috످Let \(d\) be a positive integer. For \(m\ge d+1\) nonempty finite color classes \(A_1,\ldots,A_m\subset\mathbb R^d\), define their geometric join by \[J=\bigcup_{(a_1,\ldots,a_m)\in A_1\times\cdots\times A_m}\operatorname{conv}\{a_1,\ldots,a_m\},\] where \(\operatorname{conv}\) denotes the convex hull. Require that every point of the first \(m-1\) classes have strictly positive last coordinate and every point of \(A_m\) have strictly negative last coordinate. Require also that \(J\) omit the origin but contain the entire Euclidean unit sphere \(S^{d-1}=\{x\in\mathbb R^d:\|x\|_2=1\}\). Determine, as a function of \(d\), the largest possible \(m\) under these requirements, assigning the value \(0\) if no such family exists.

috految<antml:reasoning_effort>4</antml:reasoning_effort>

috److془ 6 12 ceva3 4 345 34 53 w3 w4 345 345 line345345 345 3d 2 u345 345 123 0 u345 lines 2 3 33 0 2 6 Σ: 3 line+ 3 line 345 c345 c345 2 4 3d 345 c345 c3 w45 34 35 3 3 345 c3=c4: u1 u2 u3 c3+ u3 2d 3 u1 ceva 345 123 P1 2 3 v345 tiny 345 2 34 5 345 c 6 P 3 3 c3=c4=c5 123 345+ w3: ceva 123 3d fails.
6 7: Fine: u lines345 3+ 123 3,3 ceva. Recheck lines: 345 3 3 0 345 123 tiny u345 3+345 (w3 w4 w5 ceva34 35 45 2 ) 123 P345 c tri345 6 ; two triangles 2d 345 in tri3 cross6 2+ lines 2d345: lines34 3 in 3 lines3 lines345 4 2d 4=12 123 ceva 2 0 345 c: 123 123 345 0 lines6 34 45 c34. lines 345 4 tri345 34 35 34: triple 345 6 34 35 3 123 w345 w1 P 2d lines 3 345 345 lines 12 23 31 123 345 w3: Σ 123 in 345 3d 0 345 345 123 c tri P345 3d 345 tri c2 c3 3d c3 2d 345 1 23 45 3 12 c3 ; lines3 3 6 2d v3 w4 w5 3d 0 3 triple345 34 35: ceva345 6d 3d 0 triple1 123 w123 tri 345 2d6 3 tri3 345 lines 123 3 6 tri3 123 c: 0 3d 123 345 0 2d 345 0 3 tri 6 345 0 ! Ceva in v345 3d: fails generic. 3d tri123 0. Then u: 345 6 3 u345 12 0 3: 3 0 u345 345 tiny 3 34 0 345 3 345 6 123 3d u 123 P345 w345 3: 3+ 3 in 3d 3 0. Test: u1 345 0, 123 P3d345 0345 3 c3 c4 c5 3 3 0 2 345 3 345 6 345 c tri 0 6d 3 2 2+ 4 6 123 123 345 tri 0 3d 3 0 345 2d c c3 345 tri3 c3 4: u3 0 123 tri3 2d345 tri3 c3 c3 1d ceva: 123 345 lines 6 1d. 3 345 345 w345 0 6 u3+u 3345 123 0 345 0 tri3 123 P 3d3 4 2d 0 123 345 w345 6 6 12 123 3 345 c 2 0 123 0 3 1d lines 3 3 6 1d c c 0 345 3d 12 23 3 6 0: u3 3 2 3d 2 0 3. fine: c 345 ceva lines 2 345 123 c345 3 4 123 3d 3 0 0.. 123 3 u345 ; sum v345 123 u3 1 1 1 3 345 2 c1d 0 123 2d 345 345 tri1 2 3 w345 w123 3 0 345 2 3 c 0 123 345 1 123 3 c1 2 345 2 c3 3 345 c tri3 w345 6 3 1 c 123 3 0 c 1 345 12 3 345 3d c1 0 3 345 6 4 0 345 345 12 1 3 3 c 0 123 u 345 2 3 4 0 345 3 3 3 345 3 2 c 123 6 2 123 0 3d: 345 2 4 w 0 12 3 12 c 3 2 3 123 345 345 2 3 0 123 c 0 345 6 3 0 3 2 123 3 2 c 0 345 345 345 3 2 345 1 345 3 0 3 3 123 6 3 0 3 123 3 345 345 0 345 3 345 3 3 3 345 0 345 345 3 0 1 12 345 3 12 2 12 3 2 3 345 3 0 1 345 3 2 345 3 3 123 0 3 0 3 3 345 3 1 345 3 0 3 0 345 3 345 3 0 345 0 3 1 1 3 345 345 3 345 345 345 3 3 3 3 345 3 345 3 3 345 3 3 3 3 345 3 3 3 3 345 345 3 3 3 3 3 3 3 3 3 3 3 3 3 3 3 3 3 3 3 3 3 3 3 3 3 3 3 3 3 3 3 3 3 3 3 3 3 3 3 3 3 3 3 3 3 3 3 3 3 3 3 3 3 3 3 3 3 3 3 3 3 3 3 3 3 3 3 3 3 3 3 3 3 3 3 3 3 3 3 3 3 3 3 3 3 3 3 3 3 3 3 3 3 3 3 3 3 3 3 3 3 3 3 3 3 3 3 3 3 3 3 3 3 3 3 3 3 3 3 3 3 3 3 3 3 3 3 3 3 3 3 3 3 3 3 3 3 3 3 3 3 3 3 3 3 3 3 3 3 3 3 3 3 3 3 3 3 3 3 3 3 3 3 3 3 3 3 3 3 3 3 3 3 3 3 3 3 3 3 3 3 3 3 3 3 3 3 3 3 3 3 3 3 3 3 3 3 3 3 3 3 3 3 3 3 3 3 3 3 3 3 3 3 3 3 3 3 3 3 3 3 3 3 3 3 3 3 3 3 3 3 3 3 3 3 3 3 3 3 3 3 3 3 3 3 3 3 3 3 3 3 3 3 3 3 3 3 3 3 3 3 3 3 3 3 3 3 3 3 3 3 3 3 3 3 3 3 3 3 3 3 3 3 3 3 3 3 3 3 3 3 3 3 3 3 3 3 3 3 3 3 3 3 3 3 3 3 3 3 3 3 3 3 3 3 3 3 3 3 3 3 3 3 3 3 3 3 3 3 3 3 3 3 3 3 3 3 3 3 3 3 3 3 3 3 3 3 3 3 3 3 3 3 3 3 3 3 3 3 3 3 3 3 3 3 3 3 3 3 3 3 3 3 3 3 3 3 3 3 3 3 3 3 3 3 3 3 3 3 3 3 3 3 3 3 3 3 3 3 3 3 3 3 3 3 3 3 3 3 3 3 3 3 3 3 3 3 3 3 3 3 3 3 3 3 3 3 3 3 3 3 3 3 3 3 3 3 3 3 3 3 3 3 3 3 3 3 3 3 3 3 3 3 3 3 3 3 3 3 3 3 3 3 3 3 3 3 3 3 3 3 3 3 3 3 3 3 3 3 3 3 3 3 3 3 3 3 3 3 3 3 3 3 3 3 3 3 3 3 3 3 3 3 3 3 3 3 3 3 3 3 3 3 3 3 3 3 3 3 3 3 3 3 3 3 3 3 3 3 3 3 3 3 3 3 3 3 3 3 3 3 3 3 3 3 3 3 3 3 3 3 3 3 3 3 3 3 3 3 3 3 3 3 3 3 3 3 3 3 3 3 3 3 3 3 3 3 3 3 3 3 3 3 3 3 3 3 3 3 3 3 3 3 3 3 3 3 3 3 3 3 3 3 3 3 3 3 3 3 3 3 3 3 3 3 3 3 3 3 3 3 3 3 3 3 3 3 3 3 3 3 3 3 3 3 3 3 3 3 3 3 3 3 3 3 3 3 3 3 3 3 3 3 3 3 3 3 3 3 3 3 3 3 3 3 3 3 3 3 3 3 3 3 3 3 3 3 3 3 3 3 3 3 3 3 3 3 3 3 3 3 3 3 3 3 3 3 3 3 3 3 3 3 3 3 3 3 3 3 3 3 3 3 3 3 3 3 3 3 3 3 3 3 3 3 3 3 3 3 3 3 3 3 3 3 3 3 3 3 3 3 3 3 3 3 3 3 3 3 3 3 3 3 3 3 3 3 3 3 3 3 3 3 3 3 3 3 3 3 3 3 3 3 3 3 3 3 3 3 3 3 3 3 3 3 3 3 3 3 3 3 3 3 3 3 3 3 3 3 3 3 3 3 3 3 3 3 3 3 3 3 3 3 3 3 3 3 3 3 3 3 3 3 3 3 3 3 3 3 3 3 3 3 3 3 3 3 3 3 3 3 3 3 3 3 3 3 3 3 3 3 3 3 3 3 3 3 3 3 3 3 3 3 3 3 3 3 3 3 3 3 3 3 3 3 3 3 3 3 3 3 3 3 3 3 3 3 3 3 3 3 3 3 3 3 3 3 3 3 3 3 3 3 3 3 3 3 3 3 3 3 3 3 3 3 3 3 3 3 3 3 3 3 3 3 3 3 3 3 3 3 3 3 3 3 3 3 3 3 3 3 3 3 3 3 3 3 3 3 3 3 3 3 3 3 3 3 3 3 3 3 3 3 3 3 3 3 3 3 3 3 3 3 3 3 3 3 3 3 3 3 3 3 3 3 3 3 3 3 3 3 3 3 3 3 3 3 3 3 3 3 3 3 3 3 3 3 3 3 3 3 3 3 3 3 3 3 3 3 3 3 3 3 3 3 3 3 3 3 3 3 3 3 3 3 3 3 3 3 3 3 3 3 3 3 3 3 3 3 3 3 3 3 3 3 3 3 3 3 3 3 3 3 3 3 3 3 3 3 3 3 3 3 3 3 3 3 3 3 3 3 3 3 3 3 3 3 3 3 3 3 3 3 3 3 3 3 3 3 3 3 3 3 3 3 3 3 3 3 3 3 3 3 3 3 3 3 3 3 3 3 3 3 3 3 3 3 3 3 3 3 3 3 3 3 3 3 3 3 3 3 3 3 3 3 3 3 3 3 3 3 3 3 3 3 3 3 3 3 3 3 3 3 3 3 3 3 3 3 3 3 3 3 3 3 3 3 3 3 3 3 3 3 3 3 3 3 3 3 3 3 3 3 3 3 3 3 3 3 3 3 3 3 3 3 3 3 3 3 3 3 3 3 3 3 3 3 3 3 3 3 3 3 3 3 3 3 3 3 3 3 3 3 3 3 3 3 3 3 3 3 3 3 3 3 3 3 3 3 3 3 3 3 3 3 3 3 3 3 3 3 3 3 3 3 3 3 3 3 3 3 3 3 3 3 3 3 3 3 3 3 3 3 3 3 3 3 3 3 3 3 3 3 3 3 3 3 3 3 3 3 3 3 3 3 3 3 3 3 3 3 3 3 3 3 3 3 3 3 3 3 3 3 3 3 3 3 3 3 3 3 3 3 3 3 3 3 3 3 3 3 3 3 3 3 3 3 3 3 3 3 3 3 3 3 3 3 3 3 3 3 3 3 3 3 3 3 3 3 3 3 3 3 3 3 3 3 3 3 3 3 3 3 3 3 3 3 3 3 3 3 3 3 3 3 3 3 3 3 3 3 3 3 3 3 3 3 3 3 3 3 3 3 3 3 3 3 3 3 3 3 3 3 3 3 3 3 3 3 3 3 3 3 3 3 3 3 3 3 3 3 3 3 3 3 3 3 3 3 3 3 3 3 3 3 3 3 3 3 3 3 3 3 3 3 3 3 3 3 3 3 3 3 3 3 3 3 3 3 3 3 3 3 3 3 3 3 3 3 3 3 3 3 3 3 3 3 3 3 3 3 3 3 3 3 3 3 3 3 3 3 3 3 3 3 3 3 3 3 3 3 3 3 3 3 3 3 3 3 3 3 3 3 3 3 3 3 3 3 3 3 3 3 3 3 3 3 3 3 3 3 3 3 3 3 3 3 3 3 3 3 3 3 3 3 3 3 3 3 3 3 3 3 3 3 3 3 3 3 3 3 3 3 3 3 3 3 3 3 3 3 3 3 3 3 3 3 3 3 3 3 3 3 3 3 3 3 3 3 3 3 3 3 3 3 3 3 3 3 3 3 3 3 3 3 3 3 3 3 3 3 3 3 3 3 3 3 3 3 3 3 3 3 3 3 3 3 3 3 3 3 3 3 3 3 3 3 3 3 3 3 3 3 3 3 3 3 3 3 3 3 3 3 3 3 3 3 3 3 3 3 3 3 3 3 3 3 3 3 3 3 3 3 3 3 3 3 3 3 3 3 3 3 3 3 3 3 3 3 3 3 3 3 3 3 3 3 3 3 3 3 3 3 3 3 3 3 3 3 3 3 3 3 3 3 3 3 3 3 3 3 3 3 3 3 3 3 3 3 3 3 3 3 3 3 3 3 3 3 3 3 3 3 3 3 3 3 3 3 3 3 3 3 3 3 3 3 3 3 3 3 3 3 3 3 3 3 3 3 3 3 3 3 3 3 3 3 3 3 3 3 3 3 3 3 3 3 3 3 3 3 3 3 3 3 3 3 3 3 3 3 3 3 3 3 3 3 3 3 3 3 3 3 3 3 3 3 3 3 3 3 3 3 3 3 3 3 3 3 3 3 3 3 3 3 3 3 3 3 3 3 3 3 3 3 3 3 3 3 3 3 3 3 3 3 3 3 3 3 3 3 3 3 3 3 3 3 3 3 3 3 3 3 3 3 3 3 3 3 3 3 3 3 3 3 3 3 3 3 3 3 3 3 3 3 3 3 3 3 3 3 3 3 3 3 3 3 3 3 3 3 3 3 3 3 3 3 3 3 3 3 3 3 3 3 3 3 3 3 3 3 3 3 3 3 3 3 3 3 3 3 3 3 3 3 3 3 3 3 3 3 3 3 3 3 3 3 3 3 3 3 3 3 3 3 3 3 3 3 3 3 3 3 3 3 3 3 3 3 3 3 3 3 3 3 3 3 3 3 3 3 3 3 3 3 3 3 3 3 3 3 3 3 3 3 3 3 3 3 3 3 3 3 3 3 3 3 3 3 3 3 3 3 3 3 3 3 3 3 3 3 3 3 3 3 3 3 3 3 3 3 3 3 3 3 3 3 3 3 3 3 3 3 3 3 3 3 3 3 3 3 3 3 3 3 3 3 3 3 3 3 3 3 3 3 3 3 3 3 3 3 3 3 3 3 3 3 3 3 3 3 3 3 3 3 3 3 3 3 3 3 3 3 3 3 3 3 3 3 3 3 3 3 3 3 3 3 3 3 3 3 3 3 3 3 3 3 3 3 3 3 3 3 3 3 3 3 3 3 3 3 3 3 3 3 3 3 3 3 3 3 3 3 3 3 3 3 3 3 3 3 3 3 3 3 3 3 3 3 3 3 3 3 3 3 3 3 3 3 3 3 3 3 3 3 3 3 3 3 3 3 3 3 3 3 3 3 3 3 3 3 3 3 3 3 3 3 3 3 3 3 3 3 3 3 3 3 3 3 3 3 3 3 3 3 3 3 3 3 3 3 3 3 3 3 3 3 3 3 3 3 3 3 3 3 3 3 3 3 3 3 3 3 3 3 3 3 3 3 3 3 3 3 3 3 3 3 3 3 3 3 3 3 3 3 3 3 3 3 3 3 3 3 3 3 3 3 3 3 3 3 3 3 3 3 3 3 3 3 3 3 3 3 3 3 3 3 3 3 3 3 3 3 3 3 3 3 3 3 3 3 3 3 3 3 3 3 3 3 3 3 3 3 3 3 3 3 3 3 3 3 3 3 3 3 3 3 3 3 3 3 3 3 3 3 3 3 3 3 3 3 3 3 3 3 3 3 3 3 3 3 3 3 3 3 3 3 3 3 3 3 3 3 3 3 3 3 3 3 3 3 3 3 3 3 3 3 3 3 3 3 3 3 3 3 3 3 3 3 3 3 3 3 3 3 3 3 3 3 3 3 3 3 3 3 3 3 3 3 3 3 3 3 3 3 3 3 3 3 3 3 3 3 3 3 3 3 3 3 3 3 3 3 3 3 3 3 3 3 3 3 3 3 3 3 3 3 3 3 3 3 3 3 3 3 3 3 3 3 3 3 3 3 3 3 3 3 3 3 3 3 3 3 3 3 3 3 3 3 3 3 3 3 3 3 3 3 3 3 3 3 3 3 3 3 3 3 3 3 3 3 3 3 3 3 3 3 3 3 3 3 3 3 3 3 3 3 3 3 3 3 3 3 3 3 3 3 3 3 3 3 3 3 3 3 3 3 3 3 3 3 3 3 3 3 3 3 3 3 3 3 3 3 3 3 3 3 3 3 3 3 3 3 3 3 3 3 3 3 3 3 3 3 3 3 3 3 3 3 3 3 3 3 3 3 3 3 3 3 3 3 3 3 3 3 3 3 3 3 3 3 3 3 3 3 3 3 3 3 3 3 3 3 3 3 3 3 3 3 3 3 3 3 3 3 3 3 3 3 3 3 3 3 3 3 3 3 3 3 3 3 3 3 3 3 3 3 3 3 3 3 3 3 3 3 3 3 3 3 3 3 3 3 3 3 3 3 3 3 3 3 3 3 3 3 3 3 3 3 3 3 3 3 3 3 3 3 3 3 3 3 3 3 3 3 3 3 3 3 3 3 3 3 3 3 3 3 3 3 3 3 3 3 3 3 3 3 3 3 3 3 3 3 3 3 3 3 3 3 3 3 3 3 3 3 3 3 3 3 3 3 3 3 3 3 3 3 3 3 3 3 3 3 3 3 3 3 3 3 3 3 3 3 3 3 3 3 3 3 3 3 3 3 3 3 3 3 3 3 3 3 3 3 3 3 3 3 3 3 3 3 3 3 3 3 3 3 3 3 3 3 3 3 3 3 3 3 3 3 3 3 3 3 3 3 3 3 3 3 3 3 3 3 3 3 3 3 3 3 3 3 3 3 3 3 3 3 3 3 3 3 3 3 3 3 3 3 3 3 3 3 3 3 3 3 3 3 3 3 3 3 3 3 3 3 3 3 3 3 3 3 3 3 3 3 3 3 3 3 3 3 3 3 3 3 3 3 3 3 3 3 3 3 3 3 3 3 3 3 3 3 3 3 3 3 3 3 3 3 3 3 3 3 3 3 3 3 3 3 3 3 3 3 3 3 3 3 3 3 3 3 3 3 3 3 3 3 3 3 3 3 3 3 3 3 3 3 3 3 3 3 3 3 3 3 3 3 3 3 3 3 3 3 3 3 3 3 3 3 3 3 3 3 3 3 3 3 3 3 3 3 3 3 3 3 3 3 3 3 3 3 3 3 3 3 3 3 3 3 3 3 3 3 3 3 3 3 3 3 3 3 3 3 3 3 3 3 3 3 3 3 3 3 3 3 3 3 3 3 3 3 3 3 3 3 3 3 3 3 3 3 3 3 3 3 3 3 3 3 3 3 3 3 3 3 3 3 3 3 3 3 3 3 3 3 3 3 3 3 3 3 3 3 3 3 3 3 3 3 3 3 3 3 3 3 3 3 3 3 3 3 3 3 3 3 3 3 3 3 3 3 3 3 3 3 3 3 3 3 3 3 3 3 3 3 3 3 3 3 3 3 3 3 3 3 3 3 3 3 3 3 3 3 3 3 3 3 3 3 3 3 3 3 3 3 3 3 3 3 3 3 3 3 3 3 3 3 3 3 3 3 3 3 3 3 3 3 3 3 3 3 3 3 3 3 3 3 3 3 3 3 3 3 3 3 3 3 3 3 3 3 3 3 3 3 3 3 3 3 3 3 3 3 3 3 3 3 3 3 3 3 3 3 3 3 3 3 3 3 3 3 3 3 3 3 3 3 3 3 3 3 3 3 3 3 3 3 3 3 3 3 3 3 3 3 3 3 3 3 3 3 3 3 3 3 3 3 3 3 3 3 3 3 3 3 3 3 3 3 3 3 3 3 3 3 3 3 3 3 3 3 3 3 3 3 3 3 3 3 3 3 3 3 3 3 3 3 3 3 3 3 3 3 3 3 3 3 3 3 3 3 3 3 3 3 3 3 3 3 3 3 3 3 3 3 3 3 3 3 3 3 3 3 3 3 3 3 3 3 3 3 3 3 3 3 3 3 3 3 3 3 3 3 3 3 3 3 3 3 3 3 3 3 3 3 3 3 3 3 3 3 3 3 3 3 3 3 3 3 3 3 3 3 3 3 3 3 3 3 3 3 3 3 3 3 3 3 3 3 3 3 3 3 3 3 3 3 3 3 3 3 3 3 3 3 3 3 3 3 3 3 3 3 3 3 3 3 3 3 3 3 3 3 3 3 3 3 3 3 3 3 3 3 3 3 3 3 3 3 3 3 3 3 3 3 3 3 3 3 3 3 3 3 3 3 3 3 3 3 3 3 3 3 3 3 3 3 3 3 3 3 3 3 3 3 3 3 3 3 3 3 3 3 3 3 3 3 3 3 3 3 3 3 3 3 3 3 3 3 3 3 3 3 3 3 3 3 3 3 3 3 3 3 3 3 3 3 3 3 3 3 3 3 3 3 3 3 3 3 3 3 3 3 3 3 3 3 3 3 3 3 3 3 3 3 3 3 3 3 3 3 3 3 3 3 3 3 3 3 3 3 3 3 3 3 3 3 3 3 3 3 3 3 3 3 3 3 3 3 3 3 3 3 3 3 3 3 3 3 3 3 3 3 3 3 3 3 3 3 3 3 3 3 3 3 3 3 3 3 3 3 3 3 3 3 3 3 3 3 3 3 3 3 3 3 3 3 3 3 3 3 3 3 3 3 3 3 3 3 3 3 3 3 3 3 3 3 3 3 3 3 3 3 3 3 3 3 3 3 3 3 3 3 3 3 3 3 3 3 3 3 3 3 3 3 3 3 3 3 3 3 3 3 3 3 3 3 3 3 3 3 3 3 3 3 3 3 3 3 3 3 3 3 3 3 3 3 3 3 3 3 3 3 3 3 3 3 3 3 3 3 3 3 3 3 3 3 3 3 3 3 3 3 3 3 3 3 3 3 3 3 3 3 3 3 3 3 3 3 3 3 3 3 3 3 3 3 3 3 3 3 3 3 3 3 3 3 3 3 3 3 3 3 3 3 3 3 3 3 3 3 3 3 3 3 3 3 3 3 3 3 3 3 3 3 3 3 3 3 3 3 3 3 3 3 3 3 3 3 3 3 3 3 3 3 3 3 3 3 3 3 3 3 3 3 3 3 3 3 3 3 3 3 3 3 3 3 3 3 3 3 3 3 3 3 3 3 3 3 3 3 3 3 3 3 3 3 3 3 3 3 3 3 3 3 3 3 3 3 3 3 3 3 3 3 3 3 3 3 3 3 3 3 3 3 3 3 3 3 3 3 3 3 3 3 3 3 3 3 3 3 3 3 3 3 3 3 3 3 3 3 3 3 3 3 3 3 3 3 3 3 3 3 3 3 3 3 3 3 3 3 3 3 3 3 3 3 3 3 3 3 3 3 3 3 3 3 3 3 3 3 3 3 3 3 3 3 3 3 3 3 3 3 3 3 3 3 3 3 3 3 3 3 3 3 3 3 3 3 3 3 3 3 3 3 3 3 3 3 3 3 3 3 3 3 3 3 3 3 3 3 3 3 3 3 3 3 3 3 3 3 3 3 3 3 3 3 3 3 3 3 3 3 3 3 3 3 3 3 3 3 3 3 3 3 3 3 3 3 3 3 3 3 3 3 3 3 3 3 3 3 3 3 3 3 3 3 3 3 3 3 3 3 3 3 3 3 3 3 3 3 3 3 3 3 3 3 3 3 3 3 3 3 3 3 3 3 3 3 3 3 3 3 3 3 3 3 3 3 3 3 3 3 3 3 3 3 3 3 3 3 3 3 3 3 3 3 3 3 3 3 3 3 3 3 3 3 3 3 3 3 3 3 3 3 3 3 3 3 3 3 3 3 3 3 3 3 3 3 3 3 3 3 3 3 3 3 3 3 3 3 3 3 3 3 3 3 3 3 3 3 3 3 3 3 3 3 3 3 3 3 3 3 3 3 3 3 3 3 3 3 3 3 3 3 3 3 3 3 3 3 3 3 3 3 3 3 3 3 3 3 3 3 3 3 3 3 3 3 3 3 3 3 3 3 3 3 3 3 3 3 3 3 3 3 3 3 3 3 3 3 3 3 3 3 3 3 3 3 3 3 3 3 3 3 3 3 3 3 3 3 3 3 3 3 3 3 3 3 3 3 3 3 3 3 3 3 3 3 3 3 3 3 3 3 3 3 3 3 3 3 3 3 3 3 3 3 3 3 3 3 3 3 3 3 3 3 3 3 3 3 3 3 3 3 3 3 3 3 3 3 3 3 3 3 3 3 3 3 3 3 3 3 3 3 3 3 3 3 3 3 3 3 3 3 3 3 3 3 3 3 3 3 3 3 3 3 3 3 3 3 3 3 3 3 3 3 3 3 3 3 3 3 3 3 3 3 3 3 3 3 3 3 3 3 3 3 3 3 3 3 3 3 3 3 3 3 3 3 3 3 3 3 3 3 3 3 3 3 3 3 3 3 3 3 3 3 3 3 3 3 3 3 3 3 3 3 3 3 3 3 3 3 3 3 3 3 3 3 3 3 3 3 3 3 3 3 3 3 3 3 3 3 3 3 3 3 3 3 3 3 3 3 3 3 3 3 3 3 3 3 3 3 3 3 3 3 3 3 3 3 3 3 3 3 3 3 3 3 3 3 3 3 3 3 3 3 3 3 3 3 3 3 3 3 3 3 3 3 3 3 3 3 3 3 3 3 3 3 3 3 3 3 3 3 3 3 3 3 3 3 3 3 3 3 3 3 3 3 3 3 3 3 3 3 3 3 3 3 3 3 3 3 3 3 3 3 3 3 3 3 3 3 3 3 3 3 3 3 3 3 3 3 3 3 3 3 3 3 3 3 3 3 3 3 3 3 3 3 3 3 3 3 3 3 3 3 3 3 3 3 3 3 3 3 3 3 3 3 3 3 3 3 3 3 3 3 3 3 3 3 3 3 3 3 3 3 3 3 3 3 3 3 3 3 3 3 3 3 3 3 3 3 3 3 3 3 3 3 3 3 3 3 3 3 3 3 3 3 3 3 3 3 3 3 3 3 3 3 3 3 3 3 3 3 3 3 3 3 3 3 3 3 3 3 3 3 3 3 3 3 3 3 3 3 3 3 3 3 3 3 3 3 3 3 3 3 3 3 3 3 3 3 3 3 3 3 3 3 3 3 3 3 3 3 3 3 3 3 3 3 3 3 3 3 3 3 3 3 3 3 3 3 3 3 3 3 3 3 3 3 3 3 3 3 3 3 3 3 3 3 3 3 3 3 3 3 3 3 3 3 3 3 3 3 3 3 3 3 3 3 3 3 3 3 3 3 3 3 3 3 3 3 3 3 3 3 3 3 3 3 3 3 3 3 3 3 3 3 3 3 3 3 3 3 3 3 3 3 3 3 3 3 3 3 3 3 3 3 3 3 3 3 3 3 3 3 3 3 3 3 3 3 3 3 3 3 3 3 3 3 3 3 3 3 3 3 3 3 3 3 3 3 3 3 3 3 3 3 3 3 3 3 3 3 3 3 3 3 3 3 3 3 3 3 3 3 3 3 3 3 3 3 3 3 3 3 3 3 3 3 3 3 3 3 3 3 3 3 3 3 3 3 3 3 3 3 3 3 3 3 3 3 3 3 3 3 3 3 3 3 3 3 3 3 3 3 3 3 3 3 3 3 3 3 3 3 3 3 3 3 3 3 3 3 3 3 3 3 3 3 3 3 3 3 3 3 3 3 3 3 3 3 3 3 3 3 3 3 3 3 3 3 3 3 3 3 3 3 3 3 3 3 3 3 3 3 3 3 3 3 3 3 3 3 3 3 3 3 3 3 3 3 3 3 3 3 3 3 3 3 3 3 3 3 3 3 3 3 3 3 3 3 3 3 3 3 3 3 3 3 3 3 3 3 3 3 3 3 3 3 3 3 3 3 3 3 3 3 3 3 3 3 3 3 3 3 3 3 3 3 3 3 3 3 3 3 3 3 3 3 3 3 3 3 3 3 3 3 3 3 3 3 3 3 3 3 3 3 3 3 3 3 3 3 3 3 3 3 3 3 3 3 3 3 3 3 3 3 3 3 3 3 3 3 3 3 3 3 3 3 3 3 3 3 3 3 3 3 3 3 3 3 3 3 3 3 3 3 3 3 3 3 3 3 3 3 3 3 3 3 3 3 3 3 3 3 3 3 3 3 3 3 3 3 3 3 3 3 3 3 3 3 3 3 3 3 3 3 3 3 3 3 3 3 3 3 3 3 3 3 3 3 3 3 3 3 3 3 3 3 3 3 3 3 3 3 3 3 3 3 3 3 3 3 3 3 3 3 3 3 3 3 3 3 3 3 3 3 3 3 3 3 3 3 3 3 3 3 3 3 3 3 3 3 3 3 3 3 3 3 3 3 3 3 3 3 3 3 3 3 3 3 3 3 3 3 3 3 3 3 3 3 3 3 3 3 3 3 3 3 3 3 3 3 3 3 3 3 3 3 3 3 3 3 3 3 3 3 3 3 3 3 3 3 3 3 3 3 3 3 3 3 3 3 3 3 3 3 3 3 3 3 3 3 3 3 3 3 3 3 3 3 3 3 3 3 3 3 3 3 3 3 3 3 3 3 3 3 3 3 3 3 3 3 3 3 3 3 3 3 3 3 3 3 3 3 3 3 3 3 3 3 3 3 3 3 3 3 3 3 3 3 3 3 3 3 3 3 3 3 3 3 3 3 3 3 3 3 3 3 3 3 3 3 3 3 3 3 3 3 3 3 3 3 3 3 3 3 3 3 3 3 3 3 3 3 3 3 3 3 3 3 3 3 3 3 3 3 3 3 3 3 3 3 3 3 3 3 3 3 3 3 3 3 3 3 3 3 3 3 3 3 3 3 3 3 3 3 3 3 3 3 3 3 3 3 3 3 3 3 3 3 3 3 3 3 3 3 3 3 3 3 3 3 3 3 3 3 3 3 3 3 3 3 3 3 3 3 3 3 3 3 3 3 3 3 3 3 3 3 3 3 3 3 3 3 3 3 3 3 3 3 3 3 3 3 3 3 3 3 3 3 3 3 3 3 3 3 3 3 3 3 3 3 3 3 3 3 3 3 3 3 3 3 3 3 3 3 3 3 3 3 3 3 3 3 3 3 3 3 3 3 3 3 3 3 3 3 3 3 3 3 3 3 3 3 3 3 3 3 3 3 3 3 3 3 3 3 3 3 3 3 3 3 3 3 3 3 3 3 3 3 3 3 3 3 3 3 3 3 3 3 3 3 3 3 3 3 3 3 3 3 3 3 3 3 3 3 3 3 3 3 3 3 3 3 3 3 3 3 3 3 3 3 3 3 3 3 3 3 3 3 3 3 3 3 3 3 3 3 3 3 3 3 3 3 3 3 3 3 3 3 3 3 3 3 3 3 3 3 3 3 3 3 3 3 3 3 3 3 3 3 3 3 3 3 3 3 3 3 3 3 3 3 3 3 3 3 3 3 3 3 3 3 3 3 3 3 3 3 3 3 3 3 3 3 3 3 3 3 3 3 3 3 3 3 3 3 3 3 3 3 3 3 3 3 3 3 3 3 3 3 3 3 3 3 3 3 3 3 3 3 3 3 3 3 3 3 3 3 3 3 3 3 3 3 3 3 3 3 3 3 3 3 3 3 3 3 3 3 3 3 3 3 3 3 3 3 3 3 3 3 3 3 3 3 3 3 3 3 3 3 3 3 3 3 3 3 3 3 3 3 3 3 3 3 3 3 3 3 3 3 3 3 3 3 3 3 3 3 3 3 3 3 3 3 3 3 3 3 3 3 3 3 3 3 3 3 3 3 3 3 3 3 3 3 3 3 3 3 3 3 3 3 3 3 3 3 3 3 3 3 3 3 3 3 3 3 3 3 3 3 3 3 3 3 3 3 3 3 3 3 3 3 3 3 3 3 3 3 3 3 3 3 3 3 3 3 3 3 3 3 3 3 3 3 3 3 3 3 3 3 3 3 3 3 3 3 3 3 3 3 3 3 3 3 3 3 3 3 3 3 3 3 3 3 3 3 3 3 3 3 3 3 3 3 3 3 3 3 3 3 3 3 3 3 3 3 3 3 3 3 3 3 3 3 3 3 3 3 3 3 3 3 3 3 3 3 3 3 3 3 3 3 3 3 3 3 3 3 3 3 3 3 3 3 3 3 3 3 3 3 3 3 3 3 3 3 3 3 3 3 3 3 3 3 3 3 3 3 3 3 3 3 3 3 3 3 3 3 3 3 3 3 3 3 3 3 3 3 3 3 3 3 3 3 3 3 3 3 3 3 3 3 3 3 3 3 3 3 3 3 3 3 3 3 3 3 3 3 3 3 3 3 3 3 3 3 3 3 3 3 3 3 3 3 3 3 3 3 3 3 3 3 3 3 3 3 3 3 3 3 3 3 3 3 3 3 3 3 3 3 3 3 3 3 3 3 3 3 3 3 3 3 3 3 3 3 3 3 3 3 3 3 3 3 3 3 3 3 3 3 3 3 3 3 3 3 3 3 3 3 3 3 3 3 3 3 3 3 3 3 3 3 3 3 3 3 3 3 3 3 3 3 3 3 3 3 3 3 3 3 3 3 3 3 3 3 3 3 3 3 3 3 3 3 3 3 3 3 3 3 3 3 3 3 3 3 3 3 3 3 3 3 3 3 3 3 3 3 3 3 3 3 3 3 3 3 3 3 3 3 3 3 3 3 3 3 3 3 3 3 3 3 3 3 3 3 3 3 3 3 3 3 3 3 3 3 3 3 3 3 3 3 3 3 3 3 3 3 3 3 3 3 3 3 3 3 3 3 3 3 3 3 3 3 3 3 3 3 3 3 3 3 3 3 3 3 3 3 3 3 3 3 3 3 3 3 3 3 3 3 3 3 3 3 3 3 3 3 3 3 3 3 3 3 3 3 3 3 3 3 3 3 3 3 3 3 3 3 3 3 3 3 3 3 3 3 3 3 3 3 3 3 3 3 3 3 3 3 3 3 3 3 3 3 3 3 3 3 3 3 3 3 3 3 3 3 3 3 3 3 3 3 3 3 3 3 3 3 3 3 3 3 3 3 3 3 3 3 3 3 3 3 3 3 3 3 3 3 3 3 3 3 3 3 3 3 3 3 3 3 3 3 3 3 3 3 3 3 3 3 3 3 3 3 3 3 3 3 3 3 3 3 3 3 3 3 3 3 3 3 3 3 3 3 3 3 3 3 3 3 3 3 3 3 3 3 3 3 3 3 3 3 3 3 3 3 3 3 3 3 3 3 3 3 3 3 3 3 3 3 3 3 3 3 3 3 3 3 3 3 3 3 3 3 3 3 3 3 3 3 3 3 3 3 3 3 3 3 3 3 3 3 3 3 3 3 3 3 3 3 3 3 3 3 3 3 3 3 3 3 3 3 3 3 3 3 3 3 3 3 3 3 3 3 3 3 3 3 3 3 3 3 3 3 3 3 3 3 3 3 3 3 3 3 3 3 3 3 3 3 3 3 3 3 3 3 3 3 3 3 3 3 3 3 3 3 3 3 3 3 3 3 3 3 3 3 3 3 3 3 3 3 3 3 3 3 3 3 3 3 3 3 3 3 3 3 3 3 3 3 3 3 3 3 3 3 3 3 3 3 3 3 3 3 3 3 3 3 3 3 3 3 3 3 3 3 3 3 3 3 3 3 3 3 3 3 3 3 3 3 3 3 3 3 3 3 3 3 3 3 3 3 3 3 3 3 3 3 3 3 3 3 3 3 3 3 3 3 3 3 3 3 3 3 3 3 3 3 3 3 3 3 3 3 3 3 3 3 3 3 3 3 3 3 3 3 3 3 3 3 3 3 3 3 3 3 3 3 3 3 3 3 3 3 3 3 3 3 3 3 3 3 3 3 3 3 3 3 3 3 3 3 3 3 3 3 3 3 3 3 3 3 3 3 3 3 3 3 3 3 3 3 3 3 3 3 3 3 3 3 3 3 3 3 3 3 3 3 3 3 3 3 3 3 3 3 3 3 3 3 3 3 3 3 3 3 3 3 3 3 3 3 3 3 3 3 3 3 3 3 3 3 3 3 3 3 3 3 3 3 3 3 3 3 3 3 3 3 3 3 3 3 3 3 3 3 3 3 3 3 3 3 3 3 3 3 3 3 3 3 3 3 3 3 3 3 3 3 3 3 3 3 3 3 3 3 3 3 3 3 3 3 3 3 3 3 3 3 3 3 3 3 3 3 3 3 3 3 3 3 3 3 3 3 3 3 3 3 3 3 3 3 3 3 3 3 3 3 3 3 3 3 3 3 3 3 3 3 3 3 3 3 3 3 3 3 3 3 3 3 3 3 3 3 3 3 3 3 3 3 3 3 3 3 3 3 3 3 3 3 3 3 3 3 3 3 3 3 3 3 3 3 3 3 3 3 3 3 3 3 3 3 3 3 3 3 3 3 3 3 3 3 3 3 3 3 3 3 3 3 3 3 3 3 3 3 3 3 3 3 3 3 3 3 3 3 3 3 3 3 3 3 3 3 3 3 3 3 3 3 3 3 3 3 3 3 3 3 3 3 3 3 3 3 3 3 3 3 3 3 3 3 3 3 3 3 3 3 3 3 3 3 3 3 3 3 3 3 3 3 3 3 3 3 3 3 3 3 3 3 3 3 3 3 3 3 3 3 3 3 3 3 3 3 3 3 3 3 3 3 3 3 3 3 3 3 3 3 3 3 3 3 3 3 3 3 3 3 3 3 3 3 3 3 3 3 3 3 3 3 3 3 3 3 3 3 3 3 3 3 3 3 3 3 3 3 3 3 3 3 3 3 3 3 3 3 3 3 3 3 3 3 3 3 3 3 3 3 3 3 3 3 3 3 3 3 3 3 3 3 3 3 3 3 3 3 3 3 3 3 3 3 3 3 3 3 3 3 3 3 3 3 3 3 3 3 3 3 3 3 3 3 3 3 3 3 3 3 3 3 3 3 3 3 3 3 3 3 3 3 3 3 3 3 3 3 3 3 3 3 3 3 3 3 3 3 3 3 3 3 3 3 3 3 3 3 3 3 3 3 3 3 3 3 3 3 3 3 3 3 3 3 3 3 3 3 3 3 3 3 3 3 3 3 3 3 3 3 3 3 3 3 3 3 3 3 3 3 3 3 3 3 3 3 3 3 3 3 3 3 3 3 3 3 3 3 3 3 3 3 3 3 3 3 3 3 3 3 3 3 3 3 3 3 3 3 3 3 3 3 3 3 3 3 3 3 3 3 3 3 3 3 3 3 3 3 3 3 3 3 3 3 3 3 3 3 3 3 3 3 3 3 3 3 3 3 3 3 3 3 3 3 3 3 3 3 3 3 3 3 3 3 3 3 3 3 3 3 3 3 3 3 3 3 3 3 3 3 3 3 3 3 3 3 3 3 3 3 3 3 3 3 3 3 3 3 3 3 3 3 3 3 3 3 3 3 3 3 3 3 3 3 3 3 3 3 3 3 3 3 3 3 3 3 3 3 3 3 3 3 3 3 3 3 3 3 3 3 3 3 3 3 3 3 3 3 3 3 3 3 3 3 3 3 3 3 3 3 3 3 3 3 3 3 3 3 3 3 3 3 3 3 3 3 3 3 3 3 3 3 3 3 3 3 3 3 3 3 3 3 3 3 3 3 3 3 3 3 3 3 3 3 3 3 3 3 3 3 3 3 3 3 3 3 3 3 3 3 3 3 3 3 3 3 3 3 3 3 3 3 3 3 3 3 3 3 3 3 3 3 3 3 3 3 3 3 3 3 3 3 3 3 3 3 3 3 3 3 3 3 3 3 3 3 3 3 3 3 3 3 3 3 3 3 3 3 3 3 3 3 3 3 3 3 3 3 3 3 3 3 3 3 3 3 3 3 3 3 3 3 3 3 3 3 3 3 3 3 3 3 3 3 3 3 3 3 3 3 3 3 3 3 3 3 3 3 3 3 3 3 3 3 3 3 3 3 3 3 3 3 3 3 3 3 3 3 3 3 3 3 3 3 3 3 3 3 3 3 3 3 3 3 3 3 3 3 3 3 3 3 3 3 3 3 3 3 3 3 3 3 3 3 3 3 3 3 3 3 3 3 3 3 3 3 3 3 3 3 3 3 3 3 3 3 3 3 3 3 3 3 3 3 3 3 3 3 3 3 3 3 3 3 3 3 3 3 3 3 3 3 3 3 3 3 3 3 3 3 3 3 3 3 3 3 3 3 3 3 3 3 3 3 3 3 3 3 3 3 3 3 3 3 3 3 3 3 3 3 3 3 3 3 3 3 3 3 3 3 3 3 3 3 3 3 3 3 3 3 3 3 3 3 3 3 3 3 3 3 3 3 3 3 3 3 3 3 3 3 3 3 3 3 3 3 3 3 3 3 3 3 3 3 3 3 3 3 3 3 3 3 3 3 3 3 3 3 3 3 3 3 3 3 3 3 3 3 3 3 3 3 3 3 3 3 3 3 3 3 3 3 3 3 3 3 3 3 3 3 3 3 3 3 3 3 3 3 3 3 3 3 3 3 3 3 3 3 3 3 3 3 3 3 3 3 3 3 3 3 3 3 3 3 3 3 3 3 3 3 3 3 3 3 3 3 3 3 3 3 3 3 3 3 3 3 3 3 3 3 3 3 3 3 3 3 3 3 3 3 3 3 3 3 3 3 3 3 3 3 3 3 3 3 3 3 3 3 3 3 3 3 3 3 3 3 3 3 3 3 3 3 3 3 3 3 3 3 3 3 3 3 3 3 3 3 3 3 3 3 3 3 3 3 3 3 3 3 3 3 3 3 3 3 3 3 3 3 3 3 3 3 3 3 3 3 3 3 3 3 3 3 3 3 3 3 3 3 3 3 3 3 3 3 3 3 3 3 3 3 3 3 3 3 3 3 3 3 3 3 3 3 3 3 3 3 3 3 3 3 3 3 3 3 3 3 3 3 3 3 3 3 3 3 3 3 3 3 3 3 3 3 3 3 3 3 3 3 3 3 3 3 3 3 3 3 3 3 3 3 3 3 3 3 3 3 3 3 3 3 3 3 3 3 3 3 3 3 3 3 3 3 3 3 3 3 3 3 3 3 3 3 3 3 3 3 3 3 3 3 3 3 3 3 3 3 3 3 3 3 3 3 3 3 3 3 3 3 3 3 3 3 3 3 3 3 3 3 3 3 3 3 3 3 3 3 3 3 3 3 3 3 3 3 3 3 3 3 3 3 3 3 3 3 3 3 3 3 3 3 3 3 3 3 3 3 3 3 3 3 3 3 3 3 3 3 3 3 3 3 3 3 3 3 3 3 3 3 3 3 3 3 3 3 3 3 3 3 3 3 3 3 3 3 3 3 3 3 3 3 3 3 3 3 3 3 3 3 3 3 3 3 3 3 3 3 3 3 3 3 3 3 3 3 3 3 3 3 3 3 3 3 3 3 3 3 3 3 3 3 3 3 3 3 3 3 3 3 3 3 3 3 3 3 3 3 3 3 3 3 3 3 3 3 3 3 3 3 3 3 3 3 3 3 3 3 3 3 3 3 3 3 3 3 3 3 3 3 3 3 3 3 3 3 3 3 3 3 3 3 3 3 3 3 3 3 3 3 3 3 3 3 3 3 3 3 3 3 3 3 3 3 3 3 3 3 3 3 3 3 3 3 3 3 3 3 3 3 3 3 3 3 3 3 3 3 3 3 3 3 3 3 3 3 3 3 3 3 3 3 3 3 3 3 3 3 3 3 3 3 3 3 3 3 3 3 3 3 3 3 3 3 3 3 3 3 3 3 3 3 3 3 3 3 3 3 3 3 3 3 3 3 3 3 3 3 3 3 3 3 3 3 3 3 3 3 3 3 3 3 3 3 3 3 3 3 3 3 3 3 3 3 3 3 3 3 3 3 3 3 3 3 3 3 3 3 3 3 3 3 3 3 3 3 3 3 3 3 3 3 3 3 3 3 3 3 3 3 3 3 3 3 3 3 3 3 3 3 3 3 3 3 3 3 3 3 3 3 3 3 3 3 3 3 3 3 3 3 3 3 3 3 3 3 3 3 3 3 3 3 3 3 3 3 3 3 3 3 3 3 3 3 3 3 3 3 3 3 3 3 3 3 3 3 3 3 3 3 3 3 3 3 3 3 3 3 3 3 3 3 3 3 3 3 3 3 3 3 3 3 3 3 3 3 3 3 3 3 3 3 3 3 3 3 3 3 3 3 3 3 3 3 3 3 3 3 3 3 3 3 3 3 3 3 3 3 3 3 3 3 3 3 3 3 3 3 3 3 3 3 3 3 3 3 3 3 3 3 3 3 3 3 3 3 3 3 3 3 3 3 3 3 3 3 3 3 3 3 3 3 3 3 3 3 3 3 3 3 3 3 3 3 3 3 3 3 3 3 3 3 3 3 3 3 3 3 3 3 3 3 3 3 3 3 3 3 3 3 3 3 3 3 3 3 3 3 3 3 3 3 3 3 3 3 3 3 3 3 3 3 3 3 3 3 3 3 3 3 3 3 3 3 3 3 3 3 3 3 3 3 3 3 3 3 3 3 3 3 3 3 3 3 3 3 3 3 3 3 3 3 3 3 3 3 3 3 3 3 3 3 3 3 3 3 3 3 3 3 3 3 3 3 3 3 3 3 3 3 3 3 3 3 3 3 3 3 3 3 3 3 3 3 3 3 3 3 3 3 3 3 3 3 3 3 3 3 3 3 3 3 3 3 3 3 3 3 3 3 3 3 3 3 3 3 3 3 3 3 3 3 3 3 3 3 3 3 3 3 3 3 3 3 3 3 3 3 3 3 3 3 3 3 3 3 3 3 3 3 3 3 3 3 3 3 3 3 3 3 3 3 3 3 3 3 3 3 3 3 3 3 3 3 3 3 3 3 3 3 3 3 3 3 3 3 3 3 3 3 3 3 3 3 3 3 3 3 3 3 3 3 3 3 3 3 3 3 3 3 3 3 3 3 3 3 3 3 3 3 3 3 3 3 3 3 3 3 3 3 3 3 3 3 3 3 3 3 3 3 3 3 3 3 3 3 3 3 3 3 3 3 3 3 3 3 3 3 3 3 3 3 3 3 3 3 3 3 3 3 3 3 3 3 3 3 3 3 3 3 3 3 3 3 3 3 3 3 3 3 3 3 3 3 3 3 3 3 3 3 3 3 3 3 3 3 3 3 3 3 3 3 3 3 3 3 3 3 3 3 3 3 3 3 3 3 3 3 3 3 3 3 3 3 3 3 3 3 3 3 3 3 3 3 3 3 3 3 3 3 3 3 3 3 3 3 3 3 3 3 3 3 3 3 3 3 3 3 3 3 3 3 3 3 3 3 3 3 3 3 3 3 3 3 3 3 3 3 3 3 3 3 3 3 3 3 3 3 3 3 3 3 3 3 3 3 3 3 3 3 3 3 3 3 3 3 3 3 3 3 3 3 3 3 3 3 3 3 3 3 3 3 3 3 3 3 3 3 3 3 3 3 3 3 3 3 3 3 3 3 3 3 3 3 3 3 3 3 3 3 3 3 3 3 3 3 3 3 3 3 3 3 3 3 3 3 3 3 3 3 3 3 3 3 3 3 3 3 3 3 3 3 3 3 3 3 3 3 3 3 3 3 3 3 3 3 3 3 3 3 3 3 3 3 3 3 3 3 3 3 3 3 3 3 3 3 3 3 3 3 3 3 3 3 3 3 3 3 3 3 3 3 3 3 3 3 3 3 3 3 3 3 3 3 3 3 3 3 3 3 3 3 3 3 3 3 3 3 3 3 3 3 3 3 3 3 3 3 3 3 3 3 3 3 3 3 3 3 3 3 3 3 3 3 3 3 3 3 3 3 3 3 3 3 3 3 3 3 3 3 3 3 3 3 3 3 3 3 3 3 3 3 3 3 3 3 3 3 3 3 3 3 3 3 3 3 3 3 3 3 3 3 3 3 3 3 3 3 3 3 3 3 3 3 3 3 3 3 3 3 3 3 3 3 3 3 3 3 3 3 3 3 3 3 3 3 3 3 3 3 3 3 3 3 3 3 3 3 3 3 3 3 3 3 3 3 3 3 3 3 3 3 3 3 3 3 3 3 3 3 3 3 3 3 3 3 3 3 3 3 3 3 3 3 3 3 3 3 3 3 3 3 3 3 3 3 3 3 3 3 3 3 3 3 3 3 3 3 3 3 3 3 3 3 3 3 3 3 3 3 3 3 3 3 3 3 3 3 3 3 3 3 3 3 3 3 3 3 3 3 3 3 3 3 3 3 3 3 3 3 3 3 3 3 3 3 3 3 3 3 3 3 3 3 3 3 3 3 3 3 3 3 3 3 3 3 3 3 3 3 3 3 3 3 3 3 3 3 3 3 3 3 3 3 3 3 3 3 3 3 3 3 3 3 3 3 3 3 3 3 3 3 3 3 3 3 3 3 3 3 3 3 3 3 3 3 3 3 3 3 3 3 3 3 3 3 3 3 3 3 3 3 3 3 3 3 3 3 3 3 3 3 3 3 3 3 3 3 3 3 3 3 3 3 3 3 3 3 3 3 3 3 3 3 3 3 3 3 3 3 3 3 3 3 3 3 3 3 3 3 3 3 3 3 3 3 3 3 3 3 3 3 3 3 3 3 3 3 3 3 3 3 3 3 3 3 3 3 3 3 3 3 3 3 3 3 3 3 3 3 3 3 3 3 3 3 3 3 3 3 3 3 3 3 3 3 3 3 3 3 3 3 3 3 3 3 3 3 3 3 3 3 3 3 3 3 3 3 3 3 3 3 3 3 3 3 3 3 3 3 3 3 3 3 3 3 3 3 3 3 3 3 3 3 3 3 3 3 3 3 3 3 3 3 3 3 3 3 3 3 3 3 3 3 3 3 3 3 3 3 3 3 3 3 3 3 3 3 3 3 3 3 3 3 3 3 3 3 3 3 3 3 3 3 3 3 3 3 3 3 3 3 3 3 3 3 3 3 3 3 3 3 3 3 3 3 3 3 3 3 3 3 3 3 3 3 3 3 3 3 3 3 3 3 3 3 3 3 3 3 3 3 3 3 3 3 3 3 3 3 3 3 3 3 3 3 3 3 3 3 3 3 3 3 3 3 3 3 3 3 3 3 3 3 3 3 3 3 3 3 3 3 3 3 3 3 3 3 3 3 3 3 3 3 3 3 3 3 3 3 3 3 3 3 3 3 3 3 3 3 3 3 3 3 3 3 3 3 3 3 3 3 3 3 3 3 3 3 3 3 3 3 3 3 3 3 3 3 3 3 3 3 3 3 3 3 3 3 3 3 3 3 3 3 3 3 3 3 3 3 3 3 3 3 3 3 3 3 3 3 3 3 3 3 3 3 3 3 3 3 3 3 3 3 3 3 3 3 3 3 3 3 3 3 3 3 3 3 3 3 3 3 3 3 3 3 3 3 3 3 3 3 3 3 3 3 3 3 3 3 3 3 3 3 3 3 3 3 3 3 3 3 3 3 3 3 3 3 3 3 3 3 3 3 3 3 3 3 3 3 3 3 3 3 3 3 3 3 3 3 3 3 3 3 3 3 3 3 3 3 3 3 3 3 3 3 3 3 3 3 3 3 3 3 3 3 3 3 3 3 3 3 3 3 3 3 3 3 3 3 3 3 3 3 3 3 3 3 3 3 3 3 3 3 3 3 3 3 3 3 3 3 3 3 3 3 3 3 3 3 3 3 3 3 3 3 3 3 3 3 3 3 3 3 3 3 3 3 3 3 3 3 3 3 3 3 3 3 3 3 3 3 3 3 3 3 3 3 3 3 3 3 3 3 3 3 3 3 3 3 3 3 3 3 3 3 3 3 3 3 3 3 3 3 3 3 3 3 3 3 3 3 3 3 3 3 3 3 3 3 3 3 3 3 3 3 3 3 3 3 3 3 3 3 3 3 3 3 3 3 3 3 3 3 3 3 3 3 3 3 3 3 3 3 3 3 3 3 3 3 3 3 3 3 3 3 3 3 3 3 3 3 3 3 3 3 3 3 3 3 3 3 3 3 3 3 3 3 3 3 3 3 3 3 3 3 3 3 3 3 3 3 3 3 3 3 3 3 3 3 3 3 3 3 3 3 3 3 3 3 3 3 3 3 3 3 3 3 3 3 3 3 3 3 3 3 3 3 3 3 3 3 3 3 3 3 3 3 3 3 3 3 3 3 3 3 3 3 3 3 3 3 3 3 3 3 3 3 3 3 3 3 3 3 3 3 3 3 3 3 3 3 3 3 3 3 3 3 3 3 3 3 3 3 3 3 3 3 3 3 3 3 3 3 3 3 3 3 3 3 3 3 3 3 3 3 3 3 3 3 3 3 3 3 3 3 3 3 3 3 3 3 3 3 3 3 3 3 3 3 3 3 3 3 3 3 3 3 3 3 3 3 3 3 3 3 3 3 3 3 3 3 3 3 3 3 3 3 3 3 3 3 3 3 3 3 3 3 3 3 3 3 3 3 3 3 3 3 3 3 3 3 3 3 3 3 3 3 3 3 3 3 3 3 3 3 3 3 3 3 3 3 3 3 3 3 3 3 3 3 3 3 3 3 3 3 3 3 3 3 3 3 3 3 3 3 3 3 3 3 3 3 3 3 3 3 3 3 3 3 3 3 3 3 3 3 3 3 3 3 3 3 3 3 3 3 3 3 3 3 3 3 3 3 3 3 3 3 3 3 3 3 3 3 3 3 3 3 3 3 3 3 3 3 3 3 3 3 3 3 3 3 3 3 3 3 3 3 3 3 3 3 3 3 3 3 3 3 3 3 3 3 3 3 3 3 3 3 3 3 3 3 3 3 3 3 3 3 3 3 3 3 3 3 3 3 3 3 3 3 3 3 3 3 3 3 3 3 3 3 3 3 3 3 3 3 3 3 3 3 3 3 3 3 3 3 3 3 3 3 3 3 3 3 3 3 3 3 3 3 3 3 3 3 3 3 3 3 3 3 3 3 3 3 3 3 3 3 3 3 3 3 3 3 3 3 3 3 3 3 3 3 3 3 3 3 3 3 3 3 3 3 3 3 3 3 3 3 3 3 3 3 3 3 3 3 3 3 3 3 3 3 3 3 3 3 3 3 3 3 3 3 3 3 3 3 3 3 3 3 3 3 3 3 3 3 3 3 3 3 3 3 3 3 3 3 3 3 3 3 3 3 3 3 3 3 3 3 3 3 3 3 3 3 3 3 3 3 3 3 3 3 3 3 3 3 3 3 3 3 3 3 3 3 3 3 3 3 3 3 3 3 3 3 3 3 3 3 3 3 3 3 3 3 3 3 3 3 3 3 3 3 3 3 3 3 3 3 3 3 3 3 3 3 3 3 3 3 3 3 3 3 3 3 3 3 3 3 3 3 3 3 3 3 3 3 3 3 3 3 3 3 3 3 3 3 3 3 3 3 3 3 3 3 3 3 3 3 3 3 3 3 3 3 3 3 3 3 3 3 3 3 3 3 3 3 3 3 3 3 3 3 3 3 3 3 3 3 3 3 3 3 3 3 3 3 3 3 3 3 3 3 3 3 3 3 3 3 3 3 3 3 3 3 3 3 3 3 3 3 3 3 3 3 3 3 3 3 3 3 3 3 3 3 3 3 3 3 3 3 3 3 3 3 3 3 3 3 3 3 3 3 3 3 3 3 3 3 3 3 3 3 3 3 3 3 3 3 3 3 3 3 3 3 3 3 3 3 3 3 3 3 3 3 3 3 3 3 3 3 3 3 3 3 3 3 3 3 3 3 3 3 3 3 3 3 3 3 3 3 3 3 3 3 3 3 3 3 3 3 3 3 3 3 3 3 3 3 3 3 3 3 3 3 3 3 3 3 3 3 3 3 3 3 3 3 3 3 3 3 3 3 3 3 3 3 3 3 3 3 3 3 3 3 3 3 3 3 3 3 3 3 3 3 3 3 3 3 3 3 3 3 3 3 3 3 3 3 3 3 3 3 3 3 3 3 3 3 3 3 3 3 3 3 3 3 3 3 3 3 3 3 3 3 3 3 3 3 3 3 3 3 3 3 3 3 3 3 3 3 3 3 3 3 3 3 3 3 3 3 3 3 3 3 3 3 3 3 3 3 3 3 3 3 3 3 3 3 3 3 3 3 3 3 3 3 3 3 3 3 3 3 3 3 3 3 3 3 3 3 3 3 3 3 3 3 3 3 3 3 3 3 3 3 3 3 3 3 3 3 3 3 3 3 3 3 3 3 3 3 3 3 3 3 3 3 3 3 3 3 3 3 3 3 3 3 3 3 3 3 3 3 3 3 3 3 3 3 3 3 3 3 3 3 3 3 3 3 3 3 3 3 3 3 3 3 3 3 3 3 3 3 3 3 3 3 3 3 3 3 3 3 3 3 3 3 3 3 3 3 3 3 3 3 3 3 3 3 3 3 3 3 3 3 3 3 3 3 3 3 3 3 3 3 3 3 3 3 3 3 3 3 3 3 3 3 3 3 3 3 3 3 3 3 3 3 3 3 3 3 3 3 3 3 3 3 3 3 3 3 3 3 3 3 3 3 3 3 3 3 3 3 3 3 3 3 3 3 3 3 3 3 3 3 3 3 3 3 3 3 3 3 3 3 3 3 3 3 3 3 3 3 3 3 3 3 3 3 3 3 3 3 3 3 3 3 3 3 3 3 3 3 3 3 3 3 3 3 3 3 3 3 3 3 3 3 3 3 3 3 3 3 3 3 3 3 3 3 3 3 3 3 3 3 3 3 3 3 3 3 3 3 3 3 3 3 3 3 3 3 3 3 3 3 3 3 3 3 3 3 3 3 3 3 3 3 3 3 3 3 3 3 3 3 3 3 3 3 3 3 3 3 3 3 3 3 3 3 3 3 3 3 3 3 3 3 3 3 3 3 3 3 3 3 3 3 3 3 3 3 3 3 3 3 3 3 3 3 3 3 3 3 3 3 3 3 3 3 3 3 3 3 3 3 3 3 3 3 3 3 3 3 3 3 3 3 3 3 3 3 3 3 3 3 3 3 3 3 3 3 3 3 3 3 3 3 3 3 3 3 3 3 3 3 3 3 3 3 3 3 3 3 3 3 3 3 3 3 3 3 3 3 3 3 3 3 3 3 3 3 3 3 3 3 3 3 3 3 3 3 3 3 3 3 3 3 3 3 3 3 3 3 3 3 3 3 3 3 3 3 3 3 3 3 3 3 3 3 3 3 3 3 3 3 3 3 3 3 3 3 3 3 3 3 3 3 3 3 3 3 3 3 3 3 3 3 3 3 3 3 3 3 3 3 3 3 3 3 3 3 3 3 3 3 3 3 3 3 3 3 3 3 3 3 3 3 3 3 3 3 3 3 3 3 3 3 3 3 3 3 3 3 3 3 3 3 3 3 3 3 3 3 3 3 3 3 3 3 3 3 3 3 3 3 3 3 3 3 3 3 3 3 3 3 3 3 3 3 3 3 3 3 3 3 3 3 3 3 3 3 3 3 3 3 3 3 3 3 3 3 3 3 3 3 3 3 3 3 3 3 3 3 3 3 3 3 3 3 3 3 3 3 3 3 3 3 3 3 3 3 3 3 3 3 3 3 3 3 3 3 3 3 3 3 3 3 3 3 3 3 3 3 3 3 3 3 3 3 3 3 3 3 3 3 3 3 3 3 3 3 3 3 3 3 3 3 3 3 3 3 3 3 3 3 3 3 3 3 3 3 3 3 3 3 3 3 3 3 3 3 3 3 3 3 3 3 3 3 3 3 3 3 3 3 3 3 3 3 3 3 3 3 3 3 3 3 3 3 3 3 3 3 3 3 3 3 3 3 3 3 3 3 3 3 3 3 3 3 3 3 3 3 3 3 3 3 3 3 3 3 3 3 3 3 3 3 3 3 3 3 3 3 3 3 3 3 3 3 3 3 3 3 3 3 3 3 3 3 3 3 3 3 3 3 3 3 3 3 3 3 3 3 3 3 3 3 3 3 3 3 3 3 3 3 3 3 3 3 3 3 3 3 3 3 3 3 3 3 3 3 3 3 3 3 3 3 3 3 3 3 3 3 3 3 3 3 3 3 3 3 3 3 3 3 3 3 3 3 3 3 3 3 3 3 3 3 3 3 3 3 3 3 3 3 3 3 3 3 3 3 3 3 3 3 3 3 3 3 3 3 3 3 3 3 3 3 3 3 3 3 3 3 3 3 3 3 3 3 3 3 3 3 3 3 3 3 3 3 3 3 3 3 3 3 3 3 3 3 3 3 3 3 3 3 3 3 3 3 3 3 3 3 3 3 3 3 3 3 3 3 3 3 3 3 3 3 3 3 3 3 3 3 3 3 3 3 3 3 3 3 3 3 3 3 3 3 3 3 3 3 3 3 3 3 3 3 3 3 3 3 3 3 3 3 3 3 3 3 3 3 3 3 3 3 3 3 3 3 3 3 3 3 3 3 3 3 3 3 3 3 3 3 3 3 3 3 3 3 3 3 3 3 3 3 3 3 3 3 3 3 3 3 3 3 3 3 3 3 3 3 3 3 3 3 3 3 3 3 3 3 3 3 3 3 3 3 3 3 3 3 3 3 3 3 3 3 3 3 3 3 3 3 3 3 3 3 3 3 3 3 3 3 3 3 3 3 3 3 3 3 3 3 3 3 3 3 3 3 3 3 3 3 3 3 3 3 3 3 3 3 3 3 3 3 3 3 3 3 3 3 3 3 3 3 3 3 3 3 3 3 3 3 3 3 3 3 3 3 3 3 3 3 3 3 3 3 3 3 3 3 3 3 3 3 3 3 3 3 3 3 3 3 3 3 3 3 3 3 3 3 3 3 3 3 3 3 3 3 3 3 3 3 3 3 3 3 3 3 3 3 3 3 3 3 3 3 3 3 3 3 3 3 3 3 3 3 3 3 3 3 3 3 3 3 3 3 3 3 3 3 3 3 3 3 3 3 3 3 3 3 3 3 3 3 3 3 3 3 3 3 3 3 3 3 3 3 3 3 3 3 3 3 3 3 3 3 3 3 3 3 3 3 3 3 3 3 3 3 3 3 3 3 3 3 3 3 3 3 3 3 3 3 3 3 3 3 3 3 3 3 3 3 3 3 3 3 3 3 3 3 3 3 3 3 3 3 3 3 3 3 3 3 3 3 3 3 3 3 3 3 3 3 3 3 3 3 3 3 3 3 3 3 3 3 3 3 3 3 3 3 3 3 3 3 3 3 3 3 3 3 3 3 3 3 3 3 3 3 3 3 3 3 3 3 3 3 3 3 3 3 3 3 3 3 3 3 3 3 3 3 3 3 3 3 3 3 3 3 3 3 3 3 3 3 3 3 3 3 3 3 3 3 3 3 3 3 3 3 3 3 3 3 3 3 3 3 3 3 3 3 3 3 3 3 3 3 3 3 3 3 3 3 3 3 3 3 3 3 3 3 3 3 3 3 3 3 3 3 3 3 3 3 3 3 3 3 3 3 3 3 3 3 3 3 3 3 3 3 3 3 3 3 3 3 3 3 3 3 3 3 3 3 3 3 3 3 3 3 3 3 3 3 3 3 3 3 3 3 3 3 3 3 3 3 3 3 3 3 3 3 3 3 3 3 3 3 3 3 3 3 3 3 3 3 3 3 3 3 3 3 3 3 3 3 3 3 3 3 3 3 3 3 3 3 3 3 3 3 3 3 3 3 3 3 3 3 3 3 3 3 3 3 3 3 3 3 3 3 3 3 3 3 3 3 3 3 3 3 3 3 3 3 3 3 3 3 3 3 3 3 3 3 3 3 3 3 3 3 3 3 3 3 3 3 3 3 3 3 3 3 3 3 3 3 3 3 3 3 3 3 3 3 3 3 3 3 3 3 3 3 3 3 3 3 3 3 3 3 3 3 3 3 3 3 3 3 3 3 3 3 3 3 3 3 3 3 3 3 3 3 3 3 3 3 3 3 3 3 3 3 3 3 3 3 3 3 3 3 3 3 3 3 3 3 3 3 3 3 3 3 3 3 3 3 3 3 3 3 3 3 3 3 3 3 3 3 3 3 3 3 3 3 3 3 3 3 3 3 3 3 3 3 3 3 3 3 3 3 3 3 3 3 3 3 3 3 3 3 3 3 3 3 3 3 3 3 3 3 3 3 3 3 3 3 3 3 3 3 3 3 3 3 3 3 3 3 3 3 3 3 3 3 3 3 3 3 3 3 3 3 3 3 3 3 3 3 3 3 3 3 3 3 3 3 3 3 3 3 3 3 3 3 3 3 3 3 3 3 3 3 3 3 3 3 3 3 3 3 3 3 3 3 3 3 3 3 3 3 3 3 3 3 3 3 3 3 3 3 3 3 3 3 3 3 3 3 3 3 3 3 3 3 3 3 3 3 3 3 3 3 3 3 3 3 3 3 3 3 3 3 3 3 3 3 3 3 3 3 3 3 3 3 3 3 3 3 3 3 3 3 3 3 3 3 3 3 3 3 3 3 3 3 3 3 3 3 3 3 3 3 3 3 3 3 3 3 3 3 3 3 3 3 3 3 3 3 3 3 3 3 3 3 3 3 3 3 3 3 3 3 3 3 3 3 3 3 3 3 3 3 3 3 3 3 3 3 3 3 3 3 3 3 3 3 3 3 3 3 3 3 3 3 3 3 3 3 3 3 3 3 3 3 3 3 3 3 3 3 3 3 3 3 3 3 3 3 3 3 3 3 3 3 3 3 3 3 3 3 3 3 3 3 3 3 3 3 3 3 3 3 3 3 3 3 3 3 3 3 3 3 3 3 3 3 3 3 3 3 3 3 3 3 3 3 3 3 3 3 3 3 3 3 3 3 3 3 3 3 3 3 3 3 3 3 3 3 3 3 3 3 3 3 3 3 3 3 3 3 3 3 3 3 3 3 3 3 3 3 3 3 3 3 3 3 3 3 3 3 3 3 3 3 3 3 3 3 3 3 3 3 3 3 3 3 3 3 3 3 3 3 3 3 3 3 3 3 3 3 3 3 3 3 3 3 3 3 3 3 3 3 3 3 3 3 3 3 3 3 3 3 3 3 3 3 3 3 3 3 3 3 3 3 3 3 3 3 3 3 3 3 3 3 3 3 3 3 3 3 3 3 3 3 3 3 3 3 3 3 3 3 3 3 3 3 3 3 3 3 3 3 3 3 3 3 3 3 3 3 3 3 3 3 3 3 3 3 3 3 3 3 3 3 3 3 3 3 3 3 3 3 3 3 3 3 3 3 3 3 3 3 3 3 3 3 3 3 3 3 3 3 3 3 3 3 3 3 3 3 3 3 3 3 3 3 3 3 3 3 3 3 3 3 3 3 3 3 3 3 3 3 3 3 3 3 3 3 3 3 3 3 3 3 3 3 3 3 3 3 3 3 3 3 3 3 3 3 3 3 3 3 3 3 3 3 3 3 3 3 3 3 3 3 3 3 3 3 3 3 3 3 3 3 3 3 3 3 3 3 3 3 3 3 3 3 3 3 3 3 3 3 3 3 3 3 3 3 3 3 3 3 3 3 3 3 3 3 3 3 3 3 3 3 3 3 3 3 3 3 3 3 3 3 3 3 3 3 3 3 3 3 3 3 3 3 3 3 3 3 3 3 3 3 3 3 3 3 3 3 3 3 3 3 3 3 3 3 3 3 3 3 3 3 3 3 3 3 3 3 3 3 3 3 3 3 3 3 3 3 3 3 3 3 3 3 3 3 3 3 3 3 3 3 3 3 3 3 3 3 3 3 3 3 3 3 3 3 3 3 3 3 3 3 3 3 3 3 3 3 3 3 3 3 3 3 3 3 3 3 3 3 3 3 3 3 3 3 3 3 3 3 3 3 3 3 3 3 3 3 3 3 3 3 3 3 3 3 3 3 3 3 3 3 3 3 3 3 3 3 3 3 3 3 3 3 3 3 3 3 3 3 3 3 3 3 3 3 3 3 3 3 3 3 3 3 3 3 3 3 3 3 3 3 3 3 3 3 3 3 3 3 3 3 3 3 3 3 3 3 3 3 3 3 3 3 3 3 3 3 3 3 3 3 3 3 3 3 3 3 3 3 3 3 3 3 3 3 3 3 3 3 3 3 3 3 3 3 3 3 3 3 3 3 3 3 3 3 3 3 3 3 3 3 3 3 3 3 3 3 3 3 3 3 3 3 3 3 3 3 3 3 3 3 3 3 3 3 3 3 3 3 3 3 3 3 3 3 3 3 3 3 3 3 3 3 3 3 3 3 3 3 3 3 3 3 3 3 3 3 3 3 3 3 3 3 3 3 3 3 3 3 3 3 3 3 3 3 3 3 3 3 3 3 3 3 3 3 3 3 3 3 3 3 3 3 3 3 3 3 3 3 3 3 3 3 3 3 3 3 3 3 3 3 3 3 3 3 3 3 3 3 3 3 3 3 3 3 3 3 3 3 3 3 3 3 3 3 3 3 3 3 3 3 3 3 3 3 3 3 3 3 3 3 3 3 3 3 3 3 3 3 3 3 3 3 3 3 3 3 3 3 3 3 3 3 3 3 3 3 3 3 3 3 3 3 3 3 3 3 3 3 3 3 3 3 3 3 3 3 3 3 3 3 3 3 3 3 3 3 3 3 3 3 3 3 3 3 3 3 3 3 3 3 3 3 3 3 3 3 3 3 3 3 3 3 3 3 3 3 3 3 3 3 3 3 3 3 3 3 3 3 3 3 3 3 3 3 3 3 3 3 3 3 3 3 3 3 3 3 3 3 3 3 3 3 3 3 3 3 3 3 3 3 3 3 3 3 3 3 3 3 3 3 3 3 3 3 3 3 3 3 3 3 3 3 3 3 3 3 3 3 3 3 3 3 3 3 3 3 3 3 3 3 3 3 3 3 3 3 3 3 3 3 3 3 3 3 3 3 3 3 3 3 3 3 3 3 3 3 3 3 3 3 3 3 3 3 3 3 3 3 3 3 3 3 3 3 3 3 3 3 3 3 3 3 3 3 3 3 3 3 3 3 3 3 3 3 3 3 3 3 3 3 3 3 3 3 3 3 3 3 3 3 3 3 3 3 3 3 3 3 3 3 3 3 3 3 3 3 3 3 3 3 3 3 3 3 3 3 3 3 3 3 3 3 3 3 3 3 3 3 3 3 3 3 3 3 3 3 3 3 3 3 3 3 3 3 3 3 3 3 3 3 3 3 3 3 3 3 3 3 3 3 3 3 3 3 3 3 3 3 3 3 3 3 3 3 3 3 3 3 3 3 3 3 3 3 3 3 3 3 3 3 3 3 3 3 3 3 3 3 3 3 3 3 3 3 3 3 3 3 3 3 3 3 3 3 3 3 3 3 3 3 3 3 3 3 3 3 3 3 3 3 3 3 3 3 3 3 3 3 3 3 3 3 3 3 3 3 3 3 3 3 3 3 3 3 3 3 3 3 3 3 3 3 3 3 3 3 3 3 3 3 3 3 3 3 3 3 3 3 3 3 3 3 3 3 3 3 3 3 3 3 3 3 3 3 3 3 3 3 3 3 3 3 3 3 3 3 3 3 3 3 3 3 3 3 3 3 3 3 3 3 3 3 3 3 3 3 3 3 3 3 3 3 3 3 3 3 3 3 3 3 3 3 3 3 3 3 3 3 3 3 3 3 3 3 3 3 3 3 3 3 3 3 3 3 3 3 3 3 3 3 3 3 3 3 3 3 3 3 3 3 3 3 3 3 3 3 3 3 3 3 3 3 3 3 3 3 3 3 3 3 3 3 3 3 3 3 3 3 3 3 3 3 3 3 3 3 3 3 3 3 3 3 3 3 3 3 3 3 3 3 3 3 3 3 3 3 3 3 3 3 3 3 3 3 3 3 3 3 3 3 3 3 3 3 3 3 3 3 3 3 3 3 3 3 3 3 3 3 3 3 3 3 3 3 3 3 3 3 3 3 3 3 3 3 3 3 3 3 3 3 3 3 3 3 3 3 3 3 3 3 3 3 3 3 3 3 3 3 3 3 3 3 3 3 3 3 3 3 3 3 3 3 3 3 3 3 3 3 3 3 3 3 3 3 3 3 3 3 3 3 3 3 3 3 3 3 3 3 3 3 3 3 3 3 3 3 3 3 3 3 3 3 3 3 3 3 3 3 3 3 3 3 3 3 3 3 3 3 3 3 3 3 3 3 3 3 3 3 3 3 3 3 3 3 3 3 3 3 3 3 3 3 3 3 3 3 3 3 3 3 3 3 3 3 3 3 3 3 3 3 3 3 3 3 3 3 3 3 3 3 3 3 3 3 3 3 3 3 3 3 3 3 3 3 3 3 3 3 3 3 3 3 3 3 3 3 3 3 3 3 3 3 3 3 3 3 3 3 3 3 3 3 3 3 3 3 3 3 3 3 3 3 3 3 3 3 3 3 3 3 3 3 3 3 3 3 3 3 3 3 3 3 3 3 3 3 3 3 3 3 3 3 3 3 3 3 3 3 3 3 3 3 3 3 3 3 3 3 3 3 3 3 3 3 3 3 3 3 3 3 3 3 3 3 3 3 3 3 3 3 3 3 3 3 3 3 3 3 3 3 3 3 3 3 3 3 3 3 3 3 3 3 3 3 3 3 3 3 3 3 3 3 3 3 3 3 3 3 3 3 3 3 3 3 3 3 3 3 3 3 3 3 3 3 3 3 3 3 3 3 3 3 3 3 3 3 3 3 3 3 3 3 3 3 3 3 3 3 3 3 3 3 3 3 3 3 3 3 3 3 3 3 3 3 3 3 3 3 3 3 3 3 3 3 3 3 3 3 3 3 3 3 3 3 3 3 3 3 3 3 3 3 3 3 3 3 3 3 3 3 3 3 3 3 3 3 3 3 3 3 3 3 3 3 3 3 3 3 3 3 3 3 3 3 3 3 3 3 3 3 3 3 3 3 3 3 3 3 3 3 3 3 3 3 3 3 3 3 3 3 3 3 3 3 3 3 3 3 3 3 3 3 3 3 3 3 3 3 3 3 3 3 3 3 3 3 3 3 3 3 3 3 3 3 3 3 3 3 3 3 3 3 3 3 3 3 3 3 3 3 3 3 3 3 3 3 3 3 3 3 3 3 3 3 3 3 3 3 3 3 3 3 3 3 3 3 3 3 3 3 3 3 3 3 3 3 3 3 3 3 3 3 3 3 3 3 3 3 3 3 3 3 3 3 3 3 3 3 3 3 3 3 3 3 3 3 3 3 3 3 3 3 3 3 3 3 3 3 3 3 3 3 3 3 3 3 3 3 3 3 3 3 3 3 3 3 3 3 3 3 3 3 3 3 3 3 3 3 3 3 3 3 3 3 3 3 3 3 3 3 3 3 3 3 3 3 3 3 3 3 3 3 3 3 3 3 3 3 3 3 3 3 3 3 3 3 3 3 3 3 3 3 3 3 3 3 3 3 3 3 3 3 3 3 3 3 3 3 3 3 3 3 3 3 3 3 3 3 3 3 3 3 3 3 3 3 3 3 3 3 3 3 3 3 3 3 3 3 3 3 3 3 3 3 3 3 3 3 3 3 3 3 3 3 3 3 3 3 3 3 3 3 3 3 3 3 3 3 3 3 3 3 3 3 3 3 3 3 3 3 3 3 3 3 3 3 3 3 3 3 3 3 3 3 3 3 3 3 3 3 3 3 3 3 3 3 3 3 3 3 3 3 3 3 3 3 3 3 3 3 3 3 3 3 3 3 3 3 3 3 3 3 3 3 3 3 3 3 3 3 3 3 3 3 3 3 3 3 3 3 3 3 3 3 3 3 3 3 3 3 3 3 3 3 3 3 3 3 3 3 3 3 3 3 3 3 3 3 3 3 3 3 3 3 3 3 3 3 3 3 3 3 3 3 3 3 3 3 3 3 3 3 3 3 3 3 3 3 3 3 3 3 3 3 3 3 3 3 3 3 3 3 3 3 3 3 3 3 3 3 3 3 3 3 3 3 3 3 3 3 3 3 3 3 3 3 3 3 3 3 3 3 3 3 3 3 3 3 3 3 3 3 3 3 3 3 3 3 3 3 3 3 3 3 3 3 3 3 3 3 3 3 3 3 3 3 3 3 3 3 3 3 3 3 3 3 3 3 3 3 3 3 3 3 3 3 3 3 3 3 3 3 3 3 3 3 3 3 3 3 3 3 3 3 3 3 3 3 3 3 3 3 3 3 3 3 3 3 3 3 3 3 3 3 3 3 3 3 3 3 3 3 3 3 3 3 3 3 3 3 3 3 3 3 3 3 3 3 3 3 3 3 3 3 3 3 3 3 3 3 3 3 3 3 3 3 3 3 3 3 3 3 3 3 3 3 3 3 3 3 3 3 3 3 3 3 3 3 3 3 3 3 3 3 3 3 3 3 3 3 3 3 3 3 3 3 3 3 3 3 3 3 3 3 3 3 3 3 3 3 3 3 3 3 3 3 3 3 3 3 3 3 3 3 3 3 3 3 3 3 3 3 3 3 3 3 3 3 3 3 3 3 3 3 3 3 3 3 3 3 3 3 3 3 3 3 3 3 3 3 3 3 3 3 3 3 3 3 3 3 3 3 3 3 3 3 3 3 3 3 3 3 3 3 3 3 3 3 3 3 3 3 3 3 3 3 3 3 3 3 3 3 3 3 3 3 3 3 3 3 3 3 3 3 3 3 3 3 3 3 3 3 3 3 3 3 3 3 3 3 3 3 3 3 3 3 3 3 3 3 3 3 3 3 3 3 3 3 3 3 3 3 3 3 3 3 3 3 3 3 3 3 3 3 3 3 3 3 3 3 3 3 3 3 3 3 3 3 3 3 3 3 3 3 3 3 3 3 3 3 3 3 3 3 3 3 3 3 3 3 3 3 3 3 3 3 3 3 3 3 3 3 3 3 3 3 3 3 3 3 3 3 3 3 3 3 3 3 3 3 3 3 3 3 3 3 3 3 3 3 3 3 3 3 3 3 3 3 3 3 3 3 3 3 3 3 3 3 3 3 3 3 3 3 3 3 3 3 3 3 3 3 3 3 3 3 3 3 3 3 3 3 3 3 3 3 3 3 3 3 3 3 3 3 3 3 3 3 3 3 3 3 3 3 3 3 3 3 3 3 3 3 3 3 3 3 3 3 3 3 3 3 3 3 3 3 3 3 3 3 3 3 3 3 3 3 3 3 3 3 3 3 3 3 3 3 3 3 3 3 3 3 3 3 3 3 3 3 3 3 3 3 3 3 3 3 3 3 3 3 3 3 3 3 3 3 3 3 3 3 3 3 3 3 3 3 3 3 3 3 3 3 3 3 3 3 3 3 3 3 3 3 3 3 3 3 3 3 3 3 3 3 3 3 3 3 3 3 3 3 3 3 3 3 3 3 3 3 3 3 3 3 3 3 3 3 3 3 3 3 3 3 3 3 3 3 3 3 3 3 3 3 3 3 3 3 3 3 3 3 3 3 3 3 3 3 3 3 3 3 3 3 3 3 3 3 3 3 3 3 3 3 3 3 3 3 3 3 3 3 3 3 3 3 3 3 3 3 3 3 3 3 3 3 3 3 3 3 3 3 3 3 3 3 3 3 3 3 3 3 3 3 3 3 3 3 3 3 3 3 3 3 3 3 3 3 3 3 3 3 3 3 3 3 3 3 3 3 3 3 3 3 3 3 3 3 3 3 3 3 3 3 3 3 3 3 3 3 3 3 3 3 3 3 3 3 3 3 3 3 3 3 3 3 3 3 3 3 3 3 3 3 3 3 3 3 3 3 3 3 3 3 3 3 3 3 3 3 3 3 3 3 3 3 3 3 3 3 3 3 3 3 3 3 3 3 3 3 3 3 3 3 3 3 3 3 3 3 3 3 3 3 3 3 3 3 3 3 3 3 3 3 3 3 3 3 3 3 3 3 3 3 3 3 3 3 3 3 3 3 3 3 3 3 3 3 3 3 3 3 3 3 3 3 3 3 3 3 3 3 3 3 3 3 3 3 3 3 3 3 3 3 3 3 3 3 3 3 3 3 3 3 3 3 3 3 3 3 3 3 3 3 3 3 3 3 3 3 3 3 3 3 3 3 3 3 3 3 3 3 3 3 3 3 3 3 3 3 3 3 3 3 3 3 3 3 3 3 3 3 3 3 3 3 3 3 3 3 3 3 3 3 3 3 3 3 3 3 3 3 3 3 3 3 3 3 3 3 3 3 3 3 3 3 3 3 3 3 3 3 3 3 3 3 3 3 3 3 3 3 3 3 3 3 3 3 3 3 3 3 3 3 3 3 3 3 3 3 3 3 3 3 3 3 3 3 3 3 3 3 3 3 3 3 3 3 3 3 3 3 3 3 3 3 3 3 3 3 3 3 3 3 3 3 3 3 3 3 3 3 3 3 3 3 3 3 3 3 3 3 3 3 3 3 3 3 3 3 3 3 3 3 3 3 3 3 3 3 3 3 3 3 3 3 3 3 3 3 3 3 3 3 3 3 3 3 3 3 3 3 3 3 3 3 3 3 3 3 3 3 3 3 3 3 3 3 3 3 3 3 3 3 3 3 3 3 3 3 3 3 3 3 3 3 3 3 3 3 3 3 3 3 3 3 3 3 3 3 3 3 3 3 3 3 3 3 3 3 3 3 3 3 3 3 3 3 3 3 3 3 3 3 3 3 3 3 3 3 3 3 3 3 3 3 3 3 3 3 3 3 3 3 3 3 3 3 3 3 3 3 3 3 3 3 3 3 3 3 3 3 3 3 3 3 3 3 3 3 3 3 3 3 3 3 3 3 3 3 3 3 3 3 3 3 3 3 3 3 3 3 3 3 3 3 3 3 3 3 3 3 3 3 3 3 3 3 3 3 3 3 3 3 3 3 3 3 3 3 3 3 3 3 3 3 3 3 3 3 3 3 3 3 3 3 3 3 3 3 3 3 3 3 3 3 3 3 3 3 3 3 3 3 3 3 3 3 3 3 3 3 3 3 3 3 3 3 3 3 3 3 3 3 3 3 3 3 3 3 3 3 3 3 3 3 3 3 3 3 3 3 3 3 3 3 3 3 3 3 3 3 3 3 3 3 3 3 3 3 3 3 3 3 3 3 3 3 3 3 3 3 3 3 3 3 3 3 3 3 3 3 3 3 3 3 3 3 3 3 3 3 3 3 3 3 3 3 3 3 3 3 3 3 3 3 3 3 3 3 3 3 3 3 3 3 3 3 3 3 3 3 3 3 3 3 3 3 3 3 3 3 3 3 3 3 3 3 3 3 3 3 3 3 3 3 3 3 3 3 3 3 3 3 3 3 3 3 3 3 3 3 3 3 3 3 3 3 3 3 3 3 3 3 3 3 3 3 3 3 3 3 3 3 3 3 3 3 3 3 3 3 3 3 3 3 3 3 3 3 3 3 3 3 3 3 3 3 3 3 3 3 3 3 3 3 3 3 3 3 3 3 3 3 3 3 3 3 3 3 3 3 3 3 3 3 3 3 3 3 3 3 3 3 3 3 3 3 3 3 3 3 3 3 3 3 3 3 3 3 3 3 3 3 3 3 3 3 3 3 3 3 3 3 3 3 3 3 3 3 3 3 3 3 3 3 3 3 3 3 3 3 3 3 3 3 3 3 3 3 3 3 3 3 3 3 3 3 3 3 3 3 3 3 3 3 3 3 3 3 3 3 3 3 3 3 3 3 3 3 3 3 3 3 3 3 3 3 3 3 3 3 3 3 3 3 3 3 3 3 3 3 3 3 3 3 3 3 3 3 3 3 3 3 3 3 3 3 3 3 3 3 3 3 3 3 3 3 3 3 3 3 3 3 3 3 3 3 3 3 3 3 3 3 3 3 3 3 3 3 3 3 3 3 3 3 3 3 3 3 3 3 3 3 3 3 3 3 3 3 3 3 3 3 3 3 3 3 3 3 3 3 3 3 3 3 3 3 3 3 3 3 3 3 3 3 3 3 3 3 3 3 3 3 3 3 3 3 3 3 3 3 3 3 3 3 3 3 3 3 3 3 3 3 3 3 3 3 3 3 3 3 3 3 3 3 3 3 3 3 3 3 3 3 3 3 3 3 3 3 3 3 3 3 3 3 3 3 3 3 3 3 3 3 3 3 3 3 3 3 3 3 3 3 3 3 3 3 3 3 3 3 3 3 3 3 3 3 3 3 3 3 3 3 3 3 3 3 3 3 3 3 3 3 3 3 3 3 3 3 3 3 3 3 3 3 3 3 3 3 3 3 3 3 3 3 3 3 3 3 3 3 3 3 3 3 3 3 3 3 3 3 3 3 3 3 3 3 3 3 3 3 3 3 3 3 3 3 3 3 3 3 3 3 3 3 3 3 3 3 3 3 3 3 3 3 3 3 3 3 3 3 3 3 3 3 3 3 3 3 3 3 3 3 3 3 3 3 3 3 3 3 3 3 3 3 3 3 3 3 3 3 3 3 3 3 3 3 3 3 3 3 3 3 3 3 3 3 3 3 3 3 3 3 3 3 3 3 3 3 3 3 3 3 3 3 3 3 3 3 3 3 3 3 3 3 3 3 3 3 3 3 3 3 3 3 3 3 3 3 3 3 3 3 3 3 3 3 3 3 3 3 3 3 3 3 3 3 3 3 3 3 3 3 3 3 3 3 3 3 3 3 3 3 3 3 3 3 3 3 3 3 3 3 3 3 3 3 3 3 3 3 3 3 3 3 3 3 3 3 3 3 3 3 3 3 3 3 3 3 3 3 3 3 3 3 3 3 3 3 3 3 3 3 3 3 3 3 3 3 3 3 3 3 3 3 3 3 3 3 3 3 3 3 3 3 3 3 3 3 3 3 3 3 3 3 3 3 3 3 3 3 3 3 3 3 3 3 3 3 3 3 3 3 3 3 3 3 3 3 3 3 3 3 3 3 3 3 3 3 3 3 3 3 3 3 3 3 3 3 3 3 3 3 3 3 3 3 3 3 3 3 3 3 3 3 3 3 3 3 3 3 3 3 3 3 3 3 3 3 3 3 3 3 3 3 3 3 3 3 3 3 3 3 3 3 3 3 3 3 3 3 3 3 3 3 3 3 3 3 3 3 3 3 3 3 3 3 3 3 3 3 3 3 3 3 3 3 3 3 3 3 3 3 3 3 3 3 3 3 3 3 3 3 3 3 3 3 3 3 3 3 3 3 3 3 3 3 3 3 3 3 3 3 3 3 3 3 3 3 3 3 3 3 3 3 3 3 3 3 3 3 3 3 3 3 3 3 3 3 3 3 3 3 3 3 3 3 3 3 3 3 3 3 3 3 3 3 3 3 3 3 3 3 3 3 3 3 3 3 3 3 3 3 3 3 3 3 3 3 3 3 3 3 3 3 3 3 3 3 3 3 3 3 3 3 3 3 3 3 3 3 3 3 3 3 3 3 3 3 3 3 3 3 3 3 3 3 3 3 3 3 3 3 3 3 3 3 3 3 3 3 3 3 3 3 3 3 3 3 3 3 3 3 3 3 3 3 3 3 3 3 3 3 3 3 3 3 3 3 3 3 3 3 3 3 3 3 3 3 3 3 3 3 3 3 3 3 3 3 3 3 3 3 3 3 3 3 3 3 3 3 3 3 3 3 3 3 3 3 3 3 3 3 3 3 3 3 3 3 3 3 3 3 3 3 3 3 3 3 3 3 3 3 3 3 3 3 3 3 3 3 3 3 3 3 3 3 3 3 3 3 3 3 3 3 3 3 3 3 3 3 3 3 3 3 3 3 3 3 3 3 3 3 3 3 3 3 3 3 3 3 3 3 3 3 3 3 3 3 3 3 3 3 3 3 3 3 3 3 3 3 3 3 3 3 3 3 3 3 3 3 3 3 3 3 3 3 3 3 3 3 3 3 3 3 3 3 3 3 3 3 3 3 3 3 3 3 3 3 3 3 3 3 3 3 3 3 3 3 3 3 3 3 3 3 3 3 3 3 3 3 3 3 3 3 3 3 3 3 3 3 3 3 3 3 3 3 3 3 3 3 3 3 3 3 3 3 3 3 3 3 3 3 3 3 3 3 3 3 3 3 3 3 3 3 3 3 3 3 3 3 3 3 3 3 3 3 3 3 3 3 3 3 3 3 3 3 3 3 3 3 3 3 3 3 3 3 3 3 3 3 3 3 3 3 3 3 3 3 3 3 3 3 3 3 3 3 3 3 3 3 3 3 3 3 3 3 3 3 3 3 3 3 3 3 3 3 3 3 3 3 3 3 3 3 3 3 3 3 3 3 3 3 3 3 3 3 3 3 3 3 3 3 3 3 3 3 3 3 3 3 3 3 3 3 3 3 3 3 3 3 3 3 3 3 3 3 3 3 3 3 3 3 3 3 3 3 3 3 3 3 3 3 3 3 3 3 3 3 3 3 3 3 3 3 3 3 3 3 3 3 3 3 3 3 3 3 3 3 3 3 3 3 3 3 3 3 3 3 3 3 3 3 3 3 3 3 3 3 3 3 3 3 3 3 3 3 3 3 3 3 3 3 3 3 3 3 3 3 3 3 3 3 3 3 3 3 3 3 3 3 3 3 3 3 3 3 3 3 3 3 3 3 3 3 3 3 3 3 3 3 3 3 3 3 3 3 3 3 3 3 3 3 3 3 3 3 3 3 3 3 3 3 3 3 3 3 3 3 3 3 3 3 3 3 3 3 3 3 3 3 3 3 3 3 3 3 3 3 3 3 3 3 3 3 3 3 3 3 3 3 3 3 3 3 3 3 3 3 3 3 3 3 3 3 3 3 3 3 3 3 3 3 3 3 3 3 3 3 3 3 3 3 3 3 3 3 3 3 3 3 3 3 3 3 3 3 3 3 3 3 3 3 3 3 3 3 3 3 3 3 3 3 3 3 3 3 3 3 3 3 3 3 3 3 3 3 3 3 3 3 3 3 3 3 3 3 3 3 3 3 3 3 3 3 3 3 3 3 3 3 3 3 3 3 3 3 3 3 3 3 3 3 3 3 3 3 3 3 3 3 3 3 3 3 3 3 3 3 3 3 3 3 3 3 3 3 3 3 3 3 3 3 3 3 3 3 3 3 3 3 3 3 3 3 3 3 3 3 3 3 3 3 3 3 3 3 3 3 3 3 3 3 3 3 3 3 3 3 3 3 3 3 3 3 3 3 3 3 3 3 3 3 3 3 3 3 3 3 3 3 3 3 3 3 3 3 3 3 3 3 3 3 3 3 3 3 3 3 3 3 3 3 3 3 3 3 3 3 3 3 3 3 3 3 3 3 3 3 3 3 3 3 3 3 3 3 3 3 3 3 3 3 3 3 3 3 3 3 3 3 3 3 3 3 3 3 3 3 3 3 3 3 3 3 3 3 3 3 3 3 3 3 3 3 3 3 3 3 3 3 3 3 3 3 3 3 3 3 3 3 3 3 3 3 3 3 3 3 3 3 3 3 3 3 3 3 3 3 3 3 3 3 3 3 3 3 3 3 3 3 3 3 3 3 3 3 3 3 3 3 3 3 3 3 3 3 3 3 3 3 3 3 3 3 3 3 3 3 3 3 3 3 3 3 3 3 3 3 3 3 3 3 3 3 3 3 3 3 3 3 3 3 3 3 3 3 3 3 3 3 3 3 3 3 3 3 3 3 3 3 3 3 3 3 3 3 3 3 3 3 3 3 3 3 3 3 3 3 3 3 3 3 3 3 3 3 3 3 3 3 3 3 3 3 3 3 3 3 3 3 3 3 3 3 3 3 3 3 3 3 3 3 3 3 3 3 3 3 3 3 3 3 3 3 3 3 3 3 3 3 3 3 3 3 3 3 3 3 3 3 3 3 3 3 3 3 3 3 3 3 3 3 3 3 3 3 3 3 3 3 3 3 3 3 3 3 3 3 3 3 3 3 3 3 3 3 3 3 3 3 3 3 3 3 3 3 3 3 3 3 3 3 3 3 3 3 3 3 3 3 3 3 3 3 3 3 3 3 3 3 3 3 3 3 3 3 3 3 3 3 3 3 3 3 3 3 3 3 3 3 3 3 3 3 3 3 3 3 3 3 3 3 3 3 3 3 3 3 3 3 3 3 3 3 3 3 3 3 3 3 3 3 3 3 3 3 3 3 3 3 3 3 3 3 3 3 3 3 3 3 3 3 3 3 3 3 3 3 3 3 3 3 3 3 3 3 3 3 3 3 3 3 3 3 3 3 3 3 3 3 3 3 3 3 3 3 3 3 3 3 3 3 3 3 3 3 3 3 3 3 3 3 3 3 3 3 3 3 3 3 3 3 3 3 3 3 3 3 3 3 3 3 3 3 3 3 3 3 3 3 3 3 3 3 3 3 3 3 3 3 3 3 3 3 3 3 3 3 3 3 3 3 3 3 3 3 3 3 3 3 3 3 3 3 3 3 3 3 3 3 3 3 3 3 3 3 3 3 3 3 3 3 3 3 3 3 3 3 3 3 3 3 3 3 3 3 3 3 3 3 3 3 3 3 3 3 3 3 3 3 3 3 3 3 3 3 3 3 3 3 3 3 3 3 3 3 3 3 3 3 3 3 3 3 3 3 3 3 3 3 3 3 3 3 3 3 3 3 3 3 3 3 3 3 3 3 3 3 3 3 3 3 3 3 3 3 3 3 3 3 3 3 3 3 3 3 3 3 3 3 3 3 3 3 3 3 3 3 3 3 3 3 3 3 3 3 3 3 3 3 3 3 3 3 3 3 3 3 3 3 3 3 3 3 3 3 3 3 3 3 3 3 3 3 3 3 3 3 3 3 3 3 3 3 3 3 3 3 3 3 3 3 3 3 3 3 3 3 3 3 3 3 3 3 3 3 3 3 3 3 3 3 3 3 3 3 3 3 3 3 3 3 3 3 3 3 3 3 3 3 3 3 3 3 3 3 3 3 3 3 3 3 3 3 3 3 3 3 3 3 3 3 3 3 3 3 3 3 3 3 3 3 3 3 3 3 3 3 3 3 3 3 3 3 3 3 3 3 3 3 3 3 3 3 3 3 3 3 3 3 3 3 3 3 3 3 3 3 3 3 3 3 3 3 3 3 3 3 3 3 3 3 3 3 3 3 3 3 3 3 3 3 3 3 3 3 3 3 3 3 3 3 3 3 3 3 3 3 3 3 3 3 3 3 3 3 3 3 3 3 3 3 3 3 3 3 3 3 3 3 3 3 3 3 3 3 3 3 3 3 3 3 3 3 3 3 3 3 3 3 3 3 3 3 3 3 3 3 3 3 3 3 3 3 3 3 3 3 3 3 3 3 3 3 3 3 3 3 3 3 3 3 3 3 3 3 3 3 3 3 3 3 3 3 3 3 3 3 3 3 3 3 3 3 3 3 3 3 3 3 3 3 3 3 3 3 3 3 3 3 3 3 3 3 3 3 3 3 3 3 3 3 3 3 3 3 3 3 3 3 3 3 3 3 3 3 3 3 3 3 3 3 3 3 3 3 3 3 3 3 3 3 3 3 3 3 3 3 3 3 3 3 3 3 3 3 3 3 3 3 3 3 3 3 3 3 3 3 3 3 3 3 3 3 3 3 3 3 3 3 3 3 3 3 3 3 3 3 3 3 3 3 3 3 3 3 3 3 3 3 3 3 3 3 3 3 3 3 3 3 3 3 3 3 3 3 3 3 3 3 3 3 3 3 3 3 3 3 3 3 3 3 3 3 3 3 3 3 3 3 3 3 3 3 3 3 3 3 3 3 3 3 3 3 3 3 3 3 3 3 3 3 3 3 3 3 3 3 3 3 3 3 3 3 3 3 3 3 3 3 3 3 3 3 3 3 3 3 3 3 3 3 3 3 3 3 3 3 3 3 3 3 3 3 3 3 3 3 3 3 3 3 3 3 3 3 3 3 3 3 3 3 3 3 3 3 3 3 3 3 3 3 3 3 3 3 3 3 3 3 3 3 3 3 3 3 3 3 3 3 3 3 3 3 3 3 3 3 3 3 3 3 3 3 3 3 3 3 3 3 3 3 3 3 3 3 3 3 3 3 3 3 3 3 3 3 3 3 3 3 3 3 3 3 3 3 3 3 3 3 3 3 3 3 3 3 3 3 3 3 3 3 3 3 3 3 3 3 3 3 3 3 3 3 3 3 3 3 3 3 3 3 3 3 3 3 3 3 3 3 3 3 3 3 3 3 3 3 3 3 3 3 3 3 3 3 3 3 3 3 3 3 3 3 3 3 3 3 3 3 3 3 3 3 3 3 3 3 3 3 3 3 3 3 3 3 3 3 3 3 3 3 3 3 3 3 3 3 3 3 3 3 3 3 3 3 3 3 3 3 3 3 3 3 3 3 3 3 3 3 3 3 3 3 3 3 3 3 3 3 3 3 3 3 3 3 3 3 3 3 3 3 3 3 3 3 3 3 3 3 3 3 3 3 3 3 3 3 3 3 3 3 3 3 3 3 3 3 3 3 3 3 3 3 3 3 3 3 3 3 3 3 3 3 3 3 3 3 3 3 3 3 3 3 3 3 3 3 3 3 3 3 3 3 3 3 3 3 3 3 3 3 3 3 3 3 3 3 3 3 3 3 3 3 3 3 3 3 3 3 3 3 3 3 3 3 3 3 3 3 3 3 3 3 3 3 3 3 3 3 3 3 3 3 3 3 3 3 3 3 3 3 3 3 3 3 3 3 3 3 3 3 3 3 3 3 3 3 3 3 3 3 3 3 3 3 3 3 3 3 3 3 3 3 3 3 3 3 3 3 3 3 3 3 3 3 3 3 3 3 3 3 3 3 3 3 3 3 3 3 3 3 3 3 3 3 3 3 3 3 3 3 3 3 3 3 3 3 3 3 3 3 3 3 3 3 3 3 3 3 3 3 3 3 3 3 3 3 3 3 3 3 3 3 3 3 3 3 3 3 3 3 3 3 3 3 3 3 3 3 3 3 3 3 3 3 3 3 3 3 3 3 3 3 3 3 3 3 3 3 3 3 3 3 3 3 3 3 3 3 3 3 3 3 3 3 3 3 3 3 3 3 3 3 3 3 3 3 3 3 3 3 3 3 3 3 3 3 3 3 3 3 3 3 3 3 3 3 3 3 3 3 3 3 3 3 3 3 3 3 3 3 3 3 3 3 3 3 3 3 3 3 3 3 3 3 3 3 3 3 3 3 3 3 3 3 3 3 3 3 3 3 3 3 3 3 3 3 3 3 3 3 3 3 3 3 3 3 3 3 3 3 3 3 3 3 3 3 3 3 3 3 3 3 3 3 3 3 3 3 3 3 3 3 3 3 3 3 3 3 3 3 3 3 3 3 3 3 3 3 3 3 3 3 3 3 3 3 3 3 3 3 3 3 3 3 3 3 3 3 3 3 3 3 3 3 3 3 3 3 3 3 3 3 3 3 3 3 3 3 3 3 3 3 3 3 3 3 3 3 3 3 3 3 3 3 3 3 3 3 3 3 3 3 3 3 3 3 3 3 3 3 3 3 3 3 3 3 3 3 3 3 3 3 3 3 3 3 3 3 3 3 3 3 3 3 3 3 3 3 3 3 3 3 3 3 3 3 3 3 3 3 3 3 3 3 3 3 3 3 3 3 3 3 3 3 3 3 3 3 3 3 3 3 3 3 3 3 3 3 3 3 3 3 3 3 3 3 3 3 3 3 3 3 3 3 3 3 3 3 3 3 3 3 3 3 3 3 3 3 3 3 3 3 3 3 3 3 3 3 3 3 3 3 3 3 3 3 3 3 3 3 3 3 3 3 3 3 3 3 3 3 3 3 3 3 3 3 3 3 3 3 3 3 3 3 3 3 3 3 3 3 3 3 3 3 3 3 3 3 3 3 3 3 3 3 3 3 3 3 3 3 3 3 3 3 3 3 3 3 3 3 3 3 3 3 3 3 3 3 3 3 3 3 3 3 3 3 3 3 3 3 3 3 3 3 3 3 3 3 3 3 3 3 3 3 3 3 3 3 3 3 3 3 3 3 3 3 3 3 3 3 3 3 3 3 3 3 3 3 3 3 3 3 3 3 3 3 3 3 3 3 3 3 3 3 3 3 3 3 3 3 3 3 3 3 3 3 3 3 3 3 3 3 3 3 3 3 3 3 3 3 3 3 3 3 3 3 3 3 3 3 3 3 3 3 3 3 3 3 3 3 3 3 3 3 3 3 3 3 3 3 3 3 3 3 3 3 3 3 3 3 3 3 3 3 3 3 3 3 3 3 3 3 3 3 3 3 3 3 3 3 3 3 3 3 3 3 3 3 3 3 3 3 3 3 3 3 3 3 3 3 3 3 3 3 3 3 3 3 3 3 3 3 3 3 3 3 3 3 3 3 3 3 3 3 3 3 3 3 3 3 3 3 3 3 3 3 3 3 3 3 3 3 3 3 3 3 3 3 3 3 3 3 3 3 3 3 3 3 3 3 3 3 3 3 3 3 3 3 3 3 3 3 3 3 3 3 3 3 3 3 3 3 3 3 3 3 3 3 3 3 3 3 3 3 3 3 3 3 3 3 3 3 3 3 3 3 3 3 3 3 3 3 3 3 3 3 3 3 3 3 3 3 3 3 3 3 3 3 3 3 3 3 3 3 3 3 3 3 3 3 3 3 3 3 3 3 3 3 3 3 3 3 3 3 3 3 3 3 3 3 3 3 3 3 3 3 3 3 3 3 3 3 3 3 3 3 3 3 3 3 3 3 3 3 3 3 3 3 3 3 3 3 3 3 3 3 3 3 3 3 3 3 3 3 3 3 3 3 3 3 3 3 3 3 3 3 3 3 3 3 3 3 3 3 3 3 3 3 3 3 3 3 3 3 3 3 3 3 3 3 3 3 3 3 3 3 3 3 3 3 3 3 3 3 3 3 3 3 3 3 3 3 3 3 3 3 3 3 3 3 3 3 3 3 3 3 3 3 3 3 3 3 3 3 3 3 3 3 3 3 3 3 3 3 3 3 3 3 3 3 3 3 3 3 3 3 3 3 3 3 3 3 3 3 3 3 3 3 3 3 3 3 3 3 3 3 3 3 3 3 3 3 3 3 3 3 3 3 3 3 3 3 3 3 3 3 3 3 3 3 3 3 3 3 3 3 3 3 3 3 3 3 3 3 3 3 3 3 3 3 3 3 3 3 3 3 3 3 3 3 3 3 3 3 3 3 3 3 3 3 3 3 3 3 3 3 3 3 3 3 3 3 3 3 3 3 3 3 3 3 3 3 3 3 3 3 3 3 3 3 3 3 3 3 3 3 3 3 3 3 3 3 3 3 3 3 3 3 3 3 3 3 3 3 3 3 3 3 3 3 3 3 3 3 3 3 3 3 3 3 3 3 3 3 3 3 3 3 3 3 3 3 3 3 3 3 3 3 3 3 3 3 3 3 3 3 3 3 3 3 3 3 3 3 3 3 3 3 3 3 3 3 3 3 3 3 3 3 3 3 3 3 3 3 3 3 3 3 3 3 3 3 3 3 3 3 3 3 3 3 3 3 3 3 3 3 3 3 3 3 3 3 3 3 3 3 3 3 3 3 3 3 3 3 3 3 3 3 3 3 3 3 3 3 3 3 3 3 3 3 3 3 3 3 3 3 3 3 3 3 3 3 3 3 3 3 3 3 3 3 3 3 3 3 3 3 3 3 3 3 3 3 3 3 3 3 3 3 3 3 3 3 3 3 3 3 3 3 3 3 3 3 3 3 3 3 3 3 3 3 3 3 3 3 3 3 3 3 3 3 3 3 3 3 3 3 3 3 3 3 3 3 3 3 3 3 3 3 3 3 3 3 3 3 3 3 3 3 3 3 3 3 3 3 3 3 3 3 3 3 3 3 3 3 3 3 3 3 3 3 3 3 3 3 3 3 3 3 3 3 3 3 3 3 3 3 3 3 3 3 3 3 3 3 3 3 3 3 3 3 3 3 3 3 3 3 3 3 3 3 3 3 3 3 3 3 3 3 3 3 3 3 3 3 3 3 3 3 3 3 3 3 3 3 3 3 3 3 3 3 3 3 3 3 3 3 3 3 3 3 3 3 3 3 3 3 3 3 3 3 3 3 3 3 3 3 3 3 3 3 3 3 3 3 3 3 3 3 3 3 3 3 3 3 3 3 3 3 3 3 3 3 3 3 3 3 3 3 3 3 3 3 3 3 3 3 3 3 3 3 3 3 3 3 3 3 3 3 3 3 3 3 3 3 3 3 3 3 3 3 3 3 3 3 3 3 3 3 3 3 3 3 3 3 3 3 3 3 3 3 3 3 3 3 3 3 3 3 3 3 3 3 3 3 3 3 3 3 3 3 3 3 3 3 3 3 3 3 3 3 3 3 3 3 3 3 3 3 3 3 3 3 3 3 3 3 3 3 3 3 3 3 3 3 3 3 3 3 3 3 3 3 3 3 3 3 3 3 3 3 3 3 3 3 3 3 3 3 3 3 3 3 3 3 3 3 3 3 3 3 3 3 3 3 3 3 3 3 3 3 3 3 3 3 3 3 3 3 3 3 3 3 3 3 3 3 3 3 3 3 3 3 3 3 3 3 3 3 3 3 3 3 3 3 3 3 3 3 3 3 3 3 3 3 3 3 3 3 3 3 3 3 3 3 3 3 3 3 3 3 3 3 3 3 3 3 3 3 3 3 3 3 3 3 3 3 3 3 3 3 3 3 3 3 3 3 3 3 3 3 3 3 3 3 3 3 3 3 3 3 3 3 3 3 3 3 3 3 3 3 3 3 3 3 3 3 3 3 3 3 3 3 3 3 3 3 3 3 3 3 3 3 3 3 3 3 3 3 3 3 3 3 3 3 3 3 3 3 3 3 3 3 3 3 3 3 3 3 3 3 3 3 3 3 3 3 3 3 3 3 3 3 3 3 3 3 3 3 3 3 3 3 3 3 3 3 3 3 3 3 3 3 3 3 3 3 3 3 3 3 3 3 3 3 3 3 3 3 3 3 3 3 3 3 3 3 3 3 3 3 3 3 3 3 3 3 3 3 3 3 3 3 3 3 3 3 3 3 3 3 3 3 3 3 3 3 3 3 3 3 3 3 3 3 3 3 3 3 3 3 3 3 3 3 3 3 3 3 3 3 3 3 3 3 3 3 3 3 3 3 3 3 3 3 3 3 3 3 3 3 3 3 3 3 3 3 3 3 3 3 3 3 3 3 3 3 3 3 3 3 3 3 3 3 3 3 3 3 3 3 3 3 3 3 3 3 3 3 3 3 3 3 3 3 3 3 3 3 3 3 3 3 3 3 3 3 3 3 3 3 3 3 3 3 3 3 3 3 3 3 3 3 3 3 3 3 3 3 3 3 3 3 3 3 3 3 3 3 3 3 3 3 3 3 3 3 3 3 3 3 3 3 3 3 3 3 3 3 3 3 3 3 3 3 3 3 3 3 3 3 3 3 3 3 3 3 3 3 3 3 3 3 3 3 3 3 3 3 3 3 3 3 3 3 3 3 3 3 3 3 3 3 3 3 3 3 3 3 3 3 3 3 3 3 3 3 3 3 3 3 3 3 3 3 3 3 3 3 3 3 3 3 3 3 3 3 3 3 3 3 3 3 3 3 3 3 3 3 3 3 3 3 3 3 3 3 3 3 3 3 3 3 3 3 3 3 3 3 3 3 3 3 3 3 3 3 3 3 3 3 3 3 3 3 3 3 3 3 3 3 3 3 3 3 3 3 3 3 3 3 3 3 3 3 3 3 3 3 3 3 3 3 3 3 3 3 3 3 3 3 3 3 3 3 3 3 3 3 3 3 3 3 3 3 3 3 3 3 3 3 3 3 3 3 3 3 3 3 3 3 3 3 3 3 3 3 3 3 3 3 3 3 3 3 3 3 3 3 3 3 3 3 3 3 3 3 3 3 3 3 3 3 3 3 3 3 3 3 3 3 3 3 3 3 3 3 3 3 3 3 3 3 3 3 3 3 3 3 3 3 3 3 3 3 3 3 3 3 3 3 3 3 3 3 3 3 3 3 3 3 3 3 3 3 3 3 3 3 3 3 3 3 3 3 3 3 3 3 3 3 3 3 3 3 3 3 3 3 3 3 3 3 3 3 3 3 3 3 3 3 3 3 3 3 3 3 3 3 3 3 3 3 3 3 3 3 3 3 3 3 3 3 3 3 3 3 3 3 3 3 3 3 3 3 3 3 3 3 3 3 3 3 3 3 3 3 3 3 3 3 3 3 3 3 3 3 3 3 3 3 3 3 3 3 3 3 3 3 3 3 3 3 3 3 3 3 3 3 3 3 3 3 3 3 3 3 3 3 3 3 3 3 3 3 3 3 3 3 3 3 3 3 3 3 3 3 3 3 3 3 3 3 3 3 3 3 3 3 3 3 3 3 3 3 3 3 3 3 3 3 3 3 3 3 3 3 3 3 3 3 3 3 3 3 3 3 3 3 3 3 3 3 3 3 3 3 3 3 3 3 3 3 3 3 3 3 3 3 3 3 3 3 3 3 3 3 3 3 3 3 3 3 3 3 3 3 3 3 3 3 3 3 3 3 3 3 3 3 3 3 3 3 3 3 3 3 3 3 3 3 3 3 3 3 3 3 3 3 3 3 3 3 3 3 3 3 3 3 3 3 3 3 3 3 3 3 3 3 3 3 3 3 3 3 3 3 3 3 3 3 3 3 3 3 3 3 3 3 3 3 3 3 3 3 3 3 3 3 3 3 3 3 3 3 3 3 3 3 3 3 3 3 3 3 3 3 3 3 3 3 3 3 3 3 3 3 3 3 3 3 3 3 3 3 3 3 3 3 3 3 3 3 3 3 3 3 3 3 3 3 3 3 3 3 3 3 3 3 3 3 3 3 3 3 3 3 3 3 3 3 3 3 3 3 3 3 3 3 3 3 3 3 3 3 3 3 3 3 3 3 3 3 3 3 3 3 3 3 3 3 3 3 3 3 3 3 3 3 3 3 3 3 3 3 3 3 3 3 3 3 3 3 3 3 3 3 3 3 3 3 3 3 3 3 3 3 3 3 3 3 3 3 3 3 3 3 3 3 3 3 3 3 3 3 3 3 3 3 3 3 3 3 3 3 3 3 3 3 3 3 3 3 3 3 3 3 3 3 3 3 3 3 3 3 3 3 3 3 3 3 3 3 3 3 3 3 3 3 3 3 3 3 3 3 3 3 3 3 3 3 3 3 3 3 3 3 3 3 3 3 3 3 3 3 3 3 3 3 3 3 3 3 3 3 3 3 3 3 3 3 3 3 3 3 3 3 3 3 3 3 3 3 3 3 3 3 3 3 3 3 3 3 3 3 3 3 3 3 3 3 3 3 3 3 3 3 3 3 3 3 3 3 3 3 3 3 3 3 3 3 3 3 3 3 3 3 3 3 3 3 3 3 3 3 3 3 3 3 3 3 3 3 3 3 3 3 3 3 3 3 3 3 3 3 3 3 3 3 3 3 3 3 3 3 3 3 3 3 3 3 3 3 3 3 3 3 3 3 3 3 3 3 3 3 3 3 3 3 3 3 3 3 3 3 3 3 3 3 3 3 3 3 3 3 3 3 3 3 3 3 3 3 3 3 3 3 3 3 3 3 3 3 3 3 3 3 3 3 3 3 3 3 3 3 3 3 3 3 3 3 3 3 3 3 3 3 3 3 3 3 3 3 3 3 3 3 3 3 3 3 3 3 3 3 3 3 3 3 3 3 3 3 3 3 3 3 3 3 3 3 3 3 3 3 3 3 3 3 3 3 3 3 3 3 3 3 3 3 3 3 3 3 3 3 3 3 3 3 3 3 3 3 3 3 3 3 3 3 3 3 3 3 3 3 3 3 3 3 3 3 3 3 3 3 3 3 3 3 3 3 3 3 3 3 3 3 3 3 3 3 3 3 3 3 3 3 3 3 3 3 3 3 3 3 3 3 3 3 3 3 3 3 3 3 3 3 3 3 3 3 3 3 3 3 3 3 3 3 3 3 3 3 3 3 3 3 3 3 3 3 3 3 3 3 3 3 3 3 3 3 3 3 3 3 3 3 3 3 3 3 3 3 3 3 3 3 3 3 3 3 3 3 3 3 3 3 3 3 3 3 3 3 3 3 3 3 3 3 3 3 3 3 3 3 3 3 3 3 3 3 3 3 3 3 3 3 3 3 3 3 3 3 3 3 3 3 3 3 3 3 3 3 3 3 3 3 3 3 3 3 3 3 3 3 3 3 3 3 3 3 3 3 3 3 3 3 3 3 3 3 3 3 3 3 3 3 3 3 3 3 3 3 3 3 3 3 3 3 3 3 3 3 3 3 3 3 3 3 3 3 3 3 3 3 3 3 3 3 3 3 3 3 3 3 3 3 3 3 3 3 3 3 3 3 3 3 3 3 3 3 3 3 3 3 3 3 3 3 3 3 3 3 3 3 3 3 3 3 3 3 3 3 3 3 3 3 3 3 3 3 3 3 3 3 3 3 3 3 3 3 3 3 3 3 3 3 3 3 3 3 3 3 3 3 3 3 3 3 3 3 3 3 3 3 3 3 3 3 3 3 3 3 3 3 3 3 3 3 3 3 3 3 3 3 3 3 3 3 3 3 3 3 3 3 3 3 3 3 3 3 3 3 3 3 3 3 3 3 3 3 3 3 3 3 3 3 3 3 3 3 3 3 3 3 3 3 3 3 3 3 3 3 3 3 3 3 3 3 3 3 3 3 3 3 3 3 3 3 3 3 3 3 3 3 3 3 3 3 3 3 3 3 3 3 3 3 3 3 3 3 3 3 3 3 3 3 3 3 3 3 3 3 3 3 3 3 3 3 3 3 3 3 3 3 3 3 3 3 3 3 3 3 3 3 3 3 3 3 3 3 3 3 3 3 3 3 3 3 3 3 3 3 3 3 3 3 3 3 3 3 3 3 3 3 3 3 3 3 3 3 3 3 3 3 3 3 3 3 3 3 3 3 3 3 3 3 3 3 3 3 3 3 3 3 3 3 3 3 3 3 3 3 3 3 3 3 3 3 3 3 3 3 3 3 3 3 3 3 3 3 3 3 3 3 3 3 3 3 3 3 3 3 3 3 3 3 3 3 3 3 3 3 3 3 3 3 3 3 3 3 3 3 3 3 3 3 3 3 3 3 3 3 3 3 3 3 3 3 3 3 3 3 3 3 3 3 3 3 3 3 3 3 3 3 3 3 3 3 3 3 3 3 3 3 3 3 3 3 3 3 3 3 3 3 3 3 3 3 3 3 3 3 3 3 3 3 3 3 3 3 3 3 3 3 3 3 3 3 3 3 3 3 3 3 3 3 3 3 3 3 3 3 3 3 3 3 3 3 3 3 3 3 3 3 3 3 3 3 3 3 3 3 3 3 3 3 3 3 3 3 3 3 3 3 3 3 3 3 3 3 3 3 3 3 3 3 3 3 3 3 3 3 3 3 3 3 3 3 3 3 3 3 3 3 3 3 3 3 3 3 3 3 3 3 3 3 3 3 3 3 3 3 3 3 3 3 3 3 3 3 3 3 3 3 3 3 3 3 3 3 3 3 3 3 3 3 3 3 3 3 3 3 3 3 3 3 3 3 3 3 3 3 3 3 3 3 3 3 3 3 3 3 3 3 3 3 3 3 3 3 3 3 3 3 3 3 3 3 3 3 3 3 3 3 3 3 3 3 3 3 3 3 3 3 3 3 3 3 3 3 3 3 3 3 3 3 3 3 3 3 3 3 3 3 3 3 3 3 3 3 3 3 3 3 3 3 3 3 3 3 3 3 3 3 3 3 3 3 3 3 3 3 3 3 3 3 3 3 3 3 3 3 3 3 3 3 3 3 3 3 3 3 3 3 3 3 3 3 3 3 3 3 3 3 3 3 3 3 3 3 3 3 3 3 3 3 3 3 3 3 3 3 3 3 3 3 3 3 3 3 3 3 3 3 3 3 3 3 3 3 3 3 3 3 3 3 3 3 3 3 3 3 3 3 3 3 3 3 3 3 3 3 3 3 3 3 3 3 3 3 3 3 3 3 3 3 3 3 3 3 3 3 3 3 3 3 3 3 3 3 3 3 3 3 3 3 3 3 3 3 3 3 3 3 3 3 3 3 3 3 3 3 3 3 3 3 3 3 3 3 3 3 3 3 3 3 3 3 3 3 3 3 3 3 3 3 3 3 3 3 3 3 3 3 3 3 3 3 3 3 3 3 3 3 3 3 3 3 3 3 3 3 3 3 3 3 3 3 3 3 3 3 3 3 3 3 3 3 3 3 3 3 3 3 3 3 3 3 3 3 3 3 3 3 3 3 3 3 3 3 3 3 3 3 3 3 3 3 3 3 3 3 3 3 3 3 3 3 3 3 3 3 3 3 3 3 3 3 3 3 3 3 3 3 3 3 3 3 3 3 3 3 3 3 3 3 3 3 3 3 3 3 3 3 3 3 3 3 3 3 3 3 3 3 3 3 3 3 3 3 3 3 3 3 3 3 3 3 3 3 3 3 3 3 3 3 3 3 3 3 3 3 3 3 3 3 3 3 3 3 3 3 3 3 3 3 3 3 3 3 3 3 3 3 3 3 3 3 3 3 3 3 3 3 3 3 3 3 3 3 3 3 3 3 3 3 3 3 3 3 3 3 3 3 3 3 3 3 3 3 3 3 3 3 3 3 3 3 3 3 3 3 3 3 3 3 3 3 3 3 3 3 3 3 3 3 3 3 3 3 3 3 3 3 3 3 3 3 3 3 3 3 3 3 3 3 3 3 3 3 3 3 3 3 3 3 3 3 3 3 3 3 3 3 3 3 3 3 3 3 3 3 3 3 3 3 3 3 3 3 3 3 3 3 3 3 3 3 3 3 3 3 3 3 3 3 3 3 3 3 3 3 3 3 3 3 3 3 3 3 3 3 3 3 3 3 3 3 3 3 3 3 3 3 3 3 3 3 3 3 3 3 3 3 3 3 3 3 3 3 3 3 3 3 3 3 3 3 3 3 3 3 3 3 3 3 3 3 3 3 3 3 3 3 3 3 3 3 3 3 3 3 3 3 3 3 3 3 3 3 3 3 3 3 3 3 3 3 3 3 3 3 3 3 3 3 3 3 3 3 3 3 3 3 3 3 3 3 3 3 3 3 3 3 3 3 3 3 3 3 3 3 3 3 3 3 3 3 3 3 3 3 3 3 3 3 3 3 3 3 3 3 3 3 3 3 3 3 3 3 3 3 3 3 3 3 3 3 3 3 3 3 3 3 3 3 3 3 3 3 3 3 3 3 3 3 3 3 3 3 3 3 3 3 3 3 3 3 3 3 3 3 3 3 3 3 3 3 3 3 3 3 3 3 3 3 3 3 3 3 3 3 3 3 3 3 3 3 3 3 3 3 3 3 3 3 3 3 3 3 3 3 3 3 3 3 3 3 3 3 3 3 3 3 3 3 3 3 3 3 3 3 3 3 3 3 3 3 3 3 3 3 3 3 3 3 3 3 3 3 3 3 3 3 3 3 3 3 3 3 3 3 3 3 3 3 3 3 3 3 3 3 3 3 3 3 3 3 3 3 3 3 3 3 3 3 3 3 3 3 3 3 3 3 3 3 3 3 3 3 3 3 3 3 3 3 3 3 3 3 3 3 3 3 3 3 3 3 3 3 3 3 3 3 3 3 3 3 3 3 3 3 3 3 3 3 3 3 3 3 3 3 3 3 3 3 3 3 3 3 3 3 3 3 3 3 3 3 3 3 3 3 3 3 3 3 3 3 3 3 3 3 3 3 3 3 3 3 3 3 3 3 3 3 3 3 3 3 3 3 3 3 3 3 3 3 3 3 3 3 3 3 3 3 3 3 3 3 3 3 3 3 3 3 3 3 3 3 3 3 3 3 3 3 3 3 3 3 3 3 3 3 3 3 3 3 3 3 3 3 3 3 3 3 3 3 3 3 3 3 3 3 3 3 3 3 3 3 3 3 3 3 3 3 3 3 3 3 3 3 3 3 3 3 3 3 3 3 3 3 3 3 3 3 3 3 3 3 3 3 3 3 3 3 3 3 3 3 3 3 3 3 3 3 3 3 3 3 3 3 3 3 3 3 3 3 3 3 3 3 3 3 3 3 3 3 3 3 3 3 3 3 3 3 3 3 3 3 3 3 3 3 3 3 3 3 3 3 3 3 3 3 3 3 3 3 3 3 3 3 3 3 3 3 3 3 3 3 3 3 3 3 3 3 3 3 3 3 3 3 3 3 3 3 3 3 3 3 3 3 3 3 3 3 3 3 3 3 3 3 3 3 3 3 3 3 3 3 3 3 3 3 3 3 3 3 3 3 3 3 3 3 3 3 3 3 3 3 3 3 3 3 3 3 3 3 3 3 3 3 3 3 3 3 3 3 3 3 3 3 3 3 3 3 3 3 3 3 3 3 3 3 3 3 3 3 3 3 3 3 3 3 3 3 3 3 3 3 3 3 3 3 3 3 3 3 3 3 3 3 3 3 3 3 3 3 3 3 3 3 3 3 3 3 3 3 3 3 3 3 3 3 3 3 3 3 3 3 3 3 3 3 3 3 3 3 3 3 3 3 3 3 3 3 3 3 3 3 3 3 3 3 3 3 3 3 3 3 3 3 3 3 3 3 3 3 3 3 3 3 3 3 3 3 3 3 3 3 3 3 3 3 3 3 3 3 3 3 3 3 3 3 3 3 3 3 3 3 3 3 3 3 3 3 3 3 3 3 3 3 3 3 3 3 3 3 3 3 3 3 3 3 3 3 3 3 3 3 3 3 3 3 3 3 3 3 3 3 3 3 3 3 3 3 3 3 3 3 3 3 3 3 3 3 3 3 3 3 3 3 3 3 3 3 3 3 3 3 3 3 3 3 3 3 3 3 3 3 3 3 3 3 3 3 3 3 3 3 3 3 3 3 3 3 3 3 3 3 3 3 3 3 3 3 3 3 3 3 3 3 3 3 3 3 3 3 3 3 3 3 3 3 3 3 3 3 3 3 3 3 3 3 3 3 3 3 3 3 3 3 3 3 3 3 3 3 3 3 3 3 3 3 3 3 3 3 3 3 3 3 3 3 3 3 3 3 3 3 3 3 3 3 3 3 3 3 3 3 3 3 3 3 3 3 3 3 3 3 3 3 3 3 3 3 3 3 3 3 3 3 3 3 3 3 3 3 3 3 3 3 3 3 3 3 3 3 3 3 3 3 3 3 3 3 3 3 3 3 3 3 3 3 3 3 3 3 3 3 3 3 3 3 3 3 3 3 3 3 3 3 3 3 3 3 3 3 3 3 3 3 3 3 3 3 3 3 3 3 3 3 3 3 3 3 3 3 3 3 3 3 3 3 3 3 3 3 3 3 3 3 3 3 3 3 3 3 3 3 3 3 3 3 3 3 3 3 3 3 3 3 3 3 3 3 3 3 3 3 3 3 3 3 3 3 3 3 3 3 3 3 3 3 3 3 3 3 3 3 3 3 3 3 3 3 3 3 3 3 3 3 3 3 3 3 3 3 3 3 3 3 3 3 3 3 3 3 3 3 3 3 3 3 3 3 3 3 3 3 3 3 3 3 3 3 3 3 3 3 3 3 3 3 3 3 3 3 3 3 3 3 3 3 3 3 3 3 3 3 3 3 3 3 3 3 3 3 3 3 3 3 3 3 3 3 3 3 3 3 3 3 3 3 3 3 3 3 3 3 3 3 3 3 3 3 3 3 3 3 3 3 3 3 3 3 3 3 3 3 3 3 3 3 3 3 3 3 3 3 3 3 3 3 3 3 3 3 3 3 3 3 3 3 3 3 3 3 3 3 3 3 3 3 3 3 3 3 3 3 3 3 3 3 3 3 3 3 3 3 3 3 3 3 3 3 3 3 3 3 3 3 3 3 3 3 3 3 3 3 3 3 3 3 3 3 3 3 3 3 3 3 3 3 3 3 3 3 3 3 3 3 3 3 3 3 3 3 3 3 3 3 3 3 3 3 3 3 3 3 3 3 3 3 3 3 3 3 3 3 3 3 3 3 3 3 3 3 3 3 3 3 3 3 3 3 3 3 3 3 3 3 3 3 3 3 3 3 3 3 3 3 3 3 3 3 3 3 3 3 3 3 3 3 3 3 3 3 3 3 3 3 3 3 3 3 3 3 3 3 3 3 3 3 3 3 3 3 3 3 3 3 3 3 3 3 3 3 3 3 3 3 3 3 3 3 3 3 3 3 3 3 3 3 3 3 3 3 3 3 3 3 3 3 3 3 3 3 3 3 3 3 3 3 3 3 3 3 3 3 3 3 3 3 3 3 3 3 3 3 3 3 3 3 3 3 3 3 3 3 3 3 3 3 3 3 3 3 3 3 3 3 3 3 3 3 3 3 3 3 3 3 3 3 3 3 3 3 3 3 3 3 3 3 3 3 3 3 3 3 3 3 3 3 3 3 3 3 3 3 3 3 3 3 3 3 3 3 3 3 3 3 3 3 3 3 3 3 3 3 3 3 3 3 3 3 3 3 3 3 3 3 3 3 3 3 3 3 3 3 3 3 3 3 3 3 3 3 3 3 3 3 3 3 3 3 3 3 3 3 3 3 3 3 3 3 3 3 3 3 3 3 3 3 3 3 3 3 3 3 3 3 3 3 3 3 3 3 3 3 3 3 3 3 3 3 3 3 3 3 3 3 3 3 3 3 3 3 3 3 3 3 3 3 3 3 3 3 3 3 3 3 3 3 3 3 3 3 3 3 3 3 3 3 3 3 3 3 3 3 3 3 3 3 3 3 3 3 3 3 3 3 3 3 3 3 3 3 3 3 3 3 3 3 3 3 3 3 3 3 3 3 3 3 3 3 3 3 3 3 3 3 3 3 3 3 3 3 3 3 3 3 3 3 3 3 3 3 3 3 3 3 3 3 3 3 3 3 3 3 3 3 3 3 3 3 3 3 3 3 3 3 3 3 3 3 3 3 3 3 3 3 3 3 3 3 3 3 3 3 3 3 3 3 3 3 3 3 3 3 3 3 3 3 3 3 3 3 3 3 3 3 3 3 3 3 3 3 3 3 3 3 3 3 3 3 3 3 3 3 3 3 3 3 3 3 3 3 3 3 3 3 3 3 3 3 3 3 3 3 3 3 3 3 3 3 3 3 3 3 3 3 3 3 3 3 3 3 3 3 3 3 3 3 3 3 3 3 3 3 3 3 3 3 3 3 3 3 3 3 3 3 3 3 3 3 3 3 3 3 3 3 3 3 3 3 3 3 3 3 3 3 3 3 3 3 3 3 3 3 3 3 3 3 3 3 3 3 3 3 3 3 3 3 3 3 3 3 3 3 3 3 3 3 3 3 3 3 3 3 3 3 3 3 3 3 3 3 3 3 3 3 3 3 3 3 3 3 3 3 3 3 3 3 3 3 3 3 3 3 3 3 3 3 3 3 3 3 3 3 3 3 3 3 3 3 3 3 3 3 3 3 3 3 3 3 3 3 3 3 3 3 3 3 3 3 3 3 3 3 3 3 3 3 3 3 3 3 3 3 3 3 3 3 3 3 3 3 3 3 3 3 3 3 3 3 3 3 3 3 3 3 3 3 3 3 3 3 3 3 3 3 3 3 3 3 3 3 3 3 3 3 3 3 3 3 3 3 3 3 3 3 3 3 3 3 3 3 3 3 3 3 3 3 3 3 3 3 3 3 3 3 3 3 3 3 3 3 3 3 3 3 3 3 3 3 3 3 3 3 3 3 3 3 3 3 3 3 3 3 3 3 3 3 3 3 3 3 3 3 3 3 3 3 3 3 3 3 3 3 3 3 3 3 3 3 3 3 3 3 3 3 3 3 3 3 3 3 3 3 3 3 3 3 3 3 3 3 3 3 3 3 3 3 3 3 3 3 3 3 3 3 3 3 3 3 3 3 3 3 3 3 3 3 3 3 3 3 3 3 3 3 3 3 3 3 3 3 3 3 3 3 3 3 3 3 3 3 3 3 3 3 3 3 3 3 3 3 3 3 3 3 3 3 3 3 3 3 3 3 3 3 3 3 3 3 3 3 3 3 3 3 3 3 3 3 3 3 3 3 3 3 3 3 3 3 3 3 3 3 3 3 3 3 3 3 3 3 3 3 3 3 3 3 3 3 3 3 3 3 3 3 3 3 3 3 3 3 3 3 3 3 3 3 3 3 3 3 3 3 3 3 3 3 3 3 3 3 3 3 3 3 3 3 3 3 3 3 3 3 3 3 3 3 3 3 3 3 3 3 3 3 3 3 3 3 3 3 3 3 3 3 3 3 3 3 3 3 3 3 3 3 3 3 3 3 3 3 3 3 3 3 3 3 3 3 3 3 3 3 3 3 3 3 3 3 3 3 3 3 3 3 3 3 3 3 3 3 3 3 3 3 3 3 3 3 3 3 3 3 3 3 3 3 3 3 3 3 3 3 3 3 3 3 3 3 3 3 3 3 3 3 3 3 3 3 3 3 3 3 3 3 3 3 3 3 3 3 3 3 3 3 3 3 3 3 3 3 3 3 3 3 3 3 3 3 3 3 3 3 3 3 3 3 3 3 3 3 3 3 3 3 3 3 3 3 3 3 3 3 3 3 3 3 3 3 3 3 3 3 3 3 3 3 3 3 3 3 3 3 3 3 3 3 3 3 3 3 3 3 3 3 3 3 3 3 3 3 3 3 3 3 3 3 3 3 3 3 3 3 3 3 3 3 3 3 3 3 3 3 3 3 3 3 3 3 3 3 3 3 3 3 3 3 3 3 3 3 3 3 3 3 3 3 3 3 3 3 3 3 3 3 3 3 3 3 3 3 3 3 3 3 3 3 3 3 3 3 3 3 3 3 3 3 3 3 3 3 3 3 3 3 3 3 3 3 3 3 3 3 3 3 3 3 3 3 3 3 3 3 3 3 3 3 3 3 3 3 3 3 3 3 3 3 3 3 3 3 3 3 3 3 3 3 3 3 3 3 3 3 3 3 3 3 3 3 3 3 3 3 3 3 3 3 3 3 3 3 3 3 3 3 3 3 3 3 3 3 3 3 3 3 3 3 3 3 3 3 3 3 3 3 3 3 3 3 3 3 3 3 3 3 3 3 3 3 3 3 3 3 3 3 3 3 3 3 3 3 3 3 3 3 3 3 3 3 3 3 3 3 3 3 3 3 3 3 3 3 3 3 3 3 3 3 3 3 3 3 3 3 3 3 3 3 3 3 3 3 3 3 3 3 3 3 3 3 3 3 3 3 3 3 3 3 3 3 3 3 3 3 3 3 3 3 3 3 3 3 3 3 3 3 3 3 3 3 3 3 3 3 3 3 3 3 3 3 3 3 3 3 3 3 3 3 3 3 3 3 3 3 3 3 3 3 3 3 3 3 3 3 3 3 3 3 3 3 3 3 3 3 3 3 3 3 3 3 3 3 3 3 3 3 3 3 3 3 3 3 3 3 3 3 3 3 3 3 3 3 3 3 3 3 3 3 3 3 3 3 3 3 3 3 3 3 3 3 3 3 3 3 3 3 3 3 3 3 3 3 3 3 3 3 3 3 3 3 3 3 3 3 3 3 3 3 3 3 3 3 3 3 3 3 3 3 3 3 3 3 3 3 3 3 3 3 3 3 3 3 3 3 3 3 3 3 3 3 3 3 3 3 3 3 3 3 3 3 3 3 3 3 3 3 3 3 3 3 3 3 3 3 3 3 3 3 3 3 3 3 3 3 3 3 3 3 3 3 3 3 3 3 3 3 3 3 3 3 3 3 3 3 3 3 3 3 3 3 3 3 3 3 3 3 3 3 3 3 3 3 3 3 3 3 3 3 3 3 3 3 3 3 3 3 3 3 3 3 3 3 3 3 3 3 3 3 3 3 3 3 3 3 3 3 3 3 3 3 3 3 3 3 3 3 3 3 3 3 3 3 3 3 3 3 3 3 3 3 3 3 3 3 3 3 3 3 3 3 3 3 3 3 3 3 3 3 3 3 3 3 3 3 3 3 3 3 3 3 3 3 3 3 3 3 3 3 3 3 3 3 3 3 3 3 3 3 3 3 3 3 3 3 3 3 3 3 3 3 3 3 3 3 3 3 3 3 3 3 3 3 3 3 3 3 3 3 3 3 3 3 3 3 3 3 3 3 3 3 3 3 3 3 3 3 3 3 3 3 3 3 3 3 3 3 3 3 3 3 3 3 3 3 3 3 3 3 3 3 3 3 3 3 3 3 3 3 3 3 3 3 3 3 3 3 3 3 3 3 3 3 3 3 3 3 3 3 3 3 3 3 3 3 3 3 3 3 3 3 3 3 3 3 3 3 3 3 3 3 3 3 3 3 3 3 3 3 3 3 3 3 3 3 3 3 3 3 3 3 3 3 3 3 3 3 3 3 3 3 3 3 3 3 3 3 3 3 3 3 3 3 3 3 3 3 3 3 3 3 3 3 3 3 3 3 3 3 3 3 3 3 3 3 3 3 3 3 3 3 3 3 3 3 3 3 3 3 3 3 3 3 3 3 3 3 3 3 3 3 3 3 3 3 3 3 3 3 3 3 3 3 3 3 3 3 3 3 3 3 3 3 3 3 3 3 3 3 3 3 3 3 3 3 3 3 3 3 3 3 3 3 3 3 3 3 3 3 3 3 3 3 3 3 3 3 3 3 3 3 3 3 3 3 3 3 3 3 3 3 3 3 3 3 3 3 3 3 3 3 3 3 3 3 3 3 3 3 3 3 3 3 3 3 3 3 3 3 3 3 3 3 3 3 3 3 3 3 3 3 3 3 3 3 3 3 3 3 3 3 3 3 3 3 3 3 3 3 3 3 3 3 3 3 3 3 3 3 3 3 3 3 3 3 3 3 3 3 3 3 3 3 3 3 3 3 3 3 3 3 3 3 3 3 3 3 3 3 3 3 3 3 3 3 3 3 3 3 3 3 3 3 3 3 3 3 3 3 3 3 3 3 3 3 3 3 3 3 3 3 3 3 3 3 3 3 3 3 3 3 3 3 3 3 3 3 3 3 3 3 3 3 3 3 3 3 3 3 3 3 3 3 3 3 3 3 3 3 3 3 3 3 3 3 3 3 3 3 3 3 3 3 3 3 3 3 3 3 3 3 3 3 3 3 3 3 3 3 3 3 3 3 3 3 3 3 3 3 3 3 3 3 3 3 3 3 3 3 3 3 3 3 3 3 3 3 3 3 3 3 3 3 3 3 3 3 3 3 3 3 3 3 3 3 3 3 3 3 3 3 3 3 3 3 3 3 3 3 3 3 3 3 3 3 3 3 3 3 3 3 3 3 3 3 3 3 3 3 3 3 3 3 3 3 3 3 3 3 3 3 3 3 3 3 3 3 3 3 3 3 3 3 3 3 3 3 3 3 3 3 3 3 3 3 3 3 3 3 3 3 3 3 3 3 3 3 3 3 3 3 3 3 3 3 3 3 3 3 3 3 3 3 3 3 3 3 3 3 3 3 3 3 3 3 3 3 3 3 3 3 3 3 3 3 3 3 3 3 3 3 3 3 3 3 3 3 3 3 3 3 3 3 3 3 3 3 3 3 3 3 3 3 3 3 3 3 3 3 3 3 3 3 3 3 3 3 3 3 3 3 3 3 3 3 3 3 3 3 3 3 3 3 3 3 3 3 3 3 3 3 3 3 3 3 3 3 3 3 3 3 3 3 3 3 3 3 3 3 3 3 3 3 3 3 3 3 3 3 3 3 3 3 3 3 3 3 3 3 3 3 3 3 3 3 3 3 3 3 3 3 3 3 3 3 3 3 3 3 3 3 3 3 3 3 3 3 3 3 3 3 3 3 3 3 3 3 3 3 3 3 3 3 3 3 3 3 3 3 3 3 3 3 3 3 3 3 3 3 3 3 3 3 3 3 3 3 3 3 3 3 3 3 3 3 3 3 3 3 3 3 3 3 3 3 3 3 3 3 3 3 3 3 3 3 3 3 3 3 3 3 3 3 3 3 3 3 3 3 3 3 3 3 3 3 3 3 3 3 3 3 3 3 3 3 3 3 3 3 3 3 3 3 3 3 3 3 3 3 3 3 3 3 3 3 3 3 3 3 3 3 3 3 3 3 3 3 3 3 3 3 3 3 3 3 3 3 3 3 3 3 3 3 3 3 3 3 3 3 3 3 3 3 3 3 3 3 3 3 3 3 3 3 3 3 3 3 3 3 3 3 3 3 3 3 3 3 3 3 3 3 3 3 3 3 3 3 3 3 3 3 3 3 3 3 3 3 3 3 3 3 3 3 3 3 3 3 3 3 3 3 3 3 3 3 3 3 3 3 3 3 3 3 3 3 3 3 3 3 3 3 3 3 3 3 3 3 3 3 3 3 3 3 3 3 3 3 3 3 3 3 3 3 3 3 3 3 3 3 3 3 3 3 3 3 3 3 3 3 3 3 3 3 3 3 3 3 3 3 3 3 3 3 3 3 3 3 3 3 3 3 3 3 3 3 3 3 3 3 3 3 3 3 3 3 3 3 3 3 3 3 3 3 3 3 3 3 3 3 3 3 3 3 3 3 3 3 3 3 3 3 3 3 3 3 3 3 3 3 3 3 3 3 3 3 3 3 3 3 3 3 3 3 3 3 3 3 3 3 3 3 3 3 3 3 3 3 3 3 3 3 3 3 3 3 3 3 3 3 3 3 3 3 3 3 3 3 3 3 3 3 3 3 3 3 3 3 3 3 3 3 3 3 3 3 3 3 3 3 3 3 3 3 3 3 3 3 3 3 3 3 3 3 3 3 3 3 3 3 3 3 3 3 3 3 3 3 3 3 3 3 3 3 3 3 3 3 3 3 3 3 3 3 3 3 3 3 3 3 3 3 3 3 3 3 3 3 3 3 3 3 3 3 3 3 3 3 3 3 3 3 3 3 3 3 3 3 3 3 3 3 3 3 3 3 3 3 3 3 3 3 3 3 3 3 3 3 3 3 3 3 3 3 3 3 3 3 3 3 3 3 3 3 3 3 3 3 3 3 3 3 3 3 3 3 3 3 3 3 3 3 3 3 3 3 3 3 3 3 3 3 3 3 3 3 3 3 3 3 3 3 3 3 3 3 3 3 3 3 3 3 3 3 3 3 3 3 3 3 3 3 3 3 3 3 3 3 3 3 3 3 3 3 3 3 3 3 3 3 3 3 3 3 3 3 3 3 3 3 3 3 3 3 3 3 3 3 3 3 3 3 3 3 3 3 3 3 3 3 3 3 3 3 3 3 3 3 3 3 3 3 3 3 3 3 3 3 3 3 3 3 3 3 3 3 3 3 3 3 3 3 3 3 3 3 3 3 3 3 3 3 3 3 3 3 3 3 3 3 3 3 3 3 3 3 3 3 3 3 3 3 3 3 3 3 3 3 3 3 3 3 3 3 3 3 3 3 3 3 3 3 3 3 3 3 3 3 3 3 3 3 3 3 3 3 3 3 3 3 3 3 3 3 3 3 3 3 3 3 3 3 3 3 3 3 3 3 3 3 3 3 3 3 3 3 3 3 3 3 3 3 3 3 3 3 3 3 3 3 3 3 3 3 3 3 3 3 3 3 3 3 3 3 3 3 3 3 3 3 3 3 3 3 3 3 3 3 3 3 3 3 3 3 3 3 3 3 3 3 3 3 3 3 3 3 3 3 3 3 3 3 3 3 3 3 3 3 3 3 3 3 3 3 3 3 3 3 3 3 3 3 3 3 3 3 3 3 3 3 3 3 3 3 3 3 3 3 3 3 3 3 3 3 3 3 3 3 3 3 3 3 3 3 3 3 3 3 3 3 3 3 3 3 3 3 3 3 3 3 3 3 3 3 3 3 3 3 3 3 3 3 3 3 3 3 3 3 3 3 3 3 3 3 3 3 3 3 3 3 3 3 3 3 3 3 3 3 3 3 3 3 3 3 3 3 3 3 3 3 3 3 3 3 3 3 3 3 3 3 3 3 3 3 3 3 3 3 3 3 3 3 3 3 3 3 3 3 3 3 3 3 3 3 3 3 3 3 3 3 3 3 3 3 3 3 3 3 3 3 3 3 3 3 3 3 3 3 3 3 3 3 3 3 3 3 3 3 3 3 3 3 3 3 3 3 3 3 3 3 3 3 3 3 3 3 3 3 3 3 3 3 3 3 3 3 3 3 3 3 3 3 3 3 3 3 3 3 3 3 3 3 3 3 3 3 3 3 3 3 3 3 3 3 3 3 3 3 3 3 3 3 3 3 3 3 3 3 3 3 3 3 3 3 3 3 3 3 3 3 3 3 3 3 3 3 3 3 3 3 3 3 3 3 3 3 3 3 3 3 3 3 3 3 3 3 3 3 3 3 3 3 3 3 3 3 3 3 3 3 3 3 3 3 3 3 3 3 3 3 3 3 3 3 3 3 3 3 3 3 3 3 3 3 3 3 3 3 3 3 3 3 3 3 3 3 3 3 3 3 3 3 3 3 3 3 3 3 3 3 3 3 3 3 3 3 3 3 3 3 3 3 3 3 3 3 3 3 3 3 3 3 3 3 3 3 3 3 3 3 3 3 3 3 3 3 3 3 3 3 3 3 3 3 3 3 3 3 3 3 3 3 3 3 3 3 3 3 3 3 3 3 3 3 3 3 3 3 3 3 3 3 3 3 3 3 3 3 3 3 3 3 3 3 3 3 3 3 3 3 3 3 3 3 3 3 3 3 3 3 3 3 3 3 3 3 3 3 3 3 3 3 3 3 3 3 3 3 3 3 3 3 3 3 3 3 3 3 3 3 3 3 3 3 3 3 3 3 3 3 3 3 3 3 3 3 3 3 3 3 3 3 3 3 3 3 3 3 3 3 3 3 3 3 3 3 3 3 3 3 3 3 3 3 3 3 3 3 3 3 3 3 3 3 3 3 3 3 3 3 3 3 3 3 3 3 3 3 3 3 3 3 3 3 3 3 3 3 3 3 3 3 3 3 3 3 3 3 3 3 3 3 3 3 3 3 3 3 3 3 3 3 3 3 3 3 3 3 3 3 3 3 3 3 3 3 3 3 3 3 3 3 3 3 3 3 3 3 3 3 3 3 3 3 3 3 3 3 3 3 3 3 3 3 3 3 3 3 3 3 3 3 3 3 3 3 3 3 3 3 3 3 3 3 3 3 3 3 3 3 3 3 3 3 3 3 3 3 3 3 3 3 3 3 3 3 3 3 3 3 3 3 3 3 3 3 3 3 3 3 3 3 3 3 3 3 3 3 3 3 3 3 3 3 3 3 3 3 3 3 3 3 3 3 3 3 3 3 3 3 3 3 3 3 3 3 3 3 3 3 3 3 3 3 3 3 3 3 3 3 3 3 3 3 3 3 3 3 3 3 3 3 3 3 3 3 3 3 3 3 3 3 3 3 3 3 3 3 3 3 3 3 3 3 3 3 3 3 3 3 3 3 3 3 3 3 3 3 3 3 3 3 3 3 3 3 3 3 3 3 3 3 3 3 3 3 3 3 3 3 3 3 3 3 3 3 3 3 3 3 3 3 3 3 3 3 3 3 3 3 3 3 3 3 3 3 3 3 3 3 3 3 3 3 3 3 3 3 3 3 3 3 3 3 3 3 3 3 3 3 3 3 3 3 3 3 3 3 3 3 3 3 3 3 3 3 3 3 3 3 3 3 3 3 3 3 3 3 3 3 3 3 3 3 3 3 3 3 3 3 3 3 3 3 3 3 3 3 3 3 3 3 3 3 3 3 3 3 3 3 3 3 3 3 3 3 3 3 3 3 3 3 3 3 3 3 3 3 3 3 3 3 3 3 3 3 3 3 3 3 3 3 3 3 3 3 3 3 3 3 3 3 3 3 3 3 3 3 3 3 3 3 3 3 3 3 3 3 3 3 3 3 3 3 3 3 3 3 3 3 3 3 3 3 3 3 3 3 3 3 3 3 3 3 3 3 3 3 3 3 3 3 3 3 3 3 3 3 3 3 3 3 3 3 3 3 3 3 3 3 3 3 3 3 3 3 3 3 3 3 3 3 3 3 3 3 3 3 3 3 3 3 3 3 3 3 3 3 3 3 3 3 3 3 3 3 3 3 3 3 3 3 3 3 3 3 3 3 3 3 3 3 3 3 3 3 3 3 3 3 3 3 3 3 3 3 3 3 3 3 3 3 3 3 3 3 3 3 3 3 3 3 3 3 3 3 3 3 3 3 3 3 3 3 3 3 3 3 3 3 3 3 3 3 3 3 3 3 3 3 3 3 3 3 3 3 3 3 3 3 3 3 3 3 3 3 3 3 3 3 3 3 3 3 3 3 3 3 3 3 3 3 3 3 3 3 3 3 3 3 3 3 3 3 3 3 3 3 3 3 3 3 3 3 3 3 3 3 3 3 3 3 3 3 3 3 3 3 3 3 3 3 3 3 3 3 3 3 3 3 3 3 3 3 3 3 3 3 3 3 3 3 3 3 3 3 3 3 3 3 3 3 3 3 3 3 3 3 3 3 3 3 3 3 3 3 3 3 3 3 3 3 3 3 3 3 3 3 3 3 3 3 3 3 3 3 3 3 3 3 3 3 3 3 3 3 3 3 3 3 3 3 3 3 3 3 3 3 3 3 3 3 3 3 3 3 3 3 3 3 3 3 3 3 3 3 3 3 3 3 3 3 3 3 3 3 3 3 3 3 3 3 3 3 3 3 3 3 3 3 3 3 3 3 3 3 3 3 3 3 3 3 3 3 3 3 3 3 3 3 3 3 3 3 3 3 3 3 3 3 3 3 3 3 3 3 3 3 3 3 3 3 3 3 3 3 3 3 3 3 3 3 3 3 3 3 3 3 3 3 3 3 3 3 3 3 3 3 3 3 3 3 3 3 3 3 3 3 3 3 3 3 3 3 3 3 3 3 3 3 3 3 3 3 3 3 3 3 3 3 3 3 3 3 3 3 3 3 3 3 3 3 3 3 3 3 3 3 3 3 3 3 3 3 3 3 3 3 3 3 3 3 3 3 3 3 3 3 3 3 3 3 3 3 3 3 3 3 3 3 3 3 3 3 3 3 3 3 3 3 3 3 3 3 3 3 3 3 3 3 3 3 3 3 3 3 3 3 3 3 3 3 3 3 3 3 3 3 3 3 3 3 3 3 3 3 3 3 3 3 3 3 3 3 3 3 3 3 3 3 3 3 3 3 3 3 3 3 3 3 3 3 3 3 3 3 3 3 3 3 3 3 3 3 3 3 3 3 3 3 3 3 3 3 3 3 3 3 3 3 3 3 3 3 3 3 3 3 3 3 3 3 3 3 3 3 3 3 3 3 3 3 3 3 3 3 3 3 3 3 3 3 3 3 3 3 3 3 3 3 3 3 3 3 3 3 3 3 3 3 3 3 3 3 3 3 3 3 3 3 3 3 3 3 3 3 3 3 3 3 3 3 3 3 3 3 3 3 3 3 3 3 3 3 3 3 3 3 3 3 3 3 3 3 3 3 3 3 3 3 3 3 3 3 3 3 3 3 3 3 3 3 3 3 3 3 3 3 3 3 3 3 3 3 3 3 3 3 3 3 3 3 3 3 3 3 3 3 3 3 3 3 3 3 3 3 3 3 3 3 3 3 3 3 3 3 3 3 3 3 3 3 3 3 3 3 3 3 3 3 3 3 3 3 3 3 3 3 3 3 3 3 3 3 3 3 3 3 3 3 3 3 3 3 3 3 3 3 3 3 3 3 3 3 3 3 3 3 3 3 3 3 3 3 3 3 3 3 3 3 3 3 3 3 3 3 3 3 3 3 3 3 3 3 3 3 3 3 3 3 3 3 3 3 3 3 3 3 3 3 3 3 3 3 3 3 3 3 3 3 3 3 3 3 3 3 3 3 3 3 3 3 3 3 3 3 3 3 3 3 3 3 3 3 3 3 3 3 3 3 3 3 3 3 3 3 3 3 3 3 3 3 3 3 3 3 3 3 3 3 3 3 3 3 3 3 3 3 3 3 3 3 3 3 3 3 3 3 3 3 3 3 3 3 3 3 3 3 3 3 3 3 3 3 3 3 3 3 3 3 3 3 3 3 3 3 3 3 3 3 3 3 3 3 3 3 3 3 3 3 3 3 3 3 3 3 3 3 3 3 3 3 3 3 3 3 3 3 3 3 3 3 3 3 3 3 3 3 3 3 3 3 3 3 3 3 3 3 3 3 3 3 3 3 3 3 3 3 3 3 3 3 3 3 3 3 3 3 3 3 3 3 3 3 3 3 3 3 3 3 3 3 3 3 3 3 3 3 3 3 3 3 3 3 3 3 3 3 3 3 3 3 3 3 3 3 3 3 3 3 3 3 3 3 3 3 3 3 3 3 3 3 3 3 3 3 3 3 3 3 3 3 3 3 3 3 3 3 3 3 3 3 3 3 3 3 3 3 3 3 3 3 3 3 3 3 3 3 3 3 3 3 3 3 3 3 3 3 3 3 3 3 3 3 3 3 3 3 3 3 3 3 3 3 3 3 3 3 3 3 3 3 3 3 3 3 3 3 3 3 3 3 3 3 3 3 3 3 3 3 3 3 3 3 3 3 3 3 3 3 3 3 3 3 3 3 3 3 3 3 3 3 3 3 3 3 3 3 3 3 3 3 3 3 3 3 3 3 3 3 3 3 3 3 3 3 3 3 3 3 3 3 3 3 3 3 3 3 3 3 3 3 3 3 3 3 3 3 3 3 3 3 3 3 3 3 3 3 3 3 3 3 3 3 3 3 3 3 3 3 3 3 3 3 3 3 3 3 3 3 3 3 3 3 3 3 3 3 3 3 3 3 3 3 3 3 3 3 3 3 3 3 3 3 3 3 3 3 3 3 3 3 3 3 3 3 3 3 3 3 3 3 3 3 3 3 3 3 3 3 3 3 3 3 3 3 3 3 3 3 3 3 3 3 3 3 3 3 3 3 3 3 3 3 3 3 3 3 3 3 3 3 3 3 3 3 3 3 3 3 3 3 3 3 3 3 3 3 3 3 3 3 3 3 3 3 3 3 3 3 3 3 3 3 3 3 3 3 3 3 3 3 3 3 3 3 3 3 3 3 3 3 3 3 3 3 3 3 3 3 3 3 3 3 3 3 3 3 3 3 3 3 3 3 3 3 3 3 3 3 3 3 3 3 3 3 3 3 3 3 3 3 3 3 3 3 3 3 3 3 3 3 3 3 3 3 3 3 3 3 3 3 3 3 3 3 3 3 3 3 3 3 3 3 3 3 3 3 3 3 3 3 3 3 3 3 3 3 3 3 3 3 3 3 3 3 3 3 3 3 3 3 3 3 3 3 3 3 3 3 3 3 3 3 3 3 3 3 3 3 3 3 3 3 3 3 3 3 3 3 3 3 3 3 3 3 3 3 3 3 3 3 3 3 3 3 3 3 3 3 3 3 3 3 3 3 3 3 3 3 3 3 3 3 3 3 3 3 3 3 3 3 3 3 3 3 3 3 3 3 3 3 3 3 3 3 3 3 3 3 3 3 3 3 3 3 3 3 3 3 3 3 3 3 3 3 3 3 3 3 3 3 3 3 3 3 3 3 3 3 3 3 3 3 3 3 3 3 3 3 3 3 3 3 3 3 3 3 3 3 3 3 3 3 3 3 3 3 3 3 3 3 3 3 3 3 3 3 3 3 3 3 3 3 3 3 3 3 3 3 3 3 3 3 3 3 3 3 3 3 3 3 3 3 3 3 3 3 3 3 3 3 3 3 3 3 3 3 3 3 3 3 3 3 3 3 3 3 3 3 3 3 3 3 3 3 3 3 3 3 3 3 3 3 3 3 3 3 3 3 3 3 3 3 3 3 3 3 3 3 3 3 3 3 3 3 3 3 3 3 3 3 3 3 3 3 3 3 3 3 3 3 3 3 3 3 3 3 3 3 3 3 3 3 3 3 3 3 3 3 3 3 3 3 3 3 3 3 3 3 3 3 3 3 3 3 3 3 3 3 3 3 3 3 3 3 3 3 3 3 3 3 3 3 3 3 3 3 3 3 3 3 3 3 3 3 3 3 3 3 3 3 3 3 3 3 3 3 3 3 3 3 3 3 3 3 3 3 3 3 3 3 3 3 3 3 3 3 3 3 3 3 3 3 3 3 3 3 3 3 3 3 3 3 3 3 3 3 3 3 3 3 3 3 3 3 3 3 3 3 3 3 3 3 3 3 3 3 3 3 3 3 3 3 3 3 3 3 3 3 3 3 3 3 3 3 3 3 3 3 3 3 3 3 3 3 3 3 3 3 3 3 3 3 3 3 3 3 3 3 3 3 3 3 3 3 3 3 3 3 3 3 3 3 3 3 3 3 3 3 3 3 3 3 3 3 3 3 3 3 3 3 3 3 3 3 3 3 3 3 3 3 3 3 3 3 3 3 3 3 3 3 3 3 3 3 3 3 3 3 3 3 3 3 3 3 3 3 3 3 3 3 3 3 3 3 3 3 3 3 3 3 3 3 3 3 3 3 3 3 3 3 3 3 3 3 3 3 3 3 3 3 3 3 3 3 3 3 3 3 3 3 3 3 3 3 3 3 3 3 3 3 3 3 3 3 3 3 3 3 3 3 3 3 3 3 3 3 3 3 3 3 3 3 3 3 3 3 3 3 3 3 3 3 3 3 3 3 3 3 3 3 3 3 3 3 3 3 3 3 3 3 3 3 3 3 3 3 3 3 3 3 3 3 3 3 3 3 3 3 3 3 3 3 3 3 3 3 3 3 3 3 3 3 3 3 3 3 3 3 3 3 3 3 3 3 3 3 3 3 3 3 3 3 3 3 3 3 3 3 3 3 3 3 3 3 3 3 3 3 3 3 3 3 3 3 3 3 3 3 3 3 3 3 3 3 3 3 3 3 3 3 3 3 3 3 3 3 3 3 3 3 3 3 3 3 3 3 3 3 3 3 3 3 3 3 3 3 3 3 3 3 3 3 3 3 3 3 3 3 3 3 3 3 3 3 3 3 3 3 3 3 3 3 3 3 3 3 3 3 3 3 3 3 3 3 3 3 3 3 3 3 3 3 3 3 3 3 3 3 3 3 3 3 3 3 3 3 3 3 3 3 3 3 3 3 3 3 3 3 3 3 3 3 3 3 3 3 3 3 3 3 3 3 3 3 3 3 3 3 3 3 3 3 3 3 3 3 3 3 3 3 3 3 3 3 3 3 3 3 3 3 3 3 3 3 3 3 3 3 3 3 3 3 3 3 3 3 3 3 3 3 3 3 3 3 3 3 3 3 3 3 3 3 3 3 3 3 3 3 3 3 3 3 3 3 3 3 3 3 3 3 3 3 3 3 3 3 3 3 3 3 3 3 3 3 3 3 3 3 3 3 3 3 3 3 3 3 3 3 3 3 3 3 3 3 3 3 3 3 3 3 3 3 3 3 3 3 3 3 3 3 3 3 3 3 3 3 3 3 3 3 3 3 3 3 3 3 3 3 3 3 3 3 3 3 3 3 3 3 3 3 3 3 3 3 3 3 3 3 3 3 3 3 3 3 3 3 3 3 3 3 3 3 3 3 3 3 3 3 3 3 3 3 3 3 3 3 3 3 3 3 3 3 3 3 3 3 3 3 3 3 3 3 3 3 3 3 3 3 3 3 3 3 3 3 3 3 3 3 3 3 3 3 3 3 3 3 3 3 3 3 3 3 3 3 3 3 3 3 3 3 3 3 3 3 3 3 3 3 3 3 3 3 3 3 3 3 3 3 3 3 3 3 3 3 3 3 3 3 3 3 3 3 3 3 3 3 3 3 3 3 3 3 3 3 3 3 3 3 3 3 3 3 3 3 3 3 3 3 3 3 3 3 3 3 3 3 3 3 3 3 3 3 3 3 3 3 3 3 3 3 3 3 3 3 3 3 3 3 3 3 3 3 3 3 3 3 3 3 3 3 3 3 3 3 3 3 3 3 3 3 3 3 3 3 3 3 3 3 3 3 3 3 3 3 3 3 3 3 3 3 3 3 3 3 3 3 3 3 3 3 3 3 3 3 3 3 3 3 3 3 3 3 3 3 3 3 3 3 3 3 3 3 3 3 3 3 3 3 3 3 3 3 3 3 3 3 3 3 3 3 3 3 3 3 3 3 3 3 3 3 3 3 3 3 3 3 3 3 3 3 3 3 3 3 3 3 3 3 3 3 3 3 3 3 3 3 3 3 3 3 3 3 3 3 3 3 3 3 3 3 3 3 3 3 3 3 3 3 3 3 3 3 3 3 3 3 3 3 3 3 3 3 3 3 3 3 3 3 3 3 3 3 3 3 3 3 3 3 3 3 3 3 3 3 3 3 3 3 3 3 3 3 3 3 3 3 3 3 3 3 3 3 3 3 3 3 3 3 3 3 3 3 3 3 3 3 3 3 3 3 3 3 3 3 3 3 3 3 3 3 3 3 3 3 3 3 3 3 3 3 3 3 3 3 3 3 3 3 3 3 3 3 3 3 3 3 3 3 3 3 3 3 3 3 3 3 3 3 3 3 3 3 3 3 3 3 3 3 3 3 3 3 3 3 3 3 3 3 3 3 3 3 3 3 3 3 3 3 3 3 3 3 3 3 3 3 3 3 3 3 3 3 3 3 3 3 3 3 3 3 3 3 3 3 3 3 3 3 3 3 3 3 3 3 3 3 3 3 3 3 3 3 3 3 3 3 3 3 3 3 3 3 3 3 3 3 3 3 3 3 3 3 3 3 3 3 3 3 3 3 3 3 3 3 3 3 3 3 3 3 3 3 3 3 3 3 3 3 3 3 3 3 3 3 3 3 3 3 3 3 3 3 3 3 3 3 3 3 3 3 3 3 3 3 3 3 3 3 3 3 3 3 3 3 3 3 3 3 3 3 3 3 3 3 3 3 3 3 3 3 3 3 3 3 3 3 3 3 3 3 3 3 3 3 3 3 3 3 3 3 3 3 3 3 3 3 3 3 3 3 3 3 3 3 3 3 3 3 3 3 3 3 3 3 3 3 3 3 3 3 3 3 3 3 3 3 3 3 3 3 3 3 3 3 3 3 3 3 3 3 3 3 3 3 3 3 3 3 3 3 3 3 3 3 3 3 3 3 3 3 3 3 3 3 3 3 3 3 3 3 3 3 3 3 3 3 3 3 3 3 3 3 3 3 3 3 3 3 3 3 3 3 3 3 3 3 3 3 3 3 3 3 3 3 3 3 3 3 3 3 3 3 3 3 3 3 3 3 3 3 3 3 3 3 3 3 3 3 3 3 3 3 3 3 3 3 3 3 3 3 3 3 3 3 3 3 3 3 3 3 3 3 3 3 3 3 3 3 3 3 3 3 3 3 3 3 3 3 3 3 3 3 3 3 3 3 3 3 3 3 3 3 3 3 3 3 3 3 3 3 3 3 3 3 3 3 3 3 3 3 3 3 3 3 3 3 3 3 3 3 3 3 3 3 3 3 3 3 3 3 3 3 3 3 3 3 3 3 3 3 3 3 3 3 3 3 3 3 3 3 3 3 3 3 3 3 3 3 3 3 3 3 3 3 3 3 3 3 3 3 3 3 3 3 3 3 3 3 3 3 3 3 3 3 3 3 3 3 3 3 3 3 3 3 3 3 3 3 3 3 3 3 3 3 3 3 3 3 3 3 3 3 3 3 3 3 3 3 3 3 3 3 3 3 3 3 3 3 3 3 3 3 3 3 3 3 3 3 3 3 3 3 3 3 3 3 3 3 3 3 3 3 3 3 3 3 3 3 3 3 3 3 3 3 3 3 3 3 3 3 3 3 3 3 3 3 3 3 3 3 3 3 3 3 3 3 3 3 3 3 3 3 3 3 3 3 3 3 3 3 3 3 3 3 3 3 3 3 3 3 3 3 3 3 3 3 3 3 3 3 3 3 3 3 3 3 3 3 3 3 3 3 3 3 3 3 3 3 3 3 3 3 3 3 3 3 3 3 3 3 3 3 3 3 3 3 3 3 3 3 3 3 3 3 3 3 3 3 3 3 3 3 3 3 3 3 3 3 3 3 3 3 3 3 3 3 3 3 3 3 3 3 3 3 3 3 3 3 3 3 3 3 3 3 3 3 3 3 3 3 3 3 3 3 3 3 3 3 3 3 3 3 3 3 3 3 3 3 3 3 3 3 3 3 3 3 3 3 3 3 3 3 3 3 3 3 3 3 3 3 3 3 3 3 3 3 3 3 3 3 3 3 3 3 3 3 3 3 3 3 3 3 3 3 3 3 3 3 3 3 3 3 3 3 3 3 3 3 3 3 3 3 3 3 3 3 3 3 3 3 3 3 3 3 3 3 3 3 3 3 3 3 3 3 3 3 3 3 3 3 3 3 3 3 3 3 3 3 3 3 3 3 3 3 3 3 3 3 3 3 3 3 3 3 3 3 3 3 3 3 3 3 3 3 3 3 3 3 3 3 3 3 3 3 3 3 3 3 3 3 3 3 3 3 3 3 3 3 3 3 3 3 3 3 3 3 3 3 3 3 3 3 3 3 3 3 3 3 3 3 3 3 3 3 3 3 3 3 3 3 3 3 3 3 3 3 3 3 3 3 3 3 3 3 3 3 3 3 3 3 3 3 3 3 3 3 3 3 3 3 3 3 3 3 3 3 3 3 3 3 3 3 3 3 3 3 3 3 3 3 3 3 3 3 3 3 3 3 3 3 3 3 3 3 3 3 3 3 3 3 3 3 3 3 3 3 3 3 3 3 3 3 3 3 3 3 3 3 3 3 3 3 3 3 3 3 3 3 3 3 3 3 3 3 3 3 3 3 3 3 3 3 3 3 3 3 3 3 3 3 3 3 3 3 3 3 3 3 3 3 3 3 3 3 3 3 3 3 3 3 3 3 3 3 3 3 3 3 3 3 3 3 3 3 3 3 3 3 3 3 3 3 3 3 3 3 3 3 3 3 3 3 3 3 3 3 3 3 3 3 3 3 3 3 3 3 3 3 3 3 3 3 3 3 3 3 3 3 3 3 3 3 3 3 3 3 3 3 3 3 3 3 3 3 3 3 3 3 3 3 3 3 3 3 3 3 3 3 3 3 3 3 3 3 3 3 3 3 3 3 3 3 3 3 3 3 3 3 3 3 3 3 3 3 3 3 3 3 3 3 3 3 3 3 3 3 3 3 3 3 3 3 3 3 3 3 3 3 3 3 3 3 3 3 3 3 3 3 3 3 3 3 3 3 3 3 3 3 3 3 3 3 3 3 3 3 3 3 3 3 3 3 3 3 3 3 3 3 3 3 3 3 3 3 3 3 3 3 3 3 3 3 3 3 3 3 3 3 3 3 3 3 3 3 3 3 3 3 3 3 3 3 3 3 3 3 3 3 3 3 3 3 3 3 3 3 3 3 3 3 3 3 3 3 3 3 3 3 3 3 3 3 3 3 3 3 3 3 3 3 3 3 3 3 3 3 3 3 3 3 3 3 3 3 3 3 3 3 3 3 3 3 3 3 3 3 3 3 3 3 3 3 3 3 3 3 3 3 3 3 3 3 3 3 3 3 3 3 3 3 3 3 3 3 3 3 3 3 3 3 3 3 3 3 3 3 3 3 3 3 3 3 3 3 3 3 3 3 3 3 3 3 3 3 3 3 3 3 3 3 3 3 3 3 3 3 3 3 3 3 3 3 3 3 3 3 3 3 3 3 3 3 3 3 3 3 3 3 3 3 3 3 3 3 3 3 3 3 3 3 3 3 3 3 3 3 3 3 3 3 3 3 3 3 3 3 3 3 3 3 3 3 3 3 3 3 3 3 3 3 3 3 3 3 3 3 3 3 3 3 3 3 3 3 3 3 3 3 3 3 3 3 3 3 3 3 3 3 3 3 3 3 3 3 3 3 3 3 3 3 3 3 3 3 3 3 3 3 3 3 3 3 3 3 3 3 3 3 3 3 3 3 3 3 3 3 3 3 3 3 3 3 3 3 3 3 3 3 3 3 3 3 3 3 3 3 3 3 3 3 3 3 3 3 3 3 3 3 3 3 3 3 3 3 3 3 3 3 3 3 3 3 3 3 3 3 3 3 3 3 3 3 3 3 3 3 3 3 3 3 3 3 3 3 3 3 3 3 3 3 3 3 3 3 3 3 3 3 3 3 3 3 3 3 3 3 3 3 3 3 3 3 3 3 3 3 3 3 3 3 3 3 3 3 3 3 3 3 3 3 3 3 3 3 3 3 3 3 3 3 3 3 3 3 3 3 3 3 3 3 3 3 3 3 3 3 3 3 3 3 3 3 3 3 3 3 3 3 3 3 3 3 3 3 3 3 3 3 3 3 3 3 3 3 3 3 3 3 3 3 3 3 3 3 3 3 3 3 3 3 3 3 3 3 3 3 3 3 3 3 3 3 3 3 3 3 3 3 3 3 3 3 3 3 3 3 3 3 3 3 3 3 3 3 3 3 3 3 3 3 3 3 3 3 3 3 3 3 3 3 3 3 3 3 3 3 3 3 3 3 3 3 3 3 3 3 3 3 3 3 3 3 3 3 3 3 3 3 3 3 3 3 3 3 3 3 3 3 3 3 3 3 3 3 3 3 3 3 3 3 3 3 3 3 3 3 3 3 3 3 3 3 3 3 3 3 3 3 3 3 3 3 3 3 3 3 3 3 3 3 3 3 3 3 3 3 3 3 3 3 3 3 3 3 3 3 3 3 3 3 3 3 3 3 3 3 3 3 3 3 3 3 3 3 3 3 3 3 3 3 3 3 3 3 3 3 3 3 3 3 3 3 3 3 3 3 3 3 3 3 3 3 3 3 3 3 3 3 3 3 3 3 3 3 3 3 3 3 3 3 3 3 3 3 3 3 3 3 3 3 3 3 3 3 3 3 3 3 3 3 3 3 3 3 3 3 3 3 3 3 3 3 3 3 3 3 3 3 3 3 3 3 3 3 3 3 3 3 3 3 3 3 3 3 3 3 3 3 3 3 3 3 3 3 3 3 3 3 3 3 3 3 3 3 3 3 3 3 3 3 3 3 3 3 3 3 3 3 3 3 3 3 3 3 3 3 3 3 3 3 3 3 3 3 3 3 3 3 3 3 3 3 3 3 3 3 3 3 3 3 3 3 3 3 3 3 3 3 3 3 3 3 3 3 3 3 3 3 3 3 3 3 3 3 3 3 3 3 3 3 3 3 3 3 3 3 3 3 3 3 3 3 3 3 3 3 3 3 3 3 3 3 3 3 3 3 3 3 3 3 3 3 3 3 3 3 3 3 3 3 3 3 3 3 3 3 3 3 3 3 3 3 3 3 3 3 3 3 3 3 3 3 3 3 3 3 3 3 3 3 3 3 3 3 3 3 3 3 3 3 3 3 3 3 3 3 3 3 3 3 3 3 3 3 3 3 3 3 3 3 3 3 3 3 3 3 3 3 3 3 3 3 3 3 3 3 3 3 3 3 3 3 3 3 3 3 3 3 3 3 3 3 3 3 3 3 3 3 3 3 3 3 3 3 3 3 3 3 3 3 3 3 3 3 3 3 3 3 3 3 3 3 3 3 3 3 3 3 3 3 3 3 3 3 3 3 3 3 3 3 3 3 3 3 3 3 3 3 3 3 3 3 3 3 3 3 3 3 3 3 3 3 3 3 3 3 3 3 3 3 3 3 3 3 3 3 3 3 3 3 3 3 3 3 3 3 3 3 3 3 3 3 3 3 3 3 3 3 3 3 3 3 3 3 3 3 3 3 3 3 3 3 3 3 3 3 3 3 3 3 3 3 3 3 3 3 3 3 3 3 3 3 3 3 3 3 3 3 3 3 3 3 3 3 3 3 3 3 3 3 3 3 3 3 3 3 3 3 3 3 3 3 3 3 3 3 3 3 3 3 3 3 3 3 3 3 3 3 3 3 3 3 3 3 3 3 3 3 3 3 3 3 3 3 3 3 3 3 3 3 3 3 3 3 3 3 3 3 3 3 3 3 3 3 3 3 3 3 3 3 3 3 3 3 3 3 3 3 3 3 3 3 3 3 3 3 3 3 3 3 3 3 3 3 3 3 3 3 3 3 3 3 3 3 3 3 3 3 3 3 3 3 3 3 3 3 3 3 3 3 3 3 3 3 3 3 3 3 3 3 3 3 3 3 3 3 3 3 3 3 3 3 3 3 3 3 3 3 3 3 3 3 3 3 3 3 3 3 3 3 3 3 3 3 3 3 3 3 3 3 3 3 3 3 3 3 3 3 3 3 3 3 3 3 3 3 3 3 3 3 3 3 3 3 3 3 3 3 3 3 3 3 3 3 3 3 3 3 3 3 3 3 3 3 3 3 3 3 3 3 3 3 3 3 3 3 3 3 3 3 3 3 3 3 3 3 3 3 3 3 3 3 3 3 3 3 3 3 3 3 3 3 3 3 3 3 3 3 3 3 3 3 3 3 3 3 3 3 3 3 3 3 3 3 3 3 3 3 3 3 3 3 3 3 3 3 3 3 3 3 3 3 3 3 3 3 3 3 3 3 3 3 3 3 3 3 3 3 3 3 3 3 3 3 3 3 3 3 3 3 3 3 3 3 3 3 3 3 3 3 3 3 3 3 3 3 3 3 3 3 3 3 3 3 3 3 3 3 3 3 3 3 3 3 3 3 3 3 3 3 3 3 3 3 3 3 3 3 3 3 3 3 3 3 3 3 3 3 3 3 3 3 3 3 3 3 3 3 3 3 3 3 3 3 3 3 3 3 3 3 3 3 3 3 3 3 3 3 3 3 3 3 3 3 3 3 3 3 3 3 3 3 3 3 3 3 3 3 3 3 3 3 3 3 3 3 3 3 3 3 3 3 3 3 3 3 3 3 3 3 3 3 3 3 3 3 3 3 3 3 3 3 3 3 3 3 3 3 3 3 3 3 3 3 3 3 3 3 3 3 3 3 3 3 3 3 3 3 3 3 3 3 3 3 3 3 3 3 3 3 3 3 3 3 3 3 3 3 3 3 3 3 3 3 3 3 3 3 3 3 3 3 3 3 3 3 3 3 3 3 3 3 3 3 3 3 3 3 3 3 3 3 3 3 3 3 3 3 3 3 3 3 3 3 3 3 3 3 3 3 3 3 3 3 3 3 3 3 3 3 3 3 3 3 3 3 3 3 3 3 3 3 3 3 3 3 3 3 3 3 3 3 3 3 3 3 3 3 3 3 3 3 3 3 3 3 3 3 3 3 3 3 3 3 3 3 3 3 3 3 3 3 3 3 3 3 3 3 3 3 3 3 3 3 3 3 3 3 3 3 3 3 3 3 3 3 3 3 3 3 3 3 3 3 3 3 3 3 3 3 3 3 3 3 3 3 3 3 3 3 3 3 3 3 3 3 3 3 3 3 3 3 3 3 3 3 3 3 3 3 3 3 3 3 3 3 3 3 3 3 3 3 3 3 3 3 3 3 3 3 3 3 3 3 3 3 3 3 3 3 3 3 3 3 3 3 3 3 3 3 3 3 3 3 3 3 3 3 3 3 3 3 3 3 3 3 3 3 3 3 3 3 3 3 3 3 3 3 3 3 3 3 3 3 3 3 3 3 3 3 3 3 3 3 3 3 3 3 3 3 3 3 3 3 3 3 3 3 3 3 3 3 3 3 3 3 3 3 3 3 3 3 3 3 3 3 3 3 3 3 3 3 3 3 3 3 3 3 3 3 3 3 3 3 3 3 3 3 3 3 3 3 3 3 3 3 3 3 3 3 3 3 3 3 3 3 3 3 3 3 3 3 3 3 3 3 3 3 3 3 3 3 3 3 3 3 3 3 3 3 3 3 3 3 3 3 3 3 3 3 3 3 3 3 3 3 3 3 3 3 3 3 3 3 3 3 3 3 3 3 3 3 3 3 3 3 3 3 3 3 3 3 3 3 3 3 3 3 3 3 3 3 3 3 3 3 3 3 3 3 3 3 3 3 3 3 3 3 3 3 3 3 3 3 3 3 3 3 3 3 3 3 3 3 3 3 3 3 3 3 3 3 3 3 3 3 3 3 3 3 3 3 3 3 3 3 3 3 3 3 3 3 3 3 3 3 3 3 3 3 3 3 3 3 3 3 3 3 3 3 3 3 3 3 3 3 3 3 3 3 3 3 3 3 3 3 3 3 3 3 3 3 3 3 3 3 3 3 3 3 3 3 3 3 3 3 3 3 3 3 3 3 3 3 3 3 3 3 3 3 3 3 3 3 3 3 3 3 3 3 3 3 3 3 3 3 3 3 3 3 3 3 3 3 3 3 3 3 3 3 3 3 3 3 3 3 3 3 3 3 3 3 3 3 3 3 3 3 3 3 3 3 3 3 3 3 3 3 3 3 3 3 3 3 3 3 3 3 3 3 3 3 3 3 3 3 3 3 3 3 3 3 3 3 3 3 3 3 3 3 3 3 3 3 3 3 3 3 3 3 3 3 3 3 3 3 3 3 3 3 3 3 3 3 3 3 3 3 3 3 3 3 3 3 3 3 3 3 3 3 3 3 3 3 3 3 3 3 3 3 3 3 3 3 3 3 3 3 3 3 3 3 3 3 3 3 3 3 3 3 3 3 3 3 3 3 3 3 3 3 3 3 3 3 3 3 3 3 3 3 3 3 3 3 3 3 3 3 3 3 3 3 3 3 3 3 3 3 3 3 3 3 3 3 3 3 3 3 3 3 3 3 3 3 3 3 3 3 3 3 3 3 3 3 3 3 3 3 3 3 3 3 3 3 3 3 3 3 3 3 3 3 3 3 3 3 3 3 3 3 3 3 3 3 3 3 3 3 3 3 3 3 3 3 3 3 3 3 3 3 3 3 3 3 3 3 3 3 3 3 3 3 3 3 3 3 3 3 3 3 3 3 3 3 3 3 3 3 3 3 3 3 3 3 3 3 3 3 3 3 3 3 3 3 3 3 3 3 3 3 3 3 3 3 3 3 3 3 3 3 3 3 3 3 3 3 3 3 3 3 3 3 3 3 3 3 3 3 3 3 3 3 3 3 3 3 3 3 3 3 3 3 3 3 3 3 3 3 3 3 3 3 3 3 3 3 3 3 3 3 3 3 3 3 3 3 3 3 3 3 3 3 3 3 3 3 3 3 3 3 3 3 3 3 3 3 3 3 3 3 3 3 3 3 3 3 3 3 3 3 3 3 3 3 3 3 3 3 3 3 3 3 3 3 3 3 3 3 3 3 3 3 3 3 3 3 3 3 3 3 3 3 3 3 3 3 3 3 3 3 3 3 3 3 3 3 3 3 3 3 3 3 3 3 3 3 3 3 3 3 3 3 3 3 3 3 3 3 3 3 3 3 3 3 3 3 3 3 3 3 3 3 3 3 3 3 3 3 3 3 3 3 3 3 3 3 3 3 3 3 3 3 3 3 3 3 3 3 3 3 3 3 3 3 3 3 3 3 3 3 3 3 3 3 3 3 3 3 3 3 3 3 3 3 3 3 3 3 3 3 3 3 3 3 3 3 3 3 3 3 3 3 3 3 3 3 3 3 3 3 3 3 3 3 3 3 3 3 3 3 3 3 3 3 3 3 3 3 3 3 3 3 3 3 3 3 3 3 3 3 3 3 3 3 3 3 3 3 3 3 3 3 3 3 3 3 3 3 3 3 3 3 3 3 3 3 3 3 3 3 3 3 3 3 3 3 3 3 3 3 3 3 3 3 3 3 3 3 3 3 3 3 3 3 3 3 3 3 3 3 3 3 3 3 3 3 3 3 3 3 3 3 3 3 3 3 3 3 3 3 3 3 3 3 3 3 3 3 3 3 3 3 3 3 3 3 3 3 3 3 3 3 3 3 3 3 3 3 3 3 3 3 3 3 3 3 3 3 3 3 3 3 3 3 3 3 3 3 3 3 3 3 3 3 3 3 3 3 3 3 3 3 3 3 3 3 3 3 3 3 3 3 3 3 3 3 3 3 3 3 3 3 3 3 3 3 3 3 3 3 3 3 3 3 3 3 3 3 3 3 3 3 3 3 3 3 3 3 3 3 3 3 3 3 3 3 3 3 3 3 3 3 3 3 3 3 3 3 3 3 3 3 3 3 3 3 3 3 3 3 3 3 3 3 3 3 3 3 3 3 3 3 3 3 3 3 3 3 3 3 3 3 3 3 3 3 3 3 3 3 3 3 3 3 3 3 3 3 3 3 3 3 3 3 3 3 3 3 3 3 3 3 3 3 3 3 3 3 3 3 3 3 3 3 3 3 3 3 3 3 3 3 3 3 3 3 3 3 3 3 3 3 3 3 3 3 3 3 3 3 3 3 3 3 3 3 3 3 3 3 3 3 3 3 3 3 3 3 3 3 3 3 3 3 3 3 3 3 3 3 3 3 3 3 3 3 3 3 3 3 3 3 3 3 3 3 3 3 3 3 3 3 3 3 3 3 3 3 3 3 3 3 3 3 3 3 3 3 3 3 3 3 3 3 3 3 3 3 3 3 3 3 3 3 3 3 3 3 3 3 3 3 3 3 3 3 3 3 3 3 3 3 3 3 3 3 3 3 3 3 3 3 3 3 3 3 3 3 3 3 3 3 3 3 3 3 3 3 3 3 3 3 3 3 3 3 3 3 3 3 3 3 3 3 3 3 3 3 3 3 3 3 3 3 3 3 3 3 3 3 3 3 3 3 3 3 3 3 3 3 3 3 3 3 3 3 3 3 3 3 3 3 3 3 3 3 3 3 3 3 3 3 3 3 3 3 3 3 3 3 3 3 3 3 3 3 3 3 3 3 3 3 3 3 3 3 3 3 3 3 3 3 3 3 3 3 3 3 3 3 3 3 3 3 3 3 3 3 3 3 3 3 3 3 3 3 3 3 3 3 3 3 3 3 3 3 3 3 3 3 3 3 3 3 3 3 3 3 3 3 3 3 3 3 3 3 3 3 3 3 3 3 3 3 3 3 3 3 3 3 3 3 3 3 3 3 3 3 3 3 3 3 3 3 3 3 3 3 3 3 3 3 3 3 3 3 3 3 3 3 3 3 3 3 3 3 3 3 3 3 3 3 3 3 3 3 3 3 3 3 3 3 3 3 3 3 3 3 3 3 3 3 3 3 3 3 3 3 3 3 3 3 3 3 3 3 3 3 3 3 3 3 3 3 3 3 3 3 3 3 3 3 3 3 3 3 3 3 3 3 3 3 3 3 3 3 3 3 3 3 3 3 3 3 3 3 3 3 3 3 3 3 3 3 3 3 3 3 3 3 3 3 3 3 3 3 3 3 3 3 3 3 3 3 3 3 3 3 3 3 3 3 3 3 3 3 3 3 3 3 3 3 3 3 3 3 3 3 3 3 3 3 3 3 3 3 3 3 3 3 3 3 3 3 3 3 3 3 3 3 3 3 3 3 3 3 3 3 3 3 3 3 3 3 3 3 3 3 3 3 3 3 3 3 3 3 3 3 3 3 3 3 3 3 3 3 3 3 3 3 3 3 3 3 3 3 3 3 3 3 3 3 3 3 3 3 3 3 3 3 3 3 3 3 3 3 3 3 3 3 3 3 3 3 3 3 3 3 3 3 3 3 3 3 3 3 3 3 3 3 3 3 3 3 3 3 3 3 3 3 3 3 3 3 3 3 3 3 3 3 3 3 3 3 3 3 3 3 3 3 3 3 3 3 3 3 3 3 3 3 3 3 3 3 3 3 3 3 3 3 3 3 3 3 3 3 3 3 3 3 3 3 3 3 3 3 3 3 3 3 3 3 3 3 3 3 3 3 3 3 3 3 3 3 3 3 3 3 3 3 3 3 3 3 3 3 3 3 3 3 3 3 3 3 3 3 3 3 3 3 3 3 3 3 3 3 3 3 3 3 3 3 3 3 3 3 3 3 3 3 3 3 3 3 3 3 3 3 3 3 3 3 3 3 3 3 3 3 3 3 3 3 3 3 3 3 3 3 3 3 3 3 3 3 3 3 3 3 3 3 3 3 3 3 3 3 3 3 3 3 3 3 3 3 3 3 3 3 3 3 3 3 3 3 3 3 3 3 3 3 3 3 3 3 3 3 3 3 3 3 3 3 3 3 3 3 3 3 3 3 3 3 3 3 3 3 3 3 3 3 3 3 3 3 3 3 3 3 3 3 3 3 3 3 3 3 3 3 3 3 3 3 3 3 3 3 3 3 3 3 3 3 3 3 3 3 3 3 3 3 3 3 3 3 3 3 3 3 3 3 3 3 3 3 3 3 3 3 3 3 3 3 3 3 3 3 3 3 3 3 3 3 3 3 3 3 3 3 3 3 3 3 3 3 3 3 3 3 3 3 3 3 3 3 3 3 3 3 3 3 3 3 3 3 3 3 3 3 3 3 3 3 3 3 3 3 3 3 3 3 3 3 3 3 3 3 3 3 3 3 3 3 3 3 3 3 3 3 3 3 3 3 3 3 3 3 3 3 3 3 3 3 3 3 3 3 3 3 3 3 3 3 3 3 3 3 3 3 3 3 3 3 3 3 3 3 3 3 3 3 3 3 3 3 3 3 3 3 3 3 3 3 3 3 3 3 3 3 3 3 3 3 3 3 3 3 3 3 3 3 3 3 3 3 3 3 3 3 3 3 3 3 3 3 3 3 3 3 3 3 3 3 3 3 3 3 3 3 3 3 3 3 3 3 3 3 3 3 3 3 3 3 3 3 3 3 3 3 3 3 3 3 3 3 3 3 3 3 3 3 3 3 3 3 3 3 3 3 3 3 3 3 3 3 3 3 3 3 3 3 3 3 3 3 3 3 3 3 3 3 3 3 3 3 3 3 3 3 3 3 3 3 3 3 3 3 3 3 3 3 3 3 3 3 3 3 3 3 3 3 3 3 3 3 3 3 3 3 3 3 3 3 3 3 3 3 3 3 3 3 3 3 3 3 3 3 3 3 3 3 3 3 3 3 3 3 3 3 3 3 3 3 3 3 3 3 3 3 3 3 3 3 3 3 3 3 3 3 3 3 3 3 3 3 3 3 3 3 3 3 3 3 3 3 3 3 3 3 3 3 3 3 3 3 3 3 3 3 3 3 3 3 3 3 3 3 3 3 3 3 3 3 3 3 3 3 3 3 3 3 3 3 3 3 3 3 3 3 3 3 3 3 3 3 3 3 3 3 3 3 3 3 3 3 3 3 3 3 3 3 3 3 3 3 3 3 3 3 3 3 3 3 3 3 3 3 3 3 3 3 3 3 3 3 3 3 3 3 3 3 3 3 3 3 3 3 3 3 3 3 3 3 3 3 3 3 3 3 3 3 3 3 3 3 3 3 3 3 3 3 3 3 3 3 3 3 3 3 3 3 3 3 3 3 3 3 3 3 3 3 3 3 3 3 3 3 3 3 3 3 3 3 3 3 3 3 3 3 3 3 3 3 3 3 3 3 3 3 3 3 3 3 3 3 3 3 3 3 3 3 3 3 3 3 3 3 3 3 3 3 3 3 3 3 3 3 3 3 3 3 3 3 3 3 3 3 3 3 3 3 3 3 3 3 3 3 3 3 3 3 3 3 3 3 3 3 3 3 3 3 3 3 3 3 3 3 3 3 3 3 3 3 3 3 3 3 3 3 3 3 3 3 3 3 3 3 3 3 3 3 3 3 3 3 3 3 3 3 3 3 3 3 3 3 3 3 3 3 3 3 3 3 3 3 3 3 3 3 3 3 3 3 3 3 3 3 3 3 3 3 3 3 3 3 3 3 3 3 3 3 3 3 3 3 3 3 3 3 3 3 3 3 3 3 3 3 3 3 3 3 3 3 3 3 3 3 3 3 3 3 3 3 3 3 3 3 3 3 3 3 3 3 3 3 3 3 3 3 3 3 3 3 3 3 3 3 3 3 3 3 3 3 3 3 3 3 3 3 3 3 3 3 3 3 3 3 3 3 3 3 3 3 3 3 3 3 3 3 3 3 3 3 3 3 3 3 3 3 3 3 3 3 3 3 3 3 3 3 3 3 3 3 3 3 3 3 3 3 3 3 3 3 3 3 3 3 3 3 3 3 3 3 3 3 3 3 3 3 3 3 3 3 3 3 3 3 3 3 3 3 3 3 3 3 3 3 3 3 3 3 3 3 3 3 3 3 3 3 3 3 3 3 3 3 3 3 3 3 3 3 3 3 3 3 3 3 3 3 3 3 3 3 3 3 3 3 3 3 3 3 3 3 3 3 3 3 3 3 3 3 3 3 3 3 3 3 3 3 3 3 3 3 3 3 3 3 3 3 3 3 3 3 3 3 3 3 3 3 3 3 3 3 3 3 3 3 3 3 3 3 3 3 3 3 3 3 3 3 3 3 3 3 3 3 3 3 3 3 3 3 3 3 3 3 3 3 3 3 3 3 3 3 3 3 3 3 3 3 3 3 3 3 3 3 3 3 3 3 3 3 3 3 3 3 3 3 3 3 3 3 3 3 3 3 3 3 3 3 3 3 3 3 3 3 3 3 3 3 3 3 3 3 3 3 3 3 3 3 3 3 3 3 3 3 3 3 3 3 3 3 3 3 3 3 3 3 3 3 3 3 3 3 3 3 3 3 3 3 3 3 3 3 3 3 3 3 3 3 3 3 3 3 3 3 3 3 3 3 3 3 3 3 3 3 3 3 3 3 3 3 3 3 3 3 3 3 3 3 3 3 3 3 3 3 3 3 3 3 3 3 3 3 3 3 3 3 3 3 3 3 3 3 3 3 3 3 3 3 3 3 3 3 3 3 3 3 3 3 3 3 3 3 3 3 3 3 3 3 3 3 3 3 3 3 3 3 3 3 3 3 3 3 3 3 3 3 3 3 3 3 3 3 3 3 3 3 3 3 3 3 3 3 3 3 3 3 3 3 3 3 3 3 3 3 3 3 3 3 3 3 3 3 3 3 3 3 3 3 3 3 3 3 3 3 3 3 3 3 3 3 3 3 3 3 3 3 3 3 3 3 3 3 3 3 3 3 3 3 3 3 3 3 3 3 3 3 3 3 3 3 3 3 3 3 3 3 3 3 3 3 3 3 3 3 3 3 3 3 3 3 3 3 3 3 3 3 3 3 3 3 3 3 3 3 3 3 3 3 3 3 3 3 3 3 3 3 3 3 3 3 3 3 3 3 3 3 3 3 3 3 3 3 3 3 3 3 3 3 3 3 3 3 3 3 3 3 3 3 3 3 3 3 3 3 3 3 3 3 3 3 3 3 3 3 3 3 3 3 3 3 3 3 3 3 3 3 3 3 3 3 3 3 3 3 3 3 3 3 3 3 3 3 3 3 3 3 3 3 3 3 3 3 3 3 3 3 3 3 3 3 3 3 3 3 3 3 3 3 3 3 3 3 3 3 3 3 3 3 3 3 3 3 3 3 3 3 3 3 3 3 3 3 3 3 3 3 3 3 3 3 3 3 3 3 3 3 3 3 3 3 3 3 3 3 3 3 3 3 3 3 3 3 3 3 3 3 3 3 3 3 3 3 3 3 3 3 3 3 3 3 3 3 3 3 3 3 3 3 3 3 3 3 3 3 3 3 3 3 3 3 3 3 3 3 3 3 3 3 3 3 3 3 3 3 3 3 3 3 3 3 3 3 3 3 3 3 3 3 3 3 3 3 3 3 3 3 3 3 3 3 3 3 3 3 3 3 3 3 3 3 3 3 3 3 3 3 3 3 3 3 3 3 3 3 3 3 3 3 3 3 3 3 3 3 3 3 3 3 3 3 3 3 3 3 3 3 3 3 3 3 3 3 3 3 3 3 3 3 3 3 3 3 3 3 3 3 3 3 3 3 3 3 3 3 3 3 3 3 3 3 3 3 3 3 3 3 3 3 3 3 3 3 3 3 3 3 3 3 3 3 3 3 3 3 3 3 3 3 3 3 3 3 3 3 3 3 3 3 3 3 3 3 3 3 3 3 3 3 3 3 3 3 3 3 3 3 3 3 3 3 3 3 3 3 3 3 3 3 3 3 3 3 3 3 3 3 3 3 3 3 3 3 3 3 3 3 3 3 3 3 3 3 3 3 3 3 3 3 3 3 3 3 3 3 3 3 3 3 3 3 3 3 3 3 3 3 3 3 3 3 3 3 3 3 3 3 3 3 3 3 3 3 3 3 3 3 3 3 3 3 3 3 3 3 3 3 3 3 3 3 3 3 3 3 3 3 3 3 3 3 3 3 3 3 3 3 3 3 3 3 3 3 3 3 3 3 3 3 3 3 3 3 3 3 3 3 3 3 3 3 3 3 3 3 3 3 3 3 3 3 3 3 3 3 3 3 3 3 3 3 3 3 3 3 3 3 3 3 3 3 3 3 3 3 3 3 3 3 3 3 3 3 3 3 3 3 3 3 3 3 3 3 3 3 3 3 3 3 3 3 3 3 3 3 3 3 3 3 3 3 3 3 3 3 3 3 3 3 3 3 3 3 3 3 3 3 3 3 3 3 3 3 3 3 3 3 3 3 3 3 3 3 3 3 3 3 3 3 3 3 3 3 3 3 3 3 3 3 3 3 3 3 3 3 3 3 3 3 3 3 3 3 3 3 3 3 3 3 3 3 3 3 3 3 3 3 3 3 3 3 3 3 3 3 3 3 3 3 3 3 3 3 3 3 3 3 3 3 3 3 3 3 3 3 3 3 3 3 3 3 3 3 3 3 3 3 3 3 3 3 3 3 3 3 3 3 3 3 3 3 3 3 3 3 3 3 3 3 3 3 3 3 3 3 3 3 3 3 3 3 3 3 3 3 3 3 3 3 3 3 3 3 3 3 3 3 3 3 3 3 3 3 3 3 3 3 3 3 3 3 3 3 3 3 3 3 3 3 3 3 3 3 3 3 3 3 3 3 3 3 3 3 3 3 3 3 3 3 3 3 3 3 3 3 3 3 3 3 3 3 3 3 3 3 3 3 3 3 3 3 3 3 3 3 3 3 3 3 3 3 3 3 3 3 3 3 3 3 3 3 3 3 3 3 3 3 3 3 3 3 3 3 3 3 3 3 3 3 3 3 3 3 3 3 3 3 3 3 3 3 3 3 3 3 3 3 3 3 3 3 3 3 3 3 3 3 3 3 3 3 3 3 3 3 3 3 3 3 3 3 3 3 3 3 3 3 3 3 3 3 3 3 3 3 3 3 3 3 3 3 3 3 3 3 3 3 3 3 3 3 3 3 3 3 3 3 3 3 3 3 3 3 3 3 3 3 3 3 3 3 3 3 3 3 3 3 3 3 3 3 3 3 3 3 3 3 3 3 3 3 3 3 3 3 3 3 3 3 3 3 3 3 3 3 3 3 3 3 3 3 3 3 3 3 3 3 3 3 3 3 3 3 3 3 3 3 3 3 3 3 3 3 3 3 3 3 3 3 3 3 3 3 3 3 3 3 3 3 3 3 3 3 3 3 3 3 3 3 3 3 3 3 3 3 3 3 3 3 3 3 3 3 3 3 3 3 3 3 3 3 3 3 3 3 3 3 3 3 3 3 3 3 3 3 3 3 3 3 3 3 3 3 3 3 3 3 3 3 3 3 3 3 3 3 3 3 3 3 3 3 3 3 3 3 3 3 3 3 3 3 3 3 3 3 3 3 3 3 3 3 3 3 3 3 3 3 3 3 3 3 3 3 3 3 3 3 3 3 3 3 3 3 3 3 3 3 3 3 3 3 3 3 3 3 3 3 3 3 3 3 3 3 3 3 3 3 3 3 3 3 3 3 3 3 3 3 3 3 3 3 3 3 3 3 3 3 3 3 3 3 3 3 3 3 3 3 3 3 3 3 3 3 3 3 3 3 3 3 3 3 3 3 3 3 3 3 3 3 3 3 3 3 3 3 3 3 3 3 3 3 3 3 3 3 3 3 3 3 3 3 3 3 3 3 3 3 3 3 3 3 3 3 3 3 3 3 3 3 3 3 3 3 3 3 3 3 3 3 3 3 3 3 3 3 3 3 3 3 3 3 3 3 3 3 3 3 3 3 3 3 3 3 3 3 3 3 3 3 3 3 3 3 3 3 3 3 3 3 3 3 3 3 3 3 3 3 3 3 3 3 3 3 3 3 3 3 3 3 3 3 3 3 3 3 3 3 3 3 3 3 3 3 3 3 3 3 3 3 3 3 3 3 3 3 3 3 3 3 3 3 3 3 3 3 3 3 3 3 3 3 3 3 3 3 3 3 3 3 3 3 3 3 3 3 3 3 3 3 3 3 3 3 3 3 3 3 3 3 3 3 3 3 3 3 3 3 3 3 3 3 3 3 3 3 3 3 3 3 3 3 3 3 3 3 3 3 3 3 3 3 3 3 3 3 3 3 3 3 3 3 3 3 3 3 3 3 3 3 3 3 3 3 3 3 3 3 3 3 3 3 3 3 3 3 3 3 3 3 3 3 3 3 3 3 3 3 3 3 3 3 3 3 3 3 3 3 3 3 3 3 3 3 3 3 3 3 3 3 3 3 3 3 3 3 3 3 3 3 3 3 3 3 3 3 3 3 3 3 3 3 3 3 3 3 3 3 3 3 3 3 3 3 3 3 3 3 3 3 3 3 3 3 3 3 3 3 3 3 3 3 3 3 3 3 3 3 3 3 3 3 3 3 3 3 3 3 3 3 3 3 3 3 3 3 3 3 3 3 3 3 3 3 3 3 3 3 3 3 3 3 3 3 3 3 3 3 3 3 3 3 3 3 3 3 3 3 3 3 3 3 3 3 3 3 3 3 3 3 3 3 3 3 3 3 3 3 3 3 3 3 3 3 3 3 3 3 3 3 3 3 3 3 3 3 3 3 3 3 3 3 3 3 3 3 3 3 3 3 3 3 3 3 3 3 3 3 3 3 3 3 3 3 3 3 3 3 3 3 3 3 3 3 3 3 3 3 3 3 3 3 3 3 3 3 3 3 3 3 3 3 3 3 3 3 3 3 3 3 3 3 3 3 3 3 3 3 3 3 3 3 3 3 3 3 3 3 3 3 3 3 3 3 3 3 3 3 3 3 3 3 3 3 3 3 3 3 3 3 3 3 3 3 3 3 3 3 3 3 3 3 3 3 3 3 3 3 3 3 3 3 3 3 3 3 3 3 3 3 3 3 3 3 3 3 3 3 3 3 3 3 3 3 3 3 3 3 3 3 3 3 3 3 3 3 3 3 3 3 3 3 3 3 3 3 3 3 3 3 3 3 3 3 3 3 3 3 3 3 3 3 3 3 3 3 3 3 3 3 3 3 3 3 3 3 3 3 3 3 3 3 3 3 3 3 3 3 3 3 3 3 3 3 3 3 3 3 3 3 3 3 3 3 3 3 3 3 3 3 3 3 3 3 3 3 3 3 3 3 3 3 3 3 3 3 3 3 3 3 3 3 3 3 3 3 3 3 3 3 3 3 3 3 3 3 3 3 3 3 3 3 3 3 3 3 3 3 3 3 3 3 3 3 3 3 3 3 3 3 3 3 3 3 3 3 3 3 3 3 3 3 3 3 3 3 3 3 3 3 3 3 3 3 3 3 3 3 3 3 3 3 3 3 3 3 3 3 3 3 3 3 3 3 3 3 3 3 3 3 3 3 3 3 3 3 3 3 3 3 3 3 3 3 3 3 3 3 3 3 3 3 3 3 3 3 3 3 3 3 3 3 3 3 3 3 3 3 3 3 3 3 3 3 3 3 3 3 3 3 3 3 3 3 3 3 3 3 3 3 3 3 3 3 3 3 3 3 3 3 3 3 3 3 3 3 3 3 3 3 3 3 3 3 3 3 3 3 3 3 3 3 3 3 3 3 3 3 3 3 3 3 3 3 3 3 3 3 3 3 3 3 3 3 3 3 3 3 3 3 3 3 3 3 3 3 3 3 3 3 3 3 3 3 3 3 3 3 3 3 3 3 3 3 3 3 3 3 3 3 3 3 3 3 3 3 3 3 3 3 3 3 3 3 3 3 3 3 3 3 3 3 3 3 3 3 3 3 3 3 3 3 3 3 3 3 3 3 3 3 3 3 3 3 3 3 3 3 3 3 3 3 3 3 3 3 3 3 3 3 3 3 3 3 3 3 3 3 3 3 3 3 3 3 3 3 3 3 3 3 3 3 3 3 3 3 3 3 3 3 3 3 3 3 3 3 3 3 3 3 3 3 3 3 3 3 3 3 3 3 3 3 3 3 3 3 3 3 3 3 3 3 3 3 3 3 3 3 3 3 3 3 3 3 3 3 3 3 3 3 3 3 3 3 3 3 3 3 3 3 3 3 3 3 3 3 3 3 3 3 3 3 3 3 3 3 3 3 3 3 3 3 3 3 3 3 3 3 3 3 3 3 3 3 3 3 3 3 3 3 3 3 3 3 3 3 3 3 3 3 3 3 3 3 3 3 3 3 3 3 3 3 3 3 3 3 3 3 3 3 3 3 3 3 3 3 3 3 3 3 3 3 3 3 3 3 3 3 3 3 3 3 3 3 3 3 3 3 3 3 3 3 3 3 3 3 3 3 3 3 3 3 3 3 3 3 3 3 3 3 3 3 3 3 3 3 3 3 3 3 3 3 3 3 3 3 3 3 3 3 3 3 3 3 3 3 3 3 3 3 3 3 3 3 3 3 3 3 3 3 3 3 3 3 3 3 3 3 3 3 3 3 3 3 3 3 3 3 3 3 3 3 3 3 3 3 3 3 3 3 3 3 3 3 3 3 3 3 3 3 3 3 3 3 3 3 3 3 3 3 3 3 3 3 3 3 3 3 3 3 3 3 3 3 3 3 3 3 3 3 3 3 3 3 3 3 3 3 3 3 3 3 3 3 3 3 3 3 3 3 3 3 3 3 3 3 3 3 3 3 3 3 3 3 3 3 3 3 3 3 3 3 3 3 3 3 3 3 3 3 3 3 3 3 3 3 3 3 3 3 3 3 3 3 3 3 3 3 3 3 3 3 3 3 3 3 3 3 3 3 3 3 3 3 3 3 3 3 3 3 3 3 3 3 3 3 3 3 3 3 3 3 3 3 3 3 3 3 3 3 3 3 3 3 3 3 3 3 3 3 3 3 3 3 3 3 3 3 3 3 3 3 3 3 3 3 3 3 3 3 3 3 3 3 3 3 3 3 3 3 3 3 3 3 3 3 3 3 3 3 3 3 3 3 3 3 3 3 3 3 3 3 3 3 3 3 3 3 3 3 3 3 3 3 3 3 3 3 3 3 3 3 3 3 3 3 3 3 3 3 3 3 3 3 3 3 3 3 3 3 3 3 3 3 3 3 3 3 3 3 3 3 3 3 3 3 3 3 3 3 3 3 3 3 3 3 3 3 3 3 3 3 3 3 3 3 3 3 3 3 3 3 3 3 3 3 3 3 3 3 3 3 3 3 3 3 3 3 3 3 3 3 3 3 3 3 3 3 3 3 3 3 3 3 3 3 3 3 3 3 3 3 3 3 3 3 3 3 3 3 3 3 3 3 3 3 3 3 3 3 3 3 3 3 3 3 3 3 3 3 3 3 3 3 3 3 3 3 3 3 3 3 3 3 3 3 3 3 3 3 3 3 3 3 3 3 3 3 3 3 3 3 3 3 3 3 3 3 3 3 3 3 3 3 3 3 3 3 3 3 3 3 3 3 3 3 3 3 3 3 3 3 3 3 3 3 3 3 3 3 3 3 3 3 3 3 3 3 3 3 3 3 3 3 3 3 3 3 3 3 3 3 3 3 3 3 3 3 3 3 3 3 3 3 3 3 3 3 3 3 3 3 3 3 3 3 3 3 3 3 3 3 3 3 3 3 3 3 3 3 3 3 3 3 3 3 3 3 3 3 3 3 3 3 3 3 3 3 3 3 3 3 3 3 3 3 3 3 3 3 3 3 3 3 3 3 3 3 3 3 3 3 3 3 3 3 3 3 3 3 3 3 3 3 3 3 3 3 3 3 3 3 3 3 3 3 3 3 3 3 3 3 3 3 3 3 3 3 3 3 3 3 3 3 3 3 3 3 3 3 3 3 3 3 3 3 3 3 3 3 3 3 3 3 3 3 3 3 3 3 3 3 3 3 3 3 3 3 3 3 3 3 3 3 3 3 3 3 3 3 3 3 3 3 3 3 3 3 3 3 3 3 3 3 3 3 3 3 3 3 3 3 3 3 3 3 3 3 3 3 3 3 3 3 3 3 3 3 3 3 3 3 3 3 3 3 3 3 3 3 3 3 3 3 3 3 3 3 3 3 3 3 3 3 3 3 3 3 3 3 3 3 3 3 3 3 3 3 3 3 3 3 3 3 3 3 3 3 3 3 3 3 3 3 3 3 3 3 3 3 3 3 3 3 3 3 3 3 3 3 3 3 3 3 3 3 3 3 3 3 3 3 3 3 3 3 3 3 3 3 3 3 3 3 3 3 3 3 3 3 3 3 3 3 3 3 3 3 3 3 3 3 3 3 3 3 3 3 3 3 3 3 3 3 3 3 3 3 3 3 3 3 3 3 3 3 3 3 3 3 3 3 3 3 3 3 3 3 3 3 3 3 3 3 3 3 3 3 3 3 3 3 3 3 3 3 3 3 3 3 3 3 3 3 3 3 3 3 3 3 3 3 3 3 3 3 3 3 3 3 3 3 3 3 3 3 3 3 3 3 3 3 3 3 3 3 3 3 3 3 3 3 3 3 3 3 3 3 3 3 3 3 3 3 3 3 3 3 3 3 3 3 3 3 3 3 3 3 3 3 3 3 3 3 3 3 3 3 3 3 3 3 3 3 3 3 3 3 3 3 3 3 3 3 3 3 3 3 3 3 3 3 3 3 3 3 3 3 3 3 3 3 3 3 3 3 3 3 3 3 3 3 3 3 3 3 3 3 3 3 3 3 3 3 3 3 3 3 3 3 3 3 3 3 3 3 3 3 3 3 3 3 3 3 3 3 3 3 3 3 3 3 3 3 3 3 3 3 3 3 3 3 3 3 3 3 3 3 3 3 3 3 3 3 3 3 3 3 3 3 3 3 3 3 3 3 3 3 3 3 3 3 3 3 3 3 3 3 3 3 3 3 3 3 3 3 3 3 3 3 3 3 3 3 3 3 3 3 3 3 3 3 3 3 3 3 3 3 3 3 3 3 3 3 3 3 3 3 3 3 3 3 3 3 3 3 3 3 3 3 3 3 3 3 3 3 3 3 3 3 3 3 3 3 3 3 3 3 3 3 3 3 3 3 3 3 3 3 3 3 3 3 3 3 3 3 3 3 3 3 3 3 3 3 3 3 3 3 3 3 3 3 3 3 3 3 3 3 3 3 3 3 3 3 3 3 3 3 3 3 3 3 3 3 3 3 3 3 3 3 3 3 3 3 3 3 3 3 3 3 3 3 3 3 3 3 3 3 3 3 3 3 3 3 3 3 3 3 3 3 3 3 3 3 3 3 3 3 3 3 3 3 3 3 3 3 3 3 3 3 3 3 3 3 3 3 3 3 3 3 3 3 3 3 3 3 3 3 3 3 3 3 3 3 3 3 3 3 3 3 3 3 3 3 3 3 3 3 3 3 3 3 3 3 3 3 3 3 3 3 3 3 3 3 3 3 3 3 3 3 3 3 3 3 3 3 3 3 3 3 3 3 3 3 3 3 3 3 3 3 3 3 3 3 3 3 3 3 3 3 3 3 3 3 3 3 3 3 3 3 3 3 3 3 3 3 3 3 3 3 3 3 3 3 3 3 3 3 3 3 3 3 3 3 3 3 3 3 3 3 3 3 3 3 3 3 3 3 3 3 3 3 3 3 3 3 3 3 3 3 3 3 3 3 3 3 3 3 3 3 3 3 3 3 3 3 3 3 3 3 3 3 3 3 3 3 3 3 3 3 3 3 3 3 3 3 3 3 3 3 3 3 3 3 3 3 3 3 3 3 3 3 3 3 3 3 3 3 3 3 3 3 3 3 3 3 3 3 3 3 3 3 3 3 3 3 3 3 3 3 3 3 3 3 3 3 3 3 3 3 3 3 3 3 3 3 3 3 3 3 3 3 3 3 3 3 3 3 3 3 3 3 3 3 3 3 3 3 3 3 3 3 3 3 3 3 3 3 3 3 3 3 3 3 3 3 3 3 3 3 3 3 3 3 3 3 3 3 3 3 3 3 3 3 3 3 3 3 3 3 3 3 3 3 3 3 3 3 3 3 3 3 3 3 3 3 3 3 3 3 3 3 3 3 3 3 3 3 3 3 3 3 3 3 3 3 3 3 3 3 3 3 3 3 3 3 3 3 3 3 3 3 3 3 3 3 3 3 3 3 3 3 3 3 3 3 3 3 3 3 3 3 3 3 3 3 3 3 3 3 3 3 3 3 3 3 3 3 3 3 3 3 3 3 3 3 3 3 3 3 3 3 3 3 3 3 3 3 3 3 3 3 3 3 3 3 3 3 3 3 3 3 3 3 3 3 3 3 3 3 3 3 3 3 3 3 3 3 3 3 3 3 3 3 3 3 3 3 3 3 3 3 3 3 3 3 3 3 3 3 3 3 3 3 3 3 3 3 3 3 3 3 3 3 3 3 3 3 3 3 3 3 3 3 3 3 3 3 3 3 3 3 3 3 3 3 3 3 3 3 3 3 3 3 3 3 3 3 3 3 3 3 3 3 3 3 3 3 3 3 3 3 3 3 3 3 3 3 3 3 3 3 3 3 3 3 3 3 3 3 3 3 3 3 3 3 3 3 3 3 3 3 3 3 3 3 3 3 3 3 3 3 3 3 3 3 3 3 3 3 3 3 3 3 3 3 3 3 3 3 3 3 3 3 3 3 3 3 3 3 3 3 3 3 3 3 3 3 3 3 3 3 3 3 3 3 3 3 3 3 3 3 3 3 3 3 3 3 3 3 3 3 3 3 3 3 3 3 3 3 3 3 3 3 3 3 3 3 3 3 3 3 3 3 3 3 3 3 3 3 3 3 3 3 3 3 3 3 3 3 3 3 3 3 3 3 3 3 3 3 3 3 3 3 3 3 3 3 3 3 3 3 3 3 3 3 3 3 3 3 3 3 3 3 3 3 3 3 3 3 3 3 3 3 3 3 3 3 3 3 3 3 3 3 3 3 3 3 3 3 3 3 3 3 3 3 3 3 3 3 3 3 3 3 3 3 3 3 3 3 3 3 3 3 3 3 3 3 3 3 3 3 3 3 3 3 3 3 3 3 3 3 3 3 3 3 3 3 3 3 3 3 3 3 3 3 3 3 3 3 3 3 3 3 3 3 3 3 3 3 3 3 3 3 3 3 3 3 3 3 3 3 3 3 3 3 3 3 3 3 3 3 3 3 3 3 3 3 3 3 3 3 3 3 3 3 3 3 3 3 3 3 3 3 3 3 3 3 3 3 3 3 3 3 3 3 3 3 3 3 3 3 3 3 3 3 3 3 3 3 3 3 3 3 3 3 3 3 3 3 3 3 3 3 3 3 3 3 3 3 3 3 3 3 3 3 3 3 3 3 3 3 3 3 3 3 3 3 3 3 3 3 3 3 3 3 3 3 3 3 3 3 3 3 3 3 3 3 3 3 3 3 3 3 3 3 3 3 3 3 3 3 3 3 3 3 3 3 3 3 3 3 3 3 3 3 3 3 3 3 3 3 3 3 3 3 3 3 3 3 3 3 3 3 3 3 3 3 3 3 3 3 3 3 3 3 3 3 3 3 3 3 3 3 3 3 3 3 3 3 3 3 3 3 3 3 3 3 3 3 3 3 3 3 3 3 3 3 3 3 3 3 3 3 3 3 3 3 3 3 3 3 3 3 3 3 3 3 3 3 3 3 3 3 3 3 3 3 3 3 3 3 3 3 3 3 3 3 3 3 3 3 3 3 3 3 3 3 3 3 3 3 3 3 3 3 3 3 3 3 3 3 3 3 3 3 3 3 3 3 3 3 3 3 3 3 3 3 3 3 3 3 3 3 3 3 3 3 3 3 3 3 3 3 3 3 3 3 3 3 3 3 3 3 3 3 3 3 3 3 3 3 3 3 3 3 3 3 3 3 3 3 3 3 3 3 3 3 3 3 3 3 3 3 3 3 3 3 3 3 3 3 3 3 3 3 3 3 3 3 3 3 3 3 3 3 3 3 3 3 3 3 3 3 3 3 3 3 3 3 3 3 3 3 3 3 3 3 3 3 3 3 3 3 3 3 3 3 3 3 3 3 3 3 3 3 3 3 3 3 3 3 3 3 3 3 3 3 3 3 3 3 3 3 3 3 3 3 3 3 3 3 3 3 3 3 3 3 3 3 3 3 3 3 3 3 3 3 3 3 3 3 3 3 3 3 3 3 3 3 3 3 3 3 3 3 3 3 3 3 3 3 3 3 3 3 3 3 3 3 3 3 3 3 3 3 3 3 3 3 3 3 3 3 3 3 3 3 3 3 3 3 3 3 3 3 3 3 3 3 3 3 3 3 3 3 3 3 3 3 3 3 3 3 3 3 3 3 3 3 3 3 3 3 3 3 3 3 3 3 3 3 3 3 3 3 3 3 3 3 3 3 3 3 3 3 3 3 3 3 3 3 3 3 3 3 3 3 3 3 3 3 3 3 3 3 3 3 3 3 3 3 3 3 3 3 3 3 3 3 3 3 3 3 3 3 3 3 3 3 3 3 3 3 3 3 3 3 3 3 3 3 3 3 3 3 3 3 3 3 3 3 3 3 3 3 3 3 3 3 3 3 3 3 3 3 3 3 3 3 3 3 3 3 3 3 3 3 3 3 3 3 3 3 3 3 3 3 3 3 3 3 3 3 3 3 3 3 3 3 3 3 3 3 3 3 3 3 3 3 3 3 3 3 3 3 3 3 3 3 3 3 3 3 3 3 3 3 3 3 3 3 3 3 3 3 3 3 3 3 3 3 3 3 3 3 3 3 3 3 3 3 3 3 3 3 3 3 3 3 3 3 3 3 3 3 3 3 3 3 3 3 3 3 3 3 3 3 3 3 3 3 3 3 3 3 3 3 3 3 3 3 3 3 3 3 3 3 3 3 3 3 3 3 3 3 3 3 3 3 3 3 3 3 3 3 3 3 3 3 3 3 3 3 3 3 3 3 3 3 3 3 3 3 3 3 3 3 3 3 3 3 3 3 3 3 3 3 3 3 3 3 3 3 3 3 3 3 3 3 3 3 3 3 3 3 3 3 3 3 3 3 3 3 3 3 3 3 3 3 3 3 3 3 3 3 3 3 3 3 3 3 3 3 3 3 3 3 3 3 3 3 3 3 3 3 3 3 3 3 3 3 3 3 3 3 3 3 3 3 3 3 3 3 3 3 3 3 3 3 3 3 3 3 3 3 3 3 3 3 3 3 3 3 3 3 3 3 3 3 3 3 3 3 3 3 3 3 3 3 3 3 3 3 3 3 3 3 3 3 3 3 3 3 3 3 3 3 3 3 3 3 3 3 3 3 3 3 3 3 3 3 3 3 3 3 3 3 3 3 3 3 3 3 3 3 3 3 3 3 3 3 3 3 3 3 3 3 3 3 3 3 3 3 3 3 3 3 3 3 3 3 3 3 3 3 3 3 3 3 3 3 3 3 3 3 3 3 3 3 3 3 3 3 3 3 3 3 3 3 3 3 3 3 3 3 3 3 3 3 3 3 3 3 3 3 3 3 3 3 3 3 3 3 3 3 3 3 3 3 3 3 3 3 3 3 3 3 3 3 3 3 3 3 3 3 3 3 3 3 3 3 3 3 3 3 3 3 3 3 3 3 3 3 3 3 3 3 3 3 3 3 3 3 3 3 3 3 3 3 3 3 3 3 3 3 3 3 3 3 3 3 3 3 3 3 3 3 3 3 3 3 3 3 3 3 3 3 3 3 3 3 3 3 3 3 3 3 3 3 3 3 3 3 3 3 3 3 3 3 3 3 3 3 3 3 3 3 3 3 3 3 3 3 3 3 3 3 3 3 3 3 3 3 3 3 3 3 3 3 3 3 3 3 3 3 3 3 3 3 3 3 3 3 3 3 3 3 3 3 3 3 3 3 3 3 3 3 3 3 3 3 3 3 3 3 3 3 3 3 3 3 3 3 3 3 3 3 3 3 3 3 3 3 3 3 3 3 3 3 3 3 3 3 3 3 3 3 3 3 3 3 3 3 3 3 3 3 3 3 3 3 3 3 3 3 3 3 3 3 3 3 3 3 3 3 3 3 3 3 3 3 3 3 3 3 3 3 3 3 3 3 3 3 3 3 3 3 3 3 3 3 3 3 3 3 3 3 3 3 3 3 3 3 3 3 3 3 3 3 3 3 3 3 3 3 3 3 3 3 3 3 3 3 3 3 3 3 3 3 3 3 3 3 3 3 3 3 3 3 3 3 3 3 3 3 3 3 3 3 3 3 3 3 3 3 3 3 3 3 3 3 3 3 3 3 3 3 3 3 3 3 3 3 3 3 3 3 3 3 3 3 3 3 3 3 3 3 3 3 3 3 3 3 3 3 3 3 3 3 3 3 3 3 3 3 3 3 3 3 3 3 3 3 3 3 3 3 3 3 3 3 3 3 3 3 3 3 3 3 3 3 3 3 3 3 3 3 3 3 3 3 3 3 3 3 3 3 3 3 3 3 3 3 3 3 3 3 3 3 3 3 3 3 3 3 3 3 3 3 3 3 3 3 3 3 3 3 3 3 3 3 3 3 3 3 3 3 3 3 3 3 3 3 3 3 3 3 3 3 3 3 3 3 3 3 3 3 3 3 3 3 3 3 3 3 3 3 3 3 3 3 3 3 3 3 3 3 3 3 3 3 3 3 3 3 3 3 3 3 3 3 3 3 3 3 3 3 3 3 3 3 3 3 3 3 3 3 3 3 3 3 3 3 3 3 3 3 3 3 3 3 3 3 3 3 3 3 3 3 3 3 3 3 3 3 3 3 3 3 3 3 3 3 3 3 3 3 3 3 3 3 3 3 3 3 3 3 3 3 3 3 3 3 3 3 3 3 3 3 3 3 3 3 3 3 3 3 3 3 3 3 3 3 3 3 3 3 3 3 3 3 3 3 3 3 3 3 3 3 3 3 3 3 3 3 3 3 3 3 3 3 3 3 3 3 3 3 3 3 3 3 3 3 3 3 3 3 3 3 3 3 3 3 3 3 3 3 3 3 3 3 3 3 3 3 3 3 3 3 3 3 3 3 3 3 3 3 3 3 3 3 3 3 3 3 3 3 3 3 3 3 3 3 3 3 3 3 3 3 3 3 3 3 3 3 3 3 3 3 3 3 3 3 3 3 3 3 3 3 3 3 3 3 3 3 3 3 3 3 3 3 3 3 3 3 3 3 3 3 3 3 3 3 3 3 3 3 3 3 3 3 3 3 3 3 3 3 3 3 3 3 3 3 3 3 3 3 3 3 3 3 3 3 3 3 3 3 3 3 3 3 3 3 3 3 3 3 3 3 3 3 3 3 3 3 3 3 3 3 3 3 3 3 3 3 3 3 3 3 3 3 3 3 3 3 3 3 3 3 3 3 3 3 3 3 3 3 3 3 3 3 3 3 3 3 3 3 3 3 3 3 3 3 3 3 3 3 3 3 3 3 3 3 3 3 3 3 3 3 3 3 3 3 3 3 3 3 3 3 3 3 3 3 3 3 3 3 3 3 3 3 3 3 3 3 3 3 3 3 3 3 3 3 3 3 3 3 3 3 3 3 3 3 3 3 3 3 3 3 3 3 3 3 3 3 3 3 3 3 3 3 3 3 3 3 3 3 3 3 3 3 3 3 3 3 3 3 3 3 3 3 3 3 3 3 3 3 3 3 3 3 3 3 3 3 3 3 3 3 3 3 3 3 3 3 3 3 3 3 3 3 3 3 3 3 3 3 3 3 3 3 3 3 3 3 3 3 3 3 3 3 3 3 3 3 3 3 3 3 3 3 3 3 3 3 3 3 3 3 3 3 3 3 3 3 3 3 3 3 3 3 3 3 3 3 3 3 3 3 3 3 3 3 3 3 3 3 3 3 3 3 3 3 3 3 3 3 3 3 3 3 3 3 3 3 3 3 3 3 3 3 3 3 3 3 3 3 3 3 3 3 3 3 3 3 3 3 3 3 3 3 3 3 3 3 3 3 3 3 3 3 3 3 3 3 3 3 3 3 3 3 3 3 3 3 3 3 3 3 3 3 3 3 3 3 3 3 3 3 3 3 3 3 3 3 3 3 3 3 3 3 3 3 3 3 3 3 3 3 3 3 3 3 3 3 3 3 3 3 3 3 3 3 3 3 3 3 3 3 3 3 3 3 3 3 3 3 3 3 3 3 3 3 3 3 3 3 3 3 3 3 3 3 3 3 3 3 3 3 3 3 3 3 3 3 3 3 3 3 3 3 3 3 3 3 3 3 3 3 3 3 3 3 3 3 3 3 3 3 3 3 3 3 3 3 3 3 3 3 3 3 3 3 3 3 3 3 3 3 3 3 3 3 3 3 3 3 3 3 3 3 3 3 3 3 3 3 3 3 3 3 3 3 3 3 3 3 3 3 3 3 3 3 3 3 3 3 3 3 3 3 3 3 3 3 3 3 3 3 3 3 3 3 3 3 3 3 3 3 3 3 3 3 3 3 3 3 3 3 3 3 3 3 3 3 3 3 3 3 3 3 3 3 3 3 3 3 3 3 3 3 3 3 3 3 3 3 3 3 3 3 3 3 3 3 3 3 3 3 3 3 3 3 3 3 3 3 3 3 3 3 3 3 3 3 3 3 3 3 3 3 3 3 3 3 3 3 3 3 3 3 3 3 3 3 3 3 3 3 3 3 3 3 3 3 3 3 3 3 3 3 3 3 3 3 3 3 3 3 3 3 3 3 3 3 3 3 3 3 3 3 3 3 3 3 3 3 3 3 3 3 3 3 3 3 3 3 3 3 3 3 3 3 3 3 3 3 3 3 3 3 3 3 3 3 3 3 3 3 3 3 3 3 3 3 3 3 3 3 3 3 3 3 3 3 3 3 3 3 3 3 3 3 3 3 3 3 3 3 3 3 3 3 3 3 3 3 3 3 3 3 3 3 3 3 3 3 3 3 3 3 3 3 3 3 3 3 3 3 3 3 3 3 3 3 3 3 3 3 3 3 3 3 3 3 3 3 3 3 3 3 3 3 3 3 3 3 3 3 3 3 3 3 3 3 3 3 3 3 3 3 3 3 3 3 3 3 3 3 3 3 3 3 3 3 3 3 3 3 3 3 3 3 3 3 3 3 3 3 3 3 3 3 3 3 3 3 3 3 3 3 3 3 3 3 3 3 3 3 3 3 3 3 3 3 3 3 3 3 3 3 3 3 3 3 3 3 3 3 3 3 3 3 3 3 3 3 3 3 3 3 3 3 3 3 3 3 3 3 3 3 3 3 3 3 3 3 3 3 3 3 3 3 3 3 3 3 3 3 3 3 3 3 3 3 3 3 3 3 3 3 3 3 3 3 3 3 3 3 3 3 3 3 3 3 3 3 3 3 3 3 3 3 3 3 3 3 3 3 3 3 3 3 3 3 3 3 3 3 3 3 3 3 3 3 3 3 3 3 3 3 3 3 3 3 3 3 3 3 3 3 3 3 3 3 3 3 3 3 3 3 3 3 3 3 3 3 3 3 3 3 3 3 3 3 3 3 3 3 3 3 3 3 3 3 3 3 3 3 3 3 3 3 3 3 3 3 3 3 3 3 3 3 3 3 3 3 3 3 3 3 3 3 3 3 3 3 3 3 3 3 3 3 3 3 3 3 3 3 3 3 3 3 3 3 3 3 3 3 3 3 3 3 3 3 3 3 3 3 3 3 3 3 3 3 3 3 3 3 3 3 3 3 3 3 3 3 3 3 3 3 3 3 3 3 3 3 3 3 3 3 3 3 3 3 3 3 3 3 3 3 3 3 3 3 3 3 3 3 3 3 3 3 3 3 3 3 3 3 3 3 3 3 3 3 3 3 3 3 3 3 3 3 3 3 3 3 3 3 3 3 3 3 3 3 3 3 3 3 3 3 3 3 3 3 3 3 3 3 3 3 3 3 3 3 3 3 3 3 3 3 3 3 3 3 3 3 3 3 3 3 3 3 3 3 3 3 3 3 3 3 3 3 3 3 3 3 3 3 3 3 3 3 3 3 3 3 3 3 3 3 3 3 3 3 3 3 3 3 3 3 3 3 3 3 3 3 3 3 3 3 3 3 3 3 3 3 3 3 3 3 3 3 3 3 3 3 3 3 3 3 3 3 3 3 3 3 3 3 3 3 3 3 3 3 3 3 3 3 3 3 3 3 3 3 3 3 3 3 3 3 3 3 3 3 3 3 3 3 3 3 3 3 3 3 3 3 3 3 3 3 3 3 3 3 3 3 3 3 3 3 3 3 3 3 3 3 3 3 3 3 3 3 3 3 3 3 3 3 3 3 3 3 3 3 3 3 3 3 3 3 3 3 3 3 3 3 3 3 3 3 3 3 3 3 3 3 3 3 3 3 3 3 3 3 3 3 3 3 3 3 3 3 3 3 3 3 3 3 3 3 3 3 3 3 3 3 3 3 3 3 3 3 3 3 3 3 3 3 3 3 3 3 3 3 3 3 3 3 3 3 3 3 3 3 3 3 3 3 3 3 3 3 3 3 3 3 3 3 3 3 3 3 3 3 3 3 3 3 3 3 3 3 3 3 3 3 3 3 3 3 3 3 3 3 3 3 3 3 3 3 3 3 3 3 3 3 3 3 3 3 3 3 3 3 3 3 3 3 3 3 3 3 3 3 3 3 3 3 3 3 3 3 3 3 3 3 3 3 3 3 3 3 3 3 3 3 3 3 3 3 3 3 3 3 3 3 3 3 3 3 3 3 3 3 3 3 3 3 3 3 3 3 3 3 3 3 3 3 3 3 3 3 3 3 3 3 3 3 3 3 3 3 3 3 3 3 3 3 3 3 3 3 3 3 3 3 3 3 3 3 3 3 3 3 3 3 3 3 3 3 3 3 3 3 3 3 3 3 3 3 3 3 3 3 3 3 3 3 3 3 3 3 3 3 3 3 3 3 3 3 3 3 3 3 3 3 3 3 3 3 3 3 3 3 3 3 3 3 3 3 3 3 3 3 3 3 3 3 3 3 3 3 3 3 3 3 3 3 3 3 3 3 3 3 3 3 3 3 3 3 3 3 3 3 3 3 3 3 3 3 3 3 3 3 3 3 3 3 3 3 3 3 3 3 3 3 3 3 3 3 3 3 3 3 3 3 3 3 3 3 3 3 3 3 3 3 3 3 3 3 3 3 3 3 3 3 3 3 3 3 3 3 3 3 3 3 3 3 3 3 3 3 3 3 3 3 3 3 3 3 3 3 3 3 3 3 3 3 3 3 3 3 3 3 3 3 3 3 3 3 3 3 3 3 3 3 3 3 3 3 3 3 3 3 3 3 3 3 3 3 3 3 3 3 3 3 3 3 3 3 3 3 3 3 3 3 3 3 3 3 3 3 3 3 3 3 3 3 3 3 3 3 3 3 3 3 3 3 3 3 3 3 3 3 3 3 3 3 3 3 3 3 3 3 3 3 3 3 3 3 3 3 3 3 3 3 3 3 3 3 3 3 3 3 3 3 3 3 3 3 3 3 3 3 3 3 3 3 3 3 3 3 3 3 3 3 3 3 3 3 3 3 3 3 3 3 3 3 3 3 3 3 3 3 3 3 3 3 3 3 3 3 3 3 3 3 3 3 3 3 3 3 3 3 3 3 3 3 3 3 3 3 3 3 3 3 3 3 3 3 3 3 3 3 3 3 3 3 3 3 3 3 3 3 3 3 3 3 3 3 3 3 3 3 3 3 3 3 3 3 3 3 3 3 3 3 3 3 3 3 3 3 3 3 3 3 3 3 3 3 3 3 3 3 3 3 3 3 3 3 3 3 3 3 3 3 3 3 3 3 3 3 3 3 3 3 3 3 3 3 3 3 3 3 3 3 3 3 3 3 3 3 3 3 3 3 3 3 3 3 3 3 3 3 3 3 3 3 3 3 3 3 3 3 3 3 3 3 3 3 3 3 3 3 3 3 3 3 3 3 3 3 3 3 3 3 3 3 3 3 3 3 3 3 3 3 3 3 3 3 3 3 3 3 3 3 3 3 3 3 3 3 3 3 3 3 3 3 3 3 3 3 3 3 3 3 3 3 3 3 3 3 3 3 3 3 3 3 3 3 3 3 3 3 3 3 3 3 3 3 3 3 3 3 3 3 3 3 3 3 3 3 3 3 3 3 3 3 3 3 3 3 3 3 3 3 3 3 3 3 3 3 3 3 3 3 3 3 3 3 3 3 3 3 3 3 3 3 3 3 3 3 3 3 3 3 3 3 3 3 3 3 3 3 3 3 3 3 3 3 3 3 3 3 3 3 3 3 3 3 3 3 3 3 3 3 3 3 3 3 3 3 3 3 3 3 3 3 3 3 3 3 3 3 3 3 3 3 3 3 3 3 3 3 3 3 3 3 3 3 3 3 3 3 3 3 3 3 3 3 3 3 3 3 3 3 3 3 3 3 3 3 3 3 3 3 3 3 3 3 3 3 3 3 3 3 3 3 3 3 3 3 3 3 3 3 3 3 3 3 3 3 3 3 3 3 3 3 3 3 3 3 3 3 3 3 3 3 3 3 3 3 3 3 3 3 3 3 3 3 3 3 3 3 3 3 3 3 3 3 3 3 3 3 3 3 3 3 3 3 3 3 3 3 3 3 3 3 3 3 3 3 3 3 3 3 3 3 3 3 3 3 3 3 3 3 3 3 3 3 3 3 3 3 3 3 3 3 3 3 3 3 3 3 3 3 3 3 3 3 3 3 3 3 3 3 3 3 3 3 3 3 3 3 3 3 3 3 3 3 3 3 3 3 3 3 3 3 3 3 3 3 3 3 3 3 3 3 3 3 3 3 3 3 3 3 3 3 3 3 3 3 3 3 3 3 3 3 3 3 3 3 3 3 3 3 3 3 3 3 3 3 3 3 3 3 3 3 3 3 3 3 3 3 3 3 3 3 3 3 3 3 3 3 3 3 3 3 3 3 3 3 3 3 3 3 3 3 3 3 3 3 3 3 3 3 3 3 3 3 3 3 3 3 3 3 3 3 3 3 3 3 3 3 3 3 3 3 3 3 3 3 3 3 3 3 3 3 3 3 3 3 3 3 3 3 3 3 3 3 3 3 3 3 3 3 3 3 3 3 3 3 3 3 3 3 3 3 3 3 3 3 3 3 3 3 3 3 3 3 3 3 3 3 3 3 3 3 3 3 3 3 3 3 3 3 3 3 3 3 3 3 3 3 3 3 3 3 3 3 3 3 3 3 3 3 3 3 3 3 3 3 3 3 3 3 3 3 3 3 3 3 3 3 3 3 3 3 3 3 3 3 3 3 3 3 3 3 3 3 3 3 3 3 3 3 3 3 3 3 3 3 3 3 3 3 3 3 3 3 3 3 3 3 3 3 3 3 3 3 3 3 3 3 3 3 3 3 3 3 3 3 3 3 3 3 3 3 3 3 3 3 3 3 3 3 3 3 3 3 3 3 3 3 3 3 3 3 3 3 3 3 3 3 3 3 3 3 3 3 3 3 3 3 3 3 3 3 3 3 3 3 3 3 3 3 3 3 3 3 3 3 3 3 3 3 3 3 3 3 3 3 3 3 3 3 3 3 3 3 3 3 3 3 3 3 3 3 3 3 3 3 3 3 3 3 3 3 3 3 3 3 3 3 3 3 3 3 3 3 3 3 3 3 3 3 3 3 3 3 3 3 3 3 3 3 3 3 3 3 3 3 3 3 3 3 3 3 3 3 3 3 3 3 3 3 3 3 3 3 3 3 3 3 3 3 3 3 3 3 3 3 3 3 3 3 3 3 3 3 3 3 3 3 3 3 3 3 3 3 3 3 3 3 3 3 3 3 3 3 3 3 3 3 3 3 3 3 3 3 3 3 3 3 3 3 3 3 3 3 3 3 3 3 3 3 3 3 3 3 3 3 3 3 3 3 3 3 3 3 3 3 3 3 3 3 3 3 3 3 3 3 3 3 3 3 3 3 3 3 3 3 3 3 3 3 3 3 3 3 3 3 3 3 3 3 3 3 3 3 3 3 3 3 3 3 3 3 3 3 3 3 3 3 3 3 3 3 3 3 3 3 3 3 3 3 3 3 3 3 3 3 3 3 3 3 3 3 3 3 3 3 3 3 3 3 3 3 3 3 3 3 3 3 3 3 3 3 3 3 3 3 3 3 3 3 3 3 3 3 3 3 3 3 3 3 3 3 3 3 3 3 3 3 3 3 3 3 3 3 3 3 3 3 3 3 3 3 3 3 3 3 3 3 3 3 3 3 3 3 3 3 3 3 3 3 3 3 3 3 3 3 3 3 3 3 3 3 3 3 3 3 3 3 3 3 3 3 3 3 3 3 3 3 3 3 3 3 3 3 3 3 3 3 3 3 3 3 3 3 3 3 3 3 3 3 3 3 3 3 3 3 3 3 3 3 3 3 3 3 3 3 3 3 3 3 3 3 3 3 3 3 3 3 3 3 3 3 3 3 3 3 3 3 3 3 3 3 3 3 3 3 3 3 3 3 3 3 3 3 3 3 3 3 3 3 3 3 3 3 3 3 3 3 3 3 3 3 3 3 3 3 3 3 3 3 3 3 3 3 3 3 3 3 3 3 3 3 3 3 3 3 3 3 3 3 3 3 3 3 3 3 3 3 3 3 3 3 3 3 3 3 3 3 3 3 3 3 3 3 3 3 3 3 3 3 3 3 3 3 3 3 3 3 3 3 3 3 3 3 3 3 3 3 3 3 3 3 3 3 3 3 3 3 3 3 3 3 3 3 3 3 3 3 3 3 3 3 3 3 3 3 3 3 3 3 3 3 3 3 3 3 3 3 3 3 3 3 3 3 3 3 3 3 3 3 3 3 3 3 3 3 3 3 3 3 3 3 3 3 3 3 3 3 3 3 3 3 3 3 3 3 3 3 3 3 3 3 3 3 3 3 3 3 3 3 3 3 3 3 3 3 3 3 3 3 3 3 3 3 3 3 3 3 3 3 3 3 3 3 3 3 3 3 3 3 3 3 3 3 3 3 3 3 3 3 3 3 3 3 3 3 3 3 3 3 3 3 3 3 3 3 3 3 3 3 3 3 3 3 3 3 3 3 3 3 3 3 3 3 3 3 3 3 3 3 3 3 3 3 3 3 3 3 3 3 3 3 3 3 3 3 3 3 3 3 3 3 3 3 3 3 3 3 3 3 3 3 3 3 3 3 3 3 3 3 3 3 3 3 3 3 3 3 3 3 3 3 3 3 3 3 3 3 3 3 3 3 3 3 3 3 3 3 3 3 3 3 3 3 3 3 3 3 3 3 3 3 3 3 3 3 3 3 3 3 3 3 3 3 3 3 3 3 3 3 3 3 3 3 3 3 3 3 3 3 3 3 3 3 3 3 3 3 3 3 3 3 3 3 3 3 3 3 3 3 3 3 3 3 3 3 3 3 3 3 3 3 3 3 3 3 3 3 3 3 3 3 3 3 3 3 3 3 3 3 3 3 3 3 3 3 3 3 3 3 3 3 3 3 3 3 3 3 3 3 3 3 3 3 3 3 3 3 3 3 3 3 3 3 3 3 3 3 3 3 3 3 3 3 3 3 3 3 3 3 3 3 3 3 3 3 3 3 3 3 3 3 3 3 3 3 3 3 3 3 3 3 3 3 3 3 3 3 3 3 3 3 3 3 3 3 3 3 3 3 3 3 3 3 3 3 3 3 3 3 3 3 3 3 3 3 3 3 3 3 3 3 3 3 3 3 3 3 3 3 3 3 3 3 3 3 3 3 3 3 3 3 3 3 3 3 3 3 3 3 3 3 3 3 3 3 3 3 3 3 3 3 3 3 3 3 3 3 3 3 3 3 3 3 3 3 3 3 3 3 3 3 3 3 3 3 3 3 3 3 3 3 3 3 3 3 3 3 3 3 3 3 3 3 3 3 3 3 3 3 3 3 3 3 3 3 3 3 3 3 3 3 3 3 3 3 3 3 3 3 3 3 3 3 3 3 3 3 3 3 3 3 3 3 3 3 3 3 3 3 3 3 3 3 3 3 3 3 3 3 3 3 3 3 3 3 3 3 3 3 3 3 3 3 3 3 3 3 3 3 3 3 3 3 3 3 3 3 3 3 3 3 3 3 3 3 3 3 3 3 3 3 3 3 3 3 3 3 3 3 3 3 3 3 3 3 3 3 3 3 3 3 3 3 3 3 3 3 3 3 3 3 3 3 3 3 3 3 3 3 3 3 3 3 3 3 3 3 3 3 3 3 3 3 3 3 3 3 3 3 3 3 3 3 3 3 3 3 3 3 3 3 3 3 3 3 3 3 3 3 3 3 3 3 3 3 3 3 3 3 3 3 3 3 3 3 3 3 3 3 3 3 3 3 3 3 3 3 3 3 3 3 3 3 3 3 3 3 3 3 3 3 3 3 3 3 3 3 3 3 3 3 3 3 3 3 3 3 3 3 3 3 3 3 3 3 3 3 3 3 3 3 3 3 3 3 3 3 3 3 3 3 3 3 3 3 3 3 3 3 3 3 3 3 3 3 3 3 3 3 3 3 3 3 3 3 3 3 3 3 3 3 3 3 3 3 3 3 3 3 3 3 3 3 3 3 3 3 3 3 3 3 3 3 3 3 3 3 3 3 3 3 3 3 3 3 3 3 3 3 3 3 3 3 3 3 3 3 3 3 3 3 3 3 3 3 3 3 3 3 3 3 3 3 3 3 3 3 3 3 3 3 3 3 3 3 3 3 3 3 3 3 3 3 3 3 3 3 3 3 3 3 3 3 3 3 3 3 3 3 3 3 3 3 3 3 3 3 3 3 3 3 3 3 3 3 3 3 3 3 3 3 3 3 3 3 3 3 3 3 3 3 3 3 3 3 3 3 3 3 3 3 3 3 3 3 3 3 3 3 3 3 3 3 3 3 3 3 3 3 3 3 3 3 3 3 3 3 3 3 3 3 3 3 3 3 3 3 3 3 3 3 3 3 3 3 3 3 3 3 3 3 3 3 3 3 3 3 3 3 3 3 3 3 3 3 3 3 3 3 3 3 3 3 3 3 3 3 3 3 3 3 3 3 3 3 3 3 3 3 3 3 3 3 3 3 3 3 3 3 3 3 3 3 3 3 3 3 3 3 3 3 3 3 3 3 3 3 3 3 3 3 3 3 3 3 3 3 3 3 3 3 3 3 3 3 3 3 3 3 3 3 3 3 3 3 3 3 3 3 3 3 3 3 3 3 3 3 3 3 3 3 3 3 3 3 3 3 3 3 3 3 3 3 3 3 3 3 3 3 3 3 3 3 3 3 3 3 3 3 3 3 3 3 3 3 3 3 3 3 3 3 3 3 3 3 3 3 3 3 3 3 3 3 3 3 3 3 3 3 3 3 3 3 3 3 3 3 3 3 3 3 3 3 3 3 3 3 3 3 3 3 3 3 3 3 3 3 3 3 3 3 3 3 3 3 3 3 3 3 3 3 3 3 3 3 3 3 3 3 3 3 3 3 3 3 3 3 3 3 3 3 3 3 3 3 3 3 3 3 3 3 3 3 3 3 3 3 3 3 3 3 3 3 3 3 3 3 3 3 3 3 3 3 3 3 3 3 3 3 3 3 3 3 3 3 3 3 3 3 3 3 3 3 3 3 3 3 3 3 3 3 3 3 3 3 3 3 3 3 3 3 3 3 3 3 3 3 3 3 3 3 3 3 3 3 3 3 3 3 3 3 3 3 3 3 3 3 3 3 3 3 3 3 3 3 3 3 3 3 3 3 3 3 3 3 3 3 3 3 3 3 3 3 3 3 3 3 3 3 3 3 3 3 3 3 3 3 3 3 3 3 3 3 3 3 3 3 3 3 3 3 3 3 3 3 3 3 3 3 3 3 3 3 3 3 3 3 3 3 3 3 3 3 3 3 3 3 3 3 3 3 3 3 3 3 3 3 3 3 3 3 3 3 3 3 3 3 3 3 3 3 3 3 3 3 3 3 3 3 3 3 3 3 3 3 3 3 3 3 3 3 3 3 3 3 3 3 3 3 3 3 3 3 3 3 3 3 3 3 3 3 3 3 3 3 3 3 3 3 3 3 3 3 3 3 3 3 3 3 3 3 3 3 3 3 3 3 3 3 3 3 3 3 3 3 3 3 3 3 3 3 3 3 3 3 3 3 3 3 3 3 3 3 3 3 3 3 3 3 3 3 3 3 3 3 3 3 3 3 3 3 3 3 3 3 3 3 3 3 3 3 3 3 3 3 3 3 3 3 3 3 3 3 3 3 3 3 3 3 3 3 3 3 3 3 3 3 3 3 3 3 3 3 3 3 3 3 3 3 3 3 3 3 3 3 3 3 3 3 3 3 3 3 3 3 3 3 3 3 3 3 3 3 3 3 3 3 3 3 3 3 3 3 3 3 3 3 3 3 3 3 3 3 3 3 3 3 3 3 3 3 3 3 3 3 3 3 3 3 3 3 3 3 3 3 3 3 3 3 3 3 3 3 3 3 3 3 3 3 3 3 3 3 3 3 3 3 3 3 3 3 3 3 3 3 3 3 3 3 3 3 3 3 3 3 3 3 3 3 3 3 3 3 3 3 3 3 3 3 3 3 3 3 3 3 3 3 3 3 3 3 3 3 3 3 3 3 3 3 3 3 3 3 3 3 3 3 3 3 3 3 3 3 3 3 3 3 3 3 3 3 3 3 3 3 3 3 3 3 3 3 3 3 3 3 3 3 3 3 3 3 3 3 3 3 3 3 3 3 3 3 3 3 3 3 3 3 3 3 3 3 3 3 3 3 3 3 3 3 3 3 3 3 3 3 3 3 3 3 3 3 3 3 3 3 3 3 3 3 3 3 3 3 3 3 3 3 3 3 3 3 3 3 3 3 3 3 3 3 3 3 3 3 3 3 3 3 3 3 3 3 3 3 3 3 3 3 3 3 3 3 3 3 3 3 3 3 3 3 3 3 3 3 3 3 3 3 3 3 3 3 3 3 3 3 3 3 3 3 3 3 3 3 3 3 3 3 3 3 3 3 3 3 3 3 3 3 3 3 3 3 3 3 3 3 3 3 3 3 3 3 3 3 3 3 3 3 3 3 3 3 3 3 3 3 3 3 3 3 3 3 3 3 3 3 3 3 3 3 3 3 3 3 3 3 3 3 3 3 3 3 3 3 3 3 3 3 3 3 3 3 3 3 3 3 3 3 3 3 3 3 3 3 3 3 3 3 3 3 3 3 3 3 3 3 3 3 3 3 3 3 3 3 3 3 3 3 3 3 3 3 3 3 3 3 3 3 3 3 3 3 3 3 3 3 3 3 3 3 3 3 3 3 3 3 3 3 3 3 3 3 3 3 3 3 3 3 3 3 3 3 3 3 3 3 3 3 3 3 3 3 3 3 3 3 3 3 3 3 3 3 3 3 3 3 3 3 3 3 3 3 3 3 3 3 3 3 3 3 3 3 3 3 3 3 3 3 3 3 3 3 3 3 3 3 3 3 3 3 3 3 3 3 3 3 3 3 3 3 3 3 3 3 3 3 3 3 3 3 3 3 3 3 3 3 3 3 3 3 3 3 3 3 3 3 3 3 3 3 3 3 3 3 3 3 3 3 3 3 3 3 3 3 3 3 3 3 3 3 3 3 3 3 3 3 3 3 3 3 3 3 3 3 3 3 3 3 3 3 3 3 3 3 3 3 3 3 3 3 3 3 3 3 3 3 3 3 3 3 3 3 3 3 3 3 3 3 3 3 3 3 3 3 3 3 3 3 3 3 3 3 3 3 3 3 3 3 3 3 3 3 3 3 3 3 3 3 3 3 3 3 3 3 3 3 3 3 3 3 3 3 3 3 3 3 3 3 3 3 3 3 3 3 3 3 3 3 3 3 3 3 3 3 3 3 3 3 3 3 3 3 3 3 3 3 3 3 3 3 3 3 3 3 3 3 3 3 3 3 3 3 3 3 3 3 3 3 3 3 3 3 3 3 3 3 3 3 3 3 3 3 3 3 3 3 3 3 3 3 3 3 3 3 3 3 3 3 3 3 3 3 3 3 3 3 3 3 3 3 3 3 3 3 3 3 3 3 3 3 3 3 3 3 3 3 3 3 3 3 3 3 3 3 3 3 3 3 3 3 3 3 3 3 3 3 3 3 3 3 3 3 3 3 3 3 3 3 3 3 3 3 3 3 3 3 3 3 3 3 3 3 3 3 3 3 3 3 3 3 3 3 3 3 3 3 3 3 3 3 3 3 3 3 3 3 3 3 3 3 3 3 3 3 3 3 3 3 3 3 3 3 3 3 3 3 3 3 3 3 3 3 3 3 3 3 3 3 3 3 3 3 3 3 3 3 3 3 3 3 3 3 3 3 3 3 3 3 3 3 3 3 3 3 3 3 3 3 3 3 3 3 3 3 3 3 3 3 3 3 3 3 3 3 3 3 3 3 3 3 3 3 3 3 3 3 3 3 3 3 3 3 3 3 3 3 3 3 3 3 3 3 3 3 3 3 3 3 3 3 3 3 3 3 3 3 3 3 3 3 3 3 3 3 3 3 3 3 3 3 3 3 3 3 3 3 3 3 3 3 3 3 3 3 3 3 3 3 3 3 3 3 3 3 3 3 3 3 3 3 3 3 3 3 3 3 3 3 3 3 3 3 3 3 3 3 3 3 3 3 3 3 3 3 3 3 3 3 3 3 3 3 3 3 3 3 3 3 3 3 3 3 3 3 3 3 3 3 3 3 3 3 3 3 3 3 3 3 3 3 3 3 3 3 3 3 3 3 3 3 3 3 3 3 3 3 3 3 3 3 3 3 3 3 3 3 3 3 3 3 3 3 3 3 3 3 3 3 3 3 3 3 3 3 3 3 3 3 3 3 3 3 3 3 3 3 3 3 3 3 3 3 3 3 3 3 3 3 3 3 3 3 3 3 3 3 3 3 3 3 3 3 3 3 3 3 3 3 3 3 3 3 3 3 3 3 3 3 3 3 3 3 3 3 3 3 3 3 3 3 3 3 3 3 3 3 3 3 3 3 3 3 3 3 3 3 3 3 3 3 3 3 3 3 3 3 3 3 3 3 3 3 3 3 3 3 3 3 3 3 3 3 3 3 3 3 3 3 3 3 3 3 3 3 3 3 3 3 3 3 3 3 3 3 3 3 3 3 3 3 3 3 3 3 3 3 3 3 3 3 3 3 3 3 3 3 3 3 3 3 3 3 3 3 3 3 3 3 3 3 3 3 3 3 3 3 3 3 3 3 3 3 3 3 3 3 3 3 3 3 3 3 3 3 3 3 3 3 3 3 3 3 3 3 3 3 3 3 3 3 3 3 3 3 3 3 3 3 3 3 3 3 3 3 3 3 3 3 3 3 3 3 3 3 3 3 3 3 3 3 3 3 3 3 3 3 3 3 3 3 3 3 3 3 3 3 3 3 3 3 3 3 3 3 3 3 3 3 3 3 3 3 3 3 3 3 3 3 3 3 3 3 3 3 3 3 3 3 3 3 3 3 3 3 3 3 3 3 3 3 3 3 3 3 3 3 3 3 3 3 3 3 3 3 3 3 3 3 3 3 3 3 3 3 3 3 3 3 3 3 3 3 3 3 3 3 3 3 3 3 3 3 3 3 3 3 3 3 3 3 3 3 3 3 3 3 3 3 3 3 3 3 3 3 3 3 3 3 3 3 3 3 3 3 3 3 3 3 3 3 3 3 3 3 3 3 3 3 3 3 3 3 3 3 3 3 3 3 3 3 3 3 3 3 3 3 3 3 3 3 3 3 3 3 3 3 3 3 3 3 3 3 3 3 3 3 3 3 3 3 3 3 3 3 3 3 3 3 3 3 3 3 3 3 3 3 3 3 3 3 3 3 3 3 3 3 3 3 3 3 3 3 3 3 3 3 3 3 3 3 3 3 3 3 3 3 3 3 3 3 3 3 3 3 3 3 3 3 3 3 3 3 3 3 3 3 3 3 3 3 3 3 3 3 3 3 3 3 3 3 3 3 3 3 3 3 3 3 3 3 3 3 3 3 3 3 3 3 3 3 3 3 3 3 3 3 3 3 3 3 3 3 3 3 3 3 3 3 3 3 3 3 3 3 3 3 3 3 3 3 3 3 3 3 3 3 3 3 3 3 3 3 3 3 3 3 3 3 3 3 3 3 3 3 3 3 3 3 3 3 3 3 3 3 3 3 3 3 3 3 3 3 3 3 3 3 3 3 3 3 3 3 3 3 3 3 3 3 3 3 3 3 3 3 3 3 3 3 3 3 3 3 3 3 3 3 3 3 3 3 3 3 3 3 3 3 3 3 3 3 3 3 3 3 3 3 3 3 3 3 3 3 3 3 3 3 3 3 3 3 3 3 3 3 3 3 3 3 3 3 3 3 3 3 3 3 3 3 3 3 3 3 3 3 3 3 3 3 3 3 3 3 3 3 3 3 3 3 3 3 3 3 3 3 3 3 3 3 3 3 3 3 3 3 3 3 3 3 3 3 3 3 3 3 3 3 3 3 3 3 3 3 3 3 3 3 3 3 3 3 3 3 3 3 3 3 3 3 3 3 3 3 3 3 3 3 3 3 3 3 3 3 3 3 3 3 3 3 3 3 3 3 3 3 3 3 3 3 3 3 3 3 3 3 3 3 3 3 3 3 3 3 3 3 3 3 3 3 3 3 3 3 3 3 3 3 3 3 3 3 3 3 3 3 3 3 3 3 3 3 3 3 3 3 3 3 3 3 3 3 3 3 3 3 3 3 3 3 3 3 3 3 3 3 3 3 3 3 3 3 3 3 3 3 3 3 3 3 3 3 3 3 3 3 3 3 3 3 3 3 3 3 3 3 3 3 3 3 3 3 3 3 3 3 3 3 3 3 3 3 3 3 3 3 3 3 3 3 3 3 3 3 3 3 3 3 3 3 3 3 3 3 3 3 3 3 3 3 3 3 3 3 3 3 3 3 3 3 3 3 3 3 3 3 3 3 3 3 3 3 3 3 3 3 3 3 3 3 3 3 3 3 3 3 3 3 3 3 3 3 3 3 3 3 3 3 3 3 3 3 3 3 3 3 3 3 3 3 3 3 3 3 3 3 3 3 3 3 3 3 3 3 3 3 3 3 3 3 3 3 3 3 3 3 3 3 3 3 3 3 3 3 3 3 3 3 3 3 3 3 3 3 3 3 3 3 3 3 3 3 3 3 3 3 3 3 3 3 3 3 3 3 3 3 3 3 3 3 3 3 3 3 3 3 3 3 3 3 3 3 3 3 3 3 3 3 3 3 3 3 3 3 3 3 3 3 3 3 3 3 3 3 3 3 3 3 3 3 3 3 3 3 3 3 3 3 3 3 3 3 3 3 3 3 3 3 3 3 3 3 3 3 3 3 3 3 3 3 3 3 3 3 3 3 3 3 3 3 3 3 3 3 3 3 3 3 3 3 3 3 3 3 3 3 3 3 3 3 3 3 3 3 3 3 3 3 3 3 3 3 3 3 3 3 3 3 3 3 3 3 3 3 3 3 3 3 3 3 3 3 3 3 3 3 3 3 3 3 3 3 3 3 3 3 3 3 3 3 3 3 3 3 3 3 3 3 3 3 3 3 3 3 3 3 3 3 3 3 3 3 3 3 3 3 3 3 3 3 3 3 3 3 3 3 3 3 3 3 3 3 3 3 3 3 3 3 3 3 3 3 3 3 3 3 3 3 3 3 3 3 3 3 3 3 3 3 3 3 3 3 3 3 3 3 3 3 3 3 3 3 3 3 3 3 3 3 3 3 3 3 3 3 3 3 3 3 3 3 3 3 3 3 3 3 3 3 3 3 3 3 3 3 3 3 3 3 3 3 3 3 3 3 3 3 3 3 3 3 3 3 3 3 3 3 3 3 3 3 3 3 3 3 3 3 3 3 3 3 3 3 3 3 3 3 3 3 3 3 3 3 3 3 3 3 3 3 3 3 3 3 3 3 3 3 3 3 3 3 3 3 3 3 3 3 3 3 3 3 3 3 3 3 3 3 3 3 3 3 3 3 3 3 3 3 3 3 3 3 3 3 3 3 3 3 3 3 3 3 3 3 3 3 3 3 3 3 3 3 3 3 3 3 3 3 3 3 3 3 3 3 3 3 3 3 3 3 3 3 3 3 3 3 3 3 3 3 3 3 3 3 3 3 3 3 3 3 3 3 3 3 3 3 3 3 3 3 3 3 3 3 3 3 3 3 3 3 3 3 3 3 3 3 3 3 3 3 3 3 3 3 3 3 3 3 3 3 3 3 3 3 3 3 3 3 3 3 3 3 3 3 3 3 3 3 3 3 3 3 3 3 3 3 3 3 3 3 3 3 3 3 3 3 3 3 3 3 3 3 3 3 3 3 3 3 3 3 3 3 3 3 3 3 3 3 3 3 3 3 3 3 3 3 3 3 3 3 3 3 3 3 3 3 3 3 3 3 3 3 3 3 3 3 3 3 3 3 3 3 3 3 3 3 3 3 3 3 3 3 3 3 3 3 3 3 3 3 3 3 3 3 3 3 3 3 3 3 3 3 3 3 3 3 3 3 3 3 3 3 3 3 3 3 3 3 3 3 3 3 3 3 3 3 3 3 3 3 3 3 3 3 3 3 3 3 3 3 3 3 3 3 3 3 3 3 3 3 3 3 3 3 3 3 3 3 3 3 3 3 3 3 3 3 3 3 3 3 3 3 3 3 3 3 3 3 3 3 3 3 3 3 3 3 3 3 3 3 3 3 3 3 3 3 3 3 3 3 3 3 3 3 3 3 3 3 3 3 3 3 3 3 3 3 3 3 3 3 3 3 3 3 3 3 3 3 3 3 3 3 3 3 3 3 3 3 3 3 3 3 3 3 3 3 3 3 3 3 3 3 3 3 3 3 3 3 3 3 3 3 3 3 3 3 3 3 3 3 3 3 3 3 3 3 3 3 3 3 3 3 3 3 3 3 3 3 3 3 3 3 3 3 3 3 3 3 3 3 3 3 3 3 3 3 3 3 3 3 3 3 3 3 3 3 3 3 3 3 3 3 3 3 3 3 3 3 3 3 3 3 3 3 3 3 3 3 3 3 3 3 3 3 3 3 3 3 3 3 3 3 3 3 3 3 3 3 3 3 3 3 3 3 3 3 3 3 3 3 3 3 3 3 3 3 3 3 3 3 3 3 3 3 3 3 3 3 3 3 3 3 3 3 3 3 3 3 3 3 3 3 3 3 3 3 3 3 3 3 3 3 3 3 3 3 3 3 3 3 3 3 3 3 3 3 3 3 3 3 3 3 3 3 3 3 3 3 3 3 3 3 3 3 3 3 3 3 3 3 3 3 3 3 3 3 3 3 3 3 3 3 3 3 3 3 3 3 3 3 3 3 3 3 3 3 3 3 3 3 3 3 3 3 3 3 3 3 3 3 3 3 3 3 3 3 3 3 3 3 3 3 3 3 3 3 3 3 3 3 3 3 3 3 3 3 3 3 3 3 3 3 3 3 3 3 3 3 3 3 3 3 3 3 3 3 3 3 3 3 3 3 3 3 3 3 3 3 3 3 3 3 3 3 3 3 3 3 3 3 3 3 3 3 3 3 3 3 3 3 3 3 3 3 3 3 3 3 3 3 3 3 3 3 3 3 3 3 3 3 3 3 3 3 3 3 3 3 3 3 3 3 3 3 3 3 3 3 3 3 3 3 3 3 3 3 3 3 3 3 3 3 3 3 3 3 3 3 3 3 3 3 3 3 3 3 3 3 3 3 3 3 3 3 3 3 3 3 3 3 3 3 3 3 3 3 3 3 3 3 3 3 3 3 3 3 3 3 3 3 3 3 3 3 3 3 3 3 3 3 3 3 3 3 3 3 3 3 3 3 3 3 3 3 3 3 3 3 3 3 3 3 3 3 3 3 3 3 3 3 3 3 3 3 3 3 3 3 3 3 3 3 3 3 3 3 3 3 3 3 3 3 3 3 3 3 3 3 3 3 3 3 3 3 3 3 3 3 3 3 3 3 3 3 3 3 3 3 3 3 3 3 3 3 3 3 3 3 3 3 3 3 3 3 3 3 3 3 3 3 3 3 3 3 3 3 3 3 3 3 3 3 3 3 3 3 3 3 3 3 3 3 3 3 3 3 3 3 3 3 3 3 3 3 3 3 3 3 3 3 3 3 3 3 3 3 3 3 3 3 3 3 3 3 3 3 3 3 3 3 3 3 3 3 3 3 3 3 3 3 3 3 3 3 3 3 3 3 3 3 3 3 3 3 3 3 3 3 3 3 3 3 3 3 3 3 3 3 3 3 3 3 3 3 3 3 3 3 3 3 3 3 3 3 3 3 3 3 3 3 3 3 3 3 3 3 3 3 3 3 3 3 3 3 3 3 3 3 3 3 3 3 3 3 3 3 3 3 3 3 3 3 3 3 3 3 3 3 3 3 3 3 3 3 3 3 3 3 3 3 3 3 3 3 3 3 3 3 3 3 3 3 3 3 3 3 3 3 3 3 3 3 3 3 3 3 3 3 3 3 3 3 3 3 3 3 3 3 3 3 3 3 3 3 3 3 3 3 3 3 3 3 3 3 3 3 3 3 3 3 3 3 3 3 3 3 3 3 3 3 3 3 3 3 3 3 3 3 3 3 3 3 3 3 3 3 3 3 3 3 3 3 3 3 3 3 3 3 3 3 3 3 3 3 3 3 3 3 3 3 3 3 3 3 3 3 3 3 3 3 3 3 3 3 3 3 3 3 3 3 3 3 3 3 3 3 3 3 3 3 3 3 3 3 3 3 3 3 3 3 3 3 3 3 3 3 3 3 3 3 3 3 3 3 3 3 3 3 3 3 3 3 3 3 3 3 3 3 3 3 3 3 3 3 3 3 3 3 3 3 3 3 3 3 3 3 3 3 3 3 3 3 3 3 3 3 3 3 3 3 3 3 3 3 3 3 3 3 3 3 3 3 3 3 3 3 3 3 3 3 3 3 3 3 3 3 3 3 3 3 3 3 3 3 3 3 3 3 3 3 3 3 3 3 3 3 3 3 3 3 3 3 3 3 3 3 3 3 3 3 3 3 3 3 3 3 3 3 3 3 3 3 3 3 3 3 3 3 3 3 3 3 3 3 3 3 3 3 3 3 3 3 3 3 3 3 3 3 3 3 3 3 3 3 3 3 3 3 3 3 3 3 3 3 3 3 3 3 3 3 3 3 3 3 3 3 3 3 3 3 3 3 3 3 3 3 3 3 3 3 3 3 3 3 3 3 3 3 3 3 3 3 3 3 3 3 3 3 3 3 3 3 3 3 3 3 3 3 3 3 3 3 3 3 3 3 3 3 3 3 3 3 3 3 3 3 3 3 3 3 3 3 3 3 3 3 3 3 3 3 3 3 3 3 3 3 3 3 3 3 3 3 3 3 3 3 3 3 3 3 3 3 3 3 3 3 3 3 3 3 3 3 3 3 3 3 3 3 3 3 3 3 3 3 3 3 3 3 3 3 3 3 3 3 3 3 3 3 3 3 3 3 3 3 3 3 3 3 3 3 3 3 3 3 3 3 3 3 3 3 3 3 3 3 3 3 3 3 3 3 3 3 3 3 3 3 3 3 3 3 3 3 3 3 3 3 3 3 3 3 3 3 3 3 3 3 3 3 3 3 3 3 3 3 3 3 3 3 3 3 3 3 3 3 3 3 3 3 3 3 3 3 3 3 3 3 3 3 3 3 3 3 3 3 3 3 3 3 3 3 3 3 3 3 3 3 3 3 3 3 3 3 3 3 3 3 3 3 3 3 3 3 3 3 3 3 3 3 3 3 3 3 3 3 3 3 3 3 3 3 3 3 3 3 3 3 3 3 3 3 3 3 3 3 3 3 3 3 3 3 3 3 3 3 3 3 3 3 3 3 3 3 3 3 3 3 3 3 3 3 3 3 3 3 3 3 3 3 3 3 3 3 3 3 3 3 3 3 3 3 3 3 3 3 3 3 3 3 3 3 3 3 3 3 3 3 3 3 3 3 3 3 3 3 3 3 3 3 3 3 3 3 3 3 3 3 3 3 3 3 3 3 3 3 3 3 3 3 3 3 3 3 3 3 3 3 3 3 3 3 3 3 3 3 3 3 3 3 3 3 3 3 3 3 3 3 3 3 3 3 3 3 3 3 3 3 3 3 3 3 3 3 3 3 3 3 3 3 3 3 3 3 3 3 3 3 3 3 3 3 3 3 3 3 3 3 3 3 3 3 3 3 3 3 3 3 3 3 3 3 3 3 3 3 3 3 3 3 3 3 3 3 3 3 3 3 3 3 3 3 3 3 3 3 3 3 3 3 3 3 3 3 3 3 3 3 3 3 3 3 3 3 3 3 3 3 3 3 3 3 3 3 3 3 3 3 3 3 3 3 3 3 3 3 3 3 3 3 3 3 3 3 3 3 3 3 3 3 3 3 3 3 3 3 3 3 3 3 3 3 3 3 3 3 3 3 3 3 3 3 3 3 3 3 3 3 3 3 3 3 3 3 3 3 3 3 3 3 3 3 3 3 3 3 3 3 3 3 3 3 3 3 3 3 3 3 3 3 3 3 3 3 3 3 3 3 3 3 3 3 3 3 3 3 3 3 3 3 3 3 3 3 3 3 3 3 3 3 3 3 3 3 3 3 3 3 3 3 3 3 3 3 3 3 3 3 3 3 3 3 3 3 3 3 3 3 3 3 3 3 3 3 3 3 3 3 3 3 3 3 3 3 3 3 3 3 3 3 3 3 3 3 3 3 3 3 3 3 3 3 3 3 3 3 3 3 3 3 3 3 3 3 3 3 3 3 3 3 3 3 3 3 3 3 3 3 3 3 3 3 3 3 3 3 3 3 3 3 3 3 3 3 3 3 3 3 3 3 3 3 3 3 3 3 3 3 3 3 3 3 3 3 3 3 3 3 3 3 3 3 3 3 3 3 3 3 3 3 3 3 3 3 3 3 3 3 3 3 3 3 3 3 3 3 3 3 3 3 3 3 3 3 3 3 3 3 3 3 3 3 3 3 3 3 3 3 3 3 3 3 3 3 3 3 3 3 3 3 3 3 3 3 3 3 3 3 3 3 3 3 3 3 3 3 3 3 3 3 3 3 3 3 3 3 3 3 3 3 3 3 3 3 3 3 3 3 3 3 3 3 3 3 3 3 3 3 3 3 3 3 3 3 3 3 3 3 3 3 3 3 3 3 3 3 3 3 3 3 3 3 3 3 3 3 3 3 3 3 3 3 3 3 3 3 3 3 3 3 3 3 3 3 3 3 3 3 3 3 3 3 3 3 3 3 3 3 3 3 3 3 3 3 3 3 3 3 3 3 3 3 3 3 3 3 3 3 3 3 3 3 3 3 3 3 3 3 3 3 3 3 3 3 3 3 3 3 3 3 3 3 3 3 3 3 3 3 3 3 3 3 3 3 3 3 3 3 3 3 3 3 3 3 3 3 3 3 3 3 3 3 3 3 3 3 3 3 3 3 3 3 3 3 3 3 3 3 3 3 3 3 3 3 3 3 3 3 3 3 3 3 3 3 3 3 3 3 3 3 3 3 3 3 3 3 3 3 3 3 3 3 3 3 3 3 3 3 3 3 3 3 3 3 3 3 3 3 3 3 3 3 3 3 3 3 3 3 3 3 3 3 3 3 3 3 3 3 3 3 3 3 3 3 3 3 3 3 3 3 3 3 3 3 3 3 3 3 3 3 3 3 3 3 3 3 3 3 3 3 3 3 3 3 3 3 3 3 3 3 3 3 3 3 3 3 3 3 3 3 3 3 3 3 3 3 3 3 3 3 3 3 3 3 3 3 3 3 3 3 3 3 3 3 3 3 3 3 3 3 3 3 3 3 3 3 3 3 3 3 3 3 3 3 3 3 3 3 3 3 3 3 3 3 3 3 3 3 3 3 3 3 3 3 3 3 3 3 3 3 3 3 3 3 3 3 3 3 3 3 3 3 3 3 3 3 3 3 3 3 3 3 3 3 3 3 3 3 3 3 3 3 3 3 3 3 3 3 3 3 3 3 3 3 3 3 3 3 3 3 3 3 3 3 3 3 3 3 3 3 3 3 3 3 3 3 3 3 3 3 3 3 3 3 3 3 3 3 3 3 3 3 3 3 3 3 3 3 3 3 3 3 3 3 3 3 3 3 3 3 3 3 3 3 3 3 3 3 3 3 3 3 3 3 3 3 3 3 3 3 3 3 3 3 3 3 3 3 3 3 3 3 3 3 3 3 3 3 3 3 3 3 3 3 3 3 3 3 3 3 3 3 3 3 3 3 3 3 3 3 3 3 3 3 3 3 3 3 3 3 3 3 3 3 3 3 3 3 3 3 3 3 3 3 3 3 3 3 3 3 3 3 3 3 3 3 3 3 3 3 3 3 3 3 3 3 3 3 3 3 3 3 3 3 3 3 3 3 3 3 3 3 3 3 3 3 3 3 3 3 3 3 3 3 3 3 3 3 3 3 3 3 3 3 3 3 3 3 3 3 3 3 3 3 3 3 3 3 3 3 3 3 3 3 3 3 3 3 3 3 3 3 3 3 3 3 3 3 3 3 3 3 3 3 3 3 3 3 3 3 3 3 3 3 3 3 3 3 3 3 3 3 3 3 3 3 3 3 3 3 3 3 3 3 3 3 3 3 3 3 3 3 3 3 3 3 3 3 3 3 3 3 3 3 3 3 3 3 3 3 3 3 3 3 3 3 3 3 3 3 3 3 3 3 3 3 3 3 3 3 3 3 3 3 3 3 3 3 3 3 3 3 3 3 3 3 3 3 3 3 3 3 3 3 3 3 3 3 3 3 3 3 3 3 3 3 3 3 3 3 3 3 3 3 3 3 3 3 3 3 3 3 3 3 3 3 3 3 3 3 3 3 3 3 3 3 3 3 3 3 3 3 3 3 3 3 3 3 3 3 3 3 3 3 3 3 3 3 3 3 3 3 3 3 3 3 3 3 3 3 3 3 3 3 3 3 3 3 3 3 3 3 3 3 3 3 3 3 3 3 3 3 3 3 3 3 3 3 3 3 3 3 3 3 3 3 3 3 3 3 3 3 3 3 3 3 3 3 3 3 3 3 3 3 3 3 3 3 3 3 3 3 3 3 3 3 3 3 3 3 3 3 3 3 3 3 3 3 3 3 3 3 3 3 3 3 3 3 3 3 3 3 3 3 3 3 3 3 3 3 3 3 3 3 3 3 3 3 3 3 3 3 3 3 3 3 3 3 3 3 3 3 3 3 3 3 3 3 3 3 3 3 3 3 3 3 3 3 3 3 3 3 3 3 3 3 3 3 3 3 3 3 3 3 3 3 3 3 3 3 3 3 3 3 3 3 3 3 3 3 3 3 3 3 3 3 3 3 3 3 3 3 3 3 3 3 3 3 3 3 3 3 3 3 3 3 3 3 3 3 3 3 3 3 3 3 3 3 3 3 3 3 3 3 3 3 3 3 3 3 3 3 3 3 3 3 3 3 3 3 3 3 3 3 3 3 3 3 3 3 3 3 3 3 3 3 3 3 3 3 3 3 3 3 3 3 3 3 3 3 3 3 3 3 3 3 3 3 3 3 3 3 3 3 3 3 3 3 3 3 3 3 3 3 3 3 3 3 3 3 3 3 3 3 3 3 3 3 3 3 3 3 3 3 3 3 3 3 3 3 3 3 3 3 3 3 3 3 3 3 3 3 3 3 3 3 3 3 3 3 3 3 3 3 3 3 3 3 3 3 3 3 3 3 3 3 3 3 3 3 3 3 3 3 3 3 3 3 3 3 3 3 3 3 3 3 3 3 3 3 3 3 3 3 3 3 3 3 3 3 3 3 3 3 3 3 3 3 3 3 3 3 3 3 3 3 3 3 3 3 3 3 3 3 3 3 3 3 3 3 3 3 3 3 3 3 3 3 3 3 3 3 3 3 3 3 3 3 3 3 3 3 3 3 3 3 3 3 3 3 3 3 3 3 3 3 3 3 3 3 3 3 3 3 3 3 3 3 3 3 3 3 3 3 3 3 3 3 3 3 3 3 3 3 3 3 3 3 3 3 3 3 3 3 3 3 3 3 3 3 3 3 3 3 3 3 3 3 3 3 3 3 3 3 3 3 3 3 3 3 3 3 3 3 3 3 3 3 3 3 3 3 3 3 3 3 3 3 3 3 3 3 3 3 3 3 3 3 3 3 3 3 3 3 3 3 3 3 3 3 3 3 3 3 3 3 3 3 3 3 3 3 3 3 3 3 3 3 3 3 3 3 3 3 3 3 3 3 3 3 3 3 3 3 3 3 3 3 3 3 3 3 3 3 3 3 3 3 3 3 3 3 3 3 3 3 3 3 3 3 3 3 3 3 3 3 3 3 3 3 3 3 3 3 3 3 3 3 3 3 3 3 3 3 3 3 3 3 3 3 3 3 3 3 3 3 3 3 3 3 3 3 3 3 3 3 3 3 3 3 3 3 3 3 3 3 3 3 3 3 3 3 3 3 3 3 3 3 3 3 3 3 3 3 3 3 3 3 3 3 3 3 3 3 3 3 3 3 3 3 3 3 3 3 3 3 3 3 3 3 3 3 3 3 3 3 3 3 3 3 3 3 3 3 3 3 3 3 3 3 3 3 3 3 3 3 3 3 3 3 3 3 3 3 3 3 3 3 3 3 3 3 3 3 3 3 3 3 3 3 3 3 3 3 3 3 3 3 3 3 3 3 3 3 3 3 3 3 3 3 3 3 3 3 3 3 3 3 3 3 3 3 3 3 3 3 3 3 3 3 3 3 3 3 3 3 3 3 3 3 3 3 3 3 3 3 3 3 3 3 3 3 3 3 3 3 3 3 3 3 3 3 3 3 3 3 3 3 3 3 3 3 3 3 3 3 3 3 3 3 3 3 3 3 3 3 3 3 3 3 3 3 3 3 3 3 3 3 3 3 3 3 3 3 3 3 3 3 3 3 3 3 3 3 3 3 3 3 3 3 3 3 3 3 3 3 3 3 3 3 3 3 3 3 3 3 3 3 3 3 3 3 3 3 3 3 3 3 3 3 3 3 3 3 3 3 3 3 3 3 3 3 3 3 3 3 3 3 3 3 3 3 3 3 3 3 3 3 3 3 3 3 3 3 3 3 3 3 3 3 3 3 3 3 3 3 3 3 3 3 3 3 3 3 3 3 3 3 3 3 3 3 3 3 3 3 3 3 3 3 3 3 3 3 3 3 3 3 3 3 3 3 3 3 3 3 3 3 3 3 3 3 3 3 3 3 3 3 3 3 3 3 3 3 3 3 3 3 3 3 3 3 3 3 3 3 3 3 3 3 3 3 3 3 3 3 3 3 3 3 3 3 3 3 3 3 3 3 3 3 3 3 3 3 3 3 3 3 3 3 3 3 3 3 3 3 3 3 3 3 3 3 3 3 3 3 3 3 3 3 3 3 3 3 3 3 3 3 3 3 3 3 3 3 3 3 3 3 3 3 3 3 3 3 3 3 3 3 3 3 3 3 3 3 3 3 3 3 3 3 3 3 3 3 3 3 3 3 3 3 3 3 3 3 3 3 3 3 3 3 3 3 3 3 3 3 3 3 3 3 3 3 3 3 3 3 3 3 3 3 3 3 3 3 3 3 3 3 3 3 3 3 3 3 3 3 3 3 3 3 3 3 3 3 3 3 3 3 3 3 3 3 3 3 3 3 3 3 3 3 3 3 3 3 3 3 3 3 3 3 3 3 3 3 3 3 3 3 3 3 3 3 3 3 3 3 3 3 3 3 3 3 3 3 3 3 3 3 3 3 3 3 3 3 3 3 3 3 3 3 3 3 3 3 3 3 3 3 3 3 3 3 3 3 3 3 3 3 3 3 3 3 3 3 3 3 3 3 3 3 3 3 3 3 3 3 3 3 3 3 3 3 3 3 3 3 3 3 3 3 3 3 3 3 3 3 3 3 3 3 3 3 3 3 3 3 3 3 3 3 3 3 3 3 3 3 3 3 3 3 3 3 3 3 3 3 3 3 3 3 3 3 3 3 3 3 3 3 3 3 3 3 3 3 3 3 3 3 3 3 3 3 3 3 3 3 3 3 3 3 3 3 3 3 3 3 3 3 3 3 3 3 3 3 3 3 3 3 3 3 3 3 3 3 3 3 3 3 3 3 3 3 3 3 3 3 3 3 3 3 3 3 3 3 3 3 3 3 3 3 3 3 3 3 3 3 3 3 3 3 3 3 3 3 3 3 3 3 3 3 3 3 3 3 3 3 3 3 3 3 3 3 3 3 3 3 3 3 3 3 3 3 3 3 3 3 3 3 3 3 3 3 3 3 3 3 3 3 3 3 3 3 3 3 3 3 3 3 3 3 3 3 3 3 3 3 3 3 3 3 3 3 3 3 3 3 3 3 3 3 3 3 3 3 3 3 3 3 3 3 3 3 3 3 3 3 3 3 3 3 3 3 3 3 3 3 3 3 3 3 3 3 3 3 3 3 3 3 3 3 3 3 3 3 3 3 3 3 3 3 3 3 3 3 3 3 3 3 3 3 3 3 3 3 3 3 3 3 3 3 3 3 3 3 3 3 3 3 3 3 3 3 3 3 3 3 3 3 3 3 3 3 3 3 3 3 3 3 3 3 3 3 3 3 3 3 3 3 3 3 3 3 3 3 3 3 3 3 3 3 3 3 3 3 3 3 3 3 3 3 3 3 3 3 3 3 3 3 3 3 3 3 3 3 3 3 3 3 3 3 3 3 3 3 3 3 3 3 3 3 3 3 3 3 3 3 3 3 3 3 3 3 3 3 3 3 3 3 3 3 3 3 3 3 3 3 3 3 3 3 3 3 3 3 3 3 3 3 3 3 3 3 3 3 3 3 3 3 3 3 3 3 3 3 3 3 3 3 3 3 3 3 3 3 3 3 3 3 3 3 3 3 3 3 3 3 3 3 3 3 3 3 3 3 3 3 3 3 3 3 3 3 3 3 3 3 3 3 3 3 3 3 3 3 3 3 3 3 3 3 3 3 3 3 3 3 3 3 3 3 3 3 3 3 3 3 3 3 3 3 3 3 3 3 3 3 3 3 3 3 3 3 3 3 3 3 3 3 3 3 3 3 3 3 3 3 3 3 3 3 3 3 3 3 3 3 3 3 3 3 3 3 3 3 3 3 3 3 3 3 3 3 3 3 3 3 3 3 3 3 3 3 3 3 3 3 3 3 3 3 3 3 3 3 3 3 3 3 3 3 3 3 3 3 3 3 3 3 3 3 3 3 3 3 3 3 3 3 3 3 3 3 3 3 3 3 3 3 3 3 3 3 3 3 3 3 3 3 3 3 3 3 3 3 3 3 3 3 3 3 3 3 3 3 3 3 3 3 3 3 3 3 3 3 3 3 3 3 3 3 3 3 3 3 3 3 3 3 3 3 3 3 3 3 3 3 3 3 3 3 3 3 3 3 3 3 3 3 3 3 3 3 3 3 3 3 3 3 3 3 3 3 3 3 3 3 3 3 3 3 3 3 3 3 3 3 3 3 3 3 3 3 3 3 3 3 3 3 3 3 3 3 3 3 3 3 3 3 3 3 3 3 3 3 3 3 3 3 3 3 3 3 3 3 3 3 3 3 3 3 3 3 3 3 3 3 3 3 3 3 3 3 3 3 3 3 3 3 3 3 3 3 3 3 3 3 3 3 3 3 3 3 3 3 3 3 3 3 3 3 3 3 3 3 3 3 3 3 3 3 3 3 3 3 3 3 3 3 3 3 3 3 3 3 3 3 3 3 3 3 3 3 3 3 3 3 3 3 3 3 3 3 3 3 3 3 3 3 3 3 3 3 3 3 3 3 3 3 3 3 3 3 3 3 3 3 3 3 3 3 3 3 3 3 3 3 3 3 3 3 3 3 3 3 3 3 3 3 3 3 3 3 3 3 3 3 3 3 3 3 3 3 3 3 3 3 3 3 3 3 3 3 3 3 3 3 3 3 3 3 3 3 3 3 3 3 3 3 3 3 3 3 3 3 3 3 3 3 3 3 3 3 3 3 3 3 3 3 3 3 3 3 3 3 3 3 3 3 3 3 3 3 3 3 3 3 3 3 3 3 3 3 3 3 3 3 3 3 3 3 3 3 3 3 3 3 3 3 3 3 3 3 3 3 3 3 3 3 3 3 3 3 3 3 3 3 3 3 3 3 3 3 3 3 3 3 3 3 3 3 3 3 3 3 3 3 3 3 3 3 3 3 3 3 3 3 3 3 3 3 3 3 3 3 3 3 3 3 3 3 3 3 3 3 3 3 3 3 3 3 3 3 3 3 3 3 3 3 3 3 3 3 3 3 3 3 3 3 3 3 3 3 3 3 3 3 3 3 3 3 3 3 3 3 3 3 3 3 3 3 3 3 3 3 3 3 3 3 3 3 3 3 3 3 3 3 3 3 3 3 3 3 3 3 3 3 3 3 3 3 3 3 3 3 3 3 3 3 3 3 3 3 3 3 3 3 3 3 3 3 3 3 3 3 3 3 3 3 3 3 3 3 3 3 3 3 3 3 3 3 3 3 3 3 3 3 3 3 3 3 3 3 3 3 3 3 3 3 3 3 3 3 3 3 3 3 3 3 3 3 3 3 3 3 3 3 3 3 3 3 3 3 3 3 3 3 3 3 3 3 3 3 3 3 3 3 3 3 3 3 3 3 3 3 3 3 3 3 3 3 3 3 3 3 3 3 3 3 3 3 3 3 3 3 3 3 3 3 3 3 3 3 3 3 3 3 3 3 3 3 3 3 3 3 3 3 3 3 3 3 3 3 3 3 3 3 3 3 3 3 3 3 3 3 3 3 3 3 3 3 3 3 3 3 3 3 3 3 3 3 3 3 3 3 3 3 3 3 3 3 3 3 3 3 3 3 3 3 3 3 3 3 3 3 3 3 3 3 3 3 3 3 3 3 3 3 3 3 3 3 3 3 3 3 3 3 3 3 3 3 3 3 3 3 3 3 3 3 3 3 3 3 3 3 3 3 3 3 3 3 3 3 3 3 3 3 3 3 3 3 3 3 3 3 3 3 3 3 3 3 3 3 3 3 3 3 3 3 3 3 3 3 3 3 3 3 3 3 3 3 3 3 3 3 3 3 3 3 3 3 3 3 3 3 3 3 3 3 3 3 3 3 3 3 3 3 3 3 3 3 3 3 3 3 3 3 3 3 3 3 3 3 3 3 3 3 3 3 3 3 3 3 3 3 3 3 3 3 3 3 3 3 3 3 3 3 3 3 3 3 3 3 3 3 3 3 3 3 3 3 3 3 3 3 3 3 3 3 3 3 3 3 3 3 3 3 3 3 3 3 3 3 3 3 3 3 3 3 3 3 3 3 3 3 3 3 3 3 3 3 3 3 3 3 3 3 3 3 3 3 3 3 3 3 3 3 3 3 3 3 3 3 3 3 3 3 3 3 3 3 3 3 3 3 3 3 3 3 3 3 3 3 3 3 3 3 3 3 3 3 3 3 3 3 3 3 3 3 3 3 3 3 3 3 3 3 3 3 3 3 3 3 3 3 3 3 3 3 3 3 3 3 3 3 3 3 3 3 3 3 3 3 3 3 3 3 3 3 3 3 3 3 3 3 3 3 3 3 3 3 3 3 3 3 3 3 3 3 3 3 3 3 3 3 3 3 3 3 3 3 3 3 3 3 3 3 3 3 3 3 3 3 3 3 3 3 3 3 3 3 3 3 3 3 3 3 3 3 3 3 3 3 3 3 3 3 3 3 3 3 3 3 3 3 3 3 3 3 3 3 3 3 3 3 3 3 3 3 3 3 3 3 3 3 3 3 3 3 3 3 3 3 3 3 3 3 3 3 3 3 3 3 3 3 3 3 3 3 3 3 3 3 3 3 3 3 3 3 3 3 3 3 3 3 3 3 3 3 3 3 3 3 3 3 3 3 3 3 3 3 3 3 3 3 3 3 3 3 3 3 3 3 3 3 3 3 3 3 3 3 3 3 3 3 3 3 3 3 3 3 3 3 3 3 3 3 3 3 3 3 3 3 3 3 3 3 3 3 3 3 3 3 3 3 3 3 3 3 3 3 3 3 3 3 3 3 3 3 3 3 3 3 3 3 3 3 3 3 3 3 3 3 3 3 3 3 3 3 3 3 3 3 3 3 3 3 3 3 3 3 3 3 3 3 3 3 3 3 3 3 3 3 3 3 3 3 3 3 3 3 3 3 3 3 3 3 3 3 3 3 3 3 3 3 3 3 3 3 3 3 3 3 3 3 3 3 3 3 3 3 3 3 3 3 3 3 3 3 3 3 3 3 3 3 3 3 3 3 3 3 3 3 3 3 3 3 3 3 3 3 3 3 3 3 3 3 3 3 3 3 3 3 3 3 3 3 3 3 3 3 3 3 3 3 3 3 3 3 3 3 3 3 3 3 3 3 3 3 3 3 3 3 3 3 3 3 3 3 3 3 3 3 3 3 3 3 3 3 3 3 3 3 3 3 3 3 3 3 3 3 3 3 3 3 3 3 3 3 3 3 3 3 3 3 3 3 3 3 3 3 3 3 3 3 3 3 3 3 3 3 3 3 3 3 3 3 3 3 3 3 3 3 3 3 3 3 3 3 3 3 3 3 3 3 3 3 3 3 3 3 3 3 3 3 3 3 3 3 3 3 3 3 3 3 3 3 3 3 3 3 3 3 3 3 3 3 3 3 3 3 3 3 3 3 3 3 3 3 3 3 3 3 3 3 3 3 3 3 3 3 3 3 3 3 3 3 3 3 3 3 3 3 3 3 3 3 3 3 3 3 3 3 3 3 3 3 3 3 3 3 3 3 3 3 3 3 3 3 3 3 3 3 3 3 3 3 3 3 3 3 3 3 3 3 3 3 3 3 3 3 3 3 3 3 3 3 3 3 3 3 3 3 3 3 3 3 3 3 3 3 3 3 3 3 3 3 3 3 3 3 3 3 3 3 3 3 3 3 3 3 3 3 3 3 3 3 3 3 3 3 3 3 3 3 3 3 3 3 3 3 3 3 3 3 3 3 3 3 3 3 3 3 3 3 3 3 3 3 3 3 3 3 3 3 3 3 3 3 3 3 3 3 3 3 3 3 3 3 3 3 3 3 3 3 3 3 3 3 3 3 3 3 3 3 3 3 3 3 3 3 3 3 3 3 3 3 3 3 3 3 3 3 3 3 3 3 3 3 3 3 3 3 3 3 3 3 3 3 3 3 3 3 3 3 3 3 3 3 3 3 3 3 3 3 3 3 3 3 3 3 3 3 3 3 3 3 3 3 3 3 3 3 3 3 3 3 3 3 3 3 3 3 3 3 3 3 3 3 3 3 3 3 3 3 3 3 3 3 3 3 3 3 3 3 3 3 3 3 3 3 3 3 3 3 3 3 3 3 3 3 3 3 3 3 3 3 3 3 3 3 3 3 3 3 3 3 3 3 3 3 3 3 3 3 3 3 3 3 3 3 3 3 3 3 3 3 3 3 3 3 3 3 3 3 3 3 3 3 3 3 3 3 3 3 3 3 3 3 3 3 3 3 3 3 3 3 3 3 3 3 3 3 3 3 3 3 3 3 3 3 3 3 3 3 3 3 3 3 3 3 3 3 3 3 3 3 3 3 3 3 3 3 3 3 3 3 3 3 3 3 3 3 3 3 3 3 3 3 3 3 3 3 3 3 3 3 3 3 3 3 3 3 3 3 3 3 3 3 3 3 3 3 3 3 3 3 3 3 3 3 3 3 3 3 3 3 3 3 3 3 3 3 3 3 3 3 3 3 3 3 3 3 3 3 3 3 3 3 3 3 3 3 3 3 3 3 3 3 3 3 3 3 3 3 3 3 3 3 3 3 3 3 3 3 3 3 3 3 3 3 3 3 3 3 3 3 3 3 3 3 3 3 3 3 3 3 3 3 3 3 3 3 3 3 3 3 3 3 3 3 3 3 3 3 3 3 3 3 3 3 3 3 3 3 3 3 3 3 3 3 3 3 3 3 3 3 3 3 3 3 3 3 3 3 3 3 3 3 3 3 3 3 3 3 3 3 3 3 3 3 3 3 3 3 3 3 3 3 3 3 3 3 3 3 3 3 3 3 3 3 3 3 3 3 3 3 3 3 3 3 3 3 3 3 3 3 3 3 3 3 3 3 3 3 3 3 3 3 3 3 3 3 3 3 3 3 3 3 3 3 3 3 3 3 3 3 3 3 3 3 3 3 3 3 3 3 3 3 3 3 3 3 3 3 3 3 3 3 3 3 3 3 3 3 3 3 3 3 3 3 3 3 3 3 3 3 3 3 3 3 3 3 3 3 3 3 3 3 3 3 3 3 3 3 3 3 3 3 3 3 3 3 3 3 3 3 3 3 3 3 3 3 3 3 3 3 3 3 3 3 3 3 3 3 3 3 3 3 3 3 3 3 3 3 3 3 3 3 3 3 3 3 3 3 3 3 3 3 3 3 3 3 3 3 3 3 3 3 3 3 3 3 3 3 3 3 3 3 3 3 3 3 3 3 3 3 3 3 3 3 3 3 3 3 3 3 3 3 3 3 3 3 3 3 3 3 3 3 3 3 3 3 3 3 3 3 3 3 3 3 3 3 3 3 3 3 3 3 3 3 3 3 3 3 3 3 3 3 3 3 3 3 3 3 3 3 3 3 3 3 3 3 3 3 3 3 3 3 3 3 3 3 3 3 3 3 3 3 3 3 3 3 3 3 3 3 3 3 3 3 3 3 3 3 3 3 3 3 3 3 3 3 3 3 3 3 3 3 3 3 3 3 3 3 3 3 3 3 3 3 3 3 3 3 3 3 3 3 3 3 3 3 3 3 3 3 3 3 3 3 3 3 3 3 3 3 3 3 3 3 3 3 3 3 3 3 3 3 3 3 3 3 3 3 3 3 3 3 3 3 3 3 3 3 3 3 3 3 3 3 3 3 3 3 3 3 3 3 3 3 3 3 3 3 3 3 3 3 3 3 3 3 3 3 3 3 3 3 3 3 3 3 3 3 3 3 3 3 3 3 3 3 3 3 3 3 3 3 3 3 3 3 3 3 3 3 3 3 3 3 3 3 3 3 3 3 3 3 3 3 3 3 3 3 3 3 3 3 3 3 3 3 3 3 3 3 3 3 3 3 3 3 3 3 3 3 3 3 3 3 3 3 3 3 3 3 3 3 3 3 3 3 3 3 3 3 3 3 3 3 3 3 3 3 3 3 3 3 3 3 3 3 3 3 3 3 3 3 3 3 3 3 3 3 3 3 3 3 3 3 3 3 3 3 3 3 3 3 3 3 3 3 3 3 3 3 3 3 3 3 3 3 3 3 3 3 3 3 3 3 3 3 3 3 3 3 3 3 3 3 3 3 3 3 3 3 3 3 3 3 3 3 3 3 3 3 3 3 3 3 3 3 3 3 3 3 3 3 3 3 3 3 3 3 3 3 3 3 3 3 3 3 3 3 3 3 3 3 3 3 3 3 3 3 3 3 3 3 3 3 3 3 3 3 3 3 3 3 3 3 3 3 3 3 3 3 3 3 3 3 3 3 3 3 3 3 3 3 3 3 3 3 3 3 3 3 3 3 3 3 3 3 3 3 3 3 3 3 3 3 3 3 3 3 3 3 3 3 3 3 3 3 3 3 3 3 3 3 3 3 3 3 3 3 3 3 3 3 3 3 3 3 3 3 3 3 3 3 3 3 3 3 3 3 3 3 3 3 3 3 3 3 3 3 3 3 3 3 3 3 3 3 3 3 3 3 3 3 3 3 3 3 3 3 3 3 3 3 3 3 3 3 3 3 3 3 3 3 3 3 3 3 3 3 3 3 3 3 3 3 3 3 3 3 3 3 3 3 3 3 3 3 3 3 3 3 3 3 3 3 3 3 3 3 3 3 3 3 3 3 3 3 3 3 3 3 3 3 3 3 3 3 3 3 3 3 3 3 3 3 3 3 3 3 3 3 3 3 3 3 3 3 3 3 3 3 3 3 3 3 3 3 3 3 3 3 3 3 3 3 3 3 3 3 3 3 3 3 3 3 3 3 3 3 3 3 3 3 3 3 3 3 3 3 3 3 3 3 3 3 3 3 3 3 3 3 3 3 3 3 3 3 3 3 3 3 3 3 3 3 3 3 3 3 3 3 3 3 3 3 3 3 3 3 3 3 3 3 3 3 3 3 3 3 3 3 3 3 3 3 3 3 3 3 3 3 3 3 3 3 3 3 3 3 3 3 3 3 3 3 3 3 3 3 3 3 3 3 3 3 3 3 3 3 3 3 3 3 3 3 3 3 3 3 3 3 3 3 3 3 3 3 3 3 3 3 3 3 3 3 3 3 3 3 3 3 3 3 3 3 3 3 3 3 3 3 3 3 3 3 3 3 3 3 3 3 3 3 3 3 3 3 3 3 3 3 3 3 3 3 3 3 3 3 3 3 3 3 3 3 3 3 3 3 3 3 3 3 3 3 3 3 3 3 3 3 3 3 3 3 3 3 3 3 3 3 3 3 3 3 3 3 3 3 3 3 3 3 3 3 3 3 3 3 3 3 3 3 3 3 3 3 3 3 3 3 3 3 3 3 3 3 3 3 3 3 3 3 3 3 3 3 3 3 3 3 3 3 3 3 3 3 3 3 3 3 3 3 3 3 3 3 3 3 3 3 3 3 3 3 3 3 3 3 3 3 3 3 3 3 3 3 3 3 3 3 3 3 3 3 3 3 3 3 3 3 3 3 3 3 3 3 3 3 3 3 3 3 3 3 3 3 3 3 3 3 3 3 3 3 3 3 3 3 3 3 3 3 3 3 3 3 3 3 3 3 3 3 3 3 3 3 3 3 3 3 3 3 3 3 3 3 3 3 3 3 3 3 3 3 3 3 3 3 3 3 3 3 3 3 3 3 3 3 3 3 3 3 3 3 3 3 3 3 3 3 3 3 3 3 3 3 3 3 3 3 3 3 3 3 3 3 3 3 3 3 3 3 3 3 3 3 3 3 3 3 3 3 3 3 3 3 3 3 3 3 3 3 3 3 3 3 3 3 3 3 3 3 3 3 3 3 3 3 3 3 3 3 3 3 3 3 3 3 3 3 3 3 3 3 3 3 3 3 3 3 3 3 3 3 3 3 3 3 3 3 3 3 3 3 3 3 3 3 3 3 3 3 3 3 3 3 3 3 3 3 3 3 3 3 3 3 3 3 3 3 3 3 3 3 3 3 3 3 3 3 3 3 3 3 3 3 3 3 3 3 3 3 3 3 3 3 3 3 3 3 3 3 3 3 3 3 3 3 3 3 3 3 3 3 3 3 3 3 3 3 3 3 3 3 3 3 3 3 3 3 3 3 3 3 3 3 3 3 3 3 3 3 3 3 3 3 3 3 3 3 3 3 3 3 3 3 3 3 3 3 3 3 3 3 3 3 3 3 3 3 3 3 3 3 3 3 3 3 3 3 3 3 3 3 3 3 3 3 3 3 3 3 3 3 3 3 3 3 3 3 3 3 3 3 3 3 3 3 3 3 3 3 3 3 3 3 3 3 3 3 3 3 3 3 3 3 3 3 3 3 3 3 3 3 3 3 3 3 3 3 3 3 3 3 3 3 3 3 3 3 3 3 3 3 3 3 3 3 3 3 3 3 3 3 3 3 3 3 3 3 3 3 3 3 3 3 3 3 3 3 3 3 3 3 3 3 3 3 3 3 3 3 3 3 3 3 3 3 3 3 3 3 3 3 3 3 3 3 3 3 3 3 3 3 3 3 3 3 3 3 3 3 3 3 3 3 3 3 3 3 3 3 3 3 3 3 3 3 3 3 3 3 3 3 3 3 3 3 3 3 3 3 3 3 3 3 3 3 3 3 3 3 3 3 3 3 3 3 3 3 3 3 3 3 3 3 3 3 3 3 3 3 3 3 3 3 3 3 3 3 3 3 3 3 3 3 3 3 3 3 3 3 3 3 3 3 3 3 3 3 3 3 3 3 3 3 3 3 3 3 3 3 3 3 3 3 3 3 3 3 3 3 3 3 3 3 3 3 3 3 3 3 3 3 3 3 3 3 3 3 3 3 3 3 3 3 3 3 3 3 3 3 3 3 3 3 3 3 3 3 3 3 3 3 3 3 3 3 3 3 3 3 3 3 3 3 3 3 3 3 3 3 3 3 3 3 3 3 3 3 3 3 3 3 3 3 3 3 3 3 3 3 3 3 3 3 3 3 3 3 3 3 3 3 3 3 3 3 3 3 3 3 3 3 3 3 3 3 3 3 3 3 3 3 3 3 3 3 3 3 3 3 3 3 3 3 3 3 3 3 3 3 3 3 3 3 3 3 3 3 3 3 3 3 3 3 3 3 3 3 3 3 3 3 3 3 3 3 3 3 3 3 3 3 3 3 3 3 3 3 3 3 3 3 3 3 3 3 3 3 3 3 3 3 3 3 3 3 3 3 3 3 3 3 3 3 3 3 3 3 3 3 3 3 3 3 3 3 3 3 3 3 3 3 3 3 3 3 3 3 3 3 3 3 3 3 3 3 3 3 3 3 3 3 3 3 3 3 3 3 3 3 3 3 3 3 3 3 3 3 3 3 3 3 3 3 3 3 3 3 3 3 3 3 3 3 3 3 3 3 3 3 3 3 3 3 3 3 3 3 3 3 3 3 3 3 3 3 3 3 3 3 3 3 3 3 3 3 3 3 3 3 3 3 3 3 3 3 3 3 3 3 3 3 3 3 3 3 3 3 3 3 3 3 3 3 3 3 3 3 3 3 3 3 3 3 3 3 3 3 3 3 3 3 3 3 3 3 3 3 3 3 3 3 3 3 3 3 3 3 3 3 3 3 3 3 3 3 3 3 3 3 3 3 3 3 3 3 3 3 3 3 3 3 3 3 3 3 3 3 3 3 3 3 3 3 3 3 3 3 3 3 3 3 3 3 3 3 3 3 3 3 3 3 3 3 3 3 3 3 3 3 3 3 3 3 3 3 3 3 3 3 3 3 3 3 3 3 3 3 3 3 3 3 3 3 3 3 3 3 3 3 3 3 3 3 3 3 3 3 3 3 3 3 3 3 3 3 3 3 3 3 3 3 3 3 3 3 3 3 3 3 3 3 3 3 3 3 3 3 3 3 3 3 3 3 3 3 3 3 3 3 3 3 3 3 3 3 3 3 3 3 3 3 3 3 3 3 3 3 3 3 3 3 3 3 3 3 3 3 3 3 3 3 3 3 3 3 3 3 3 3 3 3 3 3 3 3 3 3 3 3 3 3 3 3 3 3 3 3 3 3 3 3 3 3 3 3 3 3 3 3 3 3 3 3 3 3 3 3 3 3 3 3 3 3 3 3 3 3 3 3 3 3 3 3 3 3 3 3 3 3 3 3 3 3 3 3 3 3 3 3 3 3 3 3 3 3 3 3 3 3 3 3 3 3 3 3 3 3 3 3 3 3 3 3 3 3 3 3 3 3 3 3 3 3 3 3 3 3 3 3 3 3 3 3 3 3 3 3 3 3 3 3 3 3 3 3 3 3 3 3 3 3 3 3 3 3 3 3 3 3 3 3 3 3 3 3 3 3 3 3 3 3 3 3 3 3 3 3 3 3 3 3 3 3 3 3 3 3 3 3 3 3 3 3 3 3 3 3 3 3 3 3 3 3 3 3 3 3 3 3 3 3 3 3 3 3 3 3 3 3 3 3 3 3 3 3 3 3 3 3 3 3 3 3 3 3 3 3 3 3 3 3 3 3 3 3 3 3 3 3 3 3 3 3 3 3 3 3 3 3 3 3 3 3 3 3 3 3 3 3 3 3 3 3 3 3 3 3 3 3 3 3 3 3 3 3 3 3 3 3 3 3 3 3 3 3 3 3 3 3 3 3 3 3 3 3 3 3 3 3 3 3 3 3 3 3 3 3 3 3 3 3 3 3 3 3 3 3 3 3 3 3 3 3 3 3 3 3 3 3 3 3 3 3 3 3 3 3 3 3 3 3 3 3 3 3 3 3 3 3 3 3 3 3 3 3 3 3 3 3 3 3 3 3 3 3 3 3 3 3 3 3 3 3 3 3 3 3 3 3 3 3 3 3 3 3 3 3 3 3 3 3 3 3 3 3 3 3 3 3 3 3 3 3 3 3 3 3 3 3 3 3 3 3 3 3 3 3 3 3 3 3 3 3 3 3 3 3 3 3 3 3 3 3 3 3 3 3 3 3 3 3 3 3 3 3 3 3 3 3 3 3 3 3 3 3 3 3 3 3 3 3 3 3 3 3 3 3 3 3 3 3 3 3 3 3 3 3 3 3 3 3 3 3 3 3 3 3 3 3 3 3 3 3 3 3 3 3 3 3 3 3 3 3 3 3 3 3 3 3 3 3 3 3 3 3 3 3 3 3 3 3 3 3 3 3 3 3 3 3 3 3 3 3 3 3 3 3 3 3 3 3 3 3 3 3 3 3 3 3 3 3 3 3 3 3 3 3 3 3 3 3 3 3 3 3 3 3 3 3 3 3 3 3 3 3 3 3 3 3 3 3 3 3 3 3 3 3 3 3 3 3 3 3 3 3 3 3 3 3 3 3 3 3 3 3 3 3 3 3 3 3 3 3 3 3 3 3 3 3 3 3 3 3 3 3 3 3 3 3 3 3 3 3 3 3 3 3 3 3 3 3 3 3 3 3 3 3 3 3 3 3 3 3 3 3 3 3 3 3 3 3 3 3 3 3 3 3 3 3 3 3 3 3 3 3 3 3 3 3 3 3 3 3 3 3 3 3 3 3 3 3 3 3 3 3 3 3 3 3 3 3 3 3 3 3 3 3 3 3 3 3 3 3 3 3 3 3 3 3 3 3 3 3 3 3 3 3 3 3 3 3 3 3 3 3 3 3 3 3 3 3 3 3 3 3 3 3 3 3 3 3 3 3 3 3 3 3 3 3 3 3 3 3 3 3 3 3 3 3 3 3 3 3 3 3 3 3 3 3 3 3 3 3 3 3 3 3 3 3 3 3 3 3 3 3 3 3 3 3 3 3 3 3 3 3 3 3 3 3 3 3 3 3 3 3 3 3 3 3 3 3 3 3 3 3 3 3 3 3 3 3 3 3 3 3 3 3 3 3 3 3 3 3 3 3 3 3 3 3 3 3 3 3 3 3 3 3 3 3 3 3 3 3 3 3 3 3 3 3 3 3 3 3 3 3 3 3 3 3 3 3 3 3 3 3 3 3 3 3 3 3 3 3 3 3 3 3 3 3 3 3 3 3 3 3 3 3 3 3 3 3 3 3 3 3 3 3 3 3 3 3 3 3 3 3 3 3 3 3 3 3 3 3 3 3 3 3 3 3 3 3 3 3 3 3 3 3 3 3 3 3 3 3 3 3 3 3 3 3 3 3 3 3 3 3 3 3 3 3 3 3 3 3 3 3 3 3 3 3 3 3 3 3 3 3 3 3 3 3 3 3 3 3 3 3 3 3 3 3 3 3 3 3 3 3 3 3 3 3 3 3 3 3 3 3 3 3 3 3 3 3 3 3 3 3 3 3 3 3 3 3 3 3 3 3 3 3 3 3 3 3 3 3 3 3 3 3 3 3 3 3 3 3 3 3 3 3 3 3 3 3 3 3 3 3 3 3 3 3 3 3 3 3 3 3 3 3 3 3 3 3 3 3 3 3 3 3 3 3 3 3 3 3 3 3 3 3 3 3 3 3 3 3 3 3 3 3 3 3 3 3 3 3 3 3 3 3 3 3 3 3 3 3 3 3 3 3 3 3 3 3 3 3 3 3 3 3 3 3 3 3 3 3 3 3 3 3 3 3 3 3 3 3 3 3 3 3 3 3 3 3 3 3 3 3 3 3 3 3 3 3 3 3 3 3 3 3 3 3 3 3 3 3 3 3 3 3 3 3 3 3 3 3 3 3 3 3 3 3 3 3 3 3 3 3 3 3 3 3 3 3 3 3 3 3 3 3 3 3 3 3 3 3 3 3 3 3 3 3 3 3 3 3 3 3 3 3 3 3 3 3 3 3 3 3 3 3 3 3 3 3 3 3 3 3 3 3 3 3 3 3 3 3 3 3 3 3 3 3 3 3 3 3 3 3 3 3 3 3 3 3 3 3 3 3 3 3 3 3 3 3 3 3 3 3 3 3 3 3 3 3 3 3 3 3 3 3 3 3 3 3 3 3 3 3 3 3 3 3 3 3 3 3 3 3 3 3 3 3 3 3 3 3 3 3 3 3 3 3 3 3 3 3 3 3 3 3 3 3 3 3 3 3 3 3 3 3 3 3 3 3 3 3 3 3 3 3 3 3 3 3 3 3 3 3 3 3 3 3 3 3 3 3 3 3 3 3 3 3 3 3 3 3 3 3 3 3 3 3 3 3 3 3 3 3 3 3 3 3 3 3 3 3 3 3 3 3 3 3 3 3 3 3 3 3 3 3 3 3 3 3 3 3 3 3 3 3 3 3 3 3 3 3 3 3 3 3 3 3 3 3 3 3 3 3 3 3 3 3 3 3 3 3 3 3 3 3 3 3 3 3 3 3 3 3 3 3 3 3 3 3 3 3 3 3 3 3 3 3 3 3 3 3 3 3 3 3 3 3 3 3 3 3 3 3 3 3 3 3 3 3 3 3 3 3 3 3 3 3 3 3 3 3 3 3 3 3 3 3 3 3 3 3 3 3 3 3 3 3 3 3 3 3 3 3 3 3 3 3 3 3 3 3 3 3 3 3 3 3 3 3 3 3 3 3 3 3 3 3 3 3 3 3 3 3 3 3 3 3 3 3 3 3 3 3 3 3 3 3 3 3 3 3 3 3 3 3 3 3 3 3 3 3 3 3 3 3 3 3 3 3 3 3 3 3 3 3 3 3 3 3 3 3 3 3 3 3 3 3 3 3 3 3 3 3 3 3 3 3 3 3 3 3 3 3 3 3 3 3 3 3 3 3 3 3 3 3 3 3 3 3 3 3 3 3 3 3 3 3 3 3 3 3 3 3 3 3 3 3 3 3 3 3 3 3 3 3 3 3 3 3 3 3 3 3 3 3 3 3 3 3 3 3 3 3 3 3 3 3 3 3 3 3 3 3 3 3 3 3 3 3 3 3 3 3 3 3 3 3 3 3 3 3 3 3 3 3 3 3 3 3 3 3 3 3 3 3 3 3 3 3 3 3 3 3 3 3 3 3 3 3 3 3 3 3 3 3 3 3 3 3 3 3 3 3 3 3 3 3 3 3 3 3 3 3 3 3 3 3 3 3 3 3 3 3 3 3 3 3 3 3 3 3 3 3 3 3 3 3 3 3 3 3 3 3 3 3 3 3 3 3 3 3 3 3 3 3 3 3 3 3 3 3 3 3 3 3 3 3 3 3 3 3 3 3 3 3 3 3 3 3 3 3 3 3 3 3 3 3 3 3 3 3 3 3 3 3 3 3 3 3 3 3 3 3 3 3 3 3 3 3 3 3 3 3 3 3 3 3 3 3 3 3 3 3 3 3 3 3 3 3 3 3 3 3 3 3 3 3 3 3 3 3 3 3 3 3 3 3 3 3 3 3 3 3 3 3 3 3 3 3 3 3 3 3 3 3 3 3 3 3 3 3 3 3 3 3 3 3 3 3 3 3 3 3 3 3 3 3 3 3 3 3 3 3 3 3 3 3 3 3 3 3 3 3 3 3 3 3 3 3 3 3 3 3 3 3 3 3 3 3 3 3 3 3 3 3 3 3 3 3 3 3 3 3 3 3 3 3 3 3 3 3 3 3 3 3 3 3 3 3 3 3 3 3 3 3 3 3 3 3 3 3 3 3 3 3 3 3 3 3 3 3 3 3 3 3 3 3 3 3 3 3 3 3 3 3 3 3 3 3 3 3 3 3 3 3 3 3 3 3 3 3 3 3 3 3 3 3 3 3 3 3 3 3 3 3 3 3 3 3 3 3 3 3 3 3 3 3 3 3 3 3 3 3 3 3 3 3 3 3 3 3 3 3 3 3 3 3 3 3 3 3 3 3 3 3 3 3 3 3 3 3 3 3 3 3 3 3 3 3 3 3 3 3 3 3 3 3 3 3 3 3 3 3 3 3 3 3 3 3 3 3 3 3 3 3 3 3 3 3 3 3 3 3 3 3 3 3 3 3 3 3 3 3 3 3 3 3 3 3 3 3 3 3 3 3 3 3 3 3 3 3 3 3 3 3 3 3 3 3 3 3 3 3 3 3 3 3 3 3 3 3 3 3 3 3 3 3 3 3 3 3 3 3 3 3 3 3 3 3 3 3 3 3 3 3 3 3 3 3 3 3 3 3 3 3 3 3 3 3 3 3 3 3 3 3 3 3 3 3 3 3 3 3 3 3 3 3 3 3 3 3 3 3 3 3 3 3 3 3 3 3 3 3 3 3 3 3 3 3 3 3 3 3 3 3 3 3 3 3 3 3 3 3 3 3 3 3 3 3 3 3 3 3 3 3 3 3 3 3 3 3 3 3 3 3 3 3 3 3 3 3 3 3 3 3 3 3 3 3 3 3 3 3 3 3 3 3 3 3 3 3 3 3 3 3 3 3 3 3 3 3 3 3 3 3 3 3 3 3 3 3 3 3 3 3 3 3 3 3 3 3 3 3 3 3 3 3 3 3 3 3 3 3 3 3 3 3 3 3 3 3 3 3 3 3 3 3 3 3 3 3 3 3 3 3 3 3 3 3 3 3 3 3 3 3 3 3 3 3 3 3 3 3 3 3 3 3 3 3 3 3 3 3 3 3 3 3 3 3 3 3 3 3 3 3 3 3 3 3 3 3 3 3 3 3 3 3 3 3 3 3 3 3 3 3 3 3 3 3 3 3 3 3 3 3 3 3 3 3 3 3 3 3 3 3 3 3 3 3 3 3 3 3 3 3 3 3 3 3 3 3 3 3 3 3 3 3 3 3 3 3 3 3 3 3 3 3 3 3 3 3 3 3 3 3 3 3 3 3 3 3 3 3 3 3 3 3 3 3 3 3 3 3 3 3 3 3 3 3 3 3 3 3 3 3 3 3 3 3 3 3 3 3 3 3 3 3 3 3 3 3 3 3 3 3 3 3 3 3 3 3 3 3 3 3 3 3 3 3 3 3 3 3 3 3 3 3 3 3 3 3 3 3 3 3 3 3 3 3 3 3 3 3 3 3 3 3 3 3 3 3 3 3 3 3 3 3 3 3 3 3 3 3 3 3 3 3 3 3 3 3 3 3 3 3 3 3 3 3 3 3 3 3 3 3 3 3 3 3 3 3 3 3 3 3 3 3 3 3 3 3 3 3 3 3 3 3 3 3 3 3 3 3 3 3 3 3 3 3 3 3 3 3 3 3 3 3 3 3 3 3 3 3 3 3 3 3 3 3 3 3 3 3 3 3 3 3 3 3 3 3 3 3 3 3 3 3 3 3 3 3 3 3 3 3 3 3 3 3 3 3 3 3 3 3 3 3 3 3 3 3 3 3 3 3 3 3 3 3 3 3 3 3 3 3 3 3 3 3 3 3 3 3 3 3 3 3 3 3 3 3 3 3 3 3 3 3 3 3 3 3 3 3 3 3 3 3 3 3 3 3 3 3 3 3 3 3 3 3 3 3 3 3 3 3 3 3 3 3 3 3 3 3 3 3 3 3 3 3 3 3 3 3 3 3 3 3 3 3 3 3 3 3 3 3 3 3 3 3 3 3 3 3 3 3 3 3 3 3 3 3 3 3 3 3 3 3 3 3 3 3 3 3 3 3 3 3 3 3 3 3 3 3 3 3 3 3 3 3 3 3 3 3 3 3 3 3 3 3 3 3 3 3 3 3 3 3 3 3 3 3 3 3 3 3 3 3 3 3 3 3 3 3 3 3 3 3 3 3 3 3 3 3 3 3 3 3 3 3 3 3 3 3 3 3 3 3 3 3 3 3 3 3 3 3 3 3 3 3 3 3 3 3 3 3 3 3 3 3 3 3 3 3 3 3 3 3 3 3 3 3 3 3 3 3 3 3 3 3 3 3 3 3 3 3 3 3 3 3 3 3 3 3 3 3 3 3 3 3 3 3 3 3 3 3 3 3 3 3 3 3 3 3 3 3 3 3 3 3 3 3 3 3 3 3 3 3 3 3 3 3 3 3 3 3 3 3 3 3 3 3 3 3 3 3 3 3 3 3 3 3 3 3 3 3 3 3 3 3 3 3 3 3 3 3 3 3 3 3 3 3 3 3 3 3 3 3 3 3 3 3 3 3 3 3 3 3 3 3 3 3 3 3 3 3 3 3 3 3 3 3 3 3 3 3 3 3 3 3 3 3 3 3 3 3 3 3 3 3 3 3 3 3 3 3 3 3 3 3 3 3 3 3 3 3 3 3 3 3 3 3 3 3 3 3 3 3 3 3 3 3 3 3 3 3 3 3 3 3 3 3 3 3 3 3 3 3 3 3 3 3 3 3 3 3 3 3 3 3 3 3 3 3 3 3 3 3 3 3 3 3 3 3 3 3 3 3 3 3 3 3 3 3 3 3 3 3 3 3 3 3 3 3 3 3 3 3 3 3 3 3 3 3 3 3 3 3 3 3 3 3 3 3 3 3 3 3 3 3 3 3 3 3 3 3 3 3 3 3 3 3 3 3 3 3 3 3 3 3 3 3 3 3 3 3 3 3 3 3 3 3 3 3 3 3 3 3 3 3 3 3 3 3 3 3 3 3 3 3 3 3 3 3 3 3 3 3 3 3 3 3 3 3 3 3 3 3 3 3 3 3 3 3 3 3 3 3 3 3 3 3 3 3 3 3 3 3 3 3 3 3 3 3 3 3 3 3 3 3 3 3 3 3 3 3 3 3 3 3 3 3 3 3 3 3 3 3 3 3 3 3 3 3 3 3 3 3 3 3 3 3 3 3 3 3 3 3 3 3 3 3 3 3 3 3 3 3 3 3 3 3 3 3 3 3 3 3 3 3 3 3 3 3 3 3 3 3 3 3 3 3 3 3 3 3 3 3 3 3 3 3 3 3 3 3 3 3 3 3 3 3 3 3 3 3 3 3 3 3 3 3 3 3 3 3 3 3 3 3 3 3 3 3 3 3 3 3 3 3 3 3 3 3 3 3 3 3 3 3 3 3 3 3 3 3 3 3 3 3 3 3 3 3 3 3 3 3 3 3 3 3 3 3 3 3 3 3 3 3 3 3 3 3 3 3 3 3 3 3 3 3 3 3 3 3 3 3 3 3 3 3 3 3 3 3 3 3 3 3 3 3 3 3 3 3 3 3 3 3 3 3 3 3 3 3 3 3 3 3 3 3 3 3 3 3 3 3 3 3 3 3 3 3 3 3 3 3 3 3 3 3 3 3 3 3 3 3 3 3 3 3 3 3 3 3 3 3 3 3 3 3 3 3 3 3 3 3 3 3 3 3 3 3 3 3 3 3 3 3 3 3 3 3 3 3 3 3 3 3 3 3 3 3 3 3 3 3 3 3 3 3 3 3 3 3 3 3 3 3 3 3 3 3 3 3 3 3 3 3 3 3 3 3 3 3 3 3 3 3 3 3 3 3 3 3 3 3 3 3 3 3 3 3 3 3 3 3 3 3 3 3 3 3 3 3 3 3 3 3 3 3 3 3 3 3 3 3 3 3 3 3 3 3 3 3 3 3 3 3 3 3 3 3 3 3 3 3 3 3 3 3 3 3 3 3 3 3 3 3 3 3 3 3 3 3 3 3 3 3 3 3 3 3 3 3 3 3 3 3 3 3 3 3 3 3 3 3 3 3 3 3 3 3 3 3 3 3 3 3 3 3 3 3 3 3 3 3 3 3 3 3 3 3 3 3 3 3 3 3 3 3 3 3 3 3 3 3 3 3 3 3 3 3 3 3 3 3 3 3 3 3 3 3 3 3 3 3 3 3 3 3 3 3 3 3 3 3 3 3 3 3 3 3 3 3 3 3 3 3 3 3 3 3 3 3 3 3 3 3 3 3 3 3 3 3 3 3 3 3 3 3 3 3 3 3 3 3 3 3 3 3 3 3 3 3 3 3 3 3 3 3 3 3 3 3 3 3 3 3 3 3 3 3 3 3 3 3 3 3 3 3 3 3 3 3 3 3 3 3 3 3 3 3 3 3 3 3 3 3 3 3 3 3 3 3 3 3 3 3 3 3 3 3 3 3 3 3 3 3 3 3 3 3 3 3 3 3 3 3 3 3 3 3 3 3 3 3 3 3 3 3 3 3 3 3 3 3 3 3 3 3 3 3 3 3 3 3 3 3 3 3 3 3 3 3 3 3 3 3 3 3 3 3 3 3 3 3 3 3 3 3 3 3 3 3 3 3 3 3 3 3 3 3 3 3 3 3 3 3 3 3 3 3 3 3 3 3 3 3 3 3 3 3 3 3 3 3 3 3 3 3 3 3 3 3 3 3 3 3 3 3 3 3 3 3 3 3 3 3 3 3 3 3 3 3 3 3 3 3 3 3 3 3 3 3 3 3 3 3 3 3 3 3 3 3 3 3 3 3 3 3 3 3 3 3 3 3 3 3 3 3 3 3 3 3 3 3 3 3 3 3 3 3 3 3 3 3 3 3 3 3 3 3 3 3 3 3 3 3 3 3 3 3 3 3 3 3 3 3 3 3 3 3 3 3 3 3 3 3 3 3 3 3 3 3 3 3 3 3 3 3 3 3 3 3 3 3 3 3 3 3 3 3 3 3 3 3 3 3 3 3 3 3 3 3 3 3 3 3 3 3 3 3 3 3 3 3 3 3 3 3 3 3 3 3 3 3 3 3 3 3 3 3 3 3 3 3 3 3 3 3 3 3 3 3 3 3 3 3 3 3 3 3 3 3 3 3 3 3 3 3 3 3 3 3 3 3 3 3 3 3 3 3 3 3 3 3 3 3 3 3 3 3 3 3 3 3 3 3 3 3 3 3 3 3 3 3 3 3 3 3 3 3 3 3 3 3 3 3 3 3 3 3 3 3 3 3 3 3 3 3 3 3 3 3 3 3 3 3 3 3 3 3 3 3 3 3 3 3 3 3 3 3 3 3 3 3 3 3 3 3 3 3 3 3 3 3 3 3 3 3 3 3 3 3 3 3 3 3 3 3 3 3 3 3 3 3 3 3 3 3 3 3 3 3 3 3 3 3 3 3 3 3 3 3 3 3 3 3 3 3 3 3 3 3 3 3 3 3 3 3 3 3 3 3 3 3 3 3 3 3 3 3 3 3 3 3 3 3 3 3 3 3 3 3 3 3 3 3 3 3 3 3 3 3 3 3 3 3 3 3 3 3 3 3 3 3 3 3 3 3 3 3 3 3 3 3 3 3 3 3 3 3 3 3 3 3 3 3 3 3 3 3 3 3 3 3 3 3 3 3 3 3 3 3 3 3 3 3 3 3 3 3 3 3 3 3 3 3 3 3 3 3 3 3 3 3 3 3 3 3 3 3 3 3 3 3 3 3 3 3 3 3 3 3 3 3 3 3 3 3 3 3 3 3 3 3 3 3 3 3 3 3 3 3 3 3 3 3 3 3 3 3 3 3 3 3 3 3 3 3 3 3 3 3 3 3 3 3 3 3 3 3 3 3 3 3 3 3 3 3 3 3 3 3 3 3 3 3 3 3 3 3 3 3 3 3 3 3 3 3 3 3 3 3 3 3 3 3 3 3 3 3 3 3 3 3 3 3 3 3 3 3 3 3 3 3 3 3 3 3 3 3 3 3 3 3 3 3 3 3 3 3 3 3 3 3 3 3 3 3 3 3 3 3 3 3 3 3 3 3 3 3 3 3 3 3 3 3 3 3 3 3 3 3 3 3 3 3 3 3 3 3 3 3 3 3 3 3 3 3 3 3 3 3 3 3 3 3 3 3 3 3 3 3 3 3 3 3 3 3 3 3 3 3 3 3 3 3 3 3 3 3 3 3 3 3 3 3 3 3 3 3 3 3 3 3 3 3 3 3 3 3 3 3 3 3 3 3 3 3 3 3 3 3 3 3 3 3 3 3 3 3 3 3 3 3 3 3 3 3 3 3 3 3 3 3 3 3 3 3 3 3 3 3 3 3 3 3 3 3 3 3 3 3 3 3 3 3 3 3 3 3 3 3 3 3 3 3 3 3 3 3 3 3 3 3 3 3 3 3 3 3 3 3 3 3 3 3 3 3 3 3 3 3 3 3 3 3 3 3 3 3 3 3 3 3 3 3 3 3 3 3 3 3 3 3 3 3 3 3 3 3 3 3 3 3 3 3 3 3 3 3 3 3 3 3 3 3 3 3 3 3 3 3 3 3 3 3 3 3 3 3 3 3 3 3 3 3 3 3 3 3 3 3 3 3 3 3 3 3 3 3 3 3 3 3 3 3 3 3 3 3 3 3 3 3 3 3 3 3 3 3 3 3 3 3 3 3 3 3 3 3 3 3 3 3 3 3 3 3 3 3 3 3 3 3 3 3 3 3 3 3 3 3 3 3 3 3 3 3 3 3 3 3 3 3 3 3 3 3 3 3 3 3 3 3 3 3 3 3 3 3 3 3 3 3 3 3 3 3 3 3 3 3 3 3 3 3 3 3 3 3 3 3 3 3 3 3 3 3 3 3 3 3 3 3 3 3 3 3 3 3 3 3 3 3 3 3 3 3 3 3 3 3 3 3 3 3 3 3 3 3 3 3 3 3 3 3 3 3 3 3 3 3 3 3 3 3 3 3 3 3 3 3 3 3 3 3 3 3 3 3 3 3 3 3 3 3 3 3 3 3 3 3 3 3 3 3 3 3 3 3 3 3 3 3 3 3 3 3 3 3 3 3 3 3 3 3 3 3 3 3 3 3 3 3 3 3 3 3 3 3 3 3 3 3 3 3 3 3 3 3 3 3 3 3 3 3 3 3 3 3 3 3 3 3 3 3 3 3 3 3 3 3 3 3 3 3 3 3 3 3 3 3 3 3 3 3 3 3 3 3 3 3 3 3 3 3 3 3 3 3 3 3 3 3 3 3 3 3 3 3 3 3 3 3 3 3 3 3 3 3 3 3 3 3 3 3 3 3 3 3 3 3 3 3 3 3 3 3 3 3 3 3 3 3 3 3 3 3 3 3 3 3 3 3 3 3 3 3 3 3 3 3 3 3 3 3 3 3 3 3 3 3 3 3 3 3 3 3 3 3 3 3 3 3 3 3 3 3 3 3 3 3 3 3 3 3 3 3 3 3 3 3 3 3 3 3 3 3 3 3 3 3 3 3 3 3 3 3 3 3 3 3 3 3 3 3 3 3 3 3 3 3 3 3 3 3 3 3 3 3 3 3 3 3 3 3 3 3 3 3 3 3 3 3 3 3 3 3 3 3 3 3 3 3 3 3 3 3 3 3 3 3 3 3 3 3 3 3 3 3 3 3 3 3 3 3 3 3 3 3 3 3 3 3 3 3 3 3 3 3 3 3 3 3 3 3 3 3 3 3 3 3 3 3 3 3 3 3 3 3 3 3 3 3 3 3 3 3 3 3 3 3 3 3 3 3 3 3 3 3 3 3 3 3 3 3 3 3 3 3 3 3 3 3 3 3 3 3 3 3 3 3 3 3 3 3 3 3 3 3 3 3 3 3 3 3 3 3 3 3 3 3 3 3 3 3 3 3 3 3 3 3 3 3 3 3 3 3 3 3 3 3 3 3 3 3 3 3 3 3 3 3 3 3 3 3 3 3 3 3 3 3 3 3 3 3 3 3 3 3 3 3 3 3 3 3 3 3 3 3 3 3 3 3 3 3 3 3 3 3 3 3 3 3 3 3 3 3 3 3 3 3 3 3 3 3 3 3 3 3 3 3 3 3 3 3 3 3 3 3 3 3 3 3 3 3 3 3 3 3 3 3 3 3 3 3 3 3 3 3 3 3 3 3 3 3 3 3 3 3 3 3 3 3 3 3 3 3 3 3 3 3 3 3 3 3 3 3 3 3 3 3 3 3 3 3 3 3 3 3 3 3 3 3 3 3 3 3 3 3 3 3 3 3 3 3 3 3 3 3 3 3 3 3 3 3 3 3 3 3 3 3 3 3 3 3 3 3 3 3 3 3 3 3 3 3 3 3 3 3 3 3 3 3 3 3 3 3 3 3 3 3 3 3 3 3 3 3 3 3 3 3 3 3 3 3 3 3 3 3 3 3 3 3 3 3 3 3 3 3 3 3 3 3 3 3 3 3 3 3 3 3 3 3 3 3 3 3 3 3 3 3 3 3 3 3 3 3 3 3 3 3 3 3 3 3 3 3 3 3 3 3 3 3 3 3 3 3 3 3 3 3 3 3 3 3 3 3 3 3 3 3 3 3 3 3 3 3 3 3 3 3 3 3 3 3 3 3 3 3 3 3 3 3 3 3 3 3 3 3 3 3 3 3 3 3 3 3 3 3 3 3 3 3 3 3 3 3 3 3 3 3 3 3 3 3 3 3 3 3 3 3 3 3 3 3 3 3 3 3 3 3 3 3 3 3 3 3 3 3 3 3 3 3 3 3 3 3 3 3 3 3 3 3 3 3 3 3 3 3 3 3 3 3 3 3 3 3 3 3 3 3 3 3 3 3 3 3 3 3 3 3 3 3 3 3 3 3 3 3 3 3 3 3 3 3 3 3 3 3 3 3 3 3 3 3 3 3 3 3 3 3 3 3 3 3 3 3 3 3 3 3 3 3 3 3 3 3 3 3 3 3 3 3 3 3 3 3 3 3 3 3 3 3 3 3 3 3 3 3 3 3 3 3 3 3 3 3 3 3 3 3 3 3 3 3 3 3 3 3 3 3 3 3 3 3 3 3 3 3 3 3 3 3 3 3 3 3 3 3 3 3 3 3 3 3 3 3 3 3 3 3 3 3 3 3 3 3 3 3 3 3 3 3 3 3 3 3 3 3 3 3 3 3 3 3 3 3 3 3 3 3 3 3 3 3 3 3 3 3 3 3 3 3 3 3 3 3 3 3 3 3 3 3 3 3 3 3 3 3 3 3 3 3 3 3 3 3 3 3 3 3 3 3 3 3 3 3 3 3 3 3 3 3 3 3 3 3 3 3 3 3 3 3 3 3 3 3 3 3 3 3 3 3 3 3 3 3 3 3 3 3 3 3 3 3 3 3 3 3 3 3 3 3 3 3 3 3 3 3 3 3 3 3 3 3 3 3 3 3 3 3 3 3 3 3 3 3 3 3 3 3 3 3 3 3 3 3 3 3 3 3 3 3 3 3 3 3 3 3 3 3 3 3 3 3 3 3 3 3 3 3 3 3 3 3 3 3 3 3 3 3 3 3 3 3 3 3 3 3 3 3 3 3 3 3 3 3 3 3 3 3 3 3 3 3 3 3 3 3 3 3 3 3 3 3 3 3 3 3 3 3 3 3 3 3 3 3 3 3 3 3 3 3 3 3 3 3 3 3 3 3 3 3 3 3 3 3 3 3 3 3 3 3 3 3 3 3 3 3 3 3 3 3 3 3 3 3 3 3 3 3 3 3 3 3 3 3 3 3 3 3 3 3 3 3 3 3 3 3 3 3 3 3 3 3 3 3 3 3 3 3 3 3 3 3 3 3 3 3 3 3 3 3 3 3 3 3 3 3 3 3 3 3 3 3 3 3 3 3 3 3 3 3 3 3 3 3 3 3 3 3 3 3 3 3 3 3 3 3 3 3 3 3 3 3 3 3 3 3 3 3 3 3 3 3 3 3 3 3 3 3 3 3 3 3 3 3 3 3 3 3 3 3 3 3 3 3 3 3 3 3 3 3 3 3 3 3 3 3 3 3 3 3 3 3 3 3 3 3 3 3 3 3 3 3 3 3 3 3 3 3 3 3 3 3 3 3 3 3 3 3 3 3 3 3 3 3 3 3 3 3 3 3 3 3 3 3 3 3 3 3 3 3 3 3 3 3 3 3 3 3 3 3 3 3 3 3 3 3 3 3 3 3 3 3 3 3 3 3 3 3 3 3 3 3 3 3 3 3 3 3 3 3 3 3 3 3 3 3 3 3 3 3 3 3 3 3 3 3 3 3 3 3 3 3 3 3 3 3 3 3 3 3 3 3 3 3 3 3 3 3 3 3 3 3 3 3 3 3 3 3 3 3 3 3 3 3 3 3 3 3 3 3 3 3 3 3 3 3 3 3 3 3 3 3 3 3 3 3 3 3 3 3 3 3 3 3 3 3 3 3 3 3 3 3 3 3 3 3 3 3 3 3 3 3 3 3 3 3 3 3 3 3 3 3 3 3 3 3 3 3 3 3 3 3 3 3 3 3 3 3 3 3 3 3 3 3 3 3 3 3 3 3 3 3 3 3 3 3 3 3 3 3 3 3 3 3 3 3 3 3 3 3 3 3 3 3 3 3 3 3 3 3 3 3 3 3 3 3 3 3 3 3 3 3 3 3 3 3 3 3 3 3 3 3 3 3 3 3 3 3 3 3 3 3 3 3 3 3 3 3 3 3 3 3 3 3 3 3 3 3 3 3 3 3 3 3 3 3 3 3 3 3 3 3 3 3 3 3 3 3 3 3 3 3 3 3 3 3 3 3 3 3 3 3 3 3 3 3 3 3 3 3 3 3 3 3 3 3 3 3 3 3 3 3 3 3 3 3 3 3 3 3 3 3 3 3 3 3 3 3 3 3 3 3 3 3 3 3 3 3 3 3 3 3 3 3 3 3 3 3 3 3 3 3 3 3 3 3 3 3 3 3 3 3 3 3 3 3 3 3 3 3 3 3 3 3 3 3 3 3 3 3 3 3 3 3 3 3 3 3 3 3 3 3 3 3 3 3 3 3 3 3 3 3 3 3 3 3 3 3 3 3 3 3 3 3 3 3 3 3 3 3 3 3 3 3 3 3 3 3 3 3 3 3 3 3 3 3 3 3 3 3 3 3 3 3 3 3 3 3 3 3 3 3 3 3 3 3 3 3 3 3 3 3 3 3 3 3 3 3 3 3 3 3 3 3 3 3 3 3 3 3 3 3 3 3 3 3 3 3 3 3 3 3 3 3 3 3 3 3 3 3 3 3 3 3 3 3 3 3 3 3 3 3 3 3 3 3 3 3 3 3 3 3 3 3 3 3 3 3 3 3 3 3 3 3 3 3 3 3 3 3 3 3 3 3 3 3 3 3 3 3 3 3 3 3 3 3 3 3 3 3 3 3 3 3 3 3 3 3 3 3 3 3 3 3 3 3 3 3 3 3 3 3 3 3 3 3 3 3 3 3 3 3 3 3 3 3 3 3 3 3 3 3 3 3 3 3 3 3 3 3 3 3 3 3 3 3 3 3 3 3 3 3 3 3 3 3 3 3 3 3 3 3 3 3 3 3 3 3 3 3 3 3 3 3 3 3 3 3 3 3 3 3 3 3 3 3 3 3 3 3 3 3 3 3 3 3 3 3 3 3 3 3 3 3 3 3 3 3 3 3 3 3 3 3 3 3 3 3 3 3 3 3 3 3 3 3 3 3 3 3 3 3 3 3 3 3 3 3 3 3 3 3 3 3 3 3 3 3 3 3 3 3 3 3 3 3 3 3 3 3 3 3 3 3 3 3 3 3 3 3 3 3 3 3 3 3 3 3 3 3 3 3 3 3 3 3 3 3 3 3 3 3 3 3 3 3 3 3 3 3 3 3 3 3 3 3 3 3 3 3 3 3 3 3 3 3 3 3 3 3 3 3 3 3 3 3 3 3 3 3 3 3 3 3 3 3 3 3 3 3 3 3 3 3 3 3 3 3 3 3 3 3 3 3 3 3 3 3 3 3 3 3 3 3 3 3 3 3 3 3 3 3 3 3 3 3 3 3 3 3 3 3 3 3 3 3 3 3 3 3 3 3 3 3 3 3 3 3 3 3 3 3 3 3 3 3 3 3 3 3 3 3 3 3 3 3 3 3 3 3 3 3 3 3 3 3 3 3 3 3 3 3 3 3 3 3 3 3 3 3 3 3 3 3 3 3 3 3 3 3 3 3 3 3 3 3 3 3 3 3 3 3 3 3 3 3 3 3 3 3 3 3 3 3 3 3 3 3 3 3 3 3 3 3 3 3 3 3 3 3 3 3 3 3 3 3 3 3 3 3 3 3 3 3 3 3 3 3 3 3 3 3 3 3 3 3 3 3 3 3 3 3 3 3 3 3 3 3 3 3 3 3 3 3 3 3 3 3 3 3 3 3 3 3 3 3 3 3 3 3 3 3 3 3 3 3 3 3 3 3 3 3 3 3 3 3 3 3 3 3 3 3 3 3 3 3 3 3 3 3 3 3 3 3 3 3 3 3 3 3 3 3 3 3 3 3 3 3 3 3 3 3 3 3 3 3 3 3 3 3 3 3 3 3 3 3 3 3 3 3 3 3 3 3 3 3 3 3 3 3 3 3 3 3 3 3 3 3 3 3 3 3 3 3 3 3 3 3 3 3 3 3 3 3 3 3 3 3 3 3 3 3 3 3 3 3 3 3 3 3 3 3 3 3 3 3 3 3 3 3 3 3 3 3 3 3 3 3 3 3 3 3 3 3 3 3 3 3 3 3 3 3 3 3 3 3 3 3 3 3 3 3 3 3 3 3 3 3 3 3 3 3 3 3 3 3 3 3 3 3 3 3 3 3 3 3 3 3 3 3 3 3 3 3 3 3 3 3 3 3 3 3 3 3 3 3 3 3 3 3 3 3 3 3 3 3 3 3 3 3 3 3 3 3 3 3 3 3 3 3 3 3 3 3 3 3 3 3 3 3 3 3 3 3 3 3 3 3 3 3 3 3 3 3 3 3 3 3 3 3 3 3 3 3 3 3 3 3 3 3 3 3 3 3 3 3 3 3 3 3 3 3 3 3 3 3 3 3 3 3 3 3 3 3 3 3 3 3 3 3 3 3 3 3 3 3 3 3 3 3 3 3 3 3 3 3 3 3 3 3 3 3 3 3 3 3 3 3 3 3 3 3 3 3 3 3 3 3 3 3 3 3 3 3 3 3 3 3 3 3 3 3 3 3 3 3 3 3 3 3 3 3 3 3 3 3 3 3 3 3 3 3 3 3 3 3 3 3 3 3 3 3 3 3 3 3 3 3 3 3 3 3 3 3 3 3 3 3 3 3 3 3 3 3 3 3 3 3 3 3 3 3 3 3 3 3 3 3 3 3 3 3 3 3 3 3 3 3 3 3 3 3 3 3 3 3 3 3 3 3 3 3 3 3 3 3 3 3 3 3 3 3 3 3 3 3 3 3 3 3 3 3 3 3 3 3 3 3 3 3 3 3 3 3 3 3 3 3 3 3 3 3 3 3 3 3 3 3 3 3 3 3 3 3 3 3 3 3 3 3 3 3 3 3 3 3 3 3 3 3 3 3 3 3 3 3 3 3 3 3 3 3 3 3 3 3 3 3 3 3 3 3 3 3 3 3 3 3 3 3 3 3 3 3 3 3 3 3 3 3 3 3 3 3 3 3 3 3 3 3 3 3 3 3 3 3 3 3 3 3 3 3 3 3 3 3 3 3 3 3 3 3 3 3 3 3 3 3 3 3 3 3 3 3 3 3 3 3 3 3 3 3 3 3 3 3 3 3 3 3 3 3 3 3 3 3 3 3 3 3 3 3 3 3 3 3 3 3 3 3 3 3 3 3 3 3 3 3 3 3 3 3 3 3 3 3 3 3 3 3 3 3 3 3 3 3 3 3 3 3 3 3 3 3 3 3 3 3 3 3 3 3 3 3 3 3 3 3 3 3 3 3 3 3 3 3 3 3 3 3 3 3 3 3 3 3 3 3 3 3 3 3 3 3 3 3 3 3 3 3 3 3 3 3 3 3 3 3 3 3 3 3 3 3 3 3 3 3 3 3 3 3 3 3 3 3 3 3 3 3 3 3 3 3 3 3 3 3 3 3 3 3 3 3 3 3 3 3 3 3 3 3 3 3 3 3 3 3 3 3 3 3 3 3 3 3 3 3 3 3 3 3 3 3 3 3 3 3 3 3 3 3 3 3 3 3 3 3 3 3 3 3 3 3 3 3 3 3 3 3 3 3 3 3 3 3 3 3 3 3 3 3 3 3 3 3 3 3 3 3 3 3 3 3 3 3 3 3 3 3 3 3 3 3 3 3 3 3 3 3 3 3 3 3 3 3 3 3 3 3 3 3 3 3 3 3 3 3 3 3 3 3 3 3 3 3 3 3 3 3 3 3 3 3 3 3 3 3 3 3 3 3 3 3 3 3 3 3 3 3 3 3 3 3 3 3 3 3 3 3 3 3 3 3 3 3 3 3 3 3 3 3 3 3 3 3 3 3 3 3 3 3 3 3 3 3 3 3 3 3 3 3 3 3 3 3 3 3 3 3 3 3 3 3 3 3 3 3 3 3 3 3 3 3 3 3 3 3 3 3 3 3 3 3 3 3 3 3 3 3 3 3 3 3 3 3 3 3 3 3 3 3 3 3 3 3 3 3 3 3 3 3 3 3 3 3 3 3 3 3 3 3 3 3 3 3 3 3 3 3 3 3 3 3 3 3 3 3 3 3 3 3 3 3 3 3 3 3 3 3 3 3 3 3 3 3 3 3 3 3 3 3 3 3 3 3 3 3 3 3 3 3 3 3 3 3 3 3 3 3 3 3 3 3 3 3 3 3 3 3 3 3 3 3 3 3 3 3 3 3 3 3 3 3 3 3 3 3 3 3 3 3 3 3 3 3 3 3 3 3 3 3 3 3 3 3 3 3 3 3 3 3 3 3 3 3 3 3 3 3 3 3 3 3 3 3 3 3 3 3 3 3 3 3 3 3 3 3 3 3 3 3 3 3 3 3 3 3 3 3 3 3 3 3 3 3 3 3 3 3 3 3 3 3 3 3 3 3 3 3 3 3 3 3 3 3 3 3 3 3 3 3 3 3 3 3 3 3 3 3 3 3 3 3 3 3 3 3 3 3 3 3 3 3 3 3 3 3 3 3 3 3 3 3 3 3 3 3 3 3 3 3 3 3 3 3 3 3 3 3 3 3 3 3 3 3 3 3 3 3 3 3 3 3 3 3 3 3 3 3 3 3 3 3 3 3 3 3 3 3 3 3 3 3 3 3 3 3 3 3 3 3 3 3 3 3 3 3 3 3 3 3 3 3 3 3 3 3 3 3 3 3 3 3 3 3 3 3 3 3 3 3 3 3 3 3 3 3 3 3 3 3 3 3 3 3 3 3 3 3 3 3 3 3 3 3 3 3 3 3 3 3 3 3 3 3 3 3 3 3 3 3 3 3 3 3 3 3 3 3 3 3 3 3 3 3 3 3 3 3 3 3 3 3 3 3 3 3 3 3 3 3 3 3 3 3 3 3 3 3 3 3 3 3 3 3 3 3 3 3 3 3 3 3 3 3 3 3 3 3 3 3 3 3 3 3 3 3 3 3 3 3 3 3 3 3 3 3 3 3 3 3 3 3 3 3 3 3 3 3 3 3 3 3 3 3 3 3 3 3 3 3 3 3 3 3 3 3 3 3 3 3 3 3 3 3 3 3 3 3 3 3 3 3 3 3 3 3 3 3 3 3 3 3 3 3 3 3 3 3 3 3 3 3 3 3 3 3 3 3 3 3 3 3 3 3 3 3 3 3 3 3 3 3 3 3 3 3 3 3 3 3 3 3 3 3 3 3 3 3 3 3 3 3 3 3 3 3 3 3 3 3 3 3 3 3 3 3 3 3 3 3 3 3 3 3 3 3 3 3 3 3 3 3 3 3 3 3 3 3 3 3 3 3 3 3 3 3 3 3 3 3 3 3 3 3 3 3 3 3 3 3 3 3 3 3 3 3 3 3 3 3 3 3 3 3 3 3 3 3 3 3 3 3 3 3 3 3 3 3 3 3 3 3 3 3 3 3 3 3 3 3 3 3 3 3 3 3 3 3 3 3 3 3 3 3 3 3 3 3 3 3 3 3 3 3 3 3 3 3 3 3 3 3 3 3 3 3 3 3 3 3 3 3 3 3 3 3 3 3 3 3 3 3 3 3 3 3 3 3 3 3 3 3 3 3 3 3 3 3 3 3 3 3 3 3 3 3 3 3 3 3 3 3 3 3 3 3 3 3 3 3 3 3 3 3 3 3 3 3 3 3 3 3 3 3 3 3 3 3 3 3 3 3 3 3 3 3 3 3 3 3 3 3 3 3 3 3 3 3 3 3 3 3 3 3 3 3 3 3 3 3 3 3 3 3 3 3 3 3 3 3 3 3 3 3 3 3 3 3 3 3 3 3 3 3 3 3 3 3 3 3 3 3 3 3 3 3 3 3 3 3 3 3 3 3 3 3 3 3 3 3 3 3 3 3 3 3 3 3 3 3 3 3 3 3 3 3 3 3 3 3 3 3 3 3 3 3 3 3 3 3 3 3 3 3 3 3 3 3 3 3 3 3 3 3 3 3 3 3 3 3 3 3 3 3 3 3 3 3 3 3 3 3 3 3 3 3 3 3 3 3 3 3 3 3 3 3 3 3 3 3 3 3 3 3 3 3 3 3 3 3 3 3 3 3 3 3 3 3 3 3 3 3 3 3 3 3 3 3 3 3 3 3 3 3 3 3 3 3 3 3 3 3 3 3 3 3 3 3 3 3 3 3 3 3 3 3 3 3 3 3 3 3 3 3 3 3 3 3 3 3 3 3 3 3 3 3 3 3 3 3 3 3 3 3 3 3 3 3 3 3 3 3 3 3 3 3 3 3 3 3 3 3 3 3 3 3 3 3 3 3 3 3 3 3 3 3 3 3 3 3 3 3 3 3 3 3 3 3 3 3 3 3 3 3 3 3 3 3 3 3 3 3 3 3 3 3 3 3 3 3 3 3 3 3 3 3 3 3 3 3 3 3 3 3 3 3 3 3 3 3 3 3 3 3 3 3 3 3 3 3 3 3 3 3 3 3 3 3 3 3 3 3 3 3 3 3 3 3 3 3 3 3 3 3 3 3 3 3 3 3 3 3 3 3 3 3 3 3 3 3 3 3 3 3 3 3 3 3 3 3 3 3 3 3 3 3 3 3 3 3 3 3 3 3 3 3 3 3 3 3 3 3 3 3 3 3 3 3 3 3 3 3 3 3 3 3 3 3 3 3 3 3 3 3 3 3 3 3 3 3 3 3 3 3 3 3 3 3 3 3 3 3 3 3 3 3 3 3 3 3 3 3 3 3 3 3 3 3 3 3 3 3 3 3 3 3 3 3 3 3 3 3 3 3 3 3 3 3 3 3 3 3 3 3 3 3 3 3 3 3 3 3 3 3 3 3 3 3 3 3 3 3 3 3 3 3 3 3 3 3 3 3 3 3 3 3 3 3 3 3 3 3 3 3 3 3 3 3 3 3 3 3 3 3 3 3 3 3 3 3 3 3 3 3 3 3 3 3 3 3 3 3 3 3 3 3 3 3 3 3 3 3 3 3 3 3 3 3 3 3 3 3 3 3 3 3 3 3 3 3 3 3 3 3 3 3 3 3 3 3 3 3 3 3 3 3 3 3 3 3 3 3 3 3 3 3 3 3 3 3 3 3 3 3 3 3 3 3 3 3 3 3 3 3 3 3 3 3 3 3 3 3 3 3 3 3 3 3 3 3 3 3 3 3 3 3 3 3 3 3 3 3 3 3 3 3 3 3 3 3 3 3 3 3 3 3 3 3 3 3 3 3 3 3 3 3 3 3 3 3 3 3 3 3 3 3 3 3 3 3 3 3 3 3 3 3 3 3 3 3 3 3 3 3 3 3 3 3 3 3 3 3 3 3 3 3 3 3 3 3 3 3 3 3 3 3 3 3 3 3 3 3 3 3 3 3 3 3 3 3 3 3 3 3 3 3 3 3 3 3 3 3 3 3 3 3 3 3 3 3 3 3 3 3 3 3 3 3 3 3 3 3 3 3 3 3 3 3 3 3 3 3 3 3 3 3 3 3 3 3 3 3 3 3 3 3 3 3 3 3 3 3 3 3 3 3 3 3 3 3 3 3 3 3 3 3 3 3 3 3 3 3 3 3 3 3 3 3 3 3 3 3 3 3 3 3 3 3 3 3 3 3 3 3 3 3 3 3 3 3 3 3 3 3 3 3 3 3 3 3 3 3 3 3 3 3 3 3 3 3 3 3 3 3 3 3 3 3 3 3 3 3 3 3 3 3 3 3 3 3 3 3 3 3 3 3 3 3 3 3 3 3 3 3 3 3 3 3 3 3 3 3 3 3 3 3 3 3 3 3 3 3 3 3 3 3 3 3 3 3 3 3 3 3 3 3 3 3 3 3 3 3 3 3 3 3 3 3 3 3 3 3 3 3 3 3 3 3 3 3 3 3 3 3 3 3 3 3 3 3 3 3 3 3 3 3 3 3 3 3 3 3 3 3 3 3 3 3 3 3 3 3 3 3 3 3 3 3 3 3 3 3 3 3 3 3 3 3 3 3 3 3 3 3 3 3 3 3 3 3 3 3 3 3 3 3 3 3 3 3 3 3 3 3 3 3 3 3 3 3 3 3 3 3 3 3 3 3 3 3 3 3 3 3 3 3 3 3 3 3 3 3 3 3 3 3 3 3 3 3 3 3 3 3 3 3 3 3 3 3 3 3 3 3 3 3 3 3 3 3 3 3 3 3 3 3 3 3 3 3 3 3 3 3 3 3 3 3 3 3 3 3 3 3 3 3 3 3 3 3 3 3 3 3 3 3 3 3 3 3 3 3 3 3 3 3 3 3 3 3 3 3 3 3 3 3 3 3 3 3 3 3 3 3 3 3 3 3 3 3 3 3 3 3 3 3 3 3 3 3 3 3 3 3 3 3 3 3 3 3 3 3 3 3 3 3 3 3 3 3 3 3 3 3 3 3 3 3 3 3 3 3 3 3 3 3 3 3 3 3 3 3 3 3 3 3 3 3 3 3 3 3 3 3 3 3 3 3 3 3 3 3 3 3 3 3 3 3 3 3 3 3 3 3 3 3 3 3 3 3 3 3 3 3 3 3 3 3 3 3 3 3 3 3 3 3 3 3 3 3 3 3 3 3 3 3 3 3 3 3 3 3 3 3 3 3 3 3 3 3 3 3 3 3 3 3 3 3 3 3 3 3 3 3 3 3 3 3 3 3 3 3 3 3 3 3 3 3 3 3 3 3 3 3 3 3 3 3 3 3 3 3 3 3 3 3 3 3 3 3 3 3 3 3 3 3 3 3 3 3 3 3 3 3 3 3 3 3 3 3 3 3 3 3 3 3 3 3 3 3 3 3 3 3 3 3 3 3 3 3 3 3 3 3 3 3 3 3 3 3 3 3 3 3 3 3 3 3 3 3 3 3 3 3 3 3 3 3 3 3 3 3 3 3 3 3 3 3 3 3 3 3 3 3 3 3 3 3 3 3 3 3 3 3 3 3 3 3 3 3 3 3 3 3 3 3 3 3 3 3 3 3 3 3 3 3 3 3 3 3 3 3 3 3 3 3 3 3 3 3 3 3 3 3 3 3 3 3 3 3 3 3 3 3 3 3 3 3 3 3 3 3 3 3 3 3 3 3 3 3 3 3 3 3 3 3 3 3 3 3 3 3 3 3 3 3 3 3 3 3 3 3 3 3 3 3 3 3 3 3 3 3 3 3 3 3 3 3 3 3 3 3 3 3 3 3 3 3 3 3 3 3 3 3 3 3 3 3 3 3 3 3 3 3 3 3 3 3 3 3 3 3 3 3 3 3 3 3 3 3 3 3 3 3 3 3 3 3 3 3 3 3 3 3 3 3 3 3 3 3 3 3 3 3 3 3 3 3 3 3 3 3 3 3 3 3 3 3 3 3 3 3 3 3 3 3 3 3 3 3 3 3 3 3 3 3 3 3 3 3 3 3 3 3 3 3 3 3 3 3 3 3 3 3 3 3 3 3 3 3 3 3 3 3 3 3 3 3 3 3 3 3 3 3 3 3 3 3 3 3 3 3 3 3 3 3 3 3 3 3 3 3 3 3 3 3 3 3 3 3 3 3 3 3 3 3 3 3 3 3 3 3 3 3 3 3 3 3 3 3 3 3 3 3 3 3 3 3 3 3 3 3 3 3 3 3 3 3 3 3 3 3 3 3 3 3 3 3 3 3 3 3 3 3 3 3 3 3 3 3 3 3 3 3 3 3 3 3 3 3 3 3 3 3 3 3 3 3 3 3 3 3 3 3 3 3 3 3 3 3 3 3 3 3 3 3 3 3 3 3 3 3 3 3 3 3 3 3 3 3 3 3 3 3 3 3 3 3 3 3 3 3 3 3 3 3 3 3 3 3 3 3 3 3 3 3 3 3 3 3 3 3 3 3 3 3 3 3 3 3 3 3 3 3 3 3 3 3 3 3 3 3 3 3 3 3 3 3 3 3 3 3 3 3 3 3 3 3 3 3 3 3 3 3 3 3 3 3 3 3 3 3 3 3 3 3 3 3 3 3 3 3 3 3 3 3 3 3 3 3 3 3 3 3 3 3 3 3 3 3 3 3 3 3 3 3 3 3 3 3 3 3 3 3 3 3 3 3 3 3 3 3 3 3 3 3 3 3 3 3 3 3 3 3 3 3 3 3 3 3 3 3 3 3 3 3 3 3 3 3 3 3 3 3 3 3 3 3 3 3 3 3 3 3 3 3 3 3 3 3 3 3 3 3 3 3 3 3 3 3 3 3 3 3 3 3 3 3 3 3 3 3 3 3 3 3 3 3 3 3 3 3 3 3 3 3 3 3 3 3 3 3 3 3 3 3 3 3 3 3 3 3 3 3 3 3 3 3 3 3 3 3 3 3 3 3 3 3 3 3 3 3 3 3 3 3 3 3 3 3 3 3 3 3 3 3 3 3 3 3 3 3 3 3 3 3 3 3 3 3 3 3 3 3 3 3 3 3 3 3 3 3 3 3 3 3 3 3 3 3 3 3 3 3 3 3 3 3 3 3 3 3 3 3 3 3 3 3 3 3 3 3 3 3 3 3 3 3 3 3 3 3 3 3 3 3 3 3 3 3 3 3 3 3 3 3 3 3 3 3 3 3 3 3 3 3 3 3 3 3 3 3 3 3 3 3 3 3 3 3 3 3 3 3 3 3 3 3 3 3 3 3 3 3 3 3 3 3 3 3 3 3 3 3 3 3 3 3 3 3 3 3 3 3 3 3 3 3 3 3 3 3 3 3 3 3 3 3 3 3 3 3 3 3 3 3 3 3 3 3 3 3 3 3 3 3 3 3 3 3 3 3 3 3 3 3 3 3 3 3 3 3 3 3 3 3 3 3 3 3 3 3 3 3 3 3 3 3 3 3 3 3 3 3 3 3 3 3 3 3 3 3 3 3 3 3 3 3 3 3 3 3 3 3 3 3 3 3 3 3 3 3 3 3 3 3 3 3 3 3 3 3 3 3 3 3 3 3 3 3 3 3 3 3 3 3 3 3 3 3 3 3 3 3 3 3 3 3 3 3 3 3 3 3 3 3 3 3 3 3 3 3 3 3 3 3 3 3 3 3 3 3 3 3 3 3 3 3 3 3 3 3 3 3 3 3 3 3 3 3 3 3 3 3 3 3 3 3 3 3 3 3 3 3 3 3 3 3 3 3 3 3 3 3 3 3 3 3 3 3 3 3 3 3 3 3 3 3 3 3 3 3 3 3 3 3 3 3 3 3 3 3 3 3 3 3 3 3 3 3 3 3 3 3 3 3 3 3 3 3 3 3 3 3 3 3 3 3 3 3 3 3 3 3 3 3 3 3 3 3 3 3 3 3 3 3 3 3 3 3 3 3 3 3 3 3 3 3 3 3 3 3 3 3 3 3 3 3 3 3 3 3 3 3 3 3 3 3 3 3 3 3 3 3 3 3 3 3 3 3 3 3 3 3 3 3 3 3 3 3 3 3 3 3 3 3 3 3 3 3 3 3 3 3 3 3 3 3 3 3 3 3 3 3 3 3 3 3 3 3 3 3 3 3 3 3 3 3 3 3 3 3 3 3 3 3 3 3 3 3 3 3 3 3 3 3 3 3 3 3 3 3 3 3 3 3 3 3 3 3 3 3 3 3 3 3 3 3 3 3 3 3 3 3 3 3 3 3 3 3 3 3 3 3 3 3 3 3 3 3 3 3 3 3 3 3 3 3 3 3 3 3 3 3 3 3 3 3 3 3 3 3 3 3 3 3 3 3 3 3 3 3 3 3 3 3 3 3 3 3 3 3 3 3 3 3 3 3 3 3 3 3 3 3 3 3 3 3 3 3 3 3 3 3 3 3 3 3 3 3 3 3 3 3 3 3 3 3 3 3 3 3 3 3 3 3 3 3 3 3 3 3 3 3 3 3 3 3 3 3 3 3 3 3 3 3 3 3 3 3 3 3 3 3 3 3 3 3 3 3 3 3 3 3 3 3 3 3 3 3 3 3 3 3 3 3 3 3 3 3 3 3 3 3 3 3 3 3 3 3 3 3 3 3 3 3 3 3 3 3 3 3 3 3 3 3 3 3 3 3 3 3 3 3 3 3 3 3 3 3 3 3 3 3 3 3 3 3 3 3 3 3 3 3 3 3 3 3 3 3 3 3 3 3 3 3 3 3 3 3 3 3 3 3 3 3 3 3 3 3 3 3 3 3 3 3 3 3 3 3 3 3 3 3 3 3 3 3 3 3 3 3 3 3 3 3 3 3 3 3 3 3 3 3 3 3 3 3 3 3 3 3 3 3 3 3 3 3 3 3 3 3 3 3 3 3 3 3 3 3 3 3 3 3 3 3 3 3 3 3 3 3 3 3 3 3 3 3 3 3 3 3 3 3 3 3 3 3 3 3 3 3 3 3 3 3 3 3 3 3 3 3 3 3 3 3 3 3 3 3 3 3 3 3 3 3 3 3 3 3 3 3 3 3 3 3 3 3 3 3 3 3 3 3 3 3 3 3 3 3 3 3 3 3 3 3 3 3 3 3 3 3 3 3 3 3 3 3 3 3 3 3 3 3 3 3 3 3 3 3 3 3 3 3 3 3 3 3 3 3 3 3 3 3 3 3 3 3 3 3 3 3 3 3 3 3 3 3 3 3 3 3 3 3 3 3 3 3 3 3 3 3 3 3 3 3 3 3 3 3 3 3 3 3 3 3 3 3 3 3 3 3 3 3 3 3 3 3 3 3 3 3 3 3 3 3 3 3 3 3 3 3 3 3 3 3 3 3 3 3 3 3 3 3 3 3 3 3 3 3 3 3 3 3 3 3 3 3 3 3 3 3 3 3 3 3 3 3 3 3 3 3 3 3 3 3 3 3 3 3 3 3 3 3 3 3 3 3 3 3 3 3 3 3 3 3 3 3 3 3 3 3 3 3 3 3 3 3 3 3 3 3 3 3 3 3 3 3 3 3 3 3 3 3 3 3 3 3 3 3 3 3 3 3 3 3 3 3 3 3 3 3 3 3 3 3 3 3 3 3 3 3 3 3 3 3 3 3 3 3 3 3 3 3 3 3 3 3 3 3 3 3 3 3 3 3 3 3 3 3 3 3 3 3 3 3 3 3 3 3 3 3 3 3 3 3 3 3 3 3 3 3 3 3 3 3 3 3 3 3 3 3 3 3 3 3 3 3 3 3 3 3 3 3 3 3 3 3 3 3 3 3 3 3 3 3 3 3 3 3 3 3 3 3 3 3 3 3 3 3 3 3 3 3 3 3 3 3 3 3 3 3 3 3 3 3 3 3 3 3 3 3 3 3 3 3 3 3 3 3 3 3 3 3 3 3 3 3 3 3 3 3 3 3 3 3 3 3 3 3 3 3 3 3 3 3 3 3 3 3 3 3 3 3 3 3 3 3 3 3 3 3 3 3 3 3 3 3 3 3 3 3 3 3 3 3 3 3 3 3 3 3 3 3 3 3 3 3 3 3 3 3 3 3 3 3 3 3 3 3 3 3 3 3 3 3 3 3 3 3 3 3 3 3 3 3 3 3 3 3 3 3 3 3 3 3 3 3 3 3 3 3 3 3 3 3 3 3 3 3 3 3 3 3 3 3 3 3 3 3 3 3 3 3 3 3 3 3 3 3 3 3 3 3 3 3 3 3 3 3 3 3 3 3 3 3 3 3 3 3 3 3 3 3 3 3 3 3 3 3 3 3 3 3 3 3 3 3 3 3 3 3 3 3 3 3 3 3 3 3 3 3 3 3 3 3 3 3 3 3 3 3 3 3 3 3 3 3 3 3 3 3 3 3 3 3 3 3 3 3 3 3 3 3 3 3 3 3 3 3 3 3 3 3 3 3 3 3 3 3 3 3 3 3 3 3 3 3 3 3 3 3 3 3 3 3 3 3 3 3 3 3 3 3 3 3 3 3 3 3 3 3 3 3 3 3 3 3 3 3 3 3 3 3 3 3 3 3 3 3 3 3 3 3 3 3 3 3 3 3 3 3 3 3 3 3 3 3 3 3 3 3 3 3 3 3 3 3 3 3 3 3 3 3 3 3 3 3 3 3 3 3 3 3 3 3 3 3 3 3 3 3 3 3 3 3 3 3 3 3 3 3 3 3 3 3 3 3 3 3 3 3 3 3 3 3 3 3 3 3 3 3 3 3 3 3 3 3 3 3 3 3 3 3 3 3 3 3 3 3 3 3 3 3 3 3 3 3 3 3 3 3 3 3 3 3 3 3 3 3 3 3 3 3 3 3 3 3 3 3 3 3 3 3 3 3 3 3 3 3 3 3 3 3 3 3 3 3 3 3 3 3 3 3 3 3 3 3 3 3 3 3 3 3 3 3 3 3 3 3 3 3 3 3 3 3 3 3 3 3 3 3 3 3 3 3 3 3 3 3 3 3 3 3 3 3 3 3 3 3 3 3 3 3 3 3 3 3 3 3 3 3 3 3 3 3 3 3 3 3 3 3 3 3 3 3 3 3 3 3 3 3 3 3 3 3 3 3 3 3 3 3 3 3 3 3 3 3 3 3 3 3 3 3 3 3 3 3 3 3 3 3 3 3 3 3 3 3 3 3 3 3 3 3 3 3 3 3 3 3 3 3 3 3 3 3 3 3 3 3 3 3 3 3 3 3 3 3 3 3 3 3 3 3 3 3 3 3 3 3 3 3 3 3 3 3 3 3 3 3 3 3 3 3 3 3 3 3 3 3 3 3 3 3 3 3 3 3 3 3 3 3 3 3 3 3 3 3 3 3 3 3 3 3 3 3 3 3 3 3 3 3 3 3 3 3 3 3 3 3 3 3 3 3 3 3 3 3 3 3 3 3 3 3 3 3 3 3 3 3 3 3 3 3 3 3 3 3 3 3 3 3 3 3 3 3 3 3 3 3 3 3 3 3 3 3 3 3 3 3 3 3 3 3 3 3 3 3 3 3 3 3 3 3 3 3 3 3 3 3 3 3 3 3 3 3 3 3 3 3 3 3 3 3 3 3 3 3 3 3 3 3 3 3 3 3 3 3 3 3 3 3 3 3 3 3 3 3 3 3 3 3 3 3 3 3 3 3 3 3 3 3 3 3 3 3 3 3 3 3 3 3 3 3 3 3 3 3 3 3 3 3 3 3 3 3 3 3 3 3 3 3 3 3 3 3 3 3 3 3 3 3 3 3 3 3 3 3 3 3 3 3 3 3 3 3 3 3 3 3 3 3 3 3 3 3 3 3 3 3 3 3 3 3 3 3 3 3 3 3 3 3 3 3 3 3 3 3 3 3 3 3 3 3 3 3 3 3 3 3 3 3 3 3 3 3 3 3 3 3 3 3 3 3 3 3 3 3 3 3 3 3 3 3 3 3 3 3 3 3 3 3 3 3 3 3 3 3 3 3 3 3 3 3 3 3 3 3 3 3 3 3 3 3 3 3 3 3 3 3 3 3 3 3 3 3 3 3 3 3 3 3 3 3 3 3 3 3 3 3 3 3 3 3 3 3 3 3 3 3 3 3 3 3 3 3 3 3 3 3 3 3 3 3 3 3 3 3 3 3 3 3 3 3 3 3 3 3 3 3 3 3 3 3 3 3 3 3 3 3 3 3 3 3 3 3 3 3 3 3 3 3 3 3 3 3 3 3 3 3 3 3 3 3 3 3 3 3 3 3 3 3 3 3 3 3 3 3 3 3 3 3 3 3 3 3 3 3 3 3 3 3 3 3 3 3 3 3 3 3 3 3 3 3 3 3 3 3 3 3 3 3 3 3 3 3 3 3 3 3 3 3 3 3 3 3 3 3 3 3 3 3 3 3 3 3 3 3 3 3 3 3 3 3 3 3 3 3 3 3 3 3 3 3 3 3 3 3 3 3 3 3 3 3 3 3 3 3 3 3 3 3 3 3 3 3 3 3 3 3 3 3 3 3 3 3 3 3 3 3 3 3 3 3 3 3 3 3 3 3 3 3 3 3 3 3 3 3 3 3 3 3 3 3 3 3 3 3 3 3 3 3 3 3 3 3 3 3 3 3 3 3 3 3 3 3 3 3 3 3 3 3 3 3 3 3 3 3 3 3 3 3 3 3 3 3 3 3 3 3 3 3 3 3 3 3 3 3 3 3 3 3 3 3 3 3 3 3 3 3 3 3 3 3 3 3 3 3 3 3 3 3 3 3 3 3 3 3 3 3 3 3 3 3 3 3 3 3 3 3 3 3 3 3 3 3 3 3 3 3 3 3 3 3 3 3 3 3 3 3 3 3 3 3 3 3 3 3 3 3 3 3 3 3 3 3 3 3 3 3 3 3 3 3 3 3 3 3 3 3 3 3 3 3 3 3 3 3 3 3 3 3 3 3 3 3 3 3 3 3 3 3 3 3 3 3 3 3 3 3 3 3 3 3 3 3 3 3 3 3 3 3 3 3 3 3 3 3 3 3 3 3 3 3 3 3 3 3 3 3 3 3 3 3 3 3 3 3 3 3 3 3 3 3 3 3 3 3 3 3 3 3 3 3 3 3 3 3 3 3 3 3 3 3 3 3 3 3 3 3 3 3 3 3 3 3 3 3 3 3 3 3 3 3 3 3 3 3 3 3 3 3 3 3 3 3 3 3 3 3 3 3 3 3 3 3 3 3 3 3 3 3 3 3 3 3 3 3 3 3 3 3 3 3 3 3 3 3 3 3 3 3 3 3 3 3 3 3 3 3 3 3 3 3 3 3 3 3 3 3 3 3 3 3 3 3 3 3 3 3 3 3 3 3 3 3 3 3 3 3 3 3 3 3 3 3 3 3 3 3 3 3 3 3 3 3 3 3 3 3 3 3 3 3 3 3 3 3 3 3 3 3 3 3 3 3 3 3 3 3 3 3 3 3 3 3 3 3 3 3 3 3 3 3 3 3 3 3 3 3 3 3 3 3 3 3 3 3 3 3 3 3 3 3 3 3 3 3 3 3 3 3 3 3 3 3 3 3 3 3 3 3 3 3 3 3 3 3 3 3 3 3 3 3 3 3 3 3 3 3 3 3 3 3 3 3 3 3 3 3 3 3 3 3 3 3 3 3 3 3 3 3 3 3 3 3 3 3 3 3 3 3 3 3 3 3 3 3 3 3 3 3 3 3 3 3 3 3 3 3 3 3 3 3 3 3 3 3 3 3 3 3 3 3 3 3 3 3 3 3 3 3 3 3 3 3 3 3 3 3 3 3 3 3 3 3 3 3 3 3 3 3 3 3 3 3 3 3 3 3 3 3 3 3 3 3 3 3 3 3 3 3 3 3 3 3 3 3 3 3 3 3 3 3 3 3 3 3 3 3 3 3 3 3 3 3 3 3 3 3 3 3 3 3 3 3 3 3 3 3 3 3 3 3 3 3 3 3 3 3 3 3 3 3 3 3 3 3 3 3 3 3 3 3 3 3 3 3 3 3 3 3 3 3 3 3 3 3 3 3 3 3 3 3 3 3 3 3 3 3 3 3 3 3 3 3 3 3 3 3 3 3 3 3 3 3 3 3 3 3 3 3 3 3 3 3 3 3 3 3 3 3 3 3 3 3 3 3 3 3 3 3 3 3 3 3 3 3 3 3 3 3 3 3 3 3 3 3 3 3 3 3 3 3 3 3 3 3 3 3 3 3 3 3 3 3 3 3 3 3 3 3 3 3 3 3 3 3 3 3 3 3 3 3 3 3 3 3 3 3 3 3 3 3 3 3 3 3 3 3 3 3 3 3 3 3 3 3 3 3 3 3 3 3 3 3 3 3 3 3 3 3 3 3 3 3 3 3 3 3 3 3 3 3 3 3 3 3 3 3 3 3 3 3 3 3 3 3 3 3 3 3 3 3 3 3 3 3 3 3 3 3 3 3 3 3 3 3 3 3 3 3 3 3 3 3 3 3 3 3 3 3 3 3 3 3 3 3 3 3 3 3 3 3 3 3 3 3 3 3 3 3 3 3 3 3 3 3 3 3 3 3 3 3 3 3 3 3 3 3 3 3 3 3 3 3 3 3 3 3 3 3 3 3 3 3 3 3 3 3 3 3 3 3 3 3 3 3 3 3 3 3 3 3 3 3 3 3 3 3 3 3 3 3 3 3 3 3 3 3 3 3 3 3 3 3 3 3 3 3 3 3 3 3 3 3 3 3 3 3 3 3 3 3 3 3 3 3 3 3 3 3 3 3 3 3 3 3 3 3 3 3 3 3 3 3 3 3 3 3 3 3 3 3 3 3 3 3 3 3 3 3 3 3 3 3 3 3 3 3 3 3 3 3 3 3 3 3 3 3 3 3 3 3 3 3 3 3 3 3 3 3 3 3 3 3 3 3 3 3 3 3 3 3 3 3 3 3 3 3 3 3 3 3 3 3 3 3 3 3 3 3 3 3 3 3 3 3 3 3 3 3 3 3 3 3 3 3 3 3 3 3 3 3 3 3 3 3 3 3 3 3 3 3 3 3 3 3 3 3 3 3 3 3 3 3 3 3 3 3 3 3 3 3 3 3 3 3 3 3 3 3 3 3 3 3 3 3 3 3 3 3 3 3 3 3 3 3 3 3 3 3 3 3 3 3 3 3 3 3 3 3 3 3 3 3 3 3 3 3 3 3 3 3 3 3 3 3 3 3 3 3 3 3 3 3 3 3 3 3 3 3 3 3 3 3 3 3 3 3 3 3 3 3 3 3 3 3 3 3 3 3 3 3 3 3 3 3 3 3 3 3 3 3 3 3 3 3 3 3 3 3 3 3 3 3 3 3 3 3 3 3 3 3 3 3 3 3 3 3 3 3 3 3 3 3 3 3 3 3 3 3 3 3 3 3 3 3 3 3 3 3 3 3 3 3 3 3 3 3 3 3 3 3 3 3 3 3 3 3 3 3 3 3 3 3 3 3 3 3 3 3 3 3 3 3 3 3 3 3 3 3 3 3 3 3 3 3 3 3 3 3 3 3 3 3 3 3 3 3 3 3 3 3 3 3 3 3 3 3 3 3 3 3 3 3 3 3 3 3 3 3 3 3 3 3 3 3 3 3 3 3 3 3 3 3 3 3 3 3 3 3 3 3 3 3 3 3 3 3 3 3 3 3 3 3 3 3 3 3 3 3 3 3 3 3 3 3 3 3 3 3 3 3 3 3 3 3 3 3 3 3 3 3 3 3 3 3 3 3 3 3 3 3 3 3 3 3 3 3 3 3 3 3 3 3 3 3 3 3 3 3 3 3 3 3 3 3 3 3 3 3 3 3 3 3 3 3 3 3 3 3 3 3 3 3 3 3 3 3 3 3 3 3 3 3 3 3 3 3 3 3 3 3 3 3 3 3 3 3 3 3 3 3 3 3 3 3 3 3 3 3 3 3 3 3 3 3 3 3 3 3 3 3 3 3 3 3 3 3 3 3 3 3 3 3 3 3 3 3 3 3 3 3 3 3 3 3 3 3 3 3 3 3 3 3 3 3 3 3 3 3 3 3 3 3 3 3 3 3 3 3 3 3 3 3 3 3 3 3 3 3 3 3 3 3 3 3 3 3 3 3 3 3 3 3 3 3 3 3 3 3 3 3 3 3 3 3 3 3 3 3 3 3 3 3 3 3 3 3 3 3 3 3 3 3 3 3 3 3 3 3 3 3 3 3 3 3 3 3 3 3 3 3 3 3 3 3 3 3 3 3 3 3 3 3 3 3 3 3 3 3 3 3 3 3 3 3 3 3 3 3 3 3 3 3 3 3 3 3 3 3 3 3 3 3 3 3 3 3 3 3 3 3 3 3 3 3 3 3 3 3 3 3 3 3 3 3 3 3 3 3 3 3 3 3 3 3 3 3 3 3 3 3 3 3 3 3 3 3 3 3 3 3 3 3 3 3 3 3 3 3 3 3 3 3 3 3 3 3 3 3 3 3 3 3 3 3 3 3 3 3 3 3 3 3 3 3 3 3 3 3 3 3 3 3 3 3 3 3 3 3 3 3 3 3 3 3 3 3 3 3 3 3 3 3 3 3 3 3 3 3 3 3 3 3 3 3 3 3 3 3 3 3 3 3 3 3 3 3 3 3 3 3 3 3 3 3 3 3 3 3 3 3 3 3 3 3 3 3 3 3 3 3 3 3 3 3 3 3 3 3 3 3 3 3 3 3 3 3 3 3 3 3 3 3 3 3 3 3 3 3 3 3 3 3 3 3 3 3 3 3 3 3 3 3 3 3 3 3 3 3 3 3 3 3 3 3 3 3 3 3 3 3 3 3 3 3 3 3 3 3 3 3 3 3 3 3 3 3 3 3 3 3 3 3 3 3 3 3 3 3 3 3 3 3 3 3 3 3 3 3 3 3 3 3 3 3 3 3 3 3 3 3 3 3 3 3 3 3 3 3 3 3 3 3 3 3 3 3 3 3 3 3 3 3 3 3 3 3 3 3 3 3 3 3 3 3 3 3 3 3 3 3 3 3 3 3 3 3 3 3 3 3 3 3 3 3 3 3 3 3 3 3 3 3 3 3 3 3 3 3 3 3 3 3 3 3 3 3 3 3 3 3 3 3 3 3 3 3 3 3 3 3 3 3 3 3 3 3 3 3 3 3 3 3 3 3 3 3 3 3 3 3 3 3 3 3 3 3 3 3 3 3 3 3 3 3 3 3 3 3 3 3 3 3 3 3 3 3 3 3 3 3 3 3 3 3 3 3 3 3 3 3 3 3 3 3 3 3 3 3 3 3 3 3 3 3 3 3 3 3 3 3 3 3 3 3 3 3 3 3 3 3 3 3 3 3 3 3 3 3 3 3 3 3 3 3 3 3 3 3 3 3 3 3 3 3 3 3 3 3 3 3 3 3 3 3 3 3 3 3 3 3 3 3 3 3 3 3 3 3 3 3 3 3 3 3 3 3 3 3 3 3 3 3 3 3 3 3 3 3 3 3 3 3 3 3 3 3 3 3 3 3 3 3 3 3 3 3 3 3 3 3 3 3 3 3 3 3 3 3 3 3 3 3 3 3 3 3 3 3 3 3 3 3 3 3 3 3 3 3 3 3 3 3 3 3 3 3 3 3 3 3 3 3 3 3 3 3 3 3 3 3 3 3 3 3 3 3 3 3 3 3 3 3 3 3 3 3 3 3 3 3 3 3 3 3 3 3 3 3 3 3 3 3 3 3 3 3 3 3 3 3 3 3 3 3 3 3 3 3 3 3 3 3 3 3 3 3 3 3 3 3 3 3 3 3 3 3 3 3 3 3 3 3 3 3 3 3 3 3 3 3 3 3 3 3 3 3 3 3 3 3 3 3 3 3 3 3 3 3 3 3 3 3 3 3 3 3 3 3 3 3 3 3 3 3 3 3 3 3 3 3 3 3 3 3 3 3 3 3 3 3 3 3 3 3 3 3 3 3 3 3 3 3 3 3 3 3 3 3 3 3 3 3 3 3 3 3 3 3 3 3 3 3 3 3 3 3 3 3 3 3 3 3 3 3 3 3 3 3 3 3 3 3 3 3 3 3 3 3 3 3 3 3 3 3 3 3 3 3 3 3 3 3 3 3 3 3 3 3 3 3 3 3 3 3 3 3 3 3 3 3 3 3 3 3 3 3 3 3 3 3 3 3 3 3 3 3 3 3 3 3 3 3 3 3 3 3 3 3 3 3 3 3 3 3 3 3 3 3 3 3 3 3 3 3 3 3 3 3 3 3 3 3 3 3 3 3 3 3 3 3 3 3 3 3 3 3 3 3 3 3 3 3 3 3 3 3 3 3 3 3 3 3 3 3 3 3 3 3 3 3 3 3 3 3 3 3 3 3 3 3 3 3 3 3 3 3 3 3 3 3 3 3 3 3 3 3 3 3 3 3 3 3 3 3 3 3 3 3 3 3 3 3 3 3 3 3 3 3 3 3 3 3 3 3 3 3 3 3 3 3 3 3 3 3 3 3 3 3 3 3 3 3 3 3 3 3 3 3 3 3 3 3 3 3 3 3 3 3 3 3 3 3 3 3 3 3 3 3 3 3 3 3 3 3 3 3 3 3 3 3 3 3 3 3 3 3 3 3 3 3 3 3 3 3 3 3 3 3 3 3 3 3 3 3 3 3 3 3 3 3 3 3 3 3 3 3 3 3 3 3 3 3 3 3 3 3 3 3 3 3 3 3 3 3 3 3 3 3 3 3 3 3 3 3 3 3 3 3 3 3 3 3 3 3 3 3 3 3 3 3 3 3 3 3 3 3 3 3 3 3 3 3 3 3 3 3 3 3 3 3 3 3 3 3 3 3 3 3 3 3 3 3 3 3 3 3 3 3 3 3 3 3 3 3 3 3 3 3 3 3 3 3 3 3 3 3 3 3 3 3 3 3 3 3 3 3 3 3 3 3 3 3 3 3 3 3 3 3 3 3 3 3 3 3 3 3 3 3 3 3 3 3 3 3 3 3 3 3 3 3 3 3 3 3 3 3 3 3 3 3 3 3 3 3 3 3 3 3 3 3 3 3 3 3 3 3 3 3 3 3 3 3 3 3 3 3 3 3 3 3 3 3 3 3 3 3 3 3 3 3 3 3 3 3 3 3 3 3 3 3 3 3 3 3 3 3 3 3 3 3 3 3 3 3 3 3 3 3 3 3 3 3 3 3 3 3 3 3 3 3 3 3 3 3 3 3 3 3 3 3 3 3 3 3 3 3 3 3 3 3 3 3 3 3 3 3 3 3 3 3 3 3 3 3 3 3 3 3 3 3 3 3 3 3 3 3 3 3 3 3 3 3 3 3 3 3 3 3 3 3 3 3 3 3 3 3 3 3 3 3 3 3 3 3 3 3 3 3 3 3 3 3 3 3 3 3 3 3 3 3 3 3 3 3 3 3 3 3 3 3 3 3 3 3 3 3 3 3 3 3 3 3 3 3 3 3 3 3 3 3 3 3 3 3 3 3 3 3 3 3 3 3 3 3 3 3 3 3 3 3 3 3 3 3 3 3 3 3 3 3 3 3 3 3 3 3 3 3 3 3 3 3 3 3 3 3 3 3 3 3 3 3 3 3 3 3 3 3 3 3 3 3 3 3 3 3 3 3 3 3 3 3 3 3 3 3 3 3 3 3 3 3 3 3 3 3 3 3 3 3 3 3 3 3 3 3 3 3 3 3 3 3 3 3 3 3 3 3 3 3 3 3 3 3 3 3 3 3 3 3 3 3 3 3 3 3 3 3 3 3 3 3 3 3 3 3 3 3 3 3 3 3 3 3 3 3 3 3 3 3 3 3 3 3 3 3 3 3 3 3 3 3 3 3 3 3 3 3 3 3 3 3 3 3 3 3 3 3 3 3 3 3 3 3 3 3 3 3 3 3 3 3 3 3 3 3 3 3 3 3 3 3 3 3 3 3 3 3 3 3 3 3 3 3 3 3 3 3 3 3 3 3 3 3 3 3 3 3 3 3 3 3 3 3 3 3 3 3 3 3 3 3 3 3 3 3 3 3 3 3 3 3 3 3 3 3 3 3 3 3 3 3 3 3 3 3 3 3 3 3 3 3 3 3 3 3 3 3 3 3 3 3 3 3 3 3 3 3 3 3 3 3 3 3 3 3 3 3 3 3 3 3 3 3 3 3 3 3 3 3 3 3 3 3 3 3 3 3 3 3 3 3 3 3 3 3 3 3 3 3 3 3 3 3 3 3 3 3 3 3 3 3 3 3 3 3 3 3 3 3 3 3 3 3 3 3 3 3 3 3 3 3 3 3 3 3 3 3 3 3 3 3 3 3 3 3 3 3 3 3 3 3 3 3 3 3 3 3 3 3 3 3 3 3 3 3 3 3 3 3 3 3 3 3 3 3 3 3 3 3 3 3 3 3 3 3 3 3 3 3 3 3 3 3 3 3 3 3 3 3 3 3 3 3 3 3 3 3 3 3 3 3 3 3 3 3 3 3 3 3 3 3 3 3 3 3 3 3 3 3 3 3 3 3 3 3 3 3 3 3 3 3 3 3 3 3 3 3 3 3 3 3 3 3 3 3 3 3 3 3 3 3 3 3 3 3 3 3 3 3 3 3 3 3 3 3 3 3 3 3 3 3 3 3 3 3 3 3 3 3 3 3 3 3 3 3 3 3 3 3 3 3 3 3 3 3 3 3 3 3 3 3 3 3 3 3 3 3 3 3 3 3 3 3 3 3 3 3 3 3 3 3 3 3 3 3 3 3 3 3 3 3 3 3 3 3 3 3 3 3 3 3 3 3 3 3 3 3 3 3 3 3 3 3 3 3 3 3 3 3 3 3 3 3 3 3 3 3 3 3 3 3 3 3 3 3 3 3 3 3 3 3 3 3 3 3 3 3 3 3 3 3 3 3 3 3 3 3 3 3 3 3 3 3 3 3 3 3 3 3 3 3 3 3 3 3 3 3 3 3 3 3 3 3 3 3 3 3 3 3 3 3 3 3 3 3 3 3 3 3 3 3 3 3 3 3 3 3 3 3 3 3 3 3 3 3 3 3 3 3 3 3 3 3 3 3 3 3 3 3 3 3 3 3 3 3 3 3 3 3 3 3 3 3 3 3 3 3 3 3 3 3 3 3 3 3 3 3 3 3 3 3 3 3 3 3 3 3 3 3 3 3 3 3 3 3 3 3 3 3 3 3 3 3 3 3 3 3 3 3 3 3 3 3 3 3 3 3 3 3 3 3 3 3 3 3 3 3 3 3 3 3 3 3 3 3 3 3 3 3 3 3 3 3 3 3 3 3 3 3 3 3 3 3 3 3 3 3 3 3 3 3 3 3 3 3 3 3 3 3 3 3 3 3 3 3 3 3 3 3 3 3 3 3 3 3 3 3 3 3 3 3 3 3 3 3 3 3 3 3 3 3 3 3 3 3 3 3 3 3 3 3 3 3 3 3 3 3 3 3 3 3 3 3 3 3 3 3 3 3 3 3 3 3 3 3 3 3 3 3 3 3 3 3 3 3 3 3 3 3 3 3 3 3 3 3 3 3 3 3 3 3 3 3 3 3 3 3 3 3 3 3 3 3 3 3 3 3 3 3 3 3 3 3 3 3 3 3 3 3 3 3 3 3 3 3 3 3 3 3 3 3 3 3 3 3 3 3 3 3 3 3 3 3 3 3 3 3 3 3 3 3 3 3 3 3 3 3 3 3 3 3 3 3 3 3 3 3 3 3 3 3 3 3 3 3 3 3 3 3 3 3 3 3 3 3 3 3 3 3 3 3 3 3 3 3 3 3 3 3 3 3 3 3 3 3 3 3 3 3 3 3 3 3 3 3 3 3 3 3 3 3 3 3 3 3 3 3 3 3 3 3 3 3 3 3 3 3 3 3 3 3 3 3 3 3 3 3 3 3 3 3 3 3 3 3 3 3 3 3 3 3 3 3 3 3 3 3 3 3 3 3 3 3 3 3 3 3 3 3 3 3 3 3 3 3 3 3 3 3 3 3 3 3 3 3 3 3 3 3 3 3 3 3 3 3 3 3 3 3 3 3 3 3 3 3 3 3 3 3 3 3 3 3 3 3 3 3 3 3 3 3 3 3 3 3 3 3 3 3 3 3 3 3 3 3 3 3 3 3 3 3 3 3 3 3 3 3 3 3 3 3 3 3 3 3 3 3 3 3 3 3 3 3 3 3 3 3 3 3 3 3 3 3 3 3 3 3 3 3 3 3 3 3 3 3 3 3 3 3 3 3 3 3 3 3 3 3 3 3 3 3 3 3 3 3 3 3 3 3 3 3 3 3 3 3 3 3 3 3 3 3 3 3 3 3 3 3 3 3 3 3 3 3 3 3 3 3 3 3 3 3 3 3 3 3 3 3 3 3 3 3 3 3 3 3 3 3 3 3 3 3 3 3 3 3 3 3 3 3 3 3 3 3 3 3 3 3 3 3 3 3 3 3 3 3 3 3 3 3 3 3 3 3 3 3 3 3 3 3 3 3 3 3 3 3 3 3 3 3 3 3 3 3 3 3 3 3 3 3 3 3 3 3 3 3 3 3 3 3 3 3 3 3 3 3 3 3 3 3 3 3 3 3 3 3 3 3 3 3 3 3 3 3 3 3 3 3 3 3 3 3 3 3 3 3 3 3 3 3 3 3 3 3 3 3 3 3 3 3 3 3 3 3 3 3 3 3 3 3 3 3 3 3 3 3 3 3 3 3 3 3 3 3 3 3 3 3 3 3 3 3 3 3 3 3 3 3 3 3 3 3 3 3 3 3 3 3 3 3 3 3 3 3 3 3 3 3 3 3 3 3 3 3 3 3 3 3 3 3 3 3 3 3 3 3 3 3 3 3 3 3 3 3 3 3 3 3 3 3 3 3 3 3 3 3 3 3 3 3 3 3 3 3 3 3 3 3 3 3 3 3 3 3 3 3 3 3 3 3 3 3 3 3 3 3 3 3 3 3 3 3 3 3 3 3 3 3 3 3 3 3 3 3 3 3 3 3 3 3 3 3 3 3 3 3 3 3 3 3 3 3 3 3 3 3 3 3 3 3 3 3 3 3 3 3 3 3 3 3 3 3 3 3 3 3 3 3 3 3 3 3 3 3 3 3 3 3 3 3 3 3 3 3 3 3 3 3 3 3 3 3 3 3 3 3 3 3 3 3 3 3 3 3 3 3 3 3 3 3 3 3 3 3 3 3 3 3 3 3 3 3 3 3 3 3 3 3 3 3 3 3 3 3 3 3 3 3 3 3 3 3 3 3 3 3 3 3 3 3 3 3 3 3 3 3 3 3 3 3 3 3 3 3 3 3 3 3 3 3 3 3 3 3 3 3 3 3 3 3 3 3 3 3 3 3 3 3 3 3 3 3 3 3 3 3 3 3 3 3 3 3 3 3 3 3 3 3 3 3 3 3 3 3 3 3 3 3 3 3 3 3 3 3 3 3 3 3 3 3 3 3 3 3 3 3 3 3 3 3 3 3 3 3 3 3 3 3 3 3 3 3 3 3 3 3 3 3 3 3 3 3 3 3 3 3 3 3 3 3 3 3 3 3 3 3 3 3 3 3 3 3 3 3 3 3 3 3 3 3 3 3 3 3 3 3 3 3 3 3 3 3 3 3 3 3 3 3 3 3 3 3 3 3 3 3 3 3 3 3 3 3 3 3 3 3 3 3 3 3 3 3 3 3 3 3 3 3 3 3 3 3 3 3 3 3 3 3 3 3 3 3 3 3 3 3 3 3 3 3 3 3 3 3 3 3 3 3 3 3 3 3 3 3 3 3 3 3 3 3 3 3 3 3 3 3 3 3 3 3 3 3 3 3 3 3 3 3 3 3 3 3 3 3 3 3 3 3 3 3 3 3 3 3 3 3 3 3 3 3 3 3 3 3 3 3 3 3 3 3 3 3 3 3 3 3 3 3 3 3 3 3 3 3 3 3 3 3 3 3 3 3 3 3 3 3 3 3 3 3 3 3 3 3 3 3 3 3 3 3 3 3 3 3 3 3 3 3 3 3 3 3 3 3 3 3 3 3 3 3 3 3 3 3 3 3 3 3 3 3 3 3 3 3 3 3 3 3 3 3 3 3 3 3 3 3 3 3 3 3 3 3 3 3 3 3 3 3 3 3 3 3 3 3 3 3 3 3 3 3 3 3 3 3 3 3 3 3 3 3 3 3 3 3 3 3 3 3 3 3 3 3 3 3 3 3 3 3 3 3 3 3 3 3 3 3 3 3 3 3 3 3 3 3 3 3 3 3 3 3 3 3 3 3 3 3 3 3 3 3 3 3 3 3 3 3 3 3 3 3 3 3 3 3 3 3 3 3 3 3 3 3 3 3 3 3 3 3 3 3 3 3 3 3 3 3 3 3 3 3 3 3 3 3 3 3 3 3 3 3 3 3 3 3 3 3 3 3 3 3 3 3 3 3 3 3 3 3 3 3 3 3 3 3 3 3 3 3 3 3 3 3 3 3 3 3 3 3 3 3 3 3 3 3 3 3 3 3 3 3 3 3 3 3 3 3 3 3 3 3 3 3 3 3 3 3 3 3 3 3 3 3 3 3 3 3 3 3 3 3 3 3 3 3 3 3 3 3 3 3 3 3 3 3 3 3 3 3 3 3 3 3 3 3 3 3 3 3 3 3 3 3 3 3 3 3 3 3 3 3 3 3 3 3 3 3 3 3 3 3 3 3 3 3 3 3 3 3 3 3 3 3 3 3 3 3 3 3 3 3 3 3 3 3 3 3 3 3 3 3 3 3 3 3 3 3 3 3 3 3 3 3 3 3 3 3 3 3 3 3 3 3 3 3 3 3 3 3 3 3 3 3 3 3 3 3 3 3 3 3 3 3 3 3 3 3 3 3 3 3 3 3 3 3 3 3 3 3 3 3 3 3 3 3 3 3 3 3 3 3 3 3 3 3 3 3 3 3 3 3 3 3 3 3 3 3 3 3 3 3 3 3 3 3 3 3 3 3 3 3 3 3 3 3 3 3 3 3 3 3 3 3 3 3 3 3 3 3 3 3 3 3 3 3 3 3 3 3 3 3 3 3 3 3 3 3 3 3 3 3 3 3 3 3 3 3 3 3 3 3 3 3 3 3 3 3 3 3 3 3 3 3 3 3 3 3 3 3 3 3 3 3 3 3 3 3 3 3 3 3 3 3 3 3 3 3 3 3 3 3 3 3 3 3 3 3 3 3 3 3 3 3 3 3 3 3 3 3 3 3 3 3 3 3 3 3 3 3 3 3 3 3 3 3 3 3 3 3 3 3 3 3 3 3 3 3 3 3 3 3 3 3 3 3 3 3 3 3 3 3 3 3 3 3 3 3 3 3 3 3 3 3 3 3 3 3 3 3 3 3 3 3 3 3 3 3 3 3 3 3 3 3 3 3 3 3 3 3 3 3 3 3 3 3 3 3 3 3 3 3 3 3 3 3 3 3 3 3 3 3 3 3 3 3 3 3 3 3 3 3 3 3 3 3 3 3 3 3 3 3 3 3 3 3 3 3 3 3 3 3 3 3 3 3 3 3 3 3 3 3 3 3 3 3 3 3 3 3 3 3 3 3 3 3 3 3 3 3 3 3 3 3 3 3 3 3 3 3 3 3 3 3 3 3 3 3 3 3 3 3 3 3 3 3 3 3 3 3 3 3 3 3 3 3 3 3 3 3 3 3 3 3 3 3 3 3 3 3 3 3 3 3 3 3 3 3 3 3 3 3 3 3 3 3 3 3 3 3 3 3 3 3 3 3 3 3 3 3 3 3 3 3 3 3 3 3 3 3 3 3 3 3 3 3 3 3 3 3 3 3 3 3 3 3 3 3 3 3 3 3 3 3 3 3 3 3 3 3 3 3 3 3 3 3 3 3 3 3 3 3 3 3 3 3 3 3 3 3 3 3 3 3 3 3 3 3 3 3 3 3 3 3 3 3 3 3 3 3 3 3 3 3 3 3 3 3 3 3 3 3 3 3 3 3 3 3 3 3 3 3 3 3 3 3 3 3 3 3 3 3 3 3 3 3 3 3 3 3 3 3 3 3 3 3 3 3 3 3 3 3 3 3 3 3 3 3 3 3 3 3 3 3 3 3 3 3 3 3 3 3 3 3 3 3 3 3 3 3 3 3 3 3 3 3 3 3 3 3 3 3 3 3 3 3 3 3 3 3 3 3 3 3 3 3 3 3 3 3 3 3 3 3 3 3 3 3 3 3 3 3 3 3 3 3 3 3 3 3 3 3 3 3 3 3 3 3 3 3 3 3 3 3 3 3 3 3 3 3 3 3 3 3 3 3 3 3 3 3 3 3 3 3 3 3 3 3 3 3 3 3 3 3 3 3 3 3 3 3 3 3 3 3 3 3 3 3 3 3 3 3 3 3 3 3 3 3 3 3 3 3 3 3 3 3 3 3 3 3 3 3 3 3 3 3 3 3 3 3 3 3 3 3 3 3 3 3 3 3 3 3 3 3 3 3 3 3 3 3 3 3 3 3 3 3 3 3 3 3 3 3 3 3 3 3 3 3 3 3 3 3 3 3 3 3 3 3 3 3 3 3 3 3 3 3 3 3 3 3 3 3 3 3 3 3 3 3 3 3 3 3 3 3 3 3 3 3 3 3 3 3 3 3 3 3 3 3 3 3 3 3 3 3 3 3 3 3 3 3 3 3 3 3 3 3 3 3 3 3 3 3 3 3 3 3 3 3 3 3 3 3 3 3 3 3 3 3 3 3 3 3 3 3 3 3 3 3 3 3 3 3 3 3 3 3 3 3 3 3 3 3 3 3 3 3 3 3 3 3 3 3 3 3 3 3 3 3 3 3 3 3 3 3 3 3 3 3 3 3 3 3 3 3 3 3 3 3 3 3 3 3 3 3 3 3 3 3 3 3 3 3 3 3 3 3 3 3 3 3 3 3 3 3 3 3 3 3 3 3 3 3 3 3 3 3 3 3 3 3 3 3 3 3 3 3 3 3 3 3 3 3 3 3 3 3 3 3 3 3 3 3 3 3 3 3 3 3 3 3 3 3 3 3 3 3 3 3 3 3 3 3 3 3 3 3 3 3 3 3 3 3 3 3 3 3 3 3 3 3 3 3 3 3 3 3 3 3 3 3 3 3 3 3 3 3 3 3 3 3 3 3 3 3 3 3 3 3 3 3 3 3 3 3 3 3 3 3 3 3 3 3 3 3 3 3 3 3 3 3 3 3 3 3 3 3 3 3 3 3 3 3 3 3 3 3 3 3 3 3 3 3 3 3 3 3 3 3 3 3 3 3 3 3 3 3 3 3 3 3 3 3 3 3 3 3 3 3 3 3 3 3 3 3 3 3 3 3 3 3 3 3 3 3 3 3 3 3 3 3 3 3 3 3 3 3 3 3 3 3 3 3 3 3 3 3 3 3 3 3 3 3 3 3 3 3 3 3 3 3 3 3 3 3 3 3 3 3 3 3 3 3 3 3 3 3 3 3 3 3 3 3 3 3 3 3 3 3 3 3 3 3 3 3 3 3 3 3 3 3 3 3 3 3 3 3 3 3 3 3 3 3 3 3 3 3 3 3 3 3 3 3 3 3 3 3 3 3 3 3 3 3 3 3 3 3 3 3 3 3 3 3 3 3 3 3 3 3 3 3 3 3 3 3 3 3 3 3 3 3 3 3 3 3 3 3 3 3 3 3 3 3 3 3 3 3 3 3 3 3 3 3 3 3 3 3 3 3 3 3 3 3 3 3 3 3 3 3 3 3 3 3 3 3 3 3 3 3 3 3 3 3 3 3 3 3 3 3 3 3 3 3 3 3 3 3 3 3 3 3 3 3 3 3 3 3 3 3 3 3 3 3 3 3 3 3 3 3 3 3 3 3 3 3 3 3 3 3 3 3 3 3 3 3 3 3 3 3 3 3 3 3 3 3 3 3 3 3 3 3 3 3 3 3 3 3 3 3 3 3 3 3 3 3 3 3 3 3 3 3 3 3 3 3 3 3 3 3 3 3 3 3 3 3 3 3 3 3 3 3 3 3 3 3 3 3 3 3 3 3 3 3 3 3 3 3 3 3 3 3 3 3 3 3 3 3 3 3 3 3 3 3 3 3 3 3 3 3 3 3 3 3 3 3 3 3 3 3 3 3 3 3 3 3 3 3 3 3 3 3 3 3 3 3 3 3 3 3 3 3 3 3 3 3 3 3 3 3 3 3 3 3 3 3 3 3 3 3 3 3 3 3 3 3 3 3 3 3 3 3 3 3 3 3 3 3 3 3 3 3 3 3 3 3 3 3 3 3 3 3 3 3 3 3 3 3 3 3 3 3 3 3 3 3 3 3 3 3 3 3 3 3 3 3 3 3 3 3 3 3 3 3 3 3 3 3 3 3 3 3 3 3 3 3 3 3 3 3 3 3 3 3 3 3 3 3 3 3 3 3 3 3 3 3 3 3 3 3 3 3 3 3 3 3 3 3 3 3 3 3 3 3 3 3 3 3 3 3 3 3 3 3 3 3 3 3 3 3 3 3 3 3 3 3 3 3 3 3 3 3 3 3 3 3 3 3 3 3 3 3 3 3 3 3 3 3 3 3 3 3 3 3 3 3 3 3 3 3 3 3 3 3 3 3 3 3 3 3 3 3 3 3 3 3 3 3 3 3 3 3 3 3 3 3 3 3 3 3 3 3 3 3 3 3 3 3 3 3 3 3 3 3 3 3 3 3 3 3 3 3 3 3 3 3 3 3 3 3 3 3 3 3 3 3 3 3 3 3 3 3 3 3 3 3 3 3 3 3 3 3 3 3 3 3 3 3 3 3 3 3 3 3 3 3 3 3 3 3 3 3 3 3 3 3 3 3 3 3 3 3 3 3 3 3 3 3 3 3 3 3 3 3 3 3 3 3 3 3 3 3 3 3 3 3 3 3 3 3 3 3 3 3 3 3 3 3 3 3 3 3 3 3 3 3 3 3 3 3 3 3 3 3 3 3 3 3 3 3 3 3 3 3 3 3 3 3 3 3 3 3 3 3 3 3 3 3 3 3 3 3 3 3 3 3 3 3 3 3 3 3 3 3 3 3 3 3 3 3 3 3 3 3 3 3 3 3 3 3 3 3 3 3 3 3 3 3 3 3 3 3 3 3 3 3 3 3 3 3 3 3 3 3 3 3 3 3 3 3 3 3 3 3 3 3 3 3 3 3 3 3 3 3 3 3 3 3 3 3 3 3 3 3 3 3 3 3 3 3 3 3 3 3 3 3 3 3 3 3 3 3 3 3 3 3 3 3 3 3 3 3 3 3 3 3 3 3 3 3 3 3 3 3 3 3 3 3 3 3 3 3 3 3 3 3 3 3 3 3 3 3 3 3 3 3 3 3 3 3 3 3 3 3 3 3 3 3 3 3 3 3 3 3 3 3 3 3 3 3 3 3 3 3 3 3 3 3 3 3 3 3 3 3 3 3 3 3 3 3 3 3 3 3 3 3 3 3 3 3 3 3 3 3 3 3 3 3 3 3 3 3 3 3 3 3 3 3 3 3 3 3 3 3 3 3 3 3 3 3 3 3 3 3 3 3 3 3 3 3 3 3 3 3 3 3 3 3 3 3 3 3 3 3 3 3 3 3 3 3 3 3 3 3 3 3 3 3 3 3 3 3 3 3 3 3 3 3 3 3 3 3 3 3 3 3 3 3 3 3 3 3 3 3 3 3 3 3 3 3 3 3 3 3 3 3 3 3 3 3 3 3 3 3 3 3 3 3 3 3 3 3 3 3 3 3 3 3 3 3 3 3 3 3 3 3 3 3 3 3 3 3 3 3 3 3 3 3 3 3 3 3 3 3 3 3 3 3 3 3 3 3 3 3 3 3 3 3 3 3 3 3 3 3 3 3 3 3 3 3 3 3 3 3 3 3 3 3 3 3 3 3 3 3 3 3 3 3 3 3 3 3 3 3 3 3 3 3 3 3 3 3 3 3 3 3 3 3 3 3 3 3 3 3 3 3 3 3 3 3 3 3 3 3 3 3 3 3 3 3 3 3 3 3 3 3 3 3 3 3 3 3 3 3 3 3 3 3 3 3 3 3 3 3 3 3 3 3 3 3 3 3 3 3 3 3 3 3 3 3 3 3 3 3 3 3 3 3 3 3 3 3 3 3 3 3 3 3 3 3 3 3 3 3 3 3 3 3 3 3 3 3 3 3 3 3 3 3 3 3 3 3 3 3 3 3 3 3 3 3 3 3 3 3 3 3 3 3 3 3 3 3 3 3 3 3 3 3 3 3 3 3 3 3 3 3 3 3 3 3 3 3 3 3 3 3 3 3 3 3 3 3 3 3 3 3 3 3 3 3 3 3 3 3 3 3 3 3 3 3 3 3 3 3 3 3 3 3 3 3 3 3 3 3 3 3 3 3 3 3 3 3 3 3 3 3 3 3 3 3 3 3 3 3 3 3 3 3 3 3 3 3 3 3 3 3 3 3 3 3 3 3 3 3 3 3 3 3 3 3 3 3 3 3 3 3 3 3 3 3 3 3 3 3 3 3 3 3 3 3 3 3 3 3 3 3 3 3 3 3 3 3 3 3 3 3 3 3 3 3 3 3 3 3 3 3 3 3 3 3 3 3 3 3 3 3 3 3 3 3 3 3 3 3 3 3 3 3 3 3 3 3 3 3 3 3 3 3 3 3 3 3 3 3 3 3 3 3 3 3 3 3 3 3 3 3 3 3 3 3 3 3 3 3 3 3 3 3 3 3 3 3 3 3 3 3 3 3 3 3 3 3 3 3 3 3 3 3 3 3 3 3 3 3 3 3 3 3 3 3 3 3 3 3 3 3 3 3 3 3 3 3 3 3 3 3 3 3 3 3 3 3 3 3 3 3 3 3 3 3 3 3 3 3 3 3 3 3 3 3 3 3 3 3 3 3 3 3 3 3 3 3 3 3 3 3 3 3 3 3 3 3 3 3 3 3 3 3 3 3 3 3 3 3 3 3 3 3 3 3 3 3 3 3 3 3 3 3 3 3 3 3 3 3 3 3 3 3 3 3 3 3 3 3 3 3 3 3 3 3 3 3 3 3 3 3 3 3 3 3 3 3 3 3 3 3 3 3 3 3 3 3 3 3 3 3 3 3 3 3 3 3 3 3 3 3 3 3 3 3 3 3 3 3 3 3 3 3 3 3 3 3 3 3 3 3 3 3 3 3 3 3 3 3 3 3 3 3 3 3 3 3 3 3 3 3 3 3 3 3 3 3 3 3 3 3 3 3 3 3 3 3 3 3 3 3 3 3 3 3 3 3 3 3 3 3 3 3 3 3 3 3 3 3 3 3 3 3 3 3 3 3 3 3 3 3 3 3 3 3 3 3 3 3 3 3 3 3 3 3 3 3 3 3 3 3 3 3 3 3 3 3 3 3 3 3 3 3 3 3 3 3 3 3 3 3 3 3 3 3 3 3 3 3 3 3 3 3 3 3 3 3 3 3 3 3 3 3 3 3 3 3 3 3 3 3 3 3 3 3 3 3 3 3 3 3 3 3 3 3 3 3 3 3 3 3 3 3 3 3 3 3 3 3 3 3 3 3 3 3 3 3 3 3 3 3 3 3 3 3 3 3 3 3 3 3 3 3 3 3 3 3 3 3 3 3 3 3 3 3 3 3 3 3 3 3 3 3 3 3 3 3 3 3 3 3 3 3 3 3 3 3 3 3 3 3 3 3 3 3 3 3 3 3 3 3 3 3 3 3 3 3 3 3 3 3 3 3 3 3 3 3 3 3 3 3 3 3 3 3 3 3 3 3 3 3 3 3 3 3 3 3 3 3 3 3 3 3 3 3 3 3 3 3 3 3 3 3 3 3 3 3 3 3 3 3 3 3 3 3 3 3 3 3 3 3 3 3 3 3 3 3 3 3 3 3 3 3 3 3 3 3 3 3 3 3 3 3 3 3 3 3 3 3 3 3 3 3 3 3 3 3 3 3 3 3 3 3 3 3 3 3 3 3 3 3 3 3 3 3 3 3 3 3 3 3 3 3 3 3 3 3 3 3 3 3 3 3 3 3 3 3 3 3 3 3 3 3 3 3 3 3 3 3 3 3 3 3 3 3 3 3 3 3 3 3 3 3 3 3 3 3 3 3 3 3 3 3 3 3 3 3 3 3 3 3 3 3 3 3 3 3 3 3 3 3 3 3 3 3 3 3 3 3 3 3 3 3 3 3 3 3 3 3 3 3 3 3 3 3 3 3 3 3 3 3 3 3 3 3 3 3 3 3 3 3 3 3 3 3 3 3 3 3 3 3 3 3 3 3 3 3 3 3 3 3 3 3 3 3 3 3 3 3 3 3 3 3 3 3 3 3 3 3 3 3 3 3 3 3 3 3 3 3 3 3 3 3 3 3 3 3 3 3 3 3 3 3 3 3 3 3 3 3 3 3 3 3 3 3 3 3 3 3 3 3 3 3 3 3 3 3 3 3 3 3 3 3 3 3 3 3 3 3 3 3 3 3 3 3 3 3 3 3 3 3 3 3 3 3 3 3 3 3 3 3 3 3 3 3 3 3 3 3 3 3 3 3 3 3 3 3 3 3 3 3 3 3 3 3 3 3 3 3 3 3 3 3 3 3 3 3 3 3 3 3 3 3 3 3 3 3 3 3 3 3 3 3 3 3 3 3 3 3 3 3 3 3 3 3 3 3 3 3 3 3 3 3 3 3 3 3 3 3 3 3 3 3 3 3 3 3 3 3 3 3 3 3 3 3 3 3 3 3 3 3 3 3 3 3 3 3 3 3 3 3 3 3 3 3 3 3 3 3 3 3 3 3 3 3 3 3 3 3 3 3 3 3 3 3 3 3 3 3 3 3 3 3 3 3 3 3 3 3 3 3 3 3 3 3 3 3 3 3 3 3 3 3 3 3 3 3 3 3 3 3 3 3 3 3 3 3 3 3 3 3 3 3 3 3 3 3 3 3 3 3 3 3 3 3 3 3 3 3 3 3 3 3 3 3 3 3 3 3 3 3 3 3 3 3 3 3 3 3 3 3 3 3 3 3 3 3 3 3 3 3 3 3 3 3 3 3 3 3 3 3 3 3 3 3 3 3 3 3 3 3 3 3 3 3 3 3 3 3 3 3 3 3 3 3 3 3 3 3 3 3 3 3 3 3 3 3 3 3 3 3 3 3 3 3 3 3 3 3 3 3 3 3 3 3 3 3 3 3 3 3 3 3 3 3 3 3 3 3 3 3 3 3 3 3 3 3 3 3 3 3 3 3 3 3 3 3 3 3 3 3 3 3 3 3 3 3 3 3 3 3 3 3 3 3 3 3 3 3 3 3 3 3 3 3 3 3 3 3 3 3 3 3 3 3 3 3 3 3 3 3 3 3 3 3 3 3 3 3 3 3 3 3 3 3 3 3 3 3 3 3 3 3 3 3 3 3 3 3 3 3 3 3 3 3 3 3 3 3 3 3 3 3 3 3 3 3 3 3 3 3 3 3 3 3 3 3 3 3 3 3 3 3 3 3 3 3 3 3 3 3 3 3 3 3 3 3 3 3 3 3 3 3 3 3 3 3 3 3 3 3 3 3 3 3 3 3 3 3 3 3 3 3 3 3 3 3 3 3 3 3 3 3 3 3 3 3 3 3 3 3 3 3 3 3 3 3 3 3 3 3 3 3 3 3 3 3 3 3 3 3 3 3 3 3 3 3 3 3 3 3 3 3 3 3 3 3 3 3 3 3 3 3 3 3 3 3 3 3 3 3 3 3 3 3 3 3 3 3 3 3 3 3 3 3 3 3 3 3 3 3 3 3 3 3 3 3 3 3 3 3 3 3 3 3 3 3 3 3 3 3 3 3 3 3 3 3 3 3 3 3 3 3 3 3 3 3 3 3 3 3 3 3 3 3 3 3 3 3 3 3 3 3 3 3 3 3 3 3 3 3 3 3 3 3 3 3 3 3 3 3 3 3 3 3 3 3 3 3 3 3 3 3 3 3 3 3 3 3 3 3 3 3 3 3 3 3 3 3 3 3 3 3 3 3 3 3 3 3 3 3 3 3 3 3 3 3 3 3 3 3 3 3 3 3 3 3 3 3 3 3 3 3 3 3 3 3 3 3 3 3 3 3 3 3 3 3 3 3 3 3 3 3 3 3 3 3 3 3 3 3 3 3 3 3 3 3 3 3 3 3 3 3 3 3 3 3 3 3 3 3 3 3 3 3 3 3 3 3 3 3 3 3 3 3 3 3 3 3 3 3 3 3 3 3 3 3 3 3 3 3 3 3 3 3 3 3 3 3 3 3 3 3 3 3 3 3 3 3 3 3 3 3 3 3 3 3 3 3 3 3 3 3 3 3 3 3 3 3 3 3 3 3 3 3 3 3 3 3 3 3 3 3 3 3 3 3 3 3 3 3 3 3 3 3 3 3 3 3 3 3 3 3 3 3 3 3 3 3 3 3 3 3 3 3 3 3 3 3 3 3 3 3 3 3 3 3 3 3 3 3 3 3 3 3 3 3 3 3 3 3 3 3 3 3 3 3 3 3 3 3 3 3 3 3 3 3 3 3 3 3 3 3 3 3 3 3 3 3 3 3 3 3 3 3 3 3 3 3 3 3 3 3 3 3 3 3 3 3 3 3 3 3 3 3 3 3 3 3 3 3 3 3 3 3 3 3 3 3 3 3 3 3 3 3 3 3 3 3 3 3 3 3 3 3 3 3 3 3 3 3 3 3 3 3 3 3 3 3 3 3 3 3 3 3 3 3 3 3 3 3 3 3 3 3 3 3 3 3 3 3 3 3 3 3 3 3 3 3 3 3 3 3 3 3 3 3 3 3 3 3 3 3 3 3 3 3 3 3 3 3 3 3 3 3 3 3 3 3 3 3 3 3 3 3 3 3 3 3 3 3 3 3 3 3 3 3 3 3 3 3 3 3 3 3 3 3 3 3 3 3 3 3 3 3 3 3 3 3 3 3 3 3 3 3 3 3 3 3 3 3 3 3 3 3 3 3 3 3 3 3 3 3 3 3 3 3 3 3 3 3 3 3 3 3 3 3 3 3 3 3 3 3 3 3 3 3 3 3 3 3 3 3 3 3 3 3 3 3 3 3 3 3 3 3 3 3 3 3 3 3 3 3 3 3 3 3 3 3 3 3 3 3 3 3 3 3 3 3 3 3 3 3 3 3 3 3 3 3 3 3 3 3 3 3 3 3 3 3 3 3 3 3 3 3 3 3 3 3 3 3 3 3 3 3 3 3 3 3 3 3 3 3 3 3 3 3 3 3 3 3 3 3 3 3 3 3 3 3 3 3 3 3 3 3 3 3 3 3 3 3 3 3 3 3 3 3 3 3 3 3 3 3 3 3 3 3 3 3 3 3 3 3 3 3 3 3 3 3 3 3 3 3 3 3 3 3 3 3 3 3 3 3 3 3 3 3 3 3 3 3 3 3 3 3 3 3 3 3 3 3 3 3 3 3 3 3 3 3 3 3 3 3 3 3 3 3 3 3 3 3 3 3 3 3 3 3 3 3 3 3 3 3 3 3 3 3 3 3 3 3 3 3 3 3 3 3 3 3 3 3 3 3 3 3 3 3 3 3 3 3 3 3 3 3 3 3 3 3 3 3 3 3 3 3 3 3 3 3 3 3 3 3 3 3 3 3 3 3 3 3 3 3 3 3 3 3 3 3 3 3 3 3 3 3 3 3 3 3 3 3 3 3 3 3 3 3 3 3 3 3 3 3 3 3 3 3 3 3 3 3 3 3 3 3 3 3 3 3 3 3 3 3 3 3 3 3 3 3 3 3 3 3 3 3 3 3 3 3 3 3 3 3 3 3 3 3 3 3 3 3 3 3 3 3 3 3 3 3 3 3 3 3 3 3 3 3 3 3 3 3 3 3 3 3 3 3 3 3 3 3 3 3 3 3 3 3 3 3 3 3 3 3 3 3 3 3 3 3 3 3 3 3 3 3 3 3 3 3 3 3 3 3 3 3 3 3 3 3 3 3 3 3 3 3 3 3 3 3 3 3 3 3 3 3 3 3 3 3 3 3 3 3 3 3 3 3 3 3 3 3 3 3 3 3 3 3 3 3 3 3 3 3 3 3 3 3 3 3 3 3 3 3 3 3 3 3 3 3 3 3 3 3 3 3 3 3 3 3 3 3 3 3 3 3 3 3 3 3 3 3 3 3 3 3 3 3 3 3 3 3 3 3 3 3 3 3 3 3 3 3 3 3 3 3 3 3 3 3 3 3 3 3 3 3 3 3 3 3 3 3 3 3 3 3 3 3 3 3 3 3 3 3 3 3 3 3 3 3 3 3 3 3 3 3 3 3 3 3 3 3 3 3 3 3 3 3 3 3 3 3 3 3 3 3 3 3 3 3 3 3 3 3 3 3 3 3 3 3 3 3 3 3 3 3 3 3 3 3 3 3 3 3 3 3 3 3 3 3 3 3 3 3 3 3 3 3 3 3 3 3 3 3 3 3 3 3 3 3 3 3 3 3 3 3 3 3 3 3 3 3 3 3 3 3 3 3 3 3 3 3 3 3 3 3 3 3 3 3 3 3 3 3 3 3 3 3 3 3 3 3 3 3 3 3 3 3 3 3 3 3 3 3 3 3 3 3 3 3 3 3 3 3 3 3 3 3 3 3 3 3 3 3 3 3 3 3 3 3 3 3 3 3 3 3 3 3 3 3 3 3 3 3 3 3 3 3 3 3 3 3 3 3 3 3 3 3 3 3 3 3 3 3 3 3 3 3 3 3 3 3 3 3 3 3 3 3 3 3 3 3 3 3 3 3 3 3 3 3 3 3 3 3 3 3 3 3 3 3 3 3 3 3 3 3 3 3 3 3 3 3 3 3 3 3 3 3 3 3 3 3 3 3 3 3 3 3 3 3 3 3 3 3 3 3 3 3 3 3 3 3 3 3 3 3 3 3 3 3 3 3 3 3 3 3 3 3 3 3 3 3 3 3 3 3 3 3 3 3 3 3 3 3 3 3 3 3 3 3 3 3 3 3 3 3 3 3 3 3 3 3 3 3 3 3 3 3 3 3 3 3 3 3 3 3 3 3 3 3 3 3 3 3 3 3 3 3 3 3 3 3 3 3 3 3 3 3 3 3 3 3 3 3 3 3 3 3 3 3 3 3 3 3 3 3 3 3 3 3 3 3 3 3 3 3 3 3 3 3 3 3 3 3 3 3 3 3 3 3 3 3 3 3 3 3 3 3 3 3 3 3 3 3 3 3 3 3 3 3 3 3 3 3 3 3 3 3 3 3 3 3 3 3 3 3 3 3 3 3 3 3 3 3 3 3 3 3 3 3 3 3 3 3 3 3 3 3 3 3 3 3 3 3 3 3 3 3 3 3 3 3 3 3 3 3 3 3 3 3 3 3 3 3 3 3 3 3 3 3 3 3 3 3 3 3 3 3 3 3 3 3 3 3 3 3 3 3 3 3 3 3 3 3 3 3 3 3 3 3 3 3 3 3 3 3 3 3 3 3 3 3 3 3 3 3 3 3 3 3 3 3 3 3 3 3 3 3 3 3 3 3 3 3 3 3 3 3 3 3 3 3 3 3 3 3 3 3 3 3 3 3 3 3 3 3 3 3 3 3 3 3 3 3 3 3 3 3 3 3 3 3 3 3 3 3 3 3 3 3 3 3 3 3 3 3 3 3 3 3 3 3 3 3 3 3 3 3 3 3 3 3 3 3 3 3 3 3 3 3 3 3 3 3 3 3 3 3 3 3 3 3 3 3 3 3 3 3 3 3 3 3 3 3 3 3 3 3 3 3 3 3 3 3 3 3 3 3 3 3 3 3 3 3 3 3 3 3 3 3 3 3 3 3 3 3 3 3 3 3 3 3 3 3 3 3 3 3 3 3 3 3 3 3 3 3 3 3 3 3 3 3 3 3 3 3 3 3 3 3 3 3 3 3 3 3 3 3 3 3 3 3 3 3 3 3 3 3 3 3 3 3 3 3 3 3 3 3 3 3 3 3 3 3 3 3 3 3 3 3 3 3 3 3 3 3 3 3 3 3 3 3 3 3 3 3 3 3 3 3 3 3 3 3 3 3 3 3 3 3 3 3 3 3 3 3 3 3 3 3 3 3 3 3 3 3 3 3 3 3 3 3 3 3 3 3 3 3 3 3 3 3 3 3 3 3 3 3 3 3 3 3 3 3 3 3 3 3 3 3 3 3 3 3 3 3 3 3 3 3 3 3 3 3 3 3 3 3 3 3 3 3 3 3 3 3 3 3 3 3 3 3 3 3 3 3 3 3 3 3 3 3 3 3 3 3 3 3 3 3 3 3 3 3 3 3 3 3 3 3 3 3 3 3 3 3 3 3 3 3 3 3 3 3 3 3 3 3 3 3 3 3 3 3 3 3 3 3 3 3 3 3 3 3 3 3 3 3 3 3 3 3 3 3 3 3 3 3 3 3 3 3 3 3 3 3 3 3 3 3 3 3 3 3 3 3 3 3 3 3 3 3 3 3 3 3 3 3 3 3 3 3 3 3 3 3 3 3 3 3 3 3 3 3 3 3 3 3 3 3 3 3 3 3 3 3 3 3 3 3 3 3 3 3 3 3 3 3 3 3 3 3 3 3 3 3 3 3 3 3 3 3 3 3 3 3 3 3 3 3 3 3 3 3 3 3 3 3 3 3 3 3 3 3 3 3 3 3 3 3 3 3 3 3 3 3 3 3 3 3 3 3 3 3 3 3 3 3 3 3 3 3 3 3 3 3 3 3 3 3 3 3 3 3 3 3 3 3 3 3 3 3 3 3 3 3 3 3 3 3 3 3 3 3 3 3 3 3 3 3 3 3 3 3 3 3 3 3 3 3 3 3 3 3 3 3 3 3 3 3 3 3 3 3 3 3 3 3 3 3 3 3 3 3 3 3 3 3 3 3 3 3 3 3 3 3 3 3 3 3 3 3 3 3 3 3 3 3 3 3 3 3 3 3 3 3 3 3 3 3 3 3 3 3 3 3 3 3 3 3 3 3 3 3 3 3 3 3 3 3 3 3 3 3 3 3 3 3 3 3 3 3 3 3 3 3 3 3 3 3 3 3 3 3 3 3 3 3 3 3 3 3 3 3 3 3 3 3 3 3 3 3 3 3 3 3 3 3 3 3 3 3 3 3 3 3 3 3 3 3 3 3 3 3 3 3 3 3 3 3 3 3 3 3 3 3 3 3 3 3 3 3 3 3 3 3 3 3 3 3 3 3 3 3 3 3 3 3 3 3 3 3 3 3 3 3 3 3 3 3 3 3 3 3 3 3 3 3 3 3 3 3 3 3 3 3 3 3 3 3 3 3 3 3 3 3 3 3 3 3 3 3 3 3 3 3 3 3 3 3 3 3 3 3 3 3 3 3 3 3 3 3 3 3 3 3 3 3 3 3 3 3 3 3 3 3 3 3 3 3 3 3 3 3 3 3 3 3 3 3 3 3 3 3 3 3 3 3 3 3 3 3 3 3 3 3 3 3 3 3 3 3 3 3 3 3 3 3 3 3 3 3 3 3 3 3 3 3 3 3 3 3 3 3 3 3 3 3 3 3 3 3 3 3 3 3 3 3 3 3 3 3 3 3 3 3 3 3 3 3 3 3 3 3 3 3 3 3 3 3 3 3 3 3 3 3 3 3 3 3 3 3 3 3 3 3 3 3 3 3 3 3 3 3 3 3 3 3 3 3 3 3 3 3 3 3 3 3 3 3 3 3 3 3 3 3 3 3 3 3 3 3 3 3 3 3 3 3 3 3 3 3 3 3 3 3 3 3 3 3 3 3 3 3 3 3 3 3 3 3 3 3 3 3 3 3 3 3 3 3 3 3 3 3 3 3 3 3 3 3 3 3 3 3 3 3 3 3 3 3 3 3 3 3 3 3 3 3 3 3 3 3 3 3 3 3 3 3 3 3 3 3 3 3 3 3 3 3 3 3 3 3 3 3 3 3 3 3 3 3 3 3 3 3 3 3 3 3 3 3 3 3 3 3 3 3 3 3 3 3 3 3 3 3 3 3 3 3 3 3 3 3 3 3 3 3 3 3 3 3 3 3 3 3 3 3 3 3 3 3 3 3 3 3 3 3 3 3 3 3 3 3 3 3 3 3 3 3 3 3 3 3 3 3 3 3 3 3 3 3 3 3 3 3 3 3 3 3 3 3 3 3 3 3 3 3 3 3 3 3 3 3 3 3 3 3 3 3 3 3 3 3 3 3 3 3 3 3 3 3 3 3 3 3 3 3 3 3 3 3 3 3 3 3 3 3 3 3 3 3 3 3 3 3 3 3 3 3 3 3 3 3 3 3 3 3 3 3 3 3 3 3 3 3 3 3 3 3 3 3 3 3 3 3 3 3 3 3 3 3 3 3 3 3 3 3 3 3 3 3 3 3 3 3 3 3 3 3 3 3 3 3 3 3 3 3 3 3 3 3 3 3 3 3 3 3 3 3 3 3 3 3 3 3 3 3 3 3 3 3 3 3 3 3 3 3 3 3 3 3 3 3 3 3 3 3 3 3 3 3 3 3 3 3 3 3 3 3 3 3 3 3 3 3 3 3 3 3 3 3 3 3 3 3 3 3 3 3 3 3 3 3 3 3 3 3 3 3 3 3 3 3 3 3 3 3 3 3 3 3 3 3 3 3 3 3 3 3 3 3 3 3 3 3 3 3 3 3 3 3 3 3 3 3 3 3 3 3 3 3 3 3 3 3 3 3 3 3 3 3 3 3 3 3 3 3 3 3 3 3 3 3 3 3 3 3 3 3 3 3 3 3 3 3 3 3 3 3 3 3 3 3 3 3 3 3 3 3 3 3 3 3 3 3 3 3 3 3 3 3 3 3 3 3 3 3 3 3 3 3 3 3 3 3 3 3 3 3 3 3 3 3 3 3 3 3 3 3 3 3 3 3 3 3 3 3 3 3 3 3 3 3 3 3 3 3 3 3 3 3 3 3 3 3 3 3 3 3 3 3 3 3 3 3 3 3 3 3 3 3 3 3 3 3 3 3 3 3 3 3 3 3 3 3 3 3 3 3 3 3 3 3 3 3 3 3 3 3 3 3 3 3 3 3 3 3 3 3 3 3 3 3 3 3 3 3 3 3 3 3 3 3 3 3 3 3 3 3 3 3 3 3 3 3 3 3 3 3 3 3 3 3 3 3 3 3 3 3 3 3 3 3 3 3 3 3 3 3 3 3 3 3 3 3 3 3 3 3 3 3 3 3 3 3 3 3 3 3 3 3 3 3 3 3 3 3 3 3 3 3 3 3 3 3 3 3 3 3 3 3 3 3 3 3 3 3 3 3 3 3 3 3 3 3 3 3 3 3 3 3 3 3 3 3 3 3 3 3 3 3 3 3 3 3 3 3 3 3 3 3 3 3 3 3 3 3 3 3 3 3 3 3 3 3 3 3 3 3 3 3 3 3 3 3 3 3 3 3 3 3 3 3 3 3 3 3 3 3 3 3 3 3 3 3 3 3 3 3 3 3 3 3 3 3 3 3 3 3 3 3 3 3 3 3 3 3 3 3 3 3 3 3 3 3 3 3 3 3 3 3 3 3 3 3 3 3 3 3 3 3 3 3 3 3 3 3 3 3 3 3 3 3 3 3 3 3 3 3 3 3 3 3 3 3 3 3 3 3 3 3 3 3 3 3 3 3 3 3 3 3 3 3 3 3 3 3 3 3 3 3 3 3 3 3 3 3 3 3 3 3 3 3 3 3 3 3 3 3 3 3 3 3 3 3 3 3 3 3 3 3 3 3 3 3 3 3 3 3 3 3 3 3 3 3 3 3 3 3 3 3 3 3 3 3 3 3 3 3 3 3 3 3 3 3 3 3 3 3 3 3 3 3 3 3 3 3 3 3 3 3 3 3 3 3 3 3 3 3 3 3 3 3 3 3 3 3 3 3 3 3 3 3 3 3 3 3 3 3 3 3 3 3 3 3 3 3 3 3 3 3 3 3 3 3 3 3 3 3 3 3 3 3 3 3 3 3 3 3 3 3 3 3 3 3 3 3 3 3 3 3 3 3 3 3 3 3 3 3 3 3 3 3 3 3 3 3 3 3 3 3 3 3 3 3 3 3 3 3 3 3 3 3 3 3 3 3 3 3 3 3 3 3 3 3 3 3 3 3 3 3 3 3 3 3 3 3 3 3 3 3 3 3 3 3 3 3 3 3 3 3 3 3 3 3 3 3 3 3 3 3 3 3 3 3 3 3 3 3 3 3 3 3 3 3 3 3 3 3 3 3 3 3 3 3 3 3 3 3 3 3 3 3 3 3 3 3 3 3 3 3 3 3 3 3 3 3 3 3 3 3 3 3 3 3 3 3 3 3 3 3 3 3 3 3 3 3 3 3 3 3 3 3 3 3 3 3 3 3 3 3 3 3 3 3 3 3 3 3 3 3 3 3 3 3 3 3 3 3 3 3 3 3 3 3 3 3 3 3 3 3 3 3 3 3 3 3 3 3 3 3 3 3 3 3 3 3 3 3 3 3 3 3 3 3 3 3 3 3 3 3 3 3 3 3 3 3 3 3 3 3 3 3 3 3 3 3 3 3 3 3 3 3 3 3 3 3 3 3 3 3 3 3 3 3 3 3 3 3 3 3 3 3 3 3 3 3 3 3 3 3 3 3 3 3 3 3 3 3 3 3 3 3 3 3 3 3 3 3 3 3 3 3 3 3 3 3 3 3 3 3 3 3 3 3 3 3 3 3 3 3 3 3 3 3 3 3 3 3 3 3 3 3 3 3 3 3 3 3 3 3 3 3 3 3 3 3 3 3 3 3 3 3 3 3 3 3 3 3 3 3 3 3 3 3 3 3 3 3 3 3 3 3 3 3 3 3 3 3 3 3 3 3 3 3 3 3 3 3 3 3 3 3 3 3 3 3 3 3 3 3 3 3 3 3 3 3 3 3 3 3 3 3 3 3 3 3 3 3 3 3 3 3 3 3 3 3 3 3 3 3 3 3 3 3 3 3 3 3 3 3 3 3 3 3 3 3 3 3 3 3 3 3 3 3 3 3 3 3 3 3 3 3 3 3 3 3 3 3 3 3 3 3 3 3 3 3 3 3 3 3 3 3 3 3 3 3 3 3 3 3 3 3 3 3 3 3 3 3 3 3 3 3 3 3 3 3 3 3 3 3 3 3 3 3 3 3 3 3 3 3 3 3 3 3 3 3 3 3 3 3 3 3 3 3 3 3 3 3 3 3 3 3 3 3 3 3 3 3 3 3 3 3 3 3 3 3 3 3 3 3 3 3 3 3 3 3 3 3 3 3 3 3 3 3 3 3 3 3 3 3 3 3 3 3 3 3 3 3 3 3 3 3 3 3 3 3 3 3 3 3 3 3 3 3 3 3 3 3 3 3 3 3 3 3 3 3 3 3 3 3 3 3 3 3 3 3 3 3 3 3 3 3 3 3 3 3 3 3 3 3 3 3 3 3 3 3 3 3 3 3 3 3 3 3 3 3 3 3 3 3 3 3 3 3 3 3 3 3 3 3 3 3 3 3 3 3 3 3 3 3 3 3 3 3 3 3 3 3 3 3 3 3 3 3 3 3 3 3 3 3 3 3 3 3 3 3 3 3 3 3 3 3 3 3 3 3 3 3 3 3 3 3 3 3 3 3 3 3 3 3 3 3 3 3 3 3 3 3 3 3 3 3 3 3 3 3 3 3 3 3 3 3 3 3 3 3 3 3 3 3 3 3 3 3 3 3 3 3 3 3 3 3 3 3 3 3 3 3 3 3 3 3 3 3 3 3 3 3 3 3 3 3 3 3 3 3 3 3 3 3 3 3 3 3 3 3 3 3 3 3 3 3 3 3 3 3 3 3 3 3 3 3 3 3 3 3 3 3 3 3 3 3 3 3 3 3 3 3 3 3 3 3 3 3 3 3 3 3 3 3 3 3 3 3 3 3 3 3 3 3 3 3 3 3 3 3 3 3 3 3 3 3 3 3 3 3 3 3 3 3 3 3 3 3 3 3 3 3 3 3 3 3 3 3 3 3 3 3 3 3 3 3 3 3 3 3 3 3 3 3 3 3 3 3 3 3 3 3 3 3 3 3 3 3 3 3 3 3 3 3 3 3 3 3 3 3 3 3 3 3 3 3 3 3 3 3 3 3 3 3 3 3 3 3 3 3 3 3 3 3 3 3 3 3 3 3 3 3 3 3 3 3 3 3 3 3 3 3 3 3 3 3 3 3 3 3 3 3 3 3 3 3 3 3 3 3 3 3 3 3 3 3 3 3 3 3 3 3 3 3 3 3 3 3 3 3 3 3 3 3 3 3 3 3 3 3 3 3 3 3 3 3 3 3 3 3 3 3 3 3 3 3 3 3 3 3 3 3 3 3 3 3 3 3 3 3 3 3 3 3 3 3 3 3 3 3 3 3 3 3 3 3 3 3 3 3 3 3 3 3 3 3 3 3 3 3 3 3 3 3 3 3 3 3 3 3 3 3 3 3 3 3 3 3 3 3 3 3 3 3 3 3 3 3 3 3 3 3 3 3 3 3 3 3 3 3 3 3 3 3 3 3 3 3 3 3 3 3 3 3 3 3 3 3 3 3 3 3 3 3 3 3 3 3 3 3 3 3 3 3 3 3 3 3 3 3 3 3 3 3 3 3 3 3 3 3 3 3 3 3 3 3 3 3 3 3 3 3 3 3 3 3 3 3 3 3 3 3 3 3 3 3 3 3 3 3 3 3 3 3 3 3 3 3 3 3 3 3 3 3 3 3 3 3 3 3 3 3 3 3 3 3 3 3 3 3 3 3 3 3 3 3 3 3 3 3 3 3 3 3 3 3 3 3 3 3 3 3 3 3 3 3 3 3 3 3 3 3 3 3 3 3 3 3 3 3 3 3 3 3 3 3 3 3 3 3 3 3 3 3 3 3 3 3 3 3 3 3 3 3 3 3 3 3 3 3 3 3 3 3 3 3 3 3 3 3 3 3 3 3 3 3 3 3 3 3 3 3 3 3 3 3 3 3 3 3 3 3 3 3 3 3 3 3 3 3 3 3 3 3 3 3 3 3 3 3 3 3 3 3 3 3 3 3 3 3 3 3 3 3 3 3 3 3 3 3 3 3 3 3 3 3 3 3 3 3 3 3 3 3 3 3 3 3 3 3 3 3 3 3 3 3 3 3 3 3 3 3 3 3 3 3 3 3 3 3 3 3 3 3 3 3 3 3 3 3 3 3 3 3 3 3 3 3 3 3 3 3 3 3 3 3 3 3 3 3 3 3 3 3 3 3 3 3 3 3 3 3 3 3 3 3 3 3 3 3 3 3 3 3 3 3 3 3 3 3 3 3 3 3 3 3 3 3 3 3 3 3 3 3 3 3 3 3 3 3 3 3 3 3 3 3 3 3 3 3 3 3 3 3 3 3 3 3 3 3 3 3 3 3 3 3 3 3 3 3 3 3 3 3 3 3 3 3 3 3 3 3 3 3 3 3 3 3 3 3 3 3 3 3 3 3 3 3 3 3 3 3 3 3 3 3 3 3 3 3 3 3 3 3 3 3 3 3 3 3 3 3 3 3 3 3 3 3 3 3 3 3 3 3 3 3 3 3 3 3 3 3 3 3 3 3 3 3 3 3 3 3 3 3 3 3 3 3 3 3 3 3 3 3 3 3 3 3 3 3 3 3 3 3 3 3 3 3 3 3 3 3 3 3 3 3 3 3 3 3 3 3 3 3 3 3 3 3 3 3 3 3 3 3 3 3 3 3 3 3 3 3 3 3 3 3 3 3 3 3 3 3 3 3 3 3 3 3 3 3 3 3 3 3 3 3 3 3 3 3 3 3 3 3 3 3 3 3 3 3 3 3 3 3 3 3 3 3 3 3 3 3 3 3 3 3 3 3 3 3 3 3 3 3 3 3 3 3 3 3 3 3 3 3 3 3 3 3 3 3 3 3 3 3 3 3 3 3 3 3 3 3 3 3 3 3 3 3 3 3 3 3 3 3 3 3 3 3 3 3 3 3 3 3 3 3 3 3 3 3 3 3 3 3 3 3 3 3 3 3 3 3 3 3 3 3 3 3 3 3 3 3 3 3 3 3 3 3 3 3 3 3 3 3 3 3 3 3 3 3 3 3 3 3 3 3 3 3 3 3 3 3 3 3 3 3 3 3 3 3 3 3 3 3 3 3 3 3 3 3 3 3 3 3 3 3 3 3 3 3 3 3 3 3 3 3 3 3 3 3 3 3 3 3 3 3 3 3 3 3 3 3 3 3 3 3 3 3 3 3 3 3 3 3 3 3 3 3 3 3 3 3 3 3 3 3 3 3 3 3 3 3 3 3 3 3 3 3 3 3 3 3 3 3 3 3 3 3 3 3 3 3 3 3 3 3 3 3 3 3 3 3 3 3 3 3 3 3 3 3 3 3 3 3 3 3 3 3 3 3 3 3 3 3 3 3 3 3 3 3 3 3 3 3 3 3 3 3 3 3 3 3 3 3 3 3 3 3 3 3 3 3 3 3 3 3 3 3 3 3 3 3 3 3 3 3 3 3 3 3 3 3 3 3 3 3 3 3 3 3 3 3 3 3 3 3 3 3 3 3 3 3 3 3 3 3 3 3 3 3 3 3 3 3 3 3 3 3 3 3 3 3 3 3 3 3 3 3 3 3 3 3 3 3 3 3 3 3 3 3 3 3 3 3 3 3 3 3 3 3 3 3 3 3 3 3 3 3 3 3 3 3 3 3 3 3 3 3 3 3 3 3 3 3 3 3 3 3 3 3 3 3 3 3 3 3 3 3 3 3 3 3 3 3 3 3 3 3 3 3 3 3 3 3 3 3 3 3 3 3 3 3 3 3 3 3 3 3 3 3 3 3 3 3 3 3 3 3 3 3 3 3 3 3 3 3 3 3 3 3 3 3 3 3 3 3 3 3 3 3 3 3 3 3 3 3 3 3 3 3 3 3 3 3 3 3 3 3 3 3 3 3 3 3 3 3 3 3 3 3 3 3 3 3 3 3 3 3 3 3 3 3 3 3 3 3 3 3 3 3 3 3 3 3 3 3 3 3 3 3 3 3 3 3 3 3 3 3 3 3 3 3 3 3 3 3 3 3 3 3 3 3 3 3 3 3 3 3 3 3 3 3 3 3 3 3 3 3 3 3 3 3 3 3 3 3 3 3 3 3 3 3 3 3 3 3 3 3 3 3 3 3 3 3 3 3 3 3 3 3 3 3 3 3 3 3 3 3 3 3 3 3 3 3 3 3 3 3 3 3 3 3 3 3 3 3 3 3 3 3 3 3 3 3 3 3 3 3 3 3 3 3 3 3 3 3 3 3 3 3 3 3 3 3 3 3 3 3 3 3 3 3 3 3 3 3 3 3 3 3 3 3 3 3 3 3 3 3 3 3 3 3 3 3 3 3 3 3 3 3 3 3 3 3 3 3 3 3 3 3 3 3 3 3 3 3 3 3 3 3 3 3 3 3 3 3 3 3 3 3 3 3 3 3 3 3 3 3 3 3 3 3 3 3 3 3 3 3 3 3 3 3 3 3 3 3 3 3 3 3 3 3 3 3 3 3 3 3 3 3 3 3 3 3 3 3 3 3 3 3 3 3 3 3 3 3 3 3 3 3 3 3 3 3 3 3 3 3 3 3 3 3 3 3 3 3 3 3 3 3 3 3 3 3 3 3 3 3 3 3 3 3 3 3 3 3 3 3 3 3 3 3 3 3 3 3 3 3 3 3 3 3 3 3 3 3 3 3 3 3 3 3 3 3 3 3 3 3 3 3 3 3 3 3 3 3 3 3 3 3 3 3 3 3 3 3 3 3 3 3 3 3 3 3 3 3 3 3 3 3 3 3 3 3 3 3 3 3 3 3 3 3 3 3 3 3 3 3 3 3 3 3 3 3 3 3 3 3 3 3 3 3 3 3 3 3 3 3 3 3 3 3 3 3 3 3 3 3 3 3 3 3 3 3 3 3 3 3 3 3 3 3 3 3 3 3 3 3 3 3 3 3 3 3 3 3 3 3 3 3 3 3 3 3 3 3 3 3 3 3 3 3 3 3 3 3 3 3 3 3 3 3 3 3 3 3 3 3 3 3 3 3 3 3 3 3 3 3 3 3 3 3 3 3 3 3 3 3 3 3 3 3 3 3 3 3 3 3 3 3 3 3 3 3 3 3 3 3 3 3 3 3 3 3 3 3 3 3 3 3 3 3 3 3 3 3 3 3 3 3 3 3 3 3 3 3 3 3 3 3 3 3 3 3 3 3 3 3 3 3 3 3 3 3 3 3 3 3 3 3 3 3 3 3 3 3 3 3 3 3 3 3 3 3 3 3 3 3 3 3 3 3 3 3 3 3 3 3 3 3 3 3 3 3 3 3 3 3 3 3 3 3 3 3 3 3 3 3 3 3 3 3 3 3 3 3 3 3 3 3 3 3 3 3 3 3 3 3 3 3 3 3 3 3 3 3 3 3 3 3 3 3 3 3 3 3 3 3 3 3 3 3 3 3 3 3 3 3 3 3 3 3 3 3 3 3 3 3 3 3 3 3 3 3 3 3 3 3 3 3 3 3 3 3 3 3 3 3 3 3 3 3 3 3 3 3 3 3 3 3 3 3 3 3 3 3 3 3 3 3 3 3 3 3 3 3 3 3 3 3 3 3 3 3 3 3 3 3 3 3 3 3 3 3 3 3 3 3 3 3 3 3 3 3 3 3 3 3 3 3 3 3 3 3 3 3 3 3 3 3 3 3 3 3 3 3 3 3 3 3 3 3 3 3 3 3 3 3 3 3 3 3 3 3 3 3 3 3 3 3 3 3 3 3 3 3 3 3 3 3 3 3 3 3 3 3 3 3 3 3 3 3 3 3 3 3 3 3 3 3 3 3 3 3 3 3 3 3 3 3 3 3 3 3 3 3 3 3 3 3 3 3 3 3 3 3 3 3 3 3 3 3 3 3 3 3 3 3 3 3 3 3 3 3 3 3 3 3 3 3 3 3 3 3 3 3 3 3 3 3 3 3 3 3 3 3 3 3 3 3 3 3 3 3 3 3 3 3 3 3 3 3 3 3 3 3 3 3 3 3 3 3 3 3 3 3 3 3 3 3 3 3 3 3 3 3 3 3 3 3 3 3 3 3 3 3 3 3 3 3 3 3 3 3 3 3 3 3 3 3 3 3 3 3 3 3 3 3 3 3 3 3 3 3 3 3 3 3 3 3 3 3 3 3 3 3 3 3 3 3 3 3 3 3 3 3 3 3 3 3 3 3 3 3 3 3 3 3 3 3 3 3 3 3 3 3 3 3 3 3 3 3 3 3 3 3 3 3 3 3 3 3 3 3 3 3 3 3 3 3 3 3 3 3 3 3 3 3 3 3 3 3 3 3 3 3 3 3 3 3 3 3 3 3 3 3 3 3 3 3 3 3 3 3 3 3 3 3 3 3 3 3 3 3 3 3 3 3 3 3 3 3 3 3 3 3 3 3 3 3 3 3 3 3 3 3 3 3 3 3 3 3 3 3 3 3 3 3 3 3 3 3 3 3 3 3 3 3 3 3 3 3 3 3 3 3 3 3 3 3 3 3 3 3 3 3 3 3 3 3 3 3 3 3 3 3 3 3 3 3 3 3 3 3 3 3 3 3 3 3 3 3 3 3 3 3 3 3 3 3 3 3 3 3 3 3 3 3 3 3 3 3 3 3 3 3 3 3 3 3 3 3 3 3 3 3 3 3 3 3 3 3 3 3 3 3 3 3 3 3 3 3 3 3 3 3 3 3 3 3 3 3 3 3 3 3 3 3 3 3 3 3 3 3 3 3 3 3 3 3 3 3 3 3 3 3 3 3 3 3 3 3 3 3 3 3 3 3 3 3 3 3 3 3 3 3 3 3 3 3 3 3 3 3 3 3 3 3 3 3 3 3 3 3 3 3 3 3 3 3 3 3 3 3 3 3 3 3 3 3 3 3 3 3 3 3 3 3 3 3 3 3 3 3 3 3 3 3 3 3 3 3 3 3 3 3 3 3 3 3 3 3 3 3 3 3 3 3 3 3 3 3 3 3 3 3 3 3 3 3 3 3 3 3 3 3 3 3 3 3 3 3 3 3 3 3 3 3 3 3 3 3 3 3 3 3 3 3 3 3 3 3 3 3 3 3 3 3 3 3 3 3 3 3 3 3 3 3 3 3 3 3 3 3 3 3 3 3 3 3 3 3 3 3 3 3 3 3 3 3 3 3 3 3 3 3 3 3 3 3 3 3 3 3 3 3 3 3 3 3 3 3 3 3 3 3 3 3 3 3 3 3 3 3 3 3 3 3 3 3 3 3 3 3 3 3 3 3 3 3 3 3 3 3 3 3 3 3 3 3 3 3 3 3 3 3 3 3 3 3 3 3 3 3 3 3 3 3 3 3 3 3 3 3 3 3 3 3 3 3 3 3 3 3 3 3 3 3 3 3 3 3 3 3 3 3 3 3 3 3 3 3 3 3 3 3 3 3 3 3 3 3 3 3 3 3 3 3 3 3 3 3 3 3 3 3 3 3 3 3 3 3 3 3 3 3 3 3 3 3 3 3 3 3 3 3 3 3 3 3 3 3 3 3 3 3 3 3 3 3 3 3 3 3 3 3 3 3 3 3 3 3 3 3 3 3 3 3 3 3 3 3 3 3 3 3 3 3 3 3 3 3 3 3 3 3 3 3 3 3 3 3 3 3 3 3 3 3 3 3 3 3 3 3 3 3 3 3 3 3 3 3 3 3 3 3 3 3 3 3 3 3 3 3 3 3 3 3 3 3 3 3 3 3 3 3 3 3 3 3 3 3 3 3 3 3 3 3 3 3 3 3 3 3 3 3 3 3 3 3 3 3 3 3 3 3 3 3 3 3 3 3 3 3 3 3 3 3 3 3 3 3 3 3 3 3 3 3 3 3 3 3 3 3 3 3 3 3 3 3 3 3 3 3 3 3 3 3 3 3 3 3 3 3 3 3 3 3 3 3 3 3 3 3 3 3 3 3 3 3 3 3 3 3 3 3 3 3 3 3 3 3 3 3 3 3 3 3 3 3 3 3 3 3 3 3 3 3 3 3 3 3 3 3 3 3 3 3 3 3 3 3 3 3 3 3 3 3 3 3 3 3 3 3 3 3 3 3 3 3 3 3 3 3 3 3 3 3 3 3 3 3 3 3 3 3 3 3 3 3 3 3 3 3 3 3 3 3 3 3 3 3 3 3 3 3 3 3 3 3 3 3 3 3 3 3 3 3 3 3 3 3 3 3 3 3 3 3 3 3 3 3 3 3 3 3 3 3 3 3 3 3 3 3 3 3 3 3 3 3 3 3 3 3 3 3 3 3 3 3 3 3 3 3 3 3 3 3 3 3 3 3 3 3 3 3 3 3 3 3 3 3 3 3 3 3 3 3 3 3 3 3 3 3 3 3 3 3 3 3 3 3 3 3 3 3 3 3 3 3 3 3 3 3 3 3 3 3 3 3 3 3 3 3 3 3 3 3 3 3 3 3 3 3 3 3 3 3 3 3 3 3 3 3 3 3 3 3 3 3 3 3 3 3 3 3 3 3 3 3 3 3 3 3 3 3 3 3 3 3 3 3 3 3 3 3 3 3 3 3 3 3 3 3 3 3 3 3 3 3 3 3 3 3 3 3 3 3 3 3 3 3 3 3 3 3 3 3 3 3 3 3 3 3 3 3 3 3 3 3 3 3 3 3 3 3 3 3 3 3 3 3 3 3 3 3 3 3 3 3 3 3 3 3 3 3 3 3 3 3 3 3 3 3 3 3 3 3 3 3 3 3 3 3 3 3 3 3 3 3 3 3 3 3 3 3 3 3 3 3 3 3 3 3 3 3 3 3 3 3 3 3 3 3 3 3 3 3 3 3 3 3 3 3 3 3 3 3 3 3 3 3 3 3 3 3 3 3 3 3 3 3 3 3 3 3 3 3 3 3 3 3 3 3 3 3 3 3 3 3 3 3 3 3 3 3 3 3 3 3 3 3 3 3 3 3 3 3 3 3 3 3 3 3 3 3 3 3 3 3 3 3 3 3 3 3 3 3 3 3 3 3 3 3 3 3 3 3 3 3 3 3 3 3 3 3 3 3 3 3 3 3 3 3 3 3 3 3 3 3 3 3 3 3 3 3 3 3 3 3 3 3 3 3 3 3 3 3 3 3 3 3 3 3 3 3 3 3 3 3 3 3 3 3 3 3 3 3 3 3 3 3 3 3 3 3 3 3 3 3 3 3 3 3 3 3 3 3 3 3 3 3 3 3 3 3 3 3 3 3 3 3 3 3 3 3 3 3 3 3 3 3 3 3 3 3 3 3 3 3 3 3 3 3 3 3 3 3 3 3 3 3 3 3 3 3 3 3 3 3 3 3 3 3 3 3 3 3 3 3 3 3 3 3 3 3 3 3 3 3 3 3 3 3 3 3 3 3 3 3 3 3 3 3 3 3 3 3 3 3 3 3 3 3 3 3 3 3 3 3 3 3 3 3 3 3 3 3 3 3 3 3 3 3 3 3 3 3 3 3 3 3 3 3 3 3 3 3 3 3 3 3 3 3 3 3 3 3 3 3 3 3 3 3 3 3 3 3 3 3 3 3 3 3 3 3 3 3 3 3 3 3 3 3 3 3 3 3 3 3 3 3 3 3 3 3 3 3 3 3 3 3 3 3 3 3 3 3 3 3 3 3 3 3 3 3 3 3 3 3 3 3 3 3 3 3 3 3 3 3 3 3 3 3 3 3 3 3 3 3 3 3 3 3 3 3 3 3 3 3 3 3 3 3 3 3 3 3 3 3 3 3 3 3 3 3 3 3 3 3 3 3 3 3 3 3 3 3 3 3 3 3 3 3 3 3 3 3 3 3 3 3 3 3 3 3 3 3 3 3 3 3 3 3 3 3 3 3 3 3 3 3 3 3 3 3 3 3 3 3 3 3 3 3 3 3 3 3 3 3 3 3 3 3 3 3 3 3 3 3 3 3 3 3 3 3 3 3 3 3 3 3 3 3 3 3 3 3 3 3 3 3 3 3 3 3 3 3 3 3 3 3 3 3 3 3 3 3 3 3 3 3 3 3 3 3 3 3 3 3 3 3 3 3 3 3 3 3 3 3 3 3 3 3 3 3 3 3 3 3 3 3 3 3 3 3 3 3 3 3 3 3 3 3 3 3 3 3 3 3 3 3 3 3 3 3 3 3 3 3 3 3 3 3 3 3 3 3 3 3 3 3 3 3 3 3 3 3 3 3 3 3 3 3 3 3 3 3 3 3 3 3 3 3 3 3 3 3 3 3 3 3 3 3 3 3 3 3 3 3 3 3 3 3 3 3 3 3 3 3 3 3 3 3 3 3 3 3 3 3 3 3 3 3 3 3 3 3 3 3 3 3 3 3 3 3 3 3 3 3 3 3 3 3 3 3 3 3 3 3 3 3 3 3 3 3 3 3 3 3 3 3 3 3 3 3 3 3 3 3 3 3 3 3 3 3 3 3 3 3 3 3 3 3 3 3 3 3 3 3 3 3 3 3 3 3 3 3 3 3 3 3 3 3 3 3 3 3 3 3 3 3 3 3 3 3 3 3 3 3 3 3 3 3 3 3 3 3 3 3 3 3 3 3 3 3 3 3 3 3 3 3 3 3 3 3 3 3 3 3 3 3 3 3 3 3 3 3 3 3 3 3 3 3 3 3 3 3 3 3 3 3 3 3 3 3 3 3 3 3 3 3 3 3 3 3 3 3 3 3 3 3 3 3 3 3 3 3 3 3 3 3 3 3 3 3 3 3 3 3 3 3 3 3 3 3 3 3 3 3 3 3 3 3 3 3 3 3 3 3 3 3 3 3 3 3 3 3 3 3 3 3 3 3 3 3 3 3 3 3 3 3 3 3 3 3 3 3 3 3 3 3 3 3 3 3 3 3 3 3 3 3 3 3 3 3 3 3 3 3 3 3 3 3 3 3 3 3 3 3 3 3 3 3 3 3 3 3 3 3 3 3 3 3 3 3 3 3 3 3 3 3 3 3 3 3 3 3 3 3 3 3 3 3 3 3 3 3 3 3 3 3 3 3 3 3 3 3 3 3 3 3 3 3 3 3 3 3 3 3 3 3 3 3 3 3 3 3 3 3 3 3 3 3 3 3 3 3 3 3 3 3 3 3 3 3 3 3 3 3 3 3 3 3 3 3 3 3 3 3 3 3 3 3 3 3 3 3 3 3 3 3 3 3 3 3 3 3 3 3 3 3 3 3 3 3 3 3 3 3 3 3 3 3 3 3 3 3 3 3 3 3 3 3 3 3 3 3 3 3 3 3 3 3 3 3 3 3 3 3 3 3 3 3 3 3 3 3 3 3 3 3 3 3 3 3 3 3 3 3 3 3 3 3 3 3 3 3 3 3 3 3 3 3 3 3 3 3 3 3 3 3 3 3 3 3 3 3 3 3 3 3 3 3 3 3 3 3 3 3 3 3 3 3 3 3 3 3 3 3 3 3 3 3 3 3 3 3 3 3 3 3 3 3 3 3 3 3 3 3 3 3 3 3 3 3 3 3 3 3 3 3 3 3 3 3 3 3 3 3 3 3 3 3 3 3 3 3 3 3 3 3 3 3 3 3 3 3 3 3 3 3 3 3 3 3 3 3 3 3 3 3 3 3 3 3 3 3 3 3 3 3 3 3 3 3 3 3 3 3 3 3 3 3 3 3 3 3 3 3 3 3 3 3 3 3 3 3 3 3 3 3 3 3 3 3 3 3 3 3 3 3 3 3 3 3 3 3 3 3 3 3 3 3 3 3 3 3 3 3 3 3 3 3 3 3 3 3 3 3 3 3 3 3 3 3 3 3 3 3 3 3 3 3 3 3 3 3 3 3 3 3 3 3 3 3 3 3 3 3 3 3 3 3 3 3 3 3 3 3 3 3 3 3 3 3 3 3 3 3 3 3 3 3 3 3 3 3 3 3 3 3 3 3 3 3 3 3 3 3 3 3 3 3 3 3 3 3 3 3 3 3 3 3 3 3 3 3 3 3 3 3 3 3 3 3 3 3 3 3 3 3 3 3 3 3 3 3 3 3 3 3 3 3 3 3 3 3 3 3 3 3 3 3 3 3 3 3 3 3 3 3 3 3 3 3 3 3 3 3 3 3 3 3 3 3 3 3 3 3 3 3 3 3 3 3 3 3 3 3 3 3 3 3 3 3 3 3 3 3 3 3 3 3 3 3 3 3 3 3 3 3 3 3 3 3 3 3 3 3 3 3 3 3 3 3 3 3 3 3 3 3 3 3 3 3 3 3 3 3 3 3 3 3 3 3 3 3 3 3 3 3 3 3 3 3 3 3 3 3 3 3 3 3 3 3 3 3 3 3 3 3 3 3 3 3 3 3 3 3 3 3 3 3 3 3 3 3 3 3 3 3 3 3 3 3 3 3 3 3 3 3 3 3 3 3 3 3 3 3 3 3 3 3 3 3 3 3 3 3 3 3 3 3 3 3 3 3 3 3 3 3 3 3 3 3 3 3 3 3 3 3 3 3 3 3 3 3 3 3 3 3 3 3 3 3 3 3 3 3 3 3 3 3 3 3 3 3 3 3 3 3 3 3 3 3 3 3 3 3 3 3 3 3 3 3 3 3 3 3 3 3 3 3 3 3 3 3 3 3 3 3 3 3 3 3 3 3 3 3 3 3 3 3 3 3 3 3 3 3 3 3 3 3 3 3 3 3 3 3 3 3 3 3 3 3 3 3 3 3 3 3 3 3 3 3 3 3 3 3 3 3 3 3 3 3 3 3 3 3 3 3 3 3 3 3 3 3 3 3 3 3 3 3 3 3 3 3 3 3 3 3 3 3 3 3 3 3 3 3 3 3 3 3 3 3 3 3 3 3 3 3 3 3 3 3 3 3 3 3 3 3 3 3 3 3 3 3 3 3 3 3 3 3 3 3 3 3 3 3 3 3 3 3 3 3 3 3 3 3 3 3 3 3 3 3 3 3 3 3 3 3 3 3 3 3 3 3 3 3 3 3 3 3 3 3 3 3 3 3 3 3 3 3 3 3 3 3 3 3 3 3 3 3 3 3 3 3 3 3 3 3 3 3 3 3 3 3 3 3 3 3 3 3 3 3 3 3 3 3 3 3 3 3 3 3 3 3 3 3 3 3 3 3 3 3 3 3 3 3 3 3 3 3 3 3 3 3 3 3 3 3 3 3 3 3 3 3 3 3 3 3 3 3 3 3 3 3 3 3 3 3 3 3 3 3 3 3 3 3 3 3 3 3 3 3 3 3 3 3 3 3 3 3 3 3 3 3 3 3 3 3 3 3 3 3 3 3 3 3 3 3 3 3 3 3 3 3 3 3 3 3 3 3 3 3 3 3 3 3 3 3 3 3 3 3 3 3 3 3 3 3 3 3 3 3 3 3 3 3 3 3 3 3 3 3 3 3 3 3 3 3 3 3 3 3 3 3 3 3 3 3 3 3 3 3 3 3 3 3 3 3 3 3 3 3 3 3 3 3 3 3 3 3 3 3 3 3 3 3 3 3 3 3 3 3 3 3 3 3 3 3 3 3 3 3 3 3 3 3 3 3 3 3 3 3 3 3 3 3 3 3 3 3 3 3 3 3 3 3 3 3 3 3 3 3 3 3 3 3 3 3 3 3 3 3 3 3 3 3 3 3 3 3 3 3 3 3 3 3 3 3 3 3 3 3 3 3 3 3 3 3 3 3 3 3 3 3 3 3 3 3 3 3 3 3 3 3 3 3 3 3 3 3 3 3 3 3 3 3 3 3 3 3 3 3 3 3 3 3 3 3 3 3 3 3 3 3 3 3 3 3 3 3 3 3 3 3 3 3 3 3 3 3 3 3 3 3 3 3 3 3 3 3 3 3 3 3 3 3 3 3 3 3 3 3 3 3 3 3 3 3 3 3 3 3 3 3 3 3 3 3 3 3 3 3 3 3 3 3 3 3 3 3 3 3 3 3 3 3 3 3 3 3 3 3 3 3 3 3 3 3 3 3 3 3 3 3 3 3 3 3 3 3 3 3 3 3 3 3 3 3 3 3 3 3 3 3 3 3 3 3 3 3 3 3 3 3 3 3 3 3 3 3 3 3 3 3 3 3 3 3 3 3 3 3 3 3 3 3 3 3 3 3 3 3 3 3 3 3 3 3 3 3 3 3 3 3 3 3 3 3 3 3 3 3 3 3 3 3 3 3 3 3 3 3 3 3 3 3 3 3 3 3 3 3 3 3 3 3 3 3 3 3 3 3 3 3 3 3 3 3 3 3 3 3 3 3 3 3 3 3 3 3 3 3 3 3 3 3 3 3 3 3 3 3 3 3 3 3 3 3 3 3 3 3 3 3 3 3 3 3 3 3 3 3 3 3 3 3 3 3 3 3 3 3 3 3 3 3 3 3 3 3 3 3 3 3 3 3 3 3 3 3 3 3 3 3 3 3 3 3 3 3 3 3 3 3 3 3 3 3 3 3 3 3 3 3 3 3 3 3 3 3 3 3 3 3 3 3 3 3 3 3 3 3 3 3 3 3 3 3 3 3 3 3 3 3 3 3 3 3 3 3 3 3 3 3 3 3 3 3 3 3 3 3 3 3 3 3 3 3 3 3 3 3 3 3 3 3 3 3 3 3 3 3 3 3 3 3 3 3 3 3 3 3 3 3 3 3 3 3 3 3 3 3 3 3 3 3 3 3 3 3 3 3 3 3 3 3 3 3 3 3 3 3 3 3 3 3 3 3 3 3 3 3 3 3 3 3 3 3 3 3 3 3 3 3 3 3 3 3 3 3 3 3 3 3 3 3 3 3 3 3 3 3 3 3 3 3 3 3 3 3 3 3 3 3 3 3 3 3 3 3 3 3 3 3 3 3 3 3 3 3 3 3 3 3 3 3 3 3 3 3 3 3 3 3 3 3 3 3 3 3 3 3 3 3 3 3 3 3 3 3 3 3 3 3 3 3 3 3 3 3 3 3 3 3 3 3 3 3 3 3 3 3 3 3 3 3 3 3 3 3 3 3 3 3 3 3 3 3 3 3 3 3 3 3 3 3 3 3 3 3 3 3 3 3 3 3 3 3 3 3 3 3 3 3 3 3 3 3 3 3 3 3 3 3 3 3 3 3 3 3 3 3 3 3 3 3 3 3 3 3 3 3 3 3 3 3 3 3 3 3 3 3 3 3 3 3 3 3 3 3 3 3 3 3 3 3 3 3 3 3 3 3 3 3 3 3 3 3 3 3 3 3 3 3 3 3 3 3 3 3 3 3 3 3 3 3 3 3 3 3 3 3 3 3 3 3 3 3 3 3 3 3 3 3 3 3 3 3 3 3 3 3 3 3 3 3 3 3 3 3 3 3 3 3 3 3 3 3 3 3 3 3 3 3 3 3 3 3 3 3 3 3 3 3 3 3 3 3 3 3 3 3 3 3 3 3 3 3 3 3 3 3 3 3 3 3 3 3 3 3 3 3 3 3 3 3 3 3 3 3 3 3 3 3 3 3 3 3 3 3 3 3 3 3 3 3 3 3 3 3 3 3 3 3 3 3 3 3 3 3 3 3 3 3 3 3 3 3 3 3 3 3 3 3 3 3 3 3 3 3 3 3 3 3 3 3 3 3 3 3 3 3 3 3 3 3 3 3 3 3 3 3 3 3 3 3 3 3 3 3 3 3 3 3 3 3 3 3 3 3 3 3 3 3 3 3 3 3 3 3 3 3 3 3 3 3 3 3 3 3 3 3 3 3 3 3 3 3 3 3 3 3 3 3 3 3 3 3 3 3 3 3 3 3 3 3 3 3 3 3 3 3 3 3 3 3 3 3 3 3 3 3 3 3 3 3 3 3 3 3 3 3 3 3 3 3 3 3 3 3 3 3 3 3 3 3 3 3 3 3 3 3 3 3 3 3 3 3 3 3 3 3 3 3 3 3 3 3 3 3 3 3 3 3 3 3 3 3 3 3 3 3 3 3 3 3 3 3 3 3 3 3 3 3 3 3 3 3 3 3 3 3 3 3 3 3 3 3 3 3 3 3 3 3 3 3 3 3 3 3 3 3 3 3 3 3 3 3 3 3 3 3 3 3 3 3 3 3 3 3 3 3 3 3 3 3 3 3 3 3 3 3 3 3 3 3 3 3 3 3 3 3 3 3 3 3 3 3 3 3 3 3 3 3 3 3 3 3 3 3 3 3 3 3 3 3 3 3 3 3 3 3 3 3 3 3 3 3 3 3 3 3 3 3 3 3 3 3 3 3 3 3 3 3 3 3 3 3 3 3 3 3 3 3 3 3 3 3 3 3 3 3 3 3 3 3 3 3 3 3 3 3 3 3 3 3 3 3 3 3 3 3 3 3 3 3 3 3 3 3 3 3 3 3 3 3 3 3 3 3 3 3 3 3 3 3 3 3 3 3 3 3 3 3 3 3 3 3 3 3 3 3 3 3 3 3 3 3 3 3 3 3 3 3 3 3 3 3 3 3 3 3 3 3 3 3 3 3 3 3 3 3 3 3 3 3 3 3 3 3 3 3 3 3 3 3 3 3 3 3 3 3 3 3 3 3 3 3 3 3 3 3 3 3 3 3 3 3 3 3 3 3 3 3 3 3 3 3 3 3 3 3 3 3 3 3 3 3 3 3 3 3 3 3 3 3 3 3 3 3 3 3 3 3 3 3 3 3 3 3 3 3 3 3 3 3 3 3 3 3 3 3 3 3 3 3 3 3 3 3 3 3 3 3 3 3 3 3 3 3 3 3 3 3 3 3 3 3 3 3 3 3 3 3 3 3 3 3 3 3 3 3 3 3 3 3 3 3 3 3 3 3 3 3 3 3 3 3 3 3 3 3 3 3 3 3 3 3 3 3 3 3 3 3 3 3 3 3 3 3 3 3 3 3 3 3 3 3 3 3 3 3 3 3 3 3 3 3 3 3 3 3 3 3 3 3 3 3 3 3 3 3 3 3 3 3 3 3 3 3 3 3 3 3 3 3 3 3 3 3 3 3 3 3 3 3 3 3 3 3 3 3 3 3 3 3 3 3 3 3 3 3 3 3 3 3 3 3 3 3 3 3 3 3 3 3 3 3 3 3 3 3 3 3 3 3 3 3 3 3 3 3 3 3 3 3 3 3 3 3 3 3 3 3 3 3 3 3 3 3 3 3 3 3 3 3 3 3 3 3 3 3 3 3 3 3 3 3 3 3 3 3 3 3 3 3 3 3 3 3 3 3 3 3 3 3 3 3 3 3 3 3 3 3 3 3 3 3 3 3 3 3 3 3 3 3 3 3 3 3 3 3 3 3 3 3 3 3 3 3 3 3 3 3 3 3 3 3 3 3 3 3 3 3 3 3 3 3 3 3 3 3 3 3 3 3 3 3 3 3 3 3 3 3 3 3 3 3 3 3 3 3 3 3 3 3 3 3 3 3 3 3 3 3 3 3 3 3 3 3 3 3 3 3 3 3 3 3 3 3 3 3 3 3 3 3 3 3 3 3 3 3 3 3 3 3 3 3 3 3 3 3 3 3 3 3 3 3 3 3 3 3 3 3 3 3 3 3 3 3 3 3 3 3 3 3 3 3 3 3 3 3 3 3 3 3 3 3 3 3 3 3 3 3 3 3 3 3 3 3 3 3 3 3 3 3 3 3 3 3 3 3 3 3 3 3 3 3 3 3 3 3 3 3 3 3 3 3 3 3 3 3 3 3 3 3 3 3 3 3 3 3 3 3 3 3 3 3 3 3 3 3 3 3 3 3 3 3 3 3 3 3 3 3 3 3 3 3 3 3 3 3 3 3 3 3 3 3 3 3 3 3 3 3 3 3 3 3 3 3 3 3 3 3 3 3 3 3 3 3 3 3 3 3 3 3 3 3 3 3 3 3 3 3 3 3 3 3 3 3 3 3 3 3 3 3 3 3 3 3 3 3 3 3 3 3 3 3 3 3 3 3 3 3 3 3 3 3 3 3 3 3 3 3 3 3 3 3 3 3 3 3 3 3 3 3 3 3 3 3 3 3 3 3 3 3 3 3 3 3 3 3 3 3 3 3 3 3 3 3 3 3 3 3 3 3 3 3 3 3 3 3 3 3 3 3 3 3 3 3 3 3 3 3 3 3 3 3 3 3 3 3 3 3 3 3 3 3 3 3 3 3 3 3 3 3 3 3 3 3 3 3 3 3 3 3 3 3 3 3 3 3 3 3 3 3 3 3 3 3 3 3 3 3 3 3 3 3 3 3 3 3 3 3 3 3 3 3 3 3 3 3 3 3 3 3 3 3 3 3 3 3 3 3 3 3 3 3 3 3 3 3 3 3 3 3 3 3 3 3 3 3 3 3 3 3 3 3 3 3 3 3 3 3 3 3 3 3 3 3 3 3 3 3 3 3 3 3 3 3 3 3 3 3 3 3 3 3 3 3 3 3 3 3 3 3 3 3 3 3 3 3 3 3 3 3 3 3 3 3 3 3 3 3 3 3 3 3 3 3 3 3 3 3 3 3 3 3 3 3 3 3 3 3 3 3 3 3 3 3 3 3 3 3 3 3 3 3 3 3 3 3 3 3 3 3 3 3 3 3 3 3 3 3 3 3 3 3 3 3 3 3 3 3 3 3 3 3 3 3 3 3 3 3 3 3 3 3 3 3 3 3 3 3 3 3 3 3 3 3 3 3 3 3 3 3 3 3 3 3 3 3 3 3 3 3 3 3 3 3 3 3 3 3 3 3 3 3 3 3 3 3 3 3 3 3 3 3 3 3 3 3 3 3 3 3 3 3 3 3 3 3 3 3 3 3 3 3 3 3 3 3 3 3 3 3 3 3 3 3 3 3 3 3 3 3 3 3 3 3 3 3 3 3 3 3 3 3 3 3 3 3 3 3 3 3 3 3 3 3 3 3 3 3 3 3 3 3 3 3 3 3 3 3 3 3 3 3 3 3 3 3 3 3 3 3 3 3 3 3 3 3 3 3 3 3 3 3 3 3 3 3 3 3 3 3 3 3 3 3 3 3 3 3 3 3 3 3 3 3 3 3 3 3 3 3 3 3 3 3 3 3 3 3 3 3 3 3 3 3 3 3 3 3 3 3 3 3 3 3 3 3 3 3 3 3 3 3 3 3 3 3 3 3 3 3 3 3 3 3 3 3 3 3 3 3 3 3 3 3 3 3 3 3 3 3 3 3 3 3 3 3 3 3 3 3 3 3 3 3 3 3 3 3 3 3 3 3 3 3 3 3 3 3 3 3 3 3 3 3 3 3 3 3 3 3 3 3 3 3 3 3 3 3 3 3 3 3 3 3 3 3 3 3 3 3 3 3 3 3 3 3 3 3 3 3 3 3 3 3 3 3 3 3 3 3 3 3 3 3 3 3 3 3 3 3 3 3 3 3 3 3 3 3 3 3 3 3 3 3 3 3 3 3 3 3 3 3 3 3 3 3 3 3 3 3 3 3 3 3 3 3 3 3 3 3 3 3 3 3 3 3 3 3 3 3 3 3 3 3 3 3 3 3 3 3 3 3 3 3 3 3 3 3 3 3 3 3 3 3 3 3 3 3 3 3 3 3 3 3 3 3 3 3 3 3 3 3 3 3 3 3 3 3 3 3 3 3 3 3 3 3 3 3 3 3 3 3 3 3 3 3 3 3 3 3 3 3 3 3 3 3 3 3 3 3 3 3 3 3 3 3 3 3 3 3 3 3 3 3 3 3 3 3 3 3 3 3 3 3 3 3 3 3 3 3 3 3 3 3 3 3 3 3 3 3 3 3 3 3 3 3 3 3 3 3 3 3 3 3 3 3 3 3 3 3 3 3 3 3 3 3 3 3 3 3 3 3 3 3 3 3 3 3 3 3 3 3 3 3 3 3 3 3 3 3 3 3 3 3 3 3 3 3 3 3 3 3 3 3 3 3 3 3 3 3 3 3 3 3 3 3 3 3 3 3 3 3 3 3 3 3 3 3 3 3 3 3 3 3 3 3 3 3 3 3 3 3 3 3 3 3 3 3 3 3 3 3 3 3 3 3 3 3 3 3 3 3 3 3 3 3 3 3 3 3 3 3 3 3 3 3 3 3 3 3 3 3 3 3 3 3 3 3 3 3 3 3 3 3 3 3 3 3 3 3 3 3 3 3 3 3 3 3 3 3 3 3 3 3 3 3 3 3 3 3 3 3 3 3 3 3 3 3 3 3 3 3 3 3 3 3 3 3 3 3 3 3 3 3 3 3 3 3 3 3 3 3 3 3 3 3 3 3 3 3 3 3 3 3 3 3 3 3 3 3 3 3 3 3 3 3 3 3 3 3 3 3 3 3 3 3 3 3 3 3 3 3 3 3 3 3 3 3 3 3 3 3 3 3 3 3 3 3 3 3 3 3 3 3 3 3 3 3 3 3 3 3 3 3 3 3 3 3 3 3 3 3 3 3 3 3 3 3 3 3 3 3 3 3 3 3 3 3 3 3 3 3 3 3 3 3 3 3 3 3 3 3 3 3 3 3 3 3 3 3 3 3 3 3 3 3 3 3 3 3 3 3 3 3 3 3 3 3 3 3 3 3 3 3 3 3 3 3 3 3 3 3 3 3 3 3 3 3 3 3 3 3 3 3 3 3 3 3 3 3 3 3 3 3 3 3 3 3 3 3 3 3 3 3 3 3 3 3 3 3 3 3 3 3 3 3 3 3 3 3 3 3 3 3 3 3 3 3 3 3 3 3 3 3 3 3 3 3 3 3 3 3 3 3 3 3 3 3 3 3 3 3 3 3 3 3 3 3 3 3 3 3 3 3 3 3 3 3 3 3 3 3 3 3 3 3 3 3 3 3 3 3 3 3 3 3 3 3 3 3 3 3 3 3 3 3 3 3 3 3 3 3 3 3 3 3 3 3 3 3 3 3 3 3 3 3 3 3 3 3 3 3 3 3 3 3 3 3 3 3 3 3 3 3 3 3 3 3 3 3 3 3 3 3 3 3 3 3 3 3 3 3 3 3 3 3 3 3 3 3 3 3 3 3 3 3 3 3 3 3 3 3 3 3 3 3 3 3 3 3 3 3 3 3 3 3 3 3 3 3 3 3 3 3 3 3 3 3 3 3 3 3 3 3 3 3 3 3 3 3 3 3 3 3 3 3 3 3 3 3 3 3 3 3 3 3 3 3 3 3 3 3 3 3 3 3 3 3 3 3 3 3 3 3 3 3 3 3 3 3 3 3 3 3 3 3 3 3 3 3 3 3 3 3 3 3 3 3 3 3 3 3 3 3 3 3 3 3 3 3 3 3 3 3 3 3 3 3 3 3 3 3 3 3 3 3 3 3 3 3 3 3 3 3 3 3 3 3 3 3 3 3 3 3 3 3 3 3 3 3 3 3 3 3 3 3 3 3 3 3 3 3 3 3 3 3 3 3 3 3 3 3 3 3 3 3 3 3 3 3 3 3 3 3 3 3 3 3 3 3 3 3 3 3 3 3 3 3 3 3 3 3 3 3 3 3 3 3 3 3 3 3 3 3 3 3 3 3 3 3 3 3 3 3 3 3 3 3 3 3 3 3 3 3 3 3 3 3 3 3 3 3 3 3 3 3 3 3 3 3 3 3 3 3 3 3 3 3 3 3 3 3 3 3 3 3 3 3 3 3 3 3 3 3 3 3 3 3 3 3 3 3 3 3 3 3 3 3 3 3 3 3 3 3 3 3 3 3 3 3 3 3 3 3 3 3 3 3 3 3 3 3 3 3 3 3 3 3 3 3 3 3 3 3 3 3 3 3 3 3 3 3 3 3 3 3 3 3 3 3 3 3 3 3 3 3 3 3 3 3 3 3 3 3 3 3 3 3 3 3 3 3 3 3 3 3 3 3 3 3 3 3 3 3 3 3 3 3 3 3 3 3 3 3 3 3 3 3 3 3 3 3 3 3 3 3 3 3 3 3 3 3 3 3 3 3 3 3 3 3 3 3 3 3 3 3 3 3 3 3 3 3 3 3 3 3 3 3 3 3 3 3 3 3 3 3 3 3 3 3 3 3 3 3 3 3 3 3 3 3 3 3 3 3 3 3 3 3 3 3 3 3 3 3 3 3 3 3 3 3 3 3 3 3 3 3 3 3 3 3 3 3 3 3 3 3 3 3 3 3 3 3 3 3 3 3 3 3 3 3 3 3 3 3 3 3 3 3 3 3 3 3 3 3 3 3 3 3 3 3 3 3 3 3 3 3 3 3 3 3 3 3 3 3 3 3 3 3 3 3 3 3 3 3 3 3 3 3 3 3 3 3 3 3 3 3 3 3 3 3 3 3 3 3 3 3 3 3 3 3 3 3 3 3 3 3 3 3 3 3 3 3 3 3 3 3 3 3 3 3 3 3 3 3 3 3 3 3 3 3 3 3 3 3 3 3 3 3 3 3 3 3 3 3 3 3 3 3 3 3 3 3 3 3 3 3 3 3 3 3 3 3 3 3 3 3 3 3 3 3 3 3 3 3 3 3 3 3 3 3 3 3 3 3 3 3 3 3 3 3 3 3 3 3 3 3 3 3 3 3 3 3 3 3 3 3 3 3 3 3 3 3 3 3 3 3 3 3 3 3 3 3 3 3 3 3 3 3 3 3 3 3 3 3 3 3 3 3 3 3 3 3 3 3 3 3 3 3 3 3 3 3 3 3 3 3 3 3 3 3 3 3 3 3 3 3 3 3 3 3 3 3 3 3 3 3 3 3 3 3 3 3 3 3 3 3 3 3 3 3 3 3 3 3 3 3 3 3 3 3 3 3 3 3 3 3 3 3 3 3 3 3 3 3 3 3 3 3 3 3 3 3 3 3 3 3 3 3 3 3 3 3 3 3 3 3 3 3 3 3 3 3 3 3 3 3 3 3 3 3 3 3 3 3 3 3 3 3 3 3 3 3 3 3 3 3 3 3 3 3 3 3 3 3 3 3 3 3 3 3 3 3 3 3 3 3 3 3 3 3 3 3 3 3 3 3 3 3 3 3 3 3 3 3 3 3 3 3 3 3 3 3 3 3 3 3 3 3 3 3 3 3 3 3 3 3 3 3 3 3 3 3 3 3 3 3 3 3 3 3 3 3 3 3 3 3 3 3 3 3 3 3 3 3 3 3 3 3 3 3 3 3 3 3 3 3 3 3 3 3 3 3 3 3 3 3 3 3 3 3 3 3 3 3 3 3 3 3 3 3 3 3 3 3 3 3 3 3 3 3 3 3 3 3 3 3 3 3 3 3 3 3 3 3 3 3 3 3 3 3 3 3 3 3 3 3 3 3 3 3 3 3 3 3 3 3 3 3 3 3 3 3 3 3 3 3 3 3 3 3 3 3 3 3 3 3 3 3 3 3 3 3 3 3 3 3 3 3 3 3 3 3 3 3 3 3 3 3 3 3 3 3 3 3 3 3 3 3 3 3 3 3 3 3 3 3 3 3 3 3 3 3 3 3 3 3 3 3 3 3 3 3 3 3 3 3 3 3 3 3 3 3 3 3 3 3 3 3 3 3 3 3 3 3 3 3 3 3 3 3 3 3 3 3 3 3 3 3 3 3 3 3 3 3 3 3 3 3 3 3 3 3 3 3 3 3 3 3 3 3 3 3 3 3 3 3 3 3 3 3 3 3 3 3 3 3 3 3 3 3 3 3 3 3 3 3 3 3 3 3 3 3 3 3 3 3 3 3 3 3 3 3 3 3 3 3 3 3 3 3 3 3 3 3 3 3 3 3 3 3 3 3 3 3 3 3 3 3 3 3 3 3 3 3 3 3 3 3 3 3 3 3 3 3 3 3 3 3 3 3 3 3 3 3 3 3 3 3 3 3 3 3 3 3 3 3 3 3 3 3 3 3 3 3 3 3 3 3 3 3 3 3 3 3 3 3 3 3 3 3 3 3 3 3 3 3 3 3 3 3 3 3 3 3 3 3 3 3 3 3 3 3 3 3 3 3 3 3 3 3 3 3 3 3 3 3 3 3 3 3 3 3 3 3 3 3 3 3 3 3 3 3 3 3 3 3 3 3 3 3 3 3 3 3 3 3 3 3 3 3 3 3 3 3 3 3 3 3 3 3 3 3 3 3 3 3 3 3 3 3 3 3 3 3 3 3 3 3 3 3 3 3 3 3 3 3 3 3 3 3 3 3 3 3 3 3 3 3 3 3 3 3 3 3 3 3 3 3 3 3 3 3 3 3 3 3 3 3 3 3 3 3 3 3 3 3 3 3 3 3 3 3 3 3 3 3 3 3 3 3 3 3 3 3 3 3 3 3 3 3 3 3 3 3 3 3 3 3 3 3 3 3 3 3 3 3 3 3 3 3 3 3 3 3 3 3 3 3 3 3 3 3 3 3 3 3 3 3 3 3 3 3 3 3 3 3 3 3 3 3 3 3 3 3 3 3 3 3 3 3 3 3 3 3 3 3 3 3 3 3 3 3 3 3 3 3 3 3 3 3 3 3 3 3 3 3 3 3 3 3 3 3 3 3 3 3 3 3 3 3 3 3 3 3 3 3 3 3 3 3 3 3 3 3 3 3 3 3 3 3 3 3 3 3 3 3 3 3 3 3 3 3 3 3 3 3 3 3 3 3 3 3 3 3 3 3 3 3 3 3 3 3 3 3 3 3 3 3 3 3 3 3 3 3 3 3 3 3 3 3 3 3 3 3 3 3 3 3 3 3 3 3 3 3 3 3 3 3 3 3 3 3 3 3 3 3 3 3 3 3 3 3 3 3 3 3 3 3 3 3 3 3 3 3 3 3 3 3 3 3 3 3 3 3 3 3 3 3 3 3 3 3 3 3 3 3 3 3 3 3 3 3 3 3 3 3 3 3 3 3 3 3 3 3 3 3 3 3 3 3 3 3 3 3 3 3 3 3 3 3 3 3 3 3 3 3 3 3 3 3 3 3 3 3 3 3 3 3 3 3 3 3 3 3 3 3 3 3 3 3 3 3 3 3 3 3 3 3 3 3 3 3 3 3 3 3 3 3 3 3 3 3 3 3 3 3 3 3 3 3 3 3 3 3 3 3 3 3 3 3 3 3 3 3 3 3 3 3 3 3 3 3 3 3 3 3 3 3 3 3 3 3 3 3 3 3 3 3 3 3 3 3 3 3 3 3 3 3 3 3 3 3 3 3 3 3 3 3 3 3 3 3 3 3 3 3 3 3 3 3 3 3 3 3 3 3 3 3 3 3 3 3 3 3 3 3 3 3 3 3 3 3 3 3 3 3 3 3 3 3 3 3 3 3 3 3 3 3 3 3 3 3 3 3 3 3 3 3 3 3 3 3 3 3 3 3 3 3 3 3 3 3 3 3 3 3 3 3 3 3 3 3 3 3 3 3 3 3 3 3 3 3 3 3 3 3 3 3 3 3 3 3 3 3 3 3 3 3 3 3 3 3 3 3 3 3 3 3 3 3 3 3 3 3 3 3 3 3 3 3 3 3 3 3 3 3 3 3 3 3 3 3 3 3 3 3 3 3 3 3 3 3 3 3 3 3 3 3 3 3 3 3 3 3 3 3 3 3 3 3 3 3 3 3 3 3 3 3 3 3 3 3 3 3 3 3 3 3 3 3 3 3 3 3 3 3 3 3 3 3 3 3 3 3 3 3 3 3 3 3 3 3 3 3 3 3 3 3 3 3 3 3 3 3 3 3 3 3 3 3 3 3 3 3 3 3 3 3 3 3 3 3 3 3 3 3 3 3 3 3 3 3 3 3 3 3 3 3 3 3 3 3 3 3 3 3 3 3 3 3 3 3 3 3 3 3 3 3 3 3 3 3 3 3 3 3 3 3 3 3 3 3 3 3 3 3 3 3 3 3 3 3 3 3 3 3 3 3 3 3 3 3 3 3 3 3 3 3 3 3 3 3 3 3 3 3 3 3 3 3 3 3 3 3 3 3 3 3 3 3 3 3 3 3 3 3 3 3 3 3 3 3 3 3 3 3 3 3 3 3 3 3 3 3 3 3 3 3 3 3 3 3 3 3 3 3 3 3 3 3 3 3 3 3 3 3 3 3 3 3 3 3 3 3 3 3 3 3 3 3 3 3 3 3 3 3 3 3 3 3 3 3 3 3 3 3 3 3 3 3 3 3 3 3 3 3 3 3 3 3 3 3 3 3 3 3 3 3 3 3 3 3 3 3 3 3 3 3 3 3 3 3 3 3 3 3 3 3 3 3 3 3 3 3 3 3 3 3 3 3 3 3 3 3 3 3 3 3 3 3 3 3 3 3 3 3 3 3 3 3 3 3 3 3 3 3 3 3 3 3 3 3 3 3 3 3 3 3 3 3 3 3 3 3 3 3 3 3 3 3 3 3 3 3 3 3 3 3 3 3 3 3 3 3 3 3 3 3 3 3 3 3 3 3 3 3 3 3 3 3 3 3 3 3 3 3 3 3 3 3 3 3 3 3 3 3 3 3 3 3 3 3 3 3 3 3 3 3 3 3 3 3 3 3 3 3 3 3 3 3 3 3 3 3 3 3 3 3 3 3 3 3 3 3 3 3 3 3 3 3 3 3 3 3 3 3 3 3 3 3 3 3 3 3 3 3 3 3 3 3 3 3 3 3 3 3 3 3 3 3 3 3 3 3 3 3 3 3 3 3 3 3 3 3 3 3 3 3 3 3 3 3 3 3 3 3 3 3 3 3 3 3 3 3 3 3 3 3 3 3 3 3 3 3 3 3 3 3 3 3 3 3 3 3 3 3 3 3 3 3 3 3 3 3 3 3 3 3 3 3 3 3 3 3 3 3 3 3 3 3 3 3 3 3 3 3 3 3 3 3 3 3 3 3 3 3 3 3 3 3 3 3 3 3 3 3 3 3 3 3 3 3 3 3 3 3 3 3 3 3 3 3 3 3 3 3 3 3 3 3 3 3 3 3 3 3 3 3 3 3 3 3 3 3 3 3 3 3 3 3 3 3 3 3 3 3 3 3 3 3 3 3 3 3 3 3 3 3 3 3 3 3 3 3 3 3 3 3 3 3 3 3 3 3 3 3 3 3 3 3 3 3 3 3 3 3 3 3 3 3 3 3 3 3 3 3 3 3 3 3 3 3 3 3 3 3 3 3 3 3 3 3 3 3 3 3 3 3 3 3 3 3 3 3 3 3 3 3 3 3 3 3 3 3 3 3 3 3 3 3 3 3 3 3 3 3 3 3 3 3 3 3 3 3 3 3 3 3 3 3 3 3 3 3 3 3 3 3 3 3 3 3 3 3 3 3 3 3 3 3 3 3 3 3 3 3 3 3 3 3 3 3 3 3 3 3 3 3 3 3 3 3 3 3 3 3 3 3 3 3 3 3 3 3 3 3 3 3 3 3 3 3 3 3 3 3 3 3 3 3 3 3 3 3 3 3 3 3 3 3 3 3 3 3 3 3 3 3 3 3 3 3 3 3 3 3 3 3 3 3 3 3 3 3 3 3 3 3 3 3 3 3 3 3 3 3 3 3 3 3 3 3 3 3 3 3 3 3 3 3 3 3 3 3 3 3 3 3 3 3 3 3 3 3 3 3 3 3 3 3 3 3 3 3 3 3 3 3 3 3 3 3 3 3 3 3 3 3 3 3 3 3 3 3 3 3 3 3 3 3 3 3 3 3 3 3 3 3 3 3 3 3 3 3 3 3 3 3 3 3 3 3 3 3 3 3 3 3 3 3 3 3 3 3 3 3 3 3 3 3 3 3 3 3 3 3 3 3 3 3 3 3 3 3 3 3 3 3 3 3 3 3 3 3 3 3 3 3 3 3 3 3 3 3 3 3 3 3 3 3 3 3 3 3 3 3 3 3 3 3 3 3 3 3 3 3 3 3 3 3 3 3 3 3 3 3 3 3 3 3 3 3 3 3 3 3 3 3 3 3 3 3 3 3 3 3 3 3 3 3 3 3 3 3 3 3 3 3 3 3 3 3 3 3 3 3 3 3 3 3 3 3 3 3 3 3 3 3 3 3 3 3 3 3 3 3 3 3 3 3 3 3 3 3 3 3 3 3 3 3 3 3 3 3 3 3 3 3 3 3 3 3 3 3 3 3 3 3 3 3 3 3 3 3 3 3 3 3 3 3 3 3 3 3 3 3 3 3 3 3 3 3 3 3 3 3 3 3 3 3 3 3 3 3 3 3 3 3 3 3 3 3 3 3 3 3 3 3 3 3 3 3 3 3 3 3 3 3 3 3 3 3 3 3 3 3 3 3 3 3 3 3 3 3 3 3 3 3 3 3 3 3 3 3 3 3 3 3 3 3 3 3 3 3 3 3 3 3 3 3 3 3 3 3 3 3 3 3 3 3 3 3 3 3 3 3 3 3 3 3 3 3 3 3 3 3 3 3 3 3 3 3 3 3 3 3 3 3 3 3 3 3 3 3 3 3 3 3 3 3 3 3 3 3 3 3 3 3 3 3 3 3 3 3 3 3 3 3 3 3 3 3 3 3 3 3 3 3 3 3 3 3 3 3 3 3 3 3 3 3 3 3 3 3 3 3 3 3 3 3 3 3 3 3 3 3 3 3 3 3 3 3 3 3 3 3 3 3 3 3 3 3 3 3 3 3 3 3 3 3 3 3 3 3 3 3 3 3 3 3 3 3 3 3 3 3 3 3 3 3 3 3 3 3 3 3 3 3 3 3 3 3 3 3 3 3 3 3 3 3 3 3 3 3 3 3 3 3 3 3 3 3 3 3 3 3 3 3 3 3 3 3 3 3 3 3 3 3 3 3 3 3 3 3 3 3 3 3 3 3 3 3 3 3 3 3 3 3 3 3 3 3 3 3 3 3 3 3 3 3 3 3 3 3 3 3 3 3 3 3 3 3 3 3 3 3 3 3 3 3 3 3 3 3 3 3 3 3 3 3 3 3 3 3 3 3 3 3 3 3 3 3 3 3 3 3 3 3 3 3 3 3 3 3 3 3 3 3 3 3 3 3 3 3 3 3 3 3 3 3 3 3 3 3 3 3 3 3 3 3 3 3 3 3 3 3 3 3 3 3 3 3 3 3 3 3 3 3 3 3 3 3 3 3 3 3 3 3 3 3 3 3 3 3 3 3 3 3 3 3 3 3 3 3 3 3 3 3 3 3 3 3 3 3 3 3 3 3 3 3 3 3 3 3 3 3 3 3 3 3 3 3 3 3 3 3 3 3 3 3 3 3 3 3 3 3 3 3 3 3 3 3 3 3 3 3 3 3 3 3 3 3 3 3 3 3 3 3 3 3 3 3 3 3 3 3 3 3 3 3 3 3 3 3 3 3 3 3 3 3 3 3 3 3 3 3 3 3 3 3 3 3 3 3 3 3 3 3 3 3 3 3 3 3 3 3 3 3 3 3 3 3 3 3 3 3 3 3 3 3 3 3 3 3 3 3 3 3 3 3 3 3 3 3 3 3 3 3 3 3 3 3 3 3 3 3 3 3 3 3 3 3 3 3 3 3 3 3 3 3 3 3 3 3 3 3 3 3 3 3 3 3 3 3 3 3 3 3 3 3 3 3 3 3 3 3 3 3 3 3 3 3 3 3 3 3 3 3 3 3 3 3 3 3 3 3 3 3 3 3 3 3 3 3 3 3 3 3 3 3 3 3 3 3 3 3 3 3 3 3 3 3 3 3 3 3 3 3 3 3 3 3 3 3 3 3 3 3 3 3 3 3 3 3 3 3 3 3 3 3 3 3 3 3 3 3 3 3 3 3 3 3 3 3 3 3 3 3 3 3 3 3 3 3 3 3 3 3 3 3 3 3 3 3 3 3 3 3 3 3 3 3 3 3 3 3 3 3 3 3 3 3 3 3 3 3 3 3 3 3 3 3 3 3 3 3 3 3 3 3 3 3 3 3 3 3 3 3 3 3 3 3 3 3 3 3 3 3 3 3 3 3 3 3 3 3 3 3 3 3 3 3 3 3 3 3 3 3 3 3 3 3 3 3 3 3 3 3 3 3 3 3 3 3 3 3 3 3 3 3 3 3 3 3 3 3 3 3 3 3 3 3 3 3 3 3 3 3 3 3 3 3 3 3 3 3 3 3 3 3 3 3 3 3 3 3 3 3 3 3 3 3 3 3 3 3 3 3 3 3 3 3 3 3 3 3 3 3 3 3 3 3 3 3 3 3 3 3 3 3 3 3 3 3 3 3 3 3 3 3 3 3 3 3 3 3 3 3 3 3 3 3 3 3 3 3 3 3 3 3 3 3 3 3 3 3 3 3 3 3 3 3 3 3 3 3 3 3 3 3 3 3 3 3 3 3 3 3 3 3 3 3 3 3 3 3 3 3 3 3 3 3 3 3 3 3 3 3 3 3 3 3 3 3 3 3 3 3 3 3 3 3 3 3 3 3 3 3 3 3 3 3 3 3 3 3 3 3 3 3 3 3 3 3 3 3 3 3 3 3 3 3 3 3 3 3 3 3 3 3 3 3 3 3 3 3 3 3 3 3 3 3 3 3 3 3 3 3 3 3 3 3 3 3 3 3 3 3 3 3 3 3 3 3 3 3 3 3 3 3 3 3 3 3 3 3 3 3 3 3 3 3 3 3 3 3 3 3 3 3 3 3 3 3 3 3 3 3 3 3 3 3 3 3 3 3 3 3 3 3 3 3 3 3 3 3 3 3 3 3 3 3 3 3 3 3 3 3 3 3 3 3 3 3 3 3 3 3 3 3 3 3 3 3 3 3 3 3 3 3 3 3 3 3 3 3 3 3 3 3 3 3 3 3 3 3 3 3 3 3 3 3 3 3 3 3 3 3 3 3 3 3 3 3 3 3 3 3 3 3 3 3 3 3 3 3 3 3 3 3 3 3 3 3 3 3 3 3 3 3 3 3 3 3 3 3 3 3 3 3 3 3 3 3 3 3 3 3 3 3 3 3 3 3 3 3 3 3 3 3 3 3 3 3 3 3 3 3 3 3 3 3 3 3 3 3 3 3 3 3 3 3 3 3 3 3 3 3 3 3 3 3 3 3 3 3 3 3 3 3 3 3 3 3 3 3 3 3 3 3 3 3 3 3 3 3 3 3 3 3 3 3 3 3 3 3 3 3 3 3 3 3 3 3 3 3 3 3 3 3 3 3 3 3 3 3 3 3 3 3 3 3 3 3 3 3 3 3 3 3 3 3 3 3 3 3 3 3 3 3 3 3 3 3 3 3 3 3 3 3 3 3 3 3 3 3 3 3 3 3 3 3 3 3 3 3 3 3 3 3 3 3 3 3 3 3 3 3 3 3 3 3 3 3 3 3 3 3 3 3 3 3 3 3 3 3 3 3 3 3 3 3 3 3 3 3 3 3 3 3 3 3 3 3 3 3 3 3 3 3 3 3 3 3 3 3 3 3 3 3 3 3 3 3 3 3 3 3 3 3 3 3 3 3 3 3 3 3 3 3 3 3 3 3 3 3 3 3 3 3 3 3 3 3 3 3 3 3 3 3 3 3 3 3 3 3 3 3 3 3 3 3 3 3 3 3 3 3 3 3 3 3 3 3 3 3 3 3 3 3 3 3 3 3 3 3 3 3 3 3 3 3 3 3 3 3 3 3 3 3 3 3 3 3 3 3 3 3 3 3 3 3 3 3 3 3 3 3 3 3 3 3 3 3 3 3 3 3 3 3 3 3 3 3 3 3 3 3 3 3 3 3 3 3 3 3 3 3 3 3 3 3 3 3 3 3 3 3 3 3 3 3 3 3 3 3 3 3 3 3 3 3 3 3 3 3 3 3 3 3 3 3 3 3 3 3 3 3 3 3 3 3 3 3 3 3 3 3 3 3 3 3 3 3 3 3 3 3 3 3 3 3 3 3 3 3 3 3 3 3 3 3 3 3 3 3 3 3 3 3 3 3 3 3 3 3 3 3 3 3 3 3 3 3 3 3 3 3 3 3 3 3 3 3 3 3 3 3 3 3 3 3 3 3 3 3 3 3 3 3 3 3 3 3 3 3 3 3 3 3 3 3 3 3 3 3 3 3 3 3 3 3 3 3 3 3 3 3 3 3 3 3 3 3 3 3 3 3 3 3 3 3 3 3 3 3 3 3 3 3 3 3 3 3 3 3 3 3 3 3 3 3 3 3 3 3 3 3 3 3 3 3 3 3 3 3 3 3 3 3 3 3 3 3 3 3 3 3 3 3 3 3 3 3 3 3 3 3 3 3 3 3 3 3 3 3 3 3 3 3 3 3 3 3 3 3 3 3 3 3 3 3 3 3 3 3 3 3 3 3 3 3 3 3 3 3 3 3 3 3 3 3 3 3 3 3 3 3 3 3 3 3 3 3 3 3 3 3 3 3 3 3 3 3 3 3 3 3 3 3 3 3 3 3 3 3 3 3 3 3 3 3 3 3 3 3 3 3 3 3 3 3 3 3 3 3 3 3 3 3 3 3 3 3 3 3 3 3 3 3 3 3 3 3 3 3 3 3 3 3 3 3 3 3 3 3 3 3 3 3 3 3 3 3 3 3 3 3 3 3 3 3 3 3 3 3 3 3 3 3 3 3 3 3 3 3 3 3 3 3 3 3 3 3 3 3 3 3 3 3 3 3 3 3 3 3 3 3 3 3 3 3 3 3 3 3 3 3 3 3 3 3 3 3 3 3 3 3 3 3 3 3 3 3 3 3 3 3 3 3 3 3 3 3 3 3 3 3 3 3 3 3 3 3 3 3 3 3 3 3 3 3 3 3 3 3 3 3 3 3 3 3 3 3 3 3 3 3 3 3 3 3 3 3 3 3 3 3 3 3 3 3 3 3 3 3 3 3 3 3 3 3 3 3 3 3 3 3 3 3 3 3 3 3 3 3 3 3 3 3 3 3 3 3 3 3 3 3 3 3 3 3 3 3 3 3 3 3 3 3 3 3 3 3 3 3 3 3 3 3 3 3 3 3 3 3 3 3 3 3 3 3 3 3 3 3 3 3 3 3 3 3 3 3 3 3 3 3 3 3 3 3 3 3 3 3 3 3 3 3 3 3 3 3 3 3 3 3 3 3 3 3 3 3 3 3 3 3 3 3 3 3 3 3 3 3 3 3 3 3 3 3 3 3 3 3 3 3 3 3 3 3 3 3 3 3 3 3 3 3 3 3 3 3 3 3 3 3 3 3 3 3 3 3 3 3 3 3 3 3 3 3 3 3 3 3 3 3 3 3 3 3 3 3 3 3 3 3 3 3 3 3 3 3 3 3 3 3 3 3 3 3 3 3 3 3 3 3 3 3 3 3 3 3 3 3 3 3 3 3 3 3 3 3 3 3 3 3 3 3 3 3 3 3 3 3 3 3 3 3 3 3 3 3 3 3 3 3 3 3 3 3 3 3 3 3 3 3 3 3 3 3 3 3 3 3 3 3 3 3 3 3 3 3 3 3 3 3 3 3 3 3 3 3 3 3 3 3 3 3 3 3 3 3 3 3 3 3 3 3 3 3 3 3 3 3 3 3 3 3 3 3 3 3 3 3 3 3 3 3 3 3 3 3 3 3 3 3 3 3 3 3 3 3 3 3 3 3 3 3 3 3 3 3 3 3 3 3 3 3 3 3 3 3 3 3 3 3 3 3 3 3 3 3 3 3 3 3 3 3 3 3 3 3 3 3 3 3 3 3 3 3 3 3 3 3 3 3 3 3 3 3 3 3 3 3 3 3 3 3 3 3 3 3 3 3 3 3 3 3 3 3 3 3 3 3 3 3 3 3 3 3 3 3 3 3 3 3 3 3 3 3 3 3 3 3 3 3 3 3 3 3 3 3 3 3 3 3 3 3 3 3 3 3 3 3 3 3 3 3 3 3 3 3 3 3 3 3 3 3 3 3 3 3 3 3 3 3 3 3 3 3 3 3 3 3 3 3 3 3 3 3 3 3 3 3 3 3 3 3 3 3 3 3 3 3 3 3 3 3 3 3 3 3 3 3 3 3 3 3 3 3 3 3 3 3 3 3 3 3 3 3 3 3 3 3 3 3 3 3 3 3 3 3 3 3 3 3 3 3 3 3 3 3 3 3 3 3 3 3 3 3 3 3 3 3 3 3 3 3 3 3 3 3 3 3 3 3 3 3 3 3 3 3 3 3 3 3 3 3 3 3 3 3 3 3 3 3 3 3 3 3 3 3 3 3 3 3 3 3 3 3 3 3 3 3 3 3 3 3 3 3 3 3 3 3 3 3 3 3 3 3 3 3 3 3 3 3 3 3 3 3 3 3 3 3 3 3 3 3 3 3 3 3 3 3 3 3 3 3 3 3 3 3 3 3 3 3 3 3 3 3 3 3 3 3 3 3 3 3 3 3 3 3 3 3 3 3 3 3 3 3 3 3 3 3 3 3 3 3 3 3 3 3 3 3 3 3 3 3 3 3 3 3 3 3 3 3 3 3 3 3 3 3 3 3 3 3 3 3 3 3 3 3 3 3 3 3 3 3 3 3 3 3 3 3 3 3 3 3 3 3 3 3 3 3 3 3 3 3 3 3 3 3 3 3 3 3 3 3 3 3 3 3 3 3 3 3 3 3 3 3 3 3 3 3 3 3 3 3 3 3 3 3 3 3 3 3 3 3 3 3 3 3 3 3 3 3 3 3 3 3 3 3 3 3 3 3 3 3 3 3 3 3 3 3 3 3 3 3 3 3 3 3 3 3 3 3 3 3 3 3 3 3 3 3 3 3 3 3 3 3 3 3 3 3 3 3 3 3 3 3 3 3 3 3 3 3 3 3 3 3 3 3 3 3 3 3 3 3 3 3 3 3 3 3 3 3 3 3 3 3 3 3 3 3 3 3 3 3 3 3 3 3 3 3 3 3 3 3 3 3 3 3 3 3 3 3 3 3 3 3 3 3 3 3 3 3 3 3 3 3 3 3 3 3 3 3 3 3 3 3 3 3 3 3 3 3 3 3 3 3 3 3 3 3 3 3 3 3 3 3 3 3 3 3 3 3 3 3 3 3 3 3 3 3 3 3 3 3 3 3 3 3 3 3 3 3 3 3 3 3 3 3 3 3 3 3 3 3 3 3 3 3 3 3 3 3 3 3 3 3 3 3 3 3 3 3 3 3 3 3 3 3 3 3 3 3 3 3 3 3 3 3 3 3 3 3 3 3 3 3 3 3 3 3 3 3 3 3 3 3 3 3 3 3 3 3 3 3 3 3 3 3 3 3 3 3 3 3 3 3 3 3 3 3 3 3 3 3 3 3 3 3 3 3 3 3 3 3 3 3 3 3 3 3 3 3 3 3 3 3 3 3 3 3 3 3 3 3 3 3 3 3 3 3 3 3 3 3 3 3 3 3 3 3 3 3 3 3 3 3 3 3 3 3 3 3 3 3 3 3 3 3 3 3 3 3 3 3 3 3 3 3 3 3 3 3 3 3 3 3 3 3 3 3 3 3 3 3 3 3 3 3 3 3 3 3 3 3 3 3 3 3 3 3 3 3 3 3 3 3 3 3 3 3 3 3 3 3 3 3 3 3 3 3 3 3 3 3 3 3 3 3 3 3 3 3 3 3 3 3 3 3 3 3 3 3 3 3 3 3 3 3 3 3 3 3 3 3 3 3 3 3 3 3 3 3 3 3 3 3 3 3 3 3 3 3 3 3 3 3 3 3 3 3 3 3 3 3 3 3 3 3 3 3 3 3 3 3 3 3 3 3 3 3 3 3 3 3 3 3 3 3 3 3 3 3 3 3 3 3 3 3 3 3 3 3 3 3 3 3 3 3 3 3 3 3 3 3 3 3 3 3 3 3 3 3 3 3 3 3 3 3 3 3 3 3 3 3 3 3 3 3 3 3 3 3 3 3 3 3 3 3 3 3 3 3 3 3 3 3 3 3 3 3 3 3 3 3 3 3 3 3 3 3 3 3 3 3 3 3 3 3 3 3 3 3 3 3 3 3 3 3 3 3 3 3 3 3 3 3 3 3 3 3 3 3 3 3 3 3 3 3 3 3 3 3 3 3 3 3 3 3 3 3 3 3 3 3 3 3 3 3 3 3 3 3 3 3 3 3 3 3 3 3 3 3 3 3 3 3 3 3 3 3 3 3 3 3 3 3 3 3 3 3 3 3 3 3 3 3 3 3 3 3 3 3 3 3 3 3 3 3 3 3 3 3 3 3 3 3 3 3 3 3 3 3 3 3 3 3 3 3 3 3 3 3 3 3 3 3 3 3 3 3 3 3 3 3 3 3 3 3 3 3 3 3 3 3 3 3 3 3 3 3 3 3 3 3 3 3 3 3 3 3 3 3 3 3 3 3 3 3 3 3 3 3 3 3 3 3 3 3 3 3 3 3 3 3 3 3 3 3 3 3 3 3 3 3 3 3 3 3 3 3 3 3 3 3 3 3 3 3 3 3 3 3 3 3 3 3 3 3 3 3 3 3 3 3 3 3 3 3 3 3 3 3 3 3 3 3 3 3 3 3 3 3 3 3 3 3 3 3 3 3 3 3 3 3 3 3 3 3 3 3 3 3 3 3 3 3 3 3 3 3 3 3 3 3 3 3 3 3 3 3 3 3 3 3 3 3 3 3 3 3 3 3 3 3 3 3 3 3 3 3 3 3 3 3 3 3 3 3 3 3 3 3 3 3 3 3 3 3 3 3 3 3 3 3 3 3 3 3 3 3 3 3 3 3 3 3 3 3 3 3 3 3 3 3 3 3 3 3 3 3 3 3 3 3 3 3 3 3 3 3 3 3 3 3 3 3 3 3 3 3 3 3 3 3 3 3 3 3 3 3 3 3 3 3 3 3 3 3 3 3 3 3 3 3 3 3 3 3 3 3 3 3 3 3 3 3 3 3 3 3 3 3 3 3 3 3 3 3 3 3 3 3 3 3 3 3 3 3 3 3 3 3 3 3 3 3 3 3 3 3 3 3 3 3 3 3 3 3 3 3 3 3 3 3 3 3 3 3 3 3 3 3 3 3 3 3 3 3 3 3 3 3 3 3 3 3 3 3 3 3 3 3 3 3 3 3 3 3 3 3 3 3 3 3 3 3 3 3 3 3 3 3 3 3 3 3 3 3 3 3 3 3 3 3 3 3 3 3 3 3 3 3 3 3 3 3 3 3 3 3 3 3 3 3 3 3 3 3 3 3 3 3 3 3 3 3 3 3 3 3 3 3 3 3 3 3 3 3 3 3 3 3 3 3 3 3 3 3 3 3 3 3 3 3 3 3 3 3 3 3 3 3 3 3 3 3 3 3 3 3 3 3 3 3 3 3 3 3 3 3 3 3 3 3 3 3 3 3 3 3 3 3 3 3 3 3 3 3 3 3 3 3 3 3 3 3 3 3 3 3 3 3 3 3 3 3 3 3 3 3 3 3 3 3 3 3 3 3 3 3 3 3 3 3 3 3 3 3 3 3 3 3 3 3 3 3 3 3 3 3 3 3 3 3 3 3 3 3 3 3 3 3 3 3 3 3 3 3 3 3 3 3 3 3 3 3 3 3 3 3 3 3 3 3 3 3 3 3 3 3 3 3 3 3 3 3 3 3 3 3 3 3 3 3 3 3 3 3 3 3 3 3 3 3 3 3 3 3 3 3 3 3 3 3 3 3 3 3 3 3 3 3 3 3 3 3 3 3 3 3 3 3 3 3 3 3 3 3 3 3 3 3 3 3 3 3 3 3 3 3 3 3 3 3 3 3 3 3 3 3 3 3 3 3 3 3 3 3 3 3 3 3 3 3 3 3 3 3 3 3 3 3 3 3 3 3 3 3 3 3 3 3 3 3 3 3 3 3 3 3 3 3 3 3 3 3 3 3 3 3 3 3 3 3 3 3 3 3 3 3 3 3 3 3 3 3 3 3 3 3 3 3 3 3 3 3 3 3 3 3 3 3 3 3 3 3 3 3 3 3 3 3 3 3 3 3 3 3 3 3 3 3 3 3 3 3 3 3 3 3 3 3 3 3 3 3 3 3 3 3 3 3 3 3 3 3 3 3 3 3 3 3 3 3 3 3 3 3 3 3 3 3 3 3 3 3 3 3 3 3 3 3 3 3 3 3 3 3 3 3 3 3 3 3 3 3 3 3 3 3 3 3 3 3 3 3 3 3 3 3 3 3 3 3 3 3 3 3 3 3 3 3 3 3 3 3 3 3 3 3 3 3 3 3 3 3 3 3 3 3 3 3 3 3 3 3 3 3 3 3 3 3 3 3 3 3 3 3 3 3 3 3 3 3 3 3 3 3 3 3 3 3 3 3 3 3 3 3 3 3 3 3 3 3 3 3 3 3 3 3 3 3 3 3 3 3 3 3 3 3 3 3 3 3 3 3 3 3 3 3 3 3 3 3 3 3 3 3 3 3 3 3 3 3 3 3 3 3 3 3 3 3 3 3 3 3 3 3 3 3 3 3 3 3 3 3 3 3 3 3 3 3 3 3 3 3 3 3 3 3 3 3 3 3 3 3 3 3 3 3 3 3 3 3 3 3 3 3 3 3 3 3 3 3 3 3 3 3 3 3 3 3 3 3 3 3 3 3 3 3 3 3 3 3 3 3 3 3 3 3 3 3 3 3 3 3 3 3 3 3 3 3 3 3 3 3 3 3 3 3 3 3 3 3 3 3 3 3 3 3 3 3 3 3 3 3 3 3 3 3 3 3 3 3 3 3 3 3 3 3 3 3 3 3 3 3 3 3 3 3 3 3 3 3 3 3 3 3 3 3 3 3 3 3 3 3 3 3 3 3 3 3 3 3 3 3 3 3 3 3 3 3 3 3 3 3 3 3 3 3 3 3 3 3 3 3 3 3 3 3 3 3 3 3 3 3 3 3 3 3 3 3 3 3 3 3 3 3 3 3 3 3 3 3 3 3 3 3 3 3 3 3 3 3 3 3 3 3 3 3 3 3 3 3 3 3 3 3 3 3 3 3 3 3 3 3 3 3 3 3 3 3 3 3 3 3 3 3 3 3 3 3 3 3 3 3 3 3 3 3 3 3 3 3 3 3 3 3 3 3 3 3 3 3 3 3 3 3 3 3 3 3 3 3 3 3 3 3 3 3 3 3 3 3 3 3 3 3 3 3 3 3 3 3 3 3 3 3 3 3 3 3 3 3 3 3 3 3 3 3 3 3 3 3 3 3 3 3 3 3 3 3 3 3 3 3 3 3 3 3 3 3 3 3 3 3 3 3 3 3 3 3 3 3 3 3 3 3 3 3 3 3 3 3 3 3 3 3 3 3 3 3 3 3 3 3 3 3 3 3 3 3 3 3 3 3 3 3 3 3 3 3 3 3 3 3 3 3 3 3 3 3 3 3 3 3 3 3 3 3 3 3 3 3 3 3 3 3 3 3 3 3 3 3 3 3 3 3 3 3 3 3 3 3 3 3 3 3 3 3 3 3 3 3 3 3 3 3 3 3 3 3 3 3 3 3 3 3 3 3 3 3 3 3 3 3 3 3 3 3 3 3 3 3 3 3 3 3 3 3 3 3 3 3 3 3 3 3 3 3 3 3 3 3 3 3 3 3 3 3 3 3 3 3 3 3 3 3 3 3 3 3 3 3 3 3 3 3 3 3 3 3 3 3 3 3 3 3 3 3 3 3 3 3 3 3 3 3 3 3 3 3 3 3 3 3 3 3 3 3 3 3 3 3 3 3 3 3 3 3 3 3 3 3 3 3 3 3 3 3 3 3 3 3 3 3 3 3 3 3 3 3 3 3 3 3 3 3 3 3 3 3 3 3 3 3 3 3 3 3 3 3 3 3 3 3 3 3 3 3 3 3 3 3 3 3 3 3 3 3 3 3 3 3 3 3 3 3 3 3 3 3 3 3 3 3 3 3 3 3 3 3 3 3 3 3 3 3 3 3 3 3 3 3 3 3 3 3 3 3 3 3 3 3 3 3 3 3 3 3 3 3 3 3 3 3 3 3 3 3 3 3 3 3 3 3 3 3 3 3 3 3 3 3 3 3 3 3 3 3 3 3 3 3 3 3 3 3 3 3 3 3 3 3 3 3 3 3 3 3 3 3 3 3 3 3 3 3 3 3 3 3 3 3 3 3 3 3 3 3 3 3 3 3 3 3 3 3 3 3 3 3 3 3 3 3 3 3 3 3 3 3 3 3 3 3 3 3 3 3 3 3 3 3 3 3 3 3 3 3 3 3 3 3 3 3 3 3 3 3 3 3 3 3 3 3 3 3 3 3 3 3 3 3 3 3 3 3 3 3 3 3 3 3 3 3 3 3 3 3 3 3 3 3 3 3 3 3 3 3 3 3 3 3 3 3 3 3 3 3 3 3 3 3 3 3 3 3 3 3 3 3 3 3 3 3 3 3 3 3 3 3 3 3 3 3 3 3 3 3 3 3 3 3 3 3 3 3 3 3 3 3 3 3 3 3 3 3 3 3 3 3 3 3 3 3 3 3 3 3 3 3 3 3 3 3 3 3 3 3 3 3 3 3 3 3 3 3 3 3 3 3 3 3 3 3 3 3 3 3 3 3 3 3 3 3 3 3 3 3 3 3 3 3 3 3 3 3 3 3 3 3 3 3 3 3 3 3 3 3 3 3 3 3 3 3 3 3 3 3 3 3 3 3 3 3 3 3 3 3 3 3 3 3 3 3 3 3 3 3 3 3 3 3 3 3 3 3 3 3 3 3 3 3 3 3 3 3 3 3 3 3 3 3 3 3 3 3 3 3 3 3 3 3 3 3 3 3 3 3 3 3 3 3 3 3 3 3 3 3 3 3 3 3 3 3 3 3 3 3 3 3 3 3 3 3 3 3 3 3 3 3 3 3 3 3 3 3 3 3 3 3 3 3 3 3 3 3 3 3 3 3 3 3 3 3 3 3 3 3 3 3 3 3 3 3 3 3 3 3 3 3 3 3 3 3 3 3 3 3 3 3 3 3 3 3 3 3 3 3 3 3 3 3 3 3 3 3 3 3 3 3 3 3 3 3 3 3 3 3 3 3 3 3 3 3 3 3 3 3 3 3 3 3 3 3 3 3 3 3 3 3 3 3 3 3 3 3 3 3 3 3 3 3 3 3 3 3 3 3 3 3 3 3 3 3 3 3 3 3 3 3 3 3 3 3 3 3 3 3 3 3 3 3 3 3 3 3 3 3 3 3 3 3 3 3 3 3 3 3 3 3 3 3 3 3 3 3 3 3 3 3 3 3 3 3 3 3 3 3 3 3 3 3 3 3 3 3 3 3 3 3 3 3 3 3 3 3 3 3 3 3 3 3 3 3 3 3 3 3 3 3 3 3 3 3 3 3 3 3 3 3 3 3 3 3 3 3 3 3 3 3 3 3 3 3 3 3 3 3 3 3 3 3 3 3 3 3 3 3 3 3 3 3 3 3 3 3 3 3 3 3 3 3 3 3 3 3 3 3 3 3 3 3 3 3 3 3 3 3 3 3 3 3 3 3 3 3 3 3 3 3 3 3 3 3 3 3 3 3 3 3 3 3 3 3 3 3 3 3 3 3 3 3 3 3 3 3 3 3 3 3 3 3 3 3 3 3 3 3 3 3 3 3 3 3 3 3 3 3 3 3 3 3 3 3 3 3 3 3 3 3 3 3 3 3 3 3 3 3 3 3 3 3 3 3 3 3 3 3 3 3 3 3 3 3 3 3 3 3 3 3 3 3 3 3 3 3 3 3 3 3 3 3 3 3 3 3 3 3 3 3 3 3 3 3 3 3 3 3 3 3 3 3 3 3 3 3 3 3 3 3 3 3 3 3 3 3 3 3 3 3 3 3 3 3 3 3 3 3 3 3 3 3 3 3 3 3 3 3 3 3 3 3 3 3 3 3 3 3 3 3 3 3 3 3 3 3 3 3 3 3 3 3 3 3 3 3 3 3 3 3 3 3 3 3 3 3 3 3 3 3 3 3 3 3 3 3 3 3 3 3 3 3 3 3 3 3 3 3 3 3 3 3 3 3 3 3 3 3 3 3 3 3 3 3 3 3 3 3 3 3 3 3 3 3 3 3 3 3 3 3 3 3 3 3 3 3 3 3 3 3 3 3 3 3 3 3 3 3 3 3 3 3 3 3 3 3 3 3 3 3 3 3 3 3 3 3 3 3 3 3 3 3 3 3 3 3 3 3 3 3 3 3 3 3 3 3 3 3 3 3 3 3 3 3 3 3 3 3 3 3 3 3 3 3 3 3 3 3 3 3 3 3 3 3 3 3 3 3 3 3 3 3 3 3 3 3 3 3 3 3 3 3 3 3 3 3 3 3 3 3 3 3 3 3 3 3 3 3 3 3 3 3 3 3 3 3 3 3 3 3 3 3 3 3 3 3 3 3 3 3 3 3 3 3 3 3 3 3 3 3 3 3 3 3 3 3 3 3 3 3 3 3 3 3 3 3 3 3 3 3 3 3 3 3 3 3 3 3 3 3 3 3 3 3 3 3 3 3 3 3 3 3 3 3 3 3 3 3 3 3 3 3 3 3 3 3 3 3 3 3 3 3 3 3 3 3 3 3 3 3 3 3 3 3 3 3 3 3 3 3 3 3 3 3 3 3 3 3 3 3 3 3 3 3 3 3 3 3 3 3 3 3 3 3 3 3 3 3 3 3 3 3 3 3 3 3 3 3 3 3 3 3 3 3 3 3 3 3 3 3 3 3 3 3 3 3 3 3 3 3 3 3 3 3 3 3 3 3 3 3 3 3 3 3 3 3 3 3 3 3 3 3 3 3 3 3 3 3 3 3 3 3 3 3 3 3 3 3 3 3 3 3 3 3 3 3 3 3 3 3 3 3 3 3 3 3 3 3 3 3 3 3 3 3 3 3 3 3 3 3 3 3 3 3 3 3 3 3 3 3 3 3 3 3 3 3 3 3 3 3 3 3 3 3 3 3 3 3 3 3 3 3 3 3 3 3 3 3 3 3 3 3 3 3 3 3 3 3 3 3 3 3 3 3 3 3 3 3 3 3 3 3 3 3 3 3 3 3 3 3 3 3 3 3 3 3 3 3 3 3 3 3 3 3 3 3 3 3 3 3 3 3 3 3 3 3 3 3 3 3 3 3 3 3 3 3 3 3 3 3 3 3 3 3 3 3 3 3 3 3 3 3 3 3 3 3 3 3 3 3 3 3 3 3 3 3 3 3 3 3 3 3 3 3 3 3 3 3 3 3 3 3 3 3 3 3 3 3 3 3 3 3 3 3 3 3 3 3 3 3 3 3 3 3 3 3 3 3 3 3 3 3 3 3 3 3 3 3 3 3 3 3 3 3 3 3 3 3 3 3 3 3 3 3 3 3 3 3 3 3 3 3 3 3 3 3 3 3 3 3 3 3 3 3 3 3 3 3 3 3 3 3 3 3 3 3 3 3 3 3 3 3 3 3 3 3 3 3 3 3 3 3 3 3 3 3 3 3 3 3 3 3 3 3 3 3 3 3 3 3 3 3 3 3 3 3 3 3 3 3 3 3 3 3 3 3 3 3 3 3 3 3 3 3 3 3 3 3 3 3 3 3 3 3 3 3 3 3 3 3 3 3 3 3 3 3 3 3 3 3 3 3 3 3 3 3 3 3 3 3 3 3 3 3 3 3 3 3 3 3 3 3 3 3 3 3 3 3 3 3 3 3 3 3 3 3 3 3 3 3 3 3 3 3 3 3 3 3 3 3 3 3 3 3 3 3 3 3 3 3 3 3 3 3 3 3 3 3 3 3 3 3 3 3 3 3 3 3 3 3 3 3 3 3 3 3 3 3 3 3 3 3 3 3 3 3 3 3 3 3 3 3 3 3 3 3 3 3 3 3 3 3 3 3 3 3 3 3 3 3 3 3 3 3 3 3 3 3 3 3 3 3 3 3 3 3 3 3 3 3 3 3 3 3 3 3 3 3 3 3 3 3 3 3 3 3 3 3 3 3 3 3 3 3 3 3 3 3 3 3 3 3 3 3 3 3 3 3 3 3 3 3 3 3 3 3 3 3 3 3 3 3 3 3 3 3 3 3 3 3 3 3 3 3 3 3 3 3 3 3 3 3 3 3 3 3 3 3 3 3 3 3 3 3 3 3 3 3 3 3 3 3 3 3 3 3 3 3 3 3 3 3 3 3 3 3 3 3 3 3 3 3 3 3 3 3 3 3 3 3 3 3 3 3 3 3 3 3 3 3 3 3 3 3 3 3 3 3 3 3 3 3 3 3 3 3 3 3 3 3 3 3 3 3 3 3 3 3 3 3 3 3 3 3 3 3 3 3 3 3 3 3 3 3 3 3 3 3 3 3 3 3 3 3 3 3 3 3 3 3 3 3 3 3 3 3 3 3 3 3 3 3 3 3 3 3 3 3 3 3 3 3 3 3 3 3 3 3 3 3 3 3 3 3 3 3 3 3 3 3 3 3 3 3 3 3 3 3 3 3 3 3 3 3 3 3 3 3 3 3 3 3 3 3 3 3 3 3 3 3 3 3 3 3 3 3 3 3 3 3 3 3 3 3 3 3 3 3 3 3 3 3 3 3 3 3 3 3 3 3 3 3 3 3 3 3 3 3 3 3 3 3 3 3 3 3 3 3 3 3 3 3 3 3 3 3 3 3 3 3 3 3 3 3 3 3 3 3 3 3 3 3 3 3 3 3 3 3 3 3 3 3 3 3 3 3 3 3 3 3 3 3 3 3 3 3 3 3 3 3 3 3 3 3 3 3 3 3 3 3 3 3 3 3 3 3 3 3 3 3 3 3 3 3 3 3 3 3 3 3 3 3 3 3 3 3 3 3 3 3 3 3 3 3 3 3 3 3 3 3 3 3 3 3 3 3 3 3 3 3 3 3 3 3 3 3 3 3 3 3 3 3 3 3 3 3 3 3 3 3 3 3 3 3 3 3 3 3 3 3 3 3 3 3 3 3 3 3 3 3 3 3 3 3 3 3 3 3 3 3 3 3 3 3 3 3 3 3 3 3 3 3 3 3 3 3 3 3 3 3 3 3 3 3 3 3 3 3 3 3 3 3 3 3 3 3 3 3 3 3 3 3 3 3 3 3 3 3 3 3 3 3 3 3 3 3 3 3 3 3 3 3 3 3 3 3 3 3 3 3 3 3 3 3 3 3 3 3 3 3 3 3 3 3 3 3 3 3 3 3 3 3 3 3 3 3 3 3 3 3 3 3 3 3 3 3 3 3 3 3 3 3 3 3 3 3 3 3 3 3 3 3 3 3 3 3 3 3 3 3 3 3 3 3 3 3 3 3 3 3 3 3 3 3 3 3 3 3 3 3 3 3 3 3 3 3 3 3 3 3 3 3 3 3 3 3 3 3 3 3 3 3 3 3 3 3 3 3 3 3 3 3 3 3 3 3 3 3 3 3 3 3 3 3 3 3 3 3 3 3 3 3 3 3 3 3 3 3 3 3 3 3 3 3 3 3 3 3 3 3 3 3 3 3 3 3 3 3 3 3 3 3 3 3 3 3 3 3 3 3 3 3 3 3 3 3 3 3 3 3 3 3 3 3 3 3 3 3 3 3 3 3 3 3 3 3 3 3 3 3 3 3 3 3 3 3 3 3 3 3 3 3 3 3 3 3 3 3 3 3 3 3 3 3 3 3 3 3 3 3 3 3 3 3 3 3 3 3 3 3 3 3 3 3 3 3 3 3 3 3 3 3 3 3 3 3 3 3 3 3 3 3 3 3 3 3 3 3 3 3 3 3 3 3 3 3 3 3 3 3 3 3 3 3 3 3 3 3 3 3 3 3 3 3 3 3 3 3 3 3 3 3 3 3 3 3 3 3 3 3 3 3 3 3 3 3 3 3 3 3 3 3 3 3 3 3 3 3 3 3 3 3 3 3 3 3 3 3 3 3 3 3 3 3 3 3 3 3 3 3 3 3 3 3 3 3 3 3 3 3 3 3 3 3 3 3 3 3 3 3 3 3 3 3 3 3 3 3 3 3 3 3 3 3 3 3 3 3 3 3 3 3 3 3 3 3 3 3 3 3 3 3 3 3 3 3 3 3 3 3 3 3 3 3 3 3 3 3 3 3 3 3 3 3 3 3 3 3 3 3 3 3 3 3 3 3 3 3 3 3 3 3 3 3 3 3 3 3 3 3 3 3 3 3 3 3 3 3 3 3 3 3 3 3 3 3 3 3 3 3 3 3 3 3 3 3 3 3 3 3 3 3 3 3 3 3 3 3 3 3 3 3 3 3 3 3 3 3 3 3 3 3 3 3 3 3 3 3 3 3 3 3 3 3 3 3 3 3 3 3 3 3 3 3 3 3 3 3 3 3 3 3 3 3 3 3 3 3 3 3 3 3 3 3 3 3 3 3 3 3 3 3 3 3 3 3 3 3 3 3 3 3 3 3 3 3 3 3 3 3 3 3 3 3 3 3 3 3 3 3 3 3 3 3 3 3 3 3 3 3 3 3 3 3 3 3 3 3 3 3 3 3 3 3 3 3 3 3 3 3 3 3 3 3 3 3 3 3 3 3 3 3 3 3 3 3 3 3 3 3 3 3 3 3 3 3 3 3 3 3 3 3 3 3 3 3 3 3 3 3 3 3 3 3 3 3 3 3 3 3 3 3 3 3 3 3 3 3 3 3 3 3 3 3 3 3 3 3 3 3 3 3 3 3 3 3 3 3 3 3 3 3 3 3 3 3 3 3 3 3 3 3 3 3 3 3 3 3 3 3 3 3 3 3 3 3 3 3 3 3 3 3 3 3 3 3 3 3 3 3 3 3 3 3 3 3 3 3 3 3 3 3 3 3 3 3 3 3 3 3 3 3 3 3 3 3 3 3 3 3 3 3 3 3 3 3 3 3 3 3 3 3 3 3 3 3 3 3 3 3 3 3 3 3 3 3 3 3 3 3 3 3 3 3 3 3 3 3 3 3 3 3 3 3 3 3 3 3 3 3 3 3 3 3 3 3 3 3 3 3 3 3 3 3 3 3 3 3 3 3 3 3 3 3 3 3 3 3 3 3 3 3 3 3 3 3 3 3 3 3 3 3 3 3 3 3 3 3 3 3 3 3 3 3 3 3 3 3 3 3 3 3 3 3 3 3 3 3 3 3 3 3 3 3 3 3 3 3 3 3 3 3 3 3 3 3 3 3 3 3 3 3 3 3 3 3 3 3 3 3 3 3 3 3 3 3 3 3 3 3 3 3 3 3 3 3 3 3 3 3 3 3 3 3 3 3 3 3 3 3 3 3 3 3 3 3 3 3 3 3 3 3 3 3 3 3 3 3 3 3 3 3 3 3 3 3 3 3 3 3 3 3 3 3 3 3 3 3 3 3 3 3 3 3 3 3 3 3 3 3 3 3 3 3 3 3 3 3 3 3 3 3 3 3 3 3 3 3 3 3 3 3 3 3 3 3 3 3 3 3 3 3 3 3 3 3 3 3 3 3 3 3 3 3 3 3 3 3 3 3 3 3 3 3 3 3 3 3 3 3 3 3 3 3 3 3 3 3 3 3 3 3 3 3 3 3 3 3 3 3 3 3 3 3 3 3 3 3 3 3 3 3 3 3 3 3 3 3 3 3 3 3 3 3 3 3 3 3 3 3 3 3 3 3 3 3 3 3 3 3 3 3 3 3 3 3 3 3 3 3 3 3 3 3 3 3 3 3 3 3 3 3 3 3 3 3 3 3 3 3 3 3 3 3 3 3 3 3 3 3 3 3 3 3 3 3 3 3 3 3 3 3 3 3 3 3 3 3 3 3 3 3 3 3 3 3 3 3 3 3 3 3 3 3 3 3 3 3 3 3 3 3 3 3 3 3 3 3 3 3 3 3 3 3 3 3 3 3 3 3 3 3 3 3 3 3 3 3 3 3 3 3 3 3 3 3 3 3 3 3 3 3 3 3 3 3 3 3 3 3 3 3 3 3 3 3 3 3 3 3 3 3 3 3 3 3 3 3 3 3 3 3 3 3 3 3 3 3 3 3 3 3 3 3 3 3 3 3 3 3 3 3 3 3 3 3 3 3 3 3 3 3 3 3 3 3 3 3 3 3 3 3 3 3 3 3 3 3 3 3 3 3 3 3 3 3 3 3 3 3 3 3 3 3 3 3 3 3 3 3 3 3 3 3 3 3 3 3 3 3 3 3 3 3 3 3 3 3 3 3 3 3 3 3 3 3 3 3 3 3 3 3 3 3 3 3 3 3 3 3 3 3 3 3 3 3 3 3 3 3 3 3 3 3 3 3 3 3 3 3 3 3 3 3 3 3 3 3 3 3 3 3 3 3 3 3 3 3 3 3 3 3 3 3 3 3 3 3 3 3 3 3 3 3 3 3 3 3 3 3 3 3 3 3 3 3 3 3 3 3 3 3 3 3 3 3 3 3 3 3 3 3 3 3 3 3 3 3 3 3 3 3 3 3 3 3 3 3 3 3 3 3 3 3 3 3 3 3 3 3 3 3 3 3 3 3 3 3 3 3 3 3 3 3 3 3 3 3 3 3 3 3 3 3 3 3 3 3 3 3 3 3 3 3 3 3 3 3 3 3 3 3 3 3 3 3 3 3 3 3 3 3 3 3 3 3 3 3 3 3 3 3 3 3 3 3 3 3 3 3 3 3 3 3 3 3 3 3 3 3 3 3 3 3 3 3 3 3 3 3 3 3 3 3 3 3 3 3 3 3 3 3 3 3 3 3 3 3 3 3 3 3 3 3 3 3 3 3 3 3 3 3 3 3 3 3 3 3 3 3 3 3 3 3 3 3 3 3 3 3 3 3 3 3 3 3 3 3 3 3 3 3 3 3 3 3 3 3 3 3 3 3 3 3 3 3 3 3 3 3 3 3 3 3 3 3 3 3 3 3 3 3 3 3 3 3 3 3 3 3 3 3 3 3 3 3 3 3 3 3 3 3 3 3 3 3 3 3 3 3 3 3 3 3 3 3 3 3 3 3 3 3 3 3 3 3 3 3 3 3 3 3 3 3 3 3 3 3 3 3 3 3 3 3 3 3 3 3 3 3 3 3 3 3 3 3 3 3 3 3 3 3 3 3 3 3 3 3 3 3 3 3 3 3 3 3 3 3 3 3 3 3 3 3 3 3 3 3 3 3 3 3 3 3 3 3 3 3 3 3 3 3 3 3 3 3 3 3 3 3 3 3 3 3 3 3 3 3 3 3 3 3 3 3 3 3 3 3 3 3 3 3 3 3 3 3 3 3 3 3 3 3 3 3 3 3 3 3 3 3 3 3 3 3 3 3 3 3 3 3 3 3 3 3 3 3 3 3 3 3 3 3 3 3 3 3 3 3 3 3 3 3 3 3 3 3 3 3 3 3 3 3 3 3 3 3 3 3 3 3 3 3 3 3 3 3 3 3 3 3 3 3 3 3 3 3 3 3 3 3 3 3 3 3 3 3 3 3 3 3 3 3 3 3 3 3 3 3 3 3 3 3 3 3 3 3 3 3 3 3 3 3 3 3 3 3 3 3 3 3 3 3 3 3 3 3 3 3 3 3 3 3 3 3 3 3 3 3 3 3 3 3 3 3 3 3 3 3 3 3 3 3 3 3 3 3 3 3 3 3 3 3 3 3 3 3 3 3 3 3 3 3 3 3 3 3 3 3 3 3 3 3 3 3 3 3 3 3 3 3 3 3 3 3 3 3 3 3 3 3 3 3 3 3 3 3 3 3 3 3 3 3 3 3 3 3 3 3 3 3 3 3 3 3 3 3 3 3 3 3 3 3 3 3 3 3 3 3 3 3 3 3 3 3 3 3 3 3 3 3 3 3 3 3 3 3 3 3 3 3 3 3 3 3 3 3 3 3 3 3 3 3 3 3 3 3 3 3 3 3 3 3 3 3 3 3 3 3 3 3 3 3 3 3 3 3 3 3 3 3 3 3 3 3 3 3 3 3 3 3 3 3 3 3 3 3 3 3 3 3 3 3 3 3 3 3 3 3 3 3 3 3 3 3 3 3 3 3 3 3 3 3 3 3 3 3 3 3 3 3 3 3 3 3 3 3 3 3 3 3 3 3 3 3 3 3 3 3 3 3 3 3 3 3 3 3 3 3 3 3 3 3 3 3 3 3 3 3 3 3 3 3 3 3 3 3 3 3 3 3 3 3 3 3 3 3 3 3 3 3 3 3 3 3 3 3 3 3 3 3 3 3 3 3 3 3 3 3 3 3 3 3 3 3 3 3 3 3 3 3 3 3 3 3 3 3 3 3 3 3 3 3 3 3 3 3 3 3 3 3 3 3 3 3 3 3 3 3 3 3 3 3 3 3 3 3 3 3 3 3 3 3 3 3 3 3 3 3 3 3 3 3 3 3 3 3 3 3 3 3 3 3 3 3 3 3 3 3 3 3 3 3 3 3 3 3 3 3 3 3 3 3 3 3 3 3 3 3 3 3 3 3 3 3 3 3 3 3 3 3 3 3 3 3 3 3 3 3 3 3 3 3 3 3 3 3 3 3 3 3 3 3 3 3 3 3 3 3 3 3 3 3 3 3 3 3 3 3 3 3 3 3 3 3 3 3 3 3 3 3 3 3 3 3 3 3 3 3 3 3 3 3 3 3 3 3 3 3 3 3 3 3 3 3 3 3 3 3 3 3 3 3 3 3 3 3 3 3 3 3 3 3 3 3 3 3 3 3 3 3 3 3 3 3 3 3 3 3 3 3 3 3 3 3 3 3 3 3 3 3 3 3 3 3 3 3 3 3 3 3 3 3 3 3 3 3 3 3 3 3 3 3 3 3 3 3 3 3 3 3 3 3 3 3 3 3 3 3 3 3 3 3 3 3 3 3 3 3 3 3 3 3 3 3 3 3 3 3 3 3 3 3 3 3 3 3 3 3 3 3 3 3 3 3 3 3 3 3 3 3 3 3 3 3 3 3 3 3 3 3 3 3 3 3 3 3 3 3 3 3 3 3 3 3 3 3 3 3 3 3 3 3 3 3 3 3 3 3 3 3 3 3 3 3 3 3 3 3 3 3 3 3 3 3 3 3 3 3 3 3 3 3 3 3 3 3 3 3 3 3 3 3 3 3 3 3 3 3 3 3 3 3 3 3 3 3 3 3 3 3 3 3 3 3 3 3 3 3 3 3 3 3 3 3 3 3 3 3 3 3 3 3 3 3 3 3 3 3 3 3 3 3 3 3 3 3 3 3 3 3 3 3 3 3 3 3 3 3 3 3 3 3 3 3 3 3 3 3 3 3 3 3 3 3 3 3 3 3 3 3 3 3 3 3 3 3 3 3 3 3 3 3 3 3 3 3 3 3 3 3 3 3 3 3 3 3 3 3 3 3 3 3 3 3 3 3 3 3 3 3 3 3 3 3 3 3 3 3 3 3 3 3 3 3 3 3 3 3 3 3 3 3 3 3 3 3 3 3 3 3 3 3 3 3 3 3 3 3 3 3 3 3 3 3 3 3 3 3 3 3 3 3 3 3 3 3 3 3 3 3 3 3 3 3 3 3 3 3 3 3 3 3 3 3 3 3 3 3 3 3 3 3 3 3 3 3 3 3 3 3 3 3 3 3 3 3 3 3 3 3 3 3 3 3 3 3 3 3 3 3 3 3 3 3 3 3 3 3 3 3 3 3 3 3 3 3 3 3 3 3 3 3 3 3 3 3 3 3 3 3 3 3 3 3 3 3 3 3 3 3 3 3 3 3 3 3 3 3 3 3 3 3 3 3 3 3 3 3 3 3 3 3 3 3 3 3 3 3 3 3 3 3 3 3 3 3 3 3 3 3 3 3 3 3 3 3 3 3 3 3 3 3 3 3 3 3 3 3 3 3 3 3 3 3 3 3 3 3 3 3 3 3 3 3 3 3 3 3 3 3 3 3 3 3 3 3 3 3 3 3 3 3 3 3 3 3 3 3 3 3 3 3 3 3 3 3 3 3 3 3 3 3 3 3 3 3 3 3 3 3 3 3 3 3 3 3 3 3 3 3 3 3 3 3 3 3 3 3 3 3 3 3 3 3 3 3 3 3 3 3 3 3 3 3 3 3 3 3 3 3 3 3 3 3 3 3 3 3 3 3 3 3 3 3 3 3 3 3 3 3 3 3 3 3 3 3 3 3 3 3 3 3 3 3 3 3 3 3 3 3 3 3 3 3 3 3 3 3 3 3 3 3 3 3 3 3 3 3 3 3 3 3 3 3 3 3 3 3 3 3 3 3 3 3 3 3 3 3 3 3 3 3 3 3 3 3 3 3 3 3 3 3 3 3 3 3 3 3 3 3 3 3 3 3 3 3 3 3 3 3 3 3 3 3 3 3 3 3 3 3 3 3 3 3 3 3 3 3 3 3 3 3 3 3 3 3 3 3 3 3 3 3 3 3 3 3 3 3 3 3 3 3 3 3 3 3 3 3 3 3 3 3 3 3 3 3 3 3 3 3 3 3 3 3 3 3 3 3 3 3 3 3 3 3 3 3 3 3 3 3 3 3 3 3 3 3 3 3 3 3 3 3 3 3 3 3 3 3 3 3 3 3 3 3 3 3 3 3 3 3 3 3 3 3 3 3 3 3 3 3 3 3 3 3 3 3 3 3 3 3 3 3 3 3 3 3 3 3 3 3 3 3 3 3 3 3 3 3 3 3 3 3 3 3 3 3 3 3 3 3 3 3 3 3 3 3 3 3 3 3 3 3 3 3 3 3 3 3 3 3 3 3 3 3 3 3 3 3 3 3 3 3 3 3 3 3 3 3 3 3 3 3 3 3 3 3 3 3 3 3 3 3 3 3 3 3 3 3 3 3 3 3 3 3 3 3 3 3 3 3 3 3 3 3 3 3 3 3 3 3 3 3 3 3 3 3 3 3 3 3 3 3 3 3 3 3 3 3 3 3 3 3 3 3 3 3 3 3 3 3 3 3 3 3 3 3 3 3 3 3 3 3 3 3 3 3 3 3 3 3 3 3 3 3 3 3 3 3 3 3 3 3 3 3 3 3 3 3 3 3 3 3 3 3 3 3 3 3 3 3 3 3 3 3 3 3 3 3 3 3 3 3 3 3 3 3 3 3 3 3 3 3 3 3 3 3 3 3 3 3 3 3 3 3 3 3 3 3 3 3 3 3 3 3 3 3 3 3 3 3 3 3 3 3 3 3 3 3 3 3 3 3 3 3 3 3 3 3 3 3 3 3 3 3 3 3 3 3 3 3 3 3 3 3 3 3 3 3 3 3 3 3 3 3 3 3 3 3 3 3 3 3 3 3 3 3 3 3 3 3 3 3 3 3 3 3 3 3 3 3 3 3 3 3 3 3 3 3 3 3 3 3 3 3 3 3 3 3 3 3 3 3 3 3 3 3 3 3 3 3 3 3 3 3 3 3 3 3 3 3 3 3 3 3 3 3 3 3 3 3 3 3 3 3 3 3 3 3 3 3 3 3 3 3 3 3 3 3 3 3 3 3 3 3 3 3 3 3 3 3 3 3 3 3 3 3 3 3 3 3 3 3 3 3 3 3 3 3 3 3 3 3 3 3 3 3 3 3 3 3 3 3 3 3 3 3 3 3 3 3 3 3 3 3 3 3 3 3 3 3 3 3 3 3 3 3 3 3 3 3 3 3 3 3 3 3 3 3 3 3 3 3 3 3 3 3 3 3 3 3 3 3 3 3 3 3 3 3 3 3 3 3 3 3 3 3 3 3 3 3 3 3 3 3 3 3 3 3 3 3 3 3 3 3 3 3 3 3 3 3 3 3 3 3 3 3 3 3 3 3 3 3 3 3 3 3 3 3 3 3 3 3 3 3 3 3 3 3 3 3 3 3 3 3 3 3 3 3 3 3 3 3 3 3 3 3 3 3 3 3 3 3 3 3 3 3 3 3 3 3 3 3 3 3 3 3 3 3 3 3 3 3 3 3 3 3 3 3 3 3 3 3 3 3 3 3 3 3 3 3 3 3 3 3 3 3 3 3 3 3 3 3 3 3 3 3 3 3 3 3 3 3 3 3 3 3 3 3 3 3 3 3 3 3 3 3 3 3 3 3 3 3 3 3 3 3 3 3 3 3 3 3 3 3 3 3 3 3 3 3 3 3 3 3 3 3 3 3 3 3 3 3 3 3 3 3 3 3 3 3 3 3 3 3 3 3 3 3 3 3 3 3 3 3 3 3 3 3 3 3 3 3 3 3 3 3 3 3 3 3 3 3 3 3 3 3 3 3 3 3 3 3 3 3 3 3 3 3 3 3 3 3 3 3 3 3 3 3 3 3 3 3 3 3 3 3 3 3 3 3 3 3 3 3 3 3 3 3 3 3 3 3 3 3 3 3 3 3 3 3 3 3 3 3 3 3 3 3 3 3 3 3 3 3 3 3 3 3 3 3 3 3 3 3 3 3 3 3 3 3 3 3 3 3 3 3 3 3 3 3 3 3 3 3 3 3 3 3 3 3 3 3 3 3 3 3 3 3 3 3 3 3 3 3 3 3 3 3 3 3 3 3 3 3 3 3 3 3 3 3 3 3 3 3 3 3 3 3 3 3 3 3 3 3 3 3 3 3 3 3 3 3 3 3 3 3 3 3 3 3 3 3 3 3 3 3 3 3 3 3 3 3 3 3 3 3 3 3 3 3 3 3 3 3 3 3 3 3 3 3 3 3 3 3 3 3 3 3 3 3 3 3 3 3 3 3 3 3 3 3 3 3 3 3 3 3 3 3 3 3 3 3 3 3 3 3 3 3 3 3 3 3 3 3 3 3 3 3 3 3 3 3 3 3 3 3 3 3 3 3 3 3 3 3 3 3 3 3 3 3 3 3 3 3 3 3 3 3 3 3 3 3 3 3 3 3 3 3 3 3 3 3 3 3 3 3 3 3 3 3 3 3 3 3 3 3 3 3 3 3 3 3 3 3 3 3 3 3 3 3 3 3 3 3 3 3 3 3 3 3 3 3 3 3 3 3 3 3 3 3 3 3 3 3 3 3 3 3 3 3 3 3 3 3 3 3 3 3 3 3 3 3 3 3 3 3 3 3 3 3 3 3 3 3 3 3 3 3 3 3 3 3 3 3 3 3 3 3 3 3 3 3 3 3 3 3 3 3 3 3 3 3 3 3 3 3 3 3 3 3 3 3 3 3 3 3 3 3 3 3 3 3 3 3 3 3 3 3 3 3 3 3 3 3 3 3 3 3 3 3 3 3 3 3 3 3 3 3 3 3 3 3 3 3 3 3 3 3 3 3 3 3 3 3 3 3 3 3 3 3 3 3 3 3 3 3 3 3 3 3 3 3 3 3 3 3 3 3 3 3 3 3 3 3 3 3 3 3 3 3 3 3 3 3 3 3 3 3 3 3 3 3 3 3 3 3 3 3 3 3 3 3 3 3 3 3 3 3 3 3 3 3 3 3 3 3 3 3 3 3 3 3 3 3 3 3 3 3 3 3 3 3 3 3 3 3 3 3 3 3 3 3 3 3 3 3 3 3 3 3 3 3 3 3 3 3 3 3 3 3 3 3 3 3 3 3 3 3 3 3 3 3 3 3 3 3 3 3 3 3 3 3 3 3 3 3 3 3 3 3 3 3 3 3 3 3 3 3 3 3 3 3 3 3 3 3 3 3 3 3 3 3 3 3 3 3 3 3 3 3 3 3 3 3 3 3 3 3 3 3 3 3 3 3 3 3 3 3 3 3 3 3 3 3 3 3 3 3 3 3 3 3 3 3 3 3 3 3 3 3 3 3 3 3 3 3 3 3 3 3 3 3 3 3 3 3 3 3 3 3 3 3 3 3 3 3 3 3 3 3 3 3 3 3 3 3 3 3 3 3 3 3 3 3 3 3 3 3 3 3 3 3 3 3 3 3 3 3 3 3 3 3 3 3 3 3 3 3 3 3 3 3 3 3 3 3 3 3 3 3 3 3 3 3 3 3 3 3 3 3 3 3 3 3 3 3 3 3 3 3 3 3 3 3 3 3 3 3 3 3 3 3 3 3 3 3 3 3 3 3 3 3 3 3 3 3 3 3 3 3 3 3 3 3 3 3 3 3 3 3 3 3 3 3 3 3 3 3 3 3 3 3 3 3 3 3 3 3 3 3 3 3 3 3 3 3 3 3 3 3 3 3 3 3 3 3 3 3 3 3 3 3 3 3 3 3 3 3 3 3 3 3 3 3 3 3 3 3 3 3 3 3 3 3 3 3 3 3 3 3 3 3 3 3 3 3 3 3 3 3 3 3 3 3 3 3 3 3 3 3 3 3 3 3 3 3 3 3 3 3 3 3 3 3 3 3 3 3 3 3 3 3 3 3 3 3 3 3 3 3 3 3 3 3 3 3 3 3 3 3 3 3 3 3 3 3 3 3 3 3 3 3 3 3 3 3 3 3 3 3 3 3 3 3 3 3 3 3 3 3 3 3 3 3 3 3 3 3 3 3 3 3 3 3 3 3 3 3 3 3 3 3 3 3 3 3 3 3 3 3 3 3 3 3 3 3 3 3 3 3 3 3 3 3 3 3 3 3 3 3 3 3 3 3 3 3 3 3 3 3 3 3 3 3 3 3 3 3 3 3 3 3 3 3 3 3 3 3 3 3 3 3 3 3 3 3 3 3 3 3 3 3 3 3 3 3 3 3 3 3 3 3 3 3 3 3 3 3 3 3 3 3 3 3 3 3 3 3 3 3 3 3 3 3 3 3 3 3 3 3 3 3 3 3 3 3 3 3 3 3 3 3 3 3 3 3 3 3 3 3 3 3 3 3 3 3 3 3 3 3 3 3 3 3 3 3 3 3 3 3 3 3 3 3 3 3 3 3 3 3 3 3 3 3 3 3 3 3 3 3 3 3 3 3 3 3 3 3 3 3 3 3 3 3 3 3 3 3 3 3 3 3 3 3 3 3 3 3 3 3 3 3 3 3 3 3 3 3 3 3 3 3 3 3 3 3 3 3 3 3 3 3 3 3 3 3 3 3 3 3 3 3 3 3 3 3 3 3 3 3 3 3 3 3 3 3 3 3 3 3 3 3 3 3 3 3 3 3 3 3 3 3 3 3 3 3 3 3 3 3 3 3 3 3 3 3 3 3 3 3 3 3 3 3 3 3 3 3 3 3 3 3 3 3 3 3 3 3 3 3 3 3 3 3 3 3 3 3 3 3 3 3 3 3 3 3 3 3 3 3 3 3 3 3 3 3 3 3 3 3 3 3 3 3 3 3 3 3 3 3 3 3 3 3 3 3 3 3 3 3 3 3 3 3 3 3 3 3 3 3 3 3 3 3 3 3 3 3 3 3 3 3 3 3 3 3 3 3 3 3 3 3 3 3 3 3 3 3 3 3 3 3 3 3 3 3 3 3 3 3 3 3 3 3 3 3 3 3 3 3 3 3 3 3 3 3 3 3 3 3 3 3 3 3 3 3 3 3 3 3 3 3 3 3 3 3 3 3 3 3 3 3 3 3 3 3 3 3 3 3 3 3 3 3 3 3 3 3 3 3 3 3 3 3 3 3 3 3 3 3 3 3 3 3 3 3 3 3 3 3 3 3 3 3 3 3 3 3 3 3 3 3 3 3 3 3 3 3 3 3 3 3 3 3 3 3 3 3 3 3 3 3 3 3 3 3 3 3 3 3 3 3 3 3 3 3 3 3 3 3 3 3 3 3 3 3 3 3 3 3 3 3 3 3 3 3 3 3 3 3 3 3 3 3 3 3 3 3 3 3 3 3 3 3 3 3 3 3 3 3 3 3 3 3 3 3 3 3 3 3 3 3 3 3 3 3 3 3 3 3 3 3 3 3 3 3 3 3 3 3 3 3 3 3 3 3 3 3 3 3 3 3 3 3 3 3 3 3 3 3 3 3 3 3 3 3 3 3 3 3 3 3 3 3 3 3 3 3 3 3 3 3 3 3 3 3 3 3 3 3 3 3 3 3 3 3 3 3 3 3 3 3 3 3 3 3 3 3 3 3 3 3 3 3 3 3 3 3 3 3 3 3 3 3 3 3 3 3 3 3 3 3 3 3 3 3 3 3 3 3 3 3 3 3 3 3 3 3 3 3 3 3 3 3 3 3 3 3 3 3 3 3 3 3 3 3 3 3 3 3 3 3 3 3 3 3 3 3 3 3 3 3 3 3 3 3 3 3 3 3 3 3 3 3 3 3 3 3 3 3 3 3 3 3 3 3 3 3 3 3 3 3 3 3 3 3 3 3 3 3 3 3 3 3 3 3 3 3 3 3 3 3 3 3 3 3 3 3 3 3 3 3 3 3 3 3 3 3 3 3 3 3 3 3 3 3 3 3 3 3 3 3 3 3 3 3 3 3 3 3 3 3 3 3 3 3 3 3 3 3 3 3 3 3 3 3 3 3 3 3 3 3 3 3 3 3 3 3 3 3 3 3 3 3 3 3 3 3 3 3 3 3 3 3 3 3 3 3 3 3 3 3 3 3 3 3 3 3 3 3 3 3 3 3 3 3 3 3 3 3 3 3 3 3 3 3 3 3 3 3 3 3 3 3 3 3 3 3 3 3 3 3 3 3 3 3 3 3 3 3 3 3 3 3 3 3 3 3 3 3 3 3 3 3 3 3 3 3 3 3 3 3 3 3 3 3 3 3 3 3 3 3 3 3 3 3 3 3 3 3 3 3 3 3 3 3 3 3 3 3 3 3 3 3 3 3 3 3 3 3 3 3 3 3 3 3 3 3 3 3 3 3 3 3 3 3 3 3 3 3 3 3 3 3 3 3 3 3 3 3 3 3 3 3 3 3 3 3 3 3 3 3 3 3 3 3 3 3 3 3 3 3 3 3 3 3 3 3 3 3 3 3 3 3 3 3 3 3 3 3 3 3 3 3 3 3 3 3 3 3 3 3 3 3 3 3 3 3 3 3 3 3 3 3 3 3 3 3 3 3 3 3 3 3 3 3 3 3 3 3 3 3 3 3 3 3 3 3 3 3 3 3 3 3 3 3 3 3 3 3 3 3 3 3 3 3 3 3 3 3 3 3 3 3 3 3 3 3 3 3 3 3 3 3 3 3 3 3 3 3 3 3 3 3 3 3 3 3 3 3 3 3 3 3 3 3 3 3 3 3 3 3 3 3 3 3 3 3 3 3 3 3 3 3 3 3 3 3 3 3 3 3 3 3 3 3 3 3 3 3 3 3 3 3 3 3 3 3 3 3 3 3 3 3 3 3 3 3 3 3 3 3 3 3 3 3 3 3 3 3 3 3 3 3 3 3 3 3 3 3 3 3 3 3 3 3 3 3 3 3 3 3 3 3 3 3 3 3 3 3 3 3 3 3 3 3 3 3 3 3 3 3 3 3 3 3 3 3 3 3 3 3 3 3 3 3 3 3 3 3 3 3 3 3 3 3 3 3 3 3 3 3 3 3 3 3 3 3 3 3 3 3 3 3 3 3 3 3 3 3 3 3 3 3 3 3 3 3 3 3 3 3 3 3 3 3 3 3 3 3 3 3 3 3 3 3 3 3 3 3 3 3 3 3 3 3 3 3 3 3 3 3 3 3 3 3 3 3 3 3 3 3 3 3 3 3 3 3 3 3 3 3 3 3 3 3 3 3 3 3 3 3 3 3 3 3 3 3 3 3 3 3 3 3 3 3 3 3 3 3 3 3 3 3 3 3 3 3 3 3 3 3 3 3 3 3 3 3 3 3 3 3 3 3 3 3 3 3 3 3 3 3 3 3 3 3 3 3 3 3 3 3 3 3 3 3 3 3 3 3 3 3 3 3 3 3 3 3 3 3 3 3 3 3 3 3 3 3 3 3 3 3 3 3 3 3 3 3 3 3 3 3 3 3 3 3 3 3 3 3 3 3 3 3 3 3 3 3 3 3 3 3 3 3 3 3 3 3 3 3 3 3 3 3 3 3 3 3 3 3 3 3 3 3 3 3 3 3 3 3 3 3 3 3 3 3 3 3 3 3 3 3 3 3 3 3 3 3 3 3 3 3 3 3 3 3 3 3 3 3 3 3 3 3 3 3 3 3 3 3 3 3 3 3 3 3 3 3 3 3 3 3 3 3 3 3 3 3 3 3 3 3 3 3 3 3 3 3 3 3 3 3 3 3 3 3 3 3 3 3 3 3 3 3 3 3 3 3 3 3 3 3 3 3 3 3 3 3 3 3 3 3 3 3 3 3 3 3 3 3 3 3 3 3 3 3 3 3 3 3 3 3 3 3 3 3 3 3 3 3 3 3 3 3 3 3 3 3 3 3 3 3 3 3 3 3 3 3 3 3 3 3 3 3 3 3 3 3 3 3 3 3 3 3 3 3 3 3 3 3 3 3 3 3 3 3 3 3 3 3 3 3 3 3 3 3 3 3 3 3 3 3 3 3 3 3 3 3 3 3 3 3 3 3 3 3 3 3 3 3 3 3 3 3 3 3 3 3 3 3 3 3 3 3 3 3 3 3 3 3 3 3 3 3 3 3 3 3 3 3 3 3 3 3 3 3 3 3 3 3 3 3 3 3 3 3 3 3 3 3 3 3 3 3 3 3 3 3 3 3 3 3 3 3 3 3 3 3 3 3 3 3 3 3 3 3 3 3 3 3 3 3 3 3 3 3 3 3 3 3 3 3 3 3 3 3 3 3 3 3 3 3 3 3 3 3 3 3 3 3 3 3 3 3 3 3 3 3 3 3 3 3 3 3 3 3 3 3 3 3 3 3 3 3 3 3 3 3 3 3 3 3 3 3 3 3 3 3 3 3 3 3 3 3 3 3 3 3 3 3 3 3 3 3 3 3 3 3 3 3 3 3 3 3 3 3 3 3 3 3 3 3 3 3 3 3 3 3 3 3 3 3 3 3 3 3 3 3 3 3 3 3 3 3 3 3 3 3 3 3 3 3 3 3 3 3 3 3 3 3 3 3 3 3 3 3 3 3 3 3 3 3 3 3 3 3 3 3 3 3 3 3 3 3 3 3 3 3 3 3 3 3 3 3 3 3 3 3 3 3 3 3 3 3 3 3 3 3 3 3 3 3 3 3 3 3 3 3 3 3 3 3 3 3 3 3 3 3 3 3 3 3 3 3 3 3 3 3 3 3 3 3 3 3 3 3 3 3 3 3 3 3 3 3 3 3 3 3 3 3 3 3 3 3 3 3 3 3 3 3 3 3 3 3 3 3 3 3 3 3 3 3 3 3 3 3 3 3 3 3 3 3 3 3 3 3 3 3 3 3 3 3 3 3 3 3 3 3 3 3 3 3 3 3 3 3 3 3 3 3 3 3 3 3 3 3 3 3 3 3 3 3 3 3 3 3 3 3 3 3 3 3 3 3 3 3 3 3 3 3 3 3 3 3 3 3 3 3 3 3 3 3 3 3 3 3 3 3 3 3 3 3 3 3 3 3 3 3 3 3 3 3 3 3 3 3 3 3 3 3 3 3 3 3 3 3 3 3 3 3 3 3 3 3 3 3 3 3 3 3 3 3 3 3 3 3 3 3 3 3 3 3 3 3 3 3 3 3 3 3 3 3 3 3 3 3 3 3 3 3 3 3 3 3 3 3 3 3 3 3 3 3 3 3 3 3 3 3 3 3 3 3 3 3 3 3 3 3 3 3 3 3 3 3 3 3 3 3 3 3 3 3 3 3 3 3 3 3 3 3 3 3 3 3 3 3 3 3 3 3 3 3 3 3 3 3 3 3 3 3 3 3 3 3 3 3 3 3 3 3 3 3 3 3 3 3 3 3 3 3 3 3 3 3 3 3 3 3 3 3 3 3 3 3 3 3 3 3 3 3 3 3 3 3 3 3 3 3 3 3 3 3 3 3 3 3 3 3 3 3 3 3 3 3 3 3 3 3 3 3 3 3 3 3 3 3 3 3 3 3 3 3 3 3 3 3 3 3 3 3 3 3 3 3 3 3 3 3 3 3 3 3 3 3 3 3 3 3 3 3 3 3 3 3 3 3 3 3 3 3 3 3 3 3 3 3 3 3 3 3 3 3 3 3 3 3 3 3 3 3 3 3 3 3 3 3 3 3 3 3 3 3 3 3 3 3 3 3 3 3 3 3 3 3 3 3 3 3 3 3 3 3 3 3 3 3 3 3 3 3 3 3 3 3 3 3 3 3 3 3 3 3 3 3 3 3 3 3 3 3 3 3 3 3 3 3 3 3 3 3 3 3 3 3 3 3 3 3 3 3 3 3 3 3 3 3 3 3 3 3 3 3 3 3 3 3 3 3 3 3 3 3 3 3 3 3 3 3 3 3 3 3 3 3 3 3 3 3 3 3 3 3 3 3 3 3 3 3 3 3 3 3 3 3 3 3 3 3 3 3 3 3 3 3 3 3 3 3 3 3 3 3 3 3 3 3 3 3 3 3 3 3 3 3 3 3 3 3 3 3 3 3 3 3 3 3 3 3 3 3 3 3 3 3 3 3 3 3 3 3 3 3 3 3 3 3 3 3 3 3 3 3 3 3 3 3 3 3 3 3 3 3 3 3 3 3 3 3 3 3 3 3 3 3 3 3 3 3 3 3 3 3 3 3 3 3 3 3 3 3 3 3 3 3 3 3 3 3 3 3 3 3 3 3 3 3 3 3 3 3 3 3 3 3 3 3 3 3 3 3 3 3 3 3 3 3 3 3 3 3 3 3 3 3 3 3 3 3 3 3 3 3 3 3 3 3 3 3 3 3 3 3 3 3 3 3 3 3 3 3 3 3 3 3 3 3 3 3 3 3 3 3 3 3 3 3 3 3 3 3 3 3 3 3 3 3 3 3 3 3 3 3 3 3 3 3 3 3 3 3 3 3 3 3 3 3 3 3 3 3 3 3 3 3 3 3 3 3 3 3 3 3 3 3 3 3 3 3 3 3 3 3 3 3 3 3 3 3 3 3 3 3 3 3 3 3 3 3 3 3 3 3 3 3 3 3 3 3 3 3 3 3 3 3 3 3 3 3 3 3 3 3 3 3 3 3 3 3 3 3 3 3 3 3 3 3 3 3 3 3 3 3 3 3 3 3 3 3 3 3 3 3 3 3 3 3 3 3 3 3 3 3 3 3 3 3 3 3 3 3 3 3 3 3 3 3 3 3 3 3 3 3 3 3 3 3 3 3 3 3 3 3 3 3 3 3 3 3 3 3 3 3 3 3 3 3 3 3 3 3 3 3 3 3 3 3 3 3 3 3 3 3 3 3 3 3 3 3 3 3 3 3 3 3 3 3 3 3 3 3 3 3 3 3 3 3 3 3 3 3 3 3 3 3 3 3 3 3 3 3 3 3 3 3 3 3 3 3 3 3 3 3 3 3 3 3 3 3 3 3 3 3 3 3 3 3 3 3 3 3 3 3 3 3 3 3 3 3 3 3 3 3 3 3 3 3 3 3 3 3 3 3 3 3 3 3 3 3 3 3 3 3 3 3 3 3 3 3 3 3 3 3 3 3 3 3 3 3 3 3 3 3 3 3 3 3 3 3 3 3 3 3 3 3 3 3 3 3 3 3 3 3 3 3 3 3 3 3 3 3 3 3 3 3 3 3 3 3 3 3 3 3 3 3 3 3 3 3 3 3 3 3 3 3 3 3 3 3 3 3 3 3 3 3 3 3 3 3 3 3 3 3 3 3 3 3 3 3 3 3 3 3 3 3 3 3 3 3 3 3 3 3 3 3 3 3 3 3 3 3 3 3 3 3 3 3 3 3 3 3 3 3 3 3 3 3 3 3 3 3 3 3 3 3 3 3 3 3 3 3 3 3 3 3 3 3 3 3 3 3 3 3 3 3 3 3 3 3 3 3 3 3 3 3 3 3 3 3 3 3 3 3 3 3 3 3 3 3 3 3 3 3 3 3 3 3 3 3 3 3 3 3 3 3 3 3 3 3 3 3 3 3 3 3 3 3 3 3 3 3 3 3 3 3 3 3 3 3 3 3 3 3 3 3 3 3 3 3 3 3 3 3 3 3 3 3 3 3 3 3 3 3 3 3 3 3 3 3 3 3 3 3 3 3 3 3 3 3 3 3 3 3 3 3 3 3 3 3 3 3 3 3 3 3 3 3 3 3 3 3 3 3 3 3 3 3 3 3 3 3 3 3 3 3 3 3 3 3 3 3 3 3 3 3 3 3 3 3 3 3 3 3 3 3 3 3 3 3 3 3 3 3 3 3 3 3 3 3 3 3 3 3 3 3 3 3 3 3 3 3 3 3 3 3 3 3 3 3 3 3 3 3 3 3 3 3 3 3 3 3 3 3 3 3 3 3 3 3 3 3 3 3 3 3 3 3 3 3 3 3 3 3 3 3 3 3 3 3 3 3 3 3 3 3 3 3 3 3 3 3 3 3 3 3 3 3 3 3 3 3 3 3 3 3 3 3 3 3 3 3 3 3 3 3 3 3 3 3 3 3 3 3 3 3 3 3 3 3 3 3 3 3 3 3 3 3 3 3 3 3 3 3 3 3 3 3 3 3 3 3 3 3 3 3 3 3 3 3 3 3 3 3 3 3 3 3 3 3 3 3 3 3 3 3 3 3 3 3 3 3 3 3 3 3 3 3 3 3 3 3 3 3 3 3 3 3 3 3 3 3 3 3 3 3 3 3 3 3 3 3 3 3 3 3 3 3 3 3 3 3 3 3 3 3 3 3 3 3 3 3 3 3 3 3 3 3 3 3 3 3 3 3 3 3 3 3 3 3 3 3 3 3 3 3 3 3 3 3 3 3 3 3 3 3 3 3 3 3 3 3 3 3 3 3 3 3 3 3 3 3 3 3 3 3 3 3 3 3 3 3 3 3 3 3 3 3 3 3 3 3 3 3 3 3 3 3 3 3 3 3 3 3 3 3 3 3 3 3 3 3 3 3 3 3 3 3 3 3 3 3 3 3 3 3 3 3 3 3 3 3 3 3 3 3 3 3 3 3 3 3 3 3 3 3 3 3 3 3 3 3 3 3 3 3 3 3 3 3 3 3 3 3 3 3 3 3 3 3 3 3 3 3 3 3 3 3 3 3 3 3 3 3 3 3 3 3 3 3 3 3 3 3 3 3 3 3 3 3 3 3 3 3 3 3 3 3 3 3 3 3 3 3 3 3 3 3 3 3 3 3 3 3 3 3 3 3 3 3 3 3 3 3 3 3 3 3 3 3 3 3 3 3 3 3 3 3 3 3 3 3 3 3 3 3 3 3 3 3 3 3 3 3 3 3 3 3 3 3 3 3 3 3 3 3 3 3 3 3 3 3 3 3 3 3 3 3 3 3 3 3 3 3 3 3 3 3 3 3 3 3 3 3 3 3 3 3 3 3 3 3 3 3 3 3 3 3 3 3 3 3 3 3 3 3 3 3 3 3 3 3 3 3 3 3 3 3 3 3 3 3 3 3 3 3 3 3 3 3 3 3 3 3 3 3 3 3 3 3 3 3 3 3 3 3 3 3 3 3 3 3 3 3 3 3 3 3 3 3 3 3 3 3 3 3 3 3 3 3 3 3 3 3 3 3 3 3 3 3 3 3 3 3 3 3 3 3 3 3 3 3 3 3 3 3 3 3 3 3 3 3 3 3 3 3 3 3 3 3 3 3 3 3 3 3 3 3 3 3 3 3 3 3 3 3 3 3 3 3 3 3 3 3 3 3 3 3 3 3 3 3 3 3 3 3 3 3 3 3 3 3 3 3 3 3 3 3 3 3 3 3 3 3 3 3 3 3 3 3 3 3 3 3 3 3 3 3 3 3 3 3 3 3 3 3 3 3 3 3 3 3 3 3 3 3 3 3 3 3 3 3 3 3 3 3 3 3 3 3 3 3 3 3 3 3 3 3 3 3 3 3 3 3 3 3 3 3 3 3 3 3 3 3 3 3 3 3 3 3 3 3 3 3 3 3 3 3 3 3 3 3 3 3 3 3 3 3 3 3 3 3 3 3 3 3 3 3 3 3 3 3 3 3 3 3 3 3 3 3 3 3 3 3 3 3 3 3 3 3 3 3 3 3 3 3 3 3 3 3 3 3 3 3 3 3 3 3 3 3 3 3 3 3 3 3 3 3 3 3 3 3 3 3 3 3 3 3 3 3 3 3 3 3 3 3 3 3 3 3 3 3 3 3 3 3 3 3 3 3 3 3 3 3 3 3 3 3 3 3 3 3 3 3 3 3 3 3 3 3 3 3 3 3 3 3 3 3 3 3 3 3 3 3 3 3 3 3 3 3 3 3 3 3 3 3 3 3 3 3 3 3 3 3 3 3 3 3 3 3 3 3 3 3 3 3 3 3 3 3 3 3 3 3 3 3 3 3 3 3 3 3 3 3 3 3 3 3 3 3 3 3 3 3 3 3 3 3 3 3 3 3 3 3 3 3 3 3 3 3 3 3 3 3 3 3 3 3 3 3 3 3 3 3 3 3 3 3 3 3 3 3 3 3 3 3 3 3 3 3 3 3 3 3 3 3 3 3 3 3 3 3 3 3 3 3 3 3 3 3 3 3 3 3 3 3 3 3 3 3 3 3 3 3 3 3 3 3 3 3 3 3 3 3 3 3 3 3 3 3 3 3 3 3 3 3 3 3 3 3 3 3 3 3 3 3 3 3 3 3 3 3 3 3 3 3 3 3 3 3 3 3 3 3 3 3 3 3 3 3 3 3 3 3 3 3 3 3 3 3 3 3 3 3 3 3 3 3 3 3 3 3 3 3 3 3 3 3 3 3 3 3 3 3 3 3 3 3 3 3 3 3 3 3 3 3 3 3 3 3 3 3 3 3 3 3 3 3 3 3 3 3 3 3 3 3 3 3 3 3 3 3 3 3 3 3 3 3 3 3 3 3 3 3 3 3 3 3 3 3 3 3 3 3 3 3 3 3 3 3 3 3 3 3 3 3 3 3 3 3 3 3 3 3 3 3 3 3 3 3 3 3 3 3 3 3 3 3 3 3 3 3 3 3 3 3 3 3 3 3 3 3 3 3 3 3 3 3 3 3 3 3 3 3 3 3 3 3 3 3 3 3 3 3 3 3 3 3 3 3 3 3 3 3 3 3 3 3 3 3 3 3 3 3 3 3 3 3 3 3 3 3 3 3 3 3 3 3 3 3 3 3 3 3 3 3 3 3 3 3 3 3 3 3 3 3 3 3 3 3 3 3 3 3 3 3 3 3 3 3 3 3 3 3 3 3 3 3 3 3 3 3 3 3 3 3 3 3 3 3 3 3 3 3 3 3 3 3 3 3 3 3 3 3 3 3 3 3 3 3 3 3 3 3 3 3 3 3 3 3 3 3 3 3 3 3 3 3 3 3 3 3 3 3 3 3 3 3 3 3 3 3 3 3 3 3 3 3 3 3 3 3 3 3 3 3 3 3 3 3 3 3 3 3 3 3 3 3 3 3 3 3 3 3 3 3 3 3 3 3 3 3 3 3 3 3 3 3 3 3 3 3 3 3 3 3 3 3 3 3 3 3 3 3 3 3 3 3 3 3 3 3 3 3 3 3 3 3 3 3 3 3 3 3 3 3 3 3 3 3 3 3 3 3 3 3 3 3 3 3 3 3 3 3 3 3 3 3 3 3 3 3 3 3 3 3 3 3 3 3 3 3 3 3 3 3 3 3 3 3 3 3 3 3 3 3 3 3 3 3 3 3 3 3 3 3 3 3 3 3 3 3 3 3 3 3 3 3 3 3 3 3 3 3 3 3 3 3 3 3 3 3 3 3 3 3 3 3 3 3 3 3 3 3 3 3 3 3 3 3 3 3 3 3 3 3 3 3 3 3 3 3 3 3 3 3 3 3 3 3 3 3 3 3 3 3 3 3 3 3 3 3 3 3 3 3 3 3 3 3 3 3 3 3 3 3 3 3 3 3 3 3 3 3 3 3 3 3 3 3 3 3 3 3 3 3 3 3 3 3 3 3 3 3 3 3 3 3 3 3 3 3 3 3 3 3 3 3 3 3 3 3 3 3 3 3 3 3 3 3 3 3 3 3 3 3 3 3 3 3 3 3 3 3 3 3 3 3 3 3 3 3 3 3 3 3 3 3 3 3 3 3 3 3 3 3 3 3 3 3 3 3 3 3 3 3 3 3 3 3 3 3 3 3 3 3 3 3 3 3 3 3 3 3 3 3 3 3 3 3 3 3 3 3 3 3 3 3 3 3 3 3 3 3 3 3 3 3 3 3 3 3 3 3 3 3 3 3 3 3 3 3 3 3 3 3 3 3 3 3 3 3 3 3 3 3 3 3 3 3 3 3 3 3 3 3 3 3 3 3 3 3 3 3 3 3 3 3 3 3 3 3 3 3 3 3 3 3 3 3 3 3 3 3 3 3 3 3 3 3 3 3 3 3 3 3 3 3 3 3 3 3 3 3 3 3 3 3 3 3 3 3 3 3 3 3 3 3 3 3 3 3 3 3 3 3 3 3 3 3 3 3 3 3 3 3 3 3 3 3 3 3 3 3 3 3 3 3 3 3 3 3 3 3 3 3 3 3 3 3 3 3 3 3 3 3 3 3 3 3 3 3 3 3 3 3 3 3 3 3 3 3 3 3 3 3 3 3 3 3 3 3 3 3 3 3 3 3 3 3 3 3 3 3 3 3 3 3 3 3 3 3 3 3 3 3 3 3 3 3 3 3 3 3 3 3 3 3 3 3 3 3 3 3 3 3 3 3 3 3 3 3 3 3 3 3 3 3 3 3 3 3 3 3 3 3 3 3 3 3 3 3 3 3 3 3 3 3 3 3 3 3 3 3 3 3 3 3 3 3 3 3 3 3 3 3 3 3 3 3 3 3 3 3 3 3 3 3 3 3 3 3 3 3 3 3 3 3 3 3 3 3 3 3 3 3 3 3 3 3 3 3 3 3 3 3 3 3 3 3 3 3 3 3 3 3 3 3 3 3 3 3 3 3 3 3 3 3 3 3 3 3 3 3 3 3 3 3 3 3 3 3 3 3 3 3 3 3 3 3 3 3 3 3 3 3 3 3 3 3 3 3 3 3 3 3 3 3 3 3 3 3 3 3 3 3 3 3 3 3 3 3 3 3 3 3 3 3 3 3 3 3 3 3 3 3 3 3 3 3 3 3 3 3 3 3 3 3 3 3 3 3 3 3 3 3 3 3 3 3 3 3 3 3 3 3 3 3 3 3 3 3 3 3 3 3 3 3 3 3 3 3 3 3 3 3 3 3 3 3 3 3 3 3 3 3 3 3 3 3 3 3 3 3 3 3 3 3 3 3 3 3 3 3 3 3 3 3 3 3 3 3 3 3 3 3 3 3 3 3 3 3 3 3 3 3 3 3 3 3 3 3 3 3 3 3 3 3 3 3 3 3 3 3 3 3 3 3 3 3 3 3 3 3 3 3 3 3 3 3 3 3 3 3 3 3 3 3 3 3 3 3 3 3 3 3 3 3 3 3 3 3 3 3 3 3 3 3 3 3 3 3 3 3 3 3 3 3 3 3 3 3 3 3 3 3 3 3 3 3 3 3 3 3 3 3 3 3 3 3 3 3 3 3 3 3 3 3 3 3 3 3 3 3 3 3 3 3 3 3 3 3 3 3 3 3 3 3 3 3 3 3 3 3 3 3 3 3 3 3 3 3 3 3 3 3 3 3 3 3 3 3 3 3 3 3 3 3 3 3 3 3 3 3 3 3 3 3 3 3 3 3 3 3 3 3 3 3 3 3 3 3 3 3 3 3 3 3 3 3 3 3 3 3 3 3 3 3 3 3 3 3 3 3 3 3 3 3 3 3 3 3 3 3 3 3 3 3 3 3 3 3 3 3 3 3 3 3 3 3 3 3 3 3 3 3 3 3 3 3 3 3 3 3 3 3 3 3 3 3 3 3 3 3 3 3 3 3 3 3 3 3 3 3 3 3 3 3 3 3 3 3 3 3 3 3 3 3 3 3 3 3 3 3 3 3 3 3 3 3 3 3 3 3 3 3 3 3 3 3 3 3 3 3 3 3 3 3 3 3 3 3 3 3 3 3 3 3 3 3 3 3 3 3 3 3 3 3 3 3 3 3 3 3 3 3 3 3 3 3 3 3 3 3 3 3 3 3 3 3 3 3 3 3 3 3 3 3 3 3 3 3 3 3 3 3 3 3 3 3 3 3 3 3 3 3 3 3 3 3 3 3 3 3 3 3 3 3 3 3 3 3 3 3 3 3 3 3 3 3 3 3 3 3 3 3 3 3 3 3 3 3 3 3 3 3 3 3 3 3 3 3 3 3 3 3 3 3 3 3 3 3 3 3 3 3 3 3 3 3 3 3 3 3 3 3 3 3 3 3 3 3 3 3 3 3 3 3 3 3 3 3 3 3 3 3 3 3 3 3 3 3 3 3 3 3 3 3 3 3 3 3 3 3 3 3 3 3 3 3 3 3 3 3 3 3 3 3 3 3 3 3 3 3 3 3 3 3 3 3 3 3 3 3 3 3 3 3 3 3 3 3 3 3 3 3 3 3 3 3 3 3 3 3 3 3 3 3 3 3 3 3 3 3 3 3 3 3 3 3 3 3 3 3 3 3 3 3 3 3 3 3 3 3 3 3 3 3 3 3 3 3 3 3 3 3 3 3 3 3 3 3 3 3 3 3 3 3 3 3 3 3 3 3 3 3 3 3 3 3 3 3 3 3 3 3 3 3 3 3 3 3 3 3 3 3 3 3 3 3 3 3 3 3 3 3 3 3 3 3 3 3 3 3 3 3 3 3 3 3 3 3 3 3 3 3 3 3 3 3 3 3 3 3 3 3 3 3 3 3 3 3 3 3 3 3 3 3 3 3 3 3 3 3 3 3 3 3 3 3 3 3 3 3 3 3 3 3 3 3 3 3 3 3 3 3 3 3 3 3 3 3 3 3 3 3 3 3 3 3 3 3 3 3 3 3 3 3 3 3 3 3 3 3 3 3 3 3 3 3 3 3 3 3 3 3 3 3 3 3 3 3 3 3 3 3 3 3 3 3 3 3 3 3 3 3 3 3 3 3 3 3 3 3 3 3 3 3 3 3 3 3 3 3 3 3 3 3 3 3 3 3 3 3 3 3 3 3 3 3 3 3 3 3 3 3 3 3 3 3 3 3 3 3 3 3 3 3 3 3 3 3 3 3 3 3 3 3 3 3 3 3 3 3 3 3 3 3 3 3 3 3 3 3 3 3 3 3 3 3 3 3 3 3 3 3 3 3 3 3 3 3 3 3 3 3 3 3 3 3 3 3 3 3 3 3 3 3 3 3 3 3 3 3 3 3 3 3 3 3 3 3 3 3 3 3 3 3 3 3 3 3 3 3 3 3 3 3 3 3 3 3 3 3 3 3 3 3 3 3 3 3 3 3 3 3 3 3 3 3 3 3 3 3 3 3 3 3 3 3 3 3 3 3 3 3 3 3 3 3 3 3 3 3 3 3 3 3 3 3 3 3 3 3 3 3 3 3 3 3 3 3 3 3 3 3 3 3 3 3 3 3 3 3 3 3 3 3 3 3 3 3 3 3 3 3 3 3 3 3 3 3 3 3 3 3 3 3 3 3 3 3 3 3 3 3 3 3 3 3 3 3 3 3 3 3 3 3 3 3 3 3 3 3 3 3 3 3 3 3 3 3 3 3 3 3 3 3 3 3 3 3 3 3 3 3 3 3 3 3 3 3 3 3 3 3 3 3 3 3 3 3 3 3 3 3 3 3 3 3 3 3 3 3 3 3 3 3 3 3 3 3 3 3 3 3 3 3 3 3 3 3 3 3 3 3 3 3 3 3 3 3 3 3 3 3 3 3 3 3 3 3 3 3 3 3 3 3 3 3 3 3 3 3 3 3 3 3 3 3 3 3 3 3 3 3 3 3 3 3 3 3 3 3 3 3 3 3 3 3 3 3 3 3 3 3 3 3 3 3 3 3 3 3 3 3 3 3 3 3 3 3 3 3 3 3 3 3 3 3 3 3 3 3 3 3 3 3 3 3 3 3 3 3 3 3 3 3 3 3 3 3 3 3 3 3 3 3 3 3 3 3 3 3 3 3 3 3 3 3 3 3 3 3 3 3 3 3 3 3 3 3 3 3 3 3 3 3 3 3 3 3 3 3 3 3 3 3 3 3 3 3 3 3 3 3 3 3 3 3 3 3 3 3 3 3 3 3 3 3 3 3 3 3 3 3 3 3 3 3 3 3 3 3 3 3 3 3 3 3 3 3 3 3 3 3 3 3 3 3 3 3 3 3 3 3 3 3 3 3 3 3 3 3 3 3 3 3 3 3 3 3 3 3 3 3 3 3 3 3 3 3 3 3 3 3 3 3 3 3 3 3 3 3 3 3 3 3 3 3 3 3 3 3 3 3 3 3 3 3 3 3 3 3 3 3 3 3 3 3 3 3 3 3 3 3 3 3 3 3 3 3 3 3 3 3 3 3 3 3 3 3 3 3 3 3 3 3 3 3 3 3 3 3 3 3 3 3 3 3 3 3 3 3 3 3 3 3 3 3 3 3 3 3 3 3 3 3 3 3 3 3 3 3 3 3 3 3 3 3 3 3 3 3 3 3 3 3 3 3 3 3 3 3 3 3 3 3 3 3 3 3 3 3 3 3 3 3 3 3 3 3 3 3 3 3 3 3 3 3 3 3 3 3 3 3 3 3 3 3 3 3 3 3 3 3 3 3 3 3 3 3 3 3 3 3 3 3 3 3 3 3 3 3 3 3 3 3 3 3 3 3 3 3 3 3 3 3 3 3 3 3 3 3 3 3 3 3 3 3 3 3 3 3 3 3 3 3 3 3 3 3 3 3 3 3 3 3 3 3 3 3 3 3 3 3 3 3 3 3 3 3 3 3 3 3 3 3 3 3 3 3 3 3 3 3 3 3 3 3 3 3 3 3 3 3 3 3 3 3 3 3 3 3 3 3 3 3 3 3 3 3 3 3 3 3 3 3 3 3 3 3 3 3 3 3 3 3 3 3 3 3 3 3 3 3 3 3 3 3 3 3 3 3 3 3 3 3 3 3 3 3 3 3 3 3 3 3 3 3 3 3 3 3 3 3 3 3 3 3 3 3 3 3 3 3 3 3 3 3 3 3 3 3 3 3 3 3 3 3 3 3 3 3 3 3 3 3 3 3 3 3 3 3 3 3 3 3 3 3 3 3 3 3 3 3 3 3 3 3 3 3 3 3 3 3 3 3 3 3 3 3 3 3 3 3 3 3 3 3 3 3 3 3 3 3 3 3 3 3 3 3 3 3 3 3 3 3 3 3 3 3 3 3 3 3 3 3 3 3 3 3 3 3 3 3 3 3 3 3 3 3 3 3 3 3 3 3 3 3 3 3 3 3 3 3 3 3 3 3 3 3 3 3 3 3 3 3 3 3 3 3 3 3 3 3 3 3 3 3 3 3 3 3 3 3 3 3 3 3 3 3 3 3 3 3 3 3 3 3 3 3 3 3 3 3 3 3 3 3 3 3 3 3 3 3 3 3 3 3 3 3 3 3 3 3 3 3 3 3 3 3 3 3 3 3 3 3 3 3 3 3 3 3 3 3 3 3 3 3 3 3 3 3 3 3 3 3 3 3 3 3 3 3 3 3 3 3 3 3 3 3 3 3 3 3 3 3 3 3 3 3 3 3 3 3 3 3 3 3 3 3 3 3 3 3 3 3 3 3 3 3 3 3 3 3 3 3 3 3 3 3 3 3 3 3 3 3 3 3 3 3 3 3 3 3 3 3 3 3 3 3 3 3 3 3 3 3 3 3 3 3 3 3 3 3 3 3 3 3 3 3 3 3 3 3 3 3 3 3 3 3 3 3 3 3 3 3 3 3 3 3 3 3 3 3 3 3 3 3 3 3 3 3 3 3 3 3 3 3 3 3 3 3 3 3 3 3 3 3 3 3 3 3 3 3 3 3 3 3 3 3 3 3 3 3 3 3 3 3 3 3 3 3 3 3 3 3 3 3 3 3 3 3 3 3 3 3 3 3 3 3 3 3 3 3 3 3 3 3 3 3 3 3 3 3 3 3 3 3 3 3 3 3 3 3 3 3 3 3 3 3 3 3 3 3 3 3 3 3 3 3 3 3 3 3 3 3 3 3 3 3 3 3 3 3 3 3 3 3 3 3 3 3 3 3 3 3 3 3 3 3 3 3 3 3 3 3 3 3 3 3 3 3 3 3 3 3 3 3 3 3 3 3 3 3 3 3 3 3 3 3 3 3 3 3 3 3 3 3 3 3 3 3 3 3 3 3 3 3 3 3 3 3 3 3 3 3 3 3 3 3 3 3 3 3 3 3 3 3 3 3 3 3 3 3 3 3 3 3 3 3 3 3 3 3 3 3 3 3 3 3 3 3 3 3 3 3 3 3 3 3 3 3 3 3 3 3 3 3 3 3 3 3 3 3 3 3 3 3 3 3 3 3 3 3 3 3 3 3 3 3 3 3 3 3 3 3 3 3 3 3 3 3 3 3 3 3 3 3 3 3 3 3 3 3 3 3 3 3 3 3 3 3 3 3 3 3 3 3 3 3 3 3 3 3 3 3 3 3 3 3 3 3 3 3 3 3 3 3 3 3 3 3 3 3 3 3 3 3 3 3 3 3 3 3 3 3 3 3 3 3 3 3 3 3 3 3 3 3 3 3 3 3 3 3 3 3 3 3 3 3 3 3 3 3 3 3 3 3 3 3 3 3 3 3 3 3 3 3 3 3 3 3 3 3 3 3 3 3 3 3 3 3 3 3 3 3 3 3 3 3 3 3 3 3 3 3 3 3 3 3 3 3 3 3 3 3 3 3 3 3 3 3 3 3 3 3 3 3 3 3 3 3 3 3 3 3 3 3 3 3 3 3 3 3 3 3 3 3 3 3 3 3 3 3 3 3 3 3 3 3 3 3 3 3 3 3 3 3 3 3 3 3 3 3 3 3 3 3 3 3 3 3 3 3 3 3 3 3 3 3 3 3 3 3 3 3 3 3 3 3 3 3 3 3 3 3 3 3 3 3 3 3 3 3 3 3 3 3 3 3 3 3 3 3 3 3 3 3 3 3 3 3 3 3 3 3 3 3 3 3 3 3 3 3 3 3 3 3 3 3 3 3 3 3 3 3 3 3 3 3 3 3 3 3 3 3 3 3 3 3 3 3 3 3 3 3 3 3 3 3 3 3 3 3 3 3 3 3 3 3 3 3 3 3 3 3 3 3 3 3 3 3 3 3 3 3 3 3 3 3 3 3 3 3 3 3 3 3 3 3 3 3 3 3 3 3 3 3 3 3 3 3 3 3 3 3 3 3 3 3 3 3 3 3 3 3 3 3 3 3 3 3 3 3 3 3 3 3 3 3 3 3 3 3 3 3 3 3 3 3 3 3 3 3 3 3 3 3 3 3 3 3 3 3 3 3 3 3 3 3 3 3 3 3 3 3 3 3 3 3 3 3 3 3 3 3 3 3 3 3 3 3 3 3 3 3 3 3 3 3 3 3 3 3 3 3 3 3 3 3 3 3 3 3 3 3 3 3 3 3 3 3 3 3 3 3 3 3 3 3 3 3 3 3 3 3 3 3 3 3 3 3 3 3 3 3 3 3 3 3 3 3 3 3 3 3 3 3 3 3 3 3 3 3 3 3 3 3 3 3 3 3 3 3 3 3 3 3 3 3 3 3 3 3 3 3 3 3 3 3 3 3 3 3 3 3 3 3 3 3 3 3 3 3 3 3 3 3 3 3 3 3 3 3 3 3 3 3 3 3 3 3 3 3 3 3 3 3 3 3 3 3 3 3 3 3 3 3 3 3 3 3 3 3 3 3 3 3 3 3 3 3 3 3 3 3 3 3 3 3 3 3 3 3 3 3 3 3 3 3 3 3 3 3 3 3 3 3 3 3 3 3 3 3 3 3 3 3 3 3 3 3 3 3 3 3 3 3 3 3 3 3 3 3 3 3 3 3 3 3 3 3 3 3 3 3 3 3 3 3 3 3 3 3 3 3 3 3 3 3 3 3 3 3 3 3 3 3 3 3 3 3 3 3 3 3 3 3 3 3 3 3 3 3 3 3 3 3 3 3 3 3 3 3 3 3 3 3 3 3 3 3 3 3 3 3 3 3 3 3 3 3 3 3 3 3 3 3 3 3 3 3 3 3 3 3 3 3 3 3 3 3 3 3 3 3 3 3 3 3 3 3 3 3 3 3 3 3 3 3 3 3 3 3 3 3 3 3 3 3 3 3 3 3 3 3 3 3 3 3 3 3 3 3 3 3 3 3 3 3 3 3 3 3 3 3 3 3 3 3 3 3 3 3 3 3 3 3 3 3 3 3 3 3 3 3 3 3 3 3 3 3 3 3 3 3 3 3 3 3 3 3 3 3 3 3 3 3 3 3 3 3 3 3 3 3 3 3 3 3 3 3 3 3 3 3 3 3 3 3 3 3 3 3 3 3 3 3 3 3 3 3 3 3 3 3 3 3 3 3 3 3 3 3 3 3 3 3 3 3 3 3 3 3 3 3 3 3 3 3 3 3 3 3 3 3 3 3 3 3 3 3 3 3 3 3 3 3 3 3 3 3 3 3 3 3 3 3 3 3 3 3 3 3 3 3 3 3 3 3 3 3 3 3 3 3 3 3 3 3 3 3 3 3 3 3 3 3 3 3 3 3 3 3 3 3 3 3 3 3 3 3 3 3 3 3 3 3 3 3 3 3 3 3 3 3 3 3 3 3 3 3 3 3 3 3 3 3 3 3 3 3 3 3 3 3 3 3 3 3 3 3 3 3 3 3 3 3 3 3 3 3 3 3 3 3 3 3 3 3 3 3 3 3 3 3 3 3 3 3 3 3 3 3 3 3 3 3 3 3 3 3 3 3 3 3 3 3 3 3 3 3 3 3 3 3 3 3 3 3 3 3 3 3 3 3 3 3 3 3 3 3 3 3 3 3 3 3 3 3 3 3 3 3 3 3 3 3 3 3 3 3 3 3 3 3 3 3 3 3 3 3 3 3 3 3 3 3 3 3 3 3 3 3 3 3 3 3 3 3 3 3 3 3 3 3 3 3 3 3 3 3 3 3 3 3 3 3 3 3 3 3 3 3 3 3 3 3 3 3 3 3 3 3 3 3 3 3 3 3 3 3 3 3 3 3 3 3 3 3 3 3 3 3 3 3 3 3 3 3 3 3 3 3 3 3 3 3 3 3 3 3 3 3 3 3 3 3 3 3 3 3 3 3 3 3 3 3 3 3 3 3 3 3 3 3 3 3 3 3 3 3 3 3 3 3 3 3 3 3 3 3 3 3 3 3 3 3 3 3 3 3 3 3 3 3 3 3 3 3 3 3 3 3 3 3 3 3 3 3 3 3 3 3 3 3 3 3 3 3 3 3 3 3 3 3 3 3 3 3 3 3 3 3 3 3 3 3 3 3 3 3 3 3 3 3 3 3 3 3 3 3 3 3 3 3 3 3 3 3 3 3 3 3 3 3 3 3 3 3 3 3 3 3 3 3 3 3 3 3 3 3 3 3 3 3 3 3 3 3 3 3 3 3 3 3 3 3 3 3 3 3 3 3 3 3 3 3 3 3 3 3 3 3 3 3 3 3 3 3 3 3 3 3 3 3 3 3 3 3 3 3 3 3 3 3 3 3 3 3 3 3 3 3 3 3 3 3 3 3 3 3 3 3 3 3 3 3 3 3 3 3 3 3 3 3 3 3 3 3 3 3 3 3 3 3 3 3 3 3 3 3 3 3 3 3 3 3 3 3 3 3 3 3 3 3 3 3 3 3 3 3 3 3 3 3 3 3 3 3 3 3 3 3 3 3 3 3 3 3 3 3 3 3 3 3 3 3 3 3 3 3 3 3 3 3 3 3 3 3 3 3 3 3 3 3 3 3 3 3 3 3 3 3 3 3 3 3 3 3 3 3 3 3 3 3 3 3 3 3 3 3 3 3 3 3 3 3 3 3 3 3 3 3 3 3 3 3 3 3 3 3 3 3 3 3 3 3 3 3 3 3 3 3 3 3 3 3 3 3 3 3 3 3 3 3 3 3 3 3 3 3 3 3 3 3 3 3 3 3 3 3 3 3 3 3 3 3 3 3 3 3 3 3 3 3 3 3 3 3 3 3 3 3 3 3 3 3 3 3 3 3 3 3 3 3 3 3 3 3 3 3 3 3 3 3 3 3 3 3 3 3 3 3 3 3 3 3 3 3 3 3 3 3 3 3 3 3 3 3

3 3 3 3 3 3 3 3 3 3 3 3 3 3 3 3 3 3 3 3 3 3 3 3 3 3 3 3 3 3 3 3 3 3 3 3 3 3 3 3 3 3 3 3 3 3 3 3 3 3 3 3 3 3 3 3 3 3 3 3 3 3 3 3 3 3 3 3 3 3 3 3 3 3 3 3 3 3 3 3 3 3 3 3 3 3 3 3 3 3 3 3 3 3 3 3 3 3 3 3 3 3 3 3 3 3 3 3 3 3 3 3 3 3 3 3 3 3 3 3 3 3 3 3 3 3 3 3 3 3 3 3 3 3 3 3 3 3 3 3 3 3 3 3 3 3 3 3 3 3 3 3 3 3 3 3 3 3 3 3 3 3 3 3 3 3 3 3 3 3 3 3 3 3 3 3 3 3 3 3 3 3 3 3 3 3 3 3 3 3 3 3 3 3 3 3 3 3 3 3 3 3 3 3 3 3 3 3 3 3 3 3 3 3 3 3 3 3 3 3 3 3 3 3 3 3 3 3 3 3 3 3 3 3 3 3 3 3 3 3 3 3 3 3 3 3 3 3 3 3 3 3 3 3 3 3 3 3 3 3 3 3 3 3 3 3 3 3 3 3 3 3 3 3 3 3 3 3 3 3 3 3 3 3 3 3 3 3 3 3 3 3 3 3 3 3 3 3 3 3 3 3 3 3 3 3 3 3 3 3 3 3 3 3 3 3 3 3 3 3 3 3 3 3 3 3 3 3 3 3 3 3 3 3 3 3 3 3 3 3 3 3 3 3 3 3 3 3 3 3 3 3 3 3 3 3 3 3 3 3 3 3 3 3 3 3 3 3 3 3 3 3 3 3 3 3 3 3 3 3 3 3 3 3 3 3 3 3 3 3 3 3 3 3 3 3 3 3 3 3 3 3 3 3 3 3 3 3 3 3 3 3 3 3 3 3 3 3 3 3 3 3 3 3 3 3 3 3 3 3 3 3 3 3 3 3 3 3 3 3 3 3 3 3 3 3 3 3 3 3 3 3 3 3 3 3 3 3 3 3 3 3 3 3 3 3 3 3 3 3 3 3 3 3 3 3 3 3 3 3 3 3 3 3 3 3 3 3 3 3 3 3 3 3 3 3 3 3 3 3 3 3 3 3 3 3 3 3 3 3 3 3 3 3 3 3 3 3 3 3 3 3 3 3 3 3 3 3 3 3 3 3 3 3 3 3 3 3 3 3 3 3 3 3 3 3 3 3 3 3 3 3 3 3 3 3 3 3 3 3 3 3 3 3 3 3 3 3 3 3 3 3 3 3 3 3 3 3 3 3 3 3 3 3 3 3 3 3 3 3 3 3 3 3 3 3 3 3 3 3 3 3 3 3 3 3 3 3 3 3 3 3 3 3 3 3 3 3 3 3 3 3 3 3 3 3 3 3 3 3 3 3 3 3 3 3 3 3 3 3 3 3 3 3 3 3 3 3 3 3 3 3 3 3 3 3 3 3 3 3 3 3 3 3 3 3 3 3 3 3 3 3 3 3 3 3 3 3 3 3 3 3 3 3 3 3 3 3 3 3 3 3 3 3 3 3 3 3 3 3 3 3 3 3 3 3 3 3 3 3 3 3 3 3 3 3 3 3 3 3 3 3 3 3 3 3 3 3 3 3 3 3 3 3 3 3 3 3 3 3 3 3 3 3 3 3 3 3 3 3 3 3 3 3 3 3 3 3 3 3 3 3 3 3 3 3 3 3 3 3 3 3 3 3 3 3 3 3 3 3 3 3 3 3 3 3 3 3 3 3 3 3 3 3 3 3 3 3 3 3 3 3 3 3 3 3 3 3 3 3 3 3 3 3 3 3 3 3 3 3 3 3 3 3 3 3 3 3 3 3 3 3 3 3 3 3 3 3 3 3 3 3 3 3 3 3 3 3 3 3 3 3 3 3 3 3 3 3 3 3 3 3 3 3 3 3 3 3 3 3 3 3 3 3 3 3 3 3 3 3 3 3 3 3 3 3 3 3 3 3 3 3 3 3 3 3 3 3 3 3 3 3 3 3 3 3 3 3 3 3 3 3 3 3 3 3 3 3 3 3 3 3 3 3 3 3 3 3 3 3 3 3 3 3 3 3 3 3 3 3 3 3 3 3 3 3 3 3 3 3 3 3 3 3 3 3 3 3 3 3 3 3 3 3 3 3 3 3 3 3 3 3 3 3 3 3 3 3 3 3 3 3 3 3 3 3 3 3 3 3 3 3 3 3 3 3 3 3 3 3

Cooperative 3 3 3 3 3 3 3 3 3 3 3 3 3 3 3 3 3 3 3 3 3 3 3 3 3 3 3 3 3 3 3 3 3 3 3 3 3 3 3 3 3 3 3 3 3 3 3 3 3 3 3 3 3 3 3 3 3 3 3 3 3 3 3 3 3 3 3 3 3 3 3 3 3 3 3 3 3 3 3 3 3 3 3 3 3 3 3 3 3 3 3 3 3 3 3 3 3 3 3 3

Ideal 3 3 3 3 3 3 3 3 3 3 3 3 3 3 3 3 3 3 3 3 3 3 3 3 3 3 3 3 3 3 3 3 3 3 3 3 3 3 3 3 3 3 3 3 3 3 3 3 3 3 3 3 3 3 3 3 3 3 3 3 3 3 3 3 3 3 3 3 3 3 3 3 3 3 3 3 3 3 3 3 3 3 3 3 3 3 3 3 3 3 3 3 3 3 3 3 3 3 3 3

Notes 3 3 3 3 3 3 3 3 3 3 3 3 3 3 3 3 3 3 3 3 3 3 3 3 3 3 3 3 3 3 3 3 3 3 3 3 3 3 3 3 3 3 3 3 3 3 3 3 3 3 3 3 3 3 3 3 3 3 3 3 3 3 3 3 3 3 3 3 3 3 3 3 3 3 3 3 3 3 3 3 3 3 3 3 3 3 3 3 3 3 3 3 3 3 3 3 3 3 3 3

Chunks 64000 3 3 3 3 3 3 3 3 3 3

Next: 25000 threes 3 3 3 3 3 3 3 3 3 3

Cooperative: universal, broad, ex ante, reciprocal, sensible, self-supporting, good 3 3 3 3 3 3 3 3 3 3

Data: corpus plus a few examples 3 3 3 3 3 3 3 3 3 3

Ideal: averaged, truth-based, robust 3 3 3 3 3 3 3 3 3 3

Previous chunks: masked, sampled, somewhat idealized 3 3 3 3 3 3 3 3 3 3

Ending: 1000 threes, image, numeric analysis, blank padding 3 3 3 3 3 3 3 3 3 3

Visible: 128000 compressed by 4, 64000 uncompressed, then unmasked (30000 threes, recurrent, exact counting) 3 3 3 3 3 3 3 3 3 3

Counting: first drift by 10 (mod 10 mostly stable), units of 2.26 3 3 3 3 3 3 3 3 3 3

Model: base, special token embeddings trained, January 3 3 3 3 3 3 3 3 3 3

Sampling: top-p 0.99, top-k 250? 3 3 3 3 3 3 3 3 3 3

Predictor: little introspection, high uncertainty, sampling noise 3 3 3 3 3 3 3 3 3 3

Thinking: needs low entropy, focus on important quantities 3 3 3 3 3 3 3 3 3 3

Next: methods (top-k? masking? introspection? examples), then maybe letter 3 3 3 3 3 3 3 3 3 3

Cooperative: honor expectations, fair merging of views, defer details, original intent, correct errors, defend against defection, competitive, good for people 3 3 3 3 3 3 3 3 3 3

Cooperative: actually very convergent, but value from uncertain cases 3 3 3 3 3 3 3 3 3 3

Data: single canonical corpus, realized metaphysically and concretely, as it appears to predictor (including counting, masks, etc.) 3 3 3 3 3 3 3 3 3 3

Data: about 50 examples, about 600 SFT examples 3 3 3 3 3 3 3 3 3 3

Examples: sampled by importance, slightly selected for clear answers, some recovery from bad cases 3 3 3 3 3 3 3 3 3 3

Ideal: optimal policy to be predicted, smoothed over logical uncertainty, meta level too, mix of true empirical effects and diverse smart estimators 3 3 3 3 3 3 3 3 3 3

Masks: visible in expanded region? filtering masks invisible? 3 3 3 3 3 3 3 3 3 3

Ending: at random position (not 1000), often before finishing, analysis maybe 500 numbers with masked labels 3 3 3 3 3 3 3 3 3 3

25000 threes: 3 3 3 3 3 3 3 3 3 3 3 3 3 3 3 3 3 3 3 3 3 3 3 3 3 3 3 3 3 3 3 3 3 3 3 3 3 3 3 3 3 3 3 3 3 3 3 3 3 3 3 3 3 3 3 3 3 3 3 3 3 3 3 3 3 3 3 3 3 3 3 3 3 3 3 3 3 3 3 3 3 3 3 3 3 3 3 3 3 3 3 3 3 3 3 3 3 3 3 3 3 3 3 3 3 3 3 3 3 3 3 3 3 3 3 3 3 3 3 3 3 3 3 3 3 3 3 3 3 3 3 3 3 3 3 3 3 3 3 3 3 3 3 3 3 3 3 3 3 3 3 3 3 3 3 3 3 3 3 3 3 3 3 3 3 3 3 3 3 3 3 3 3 3 3 3 3 3 3 3 3 3 3 3 3 3 3 3 3 3 3 3 3 3 3 3 3 3 3 3 3 3 3 3 3 3 3 3 3 3 3 3 3 3 3 3 3 3 3 3 3 3 3 3 3 3 3 3 3 3 3 3 3 3 3 3 3 3 3 3 3 3 3 3 3 3 3 3 3 3 3 3 3 3 3 3 3 3 3 3 3 3 3 3 3 3 3 3 3 3 3 3 3 3 3 3 3 3 3 3 3 3 3 3 3 3 3 3 3 3 3 3 3 3 3 3 3 3 3 3 3 3 3 3 3 3 3 3 3 3 3 3 3 3 3 3 3 3 3 3 3 3 3 3 3 3 3 3 3 3 3 3 3 3 3 3 3 3 3 3 3 3 3 3 3 3 3 3 3 3 3 3 3 3 3 3 3 3 3 3 3 3 3 3 3 3 3 3 3 3 3 3 3 3 3 3 3 3 3 3 3 3 3 3 3 3 3 3 3 3 3 3 3 3 3 3 3 3 3 3 3 3 3 3 3 3 3 3 3 3 3 3 3 3 3 3 3 3 3 3 3 3 3 3 3 3 3 3 3 3 3 3 3 3 3 3 3 3 3 3 3 3 3 3 3 3 3 3 3 3 3 3 3 3 3 3 3 3 3 3 3 3 3 3 3 3 3 3 3 3 3 3 3 3 3 3 3 3 3 3 3 3 3 3 3 3 3 3 3 3 3 3 3 3 3 3 3 3 3 3 3 3 3 3 3 3 3 3 3 3 3 3 3 3 3 3 3 3 3 3 3 3 3 3 3 3 3 3 3 3 3 3 3 3 3 3 3 3 3 3 3 3 3 3 3 3 3 3 3 3 3 3 3 3 3 3 3 3 3 3 3 3 3 3 3 3 3 3 3 3 3 3 3 3 3 3 3 3 3 3 3 3 3 3 3 3 3 3 3 3 3 3 3 3 3 3 3 3 3 3 3 3 3 3 3 3 3 3 3 3 3 3 3 3 3 3 3 3 3 3 3 3 3 3 3 3 3 3 3 3 3 3 3 3 3 3 3 3 3 3 3 3 3 3 3 3 3 3 3 3 3 3 3 3 3 3 3 3 3 3 3 3 3 3 3 3 3 3 3 3 3 3 3 3 3 3 3 3 3 3 3 3 3 3 3 3 3 3 3 3 3 3 3 3 3 3 3 3 3 3 3 3 3 3 3 3 3 3 3 3 3 3 3 3 3 3 3 3 3 3 3 3 3 3 3 3 3 3 3 3 3 3 3 3 3 3 3 3 3 3 3 3 3 3 3 3 3 3 3 3 3 3 3 3 3 3 3 3 3 3 3 3 3 3 3 3 3 3 3 3 3 3 3 3 3 3 3 3 3 3 3 3 3 3 3 3 3 3 3 3 3 3 3 3 3 3 3 3 3 3 3 3 3 3 3 3 3 3 3 3 3 3 3 3 3 3 3 3 3 3 3 3 3 3 3 3 3 3 3 3 3 3 3 3 3 3 3 3 3 3 3 3 3 3 3 3 3 3 3 3 3 3 3 3 3 3 3 3 3 3 3 3 3 3 3 3 3 3 3 3 3 3 3 3 3 3 3 3 3 3 3 3 3 3 3 3 3 3 3 3 3 3 3 3 3 3 3 3 3 3 3 3 3 3 3 3 3 3 3 3 3 3 3 3 3 3 3 3 3 3 3 3 3 3 3 3 3 3 3 3 3 3 3 3 3 3 3 3 3 3 3 3 3 3 3 3 3 3 3 3 3 3 3 3 3 3 3 3 3 3 3 3 3 3 3 3 3 3 3 3 3 3 3 3 3 3 3 3 3 3 3 3 3 3 3 3 3 3 3 3 3 3 3 3 3 3 3 3 3 3 3 3 3 3 3 3 3 3 3 3 3 3 3 3 3 3 3 3 3 3 3 3 3 3 3 3 3 3 3 3 3 3 3 3 3 3 3 3 3 3 3 3 3 3 3 3 3 3 3 3 3 3 3 3 3 3 3 3 3 3 3 3 3 3 3 3 3 3 3 3 3 3 3 3 3 3 3 3 3 3 3 3 3 3 3 3 3 3 3 3 3 3 3 3 3 3 3 3 3 3 3 3 3 3 3 3 3 3 3 3 3 3 3 3 3 3 3 3 3 3 3 3 3 3 3 3 3 3 3 3 3 3 3 3 3 3 3 3 3 3 3 3 3 3 3 3 3 3 3 3 3 3 3 3 3 3 3 3 3 3 3 3 3 3 3 3 3 3 3 3 3 3 3 3 3 3 3 3 3 3 3 3 3 3 3 3 3 3 3 3 3 3 3 3 3 3 3 3 3 3 3 3 3 3 3 3 3 3 3 3 3 3 3 3 3 3 3 3 3 3 3 3 3 3 3 3 3 3 3 3 3 3 3 3 3 3 3 3 3 3 3 3 3 3 3 3 3 3 3 3 3 3 3 3 3 3 3 3 3 3 3 3 3 3 3 3 3 3 3 3 3 3 3 3 3 3 3 3 3 3 3 3 3 3 3 3 3 3 3 3 3 3 3 3 3 3 3 3 3 3 3 3 3 3 3 3 3 3 3 3 3 3 3 3 3 3 3 3 3 3 3 3 3 3 3 3 3 3 3 3 3 3 3 3 3 3 3 3 3 3 3 3 3 3 3 3 3 3 3 3 3 3 3 3 3 3 3 3 3 3 3 3 3 3 3 3 3 3 3 3 3 3 3 3 3 3 3 3 3 3 3 3 3 3 3 3 3 3 3 3 3 3 3 3 3 3 3 3 3 3 3 3 3 3 3 3 3 3 3 3 3 3 3 3 3 3 3 3 3 3 3 3 3 3 3 3 3 3 3 3 3 3 3 3 3 3 3 3 3 3 3 3 3 3 3 3 3 3 3 3 3 3 3 3 3 3 3 3 3 3 3 3 3 3 3 3 3 3 3 3 3 3 3 3 3 3 3 3 3 3 3 3 3 3 3 3 3 3 3 3 3 3 3 3 3 3 3 3 3 3 3 3 3 3 3 3 3 3 3 3 3 3 3 3 3 3 3 3 3 3 3 3 3 3 3 3 3 3 3 3 3 3 3 3 3 3 3 3 3 3 3 3 3 3 3 3 3 3 3 3 3 3 3 3 3 3 3 3 3 3 3 3 3 3 3 3 3 3 3 3 3 3 3 3 3 3 3 3 3 3 3 3 3 3 3 3 3 3 3 3 3 3 3 3 3 3 3 3 3 3 3 3 3 3 3 3 3 3 3 3 3 3 3 3 3 3 3 3 3 3 3 3 3 3 3 3 3 3 3 3 3 3 3 3 3 3 3 3 3 3 3 3 3 3 3 3 3 3 3 3 3 3 3 3 3 3 3 3 3 3 3 3 3 3 3 3 3 3 3 3 3 3 3 3 3 3 3 3 3 3 3 3 3 3 3 3 3 3 3 3 3 3 3 3 3 3 3 3 3 3 3 3 3 3 3 3 3 3 3 3 3 3 3 3 3 3 3 3 3 3 3 3 3 3 3 3 3 3 3 3 3 3 3 3 3 3 3 3 3 3 3 3 3 3 3 3 3 3 3 3 3 3 3 3 3 3 3 3 3 3 3 3 3 3 3 3 3 3 3 3 3 3 3 3 3 3 3 3 3 3 3 3 3 3 3 3 3 3 3 3 3 3 3 3 3 3 3 3 3 3 3 3 3 3 3 3 3 3 3 3 3 3 3 3 3 3 3 3 3 3 3 3 3 3 3 3 3 3 3 3 3 3 3 3 3 3 3 3 3 3 3 3 3 3 3 3 3 3 3 3 3 3 3 3 3 3 3 3 3 3 3 3 3 3 3 3 3 3 3 3 3 3 3 3 3 3 3 3 3 3 3 3 3 3 3 3 3 3 3 3 3 3 3 3 3 3 3 3 3 3 3 3 3 3 3 3 3 3 3 3 3 3 3 3 3 3 3 3 3 3 3 3 3 3 3 3 3 3 3 3 3 3 3 3 3 3 3 3 3 3 3 3 3 3 3 3 3 3 3 3 3 3 3 3 3 3 3 3 3 3 3 3 3 3 3 3 3 3 3 3 3 3 3 3 3 3 3 3 3 3 3 3 3 3 3 3 3 3 3 3 3 3 3 3 3 3 3 3 3 3 3 3 3 3 3 3 3 3 3 3 3 3 3 3 3 3 3 3 3 3 3 3 3 3 3 3 3 3 3 3 3 3 3 3 3 3 3 3 3 3 3 3 3 3 3 3 3 3 3 3 3 3 3 3 3 3 3 3 3 3 3 3 3 3 3 3 3 3 3 3 3 3 3 3 3 3 3 3 3 3 3 3 3 3 3 3 3 3 3 3 3 3 3 3 3 3 3 3 3 3 3 3 3 3 3 3 3 3 3 3 3 3 3 3 3 3 3 3 3 3 3 3 3 3 3 3 3 3 3 3 3 3 3 3 3 3 3 3 3 3 3 3 3 3 3 3 3 3 3 3 3 3 3 3 3 3 3 3 3 3 3 3 3 3 3 3 3 3 3 3 3 3 3 3 3 3 3 3 3 3 3 3 3 3 3 3 3 3 3 3 3 3 3 3 3 3 3 3 3 3 3 3 3 3 3 3 3 3 3 3 3 3 3 3 3 3 3 3 3 3 3 3 3 3 3 3 3 3 3 3 3 3 3 3 3 3 3 3 3 3 3 3 3 3 3 3 3 3 3 3 3 3 3 3 3 3 3 3 3 3 3 3 3 3 3 3 3 3 3 3 3 3 3 3 3 3 3 3 3 3 3 3 3 3 3 3 3 3 3 3 3 3 3 3 3 3 3 3 3 3 3 3 3 3 3 3 3 3 3 3 3 3 3 3 3 3 3 3 3 3 3 3 3 3 3 3 3 3 3 3 3 3 3 3 3 3 3 3 3 3 3 3 3 3 3 3 3 3 3 3 3 3 3 3 3 3 3 3 3 3 3 3 3 3 3 3 3 3 3 3 3 3 3 3 3 3 3 3 3 3 3 3 3 3 3 3 3 3 3 3 3 3 3 3 3 3 3 3 3 3 3 3 3 3 3 3 3 3 3 3 3 3 3 3 3 3 3 3 3 3 3 3 3 3 3 3 3 3 3 3 3 3 3 3 3 3 3 3 3 3 3 3 3 3 3 3 3 3 3 3 3 3 3 3 3 3 3 3 3 3 3 3 3 3 3 3 3 3 3 3 3 3 3 3 3 3 3 3 3 3 3 3 3 3 3 3 3 3 3 3 3 3 3 3 3 3 3 3 3 3 3 3 3 3 3 3 3 3 3 3 3 3 3 3 3 3 3 3 3 3 3 3 3 3 3 3 3 3 3 3 3 3 3 3 3 3 3 3 3 3 3 3 3 3 3 3 3 3 3 3 3 3 3 3 3 3 3 3 3 3 3 3 3 3 3 3 3 3 3 3 3 3 3 3 3 3 3 3 3 3 3 3 3 3 3 3 3 3 3 3 3 3 3 3 3 3 3 3 3 3 3 3 3 3 3 3 3 3 3 3 3 3 3 3 3 3 3 3 3 3 3 3 3 3 3 3 3 3 3 3 3 3 3 3 3 3 3 3 3 3 3 3 3 3 3 3 3 3 3 3 3 3 3 3 3 3 3 3 3 3 3 3 3 3 3 3 3 3 3 3 3 3 3 3 3 3 3 3 3 3 3 3 3 3 3 3 3 3 3 3 3 3 3 3 3 3 3 3 3 3 3 3 3 3 3 3 3 3 3 3 3 3 3 3 3 3 3 3 3 3 3 3 3 3 3 3 3 3 3 3 3 3 3 3 3 3 3 3 3 3 3 3 3 3 3 3 3 3 3 3 3 3 3 3 3 3 3 3 3 3 3 3 3 3 3 3 3 3 3 3 3 3 3 3 3 3 3 3 3 3 3 3 3 3 3 3 3 3 3 3 3 3 3 3 3 3 3 3 3 3 3 3 3 3 3 3 3 3 3 3 3 3 3 3 3 3 3 3 3 3 3 3 3 3 3 3 3 3 3 3 3 3 3 3 3 3 3 3 3 3 3 3 3 3 3 3 3 3 3 3 3 3 3 3 3 3 3 3 3 3 3 3 3 3 3 3 3 3 3 3 3 3 3 3 3 3 3 3 3 3 3 3 3 3 3 3 3 3 3 3 3 3 3 3 3 3 3 3 3 3 3 3 3 3 3 3 3 3 3 3 3 3 3 3 3 3 3 3 3 3 3 3 3 3 3 3 3 3 3 3 3 3 3 3 3 3 3 3 3 3 3 3 3 3 3 3 3 3 3 3 3 3 3 3 3 3 3 3 3 3 3 3 3 3 3 3 3 3 3 3 3 3 3 3 3 3 3 3 3 3 3 3 3 3 3 3 3 3 3 3 3 3 3 3 3 3 3 3 3 3 3 3 3 3 3 3 3 3 3 3 3 3 3 3 3 3 3 3 3 3 3 3 3 3 3 3 3 3 3 3 3 3 3 3 3 3 3 3 3 3 3 3 3 3 3 3 3 3 3 3 3 3 3 3 3 3 3 3 3 3 3 3 3 3 3 3 3 3 3 3 3 3 3 3 3 3 3 3 3 3 3 3 3 3 3 3 3 3 3 3 3 3 3 3 3 3 3 3 3 3 3 3 3 3 3 3 3 3 3 3 3 3 3 3 3 3 3 3 3 3 3 3 3 3 3 3 3 3 3 3 3 3 3 3 3 3 3 3 3 3 3 3 3 3 3 3 3 3 3 3 3 3 3 3 3 3 3 3 3 3 3 3 3 3 3 3 3 3 3 3 3 3 3 3 3 3 3 3 3 3 3 3 3 3 3 3 3 3 3 3 3 3 3 3 3 3 3 3 3 3 3 3 3 3 3 3 3 3 3 3 3 3 3 3 3 3 3 3 3 3 3 3 3 3 3 3 3 3 3 3 3 3 3 3 3 3 3 3 3 3 3 3 3 3 3 3 3 3 3 3 3 3 3 3 3 3 3 3 3 3 3 3 3 3 3 3 3 3 3 3 3 3 3 3 3 3 3 3 3 3 3 3 3 3 3 3 3 3 3 3 3 3 3 3 3 3 3 3 3 3 3 3 3 3 3 3 3 3 3 3 3 3 3 3 3 3 3 3 3 3 3 3 3 3 3 3 3 3 3 3 3 3 3 3 3 3 3 3 3 3 3 3 3 3 3 3 3 3 3 3 3 3 3 3 3 3 3 3 3 3 3 3 3 3 3 3 3 3 3 3 3 3 3 3 3 3 3 3 3 3 3 3 3 3 3 3 3 3 3 3 3 3 3 3 3 3 3 3 3 3 3 3 3 3 3 3 3 3 3 3 3 3 3 3 3 3 3 3 3 3 3 3 3 3 3 3 3 3 3 3 3 3 3 3 3 3 3 3 3 3 3 3 3 3 3 3 3 3 3 3 3 3 3 3 3 3 3 3 3 3 3 3 3 3 3 3 3 3 3 3 3 3 3 3 3 3 3 3 3 3 3 3 3 3 3 3 3 3 3 3 3 3 3 3 3 3 3 3 3 3 3 3 3 3 3 3 3 3 3 3 3 3 3 3 3 3 3 3 3 3 3 3 3 3 3 3 3 3 3 3 3 3 3 3 3 3 3 3 3 3 3 3 3 3 3 3 3 3 3 3 3 3 3 3 3 3 3 3 3 3 3 3 3 3 3 3 3 3 3 3 3 3 3 3 3 3 3 3 3 3 3 3 3 3 3 3 3 3 3 3 3 3 3 3 3 3 3 3 3 3 3 3 3 3 3 3 3 3 3 3 3 3 3 3 3 3 3 3 3 3 3 3 3 3 3 3 3 3 3 3 3 3 3 3 3 3 3 3 3 3 3 3 3 3 3 3 3 3 3 3 3 3 3 3 3 3 3 3 3 3 3 3 3 3 3 3 3 3 3 3 3 3 3 3 3 3 3 3 3 3 3 3 3 3 3 3 3 3 3 3 3 3 3 3 3 3 3 3 3 3 3 3 3 3 3 3 3 3 3 3 3 3 3 3 3 3 3 3 3 3 3 3 3 3 3 3 3 3 3 3 3 3 3 3 3 3 3 3 3 3 3 3 3 3 3 3 3 3 3 3 3 3 3 3 3 3 3 3 3 3 3 3 3 3 3 3 3 3 3 3 3 3 3 3 3 3 3 3 3 3 3 3 3 3 3 3 3 3 3 3 3 3 3 3 3 3 3 3 3 3 3 3 3 3 3 3 3 3 3 3 3 3 3 3 3 3 3 3 3 3 3 3 3 3 3 3 3 3 3 3 3 3 3 3 3 3 3 3 3 3 3 3 3 3 3 3 3 3 3 3 3 3 3 3 3 3 3 3 3 3 3 3 3 3 3 3 3 3 3 3 3 3 3 3 3 3 3 3 3 3 3 3 3 3 3 3 3 3 3 3 3 3 3 3 3 3 3 3 3 3 3 3 3 3 3 3 3 3 3 3 3 3 3 3 3 3 3 3 3 3 3 3 3 3 3 3 3 3 3 3 3 3 3 3 3 3 3 3 3 3 3 3 3 3 3 3 3 3 3 3 3 3 3 3 3 3 3 3 3 3 3 3 3 3 3 3 3 3 3 3 3 3 3 3 3 3 3 3 3 3 3 3 3 3 3 3 3 3 3 3 3 3 3 3 3 3 3 3 3 3 3 3 3 3 3 3 3 3 3 3 3 3 3 3 3 3 3 3 3 3 3 3 3 3 3 3 3 3 3 3 3 3 3 3 3 3 3 3 3 3 3 3 3 3 3 3 3 3 3 3 3 3 3 3 3 3 3 3 3 3 3 3 3 3 3 3 3 3 3 3 3 3 3 3 3 3 3 3 3 3 3 3 3 3 3 3 3 3 3 3 3 3 3 3 3 3 3 3 3 3 3 3 3 3 3 3 3 3 3 3 3 3 3 3 3 3 3 3 3 3 3 3 3 3 3 3 3 3 3 3 3 3 3 3 3 3 3 3 3 3 3 3 3 3 3 3 3 3 3 3 3 3 3 3 3 3 3 3 3 3 3 3 3 3 3 3 3 3 3 3 3 3 3 3 3 3 3 3 3 3 3 3 3 3 3 3 3 3 3 3 3 3 3 3 3 3 3 3 3 3 3 3 3 3 3 3 3 3 3 3 3 3 3 3 3 3 3 3 3 3 3 3 3 3 3 3 3 3 3 3 3 3 3 3 3 3 3 3 3 3 3 3 3 3 3 3 3 3 3 3 3 3 3 3 3 3 3 3 3 3 3 3 3 3 3 3 3 3 3 3 3 3 3 3 3 3 3 3 3 3 3 3 3 3 3 3 3 3 3 3 3 3 3 3 3 3 3 3 3 3 3 3 3 3 3 3 3 3 3 3 3 3 3 3 3 3 3 3 3 3 3 3 3 3 3 3 3 3 3 3 3 3 3 3 3 3 3 3 3 3 3 3 3 3 3 3 3 3 3 3 3 3 3 3 3 3 3 3 3 3 3 3 3 3 3 3 3 3 3 3 3 3 3 3 3 3 3 3 3 3 3 3 3 3 3 3 3 3 3 3 3 3 3 3 3 3 3 3 3 3 3 3 3 3 3 3 3 3 3 3 3 3 3 3 3 3 3 3 3 3 3 3 3 3 3 3 3 3 3 3 3 3 3 3 3 3 3 3 3 3 3 3 3 3 3 3 3 3 3 3 3 3 3 3 3 3 3 3 3 3 3 3 3 3 3 3 3 3 3 3 3 3 3 3 3 3 3 3 3 3 3 3 3 3 3 3 3 3 3 3 3 3 3 3 3 3 3 3 3 3 3 3 3 3 3 3 3 3 3 3 3 3 3 3 3 3 3 3 3 3 3 3 3 3 3 3 3 3 3 3 3 3 3 3 3 3 3 3 3 3 3 3 3 3 3 3 3 3 3 3 3 3 3 3 3 3 3 3 3 3 3 3 3 3 3 3 3 3 3 3 3 3 3 3 3 3 3 3 3 3 3 3 3 3 3 3 3 3 3 3 3 3 3 3 3 3 3 3 3 3 3 3 3 3 3 3 3 3 3 3 3 3 3 3 3 3 3 3 3 3 3 3 3 3 3 3 3 3 3 3 3 3 3 3 3 3 3 3 3 3 3 3 3 3 3 3 3 3 3 3 3 3 3 3 3 3 3 3 3 3 3 3 3 3 3 3 3 3 3 3 3 3 3 3 3 3 3 3 3 3 3 3 3 3 3 3 3 3 3 3 3 3 3 3 3 3 3 3 3 3 3 3 3 3 3 3 3 3 3 3 3 3 3 3 3 3 3 3 3 3 3 3 3 3 3 3 3 3 3 3 3 3 3 3 3 3 3 3 3 3 3 3 3 3 3 3 3 3 3 3 3 3 3 3 3 3 3 3 3 3 3 3 3 3 3 3 3 3 3 3 3 3 3 3 3 3 3 3 3 3 3 3 3 3 3 3 3 3 3 3 3 3 3 3 3 3 3 3 3 3 3 3 3 3 3 3 3 3 3 3 3 3 3 3 3 3 3 3 3 3 3 3 3 3 3 3 3 3 3 3 3 3 3 3 3 3 3 3 3 3 3 3 3 3 3 3 3 3 3 3 3 3 3 3 3 3 3 3 3 3 3 3 3 3 3 3 3 3 3 3 3 3 3 3 3 3 3 3 3 3 3 3 3 3 3 3 3 3 3 3 3 3 3 3 3 3 3 3 3 3 3 3 3 3 3 3 3 3 3 3 3 3 3 3 3 3 3 3 3 3 3 3 3 3 3 3 3 3 3 3 3 3 3 3 3 3 3 3 3 3 3 3 3 3 3 3 3 3 3 3 3 3 3 3 3 3 3 3 3 3 3 3 3 3 3 3 3 3 3 3 3 3 3 3 3 3 3 3 3 3 3 3 3 3 3 3 3 3 3 3 3 3 3 3 3 3 3 3 3 3 3 3 3 3 3 3 3 3 3 3 3 3 3 3 3 3 3 3 3 3 3 3 3 3 3 3 3 3 3 3 3 3 3 3 3 3 3 3 3 3 3 3 3 3 3 3 3 3 3 3 3 3 3 3 3 3 3 3 3 3 3 3 3 3 3 3 3 3 3 3 3 3 3 3 3 3 3 3 3 3 3 3 3 3 3 3 3 3 3 3 3 3 3 3 3 3 3 3 3 3 3 3 3 3 3 3 3 3 3 3 3 3 3 3 3 3 3 3 3 3 3 3 3 3 3 3 3 3 3 3 3 3 3 3 3 3 3 3 3 3 3 3 3 3 3 3 3 3 3 3 3 3 3 3 3 3 3 3 3 3 3 3 3 3 3 3 3 3 3 3 3 3 3 3 3 3 3 3 3 3 3 3 3 3 3 3 3 3 3 3 3 3 3 3 3 3 3 3 3 3 3 3 3 3 3 3 3 3 3 3 3 3 3 3 3 3 3 3 3 3 3 3 3 3 3 3 3 3 3 3 3 3 3 3 3 3 3 3 3 3 3 3 3 3 3 3 3 3 3 3 3 3 3 3 3 3 3 3 3 3 3 3 3 3 3 3 3 3 3 3 3 3 3 3 3 3 3 3 3 3 3 3 3 3 3 3 3 3 3 3 3 3 3 3 3 3 3 3 3 3 3 3 3 3 3 3 3 3 3 3 3 3 3 3 3 3 3 3 3 3 3 3 3 3 3 3 3 3 3 3 3 3 3 3 3 3 3 3 3 3 3 3 3 3 3 3 3 3 3 3 3 3 3 3 3 3 3 3 3 3 3 3 3 3 3 3 3 3 3 3 3 3 3 3 3 3 3 3 3 3 3 3 3 3 3 3 3 3 3 3 3 3 3 3 3 3 3 3 3 3 3 3 3 3 3 3 3 3 3 3 3 3 3 3 3 3 3 3 3 3 3 3 3 3 3 3 3 3 3 3 3 3 3 3 3 3 3 3 3 3 3 3 3 3 3 3 3 3 3 3 3 3 3 3 3 3 3 3 3 3 3 3 3 3 3 3 3 3 3 3 3 3 3 3 3 3 3 3 3 3 3 3 3 3 3 3 3 3 3 3 3 3 3 3 3 3 3 3 3 3 3 3 3 3 3 3 3 3 3 3 3 3 3 3 3 3 3 3 3 3 3 3 3 3 3 3 3 3 3 3 3 3 3 3 3 3 3 3 3 3 3 3 3 3 3 3 3 3 3 3 3 3 3 3 3 3 3 3 3 3 3 3 3 3 3 3 3 3 3 3 3 3 3 3 3 3 3 3 3 3 3 3 3 3 3 3 3 3 3 3 3 3 3 3 3 3 3 3 3 3 3 3 3 3 3 3 3 3 3 3 3 3 3 3 3 3 3 3 3 3 3 3 3 3 3 3 3 3 3 3 3 3 3 3 3 3 3 3 3 3 3 3 3 3 3 3 3 3 3 3 3 3 3 3 3 3 3 3 3 3 3 3 3 3 3 3 3 3 3 3 3 3 3 3 3 3 3 3 3 3 3 3 3 3 3 3 3 3 3 3 3 3 3 3 3 3 3 3 3 3 3 3 3 3 3 3 3 3 3 3 3 3 3 3 3 3 3 3 3 3 3 3 3 3 3 3 3 3 3 3 3 3 3 3 3 3 3 3 3 3 3 3 3 3 3 3 3 3 3 3 3 3 3 3 3 3 3 3 3 3 3 3 3 3 3 3 3 3 3 3 3 3 3 3 3 3 3 3 3 3 3 3 3 3 3 3 3 3 3 3 3 3 3 3 3 3 3 3 3 3 3 3 3 3 3 3 3 3 3 3 3 3 3 3 3 3 3 3 3 3 3 3 3 3 3 3 3 3 3 3 3 3 3 3 3 3 3 3 3 3 3 3 3 3 3 3 3 3 3 3 3 3 3 3 3 3 3 3 3 3 3 3 3 3 3 3 3 3 3 3 3 3 3 3 3 3 3 3 3 3 3 3 3 3 3 3 3 3 3 3 3 3 3 3 3 3 3 3 3 3 3 3 3 3 3 3 3 3 3 3 3 3 3 3 3 3 3 3 3 3 3 3 3 3 3 3 3 3 3 3 3 3 3 3 3 3 3 3 3 3 3 3 3 3 3 3 3 3 3 3 3 3 3 3 3 3 3 3 3 3 3 3 3 3 3 3 3 3 3 3 3 3 3 3 3 3 3 3 3 3 3 3 3 3 3 3 3 3 3 3 3 3 3 3 3 3 3 3 3 3 3 3 3 3 3 3 3 3 3 3 3 3 3 3 3 3 3 3 3 3 3 3 3 3 3 3 3 3 3 3 3 3 3 3 3 3 3 3 3 3 3 3 3 3 3 3 3 3 3 3 3 3 3 3 3 3 3 3 3 3 3 3 3 3 3 3 3 3 3 3 3 3 3 3 3 3 3 3 3 3 3 3 3 3 3 3 3 3 3 3 3 3 3 3 3 3 3 3 3 3 3 3 3 3 3 3 3 3 3 3 3 3 3 3 3 3 3 3 3 3 3 3 3 3 3 3 3 3 3 3 3 3 3 3 3 3 3 3 3 3 3 3 3 3 3 3 3 3 3 3 3 3 3 3 3 3 3 3 3 3 3 3 3 3 3 3 3 3 3 3 3 3 3 3 3 3 3 3 3 3 3 3 3 3 3 3 3 3 3 3 3 3 3 3 3 3 3 3 3 3 3 3 3 3 3 3 3 3 3 3 3 3 3 3 3 3 3 3 3 3 3 3 3 3 3 3 3 3 3 3 3 3 3 3 3 3 3 3 3 3 3 3 3 3 3 3 3 3 3 3 3 3 3 3 3 3 3 3 3 3 3 3 3 3 3 3 3 3 3 3 3 3 3 3 3 3 3 3 3 3 3 3 3 3 3 3 3 3 3 3 3 3 3 3 3 3 3 3 3 3 3 3 3 3 3 3 3 3 3 3 3 3 3 3 3 3 3 3 3 3 3 3 3 3 3 3 3 3 3 3 3 3 3 3 3 3 3 3 3 3 3 3 3 3 3 3 3 3 3 3 3 3 3 3 3 3 3 3 3 3 3 3 3 3 3 3 3 3 3 3 3 3 3 3 3 3 3 3 3 3 3 3 3 3 3 3 3 3 3 3 3 3 3 3 3 3 3 3 3 3 3 3 3 3 3 3 3 3 3 3 3 3 3 3 3 3 3 3 3 3 3 3 3 3 3 3 3 3 3 3 3 3 3 3 3 3 3 3 3 3 3 3 3 3 3 3 3 3 3 3 3 3 3 3 3 3 3 3 3 3 3 3 3 3 3 3 3 3 3 3 3 3 3 3 3 3 3 3 3 3 3 3 3 3 3 3 3 3 3 3 3 3 3 3 3 3 3 3 3 3 3 3 3 3 3 3 3 3 3 3 3 3 3 3 3 3 3 3 3 3 3 3 3 3 3 3 3 3 3 3 3 3 3 3 3 3 3 3 3 3 3 3 3 3 3 3 3 3 3 3 3 3 3 3 3 3 3 3 3 3 3 3 3 3 3 3 3 3 3 3 3 3 3 3 3 3 3 3 3 3 3 3 3 3 3 3 3 3 3 3 3 3 3 3 3 3 3 3 3 3 3 3 3 3 3 3 3 3 3 3 3 3 3 3 3 3 3 3 3 3 3 3 3 3 3 3 3 3 3 3 3 3 3 3 3 3 3 3 3 3 3 3 3 3 3 3 3 3 3 3 3 3 3 3 3 3 3 3 3 3 3 3 3 3 3 3 3 3 3 3 3 3 3 3 3 3 3 3 3 3 3 3 3 3 3 3 3 3 3 3 3 3 3 3 3 3 3 3 3 3 3 3 3 3 3 3 3 3 3 3 3 3 3 3 3 3 3 3 3 3 3 3 3 3 3 3 3 3 3 3 3 3 3 3 3 3 3 3 3 3 3 3 3 3 3 3 3 3 3 3 3 3 3 3 3 3 3 3 3 3 3 3 3 3 3 3 3 3 3 3 3 3 3 3 3 3 3 3 3 3 3 3 3 3 3 3 3 3 3 3 3 3 3 3 3 3 3 3 3 3 3 3 3 3 3 3 3 3 3 3 3 3 3 3 3 3 3 3 3 3 3 3 3 3 3 3 3 3 3 3 3 3 3 3 3 3 3 3 3 3 3 3 3 3 3 3 3 3 3 3 3 3 3 3 3 3 3 3 3 3 3 3 3 3 3 3 3 3 3 3 3 3 3 3 3 3 3 3 3 3 3 3 3 3 3 3 3 3 3 3 3 3 3 3 3 3 3 3 3 3 3 3 3 3 3 3 3 3 3 3 3 3 3 3 3 3 3 3 3 3 3 3 3 3 3 3 3 3 3 3 3 3 3 3 3 3 3 3 3 3 3 3 3 3 3 3 3 3 3 3 3 3 3 3 3 3 3 3 3 3 3 3 3 3 3 3 3 3 3 3 3 3 3 3 3 3 3 3 3 3 3 3 3 3 3 3 3 3 3 3 3 3 3 3 3 3 3 3 3 3 3 3 3 3 3 3 3 3 3 3 3 3 3 3 3 3 3 3 3 3 3 3 3 3 3 3 3 3 3 3 3 3 3 3 3 3 3 3 3 3 3 3 3 3 3 3 3 3 3 3 3 3 3 3 3 3 3 3 3 3 3 3 3 3 3 3 3 3 3 3 3 3 3 3 3 3 3 3 3 3 3 3 3 3 3 3 3 3 3 3 3 3 3 3 3 3 3 3 3 3 3 3 3 3 3 3 3 3 3 3 3 3 3 3 3 3 3 3 3 3 3 3 3 3 3 3 3 3 3 3 3 3 3 3 3 3 3 3 3 3 3 3 3 3 3 3 3 3 3 3 3 3 3 3 3 3 3 3 3 3 3 3 3 3 3 3 3 3 3 3 3 3 3 3 3 3 3 3 3 3 3 3 3 3 3 3 3 3 3 3 3 3 3 3 3 3 3 3 3 3 3 3 3 3 3 3 3 3 3 3 3 3 3 3 3 3 3 3 3 3 3 3 3 3 3 3 3 3 3 3 3 3 3 3 3 3 3 3 3 3 3 3 3 3 3 3 3 3 3 3 3 3 3 3 3 3 3 3 3 3 3 3 3 3 3 3 3 3 3 3 3 3 3 3 3 3 3 3 3 3 3 3 3 3 3 3 3 3 3 3 3 3 3 3 3 3 3 3 3 3 3 3 3 3 3 3 3 3 3 3 3 3 3 3 3 3 3 3 3 3 3 3 3 3 3 3 3 3 3 3 3 3 3 3 3 3 3 3 3 3 3 3 3 3 3 3 3 3 3 3 3 3 3 3 3 3 3 3 3 3 3 3 3 3 3 3 3 3 3 3 3 3 3 3 3 3 3 3 3 3 3 3 3 3 3 3 3 3 3 3 3 3 3 3 3 3 3 3 3 3 3 3 3 3 3 3 3 3 3 3 3 3 3 3 3 3 3 3 3 3 3 3 3 3 3 3 3 3 3 3 3 3 3 3 3 3 3 3 3 3 3 3 3 3 3 3 3 3 3 3 3 3 3 3 3 3 3 3 3 3 3 3 3 3 3 3 3 3 3 3 3 3 3 3 3 3 3 3 3 3 3 3 3 3 3 3 3 3 3 3 3 3 3 3 3 3 3 3 3 3 3 3 3 3 3 3 3 3 3 3 3 3 3 3 3 3 3 3 3 3 3 3 3 3 3 3 3 3 3 3 3 3 3 3 3 3 3 3 3 3 3 3 3 3 3 3 3 3 3 3 3 3 3 3 3 3 3 3 3 3 3 3 3 3 3 3 3 3 3 3 3 3 3 3 3 3 3 3 3 3 3 3 3 3 3 3 3 3 3 3 3 3 3 3 3 3 3 3 3 3 3 3 3 3 3 3 3 3 3 3 3 3 3 3 3 3 3 3 3 3 3 3 3 3 3 3 3 3 3 3 3 3 3 3 3 3 3 3 3 3 3 3 3 3 3 3 3 3 3 3 3 3 3 3 3 3 3 3 3 3 3 3 3 3 3 3 3 3 3 3 3 3 3 3 3 3 3 3 3 3 3 3 3 3 3 3 3 3 3 3 3 3 3 3 3 3 3 3 3 3 3 3 3 3 3 3 3 3 3 3 3 3 3 3 3 3 3 3 3 3 3 3 3 3 3 3 3 3 3 3 3 3 3 3 3 3 3 3 3 3 3 3 3 3 3 3 3 3 3 3 3 3 3 3 3 3 3 3 3 3 3 3 3 3 3 3 3 3 3 3 3 3 3 3 3 3 3 3 3 3 3 3 3 3 3 3 3 3 3 3 3 3 3 3 3 3 3 3 3 3 3 3 3 3 3 3 3 3 3 3 3 3 3 3 3 3 3 3 3 3 3 3 3 3 3 3 3 3 3 3 3 3 3 3 3 3 3 3 3 3 3 3 3 3 3 3 3 3 3 3 3 3 3 3 3 3 3 3 3 3 3 3 3 3 3 3 3 3 3 3 3 3 3 3 3 3 3 3 3 3 3 3 3 3 3 3 3 3 3 3 3 3 3 3 3 3 3 3 3 3 3 3 3 3 3 3 3 3 3 3 3 3 3 3 3 3 3 3 3 3 3 3 3 3 3 3 3 3 3 3 3 3 3 3 3 3 3 3 3 3 3 3 3 3 3 3 3 3 3 3 3 3 3 3 3 3 3 3 3 3 3 3 3 3 3 3 3 3 3 3 3 3 3 3 3 3 3 3 3 3 3 3 3 3 3 3 3 3 3 3 3 3 3 3 3 3 3 3 3 3 3 3 3 3 3 3 3 3 3 3 3 3 3 3 3 3 3 3 3 3 3 3 3 3 3 3 3 3 3 3 3 3 3 3 3 3 3 3 3 3 3 3 3 3 3 3 3 3 3 3 3 3 3 3 3 3 3 3 3 3 3 3 3 3 3 3 3 3 3 3 3 3 3 3 3 3 3 3 3 3 3 3 3 3 3 3 3 3 3 3 3 3 3 3 3 3 3 3 3 3 3 3 3 3 3 3 3 3 3 3 3 3 3 3 3 3 3 3 3 3 3 3 3 3 3 3 3 3 3 3 3 3 3 3 3 3 3 3 3 3 3 3 3 3 3 3 3 3 3 3 3 3 3 3 3 3 3 3 3 3 3 3 3 3 3 3 3 3 3 3 3 3 3 3 3 3 3 3 3 3 3 3 3 3 3 3 3 3 3 3 3 3 3 3 3 3 3 3 3 3 3 3 3 3 3 3 3 3 3 3 3 3 3 3 3 3 3 3 3 3 3 3 3 3 3 3 3 3 3 3 3 3 3 3 3 3 3 3 3 3 3 3 3 3 3 3 3 3 3 3 3 3 3 3 3 3 3 3 3 3 3 3 3 3 3 3 3 3 3 3 3 3 3 3 3 3 3 3 3 3 3 3 3 3 3 3 3 3 3 3 3 3 3 3 3 3 3 3 3 3 3 3 3 3 3 3 3 3 3 3 3 3 3 3 3 3 3 3 3 3 3 3 3 3 3 3 3 3 3 3 3 3 3 3 3 3 3 3 3 3 3 3 3 3 3 3 3 3 3 3 3 3 3 3 3 3 3 3 3 3 3 3 3 3 3 3 3 3 3 3 3 3 3 3 3 3 3 3 3 3 3 3 3 3 3 3 3 3 3 3 3 3 3 3 3 3 3 3 3 3 3 3 3 3 3 3 3 3 3 3 3 3 3 3 3 3 3 3 3 3 3 3 3 3 3 3 3 3 3 3 3 3 3 3 3 3 3 3 3 3 3 3 3 3 3 3 3 3 3 3 3 3 3 3 3 3 3 3 3 3 3 3 3 3 3 3 3 3 3 3 3 3 3 3 3 3 3 3 3 3 3 3 3 3 3 3 3 3 3 3 3 3 3 3 3 3 3 3 3 3 3 3 3 3 3 3 3 3 3 3 3 3 3 3 3 3 3 3 3 3 3 3 3 3 3 3 3 3 3 3 3 3 3 3 3 3 3 3 3 3 3 3 3 3 3 3 3 3 3 3 3 3 3 3 3 3 3 3 3 3 3 3 3 3 3 3 3 3 3 3 3 3 3 3 3 3 3 3 3 3 3 3 3 3 3 3 3 3 3 3 3 3 3 3 3 3 3 3 3 3 3 3 3 3 3 3 3 3 3 3 3 3 3 3 3 3 3 3 3 3 3 3 3 3 3 3 3 3 3 3 3 3 3 3 3 3 3 3 3 3 3 3 3 3 3 3 3 3 3 3 3 3 3 3 3 3 3 3 3 3 3 3 3 3 3 3 3 3 3 3 3 3 3 3 3 3 3 3 3 3 3 3 3 3 3 3 3 3 3 3 3 3 3 3 3 3 3 3 3 3 3 3 3 3 3 3 3 3 3 3 3 3 3 3 3 3 3 3 3 3 3 3 3 3 3 3 3 3 3 3 3 3 3 3 3 3 3 3 3 3 3 3 3 3 3 3 3 3 3 3 3 3 3 3 3 3 3 3 3 3 3 3 3 3 3 3 3 3 3 3 3 3 3 3 3 3 3 3 3 3 3 3 3 3 3 3 3 3 3 3 3 3 3 3 3 3 3 3 3 3 3 3 3 3 3 3 3 3 3 3 3 3 3 3 3 3 3 3 3 3 3 3 3 3 3 3 3 3 3 3 3 3 3 3 3 3 3 3 3 3 3 3 3 3 3 3 3 3 3 3 3 3 3 3 3 3 3 3 3 3 3 3 3 3 3 3 3 3 3 3 3 3 3 3 3 3 3 3 3 3 3 3 3 3 3 3 3 3 3 3 3 3 3 3 3 3 3 3 3 3 3 3 3 3 3 3 3 3 3 3 3 3 3 3 3 3 3 3 3 3 3 3 3 3 3 3 3 3 3 3 3 3 3 3 3 3 3 3 3 3 3 3 3 3 3 3 3 3 3 3 3 3 3 3 3 3 3 3 3 3 3 3 3 3 3 3 3 3 3 3 3 3 3 3 3 3 3 3 3 3 3 3 3 3 3 3 3 3 3 3 3 3 3 3 3 3 3 3 3 3 3 3 3 3 3 3 3 3 3 3 3 3 3 3 3 3 3 3 3 3 3 3 3 3 3 3 3 3 3 3 3 3 3 3 3 3 3 3 3 3 3 3 3 3 3 3 3 3 3 3 3 3 3 3 3 3 3 3 3 3 3 3 3 3 3 3 3 3 3 3 3 3 3 3 3 3 3 3 3 3 3 3 3 3 3 3 3 3 3 3 3 3 3 3 3 3 3 3 3 3 3 3 3 3 3 3 3 3 3 3 3 3 3 3 3 3 3 3 3 3 3 3 3 3 3 3 3 3 3 3 3 3 3 3 3 3 3 3 3 3 3 3 3 3 3 3 3 3 3 3 3 3 3 3 3 3 3 3 3 3 3 3 3 3 3 3 3 3 3 3 3 3 3 3 3 3 3 3 3 3 3 3 3 3 3 3 3 3 3 3 3 3 3 3 3 3 3 3 3 3 3 3 3 3 3 3 3 3 3 3 3 3 3 3 3 3 3 3 3 3 3 3 3 3 3 3 3 3 3 3 3 3 3 3 3 3 3 3 3 3 3 3 3 3 3 3 3 3 3 3 3 3 3 3 3 3 3 3 3 3 3 3 3 3 3 3 3 3 3 3 3 3 3 3 3 3 3 3 3 3 3 3 3 3 3 3 3 3 3 3 3 3 3 3 3 3 3 3 3 3 3 3 3 3 3 3 3 3 3 3 3 3 3 3 3 3 3 3 3 3 3 3 3 3 3 3 3 3 3 3 3 3 3 3 3 3 3 3 3 3 3 3 3 3 3 3 3 3 3 3 3 3 3 3 3 3 3 3 3 3 3 3 3 3 3 3 3 3 3 3 3 3 3 3 3 3 3 3 3 3 3 3 3 3 3 3 3 3 3 3 3 3 3 3 3 3 3 3 3 3 3 3 3 3 3 3 3 3 3 3 3 3 3 3 3 3 3 3 3 3 3 3 3 3 3 3 3 3 3 3 3 3 3 3 3 3 3 3 3 3 3 3 3 3 3 3 3 3 3 3 3 3 3 3 3 3 3 3 3 3 3 3 3 3 3 3 3 3 3 3 3 3 3 3 3 3 3 3 3 3 3 3 3 3 3 3 3 3 3 3 3 3 3 3 3 3 3 3 3 3 3 3 3 3 3 3 3 3 3 3 3 3 3 3 3 3 3 3 3 3 3 3 3 3 3 3 3 3 3 3 3 3 3 3 3 3 3 3 3 3 3 3 3 3 3 3 3 3 3 3 3 3 3 3 3 3 3 3 3 3 3 3 3 3 3 3 3 3 3 3 3 3 3 3 3 3 3 3 3 3 3 3 3 3 3 3 3 3 3 3 3 3 3 3 3 3 3 3 3 3 3 3 3 3 3 3 3 3 3 3 3 3 3 3 3 3 3 3 3 3 3 3 3 3 3 3 3 3 3 3 3 3 3 3 3 3 3 3 3 3 3 3 3 3 3 3 3 3 3 3 3 3 3 3 3 3 3 3 3 3 3 3 3 3 3 3 3 3 3 3 3 3 3 3 3 3 3 3 3 3 3 3 3 3 3 3 3 3 3 3 3 3 3 3 3 3 3 3 3 3 3 3 3 3 3 3 3 3 3 3 3 3 3 3 3 3 3 3 3 3 3 3 3 3 3 3 3 3 3 3 3 3 3 3 3 3 3 3 3 3 3 3 3 3 3 3 3 3 3 3 3 3 3 3 3 3 3 3 3 3 3 3 3 3 3 3 3 3 3 3 3 3 3 3 3 3 3 3 3 3 3 3 3 3 3 3 3 3 3 3 3 3 3 3 3 3 3 3 3 3 3 3 3 3 3 3 3 3 3 3 3 3 3 3 3 3 3 3 3 3 3 3 3 3 3 3 3 3 3 3 3 3 3 3 3 3 3 3 3 3 3 3 3 3 3 3 3 3 3 3 3 3 3 3 3 3 3 3 3 3 3 3 3 3 3 3 3 3 3 3 3 3 3 3 3 3 3 3 3 3 3 3 3 3 3 3 3 3 3 3 3 3 3 3 3 3 3 3 3 3 3 3 3 3 3 3 3 3 3 3 3 3 3 3 3 3 3 3 3 3 3 3 3 3 3 3 3 3 3 3 3 3 3 3 3 3 3 3 3 3 3 3 3 3 3 3 3 3 3 3 3 3 3 3 3 3 3 3 3 3 3 3 3 3 3 3 3 3 3 3 3 3 3 3 3 3 3 3 3 3 3 3 3 3 3 3 3 3 3 3 3 3 3 3 3 3 3 3 3 3 3 3 3 3 3 3 3 3 3 3 3 3 3 3 3 3 3 3 3 3 3 3 3 3 3 3 3 3 3 3 3 3 3 3 3 3 3 3 3 3 3 3 3 3 3 3 3 3 3 3 3 3 3 3 3 3 3 3 3 3 3 3 3 3 3 3 3 3 3 3 3 3 3 3 3 3 3 3 3 3 3 3 3 3 3 3 3 3 3 3 3 3 3 3 3 3 3 3 3 3 3 3 3 3 3 3 3 3 3 3 3 3 3 3 3 3 3 3 3 3 3 3 3 3 3 3 3 3 3 3 3 3 3 3 3 3 3 3 3 3 3 3 3 3 3 3 3 3 3 3 3 3 3 3 3 3 3 3 3 3 3 3 3 3 3 3 3 3 3 3 3 3 3 3 3 3 3 3 3 3 3 3 3 3 3 3 3 3 3 3 3 3 3 3 3 3 3 3 3 3 3 3 3 3 3 3 3 3 3 3 3 3 3 3 3 3 3 3 3 3 3 3 3 3 3 3 3 3 3 3 3 3 3 3 3 3 3 3 3 3 3 3 3 3 3 3 3 3 3 3 3 3 3 3 3 3 3 3 3 3 3 3 3 3 3 3 3 3 3 3 3 3 3 3 3 3 3 3 3 3 3 3 3 3 3 3 3 3 3 3 3 3 3 3 3 3 3 3 3 3 3 3 3 3 3 3 3 3 3 3 3 3 3 3 3 3 3 3 3 3 3 3 3 3 3 3 3 3 3 3 3 3 3 3 3 3 3 3 3 3 3 3 3 3 3 3 3 3 3 3 3 3 3 3 3 3 3 3 3 3 3 3 3 3 3 3 3 3 3 3 3 3 3 3 3 3 3 3 3 3 3 3 3 3 3 3 3 3 3 3 3 3 3 3 3 3 3 3 3 3 3 3 3 3 3 3 3 3 3 3 3 3 3 3 3 3 3 3 3 3 3 3 3 3 3 3 3 3 3 3 3 3 3 3 3 3 3 3 3 3 3 3 3 3 3 3 3 3 3 3 3 3 3 3 3 3 3 3 3 3 3 3 3 3 3 3 3 3 3 3 3 3 3 3 3 3 3 3 3 3 3 3 3 3 3 3 3 3 3 3 3 3 3 3 3 3 3 3 3 3 3 3 3 3 3 3 3 3 3 3 3 3 3 3 3 3 3 3 3 3 3 3 3 3 3 3 3 3 3 3 3 3 3 3 3 3 3 3 3 3 3 3 3 3 3 3 3 3 3 3 3 3 3 3 3 3 3 3 3 3 3 3 3 3 3 3 3 3 3 3 3 3 3 3 3 3 3 3 3 3 3 3 3 3 3 3 3 3 3 3 3 3 3 3 3 3 3 3 3 3 3 3 3 3 3 3 3 3 3 3 3 3 3 3 3 3 3 3 3 3 3 3 3 3 3 3 3 3 3 3 3 3 3 3 3 3 3 3 3 3 3 3 3 3 3 3 3 3 3 3 3 3 3 3 3 3 3 3 3 3 3 3 3 3 3 3 3 3 3 3 3 3 3 3 3 3 3 3 3 3 3 3 3 3 3 3 3 3 3 3 3 3 3 3 3 3 3 3 3 3 3 3 3 3 3 3 3 3 3 3 3 3 3 3 3 3 3 3 3 3 3 3 3 3 3 3 3 3 3 3 3 3 3 3 3 3 3 3 3 3 3 3 3 3 3 3 3 3 3 3 3 3 3 3 3 3 3 3 3 3 3 3 3 3 3 3 3 3 3 3 3 3 3 3 3 3 3 3 3 3 3 3 3 3 3 3 3 3 3 3 3 3 3 3 3 3 3 3 3 3 3 3 3 3 3 3 3 3 3 3 3 3 3 3 3 3 3 3 3 3 3 3 3 3 3 3 3 3 3 3 3 3 3 3 3 3 3 3 3 3 3 3 3 3 3 3 3 3 3 3 3 3 3 3 3 3 3 3 3 3 3 3 3 3 3 3 3 3 3 3 3 3 3 3 3 3 3 3 3 3 3 3 3 3 3 3 3 3 3 3 3 3 3 3 3 3 3 3 3 3 3 3 3 3 3 3 3 3 3 3 3 3 3 3 3 3 3 3 3 3 3 3 3 3 3 3 3 3 3 3 3 3 3 3 3 3 3 3 3 3 3 3 3 3 3 3 3 3 3 3 3 3 3 3 3 3 3 3 3 3 3 3 3 3 3 3 3 3 3 3 3 3 3 3 3 3 3 3 3 3 3 3 3 3 3 3 3 3 3 3 3 3 3 3 3 3 3 3 3 3 3 3 3 3 3 3 3 3 3 3 3 3 3 3 3 3 3 3 3 3 3 3 3 3 3 3 3 3 3 3 3 3 3 3 3 3 3 3 3 3 3 3 3 3 3 3 3 3 3 3 3 3 3 3 3 3 3 3 3 3 3 3 3 3 3 3 3 3 3 3 3 3 3 3 3 3 3 3 3 3 3 3 3 3 3 3 3 3 3 3 3 3 3 3 3 3 3 3 3 3 3 3 3 3 3 3 3 3 3 3 3 3 3 3 3 3 3 3 3 3 3 3 3 3 3 3 3 3 3 3 3 3 3 3 3 3 3 3 3 3 3 3 3 3 3 3 3 3 3 3 3 3 3 3 3 3 3 3 3 3 3 3 3 3 3 3 3 3 3 3 3 3 3 3 3 3 3 3 3 3 3 3 3 3 3 3 3 3 3 3 3 3 3 3 3 3 3 3 3 3 3 3 3 3 3 3 3 3 3 3 3 3 3 3 3 3 3 3 3 3 3 3 3 3 3 3 3 3 3 3 3 3 3 3 3 3 3 3 3 3 3 3 3 3 3 3 3 3 3 3 3 3 3 3 3 3 3 3 3 3 3 3 3 3 3 3 3 3 3 3 3 3 3 3 3 3 3 3 3 3 3 3 3 3 3 3 3 3 3 3 3 3 3 3 3 3 3 3 3 3 3 3 3 3 3 3 3 3 3 3 3 3 3 3 3 3 3 3 3 3 3 3 3 3 3 3 3 3 3 3 3 3 3 3 3 3 3 3 3 3 3 3 3 3 3 3 3 3 3 3 3 3 3 3 3 3 3 3 3 3 3 3 3 3 3 3 3 3 3 3 3 3 3 3 3 3 3 3 3 3 3 3 3 3 3 3 3 3 3 3 3 3 3 3 3 3 3 3 3 3 3 3 3 3 3 3 3 3 3 3 3 3 3 3 3 3 3 3 3 3 3 3 3 3 3 3 3 3 3 3 3 3 3 3 3 3 3 3 3 3 3 3 3 3 3 3 3 3 3 3 3 3 3 3 3 3 3 3 3 3 3 3 3 3 3 3 3 3 3 3 3 3 3 3 3 3 3 3 3 3 3 3 3 3 3 3 3 3 3 3 3 3 3 3 3 3 3 3 3 3 3 3 3 3 3 3 3 3 3 3 3 3 3 3 3 3 3 3 3 3 3 3 3 3 3 3 3 3 3 3 3 3 3 3 3 3 3 3 3 3 3 3 3 3 3 3 3 3 3 3 3 3 3 3 3 3 3 3 3 3 3 3 3 3 3 3 3 3 3 3 3 3 3 3 3 3 3 3 3 3 3 3 3 3 3 3 3 3 3 3 3 3 3 3 3 3 3 3 3 3 3 3 3 3 3 3 3 3 3 3 3 3 3 3 3 3 3 3 3 3 3 3 3 3 3 3 3 3 3 3 3 3 3 3 3 3 3 3 3 3 3 3 3 3 3 3 3 3 3 3 3 3 3 3 3 3 3 3 3 3 3 3 3 3 3 3 3 3 3 3 3 3 3 3 3 3 3 3 3 3 3 3 3 3 3 3 3 3 3 3 3 3 3 3 3 3 3 3 3 3 3 3 3 3 3 3 3 3 3 3 3 3 3 3 3 3 3 3 3 3 3 3 3 3 3 3 3 3 3 3 3 3 3 3 3 3 3 3 3 3 3 3 3 3 3 3 3 3 3 3 3 3 3 3 3 3 3 3 3 3 3 3 3 3 3 3 3 3 3 3 3 3 3 3 3 3 3 3 3 3 3 3 3 3 3 3 3 3 3 3 3 3 3 3 3 3 3 3 3 3 3 3 3 3 3 3 3 3 3 3 3 3 3 3 3 3 3 3 3 3 3 3 3 3 3 3 3 3 3 3 3 3 3 3 3 3 3 3 3 3 3 3 3 3 3 3 3 3 3 3 3 3 3 3 3 3 3 3 3 3 3 3 3 3 3 3 3 3 3 3 3 3 3 3 3 3 3 3 3 3 3 3 3 3 3 3 3 3 3 3 3 3 3 3 3 3 3 3 3 3 3 3 3 3 3 3 3 3 3 3 3 3 3 3 3 3 3 3 3 3 3 3 3 3 3 3 3 3 3 3 3 3 3 3 3 3 3 3 3 3 3 3 3 3 3 3 3 3 3 3 3 3 3 3 3 3 3 3 3 3 3 3 3 3 3 3 3 3 3 3 3 3 3 3 3 3 3 3 3 3 3 3 3 3 3 3 3 3 3 3 3 3 3 3 3 3 3 3 3 3 3 3 3 3 3 3 3 3 3 3 3 3 3 3 3 3 3 3 3 3 3 3 3 3 3 3 3 3 3 3 3 3 3 3 3 3 3 3 3 3 3 3 3 3 3 3 3 3 3 3 3 3 3 3 3 3 3 3 3 3 3 3 3 3 3 3 3 3 3 3 3 3 3 3 3 3 3 3 3 3 3 3 3 3 3 3 3 3 3 3 3 3 3 3 3 3 3 3 3 3 3 3 3 3 3 3 3 3 3 3 3 3 3 3 3 3 3 3 3 3 3 3 3 3 3 3 3 3 3 3 3 3 3 3 3 3 3 3 3 3 3 3 3 3 3 3 3 3 3 3 3 3 3 3 3 3 3 3 3 3 3 3 3 3 3 3 3 3 3 3 3 3 3 3 3 3 3 3 3 3 3 3 3 3 3 3 3 3 3 3 3 3 3 3 3 3 3 3 3 3 3 3 3 3 3 3 3 3 3 3 3 3 3 3 3 3 3 3 3 3 3 3 3 3 3 3 3 3 3 3 3 3 3 3 3 3 3 3 3 3 3 3 3 3 3 3 3 3 3 3 3 3 3 3 3 3 3 3 3 3 3 3 3 3 3 3 3 3 3 3 3 3 3 3 3 3 3 3 3 3 3 3 3 3 3 3 3 3 3 3 3 3 3 3 3 3 3 3 3 3 3 3 3 3 3 3 3 3 3 3 3 3 3 3 3 3 3 3 3 3 3 3 3 3 3 3 3 3 3 3 3 3 3 3 3 3 3 3 3 3 3 3 3 3 3 3 3 3 3 3 3 3 3 3 3 3 3 3 3 3 3 3 3 3 3 3 3 3 3 3 3 3 3 3 3 3 3 3 3 3 3 3 3 3 3 3 3 3 3 3 3 3 3 3 3 3 3 3 3 3 3 3 3 3 3 3 3 3 3 3 3 3 3 3 3 3 3 3 3 3 3 3 3 3 3 3 3 3 3 3 3 3 3 3 3 3 3 3 3 3 3 3 3 3 3 3 3 3 3 3 3 3 3 3 3 3 3 3 3 3 3 3 3 3 3 3 3 3 3 3 3 3 3 3 3 3 3 3 3 3 3 3 3 3 3 3 3 3 3 3 3 3 3 3 3 3 3 3 3 3 3 3 3 3 3 3 3 3 3 3 3 3 3 3 3 3 3 3 3 3 3 3 3 3 3 3 3 3 3 3 3 3 3 3 3 3 3 3 3 3 3 3 3 3 3 3 3 3 3 3 3 3 3 3 3 3 3 3 3 3 3 3 3 3 3 3 3 3 3 3 3 3 3 3 3 3 3 3 3 3 3 3 3 3 3 3 3 3 3 3 3 3 3 3 3 3 3 3 3 3 3 3 3 3 3 3 3 3 3 3 3 3 3 3 3 3 3 3 3 3 3 3 3 3 3 3 3 3 3 3 3 3 3 3 3 3 3 3 3 3 3 3 3 3 3 3 3 3 3 3 3 3 3 3 3 3 3 3 3 3 3 3 3 3 3 3 3 3 3 3 3 3 3 3 3 3 3 3 3 3 3 3 3 3 3 3 3 3 3 3 3 3 3 3 3 3 3 3 3 3 3 3 3 3 3 3 3 3 3 3 3 3 3 3 3 3 3 3 3 3 3 3 3 3 3 3 3 3 3 3 3 3 3 3 3 3 3 3 3 3 3 3 3 3 3 3 3 3 3 3 3 3 3 3 3 3 3 3 3 3 3 3 3 3 3 3 3 3 3 3 3 3 3 3 3 3 3 3 3 3 3 3 3 3 3 3 3 3 3 3 3 3 3 3 3 3 3 3 3 3 3 3 3 3 3 3 3 3 3 3 3 3 3 3 3 3 3 3 3 3 3 3 3 3 3 3 3 3 3 3 3 3 3 3 3 3 3 3 3 3 3 3 3 3 3 3 3 3 3 3 3 3 3 3 3 3 3 3 3 3 3 3 3 3 3 3 3 3 3 3 3 3 3 3 3 3 3 3 3 3 3 3 3 3 3 3 3 3 3 3 3 3 3 3 3 3 3 3 3 3 3 3 3 3 3 3 3 3 3 3 3 3 3 3 3 3 3 3 3 3 3 3 3 3 3 3 3 3 3 3 3 3 3 3 3 3 3 3 3 3 3 3 3 3 3 3 3 3 3 3 3 3 3 3 3 3 3 3 3 3 3 3 3 3 3 3 3 3 3 3 3 3 3 3 3 3 3 3 3 3 3 3 3 3 3 3 3 3 3 3 3 3 3 3 3 3 3 3 3 3 3 3 3 3 3 3 3 3 3 3 3 3 3 3 3 3 3 3 3 3 3 3 3 3 3 3 3 3 3 3 3 3 3 3 3 3 3 3 3 3 3 3 3 3 3 3 3 3 3 3 3 3 3 3 3 3 3 3 3 3 3 3 3 3 3 3 3 3 3 3 3 3 3 3 3 3 3 3 3 3 3 3 3 3 3 3 3 3 3 3 3 3 3 3 3 3 3 3 3 3 3 3 3 3 3 3 3 3 3 3 3 3 3 3 3 3 3 3 3 3 3 3 3 3 3 3 3 3 3 3 3 3 3 3 3 3 3 3 3 3 3 3 3 3 3 3 3 3 3 3 3 3 3 3 3 3 3 3 3 3 3 3 3 3 3 3 3 3 3 3 3 3 3 3 3 3 3 3 3 3 3 3 3 3 3 3 3 3 3 3 3 3 3 3 3 3 3 3 3 3 3 3 3 3 3 3 3 3 3 3 3 3 3 3 3 3 3 3 3 3 3 3 3 3 3 3 3 3 3 3 3 3 3 3 3 3 3 3 3 3 3 3 3 3 3 3 3 3 3 3 3 3 3 3 3 3 3 3 3 3 3 3 3 3 3 3 3 3 3 3 3 3 3 3 3 3 3 3 3 3 3 3 3 3 3 3 3 3 3 3 3 3 3 3 3 3 3 3 3 3 3 3 3 3 3 3 3 3 3 3 3 3 3 3 3 3 3 3 3 3 3 3 3 3 3 3 3 3 3 3 3 3 3 3 3 3 3 3 3 3 3 3 3 3 3 3 3 3 3 3 3 3 3 3 3 3 3 3 3 3 3 3 3 3 3 3 3 3 3 3 3 3 3 3 3 3 3 3 3 3 3 3 3 3 3 3 3 3 3 3 3 3 3 3 3 3 3 3 3 3 3 3 3 3 3 3 3 3 3 3 3 3 3 3 3 3 3 3 3 3 3 3 3 3 3 3 3 3 3 3 3 3 3 3 3 3 3 3 3 3 3 3 3 3 3 3 3 3 3 3 3 3 3 3 3 3 3 3 3 3 3 3 3 3 3 3 3 3 3 3 3 3 3 3 3 3 3 3 3 3 3 3 3 3 3 3 3 3 3 3 3 3 3 3 3 3 3 3 3 3 3 3 3 3 3 3 3 3 3 3 3 3 3 3 3 3 3 3 3 3 3 3 3 3 3 3 3 3 3 3 3 3 3 3 3 3 3 3 3 3 3 3 3 3 3 3 3 3 3 3 3 3 3 3 3 3 3 3 3 3 3 3 3 3 3 3 3 3 3 3 3 3 3 3 3 3 3 3 3 3 3 3 3 3 3 3 3 3 3 3 3 3 3 3 3 3 3 3 3 3 3 3 3 3 3 3 3 3 3 3 3 3 3 3 3 3 3 3 3 3 3 3 3 3 3 3 3 3 3 3 3 3 3 3 3 3 3 3 3 3 3 3 3 3 3 3 3 3 3 3 3 3 3 3 3 3 3 3 3 3 3 3 3 3 3 3 3 3 3 3 3 3 3 3 3 3 3 3 3 3 3 3 3 3 3 3 3 3 3 3 3 3 3 3 3 3 3 3 3 3 3 3 3 3 3 3 3 3 3 3 3 3 3 3 3 3 3 3 3 3 3 3 3 3 3 3 3 3 3 3 3 3 3 3 3 3 3 3 3 3 3 3 3 3 3 3 3 3 3 3 3 3 3 3 3 3 3 3 3 3 3 3 3 3 3 3 3 3 3 3 3 3 3 3 3 3 3 3 3 3 3 3 3 3 3 3 3 3 3 3 3 3 3 3 3 3 3 3 3 3 3 3 3 3 3 3 3 3 3 3 3 3 3 3 3 3 3 3 3 3 3 3 3 3 3 3 3 3 3 3 3 3 3 3 3 3 3 3 3 3 3 3 3 3 3 3 3 3 3 3 3 3 3 3 3 3 3 3 3 3 3 3 3 3 3 3 3 3 3 3 3 3 3 3 3 3 3 3 3 3 3 3 3 3 3 3 3 3 3 3 3 3 3 3 3 3 3 3 3 3 3 3 3 3 3 3 3 3 3 3 3 3 3 3 3 3 3 3 3 3 3 3 3 3 3 3 3 3 3 3 3 3 3 3 3 3 3 3 3 3 3 3 3 3 3 3 3 3 3 3 3 3 3 3 3 3 3 3 3 3 3 3 3 3 3 3 3 3 3 3 3 3 3 3 3 3 3 3 3 3 3 3 3 3 3 3 3 3 3 3 3 3 3 3 3 3 3 3 3 3 3 3 3 3 3 3 3 3 3 3 3 3 3 3 3 3 3 3 3 3 3 3 3 3 3 3 3 3 3 3 3 3 3 3 3 3 3 3 3 3 3 3 3 3 3 3 3 3 3 3 3 3 3 3 3 3 3 3 3 3 3 3 3 3 3 3 3 3 3 3 3 3 3 3 3 3 3 3 3 3 3 3 3 3 3 3 3 3 3 3 3 3 3 3 3 3 3 3 3 3 3 3 3 3 3 3 3 3 3 3 3 3 3 3 3 3 3 3 3 3 3 3 3 3 3 3 3 3 3 3 3 3 3 3 3 3 3 3 3 3 3 3 3 3 3 3 3 3 3 3 3 3 3 3 3 3 3 3 3 3 3 3 3 3 3 3 3 3 3 3 3 3 3 3 3 3 3 3 3 3 3 3 3 3 3 3 3 3 3 3 3 3 3 3 3 3 3 3 3 3 3 3 3 3 3 3 3 3 3 3 3 3 3 3 3 3 3 3 3 3 3 3 3 3 3 3 3 3 3 3 3 3 3 3 3 3 3 3 3 3 3 3 3 3 3 3 3 3 3 3 3 3 3 3 3 3 3 3 3 3 3 3 3 3 3 3 3 3 3 3 3 3 3 3 3 3 3 3 3 3 3 3 3 3 3 3 3 3 3 3 3 3 3 3 3 3 3 3 3 3 3 3 3 3 3 3 3 3 3 3 3 3 3 3 3 3 3 3 3 3 3 3 3 3 3 3 3 3 3 3 3 3 3 3 3 3 3 3 3 3 3 3 3 3 3 3 3 3 3 3 3 3 3 3 3 3 3 3 3 3 3 3 3 3 3 3 3 3 3 3 3 3 3 3 3 3 3 3 3 3 3 3 3 3 3 3 3 3 3 3 3 3 3 3 3 3 3 3 3 3 3 3 3 3 3 3 3 3 3 3 3 3 3 3 3 3 3 3 3 3 3 3 3 3 3 3 3 3 3 3 3 3 3 3 3 3 3 3 3 3 3 3 3 3 3 3 3 3 3 3 3 3 3 3 3 3 3 3 3 3 3 3 3 3 3 3 3 3 3 3 3 3 3 3 3 3 3 3 3 3 3 3 3 3 3 3 3 3 3 3 3 3 3 3 3 3 3 3 3 3 3 3 3 3 3 3 3 3 3 3 3 3 3 3 3 3 3 3 3 3 3 3 3 3 3 3 3 3 3 3 3 3 3 3 3 3 3 3 3 3 3 3 3 3 3 3 3 3 3 3 3 3 3 3 3 3 3 3 3 3 3 3 3 3 3 3 3 3 3 3 3 3 3 3 3 3 3 3 3 3 3 3 3 3 3 3 3 3 3 3 3 3 3 3 3 3 3 3 3 3 3 3 3 3 3 3 3 3 3 3 3 3 3 3 3 3 3 3 3 3 3 3 3 3 3 3 3 3 3 3 3 3 3 3 3 3 3 3 3 3 3 3 3 3 3 3 3 3 3 3 3 3 3 3 3 3 3 3 3 3 3 3 3 3 3 3 3 3 3 3 3 3 3 3 3 3 3 3 3 3 3 3 3 3 3 3 3 3 3 3 3 3 3 3 3 3 3 3 3 3 3 3 3 3 3 3 3 3 3 3 3 3 3 3 3 3 3 3 3 3 3 3 3 3 3 3 3 3 3 3 3 3 3 3 3 3 3 3 3 3 3 3 3 3 3 3 3 3 3 3 3 3 3 3 3 3 3 3 3 3 3 3 3 3 3 3 3 3 3 3 3 3 3 3 3 3 3 3 3 3 3 3 3 3 3 3 3 3 3 3 3 3 3 3 3 3 3 3 3 3 3 3 3 3 3 3 3 3 3 3 3 3 3 3 3 3 3 3 3 3 3 3 3 3 3 3 3 3 3 3 3 3 3 3 3 3 3 3 3 3 3 3 3 3 3 3 3 3 3 3 3 3 3 3 3 3 3 3 3 3 3 3 3 3 3 3 3 3 3 3 3 3 3 3 3 3 3 3 3 3 3 3 3 3 3 3 3 3 3 3 3 3 3 3 3 3 3 3 3 3 3 3 3 3 3 3 3 3 3 3 3 3 3 3 3 3 3 3 3 3 3 3 3 3 3 3 3 3 3 3 3 3 3 3 3 3 3 3 3 3 3 3 3 3 3 3 3 3 3 3 3 3 3 3 3 3 3 3 3 3 3 3 3 3 3 3 3 3 3 3 3 3 3 3 3 3 3 3 3 3 3 3 3 3 3 3 3 3 3 3 3 3 3 3 3 3 3 3 3 3 3 3 3 3 3 3 3 3 3 3 3 3 3 3 3 3 3 3 3 3 3 3 3 3 3 3 3 3 3 3 3 3 3 3 3 3 3 3 3 3 3 3 3 3 3 3 3 3 3 3 3 3 3 3 3 3 3 3 3 3 3 3 3 3 3 3 3 3 3 3 3 3 3 3 3 3 3 3 3 3 3 3 3 3 3 3 3 3 3 3 3 3 3 3 3 3 3 3 3 3 3 3 3 3 3 3 3 3 3 3 3 3 3 3 3 3 3 3 3 3 3 3 3 3 3 3 3 3 3 3 3 3 3 3 3 3 3 3 3 3 3 3 3 3 3 3 3 3 3 3 3 3 3 3 3 3 3 3 3 3 3 3 3 3 3 3 3 3 3 3 3 3 3 3 3 3 3 3 3 3 3 3 3 3 3 3 3 3 3 3 3 3 3 3 3 3 3 3 3 3 3 3 3 3 3 3 3 3 3 3 3 3 3 3 3 3 3 3 3 3 3 3 3 3 3 3 3 3 3 3 3 3 3 3 3 3 3 3 3 3 3 3 3 3 3 3 3 3 3 3 3 3 3 3 3 3 3 3 3 3 3 3 3 3 3 3 3 3 3 3 3 3 3 3 3 3 3 3 3 3 3 3 3 3 3 3 3 3 3 3 3 3 3 3 3 3 3 3 3 3 3 3 3 3 3 3 3 3 3 3 3 3 3 3 3 3 3 3 3 3 3 3 3 3 3 3 3 3 3 3 3 3 3 3 3 3 3 3 3 3 3 3 3 3 3 3 3 3 3 3 3 3 3 3 3 3 3 3 3 3 3 3 3 3 3 3 3 3 3 3 3 3 3 3 3 3 3 3 3 3 3 3 3 3 3 3 3 3 3 3 3 3 3 3 3 3 3 3 3 3 3 3 3 3 3 3 3 3 3 3 3 3 3 3 3 3 3 3 3 3 3 3 3 3 3 3 3 3 3 3 3 3 3 3 3 3 3 3 3 3 3 3 3 3 3 3 3 3 3 3 3 3 3 3 3 3 3 3 3 3 3 3 3 3 3 3 3 3 3 3 3 3 3 3 3 3 3 3 3 3 3 3 3 3 3 3 3 3 3 3 3 3 3 3 3 3 3 3 3 3 3 3 3 3 3 3 3 3 3 3 3 3 3 3 3 3 3 3 3 3 3 3 3 3 3 3 3 3 3 3 3 3 3 3 3 3 3 3 3 3 3 3 3 3 3 3 3 3 3 3 3 3 3 3 3 3 3 3 3 3 3 3 3 3 3 3 3 3 3 3 3 3 3 3 3 3 3 3 3 3 3 3 3 3 3 3 3 3 3 3 3 3 3 3 3 3 3 3 3 3 3 3 3 3 3 3 3 3 3 3 3 3 3 3 3 3 3 3 3 3 3 3 3 3 3 3 3 3 3 3 3 3 3 3 3 3 3 3 3 3 3 3 3 3 3 3 3 3 3 3 3 3 3 3 3 3 3 3 3 3 3 3 3 3 3 3 3 3 3 3 3 3 3 3 3 3 3 3 3 3 3 3 3 3 3 3 3 3 3 3 3 3 3 3 3 3 3 3 3 3 3 3 3 3 3 3 3 3 3 3 3 3 3 3 3 3 3 3 3 3 3 3 3 3 3 3 3 3 3 3 3 3 3 3 3 3 3 3 3 3 3 3 3 3 3 3 3 3 3 3 3 3 3 3 3 3 3 3 3 3 3 3 3 3 3 3 3 3 3 3 3 3 3 3 3 3 3 3 3 3 3 3 3 3 3 3 3 3 3 3 3 3 3 3 3 3 3 3 3 3 3 3 3 3 3 3 3 3 3 3 3 3 3 3 3 3 3 3 3 3 3 3 3 3 3 3 3 3 3 3 3 3 3 3 3 3 3 3 3 3 3 3 3 3 3 3 3 3 3 3 3 3 3 3 3 3 3 3 3 3 3 3 3 3 3 3 3 3 3 3 3 3 3 3 3 3 3 3 3 3 3 3 3 3 3 3 3 3 3 3 3 3 3 3 3 3 3 3 3 3 3 3 3 3 3 3 3 3 3 3 3 3 3 3 3 3 3 3 3 3 3 3 3 3 3 3 3 3 3 3 3 3 3 3 3 3 3 3 3 3 3 3 3 3 3 3 3 3 3 3 3 3 3 3 3 3 3 3 3 3 3 3 3 3 3 3 3 3 3 3 3 3 3 3 3 3 3 3 3 3 3 3 3 3 3 3 3 3 3 3 3 3 3 3 3 3 3 3 3 3 3 3 3 3 3 3 3 3 3 3 3 3 3 3 3 3 3 3 3 3 3 3 3 3 3 3 3 3 3 3 3 3 3 3 3 3 3 3 3 3 3 3 3 3 3 3 3 3 3 3 3 3 3 3 3 3 3 3 3 3 3 3 3 3 3 3 3 3 3 3 3 3 3 3 3 3 3 3 3 3 3 3 3 3 3 3 3 3 3 3 3 3 3 3 3 3 3 3 3 3 3 3 3 3 3 3 3 3 3 3 3 3 3 3 3 3 3 3 3 3 3 3 3 3 3 3 3 3 3 3 3 3 3 3 3 3 3 3 3 3 3 3 3 3 3 3 3 3 3 3 3 3 3 3 3 3 3 3 3 3 3 3 3 3 3 3 3 3 3 3 3 3 3 3 3 3 3 3 3 3 3 3 3 3 3 3 3 3 3 3 3 3 3 3 3 3 3 3 3 3 3 3 3 3 3 3 3 3 3 3 3 3 3 3 3 3 3 3 3 3 3 3 3 3 3 3 3 3 3 3 3 3 3 3 3 3 3 3 3 3 3 3 3 3 3 3 3 3 3 3 3 3 3 3 3 3 3 3 3 3 3 3 3 3 3 3 3 3 3 3 3 3 3 3 3 3 3 3 3 3 3 3 3 3 3 3 3 3 3 3 3 3 3 3 3 3 3 3 3 3 3 3 3 3 3 3 3 3 3 3 3 3 3 3 3 3 3 3 3 3 3 3 3 3 3 3 3 3 3 3 3 3 3 3 3 3 3 3 3 3 3 3 3 3 3 3 3 3 3 3 3 3 3 3 3 3 3 3 3 3 3 3 3 3 3 3 3 3 3 3 3 3 3 3 3 3 3 3 3 3 3 3 3 3 3 3 3 3 3 3 3 3 3 3 3 3 3 3 3 3 3 3 3 3 3 3 3 3 3 3 3 3 3 3 3 3 3 3 3 3 3 3 3 3 3 3 3 3 3 3 3 3 3 3 3 3 3 3 3 3 3 3 3 3 3 3 3 3 3 3 3 3 3 3 3 3 3 3 3 3 3 3 3 3 3 3 3 3 3 3 3 3 3 3 3 3 3 3 3 3 3 3 3 3 3 3 3 3 3 3 3 3 3 3 3 3 3 3 3 3 3 3 3 3 3 3 3 3 3 3 3 3 3 3 3 3 3 3 3 3 3 3 3 3 3 3 3 3 3 3 3 3 3 3 3 3 3 3 3 3 3 3 3 3 3 3 3 3 3 3 3 3 3 3 3 3 3 3 3 3 3 3 3 3 3 3 3 3 3 3 3 3 3 3 3 3 3 3 3 3 3 3 3 3 3 3 3 3 3 3 3 3 3 3 3 3 3 3 3 3 3 3 3 3 3 3 3 3 3 3 3 3 3 3 3 3 3 3 3 3 3 3 3 3 3 3 3 3 3 3 3 3 3 3 3 3 3 3 3 3 3 3 3 3 3 3 3 3 3 3 3 3 3 3 3 3 3 3 3 3 3 3 3 3 3 3 3 3 3 3 3 3 3 3 3 3 3 3 3 3 3 3 3 3 3 3 3 3 3 3 3 3 3 3 3 3 3 3 3 3 3 3 3 3 3 3 3 3 3 3 3 3 3 3 3 3 3 3 3 3 3 3 3 3 3 3 3 3 3 3 3 3 3 3 3 3 3 3 3 3 3 3 3 3 3 3 3 3 3 3 3 3 3 3 3 3 3 3 3 3 3 3 3 3 3 3 3 3 3 3 3 3 3 3 3 3 3 3 3 3 3 3 3 3 3 3 3 3 3 3 3 3 3 3 3 3 3 3 3 3 3 3 3 3 3 3 3 3 3 3 3 3 3 3 3 3 3 3 3 3 3 3 3 3 3 3 3 3 3 3 3 3 3 3 3 3 3 3 3 3 3 3 3 3 3 3 3 3 3 3 3 3 3 3 3 3 3 3 3 3 3 3 3 3 3 3 3 3 3 3 3 3 3 3 3 3 3 3 3 3 3 3 3 3 3 3 3 3 3 3 3 3 3 3 3 3 3 3 3 3 3 3 3 3 3 3 3 3 3 3 3 3 3 3 3 3 3 3 3 3 3 3 3 3 3 3 3 3 3 3 3 3 3 3 3 3 3 3 3 3 3 3 3 3 3 3 3 3 3 3 3 3 3 3 3 3 3 3 3 3 3 3 3 3 3 3 3 3 3 3 3 3 3 3 3 3 3 3 3 3 3 3 3 3 3 3 3 3 3 3 3 3 3 3 3 3 3 3 3 3 3 3 3 3 3 3 3 3 3 3 3 3 3 3 3 3 3 3 3 3 3 3 3 3 3 3 3 3 3 3 3 3 3 3 3 3 3 3 3 3 3 3 3 3 3 3 3 3 3 3 3 3 3 3 3 3 3 3 3 3 3 3 3 3 3 3 3 3 3 3 3 3 3 3 3 3 3 3 3 3 3 3 3 3 3 3 3 3 3 3 3 3 3 3 3 3 3 3 3 3 3 3 3 3 3 3 3 3 3 3 3 3 3 3 3 3 3 3 3 3 3 3 3 3 3 3 3 3 3 3 3 3 3 3 3 3 3 3 3 3 3 3 3 3 3 3 3 3 3 3 3 3 3 3 3 3 3 3 3 3 3 3 3 3 3 3 3 3 3 3 3 3 3 3 3 3 3 3 3 3 3 3 3 3 3 3 3 3 3 3 3 3 3 3 3 3 3 3 3 3 3 3 3 3 3 3 3 3 3 3 3 3 3 3 3 3 3 3 3 3 3 3 3 3 3 3 3 3 3 3 3 3 3 3 3 3 3 3 3 3 3 3 3 3 3 3 3 3 3 3 3 3 3 3 3 3 3 3 3 3 3 3 3 3 3 3 3 3 3 3 3 3 3 3 3 3 3 3 3 3 3 3 3 3 3 3 3 3 3 3 3 3 3 3 3 3 3 3 3 3 3 3 3 3 3 3 3 3 3 3 3 3 3 3 3 3 3 3 3 3 3 3 3 3 3 3 3 3 3 3 3 3 3 3 3 3 3 3 3 3 3 3 3 3 3 3 3 3 3 3 3 3 3 3 3 3 3 3 3 3 3 3 3 3 3 3 3 3 3 3 3 3 3 3 3 3 3 3 3 3 3 3 3 3 3 3 3 3 3 3 3 3 3 3 3 3 3 3 3 3 3 3 3 3 3 3 3 3 3 3 3 3 3 3 3 3 3 3 3 3 3 3 3 3 3 3 3 3 3 3 3 3 3 3 3 3 3 3 3 3 3 3 3 3 3 3 3 3 3 3 3 3 3 3 3 3 3 3 3 3 3 3 3 3 3 3 3 3 3 3 3 3 3 3 3 3 3 3 3 3 3 3 3 3 3 3 3 3 3 3 3 3 3 3 3 3 3 3 3 3 3 3 3 3 3 3 3 3 3 3 3 3 3 3 3 3 3 3 3 3 3 3 3 3 3 3 3 3 3 3 3 3 3 3 3 3 3 3 3 3 3 3 3 3 3 3 3 3 3 3 3 3 3 3 3 3 3 3 3 3 3 3 3 3 3 3 3 3 3 3 3 3 3 3 3 3 3 3 3 3 3 3 3 3 3 3 3 3 3 3 3 3 3 3 3 3 3 3 3 3 3 3 3 3 3 3 3 3 3 3 3 3 3 3 3 3 3 3 3 3 3 3 3 3 3 3 3 3 3 3 3 3 3 3 3 3 3 3 3 3 3 3 3 3 3 3 3 3 3 3 3 3 3 3 3 3 3 3 3 3 3 3 3 3 3 3 3 3 3 3 3 3 3 3 3 3 3 3 3 3 3 3 3 3 3 3 3 3 3 3 3 3 3 3 3 3 3 3 3 3 3 3 3 3 3 3 3 3 3 3 3 3 3 3 3 3 3 3 3 3 3 3 3 3 3 3 3 3 3 3 3 3 3 3 3 3 3 3 3 3 3 3 3 3 3 3 3 3 3 3 3 3 3 3 3 3 3 3 3 3 3 3 3 3 3 3 3 3 3 3 3 3 3 3 3 3 3 3x counter near bad, not restrict; many normal, less flip (own model); cost x20 incl equilibrium, virtual; not weight bad; credit on counter, specials never; actual always good (super), often mid resp
fit full, overshoot seen problem; local bias, apply in selection (more follow, good, awkward mid); bias fine+true, not estimate (under, separate); arguments .1 (fine dims, found used); notes .5 by gap
16384 12345 partial; mod4 600 2, 2000 2.5, 16384 3.2; units 173 5000 9000..16000; format start, 4s
chains batch 100x10, known class, top-k force; rare logit 2 (mix half); missed reset by counter
mask 25%, test; sentences 60 (memory), documents, test diff end; carry penalty, visible, memory
immediate text (upper local, delay by recurrent), schedule; tables, mask weak planning
prev minus new finding (cost, strong, bias, immediate, flip), good guess, same overall; vary strength opposite; follow ups, cheap (given, coarse credit)
strong by success, prev, scale error (cap, drift); growth error; weak less effect, after failures; prev by fit bias, confident (recurrent, tune), early
wide models, no random bias; exact (cap); failure test, no one-sided drift; data first, use everywhere, pure, one public; no need or disputed shift to sampling
value .4 then .6; time .24; methods even (others short); separate; under cost: fit, top-k, late 4%, counter credit 15%
feedback: noise .3, drift (extrapolate, recover); state choose .3, bad x2 in input; blind; prev tried
omit bad, state (stay); smooth bad not under; gradient good side +fit; applied true patterns; global select key .03; bias for bias (prev helped, high stake); miss .1 (mid opens)
super: no noise, chains all implied; input fit, output correct; many chances normal; moderate (consistent); model poor (level), actual perfect
256 (code, digits); 345 rank 500; top-k slope .01, oppose; fall to floor, text; mask all fall, recover open
vectors 128, local 300; gradient damped; numeric training; push down; unusual (shock damp), fit bias guard; image recall
old: local 100, 2-4 passes, recurrent near 20 miss; images
memory: stride 2 3 4, 16k double, long passes, entropy drop, last recurrent; old mix; digits last
mask entropy 1/4, tail 0, length half if many; visible 173; stride 63k 173
mod10 2 passes, points 6; count 1600 20 40 50; pieces 63k 77k; units 90k 78230; 2.4 590k; arithmetic depth 1, log10
16384 +4 200, chars 160 201, 100 200; 12345 pairs 100; 173 180; 1000 2000 5000; 81 105 131 151 165; units 491 637
3 3 3 3 3 3 3 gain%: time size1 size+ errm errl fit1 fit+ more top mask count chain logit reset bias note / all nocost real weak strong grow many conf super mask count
24 45 81 312 210 49 71 -3 2 4 4 6 3 -1 5 17
24 39 97 240 235 13 23 -4 5 6 2 6 -2 -3 0 3
21 36 79 289 293 45 102 -43 -24 -13 12 30 2 -8 -6 26
19 35 120 422 441 26 89 -23 -3 4 -1 -8 -6 -13 -1 8
28 49 49 220 72 72 46 16 5 1 8 15 14 10 20 16
28 73 71 401 74 63 35 25 4 0 5 7 6 2 13 10
32 66 193 521 440 48 88 29 6 5 5 20 1 0 1 24
22 34 76 290 251 36 53 -17 -2 -2 -2 -5 -2 -3 4 19
24 57 82 328 189 47 53 7 2 14 12 15 -3 -6 12 13
24 40 78 277 208 46 52 -4 6 68 -1 -1 -3 -5 2 15
25 56 84 327 159 48 44 1 -3 2 34 8 -3 1 4 21
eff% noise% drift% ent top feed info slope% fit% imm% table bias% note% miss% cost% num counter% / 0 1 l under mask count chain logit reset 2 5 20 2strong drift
13 57 2 653 0 11 15 30 13 12 59 11 0 4 72 9 2
23 54 4 1530 14 5 4 113 12 25 1547 17 7 12 36 19 2
24 62 5 3262 5 1 1 145 5 14 792 6 61 25 23 11 3
26 45 5 3720 54 3 2 334 54 21 975 8 63 26 66 6 39
26 43 6 5505 68 3 4 30 41 29 775 5 77 27 17 10 19
21 33 6 1929 0 753 7 77 14 136 611 8 98 33 16 9 4
21 23 6 1586 36 1765 9 65 9 151 842 9 101 36 18 10 3
24 47 5 2521 28 3 3 81 9 133 824 6 71 27 14 7 5
23 52 6 4629 63 2 4 347 7 51 1417 7 72 35 20 7 4
22 40 6 1069 73 669 19 102 13 163 1179 15 43 25 18 13 2
25 23 8 798 58 2346 23 65 32 419 1148 15 153 46 6 3 4
43 11 5 381 70 6694 35 201 267 3508 392 43 681 86 0 0 44
32 22 4 883 79 3799 56 96 27 670 2397 85 95 54 15 17 3
10 45 25 2587 82 1781 15 229 22 245 1741 17 59 25 9 1 3
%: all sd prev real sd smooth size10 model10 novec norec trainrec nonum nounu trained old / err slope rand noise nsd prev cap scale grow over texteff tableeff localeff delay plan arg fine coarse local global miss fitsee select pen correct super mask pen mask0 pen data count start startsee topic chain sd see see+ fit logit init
101 47 164 128 29 131 72 29 261 151 125 226 150 115 1106
30 10 27 27 3 27 22 35 22 27 28 19 27 27 15
17 8 19 21 6 19 15 27 15 10 13 13 16 22 9
71 27 83 76 17 79 74 61 83 99 100 92 85 53 5
12 6 12 11 2 11 13 14 12 10 11 11 8 13 11
29 26 54 27 21 54 42 55 58 63 54 44 48 45 18
38 42 30 45 28 42 30 8 82 46 43 98 103 2 214
89 98 29 71 71 71 37 17 132 85 75 171 240 19 471
16 34 14 23 21 29 19 8 45 31 27 54 58 20 167
7 29 12 63 21 25 19 9 31 24 23 23 28 19 67
46 16 35 51 9 44 47 59 38 46 45 45 38 51 51
57 15 46 64 9 60 62 74 47 59 60 53 54 65 45
68 20 78 76 13 72 66 75 70 61 72 71 73 73 10
12 18 5 19 21 18 13 30 13 2 9 14 16 20 11
51 28 61 50 17 50 59 83 36 45 50 33 40 52 1
17 32 6 31 19 17 29 19 15 7 16 15 15 24 19
25 34 8 30 13 24 33 43 21 16 22 15 19 32 7
7 22 8 -3 9 0 -2 -5 6 0 -1 1 0 2 3
22 21 3 36 12 30 45 44 19 23 27 25 30 39 11
8 13 2 11 5 9 6 9 10 10 9 6 8 12 11
26 27 42 34 19 28 9 11 45 20 22 29 35 35 89
60 18 39 61 9 61 70 75 42 54 59 62 69 58 10
51 23 36 39 12 43 55 79 30 39 41 22 31 53 -3
8 22 6 16 15 7 10 4 7 8 8 20 13 6 9
56 17 40 41 8 50 65 81 35 48 52 30 42 52 11
5 10 3 2 4 4 11 59 0 2 3 0 0 10 0
31 33 28 27 28 31 43 94 5 26 31 18 7 40 0
121 146 85 222 159 150 129 18 106 126 131 156 120 130 5
66 32 62 73 21 72 81 96 44 66 71 65 59 77 0
53 98 40 40 77 41 34 1 62 37 37 59 91 31 4
47 27 38 41 22 47 77 98 6 33 46 31 26 49 0
50 35 63 58 29 64 89 98 29 47 63 25 11 72 0
32 26 21 37 23 38 39 54 43 6 33 28 33 41 22
31 33 34 49 33 59 85 97 24 20 60 19 10 67 0
9 21 17 25 29 26 56 89 6 3 24 5 2 34 0
102 150 73 112 98 125 804 358 59 7 115 74 127 118 2
54 20 49 58 16 58 60 60 56 51 48 56 56 58 44
27 34 32 39 32 48 80 97 22 12 39 15 10 58 1
68 34 74 88 12 89 95 99 79 43 87 52 49 91 34
80 20 83 91 7 87 87 78 88 66 83 78 80 85 57
91 110 62 115 91 113 158 123 91 103 114 87 109 115 44
57 33 64 52 33 52 80 97 14 11 52 25 24 68 0
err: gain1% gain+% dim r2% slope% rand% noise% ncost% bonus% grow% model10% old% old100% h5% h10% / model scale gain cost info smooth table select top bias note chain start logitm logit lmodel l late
27 16 83 74 24 15 73 56 2 -1 24 1082 906 960 404
14 13 10 95 25 9 55 52 3 5 16 1616 1554 1380 459
20 21 35 91 29 16 70 68 1 43 19 1088 821 841 356
18 12 15 81 36 21 71 65 12 9 20 1313 676 554 247
8 15 25 58 31 19 71 48 6 6 25 751 585 466 258
11 15 45 72 23 12 79 77 14 17 24 786 602 369 173
10 12 183 72 27 17 78 50 14 18 25 835 624 558 283
8 12 228 59 35 21 78 23 27 7 24 1062 550 322 155
8 4 94 73 44 25 70 107 12 16 19 1598 569 541 200
11 5 225 28 23 14 70 73 20 10 29 546 435 335 185
19 -8 296 34 27 17 78 78 9 6 26 652 487 361 226
4 7 136 76 39 25 69 92 3 23 22 1123 536 510 251
1 0 96 59 30 19 79 44 25 13 28 709 488 440 242
1 0 14 79 40 27 72 89 0 14 21 1779 821 1359 448
0 0 1130 38 32 25 82 37 16 1 32 691 384 646 403
3 43 35 86 21 14 79 65 1 -1 31 926 830 1328 883
0 121 737 63 21 13 77 96 1 33 23 755 691 694 524
3 19 23 63 23 11 64 42 1 8 23 570 579 380 181
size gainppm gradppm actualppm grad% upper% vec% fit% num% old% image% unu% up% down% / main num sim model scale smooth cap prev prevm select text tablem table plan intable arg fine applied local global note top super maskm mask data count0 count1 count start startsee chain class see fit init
17104 14 188 628 13 10 64 5 47 6 0 12 8 7
842 22 182 694 16 18 59 7 77 2 0 10 5 4
1021 26 167 736 14 9 59 8 35 25 0 24 26 10
3510 15 154 702 11 7 58 6 47 4 0 18 12 10
358 45 146 782 11 8 58 21 60 2 2 35 15 10
381 46 176 780 12 7 60 7 59 3 0 34 5 36
348 34 153 617 12 4 46 13 39 13 1 75 8 42
1250 1 138 144 14 16 58 57 16 37 1 15 8 9
101 60 163 713 13 21 64 44 53 4 2 24 9 29
113 3 170 473 16 28 62 25 48 2 1 19 3 21
5447 2 151 131 28 21 52 3 9 44 0 12 8 6
2064 7 181 369 16 10 59 7 41 9 0 25 6 34
1742 2 195 294 20 8 62 3 48 12 0 12 8 8
46 208 134 708 2 5 45 4 30 5 9 23 2 20
5183 0 11085 12144 38 31 63 19 49 11 0 9 9 7
377 46 179 567 16 21 59 7 19 15 0 13 9 7
103 59 232 1408 21 12 67 8 41 6 0 19 3 32
121 49 204 1555 23 9 60 9 29 13 0 28 4 32
3 -240 194 907 14 20 65 18 52 3 1 23 4 35
4 358 220 1420 24 11 61 8 39 7 0 25 2 59
731 40 482 1760 22 16 63 12 39 17 1 25 11 25
778 13 578 1098 29 32 61 16 55 8 0 18 11 20
61 232 213 2465 8 11 57 15 55 2 6 68 12 33
17 840 247 5235 12 16 54 17 31 1 13 67 16 21
54 385 617 6618 31 41 45 31 25 1 12 50 5 14
691 30 125 626 5 11 54 31 28 2 11 47 44 6
5415 1 13 14 9 14 40 11 66 0 4 11 8 1
280 9 30 432 6 36 41 7 48 1 3 14 4 2
418 60 126 1602 8 14 61 38 48 3 30 45 29 5
191 48 68 210 42 75 52 4 34 7 1 10 2 12
790 46 184 1103 8 17 65 47 51 2 44 40 16 5
1539 25 640 1348 2 53 53 4 70 0 2 4 3 3
15 701 437 9725 9 13 53 9 64 1 4 27 9 4
288 66 799 3245 10 19 54 34 52 2 21 65 19 9
582 8 685 1111 18 17 62 53 30 19 6 16 11 9
1397 41 3 35 5 17 54 30 31 3 6 57 15 12
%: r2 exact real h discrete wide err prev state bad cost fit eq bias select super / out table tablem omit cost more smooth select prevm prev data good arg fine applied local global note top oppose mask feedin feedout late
65 56 6 8 16 130 102 11 55 58 88 43 81 3 15 43
51 100 15 1 12 75 94 -30 56 21 83 27 75 19 16 12
57 71 8 5 10 109 90 -9 66 52 95 56 76 7 3 23
57 56 5 11 14 134 86 12 53 26 89 13 77 8 6 29
63 66 10 8 16 113 94 4 66 86 98 74 84 5 10 59
47 75 11 5 15 93 98 6 66 79 98 49 70 2 41 57
68 60 9 9 15 117 92 13 57 59 85 48 84 5 4 36
21 90 18 5 5 74 84 -29 97 101 125 76 82 48 13 21
19 90 17 3 9 66 71 -58 93 89 141 92 69 45 6 15
70 17 19 9 7 114 162 13 45 43 47 42 67 1 14 26
36 71 21 6 3 57 95 5 84 61 97 83 79 6 12 31
44 57 15 16 4 132 99 19 46 75 85 84 92 14 52 100
16 76 12 17 2 111 80 -18 49 34 91 22 66 48 17 16
12 58 7 8 16 130 65 9 39 46 95 24 62 16 24 25
15 86 14 6 -2 107 71 -3 41 54 90 43 81 39 31 23
10 56 12 9 11 105 70 3 34 64 106 40 56 22 18 43
7 63 13 4 4 122 65 11 33 52 102 60 67 23 48 33
30 70 12 5 12 106 90 -16 91 61 86 12 41 7 26 52
36 63 8 6 15 112 99 -24 86 78 101 26 68 5 60 77
12 66 8 5 10 123 84 4 56 77 107 37 79 6 59 44
45 54 6 9 11 134 98 12 61 75 89 54 77 6 16 42
52 40 4 8 13 131 91 22 68 79 102 55 71 2 34 126
22 66 9 7 13 108 88 -22 135 84 98 21 83 5 48 84
61 69 10 14 11 151 131 9 51 64 93 79 93 1 9 26
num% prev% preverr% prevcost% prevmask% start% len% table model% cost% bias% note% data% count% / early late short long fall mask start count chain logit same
3 5 121 71 100 3 27 2516 45 4 11 0 6 1
5 9 133 50 109 15 68 3823 17 11 16 2 6 7
17 8 126 55 108 14 84 2549 15 10 13 4 5 7
20 27 130 37 101 9 97 787 11 11 11 24 5 6
9 45 127 33 116 6 99 2650 7 12 15 11 5 6
30 41 121 39 88 7 98 344 12 10 10 8 6 7
9 13 132 56 108 23 58 3142 24 8 14 1 7 10
10 14 133 54 104 66 72 2102 15 7 14 3 3 10
7 13 132 57 116 40 93 565 12 8 12 9 5 11
0 5 128 66 112 28 75 3544 14 9 14 2 5 7
2 0 101 93 102 17 85 2130 16 8 9 4 3 5
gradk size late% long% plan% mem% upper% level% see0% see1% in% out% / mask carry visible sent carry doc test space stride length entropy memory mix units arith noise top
86 3 22 2 13 8 30 44 96 95 41 95
5 3 48 14 4 2 39 16 21 14 40 28
25 1 41 1 3 0 14 17 48 28 72 30
18 12 60 44 0 82 21 48 41 49 3 68
1 12 81 53 1 35 25 14 6 5 7 28
446 3 55 63 10 46 8 30 77 76 9 70
115 2 59 61 3 8 40 33 27 46 4 73
10 1 32 35 0 2 61 23 5 8 5 64
1460 1 68 45 4 55 3 12 49 38 68 18
0 331 99 65 0 42 43 83 43 38 1 22
17332 14 19 3 1 2 17 25 36 29 19 53
80557 27 62 70 0 100 5 27 40 34 4 61
15812 14 38 39 1 47 17 23 37 29 1 69
6 34 18 27 1 1 22 52 71 58 72 62
14282 58 41 32 44 4 33 41 34 35 6 55
77 7 53 64 11 7 12 22 13 11 2 18
28 5 26 27 0 2 62 39 89 93 4 65
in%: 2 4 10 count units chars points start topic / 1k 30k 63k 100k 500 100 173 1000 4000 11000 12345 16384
79 5 78 54 25 3 53 2 3
87 6 75 25 65 0 57 3 1
89 45 72 43 63 1 50 13 1
88 10 76 26 72 1 55 3 1
88 8 85 66 63 2 42 9 1
60 70 75 76 16 9 35 13 4
70 64 77 58 37 5 8 33 0
78 70 81 62 52 1 12 44 1
78 59 85 62 50 1 10 34 1
77 56 85 65 38 1 7 48 1
68 47 82 57 39 9 5 27 0
79 60 77 52 39 13 4 32 0
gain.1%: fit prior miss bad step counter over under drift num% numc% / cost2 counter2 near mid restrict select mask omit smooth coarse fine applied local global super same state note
23 62 8 7 1 6 -109 93 -7 5 -10
-20 -22 -12 -33 -9 98 -41 27 -1 -11 86
3 24 -23 -1 4 55 28 7 2 -1 -79
5 -4 -31 -7 2 10 -4 34 -3 -7 74
-15 -19 13 11 -21 -55 28 -58 1 7 -11
34 -39 -7 -8 2 9 -18 25 -3 8 -11
-41 -3 9 -2 58 -30 9 -15 0 3 87
3 -4 4 101 2 -11 4 -36 -4 0 7
-7 7 7 36 3 -8 5 -42 -2 2 7
-5 -15 -2 19 2 -4 13 -38 -6 0 8
37 26 3 -7 8 -2 9 -13 -3 -1 1
9 40 6 -9 4 3 3 -4 -1 4 -1
79 22 8 3 26 -1 5 -11 -7 22 -23
3 38 14 4 7 -7 8 -14 -4 11 11
-6 46 8 3 6 -7 6 -10 -1 59 -9
0 30 33 8 1 -2 5 -11 4 1 -2
82 26 10 -25 1 -2 9 0 -6 -12 -12
58 129 13 7 3 0 18 -23 -5 1 -4
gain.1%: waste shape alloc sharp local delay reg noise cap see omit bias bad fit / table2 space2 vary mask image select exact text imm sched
13 -15 0 -3 0 -15 7 -1 0 -11 5 2 62 -41
12 20 -2 -2 1 -5 -4 1 1 4 -10 -5 -27 -8
11 -2 -1 1 -2 4 -4 1 0 3 -3 4 -23 12
25 14 -12 -2 0 1 -7 1 2 7 -10 -3 -47 35
3 1 -5 0 -1 1 -3 0 0 1 -2 0 -15 -1
0 0 1 2 0 -1 0 3 -2 2 3 4 3 -1
4 12 -3 17 -1 -2 -2 -12 30 2 -1 4 -11 4
-31 -36 22 8 3 4 7 1 -16 -7 12 10 54 -48
-13 -14 26 11 -2 48 12 2 0 -1 17 9 79 -70
-3 -1 3 -4 29 4 2 1 -1 0 1 2 5 -2
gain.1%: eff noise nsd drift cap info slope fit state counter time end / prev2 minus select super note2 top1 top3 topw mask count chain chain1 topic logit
3 30 6 1 9 4 -1 -384 -10 0 0 0
0 38 1 2 4 3 1 -15 -1 0 0 0
2 41 2 -3 3 -1 16 -42 2 -3 0 -1
1 24 11 -4 -11 4 8 -19 2 1 0 0
-22 12 0 -6 -6 5 -19 -6 43 2 -4 -7
-41 168 43 -4 4 12 -88 4 33 -2 -1 -5
-81 261 108 -14 9 28 -227 -16 68 -4 -4 -8
-65 221 123 -13 7 45 -245 -57 31 -5 -4 -17
-37 221 82 -41 33 62 406 -310 41 315 -7 -5
-288 427 151 -70 47 153 95 -103 131 52 4 3
-303 650 154 -44 53 154 31 -136 120 28 -9 -35
-391 663 179 -132 65 257 216 -187 150 83 10 1
-171 224 74 -71 31 234 37 -53 49 24 1 1
-149 260 99 -25 27 80 112 -72 72 220 -10 -26
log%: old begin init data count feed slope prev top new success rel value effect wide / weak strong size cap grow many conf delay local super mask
108 -6 2 2 -5 27 -22 -74 -4 3 -127 -10 -27 -58 -9
-112 5 -49 -13 -1 -41 -3 80 4 -14 34 -15 14 27 -40
6 -10 -28 -14 54 -32 -18 57 -20 0 -6 -10 -2 -2 -1
10 5 1 -9 6 3 -3 32 -3 4 -16 7 -8 -9 1
-16 1 23 -7 -2 -16 2 -7 1 -47 25 13 28 16 -2
-4 -52 -8 0 3 -6 -3 5 -1 0 16 23 -4 -1 1
14 -46 -7 -9 -21 -9 -10 91 -4 -10 3 -3 24 8 2
14 0 -7 1 -8 16 4 -9 -4 1 -5 -5 -2 -27 -3
52 0 -20 17 23 -15 1 -6 -1 13 -6 -13 -8 -36 0
-6 -10 -22 -39 2 -104 2 -1 4 0 26 -19 1 9 -2
-18 -9 -21 5 2 -14 1 5 3 2 13 -16 0 1 1
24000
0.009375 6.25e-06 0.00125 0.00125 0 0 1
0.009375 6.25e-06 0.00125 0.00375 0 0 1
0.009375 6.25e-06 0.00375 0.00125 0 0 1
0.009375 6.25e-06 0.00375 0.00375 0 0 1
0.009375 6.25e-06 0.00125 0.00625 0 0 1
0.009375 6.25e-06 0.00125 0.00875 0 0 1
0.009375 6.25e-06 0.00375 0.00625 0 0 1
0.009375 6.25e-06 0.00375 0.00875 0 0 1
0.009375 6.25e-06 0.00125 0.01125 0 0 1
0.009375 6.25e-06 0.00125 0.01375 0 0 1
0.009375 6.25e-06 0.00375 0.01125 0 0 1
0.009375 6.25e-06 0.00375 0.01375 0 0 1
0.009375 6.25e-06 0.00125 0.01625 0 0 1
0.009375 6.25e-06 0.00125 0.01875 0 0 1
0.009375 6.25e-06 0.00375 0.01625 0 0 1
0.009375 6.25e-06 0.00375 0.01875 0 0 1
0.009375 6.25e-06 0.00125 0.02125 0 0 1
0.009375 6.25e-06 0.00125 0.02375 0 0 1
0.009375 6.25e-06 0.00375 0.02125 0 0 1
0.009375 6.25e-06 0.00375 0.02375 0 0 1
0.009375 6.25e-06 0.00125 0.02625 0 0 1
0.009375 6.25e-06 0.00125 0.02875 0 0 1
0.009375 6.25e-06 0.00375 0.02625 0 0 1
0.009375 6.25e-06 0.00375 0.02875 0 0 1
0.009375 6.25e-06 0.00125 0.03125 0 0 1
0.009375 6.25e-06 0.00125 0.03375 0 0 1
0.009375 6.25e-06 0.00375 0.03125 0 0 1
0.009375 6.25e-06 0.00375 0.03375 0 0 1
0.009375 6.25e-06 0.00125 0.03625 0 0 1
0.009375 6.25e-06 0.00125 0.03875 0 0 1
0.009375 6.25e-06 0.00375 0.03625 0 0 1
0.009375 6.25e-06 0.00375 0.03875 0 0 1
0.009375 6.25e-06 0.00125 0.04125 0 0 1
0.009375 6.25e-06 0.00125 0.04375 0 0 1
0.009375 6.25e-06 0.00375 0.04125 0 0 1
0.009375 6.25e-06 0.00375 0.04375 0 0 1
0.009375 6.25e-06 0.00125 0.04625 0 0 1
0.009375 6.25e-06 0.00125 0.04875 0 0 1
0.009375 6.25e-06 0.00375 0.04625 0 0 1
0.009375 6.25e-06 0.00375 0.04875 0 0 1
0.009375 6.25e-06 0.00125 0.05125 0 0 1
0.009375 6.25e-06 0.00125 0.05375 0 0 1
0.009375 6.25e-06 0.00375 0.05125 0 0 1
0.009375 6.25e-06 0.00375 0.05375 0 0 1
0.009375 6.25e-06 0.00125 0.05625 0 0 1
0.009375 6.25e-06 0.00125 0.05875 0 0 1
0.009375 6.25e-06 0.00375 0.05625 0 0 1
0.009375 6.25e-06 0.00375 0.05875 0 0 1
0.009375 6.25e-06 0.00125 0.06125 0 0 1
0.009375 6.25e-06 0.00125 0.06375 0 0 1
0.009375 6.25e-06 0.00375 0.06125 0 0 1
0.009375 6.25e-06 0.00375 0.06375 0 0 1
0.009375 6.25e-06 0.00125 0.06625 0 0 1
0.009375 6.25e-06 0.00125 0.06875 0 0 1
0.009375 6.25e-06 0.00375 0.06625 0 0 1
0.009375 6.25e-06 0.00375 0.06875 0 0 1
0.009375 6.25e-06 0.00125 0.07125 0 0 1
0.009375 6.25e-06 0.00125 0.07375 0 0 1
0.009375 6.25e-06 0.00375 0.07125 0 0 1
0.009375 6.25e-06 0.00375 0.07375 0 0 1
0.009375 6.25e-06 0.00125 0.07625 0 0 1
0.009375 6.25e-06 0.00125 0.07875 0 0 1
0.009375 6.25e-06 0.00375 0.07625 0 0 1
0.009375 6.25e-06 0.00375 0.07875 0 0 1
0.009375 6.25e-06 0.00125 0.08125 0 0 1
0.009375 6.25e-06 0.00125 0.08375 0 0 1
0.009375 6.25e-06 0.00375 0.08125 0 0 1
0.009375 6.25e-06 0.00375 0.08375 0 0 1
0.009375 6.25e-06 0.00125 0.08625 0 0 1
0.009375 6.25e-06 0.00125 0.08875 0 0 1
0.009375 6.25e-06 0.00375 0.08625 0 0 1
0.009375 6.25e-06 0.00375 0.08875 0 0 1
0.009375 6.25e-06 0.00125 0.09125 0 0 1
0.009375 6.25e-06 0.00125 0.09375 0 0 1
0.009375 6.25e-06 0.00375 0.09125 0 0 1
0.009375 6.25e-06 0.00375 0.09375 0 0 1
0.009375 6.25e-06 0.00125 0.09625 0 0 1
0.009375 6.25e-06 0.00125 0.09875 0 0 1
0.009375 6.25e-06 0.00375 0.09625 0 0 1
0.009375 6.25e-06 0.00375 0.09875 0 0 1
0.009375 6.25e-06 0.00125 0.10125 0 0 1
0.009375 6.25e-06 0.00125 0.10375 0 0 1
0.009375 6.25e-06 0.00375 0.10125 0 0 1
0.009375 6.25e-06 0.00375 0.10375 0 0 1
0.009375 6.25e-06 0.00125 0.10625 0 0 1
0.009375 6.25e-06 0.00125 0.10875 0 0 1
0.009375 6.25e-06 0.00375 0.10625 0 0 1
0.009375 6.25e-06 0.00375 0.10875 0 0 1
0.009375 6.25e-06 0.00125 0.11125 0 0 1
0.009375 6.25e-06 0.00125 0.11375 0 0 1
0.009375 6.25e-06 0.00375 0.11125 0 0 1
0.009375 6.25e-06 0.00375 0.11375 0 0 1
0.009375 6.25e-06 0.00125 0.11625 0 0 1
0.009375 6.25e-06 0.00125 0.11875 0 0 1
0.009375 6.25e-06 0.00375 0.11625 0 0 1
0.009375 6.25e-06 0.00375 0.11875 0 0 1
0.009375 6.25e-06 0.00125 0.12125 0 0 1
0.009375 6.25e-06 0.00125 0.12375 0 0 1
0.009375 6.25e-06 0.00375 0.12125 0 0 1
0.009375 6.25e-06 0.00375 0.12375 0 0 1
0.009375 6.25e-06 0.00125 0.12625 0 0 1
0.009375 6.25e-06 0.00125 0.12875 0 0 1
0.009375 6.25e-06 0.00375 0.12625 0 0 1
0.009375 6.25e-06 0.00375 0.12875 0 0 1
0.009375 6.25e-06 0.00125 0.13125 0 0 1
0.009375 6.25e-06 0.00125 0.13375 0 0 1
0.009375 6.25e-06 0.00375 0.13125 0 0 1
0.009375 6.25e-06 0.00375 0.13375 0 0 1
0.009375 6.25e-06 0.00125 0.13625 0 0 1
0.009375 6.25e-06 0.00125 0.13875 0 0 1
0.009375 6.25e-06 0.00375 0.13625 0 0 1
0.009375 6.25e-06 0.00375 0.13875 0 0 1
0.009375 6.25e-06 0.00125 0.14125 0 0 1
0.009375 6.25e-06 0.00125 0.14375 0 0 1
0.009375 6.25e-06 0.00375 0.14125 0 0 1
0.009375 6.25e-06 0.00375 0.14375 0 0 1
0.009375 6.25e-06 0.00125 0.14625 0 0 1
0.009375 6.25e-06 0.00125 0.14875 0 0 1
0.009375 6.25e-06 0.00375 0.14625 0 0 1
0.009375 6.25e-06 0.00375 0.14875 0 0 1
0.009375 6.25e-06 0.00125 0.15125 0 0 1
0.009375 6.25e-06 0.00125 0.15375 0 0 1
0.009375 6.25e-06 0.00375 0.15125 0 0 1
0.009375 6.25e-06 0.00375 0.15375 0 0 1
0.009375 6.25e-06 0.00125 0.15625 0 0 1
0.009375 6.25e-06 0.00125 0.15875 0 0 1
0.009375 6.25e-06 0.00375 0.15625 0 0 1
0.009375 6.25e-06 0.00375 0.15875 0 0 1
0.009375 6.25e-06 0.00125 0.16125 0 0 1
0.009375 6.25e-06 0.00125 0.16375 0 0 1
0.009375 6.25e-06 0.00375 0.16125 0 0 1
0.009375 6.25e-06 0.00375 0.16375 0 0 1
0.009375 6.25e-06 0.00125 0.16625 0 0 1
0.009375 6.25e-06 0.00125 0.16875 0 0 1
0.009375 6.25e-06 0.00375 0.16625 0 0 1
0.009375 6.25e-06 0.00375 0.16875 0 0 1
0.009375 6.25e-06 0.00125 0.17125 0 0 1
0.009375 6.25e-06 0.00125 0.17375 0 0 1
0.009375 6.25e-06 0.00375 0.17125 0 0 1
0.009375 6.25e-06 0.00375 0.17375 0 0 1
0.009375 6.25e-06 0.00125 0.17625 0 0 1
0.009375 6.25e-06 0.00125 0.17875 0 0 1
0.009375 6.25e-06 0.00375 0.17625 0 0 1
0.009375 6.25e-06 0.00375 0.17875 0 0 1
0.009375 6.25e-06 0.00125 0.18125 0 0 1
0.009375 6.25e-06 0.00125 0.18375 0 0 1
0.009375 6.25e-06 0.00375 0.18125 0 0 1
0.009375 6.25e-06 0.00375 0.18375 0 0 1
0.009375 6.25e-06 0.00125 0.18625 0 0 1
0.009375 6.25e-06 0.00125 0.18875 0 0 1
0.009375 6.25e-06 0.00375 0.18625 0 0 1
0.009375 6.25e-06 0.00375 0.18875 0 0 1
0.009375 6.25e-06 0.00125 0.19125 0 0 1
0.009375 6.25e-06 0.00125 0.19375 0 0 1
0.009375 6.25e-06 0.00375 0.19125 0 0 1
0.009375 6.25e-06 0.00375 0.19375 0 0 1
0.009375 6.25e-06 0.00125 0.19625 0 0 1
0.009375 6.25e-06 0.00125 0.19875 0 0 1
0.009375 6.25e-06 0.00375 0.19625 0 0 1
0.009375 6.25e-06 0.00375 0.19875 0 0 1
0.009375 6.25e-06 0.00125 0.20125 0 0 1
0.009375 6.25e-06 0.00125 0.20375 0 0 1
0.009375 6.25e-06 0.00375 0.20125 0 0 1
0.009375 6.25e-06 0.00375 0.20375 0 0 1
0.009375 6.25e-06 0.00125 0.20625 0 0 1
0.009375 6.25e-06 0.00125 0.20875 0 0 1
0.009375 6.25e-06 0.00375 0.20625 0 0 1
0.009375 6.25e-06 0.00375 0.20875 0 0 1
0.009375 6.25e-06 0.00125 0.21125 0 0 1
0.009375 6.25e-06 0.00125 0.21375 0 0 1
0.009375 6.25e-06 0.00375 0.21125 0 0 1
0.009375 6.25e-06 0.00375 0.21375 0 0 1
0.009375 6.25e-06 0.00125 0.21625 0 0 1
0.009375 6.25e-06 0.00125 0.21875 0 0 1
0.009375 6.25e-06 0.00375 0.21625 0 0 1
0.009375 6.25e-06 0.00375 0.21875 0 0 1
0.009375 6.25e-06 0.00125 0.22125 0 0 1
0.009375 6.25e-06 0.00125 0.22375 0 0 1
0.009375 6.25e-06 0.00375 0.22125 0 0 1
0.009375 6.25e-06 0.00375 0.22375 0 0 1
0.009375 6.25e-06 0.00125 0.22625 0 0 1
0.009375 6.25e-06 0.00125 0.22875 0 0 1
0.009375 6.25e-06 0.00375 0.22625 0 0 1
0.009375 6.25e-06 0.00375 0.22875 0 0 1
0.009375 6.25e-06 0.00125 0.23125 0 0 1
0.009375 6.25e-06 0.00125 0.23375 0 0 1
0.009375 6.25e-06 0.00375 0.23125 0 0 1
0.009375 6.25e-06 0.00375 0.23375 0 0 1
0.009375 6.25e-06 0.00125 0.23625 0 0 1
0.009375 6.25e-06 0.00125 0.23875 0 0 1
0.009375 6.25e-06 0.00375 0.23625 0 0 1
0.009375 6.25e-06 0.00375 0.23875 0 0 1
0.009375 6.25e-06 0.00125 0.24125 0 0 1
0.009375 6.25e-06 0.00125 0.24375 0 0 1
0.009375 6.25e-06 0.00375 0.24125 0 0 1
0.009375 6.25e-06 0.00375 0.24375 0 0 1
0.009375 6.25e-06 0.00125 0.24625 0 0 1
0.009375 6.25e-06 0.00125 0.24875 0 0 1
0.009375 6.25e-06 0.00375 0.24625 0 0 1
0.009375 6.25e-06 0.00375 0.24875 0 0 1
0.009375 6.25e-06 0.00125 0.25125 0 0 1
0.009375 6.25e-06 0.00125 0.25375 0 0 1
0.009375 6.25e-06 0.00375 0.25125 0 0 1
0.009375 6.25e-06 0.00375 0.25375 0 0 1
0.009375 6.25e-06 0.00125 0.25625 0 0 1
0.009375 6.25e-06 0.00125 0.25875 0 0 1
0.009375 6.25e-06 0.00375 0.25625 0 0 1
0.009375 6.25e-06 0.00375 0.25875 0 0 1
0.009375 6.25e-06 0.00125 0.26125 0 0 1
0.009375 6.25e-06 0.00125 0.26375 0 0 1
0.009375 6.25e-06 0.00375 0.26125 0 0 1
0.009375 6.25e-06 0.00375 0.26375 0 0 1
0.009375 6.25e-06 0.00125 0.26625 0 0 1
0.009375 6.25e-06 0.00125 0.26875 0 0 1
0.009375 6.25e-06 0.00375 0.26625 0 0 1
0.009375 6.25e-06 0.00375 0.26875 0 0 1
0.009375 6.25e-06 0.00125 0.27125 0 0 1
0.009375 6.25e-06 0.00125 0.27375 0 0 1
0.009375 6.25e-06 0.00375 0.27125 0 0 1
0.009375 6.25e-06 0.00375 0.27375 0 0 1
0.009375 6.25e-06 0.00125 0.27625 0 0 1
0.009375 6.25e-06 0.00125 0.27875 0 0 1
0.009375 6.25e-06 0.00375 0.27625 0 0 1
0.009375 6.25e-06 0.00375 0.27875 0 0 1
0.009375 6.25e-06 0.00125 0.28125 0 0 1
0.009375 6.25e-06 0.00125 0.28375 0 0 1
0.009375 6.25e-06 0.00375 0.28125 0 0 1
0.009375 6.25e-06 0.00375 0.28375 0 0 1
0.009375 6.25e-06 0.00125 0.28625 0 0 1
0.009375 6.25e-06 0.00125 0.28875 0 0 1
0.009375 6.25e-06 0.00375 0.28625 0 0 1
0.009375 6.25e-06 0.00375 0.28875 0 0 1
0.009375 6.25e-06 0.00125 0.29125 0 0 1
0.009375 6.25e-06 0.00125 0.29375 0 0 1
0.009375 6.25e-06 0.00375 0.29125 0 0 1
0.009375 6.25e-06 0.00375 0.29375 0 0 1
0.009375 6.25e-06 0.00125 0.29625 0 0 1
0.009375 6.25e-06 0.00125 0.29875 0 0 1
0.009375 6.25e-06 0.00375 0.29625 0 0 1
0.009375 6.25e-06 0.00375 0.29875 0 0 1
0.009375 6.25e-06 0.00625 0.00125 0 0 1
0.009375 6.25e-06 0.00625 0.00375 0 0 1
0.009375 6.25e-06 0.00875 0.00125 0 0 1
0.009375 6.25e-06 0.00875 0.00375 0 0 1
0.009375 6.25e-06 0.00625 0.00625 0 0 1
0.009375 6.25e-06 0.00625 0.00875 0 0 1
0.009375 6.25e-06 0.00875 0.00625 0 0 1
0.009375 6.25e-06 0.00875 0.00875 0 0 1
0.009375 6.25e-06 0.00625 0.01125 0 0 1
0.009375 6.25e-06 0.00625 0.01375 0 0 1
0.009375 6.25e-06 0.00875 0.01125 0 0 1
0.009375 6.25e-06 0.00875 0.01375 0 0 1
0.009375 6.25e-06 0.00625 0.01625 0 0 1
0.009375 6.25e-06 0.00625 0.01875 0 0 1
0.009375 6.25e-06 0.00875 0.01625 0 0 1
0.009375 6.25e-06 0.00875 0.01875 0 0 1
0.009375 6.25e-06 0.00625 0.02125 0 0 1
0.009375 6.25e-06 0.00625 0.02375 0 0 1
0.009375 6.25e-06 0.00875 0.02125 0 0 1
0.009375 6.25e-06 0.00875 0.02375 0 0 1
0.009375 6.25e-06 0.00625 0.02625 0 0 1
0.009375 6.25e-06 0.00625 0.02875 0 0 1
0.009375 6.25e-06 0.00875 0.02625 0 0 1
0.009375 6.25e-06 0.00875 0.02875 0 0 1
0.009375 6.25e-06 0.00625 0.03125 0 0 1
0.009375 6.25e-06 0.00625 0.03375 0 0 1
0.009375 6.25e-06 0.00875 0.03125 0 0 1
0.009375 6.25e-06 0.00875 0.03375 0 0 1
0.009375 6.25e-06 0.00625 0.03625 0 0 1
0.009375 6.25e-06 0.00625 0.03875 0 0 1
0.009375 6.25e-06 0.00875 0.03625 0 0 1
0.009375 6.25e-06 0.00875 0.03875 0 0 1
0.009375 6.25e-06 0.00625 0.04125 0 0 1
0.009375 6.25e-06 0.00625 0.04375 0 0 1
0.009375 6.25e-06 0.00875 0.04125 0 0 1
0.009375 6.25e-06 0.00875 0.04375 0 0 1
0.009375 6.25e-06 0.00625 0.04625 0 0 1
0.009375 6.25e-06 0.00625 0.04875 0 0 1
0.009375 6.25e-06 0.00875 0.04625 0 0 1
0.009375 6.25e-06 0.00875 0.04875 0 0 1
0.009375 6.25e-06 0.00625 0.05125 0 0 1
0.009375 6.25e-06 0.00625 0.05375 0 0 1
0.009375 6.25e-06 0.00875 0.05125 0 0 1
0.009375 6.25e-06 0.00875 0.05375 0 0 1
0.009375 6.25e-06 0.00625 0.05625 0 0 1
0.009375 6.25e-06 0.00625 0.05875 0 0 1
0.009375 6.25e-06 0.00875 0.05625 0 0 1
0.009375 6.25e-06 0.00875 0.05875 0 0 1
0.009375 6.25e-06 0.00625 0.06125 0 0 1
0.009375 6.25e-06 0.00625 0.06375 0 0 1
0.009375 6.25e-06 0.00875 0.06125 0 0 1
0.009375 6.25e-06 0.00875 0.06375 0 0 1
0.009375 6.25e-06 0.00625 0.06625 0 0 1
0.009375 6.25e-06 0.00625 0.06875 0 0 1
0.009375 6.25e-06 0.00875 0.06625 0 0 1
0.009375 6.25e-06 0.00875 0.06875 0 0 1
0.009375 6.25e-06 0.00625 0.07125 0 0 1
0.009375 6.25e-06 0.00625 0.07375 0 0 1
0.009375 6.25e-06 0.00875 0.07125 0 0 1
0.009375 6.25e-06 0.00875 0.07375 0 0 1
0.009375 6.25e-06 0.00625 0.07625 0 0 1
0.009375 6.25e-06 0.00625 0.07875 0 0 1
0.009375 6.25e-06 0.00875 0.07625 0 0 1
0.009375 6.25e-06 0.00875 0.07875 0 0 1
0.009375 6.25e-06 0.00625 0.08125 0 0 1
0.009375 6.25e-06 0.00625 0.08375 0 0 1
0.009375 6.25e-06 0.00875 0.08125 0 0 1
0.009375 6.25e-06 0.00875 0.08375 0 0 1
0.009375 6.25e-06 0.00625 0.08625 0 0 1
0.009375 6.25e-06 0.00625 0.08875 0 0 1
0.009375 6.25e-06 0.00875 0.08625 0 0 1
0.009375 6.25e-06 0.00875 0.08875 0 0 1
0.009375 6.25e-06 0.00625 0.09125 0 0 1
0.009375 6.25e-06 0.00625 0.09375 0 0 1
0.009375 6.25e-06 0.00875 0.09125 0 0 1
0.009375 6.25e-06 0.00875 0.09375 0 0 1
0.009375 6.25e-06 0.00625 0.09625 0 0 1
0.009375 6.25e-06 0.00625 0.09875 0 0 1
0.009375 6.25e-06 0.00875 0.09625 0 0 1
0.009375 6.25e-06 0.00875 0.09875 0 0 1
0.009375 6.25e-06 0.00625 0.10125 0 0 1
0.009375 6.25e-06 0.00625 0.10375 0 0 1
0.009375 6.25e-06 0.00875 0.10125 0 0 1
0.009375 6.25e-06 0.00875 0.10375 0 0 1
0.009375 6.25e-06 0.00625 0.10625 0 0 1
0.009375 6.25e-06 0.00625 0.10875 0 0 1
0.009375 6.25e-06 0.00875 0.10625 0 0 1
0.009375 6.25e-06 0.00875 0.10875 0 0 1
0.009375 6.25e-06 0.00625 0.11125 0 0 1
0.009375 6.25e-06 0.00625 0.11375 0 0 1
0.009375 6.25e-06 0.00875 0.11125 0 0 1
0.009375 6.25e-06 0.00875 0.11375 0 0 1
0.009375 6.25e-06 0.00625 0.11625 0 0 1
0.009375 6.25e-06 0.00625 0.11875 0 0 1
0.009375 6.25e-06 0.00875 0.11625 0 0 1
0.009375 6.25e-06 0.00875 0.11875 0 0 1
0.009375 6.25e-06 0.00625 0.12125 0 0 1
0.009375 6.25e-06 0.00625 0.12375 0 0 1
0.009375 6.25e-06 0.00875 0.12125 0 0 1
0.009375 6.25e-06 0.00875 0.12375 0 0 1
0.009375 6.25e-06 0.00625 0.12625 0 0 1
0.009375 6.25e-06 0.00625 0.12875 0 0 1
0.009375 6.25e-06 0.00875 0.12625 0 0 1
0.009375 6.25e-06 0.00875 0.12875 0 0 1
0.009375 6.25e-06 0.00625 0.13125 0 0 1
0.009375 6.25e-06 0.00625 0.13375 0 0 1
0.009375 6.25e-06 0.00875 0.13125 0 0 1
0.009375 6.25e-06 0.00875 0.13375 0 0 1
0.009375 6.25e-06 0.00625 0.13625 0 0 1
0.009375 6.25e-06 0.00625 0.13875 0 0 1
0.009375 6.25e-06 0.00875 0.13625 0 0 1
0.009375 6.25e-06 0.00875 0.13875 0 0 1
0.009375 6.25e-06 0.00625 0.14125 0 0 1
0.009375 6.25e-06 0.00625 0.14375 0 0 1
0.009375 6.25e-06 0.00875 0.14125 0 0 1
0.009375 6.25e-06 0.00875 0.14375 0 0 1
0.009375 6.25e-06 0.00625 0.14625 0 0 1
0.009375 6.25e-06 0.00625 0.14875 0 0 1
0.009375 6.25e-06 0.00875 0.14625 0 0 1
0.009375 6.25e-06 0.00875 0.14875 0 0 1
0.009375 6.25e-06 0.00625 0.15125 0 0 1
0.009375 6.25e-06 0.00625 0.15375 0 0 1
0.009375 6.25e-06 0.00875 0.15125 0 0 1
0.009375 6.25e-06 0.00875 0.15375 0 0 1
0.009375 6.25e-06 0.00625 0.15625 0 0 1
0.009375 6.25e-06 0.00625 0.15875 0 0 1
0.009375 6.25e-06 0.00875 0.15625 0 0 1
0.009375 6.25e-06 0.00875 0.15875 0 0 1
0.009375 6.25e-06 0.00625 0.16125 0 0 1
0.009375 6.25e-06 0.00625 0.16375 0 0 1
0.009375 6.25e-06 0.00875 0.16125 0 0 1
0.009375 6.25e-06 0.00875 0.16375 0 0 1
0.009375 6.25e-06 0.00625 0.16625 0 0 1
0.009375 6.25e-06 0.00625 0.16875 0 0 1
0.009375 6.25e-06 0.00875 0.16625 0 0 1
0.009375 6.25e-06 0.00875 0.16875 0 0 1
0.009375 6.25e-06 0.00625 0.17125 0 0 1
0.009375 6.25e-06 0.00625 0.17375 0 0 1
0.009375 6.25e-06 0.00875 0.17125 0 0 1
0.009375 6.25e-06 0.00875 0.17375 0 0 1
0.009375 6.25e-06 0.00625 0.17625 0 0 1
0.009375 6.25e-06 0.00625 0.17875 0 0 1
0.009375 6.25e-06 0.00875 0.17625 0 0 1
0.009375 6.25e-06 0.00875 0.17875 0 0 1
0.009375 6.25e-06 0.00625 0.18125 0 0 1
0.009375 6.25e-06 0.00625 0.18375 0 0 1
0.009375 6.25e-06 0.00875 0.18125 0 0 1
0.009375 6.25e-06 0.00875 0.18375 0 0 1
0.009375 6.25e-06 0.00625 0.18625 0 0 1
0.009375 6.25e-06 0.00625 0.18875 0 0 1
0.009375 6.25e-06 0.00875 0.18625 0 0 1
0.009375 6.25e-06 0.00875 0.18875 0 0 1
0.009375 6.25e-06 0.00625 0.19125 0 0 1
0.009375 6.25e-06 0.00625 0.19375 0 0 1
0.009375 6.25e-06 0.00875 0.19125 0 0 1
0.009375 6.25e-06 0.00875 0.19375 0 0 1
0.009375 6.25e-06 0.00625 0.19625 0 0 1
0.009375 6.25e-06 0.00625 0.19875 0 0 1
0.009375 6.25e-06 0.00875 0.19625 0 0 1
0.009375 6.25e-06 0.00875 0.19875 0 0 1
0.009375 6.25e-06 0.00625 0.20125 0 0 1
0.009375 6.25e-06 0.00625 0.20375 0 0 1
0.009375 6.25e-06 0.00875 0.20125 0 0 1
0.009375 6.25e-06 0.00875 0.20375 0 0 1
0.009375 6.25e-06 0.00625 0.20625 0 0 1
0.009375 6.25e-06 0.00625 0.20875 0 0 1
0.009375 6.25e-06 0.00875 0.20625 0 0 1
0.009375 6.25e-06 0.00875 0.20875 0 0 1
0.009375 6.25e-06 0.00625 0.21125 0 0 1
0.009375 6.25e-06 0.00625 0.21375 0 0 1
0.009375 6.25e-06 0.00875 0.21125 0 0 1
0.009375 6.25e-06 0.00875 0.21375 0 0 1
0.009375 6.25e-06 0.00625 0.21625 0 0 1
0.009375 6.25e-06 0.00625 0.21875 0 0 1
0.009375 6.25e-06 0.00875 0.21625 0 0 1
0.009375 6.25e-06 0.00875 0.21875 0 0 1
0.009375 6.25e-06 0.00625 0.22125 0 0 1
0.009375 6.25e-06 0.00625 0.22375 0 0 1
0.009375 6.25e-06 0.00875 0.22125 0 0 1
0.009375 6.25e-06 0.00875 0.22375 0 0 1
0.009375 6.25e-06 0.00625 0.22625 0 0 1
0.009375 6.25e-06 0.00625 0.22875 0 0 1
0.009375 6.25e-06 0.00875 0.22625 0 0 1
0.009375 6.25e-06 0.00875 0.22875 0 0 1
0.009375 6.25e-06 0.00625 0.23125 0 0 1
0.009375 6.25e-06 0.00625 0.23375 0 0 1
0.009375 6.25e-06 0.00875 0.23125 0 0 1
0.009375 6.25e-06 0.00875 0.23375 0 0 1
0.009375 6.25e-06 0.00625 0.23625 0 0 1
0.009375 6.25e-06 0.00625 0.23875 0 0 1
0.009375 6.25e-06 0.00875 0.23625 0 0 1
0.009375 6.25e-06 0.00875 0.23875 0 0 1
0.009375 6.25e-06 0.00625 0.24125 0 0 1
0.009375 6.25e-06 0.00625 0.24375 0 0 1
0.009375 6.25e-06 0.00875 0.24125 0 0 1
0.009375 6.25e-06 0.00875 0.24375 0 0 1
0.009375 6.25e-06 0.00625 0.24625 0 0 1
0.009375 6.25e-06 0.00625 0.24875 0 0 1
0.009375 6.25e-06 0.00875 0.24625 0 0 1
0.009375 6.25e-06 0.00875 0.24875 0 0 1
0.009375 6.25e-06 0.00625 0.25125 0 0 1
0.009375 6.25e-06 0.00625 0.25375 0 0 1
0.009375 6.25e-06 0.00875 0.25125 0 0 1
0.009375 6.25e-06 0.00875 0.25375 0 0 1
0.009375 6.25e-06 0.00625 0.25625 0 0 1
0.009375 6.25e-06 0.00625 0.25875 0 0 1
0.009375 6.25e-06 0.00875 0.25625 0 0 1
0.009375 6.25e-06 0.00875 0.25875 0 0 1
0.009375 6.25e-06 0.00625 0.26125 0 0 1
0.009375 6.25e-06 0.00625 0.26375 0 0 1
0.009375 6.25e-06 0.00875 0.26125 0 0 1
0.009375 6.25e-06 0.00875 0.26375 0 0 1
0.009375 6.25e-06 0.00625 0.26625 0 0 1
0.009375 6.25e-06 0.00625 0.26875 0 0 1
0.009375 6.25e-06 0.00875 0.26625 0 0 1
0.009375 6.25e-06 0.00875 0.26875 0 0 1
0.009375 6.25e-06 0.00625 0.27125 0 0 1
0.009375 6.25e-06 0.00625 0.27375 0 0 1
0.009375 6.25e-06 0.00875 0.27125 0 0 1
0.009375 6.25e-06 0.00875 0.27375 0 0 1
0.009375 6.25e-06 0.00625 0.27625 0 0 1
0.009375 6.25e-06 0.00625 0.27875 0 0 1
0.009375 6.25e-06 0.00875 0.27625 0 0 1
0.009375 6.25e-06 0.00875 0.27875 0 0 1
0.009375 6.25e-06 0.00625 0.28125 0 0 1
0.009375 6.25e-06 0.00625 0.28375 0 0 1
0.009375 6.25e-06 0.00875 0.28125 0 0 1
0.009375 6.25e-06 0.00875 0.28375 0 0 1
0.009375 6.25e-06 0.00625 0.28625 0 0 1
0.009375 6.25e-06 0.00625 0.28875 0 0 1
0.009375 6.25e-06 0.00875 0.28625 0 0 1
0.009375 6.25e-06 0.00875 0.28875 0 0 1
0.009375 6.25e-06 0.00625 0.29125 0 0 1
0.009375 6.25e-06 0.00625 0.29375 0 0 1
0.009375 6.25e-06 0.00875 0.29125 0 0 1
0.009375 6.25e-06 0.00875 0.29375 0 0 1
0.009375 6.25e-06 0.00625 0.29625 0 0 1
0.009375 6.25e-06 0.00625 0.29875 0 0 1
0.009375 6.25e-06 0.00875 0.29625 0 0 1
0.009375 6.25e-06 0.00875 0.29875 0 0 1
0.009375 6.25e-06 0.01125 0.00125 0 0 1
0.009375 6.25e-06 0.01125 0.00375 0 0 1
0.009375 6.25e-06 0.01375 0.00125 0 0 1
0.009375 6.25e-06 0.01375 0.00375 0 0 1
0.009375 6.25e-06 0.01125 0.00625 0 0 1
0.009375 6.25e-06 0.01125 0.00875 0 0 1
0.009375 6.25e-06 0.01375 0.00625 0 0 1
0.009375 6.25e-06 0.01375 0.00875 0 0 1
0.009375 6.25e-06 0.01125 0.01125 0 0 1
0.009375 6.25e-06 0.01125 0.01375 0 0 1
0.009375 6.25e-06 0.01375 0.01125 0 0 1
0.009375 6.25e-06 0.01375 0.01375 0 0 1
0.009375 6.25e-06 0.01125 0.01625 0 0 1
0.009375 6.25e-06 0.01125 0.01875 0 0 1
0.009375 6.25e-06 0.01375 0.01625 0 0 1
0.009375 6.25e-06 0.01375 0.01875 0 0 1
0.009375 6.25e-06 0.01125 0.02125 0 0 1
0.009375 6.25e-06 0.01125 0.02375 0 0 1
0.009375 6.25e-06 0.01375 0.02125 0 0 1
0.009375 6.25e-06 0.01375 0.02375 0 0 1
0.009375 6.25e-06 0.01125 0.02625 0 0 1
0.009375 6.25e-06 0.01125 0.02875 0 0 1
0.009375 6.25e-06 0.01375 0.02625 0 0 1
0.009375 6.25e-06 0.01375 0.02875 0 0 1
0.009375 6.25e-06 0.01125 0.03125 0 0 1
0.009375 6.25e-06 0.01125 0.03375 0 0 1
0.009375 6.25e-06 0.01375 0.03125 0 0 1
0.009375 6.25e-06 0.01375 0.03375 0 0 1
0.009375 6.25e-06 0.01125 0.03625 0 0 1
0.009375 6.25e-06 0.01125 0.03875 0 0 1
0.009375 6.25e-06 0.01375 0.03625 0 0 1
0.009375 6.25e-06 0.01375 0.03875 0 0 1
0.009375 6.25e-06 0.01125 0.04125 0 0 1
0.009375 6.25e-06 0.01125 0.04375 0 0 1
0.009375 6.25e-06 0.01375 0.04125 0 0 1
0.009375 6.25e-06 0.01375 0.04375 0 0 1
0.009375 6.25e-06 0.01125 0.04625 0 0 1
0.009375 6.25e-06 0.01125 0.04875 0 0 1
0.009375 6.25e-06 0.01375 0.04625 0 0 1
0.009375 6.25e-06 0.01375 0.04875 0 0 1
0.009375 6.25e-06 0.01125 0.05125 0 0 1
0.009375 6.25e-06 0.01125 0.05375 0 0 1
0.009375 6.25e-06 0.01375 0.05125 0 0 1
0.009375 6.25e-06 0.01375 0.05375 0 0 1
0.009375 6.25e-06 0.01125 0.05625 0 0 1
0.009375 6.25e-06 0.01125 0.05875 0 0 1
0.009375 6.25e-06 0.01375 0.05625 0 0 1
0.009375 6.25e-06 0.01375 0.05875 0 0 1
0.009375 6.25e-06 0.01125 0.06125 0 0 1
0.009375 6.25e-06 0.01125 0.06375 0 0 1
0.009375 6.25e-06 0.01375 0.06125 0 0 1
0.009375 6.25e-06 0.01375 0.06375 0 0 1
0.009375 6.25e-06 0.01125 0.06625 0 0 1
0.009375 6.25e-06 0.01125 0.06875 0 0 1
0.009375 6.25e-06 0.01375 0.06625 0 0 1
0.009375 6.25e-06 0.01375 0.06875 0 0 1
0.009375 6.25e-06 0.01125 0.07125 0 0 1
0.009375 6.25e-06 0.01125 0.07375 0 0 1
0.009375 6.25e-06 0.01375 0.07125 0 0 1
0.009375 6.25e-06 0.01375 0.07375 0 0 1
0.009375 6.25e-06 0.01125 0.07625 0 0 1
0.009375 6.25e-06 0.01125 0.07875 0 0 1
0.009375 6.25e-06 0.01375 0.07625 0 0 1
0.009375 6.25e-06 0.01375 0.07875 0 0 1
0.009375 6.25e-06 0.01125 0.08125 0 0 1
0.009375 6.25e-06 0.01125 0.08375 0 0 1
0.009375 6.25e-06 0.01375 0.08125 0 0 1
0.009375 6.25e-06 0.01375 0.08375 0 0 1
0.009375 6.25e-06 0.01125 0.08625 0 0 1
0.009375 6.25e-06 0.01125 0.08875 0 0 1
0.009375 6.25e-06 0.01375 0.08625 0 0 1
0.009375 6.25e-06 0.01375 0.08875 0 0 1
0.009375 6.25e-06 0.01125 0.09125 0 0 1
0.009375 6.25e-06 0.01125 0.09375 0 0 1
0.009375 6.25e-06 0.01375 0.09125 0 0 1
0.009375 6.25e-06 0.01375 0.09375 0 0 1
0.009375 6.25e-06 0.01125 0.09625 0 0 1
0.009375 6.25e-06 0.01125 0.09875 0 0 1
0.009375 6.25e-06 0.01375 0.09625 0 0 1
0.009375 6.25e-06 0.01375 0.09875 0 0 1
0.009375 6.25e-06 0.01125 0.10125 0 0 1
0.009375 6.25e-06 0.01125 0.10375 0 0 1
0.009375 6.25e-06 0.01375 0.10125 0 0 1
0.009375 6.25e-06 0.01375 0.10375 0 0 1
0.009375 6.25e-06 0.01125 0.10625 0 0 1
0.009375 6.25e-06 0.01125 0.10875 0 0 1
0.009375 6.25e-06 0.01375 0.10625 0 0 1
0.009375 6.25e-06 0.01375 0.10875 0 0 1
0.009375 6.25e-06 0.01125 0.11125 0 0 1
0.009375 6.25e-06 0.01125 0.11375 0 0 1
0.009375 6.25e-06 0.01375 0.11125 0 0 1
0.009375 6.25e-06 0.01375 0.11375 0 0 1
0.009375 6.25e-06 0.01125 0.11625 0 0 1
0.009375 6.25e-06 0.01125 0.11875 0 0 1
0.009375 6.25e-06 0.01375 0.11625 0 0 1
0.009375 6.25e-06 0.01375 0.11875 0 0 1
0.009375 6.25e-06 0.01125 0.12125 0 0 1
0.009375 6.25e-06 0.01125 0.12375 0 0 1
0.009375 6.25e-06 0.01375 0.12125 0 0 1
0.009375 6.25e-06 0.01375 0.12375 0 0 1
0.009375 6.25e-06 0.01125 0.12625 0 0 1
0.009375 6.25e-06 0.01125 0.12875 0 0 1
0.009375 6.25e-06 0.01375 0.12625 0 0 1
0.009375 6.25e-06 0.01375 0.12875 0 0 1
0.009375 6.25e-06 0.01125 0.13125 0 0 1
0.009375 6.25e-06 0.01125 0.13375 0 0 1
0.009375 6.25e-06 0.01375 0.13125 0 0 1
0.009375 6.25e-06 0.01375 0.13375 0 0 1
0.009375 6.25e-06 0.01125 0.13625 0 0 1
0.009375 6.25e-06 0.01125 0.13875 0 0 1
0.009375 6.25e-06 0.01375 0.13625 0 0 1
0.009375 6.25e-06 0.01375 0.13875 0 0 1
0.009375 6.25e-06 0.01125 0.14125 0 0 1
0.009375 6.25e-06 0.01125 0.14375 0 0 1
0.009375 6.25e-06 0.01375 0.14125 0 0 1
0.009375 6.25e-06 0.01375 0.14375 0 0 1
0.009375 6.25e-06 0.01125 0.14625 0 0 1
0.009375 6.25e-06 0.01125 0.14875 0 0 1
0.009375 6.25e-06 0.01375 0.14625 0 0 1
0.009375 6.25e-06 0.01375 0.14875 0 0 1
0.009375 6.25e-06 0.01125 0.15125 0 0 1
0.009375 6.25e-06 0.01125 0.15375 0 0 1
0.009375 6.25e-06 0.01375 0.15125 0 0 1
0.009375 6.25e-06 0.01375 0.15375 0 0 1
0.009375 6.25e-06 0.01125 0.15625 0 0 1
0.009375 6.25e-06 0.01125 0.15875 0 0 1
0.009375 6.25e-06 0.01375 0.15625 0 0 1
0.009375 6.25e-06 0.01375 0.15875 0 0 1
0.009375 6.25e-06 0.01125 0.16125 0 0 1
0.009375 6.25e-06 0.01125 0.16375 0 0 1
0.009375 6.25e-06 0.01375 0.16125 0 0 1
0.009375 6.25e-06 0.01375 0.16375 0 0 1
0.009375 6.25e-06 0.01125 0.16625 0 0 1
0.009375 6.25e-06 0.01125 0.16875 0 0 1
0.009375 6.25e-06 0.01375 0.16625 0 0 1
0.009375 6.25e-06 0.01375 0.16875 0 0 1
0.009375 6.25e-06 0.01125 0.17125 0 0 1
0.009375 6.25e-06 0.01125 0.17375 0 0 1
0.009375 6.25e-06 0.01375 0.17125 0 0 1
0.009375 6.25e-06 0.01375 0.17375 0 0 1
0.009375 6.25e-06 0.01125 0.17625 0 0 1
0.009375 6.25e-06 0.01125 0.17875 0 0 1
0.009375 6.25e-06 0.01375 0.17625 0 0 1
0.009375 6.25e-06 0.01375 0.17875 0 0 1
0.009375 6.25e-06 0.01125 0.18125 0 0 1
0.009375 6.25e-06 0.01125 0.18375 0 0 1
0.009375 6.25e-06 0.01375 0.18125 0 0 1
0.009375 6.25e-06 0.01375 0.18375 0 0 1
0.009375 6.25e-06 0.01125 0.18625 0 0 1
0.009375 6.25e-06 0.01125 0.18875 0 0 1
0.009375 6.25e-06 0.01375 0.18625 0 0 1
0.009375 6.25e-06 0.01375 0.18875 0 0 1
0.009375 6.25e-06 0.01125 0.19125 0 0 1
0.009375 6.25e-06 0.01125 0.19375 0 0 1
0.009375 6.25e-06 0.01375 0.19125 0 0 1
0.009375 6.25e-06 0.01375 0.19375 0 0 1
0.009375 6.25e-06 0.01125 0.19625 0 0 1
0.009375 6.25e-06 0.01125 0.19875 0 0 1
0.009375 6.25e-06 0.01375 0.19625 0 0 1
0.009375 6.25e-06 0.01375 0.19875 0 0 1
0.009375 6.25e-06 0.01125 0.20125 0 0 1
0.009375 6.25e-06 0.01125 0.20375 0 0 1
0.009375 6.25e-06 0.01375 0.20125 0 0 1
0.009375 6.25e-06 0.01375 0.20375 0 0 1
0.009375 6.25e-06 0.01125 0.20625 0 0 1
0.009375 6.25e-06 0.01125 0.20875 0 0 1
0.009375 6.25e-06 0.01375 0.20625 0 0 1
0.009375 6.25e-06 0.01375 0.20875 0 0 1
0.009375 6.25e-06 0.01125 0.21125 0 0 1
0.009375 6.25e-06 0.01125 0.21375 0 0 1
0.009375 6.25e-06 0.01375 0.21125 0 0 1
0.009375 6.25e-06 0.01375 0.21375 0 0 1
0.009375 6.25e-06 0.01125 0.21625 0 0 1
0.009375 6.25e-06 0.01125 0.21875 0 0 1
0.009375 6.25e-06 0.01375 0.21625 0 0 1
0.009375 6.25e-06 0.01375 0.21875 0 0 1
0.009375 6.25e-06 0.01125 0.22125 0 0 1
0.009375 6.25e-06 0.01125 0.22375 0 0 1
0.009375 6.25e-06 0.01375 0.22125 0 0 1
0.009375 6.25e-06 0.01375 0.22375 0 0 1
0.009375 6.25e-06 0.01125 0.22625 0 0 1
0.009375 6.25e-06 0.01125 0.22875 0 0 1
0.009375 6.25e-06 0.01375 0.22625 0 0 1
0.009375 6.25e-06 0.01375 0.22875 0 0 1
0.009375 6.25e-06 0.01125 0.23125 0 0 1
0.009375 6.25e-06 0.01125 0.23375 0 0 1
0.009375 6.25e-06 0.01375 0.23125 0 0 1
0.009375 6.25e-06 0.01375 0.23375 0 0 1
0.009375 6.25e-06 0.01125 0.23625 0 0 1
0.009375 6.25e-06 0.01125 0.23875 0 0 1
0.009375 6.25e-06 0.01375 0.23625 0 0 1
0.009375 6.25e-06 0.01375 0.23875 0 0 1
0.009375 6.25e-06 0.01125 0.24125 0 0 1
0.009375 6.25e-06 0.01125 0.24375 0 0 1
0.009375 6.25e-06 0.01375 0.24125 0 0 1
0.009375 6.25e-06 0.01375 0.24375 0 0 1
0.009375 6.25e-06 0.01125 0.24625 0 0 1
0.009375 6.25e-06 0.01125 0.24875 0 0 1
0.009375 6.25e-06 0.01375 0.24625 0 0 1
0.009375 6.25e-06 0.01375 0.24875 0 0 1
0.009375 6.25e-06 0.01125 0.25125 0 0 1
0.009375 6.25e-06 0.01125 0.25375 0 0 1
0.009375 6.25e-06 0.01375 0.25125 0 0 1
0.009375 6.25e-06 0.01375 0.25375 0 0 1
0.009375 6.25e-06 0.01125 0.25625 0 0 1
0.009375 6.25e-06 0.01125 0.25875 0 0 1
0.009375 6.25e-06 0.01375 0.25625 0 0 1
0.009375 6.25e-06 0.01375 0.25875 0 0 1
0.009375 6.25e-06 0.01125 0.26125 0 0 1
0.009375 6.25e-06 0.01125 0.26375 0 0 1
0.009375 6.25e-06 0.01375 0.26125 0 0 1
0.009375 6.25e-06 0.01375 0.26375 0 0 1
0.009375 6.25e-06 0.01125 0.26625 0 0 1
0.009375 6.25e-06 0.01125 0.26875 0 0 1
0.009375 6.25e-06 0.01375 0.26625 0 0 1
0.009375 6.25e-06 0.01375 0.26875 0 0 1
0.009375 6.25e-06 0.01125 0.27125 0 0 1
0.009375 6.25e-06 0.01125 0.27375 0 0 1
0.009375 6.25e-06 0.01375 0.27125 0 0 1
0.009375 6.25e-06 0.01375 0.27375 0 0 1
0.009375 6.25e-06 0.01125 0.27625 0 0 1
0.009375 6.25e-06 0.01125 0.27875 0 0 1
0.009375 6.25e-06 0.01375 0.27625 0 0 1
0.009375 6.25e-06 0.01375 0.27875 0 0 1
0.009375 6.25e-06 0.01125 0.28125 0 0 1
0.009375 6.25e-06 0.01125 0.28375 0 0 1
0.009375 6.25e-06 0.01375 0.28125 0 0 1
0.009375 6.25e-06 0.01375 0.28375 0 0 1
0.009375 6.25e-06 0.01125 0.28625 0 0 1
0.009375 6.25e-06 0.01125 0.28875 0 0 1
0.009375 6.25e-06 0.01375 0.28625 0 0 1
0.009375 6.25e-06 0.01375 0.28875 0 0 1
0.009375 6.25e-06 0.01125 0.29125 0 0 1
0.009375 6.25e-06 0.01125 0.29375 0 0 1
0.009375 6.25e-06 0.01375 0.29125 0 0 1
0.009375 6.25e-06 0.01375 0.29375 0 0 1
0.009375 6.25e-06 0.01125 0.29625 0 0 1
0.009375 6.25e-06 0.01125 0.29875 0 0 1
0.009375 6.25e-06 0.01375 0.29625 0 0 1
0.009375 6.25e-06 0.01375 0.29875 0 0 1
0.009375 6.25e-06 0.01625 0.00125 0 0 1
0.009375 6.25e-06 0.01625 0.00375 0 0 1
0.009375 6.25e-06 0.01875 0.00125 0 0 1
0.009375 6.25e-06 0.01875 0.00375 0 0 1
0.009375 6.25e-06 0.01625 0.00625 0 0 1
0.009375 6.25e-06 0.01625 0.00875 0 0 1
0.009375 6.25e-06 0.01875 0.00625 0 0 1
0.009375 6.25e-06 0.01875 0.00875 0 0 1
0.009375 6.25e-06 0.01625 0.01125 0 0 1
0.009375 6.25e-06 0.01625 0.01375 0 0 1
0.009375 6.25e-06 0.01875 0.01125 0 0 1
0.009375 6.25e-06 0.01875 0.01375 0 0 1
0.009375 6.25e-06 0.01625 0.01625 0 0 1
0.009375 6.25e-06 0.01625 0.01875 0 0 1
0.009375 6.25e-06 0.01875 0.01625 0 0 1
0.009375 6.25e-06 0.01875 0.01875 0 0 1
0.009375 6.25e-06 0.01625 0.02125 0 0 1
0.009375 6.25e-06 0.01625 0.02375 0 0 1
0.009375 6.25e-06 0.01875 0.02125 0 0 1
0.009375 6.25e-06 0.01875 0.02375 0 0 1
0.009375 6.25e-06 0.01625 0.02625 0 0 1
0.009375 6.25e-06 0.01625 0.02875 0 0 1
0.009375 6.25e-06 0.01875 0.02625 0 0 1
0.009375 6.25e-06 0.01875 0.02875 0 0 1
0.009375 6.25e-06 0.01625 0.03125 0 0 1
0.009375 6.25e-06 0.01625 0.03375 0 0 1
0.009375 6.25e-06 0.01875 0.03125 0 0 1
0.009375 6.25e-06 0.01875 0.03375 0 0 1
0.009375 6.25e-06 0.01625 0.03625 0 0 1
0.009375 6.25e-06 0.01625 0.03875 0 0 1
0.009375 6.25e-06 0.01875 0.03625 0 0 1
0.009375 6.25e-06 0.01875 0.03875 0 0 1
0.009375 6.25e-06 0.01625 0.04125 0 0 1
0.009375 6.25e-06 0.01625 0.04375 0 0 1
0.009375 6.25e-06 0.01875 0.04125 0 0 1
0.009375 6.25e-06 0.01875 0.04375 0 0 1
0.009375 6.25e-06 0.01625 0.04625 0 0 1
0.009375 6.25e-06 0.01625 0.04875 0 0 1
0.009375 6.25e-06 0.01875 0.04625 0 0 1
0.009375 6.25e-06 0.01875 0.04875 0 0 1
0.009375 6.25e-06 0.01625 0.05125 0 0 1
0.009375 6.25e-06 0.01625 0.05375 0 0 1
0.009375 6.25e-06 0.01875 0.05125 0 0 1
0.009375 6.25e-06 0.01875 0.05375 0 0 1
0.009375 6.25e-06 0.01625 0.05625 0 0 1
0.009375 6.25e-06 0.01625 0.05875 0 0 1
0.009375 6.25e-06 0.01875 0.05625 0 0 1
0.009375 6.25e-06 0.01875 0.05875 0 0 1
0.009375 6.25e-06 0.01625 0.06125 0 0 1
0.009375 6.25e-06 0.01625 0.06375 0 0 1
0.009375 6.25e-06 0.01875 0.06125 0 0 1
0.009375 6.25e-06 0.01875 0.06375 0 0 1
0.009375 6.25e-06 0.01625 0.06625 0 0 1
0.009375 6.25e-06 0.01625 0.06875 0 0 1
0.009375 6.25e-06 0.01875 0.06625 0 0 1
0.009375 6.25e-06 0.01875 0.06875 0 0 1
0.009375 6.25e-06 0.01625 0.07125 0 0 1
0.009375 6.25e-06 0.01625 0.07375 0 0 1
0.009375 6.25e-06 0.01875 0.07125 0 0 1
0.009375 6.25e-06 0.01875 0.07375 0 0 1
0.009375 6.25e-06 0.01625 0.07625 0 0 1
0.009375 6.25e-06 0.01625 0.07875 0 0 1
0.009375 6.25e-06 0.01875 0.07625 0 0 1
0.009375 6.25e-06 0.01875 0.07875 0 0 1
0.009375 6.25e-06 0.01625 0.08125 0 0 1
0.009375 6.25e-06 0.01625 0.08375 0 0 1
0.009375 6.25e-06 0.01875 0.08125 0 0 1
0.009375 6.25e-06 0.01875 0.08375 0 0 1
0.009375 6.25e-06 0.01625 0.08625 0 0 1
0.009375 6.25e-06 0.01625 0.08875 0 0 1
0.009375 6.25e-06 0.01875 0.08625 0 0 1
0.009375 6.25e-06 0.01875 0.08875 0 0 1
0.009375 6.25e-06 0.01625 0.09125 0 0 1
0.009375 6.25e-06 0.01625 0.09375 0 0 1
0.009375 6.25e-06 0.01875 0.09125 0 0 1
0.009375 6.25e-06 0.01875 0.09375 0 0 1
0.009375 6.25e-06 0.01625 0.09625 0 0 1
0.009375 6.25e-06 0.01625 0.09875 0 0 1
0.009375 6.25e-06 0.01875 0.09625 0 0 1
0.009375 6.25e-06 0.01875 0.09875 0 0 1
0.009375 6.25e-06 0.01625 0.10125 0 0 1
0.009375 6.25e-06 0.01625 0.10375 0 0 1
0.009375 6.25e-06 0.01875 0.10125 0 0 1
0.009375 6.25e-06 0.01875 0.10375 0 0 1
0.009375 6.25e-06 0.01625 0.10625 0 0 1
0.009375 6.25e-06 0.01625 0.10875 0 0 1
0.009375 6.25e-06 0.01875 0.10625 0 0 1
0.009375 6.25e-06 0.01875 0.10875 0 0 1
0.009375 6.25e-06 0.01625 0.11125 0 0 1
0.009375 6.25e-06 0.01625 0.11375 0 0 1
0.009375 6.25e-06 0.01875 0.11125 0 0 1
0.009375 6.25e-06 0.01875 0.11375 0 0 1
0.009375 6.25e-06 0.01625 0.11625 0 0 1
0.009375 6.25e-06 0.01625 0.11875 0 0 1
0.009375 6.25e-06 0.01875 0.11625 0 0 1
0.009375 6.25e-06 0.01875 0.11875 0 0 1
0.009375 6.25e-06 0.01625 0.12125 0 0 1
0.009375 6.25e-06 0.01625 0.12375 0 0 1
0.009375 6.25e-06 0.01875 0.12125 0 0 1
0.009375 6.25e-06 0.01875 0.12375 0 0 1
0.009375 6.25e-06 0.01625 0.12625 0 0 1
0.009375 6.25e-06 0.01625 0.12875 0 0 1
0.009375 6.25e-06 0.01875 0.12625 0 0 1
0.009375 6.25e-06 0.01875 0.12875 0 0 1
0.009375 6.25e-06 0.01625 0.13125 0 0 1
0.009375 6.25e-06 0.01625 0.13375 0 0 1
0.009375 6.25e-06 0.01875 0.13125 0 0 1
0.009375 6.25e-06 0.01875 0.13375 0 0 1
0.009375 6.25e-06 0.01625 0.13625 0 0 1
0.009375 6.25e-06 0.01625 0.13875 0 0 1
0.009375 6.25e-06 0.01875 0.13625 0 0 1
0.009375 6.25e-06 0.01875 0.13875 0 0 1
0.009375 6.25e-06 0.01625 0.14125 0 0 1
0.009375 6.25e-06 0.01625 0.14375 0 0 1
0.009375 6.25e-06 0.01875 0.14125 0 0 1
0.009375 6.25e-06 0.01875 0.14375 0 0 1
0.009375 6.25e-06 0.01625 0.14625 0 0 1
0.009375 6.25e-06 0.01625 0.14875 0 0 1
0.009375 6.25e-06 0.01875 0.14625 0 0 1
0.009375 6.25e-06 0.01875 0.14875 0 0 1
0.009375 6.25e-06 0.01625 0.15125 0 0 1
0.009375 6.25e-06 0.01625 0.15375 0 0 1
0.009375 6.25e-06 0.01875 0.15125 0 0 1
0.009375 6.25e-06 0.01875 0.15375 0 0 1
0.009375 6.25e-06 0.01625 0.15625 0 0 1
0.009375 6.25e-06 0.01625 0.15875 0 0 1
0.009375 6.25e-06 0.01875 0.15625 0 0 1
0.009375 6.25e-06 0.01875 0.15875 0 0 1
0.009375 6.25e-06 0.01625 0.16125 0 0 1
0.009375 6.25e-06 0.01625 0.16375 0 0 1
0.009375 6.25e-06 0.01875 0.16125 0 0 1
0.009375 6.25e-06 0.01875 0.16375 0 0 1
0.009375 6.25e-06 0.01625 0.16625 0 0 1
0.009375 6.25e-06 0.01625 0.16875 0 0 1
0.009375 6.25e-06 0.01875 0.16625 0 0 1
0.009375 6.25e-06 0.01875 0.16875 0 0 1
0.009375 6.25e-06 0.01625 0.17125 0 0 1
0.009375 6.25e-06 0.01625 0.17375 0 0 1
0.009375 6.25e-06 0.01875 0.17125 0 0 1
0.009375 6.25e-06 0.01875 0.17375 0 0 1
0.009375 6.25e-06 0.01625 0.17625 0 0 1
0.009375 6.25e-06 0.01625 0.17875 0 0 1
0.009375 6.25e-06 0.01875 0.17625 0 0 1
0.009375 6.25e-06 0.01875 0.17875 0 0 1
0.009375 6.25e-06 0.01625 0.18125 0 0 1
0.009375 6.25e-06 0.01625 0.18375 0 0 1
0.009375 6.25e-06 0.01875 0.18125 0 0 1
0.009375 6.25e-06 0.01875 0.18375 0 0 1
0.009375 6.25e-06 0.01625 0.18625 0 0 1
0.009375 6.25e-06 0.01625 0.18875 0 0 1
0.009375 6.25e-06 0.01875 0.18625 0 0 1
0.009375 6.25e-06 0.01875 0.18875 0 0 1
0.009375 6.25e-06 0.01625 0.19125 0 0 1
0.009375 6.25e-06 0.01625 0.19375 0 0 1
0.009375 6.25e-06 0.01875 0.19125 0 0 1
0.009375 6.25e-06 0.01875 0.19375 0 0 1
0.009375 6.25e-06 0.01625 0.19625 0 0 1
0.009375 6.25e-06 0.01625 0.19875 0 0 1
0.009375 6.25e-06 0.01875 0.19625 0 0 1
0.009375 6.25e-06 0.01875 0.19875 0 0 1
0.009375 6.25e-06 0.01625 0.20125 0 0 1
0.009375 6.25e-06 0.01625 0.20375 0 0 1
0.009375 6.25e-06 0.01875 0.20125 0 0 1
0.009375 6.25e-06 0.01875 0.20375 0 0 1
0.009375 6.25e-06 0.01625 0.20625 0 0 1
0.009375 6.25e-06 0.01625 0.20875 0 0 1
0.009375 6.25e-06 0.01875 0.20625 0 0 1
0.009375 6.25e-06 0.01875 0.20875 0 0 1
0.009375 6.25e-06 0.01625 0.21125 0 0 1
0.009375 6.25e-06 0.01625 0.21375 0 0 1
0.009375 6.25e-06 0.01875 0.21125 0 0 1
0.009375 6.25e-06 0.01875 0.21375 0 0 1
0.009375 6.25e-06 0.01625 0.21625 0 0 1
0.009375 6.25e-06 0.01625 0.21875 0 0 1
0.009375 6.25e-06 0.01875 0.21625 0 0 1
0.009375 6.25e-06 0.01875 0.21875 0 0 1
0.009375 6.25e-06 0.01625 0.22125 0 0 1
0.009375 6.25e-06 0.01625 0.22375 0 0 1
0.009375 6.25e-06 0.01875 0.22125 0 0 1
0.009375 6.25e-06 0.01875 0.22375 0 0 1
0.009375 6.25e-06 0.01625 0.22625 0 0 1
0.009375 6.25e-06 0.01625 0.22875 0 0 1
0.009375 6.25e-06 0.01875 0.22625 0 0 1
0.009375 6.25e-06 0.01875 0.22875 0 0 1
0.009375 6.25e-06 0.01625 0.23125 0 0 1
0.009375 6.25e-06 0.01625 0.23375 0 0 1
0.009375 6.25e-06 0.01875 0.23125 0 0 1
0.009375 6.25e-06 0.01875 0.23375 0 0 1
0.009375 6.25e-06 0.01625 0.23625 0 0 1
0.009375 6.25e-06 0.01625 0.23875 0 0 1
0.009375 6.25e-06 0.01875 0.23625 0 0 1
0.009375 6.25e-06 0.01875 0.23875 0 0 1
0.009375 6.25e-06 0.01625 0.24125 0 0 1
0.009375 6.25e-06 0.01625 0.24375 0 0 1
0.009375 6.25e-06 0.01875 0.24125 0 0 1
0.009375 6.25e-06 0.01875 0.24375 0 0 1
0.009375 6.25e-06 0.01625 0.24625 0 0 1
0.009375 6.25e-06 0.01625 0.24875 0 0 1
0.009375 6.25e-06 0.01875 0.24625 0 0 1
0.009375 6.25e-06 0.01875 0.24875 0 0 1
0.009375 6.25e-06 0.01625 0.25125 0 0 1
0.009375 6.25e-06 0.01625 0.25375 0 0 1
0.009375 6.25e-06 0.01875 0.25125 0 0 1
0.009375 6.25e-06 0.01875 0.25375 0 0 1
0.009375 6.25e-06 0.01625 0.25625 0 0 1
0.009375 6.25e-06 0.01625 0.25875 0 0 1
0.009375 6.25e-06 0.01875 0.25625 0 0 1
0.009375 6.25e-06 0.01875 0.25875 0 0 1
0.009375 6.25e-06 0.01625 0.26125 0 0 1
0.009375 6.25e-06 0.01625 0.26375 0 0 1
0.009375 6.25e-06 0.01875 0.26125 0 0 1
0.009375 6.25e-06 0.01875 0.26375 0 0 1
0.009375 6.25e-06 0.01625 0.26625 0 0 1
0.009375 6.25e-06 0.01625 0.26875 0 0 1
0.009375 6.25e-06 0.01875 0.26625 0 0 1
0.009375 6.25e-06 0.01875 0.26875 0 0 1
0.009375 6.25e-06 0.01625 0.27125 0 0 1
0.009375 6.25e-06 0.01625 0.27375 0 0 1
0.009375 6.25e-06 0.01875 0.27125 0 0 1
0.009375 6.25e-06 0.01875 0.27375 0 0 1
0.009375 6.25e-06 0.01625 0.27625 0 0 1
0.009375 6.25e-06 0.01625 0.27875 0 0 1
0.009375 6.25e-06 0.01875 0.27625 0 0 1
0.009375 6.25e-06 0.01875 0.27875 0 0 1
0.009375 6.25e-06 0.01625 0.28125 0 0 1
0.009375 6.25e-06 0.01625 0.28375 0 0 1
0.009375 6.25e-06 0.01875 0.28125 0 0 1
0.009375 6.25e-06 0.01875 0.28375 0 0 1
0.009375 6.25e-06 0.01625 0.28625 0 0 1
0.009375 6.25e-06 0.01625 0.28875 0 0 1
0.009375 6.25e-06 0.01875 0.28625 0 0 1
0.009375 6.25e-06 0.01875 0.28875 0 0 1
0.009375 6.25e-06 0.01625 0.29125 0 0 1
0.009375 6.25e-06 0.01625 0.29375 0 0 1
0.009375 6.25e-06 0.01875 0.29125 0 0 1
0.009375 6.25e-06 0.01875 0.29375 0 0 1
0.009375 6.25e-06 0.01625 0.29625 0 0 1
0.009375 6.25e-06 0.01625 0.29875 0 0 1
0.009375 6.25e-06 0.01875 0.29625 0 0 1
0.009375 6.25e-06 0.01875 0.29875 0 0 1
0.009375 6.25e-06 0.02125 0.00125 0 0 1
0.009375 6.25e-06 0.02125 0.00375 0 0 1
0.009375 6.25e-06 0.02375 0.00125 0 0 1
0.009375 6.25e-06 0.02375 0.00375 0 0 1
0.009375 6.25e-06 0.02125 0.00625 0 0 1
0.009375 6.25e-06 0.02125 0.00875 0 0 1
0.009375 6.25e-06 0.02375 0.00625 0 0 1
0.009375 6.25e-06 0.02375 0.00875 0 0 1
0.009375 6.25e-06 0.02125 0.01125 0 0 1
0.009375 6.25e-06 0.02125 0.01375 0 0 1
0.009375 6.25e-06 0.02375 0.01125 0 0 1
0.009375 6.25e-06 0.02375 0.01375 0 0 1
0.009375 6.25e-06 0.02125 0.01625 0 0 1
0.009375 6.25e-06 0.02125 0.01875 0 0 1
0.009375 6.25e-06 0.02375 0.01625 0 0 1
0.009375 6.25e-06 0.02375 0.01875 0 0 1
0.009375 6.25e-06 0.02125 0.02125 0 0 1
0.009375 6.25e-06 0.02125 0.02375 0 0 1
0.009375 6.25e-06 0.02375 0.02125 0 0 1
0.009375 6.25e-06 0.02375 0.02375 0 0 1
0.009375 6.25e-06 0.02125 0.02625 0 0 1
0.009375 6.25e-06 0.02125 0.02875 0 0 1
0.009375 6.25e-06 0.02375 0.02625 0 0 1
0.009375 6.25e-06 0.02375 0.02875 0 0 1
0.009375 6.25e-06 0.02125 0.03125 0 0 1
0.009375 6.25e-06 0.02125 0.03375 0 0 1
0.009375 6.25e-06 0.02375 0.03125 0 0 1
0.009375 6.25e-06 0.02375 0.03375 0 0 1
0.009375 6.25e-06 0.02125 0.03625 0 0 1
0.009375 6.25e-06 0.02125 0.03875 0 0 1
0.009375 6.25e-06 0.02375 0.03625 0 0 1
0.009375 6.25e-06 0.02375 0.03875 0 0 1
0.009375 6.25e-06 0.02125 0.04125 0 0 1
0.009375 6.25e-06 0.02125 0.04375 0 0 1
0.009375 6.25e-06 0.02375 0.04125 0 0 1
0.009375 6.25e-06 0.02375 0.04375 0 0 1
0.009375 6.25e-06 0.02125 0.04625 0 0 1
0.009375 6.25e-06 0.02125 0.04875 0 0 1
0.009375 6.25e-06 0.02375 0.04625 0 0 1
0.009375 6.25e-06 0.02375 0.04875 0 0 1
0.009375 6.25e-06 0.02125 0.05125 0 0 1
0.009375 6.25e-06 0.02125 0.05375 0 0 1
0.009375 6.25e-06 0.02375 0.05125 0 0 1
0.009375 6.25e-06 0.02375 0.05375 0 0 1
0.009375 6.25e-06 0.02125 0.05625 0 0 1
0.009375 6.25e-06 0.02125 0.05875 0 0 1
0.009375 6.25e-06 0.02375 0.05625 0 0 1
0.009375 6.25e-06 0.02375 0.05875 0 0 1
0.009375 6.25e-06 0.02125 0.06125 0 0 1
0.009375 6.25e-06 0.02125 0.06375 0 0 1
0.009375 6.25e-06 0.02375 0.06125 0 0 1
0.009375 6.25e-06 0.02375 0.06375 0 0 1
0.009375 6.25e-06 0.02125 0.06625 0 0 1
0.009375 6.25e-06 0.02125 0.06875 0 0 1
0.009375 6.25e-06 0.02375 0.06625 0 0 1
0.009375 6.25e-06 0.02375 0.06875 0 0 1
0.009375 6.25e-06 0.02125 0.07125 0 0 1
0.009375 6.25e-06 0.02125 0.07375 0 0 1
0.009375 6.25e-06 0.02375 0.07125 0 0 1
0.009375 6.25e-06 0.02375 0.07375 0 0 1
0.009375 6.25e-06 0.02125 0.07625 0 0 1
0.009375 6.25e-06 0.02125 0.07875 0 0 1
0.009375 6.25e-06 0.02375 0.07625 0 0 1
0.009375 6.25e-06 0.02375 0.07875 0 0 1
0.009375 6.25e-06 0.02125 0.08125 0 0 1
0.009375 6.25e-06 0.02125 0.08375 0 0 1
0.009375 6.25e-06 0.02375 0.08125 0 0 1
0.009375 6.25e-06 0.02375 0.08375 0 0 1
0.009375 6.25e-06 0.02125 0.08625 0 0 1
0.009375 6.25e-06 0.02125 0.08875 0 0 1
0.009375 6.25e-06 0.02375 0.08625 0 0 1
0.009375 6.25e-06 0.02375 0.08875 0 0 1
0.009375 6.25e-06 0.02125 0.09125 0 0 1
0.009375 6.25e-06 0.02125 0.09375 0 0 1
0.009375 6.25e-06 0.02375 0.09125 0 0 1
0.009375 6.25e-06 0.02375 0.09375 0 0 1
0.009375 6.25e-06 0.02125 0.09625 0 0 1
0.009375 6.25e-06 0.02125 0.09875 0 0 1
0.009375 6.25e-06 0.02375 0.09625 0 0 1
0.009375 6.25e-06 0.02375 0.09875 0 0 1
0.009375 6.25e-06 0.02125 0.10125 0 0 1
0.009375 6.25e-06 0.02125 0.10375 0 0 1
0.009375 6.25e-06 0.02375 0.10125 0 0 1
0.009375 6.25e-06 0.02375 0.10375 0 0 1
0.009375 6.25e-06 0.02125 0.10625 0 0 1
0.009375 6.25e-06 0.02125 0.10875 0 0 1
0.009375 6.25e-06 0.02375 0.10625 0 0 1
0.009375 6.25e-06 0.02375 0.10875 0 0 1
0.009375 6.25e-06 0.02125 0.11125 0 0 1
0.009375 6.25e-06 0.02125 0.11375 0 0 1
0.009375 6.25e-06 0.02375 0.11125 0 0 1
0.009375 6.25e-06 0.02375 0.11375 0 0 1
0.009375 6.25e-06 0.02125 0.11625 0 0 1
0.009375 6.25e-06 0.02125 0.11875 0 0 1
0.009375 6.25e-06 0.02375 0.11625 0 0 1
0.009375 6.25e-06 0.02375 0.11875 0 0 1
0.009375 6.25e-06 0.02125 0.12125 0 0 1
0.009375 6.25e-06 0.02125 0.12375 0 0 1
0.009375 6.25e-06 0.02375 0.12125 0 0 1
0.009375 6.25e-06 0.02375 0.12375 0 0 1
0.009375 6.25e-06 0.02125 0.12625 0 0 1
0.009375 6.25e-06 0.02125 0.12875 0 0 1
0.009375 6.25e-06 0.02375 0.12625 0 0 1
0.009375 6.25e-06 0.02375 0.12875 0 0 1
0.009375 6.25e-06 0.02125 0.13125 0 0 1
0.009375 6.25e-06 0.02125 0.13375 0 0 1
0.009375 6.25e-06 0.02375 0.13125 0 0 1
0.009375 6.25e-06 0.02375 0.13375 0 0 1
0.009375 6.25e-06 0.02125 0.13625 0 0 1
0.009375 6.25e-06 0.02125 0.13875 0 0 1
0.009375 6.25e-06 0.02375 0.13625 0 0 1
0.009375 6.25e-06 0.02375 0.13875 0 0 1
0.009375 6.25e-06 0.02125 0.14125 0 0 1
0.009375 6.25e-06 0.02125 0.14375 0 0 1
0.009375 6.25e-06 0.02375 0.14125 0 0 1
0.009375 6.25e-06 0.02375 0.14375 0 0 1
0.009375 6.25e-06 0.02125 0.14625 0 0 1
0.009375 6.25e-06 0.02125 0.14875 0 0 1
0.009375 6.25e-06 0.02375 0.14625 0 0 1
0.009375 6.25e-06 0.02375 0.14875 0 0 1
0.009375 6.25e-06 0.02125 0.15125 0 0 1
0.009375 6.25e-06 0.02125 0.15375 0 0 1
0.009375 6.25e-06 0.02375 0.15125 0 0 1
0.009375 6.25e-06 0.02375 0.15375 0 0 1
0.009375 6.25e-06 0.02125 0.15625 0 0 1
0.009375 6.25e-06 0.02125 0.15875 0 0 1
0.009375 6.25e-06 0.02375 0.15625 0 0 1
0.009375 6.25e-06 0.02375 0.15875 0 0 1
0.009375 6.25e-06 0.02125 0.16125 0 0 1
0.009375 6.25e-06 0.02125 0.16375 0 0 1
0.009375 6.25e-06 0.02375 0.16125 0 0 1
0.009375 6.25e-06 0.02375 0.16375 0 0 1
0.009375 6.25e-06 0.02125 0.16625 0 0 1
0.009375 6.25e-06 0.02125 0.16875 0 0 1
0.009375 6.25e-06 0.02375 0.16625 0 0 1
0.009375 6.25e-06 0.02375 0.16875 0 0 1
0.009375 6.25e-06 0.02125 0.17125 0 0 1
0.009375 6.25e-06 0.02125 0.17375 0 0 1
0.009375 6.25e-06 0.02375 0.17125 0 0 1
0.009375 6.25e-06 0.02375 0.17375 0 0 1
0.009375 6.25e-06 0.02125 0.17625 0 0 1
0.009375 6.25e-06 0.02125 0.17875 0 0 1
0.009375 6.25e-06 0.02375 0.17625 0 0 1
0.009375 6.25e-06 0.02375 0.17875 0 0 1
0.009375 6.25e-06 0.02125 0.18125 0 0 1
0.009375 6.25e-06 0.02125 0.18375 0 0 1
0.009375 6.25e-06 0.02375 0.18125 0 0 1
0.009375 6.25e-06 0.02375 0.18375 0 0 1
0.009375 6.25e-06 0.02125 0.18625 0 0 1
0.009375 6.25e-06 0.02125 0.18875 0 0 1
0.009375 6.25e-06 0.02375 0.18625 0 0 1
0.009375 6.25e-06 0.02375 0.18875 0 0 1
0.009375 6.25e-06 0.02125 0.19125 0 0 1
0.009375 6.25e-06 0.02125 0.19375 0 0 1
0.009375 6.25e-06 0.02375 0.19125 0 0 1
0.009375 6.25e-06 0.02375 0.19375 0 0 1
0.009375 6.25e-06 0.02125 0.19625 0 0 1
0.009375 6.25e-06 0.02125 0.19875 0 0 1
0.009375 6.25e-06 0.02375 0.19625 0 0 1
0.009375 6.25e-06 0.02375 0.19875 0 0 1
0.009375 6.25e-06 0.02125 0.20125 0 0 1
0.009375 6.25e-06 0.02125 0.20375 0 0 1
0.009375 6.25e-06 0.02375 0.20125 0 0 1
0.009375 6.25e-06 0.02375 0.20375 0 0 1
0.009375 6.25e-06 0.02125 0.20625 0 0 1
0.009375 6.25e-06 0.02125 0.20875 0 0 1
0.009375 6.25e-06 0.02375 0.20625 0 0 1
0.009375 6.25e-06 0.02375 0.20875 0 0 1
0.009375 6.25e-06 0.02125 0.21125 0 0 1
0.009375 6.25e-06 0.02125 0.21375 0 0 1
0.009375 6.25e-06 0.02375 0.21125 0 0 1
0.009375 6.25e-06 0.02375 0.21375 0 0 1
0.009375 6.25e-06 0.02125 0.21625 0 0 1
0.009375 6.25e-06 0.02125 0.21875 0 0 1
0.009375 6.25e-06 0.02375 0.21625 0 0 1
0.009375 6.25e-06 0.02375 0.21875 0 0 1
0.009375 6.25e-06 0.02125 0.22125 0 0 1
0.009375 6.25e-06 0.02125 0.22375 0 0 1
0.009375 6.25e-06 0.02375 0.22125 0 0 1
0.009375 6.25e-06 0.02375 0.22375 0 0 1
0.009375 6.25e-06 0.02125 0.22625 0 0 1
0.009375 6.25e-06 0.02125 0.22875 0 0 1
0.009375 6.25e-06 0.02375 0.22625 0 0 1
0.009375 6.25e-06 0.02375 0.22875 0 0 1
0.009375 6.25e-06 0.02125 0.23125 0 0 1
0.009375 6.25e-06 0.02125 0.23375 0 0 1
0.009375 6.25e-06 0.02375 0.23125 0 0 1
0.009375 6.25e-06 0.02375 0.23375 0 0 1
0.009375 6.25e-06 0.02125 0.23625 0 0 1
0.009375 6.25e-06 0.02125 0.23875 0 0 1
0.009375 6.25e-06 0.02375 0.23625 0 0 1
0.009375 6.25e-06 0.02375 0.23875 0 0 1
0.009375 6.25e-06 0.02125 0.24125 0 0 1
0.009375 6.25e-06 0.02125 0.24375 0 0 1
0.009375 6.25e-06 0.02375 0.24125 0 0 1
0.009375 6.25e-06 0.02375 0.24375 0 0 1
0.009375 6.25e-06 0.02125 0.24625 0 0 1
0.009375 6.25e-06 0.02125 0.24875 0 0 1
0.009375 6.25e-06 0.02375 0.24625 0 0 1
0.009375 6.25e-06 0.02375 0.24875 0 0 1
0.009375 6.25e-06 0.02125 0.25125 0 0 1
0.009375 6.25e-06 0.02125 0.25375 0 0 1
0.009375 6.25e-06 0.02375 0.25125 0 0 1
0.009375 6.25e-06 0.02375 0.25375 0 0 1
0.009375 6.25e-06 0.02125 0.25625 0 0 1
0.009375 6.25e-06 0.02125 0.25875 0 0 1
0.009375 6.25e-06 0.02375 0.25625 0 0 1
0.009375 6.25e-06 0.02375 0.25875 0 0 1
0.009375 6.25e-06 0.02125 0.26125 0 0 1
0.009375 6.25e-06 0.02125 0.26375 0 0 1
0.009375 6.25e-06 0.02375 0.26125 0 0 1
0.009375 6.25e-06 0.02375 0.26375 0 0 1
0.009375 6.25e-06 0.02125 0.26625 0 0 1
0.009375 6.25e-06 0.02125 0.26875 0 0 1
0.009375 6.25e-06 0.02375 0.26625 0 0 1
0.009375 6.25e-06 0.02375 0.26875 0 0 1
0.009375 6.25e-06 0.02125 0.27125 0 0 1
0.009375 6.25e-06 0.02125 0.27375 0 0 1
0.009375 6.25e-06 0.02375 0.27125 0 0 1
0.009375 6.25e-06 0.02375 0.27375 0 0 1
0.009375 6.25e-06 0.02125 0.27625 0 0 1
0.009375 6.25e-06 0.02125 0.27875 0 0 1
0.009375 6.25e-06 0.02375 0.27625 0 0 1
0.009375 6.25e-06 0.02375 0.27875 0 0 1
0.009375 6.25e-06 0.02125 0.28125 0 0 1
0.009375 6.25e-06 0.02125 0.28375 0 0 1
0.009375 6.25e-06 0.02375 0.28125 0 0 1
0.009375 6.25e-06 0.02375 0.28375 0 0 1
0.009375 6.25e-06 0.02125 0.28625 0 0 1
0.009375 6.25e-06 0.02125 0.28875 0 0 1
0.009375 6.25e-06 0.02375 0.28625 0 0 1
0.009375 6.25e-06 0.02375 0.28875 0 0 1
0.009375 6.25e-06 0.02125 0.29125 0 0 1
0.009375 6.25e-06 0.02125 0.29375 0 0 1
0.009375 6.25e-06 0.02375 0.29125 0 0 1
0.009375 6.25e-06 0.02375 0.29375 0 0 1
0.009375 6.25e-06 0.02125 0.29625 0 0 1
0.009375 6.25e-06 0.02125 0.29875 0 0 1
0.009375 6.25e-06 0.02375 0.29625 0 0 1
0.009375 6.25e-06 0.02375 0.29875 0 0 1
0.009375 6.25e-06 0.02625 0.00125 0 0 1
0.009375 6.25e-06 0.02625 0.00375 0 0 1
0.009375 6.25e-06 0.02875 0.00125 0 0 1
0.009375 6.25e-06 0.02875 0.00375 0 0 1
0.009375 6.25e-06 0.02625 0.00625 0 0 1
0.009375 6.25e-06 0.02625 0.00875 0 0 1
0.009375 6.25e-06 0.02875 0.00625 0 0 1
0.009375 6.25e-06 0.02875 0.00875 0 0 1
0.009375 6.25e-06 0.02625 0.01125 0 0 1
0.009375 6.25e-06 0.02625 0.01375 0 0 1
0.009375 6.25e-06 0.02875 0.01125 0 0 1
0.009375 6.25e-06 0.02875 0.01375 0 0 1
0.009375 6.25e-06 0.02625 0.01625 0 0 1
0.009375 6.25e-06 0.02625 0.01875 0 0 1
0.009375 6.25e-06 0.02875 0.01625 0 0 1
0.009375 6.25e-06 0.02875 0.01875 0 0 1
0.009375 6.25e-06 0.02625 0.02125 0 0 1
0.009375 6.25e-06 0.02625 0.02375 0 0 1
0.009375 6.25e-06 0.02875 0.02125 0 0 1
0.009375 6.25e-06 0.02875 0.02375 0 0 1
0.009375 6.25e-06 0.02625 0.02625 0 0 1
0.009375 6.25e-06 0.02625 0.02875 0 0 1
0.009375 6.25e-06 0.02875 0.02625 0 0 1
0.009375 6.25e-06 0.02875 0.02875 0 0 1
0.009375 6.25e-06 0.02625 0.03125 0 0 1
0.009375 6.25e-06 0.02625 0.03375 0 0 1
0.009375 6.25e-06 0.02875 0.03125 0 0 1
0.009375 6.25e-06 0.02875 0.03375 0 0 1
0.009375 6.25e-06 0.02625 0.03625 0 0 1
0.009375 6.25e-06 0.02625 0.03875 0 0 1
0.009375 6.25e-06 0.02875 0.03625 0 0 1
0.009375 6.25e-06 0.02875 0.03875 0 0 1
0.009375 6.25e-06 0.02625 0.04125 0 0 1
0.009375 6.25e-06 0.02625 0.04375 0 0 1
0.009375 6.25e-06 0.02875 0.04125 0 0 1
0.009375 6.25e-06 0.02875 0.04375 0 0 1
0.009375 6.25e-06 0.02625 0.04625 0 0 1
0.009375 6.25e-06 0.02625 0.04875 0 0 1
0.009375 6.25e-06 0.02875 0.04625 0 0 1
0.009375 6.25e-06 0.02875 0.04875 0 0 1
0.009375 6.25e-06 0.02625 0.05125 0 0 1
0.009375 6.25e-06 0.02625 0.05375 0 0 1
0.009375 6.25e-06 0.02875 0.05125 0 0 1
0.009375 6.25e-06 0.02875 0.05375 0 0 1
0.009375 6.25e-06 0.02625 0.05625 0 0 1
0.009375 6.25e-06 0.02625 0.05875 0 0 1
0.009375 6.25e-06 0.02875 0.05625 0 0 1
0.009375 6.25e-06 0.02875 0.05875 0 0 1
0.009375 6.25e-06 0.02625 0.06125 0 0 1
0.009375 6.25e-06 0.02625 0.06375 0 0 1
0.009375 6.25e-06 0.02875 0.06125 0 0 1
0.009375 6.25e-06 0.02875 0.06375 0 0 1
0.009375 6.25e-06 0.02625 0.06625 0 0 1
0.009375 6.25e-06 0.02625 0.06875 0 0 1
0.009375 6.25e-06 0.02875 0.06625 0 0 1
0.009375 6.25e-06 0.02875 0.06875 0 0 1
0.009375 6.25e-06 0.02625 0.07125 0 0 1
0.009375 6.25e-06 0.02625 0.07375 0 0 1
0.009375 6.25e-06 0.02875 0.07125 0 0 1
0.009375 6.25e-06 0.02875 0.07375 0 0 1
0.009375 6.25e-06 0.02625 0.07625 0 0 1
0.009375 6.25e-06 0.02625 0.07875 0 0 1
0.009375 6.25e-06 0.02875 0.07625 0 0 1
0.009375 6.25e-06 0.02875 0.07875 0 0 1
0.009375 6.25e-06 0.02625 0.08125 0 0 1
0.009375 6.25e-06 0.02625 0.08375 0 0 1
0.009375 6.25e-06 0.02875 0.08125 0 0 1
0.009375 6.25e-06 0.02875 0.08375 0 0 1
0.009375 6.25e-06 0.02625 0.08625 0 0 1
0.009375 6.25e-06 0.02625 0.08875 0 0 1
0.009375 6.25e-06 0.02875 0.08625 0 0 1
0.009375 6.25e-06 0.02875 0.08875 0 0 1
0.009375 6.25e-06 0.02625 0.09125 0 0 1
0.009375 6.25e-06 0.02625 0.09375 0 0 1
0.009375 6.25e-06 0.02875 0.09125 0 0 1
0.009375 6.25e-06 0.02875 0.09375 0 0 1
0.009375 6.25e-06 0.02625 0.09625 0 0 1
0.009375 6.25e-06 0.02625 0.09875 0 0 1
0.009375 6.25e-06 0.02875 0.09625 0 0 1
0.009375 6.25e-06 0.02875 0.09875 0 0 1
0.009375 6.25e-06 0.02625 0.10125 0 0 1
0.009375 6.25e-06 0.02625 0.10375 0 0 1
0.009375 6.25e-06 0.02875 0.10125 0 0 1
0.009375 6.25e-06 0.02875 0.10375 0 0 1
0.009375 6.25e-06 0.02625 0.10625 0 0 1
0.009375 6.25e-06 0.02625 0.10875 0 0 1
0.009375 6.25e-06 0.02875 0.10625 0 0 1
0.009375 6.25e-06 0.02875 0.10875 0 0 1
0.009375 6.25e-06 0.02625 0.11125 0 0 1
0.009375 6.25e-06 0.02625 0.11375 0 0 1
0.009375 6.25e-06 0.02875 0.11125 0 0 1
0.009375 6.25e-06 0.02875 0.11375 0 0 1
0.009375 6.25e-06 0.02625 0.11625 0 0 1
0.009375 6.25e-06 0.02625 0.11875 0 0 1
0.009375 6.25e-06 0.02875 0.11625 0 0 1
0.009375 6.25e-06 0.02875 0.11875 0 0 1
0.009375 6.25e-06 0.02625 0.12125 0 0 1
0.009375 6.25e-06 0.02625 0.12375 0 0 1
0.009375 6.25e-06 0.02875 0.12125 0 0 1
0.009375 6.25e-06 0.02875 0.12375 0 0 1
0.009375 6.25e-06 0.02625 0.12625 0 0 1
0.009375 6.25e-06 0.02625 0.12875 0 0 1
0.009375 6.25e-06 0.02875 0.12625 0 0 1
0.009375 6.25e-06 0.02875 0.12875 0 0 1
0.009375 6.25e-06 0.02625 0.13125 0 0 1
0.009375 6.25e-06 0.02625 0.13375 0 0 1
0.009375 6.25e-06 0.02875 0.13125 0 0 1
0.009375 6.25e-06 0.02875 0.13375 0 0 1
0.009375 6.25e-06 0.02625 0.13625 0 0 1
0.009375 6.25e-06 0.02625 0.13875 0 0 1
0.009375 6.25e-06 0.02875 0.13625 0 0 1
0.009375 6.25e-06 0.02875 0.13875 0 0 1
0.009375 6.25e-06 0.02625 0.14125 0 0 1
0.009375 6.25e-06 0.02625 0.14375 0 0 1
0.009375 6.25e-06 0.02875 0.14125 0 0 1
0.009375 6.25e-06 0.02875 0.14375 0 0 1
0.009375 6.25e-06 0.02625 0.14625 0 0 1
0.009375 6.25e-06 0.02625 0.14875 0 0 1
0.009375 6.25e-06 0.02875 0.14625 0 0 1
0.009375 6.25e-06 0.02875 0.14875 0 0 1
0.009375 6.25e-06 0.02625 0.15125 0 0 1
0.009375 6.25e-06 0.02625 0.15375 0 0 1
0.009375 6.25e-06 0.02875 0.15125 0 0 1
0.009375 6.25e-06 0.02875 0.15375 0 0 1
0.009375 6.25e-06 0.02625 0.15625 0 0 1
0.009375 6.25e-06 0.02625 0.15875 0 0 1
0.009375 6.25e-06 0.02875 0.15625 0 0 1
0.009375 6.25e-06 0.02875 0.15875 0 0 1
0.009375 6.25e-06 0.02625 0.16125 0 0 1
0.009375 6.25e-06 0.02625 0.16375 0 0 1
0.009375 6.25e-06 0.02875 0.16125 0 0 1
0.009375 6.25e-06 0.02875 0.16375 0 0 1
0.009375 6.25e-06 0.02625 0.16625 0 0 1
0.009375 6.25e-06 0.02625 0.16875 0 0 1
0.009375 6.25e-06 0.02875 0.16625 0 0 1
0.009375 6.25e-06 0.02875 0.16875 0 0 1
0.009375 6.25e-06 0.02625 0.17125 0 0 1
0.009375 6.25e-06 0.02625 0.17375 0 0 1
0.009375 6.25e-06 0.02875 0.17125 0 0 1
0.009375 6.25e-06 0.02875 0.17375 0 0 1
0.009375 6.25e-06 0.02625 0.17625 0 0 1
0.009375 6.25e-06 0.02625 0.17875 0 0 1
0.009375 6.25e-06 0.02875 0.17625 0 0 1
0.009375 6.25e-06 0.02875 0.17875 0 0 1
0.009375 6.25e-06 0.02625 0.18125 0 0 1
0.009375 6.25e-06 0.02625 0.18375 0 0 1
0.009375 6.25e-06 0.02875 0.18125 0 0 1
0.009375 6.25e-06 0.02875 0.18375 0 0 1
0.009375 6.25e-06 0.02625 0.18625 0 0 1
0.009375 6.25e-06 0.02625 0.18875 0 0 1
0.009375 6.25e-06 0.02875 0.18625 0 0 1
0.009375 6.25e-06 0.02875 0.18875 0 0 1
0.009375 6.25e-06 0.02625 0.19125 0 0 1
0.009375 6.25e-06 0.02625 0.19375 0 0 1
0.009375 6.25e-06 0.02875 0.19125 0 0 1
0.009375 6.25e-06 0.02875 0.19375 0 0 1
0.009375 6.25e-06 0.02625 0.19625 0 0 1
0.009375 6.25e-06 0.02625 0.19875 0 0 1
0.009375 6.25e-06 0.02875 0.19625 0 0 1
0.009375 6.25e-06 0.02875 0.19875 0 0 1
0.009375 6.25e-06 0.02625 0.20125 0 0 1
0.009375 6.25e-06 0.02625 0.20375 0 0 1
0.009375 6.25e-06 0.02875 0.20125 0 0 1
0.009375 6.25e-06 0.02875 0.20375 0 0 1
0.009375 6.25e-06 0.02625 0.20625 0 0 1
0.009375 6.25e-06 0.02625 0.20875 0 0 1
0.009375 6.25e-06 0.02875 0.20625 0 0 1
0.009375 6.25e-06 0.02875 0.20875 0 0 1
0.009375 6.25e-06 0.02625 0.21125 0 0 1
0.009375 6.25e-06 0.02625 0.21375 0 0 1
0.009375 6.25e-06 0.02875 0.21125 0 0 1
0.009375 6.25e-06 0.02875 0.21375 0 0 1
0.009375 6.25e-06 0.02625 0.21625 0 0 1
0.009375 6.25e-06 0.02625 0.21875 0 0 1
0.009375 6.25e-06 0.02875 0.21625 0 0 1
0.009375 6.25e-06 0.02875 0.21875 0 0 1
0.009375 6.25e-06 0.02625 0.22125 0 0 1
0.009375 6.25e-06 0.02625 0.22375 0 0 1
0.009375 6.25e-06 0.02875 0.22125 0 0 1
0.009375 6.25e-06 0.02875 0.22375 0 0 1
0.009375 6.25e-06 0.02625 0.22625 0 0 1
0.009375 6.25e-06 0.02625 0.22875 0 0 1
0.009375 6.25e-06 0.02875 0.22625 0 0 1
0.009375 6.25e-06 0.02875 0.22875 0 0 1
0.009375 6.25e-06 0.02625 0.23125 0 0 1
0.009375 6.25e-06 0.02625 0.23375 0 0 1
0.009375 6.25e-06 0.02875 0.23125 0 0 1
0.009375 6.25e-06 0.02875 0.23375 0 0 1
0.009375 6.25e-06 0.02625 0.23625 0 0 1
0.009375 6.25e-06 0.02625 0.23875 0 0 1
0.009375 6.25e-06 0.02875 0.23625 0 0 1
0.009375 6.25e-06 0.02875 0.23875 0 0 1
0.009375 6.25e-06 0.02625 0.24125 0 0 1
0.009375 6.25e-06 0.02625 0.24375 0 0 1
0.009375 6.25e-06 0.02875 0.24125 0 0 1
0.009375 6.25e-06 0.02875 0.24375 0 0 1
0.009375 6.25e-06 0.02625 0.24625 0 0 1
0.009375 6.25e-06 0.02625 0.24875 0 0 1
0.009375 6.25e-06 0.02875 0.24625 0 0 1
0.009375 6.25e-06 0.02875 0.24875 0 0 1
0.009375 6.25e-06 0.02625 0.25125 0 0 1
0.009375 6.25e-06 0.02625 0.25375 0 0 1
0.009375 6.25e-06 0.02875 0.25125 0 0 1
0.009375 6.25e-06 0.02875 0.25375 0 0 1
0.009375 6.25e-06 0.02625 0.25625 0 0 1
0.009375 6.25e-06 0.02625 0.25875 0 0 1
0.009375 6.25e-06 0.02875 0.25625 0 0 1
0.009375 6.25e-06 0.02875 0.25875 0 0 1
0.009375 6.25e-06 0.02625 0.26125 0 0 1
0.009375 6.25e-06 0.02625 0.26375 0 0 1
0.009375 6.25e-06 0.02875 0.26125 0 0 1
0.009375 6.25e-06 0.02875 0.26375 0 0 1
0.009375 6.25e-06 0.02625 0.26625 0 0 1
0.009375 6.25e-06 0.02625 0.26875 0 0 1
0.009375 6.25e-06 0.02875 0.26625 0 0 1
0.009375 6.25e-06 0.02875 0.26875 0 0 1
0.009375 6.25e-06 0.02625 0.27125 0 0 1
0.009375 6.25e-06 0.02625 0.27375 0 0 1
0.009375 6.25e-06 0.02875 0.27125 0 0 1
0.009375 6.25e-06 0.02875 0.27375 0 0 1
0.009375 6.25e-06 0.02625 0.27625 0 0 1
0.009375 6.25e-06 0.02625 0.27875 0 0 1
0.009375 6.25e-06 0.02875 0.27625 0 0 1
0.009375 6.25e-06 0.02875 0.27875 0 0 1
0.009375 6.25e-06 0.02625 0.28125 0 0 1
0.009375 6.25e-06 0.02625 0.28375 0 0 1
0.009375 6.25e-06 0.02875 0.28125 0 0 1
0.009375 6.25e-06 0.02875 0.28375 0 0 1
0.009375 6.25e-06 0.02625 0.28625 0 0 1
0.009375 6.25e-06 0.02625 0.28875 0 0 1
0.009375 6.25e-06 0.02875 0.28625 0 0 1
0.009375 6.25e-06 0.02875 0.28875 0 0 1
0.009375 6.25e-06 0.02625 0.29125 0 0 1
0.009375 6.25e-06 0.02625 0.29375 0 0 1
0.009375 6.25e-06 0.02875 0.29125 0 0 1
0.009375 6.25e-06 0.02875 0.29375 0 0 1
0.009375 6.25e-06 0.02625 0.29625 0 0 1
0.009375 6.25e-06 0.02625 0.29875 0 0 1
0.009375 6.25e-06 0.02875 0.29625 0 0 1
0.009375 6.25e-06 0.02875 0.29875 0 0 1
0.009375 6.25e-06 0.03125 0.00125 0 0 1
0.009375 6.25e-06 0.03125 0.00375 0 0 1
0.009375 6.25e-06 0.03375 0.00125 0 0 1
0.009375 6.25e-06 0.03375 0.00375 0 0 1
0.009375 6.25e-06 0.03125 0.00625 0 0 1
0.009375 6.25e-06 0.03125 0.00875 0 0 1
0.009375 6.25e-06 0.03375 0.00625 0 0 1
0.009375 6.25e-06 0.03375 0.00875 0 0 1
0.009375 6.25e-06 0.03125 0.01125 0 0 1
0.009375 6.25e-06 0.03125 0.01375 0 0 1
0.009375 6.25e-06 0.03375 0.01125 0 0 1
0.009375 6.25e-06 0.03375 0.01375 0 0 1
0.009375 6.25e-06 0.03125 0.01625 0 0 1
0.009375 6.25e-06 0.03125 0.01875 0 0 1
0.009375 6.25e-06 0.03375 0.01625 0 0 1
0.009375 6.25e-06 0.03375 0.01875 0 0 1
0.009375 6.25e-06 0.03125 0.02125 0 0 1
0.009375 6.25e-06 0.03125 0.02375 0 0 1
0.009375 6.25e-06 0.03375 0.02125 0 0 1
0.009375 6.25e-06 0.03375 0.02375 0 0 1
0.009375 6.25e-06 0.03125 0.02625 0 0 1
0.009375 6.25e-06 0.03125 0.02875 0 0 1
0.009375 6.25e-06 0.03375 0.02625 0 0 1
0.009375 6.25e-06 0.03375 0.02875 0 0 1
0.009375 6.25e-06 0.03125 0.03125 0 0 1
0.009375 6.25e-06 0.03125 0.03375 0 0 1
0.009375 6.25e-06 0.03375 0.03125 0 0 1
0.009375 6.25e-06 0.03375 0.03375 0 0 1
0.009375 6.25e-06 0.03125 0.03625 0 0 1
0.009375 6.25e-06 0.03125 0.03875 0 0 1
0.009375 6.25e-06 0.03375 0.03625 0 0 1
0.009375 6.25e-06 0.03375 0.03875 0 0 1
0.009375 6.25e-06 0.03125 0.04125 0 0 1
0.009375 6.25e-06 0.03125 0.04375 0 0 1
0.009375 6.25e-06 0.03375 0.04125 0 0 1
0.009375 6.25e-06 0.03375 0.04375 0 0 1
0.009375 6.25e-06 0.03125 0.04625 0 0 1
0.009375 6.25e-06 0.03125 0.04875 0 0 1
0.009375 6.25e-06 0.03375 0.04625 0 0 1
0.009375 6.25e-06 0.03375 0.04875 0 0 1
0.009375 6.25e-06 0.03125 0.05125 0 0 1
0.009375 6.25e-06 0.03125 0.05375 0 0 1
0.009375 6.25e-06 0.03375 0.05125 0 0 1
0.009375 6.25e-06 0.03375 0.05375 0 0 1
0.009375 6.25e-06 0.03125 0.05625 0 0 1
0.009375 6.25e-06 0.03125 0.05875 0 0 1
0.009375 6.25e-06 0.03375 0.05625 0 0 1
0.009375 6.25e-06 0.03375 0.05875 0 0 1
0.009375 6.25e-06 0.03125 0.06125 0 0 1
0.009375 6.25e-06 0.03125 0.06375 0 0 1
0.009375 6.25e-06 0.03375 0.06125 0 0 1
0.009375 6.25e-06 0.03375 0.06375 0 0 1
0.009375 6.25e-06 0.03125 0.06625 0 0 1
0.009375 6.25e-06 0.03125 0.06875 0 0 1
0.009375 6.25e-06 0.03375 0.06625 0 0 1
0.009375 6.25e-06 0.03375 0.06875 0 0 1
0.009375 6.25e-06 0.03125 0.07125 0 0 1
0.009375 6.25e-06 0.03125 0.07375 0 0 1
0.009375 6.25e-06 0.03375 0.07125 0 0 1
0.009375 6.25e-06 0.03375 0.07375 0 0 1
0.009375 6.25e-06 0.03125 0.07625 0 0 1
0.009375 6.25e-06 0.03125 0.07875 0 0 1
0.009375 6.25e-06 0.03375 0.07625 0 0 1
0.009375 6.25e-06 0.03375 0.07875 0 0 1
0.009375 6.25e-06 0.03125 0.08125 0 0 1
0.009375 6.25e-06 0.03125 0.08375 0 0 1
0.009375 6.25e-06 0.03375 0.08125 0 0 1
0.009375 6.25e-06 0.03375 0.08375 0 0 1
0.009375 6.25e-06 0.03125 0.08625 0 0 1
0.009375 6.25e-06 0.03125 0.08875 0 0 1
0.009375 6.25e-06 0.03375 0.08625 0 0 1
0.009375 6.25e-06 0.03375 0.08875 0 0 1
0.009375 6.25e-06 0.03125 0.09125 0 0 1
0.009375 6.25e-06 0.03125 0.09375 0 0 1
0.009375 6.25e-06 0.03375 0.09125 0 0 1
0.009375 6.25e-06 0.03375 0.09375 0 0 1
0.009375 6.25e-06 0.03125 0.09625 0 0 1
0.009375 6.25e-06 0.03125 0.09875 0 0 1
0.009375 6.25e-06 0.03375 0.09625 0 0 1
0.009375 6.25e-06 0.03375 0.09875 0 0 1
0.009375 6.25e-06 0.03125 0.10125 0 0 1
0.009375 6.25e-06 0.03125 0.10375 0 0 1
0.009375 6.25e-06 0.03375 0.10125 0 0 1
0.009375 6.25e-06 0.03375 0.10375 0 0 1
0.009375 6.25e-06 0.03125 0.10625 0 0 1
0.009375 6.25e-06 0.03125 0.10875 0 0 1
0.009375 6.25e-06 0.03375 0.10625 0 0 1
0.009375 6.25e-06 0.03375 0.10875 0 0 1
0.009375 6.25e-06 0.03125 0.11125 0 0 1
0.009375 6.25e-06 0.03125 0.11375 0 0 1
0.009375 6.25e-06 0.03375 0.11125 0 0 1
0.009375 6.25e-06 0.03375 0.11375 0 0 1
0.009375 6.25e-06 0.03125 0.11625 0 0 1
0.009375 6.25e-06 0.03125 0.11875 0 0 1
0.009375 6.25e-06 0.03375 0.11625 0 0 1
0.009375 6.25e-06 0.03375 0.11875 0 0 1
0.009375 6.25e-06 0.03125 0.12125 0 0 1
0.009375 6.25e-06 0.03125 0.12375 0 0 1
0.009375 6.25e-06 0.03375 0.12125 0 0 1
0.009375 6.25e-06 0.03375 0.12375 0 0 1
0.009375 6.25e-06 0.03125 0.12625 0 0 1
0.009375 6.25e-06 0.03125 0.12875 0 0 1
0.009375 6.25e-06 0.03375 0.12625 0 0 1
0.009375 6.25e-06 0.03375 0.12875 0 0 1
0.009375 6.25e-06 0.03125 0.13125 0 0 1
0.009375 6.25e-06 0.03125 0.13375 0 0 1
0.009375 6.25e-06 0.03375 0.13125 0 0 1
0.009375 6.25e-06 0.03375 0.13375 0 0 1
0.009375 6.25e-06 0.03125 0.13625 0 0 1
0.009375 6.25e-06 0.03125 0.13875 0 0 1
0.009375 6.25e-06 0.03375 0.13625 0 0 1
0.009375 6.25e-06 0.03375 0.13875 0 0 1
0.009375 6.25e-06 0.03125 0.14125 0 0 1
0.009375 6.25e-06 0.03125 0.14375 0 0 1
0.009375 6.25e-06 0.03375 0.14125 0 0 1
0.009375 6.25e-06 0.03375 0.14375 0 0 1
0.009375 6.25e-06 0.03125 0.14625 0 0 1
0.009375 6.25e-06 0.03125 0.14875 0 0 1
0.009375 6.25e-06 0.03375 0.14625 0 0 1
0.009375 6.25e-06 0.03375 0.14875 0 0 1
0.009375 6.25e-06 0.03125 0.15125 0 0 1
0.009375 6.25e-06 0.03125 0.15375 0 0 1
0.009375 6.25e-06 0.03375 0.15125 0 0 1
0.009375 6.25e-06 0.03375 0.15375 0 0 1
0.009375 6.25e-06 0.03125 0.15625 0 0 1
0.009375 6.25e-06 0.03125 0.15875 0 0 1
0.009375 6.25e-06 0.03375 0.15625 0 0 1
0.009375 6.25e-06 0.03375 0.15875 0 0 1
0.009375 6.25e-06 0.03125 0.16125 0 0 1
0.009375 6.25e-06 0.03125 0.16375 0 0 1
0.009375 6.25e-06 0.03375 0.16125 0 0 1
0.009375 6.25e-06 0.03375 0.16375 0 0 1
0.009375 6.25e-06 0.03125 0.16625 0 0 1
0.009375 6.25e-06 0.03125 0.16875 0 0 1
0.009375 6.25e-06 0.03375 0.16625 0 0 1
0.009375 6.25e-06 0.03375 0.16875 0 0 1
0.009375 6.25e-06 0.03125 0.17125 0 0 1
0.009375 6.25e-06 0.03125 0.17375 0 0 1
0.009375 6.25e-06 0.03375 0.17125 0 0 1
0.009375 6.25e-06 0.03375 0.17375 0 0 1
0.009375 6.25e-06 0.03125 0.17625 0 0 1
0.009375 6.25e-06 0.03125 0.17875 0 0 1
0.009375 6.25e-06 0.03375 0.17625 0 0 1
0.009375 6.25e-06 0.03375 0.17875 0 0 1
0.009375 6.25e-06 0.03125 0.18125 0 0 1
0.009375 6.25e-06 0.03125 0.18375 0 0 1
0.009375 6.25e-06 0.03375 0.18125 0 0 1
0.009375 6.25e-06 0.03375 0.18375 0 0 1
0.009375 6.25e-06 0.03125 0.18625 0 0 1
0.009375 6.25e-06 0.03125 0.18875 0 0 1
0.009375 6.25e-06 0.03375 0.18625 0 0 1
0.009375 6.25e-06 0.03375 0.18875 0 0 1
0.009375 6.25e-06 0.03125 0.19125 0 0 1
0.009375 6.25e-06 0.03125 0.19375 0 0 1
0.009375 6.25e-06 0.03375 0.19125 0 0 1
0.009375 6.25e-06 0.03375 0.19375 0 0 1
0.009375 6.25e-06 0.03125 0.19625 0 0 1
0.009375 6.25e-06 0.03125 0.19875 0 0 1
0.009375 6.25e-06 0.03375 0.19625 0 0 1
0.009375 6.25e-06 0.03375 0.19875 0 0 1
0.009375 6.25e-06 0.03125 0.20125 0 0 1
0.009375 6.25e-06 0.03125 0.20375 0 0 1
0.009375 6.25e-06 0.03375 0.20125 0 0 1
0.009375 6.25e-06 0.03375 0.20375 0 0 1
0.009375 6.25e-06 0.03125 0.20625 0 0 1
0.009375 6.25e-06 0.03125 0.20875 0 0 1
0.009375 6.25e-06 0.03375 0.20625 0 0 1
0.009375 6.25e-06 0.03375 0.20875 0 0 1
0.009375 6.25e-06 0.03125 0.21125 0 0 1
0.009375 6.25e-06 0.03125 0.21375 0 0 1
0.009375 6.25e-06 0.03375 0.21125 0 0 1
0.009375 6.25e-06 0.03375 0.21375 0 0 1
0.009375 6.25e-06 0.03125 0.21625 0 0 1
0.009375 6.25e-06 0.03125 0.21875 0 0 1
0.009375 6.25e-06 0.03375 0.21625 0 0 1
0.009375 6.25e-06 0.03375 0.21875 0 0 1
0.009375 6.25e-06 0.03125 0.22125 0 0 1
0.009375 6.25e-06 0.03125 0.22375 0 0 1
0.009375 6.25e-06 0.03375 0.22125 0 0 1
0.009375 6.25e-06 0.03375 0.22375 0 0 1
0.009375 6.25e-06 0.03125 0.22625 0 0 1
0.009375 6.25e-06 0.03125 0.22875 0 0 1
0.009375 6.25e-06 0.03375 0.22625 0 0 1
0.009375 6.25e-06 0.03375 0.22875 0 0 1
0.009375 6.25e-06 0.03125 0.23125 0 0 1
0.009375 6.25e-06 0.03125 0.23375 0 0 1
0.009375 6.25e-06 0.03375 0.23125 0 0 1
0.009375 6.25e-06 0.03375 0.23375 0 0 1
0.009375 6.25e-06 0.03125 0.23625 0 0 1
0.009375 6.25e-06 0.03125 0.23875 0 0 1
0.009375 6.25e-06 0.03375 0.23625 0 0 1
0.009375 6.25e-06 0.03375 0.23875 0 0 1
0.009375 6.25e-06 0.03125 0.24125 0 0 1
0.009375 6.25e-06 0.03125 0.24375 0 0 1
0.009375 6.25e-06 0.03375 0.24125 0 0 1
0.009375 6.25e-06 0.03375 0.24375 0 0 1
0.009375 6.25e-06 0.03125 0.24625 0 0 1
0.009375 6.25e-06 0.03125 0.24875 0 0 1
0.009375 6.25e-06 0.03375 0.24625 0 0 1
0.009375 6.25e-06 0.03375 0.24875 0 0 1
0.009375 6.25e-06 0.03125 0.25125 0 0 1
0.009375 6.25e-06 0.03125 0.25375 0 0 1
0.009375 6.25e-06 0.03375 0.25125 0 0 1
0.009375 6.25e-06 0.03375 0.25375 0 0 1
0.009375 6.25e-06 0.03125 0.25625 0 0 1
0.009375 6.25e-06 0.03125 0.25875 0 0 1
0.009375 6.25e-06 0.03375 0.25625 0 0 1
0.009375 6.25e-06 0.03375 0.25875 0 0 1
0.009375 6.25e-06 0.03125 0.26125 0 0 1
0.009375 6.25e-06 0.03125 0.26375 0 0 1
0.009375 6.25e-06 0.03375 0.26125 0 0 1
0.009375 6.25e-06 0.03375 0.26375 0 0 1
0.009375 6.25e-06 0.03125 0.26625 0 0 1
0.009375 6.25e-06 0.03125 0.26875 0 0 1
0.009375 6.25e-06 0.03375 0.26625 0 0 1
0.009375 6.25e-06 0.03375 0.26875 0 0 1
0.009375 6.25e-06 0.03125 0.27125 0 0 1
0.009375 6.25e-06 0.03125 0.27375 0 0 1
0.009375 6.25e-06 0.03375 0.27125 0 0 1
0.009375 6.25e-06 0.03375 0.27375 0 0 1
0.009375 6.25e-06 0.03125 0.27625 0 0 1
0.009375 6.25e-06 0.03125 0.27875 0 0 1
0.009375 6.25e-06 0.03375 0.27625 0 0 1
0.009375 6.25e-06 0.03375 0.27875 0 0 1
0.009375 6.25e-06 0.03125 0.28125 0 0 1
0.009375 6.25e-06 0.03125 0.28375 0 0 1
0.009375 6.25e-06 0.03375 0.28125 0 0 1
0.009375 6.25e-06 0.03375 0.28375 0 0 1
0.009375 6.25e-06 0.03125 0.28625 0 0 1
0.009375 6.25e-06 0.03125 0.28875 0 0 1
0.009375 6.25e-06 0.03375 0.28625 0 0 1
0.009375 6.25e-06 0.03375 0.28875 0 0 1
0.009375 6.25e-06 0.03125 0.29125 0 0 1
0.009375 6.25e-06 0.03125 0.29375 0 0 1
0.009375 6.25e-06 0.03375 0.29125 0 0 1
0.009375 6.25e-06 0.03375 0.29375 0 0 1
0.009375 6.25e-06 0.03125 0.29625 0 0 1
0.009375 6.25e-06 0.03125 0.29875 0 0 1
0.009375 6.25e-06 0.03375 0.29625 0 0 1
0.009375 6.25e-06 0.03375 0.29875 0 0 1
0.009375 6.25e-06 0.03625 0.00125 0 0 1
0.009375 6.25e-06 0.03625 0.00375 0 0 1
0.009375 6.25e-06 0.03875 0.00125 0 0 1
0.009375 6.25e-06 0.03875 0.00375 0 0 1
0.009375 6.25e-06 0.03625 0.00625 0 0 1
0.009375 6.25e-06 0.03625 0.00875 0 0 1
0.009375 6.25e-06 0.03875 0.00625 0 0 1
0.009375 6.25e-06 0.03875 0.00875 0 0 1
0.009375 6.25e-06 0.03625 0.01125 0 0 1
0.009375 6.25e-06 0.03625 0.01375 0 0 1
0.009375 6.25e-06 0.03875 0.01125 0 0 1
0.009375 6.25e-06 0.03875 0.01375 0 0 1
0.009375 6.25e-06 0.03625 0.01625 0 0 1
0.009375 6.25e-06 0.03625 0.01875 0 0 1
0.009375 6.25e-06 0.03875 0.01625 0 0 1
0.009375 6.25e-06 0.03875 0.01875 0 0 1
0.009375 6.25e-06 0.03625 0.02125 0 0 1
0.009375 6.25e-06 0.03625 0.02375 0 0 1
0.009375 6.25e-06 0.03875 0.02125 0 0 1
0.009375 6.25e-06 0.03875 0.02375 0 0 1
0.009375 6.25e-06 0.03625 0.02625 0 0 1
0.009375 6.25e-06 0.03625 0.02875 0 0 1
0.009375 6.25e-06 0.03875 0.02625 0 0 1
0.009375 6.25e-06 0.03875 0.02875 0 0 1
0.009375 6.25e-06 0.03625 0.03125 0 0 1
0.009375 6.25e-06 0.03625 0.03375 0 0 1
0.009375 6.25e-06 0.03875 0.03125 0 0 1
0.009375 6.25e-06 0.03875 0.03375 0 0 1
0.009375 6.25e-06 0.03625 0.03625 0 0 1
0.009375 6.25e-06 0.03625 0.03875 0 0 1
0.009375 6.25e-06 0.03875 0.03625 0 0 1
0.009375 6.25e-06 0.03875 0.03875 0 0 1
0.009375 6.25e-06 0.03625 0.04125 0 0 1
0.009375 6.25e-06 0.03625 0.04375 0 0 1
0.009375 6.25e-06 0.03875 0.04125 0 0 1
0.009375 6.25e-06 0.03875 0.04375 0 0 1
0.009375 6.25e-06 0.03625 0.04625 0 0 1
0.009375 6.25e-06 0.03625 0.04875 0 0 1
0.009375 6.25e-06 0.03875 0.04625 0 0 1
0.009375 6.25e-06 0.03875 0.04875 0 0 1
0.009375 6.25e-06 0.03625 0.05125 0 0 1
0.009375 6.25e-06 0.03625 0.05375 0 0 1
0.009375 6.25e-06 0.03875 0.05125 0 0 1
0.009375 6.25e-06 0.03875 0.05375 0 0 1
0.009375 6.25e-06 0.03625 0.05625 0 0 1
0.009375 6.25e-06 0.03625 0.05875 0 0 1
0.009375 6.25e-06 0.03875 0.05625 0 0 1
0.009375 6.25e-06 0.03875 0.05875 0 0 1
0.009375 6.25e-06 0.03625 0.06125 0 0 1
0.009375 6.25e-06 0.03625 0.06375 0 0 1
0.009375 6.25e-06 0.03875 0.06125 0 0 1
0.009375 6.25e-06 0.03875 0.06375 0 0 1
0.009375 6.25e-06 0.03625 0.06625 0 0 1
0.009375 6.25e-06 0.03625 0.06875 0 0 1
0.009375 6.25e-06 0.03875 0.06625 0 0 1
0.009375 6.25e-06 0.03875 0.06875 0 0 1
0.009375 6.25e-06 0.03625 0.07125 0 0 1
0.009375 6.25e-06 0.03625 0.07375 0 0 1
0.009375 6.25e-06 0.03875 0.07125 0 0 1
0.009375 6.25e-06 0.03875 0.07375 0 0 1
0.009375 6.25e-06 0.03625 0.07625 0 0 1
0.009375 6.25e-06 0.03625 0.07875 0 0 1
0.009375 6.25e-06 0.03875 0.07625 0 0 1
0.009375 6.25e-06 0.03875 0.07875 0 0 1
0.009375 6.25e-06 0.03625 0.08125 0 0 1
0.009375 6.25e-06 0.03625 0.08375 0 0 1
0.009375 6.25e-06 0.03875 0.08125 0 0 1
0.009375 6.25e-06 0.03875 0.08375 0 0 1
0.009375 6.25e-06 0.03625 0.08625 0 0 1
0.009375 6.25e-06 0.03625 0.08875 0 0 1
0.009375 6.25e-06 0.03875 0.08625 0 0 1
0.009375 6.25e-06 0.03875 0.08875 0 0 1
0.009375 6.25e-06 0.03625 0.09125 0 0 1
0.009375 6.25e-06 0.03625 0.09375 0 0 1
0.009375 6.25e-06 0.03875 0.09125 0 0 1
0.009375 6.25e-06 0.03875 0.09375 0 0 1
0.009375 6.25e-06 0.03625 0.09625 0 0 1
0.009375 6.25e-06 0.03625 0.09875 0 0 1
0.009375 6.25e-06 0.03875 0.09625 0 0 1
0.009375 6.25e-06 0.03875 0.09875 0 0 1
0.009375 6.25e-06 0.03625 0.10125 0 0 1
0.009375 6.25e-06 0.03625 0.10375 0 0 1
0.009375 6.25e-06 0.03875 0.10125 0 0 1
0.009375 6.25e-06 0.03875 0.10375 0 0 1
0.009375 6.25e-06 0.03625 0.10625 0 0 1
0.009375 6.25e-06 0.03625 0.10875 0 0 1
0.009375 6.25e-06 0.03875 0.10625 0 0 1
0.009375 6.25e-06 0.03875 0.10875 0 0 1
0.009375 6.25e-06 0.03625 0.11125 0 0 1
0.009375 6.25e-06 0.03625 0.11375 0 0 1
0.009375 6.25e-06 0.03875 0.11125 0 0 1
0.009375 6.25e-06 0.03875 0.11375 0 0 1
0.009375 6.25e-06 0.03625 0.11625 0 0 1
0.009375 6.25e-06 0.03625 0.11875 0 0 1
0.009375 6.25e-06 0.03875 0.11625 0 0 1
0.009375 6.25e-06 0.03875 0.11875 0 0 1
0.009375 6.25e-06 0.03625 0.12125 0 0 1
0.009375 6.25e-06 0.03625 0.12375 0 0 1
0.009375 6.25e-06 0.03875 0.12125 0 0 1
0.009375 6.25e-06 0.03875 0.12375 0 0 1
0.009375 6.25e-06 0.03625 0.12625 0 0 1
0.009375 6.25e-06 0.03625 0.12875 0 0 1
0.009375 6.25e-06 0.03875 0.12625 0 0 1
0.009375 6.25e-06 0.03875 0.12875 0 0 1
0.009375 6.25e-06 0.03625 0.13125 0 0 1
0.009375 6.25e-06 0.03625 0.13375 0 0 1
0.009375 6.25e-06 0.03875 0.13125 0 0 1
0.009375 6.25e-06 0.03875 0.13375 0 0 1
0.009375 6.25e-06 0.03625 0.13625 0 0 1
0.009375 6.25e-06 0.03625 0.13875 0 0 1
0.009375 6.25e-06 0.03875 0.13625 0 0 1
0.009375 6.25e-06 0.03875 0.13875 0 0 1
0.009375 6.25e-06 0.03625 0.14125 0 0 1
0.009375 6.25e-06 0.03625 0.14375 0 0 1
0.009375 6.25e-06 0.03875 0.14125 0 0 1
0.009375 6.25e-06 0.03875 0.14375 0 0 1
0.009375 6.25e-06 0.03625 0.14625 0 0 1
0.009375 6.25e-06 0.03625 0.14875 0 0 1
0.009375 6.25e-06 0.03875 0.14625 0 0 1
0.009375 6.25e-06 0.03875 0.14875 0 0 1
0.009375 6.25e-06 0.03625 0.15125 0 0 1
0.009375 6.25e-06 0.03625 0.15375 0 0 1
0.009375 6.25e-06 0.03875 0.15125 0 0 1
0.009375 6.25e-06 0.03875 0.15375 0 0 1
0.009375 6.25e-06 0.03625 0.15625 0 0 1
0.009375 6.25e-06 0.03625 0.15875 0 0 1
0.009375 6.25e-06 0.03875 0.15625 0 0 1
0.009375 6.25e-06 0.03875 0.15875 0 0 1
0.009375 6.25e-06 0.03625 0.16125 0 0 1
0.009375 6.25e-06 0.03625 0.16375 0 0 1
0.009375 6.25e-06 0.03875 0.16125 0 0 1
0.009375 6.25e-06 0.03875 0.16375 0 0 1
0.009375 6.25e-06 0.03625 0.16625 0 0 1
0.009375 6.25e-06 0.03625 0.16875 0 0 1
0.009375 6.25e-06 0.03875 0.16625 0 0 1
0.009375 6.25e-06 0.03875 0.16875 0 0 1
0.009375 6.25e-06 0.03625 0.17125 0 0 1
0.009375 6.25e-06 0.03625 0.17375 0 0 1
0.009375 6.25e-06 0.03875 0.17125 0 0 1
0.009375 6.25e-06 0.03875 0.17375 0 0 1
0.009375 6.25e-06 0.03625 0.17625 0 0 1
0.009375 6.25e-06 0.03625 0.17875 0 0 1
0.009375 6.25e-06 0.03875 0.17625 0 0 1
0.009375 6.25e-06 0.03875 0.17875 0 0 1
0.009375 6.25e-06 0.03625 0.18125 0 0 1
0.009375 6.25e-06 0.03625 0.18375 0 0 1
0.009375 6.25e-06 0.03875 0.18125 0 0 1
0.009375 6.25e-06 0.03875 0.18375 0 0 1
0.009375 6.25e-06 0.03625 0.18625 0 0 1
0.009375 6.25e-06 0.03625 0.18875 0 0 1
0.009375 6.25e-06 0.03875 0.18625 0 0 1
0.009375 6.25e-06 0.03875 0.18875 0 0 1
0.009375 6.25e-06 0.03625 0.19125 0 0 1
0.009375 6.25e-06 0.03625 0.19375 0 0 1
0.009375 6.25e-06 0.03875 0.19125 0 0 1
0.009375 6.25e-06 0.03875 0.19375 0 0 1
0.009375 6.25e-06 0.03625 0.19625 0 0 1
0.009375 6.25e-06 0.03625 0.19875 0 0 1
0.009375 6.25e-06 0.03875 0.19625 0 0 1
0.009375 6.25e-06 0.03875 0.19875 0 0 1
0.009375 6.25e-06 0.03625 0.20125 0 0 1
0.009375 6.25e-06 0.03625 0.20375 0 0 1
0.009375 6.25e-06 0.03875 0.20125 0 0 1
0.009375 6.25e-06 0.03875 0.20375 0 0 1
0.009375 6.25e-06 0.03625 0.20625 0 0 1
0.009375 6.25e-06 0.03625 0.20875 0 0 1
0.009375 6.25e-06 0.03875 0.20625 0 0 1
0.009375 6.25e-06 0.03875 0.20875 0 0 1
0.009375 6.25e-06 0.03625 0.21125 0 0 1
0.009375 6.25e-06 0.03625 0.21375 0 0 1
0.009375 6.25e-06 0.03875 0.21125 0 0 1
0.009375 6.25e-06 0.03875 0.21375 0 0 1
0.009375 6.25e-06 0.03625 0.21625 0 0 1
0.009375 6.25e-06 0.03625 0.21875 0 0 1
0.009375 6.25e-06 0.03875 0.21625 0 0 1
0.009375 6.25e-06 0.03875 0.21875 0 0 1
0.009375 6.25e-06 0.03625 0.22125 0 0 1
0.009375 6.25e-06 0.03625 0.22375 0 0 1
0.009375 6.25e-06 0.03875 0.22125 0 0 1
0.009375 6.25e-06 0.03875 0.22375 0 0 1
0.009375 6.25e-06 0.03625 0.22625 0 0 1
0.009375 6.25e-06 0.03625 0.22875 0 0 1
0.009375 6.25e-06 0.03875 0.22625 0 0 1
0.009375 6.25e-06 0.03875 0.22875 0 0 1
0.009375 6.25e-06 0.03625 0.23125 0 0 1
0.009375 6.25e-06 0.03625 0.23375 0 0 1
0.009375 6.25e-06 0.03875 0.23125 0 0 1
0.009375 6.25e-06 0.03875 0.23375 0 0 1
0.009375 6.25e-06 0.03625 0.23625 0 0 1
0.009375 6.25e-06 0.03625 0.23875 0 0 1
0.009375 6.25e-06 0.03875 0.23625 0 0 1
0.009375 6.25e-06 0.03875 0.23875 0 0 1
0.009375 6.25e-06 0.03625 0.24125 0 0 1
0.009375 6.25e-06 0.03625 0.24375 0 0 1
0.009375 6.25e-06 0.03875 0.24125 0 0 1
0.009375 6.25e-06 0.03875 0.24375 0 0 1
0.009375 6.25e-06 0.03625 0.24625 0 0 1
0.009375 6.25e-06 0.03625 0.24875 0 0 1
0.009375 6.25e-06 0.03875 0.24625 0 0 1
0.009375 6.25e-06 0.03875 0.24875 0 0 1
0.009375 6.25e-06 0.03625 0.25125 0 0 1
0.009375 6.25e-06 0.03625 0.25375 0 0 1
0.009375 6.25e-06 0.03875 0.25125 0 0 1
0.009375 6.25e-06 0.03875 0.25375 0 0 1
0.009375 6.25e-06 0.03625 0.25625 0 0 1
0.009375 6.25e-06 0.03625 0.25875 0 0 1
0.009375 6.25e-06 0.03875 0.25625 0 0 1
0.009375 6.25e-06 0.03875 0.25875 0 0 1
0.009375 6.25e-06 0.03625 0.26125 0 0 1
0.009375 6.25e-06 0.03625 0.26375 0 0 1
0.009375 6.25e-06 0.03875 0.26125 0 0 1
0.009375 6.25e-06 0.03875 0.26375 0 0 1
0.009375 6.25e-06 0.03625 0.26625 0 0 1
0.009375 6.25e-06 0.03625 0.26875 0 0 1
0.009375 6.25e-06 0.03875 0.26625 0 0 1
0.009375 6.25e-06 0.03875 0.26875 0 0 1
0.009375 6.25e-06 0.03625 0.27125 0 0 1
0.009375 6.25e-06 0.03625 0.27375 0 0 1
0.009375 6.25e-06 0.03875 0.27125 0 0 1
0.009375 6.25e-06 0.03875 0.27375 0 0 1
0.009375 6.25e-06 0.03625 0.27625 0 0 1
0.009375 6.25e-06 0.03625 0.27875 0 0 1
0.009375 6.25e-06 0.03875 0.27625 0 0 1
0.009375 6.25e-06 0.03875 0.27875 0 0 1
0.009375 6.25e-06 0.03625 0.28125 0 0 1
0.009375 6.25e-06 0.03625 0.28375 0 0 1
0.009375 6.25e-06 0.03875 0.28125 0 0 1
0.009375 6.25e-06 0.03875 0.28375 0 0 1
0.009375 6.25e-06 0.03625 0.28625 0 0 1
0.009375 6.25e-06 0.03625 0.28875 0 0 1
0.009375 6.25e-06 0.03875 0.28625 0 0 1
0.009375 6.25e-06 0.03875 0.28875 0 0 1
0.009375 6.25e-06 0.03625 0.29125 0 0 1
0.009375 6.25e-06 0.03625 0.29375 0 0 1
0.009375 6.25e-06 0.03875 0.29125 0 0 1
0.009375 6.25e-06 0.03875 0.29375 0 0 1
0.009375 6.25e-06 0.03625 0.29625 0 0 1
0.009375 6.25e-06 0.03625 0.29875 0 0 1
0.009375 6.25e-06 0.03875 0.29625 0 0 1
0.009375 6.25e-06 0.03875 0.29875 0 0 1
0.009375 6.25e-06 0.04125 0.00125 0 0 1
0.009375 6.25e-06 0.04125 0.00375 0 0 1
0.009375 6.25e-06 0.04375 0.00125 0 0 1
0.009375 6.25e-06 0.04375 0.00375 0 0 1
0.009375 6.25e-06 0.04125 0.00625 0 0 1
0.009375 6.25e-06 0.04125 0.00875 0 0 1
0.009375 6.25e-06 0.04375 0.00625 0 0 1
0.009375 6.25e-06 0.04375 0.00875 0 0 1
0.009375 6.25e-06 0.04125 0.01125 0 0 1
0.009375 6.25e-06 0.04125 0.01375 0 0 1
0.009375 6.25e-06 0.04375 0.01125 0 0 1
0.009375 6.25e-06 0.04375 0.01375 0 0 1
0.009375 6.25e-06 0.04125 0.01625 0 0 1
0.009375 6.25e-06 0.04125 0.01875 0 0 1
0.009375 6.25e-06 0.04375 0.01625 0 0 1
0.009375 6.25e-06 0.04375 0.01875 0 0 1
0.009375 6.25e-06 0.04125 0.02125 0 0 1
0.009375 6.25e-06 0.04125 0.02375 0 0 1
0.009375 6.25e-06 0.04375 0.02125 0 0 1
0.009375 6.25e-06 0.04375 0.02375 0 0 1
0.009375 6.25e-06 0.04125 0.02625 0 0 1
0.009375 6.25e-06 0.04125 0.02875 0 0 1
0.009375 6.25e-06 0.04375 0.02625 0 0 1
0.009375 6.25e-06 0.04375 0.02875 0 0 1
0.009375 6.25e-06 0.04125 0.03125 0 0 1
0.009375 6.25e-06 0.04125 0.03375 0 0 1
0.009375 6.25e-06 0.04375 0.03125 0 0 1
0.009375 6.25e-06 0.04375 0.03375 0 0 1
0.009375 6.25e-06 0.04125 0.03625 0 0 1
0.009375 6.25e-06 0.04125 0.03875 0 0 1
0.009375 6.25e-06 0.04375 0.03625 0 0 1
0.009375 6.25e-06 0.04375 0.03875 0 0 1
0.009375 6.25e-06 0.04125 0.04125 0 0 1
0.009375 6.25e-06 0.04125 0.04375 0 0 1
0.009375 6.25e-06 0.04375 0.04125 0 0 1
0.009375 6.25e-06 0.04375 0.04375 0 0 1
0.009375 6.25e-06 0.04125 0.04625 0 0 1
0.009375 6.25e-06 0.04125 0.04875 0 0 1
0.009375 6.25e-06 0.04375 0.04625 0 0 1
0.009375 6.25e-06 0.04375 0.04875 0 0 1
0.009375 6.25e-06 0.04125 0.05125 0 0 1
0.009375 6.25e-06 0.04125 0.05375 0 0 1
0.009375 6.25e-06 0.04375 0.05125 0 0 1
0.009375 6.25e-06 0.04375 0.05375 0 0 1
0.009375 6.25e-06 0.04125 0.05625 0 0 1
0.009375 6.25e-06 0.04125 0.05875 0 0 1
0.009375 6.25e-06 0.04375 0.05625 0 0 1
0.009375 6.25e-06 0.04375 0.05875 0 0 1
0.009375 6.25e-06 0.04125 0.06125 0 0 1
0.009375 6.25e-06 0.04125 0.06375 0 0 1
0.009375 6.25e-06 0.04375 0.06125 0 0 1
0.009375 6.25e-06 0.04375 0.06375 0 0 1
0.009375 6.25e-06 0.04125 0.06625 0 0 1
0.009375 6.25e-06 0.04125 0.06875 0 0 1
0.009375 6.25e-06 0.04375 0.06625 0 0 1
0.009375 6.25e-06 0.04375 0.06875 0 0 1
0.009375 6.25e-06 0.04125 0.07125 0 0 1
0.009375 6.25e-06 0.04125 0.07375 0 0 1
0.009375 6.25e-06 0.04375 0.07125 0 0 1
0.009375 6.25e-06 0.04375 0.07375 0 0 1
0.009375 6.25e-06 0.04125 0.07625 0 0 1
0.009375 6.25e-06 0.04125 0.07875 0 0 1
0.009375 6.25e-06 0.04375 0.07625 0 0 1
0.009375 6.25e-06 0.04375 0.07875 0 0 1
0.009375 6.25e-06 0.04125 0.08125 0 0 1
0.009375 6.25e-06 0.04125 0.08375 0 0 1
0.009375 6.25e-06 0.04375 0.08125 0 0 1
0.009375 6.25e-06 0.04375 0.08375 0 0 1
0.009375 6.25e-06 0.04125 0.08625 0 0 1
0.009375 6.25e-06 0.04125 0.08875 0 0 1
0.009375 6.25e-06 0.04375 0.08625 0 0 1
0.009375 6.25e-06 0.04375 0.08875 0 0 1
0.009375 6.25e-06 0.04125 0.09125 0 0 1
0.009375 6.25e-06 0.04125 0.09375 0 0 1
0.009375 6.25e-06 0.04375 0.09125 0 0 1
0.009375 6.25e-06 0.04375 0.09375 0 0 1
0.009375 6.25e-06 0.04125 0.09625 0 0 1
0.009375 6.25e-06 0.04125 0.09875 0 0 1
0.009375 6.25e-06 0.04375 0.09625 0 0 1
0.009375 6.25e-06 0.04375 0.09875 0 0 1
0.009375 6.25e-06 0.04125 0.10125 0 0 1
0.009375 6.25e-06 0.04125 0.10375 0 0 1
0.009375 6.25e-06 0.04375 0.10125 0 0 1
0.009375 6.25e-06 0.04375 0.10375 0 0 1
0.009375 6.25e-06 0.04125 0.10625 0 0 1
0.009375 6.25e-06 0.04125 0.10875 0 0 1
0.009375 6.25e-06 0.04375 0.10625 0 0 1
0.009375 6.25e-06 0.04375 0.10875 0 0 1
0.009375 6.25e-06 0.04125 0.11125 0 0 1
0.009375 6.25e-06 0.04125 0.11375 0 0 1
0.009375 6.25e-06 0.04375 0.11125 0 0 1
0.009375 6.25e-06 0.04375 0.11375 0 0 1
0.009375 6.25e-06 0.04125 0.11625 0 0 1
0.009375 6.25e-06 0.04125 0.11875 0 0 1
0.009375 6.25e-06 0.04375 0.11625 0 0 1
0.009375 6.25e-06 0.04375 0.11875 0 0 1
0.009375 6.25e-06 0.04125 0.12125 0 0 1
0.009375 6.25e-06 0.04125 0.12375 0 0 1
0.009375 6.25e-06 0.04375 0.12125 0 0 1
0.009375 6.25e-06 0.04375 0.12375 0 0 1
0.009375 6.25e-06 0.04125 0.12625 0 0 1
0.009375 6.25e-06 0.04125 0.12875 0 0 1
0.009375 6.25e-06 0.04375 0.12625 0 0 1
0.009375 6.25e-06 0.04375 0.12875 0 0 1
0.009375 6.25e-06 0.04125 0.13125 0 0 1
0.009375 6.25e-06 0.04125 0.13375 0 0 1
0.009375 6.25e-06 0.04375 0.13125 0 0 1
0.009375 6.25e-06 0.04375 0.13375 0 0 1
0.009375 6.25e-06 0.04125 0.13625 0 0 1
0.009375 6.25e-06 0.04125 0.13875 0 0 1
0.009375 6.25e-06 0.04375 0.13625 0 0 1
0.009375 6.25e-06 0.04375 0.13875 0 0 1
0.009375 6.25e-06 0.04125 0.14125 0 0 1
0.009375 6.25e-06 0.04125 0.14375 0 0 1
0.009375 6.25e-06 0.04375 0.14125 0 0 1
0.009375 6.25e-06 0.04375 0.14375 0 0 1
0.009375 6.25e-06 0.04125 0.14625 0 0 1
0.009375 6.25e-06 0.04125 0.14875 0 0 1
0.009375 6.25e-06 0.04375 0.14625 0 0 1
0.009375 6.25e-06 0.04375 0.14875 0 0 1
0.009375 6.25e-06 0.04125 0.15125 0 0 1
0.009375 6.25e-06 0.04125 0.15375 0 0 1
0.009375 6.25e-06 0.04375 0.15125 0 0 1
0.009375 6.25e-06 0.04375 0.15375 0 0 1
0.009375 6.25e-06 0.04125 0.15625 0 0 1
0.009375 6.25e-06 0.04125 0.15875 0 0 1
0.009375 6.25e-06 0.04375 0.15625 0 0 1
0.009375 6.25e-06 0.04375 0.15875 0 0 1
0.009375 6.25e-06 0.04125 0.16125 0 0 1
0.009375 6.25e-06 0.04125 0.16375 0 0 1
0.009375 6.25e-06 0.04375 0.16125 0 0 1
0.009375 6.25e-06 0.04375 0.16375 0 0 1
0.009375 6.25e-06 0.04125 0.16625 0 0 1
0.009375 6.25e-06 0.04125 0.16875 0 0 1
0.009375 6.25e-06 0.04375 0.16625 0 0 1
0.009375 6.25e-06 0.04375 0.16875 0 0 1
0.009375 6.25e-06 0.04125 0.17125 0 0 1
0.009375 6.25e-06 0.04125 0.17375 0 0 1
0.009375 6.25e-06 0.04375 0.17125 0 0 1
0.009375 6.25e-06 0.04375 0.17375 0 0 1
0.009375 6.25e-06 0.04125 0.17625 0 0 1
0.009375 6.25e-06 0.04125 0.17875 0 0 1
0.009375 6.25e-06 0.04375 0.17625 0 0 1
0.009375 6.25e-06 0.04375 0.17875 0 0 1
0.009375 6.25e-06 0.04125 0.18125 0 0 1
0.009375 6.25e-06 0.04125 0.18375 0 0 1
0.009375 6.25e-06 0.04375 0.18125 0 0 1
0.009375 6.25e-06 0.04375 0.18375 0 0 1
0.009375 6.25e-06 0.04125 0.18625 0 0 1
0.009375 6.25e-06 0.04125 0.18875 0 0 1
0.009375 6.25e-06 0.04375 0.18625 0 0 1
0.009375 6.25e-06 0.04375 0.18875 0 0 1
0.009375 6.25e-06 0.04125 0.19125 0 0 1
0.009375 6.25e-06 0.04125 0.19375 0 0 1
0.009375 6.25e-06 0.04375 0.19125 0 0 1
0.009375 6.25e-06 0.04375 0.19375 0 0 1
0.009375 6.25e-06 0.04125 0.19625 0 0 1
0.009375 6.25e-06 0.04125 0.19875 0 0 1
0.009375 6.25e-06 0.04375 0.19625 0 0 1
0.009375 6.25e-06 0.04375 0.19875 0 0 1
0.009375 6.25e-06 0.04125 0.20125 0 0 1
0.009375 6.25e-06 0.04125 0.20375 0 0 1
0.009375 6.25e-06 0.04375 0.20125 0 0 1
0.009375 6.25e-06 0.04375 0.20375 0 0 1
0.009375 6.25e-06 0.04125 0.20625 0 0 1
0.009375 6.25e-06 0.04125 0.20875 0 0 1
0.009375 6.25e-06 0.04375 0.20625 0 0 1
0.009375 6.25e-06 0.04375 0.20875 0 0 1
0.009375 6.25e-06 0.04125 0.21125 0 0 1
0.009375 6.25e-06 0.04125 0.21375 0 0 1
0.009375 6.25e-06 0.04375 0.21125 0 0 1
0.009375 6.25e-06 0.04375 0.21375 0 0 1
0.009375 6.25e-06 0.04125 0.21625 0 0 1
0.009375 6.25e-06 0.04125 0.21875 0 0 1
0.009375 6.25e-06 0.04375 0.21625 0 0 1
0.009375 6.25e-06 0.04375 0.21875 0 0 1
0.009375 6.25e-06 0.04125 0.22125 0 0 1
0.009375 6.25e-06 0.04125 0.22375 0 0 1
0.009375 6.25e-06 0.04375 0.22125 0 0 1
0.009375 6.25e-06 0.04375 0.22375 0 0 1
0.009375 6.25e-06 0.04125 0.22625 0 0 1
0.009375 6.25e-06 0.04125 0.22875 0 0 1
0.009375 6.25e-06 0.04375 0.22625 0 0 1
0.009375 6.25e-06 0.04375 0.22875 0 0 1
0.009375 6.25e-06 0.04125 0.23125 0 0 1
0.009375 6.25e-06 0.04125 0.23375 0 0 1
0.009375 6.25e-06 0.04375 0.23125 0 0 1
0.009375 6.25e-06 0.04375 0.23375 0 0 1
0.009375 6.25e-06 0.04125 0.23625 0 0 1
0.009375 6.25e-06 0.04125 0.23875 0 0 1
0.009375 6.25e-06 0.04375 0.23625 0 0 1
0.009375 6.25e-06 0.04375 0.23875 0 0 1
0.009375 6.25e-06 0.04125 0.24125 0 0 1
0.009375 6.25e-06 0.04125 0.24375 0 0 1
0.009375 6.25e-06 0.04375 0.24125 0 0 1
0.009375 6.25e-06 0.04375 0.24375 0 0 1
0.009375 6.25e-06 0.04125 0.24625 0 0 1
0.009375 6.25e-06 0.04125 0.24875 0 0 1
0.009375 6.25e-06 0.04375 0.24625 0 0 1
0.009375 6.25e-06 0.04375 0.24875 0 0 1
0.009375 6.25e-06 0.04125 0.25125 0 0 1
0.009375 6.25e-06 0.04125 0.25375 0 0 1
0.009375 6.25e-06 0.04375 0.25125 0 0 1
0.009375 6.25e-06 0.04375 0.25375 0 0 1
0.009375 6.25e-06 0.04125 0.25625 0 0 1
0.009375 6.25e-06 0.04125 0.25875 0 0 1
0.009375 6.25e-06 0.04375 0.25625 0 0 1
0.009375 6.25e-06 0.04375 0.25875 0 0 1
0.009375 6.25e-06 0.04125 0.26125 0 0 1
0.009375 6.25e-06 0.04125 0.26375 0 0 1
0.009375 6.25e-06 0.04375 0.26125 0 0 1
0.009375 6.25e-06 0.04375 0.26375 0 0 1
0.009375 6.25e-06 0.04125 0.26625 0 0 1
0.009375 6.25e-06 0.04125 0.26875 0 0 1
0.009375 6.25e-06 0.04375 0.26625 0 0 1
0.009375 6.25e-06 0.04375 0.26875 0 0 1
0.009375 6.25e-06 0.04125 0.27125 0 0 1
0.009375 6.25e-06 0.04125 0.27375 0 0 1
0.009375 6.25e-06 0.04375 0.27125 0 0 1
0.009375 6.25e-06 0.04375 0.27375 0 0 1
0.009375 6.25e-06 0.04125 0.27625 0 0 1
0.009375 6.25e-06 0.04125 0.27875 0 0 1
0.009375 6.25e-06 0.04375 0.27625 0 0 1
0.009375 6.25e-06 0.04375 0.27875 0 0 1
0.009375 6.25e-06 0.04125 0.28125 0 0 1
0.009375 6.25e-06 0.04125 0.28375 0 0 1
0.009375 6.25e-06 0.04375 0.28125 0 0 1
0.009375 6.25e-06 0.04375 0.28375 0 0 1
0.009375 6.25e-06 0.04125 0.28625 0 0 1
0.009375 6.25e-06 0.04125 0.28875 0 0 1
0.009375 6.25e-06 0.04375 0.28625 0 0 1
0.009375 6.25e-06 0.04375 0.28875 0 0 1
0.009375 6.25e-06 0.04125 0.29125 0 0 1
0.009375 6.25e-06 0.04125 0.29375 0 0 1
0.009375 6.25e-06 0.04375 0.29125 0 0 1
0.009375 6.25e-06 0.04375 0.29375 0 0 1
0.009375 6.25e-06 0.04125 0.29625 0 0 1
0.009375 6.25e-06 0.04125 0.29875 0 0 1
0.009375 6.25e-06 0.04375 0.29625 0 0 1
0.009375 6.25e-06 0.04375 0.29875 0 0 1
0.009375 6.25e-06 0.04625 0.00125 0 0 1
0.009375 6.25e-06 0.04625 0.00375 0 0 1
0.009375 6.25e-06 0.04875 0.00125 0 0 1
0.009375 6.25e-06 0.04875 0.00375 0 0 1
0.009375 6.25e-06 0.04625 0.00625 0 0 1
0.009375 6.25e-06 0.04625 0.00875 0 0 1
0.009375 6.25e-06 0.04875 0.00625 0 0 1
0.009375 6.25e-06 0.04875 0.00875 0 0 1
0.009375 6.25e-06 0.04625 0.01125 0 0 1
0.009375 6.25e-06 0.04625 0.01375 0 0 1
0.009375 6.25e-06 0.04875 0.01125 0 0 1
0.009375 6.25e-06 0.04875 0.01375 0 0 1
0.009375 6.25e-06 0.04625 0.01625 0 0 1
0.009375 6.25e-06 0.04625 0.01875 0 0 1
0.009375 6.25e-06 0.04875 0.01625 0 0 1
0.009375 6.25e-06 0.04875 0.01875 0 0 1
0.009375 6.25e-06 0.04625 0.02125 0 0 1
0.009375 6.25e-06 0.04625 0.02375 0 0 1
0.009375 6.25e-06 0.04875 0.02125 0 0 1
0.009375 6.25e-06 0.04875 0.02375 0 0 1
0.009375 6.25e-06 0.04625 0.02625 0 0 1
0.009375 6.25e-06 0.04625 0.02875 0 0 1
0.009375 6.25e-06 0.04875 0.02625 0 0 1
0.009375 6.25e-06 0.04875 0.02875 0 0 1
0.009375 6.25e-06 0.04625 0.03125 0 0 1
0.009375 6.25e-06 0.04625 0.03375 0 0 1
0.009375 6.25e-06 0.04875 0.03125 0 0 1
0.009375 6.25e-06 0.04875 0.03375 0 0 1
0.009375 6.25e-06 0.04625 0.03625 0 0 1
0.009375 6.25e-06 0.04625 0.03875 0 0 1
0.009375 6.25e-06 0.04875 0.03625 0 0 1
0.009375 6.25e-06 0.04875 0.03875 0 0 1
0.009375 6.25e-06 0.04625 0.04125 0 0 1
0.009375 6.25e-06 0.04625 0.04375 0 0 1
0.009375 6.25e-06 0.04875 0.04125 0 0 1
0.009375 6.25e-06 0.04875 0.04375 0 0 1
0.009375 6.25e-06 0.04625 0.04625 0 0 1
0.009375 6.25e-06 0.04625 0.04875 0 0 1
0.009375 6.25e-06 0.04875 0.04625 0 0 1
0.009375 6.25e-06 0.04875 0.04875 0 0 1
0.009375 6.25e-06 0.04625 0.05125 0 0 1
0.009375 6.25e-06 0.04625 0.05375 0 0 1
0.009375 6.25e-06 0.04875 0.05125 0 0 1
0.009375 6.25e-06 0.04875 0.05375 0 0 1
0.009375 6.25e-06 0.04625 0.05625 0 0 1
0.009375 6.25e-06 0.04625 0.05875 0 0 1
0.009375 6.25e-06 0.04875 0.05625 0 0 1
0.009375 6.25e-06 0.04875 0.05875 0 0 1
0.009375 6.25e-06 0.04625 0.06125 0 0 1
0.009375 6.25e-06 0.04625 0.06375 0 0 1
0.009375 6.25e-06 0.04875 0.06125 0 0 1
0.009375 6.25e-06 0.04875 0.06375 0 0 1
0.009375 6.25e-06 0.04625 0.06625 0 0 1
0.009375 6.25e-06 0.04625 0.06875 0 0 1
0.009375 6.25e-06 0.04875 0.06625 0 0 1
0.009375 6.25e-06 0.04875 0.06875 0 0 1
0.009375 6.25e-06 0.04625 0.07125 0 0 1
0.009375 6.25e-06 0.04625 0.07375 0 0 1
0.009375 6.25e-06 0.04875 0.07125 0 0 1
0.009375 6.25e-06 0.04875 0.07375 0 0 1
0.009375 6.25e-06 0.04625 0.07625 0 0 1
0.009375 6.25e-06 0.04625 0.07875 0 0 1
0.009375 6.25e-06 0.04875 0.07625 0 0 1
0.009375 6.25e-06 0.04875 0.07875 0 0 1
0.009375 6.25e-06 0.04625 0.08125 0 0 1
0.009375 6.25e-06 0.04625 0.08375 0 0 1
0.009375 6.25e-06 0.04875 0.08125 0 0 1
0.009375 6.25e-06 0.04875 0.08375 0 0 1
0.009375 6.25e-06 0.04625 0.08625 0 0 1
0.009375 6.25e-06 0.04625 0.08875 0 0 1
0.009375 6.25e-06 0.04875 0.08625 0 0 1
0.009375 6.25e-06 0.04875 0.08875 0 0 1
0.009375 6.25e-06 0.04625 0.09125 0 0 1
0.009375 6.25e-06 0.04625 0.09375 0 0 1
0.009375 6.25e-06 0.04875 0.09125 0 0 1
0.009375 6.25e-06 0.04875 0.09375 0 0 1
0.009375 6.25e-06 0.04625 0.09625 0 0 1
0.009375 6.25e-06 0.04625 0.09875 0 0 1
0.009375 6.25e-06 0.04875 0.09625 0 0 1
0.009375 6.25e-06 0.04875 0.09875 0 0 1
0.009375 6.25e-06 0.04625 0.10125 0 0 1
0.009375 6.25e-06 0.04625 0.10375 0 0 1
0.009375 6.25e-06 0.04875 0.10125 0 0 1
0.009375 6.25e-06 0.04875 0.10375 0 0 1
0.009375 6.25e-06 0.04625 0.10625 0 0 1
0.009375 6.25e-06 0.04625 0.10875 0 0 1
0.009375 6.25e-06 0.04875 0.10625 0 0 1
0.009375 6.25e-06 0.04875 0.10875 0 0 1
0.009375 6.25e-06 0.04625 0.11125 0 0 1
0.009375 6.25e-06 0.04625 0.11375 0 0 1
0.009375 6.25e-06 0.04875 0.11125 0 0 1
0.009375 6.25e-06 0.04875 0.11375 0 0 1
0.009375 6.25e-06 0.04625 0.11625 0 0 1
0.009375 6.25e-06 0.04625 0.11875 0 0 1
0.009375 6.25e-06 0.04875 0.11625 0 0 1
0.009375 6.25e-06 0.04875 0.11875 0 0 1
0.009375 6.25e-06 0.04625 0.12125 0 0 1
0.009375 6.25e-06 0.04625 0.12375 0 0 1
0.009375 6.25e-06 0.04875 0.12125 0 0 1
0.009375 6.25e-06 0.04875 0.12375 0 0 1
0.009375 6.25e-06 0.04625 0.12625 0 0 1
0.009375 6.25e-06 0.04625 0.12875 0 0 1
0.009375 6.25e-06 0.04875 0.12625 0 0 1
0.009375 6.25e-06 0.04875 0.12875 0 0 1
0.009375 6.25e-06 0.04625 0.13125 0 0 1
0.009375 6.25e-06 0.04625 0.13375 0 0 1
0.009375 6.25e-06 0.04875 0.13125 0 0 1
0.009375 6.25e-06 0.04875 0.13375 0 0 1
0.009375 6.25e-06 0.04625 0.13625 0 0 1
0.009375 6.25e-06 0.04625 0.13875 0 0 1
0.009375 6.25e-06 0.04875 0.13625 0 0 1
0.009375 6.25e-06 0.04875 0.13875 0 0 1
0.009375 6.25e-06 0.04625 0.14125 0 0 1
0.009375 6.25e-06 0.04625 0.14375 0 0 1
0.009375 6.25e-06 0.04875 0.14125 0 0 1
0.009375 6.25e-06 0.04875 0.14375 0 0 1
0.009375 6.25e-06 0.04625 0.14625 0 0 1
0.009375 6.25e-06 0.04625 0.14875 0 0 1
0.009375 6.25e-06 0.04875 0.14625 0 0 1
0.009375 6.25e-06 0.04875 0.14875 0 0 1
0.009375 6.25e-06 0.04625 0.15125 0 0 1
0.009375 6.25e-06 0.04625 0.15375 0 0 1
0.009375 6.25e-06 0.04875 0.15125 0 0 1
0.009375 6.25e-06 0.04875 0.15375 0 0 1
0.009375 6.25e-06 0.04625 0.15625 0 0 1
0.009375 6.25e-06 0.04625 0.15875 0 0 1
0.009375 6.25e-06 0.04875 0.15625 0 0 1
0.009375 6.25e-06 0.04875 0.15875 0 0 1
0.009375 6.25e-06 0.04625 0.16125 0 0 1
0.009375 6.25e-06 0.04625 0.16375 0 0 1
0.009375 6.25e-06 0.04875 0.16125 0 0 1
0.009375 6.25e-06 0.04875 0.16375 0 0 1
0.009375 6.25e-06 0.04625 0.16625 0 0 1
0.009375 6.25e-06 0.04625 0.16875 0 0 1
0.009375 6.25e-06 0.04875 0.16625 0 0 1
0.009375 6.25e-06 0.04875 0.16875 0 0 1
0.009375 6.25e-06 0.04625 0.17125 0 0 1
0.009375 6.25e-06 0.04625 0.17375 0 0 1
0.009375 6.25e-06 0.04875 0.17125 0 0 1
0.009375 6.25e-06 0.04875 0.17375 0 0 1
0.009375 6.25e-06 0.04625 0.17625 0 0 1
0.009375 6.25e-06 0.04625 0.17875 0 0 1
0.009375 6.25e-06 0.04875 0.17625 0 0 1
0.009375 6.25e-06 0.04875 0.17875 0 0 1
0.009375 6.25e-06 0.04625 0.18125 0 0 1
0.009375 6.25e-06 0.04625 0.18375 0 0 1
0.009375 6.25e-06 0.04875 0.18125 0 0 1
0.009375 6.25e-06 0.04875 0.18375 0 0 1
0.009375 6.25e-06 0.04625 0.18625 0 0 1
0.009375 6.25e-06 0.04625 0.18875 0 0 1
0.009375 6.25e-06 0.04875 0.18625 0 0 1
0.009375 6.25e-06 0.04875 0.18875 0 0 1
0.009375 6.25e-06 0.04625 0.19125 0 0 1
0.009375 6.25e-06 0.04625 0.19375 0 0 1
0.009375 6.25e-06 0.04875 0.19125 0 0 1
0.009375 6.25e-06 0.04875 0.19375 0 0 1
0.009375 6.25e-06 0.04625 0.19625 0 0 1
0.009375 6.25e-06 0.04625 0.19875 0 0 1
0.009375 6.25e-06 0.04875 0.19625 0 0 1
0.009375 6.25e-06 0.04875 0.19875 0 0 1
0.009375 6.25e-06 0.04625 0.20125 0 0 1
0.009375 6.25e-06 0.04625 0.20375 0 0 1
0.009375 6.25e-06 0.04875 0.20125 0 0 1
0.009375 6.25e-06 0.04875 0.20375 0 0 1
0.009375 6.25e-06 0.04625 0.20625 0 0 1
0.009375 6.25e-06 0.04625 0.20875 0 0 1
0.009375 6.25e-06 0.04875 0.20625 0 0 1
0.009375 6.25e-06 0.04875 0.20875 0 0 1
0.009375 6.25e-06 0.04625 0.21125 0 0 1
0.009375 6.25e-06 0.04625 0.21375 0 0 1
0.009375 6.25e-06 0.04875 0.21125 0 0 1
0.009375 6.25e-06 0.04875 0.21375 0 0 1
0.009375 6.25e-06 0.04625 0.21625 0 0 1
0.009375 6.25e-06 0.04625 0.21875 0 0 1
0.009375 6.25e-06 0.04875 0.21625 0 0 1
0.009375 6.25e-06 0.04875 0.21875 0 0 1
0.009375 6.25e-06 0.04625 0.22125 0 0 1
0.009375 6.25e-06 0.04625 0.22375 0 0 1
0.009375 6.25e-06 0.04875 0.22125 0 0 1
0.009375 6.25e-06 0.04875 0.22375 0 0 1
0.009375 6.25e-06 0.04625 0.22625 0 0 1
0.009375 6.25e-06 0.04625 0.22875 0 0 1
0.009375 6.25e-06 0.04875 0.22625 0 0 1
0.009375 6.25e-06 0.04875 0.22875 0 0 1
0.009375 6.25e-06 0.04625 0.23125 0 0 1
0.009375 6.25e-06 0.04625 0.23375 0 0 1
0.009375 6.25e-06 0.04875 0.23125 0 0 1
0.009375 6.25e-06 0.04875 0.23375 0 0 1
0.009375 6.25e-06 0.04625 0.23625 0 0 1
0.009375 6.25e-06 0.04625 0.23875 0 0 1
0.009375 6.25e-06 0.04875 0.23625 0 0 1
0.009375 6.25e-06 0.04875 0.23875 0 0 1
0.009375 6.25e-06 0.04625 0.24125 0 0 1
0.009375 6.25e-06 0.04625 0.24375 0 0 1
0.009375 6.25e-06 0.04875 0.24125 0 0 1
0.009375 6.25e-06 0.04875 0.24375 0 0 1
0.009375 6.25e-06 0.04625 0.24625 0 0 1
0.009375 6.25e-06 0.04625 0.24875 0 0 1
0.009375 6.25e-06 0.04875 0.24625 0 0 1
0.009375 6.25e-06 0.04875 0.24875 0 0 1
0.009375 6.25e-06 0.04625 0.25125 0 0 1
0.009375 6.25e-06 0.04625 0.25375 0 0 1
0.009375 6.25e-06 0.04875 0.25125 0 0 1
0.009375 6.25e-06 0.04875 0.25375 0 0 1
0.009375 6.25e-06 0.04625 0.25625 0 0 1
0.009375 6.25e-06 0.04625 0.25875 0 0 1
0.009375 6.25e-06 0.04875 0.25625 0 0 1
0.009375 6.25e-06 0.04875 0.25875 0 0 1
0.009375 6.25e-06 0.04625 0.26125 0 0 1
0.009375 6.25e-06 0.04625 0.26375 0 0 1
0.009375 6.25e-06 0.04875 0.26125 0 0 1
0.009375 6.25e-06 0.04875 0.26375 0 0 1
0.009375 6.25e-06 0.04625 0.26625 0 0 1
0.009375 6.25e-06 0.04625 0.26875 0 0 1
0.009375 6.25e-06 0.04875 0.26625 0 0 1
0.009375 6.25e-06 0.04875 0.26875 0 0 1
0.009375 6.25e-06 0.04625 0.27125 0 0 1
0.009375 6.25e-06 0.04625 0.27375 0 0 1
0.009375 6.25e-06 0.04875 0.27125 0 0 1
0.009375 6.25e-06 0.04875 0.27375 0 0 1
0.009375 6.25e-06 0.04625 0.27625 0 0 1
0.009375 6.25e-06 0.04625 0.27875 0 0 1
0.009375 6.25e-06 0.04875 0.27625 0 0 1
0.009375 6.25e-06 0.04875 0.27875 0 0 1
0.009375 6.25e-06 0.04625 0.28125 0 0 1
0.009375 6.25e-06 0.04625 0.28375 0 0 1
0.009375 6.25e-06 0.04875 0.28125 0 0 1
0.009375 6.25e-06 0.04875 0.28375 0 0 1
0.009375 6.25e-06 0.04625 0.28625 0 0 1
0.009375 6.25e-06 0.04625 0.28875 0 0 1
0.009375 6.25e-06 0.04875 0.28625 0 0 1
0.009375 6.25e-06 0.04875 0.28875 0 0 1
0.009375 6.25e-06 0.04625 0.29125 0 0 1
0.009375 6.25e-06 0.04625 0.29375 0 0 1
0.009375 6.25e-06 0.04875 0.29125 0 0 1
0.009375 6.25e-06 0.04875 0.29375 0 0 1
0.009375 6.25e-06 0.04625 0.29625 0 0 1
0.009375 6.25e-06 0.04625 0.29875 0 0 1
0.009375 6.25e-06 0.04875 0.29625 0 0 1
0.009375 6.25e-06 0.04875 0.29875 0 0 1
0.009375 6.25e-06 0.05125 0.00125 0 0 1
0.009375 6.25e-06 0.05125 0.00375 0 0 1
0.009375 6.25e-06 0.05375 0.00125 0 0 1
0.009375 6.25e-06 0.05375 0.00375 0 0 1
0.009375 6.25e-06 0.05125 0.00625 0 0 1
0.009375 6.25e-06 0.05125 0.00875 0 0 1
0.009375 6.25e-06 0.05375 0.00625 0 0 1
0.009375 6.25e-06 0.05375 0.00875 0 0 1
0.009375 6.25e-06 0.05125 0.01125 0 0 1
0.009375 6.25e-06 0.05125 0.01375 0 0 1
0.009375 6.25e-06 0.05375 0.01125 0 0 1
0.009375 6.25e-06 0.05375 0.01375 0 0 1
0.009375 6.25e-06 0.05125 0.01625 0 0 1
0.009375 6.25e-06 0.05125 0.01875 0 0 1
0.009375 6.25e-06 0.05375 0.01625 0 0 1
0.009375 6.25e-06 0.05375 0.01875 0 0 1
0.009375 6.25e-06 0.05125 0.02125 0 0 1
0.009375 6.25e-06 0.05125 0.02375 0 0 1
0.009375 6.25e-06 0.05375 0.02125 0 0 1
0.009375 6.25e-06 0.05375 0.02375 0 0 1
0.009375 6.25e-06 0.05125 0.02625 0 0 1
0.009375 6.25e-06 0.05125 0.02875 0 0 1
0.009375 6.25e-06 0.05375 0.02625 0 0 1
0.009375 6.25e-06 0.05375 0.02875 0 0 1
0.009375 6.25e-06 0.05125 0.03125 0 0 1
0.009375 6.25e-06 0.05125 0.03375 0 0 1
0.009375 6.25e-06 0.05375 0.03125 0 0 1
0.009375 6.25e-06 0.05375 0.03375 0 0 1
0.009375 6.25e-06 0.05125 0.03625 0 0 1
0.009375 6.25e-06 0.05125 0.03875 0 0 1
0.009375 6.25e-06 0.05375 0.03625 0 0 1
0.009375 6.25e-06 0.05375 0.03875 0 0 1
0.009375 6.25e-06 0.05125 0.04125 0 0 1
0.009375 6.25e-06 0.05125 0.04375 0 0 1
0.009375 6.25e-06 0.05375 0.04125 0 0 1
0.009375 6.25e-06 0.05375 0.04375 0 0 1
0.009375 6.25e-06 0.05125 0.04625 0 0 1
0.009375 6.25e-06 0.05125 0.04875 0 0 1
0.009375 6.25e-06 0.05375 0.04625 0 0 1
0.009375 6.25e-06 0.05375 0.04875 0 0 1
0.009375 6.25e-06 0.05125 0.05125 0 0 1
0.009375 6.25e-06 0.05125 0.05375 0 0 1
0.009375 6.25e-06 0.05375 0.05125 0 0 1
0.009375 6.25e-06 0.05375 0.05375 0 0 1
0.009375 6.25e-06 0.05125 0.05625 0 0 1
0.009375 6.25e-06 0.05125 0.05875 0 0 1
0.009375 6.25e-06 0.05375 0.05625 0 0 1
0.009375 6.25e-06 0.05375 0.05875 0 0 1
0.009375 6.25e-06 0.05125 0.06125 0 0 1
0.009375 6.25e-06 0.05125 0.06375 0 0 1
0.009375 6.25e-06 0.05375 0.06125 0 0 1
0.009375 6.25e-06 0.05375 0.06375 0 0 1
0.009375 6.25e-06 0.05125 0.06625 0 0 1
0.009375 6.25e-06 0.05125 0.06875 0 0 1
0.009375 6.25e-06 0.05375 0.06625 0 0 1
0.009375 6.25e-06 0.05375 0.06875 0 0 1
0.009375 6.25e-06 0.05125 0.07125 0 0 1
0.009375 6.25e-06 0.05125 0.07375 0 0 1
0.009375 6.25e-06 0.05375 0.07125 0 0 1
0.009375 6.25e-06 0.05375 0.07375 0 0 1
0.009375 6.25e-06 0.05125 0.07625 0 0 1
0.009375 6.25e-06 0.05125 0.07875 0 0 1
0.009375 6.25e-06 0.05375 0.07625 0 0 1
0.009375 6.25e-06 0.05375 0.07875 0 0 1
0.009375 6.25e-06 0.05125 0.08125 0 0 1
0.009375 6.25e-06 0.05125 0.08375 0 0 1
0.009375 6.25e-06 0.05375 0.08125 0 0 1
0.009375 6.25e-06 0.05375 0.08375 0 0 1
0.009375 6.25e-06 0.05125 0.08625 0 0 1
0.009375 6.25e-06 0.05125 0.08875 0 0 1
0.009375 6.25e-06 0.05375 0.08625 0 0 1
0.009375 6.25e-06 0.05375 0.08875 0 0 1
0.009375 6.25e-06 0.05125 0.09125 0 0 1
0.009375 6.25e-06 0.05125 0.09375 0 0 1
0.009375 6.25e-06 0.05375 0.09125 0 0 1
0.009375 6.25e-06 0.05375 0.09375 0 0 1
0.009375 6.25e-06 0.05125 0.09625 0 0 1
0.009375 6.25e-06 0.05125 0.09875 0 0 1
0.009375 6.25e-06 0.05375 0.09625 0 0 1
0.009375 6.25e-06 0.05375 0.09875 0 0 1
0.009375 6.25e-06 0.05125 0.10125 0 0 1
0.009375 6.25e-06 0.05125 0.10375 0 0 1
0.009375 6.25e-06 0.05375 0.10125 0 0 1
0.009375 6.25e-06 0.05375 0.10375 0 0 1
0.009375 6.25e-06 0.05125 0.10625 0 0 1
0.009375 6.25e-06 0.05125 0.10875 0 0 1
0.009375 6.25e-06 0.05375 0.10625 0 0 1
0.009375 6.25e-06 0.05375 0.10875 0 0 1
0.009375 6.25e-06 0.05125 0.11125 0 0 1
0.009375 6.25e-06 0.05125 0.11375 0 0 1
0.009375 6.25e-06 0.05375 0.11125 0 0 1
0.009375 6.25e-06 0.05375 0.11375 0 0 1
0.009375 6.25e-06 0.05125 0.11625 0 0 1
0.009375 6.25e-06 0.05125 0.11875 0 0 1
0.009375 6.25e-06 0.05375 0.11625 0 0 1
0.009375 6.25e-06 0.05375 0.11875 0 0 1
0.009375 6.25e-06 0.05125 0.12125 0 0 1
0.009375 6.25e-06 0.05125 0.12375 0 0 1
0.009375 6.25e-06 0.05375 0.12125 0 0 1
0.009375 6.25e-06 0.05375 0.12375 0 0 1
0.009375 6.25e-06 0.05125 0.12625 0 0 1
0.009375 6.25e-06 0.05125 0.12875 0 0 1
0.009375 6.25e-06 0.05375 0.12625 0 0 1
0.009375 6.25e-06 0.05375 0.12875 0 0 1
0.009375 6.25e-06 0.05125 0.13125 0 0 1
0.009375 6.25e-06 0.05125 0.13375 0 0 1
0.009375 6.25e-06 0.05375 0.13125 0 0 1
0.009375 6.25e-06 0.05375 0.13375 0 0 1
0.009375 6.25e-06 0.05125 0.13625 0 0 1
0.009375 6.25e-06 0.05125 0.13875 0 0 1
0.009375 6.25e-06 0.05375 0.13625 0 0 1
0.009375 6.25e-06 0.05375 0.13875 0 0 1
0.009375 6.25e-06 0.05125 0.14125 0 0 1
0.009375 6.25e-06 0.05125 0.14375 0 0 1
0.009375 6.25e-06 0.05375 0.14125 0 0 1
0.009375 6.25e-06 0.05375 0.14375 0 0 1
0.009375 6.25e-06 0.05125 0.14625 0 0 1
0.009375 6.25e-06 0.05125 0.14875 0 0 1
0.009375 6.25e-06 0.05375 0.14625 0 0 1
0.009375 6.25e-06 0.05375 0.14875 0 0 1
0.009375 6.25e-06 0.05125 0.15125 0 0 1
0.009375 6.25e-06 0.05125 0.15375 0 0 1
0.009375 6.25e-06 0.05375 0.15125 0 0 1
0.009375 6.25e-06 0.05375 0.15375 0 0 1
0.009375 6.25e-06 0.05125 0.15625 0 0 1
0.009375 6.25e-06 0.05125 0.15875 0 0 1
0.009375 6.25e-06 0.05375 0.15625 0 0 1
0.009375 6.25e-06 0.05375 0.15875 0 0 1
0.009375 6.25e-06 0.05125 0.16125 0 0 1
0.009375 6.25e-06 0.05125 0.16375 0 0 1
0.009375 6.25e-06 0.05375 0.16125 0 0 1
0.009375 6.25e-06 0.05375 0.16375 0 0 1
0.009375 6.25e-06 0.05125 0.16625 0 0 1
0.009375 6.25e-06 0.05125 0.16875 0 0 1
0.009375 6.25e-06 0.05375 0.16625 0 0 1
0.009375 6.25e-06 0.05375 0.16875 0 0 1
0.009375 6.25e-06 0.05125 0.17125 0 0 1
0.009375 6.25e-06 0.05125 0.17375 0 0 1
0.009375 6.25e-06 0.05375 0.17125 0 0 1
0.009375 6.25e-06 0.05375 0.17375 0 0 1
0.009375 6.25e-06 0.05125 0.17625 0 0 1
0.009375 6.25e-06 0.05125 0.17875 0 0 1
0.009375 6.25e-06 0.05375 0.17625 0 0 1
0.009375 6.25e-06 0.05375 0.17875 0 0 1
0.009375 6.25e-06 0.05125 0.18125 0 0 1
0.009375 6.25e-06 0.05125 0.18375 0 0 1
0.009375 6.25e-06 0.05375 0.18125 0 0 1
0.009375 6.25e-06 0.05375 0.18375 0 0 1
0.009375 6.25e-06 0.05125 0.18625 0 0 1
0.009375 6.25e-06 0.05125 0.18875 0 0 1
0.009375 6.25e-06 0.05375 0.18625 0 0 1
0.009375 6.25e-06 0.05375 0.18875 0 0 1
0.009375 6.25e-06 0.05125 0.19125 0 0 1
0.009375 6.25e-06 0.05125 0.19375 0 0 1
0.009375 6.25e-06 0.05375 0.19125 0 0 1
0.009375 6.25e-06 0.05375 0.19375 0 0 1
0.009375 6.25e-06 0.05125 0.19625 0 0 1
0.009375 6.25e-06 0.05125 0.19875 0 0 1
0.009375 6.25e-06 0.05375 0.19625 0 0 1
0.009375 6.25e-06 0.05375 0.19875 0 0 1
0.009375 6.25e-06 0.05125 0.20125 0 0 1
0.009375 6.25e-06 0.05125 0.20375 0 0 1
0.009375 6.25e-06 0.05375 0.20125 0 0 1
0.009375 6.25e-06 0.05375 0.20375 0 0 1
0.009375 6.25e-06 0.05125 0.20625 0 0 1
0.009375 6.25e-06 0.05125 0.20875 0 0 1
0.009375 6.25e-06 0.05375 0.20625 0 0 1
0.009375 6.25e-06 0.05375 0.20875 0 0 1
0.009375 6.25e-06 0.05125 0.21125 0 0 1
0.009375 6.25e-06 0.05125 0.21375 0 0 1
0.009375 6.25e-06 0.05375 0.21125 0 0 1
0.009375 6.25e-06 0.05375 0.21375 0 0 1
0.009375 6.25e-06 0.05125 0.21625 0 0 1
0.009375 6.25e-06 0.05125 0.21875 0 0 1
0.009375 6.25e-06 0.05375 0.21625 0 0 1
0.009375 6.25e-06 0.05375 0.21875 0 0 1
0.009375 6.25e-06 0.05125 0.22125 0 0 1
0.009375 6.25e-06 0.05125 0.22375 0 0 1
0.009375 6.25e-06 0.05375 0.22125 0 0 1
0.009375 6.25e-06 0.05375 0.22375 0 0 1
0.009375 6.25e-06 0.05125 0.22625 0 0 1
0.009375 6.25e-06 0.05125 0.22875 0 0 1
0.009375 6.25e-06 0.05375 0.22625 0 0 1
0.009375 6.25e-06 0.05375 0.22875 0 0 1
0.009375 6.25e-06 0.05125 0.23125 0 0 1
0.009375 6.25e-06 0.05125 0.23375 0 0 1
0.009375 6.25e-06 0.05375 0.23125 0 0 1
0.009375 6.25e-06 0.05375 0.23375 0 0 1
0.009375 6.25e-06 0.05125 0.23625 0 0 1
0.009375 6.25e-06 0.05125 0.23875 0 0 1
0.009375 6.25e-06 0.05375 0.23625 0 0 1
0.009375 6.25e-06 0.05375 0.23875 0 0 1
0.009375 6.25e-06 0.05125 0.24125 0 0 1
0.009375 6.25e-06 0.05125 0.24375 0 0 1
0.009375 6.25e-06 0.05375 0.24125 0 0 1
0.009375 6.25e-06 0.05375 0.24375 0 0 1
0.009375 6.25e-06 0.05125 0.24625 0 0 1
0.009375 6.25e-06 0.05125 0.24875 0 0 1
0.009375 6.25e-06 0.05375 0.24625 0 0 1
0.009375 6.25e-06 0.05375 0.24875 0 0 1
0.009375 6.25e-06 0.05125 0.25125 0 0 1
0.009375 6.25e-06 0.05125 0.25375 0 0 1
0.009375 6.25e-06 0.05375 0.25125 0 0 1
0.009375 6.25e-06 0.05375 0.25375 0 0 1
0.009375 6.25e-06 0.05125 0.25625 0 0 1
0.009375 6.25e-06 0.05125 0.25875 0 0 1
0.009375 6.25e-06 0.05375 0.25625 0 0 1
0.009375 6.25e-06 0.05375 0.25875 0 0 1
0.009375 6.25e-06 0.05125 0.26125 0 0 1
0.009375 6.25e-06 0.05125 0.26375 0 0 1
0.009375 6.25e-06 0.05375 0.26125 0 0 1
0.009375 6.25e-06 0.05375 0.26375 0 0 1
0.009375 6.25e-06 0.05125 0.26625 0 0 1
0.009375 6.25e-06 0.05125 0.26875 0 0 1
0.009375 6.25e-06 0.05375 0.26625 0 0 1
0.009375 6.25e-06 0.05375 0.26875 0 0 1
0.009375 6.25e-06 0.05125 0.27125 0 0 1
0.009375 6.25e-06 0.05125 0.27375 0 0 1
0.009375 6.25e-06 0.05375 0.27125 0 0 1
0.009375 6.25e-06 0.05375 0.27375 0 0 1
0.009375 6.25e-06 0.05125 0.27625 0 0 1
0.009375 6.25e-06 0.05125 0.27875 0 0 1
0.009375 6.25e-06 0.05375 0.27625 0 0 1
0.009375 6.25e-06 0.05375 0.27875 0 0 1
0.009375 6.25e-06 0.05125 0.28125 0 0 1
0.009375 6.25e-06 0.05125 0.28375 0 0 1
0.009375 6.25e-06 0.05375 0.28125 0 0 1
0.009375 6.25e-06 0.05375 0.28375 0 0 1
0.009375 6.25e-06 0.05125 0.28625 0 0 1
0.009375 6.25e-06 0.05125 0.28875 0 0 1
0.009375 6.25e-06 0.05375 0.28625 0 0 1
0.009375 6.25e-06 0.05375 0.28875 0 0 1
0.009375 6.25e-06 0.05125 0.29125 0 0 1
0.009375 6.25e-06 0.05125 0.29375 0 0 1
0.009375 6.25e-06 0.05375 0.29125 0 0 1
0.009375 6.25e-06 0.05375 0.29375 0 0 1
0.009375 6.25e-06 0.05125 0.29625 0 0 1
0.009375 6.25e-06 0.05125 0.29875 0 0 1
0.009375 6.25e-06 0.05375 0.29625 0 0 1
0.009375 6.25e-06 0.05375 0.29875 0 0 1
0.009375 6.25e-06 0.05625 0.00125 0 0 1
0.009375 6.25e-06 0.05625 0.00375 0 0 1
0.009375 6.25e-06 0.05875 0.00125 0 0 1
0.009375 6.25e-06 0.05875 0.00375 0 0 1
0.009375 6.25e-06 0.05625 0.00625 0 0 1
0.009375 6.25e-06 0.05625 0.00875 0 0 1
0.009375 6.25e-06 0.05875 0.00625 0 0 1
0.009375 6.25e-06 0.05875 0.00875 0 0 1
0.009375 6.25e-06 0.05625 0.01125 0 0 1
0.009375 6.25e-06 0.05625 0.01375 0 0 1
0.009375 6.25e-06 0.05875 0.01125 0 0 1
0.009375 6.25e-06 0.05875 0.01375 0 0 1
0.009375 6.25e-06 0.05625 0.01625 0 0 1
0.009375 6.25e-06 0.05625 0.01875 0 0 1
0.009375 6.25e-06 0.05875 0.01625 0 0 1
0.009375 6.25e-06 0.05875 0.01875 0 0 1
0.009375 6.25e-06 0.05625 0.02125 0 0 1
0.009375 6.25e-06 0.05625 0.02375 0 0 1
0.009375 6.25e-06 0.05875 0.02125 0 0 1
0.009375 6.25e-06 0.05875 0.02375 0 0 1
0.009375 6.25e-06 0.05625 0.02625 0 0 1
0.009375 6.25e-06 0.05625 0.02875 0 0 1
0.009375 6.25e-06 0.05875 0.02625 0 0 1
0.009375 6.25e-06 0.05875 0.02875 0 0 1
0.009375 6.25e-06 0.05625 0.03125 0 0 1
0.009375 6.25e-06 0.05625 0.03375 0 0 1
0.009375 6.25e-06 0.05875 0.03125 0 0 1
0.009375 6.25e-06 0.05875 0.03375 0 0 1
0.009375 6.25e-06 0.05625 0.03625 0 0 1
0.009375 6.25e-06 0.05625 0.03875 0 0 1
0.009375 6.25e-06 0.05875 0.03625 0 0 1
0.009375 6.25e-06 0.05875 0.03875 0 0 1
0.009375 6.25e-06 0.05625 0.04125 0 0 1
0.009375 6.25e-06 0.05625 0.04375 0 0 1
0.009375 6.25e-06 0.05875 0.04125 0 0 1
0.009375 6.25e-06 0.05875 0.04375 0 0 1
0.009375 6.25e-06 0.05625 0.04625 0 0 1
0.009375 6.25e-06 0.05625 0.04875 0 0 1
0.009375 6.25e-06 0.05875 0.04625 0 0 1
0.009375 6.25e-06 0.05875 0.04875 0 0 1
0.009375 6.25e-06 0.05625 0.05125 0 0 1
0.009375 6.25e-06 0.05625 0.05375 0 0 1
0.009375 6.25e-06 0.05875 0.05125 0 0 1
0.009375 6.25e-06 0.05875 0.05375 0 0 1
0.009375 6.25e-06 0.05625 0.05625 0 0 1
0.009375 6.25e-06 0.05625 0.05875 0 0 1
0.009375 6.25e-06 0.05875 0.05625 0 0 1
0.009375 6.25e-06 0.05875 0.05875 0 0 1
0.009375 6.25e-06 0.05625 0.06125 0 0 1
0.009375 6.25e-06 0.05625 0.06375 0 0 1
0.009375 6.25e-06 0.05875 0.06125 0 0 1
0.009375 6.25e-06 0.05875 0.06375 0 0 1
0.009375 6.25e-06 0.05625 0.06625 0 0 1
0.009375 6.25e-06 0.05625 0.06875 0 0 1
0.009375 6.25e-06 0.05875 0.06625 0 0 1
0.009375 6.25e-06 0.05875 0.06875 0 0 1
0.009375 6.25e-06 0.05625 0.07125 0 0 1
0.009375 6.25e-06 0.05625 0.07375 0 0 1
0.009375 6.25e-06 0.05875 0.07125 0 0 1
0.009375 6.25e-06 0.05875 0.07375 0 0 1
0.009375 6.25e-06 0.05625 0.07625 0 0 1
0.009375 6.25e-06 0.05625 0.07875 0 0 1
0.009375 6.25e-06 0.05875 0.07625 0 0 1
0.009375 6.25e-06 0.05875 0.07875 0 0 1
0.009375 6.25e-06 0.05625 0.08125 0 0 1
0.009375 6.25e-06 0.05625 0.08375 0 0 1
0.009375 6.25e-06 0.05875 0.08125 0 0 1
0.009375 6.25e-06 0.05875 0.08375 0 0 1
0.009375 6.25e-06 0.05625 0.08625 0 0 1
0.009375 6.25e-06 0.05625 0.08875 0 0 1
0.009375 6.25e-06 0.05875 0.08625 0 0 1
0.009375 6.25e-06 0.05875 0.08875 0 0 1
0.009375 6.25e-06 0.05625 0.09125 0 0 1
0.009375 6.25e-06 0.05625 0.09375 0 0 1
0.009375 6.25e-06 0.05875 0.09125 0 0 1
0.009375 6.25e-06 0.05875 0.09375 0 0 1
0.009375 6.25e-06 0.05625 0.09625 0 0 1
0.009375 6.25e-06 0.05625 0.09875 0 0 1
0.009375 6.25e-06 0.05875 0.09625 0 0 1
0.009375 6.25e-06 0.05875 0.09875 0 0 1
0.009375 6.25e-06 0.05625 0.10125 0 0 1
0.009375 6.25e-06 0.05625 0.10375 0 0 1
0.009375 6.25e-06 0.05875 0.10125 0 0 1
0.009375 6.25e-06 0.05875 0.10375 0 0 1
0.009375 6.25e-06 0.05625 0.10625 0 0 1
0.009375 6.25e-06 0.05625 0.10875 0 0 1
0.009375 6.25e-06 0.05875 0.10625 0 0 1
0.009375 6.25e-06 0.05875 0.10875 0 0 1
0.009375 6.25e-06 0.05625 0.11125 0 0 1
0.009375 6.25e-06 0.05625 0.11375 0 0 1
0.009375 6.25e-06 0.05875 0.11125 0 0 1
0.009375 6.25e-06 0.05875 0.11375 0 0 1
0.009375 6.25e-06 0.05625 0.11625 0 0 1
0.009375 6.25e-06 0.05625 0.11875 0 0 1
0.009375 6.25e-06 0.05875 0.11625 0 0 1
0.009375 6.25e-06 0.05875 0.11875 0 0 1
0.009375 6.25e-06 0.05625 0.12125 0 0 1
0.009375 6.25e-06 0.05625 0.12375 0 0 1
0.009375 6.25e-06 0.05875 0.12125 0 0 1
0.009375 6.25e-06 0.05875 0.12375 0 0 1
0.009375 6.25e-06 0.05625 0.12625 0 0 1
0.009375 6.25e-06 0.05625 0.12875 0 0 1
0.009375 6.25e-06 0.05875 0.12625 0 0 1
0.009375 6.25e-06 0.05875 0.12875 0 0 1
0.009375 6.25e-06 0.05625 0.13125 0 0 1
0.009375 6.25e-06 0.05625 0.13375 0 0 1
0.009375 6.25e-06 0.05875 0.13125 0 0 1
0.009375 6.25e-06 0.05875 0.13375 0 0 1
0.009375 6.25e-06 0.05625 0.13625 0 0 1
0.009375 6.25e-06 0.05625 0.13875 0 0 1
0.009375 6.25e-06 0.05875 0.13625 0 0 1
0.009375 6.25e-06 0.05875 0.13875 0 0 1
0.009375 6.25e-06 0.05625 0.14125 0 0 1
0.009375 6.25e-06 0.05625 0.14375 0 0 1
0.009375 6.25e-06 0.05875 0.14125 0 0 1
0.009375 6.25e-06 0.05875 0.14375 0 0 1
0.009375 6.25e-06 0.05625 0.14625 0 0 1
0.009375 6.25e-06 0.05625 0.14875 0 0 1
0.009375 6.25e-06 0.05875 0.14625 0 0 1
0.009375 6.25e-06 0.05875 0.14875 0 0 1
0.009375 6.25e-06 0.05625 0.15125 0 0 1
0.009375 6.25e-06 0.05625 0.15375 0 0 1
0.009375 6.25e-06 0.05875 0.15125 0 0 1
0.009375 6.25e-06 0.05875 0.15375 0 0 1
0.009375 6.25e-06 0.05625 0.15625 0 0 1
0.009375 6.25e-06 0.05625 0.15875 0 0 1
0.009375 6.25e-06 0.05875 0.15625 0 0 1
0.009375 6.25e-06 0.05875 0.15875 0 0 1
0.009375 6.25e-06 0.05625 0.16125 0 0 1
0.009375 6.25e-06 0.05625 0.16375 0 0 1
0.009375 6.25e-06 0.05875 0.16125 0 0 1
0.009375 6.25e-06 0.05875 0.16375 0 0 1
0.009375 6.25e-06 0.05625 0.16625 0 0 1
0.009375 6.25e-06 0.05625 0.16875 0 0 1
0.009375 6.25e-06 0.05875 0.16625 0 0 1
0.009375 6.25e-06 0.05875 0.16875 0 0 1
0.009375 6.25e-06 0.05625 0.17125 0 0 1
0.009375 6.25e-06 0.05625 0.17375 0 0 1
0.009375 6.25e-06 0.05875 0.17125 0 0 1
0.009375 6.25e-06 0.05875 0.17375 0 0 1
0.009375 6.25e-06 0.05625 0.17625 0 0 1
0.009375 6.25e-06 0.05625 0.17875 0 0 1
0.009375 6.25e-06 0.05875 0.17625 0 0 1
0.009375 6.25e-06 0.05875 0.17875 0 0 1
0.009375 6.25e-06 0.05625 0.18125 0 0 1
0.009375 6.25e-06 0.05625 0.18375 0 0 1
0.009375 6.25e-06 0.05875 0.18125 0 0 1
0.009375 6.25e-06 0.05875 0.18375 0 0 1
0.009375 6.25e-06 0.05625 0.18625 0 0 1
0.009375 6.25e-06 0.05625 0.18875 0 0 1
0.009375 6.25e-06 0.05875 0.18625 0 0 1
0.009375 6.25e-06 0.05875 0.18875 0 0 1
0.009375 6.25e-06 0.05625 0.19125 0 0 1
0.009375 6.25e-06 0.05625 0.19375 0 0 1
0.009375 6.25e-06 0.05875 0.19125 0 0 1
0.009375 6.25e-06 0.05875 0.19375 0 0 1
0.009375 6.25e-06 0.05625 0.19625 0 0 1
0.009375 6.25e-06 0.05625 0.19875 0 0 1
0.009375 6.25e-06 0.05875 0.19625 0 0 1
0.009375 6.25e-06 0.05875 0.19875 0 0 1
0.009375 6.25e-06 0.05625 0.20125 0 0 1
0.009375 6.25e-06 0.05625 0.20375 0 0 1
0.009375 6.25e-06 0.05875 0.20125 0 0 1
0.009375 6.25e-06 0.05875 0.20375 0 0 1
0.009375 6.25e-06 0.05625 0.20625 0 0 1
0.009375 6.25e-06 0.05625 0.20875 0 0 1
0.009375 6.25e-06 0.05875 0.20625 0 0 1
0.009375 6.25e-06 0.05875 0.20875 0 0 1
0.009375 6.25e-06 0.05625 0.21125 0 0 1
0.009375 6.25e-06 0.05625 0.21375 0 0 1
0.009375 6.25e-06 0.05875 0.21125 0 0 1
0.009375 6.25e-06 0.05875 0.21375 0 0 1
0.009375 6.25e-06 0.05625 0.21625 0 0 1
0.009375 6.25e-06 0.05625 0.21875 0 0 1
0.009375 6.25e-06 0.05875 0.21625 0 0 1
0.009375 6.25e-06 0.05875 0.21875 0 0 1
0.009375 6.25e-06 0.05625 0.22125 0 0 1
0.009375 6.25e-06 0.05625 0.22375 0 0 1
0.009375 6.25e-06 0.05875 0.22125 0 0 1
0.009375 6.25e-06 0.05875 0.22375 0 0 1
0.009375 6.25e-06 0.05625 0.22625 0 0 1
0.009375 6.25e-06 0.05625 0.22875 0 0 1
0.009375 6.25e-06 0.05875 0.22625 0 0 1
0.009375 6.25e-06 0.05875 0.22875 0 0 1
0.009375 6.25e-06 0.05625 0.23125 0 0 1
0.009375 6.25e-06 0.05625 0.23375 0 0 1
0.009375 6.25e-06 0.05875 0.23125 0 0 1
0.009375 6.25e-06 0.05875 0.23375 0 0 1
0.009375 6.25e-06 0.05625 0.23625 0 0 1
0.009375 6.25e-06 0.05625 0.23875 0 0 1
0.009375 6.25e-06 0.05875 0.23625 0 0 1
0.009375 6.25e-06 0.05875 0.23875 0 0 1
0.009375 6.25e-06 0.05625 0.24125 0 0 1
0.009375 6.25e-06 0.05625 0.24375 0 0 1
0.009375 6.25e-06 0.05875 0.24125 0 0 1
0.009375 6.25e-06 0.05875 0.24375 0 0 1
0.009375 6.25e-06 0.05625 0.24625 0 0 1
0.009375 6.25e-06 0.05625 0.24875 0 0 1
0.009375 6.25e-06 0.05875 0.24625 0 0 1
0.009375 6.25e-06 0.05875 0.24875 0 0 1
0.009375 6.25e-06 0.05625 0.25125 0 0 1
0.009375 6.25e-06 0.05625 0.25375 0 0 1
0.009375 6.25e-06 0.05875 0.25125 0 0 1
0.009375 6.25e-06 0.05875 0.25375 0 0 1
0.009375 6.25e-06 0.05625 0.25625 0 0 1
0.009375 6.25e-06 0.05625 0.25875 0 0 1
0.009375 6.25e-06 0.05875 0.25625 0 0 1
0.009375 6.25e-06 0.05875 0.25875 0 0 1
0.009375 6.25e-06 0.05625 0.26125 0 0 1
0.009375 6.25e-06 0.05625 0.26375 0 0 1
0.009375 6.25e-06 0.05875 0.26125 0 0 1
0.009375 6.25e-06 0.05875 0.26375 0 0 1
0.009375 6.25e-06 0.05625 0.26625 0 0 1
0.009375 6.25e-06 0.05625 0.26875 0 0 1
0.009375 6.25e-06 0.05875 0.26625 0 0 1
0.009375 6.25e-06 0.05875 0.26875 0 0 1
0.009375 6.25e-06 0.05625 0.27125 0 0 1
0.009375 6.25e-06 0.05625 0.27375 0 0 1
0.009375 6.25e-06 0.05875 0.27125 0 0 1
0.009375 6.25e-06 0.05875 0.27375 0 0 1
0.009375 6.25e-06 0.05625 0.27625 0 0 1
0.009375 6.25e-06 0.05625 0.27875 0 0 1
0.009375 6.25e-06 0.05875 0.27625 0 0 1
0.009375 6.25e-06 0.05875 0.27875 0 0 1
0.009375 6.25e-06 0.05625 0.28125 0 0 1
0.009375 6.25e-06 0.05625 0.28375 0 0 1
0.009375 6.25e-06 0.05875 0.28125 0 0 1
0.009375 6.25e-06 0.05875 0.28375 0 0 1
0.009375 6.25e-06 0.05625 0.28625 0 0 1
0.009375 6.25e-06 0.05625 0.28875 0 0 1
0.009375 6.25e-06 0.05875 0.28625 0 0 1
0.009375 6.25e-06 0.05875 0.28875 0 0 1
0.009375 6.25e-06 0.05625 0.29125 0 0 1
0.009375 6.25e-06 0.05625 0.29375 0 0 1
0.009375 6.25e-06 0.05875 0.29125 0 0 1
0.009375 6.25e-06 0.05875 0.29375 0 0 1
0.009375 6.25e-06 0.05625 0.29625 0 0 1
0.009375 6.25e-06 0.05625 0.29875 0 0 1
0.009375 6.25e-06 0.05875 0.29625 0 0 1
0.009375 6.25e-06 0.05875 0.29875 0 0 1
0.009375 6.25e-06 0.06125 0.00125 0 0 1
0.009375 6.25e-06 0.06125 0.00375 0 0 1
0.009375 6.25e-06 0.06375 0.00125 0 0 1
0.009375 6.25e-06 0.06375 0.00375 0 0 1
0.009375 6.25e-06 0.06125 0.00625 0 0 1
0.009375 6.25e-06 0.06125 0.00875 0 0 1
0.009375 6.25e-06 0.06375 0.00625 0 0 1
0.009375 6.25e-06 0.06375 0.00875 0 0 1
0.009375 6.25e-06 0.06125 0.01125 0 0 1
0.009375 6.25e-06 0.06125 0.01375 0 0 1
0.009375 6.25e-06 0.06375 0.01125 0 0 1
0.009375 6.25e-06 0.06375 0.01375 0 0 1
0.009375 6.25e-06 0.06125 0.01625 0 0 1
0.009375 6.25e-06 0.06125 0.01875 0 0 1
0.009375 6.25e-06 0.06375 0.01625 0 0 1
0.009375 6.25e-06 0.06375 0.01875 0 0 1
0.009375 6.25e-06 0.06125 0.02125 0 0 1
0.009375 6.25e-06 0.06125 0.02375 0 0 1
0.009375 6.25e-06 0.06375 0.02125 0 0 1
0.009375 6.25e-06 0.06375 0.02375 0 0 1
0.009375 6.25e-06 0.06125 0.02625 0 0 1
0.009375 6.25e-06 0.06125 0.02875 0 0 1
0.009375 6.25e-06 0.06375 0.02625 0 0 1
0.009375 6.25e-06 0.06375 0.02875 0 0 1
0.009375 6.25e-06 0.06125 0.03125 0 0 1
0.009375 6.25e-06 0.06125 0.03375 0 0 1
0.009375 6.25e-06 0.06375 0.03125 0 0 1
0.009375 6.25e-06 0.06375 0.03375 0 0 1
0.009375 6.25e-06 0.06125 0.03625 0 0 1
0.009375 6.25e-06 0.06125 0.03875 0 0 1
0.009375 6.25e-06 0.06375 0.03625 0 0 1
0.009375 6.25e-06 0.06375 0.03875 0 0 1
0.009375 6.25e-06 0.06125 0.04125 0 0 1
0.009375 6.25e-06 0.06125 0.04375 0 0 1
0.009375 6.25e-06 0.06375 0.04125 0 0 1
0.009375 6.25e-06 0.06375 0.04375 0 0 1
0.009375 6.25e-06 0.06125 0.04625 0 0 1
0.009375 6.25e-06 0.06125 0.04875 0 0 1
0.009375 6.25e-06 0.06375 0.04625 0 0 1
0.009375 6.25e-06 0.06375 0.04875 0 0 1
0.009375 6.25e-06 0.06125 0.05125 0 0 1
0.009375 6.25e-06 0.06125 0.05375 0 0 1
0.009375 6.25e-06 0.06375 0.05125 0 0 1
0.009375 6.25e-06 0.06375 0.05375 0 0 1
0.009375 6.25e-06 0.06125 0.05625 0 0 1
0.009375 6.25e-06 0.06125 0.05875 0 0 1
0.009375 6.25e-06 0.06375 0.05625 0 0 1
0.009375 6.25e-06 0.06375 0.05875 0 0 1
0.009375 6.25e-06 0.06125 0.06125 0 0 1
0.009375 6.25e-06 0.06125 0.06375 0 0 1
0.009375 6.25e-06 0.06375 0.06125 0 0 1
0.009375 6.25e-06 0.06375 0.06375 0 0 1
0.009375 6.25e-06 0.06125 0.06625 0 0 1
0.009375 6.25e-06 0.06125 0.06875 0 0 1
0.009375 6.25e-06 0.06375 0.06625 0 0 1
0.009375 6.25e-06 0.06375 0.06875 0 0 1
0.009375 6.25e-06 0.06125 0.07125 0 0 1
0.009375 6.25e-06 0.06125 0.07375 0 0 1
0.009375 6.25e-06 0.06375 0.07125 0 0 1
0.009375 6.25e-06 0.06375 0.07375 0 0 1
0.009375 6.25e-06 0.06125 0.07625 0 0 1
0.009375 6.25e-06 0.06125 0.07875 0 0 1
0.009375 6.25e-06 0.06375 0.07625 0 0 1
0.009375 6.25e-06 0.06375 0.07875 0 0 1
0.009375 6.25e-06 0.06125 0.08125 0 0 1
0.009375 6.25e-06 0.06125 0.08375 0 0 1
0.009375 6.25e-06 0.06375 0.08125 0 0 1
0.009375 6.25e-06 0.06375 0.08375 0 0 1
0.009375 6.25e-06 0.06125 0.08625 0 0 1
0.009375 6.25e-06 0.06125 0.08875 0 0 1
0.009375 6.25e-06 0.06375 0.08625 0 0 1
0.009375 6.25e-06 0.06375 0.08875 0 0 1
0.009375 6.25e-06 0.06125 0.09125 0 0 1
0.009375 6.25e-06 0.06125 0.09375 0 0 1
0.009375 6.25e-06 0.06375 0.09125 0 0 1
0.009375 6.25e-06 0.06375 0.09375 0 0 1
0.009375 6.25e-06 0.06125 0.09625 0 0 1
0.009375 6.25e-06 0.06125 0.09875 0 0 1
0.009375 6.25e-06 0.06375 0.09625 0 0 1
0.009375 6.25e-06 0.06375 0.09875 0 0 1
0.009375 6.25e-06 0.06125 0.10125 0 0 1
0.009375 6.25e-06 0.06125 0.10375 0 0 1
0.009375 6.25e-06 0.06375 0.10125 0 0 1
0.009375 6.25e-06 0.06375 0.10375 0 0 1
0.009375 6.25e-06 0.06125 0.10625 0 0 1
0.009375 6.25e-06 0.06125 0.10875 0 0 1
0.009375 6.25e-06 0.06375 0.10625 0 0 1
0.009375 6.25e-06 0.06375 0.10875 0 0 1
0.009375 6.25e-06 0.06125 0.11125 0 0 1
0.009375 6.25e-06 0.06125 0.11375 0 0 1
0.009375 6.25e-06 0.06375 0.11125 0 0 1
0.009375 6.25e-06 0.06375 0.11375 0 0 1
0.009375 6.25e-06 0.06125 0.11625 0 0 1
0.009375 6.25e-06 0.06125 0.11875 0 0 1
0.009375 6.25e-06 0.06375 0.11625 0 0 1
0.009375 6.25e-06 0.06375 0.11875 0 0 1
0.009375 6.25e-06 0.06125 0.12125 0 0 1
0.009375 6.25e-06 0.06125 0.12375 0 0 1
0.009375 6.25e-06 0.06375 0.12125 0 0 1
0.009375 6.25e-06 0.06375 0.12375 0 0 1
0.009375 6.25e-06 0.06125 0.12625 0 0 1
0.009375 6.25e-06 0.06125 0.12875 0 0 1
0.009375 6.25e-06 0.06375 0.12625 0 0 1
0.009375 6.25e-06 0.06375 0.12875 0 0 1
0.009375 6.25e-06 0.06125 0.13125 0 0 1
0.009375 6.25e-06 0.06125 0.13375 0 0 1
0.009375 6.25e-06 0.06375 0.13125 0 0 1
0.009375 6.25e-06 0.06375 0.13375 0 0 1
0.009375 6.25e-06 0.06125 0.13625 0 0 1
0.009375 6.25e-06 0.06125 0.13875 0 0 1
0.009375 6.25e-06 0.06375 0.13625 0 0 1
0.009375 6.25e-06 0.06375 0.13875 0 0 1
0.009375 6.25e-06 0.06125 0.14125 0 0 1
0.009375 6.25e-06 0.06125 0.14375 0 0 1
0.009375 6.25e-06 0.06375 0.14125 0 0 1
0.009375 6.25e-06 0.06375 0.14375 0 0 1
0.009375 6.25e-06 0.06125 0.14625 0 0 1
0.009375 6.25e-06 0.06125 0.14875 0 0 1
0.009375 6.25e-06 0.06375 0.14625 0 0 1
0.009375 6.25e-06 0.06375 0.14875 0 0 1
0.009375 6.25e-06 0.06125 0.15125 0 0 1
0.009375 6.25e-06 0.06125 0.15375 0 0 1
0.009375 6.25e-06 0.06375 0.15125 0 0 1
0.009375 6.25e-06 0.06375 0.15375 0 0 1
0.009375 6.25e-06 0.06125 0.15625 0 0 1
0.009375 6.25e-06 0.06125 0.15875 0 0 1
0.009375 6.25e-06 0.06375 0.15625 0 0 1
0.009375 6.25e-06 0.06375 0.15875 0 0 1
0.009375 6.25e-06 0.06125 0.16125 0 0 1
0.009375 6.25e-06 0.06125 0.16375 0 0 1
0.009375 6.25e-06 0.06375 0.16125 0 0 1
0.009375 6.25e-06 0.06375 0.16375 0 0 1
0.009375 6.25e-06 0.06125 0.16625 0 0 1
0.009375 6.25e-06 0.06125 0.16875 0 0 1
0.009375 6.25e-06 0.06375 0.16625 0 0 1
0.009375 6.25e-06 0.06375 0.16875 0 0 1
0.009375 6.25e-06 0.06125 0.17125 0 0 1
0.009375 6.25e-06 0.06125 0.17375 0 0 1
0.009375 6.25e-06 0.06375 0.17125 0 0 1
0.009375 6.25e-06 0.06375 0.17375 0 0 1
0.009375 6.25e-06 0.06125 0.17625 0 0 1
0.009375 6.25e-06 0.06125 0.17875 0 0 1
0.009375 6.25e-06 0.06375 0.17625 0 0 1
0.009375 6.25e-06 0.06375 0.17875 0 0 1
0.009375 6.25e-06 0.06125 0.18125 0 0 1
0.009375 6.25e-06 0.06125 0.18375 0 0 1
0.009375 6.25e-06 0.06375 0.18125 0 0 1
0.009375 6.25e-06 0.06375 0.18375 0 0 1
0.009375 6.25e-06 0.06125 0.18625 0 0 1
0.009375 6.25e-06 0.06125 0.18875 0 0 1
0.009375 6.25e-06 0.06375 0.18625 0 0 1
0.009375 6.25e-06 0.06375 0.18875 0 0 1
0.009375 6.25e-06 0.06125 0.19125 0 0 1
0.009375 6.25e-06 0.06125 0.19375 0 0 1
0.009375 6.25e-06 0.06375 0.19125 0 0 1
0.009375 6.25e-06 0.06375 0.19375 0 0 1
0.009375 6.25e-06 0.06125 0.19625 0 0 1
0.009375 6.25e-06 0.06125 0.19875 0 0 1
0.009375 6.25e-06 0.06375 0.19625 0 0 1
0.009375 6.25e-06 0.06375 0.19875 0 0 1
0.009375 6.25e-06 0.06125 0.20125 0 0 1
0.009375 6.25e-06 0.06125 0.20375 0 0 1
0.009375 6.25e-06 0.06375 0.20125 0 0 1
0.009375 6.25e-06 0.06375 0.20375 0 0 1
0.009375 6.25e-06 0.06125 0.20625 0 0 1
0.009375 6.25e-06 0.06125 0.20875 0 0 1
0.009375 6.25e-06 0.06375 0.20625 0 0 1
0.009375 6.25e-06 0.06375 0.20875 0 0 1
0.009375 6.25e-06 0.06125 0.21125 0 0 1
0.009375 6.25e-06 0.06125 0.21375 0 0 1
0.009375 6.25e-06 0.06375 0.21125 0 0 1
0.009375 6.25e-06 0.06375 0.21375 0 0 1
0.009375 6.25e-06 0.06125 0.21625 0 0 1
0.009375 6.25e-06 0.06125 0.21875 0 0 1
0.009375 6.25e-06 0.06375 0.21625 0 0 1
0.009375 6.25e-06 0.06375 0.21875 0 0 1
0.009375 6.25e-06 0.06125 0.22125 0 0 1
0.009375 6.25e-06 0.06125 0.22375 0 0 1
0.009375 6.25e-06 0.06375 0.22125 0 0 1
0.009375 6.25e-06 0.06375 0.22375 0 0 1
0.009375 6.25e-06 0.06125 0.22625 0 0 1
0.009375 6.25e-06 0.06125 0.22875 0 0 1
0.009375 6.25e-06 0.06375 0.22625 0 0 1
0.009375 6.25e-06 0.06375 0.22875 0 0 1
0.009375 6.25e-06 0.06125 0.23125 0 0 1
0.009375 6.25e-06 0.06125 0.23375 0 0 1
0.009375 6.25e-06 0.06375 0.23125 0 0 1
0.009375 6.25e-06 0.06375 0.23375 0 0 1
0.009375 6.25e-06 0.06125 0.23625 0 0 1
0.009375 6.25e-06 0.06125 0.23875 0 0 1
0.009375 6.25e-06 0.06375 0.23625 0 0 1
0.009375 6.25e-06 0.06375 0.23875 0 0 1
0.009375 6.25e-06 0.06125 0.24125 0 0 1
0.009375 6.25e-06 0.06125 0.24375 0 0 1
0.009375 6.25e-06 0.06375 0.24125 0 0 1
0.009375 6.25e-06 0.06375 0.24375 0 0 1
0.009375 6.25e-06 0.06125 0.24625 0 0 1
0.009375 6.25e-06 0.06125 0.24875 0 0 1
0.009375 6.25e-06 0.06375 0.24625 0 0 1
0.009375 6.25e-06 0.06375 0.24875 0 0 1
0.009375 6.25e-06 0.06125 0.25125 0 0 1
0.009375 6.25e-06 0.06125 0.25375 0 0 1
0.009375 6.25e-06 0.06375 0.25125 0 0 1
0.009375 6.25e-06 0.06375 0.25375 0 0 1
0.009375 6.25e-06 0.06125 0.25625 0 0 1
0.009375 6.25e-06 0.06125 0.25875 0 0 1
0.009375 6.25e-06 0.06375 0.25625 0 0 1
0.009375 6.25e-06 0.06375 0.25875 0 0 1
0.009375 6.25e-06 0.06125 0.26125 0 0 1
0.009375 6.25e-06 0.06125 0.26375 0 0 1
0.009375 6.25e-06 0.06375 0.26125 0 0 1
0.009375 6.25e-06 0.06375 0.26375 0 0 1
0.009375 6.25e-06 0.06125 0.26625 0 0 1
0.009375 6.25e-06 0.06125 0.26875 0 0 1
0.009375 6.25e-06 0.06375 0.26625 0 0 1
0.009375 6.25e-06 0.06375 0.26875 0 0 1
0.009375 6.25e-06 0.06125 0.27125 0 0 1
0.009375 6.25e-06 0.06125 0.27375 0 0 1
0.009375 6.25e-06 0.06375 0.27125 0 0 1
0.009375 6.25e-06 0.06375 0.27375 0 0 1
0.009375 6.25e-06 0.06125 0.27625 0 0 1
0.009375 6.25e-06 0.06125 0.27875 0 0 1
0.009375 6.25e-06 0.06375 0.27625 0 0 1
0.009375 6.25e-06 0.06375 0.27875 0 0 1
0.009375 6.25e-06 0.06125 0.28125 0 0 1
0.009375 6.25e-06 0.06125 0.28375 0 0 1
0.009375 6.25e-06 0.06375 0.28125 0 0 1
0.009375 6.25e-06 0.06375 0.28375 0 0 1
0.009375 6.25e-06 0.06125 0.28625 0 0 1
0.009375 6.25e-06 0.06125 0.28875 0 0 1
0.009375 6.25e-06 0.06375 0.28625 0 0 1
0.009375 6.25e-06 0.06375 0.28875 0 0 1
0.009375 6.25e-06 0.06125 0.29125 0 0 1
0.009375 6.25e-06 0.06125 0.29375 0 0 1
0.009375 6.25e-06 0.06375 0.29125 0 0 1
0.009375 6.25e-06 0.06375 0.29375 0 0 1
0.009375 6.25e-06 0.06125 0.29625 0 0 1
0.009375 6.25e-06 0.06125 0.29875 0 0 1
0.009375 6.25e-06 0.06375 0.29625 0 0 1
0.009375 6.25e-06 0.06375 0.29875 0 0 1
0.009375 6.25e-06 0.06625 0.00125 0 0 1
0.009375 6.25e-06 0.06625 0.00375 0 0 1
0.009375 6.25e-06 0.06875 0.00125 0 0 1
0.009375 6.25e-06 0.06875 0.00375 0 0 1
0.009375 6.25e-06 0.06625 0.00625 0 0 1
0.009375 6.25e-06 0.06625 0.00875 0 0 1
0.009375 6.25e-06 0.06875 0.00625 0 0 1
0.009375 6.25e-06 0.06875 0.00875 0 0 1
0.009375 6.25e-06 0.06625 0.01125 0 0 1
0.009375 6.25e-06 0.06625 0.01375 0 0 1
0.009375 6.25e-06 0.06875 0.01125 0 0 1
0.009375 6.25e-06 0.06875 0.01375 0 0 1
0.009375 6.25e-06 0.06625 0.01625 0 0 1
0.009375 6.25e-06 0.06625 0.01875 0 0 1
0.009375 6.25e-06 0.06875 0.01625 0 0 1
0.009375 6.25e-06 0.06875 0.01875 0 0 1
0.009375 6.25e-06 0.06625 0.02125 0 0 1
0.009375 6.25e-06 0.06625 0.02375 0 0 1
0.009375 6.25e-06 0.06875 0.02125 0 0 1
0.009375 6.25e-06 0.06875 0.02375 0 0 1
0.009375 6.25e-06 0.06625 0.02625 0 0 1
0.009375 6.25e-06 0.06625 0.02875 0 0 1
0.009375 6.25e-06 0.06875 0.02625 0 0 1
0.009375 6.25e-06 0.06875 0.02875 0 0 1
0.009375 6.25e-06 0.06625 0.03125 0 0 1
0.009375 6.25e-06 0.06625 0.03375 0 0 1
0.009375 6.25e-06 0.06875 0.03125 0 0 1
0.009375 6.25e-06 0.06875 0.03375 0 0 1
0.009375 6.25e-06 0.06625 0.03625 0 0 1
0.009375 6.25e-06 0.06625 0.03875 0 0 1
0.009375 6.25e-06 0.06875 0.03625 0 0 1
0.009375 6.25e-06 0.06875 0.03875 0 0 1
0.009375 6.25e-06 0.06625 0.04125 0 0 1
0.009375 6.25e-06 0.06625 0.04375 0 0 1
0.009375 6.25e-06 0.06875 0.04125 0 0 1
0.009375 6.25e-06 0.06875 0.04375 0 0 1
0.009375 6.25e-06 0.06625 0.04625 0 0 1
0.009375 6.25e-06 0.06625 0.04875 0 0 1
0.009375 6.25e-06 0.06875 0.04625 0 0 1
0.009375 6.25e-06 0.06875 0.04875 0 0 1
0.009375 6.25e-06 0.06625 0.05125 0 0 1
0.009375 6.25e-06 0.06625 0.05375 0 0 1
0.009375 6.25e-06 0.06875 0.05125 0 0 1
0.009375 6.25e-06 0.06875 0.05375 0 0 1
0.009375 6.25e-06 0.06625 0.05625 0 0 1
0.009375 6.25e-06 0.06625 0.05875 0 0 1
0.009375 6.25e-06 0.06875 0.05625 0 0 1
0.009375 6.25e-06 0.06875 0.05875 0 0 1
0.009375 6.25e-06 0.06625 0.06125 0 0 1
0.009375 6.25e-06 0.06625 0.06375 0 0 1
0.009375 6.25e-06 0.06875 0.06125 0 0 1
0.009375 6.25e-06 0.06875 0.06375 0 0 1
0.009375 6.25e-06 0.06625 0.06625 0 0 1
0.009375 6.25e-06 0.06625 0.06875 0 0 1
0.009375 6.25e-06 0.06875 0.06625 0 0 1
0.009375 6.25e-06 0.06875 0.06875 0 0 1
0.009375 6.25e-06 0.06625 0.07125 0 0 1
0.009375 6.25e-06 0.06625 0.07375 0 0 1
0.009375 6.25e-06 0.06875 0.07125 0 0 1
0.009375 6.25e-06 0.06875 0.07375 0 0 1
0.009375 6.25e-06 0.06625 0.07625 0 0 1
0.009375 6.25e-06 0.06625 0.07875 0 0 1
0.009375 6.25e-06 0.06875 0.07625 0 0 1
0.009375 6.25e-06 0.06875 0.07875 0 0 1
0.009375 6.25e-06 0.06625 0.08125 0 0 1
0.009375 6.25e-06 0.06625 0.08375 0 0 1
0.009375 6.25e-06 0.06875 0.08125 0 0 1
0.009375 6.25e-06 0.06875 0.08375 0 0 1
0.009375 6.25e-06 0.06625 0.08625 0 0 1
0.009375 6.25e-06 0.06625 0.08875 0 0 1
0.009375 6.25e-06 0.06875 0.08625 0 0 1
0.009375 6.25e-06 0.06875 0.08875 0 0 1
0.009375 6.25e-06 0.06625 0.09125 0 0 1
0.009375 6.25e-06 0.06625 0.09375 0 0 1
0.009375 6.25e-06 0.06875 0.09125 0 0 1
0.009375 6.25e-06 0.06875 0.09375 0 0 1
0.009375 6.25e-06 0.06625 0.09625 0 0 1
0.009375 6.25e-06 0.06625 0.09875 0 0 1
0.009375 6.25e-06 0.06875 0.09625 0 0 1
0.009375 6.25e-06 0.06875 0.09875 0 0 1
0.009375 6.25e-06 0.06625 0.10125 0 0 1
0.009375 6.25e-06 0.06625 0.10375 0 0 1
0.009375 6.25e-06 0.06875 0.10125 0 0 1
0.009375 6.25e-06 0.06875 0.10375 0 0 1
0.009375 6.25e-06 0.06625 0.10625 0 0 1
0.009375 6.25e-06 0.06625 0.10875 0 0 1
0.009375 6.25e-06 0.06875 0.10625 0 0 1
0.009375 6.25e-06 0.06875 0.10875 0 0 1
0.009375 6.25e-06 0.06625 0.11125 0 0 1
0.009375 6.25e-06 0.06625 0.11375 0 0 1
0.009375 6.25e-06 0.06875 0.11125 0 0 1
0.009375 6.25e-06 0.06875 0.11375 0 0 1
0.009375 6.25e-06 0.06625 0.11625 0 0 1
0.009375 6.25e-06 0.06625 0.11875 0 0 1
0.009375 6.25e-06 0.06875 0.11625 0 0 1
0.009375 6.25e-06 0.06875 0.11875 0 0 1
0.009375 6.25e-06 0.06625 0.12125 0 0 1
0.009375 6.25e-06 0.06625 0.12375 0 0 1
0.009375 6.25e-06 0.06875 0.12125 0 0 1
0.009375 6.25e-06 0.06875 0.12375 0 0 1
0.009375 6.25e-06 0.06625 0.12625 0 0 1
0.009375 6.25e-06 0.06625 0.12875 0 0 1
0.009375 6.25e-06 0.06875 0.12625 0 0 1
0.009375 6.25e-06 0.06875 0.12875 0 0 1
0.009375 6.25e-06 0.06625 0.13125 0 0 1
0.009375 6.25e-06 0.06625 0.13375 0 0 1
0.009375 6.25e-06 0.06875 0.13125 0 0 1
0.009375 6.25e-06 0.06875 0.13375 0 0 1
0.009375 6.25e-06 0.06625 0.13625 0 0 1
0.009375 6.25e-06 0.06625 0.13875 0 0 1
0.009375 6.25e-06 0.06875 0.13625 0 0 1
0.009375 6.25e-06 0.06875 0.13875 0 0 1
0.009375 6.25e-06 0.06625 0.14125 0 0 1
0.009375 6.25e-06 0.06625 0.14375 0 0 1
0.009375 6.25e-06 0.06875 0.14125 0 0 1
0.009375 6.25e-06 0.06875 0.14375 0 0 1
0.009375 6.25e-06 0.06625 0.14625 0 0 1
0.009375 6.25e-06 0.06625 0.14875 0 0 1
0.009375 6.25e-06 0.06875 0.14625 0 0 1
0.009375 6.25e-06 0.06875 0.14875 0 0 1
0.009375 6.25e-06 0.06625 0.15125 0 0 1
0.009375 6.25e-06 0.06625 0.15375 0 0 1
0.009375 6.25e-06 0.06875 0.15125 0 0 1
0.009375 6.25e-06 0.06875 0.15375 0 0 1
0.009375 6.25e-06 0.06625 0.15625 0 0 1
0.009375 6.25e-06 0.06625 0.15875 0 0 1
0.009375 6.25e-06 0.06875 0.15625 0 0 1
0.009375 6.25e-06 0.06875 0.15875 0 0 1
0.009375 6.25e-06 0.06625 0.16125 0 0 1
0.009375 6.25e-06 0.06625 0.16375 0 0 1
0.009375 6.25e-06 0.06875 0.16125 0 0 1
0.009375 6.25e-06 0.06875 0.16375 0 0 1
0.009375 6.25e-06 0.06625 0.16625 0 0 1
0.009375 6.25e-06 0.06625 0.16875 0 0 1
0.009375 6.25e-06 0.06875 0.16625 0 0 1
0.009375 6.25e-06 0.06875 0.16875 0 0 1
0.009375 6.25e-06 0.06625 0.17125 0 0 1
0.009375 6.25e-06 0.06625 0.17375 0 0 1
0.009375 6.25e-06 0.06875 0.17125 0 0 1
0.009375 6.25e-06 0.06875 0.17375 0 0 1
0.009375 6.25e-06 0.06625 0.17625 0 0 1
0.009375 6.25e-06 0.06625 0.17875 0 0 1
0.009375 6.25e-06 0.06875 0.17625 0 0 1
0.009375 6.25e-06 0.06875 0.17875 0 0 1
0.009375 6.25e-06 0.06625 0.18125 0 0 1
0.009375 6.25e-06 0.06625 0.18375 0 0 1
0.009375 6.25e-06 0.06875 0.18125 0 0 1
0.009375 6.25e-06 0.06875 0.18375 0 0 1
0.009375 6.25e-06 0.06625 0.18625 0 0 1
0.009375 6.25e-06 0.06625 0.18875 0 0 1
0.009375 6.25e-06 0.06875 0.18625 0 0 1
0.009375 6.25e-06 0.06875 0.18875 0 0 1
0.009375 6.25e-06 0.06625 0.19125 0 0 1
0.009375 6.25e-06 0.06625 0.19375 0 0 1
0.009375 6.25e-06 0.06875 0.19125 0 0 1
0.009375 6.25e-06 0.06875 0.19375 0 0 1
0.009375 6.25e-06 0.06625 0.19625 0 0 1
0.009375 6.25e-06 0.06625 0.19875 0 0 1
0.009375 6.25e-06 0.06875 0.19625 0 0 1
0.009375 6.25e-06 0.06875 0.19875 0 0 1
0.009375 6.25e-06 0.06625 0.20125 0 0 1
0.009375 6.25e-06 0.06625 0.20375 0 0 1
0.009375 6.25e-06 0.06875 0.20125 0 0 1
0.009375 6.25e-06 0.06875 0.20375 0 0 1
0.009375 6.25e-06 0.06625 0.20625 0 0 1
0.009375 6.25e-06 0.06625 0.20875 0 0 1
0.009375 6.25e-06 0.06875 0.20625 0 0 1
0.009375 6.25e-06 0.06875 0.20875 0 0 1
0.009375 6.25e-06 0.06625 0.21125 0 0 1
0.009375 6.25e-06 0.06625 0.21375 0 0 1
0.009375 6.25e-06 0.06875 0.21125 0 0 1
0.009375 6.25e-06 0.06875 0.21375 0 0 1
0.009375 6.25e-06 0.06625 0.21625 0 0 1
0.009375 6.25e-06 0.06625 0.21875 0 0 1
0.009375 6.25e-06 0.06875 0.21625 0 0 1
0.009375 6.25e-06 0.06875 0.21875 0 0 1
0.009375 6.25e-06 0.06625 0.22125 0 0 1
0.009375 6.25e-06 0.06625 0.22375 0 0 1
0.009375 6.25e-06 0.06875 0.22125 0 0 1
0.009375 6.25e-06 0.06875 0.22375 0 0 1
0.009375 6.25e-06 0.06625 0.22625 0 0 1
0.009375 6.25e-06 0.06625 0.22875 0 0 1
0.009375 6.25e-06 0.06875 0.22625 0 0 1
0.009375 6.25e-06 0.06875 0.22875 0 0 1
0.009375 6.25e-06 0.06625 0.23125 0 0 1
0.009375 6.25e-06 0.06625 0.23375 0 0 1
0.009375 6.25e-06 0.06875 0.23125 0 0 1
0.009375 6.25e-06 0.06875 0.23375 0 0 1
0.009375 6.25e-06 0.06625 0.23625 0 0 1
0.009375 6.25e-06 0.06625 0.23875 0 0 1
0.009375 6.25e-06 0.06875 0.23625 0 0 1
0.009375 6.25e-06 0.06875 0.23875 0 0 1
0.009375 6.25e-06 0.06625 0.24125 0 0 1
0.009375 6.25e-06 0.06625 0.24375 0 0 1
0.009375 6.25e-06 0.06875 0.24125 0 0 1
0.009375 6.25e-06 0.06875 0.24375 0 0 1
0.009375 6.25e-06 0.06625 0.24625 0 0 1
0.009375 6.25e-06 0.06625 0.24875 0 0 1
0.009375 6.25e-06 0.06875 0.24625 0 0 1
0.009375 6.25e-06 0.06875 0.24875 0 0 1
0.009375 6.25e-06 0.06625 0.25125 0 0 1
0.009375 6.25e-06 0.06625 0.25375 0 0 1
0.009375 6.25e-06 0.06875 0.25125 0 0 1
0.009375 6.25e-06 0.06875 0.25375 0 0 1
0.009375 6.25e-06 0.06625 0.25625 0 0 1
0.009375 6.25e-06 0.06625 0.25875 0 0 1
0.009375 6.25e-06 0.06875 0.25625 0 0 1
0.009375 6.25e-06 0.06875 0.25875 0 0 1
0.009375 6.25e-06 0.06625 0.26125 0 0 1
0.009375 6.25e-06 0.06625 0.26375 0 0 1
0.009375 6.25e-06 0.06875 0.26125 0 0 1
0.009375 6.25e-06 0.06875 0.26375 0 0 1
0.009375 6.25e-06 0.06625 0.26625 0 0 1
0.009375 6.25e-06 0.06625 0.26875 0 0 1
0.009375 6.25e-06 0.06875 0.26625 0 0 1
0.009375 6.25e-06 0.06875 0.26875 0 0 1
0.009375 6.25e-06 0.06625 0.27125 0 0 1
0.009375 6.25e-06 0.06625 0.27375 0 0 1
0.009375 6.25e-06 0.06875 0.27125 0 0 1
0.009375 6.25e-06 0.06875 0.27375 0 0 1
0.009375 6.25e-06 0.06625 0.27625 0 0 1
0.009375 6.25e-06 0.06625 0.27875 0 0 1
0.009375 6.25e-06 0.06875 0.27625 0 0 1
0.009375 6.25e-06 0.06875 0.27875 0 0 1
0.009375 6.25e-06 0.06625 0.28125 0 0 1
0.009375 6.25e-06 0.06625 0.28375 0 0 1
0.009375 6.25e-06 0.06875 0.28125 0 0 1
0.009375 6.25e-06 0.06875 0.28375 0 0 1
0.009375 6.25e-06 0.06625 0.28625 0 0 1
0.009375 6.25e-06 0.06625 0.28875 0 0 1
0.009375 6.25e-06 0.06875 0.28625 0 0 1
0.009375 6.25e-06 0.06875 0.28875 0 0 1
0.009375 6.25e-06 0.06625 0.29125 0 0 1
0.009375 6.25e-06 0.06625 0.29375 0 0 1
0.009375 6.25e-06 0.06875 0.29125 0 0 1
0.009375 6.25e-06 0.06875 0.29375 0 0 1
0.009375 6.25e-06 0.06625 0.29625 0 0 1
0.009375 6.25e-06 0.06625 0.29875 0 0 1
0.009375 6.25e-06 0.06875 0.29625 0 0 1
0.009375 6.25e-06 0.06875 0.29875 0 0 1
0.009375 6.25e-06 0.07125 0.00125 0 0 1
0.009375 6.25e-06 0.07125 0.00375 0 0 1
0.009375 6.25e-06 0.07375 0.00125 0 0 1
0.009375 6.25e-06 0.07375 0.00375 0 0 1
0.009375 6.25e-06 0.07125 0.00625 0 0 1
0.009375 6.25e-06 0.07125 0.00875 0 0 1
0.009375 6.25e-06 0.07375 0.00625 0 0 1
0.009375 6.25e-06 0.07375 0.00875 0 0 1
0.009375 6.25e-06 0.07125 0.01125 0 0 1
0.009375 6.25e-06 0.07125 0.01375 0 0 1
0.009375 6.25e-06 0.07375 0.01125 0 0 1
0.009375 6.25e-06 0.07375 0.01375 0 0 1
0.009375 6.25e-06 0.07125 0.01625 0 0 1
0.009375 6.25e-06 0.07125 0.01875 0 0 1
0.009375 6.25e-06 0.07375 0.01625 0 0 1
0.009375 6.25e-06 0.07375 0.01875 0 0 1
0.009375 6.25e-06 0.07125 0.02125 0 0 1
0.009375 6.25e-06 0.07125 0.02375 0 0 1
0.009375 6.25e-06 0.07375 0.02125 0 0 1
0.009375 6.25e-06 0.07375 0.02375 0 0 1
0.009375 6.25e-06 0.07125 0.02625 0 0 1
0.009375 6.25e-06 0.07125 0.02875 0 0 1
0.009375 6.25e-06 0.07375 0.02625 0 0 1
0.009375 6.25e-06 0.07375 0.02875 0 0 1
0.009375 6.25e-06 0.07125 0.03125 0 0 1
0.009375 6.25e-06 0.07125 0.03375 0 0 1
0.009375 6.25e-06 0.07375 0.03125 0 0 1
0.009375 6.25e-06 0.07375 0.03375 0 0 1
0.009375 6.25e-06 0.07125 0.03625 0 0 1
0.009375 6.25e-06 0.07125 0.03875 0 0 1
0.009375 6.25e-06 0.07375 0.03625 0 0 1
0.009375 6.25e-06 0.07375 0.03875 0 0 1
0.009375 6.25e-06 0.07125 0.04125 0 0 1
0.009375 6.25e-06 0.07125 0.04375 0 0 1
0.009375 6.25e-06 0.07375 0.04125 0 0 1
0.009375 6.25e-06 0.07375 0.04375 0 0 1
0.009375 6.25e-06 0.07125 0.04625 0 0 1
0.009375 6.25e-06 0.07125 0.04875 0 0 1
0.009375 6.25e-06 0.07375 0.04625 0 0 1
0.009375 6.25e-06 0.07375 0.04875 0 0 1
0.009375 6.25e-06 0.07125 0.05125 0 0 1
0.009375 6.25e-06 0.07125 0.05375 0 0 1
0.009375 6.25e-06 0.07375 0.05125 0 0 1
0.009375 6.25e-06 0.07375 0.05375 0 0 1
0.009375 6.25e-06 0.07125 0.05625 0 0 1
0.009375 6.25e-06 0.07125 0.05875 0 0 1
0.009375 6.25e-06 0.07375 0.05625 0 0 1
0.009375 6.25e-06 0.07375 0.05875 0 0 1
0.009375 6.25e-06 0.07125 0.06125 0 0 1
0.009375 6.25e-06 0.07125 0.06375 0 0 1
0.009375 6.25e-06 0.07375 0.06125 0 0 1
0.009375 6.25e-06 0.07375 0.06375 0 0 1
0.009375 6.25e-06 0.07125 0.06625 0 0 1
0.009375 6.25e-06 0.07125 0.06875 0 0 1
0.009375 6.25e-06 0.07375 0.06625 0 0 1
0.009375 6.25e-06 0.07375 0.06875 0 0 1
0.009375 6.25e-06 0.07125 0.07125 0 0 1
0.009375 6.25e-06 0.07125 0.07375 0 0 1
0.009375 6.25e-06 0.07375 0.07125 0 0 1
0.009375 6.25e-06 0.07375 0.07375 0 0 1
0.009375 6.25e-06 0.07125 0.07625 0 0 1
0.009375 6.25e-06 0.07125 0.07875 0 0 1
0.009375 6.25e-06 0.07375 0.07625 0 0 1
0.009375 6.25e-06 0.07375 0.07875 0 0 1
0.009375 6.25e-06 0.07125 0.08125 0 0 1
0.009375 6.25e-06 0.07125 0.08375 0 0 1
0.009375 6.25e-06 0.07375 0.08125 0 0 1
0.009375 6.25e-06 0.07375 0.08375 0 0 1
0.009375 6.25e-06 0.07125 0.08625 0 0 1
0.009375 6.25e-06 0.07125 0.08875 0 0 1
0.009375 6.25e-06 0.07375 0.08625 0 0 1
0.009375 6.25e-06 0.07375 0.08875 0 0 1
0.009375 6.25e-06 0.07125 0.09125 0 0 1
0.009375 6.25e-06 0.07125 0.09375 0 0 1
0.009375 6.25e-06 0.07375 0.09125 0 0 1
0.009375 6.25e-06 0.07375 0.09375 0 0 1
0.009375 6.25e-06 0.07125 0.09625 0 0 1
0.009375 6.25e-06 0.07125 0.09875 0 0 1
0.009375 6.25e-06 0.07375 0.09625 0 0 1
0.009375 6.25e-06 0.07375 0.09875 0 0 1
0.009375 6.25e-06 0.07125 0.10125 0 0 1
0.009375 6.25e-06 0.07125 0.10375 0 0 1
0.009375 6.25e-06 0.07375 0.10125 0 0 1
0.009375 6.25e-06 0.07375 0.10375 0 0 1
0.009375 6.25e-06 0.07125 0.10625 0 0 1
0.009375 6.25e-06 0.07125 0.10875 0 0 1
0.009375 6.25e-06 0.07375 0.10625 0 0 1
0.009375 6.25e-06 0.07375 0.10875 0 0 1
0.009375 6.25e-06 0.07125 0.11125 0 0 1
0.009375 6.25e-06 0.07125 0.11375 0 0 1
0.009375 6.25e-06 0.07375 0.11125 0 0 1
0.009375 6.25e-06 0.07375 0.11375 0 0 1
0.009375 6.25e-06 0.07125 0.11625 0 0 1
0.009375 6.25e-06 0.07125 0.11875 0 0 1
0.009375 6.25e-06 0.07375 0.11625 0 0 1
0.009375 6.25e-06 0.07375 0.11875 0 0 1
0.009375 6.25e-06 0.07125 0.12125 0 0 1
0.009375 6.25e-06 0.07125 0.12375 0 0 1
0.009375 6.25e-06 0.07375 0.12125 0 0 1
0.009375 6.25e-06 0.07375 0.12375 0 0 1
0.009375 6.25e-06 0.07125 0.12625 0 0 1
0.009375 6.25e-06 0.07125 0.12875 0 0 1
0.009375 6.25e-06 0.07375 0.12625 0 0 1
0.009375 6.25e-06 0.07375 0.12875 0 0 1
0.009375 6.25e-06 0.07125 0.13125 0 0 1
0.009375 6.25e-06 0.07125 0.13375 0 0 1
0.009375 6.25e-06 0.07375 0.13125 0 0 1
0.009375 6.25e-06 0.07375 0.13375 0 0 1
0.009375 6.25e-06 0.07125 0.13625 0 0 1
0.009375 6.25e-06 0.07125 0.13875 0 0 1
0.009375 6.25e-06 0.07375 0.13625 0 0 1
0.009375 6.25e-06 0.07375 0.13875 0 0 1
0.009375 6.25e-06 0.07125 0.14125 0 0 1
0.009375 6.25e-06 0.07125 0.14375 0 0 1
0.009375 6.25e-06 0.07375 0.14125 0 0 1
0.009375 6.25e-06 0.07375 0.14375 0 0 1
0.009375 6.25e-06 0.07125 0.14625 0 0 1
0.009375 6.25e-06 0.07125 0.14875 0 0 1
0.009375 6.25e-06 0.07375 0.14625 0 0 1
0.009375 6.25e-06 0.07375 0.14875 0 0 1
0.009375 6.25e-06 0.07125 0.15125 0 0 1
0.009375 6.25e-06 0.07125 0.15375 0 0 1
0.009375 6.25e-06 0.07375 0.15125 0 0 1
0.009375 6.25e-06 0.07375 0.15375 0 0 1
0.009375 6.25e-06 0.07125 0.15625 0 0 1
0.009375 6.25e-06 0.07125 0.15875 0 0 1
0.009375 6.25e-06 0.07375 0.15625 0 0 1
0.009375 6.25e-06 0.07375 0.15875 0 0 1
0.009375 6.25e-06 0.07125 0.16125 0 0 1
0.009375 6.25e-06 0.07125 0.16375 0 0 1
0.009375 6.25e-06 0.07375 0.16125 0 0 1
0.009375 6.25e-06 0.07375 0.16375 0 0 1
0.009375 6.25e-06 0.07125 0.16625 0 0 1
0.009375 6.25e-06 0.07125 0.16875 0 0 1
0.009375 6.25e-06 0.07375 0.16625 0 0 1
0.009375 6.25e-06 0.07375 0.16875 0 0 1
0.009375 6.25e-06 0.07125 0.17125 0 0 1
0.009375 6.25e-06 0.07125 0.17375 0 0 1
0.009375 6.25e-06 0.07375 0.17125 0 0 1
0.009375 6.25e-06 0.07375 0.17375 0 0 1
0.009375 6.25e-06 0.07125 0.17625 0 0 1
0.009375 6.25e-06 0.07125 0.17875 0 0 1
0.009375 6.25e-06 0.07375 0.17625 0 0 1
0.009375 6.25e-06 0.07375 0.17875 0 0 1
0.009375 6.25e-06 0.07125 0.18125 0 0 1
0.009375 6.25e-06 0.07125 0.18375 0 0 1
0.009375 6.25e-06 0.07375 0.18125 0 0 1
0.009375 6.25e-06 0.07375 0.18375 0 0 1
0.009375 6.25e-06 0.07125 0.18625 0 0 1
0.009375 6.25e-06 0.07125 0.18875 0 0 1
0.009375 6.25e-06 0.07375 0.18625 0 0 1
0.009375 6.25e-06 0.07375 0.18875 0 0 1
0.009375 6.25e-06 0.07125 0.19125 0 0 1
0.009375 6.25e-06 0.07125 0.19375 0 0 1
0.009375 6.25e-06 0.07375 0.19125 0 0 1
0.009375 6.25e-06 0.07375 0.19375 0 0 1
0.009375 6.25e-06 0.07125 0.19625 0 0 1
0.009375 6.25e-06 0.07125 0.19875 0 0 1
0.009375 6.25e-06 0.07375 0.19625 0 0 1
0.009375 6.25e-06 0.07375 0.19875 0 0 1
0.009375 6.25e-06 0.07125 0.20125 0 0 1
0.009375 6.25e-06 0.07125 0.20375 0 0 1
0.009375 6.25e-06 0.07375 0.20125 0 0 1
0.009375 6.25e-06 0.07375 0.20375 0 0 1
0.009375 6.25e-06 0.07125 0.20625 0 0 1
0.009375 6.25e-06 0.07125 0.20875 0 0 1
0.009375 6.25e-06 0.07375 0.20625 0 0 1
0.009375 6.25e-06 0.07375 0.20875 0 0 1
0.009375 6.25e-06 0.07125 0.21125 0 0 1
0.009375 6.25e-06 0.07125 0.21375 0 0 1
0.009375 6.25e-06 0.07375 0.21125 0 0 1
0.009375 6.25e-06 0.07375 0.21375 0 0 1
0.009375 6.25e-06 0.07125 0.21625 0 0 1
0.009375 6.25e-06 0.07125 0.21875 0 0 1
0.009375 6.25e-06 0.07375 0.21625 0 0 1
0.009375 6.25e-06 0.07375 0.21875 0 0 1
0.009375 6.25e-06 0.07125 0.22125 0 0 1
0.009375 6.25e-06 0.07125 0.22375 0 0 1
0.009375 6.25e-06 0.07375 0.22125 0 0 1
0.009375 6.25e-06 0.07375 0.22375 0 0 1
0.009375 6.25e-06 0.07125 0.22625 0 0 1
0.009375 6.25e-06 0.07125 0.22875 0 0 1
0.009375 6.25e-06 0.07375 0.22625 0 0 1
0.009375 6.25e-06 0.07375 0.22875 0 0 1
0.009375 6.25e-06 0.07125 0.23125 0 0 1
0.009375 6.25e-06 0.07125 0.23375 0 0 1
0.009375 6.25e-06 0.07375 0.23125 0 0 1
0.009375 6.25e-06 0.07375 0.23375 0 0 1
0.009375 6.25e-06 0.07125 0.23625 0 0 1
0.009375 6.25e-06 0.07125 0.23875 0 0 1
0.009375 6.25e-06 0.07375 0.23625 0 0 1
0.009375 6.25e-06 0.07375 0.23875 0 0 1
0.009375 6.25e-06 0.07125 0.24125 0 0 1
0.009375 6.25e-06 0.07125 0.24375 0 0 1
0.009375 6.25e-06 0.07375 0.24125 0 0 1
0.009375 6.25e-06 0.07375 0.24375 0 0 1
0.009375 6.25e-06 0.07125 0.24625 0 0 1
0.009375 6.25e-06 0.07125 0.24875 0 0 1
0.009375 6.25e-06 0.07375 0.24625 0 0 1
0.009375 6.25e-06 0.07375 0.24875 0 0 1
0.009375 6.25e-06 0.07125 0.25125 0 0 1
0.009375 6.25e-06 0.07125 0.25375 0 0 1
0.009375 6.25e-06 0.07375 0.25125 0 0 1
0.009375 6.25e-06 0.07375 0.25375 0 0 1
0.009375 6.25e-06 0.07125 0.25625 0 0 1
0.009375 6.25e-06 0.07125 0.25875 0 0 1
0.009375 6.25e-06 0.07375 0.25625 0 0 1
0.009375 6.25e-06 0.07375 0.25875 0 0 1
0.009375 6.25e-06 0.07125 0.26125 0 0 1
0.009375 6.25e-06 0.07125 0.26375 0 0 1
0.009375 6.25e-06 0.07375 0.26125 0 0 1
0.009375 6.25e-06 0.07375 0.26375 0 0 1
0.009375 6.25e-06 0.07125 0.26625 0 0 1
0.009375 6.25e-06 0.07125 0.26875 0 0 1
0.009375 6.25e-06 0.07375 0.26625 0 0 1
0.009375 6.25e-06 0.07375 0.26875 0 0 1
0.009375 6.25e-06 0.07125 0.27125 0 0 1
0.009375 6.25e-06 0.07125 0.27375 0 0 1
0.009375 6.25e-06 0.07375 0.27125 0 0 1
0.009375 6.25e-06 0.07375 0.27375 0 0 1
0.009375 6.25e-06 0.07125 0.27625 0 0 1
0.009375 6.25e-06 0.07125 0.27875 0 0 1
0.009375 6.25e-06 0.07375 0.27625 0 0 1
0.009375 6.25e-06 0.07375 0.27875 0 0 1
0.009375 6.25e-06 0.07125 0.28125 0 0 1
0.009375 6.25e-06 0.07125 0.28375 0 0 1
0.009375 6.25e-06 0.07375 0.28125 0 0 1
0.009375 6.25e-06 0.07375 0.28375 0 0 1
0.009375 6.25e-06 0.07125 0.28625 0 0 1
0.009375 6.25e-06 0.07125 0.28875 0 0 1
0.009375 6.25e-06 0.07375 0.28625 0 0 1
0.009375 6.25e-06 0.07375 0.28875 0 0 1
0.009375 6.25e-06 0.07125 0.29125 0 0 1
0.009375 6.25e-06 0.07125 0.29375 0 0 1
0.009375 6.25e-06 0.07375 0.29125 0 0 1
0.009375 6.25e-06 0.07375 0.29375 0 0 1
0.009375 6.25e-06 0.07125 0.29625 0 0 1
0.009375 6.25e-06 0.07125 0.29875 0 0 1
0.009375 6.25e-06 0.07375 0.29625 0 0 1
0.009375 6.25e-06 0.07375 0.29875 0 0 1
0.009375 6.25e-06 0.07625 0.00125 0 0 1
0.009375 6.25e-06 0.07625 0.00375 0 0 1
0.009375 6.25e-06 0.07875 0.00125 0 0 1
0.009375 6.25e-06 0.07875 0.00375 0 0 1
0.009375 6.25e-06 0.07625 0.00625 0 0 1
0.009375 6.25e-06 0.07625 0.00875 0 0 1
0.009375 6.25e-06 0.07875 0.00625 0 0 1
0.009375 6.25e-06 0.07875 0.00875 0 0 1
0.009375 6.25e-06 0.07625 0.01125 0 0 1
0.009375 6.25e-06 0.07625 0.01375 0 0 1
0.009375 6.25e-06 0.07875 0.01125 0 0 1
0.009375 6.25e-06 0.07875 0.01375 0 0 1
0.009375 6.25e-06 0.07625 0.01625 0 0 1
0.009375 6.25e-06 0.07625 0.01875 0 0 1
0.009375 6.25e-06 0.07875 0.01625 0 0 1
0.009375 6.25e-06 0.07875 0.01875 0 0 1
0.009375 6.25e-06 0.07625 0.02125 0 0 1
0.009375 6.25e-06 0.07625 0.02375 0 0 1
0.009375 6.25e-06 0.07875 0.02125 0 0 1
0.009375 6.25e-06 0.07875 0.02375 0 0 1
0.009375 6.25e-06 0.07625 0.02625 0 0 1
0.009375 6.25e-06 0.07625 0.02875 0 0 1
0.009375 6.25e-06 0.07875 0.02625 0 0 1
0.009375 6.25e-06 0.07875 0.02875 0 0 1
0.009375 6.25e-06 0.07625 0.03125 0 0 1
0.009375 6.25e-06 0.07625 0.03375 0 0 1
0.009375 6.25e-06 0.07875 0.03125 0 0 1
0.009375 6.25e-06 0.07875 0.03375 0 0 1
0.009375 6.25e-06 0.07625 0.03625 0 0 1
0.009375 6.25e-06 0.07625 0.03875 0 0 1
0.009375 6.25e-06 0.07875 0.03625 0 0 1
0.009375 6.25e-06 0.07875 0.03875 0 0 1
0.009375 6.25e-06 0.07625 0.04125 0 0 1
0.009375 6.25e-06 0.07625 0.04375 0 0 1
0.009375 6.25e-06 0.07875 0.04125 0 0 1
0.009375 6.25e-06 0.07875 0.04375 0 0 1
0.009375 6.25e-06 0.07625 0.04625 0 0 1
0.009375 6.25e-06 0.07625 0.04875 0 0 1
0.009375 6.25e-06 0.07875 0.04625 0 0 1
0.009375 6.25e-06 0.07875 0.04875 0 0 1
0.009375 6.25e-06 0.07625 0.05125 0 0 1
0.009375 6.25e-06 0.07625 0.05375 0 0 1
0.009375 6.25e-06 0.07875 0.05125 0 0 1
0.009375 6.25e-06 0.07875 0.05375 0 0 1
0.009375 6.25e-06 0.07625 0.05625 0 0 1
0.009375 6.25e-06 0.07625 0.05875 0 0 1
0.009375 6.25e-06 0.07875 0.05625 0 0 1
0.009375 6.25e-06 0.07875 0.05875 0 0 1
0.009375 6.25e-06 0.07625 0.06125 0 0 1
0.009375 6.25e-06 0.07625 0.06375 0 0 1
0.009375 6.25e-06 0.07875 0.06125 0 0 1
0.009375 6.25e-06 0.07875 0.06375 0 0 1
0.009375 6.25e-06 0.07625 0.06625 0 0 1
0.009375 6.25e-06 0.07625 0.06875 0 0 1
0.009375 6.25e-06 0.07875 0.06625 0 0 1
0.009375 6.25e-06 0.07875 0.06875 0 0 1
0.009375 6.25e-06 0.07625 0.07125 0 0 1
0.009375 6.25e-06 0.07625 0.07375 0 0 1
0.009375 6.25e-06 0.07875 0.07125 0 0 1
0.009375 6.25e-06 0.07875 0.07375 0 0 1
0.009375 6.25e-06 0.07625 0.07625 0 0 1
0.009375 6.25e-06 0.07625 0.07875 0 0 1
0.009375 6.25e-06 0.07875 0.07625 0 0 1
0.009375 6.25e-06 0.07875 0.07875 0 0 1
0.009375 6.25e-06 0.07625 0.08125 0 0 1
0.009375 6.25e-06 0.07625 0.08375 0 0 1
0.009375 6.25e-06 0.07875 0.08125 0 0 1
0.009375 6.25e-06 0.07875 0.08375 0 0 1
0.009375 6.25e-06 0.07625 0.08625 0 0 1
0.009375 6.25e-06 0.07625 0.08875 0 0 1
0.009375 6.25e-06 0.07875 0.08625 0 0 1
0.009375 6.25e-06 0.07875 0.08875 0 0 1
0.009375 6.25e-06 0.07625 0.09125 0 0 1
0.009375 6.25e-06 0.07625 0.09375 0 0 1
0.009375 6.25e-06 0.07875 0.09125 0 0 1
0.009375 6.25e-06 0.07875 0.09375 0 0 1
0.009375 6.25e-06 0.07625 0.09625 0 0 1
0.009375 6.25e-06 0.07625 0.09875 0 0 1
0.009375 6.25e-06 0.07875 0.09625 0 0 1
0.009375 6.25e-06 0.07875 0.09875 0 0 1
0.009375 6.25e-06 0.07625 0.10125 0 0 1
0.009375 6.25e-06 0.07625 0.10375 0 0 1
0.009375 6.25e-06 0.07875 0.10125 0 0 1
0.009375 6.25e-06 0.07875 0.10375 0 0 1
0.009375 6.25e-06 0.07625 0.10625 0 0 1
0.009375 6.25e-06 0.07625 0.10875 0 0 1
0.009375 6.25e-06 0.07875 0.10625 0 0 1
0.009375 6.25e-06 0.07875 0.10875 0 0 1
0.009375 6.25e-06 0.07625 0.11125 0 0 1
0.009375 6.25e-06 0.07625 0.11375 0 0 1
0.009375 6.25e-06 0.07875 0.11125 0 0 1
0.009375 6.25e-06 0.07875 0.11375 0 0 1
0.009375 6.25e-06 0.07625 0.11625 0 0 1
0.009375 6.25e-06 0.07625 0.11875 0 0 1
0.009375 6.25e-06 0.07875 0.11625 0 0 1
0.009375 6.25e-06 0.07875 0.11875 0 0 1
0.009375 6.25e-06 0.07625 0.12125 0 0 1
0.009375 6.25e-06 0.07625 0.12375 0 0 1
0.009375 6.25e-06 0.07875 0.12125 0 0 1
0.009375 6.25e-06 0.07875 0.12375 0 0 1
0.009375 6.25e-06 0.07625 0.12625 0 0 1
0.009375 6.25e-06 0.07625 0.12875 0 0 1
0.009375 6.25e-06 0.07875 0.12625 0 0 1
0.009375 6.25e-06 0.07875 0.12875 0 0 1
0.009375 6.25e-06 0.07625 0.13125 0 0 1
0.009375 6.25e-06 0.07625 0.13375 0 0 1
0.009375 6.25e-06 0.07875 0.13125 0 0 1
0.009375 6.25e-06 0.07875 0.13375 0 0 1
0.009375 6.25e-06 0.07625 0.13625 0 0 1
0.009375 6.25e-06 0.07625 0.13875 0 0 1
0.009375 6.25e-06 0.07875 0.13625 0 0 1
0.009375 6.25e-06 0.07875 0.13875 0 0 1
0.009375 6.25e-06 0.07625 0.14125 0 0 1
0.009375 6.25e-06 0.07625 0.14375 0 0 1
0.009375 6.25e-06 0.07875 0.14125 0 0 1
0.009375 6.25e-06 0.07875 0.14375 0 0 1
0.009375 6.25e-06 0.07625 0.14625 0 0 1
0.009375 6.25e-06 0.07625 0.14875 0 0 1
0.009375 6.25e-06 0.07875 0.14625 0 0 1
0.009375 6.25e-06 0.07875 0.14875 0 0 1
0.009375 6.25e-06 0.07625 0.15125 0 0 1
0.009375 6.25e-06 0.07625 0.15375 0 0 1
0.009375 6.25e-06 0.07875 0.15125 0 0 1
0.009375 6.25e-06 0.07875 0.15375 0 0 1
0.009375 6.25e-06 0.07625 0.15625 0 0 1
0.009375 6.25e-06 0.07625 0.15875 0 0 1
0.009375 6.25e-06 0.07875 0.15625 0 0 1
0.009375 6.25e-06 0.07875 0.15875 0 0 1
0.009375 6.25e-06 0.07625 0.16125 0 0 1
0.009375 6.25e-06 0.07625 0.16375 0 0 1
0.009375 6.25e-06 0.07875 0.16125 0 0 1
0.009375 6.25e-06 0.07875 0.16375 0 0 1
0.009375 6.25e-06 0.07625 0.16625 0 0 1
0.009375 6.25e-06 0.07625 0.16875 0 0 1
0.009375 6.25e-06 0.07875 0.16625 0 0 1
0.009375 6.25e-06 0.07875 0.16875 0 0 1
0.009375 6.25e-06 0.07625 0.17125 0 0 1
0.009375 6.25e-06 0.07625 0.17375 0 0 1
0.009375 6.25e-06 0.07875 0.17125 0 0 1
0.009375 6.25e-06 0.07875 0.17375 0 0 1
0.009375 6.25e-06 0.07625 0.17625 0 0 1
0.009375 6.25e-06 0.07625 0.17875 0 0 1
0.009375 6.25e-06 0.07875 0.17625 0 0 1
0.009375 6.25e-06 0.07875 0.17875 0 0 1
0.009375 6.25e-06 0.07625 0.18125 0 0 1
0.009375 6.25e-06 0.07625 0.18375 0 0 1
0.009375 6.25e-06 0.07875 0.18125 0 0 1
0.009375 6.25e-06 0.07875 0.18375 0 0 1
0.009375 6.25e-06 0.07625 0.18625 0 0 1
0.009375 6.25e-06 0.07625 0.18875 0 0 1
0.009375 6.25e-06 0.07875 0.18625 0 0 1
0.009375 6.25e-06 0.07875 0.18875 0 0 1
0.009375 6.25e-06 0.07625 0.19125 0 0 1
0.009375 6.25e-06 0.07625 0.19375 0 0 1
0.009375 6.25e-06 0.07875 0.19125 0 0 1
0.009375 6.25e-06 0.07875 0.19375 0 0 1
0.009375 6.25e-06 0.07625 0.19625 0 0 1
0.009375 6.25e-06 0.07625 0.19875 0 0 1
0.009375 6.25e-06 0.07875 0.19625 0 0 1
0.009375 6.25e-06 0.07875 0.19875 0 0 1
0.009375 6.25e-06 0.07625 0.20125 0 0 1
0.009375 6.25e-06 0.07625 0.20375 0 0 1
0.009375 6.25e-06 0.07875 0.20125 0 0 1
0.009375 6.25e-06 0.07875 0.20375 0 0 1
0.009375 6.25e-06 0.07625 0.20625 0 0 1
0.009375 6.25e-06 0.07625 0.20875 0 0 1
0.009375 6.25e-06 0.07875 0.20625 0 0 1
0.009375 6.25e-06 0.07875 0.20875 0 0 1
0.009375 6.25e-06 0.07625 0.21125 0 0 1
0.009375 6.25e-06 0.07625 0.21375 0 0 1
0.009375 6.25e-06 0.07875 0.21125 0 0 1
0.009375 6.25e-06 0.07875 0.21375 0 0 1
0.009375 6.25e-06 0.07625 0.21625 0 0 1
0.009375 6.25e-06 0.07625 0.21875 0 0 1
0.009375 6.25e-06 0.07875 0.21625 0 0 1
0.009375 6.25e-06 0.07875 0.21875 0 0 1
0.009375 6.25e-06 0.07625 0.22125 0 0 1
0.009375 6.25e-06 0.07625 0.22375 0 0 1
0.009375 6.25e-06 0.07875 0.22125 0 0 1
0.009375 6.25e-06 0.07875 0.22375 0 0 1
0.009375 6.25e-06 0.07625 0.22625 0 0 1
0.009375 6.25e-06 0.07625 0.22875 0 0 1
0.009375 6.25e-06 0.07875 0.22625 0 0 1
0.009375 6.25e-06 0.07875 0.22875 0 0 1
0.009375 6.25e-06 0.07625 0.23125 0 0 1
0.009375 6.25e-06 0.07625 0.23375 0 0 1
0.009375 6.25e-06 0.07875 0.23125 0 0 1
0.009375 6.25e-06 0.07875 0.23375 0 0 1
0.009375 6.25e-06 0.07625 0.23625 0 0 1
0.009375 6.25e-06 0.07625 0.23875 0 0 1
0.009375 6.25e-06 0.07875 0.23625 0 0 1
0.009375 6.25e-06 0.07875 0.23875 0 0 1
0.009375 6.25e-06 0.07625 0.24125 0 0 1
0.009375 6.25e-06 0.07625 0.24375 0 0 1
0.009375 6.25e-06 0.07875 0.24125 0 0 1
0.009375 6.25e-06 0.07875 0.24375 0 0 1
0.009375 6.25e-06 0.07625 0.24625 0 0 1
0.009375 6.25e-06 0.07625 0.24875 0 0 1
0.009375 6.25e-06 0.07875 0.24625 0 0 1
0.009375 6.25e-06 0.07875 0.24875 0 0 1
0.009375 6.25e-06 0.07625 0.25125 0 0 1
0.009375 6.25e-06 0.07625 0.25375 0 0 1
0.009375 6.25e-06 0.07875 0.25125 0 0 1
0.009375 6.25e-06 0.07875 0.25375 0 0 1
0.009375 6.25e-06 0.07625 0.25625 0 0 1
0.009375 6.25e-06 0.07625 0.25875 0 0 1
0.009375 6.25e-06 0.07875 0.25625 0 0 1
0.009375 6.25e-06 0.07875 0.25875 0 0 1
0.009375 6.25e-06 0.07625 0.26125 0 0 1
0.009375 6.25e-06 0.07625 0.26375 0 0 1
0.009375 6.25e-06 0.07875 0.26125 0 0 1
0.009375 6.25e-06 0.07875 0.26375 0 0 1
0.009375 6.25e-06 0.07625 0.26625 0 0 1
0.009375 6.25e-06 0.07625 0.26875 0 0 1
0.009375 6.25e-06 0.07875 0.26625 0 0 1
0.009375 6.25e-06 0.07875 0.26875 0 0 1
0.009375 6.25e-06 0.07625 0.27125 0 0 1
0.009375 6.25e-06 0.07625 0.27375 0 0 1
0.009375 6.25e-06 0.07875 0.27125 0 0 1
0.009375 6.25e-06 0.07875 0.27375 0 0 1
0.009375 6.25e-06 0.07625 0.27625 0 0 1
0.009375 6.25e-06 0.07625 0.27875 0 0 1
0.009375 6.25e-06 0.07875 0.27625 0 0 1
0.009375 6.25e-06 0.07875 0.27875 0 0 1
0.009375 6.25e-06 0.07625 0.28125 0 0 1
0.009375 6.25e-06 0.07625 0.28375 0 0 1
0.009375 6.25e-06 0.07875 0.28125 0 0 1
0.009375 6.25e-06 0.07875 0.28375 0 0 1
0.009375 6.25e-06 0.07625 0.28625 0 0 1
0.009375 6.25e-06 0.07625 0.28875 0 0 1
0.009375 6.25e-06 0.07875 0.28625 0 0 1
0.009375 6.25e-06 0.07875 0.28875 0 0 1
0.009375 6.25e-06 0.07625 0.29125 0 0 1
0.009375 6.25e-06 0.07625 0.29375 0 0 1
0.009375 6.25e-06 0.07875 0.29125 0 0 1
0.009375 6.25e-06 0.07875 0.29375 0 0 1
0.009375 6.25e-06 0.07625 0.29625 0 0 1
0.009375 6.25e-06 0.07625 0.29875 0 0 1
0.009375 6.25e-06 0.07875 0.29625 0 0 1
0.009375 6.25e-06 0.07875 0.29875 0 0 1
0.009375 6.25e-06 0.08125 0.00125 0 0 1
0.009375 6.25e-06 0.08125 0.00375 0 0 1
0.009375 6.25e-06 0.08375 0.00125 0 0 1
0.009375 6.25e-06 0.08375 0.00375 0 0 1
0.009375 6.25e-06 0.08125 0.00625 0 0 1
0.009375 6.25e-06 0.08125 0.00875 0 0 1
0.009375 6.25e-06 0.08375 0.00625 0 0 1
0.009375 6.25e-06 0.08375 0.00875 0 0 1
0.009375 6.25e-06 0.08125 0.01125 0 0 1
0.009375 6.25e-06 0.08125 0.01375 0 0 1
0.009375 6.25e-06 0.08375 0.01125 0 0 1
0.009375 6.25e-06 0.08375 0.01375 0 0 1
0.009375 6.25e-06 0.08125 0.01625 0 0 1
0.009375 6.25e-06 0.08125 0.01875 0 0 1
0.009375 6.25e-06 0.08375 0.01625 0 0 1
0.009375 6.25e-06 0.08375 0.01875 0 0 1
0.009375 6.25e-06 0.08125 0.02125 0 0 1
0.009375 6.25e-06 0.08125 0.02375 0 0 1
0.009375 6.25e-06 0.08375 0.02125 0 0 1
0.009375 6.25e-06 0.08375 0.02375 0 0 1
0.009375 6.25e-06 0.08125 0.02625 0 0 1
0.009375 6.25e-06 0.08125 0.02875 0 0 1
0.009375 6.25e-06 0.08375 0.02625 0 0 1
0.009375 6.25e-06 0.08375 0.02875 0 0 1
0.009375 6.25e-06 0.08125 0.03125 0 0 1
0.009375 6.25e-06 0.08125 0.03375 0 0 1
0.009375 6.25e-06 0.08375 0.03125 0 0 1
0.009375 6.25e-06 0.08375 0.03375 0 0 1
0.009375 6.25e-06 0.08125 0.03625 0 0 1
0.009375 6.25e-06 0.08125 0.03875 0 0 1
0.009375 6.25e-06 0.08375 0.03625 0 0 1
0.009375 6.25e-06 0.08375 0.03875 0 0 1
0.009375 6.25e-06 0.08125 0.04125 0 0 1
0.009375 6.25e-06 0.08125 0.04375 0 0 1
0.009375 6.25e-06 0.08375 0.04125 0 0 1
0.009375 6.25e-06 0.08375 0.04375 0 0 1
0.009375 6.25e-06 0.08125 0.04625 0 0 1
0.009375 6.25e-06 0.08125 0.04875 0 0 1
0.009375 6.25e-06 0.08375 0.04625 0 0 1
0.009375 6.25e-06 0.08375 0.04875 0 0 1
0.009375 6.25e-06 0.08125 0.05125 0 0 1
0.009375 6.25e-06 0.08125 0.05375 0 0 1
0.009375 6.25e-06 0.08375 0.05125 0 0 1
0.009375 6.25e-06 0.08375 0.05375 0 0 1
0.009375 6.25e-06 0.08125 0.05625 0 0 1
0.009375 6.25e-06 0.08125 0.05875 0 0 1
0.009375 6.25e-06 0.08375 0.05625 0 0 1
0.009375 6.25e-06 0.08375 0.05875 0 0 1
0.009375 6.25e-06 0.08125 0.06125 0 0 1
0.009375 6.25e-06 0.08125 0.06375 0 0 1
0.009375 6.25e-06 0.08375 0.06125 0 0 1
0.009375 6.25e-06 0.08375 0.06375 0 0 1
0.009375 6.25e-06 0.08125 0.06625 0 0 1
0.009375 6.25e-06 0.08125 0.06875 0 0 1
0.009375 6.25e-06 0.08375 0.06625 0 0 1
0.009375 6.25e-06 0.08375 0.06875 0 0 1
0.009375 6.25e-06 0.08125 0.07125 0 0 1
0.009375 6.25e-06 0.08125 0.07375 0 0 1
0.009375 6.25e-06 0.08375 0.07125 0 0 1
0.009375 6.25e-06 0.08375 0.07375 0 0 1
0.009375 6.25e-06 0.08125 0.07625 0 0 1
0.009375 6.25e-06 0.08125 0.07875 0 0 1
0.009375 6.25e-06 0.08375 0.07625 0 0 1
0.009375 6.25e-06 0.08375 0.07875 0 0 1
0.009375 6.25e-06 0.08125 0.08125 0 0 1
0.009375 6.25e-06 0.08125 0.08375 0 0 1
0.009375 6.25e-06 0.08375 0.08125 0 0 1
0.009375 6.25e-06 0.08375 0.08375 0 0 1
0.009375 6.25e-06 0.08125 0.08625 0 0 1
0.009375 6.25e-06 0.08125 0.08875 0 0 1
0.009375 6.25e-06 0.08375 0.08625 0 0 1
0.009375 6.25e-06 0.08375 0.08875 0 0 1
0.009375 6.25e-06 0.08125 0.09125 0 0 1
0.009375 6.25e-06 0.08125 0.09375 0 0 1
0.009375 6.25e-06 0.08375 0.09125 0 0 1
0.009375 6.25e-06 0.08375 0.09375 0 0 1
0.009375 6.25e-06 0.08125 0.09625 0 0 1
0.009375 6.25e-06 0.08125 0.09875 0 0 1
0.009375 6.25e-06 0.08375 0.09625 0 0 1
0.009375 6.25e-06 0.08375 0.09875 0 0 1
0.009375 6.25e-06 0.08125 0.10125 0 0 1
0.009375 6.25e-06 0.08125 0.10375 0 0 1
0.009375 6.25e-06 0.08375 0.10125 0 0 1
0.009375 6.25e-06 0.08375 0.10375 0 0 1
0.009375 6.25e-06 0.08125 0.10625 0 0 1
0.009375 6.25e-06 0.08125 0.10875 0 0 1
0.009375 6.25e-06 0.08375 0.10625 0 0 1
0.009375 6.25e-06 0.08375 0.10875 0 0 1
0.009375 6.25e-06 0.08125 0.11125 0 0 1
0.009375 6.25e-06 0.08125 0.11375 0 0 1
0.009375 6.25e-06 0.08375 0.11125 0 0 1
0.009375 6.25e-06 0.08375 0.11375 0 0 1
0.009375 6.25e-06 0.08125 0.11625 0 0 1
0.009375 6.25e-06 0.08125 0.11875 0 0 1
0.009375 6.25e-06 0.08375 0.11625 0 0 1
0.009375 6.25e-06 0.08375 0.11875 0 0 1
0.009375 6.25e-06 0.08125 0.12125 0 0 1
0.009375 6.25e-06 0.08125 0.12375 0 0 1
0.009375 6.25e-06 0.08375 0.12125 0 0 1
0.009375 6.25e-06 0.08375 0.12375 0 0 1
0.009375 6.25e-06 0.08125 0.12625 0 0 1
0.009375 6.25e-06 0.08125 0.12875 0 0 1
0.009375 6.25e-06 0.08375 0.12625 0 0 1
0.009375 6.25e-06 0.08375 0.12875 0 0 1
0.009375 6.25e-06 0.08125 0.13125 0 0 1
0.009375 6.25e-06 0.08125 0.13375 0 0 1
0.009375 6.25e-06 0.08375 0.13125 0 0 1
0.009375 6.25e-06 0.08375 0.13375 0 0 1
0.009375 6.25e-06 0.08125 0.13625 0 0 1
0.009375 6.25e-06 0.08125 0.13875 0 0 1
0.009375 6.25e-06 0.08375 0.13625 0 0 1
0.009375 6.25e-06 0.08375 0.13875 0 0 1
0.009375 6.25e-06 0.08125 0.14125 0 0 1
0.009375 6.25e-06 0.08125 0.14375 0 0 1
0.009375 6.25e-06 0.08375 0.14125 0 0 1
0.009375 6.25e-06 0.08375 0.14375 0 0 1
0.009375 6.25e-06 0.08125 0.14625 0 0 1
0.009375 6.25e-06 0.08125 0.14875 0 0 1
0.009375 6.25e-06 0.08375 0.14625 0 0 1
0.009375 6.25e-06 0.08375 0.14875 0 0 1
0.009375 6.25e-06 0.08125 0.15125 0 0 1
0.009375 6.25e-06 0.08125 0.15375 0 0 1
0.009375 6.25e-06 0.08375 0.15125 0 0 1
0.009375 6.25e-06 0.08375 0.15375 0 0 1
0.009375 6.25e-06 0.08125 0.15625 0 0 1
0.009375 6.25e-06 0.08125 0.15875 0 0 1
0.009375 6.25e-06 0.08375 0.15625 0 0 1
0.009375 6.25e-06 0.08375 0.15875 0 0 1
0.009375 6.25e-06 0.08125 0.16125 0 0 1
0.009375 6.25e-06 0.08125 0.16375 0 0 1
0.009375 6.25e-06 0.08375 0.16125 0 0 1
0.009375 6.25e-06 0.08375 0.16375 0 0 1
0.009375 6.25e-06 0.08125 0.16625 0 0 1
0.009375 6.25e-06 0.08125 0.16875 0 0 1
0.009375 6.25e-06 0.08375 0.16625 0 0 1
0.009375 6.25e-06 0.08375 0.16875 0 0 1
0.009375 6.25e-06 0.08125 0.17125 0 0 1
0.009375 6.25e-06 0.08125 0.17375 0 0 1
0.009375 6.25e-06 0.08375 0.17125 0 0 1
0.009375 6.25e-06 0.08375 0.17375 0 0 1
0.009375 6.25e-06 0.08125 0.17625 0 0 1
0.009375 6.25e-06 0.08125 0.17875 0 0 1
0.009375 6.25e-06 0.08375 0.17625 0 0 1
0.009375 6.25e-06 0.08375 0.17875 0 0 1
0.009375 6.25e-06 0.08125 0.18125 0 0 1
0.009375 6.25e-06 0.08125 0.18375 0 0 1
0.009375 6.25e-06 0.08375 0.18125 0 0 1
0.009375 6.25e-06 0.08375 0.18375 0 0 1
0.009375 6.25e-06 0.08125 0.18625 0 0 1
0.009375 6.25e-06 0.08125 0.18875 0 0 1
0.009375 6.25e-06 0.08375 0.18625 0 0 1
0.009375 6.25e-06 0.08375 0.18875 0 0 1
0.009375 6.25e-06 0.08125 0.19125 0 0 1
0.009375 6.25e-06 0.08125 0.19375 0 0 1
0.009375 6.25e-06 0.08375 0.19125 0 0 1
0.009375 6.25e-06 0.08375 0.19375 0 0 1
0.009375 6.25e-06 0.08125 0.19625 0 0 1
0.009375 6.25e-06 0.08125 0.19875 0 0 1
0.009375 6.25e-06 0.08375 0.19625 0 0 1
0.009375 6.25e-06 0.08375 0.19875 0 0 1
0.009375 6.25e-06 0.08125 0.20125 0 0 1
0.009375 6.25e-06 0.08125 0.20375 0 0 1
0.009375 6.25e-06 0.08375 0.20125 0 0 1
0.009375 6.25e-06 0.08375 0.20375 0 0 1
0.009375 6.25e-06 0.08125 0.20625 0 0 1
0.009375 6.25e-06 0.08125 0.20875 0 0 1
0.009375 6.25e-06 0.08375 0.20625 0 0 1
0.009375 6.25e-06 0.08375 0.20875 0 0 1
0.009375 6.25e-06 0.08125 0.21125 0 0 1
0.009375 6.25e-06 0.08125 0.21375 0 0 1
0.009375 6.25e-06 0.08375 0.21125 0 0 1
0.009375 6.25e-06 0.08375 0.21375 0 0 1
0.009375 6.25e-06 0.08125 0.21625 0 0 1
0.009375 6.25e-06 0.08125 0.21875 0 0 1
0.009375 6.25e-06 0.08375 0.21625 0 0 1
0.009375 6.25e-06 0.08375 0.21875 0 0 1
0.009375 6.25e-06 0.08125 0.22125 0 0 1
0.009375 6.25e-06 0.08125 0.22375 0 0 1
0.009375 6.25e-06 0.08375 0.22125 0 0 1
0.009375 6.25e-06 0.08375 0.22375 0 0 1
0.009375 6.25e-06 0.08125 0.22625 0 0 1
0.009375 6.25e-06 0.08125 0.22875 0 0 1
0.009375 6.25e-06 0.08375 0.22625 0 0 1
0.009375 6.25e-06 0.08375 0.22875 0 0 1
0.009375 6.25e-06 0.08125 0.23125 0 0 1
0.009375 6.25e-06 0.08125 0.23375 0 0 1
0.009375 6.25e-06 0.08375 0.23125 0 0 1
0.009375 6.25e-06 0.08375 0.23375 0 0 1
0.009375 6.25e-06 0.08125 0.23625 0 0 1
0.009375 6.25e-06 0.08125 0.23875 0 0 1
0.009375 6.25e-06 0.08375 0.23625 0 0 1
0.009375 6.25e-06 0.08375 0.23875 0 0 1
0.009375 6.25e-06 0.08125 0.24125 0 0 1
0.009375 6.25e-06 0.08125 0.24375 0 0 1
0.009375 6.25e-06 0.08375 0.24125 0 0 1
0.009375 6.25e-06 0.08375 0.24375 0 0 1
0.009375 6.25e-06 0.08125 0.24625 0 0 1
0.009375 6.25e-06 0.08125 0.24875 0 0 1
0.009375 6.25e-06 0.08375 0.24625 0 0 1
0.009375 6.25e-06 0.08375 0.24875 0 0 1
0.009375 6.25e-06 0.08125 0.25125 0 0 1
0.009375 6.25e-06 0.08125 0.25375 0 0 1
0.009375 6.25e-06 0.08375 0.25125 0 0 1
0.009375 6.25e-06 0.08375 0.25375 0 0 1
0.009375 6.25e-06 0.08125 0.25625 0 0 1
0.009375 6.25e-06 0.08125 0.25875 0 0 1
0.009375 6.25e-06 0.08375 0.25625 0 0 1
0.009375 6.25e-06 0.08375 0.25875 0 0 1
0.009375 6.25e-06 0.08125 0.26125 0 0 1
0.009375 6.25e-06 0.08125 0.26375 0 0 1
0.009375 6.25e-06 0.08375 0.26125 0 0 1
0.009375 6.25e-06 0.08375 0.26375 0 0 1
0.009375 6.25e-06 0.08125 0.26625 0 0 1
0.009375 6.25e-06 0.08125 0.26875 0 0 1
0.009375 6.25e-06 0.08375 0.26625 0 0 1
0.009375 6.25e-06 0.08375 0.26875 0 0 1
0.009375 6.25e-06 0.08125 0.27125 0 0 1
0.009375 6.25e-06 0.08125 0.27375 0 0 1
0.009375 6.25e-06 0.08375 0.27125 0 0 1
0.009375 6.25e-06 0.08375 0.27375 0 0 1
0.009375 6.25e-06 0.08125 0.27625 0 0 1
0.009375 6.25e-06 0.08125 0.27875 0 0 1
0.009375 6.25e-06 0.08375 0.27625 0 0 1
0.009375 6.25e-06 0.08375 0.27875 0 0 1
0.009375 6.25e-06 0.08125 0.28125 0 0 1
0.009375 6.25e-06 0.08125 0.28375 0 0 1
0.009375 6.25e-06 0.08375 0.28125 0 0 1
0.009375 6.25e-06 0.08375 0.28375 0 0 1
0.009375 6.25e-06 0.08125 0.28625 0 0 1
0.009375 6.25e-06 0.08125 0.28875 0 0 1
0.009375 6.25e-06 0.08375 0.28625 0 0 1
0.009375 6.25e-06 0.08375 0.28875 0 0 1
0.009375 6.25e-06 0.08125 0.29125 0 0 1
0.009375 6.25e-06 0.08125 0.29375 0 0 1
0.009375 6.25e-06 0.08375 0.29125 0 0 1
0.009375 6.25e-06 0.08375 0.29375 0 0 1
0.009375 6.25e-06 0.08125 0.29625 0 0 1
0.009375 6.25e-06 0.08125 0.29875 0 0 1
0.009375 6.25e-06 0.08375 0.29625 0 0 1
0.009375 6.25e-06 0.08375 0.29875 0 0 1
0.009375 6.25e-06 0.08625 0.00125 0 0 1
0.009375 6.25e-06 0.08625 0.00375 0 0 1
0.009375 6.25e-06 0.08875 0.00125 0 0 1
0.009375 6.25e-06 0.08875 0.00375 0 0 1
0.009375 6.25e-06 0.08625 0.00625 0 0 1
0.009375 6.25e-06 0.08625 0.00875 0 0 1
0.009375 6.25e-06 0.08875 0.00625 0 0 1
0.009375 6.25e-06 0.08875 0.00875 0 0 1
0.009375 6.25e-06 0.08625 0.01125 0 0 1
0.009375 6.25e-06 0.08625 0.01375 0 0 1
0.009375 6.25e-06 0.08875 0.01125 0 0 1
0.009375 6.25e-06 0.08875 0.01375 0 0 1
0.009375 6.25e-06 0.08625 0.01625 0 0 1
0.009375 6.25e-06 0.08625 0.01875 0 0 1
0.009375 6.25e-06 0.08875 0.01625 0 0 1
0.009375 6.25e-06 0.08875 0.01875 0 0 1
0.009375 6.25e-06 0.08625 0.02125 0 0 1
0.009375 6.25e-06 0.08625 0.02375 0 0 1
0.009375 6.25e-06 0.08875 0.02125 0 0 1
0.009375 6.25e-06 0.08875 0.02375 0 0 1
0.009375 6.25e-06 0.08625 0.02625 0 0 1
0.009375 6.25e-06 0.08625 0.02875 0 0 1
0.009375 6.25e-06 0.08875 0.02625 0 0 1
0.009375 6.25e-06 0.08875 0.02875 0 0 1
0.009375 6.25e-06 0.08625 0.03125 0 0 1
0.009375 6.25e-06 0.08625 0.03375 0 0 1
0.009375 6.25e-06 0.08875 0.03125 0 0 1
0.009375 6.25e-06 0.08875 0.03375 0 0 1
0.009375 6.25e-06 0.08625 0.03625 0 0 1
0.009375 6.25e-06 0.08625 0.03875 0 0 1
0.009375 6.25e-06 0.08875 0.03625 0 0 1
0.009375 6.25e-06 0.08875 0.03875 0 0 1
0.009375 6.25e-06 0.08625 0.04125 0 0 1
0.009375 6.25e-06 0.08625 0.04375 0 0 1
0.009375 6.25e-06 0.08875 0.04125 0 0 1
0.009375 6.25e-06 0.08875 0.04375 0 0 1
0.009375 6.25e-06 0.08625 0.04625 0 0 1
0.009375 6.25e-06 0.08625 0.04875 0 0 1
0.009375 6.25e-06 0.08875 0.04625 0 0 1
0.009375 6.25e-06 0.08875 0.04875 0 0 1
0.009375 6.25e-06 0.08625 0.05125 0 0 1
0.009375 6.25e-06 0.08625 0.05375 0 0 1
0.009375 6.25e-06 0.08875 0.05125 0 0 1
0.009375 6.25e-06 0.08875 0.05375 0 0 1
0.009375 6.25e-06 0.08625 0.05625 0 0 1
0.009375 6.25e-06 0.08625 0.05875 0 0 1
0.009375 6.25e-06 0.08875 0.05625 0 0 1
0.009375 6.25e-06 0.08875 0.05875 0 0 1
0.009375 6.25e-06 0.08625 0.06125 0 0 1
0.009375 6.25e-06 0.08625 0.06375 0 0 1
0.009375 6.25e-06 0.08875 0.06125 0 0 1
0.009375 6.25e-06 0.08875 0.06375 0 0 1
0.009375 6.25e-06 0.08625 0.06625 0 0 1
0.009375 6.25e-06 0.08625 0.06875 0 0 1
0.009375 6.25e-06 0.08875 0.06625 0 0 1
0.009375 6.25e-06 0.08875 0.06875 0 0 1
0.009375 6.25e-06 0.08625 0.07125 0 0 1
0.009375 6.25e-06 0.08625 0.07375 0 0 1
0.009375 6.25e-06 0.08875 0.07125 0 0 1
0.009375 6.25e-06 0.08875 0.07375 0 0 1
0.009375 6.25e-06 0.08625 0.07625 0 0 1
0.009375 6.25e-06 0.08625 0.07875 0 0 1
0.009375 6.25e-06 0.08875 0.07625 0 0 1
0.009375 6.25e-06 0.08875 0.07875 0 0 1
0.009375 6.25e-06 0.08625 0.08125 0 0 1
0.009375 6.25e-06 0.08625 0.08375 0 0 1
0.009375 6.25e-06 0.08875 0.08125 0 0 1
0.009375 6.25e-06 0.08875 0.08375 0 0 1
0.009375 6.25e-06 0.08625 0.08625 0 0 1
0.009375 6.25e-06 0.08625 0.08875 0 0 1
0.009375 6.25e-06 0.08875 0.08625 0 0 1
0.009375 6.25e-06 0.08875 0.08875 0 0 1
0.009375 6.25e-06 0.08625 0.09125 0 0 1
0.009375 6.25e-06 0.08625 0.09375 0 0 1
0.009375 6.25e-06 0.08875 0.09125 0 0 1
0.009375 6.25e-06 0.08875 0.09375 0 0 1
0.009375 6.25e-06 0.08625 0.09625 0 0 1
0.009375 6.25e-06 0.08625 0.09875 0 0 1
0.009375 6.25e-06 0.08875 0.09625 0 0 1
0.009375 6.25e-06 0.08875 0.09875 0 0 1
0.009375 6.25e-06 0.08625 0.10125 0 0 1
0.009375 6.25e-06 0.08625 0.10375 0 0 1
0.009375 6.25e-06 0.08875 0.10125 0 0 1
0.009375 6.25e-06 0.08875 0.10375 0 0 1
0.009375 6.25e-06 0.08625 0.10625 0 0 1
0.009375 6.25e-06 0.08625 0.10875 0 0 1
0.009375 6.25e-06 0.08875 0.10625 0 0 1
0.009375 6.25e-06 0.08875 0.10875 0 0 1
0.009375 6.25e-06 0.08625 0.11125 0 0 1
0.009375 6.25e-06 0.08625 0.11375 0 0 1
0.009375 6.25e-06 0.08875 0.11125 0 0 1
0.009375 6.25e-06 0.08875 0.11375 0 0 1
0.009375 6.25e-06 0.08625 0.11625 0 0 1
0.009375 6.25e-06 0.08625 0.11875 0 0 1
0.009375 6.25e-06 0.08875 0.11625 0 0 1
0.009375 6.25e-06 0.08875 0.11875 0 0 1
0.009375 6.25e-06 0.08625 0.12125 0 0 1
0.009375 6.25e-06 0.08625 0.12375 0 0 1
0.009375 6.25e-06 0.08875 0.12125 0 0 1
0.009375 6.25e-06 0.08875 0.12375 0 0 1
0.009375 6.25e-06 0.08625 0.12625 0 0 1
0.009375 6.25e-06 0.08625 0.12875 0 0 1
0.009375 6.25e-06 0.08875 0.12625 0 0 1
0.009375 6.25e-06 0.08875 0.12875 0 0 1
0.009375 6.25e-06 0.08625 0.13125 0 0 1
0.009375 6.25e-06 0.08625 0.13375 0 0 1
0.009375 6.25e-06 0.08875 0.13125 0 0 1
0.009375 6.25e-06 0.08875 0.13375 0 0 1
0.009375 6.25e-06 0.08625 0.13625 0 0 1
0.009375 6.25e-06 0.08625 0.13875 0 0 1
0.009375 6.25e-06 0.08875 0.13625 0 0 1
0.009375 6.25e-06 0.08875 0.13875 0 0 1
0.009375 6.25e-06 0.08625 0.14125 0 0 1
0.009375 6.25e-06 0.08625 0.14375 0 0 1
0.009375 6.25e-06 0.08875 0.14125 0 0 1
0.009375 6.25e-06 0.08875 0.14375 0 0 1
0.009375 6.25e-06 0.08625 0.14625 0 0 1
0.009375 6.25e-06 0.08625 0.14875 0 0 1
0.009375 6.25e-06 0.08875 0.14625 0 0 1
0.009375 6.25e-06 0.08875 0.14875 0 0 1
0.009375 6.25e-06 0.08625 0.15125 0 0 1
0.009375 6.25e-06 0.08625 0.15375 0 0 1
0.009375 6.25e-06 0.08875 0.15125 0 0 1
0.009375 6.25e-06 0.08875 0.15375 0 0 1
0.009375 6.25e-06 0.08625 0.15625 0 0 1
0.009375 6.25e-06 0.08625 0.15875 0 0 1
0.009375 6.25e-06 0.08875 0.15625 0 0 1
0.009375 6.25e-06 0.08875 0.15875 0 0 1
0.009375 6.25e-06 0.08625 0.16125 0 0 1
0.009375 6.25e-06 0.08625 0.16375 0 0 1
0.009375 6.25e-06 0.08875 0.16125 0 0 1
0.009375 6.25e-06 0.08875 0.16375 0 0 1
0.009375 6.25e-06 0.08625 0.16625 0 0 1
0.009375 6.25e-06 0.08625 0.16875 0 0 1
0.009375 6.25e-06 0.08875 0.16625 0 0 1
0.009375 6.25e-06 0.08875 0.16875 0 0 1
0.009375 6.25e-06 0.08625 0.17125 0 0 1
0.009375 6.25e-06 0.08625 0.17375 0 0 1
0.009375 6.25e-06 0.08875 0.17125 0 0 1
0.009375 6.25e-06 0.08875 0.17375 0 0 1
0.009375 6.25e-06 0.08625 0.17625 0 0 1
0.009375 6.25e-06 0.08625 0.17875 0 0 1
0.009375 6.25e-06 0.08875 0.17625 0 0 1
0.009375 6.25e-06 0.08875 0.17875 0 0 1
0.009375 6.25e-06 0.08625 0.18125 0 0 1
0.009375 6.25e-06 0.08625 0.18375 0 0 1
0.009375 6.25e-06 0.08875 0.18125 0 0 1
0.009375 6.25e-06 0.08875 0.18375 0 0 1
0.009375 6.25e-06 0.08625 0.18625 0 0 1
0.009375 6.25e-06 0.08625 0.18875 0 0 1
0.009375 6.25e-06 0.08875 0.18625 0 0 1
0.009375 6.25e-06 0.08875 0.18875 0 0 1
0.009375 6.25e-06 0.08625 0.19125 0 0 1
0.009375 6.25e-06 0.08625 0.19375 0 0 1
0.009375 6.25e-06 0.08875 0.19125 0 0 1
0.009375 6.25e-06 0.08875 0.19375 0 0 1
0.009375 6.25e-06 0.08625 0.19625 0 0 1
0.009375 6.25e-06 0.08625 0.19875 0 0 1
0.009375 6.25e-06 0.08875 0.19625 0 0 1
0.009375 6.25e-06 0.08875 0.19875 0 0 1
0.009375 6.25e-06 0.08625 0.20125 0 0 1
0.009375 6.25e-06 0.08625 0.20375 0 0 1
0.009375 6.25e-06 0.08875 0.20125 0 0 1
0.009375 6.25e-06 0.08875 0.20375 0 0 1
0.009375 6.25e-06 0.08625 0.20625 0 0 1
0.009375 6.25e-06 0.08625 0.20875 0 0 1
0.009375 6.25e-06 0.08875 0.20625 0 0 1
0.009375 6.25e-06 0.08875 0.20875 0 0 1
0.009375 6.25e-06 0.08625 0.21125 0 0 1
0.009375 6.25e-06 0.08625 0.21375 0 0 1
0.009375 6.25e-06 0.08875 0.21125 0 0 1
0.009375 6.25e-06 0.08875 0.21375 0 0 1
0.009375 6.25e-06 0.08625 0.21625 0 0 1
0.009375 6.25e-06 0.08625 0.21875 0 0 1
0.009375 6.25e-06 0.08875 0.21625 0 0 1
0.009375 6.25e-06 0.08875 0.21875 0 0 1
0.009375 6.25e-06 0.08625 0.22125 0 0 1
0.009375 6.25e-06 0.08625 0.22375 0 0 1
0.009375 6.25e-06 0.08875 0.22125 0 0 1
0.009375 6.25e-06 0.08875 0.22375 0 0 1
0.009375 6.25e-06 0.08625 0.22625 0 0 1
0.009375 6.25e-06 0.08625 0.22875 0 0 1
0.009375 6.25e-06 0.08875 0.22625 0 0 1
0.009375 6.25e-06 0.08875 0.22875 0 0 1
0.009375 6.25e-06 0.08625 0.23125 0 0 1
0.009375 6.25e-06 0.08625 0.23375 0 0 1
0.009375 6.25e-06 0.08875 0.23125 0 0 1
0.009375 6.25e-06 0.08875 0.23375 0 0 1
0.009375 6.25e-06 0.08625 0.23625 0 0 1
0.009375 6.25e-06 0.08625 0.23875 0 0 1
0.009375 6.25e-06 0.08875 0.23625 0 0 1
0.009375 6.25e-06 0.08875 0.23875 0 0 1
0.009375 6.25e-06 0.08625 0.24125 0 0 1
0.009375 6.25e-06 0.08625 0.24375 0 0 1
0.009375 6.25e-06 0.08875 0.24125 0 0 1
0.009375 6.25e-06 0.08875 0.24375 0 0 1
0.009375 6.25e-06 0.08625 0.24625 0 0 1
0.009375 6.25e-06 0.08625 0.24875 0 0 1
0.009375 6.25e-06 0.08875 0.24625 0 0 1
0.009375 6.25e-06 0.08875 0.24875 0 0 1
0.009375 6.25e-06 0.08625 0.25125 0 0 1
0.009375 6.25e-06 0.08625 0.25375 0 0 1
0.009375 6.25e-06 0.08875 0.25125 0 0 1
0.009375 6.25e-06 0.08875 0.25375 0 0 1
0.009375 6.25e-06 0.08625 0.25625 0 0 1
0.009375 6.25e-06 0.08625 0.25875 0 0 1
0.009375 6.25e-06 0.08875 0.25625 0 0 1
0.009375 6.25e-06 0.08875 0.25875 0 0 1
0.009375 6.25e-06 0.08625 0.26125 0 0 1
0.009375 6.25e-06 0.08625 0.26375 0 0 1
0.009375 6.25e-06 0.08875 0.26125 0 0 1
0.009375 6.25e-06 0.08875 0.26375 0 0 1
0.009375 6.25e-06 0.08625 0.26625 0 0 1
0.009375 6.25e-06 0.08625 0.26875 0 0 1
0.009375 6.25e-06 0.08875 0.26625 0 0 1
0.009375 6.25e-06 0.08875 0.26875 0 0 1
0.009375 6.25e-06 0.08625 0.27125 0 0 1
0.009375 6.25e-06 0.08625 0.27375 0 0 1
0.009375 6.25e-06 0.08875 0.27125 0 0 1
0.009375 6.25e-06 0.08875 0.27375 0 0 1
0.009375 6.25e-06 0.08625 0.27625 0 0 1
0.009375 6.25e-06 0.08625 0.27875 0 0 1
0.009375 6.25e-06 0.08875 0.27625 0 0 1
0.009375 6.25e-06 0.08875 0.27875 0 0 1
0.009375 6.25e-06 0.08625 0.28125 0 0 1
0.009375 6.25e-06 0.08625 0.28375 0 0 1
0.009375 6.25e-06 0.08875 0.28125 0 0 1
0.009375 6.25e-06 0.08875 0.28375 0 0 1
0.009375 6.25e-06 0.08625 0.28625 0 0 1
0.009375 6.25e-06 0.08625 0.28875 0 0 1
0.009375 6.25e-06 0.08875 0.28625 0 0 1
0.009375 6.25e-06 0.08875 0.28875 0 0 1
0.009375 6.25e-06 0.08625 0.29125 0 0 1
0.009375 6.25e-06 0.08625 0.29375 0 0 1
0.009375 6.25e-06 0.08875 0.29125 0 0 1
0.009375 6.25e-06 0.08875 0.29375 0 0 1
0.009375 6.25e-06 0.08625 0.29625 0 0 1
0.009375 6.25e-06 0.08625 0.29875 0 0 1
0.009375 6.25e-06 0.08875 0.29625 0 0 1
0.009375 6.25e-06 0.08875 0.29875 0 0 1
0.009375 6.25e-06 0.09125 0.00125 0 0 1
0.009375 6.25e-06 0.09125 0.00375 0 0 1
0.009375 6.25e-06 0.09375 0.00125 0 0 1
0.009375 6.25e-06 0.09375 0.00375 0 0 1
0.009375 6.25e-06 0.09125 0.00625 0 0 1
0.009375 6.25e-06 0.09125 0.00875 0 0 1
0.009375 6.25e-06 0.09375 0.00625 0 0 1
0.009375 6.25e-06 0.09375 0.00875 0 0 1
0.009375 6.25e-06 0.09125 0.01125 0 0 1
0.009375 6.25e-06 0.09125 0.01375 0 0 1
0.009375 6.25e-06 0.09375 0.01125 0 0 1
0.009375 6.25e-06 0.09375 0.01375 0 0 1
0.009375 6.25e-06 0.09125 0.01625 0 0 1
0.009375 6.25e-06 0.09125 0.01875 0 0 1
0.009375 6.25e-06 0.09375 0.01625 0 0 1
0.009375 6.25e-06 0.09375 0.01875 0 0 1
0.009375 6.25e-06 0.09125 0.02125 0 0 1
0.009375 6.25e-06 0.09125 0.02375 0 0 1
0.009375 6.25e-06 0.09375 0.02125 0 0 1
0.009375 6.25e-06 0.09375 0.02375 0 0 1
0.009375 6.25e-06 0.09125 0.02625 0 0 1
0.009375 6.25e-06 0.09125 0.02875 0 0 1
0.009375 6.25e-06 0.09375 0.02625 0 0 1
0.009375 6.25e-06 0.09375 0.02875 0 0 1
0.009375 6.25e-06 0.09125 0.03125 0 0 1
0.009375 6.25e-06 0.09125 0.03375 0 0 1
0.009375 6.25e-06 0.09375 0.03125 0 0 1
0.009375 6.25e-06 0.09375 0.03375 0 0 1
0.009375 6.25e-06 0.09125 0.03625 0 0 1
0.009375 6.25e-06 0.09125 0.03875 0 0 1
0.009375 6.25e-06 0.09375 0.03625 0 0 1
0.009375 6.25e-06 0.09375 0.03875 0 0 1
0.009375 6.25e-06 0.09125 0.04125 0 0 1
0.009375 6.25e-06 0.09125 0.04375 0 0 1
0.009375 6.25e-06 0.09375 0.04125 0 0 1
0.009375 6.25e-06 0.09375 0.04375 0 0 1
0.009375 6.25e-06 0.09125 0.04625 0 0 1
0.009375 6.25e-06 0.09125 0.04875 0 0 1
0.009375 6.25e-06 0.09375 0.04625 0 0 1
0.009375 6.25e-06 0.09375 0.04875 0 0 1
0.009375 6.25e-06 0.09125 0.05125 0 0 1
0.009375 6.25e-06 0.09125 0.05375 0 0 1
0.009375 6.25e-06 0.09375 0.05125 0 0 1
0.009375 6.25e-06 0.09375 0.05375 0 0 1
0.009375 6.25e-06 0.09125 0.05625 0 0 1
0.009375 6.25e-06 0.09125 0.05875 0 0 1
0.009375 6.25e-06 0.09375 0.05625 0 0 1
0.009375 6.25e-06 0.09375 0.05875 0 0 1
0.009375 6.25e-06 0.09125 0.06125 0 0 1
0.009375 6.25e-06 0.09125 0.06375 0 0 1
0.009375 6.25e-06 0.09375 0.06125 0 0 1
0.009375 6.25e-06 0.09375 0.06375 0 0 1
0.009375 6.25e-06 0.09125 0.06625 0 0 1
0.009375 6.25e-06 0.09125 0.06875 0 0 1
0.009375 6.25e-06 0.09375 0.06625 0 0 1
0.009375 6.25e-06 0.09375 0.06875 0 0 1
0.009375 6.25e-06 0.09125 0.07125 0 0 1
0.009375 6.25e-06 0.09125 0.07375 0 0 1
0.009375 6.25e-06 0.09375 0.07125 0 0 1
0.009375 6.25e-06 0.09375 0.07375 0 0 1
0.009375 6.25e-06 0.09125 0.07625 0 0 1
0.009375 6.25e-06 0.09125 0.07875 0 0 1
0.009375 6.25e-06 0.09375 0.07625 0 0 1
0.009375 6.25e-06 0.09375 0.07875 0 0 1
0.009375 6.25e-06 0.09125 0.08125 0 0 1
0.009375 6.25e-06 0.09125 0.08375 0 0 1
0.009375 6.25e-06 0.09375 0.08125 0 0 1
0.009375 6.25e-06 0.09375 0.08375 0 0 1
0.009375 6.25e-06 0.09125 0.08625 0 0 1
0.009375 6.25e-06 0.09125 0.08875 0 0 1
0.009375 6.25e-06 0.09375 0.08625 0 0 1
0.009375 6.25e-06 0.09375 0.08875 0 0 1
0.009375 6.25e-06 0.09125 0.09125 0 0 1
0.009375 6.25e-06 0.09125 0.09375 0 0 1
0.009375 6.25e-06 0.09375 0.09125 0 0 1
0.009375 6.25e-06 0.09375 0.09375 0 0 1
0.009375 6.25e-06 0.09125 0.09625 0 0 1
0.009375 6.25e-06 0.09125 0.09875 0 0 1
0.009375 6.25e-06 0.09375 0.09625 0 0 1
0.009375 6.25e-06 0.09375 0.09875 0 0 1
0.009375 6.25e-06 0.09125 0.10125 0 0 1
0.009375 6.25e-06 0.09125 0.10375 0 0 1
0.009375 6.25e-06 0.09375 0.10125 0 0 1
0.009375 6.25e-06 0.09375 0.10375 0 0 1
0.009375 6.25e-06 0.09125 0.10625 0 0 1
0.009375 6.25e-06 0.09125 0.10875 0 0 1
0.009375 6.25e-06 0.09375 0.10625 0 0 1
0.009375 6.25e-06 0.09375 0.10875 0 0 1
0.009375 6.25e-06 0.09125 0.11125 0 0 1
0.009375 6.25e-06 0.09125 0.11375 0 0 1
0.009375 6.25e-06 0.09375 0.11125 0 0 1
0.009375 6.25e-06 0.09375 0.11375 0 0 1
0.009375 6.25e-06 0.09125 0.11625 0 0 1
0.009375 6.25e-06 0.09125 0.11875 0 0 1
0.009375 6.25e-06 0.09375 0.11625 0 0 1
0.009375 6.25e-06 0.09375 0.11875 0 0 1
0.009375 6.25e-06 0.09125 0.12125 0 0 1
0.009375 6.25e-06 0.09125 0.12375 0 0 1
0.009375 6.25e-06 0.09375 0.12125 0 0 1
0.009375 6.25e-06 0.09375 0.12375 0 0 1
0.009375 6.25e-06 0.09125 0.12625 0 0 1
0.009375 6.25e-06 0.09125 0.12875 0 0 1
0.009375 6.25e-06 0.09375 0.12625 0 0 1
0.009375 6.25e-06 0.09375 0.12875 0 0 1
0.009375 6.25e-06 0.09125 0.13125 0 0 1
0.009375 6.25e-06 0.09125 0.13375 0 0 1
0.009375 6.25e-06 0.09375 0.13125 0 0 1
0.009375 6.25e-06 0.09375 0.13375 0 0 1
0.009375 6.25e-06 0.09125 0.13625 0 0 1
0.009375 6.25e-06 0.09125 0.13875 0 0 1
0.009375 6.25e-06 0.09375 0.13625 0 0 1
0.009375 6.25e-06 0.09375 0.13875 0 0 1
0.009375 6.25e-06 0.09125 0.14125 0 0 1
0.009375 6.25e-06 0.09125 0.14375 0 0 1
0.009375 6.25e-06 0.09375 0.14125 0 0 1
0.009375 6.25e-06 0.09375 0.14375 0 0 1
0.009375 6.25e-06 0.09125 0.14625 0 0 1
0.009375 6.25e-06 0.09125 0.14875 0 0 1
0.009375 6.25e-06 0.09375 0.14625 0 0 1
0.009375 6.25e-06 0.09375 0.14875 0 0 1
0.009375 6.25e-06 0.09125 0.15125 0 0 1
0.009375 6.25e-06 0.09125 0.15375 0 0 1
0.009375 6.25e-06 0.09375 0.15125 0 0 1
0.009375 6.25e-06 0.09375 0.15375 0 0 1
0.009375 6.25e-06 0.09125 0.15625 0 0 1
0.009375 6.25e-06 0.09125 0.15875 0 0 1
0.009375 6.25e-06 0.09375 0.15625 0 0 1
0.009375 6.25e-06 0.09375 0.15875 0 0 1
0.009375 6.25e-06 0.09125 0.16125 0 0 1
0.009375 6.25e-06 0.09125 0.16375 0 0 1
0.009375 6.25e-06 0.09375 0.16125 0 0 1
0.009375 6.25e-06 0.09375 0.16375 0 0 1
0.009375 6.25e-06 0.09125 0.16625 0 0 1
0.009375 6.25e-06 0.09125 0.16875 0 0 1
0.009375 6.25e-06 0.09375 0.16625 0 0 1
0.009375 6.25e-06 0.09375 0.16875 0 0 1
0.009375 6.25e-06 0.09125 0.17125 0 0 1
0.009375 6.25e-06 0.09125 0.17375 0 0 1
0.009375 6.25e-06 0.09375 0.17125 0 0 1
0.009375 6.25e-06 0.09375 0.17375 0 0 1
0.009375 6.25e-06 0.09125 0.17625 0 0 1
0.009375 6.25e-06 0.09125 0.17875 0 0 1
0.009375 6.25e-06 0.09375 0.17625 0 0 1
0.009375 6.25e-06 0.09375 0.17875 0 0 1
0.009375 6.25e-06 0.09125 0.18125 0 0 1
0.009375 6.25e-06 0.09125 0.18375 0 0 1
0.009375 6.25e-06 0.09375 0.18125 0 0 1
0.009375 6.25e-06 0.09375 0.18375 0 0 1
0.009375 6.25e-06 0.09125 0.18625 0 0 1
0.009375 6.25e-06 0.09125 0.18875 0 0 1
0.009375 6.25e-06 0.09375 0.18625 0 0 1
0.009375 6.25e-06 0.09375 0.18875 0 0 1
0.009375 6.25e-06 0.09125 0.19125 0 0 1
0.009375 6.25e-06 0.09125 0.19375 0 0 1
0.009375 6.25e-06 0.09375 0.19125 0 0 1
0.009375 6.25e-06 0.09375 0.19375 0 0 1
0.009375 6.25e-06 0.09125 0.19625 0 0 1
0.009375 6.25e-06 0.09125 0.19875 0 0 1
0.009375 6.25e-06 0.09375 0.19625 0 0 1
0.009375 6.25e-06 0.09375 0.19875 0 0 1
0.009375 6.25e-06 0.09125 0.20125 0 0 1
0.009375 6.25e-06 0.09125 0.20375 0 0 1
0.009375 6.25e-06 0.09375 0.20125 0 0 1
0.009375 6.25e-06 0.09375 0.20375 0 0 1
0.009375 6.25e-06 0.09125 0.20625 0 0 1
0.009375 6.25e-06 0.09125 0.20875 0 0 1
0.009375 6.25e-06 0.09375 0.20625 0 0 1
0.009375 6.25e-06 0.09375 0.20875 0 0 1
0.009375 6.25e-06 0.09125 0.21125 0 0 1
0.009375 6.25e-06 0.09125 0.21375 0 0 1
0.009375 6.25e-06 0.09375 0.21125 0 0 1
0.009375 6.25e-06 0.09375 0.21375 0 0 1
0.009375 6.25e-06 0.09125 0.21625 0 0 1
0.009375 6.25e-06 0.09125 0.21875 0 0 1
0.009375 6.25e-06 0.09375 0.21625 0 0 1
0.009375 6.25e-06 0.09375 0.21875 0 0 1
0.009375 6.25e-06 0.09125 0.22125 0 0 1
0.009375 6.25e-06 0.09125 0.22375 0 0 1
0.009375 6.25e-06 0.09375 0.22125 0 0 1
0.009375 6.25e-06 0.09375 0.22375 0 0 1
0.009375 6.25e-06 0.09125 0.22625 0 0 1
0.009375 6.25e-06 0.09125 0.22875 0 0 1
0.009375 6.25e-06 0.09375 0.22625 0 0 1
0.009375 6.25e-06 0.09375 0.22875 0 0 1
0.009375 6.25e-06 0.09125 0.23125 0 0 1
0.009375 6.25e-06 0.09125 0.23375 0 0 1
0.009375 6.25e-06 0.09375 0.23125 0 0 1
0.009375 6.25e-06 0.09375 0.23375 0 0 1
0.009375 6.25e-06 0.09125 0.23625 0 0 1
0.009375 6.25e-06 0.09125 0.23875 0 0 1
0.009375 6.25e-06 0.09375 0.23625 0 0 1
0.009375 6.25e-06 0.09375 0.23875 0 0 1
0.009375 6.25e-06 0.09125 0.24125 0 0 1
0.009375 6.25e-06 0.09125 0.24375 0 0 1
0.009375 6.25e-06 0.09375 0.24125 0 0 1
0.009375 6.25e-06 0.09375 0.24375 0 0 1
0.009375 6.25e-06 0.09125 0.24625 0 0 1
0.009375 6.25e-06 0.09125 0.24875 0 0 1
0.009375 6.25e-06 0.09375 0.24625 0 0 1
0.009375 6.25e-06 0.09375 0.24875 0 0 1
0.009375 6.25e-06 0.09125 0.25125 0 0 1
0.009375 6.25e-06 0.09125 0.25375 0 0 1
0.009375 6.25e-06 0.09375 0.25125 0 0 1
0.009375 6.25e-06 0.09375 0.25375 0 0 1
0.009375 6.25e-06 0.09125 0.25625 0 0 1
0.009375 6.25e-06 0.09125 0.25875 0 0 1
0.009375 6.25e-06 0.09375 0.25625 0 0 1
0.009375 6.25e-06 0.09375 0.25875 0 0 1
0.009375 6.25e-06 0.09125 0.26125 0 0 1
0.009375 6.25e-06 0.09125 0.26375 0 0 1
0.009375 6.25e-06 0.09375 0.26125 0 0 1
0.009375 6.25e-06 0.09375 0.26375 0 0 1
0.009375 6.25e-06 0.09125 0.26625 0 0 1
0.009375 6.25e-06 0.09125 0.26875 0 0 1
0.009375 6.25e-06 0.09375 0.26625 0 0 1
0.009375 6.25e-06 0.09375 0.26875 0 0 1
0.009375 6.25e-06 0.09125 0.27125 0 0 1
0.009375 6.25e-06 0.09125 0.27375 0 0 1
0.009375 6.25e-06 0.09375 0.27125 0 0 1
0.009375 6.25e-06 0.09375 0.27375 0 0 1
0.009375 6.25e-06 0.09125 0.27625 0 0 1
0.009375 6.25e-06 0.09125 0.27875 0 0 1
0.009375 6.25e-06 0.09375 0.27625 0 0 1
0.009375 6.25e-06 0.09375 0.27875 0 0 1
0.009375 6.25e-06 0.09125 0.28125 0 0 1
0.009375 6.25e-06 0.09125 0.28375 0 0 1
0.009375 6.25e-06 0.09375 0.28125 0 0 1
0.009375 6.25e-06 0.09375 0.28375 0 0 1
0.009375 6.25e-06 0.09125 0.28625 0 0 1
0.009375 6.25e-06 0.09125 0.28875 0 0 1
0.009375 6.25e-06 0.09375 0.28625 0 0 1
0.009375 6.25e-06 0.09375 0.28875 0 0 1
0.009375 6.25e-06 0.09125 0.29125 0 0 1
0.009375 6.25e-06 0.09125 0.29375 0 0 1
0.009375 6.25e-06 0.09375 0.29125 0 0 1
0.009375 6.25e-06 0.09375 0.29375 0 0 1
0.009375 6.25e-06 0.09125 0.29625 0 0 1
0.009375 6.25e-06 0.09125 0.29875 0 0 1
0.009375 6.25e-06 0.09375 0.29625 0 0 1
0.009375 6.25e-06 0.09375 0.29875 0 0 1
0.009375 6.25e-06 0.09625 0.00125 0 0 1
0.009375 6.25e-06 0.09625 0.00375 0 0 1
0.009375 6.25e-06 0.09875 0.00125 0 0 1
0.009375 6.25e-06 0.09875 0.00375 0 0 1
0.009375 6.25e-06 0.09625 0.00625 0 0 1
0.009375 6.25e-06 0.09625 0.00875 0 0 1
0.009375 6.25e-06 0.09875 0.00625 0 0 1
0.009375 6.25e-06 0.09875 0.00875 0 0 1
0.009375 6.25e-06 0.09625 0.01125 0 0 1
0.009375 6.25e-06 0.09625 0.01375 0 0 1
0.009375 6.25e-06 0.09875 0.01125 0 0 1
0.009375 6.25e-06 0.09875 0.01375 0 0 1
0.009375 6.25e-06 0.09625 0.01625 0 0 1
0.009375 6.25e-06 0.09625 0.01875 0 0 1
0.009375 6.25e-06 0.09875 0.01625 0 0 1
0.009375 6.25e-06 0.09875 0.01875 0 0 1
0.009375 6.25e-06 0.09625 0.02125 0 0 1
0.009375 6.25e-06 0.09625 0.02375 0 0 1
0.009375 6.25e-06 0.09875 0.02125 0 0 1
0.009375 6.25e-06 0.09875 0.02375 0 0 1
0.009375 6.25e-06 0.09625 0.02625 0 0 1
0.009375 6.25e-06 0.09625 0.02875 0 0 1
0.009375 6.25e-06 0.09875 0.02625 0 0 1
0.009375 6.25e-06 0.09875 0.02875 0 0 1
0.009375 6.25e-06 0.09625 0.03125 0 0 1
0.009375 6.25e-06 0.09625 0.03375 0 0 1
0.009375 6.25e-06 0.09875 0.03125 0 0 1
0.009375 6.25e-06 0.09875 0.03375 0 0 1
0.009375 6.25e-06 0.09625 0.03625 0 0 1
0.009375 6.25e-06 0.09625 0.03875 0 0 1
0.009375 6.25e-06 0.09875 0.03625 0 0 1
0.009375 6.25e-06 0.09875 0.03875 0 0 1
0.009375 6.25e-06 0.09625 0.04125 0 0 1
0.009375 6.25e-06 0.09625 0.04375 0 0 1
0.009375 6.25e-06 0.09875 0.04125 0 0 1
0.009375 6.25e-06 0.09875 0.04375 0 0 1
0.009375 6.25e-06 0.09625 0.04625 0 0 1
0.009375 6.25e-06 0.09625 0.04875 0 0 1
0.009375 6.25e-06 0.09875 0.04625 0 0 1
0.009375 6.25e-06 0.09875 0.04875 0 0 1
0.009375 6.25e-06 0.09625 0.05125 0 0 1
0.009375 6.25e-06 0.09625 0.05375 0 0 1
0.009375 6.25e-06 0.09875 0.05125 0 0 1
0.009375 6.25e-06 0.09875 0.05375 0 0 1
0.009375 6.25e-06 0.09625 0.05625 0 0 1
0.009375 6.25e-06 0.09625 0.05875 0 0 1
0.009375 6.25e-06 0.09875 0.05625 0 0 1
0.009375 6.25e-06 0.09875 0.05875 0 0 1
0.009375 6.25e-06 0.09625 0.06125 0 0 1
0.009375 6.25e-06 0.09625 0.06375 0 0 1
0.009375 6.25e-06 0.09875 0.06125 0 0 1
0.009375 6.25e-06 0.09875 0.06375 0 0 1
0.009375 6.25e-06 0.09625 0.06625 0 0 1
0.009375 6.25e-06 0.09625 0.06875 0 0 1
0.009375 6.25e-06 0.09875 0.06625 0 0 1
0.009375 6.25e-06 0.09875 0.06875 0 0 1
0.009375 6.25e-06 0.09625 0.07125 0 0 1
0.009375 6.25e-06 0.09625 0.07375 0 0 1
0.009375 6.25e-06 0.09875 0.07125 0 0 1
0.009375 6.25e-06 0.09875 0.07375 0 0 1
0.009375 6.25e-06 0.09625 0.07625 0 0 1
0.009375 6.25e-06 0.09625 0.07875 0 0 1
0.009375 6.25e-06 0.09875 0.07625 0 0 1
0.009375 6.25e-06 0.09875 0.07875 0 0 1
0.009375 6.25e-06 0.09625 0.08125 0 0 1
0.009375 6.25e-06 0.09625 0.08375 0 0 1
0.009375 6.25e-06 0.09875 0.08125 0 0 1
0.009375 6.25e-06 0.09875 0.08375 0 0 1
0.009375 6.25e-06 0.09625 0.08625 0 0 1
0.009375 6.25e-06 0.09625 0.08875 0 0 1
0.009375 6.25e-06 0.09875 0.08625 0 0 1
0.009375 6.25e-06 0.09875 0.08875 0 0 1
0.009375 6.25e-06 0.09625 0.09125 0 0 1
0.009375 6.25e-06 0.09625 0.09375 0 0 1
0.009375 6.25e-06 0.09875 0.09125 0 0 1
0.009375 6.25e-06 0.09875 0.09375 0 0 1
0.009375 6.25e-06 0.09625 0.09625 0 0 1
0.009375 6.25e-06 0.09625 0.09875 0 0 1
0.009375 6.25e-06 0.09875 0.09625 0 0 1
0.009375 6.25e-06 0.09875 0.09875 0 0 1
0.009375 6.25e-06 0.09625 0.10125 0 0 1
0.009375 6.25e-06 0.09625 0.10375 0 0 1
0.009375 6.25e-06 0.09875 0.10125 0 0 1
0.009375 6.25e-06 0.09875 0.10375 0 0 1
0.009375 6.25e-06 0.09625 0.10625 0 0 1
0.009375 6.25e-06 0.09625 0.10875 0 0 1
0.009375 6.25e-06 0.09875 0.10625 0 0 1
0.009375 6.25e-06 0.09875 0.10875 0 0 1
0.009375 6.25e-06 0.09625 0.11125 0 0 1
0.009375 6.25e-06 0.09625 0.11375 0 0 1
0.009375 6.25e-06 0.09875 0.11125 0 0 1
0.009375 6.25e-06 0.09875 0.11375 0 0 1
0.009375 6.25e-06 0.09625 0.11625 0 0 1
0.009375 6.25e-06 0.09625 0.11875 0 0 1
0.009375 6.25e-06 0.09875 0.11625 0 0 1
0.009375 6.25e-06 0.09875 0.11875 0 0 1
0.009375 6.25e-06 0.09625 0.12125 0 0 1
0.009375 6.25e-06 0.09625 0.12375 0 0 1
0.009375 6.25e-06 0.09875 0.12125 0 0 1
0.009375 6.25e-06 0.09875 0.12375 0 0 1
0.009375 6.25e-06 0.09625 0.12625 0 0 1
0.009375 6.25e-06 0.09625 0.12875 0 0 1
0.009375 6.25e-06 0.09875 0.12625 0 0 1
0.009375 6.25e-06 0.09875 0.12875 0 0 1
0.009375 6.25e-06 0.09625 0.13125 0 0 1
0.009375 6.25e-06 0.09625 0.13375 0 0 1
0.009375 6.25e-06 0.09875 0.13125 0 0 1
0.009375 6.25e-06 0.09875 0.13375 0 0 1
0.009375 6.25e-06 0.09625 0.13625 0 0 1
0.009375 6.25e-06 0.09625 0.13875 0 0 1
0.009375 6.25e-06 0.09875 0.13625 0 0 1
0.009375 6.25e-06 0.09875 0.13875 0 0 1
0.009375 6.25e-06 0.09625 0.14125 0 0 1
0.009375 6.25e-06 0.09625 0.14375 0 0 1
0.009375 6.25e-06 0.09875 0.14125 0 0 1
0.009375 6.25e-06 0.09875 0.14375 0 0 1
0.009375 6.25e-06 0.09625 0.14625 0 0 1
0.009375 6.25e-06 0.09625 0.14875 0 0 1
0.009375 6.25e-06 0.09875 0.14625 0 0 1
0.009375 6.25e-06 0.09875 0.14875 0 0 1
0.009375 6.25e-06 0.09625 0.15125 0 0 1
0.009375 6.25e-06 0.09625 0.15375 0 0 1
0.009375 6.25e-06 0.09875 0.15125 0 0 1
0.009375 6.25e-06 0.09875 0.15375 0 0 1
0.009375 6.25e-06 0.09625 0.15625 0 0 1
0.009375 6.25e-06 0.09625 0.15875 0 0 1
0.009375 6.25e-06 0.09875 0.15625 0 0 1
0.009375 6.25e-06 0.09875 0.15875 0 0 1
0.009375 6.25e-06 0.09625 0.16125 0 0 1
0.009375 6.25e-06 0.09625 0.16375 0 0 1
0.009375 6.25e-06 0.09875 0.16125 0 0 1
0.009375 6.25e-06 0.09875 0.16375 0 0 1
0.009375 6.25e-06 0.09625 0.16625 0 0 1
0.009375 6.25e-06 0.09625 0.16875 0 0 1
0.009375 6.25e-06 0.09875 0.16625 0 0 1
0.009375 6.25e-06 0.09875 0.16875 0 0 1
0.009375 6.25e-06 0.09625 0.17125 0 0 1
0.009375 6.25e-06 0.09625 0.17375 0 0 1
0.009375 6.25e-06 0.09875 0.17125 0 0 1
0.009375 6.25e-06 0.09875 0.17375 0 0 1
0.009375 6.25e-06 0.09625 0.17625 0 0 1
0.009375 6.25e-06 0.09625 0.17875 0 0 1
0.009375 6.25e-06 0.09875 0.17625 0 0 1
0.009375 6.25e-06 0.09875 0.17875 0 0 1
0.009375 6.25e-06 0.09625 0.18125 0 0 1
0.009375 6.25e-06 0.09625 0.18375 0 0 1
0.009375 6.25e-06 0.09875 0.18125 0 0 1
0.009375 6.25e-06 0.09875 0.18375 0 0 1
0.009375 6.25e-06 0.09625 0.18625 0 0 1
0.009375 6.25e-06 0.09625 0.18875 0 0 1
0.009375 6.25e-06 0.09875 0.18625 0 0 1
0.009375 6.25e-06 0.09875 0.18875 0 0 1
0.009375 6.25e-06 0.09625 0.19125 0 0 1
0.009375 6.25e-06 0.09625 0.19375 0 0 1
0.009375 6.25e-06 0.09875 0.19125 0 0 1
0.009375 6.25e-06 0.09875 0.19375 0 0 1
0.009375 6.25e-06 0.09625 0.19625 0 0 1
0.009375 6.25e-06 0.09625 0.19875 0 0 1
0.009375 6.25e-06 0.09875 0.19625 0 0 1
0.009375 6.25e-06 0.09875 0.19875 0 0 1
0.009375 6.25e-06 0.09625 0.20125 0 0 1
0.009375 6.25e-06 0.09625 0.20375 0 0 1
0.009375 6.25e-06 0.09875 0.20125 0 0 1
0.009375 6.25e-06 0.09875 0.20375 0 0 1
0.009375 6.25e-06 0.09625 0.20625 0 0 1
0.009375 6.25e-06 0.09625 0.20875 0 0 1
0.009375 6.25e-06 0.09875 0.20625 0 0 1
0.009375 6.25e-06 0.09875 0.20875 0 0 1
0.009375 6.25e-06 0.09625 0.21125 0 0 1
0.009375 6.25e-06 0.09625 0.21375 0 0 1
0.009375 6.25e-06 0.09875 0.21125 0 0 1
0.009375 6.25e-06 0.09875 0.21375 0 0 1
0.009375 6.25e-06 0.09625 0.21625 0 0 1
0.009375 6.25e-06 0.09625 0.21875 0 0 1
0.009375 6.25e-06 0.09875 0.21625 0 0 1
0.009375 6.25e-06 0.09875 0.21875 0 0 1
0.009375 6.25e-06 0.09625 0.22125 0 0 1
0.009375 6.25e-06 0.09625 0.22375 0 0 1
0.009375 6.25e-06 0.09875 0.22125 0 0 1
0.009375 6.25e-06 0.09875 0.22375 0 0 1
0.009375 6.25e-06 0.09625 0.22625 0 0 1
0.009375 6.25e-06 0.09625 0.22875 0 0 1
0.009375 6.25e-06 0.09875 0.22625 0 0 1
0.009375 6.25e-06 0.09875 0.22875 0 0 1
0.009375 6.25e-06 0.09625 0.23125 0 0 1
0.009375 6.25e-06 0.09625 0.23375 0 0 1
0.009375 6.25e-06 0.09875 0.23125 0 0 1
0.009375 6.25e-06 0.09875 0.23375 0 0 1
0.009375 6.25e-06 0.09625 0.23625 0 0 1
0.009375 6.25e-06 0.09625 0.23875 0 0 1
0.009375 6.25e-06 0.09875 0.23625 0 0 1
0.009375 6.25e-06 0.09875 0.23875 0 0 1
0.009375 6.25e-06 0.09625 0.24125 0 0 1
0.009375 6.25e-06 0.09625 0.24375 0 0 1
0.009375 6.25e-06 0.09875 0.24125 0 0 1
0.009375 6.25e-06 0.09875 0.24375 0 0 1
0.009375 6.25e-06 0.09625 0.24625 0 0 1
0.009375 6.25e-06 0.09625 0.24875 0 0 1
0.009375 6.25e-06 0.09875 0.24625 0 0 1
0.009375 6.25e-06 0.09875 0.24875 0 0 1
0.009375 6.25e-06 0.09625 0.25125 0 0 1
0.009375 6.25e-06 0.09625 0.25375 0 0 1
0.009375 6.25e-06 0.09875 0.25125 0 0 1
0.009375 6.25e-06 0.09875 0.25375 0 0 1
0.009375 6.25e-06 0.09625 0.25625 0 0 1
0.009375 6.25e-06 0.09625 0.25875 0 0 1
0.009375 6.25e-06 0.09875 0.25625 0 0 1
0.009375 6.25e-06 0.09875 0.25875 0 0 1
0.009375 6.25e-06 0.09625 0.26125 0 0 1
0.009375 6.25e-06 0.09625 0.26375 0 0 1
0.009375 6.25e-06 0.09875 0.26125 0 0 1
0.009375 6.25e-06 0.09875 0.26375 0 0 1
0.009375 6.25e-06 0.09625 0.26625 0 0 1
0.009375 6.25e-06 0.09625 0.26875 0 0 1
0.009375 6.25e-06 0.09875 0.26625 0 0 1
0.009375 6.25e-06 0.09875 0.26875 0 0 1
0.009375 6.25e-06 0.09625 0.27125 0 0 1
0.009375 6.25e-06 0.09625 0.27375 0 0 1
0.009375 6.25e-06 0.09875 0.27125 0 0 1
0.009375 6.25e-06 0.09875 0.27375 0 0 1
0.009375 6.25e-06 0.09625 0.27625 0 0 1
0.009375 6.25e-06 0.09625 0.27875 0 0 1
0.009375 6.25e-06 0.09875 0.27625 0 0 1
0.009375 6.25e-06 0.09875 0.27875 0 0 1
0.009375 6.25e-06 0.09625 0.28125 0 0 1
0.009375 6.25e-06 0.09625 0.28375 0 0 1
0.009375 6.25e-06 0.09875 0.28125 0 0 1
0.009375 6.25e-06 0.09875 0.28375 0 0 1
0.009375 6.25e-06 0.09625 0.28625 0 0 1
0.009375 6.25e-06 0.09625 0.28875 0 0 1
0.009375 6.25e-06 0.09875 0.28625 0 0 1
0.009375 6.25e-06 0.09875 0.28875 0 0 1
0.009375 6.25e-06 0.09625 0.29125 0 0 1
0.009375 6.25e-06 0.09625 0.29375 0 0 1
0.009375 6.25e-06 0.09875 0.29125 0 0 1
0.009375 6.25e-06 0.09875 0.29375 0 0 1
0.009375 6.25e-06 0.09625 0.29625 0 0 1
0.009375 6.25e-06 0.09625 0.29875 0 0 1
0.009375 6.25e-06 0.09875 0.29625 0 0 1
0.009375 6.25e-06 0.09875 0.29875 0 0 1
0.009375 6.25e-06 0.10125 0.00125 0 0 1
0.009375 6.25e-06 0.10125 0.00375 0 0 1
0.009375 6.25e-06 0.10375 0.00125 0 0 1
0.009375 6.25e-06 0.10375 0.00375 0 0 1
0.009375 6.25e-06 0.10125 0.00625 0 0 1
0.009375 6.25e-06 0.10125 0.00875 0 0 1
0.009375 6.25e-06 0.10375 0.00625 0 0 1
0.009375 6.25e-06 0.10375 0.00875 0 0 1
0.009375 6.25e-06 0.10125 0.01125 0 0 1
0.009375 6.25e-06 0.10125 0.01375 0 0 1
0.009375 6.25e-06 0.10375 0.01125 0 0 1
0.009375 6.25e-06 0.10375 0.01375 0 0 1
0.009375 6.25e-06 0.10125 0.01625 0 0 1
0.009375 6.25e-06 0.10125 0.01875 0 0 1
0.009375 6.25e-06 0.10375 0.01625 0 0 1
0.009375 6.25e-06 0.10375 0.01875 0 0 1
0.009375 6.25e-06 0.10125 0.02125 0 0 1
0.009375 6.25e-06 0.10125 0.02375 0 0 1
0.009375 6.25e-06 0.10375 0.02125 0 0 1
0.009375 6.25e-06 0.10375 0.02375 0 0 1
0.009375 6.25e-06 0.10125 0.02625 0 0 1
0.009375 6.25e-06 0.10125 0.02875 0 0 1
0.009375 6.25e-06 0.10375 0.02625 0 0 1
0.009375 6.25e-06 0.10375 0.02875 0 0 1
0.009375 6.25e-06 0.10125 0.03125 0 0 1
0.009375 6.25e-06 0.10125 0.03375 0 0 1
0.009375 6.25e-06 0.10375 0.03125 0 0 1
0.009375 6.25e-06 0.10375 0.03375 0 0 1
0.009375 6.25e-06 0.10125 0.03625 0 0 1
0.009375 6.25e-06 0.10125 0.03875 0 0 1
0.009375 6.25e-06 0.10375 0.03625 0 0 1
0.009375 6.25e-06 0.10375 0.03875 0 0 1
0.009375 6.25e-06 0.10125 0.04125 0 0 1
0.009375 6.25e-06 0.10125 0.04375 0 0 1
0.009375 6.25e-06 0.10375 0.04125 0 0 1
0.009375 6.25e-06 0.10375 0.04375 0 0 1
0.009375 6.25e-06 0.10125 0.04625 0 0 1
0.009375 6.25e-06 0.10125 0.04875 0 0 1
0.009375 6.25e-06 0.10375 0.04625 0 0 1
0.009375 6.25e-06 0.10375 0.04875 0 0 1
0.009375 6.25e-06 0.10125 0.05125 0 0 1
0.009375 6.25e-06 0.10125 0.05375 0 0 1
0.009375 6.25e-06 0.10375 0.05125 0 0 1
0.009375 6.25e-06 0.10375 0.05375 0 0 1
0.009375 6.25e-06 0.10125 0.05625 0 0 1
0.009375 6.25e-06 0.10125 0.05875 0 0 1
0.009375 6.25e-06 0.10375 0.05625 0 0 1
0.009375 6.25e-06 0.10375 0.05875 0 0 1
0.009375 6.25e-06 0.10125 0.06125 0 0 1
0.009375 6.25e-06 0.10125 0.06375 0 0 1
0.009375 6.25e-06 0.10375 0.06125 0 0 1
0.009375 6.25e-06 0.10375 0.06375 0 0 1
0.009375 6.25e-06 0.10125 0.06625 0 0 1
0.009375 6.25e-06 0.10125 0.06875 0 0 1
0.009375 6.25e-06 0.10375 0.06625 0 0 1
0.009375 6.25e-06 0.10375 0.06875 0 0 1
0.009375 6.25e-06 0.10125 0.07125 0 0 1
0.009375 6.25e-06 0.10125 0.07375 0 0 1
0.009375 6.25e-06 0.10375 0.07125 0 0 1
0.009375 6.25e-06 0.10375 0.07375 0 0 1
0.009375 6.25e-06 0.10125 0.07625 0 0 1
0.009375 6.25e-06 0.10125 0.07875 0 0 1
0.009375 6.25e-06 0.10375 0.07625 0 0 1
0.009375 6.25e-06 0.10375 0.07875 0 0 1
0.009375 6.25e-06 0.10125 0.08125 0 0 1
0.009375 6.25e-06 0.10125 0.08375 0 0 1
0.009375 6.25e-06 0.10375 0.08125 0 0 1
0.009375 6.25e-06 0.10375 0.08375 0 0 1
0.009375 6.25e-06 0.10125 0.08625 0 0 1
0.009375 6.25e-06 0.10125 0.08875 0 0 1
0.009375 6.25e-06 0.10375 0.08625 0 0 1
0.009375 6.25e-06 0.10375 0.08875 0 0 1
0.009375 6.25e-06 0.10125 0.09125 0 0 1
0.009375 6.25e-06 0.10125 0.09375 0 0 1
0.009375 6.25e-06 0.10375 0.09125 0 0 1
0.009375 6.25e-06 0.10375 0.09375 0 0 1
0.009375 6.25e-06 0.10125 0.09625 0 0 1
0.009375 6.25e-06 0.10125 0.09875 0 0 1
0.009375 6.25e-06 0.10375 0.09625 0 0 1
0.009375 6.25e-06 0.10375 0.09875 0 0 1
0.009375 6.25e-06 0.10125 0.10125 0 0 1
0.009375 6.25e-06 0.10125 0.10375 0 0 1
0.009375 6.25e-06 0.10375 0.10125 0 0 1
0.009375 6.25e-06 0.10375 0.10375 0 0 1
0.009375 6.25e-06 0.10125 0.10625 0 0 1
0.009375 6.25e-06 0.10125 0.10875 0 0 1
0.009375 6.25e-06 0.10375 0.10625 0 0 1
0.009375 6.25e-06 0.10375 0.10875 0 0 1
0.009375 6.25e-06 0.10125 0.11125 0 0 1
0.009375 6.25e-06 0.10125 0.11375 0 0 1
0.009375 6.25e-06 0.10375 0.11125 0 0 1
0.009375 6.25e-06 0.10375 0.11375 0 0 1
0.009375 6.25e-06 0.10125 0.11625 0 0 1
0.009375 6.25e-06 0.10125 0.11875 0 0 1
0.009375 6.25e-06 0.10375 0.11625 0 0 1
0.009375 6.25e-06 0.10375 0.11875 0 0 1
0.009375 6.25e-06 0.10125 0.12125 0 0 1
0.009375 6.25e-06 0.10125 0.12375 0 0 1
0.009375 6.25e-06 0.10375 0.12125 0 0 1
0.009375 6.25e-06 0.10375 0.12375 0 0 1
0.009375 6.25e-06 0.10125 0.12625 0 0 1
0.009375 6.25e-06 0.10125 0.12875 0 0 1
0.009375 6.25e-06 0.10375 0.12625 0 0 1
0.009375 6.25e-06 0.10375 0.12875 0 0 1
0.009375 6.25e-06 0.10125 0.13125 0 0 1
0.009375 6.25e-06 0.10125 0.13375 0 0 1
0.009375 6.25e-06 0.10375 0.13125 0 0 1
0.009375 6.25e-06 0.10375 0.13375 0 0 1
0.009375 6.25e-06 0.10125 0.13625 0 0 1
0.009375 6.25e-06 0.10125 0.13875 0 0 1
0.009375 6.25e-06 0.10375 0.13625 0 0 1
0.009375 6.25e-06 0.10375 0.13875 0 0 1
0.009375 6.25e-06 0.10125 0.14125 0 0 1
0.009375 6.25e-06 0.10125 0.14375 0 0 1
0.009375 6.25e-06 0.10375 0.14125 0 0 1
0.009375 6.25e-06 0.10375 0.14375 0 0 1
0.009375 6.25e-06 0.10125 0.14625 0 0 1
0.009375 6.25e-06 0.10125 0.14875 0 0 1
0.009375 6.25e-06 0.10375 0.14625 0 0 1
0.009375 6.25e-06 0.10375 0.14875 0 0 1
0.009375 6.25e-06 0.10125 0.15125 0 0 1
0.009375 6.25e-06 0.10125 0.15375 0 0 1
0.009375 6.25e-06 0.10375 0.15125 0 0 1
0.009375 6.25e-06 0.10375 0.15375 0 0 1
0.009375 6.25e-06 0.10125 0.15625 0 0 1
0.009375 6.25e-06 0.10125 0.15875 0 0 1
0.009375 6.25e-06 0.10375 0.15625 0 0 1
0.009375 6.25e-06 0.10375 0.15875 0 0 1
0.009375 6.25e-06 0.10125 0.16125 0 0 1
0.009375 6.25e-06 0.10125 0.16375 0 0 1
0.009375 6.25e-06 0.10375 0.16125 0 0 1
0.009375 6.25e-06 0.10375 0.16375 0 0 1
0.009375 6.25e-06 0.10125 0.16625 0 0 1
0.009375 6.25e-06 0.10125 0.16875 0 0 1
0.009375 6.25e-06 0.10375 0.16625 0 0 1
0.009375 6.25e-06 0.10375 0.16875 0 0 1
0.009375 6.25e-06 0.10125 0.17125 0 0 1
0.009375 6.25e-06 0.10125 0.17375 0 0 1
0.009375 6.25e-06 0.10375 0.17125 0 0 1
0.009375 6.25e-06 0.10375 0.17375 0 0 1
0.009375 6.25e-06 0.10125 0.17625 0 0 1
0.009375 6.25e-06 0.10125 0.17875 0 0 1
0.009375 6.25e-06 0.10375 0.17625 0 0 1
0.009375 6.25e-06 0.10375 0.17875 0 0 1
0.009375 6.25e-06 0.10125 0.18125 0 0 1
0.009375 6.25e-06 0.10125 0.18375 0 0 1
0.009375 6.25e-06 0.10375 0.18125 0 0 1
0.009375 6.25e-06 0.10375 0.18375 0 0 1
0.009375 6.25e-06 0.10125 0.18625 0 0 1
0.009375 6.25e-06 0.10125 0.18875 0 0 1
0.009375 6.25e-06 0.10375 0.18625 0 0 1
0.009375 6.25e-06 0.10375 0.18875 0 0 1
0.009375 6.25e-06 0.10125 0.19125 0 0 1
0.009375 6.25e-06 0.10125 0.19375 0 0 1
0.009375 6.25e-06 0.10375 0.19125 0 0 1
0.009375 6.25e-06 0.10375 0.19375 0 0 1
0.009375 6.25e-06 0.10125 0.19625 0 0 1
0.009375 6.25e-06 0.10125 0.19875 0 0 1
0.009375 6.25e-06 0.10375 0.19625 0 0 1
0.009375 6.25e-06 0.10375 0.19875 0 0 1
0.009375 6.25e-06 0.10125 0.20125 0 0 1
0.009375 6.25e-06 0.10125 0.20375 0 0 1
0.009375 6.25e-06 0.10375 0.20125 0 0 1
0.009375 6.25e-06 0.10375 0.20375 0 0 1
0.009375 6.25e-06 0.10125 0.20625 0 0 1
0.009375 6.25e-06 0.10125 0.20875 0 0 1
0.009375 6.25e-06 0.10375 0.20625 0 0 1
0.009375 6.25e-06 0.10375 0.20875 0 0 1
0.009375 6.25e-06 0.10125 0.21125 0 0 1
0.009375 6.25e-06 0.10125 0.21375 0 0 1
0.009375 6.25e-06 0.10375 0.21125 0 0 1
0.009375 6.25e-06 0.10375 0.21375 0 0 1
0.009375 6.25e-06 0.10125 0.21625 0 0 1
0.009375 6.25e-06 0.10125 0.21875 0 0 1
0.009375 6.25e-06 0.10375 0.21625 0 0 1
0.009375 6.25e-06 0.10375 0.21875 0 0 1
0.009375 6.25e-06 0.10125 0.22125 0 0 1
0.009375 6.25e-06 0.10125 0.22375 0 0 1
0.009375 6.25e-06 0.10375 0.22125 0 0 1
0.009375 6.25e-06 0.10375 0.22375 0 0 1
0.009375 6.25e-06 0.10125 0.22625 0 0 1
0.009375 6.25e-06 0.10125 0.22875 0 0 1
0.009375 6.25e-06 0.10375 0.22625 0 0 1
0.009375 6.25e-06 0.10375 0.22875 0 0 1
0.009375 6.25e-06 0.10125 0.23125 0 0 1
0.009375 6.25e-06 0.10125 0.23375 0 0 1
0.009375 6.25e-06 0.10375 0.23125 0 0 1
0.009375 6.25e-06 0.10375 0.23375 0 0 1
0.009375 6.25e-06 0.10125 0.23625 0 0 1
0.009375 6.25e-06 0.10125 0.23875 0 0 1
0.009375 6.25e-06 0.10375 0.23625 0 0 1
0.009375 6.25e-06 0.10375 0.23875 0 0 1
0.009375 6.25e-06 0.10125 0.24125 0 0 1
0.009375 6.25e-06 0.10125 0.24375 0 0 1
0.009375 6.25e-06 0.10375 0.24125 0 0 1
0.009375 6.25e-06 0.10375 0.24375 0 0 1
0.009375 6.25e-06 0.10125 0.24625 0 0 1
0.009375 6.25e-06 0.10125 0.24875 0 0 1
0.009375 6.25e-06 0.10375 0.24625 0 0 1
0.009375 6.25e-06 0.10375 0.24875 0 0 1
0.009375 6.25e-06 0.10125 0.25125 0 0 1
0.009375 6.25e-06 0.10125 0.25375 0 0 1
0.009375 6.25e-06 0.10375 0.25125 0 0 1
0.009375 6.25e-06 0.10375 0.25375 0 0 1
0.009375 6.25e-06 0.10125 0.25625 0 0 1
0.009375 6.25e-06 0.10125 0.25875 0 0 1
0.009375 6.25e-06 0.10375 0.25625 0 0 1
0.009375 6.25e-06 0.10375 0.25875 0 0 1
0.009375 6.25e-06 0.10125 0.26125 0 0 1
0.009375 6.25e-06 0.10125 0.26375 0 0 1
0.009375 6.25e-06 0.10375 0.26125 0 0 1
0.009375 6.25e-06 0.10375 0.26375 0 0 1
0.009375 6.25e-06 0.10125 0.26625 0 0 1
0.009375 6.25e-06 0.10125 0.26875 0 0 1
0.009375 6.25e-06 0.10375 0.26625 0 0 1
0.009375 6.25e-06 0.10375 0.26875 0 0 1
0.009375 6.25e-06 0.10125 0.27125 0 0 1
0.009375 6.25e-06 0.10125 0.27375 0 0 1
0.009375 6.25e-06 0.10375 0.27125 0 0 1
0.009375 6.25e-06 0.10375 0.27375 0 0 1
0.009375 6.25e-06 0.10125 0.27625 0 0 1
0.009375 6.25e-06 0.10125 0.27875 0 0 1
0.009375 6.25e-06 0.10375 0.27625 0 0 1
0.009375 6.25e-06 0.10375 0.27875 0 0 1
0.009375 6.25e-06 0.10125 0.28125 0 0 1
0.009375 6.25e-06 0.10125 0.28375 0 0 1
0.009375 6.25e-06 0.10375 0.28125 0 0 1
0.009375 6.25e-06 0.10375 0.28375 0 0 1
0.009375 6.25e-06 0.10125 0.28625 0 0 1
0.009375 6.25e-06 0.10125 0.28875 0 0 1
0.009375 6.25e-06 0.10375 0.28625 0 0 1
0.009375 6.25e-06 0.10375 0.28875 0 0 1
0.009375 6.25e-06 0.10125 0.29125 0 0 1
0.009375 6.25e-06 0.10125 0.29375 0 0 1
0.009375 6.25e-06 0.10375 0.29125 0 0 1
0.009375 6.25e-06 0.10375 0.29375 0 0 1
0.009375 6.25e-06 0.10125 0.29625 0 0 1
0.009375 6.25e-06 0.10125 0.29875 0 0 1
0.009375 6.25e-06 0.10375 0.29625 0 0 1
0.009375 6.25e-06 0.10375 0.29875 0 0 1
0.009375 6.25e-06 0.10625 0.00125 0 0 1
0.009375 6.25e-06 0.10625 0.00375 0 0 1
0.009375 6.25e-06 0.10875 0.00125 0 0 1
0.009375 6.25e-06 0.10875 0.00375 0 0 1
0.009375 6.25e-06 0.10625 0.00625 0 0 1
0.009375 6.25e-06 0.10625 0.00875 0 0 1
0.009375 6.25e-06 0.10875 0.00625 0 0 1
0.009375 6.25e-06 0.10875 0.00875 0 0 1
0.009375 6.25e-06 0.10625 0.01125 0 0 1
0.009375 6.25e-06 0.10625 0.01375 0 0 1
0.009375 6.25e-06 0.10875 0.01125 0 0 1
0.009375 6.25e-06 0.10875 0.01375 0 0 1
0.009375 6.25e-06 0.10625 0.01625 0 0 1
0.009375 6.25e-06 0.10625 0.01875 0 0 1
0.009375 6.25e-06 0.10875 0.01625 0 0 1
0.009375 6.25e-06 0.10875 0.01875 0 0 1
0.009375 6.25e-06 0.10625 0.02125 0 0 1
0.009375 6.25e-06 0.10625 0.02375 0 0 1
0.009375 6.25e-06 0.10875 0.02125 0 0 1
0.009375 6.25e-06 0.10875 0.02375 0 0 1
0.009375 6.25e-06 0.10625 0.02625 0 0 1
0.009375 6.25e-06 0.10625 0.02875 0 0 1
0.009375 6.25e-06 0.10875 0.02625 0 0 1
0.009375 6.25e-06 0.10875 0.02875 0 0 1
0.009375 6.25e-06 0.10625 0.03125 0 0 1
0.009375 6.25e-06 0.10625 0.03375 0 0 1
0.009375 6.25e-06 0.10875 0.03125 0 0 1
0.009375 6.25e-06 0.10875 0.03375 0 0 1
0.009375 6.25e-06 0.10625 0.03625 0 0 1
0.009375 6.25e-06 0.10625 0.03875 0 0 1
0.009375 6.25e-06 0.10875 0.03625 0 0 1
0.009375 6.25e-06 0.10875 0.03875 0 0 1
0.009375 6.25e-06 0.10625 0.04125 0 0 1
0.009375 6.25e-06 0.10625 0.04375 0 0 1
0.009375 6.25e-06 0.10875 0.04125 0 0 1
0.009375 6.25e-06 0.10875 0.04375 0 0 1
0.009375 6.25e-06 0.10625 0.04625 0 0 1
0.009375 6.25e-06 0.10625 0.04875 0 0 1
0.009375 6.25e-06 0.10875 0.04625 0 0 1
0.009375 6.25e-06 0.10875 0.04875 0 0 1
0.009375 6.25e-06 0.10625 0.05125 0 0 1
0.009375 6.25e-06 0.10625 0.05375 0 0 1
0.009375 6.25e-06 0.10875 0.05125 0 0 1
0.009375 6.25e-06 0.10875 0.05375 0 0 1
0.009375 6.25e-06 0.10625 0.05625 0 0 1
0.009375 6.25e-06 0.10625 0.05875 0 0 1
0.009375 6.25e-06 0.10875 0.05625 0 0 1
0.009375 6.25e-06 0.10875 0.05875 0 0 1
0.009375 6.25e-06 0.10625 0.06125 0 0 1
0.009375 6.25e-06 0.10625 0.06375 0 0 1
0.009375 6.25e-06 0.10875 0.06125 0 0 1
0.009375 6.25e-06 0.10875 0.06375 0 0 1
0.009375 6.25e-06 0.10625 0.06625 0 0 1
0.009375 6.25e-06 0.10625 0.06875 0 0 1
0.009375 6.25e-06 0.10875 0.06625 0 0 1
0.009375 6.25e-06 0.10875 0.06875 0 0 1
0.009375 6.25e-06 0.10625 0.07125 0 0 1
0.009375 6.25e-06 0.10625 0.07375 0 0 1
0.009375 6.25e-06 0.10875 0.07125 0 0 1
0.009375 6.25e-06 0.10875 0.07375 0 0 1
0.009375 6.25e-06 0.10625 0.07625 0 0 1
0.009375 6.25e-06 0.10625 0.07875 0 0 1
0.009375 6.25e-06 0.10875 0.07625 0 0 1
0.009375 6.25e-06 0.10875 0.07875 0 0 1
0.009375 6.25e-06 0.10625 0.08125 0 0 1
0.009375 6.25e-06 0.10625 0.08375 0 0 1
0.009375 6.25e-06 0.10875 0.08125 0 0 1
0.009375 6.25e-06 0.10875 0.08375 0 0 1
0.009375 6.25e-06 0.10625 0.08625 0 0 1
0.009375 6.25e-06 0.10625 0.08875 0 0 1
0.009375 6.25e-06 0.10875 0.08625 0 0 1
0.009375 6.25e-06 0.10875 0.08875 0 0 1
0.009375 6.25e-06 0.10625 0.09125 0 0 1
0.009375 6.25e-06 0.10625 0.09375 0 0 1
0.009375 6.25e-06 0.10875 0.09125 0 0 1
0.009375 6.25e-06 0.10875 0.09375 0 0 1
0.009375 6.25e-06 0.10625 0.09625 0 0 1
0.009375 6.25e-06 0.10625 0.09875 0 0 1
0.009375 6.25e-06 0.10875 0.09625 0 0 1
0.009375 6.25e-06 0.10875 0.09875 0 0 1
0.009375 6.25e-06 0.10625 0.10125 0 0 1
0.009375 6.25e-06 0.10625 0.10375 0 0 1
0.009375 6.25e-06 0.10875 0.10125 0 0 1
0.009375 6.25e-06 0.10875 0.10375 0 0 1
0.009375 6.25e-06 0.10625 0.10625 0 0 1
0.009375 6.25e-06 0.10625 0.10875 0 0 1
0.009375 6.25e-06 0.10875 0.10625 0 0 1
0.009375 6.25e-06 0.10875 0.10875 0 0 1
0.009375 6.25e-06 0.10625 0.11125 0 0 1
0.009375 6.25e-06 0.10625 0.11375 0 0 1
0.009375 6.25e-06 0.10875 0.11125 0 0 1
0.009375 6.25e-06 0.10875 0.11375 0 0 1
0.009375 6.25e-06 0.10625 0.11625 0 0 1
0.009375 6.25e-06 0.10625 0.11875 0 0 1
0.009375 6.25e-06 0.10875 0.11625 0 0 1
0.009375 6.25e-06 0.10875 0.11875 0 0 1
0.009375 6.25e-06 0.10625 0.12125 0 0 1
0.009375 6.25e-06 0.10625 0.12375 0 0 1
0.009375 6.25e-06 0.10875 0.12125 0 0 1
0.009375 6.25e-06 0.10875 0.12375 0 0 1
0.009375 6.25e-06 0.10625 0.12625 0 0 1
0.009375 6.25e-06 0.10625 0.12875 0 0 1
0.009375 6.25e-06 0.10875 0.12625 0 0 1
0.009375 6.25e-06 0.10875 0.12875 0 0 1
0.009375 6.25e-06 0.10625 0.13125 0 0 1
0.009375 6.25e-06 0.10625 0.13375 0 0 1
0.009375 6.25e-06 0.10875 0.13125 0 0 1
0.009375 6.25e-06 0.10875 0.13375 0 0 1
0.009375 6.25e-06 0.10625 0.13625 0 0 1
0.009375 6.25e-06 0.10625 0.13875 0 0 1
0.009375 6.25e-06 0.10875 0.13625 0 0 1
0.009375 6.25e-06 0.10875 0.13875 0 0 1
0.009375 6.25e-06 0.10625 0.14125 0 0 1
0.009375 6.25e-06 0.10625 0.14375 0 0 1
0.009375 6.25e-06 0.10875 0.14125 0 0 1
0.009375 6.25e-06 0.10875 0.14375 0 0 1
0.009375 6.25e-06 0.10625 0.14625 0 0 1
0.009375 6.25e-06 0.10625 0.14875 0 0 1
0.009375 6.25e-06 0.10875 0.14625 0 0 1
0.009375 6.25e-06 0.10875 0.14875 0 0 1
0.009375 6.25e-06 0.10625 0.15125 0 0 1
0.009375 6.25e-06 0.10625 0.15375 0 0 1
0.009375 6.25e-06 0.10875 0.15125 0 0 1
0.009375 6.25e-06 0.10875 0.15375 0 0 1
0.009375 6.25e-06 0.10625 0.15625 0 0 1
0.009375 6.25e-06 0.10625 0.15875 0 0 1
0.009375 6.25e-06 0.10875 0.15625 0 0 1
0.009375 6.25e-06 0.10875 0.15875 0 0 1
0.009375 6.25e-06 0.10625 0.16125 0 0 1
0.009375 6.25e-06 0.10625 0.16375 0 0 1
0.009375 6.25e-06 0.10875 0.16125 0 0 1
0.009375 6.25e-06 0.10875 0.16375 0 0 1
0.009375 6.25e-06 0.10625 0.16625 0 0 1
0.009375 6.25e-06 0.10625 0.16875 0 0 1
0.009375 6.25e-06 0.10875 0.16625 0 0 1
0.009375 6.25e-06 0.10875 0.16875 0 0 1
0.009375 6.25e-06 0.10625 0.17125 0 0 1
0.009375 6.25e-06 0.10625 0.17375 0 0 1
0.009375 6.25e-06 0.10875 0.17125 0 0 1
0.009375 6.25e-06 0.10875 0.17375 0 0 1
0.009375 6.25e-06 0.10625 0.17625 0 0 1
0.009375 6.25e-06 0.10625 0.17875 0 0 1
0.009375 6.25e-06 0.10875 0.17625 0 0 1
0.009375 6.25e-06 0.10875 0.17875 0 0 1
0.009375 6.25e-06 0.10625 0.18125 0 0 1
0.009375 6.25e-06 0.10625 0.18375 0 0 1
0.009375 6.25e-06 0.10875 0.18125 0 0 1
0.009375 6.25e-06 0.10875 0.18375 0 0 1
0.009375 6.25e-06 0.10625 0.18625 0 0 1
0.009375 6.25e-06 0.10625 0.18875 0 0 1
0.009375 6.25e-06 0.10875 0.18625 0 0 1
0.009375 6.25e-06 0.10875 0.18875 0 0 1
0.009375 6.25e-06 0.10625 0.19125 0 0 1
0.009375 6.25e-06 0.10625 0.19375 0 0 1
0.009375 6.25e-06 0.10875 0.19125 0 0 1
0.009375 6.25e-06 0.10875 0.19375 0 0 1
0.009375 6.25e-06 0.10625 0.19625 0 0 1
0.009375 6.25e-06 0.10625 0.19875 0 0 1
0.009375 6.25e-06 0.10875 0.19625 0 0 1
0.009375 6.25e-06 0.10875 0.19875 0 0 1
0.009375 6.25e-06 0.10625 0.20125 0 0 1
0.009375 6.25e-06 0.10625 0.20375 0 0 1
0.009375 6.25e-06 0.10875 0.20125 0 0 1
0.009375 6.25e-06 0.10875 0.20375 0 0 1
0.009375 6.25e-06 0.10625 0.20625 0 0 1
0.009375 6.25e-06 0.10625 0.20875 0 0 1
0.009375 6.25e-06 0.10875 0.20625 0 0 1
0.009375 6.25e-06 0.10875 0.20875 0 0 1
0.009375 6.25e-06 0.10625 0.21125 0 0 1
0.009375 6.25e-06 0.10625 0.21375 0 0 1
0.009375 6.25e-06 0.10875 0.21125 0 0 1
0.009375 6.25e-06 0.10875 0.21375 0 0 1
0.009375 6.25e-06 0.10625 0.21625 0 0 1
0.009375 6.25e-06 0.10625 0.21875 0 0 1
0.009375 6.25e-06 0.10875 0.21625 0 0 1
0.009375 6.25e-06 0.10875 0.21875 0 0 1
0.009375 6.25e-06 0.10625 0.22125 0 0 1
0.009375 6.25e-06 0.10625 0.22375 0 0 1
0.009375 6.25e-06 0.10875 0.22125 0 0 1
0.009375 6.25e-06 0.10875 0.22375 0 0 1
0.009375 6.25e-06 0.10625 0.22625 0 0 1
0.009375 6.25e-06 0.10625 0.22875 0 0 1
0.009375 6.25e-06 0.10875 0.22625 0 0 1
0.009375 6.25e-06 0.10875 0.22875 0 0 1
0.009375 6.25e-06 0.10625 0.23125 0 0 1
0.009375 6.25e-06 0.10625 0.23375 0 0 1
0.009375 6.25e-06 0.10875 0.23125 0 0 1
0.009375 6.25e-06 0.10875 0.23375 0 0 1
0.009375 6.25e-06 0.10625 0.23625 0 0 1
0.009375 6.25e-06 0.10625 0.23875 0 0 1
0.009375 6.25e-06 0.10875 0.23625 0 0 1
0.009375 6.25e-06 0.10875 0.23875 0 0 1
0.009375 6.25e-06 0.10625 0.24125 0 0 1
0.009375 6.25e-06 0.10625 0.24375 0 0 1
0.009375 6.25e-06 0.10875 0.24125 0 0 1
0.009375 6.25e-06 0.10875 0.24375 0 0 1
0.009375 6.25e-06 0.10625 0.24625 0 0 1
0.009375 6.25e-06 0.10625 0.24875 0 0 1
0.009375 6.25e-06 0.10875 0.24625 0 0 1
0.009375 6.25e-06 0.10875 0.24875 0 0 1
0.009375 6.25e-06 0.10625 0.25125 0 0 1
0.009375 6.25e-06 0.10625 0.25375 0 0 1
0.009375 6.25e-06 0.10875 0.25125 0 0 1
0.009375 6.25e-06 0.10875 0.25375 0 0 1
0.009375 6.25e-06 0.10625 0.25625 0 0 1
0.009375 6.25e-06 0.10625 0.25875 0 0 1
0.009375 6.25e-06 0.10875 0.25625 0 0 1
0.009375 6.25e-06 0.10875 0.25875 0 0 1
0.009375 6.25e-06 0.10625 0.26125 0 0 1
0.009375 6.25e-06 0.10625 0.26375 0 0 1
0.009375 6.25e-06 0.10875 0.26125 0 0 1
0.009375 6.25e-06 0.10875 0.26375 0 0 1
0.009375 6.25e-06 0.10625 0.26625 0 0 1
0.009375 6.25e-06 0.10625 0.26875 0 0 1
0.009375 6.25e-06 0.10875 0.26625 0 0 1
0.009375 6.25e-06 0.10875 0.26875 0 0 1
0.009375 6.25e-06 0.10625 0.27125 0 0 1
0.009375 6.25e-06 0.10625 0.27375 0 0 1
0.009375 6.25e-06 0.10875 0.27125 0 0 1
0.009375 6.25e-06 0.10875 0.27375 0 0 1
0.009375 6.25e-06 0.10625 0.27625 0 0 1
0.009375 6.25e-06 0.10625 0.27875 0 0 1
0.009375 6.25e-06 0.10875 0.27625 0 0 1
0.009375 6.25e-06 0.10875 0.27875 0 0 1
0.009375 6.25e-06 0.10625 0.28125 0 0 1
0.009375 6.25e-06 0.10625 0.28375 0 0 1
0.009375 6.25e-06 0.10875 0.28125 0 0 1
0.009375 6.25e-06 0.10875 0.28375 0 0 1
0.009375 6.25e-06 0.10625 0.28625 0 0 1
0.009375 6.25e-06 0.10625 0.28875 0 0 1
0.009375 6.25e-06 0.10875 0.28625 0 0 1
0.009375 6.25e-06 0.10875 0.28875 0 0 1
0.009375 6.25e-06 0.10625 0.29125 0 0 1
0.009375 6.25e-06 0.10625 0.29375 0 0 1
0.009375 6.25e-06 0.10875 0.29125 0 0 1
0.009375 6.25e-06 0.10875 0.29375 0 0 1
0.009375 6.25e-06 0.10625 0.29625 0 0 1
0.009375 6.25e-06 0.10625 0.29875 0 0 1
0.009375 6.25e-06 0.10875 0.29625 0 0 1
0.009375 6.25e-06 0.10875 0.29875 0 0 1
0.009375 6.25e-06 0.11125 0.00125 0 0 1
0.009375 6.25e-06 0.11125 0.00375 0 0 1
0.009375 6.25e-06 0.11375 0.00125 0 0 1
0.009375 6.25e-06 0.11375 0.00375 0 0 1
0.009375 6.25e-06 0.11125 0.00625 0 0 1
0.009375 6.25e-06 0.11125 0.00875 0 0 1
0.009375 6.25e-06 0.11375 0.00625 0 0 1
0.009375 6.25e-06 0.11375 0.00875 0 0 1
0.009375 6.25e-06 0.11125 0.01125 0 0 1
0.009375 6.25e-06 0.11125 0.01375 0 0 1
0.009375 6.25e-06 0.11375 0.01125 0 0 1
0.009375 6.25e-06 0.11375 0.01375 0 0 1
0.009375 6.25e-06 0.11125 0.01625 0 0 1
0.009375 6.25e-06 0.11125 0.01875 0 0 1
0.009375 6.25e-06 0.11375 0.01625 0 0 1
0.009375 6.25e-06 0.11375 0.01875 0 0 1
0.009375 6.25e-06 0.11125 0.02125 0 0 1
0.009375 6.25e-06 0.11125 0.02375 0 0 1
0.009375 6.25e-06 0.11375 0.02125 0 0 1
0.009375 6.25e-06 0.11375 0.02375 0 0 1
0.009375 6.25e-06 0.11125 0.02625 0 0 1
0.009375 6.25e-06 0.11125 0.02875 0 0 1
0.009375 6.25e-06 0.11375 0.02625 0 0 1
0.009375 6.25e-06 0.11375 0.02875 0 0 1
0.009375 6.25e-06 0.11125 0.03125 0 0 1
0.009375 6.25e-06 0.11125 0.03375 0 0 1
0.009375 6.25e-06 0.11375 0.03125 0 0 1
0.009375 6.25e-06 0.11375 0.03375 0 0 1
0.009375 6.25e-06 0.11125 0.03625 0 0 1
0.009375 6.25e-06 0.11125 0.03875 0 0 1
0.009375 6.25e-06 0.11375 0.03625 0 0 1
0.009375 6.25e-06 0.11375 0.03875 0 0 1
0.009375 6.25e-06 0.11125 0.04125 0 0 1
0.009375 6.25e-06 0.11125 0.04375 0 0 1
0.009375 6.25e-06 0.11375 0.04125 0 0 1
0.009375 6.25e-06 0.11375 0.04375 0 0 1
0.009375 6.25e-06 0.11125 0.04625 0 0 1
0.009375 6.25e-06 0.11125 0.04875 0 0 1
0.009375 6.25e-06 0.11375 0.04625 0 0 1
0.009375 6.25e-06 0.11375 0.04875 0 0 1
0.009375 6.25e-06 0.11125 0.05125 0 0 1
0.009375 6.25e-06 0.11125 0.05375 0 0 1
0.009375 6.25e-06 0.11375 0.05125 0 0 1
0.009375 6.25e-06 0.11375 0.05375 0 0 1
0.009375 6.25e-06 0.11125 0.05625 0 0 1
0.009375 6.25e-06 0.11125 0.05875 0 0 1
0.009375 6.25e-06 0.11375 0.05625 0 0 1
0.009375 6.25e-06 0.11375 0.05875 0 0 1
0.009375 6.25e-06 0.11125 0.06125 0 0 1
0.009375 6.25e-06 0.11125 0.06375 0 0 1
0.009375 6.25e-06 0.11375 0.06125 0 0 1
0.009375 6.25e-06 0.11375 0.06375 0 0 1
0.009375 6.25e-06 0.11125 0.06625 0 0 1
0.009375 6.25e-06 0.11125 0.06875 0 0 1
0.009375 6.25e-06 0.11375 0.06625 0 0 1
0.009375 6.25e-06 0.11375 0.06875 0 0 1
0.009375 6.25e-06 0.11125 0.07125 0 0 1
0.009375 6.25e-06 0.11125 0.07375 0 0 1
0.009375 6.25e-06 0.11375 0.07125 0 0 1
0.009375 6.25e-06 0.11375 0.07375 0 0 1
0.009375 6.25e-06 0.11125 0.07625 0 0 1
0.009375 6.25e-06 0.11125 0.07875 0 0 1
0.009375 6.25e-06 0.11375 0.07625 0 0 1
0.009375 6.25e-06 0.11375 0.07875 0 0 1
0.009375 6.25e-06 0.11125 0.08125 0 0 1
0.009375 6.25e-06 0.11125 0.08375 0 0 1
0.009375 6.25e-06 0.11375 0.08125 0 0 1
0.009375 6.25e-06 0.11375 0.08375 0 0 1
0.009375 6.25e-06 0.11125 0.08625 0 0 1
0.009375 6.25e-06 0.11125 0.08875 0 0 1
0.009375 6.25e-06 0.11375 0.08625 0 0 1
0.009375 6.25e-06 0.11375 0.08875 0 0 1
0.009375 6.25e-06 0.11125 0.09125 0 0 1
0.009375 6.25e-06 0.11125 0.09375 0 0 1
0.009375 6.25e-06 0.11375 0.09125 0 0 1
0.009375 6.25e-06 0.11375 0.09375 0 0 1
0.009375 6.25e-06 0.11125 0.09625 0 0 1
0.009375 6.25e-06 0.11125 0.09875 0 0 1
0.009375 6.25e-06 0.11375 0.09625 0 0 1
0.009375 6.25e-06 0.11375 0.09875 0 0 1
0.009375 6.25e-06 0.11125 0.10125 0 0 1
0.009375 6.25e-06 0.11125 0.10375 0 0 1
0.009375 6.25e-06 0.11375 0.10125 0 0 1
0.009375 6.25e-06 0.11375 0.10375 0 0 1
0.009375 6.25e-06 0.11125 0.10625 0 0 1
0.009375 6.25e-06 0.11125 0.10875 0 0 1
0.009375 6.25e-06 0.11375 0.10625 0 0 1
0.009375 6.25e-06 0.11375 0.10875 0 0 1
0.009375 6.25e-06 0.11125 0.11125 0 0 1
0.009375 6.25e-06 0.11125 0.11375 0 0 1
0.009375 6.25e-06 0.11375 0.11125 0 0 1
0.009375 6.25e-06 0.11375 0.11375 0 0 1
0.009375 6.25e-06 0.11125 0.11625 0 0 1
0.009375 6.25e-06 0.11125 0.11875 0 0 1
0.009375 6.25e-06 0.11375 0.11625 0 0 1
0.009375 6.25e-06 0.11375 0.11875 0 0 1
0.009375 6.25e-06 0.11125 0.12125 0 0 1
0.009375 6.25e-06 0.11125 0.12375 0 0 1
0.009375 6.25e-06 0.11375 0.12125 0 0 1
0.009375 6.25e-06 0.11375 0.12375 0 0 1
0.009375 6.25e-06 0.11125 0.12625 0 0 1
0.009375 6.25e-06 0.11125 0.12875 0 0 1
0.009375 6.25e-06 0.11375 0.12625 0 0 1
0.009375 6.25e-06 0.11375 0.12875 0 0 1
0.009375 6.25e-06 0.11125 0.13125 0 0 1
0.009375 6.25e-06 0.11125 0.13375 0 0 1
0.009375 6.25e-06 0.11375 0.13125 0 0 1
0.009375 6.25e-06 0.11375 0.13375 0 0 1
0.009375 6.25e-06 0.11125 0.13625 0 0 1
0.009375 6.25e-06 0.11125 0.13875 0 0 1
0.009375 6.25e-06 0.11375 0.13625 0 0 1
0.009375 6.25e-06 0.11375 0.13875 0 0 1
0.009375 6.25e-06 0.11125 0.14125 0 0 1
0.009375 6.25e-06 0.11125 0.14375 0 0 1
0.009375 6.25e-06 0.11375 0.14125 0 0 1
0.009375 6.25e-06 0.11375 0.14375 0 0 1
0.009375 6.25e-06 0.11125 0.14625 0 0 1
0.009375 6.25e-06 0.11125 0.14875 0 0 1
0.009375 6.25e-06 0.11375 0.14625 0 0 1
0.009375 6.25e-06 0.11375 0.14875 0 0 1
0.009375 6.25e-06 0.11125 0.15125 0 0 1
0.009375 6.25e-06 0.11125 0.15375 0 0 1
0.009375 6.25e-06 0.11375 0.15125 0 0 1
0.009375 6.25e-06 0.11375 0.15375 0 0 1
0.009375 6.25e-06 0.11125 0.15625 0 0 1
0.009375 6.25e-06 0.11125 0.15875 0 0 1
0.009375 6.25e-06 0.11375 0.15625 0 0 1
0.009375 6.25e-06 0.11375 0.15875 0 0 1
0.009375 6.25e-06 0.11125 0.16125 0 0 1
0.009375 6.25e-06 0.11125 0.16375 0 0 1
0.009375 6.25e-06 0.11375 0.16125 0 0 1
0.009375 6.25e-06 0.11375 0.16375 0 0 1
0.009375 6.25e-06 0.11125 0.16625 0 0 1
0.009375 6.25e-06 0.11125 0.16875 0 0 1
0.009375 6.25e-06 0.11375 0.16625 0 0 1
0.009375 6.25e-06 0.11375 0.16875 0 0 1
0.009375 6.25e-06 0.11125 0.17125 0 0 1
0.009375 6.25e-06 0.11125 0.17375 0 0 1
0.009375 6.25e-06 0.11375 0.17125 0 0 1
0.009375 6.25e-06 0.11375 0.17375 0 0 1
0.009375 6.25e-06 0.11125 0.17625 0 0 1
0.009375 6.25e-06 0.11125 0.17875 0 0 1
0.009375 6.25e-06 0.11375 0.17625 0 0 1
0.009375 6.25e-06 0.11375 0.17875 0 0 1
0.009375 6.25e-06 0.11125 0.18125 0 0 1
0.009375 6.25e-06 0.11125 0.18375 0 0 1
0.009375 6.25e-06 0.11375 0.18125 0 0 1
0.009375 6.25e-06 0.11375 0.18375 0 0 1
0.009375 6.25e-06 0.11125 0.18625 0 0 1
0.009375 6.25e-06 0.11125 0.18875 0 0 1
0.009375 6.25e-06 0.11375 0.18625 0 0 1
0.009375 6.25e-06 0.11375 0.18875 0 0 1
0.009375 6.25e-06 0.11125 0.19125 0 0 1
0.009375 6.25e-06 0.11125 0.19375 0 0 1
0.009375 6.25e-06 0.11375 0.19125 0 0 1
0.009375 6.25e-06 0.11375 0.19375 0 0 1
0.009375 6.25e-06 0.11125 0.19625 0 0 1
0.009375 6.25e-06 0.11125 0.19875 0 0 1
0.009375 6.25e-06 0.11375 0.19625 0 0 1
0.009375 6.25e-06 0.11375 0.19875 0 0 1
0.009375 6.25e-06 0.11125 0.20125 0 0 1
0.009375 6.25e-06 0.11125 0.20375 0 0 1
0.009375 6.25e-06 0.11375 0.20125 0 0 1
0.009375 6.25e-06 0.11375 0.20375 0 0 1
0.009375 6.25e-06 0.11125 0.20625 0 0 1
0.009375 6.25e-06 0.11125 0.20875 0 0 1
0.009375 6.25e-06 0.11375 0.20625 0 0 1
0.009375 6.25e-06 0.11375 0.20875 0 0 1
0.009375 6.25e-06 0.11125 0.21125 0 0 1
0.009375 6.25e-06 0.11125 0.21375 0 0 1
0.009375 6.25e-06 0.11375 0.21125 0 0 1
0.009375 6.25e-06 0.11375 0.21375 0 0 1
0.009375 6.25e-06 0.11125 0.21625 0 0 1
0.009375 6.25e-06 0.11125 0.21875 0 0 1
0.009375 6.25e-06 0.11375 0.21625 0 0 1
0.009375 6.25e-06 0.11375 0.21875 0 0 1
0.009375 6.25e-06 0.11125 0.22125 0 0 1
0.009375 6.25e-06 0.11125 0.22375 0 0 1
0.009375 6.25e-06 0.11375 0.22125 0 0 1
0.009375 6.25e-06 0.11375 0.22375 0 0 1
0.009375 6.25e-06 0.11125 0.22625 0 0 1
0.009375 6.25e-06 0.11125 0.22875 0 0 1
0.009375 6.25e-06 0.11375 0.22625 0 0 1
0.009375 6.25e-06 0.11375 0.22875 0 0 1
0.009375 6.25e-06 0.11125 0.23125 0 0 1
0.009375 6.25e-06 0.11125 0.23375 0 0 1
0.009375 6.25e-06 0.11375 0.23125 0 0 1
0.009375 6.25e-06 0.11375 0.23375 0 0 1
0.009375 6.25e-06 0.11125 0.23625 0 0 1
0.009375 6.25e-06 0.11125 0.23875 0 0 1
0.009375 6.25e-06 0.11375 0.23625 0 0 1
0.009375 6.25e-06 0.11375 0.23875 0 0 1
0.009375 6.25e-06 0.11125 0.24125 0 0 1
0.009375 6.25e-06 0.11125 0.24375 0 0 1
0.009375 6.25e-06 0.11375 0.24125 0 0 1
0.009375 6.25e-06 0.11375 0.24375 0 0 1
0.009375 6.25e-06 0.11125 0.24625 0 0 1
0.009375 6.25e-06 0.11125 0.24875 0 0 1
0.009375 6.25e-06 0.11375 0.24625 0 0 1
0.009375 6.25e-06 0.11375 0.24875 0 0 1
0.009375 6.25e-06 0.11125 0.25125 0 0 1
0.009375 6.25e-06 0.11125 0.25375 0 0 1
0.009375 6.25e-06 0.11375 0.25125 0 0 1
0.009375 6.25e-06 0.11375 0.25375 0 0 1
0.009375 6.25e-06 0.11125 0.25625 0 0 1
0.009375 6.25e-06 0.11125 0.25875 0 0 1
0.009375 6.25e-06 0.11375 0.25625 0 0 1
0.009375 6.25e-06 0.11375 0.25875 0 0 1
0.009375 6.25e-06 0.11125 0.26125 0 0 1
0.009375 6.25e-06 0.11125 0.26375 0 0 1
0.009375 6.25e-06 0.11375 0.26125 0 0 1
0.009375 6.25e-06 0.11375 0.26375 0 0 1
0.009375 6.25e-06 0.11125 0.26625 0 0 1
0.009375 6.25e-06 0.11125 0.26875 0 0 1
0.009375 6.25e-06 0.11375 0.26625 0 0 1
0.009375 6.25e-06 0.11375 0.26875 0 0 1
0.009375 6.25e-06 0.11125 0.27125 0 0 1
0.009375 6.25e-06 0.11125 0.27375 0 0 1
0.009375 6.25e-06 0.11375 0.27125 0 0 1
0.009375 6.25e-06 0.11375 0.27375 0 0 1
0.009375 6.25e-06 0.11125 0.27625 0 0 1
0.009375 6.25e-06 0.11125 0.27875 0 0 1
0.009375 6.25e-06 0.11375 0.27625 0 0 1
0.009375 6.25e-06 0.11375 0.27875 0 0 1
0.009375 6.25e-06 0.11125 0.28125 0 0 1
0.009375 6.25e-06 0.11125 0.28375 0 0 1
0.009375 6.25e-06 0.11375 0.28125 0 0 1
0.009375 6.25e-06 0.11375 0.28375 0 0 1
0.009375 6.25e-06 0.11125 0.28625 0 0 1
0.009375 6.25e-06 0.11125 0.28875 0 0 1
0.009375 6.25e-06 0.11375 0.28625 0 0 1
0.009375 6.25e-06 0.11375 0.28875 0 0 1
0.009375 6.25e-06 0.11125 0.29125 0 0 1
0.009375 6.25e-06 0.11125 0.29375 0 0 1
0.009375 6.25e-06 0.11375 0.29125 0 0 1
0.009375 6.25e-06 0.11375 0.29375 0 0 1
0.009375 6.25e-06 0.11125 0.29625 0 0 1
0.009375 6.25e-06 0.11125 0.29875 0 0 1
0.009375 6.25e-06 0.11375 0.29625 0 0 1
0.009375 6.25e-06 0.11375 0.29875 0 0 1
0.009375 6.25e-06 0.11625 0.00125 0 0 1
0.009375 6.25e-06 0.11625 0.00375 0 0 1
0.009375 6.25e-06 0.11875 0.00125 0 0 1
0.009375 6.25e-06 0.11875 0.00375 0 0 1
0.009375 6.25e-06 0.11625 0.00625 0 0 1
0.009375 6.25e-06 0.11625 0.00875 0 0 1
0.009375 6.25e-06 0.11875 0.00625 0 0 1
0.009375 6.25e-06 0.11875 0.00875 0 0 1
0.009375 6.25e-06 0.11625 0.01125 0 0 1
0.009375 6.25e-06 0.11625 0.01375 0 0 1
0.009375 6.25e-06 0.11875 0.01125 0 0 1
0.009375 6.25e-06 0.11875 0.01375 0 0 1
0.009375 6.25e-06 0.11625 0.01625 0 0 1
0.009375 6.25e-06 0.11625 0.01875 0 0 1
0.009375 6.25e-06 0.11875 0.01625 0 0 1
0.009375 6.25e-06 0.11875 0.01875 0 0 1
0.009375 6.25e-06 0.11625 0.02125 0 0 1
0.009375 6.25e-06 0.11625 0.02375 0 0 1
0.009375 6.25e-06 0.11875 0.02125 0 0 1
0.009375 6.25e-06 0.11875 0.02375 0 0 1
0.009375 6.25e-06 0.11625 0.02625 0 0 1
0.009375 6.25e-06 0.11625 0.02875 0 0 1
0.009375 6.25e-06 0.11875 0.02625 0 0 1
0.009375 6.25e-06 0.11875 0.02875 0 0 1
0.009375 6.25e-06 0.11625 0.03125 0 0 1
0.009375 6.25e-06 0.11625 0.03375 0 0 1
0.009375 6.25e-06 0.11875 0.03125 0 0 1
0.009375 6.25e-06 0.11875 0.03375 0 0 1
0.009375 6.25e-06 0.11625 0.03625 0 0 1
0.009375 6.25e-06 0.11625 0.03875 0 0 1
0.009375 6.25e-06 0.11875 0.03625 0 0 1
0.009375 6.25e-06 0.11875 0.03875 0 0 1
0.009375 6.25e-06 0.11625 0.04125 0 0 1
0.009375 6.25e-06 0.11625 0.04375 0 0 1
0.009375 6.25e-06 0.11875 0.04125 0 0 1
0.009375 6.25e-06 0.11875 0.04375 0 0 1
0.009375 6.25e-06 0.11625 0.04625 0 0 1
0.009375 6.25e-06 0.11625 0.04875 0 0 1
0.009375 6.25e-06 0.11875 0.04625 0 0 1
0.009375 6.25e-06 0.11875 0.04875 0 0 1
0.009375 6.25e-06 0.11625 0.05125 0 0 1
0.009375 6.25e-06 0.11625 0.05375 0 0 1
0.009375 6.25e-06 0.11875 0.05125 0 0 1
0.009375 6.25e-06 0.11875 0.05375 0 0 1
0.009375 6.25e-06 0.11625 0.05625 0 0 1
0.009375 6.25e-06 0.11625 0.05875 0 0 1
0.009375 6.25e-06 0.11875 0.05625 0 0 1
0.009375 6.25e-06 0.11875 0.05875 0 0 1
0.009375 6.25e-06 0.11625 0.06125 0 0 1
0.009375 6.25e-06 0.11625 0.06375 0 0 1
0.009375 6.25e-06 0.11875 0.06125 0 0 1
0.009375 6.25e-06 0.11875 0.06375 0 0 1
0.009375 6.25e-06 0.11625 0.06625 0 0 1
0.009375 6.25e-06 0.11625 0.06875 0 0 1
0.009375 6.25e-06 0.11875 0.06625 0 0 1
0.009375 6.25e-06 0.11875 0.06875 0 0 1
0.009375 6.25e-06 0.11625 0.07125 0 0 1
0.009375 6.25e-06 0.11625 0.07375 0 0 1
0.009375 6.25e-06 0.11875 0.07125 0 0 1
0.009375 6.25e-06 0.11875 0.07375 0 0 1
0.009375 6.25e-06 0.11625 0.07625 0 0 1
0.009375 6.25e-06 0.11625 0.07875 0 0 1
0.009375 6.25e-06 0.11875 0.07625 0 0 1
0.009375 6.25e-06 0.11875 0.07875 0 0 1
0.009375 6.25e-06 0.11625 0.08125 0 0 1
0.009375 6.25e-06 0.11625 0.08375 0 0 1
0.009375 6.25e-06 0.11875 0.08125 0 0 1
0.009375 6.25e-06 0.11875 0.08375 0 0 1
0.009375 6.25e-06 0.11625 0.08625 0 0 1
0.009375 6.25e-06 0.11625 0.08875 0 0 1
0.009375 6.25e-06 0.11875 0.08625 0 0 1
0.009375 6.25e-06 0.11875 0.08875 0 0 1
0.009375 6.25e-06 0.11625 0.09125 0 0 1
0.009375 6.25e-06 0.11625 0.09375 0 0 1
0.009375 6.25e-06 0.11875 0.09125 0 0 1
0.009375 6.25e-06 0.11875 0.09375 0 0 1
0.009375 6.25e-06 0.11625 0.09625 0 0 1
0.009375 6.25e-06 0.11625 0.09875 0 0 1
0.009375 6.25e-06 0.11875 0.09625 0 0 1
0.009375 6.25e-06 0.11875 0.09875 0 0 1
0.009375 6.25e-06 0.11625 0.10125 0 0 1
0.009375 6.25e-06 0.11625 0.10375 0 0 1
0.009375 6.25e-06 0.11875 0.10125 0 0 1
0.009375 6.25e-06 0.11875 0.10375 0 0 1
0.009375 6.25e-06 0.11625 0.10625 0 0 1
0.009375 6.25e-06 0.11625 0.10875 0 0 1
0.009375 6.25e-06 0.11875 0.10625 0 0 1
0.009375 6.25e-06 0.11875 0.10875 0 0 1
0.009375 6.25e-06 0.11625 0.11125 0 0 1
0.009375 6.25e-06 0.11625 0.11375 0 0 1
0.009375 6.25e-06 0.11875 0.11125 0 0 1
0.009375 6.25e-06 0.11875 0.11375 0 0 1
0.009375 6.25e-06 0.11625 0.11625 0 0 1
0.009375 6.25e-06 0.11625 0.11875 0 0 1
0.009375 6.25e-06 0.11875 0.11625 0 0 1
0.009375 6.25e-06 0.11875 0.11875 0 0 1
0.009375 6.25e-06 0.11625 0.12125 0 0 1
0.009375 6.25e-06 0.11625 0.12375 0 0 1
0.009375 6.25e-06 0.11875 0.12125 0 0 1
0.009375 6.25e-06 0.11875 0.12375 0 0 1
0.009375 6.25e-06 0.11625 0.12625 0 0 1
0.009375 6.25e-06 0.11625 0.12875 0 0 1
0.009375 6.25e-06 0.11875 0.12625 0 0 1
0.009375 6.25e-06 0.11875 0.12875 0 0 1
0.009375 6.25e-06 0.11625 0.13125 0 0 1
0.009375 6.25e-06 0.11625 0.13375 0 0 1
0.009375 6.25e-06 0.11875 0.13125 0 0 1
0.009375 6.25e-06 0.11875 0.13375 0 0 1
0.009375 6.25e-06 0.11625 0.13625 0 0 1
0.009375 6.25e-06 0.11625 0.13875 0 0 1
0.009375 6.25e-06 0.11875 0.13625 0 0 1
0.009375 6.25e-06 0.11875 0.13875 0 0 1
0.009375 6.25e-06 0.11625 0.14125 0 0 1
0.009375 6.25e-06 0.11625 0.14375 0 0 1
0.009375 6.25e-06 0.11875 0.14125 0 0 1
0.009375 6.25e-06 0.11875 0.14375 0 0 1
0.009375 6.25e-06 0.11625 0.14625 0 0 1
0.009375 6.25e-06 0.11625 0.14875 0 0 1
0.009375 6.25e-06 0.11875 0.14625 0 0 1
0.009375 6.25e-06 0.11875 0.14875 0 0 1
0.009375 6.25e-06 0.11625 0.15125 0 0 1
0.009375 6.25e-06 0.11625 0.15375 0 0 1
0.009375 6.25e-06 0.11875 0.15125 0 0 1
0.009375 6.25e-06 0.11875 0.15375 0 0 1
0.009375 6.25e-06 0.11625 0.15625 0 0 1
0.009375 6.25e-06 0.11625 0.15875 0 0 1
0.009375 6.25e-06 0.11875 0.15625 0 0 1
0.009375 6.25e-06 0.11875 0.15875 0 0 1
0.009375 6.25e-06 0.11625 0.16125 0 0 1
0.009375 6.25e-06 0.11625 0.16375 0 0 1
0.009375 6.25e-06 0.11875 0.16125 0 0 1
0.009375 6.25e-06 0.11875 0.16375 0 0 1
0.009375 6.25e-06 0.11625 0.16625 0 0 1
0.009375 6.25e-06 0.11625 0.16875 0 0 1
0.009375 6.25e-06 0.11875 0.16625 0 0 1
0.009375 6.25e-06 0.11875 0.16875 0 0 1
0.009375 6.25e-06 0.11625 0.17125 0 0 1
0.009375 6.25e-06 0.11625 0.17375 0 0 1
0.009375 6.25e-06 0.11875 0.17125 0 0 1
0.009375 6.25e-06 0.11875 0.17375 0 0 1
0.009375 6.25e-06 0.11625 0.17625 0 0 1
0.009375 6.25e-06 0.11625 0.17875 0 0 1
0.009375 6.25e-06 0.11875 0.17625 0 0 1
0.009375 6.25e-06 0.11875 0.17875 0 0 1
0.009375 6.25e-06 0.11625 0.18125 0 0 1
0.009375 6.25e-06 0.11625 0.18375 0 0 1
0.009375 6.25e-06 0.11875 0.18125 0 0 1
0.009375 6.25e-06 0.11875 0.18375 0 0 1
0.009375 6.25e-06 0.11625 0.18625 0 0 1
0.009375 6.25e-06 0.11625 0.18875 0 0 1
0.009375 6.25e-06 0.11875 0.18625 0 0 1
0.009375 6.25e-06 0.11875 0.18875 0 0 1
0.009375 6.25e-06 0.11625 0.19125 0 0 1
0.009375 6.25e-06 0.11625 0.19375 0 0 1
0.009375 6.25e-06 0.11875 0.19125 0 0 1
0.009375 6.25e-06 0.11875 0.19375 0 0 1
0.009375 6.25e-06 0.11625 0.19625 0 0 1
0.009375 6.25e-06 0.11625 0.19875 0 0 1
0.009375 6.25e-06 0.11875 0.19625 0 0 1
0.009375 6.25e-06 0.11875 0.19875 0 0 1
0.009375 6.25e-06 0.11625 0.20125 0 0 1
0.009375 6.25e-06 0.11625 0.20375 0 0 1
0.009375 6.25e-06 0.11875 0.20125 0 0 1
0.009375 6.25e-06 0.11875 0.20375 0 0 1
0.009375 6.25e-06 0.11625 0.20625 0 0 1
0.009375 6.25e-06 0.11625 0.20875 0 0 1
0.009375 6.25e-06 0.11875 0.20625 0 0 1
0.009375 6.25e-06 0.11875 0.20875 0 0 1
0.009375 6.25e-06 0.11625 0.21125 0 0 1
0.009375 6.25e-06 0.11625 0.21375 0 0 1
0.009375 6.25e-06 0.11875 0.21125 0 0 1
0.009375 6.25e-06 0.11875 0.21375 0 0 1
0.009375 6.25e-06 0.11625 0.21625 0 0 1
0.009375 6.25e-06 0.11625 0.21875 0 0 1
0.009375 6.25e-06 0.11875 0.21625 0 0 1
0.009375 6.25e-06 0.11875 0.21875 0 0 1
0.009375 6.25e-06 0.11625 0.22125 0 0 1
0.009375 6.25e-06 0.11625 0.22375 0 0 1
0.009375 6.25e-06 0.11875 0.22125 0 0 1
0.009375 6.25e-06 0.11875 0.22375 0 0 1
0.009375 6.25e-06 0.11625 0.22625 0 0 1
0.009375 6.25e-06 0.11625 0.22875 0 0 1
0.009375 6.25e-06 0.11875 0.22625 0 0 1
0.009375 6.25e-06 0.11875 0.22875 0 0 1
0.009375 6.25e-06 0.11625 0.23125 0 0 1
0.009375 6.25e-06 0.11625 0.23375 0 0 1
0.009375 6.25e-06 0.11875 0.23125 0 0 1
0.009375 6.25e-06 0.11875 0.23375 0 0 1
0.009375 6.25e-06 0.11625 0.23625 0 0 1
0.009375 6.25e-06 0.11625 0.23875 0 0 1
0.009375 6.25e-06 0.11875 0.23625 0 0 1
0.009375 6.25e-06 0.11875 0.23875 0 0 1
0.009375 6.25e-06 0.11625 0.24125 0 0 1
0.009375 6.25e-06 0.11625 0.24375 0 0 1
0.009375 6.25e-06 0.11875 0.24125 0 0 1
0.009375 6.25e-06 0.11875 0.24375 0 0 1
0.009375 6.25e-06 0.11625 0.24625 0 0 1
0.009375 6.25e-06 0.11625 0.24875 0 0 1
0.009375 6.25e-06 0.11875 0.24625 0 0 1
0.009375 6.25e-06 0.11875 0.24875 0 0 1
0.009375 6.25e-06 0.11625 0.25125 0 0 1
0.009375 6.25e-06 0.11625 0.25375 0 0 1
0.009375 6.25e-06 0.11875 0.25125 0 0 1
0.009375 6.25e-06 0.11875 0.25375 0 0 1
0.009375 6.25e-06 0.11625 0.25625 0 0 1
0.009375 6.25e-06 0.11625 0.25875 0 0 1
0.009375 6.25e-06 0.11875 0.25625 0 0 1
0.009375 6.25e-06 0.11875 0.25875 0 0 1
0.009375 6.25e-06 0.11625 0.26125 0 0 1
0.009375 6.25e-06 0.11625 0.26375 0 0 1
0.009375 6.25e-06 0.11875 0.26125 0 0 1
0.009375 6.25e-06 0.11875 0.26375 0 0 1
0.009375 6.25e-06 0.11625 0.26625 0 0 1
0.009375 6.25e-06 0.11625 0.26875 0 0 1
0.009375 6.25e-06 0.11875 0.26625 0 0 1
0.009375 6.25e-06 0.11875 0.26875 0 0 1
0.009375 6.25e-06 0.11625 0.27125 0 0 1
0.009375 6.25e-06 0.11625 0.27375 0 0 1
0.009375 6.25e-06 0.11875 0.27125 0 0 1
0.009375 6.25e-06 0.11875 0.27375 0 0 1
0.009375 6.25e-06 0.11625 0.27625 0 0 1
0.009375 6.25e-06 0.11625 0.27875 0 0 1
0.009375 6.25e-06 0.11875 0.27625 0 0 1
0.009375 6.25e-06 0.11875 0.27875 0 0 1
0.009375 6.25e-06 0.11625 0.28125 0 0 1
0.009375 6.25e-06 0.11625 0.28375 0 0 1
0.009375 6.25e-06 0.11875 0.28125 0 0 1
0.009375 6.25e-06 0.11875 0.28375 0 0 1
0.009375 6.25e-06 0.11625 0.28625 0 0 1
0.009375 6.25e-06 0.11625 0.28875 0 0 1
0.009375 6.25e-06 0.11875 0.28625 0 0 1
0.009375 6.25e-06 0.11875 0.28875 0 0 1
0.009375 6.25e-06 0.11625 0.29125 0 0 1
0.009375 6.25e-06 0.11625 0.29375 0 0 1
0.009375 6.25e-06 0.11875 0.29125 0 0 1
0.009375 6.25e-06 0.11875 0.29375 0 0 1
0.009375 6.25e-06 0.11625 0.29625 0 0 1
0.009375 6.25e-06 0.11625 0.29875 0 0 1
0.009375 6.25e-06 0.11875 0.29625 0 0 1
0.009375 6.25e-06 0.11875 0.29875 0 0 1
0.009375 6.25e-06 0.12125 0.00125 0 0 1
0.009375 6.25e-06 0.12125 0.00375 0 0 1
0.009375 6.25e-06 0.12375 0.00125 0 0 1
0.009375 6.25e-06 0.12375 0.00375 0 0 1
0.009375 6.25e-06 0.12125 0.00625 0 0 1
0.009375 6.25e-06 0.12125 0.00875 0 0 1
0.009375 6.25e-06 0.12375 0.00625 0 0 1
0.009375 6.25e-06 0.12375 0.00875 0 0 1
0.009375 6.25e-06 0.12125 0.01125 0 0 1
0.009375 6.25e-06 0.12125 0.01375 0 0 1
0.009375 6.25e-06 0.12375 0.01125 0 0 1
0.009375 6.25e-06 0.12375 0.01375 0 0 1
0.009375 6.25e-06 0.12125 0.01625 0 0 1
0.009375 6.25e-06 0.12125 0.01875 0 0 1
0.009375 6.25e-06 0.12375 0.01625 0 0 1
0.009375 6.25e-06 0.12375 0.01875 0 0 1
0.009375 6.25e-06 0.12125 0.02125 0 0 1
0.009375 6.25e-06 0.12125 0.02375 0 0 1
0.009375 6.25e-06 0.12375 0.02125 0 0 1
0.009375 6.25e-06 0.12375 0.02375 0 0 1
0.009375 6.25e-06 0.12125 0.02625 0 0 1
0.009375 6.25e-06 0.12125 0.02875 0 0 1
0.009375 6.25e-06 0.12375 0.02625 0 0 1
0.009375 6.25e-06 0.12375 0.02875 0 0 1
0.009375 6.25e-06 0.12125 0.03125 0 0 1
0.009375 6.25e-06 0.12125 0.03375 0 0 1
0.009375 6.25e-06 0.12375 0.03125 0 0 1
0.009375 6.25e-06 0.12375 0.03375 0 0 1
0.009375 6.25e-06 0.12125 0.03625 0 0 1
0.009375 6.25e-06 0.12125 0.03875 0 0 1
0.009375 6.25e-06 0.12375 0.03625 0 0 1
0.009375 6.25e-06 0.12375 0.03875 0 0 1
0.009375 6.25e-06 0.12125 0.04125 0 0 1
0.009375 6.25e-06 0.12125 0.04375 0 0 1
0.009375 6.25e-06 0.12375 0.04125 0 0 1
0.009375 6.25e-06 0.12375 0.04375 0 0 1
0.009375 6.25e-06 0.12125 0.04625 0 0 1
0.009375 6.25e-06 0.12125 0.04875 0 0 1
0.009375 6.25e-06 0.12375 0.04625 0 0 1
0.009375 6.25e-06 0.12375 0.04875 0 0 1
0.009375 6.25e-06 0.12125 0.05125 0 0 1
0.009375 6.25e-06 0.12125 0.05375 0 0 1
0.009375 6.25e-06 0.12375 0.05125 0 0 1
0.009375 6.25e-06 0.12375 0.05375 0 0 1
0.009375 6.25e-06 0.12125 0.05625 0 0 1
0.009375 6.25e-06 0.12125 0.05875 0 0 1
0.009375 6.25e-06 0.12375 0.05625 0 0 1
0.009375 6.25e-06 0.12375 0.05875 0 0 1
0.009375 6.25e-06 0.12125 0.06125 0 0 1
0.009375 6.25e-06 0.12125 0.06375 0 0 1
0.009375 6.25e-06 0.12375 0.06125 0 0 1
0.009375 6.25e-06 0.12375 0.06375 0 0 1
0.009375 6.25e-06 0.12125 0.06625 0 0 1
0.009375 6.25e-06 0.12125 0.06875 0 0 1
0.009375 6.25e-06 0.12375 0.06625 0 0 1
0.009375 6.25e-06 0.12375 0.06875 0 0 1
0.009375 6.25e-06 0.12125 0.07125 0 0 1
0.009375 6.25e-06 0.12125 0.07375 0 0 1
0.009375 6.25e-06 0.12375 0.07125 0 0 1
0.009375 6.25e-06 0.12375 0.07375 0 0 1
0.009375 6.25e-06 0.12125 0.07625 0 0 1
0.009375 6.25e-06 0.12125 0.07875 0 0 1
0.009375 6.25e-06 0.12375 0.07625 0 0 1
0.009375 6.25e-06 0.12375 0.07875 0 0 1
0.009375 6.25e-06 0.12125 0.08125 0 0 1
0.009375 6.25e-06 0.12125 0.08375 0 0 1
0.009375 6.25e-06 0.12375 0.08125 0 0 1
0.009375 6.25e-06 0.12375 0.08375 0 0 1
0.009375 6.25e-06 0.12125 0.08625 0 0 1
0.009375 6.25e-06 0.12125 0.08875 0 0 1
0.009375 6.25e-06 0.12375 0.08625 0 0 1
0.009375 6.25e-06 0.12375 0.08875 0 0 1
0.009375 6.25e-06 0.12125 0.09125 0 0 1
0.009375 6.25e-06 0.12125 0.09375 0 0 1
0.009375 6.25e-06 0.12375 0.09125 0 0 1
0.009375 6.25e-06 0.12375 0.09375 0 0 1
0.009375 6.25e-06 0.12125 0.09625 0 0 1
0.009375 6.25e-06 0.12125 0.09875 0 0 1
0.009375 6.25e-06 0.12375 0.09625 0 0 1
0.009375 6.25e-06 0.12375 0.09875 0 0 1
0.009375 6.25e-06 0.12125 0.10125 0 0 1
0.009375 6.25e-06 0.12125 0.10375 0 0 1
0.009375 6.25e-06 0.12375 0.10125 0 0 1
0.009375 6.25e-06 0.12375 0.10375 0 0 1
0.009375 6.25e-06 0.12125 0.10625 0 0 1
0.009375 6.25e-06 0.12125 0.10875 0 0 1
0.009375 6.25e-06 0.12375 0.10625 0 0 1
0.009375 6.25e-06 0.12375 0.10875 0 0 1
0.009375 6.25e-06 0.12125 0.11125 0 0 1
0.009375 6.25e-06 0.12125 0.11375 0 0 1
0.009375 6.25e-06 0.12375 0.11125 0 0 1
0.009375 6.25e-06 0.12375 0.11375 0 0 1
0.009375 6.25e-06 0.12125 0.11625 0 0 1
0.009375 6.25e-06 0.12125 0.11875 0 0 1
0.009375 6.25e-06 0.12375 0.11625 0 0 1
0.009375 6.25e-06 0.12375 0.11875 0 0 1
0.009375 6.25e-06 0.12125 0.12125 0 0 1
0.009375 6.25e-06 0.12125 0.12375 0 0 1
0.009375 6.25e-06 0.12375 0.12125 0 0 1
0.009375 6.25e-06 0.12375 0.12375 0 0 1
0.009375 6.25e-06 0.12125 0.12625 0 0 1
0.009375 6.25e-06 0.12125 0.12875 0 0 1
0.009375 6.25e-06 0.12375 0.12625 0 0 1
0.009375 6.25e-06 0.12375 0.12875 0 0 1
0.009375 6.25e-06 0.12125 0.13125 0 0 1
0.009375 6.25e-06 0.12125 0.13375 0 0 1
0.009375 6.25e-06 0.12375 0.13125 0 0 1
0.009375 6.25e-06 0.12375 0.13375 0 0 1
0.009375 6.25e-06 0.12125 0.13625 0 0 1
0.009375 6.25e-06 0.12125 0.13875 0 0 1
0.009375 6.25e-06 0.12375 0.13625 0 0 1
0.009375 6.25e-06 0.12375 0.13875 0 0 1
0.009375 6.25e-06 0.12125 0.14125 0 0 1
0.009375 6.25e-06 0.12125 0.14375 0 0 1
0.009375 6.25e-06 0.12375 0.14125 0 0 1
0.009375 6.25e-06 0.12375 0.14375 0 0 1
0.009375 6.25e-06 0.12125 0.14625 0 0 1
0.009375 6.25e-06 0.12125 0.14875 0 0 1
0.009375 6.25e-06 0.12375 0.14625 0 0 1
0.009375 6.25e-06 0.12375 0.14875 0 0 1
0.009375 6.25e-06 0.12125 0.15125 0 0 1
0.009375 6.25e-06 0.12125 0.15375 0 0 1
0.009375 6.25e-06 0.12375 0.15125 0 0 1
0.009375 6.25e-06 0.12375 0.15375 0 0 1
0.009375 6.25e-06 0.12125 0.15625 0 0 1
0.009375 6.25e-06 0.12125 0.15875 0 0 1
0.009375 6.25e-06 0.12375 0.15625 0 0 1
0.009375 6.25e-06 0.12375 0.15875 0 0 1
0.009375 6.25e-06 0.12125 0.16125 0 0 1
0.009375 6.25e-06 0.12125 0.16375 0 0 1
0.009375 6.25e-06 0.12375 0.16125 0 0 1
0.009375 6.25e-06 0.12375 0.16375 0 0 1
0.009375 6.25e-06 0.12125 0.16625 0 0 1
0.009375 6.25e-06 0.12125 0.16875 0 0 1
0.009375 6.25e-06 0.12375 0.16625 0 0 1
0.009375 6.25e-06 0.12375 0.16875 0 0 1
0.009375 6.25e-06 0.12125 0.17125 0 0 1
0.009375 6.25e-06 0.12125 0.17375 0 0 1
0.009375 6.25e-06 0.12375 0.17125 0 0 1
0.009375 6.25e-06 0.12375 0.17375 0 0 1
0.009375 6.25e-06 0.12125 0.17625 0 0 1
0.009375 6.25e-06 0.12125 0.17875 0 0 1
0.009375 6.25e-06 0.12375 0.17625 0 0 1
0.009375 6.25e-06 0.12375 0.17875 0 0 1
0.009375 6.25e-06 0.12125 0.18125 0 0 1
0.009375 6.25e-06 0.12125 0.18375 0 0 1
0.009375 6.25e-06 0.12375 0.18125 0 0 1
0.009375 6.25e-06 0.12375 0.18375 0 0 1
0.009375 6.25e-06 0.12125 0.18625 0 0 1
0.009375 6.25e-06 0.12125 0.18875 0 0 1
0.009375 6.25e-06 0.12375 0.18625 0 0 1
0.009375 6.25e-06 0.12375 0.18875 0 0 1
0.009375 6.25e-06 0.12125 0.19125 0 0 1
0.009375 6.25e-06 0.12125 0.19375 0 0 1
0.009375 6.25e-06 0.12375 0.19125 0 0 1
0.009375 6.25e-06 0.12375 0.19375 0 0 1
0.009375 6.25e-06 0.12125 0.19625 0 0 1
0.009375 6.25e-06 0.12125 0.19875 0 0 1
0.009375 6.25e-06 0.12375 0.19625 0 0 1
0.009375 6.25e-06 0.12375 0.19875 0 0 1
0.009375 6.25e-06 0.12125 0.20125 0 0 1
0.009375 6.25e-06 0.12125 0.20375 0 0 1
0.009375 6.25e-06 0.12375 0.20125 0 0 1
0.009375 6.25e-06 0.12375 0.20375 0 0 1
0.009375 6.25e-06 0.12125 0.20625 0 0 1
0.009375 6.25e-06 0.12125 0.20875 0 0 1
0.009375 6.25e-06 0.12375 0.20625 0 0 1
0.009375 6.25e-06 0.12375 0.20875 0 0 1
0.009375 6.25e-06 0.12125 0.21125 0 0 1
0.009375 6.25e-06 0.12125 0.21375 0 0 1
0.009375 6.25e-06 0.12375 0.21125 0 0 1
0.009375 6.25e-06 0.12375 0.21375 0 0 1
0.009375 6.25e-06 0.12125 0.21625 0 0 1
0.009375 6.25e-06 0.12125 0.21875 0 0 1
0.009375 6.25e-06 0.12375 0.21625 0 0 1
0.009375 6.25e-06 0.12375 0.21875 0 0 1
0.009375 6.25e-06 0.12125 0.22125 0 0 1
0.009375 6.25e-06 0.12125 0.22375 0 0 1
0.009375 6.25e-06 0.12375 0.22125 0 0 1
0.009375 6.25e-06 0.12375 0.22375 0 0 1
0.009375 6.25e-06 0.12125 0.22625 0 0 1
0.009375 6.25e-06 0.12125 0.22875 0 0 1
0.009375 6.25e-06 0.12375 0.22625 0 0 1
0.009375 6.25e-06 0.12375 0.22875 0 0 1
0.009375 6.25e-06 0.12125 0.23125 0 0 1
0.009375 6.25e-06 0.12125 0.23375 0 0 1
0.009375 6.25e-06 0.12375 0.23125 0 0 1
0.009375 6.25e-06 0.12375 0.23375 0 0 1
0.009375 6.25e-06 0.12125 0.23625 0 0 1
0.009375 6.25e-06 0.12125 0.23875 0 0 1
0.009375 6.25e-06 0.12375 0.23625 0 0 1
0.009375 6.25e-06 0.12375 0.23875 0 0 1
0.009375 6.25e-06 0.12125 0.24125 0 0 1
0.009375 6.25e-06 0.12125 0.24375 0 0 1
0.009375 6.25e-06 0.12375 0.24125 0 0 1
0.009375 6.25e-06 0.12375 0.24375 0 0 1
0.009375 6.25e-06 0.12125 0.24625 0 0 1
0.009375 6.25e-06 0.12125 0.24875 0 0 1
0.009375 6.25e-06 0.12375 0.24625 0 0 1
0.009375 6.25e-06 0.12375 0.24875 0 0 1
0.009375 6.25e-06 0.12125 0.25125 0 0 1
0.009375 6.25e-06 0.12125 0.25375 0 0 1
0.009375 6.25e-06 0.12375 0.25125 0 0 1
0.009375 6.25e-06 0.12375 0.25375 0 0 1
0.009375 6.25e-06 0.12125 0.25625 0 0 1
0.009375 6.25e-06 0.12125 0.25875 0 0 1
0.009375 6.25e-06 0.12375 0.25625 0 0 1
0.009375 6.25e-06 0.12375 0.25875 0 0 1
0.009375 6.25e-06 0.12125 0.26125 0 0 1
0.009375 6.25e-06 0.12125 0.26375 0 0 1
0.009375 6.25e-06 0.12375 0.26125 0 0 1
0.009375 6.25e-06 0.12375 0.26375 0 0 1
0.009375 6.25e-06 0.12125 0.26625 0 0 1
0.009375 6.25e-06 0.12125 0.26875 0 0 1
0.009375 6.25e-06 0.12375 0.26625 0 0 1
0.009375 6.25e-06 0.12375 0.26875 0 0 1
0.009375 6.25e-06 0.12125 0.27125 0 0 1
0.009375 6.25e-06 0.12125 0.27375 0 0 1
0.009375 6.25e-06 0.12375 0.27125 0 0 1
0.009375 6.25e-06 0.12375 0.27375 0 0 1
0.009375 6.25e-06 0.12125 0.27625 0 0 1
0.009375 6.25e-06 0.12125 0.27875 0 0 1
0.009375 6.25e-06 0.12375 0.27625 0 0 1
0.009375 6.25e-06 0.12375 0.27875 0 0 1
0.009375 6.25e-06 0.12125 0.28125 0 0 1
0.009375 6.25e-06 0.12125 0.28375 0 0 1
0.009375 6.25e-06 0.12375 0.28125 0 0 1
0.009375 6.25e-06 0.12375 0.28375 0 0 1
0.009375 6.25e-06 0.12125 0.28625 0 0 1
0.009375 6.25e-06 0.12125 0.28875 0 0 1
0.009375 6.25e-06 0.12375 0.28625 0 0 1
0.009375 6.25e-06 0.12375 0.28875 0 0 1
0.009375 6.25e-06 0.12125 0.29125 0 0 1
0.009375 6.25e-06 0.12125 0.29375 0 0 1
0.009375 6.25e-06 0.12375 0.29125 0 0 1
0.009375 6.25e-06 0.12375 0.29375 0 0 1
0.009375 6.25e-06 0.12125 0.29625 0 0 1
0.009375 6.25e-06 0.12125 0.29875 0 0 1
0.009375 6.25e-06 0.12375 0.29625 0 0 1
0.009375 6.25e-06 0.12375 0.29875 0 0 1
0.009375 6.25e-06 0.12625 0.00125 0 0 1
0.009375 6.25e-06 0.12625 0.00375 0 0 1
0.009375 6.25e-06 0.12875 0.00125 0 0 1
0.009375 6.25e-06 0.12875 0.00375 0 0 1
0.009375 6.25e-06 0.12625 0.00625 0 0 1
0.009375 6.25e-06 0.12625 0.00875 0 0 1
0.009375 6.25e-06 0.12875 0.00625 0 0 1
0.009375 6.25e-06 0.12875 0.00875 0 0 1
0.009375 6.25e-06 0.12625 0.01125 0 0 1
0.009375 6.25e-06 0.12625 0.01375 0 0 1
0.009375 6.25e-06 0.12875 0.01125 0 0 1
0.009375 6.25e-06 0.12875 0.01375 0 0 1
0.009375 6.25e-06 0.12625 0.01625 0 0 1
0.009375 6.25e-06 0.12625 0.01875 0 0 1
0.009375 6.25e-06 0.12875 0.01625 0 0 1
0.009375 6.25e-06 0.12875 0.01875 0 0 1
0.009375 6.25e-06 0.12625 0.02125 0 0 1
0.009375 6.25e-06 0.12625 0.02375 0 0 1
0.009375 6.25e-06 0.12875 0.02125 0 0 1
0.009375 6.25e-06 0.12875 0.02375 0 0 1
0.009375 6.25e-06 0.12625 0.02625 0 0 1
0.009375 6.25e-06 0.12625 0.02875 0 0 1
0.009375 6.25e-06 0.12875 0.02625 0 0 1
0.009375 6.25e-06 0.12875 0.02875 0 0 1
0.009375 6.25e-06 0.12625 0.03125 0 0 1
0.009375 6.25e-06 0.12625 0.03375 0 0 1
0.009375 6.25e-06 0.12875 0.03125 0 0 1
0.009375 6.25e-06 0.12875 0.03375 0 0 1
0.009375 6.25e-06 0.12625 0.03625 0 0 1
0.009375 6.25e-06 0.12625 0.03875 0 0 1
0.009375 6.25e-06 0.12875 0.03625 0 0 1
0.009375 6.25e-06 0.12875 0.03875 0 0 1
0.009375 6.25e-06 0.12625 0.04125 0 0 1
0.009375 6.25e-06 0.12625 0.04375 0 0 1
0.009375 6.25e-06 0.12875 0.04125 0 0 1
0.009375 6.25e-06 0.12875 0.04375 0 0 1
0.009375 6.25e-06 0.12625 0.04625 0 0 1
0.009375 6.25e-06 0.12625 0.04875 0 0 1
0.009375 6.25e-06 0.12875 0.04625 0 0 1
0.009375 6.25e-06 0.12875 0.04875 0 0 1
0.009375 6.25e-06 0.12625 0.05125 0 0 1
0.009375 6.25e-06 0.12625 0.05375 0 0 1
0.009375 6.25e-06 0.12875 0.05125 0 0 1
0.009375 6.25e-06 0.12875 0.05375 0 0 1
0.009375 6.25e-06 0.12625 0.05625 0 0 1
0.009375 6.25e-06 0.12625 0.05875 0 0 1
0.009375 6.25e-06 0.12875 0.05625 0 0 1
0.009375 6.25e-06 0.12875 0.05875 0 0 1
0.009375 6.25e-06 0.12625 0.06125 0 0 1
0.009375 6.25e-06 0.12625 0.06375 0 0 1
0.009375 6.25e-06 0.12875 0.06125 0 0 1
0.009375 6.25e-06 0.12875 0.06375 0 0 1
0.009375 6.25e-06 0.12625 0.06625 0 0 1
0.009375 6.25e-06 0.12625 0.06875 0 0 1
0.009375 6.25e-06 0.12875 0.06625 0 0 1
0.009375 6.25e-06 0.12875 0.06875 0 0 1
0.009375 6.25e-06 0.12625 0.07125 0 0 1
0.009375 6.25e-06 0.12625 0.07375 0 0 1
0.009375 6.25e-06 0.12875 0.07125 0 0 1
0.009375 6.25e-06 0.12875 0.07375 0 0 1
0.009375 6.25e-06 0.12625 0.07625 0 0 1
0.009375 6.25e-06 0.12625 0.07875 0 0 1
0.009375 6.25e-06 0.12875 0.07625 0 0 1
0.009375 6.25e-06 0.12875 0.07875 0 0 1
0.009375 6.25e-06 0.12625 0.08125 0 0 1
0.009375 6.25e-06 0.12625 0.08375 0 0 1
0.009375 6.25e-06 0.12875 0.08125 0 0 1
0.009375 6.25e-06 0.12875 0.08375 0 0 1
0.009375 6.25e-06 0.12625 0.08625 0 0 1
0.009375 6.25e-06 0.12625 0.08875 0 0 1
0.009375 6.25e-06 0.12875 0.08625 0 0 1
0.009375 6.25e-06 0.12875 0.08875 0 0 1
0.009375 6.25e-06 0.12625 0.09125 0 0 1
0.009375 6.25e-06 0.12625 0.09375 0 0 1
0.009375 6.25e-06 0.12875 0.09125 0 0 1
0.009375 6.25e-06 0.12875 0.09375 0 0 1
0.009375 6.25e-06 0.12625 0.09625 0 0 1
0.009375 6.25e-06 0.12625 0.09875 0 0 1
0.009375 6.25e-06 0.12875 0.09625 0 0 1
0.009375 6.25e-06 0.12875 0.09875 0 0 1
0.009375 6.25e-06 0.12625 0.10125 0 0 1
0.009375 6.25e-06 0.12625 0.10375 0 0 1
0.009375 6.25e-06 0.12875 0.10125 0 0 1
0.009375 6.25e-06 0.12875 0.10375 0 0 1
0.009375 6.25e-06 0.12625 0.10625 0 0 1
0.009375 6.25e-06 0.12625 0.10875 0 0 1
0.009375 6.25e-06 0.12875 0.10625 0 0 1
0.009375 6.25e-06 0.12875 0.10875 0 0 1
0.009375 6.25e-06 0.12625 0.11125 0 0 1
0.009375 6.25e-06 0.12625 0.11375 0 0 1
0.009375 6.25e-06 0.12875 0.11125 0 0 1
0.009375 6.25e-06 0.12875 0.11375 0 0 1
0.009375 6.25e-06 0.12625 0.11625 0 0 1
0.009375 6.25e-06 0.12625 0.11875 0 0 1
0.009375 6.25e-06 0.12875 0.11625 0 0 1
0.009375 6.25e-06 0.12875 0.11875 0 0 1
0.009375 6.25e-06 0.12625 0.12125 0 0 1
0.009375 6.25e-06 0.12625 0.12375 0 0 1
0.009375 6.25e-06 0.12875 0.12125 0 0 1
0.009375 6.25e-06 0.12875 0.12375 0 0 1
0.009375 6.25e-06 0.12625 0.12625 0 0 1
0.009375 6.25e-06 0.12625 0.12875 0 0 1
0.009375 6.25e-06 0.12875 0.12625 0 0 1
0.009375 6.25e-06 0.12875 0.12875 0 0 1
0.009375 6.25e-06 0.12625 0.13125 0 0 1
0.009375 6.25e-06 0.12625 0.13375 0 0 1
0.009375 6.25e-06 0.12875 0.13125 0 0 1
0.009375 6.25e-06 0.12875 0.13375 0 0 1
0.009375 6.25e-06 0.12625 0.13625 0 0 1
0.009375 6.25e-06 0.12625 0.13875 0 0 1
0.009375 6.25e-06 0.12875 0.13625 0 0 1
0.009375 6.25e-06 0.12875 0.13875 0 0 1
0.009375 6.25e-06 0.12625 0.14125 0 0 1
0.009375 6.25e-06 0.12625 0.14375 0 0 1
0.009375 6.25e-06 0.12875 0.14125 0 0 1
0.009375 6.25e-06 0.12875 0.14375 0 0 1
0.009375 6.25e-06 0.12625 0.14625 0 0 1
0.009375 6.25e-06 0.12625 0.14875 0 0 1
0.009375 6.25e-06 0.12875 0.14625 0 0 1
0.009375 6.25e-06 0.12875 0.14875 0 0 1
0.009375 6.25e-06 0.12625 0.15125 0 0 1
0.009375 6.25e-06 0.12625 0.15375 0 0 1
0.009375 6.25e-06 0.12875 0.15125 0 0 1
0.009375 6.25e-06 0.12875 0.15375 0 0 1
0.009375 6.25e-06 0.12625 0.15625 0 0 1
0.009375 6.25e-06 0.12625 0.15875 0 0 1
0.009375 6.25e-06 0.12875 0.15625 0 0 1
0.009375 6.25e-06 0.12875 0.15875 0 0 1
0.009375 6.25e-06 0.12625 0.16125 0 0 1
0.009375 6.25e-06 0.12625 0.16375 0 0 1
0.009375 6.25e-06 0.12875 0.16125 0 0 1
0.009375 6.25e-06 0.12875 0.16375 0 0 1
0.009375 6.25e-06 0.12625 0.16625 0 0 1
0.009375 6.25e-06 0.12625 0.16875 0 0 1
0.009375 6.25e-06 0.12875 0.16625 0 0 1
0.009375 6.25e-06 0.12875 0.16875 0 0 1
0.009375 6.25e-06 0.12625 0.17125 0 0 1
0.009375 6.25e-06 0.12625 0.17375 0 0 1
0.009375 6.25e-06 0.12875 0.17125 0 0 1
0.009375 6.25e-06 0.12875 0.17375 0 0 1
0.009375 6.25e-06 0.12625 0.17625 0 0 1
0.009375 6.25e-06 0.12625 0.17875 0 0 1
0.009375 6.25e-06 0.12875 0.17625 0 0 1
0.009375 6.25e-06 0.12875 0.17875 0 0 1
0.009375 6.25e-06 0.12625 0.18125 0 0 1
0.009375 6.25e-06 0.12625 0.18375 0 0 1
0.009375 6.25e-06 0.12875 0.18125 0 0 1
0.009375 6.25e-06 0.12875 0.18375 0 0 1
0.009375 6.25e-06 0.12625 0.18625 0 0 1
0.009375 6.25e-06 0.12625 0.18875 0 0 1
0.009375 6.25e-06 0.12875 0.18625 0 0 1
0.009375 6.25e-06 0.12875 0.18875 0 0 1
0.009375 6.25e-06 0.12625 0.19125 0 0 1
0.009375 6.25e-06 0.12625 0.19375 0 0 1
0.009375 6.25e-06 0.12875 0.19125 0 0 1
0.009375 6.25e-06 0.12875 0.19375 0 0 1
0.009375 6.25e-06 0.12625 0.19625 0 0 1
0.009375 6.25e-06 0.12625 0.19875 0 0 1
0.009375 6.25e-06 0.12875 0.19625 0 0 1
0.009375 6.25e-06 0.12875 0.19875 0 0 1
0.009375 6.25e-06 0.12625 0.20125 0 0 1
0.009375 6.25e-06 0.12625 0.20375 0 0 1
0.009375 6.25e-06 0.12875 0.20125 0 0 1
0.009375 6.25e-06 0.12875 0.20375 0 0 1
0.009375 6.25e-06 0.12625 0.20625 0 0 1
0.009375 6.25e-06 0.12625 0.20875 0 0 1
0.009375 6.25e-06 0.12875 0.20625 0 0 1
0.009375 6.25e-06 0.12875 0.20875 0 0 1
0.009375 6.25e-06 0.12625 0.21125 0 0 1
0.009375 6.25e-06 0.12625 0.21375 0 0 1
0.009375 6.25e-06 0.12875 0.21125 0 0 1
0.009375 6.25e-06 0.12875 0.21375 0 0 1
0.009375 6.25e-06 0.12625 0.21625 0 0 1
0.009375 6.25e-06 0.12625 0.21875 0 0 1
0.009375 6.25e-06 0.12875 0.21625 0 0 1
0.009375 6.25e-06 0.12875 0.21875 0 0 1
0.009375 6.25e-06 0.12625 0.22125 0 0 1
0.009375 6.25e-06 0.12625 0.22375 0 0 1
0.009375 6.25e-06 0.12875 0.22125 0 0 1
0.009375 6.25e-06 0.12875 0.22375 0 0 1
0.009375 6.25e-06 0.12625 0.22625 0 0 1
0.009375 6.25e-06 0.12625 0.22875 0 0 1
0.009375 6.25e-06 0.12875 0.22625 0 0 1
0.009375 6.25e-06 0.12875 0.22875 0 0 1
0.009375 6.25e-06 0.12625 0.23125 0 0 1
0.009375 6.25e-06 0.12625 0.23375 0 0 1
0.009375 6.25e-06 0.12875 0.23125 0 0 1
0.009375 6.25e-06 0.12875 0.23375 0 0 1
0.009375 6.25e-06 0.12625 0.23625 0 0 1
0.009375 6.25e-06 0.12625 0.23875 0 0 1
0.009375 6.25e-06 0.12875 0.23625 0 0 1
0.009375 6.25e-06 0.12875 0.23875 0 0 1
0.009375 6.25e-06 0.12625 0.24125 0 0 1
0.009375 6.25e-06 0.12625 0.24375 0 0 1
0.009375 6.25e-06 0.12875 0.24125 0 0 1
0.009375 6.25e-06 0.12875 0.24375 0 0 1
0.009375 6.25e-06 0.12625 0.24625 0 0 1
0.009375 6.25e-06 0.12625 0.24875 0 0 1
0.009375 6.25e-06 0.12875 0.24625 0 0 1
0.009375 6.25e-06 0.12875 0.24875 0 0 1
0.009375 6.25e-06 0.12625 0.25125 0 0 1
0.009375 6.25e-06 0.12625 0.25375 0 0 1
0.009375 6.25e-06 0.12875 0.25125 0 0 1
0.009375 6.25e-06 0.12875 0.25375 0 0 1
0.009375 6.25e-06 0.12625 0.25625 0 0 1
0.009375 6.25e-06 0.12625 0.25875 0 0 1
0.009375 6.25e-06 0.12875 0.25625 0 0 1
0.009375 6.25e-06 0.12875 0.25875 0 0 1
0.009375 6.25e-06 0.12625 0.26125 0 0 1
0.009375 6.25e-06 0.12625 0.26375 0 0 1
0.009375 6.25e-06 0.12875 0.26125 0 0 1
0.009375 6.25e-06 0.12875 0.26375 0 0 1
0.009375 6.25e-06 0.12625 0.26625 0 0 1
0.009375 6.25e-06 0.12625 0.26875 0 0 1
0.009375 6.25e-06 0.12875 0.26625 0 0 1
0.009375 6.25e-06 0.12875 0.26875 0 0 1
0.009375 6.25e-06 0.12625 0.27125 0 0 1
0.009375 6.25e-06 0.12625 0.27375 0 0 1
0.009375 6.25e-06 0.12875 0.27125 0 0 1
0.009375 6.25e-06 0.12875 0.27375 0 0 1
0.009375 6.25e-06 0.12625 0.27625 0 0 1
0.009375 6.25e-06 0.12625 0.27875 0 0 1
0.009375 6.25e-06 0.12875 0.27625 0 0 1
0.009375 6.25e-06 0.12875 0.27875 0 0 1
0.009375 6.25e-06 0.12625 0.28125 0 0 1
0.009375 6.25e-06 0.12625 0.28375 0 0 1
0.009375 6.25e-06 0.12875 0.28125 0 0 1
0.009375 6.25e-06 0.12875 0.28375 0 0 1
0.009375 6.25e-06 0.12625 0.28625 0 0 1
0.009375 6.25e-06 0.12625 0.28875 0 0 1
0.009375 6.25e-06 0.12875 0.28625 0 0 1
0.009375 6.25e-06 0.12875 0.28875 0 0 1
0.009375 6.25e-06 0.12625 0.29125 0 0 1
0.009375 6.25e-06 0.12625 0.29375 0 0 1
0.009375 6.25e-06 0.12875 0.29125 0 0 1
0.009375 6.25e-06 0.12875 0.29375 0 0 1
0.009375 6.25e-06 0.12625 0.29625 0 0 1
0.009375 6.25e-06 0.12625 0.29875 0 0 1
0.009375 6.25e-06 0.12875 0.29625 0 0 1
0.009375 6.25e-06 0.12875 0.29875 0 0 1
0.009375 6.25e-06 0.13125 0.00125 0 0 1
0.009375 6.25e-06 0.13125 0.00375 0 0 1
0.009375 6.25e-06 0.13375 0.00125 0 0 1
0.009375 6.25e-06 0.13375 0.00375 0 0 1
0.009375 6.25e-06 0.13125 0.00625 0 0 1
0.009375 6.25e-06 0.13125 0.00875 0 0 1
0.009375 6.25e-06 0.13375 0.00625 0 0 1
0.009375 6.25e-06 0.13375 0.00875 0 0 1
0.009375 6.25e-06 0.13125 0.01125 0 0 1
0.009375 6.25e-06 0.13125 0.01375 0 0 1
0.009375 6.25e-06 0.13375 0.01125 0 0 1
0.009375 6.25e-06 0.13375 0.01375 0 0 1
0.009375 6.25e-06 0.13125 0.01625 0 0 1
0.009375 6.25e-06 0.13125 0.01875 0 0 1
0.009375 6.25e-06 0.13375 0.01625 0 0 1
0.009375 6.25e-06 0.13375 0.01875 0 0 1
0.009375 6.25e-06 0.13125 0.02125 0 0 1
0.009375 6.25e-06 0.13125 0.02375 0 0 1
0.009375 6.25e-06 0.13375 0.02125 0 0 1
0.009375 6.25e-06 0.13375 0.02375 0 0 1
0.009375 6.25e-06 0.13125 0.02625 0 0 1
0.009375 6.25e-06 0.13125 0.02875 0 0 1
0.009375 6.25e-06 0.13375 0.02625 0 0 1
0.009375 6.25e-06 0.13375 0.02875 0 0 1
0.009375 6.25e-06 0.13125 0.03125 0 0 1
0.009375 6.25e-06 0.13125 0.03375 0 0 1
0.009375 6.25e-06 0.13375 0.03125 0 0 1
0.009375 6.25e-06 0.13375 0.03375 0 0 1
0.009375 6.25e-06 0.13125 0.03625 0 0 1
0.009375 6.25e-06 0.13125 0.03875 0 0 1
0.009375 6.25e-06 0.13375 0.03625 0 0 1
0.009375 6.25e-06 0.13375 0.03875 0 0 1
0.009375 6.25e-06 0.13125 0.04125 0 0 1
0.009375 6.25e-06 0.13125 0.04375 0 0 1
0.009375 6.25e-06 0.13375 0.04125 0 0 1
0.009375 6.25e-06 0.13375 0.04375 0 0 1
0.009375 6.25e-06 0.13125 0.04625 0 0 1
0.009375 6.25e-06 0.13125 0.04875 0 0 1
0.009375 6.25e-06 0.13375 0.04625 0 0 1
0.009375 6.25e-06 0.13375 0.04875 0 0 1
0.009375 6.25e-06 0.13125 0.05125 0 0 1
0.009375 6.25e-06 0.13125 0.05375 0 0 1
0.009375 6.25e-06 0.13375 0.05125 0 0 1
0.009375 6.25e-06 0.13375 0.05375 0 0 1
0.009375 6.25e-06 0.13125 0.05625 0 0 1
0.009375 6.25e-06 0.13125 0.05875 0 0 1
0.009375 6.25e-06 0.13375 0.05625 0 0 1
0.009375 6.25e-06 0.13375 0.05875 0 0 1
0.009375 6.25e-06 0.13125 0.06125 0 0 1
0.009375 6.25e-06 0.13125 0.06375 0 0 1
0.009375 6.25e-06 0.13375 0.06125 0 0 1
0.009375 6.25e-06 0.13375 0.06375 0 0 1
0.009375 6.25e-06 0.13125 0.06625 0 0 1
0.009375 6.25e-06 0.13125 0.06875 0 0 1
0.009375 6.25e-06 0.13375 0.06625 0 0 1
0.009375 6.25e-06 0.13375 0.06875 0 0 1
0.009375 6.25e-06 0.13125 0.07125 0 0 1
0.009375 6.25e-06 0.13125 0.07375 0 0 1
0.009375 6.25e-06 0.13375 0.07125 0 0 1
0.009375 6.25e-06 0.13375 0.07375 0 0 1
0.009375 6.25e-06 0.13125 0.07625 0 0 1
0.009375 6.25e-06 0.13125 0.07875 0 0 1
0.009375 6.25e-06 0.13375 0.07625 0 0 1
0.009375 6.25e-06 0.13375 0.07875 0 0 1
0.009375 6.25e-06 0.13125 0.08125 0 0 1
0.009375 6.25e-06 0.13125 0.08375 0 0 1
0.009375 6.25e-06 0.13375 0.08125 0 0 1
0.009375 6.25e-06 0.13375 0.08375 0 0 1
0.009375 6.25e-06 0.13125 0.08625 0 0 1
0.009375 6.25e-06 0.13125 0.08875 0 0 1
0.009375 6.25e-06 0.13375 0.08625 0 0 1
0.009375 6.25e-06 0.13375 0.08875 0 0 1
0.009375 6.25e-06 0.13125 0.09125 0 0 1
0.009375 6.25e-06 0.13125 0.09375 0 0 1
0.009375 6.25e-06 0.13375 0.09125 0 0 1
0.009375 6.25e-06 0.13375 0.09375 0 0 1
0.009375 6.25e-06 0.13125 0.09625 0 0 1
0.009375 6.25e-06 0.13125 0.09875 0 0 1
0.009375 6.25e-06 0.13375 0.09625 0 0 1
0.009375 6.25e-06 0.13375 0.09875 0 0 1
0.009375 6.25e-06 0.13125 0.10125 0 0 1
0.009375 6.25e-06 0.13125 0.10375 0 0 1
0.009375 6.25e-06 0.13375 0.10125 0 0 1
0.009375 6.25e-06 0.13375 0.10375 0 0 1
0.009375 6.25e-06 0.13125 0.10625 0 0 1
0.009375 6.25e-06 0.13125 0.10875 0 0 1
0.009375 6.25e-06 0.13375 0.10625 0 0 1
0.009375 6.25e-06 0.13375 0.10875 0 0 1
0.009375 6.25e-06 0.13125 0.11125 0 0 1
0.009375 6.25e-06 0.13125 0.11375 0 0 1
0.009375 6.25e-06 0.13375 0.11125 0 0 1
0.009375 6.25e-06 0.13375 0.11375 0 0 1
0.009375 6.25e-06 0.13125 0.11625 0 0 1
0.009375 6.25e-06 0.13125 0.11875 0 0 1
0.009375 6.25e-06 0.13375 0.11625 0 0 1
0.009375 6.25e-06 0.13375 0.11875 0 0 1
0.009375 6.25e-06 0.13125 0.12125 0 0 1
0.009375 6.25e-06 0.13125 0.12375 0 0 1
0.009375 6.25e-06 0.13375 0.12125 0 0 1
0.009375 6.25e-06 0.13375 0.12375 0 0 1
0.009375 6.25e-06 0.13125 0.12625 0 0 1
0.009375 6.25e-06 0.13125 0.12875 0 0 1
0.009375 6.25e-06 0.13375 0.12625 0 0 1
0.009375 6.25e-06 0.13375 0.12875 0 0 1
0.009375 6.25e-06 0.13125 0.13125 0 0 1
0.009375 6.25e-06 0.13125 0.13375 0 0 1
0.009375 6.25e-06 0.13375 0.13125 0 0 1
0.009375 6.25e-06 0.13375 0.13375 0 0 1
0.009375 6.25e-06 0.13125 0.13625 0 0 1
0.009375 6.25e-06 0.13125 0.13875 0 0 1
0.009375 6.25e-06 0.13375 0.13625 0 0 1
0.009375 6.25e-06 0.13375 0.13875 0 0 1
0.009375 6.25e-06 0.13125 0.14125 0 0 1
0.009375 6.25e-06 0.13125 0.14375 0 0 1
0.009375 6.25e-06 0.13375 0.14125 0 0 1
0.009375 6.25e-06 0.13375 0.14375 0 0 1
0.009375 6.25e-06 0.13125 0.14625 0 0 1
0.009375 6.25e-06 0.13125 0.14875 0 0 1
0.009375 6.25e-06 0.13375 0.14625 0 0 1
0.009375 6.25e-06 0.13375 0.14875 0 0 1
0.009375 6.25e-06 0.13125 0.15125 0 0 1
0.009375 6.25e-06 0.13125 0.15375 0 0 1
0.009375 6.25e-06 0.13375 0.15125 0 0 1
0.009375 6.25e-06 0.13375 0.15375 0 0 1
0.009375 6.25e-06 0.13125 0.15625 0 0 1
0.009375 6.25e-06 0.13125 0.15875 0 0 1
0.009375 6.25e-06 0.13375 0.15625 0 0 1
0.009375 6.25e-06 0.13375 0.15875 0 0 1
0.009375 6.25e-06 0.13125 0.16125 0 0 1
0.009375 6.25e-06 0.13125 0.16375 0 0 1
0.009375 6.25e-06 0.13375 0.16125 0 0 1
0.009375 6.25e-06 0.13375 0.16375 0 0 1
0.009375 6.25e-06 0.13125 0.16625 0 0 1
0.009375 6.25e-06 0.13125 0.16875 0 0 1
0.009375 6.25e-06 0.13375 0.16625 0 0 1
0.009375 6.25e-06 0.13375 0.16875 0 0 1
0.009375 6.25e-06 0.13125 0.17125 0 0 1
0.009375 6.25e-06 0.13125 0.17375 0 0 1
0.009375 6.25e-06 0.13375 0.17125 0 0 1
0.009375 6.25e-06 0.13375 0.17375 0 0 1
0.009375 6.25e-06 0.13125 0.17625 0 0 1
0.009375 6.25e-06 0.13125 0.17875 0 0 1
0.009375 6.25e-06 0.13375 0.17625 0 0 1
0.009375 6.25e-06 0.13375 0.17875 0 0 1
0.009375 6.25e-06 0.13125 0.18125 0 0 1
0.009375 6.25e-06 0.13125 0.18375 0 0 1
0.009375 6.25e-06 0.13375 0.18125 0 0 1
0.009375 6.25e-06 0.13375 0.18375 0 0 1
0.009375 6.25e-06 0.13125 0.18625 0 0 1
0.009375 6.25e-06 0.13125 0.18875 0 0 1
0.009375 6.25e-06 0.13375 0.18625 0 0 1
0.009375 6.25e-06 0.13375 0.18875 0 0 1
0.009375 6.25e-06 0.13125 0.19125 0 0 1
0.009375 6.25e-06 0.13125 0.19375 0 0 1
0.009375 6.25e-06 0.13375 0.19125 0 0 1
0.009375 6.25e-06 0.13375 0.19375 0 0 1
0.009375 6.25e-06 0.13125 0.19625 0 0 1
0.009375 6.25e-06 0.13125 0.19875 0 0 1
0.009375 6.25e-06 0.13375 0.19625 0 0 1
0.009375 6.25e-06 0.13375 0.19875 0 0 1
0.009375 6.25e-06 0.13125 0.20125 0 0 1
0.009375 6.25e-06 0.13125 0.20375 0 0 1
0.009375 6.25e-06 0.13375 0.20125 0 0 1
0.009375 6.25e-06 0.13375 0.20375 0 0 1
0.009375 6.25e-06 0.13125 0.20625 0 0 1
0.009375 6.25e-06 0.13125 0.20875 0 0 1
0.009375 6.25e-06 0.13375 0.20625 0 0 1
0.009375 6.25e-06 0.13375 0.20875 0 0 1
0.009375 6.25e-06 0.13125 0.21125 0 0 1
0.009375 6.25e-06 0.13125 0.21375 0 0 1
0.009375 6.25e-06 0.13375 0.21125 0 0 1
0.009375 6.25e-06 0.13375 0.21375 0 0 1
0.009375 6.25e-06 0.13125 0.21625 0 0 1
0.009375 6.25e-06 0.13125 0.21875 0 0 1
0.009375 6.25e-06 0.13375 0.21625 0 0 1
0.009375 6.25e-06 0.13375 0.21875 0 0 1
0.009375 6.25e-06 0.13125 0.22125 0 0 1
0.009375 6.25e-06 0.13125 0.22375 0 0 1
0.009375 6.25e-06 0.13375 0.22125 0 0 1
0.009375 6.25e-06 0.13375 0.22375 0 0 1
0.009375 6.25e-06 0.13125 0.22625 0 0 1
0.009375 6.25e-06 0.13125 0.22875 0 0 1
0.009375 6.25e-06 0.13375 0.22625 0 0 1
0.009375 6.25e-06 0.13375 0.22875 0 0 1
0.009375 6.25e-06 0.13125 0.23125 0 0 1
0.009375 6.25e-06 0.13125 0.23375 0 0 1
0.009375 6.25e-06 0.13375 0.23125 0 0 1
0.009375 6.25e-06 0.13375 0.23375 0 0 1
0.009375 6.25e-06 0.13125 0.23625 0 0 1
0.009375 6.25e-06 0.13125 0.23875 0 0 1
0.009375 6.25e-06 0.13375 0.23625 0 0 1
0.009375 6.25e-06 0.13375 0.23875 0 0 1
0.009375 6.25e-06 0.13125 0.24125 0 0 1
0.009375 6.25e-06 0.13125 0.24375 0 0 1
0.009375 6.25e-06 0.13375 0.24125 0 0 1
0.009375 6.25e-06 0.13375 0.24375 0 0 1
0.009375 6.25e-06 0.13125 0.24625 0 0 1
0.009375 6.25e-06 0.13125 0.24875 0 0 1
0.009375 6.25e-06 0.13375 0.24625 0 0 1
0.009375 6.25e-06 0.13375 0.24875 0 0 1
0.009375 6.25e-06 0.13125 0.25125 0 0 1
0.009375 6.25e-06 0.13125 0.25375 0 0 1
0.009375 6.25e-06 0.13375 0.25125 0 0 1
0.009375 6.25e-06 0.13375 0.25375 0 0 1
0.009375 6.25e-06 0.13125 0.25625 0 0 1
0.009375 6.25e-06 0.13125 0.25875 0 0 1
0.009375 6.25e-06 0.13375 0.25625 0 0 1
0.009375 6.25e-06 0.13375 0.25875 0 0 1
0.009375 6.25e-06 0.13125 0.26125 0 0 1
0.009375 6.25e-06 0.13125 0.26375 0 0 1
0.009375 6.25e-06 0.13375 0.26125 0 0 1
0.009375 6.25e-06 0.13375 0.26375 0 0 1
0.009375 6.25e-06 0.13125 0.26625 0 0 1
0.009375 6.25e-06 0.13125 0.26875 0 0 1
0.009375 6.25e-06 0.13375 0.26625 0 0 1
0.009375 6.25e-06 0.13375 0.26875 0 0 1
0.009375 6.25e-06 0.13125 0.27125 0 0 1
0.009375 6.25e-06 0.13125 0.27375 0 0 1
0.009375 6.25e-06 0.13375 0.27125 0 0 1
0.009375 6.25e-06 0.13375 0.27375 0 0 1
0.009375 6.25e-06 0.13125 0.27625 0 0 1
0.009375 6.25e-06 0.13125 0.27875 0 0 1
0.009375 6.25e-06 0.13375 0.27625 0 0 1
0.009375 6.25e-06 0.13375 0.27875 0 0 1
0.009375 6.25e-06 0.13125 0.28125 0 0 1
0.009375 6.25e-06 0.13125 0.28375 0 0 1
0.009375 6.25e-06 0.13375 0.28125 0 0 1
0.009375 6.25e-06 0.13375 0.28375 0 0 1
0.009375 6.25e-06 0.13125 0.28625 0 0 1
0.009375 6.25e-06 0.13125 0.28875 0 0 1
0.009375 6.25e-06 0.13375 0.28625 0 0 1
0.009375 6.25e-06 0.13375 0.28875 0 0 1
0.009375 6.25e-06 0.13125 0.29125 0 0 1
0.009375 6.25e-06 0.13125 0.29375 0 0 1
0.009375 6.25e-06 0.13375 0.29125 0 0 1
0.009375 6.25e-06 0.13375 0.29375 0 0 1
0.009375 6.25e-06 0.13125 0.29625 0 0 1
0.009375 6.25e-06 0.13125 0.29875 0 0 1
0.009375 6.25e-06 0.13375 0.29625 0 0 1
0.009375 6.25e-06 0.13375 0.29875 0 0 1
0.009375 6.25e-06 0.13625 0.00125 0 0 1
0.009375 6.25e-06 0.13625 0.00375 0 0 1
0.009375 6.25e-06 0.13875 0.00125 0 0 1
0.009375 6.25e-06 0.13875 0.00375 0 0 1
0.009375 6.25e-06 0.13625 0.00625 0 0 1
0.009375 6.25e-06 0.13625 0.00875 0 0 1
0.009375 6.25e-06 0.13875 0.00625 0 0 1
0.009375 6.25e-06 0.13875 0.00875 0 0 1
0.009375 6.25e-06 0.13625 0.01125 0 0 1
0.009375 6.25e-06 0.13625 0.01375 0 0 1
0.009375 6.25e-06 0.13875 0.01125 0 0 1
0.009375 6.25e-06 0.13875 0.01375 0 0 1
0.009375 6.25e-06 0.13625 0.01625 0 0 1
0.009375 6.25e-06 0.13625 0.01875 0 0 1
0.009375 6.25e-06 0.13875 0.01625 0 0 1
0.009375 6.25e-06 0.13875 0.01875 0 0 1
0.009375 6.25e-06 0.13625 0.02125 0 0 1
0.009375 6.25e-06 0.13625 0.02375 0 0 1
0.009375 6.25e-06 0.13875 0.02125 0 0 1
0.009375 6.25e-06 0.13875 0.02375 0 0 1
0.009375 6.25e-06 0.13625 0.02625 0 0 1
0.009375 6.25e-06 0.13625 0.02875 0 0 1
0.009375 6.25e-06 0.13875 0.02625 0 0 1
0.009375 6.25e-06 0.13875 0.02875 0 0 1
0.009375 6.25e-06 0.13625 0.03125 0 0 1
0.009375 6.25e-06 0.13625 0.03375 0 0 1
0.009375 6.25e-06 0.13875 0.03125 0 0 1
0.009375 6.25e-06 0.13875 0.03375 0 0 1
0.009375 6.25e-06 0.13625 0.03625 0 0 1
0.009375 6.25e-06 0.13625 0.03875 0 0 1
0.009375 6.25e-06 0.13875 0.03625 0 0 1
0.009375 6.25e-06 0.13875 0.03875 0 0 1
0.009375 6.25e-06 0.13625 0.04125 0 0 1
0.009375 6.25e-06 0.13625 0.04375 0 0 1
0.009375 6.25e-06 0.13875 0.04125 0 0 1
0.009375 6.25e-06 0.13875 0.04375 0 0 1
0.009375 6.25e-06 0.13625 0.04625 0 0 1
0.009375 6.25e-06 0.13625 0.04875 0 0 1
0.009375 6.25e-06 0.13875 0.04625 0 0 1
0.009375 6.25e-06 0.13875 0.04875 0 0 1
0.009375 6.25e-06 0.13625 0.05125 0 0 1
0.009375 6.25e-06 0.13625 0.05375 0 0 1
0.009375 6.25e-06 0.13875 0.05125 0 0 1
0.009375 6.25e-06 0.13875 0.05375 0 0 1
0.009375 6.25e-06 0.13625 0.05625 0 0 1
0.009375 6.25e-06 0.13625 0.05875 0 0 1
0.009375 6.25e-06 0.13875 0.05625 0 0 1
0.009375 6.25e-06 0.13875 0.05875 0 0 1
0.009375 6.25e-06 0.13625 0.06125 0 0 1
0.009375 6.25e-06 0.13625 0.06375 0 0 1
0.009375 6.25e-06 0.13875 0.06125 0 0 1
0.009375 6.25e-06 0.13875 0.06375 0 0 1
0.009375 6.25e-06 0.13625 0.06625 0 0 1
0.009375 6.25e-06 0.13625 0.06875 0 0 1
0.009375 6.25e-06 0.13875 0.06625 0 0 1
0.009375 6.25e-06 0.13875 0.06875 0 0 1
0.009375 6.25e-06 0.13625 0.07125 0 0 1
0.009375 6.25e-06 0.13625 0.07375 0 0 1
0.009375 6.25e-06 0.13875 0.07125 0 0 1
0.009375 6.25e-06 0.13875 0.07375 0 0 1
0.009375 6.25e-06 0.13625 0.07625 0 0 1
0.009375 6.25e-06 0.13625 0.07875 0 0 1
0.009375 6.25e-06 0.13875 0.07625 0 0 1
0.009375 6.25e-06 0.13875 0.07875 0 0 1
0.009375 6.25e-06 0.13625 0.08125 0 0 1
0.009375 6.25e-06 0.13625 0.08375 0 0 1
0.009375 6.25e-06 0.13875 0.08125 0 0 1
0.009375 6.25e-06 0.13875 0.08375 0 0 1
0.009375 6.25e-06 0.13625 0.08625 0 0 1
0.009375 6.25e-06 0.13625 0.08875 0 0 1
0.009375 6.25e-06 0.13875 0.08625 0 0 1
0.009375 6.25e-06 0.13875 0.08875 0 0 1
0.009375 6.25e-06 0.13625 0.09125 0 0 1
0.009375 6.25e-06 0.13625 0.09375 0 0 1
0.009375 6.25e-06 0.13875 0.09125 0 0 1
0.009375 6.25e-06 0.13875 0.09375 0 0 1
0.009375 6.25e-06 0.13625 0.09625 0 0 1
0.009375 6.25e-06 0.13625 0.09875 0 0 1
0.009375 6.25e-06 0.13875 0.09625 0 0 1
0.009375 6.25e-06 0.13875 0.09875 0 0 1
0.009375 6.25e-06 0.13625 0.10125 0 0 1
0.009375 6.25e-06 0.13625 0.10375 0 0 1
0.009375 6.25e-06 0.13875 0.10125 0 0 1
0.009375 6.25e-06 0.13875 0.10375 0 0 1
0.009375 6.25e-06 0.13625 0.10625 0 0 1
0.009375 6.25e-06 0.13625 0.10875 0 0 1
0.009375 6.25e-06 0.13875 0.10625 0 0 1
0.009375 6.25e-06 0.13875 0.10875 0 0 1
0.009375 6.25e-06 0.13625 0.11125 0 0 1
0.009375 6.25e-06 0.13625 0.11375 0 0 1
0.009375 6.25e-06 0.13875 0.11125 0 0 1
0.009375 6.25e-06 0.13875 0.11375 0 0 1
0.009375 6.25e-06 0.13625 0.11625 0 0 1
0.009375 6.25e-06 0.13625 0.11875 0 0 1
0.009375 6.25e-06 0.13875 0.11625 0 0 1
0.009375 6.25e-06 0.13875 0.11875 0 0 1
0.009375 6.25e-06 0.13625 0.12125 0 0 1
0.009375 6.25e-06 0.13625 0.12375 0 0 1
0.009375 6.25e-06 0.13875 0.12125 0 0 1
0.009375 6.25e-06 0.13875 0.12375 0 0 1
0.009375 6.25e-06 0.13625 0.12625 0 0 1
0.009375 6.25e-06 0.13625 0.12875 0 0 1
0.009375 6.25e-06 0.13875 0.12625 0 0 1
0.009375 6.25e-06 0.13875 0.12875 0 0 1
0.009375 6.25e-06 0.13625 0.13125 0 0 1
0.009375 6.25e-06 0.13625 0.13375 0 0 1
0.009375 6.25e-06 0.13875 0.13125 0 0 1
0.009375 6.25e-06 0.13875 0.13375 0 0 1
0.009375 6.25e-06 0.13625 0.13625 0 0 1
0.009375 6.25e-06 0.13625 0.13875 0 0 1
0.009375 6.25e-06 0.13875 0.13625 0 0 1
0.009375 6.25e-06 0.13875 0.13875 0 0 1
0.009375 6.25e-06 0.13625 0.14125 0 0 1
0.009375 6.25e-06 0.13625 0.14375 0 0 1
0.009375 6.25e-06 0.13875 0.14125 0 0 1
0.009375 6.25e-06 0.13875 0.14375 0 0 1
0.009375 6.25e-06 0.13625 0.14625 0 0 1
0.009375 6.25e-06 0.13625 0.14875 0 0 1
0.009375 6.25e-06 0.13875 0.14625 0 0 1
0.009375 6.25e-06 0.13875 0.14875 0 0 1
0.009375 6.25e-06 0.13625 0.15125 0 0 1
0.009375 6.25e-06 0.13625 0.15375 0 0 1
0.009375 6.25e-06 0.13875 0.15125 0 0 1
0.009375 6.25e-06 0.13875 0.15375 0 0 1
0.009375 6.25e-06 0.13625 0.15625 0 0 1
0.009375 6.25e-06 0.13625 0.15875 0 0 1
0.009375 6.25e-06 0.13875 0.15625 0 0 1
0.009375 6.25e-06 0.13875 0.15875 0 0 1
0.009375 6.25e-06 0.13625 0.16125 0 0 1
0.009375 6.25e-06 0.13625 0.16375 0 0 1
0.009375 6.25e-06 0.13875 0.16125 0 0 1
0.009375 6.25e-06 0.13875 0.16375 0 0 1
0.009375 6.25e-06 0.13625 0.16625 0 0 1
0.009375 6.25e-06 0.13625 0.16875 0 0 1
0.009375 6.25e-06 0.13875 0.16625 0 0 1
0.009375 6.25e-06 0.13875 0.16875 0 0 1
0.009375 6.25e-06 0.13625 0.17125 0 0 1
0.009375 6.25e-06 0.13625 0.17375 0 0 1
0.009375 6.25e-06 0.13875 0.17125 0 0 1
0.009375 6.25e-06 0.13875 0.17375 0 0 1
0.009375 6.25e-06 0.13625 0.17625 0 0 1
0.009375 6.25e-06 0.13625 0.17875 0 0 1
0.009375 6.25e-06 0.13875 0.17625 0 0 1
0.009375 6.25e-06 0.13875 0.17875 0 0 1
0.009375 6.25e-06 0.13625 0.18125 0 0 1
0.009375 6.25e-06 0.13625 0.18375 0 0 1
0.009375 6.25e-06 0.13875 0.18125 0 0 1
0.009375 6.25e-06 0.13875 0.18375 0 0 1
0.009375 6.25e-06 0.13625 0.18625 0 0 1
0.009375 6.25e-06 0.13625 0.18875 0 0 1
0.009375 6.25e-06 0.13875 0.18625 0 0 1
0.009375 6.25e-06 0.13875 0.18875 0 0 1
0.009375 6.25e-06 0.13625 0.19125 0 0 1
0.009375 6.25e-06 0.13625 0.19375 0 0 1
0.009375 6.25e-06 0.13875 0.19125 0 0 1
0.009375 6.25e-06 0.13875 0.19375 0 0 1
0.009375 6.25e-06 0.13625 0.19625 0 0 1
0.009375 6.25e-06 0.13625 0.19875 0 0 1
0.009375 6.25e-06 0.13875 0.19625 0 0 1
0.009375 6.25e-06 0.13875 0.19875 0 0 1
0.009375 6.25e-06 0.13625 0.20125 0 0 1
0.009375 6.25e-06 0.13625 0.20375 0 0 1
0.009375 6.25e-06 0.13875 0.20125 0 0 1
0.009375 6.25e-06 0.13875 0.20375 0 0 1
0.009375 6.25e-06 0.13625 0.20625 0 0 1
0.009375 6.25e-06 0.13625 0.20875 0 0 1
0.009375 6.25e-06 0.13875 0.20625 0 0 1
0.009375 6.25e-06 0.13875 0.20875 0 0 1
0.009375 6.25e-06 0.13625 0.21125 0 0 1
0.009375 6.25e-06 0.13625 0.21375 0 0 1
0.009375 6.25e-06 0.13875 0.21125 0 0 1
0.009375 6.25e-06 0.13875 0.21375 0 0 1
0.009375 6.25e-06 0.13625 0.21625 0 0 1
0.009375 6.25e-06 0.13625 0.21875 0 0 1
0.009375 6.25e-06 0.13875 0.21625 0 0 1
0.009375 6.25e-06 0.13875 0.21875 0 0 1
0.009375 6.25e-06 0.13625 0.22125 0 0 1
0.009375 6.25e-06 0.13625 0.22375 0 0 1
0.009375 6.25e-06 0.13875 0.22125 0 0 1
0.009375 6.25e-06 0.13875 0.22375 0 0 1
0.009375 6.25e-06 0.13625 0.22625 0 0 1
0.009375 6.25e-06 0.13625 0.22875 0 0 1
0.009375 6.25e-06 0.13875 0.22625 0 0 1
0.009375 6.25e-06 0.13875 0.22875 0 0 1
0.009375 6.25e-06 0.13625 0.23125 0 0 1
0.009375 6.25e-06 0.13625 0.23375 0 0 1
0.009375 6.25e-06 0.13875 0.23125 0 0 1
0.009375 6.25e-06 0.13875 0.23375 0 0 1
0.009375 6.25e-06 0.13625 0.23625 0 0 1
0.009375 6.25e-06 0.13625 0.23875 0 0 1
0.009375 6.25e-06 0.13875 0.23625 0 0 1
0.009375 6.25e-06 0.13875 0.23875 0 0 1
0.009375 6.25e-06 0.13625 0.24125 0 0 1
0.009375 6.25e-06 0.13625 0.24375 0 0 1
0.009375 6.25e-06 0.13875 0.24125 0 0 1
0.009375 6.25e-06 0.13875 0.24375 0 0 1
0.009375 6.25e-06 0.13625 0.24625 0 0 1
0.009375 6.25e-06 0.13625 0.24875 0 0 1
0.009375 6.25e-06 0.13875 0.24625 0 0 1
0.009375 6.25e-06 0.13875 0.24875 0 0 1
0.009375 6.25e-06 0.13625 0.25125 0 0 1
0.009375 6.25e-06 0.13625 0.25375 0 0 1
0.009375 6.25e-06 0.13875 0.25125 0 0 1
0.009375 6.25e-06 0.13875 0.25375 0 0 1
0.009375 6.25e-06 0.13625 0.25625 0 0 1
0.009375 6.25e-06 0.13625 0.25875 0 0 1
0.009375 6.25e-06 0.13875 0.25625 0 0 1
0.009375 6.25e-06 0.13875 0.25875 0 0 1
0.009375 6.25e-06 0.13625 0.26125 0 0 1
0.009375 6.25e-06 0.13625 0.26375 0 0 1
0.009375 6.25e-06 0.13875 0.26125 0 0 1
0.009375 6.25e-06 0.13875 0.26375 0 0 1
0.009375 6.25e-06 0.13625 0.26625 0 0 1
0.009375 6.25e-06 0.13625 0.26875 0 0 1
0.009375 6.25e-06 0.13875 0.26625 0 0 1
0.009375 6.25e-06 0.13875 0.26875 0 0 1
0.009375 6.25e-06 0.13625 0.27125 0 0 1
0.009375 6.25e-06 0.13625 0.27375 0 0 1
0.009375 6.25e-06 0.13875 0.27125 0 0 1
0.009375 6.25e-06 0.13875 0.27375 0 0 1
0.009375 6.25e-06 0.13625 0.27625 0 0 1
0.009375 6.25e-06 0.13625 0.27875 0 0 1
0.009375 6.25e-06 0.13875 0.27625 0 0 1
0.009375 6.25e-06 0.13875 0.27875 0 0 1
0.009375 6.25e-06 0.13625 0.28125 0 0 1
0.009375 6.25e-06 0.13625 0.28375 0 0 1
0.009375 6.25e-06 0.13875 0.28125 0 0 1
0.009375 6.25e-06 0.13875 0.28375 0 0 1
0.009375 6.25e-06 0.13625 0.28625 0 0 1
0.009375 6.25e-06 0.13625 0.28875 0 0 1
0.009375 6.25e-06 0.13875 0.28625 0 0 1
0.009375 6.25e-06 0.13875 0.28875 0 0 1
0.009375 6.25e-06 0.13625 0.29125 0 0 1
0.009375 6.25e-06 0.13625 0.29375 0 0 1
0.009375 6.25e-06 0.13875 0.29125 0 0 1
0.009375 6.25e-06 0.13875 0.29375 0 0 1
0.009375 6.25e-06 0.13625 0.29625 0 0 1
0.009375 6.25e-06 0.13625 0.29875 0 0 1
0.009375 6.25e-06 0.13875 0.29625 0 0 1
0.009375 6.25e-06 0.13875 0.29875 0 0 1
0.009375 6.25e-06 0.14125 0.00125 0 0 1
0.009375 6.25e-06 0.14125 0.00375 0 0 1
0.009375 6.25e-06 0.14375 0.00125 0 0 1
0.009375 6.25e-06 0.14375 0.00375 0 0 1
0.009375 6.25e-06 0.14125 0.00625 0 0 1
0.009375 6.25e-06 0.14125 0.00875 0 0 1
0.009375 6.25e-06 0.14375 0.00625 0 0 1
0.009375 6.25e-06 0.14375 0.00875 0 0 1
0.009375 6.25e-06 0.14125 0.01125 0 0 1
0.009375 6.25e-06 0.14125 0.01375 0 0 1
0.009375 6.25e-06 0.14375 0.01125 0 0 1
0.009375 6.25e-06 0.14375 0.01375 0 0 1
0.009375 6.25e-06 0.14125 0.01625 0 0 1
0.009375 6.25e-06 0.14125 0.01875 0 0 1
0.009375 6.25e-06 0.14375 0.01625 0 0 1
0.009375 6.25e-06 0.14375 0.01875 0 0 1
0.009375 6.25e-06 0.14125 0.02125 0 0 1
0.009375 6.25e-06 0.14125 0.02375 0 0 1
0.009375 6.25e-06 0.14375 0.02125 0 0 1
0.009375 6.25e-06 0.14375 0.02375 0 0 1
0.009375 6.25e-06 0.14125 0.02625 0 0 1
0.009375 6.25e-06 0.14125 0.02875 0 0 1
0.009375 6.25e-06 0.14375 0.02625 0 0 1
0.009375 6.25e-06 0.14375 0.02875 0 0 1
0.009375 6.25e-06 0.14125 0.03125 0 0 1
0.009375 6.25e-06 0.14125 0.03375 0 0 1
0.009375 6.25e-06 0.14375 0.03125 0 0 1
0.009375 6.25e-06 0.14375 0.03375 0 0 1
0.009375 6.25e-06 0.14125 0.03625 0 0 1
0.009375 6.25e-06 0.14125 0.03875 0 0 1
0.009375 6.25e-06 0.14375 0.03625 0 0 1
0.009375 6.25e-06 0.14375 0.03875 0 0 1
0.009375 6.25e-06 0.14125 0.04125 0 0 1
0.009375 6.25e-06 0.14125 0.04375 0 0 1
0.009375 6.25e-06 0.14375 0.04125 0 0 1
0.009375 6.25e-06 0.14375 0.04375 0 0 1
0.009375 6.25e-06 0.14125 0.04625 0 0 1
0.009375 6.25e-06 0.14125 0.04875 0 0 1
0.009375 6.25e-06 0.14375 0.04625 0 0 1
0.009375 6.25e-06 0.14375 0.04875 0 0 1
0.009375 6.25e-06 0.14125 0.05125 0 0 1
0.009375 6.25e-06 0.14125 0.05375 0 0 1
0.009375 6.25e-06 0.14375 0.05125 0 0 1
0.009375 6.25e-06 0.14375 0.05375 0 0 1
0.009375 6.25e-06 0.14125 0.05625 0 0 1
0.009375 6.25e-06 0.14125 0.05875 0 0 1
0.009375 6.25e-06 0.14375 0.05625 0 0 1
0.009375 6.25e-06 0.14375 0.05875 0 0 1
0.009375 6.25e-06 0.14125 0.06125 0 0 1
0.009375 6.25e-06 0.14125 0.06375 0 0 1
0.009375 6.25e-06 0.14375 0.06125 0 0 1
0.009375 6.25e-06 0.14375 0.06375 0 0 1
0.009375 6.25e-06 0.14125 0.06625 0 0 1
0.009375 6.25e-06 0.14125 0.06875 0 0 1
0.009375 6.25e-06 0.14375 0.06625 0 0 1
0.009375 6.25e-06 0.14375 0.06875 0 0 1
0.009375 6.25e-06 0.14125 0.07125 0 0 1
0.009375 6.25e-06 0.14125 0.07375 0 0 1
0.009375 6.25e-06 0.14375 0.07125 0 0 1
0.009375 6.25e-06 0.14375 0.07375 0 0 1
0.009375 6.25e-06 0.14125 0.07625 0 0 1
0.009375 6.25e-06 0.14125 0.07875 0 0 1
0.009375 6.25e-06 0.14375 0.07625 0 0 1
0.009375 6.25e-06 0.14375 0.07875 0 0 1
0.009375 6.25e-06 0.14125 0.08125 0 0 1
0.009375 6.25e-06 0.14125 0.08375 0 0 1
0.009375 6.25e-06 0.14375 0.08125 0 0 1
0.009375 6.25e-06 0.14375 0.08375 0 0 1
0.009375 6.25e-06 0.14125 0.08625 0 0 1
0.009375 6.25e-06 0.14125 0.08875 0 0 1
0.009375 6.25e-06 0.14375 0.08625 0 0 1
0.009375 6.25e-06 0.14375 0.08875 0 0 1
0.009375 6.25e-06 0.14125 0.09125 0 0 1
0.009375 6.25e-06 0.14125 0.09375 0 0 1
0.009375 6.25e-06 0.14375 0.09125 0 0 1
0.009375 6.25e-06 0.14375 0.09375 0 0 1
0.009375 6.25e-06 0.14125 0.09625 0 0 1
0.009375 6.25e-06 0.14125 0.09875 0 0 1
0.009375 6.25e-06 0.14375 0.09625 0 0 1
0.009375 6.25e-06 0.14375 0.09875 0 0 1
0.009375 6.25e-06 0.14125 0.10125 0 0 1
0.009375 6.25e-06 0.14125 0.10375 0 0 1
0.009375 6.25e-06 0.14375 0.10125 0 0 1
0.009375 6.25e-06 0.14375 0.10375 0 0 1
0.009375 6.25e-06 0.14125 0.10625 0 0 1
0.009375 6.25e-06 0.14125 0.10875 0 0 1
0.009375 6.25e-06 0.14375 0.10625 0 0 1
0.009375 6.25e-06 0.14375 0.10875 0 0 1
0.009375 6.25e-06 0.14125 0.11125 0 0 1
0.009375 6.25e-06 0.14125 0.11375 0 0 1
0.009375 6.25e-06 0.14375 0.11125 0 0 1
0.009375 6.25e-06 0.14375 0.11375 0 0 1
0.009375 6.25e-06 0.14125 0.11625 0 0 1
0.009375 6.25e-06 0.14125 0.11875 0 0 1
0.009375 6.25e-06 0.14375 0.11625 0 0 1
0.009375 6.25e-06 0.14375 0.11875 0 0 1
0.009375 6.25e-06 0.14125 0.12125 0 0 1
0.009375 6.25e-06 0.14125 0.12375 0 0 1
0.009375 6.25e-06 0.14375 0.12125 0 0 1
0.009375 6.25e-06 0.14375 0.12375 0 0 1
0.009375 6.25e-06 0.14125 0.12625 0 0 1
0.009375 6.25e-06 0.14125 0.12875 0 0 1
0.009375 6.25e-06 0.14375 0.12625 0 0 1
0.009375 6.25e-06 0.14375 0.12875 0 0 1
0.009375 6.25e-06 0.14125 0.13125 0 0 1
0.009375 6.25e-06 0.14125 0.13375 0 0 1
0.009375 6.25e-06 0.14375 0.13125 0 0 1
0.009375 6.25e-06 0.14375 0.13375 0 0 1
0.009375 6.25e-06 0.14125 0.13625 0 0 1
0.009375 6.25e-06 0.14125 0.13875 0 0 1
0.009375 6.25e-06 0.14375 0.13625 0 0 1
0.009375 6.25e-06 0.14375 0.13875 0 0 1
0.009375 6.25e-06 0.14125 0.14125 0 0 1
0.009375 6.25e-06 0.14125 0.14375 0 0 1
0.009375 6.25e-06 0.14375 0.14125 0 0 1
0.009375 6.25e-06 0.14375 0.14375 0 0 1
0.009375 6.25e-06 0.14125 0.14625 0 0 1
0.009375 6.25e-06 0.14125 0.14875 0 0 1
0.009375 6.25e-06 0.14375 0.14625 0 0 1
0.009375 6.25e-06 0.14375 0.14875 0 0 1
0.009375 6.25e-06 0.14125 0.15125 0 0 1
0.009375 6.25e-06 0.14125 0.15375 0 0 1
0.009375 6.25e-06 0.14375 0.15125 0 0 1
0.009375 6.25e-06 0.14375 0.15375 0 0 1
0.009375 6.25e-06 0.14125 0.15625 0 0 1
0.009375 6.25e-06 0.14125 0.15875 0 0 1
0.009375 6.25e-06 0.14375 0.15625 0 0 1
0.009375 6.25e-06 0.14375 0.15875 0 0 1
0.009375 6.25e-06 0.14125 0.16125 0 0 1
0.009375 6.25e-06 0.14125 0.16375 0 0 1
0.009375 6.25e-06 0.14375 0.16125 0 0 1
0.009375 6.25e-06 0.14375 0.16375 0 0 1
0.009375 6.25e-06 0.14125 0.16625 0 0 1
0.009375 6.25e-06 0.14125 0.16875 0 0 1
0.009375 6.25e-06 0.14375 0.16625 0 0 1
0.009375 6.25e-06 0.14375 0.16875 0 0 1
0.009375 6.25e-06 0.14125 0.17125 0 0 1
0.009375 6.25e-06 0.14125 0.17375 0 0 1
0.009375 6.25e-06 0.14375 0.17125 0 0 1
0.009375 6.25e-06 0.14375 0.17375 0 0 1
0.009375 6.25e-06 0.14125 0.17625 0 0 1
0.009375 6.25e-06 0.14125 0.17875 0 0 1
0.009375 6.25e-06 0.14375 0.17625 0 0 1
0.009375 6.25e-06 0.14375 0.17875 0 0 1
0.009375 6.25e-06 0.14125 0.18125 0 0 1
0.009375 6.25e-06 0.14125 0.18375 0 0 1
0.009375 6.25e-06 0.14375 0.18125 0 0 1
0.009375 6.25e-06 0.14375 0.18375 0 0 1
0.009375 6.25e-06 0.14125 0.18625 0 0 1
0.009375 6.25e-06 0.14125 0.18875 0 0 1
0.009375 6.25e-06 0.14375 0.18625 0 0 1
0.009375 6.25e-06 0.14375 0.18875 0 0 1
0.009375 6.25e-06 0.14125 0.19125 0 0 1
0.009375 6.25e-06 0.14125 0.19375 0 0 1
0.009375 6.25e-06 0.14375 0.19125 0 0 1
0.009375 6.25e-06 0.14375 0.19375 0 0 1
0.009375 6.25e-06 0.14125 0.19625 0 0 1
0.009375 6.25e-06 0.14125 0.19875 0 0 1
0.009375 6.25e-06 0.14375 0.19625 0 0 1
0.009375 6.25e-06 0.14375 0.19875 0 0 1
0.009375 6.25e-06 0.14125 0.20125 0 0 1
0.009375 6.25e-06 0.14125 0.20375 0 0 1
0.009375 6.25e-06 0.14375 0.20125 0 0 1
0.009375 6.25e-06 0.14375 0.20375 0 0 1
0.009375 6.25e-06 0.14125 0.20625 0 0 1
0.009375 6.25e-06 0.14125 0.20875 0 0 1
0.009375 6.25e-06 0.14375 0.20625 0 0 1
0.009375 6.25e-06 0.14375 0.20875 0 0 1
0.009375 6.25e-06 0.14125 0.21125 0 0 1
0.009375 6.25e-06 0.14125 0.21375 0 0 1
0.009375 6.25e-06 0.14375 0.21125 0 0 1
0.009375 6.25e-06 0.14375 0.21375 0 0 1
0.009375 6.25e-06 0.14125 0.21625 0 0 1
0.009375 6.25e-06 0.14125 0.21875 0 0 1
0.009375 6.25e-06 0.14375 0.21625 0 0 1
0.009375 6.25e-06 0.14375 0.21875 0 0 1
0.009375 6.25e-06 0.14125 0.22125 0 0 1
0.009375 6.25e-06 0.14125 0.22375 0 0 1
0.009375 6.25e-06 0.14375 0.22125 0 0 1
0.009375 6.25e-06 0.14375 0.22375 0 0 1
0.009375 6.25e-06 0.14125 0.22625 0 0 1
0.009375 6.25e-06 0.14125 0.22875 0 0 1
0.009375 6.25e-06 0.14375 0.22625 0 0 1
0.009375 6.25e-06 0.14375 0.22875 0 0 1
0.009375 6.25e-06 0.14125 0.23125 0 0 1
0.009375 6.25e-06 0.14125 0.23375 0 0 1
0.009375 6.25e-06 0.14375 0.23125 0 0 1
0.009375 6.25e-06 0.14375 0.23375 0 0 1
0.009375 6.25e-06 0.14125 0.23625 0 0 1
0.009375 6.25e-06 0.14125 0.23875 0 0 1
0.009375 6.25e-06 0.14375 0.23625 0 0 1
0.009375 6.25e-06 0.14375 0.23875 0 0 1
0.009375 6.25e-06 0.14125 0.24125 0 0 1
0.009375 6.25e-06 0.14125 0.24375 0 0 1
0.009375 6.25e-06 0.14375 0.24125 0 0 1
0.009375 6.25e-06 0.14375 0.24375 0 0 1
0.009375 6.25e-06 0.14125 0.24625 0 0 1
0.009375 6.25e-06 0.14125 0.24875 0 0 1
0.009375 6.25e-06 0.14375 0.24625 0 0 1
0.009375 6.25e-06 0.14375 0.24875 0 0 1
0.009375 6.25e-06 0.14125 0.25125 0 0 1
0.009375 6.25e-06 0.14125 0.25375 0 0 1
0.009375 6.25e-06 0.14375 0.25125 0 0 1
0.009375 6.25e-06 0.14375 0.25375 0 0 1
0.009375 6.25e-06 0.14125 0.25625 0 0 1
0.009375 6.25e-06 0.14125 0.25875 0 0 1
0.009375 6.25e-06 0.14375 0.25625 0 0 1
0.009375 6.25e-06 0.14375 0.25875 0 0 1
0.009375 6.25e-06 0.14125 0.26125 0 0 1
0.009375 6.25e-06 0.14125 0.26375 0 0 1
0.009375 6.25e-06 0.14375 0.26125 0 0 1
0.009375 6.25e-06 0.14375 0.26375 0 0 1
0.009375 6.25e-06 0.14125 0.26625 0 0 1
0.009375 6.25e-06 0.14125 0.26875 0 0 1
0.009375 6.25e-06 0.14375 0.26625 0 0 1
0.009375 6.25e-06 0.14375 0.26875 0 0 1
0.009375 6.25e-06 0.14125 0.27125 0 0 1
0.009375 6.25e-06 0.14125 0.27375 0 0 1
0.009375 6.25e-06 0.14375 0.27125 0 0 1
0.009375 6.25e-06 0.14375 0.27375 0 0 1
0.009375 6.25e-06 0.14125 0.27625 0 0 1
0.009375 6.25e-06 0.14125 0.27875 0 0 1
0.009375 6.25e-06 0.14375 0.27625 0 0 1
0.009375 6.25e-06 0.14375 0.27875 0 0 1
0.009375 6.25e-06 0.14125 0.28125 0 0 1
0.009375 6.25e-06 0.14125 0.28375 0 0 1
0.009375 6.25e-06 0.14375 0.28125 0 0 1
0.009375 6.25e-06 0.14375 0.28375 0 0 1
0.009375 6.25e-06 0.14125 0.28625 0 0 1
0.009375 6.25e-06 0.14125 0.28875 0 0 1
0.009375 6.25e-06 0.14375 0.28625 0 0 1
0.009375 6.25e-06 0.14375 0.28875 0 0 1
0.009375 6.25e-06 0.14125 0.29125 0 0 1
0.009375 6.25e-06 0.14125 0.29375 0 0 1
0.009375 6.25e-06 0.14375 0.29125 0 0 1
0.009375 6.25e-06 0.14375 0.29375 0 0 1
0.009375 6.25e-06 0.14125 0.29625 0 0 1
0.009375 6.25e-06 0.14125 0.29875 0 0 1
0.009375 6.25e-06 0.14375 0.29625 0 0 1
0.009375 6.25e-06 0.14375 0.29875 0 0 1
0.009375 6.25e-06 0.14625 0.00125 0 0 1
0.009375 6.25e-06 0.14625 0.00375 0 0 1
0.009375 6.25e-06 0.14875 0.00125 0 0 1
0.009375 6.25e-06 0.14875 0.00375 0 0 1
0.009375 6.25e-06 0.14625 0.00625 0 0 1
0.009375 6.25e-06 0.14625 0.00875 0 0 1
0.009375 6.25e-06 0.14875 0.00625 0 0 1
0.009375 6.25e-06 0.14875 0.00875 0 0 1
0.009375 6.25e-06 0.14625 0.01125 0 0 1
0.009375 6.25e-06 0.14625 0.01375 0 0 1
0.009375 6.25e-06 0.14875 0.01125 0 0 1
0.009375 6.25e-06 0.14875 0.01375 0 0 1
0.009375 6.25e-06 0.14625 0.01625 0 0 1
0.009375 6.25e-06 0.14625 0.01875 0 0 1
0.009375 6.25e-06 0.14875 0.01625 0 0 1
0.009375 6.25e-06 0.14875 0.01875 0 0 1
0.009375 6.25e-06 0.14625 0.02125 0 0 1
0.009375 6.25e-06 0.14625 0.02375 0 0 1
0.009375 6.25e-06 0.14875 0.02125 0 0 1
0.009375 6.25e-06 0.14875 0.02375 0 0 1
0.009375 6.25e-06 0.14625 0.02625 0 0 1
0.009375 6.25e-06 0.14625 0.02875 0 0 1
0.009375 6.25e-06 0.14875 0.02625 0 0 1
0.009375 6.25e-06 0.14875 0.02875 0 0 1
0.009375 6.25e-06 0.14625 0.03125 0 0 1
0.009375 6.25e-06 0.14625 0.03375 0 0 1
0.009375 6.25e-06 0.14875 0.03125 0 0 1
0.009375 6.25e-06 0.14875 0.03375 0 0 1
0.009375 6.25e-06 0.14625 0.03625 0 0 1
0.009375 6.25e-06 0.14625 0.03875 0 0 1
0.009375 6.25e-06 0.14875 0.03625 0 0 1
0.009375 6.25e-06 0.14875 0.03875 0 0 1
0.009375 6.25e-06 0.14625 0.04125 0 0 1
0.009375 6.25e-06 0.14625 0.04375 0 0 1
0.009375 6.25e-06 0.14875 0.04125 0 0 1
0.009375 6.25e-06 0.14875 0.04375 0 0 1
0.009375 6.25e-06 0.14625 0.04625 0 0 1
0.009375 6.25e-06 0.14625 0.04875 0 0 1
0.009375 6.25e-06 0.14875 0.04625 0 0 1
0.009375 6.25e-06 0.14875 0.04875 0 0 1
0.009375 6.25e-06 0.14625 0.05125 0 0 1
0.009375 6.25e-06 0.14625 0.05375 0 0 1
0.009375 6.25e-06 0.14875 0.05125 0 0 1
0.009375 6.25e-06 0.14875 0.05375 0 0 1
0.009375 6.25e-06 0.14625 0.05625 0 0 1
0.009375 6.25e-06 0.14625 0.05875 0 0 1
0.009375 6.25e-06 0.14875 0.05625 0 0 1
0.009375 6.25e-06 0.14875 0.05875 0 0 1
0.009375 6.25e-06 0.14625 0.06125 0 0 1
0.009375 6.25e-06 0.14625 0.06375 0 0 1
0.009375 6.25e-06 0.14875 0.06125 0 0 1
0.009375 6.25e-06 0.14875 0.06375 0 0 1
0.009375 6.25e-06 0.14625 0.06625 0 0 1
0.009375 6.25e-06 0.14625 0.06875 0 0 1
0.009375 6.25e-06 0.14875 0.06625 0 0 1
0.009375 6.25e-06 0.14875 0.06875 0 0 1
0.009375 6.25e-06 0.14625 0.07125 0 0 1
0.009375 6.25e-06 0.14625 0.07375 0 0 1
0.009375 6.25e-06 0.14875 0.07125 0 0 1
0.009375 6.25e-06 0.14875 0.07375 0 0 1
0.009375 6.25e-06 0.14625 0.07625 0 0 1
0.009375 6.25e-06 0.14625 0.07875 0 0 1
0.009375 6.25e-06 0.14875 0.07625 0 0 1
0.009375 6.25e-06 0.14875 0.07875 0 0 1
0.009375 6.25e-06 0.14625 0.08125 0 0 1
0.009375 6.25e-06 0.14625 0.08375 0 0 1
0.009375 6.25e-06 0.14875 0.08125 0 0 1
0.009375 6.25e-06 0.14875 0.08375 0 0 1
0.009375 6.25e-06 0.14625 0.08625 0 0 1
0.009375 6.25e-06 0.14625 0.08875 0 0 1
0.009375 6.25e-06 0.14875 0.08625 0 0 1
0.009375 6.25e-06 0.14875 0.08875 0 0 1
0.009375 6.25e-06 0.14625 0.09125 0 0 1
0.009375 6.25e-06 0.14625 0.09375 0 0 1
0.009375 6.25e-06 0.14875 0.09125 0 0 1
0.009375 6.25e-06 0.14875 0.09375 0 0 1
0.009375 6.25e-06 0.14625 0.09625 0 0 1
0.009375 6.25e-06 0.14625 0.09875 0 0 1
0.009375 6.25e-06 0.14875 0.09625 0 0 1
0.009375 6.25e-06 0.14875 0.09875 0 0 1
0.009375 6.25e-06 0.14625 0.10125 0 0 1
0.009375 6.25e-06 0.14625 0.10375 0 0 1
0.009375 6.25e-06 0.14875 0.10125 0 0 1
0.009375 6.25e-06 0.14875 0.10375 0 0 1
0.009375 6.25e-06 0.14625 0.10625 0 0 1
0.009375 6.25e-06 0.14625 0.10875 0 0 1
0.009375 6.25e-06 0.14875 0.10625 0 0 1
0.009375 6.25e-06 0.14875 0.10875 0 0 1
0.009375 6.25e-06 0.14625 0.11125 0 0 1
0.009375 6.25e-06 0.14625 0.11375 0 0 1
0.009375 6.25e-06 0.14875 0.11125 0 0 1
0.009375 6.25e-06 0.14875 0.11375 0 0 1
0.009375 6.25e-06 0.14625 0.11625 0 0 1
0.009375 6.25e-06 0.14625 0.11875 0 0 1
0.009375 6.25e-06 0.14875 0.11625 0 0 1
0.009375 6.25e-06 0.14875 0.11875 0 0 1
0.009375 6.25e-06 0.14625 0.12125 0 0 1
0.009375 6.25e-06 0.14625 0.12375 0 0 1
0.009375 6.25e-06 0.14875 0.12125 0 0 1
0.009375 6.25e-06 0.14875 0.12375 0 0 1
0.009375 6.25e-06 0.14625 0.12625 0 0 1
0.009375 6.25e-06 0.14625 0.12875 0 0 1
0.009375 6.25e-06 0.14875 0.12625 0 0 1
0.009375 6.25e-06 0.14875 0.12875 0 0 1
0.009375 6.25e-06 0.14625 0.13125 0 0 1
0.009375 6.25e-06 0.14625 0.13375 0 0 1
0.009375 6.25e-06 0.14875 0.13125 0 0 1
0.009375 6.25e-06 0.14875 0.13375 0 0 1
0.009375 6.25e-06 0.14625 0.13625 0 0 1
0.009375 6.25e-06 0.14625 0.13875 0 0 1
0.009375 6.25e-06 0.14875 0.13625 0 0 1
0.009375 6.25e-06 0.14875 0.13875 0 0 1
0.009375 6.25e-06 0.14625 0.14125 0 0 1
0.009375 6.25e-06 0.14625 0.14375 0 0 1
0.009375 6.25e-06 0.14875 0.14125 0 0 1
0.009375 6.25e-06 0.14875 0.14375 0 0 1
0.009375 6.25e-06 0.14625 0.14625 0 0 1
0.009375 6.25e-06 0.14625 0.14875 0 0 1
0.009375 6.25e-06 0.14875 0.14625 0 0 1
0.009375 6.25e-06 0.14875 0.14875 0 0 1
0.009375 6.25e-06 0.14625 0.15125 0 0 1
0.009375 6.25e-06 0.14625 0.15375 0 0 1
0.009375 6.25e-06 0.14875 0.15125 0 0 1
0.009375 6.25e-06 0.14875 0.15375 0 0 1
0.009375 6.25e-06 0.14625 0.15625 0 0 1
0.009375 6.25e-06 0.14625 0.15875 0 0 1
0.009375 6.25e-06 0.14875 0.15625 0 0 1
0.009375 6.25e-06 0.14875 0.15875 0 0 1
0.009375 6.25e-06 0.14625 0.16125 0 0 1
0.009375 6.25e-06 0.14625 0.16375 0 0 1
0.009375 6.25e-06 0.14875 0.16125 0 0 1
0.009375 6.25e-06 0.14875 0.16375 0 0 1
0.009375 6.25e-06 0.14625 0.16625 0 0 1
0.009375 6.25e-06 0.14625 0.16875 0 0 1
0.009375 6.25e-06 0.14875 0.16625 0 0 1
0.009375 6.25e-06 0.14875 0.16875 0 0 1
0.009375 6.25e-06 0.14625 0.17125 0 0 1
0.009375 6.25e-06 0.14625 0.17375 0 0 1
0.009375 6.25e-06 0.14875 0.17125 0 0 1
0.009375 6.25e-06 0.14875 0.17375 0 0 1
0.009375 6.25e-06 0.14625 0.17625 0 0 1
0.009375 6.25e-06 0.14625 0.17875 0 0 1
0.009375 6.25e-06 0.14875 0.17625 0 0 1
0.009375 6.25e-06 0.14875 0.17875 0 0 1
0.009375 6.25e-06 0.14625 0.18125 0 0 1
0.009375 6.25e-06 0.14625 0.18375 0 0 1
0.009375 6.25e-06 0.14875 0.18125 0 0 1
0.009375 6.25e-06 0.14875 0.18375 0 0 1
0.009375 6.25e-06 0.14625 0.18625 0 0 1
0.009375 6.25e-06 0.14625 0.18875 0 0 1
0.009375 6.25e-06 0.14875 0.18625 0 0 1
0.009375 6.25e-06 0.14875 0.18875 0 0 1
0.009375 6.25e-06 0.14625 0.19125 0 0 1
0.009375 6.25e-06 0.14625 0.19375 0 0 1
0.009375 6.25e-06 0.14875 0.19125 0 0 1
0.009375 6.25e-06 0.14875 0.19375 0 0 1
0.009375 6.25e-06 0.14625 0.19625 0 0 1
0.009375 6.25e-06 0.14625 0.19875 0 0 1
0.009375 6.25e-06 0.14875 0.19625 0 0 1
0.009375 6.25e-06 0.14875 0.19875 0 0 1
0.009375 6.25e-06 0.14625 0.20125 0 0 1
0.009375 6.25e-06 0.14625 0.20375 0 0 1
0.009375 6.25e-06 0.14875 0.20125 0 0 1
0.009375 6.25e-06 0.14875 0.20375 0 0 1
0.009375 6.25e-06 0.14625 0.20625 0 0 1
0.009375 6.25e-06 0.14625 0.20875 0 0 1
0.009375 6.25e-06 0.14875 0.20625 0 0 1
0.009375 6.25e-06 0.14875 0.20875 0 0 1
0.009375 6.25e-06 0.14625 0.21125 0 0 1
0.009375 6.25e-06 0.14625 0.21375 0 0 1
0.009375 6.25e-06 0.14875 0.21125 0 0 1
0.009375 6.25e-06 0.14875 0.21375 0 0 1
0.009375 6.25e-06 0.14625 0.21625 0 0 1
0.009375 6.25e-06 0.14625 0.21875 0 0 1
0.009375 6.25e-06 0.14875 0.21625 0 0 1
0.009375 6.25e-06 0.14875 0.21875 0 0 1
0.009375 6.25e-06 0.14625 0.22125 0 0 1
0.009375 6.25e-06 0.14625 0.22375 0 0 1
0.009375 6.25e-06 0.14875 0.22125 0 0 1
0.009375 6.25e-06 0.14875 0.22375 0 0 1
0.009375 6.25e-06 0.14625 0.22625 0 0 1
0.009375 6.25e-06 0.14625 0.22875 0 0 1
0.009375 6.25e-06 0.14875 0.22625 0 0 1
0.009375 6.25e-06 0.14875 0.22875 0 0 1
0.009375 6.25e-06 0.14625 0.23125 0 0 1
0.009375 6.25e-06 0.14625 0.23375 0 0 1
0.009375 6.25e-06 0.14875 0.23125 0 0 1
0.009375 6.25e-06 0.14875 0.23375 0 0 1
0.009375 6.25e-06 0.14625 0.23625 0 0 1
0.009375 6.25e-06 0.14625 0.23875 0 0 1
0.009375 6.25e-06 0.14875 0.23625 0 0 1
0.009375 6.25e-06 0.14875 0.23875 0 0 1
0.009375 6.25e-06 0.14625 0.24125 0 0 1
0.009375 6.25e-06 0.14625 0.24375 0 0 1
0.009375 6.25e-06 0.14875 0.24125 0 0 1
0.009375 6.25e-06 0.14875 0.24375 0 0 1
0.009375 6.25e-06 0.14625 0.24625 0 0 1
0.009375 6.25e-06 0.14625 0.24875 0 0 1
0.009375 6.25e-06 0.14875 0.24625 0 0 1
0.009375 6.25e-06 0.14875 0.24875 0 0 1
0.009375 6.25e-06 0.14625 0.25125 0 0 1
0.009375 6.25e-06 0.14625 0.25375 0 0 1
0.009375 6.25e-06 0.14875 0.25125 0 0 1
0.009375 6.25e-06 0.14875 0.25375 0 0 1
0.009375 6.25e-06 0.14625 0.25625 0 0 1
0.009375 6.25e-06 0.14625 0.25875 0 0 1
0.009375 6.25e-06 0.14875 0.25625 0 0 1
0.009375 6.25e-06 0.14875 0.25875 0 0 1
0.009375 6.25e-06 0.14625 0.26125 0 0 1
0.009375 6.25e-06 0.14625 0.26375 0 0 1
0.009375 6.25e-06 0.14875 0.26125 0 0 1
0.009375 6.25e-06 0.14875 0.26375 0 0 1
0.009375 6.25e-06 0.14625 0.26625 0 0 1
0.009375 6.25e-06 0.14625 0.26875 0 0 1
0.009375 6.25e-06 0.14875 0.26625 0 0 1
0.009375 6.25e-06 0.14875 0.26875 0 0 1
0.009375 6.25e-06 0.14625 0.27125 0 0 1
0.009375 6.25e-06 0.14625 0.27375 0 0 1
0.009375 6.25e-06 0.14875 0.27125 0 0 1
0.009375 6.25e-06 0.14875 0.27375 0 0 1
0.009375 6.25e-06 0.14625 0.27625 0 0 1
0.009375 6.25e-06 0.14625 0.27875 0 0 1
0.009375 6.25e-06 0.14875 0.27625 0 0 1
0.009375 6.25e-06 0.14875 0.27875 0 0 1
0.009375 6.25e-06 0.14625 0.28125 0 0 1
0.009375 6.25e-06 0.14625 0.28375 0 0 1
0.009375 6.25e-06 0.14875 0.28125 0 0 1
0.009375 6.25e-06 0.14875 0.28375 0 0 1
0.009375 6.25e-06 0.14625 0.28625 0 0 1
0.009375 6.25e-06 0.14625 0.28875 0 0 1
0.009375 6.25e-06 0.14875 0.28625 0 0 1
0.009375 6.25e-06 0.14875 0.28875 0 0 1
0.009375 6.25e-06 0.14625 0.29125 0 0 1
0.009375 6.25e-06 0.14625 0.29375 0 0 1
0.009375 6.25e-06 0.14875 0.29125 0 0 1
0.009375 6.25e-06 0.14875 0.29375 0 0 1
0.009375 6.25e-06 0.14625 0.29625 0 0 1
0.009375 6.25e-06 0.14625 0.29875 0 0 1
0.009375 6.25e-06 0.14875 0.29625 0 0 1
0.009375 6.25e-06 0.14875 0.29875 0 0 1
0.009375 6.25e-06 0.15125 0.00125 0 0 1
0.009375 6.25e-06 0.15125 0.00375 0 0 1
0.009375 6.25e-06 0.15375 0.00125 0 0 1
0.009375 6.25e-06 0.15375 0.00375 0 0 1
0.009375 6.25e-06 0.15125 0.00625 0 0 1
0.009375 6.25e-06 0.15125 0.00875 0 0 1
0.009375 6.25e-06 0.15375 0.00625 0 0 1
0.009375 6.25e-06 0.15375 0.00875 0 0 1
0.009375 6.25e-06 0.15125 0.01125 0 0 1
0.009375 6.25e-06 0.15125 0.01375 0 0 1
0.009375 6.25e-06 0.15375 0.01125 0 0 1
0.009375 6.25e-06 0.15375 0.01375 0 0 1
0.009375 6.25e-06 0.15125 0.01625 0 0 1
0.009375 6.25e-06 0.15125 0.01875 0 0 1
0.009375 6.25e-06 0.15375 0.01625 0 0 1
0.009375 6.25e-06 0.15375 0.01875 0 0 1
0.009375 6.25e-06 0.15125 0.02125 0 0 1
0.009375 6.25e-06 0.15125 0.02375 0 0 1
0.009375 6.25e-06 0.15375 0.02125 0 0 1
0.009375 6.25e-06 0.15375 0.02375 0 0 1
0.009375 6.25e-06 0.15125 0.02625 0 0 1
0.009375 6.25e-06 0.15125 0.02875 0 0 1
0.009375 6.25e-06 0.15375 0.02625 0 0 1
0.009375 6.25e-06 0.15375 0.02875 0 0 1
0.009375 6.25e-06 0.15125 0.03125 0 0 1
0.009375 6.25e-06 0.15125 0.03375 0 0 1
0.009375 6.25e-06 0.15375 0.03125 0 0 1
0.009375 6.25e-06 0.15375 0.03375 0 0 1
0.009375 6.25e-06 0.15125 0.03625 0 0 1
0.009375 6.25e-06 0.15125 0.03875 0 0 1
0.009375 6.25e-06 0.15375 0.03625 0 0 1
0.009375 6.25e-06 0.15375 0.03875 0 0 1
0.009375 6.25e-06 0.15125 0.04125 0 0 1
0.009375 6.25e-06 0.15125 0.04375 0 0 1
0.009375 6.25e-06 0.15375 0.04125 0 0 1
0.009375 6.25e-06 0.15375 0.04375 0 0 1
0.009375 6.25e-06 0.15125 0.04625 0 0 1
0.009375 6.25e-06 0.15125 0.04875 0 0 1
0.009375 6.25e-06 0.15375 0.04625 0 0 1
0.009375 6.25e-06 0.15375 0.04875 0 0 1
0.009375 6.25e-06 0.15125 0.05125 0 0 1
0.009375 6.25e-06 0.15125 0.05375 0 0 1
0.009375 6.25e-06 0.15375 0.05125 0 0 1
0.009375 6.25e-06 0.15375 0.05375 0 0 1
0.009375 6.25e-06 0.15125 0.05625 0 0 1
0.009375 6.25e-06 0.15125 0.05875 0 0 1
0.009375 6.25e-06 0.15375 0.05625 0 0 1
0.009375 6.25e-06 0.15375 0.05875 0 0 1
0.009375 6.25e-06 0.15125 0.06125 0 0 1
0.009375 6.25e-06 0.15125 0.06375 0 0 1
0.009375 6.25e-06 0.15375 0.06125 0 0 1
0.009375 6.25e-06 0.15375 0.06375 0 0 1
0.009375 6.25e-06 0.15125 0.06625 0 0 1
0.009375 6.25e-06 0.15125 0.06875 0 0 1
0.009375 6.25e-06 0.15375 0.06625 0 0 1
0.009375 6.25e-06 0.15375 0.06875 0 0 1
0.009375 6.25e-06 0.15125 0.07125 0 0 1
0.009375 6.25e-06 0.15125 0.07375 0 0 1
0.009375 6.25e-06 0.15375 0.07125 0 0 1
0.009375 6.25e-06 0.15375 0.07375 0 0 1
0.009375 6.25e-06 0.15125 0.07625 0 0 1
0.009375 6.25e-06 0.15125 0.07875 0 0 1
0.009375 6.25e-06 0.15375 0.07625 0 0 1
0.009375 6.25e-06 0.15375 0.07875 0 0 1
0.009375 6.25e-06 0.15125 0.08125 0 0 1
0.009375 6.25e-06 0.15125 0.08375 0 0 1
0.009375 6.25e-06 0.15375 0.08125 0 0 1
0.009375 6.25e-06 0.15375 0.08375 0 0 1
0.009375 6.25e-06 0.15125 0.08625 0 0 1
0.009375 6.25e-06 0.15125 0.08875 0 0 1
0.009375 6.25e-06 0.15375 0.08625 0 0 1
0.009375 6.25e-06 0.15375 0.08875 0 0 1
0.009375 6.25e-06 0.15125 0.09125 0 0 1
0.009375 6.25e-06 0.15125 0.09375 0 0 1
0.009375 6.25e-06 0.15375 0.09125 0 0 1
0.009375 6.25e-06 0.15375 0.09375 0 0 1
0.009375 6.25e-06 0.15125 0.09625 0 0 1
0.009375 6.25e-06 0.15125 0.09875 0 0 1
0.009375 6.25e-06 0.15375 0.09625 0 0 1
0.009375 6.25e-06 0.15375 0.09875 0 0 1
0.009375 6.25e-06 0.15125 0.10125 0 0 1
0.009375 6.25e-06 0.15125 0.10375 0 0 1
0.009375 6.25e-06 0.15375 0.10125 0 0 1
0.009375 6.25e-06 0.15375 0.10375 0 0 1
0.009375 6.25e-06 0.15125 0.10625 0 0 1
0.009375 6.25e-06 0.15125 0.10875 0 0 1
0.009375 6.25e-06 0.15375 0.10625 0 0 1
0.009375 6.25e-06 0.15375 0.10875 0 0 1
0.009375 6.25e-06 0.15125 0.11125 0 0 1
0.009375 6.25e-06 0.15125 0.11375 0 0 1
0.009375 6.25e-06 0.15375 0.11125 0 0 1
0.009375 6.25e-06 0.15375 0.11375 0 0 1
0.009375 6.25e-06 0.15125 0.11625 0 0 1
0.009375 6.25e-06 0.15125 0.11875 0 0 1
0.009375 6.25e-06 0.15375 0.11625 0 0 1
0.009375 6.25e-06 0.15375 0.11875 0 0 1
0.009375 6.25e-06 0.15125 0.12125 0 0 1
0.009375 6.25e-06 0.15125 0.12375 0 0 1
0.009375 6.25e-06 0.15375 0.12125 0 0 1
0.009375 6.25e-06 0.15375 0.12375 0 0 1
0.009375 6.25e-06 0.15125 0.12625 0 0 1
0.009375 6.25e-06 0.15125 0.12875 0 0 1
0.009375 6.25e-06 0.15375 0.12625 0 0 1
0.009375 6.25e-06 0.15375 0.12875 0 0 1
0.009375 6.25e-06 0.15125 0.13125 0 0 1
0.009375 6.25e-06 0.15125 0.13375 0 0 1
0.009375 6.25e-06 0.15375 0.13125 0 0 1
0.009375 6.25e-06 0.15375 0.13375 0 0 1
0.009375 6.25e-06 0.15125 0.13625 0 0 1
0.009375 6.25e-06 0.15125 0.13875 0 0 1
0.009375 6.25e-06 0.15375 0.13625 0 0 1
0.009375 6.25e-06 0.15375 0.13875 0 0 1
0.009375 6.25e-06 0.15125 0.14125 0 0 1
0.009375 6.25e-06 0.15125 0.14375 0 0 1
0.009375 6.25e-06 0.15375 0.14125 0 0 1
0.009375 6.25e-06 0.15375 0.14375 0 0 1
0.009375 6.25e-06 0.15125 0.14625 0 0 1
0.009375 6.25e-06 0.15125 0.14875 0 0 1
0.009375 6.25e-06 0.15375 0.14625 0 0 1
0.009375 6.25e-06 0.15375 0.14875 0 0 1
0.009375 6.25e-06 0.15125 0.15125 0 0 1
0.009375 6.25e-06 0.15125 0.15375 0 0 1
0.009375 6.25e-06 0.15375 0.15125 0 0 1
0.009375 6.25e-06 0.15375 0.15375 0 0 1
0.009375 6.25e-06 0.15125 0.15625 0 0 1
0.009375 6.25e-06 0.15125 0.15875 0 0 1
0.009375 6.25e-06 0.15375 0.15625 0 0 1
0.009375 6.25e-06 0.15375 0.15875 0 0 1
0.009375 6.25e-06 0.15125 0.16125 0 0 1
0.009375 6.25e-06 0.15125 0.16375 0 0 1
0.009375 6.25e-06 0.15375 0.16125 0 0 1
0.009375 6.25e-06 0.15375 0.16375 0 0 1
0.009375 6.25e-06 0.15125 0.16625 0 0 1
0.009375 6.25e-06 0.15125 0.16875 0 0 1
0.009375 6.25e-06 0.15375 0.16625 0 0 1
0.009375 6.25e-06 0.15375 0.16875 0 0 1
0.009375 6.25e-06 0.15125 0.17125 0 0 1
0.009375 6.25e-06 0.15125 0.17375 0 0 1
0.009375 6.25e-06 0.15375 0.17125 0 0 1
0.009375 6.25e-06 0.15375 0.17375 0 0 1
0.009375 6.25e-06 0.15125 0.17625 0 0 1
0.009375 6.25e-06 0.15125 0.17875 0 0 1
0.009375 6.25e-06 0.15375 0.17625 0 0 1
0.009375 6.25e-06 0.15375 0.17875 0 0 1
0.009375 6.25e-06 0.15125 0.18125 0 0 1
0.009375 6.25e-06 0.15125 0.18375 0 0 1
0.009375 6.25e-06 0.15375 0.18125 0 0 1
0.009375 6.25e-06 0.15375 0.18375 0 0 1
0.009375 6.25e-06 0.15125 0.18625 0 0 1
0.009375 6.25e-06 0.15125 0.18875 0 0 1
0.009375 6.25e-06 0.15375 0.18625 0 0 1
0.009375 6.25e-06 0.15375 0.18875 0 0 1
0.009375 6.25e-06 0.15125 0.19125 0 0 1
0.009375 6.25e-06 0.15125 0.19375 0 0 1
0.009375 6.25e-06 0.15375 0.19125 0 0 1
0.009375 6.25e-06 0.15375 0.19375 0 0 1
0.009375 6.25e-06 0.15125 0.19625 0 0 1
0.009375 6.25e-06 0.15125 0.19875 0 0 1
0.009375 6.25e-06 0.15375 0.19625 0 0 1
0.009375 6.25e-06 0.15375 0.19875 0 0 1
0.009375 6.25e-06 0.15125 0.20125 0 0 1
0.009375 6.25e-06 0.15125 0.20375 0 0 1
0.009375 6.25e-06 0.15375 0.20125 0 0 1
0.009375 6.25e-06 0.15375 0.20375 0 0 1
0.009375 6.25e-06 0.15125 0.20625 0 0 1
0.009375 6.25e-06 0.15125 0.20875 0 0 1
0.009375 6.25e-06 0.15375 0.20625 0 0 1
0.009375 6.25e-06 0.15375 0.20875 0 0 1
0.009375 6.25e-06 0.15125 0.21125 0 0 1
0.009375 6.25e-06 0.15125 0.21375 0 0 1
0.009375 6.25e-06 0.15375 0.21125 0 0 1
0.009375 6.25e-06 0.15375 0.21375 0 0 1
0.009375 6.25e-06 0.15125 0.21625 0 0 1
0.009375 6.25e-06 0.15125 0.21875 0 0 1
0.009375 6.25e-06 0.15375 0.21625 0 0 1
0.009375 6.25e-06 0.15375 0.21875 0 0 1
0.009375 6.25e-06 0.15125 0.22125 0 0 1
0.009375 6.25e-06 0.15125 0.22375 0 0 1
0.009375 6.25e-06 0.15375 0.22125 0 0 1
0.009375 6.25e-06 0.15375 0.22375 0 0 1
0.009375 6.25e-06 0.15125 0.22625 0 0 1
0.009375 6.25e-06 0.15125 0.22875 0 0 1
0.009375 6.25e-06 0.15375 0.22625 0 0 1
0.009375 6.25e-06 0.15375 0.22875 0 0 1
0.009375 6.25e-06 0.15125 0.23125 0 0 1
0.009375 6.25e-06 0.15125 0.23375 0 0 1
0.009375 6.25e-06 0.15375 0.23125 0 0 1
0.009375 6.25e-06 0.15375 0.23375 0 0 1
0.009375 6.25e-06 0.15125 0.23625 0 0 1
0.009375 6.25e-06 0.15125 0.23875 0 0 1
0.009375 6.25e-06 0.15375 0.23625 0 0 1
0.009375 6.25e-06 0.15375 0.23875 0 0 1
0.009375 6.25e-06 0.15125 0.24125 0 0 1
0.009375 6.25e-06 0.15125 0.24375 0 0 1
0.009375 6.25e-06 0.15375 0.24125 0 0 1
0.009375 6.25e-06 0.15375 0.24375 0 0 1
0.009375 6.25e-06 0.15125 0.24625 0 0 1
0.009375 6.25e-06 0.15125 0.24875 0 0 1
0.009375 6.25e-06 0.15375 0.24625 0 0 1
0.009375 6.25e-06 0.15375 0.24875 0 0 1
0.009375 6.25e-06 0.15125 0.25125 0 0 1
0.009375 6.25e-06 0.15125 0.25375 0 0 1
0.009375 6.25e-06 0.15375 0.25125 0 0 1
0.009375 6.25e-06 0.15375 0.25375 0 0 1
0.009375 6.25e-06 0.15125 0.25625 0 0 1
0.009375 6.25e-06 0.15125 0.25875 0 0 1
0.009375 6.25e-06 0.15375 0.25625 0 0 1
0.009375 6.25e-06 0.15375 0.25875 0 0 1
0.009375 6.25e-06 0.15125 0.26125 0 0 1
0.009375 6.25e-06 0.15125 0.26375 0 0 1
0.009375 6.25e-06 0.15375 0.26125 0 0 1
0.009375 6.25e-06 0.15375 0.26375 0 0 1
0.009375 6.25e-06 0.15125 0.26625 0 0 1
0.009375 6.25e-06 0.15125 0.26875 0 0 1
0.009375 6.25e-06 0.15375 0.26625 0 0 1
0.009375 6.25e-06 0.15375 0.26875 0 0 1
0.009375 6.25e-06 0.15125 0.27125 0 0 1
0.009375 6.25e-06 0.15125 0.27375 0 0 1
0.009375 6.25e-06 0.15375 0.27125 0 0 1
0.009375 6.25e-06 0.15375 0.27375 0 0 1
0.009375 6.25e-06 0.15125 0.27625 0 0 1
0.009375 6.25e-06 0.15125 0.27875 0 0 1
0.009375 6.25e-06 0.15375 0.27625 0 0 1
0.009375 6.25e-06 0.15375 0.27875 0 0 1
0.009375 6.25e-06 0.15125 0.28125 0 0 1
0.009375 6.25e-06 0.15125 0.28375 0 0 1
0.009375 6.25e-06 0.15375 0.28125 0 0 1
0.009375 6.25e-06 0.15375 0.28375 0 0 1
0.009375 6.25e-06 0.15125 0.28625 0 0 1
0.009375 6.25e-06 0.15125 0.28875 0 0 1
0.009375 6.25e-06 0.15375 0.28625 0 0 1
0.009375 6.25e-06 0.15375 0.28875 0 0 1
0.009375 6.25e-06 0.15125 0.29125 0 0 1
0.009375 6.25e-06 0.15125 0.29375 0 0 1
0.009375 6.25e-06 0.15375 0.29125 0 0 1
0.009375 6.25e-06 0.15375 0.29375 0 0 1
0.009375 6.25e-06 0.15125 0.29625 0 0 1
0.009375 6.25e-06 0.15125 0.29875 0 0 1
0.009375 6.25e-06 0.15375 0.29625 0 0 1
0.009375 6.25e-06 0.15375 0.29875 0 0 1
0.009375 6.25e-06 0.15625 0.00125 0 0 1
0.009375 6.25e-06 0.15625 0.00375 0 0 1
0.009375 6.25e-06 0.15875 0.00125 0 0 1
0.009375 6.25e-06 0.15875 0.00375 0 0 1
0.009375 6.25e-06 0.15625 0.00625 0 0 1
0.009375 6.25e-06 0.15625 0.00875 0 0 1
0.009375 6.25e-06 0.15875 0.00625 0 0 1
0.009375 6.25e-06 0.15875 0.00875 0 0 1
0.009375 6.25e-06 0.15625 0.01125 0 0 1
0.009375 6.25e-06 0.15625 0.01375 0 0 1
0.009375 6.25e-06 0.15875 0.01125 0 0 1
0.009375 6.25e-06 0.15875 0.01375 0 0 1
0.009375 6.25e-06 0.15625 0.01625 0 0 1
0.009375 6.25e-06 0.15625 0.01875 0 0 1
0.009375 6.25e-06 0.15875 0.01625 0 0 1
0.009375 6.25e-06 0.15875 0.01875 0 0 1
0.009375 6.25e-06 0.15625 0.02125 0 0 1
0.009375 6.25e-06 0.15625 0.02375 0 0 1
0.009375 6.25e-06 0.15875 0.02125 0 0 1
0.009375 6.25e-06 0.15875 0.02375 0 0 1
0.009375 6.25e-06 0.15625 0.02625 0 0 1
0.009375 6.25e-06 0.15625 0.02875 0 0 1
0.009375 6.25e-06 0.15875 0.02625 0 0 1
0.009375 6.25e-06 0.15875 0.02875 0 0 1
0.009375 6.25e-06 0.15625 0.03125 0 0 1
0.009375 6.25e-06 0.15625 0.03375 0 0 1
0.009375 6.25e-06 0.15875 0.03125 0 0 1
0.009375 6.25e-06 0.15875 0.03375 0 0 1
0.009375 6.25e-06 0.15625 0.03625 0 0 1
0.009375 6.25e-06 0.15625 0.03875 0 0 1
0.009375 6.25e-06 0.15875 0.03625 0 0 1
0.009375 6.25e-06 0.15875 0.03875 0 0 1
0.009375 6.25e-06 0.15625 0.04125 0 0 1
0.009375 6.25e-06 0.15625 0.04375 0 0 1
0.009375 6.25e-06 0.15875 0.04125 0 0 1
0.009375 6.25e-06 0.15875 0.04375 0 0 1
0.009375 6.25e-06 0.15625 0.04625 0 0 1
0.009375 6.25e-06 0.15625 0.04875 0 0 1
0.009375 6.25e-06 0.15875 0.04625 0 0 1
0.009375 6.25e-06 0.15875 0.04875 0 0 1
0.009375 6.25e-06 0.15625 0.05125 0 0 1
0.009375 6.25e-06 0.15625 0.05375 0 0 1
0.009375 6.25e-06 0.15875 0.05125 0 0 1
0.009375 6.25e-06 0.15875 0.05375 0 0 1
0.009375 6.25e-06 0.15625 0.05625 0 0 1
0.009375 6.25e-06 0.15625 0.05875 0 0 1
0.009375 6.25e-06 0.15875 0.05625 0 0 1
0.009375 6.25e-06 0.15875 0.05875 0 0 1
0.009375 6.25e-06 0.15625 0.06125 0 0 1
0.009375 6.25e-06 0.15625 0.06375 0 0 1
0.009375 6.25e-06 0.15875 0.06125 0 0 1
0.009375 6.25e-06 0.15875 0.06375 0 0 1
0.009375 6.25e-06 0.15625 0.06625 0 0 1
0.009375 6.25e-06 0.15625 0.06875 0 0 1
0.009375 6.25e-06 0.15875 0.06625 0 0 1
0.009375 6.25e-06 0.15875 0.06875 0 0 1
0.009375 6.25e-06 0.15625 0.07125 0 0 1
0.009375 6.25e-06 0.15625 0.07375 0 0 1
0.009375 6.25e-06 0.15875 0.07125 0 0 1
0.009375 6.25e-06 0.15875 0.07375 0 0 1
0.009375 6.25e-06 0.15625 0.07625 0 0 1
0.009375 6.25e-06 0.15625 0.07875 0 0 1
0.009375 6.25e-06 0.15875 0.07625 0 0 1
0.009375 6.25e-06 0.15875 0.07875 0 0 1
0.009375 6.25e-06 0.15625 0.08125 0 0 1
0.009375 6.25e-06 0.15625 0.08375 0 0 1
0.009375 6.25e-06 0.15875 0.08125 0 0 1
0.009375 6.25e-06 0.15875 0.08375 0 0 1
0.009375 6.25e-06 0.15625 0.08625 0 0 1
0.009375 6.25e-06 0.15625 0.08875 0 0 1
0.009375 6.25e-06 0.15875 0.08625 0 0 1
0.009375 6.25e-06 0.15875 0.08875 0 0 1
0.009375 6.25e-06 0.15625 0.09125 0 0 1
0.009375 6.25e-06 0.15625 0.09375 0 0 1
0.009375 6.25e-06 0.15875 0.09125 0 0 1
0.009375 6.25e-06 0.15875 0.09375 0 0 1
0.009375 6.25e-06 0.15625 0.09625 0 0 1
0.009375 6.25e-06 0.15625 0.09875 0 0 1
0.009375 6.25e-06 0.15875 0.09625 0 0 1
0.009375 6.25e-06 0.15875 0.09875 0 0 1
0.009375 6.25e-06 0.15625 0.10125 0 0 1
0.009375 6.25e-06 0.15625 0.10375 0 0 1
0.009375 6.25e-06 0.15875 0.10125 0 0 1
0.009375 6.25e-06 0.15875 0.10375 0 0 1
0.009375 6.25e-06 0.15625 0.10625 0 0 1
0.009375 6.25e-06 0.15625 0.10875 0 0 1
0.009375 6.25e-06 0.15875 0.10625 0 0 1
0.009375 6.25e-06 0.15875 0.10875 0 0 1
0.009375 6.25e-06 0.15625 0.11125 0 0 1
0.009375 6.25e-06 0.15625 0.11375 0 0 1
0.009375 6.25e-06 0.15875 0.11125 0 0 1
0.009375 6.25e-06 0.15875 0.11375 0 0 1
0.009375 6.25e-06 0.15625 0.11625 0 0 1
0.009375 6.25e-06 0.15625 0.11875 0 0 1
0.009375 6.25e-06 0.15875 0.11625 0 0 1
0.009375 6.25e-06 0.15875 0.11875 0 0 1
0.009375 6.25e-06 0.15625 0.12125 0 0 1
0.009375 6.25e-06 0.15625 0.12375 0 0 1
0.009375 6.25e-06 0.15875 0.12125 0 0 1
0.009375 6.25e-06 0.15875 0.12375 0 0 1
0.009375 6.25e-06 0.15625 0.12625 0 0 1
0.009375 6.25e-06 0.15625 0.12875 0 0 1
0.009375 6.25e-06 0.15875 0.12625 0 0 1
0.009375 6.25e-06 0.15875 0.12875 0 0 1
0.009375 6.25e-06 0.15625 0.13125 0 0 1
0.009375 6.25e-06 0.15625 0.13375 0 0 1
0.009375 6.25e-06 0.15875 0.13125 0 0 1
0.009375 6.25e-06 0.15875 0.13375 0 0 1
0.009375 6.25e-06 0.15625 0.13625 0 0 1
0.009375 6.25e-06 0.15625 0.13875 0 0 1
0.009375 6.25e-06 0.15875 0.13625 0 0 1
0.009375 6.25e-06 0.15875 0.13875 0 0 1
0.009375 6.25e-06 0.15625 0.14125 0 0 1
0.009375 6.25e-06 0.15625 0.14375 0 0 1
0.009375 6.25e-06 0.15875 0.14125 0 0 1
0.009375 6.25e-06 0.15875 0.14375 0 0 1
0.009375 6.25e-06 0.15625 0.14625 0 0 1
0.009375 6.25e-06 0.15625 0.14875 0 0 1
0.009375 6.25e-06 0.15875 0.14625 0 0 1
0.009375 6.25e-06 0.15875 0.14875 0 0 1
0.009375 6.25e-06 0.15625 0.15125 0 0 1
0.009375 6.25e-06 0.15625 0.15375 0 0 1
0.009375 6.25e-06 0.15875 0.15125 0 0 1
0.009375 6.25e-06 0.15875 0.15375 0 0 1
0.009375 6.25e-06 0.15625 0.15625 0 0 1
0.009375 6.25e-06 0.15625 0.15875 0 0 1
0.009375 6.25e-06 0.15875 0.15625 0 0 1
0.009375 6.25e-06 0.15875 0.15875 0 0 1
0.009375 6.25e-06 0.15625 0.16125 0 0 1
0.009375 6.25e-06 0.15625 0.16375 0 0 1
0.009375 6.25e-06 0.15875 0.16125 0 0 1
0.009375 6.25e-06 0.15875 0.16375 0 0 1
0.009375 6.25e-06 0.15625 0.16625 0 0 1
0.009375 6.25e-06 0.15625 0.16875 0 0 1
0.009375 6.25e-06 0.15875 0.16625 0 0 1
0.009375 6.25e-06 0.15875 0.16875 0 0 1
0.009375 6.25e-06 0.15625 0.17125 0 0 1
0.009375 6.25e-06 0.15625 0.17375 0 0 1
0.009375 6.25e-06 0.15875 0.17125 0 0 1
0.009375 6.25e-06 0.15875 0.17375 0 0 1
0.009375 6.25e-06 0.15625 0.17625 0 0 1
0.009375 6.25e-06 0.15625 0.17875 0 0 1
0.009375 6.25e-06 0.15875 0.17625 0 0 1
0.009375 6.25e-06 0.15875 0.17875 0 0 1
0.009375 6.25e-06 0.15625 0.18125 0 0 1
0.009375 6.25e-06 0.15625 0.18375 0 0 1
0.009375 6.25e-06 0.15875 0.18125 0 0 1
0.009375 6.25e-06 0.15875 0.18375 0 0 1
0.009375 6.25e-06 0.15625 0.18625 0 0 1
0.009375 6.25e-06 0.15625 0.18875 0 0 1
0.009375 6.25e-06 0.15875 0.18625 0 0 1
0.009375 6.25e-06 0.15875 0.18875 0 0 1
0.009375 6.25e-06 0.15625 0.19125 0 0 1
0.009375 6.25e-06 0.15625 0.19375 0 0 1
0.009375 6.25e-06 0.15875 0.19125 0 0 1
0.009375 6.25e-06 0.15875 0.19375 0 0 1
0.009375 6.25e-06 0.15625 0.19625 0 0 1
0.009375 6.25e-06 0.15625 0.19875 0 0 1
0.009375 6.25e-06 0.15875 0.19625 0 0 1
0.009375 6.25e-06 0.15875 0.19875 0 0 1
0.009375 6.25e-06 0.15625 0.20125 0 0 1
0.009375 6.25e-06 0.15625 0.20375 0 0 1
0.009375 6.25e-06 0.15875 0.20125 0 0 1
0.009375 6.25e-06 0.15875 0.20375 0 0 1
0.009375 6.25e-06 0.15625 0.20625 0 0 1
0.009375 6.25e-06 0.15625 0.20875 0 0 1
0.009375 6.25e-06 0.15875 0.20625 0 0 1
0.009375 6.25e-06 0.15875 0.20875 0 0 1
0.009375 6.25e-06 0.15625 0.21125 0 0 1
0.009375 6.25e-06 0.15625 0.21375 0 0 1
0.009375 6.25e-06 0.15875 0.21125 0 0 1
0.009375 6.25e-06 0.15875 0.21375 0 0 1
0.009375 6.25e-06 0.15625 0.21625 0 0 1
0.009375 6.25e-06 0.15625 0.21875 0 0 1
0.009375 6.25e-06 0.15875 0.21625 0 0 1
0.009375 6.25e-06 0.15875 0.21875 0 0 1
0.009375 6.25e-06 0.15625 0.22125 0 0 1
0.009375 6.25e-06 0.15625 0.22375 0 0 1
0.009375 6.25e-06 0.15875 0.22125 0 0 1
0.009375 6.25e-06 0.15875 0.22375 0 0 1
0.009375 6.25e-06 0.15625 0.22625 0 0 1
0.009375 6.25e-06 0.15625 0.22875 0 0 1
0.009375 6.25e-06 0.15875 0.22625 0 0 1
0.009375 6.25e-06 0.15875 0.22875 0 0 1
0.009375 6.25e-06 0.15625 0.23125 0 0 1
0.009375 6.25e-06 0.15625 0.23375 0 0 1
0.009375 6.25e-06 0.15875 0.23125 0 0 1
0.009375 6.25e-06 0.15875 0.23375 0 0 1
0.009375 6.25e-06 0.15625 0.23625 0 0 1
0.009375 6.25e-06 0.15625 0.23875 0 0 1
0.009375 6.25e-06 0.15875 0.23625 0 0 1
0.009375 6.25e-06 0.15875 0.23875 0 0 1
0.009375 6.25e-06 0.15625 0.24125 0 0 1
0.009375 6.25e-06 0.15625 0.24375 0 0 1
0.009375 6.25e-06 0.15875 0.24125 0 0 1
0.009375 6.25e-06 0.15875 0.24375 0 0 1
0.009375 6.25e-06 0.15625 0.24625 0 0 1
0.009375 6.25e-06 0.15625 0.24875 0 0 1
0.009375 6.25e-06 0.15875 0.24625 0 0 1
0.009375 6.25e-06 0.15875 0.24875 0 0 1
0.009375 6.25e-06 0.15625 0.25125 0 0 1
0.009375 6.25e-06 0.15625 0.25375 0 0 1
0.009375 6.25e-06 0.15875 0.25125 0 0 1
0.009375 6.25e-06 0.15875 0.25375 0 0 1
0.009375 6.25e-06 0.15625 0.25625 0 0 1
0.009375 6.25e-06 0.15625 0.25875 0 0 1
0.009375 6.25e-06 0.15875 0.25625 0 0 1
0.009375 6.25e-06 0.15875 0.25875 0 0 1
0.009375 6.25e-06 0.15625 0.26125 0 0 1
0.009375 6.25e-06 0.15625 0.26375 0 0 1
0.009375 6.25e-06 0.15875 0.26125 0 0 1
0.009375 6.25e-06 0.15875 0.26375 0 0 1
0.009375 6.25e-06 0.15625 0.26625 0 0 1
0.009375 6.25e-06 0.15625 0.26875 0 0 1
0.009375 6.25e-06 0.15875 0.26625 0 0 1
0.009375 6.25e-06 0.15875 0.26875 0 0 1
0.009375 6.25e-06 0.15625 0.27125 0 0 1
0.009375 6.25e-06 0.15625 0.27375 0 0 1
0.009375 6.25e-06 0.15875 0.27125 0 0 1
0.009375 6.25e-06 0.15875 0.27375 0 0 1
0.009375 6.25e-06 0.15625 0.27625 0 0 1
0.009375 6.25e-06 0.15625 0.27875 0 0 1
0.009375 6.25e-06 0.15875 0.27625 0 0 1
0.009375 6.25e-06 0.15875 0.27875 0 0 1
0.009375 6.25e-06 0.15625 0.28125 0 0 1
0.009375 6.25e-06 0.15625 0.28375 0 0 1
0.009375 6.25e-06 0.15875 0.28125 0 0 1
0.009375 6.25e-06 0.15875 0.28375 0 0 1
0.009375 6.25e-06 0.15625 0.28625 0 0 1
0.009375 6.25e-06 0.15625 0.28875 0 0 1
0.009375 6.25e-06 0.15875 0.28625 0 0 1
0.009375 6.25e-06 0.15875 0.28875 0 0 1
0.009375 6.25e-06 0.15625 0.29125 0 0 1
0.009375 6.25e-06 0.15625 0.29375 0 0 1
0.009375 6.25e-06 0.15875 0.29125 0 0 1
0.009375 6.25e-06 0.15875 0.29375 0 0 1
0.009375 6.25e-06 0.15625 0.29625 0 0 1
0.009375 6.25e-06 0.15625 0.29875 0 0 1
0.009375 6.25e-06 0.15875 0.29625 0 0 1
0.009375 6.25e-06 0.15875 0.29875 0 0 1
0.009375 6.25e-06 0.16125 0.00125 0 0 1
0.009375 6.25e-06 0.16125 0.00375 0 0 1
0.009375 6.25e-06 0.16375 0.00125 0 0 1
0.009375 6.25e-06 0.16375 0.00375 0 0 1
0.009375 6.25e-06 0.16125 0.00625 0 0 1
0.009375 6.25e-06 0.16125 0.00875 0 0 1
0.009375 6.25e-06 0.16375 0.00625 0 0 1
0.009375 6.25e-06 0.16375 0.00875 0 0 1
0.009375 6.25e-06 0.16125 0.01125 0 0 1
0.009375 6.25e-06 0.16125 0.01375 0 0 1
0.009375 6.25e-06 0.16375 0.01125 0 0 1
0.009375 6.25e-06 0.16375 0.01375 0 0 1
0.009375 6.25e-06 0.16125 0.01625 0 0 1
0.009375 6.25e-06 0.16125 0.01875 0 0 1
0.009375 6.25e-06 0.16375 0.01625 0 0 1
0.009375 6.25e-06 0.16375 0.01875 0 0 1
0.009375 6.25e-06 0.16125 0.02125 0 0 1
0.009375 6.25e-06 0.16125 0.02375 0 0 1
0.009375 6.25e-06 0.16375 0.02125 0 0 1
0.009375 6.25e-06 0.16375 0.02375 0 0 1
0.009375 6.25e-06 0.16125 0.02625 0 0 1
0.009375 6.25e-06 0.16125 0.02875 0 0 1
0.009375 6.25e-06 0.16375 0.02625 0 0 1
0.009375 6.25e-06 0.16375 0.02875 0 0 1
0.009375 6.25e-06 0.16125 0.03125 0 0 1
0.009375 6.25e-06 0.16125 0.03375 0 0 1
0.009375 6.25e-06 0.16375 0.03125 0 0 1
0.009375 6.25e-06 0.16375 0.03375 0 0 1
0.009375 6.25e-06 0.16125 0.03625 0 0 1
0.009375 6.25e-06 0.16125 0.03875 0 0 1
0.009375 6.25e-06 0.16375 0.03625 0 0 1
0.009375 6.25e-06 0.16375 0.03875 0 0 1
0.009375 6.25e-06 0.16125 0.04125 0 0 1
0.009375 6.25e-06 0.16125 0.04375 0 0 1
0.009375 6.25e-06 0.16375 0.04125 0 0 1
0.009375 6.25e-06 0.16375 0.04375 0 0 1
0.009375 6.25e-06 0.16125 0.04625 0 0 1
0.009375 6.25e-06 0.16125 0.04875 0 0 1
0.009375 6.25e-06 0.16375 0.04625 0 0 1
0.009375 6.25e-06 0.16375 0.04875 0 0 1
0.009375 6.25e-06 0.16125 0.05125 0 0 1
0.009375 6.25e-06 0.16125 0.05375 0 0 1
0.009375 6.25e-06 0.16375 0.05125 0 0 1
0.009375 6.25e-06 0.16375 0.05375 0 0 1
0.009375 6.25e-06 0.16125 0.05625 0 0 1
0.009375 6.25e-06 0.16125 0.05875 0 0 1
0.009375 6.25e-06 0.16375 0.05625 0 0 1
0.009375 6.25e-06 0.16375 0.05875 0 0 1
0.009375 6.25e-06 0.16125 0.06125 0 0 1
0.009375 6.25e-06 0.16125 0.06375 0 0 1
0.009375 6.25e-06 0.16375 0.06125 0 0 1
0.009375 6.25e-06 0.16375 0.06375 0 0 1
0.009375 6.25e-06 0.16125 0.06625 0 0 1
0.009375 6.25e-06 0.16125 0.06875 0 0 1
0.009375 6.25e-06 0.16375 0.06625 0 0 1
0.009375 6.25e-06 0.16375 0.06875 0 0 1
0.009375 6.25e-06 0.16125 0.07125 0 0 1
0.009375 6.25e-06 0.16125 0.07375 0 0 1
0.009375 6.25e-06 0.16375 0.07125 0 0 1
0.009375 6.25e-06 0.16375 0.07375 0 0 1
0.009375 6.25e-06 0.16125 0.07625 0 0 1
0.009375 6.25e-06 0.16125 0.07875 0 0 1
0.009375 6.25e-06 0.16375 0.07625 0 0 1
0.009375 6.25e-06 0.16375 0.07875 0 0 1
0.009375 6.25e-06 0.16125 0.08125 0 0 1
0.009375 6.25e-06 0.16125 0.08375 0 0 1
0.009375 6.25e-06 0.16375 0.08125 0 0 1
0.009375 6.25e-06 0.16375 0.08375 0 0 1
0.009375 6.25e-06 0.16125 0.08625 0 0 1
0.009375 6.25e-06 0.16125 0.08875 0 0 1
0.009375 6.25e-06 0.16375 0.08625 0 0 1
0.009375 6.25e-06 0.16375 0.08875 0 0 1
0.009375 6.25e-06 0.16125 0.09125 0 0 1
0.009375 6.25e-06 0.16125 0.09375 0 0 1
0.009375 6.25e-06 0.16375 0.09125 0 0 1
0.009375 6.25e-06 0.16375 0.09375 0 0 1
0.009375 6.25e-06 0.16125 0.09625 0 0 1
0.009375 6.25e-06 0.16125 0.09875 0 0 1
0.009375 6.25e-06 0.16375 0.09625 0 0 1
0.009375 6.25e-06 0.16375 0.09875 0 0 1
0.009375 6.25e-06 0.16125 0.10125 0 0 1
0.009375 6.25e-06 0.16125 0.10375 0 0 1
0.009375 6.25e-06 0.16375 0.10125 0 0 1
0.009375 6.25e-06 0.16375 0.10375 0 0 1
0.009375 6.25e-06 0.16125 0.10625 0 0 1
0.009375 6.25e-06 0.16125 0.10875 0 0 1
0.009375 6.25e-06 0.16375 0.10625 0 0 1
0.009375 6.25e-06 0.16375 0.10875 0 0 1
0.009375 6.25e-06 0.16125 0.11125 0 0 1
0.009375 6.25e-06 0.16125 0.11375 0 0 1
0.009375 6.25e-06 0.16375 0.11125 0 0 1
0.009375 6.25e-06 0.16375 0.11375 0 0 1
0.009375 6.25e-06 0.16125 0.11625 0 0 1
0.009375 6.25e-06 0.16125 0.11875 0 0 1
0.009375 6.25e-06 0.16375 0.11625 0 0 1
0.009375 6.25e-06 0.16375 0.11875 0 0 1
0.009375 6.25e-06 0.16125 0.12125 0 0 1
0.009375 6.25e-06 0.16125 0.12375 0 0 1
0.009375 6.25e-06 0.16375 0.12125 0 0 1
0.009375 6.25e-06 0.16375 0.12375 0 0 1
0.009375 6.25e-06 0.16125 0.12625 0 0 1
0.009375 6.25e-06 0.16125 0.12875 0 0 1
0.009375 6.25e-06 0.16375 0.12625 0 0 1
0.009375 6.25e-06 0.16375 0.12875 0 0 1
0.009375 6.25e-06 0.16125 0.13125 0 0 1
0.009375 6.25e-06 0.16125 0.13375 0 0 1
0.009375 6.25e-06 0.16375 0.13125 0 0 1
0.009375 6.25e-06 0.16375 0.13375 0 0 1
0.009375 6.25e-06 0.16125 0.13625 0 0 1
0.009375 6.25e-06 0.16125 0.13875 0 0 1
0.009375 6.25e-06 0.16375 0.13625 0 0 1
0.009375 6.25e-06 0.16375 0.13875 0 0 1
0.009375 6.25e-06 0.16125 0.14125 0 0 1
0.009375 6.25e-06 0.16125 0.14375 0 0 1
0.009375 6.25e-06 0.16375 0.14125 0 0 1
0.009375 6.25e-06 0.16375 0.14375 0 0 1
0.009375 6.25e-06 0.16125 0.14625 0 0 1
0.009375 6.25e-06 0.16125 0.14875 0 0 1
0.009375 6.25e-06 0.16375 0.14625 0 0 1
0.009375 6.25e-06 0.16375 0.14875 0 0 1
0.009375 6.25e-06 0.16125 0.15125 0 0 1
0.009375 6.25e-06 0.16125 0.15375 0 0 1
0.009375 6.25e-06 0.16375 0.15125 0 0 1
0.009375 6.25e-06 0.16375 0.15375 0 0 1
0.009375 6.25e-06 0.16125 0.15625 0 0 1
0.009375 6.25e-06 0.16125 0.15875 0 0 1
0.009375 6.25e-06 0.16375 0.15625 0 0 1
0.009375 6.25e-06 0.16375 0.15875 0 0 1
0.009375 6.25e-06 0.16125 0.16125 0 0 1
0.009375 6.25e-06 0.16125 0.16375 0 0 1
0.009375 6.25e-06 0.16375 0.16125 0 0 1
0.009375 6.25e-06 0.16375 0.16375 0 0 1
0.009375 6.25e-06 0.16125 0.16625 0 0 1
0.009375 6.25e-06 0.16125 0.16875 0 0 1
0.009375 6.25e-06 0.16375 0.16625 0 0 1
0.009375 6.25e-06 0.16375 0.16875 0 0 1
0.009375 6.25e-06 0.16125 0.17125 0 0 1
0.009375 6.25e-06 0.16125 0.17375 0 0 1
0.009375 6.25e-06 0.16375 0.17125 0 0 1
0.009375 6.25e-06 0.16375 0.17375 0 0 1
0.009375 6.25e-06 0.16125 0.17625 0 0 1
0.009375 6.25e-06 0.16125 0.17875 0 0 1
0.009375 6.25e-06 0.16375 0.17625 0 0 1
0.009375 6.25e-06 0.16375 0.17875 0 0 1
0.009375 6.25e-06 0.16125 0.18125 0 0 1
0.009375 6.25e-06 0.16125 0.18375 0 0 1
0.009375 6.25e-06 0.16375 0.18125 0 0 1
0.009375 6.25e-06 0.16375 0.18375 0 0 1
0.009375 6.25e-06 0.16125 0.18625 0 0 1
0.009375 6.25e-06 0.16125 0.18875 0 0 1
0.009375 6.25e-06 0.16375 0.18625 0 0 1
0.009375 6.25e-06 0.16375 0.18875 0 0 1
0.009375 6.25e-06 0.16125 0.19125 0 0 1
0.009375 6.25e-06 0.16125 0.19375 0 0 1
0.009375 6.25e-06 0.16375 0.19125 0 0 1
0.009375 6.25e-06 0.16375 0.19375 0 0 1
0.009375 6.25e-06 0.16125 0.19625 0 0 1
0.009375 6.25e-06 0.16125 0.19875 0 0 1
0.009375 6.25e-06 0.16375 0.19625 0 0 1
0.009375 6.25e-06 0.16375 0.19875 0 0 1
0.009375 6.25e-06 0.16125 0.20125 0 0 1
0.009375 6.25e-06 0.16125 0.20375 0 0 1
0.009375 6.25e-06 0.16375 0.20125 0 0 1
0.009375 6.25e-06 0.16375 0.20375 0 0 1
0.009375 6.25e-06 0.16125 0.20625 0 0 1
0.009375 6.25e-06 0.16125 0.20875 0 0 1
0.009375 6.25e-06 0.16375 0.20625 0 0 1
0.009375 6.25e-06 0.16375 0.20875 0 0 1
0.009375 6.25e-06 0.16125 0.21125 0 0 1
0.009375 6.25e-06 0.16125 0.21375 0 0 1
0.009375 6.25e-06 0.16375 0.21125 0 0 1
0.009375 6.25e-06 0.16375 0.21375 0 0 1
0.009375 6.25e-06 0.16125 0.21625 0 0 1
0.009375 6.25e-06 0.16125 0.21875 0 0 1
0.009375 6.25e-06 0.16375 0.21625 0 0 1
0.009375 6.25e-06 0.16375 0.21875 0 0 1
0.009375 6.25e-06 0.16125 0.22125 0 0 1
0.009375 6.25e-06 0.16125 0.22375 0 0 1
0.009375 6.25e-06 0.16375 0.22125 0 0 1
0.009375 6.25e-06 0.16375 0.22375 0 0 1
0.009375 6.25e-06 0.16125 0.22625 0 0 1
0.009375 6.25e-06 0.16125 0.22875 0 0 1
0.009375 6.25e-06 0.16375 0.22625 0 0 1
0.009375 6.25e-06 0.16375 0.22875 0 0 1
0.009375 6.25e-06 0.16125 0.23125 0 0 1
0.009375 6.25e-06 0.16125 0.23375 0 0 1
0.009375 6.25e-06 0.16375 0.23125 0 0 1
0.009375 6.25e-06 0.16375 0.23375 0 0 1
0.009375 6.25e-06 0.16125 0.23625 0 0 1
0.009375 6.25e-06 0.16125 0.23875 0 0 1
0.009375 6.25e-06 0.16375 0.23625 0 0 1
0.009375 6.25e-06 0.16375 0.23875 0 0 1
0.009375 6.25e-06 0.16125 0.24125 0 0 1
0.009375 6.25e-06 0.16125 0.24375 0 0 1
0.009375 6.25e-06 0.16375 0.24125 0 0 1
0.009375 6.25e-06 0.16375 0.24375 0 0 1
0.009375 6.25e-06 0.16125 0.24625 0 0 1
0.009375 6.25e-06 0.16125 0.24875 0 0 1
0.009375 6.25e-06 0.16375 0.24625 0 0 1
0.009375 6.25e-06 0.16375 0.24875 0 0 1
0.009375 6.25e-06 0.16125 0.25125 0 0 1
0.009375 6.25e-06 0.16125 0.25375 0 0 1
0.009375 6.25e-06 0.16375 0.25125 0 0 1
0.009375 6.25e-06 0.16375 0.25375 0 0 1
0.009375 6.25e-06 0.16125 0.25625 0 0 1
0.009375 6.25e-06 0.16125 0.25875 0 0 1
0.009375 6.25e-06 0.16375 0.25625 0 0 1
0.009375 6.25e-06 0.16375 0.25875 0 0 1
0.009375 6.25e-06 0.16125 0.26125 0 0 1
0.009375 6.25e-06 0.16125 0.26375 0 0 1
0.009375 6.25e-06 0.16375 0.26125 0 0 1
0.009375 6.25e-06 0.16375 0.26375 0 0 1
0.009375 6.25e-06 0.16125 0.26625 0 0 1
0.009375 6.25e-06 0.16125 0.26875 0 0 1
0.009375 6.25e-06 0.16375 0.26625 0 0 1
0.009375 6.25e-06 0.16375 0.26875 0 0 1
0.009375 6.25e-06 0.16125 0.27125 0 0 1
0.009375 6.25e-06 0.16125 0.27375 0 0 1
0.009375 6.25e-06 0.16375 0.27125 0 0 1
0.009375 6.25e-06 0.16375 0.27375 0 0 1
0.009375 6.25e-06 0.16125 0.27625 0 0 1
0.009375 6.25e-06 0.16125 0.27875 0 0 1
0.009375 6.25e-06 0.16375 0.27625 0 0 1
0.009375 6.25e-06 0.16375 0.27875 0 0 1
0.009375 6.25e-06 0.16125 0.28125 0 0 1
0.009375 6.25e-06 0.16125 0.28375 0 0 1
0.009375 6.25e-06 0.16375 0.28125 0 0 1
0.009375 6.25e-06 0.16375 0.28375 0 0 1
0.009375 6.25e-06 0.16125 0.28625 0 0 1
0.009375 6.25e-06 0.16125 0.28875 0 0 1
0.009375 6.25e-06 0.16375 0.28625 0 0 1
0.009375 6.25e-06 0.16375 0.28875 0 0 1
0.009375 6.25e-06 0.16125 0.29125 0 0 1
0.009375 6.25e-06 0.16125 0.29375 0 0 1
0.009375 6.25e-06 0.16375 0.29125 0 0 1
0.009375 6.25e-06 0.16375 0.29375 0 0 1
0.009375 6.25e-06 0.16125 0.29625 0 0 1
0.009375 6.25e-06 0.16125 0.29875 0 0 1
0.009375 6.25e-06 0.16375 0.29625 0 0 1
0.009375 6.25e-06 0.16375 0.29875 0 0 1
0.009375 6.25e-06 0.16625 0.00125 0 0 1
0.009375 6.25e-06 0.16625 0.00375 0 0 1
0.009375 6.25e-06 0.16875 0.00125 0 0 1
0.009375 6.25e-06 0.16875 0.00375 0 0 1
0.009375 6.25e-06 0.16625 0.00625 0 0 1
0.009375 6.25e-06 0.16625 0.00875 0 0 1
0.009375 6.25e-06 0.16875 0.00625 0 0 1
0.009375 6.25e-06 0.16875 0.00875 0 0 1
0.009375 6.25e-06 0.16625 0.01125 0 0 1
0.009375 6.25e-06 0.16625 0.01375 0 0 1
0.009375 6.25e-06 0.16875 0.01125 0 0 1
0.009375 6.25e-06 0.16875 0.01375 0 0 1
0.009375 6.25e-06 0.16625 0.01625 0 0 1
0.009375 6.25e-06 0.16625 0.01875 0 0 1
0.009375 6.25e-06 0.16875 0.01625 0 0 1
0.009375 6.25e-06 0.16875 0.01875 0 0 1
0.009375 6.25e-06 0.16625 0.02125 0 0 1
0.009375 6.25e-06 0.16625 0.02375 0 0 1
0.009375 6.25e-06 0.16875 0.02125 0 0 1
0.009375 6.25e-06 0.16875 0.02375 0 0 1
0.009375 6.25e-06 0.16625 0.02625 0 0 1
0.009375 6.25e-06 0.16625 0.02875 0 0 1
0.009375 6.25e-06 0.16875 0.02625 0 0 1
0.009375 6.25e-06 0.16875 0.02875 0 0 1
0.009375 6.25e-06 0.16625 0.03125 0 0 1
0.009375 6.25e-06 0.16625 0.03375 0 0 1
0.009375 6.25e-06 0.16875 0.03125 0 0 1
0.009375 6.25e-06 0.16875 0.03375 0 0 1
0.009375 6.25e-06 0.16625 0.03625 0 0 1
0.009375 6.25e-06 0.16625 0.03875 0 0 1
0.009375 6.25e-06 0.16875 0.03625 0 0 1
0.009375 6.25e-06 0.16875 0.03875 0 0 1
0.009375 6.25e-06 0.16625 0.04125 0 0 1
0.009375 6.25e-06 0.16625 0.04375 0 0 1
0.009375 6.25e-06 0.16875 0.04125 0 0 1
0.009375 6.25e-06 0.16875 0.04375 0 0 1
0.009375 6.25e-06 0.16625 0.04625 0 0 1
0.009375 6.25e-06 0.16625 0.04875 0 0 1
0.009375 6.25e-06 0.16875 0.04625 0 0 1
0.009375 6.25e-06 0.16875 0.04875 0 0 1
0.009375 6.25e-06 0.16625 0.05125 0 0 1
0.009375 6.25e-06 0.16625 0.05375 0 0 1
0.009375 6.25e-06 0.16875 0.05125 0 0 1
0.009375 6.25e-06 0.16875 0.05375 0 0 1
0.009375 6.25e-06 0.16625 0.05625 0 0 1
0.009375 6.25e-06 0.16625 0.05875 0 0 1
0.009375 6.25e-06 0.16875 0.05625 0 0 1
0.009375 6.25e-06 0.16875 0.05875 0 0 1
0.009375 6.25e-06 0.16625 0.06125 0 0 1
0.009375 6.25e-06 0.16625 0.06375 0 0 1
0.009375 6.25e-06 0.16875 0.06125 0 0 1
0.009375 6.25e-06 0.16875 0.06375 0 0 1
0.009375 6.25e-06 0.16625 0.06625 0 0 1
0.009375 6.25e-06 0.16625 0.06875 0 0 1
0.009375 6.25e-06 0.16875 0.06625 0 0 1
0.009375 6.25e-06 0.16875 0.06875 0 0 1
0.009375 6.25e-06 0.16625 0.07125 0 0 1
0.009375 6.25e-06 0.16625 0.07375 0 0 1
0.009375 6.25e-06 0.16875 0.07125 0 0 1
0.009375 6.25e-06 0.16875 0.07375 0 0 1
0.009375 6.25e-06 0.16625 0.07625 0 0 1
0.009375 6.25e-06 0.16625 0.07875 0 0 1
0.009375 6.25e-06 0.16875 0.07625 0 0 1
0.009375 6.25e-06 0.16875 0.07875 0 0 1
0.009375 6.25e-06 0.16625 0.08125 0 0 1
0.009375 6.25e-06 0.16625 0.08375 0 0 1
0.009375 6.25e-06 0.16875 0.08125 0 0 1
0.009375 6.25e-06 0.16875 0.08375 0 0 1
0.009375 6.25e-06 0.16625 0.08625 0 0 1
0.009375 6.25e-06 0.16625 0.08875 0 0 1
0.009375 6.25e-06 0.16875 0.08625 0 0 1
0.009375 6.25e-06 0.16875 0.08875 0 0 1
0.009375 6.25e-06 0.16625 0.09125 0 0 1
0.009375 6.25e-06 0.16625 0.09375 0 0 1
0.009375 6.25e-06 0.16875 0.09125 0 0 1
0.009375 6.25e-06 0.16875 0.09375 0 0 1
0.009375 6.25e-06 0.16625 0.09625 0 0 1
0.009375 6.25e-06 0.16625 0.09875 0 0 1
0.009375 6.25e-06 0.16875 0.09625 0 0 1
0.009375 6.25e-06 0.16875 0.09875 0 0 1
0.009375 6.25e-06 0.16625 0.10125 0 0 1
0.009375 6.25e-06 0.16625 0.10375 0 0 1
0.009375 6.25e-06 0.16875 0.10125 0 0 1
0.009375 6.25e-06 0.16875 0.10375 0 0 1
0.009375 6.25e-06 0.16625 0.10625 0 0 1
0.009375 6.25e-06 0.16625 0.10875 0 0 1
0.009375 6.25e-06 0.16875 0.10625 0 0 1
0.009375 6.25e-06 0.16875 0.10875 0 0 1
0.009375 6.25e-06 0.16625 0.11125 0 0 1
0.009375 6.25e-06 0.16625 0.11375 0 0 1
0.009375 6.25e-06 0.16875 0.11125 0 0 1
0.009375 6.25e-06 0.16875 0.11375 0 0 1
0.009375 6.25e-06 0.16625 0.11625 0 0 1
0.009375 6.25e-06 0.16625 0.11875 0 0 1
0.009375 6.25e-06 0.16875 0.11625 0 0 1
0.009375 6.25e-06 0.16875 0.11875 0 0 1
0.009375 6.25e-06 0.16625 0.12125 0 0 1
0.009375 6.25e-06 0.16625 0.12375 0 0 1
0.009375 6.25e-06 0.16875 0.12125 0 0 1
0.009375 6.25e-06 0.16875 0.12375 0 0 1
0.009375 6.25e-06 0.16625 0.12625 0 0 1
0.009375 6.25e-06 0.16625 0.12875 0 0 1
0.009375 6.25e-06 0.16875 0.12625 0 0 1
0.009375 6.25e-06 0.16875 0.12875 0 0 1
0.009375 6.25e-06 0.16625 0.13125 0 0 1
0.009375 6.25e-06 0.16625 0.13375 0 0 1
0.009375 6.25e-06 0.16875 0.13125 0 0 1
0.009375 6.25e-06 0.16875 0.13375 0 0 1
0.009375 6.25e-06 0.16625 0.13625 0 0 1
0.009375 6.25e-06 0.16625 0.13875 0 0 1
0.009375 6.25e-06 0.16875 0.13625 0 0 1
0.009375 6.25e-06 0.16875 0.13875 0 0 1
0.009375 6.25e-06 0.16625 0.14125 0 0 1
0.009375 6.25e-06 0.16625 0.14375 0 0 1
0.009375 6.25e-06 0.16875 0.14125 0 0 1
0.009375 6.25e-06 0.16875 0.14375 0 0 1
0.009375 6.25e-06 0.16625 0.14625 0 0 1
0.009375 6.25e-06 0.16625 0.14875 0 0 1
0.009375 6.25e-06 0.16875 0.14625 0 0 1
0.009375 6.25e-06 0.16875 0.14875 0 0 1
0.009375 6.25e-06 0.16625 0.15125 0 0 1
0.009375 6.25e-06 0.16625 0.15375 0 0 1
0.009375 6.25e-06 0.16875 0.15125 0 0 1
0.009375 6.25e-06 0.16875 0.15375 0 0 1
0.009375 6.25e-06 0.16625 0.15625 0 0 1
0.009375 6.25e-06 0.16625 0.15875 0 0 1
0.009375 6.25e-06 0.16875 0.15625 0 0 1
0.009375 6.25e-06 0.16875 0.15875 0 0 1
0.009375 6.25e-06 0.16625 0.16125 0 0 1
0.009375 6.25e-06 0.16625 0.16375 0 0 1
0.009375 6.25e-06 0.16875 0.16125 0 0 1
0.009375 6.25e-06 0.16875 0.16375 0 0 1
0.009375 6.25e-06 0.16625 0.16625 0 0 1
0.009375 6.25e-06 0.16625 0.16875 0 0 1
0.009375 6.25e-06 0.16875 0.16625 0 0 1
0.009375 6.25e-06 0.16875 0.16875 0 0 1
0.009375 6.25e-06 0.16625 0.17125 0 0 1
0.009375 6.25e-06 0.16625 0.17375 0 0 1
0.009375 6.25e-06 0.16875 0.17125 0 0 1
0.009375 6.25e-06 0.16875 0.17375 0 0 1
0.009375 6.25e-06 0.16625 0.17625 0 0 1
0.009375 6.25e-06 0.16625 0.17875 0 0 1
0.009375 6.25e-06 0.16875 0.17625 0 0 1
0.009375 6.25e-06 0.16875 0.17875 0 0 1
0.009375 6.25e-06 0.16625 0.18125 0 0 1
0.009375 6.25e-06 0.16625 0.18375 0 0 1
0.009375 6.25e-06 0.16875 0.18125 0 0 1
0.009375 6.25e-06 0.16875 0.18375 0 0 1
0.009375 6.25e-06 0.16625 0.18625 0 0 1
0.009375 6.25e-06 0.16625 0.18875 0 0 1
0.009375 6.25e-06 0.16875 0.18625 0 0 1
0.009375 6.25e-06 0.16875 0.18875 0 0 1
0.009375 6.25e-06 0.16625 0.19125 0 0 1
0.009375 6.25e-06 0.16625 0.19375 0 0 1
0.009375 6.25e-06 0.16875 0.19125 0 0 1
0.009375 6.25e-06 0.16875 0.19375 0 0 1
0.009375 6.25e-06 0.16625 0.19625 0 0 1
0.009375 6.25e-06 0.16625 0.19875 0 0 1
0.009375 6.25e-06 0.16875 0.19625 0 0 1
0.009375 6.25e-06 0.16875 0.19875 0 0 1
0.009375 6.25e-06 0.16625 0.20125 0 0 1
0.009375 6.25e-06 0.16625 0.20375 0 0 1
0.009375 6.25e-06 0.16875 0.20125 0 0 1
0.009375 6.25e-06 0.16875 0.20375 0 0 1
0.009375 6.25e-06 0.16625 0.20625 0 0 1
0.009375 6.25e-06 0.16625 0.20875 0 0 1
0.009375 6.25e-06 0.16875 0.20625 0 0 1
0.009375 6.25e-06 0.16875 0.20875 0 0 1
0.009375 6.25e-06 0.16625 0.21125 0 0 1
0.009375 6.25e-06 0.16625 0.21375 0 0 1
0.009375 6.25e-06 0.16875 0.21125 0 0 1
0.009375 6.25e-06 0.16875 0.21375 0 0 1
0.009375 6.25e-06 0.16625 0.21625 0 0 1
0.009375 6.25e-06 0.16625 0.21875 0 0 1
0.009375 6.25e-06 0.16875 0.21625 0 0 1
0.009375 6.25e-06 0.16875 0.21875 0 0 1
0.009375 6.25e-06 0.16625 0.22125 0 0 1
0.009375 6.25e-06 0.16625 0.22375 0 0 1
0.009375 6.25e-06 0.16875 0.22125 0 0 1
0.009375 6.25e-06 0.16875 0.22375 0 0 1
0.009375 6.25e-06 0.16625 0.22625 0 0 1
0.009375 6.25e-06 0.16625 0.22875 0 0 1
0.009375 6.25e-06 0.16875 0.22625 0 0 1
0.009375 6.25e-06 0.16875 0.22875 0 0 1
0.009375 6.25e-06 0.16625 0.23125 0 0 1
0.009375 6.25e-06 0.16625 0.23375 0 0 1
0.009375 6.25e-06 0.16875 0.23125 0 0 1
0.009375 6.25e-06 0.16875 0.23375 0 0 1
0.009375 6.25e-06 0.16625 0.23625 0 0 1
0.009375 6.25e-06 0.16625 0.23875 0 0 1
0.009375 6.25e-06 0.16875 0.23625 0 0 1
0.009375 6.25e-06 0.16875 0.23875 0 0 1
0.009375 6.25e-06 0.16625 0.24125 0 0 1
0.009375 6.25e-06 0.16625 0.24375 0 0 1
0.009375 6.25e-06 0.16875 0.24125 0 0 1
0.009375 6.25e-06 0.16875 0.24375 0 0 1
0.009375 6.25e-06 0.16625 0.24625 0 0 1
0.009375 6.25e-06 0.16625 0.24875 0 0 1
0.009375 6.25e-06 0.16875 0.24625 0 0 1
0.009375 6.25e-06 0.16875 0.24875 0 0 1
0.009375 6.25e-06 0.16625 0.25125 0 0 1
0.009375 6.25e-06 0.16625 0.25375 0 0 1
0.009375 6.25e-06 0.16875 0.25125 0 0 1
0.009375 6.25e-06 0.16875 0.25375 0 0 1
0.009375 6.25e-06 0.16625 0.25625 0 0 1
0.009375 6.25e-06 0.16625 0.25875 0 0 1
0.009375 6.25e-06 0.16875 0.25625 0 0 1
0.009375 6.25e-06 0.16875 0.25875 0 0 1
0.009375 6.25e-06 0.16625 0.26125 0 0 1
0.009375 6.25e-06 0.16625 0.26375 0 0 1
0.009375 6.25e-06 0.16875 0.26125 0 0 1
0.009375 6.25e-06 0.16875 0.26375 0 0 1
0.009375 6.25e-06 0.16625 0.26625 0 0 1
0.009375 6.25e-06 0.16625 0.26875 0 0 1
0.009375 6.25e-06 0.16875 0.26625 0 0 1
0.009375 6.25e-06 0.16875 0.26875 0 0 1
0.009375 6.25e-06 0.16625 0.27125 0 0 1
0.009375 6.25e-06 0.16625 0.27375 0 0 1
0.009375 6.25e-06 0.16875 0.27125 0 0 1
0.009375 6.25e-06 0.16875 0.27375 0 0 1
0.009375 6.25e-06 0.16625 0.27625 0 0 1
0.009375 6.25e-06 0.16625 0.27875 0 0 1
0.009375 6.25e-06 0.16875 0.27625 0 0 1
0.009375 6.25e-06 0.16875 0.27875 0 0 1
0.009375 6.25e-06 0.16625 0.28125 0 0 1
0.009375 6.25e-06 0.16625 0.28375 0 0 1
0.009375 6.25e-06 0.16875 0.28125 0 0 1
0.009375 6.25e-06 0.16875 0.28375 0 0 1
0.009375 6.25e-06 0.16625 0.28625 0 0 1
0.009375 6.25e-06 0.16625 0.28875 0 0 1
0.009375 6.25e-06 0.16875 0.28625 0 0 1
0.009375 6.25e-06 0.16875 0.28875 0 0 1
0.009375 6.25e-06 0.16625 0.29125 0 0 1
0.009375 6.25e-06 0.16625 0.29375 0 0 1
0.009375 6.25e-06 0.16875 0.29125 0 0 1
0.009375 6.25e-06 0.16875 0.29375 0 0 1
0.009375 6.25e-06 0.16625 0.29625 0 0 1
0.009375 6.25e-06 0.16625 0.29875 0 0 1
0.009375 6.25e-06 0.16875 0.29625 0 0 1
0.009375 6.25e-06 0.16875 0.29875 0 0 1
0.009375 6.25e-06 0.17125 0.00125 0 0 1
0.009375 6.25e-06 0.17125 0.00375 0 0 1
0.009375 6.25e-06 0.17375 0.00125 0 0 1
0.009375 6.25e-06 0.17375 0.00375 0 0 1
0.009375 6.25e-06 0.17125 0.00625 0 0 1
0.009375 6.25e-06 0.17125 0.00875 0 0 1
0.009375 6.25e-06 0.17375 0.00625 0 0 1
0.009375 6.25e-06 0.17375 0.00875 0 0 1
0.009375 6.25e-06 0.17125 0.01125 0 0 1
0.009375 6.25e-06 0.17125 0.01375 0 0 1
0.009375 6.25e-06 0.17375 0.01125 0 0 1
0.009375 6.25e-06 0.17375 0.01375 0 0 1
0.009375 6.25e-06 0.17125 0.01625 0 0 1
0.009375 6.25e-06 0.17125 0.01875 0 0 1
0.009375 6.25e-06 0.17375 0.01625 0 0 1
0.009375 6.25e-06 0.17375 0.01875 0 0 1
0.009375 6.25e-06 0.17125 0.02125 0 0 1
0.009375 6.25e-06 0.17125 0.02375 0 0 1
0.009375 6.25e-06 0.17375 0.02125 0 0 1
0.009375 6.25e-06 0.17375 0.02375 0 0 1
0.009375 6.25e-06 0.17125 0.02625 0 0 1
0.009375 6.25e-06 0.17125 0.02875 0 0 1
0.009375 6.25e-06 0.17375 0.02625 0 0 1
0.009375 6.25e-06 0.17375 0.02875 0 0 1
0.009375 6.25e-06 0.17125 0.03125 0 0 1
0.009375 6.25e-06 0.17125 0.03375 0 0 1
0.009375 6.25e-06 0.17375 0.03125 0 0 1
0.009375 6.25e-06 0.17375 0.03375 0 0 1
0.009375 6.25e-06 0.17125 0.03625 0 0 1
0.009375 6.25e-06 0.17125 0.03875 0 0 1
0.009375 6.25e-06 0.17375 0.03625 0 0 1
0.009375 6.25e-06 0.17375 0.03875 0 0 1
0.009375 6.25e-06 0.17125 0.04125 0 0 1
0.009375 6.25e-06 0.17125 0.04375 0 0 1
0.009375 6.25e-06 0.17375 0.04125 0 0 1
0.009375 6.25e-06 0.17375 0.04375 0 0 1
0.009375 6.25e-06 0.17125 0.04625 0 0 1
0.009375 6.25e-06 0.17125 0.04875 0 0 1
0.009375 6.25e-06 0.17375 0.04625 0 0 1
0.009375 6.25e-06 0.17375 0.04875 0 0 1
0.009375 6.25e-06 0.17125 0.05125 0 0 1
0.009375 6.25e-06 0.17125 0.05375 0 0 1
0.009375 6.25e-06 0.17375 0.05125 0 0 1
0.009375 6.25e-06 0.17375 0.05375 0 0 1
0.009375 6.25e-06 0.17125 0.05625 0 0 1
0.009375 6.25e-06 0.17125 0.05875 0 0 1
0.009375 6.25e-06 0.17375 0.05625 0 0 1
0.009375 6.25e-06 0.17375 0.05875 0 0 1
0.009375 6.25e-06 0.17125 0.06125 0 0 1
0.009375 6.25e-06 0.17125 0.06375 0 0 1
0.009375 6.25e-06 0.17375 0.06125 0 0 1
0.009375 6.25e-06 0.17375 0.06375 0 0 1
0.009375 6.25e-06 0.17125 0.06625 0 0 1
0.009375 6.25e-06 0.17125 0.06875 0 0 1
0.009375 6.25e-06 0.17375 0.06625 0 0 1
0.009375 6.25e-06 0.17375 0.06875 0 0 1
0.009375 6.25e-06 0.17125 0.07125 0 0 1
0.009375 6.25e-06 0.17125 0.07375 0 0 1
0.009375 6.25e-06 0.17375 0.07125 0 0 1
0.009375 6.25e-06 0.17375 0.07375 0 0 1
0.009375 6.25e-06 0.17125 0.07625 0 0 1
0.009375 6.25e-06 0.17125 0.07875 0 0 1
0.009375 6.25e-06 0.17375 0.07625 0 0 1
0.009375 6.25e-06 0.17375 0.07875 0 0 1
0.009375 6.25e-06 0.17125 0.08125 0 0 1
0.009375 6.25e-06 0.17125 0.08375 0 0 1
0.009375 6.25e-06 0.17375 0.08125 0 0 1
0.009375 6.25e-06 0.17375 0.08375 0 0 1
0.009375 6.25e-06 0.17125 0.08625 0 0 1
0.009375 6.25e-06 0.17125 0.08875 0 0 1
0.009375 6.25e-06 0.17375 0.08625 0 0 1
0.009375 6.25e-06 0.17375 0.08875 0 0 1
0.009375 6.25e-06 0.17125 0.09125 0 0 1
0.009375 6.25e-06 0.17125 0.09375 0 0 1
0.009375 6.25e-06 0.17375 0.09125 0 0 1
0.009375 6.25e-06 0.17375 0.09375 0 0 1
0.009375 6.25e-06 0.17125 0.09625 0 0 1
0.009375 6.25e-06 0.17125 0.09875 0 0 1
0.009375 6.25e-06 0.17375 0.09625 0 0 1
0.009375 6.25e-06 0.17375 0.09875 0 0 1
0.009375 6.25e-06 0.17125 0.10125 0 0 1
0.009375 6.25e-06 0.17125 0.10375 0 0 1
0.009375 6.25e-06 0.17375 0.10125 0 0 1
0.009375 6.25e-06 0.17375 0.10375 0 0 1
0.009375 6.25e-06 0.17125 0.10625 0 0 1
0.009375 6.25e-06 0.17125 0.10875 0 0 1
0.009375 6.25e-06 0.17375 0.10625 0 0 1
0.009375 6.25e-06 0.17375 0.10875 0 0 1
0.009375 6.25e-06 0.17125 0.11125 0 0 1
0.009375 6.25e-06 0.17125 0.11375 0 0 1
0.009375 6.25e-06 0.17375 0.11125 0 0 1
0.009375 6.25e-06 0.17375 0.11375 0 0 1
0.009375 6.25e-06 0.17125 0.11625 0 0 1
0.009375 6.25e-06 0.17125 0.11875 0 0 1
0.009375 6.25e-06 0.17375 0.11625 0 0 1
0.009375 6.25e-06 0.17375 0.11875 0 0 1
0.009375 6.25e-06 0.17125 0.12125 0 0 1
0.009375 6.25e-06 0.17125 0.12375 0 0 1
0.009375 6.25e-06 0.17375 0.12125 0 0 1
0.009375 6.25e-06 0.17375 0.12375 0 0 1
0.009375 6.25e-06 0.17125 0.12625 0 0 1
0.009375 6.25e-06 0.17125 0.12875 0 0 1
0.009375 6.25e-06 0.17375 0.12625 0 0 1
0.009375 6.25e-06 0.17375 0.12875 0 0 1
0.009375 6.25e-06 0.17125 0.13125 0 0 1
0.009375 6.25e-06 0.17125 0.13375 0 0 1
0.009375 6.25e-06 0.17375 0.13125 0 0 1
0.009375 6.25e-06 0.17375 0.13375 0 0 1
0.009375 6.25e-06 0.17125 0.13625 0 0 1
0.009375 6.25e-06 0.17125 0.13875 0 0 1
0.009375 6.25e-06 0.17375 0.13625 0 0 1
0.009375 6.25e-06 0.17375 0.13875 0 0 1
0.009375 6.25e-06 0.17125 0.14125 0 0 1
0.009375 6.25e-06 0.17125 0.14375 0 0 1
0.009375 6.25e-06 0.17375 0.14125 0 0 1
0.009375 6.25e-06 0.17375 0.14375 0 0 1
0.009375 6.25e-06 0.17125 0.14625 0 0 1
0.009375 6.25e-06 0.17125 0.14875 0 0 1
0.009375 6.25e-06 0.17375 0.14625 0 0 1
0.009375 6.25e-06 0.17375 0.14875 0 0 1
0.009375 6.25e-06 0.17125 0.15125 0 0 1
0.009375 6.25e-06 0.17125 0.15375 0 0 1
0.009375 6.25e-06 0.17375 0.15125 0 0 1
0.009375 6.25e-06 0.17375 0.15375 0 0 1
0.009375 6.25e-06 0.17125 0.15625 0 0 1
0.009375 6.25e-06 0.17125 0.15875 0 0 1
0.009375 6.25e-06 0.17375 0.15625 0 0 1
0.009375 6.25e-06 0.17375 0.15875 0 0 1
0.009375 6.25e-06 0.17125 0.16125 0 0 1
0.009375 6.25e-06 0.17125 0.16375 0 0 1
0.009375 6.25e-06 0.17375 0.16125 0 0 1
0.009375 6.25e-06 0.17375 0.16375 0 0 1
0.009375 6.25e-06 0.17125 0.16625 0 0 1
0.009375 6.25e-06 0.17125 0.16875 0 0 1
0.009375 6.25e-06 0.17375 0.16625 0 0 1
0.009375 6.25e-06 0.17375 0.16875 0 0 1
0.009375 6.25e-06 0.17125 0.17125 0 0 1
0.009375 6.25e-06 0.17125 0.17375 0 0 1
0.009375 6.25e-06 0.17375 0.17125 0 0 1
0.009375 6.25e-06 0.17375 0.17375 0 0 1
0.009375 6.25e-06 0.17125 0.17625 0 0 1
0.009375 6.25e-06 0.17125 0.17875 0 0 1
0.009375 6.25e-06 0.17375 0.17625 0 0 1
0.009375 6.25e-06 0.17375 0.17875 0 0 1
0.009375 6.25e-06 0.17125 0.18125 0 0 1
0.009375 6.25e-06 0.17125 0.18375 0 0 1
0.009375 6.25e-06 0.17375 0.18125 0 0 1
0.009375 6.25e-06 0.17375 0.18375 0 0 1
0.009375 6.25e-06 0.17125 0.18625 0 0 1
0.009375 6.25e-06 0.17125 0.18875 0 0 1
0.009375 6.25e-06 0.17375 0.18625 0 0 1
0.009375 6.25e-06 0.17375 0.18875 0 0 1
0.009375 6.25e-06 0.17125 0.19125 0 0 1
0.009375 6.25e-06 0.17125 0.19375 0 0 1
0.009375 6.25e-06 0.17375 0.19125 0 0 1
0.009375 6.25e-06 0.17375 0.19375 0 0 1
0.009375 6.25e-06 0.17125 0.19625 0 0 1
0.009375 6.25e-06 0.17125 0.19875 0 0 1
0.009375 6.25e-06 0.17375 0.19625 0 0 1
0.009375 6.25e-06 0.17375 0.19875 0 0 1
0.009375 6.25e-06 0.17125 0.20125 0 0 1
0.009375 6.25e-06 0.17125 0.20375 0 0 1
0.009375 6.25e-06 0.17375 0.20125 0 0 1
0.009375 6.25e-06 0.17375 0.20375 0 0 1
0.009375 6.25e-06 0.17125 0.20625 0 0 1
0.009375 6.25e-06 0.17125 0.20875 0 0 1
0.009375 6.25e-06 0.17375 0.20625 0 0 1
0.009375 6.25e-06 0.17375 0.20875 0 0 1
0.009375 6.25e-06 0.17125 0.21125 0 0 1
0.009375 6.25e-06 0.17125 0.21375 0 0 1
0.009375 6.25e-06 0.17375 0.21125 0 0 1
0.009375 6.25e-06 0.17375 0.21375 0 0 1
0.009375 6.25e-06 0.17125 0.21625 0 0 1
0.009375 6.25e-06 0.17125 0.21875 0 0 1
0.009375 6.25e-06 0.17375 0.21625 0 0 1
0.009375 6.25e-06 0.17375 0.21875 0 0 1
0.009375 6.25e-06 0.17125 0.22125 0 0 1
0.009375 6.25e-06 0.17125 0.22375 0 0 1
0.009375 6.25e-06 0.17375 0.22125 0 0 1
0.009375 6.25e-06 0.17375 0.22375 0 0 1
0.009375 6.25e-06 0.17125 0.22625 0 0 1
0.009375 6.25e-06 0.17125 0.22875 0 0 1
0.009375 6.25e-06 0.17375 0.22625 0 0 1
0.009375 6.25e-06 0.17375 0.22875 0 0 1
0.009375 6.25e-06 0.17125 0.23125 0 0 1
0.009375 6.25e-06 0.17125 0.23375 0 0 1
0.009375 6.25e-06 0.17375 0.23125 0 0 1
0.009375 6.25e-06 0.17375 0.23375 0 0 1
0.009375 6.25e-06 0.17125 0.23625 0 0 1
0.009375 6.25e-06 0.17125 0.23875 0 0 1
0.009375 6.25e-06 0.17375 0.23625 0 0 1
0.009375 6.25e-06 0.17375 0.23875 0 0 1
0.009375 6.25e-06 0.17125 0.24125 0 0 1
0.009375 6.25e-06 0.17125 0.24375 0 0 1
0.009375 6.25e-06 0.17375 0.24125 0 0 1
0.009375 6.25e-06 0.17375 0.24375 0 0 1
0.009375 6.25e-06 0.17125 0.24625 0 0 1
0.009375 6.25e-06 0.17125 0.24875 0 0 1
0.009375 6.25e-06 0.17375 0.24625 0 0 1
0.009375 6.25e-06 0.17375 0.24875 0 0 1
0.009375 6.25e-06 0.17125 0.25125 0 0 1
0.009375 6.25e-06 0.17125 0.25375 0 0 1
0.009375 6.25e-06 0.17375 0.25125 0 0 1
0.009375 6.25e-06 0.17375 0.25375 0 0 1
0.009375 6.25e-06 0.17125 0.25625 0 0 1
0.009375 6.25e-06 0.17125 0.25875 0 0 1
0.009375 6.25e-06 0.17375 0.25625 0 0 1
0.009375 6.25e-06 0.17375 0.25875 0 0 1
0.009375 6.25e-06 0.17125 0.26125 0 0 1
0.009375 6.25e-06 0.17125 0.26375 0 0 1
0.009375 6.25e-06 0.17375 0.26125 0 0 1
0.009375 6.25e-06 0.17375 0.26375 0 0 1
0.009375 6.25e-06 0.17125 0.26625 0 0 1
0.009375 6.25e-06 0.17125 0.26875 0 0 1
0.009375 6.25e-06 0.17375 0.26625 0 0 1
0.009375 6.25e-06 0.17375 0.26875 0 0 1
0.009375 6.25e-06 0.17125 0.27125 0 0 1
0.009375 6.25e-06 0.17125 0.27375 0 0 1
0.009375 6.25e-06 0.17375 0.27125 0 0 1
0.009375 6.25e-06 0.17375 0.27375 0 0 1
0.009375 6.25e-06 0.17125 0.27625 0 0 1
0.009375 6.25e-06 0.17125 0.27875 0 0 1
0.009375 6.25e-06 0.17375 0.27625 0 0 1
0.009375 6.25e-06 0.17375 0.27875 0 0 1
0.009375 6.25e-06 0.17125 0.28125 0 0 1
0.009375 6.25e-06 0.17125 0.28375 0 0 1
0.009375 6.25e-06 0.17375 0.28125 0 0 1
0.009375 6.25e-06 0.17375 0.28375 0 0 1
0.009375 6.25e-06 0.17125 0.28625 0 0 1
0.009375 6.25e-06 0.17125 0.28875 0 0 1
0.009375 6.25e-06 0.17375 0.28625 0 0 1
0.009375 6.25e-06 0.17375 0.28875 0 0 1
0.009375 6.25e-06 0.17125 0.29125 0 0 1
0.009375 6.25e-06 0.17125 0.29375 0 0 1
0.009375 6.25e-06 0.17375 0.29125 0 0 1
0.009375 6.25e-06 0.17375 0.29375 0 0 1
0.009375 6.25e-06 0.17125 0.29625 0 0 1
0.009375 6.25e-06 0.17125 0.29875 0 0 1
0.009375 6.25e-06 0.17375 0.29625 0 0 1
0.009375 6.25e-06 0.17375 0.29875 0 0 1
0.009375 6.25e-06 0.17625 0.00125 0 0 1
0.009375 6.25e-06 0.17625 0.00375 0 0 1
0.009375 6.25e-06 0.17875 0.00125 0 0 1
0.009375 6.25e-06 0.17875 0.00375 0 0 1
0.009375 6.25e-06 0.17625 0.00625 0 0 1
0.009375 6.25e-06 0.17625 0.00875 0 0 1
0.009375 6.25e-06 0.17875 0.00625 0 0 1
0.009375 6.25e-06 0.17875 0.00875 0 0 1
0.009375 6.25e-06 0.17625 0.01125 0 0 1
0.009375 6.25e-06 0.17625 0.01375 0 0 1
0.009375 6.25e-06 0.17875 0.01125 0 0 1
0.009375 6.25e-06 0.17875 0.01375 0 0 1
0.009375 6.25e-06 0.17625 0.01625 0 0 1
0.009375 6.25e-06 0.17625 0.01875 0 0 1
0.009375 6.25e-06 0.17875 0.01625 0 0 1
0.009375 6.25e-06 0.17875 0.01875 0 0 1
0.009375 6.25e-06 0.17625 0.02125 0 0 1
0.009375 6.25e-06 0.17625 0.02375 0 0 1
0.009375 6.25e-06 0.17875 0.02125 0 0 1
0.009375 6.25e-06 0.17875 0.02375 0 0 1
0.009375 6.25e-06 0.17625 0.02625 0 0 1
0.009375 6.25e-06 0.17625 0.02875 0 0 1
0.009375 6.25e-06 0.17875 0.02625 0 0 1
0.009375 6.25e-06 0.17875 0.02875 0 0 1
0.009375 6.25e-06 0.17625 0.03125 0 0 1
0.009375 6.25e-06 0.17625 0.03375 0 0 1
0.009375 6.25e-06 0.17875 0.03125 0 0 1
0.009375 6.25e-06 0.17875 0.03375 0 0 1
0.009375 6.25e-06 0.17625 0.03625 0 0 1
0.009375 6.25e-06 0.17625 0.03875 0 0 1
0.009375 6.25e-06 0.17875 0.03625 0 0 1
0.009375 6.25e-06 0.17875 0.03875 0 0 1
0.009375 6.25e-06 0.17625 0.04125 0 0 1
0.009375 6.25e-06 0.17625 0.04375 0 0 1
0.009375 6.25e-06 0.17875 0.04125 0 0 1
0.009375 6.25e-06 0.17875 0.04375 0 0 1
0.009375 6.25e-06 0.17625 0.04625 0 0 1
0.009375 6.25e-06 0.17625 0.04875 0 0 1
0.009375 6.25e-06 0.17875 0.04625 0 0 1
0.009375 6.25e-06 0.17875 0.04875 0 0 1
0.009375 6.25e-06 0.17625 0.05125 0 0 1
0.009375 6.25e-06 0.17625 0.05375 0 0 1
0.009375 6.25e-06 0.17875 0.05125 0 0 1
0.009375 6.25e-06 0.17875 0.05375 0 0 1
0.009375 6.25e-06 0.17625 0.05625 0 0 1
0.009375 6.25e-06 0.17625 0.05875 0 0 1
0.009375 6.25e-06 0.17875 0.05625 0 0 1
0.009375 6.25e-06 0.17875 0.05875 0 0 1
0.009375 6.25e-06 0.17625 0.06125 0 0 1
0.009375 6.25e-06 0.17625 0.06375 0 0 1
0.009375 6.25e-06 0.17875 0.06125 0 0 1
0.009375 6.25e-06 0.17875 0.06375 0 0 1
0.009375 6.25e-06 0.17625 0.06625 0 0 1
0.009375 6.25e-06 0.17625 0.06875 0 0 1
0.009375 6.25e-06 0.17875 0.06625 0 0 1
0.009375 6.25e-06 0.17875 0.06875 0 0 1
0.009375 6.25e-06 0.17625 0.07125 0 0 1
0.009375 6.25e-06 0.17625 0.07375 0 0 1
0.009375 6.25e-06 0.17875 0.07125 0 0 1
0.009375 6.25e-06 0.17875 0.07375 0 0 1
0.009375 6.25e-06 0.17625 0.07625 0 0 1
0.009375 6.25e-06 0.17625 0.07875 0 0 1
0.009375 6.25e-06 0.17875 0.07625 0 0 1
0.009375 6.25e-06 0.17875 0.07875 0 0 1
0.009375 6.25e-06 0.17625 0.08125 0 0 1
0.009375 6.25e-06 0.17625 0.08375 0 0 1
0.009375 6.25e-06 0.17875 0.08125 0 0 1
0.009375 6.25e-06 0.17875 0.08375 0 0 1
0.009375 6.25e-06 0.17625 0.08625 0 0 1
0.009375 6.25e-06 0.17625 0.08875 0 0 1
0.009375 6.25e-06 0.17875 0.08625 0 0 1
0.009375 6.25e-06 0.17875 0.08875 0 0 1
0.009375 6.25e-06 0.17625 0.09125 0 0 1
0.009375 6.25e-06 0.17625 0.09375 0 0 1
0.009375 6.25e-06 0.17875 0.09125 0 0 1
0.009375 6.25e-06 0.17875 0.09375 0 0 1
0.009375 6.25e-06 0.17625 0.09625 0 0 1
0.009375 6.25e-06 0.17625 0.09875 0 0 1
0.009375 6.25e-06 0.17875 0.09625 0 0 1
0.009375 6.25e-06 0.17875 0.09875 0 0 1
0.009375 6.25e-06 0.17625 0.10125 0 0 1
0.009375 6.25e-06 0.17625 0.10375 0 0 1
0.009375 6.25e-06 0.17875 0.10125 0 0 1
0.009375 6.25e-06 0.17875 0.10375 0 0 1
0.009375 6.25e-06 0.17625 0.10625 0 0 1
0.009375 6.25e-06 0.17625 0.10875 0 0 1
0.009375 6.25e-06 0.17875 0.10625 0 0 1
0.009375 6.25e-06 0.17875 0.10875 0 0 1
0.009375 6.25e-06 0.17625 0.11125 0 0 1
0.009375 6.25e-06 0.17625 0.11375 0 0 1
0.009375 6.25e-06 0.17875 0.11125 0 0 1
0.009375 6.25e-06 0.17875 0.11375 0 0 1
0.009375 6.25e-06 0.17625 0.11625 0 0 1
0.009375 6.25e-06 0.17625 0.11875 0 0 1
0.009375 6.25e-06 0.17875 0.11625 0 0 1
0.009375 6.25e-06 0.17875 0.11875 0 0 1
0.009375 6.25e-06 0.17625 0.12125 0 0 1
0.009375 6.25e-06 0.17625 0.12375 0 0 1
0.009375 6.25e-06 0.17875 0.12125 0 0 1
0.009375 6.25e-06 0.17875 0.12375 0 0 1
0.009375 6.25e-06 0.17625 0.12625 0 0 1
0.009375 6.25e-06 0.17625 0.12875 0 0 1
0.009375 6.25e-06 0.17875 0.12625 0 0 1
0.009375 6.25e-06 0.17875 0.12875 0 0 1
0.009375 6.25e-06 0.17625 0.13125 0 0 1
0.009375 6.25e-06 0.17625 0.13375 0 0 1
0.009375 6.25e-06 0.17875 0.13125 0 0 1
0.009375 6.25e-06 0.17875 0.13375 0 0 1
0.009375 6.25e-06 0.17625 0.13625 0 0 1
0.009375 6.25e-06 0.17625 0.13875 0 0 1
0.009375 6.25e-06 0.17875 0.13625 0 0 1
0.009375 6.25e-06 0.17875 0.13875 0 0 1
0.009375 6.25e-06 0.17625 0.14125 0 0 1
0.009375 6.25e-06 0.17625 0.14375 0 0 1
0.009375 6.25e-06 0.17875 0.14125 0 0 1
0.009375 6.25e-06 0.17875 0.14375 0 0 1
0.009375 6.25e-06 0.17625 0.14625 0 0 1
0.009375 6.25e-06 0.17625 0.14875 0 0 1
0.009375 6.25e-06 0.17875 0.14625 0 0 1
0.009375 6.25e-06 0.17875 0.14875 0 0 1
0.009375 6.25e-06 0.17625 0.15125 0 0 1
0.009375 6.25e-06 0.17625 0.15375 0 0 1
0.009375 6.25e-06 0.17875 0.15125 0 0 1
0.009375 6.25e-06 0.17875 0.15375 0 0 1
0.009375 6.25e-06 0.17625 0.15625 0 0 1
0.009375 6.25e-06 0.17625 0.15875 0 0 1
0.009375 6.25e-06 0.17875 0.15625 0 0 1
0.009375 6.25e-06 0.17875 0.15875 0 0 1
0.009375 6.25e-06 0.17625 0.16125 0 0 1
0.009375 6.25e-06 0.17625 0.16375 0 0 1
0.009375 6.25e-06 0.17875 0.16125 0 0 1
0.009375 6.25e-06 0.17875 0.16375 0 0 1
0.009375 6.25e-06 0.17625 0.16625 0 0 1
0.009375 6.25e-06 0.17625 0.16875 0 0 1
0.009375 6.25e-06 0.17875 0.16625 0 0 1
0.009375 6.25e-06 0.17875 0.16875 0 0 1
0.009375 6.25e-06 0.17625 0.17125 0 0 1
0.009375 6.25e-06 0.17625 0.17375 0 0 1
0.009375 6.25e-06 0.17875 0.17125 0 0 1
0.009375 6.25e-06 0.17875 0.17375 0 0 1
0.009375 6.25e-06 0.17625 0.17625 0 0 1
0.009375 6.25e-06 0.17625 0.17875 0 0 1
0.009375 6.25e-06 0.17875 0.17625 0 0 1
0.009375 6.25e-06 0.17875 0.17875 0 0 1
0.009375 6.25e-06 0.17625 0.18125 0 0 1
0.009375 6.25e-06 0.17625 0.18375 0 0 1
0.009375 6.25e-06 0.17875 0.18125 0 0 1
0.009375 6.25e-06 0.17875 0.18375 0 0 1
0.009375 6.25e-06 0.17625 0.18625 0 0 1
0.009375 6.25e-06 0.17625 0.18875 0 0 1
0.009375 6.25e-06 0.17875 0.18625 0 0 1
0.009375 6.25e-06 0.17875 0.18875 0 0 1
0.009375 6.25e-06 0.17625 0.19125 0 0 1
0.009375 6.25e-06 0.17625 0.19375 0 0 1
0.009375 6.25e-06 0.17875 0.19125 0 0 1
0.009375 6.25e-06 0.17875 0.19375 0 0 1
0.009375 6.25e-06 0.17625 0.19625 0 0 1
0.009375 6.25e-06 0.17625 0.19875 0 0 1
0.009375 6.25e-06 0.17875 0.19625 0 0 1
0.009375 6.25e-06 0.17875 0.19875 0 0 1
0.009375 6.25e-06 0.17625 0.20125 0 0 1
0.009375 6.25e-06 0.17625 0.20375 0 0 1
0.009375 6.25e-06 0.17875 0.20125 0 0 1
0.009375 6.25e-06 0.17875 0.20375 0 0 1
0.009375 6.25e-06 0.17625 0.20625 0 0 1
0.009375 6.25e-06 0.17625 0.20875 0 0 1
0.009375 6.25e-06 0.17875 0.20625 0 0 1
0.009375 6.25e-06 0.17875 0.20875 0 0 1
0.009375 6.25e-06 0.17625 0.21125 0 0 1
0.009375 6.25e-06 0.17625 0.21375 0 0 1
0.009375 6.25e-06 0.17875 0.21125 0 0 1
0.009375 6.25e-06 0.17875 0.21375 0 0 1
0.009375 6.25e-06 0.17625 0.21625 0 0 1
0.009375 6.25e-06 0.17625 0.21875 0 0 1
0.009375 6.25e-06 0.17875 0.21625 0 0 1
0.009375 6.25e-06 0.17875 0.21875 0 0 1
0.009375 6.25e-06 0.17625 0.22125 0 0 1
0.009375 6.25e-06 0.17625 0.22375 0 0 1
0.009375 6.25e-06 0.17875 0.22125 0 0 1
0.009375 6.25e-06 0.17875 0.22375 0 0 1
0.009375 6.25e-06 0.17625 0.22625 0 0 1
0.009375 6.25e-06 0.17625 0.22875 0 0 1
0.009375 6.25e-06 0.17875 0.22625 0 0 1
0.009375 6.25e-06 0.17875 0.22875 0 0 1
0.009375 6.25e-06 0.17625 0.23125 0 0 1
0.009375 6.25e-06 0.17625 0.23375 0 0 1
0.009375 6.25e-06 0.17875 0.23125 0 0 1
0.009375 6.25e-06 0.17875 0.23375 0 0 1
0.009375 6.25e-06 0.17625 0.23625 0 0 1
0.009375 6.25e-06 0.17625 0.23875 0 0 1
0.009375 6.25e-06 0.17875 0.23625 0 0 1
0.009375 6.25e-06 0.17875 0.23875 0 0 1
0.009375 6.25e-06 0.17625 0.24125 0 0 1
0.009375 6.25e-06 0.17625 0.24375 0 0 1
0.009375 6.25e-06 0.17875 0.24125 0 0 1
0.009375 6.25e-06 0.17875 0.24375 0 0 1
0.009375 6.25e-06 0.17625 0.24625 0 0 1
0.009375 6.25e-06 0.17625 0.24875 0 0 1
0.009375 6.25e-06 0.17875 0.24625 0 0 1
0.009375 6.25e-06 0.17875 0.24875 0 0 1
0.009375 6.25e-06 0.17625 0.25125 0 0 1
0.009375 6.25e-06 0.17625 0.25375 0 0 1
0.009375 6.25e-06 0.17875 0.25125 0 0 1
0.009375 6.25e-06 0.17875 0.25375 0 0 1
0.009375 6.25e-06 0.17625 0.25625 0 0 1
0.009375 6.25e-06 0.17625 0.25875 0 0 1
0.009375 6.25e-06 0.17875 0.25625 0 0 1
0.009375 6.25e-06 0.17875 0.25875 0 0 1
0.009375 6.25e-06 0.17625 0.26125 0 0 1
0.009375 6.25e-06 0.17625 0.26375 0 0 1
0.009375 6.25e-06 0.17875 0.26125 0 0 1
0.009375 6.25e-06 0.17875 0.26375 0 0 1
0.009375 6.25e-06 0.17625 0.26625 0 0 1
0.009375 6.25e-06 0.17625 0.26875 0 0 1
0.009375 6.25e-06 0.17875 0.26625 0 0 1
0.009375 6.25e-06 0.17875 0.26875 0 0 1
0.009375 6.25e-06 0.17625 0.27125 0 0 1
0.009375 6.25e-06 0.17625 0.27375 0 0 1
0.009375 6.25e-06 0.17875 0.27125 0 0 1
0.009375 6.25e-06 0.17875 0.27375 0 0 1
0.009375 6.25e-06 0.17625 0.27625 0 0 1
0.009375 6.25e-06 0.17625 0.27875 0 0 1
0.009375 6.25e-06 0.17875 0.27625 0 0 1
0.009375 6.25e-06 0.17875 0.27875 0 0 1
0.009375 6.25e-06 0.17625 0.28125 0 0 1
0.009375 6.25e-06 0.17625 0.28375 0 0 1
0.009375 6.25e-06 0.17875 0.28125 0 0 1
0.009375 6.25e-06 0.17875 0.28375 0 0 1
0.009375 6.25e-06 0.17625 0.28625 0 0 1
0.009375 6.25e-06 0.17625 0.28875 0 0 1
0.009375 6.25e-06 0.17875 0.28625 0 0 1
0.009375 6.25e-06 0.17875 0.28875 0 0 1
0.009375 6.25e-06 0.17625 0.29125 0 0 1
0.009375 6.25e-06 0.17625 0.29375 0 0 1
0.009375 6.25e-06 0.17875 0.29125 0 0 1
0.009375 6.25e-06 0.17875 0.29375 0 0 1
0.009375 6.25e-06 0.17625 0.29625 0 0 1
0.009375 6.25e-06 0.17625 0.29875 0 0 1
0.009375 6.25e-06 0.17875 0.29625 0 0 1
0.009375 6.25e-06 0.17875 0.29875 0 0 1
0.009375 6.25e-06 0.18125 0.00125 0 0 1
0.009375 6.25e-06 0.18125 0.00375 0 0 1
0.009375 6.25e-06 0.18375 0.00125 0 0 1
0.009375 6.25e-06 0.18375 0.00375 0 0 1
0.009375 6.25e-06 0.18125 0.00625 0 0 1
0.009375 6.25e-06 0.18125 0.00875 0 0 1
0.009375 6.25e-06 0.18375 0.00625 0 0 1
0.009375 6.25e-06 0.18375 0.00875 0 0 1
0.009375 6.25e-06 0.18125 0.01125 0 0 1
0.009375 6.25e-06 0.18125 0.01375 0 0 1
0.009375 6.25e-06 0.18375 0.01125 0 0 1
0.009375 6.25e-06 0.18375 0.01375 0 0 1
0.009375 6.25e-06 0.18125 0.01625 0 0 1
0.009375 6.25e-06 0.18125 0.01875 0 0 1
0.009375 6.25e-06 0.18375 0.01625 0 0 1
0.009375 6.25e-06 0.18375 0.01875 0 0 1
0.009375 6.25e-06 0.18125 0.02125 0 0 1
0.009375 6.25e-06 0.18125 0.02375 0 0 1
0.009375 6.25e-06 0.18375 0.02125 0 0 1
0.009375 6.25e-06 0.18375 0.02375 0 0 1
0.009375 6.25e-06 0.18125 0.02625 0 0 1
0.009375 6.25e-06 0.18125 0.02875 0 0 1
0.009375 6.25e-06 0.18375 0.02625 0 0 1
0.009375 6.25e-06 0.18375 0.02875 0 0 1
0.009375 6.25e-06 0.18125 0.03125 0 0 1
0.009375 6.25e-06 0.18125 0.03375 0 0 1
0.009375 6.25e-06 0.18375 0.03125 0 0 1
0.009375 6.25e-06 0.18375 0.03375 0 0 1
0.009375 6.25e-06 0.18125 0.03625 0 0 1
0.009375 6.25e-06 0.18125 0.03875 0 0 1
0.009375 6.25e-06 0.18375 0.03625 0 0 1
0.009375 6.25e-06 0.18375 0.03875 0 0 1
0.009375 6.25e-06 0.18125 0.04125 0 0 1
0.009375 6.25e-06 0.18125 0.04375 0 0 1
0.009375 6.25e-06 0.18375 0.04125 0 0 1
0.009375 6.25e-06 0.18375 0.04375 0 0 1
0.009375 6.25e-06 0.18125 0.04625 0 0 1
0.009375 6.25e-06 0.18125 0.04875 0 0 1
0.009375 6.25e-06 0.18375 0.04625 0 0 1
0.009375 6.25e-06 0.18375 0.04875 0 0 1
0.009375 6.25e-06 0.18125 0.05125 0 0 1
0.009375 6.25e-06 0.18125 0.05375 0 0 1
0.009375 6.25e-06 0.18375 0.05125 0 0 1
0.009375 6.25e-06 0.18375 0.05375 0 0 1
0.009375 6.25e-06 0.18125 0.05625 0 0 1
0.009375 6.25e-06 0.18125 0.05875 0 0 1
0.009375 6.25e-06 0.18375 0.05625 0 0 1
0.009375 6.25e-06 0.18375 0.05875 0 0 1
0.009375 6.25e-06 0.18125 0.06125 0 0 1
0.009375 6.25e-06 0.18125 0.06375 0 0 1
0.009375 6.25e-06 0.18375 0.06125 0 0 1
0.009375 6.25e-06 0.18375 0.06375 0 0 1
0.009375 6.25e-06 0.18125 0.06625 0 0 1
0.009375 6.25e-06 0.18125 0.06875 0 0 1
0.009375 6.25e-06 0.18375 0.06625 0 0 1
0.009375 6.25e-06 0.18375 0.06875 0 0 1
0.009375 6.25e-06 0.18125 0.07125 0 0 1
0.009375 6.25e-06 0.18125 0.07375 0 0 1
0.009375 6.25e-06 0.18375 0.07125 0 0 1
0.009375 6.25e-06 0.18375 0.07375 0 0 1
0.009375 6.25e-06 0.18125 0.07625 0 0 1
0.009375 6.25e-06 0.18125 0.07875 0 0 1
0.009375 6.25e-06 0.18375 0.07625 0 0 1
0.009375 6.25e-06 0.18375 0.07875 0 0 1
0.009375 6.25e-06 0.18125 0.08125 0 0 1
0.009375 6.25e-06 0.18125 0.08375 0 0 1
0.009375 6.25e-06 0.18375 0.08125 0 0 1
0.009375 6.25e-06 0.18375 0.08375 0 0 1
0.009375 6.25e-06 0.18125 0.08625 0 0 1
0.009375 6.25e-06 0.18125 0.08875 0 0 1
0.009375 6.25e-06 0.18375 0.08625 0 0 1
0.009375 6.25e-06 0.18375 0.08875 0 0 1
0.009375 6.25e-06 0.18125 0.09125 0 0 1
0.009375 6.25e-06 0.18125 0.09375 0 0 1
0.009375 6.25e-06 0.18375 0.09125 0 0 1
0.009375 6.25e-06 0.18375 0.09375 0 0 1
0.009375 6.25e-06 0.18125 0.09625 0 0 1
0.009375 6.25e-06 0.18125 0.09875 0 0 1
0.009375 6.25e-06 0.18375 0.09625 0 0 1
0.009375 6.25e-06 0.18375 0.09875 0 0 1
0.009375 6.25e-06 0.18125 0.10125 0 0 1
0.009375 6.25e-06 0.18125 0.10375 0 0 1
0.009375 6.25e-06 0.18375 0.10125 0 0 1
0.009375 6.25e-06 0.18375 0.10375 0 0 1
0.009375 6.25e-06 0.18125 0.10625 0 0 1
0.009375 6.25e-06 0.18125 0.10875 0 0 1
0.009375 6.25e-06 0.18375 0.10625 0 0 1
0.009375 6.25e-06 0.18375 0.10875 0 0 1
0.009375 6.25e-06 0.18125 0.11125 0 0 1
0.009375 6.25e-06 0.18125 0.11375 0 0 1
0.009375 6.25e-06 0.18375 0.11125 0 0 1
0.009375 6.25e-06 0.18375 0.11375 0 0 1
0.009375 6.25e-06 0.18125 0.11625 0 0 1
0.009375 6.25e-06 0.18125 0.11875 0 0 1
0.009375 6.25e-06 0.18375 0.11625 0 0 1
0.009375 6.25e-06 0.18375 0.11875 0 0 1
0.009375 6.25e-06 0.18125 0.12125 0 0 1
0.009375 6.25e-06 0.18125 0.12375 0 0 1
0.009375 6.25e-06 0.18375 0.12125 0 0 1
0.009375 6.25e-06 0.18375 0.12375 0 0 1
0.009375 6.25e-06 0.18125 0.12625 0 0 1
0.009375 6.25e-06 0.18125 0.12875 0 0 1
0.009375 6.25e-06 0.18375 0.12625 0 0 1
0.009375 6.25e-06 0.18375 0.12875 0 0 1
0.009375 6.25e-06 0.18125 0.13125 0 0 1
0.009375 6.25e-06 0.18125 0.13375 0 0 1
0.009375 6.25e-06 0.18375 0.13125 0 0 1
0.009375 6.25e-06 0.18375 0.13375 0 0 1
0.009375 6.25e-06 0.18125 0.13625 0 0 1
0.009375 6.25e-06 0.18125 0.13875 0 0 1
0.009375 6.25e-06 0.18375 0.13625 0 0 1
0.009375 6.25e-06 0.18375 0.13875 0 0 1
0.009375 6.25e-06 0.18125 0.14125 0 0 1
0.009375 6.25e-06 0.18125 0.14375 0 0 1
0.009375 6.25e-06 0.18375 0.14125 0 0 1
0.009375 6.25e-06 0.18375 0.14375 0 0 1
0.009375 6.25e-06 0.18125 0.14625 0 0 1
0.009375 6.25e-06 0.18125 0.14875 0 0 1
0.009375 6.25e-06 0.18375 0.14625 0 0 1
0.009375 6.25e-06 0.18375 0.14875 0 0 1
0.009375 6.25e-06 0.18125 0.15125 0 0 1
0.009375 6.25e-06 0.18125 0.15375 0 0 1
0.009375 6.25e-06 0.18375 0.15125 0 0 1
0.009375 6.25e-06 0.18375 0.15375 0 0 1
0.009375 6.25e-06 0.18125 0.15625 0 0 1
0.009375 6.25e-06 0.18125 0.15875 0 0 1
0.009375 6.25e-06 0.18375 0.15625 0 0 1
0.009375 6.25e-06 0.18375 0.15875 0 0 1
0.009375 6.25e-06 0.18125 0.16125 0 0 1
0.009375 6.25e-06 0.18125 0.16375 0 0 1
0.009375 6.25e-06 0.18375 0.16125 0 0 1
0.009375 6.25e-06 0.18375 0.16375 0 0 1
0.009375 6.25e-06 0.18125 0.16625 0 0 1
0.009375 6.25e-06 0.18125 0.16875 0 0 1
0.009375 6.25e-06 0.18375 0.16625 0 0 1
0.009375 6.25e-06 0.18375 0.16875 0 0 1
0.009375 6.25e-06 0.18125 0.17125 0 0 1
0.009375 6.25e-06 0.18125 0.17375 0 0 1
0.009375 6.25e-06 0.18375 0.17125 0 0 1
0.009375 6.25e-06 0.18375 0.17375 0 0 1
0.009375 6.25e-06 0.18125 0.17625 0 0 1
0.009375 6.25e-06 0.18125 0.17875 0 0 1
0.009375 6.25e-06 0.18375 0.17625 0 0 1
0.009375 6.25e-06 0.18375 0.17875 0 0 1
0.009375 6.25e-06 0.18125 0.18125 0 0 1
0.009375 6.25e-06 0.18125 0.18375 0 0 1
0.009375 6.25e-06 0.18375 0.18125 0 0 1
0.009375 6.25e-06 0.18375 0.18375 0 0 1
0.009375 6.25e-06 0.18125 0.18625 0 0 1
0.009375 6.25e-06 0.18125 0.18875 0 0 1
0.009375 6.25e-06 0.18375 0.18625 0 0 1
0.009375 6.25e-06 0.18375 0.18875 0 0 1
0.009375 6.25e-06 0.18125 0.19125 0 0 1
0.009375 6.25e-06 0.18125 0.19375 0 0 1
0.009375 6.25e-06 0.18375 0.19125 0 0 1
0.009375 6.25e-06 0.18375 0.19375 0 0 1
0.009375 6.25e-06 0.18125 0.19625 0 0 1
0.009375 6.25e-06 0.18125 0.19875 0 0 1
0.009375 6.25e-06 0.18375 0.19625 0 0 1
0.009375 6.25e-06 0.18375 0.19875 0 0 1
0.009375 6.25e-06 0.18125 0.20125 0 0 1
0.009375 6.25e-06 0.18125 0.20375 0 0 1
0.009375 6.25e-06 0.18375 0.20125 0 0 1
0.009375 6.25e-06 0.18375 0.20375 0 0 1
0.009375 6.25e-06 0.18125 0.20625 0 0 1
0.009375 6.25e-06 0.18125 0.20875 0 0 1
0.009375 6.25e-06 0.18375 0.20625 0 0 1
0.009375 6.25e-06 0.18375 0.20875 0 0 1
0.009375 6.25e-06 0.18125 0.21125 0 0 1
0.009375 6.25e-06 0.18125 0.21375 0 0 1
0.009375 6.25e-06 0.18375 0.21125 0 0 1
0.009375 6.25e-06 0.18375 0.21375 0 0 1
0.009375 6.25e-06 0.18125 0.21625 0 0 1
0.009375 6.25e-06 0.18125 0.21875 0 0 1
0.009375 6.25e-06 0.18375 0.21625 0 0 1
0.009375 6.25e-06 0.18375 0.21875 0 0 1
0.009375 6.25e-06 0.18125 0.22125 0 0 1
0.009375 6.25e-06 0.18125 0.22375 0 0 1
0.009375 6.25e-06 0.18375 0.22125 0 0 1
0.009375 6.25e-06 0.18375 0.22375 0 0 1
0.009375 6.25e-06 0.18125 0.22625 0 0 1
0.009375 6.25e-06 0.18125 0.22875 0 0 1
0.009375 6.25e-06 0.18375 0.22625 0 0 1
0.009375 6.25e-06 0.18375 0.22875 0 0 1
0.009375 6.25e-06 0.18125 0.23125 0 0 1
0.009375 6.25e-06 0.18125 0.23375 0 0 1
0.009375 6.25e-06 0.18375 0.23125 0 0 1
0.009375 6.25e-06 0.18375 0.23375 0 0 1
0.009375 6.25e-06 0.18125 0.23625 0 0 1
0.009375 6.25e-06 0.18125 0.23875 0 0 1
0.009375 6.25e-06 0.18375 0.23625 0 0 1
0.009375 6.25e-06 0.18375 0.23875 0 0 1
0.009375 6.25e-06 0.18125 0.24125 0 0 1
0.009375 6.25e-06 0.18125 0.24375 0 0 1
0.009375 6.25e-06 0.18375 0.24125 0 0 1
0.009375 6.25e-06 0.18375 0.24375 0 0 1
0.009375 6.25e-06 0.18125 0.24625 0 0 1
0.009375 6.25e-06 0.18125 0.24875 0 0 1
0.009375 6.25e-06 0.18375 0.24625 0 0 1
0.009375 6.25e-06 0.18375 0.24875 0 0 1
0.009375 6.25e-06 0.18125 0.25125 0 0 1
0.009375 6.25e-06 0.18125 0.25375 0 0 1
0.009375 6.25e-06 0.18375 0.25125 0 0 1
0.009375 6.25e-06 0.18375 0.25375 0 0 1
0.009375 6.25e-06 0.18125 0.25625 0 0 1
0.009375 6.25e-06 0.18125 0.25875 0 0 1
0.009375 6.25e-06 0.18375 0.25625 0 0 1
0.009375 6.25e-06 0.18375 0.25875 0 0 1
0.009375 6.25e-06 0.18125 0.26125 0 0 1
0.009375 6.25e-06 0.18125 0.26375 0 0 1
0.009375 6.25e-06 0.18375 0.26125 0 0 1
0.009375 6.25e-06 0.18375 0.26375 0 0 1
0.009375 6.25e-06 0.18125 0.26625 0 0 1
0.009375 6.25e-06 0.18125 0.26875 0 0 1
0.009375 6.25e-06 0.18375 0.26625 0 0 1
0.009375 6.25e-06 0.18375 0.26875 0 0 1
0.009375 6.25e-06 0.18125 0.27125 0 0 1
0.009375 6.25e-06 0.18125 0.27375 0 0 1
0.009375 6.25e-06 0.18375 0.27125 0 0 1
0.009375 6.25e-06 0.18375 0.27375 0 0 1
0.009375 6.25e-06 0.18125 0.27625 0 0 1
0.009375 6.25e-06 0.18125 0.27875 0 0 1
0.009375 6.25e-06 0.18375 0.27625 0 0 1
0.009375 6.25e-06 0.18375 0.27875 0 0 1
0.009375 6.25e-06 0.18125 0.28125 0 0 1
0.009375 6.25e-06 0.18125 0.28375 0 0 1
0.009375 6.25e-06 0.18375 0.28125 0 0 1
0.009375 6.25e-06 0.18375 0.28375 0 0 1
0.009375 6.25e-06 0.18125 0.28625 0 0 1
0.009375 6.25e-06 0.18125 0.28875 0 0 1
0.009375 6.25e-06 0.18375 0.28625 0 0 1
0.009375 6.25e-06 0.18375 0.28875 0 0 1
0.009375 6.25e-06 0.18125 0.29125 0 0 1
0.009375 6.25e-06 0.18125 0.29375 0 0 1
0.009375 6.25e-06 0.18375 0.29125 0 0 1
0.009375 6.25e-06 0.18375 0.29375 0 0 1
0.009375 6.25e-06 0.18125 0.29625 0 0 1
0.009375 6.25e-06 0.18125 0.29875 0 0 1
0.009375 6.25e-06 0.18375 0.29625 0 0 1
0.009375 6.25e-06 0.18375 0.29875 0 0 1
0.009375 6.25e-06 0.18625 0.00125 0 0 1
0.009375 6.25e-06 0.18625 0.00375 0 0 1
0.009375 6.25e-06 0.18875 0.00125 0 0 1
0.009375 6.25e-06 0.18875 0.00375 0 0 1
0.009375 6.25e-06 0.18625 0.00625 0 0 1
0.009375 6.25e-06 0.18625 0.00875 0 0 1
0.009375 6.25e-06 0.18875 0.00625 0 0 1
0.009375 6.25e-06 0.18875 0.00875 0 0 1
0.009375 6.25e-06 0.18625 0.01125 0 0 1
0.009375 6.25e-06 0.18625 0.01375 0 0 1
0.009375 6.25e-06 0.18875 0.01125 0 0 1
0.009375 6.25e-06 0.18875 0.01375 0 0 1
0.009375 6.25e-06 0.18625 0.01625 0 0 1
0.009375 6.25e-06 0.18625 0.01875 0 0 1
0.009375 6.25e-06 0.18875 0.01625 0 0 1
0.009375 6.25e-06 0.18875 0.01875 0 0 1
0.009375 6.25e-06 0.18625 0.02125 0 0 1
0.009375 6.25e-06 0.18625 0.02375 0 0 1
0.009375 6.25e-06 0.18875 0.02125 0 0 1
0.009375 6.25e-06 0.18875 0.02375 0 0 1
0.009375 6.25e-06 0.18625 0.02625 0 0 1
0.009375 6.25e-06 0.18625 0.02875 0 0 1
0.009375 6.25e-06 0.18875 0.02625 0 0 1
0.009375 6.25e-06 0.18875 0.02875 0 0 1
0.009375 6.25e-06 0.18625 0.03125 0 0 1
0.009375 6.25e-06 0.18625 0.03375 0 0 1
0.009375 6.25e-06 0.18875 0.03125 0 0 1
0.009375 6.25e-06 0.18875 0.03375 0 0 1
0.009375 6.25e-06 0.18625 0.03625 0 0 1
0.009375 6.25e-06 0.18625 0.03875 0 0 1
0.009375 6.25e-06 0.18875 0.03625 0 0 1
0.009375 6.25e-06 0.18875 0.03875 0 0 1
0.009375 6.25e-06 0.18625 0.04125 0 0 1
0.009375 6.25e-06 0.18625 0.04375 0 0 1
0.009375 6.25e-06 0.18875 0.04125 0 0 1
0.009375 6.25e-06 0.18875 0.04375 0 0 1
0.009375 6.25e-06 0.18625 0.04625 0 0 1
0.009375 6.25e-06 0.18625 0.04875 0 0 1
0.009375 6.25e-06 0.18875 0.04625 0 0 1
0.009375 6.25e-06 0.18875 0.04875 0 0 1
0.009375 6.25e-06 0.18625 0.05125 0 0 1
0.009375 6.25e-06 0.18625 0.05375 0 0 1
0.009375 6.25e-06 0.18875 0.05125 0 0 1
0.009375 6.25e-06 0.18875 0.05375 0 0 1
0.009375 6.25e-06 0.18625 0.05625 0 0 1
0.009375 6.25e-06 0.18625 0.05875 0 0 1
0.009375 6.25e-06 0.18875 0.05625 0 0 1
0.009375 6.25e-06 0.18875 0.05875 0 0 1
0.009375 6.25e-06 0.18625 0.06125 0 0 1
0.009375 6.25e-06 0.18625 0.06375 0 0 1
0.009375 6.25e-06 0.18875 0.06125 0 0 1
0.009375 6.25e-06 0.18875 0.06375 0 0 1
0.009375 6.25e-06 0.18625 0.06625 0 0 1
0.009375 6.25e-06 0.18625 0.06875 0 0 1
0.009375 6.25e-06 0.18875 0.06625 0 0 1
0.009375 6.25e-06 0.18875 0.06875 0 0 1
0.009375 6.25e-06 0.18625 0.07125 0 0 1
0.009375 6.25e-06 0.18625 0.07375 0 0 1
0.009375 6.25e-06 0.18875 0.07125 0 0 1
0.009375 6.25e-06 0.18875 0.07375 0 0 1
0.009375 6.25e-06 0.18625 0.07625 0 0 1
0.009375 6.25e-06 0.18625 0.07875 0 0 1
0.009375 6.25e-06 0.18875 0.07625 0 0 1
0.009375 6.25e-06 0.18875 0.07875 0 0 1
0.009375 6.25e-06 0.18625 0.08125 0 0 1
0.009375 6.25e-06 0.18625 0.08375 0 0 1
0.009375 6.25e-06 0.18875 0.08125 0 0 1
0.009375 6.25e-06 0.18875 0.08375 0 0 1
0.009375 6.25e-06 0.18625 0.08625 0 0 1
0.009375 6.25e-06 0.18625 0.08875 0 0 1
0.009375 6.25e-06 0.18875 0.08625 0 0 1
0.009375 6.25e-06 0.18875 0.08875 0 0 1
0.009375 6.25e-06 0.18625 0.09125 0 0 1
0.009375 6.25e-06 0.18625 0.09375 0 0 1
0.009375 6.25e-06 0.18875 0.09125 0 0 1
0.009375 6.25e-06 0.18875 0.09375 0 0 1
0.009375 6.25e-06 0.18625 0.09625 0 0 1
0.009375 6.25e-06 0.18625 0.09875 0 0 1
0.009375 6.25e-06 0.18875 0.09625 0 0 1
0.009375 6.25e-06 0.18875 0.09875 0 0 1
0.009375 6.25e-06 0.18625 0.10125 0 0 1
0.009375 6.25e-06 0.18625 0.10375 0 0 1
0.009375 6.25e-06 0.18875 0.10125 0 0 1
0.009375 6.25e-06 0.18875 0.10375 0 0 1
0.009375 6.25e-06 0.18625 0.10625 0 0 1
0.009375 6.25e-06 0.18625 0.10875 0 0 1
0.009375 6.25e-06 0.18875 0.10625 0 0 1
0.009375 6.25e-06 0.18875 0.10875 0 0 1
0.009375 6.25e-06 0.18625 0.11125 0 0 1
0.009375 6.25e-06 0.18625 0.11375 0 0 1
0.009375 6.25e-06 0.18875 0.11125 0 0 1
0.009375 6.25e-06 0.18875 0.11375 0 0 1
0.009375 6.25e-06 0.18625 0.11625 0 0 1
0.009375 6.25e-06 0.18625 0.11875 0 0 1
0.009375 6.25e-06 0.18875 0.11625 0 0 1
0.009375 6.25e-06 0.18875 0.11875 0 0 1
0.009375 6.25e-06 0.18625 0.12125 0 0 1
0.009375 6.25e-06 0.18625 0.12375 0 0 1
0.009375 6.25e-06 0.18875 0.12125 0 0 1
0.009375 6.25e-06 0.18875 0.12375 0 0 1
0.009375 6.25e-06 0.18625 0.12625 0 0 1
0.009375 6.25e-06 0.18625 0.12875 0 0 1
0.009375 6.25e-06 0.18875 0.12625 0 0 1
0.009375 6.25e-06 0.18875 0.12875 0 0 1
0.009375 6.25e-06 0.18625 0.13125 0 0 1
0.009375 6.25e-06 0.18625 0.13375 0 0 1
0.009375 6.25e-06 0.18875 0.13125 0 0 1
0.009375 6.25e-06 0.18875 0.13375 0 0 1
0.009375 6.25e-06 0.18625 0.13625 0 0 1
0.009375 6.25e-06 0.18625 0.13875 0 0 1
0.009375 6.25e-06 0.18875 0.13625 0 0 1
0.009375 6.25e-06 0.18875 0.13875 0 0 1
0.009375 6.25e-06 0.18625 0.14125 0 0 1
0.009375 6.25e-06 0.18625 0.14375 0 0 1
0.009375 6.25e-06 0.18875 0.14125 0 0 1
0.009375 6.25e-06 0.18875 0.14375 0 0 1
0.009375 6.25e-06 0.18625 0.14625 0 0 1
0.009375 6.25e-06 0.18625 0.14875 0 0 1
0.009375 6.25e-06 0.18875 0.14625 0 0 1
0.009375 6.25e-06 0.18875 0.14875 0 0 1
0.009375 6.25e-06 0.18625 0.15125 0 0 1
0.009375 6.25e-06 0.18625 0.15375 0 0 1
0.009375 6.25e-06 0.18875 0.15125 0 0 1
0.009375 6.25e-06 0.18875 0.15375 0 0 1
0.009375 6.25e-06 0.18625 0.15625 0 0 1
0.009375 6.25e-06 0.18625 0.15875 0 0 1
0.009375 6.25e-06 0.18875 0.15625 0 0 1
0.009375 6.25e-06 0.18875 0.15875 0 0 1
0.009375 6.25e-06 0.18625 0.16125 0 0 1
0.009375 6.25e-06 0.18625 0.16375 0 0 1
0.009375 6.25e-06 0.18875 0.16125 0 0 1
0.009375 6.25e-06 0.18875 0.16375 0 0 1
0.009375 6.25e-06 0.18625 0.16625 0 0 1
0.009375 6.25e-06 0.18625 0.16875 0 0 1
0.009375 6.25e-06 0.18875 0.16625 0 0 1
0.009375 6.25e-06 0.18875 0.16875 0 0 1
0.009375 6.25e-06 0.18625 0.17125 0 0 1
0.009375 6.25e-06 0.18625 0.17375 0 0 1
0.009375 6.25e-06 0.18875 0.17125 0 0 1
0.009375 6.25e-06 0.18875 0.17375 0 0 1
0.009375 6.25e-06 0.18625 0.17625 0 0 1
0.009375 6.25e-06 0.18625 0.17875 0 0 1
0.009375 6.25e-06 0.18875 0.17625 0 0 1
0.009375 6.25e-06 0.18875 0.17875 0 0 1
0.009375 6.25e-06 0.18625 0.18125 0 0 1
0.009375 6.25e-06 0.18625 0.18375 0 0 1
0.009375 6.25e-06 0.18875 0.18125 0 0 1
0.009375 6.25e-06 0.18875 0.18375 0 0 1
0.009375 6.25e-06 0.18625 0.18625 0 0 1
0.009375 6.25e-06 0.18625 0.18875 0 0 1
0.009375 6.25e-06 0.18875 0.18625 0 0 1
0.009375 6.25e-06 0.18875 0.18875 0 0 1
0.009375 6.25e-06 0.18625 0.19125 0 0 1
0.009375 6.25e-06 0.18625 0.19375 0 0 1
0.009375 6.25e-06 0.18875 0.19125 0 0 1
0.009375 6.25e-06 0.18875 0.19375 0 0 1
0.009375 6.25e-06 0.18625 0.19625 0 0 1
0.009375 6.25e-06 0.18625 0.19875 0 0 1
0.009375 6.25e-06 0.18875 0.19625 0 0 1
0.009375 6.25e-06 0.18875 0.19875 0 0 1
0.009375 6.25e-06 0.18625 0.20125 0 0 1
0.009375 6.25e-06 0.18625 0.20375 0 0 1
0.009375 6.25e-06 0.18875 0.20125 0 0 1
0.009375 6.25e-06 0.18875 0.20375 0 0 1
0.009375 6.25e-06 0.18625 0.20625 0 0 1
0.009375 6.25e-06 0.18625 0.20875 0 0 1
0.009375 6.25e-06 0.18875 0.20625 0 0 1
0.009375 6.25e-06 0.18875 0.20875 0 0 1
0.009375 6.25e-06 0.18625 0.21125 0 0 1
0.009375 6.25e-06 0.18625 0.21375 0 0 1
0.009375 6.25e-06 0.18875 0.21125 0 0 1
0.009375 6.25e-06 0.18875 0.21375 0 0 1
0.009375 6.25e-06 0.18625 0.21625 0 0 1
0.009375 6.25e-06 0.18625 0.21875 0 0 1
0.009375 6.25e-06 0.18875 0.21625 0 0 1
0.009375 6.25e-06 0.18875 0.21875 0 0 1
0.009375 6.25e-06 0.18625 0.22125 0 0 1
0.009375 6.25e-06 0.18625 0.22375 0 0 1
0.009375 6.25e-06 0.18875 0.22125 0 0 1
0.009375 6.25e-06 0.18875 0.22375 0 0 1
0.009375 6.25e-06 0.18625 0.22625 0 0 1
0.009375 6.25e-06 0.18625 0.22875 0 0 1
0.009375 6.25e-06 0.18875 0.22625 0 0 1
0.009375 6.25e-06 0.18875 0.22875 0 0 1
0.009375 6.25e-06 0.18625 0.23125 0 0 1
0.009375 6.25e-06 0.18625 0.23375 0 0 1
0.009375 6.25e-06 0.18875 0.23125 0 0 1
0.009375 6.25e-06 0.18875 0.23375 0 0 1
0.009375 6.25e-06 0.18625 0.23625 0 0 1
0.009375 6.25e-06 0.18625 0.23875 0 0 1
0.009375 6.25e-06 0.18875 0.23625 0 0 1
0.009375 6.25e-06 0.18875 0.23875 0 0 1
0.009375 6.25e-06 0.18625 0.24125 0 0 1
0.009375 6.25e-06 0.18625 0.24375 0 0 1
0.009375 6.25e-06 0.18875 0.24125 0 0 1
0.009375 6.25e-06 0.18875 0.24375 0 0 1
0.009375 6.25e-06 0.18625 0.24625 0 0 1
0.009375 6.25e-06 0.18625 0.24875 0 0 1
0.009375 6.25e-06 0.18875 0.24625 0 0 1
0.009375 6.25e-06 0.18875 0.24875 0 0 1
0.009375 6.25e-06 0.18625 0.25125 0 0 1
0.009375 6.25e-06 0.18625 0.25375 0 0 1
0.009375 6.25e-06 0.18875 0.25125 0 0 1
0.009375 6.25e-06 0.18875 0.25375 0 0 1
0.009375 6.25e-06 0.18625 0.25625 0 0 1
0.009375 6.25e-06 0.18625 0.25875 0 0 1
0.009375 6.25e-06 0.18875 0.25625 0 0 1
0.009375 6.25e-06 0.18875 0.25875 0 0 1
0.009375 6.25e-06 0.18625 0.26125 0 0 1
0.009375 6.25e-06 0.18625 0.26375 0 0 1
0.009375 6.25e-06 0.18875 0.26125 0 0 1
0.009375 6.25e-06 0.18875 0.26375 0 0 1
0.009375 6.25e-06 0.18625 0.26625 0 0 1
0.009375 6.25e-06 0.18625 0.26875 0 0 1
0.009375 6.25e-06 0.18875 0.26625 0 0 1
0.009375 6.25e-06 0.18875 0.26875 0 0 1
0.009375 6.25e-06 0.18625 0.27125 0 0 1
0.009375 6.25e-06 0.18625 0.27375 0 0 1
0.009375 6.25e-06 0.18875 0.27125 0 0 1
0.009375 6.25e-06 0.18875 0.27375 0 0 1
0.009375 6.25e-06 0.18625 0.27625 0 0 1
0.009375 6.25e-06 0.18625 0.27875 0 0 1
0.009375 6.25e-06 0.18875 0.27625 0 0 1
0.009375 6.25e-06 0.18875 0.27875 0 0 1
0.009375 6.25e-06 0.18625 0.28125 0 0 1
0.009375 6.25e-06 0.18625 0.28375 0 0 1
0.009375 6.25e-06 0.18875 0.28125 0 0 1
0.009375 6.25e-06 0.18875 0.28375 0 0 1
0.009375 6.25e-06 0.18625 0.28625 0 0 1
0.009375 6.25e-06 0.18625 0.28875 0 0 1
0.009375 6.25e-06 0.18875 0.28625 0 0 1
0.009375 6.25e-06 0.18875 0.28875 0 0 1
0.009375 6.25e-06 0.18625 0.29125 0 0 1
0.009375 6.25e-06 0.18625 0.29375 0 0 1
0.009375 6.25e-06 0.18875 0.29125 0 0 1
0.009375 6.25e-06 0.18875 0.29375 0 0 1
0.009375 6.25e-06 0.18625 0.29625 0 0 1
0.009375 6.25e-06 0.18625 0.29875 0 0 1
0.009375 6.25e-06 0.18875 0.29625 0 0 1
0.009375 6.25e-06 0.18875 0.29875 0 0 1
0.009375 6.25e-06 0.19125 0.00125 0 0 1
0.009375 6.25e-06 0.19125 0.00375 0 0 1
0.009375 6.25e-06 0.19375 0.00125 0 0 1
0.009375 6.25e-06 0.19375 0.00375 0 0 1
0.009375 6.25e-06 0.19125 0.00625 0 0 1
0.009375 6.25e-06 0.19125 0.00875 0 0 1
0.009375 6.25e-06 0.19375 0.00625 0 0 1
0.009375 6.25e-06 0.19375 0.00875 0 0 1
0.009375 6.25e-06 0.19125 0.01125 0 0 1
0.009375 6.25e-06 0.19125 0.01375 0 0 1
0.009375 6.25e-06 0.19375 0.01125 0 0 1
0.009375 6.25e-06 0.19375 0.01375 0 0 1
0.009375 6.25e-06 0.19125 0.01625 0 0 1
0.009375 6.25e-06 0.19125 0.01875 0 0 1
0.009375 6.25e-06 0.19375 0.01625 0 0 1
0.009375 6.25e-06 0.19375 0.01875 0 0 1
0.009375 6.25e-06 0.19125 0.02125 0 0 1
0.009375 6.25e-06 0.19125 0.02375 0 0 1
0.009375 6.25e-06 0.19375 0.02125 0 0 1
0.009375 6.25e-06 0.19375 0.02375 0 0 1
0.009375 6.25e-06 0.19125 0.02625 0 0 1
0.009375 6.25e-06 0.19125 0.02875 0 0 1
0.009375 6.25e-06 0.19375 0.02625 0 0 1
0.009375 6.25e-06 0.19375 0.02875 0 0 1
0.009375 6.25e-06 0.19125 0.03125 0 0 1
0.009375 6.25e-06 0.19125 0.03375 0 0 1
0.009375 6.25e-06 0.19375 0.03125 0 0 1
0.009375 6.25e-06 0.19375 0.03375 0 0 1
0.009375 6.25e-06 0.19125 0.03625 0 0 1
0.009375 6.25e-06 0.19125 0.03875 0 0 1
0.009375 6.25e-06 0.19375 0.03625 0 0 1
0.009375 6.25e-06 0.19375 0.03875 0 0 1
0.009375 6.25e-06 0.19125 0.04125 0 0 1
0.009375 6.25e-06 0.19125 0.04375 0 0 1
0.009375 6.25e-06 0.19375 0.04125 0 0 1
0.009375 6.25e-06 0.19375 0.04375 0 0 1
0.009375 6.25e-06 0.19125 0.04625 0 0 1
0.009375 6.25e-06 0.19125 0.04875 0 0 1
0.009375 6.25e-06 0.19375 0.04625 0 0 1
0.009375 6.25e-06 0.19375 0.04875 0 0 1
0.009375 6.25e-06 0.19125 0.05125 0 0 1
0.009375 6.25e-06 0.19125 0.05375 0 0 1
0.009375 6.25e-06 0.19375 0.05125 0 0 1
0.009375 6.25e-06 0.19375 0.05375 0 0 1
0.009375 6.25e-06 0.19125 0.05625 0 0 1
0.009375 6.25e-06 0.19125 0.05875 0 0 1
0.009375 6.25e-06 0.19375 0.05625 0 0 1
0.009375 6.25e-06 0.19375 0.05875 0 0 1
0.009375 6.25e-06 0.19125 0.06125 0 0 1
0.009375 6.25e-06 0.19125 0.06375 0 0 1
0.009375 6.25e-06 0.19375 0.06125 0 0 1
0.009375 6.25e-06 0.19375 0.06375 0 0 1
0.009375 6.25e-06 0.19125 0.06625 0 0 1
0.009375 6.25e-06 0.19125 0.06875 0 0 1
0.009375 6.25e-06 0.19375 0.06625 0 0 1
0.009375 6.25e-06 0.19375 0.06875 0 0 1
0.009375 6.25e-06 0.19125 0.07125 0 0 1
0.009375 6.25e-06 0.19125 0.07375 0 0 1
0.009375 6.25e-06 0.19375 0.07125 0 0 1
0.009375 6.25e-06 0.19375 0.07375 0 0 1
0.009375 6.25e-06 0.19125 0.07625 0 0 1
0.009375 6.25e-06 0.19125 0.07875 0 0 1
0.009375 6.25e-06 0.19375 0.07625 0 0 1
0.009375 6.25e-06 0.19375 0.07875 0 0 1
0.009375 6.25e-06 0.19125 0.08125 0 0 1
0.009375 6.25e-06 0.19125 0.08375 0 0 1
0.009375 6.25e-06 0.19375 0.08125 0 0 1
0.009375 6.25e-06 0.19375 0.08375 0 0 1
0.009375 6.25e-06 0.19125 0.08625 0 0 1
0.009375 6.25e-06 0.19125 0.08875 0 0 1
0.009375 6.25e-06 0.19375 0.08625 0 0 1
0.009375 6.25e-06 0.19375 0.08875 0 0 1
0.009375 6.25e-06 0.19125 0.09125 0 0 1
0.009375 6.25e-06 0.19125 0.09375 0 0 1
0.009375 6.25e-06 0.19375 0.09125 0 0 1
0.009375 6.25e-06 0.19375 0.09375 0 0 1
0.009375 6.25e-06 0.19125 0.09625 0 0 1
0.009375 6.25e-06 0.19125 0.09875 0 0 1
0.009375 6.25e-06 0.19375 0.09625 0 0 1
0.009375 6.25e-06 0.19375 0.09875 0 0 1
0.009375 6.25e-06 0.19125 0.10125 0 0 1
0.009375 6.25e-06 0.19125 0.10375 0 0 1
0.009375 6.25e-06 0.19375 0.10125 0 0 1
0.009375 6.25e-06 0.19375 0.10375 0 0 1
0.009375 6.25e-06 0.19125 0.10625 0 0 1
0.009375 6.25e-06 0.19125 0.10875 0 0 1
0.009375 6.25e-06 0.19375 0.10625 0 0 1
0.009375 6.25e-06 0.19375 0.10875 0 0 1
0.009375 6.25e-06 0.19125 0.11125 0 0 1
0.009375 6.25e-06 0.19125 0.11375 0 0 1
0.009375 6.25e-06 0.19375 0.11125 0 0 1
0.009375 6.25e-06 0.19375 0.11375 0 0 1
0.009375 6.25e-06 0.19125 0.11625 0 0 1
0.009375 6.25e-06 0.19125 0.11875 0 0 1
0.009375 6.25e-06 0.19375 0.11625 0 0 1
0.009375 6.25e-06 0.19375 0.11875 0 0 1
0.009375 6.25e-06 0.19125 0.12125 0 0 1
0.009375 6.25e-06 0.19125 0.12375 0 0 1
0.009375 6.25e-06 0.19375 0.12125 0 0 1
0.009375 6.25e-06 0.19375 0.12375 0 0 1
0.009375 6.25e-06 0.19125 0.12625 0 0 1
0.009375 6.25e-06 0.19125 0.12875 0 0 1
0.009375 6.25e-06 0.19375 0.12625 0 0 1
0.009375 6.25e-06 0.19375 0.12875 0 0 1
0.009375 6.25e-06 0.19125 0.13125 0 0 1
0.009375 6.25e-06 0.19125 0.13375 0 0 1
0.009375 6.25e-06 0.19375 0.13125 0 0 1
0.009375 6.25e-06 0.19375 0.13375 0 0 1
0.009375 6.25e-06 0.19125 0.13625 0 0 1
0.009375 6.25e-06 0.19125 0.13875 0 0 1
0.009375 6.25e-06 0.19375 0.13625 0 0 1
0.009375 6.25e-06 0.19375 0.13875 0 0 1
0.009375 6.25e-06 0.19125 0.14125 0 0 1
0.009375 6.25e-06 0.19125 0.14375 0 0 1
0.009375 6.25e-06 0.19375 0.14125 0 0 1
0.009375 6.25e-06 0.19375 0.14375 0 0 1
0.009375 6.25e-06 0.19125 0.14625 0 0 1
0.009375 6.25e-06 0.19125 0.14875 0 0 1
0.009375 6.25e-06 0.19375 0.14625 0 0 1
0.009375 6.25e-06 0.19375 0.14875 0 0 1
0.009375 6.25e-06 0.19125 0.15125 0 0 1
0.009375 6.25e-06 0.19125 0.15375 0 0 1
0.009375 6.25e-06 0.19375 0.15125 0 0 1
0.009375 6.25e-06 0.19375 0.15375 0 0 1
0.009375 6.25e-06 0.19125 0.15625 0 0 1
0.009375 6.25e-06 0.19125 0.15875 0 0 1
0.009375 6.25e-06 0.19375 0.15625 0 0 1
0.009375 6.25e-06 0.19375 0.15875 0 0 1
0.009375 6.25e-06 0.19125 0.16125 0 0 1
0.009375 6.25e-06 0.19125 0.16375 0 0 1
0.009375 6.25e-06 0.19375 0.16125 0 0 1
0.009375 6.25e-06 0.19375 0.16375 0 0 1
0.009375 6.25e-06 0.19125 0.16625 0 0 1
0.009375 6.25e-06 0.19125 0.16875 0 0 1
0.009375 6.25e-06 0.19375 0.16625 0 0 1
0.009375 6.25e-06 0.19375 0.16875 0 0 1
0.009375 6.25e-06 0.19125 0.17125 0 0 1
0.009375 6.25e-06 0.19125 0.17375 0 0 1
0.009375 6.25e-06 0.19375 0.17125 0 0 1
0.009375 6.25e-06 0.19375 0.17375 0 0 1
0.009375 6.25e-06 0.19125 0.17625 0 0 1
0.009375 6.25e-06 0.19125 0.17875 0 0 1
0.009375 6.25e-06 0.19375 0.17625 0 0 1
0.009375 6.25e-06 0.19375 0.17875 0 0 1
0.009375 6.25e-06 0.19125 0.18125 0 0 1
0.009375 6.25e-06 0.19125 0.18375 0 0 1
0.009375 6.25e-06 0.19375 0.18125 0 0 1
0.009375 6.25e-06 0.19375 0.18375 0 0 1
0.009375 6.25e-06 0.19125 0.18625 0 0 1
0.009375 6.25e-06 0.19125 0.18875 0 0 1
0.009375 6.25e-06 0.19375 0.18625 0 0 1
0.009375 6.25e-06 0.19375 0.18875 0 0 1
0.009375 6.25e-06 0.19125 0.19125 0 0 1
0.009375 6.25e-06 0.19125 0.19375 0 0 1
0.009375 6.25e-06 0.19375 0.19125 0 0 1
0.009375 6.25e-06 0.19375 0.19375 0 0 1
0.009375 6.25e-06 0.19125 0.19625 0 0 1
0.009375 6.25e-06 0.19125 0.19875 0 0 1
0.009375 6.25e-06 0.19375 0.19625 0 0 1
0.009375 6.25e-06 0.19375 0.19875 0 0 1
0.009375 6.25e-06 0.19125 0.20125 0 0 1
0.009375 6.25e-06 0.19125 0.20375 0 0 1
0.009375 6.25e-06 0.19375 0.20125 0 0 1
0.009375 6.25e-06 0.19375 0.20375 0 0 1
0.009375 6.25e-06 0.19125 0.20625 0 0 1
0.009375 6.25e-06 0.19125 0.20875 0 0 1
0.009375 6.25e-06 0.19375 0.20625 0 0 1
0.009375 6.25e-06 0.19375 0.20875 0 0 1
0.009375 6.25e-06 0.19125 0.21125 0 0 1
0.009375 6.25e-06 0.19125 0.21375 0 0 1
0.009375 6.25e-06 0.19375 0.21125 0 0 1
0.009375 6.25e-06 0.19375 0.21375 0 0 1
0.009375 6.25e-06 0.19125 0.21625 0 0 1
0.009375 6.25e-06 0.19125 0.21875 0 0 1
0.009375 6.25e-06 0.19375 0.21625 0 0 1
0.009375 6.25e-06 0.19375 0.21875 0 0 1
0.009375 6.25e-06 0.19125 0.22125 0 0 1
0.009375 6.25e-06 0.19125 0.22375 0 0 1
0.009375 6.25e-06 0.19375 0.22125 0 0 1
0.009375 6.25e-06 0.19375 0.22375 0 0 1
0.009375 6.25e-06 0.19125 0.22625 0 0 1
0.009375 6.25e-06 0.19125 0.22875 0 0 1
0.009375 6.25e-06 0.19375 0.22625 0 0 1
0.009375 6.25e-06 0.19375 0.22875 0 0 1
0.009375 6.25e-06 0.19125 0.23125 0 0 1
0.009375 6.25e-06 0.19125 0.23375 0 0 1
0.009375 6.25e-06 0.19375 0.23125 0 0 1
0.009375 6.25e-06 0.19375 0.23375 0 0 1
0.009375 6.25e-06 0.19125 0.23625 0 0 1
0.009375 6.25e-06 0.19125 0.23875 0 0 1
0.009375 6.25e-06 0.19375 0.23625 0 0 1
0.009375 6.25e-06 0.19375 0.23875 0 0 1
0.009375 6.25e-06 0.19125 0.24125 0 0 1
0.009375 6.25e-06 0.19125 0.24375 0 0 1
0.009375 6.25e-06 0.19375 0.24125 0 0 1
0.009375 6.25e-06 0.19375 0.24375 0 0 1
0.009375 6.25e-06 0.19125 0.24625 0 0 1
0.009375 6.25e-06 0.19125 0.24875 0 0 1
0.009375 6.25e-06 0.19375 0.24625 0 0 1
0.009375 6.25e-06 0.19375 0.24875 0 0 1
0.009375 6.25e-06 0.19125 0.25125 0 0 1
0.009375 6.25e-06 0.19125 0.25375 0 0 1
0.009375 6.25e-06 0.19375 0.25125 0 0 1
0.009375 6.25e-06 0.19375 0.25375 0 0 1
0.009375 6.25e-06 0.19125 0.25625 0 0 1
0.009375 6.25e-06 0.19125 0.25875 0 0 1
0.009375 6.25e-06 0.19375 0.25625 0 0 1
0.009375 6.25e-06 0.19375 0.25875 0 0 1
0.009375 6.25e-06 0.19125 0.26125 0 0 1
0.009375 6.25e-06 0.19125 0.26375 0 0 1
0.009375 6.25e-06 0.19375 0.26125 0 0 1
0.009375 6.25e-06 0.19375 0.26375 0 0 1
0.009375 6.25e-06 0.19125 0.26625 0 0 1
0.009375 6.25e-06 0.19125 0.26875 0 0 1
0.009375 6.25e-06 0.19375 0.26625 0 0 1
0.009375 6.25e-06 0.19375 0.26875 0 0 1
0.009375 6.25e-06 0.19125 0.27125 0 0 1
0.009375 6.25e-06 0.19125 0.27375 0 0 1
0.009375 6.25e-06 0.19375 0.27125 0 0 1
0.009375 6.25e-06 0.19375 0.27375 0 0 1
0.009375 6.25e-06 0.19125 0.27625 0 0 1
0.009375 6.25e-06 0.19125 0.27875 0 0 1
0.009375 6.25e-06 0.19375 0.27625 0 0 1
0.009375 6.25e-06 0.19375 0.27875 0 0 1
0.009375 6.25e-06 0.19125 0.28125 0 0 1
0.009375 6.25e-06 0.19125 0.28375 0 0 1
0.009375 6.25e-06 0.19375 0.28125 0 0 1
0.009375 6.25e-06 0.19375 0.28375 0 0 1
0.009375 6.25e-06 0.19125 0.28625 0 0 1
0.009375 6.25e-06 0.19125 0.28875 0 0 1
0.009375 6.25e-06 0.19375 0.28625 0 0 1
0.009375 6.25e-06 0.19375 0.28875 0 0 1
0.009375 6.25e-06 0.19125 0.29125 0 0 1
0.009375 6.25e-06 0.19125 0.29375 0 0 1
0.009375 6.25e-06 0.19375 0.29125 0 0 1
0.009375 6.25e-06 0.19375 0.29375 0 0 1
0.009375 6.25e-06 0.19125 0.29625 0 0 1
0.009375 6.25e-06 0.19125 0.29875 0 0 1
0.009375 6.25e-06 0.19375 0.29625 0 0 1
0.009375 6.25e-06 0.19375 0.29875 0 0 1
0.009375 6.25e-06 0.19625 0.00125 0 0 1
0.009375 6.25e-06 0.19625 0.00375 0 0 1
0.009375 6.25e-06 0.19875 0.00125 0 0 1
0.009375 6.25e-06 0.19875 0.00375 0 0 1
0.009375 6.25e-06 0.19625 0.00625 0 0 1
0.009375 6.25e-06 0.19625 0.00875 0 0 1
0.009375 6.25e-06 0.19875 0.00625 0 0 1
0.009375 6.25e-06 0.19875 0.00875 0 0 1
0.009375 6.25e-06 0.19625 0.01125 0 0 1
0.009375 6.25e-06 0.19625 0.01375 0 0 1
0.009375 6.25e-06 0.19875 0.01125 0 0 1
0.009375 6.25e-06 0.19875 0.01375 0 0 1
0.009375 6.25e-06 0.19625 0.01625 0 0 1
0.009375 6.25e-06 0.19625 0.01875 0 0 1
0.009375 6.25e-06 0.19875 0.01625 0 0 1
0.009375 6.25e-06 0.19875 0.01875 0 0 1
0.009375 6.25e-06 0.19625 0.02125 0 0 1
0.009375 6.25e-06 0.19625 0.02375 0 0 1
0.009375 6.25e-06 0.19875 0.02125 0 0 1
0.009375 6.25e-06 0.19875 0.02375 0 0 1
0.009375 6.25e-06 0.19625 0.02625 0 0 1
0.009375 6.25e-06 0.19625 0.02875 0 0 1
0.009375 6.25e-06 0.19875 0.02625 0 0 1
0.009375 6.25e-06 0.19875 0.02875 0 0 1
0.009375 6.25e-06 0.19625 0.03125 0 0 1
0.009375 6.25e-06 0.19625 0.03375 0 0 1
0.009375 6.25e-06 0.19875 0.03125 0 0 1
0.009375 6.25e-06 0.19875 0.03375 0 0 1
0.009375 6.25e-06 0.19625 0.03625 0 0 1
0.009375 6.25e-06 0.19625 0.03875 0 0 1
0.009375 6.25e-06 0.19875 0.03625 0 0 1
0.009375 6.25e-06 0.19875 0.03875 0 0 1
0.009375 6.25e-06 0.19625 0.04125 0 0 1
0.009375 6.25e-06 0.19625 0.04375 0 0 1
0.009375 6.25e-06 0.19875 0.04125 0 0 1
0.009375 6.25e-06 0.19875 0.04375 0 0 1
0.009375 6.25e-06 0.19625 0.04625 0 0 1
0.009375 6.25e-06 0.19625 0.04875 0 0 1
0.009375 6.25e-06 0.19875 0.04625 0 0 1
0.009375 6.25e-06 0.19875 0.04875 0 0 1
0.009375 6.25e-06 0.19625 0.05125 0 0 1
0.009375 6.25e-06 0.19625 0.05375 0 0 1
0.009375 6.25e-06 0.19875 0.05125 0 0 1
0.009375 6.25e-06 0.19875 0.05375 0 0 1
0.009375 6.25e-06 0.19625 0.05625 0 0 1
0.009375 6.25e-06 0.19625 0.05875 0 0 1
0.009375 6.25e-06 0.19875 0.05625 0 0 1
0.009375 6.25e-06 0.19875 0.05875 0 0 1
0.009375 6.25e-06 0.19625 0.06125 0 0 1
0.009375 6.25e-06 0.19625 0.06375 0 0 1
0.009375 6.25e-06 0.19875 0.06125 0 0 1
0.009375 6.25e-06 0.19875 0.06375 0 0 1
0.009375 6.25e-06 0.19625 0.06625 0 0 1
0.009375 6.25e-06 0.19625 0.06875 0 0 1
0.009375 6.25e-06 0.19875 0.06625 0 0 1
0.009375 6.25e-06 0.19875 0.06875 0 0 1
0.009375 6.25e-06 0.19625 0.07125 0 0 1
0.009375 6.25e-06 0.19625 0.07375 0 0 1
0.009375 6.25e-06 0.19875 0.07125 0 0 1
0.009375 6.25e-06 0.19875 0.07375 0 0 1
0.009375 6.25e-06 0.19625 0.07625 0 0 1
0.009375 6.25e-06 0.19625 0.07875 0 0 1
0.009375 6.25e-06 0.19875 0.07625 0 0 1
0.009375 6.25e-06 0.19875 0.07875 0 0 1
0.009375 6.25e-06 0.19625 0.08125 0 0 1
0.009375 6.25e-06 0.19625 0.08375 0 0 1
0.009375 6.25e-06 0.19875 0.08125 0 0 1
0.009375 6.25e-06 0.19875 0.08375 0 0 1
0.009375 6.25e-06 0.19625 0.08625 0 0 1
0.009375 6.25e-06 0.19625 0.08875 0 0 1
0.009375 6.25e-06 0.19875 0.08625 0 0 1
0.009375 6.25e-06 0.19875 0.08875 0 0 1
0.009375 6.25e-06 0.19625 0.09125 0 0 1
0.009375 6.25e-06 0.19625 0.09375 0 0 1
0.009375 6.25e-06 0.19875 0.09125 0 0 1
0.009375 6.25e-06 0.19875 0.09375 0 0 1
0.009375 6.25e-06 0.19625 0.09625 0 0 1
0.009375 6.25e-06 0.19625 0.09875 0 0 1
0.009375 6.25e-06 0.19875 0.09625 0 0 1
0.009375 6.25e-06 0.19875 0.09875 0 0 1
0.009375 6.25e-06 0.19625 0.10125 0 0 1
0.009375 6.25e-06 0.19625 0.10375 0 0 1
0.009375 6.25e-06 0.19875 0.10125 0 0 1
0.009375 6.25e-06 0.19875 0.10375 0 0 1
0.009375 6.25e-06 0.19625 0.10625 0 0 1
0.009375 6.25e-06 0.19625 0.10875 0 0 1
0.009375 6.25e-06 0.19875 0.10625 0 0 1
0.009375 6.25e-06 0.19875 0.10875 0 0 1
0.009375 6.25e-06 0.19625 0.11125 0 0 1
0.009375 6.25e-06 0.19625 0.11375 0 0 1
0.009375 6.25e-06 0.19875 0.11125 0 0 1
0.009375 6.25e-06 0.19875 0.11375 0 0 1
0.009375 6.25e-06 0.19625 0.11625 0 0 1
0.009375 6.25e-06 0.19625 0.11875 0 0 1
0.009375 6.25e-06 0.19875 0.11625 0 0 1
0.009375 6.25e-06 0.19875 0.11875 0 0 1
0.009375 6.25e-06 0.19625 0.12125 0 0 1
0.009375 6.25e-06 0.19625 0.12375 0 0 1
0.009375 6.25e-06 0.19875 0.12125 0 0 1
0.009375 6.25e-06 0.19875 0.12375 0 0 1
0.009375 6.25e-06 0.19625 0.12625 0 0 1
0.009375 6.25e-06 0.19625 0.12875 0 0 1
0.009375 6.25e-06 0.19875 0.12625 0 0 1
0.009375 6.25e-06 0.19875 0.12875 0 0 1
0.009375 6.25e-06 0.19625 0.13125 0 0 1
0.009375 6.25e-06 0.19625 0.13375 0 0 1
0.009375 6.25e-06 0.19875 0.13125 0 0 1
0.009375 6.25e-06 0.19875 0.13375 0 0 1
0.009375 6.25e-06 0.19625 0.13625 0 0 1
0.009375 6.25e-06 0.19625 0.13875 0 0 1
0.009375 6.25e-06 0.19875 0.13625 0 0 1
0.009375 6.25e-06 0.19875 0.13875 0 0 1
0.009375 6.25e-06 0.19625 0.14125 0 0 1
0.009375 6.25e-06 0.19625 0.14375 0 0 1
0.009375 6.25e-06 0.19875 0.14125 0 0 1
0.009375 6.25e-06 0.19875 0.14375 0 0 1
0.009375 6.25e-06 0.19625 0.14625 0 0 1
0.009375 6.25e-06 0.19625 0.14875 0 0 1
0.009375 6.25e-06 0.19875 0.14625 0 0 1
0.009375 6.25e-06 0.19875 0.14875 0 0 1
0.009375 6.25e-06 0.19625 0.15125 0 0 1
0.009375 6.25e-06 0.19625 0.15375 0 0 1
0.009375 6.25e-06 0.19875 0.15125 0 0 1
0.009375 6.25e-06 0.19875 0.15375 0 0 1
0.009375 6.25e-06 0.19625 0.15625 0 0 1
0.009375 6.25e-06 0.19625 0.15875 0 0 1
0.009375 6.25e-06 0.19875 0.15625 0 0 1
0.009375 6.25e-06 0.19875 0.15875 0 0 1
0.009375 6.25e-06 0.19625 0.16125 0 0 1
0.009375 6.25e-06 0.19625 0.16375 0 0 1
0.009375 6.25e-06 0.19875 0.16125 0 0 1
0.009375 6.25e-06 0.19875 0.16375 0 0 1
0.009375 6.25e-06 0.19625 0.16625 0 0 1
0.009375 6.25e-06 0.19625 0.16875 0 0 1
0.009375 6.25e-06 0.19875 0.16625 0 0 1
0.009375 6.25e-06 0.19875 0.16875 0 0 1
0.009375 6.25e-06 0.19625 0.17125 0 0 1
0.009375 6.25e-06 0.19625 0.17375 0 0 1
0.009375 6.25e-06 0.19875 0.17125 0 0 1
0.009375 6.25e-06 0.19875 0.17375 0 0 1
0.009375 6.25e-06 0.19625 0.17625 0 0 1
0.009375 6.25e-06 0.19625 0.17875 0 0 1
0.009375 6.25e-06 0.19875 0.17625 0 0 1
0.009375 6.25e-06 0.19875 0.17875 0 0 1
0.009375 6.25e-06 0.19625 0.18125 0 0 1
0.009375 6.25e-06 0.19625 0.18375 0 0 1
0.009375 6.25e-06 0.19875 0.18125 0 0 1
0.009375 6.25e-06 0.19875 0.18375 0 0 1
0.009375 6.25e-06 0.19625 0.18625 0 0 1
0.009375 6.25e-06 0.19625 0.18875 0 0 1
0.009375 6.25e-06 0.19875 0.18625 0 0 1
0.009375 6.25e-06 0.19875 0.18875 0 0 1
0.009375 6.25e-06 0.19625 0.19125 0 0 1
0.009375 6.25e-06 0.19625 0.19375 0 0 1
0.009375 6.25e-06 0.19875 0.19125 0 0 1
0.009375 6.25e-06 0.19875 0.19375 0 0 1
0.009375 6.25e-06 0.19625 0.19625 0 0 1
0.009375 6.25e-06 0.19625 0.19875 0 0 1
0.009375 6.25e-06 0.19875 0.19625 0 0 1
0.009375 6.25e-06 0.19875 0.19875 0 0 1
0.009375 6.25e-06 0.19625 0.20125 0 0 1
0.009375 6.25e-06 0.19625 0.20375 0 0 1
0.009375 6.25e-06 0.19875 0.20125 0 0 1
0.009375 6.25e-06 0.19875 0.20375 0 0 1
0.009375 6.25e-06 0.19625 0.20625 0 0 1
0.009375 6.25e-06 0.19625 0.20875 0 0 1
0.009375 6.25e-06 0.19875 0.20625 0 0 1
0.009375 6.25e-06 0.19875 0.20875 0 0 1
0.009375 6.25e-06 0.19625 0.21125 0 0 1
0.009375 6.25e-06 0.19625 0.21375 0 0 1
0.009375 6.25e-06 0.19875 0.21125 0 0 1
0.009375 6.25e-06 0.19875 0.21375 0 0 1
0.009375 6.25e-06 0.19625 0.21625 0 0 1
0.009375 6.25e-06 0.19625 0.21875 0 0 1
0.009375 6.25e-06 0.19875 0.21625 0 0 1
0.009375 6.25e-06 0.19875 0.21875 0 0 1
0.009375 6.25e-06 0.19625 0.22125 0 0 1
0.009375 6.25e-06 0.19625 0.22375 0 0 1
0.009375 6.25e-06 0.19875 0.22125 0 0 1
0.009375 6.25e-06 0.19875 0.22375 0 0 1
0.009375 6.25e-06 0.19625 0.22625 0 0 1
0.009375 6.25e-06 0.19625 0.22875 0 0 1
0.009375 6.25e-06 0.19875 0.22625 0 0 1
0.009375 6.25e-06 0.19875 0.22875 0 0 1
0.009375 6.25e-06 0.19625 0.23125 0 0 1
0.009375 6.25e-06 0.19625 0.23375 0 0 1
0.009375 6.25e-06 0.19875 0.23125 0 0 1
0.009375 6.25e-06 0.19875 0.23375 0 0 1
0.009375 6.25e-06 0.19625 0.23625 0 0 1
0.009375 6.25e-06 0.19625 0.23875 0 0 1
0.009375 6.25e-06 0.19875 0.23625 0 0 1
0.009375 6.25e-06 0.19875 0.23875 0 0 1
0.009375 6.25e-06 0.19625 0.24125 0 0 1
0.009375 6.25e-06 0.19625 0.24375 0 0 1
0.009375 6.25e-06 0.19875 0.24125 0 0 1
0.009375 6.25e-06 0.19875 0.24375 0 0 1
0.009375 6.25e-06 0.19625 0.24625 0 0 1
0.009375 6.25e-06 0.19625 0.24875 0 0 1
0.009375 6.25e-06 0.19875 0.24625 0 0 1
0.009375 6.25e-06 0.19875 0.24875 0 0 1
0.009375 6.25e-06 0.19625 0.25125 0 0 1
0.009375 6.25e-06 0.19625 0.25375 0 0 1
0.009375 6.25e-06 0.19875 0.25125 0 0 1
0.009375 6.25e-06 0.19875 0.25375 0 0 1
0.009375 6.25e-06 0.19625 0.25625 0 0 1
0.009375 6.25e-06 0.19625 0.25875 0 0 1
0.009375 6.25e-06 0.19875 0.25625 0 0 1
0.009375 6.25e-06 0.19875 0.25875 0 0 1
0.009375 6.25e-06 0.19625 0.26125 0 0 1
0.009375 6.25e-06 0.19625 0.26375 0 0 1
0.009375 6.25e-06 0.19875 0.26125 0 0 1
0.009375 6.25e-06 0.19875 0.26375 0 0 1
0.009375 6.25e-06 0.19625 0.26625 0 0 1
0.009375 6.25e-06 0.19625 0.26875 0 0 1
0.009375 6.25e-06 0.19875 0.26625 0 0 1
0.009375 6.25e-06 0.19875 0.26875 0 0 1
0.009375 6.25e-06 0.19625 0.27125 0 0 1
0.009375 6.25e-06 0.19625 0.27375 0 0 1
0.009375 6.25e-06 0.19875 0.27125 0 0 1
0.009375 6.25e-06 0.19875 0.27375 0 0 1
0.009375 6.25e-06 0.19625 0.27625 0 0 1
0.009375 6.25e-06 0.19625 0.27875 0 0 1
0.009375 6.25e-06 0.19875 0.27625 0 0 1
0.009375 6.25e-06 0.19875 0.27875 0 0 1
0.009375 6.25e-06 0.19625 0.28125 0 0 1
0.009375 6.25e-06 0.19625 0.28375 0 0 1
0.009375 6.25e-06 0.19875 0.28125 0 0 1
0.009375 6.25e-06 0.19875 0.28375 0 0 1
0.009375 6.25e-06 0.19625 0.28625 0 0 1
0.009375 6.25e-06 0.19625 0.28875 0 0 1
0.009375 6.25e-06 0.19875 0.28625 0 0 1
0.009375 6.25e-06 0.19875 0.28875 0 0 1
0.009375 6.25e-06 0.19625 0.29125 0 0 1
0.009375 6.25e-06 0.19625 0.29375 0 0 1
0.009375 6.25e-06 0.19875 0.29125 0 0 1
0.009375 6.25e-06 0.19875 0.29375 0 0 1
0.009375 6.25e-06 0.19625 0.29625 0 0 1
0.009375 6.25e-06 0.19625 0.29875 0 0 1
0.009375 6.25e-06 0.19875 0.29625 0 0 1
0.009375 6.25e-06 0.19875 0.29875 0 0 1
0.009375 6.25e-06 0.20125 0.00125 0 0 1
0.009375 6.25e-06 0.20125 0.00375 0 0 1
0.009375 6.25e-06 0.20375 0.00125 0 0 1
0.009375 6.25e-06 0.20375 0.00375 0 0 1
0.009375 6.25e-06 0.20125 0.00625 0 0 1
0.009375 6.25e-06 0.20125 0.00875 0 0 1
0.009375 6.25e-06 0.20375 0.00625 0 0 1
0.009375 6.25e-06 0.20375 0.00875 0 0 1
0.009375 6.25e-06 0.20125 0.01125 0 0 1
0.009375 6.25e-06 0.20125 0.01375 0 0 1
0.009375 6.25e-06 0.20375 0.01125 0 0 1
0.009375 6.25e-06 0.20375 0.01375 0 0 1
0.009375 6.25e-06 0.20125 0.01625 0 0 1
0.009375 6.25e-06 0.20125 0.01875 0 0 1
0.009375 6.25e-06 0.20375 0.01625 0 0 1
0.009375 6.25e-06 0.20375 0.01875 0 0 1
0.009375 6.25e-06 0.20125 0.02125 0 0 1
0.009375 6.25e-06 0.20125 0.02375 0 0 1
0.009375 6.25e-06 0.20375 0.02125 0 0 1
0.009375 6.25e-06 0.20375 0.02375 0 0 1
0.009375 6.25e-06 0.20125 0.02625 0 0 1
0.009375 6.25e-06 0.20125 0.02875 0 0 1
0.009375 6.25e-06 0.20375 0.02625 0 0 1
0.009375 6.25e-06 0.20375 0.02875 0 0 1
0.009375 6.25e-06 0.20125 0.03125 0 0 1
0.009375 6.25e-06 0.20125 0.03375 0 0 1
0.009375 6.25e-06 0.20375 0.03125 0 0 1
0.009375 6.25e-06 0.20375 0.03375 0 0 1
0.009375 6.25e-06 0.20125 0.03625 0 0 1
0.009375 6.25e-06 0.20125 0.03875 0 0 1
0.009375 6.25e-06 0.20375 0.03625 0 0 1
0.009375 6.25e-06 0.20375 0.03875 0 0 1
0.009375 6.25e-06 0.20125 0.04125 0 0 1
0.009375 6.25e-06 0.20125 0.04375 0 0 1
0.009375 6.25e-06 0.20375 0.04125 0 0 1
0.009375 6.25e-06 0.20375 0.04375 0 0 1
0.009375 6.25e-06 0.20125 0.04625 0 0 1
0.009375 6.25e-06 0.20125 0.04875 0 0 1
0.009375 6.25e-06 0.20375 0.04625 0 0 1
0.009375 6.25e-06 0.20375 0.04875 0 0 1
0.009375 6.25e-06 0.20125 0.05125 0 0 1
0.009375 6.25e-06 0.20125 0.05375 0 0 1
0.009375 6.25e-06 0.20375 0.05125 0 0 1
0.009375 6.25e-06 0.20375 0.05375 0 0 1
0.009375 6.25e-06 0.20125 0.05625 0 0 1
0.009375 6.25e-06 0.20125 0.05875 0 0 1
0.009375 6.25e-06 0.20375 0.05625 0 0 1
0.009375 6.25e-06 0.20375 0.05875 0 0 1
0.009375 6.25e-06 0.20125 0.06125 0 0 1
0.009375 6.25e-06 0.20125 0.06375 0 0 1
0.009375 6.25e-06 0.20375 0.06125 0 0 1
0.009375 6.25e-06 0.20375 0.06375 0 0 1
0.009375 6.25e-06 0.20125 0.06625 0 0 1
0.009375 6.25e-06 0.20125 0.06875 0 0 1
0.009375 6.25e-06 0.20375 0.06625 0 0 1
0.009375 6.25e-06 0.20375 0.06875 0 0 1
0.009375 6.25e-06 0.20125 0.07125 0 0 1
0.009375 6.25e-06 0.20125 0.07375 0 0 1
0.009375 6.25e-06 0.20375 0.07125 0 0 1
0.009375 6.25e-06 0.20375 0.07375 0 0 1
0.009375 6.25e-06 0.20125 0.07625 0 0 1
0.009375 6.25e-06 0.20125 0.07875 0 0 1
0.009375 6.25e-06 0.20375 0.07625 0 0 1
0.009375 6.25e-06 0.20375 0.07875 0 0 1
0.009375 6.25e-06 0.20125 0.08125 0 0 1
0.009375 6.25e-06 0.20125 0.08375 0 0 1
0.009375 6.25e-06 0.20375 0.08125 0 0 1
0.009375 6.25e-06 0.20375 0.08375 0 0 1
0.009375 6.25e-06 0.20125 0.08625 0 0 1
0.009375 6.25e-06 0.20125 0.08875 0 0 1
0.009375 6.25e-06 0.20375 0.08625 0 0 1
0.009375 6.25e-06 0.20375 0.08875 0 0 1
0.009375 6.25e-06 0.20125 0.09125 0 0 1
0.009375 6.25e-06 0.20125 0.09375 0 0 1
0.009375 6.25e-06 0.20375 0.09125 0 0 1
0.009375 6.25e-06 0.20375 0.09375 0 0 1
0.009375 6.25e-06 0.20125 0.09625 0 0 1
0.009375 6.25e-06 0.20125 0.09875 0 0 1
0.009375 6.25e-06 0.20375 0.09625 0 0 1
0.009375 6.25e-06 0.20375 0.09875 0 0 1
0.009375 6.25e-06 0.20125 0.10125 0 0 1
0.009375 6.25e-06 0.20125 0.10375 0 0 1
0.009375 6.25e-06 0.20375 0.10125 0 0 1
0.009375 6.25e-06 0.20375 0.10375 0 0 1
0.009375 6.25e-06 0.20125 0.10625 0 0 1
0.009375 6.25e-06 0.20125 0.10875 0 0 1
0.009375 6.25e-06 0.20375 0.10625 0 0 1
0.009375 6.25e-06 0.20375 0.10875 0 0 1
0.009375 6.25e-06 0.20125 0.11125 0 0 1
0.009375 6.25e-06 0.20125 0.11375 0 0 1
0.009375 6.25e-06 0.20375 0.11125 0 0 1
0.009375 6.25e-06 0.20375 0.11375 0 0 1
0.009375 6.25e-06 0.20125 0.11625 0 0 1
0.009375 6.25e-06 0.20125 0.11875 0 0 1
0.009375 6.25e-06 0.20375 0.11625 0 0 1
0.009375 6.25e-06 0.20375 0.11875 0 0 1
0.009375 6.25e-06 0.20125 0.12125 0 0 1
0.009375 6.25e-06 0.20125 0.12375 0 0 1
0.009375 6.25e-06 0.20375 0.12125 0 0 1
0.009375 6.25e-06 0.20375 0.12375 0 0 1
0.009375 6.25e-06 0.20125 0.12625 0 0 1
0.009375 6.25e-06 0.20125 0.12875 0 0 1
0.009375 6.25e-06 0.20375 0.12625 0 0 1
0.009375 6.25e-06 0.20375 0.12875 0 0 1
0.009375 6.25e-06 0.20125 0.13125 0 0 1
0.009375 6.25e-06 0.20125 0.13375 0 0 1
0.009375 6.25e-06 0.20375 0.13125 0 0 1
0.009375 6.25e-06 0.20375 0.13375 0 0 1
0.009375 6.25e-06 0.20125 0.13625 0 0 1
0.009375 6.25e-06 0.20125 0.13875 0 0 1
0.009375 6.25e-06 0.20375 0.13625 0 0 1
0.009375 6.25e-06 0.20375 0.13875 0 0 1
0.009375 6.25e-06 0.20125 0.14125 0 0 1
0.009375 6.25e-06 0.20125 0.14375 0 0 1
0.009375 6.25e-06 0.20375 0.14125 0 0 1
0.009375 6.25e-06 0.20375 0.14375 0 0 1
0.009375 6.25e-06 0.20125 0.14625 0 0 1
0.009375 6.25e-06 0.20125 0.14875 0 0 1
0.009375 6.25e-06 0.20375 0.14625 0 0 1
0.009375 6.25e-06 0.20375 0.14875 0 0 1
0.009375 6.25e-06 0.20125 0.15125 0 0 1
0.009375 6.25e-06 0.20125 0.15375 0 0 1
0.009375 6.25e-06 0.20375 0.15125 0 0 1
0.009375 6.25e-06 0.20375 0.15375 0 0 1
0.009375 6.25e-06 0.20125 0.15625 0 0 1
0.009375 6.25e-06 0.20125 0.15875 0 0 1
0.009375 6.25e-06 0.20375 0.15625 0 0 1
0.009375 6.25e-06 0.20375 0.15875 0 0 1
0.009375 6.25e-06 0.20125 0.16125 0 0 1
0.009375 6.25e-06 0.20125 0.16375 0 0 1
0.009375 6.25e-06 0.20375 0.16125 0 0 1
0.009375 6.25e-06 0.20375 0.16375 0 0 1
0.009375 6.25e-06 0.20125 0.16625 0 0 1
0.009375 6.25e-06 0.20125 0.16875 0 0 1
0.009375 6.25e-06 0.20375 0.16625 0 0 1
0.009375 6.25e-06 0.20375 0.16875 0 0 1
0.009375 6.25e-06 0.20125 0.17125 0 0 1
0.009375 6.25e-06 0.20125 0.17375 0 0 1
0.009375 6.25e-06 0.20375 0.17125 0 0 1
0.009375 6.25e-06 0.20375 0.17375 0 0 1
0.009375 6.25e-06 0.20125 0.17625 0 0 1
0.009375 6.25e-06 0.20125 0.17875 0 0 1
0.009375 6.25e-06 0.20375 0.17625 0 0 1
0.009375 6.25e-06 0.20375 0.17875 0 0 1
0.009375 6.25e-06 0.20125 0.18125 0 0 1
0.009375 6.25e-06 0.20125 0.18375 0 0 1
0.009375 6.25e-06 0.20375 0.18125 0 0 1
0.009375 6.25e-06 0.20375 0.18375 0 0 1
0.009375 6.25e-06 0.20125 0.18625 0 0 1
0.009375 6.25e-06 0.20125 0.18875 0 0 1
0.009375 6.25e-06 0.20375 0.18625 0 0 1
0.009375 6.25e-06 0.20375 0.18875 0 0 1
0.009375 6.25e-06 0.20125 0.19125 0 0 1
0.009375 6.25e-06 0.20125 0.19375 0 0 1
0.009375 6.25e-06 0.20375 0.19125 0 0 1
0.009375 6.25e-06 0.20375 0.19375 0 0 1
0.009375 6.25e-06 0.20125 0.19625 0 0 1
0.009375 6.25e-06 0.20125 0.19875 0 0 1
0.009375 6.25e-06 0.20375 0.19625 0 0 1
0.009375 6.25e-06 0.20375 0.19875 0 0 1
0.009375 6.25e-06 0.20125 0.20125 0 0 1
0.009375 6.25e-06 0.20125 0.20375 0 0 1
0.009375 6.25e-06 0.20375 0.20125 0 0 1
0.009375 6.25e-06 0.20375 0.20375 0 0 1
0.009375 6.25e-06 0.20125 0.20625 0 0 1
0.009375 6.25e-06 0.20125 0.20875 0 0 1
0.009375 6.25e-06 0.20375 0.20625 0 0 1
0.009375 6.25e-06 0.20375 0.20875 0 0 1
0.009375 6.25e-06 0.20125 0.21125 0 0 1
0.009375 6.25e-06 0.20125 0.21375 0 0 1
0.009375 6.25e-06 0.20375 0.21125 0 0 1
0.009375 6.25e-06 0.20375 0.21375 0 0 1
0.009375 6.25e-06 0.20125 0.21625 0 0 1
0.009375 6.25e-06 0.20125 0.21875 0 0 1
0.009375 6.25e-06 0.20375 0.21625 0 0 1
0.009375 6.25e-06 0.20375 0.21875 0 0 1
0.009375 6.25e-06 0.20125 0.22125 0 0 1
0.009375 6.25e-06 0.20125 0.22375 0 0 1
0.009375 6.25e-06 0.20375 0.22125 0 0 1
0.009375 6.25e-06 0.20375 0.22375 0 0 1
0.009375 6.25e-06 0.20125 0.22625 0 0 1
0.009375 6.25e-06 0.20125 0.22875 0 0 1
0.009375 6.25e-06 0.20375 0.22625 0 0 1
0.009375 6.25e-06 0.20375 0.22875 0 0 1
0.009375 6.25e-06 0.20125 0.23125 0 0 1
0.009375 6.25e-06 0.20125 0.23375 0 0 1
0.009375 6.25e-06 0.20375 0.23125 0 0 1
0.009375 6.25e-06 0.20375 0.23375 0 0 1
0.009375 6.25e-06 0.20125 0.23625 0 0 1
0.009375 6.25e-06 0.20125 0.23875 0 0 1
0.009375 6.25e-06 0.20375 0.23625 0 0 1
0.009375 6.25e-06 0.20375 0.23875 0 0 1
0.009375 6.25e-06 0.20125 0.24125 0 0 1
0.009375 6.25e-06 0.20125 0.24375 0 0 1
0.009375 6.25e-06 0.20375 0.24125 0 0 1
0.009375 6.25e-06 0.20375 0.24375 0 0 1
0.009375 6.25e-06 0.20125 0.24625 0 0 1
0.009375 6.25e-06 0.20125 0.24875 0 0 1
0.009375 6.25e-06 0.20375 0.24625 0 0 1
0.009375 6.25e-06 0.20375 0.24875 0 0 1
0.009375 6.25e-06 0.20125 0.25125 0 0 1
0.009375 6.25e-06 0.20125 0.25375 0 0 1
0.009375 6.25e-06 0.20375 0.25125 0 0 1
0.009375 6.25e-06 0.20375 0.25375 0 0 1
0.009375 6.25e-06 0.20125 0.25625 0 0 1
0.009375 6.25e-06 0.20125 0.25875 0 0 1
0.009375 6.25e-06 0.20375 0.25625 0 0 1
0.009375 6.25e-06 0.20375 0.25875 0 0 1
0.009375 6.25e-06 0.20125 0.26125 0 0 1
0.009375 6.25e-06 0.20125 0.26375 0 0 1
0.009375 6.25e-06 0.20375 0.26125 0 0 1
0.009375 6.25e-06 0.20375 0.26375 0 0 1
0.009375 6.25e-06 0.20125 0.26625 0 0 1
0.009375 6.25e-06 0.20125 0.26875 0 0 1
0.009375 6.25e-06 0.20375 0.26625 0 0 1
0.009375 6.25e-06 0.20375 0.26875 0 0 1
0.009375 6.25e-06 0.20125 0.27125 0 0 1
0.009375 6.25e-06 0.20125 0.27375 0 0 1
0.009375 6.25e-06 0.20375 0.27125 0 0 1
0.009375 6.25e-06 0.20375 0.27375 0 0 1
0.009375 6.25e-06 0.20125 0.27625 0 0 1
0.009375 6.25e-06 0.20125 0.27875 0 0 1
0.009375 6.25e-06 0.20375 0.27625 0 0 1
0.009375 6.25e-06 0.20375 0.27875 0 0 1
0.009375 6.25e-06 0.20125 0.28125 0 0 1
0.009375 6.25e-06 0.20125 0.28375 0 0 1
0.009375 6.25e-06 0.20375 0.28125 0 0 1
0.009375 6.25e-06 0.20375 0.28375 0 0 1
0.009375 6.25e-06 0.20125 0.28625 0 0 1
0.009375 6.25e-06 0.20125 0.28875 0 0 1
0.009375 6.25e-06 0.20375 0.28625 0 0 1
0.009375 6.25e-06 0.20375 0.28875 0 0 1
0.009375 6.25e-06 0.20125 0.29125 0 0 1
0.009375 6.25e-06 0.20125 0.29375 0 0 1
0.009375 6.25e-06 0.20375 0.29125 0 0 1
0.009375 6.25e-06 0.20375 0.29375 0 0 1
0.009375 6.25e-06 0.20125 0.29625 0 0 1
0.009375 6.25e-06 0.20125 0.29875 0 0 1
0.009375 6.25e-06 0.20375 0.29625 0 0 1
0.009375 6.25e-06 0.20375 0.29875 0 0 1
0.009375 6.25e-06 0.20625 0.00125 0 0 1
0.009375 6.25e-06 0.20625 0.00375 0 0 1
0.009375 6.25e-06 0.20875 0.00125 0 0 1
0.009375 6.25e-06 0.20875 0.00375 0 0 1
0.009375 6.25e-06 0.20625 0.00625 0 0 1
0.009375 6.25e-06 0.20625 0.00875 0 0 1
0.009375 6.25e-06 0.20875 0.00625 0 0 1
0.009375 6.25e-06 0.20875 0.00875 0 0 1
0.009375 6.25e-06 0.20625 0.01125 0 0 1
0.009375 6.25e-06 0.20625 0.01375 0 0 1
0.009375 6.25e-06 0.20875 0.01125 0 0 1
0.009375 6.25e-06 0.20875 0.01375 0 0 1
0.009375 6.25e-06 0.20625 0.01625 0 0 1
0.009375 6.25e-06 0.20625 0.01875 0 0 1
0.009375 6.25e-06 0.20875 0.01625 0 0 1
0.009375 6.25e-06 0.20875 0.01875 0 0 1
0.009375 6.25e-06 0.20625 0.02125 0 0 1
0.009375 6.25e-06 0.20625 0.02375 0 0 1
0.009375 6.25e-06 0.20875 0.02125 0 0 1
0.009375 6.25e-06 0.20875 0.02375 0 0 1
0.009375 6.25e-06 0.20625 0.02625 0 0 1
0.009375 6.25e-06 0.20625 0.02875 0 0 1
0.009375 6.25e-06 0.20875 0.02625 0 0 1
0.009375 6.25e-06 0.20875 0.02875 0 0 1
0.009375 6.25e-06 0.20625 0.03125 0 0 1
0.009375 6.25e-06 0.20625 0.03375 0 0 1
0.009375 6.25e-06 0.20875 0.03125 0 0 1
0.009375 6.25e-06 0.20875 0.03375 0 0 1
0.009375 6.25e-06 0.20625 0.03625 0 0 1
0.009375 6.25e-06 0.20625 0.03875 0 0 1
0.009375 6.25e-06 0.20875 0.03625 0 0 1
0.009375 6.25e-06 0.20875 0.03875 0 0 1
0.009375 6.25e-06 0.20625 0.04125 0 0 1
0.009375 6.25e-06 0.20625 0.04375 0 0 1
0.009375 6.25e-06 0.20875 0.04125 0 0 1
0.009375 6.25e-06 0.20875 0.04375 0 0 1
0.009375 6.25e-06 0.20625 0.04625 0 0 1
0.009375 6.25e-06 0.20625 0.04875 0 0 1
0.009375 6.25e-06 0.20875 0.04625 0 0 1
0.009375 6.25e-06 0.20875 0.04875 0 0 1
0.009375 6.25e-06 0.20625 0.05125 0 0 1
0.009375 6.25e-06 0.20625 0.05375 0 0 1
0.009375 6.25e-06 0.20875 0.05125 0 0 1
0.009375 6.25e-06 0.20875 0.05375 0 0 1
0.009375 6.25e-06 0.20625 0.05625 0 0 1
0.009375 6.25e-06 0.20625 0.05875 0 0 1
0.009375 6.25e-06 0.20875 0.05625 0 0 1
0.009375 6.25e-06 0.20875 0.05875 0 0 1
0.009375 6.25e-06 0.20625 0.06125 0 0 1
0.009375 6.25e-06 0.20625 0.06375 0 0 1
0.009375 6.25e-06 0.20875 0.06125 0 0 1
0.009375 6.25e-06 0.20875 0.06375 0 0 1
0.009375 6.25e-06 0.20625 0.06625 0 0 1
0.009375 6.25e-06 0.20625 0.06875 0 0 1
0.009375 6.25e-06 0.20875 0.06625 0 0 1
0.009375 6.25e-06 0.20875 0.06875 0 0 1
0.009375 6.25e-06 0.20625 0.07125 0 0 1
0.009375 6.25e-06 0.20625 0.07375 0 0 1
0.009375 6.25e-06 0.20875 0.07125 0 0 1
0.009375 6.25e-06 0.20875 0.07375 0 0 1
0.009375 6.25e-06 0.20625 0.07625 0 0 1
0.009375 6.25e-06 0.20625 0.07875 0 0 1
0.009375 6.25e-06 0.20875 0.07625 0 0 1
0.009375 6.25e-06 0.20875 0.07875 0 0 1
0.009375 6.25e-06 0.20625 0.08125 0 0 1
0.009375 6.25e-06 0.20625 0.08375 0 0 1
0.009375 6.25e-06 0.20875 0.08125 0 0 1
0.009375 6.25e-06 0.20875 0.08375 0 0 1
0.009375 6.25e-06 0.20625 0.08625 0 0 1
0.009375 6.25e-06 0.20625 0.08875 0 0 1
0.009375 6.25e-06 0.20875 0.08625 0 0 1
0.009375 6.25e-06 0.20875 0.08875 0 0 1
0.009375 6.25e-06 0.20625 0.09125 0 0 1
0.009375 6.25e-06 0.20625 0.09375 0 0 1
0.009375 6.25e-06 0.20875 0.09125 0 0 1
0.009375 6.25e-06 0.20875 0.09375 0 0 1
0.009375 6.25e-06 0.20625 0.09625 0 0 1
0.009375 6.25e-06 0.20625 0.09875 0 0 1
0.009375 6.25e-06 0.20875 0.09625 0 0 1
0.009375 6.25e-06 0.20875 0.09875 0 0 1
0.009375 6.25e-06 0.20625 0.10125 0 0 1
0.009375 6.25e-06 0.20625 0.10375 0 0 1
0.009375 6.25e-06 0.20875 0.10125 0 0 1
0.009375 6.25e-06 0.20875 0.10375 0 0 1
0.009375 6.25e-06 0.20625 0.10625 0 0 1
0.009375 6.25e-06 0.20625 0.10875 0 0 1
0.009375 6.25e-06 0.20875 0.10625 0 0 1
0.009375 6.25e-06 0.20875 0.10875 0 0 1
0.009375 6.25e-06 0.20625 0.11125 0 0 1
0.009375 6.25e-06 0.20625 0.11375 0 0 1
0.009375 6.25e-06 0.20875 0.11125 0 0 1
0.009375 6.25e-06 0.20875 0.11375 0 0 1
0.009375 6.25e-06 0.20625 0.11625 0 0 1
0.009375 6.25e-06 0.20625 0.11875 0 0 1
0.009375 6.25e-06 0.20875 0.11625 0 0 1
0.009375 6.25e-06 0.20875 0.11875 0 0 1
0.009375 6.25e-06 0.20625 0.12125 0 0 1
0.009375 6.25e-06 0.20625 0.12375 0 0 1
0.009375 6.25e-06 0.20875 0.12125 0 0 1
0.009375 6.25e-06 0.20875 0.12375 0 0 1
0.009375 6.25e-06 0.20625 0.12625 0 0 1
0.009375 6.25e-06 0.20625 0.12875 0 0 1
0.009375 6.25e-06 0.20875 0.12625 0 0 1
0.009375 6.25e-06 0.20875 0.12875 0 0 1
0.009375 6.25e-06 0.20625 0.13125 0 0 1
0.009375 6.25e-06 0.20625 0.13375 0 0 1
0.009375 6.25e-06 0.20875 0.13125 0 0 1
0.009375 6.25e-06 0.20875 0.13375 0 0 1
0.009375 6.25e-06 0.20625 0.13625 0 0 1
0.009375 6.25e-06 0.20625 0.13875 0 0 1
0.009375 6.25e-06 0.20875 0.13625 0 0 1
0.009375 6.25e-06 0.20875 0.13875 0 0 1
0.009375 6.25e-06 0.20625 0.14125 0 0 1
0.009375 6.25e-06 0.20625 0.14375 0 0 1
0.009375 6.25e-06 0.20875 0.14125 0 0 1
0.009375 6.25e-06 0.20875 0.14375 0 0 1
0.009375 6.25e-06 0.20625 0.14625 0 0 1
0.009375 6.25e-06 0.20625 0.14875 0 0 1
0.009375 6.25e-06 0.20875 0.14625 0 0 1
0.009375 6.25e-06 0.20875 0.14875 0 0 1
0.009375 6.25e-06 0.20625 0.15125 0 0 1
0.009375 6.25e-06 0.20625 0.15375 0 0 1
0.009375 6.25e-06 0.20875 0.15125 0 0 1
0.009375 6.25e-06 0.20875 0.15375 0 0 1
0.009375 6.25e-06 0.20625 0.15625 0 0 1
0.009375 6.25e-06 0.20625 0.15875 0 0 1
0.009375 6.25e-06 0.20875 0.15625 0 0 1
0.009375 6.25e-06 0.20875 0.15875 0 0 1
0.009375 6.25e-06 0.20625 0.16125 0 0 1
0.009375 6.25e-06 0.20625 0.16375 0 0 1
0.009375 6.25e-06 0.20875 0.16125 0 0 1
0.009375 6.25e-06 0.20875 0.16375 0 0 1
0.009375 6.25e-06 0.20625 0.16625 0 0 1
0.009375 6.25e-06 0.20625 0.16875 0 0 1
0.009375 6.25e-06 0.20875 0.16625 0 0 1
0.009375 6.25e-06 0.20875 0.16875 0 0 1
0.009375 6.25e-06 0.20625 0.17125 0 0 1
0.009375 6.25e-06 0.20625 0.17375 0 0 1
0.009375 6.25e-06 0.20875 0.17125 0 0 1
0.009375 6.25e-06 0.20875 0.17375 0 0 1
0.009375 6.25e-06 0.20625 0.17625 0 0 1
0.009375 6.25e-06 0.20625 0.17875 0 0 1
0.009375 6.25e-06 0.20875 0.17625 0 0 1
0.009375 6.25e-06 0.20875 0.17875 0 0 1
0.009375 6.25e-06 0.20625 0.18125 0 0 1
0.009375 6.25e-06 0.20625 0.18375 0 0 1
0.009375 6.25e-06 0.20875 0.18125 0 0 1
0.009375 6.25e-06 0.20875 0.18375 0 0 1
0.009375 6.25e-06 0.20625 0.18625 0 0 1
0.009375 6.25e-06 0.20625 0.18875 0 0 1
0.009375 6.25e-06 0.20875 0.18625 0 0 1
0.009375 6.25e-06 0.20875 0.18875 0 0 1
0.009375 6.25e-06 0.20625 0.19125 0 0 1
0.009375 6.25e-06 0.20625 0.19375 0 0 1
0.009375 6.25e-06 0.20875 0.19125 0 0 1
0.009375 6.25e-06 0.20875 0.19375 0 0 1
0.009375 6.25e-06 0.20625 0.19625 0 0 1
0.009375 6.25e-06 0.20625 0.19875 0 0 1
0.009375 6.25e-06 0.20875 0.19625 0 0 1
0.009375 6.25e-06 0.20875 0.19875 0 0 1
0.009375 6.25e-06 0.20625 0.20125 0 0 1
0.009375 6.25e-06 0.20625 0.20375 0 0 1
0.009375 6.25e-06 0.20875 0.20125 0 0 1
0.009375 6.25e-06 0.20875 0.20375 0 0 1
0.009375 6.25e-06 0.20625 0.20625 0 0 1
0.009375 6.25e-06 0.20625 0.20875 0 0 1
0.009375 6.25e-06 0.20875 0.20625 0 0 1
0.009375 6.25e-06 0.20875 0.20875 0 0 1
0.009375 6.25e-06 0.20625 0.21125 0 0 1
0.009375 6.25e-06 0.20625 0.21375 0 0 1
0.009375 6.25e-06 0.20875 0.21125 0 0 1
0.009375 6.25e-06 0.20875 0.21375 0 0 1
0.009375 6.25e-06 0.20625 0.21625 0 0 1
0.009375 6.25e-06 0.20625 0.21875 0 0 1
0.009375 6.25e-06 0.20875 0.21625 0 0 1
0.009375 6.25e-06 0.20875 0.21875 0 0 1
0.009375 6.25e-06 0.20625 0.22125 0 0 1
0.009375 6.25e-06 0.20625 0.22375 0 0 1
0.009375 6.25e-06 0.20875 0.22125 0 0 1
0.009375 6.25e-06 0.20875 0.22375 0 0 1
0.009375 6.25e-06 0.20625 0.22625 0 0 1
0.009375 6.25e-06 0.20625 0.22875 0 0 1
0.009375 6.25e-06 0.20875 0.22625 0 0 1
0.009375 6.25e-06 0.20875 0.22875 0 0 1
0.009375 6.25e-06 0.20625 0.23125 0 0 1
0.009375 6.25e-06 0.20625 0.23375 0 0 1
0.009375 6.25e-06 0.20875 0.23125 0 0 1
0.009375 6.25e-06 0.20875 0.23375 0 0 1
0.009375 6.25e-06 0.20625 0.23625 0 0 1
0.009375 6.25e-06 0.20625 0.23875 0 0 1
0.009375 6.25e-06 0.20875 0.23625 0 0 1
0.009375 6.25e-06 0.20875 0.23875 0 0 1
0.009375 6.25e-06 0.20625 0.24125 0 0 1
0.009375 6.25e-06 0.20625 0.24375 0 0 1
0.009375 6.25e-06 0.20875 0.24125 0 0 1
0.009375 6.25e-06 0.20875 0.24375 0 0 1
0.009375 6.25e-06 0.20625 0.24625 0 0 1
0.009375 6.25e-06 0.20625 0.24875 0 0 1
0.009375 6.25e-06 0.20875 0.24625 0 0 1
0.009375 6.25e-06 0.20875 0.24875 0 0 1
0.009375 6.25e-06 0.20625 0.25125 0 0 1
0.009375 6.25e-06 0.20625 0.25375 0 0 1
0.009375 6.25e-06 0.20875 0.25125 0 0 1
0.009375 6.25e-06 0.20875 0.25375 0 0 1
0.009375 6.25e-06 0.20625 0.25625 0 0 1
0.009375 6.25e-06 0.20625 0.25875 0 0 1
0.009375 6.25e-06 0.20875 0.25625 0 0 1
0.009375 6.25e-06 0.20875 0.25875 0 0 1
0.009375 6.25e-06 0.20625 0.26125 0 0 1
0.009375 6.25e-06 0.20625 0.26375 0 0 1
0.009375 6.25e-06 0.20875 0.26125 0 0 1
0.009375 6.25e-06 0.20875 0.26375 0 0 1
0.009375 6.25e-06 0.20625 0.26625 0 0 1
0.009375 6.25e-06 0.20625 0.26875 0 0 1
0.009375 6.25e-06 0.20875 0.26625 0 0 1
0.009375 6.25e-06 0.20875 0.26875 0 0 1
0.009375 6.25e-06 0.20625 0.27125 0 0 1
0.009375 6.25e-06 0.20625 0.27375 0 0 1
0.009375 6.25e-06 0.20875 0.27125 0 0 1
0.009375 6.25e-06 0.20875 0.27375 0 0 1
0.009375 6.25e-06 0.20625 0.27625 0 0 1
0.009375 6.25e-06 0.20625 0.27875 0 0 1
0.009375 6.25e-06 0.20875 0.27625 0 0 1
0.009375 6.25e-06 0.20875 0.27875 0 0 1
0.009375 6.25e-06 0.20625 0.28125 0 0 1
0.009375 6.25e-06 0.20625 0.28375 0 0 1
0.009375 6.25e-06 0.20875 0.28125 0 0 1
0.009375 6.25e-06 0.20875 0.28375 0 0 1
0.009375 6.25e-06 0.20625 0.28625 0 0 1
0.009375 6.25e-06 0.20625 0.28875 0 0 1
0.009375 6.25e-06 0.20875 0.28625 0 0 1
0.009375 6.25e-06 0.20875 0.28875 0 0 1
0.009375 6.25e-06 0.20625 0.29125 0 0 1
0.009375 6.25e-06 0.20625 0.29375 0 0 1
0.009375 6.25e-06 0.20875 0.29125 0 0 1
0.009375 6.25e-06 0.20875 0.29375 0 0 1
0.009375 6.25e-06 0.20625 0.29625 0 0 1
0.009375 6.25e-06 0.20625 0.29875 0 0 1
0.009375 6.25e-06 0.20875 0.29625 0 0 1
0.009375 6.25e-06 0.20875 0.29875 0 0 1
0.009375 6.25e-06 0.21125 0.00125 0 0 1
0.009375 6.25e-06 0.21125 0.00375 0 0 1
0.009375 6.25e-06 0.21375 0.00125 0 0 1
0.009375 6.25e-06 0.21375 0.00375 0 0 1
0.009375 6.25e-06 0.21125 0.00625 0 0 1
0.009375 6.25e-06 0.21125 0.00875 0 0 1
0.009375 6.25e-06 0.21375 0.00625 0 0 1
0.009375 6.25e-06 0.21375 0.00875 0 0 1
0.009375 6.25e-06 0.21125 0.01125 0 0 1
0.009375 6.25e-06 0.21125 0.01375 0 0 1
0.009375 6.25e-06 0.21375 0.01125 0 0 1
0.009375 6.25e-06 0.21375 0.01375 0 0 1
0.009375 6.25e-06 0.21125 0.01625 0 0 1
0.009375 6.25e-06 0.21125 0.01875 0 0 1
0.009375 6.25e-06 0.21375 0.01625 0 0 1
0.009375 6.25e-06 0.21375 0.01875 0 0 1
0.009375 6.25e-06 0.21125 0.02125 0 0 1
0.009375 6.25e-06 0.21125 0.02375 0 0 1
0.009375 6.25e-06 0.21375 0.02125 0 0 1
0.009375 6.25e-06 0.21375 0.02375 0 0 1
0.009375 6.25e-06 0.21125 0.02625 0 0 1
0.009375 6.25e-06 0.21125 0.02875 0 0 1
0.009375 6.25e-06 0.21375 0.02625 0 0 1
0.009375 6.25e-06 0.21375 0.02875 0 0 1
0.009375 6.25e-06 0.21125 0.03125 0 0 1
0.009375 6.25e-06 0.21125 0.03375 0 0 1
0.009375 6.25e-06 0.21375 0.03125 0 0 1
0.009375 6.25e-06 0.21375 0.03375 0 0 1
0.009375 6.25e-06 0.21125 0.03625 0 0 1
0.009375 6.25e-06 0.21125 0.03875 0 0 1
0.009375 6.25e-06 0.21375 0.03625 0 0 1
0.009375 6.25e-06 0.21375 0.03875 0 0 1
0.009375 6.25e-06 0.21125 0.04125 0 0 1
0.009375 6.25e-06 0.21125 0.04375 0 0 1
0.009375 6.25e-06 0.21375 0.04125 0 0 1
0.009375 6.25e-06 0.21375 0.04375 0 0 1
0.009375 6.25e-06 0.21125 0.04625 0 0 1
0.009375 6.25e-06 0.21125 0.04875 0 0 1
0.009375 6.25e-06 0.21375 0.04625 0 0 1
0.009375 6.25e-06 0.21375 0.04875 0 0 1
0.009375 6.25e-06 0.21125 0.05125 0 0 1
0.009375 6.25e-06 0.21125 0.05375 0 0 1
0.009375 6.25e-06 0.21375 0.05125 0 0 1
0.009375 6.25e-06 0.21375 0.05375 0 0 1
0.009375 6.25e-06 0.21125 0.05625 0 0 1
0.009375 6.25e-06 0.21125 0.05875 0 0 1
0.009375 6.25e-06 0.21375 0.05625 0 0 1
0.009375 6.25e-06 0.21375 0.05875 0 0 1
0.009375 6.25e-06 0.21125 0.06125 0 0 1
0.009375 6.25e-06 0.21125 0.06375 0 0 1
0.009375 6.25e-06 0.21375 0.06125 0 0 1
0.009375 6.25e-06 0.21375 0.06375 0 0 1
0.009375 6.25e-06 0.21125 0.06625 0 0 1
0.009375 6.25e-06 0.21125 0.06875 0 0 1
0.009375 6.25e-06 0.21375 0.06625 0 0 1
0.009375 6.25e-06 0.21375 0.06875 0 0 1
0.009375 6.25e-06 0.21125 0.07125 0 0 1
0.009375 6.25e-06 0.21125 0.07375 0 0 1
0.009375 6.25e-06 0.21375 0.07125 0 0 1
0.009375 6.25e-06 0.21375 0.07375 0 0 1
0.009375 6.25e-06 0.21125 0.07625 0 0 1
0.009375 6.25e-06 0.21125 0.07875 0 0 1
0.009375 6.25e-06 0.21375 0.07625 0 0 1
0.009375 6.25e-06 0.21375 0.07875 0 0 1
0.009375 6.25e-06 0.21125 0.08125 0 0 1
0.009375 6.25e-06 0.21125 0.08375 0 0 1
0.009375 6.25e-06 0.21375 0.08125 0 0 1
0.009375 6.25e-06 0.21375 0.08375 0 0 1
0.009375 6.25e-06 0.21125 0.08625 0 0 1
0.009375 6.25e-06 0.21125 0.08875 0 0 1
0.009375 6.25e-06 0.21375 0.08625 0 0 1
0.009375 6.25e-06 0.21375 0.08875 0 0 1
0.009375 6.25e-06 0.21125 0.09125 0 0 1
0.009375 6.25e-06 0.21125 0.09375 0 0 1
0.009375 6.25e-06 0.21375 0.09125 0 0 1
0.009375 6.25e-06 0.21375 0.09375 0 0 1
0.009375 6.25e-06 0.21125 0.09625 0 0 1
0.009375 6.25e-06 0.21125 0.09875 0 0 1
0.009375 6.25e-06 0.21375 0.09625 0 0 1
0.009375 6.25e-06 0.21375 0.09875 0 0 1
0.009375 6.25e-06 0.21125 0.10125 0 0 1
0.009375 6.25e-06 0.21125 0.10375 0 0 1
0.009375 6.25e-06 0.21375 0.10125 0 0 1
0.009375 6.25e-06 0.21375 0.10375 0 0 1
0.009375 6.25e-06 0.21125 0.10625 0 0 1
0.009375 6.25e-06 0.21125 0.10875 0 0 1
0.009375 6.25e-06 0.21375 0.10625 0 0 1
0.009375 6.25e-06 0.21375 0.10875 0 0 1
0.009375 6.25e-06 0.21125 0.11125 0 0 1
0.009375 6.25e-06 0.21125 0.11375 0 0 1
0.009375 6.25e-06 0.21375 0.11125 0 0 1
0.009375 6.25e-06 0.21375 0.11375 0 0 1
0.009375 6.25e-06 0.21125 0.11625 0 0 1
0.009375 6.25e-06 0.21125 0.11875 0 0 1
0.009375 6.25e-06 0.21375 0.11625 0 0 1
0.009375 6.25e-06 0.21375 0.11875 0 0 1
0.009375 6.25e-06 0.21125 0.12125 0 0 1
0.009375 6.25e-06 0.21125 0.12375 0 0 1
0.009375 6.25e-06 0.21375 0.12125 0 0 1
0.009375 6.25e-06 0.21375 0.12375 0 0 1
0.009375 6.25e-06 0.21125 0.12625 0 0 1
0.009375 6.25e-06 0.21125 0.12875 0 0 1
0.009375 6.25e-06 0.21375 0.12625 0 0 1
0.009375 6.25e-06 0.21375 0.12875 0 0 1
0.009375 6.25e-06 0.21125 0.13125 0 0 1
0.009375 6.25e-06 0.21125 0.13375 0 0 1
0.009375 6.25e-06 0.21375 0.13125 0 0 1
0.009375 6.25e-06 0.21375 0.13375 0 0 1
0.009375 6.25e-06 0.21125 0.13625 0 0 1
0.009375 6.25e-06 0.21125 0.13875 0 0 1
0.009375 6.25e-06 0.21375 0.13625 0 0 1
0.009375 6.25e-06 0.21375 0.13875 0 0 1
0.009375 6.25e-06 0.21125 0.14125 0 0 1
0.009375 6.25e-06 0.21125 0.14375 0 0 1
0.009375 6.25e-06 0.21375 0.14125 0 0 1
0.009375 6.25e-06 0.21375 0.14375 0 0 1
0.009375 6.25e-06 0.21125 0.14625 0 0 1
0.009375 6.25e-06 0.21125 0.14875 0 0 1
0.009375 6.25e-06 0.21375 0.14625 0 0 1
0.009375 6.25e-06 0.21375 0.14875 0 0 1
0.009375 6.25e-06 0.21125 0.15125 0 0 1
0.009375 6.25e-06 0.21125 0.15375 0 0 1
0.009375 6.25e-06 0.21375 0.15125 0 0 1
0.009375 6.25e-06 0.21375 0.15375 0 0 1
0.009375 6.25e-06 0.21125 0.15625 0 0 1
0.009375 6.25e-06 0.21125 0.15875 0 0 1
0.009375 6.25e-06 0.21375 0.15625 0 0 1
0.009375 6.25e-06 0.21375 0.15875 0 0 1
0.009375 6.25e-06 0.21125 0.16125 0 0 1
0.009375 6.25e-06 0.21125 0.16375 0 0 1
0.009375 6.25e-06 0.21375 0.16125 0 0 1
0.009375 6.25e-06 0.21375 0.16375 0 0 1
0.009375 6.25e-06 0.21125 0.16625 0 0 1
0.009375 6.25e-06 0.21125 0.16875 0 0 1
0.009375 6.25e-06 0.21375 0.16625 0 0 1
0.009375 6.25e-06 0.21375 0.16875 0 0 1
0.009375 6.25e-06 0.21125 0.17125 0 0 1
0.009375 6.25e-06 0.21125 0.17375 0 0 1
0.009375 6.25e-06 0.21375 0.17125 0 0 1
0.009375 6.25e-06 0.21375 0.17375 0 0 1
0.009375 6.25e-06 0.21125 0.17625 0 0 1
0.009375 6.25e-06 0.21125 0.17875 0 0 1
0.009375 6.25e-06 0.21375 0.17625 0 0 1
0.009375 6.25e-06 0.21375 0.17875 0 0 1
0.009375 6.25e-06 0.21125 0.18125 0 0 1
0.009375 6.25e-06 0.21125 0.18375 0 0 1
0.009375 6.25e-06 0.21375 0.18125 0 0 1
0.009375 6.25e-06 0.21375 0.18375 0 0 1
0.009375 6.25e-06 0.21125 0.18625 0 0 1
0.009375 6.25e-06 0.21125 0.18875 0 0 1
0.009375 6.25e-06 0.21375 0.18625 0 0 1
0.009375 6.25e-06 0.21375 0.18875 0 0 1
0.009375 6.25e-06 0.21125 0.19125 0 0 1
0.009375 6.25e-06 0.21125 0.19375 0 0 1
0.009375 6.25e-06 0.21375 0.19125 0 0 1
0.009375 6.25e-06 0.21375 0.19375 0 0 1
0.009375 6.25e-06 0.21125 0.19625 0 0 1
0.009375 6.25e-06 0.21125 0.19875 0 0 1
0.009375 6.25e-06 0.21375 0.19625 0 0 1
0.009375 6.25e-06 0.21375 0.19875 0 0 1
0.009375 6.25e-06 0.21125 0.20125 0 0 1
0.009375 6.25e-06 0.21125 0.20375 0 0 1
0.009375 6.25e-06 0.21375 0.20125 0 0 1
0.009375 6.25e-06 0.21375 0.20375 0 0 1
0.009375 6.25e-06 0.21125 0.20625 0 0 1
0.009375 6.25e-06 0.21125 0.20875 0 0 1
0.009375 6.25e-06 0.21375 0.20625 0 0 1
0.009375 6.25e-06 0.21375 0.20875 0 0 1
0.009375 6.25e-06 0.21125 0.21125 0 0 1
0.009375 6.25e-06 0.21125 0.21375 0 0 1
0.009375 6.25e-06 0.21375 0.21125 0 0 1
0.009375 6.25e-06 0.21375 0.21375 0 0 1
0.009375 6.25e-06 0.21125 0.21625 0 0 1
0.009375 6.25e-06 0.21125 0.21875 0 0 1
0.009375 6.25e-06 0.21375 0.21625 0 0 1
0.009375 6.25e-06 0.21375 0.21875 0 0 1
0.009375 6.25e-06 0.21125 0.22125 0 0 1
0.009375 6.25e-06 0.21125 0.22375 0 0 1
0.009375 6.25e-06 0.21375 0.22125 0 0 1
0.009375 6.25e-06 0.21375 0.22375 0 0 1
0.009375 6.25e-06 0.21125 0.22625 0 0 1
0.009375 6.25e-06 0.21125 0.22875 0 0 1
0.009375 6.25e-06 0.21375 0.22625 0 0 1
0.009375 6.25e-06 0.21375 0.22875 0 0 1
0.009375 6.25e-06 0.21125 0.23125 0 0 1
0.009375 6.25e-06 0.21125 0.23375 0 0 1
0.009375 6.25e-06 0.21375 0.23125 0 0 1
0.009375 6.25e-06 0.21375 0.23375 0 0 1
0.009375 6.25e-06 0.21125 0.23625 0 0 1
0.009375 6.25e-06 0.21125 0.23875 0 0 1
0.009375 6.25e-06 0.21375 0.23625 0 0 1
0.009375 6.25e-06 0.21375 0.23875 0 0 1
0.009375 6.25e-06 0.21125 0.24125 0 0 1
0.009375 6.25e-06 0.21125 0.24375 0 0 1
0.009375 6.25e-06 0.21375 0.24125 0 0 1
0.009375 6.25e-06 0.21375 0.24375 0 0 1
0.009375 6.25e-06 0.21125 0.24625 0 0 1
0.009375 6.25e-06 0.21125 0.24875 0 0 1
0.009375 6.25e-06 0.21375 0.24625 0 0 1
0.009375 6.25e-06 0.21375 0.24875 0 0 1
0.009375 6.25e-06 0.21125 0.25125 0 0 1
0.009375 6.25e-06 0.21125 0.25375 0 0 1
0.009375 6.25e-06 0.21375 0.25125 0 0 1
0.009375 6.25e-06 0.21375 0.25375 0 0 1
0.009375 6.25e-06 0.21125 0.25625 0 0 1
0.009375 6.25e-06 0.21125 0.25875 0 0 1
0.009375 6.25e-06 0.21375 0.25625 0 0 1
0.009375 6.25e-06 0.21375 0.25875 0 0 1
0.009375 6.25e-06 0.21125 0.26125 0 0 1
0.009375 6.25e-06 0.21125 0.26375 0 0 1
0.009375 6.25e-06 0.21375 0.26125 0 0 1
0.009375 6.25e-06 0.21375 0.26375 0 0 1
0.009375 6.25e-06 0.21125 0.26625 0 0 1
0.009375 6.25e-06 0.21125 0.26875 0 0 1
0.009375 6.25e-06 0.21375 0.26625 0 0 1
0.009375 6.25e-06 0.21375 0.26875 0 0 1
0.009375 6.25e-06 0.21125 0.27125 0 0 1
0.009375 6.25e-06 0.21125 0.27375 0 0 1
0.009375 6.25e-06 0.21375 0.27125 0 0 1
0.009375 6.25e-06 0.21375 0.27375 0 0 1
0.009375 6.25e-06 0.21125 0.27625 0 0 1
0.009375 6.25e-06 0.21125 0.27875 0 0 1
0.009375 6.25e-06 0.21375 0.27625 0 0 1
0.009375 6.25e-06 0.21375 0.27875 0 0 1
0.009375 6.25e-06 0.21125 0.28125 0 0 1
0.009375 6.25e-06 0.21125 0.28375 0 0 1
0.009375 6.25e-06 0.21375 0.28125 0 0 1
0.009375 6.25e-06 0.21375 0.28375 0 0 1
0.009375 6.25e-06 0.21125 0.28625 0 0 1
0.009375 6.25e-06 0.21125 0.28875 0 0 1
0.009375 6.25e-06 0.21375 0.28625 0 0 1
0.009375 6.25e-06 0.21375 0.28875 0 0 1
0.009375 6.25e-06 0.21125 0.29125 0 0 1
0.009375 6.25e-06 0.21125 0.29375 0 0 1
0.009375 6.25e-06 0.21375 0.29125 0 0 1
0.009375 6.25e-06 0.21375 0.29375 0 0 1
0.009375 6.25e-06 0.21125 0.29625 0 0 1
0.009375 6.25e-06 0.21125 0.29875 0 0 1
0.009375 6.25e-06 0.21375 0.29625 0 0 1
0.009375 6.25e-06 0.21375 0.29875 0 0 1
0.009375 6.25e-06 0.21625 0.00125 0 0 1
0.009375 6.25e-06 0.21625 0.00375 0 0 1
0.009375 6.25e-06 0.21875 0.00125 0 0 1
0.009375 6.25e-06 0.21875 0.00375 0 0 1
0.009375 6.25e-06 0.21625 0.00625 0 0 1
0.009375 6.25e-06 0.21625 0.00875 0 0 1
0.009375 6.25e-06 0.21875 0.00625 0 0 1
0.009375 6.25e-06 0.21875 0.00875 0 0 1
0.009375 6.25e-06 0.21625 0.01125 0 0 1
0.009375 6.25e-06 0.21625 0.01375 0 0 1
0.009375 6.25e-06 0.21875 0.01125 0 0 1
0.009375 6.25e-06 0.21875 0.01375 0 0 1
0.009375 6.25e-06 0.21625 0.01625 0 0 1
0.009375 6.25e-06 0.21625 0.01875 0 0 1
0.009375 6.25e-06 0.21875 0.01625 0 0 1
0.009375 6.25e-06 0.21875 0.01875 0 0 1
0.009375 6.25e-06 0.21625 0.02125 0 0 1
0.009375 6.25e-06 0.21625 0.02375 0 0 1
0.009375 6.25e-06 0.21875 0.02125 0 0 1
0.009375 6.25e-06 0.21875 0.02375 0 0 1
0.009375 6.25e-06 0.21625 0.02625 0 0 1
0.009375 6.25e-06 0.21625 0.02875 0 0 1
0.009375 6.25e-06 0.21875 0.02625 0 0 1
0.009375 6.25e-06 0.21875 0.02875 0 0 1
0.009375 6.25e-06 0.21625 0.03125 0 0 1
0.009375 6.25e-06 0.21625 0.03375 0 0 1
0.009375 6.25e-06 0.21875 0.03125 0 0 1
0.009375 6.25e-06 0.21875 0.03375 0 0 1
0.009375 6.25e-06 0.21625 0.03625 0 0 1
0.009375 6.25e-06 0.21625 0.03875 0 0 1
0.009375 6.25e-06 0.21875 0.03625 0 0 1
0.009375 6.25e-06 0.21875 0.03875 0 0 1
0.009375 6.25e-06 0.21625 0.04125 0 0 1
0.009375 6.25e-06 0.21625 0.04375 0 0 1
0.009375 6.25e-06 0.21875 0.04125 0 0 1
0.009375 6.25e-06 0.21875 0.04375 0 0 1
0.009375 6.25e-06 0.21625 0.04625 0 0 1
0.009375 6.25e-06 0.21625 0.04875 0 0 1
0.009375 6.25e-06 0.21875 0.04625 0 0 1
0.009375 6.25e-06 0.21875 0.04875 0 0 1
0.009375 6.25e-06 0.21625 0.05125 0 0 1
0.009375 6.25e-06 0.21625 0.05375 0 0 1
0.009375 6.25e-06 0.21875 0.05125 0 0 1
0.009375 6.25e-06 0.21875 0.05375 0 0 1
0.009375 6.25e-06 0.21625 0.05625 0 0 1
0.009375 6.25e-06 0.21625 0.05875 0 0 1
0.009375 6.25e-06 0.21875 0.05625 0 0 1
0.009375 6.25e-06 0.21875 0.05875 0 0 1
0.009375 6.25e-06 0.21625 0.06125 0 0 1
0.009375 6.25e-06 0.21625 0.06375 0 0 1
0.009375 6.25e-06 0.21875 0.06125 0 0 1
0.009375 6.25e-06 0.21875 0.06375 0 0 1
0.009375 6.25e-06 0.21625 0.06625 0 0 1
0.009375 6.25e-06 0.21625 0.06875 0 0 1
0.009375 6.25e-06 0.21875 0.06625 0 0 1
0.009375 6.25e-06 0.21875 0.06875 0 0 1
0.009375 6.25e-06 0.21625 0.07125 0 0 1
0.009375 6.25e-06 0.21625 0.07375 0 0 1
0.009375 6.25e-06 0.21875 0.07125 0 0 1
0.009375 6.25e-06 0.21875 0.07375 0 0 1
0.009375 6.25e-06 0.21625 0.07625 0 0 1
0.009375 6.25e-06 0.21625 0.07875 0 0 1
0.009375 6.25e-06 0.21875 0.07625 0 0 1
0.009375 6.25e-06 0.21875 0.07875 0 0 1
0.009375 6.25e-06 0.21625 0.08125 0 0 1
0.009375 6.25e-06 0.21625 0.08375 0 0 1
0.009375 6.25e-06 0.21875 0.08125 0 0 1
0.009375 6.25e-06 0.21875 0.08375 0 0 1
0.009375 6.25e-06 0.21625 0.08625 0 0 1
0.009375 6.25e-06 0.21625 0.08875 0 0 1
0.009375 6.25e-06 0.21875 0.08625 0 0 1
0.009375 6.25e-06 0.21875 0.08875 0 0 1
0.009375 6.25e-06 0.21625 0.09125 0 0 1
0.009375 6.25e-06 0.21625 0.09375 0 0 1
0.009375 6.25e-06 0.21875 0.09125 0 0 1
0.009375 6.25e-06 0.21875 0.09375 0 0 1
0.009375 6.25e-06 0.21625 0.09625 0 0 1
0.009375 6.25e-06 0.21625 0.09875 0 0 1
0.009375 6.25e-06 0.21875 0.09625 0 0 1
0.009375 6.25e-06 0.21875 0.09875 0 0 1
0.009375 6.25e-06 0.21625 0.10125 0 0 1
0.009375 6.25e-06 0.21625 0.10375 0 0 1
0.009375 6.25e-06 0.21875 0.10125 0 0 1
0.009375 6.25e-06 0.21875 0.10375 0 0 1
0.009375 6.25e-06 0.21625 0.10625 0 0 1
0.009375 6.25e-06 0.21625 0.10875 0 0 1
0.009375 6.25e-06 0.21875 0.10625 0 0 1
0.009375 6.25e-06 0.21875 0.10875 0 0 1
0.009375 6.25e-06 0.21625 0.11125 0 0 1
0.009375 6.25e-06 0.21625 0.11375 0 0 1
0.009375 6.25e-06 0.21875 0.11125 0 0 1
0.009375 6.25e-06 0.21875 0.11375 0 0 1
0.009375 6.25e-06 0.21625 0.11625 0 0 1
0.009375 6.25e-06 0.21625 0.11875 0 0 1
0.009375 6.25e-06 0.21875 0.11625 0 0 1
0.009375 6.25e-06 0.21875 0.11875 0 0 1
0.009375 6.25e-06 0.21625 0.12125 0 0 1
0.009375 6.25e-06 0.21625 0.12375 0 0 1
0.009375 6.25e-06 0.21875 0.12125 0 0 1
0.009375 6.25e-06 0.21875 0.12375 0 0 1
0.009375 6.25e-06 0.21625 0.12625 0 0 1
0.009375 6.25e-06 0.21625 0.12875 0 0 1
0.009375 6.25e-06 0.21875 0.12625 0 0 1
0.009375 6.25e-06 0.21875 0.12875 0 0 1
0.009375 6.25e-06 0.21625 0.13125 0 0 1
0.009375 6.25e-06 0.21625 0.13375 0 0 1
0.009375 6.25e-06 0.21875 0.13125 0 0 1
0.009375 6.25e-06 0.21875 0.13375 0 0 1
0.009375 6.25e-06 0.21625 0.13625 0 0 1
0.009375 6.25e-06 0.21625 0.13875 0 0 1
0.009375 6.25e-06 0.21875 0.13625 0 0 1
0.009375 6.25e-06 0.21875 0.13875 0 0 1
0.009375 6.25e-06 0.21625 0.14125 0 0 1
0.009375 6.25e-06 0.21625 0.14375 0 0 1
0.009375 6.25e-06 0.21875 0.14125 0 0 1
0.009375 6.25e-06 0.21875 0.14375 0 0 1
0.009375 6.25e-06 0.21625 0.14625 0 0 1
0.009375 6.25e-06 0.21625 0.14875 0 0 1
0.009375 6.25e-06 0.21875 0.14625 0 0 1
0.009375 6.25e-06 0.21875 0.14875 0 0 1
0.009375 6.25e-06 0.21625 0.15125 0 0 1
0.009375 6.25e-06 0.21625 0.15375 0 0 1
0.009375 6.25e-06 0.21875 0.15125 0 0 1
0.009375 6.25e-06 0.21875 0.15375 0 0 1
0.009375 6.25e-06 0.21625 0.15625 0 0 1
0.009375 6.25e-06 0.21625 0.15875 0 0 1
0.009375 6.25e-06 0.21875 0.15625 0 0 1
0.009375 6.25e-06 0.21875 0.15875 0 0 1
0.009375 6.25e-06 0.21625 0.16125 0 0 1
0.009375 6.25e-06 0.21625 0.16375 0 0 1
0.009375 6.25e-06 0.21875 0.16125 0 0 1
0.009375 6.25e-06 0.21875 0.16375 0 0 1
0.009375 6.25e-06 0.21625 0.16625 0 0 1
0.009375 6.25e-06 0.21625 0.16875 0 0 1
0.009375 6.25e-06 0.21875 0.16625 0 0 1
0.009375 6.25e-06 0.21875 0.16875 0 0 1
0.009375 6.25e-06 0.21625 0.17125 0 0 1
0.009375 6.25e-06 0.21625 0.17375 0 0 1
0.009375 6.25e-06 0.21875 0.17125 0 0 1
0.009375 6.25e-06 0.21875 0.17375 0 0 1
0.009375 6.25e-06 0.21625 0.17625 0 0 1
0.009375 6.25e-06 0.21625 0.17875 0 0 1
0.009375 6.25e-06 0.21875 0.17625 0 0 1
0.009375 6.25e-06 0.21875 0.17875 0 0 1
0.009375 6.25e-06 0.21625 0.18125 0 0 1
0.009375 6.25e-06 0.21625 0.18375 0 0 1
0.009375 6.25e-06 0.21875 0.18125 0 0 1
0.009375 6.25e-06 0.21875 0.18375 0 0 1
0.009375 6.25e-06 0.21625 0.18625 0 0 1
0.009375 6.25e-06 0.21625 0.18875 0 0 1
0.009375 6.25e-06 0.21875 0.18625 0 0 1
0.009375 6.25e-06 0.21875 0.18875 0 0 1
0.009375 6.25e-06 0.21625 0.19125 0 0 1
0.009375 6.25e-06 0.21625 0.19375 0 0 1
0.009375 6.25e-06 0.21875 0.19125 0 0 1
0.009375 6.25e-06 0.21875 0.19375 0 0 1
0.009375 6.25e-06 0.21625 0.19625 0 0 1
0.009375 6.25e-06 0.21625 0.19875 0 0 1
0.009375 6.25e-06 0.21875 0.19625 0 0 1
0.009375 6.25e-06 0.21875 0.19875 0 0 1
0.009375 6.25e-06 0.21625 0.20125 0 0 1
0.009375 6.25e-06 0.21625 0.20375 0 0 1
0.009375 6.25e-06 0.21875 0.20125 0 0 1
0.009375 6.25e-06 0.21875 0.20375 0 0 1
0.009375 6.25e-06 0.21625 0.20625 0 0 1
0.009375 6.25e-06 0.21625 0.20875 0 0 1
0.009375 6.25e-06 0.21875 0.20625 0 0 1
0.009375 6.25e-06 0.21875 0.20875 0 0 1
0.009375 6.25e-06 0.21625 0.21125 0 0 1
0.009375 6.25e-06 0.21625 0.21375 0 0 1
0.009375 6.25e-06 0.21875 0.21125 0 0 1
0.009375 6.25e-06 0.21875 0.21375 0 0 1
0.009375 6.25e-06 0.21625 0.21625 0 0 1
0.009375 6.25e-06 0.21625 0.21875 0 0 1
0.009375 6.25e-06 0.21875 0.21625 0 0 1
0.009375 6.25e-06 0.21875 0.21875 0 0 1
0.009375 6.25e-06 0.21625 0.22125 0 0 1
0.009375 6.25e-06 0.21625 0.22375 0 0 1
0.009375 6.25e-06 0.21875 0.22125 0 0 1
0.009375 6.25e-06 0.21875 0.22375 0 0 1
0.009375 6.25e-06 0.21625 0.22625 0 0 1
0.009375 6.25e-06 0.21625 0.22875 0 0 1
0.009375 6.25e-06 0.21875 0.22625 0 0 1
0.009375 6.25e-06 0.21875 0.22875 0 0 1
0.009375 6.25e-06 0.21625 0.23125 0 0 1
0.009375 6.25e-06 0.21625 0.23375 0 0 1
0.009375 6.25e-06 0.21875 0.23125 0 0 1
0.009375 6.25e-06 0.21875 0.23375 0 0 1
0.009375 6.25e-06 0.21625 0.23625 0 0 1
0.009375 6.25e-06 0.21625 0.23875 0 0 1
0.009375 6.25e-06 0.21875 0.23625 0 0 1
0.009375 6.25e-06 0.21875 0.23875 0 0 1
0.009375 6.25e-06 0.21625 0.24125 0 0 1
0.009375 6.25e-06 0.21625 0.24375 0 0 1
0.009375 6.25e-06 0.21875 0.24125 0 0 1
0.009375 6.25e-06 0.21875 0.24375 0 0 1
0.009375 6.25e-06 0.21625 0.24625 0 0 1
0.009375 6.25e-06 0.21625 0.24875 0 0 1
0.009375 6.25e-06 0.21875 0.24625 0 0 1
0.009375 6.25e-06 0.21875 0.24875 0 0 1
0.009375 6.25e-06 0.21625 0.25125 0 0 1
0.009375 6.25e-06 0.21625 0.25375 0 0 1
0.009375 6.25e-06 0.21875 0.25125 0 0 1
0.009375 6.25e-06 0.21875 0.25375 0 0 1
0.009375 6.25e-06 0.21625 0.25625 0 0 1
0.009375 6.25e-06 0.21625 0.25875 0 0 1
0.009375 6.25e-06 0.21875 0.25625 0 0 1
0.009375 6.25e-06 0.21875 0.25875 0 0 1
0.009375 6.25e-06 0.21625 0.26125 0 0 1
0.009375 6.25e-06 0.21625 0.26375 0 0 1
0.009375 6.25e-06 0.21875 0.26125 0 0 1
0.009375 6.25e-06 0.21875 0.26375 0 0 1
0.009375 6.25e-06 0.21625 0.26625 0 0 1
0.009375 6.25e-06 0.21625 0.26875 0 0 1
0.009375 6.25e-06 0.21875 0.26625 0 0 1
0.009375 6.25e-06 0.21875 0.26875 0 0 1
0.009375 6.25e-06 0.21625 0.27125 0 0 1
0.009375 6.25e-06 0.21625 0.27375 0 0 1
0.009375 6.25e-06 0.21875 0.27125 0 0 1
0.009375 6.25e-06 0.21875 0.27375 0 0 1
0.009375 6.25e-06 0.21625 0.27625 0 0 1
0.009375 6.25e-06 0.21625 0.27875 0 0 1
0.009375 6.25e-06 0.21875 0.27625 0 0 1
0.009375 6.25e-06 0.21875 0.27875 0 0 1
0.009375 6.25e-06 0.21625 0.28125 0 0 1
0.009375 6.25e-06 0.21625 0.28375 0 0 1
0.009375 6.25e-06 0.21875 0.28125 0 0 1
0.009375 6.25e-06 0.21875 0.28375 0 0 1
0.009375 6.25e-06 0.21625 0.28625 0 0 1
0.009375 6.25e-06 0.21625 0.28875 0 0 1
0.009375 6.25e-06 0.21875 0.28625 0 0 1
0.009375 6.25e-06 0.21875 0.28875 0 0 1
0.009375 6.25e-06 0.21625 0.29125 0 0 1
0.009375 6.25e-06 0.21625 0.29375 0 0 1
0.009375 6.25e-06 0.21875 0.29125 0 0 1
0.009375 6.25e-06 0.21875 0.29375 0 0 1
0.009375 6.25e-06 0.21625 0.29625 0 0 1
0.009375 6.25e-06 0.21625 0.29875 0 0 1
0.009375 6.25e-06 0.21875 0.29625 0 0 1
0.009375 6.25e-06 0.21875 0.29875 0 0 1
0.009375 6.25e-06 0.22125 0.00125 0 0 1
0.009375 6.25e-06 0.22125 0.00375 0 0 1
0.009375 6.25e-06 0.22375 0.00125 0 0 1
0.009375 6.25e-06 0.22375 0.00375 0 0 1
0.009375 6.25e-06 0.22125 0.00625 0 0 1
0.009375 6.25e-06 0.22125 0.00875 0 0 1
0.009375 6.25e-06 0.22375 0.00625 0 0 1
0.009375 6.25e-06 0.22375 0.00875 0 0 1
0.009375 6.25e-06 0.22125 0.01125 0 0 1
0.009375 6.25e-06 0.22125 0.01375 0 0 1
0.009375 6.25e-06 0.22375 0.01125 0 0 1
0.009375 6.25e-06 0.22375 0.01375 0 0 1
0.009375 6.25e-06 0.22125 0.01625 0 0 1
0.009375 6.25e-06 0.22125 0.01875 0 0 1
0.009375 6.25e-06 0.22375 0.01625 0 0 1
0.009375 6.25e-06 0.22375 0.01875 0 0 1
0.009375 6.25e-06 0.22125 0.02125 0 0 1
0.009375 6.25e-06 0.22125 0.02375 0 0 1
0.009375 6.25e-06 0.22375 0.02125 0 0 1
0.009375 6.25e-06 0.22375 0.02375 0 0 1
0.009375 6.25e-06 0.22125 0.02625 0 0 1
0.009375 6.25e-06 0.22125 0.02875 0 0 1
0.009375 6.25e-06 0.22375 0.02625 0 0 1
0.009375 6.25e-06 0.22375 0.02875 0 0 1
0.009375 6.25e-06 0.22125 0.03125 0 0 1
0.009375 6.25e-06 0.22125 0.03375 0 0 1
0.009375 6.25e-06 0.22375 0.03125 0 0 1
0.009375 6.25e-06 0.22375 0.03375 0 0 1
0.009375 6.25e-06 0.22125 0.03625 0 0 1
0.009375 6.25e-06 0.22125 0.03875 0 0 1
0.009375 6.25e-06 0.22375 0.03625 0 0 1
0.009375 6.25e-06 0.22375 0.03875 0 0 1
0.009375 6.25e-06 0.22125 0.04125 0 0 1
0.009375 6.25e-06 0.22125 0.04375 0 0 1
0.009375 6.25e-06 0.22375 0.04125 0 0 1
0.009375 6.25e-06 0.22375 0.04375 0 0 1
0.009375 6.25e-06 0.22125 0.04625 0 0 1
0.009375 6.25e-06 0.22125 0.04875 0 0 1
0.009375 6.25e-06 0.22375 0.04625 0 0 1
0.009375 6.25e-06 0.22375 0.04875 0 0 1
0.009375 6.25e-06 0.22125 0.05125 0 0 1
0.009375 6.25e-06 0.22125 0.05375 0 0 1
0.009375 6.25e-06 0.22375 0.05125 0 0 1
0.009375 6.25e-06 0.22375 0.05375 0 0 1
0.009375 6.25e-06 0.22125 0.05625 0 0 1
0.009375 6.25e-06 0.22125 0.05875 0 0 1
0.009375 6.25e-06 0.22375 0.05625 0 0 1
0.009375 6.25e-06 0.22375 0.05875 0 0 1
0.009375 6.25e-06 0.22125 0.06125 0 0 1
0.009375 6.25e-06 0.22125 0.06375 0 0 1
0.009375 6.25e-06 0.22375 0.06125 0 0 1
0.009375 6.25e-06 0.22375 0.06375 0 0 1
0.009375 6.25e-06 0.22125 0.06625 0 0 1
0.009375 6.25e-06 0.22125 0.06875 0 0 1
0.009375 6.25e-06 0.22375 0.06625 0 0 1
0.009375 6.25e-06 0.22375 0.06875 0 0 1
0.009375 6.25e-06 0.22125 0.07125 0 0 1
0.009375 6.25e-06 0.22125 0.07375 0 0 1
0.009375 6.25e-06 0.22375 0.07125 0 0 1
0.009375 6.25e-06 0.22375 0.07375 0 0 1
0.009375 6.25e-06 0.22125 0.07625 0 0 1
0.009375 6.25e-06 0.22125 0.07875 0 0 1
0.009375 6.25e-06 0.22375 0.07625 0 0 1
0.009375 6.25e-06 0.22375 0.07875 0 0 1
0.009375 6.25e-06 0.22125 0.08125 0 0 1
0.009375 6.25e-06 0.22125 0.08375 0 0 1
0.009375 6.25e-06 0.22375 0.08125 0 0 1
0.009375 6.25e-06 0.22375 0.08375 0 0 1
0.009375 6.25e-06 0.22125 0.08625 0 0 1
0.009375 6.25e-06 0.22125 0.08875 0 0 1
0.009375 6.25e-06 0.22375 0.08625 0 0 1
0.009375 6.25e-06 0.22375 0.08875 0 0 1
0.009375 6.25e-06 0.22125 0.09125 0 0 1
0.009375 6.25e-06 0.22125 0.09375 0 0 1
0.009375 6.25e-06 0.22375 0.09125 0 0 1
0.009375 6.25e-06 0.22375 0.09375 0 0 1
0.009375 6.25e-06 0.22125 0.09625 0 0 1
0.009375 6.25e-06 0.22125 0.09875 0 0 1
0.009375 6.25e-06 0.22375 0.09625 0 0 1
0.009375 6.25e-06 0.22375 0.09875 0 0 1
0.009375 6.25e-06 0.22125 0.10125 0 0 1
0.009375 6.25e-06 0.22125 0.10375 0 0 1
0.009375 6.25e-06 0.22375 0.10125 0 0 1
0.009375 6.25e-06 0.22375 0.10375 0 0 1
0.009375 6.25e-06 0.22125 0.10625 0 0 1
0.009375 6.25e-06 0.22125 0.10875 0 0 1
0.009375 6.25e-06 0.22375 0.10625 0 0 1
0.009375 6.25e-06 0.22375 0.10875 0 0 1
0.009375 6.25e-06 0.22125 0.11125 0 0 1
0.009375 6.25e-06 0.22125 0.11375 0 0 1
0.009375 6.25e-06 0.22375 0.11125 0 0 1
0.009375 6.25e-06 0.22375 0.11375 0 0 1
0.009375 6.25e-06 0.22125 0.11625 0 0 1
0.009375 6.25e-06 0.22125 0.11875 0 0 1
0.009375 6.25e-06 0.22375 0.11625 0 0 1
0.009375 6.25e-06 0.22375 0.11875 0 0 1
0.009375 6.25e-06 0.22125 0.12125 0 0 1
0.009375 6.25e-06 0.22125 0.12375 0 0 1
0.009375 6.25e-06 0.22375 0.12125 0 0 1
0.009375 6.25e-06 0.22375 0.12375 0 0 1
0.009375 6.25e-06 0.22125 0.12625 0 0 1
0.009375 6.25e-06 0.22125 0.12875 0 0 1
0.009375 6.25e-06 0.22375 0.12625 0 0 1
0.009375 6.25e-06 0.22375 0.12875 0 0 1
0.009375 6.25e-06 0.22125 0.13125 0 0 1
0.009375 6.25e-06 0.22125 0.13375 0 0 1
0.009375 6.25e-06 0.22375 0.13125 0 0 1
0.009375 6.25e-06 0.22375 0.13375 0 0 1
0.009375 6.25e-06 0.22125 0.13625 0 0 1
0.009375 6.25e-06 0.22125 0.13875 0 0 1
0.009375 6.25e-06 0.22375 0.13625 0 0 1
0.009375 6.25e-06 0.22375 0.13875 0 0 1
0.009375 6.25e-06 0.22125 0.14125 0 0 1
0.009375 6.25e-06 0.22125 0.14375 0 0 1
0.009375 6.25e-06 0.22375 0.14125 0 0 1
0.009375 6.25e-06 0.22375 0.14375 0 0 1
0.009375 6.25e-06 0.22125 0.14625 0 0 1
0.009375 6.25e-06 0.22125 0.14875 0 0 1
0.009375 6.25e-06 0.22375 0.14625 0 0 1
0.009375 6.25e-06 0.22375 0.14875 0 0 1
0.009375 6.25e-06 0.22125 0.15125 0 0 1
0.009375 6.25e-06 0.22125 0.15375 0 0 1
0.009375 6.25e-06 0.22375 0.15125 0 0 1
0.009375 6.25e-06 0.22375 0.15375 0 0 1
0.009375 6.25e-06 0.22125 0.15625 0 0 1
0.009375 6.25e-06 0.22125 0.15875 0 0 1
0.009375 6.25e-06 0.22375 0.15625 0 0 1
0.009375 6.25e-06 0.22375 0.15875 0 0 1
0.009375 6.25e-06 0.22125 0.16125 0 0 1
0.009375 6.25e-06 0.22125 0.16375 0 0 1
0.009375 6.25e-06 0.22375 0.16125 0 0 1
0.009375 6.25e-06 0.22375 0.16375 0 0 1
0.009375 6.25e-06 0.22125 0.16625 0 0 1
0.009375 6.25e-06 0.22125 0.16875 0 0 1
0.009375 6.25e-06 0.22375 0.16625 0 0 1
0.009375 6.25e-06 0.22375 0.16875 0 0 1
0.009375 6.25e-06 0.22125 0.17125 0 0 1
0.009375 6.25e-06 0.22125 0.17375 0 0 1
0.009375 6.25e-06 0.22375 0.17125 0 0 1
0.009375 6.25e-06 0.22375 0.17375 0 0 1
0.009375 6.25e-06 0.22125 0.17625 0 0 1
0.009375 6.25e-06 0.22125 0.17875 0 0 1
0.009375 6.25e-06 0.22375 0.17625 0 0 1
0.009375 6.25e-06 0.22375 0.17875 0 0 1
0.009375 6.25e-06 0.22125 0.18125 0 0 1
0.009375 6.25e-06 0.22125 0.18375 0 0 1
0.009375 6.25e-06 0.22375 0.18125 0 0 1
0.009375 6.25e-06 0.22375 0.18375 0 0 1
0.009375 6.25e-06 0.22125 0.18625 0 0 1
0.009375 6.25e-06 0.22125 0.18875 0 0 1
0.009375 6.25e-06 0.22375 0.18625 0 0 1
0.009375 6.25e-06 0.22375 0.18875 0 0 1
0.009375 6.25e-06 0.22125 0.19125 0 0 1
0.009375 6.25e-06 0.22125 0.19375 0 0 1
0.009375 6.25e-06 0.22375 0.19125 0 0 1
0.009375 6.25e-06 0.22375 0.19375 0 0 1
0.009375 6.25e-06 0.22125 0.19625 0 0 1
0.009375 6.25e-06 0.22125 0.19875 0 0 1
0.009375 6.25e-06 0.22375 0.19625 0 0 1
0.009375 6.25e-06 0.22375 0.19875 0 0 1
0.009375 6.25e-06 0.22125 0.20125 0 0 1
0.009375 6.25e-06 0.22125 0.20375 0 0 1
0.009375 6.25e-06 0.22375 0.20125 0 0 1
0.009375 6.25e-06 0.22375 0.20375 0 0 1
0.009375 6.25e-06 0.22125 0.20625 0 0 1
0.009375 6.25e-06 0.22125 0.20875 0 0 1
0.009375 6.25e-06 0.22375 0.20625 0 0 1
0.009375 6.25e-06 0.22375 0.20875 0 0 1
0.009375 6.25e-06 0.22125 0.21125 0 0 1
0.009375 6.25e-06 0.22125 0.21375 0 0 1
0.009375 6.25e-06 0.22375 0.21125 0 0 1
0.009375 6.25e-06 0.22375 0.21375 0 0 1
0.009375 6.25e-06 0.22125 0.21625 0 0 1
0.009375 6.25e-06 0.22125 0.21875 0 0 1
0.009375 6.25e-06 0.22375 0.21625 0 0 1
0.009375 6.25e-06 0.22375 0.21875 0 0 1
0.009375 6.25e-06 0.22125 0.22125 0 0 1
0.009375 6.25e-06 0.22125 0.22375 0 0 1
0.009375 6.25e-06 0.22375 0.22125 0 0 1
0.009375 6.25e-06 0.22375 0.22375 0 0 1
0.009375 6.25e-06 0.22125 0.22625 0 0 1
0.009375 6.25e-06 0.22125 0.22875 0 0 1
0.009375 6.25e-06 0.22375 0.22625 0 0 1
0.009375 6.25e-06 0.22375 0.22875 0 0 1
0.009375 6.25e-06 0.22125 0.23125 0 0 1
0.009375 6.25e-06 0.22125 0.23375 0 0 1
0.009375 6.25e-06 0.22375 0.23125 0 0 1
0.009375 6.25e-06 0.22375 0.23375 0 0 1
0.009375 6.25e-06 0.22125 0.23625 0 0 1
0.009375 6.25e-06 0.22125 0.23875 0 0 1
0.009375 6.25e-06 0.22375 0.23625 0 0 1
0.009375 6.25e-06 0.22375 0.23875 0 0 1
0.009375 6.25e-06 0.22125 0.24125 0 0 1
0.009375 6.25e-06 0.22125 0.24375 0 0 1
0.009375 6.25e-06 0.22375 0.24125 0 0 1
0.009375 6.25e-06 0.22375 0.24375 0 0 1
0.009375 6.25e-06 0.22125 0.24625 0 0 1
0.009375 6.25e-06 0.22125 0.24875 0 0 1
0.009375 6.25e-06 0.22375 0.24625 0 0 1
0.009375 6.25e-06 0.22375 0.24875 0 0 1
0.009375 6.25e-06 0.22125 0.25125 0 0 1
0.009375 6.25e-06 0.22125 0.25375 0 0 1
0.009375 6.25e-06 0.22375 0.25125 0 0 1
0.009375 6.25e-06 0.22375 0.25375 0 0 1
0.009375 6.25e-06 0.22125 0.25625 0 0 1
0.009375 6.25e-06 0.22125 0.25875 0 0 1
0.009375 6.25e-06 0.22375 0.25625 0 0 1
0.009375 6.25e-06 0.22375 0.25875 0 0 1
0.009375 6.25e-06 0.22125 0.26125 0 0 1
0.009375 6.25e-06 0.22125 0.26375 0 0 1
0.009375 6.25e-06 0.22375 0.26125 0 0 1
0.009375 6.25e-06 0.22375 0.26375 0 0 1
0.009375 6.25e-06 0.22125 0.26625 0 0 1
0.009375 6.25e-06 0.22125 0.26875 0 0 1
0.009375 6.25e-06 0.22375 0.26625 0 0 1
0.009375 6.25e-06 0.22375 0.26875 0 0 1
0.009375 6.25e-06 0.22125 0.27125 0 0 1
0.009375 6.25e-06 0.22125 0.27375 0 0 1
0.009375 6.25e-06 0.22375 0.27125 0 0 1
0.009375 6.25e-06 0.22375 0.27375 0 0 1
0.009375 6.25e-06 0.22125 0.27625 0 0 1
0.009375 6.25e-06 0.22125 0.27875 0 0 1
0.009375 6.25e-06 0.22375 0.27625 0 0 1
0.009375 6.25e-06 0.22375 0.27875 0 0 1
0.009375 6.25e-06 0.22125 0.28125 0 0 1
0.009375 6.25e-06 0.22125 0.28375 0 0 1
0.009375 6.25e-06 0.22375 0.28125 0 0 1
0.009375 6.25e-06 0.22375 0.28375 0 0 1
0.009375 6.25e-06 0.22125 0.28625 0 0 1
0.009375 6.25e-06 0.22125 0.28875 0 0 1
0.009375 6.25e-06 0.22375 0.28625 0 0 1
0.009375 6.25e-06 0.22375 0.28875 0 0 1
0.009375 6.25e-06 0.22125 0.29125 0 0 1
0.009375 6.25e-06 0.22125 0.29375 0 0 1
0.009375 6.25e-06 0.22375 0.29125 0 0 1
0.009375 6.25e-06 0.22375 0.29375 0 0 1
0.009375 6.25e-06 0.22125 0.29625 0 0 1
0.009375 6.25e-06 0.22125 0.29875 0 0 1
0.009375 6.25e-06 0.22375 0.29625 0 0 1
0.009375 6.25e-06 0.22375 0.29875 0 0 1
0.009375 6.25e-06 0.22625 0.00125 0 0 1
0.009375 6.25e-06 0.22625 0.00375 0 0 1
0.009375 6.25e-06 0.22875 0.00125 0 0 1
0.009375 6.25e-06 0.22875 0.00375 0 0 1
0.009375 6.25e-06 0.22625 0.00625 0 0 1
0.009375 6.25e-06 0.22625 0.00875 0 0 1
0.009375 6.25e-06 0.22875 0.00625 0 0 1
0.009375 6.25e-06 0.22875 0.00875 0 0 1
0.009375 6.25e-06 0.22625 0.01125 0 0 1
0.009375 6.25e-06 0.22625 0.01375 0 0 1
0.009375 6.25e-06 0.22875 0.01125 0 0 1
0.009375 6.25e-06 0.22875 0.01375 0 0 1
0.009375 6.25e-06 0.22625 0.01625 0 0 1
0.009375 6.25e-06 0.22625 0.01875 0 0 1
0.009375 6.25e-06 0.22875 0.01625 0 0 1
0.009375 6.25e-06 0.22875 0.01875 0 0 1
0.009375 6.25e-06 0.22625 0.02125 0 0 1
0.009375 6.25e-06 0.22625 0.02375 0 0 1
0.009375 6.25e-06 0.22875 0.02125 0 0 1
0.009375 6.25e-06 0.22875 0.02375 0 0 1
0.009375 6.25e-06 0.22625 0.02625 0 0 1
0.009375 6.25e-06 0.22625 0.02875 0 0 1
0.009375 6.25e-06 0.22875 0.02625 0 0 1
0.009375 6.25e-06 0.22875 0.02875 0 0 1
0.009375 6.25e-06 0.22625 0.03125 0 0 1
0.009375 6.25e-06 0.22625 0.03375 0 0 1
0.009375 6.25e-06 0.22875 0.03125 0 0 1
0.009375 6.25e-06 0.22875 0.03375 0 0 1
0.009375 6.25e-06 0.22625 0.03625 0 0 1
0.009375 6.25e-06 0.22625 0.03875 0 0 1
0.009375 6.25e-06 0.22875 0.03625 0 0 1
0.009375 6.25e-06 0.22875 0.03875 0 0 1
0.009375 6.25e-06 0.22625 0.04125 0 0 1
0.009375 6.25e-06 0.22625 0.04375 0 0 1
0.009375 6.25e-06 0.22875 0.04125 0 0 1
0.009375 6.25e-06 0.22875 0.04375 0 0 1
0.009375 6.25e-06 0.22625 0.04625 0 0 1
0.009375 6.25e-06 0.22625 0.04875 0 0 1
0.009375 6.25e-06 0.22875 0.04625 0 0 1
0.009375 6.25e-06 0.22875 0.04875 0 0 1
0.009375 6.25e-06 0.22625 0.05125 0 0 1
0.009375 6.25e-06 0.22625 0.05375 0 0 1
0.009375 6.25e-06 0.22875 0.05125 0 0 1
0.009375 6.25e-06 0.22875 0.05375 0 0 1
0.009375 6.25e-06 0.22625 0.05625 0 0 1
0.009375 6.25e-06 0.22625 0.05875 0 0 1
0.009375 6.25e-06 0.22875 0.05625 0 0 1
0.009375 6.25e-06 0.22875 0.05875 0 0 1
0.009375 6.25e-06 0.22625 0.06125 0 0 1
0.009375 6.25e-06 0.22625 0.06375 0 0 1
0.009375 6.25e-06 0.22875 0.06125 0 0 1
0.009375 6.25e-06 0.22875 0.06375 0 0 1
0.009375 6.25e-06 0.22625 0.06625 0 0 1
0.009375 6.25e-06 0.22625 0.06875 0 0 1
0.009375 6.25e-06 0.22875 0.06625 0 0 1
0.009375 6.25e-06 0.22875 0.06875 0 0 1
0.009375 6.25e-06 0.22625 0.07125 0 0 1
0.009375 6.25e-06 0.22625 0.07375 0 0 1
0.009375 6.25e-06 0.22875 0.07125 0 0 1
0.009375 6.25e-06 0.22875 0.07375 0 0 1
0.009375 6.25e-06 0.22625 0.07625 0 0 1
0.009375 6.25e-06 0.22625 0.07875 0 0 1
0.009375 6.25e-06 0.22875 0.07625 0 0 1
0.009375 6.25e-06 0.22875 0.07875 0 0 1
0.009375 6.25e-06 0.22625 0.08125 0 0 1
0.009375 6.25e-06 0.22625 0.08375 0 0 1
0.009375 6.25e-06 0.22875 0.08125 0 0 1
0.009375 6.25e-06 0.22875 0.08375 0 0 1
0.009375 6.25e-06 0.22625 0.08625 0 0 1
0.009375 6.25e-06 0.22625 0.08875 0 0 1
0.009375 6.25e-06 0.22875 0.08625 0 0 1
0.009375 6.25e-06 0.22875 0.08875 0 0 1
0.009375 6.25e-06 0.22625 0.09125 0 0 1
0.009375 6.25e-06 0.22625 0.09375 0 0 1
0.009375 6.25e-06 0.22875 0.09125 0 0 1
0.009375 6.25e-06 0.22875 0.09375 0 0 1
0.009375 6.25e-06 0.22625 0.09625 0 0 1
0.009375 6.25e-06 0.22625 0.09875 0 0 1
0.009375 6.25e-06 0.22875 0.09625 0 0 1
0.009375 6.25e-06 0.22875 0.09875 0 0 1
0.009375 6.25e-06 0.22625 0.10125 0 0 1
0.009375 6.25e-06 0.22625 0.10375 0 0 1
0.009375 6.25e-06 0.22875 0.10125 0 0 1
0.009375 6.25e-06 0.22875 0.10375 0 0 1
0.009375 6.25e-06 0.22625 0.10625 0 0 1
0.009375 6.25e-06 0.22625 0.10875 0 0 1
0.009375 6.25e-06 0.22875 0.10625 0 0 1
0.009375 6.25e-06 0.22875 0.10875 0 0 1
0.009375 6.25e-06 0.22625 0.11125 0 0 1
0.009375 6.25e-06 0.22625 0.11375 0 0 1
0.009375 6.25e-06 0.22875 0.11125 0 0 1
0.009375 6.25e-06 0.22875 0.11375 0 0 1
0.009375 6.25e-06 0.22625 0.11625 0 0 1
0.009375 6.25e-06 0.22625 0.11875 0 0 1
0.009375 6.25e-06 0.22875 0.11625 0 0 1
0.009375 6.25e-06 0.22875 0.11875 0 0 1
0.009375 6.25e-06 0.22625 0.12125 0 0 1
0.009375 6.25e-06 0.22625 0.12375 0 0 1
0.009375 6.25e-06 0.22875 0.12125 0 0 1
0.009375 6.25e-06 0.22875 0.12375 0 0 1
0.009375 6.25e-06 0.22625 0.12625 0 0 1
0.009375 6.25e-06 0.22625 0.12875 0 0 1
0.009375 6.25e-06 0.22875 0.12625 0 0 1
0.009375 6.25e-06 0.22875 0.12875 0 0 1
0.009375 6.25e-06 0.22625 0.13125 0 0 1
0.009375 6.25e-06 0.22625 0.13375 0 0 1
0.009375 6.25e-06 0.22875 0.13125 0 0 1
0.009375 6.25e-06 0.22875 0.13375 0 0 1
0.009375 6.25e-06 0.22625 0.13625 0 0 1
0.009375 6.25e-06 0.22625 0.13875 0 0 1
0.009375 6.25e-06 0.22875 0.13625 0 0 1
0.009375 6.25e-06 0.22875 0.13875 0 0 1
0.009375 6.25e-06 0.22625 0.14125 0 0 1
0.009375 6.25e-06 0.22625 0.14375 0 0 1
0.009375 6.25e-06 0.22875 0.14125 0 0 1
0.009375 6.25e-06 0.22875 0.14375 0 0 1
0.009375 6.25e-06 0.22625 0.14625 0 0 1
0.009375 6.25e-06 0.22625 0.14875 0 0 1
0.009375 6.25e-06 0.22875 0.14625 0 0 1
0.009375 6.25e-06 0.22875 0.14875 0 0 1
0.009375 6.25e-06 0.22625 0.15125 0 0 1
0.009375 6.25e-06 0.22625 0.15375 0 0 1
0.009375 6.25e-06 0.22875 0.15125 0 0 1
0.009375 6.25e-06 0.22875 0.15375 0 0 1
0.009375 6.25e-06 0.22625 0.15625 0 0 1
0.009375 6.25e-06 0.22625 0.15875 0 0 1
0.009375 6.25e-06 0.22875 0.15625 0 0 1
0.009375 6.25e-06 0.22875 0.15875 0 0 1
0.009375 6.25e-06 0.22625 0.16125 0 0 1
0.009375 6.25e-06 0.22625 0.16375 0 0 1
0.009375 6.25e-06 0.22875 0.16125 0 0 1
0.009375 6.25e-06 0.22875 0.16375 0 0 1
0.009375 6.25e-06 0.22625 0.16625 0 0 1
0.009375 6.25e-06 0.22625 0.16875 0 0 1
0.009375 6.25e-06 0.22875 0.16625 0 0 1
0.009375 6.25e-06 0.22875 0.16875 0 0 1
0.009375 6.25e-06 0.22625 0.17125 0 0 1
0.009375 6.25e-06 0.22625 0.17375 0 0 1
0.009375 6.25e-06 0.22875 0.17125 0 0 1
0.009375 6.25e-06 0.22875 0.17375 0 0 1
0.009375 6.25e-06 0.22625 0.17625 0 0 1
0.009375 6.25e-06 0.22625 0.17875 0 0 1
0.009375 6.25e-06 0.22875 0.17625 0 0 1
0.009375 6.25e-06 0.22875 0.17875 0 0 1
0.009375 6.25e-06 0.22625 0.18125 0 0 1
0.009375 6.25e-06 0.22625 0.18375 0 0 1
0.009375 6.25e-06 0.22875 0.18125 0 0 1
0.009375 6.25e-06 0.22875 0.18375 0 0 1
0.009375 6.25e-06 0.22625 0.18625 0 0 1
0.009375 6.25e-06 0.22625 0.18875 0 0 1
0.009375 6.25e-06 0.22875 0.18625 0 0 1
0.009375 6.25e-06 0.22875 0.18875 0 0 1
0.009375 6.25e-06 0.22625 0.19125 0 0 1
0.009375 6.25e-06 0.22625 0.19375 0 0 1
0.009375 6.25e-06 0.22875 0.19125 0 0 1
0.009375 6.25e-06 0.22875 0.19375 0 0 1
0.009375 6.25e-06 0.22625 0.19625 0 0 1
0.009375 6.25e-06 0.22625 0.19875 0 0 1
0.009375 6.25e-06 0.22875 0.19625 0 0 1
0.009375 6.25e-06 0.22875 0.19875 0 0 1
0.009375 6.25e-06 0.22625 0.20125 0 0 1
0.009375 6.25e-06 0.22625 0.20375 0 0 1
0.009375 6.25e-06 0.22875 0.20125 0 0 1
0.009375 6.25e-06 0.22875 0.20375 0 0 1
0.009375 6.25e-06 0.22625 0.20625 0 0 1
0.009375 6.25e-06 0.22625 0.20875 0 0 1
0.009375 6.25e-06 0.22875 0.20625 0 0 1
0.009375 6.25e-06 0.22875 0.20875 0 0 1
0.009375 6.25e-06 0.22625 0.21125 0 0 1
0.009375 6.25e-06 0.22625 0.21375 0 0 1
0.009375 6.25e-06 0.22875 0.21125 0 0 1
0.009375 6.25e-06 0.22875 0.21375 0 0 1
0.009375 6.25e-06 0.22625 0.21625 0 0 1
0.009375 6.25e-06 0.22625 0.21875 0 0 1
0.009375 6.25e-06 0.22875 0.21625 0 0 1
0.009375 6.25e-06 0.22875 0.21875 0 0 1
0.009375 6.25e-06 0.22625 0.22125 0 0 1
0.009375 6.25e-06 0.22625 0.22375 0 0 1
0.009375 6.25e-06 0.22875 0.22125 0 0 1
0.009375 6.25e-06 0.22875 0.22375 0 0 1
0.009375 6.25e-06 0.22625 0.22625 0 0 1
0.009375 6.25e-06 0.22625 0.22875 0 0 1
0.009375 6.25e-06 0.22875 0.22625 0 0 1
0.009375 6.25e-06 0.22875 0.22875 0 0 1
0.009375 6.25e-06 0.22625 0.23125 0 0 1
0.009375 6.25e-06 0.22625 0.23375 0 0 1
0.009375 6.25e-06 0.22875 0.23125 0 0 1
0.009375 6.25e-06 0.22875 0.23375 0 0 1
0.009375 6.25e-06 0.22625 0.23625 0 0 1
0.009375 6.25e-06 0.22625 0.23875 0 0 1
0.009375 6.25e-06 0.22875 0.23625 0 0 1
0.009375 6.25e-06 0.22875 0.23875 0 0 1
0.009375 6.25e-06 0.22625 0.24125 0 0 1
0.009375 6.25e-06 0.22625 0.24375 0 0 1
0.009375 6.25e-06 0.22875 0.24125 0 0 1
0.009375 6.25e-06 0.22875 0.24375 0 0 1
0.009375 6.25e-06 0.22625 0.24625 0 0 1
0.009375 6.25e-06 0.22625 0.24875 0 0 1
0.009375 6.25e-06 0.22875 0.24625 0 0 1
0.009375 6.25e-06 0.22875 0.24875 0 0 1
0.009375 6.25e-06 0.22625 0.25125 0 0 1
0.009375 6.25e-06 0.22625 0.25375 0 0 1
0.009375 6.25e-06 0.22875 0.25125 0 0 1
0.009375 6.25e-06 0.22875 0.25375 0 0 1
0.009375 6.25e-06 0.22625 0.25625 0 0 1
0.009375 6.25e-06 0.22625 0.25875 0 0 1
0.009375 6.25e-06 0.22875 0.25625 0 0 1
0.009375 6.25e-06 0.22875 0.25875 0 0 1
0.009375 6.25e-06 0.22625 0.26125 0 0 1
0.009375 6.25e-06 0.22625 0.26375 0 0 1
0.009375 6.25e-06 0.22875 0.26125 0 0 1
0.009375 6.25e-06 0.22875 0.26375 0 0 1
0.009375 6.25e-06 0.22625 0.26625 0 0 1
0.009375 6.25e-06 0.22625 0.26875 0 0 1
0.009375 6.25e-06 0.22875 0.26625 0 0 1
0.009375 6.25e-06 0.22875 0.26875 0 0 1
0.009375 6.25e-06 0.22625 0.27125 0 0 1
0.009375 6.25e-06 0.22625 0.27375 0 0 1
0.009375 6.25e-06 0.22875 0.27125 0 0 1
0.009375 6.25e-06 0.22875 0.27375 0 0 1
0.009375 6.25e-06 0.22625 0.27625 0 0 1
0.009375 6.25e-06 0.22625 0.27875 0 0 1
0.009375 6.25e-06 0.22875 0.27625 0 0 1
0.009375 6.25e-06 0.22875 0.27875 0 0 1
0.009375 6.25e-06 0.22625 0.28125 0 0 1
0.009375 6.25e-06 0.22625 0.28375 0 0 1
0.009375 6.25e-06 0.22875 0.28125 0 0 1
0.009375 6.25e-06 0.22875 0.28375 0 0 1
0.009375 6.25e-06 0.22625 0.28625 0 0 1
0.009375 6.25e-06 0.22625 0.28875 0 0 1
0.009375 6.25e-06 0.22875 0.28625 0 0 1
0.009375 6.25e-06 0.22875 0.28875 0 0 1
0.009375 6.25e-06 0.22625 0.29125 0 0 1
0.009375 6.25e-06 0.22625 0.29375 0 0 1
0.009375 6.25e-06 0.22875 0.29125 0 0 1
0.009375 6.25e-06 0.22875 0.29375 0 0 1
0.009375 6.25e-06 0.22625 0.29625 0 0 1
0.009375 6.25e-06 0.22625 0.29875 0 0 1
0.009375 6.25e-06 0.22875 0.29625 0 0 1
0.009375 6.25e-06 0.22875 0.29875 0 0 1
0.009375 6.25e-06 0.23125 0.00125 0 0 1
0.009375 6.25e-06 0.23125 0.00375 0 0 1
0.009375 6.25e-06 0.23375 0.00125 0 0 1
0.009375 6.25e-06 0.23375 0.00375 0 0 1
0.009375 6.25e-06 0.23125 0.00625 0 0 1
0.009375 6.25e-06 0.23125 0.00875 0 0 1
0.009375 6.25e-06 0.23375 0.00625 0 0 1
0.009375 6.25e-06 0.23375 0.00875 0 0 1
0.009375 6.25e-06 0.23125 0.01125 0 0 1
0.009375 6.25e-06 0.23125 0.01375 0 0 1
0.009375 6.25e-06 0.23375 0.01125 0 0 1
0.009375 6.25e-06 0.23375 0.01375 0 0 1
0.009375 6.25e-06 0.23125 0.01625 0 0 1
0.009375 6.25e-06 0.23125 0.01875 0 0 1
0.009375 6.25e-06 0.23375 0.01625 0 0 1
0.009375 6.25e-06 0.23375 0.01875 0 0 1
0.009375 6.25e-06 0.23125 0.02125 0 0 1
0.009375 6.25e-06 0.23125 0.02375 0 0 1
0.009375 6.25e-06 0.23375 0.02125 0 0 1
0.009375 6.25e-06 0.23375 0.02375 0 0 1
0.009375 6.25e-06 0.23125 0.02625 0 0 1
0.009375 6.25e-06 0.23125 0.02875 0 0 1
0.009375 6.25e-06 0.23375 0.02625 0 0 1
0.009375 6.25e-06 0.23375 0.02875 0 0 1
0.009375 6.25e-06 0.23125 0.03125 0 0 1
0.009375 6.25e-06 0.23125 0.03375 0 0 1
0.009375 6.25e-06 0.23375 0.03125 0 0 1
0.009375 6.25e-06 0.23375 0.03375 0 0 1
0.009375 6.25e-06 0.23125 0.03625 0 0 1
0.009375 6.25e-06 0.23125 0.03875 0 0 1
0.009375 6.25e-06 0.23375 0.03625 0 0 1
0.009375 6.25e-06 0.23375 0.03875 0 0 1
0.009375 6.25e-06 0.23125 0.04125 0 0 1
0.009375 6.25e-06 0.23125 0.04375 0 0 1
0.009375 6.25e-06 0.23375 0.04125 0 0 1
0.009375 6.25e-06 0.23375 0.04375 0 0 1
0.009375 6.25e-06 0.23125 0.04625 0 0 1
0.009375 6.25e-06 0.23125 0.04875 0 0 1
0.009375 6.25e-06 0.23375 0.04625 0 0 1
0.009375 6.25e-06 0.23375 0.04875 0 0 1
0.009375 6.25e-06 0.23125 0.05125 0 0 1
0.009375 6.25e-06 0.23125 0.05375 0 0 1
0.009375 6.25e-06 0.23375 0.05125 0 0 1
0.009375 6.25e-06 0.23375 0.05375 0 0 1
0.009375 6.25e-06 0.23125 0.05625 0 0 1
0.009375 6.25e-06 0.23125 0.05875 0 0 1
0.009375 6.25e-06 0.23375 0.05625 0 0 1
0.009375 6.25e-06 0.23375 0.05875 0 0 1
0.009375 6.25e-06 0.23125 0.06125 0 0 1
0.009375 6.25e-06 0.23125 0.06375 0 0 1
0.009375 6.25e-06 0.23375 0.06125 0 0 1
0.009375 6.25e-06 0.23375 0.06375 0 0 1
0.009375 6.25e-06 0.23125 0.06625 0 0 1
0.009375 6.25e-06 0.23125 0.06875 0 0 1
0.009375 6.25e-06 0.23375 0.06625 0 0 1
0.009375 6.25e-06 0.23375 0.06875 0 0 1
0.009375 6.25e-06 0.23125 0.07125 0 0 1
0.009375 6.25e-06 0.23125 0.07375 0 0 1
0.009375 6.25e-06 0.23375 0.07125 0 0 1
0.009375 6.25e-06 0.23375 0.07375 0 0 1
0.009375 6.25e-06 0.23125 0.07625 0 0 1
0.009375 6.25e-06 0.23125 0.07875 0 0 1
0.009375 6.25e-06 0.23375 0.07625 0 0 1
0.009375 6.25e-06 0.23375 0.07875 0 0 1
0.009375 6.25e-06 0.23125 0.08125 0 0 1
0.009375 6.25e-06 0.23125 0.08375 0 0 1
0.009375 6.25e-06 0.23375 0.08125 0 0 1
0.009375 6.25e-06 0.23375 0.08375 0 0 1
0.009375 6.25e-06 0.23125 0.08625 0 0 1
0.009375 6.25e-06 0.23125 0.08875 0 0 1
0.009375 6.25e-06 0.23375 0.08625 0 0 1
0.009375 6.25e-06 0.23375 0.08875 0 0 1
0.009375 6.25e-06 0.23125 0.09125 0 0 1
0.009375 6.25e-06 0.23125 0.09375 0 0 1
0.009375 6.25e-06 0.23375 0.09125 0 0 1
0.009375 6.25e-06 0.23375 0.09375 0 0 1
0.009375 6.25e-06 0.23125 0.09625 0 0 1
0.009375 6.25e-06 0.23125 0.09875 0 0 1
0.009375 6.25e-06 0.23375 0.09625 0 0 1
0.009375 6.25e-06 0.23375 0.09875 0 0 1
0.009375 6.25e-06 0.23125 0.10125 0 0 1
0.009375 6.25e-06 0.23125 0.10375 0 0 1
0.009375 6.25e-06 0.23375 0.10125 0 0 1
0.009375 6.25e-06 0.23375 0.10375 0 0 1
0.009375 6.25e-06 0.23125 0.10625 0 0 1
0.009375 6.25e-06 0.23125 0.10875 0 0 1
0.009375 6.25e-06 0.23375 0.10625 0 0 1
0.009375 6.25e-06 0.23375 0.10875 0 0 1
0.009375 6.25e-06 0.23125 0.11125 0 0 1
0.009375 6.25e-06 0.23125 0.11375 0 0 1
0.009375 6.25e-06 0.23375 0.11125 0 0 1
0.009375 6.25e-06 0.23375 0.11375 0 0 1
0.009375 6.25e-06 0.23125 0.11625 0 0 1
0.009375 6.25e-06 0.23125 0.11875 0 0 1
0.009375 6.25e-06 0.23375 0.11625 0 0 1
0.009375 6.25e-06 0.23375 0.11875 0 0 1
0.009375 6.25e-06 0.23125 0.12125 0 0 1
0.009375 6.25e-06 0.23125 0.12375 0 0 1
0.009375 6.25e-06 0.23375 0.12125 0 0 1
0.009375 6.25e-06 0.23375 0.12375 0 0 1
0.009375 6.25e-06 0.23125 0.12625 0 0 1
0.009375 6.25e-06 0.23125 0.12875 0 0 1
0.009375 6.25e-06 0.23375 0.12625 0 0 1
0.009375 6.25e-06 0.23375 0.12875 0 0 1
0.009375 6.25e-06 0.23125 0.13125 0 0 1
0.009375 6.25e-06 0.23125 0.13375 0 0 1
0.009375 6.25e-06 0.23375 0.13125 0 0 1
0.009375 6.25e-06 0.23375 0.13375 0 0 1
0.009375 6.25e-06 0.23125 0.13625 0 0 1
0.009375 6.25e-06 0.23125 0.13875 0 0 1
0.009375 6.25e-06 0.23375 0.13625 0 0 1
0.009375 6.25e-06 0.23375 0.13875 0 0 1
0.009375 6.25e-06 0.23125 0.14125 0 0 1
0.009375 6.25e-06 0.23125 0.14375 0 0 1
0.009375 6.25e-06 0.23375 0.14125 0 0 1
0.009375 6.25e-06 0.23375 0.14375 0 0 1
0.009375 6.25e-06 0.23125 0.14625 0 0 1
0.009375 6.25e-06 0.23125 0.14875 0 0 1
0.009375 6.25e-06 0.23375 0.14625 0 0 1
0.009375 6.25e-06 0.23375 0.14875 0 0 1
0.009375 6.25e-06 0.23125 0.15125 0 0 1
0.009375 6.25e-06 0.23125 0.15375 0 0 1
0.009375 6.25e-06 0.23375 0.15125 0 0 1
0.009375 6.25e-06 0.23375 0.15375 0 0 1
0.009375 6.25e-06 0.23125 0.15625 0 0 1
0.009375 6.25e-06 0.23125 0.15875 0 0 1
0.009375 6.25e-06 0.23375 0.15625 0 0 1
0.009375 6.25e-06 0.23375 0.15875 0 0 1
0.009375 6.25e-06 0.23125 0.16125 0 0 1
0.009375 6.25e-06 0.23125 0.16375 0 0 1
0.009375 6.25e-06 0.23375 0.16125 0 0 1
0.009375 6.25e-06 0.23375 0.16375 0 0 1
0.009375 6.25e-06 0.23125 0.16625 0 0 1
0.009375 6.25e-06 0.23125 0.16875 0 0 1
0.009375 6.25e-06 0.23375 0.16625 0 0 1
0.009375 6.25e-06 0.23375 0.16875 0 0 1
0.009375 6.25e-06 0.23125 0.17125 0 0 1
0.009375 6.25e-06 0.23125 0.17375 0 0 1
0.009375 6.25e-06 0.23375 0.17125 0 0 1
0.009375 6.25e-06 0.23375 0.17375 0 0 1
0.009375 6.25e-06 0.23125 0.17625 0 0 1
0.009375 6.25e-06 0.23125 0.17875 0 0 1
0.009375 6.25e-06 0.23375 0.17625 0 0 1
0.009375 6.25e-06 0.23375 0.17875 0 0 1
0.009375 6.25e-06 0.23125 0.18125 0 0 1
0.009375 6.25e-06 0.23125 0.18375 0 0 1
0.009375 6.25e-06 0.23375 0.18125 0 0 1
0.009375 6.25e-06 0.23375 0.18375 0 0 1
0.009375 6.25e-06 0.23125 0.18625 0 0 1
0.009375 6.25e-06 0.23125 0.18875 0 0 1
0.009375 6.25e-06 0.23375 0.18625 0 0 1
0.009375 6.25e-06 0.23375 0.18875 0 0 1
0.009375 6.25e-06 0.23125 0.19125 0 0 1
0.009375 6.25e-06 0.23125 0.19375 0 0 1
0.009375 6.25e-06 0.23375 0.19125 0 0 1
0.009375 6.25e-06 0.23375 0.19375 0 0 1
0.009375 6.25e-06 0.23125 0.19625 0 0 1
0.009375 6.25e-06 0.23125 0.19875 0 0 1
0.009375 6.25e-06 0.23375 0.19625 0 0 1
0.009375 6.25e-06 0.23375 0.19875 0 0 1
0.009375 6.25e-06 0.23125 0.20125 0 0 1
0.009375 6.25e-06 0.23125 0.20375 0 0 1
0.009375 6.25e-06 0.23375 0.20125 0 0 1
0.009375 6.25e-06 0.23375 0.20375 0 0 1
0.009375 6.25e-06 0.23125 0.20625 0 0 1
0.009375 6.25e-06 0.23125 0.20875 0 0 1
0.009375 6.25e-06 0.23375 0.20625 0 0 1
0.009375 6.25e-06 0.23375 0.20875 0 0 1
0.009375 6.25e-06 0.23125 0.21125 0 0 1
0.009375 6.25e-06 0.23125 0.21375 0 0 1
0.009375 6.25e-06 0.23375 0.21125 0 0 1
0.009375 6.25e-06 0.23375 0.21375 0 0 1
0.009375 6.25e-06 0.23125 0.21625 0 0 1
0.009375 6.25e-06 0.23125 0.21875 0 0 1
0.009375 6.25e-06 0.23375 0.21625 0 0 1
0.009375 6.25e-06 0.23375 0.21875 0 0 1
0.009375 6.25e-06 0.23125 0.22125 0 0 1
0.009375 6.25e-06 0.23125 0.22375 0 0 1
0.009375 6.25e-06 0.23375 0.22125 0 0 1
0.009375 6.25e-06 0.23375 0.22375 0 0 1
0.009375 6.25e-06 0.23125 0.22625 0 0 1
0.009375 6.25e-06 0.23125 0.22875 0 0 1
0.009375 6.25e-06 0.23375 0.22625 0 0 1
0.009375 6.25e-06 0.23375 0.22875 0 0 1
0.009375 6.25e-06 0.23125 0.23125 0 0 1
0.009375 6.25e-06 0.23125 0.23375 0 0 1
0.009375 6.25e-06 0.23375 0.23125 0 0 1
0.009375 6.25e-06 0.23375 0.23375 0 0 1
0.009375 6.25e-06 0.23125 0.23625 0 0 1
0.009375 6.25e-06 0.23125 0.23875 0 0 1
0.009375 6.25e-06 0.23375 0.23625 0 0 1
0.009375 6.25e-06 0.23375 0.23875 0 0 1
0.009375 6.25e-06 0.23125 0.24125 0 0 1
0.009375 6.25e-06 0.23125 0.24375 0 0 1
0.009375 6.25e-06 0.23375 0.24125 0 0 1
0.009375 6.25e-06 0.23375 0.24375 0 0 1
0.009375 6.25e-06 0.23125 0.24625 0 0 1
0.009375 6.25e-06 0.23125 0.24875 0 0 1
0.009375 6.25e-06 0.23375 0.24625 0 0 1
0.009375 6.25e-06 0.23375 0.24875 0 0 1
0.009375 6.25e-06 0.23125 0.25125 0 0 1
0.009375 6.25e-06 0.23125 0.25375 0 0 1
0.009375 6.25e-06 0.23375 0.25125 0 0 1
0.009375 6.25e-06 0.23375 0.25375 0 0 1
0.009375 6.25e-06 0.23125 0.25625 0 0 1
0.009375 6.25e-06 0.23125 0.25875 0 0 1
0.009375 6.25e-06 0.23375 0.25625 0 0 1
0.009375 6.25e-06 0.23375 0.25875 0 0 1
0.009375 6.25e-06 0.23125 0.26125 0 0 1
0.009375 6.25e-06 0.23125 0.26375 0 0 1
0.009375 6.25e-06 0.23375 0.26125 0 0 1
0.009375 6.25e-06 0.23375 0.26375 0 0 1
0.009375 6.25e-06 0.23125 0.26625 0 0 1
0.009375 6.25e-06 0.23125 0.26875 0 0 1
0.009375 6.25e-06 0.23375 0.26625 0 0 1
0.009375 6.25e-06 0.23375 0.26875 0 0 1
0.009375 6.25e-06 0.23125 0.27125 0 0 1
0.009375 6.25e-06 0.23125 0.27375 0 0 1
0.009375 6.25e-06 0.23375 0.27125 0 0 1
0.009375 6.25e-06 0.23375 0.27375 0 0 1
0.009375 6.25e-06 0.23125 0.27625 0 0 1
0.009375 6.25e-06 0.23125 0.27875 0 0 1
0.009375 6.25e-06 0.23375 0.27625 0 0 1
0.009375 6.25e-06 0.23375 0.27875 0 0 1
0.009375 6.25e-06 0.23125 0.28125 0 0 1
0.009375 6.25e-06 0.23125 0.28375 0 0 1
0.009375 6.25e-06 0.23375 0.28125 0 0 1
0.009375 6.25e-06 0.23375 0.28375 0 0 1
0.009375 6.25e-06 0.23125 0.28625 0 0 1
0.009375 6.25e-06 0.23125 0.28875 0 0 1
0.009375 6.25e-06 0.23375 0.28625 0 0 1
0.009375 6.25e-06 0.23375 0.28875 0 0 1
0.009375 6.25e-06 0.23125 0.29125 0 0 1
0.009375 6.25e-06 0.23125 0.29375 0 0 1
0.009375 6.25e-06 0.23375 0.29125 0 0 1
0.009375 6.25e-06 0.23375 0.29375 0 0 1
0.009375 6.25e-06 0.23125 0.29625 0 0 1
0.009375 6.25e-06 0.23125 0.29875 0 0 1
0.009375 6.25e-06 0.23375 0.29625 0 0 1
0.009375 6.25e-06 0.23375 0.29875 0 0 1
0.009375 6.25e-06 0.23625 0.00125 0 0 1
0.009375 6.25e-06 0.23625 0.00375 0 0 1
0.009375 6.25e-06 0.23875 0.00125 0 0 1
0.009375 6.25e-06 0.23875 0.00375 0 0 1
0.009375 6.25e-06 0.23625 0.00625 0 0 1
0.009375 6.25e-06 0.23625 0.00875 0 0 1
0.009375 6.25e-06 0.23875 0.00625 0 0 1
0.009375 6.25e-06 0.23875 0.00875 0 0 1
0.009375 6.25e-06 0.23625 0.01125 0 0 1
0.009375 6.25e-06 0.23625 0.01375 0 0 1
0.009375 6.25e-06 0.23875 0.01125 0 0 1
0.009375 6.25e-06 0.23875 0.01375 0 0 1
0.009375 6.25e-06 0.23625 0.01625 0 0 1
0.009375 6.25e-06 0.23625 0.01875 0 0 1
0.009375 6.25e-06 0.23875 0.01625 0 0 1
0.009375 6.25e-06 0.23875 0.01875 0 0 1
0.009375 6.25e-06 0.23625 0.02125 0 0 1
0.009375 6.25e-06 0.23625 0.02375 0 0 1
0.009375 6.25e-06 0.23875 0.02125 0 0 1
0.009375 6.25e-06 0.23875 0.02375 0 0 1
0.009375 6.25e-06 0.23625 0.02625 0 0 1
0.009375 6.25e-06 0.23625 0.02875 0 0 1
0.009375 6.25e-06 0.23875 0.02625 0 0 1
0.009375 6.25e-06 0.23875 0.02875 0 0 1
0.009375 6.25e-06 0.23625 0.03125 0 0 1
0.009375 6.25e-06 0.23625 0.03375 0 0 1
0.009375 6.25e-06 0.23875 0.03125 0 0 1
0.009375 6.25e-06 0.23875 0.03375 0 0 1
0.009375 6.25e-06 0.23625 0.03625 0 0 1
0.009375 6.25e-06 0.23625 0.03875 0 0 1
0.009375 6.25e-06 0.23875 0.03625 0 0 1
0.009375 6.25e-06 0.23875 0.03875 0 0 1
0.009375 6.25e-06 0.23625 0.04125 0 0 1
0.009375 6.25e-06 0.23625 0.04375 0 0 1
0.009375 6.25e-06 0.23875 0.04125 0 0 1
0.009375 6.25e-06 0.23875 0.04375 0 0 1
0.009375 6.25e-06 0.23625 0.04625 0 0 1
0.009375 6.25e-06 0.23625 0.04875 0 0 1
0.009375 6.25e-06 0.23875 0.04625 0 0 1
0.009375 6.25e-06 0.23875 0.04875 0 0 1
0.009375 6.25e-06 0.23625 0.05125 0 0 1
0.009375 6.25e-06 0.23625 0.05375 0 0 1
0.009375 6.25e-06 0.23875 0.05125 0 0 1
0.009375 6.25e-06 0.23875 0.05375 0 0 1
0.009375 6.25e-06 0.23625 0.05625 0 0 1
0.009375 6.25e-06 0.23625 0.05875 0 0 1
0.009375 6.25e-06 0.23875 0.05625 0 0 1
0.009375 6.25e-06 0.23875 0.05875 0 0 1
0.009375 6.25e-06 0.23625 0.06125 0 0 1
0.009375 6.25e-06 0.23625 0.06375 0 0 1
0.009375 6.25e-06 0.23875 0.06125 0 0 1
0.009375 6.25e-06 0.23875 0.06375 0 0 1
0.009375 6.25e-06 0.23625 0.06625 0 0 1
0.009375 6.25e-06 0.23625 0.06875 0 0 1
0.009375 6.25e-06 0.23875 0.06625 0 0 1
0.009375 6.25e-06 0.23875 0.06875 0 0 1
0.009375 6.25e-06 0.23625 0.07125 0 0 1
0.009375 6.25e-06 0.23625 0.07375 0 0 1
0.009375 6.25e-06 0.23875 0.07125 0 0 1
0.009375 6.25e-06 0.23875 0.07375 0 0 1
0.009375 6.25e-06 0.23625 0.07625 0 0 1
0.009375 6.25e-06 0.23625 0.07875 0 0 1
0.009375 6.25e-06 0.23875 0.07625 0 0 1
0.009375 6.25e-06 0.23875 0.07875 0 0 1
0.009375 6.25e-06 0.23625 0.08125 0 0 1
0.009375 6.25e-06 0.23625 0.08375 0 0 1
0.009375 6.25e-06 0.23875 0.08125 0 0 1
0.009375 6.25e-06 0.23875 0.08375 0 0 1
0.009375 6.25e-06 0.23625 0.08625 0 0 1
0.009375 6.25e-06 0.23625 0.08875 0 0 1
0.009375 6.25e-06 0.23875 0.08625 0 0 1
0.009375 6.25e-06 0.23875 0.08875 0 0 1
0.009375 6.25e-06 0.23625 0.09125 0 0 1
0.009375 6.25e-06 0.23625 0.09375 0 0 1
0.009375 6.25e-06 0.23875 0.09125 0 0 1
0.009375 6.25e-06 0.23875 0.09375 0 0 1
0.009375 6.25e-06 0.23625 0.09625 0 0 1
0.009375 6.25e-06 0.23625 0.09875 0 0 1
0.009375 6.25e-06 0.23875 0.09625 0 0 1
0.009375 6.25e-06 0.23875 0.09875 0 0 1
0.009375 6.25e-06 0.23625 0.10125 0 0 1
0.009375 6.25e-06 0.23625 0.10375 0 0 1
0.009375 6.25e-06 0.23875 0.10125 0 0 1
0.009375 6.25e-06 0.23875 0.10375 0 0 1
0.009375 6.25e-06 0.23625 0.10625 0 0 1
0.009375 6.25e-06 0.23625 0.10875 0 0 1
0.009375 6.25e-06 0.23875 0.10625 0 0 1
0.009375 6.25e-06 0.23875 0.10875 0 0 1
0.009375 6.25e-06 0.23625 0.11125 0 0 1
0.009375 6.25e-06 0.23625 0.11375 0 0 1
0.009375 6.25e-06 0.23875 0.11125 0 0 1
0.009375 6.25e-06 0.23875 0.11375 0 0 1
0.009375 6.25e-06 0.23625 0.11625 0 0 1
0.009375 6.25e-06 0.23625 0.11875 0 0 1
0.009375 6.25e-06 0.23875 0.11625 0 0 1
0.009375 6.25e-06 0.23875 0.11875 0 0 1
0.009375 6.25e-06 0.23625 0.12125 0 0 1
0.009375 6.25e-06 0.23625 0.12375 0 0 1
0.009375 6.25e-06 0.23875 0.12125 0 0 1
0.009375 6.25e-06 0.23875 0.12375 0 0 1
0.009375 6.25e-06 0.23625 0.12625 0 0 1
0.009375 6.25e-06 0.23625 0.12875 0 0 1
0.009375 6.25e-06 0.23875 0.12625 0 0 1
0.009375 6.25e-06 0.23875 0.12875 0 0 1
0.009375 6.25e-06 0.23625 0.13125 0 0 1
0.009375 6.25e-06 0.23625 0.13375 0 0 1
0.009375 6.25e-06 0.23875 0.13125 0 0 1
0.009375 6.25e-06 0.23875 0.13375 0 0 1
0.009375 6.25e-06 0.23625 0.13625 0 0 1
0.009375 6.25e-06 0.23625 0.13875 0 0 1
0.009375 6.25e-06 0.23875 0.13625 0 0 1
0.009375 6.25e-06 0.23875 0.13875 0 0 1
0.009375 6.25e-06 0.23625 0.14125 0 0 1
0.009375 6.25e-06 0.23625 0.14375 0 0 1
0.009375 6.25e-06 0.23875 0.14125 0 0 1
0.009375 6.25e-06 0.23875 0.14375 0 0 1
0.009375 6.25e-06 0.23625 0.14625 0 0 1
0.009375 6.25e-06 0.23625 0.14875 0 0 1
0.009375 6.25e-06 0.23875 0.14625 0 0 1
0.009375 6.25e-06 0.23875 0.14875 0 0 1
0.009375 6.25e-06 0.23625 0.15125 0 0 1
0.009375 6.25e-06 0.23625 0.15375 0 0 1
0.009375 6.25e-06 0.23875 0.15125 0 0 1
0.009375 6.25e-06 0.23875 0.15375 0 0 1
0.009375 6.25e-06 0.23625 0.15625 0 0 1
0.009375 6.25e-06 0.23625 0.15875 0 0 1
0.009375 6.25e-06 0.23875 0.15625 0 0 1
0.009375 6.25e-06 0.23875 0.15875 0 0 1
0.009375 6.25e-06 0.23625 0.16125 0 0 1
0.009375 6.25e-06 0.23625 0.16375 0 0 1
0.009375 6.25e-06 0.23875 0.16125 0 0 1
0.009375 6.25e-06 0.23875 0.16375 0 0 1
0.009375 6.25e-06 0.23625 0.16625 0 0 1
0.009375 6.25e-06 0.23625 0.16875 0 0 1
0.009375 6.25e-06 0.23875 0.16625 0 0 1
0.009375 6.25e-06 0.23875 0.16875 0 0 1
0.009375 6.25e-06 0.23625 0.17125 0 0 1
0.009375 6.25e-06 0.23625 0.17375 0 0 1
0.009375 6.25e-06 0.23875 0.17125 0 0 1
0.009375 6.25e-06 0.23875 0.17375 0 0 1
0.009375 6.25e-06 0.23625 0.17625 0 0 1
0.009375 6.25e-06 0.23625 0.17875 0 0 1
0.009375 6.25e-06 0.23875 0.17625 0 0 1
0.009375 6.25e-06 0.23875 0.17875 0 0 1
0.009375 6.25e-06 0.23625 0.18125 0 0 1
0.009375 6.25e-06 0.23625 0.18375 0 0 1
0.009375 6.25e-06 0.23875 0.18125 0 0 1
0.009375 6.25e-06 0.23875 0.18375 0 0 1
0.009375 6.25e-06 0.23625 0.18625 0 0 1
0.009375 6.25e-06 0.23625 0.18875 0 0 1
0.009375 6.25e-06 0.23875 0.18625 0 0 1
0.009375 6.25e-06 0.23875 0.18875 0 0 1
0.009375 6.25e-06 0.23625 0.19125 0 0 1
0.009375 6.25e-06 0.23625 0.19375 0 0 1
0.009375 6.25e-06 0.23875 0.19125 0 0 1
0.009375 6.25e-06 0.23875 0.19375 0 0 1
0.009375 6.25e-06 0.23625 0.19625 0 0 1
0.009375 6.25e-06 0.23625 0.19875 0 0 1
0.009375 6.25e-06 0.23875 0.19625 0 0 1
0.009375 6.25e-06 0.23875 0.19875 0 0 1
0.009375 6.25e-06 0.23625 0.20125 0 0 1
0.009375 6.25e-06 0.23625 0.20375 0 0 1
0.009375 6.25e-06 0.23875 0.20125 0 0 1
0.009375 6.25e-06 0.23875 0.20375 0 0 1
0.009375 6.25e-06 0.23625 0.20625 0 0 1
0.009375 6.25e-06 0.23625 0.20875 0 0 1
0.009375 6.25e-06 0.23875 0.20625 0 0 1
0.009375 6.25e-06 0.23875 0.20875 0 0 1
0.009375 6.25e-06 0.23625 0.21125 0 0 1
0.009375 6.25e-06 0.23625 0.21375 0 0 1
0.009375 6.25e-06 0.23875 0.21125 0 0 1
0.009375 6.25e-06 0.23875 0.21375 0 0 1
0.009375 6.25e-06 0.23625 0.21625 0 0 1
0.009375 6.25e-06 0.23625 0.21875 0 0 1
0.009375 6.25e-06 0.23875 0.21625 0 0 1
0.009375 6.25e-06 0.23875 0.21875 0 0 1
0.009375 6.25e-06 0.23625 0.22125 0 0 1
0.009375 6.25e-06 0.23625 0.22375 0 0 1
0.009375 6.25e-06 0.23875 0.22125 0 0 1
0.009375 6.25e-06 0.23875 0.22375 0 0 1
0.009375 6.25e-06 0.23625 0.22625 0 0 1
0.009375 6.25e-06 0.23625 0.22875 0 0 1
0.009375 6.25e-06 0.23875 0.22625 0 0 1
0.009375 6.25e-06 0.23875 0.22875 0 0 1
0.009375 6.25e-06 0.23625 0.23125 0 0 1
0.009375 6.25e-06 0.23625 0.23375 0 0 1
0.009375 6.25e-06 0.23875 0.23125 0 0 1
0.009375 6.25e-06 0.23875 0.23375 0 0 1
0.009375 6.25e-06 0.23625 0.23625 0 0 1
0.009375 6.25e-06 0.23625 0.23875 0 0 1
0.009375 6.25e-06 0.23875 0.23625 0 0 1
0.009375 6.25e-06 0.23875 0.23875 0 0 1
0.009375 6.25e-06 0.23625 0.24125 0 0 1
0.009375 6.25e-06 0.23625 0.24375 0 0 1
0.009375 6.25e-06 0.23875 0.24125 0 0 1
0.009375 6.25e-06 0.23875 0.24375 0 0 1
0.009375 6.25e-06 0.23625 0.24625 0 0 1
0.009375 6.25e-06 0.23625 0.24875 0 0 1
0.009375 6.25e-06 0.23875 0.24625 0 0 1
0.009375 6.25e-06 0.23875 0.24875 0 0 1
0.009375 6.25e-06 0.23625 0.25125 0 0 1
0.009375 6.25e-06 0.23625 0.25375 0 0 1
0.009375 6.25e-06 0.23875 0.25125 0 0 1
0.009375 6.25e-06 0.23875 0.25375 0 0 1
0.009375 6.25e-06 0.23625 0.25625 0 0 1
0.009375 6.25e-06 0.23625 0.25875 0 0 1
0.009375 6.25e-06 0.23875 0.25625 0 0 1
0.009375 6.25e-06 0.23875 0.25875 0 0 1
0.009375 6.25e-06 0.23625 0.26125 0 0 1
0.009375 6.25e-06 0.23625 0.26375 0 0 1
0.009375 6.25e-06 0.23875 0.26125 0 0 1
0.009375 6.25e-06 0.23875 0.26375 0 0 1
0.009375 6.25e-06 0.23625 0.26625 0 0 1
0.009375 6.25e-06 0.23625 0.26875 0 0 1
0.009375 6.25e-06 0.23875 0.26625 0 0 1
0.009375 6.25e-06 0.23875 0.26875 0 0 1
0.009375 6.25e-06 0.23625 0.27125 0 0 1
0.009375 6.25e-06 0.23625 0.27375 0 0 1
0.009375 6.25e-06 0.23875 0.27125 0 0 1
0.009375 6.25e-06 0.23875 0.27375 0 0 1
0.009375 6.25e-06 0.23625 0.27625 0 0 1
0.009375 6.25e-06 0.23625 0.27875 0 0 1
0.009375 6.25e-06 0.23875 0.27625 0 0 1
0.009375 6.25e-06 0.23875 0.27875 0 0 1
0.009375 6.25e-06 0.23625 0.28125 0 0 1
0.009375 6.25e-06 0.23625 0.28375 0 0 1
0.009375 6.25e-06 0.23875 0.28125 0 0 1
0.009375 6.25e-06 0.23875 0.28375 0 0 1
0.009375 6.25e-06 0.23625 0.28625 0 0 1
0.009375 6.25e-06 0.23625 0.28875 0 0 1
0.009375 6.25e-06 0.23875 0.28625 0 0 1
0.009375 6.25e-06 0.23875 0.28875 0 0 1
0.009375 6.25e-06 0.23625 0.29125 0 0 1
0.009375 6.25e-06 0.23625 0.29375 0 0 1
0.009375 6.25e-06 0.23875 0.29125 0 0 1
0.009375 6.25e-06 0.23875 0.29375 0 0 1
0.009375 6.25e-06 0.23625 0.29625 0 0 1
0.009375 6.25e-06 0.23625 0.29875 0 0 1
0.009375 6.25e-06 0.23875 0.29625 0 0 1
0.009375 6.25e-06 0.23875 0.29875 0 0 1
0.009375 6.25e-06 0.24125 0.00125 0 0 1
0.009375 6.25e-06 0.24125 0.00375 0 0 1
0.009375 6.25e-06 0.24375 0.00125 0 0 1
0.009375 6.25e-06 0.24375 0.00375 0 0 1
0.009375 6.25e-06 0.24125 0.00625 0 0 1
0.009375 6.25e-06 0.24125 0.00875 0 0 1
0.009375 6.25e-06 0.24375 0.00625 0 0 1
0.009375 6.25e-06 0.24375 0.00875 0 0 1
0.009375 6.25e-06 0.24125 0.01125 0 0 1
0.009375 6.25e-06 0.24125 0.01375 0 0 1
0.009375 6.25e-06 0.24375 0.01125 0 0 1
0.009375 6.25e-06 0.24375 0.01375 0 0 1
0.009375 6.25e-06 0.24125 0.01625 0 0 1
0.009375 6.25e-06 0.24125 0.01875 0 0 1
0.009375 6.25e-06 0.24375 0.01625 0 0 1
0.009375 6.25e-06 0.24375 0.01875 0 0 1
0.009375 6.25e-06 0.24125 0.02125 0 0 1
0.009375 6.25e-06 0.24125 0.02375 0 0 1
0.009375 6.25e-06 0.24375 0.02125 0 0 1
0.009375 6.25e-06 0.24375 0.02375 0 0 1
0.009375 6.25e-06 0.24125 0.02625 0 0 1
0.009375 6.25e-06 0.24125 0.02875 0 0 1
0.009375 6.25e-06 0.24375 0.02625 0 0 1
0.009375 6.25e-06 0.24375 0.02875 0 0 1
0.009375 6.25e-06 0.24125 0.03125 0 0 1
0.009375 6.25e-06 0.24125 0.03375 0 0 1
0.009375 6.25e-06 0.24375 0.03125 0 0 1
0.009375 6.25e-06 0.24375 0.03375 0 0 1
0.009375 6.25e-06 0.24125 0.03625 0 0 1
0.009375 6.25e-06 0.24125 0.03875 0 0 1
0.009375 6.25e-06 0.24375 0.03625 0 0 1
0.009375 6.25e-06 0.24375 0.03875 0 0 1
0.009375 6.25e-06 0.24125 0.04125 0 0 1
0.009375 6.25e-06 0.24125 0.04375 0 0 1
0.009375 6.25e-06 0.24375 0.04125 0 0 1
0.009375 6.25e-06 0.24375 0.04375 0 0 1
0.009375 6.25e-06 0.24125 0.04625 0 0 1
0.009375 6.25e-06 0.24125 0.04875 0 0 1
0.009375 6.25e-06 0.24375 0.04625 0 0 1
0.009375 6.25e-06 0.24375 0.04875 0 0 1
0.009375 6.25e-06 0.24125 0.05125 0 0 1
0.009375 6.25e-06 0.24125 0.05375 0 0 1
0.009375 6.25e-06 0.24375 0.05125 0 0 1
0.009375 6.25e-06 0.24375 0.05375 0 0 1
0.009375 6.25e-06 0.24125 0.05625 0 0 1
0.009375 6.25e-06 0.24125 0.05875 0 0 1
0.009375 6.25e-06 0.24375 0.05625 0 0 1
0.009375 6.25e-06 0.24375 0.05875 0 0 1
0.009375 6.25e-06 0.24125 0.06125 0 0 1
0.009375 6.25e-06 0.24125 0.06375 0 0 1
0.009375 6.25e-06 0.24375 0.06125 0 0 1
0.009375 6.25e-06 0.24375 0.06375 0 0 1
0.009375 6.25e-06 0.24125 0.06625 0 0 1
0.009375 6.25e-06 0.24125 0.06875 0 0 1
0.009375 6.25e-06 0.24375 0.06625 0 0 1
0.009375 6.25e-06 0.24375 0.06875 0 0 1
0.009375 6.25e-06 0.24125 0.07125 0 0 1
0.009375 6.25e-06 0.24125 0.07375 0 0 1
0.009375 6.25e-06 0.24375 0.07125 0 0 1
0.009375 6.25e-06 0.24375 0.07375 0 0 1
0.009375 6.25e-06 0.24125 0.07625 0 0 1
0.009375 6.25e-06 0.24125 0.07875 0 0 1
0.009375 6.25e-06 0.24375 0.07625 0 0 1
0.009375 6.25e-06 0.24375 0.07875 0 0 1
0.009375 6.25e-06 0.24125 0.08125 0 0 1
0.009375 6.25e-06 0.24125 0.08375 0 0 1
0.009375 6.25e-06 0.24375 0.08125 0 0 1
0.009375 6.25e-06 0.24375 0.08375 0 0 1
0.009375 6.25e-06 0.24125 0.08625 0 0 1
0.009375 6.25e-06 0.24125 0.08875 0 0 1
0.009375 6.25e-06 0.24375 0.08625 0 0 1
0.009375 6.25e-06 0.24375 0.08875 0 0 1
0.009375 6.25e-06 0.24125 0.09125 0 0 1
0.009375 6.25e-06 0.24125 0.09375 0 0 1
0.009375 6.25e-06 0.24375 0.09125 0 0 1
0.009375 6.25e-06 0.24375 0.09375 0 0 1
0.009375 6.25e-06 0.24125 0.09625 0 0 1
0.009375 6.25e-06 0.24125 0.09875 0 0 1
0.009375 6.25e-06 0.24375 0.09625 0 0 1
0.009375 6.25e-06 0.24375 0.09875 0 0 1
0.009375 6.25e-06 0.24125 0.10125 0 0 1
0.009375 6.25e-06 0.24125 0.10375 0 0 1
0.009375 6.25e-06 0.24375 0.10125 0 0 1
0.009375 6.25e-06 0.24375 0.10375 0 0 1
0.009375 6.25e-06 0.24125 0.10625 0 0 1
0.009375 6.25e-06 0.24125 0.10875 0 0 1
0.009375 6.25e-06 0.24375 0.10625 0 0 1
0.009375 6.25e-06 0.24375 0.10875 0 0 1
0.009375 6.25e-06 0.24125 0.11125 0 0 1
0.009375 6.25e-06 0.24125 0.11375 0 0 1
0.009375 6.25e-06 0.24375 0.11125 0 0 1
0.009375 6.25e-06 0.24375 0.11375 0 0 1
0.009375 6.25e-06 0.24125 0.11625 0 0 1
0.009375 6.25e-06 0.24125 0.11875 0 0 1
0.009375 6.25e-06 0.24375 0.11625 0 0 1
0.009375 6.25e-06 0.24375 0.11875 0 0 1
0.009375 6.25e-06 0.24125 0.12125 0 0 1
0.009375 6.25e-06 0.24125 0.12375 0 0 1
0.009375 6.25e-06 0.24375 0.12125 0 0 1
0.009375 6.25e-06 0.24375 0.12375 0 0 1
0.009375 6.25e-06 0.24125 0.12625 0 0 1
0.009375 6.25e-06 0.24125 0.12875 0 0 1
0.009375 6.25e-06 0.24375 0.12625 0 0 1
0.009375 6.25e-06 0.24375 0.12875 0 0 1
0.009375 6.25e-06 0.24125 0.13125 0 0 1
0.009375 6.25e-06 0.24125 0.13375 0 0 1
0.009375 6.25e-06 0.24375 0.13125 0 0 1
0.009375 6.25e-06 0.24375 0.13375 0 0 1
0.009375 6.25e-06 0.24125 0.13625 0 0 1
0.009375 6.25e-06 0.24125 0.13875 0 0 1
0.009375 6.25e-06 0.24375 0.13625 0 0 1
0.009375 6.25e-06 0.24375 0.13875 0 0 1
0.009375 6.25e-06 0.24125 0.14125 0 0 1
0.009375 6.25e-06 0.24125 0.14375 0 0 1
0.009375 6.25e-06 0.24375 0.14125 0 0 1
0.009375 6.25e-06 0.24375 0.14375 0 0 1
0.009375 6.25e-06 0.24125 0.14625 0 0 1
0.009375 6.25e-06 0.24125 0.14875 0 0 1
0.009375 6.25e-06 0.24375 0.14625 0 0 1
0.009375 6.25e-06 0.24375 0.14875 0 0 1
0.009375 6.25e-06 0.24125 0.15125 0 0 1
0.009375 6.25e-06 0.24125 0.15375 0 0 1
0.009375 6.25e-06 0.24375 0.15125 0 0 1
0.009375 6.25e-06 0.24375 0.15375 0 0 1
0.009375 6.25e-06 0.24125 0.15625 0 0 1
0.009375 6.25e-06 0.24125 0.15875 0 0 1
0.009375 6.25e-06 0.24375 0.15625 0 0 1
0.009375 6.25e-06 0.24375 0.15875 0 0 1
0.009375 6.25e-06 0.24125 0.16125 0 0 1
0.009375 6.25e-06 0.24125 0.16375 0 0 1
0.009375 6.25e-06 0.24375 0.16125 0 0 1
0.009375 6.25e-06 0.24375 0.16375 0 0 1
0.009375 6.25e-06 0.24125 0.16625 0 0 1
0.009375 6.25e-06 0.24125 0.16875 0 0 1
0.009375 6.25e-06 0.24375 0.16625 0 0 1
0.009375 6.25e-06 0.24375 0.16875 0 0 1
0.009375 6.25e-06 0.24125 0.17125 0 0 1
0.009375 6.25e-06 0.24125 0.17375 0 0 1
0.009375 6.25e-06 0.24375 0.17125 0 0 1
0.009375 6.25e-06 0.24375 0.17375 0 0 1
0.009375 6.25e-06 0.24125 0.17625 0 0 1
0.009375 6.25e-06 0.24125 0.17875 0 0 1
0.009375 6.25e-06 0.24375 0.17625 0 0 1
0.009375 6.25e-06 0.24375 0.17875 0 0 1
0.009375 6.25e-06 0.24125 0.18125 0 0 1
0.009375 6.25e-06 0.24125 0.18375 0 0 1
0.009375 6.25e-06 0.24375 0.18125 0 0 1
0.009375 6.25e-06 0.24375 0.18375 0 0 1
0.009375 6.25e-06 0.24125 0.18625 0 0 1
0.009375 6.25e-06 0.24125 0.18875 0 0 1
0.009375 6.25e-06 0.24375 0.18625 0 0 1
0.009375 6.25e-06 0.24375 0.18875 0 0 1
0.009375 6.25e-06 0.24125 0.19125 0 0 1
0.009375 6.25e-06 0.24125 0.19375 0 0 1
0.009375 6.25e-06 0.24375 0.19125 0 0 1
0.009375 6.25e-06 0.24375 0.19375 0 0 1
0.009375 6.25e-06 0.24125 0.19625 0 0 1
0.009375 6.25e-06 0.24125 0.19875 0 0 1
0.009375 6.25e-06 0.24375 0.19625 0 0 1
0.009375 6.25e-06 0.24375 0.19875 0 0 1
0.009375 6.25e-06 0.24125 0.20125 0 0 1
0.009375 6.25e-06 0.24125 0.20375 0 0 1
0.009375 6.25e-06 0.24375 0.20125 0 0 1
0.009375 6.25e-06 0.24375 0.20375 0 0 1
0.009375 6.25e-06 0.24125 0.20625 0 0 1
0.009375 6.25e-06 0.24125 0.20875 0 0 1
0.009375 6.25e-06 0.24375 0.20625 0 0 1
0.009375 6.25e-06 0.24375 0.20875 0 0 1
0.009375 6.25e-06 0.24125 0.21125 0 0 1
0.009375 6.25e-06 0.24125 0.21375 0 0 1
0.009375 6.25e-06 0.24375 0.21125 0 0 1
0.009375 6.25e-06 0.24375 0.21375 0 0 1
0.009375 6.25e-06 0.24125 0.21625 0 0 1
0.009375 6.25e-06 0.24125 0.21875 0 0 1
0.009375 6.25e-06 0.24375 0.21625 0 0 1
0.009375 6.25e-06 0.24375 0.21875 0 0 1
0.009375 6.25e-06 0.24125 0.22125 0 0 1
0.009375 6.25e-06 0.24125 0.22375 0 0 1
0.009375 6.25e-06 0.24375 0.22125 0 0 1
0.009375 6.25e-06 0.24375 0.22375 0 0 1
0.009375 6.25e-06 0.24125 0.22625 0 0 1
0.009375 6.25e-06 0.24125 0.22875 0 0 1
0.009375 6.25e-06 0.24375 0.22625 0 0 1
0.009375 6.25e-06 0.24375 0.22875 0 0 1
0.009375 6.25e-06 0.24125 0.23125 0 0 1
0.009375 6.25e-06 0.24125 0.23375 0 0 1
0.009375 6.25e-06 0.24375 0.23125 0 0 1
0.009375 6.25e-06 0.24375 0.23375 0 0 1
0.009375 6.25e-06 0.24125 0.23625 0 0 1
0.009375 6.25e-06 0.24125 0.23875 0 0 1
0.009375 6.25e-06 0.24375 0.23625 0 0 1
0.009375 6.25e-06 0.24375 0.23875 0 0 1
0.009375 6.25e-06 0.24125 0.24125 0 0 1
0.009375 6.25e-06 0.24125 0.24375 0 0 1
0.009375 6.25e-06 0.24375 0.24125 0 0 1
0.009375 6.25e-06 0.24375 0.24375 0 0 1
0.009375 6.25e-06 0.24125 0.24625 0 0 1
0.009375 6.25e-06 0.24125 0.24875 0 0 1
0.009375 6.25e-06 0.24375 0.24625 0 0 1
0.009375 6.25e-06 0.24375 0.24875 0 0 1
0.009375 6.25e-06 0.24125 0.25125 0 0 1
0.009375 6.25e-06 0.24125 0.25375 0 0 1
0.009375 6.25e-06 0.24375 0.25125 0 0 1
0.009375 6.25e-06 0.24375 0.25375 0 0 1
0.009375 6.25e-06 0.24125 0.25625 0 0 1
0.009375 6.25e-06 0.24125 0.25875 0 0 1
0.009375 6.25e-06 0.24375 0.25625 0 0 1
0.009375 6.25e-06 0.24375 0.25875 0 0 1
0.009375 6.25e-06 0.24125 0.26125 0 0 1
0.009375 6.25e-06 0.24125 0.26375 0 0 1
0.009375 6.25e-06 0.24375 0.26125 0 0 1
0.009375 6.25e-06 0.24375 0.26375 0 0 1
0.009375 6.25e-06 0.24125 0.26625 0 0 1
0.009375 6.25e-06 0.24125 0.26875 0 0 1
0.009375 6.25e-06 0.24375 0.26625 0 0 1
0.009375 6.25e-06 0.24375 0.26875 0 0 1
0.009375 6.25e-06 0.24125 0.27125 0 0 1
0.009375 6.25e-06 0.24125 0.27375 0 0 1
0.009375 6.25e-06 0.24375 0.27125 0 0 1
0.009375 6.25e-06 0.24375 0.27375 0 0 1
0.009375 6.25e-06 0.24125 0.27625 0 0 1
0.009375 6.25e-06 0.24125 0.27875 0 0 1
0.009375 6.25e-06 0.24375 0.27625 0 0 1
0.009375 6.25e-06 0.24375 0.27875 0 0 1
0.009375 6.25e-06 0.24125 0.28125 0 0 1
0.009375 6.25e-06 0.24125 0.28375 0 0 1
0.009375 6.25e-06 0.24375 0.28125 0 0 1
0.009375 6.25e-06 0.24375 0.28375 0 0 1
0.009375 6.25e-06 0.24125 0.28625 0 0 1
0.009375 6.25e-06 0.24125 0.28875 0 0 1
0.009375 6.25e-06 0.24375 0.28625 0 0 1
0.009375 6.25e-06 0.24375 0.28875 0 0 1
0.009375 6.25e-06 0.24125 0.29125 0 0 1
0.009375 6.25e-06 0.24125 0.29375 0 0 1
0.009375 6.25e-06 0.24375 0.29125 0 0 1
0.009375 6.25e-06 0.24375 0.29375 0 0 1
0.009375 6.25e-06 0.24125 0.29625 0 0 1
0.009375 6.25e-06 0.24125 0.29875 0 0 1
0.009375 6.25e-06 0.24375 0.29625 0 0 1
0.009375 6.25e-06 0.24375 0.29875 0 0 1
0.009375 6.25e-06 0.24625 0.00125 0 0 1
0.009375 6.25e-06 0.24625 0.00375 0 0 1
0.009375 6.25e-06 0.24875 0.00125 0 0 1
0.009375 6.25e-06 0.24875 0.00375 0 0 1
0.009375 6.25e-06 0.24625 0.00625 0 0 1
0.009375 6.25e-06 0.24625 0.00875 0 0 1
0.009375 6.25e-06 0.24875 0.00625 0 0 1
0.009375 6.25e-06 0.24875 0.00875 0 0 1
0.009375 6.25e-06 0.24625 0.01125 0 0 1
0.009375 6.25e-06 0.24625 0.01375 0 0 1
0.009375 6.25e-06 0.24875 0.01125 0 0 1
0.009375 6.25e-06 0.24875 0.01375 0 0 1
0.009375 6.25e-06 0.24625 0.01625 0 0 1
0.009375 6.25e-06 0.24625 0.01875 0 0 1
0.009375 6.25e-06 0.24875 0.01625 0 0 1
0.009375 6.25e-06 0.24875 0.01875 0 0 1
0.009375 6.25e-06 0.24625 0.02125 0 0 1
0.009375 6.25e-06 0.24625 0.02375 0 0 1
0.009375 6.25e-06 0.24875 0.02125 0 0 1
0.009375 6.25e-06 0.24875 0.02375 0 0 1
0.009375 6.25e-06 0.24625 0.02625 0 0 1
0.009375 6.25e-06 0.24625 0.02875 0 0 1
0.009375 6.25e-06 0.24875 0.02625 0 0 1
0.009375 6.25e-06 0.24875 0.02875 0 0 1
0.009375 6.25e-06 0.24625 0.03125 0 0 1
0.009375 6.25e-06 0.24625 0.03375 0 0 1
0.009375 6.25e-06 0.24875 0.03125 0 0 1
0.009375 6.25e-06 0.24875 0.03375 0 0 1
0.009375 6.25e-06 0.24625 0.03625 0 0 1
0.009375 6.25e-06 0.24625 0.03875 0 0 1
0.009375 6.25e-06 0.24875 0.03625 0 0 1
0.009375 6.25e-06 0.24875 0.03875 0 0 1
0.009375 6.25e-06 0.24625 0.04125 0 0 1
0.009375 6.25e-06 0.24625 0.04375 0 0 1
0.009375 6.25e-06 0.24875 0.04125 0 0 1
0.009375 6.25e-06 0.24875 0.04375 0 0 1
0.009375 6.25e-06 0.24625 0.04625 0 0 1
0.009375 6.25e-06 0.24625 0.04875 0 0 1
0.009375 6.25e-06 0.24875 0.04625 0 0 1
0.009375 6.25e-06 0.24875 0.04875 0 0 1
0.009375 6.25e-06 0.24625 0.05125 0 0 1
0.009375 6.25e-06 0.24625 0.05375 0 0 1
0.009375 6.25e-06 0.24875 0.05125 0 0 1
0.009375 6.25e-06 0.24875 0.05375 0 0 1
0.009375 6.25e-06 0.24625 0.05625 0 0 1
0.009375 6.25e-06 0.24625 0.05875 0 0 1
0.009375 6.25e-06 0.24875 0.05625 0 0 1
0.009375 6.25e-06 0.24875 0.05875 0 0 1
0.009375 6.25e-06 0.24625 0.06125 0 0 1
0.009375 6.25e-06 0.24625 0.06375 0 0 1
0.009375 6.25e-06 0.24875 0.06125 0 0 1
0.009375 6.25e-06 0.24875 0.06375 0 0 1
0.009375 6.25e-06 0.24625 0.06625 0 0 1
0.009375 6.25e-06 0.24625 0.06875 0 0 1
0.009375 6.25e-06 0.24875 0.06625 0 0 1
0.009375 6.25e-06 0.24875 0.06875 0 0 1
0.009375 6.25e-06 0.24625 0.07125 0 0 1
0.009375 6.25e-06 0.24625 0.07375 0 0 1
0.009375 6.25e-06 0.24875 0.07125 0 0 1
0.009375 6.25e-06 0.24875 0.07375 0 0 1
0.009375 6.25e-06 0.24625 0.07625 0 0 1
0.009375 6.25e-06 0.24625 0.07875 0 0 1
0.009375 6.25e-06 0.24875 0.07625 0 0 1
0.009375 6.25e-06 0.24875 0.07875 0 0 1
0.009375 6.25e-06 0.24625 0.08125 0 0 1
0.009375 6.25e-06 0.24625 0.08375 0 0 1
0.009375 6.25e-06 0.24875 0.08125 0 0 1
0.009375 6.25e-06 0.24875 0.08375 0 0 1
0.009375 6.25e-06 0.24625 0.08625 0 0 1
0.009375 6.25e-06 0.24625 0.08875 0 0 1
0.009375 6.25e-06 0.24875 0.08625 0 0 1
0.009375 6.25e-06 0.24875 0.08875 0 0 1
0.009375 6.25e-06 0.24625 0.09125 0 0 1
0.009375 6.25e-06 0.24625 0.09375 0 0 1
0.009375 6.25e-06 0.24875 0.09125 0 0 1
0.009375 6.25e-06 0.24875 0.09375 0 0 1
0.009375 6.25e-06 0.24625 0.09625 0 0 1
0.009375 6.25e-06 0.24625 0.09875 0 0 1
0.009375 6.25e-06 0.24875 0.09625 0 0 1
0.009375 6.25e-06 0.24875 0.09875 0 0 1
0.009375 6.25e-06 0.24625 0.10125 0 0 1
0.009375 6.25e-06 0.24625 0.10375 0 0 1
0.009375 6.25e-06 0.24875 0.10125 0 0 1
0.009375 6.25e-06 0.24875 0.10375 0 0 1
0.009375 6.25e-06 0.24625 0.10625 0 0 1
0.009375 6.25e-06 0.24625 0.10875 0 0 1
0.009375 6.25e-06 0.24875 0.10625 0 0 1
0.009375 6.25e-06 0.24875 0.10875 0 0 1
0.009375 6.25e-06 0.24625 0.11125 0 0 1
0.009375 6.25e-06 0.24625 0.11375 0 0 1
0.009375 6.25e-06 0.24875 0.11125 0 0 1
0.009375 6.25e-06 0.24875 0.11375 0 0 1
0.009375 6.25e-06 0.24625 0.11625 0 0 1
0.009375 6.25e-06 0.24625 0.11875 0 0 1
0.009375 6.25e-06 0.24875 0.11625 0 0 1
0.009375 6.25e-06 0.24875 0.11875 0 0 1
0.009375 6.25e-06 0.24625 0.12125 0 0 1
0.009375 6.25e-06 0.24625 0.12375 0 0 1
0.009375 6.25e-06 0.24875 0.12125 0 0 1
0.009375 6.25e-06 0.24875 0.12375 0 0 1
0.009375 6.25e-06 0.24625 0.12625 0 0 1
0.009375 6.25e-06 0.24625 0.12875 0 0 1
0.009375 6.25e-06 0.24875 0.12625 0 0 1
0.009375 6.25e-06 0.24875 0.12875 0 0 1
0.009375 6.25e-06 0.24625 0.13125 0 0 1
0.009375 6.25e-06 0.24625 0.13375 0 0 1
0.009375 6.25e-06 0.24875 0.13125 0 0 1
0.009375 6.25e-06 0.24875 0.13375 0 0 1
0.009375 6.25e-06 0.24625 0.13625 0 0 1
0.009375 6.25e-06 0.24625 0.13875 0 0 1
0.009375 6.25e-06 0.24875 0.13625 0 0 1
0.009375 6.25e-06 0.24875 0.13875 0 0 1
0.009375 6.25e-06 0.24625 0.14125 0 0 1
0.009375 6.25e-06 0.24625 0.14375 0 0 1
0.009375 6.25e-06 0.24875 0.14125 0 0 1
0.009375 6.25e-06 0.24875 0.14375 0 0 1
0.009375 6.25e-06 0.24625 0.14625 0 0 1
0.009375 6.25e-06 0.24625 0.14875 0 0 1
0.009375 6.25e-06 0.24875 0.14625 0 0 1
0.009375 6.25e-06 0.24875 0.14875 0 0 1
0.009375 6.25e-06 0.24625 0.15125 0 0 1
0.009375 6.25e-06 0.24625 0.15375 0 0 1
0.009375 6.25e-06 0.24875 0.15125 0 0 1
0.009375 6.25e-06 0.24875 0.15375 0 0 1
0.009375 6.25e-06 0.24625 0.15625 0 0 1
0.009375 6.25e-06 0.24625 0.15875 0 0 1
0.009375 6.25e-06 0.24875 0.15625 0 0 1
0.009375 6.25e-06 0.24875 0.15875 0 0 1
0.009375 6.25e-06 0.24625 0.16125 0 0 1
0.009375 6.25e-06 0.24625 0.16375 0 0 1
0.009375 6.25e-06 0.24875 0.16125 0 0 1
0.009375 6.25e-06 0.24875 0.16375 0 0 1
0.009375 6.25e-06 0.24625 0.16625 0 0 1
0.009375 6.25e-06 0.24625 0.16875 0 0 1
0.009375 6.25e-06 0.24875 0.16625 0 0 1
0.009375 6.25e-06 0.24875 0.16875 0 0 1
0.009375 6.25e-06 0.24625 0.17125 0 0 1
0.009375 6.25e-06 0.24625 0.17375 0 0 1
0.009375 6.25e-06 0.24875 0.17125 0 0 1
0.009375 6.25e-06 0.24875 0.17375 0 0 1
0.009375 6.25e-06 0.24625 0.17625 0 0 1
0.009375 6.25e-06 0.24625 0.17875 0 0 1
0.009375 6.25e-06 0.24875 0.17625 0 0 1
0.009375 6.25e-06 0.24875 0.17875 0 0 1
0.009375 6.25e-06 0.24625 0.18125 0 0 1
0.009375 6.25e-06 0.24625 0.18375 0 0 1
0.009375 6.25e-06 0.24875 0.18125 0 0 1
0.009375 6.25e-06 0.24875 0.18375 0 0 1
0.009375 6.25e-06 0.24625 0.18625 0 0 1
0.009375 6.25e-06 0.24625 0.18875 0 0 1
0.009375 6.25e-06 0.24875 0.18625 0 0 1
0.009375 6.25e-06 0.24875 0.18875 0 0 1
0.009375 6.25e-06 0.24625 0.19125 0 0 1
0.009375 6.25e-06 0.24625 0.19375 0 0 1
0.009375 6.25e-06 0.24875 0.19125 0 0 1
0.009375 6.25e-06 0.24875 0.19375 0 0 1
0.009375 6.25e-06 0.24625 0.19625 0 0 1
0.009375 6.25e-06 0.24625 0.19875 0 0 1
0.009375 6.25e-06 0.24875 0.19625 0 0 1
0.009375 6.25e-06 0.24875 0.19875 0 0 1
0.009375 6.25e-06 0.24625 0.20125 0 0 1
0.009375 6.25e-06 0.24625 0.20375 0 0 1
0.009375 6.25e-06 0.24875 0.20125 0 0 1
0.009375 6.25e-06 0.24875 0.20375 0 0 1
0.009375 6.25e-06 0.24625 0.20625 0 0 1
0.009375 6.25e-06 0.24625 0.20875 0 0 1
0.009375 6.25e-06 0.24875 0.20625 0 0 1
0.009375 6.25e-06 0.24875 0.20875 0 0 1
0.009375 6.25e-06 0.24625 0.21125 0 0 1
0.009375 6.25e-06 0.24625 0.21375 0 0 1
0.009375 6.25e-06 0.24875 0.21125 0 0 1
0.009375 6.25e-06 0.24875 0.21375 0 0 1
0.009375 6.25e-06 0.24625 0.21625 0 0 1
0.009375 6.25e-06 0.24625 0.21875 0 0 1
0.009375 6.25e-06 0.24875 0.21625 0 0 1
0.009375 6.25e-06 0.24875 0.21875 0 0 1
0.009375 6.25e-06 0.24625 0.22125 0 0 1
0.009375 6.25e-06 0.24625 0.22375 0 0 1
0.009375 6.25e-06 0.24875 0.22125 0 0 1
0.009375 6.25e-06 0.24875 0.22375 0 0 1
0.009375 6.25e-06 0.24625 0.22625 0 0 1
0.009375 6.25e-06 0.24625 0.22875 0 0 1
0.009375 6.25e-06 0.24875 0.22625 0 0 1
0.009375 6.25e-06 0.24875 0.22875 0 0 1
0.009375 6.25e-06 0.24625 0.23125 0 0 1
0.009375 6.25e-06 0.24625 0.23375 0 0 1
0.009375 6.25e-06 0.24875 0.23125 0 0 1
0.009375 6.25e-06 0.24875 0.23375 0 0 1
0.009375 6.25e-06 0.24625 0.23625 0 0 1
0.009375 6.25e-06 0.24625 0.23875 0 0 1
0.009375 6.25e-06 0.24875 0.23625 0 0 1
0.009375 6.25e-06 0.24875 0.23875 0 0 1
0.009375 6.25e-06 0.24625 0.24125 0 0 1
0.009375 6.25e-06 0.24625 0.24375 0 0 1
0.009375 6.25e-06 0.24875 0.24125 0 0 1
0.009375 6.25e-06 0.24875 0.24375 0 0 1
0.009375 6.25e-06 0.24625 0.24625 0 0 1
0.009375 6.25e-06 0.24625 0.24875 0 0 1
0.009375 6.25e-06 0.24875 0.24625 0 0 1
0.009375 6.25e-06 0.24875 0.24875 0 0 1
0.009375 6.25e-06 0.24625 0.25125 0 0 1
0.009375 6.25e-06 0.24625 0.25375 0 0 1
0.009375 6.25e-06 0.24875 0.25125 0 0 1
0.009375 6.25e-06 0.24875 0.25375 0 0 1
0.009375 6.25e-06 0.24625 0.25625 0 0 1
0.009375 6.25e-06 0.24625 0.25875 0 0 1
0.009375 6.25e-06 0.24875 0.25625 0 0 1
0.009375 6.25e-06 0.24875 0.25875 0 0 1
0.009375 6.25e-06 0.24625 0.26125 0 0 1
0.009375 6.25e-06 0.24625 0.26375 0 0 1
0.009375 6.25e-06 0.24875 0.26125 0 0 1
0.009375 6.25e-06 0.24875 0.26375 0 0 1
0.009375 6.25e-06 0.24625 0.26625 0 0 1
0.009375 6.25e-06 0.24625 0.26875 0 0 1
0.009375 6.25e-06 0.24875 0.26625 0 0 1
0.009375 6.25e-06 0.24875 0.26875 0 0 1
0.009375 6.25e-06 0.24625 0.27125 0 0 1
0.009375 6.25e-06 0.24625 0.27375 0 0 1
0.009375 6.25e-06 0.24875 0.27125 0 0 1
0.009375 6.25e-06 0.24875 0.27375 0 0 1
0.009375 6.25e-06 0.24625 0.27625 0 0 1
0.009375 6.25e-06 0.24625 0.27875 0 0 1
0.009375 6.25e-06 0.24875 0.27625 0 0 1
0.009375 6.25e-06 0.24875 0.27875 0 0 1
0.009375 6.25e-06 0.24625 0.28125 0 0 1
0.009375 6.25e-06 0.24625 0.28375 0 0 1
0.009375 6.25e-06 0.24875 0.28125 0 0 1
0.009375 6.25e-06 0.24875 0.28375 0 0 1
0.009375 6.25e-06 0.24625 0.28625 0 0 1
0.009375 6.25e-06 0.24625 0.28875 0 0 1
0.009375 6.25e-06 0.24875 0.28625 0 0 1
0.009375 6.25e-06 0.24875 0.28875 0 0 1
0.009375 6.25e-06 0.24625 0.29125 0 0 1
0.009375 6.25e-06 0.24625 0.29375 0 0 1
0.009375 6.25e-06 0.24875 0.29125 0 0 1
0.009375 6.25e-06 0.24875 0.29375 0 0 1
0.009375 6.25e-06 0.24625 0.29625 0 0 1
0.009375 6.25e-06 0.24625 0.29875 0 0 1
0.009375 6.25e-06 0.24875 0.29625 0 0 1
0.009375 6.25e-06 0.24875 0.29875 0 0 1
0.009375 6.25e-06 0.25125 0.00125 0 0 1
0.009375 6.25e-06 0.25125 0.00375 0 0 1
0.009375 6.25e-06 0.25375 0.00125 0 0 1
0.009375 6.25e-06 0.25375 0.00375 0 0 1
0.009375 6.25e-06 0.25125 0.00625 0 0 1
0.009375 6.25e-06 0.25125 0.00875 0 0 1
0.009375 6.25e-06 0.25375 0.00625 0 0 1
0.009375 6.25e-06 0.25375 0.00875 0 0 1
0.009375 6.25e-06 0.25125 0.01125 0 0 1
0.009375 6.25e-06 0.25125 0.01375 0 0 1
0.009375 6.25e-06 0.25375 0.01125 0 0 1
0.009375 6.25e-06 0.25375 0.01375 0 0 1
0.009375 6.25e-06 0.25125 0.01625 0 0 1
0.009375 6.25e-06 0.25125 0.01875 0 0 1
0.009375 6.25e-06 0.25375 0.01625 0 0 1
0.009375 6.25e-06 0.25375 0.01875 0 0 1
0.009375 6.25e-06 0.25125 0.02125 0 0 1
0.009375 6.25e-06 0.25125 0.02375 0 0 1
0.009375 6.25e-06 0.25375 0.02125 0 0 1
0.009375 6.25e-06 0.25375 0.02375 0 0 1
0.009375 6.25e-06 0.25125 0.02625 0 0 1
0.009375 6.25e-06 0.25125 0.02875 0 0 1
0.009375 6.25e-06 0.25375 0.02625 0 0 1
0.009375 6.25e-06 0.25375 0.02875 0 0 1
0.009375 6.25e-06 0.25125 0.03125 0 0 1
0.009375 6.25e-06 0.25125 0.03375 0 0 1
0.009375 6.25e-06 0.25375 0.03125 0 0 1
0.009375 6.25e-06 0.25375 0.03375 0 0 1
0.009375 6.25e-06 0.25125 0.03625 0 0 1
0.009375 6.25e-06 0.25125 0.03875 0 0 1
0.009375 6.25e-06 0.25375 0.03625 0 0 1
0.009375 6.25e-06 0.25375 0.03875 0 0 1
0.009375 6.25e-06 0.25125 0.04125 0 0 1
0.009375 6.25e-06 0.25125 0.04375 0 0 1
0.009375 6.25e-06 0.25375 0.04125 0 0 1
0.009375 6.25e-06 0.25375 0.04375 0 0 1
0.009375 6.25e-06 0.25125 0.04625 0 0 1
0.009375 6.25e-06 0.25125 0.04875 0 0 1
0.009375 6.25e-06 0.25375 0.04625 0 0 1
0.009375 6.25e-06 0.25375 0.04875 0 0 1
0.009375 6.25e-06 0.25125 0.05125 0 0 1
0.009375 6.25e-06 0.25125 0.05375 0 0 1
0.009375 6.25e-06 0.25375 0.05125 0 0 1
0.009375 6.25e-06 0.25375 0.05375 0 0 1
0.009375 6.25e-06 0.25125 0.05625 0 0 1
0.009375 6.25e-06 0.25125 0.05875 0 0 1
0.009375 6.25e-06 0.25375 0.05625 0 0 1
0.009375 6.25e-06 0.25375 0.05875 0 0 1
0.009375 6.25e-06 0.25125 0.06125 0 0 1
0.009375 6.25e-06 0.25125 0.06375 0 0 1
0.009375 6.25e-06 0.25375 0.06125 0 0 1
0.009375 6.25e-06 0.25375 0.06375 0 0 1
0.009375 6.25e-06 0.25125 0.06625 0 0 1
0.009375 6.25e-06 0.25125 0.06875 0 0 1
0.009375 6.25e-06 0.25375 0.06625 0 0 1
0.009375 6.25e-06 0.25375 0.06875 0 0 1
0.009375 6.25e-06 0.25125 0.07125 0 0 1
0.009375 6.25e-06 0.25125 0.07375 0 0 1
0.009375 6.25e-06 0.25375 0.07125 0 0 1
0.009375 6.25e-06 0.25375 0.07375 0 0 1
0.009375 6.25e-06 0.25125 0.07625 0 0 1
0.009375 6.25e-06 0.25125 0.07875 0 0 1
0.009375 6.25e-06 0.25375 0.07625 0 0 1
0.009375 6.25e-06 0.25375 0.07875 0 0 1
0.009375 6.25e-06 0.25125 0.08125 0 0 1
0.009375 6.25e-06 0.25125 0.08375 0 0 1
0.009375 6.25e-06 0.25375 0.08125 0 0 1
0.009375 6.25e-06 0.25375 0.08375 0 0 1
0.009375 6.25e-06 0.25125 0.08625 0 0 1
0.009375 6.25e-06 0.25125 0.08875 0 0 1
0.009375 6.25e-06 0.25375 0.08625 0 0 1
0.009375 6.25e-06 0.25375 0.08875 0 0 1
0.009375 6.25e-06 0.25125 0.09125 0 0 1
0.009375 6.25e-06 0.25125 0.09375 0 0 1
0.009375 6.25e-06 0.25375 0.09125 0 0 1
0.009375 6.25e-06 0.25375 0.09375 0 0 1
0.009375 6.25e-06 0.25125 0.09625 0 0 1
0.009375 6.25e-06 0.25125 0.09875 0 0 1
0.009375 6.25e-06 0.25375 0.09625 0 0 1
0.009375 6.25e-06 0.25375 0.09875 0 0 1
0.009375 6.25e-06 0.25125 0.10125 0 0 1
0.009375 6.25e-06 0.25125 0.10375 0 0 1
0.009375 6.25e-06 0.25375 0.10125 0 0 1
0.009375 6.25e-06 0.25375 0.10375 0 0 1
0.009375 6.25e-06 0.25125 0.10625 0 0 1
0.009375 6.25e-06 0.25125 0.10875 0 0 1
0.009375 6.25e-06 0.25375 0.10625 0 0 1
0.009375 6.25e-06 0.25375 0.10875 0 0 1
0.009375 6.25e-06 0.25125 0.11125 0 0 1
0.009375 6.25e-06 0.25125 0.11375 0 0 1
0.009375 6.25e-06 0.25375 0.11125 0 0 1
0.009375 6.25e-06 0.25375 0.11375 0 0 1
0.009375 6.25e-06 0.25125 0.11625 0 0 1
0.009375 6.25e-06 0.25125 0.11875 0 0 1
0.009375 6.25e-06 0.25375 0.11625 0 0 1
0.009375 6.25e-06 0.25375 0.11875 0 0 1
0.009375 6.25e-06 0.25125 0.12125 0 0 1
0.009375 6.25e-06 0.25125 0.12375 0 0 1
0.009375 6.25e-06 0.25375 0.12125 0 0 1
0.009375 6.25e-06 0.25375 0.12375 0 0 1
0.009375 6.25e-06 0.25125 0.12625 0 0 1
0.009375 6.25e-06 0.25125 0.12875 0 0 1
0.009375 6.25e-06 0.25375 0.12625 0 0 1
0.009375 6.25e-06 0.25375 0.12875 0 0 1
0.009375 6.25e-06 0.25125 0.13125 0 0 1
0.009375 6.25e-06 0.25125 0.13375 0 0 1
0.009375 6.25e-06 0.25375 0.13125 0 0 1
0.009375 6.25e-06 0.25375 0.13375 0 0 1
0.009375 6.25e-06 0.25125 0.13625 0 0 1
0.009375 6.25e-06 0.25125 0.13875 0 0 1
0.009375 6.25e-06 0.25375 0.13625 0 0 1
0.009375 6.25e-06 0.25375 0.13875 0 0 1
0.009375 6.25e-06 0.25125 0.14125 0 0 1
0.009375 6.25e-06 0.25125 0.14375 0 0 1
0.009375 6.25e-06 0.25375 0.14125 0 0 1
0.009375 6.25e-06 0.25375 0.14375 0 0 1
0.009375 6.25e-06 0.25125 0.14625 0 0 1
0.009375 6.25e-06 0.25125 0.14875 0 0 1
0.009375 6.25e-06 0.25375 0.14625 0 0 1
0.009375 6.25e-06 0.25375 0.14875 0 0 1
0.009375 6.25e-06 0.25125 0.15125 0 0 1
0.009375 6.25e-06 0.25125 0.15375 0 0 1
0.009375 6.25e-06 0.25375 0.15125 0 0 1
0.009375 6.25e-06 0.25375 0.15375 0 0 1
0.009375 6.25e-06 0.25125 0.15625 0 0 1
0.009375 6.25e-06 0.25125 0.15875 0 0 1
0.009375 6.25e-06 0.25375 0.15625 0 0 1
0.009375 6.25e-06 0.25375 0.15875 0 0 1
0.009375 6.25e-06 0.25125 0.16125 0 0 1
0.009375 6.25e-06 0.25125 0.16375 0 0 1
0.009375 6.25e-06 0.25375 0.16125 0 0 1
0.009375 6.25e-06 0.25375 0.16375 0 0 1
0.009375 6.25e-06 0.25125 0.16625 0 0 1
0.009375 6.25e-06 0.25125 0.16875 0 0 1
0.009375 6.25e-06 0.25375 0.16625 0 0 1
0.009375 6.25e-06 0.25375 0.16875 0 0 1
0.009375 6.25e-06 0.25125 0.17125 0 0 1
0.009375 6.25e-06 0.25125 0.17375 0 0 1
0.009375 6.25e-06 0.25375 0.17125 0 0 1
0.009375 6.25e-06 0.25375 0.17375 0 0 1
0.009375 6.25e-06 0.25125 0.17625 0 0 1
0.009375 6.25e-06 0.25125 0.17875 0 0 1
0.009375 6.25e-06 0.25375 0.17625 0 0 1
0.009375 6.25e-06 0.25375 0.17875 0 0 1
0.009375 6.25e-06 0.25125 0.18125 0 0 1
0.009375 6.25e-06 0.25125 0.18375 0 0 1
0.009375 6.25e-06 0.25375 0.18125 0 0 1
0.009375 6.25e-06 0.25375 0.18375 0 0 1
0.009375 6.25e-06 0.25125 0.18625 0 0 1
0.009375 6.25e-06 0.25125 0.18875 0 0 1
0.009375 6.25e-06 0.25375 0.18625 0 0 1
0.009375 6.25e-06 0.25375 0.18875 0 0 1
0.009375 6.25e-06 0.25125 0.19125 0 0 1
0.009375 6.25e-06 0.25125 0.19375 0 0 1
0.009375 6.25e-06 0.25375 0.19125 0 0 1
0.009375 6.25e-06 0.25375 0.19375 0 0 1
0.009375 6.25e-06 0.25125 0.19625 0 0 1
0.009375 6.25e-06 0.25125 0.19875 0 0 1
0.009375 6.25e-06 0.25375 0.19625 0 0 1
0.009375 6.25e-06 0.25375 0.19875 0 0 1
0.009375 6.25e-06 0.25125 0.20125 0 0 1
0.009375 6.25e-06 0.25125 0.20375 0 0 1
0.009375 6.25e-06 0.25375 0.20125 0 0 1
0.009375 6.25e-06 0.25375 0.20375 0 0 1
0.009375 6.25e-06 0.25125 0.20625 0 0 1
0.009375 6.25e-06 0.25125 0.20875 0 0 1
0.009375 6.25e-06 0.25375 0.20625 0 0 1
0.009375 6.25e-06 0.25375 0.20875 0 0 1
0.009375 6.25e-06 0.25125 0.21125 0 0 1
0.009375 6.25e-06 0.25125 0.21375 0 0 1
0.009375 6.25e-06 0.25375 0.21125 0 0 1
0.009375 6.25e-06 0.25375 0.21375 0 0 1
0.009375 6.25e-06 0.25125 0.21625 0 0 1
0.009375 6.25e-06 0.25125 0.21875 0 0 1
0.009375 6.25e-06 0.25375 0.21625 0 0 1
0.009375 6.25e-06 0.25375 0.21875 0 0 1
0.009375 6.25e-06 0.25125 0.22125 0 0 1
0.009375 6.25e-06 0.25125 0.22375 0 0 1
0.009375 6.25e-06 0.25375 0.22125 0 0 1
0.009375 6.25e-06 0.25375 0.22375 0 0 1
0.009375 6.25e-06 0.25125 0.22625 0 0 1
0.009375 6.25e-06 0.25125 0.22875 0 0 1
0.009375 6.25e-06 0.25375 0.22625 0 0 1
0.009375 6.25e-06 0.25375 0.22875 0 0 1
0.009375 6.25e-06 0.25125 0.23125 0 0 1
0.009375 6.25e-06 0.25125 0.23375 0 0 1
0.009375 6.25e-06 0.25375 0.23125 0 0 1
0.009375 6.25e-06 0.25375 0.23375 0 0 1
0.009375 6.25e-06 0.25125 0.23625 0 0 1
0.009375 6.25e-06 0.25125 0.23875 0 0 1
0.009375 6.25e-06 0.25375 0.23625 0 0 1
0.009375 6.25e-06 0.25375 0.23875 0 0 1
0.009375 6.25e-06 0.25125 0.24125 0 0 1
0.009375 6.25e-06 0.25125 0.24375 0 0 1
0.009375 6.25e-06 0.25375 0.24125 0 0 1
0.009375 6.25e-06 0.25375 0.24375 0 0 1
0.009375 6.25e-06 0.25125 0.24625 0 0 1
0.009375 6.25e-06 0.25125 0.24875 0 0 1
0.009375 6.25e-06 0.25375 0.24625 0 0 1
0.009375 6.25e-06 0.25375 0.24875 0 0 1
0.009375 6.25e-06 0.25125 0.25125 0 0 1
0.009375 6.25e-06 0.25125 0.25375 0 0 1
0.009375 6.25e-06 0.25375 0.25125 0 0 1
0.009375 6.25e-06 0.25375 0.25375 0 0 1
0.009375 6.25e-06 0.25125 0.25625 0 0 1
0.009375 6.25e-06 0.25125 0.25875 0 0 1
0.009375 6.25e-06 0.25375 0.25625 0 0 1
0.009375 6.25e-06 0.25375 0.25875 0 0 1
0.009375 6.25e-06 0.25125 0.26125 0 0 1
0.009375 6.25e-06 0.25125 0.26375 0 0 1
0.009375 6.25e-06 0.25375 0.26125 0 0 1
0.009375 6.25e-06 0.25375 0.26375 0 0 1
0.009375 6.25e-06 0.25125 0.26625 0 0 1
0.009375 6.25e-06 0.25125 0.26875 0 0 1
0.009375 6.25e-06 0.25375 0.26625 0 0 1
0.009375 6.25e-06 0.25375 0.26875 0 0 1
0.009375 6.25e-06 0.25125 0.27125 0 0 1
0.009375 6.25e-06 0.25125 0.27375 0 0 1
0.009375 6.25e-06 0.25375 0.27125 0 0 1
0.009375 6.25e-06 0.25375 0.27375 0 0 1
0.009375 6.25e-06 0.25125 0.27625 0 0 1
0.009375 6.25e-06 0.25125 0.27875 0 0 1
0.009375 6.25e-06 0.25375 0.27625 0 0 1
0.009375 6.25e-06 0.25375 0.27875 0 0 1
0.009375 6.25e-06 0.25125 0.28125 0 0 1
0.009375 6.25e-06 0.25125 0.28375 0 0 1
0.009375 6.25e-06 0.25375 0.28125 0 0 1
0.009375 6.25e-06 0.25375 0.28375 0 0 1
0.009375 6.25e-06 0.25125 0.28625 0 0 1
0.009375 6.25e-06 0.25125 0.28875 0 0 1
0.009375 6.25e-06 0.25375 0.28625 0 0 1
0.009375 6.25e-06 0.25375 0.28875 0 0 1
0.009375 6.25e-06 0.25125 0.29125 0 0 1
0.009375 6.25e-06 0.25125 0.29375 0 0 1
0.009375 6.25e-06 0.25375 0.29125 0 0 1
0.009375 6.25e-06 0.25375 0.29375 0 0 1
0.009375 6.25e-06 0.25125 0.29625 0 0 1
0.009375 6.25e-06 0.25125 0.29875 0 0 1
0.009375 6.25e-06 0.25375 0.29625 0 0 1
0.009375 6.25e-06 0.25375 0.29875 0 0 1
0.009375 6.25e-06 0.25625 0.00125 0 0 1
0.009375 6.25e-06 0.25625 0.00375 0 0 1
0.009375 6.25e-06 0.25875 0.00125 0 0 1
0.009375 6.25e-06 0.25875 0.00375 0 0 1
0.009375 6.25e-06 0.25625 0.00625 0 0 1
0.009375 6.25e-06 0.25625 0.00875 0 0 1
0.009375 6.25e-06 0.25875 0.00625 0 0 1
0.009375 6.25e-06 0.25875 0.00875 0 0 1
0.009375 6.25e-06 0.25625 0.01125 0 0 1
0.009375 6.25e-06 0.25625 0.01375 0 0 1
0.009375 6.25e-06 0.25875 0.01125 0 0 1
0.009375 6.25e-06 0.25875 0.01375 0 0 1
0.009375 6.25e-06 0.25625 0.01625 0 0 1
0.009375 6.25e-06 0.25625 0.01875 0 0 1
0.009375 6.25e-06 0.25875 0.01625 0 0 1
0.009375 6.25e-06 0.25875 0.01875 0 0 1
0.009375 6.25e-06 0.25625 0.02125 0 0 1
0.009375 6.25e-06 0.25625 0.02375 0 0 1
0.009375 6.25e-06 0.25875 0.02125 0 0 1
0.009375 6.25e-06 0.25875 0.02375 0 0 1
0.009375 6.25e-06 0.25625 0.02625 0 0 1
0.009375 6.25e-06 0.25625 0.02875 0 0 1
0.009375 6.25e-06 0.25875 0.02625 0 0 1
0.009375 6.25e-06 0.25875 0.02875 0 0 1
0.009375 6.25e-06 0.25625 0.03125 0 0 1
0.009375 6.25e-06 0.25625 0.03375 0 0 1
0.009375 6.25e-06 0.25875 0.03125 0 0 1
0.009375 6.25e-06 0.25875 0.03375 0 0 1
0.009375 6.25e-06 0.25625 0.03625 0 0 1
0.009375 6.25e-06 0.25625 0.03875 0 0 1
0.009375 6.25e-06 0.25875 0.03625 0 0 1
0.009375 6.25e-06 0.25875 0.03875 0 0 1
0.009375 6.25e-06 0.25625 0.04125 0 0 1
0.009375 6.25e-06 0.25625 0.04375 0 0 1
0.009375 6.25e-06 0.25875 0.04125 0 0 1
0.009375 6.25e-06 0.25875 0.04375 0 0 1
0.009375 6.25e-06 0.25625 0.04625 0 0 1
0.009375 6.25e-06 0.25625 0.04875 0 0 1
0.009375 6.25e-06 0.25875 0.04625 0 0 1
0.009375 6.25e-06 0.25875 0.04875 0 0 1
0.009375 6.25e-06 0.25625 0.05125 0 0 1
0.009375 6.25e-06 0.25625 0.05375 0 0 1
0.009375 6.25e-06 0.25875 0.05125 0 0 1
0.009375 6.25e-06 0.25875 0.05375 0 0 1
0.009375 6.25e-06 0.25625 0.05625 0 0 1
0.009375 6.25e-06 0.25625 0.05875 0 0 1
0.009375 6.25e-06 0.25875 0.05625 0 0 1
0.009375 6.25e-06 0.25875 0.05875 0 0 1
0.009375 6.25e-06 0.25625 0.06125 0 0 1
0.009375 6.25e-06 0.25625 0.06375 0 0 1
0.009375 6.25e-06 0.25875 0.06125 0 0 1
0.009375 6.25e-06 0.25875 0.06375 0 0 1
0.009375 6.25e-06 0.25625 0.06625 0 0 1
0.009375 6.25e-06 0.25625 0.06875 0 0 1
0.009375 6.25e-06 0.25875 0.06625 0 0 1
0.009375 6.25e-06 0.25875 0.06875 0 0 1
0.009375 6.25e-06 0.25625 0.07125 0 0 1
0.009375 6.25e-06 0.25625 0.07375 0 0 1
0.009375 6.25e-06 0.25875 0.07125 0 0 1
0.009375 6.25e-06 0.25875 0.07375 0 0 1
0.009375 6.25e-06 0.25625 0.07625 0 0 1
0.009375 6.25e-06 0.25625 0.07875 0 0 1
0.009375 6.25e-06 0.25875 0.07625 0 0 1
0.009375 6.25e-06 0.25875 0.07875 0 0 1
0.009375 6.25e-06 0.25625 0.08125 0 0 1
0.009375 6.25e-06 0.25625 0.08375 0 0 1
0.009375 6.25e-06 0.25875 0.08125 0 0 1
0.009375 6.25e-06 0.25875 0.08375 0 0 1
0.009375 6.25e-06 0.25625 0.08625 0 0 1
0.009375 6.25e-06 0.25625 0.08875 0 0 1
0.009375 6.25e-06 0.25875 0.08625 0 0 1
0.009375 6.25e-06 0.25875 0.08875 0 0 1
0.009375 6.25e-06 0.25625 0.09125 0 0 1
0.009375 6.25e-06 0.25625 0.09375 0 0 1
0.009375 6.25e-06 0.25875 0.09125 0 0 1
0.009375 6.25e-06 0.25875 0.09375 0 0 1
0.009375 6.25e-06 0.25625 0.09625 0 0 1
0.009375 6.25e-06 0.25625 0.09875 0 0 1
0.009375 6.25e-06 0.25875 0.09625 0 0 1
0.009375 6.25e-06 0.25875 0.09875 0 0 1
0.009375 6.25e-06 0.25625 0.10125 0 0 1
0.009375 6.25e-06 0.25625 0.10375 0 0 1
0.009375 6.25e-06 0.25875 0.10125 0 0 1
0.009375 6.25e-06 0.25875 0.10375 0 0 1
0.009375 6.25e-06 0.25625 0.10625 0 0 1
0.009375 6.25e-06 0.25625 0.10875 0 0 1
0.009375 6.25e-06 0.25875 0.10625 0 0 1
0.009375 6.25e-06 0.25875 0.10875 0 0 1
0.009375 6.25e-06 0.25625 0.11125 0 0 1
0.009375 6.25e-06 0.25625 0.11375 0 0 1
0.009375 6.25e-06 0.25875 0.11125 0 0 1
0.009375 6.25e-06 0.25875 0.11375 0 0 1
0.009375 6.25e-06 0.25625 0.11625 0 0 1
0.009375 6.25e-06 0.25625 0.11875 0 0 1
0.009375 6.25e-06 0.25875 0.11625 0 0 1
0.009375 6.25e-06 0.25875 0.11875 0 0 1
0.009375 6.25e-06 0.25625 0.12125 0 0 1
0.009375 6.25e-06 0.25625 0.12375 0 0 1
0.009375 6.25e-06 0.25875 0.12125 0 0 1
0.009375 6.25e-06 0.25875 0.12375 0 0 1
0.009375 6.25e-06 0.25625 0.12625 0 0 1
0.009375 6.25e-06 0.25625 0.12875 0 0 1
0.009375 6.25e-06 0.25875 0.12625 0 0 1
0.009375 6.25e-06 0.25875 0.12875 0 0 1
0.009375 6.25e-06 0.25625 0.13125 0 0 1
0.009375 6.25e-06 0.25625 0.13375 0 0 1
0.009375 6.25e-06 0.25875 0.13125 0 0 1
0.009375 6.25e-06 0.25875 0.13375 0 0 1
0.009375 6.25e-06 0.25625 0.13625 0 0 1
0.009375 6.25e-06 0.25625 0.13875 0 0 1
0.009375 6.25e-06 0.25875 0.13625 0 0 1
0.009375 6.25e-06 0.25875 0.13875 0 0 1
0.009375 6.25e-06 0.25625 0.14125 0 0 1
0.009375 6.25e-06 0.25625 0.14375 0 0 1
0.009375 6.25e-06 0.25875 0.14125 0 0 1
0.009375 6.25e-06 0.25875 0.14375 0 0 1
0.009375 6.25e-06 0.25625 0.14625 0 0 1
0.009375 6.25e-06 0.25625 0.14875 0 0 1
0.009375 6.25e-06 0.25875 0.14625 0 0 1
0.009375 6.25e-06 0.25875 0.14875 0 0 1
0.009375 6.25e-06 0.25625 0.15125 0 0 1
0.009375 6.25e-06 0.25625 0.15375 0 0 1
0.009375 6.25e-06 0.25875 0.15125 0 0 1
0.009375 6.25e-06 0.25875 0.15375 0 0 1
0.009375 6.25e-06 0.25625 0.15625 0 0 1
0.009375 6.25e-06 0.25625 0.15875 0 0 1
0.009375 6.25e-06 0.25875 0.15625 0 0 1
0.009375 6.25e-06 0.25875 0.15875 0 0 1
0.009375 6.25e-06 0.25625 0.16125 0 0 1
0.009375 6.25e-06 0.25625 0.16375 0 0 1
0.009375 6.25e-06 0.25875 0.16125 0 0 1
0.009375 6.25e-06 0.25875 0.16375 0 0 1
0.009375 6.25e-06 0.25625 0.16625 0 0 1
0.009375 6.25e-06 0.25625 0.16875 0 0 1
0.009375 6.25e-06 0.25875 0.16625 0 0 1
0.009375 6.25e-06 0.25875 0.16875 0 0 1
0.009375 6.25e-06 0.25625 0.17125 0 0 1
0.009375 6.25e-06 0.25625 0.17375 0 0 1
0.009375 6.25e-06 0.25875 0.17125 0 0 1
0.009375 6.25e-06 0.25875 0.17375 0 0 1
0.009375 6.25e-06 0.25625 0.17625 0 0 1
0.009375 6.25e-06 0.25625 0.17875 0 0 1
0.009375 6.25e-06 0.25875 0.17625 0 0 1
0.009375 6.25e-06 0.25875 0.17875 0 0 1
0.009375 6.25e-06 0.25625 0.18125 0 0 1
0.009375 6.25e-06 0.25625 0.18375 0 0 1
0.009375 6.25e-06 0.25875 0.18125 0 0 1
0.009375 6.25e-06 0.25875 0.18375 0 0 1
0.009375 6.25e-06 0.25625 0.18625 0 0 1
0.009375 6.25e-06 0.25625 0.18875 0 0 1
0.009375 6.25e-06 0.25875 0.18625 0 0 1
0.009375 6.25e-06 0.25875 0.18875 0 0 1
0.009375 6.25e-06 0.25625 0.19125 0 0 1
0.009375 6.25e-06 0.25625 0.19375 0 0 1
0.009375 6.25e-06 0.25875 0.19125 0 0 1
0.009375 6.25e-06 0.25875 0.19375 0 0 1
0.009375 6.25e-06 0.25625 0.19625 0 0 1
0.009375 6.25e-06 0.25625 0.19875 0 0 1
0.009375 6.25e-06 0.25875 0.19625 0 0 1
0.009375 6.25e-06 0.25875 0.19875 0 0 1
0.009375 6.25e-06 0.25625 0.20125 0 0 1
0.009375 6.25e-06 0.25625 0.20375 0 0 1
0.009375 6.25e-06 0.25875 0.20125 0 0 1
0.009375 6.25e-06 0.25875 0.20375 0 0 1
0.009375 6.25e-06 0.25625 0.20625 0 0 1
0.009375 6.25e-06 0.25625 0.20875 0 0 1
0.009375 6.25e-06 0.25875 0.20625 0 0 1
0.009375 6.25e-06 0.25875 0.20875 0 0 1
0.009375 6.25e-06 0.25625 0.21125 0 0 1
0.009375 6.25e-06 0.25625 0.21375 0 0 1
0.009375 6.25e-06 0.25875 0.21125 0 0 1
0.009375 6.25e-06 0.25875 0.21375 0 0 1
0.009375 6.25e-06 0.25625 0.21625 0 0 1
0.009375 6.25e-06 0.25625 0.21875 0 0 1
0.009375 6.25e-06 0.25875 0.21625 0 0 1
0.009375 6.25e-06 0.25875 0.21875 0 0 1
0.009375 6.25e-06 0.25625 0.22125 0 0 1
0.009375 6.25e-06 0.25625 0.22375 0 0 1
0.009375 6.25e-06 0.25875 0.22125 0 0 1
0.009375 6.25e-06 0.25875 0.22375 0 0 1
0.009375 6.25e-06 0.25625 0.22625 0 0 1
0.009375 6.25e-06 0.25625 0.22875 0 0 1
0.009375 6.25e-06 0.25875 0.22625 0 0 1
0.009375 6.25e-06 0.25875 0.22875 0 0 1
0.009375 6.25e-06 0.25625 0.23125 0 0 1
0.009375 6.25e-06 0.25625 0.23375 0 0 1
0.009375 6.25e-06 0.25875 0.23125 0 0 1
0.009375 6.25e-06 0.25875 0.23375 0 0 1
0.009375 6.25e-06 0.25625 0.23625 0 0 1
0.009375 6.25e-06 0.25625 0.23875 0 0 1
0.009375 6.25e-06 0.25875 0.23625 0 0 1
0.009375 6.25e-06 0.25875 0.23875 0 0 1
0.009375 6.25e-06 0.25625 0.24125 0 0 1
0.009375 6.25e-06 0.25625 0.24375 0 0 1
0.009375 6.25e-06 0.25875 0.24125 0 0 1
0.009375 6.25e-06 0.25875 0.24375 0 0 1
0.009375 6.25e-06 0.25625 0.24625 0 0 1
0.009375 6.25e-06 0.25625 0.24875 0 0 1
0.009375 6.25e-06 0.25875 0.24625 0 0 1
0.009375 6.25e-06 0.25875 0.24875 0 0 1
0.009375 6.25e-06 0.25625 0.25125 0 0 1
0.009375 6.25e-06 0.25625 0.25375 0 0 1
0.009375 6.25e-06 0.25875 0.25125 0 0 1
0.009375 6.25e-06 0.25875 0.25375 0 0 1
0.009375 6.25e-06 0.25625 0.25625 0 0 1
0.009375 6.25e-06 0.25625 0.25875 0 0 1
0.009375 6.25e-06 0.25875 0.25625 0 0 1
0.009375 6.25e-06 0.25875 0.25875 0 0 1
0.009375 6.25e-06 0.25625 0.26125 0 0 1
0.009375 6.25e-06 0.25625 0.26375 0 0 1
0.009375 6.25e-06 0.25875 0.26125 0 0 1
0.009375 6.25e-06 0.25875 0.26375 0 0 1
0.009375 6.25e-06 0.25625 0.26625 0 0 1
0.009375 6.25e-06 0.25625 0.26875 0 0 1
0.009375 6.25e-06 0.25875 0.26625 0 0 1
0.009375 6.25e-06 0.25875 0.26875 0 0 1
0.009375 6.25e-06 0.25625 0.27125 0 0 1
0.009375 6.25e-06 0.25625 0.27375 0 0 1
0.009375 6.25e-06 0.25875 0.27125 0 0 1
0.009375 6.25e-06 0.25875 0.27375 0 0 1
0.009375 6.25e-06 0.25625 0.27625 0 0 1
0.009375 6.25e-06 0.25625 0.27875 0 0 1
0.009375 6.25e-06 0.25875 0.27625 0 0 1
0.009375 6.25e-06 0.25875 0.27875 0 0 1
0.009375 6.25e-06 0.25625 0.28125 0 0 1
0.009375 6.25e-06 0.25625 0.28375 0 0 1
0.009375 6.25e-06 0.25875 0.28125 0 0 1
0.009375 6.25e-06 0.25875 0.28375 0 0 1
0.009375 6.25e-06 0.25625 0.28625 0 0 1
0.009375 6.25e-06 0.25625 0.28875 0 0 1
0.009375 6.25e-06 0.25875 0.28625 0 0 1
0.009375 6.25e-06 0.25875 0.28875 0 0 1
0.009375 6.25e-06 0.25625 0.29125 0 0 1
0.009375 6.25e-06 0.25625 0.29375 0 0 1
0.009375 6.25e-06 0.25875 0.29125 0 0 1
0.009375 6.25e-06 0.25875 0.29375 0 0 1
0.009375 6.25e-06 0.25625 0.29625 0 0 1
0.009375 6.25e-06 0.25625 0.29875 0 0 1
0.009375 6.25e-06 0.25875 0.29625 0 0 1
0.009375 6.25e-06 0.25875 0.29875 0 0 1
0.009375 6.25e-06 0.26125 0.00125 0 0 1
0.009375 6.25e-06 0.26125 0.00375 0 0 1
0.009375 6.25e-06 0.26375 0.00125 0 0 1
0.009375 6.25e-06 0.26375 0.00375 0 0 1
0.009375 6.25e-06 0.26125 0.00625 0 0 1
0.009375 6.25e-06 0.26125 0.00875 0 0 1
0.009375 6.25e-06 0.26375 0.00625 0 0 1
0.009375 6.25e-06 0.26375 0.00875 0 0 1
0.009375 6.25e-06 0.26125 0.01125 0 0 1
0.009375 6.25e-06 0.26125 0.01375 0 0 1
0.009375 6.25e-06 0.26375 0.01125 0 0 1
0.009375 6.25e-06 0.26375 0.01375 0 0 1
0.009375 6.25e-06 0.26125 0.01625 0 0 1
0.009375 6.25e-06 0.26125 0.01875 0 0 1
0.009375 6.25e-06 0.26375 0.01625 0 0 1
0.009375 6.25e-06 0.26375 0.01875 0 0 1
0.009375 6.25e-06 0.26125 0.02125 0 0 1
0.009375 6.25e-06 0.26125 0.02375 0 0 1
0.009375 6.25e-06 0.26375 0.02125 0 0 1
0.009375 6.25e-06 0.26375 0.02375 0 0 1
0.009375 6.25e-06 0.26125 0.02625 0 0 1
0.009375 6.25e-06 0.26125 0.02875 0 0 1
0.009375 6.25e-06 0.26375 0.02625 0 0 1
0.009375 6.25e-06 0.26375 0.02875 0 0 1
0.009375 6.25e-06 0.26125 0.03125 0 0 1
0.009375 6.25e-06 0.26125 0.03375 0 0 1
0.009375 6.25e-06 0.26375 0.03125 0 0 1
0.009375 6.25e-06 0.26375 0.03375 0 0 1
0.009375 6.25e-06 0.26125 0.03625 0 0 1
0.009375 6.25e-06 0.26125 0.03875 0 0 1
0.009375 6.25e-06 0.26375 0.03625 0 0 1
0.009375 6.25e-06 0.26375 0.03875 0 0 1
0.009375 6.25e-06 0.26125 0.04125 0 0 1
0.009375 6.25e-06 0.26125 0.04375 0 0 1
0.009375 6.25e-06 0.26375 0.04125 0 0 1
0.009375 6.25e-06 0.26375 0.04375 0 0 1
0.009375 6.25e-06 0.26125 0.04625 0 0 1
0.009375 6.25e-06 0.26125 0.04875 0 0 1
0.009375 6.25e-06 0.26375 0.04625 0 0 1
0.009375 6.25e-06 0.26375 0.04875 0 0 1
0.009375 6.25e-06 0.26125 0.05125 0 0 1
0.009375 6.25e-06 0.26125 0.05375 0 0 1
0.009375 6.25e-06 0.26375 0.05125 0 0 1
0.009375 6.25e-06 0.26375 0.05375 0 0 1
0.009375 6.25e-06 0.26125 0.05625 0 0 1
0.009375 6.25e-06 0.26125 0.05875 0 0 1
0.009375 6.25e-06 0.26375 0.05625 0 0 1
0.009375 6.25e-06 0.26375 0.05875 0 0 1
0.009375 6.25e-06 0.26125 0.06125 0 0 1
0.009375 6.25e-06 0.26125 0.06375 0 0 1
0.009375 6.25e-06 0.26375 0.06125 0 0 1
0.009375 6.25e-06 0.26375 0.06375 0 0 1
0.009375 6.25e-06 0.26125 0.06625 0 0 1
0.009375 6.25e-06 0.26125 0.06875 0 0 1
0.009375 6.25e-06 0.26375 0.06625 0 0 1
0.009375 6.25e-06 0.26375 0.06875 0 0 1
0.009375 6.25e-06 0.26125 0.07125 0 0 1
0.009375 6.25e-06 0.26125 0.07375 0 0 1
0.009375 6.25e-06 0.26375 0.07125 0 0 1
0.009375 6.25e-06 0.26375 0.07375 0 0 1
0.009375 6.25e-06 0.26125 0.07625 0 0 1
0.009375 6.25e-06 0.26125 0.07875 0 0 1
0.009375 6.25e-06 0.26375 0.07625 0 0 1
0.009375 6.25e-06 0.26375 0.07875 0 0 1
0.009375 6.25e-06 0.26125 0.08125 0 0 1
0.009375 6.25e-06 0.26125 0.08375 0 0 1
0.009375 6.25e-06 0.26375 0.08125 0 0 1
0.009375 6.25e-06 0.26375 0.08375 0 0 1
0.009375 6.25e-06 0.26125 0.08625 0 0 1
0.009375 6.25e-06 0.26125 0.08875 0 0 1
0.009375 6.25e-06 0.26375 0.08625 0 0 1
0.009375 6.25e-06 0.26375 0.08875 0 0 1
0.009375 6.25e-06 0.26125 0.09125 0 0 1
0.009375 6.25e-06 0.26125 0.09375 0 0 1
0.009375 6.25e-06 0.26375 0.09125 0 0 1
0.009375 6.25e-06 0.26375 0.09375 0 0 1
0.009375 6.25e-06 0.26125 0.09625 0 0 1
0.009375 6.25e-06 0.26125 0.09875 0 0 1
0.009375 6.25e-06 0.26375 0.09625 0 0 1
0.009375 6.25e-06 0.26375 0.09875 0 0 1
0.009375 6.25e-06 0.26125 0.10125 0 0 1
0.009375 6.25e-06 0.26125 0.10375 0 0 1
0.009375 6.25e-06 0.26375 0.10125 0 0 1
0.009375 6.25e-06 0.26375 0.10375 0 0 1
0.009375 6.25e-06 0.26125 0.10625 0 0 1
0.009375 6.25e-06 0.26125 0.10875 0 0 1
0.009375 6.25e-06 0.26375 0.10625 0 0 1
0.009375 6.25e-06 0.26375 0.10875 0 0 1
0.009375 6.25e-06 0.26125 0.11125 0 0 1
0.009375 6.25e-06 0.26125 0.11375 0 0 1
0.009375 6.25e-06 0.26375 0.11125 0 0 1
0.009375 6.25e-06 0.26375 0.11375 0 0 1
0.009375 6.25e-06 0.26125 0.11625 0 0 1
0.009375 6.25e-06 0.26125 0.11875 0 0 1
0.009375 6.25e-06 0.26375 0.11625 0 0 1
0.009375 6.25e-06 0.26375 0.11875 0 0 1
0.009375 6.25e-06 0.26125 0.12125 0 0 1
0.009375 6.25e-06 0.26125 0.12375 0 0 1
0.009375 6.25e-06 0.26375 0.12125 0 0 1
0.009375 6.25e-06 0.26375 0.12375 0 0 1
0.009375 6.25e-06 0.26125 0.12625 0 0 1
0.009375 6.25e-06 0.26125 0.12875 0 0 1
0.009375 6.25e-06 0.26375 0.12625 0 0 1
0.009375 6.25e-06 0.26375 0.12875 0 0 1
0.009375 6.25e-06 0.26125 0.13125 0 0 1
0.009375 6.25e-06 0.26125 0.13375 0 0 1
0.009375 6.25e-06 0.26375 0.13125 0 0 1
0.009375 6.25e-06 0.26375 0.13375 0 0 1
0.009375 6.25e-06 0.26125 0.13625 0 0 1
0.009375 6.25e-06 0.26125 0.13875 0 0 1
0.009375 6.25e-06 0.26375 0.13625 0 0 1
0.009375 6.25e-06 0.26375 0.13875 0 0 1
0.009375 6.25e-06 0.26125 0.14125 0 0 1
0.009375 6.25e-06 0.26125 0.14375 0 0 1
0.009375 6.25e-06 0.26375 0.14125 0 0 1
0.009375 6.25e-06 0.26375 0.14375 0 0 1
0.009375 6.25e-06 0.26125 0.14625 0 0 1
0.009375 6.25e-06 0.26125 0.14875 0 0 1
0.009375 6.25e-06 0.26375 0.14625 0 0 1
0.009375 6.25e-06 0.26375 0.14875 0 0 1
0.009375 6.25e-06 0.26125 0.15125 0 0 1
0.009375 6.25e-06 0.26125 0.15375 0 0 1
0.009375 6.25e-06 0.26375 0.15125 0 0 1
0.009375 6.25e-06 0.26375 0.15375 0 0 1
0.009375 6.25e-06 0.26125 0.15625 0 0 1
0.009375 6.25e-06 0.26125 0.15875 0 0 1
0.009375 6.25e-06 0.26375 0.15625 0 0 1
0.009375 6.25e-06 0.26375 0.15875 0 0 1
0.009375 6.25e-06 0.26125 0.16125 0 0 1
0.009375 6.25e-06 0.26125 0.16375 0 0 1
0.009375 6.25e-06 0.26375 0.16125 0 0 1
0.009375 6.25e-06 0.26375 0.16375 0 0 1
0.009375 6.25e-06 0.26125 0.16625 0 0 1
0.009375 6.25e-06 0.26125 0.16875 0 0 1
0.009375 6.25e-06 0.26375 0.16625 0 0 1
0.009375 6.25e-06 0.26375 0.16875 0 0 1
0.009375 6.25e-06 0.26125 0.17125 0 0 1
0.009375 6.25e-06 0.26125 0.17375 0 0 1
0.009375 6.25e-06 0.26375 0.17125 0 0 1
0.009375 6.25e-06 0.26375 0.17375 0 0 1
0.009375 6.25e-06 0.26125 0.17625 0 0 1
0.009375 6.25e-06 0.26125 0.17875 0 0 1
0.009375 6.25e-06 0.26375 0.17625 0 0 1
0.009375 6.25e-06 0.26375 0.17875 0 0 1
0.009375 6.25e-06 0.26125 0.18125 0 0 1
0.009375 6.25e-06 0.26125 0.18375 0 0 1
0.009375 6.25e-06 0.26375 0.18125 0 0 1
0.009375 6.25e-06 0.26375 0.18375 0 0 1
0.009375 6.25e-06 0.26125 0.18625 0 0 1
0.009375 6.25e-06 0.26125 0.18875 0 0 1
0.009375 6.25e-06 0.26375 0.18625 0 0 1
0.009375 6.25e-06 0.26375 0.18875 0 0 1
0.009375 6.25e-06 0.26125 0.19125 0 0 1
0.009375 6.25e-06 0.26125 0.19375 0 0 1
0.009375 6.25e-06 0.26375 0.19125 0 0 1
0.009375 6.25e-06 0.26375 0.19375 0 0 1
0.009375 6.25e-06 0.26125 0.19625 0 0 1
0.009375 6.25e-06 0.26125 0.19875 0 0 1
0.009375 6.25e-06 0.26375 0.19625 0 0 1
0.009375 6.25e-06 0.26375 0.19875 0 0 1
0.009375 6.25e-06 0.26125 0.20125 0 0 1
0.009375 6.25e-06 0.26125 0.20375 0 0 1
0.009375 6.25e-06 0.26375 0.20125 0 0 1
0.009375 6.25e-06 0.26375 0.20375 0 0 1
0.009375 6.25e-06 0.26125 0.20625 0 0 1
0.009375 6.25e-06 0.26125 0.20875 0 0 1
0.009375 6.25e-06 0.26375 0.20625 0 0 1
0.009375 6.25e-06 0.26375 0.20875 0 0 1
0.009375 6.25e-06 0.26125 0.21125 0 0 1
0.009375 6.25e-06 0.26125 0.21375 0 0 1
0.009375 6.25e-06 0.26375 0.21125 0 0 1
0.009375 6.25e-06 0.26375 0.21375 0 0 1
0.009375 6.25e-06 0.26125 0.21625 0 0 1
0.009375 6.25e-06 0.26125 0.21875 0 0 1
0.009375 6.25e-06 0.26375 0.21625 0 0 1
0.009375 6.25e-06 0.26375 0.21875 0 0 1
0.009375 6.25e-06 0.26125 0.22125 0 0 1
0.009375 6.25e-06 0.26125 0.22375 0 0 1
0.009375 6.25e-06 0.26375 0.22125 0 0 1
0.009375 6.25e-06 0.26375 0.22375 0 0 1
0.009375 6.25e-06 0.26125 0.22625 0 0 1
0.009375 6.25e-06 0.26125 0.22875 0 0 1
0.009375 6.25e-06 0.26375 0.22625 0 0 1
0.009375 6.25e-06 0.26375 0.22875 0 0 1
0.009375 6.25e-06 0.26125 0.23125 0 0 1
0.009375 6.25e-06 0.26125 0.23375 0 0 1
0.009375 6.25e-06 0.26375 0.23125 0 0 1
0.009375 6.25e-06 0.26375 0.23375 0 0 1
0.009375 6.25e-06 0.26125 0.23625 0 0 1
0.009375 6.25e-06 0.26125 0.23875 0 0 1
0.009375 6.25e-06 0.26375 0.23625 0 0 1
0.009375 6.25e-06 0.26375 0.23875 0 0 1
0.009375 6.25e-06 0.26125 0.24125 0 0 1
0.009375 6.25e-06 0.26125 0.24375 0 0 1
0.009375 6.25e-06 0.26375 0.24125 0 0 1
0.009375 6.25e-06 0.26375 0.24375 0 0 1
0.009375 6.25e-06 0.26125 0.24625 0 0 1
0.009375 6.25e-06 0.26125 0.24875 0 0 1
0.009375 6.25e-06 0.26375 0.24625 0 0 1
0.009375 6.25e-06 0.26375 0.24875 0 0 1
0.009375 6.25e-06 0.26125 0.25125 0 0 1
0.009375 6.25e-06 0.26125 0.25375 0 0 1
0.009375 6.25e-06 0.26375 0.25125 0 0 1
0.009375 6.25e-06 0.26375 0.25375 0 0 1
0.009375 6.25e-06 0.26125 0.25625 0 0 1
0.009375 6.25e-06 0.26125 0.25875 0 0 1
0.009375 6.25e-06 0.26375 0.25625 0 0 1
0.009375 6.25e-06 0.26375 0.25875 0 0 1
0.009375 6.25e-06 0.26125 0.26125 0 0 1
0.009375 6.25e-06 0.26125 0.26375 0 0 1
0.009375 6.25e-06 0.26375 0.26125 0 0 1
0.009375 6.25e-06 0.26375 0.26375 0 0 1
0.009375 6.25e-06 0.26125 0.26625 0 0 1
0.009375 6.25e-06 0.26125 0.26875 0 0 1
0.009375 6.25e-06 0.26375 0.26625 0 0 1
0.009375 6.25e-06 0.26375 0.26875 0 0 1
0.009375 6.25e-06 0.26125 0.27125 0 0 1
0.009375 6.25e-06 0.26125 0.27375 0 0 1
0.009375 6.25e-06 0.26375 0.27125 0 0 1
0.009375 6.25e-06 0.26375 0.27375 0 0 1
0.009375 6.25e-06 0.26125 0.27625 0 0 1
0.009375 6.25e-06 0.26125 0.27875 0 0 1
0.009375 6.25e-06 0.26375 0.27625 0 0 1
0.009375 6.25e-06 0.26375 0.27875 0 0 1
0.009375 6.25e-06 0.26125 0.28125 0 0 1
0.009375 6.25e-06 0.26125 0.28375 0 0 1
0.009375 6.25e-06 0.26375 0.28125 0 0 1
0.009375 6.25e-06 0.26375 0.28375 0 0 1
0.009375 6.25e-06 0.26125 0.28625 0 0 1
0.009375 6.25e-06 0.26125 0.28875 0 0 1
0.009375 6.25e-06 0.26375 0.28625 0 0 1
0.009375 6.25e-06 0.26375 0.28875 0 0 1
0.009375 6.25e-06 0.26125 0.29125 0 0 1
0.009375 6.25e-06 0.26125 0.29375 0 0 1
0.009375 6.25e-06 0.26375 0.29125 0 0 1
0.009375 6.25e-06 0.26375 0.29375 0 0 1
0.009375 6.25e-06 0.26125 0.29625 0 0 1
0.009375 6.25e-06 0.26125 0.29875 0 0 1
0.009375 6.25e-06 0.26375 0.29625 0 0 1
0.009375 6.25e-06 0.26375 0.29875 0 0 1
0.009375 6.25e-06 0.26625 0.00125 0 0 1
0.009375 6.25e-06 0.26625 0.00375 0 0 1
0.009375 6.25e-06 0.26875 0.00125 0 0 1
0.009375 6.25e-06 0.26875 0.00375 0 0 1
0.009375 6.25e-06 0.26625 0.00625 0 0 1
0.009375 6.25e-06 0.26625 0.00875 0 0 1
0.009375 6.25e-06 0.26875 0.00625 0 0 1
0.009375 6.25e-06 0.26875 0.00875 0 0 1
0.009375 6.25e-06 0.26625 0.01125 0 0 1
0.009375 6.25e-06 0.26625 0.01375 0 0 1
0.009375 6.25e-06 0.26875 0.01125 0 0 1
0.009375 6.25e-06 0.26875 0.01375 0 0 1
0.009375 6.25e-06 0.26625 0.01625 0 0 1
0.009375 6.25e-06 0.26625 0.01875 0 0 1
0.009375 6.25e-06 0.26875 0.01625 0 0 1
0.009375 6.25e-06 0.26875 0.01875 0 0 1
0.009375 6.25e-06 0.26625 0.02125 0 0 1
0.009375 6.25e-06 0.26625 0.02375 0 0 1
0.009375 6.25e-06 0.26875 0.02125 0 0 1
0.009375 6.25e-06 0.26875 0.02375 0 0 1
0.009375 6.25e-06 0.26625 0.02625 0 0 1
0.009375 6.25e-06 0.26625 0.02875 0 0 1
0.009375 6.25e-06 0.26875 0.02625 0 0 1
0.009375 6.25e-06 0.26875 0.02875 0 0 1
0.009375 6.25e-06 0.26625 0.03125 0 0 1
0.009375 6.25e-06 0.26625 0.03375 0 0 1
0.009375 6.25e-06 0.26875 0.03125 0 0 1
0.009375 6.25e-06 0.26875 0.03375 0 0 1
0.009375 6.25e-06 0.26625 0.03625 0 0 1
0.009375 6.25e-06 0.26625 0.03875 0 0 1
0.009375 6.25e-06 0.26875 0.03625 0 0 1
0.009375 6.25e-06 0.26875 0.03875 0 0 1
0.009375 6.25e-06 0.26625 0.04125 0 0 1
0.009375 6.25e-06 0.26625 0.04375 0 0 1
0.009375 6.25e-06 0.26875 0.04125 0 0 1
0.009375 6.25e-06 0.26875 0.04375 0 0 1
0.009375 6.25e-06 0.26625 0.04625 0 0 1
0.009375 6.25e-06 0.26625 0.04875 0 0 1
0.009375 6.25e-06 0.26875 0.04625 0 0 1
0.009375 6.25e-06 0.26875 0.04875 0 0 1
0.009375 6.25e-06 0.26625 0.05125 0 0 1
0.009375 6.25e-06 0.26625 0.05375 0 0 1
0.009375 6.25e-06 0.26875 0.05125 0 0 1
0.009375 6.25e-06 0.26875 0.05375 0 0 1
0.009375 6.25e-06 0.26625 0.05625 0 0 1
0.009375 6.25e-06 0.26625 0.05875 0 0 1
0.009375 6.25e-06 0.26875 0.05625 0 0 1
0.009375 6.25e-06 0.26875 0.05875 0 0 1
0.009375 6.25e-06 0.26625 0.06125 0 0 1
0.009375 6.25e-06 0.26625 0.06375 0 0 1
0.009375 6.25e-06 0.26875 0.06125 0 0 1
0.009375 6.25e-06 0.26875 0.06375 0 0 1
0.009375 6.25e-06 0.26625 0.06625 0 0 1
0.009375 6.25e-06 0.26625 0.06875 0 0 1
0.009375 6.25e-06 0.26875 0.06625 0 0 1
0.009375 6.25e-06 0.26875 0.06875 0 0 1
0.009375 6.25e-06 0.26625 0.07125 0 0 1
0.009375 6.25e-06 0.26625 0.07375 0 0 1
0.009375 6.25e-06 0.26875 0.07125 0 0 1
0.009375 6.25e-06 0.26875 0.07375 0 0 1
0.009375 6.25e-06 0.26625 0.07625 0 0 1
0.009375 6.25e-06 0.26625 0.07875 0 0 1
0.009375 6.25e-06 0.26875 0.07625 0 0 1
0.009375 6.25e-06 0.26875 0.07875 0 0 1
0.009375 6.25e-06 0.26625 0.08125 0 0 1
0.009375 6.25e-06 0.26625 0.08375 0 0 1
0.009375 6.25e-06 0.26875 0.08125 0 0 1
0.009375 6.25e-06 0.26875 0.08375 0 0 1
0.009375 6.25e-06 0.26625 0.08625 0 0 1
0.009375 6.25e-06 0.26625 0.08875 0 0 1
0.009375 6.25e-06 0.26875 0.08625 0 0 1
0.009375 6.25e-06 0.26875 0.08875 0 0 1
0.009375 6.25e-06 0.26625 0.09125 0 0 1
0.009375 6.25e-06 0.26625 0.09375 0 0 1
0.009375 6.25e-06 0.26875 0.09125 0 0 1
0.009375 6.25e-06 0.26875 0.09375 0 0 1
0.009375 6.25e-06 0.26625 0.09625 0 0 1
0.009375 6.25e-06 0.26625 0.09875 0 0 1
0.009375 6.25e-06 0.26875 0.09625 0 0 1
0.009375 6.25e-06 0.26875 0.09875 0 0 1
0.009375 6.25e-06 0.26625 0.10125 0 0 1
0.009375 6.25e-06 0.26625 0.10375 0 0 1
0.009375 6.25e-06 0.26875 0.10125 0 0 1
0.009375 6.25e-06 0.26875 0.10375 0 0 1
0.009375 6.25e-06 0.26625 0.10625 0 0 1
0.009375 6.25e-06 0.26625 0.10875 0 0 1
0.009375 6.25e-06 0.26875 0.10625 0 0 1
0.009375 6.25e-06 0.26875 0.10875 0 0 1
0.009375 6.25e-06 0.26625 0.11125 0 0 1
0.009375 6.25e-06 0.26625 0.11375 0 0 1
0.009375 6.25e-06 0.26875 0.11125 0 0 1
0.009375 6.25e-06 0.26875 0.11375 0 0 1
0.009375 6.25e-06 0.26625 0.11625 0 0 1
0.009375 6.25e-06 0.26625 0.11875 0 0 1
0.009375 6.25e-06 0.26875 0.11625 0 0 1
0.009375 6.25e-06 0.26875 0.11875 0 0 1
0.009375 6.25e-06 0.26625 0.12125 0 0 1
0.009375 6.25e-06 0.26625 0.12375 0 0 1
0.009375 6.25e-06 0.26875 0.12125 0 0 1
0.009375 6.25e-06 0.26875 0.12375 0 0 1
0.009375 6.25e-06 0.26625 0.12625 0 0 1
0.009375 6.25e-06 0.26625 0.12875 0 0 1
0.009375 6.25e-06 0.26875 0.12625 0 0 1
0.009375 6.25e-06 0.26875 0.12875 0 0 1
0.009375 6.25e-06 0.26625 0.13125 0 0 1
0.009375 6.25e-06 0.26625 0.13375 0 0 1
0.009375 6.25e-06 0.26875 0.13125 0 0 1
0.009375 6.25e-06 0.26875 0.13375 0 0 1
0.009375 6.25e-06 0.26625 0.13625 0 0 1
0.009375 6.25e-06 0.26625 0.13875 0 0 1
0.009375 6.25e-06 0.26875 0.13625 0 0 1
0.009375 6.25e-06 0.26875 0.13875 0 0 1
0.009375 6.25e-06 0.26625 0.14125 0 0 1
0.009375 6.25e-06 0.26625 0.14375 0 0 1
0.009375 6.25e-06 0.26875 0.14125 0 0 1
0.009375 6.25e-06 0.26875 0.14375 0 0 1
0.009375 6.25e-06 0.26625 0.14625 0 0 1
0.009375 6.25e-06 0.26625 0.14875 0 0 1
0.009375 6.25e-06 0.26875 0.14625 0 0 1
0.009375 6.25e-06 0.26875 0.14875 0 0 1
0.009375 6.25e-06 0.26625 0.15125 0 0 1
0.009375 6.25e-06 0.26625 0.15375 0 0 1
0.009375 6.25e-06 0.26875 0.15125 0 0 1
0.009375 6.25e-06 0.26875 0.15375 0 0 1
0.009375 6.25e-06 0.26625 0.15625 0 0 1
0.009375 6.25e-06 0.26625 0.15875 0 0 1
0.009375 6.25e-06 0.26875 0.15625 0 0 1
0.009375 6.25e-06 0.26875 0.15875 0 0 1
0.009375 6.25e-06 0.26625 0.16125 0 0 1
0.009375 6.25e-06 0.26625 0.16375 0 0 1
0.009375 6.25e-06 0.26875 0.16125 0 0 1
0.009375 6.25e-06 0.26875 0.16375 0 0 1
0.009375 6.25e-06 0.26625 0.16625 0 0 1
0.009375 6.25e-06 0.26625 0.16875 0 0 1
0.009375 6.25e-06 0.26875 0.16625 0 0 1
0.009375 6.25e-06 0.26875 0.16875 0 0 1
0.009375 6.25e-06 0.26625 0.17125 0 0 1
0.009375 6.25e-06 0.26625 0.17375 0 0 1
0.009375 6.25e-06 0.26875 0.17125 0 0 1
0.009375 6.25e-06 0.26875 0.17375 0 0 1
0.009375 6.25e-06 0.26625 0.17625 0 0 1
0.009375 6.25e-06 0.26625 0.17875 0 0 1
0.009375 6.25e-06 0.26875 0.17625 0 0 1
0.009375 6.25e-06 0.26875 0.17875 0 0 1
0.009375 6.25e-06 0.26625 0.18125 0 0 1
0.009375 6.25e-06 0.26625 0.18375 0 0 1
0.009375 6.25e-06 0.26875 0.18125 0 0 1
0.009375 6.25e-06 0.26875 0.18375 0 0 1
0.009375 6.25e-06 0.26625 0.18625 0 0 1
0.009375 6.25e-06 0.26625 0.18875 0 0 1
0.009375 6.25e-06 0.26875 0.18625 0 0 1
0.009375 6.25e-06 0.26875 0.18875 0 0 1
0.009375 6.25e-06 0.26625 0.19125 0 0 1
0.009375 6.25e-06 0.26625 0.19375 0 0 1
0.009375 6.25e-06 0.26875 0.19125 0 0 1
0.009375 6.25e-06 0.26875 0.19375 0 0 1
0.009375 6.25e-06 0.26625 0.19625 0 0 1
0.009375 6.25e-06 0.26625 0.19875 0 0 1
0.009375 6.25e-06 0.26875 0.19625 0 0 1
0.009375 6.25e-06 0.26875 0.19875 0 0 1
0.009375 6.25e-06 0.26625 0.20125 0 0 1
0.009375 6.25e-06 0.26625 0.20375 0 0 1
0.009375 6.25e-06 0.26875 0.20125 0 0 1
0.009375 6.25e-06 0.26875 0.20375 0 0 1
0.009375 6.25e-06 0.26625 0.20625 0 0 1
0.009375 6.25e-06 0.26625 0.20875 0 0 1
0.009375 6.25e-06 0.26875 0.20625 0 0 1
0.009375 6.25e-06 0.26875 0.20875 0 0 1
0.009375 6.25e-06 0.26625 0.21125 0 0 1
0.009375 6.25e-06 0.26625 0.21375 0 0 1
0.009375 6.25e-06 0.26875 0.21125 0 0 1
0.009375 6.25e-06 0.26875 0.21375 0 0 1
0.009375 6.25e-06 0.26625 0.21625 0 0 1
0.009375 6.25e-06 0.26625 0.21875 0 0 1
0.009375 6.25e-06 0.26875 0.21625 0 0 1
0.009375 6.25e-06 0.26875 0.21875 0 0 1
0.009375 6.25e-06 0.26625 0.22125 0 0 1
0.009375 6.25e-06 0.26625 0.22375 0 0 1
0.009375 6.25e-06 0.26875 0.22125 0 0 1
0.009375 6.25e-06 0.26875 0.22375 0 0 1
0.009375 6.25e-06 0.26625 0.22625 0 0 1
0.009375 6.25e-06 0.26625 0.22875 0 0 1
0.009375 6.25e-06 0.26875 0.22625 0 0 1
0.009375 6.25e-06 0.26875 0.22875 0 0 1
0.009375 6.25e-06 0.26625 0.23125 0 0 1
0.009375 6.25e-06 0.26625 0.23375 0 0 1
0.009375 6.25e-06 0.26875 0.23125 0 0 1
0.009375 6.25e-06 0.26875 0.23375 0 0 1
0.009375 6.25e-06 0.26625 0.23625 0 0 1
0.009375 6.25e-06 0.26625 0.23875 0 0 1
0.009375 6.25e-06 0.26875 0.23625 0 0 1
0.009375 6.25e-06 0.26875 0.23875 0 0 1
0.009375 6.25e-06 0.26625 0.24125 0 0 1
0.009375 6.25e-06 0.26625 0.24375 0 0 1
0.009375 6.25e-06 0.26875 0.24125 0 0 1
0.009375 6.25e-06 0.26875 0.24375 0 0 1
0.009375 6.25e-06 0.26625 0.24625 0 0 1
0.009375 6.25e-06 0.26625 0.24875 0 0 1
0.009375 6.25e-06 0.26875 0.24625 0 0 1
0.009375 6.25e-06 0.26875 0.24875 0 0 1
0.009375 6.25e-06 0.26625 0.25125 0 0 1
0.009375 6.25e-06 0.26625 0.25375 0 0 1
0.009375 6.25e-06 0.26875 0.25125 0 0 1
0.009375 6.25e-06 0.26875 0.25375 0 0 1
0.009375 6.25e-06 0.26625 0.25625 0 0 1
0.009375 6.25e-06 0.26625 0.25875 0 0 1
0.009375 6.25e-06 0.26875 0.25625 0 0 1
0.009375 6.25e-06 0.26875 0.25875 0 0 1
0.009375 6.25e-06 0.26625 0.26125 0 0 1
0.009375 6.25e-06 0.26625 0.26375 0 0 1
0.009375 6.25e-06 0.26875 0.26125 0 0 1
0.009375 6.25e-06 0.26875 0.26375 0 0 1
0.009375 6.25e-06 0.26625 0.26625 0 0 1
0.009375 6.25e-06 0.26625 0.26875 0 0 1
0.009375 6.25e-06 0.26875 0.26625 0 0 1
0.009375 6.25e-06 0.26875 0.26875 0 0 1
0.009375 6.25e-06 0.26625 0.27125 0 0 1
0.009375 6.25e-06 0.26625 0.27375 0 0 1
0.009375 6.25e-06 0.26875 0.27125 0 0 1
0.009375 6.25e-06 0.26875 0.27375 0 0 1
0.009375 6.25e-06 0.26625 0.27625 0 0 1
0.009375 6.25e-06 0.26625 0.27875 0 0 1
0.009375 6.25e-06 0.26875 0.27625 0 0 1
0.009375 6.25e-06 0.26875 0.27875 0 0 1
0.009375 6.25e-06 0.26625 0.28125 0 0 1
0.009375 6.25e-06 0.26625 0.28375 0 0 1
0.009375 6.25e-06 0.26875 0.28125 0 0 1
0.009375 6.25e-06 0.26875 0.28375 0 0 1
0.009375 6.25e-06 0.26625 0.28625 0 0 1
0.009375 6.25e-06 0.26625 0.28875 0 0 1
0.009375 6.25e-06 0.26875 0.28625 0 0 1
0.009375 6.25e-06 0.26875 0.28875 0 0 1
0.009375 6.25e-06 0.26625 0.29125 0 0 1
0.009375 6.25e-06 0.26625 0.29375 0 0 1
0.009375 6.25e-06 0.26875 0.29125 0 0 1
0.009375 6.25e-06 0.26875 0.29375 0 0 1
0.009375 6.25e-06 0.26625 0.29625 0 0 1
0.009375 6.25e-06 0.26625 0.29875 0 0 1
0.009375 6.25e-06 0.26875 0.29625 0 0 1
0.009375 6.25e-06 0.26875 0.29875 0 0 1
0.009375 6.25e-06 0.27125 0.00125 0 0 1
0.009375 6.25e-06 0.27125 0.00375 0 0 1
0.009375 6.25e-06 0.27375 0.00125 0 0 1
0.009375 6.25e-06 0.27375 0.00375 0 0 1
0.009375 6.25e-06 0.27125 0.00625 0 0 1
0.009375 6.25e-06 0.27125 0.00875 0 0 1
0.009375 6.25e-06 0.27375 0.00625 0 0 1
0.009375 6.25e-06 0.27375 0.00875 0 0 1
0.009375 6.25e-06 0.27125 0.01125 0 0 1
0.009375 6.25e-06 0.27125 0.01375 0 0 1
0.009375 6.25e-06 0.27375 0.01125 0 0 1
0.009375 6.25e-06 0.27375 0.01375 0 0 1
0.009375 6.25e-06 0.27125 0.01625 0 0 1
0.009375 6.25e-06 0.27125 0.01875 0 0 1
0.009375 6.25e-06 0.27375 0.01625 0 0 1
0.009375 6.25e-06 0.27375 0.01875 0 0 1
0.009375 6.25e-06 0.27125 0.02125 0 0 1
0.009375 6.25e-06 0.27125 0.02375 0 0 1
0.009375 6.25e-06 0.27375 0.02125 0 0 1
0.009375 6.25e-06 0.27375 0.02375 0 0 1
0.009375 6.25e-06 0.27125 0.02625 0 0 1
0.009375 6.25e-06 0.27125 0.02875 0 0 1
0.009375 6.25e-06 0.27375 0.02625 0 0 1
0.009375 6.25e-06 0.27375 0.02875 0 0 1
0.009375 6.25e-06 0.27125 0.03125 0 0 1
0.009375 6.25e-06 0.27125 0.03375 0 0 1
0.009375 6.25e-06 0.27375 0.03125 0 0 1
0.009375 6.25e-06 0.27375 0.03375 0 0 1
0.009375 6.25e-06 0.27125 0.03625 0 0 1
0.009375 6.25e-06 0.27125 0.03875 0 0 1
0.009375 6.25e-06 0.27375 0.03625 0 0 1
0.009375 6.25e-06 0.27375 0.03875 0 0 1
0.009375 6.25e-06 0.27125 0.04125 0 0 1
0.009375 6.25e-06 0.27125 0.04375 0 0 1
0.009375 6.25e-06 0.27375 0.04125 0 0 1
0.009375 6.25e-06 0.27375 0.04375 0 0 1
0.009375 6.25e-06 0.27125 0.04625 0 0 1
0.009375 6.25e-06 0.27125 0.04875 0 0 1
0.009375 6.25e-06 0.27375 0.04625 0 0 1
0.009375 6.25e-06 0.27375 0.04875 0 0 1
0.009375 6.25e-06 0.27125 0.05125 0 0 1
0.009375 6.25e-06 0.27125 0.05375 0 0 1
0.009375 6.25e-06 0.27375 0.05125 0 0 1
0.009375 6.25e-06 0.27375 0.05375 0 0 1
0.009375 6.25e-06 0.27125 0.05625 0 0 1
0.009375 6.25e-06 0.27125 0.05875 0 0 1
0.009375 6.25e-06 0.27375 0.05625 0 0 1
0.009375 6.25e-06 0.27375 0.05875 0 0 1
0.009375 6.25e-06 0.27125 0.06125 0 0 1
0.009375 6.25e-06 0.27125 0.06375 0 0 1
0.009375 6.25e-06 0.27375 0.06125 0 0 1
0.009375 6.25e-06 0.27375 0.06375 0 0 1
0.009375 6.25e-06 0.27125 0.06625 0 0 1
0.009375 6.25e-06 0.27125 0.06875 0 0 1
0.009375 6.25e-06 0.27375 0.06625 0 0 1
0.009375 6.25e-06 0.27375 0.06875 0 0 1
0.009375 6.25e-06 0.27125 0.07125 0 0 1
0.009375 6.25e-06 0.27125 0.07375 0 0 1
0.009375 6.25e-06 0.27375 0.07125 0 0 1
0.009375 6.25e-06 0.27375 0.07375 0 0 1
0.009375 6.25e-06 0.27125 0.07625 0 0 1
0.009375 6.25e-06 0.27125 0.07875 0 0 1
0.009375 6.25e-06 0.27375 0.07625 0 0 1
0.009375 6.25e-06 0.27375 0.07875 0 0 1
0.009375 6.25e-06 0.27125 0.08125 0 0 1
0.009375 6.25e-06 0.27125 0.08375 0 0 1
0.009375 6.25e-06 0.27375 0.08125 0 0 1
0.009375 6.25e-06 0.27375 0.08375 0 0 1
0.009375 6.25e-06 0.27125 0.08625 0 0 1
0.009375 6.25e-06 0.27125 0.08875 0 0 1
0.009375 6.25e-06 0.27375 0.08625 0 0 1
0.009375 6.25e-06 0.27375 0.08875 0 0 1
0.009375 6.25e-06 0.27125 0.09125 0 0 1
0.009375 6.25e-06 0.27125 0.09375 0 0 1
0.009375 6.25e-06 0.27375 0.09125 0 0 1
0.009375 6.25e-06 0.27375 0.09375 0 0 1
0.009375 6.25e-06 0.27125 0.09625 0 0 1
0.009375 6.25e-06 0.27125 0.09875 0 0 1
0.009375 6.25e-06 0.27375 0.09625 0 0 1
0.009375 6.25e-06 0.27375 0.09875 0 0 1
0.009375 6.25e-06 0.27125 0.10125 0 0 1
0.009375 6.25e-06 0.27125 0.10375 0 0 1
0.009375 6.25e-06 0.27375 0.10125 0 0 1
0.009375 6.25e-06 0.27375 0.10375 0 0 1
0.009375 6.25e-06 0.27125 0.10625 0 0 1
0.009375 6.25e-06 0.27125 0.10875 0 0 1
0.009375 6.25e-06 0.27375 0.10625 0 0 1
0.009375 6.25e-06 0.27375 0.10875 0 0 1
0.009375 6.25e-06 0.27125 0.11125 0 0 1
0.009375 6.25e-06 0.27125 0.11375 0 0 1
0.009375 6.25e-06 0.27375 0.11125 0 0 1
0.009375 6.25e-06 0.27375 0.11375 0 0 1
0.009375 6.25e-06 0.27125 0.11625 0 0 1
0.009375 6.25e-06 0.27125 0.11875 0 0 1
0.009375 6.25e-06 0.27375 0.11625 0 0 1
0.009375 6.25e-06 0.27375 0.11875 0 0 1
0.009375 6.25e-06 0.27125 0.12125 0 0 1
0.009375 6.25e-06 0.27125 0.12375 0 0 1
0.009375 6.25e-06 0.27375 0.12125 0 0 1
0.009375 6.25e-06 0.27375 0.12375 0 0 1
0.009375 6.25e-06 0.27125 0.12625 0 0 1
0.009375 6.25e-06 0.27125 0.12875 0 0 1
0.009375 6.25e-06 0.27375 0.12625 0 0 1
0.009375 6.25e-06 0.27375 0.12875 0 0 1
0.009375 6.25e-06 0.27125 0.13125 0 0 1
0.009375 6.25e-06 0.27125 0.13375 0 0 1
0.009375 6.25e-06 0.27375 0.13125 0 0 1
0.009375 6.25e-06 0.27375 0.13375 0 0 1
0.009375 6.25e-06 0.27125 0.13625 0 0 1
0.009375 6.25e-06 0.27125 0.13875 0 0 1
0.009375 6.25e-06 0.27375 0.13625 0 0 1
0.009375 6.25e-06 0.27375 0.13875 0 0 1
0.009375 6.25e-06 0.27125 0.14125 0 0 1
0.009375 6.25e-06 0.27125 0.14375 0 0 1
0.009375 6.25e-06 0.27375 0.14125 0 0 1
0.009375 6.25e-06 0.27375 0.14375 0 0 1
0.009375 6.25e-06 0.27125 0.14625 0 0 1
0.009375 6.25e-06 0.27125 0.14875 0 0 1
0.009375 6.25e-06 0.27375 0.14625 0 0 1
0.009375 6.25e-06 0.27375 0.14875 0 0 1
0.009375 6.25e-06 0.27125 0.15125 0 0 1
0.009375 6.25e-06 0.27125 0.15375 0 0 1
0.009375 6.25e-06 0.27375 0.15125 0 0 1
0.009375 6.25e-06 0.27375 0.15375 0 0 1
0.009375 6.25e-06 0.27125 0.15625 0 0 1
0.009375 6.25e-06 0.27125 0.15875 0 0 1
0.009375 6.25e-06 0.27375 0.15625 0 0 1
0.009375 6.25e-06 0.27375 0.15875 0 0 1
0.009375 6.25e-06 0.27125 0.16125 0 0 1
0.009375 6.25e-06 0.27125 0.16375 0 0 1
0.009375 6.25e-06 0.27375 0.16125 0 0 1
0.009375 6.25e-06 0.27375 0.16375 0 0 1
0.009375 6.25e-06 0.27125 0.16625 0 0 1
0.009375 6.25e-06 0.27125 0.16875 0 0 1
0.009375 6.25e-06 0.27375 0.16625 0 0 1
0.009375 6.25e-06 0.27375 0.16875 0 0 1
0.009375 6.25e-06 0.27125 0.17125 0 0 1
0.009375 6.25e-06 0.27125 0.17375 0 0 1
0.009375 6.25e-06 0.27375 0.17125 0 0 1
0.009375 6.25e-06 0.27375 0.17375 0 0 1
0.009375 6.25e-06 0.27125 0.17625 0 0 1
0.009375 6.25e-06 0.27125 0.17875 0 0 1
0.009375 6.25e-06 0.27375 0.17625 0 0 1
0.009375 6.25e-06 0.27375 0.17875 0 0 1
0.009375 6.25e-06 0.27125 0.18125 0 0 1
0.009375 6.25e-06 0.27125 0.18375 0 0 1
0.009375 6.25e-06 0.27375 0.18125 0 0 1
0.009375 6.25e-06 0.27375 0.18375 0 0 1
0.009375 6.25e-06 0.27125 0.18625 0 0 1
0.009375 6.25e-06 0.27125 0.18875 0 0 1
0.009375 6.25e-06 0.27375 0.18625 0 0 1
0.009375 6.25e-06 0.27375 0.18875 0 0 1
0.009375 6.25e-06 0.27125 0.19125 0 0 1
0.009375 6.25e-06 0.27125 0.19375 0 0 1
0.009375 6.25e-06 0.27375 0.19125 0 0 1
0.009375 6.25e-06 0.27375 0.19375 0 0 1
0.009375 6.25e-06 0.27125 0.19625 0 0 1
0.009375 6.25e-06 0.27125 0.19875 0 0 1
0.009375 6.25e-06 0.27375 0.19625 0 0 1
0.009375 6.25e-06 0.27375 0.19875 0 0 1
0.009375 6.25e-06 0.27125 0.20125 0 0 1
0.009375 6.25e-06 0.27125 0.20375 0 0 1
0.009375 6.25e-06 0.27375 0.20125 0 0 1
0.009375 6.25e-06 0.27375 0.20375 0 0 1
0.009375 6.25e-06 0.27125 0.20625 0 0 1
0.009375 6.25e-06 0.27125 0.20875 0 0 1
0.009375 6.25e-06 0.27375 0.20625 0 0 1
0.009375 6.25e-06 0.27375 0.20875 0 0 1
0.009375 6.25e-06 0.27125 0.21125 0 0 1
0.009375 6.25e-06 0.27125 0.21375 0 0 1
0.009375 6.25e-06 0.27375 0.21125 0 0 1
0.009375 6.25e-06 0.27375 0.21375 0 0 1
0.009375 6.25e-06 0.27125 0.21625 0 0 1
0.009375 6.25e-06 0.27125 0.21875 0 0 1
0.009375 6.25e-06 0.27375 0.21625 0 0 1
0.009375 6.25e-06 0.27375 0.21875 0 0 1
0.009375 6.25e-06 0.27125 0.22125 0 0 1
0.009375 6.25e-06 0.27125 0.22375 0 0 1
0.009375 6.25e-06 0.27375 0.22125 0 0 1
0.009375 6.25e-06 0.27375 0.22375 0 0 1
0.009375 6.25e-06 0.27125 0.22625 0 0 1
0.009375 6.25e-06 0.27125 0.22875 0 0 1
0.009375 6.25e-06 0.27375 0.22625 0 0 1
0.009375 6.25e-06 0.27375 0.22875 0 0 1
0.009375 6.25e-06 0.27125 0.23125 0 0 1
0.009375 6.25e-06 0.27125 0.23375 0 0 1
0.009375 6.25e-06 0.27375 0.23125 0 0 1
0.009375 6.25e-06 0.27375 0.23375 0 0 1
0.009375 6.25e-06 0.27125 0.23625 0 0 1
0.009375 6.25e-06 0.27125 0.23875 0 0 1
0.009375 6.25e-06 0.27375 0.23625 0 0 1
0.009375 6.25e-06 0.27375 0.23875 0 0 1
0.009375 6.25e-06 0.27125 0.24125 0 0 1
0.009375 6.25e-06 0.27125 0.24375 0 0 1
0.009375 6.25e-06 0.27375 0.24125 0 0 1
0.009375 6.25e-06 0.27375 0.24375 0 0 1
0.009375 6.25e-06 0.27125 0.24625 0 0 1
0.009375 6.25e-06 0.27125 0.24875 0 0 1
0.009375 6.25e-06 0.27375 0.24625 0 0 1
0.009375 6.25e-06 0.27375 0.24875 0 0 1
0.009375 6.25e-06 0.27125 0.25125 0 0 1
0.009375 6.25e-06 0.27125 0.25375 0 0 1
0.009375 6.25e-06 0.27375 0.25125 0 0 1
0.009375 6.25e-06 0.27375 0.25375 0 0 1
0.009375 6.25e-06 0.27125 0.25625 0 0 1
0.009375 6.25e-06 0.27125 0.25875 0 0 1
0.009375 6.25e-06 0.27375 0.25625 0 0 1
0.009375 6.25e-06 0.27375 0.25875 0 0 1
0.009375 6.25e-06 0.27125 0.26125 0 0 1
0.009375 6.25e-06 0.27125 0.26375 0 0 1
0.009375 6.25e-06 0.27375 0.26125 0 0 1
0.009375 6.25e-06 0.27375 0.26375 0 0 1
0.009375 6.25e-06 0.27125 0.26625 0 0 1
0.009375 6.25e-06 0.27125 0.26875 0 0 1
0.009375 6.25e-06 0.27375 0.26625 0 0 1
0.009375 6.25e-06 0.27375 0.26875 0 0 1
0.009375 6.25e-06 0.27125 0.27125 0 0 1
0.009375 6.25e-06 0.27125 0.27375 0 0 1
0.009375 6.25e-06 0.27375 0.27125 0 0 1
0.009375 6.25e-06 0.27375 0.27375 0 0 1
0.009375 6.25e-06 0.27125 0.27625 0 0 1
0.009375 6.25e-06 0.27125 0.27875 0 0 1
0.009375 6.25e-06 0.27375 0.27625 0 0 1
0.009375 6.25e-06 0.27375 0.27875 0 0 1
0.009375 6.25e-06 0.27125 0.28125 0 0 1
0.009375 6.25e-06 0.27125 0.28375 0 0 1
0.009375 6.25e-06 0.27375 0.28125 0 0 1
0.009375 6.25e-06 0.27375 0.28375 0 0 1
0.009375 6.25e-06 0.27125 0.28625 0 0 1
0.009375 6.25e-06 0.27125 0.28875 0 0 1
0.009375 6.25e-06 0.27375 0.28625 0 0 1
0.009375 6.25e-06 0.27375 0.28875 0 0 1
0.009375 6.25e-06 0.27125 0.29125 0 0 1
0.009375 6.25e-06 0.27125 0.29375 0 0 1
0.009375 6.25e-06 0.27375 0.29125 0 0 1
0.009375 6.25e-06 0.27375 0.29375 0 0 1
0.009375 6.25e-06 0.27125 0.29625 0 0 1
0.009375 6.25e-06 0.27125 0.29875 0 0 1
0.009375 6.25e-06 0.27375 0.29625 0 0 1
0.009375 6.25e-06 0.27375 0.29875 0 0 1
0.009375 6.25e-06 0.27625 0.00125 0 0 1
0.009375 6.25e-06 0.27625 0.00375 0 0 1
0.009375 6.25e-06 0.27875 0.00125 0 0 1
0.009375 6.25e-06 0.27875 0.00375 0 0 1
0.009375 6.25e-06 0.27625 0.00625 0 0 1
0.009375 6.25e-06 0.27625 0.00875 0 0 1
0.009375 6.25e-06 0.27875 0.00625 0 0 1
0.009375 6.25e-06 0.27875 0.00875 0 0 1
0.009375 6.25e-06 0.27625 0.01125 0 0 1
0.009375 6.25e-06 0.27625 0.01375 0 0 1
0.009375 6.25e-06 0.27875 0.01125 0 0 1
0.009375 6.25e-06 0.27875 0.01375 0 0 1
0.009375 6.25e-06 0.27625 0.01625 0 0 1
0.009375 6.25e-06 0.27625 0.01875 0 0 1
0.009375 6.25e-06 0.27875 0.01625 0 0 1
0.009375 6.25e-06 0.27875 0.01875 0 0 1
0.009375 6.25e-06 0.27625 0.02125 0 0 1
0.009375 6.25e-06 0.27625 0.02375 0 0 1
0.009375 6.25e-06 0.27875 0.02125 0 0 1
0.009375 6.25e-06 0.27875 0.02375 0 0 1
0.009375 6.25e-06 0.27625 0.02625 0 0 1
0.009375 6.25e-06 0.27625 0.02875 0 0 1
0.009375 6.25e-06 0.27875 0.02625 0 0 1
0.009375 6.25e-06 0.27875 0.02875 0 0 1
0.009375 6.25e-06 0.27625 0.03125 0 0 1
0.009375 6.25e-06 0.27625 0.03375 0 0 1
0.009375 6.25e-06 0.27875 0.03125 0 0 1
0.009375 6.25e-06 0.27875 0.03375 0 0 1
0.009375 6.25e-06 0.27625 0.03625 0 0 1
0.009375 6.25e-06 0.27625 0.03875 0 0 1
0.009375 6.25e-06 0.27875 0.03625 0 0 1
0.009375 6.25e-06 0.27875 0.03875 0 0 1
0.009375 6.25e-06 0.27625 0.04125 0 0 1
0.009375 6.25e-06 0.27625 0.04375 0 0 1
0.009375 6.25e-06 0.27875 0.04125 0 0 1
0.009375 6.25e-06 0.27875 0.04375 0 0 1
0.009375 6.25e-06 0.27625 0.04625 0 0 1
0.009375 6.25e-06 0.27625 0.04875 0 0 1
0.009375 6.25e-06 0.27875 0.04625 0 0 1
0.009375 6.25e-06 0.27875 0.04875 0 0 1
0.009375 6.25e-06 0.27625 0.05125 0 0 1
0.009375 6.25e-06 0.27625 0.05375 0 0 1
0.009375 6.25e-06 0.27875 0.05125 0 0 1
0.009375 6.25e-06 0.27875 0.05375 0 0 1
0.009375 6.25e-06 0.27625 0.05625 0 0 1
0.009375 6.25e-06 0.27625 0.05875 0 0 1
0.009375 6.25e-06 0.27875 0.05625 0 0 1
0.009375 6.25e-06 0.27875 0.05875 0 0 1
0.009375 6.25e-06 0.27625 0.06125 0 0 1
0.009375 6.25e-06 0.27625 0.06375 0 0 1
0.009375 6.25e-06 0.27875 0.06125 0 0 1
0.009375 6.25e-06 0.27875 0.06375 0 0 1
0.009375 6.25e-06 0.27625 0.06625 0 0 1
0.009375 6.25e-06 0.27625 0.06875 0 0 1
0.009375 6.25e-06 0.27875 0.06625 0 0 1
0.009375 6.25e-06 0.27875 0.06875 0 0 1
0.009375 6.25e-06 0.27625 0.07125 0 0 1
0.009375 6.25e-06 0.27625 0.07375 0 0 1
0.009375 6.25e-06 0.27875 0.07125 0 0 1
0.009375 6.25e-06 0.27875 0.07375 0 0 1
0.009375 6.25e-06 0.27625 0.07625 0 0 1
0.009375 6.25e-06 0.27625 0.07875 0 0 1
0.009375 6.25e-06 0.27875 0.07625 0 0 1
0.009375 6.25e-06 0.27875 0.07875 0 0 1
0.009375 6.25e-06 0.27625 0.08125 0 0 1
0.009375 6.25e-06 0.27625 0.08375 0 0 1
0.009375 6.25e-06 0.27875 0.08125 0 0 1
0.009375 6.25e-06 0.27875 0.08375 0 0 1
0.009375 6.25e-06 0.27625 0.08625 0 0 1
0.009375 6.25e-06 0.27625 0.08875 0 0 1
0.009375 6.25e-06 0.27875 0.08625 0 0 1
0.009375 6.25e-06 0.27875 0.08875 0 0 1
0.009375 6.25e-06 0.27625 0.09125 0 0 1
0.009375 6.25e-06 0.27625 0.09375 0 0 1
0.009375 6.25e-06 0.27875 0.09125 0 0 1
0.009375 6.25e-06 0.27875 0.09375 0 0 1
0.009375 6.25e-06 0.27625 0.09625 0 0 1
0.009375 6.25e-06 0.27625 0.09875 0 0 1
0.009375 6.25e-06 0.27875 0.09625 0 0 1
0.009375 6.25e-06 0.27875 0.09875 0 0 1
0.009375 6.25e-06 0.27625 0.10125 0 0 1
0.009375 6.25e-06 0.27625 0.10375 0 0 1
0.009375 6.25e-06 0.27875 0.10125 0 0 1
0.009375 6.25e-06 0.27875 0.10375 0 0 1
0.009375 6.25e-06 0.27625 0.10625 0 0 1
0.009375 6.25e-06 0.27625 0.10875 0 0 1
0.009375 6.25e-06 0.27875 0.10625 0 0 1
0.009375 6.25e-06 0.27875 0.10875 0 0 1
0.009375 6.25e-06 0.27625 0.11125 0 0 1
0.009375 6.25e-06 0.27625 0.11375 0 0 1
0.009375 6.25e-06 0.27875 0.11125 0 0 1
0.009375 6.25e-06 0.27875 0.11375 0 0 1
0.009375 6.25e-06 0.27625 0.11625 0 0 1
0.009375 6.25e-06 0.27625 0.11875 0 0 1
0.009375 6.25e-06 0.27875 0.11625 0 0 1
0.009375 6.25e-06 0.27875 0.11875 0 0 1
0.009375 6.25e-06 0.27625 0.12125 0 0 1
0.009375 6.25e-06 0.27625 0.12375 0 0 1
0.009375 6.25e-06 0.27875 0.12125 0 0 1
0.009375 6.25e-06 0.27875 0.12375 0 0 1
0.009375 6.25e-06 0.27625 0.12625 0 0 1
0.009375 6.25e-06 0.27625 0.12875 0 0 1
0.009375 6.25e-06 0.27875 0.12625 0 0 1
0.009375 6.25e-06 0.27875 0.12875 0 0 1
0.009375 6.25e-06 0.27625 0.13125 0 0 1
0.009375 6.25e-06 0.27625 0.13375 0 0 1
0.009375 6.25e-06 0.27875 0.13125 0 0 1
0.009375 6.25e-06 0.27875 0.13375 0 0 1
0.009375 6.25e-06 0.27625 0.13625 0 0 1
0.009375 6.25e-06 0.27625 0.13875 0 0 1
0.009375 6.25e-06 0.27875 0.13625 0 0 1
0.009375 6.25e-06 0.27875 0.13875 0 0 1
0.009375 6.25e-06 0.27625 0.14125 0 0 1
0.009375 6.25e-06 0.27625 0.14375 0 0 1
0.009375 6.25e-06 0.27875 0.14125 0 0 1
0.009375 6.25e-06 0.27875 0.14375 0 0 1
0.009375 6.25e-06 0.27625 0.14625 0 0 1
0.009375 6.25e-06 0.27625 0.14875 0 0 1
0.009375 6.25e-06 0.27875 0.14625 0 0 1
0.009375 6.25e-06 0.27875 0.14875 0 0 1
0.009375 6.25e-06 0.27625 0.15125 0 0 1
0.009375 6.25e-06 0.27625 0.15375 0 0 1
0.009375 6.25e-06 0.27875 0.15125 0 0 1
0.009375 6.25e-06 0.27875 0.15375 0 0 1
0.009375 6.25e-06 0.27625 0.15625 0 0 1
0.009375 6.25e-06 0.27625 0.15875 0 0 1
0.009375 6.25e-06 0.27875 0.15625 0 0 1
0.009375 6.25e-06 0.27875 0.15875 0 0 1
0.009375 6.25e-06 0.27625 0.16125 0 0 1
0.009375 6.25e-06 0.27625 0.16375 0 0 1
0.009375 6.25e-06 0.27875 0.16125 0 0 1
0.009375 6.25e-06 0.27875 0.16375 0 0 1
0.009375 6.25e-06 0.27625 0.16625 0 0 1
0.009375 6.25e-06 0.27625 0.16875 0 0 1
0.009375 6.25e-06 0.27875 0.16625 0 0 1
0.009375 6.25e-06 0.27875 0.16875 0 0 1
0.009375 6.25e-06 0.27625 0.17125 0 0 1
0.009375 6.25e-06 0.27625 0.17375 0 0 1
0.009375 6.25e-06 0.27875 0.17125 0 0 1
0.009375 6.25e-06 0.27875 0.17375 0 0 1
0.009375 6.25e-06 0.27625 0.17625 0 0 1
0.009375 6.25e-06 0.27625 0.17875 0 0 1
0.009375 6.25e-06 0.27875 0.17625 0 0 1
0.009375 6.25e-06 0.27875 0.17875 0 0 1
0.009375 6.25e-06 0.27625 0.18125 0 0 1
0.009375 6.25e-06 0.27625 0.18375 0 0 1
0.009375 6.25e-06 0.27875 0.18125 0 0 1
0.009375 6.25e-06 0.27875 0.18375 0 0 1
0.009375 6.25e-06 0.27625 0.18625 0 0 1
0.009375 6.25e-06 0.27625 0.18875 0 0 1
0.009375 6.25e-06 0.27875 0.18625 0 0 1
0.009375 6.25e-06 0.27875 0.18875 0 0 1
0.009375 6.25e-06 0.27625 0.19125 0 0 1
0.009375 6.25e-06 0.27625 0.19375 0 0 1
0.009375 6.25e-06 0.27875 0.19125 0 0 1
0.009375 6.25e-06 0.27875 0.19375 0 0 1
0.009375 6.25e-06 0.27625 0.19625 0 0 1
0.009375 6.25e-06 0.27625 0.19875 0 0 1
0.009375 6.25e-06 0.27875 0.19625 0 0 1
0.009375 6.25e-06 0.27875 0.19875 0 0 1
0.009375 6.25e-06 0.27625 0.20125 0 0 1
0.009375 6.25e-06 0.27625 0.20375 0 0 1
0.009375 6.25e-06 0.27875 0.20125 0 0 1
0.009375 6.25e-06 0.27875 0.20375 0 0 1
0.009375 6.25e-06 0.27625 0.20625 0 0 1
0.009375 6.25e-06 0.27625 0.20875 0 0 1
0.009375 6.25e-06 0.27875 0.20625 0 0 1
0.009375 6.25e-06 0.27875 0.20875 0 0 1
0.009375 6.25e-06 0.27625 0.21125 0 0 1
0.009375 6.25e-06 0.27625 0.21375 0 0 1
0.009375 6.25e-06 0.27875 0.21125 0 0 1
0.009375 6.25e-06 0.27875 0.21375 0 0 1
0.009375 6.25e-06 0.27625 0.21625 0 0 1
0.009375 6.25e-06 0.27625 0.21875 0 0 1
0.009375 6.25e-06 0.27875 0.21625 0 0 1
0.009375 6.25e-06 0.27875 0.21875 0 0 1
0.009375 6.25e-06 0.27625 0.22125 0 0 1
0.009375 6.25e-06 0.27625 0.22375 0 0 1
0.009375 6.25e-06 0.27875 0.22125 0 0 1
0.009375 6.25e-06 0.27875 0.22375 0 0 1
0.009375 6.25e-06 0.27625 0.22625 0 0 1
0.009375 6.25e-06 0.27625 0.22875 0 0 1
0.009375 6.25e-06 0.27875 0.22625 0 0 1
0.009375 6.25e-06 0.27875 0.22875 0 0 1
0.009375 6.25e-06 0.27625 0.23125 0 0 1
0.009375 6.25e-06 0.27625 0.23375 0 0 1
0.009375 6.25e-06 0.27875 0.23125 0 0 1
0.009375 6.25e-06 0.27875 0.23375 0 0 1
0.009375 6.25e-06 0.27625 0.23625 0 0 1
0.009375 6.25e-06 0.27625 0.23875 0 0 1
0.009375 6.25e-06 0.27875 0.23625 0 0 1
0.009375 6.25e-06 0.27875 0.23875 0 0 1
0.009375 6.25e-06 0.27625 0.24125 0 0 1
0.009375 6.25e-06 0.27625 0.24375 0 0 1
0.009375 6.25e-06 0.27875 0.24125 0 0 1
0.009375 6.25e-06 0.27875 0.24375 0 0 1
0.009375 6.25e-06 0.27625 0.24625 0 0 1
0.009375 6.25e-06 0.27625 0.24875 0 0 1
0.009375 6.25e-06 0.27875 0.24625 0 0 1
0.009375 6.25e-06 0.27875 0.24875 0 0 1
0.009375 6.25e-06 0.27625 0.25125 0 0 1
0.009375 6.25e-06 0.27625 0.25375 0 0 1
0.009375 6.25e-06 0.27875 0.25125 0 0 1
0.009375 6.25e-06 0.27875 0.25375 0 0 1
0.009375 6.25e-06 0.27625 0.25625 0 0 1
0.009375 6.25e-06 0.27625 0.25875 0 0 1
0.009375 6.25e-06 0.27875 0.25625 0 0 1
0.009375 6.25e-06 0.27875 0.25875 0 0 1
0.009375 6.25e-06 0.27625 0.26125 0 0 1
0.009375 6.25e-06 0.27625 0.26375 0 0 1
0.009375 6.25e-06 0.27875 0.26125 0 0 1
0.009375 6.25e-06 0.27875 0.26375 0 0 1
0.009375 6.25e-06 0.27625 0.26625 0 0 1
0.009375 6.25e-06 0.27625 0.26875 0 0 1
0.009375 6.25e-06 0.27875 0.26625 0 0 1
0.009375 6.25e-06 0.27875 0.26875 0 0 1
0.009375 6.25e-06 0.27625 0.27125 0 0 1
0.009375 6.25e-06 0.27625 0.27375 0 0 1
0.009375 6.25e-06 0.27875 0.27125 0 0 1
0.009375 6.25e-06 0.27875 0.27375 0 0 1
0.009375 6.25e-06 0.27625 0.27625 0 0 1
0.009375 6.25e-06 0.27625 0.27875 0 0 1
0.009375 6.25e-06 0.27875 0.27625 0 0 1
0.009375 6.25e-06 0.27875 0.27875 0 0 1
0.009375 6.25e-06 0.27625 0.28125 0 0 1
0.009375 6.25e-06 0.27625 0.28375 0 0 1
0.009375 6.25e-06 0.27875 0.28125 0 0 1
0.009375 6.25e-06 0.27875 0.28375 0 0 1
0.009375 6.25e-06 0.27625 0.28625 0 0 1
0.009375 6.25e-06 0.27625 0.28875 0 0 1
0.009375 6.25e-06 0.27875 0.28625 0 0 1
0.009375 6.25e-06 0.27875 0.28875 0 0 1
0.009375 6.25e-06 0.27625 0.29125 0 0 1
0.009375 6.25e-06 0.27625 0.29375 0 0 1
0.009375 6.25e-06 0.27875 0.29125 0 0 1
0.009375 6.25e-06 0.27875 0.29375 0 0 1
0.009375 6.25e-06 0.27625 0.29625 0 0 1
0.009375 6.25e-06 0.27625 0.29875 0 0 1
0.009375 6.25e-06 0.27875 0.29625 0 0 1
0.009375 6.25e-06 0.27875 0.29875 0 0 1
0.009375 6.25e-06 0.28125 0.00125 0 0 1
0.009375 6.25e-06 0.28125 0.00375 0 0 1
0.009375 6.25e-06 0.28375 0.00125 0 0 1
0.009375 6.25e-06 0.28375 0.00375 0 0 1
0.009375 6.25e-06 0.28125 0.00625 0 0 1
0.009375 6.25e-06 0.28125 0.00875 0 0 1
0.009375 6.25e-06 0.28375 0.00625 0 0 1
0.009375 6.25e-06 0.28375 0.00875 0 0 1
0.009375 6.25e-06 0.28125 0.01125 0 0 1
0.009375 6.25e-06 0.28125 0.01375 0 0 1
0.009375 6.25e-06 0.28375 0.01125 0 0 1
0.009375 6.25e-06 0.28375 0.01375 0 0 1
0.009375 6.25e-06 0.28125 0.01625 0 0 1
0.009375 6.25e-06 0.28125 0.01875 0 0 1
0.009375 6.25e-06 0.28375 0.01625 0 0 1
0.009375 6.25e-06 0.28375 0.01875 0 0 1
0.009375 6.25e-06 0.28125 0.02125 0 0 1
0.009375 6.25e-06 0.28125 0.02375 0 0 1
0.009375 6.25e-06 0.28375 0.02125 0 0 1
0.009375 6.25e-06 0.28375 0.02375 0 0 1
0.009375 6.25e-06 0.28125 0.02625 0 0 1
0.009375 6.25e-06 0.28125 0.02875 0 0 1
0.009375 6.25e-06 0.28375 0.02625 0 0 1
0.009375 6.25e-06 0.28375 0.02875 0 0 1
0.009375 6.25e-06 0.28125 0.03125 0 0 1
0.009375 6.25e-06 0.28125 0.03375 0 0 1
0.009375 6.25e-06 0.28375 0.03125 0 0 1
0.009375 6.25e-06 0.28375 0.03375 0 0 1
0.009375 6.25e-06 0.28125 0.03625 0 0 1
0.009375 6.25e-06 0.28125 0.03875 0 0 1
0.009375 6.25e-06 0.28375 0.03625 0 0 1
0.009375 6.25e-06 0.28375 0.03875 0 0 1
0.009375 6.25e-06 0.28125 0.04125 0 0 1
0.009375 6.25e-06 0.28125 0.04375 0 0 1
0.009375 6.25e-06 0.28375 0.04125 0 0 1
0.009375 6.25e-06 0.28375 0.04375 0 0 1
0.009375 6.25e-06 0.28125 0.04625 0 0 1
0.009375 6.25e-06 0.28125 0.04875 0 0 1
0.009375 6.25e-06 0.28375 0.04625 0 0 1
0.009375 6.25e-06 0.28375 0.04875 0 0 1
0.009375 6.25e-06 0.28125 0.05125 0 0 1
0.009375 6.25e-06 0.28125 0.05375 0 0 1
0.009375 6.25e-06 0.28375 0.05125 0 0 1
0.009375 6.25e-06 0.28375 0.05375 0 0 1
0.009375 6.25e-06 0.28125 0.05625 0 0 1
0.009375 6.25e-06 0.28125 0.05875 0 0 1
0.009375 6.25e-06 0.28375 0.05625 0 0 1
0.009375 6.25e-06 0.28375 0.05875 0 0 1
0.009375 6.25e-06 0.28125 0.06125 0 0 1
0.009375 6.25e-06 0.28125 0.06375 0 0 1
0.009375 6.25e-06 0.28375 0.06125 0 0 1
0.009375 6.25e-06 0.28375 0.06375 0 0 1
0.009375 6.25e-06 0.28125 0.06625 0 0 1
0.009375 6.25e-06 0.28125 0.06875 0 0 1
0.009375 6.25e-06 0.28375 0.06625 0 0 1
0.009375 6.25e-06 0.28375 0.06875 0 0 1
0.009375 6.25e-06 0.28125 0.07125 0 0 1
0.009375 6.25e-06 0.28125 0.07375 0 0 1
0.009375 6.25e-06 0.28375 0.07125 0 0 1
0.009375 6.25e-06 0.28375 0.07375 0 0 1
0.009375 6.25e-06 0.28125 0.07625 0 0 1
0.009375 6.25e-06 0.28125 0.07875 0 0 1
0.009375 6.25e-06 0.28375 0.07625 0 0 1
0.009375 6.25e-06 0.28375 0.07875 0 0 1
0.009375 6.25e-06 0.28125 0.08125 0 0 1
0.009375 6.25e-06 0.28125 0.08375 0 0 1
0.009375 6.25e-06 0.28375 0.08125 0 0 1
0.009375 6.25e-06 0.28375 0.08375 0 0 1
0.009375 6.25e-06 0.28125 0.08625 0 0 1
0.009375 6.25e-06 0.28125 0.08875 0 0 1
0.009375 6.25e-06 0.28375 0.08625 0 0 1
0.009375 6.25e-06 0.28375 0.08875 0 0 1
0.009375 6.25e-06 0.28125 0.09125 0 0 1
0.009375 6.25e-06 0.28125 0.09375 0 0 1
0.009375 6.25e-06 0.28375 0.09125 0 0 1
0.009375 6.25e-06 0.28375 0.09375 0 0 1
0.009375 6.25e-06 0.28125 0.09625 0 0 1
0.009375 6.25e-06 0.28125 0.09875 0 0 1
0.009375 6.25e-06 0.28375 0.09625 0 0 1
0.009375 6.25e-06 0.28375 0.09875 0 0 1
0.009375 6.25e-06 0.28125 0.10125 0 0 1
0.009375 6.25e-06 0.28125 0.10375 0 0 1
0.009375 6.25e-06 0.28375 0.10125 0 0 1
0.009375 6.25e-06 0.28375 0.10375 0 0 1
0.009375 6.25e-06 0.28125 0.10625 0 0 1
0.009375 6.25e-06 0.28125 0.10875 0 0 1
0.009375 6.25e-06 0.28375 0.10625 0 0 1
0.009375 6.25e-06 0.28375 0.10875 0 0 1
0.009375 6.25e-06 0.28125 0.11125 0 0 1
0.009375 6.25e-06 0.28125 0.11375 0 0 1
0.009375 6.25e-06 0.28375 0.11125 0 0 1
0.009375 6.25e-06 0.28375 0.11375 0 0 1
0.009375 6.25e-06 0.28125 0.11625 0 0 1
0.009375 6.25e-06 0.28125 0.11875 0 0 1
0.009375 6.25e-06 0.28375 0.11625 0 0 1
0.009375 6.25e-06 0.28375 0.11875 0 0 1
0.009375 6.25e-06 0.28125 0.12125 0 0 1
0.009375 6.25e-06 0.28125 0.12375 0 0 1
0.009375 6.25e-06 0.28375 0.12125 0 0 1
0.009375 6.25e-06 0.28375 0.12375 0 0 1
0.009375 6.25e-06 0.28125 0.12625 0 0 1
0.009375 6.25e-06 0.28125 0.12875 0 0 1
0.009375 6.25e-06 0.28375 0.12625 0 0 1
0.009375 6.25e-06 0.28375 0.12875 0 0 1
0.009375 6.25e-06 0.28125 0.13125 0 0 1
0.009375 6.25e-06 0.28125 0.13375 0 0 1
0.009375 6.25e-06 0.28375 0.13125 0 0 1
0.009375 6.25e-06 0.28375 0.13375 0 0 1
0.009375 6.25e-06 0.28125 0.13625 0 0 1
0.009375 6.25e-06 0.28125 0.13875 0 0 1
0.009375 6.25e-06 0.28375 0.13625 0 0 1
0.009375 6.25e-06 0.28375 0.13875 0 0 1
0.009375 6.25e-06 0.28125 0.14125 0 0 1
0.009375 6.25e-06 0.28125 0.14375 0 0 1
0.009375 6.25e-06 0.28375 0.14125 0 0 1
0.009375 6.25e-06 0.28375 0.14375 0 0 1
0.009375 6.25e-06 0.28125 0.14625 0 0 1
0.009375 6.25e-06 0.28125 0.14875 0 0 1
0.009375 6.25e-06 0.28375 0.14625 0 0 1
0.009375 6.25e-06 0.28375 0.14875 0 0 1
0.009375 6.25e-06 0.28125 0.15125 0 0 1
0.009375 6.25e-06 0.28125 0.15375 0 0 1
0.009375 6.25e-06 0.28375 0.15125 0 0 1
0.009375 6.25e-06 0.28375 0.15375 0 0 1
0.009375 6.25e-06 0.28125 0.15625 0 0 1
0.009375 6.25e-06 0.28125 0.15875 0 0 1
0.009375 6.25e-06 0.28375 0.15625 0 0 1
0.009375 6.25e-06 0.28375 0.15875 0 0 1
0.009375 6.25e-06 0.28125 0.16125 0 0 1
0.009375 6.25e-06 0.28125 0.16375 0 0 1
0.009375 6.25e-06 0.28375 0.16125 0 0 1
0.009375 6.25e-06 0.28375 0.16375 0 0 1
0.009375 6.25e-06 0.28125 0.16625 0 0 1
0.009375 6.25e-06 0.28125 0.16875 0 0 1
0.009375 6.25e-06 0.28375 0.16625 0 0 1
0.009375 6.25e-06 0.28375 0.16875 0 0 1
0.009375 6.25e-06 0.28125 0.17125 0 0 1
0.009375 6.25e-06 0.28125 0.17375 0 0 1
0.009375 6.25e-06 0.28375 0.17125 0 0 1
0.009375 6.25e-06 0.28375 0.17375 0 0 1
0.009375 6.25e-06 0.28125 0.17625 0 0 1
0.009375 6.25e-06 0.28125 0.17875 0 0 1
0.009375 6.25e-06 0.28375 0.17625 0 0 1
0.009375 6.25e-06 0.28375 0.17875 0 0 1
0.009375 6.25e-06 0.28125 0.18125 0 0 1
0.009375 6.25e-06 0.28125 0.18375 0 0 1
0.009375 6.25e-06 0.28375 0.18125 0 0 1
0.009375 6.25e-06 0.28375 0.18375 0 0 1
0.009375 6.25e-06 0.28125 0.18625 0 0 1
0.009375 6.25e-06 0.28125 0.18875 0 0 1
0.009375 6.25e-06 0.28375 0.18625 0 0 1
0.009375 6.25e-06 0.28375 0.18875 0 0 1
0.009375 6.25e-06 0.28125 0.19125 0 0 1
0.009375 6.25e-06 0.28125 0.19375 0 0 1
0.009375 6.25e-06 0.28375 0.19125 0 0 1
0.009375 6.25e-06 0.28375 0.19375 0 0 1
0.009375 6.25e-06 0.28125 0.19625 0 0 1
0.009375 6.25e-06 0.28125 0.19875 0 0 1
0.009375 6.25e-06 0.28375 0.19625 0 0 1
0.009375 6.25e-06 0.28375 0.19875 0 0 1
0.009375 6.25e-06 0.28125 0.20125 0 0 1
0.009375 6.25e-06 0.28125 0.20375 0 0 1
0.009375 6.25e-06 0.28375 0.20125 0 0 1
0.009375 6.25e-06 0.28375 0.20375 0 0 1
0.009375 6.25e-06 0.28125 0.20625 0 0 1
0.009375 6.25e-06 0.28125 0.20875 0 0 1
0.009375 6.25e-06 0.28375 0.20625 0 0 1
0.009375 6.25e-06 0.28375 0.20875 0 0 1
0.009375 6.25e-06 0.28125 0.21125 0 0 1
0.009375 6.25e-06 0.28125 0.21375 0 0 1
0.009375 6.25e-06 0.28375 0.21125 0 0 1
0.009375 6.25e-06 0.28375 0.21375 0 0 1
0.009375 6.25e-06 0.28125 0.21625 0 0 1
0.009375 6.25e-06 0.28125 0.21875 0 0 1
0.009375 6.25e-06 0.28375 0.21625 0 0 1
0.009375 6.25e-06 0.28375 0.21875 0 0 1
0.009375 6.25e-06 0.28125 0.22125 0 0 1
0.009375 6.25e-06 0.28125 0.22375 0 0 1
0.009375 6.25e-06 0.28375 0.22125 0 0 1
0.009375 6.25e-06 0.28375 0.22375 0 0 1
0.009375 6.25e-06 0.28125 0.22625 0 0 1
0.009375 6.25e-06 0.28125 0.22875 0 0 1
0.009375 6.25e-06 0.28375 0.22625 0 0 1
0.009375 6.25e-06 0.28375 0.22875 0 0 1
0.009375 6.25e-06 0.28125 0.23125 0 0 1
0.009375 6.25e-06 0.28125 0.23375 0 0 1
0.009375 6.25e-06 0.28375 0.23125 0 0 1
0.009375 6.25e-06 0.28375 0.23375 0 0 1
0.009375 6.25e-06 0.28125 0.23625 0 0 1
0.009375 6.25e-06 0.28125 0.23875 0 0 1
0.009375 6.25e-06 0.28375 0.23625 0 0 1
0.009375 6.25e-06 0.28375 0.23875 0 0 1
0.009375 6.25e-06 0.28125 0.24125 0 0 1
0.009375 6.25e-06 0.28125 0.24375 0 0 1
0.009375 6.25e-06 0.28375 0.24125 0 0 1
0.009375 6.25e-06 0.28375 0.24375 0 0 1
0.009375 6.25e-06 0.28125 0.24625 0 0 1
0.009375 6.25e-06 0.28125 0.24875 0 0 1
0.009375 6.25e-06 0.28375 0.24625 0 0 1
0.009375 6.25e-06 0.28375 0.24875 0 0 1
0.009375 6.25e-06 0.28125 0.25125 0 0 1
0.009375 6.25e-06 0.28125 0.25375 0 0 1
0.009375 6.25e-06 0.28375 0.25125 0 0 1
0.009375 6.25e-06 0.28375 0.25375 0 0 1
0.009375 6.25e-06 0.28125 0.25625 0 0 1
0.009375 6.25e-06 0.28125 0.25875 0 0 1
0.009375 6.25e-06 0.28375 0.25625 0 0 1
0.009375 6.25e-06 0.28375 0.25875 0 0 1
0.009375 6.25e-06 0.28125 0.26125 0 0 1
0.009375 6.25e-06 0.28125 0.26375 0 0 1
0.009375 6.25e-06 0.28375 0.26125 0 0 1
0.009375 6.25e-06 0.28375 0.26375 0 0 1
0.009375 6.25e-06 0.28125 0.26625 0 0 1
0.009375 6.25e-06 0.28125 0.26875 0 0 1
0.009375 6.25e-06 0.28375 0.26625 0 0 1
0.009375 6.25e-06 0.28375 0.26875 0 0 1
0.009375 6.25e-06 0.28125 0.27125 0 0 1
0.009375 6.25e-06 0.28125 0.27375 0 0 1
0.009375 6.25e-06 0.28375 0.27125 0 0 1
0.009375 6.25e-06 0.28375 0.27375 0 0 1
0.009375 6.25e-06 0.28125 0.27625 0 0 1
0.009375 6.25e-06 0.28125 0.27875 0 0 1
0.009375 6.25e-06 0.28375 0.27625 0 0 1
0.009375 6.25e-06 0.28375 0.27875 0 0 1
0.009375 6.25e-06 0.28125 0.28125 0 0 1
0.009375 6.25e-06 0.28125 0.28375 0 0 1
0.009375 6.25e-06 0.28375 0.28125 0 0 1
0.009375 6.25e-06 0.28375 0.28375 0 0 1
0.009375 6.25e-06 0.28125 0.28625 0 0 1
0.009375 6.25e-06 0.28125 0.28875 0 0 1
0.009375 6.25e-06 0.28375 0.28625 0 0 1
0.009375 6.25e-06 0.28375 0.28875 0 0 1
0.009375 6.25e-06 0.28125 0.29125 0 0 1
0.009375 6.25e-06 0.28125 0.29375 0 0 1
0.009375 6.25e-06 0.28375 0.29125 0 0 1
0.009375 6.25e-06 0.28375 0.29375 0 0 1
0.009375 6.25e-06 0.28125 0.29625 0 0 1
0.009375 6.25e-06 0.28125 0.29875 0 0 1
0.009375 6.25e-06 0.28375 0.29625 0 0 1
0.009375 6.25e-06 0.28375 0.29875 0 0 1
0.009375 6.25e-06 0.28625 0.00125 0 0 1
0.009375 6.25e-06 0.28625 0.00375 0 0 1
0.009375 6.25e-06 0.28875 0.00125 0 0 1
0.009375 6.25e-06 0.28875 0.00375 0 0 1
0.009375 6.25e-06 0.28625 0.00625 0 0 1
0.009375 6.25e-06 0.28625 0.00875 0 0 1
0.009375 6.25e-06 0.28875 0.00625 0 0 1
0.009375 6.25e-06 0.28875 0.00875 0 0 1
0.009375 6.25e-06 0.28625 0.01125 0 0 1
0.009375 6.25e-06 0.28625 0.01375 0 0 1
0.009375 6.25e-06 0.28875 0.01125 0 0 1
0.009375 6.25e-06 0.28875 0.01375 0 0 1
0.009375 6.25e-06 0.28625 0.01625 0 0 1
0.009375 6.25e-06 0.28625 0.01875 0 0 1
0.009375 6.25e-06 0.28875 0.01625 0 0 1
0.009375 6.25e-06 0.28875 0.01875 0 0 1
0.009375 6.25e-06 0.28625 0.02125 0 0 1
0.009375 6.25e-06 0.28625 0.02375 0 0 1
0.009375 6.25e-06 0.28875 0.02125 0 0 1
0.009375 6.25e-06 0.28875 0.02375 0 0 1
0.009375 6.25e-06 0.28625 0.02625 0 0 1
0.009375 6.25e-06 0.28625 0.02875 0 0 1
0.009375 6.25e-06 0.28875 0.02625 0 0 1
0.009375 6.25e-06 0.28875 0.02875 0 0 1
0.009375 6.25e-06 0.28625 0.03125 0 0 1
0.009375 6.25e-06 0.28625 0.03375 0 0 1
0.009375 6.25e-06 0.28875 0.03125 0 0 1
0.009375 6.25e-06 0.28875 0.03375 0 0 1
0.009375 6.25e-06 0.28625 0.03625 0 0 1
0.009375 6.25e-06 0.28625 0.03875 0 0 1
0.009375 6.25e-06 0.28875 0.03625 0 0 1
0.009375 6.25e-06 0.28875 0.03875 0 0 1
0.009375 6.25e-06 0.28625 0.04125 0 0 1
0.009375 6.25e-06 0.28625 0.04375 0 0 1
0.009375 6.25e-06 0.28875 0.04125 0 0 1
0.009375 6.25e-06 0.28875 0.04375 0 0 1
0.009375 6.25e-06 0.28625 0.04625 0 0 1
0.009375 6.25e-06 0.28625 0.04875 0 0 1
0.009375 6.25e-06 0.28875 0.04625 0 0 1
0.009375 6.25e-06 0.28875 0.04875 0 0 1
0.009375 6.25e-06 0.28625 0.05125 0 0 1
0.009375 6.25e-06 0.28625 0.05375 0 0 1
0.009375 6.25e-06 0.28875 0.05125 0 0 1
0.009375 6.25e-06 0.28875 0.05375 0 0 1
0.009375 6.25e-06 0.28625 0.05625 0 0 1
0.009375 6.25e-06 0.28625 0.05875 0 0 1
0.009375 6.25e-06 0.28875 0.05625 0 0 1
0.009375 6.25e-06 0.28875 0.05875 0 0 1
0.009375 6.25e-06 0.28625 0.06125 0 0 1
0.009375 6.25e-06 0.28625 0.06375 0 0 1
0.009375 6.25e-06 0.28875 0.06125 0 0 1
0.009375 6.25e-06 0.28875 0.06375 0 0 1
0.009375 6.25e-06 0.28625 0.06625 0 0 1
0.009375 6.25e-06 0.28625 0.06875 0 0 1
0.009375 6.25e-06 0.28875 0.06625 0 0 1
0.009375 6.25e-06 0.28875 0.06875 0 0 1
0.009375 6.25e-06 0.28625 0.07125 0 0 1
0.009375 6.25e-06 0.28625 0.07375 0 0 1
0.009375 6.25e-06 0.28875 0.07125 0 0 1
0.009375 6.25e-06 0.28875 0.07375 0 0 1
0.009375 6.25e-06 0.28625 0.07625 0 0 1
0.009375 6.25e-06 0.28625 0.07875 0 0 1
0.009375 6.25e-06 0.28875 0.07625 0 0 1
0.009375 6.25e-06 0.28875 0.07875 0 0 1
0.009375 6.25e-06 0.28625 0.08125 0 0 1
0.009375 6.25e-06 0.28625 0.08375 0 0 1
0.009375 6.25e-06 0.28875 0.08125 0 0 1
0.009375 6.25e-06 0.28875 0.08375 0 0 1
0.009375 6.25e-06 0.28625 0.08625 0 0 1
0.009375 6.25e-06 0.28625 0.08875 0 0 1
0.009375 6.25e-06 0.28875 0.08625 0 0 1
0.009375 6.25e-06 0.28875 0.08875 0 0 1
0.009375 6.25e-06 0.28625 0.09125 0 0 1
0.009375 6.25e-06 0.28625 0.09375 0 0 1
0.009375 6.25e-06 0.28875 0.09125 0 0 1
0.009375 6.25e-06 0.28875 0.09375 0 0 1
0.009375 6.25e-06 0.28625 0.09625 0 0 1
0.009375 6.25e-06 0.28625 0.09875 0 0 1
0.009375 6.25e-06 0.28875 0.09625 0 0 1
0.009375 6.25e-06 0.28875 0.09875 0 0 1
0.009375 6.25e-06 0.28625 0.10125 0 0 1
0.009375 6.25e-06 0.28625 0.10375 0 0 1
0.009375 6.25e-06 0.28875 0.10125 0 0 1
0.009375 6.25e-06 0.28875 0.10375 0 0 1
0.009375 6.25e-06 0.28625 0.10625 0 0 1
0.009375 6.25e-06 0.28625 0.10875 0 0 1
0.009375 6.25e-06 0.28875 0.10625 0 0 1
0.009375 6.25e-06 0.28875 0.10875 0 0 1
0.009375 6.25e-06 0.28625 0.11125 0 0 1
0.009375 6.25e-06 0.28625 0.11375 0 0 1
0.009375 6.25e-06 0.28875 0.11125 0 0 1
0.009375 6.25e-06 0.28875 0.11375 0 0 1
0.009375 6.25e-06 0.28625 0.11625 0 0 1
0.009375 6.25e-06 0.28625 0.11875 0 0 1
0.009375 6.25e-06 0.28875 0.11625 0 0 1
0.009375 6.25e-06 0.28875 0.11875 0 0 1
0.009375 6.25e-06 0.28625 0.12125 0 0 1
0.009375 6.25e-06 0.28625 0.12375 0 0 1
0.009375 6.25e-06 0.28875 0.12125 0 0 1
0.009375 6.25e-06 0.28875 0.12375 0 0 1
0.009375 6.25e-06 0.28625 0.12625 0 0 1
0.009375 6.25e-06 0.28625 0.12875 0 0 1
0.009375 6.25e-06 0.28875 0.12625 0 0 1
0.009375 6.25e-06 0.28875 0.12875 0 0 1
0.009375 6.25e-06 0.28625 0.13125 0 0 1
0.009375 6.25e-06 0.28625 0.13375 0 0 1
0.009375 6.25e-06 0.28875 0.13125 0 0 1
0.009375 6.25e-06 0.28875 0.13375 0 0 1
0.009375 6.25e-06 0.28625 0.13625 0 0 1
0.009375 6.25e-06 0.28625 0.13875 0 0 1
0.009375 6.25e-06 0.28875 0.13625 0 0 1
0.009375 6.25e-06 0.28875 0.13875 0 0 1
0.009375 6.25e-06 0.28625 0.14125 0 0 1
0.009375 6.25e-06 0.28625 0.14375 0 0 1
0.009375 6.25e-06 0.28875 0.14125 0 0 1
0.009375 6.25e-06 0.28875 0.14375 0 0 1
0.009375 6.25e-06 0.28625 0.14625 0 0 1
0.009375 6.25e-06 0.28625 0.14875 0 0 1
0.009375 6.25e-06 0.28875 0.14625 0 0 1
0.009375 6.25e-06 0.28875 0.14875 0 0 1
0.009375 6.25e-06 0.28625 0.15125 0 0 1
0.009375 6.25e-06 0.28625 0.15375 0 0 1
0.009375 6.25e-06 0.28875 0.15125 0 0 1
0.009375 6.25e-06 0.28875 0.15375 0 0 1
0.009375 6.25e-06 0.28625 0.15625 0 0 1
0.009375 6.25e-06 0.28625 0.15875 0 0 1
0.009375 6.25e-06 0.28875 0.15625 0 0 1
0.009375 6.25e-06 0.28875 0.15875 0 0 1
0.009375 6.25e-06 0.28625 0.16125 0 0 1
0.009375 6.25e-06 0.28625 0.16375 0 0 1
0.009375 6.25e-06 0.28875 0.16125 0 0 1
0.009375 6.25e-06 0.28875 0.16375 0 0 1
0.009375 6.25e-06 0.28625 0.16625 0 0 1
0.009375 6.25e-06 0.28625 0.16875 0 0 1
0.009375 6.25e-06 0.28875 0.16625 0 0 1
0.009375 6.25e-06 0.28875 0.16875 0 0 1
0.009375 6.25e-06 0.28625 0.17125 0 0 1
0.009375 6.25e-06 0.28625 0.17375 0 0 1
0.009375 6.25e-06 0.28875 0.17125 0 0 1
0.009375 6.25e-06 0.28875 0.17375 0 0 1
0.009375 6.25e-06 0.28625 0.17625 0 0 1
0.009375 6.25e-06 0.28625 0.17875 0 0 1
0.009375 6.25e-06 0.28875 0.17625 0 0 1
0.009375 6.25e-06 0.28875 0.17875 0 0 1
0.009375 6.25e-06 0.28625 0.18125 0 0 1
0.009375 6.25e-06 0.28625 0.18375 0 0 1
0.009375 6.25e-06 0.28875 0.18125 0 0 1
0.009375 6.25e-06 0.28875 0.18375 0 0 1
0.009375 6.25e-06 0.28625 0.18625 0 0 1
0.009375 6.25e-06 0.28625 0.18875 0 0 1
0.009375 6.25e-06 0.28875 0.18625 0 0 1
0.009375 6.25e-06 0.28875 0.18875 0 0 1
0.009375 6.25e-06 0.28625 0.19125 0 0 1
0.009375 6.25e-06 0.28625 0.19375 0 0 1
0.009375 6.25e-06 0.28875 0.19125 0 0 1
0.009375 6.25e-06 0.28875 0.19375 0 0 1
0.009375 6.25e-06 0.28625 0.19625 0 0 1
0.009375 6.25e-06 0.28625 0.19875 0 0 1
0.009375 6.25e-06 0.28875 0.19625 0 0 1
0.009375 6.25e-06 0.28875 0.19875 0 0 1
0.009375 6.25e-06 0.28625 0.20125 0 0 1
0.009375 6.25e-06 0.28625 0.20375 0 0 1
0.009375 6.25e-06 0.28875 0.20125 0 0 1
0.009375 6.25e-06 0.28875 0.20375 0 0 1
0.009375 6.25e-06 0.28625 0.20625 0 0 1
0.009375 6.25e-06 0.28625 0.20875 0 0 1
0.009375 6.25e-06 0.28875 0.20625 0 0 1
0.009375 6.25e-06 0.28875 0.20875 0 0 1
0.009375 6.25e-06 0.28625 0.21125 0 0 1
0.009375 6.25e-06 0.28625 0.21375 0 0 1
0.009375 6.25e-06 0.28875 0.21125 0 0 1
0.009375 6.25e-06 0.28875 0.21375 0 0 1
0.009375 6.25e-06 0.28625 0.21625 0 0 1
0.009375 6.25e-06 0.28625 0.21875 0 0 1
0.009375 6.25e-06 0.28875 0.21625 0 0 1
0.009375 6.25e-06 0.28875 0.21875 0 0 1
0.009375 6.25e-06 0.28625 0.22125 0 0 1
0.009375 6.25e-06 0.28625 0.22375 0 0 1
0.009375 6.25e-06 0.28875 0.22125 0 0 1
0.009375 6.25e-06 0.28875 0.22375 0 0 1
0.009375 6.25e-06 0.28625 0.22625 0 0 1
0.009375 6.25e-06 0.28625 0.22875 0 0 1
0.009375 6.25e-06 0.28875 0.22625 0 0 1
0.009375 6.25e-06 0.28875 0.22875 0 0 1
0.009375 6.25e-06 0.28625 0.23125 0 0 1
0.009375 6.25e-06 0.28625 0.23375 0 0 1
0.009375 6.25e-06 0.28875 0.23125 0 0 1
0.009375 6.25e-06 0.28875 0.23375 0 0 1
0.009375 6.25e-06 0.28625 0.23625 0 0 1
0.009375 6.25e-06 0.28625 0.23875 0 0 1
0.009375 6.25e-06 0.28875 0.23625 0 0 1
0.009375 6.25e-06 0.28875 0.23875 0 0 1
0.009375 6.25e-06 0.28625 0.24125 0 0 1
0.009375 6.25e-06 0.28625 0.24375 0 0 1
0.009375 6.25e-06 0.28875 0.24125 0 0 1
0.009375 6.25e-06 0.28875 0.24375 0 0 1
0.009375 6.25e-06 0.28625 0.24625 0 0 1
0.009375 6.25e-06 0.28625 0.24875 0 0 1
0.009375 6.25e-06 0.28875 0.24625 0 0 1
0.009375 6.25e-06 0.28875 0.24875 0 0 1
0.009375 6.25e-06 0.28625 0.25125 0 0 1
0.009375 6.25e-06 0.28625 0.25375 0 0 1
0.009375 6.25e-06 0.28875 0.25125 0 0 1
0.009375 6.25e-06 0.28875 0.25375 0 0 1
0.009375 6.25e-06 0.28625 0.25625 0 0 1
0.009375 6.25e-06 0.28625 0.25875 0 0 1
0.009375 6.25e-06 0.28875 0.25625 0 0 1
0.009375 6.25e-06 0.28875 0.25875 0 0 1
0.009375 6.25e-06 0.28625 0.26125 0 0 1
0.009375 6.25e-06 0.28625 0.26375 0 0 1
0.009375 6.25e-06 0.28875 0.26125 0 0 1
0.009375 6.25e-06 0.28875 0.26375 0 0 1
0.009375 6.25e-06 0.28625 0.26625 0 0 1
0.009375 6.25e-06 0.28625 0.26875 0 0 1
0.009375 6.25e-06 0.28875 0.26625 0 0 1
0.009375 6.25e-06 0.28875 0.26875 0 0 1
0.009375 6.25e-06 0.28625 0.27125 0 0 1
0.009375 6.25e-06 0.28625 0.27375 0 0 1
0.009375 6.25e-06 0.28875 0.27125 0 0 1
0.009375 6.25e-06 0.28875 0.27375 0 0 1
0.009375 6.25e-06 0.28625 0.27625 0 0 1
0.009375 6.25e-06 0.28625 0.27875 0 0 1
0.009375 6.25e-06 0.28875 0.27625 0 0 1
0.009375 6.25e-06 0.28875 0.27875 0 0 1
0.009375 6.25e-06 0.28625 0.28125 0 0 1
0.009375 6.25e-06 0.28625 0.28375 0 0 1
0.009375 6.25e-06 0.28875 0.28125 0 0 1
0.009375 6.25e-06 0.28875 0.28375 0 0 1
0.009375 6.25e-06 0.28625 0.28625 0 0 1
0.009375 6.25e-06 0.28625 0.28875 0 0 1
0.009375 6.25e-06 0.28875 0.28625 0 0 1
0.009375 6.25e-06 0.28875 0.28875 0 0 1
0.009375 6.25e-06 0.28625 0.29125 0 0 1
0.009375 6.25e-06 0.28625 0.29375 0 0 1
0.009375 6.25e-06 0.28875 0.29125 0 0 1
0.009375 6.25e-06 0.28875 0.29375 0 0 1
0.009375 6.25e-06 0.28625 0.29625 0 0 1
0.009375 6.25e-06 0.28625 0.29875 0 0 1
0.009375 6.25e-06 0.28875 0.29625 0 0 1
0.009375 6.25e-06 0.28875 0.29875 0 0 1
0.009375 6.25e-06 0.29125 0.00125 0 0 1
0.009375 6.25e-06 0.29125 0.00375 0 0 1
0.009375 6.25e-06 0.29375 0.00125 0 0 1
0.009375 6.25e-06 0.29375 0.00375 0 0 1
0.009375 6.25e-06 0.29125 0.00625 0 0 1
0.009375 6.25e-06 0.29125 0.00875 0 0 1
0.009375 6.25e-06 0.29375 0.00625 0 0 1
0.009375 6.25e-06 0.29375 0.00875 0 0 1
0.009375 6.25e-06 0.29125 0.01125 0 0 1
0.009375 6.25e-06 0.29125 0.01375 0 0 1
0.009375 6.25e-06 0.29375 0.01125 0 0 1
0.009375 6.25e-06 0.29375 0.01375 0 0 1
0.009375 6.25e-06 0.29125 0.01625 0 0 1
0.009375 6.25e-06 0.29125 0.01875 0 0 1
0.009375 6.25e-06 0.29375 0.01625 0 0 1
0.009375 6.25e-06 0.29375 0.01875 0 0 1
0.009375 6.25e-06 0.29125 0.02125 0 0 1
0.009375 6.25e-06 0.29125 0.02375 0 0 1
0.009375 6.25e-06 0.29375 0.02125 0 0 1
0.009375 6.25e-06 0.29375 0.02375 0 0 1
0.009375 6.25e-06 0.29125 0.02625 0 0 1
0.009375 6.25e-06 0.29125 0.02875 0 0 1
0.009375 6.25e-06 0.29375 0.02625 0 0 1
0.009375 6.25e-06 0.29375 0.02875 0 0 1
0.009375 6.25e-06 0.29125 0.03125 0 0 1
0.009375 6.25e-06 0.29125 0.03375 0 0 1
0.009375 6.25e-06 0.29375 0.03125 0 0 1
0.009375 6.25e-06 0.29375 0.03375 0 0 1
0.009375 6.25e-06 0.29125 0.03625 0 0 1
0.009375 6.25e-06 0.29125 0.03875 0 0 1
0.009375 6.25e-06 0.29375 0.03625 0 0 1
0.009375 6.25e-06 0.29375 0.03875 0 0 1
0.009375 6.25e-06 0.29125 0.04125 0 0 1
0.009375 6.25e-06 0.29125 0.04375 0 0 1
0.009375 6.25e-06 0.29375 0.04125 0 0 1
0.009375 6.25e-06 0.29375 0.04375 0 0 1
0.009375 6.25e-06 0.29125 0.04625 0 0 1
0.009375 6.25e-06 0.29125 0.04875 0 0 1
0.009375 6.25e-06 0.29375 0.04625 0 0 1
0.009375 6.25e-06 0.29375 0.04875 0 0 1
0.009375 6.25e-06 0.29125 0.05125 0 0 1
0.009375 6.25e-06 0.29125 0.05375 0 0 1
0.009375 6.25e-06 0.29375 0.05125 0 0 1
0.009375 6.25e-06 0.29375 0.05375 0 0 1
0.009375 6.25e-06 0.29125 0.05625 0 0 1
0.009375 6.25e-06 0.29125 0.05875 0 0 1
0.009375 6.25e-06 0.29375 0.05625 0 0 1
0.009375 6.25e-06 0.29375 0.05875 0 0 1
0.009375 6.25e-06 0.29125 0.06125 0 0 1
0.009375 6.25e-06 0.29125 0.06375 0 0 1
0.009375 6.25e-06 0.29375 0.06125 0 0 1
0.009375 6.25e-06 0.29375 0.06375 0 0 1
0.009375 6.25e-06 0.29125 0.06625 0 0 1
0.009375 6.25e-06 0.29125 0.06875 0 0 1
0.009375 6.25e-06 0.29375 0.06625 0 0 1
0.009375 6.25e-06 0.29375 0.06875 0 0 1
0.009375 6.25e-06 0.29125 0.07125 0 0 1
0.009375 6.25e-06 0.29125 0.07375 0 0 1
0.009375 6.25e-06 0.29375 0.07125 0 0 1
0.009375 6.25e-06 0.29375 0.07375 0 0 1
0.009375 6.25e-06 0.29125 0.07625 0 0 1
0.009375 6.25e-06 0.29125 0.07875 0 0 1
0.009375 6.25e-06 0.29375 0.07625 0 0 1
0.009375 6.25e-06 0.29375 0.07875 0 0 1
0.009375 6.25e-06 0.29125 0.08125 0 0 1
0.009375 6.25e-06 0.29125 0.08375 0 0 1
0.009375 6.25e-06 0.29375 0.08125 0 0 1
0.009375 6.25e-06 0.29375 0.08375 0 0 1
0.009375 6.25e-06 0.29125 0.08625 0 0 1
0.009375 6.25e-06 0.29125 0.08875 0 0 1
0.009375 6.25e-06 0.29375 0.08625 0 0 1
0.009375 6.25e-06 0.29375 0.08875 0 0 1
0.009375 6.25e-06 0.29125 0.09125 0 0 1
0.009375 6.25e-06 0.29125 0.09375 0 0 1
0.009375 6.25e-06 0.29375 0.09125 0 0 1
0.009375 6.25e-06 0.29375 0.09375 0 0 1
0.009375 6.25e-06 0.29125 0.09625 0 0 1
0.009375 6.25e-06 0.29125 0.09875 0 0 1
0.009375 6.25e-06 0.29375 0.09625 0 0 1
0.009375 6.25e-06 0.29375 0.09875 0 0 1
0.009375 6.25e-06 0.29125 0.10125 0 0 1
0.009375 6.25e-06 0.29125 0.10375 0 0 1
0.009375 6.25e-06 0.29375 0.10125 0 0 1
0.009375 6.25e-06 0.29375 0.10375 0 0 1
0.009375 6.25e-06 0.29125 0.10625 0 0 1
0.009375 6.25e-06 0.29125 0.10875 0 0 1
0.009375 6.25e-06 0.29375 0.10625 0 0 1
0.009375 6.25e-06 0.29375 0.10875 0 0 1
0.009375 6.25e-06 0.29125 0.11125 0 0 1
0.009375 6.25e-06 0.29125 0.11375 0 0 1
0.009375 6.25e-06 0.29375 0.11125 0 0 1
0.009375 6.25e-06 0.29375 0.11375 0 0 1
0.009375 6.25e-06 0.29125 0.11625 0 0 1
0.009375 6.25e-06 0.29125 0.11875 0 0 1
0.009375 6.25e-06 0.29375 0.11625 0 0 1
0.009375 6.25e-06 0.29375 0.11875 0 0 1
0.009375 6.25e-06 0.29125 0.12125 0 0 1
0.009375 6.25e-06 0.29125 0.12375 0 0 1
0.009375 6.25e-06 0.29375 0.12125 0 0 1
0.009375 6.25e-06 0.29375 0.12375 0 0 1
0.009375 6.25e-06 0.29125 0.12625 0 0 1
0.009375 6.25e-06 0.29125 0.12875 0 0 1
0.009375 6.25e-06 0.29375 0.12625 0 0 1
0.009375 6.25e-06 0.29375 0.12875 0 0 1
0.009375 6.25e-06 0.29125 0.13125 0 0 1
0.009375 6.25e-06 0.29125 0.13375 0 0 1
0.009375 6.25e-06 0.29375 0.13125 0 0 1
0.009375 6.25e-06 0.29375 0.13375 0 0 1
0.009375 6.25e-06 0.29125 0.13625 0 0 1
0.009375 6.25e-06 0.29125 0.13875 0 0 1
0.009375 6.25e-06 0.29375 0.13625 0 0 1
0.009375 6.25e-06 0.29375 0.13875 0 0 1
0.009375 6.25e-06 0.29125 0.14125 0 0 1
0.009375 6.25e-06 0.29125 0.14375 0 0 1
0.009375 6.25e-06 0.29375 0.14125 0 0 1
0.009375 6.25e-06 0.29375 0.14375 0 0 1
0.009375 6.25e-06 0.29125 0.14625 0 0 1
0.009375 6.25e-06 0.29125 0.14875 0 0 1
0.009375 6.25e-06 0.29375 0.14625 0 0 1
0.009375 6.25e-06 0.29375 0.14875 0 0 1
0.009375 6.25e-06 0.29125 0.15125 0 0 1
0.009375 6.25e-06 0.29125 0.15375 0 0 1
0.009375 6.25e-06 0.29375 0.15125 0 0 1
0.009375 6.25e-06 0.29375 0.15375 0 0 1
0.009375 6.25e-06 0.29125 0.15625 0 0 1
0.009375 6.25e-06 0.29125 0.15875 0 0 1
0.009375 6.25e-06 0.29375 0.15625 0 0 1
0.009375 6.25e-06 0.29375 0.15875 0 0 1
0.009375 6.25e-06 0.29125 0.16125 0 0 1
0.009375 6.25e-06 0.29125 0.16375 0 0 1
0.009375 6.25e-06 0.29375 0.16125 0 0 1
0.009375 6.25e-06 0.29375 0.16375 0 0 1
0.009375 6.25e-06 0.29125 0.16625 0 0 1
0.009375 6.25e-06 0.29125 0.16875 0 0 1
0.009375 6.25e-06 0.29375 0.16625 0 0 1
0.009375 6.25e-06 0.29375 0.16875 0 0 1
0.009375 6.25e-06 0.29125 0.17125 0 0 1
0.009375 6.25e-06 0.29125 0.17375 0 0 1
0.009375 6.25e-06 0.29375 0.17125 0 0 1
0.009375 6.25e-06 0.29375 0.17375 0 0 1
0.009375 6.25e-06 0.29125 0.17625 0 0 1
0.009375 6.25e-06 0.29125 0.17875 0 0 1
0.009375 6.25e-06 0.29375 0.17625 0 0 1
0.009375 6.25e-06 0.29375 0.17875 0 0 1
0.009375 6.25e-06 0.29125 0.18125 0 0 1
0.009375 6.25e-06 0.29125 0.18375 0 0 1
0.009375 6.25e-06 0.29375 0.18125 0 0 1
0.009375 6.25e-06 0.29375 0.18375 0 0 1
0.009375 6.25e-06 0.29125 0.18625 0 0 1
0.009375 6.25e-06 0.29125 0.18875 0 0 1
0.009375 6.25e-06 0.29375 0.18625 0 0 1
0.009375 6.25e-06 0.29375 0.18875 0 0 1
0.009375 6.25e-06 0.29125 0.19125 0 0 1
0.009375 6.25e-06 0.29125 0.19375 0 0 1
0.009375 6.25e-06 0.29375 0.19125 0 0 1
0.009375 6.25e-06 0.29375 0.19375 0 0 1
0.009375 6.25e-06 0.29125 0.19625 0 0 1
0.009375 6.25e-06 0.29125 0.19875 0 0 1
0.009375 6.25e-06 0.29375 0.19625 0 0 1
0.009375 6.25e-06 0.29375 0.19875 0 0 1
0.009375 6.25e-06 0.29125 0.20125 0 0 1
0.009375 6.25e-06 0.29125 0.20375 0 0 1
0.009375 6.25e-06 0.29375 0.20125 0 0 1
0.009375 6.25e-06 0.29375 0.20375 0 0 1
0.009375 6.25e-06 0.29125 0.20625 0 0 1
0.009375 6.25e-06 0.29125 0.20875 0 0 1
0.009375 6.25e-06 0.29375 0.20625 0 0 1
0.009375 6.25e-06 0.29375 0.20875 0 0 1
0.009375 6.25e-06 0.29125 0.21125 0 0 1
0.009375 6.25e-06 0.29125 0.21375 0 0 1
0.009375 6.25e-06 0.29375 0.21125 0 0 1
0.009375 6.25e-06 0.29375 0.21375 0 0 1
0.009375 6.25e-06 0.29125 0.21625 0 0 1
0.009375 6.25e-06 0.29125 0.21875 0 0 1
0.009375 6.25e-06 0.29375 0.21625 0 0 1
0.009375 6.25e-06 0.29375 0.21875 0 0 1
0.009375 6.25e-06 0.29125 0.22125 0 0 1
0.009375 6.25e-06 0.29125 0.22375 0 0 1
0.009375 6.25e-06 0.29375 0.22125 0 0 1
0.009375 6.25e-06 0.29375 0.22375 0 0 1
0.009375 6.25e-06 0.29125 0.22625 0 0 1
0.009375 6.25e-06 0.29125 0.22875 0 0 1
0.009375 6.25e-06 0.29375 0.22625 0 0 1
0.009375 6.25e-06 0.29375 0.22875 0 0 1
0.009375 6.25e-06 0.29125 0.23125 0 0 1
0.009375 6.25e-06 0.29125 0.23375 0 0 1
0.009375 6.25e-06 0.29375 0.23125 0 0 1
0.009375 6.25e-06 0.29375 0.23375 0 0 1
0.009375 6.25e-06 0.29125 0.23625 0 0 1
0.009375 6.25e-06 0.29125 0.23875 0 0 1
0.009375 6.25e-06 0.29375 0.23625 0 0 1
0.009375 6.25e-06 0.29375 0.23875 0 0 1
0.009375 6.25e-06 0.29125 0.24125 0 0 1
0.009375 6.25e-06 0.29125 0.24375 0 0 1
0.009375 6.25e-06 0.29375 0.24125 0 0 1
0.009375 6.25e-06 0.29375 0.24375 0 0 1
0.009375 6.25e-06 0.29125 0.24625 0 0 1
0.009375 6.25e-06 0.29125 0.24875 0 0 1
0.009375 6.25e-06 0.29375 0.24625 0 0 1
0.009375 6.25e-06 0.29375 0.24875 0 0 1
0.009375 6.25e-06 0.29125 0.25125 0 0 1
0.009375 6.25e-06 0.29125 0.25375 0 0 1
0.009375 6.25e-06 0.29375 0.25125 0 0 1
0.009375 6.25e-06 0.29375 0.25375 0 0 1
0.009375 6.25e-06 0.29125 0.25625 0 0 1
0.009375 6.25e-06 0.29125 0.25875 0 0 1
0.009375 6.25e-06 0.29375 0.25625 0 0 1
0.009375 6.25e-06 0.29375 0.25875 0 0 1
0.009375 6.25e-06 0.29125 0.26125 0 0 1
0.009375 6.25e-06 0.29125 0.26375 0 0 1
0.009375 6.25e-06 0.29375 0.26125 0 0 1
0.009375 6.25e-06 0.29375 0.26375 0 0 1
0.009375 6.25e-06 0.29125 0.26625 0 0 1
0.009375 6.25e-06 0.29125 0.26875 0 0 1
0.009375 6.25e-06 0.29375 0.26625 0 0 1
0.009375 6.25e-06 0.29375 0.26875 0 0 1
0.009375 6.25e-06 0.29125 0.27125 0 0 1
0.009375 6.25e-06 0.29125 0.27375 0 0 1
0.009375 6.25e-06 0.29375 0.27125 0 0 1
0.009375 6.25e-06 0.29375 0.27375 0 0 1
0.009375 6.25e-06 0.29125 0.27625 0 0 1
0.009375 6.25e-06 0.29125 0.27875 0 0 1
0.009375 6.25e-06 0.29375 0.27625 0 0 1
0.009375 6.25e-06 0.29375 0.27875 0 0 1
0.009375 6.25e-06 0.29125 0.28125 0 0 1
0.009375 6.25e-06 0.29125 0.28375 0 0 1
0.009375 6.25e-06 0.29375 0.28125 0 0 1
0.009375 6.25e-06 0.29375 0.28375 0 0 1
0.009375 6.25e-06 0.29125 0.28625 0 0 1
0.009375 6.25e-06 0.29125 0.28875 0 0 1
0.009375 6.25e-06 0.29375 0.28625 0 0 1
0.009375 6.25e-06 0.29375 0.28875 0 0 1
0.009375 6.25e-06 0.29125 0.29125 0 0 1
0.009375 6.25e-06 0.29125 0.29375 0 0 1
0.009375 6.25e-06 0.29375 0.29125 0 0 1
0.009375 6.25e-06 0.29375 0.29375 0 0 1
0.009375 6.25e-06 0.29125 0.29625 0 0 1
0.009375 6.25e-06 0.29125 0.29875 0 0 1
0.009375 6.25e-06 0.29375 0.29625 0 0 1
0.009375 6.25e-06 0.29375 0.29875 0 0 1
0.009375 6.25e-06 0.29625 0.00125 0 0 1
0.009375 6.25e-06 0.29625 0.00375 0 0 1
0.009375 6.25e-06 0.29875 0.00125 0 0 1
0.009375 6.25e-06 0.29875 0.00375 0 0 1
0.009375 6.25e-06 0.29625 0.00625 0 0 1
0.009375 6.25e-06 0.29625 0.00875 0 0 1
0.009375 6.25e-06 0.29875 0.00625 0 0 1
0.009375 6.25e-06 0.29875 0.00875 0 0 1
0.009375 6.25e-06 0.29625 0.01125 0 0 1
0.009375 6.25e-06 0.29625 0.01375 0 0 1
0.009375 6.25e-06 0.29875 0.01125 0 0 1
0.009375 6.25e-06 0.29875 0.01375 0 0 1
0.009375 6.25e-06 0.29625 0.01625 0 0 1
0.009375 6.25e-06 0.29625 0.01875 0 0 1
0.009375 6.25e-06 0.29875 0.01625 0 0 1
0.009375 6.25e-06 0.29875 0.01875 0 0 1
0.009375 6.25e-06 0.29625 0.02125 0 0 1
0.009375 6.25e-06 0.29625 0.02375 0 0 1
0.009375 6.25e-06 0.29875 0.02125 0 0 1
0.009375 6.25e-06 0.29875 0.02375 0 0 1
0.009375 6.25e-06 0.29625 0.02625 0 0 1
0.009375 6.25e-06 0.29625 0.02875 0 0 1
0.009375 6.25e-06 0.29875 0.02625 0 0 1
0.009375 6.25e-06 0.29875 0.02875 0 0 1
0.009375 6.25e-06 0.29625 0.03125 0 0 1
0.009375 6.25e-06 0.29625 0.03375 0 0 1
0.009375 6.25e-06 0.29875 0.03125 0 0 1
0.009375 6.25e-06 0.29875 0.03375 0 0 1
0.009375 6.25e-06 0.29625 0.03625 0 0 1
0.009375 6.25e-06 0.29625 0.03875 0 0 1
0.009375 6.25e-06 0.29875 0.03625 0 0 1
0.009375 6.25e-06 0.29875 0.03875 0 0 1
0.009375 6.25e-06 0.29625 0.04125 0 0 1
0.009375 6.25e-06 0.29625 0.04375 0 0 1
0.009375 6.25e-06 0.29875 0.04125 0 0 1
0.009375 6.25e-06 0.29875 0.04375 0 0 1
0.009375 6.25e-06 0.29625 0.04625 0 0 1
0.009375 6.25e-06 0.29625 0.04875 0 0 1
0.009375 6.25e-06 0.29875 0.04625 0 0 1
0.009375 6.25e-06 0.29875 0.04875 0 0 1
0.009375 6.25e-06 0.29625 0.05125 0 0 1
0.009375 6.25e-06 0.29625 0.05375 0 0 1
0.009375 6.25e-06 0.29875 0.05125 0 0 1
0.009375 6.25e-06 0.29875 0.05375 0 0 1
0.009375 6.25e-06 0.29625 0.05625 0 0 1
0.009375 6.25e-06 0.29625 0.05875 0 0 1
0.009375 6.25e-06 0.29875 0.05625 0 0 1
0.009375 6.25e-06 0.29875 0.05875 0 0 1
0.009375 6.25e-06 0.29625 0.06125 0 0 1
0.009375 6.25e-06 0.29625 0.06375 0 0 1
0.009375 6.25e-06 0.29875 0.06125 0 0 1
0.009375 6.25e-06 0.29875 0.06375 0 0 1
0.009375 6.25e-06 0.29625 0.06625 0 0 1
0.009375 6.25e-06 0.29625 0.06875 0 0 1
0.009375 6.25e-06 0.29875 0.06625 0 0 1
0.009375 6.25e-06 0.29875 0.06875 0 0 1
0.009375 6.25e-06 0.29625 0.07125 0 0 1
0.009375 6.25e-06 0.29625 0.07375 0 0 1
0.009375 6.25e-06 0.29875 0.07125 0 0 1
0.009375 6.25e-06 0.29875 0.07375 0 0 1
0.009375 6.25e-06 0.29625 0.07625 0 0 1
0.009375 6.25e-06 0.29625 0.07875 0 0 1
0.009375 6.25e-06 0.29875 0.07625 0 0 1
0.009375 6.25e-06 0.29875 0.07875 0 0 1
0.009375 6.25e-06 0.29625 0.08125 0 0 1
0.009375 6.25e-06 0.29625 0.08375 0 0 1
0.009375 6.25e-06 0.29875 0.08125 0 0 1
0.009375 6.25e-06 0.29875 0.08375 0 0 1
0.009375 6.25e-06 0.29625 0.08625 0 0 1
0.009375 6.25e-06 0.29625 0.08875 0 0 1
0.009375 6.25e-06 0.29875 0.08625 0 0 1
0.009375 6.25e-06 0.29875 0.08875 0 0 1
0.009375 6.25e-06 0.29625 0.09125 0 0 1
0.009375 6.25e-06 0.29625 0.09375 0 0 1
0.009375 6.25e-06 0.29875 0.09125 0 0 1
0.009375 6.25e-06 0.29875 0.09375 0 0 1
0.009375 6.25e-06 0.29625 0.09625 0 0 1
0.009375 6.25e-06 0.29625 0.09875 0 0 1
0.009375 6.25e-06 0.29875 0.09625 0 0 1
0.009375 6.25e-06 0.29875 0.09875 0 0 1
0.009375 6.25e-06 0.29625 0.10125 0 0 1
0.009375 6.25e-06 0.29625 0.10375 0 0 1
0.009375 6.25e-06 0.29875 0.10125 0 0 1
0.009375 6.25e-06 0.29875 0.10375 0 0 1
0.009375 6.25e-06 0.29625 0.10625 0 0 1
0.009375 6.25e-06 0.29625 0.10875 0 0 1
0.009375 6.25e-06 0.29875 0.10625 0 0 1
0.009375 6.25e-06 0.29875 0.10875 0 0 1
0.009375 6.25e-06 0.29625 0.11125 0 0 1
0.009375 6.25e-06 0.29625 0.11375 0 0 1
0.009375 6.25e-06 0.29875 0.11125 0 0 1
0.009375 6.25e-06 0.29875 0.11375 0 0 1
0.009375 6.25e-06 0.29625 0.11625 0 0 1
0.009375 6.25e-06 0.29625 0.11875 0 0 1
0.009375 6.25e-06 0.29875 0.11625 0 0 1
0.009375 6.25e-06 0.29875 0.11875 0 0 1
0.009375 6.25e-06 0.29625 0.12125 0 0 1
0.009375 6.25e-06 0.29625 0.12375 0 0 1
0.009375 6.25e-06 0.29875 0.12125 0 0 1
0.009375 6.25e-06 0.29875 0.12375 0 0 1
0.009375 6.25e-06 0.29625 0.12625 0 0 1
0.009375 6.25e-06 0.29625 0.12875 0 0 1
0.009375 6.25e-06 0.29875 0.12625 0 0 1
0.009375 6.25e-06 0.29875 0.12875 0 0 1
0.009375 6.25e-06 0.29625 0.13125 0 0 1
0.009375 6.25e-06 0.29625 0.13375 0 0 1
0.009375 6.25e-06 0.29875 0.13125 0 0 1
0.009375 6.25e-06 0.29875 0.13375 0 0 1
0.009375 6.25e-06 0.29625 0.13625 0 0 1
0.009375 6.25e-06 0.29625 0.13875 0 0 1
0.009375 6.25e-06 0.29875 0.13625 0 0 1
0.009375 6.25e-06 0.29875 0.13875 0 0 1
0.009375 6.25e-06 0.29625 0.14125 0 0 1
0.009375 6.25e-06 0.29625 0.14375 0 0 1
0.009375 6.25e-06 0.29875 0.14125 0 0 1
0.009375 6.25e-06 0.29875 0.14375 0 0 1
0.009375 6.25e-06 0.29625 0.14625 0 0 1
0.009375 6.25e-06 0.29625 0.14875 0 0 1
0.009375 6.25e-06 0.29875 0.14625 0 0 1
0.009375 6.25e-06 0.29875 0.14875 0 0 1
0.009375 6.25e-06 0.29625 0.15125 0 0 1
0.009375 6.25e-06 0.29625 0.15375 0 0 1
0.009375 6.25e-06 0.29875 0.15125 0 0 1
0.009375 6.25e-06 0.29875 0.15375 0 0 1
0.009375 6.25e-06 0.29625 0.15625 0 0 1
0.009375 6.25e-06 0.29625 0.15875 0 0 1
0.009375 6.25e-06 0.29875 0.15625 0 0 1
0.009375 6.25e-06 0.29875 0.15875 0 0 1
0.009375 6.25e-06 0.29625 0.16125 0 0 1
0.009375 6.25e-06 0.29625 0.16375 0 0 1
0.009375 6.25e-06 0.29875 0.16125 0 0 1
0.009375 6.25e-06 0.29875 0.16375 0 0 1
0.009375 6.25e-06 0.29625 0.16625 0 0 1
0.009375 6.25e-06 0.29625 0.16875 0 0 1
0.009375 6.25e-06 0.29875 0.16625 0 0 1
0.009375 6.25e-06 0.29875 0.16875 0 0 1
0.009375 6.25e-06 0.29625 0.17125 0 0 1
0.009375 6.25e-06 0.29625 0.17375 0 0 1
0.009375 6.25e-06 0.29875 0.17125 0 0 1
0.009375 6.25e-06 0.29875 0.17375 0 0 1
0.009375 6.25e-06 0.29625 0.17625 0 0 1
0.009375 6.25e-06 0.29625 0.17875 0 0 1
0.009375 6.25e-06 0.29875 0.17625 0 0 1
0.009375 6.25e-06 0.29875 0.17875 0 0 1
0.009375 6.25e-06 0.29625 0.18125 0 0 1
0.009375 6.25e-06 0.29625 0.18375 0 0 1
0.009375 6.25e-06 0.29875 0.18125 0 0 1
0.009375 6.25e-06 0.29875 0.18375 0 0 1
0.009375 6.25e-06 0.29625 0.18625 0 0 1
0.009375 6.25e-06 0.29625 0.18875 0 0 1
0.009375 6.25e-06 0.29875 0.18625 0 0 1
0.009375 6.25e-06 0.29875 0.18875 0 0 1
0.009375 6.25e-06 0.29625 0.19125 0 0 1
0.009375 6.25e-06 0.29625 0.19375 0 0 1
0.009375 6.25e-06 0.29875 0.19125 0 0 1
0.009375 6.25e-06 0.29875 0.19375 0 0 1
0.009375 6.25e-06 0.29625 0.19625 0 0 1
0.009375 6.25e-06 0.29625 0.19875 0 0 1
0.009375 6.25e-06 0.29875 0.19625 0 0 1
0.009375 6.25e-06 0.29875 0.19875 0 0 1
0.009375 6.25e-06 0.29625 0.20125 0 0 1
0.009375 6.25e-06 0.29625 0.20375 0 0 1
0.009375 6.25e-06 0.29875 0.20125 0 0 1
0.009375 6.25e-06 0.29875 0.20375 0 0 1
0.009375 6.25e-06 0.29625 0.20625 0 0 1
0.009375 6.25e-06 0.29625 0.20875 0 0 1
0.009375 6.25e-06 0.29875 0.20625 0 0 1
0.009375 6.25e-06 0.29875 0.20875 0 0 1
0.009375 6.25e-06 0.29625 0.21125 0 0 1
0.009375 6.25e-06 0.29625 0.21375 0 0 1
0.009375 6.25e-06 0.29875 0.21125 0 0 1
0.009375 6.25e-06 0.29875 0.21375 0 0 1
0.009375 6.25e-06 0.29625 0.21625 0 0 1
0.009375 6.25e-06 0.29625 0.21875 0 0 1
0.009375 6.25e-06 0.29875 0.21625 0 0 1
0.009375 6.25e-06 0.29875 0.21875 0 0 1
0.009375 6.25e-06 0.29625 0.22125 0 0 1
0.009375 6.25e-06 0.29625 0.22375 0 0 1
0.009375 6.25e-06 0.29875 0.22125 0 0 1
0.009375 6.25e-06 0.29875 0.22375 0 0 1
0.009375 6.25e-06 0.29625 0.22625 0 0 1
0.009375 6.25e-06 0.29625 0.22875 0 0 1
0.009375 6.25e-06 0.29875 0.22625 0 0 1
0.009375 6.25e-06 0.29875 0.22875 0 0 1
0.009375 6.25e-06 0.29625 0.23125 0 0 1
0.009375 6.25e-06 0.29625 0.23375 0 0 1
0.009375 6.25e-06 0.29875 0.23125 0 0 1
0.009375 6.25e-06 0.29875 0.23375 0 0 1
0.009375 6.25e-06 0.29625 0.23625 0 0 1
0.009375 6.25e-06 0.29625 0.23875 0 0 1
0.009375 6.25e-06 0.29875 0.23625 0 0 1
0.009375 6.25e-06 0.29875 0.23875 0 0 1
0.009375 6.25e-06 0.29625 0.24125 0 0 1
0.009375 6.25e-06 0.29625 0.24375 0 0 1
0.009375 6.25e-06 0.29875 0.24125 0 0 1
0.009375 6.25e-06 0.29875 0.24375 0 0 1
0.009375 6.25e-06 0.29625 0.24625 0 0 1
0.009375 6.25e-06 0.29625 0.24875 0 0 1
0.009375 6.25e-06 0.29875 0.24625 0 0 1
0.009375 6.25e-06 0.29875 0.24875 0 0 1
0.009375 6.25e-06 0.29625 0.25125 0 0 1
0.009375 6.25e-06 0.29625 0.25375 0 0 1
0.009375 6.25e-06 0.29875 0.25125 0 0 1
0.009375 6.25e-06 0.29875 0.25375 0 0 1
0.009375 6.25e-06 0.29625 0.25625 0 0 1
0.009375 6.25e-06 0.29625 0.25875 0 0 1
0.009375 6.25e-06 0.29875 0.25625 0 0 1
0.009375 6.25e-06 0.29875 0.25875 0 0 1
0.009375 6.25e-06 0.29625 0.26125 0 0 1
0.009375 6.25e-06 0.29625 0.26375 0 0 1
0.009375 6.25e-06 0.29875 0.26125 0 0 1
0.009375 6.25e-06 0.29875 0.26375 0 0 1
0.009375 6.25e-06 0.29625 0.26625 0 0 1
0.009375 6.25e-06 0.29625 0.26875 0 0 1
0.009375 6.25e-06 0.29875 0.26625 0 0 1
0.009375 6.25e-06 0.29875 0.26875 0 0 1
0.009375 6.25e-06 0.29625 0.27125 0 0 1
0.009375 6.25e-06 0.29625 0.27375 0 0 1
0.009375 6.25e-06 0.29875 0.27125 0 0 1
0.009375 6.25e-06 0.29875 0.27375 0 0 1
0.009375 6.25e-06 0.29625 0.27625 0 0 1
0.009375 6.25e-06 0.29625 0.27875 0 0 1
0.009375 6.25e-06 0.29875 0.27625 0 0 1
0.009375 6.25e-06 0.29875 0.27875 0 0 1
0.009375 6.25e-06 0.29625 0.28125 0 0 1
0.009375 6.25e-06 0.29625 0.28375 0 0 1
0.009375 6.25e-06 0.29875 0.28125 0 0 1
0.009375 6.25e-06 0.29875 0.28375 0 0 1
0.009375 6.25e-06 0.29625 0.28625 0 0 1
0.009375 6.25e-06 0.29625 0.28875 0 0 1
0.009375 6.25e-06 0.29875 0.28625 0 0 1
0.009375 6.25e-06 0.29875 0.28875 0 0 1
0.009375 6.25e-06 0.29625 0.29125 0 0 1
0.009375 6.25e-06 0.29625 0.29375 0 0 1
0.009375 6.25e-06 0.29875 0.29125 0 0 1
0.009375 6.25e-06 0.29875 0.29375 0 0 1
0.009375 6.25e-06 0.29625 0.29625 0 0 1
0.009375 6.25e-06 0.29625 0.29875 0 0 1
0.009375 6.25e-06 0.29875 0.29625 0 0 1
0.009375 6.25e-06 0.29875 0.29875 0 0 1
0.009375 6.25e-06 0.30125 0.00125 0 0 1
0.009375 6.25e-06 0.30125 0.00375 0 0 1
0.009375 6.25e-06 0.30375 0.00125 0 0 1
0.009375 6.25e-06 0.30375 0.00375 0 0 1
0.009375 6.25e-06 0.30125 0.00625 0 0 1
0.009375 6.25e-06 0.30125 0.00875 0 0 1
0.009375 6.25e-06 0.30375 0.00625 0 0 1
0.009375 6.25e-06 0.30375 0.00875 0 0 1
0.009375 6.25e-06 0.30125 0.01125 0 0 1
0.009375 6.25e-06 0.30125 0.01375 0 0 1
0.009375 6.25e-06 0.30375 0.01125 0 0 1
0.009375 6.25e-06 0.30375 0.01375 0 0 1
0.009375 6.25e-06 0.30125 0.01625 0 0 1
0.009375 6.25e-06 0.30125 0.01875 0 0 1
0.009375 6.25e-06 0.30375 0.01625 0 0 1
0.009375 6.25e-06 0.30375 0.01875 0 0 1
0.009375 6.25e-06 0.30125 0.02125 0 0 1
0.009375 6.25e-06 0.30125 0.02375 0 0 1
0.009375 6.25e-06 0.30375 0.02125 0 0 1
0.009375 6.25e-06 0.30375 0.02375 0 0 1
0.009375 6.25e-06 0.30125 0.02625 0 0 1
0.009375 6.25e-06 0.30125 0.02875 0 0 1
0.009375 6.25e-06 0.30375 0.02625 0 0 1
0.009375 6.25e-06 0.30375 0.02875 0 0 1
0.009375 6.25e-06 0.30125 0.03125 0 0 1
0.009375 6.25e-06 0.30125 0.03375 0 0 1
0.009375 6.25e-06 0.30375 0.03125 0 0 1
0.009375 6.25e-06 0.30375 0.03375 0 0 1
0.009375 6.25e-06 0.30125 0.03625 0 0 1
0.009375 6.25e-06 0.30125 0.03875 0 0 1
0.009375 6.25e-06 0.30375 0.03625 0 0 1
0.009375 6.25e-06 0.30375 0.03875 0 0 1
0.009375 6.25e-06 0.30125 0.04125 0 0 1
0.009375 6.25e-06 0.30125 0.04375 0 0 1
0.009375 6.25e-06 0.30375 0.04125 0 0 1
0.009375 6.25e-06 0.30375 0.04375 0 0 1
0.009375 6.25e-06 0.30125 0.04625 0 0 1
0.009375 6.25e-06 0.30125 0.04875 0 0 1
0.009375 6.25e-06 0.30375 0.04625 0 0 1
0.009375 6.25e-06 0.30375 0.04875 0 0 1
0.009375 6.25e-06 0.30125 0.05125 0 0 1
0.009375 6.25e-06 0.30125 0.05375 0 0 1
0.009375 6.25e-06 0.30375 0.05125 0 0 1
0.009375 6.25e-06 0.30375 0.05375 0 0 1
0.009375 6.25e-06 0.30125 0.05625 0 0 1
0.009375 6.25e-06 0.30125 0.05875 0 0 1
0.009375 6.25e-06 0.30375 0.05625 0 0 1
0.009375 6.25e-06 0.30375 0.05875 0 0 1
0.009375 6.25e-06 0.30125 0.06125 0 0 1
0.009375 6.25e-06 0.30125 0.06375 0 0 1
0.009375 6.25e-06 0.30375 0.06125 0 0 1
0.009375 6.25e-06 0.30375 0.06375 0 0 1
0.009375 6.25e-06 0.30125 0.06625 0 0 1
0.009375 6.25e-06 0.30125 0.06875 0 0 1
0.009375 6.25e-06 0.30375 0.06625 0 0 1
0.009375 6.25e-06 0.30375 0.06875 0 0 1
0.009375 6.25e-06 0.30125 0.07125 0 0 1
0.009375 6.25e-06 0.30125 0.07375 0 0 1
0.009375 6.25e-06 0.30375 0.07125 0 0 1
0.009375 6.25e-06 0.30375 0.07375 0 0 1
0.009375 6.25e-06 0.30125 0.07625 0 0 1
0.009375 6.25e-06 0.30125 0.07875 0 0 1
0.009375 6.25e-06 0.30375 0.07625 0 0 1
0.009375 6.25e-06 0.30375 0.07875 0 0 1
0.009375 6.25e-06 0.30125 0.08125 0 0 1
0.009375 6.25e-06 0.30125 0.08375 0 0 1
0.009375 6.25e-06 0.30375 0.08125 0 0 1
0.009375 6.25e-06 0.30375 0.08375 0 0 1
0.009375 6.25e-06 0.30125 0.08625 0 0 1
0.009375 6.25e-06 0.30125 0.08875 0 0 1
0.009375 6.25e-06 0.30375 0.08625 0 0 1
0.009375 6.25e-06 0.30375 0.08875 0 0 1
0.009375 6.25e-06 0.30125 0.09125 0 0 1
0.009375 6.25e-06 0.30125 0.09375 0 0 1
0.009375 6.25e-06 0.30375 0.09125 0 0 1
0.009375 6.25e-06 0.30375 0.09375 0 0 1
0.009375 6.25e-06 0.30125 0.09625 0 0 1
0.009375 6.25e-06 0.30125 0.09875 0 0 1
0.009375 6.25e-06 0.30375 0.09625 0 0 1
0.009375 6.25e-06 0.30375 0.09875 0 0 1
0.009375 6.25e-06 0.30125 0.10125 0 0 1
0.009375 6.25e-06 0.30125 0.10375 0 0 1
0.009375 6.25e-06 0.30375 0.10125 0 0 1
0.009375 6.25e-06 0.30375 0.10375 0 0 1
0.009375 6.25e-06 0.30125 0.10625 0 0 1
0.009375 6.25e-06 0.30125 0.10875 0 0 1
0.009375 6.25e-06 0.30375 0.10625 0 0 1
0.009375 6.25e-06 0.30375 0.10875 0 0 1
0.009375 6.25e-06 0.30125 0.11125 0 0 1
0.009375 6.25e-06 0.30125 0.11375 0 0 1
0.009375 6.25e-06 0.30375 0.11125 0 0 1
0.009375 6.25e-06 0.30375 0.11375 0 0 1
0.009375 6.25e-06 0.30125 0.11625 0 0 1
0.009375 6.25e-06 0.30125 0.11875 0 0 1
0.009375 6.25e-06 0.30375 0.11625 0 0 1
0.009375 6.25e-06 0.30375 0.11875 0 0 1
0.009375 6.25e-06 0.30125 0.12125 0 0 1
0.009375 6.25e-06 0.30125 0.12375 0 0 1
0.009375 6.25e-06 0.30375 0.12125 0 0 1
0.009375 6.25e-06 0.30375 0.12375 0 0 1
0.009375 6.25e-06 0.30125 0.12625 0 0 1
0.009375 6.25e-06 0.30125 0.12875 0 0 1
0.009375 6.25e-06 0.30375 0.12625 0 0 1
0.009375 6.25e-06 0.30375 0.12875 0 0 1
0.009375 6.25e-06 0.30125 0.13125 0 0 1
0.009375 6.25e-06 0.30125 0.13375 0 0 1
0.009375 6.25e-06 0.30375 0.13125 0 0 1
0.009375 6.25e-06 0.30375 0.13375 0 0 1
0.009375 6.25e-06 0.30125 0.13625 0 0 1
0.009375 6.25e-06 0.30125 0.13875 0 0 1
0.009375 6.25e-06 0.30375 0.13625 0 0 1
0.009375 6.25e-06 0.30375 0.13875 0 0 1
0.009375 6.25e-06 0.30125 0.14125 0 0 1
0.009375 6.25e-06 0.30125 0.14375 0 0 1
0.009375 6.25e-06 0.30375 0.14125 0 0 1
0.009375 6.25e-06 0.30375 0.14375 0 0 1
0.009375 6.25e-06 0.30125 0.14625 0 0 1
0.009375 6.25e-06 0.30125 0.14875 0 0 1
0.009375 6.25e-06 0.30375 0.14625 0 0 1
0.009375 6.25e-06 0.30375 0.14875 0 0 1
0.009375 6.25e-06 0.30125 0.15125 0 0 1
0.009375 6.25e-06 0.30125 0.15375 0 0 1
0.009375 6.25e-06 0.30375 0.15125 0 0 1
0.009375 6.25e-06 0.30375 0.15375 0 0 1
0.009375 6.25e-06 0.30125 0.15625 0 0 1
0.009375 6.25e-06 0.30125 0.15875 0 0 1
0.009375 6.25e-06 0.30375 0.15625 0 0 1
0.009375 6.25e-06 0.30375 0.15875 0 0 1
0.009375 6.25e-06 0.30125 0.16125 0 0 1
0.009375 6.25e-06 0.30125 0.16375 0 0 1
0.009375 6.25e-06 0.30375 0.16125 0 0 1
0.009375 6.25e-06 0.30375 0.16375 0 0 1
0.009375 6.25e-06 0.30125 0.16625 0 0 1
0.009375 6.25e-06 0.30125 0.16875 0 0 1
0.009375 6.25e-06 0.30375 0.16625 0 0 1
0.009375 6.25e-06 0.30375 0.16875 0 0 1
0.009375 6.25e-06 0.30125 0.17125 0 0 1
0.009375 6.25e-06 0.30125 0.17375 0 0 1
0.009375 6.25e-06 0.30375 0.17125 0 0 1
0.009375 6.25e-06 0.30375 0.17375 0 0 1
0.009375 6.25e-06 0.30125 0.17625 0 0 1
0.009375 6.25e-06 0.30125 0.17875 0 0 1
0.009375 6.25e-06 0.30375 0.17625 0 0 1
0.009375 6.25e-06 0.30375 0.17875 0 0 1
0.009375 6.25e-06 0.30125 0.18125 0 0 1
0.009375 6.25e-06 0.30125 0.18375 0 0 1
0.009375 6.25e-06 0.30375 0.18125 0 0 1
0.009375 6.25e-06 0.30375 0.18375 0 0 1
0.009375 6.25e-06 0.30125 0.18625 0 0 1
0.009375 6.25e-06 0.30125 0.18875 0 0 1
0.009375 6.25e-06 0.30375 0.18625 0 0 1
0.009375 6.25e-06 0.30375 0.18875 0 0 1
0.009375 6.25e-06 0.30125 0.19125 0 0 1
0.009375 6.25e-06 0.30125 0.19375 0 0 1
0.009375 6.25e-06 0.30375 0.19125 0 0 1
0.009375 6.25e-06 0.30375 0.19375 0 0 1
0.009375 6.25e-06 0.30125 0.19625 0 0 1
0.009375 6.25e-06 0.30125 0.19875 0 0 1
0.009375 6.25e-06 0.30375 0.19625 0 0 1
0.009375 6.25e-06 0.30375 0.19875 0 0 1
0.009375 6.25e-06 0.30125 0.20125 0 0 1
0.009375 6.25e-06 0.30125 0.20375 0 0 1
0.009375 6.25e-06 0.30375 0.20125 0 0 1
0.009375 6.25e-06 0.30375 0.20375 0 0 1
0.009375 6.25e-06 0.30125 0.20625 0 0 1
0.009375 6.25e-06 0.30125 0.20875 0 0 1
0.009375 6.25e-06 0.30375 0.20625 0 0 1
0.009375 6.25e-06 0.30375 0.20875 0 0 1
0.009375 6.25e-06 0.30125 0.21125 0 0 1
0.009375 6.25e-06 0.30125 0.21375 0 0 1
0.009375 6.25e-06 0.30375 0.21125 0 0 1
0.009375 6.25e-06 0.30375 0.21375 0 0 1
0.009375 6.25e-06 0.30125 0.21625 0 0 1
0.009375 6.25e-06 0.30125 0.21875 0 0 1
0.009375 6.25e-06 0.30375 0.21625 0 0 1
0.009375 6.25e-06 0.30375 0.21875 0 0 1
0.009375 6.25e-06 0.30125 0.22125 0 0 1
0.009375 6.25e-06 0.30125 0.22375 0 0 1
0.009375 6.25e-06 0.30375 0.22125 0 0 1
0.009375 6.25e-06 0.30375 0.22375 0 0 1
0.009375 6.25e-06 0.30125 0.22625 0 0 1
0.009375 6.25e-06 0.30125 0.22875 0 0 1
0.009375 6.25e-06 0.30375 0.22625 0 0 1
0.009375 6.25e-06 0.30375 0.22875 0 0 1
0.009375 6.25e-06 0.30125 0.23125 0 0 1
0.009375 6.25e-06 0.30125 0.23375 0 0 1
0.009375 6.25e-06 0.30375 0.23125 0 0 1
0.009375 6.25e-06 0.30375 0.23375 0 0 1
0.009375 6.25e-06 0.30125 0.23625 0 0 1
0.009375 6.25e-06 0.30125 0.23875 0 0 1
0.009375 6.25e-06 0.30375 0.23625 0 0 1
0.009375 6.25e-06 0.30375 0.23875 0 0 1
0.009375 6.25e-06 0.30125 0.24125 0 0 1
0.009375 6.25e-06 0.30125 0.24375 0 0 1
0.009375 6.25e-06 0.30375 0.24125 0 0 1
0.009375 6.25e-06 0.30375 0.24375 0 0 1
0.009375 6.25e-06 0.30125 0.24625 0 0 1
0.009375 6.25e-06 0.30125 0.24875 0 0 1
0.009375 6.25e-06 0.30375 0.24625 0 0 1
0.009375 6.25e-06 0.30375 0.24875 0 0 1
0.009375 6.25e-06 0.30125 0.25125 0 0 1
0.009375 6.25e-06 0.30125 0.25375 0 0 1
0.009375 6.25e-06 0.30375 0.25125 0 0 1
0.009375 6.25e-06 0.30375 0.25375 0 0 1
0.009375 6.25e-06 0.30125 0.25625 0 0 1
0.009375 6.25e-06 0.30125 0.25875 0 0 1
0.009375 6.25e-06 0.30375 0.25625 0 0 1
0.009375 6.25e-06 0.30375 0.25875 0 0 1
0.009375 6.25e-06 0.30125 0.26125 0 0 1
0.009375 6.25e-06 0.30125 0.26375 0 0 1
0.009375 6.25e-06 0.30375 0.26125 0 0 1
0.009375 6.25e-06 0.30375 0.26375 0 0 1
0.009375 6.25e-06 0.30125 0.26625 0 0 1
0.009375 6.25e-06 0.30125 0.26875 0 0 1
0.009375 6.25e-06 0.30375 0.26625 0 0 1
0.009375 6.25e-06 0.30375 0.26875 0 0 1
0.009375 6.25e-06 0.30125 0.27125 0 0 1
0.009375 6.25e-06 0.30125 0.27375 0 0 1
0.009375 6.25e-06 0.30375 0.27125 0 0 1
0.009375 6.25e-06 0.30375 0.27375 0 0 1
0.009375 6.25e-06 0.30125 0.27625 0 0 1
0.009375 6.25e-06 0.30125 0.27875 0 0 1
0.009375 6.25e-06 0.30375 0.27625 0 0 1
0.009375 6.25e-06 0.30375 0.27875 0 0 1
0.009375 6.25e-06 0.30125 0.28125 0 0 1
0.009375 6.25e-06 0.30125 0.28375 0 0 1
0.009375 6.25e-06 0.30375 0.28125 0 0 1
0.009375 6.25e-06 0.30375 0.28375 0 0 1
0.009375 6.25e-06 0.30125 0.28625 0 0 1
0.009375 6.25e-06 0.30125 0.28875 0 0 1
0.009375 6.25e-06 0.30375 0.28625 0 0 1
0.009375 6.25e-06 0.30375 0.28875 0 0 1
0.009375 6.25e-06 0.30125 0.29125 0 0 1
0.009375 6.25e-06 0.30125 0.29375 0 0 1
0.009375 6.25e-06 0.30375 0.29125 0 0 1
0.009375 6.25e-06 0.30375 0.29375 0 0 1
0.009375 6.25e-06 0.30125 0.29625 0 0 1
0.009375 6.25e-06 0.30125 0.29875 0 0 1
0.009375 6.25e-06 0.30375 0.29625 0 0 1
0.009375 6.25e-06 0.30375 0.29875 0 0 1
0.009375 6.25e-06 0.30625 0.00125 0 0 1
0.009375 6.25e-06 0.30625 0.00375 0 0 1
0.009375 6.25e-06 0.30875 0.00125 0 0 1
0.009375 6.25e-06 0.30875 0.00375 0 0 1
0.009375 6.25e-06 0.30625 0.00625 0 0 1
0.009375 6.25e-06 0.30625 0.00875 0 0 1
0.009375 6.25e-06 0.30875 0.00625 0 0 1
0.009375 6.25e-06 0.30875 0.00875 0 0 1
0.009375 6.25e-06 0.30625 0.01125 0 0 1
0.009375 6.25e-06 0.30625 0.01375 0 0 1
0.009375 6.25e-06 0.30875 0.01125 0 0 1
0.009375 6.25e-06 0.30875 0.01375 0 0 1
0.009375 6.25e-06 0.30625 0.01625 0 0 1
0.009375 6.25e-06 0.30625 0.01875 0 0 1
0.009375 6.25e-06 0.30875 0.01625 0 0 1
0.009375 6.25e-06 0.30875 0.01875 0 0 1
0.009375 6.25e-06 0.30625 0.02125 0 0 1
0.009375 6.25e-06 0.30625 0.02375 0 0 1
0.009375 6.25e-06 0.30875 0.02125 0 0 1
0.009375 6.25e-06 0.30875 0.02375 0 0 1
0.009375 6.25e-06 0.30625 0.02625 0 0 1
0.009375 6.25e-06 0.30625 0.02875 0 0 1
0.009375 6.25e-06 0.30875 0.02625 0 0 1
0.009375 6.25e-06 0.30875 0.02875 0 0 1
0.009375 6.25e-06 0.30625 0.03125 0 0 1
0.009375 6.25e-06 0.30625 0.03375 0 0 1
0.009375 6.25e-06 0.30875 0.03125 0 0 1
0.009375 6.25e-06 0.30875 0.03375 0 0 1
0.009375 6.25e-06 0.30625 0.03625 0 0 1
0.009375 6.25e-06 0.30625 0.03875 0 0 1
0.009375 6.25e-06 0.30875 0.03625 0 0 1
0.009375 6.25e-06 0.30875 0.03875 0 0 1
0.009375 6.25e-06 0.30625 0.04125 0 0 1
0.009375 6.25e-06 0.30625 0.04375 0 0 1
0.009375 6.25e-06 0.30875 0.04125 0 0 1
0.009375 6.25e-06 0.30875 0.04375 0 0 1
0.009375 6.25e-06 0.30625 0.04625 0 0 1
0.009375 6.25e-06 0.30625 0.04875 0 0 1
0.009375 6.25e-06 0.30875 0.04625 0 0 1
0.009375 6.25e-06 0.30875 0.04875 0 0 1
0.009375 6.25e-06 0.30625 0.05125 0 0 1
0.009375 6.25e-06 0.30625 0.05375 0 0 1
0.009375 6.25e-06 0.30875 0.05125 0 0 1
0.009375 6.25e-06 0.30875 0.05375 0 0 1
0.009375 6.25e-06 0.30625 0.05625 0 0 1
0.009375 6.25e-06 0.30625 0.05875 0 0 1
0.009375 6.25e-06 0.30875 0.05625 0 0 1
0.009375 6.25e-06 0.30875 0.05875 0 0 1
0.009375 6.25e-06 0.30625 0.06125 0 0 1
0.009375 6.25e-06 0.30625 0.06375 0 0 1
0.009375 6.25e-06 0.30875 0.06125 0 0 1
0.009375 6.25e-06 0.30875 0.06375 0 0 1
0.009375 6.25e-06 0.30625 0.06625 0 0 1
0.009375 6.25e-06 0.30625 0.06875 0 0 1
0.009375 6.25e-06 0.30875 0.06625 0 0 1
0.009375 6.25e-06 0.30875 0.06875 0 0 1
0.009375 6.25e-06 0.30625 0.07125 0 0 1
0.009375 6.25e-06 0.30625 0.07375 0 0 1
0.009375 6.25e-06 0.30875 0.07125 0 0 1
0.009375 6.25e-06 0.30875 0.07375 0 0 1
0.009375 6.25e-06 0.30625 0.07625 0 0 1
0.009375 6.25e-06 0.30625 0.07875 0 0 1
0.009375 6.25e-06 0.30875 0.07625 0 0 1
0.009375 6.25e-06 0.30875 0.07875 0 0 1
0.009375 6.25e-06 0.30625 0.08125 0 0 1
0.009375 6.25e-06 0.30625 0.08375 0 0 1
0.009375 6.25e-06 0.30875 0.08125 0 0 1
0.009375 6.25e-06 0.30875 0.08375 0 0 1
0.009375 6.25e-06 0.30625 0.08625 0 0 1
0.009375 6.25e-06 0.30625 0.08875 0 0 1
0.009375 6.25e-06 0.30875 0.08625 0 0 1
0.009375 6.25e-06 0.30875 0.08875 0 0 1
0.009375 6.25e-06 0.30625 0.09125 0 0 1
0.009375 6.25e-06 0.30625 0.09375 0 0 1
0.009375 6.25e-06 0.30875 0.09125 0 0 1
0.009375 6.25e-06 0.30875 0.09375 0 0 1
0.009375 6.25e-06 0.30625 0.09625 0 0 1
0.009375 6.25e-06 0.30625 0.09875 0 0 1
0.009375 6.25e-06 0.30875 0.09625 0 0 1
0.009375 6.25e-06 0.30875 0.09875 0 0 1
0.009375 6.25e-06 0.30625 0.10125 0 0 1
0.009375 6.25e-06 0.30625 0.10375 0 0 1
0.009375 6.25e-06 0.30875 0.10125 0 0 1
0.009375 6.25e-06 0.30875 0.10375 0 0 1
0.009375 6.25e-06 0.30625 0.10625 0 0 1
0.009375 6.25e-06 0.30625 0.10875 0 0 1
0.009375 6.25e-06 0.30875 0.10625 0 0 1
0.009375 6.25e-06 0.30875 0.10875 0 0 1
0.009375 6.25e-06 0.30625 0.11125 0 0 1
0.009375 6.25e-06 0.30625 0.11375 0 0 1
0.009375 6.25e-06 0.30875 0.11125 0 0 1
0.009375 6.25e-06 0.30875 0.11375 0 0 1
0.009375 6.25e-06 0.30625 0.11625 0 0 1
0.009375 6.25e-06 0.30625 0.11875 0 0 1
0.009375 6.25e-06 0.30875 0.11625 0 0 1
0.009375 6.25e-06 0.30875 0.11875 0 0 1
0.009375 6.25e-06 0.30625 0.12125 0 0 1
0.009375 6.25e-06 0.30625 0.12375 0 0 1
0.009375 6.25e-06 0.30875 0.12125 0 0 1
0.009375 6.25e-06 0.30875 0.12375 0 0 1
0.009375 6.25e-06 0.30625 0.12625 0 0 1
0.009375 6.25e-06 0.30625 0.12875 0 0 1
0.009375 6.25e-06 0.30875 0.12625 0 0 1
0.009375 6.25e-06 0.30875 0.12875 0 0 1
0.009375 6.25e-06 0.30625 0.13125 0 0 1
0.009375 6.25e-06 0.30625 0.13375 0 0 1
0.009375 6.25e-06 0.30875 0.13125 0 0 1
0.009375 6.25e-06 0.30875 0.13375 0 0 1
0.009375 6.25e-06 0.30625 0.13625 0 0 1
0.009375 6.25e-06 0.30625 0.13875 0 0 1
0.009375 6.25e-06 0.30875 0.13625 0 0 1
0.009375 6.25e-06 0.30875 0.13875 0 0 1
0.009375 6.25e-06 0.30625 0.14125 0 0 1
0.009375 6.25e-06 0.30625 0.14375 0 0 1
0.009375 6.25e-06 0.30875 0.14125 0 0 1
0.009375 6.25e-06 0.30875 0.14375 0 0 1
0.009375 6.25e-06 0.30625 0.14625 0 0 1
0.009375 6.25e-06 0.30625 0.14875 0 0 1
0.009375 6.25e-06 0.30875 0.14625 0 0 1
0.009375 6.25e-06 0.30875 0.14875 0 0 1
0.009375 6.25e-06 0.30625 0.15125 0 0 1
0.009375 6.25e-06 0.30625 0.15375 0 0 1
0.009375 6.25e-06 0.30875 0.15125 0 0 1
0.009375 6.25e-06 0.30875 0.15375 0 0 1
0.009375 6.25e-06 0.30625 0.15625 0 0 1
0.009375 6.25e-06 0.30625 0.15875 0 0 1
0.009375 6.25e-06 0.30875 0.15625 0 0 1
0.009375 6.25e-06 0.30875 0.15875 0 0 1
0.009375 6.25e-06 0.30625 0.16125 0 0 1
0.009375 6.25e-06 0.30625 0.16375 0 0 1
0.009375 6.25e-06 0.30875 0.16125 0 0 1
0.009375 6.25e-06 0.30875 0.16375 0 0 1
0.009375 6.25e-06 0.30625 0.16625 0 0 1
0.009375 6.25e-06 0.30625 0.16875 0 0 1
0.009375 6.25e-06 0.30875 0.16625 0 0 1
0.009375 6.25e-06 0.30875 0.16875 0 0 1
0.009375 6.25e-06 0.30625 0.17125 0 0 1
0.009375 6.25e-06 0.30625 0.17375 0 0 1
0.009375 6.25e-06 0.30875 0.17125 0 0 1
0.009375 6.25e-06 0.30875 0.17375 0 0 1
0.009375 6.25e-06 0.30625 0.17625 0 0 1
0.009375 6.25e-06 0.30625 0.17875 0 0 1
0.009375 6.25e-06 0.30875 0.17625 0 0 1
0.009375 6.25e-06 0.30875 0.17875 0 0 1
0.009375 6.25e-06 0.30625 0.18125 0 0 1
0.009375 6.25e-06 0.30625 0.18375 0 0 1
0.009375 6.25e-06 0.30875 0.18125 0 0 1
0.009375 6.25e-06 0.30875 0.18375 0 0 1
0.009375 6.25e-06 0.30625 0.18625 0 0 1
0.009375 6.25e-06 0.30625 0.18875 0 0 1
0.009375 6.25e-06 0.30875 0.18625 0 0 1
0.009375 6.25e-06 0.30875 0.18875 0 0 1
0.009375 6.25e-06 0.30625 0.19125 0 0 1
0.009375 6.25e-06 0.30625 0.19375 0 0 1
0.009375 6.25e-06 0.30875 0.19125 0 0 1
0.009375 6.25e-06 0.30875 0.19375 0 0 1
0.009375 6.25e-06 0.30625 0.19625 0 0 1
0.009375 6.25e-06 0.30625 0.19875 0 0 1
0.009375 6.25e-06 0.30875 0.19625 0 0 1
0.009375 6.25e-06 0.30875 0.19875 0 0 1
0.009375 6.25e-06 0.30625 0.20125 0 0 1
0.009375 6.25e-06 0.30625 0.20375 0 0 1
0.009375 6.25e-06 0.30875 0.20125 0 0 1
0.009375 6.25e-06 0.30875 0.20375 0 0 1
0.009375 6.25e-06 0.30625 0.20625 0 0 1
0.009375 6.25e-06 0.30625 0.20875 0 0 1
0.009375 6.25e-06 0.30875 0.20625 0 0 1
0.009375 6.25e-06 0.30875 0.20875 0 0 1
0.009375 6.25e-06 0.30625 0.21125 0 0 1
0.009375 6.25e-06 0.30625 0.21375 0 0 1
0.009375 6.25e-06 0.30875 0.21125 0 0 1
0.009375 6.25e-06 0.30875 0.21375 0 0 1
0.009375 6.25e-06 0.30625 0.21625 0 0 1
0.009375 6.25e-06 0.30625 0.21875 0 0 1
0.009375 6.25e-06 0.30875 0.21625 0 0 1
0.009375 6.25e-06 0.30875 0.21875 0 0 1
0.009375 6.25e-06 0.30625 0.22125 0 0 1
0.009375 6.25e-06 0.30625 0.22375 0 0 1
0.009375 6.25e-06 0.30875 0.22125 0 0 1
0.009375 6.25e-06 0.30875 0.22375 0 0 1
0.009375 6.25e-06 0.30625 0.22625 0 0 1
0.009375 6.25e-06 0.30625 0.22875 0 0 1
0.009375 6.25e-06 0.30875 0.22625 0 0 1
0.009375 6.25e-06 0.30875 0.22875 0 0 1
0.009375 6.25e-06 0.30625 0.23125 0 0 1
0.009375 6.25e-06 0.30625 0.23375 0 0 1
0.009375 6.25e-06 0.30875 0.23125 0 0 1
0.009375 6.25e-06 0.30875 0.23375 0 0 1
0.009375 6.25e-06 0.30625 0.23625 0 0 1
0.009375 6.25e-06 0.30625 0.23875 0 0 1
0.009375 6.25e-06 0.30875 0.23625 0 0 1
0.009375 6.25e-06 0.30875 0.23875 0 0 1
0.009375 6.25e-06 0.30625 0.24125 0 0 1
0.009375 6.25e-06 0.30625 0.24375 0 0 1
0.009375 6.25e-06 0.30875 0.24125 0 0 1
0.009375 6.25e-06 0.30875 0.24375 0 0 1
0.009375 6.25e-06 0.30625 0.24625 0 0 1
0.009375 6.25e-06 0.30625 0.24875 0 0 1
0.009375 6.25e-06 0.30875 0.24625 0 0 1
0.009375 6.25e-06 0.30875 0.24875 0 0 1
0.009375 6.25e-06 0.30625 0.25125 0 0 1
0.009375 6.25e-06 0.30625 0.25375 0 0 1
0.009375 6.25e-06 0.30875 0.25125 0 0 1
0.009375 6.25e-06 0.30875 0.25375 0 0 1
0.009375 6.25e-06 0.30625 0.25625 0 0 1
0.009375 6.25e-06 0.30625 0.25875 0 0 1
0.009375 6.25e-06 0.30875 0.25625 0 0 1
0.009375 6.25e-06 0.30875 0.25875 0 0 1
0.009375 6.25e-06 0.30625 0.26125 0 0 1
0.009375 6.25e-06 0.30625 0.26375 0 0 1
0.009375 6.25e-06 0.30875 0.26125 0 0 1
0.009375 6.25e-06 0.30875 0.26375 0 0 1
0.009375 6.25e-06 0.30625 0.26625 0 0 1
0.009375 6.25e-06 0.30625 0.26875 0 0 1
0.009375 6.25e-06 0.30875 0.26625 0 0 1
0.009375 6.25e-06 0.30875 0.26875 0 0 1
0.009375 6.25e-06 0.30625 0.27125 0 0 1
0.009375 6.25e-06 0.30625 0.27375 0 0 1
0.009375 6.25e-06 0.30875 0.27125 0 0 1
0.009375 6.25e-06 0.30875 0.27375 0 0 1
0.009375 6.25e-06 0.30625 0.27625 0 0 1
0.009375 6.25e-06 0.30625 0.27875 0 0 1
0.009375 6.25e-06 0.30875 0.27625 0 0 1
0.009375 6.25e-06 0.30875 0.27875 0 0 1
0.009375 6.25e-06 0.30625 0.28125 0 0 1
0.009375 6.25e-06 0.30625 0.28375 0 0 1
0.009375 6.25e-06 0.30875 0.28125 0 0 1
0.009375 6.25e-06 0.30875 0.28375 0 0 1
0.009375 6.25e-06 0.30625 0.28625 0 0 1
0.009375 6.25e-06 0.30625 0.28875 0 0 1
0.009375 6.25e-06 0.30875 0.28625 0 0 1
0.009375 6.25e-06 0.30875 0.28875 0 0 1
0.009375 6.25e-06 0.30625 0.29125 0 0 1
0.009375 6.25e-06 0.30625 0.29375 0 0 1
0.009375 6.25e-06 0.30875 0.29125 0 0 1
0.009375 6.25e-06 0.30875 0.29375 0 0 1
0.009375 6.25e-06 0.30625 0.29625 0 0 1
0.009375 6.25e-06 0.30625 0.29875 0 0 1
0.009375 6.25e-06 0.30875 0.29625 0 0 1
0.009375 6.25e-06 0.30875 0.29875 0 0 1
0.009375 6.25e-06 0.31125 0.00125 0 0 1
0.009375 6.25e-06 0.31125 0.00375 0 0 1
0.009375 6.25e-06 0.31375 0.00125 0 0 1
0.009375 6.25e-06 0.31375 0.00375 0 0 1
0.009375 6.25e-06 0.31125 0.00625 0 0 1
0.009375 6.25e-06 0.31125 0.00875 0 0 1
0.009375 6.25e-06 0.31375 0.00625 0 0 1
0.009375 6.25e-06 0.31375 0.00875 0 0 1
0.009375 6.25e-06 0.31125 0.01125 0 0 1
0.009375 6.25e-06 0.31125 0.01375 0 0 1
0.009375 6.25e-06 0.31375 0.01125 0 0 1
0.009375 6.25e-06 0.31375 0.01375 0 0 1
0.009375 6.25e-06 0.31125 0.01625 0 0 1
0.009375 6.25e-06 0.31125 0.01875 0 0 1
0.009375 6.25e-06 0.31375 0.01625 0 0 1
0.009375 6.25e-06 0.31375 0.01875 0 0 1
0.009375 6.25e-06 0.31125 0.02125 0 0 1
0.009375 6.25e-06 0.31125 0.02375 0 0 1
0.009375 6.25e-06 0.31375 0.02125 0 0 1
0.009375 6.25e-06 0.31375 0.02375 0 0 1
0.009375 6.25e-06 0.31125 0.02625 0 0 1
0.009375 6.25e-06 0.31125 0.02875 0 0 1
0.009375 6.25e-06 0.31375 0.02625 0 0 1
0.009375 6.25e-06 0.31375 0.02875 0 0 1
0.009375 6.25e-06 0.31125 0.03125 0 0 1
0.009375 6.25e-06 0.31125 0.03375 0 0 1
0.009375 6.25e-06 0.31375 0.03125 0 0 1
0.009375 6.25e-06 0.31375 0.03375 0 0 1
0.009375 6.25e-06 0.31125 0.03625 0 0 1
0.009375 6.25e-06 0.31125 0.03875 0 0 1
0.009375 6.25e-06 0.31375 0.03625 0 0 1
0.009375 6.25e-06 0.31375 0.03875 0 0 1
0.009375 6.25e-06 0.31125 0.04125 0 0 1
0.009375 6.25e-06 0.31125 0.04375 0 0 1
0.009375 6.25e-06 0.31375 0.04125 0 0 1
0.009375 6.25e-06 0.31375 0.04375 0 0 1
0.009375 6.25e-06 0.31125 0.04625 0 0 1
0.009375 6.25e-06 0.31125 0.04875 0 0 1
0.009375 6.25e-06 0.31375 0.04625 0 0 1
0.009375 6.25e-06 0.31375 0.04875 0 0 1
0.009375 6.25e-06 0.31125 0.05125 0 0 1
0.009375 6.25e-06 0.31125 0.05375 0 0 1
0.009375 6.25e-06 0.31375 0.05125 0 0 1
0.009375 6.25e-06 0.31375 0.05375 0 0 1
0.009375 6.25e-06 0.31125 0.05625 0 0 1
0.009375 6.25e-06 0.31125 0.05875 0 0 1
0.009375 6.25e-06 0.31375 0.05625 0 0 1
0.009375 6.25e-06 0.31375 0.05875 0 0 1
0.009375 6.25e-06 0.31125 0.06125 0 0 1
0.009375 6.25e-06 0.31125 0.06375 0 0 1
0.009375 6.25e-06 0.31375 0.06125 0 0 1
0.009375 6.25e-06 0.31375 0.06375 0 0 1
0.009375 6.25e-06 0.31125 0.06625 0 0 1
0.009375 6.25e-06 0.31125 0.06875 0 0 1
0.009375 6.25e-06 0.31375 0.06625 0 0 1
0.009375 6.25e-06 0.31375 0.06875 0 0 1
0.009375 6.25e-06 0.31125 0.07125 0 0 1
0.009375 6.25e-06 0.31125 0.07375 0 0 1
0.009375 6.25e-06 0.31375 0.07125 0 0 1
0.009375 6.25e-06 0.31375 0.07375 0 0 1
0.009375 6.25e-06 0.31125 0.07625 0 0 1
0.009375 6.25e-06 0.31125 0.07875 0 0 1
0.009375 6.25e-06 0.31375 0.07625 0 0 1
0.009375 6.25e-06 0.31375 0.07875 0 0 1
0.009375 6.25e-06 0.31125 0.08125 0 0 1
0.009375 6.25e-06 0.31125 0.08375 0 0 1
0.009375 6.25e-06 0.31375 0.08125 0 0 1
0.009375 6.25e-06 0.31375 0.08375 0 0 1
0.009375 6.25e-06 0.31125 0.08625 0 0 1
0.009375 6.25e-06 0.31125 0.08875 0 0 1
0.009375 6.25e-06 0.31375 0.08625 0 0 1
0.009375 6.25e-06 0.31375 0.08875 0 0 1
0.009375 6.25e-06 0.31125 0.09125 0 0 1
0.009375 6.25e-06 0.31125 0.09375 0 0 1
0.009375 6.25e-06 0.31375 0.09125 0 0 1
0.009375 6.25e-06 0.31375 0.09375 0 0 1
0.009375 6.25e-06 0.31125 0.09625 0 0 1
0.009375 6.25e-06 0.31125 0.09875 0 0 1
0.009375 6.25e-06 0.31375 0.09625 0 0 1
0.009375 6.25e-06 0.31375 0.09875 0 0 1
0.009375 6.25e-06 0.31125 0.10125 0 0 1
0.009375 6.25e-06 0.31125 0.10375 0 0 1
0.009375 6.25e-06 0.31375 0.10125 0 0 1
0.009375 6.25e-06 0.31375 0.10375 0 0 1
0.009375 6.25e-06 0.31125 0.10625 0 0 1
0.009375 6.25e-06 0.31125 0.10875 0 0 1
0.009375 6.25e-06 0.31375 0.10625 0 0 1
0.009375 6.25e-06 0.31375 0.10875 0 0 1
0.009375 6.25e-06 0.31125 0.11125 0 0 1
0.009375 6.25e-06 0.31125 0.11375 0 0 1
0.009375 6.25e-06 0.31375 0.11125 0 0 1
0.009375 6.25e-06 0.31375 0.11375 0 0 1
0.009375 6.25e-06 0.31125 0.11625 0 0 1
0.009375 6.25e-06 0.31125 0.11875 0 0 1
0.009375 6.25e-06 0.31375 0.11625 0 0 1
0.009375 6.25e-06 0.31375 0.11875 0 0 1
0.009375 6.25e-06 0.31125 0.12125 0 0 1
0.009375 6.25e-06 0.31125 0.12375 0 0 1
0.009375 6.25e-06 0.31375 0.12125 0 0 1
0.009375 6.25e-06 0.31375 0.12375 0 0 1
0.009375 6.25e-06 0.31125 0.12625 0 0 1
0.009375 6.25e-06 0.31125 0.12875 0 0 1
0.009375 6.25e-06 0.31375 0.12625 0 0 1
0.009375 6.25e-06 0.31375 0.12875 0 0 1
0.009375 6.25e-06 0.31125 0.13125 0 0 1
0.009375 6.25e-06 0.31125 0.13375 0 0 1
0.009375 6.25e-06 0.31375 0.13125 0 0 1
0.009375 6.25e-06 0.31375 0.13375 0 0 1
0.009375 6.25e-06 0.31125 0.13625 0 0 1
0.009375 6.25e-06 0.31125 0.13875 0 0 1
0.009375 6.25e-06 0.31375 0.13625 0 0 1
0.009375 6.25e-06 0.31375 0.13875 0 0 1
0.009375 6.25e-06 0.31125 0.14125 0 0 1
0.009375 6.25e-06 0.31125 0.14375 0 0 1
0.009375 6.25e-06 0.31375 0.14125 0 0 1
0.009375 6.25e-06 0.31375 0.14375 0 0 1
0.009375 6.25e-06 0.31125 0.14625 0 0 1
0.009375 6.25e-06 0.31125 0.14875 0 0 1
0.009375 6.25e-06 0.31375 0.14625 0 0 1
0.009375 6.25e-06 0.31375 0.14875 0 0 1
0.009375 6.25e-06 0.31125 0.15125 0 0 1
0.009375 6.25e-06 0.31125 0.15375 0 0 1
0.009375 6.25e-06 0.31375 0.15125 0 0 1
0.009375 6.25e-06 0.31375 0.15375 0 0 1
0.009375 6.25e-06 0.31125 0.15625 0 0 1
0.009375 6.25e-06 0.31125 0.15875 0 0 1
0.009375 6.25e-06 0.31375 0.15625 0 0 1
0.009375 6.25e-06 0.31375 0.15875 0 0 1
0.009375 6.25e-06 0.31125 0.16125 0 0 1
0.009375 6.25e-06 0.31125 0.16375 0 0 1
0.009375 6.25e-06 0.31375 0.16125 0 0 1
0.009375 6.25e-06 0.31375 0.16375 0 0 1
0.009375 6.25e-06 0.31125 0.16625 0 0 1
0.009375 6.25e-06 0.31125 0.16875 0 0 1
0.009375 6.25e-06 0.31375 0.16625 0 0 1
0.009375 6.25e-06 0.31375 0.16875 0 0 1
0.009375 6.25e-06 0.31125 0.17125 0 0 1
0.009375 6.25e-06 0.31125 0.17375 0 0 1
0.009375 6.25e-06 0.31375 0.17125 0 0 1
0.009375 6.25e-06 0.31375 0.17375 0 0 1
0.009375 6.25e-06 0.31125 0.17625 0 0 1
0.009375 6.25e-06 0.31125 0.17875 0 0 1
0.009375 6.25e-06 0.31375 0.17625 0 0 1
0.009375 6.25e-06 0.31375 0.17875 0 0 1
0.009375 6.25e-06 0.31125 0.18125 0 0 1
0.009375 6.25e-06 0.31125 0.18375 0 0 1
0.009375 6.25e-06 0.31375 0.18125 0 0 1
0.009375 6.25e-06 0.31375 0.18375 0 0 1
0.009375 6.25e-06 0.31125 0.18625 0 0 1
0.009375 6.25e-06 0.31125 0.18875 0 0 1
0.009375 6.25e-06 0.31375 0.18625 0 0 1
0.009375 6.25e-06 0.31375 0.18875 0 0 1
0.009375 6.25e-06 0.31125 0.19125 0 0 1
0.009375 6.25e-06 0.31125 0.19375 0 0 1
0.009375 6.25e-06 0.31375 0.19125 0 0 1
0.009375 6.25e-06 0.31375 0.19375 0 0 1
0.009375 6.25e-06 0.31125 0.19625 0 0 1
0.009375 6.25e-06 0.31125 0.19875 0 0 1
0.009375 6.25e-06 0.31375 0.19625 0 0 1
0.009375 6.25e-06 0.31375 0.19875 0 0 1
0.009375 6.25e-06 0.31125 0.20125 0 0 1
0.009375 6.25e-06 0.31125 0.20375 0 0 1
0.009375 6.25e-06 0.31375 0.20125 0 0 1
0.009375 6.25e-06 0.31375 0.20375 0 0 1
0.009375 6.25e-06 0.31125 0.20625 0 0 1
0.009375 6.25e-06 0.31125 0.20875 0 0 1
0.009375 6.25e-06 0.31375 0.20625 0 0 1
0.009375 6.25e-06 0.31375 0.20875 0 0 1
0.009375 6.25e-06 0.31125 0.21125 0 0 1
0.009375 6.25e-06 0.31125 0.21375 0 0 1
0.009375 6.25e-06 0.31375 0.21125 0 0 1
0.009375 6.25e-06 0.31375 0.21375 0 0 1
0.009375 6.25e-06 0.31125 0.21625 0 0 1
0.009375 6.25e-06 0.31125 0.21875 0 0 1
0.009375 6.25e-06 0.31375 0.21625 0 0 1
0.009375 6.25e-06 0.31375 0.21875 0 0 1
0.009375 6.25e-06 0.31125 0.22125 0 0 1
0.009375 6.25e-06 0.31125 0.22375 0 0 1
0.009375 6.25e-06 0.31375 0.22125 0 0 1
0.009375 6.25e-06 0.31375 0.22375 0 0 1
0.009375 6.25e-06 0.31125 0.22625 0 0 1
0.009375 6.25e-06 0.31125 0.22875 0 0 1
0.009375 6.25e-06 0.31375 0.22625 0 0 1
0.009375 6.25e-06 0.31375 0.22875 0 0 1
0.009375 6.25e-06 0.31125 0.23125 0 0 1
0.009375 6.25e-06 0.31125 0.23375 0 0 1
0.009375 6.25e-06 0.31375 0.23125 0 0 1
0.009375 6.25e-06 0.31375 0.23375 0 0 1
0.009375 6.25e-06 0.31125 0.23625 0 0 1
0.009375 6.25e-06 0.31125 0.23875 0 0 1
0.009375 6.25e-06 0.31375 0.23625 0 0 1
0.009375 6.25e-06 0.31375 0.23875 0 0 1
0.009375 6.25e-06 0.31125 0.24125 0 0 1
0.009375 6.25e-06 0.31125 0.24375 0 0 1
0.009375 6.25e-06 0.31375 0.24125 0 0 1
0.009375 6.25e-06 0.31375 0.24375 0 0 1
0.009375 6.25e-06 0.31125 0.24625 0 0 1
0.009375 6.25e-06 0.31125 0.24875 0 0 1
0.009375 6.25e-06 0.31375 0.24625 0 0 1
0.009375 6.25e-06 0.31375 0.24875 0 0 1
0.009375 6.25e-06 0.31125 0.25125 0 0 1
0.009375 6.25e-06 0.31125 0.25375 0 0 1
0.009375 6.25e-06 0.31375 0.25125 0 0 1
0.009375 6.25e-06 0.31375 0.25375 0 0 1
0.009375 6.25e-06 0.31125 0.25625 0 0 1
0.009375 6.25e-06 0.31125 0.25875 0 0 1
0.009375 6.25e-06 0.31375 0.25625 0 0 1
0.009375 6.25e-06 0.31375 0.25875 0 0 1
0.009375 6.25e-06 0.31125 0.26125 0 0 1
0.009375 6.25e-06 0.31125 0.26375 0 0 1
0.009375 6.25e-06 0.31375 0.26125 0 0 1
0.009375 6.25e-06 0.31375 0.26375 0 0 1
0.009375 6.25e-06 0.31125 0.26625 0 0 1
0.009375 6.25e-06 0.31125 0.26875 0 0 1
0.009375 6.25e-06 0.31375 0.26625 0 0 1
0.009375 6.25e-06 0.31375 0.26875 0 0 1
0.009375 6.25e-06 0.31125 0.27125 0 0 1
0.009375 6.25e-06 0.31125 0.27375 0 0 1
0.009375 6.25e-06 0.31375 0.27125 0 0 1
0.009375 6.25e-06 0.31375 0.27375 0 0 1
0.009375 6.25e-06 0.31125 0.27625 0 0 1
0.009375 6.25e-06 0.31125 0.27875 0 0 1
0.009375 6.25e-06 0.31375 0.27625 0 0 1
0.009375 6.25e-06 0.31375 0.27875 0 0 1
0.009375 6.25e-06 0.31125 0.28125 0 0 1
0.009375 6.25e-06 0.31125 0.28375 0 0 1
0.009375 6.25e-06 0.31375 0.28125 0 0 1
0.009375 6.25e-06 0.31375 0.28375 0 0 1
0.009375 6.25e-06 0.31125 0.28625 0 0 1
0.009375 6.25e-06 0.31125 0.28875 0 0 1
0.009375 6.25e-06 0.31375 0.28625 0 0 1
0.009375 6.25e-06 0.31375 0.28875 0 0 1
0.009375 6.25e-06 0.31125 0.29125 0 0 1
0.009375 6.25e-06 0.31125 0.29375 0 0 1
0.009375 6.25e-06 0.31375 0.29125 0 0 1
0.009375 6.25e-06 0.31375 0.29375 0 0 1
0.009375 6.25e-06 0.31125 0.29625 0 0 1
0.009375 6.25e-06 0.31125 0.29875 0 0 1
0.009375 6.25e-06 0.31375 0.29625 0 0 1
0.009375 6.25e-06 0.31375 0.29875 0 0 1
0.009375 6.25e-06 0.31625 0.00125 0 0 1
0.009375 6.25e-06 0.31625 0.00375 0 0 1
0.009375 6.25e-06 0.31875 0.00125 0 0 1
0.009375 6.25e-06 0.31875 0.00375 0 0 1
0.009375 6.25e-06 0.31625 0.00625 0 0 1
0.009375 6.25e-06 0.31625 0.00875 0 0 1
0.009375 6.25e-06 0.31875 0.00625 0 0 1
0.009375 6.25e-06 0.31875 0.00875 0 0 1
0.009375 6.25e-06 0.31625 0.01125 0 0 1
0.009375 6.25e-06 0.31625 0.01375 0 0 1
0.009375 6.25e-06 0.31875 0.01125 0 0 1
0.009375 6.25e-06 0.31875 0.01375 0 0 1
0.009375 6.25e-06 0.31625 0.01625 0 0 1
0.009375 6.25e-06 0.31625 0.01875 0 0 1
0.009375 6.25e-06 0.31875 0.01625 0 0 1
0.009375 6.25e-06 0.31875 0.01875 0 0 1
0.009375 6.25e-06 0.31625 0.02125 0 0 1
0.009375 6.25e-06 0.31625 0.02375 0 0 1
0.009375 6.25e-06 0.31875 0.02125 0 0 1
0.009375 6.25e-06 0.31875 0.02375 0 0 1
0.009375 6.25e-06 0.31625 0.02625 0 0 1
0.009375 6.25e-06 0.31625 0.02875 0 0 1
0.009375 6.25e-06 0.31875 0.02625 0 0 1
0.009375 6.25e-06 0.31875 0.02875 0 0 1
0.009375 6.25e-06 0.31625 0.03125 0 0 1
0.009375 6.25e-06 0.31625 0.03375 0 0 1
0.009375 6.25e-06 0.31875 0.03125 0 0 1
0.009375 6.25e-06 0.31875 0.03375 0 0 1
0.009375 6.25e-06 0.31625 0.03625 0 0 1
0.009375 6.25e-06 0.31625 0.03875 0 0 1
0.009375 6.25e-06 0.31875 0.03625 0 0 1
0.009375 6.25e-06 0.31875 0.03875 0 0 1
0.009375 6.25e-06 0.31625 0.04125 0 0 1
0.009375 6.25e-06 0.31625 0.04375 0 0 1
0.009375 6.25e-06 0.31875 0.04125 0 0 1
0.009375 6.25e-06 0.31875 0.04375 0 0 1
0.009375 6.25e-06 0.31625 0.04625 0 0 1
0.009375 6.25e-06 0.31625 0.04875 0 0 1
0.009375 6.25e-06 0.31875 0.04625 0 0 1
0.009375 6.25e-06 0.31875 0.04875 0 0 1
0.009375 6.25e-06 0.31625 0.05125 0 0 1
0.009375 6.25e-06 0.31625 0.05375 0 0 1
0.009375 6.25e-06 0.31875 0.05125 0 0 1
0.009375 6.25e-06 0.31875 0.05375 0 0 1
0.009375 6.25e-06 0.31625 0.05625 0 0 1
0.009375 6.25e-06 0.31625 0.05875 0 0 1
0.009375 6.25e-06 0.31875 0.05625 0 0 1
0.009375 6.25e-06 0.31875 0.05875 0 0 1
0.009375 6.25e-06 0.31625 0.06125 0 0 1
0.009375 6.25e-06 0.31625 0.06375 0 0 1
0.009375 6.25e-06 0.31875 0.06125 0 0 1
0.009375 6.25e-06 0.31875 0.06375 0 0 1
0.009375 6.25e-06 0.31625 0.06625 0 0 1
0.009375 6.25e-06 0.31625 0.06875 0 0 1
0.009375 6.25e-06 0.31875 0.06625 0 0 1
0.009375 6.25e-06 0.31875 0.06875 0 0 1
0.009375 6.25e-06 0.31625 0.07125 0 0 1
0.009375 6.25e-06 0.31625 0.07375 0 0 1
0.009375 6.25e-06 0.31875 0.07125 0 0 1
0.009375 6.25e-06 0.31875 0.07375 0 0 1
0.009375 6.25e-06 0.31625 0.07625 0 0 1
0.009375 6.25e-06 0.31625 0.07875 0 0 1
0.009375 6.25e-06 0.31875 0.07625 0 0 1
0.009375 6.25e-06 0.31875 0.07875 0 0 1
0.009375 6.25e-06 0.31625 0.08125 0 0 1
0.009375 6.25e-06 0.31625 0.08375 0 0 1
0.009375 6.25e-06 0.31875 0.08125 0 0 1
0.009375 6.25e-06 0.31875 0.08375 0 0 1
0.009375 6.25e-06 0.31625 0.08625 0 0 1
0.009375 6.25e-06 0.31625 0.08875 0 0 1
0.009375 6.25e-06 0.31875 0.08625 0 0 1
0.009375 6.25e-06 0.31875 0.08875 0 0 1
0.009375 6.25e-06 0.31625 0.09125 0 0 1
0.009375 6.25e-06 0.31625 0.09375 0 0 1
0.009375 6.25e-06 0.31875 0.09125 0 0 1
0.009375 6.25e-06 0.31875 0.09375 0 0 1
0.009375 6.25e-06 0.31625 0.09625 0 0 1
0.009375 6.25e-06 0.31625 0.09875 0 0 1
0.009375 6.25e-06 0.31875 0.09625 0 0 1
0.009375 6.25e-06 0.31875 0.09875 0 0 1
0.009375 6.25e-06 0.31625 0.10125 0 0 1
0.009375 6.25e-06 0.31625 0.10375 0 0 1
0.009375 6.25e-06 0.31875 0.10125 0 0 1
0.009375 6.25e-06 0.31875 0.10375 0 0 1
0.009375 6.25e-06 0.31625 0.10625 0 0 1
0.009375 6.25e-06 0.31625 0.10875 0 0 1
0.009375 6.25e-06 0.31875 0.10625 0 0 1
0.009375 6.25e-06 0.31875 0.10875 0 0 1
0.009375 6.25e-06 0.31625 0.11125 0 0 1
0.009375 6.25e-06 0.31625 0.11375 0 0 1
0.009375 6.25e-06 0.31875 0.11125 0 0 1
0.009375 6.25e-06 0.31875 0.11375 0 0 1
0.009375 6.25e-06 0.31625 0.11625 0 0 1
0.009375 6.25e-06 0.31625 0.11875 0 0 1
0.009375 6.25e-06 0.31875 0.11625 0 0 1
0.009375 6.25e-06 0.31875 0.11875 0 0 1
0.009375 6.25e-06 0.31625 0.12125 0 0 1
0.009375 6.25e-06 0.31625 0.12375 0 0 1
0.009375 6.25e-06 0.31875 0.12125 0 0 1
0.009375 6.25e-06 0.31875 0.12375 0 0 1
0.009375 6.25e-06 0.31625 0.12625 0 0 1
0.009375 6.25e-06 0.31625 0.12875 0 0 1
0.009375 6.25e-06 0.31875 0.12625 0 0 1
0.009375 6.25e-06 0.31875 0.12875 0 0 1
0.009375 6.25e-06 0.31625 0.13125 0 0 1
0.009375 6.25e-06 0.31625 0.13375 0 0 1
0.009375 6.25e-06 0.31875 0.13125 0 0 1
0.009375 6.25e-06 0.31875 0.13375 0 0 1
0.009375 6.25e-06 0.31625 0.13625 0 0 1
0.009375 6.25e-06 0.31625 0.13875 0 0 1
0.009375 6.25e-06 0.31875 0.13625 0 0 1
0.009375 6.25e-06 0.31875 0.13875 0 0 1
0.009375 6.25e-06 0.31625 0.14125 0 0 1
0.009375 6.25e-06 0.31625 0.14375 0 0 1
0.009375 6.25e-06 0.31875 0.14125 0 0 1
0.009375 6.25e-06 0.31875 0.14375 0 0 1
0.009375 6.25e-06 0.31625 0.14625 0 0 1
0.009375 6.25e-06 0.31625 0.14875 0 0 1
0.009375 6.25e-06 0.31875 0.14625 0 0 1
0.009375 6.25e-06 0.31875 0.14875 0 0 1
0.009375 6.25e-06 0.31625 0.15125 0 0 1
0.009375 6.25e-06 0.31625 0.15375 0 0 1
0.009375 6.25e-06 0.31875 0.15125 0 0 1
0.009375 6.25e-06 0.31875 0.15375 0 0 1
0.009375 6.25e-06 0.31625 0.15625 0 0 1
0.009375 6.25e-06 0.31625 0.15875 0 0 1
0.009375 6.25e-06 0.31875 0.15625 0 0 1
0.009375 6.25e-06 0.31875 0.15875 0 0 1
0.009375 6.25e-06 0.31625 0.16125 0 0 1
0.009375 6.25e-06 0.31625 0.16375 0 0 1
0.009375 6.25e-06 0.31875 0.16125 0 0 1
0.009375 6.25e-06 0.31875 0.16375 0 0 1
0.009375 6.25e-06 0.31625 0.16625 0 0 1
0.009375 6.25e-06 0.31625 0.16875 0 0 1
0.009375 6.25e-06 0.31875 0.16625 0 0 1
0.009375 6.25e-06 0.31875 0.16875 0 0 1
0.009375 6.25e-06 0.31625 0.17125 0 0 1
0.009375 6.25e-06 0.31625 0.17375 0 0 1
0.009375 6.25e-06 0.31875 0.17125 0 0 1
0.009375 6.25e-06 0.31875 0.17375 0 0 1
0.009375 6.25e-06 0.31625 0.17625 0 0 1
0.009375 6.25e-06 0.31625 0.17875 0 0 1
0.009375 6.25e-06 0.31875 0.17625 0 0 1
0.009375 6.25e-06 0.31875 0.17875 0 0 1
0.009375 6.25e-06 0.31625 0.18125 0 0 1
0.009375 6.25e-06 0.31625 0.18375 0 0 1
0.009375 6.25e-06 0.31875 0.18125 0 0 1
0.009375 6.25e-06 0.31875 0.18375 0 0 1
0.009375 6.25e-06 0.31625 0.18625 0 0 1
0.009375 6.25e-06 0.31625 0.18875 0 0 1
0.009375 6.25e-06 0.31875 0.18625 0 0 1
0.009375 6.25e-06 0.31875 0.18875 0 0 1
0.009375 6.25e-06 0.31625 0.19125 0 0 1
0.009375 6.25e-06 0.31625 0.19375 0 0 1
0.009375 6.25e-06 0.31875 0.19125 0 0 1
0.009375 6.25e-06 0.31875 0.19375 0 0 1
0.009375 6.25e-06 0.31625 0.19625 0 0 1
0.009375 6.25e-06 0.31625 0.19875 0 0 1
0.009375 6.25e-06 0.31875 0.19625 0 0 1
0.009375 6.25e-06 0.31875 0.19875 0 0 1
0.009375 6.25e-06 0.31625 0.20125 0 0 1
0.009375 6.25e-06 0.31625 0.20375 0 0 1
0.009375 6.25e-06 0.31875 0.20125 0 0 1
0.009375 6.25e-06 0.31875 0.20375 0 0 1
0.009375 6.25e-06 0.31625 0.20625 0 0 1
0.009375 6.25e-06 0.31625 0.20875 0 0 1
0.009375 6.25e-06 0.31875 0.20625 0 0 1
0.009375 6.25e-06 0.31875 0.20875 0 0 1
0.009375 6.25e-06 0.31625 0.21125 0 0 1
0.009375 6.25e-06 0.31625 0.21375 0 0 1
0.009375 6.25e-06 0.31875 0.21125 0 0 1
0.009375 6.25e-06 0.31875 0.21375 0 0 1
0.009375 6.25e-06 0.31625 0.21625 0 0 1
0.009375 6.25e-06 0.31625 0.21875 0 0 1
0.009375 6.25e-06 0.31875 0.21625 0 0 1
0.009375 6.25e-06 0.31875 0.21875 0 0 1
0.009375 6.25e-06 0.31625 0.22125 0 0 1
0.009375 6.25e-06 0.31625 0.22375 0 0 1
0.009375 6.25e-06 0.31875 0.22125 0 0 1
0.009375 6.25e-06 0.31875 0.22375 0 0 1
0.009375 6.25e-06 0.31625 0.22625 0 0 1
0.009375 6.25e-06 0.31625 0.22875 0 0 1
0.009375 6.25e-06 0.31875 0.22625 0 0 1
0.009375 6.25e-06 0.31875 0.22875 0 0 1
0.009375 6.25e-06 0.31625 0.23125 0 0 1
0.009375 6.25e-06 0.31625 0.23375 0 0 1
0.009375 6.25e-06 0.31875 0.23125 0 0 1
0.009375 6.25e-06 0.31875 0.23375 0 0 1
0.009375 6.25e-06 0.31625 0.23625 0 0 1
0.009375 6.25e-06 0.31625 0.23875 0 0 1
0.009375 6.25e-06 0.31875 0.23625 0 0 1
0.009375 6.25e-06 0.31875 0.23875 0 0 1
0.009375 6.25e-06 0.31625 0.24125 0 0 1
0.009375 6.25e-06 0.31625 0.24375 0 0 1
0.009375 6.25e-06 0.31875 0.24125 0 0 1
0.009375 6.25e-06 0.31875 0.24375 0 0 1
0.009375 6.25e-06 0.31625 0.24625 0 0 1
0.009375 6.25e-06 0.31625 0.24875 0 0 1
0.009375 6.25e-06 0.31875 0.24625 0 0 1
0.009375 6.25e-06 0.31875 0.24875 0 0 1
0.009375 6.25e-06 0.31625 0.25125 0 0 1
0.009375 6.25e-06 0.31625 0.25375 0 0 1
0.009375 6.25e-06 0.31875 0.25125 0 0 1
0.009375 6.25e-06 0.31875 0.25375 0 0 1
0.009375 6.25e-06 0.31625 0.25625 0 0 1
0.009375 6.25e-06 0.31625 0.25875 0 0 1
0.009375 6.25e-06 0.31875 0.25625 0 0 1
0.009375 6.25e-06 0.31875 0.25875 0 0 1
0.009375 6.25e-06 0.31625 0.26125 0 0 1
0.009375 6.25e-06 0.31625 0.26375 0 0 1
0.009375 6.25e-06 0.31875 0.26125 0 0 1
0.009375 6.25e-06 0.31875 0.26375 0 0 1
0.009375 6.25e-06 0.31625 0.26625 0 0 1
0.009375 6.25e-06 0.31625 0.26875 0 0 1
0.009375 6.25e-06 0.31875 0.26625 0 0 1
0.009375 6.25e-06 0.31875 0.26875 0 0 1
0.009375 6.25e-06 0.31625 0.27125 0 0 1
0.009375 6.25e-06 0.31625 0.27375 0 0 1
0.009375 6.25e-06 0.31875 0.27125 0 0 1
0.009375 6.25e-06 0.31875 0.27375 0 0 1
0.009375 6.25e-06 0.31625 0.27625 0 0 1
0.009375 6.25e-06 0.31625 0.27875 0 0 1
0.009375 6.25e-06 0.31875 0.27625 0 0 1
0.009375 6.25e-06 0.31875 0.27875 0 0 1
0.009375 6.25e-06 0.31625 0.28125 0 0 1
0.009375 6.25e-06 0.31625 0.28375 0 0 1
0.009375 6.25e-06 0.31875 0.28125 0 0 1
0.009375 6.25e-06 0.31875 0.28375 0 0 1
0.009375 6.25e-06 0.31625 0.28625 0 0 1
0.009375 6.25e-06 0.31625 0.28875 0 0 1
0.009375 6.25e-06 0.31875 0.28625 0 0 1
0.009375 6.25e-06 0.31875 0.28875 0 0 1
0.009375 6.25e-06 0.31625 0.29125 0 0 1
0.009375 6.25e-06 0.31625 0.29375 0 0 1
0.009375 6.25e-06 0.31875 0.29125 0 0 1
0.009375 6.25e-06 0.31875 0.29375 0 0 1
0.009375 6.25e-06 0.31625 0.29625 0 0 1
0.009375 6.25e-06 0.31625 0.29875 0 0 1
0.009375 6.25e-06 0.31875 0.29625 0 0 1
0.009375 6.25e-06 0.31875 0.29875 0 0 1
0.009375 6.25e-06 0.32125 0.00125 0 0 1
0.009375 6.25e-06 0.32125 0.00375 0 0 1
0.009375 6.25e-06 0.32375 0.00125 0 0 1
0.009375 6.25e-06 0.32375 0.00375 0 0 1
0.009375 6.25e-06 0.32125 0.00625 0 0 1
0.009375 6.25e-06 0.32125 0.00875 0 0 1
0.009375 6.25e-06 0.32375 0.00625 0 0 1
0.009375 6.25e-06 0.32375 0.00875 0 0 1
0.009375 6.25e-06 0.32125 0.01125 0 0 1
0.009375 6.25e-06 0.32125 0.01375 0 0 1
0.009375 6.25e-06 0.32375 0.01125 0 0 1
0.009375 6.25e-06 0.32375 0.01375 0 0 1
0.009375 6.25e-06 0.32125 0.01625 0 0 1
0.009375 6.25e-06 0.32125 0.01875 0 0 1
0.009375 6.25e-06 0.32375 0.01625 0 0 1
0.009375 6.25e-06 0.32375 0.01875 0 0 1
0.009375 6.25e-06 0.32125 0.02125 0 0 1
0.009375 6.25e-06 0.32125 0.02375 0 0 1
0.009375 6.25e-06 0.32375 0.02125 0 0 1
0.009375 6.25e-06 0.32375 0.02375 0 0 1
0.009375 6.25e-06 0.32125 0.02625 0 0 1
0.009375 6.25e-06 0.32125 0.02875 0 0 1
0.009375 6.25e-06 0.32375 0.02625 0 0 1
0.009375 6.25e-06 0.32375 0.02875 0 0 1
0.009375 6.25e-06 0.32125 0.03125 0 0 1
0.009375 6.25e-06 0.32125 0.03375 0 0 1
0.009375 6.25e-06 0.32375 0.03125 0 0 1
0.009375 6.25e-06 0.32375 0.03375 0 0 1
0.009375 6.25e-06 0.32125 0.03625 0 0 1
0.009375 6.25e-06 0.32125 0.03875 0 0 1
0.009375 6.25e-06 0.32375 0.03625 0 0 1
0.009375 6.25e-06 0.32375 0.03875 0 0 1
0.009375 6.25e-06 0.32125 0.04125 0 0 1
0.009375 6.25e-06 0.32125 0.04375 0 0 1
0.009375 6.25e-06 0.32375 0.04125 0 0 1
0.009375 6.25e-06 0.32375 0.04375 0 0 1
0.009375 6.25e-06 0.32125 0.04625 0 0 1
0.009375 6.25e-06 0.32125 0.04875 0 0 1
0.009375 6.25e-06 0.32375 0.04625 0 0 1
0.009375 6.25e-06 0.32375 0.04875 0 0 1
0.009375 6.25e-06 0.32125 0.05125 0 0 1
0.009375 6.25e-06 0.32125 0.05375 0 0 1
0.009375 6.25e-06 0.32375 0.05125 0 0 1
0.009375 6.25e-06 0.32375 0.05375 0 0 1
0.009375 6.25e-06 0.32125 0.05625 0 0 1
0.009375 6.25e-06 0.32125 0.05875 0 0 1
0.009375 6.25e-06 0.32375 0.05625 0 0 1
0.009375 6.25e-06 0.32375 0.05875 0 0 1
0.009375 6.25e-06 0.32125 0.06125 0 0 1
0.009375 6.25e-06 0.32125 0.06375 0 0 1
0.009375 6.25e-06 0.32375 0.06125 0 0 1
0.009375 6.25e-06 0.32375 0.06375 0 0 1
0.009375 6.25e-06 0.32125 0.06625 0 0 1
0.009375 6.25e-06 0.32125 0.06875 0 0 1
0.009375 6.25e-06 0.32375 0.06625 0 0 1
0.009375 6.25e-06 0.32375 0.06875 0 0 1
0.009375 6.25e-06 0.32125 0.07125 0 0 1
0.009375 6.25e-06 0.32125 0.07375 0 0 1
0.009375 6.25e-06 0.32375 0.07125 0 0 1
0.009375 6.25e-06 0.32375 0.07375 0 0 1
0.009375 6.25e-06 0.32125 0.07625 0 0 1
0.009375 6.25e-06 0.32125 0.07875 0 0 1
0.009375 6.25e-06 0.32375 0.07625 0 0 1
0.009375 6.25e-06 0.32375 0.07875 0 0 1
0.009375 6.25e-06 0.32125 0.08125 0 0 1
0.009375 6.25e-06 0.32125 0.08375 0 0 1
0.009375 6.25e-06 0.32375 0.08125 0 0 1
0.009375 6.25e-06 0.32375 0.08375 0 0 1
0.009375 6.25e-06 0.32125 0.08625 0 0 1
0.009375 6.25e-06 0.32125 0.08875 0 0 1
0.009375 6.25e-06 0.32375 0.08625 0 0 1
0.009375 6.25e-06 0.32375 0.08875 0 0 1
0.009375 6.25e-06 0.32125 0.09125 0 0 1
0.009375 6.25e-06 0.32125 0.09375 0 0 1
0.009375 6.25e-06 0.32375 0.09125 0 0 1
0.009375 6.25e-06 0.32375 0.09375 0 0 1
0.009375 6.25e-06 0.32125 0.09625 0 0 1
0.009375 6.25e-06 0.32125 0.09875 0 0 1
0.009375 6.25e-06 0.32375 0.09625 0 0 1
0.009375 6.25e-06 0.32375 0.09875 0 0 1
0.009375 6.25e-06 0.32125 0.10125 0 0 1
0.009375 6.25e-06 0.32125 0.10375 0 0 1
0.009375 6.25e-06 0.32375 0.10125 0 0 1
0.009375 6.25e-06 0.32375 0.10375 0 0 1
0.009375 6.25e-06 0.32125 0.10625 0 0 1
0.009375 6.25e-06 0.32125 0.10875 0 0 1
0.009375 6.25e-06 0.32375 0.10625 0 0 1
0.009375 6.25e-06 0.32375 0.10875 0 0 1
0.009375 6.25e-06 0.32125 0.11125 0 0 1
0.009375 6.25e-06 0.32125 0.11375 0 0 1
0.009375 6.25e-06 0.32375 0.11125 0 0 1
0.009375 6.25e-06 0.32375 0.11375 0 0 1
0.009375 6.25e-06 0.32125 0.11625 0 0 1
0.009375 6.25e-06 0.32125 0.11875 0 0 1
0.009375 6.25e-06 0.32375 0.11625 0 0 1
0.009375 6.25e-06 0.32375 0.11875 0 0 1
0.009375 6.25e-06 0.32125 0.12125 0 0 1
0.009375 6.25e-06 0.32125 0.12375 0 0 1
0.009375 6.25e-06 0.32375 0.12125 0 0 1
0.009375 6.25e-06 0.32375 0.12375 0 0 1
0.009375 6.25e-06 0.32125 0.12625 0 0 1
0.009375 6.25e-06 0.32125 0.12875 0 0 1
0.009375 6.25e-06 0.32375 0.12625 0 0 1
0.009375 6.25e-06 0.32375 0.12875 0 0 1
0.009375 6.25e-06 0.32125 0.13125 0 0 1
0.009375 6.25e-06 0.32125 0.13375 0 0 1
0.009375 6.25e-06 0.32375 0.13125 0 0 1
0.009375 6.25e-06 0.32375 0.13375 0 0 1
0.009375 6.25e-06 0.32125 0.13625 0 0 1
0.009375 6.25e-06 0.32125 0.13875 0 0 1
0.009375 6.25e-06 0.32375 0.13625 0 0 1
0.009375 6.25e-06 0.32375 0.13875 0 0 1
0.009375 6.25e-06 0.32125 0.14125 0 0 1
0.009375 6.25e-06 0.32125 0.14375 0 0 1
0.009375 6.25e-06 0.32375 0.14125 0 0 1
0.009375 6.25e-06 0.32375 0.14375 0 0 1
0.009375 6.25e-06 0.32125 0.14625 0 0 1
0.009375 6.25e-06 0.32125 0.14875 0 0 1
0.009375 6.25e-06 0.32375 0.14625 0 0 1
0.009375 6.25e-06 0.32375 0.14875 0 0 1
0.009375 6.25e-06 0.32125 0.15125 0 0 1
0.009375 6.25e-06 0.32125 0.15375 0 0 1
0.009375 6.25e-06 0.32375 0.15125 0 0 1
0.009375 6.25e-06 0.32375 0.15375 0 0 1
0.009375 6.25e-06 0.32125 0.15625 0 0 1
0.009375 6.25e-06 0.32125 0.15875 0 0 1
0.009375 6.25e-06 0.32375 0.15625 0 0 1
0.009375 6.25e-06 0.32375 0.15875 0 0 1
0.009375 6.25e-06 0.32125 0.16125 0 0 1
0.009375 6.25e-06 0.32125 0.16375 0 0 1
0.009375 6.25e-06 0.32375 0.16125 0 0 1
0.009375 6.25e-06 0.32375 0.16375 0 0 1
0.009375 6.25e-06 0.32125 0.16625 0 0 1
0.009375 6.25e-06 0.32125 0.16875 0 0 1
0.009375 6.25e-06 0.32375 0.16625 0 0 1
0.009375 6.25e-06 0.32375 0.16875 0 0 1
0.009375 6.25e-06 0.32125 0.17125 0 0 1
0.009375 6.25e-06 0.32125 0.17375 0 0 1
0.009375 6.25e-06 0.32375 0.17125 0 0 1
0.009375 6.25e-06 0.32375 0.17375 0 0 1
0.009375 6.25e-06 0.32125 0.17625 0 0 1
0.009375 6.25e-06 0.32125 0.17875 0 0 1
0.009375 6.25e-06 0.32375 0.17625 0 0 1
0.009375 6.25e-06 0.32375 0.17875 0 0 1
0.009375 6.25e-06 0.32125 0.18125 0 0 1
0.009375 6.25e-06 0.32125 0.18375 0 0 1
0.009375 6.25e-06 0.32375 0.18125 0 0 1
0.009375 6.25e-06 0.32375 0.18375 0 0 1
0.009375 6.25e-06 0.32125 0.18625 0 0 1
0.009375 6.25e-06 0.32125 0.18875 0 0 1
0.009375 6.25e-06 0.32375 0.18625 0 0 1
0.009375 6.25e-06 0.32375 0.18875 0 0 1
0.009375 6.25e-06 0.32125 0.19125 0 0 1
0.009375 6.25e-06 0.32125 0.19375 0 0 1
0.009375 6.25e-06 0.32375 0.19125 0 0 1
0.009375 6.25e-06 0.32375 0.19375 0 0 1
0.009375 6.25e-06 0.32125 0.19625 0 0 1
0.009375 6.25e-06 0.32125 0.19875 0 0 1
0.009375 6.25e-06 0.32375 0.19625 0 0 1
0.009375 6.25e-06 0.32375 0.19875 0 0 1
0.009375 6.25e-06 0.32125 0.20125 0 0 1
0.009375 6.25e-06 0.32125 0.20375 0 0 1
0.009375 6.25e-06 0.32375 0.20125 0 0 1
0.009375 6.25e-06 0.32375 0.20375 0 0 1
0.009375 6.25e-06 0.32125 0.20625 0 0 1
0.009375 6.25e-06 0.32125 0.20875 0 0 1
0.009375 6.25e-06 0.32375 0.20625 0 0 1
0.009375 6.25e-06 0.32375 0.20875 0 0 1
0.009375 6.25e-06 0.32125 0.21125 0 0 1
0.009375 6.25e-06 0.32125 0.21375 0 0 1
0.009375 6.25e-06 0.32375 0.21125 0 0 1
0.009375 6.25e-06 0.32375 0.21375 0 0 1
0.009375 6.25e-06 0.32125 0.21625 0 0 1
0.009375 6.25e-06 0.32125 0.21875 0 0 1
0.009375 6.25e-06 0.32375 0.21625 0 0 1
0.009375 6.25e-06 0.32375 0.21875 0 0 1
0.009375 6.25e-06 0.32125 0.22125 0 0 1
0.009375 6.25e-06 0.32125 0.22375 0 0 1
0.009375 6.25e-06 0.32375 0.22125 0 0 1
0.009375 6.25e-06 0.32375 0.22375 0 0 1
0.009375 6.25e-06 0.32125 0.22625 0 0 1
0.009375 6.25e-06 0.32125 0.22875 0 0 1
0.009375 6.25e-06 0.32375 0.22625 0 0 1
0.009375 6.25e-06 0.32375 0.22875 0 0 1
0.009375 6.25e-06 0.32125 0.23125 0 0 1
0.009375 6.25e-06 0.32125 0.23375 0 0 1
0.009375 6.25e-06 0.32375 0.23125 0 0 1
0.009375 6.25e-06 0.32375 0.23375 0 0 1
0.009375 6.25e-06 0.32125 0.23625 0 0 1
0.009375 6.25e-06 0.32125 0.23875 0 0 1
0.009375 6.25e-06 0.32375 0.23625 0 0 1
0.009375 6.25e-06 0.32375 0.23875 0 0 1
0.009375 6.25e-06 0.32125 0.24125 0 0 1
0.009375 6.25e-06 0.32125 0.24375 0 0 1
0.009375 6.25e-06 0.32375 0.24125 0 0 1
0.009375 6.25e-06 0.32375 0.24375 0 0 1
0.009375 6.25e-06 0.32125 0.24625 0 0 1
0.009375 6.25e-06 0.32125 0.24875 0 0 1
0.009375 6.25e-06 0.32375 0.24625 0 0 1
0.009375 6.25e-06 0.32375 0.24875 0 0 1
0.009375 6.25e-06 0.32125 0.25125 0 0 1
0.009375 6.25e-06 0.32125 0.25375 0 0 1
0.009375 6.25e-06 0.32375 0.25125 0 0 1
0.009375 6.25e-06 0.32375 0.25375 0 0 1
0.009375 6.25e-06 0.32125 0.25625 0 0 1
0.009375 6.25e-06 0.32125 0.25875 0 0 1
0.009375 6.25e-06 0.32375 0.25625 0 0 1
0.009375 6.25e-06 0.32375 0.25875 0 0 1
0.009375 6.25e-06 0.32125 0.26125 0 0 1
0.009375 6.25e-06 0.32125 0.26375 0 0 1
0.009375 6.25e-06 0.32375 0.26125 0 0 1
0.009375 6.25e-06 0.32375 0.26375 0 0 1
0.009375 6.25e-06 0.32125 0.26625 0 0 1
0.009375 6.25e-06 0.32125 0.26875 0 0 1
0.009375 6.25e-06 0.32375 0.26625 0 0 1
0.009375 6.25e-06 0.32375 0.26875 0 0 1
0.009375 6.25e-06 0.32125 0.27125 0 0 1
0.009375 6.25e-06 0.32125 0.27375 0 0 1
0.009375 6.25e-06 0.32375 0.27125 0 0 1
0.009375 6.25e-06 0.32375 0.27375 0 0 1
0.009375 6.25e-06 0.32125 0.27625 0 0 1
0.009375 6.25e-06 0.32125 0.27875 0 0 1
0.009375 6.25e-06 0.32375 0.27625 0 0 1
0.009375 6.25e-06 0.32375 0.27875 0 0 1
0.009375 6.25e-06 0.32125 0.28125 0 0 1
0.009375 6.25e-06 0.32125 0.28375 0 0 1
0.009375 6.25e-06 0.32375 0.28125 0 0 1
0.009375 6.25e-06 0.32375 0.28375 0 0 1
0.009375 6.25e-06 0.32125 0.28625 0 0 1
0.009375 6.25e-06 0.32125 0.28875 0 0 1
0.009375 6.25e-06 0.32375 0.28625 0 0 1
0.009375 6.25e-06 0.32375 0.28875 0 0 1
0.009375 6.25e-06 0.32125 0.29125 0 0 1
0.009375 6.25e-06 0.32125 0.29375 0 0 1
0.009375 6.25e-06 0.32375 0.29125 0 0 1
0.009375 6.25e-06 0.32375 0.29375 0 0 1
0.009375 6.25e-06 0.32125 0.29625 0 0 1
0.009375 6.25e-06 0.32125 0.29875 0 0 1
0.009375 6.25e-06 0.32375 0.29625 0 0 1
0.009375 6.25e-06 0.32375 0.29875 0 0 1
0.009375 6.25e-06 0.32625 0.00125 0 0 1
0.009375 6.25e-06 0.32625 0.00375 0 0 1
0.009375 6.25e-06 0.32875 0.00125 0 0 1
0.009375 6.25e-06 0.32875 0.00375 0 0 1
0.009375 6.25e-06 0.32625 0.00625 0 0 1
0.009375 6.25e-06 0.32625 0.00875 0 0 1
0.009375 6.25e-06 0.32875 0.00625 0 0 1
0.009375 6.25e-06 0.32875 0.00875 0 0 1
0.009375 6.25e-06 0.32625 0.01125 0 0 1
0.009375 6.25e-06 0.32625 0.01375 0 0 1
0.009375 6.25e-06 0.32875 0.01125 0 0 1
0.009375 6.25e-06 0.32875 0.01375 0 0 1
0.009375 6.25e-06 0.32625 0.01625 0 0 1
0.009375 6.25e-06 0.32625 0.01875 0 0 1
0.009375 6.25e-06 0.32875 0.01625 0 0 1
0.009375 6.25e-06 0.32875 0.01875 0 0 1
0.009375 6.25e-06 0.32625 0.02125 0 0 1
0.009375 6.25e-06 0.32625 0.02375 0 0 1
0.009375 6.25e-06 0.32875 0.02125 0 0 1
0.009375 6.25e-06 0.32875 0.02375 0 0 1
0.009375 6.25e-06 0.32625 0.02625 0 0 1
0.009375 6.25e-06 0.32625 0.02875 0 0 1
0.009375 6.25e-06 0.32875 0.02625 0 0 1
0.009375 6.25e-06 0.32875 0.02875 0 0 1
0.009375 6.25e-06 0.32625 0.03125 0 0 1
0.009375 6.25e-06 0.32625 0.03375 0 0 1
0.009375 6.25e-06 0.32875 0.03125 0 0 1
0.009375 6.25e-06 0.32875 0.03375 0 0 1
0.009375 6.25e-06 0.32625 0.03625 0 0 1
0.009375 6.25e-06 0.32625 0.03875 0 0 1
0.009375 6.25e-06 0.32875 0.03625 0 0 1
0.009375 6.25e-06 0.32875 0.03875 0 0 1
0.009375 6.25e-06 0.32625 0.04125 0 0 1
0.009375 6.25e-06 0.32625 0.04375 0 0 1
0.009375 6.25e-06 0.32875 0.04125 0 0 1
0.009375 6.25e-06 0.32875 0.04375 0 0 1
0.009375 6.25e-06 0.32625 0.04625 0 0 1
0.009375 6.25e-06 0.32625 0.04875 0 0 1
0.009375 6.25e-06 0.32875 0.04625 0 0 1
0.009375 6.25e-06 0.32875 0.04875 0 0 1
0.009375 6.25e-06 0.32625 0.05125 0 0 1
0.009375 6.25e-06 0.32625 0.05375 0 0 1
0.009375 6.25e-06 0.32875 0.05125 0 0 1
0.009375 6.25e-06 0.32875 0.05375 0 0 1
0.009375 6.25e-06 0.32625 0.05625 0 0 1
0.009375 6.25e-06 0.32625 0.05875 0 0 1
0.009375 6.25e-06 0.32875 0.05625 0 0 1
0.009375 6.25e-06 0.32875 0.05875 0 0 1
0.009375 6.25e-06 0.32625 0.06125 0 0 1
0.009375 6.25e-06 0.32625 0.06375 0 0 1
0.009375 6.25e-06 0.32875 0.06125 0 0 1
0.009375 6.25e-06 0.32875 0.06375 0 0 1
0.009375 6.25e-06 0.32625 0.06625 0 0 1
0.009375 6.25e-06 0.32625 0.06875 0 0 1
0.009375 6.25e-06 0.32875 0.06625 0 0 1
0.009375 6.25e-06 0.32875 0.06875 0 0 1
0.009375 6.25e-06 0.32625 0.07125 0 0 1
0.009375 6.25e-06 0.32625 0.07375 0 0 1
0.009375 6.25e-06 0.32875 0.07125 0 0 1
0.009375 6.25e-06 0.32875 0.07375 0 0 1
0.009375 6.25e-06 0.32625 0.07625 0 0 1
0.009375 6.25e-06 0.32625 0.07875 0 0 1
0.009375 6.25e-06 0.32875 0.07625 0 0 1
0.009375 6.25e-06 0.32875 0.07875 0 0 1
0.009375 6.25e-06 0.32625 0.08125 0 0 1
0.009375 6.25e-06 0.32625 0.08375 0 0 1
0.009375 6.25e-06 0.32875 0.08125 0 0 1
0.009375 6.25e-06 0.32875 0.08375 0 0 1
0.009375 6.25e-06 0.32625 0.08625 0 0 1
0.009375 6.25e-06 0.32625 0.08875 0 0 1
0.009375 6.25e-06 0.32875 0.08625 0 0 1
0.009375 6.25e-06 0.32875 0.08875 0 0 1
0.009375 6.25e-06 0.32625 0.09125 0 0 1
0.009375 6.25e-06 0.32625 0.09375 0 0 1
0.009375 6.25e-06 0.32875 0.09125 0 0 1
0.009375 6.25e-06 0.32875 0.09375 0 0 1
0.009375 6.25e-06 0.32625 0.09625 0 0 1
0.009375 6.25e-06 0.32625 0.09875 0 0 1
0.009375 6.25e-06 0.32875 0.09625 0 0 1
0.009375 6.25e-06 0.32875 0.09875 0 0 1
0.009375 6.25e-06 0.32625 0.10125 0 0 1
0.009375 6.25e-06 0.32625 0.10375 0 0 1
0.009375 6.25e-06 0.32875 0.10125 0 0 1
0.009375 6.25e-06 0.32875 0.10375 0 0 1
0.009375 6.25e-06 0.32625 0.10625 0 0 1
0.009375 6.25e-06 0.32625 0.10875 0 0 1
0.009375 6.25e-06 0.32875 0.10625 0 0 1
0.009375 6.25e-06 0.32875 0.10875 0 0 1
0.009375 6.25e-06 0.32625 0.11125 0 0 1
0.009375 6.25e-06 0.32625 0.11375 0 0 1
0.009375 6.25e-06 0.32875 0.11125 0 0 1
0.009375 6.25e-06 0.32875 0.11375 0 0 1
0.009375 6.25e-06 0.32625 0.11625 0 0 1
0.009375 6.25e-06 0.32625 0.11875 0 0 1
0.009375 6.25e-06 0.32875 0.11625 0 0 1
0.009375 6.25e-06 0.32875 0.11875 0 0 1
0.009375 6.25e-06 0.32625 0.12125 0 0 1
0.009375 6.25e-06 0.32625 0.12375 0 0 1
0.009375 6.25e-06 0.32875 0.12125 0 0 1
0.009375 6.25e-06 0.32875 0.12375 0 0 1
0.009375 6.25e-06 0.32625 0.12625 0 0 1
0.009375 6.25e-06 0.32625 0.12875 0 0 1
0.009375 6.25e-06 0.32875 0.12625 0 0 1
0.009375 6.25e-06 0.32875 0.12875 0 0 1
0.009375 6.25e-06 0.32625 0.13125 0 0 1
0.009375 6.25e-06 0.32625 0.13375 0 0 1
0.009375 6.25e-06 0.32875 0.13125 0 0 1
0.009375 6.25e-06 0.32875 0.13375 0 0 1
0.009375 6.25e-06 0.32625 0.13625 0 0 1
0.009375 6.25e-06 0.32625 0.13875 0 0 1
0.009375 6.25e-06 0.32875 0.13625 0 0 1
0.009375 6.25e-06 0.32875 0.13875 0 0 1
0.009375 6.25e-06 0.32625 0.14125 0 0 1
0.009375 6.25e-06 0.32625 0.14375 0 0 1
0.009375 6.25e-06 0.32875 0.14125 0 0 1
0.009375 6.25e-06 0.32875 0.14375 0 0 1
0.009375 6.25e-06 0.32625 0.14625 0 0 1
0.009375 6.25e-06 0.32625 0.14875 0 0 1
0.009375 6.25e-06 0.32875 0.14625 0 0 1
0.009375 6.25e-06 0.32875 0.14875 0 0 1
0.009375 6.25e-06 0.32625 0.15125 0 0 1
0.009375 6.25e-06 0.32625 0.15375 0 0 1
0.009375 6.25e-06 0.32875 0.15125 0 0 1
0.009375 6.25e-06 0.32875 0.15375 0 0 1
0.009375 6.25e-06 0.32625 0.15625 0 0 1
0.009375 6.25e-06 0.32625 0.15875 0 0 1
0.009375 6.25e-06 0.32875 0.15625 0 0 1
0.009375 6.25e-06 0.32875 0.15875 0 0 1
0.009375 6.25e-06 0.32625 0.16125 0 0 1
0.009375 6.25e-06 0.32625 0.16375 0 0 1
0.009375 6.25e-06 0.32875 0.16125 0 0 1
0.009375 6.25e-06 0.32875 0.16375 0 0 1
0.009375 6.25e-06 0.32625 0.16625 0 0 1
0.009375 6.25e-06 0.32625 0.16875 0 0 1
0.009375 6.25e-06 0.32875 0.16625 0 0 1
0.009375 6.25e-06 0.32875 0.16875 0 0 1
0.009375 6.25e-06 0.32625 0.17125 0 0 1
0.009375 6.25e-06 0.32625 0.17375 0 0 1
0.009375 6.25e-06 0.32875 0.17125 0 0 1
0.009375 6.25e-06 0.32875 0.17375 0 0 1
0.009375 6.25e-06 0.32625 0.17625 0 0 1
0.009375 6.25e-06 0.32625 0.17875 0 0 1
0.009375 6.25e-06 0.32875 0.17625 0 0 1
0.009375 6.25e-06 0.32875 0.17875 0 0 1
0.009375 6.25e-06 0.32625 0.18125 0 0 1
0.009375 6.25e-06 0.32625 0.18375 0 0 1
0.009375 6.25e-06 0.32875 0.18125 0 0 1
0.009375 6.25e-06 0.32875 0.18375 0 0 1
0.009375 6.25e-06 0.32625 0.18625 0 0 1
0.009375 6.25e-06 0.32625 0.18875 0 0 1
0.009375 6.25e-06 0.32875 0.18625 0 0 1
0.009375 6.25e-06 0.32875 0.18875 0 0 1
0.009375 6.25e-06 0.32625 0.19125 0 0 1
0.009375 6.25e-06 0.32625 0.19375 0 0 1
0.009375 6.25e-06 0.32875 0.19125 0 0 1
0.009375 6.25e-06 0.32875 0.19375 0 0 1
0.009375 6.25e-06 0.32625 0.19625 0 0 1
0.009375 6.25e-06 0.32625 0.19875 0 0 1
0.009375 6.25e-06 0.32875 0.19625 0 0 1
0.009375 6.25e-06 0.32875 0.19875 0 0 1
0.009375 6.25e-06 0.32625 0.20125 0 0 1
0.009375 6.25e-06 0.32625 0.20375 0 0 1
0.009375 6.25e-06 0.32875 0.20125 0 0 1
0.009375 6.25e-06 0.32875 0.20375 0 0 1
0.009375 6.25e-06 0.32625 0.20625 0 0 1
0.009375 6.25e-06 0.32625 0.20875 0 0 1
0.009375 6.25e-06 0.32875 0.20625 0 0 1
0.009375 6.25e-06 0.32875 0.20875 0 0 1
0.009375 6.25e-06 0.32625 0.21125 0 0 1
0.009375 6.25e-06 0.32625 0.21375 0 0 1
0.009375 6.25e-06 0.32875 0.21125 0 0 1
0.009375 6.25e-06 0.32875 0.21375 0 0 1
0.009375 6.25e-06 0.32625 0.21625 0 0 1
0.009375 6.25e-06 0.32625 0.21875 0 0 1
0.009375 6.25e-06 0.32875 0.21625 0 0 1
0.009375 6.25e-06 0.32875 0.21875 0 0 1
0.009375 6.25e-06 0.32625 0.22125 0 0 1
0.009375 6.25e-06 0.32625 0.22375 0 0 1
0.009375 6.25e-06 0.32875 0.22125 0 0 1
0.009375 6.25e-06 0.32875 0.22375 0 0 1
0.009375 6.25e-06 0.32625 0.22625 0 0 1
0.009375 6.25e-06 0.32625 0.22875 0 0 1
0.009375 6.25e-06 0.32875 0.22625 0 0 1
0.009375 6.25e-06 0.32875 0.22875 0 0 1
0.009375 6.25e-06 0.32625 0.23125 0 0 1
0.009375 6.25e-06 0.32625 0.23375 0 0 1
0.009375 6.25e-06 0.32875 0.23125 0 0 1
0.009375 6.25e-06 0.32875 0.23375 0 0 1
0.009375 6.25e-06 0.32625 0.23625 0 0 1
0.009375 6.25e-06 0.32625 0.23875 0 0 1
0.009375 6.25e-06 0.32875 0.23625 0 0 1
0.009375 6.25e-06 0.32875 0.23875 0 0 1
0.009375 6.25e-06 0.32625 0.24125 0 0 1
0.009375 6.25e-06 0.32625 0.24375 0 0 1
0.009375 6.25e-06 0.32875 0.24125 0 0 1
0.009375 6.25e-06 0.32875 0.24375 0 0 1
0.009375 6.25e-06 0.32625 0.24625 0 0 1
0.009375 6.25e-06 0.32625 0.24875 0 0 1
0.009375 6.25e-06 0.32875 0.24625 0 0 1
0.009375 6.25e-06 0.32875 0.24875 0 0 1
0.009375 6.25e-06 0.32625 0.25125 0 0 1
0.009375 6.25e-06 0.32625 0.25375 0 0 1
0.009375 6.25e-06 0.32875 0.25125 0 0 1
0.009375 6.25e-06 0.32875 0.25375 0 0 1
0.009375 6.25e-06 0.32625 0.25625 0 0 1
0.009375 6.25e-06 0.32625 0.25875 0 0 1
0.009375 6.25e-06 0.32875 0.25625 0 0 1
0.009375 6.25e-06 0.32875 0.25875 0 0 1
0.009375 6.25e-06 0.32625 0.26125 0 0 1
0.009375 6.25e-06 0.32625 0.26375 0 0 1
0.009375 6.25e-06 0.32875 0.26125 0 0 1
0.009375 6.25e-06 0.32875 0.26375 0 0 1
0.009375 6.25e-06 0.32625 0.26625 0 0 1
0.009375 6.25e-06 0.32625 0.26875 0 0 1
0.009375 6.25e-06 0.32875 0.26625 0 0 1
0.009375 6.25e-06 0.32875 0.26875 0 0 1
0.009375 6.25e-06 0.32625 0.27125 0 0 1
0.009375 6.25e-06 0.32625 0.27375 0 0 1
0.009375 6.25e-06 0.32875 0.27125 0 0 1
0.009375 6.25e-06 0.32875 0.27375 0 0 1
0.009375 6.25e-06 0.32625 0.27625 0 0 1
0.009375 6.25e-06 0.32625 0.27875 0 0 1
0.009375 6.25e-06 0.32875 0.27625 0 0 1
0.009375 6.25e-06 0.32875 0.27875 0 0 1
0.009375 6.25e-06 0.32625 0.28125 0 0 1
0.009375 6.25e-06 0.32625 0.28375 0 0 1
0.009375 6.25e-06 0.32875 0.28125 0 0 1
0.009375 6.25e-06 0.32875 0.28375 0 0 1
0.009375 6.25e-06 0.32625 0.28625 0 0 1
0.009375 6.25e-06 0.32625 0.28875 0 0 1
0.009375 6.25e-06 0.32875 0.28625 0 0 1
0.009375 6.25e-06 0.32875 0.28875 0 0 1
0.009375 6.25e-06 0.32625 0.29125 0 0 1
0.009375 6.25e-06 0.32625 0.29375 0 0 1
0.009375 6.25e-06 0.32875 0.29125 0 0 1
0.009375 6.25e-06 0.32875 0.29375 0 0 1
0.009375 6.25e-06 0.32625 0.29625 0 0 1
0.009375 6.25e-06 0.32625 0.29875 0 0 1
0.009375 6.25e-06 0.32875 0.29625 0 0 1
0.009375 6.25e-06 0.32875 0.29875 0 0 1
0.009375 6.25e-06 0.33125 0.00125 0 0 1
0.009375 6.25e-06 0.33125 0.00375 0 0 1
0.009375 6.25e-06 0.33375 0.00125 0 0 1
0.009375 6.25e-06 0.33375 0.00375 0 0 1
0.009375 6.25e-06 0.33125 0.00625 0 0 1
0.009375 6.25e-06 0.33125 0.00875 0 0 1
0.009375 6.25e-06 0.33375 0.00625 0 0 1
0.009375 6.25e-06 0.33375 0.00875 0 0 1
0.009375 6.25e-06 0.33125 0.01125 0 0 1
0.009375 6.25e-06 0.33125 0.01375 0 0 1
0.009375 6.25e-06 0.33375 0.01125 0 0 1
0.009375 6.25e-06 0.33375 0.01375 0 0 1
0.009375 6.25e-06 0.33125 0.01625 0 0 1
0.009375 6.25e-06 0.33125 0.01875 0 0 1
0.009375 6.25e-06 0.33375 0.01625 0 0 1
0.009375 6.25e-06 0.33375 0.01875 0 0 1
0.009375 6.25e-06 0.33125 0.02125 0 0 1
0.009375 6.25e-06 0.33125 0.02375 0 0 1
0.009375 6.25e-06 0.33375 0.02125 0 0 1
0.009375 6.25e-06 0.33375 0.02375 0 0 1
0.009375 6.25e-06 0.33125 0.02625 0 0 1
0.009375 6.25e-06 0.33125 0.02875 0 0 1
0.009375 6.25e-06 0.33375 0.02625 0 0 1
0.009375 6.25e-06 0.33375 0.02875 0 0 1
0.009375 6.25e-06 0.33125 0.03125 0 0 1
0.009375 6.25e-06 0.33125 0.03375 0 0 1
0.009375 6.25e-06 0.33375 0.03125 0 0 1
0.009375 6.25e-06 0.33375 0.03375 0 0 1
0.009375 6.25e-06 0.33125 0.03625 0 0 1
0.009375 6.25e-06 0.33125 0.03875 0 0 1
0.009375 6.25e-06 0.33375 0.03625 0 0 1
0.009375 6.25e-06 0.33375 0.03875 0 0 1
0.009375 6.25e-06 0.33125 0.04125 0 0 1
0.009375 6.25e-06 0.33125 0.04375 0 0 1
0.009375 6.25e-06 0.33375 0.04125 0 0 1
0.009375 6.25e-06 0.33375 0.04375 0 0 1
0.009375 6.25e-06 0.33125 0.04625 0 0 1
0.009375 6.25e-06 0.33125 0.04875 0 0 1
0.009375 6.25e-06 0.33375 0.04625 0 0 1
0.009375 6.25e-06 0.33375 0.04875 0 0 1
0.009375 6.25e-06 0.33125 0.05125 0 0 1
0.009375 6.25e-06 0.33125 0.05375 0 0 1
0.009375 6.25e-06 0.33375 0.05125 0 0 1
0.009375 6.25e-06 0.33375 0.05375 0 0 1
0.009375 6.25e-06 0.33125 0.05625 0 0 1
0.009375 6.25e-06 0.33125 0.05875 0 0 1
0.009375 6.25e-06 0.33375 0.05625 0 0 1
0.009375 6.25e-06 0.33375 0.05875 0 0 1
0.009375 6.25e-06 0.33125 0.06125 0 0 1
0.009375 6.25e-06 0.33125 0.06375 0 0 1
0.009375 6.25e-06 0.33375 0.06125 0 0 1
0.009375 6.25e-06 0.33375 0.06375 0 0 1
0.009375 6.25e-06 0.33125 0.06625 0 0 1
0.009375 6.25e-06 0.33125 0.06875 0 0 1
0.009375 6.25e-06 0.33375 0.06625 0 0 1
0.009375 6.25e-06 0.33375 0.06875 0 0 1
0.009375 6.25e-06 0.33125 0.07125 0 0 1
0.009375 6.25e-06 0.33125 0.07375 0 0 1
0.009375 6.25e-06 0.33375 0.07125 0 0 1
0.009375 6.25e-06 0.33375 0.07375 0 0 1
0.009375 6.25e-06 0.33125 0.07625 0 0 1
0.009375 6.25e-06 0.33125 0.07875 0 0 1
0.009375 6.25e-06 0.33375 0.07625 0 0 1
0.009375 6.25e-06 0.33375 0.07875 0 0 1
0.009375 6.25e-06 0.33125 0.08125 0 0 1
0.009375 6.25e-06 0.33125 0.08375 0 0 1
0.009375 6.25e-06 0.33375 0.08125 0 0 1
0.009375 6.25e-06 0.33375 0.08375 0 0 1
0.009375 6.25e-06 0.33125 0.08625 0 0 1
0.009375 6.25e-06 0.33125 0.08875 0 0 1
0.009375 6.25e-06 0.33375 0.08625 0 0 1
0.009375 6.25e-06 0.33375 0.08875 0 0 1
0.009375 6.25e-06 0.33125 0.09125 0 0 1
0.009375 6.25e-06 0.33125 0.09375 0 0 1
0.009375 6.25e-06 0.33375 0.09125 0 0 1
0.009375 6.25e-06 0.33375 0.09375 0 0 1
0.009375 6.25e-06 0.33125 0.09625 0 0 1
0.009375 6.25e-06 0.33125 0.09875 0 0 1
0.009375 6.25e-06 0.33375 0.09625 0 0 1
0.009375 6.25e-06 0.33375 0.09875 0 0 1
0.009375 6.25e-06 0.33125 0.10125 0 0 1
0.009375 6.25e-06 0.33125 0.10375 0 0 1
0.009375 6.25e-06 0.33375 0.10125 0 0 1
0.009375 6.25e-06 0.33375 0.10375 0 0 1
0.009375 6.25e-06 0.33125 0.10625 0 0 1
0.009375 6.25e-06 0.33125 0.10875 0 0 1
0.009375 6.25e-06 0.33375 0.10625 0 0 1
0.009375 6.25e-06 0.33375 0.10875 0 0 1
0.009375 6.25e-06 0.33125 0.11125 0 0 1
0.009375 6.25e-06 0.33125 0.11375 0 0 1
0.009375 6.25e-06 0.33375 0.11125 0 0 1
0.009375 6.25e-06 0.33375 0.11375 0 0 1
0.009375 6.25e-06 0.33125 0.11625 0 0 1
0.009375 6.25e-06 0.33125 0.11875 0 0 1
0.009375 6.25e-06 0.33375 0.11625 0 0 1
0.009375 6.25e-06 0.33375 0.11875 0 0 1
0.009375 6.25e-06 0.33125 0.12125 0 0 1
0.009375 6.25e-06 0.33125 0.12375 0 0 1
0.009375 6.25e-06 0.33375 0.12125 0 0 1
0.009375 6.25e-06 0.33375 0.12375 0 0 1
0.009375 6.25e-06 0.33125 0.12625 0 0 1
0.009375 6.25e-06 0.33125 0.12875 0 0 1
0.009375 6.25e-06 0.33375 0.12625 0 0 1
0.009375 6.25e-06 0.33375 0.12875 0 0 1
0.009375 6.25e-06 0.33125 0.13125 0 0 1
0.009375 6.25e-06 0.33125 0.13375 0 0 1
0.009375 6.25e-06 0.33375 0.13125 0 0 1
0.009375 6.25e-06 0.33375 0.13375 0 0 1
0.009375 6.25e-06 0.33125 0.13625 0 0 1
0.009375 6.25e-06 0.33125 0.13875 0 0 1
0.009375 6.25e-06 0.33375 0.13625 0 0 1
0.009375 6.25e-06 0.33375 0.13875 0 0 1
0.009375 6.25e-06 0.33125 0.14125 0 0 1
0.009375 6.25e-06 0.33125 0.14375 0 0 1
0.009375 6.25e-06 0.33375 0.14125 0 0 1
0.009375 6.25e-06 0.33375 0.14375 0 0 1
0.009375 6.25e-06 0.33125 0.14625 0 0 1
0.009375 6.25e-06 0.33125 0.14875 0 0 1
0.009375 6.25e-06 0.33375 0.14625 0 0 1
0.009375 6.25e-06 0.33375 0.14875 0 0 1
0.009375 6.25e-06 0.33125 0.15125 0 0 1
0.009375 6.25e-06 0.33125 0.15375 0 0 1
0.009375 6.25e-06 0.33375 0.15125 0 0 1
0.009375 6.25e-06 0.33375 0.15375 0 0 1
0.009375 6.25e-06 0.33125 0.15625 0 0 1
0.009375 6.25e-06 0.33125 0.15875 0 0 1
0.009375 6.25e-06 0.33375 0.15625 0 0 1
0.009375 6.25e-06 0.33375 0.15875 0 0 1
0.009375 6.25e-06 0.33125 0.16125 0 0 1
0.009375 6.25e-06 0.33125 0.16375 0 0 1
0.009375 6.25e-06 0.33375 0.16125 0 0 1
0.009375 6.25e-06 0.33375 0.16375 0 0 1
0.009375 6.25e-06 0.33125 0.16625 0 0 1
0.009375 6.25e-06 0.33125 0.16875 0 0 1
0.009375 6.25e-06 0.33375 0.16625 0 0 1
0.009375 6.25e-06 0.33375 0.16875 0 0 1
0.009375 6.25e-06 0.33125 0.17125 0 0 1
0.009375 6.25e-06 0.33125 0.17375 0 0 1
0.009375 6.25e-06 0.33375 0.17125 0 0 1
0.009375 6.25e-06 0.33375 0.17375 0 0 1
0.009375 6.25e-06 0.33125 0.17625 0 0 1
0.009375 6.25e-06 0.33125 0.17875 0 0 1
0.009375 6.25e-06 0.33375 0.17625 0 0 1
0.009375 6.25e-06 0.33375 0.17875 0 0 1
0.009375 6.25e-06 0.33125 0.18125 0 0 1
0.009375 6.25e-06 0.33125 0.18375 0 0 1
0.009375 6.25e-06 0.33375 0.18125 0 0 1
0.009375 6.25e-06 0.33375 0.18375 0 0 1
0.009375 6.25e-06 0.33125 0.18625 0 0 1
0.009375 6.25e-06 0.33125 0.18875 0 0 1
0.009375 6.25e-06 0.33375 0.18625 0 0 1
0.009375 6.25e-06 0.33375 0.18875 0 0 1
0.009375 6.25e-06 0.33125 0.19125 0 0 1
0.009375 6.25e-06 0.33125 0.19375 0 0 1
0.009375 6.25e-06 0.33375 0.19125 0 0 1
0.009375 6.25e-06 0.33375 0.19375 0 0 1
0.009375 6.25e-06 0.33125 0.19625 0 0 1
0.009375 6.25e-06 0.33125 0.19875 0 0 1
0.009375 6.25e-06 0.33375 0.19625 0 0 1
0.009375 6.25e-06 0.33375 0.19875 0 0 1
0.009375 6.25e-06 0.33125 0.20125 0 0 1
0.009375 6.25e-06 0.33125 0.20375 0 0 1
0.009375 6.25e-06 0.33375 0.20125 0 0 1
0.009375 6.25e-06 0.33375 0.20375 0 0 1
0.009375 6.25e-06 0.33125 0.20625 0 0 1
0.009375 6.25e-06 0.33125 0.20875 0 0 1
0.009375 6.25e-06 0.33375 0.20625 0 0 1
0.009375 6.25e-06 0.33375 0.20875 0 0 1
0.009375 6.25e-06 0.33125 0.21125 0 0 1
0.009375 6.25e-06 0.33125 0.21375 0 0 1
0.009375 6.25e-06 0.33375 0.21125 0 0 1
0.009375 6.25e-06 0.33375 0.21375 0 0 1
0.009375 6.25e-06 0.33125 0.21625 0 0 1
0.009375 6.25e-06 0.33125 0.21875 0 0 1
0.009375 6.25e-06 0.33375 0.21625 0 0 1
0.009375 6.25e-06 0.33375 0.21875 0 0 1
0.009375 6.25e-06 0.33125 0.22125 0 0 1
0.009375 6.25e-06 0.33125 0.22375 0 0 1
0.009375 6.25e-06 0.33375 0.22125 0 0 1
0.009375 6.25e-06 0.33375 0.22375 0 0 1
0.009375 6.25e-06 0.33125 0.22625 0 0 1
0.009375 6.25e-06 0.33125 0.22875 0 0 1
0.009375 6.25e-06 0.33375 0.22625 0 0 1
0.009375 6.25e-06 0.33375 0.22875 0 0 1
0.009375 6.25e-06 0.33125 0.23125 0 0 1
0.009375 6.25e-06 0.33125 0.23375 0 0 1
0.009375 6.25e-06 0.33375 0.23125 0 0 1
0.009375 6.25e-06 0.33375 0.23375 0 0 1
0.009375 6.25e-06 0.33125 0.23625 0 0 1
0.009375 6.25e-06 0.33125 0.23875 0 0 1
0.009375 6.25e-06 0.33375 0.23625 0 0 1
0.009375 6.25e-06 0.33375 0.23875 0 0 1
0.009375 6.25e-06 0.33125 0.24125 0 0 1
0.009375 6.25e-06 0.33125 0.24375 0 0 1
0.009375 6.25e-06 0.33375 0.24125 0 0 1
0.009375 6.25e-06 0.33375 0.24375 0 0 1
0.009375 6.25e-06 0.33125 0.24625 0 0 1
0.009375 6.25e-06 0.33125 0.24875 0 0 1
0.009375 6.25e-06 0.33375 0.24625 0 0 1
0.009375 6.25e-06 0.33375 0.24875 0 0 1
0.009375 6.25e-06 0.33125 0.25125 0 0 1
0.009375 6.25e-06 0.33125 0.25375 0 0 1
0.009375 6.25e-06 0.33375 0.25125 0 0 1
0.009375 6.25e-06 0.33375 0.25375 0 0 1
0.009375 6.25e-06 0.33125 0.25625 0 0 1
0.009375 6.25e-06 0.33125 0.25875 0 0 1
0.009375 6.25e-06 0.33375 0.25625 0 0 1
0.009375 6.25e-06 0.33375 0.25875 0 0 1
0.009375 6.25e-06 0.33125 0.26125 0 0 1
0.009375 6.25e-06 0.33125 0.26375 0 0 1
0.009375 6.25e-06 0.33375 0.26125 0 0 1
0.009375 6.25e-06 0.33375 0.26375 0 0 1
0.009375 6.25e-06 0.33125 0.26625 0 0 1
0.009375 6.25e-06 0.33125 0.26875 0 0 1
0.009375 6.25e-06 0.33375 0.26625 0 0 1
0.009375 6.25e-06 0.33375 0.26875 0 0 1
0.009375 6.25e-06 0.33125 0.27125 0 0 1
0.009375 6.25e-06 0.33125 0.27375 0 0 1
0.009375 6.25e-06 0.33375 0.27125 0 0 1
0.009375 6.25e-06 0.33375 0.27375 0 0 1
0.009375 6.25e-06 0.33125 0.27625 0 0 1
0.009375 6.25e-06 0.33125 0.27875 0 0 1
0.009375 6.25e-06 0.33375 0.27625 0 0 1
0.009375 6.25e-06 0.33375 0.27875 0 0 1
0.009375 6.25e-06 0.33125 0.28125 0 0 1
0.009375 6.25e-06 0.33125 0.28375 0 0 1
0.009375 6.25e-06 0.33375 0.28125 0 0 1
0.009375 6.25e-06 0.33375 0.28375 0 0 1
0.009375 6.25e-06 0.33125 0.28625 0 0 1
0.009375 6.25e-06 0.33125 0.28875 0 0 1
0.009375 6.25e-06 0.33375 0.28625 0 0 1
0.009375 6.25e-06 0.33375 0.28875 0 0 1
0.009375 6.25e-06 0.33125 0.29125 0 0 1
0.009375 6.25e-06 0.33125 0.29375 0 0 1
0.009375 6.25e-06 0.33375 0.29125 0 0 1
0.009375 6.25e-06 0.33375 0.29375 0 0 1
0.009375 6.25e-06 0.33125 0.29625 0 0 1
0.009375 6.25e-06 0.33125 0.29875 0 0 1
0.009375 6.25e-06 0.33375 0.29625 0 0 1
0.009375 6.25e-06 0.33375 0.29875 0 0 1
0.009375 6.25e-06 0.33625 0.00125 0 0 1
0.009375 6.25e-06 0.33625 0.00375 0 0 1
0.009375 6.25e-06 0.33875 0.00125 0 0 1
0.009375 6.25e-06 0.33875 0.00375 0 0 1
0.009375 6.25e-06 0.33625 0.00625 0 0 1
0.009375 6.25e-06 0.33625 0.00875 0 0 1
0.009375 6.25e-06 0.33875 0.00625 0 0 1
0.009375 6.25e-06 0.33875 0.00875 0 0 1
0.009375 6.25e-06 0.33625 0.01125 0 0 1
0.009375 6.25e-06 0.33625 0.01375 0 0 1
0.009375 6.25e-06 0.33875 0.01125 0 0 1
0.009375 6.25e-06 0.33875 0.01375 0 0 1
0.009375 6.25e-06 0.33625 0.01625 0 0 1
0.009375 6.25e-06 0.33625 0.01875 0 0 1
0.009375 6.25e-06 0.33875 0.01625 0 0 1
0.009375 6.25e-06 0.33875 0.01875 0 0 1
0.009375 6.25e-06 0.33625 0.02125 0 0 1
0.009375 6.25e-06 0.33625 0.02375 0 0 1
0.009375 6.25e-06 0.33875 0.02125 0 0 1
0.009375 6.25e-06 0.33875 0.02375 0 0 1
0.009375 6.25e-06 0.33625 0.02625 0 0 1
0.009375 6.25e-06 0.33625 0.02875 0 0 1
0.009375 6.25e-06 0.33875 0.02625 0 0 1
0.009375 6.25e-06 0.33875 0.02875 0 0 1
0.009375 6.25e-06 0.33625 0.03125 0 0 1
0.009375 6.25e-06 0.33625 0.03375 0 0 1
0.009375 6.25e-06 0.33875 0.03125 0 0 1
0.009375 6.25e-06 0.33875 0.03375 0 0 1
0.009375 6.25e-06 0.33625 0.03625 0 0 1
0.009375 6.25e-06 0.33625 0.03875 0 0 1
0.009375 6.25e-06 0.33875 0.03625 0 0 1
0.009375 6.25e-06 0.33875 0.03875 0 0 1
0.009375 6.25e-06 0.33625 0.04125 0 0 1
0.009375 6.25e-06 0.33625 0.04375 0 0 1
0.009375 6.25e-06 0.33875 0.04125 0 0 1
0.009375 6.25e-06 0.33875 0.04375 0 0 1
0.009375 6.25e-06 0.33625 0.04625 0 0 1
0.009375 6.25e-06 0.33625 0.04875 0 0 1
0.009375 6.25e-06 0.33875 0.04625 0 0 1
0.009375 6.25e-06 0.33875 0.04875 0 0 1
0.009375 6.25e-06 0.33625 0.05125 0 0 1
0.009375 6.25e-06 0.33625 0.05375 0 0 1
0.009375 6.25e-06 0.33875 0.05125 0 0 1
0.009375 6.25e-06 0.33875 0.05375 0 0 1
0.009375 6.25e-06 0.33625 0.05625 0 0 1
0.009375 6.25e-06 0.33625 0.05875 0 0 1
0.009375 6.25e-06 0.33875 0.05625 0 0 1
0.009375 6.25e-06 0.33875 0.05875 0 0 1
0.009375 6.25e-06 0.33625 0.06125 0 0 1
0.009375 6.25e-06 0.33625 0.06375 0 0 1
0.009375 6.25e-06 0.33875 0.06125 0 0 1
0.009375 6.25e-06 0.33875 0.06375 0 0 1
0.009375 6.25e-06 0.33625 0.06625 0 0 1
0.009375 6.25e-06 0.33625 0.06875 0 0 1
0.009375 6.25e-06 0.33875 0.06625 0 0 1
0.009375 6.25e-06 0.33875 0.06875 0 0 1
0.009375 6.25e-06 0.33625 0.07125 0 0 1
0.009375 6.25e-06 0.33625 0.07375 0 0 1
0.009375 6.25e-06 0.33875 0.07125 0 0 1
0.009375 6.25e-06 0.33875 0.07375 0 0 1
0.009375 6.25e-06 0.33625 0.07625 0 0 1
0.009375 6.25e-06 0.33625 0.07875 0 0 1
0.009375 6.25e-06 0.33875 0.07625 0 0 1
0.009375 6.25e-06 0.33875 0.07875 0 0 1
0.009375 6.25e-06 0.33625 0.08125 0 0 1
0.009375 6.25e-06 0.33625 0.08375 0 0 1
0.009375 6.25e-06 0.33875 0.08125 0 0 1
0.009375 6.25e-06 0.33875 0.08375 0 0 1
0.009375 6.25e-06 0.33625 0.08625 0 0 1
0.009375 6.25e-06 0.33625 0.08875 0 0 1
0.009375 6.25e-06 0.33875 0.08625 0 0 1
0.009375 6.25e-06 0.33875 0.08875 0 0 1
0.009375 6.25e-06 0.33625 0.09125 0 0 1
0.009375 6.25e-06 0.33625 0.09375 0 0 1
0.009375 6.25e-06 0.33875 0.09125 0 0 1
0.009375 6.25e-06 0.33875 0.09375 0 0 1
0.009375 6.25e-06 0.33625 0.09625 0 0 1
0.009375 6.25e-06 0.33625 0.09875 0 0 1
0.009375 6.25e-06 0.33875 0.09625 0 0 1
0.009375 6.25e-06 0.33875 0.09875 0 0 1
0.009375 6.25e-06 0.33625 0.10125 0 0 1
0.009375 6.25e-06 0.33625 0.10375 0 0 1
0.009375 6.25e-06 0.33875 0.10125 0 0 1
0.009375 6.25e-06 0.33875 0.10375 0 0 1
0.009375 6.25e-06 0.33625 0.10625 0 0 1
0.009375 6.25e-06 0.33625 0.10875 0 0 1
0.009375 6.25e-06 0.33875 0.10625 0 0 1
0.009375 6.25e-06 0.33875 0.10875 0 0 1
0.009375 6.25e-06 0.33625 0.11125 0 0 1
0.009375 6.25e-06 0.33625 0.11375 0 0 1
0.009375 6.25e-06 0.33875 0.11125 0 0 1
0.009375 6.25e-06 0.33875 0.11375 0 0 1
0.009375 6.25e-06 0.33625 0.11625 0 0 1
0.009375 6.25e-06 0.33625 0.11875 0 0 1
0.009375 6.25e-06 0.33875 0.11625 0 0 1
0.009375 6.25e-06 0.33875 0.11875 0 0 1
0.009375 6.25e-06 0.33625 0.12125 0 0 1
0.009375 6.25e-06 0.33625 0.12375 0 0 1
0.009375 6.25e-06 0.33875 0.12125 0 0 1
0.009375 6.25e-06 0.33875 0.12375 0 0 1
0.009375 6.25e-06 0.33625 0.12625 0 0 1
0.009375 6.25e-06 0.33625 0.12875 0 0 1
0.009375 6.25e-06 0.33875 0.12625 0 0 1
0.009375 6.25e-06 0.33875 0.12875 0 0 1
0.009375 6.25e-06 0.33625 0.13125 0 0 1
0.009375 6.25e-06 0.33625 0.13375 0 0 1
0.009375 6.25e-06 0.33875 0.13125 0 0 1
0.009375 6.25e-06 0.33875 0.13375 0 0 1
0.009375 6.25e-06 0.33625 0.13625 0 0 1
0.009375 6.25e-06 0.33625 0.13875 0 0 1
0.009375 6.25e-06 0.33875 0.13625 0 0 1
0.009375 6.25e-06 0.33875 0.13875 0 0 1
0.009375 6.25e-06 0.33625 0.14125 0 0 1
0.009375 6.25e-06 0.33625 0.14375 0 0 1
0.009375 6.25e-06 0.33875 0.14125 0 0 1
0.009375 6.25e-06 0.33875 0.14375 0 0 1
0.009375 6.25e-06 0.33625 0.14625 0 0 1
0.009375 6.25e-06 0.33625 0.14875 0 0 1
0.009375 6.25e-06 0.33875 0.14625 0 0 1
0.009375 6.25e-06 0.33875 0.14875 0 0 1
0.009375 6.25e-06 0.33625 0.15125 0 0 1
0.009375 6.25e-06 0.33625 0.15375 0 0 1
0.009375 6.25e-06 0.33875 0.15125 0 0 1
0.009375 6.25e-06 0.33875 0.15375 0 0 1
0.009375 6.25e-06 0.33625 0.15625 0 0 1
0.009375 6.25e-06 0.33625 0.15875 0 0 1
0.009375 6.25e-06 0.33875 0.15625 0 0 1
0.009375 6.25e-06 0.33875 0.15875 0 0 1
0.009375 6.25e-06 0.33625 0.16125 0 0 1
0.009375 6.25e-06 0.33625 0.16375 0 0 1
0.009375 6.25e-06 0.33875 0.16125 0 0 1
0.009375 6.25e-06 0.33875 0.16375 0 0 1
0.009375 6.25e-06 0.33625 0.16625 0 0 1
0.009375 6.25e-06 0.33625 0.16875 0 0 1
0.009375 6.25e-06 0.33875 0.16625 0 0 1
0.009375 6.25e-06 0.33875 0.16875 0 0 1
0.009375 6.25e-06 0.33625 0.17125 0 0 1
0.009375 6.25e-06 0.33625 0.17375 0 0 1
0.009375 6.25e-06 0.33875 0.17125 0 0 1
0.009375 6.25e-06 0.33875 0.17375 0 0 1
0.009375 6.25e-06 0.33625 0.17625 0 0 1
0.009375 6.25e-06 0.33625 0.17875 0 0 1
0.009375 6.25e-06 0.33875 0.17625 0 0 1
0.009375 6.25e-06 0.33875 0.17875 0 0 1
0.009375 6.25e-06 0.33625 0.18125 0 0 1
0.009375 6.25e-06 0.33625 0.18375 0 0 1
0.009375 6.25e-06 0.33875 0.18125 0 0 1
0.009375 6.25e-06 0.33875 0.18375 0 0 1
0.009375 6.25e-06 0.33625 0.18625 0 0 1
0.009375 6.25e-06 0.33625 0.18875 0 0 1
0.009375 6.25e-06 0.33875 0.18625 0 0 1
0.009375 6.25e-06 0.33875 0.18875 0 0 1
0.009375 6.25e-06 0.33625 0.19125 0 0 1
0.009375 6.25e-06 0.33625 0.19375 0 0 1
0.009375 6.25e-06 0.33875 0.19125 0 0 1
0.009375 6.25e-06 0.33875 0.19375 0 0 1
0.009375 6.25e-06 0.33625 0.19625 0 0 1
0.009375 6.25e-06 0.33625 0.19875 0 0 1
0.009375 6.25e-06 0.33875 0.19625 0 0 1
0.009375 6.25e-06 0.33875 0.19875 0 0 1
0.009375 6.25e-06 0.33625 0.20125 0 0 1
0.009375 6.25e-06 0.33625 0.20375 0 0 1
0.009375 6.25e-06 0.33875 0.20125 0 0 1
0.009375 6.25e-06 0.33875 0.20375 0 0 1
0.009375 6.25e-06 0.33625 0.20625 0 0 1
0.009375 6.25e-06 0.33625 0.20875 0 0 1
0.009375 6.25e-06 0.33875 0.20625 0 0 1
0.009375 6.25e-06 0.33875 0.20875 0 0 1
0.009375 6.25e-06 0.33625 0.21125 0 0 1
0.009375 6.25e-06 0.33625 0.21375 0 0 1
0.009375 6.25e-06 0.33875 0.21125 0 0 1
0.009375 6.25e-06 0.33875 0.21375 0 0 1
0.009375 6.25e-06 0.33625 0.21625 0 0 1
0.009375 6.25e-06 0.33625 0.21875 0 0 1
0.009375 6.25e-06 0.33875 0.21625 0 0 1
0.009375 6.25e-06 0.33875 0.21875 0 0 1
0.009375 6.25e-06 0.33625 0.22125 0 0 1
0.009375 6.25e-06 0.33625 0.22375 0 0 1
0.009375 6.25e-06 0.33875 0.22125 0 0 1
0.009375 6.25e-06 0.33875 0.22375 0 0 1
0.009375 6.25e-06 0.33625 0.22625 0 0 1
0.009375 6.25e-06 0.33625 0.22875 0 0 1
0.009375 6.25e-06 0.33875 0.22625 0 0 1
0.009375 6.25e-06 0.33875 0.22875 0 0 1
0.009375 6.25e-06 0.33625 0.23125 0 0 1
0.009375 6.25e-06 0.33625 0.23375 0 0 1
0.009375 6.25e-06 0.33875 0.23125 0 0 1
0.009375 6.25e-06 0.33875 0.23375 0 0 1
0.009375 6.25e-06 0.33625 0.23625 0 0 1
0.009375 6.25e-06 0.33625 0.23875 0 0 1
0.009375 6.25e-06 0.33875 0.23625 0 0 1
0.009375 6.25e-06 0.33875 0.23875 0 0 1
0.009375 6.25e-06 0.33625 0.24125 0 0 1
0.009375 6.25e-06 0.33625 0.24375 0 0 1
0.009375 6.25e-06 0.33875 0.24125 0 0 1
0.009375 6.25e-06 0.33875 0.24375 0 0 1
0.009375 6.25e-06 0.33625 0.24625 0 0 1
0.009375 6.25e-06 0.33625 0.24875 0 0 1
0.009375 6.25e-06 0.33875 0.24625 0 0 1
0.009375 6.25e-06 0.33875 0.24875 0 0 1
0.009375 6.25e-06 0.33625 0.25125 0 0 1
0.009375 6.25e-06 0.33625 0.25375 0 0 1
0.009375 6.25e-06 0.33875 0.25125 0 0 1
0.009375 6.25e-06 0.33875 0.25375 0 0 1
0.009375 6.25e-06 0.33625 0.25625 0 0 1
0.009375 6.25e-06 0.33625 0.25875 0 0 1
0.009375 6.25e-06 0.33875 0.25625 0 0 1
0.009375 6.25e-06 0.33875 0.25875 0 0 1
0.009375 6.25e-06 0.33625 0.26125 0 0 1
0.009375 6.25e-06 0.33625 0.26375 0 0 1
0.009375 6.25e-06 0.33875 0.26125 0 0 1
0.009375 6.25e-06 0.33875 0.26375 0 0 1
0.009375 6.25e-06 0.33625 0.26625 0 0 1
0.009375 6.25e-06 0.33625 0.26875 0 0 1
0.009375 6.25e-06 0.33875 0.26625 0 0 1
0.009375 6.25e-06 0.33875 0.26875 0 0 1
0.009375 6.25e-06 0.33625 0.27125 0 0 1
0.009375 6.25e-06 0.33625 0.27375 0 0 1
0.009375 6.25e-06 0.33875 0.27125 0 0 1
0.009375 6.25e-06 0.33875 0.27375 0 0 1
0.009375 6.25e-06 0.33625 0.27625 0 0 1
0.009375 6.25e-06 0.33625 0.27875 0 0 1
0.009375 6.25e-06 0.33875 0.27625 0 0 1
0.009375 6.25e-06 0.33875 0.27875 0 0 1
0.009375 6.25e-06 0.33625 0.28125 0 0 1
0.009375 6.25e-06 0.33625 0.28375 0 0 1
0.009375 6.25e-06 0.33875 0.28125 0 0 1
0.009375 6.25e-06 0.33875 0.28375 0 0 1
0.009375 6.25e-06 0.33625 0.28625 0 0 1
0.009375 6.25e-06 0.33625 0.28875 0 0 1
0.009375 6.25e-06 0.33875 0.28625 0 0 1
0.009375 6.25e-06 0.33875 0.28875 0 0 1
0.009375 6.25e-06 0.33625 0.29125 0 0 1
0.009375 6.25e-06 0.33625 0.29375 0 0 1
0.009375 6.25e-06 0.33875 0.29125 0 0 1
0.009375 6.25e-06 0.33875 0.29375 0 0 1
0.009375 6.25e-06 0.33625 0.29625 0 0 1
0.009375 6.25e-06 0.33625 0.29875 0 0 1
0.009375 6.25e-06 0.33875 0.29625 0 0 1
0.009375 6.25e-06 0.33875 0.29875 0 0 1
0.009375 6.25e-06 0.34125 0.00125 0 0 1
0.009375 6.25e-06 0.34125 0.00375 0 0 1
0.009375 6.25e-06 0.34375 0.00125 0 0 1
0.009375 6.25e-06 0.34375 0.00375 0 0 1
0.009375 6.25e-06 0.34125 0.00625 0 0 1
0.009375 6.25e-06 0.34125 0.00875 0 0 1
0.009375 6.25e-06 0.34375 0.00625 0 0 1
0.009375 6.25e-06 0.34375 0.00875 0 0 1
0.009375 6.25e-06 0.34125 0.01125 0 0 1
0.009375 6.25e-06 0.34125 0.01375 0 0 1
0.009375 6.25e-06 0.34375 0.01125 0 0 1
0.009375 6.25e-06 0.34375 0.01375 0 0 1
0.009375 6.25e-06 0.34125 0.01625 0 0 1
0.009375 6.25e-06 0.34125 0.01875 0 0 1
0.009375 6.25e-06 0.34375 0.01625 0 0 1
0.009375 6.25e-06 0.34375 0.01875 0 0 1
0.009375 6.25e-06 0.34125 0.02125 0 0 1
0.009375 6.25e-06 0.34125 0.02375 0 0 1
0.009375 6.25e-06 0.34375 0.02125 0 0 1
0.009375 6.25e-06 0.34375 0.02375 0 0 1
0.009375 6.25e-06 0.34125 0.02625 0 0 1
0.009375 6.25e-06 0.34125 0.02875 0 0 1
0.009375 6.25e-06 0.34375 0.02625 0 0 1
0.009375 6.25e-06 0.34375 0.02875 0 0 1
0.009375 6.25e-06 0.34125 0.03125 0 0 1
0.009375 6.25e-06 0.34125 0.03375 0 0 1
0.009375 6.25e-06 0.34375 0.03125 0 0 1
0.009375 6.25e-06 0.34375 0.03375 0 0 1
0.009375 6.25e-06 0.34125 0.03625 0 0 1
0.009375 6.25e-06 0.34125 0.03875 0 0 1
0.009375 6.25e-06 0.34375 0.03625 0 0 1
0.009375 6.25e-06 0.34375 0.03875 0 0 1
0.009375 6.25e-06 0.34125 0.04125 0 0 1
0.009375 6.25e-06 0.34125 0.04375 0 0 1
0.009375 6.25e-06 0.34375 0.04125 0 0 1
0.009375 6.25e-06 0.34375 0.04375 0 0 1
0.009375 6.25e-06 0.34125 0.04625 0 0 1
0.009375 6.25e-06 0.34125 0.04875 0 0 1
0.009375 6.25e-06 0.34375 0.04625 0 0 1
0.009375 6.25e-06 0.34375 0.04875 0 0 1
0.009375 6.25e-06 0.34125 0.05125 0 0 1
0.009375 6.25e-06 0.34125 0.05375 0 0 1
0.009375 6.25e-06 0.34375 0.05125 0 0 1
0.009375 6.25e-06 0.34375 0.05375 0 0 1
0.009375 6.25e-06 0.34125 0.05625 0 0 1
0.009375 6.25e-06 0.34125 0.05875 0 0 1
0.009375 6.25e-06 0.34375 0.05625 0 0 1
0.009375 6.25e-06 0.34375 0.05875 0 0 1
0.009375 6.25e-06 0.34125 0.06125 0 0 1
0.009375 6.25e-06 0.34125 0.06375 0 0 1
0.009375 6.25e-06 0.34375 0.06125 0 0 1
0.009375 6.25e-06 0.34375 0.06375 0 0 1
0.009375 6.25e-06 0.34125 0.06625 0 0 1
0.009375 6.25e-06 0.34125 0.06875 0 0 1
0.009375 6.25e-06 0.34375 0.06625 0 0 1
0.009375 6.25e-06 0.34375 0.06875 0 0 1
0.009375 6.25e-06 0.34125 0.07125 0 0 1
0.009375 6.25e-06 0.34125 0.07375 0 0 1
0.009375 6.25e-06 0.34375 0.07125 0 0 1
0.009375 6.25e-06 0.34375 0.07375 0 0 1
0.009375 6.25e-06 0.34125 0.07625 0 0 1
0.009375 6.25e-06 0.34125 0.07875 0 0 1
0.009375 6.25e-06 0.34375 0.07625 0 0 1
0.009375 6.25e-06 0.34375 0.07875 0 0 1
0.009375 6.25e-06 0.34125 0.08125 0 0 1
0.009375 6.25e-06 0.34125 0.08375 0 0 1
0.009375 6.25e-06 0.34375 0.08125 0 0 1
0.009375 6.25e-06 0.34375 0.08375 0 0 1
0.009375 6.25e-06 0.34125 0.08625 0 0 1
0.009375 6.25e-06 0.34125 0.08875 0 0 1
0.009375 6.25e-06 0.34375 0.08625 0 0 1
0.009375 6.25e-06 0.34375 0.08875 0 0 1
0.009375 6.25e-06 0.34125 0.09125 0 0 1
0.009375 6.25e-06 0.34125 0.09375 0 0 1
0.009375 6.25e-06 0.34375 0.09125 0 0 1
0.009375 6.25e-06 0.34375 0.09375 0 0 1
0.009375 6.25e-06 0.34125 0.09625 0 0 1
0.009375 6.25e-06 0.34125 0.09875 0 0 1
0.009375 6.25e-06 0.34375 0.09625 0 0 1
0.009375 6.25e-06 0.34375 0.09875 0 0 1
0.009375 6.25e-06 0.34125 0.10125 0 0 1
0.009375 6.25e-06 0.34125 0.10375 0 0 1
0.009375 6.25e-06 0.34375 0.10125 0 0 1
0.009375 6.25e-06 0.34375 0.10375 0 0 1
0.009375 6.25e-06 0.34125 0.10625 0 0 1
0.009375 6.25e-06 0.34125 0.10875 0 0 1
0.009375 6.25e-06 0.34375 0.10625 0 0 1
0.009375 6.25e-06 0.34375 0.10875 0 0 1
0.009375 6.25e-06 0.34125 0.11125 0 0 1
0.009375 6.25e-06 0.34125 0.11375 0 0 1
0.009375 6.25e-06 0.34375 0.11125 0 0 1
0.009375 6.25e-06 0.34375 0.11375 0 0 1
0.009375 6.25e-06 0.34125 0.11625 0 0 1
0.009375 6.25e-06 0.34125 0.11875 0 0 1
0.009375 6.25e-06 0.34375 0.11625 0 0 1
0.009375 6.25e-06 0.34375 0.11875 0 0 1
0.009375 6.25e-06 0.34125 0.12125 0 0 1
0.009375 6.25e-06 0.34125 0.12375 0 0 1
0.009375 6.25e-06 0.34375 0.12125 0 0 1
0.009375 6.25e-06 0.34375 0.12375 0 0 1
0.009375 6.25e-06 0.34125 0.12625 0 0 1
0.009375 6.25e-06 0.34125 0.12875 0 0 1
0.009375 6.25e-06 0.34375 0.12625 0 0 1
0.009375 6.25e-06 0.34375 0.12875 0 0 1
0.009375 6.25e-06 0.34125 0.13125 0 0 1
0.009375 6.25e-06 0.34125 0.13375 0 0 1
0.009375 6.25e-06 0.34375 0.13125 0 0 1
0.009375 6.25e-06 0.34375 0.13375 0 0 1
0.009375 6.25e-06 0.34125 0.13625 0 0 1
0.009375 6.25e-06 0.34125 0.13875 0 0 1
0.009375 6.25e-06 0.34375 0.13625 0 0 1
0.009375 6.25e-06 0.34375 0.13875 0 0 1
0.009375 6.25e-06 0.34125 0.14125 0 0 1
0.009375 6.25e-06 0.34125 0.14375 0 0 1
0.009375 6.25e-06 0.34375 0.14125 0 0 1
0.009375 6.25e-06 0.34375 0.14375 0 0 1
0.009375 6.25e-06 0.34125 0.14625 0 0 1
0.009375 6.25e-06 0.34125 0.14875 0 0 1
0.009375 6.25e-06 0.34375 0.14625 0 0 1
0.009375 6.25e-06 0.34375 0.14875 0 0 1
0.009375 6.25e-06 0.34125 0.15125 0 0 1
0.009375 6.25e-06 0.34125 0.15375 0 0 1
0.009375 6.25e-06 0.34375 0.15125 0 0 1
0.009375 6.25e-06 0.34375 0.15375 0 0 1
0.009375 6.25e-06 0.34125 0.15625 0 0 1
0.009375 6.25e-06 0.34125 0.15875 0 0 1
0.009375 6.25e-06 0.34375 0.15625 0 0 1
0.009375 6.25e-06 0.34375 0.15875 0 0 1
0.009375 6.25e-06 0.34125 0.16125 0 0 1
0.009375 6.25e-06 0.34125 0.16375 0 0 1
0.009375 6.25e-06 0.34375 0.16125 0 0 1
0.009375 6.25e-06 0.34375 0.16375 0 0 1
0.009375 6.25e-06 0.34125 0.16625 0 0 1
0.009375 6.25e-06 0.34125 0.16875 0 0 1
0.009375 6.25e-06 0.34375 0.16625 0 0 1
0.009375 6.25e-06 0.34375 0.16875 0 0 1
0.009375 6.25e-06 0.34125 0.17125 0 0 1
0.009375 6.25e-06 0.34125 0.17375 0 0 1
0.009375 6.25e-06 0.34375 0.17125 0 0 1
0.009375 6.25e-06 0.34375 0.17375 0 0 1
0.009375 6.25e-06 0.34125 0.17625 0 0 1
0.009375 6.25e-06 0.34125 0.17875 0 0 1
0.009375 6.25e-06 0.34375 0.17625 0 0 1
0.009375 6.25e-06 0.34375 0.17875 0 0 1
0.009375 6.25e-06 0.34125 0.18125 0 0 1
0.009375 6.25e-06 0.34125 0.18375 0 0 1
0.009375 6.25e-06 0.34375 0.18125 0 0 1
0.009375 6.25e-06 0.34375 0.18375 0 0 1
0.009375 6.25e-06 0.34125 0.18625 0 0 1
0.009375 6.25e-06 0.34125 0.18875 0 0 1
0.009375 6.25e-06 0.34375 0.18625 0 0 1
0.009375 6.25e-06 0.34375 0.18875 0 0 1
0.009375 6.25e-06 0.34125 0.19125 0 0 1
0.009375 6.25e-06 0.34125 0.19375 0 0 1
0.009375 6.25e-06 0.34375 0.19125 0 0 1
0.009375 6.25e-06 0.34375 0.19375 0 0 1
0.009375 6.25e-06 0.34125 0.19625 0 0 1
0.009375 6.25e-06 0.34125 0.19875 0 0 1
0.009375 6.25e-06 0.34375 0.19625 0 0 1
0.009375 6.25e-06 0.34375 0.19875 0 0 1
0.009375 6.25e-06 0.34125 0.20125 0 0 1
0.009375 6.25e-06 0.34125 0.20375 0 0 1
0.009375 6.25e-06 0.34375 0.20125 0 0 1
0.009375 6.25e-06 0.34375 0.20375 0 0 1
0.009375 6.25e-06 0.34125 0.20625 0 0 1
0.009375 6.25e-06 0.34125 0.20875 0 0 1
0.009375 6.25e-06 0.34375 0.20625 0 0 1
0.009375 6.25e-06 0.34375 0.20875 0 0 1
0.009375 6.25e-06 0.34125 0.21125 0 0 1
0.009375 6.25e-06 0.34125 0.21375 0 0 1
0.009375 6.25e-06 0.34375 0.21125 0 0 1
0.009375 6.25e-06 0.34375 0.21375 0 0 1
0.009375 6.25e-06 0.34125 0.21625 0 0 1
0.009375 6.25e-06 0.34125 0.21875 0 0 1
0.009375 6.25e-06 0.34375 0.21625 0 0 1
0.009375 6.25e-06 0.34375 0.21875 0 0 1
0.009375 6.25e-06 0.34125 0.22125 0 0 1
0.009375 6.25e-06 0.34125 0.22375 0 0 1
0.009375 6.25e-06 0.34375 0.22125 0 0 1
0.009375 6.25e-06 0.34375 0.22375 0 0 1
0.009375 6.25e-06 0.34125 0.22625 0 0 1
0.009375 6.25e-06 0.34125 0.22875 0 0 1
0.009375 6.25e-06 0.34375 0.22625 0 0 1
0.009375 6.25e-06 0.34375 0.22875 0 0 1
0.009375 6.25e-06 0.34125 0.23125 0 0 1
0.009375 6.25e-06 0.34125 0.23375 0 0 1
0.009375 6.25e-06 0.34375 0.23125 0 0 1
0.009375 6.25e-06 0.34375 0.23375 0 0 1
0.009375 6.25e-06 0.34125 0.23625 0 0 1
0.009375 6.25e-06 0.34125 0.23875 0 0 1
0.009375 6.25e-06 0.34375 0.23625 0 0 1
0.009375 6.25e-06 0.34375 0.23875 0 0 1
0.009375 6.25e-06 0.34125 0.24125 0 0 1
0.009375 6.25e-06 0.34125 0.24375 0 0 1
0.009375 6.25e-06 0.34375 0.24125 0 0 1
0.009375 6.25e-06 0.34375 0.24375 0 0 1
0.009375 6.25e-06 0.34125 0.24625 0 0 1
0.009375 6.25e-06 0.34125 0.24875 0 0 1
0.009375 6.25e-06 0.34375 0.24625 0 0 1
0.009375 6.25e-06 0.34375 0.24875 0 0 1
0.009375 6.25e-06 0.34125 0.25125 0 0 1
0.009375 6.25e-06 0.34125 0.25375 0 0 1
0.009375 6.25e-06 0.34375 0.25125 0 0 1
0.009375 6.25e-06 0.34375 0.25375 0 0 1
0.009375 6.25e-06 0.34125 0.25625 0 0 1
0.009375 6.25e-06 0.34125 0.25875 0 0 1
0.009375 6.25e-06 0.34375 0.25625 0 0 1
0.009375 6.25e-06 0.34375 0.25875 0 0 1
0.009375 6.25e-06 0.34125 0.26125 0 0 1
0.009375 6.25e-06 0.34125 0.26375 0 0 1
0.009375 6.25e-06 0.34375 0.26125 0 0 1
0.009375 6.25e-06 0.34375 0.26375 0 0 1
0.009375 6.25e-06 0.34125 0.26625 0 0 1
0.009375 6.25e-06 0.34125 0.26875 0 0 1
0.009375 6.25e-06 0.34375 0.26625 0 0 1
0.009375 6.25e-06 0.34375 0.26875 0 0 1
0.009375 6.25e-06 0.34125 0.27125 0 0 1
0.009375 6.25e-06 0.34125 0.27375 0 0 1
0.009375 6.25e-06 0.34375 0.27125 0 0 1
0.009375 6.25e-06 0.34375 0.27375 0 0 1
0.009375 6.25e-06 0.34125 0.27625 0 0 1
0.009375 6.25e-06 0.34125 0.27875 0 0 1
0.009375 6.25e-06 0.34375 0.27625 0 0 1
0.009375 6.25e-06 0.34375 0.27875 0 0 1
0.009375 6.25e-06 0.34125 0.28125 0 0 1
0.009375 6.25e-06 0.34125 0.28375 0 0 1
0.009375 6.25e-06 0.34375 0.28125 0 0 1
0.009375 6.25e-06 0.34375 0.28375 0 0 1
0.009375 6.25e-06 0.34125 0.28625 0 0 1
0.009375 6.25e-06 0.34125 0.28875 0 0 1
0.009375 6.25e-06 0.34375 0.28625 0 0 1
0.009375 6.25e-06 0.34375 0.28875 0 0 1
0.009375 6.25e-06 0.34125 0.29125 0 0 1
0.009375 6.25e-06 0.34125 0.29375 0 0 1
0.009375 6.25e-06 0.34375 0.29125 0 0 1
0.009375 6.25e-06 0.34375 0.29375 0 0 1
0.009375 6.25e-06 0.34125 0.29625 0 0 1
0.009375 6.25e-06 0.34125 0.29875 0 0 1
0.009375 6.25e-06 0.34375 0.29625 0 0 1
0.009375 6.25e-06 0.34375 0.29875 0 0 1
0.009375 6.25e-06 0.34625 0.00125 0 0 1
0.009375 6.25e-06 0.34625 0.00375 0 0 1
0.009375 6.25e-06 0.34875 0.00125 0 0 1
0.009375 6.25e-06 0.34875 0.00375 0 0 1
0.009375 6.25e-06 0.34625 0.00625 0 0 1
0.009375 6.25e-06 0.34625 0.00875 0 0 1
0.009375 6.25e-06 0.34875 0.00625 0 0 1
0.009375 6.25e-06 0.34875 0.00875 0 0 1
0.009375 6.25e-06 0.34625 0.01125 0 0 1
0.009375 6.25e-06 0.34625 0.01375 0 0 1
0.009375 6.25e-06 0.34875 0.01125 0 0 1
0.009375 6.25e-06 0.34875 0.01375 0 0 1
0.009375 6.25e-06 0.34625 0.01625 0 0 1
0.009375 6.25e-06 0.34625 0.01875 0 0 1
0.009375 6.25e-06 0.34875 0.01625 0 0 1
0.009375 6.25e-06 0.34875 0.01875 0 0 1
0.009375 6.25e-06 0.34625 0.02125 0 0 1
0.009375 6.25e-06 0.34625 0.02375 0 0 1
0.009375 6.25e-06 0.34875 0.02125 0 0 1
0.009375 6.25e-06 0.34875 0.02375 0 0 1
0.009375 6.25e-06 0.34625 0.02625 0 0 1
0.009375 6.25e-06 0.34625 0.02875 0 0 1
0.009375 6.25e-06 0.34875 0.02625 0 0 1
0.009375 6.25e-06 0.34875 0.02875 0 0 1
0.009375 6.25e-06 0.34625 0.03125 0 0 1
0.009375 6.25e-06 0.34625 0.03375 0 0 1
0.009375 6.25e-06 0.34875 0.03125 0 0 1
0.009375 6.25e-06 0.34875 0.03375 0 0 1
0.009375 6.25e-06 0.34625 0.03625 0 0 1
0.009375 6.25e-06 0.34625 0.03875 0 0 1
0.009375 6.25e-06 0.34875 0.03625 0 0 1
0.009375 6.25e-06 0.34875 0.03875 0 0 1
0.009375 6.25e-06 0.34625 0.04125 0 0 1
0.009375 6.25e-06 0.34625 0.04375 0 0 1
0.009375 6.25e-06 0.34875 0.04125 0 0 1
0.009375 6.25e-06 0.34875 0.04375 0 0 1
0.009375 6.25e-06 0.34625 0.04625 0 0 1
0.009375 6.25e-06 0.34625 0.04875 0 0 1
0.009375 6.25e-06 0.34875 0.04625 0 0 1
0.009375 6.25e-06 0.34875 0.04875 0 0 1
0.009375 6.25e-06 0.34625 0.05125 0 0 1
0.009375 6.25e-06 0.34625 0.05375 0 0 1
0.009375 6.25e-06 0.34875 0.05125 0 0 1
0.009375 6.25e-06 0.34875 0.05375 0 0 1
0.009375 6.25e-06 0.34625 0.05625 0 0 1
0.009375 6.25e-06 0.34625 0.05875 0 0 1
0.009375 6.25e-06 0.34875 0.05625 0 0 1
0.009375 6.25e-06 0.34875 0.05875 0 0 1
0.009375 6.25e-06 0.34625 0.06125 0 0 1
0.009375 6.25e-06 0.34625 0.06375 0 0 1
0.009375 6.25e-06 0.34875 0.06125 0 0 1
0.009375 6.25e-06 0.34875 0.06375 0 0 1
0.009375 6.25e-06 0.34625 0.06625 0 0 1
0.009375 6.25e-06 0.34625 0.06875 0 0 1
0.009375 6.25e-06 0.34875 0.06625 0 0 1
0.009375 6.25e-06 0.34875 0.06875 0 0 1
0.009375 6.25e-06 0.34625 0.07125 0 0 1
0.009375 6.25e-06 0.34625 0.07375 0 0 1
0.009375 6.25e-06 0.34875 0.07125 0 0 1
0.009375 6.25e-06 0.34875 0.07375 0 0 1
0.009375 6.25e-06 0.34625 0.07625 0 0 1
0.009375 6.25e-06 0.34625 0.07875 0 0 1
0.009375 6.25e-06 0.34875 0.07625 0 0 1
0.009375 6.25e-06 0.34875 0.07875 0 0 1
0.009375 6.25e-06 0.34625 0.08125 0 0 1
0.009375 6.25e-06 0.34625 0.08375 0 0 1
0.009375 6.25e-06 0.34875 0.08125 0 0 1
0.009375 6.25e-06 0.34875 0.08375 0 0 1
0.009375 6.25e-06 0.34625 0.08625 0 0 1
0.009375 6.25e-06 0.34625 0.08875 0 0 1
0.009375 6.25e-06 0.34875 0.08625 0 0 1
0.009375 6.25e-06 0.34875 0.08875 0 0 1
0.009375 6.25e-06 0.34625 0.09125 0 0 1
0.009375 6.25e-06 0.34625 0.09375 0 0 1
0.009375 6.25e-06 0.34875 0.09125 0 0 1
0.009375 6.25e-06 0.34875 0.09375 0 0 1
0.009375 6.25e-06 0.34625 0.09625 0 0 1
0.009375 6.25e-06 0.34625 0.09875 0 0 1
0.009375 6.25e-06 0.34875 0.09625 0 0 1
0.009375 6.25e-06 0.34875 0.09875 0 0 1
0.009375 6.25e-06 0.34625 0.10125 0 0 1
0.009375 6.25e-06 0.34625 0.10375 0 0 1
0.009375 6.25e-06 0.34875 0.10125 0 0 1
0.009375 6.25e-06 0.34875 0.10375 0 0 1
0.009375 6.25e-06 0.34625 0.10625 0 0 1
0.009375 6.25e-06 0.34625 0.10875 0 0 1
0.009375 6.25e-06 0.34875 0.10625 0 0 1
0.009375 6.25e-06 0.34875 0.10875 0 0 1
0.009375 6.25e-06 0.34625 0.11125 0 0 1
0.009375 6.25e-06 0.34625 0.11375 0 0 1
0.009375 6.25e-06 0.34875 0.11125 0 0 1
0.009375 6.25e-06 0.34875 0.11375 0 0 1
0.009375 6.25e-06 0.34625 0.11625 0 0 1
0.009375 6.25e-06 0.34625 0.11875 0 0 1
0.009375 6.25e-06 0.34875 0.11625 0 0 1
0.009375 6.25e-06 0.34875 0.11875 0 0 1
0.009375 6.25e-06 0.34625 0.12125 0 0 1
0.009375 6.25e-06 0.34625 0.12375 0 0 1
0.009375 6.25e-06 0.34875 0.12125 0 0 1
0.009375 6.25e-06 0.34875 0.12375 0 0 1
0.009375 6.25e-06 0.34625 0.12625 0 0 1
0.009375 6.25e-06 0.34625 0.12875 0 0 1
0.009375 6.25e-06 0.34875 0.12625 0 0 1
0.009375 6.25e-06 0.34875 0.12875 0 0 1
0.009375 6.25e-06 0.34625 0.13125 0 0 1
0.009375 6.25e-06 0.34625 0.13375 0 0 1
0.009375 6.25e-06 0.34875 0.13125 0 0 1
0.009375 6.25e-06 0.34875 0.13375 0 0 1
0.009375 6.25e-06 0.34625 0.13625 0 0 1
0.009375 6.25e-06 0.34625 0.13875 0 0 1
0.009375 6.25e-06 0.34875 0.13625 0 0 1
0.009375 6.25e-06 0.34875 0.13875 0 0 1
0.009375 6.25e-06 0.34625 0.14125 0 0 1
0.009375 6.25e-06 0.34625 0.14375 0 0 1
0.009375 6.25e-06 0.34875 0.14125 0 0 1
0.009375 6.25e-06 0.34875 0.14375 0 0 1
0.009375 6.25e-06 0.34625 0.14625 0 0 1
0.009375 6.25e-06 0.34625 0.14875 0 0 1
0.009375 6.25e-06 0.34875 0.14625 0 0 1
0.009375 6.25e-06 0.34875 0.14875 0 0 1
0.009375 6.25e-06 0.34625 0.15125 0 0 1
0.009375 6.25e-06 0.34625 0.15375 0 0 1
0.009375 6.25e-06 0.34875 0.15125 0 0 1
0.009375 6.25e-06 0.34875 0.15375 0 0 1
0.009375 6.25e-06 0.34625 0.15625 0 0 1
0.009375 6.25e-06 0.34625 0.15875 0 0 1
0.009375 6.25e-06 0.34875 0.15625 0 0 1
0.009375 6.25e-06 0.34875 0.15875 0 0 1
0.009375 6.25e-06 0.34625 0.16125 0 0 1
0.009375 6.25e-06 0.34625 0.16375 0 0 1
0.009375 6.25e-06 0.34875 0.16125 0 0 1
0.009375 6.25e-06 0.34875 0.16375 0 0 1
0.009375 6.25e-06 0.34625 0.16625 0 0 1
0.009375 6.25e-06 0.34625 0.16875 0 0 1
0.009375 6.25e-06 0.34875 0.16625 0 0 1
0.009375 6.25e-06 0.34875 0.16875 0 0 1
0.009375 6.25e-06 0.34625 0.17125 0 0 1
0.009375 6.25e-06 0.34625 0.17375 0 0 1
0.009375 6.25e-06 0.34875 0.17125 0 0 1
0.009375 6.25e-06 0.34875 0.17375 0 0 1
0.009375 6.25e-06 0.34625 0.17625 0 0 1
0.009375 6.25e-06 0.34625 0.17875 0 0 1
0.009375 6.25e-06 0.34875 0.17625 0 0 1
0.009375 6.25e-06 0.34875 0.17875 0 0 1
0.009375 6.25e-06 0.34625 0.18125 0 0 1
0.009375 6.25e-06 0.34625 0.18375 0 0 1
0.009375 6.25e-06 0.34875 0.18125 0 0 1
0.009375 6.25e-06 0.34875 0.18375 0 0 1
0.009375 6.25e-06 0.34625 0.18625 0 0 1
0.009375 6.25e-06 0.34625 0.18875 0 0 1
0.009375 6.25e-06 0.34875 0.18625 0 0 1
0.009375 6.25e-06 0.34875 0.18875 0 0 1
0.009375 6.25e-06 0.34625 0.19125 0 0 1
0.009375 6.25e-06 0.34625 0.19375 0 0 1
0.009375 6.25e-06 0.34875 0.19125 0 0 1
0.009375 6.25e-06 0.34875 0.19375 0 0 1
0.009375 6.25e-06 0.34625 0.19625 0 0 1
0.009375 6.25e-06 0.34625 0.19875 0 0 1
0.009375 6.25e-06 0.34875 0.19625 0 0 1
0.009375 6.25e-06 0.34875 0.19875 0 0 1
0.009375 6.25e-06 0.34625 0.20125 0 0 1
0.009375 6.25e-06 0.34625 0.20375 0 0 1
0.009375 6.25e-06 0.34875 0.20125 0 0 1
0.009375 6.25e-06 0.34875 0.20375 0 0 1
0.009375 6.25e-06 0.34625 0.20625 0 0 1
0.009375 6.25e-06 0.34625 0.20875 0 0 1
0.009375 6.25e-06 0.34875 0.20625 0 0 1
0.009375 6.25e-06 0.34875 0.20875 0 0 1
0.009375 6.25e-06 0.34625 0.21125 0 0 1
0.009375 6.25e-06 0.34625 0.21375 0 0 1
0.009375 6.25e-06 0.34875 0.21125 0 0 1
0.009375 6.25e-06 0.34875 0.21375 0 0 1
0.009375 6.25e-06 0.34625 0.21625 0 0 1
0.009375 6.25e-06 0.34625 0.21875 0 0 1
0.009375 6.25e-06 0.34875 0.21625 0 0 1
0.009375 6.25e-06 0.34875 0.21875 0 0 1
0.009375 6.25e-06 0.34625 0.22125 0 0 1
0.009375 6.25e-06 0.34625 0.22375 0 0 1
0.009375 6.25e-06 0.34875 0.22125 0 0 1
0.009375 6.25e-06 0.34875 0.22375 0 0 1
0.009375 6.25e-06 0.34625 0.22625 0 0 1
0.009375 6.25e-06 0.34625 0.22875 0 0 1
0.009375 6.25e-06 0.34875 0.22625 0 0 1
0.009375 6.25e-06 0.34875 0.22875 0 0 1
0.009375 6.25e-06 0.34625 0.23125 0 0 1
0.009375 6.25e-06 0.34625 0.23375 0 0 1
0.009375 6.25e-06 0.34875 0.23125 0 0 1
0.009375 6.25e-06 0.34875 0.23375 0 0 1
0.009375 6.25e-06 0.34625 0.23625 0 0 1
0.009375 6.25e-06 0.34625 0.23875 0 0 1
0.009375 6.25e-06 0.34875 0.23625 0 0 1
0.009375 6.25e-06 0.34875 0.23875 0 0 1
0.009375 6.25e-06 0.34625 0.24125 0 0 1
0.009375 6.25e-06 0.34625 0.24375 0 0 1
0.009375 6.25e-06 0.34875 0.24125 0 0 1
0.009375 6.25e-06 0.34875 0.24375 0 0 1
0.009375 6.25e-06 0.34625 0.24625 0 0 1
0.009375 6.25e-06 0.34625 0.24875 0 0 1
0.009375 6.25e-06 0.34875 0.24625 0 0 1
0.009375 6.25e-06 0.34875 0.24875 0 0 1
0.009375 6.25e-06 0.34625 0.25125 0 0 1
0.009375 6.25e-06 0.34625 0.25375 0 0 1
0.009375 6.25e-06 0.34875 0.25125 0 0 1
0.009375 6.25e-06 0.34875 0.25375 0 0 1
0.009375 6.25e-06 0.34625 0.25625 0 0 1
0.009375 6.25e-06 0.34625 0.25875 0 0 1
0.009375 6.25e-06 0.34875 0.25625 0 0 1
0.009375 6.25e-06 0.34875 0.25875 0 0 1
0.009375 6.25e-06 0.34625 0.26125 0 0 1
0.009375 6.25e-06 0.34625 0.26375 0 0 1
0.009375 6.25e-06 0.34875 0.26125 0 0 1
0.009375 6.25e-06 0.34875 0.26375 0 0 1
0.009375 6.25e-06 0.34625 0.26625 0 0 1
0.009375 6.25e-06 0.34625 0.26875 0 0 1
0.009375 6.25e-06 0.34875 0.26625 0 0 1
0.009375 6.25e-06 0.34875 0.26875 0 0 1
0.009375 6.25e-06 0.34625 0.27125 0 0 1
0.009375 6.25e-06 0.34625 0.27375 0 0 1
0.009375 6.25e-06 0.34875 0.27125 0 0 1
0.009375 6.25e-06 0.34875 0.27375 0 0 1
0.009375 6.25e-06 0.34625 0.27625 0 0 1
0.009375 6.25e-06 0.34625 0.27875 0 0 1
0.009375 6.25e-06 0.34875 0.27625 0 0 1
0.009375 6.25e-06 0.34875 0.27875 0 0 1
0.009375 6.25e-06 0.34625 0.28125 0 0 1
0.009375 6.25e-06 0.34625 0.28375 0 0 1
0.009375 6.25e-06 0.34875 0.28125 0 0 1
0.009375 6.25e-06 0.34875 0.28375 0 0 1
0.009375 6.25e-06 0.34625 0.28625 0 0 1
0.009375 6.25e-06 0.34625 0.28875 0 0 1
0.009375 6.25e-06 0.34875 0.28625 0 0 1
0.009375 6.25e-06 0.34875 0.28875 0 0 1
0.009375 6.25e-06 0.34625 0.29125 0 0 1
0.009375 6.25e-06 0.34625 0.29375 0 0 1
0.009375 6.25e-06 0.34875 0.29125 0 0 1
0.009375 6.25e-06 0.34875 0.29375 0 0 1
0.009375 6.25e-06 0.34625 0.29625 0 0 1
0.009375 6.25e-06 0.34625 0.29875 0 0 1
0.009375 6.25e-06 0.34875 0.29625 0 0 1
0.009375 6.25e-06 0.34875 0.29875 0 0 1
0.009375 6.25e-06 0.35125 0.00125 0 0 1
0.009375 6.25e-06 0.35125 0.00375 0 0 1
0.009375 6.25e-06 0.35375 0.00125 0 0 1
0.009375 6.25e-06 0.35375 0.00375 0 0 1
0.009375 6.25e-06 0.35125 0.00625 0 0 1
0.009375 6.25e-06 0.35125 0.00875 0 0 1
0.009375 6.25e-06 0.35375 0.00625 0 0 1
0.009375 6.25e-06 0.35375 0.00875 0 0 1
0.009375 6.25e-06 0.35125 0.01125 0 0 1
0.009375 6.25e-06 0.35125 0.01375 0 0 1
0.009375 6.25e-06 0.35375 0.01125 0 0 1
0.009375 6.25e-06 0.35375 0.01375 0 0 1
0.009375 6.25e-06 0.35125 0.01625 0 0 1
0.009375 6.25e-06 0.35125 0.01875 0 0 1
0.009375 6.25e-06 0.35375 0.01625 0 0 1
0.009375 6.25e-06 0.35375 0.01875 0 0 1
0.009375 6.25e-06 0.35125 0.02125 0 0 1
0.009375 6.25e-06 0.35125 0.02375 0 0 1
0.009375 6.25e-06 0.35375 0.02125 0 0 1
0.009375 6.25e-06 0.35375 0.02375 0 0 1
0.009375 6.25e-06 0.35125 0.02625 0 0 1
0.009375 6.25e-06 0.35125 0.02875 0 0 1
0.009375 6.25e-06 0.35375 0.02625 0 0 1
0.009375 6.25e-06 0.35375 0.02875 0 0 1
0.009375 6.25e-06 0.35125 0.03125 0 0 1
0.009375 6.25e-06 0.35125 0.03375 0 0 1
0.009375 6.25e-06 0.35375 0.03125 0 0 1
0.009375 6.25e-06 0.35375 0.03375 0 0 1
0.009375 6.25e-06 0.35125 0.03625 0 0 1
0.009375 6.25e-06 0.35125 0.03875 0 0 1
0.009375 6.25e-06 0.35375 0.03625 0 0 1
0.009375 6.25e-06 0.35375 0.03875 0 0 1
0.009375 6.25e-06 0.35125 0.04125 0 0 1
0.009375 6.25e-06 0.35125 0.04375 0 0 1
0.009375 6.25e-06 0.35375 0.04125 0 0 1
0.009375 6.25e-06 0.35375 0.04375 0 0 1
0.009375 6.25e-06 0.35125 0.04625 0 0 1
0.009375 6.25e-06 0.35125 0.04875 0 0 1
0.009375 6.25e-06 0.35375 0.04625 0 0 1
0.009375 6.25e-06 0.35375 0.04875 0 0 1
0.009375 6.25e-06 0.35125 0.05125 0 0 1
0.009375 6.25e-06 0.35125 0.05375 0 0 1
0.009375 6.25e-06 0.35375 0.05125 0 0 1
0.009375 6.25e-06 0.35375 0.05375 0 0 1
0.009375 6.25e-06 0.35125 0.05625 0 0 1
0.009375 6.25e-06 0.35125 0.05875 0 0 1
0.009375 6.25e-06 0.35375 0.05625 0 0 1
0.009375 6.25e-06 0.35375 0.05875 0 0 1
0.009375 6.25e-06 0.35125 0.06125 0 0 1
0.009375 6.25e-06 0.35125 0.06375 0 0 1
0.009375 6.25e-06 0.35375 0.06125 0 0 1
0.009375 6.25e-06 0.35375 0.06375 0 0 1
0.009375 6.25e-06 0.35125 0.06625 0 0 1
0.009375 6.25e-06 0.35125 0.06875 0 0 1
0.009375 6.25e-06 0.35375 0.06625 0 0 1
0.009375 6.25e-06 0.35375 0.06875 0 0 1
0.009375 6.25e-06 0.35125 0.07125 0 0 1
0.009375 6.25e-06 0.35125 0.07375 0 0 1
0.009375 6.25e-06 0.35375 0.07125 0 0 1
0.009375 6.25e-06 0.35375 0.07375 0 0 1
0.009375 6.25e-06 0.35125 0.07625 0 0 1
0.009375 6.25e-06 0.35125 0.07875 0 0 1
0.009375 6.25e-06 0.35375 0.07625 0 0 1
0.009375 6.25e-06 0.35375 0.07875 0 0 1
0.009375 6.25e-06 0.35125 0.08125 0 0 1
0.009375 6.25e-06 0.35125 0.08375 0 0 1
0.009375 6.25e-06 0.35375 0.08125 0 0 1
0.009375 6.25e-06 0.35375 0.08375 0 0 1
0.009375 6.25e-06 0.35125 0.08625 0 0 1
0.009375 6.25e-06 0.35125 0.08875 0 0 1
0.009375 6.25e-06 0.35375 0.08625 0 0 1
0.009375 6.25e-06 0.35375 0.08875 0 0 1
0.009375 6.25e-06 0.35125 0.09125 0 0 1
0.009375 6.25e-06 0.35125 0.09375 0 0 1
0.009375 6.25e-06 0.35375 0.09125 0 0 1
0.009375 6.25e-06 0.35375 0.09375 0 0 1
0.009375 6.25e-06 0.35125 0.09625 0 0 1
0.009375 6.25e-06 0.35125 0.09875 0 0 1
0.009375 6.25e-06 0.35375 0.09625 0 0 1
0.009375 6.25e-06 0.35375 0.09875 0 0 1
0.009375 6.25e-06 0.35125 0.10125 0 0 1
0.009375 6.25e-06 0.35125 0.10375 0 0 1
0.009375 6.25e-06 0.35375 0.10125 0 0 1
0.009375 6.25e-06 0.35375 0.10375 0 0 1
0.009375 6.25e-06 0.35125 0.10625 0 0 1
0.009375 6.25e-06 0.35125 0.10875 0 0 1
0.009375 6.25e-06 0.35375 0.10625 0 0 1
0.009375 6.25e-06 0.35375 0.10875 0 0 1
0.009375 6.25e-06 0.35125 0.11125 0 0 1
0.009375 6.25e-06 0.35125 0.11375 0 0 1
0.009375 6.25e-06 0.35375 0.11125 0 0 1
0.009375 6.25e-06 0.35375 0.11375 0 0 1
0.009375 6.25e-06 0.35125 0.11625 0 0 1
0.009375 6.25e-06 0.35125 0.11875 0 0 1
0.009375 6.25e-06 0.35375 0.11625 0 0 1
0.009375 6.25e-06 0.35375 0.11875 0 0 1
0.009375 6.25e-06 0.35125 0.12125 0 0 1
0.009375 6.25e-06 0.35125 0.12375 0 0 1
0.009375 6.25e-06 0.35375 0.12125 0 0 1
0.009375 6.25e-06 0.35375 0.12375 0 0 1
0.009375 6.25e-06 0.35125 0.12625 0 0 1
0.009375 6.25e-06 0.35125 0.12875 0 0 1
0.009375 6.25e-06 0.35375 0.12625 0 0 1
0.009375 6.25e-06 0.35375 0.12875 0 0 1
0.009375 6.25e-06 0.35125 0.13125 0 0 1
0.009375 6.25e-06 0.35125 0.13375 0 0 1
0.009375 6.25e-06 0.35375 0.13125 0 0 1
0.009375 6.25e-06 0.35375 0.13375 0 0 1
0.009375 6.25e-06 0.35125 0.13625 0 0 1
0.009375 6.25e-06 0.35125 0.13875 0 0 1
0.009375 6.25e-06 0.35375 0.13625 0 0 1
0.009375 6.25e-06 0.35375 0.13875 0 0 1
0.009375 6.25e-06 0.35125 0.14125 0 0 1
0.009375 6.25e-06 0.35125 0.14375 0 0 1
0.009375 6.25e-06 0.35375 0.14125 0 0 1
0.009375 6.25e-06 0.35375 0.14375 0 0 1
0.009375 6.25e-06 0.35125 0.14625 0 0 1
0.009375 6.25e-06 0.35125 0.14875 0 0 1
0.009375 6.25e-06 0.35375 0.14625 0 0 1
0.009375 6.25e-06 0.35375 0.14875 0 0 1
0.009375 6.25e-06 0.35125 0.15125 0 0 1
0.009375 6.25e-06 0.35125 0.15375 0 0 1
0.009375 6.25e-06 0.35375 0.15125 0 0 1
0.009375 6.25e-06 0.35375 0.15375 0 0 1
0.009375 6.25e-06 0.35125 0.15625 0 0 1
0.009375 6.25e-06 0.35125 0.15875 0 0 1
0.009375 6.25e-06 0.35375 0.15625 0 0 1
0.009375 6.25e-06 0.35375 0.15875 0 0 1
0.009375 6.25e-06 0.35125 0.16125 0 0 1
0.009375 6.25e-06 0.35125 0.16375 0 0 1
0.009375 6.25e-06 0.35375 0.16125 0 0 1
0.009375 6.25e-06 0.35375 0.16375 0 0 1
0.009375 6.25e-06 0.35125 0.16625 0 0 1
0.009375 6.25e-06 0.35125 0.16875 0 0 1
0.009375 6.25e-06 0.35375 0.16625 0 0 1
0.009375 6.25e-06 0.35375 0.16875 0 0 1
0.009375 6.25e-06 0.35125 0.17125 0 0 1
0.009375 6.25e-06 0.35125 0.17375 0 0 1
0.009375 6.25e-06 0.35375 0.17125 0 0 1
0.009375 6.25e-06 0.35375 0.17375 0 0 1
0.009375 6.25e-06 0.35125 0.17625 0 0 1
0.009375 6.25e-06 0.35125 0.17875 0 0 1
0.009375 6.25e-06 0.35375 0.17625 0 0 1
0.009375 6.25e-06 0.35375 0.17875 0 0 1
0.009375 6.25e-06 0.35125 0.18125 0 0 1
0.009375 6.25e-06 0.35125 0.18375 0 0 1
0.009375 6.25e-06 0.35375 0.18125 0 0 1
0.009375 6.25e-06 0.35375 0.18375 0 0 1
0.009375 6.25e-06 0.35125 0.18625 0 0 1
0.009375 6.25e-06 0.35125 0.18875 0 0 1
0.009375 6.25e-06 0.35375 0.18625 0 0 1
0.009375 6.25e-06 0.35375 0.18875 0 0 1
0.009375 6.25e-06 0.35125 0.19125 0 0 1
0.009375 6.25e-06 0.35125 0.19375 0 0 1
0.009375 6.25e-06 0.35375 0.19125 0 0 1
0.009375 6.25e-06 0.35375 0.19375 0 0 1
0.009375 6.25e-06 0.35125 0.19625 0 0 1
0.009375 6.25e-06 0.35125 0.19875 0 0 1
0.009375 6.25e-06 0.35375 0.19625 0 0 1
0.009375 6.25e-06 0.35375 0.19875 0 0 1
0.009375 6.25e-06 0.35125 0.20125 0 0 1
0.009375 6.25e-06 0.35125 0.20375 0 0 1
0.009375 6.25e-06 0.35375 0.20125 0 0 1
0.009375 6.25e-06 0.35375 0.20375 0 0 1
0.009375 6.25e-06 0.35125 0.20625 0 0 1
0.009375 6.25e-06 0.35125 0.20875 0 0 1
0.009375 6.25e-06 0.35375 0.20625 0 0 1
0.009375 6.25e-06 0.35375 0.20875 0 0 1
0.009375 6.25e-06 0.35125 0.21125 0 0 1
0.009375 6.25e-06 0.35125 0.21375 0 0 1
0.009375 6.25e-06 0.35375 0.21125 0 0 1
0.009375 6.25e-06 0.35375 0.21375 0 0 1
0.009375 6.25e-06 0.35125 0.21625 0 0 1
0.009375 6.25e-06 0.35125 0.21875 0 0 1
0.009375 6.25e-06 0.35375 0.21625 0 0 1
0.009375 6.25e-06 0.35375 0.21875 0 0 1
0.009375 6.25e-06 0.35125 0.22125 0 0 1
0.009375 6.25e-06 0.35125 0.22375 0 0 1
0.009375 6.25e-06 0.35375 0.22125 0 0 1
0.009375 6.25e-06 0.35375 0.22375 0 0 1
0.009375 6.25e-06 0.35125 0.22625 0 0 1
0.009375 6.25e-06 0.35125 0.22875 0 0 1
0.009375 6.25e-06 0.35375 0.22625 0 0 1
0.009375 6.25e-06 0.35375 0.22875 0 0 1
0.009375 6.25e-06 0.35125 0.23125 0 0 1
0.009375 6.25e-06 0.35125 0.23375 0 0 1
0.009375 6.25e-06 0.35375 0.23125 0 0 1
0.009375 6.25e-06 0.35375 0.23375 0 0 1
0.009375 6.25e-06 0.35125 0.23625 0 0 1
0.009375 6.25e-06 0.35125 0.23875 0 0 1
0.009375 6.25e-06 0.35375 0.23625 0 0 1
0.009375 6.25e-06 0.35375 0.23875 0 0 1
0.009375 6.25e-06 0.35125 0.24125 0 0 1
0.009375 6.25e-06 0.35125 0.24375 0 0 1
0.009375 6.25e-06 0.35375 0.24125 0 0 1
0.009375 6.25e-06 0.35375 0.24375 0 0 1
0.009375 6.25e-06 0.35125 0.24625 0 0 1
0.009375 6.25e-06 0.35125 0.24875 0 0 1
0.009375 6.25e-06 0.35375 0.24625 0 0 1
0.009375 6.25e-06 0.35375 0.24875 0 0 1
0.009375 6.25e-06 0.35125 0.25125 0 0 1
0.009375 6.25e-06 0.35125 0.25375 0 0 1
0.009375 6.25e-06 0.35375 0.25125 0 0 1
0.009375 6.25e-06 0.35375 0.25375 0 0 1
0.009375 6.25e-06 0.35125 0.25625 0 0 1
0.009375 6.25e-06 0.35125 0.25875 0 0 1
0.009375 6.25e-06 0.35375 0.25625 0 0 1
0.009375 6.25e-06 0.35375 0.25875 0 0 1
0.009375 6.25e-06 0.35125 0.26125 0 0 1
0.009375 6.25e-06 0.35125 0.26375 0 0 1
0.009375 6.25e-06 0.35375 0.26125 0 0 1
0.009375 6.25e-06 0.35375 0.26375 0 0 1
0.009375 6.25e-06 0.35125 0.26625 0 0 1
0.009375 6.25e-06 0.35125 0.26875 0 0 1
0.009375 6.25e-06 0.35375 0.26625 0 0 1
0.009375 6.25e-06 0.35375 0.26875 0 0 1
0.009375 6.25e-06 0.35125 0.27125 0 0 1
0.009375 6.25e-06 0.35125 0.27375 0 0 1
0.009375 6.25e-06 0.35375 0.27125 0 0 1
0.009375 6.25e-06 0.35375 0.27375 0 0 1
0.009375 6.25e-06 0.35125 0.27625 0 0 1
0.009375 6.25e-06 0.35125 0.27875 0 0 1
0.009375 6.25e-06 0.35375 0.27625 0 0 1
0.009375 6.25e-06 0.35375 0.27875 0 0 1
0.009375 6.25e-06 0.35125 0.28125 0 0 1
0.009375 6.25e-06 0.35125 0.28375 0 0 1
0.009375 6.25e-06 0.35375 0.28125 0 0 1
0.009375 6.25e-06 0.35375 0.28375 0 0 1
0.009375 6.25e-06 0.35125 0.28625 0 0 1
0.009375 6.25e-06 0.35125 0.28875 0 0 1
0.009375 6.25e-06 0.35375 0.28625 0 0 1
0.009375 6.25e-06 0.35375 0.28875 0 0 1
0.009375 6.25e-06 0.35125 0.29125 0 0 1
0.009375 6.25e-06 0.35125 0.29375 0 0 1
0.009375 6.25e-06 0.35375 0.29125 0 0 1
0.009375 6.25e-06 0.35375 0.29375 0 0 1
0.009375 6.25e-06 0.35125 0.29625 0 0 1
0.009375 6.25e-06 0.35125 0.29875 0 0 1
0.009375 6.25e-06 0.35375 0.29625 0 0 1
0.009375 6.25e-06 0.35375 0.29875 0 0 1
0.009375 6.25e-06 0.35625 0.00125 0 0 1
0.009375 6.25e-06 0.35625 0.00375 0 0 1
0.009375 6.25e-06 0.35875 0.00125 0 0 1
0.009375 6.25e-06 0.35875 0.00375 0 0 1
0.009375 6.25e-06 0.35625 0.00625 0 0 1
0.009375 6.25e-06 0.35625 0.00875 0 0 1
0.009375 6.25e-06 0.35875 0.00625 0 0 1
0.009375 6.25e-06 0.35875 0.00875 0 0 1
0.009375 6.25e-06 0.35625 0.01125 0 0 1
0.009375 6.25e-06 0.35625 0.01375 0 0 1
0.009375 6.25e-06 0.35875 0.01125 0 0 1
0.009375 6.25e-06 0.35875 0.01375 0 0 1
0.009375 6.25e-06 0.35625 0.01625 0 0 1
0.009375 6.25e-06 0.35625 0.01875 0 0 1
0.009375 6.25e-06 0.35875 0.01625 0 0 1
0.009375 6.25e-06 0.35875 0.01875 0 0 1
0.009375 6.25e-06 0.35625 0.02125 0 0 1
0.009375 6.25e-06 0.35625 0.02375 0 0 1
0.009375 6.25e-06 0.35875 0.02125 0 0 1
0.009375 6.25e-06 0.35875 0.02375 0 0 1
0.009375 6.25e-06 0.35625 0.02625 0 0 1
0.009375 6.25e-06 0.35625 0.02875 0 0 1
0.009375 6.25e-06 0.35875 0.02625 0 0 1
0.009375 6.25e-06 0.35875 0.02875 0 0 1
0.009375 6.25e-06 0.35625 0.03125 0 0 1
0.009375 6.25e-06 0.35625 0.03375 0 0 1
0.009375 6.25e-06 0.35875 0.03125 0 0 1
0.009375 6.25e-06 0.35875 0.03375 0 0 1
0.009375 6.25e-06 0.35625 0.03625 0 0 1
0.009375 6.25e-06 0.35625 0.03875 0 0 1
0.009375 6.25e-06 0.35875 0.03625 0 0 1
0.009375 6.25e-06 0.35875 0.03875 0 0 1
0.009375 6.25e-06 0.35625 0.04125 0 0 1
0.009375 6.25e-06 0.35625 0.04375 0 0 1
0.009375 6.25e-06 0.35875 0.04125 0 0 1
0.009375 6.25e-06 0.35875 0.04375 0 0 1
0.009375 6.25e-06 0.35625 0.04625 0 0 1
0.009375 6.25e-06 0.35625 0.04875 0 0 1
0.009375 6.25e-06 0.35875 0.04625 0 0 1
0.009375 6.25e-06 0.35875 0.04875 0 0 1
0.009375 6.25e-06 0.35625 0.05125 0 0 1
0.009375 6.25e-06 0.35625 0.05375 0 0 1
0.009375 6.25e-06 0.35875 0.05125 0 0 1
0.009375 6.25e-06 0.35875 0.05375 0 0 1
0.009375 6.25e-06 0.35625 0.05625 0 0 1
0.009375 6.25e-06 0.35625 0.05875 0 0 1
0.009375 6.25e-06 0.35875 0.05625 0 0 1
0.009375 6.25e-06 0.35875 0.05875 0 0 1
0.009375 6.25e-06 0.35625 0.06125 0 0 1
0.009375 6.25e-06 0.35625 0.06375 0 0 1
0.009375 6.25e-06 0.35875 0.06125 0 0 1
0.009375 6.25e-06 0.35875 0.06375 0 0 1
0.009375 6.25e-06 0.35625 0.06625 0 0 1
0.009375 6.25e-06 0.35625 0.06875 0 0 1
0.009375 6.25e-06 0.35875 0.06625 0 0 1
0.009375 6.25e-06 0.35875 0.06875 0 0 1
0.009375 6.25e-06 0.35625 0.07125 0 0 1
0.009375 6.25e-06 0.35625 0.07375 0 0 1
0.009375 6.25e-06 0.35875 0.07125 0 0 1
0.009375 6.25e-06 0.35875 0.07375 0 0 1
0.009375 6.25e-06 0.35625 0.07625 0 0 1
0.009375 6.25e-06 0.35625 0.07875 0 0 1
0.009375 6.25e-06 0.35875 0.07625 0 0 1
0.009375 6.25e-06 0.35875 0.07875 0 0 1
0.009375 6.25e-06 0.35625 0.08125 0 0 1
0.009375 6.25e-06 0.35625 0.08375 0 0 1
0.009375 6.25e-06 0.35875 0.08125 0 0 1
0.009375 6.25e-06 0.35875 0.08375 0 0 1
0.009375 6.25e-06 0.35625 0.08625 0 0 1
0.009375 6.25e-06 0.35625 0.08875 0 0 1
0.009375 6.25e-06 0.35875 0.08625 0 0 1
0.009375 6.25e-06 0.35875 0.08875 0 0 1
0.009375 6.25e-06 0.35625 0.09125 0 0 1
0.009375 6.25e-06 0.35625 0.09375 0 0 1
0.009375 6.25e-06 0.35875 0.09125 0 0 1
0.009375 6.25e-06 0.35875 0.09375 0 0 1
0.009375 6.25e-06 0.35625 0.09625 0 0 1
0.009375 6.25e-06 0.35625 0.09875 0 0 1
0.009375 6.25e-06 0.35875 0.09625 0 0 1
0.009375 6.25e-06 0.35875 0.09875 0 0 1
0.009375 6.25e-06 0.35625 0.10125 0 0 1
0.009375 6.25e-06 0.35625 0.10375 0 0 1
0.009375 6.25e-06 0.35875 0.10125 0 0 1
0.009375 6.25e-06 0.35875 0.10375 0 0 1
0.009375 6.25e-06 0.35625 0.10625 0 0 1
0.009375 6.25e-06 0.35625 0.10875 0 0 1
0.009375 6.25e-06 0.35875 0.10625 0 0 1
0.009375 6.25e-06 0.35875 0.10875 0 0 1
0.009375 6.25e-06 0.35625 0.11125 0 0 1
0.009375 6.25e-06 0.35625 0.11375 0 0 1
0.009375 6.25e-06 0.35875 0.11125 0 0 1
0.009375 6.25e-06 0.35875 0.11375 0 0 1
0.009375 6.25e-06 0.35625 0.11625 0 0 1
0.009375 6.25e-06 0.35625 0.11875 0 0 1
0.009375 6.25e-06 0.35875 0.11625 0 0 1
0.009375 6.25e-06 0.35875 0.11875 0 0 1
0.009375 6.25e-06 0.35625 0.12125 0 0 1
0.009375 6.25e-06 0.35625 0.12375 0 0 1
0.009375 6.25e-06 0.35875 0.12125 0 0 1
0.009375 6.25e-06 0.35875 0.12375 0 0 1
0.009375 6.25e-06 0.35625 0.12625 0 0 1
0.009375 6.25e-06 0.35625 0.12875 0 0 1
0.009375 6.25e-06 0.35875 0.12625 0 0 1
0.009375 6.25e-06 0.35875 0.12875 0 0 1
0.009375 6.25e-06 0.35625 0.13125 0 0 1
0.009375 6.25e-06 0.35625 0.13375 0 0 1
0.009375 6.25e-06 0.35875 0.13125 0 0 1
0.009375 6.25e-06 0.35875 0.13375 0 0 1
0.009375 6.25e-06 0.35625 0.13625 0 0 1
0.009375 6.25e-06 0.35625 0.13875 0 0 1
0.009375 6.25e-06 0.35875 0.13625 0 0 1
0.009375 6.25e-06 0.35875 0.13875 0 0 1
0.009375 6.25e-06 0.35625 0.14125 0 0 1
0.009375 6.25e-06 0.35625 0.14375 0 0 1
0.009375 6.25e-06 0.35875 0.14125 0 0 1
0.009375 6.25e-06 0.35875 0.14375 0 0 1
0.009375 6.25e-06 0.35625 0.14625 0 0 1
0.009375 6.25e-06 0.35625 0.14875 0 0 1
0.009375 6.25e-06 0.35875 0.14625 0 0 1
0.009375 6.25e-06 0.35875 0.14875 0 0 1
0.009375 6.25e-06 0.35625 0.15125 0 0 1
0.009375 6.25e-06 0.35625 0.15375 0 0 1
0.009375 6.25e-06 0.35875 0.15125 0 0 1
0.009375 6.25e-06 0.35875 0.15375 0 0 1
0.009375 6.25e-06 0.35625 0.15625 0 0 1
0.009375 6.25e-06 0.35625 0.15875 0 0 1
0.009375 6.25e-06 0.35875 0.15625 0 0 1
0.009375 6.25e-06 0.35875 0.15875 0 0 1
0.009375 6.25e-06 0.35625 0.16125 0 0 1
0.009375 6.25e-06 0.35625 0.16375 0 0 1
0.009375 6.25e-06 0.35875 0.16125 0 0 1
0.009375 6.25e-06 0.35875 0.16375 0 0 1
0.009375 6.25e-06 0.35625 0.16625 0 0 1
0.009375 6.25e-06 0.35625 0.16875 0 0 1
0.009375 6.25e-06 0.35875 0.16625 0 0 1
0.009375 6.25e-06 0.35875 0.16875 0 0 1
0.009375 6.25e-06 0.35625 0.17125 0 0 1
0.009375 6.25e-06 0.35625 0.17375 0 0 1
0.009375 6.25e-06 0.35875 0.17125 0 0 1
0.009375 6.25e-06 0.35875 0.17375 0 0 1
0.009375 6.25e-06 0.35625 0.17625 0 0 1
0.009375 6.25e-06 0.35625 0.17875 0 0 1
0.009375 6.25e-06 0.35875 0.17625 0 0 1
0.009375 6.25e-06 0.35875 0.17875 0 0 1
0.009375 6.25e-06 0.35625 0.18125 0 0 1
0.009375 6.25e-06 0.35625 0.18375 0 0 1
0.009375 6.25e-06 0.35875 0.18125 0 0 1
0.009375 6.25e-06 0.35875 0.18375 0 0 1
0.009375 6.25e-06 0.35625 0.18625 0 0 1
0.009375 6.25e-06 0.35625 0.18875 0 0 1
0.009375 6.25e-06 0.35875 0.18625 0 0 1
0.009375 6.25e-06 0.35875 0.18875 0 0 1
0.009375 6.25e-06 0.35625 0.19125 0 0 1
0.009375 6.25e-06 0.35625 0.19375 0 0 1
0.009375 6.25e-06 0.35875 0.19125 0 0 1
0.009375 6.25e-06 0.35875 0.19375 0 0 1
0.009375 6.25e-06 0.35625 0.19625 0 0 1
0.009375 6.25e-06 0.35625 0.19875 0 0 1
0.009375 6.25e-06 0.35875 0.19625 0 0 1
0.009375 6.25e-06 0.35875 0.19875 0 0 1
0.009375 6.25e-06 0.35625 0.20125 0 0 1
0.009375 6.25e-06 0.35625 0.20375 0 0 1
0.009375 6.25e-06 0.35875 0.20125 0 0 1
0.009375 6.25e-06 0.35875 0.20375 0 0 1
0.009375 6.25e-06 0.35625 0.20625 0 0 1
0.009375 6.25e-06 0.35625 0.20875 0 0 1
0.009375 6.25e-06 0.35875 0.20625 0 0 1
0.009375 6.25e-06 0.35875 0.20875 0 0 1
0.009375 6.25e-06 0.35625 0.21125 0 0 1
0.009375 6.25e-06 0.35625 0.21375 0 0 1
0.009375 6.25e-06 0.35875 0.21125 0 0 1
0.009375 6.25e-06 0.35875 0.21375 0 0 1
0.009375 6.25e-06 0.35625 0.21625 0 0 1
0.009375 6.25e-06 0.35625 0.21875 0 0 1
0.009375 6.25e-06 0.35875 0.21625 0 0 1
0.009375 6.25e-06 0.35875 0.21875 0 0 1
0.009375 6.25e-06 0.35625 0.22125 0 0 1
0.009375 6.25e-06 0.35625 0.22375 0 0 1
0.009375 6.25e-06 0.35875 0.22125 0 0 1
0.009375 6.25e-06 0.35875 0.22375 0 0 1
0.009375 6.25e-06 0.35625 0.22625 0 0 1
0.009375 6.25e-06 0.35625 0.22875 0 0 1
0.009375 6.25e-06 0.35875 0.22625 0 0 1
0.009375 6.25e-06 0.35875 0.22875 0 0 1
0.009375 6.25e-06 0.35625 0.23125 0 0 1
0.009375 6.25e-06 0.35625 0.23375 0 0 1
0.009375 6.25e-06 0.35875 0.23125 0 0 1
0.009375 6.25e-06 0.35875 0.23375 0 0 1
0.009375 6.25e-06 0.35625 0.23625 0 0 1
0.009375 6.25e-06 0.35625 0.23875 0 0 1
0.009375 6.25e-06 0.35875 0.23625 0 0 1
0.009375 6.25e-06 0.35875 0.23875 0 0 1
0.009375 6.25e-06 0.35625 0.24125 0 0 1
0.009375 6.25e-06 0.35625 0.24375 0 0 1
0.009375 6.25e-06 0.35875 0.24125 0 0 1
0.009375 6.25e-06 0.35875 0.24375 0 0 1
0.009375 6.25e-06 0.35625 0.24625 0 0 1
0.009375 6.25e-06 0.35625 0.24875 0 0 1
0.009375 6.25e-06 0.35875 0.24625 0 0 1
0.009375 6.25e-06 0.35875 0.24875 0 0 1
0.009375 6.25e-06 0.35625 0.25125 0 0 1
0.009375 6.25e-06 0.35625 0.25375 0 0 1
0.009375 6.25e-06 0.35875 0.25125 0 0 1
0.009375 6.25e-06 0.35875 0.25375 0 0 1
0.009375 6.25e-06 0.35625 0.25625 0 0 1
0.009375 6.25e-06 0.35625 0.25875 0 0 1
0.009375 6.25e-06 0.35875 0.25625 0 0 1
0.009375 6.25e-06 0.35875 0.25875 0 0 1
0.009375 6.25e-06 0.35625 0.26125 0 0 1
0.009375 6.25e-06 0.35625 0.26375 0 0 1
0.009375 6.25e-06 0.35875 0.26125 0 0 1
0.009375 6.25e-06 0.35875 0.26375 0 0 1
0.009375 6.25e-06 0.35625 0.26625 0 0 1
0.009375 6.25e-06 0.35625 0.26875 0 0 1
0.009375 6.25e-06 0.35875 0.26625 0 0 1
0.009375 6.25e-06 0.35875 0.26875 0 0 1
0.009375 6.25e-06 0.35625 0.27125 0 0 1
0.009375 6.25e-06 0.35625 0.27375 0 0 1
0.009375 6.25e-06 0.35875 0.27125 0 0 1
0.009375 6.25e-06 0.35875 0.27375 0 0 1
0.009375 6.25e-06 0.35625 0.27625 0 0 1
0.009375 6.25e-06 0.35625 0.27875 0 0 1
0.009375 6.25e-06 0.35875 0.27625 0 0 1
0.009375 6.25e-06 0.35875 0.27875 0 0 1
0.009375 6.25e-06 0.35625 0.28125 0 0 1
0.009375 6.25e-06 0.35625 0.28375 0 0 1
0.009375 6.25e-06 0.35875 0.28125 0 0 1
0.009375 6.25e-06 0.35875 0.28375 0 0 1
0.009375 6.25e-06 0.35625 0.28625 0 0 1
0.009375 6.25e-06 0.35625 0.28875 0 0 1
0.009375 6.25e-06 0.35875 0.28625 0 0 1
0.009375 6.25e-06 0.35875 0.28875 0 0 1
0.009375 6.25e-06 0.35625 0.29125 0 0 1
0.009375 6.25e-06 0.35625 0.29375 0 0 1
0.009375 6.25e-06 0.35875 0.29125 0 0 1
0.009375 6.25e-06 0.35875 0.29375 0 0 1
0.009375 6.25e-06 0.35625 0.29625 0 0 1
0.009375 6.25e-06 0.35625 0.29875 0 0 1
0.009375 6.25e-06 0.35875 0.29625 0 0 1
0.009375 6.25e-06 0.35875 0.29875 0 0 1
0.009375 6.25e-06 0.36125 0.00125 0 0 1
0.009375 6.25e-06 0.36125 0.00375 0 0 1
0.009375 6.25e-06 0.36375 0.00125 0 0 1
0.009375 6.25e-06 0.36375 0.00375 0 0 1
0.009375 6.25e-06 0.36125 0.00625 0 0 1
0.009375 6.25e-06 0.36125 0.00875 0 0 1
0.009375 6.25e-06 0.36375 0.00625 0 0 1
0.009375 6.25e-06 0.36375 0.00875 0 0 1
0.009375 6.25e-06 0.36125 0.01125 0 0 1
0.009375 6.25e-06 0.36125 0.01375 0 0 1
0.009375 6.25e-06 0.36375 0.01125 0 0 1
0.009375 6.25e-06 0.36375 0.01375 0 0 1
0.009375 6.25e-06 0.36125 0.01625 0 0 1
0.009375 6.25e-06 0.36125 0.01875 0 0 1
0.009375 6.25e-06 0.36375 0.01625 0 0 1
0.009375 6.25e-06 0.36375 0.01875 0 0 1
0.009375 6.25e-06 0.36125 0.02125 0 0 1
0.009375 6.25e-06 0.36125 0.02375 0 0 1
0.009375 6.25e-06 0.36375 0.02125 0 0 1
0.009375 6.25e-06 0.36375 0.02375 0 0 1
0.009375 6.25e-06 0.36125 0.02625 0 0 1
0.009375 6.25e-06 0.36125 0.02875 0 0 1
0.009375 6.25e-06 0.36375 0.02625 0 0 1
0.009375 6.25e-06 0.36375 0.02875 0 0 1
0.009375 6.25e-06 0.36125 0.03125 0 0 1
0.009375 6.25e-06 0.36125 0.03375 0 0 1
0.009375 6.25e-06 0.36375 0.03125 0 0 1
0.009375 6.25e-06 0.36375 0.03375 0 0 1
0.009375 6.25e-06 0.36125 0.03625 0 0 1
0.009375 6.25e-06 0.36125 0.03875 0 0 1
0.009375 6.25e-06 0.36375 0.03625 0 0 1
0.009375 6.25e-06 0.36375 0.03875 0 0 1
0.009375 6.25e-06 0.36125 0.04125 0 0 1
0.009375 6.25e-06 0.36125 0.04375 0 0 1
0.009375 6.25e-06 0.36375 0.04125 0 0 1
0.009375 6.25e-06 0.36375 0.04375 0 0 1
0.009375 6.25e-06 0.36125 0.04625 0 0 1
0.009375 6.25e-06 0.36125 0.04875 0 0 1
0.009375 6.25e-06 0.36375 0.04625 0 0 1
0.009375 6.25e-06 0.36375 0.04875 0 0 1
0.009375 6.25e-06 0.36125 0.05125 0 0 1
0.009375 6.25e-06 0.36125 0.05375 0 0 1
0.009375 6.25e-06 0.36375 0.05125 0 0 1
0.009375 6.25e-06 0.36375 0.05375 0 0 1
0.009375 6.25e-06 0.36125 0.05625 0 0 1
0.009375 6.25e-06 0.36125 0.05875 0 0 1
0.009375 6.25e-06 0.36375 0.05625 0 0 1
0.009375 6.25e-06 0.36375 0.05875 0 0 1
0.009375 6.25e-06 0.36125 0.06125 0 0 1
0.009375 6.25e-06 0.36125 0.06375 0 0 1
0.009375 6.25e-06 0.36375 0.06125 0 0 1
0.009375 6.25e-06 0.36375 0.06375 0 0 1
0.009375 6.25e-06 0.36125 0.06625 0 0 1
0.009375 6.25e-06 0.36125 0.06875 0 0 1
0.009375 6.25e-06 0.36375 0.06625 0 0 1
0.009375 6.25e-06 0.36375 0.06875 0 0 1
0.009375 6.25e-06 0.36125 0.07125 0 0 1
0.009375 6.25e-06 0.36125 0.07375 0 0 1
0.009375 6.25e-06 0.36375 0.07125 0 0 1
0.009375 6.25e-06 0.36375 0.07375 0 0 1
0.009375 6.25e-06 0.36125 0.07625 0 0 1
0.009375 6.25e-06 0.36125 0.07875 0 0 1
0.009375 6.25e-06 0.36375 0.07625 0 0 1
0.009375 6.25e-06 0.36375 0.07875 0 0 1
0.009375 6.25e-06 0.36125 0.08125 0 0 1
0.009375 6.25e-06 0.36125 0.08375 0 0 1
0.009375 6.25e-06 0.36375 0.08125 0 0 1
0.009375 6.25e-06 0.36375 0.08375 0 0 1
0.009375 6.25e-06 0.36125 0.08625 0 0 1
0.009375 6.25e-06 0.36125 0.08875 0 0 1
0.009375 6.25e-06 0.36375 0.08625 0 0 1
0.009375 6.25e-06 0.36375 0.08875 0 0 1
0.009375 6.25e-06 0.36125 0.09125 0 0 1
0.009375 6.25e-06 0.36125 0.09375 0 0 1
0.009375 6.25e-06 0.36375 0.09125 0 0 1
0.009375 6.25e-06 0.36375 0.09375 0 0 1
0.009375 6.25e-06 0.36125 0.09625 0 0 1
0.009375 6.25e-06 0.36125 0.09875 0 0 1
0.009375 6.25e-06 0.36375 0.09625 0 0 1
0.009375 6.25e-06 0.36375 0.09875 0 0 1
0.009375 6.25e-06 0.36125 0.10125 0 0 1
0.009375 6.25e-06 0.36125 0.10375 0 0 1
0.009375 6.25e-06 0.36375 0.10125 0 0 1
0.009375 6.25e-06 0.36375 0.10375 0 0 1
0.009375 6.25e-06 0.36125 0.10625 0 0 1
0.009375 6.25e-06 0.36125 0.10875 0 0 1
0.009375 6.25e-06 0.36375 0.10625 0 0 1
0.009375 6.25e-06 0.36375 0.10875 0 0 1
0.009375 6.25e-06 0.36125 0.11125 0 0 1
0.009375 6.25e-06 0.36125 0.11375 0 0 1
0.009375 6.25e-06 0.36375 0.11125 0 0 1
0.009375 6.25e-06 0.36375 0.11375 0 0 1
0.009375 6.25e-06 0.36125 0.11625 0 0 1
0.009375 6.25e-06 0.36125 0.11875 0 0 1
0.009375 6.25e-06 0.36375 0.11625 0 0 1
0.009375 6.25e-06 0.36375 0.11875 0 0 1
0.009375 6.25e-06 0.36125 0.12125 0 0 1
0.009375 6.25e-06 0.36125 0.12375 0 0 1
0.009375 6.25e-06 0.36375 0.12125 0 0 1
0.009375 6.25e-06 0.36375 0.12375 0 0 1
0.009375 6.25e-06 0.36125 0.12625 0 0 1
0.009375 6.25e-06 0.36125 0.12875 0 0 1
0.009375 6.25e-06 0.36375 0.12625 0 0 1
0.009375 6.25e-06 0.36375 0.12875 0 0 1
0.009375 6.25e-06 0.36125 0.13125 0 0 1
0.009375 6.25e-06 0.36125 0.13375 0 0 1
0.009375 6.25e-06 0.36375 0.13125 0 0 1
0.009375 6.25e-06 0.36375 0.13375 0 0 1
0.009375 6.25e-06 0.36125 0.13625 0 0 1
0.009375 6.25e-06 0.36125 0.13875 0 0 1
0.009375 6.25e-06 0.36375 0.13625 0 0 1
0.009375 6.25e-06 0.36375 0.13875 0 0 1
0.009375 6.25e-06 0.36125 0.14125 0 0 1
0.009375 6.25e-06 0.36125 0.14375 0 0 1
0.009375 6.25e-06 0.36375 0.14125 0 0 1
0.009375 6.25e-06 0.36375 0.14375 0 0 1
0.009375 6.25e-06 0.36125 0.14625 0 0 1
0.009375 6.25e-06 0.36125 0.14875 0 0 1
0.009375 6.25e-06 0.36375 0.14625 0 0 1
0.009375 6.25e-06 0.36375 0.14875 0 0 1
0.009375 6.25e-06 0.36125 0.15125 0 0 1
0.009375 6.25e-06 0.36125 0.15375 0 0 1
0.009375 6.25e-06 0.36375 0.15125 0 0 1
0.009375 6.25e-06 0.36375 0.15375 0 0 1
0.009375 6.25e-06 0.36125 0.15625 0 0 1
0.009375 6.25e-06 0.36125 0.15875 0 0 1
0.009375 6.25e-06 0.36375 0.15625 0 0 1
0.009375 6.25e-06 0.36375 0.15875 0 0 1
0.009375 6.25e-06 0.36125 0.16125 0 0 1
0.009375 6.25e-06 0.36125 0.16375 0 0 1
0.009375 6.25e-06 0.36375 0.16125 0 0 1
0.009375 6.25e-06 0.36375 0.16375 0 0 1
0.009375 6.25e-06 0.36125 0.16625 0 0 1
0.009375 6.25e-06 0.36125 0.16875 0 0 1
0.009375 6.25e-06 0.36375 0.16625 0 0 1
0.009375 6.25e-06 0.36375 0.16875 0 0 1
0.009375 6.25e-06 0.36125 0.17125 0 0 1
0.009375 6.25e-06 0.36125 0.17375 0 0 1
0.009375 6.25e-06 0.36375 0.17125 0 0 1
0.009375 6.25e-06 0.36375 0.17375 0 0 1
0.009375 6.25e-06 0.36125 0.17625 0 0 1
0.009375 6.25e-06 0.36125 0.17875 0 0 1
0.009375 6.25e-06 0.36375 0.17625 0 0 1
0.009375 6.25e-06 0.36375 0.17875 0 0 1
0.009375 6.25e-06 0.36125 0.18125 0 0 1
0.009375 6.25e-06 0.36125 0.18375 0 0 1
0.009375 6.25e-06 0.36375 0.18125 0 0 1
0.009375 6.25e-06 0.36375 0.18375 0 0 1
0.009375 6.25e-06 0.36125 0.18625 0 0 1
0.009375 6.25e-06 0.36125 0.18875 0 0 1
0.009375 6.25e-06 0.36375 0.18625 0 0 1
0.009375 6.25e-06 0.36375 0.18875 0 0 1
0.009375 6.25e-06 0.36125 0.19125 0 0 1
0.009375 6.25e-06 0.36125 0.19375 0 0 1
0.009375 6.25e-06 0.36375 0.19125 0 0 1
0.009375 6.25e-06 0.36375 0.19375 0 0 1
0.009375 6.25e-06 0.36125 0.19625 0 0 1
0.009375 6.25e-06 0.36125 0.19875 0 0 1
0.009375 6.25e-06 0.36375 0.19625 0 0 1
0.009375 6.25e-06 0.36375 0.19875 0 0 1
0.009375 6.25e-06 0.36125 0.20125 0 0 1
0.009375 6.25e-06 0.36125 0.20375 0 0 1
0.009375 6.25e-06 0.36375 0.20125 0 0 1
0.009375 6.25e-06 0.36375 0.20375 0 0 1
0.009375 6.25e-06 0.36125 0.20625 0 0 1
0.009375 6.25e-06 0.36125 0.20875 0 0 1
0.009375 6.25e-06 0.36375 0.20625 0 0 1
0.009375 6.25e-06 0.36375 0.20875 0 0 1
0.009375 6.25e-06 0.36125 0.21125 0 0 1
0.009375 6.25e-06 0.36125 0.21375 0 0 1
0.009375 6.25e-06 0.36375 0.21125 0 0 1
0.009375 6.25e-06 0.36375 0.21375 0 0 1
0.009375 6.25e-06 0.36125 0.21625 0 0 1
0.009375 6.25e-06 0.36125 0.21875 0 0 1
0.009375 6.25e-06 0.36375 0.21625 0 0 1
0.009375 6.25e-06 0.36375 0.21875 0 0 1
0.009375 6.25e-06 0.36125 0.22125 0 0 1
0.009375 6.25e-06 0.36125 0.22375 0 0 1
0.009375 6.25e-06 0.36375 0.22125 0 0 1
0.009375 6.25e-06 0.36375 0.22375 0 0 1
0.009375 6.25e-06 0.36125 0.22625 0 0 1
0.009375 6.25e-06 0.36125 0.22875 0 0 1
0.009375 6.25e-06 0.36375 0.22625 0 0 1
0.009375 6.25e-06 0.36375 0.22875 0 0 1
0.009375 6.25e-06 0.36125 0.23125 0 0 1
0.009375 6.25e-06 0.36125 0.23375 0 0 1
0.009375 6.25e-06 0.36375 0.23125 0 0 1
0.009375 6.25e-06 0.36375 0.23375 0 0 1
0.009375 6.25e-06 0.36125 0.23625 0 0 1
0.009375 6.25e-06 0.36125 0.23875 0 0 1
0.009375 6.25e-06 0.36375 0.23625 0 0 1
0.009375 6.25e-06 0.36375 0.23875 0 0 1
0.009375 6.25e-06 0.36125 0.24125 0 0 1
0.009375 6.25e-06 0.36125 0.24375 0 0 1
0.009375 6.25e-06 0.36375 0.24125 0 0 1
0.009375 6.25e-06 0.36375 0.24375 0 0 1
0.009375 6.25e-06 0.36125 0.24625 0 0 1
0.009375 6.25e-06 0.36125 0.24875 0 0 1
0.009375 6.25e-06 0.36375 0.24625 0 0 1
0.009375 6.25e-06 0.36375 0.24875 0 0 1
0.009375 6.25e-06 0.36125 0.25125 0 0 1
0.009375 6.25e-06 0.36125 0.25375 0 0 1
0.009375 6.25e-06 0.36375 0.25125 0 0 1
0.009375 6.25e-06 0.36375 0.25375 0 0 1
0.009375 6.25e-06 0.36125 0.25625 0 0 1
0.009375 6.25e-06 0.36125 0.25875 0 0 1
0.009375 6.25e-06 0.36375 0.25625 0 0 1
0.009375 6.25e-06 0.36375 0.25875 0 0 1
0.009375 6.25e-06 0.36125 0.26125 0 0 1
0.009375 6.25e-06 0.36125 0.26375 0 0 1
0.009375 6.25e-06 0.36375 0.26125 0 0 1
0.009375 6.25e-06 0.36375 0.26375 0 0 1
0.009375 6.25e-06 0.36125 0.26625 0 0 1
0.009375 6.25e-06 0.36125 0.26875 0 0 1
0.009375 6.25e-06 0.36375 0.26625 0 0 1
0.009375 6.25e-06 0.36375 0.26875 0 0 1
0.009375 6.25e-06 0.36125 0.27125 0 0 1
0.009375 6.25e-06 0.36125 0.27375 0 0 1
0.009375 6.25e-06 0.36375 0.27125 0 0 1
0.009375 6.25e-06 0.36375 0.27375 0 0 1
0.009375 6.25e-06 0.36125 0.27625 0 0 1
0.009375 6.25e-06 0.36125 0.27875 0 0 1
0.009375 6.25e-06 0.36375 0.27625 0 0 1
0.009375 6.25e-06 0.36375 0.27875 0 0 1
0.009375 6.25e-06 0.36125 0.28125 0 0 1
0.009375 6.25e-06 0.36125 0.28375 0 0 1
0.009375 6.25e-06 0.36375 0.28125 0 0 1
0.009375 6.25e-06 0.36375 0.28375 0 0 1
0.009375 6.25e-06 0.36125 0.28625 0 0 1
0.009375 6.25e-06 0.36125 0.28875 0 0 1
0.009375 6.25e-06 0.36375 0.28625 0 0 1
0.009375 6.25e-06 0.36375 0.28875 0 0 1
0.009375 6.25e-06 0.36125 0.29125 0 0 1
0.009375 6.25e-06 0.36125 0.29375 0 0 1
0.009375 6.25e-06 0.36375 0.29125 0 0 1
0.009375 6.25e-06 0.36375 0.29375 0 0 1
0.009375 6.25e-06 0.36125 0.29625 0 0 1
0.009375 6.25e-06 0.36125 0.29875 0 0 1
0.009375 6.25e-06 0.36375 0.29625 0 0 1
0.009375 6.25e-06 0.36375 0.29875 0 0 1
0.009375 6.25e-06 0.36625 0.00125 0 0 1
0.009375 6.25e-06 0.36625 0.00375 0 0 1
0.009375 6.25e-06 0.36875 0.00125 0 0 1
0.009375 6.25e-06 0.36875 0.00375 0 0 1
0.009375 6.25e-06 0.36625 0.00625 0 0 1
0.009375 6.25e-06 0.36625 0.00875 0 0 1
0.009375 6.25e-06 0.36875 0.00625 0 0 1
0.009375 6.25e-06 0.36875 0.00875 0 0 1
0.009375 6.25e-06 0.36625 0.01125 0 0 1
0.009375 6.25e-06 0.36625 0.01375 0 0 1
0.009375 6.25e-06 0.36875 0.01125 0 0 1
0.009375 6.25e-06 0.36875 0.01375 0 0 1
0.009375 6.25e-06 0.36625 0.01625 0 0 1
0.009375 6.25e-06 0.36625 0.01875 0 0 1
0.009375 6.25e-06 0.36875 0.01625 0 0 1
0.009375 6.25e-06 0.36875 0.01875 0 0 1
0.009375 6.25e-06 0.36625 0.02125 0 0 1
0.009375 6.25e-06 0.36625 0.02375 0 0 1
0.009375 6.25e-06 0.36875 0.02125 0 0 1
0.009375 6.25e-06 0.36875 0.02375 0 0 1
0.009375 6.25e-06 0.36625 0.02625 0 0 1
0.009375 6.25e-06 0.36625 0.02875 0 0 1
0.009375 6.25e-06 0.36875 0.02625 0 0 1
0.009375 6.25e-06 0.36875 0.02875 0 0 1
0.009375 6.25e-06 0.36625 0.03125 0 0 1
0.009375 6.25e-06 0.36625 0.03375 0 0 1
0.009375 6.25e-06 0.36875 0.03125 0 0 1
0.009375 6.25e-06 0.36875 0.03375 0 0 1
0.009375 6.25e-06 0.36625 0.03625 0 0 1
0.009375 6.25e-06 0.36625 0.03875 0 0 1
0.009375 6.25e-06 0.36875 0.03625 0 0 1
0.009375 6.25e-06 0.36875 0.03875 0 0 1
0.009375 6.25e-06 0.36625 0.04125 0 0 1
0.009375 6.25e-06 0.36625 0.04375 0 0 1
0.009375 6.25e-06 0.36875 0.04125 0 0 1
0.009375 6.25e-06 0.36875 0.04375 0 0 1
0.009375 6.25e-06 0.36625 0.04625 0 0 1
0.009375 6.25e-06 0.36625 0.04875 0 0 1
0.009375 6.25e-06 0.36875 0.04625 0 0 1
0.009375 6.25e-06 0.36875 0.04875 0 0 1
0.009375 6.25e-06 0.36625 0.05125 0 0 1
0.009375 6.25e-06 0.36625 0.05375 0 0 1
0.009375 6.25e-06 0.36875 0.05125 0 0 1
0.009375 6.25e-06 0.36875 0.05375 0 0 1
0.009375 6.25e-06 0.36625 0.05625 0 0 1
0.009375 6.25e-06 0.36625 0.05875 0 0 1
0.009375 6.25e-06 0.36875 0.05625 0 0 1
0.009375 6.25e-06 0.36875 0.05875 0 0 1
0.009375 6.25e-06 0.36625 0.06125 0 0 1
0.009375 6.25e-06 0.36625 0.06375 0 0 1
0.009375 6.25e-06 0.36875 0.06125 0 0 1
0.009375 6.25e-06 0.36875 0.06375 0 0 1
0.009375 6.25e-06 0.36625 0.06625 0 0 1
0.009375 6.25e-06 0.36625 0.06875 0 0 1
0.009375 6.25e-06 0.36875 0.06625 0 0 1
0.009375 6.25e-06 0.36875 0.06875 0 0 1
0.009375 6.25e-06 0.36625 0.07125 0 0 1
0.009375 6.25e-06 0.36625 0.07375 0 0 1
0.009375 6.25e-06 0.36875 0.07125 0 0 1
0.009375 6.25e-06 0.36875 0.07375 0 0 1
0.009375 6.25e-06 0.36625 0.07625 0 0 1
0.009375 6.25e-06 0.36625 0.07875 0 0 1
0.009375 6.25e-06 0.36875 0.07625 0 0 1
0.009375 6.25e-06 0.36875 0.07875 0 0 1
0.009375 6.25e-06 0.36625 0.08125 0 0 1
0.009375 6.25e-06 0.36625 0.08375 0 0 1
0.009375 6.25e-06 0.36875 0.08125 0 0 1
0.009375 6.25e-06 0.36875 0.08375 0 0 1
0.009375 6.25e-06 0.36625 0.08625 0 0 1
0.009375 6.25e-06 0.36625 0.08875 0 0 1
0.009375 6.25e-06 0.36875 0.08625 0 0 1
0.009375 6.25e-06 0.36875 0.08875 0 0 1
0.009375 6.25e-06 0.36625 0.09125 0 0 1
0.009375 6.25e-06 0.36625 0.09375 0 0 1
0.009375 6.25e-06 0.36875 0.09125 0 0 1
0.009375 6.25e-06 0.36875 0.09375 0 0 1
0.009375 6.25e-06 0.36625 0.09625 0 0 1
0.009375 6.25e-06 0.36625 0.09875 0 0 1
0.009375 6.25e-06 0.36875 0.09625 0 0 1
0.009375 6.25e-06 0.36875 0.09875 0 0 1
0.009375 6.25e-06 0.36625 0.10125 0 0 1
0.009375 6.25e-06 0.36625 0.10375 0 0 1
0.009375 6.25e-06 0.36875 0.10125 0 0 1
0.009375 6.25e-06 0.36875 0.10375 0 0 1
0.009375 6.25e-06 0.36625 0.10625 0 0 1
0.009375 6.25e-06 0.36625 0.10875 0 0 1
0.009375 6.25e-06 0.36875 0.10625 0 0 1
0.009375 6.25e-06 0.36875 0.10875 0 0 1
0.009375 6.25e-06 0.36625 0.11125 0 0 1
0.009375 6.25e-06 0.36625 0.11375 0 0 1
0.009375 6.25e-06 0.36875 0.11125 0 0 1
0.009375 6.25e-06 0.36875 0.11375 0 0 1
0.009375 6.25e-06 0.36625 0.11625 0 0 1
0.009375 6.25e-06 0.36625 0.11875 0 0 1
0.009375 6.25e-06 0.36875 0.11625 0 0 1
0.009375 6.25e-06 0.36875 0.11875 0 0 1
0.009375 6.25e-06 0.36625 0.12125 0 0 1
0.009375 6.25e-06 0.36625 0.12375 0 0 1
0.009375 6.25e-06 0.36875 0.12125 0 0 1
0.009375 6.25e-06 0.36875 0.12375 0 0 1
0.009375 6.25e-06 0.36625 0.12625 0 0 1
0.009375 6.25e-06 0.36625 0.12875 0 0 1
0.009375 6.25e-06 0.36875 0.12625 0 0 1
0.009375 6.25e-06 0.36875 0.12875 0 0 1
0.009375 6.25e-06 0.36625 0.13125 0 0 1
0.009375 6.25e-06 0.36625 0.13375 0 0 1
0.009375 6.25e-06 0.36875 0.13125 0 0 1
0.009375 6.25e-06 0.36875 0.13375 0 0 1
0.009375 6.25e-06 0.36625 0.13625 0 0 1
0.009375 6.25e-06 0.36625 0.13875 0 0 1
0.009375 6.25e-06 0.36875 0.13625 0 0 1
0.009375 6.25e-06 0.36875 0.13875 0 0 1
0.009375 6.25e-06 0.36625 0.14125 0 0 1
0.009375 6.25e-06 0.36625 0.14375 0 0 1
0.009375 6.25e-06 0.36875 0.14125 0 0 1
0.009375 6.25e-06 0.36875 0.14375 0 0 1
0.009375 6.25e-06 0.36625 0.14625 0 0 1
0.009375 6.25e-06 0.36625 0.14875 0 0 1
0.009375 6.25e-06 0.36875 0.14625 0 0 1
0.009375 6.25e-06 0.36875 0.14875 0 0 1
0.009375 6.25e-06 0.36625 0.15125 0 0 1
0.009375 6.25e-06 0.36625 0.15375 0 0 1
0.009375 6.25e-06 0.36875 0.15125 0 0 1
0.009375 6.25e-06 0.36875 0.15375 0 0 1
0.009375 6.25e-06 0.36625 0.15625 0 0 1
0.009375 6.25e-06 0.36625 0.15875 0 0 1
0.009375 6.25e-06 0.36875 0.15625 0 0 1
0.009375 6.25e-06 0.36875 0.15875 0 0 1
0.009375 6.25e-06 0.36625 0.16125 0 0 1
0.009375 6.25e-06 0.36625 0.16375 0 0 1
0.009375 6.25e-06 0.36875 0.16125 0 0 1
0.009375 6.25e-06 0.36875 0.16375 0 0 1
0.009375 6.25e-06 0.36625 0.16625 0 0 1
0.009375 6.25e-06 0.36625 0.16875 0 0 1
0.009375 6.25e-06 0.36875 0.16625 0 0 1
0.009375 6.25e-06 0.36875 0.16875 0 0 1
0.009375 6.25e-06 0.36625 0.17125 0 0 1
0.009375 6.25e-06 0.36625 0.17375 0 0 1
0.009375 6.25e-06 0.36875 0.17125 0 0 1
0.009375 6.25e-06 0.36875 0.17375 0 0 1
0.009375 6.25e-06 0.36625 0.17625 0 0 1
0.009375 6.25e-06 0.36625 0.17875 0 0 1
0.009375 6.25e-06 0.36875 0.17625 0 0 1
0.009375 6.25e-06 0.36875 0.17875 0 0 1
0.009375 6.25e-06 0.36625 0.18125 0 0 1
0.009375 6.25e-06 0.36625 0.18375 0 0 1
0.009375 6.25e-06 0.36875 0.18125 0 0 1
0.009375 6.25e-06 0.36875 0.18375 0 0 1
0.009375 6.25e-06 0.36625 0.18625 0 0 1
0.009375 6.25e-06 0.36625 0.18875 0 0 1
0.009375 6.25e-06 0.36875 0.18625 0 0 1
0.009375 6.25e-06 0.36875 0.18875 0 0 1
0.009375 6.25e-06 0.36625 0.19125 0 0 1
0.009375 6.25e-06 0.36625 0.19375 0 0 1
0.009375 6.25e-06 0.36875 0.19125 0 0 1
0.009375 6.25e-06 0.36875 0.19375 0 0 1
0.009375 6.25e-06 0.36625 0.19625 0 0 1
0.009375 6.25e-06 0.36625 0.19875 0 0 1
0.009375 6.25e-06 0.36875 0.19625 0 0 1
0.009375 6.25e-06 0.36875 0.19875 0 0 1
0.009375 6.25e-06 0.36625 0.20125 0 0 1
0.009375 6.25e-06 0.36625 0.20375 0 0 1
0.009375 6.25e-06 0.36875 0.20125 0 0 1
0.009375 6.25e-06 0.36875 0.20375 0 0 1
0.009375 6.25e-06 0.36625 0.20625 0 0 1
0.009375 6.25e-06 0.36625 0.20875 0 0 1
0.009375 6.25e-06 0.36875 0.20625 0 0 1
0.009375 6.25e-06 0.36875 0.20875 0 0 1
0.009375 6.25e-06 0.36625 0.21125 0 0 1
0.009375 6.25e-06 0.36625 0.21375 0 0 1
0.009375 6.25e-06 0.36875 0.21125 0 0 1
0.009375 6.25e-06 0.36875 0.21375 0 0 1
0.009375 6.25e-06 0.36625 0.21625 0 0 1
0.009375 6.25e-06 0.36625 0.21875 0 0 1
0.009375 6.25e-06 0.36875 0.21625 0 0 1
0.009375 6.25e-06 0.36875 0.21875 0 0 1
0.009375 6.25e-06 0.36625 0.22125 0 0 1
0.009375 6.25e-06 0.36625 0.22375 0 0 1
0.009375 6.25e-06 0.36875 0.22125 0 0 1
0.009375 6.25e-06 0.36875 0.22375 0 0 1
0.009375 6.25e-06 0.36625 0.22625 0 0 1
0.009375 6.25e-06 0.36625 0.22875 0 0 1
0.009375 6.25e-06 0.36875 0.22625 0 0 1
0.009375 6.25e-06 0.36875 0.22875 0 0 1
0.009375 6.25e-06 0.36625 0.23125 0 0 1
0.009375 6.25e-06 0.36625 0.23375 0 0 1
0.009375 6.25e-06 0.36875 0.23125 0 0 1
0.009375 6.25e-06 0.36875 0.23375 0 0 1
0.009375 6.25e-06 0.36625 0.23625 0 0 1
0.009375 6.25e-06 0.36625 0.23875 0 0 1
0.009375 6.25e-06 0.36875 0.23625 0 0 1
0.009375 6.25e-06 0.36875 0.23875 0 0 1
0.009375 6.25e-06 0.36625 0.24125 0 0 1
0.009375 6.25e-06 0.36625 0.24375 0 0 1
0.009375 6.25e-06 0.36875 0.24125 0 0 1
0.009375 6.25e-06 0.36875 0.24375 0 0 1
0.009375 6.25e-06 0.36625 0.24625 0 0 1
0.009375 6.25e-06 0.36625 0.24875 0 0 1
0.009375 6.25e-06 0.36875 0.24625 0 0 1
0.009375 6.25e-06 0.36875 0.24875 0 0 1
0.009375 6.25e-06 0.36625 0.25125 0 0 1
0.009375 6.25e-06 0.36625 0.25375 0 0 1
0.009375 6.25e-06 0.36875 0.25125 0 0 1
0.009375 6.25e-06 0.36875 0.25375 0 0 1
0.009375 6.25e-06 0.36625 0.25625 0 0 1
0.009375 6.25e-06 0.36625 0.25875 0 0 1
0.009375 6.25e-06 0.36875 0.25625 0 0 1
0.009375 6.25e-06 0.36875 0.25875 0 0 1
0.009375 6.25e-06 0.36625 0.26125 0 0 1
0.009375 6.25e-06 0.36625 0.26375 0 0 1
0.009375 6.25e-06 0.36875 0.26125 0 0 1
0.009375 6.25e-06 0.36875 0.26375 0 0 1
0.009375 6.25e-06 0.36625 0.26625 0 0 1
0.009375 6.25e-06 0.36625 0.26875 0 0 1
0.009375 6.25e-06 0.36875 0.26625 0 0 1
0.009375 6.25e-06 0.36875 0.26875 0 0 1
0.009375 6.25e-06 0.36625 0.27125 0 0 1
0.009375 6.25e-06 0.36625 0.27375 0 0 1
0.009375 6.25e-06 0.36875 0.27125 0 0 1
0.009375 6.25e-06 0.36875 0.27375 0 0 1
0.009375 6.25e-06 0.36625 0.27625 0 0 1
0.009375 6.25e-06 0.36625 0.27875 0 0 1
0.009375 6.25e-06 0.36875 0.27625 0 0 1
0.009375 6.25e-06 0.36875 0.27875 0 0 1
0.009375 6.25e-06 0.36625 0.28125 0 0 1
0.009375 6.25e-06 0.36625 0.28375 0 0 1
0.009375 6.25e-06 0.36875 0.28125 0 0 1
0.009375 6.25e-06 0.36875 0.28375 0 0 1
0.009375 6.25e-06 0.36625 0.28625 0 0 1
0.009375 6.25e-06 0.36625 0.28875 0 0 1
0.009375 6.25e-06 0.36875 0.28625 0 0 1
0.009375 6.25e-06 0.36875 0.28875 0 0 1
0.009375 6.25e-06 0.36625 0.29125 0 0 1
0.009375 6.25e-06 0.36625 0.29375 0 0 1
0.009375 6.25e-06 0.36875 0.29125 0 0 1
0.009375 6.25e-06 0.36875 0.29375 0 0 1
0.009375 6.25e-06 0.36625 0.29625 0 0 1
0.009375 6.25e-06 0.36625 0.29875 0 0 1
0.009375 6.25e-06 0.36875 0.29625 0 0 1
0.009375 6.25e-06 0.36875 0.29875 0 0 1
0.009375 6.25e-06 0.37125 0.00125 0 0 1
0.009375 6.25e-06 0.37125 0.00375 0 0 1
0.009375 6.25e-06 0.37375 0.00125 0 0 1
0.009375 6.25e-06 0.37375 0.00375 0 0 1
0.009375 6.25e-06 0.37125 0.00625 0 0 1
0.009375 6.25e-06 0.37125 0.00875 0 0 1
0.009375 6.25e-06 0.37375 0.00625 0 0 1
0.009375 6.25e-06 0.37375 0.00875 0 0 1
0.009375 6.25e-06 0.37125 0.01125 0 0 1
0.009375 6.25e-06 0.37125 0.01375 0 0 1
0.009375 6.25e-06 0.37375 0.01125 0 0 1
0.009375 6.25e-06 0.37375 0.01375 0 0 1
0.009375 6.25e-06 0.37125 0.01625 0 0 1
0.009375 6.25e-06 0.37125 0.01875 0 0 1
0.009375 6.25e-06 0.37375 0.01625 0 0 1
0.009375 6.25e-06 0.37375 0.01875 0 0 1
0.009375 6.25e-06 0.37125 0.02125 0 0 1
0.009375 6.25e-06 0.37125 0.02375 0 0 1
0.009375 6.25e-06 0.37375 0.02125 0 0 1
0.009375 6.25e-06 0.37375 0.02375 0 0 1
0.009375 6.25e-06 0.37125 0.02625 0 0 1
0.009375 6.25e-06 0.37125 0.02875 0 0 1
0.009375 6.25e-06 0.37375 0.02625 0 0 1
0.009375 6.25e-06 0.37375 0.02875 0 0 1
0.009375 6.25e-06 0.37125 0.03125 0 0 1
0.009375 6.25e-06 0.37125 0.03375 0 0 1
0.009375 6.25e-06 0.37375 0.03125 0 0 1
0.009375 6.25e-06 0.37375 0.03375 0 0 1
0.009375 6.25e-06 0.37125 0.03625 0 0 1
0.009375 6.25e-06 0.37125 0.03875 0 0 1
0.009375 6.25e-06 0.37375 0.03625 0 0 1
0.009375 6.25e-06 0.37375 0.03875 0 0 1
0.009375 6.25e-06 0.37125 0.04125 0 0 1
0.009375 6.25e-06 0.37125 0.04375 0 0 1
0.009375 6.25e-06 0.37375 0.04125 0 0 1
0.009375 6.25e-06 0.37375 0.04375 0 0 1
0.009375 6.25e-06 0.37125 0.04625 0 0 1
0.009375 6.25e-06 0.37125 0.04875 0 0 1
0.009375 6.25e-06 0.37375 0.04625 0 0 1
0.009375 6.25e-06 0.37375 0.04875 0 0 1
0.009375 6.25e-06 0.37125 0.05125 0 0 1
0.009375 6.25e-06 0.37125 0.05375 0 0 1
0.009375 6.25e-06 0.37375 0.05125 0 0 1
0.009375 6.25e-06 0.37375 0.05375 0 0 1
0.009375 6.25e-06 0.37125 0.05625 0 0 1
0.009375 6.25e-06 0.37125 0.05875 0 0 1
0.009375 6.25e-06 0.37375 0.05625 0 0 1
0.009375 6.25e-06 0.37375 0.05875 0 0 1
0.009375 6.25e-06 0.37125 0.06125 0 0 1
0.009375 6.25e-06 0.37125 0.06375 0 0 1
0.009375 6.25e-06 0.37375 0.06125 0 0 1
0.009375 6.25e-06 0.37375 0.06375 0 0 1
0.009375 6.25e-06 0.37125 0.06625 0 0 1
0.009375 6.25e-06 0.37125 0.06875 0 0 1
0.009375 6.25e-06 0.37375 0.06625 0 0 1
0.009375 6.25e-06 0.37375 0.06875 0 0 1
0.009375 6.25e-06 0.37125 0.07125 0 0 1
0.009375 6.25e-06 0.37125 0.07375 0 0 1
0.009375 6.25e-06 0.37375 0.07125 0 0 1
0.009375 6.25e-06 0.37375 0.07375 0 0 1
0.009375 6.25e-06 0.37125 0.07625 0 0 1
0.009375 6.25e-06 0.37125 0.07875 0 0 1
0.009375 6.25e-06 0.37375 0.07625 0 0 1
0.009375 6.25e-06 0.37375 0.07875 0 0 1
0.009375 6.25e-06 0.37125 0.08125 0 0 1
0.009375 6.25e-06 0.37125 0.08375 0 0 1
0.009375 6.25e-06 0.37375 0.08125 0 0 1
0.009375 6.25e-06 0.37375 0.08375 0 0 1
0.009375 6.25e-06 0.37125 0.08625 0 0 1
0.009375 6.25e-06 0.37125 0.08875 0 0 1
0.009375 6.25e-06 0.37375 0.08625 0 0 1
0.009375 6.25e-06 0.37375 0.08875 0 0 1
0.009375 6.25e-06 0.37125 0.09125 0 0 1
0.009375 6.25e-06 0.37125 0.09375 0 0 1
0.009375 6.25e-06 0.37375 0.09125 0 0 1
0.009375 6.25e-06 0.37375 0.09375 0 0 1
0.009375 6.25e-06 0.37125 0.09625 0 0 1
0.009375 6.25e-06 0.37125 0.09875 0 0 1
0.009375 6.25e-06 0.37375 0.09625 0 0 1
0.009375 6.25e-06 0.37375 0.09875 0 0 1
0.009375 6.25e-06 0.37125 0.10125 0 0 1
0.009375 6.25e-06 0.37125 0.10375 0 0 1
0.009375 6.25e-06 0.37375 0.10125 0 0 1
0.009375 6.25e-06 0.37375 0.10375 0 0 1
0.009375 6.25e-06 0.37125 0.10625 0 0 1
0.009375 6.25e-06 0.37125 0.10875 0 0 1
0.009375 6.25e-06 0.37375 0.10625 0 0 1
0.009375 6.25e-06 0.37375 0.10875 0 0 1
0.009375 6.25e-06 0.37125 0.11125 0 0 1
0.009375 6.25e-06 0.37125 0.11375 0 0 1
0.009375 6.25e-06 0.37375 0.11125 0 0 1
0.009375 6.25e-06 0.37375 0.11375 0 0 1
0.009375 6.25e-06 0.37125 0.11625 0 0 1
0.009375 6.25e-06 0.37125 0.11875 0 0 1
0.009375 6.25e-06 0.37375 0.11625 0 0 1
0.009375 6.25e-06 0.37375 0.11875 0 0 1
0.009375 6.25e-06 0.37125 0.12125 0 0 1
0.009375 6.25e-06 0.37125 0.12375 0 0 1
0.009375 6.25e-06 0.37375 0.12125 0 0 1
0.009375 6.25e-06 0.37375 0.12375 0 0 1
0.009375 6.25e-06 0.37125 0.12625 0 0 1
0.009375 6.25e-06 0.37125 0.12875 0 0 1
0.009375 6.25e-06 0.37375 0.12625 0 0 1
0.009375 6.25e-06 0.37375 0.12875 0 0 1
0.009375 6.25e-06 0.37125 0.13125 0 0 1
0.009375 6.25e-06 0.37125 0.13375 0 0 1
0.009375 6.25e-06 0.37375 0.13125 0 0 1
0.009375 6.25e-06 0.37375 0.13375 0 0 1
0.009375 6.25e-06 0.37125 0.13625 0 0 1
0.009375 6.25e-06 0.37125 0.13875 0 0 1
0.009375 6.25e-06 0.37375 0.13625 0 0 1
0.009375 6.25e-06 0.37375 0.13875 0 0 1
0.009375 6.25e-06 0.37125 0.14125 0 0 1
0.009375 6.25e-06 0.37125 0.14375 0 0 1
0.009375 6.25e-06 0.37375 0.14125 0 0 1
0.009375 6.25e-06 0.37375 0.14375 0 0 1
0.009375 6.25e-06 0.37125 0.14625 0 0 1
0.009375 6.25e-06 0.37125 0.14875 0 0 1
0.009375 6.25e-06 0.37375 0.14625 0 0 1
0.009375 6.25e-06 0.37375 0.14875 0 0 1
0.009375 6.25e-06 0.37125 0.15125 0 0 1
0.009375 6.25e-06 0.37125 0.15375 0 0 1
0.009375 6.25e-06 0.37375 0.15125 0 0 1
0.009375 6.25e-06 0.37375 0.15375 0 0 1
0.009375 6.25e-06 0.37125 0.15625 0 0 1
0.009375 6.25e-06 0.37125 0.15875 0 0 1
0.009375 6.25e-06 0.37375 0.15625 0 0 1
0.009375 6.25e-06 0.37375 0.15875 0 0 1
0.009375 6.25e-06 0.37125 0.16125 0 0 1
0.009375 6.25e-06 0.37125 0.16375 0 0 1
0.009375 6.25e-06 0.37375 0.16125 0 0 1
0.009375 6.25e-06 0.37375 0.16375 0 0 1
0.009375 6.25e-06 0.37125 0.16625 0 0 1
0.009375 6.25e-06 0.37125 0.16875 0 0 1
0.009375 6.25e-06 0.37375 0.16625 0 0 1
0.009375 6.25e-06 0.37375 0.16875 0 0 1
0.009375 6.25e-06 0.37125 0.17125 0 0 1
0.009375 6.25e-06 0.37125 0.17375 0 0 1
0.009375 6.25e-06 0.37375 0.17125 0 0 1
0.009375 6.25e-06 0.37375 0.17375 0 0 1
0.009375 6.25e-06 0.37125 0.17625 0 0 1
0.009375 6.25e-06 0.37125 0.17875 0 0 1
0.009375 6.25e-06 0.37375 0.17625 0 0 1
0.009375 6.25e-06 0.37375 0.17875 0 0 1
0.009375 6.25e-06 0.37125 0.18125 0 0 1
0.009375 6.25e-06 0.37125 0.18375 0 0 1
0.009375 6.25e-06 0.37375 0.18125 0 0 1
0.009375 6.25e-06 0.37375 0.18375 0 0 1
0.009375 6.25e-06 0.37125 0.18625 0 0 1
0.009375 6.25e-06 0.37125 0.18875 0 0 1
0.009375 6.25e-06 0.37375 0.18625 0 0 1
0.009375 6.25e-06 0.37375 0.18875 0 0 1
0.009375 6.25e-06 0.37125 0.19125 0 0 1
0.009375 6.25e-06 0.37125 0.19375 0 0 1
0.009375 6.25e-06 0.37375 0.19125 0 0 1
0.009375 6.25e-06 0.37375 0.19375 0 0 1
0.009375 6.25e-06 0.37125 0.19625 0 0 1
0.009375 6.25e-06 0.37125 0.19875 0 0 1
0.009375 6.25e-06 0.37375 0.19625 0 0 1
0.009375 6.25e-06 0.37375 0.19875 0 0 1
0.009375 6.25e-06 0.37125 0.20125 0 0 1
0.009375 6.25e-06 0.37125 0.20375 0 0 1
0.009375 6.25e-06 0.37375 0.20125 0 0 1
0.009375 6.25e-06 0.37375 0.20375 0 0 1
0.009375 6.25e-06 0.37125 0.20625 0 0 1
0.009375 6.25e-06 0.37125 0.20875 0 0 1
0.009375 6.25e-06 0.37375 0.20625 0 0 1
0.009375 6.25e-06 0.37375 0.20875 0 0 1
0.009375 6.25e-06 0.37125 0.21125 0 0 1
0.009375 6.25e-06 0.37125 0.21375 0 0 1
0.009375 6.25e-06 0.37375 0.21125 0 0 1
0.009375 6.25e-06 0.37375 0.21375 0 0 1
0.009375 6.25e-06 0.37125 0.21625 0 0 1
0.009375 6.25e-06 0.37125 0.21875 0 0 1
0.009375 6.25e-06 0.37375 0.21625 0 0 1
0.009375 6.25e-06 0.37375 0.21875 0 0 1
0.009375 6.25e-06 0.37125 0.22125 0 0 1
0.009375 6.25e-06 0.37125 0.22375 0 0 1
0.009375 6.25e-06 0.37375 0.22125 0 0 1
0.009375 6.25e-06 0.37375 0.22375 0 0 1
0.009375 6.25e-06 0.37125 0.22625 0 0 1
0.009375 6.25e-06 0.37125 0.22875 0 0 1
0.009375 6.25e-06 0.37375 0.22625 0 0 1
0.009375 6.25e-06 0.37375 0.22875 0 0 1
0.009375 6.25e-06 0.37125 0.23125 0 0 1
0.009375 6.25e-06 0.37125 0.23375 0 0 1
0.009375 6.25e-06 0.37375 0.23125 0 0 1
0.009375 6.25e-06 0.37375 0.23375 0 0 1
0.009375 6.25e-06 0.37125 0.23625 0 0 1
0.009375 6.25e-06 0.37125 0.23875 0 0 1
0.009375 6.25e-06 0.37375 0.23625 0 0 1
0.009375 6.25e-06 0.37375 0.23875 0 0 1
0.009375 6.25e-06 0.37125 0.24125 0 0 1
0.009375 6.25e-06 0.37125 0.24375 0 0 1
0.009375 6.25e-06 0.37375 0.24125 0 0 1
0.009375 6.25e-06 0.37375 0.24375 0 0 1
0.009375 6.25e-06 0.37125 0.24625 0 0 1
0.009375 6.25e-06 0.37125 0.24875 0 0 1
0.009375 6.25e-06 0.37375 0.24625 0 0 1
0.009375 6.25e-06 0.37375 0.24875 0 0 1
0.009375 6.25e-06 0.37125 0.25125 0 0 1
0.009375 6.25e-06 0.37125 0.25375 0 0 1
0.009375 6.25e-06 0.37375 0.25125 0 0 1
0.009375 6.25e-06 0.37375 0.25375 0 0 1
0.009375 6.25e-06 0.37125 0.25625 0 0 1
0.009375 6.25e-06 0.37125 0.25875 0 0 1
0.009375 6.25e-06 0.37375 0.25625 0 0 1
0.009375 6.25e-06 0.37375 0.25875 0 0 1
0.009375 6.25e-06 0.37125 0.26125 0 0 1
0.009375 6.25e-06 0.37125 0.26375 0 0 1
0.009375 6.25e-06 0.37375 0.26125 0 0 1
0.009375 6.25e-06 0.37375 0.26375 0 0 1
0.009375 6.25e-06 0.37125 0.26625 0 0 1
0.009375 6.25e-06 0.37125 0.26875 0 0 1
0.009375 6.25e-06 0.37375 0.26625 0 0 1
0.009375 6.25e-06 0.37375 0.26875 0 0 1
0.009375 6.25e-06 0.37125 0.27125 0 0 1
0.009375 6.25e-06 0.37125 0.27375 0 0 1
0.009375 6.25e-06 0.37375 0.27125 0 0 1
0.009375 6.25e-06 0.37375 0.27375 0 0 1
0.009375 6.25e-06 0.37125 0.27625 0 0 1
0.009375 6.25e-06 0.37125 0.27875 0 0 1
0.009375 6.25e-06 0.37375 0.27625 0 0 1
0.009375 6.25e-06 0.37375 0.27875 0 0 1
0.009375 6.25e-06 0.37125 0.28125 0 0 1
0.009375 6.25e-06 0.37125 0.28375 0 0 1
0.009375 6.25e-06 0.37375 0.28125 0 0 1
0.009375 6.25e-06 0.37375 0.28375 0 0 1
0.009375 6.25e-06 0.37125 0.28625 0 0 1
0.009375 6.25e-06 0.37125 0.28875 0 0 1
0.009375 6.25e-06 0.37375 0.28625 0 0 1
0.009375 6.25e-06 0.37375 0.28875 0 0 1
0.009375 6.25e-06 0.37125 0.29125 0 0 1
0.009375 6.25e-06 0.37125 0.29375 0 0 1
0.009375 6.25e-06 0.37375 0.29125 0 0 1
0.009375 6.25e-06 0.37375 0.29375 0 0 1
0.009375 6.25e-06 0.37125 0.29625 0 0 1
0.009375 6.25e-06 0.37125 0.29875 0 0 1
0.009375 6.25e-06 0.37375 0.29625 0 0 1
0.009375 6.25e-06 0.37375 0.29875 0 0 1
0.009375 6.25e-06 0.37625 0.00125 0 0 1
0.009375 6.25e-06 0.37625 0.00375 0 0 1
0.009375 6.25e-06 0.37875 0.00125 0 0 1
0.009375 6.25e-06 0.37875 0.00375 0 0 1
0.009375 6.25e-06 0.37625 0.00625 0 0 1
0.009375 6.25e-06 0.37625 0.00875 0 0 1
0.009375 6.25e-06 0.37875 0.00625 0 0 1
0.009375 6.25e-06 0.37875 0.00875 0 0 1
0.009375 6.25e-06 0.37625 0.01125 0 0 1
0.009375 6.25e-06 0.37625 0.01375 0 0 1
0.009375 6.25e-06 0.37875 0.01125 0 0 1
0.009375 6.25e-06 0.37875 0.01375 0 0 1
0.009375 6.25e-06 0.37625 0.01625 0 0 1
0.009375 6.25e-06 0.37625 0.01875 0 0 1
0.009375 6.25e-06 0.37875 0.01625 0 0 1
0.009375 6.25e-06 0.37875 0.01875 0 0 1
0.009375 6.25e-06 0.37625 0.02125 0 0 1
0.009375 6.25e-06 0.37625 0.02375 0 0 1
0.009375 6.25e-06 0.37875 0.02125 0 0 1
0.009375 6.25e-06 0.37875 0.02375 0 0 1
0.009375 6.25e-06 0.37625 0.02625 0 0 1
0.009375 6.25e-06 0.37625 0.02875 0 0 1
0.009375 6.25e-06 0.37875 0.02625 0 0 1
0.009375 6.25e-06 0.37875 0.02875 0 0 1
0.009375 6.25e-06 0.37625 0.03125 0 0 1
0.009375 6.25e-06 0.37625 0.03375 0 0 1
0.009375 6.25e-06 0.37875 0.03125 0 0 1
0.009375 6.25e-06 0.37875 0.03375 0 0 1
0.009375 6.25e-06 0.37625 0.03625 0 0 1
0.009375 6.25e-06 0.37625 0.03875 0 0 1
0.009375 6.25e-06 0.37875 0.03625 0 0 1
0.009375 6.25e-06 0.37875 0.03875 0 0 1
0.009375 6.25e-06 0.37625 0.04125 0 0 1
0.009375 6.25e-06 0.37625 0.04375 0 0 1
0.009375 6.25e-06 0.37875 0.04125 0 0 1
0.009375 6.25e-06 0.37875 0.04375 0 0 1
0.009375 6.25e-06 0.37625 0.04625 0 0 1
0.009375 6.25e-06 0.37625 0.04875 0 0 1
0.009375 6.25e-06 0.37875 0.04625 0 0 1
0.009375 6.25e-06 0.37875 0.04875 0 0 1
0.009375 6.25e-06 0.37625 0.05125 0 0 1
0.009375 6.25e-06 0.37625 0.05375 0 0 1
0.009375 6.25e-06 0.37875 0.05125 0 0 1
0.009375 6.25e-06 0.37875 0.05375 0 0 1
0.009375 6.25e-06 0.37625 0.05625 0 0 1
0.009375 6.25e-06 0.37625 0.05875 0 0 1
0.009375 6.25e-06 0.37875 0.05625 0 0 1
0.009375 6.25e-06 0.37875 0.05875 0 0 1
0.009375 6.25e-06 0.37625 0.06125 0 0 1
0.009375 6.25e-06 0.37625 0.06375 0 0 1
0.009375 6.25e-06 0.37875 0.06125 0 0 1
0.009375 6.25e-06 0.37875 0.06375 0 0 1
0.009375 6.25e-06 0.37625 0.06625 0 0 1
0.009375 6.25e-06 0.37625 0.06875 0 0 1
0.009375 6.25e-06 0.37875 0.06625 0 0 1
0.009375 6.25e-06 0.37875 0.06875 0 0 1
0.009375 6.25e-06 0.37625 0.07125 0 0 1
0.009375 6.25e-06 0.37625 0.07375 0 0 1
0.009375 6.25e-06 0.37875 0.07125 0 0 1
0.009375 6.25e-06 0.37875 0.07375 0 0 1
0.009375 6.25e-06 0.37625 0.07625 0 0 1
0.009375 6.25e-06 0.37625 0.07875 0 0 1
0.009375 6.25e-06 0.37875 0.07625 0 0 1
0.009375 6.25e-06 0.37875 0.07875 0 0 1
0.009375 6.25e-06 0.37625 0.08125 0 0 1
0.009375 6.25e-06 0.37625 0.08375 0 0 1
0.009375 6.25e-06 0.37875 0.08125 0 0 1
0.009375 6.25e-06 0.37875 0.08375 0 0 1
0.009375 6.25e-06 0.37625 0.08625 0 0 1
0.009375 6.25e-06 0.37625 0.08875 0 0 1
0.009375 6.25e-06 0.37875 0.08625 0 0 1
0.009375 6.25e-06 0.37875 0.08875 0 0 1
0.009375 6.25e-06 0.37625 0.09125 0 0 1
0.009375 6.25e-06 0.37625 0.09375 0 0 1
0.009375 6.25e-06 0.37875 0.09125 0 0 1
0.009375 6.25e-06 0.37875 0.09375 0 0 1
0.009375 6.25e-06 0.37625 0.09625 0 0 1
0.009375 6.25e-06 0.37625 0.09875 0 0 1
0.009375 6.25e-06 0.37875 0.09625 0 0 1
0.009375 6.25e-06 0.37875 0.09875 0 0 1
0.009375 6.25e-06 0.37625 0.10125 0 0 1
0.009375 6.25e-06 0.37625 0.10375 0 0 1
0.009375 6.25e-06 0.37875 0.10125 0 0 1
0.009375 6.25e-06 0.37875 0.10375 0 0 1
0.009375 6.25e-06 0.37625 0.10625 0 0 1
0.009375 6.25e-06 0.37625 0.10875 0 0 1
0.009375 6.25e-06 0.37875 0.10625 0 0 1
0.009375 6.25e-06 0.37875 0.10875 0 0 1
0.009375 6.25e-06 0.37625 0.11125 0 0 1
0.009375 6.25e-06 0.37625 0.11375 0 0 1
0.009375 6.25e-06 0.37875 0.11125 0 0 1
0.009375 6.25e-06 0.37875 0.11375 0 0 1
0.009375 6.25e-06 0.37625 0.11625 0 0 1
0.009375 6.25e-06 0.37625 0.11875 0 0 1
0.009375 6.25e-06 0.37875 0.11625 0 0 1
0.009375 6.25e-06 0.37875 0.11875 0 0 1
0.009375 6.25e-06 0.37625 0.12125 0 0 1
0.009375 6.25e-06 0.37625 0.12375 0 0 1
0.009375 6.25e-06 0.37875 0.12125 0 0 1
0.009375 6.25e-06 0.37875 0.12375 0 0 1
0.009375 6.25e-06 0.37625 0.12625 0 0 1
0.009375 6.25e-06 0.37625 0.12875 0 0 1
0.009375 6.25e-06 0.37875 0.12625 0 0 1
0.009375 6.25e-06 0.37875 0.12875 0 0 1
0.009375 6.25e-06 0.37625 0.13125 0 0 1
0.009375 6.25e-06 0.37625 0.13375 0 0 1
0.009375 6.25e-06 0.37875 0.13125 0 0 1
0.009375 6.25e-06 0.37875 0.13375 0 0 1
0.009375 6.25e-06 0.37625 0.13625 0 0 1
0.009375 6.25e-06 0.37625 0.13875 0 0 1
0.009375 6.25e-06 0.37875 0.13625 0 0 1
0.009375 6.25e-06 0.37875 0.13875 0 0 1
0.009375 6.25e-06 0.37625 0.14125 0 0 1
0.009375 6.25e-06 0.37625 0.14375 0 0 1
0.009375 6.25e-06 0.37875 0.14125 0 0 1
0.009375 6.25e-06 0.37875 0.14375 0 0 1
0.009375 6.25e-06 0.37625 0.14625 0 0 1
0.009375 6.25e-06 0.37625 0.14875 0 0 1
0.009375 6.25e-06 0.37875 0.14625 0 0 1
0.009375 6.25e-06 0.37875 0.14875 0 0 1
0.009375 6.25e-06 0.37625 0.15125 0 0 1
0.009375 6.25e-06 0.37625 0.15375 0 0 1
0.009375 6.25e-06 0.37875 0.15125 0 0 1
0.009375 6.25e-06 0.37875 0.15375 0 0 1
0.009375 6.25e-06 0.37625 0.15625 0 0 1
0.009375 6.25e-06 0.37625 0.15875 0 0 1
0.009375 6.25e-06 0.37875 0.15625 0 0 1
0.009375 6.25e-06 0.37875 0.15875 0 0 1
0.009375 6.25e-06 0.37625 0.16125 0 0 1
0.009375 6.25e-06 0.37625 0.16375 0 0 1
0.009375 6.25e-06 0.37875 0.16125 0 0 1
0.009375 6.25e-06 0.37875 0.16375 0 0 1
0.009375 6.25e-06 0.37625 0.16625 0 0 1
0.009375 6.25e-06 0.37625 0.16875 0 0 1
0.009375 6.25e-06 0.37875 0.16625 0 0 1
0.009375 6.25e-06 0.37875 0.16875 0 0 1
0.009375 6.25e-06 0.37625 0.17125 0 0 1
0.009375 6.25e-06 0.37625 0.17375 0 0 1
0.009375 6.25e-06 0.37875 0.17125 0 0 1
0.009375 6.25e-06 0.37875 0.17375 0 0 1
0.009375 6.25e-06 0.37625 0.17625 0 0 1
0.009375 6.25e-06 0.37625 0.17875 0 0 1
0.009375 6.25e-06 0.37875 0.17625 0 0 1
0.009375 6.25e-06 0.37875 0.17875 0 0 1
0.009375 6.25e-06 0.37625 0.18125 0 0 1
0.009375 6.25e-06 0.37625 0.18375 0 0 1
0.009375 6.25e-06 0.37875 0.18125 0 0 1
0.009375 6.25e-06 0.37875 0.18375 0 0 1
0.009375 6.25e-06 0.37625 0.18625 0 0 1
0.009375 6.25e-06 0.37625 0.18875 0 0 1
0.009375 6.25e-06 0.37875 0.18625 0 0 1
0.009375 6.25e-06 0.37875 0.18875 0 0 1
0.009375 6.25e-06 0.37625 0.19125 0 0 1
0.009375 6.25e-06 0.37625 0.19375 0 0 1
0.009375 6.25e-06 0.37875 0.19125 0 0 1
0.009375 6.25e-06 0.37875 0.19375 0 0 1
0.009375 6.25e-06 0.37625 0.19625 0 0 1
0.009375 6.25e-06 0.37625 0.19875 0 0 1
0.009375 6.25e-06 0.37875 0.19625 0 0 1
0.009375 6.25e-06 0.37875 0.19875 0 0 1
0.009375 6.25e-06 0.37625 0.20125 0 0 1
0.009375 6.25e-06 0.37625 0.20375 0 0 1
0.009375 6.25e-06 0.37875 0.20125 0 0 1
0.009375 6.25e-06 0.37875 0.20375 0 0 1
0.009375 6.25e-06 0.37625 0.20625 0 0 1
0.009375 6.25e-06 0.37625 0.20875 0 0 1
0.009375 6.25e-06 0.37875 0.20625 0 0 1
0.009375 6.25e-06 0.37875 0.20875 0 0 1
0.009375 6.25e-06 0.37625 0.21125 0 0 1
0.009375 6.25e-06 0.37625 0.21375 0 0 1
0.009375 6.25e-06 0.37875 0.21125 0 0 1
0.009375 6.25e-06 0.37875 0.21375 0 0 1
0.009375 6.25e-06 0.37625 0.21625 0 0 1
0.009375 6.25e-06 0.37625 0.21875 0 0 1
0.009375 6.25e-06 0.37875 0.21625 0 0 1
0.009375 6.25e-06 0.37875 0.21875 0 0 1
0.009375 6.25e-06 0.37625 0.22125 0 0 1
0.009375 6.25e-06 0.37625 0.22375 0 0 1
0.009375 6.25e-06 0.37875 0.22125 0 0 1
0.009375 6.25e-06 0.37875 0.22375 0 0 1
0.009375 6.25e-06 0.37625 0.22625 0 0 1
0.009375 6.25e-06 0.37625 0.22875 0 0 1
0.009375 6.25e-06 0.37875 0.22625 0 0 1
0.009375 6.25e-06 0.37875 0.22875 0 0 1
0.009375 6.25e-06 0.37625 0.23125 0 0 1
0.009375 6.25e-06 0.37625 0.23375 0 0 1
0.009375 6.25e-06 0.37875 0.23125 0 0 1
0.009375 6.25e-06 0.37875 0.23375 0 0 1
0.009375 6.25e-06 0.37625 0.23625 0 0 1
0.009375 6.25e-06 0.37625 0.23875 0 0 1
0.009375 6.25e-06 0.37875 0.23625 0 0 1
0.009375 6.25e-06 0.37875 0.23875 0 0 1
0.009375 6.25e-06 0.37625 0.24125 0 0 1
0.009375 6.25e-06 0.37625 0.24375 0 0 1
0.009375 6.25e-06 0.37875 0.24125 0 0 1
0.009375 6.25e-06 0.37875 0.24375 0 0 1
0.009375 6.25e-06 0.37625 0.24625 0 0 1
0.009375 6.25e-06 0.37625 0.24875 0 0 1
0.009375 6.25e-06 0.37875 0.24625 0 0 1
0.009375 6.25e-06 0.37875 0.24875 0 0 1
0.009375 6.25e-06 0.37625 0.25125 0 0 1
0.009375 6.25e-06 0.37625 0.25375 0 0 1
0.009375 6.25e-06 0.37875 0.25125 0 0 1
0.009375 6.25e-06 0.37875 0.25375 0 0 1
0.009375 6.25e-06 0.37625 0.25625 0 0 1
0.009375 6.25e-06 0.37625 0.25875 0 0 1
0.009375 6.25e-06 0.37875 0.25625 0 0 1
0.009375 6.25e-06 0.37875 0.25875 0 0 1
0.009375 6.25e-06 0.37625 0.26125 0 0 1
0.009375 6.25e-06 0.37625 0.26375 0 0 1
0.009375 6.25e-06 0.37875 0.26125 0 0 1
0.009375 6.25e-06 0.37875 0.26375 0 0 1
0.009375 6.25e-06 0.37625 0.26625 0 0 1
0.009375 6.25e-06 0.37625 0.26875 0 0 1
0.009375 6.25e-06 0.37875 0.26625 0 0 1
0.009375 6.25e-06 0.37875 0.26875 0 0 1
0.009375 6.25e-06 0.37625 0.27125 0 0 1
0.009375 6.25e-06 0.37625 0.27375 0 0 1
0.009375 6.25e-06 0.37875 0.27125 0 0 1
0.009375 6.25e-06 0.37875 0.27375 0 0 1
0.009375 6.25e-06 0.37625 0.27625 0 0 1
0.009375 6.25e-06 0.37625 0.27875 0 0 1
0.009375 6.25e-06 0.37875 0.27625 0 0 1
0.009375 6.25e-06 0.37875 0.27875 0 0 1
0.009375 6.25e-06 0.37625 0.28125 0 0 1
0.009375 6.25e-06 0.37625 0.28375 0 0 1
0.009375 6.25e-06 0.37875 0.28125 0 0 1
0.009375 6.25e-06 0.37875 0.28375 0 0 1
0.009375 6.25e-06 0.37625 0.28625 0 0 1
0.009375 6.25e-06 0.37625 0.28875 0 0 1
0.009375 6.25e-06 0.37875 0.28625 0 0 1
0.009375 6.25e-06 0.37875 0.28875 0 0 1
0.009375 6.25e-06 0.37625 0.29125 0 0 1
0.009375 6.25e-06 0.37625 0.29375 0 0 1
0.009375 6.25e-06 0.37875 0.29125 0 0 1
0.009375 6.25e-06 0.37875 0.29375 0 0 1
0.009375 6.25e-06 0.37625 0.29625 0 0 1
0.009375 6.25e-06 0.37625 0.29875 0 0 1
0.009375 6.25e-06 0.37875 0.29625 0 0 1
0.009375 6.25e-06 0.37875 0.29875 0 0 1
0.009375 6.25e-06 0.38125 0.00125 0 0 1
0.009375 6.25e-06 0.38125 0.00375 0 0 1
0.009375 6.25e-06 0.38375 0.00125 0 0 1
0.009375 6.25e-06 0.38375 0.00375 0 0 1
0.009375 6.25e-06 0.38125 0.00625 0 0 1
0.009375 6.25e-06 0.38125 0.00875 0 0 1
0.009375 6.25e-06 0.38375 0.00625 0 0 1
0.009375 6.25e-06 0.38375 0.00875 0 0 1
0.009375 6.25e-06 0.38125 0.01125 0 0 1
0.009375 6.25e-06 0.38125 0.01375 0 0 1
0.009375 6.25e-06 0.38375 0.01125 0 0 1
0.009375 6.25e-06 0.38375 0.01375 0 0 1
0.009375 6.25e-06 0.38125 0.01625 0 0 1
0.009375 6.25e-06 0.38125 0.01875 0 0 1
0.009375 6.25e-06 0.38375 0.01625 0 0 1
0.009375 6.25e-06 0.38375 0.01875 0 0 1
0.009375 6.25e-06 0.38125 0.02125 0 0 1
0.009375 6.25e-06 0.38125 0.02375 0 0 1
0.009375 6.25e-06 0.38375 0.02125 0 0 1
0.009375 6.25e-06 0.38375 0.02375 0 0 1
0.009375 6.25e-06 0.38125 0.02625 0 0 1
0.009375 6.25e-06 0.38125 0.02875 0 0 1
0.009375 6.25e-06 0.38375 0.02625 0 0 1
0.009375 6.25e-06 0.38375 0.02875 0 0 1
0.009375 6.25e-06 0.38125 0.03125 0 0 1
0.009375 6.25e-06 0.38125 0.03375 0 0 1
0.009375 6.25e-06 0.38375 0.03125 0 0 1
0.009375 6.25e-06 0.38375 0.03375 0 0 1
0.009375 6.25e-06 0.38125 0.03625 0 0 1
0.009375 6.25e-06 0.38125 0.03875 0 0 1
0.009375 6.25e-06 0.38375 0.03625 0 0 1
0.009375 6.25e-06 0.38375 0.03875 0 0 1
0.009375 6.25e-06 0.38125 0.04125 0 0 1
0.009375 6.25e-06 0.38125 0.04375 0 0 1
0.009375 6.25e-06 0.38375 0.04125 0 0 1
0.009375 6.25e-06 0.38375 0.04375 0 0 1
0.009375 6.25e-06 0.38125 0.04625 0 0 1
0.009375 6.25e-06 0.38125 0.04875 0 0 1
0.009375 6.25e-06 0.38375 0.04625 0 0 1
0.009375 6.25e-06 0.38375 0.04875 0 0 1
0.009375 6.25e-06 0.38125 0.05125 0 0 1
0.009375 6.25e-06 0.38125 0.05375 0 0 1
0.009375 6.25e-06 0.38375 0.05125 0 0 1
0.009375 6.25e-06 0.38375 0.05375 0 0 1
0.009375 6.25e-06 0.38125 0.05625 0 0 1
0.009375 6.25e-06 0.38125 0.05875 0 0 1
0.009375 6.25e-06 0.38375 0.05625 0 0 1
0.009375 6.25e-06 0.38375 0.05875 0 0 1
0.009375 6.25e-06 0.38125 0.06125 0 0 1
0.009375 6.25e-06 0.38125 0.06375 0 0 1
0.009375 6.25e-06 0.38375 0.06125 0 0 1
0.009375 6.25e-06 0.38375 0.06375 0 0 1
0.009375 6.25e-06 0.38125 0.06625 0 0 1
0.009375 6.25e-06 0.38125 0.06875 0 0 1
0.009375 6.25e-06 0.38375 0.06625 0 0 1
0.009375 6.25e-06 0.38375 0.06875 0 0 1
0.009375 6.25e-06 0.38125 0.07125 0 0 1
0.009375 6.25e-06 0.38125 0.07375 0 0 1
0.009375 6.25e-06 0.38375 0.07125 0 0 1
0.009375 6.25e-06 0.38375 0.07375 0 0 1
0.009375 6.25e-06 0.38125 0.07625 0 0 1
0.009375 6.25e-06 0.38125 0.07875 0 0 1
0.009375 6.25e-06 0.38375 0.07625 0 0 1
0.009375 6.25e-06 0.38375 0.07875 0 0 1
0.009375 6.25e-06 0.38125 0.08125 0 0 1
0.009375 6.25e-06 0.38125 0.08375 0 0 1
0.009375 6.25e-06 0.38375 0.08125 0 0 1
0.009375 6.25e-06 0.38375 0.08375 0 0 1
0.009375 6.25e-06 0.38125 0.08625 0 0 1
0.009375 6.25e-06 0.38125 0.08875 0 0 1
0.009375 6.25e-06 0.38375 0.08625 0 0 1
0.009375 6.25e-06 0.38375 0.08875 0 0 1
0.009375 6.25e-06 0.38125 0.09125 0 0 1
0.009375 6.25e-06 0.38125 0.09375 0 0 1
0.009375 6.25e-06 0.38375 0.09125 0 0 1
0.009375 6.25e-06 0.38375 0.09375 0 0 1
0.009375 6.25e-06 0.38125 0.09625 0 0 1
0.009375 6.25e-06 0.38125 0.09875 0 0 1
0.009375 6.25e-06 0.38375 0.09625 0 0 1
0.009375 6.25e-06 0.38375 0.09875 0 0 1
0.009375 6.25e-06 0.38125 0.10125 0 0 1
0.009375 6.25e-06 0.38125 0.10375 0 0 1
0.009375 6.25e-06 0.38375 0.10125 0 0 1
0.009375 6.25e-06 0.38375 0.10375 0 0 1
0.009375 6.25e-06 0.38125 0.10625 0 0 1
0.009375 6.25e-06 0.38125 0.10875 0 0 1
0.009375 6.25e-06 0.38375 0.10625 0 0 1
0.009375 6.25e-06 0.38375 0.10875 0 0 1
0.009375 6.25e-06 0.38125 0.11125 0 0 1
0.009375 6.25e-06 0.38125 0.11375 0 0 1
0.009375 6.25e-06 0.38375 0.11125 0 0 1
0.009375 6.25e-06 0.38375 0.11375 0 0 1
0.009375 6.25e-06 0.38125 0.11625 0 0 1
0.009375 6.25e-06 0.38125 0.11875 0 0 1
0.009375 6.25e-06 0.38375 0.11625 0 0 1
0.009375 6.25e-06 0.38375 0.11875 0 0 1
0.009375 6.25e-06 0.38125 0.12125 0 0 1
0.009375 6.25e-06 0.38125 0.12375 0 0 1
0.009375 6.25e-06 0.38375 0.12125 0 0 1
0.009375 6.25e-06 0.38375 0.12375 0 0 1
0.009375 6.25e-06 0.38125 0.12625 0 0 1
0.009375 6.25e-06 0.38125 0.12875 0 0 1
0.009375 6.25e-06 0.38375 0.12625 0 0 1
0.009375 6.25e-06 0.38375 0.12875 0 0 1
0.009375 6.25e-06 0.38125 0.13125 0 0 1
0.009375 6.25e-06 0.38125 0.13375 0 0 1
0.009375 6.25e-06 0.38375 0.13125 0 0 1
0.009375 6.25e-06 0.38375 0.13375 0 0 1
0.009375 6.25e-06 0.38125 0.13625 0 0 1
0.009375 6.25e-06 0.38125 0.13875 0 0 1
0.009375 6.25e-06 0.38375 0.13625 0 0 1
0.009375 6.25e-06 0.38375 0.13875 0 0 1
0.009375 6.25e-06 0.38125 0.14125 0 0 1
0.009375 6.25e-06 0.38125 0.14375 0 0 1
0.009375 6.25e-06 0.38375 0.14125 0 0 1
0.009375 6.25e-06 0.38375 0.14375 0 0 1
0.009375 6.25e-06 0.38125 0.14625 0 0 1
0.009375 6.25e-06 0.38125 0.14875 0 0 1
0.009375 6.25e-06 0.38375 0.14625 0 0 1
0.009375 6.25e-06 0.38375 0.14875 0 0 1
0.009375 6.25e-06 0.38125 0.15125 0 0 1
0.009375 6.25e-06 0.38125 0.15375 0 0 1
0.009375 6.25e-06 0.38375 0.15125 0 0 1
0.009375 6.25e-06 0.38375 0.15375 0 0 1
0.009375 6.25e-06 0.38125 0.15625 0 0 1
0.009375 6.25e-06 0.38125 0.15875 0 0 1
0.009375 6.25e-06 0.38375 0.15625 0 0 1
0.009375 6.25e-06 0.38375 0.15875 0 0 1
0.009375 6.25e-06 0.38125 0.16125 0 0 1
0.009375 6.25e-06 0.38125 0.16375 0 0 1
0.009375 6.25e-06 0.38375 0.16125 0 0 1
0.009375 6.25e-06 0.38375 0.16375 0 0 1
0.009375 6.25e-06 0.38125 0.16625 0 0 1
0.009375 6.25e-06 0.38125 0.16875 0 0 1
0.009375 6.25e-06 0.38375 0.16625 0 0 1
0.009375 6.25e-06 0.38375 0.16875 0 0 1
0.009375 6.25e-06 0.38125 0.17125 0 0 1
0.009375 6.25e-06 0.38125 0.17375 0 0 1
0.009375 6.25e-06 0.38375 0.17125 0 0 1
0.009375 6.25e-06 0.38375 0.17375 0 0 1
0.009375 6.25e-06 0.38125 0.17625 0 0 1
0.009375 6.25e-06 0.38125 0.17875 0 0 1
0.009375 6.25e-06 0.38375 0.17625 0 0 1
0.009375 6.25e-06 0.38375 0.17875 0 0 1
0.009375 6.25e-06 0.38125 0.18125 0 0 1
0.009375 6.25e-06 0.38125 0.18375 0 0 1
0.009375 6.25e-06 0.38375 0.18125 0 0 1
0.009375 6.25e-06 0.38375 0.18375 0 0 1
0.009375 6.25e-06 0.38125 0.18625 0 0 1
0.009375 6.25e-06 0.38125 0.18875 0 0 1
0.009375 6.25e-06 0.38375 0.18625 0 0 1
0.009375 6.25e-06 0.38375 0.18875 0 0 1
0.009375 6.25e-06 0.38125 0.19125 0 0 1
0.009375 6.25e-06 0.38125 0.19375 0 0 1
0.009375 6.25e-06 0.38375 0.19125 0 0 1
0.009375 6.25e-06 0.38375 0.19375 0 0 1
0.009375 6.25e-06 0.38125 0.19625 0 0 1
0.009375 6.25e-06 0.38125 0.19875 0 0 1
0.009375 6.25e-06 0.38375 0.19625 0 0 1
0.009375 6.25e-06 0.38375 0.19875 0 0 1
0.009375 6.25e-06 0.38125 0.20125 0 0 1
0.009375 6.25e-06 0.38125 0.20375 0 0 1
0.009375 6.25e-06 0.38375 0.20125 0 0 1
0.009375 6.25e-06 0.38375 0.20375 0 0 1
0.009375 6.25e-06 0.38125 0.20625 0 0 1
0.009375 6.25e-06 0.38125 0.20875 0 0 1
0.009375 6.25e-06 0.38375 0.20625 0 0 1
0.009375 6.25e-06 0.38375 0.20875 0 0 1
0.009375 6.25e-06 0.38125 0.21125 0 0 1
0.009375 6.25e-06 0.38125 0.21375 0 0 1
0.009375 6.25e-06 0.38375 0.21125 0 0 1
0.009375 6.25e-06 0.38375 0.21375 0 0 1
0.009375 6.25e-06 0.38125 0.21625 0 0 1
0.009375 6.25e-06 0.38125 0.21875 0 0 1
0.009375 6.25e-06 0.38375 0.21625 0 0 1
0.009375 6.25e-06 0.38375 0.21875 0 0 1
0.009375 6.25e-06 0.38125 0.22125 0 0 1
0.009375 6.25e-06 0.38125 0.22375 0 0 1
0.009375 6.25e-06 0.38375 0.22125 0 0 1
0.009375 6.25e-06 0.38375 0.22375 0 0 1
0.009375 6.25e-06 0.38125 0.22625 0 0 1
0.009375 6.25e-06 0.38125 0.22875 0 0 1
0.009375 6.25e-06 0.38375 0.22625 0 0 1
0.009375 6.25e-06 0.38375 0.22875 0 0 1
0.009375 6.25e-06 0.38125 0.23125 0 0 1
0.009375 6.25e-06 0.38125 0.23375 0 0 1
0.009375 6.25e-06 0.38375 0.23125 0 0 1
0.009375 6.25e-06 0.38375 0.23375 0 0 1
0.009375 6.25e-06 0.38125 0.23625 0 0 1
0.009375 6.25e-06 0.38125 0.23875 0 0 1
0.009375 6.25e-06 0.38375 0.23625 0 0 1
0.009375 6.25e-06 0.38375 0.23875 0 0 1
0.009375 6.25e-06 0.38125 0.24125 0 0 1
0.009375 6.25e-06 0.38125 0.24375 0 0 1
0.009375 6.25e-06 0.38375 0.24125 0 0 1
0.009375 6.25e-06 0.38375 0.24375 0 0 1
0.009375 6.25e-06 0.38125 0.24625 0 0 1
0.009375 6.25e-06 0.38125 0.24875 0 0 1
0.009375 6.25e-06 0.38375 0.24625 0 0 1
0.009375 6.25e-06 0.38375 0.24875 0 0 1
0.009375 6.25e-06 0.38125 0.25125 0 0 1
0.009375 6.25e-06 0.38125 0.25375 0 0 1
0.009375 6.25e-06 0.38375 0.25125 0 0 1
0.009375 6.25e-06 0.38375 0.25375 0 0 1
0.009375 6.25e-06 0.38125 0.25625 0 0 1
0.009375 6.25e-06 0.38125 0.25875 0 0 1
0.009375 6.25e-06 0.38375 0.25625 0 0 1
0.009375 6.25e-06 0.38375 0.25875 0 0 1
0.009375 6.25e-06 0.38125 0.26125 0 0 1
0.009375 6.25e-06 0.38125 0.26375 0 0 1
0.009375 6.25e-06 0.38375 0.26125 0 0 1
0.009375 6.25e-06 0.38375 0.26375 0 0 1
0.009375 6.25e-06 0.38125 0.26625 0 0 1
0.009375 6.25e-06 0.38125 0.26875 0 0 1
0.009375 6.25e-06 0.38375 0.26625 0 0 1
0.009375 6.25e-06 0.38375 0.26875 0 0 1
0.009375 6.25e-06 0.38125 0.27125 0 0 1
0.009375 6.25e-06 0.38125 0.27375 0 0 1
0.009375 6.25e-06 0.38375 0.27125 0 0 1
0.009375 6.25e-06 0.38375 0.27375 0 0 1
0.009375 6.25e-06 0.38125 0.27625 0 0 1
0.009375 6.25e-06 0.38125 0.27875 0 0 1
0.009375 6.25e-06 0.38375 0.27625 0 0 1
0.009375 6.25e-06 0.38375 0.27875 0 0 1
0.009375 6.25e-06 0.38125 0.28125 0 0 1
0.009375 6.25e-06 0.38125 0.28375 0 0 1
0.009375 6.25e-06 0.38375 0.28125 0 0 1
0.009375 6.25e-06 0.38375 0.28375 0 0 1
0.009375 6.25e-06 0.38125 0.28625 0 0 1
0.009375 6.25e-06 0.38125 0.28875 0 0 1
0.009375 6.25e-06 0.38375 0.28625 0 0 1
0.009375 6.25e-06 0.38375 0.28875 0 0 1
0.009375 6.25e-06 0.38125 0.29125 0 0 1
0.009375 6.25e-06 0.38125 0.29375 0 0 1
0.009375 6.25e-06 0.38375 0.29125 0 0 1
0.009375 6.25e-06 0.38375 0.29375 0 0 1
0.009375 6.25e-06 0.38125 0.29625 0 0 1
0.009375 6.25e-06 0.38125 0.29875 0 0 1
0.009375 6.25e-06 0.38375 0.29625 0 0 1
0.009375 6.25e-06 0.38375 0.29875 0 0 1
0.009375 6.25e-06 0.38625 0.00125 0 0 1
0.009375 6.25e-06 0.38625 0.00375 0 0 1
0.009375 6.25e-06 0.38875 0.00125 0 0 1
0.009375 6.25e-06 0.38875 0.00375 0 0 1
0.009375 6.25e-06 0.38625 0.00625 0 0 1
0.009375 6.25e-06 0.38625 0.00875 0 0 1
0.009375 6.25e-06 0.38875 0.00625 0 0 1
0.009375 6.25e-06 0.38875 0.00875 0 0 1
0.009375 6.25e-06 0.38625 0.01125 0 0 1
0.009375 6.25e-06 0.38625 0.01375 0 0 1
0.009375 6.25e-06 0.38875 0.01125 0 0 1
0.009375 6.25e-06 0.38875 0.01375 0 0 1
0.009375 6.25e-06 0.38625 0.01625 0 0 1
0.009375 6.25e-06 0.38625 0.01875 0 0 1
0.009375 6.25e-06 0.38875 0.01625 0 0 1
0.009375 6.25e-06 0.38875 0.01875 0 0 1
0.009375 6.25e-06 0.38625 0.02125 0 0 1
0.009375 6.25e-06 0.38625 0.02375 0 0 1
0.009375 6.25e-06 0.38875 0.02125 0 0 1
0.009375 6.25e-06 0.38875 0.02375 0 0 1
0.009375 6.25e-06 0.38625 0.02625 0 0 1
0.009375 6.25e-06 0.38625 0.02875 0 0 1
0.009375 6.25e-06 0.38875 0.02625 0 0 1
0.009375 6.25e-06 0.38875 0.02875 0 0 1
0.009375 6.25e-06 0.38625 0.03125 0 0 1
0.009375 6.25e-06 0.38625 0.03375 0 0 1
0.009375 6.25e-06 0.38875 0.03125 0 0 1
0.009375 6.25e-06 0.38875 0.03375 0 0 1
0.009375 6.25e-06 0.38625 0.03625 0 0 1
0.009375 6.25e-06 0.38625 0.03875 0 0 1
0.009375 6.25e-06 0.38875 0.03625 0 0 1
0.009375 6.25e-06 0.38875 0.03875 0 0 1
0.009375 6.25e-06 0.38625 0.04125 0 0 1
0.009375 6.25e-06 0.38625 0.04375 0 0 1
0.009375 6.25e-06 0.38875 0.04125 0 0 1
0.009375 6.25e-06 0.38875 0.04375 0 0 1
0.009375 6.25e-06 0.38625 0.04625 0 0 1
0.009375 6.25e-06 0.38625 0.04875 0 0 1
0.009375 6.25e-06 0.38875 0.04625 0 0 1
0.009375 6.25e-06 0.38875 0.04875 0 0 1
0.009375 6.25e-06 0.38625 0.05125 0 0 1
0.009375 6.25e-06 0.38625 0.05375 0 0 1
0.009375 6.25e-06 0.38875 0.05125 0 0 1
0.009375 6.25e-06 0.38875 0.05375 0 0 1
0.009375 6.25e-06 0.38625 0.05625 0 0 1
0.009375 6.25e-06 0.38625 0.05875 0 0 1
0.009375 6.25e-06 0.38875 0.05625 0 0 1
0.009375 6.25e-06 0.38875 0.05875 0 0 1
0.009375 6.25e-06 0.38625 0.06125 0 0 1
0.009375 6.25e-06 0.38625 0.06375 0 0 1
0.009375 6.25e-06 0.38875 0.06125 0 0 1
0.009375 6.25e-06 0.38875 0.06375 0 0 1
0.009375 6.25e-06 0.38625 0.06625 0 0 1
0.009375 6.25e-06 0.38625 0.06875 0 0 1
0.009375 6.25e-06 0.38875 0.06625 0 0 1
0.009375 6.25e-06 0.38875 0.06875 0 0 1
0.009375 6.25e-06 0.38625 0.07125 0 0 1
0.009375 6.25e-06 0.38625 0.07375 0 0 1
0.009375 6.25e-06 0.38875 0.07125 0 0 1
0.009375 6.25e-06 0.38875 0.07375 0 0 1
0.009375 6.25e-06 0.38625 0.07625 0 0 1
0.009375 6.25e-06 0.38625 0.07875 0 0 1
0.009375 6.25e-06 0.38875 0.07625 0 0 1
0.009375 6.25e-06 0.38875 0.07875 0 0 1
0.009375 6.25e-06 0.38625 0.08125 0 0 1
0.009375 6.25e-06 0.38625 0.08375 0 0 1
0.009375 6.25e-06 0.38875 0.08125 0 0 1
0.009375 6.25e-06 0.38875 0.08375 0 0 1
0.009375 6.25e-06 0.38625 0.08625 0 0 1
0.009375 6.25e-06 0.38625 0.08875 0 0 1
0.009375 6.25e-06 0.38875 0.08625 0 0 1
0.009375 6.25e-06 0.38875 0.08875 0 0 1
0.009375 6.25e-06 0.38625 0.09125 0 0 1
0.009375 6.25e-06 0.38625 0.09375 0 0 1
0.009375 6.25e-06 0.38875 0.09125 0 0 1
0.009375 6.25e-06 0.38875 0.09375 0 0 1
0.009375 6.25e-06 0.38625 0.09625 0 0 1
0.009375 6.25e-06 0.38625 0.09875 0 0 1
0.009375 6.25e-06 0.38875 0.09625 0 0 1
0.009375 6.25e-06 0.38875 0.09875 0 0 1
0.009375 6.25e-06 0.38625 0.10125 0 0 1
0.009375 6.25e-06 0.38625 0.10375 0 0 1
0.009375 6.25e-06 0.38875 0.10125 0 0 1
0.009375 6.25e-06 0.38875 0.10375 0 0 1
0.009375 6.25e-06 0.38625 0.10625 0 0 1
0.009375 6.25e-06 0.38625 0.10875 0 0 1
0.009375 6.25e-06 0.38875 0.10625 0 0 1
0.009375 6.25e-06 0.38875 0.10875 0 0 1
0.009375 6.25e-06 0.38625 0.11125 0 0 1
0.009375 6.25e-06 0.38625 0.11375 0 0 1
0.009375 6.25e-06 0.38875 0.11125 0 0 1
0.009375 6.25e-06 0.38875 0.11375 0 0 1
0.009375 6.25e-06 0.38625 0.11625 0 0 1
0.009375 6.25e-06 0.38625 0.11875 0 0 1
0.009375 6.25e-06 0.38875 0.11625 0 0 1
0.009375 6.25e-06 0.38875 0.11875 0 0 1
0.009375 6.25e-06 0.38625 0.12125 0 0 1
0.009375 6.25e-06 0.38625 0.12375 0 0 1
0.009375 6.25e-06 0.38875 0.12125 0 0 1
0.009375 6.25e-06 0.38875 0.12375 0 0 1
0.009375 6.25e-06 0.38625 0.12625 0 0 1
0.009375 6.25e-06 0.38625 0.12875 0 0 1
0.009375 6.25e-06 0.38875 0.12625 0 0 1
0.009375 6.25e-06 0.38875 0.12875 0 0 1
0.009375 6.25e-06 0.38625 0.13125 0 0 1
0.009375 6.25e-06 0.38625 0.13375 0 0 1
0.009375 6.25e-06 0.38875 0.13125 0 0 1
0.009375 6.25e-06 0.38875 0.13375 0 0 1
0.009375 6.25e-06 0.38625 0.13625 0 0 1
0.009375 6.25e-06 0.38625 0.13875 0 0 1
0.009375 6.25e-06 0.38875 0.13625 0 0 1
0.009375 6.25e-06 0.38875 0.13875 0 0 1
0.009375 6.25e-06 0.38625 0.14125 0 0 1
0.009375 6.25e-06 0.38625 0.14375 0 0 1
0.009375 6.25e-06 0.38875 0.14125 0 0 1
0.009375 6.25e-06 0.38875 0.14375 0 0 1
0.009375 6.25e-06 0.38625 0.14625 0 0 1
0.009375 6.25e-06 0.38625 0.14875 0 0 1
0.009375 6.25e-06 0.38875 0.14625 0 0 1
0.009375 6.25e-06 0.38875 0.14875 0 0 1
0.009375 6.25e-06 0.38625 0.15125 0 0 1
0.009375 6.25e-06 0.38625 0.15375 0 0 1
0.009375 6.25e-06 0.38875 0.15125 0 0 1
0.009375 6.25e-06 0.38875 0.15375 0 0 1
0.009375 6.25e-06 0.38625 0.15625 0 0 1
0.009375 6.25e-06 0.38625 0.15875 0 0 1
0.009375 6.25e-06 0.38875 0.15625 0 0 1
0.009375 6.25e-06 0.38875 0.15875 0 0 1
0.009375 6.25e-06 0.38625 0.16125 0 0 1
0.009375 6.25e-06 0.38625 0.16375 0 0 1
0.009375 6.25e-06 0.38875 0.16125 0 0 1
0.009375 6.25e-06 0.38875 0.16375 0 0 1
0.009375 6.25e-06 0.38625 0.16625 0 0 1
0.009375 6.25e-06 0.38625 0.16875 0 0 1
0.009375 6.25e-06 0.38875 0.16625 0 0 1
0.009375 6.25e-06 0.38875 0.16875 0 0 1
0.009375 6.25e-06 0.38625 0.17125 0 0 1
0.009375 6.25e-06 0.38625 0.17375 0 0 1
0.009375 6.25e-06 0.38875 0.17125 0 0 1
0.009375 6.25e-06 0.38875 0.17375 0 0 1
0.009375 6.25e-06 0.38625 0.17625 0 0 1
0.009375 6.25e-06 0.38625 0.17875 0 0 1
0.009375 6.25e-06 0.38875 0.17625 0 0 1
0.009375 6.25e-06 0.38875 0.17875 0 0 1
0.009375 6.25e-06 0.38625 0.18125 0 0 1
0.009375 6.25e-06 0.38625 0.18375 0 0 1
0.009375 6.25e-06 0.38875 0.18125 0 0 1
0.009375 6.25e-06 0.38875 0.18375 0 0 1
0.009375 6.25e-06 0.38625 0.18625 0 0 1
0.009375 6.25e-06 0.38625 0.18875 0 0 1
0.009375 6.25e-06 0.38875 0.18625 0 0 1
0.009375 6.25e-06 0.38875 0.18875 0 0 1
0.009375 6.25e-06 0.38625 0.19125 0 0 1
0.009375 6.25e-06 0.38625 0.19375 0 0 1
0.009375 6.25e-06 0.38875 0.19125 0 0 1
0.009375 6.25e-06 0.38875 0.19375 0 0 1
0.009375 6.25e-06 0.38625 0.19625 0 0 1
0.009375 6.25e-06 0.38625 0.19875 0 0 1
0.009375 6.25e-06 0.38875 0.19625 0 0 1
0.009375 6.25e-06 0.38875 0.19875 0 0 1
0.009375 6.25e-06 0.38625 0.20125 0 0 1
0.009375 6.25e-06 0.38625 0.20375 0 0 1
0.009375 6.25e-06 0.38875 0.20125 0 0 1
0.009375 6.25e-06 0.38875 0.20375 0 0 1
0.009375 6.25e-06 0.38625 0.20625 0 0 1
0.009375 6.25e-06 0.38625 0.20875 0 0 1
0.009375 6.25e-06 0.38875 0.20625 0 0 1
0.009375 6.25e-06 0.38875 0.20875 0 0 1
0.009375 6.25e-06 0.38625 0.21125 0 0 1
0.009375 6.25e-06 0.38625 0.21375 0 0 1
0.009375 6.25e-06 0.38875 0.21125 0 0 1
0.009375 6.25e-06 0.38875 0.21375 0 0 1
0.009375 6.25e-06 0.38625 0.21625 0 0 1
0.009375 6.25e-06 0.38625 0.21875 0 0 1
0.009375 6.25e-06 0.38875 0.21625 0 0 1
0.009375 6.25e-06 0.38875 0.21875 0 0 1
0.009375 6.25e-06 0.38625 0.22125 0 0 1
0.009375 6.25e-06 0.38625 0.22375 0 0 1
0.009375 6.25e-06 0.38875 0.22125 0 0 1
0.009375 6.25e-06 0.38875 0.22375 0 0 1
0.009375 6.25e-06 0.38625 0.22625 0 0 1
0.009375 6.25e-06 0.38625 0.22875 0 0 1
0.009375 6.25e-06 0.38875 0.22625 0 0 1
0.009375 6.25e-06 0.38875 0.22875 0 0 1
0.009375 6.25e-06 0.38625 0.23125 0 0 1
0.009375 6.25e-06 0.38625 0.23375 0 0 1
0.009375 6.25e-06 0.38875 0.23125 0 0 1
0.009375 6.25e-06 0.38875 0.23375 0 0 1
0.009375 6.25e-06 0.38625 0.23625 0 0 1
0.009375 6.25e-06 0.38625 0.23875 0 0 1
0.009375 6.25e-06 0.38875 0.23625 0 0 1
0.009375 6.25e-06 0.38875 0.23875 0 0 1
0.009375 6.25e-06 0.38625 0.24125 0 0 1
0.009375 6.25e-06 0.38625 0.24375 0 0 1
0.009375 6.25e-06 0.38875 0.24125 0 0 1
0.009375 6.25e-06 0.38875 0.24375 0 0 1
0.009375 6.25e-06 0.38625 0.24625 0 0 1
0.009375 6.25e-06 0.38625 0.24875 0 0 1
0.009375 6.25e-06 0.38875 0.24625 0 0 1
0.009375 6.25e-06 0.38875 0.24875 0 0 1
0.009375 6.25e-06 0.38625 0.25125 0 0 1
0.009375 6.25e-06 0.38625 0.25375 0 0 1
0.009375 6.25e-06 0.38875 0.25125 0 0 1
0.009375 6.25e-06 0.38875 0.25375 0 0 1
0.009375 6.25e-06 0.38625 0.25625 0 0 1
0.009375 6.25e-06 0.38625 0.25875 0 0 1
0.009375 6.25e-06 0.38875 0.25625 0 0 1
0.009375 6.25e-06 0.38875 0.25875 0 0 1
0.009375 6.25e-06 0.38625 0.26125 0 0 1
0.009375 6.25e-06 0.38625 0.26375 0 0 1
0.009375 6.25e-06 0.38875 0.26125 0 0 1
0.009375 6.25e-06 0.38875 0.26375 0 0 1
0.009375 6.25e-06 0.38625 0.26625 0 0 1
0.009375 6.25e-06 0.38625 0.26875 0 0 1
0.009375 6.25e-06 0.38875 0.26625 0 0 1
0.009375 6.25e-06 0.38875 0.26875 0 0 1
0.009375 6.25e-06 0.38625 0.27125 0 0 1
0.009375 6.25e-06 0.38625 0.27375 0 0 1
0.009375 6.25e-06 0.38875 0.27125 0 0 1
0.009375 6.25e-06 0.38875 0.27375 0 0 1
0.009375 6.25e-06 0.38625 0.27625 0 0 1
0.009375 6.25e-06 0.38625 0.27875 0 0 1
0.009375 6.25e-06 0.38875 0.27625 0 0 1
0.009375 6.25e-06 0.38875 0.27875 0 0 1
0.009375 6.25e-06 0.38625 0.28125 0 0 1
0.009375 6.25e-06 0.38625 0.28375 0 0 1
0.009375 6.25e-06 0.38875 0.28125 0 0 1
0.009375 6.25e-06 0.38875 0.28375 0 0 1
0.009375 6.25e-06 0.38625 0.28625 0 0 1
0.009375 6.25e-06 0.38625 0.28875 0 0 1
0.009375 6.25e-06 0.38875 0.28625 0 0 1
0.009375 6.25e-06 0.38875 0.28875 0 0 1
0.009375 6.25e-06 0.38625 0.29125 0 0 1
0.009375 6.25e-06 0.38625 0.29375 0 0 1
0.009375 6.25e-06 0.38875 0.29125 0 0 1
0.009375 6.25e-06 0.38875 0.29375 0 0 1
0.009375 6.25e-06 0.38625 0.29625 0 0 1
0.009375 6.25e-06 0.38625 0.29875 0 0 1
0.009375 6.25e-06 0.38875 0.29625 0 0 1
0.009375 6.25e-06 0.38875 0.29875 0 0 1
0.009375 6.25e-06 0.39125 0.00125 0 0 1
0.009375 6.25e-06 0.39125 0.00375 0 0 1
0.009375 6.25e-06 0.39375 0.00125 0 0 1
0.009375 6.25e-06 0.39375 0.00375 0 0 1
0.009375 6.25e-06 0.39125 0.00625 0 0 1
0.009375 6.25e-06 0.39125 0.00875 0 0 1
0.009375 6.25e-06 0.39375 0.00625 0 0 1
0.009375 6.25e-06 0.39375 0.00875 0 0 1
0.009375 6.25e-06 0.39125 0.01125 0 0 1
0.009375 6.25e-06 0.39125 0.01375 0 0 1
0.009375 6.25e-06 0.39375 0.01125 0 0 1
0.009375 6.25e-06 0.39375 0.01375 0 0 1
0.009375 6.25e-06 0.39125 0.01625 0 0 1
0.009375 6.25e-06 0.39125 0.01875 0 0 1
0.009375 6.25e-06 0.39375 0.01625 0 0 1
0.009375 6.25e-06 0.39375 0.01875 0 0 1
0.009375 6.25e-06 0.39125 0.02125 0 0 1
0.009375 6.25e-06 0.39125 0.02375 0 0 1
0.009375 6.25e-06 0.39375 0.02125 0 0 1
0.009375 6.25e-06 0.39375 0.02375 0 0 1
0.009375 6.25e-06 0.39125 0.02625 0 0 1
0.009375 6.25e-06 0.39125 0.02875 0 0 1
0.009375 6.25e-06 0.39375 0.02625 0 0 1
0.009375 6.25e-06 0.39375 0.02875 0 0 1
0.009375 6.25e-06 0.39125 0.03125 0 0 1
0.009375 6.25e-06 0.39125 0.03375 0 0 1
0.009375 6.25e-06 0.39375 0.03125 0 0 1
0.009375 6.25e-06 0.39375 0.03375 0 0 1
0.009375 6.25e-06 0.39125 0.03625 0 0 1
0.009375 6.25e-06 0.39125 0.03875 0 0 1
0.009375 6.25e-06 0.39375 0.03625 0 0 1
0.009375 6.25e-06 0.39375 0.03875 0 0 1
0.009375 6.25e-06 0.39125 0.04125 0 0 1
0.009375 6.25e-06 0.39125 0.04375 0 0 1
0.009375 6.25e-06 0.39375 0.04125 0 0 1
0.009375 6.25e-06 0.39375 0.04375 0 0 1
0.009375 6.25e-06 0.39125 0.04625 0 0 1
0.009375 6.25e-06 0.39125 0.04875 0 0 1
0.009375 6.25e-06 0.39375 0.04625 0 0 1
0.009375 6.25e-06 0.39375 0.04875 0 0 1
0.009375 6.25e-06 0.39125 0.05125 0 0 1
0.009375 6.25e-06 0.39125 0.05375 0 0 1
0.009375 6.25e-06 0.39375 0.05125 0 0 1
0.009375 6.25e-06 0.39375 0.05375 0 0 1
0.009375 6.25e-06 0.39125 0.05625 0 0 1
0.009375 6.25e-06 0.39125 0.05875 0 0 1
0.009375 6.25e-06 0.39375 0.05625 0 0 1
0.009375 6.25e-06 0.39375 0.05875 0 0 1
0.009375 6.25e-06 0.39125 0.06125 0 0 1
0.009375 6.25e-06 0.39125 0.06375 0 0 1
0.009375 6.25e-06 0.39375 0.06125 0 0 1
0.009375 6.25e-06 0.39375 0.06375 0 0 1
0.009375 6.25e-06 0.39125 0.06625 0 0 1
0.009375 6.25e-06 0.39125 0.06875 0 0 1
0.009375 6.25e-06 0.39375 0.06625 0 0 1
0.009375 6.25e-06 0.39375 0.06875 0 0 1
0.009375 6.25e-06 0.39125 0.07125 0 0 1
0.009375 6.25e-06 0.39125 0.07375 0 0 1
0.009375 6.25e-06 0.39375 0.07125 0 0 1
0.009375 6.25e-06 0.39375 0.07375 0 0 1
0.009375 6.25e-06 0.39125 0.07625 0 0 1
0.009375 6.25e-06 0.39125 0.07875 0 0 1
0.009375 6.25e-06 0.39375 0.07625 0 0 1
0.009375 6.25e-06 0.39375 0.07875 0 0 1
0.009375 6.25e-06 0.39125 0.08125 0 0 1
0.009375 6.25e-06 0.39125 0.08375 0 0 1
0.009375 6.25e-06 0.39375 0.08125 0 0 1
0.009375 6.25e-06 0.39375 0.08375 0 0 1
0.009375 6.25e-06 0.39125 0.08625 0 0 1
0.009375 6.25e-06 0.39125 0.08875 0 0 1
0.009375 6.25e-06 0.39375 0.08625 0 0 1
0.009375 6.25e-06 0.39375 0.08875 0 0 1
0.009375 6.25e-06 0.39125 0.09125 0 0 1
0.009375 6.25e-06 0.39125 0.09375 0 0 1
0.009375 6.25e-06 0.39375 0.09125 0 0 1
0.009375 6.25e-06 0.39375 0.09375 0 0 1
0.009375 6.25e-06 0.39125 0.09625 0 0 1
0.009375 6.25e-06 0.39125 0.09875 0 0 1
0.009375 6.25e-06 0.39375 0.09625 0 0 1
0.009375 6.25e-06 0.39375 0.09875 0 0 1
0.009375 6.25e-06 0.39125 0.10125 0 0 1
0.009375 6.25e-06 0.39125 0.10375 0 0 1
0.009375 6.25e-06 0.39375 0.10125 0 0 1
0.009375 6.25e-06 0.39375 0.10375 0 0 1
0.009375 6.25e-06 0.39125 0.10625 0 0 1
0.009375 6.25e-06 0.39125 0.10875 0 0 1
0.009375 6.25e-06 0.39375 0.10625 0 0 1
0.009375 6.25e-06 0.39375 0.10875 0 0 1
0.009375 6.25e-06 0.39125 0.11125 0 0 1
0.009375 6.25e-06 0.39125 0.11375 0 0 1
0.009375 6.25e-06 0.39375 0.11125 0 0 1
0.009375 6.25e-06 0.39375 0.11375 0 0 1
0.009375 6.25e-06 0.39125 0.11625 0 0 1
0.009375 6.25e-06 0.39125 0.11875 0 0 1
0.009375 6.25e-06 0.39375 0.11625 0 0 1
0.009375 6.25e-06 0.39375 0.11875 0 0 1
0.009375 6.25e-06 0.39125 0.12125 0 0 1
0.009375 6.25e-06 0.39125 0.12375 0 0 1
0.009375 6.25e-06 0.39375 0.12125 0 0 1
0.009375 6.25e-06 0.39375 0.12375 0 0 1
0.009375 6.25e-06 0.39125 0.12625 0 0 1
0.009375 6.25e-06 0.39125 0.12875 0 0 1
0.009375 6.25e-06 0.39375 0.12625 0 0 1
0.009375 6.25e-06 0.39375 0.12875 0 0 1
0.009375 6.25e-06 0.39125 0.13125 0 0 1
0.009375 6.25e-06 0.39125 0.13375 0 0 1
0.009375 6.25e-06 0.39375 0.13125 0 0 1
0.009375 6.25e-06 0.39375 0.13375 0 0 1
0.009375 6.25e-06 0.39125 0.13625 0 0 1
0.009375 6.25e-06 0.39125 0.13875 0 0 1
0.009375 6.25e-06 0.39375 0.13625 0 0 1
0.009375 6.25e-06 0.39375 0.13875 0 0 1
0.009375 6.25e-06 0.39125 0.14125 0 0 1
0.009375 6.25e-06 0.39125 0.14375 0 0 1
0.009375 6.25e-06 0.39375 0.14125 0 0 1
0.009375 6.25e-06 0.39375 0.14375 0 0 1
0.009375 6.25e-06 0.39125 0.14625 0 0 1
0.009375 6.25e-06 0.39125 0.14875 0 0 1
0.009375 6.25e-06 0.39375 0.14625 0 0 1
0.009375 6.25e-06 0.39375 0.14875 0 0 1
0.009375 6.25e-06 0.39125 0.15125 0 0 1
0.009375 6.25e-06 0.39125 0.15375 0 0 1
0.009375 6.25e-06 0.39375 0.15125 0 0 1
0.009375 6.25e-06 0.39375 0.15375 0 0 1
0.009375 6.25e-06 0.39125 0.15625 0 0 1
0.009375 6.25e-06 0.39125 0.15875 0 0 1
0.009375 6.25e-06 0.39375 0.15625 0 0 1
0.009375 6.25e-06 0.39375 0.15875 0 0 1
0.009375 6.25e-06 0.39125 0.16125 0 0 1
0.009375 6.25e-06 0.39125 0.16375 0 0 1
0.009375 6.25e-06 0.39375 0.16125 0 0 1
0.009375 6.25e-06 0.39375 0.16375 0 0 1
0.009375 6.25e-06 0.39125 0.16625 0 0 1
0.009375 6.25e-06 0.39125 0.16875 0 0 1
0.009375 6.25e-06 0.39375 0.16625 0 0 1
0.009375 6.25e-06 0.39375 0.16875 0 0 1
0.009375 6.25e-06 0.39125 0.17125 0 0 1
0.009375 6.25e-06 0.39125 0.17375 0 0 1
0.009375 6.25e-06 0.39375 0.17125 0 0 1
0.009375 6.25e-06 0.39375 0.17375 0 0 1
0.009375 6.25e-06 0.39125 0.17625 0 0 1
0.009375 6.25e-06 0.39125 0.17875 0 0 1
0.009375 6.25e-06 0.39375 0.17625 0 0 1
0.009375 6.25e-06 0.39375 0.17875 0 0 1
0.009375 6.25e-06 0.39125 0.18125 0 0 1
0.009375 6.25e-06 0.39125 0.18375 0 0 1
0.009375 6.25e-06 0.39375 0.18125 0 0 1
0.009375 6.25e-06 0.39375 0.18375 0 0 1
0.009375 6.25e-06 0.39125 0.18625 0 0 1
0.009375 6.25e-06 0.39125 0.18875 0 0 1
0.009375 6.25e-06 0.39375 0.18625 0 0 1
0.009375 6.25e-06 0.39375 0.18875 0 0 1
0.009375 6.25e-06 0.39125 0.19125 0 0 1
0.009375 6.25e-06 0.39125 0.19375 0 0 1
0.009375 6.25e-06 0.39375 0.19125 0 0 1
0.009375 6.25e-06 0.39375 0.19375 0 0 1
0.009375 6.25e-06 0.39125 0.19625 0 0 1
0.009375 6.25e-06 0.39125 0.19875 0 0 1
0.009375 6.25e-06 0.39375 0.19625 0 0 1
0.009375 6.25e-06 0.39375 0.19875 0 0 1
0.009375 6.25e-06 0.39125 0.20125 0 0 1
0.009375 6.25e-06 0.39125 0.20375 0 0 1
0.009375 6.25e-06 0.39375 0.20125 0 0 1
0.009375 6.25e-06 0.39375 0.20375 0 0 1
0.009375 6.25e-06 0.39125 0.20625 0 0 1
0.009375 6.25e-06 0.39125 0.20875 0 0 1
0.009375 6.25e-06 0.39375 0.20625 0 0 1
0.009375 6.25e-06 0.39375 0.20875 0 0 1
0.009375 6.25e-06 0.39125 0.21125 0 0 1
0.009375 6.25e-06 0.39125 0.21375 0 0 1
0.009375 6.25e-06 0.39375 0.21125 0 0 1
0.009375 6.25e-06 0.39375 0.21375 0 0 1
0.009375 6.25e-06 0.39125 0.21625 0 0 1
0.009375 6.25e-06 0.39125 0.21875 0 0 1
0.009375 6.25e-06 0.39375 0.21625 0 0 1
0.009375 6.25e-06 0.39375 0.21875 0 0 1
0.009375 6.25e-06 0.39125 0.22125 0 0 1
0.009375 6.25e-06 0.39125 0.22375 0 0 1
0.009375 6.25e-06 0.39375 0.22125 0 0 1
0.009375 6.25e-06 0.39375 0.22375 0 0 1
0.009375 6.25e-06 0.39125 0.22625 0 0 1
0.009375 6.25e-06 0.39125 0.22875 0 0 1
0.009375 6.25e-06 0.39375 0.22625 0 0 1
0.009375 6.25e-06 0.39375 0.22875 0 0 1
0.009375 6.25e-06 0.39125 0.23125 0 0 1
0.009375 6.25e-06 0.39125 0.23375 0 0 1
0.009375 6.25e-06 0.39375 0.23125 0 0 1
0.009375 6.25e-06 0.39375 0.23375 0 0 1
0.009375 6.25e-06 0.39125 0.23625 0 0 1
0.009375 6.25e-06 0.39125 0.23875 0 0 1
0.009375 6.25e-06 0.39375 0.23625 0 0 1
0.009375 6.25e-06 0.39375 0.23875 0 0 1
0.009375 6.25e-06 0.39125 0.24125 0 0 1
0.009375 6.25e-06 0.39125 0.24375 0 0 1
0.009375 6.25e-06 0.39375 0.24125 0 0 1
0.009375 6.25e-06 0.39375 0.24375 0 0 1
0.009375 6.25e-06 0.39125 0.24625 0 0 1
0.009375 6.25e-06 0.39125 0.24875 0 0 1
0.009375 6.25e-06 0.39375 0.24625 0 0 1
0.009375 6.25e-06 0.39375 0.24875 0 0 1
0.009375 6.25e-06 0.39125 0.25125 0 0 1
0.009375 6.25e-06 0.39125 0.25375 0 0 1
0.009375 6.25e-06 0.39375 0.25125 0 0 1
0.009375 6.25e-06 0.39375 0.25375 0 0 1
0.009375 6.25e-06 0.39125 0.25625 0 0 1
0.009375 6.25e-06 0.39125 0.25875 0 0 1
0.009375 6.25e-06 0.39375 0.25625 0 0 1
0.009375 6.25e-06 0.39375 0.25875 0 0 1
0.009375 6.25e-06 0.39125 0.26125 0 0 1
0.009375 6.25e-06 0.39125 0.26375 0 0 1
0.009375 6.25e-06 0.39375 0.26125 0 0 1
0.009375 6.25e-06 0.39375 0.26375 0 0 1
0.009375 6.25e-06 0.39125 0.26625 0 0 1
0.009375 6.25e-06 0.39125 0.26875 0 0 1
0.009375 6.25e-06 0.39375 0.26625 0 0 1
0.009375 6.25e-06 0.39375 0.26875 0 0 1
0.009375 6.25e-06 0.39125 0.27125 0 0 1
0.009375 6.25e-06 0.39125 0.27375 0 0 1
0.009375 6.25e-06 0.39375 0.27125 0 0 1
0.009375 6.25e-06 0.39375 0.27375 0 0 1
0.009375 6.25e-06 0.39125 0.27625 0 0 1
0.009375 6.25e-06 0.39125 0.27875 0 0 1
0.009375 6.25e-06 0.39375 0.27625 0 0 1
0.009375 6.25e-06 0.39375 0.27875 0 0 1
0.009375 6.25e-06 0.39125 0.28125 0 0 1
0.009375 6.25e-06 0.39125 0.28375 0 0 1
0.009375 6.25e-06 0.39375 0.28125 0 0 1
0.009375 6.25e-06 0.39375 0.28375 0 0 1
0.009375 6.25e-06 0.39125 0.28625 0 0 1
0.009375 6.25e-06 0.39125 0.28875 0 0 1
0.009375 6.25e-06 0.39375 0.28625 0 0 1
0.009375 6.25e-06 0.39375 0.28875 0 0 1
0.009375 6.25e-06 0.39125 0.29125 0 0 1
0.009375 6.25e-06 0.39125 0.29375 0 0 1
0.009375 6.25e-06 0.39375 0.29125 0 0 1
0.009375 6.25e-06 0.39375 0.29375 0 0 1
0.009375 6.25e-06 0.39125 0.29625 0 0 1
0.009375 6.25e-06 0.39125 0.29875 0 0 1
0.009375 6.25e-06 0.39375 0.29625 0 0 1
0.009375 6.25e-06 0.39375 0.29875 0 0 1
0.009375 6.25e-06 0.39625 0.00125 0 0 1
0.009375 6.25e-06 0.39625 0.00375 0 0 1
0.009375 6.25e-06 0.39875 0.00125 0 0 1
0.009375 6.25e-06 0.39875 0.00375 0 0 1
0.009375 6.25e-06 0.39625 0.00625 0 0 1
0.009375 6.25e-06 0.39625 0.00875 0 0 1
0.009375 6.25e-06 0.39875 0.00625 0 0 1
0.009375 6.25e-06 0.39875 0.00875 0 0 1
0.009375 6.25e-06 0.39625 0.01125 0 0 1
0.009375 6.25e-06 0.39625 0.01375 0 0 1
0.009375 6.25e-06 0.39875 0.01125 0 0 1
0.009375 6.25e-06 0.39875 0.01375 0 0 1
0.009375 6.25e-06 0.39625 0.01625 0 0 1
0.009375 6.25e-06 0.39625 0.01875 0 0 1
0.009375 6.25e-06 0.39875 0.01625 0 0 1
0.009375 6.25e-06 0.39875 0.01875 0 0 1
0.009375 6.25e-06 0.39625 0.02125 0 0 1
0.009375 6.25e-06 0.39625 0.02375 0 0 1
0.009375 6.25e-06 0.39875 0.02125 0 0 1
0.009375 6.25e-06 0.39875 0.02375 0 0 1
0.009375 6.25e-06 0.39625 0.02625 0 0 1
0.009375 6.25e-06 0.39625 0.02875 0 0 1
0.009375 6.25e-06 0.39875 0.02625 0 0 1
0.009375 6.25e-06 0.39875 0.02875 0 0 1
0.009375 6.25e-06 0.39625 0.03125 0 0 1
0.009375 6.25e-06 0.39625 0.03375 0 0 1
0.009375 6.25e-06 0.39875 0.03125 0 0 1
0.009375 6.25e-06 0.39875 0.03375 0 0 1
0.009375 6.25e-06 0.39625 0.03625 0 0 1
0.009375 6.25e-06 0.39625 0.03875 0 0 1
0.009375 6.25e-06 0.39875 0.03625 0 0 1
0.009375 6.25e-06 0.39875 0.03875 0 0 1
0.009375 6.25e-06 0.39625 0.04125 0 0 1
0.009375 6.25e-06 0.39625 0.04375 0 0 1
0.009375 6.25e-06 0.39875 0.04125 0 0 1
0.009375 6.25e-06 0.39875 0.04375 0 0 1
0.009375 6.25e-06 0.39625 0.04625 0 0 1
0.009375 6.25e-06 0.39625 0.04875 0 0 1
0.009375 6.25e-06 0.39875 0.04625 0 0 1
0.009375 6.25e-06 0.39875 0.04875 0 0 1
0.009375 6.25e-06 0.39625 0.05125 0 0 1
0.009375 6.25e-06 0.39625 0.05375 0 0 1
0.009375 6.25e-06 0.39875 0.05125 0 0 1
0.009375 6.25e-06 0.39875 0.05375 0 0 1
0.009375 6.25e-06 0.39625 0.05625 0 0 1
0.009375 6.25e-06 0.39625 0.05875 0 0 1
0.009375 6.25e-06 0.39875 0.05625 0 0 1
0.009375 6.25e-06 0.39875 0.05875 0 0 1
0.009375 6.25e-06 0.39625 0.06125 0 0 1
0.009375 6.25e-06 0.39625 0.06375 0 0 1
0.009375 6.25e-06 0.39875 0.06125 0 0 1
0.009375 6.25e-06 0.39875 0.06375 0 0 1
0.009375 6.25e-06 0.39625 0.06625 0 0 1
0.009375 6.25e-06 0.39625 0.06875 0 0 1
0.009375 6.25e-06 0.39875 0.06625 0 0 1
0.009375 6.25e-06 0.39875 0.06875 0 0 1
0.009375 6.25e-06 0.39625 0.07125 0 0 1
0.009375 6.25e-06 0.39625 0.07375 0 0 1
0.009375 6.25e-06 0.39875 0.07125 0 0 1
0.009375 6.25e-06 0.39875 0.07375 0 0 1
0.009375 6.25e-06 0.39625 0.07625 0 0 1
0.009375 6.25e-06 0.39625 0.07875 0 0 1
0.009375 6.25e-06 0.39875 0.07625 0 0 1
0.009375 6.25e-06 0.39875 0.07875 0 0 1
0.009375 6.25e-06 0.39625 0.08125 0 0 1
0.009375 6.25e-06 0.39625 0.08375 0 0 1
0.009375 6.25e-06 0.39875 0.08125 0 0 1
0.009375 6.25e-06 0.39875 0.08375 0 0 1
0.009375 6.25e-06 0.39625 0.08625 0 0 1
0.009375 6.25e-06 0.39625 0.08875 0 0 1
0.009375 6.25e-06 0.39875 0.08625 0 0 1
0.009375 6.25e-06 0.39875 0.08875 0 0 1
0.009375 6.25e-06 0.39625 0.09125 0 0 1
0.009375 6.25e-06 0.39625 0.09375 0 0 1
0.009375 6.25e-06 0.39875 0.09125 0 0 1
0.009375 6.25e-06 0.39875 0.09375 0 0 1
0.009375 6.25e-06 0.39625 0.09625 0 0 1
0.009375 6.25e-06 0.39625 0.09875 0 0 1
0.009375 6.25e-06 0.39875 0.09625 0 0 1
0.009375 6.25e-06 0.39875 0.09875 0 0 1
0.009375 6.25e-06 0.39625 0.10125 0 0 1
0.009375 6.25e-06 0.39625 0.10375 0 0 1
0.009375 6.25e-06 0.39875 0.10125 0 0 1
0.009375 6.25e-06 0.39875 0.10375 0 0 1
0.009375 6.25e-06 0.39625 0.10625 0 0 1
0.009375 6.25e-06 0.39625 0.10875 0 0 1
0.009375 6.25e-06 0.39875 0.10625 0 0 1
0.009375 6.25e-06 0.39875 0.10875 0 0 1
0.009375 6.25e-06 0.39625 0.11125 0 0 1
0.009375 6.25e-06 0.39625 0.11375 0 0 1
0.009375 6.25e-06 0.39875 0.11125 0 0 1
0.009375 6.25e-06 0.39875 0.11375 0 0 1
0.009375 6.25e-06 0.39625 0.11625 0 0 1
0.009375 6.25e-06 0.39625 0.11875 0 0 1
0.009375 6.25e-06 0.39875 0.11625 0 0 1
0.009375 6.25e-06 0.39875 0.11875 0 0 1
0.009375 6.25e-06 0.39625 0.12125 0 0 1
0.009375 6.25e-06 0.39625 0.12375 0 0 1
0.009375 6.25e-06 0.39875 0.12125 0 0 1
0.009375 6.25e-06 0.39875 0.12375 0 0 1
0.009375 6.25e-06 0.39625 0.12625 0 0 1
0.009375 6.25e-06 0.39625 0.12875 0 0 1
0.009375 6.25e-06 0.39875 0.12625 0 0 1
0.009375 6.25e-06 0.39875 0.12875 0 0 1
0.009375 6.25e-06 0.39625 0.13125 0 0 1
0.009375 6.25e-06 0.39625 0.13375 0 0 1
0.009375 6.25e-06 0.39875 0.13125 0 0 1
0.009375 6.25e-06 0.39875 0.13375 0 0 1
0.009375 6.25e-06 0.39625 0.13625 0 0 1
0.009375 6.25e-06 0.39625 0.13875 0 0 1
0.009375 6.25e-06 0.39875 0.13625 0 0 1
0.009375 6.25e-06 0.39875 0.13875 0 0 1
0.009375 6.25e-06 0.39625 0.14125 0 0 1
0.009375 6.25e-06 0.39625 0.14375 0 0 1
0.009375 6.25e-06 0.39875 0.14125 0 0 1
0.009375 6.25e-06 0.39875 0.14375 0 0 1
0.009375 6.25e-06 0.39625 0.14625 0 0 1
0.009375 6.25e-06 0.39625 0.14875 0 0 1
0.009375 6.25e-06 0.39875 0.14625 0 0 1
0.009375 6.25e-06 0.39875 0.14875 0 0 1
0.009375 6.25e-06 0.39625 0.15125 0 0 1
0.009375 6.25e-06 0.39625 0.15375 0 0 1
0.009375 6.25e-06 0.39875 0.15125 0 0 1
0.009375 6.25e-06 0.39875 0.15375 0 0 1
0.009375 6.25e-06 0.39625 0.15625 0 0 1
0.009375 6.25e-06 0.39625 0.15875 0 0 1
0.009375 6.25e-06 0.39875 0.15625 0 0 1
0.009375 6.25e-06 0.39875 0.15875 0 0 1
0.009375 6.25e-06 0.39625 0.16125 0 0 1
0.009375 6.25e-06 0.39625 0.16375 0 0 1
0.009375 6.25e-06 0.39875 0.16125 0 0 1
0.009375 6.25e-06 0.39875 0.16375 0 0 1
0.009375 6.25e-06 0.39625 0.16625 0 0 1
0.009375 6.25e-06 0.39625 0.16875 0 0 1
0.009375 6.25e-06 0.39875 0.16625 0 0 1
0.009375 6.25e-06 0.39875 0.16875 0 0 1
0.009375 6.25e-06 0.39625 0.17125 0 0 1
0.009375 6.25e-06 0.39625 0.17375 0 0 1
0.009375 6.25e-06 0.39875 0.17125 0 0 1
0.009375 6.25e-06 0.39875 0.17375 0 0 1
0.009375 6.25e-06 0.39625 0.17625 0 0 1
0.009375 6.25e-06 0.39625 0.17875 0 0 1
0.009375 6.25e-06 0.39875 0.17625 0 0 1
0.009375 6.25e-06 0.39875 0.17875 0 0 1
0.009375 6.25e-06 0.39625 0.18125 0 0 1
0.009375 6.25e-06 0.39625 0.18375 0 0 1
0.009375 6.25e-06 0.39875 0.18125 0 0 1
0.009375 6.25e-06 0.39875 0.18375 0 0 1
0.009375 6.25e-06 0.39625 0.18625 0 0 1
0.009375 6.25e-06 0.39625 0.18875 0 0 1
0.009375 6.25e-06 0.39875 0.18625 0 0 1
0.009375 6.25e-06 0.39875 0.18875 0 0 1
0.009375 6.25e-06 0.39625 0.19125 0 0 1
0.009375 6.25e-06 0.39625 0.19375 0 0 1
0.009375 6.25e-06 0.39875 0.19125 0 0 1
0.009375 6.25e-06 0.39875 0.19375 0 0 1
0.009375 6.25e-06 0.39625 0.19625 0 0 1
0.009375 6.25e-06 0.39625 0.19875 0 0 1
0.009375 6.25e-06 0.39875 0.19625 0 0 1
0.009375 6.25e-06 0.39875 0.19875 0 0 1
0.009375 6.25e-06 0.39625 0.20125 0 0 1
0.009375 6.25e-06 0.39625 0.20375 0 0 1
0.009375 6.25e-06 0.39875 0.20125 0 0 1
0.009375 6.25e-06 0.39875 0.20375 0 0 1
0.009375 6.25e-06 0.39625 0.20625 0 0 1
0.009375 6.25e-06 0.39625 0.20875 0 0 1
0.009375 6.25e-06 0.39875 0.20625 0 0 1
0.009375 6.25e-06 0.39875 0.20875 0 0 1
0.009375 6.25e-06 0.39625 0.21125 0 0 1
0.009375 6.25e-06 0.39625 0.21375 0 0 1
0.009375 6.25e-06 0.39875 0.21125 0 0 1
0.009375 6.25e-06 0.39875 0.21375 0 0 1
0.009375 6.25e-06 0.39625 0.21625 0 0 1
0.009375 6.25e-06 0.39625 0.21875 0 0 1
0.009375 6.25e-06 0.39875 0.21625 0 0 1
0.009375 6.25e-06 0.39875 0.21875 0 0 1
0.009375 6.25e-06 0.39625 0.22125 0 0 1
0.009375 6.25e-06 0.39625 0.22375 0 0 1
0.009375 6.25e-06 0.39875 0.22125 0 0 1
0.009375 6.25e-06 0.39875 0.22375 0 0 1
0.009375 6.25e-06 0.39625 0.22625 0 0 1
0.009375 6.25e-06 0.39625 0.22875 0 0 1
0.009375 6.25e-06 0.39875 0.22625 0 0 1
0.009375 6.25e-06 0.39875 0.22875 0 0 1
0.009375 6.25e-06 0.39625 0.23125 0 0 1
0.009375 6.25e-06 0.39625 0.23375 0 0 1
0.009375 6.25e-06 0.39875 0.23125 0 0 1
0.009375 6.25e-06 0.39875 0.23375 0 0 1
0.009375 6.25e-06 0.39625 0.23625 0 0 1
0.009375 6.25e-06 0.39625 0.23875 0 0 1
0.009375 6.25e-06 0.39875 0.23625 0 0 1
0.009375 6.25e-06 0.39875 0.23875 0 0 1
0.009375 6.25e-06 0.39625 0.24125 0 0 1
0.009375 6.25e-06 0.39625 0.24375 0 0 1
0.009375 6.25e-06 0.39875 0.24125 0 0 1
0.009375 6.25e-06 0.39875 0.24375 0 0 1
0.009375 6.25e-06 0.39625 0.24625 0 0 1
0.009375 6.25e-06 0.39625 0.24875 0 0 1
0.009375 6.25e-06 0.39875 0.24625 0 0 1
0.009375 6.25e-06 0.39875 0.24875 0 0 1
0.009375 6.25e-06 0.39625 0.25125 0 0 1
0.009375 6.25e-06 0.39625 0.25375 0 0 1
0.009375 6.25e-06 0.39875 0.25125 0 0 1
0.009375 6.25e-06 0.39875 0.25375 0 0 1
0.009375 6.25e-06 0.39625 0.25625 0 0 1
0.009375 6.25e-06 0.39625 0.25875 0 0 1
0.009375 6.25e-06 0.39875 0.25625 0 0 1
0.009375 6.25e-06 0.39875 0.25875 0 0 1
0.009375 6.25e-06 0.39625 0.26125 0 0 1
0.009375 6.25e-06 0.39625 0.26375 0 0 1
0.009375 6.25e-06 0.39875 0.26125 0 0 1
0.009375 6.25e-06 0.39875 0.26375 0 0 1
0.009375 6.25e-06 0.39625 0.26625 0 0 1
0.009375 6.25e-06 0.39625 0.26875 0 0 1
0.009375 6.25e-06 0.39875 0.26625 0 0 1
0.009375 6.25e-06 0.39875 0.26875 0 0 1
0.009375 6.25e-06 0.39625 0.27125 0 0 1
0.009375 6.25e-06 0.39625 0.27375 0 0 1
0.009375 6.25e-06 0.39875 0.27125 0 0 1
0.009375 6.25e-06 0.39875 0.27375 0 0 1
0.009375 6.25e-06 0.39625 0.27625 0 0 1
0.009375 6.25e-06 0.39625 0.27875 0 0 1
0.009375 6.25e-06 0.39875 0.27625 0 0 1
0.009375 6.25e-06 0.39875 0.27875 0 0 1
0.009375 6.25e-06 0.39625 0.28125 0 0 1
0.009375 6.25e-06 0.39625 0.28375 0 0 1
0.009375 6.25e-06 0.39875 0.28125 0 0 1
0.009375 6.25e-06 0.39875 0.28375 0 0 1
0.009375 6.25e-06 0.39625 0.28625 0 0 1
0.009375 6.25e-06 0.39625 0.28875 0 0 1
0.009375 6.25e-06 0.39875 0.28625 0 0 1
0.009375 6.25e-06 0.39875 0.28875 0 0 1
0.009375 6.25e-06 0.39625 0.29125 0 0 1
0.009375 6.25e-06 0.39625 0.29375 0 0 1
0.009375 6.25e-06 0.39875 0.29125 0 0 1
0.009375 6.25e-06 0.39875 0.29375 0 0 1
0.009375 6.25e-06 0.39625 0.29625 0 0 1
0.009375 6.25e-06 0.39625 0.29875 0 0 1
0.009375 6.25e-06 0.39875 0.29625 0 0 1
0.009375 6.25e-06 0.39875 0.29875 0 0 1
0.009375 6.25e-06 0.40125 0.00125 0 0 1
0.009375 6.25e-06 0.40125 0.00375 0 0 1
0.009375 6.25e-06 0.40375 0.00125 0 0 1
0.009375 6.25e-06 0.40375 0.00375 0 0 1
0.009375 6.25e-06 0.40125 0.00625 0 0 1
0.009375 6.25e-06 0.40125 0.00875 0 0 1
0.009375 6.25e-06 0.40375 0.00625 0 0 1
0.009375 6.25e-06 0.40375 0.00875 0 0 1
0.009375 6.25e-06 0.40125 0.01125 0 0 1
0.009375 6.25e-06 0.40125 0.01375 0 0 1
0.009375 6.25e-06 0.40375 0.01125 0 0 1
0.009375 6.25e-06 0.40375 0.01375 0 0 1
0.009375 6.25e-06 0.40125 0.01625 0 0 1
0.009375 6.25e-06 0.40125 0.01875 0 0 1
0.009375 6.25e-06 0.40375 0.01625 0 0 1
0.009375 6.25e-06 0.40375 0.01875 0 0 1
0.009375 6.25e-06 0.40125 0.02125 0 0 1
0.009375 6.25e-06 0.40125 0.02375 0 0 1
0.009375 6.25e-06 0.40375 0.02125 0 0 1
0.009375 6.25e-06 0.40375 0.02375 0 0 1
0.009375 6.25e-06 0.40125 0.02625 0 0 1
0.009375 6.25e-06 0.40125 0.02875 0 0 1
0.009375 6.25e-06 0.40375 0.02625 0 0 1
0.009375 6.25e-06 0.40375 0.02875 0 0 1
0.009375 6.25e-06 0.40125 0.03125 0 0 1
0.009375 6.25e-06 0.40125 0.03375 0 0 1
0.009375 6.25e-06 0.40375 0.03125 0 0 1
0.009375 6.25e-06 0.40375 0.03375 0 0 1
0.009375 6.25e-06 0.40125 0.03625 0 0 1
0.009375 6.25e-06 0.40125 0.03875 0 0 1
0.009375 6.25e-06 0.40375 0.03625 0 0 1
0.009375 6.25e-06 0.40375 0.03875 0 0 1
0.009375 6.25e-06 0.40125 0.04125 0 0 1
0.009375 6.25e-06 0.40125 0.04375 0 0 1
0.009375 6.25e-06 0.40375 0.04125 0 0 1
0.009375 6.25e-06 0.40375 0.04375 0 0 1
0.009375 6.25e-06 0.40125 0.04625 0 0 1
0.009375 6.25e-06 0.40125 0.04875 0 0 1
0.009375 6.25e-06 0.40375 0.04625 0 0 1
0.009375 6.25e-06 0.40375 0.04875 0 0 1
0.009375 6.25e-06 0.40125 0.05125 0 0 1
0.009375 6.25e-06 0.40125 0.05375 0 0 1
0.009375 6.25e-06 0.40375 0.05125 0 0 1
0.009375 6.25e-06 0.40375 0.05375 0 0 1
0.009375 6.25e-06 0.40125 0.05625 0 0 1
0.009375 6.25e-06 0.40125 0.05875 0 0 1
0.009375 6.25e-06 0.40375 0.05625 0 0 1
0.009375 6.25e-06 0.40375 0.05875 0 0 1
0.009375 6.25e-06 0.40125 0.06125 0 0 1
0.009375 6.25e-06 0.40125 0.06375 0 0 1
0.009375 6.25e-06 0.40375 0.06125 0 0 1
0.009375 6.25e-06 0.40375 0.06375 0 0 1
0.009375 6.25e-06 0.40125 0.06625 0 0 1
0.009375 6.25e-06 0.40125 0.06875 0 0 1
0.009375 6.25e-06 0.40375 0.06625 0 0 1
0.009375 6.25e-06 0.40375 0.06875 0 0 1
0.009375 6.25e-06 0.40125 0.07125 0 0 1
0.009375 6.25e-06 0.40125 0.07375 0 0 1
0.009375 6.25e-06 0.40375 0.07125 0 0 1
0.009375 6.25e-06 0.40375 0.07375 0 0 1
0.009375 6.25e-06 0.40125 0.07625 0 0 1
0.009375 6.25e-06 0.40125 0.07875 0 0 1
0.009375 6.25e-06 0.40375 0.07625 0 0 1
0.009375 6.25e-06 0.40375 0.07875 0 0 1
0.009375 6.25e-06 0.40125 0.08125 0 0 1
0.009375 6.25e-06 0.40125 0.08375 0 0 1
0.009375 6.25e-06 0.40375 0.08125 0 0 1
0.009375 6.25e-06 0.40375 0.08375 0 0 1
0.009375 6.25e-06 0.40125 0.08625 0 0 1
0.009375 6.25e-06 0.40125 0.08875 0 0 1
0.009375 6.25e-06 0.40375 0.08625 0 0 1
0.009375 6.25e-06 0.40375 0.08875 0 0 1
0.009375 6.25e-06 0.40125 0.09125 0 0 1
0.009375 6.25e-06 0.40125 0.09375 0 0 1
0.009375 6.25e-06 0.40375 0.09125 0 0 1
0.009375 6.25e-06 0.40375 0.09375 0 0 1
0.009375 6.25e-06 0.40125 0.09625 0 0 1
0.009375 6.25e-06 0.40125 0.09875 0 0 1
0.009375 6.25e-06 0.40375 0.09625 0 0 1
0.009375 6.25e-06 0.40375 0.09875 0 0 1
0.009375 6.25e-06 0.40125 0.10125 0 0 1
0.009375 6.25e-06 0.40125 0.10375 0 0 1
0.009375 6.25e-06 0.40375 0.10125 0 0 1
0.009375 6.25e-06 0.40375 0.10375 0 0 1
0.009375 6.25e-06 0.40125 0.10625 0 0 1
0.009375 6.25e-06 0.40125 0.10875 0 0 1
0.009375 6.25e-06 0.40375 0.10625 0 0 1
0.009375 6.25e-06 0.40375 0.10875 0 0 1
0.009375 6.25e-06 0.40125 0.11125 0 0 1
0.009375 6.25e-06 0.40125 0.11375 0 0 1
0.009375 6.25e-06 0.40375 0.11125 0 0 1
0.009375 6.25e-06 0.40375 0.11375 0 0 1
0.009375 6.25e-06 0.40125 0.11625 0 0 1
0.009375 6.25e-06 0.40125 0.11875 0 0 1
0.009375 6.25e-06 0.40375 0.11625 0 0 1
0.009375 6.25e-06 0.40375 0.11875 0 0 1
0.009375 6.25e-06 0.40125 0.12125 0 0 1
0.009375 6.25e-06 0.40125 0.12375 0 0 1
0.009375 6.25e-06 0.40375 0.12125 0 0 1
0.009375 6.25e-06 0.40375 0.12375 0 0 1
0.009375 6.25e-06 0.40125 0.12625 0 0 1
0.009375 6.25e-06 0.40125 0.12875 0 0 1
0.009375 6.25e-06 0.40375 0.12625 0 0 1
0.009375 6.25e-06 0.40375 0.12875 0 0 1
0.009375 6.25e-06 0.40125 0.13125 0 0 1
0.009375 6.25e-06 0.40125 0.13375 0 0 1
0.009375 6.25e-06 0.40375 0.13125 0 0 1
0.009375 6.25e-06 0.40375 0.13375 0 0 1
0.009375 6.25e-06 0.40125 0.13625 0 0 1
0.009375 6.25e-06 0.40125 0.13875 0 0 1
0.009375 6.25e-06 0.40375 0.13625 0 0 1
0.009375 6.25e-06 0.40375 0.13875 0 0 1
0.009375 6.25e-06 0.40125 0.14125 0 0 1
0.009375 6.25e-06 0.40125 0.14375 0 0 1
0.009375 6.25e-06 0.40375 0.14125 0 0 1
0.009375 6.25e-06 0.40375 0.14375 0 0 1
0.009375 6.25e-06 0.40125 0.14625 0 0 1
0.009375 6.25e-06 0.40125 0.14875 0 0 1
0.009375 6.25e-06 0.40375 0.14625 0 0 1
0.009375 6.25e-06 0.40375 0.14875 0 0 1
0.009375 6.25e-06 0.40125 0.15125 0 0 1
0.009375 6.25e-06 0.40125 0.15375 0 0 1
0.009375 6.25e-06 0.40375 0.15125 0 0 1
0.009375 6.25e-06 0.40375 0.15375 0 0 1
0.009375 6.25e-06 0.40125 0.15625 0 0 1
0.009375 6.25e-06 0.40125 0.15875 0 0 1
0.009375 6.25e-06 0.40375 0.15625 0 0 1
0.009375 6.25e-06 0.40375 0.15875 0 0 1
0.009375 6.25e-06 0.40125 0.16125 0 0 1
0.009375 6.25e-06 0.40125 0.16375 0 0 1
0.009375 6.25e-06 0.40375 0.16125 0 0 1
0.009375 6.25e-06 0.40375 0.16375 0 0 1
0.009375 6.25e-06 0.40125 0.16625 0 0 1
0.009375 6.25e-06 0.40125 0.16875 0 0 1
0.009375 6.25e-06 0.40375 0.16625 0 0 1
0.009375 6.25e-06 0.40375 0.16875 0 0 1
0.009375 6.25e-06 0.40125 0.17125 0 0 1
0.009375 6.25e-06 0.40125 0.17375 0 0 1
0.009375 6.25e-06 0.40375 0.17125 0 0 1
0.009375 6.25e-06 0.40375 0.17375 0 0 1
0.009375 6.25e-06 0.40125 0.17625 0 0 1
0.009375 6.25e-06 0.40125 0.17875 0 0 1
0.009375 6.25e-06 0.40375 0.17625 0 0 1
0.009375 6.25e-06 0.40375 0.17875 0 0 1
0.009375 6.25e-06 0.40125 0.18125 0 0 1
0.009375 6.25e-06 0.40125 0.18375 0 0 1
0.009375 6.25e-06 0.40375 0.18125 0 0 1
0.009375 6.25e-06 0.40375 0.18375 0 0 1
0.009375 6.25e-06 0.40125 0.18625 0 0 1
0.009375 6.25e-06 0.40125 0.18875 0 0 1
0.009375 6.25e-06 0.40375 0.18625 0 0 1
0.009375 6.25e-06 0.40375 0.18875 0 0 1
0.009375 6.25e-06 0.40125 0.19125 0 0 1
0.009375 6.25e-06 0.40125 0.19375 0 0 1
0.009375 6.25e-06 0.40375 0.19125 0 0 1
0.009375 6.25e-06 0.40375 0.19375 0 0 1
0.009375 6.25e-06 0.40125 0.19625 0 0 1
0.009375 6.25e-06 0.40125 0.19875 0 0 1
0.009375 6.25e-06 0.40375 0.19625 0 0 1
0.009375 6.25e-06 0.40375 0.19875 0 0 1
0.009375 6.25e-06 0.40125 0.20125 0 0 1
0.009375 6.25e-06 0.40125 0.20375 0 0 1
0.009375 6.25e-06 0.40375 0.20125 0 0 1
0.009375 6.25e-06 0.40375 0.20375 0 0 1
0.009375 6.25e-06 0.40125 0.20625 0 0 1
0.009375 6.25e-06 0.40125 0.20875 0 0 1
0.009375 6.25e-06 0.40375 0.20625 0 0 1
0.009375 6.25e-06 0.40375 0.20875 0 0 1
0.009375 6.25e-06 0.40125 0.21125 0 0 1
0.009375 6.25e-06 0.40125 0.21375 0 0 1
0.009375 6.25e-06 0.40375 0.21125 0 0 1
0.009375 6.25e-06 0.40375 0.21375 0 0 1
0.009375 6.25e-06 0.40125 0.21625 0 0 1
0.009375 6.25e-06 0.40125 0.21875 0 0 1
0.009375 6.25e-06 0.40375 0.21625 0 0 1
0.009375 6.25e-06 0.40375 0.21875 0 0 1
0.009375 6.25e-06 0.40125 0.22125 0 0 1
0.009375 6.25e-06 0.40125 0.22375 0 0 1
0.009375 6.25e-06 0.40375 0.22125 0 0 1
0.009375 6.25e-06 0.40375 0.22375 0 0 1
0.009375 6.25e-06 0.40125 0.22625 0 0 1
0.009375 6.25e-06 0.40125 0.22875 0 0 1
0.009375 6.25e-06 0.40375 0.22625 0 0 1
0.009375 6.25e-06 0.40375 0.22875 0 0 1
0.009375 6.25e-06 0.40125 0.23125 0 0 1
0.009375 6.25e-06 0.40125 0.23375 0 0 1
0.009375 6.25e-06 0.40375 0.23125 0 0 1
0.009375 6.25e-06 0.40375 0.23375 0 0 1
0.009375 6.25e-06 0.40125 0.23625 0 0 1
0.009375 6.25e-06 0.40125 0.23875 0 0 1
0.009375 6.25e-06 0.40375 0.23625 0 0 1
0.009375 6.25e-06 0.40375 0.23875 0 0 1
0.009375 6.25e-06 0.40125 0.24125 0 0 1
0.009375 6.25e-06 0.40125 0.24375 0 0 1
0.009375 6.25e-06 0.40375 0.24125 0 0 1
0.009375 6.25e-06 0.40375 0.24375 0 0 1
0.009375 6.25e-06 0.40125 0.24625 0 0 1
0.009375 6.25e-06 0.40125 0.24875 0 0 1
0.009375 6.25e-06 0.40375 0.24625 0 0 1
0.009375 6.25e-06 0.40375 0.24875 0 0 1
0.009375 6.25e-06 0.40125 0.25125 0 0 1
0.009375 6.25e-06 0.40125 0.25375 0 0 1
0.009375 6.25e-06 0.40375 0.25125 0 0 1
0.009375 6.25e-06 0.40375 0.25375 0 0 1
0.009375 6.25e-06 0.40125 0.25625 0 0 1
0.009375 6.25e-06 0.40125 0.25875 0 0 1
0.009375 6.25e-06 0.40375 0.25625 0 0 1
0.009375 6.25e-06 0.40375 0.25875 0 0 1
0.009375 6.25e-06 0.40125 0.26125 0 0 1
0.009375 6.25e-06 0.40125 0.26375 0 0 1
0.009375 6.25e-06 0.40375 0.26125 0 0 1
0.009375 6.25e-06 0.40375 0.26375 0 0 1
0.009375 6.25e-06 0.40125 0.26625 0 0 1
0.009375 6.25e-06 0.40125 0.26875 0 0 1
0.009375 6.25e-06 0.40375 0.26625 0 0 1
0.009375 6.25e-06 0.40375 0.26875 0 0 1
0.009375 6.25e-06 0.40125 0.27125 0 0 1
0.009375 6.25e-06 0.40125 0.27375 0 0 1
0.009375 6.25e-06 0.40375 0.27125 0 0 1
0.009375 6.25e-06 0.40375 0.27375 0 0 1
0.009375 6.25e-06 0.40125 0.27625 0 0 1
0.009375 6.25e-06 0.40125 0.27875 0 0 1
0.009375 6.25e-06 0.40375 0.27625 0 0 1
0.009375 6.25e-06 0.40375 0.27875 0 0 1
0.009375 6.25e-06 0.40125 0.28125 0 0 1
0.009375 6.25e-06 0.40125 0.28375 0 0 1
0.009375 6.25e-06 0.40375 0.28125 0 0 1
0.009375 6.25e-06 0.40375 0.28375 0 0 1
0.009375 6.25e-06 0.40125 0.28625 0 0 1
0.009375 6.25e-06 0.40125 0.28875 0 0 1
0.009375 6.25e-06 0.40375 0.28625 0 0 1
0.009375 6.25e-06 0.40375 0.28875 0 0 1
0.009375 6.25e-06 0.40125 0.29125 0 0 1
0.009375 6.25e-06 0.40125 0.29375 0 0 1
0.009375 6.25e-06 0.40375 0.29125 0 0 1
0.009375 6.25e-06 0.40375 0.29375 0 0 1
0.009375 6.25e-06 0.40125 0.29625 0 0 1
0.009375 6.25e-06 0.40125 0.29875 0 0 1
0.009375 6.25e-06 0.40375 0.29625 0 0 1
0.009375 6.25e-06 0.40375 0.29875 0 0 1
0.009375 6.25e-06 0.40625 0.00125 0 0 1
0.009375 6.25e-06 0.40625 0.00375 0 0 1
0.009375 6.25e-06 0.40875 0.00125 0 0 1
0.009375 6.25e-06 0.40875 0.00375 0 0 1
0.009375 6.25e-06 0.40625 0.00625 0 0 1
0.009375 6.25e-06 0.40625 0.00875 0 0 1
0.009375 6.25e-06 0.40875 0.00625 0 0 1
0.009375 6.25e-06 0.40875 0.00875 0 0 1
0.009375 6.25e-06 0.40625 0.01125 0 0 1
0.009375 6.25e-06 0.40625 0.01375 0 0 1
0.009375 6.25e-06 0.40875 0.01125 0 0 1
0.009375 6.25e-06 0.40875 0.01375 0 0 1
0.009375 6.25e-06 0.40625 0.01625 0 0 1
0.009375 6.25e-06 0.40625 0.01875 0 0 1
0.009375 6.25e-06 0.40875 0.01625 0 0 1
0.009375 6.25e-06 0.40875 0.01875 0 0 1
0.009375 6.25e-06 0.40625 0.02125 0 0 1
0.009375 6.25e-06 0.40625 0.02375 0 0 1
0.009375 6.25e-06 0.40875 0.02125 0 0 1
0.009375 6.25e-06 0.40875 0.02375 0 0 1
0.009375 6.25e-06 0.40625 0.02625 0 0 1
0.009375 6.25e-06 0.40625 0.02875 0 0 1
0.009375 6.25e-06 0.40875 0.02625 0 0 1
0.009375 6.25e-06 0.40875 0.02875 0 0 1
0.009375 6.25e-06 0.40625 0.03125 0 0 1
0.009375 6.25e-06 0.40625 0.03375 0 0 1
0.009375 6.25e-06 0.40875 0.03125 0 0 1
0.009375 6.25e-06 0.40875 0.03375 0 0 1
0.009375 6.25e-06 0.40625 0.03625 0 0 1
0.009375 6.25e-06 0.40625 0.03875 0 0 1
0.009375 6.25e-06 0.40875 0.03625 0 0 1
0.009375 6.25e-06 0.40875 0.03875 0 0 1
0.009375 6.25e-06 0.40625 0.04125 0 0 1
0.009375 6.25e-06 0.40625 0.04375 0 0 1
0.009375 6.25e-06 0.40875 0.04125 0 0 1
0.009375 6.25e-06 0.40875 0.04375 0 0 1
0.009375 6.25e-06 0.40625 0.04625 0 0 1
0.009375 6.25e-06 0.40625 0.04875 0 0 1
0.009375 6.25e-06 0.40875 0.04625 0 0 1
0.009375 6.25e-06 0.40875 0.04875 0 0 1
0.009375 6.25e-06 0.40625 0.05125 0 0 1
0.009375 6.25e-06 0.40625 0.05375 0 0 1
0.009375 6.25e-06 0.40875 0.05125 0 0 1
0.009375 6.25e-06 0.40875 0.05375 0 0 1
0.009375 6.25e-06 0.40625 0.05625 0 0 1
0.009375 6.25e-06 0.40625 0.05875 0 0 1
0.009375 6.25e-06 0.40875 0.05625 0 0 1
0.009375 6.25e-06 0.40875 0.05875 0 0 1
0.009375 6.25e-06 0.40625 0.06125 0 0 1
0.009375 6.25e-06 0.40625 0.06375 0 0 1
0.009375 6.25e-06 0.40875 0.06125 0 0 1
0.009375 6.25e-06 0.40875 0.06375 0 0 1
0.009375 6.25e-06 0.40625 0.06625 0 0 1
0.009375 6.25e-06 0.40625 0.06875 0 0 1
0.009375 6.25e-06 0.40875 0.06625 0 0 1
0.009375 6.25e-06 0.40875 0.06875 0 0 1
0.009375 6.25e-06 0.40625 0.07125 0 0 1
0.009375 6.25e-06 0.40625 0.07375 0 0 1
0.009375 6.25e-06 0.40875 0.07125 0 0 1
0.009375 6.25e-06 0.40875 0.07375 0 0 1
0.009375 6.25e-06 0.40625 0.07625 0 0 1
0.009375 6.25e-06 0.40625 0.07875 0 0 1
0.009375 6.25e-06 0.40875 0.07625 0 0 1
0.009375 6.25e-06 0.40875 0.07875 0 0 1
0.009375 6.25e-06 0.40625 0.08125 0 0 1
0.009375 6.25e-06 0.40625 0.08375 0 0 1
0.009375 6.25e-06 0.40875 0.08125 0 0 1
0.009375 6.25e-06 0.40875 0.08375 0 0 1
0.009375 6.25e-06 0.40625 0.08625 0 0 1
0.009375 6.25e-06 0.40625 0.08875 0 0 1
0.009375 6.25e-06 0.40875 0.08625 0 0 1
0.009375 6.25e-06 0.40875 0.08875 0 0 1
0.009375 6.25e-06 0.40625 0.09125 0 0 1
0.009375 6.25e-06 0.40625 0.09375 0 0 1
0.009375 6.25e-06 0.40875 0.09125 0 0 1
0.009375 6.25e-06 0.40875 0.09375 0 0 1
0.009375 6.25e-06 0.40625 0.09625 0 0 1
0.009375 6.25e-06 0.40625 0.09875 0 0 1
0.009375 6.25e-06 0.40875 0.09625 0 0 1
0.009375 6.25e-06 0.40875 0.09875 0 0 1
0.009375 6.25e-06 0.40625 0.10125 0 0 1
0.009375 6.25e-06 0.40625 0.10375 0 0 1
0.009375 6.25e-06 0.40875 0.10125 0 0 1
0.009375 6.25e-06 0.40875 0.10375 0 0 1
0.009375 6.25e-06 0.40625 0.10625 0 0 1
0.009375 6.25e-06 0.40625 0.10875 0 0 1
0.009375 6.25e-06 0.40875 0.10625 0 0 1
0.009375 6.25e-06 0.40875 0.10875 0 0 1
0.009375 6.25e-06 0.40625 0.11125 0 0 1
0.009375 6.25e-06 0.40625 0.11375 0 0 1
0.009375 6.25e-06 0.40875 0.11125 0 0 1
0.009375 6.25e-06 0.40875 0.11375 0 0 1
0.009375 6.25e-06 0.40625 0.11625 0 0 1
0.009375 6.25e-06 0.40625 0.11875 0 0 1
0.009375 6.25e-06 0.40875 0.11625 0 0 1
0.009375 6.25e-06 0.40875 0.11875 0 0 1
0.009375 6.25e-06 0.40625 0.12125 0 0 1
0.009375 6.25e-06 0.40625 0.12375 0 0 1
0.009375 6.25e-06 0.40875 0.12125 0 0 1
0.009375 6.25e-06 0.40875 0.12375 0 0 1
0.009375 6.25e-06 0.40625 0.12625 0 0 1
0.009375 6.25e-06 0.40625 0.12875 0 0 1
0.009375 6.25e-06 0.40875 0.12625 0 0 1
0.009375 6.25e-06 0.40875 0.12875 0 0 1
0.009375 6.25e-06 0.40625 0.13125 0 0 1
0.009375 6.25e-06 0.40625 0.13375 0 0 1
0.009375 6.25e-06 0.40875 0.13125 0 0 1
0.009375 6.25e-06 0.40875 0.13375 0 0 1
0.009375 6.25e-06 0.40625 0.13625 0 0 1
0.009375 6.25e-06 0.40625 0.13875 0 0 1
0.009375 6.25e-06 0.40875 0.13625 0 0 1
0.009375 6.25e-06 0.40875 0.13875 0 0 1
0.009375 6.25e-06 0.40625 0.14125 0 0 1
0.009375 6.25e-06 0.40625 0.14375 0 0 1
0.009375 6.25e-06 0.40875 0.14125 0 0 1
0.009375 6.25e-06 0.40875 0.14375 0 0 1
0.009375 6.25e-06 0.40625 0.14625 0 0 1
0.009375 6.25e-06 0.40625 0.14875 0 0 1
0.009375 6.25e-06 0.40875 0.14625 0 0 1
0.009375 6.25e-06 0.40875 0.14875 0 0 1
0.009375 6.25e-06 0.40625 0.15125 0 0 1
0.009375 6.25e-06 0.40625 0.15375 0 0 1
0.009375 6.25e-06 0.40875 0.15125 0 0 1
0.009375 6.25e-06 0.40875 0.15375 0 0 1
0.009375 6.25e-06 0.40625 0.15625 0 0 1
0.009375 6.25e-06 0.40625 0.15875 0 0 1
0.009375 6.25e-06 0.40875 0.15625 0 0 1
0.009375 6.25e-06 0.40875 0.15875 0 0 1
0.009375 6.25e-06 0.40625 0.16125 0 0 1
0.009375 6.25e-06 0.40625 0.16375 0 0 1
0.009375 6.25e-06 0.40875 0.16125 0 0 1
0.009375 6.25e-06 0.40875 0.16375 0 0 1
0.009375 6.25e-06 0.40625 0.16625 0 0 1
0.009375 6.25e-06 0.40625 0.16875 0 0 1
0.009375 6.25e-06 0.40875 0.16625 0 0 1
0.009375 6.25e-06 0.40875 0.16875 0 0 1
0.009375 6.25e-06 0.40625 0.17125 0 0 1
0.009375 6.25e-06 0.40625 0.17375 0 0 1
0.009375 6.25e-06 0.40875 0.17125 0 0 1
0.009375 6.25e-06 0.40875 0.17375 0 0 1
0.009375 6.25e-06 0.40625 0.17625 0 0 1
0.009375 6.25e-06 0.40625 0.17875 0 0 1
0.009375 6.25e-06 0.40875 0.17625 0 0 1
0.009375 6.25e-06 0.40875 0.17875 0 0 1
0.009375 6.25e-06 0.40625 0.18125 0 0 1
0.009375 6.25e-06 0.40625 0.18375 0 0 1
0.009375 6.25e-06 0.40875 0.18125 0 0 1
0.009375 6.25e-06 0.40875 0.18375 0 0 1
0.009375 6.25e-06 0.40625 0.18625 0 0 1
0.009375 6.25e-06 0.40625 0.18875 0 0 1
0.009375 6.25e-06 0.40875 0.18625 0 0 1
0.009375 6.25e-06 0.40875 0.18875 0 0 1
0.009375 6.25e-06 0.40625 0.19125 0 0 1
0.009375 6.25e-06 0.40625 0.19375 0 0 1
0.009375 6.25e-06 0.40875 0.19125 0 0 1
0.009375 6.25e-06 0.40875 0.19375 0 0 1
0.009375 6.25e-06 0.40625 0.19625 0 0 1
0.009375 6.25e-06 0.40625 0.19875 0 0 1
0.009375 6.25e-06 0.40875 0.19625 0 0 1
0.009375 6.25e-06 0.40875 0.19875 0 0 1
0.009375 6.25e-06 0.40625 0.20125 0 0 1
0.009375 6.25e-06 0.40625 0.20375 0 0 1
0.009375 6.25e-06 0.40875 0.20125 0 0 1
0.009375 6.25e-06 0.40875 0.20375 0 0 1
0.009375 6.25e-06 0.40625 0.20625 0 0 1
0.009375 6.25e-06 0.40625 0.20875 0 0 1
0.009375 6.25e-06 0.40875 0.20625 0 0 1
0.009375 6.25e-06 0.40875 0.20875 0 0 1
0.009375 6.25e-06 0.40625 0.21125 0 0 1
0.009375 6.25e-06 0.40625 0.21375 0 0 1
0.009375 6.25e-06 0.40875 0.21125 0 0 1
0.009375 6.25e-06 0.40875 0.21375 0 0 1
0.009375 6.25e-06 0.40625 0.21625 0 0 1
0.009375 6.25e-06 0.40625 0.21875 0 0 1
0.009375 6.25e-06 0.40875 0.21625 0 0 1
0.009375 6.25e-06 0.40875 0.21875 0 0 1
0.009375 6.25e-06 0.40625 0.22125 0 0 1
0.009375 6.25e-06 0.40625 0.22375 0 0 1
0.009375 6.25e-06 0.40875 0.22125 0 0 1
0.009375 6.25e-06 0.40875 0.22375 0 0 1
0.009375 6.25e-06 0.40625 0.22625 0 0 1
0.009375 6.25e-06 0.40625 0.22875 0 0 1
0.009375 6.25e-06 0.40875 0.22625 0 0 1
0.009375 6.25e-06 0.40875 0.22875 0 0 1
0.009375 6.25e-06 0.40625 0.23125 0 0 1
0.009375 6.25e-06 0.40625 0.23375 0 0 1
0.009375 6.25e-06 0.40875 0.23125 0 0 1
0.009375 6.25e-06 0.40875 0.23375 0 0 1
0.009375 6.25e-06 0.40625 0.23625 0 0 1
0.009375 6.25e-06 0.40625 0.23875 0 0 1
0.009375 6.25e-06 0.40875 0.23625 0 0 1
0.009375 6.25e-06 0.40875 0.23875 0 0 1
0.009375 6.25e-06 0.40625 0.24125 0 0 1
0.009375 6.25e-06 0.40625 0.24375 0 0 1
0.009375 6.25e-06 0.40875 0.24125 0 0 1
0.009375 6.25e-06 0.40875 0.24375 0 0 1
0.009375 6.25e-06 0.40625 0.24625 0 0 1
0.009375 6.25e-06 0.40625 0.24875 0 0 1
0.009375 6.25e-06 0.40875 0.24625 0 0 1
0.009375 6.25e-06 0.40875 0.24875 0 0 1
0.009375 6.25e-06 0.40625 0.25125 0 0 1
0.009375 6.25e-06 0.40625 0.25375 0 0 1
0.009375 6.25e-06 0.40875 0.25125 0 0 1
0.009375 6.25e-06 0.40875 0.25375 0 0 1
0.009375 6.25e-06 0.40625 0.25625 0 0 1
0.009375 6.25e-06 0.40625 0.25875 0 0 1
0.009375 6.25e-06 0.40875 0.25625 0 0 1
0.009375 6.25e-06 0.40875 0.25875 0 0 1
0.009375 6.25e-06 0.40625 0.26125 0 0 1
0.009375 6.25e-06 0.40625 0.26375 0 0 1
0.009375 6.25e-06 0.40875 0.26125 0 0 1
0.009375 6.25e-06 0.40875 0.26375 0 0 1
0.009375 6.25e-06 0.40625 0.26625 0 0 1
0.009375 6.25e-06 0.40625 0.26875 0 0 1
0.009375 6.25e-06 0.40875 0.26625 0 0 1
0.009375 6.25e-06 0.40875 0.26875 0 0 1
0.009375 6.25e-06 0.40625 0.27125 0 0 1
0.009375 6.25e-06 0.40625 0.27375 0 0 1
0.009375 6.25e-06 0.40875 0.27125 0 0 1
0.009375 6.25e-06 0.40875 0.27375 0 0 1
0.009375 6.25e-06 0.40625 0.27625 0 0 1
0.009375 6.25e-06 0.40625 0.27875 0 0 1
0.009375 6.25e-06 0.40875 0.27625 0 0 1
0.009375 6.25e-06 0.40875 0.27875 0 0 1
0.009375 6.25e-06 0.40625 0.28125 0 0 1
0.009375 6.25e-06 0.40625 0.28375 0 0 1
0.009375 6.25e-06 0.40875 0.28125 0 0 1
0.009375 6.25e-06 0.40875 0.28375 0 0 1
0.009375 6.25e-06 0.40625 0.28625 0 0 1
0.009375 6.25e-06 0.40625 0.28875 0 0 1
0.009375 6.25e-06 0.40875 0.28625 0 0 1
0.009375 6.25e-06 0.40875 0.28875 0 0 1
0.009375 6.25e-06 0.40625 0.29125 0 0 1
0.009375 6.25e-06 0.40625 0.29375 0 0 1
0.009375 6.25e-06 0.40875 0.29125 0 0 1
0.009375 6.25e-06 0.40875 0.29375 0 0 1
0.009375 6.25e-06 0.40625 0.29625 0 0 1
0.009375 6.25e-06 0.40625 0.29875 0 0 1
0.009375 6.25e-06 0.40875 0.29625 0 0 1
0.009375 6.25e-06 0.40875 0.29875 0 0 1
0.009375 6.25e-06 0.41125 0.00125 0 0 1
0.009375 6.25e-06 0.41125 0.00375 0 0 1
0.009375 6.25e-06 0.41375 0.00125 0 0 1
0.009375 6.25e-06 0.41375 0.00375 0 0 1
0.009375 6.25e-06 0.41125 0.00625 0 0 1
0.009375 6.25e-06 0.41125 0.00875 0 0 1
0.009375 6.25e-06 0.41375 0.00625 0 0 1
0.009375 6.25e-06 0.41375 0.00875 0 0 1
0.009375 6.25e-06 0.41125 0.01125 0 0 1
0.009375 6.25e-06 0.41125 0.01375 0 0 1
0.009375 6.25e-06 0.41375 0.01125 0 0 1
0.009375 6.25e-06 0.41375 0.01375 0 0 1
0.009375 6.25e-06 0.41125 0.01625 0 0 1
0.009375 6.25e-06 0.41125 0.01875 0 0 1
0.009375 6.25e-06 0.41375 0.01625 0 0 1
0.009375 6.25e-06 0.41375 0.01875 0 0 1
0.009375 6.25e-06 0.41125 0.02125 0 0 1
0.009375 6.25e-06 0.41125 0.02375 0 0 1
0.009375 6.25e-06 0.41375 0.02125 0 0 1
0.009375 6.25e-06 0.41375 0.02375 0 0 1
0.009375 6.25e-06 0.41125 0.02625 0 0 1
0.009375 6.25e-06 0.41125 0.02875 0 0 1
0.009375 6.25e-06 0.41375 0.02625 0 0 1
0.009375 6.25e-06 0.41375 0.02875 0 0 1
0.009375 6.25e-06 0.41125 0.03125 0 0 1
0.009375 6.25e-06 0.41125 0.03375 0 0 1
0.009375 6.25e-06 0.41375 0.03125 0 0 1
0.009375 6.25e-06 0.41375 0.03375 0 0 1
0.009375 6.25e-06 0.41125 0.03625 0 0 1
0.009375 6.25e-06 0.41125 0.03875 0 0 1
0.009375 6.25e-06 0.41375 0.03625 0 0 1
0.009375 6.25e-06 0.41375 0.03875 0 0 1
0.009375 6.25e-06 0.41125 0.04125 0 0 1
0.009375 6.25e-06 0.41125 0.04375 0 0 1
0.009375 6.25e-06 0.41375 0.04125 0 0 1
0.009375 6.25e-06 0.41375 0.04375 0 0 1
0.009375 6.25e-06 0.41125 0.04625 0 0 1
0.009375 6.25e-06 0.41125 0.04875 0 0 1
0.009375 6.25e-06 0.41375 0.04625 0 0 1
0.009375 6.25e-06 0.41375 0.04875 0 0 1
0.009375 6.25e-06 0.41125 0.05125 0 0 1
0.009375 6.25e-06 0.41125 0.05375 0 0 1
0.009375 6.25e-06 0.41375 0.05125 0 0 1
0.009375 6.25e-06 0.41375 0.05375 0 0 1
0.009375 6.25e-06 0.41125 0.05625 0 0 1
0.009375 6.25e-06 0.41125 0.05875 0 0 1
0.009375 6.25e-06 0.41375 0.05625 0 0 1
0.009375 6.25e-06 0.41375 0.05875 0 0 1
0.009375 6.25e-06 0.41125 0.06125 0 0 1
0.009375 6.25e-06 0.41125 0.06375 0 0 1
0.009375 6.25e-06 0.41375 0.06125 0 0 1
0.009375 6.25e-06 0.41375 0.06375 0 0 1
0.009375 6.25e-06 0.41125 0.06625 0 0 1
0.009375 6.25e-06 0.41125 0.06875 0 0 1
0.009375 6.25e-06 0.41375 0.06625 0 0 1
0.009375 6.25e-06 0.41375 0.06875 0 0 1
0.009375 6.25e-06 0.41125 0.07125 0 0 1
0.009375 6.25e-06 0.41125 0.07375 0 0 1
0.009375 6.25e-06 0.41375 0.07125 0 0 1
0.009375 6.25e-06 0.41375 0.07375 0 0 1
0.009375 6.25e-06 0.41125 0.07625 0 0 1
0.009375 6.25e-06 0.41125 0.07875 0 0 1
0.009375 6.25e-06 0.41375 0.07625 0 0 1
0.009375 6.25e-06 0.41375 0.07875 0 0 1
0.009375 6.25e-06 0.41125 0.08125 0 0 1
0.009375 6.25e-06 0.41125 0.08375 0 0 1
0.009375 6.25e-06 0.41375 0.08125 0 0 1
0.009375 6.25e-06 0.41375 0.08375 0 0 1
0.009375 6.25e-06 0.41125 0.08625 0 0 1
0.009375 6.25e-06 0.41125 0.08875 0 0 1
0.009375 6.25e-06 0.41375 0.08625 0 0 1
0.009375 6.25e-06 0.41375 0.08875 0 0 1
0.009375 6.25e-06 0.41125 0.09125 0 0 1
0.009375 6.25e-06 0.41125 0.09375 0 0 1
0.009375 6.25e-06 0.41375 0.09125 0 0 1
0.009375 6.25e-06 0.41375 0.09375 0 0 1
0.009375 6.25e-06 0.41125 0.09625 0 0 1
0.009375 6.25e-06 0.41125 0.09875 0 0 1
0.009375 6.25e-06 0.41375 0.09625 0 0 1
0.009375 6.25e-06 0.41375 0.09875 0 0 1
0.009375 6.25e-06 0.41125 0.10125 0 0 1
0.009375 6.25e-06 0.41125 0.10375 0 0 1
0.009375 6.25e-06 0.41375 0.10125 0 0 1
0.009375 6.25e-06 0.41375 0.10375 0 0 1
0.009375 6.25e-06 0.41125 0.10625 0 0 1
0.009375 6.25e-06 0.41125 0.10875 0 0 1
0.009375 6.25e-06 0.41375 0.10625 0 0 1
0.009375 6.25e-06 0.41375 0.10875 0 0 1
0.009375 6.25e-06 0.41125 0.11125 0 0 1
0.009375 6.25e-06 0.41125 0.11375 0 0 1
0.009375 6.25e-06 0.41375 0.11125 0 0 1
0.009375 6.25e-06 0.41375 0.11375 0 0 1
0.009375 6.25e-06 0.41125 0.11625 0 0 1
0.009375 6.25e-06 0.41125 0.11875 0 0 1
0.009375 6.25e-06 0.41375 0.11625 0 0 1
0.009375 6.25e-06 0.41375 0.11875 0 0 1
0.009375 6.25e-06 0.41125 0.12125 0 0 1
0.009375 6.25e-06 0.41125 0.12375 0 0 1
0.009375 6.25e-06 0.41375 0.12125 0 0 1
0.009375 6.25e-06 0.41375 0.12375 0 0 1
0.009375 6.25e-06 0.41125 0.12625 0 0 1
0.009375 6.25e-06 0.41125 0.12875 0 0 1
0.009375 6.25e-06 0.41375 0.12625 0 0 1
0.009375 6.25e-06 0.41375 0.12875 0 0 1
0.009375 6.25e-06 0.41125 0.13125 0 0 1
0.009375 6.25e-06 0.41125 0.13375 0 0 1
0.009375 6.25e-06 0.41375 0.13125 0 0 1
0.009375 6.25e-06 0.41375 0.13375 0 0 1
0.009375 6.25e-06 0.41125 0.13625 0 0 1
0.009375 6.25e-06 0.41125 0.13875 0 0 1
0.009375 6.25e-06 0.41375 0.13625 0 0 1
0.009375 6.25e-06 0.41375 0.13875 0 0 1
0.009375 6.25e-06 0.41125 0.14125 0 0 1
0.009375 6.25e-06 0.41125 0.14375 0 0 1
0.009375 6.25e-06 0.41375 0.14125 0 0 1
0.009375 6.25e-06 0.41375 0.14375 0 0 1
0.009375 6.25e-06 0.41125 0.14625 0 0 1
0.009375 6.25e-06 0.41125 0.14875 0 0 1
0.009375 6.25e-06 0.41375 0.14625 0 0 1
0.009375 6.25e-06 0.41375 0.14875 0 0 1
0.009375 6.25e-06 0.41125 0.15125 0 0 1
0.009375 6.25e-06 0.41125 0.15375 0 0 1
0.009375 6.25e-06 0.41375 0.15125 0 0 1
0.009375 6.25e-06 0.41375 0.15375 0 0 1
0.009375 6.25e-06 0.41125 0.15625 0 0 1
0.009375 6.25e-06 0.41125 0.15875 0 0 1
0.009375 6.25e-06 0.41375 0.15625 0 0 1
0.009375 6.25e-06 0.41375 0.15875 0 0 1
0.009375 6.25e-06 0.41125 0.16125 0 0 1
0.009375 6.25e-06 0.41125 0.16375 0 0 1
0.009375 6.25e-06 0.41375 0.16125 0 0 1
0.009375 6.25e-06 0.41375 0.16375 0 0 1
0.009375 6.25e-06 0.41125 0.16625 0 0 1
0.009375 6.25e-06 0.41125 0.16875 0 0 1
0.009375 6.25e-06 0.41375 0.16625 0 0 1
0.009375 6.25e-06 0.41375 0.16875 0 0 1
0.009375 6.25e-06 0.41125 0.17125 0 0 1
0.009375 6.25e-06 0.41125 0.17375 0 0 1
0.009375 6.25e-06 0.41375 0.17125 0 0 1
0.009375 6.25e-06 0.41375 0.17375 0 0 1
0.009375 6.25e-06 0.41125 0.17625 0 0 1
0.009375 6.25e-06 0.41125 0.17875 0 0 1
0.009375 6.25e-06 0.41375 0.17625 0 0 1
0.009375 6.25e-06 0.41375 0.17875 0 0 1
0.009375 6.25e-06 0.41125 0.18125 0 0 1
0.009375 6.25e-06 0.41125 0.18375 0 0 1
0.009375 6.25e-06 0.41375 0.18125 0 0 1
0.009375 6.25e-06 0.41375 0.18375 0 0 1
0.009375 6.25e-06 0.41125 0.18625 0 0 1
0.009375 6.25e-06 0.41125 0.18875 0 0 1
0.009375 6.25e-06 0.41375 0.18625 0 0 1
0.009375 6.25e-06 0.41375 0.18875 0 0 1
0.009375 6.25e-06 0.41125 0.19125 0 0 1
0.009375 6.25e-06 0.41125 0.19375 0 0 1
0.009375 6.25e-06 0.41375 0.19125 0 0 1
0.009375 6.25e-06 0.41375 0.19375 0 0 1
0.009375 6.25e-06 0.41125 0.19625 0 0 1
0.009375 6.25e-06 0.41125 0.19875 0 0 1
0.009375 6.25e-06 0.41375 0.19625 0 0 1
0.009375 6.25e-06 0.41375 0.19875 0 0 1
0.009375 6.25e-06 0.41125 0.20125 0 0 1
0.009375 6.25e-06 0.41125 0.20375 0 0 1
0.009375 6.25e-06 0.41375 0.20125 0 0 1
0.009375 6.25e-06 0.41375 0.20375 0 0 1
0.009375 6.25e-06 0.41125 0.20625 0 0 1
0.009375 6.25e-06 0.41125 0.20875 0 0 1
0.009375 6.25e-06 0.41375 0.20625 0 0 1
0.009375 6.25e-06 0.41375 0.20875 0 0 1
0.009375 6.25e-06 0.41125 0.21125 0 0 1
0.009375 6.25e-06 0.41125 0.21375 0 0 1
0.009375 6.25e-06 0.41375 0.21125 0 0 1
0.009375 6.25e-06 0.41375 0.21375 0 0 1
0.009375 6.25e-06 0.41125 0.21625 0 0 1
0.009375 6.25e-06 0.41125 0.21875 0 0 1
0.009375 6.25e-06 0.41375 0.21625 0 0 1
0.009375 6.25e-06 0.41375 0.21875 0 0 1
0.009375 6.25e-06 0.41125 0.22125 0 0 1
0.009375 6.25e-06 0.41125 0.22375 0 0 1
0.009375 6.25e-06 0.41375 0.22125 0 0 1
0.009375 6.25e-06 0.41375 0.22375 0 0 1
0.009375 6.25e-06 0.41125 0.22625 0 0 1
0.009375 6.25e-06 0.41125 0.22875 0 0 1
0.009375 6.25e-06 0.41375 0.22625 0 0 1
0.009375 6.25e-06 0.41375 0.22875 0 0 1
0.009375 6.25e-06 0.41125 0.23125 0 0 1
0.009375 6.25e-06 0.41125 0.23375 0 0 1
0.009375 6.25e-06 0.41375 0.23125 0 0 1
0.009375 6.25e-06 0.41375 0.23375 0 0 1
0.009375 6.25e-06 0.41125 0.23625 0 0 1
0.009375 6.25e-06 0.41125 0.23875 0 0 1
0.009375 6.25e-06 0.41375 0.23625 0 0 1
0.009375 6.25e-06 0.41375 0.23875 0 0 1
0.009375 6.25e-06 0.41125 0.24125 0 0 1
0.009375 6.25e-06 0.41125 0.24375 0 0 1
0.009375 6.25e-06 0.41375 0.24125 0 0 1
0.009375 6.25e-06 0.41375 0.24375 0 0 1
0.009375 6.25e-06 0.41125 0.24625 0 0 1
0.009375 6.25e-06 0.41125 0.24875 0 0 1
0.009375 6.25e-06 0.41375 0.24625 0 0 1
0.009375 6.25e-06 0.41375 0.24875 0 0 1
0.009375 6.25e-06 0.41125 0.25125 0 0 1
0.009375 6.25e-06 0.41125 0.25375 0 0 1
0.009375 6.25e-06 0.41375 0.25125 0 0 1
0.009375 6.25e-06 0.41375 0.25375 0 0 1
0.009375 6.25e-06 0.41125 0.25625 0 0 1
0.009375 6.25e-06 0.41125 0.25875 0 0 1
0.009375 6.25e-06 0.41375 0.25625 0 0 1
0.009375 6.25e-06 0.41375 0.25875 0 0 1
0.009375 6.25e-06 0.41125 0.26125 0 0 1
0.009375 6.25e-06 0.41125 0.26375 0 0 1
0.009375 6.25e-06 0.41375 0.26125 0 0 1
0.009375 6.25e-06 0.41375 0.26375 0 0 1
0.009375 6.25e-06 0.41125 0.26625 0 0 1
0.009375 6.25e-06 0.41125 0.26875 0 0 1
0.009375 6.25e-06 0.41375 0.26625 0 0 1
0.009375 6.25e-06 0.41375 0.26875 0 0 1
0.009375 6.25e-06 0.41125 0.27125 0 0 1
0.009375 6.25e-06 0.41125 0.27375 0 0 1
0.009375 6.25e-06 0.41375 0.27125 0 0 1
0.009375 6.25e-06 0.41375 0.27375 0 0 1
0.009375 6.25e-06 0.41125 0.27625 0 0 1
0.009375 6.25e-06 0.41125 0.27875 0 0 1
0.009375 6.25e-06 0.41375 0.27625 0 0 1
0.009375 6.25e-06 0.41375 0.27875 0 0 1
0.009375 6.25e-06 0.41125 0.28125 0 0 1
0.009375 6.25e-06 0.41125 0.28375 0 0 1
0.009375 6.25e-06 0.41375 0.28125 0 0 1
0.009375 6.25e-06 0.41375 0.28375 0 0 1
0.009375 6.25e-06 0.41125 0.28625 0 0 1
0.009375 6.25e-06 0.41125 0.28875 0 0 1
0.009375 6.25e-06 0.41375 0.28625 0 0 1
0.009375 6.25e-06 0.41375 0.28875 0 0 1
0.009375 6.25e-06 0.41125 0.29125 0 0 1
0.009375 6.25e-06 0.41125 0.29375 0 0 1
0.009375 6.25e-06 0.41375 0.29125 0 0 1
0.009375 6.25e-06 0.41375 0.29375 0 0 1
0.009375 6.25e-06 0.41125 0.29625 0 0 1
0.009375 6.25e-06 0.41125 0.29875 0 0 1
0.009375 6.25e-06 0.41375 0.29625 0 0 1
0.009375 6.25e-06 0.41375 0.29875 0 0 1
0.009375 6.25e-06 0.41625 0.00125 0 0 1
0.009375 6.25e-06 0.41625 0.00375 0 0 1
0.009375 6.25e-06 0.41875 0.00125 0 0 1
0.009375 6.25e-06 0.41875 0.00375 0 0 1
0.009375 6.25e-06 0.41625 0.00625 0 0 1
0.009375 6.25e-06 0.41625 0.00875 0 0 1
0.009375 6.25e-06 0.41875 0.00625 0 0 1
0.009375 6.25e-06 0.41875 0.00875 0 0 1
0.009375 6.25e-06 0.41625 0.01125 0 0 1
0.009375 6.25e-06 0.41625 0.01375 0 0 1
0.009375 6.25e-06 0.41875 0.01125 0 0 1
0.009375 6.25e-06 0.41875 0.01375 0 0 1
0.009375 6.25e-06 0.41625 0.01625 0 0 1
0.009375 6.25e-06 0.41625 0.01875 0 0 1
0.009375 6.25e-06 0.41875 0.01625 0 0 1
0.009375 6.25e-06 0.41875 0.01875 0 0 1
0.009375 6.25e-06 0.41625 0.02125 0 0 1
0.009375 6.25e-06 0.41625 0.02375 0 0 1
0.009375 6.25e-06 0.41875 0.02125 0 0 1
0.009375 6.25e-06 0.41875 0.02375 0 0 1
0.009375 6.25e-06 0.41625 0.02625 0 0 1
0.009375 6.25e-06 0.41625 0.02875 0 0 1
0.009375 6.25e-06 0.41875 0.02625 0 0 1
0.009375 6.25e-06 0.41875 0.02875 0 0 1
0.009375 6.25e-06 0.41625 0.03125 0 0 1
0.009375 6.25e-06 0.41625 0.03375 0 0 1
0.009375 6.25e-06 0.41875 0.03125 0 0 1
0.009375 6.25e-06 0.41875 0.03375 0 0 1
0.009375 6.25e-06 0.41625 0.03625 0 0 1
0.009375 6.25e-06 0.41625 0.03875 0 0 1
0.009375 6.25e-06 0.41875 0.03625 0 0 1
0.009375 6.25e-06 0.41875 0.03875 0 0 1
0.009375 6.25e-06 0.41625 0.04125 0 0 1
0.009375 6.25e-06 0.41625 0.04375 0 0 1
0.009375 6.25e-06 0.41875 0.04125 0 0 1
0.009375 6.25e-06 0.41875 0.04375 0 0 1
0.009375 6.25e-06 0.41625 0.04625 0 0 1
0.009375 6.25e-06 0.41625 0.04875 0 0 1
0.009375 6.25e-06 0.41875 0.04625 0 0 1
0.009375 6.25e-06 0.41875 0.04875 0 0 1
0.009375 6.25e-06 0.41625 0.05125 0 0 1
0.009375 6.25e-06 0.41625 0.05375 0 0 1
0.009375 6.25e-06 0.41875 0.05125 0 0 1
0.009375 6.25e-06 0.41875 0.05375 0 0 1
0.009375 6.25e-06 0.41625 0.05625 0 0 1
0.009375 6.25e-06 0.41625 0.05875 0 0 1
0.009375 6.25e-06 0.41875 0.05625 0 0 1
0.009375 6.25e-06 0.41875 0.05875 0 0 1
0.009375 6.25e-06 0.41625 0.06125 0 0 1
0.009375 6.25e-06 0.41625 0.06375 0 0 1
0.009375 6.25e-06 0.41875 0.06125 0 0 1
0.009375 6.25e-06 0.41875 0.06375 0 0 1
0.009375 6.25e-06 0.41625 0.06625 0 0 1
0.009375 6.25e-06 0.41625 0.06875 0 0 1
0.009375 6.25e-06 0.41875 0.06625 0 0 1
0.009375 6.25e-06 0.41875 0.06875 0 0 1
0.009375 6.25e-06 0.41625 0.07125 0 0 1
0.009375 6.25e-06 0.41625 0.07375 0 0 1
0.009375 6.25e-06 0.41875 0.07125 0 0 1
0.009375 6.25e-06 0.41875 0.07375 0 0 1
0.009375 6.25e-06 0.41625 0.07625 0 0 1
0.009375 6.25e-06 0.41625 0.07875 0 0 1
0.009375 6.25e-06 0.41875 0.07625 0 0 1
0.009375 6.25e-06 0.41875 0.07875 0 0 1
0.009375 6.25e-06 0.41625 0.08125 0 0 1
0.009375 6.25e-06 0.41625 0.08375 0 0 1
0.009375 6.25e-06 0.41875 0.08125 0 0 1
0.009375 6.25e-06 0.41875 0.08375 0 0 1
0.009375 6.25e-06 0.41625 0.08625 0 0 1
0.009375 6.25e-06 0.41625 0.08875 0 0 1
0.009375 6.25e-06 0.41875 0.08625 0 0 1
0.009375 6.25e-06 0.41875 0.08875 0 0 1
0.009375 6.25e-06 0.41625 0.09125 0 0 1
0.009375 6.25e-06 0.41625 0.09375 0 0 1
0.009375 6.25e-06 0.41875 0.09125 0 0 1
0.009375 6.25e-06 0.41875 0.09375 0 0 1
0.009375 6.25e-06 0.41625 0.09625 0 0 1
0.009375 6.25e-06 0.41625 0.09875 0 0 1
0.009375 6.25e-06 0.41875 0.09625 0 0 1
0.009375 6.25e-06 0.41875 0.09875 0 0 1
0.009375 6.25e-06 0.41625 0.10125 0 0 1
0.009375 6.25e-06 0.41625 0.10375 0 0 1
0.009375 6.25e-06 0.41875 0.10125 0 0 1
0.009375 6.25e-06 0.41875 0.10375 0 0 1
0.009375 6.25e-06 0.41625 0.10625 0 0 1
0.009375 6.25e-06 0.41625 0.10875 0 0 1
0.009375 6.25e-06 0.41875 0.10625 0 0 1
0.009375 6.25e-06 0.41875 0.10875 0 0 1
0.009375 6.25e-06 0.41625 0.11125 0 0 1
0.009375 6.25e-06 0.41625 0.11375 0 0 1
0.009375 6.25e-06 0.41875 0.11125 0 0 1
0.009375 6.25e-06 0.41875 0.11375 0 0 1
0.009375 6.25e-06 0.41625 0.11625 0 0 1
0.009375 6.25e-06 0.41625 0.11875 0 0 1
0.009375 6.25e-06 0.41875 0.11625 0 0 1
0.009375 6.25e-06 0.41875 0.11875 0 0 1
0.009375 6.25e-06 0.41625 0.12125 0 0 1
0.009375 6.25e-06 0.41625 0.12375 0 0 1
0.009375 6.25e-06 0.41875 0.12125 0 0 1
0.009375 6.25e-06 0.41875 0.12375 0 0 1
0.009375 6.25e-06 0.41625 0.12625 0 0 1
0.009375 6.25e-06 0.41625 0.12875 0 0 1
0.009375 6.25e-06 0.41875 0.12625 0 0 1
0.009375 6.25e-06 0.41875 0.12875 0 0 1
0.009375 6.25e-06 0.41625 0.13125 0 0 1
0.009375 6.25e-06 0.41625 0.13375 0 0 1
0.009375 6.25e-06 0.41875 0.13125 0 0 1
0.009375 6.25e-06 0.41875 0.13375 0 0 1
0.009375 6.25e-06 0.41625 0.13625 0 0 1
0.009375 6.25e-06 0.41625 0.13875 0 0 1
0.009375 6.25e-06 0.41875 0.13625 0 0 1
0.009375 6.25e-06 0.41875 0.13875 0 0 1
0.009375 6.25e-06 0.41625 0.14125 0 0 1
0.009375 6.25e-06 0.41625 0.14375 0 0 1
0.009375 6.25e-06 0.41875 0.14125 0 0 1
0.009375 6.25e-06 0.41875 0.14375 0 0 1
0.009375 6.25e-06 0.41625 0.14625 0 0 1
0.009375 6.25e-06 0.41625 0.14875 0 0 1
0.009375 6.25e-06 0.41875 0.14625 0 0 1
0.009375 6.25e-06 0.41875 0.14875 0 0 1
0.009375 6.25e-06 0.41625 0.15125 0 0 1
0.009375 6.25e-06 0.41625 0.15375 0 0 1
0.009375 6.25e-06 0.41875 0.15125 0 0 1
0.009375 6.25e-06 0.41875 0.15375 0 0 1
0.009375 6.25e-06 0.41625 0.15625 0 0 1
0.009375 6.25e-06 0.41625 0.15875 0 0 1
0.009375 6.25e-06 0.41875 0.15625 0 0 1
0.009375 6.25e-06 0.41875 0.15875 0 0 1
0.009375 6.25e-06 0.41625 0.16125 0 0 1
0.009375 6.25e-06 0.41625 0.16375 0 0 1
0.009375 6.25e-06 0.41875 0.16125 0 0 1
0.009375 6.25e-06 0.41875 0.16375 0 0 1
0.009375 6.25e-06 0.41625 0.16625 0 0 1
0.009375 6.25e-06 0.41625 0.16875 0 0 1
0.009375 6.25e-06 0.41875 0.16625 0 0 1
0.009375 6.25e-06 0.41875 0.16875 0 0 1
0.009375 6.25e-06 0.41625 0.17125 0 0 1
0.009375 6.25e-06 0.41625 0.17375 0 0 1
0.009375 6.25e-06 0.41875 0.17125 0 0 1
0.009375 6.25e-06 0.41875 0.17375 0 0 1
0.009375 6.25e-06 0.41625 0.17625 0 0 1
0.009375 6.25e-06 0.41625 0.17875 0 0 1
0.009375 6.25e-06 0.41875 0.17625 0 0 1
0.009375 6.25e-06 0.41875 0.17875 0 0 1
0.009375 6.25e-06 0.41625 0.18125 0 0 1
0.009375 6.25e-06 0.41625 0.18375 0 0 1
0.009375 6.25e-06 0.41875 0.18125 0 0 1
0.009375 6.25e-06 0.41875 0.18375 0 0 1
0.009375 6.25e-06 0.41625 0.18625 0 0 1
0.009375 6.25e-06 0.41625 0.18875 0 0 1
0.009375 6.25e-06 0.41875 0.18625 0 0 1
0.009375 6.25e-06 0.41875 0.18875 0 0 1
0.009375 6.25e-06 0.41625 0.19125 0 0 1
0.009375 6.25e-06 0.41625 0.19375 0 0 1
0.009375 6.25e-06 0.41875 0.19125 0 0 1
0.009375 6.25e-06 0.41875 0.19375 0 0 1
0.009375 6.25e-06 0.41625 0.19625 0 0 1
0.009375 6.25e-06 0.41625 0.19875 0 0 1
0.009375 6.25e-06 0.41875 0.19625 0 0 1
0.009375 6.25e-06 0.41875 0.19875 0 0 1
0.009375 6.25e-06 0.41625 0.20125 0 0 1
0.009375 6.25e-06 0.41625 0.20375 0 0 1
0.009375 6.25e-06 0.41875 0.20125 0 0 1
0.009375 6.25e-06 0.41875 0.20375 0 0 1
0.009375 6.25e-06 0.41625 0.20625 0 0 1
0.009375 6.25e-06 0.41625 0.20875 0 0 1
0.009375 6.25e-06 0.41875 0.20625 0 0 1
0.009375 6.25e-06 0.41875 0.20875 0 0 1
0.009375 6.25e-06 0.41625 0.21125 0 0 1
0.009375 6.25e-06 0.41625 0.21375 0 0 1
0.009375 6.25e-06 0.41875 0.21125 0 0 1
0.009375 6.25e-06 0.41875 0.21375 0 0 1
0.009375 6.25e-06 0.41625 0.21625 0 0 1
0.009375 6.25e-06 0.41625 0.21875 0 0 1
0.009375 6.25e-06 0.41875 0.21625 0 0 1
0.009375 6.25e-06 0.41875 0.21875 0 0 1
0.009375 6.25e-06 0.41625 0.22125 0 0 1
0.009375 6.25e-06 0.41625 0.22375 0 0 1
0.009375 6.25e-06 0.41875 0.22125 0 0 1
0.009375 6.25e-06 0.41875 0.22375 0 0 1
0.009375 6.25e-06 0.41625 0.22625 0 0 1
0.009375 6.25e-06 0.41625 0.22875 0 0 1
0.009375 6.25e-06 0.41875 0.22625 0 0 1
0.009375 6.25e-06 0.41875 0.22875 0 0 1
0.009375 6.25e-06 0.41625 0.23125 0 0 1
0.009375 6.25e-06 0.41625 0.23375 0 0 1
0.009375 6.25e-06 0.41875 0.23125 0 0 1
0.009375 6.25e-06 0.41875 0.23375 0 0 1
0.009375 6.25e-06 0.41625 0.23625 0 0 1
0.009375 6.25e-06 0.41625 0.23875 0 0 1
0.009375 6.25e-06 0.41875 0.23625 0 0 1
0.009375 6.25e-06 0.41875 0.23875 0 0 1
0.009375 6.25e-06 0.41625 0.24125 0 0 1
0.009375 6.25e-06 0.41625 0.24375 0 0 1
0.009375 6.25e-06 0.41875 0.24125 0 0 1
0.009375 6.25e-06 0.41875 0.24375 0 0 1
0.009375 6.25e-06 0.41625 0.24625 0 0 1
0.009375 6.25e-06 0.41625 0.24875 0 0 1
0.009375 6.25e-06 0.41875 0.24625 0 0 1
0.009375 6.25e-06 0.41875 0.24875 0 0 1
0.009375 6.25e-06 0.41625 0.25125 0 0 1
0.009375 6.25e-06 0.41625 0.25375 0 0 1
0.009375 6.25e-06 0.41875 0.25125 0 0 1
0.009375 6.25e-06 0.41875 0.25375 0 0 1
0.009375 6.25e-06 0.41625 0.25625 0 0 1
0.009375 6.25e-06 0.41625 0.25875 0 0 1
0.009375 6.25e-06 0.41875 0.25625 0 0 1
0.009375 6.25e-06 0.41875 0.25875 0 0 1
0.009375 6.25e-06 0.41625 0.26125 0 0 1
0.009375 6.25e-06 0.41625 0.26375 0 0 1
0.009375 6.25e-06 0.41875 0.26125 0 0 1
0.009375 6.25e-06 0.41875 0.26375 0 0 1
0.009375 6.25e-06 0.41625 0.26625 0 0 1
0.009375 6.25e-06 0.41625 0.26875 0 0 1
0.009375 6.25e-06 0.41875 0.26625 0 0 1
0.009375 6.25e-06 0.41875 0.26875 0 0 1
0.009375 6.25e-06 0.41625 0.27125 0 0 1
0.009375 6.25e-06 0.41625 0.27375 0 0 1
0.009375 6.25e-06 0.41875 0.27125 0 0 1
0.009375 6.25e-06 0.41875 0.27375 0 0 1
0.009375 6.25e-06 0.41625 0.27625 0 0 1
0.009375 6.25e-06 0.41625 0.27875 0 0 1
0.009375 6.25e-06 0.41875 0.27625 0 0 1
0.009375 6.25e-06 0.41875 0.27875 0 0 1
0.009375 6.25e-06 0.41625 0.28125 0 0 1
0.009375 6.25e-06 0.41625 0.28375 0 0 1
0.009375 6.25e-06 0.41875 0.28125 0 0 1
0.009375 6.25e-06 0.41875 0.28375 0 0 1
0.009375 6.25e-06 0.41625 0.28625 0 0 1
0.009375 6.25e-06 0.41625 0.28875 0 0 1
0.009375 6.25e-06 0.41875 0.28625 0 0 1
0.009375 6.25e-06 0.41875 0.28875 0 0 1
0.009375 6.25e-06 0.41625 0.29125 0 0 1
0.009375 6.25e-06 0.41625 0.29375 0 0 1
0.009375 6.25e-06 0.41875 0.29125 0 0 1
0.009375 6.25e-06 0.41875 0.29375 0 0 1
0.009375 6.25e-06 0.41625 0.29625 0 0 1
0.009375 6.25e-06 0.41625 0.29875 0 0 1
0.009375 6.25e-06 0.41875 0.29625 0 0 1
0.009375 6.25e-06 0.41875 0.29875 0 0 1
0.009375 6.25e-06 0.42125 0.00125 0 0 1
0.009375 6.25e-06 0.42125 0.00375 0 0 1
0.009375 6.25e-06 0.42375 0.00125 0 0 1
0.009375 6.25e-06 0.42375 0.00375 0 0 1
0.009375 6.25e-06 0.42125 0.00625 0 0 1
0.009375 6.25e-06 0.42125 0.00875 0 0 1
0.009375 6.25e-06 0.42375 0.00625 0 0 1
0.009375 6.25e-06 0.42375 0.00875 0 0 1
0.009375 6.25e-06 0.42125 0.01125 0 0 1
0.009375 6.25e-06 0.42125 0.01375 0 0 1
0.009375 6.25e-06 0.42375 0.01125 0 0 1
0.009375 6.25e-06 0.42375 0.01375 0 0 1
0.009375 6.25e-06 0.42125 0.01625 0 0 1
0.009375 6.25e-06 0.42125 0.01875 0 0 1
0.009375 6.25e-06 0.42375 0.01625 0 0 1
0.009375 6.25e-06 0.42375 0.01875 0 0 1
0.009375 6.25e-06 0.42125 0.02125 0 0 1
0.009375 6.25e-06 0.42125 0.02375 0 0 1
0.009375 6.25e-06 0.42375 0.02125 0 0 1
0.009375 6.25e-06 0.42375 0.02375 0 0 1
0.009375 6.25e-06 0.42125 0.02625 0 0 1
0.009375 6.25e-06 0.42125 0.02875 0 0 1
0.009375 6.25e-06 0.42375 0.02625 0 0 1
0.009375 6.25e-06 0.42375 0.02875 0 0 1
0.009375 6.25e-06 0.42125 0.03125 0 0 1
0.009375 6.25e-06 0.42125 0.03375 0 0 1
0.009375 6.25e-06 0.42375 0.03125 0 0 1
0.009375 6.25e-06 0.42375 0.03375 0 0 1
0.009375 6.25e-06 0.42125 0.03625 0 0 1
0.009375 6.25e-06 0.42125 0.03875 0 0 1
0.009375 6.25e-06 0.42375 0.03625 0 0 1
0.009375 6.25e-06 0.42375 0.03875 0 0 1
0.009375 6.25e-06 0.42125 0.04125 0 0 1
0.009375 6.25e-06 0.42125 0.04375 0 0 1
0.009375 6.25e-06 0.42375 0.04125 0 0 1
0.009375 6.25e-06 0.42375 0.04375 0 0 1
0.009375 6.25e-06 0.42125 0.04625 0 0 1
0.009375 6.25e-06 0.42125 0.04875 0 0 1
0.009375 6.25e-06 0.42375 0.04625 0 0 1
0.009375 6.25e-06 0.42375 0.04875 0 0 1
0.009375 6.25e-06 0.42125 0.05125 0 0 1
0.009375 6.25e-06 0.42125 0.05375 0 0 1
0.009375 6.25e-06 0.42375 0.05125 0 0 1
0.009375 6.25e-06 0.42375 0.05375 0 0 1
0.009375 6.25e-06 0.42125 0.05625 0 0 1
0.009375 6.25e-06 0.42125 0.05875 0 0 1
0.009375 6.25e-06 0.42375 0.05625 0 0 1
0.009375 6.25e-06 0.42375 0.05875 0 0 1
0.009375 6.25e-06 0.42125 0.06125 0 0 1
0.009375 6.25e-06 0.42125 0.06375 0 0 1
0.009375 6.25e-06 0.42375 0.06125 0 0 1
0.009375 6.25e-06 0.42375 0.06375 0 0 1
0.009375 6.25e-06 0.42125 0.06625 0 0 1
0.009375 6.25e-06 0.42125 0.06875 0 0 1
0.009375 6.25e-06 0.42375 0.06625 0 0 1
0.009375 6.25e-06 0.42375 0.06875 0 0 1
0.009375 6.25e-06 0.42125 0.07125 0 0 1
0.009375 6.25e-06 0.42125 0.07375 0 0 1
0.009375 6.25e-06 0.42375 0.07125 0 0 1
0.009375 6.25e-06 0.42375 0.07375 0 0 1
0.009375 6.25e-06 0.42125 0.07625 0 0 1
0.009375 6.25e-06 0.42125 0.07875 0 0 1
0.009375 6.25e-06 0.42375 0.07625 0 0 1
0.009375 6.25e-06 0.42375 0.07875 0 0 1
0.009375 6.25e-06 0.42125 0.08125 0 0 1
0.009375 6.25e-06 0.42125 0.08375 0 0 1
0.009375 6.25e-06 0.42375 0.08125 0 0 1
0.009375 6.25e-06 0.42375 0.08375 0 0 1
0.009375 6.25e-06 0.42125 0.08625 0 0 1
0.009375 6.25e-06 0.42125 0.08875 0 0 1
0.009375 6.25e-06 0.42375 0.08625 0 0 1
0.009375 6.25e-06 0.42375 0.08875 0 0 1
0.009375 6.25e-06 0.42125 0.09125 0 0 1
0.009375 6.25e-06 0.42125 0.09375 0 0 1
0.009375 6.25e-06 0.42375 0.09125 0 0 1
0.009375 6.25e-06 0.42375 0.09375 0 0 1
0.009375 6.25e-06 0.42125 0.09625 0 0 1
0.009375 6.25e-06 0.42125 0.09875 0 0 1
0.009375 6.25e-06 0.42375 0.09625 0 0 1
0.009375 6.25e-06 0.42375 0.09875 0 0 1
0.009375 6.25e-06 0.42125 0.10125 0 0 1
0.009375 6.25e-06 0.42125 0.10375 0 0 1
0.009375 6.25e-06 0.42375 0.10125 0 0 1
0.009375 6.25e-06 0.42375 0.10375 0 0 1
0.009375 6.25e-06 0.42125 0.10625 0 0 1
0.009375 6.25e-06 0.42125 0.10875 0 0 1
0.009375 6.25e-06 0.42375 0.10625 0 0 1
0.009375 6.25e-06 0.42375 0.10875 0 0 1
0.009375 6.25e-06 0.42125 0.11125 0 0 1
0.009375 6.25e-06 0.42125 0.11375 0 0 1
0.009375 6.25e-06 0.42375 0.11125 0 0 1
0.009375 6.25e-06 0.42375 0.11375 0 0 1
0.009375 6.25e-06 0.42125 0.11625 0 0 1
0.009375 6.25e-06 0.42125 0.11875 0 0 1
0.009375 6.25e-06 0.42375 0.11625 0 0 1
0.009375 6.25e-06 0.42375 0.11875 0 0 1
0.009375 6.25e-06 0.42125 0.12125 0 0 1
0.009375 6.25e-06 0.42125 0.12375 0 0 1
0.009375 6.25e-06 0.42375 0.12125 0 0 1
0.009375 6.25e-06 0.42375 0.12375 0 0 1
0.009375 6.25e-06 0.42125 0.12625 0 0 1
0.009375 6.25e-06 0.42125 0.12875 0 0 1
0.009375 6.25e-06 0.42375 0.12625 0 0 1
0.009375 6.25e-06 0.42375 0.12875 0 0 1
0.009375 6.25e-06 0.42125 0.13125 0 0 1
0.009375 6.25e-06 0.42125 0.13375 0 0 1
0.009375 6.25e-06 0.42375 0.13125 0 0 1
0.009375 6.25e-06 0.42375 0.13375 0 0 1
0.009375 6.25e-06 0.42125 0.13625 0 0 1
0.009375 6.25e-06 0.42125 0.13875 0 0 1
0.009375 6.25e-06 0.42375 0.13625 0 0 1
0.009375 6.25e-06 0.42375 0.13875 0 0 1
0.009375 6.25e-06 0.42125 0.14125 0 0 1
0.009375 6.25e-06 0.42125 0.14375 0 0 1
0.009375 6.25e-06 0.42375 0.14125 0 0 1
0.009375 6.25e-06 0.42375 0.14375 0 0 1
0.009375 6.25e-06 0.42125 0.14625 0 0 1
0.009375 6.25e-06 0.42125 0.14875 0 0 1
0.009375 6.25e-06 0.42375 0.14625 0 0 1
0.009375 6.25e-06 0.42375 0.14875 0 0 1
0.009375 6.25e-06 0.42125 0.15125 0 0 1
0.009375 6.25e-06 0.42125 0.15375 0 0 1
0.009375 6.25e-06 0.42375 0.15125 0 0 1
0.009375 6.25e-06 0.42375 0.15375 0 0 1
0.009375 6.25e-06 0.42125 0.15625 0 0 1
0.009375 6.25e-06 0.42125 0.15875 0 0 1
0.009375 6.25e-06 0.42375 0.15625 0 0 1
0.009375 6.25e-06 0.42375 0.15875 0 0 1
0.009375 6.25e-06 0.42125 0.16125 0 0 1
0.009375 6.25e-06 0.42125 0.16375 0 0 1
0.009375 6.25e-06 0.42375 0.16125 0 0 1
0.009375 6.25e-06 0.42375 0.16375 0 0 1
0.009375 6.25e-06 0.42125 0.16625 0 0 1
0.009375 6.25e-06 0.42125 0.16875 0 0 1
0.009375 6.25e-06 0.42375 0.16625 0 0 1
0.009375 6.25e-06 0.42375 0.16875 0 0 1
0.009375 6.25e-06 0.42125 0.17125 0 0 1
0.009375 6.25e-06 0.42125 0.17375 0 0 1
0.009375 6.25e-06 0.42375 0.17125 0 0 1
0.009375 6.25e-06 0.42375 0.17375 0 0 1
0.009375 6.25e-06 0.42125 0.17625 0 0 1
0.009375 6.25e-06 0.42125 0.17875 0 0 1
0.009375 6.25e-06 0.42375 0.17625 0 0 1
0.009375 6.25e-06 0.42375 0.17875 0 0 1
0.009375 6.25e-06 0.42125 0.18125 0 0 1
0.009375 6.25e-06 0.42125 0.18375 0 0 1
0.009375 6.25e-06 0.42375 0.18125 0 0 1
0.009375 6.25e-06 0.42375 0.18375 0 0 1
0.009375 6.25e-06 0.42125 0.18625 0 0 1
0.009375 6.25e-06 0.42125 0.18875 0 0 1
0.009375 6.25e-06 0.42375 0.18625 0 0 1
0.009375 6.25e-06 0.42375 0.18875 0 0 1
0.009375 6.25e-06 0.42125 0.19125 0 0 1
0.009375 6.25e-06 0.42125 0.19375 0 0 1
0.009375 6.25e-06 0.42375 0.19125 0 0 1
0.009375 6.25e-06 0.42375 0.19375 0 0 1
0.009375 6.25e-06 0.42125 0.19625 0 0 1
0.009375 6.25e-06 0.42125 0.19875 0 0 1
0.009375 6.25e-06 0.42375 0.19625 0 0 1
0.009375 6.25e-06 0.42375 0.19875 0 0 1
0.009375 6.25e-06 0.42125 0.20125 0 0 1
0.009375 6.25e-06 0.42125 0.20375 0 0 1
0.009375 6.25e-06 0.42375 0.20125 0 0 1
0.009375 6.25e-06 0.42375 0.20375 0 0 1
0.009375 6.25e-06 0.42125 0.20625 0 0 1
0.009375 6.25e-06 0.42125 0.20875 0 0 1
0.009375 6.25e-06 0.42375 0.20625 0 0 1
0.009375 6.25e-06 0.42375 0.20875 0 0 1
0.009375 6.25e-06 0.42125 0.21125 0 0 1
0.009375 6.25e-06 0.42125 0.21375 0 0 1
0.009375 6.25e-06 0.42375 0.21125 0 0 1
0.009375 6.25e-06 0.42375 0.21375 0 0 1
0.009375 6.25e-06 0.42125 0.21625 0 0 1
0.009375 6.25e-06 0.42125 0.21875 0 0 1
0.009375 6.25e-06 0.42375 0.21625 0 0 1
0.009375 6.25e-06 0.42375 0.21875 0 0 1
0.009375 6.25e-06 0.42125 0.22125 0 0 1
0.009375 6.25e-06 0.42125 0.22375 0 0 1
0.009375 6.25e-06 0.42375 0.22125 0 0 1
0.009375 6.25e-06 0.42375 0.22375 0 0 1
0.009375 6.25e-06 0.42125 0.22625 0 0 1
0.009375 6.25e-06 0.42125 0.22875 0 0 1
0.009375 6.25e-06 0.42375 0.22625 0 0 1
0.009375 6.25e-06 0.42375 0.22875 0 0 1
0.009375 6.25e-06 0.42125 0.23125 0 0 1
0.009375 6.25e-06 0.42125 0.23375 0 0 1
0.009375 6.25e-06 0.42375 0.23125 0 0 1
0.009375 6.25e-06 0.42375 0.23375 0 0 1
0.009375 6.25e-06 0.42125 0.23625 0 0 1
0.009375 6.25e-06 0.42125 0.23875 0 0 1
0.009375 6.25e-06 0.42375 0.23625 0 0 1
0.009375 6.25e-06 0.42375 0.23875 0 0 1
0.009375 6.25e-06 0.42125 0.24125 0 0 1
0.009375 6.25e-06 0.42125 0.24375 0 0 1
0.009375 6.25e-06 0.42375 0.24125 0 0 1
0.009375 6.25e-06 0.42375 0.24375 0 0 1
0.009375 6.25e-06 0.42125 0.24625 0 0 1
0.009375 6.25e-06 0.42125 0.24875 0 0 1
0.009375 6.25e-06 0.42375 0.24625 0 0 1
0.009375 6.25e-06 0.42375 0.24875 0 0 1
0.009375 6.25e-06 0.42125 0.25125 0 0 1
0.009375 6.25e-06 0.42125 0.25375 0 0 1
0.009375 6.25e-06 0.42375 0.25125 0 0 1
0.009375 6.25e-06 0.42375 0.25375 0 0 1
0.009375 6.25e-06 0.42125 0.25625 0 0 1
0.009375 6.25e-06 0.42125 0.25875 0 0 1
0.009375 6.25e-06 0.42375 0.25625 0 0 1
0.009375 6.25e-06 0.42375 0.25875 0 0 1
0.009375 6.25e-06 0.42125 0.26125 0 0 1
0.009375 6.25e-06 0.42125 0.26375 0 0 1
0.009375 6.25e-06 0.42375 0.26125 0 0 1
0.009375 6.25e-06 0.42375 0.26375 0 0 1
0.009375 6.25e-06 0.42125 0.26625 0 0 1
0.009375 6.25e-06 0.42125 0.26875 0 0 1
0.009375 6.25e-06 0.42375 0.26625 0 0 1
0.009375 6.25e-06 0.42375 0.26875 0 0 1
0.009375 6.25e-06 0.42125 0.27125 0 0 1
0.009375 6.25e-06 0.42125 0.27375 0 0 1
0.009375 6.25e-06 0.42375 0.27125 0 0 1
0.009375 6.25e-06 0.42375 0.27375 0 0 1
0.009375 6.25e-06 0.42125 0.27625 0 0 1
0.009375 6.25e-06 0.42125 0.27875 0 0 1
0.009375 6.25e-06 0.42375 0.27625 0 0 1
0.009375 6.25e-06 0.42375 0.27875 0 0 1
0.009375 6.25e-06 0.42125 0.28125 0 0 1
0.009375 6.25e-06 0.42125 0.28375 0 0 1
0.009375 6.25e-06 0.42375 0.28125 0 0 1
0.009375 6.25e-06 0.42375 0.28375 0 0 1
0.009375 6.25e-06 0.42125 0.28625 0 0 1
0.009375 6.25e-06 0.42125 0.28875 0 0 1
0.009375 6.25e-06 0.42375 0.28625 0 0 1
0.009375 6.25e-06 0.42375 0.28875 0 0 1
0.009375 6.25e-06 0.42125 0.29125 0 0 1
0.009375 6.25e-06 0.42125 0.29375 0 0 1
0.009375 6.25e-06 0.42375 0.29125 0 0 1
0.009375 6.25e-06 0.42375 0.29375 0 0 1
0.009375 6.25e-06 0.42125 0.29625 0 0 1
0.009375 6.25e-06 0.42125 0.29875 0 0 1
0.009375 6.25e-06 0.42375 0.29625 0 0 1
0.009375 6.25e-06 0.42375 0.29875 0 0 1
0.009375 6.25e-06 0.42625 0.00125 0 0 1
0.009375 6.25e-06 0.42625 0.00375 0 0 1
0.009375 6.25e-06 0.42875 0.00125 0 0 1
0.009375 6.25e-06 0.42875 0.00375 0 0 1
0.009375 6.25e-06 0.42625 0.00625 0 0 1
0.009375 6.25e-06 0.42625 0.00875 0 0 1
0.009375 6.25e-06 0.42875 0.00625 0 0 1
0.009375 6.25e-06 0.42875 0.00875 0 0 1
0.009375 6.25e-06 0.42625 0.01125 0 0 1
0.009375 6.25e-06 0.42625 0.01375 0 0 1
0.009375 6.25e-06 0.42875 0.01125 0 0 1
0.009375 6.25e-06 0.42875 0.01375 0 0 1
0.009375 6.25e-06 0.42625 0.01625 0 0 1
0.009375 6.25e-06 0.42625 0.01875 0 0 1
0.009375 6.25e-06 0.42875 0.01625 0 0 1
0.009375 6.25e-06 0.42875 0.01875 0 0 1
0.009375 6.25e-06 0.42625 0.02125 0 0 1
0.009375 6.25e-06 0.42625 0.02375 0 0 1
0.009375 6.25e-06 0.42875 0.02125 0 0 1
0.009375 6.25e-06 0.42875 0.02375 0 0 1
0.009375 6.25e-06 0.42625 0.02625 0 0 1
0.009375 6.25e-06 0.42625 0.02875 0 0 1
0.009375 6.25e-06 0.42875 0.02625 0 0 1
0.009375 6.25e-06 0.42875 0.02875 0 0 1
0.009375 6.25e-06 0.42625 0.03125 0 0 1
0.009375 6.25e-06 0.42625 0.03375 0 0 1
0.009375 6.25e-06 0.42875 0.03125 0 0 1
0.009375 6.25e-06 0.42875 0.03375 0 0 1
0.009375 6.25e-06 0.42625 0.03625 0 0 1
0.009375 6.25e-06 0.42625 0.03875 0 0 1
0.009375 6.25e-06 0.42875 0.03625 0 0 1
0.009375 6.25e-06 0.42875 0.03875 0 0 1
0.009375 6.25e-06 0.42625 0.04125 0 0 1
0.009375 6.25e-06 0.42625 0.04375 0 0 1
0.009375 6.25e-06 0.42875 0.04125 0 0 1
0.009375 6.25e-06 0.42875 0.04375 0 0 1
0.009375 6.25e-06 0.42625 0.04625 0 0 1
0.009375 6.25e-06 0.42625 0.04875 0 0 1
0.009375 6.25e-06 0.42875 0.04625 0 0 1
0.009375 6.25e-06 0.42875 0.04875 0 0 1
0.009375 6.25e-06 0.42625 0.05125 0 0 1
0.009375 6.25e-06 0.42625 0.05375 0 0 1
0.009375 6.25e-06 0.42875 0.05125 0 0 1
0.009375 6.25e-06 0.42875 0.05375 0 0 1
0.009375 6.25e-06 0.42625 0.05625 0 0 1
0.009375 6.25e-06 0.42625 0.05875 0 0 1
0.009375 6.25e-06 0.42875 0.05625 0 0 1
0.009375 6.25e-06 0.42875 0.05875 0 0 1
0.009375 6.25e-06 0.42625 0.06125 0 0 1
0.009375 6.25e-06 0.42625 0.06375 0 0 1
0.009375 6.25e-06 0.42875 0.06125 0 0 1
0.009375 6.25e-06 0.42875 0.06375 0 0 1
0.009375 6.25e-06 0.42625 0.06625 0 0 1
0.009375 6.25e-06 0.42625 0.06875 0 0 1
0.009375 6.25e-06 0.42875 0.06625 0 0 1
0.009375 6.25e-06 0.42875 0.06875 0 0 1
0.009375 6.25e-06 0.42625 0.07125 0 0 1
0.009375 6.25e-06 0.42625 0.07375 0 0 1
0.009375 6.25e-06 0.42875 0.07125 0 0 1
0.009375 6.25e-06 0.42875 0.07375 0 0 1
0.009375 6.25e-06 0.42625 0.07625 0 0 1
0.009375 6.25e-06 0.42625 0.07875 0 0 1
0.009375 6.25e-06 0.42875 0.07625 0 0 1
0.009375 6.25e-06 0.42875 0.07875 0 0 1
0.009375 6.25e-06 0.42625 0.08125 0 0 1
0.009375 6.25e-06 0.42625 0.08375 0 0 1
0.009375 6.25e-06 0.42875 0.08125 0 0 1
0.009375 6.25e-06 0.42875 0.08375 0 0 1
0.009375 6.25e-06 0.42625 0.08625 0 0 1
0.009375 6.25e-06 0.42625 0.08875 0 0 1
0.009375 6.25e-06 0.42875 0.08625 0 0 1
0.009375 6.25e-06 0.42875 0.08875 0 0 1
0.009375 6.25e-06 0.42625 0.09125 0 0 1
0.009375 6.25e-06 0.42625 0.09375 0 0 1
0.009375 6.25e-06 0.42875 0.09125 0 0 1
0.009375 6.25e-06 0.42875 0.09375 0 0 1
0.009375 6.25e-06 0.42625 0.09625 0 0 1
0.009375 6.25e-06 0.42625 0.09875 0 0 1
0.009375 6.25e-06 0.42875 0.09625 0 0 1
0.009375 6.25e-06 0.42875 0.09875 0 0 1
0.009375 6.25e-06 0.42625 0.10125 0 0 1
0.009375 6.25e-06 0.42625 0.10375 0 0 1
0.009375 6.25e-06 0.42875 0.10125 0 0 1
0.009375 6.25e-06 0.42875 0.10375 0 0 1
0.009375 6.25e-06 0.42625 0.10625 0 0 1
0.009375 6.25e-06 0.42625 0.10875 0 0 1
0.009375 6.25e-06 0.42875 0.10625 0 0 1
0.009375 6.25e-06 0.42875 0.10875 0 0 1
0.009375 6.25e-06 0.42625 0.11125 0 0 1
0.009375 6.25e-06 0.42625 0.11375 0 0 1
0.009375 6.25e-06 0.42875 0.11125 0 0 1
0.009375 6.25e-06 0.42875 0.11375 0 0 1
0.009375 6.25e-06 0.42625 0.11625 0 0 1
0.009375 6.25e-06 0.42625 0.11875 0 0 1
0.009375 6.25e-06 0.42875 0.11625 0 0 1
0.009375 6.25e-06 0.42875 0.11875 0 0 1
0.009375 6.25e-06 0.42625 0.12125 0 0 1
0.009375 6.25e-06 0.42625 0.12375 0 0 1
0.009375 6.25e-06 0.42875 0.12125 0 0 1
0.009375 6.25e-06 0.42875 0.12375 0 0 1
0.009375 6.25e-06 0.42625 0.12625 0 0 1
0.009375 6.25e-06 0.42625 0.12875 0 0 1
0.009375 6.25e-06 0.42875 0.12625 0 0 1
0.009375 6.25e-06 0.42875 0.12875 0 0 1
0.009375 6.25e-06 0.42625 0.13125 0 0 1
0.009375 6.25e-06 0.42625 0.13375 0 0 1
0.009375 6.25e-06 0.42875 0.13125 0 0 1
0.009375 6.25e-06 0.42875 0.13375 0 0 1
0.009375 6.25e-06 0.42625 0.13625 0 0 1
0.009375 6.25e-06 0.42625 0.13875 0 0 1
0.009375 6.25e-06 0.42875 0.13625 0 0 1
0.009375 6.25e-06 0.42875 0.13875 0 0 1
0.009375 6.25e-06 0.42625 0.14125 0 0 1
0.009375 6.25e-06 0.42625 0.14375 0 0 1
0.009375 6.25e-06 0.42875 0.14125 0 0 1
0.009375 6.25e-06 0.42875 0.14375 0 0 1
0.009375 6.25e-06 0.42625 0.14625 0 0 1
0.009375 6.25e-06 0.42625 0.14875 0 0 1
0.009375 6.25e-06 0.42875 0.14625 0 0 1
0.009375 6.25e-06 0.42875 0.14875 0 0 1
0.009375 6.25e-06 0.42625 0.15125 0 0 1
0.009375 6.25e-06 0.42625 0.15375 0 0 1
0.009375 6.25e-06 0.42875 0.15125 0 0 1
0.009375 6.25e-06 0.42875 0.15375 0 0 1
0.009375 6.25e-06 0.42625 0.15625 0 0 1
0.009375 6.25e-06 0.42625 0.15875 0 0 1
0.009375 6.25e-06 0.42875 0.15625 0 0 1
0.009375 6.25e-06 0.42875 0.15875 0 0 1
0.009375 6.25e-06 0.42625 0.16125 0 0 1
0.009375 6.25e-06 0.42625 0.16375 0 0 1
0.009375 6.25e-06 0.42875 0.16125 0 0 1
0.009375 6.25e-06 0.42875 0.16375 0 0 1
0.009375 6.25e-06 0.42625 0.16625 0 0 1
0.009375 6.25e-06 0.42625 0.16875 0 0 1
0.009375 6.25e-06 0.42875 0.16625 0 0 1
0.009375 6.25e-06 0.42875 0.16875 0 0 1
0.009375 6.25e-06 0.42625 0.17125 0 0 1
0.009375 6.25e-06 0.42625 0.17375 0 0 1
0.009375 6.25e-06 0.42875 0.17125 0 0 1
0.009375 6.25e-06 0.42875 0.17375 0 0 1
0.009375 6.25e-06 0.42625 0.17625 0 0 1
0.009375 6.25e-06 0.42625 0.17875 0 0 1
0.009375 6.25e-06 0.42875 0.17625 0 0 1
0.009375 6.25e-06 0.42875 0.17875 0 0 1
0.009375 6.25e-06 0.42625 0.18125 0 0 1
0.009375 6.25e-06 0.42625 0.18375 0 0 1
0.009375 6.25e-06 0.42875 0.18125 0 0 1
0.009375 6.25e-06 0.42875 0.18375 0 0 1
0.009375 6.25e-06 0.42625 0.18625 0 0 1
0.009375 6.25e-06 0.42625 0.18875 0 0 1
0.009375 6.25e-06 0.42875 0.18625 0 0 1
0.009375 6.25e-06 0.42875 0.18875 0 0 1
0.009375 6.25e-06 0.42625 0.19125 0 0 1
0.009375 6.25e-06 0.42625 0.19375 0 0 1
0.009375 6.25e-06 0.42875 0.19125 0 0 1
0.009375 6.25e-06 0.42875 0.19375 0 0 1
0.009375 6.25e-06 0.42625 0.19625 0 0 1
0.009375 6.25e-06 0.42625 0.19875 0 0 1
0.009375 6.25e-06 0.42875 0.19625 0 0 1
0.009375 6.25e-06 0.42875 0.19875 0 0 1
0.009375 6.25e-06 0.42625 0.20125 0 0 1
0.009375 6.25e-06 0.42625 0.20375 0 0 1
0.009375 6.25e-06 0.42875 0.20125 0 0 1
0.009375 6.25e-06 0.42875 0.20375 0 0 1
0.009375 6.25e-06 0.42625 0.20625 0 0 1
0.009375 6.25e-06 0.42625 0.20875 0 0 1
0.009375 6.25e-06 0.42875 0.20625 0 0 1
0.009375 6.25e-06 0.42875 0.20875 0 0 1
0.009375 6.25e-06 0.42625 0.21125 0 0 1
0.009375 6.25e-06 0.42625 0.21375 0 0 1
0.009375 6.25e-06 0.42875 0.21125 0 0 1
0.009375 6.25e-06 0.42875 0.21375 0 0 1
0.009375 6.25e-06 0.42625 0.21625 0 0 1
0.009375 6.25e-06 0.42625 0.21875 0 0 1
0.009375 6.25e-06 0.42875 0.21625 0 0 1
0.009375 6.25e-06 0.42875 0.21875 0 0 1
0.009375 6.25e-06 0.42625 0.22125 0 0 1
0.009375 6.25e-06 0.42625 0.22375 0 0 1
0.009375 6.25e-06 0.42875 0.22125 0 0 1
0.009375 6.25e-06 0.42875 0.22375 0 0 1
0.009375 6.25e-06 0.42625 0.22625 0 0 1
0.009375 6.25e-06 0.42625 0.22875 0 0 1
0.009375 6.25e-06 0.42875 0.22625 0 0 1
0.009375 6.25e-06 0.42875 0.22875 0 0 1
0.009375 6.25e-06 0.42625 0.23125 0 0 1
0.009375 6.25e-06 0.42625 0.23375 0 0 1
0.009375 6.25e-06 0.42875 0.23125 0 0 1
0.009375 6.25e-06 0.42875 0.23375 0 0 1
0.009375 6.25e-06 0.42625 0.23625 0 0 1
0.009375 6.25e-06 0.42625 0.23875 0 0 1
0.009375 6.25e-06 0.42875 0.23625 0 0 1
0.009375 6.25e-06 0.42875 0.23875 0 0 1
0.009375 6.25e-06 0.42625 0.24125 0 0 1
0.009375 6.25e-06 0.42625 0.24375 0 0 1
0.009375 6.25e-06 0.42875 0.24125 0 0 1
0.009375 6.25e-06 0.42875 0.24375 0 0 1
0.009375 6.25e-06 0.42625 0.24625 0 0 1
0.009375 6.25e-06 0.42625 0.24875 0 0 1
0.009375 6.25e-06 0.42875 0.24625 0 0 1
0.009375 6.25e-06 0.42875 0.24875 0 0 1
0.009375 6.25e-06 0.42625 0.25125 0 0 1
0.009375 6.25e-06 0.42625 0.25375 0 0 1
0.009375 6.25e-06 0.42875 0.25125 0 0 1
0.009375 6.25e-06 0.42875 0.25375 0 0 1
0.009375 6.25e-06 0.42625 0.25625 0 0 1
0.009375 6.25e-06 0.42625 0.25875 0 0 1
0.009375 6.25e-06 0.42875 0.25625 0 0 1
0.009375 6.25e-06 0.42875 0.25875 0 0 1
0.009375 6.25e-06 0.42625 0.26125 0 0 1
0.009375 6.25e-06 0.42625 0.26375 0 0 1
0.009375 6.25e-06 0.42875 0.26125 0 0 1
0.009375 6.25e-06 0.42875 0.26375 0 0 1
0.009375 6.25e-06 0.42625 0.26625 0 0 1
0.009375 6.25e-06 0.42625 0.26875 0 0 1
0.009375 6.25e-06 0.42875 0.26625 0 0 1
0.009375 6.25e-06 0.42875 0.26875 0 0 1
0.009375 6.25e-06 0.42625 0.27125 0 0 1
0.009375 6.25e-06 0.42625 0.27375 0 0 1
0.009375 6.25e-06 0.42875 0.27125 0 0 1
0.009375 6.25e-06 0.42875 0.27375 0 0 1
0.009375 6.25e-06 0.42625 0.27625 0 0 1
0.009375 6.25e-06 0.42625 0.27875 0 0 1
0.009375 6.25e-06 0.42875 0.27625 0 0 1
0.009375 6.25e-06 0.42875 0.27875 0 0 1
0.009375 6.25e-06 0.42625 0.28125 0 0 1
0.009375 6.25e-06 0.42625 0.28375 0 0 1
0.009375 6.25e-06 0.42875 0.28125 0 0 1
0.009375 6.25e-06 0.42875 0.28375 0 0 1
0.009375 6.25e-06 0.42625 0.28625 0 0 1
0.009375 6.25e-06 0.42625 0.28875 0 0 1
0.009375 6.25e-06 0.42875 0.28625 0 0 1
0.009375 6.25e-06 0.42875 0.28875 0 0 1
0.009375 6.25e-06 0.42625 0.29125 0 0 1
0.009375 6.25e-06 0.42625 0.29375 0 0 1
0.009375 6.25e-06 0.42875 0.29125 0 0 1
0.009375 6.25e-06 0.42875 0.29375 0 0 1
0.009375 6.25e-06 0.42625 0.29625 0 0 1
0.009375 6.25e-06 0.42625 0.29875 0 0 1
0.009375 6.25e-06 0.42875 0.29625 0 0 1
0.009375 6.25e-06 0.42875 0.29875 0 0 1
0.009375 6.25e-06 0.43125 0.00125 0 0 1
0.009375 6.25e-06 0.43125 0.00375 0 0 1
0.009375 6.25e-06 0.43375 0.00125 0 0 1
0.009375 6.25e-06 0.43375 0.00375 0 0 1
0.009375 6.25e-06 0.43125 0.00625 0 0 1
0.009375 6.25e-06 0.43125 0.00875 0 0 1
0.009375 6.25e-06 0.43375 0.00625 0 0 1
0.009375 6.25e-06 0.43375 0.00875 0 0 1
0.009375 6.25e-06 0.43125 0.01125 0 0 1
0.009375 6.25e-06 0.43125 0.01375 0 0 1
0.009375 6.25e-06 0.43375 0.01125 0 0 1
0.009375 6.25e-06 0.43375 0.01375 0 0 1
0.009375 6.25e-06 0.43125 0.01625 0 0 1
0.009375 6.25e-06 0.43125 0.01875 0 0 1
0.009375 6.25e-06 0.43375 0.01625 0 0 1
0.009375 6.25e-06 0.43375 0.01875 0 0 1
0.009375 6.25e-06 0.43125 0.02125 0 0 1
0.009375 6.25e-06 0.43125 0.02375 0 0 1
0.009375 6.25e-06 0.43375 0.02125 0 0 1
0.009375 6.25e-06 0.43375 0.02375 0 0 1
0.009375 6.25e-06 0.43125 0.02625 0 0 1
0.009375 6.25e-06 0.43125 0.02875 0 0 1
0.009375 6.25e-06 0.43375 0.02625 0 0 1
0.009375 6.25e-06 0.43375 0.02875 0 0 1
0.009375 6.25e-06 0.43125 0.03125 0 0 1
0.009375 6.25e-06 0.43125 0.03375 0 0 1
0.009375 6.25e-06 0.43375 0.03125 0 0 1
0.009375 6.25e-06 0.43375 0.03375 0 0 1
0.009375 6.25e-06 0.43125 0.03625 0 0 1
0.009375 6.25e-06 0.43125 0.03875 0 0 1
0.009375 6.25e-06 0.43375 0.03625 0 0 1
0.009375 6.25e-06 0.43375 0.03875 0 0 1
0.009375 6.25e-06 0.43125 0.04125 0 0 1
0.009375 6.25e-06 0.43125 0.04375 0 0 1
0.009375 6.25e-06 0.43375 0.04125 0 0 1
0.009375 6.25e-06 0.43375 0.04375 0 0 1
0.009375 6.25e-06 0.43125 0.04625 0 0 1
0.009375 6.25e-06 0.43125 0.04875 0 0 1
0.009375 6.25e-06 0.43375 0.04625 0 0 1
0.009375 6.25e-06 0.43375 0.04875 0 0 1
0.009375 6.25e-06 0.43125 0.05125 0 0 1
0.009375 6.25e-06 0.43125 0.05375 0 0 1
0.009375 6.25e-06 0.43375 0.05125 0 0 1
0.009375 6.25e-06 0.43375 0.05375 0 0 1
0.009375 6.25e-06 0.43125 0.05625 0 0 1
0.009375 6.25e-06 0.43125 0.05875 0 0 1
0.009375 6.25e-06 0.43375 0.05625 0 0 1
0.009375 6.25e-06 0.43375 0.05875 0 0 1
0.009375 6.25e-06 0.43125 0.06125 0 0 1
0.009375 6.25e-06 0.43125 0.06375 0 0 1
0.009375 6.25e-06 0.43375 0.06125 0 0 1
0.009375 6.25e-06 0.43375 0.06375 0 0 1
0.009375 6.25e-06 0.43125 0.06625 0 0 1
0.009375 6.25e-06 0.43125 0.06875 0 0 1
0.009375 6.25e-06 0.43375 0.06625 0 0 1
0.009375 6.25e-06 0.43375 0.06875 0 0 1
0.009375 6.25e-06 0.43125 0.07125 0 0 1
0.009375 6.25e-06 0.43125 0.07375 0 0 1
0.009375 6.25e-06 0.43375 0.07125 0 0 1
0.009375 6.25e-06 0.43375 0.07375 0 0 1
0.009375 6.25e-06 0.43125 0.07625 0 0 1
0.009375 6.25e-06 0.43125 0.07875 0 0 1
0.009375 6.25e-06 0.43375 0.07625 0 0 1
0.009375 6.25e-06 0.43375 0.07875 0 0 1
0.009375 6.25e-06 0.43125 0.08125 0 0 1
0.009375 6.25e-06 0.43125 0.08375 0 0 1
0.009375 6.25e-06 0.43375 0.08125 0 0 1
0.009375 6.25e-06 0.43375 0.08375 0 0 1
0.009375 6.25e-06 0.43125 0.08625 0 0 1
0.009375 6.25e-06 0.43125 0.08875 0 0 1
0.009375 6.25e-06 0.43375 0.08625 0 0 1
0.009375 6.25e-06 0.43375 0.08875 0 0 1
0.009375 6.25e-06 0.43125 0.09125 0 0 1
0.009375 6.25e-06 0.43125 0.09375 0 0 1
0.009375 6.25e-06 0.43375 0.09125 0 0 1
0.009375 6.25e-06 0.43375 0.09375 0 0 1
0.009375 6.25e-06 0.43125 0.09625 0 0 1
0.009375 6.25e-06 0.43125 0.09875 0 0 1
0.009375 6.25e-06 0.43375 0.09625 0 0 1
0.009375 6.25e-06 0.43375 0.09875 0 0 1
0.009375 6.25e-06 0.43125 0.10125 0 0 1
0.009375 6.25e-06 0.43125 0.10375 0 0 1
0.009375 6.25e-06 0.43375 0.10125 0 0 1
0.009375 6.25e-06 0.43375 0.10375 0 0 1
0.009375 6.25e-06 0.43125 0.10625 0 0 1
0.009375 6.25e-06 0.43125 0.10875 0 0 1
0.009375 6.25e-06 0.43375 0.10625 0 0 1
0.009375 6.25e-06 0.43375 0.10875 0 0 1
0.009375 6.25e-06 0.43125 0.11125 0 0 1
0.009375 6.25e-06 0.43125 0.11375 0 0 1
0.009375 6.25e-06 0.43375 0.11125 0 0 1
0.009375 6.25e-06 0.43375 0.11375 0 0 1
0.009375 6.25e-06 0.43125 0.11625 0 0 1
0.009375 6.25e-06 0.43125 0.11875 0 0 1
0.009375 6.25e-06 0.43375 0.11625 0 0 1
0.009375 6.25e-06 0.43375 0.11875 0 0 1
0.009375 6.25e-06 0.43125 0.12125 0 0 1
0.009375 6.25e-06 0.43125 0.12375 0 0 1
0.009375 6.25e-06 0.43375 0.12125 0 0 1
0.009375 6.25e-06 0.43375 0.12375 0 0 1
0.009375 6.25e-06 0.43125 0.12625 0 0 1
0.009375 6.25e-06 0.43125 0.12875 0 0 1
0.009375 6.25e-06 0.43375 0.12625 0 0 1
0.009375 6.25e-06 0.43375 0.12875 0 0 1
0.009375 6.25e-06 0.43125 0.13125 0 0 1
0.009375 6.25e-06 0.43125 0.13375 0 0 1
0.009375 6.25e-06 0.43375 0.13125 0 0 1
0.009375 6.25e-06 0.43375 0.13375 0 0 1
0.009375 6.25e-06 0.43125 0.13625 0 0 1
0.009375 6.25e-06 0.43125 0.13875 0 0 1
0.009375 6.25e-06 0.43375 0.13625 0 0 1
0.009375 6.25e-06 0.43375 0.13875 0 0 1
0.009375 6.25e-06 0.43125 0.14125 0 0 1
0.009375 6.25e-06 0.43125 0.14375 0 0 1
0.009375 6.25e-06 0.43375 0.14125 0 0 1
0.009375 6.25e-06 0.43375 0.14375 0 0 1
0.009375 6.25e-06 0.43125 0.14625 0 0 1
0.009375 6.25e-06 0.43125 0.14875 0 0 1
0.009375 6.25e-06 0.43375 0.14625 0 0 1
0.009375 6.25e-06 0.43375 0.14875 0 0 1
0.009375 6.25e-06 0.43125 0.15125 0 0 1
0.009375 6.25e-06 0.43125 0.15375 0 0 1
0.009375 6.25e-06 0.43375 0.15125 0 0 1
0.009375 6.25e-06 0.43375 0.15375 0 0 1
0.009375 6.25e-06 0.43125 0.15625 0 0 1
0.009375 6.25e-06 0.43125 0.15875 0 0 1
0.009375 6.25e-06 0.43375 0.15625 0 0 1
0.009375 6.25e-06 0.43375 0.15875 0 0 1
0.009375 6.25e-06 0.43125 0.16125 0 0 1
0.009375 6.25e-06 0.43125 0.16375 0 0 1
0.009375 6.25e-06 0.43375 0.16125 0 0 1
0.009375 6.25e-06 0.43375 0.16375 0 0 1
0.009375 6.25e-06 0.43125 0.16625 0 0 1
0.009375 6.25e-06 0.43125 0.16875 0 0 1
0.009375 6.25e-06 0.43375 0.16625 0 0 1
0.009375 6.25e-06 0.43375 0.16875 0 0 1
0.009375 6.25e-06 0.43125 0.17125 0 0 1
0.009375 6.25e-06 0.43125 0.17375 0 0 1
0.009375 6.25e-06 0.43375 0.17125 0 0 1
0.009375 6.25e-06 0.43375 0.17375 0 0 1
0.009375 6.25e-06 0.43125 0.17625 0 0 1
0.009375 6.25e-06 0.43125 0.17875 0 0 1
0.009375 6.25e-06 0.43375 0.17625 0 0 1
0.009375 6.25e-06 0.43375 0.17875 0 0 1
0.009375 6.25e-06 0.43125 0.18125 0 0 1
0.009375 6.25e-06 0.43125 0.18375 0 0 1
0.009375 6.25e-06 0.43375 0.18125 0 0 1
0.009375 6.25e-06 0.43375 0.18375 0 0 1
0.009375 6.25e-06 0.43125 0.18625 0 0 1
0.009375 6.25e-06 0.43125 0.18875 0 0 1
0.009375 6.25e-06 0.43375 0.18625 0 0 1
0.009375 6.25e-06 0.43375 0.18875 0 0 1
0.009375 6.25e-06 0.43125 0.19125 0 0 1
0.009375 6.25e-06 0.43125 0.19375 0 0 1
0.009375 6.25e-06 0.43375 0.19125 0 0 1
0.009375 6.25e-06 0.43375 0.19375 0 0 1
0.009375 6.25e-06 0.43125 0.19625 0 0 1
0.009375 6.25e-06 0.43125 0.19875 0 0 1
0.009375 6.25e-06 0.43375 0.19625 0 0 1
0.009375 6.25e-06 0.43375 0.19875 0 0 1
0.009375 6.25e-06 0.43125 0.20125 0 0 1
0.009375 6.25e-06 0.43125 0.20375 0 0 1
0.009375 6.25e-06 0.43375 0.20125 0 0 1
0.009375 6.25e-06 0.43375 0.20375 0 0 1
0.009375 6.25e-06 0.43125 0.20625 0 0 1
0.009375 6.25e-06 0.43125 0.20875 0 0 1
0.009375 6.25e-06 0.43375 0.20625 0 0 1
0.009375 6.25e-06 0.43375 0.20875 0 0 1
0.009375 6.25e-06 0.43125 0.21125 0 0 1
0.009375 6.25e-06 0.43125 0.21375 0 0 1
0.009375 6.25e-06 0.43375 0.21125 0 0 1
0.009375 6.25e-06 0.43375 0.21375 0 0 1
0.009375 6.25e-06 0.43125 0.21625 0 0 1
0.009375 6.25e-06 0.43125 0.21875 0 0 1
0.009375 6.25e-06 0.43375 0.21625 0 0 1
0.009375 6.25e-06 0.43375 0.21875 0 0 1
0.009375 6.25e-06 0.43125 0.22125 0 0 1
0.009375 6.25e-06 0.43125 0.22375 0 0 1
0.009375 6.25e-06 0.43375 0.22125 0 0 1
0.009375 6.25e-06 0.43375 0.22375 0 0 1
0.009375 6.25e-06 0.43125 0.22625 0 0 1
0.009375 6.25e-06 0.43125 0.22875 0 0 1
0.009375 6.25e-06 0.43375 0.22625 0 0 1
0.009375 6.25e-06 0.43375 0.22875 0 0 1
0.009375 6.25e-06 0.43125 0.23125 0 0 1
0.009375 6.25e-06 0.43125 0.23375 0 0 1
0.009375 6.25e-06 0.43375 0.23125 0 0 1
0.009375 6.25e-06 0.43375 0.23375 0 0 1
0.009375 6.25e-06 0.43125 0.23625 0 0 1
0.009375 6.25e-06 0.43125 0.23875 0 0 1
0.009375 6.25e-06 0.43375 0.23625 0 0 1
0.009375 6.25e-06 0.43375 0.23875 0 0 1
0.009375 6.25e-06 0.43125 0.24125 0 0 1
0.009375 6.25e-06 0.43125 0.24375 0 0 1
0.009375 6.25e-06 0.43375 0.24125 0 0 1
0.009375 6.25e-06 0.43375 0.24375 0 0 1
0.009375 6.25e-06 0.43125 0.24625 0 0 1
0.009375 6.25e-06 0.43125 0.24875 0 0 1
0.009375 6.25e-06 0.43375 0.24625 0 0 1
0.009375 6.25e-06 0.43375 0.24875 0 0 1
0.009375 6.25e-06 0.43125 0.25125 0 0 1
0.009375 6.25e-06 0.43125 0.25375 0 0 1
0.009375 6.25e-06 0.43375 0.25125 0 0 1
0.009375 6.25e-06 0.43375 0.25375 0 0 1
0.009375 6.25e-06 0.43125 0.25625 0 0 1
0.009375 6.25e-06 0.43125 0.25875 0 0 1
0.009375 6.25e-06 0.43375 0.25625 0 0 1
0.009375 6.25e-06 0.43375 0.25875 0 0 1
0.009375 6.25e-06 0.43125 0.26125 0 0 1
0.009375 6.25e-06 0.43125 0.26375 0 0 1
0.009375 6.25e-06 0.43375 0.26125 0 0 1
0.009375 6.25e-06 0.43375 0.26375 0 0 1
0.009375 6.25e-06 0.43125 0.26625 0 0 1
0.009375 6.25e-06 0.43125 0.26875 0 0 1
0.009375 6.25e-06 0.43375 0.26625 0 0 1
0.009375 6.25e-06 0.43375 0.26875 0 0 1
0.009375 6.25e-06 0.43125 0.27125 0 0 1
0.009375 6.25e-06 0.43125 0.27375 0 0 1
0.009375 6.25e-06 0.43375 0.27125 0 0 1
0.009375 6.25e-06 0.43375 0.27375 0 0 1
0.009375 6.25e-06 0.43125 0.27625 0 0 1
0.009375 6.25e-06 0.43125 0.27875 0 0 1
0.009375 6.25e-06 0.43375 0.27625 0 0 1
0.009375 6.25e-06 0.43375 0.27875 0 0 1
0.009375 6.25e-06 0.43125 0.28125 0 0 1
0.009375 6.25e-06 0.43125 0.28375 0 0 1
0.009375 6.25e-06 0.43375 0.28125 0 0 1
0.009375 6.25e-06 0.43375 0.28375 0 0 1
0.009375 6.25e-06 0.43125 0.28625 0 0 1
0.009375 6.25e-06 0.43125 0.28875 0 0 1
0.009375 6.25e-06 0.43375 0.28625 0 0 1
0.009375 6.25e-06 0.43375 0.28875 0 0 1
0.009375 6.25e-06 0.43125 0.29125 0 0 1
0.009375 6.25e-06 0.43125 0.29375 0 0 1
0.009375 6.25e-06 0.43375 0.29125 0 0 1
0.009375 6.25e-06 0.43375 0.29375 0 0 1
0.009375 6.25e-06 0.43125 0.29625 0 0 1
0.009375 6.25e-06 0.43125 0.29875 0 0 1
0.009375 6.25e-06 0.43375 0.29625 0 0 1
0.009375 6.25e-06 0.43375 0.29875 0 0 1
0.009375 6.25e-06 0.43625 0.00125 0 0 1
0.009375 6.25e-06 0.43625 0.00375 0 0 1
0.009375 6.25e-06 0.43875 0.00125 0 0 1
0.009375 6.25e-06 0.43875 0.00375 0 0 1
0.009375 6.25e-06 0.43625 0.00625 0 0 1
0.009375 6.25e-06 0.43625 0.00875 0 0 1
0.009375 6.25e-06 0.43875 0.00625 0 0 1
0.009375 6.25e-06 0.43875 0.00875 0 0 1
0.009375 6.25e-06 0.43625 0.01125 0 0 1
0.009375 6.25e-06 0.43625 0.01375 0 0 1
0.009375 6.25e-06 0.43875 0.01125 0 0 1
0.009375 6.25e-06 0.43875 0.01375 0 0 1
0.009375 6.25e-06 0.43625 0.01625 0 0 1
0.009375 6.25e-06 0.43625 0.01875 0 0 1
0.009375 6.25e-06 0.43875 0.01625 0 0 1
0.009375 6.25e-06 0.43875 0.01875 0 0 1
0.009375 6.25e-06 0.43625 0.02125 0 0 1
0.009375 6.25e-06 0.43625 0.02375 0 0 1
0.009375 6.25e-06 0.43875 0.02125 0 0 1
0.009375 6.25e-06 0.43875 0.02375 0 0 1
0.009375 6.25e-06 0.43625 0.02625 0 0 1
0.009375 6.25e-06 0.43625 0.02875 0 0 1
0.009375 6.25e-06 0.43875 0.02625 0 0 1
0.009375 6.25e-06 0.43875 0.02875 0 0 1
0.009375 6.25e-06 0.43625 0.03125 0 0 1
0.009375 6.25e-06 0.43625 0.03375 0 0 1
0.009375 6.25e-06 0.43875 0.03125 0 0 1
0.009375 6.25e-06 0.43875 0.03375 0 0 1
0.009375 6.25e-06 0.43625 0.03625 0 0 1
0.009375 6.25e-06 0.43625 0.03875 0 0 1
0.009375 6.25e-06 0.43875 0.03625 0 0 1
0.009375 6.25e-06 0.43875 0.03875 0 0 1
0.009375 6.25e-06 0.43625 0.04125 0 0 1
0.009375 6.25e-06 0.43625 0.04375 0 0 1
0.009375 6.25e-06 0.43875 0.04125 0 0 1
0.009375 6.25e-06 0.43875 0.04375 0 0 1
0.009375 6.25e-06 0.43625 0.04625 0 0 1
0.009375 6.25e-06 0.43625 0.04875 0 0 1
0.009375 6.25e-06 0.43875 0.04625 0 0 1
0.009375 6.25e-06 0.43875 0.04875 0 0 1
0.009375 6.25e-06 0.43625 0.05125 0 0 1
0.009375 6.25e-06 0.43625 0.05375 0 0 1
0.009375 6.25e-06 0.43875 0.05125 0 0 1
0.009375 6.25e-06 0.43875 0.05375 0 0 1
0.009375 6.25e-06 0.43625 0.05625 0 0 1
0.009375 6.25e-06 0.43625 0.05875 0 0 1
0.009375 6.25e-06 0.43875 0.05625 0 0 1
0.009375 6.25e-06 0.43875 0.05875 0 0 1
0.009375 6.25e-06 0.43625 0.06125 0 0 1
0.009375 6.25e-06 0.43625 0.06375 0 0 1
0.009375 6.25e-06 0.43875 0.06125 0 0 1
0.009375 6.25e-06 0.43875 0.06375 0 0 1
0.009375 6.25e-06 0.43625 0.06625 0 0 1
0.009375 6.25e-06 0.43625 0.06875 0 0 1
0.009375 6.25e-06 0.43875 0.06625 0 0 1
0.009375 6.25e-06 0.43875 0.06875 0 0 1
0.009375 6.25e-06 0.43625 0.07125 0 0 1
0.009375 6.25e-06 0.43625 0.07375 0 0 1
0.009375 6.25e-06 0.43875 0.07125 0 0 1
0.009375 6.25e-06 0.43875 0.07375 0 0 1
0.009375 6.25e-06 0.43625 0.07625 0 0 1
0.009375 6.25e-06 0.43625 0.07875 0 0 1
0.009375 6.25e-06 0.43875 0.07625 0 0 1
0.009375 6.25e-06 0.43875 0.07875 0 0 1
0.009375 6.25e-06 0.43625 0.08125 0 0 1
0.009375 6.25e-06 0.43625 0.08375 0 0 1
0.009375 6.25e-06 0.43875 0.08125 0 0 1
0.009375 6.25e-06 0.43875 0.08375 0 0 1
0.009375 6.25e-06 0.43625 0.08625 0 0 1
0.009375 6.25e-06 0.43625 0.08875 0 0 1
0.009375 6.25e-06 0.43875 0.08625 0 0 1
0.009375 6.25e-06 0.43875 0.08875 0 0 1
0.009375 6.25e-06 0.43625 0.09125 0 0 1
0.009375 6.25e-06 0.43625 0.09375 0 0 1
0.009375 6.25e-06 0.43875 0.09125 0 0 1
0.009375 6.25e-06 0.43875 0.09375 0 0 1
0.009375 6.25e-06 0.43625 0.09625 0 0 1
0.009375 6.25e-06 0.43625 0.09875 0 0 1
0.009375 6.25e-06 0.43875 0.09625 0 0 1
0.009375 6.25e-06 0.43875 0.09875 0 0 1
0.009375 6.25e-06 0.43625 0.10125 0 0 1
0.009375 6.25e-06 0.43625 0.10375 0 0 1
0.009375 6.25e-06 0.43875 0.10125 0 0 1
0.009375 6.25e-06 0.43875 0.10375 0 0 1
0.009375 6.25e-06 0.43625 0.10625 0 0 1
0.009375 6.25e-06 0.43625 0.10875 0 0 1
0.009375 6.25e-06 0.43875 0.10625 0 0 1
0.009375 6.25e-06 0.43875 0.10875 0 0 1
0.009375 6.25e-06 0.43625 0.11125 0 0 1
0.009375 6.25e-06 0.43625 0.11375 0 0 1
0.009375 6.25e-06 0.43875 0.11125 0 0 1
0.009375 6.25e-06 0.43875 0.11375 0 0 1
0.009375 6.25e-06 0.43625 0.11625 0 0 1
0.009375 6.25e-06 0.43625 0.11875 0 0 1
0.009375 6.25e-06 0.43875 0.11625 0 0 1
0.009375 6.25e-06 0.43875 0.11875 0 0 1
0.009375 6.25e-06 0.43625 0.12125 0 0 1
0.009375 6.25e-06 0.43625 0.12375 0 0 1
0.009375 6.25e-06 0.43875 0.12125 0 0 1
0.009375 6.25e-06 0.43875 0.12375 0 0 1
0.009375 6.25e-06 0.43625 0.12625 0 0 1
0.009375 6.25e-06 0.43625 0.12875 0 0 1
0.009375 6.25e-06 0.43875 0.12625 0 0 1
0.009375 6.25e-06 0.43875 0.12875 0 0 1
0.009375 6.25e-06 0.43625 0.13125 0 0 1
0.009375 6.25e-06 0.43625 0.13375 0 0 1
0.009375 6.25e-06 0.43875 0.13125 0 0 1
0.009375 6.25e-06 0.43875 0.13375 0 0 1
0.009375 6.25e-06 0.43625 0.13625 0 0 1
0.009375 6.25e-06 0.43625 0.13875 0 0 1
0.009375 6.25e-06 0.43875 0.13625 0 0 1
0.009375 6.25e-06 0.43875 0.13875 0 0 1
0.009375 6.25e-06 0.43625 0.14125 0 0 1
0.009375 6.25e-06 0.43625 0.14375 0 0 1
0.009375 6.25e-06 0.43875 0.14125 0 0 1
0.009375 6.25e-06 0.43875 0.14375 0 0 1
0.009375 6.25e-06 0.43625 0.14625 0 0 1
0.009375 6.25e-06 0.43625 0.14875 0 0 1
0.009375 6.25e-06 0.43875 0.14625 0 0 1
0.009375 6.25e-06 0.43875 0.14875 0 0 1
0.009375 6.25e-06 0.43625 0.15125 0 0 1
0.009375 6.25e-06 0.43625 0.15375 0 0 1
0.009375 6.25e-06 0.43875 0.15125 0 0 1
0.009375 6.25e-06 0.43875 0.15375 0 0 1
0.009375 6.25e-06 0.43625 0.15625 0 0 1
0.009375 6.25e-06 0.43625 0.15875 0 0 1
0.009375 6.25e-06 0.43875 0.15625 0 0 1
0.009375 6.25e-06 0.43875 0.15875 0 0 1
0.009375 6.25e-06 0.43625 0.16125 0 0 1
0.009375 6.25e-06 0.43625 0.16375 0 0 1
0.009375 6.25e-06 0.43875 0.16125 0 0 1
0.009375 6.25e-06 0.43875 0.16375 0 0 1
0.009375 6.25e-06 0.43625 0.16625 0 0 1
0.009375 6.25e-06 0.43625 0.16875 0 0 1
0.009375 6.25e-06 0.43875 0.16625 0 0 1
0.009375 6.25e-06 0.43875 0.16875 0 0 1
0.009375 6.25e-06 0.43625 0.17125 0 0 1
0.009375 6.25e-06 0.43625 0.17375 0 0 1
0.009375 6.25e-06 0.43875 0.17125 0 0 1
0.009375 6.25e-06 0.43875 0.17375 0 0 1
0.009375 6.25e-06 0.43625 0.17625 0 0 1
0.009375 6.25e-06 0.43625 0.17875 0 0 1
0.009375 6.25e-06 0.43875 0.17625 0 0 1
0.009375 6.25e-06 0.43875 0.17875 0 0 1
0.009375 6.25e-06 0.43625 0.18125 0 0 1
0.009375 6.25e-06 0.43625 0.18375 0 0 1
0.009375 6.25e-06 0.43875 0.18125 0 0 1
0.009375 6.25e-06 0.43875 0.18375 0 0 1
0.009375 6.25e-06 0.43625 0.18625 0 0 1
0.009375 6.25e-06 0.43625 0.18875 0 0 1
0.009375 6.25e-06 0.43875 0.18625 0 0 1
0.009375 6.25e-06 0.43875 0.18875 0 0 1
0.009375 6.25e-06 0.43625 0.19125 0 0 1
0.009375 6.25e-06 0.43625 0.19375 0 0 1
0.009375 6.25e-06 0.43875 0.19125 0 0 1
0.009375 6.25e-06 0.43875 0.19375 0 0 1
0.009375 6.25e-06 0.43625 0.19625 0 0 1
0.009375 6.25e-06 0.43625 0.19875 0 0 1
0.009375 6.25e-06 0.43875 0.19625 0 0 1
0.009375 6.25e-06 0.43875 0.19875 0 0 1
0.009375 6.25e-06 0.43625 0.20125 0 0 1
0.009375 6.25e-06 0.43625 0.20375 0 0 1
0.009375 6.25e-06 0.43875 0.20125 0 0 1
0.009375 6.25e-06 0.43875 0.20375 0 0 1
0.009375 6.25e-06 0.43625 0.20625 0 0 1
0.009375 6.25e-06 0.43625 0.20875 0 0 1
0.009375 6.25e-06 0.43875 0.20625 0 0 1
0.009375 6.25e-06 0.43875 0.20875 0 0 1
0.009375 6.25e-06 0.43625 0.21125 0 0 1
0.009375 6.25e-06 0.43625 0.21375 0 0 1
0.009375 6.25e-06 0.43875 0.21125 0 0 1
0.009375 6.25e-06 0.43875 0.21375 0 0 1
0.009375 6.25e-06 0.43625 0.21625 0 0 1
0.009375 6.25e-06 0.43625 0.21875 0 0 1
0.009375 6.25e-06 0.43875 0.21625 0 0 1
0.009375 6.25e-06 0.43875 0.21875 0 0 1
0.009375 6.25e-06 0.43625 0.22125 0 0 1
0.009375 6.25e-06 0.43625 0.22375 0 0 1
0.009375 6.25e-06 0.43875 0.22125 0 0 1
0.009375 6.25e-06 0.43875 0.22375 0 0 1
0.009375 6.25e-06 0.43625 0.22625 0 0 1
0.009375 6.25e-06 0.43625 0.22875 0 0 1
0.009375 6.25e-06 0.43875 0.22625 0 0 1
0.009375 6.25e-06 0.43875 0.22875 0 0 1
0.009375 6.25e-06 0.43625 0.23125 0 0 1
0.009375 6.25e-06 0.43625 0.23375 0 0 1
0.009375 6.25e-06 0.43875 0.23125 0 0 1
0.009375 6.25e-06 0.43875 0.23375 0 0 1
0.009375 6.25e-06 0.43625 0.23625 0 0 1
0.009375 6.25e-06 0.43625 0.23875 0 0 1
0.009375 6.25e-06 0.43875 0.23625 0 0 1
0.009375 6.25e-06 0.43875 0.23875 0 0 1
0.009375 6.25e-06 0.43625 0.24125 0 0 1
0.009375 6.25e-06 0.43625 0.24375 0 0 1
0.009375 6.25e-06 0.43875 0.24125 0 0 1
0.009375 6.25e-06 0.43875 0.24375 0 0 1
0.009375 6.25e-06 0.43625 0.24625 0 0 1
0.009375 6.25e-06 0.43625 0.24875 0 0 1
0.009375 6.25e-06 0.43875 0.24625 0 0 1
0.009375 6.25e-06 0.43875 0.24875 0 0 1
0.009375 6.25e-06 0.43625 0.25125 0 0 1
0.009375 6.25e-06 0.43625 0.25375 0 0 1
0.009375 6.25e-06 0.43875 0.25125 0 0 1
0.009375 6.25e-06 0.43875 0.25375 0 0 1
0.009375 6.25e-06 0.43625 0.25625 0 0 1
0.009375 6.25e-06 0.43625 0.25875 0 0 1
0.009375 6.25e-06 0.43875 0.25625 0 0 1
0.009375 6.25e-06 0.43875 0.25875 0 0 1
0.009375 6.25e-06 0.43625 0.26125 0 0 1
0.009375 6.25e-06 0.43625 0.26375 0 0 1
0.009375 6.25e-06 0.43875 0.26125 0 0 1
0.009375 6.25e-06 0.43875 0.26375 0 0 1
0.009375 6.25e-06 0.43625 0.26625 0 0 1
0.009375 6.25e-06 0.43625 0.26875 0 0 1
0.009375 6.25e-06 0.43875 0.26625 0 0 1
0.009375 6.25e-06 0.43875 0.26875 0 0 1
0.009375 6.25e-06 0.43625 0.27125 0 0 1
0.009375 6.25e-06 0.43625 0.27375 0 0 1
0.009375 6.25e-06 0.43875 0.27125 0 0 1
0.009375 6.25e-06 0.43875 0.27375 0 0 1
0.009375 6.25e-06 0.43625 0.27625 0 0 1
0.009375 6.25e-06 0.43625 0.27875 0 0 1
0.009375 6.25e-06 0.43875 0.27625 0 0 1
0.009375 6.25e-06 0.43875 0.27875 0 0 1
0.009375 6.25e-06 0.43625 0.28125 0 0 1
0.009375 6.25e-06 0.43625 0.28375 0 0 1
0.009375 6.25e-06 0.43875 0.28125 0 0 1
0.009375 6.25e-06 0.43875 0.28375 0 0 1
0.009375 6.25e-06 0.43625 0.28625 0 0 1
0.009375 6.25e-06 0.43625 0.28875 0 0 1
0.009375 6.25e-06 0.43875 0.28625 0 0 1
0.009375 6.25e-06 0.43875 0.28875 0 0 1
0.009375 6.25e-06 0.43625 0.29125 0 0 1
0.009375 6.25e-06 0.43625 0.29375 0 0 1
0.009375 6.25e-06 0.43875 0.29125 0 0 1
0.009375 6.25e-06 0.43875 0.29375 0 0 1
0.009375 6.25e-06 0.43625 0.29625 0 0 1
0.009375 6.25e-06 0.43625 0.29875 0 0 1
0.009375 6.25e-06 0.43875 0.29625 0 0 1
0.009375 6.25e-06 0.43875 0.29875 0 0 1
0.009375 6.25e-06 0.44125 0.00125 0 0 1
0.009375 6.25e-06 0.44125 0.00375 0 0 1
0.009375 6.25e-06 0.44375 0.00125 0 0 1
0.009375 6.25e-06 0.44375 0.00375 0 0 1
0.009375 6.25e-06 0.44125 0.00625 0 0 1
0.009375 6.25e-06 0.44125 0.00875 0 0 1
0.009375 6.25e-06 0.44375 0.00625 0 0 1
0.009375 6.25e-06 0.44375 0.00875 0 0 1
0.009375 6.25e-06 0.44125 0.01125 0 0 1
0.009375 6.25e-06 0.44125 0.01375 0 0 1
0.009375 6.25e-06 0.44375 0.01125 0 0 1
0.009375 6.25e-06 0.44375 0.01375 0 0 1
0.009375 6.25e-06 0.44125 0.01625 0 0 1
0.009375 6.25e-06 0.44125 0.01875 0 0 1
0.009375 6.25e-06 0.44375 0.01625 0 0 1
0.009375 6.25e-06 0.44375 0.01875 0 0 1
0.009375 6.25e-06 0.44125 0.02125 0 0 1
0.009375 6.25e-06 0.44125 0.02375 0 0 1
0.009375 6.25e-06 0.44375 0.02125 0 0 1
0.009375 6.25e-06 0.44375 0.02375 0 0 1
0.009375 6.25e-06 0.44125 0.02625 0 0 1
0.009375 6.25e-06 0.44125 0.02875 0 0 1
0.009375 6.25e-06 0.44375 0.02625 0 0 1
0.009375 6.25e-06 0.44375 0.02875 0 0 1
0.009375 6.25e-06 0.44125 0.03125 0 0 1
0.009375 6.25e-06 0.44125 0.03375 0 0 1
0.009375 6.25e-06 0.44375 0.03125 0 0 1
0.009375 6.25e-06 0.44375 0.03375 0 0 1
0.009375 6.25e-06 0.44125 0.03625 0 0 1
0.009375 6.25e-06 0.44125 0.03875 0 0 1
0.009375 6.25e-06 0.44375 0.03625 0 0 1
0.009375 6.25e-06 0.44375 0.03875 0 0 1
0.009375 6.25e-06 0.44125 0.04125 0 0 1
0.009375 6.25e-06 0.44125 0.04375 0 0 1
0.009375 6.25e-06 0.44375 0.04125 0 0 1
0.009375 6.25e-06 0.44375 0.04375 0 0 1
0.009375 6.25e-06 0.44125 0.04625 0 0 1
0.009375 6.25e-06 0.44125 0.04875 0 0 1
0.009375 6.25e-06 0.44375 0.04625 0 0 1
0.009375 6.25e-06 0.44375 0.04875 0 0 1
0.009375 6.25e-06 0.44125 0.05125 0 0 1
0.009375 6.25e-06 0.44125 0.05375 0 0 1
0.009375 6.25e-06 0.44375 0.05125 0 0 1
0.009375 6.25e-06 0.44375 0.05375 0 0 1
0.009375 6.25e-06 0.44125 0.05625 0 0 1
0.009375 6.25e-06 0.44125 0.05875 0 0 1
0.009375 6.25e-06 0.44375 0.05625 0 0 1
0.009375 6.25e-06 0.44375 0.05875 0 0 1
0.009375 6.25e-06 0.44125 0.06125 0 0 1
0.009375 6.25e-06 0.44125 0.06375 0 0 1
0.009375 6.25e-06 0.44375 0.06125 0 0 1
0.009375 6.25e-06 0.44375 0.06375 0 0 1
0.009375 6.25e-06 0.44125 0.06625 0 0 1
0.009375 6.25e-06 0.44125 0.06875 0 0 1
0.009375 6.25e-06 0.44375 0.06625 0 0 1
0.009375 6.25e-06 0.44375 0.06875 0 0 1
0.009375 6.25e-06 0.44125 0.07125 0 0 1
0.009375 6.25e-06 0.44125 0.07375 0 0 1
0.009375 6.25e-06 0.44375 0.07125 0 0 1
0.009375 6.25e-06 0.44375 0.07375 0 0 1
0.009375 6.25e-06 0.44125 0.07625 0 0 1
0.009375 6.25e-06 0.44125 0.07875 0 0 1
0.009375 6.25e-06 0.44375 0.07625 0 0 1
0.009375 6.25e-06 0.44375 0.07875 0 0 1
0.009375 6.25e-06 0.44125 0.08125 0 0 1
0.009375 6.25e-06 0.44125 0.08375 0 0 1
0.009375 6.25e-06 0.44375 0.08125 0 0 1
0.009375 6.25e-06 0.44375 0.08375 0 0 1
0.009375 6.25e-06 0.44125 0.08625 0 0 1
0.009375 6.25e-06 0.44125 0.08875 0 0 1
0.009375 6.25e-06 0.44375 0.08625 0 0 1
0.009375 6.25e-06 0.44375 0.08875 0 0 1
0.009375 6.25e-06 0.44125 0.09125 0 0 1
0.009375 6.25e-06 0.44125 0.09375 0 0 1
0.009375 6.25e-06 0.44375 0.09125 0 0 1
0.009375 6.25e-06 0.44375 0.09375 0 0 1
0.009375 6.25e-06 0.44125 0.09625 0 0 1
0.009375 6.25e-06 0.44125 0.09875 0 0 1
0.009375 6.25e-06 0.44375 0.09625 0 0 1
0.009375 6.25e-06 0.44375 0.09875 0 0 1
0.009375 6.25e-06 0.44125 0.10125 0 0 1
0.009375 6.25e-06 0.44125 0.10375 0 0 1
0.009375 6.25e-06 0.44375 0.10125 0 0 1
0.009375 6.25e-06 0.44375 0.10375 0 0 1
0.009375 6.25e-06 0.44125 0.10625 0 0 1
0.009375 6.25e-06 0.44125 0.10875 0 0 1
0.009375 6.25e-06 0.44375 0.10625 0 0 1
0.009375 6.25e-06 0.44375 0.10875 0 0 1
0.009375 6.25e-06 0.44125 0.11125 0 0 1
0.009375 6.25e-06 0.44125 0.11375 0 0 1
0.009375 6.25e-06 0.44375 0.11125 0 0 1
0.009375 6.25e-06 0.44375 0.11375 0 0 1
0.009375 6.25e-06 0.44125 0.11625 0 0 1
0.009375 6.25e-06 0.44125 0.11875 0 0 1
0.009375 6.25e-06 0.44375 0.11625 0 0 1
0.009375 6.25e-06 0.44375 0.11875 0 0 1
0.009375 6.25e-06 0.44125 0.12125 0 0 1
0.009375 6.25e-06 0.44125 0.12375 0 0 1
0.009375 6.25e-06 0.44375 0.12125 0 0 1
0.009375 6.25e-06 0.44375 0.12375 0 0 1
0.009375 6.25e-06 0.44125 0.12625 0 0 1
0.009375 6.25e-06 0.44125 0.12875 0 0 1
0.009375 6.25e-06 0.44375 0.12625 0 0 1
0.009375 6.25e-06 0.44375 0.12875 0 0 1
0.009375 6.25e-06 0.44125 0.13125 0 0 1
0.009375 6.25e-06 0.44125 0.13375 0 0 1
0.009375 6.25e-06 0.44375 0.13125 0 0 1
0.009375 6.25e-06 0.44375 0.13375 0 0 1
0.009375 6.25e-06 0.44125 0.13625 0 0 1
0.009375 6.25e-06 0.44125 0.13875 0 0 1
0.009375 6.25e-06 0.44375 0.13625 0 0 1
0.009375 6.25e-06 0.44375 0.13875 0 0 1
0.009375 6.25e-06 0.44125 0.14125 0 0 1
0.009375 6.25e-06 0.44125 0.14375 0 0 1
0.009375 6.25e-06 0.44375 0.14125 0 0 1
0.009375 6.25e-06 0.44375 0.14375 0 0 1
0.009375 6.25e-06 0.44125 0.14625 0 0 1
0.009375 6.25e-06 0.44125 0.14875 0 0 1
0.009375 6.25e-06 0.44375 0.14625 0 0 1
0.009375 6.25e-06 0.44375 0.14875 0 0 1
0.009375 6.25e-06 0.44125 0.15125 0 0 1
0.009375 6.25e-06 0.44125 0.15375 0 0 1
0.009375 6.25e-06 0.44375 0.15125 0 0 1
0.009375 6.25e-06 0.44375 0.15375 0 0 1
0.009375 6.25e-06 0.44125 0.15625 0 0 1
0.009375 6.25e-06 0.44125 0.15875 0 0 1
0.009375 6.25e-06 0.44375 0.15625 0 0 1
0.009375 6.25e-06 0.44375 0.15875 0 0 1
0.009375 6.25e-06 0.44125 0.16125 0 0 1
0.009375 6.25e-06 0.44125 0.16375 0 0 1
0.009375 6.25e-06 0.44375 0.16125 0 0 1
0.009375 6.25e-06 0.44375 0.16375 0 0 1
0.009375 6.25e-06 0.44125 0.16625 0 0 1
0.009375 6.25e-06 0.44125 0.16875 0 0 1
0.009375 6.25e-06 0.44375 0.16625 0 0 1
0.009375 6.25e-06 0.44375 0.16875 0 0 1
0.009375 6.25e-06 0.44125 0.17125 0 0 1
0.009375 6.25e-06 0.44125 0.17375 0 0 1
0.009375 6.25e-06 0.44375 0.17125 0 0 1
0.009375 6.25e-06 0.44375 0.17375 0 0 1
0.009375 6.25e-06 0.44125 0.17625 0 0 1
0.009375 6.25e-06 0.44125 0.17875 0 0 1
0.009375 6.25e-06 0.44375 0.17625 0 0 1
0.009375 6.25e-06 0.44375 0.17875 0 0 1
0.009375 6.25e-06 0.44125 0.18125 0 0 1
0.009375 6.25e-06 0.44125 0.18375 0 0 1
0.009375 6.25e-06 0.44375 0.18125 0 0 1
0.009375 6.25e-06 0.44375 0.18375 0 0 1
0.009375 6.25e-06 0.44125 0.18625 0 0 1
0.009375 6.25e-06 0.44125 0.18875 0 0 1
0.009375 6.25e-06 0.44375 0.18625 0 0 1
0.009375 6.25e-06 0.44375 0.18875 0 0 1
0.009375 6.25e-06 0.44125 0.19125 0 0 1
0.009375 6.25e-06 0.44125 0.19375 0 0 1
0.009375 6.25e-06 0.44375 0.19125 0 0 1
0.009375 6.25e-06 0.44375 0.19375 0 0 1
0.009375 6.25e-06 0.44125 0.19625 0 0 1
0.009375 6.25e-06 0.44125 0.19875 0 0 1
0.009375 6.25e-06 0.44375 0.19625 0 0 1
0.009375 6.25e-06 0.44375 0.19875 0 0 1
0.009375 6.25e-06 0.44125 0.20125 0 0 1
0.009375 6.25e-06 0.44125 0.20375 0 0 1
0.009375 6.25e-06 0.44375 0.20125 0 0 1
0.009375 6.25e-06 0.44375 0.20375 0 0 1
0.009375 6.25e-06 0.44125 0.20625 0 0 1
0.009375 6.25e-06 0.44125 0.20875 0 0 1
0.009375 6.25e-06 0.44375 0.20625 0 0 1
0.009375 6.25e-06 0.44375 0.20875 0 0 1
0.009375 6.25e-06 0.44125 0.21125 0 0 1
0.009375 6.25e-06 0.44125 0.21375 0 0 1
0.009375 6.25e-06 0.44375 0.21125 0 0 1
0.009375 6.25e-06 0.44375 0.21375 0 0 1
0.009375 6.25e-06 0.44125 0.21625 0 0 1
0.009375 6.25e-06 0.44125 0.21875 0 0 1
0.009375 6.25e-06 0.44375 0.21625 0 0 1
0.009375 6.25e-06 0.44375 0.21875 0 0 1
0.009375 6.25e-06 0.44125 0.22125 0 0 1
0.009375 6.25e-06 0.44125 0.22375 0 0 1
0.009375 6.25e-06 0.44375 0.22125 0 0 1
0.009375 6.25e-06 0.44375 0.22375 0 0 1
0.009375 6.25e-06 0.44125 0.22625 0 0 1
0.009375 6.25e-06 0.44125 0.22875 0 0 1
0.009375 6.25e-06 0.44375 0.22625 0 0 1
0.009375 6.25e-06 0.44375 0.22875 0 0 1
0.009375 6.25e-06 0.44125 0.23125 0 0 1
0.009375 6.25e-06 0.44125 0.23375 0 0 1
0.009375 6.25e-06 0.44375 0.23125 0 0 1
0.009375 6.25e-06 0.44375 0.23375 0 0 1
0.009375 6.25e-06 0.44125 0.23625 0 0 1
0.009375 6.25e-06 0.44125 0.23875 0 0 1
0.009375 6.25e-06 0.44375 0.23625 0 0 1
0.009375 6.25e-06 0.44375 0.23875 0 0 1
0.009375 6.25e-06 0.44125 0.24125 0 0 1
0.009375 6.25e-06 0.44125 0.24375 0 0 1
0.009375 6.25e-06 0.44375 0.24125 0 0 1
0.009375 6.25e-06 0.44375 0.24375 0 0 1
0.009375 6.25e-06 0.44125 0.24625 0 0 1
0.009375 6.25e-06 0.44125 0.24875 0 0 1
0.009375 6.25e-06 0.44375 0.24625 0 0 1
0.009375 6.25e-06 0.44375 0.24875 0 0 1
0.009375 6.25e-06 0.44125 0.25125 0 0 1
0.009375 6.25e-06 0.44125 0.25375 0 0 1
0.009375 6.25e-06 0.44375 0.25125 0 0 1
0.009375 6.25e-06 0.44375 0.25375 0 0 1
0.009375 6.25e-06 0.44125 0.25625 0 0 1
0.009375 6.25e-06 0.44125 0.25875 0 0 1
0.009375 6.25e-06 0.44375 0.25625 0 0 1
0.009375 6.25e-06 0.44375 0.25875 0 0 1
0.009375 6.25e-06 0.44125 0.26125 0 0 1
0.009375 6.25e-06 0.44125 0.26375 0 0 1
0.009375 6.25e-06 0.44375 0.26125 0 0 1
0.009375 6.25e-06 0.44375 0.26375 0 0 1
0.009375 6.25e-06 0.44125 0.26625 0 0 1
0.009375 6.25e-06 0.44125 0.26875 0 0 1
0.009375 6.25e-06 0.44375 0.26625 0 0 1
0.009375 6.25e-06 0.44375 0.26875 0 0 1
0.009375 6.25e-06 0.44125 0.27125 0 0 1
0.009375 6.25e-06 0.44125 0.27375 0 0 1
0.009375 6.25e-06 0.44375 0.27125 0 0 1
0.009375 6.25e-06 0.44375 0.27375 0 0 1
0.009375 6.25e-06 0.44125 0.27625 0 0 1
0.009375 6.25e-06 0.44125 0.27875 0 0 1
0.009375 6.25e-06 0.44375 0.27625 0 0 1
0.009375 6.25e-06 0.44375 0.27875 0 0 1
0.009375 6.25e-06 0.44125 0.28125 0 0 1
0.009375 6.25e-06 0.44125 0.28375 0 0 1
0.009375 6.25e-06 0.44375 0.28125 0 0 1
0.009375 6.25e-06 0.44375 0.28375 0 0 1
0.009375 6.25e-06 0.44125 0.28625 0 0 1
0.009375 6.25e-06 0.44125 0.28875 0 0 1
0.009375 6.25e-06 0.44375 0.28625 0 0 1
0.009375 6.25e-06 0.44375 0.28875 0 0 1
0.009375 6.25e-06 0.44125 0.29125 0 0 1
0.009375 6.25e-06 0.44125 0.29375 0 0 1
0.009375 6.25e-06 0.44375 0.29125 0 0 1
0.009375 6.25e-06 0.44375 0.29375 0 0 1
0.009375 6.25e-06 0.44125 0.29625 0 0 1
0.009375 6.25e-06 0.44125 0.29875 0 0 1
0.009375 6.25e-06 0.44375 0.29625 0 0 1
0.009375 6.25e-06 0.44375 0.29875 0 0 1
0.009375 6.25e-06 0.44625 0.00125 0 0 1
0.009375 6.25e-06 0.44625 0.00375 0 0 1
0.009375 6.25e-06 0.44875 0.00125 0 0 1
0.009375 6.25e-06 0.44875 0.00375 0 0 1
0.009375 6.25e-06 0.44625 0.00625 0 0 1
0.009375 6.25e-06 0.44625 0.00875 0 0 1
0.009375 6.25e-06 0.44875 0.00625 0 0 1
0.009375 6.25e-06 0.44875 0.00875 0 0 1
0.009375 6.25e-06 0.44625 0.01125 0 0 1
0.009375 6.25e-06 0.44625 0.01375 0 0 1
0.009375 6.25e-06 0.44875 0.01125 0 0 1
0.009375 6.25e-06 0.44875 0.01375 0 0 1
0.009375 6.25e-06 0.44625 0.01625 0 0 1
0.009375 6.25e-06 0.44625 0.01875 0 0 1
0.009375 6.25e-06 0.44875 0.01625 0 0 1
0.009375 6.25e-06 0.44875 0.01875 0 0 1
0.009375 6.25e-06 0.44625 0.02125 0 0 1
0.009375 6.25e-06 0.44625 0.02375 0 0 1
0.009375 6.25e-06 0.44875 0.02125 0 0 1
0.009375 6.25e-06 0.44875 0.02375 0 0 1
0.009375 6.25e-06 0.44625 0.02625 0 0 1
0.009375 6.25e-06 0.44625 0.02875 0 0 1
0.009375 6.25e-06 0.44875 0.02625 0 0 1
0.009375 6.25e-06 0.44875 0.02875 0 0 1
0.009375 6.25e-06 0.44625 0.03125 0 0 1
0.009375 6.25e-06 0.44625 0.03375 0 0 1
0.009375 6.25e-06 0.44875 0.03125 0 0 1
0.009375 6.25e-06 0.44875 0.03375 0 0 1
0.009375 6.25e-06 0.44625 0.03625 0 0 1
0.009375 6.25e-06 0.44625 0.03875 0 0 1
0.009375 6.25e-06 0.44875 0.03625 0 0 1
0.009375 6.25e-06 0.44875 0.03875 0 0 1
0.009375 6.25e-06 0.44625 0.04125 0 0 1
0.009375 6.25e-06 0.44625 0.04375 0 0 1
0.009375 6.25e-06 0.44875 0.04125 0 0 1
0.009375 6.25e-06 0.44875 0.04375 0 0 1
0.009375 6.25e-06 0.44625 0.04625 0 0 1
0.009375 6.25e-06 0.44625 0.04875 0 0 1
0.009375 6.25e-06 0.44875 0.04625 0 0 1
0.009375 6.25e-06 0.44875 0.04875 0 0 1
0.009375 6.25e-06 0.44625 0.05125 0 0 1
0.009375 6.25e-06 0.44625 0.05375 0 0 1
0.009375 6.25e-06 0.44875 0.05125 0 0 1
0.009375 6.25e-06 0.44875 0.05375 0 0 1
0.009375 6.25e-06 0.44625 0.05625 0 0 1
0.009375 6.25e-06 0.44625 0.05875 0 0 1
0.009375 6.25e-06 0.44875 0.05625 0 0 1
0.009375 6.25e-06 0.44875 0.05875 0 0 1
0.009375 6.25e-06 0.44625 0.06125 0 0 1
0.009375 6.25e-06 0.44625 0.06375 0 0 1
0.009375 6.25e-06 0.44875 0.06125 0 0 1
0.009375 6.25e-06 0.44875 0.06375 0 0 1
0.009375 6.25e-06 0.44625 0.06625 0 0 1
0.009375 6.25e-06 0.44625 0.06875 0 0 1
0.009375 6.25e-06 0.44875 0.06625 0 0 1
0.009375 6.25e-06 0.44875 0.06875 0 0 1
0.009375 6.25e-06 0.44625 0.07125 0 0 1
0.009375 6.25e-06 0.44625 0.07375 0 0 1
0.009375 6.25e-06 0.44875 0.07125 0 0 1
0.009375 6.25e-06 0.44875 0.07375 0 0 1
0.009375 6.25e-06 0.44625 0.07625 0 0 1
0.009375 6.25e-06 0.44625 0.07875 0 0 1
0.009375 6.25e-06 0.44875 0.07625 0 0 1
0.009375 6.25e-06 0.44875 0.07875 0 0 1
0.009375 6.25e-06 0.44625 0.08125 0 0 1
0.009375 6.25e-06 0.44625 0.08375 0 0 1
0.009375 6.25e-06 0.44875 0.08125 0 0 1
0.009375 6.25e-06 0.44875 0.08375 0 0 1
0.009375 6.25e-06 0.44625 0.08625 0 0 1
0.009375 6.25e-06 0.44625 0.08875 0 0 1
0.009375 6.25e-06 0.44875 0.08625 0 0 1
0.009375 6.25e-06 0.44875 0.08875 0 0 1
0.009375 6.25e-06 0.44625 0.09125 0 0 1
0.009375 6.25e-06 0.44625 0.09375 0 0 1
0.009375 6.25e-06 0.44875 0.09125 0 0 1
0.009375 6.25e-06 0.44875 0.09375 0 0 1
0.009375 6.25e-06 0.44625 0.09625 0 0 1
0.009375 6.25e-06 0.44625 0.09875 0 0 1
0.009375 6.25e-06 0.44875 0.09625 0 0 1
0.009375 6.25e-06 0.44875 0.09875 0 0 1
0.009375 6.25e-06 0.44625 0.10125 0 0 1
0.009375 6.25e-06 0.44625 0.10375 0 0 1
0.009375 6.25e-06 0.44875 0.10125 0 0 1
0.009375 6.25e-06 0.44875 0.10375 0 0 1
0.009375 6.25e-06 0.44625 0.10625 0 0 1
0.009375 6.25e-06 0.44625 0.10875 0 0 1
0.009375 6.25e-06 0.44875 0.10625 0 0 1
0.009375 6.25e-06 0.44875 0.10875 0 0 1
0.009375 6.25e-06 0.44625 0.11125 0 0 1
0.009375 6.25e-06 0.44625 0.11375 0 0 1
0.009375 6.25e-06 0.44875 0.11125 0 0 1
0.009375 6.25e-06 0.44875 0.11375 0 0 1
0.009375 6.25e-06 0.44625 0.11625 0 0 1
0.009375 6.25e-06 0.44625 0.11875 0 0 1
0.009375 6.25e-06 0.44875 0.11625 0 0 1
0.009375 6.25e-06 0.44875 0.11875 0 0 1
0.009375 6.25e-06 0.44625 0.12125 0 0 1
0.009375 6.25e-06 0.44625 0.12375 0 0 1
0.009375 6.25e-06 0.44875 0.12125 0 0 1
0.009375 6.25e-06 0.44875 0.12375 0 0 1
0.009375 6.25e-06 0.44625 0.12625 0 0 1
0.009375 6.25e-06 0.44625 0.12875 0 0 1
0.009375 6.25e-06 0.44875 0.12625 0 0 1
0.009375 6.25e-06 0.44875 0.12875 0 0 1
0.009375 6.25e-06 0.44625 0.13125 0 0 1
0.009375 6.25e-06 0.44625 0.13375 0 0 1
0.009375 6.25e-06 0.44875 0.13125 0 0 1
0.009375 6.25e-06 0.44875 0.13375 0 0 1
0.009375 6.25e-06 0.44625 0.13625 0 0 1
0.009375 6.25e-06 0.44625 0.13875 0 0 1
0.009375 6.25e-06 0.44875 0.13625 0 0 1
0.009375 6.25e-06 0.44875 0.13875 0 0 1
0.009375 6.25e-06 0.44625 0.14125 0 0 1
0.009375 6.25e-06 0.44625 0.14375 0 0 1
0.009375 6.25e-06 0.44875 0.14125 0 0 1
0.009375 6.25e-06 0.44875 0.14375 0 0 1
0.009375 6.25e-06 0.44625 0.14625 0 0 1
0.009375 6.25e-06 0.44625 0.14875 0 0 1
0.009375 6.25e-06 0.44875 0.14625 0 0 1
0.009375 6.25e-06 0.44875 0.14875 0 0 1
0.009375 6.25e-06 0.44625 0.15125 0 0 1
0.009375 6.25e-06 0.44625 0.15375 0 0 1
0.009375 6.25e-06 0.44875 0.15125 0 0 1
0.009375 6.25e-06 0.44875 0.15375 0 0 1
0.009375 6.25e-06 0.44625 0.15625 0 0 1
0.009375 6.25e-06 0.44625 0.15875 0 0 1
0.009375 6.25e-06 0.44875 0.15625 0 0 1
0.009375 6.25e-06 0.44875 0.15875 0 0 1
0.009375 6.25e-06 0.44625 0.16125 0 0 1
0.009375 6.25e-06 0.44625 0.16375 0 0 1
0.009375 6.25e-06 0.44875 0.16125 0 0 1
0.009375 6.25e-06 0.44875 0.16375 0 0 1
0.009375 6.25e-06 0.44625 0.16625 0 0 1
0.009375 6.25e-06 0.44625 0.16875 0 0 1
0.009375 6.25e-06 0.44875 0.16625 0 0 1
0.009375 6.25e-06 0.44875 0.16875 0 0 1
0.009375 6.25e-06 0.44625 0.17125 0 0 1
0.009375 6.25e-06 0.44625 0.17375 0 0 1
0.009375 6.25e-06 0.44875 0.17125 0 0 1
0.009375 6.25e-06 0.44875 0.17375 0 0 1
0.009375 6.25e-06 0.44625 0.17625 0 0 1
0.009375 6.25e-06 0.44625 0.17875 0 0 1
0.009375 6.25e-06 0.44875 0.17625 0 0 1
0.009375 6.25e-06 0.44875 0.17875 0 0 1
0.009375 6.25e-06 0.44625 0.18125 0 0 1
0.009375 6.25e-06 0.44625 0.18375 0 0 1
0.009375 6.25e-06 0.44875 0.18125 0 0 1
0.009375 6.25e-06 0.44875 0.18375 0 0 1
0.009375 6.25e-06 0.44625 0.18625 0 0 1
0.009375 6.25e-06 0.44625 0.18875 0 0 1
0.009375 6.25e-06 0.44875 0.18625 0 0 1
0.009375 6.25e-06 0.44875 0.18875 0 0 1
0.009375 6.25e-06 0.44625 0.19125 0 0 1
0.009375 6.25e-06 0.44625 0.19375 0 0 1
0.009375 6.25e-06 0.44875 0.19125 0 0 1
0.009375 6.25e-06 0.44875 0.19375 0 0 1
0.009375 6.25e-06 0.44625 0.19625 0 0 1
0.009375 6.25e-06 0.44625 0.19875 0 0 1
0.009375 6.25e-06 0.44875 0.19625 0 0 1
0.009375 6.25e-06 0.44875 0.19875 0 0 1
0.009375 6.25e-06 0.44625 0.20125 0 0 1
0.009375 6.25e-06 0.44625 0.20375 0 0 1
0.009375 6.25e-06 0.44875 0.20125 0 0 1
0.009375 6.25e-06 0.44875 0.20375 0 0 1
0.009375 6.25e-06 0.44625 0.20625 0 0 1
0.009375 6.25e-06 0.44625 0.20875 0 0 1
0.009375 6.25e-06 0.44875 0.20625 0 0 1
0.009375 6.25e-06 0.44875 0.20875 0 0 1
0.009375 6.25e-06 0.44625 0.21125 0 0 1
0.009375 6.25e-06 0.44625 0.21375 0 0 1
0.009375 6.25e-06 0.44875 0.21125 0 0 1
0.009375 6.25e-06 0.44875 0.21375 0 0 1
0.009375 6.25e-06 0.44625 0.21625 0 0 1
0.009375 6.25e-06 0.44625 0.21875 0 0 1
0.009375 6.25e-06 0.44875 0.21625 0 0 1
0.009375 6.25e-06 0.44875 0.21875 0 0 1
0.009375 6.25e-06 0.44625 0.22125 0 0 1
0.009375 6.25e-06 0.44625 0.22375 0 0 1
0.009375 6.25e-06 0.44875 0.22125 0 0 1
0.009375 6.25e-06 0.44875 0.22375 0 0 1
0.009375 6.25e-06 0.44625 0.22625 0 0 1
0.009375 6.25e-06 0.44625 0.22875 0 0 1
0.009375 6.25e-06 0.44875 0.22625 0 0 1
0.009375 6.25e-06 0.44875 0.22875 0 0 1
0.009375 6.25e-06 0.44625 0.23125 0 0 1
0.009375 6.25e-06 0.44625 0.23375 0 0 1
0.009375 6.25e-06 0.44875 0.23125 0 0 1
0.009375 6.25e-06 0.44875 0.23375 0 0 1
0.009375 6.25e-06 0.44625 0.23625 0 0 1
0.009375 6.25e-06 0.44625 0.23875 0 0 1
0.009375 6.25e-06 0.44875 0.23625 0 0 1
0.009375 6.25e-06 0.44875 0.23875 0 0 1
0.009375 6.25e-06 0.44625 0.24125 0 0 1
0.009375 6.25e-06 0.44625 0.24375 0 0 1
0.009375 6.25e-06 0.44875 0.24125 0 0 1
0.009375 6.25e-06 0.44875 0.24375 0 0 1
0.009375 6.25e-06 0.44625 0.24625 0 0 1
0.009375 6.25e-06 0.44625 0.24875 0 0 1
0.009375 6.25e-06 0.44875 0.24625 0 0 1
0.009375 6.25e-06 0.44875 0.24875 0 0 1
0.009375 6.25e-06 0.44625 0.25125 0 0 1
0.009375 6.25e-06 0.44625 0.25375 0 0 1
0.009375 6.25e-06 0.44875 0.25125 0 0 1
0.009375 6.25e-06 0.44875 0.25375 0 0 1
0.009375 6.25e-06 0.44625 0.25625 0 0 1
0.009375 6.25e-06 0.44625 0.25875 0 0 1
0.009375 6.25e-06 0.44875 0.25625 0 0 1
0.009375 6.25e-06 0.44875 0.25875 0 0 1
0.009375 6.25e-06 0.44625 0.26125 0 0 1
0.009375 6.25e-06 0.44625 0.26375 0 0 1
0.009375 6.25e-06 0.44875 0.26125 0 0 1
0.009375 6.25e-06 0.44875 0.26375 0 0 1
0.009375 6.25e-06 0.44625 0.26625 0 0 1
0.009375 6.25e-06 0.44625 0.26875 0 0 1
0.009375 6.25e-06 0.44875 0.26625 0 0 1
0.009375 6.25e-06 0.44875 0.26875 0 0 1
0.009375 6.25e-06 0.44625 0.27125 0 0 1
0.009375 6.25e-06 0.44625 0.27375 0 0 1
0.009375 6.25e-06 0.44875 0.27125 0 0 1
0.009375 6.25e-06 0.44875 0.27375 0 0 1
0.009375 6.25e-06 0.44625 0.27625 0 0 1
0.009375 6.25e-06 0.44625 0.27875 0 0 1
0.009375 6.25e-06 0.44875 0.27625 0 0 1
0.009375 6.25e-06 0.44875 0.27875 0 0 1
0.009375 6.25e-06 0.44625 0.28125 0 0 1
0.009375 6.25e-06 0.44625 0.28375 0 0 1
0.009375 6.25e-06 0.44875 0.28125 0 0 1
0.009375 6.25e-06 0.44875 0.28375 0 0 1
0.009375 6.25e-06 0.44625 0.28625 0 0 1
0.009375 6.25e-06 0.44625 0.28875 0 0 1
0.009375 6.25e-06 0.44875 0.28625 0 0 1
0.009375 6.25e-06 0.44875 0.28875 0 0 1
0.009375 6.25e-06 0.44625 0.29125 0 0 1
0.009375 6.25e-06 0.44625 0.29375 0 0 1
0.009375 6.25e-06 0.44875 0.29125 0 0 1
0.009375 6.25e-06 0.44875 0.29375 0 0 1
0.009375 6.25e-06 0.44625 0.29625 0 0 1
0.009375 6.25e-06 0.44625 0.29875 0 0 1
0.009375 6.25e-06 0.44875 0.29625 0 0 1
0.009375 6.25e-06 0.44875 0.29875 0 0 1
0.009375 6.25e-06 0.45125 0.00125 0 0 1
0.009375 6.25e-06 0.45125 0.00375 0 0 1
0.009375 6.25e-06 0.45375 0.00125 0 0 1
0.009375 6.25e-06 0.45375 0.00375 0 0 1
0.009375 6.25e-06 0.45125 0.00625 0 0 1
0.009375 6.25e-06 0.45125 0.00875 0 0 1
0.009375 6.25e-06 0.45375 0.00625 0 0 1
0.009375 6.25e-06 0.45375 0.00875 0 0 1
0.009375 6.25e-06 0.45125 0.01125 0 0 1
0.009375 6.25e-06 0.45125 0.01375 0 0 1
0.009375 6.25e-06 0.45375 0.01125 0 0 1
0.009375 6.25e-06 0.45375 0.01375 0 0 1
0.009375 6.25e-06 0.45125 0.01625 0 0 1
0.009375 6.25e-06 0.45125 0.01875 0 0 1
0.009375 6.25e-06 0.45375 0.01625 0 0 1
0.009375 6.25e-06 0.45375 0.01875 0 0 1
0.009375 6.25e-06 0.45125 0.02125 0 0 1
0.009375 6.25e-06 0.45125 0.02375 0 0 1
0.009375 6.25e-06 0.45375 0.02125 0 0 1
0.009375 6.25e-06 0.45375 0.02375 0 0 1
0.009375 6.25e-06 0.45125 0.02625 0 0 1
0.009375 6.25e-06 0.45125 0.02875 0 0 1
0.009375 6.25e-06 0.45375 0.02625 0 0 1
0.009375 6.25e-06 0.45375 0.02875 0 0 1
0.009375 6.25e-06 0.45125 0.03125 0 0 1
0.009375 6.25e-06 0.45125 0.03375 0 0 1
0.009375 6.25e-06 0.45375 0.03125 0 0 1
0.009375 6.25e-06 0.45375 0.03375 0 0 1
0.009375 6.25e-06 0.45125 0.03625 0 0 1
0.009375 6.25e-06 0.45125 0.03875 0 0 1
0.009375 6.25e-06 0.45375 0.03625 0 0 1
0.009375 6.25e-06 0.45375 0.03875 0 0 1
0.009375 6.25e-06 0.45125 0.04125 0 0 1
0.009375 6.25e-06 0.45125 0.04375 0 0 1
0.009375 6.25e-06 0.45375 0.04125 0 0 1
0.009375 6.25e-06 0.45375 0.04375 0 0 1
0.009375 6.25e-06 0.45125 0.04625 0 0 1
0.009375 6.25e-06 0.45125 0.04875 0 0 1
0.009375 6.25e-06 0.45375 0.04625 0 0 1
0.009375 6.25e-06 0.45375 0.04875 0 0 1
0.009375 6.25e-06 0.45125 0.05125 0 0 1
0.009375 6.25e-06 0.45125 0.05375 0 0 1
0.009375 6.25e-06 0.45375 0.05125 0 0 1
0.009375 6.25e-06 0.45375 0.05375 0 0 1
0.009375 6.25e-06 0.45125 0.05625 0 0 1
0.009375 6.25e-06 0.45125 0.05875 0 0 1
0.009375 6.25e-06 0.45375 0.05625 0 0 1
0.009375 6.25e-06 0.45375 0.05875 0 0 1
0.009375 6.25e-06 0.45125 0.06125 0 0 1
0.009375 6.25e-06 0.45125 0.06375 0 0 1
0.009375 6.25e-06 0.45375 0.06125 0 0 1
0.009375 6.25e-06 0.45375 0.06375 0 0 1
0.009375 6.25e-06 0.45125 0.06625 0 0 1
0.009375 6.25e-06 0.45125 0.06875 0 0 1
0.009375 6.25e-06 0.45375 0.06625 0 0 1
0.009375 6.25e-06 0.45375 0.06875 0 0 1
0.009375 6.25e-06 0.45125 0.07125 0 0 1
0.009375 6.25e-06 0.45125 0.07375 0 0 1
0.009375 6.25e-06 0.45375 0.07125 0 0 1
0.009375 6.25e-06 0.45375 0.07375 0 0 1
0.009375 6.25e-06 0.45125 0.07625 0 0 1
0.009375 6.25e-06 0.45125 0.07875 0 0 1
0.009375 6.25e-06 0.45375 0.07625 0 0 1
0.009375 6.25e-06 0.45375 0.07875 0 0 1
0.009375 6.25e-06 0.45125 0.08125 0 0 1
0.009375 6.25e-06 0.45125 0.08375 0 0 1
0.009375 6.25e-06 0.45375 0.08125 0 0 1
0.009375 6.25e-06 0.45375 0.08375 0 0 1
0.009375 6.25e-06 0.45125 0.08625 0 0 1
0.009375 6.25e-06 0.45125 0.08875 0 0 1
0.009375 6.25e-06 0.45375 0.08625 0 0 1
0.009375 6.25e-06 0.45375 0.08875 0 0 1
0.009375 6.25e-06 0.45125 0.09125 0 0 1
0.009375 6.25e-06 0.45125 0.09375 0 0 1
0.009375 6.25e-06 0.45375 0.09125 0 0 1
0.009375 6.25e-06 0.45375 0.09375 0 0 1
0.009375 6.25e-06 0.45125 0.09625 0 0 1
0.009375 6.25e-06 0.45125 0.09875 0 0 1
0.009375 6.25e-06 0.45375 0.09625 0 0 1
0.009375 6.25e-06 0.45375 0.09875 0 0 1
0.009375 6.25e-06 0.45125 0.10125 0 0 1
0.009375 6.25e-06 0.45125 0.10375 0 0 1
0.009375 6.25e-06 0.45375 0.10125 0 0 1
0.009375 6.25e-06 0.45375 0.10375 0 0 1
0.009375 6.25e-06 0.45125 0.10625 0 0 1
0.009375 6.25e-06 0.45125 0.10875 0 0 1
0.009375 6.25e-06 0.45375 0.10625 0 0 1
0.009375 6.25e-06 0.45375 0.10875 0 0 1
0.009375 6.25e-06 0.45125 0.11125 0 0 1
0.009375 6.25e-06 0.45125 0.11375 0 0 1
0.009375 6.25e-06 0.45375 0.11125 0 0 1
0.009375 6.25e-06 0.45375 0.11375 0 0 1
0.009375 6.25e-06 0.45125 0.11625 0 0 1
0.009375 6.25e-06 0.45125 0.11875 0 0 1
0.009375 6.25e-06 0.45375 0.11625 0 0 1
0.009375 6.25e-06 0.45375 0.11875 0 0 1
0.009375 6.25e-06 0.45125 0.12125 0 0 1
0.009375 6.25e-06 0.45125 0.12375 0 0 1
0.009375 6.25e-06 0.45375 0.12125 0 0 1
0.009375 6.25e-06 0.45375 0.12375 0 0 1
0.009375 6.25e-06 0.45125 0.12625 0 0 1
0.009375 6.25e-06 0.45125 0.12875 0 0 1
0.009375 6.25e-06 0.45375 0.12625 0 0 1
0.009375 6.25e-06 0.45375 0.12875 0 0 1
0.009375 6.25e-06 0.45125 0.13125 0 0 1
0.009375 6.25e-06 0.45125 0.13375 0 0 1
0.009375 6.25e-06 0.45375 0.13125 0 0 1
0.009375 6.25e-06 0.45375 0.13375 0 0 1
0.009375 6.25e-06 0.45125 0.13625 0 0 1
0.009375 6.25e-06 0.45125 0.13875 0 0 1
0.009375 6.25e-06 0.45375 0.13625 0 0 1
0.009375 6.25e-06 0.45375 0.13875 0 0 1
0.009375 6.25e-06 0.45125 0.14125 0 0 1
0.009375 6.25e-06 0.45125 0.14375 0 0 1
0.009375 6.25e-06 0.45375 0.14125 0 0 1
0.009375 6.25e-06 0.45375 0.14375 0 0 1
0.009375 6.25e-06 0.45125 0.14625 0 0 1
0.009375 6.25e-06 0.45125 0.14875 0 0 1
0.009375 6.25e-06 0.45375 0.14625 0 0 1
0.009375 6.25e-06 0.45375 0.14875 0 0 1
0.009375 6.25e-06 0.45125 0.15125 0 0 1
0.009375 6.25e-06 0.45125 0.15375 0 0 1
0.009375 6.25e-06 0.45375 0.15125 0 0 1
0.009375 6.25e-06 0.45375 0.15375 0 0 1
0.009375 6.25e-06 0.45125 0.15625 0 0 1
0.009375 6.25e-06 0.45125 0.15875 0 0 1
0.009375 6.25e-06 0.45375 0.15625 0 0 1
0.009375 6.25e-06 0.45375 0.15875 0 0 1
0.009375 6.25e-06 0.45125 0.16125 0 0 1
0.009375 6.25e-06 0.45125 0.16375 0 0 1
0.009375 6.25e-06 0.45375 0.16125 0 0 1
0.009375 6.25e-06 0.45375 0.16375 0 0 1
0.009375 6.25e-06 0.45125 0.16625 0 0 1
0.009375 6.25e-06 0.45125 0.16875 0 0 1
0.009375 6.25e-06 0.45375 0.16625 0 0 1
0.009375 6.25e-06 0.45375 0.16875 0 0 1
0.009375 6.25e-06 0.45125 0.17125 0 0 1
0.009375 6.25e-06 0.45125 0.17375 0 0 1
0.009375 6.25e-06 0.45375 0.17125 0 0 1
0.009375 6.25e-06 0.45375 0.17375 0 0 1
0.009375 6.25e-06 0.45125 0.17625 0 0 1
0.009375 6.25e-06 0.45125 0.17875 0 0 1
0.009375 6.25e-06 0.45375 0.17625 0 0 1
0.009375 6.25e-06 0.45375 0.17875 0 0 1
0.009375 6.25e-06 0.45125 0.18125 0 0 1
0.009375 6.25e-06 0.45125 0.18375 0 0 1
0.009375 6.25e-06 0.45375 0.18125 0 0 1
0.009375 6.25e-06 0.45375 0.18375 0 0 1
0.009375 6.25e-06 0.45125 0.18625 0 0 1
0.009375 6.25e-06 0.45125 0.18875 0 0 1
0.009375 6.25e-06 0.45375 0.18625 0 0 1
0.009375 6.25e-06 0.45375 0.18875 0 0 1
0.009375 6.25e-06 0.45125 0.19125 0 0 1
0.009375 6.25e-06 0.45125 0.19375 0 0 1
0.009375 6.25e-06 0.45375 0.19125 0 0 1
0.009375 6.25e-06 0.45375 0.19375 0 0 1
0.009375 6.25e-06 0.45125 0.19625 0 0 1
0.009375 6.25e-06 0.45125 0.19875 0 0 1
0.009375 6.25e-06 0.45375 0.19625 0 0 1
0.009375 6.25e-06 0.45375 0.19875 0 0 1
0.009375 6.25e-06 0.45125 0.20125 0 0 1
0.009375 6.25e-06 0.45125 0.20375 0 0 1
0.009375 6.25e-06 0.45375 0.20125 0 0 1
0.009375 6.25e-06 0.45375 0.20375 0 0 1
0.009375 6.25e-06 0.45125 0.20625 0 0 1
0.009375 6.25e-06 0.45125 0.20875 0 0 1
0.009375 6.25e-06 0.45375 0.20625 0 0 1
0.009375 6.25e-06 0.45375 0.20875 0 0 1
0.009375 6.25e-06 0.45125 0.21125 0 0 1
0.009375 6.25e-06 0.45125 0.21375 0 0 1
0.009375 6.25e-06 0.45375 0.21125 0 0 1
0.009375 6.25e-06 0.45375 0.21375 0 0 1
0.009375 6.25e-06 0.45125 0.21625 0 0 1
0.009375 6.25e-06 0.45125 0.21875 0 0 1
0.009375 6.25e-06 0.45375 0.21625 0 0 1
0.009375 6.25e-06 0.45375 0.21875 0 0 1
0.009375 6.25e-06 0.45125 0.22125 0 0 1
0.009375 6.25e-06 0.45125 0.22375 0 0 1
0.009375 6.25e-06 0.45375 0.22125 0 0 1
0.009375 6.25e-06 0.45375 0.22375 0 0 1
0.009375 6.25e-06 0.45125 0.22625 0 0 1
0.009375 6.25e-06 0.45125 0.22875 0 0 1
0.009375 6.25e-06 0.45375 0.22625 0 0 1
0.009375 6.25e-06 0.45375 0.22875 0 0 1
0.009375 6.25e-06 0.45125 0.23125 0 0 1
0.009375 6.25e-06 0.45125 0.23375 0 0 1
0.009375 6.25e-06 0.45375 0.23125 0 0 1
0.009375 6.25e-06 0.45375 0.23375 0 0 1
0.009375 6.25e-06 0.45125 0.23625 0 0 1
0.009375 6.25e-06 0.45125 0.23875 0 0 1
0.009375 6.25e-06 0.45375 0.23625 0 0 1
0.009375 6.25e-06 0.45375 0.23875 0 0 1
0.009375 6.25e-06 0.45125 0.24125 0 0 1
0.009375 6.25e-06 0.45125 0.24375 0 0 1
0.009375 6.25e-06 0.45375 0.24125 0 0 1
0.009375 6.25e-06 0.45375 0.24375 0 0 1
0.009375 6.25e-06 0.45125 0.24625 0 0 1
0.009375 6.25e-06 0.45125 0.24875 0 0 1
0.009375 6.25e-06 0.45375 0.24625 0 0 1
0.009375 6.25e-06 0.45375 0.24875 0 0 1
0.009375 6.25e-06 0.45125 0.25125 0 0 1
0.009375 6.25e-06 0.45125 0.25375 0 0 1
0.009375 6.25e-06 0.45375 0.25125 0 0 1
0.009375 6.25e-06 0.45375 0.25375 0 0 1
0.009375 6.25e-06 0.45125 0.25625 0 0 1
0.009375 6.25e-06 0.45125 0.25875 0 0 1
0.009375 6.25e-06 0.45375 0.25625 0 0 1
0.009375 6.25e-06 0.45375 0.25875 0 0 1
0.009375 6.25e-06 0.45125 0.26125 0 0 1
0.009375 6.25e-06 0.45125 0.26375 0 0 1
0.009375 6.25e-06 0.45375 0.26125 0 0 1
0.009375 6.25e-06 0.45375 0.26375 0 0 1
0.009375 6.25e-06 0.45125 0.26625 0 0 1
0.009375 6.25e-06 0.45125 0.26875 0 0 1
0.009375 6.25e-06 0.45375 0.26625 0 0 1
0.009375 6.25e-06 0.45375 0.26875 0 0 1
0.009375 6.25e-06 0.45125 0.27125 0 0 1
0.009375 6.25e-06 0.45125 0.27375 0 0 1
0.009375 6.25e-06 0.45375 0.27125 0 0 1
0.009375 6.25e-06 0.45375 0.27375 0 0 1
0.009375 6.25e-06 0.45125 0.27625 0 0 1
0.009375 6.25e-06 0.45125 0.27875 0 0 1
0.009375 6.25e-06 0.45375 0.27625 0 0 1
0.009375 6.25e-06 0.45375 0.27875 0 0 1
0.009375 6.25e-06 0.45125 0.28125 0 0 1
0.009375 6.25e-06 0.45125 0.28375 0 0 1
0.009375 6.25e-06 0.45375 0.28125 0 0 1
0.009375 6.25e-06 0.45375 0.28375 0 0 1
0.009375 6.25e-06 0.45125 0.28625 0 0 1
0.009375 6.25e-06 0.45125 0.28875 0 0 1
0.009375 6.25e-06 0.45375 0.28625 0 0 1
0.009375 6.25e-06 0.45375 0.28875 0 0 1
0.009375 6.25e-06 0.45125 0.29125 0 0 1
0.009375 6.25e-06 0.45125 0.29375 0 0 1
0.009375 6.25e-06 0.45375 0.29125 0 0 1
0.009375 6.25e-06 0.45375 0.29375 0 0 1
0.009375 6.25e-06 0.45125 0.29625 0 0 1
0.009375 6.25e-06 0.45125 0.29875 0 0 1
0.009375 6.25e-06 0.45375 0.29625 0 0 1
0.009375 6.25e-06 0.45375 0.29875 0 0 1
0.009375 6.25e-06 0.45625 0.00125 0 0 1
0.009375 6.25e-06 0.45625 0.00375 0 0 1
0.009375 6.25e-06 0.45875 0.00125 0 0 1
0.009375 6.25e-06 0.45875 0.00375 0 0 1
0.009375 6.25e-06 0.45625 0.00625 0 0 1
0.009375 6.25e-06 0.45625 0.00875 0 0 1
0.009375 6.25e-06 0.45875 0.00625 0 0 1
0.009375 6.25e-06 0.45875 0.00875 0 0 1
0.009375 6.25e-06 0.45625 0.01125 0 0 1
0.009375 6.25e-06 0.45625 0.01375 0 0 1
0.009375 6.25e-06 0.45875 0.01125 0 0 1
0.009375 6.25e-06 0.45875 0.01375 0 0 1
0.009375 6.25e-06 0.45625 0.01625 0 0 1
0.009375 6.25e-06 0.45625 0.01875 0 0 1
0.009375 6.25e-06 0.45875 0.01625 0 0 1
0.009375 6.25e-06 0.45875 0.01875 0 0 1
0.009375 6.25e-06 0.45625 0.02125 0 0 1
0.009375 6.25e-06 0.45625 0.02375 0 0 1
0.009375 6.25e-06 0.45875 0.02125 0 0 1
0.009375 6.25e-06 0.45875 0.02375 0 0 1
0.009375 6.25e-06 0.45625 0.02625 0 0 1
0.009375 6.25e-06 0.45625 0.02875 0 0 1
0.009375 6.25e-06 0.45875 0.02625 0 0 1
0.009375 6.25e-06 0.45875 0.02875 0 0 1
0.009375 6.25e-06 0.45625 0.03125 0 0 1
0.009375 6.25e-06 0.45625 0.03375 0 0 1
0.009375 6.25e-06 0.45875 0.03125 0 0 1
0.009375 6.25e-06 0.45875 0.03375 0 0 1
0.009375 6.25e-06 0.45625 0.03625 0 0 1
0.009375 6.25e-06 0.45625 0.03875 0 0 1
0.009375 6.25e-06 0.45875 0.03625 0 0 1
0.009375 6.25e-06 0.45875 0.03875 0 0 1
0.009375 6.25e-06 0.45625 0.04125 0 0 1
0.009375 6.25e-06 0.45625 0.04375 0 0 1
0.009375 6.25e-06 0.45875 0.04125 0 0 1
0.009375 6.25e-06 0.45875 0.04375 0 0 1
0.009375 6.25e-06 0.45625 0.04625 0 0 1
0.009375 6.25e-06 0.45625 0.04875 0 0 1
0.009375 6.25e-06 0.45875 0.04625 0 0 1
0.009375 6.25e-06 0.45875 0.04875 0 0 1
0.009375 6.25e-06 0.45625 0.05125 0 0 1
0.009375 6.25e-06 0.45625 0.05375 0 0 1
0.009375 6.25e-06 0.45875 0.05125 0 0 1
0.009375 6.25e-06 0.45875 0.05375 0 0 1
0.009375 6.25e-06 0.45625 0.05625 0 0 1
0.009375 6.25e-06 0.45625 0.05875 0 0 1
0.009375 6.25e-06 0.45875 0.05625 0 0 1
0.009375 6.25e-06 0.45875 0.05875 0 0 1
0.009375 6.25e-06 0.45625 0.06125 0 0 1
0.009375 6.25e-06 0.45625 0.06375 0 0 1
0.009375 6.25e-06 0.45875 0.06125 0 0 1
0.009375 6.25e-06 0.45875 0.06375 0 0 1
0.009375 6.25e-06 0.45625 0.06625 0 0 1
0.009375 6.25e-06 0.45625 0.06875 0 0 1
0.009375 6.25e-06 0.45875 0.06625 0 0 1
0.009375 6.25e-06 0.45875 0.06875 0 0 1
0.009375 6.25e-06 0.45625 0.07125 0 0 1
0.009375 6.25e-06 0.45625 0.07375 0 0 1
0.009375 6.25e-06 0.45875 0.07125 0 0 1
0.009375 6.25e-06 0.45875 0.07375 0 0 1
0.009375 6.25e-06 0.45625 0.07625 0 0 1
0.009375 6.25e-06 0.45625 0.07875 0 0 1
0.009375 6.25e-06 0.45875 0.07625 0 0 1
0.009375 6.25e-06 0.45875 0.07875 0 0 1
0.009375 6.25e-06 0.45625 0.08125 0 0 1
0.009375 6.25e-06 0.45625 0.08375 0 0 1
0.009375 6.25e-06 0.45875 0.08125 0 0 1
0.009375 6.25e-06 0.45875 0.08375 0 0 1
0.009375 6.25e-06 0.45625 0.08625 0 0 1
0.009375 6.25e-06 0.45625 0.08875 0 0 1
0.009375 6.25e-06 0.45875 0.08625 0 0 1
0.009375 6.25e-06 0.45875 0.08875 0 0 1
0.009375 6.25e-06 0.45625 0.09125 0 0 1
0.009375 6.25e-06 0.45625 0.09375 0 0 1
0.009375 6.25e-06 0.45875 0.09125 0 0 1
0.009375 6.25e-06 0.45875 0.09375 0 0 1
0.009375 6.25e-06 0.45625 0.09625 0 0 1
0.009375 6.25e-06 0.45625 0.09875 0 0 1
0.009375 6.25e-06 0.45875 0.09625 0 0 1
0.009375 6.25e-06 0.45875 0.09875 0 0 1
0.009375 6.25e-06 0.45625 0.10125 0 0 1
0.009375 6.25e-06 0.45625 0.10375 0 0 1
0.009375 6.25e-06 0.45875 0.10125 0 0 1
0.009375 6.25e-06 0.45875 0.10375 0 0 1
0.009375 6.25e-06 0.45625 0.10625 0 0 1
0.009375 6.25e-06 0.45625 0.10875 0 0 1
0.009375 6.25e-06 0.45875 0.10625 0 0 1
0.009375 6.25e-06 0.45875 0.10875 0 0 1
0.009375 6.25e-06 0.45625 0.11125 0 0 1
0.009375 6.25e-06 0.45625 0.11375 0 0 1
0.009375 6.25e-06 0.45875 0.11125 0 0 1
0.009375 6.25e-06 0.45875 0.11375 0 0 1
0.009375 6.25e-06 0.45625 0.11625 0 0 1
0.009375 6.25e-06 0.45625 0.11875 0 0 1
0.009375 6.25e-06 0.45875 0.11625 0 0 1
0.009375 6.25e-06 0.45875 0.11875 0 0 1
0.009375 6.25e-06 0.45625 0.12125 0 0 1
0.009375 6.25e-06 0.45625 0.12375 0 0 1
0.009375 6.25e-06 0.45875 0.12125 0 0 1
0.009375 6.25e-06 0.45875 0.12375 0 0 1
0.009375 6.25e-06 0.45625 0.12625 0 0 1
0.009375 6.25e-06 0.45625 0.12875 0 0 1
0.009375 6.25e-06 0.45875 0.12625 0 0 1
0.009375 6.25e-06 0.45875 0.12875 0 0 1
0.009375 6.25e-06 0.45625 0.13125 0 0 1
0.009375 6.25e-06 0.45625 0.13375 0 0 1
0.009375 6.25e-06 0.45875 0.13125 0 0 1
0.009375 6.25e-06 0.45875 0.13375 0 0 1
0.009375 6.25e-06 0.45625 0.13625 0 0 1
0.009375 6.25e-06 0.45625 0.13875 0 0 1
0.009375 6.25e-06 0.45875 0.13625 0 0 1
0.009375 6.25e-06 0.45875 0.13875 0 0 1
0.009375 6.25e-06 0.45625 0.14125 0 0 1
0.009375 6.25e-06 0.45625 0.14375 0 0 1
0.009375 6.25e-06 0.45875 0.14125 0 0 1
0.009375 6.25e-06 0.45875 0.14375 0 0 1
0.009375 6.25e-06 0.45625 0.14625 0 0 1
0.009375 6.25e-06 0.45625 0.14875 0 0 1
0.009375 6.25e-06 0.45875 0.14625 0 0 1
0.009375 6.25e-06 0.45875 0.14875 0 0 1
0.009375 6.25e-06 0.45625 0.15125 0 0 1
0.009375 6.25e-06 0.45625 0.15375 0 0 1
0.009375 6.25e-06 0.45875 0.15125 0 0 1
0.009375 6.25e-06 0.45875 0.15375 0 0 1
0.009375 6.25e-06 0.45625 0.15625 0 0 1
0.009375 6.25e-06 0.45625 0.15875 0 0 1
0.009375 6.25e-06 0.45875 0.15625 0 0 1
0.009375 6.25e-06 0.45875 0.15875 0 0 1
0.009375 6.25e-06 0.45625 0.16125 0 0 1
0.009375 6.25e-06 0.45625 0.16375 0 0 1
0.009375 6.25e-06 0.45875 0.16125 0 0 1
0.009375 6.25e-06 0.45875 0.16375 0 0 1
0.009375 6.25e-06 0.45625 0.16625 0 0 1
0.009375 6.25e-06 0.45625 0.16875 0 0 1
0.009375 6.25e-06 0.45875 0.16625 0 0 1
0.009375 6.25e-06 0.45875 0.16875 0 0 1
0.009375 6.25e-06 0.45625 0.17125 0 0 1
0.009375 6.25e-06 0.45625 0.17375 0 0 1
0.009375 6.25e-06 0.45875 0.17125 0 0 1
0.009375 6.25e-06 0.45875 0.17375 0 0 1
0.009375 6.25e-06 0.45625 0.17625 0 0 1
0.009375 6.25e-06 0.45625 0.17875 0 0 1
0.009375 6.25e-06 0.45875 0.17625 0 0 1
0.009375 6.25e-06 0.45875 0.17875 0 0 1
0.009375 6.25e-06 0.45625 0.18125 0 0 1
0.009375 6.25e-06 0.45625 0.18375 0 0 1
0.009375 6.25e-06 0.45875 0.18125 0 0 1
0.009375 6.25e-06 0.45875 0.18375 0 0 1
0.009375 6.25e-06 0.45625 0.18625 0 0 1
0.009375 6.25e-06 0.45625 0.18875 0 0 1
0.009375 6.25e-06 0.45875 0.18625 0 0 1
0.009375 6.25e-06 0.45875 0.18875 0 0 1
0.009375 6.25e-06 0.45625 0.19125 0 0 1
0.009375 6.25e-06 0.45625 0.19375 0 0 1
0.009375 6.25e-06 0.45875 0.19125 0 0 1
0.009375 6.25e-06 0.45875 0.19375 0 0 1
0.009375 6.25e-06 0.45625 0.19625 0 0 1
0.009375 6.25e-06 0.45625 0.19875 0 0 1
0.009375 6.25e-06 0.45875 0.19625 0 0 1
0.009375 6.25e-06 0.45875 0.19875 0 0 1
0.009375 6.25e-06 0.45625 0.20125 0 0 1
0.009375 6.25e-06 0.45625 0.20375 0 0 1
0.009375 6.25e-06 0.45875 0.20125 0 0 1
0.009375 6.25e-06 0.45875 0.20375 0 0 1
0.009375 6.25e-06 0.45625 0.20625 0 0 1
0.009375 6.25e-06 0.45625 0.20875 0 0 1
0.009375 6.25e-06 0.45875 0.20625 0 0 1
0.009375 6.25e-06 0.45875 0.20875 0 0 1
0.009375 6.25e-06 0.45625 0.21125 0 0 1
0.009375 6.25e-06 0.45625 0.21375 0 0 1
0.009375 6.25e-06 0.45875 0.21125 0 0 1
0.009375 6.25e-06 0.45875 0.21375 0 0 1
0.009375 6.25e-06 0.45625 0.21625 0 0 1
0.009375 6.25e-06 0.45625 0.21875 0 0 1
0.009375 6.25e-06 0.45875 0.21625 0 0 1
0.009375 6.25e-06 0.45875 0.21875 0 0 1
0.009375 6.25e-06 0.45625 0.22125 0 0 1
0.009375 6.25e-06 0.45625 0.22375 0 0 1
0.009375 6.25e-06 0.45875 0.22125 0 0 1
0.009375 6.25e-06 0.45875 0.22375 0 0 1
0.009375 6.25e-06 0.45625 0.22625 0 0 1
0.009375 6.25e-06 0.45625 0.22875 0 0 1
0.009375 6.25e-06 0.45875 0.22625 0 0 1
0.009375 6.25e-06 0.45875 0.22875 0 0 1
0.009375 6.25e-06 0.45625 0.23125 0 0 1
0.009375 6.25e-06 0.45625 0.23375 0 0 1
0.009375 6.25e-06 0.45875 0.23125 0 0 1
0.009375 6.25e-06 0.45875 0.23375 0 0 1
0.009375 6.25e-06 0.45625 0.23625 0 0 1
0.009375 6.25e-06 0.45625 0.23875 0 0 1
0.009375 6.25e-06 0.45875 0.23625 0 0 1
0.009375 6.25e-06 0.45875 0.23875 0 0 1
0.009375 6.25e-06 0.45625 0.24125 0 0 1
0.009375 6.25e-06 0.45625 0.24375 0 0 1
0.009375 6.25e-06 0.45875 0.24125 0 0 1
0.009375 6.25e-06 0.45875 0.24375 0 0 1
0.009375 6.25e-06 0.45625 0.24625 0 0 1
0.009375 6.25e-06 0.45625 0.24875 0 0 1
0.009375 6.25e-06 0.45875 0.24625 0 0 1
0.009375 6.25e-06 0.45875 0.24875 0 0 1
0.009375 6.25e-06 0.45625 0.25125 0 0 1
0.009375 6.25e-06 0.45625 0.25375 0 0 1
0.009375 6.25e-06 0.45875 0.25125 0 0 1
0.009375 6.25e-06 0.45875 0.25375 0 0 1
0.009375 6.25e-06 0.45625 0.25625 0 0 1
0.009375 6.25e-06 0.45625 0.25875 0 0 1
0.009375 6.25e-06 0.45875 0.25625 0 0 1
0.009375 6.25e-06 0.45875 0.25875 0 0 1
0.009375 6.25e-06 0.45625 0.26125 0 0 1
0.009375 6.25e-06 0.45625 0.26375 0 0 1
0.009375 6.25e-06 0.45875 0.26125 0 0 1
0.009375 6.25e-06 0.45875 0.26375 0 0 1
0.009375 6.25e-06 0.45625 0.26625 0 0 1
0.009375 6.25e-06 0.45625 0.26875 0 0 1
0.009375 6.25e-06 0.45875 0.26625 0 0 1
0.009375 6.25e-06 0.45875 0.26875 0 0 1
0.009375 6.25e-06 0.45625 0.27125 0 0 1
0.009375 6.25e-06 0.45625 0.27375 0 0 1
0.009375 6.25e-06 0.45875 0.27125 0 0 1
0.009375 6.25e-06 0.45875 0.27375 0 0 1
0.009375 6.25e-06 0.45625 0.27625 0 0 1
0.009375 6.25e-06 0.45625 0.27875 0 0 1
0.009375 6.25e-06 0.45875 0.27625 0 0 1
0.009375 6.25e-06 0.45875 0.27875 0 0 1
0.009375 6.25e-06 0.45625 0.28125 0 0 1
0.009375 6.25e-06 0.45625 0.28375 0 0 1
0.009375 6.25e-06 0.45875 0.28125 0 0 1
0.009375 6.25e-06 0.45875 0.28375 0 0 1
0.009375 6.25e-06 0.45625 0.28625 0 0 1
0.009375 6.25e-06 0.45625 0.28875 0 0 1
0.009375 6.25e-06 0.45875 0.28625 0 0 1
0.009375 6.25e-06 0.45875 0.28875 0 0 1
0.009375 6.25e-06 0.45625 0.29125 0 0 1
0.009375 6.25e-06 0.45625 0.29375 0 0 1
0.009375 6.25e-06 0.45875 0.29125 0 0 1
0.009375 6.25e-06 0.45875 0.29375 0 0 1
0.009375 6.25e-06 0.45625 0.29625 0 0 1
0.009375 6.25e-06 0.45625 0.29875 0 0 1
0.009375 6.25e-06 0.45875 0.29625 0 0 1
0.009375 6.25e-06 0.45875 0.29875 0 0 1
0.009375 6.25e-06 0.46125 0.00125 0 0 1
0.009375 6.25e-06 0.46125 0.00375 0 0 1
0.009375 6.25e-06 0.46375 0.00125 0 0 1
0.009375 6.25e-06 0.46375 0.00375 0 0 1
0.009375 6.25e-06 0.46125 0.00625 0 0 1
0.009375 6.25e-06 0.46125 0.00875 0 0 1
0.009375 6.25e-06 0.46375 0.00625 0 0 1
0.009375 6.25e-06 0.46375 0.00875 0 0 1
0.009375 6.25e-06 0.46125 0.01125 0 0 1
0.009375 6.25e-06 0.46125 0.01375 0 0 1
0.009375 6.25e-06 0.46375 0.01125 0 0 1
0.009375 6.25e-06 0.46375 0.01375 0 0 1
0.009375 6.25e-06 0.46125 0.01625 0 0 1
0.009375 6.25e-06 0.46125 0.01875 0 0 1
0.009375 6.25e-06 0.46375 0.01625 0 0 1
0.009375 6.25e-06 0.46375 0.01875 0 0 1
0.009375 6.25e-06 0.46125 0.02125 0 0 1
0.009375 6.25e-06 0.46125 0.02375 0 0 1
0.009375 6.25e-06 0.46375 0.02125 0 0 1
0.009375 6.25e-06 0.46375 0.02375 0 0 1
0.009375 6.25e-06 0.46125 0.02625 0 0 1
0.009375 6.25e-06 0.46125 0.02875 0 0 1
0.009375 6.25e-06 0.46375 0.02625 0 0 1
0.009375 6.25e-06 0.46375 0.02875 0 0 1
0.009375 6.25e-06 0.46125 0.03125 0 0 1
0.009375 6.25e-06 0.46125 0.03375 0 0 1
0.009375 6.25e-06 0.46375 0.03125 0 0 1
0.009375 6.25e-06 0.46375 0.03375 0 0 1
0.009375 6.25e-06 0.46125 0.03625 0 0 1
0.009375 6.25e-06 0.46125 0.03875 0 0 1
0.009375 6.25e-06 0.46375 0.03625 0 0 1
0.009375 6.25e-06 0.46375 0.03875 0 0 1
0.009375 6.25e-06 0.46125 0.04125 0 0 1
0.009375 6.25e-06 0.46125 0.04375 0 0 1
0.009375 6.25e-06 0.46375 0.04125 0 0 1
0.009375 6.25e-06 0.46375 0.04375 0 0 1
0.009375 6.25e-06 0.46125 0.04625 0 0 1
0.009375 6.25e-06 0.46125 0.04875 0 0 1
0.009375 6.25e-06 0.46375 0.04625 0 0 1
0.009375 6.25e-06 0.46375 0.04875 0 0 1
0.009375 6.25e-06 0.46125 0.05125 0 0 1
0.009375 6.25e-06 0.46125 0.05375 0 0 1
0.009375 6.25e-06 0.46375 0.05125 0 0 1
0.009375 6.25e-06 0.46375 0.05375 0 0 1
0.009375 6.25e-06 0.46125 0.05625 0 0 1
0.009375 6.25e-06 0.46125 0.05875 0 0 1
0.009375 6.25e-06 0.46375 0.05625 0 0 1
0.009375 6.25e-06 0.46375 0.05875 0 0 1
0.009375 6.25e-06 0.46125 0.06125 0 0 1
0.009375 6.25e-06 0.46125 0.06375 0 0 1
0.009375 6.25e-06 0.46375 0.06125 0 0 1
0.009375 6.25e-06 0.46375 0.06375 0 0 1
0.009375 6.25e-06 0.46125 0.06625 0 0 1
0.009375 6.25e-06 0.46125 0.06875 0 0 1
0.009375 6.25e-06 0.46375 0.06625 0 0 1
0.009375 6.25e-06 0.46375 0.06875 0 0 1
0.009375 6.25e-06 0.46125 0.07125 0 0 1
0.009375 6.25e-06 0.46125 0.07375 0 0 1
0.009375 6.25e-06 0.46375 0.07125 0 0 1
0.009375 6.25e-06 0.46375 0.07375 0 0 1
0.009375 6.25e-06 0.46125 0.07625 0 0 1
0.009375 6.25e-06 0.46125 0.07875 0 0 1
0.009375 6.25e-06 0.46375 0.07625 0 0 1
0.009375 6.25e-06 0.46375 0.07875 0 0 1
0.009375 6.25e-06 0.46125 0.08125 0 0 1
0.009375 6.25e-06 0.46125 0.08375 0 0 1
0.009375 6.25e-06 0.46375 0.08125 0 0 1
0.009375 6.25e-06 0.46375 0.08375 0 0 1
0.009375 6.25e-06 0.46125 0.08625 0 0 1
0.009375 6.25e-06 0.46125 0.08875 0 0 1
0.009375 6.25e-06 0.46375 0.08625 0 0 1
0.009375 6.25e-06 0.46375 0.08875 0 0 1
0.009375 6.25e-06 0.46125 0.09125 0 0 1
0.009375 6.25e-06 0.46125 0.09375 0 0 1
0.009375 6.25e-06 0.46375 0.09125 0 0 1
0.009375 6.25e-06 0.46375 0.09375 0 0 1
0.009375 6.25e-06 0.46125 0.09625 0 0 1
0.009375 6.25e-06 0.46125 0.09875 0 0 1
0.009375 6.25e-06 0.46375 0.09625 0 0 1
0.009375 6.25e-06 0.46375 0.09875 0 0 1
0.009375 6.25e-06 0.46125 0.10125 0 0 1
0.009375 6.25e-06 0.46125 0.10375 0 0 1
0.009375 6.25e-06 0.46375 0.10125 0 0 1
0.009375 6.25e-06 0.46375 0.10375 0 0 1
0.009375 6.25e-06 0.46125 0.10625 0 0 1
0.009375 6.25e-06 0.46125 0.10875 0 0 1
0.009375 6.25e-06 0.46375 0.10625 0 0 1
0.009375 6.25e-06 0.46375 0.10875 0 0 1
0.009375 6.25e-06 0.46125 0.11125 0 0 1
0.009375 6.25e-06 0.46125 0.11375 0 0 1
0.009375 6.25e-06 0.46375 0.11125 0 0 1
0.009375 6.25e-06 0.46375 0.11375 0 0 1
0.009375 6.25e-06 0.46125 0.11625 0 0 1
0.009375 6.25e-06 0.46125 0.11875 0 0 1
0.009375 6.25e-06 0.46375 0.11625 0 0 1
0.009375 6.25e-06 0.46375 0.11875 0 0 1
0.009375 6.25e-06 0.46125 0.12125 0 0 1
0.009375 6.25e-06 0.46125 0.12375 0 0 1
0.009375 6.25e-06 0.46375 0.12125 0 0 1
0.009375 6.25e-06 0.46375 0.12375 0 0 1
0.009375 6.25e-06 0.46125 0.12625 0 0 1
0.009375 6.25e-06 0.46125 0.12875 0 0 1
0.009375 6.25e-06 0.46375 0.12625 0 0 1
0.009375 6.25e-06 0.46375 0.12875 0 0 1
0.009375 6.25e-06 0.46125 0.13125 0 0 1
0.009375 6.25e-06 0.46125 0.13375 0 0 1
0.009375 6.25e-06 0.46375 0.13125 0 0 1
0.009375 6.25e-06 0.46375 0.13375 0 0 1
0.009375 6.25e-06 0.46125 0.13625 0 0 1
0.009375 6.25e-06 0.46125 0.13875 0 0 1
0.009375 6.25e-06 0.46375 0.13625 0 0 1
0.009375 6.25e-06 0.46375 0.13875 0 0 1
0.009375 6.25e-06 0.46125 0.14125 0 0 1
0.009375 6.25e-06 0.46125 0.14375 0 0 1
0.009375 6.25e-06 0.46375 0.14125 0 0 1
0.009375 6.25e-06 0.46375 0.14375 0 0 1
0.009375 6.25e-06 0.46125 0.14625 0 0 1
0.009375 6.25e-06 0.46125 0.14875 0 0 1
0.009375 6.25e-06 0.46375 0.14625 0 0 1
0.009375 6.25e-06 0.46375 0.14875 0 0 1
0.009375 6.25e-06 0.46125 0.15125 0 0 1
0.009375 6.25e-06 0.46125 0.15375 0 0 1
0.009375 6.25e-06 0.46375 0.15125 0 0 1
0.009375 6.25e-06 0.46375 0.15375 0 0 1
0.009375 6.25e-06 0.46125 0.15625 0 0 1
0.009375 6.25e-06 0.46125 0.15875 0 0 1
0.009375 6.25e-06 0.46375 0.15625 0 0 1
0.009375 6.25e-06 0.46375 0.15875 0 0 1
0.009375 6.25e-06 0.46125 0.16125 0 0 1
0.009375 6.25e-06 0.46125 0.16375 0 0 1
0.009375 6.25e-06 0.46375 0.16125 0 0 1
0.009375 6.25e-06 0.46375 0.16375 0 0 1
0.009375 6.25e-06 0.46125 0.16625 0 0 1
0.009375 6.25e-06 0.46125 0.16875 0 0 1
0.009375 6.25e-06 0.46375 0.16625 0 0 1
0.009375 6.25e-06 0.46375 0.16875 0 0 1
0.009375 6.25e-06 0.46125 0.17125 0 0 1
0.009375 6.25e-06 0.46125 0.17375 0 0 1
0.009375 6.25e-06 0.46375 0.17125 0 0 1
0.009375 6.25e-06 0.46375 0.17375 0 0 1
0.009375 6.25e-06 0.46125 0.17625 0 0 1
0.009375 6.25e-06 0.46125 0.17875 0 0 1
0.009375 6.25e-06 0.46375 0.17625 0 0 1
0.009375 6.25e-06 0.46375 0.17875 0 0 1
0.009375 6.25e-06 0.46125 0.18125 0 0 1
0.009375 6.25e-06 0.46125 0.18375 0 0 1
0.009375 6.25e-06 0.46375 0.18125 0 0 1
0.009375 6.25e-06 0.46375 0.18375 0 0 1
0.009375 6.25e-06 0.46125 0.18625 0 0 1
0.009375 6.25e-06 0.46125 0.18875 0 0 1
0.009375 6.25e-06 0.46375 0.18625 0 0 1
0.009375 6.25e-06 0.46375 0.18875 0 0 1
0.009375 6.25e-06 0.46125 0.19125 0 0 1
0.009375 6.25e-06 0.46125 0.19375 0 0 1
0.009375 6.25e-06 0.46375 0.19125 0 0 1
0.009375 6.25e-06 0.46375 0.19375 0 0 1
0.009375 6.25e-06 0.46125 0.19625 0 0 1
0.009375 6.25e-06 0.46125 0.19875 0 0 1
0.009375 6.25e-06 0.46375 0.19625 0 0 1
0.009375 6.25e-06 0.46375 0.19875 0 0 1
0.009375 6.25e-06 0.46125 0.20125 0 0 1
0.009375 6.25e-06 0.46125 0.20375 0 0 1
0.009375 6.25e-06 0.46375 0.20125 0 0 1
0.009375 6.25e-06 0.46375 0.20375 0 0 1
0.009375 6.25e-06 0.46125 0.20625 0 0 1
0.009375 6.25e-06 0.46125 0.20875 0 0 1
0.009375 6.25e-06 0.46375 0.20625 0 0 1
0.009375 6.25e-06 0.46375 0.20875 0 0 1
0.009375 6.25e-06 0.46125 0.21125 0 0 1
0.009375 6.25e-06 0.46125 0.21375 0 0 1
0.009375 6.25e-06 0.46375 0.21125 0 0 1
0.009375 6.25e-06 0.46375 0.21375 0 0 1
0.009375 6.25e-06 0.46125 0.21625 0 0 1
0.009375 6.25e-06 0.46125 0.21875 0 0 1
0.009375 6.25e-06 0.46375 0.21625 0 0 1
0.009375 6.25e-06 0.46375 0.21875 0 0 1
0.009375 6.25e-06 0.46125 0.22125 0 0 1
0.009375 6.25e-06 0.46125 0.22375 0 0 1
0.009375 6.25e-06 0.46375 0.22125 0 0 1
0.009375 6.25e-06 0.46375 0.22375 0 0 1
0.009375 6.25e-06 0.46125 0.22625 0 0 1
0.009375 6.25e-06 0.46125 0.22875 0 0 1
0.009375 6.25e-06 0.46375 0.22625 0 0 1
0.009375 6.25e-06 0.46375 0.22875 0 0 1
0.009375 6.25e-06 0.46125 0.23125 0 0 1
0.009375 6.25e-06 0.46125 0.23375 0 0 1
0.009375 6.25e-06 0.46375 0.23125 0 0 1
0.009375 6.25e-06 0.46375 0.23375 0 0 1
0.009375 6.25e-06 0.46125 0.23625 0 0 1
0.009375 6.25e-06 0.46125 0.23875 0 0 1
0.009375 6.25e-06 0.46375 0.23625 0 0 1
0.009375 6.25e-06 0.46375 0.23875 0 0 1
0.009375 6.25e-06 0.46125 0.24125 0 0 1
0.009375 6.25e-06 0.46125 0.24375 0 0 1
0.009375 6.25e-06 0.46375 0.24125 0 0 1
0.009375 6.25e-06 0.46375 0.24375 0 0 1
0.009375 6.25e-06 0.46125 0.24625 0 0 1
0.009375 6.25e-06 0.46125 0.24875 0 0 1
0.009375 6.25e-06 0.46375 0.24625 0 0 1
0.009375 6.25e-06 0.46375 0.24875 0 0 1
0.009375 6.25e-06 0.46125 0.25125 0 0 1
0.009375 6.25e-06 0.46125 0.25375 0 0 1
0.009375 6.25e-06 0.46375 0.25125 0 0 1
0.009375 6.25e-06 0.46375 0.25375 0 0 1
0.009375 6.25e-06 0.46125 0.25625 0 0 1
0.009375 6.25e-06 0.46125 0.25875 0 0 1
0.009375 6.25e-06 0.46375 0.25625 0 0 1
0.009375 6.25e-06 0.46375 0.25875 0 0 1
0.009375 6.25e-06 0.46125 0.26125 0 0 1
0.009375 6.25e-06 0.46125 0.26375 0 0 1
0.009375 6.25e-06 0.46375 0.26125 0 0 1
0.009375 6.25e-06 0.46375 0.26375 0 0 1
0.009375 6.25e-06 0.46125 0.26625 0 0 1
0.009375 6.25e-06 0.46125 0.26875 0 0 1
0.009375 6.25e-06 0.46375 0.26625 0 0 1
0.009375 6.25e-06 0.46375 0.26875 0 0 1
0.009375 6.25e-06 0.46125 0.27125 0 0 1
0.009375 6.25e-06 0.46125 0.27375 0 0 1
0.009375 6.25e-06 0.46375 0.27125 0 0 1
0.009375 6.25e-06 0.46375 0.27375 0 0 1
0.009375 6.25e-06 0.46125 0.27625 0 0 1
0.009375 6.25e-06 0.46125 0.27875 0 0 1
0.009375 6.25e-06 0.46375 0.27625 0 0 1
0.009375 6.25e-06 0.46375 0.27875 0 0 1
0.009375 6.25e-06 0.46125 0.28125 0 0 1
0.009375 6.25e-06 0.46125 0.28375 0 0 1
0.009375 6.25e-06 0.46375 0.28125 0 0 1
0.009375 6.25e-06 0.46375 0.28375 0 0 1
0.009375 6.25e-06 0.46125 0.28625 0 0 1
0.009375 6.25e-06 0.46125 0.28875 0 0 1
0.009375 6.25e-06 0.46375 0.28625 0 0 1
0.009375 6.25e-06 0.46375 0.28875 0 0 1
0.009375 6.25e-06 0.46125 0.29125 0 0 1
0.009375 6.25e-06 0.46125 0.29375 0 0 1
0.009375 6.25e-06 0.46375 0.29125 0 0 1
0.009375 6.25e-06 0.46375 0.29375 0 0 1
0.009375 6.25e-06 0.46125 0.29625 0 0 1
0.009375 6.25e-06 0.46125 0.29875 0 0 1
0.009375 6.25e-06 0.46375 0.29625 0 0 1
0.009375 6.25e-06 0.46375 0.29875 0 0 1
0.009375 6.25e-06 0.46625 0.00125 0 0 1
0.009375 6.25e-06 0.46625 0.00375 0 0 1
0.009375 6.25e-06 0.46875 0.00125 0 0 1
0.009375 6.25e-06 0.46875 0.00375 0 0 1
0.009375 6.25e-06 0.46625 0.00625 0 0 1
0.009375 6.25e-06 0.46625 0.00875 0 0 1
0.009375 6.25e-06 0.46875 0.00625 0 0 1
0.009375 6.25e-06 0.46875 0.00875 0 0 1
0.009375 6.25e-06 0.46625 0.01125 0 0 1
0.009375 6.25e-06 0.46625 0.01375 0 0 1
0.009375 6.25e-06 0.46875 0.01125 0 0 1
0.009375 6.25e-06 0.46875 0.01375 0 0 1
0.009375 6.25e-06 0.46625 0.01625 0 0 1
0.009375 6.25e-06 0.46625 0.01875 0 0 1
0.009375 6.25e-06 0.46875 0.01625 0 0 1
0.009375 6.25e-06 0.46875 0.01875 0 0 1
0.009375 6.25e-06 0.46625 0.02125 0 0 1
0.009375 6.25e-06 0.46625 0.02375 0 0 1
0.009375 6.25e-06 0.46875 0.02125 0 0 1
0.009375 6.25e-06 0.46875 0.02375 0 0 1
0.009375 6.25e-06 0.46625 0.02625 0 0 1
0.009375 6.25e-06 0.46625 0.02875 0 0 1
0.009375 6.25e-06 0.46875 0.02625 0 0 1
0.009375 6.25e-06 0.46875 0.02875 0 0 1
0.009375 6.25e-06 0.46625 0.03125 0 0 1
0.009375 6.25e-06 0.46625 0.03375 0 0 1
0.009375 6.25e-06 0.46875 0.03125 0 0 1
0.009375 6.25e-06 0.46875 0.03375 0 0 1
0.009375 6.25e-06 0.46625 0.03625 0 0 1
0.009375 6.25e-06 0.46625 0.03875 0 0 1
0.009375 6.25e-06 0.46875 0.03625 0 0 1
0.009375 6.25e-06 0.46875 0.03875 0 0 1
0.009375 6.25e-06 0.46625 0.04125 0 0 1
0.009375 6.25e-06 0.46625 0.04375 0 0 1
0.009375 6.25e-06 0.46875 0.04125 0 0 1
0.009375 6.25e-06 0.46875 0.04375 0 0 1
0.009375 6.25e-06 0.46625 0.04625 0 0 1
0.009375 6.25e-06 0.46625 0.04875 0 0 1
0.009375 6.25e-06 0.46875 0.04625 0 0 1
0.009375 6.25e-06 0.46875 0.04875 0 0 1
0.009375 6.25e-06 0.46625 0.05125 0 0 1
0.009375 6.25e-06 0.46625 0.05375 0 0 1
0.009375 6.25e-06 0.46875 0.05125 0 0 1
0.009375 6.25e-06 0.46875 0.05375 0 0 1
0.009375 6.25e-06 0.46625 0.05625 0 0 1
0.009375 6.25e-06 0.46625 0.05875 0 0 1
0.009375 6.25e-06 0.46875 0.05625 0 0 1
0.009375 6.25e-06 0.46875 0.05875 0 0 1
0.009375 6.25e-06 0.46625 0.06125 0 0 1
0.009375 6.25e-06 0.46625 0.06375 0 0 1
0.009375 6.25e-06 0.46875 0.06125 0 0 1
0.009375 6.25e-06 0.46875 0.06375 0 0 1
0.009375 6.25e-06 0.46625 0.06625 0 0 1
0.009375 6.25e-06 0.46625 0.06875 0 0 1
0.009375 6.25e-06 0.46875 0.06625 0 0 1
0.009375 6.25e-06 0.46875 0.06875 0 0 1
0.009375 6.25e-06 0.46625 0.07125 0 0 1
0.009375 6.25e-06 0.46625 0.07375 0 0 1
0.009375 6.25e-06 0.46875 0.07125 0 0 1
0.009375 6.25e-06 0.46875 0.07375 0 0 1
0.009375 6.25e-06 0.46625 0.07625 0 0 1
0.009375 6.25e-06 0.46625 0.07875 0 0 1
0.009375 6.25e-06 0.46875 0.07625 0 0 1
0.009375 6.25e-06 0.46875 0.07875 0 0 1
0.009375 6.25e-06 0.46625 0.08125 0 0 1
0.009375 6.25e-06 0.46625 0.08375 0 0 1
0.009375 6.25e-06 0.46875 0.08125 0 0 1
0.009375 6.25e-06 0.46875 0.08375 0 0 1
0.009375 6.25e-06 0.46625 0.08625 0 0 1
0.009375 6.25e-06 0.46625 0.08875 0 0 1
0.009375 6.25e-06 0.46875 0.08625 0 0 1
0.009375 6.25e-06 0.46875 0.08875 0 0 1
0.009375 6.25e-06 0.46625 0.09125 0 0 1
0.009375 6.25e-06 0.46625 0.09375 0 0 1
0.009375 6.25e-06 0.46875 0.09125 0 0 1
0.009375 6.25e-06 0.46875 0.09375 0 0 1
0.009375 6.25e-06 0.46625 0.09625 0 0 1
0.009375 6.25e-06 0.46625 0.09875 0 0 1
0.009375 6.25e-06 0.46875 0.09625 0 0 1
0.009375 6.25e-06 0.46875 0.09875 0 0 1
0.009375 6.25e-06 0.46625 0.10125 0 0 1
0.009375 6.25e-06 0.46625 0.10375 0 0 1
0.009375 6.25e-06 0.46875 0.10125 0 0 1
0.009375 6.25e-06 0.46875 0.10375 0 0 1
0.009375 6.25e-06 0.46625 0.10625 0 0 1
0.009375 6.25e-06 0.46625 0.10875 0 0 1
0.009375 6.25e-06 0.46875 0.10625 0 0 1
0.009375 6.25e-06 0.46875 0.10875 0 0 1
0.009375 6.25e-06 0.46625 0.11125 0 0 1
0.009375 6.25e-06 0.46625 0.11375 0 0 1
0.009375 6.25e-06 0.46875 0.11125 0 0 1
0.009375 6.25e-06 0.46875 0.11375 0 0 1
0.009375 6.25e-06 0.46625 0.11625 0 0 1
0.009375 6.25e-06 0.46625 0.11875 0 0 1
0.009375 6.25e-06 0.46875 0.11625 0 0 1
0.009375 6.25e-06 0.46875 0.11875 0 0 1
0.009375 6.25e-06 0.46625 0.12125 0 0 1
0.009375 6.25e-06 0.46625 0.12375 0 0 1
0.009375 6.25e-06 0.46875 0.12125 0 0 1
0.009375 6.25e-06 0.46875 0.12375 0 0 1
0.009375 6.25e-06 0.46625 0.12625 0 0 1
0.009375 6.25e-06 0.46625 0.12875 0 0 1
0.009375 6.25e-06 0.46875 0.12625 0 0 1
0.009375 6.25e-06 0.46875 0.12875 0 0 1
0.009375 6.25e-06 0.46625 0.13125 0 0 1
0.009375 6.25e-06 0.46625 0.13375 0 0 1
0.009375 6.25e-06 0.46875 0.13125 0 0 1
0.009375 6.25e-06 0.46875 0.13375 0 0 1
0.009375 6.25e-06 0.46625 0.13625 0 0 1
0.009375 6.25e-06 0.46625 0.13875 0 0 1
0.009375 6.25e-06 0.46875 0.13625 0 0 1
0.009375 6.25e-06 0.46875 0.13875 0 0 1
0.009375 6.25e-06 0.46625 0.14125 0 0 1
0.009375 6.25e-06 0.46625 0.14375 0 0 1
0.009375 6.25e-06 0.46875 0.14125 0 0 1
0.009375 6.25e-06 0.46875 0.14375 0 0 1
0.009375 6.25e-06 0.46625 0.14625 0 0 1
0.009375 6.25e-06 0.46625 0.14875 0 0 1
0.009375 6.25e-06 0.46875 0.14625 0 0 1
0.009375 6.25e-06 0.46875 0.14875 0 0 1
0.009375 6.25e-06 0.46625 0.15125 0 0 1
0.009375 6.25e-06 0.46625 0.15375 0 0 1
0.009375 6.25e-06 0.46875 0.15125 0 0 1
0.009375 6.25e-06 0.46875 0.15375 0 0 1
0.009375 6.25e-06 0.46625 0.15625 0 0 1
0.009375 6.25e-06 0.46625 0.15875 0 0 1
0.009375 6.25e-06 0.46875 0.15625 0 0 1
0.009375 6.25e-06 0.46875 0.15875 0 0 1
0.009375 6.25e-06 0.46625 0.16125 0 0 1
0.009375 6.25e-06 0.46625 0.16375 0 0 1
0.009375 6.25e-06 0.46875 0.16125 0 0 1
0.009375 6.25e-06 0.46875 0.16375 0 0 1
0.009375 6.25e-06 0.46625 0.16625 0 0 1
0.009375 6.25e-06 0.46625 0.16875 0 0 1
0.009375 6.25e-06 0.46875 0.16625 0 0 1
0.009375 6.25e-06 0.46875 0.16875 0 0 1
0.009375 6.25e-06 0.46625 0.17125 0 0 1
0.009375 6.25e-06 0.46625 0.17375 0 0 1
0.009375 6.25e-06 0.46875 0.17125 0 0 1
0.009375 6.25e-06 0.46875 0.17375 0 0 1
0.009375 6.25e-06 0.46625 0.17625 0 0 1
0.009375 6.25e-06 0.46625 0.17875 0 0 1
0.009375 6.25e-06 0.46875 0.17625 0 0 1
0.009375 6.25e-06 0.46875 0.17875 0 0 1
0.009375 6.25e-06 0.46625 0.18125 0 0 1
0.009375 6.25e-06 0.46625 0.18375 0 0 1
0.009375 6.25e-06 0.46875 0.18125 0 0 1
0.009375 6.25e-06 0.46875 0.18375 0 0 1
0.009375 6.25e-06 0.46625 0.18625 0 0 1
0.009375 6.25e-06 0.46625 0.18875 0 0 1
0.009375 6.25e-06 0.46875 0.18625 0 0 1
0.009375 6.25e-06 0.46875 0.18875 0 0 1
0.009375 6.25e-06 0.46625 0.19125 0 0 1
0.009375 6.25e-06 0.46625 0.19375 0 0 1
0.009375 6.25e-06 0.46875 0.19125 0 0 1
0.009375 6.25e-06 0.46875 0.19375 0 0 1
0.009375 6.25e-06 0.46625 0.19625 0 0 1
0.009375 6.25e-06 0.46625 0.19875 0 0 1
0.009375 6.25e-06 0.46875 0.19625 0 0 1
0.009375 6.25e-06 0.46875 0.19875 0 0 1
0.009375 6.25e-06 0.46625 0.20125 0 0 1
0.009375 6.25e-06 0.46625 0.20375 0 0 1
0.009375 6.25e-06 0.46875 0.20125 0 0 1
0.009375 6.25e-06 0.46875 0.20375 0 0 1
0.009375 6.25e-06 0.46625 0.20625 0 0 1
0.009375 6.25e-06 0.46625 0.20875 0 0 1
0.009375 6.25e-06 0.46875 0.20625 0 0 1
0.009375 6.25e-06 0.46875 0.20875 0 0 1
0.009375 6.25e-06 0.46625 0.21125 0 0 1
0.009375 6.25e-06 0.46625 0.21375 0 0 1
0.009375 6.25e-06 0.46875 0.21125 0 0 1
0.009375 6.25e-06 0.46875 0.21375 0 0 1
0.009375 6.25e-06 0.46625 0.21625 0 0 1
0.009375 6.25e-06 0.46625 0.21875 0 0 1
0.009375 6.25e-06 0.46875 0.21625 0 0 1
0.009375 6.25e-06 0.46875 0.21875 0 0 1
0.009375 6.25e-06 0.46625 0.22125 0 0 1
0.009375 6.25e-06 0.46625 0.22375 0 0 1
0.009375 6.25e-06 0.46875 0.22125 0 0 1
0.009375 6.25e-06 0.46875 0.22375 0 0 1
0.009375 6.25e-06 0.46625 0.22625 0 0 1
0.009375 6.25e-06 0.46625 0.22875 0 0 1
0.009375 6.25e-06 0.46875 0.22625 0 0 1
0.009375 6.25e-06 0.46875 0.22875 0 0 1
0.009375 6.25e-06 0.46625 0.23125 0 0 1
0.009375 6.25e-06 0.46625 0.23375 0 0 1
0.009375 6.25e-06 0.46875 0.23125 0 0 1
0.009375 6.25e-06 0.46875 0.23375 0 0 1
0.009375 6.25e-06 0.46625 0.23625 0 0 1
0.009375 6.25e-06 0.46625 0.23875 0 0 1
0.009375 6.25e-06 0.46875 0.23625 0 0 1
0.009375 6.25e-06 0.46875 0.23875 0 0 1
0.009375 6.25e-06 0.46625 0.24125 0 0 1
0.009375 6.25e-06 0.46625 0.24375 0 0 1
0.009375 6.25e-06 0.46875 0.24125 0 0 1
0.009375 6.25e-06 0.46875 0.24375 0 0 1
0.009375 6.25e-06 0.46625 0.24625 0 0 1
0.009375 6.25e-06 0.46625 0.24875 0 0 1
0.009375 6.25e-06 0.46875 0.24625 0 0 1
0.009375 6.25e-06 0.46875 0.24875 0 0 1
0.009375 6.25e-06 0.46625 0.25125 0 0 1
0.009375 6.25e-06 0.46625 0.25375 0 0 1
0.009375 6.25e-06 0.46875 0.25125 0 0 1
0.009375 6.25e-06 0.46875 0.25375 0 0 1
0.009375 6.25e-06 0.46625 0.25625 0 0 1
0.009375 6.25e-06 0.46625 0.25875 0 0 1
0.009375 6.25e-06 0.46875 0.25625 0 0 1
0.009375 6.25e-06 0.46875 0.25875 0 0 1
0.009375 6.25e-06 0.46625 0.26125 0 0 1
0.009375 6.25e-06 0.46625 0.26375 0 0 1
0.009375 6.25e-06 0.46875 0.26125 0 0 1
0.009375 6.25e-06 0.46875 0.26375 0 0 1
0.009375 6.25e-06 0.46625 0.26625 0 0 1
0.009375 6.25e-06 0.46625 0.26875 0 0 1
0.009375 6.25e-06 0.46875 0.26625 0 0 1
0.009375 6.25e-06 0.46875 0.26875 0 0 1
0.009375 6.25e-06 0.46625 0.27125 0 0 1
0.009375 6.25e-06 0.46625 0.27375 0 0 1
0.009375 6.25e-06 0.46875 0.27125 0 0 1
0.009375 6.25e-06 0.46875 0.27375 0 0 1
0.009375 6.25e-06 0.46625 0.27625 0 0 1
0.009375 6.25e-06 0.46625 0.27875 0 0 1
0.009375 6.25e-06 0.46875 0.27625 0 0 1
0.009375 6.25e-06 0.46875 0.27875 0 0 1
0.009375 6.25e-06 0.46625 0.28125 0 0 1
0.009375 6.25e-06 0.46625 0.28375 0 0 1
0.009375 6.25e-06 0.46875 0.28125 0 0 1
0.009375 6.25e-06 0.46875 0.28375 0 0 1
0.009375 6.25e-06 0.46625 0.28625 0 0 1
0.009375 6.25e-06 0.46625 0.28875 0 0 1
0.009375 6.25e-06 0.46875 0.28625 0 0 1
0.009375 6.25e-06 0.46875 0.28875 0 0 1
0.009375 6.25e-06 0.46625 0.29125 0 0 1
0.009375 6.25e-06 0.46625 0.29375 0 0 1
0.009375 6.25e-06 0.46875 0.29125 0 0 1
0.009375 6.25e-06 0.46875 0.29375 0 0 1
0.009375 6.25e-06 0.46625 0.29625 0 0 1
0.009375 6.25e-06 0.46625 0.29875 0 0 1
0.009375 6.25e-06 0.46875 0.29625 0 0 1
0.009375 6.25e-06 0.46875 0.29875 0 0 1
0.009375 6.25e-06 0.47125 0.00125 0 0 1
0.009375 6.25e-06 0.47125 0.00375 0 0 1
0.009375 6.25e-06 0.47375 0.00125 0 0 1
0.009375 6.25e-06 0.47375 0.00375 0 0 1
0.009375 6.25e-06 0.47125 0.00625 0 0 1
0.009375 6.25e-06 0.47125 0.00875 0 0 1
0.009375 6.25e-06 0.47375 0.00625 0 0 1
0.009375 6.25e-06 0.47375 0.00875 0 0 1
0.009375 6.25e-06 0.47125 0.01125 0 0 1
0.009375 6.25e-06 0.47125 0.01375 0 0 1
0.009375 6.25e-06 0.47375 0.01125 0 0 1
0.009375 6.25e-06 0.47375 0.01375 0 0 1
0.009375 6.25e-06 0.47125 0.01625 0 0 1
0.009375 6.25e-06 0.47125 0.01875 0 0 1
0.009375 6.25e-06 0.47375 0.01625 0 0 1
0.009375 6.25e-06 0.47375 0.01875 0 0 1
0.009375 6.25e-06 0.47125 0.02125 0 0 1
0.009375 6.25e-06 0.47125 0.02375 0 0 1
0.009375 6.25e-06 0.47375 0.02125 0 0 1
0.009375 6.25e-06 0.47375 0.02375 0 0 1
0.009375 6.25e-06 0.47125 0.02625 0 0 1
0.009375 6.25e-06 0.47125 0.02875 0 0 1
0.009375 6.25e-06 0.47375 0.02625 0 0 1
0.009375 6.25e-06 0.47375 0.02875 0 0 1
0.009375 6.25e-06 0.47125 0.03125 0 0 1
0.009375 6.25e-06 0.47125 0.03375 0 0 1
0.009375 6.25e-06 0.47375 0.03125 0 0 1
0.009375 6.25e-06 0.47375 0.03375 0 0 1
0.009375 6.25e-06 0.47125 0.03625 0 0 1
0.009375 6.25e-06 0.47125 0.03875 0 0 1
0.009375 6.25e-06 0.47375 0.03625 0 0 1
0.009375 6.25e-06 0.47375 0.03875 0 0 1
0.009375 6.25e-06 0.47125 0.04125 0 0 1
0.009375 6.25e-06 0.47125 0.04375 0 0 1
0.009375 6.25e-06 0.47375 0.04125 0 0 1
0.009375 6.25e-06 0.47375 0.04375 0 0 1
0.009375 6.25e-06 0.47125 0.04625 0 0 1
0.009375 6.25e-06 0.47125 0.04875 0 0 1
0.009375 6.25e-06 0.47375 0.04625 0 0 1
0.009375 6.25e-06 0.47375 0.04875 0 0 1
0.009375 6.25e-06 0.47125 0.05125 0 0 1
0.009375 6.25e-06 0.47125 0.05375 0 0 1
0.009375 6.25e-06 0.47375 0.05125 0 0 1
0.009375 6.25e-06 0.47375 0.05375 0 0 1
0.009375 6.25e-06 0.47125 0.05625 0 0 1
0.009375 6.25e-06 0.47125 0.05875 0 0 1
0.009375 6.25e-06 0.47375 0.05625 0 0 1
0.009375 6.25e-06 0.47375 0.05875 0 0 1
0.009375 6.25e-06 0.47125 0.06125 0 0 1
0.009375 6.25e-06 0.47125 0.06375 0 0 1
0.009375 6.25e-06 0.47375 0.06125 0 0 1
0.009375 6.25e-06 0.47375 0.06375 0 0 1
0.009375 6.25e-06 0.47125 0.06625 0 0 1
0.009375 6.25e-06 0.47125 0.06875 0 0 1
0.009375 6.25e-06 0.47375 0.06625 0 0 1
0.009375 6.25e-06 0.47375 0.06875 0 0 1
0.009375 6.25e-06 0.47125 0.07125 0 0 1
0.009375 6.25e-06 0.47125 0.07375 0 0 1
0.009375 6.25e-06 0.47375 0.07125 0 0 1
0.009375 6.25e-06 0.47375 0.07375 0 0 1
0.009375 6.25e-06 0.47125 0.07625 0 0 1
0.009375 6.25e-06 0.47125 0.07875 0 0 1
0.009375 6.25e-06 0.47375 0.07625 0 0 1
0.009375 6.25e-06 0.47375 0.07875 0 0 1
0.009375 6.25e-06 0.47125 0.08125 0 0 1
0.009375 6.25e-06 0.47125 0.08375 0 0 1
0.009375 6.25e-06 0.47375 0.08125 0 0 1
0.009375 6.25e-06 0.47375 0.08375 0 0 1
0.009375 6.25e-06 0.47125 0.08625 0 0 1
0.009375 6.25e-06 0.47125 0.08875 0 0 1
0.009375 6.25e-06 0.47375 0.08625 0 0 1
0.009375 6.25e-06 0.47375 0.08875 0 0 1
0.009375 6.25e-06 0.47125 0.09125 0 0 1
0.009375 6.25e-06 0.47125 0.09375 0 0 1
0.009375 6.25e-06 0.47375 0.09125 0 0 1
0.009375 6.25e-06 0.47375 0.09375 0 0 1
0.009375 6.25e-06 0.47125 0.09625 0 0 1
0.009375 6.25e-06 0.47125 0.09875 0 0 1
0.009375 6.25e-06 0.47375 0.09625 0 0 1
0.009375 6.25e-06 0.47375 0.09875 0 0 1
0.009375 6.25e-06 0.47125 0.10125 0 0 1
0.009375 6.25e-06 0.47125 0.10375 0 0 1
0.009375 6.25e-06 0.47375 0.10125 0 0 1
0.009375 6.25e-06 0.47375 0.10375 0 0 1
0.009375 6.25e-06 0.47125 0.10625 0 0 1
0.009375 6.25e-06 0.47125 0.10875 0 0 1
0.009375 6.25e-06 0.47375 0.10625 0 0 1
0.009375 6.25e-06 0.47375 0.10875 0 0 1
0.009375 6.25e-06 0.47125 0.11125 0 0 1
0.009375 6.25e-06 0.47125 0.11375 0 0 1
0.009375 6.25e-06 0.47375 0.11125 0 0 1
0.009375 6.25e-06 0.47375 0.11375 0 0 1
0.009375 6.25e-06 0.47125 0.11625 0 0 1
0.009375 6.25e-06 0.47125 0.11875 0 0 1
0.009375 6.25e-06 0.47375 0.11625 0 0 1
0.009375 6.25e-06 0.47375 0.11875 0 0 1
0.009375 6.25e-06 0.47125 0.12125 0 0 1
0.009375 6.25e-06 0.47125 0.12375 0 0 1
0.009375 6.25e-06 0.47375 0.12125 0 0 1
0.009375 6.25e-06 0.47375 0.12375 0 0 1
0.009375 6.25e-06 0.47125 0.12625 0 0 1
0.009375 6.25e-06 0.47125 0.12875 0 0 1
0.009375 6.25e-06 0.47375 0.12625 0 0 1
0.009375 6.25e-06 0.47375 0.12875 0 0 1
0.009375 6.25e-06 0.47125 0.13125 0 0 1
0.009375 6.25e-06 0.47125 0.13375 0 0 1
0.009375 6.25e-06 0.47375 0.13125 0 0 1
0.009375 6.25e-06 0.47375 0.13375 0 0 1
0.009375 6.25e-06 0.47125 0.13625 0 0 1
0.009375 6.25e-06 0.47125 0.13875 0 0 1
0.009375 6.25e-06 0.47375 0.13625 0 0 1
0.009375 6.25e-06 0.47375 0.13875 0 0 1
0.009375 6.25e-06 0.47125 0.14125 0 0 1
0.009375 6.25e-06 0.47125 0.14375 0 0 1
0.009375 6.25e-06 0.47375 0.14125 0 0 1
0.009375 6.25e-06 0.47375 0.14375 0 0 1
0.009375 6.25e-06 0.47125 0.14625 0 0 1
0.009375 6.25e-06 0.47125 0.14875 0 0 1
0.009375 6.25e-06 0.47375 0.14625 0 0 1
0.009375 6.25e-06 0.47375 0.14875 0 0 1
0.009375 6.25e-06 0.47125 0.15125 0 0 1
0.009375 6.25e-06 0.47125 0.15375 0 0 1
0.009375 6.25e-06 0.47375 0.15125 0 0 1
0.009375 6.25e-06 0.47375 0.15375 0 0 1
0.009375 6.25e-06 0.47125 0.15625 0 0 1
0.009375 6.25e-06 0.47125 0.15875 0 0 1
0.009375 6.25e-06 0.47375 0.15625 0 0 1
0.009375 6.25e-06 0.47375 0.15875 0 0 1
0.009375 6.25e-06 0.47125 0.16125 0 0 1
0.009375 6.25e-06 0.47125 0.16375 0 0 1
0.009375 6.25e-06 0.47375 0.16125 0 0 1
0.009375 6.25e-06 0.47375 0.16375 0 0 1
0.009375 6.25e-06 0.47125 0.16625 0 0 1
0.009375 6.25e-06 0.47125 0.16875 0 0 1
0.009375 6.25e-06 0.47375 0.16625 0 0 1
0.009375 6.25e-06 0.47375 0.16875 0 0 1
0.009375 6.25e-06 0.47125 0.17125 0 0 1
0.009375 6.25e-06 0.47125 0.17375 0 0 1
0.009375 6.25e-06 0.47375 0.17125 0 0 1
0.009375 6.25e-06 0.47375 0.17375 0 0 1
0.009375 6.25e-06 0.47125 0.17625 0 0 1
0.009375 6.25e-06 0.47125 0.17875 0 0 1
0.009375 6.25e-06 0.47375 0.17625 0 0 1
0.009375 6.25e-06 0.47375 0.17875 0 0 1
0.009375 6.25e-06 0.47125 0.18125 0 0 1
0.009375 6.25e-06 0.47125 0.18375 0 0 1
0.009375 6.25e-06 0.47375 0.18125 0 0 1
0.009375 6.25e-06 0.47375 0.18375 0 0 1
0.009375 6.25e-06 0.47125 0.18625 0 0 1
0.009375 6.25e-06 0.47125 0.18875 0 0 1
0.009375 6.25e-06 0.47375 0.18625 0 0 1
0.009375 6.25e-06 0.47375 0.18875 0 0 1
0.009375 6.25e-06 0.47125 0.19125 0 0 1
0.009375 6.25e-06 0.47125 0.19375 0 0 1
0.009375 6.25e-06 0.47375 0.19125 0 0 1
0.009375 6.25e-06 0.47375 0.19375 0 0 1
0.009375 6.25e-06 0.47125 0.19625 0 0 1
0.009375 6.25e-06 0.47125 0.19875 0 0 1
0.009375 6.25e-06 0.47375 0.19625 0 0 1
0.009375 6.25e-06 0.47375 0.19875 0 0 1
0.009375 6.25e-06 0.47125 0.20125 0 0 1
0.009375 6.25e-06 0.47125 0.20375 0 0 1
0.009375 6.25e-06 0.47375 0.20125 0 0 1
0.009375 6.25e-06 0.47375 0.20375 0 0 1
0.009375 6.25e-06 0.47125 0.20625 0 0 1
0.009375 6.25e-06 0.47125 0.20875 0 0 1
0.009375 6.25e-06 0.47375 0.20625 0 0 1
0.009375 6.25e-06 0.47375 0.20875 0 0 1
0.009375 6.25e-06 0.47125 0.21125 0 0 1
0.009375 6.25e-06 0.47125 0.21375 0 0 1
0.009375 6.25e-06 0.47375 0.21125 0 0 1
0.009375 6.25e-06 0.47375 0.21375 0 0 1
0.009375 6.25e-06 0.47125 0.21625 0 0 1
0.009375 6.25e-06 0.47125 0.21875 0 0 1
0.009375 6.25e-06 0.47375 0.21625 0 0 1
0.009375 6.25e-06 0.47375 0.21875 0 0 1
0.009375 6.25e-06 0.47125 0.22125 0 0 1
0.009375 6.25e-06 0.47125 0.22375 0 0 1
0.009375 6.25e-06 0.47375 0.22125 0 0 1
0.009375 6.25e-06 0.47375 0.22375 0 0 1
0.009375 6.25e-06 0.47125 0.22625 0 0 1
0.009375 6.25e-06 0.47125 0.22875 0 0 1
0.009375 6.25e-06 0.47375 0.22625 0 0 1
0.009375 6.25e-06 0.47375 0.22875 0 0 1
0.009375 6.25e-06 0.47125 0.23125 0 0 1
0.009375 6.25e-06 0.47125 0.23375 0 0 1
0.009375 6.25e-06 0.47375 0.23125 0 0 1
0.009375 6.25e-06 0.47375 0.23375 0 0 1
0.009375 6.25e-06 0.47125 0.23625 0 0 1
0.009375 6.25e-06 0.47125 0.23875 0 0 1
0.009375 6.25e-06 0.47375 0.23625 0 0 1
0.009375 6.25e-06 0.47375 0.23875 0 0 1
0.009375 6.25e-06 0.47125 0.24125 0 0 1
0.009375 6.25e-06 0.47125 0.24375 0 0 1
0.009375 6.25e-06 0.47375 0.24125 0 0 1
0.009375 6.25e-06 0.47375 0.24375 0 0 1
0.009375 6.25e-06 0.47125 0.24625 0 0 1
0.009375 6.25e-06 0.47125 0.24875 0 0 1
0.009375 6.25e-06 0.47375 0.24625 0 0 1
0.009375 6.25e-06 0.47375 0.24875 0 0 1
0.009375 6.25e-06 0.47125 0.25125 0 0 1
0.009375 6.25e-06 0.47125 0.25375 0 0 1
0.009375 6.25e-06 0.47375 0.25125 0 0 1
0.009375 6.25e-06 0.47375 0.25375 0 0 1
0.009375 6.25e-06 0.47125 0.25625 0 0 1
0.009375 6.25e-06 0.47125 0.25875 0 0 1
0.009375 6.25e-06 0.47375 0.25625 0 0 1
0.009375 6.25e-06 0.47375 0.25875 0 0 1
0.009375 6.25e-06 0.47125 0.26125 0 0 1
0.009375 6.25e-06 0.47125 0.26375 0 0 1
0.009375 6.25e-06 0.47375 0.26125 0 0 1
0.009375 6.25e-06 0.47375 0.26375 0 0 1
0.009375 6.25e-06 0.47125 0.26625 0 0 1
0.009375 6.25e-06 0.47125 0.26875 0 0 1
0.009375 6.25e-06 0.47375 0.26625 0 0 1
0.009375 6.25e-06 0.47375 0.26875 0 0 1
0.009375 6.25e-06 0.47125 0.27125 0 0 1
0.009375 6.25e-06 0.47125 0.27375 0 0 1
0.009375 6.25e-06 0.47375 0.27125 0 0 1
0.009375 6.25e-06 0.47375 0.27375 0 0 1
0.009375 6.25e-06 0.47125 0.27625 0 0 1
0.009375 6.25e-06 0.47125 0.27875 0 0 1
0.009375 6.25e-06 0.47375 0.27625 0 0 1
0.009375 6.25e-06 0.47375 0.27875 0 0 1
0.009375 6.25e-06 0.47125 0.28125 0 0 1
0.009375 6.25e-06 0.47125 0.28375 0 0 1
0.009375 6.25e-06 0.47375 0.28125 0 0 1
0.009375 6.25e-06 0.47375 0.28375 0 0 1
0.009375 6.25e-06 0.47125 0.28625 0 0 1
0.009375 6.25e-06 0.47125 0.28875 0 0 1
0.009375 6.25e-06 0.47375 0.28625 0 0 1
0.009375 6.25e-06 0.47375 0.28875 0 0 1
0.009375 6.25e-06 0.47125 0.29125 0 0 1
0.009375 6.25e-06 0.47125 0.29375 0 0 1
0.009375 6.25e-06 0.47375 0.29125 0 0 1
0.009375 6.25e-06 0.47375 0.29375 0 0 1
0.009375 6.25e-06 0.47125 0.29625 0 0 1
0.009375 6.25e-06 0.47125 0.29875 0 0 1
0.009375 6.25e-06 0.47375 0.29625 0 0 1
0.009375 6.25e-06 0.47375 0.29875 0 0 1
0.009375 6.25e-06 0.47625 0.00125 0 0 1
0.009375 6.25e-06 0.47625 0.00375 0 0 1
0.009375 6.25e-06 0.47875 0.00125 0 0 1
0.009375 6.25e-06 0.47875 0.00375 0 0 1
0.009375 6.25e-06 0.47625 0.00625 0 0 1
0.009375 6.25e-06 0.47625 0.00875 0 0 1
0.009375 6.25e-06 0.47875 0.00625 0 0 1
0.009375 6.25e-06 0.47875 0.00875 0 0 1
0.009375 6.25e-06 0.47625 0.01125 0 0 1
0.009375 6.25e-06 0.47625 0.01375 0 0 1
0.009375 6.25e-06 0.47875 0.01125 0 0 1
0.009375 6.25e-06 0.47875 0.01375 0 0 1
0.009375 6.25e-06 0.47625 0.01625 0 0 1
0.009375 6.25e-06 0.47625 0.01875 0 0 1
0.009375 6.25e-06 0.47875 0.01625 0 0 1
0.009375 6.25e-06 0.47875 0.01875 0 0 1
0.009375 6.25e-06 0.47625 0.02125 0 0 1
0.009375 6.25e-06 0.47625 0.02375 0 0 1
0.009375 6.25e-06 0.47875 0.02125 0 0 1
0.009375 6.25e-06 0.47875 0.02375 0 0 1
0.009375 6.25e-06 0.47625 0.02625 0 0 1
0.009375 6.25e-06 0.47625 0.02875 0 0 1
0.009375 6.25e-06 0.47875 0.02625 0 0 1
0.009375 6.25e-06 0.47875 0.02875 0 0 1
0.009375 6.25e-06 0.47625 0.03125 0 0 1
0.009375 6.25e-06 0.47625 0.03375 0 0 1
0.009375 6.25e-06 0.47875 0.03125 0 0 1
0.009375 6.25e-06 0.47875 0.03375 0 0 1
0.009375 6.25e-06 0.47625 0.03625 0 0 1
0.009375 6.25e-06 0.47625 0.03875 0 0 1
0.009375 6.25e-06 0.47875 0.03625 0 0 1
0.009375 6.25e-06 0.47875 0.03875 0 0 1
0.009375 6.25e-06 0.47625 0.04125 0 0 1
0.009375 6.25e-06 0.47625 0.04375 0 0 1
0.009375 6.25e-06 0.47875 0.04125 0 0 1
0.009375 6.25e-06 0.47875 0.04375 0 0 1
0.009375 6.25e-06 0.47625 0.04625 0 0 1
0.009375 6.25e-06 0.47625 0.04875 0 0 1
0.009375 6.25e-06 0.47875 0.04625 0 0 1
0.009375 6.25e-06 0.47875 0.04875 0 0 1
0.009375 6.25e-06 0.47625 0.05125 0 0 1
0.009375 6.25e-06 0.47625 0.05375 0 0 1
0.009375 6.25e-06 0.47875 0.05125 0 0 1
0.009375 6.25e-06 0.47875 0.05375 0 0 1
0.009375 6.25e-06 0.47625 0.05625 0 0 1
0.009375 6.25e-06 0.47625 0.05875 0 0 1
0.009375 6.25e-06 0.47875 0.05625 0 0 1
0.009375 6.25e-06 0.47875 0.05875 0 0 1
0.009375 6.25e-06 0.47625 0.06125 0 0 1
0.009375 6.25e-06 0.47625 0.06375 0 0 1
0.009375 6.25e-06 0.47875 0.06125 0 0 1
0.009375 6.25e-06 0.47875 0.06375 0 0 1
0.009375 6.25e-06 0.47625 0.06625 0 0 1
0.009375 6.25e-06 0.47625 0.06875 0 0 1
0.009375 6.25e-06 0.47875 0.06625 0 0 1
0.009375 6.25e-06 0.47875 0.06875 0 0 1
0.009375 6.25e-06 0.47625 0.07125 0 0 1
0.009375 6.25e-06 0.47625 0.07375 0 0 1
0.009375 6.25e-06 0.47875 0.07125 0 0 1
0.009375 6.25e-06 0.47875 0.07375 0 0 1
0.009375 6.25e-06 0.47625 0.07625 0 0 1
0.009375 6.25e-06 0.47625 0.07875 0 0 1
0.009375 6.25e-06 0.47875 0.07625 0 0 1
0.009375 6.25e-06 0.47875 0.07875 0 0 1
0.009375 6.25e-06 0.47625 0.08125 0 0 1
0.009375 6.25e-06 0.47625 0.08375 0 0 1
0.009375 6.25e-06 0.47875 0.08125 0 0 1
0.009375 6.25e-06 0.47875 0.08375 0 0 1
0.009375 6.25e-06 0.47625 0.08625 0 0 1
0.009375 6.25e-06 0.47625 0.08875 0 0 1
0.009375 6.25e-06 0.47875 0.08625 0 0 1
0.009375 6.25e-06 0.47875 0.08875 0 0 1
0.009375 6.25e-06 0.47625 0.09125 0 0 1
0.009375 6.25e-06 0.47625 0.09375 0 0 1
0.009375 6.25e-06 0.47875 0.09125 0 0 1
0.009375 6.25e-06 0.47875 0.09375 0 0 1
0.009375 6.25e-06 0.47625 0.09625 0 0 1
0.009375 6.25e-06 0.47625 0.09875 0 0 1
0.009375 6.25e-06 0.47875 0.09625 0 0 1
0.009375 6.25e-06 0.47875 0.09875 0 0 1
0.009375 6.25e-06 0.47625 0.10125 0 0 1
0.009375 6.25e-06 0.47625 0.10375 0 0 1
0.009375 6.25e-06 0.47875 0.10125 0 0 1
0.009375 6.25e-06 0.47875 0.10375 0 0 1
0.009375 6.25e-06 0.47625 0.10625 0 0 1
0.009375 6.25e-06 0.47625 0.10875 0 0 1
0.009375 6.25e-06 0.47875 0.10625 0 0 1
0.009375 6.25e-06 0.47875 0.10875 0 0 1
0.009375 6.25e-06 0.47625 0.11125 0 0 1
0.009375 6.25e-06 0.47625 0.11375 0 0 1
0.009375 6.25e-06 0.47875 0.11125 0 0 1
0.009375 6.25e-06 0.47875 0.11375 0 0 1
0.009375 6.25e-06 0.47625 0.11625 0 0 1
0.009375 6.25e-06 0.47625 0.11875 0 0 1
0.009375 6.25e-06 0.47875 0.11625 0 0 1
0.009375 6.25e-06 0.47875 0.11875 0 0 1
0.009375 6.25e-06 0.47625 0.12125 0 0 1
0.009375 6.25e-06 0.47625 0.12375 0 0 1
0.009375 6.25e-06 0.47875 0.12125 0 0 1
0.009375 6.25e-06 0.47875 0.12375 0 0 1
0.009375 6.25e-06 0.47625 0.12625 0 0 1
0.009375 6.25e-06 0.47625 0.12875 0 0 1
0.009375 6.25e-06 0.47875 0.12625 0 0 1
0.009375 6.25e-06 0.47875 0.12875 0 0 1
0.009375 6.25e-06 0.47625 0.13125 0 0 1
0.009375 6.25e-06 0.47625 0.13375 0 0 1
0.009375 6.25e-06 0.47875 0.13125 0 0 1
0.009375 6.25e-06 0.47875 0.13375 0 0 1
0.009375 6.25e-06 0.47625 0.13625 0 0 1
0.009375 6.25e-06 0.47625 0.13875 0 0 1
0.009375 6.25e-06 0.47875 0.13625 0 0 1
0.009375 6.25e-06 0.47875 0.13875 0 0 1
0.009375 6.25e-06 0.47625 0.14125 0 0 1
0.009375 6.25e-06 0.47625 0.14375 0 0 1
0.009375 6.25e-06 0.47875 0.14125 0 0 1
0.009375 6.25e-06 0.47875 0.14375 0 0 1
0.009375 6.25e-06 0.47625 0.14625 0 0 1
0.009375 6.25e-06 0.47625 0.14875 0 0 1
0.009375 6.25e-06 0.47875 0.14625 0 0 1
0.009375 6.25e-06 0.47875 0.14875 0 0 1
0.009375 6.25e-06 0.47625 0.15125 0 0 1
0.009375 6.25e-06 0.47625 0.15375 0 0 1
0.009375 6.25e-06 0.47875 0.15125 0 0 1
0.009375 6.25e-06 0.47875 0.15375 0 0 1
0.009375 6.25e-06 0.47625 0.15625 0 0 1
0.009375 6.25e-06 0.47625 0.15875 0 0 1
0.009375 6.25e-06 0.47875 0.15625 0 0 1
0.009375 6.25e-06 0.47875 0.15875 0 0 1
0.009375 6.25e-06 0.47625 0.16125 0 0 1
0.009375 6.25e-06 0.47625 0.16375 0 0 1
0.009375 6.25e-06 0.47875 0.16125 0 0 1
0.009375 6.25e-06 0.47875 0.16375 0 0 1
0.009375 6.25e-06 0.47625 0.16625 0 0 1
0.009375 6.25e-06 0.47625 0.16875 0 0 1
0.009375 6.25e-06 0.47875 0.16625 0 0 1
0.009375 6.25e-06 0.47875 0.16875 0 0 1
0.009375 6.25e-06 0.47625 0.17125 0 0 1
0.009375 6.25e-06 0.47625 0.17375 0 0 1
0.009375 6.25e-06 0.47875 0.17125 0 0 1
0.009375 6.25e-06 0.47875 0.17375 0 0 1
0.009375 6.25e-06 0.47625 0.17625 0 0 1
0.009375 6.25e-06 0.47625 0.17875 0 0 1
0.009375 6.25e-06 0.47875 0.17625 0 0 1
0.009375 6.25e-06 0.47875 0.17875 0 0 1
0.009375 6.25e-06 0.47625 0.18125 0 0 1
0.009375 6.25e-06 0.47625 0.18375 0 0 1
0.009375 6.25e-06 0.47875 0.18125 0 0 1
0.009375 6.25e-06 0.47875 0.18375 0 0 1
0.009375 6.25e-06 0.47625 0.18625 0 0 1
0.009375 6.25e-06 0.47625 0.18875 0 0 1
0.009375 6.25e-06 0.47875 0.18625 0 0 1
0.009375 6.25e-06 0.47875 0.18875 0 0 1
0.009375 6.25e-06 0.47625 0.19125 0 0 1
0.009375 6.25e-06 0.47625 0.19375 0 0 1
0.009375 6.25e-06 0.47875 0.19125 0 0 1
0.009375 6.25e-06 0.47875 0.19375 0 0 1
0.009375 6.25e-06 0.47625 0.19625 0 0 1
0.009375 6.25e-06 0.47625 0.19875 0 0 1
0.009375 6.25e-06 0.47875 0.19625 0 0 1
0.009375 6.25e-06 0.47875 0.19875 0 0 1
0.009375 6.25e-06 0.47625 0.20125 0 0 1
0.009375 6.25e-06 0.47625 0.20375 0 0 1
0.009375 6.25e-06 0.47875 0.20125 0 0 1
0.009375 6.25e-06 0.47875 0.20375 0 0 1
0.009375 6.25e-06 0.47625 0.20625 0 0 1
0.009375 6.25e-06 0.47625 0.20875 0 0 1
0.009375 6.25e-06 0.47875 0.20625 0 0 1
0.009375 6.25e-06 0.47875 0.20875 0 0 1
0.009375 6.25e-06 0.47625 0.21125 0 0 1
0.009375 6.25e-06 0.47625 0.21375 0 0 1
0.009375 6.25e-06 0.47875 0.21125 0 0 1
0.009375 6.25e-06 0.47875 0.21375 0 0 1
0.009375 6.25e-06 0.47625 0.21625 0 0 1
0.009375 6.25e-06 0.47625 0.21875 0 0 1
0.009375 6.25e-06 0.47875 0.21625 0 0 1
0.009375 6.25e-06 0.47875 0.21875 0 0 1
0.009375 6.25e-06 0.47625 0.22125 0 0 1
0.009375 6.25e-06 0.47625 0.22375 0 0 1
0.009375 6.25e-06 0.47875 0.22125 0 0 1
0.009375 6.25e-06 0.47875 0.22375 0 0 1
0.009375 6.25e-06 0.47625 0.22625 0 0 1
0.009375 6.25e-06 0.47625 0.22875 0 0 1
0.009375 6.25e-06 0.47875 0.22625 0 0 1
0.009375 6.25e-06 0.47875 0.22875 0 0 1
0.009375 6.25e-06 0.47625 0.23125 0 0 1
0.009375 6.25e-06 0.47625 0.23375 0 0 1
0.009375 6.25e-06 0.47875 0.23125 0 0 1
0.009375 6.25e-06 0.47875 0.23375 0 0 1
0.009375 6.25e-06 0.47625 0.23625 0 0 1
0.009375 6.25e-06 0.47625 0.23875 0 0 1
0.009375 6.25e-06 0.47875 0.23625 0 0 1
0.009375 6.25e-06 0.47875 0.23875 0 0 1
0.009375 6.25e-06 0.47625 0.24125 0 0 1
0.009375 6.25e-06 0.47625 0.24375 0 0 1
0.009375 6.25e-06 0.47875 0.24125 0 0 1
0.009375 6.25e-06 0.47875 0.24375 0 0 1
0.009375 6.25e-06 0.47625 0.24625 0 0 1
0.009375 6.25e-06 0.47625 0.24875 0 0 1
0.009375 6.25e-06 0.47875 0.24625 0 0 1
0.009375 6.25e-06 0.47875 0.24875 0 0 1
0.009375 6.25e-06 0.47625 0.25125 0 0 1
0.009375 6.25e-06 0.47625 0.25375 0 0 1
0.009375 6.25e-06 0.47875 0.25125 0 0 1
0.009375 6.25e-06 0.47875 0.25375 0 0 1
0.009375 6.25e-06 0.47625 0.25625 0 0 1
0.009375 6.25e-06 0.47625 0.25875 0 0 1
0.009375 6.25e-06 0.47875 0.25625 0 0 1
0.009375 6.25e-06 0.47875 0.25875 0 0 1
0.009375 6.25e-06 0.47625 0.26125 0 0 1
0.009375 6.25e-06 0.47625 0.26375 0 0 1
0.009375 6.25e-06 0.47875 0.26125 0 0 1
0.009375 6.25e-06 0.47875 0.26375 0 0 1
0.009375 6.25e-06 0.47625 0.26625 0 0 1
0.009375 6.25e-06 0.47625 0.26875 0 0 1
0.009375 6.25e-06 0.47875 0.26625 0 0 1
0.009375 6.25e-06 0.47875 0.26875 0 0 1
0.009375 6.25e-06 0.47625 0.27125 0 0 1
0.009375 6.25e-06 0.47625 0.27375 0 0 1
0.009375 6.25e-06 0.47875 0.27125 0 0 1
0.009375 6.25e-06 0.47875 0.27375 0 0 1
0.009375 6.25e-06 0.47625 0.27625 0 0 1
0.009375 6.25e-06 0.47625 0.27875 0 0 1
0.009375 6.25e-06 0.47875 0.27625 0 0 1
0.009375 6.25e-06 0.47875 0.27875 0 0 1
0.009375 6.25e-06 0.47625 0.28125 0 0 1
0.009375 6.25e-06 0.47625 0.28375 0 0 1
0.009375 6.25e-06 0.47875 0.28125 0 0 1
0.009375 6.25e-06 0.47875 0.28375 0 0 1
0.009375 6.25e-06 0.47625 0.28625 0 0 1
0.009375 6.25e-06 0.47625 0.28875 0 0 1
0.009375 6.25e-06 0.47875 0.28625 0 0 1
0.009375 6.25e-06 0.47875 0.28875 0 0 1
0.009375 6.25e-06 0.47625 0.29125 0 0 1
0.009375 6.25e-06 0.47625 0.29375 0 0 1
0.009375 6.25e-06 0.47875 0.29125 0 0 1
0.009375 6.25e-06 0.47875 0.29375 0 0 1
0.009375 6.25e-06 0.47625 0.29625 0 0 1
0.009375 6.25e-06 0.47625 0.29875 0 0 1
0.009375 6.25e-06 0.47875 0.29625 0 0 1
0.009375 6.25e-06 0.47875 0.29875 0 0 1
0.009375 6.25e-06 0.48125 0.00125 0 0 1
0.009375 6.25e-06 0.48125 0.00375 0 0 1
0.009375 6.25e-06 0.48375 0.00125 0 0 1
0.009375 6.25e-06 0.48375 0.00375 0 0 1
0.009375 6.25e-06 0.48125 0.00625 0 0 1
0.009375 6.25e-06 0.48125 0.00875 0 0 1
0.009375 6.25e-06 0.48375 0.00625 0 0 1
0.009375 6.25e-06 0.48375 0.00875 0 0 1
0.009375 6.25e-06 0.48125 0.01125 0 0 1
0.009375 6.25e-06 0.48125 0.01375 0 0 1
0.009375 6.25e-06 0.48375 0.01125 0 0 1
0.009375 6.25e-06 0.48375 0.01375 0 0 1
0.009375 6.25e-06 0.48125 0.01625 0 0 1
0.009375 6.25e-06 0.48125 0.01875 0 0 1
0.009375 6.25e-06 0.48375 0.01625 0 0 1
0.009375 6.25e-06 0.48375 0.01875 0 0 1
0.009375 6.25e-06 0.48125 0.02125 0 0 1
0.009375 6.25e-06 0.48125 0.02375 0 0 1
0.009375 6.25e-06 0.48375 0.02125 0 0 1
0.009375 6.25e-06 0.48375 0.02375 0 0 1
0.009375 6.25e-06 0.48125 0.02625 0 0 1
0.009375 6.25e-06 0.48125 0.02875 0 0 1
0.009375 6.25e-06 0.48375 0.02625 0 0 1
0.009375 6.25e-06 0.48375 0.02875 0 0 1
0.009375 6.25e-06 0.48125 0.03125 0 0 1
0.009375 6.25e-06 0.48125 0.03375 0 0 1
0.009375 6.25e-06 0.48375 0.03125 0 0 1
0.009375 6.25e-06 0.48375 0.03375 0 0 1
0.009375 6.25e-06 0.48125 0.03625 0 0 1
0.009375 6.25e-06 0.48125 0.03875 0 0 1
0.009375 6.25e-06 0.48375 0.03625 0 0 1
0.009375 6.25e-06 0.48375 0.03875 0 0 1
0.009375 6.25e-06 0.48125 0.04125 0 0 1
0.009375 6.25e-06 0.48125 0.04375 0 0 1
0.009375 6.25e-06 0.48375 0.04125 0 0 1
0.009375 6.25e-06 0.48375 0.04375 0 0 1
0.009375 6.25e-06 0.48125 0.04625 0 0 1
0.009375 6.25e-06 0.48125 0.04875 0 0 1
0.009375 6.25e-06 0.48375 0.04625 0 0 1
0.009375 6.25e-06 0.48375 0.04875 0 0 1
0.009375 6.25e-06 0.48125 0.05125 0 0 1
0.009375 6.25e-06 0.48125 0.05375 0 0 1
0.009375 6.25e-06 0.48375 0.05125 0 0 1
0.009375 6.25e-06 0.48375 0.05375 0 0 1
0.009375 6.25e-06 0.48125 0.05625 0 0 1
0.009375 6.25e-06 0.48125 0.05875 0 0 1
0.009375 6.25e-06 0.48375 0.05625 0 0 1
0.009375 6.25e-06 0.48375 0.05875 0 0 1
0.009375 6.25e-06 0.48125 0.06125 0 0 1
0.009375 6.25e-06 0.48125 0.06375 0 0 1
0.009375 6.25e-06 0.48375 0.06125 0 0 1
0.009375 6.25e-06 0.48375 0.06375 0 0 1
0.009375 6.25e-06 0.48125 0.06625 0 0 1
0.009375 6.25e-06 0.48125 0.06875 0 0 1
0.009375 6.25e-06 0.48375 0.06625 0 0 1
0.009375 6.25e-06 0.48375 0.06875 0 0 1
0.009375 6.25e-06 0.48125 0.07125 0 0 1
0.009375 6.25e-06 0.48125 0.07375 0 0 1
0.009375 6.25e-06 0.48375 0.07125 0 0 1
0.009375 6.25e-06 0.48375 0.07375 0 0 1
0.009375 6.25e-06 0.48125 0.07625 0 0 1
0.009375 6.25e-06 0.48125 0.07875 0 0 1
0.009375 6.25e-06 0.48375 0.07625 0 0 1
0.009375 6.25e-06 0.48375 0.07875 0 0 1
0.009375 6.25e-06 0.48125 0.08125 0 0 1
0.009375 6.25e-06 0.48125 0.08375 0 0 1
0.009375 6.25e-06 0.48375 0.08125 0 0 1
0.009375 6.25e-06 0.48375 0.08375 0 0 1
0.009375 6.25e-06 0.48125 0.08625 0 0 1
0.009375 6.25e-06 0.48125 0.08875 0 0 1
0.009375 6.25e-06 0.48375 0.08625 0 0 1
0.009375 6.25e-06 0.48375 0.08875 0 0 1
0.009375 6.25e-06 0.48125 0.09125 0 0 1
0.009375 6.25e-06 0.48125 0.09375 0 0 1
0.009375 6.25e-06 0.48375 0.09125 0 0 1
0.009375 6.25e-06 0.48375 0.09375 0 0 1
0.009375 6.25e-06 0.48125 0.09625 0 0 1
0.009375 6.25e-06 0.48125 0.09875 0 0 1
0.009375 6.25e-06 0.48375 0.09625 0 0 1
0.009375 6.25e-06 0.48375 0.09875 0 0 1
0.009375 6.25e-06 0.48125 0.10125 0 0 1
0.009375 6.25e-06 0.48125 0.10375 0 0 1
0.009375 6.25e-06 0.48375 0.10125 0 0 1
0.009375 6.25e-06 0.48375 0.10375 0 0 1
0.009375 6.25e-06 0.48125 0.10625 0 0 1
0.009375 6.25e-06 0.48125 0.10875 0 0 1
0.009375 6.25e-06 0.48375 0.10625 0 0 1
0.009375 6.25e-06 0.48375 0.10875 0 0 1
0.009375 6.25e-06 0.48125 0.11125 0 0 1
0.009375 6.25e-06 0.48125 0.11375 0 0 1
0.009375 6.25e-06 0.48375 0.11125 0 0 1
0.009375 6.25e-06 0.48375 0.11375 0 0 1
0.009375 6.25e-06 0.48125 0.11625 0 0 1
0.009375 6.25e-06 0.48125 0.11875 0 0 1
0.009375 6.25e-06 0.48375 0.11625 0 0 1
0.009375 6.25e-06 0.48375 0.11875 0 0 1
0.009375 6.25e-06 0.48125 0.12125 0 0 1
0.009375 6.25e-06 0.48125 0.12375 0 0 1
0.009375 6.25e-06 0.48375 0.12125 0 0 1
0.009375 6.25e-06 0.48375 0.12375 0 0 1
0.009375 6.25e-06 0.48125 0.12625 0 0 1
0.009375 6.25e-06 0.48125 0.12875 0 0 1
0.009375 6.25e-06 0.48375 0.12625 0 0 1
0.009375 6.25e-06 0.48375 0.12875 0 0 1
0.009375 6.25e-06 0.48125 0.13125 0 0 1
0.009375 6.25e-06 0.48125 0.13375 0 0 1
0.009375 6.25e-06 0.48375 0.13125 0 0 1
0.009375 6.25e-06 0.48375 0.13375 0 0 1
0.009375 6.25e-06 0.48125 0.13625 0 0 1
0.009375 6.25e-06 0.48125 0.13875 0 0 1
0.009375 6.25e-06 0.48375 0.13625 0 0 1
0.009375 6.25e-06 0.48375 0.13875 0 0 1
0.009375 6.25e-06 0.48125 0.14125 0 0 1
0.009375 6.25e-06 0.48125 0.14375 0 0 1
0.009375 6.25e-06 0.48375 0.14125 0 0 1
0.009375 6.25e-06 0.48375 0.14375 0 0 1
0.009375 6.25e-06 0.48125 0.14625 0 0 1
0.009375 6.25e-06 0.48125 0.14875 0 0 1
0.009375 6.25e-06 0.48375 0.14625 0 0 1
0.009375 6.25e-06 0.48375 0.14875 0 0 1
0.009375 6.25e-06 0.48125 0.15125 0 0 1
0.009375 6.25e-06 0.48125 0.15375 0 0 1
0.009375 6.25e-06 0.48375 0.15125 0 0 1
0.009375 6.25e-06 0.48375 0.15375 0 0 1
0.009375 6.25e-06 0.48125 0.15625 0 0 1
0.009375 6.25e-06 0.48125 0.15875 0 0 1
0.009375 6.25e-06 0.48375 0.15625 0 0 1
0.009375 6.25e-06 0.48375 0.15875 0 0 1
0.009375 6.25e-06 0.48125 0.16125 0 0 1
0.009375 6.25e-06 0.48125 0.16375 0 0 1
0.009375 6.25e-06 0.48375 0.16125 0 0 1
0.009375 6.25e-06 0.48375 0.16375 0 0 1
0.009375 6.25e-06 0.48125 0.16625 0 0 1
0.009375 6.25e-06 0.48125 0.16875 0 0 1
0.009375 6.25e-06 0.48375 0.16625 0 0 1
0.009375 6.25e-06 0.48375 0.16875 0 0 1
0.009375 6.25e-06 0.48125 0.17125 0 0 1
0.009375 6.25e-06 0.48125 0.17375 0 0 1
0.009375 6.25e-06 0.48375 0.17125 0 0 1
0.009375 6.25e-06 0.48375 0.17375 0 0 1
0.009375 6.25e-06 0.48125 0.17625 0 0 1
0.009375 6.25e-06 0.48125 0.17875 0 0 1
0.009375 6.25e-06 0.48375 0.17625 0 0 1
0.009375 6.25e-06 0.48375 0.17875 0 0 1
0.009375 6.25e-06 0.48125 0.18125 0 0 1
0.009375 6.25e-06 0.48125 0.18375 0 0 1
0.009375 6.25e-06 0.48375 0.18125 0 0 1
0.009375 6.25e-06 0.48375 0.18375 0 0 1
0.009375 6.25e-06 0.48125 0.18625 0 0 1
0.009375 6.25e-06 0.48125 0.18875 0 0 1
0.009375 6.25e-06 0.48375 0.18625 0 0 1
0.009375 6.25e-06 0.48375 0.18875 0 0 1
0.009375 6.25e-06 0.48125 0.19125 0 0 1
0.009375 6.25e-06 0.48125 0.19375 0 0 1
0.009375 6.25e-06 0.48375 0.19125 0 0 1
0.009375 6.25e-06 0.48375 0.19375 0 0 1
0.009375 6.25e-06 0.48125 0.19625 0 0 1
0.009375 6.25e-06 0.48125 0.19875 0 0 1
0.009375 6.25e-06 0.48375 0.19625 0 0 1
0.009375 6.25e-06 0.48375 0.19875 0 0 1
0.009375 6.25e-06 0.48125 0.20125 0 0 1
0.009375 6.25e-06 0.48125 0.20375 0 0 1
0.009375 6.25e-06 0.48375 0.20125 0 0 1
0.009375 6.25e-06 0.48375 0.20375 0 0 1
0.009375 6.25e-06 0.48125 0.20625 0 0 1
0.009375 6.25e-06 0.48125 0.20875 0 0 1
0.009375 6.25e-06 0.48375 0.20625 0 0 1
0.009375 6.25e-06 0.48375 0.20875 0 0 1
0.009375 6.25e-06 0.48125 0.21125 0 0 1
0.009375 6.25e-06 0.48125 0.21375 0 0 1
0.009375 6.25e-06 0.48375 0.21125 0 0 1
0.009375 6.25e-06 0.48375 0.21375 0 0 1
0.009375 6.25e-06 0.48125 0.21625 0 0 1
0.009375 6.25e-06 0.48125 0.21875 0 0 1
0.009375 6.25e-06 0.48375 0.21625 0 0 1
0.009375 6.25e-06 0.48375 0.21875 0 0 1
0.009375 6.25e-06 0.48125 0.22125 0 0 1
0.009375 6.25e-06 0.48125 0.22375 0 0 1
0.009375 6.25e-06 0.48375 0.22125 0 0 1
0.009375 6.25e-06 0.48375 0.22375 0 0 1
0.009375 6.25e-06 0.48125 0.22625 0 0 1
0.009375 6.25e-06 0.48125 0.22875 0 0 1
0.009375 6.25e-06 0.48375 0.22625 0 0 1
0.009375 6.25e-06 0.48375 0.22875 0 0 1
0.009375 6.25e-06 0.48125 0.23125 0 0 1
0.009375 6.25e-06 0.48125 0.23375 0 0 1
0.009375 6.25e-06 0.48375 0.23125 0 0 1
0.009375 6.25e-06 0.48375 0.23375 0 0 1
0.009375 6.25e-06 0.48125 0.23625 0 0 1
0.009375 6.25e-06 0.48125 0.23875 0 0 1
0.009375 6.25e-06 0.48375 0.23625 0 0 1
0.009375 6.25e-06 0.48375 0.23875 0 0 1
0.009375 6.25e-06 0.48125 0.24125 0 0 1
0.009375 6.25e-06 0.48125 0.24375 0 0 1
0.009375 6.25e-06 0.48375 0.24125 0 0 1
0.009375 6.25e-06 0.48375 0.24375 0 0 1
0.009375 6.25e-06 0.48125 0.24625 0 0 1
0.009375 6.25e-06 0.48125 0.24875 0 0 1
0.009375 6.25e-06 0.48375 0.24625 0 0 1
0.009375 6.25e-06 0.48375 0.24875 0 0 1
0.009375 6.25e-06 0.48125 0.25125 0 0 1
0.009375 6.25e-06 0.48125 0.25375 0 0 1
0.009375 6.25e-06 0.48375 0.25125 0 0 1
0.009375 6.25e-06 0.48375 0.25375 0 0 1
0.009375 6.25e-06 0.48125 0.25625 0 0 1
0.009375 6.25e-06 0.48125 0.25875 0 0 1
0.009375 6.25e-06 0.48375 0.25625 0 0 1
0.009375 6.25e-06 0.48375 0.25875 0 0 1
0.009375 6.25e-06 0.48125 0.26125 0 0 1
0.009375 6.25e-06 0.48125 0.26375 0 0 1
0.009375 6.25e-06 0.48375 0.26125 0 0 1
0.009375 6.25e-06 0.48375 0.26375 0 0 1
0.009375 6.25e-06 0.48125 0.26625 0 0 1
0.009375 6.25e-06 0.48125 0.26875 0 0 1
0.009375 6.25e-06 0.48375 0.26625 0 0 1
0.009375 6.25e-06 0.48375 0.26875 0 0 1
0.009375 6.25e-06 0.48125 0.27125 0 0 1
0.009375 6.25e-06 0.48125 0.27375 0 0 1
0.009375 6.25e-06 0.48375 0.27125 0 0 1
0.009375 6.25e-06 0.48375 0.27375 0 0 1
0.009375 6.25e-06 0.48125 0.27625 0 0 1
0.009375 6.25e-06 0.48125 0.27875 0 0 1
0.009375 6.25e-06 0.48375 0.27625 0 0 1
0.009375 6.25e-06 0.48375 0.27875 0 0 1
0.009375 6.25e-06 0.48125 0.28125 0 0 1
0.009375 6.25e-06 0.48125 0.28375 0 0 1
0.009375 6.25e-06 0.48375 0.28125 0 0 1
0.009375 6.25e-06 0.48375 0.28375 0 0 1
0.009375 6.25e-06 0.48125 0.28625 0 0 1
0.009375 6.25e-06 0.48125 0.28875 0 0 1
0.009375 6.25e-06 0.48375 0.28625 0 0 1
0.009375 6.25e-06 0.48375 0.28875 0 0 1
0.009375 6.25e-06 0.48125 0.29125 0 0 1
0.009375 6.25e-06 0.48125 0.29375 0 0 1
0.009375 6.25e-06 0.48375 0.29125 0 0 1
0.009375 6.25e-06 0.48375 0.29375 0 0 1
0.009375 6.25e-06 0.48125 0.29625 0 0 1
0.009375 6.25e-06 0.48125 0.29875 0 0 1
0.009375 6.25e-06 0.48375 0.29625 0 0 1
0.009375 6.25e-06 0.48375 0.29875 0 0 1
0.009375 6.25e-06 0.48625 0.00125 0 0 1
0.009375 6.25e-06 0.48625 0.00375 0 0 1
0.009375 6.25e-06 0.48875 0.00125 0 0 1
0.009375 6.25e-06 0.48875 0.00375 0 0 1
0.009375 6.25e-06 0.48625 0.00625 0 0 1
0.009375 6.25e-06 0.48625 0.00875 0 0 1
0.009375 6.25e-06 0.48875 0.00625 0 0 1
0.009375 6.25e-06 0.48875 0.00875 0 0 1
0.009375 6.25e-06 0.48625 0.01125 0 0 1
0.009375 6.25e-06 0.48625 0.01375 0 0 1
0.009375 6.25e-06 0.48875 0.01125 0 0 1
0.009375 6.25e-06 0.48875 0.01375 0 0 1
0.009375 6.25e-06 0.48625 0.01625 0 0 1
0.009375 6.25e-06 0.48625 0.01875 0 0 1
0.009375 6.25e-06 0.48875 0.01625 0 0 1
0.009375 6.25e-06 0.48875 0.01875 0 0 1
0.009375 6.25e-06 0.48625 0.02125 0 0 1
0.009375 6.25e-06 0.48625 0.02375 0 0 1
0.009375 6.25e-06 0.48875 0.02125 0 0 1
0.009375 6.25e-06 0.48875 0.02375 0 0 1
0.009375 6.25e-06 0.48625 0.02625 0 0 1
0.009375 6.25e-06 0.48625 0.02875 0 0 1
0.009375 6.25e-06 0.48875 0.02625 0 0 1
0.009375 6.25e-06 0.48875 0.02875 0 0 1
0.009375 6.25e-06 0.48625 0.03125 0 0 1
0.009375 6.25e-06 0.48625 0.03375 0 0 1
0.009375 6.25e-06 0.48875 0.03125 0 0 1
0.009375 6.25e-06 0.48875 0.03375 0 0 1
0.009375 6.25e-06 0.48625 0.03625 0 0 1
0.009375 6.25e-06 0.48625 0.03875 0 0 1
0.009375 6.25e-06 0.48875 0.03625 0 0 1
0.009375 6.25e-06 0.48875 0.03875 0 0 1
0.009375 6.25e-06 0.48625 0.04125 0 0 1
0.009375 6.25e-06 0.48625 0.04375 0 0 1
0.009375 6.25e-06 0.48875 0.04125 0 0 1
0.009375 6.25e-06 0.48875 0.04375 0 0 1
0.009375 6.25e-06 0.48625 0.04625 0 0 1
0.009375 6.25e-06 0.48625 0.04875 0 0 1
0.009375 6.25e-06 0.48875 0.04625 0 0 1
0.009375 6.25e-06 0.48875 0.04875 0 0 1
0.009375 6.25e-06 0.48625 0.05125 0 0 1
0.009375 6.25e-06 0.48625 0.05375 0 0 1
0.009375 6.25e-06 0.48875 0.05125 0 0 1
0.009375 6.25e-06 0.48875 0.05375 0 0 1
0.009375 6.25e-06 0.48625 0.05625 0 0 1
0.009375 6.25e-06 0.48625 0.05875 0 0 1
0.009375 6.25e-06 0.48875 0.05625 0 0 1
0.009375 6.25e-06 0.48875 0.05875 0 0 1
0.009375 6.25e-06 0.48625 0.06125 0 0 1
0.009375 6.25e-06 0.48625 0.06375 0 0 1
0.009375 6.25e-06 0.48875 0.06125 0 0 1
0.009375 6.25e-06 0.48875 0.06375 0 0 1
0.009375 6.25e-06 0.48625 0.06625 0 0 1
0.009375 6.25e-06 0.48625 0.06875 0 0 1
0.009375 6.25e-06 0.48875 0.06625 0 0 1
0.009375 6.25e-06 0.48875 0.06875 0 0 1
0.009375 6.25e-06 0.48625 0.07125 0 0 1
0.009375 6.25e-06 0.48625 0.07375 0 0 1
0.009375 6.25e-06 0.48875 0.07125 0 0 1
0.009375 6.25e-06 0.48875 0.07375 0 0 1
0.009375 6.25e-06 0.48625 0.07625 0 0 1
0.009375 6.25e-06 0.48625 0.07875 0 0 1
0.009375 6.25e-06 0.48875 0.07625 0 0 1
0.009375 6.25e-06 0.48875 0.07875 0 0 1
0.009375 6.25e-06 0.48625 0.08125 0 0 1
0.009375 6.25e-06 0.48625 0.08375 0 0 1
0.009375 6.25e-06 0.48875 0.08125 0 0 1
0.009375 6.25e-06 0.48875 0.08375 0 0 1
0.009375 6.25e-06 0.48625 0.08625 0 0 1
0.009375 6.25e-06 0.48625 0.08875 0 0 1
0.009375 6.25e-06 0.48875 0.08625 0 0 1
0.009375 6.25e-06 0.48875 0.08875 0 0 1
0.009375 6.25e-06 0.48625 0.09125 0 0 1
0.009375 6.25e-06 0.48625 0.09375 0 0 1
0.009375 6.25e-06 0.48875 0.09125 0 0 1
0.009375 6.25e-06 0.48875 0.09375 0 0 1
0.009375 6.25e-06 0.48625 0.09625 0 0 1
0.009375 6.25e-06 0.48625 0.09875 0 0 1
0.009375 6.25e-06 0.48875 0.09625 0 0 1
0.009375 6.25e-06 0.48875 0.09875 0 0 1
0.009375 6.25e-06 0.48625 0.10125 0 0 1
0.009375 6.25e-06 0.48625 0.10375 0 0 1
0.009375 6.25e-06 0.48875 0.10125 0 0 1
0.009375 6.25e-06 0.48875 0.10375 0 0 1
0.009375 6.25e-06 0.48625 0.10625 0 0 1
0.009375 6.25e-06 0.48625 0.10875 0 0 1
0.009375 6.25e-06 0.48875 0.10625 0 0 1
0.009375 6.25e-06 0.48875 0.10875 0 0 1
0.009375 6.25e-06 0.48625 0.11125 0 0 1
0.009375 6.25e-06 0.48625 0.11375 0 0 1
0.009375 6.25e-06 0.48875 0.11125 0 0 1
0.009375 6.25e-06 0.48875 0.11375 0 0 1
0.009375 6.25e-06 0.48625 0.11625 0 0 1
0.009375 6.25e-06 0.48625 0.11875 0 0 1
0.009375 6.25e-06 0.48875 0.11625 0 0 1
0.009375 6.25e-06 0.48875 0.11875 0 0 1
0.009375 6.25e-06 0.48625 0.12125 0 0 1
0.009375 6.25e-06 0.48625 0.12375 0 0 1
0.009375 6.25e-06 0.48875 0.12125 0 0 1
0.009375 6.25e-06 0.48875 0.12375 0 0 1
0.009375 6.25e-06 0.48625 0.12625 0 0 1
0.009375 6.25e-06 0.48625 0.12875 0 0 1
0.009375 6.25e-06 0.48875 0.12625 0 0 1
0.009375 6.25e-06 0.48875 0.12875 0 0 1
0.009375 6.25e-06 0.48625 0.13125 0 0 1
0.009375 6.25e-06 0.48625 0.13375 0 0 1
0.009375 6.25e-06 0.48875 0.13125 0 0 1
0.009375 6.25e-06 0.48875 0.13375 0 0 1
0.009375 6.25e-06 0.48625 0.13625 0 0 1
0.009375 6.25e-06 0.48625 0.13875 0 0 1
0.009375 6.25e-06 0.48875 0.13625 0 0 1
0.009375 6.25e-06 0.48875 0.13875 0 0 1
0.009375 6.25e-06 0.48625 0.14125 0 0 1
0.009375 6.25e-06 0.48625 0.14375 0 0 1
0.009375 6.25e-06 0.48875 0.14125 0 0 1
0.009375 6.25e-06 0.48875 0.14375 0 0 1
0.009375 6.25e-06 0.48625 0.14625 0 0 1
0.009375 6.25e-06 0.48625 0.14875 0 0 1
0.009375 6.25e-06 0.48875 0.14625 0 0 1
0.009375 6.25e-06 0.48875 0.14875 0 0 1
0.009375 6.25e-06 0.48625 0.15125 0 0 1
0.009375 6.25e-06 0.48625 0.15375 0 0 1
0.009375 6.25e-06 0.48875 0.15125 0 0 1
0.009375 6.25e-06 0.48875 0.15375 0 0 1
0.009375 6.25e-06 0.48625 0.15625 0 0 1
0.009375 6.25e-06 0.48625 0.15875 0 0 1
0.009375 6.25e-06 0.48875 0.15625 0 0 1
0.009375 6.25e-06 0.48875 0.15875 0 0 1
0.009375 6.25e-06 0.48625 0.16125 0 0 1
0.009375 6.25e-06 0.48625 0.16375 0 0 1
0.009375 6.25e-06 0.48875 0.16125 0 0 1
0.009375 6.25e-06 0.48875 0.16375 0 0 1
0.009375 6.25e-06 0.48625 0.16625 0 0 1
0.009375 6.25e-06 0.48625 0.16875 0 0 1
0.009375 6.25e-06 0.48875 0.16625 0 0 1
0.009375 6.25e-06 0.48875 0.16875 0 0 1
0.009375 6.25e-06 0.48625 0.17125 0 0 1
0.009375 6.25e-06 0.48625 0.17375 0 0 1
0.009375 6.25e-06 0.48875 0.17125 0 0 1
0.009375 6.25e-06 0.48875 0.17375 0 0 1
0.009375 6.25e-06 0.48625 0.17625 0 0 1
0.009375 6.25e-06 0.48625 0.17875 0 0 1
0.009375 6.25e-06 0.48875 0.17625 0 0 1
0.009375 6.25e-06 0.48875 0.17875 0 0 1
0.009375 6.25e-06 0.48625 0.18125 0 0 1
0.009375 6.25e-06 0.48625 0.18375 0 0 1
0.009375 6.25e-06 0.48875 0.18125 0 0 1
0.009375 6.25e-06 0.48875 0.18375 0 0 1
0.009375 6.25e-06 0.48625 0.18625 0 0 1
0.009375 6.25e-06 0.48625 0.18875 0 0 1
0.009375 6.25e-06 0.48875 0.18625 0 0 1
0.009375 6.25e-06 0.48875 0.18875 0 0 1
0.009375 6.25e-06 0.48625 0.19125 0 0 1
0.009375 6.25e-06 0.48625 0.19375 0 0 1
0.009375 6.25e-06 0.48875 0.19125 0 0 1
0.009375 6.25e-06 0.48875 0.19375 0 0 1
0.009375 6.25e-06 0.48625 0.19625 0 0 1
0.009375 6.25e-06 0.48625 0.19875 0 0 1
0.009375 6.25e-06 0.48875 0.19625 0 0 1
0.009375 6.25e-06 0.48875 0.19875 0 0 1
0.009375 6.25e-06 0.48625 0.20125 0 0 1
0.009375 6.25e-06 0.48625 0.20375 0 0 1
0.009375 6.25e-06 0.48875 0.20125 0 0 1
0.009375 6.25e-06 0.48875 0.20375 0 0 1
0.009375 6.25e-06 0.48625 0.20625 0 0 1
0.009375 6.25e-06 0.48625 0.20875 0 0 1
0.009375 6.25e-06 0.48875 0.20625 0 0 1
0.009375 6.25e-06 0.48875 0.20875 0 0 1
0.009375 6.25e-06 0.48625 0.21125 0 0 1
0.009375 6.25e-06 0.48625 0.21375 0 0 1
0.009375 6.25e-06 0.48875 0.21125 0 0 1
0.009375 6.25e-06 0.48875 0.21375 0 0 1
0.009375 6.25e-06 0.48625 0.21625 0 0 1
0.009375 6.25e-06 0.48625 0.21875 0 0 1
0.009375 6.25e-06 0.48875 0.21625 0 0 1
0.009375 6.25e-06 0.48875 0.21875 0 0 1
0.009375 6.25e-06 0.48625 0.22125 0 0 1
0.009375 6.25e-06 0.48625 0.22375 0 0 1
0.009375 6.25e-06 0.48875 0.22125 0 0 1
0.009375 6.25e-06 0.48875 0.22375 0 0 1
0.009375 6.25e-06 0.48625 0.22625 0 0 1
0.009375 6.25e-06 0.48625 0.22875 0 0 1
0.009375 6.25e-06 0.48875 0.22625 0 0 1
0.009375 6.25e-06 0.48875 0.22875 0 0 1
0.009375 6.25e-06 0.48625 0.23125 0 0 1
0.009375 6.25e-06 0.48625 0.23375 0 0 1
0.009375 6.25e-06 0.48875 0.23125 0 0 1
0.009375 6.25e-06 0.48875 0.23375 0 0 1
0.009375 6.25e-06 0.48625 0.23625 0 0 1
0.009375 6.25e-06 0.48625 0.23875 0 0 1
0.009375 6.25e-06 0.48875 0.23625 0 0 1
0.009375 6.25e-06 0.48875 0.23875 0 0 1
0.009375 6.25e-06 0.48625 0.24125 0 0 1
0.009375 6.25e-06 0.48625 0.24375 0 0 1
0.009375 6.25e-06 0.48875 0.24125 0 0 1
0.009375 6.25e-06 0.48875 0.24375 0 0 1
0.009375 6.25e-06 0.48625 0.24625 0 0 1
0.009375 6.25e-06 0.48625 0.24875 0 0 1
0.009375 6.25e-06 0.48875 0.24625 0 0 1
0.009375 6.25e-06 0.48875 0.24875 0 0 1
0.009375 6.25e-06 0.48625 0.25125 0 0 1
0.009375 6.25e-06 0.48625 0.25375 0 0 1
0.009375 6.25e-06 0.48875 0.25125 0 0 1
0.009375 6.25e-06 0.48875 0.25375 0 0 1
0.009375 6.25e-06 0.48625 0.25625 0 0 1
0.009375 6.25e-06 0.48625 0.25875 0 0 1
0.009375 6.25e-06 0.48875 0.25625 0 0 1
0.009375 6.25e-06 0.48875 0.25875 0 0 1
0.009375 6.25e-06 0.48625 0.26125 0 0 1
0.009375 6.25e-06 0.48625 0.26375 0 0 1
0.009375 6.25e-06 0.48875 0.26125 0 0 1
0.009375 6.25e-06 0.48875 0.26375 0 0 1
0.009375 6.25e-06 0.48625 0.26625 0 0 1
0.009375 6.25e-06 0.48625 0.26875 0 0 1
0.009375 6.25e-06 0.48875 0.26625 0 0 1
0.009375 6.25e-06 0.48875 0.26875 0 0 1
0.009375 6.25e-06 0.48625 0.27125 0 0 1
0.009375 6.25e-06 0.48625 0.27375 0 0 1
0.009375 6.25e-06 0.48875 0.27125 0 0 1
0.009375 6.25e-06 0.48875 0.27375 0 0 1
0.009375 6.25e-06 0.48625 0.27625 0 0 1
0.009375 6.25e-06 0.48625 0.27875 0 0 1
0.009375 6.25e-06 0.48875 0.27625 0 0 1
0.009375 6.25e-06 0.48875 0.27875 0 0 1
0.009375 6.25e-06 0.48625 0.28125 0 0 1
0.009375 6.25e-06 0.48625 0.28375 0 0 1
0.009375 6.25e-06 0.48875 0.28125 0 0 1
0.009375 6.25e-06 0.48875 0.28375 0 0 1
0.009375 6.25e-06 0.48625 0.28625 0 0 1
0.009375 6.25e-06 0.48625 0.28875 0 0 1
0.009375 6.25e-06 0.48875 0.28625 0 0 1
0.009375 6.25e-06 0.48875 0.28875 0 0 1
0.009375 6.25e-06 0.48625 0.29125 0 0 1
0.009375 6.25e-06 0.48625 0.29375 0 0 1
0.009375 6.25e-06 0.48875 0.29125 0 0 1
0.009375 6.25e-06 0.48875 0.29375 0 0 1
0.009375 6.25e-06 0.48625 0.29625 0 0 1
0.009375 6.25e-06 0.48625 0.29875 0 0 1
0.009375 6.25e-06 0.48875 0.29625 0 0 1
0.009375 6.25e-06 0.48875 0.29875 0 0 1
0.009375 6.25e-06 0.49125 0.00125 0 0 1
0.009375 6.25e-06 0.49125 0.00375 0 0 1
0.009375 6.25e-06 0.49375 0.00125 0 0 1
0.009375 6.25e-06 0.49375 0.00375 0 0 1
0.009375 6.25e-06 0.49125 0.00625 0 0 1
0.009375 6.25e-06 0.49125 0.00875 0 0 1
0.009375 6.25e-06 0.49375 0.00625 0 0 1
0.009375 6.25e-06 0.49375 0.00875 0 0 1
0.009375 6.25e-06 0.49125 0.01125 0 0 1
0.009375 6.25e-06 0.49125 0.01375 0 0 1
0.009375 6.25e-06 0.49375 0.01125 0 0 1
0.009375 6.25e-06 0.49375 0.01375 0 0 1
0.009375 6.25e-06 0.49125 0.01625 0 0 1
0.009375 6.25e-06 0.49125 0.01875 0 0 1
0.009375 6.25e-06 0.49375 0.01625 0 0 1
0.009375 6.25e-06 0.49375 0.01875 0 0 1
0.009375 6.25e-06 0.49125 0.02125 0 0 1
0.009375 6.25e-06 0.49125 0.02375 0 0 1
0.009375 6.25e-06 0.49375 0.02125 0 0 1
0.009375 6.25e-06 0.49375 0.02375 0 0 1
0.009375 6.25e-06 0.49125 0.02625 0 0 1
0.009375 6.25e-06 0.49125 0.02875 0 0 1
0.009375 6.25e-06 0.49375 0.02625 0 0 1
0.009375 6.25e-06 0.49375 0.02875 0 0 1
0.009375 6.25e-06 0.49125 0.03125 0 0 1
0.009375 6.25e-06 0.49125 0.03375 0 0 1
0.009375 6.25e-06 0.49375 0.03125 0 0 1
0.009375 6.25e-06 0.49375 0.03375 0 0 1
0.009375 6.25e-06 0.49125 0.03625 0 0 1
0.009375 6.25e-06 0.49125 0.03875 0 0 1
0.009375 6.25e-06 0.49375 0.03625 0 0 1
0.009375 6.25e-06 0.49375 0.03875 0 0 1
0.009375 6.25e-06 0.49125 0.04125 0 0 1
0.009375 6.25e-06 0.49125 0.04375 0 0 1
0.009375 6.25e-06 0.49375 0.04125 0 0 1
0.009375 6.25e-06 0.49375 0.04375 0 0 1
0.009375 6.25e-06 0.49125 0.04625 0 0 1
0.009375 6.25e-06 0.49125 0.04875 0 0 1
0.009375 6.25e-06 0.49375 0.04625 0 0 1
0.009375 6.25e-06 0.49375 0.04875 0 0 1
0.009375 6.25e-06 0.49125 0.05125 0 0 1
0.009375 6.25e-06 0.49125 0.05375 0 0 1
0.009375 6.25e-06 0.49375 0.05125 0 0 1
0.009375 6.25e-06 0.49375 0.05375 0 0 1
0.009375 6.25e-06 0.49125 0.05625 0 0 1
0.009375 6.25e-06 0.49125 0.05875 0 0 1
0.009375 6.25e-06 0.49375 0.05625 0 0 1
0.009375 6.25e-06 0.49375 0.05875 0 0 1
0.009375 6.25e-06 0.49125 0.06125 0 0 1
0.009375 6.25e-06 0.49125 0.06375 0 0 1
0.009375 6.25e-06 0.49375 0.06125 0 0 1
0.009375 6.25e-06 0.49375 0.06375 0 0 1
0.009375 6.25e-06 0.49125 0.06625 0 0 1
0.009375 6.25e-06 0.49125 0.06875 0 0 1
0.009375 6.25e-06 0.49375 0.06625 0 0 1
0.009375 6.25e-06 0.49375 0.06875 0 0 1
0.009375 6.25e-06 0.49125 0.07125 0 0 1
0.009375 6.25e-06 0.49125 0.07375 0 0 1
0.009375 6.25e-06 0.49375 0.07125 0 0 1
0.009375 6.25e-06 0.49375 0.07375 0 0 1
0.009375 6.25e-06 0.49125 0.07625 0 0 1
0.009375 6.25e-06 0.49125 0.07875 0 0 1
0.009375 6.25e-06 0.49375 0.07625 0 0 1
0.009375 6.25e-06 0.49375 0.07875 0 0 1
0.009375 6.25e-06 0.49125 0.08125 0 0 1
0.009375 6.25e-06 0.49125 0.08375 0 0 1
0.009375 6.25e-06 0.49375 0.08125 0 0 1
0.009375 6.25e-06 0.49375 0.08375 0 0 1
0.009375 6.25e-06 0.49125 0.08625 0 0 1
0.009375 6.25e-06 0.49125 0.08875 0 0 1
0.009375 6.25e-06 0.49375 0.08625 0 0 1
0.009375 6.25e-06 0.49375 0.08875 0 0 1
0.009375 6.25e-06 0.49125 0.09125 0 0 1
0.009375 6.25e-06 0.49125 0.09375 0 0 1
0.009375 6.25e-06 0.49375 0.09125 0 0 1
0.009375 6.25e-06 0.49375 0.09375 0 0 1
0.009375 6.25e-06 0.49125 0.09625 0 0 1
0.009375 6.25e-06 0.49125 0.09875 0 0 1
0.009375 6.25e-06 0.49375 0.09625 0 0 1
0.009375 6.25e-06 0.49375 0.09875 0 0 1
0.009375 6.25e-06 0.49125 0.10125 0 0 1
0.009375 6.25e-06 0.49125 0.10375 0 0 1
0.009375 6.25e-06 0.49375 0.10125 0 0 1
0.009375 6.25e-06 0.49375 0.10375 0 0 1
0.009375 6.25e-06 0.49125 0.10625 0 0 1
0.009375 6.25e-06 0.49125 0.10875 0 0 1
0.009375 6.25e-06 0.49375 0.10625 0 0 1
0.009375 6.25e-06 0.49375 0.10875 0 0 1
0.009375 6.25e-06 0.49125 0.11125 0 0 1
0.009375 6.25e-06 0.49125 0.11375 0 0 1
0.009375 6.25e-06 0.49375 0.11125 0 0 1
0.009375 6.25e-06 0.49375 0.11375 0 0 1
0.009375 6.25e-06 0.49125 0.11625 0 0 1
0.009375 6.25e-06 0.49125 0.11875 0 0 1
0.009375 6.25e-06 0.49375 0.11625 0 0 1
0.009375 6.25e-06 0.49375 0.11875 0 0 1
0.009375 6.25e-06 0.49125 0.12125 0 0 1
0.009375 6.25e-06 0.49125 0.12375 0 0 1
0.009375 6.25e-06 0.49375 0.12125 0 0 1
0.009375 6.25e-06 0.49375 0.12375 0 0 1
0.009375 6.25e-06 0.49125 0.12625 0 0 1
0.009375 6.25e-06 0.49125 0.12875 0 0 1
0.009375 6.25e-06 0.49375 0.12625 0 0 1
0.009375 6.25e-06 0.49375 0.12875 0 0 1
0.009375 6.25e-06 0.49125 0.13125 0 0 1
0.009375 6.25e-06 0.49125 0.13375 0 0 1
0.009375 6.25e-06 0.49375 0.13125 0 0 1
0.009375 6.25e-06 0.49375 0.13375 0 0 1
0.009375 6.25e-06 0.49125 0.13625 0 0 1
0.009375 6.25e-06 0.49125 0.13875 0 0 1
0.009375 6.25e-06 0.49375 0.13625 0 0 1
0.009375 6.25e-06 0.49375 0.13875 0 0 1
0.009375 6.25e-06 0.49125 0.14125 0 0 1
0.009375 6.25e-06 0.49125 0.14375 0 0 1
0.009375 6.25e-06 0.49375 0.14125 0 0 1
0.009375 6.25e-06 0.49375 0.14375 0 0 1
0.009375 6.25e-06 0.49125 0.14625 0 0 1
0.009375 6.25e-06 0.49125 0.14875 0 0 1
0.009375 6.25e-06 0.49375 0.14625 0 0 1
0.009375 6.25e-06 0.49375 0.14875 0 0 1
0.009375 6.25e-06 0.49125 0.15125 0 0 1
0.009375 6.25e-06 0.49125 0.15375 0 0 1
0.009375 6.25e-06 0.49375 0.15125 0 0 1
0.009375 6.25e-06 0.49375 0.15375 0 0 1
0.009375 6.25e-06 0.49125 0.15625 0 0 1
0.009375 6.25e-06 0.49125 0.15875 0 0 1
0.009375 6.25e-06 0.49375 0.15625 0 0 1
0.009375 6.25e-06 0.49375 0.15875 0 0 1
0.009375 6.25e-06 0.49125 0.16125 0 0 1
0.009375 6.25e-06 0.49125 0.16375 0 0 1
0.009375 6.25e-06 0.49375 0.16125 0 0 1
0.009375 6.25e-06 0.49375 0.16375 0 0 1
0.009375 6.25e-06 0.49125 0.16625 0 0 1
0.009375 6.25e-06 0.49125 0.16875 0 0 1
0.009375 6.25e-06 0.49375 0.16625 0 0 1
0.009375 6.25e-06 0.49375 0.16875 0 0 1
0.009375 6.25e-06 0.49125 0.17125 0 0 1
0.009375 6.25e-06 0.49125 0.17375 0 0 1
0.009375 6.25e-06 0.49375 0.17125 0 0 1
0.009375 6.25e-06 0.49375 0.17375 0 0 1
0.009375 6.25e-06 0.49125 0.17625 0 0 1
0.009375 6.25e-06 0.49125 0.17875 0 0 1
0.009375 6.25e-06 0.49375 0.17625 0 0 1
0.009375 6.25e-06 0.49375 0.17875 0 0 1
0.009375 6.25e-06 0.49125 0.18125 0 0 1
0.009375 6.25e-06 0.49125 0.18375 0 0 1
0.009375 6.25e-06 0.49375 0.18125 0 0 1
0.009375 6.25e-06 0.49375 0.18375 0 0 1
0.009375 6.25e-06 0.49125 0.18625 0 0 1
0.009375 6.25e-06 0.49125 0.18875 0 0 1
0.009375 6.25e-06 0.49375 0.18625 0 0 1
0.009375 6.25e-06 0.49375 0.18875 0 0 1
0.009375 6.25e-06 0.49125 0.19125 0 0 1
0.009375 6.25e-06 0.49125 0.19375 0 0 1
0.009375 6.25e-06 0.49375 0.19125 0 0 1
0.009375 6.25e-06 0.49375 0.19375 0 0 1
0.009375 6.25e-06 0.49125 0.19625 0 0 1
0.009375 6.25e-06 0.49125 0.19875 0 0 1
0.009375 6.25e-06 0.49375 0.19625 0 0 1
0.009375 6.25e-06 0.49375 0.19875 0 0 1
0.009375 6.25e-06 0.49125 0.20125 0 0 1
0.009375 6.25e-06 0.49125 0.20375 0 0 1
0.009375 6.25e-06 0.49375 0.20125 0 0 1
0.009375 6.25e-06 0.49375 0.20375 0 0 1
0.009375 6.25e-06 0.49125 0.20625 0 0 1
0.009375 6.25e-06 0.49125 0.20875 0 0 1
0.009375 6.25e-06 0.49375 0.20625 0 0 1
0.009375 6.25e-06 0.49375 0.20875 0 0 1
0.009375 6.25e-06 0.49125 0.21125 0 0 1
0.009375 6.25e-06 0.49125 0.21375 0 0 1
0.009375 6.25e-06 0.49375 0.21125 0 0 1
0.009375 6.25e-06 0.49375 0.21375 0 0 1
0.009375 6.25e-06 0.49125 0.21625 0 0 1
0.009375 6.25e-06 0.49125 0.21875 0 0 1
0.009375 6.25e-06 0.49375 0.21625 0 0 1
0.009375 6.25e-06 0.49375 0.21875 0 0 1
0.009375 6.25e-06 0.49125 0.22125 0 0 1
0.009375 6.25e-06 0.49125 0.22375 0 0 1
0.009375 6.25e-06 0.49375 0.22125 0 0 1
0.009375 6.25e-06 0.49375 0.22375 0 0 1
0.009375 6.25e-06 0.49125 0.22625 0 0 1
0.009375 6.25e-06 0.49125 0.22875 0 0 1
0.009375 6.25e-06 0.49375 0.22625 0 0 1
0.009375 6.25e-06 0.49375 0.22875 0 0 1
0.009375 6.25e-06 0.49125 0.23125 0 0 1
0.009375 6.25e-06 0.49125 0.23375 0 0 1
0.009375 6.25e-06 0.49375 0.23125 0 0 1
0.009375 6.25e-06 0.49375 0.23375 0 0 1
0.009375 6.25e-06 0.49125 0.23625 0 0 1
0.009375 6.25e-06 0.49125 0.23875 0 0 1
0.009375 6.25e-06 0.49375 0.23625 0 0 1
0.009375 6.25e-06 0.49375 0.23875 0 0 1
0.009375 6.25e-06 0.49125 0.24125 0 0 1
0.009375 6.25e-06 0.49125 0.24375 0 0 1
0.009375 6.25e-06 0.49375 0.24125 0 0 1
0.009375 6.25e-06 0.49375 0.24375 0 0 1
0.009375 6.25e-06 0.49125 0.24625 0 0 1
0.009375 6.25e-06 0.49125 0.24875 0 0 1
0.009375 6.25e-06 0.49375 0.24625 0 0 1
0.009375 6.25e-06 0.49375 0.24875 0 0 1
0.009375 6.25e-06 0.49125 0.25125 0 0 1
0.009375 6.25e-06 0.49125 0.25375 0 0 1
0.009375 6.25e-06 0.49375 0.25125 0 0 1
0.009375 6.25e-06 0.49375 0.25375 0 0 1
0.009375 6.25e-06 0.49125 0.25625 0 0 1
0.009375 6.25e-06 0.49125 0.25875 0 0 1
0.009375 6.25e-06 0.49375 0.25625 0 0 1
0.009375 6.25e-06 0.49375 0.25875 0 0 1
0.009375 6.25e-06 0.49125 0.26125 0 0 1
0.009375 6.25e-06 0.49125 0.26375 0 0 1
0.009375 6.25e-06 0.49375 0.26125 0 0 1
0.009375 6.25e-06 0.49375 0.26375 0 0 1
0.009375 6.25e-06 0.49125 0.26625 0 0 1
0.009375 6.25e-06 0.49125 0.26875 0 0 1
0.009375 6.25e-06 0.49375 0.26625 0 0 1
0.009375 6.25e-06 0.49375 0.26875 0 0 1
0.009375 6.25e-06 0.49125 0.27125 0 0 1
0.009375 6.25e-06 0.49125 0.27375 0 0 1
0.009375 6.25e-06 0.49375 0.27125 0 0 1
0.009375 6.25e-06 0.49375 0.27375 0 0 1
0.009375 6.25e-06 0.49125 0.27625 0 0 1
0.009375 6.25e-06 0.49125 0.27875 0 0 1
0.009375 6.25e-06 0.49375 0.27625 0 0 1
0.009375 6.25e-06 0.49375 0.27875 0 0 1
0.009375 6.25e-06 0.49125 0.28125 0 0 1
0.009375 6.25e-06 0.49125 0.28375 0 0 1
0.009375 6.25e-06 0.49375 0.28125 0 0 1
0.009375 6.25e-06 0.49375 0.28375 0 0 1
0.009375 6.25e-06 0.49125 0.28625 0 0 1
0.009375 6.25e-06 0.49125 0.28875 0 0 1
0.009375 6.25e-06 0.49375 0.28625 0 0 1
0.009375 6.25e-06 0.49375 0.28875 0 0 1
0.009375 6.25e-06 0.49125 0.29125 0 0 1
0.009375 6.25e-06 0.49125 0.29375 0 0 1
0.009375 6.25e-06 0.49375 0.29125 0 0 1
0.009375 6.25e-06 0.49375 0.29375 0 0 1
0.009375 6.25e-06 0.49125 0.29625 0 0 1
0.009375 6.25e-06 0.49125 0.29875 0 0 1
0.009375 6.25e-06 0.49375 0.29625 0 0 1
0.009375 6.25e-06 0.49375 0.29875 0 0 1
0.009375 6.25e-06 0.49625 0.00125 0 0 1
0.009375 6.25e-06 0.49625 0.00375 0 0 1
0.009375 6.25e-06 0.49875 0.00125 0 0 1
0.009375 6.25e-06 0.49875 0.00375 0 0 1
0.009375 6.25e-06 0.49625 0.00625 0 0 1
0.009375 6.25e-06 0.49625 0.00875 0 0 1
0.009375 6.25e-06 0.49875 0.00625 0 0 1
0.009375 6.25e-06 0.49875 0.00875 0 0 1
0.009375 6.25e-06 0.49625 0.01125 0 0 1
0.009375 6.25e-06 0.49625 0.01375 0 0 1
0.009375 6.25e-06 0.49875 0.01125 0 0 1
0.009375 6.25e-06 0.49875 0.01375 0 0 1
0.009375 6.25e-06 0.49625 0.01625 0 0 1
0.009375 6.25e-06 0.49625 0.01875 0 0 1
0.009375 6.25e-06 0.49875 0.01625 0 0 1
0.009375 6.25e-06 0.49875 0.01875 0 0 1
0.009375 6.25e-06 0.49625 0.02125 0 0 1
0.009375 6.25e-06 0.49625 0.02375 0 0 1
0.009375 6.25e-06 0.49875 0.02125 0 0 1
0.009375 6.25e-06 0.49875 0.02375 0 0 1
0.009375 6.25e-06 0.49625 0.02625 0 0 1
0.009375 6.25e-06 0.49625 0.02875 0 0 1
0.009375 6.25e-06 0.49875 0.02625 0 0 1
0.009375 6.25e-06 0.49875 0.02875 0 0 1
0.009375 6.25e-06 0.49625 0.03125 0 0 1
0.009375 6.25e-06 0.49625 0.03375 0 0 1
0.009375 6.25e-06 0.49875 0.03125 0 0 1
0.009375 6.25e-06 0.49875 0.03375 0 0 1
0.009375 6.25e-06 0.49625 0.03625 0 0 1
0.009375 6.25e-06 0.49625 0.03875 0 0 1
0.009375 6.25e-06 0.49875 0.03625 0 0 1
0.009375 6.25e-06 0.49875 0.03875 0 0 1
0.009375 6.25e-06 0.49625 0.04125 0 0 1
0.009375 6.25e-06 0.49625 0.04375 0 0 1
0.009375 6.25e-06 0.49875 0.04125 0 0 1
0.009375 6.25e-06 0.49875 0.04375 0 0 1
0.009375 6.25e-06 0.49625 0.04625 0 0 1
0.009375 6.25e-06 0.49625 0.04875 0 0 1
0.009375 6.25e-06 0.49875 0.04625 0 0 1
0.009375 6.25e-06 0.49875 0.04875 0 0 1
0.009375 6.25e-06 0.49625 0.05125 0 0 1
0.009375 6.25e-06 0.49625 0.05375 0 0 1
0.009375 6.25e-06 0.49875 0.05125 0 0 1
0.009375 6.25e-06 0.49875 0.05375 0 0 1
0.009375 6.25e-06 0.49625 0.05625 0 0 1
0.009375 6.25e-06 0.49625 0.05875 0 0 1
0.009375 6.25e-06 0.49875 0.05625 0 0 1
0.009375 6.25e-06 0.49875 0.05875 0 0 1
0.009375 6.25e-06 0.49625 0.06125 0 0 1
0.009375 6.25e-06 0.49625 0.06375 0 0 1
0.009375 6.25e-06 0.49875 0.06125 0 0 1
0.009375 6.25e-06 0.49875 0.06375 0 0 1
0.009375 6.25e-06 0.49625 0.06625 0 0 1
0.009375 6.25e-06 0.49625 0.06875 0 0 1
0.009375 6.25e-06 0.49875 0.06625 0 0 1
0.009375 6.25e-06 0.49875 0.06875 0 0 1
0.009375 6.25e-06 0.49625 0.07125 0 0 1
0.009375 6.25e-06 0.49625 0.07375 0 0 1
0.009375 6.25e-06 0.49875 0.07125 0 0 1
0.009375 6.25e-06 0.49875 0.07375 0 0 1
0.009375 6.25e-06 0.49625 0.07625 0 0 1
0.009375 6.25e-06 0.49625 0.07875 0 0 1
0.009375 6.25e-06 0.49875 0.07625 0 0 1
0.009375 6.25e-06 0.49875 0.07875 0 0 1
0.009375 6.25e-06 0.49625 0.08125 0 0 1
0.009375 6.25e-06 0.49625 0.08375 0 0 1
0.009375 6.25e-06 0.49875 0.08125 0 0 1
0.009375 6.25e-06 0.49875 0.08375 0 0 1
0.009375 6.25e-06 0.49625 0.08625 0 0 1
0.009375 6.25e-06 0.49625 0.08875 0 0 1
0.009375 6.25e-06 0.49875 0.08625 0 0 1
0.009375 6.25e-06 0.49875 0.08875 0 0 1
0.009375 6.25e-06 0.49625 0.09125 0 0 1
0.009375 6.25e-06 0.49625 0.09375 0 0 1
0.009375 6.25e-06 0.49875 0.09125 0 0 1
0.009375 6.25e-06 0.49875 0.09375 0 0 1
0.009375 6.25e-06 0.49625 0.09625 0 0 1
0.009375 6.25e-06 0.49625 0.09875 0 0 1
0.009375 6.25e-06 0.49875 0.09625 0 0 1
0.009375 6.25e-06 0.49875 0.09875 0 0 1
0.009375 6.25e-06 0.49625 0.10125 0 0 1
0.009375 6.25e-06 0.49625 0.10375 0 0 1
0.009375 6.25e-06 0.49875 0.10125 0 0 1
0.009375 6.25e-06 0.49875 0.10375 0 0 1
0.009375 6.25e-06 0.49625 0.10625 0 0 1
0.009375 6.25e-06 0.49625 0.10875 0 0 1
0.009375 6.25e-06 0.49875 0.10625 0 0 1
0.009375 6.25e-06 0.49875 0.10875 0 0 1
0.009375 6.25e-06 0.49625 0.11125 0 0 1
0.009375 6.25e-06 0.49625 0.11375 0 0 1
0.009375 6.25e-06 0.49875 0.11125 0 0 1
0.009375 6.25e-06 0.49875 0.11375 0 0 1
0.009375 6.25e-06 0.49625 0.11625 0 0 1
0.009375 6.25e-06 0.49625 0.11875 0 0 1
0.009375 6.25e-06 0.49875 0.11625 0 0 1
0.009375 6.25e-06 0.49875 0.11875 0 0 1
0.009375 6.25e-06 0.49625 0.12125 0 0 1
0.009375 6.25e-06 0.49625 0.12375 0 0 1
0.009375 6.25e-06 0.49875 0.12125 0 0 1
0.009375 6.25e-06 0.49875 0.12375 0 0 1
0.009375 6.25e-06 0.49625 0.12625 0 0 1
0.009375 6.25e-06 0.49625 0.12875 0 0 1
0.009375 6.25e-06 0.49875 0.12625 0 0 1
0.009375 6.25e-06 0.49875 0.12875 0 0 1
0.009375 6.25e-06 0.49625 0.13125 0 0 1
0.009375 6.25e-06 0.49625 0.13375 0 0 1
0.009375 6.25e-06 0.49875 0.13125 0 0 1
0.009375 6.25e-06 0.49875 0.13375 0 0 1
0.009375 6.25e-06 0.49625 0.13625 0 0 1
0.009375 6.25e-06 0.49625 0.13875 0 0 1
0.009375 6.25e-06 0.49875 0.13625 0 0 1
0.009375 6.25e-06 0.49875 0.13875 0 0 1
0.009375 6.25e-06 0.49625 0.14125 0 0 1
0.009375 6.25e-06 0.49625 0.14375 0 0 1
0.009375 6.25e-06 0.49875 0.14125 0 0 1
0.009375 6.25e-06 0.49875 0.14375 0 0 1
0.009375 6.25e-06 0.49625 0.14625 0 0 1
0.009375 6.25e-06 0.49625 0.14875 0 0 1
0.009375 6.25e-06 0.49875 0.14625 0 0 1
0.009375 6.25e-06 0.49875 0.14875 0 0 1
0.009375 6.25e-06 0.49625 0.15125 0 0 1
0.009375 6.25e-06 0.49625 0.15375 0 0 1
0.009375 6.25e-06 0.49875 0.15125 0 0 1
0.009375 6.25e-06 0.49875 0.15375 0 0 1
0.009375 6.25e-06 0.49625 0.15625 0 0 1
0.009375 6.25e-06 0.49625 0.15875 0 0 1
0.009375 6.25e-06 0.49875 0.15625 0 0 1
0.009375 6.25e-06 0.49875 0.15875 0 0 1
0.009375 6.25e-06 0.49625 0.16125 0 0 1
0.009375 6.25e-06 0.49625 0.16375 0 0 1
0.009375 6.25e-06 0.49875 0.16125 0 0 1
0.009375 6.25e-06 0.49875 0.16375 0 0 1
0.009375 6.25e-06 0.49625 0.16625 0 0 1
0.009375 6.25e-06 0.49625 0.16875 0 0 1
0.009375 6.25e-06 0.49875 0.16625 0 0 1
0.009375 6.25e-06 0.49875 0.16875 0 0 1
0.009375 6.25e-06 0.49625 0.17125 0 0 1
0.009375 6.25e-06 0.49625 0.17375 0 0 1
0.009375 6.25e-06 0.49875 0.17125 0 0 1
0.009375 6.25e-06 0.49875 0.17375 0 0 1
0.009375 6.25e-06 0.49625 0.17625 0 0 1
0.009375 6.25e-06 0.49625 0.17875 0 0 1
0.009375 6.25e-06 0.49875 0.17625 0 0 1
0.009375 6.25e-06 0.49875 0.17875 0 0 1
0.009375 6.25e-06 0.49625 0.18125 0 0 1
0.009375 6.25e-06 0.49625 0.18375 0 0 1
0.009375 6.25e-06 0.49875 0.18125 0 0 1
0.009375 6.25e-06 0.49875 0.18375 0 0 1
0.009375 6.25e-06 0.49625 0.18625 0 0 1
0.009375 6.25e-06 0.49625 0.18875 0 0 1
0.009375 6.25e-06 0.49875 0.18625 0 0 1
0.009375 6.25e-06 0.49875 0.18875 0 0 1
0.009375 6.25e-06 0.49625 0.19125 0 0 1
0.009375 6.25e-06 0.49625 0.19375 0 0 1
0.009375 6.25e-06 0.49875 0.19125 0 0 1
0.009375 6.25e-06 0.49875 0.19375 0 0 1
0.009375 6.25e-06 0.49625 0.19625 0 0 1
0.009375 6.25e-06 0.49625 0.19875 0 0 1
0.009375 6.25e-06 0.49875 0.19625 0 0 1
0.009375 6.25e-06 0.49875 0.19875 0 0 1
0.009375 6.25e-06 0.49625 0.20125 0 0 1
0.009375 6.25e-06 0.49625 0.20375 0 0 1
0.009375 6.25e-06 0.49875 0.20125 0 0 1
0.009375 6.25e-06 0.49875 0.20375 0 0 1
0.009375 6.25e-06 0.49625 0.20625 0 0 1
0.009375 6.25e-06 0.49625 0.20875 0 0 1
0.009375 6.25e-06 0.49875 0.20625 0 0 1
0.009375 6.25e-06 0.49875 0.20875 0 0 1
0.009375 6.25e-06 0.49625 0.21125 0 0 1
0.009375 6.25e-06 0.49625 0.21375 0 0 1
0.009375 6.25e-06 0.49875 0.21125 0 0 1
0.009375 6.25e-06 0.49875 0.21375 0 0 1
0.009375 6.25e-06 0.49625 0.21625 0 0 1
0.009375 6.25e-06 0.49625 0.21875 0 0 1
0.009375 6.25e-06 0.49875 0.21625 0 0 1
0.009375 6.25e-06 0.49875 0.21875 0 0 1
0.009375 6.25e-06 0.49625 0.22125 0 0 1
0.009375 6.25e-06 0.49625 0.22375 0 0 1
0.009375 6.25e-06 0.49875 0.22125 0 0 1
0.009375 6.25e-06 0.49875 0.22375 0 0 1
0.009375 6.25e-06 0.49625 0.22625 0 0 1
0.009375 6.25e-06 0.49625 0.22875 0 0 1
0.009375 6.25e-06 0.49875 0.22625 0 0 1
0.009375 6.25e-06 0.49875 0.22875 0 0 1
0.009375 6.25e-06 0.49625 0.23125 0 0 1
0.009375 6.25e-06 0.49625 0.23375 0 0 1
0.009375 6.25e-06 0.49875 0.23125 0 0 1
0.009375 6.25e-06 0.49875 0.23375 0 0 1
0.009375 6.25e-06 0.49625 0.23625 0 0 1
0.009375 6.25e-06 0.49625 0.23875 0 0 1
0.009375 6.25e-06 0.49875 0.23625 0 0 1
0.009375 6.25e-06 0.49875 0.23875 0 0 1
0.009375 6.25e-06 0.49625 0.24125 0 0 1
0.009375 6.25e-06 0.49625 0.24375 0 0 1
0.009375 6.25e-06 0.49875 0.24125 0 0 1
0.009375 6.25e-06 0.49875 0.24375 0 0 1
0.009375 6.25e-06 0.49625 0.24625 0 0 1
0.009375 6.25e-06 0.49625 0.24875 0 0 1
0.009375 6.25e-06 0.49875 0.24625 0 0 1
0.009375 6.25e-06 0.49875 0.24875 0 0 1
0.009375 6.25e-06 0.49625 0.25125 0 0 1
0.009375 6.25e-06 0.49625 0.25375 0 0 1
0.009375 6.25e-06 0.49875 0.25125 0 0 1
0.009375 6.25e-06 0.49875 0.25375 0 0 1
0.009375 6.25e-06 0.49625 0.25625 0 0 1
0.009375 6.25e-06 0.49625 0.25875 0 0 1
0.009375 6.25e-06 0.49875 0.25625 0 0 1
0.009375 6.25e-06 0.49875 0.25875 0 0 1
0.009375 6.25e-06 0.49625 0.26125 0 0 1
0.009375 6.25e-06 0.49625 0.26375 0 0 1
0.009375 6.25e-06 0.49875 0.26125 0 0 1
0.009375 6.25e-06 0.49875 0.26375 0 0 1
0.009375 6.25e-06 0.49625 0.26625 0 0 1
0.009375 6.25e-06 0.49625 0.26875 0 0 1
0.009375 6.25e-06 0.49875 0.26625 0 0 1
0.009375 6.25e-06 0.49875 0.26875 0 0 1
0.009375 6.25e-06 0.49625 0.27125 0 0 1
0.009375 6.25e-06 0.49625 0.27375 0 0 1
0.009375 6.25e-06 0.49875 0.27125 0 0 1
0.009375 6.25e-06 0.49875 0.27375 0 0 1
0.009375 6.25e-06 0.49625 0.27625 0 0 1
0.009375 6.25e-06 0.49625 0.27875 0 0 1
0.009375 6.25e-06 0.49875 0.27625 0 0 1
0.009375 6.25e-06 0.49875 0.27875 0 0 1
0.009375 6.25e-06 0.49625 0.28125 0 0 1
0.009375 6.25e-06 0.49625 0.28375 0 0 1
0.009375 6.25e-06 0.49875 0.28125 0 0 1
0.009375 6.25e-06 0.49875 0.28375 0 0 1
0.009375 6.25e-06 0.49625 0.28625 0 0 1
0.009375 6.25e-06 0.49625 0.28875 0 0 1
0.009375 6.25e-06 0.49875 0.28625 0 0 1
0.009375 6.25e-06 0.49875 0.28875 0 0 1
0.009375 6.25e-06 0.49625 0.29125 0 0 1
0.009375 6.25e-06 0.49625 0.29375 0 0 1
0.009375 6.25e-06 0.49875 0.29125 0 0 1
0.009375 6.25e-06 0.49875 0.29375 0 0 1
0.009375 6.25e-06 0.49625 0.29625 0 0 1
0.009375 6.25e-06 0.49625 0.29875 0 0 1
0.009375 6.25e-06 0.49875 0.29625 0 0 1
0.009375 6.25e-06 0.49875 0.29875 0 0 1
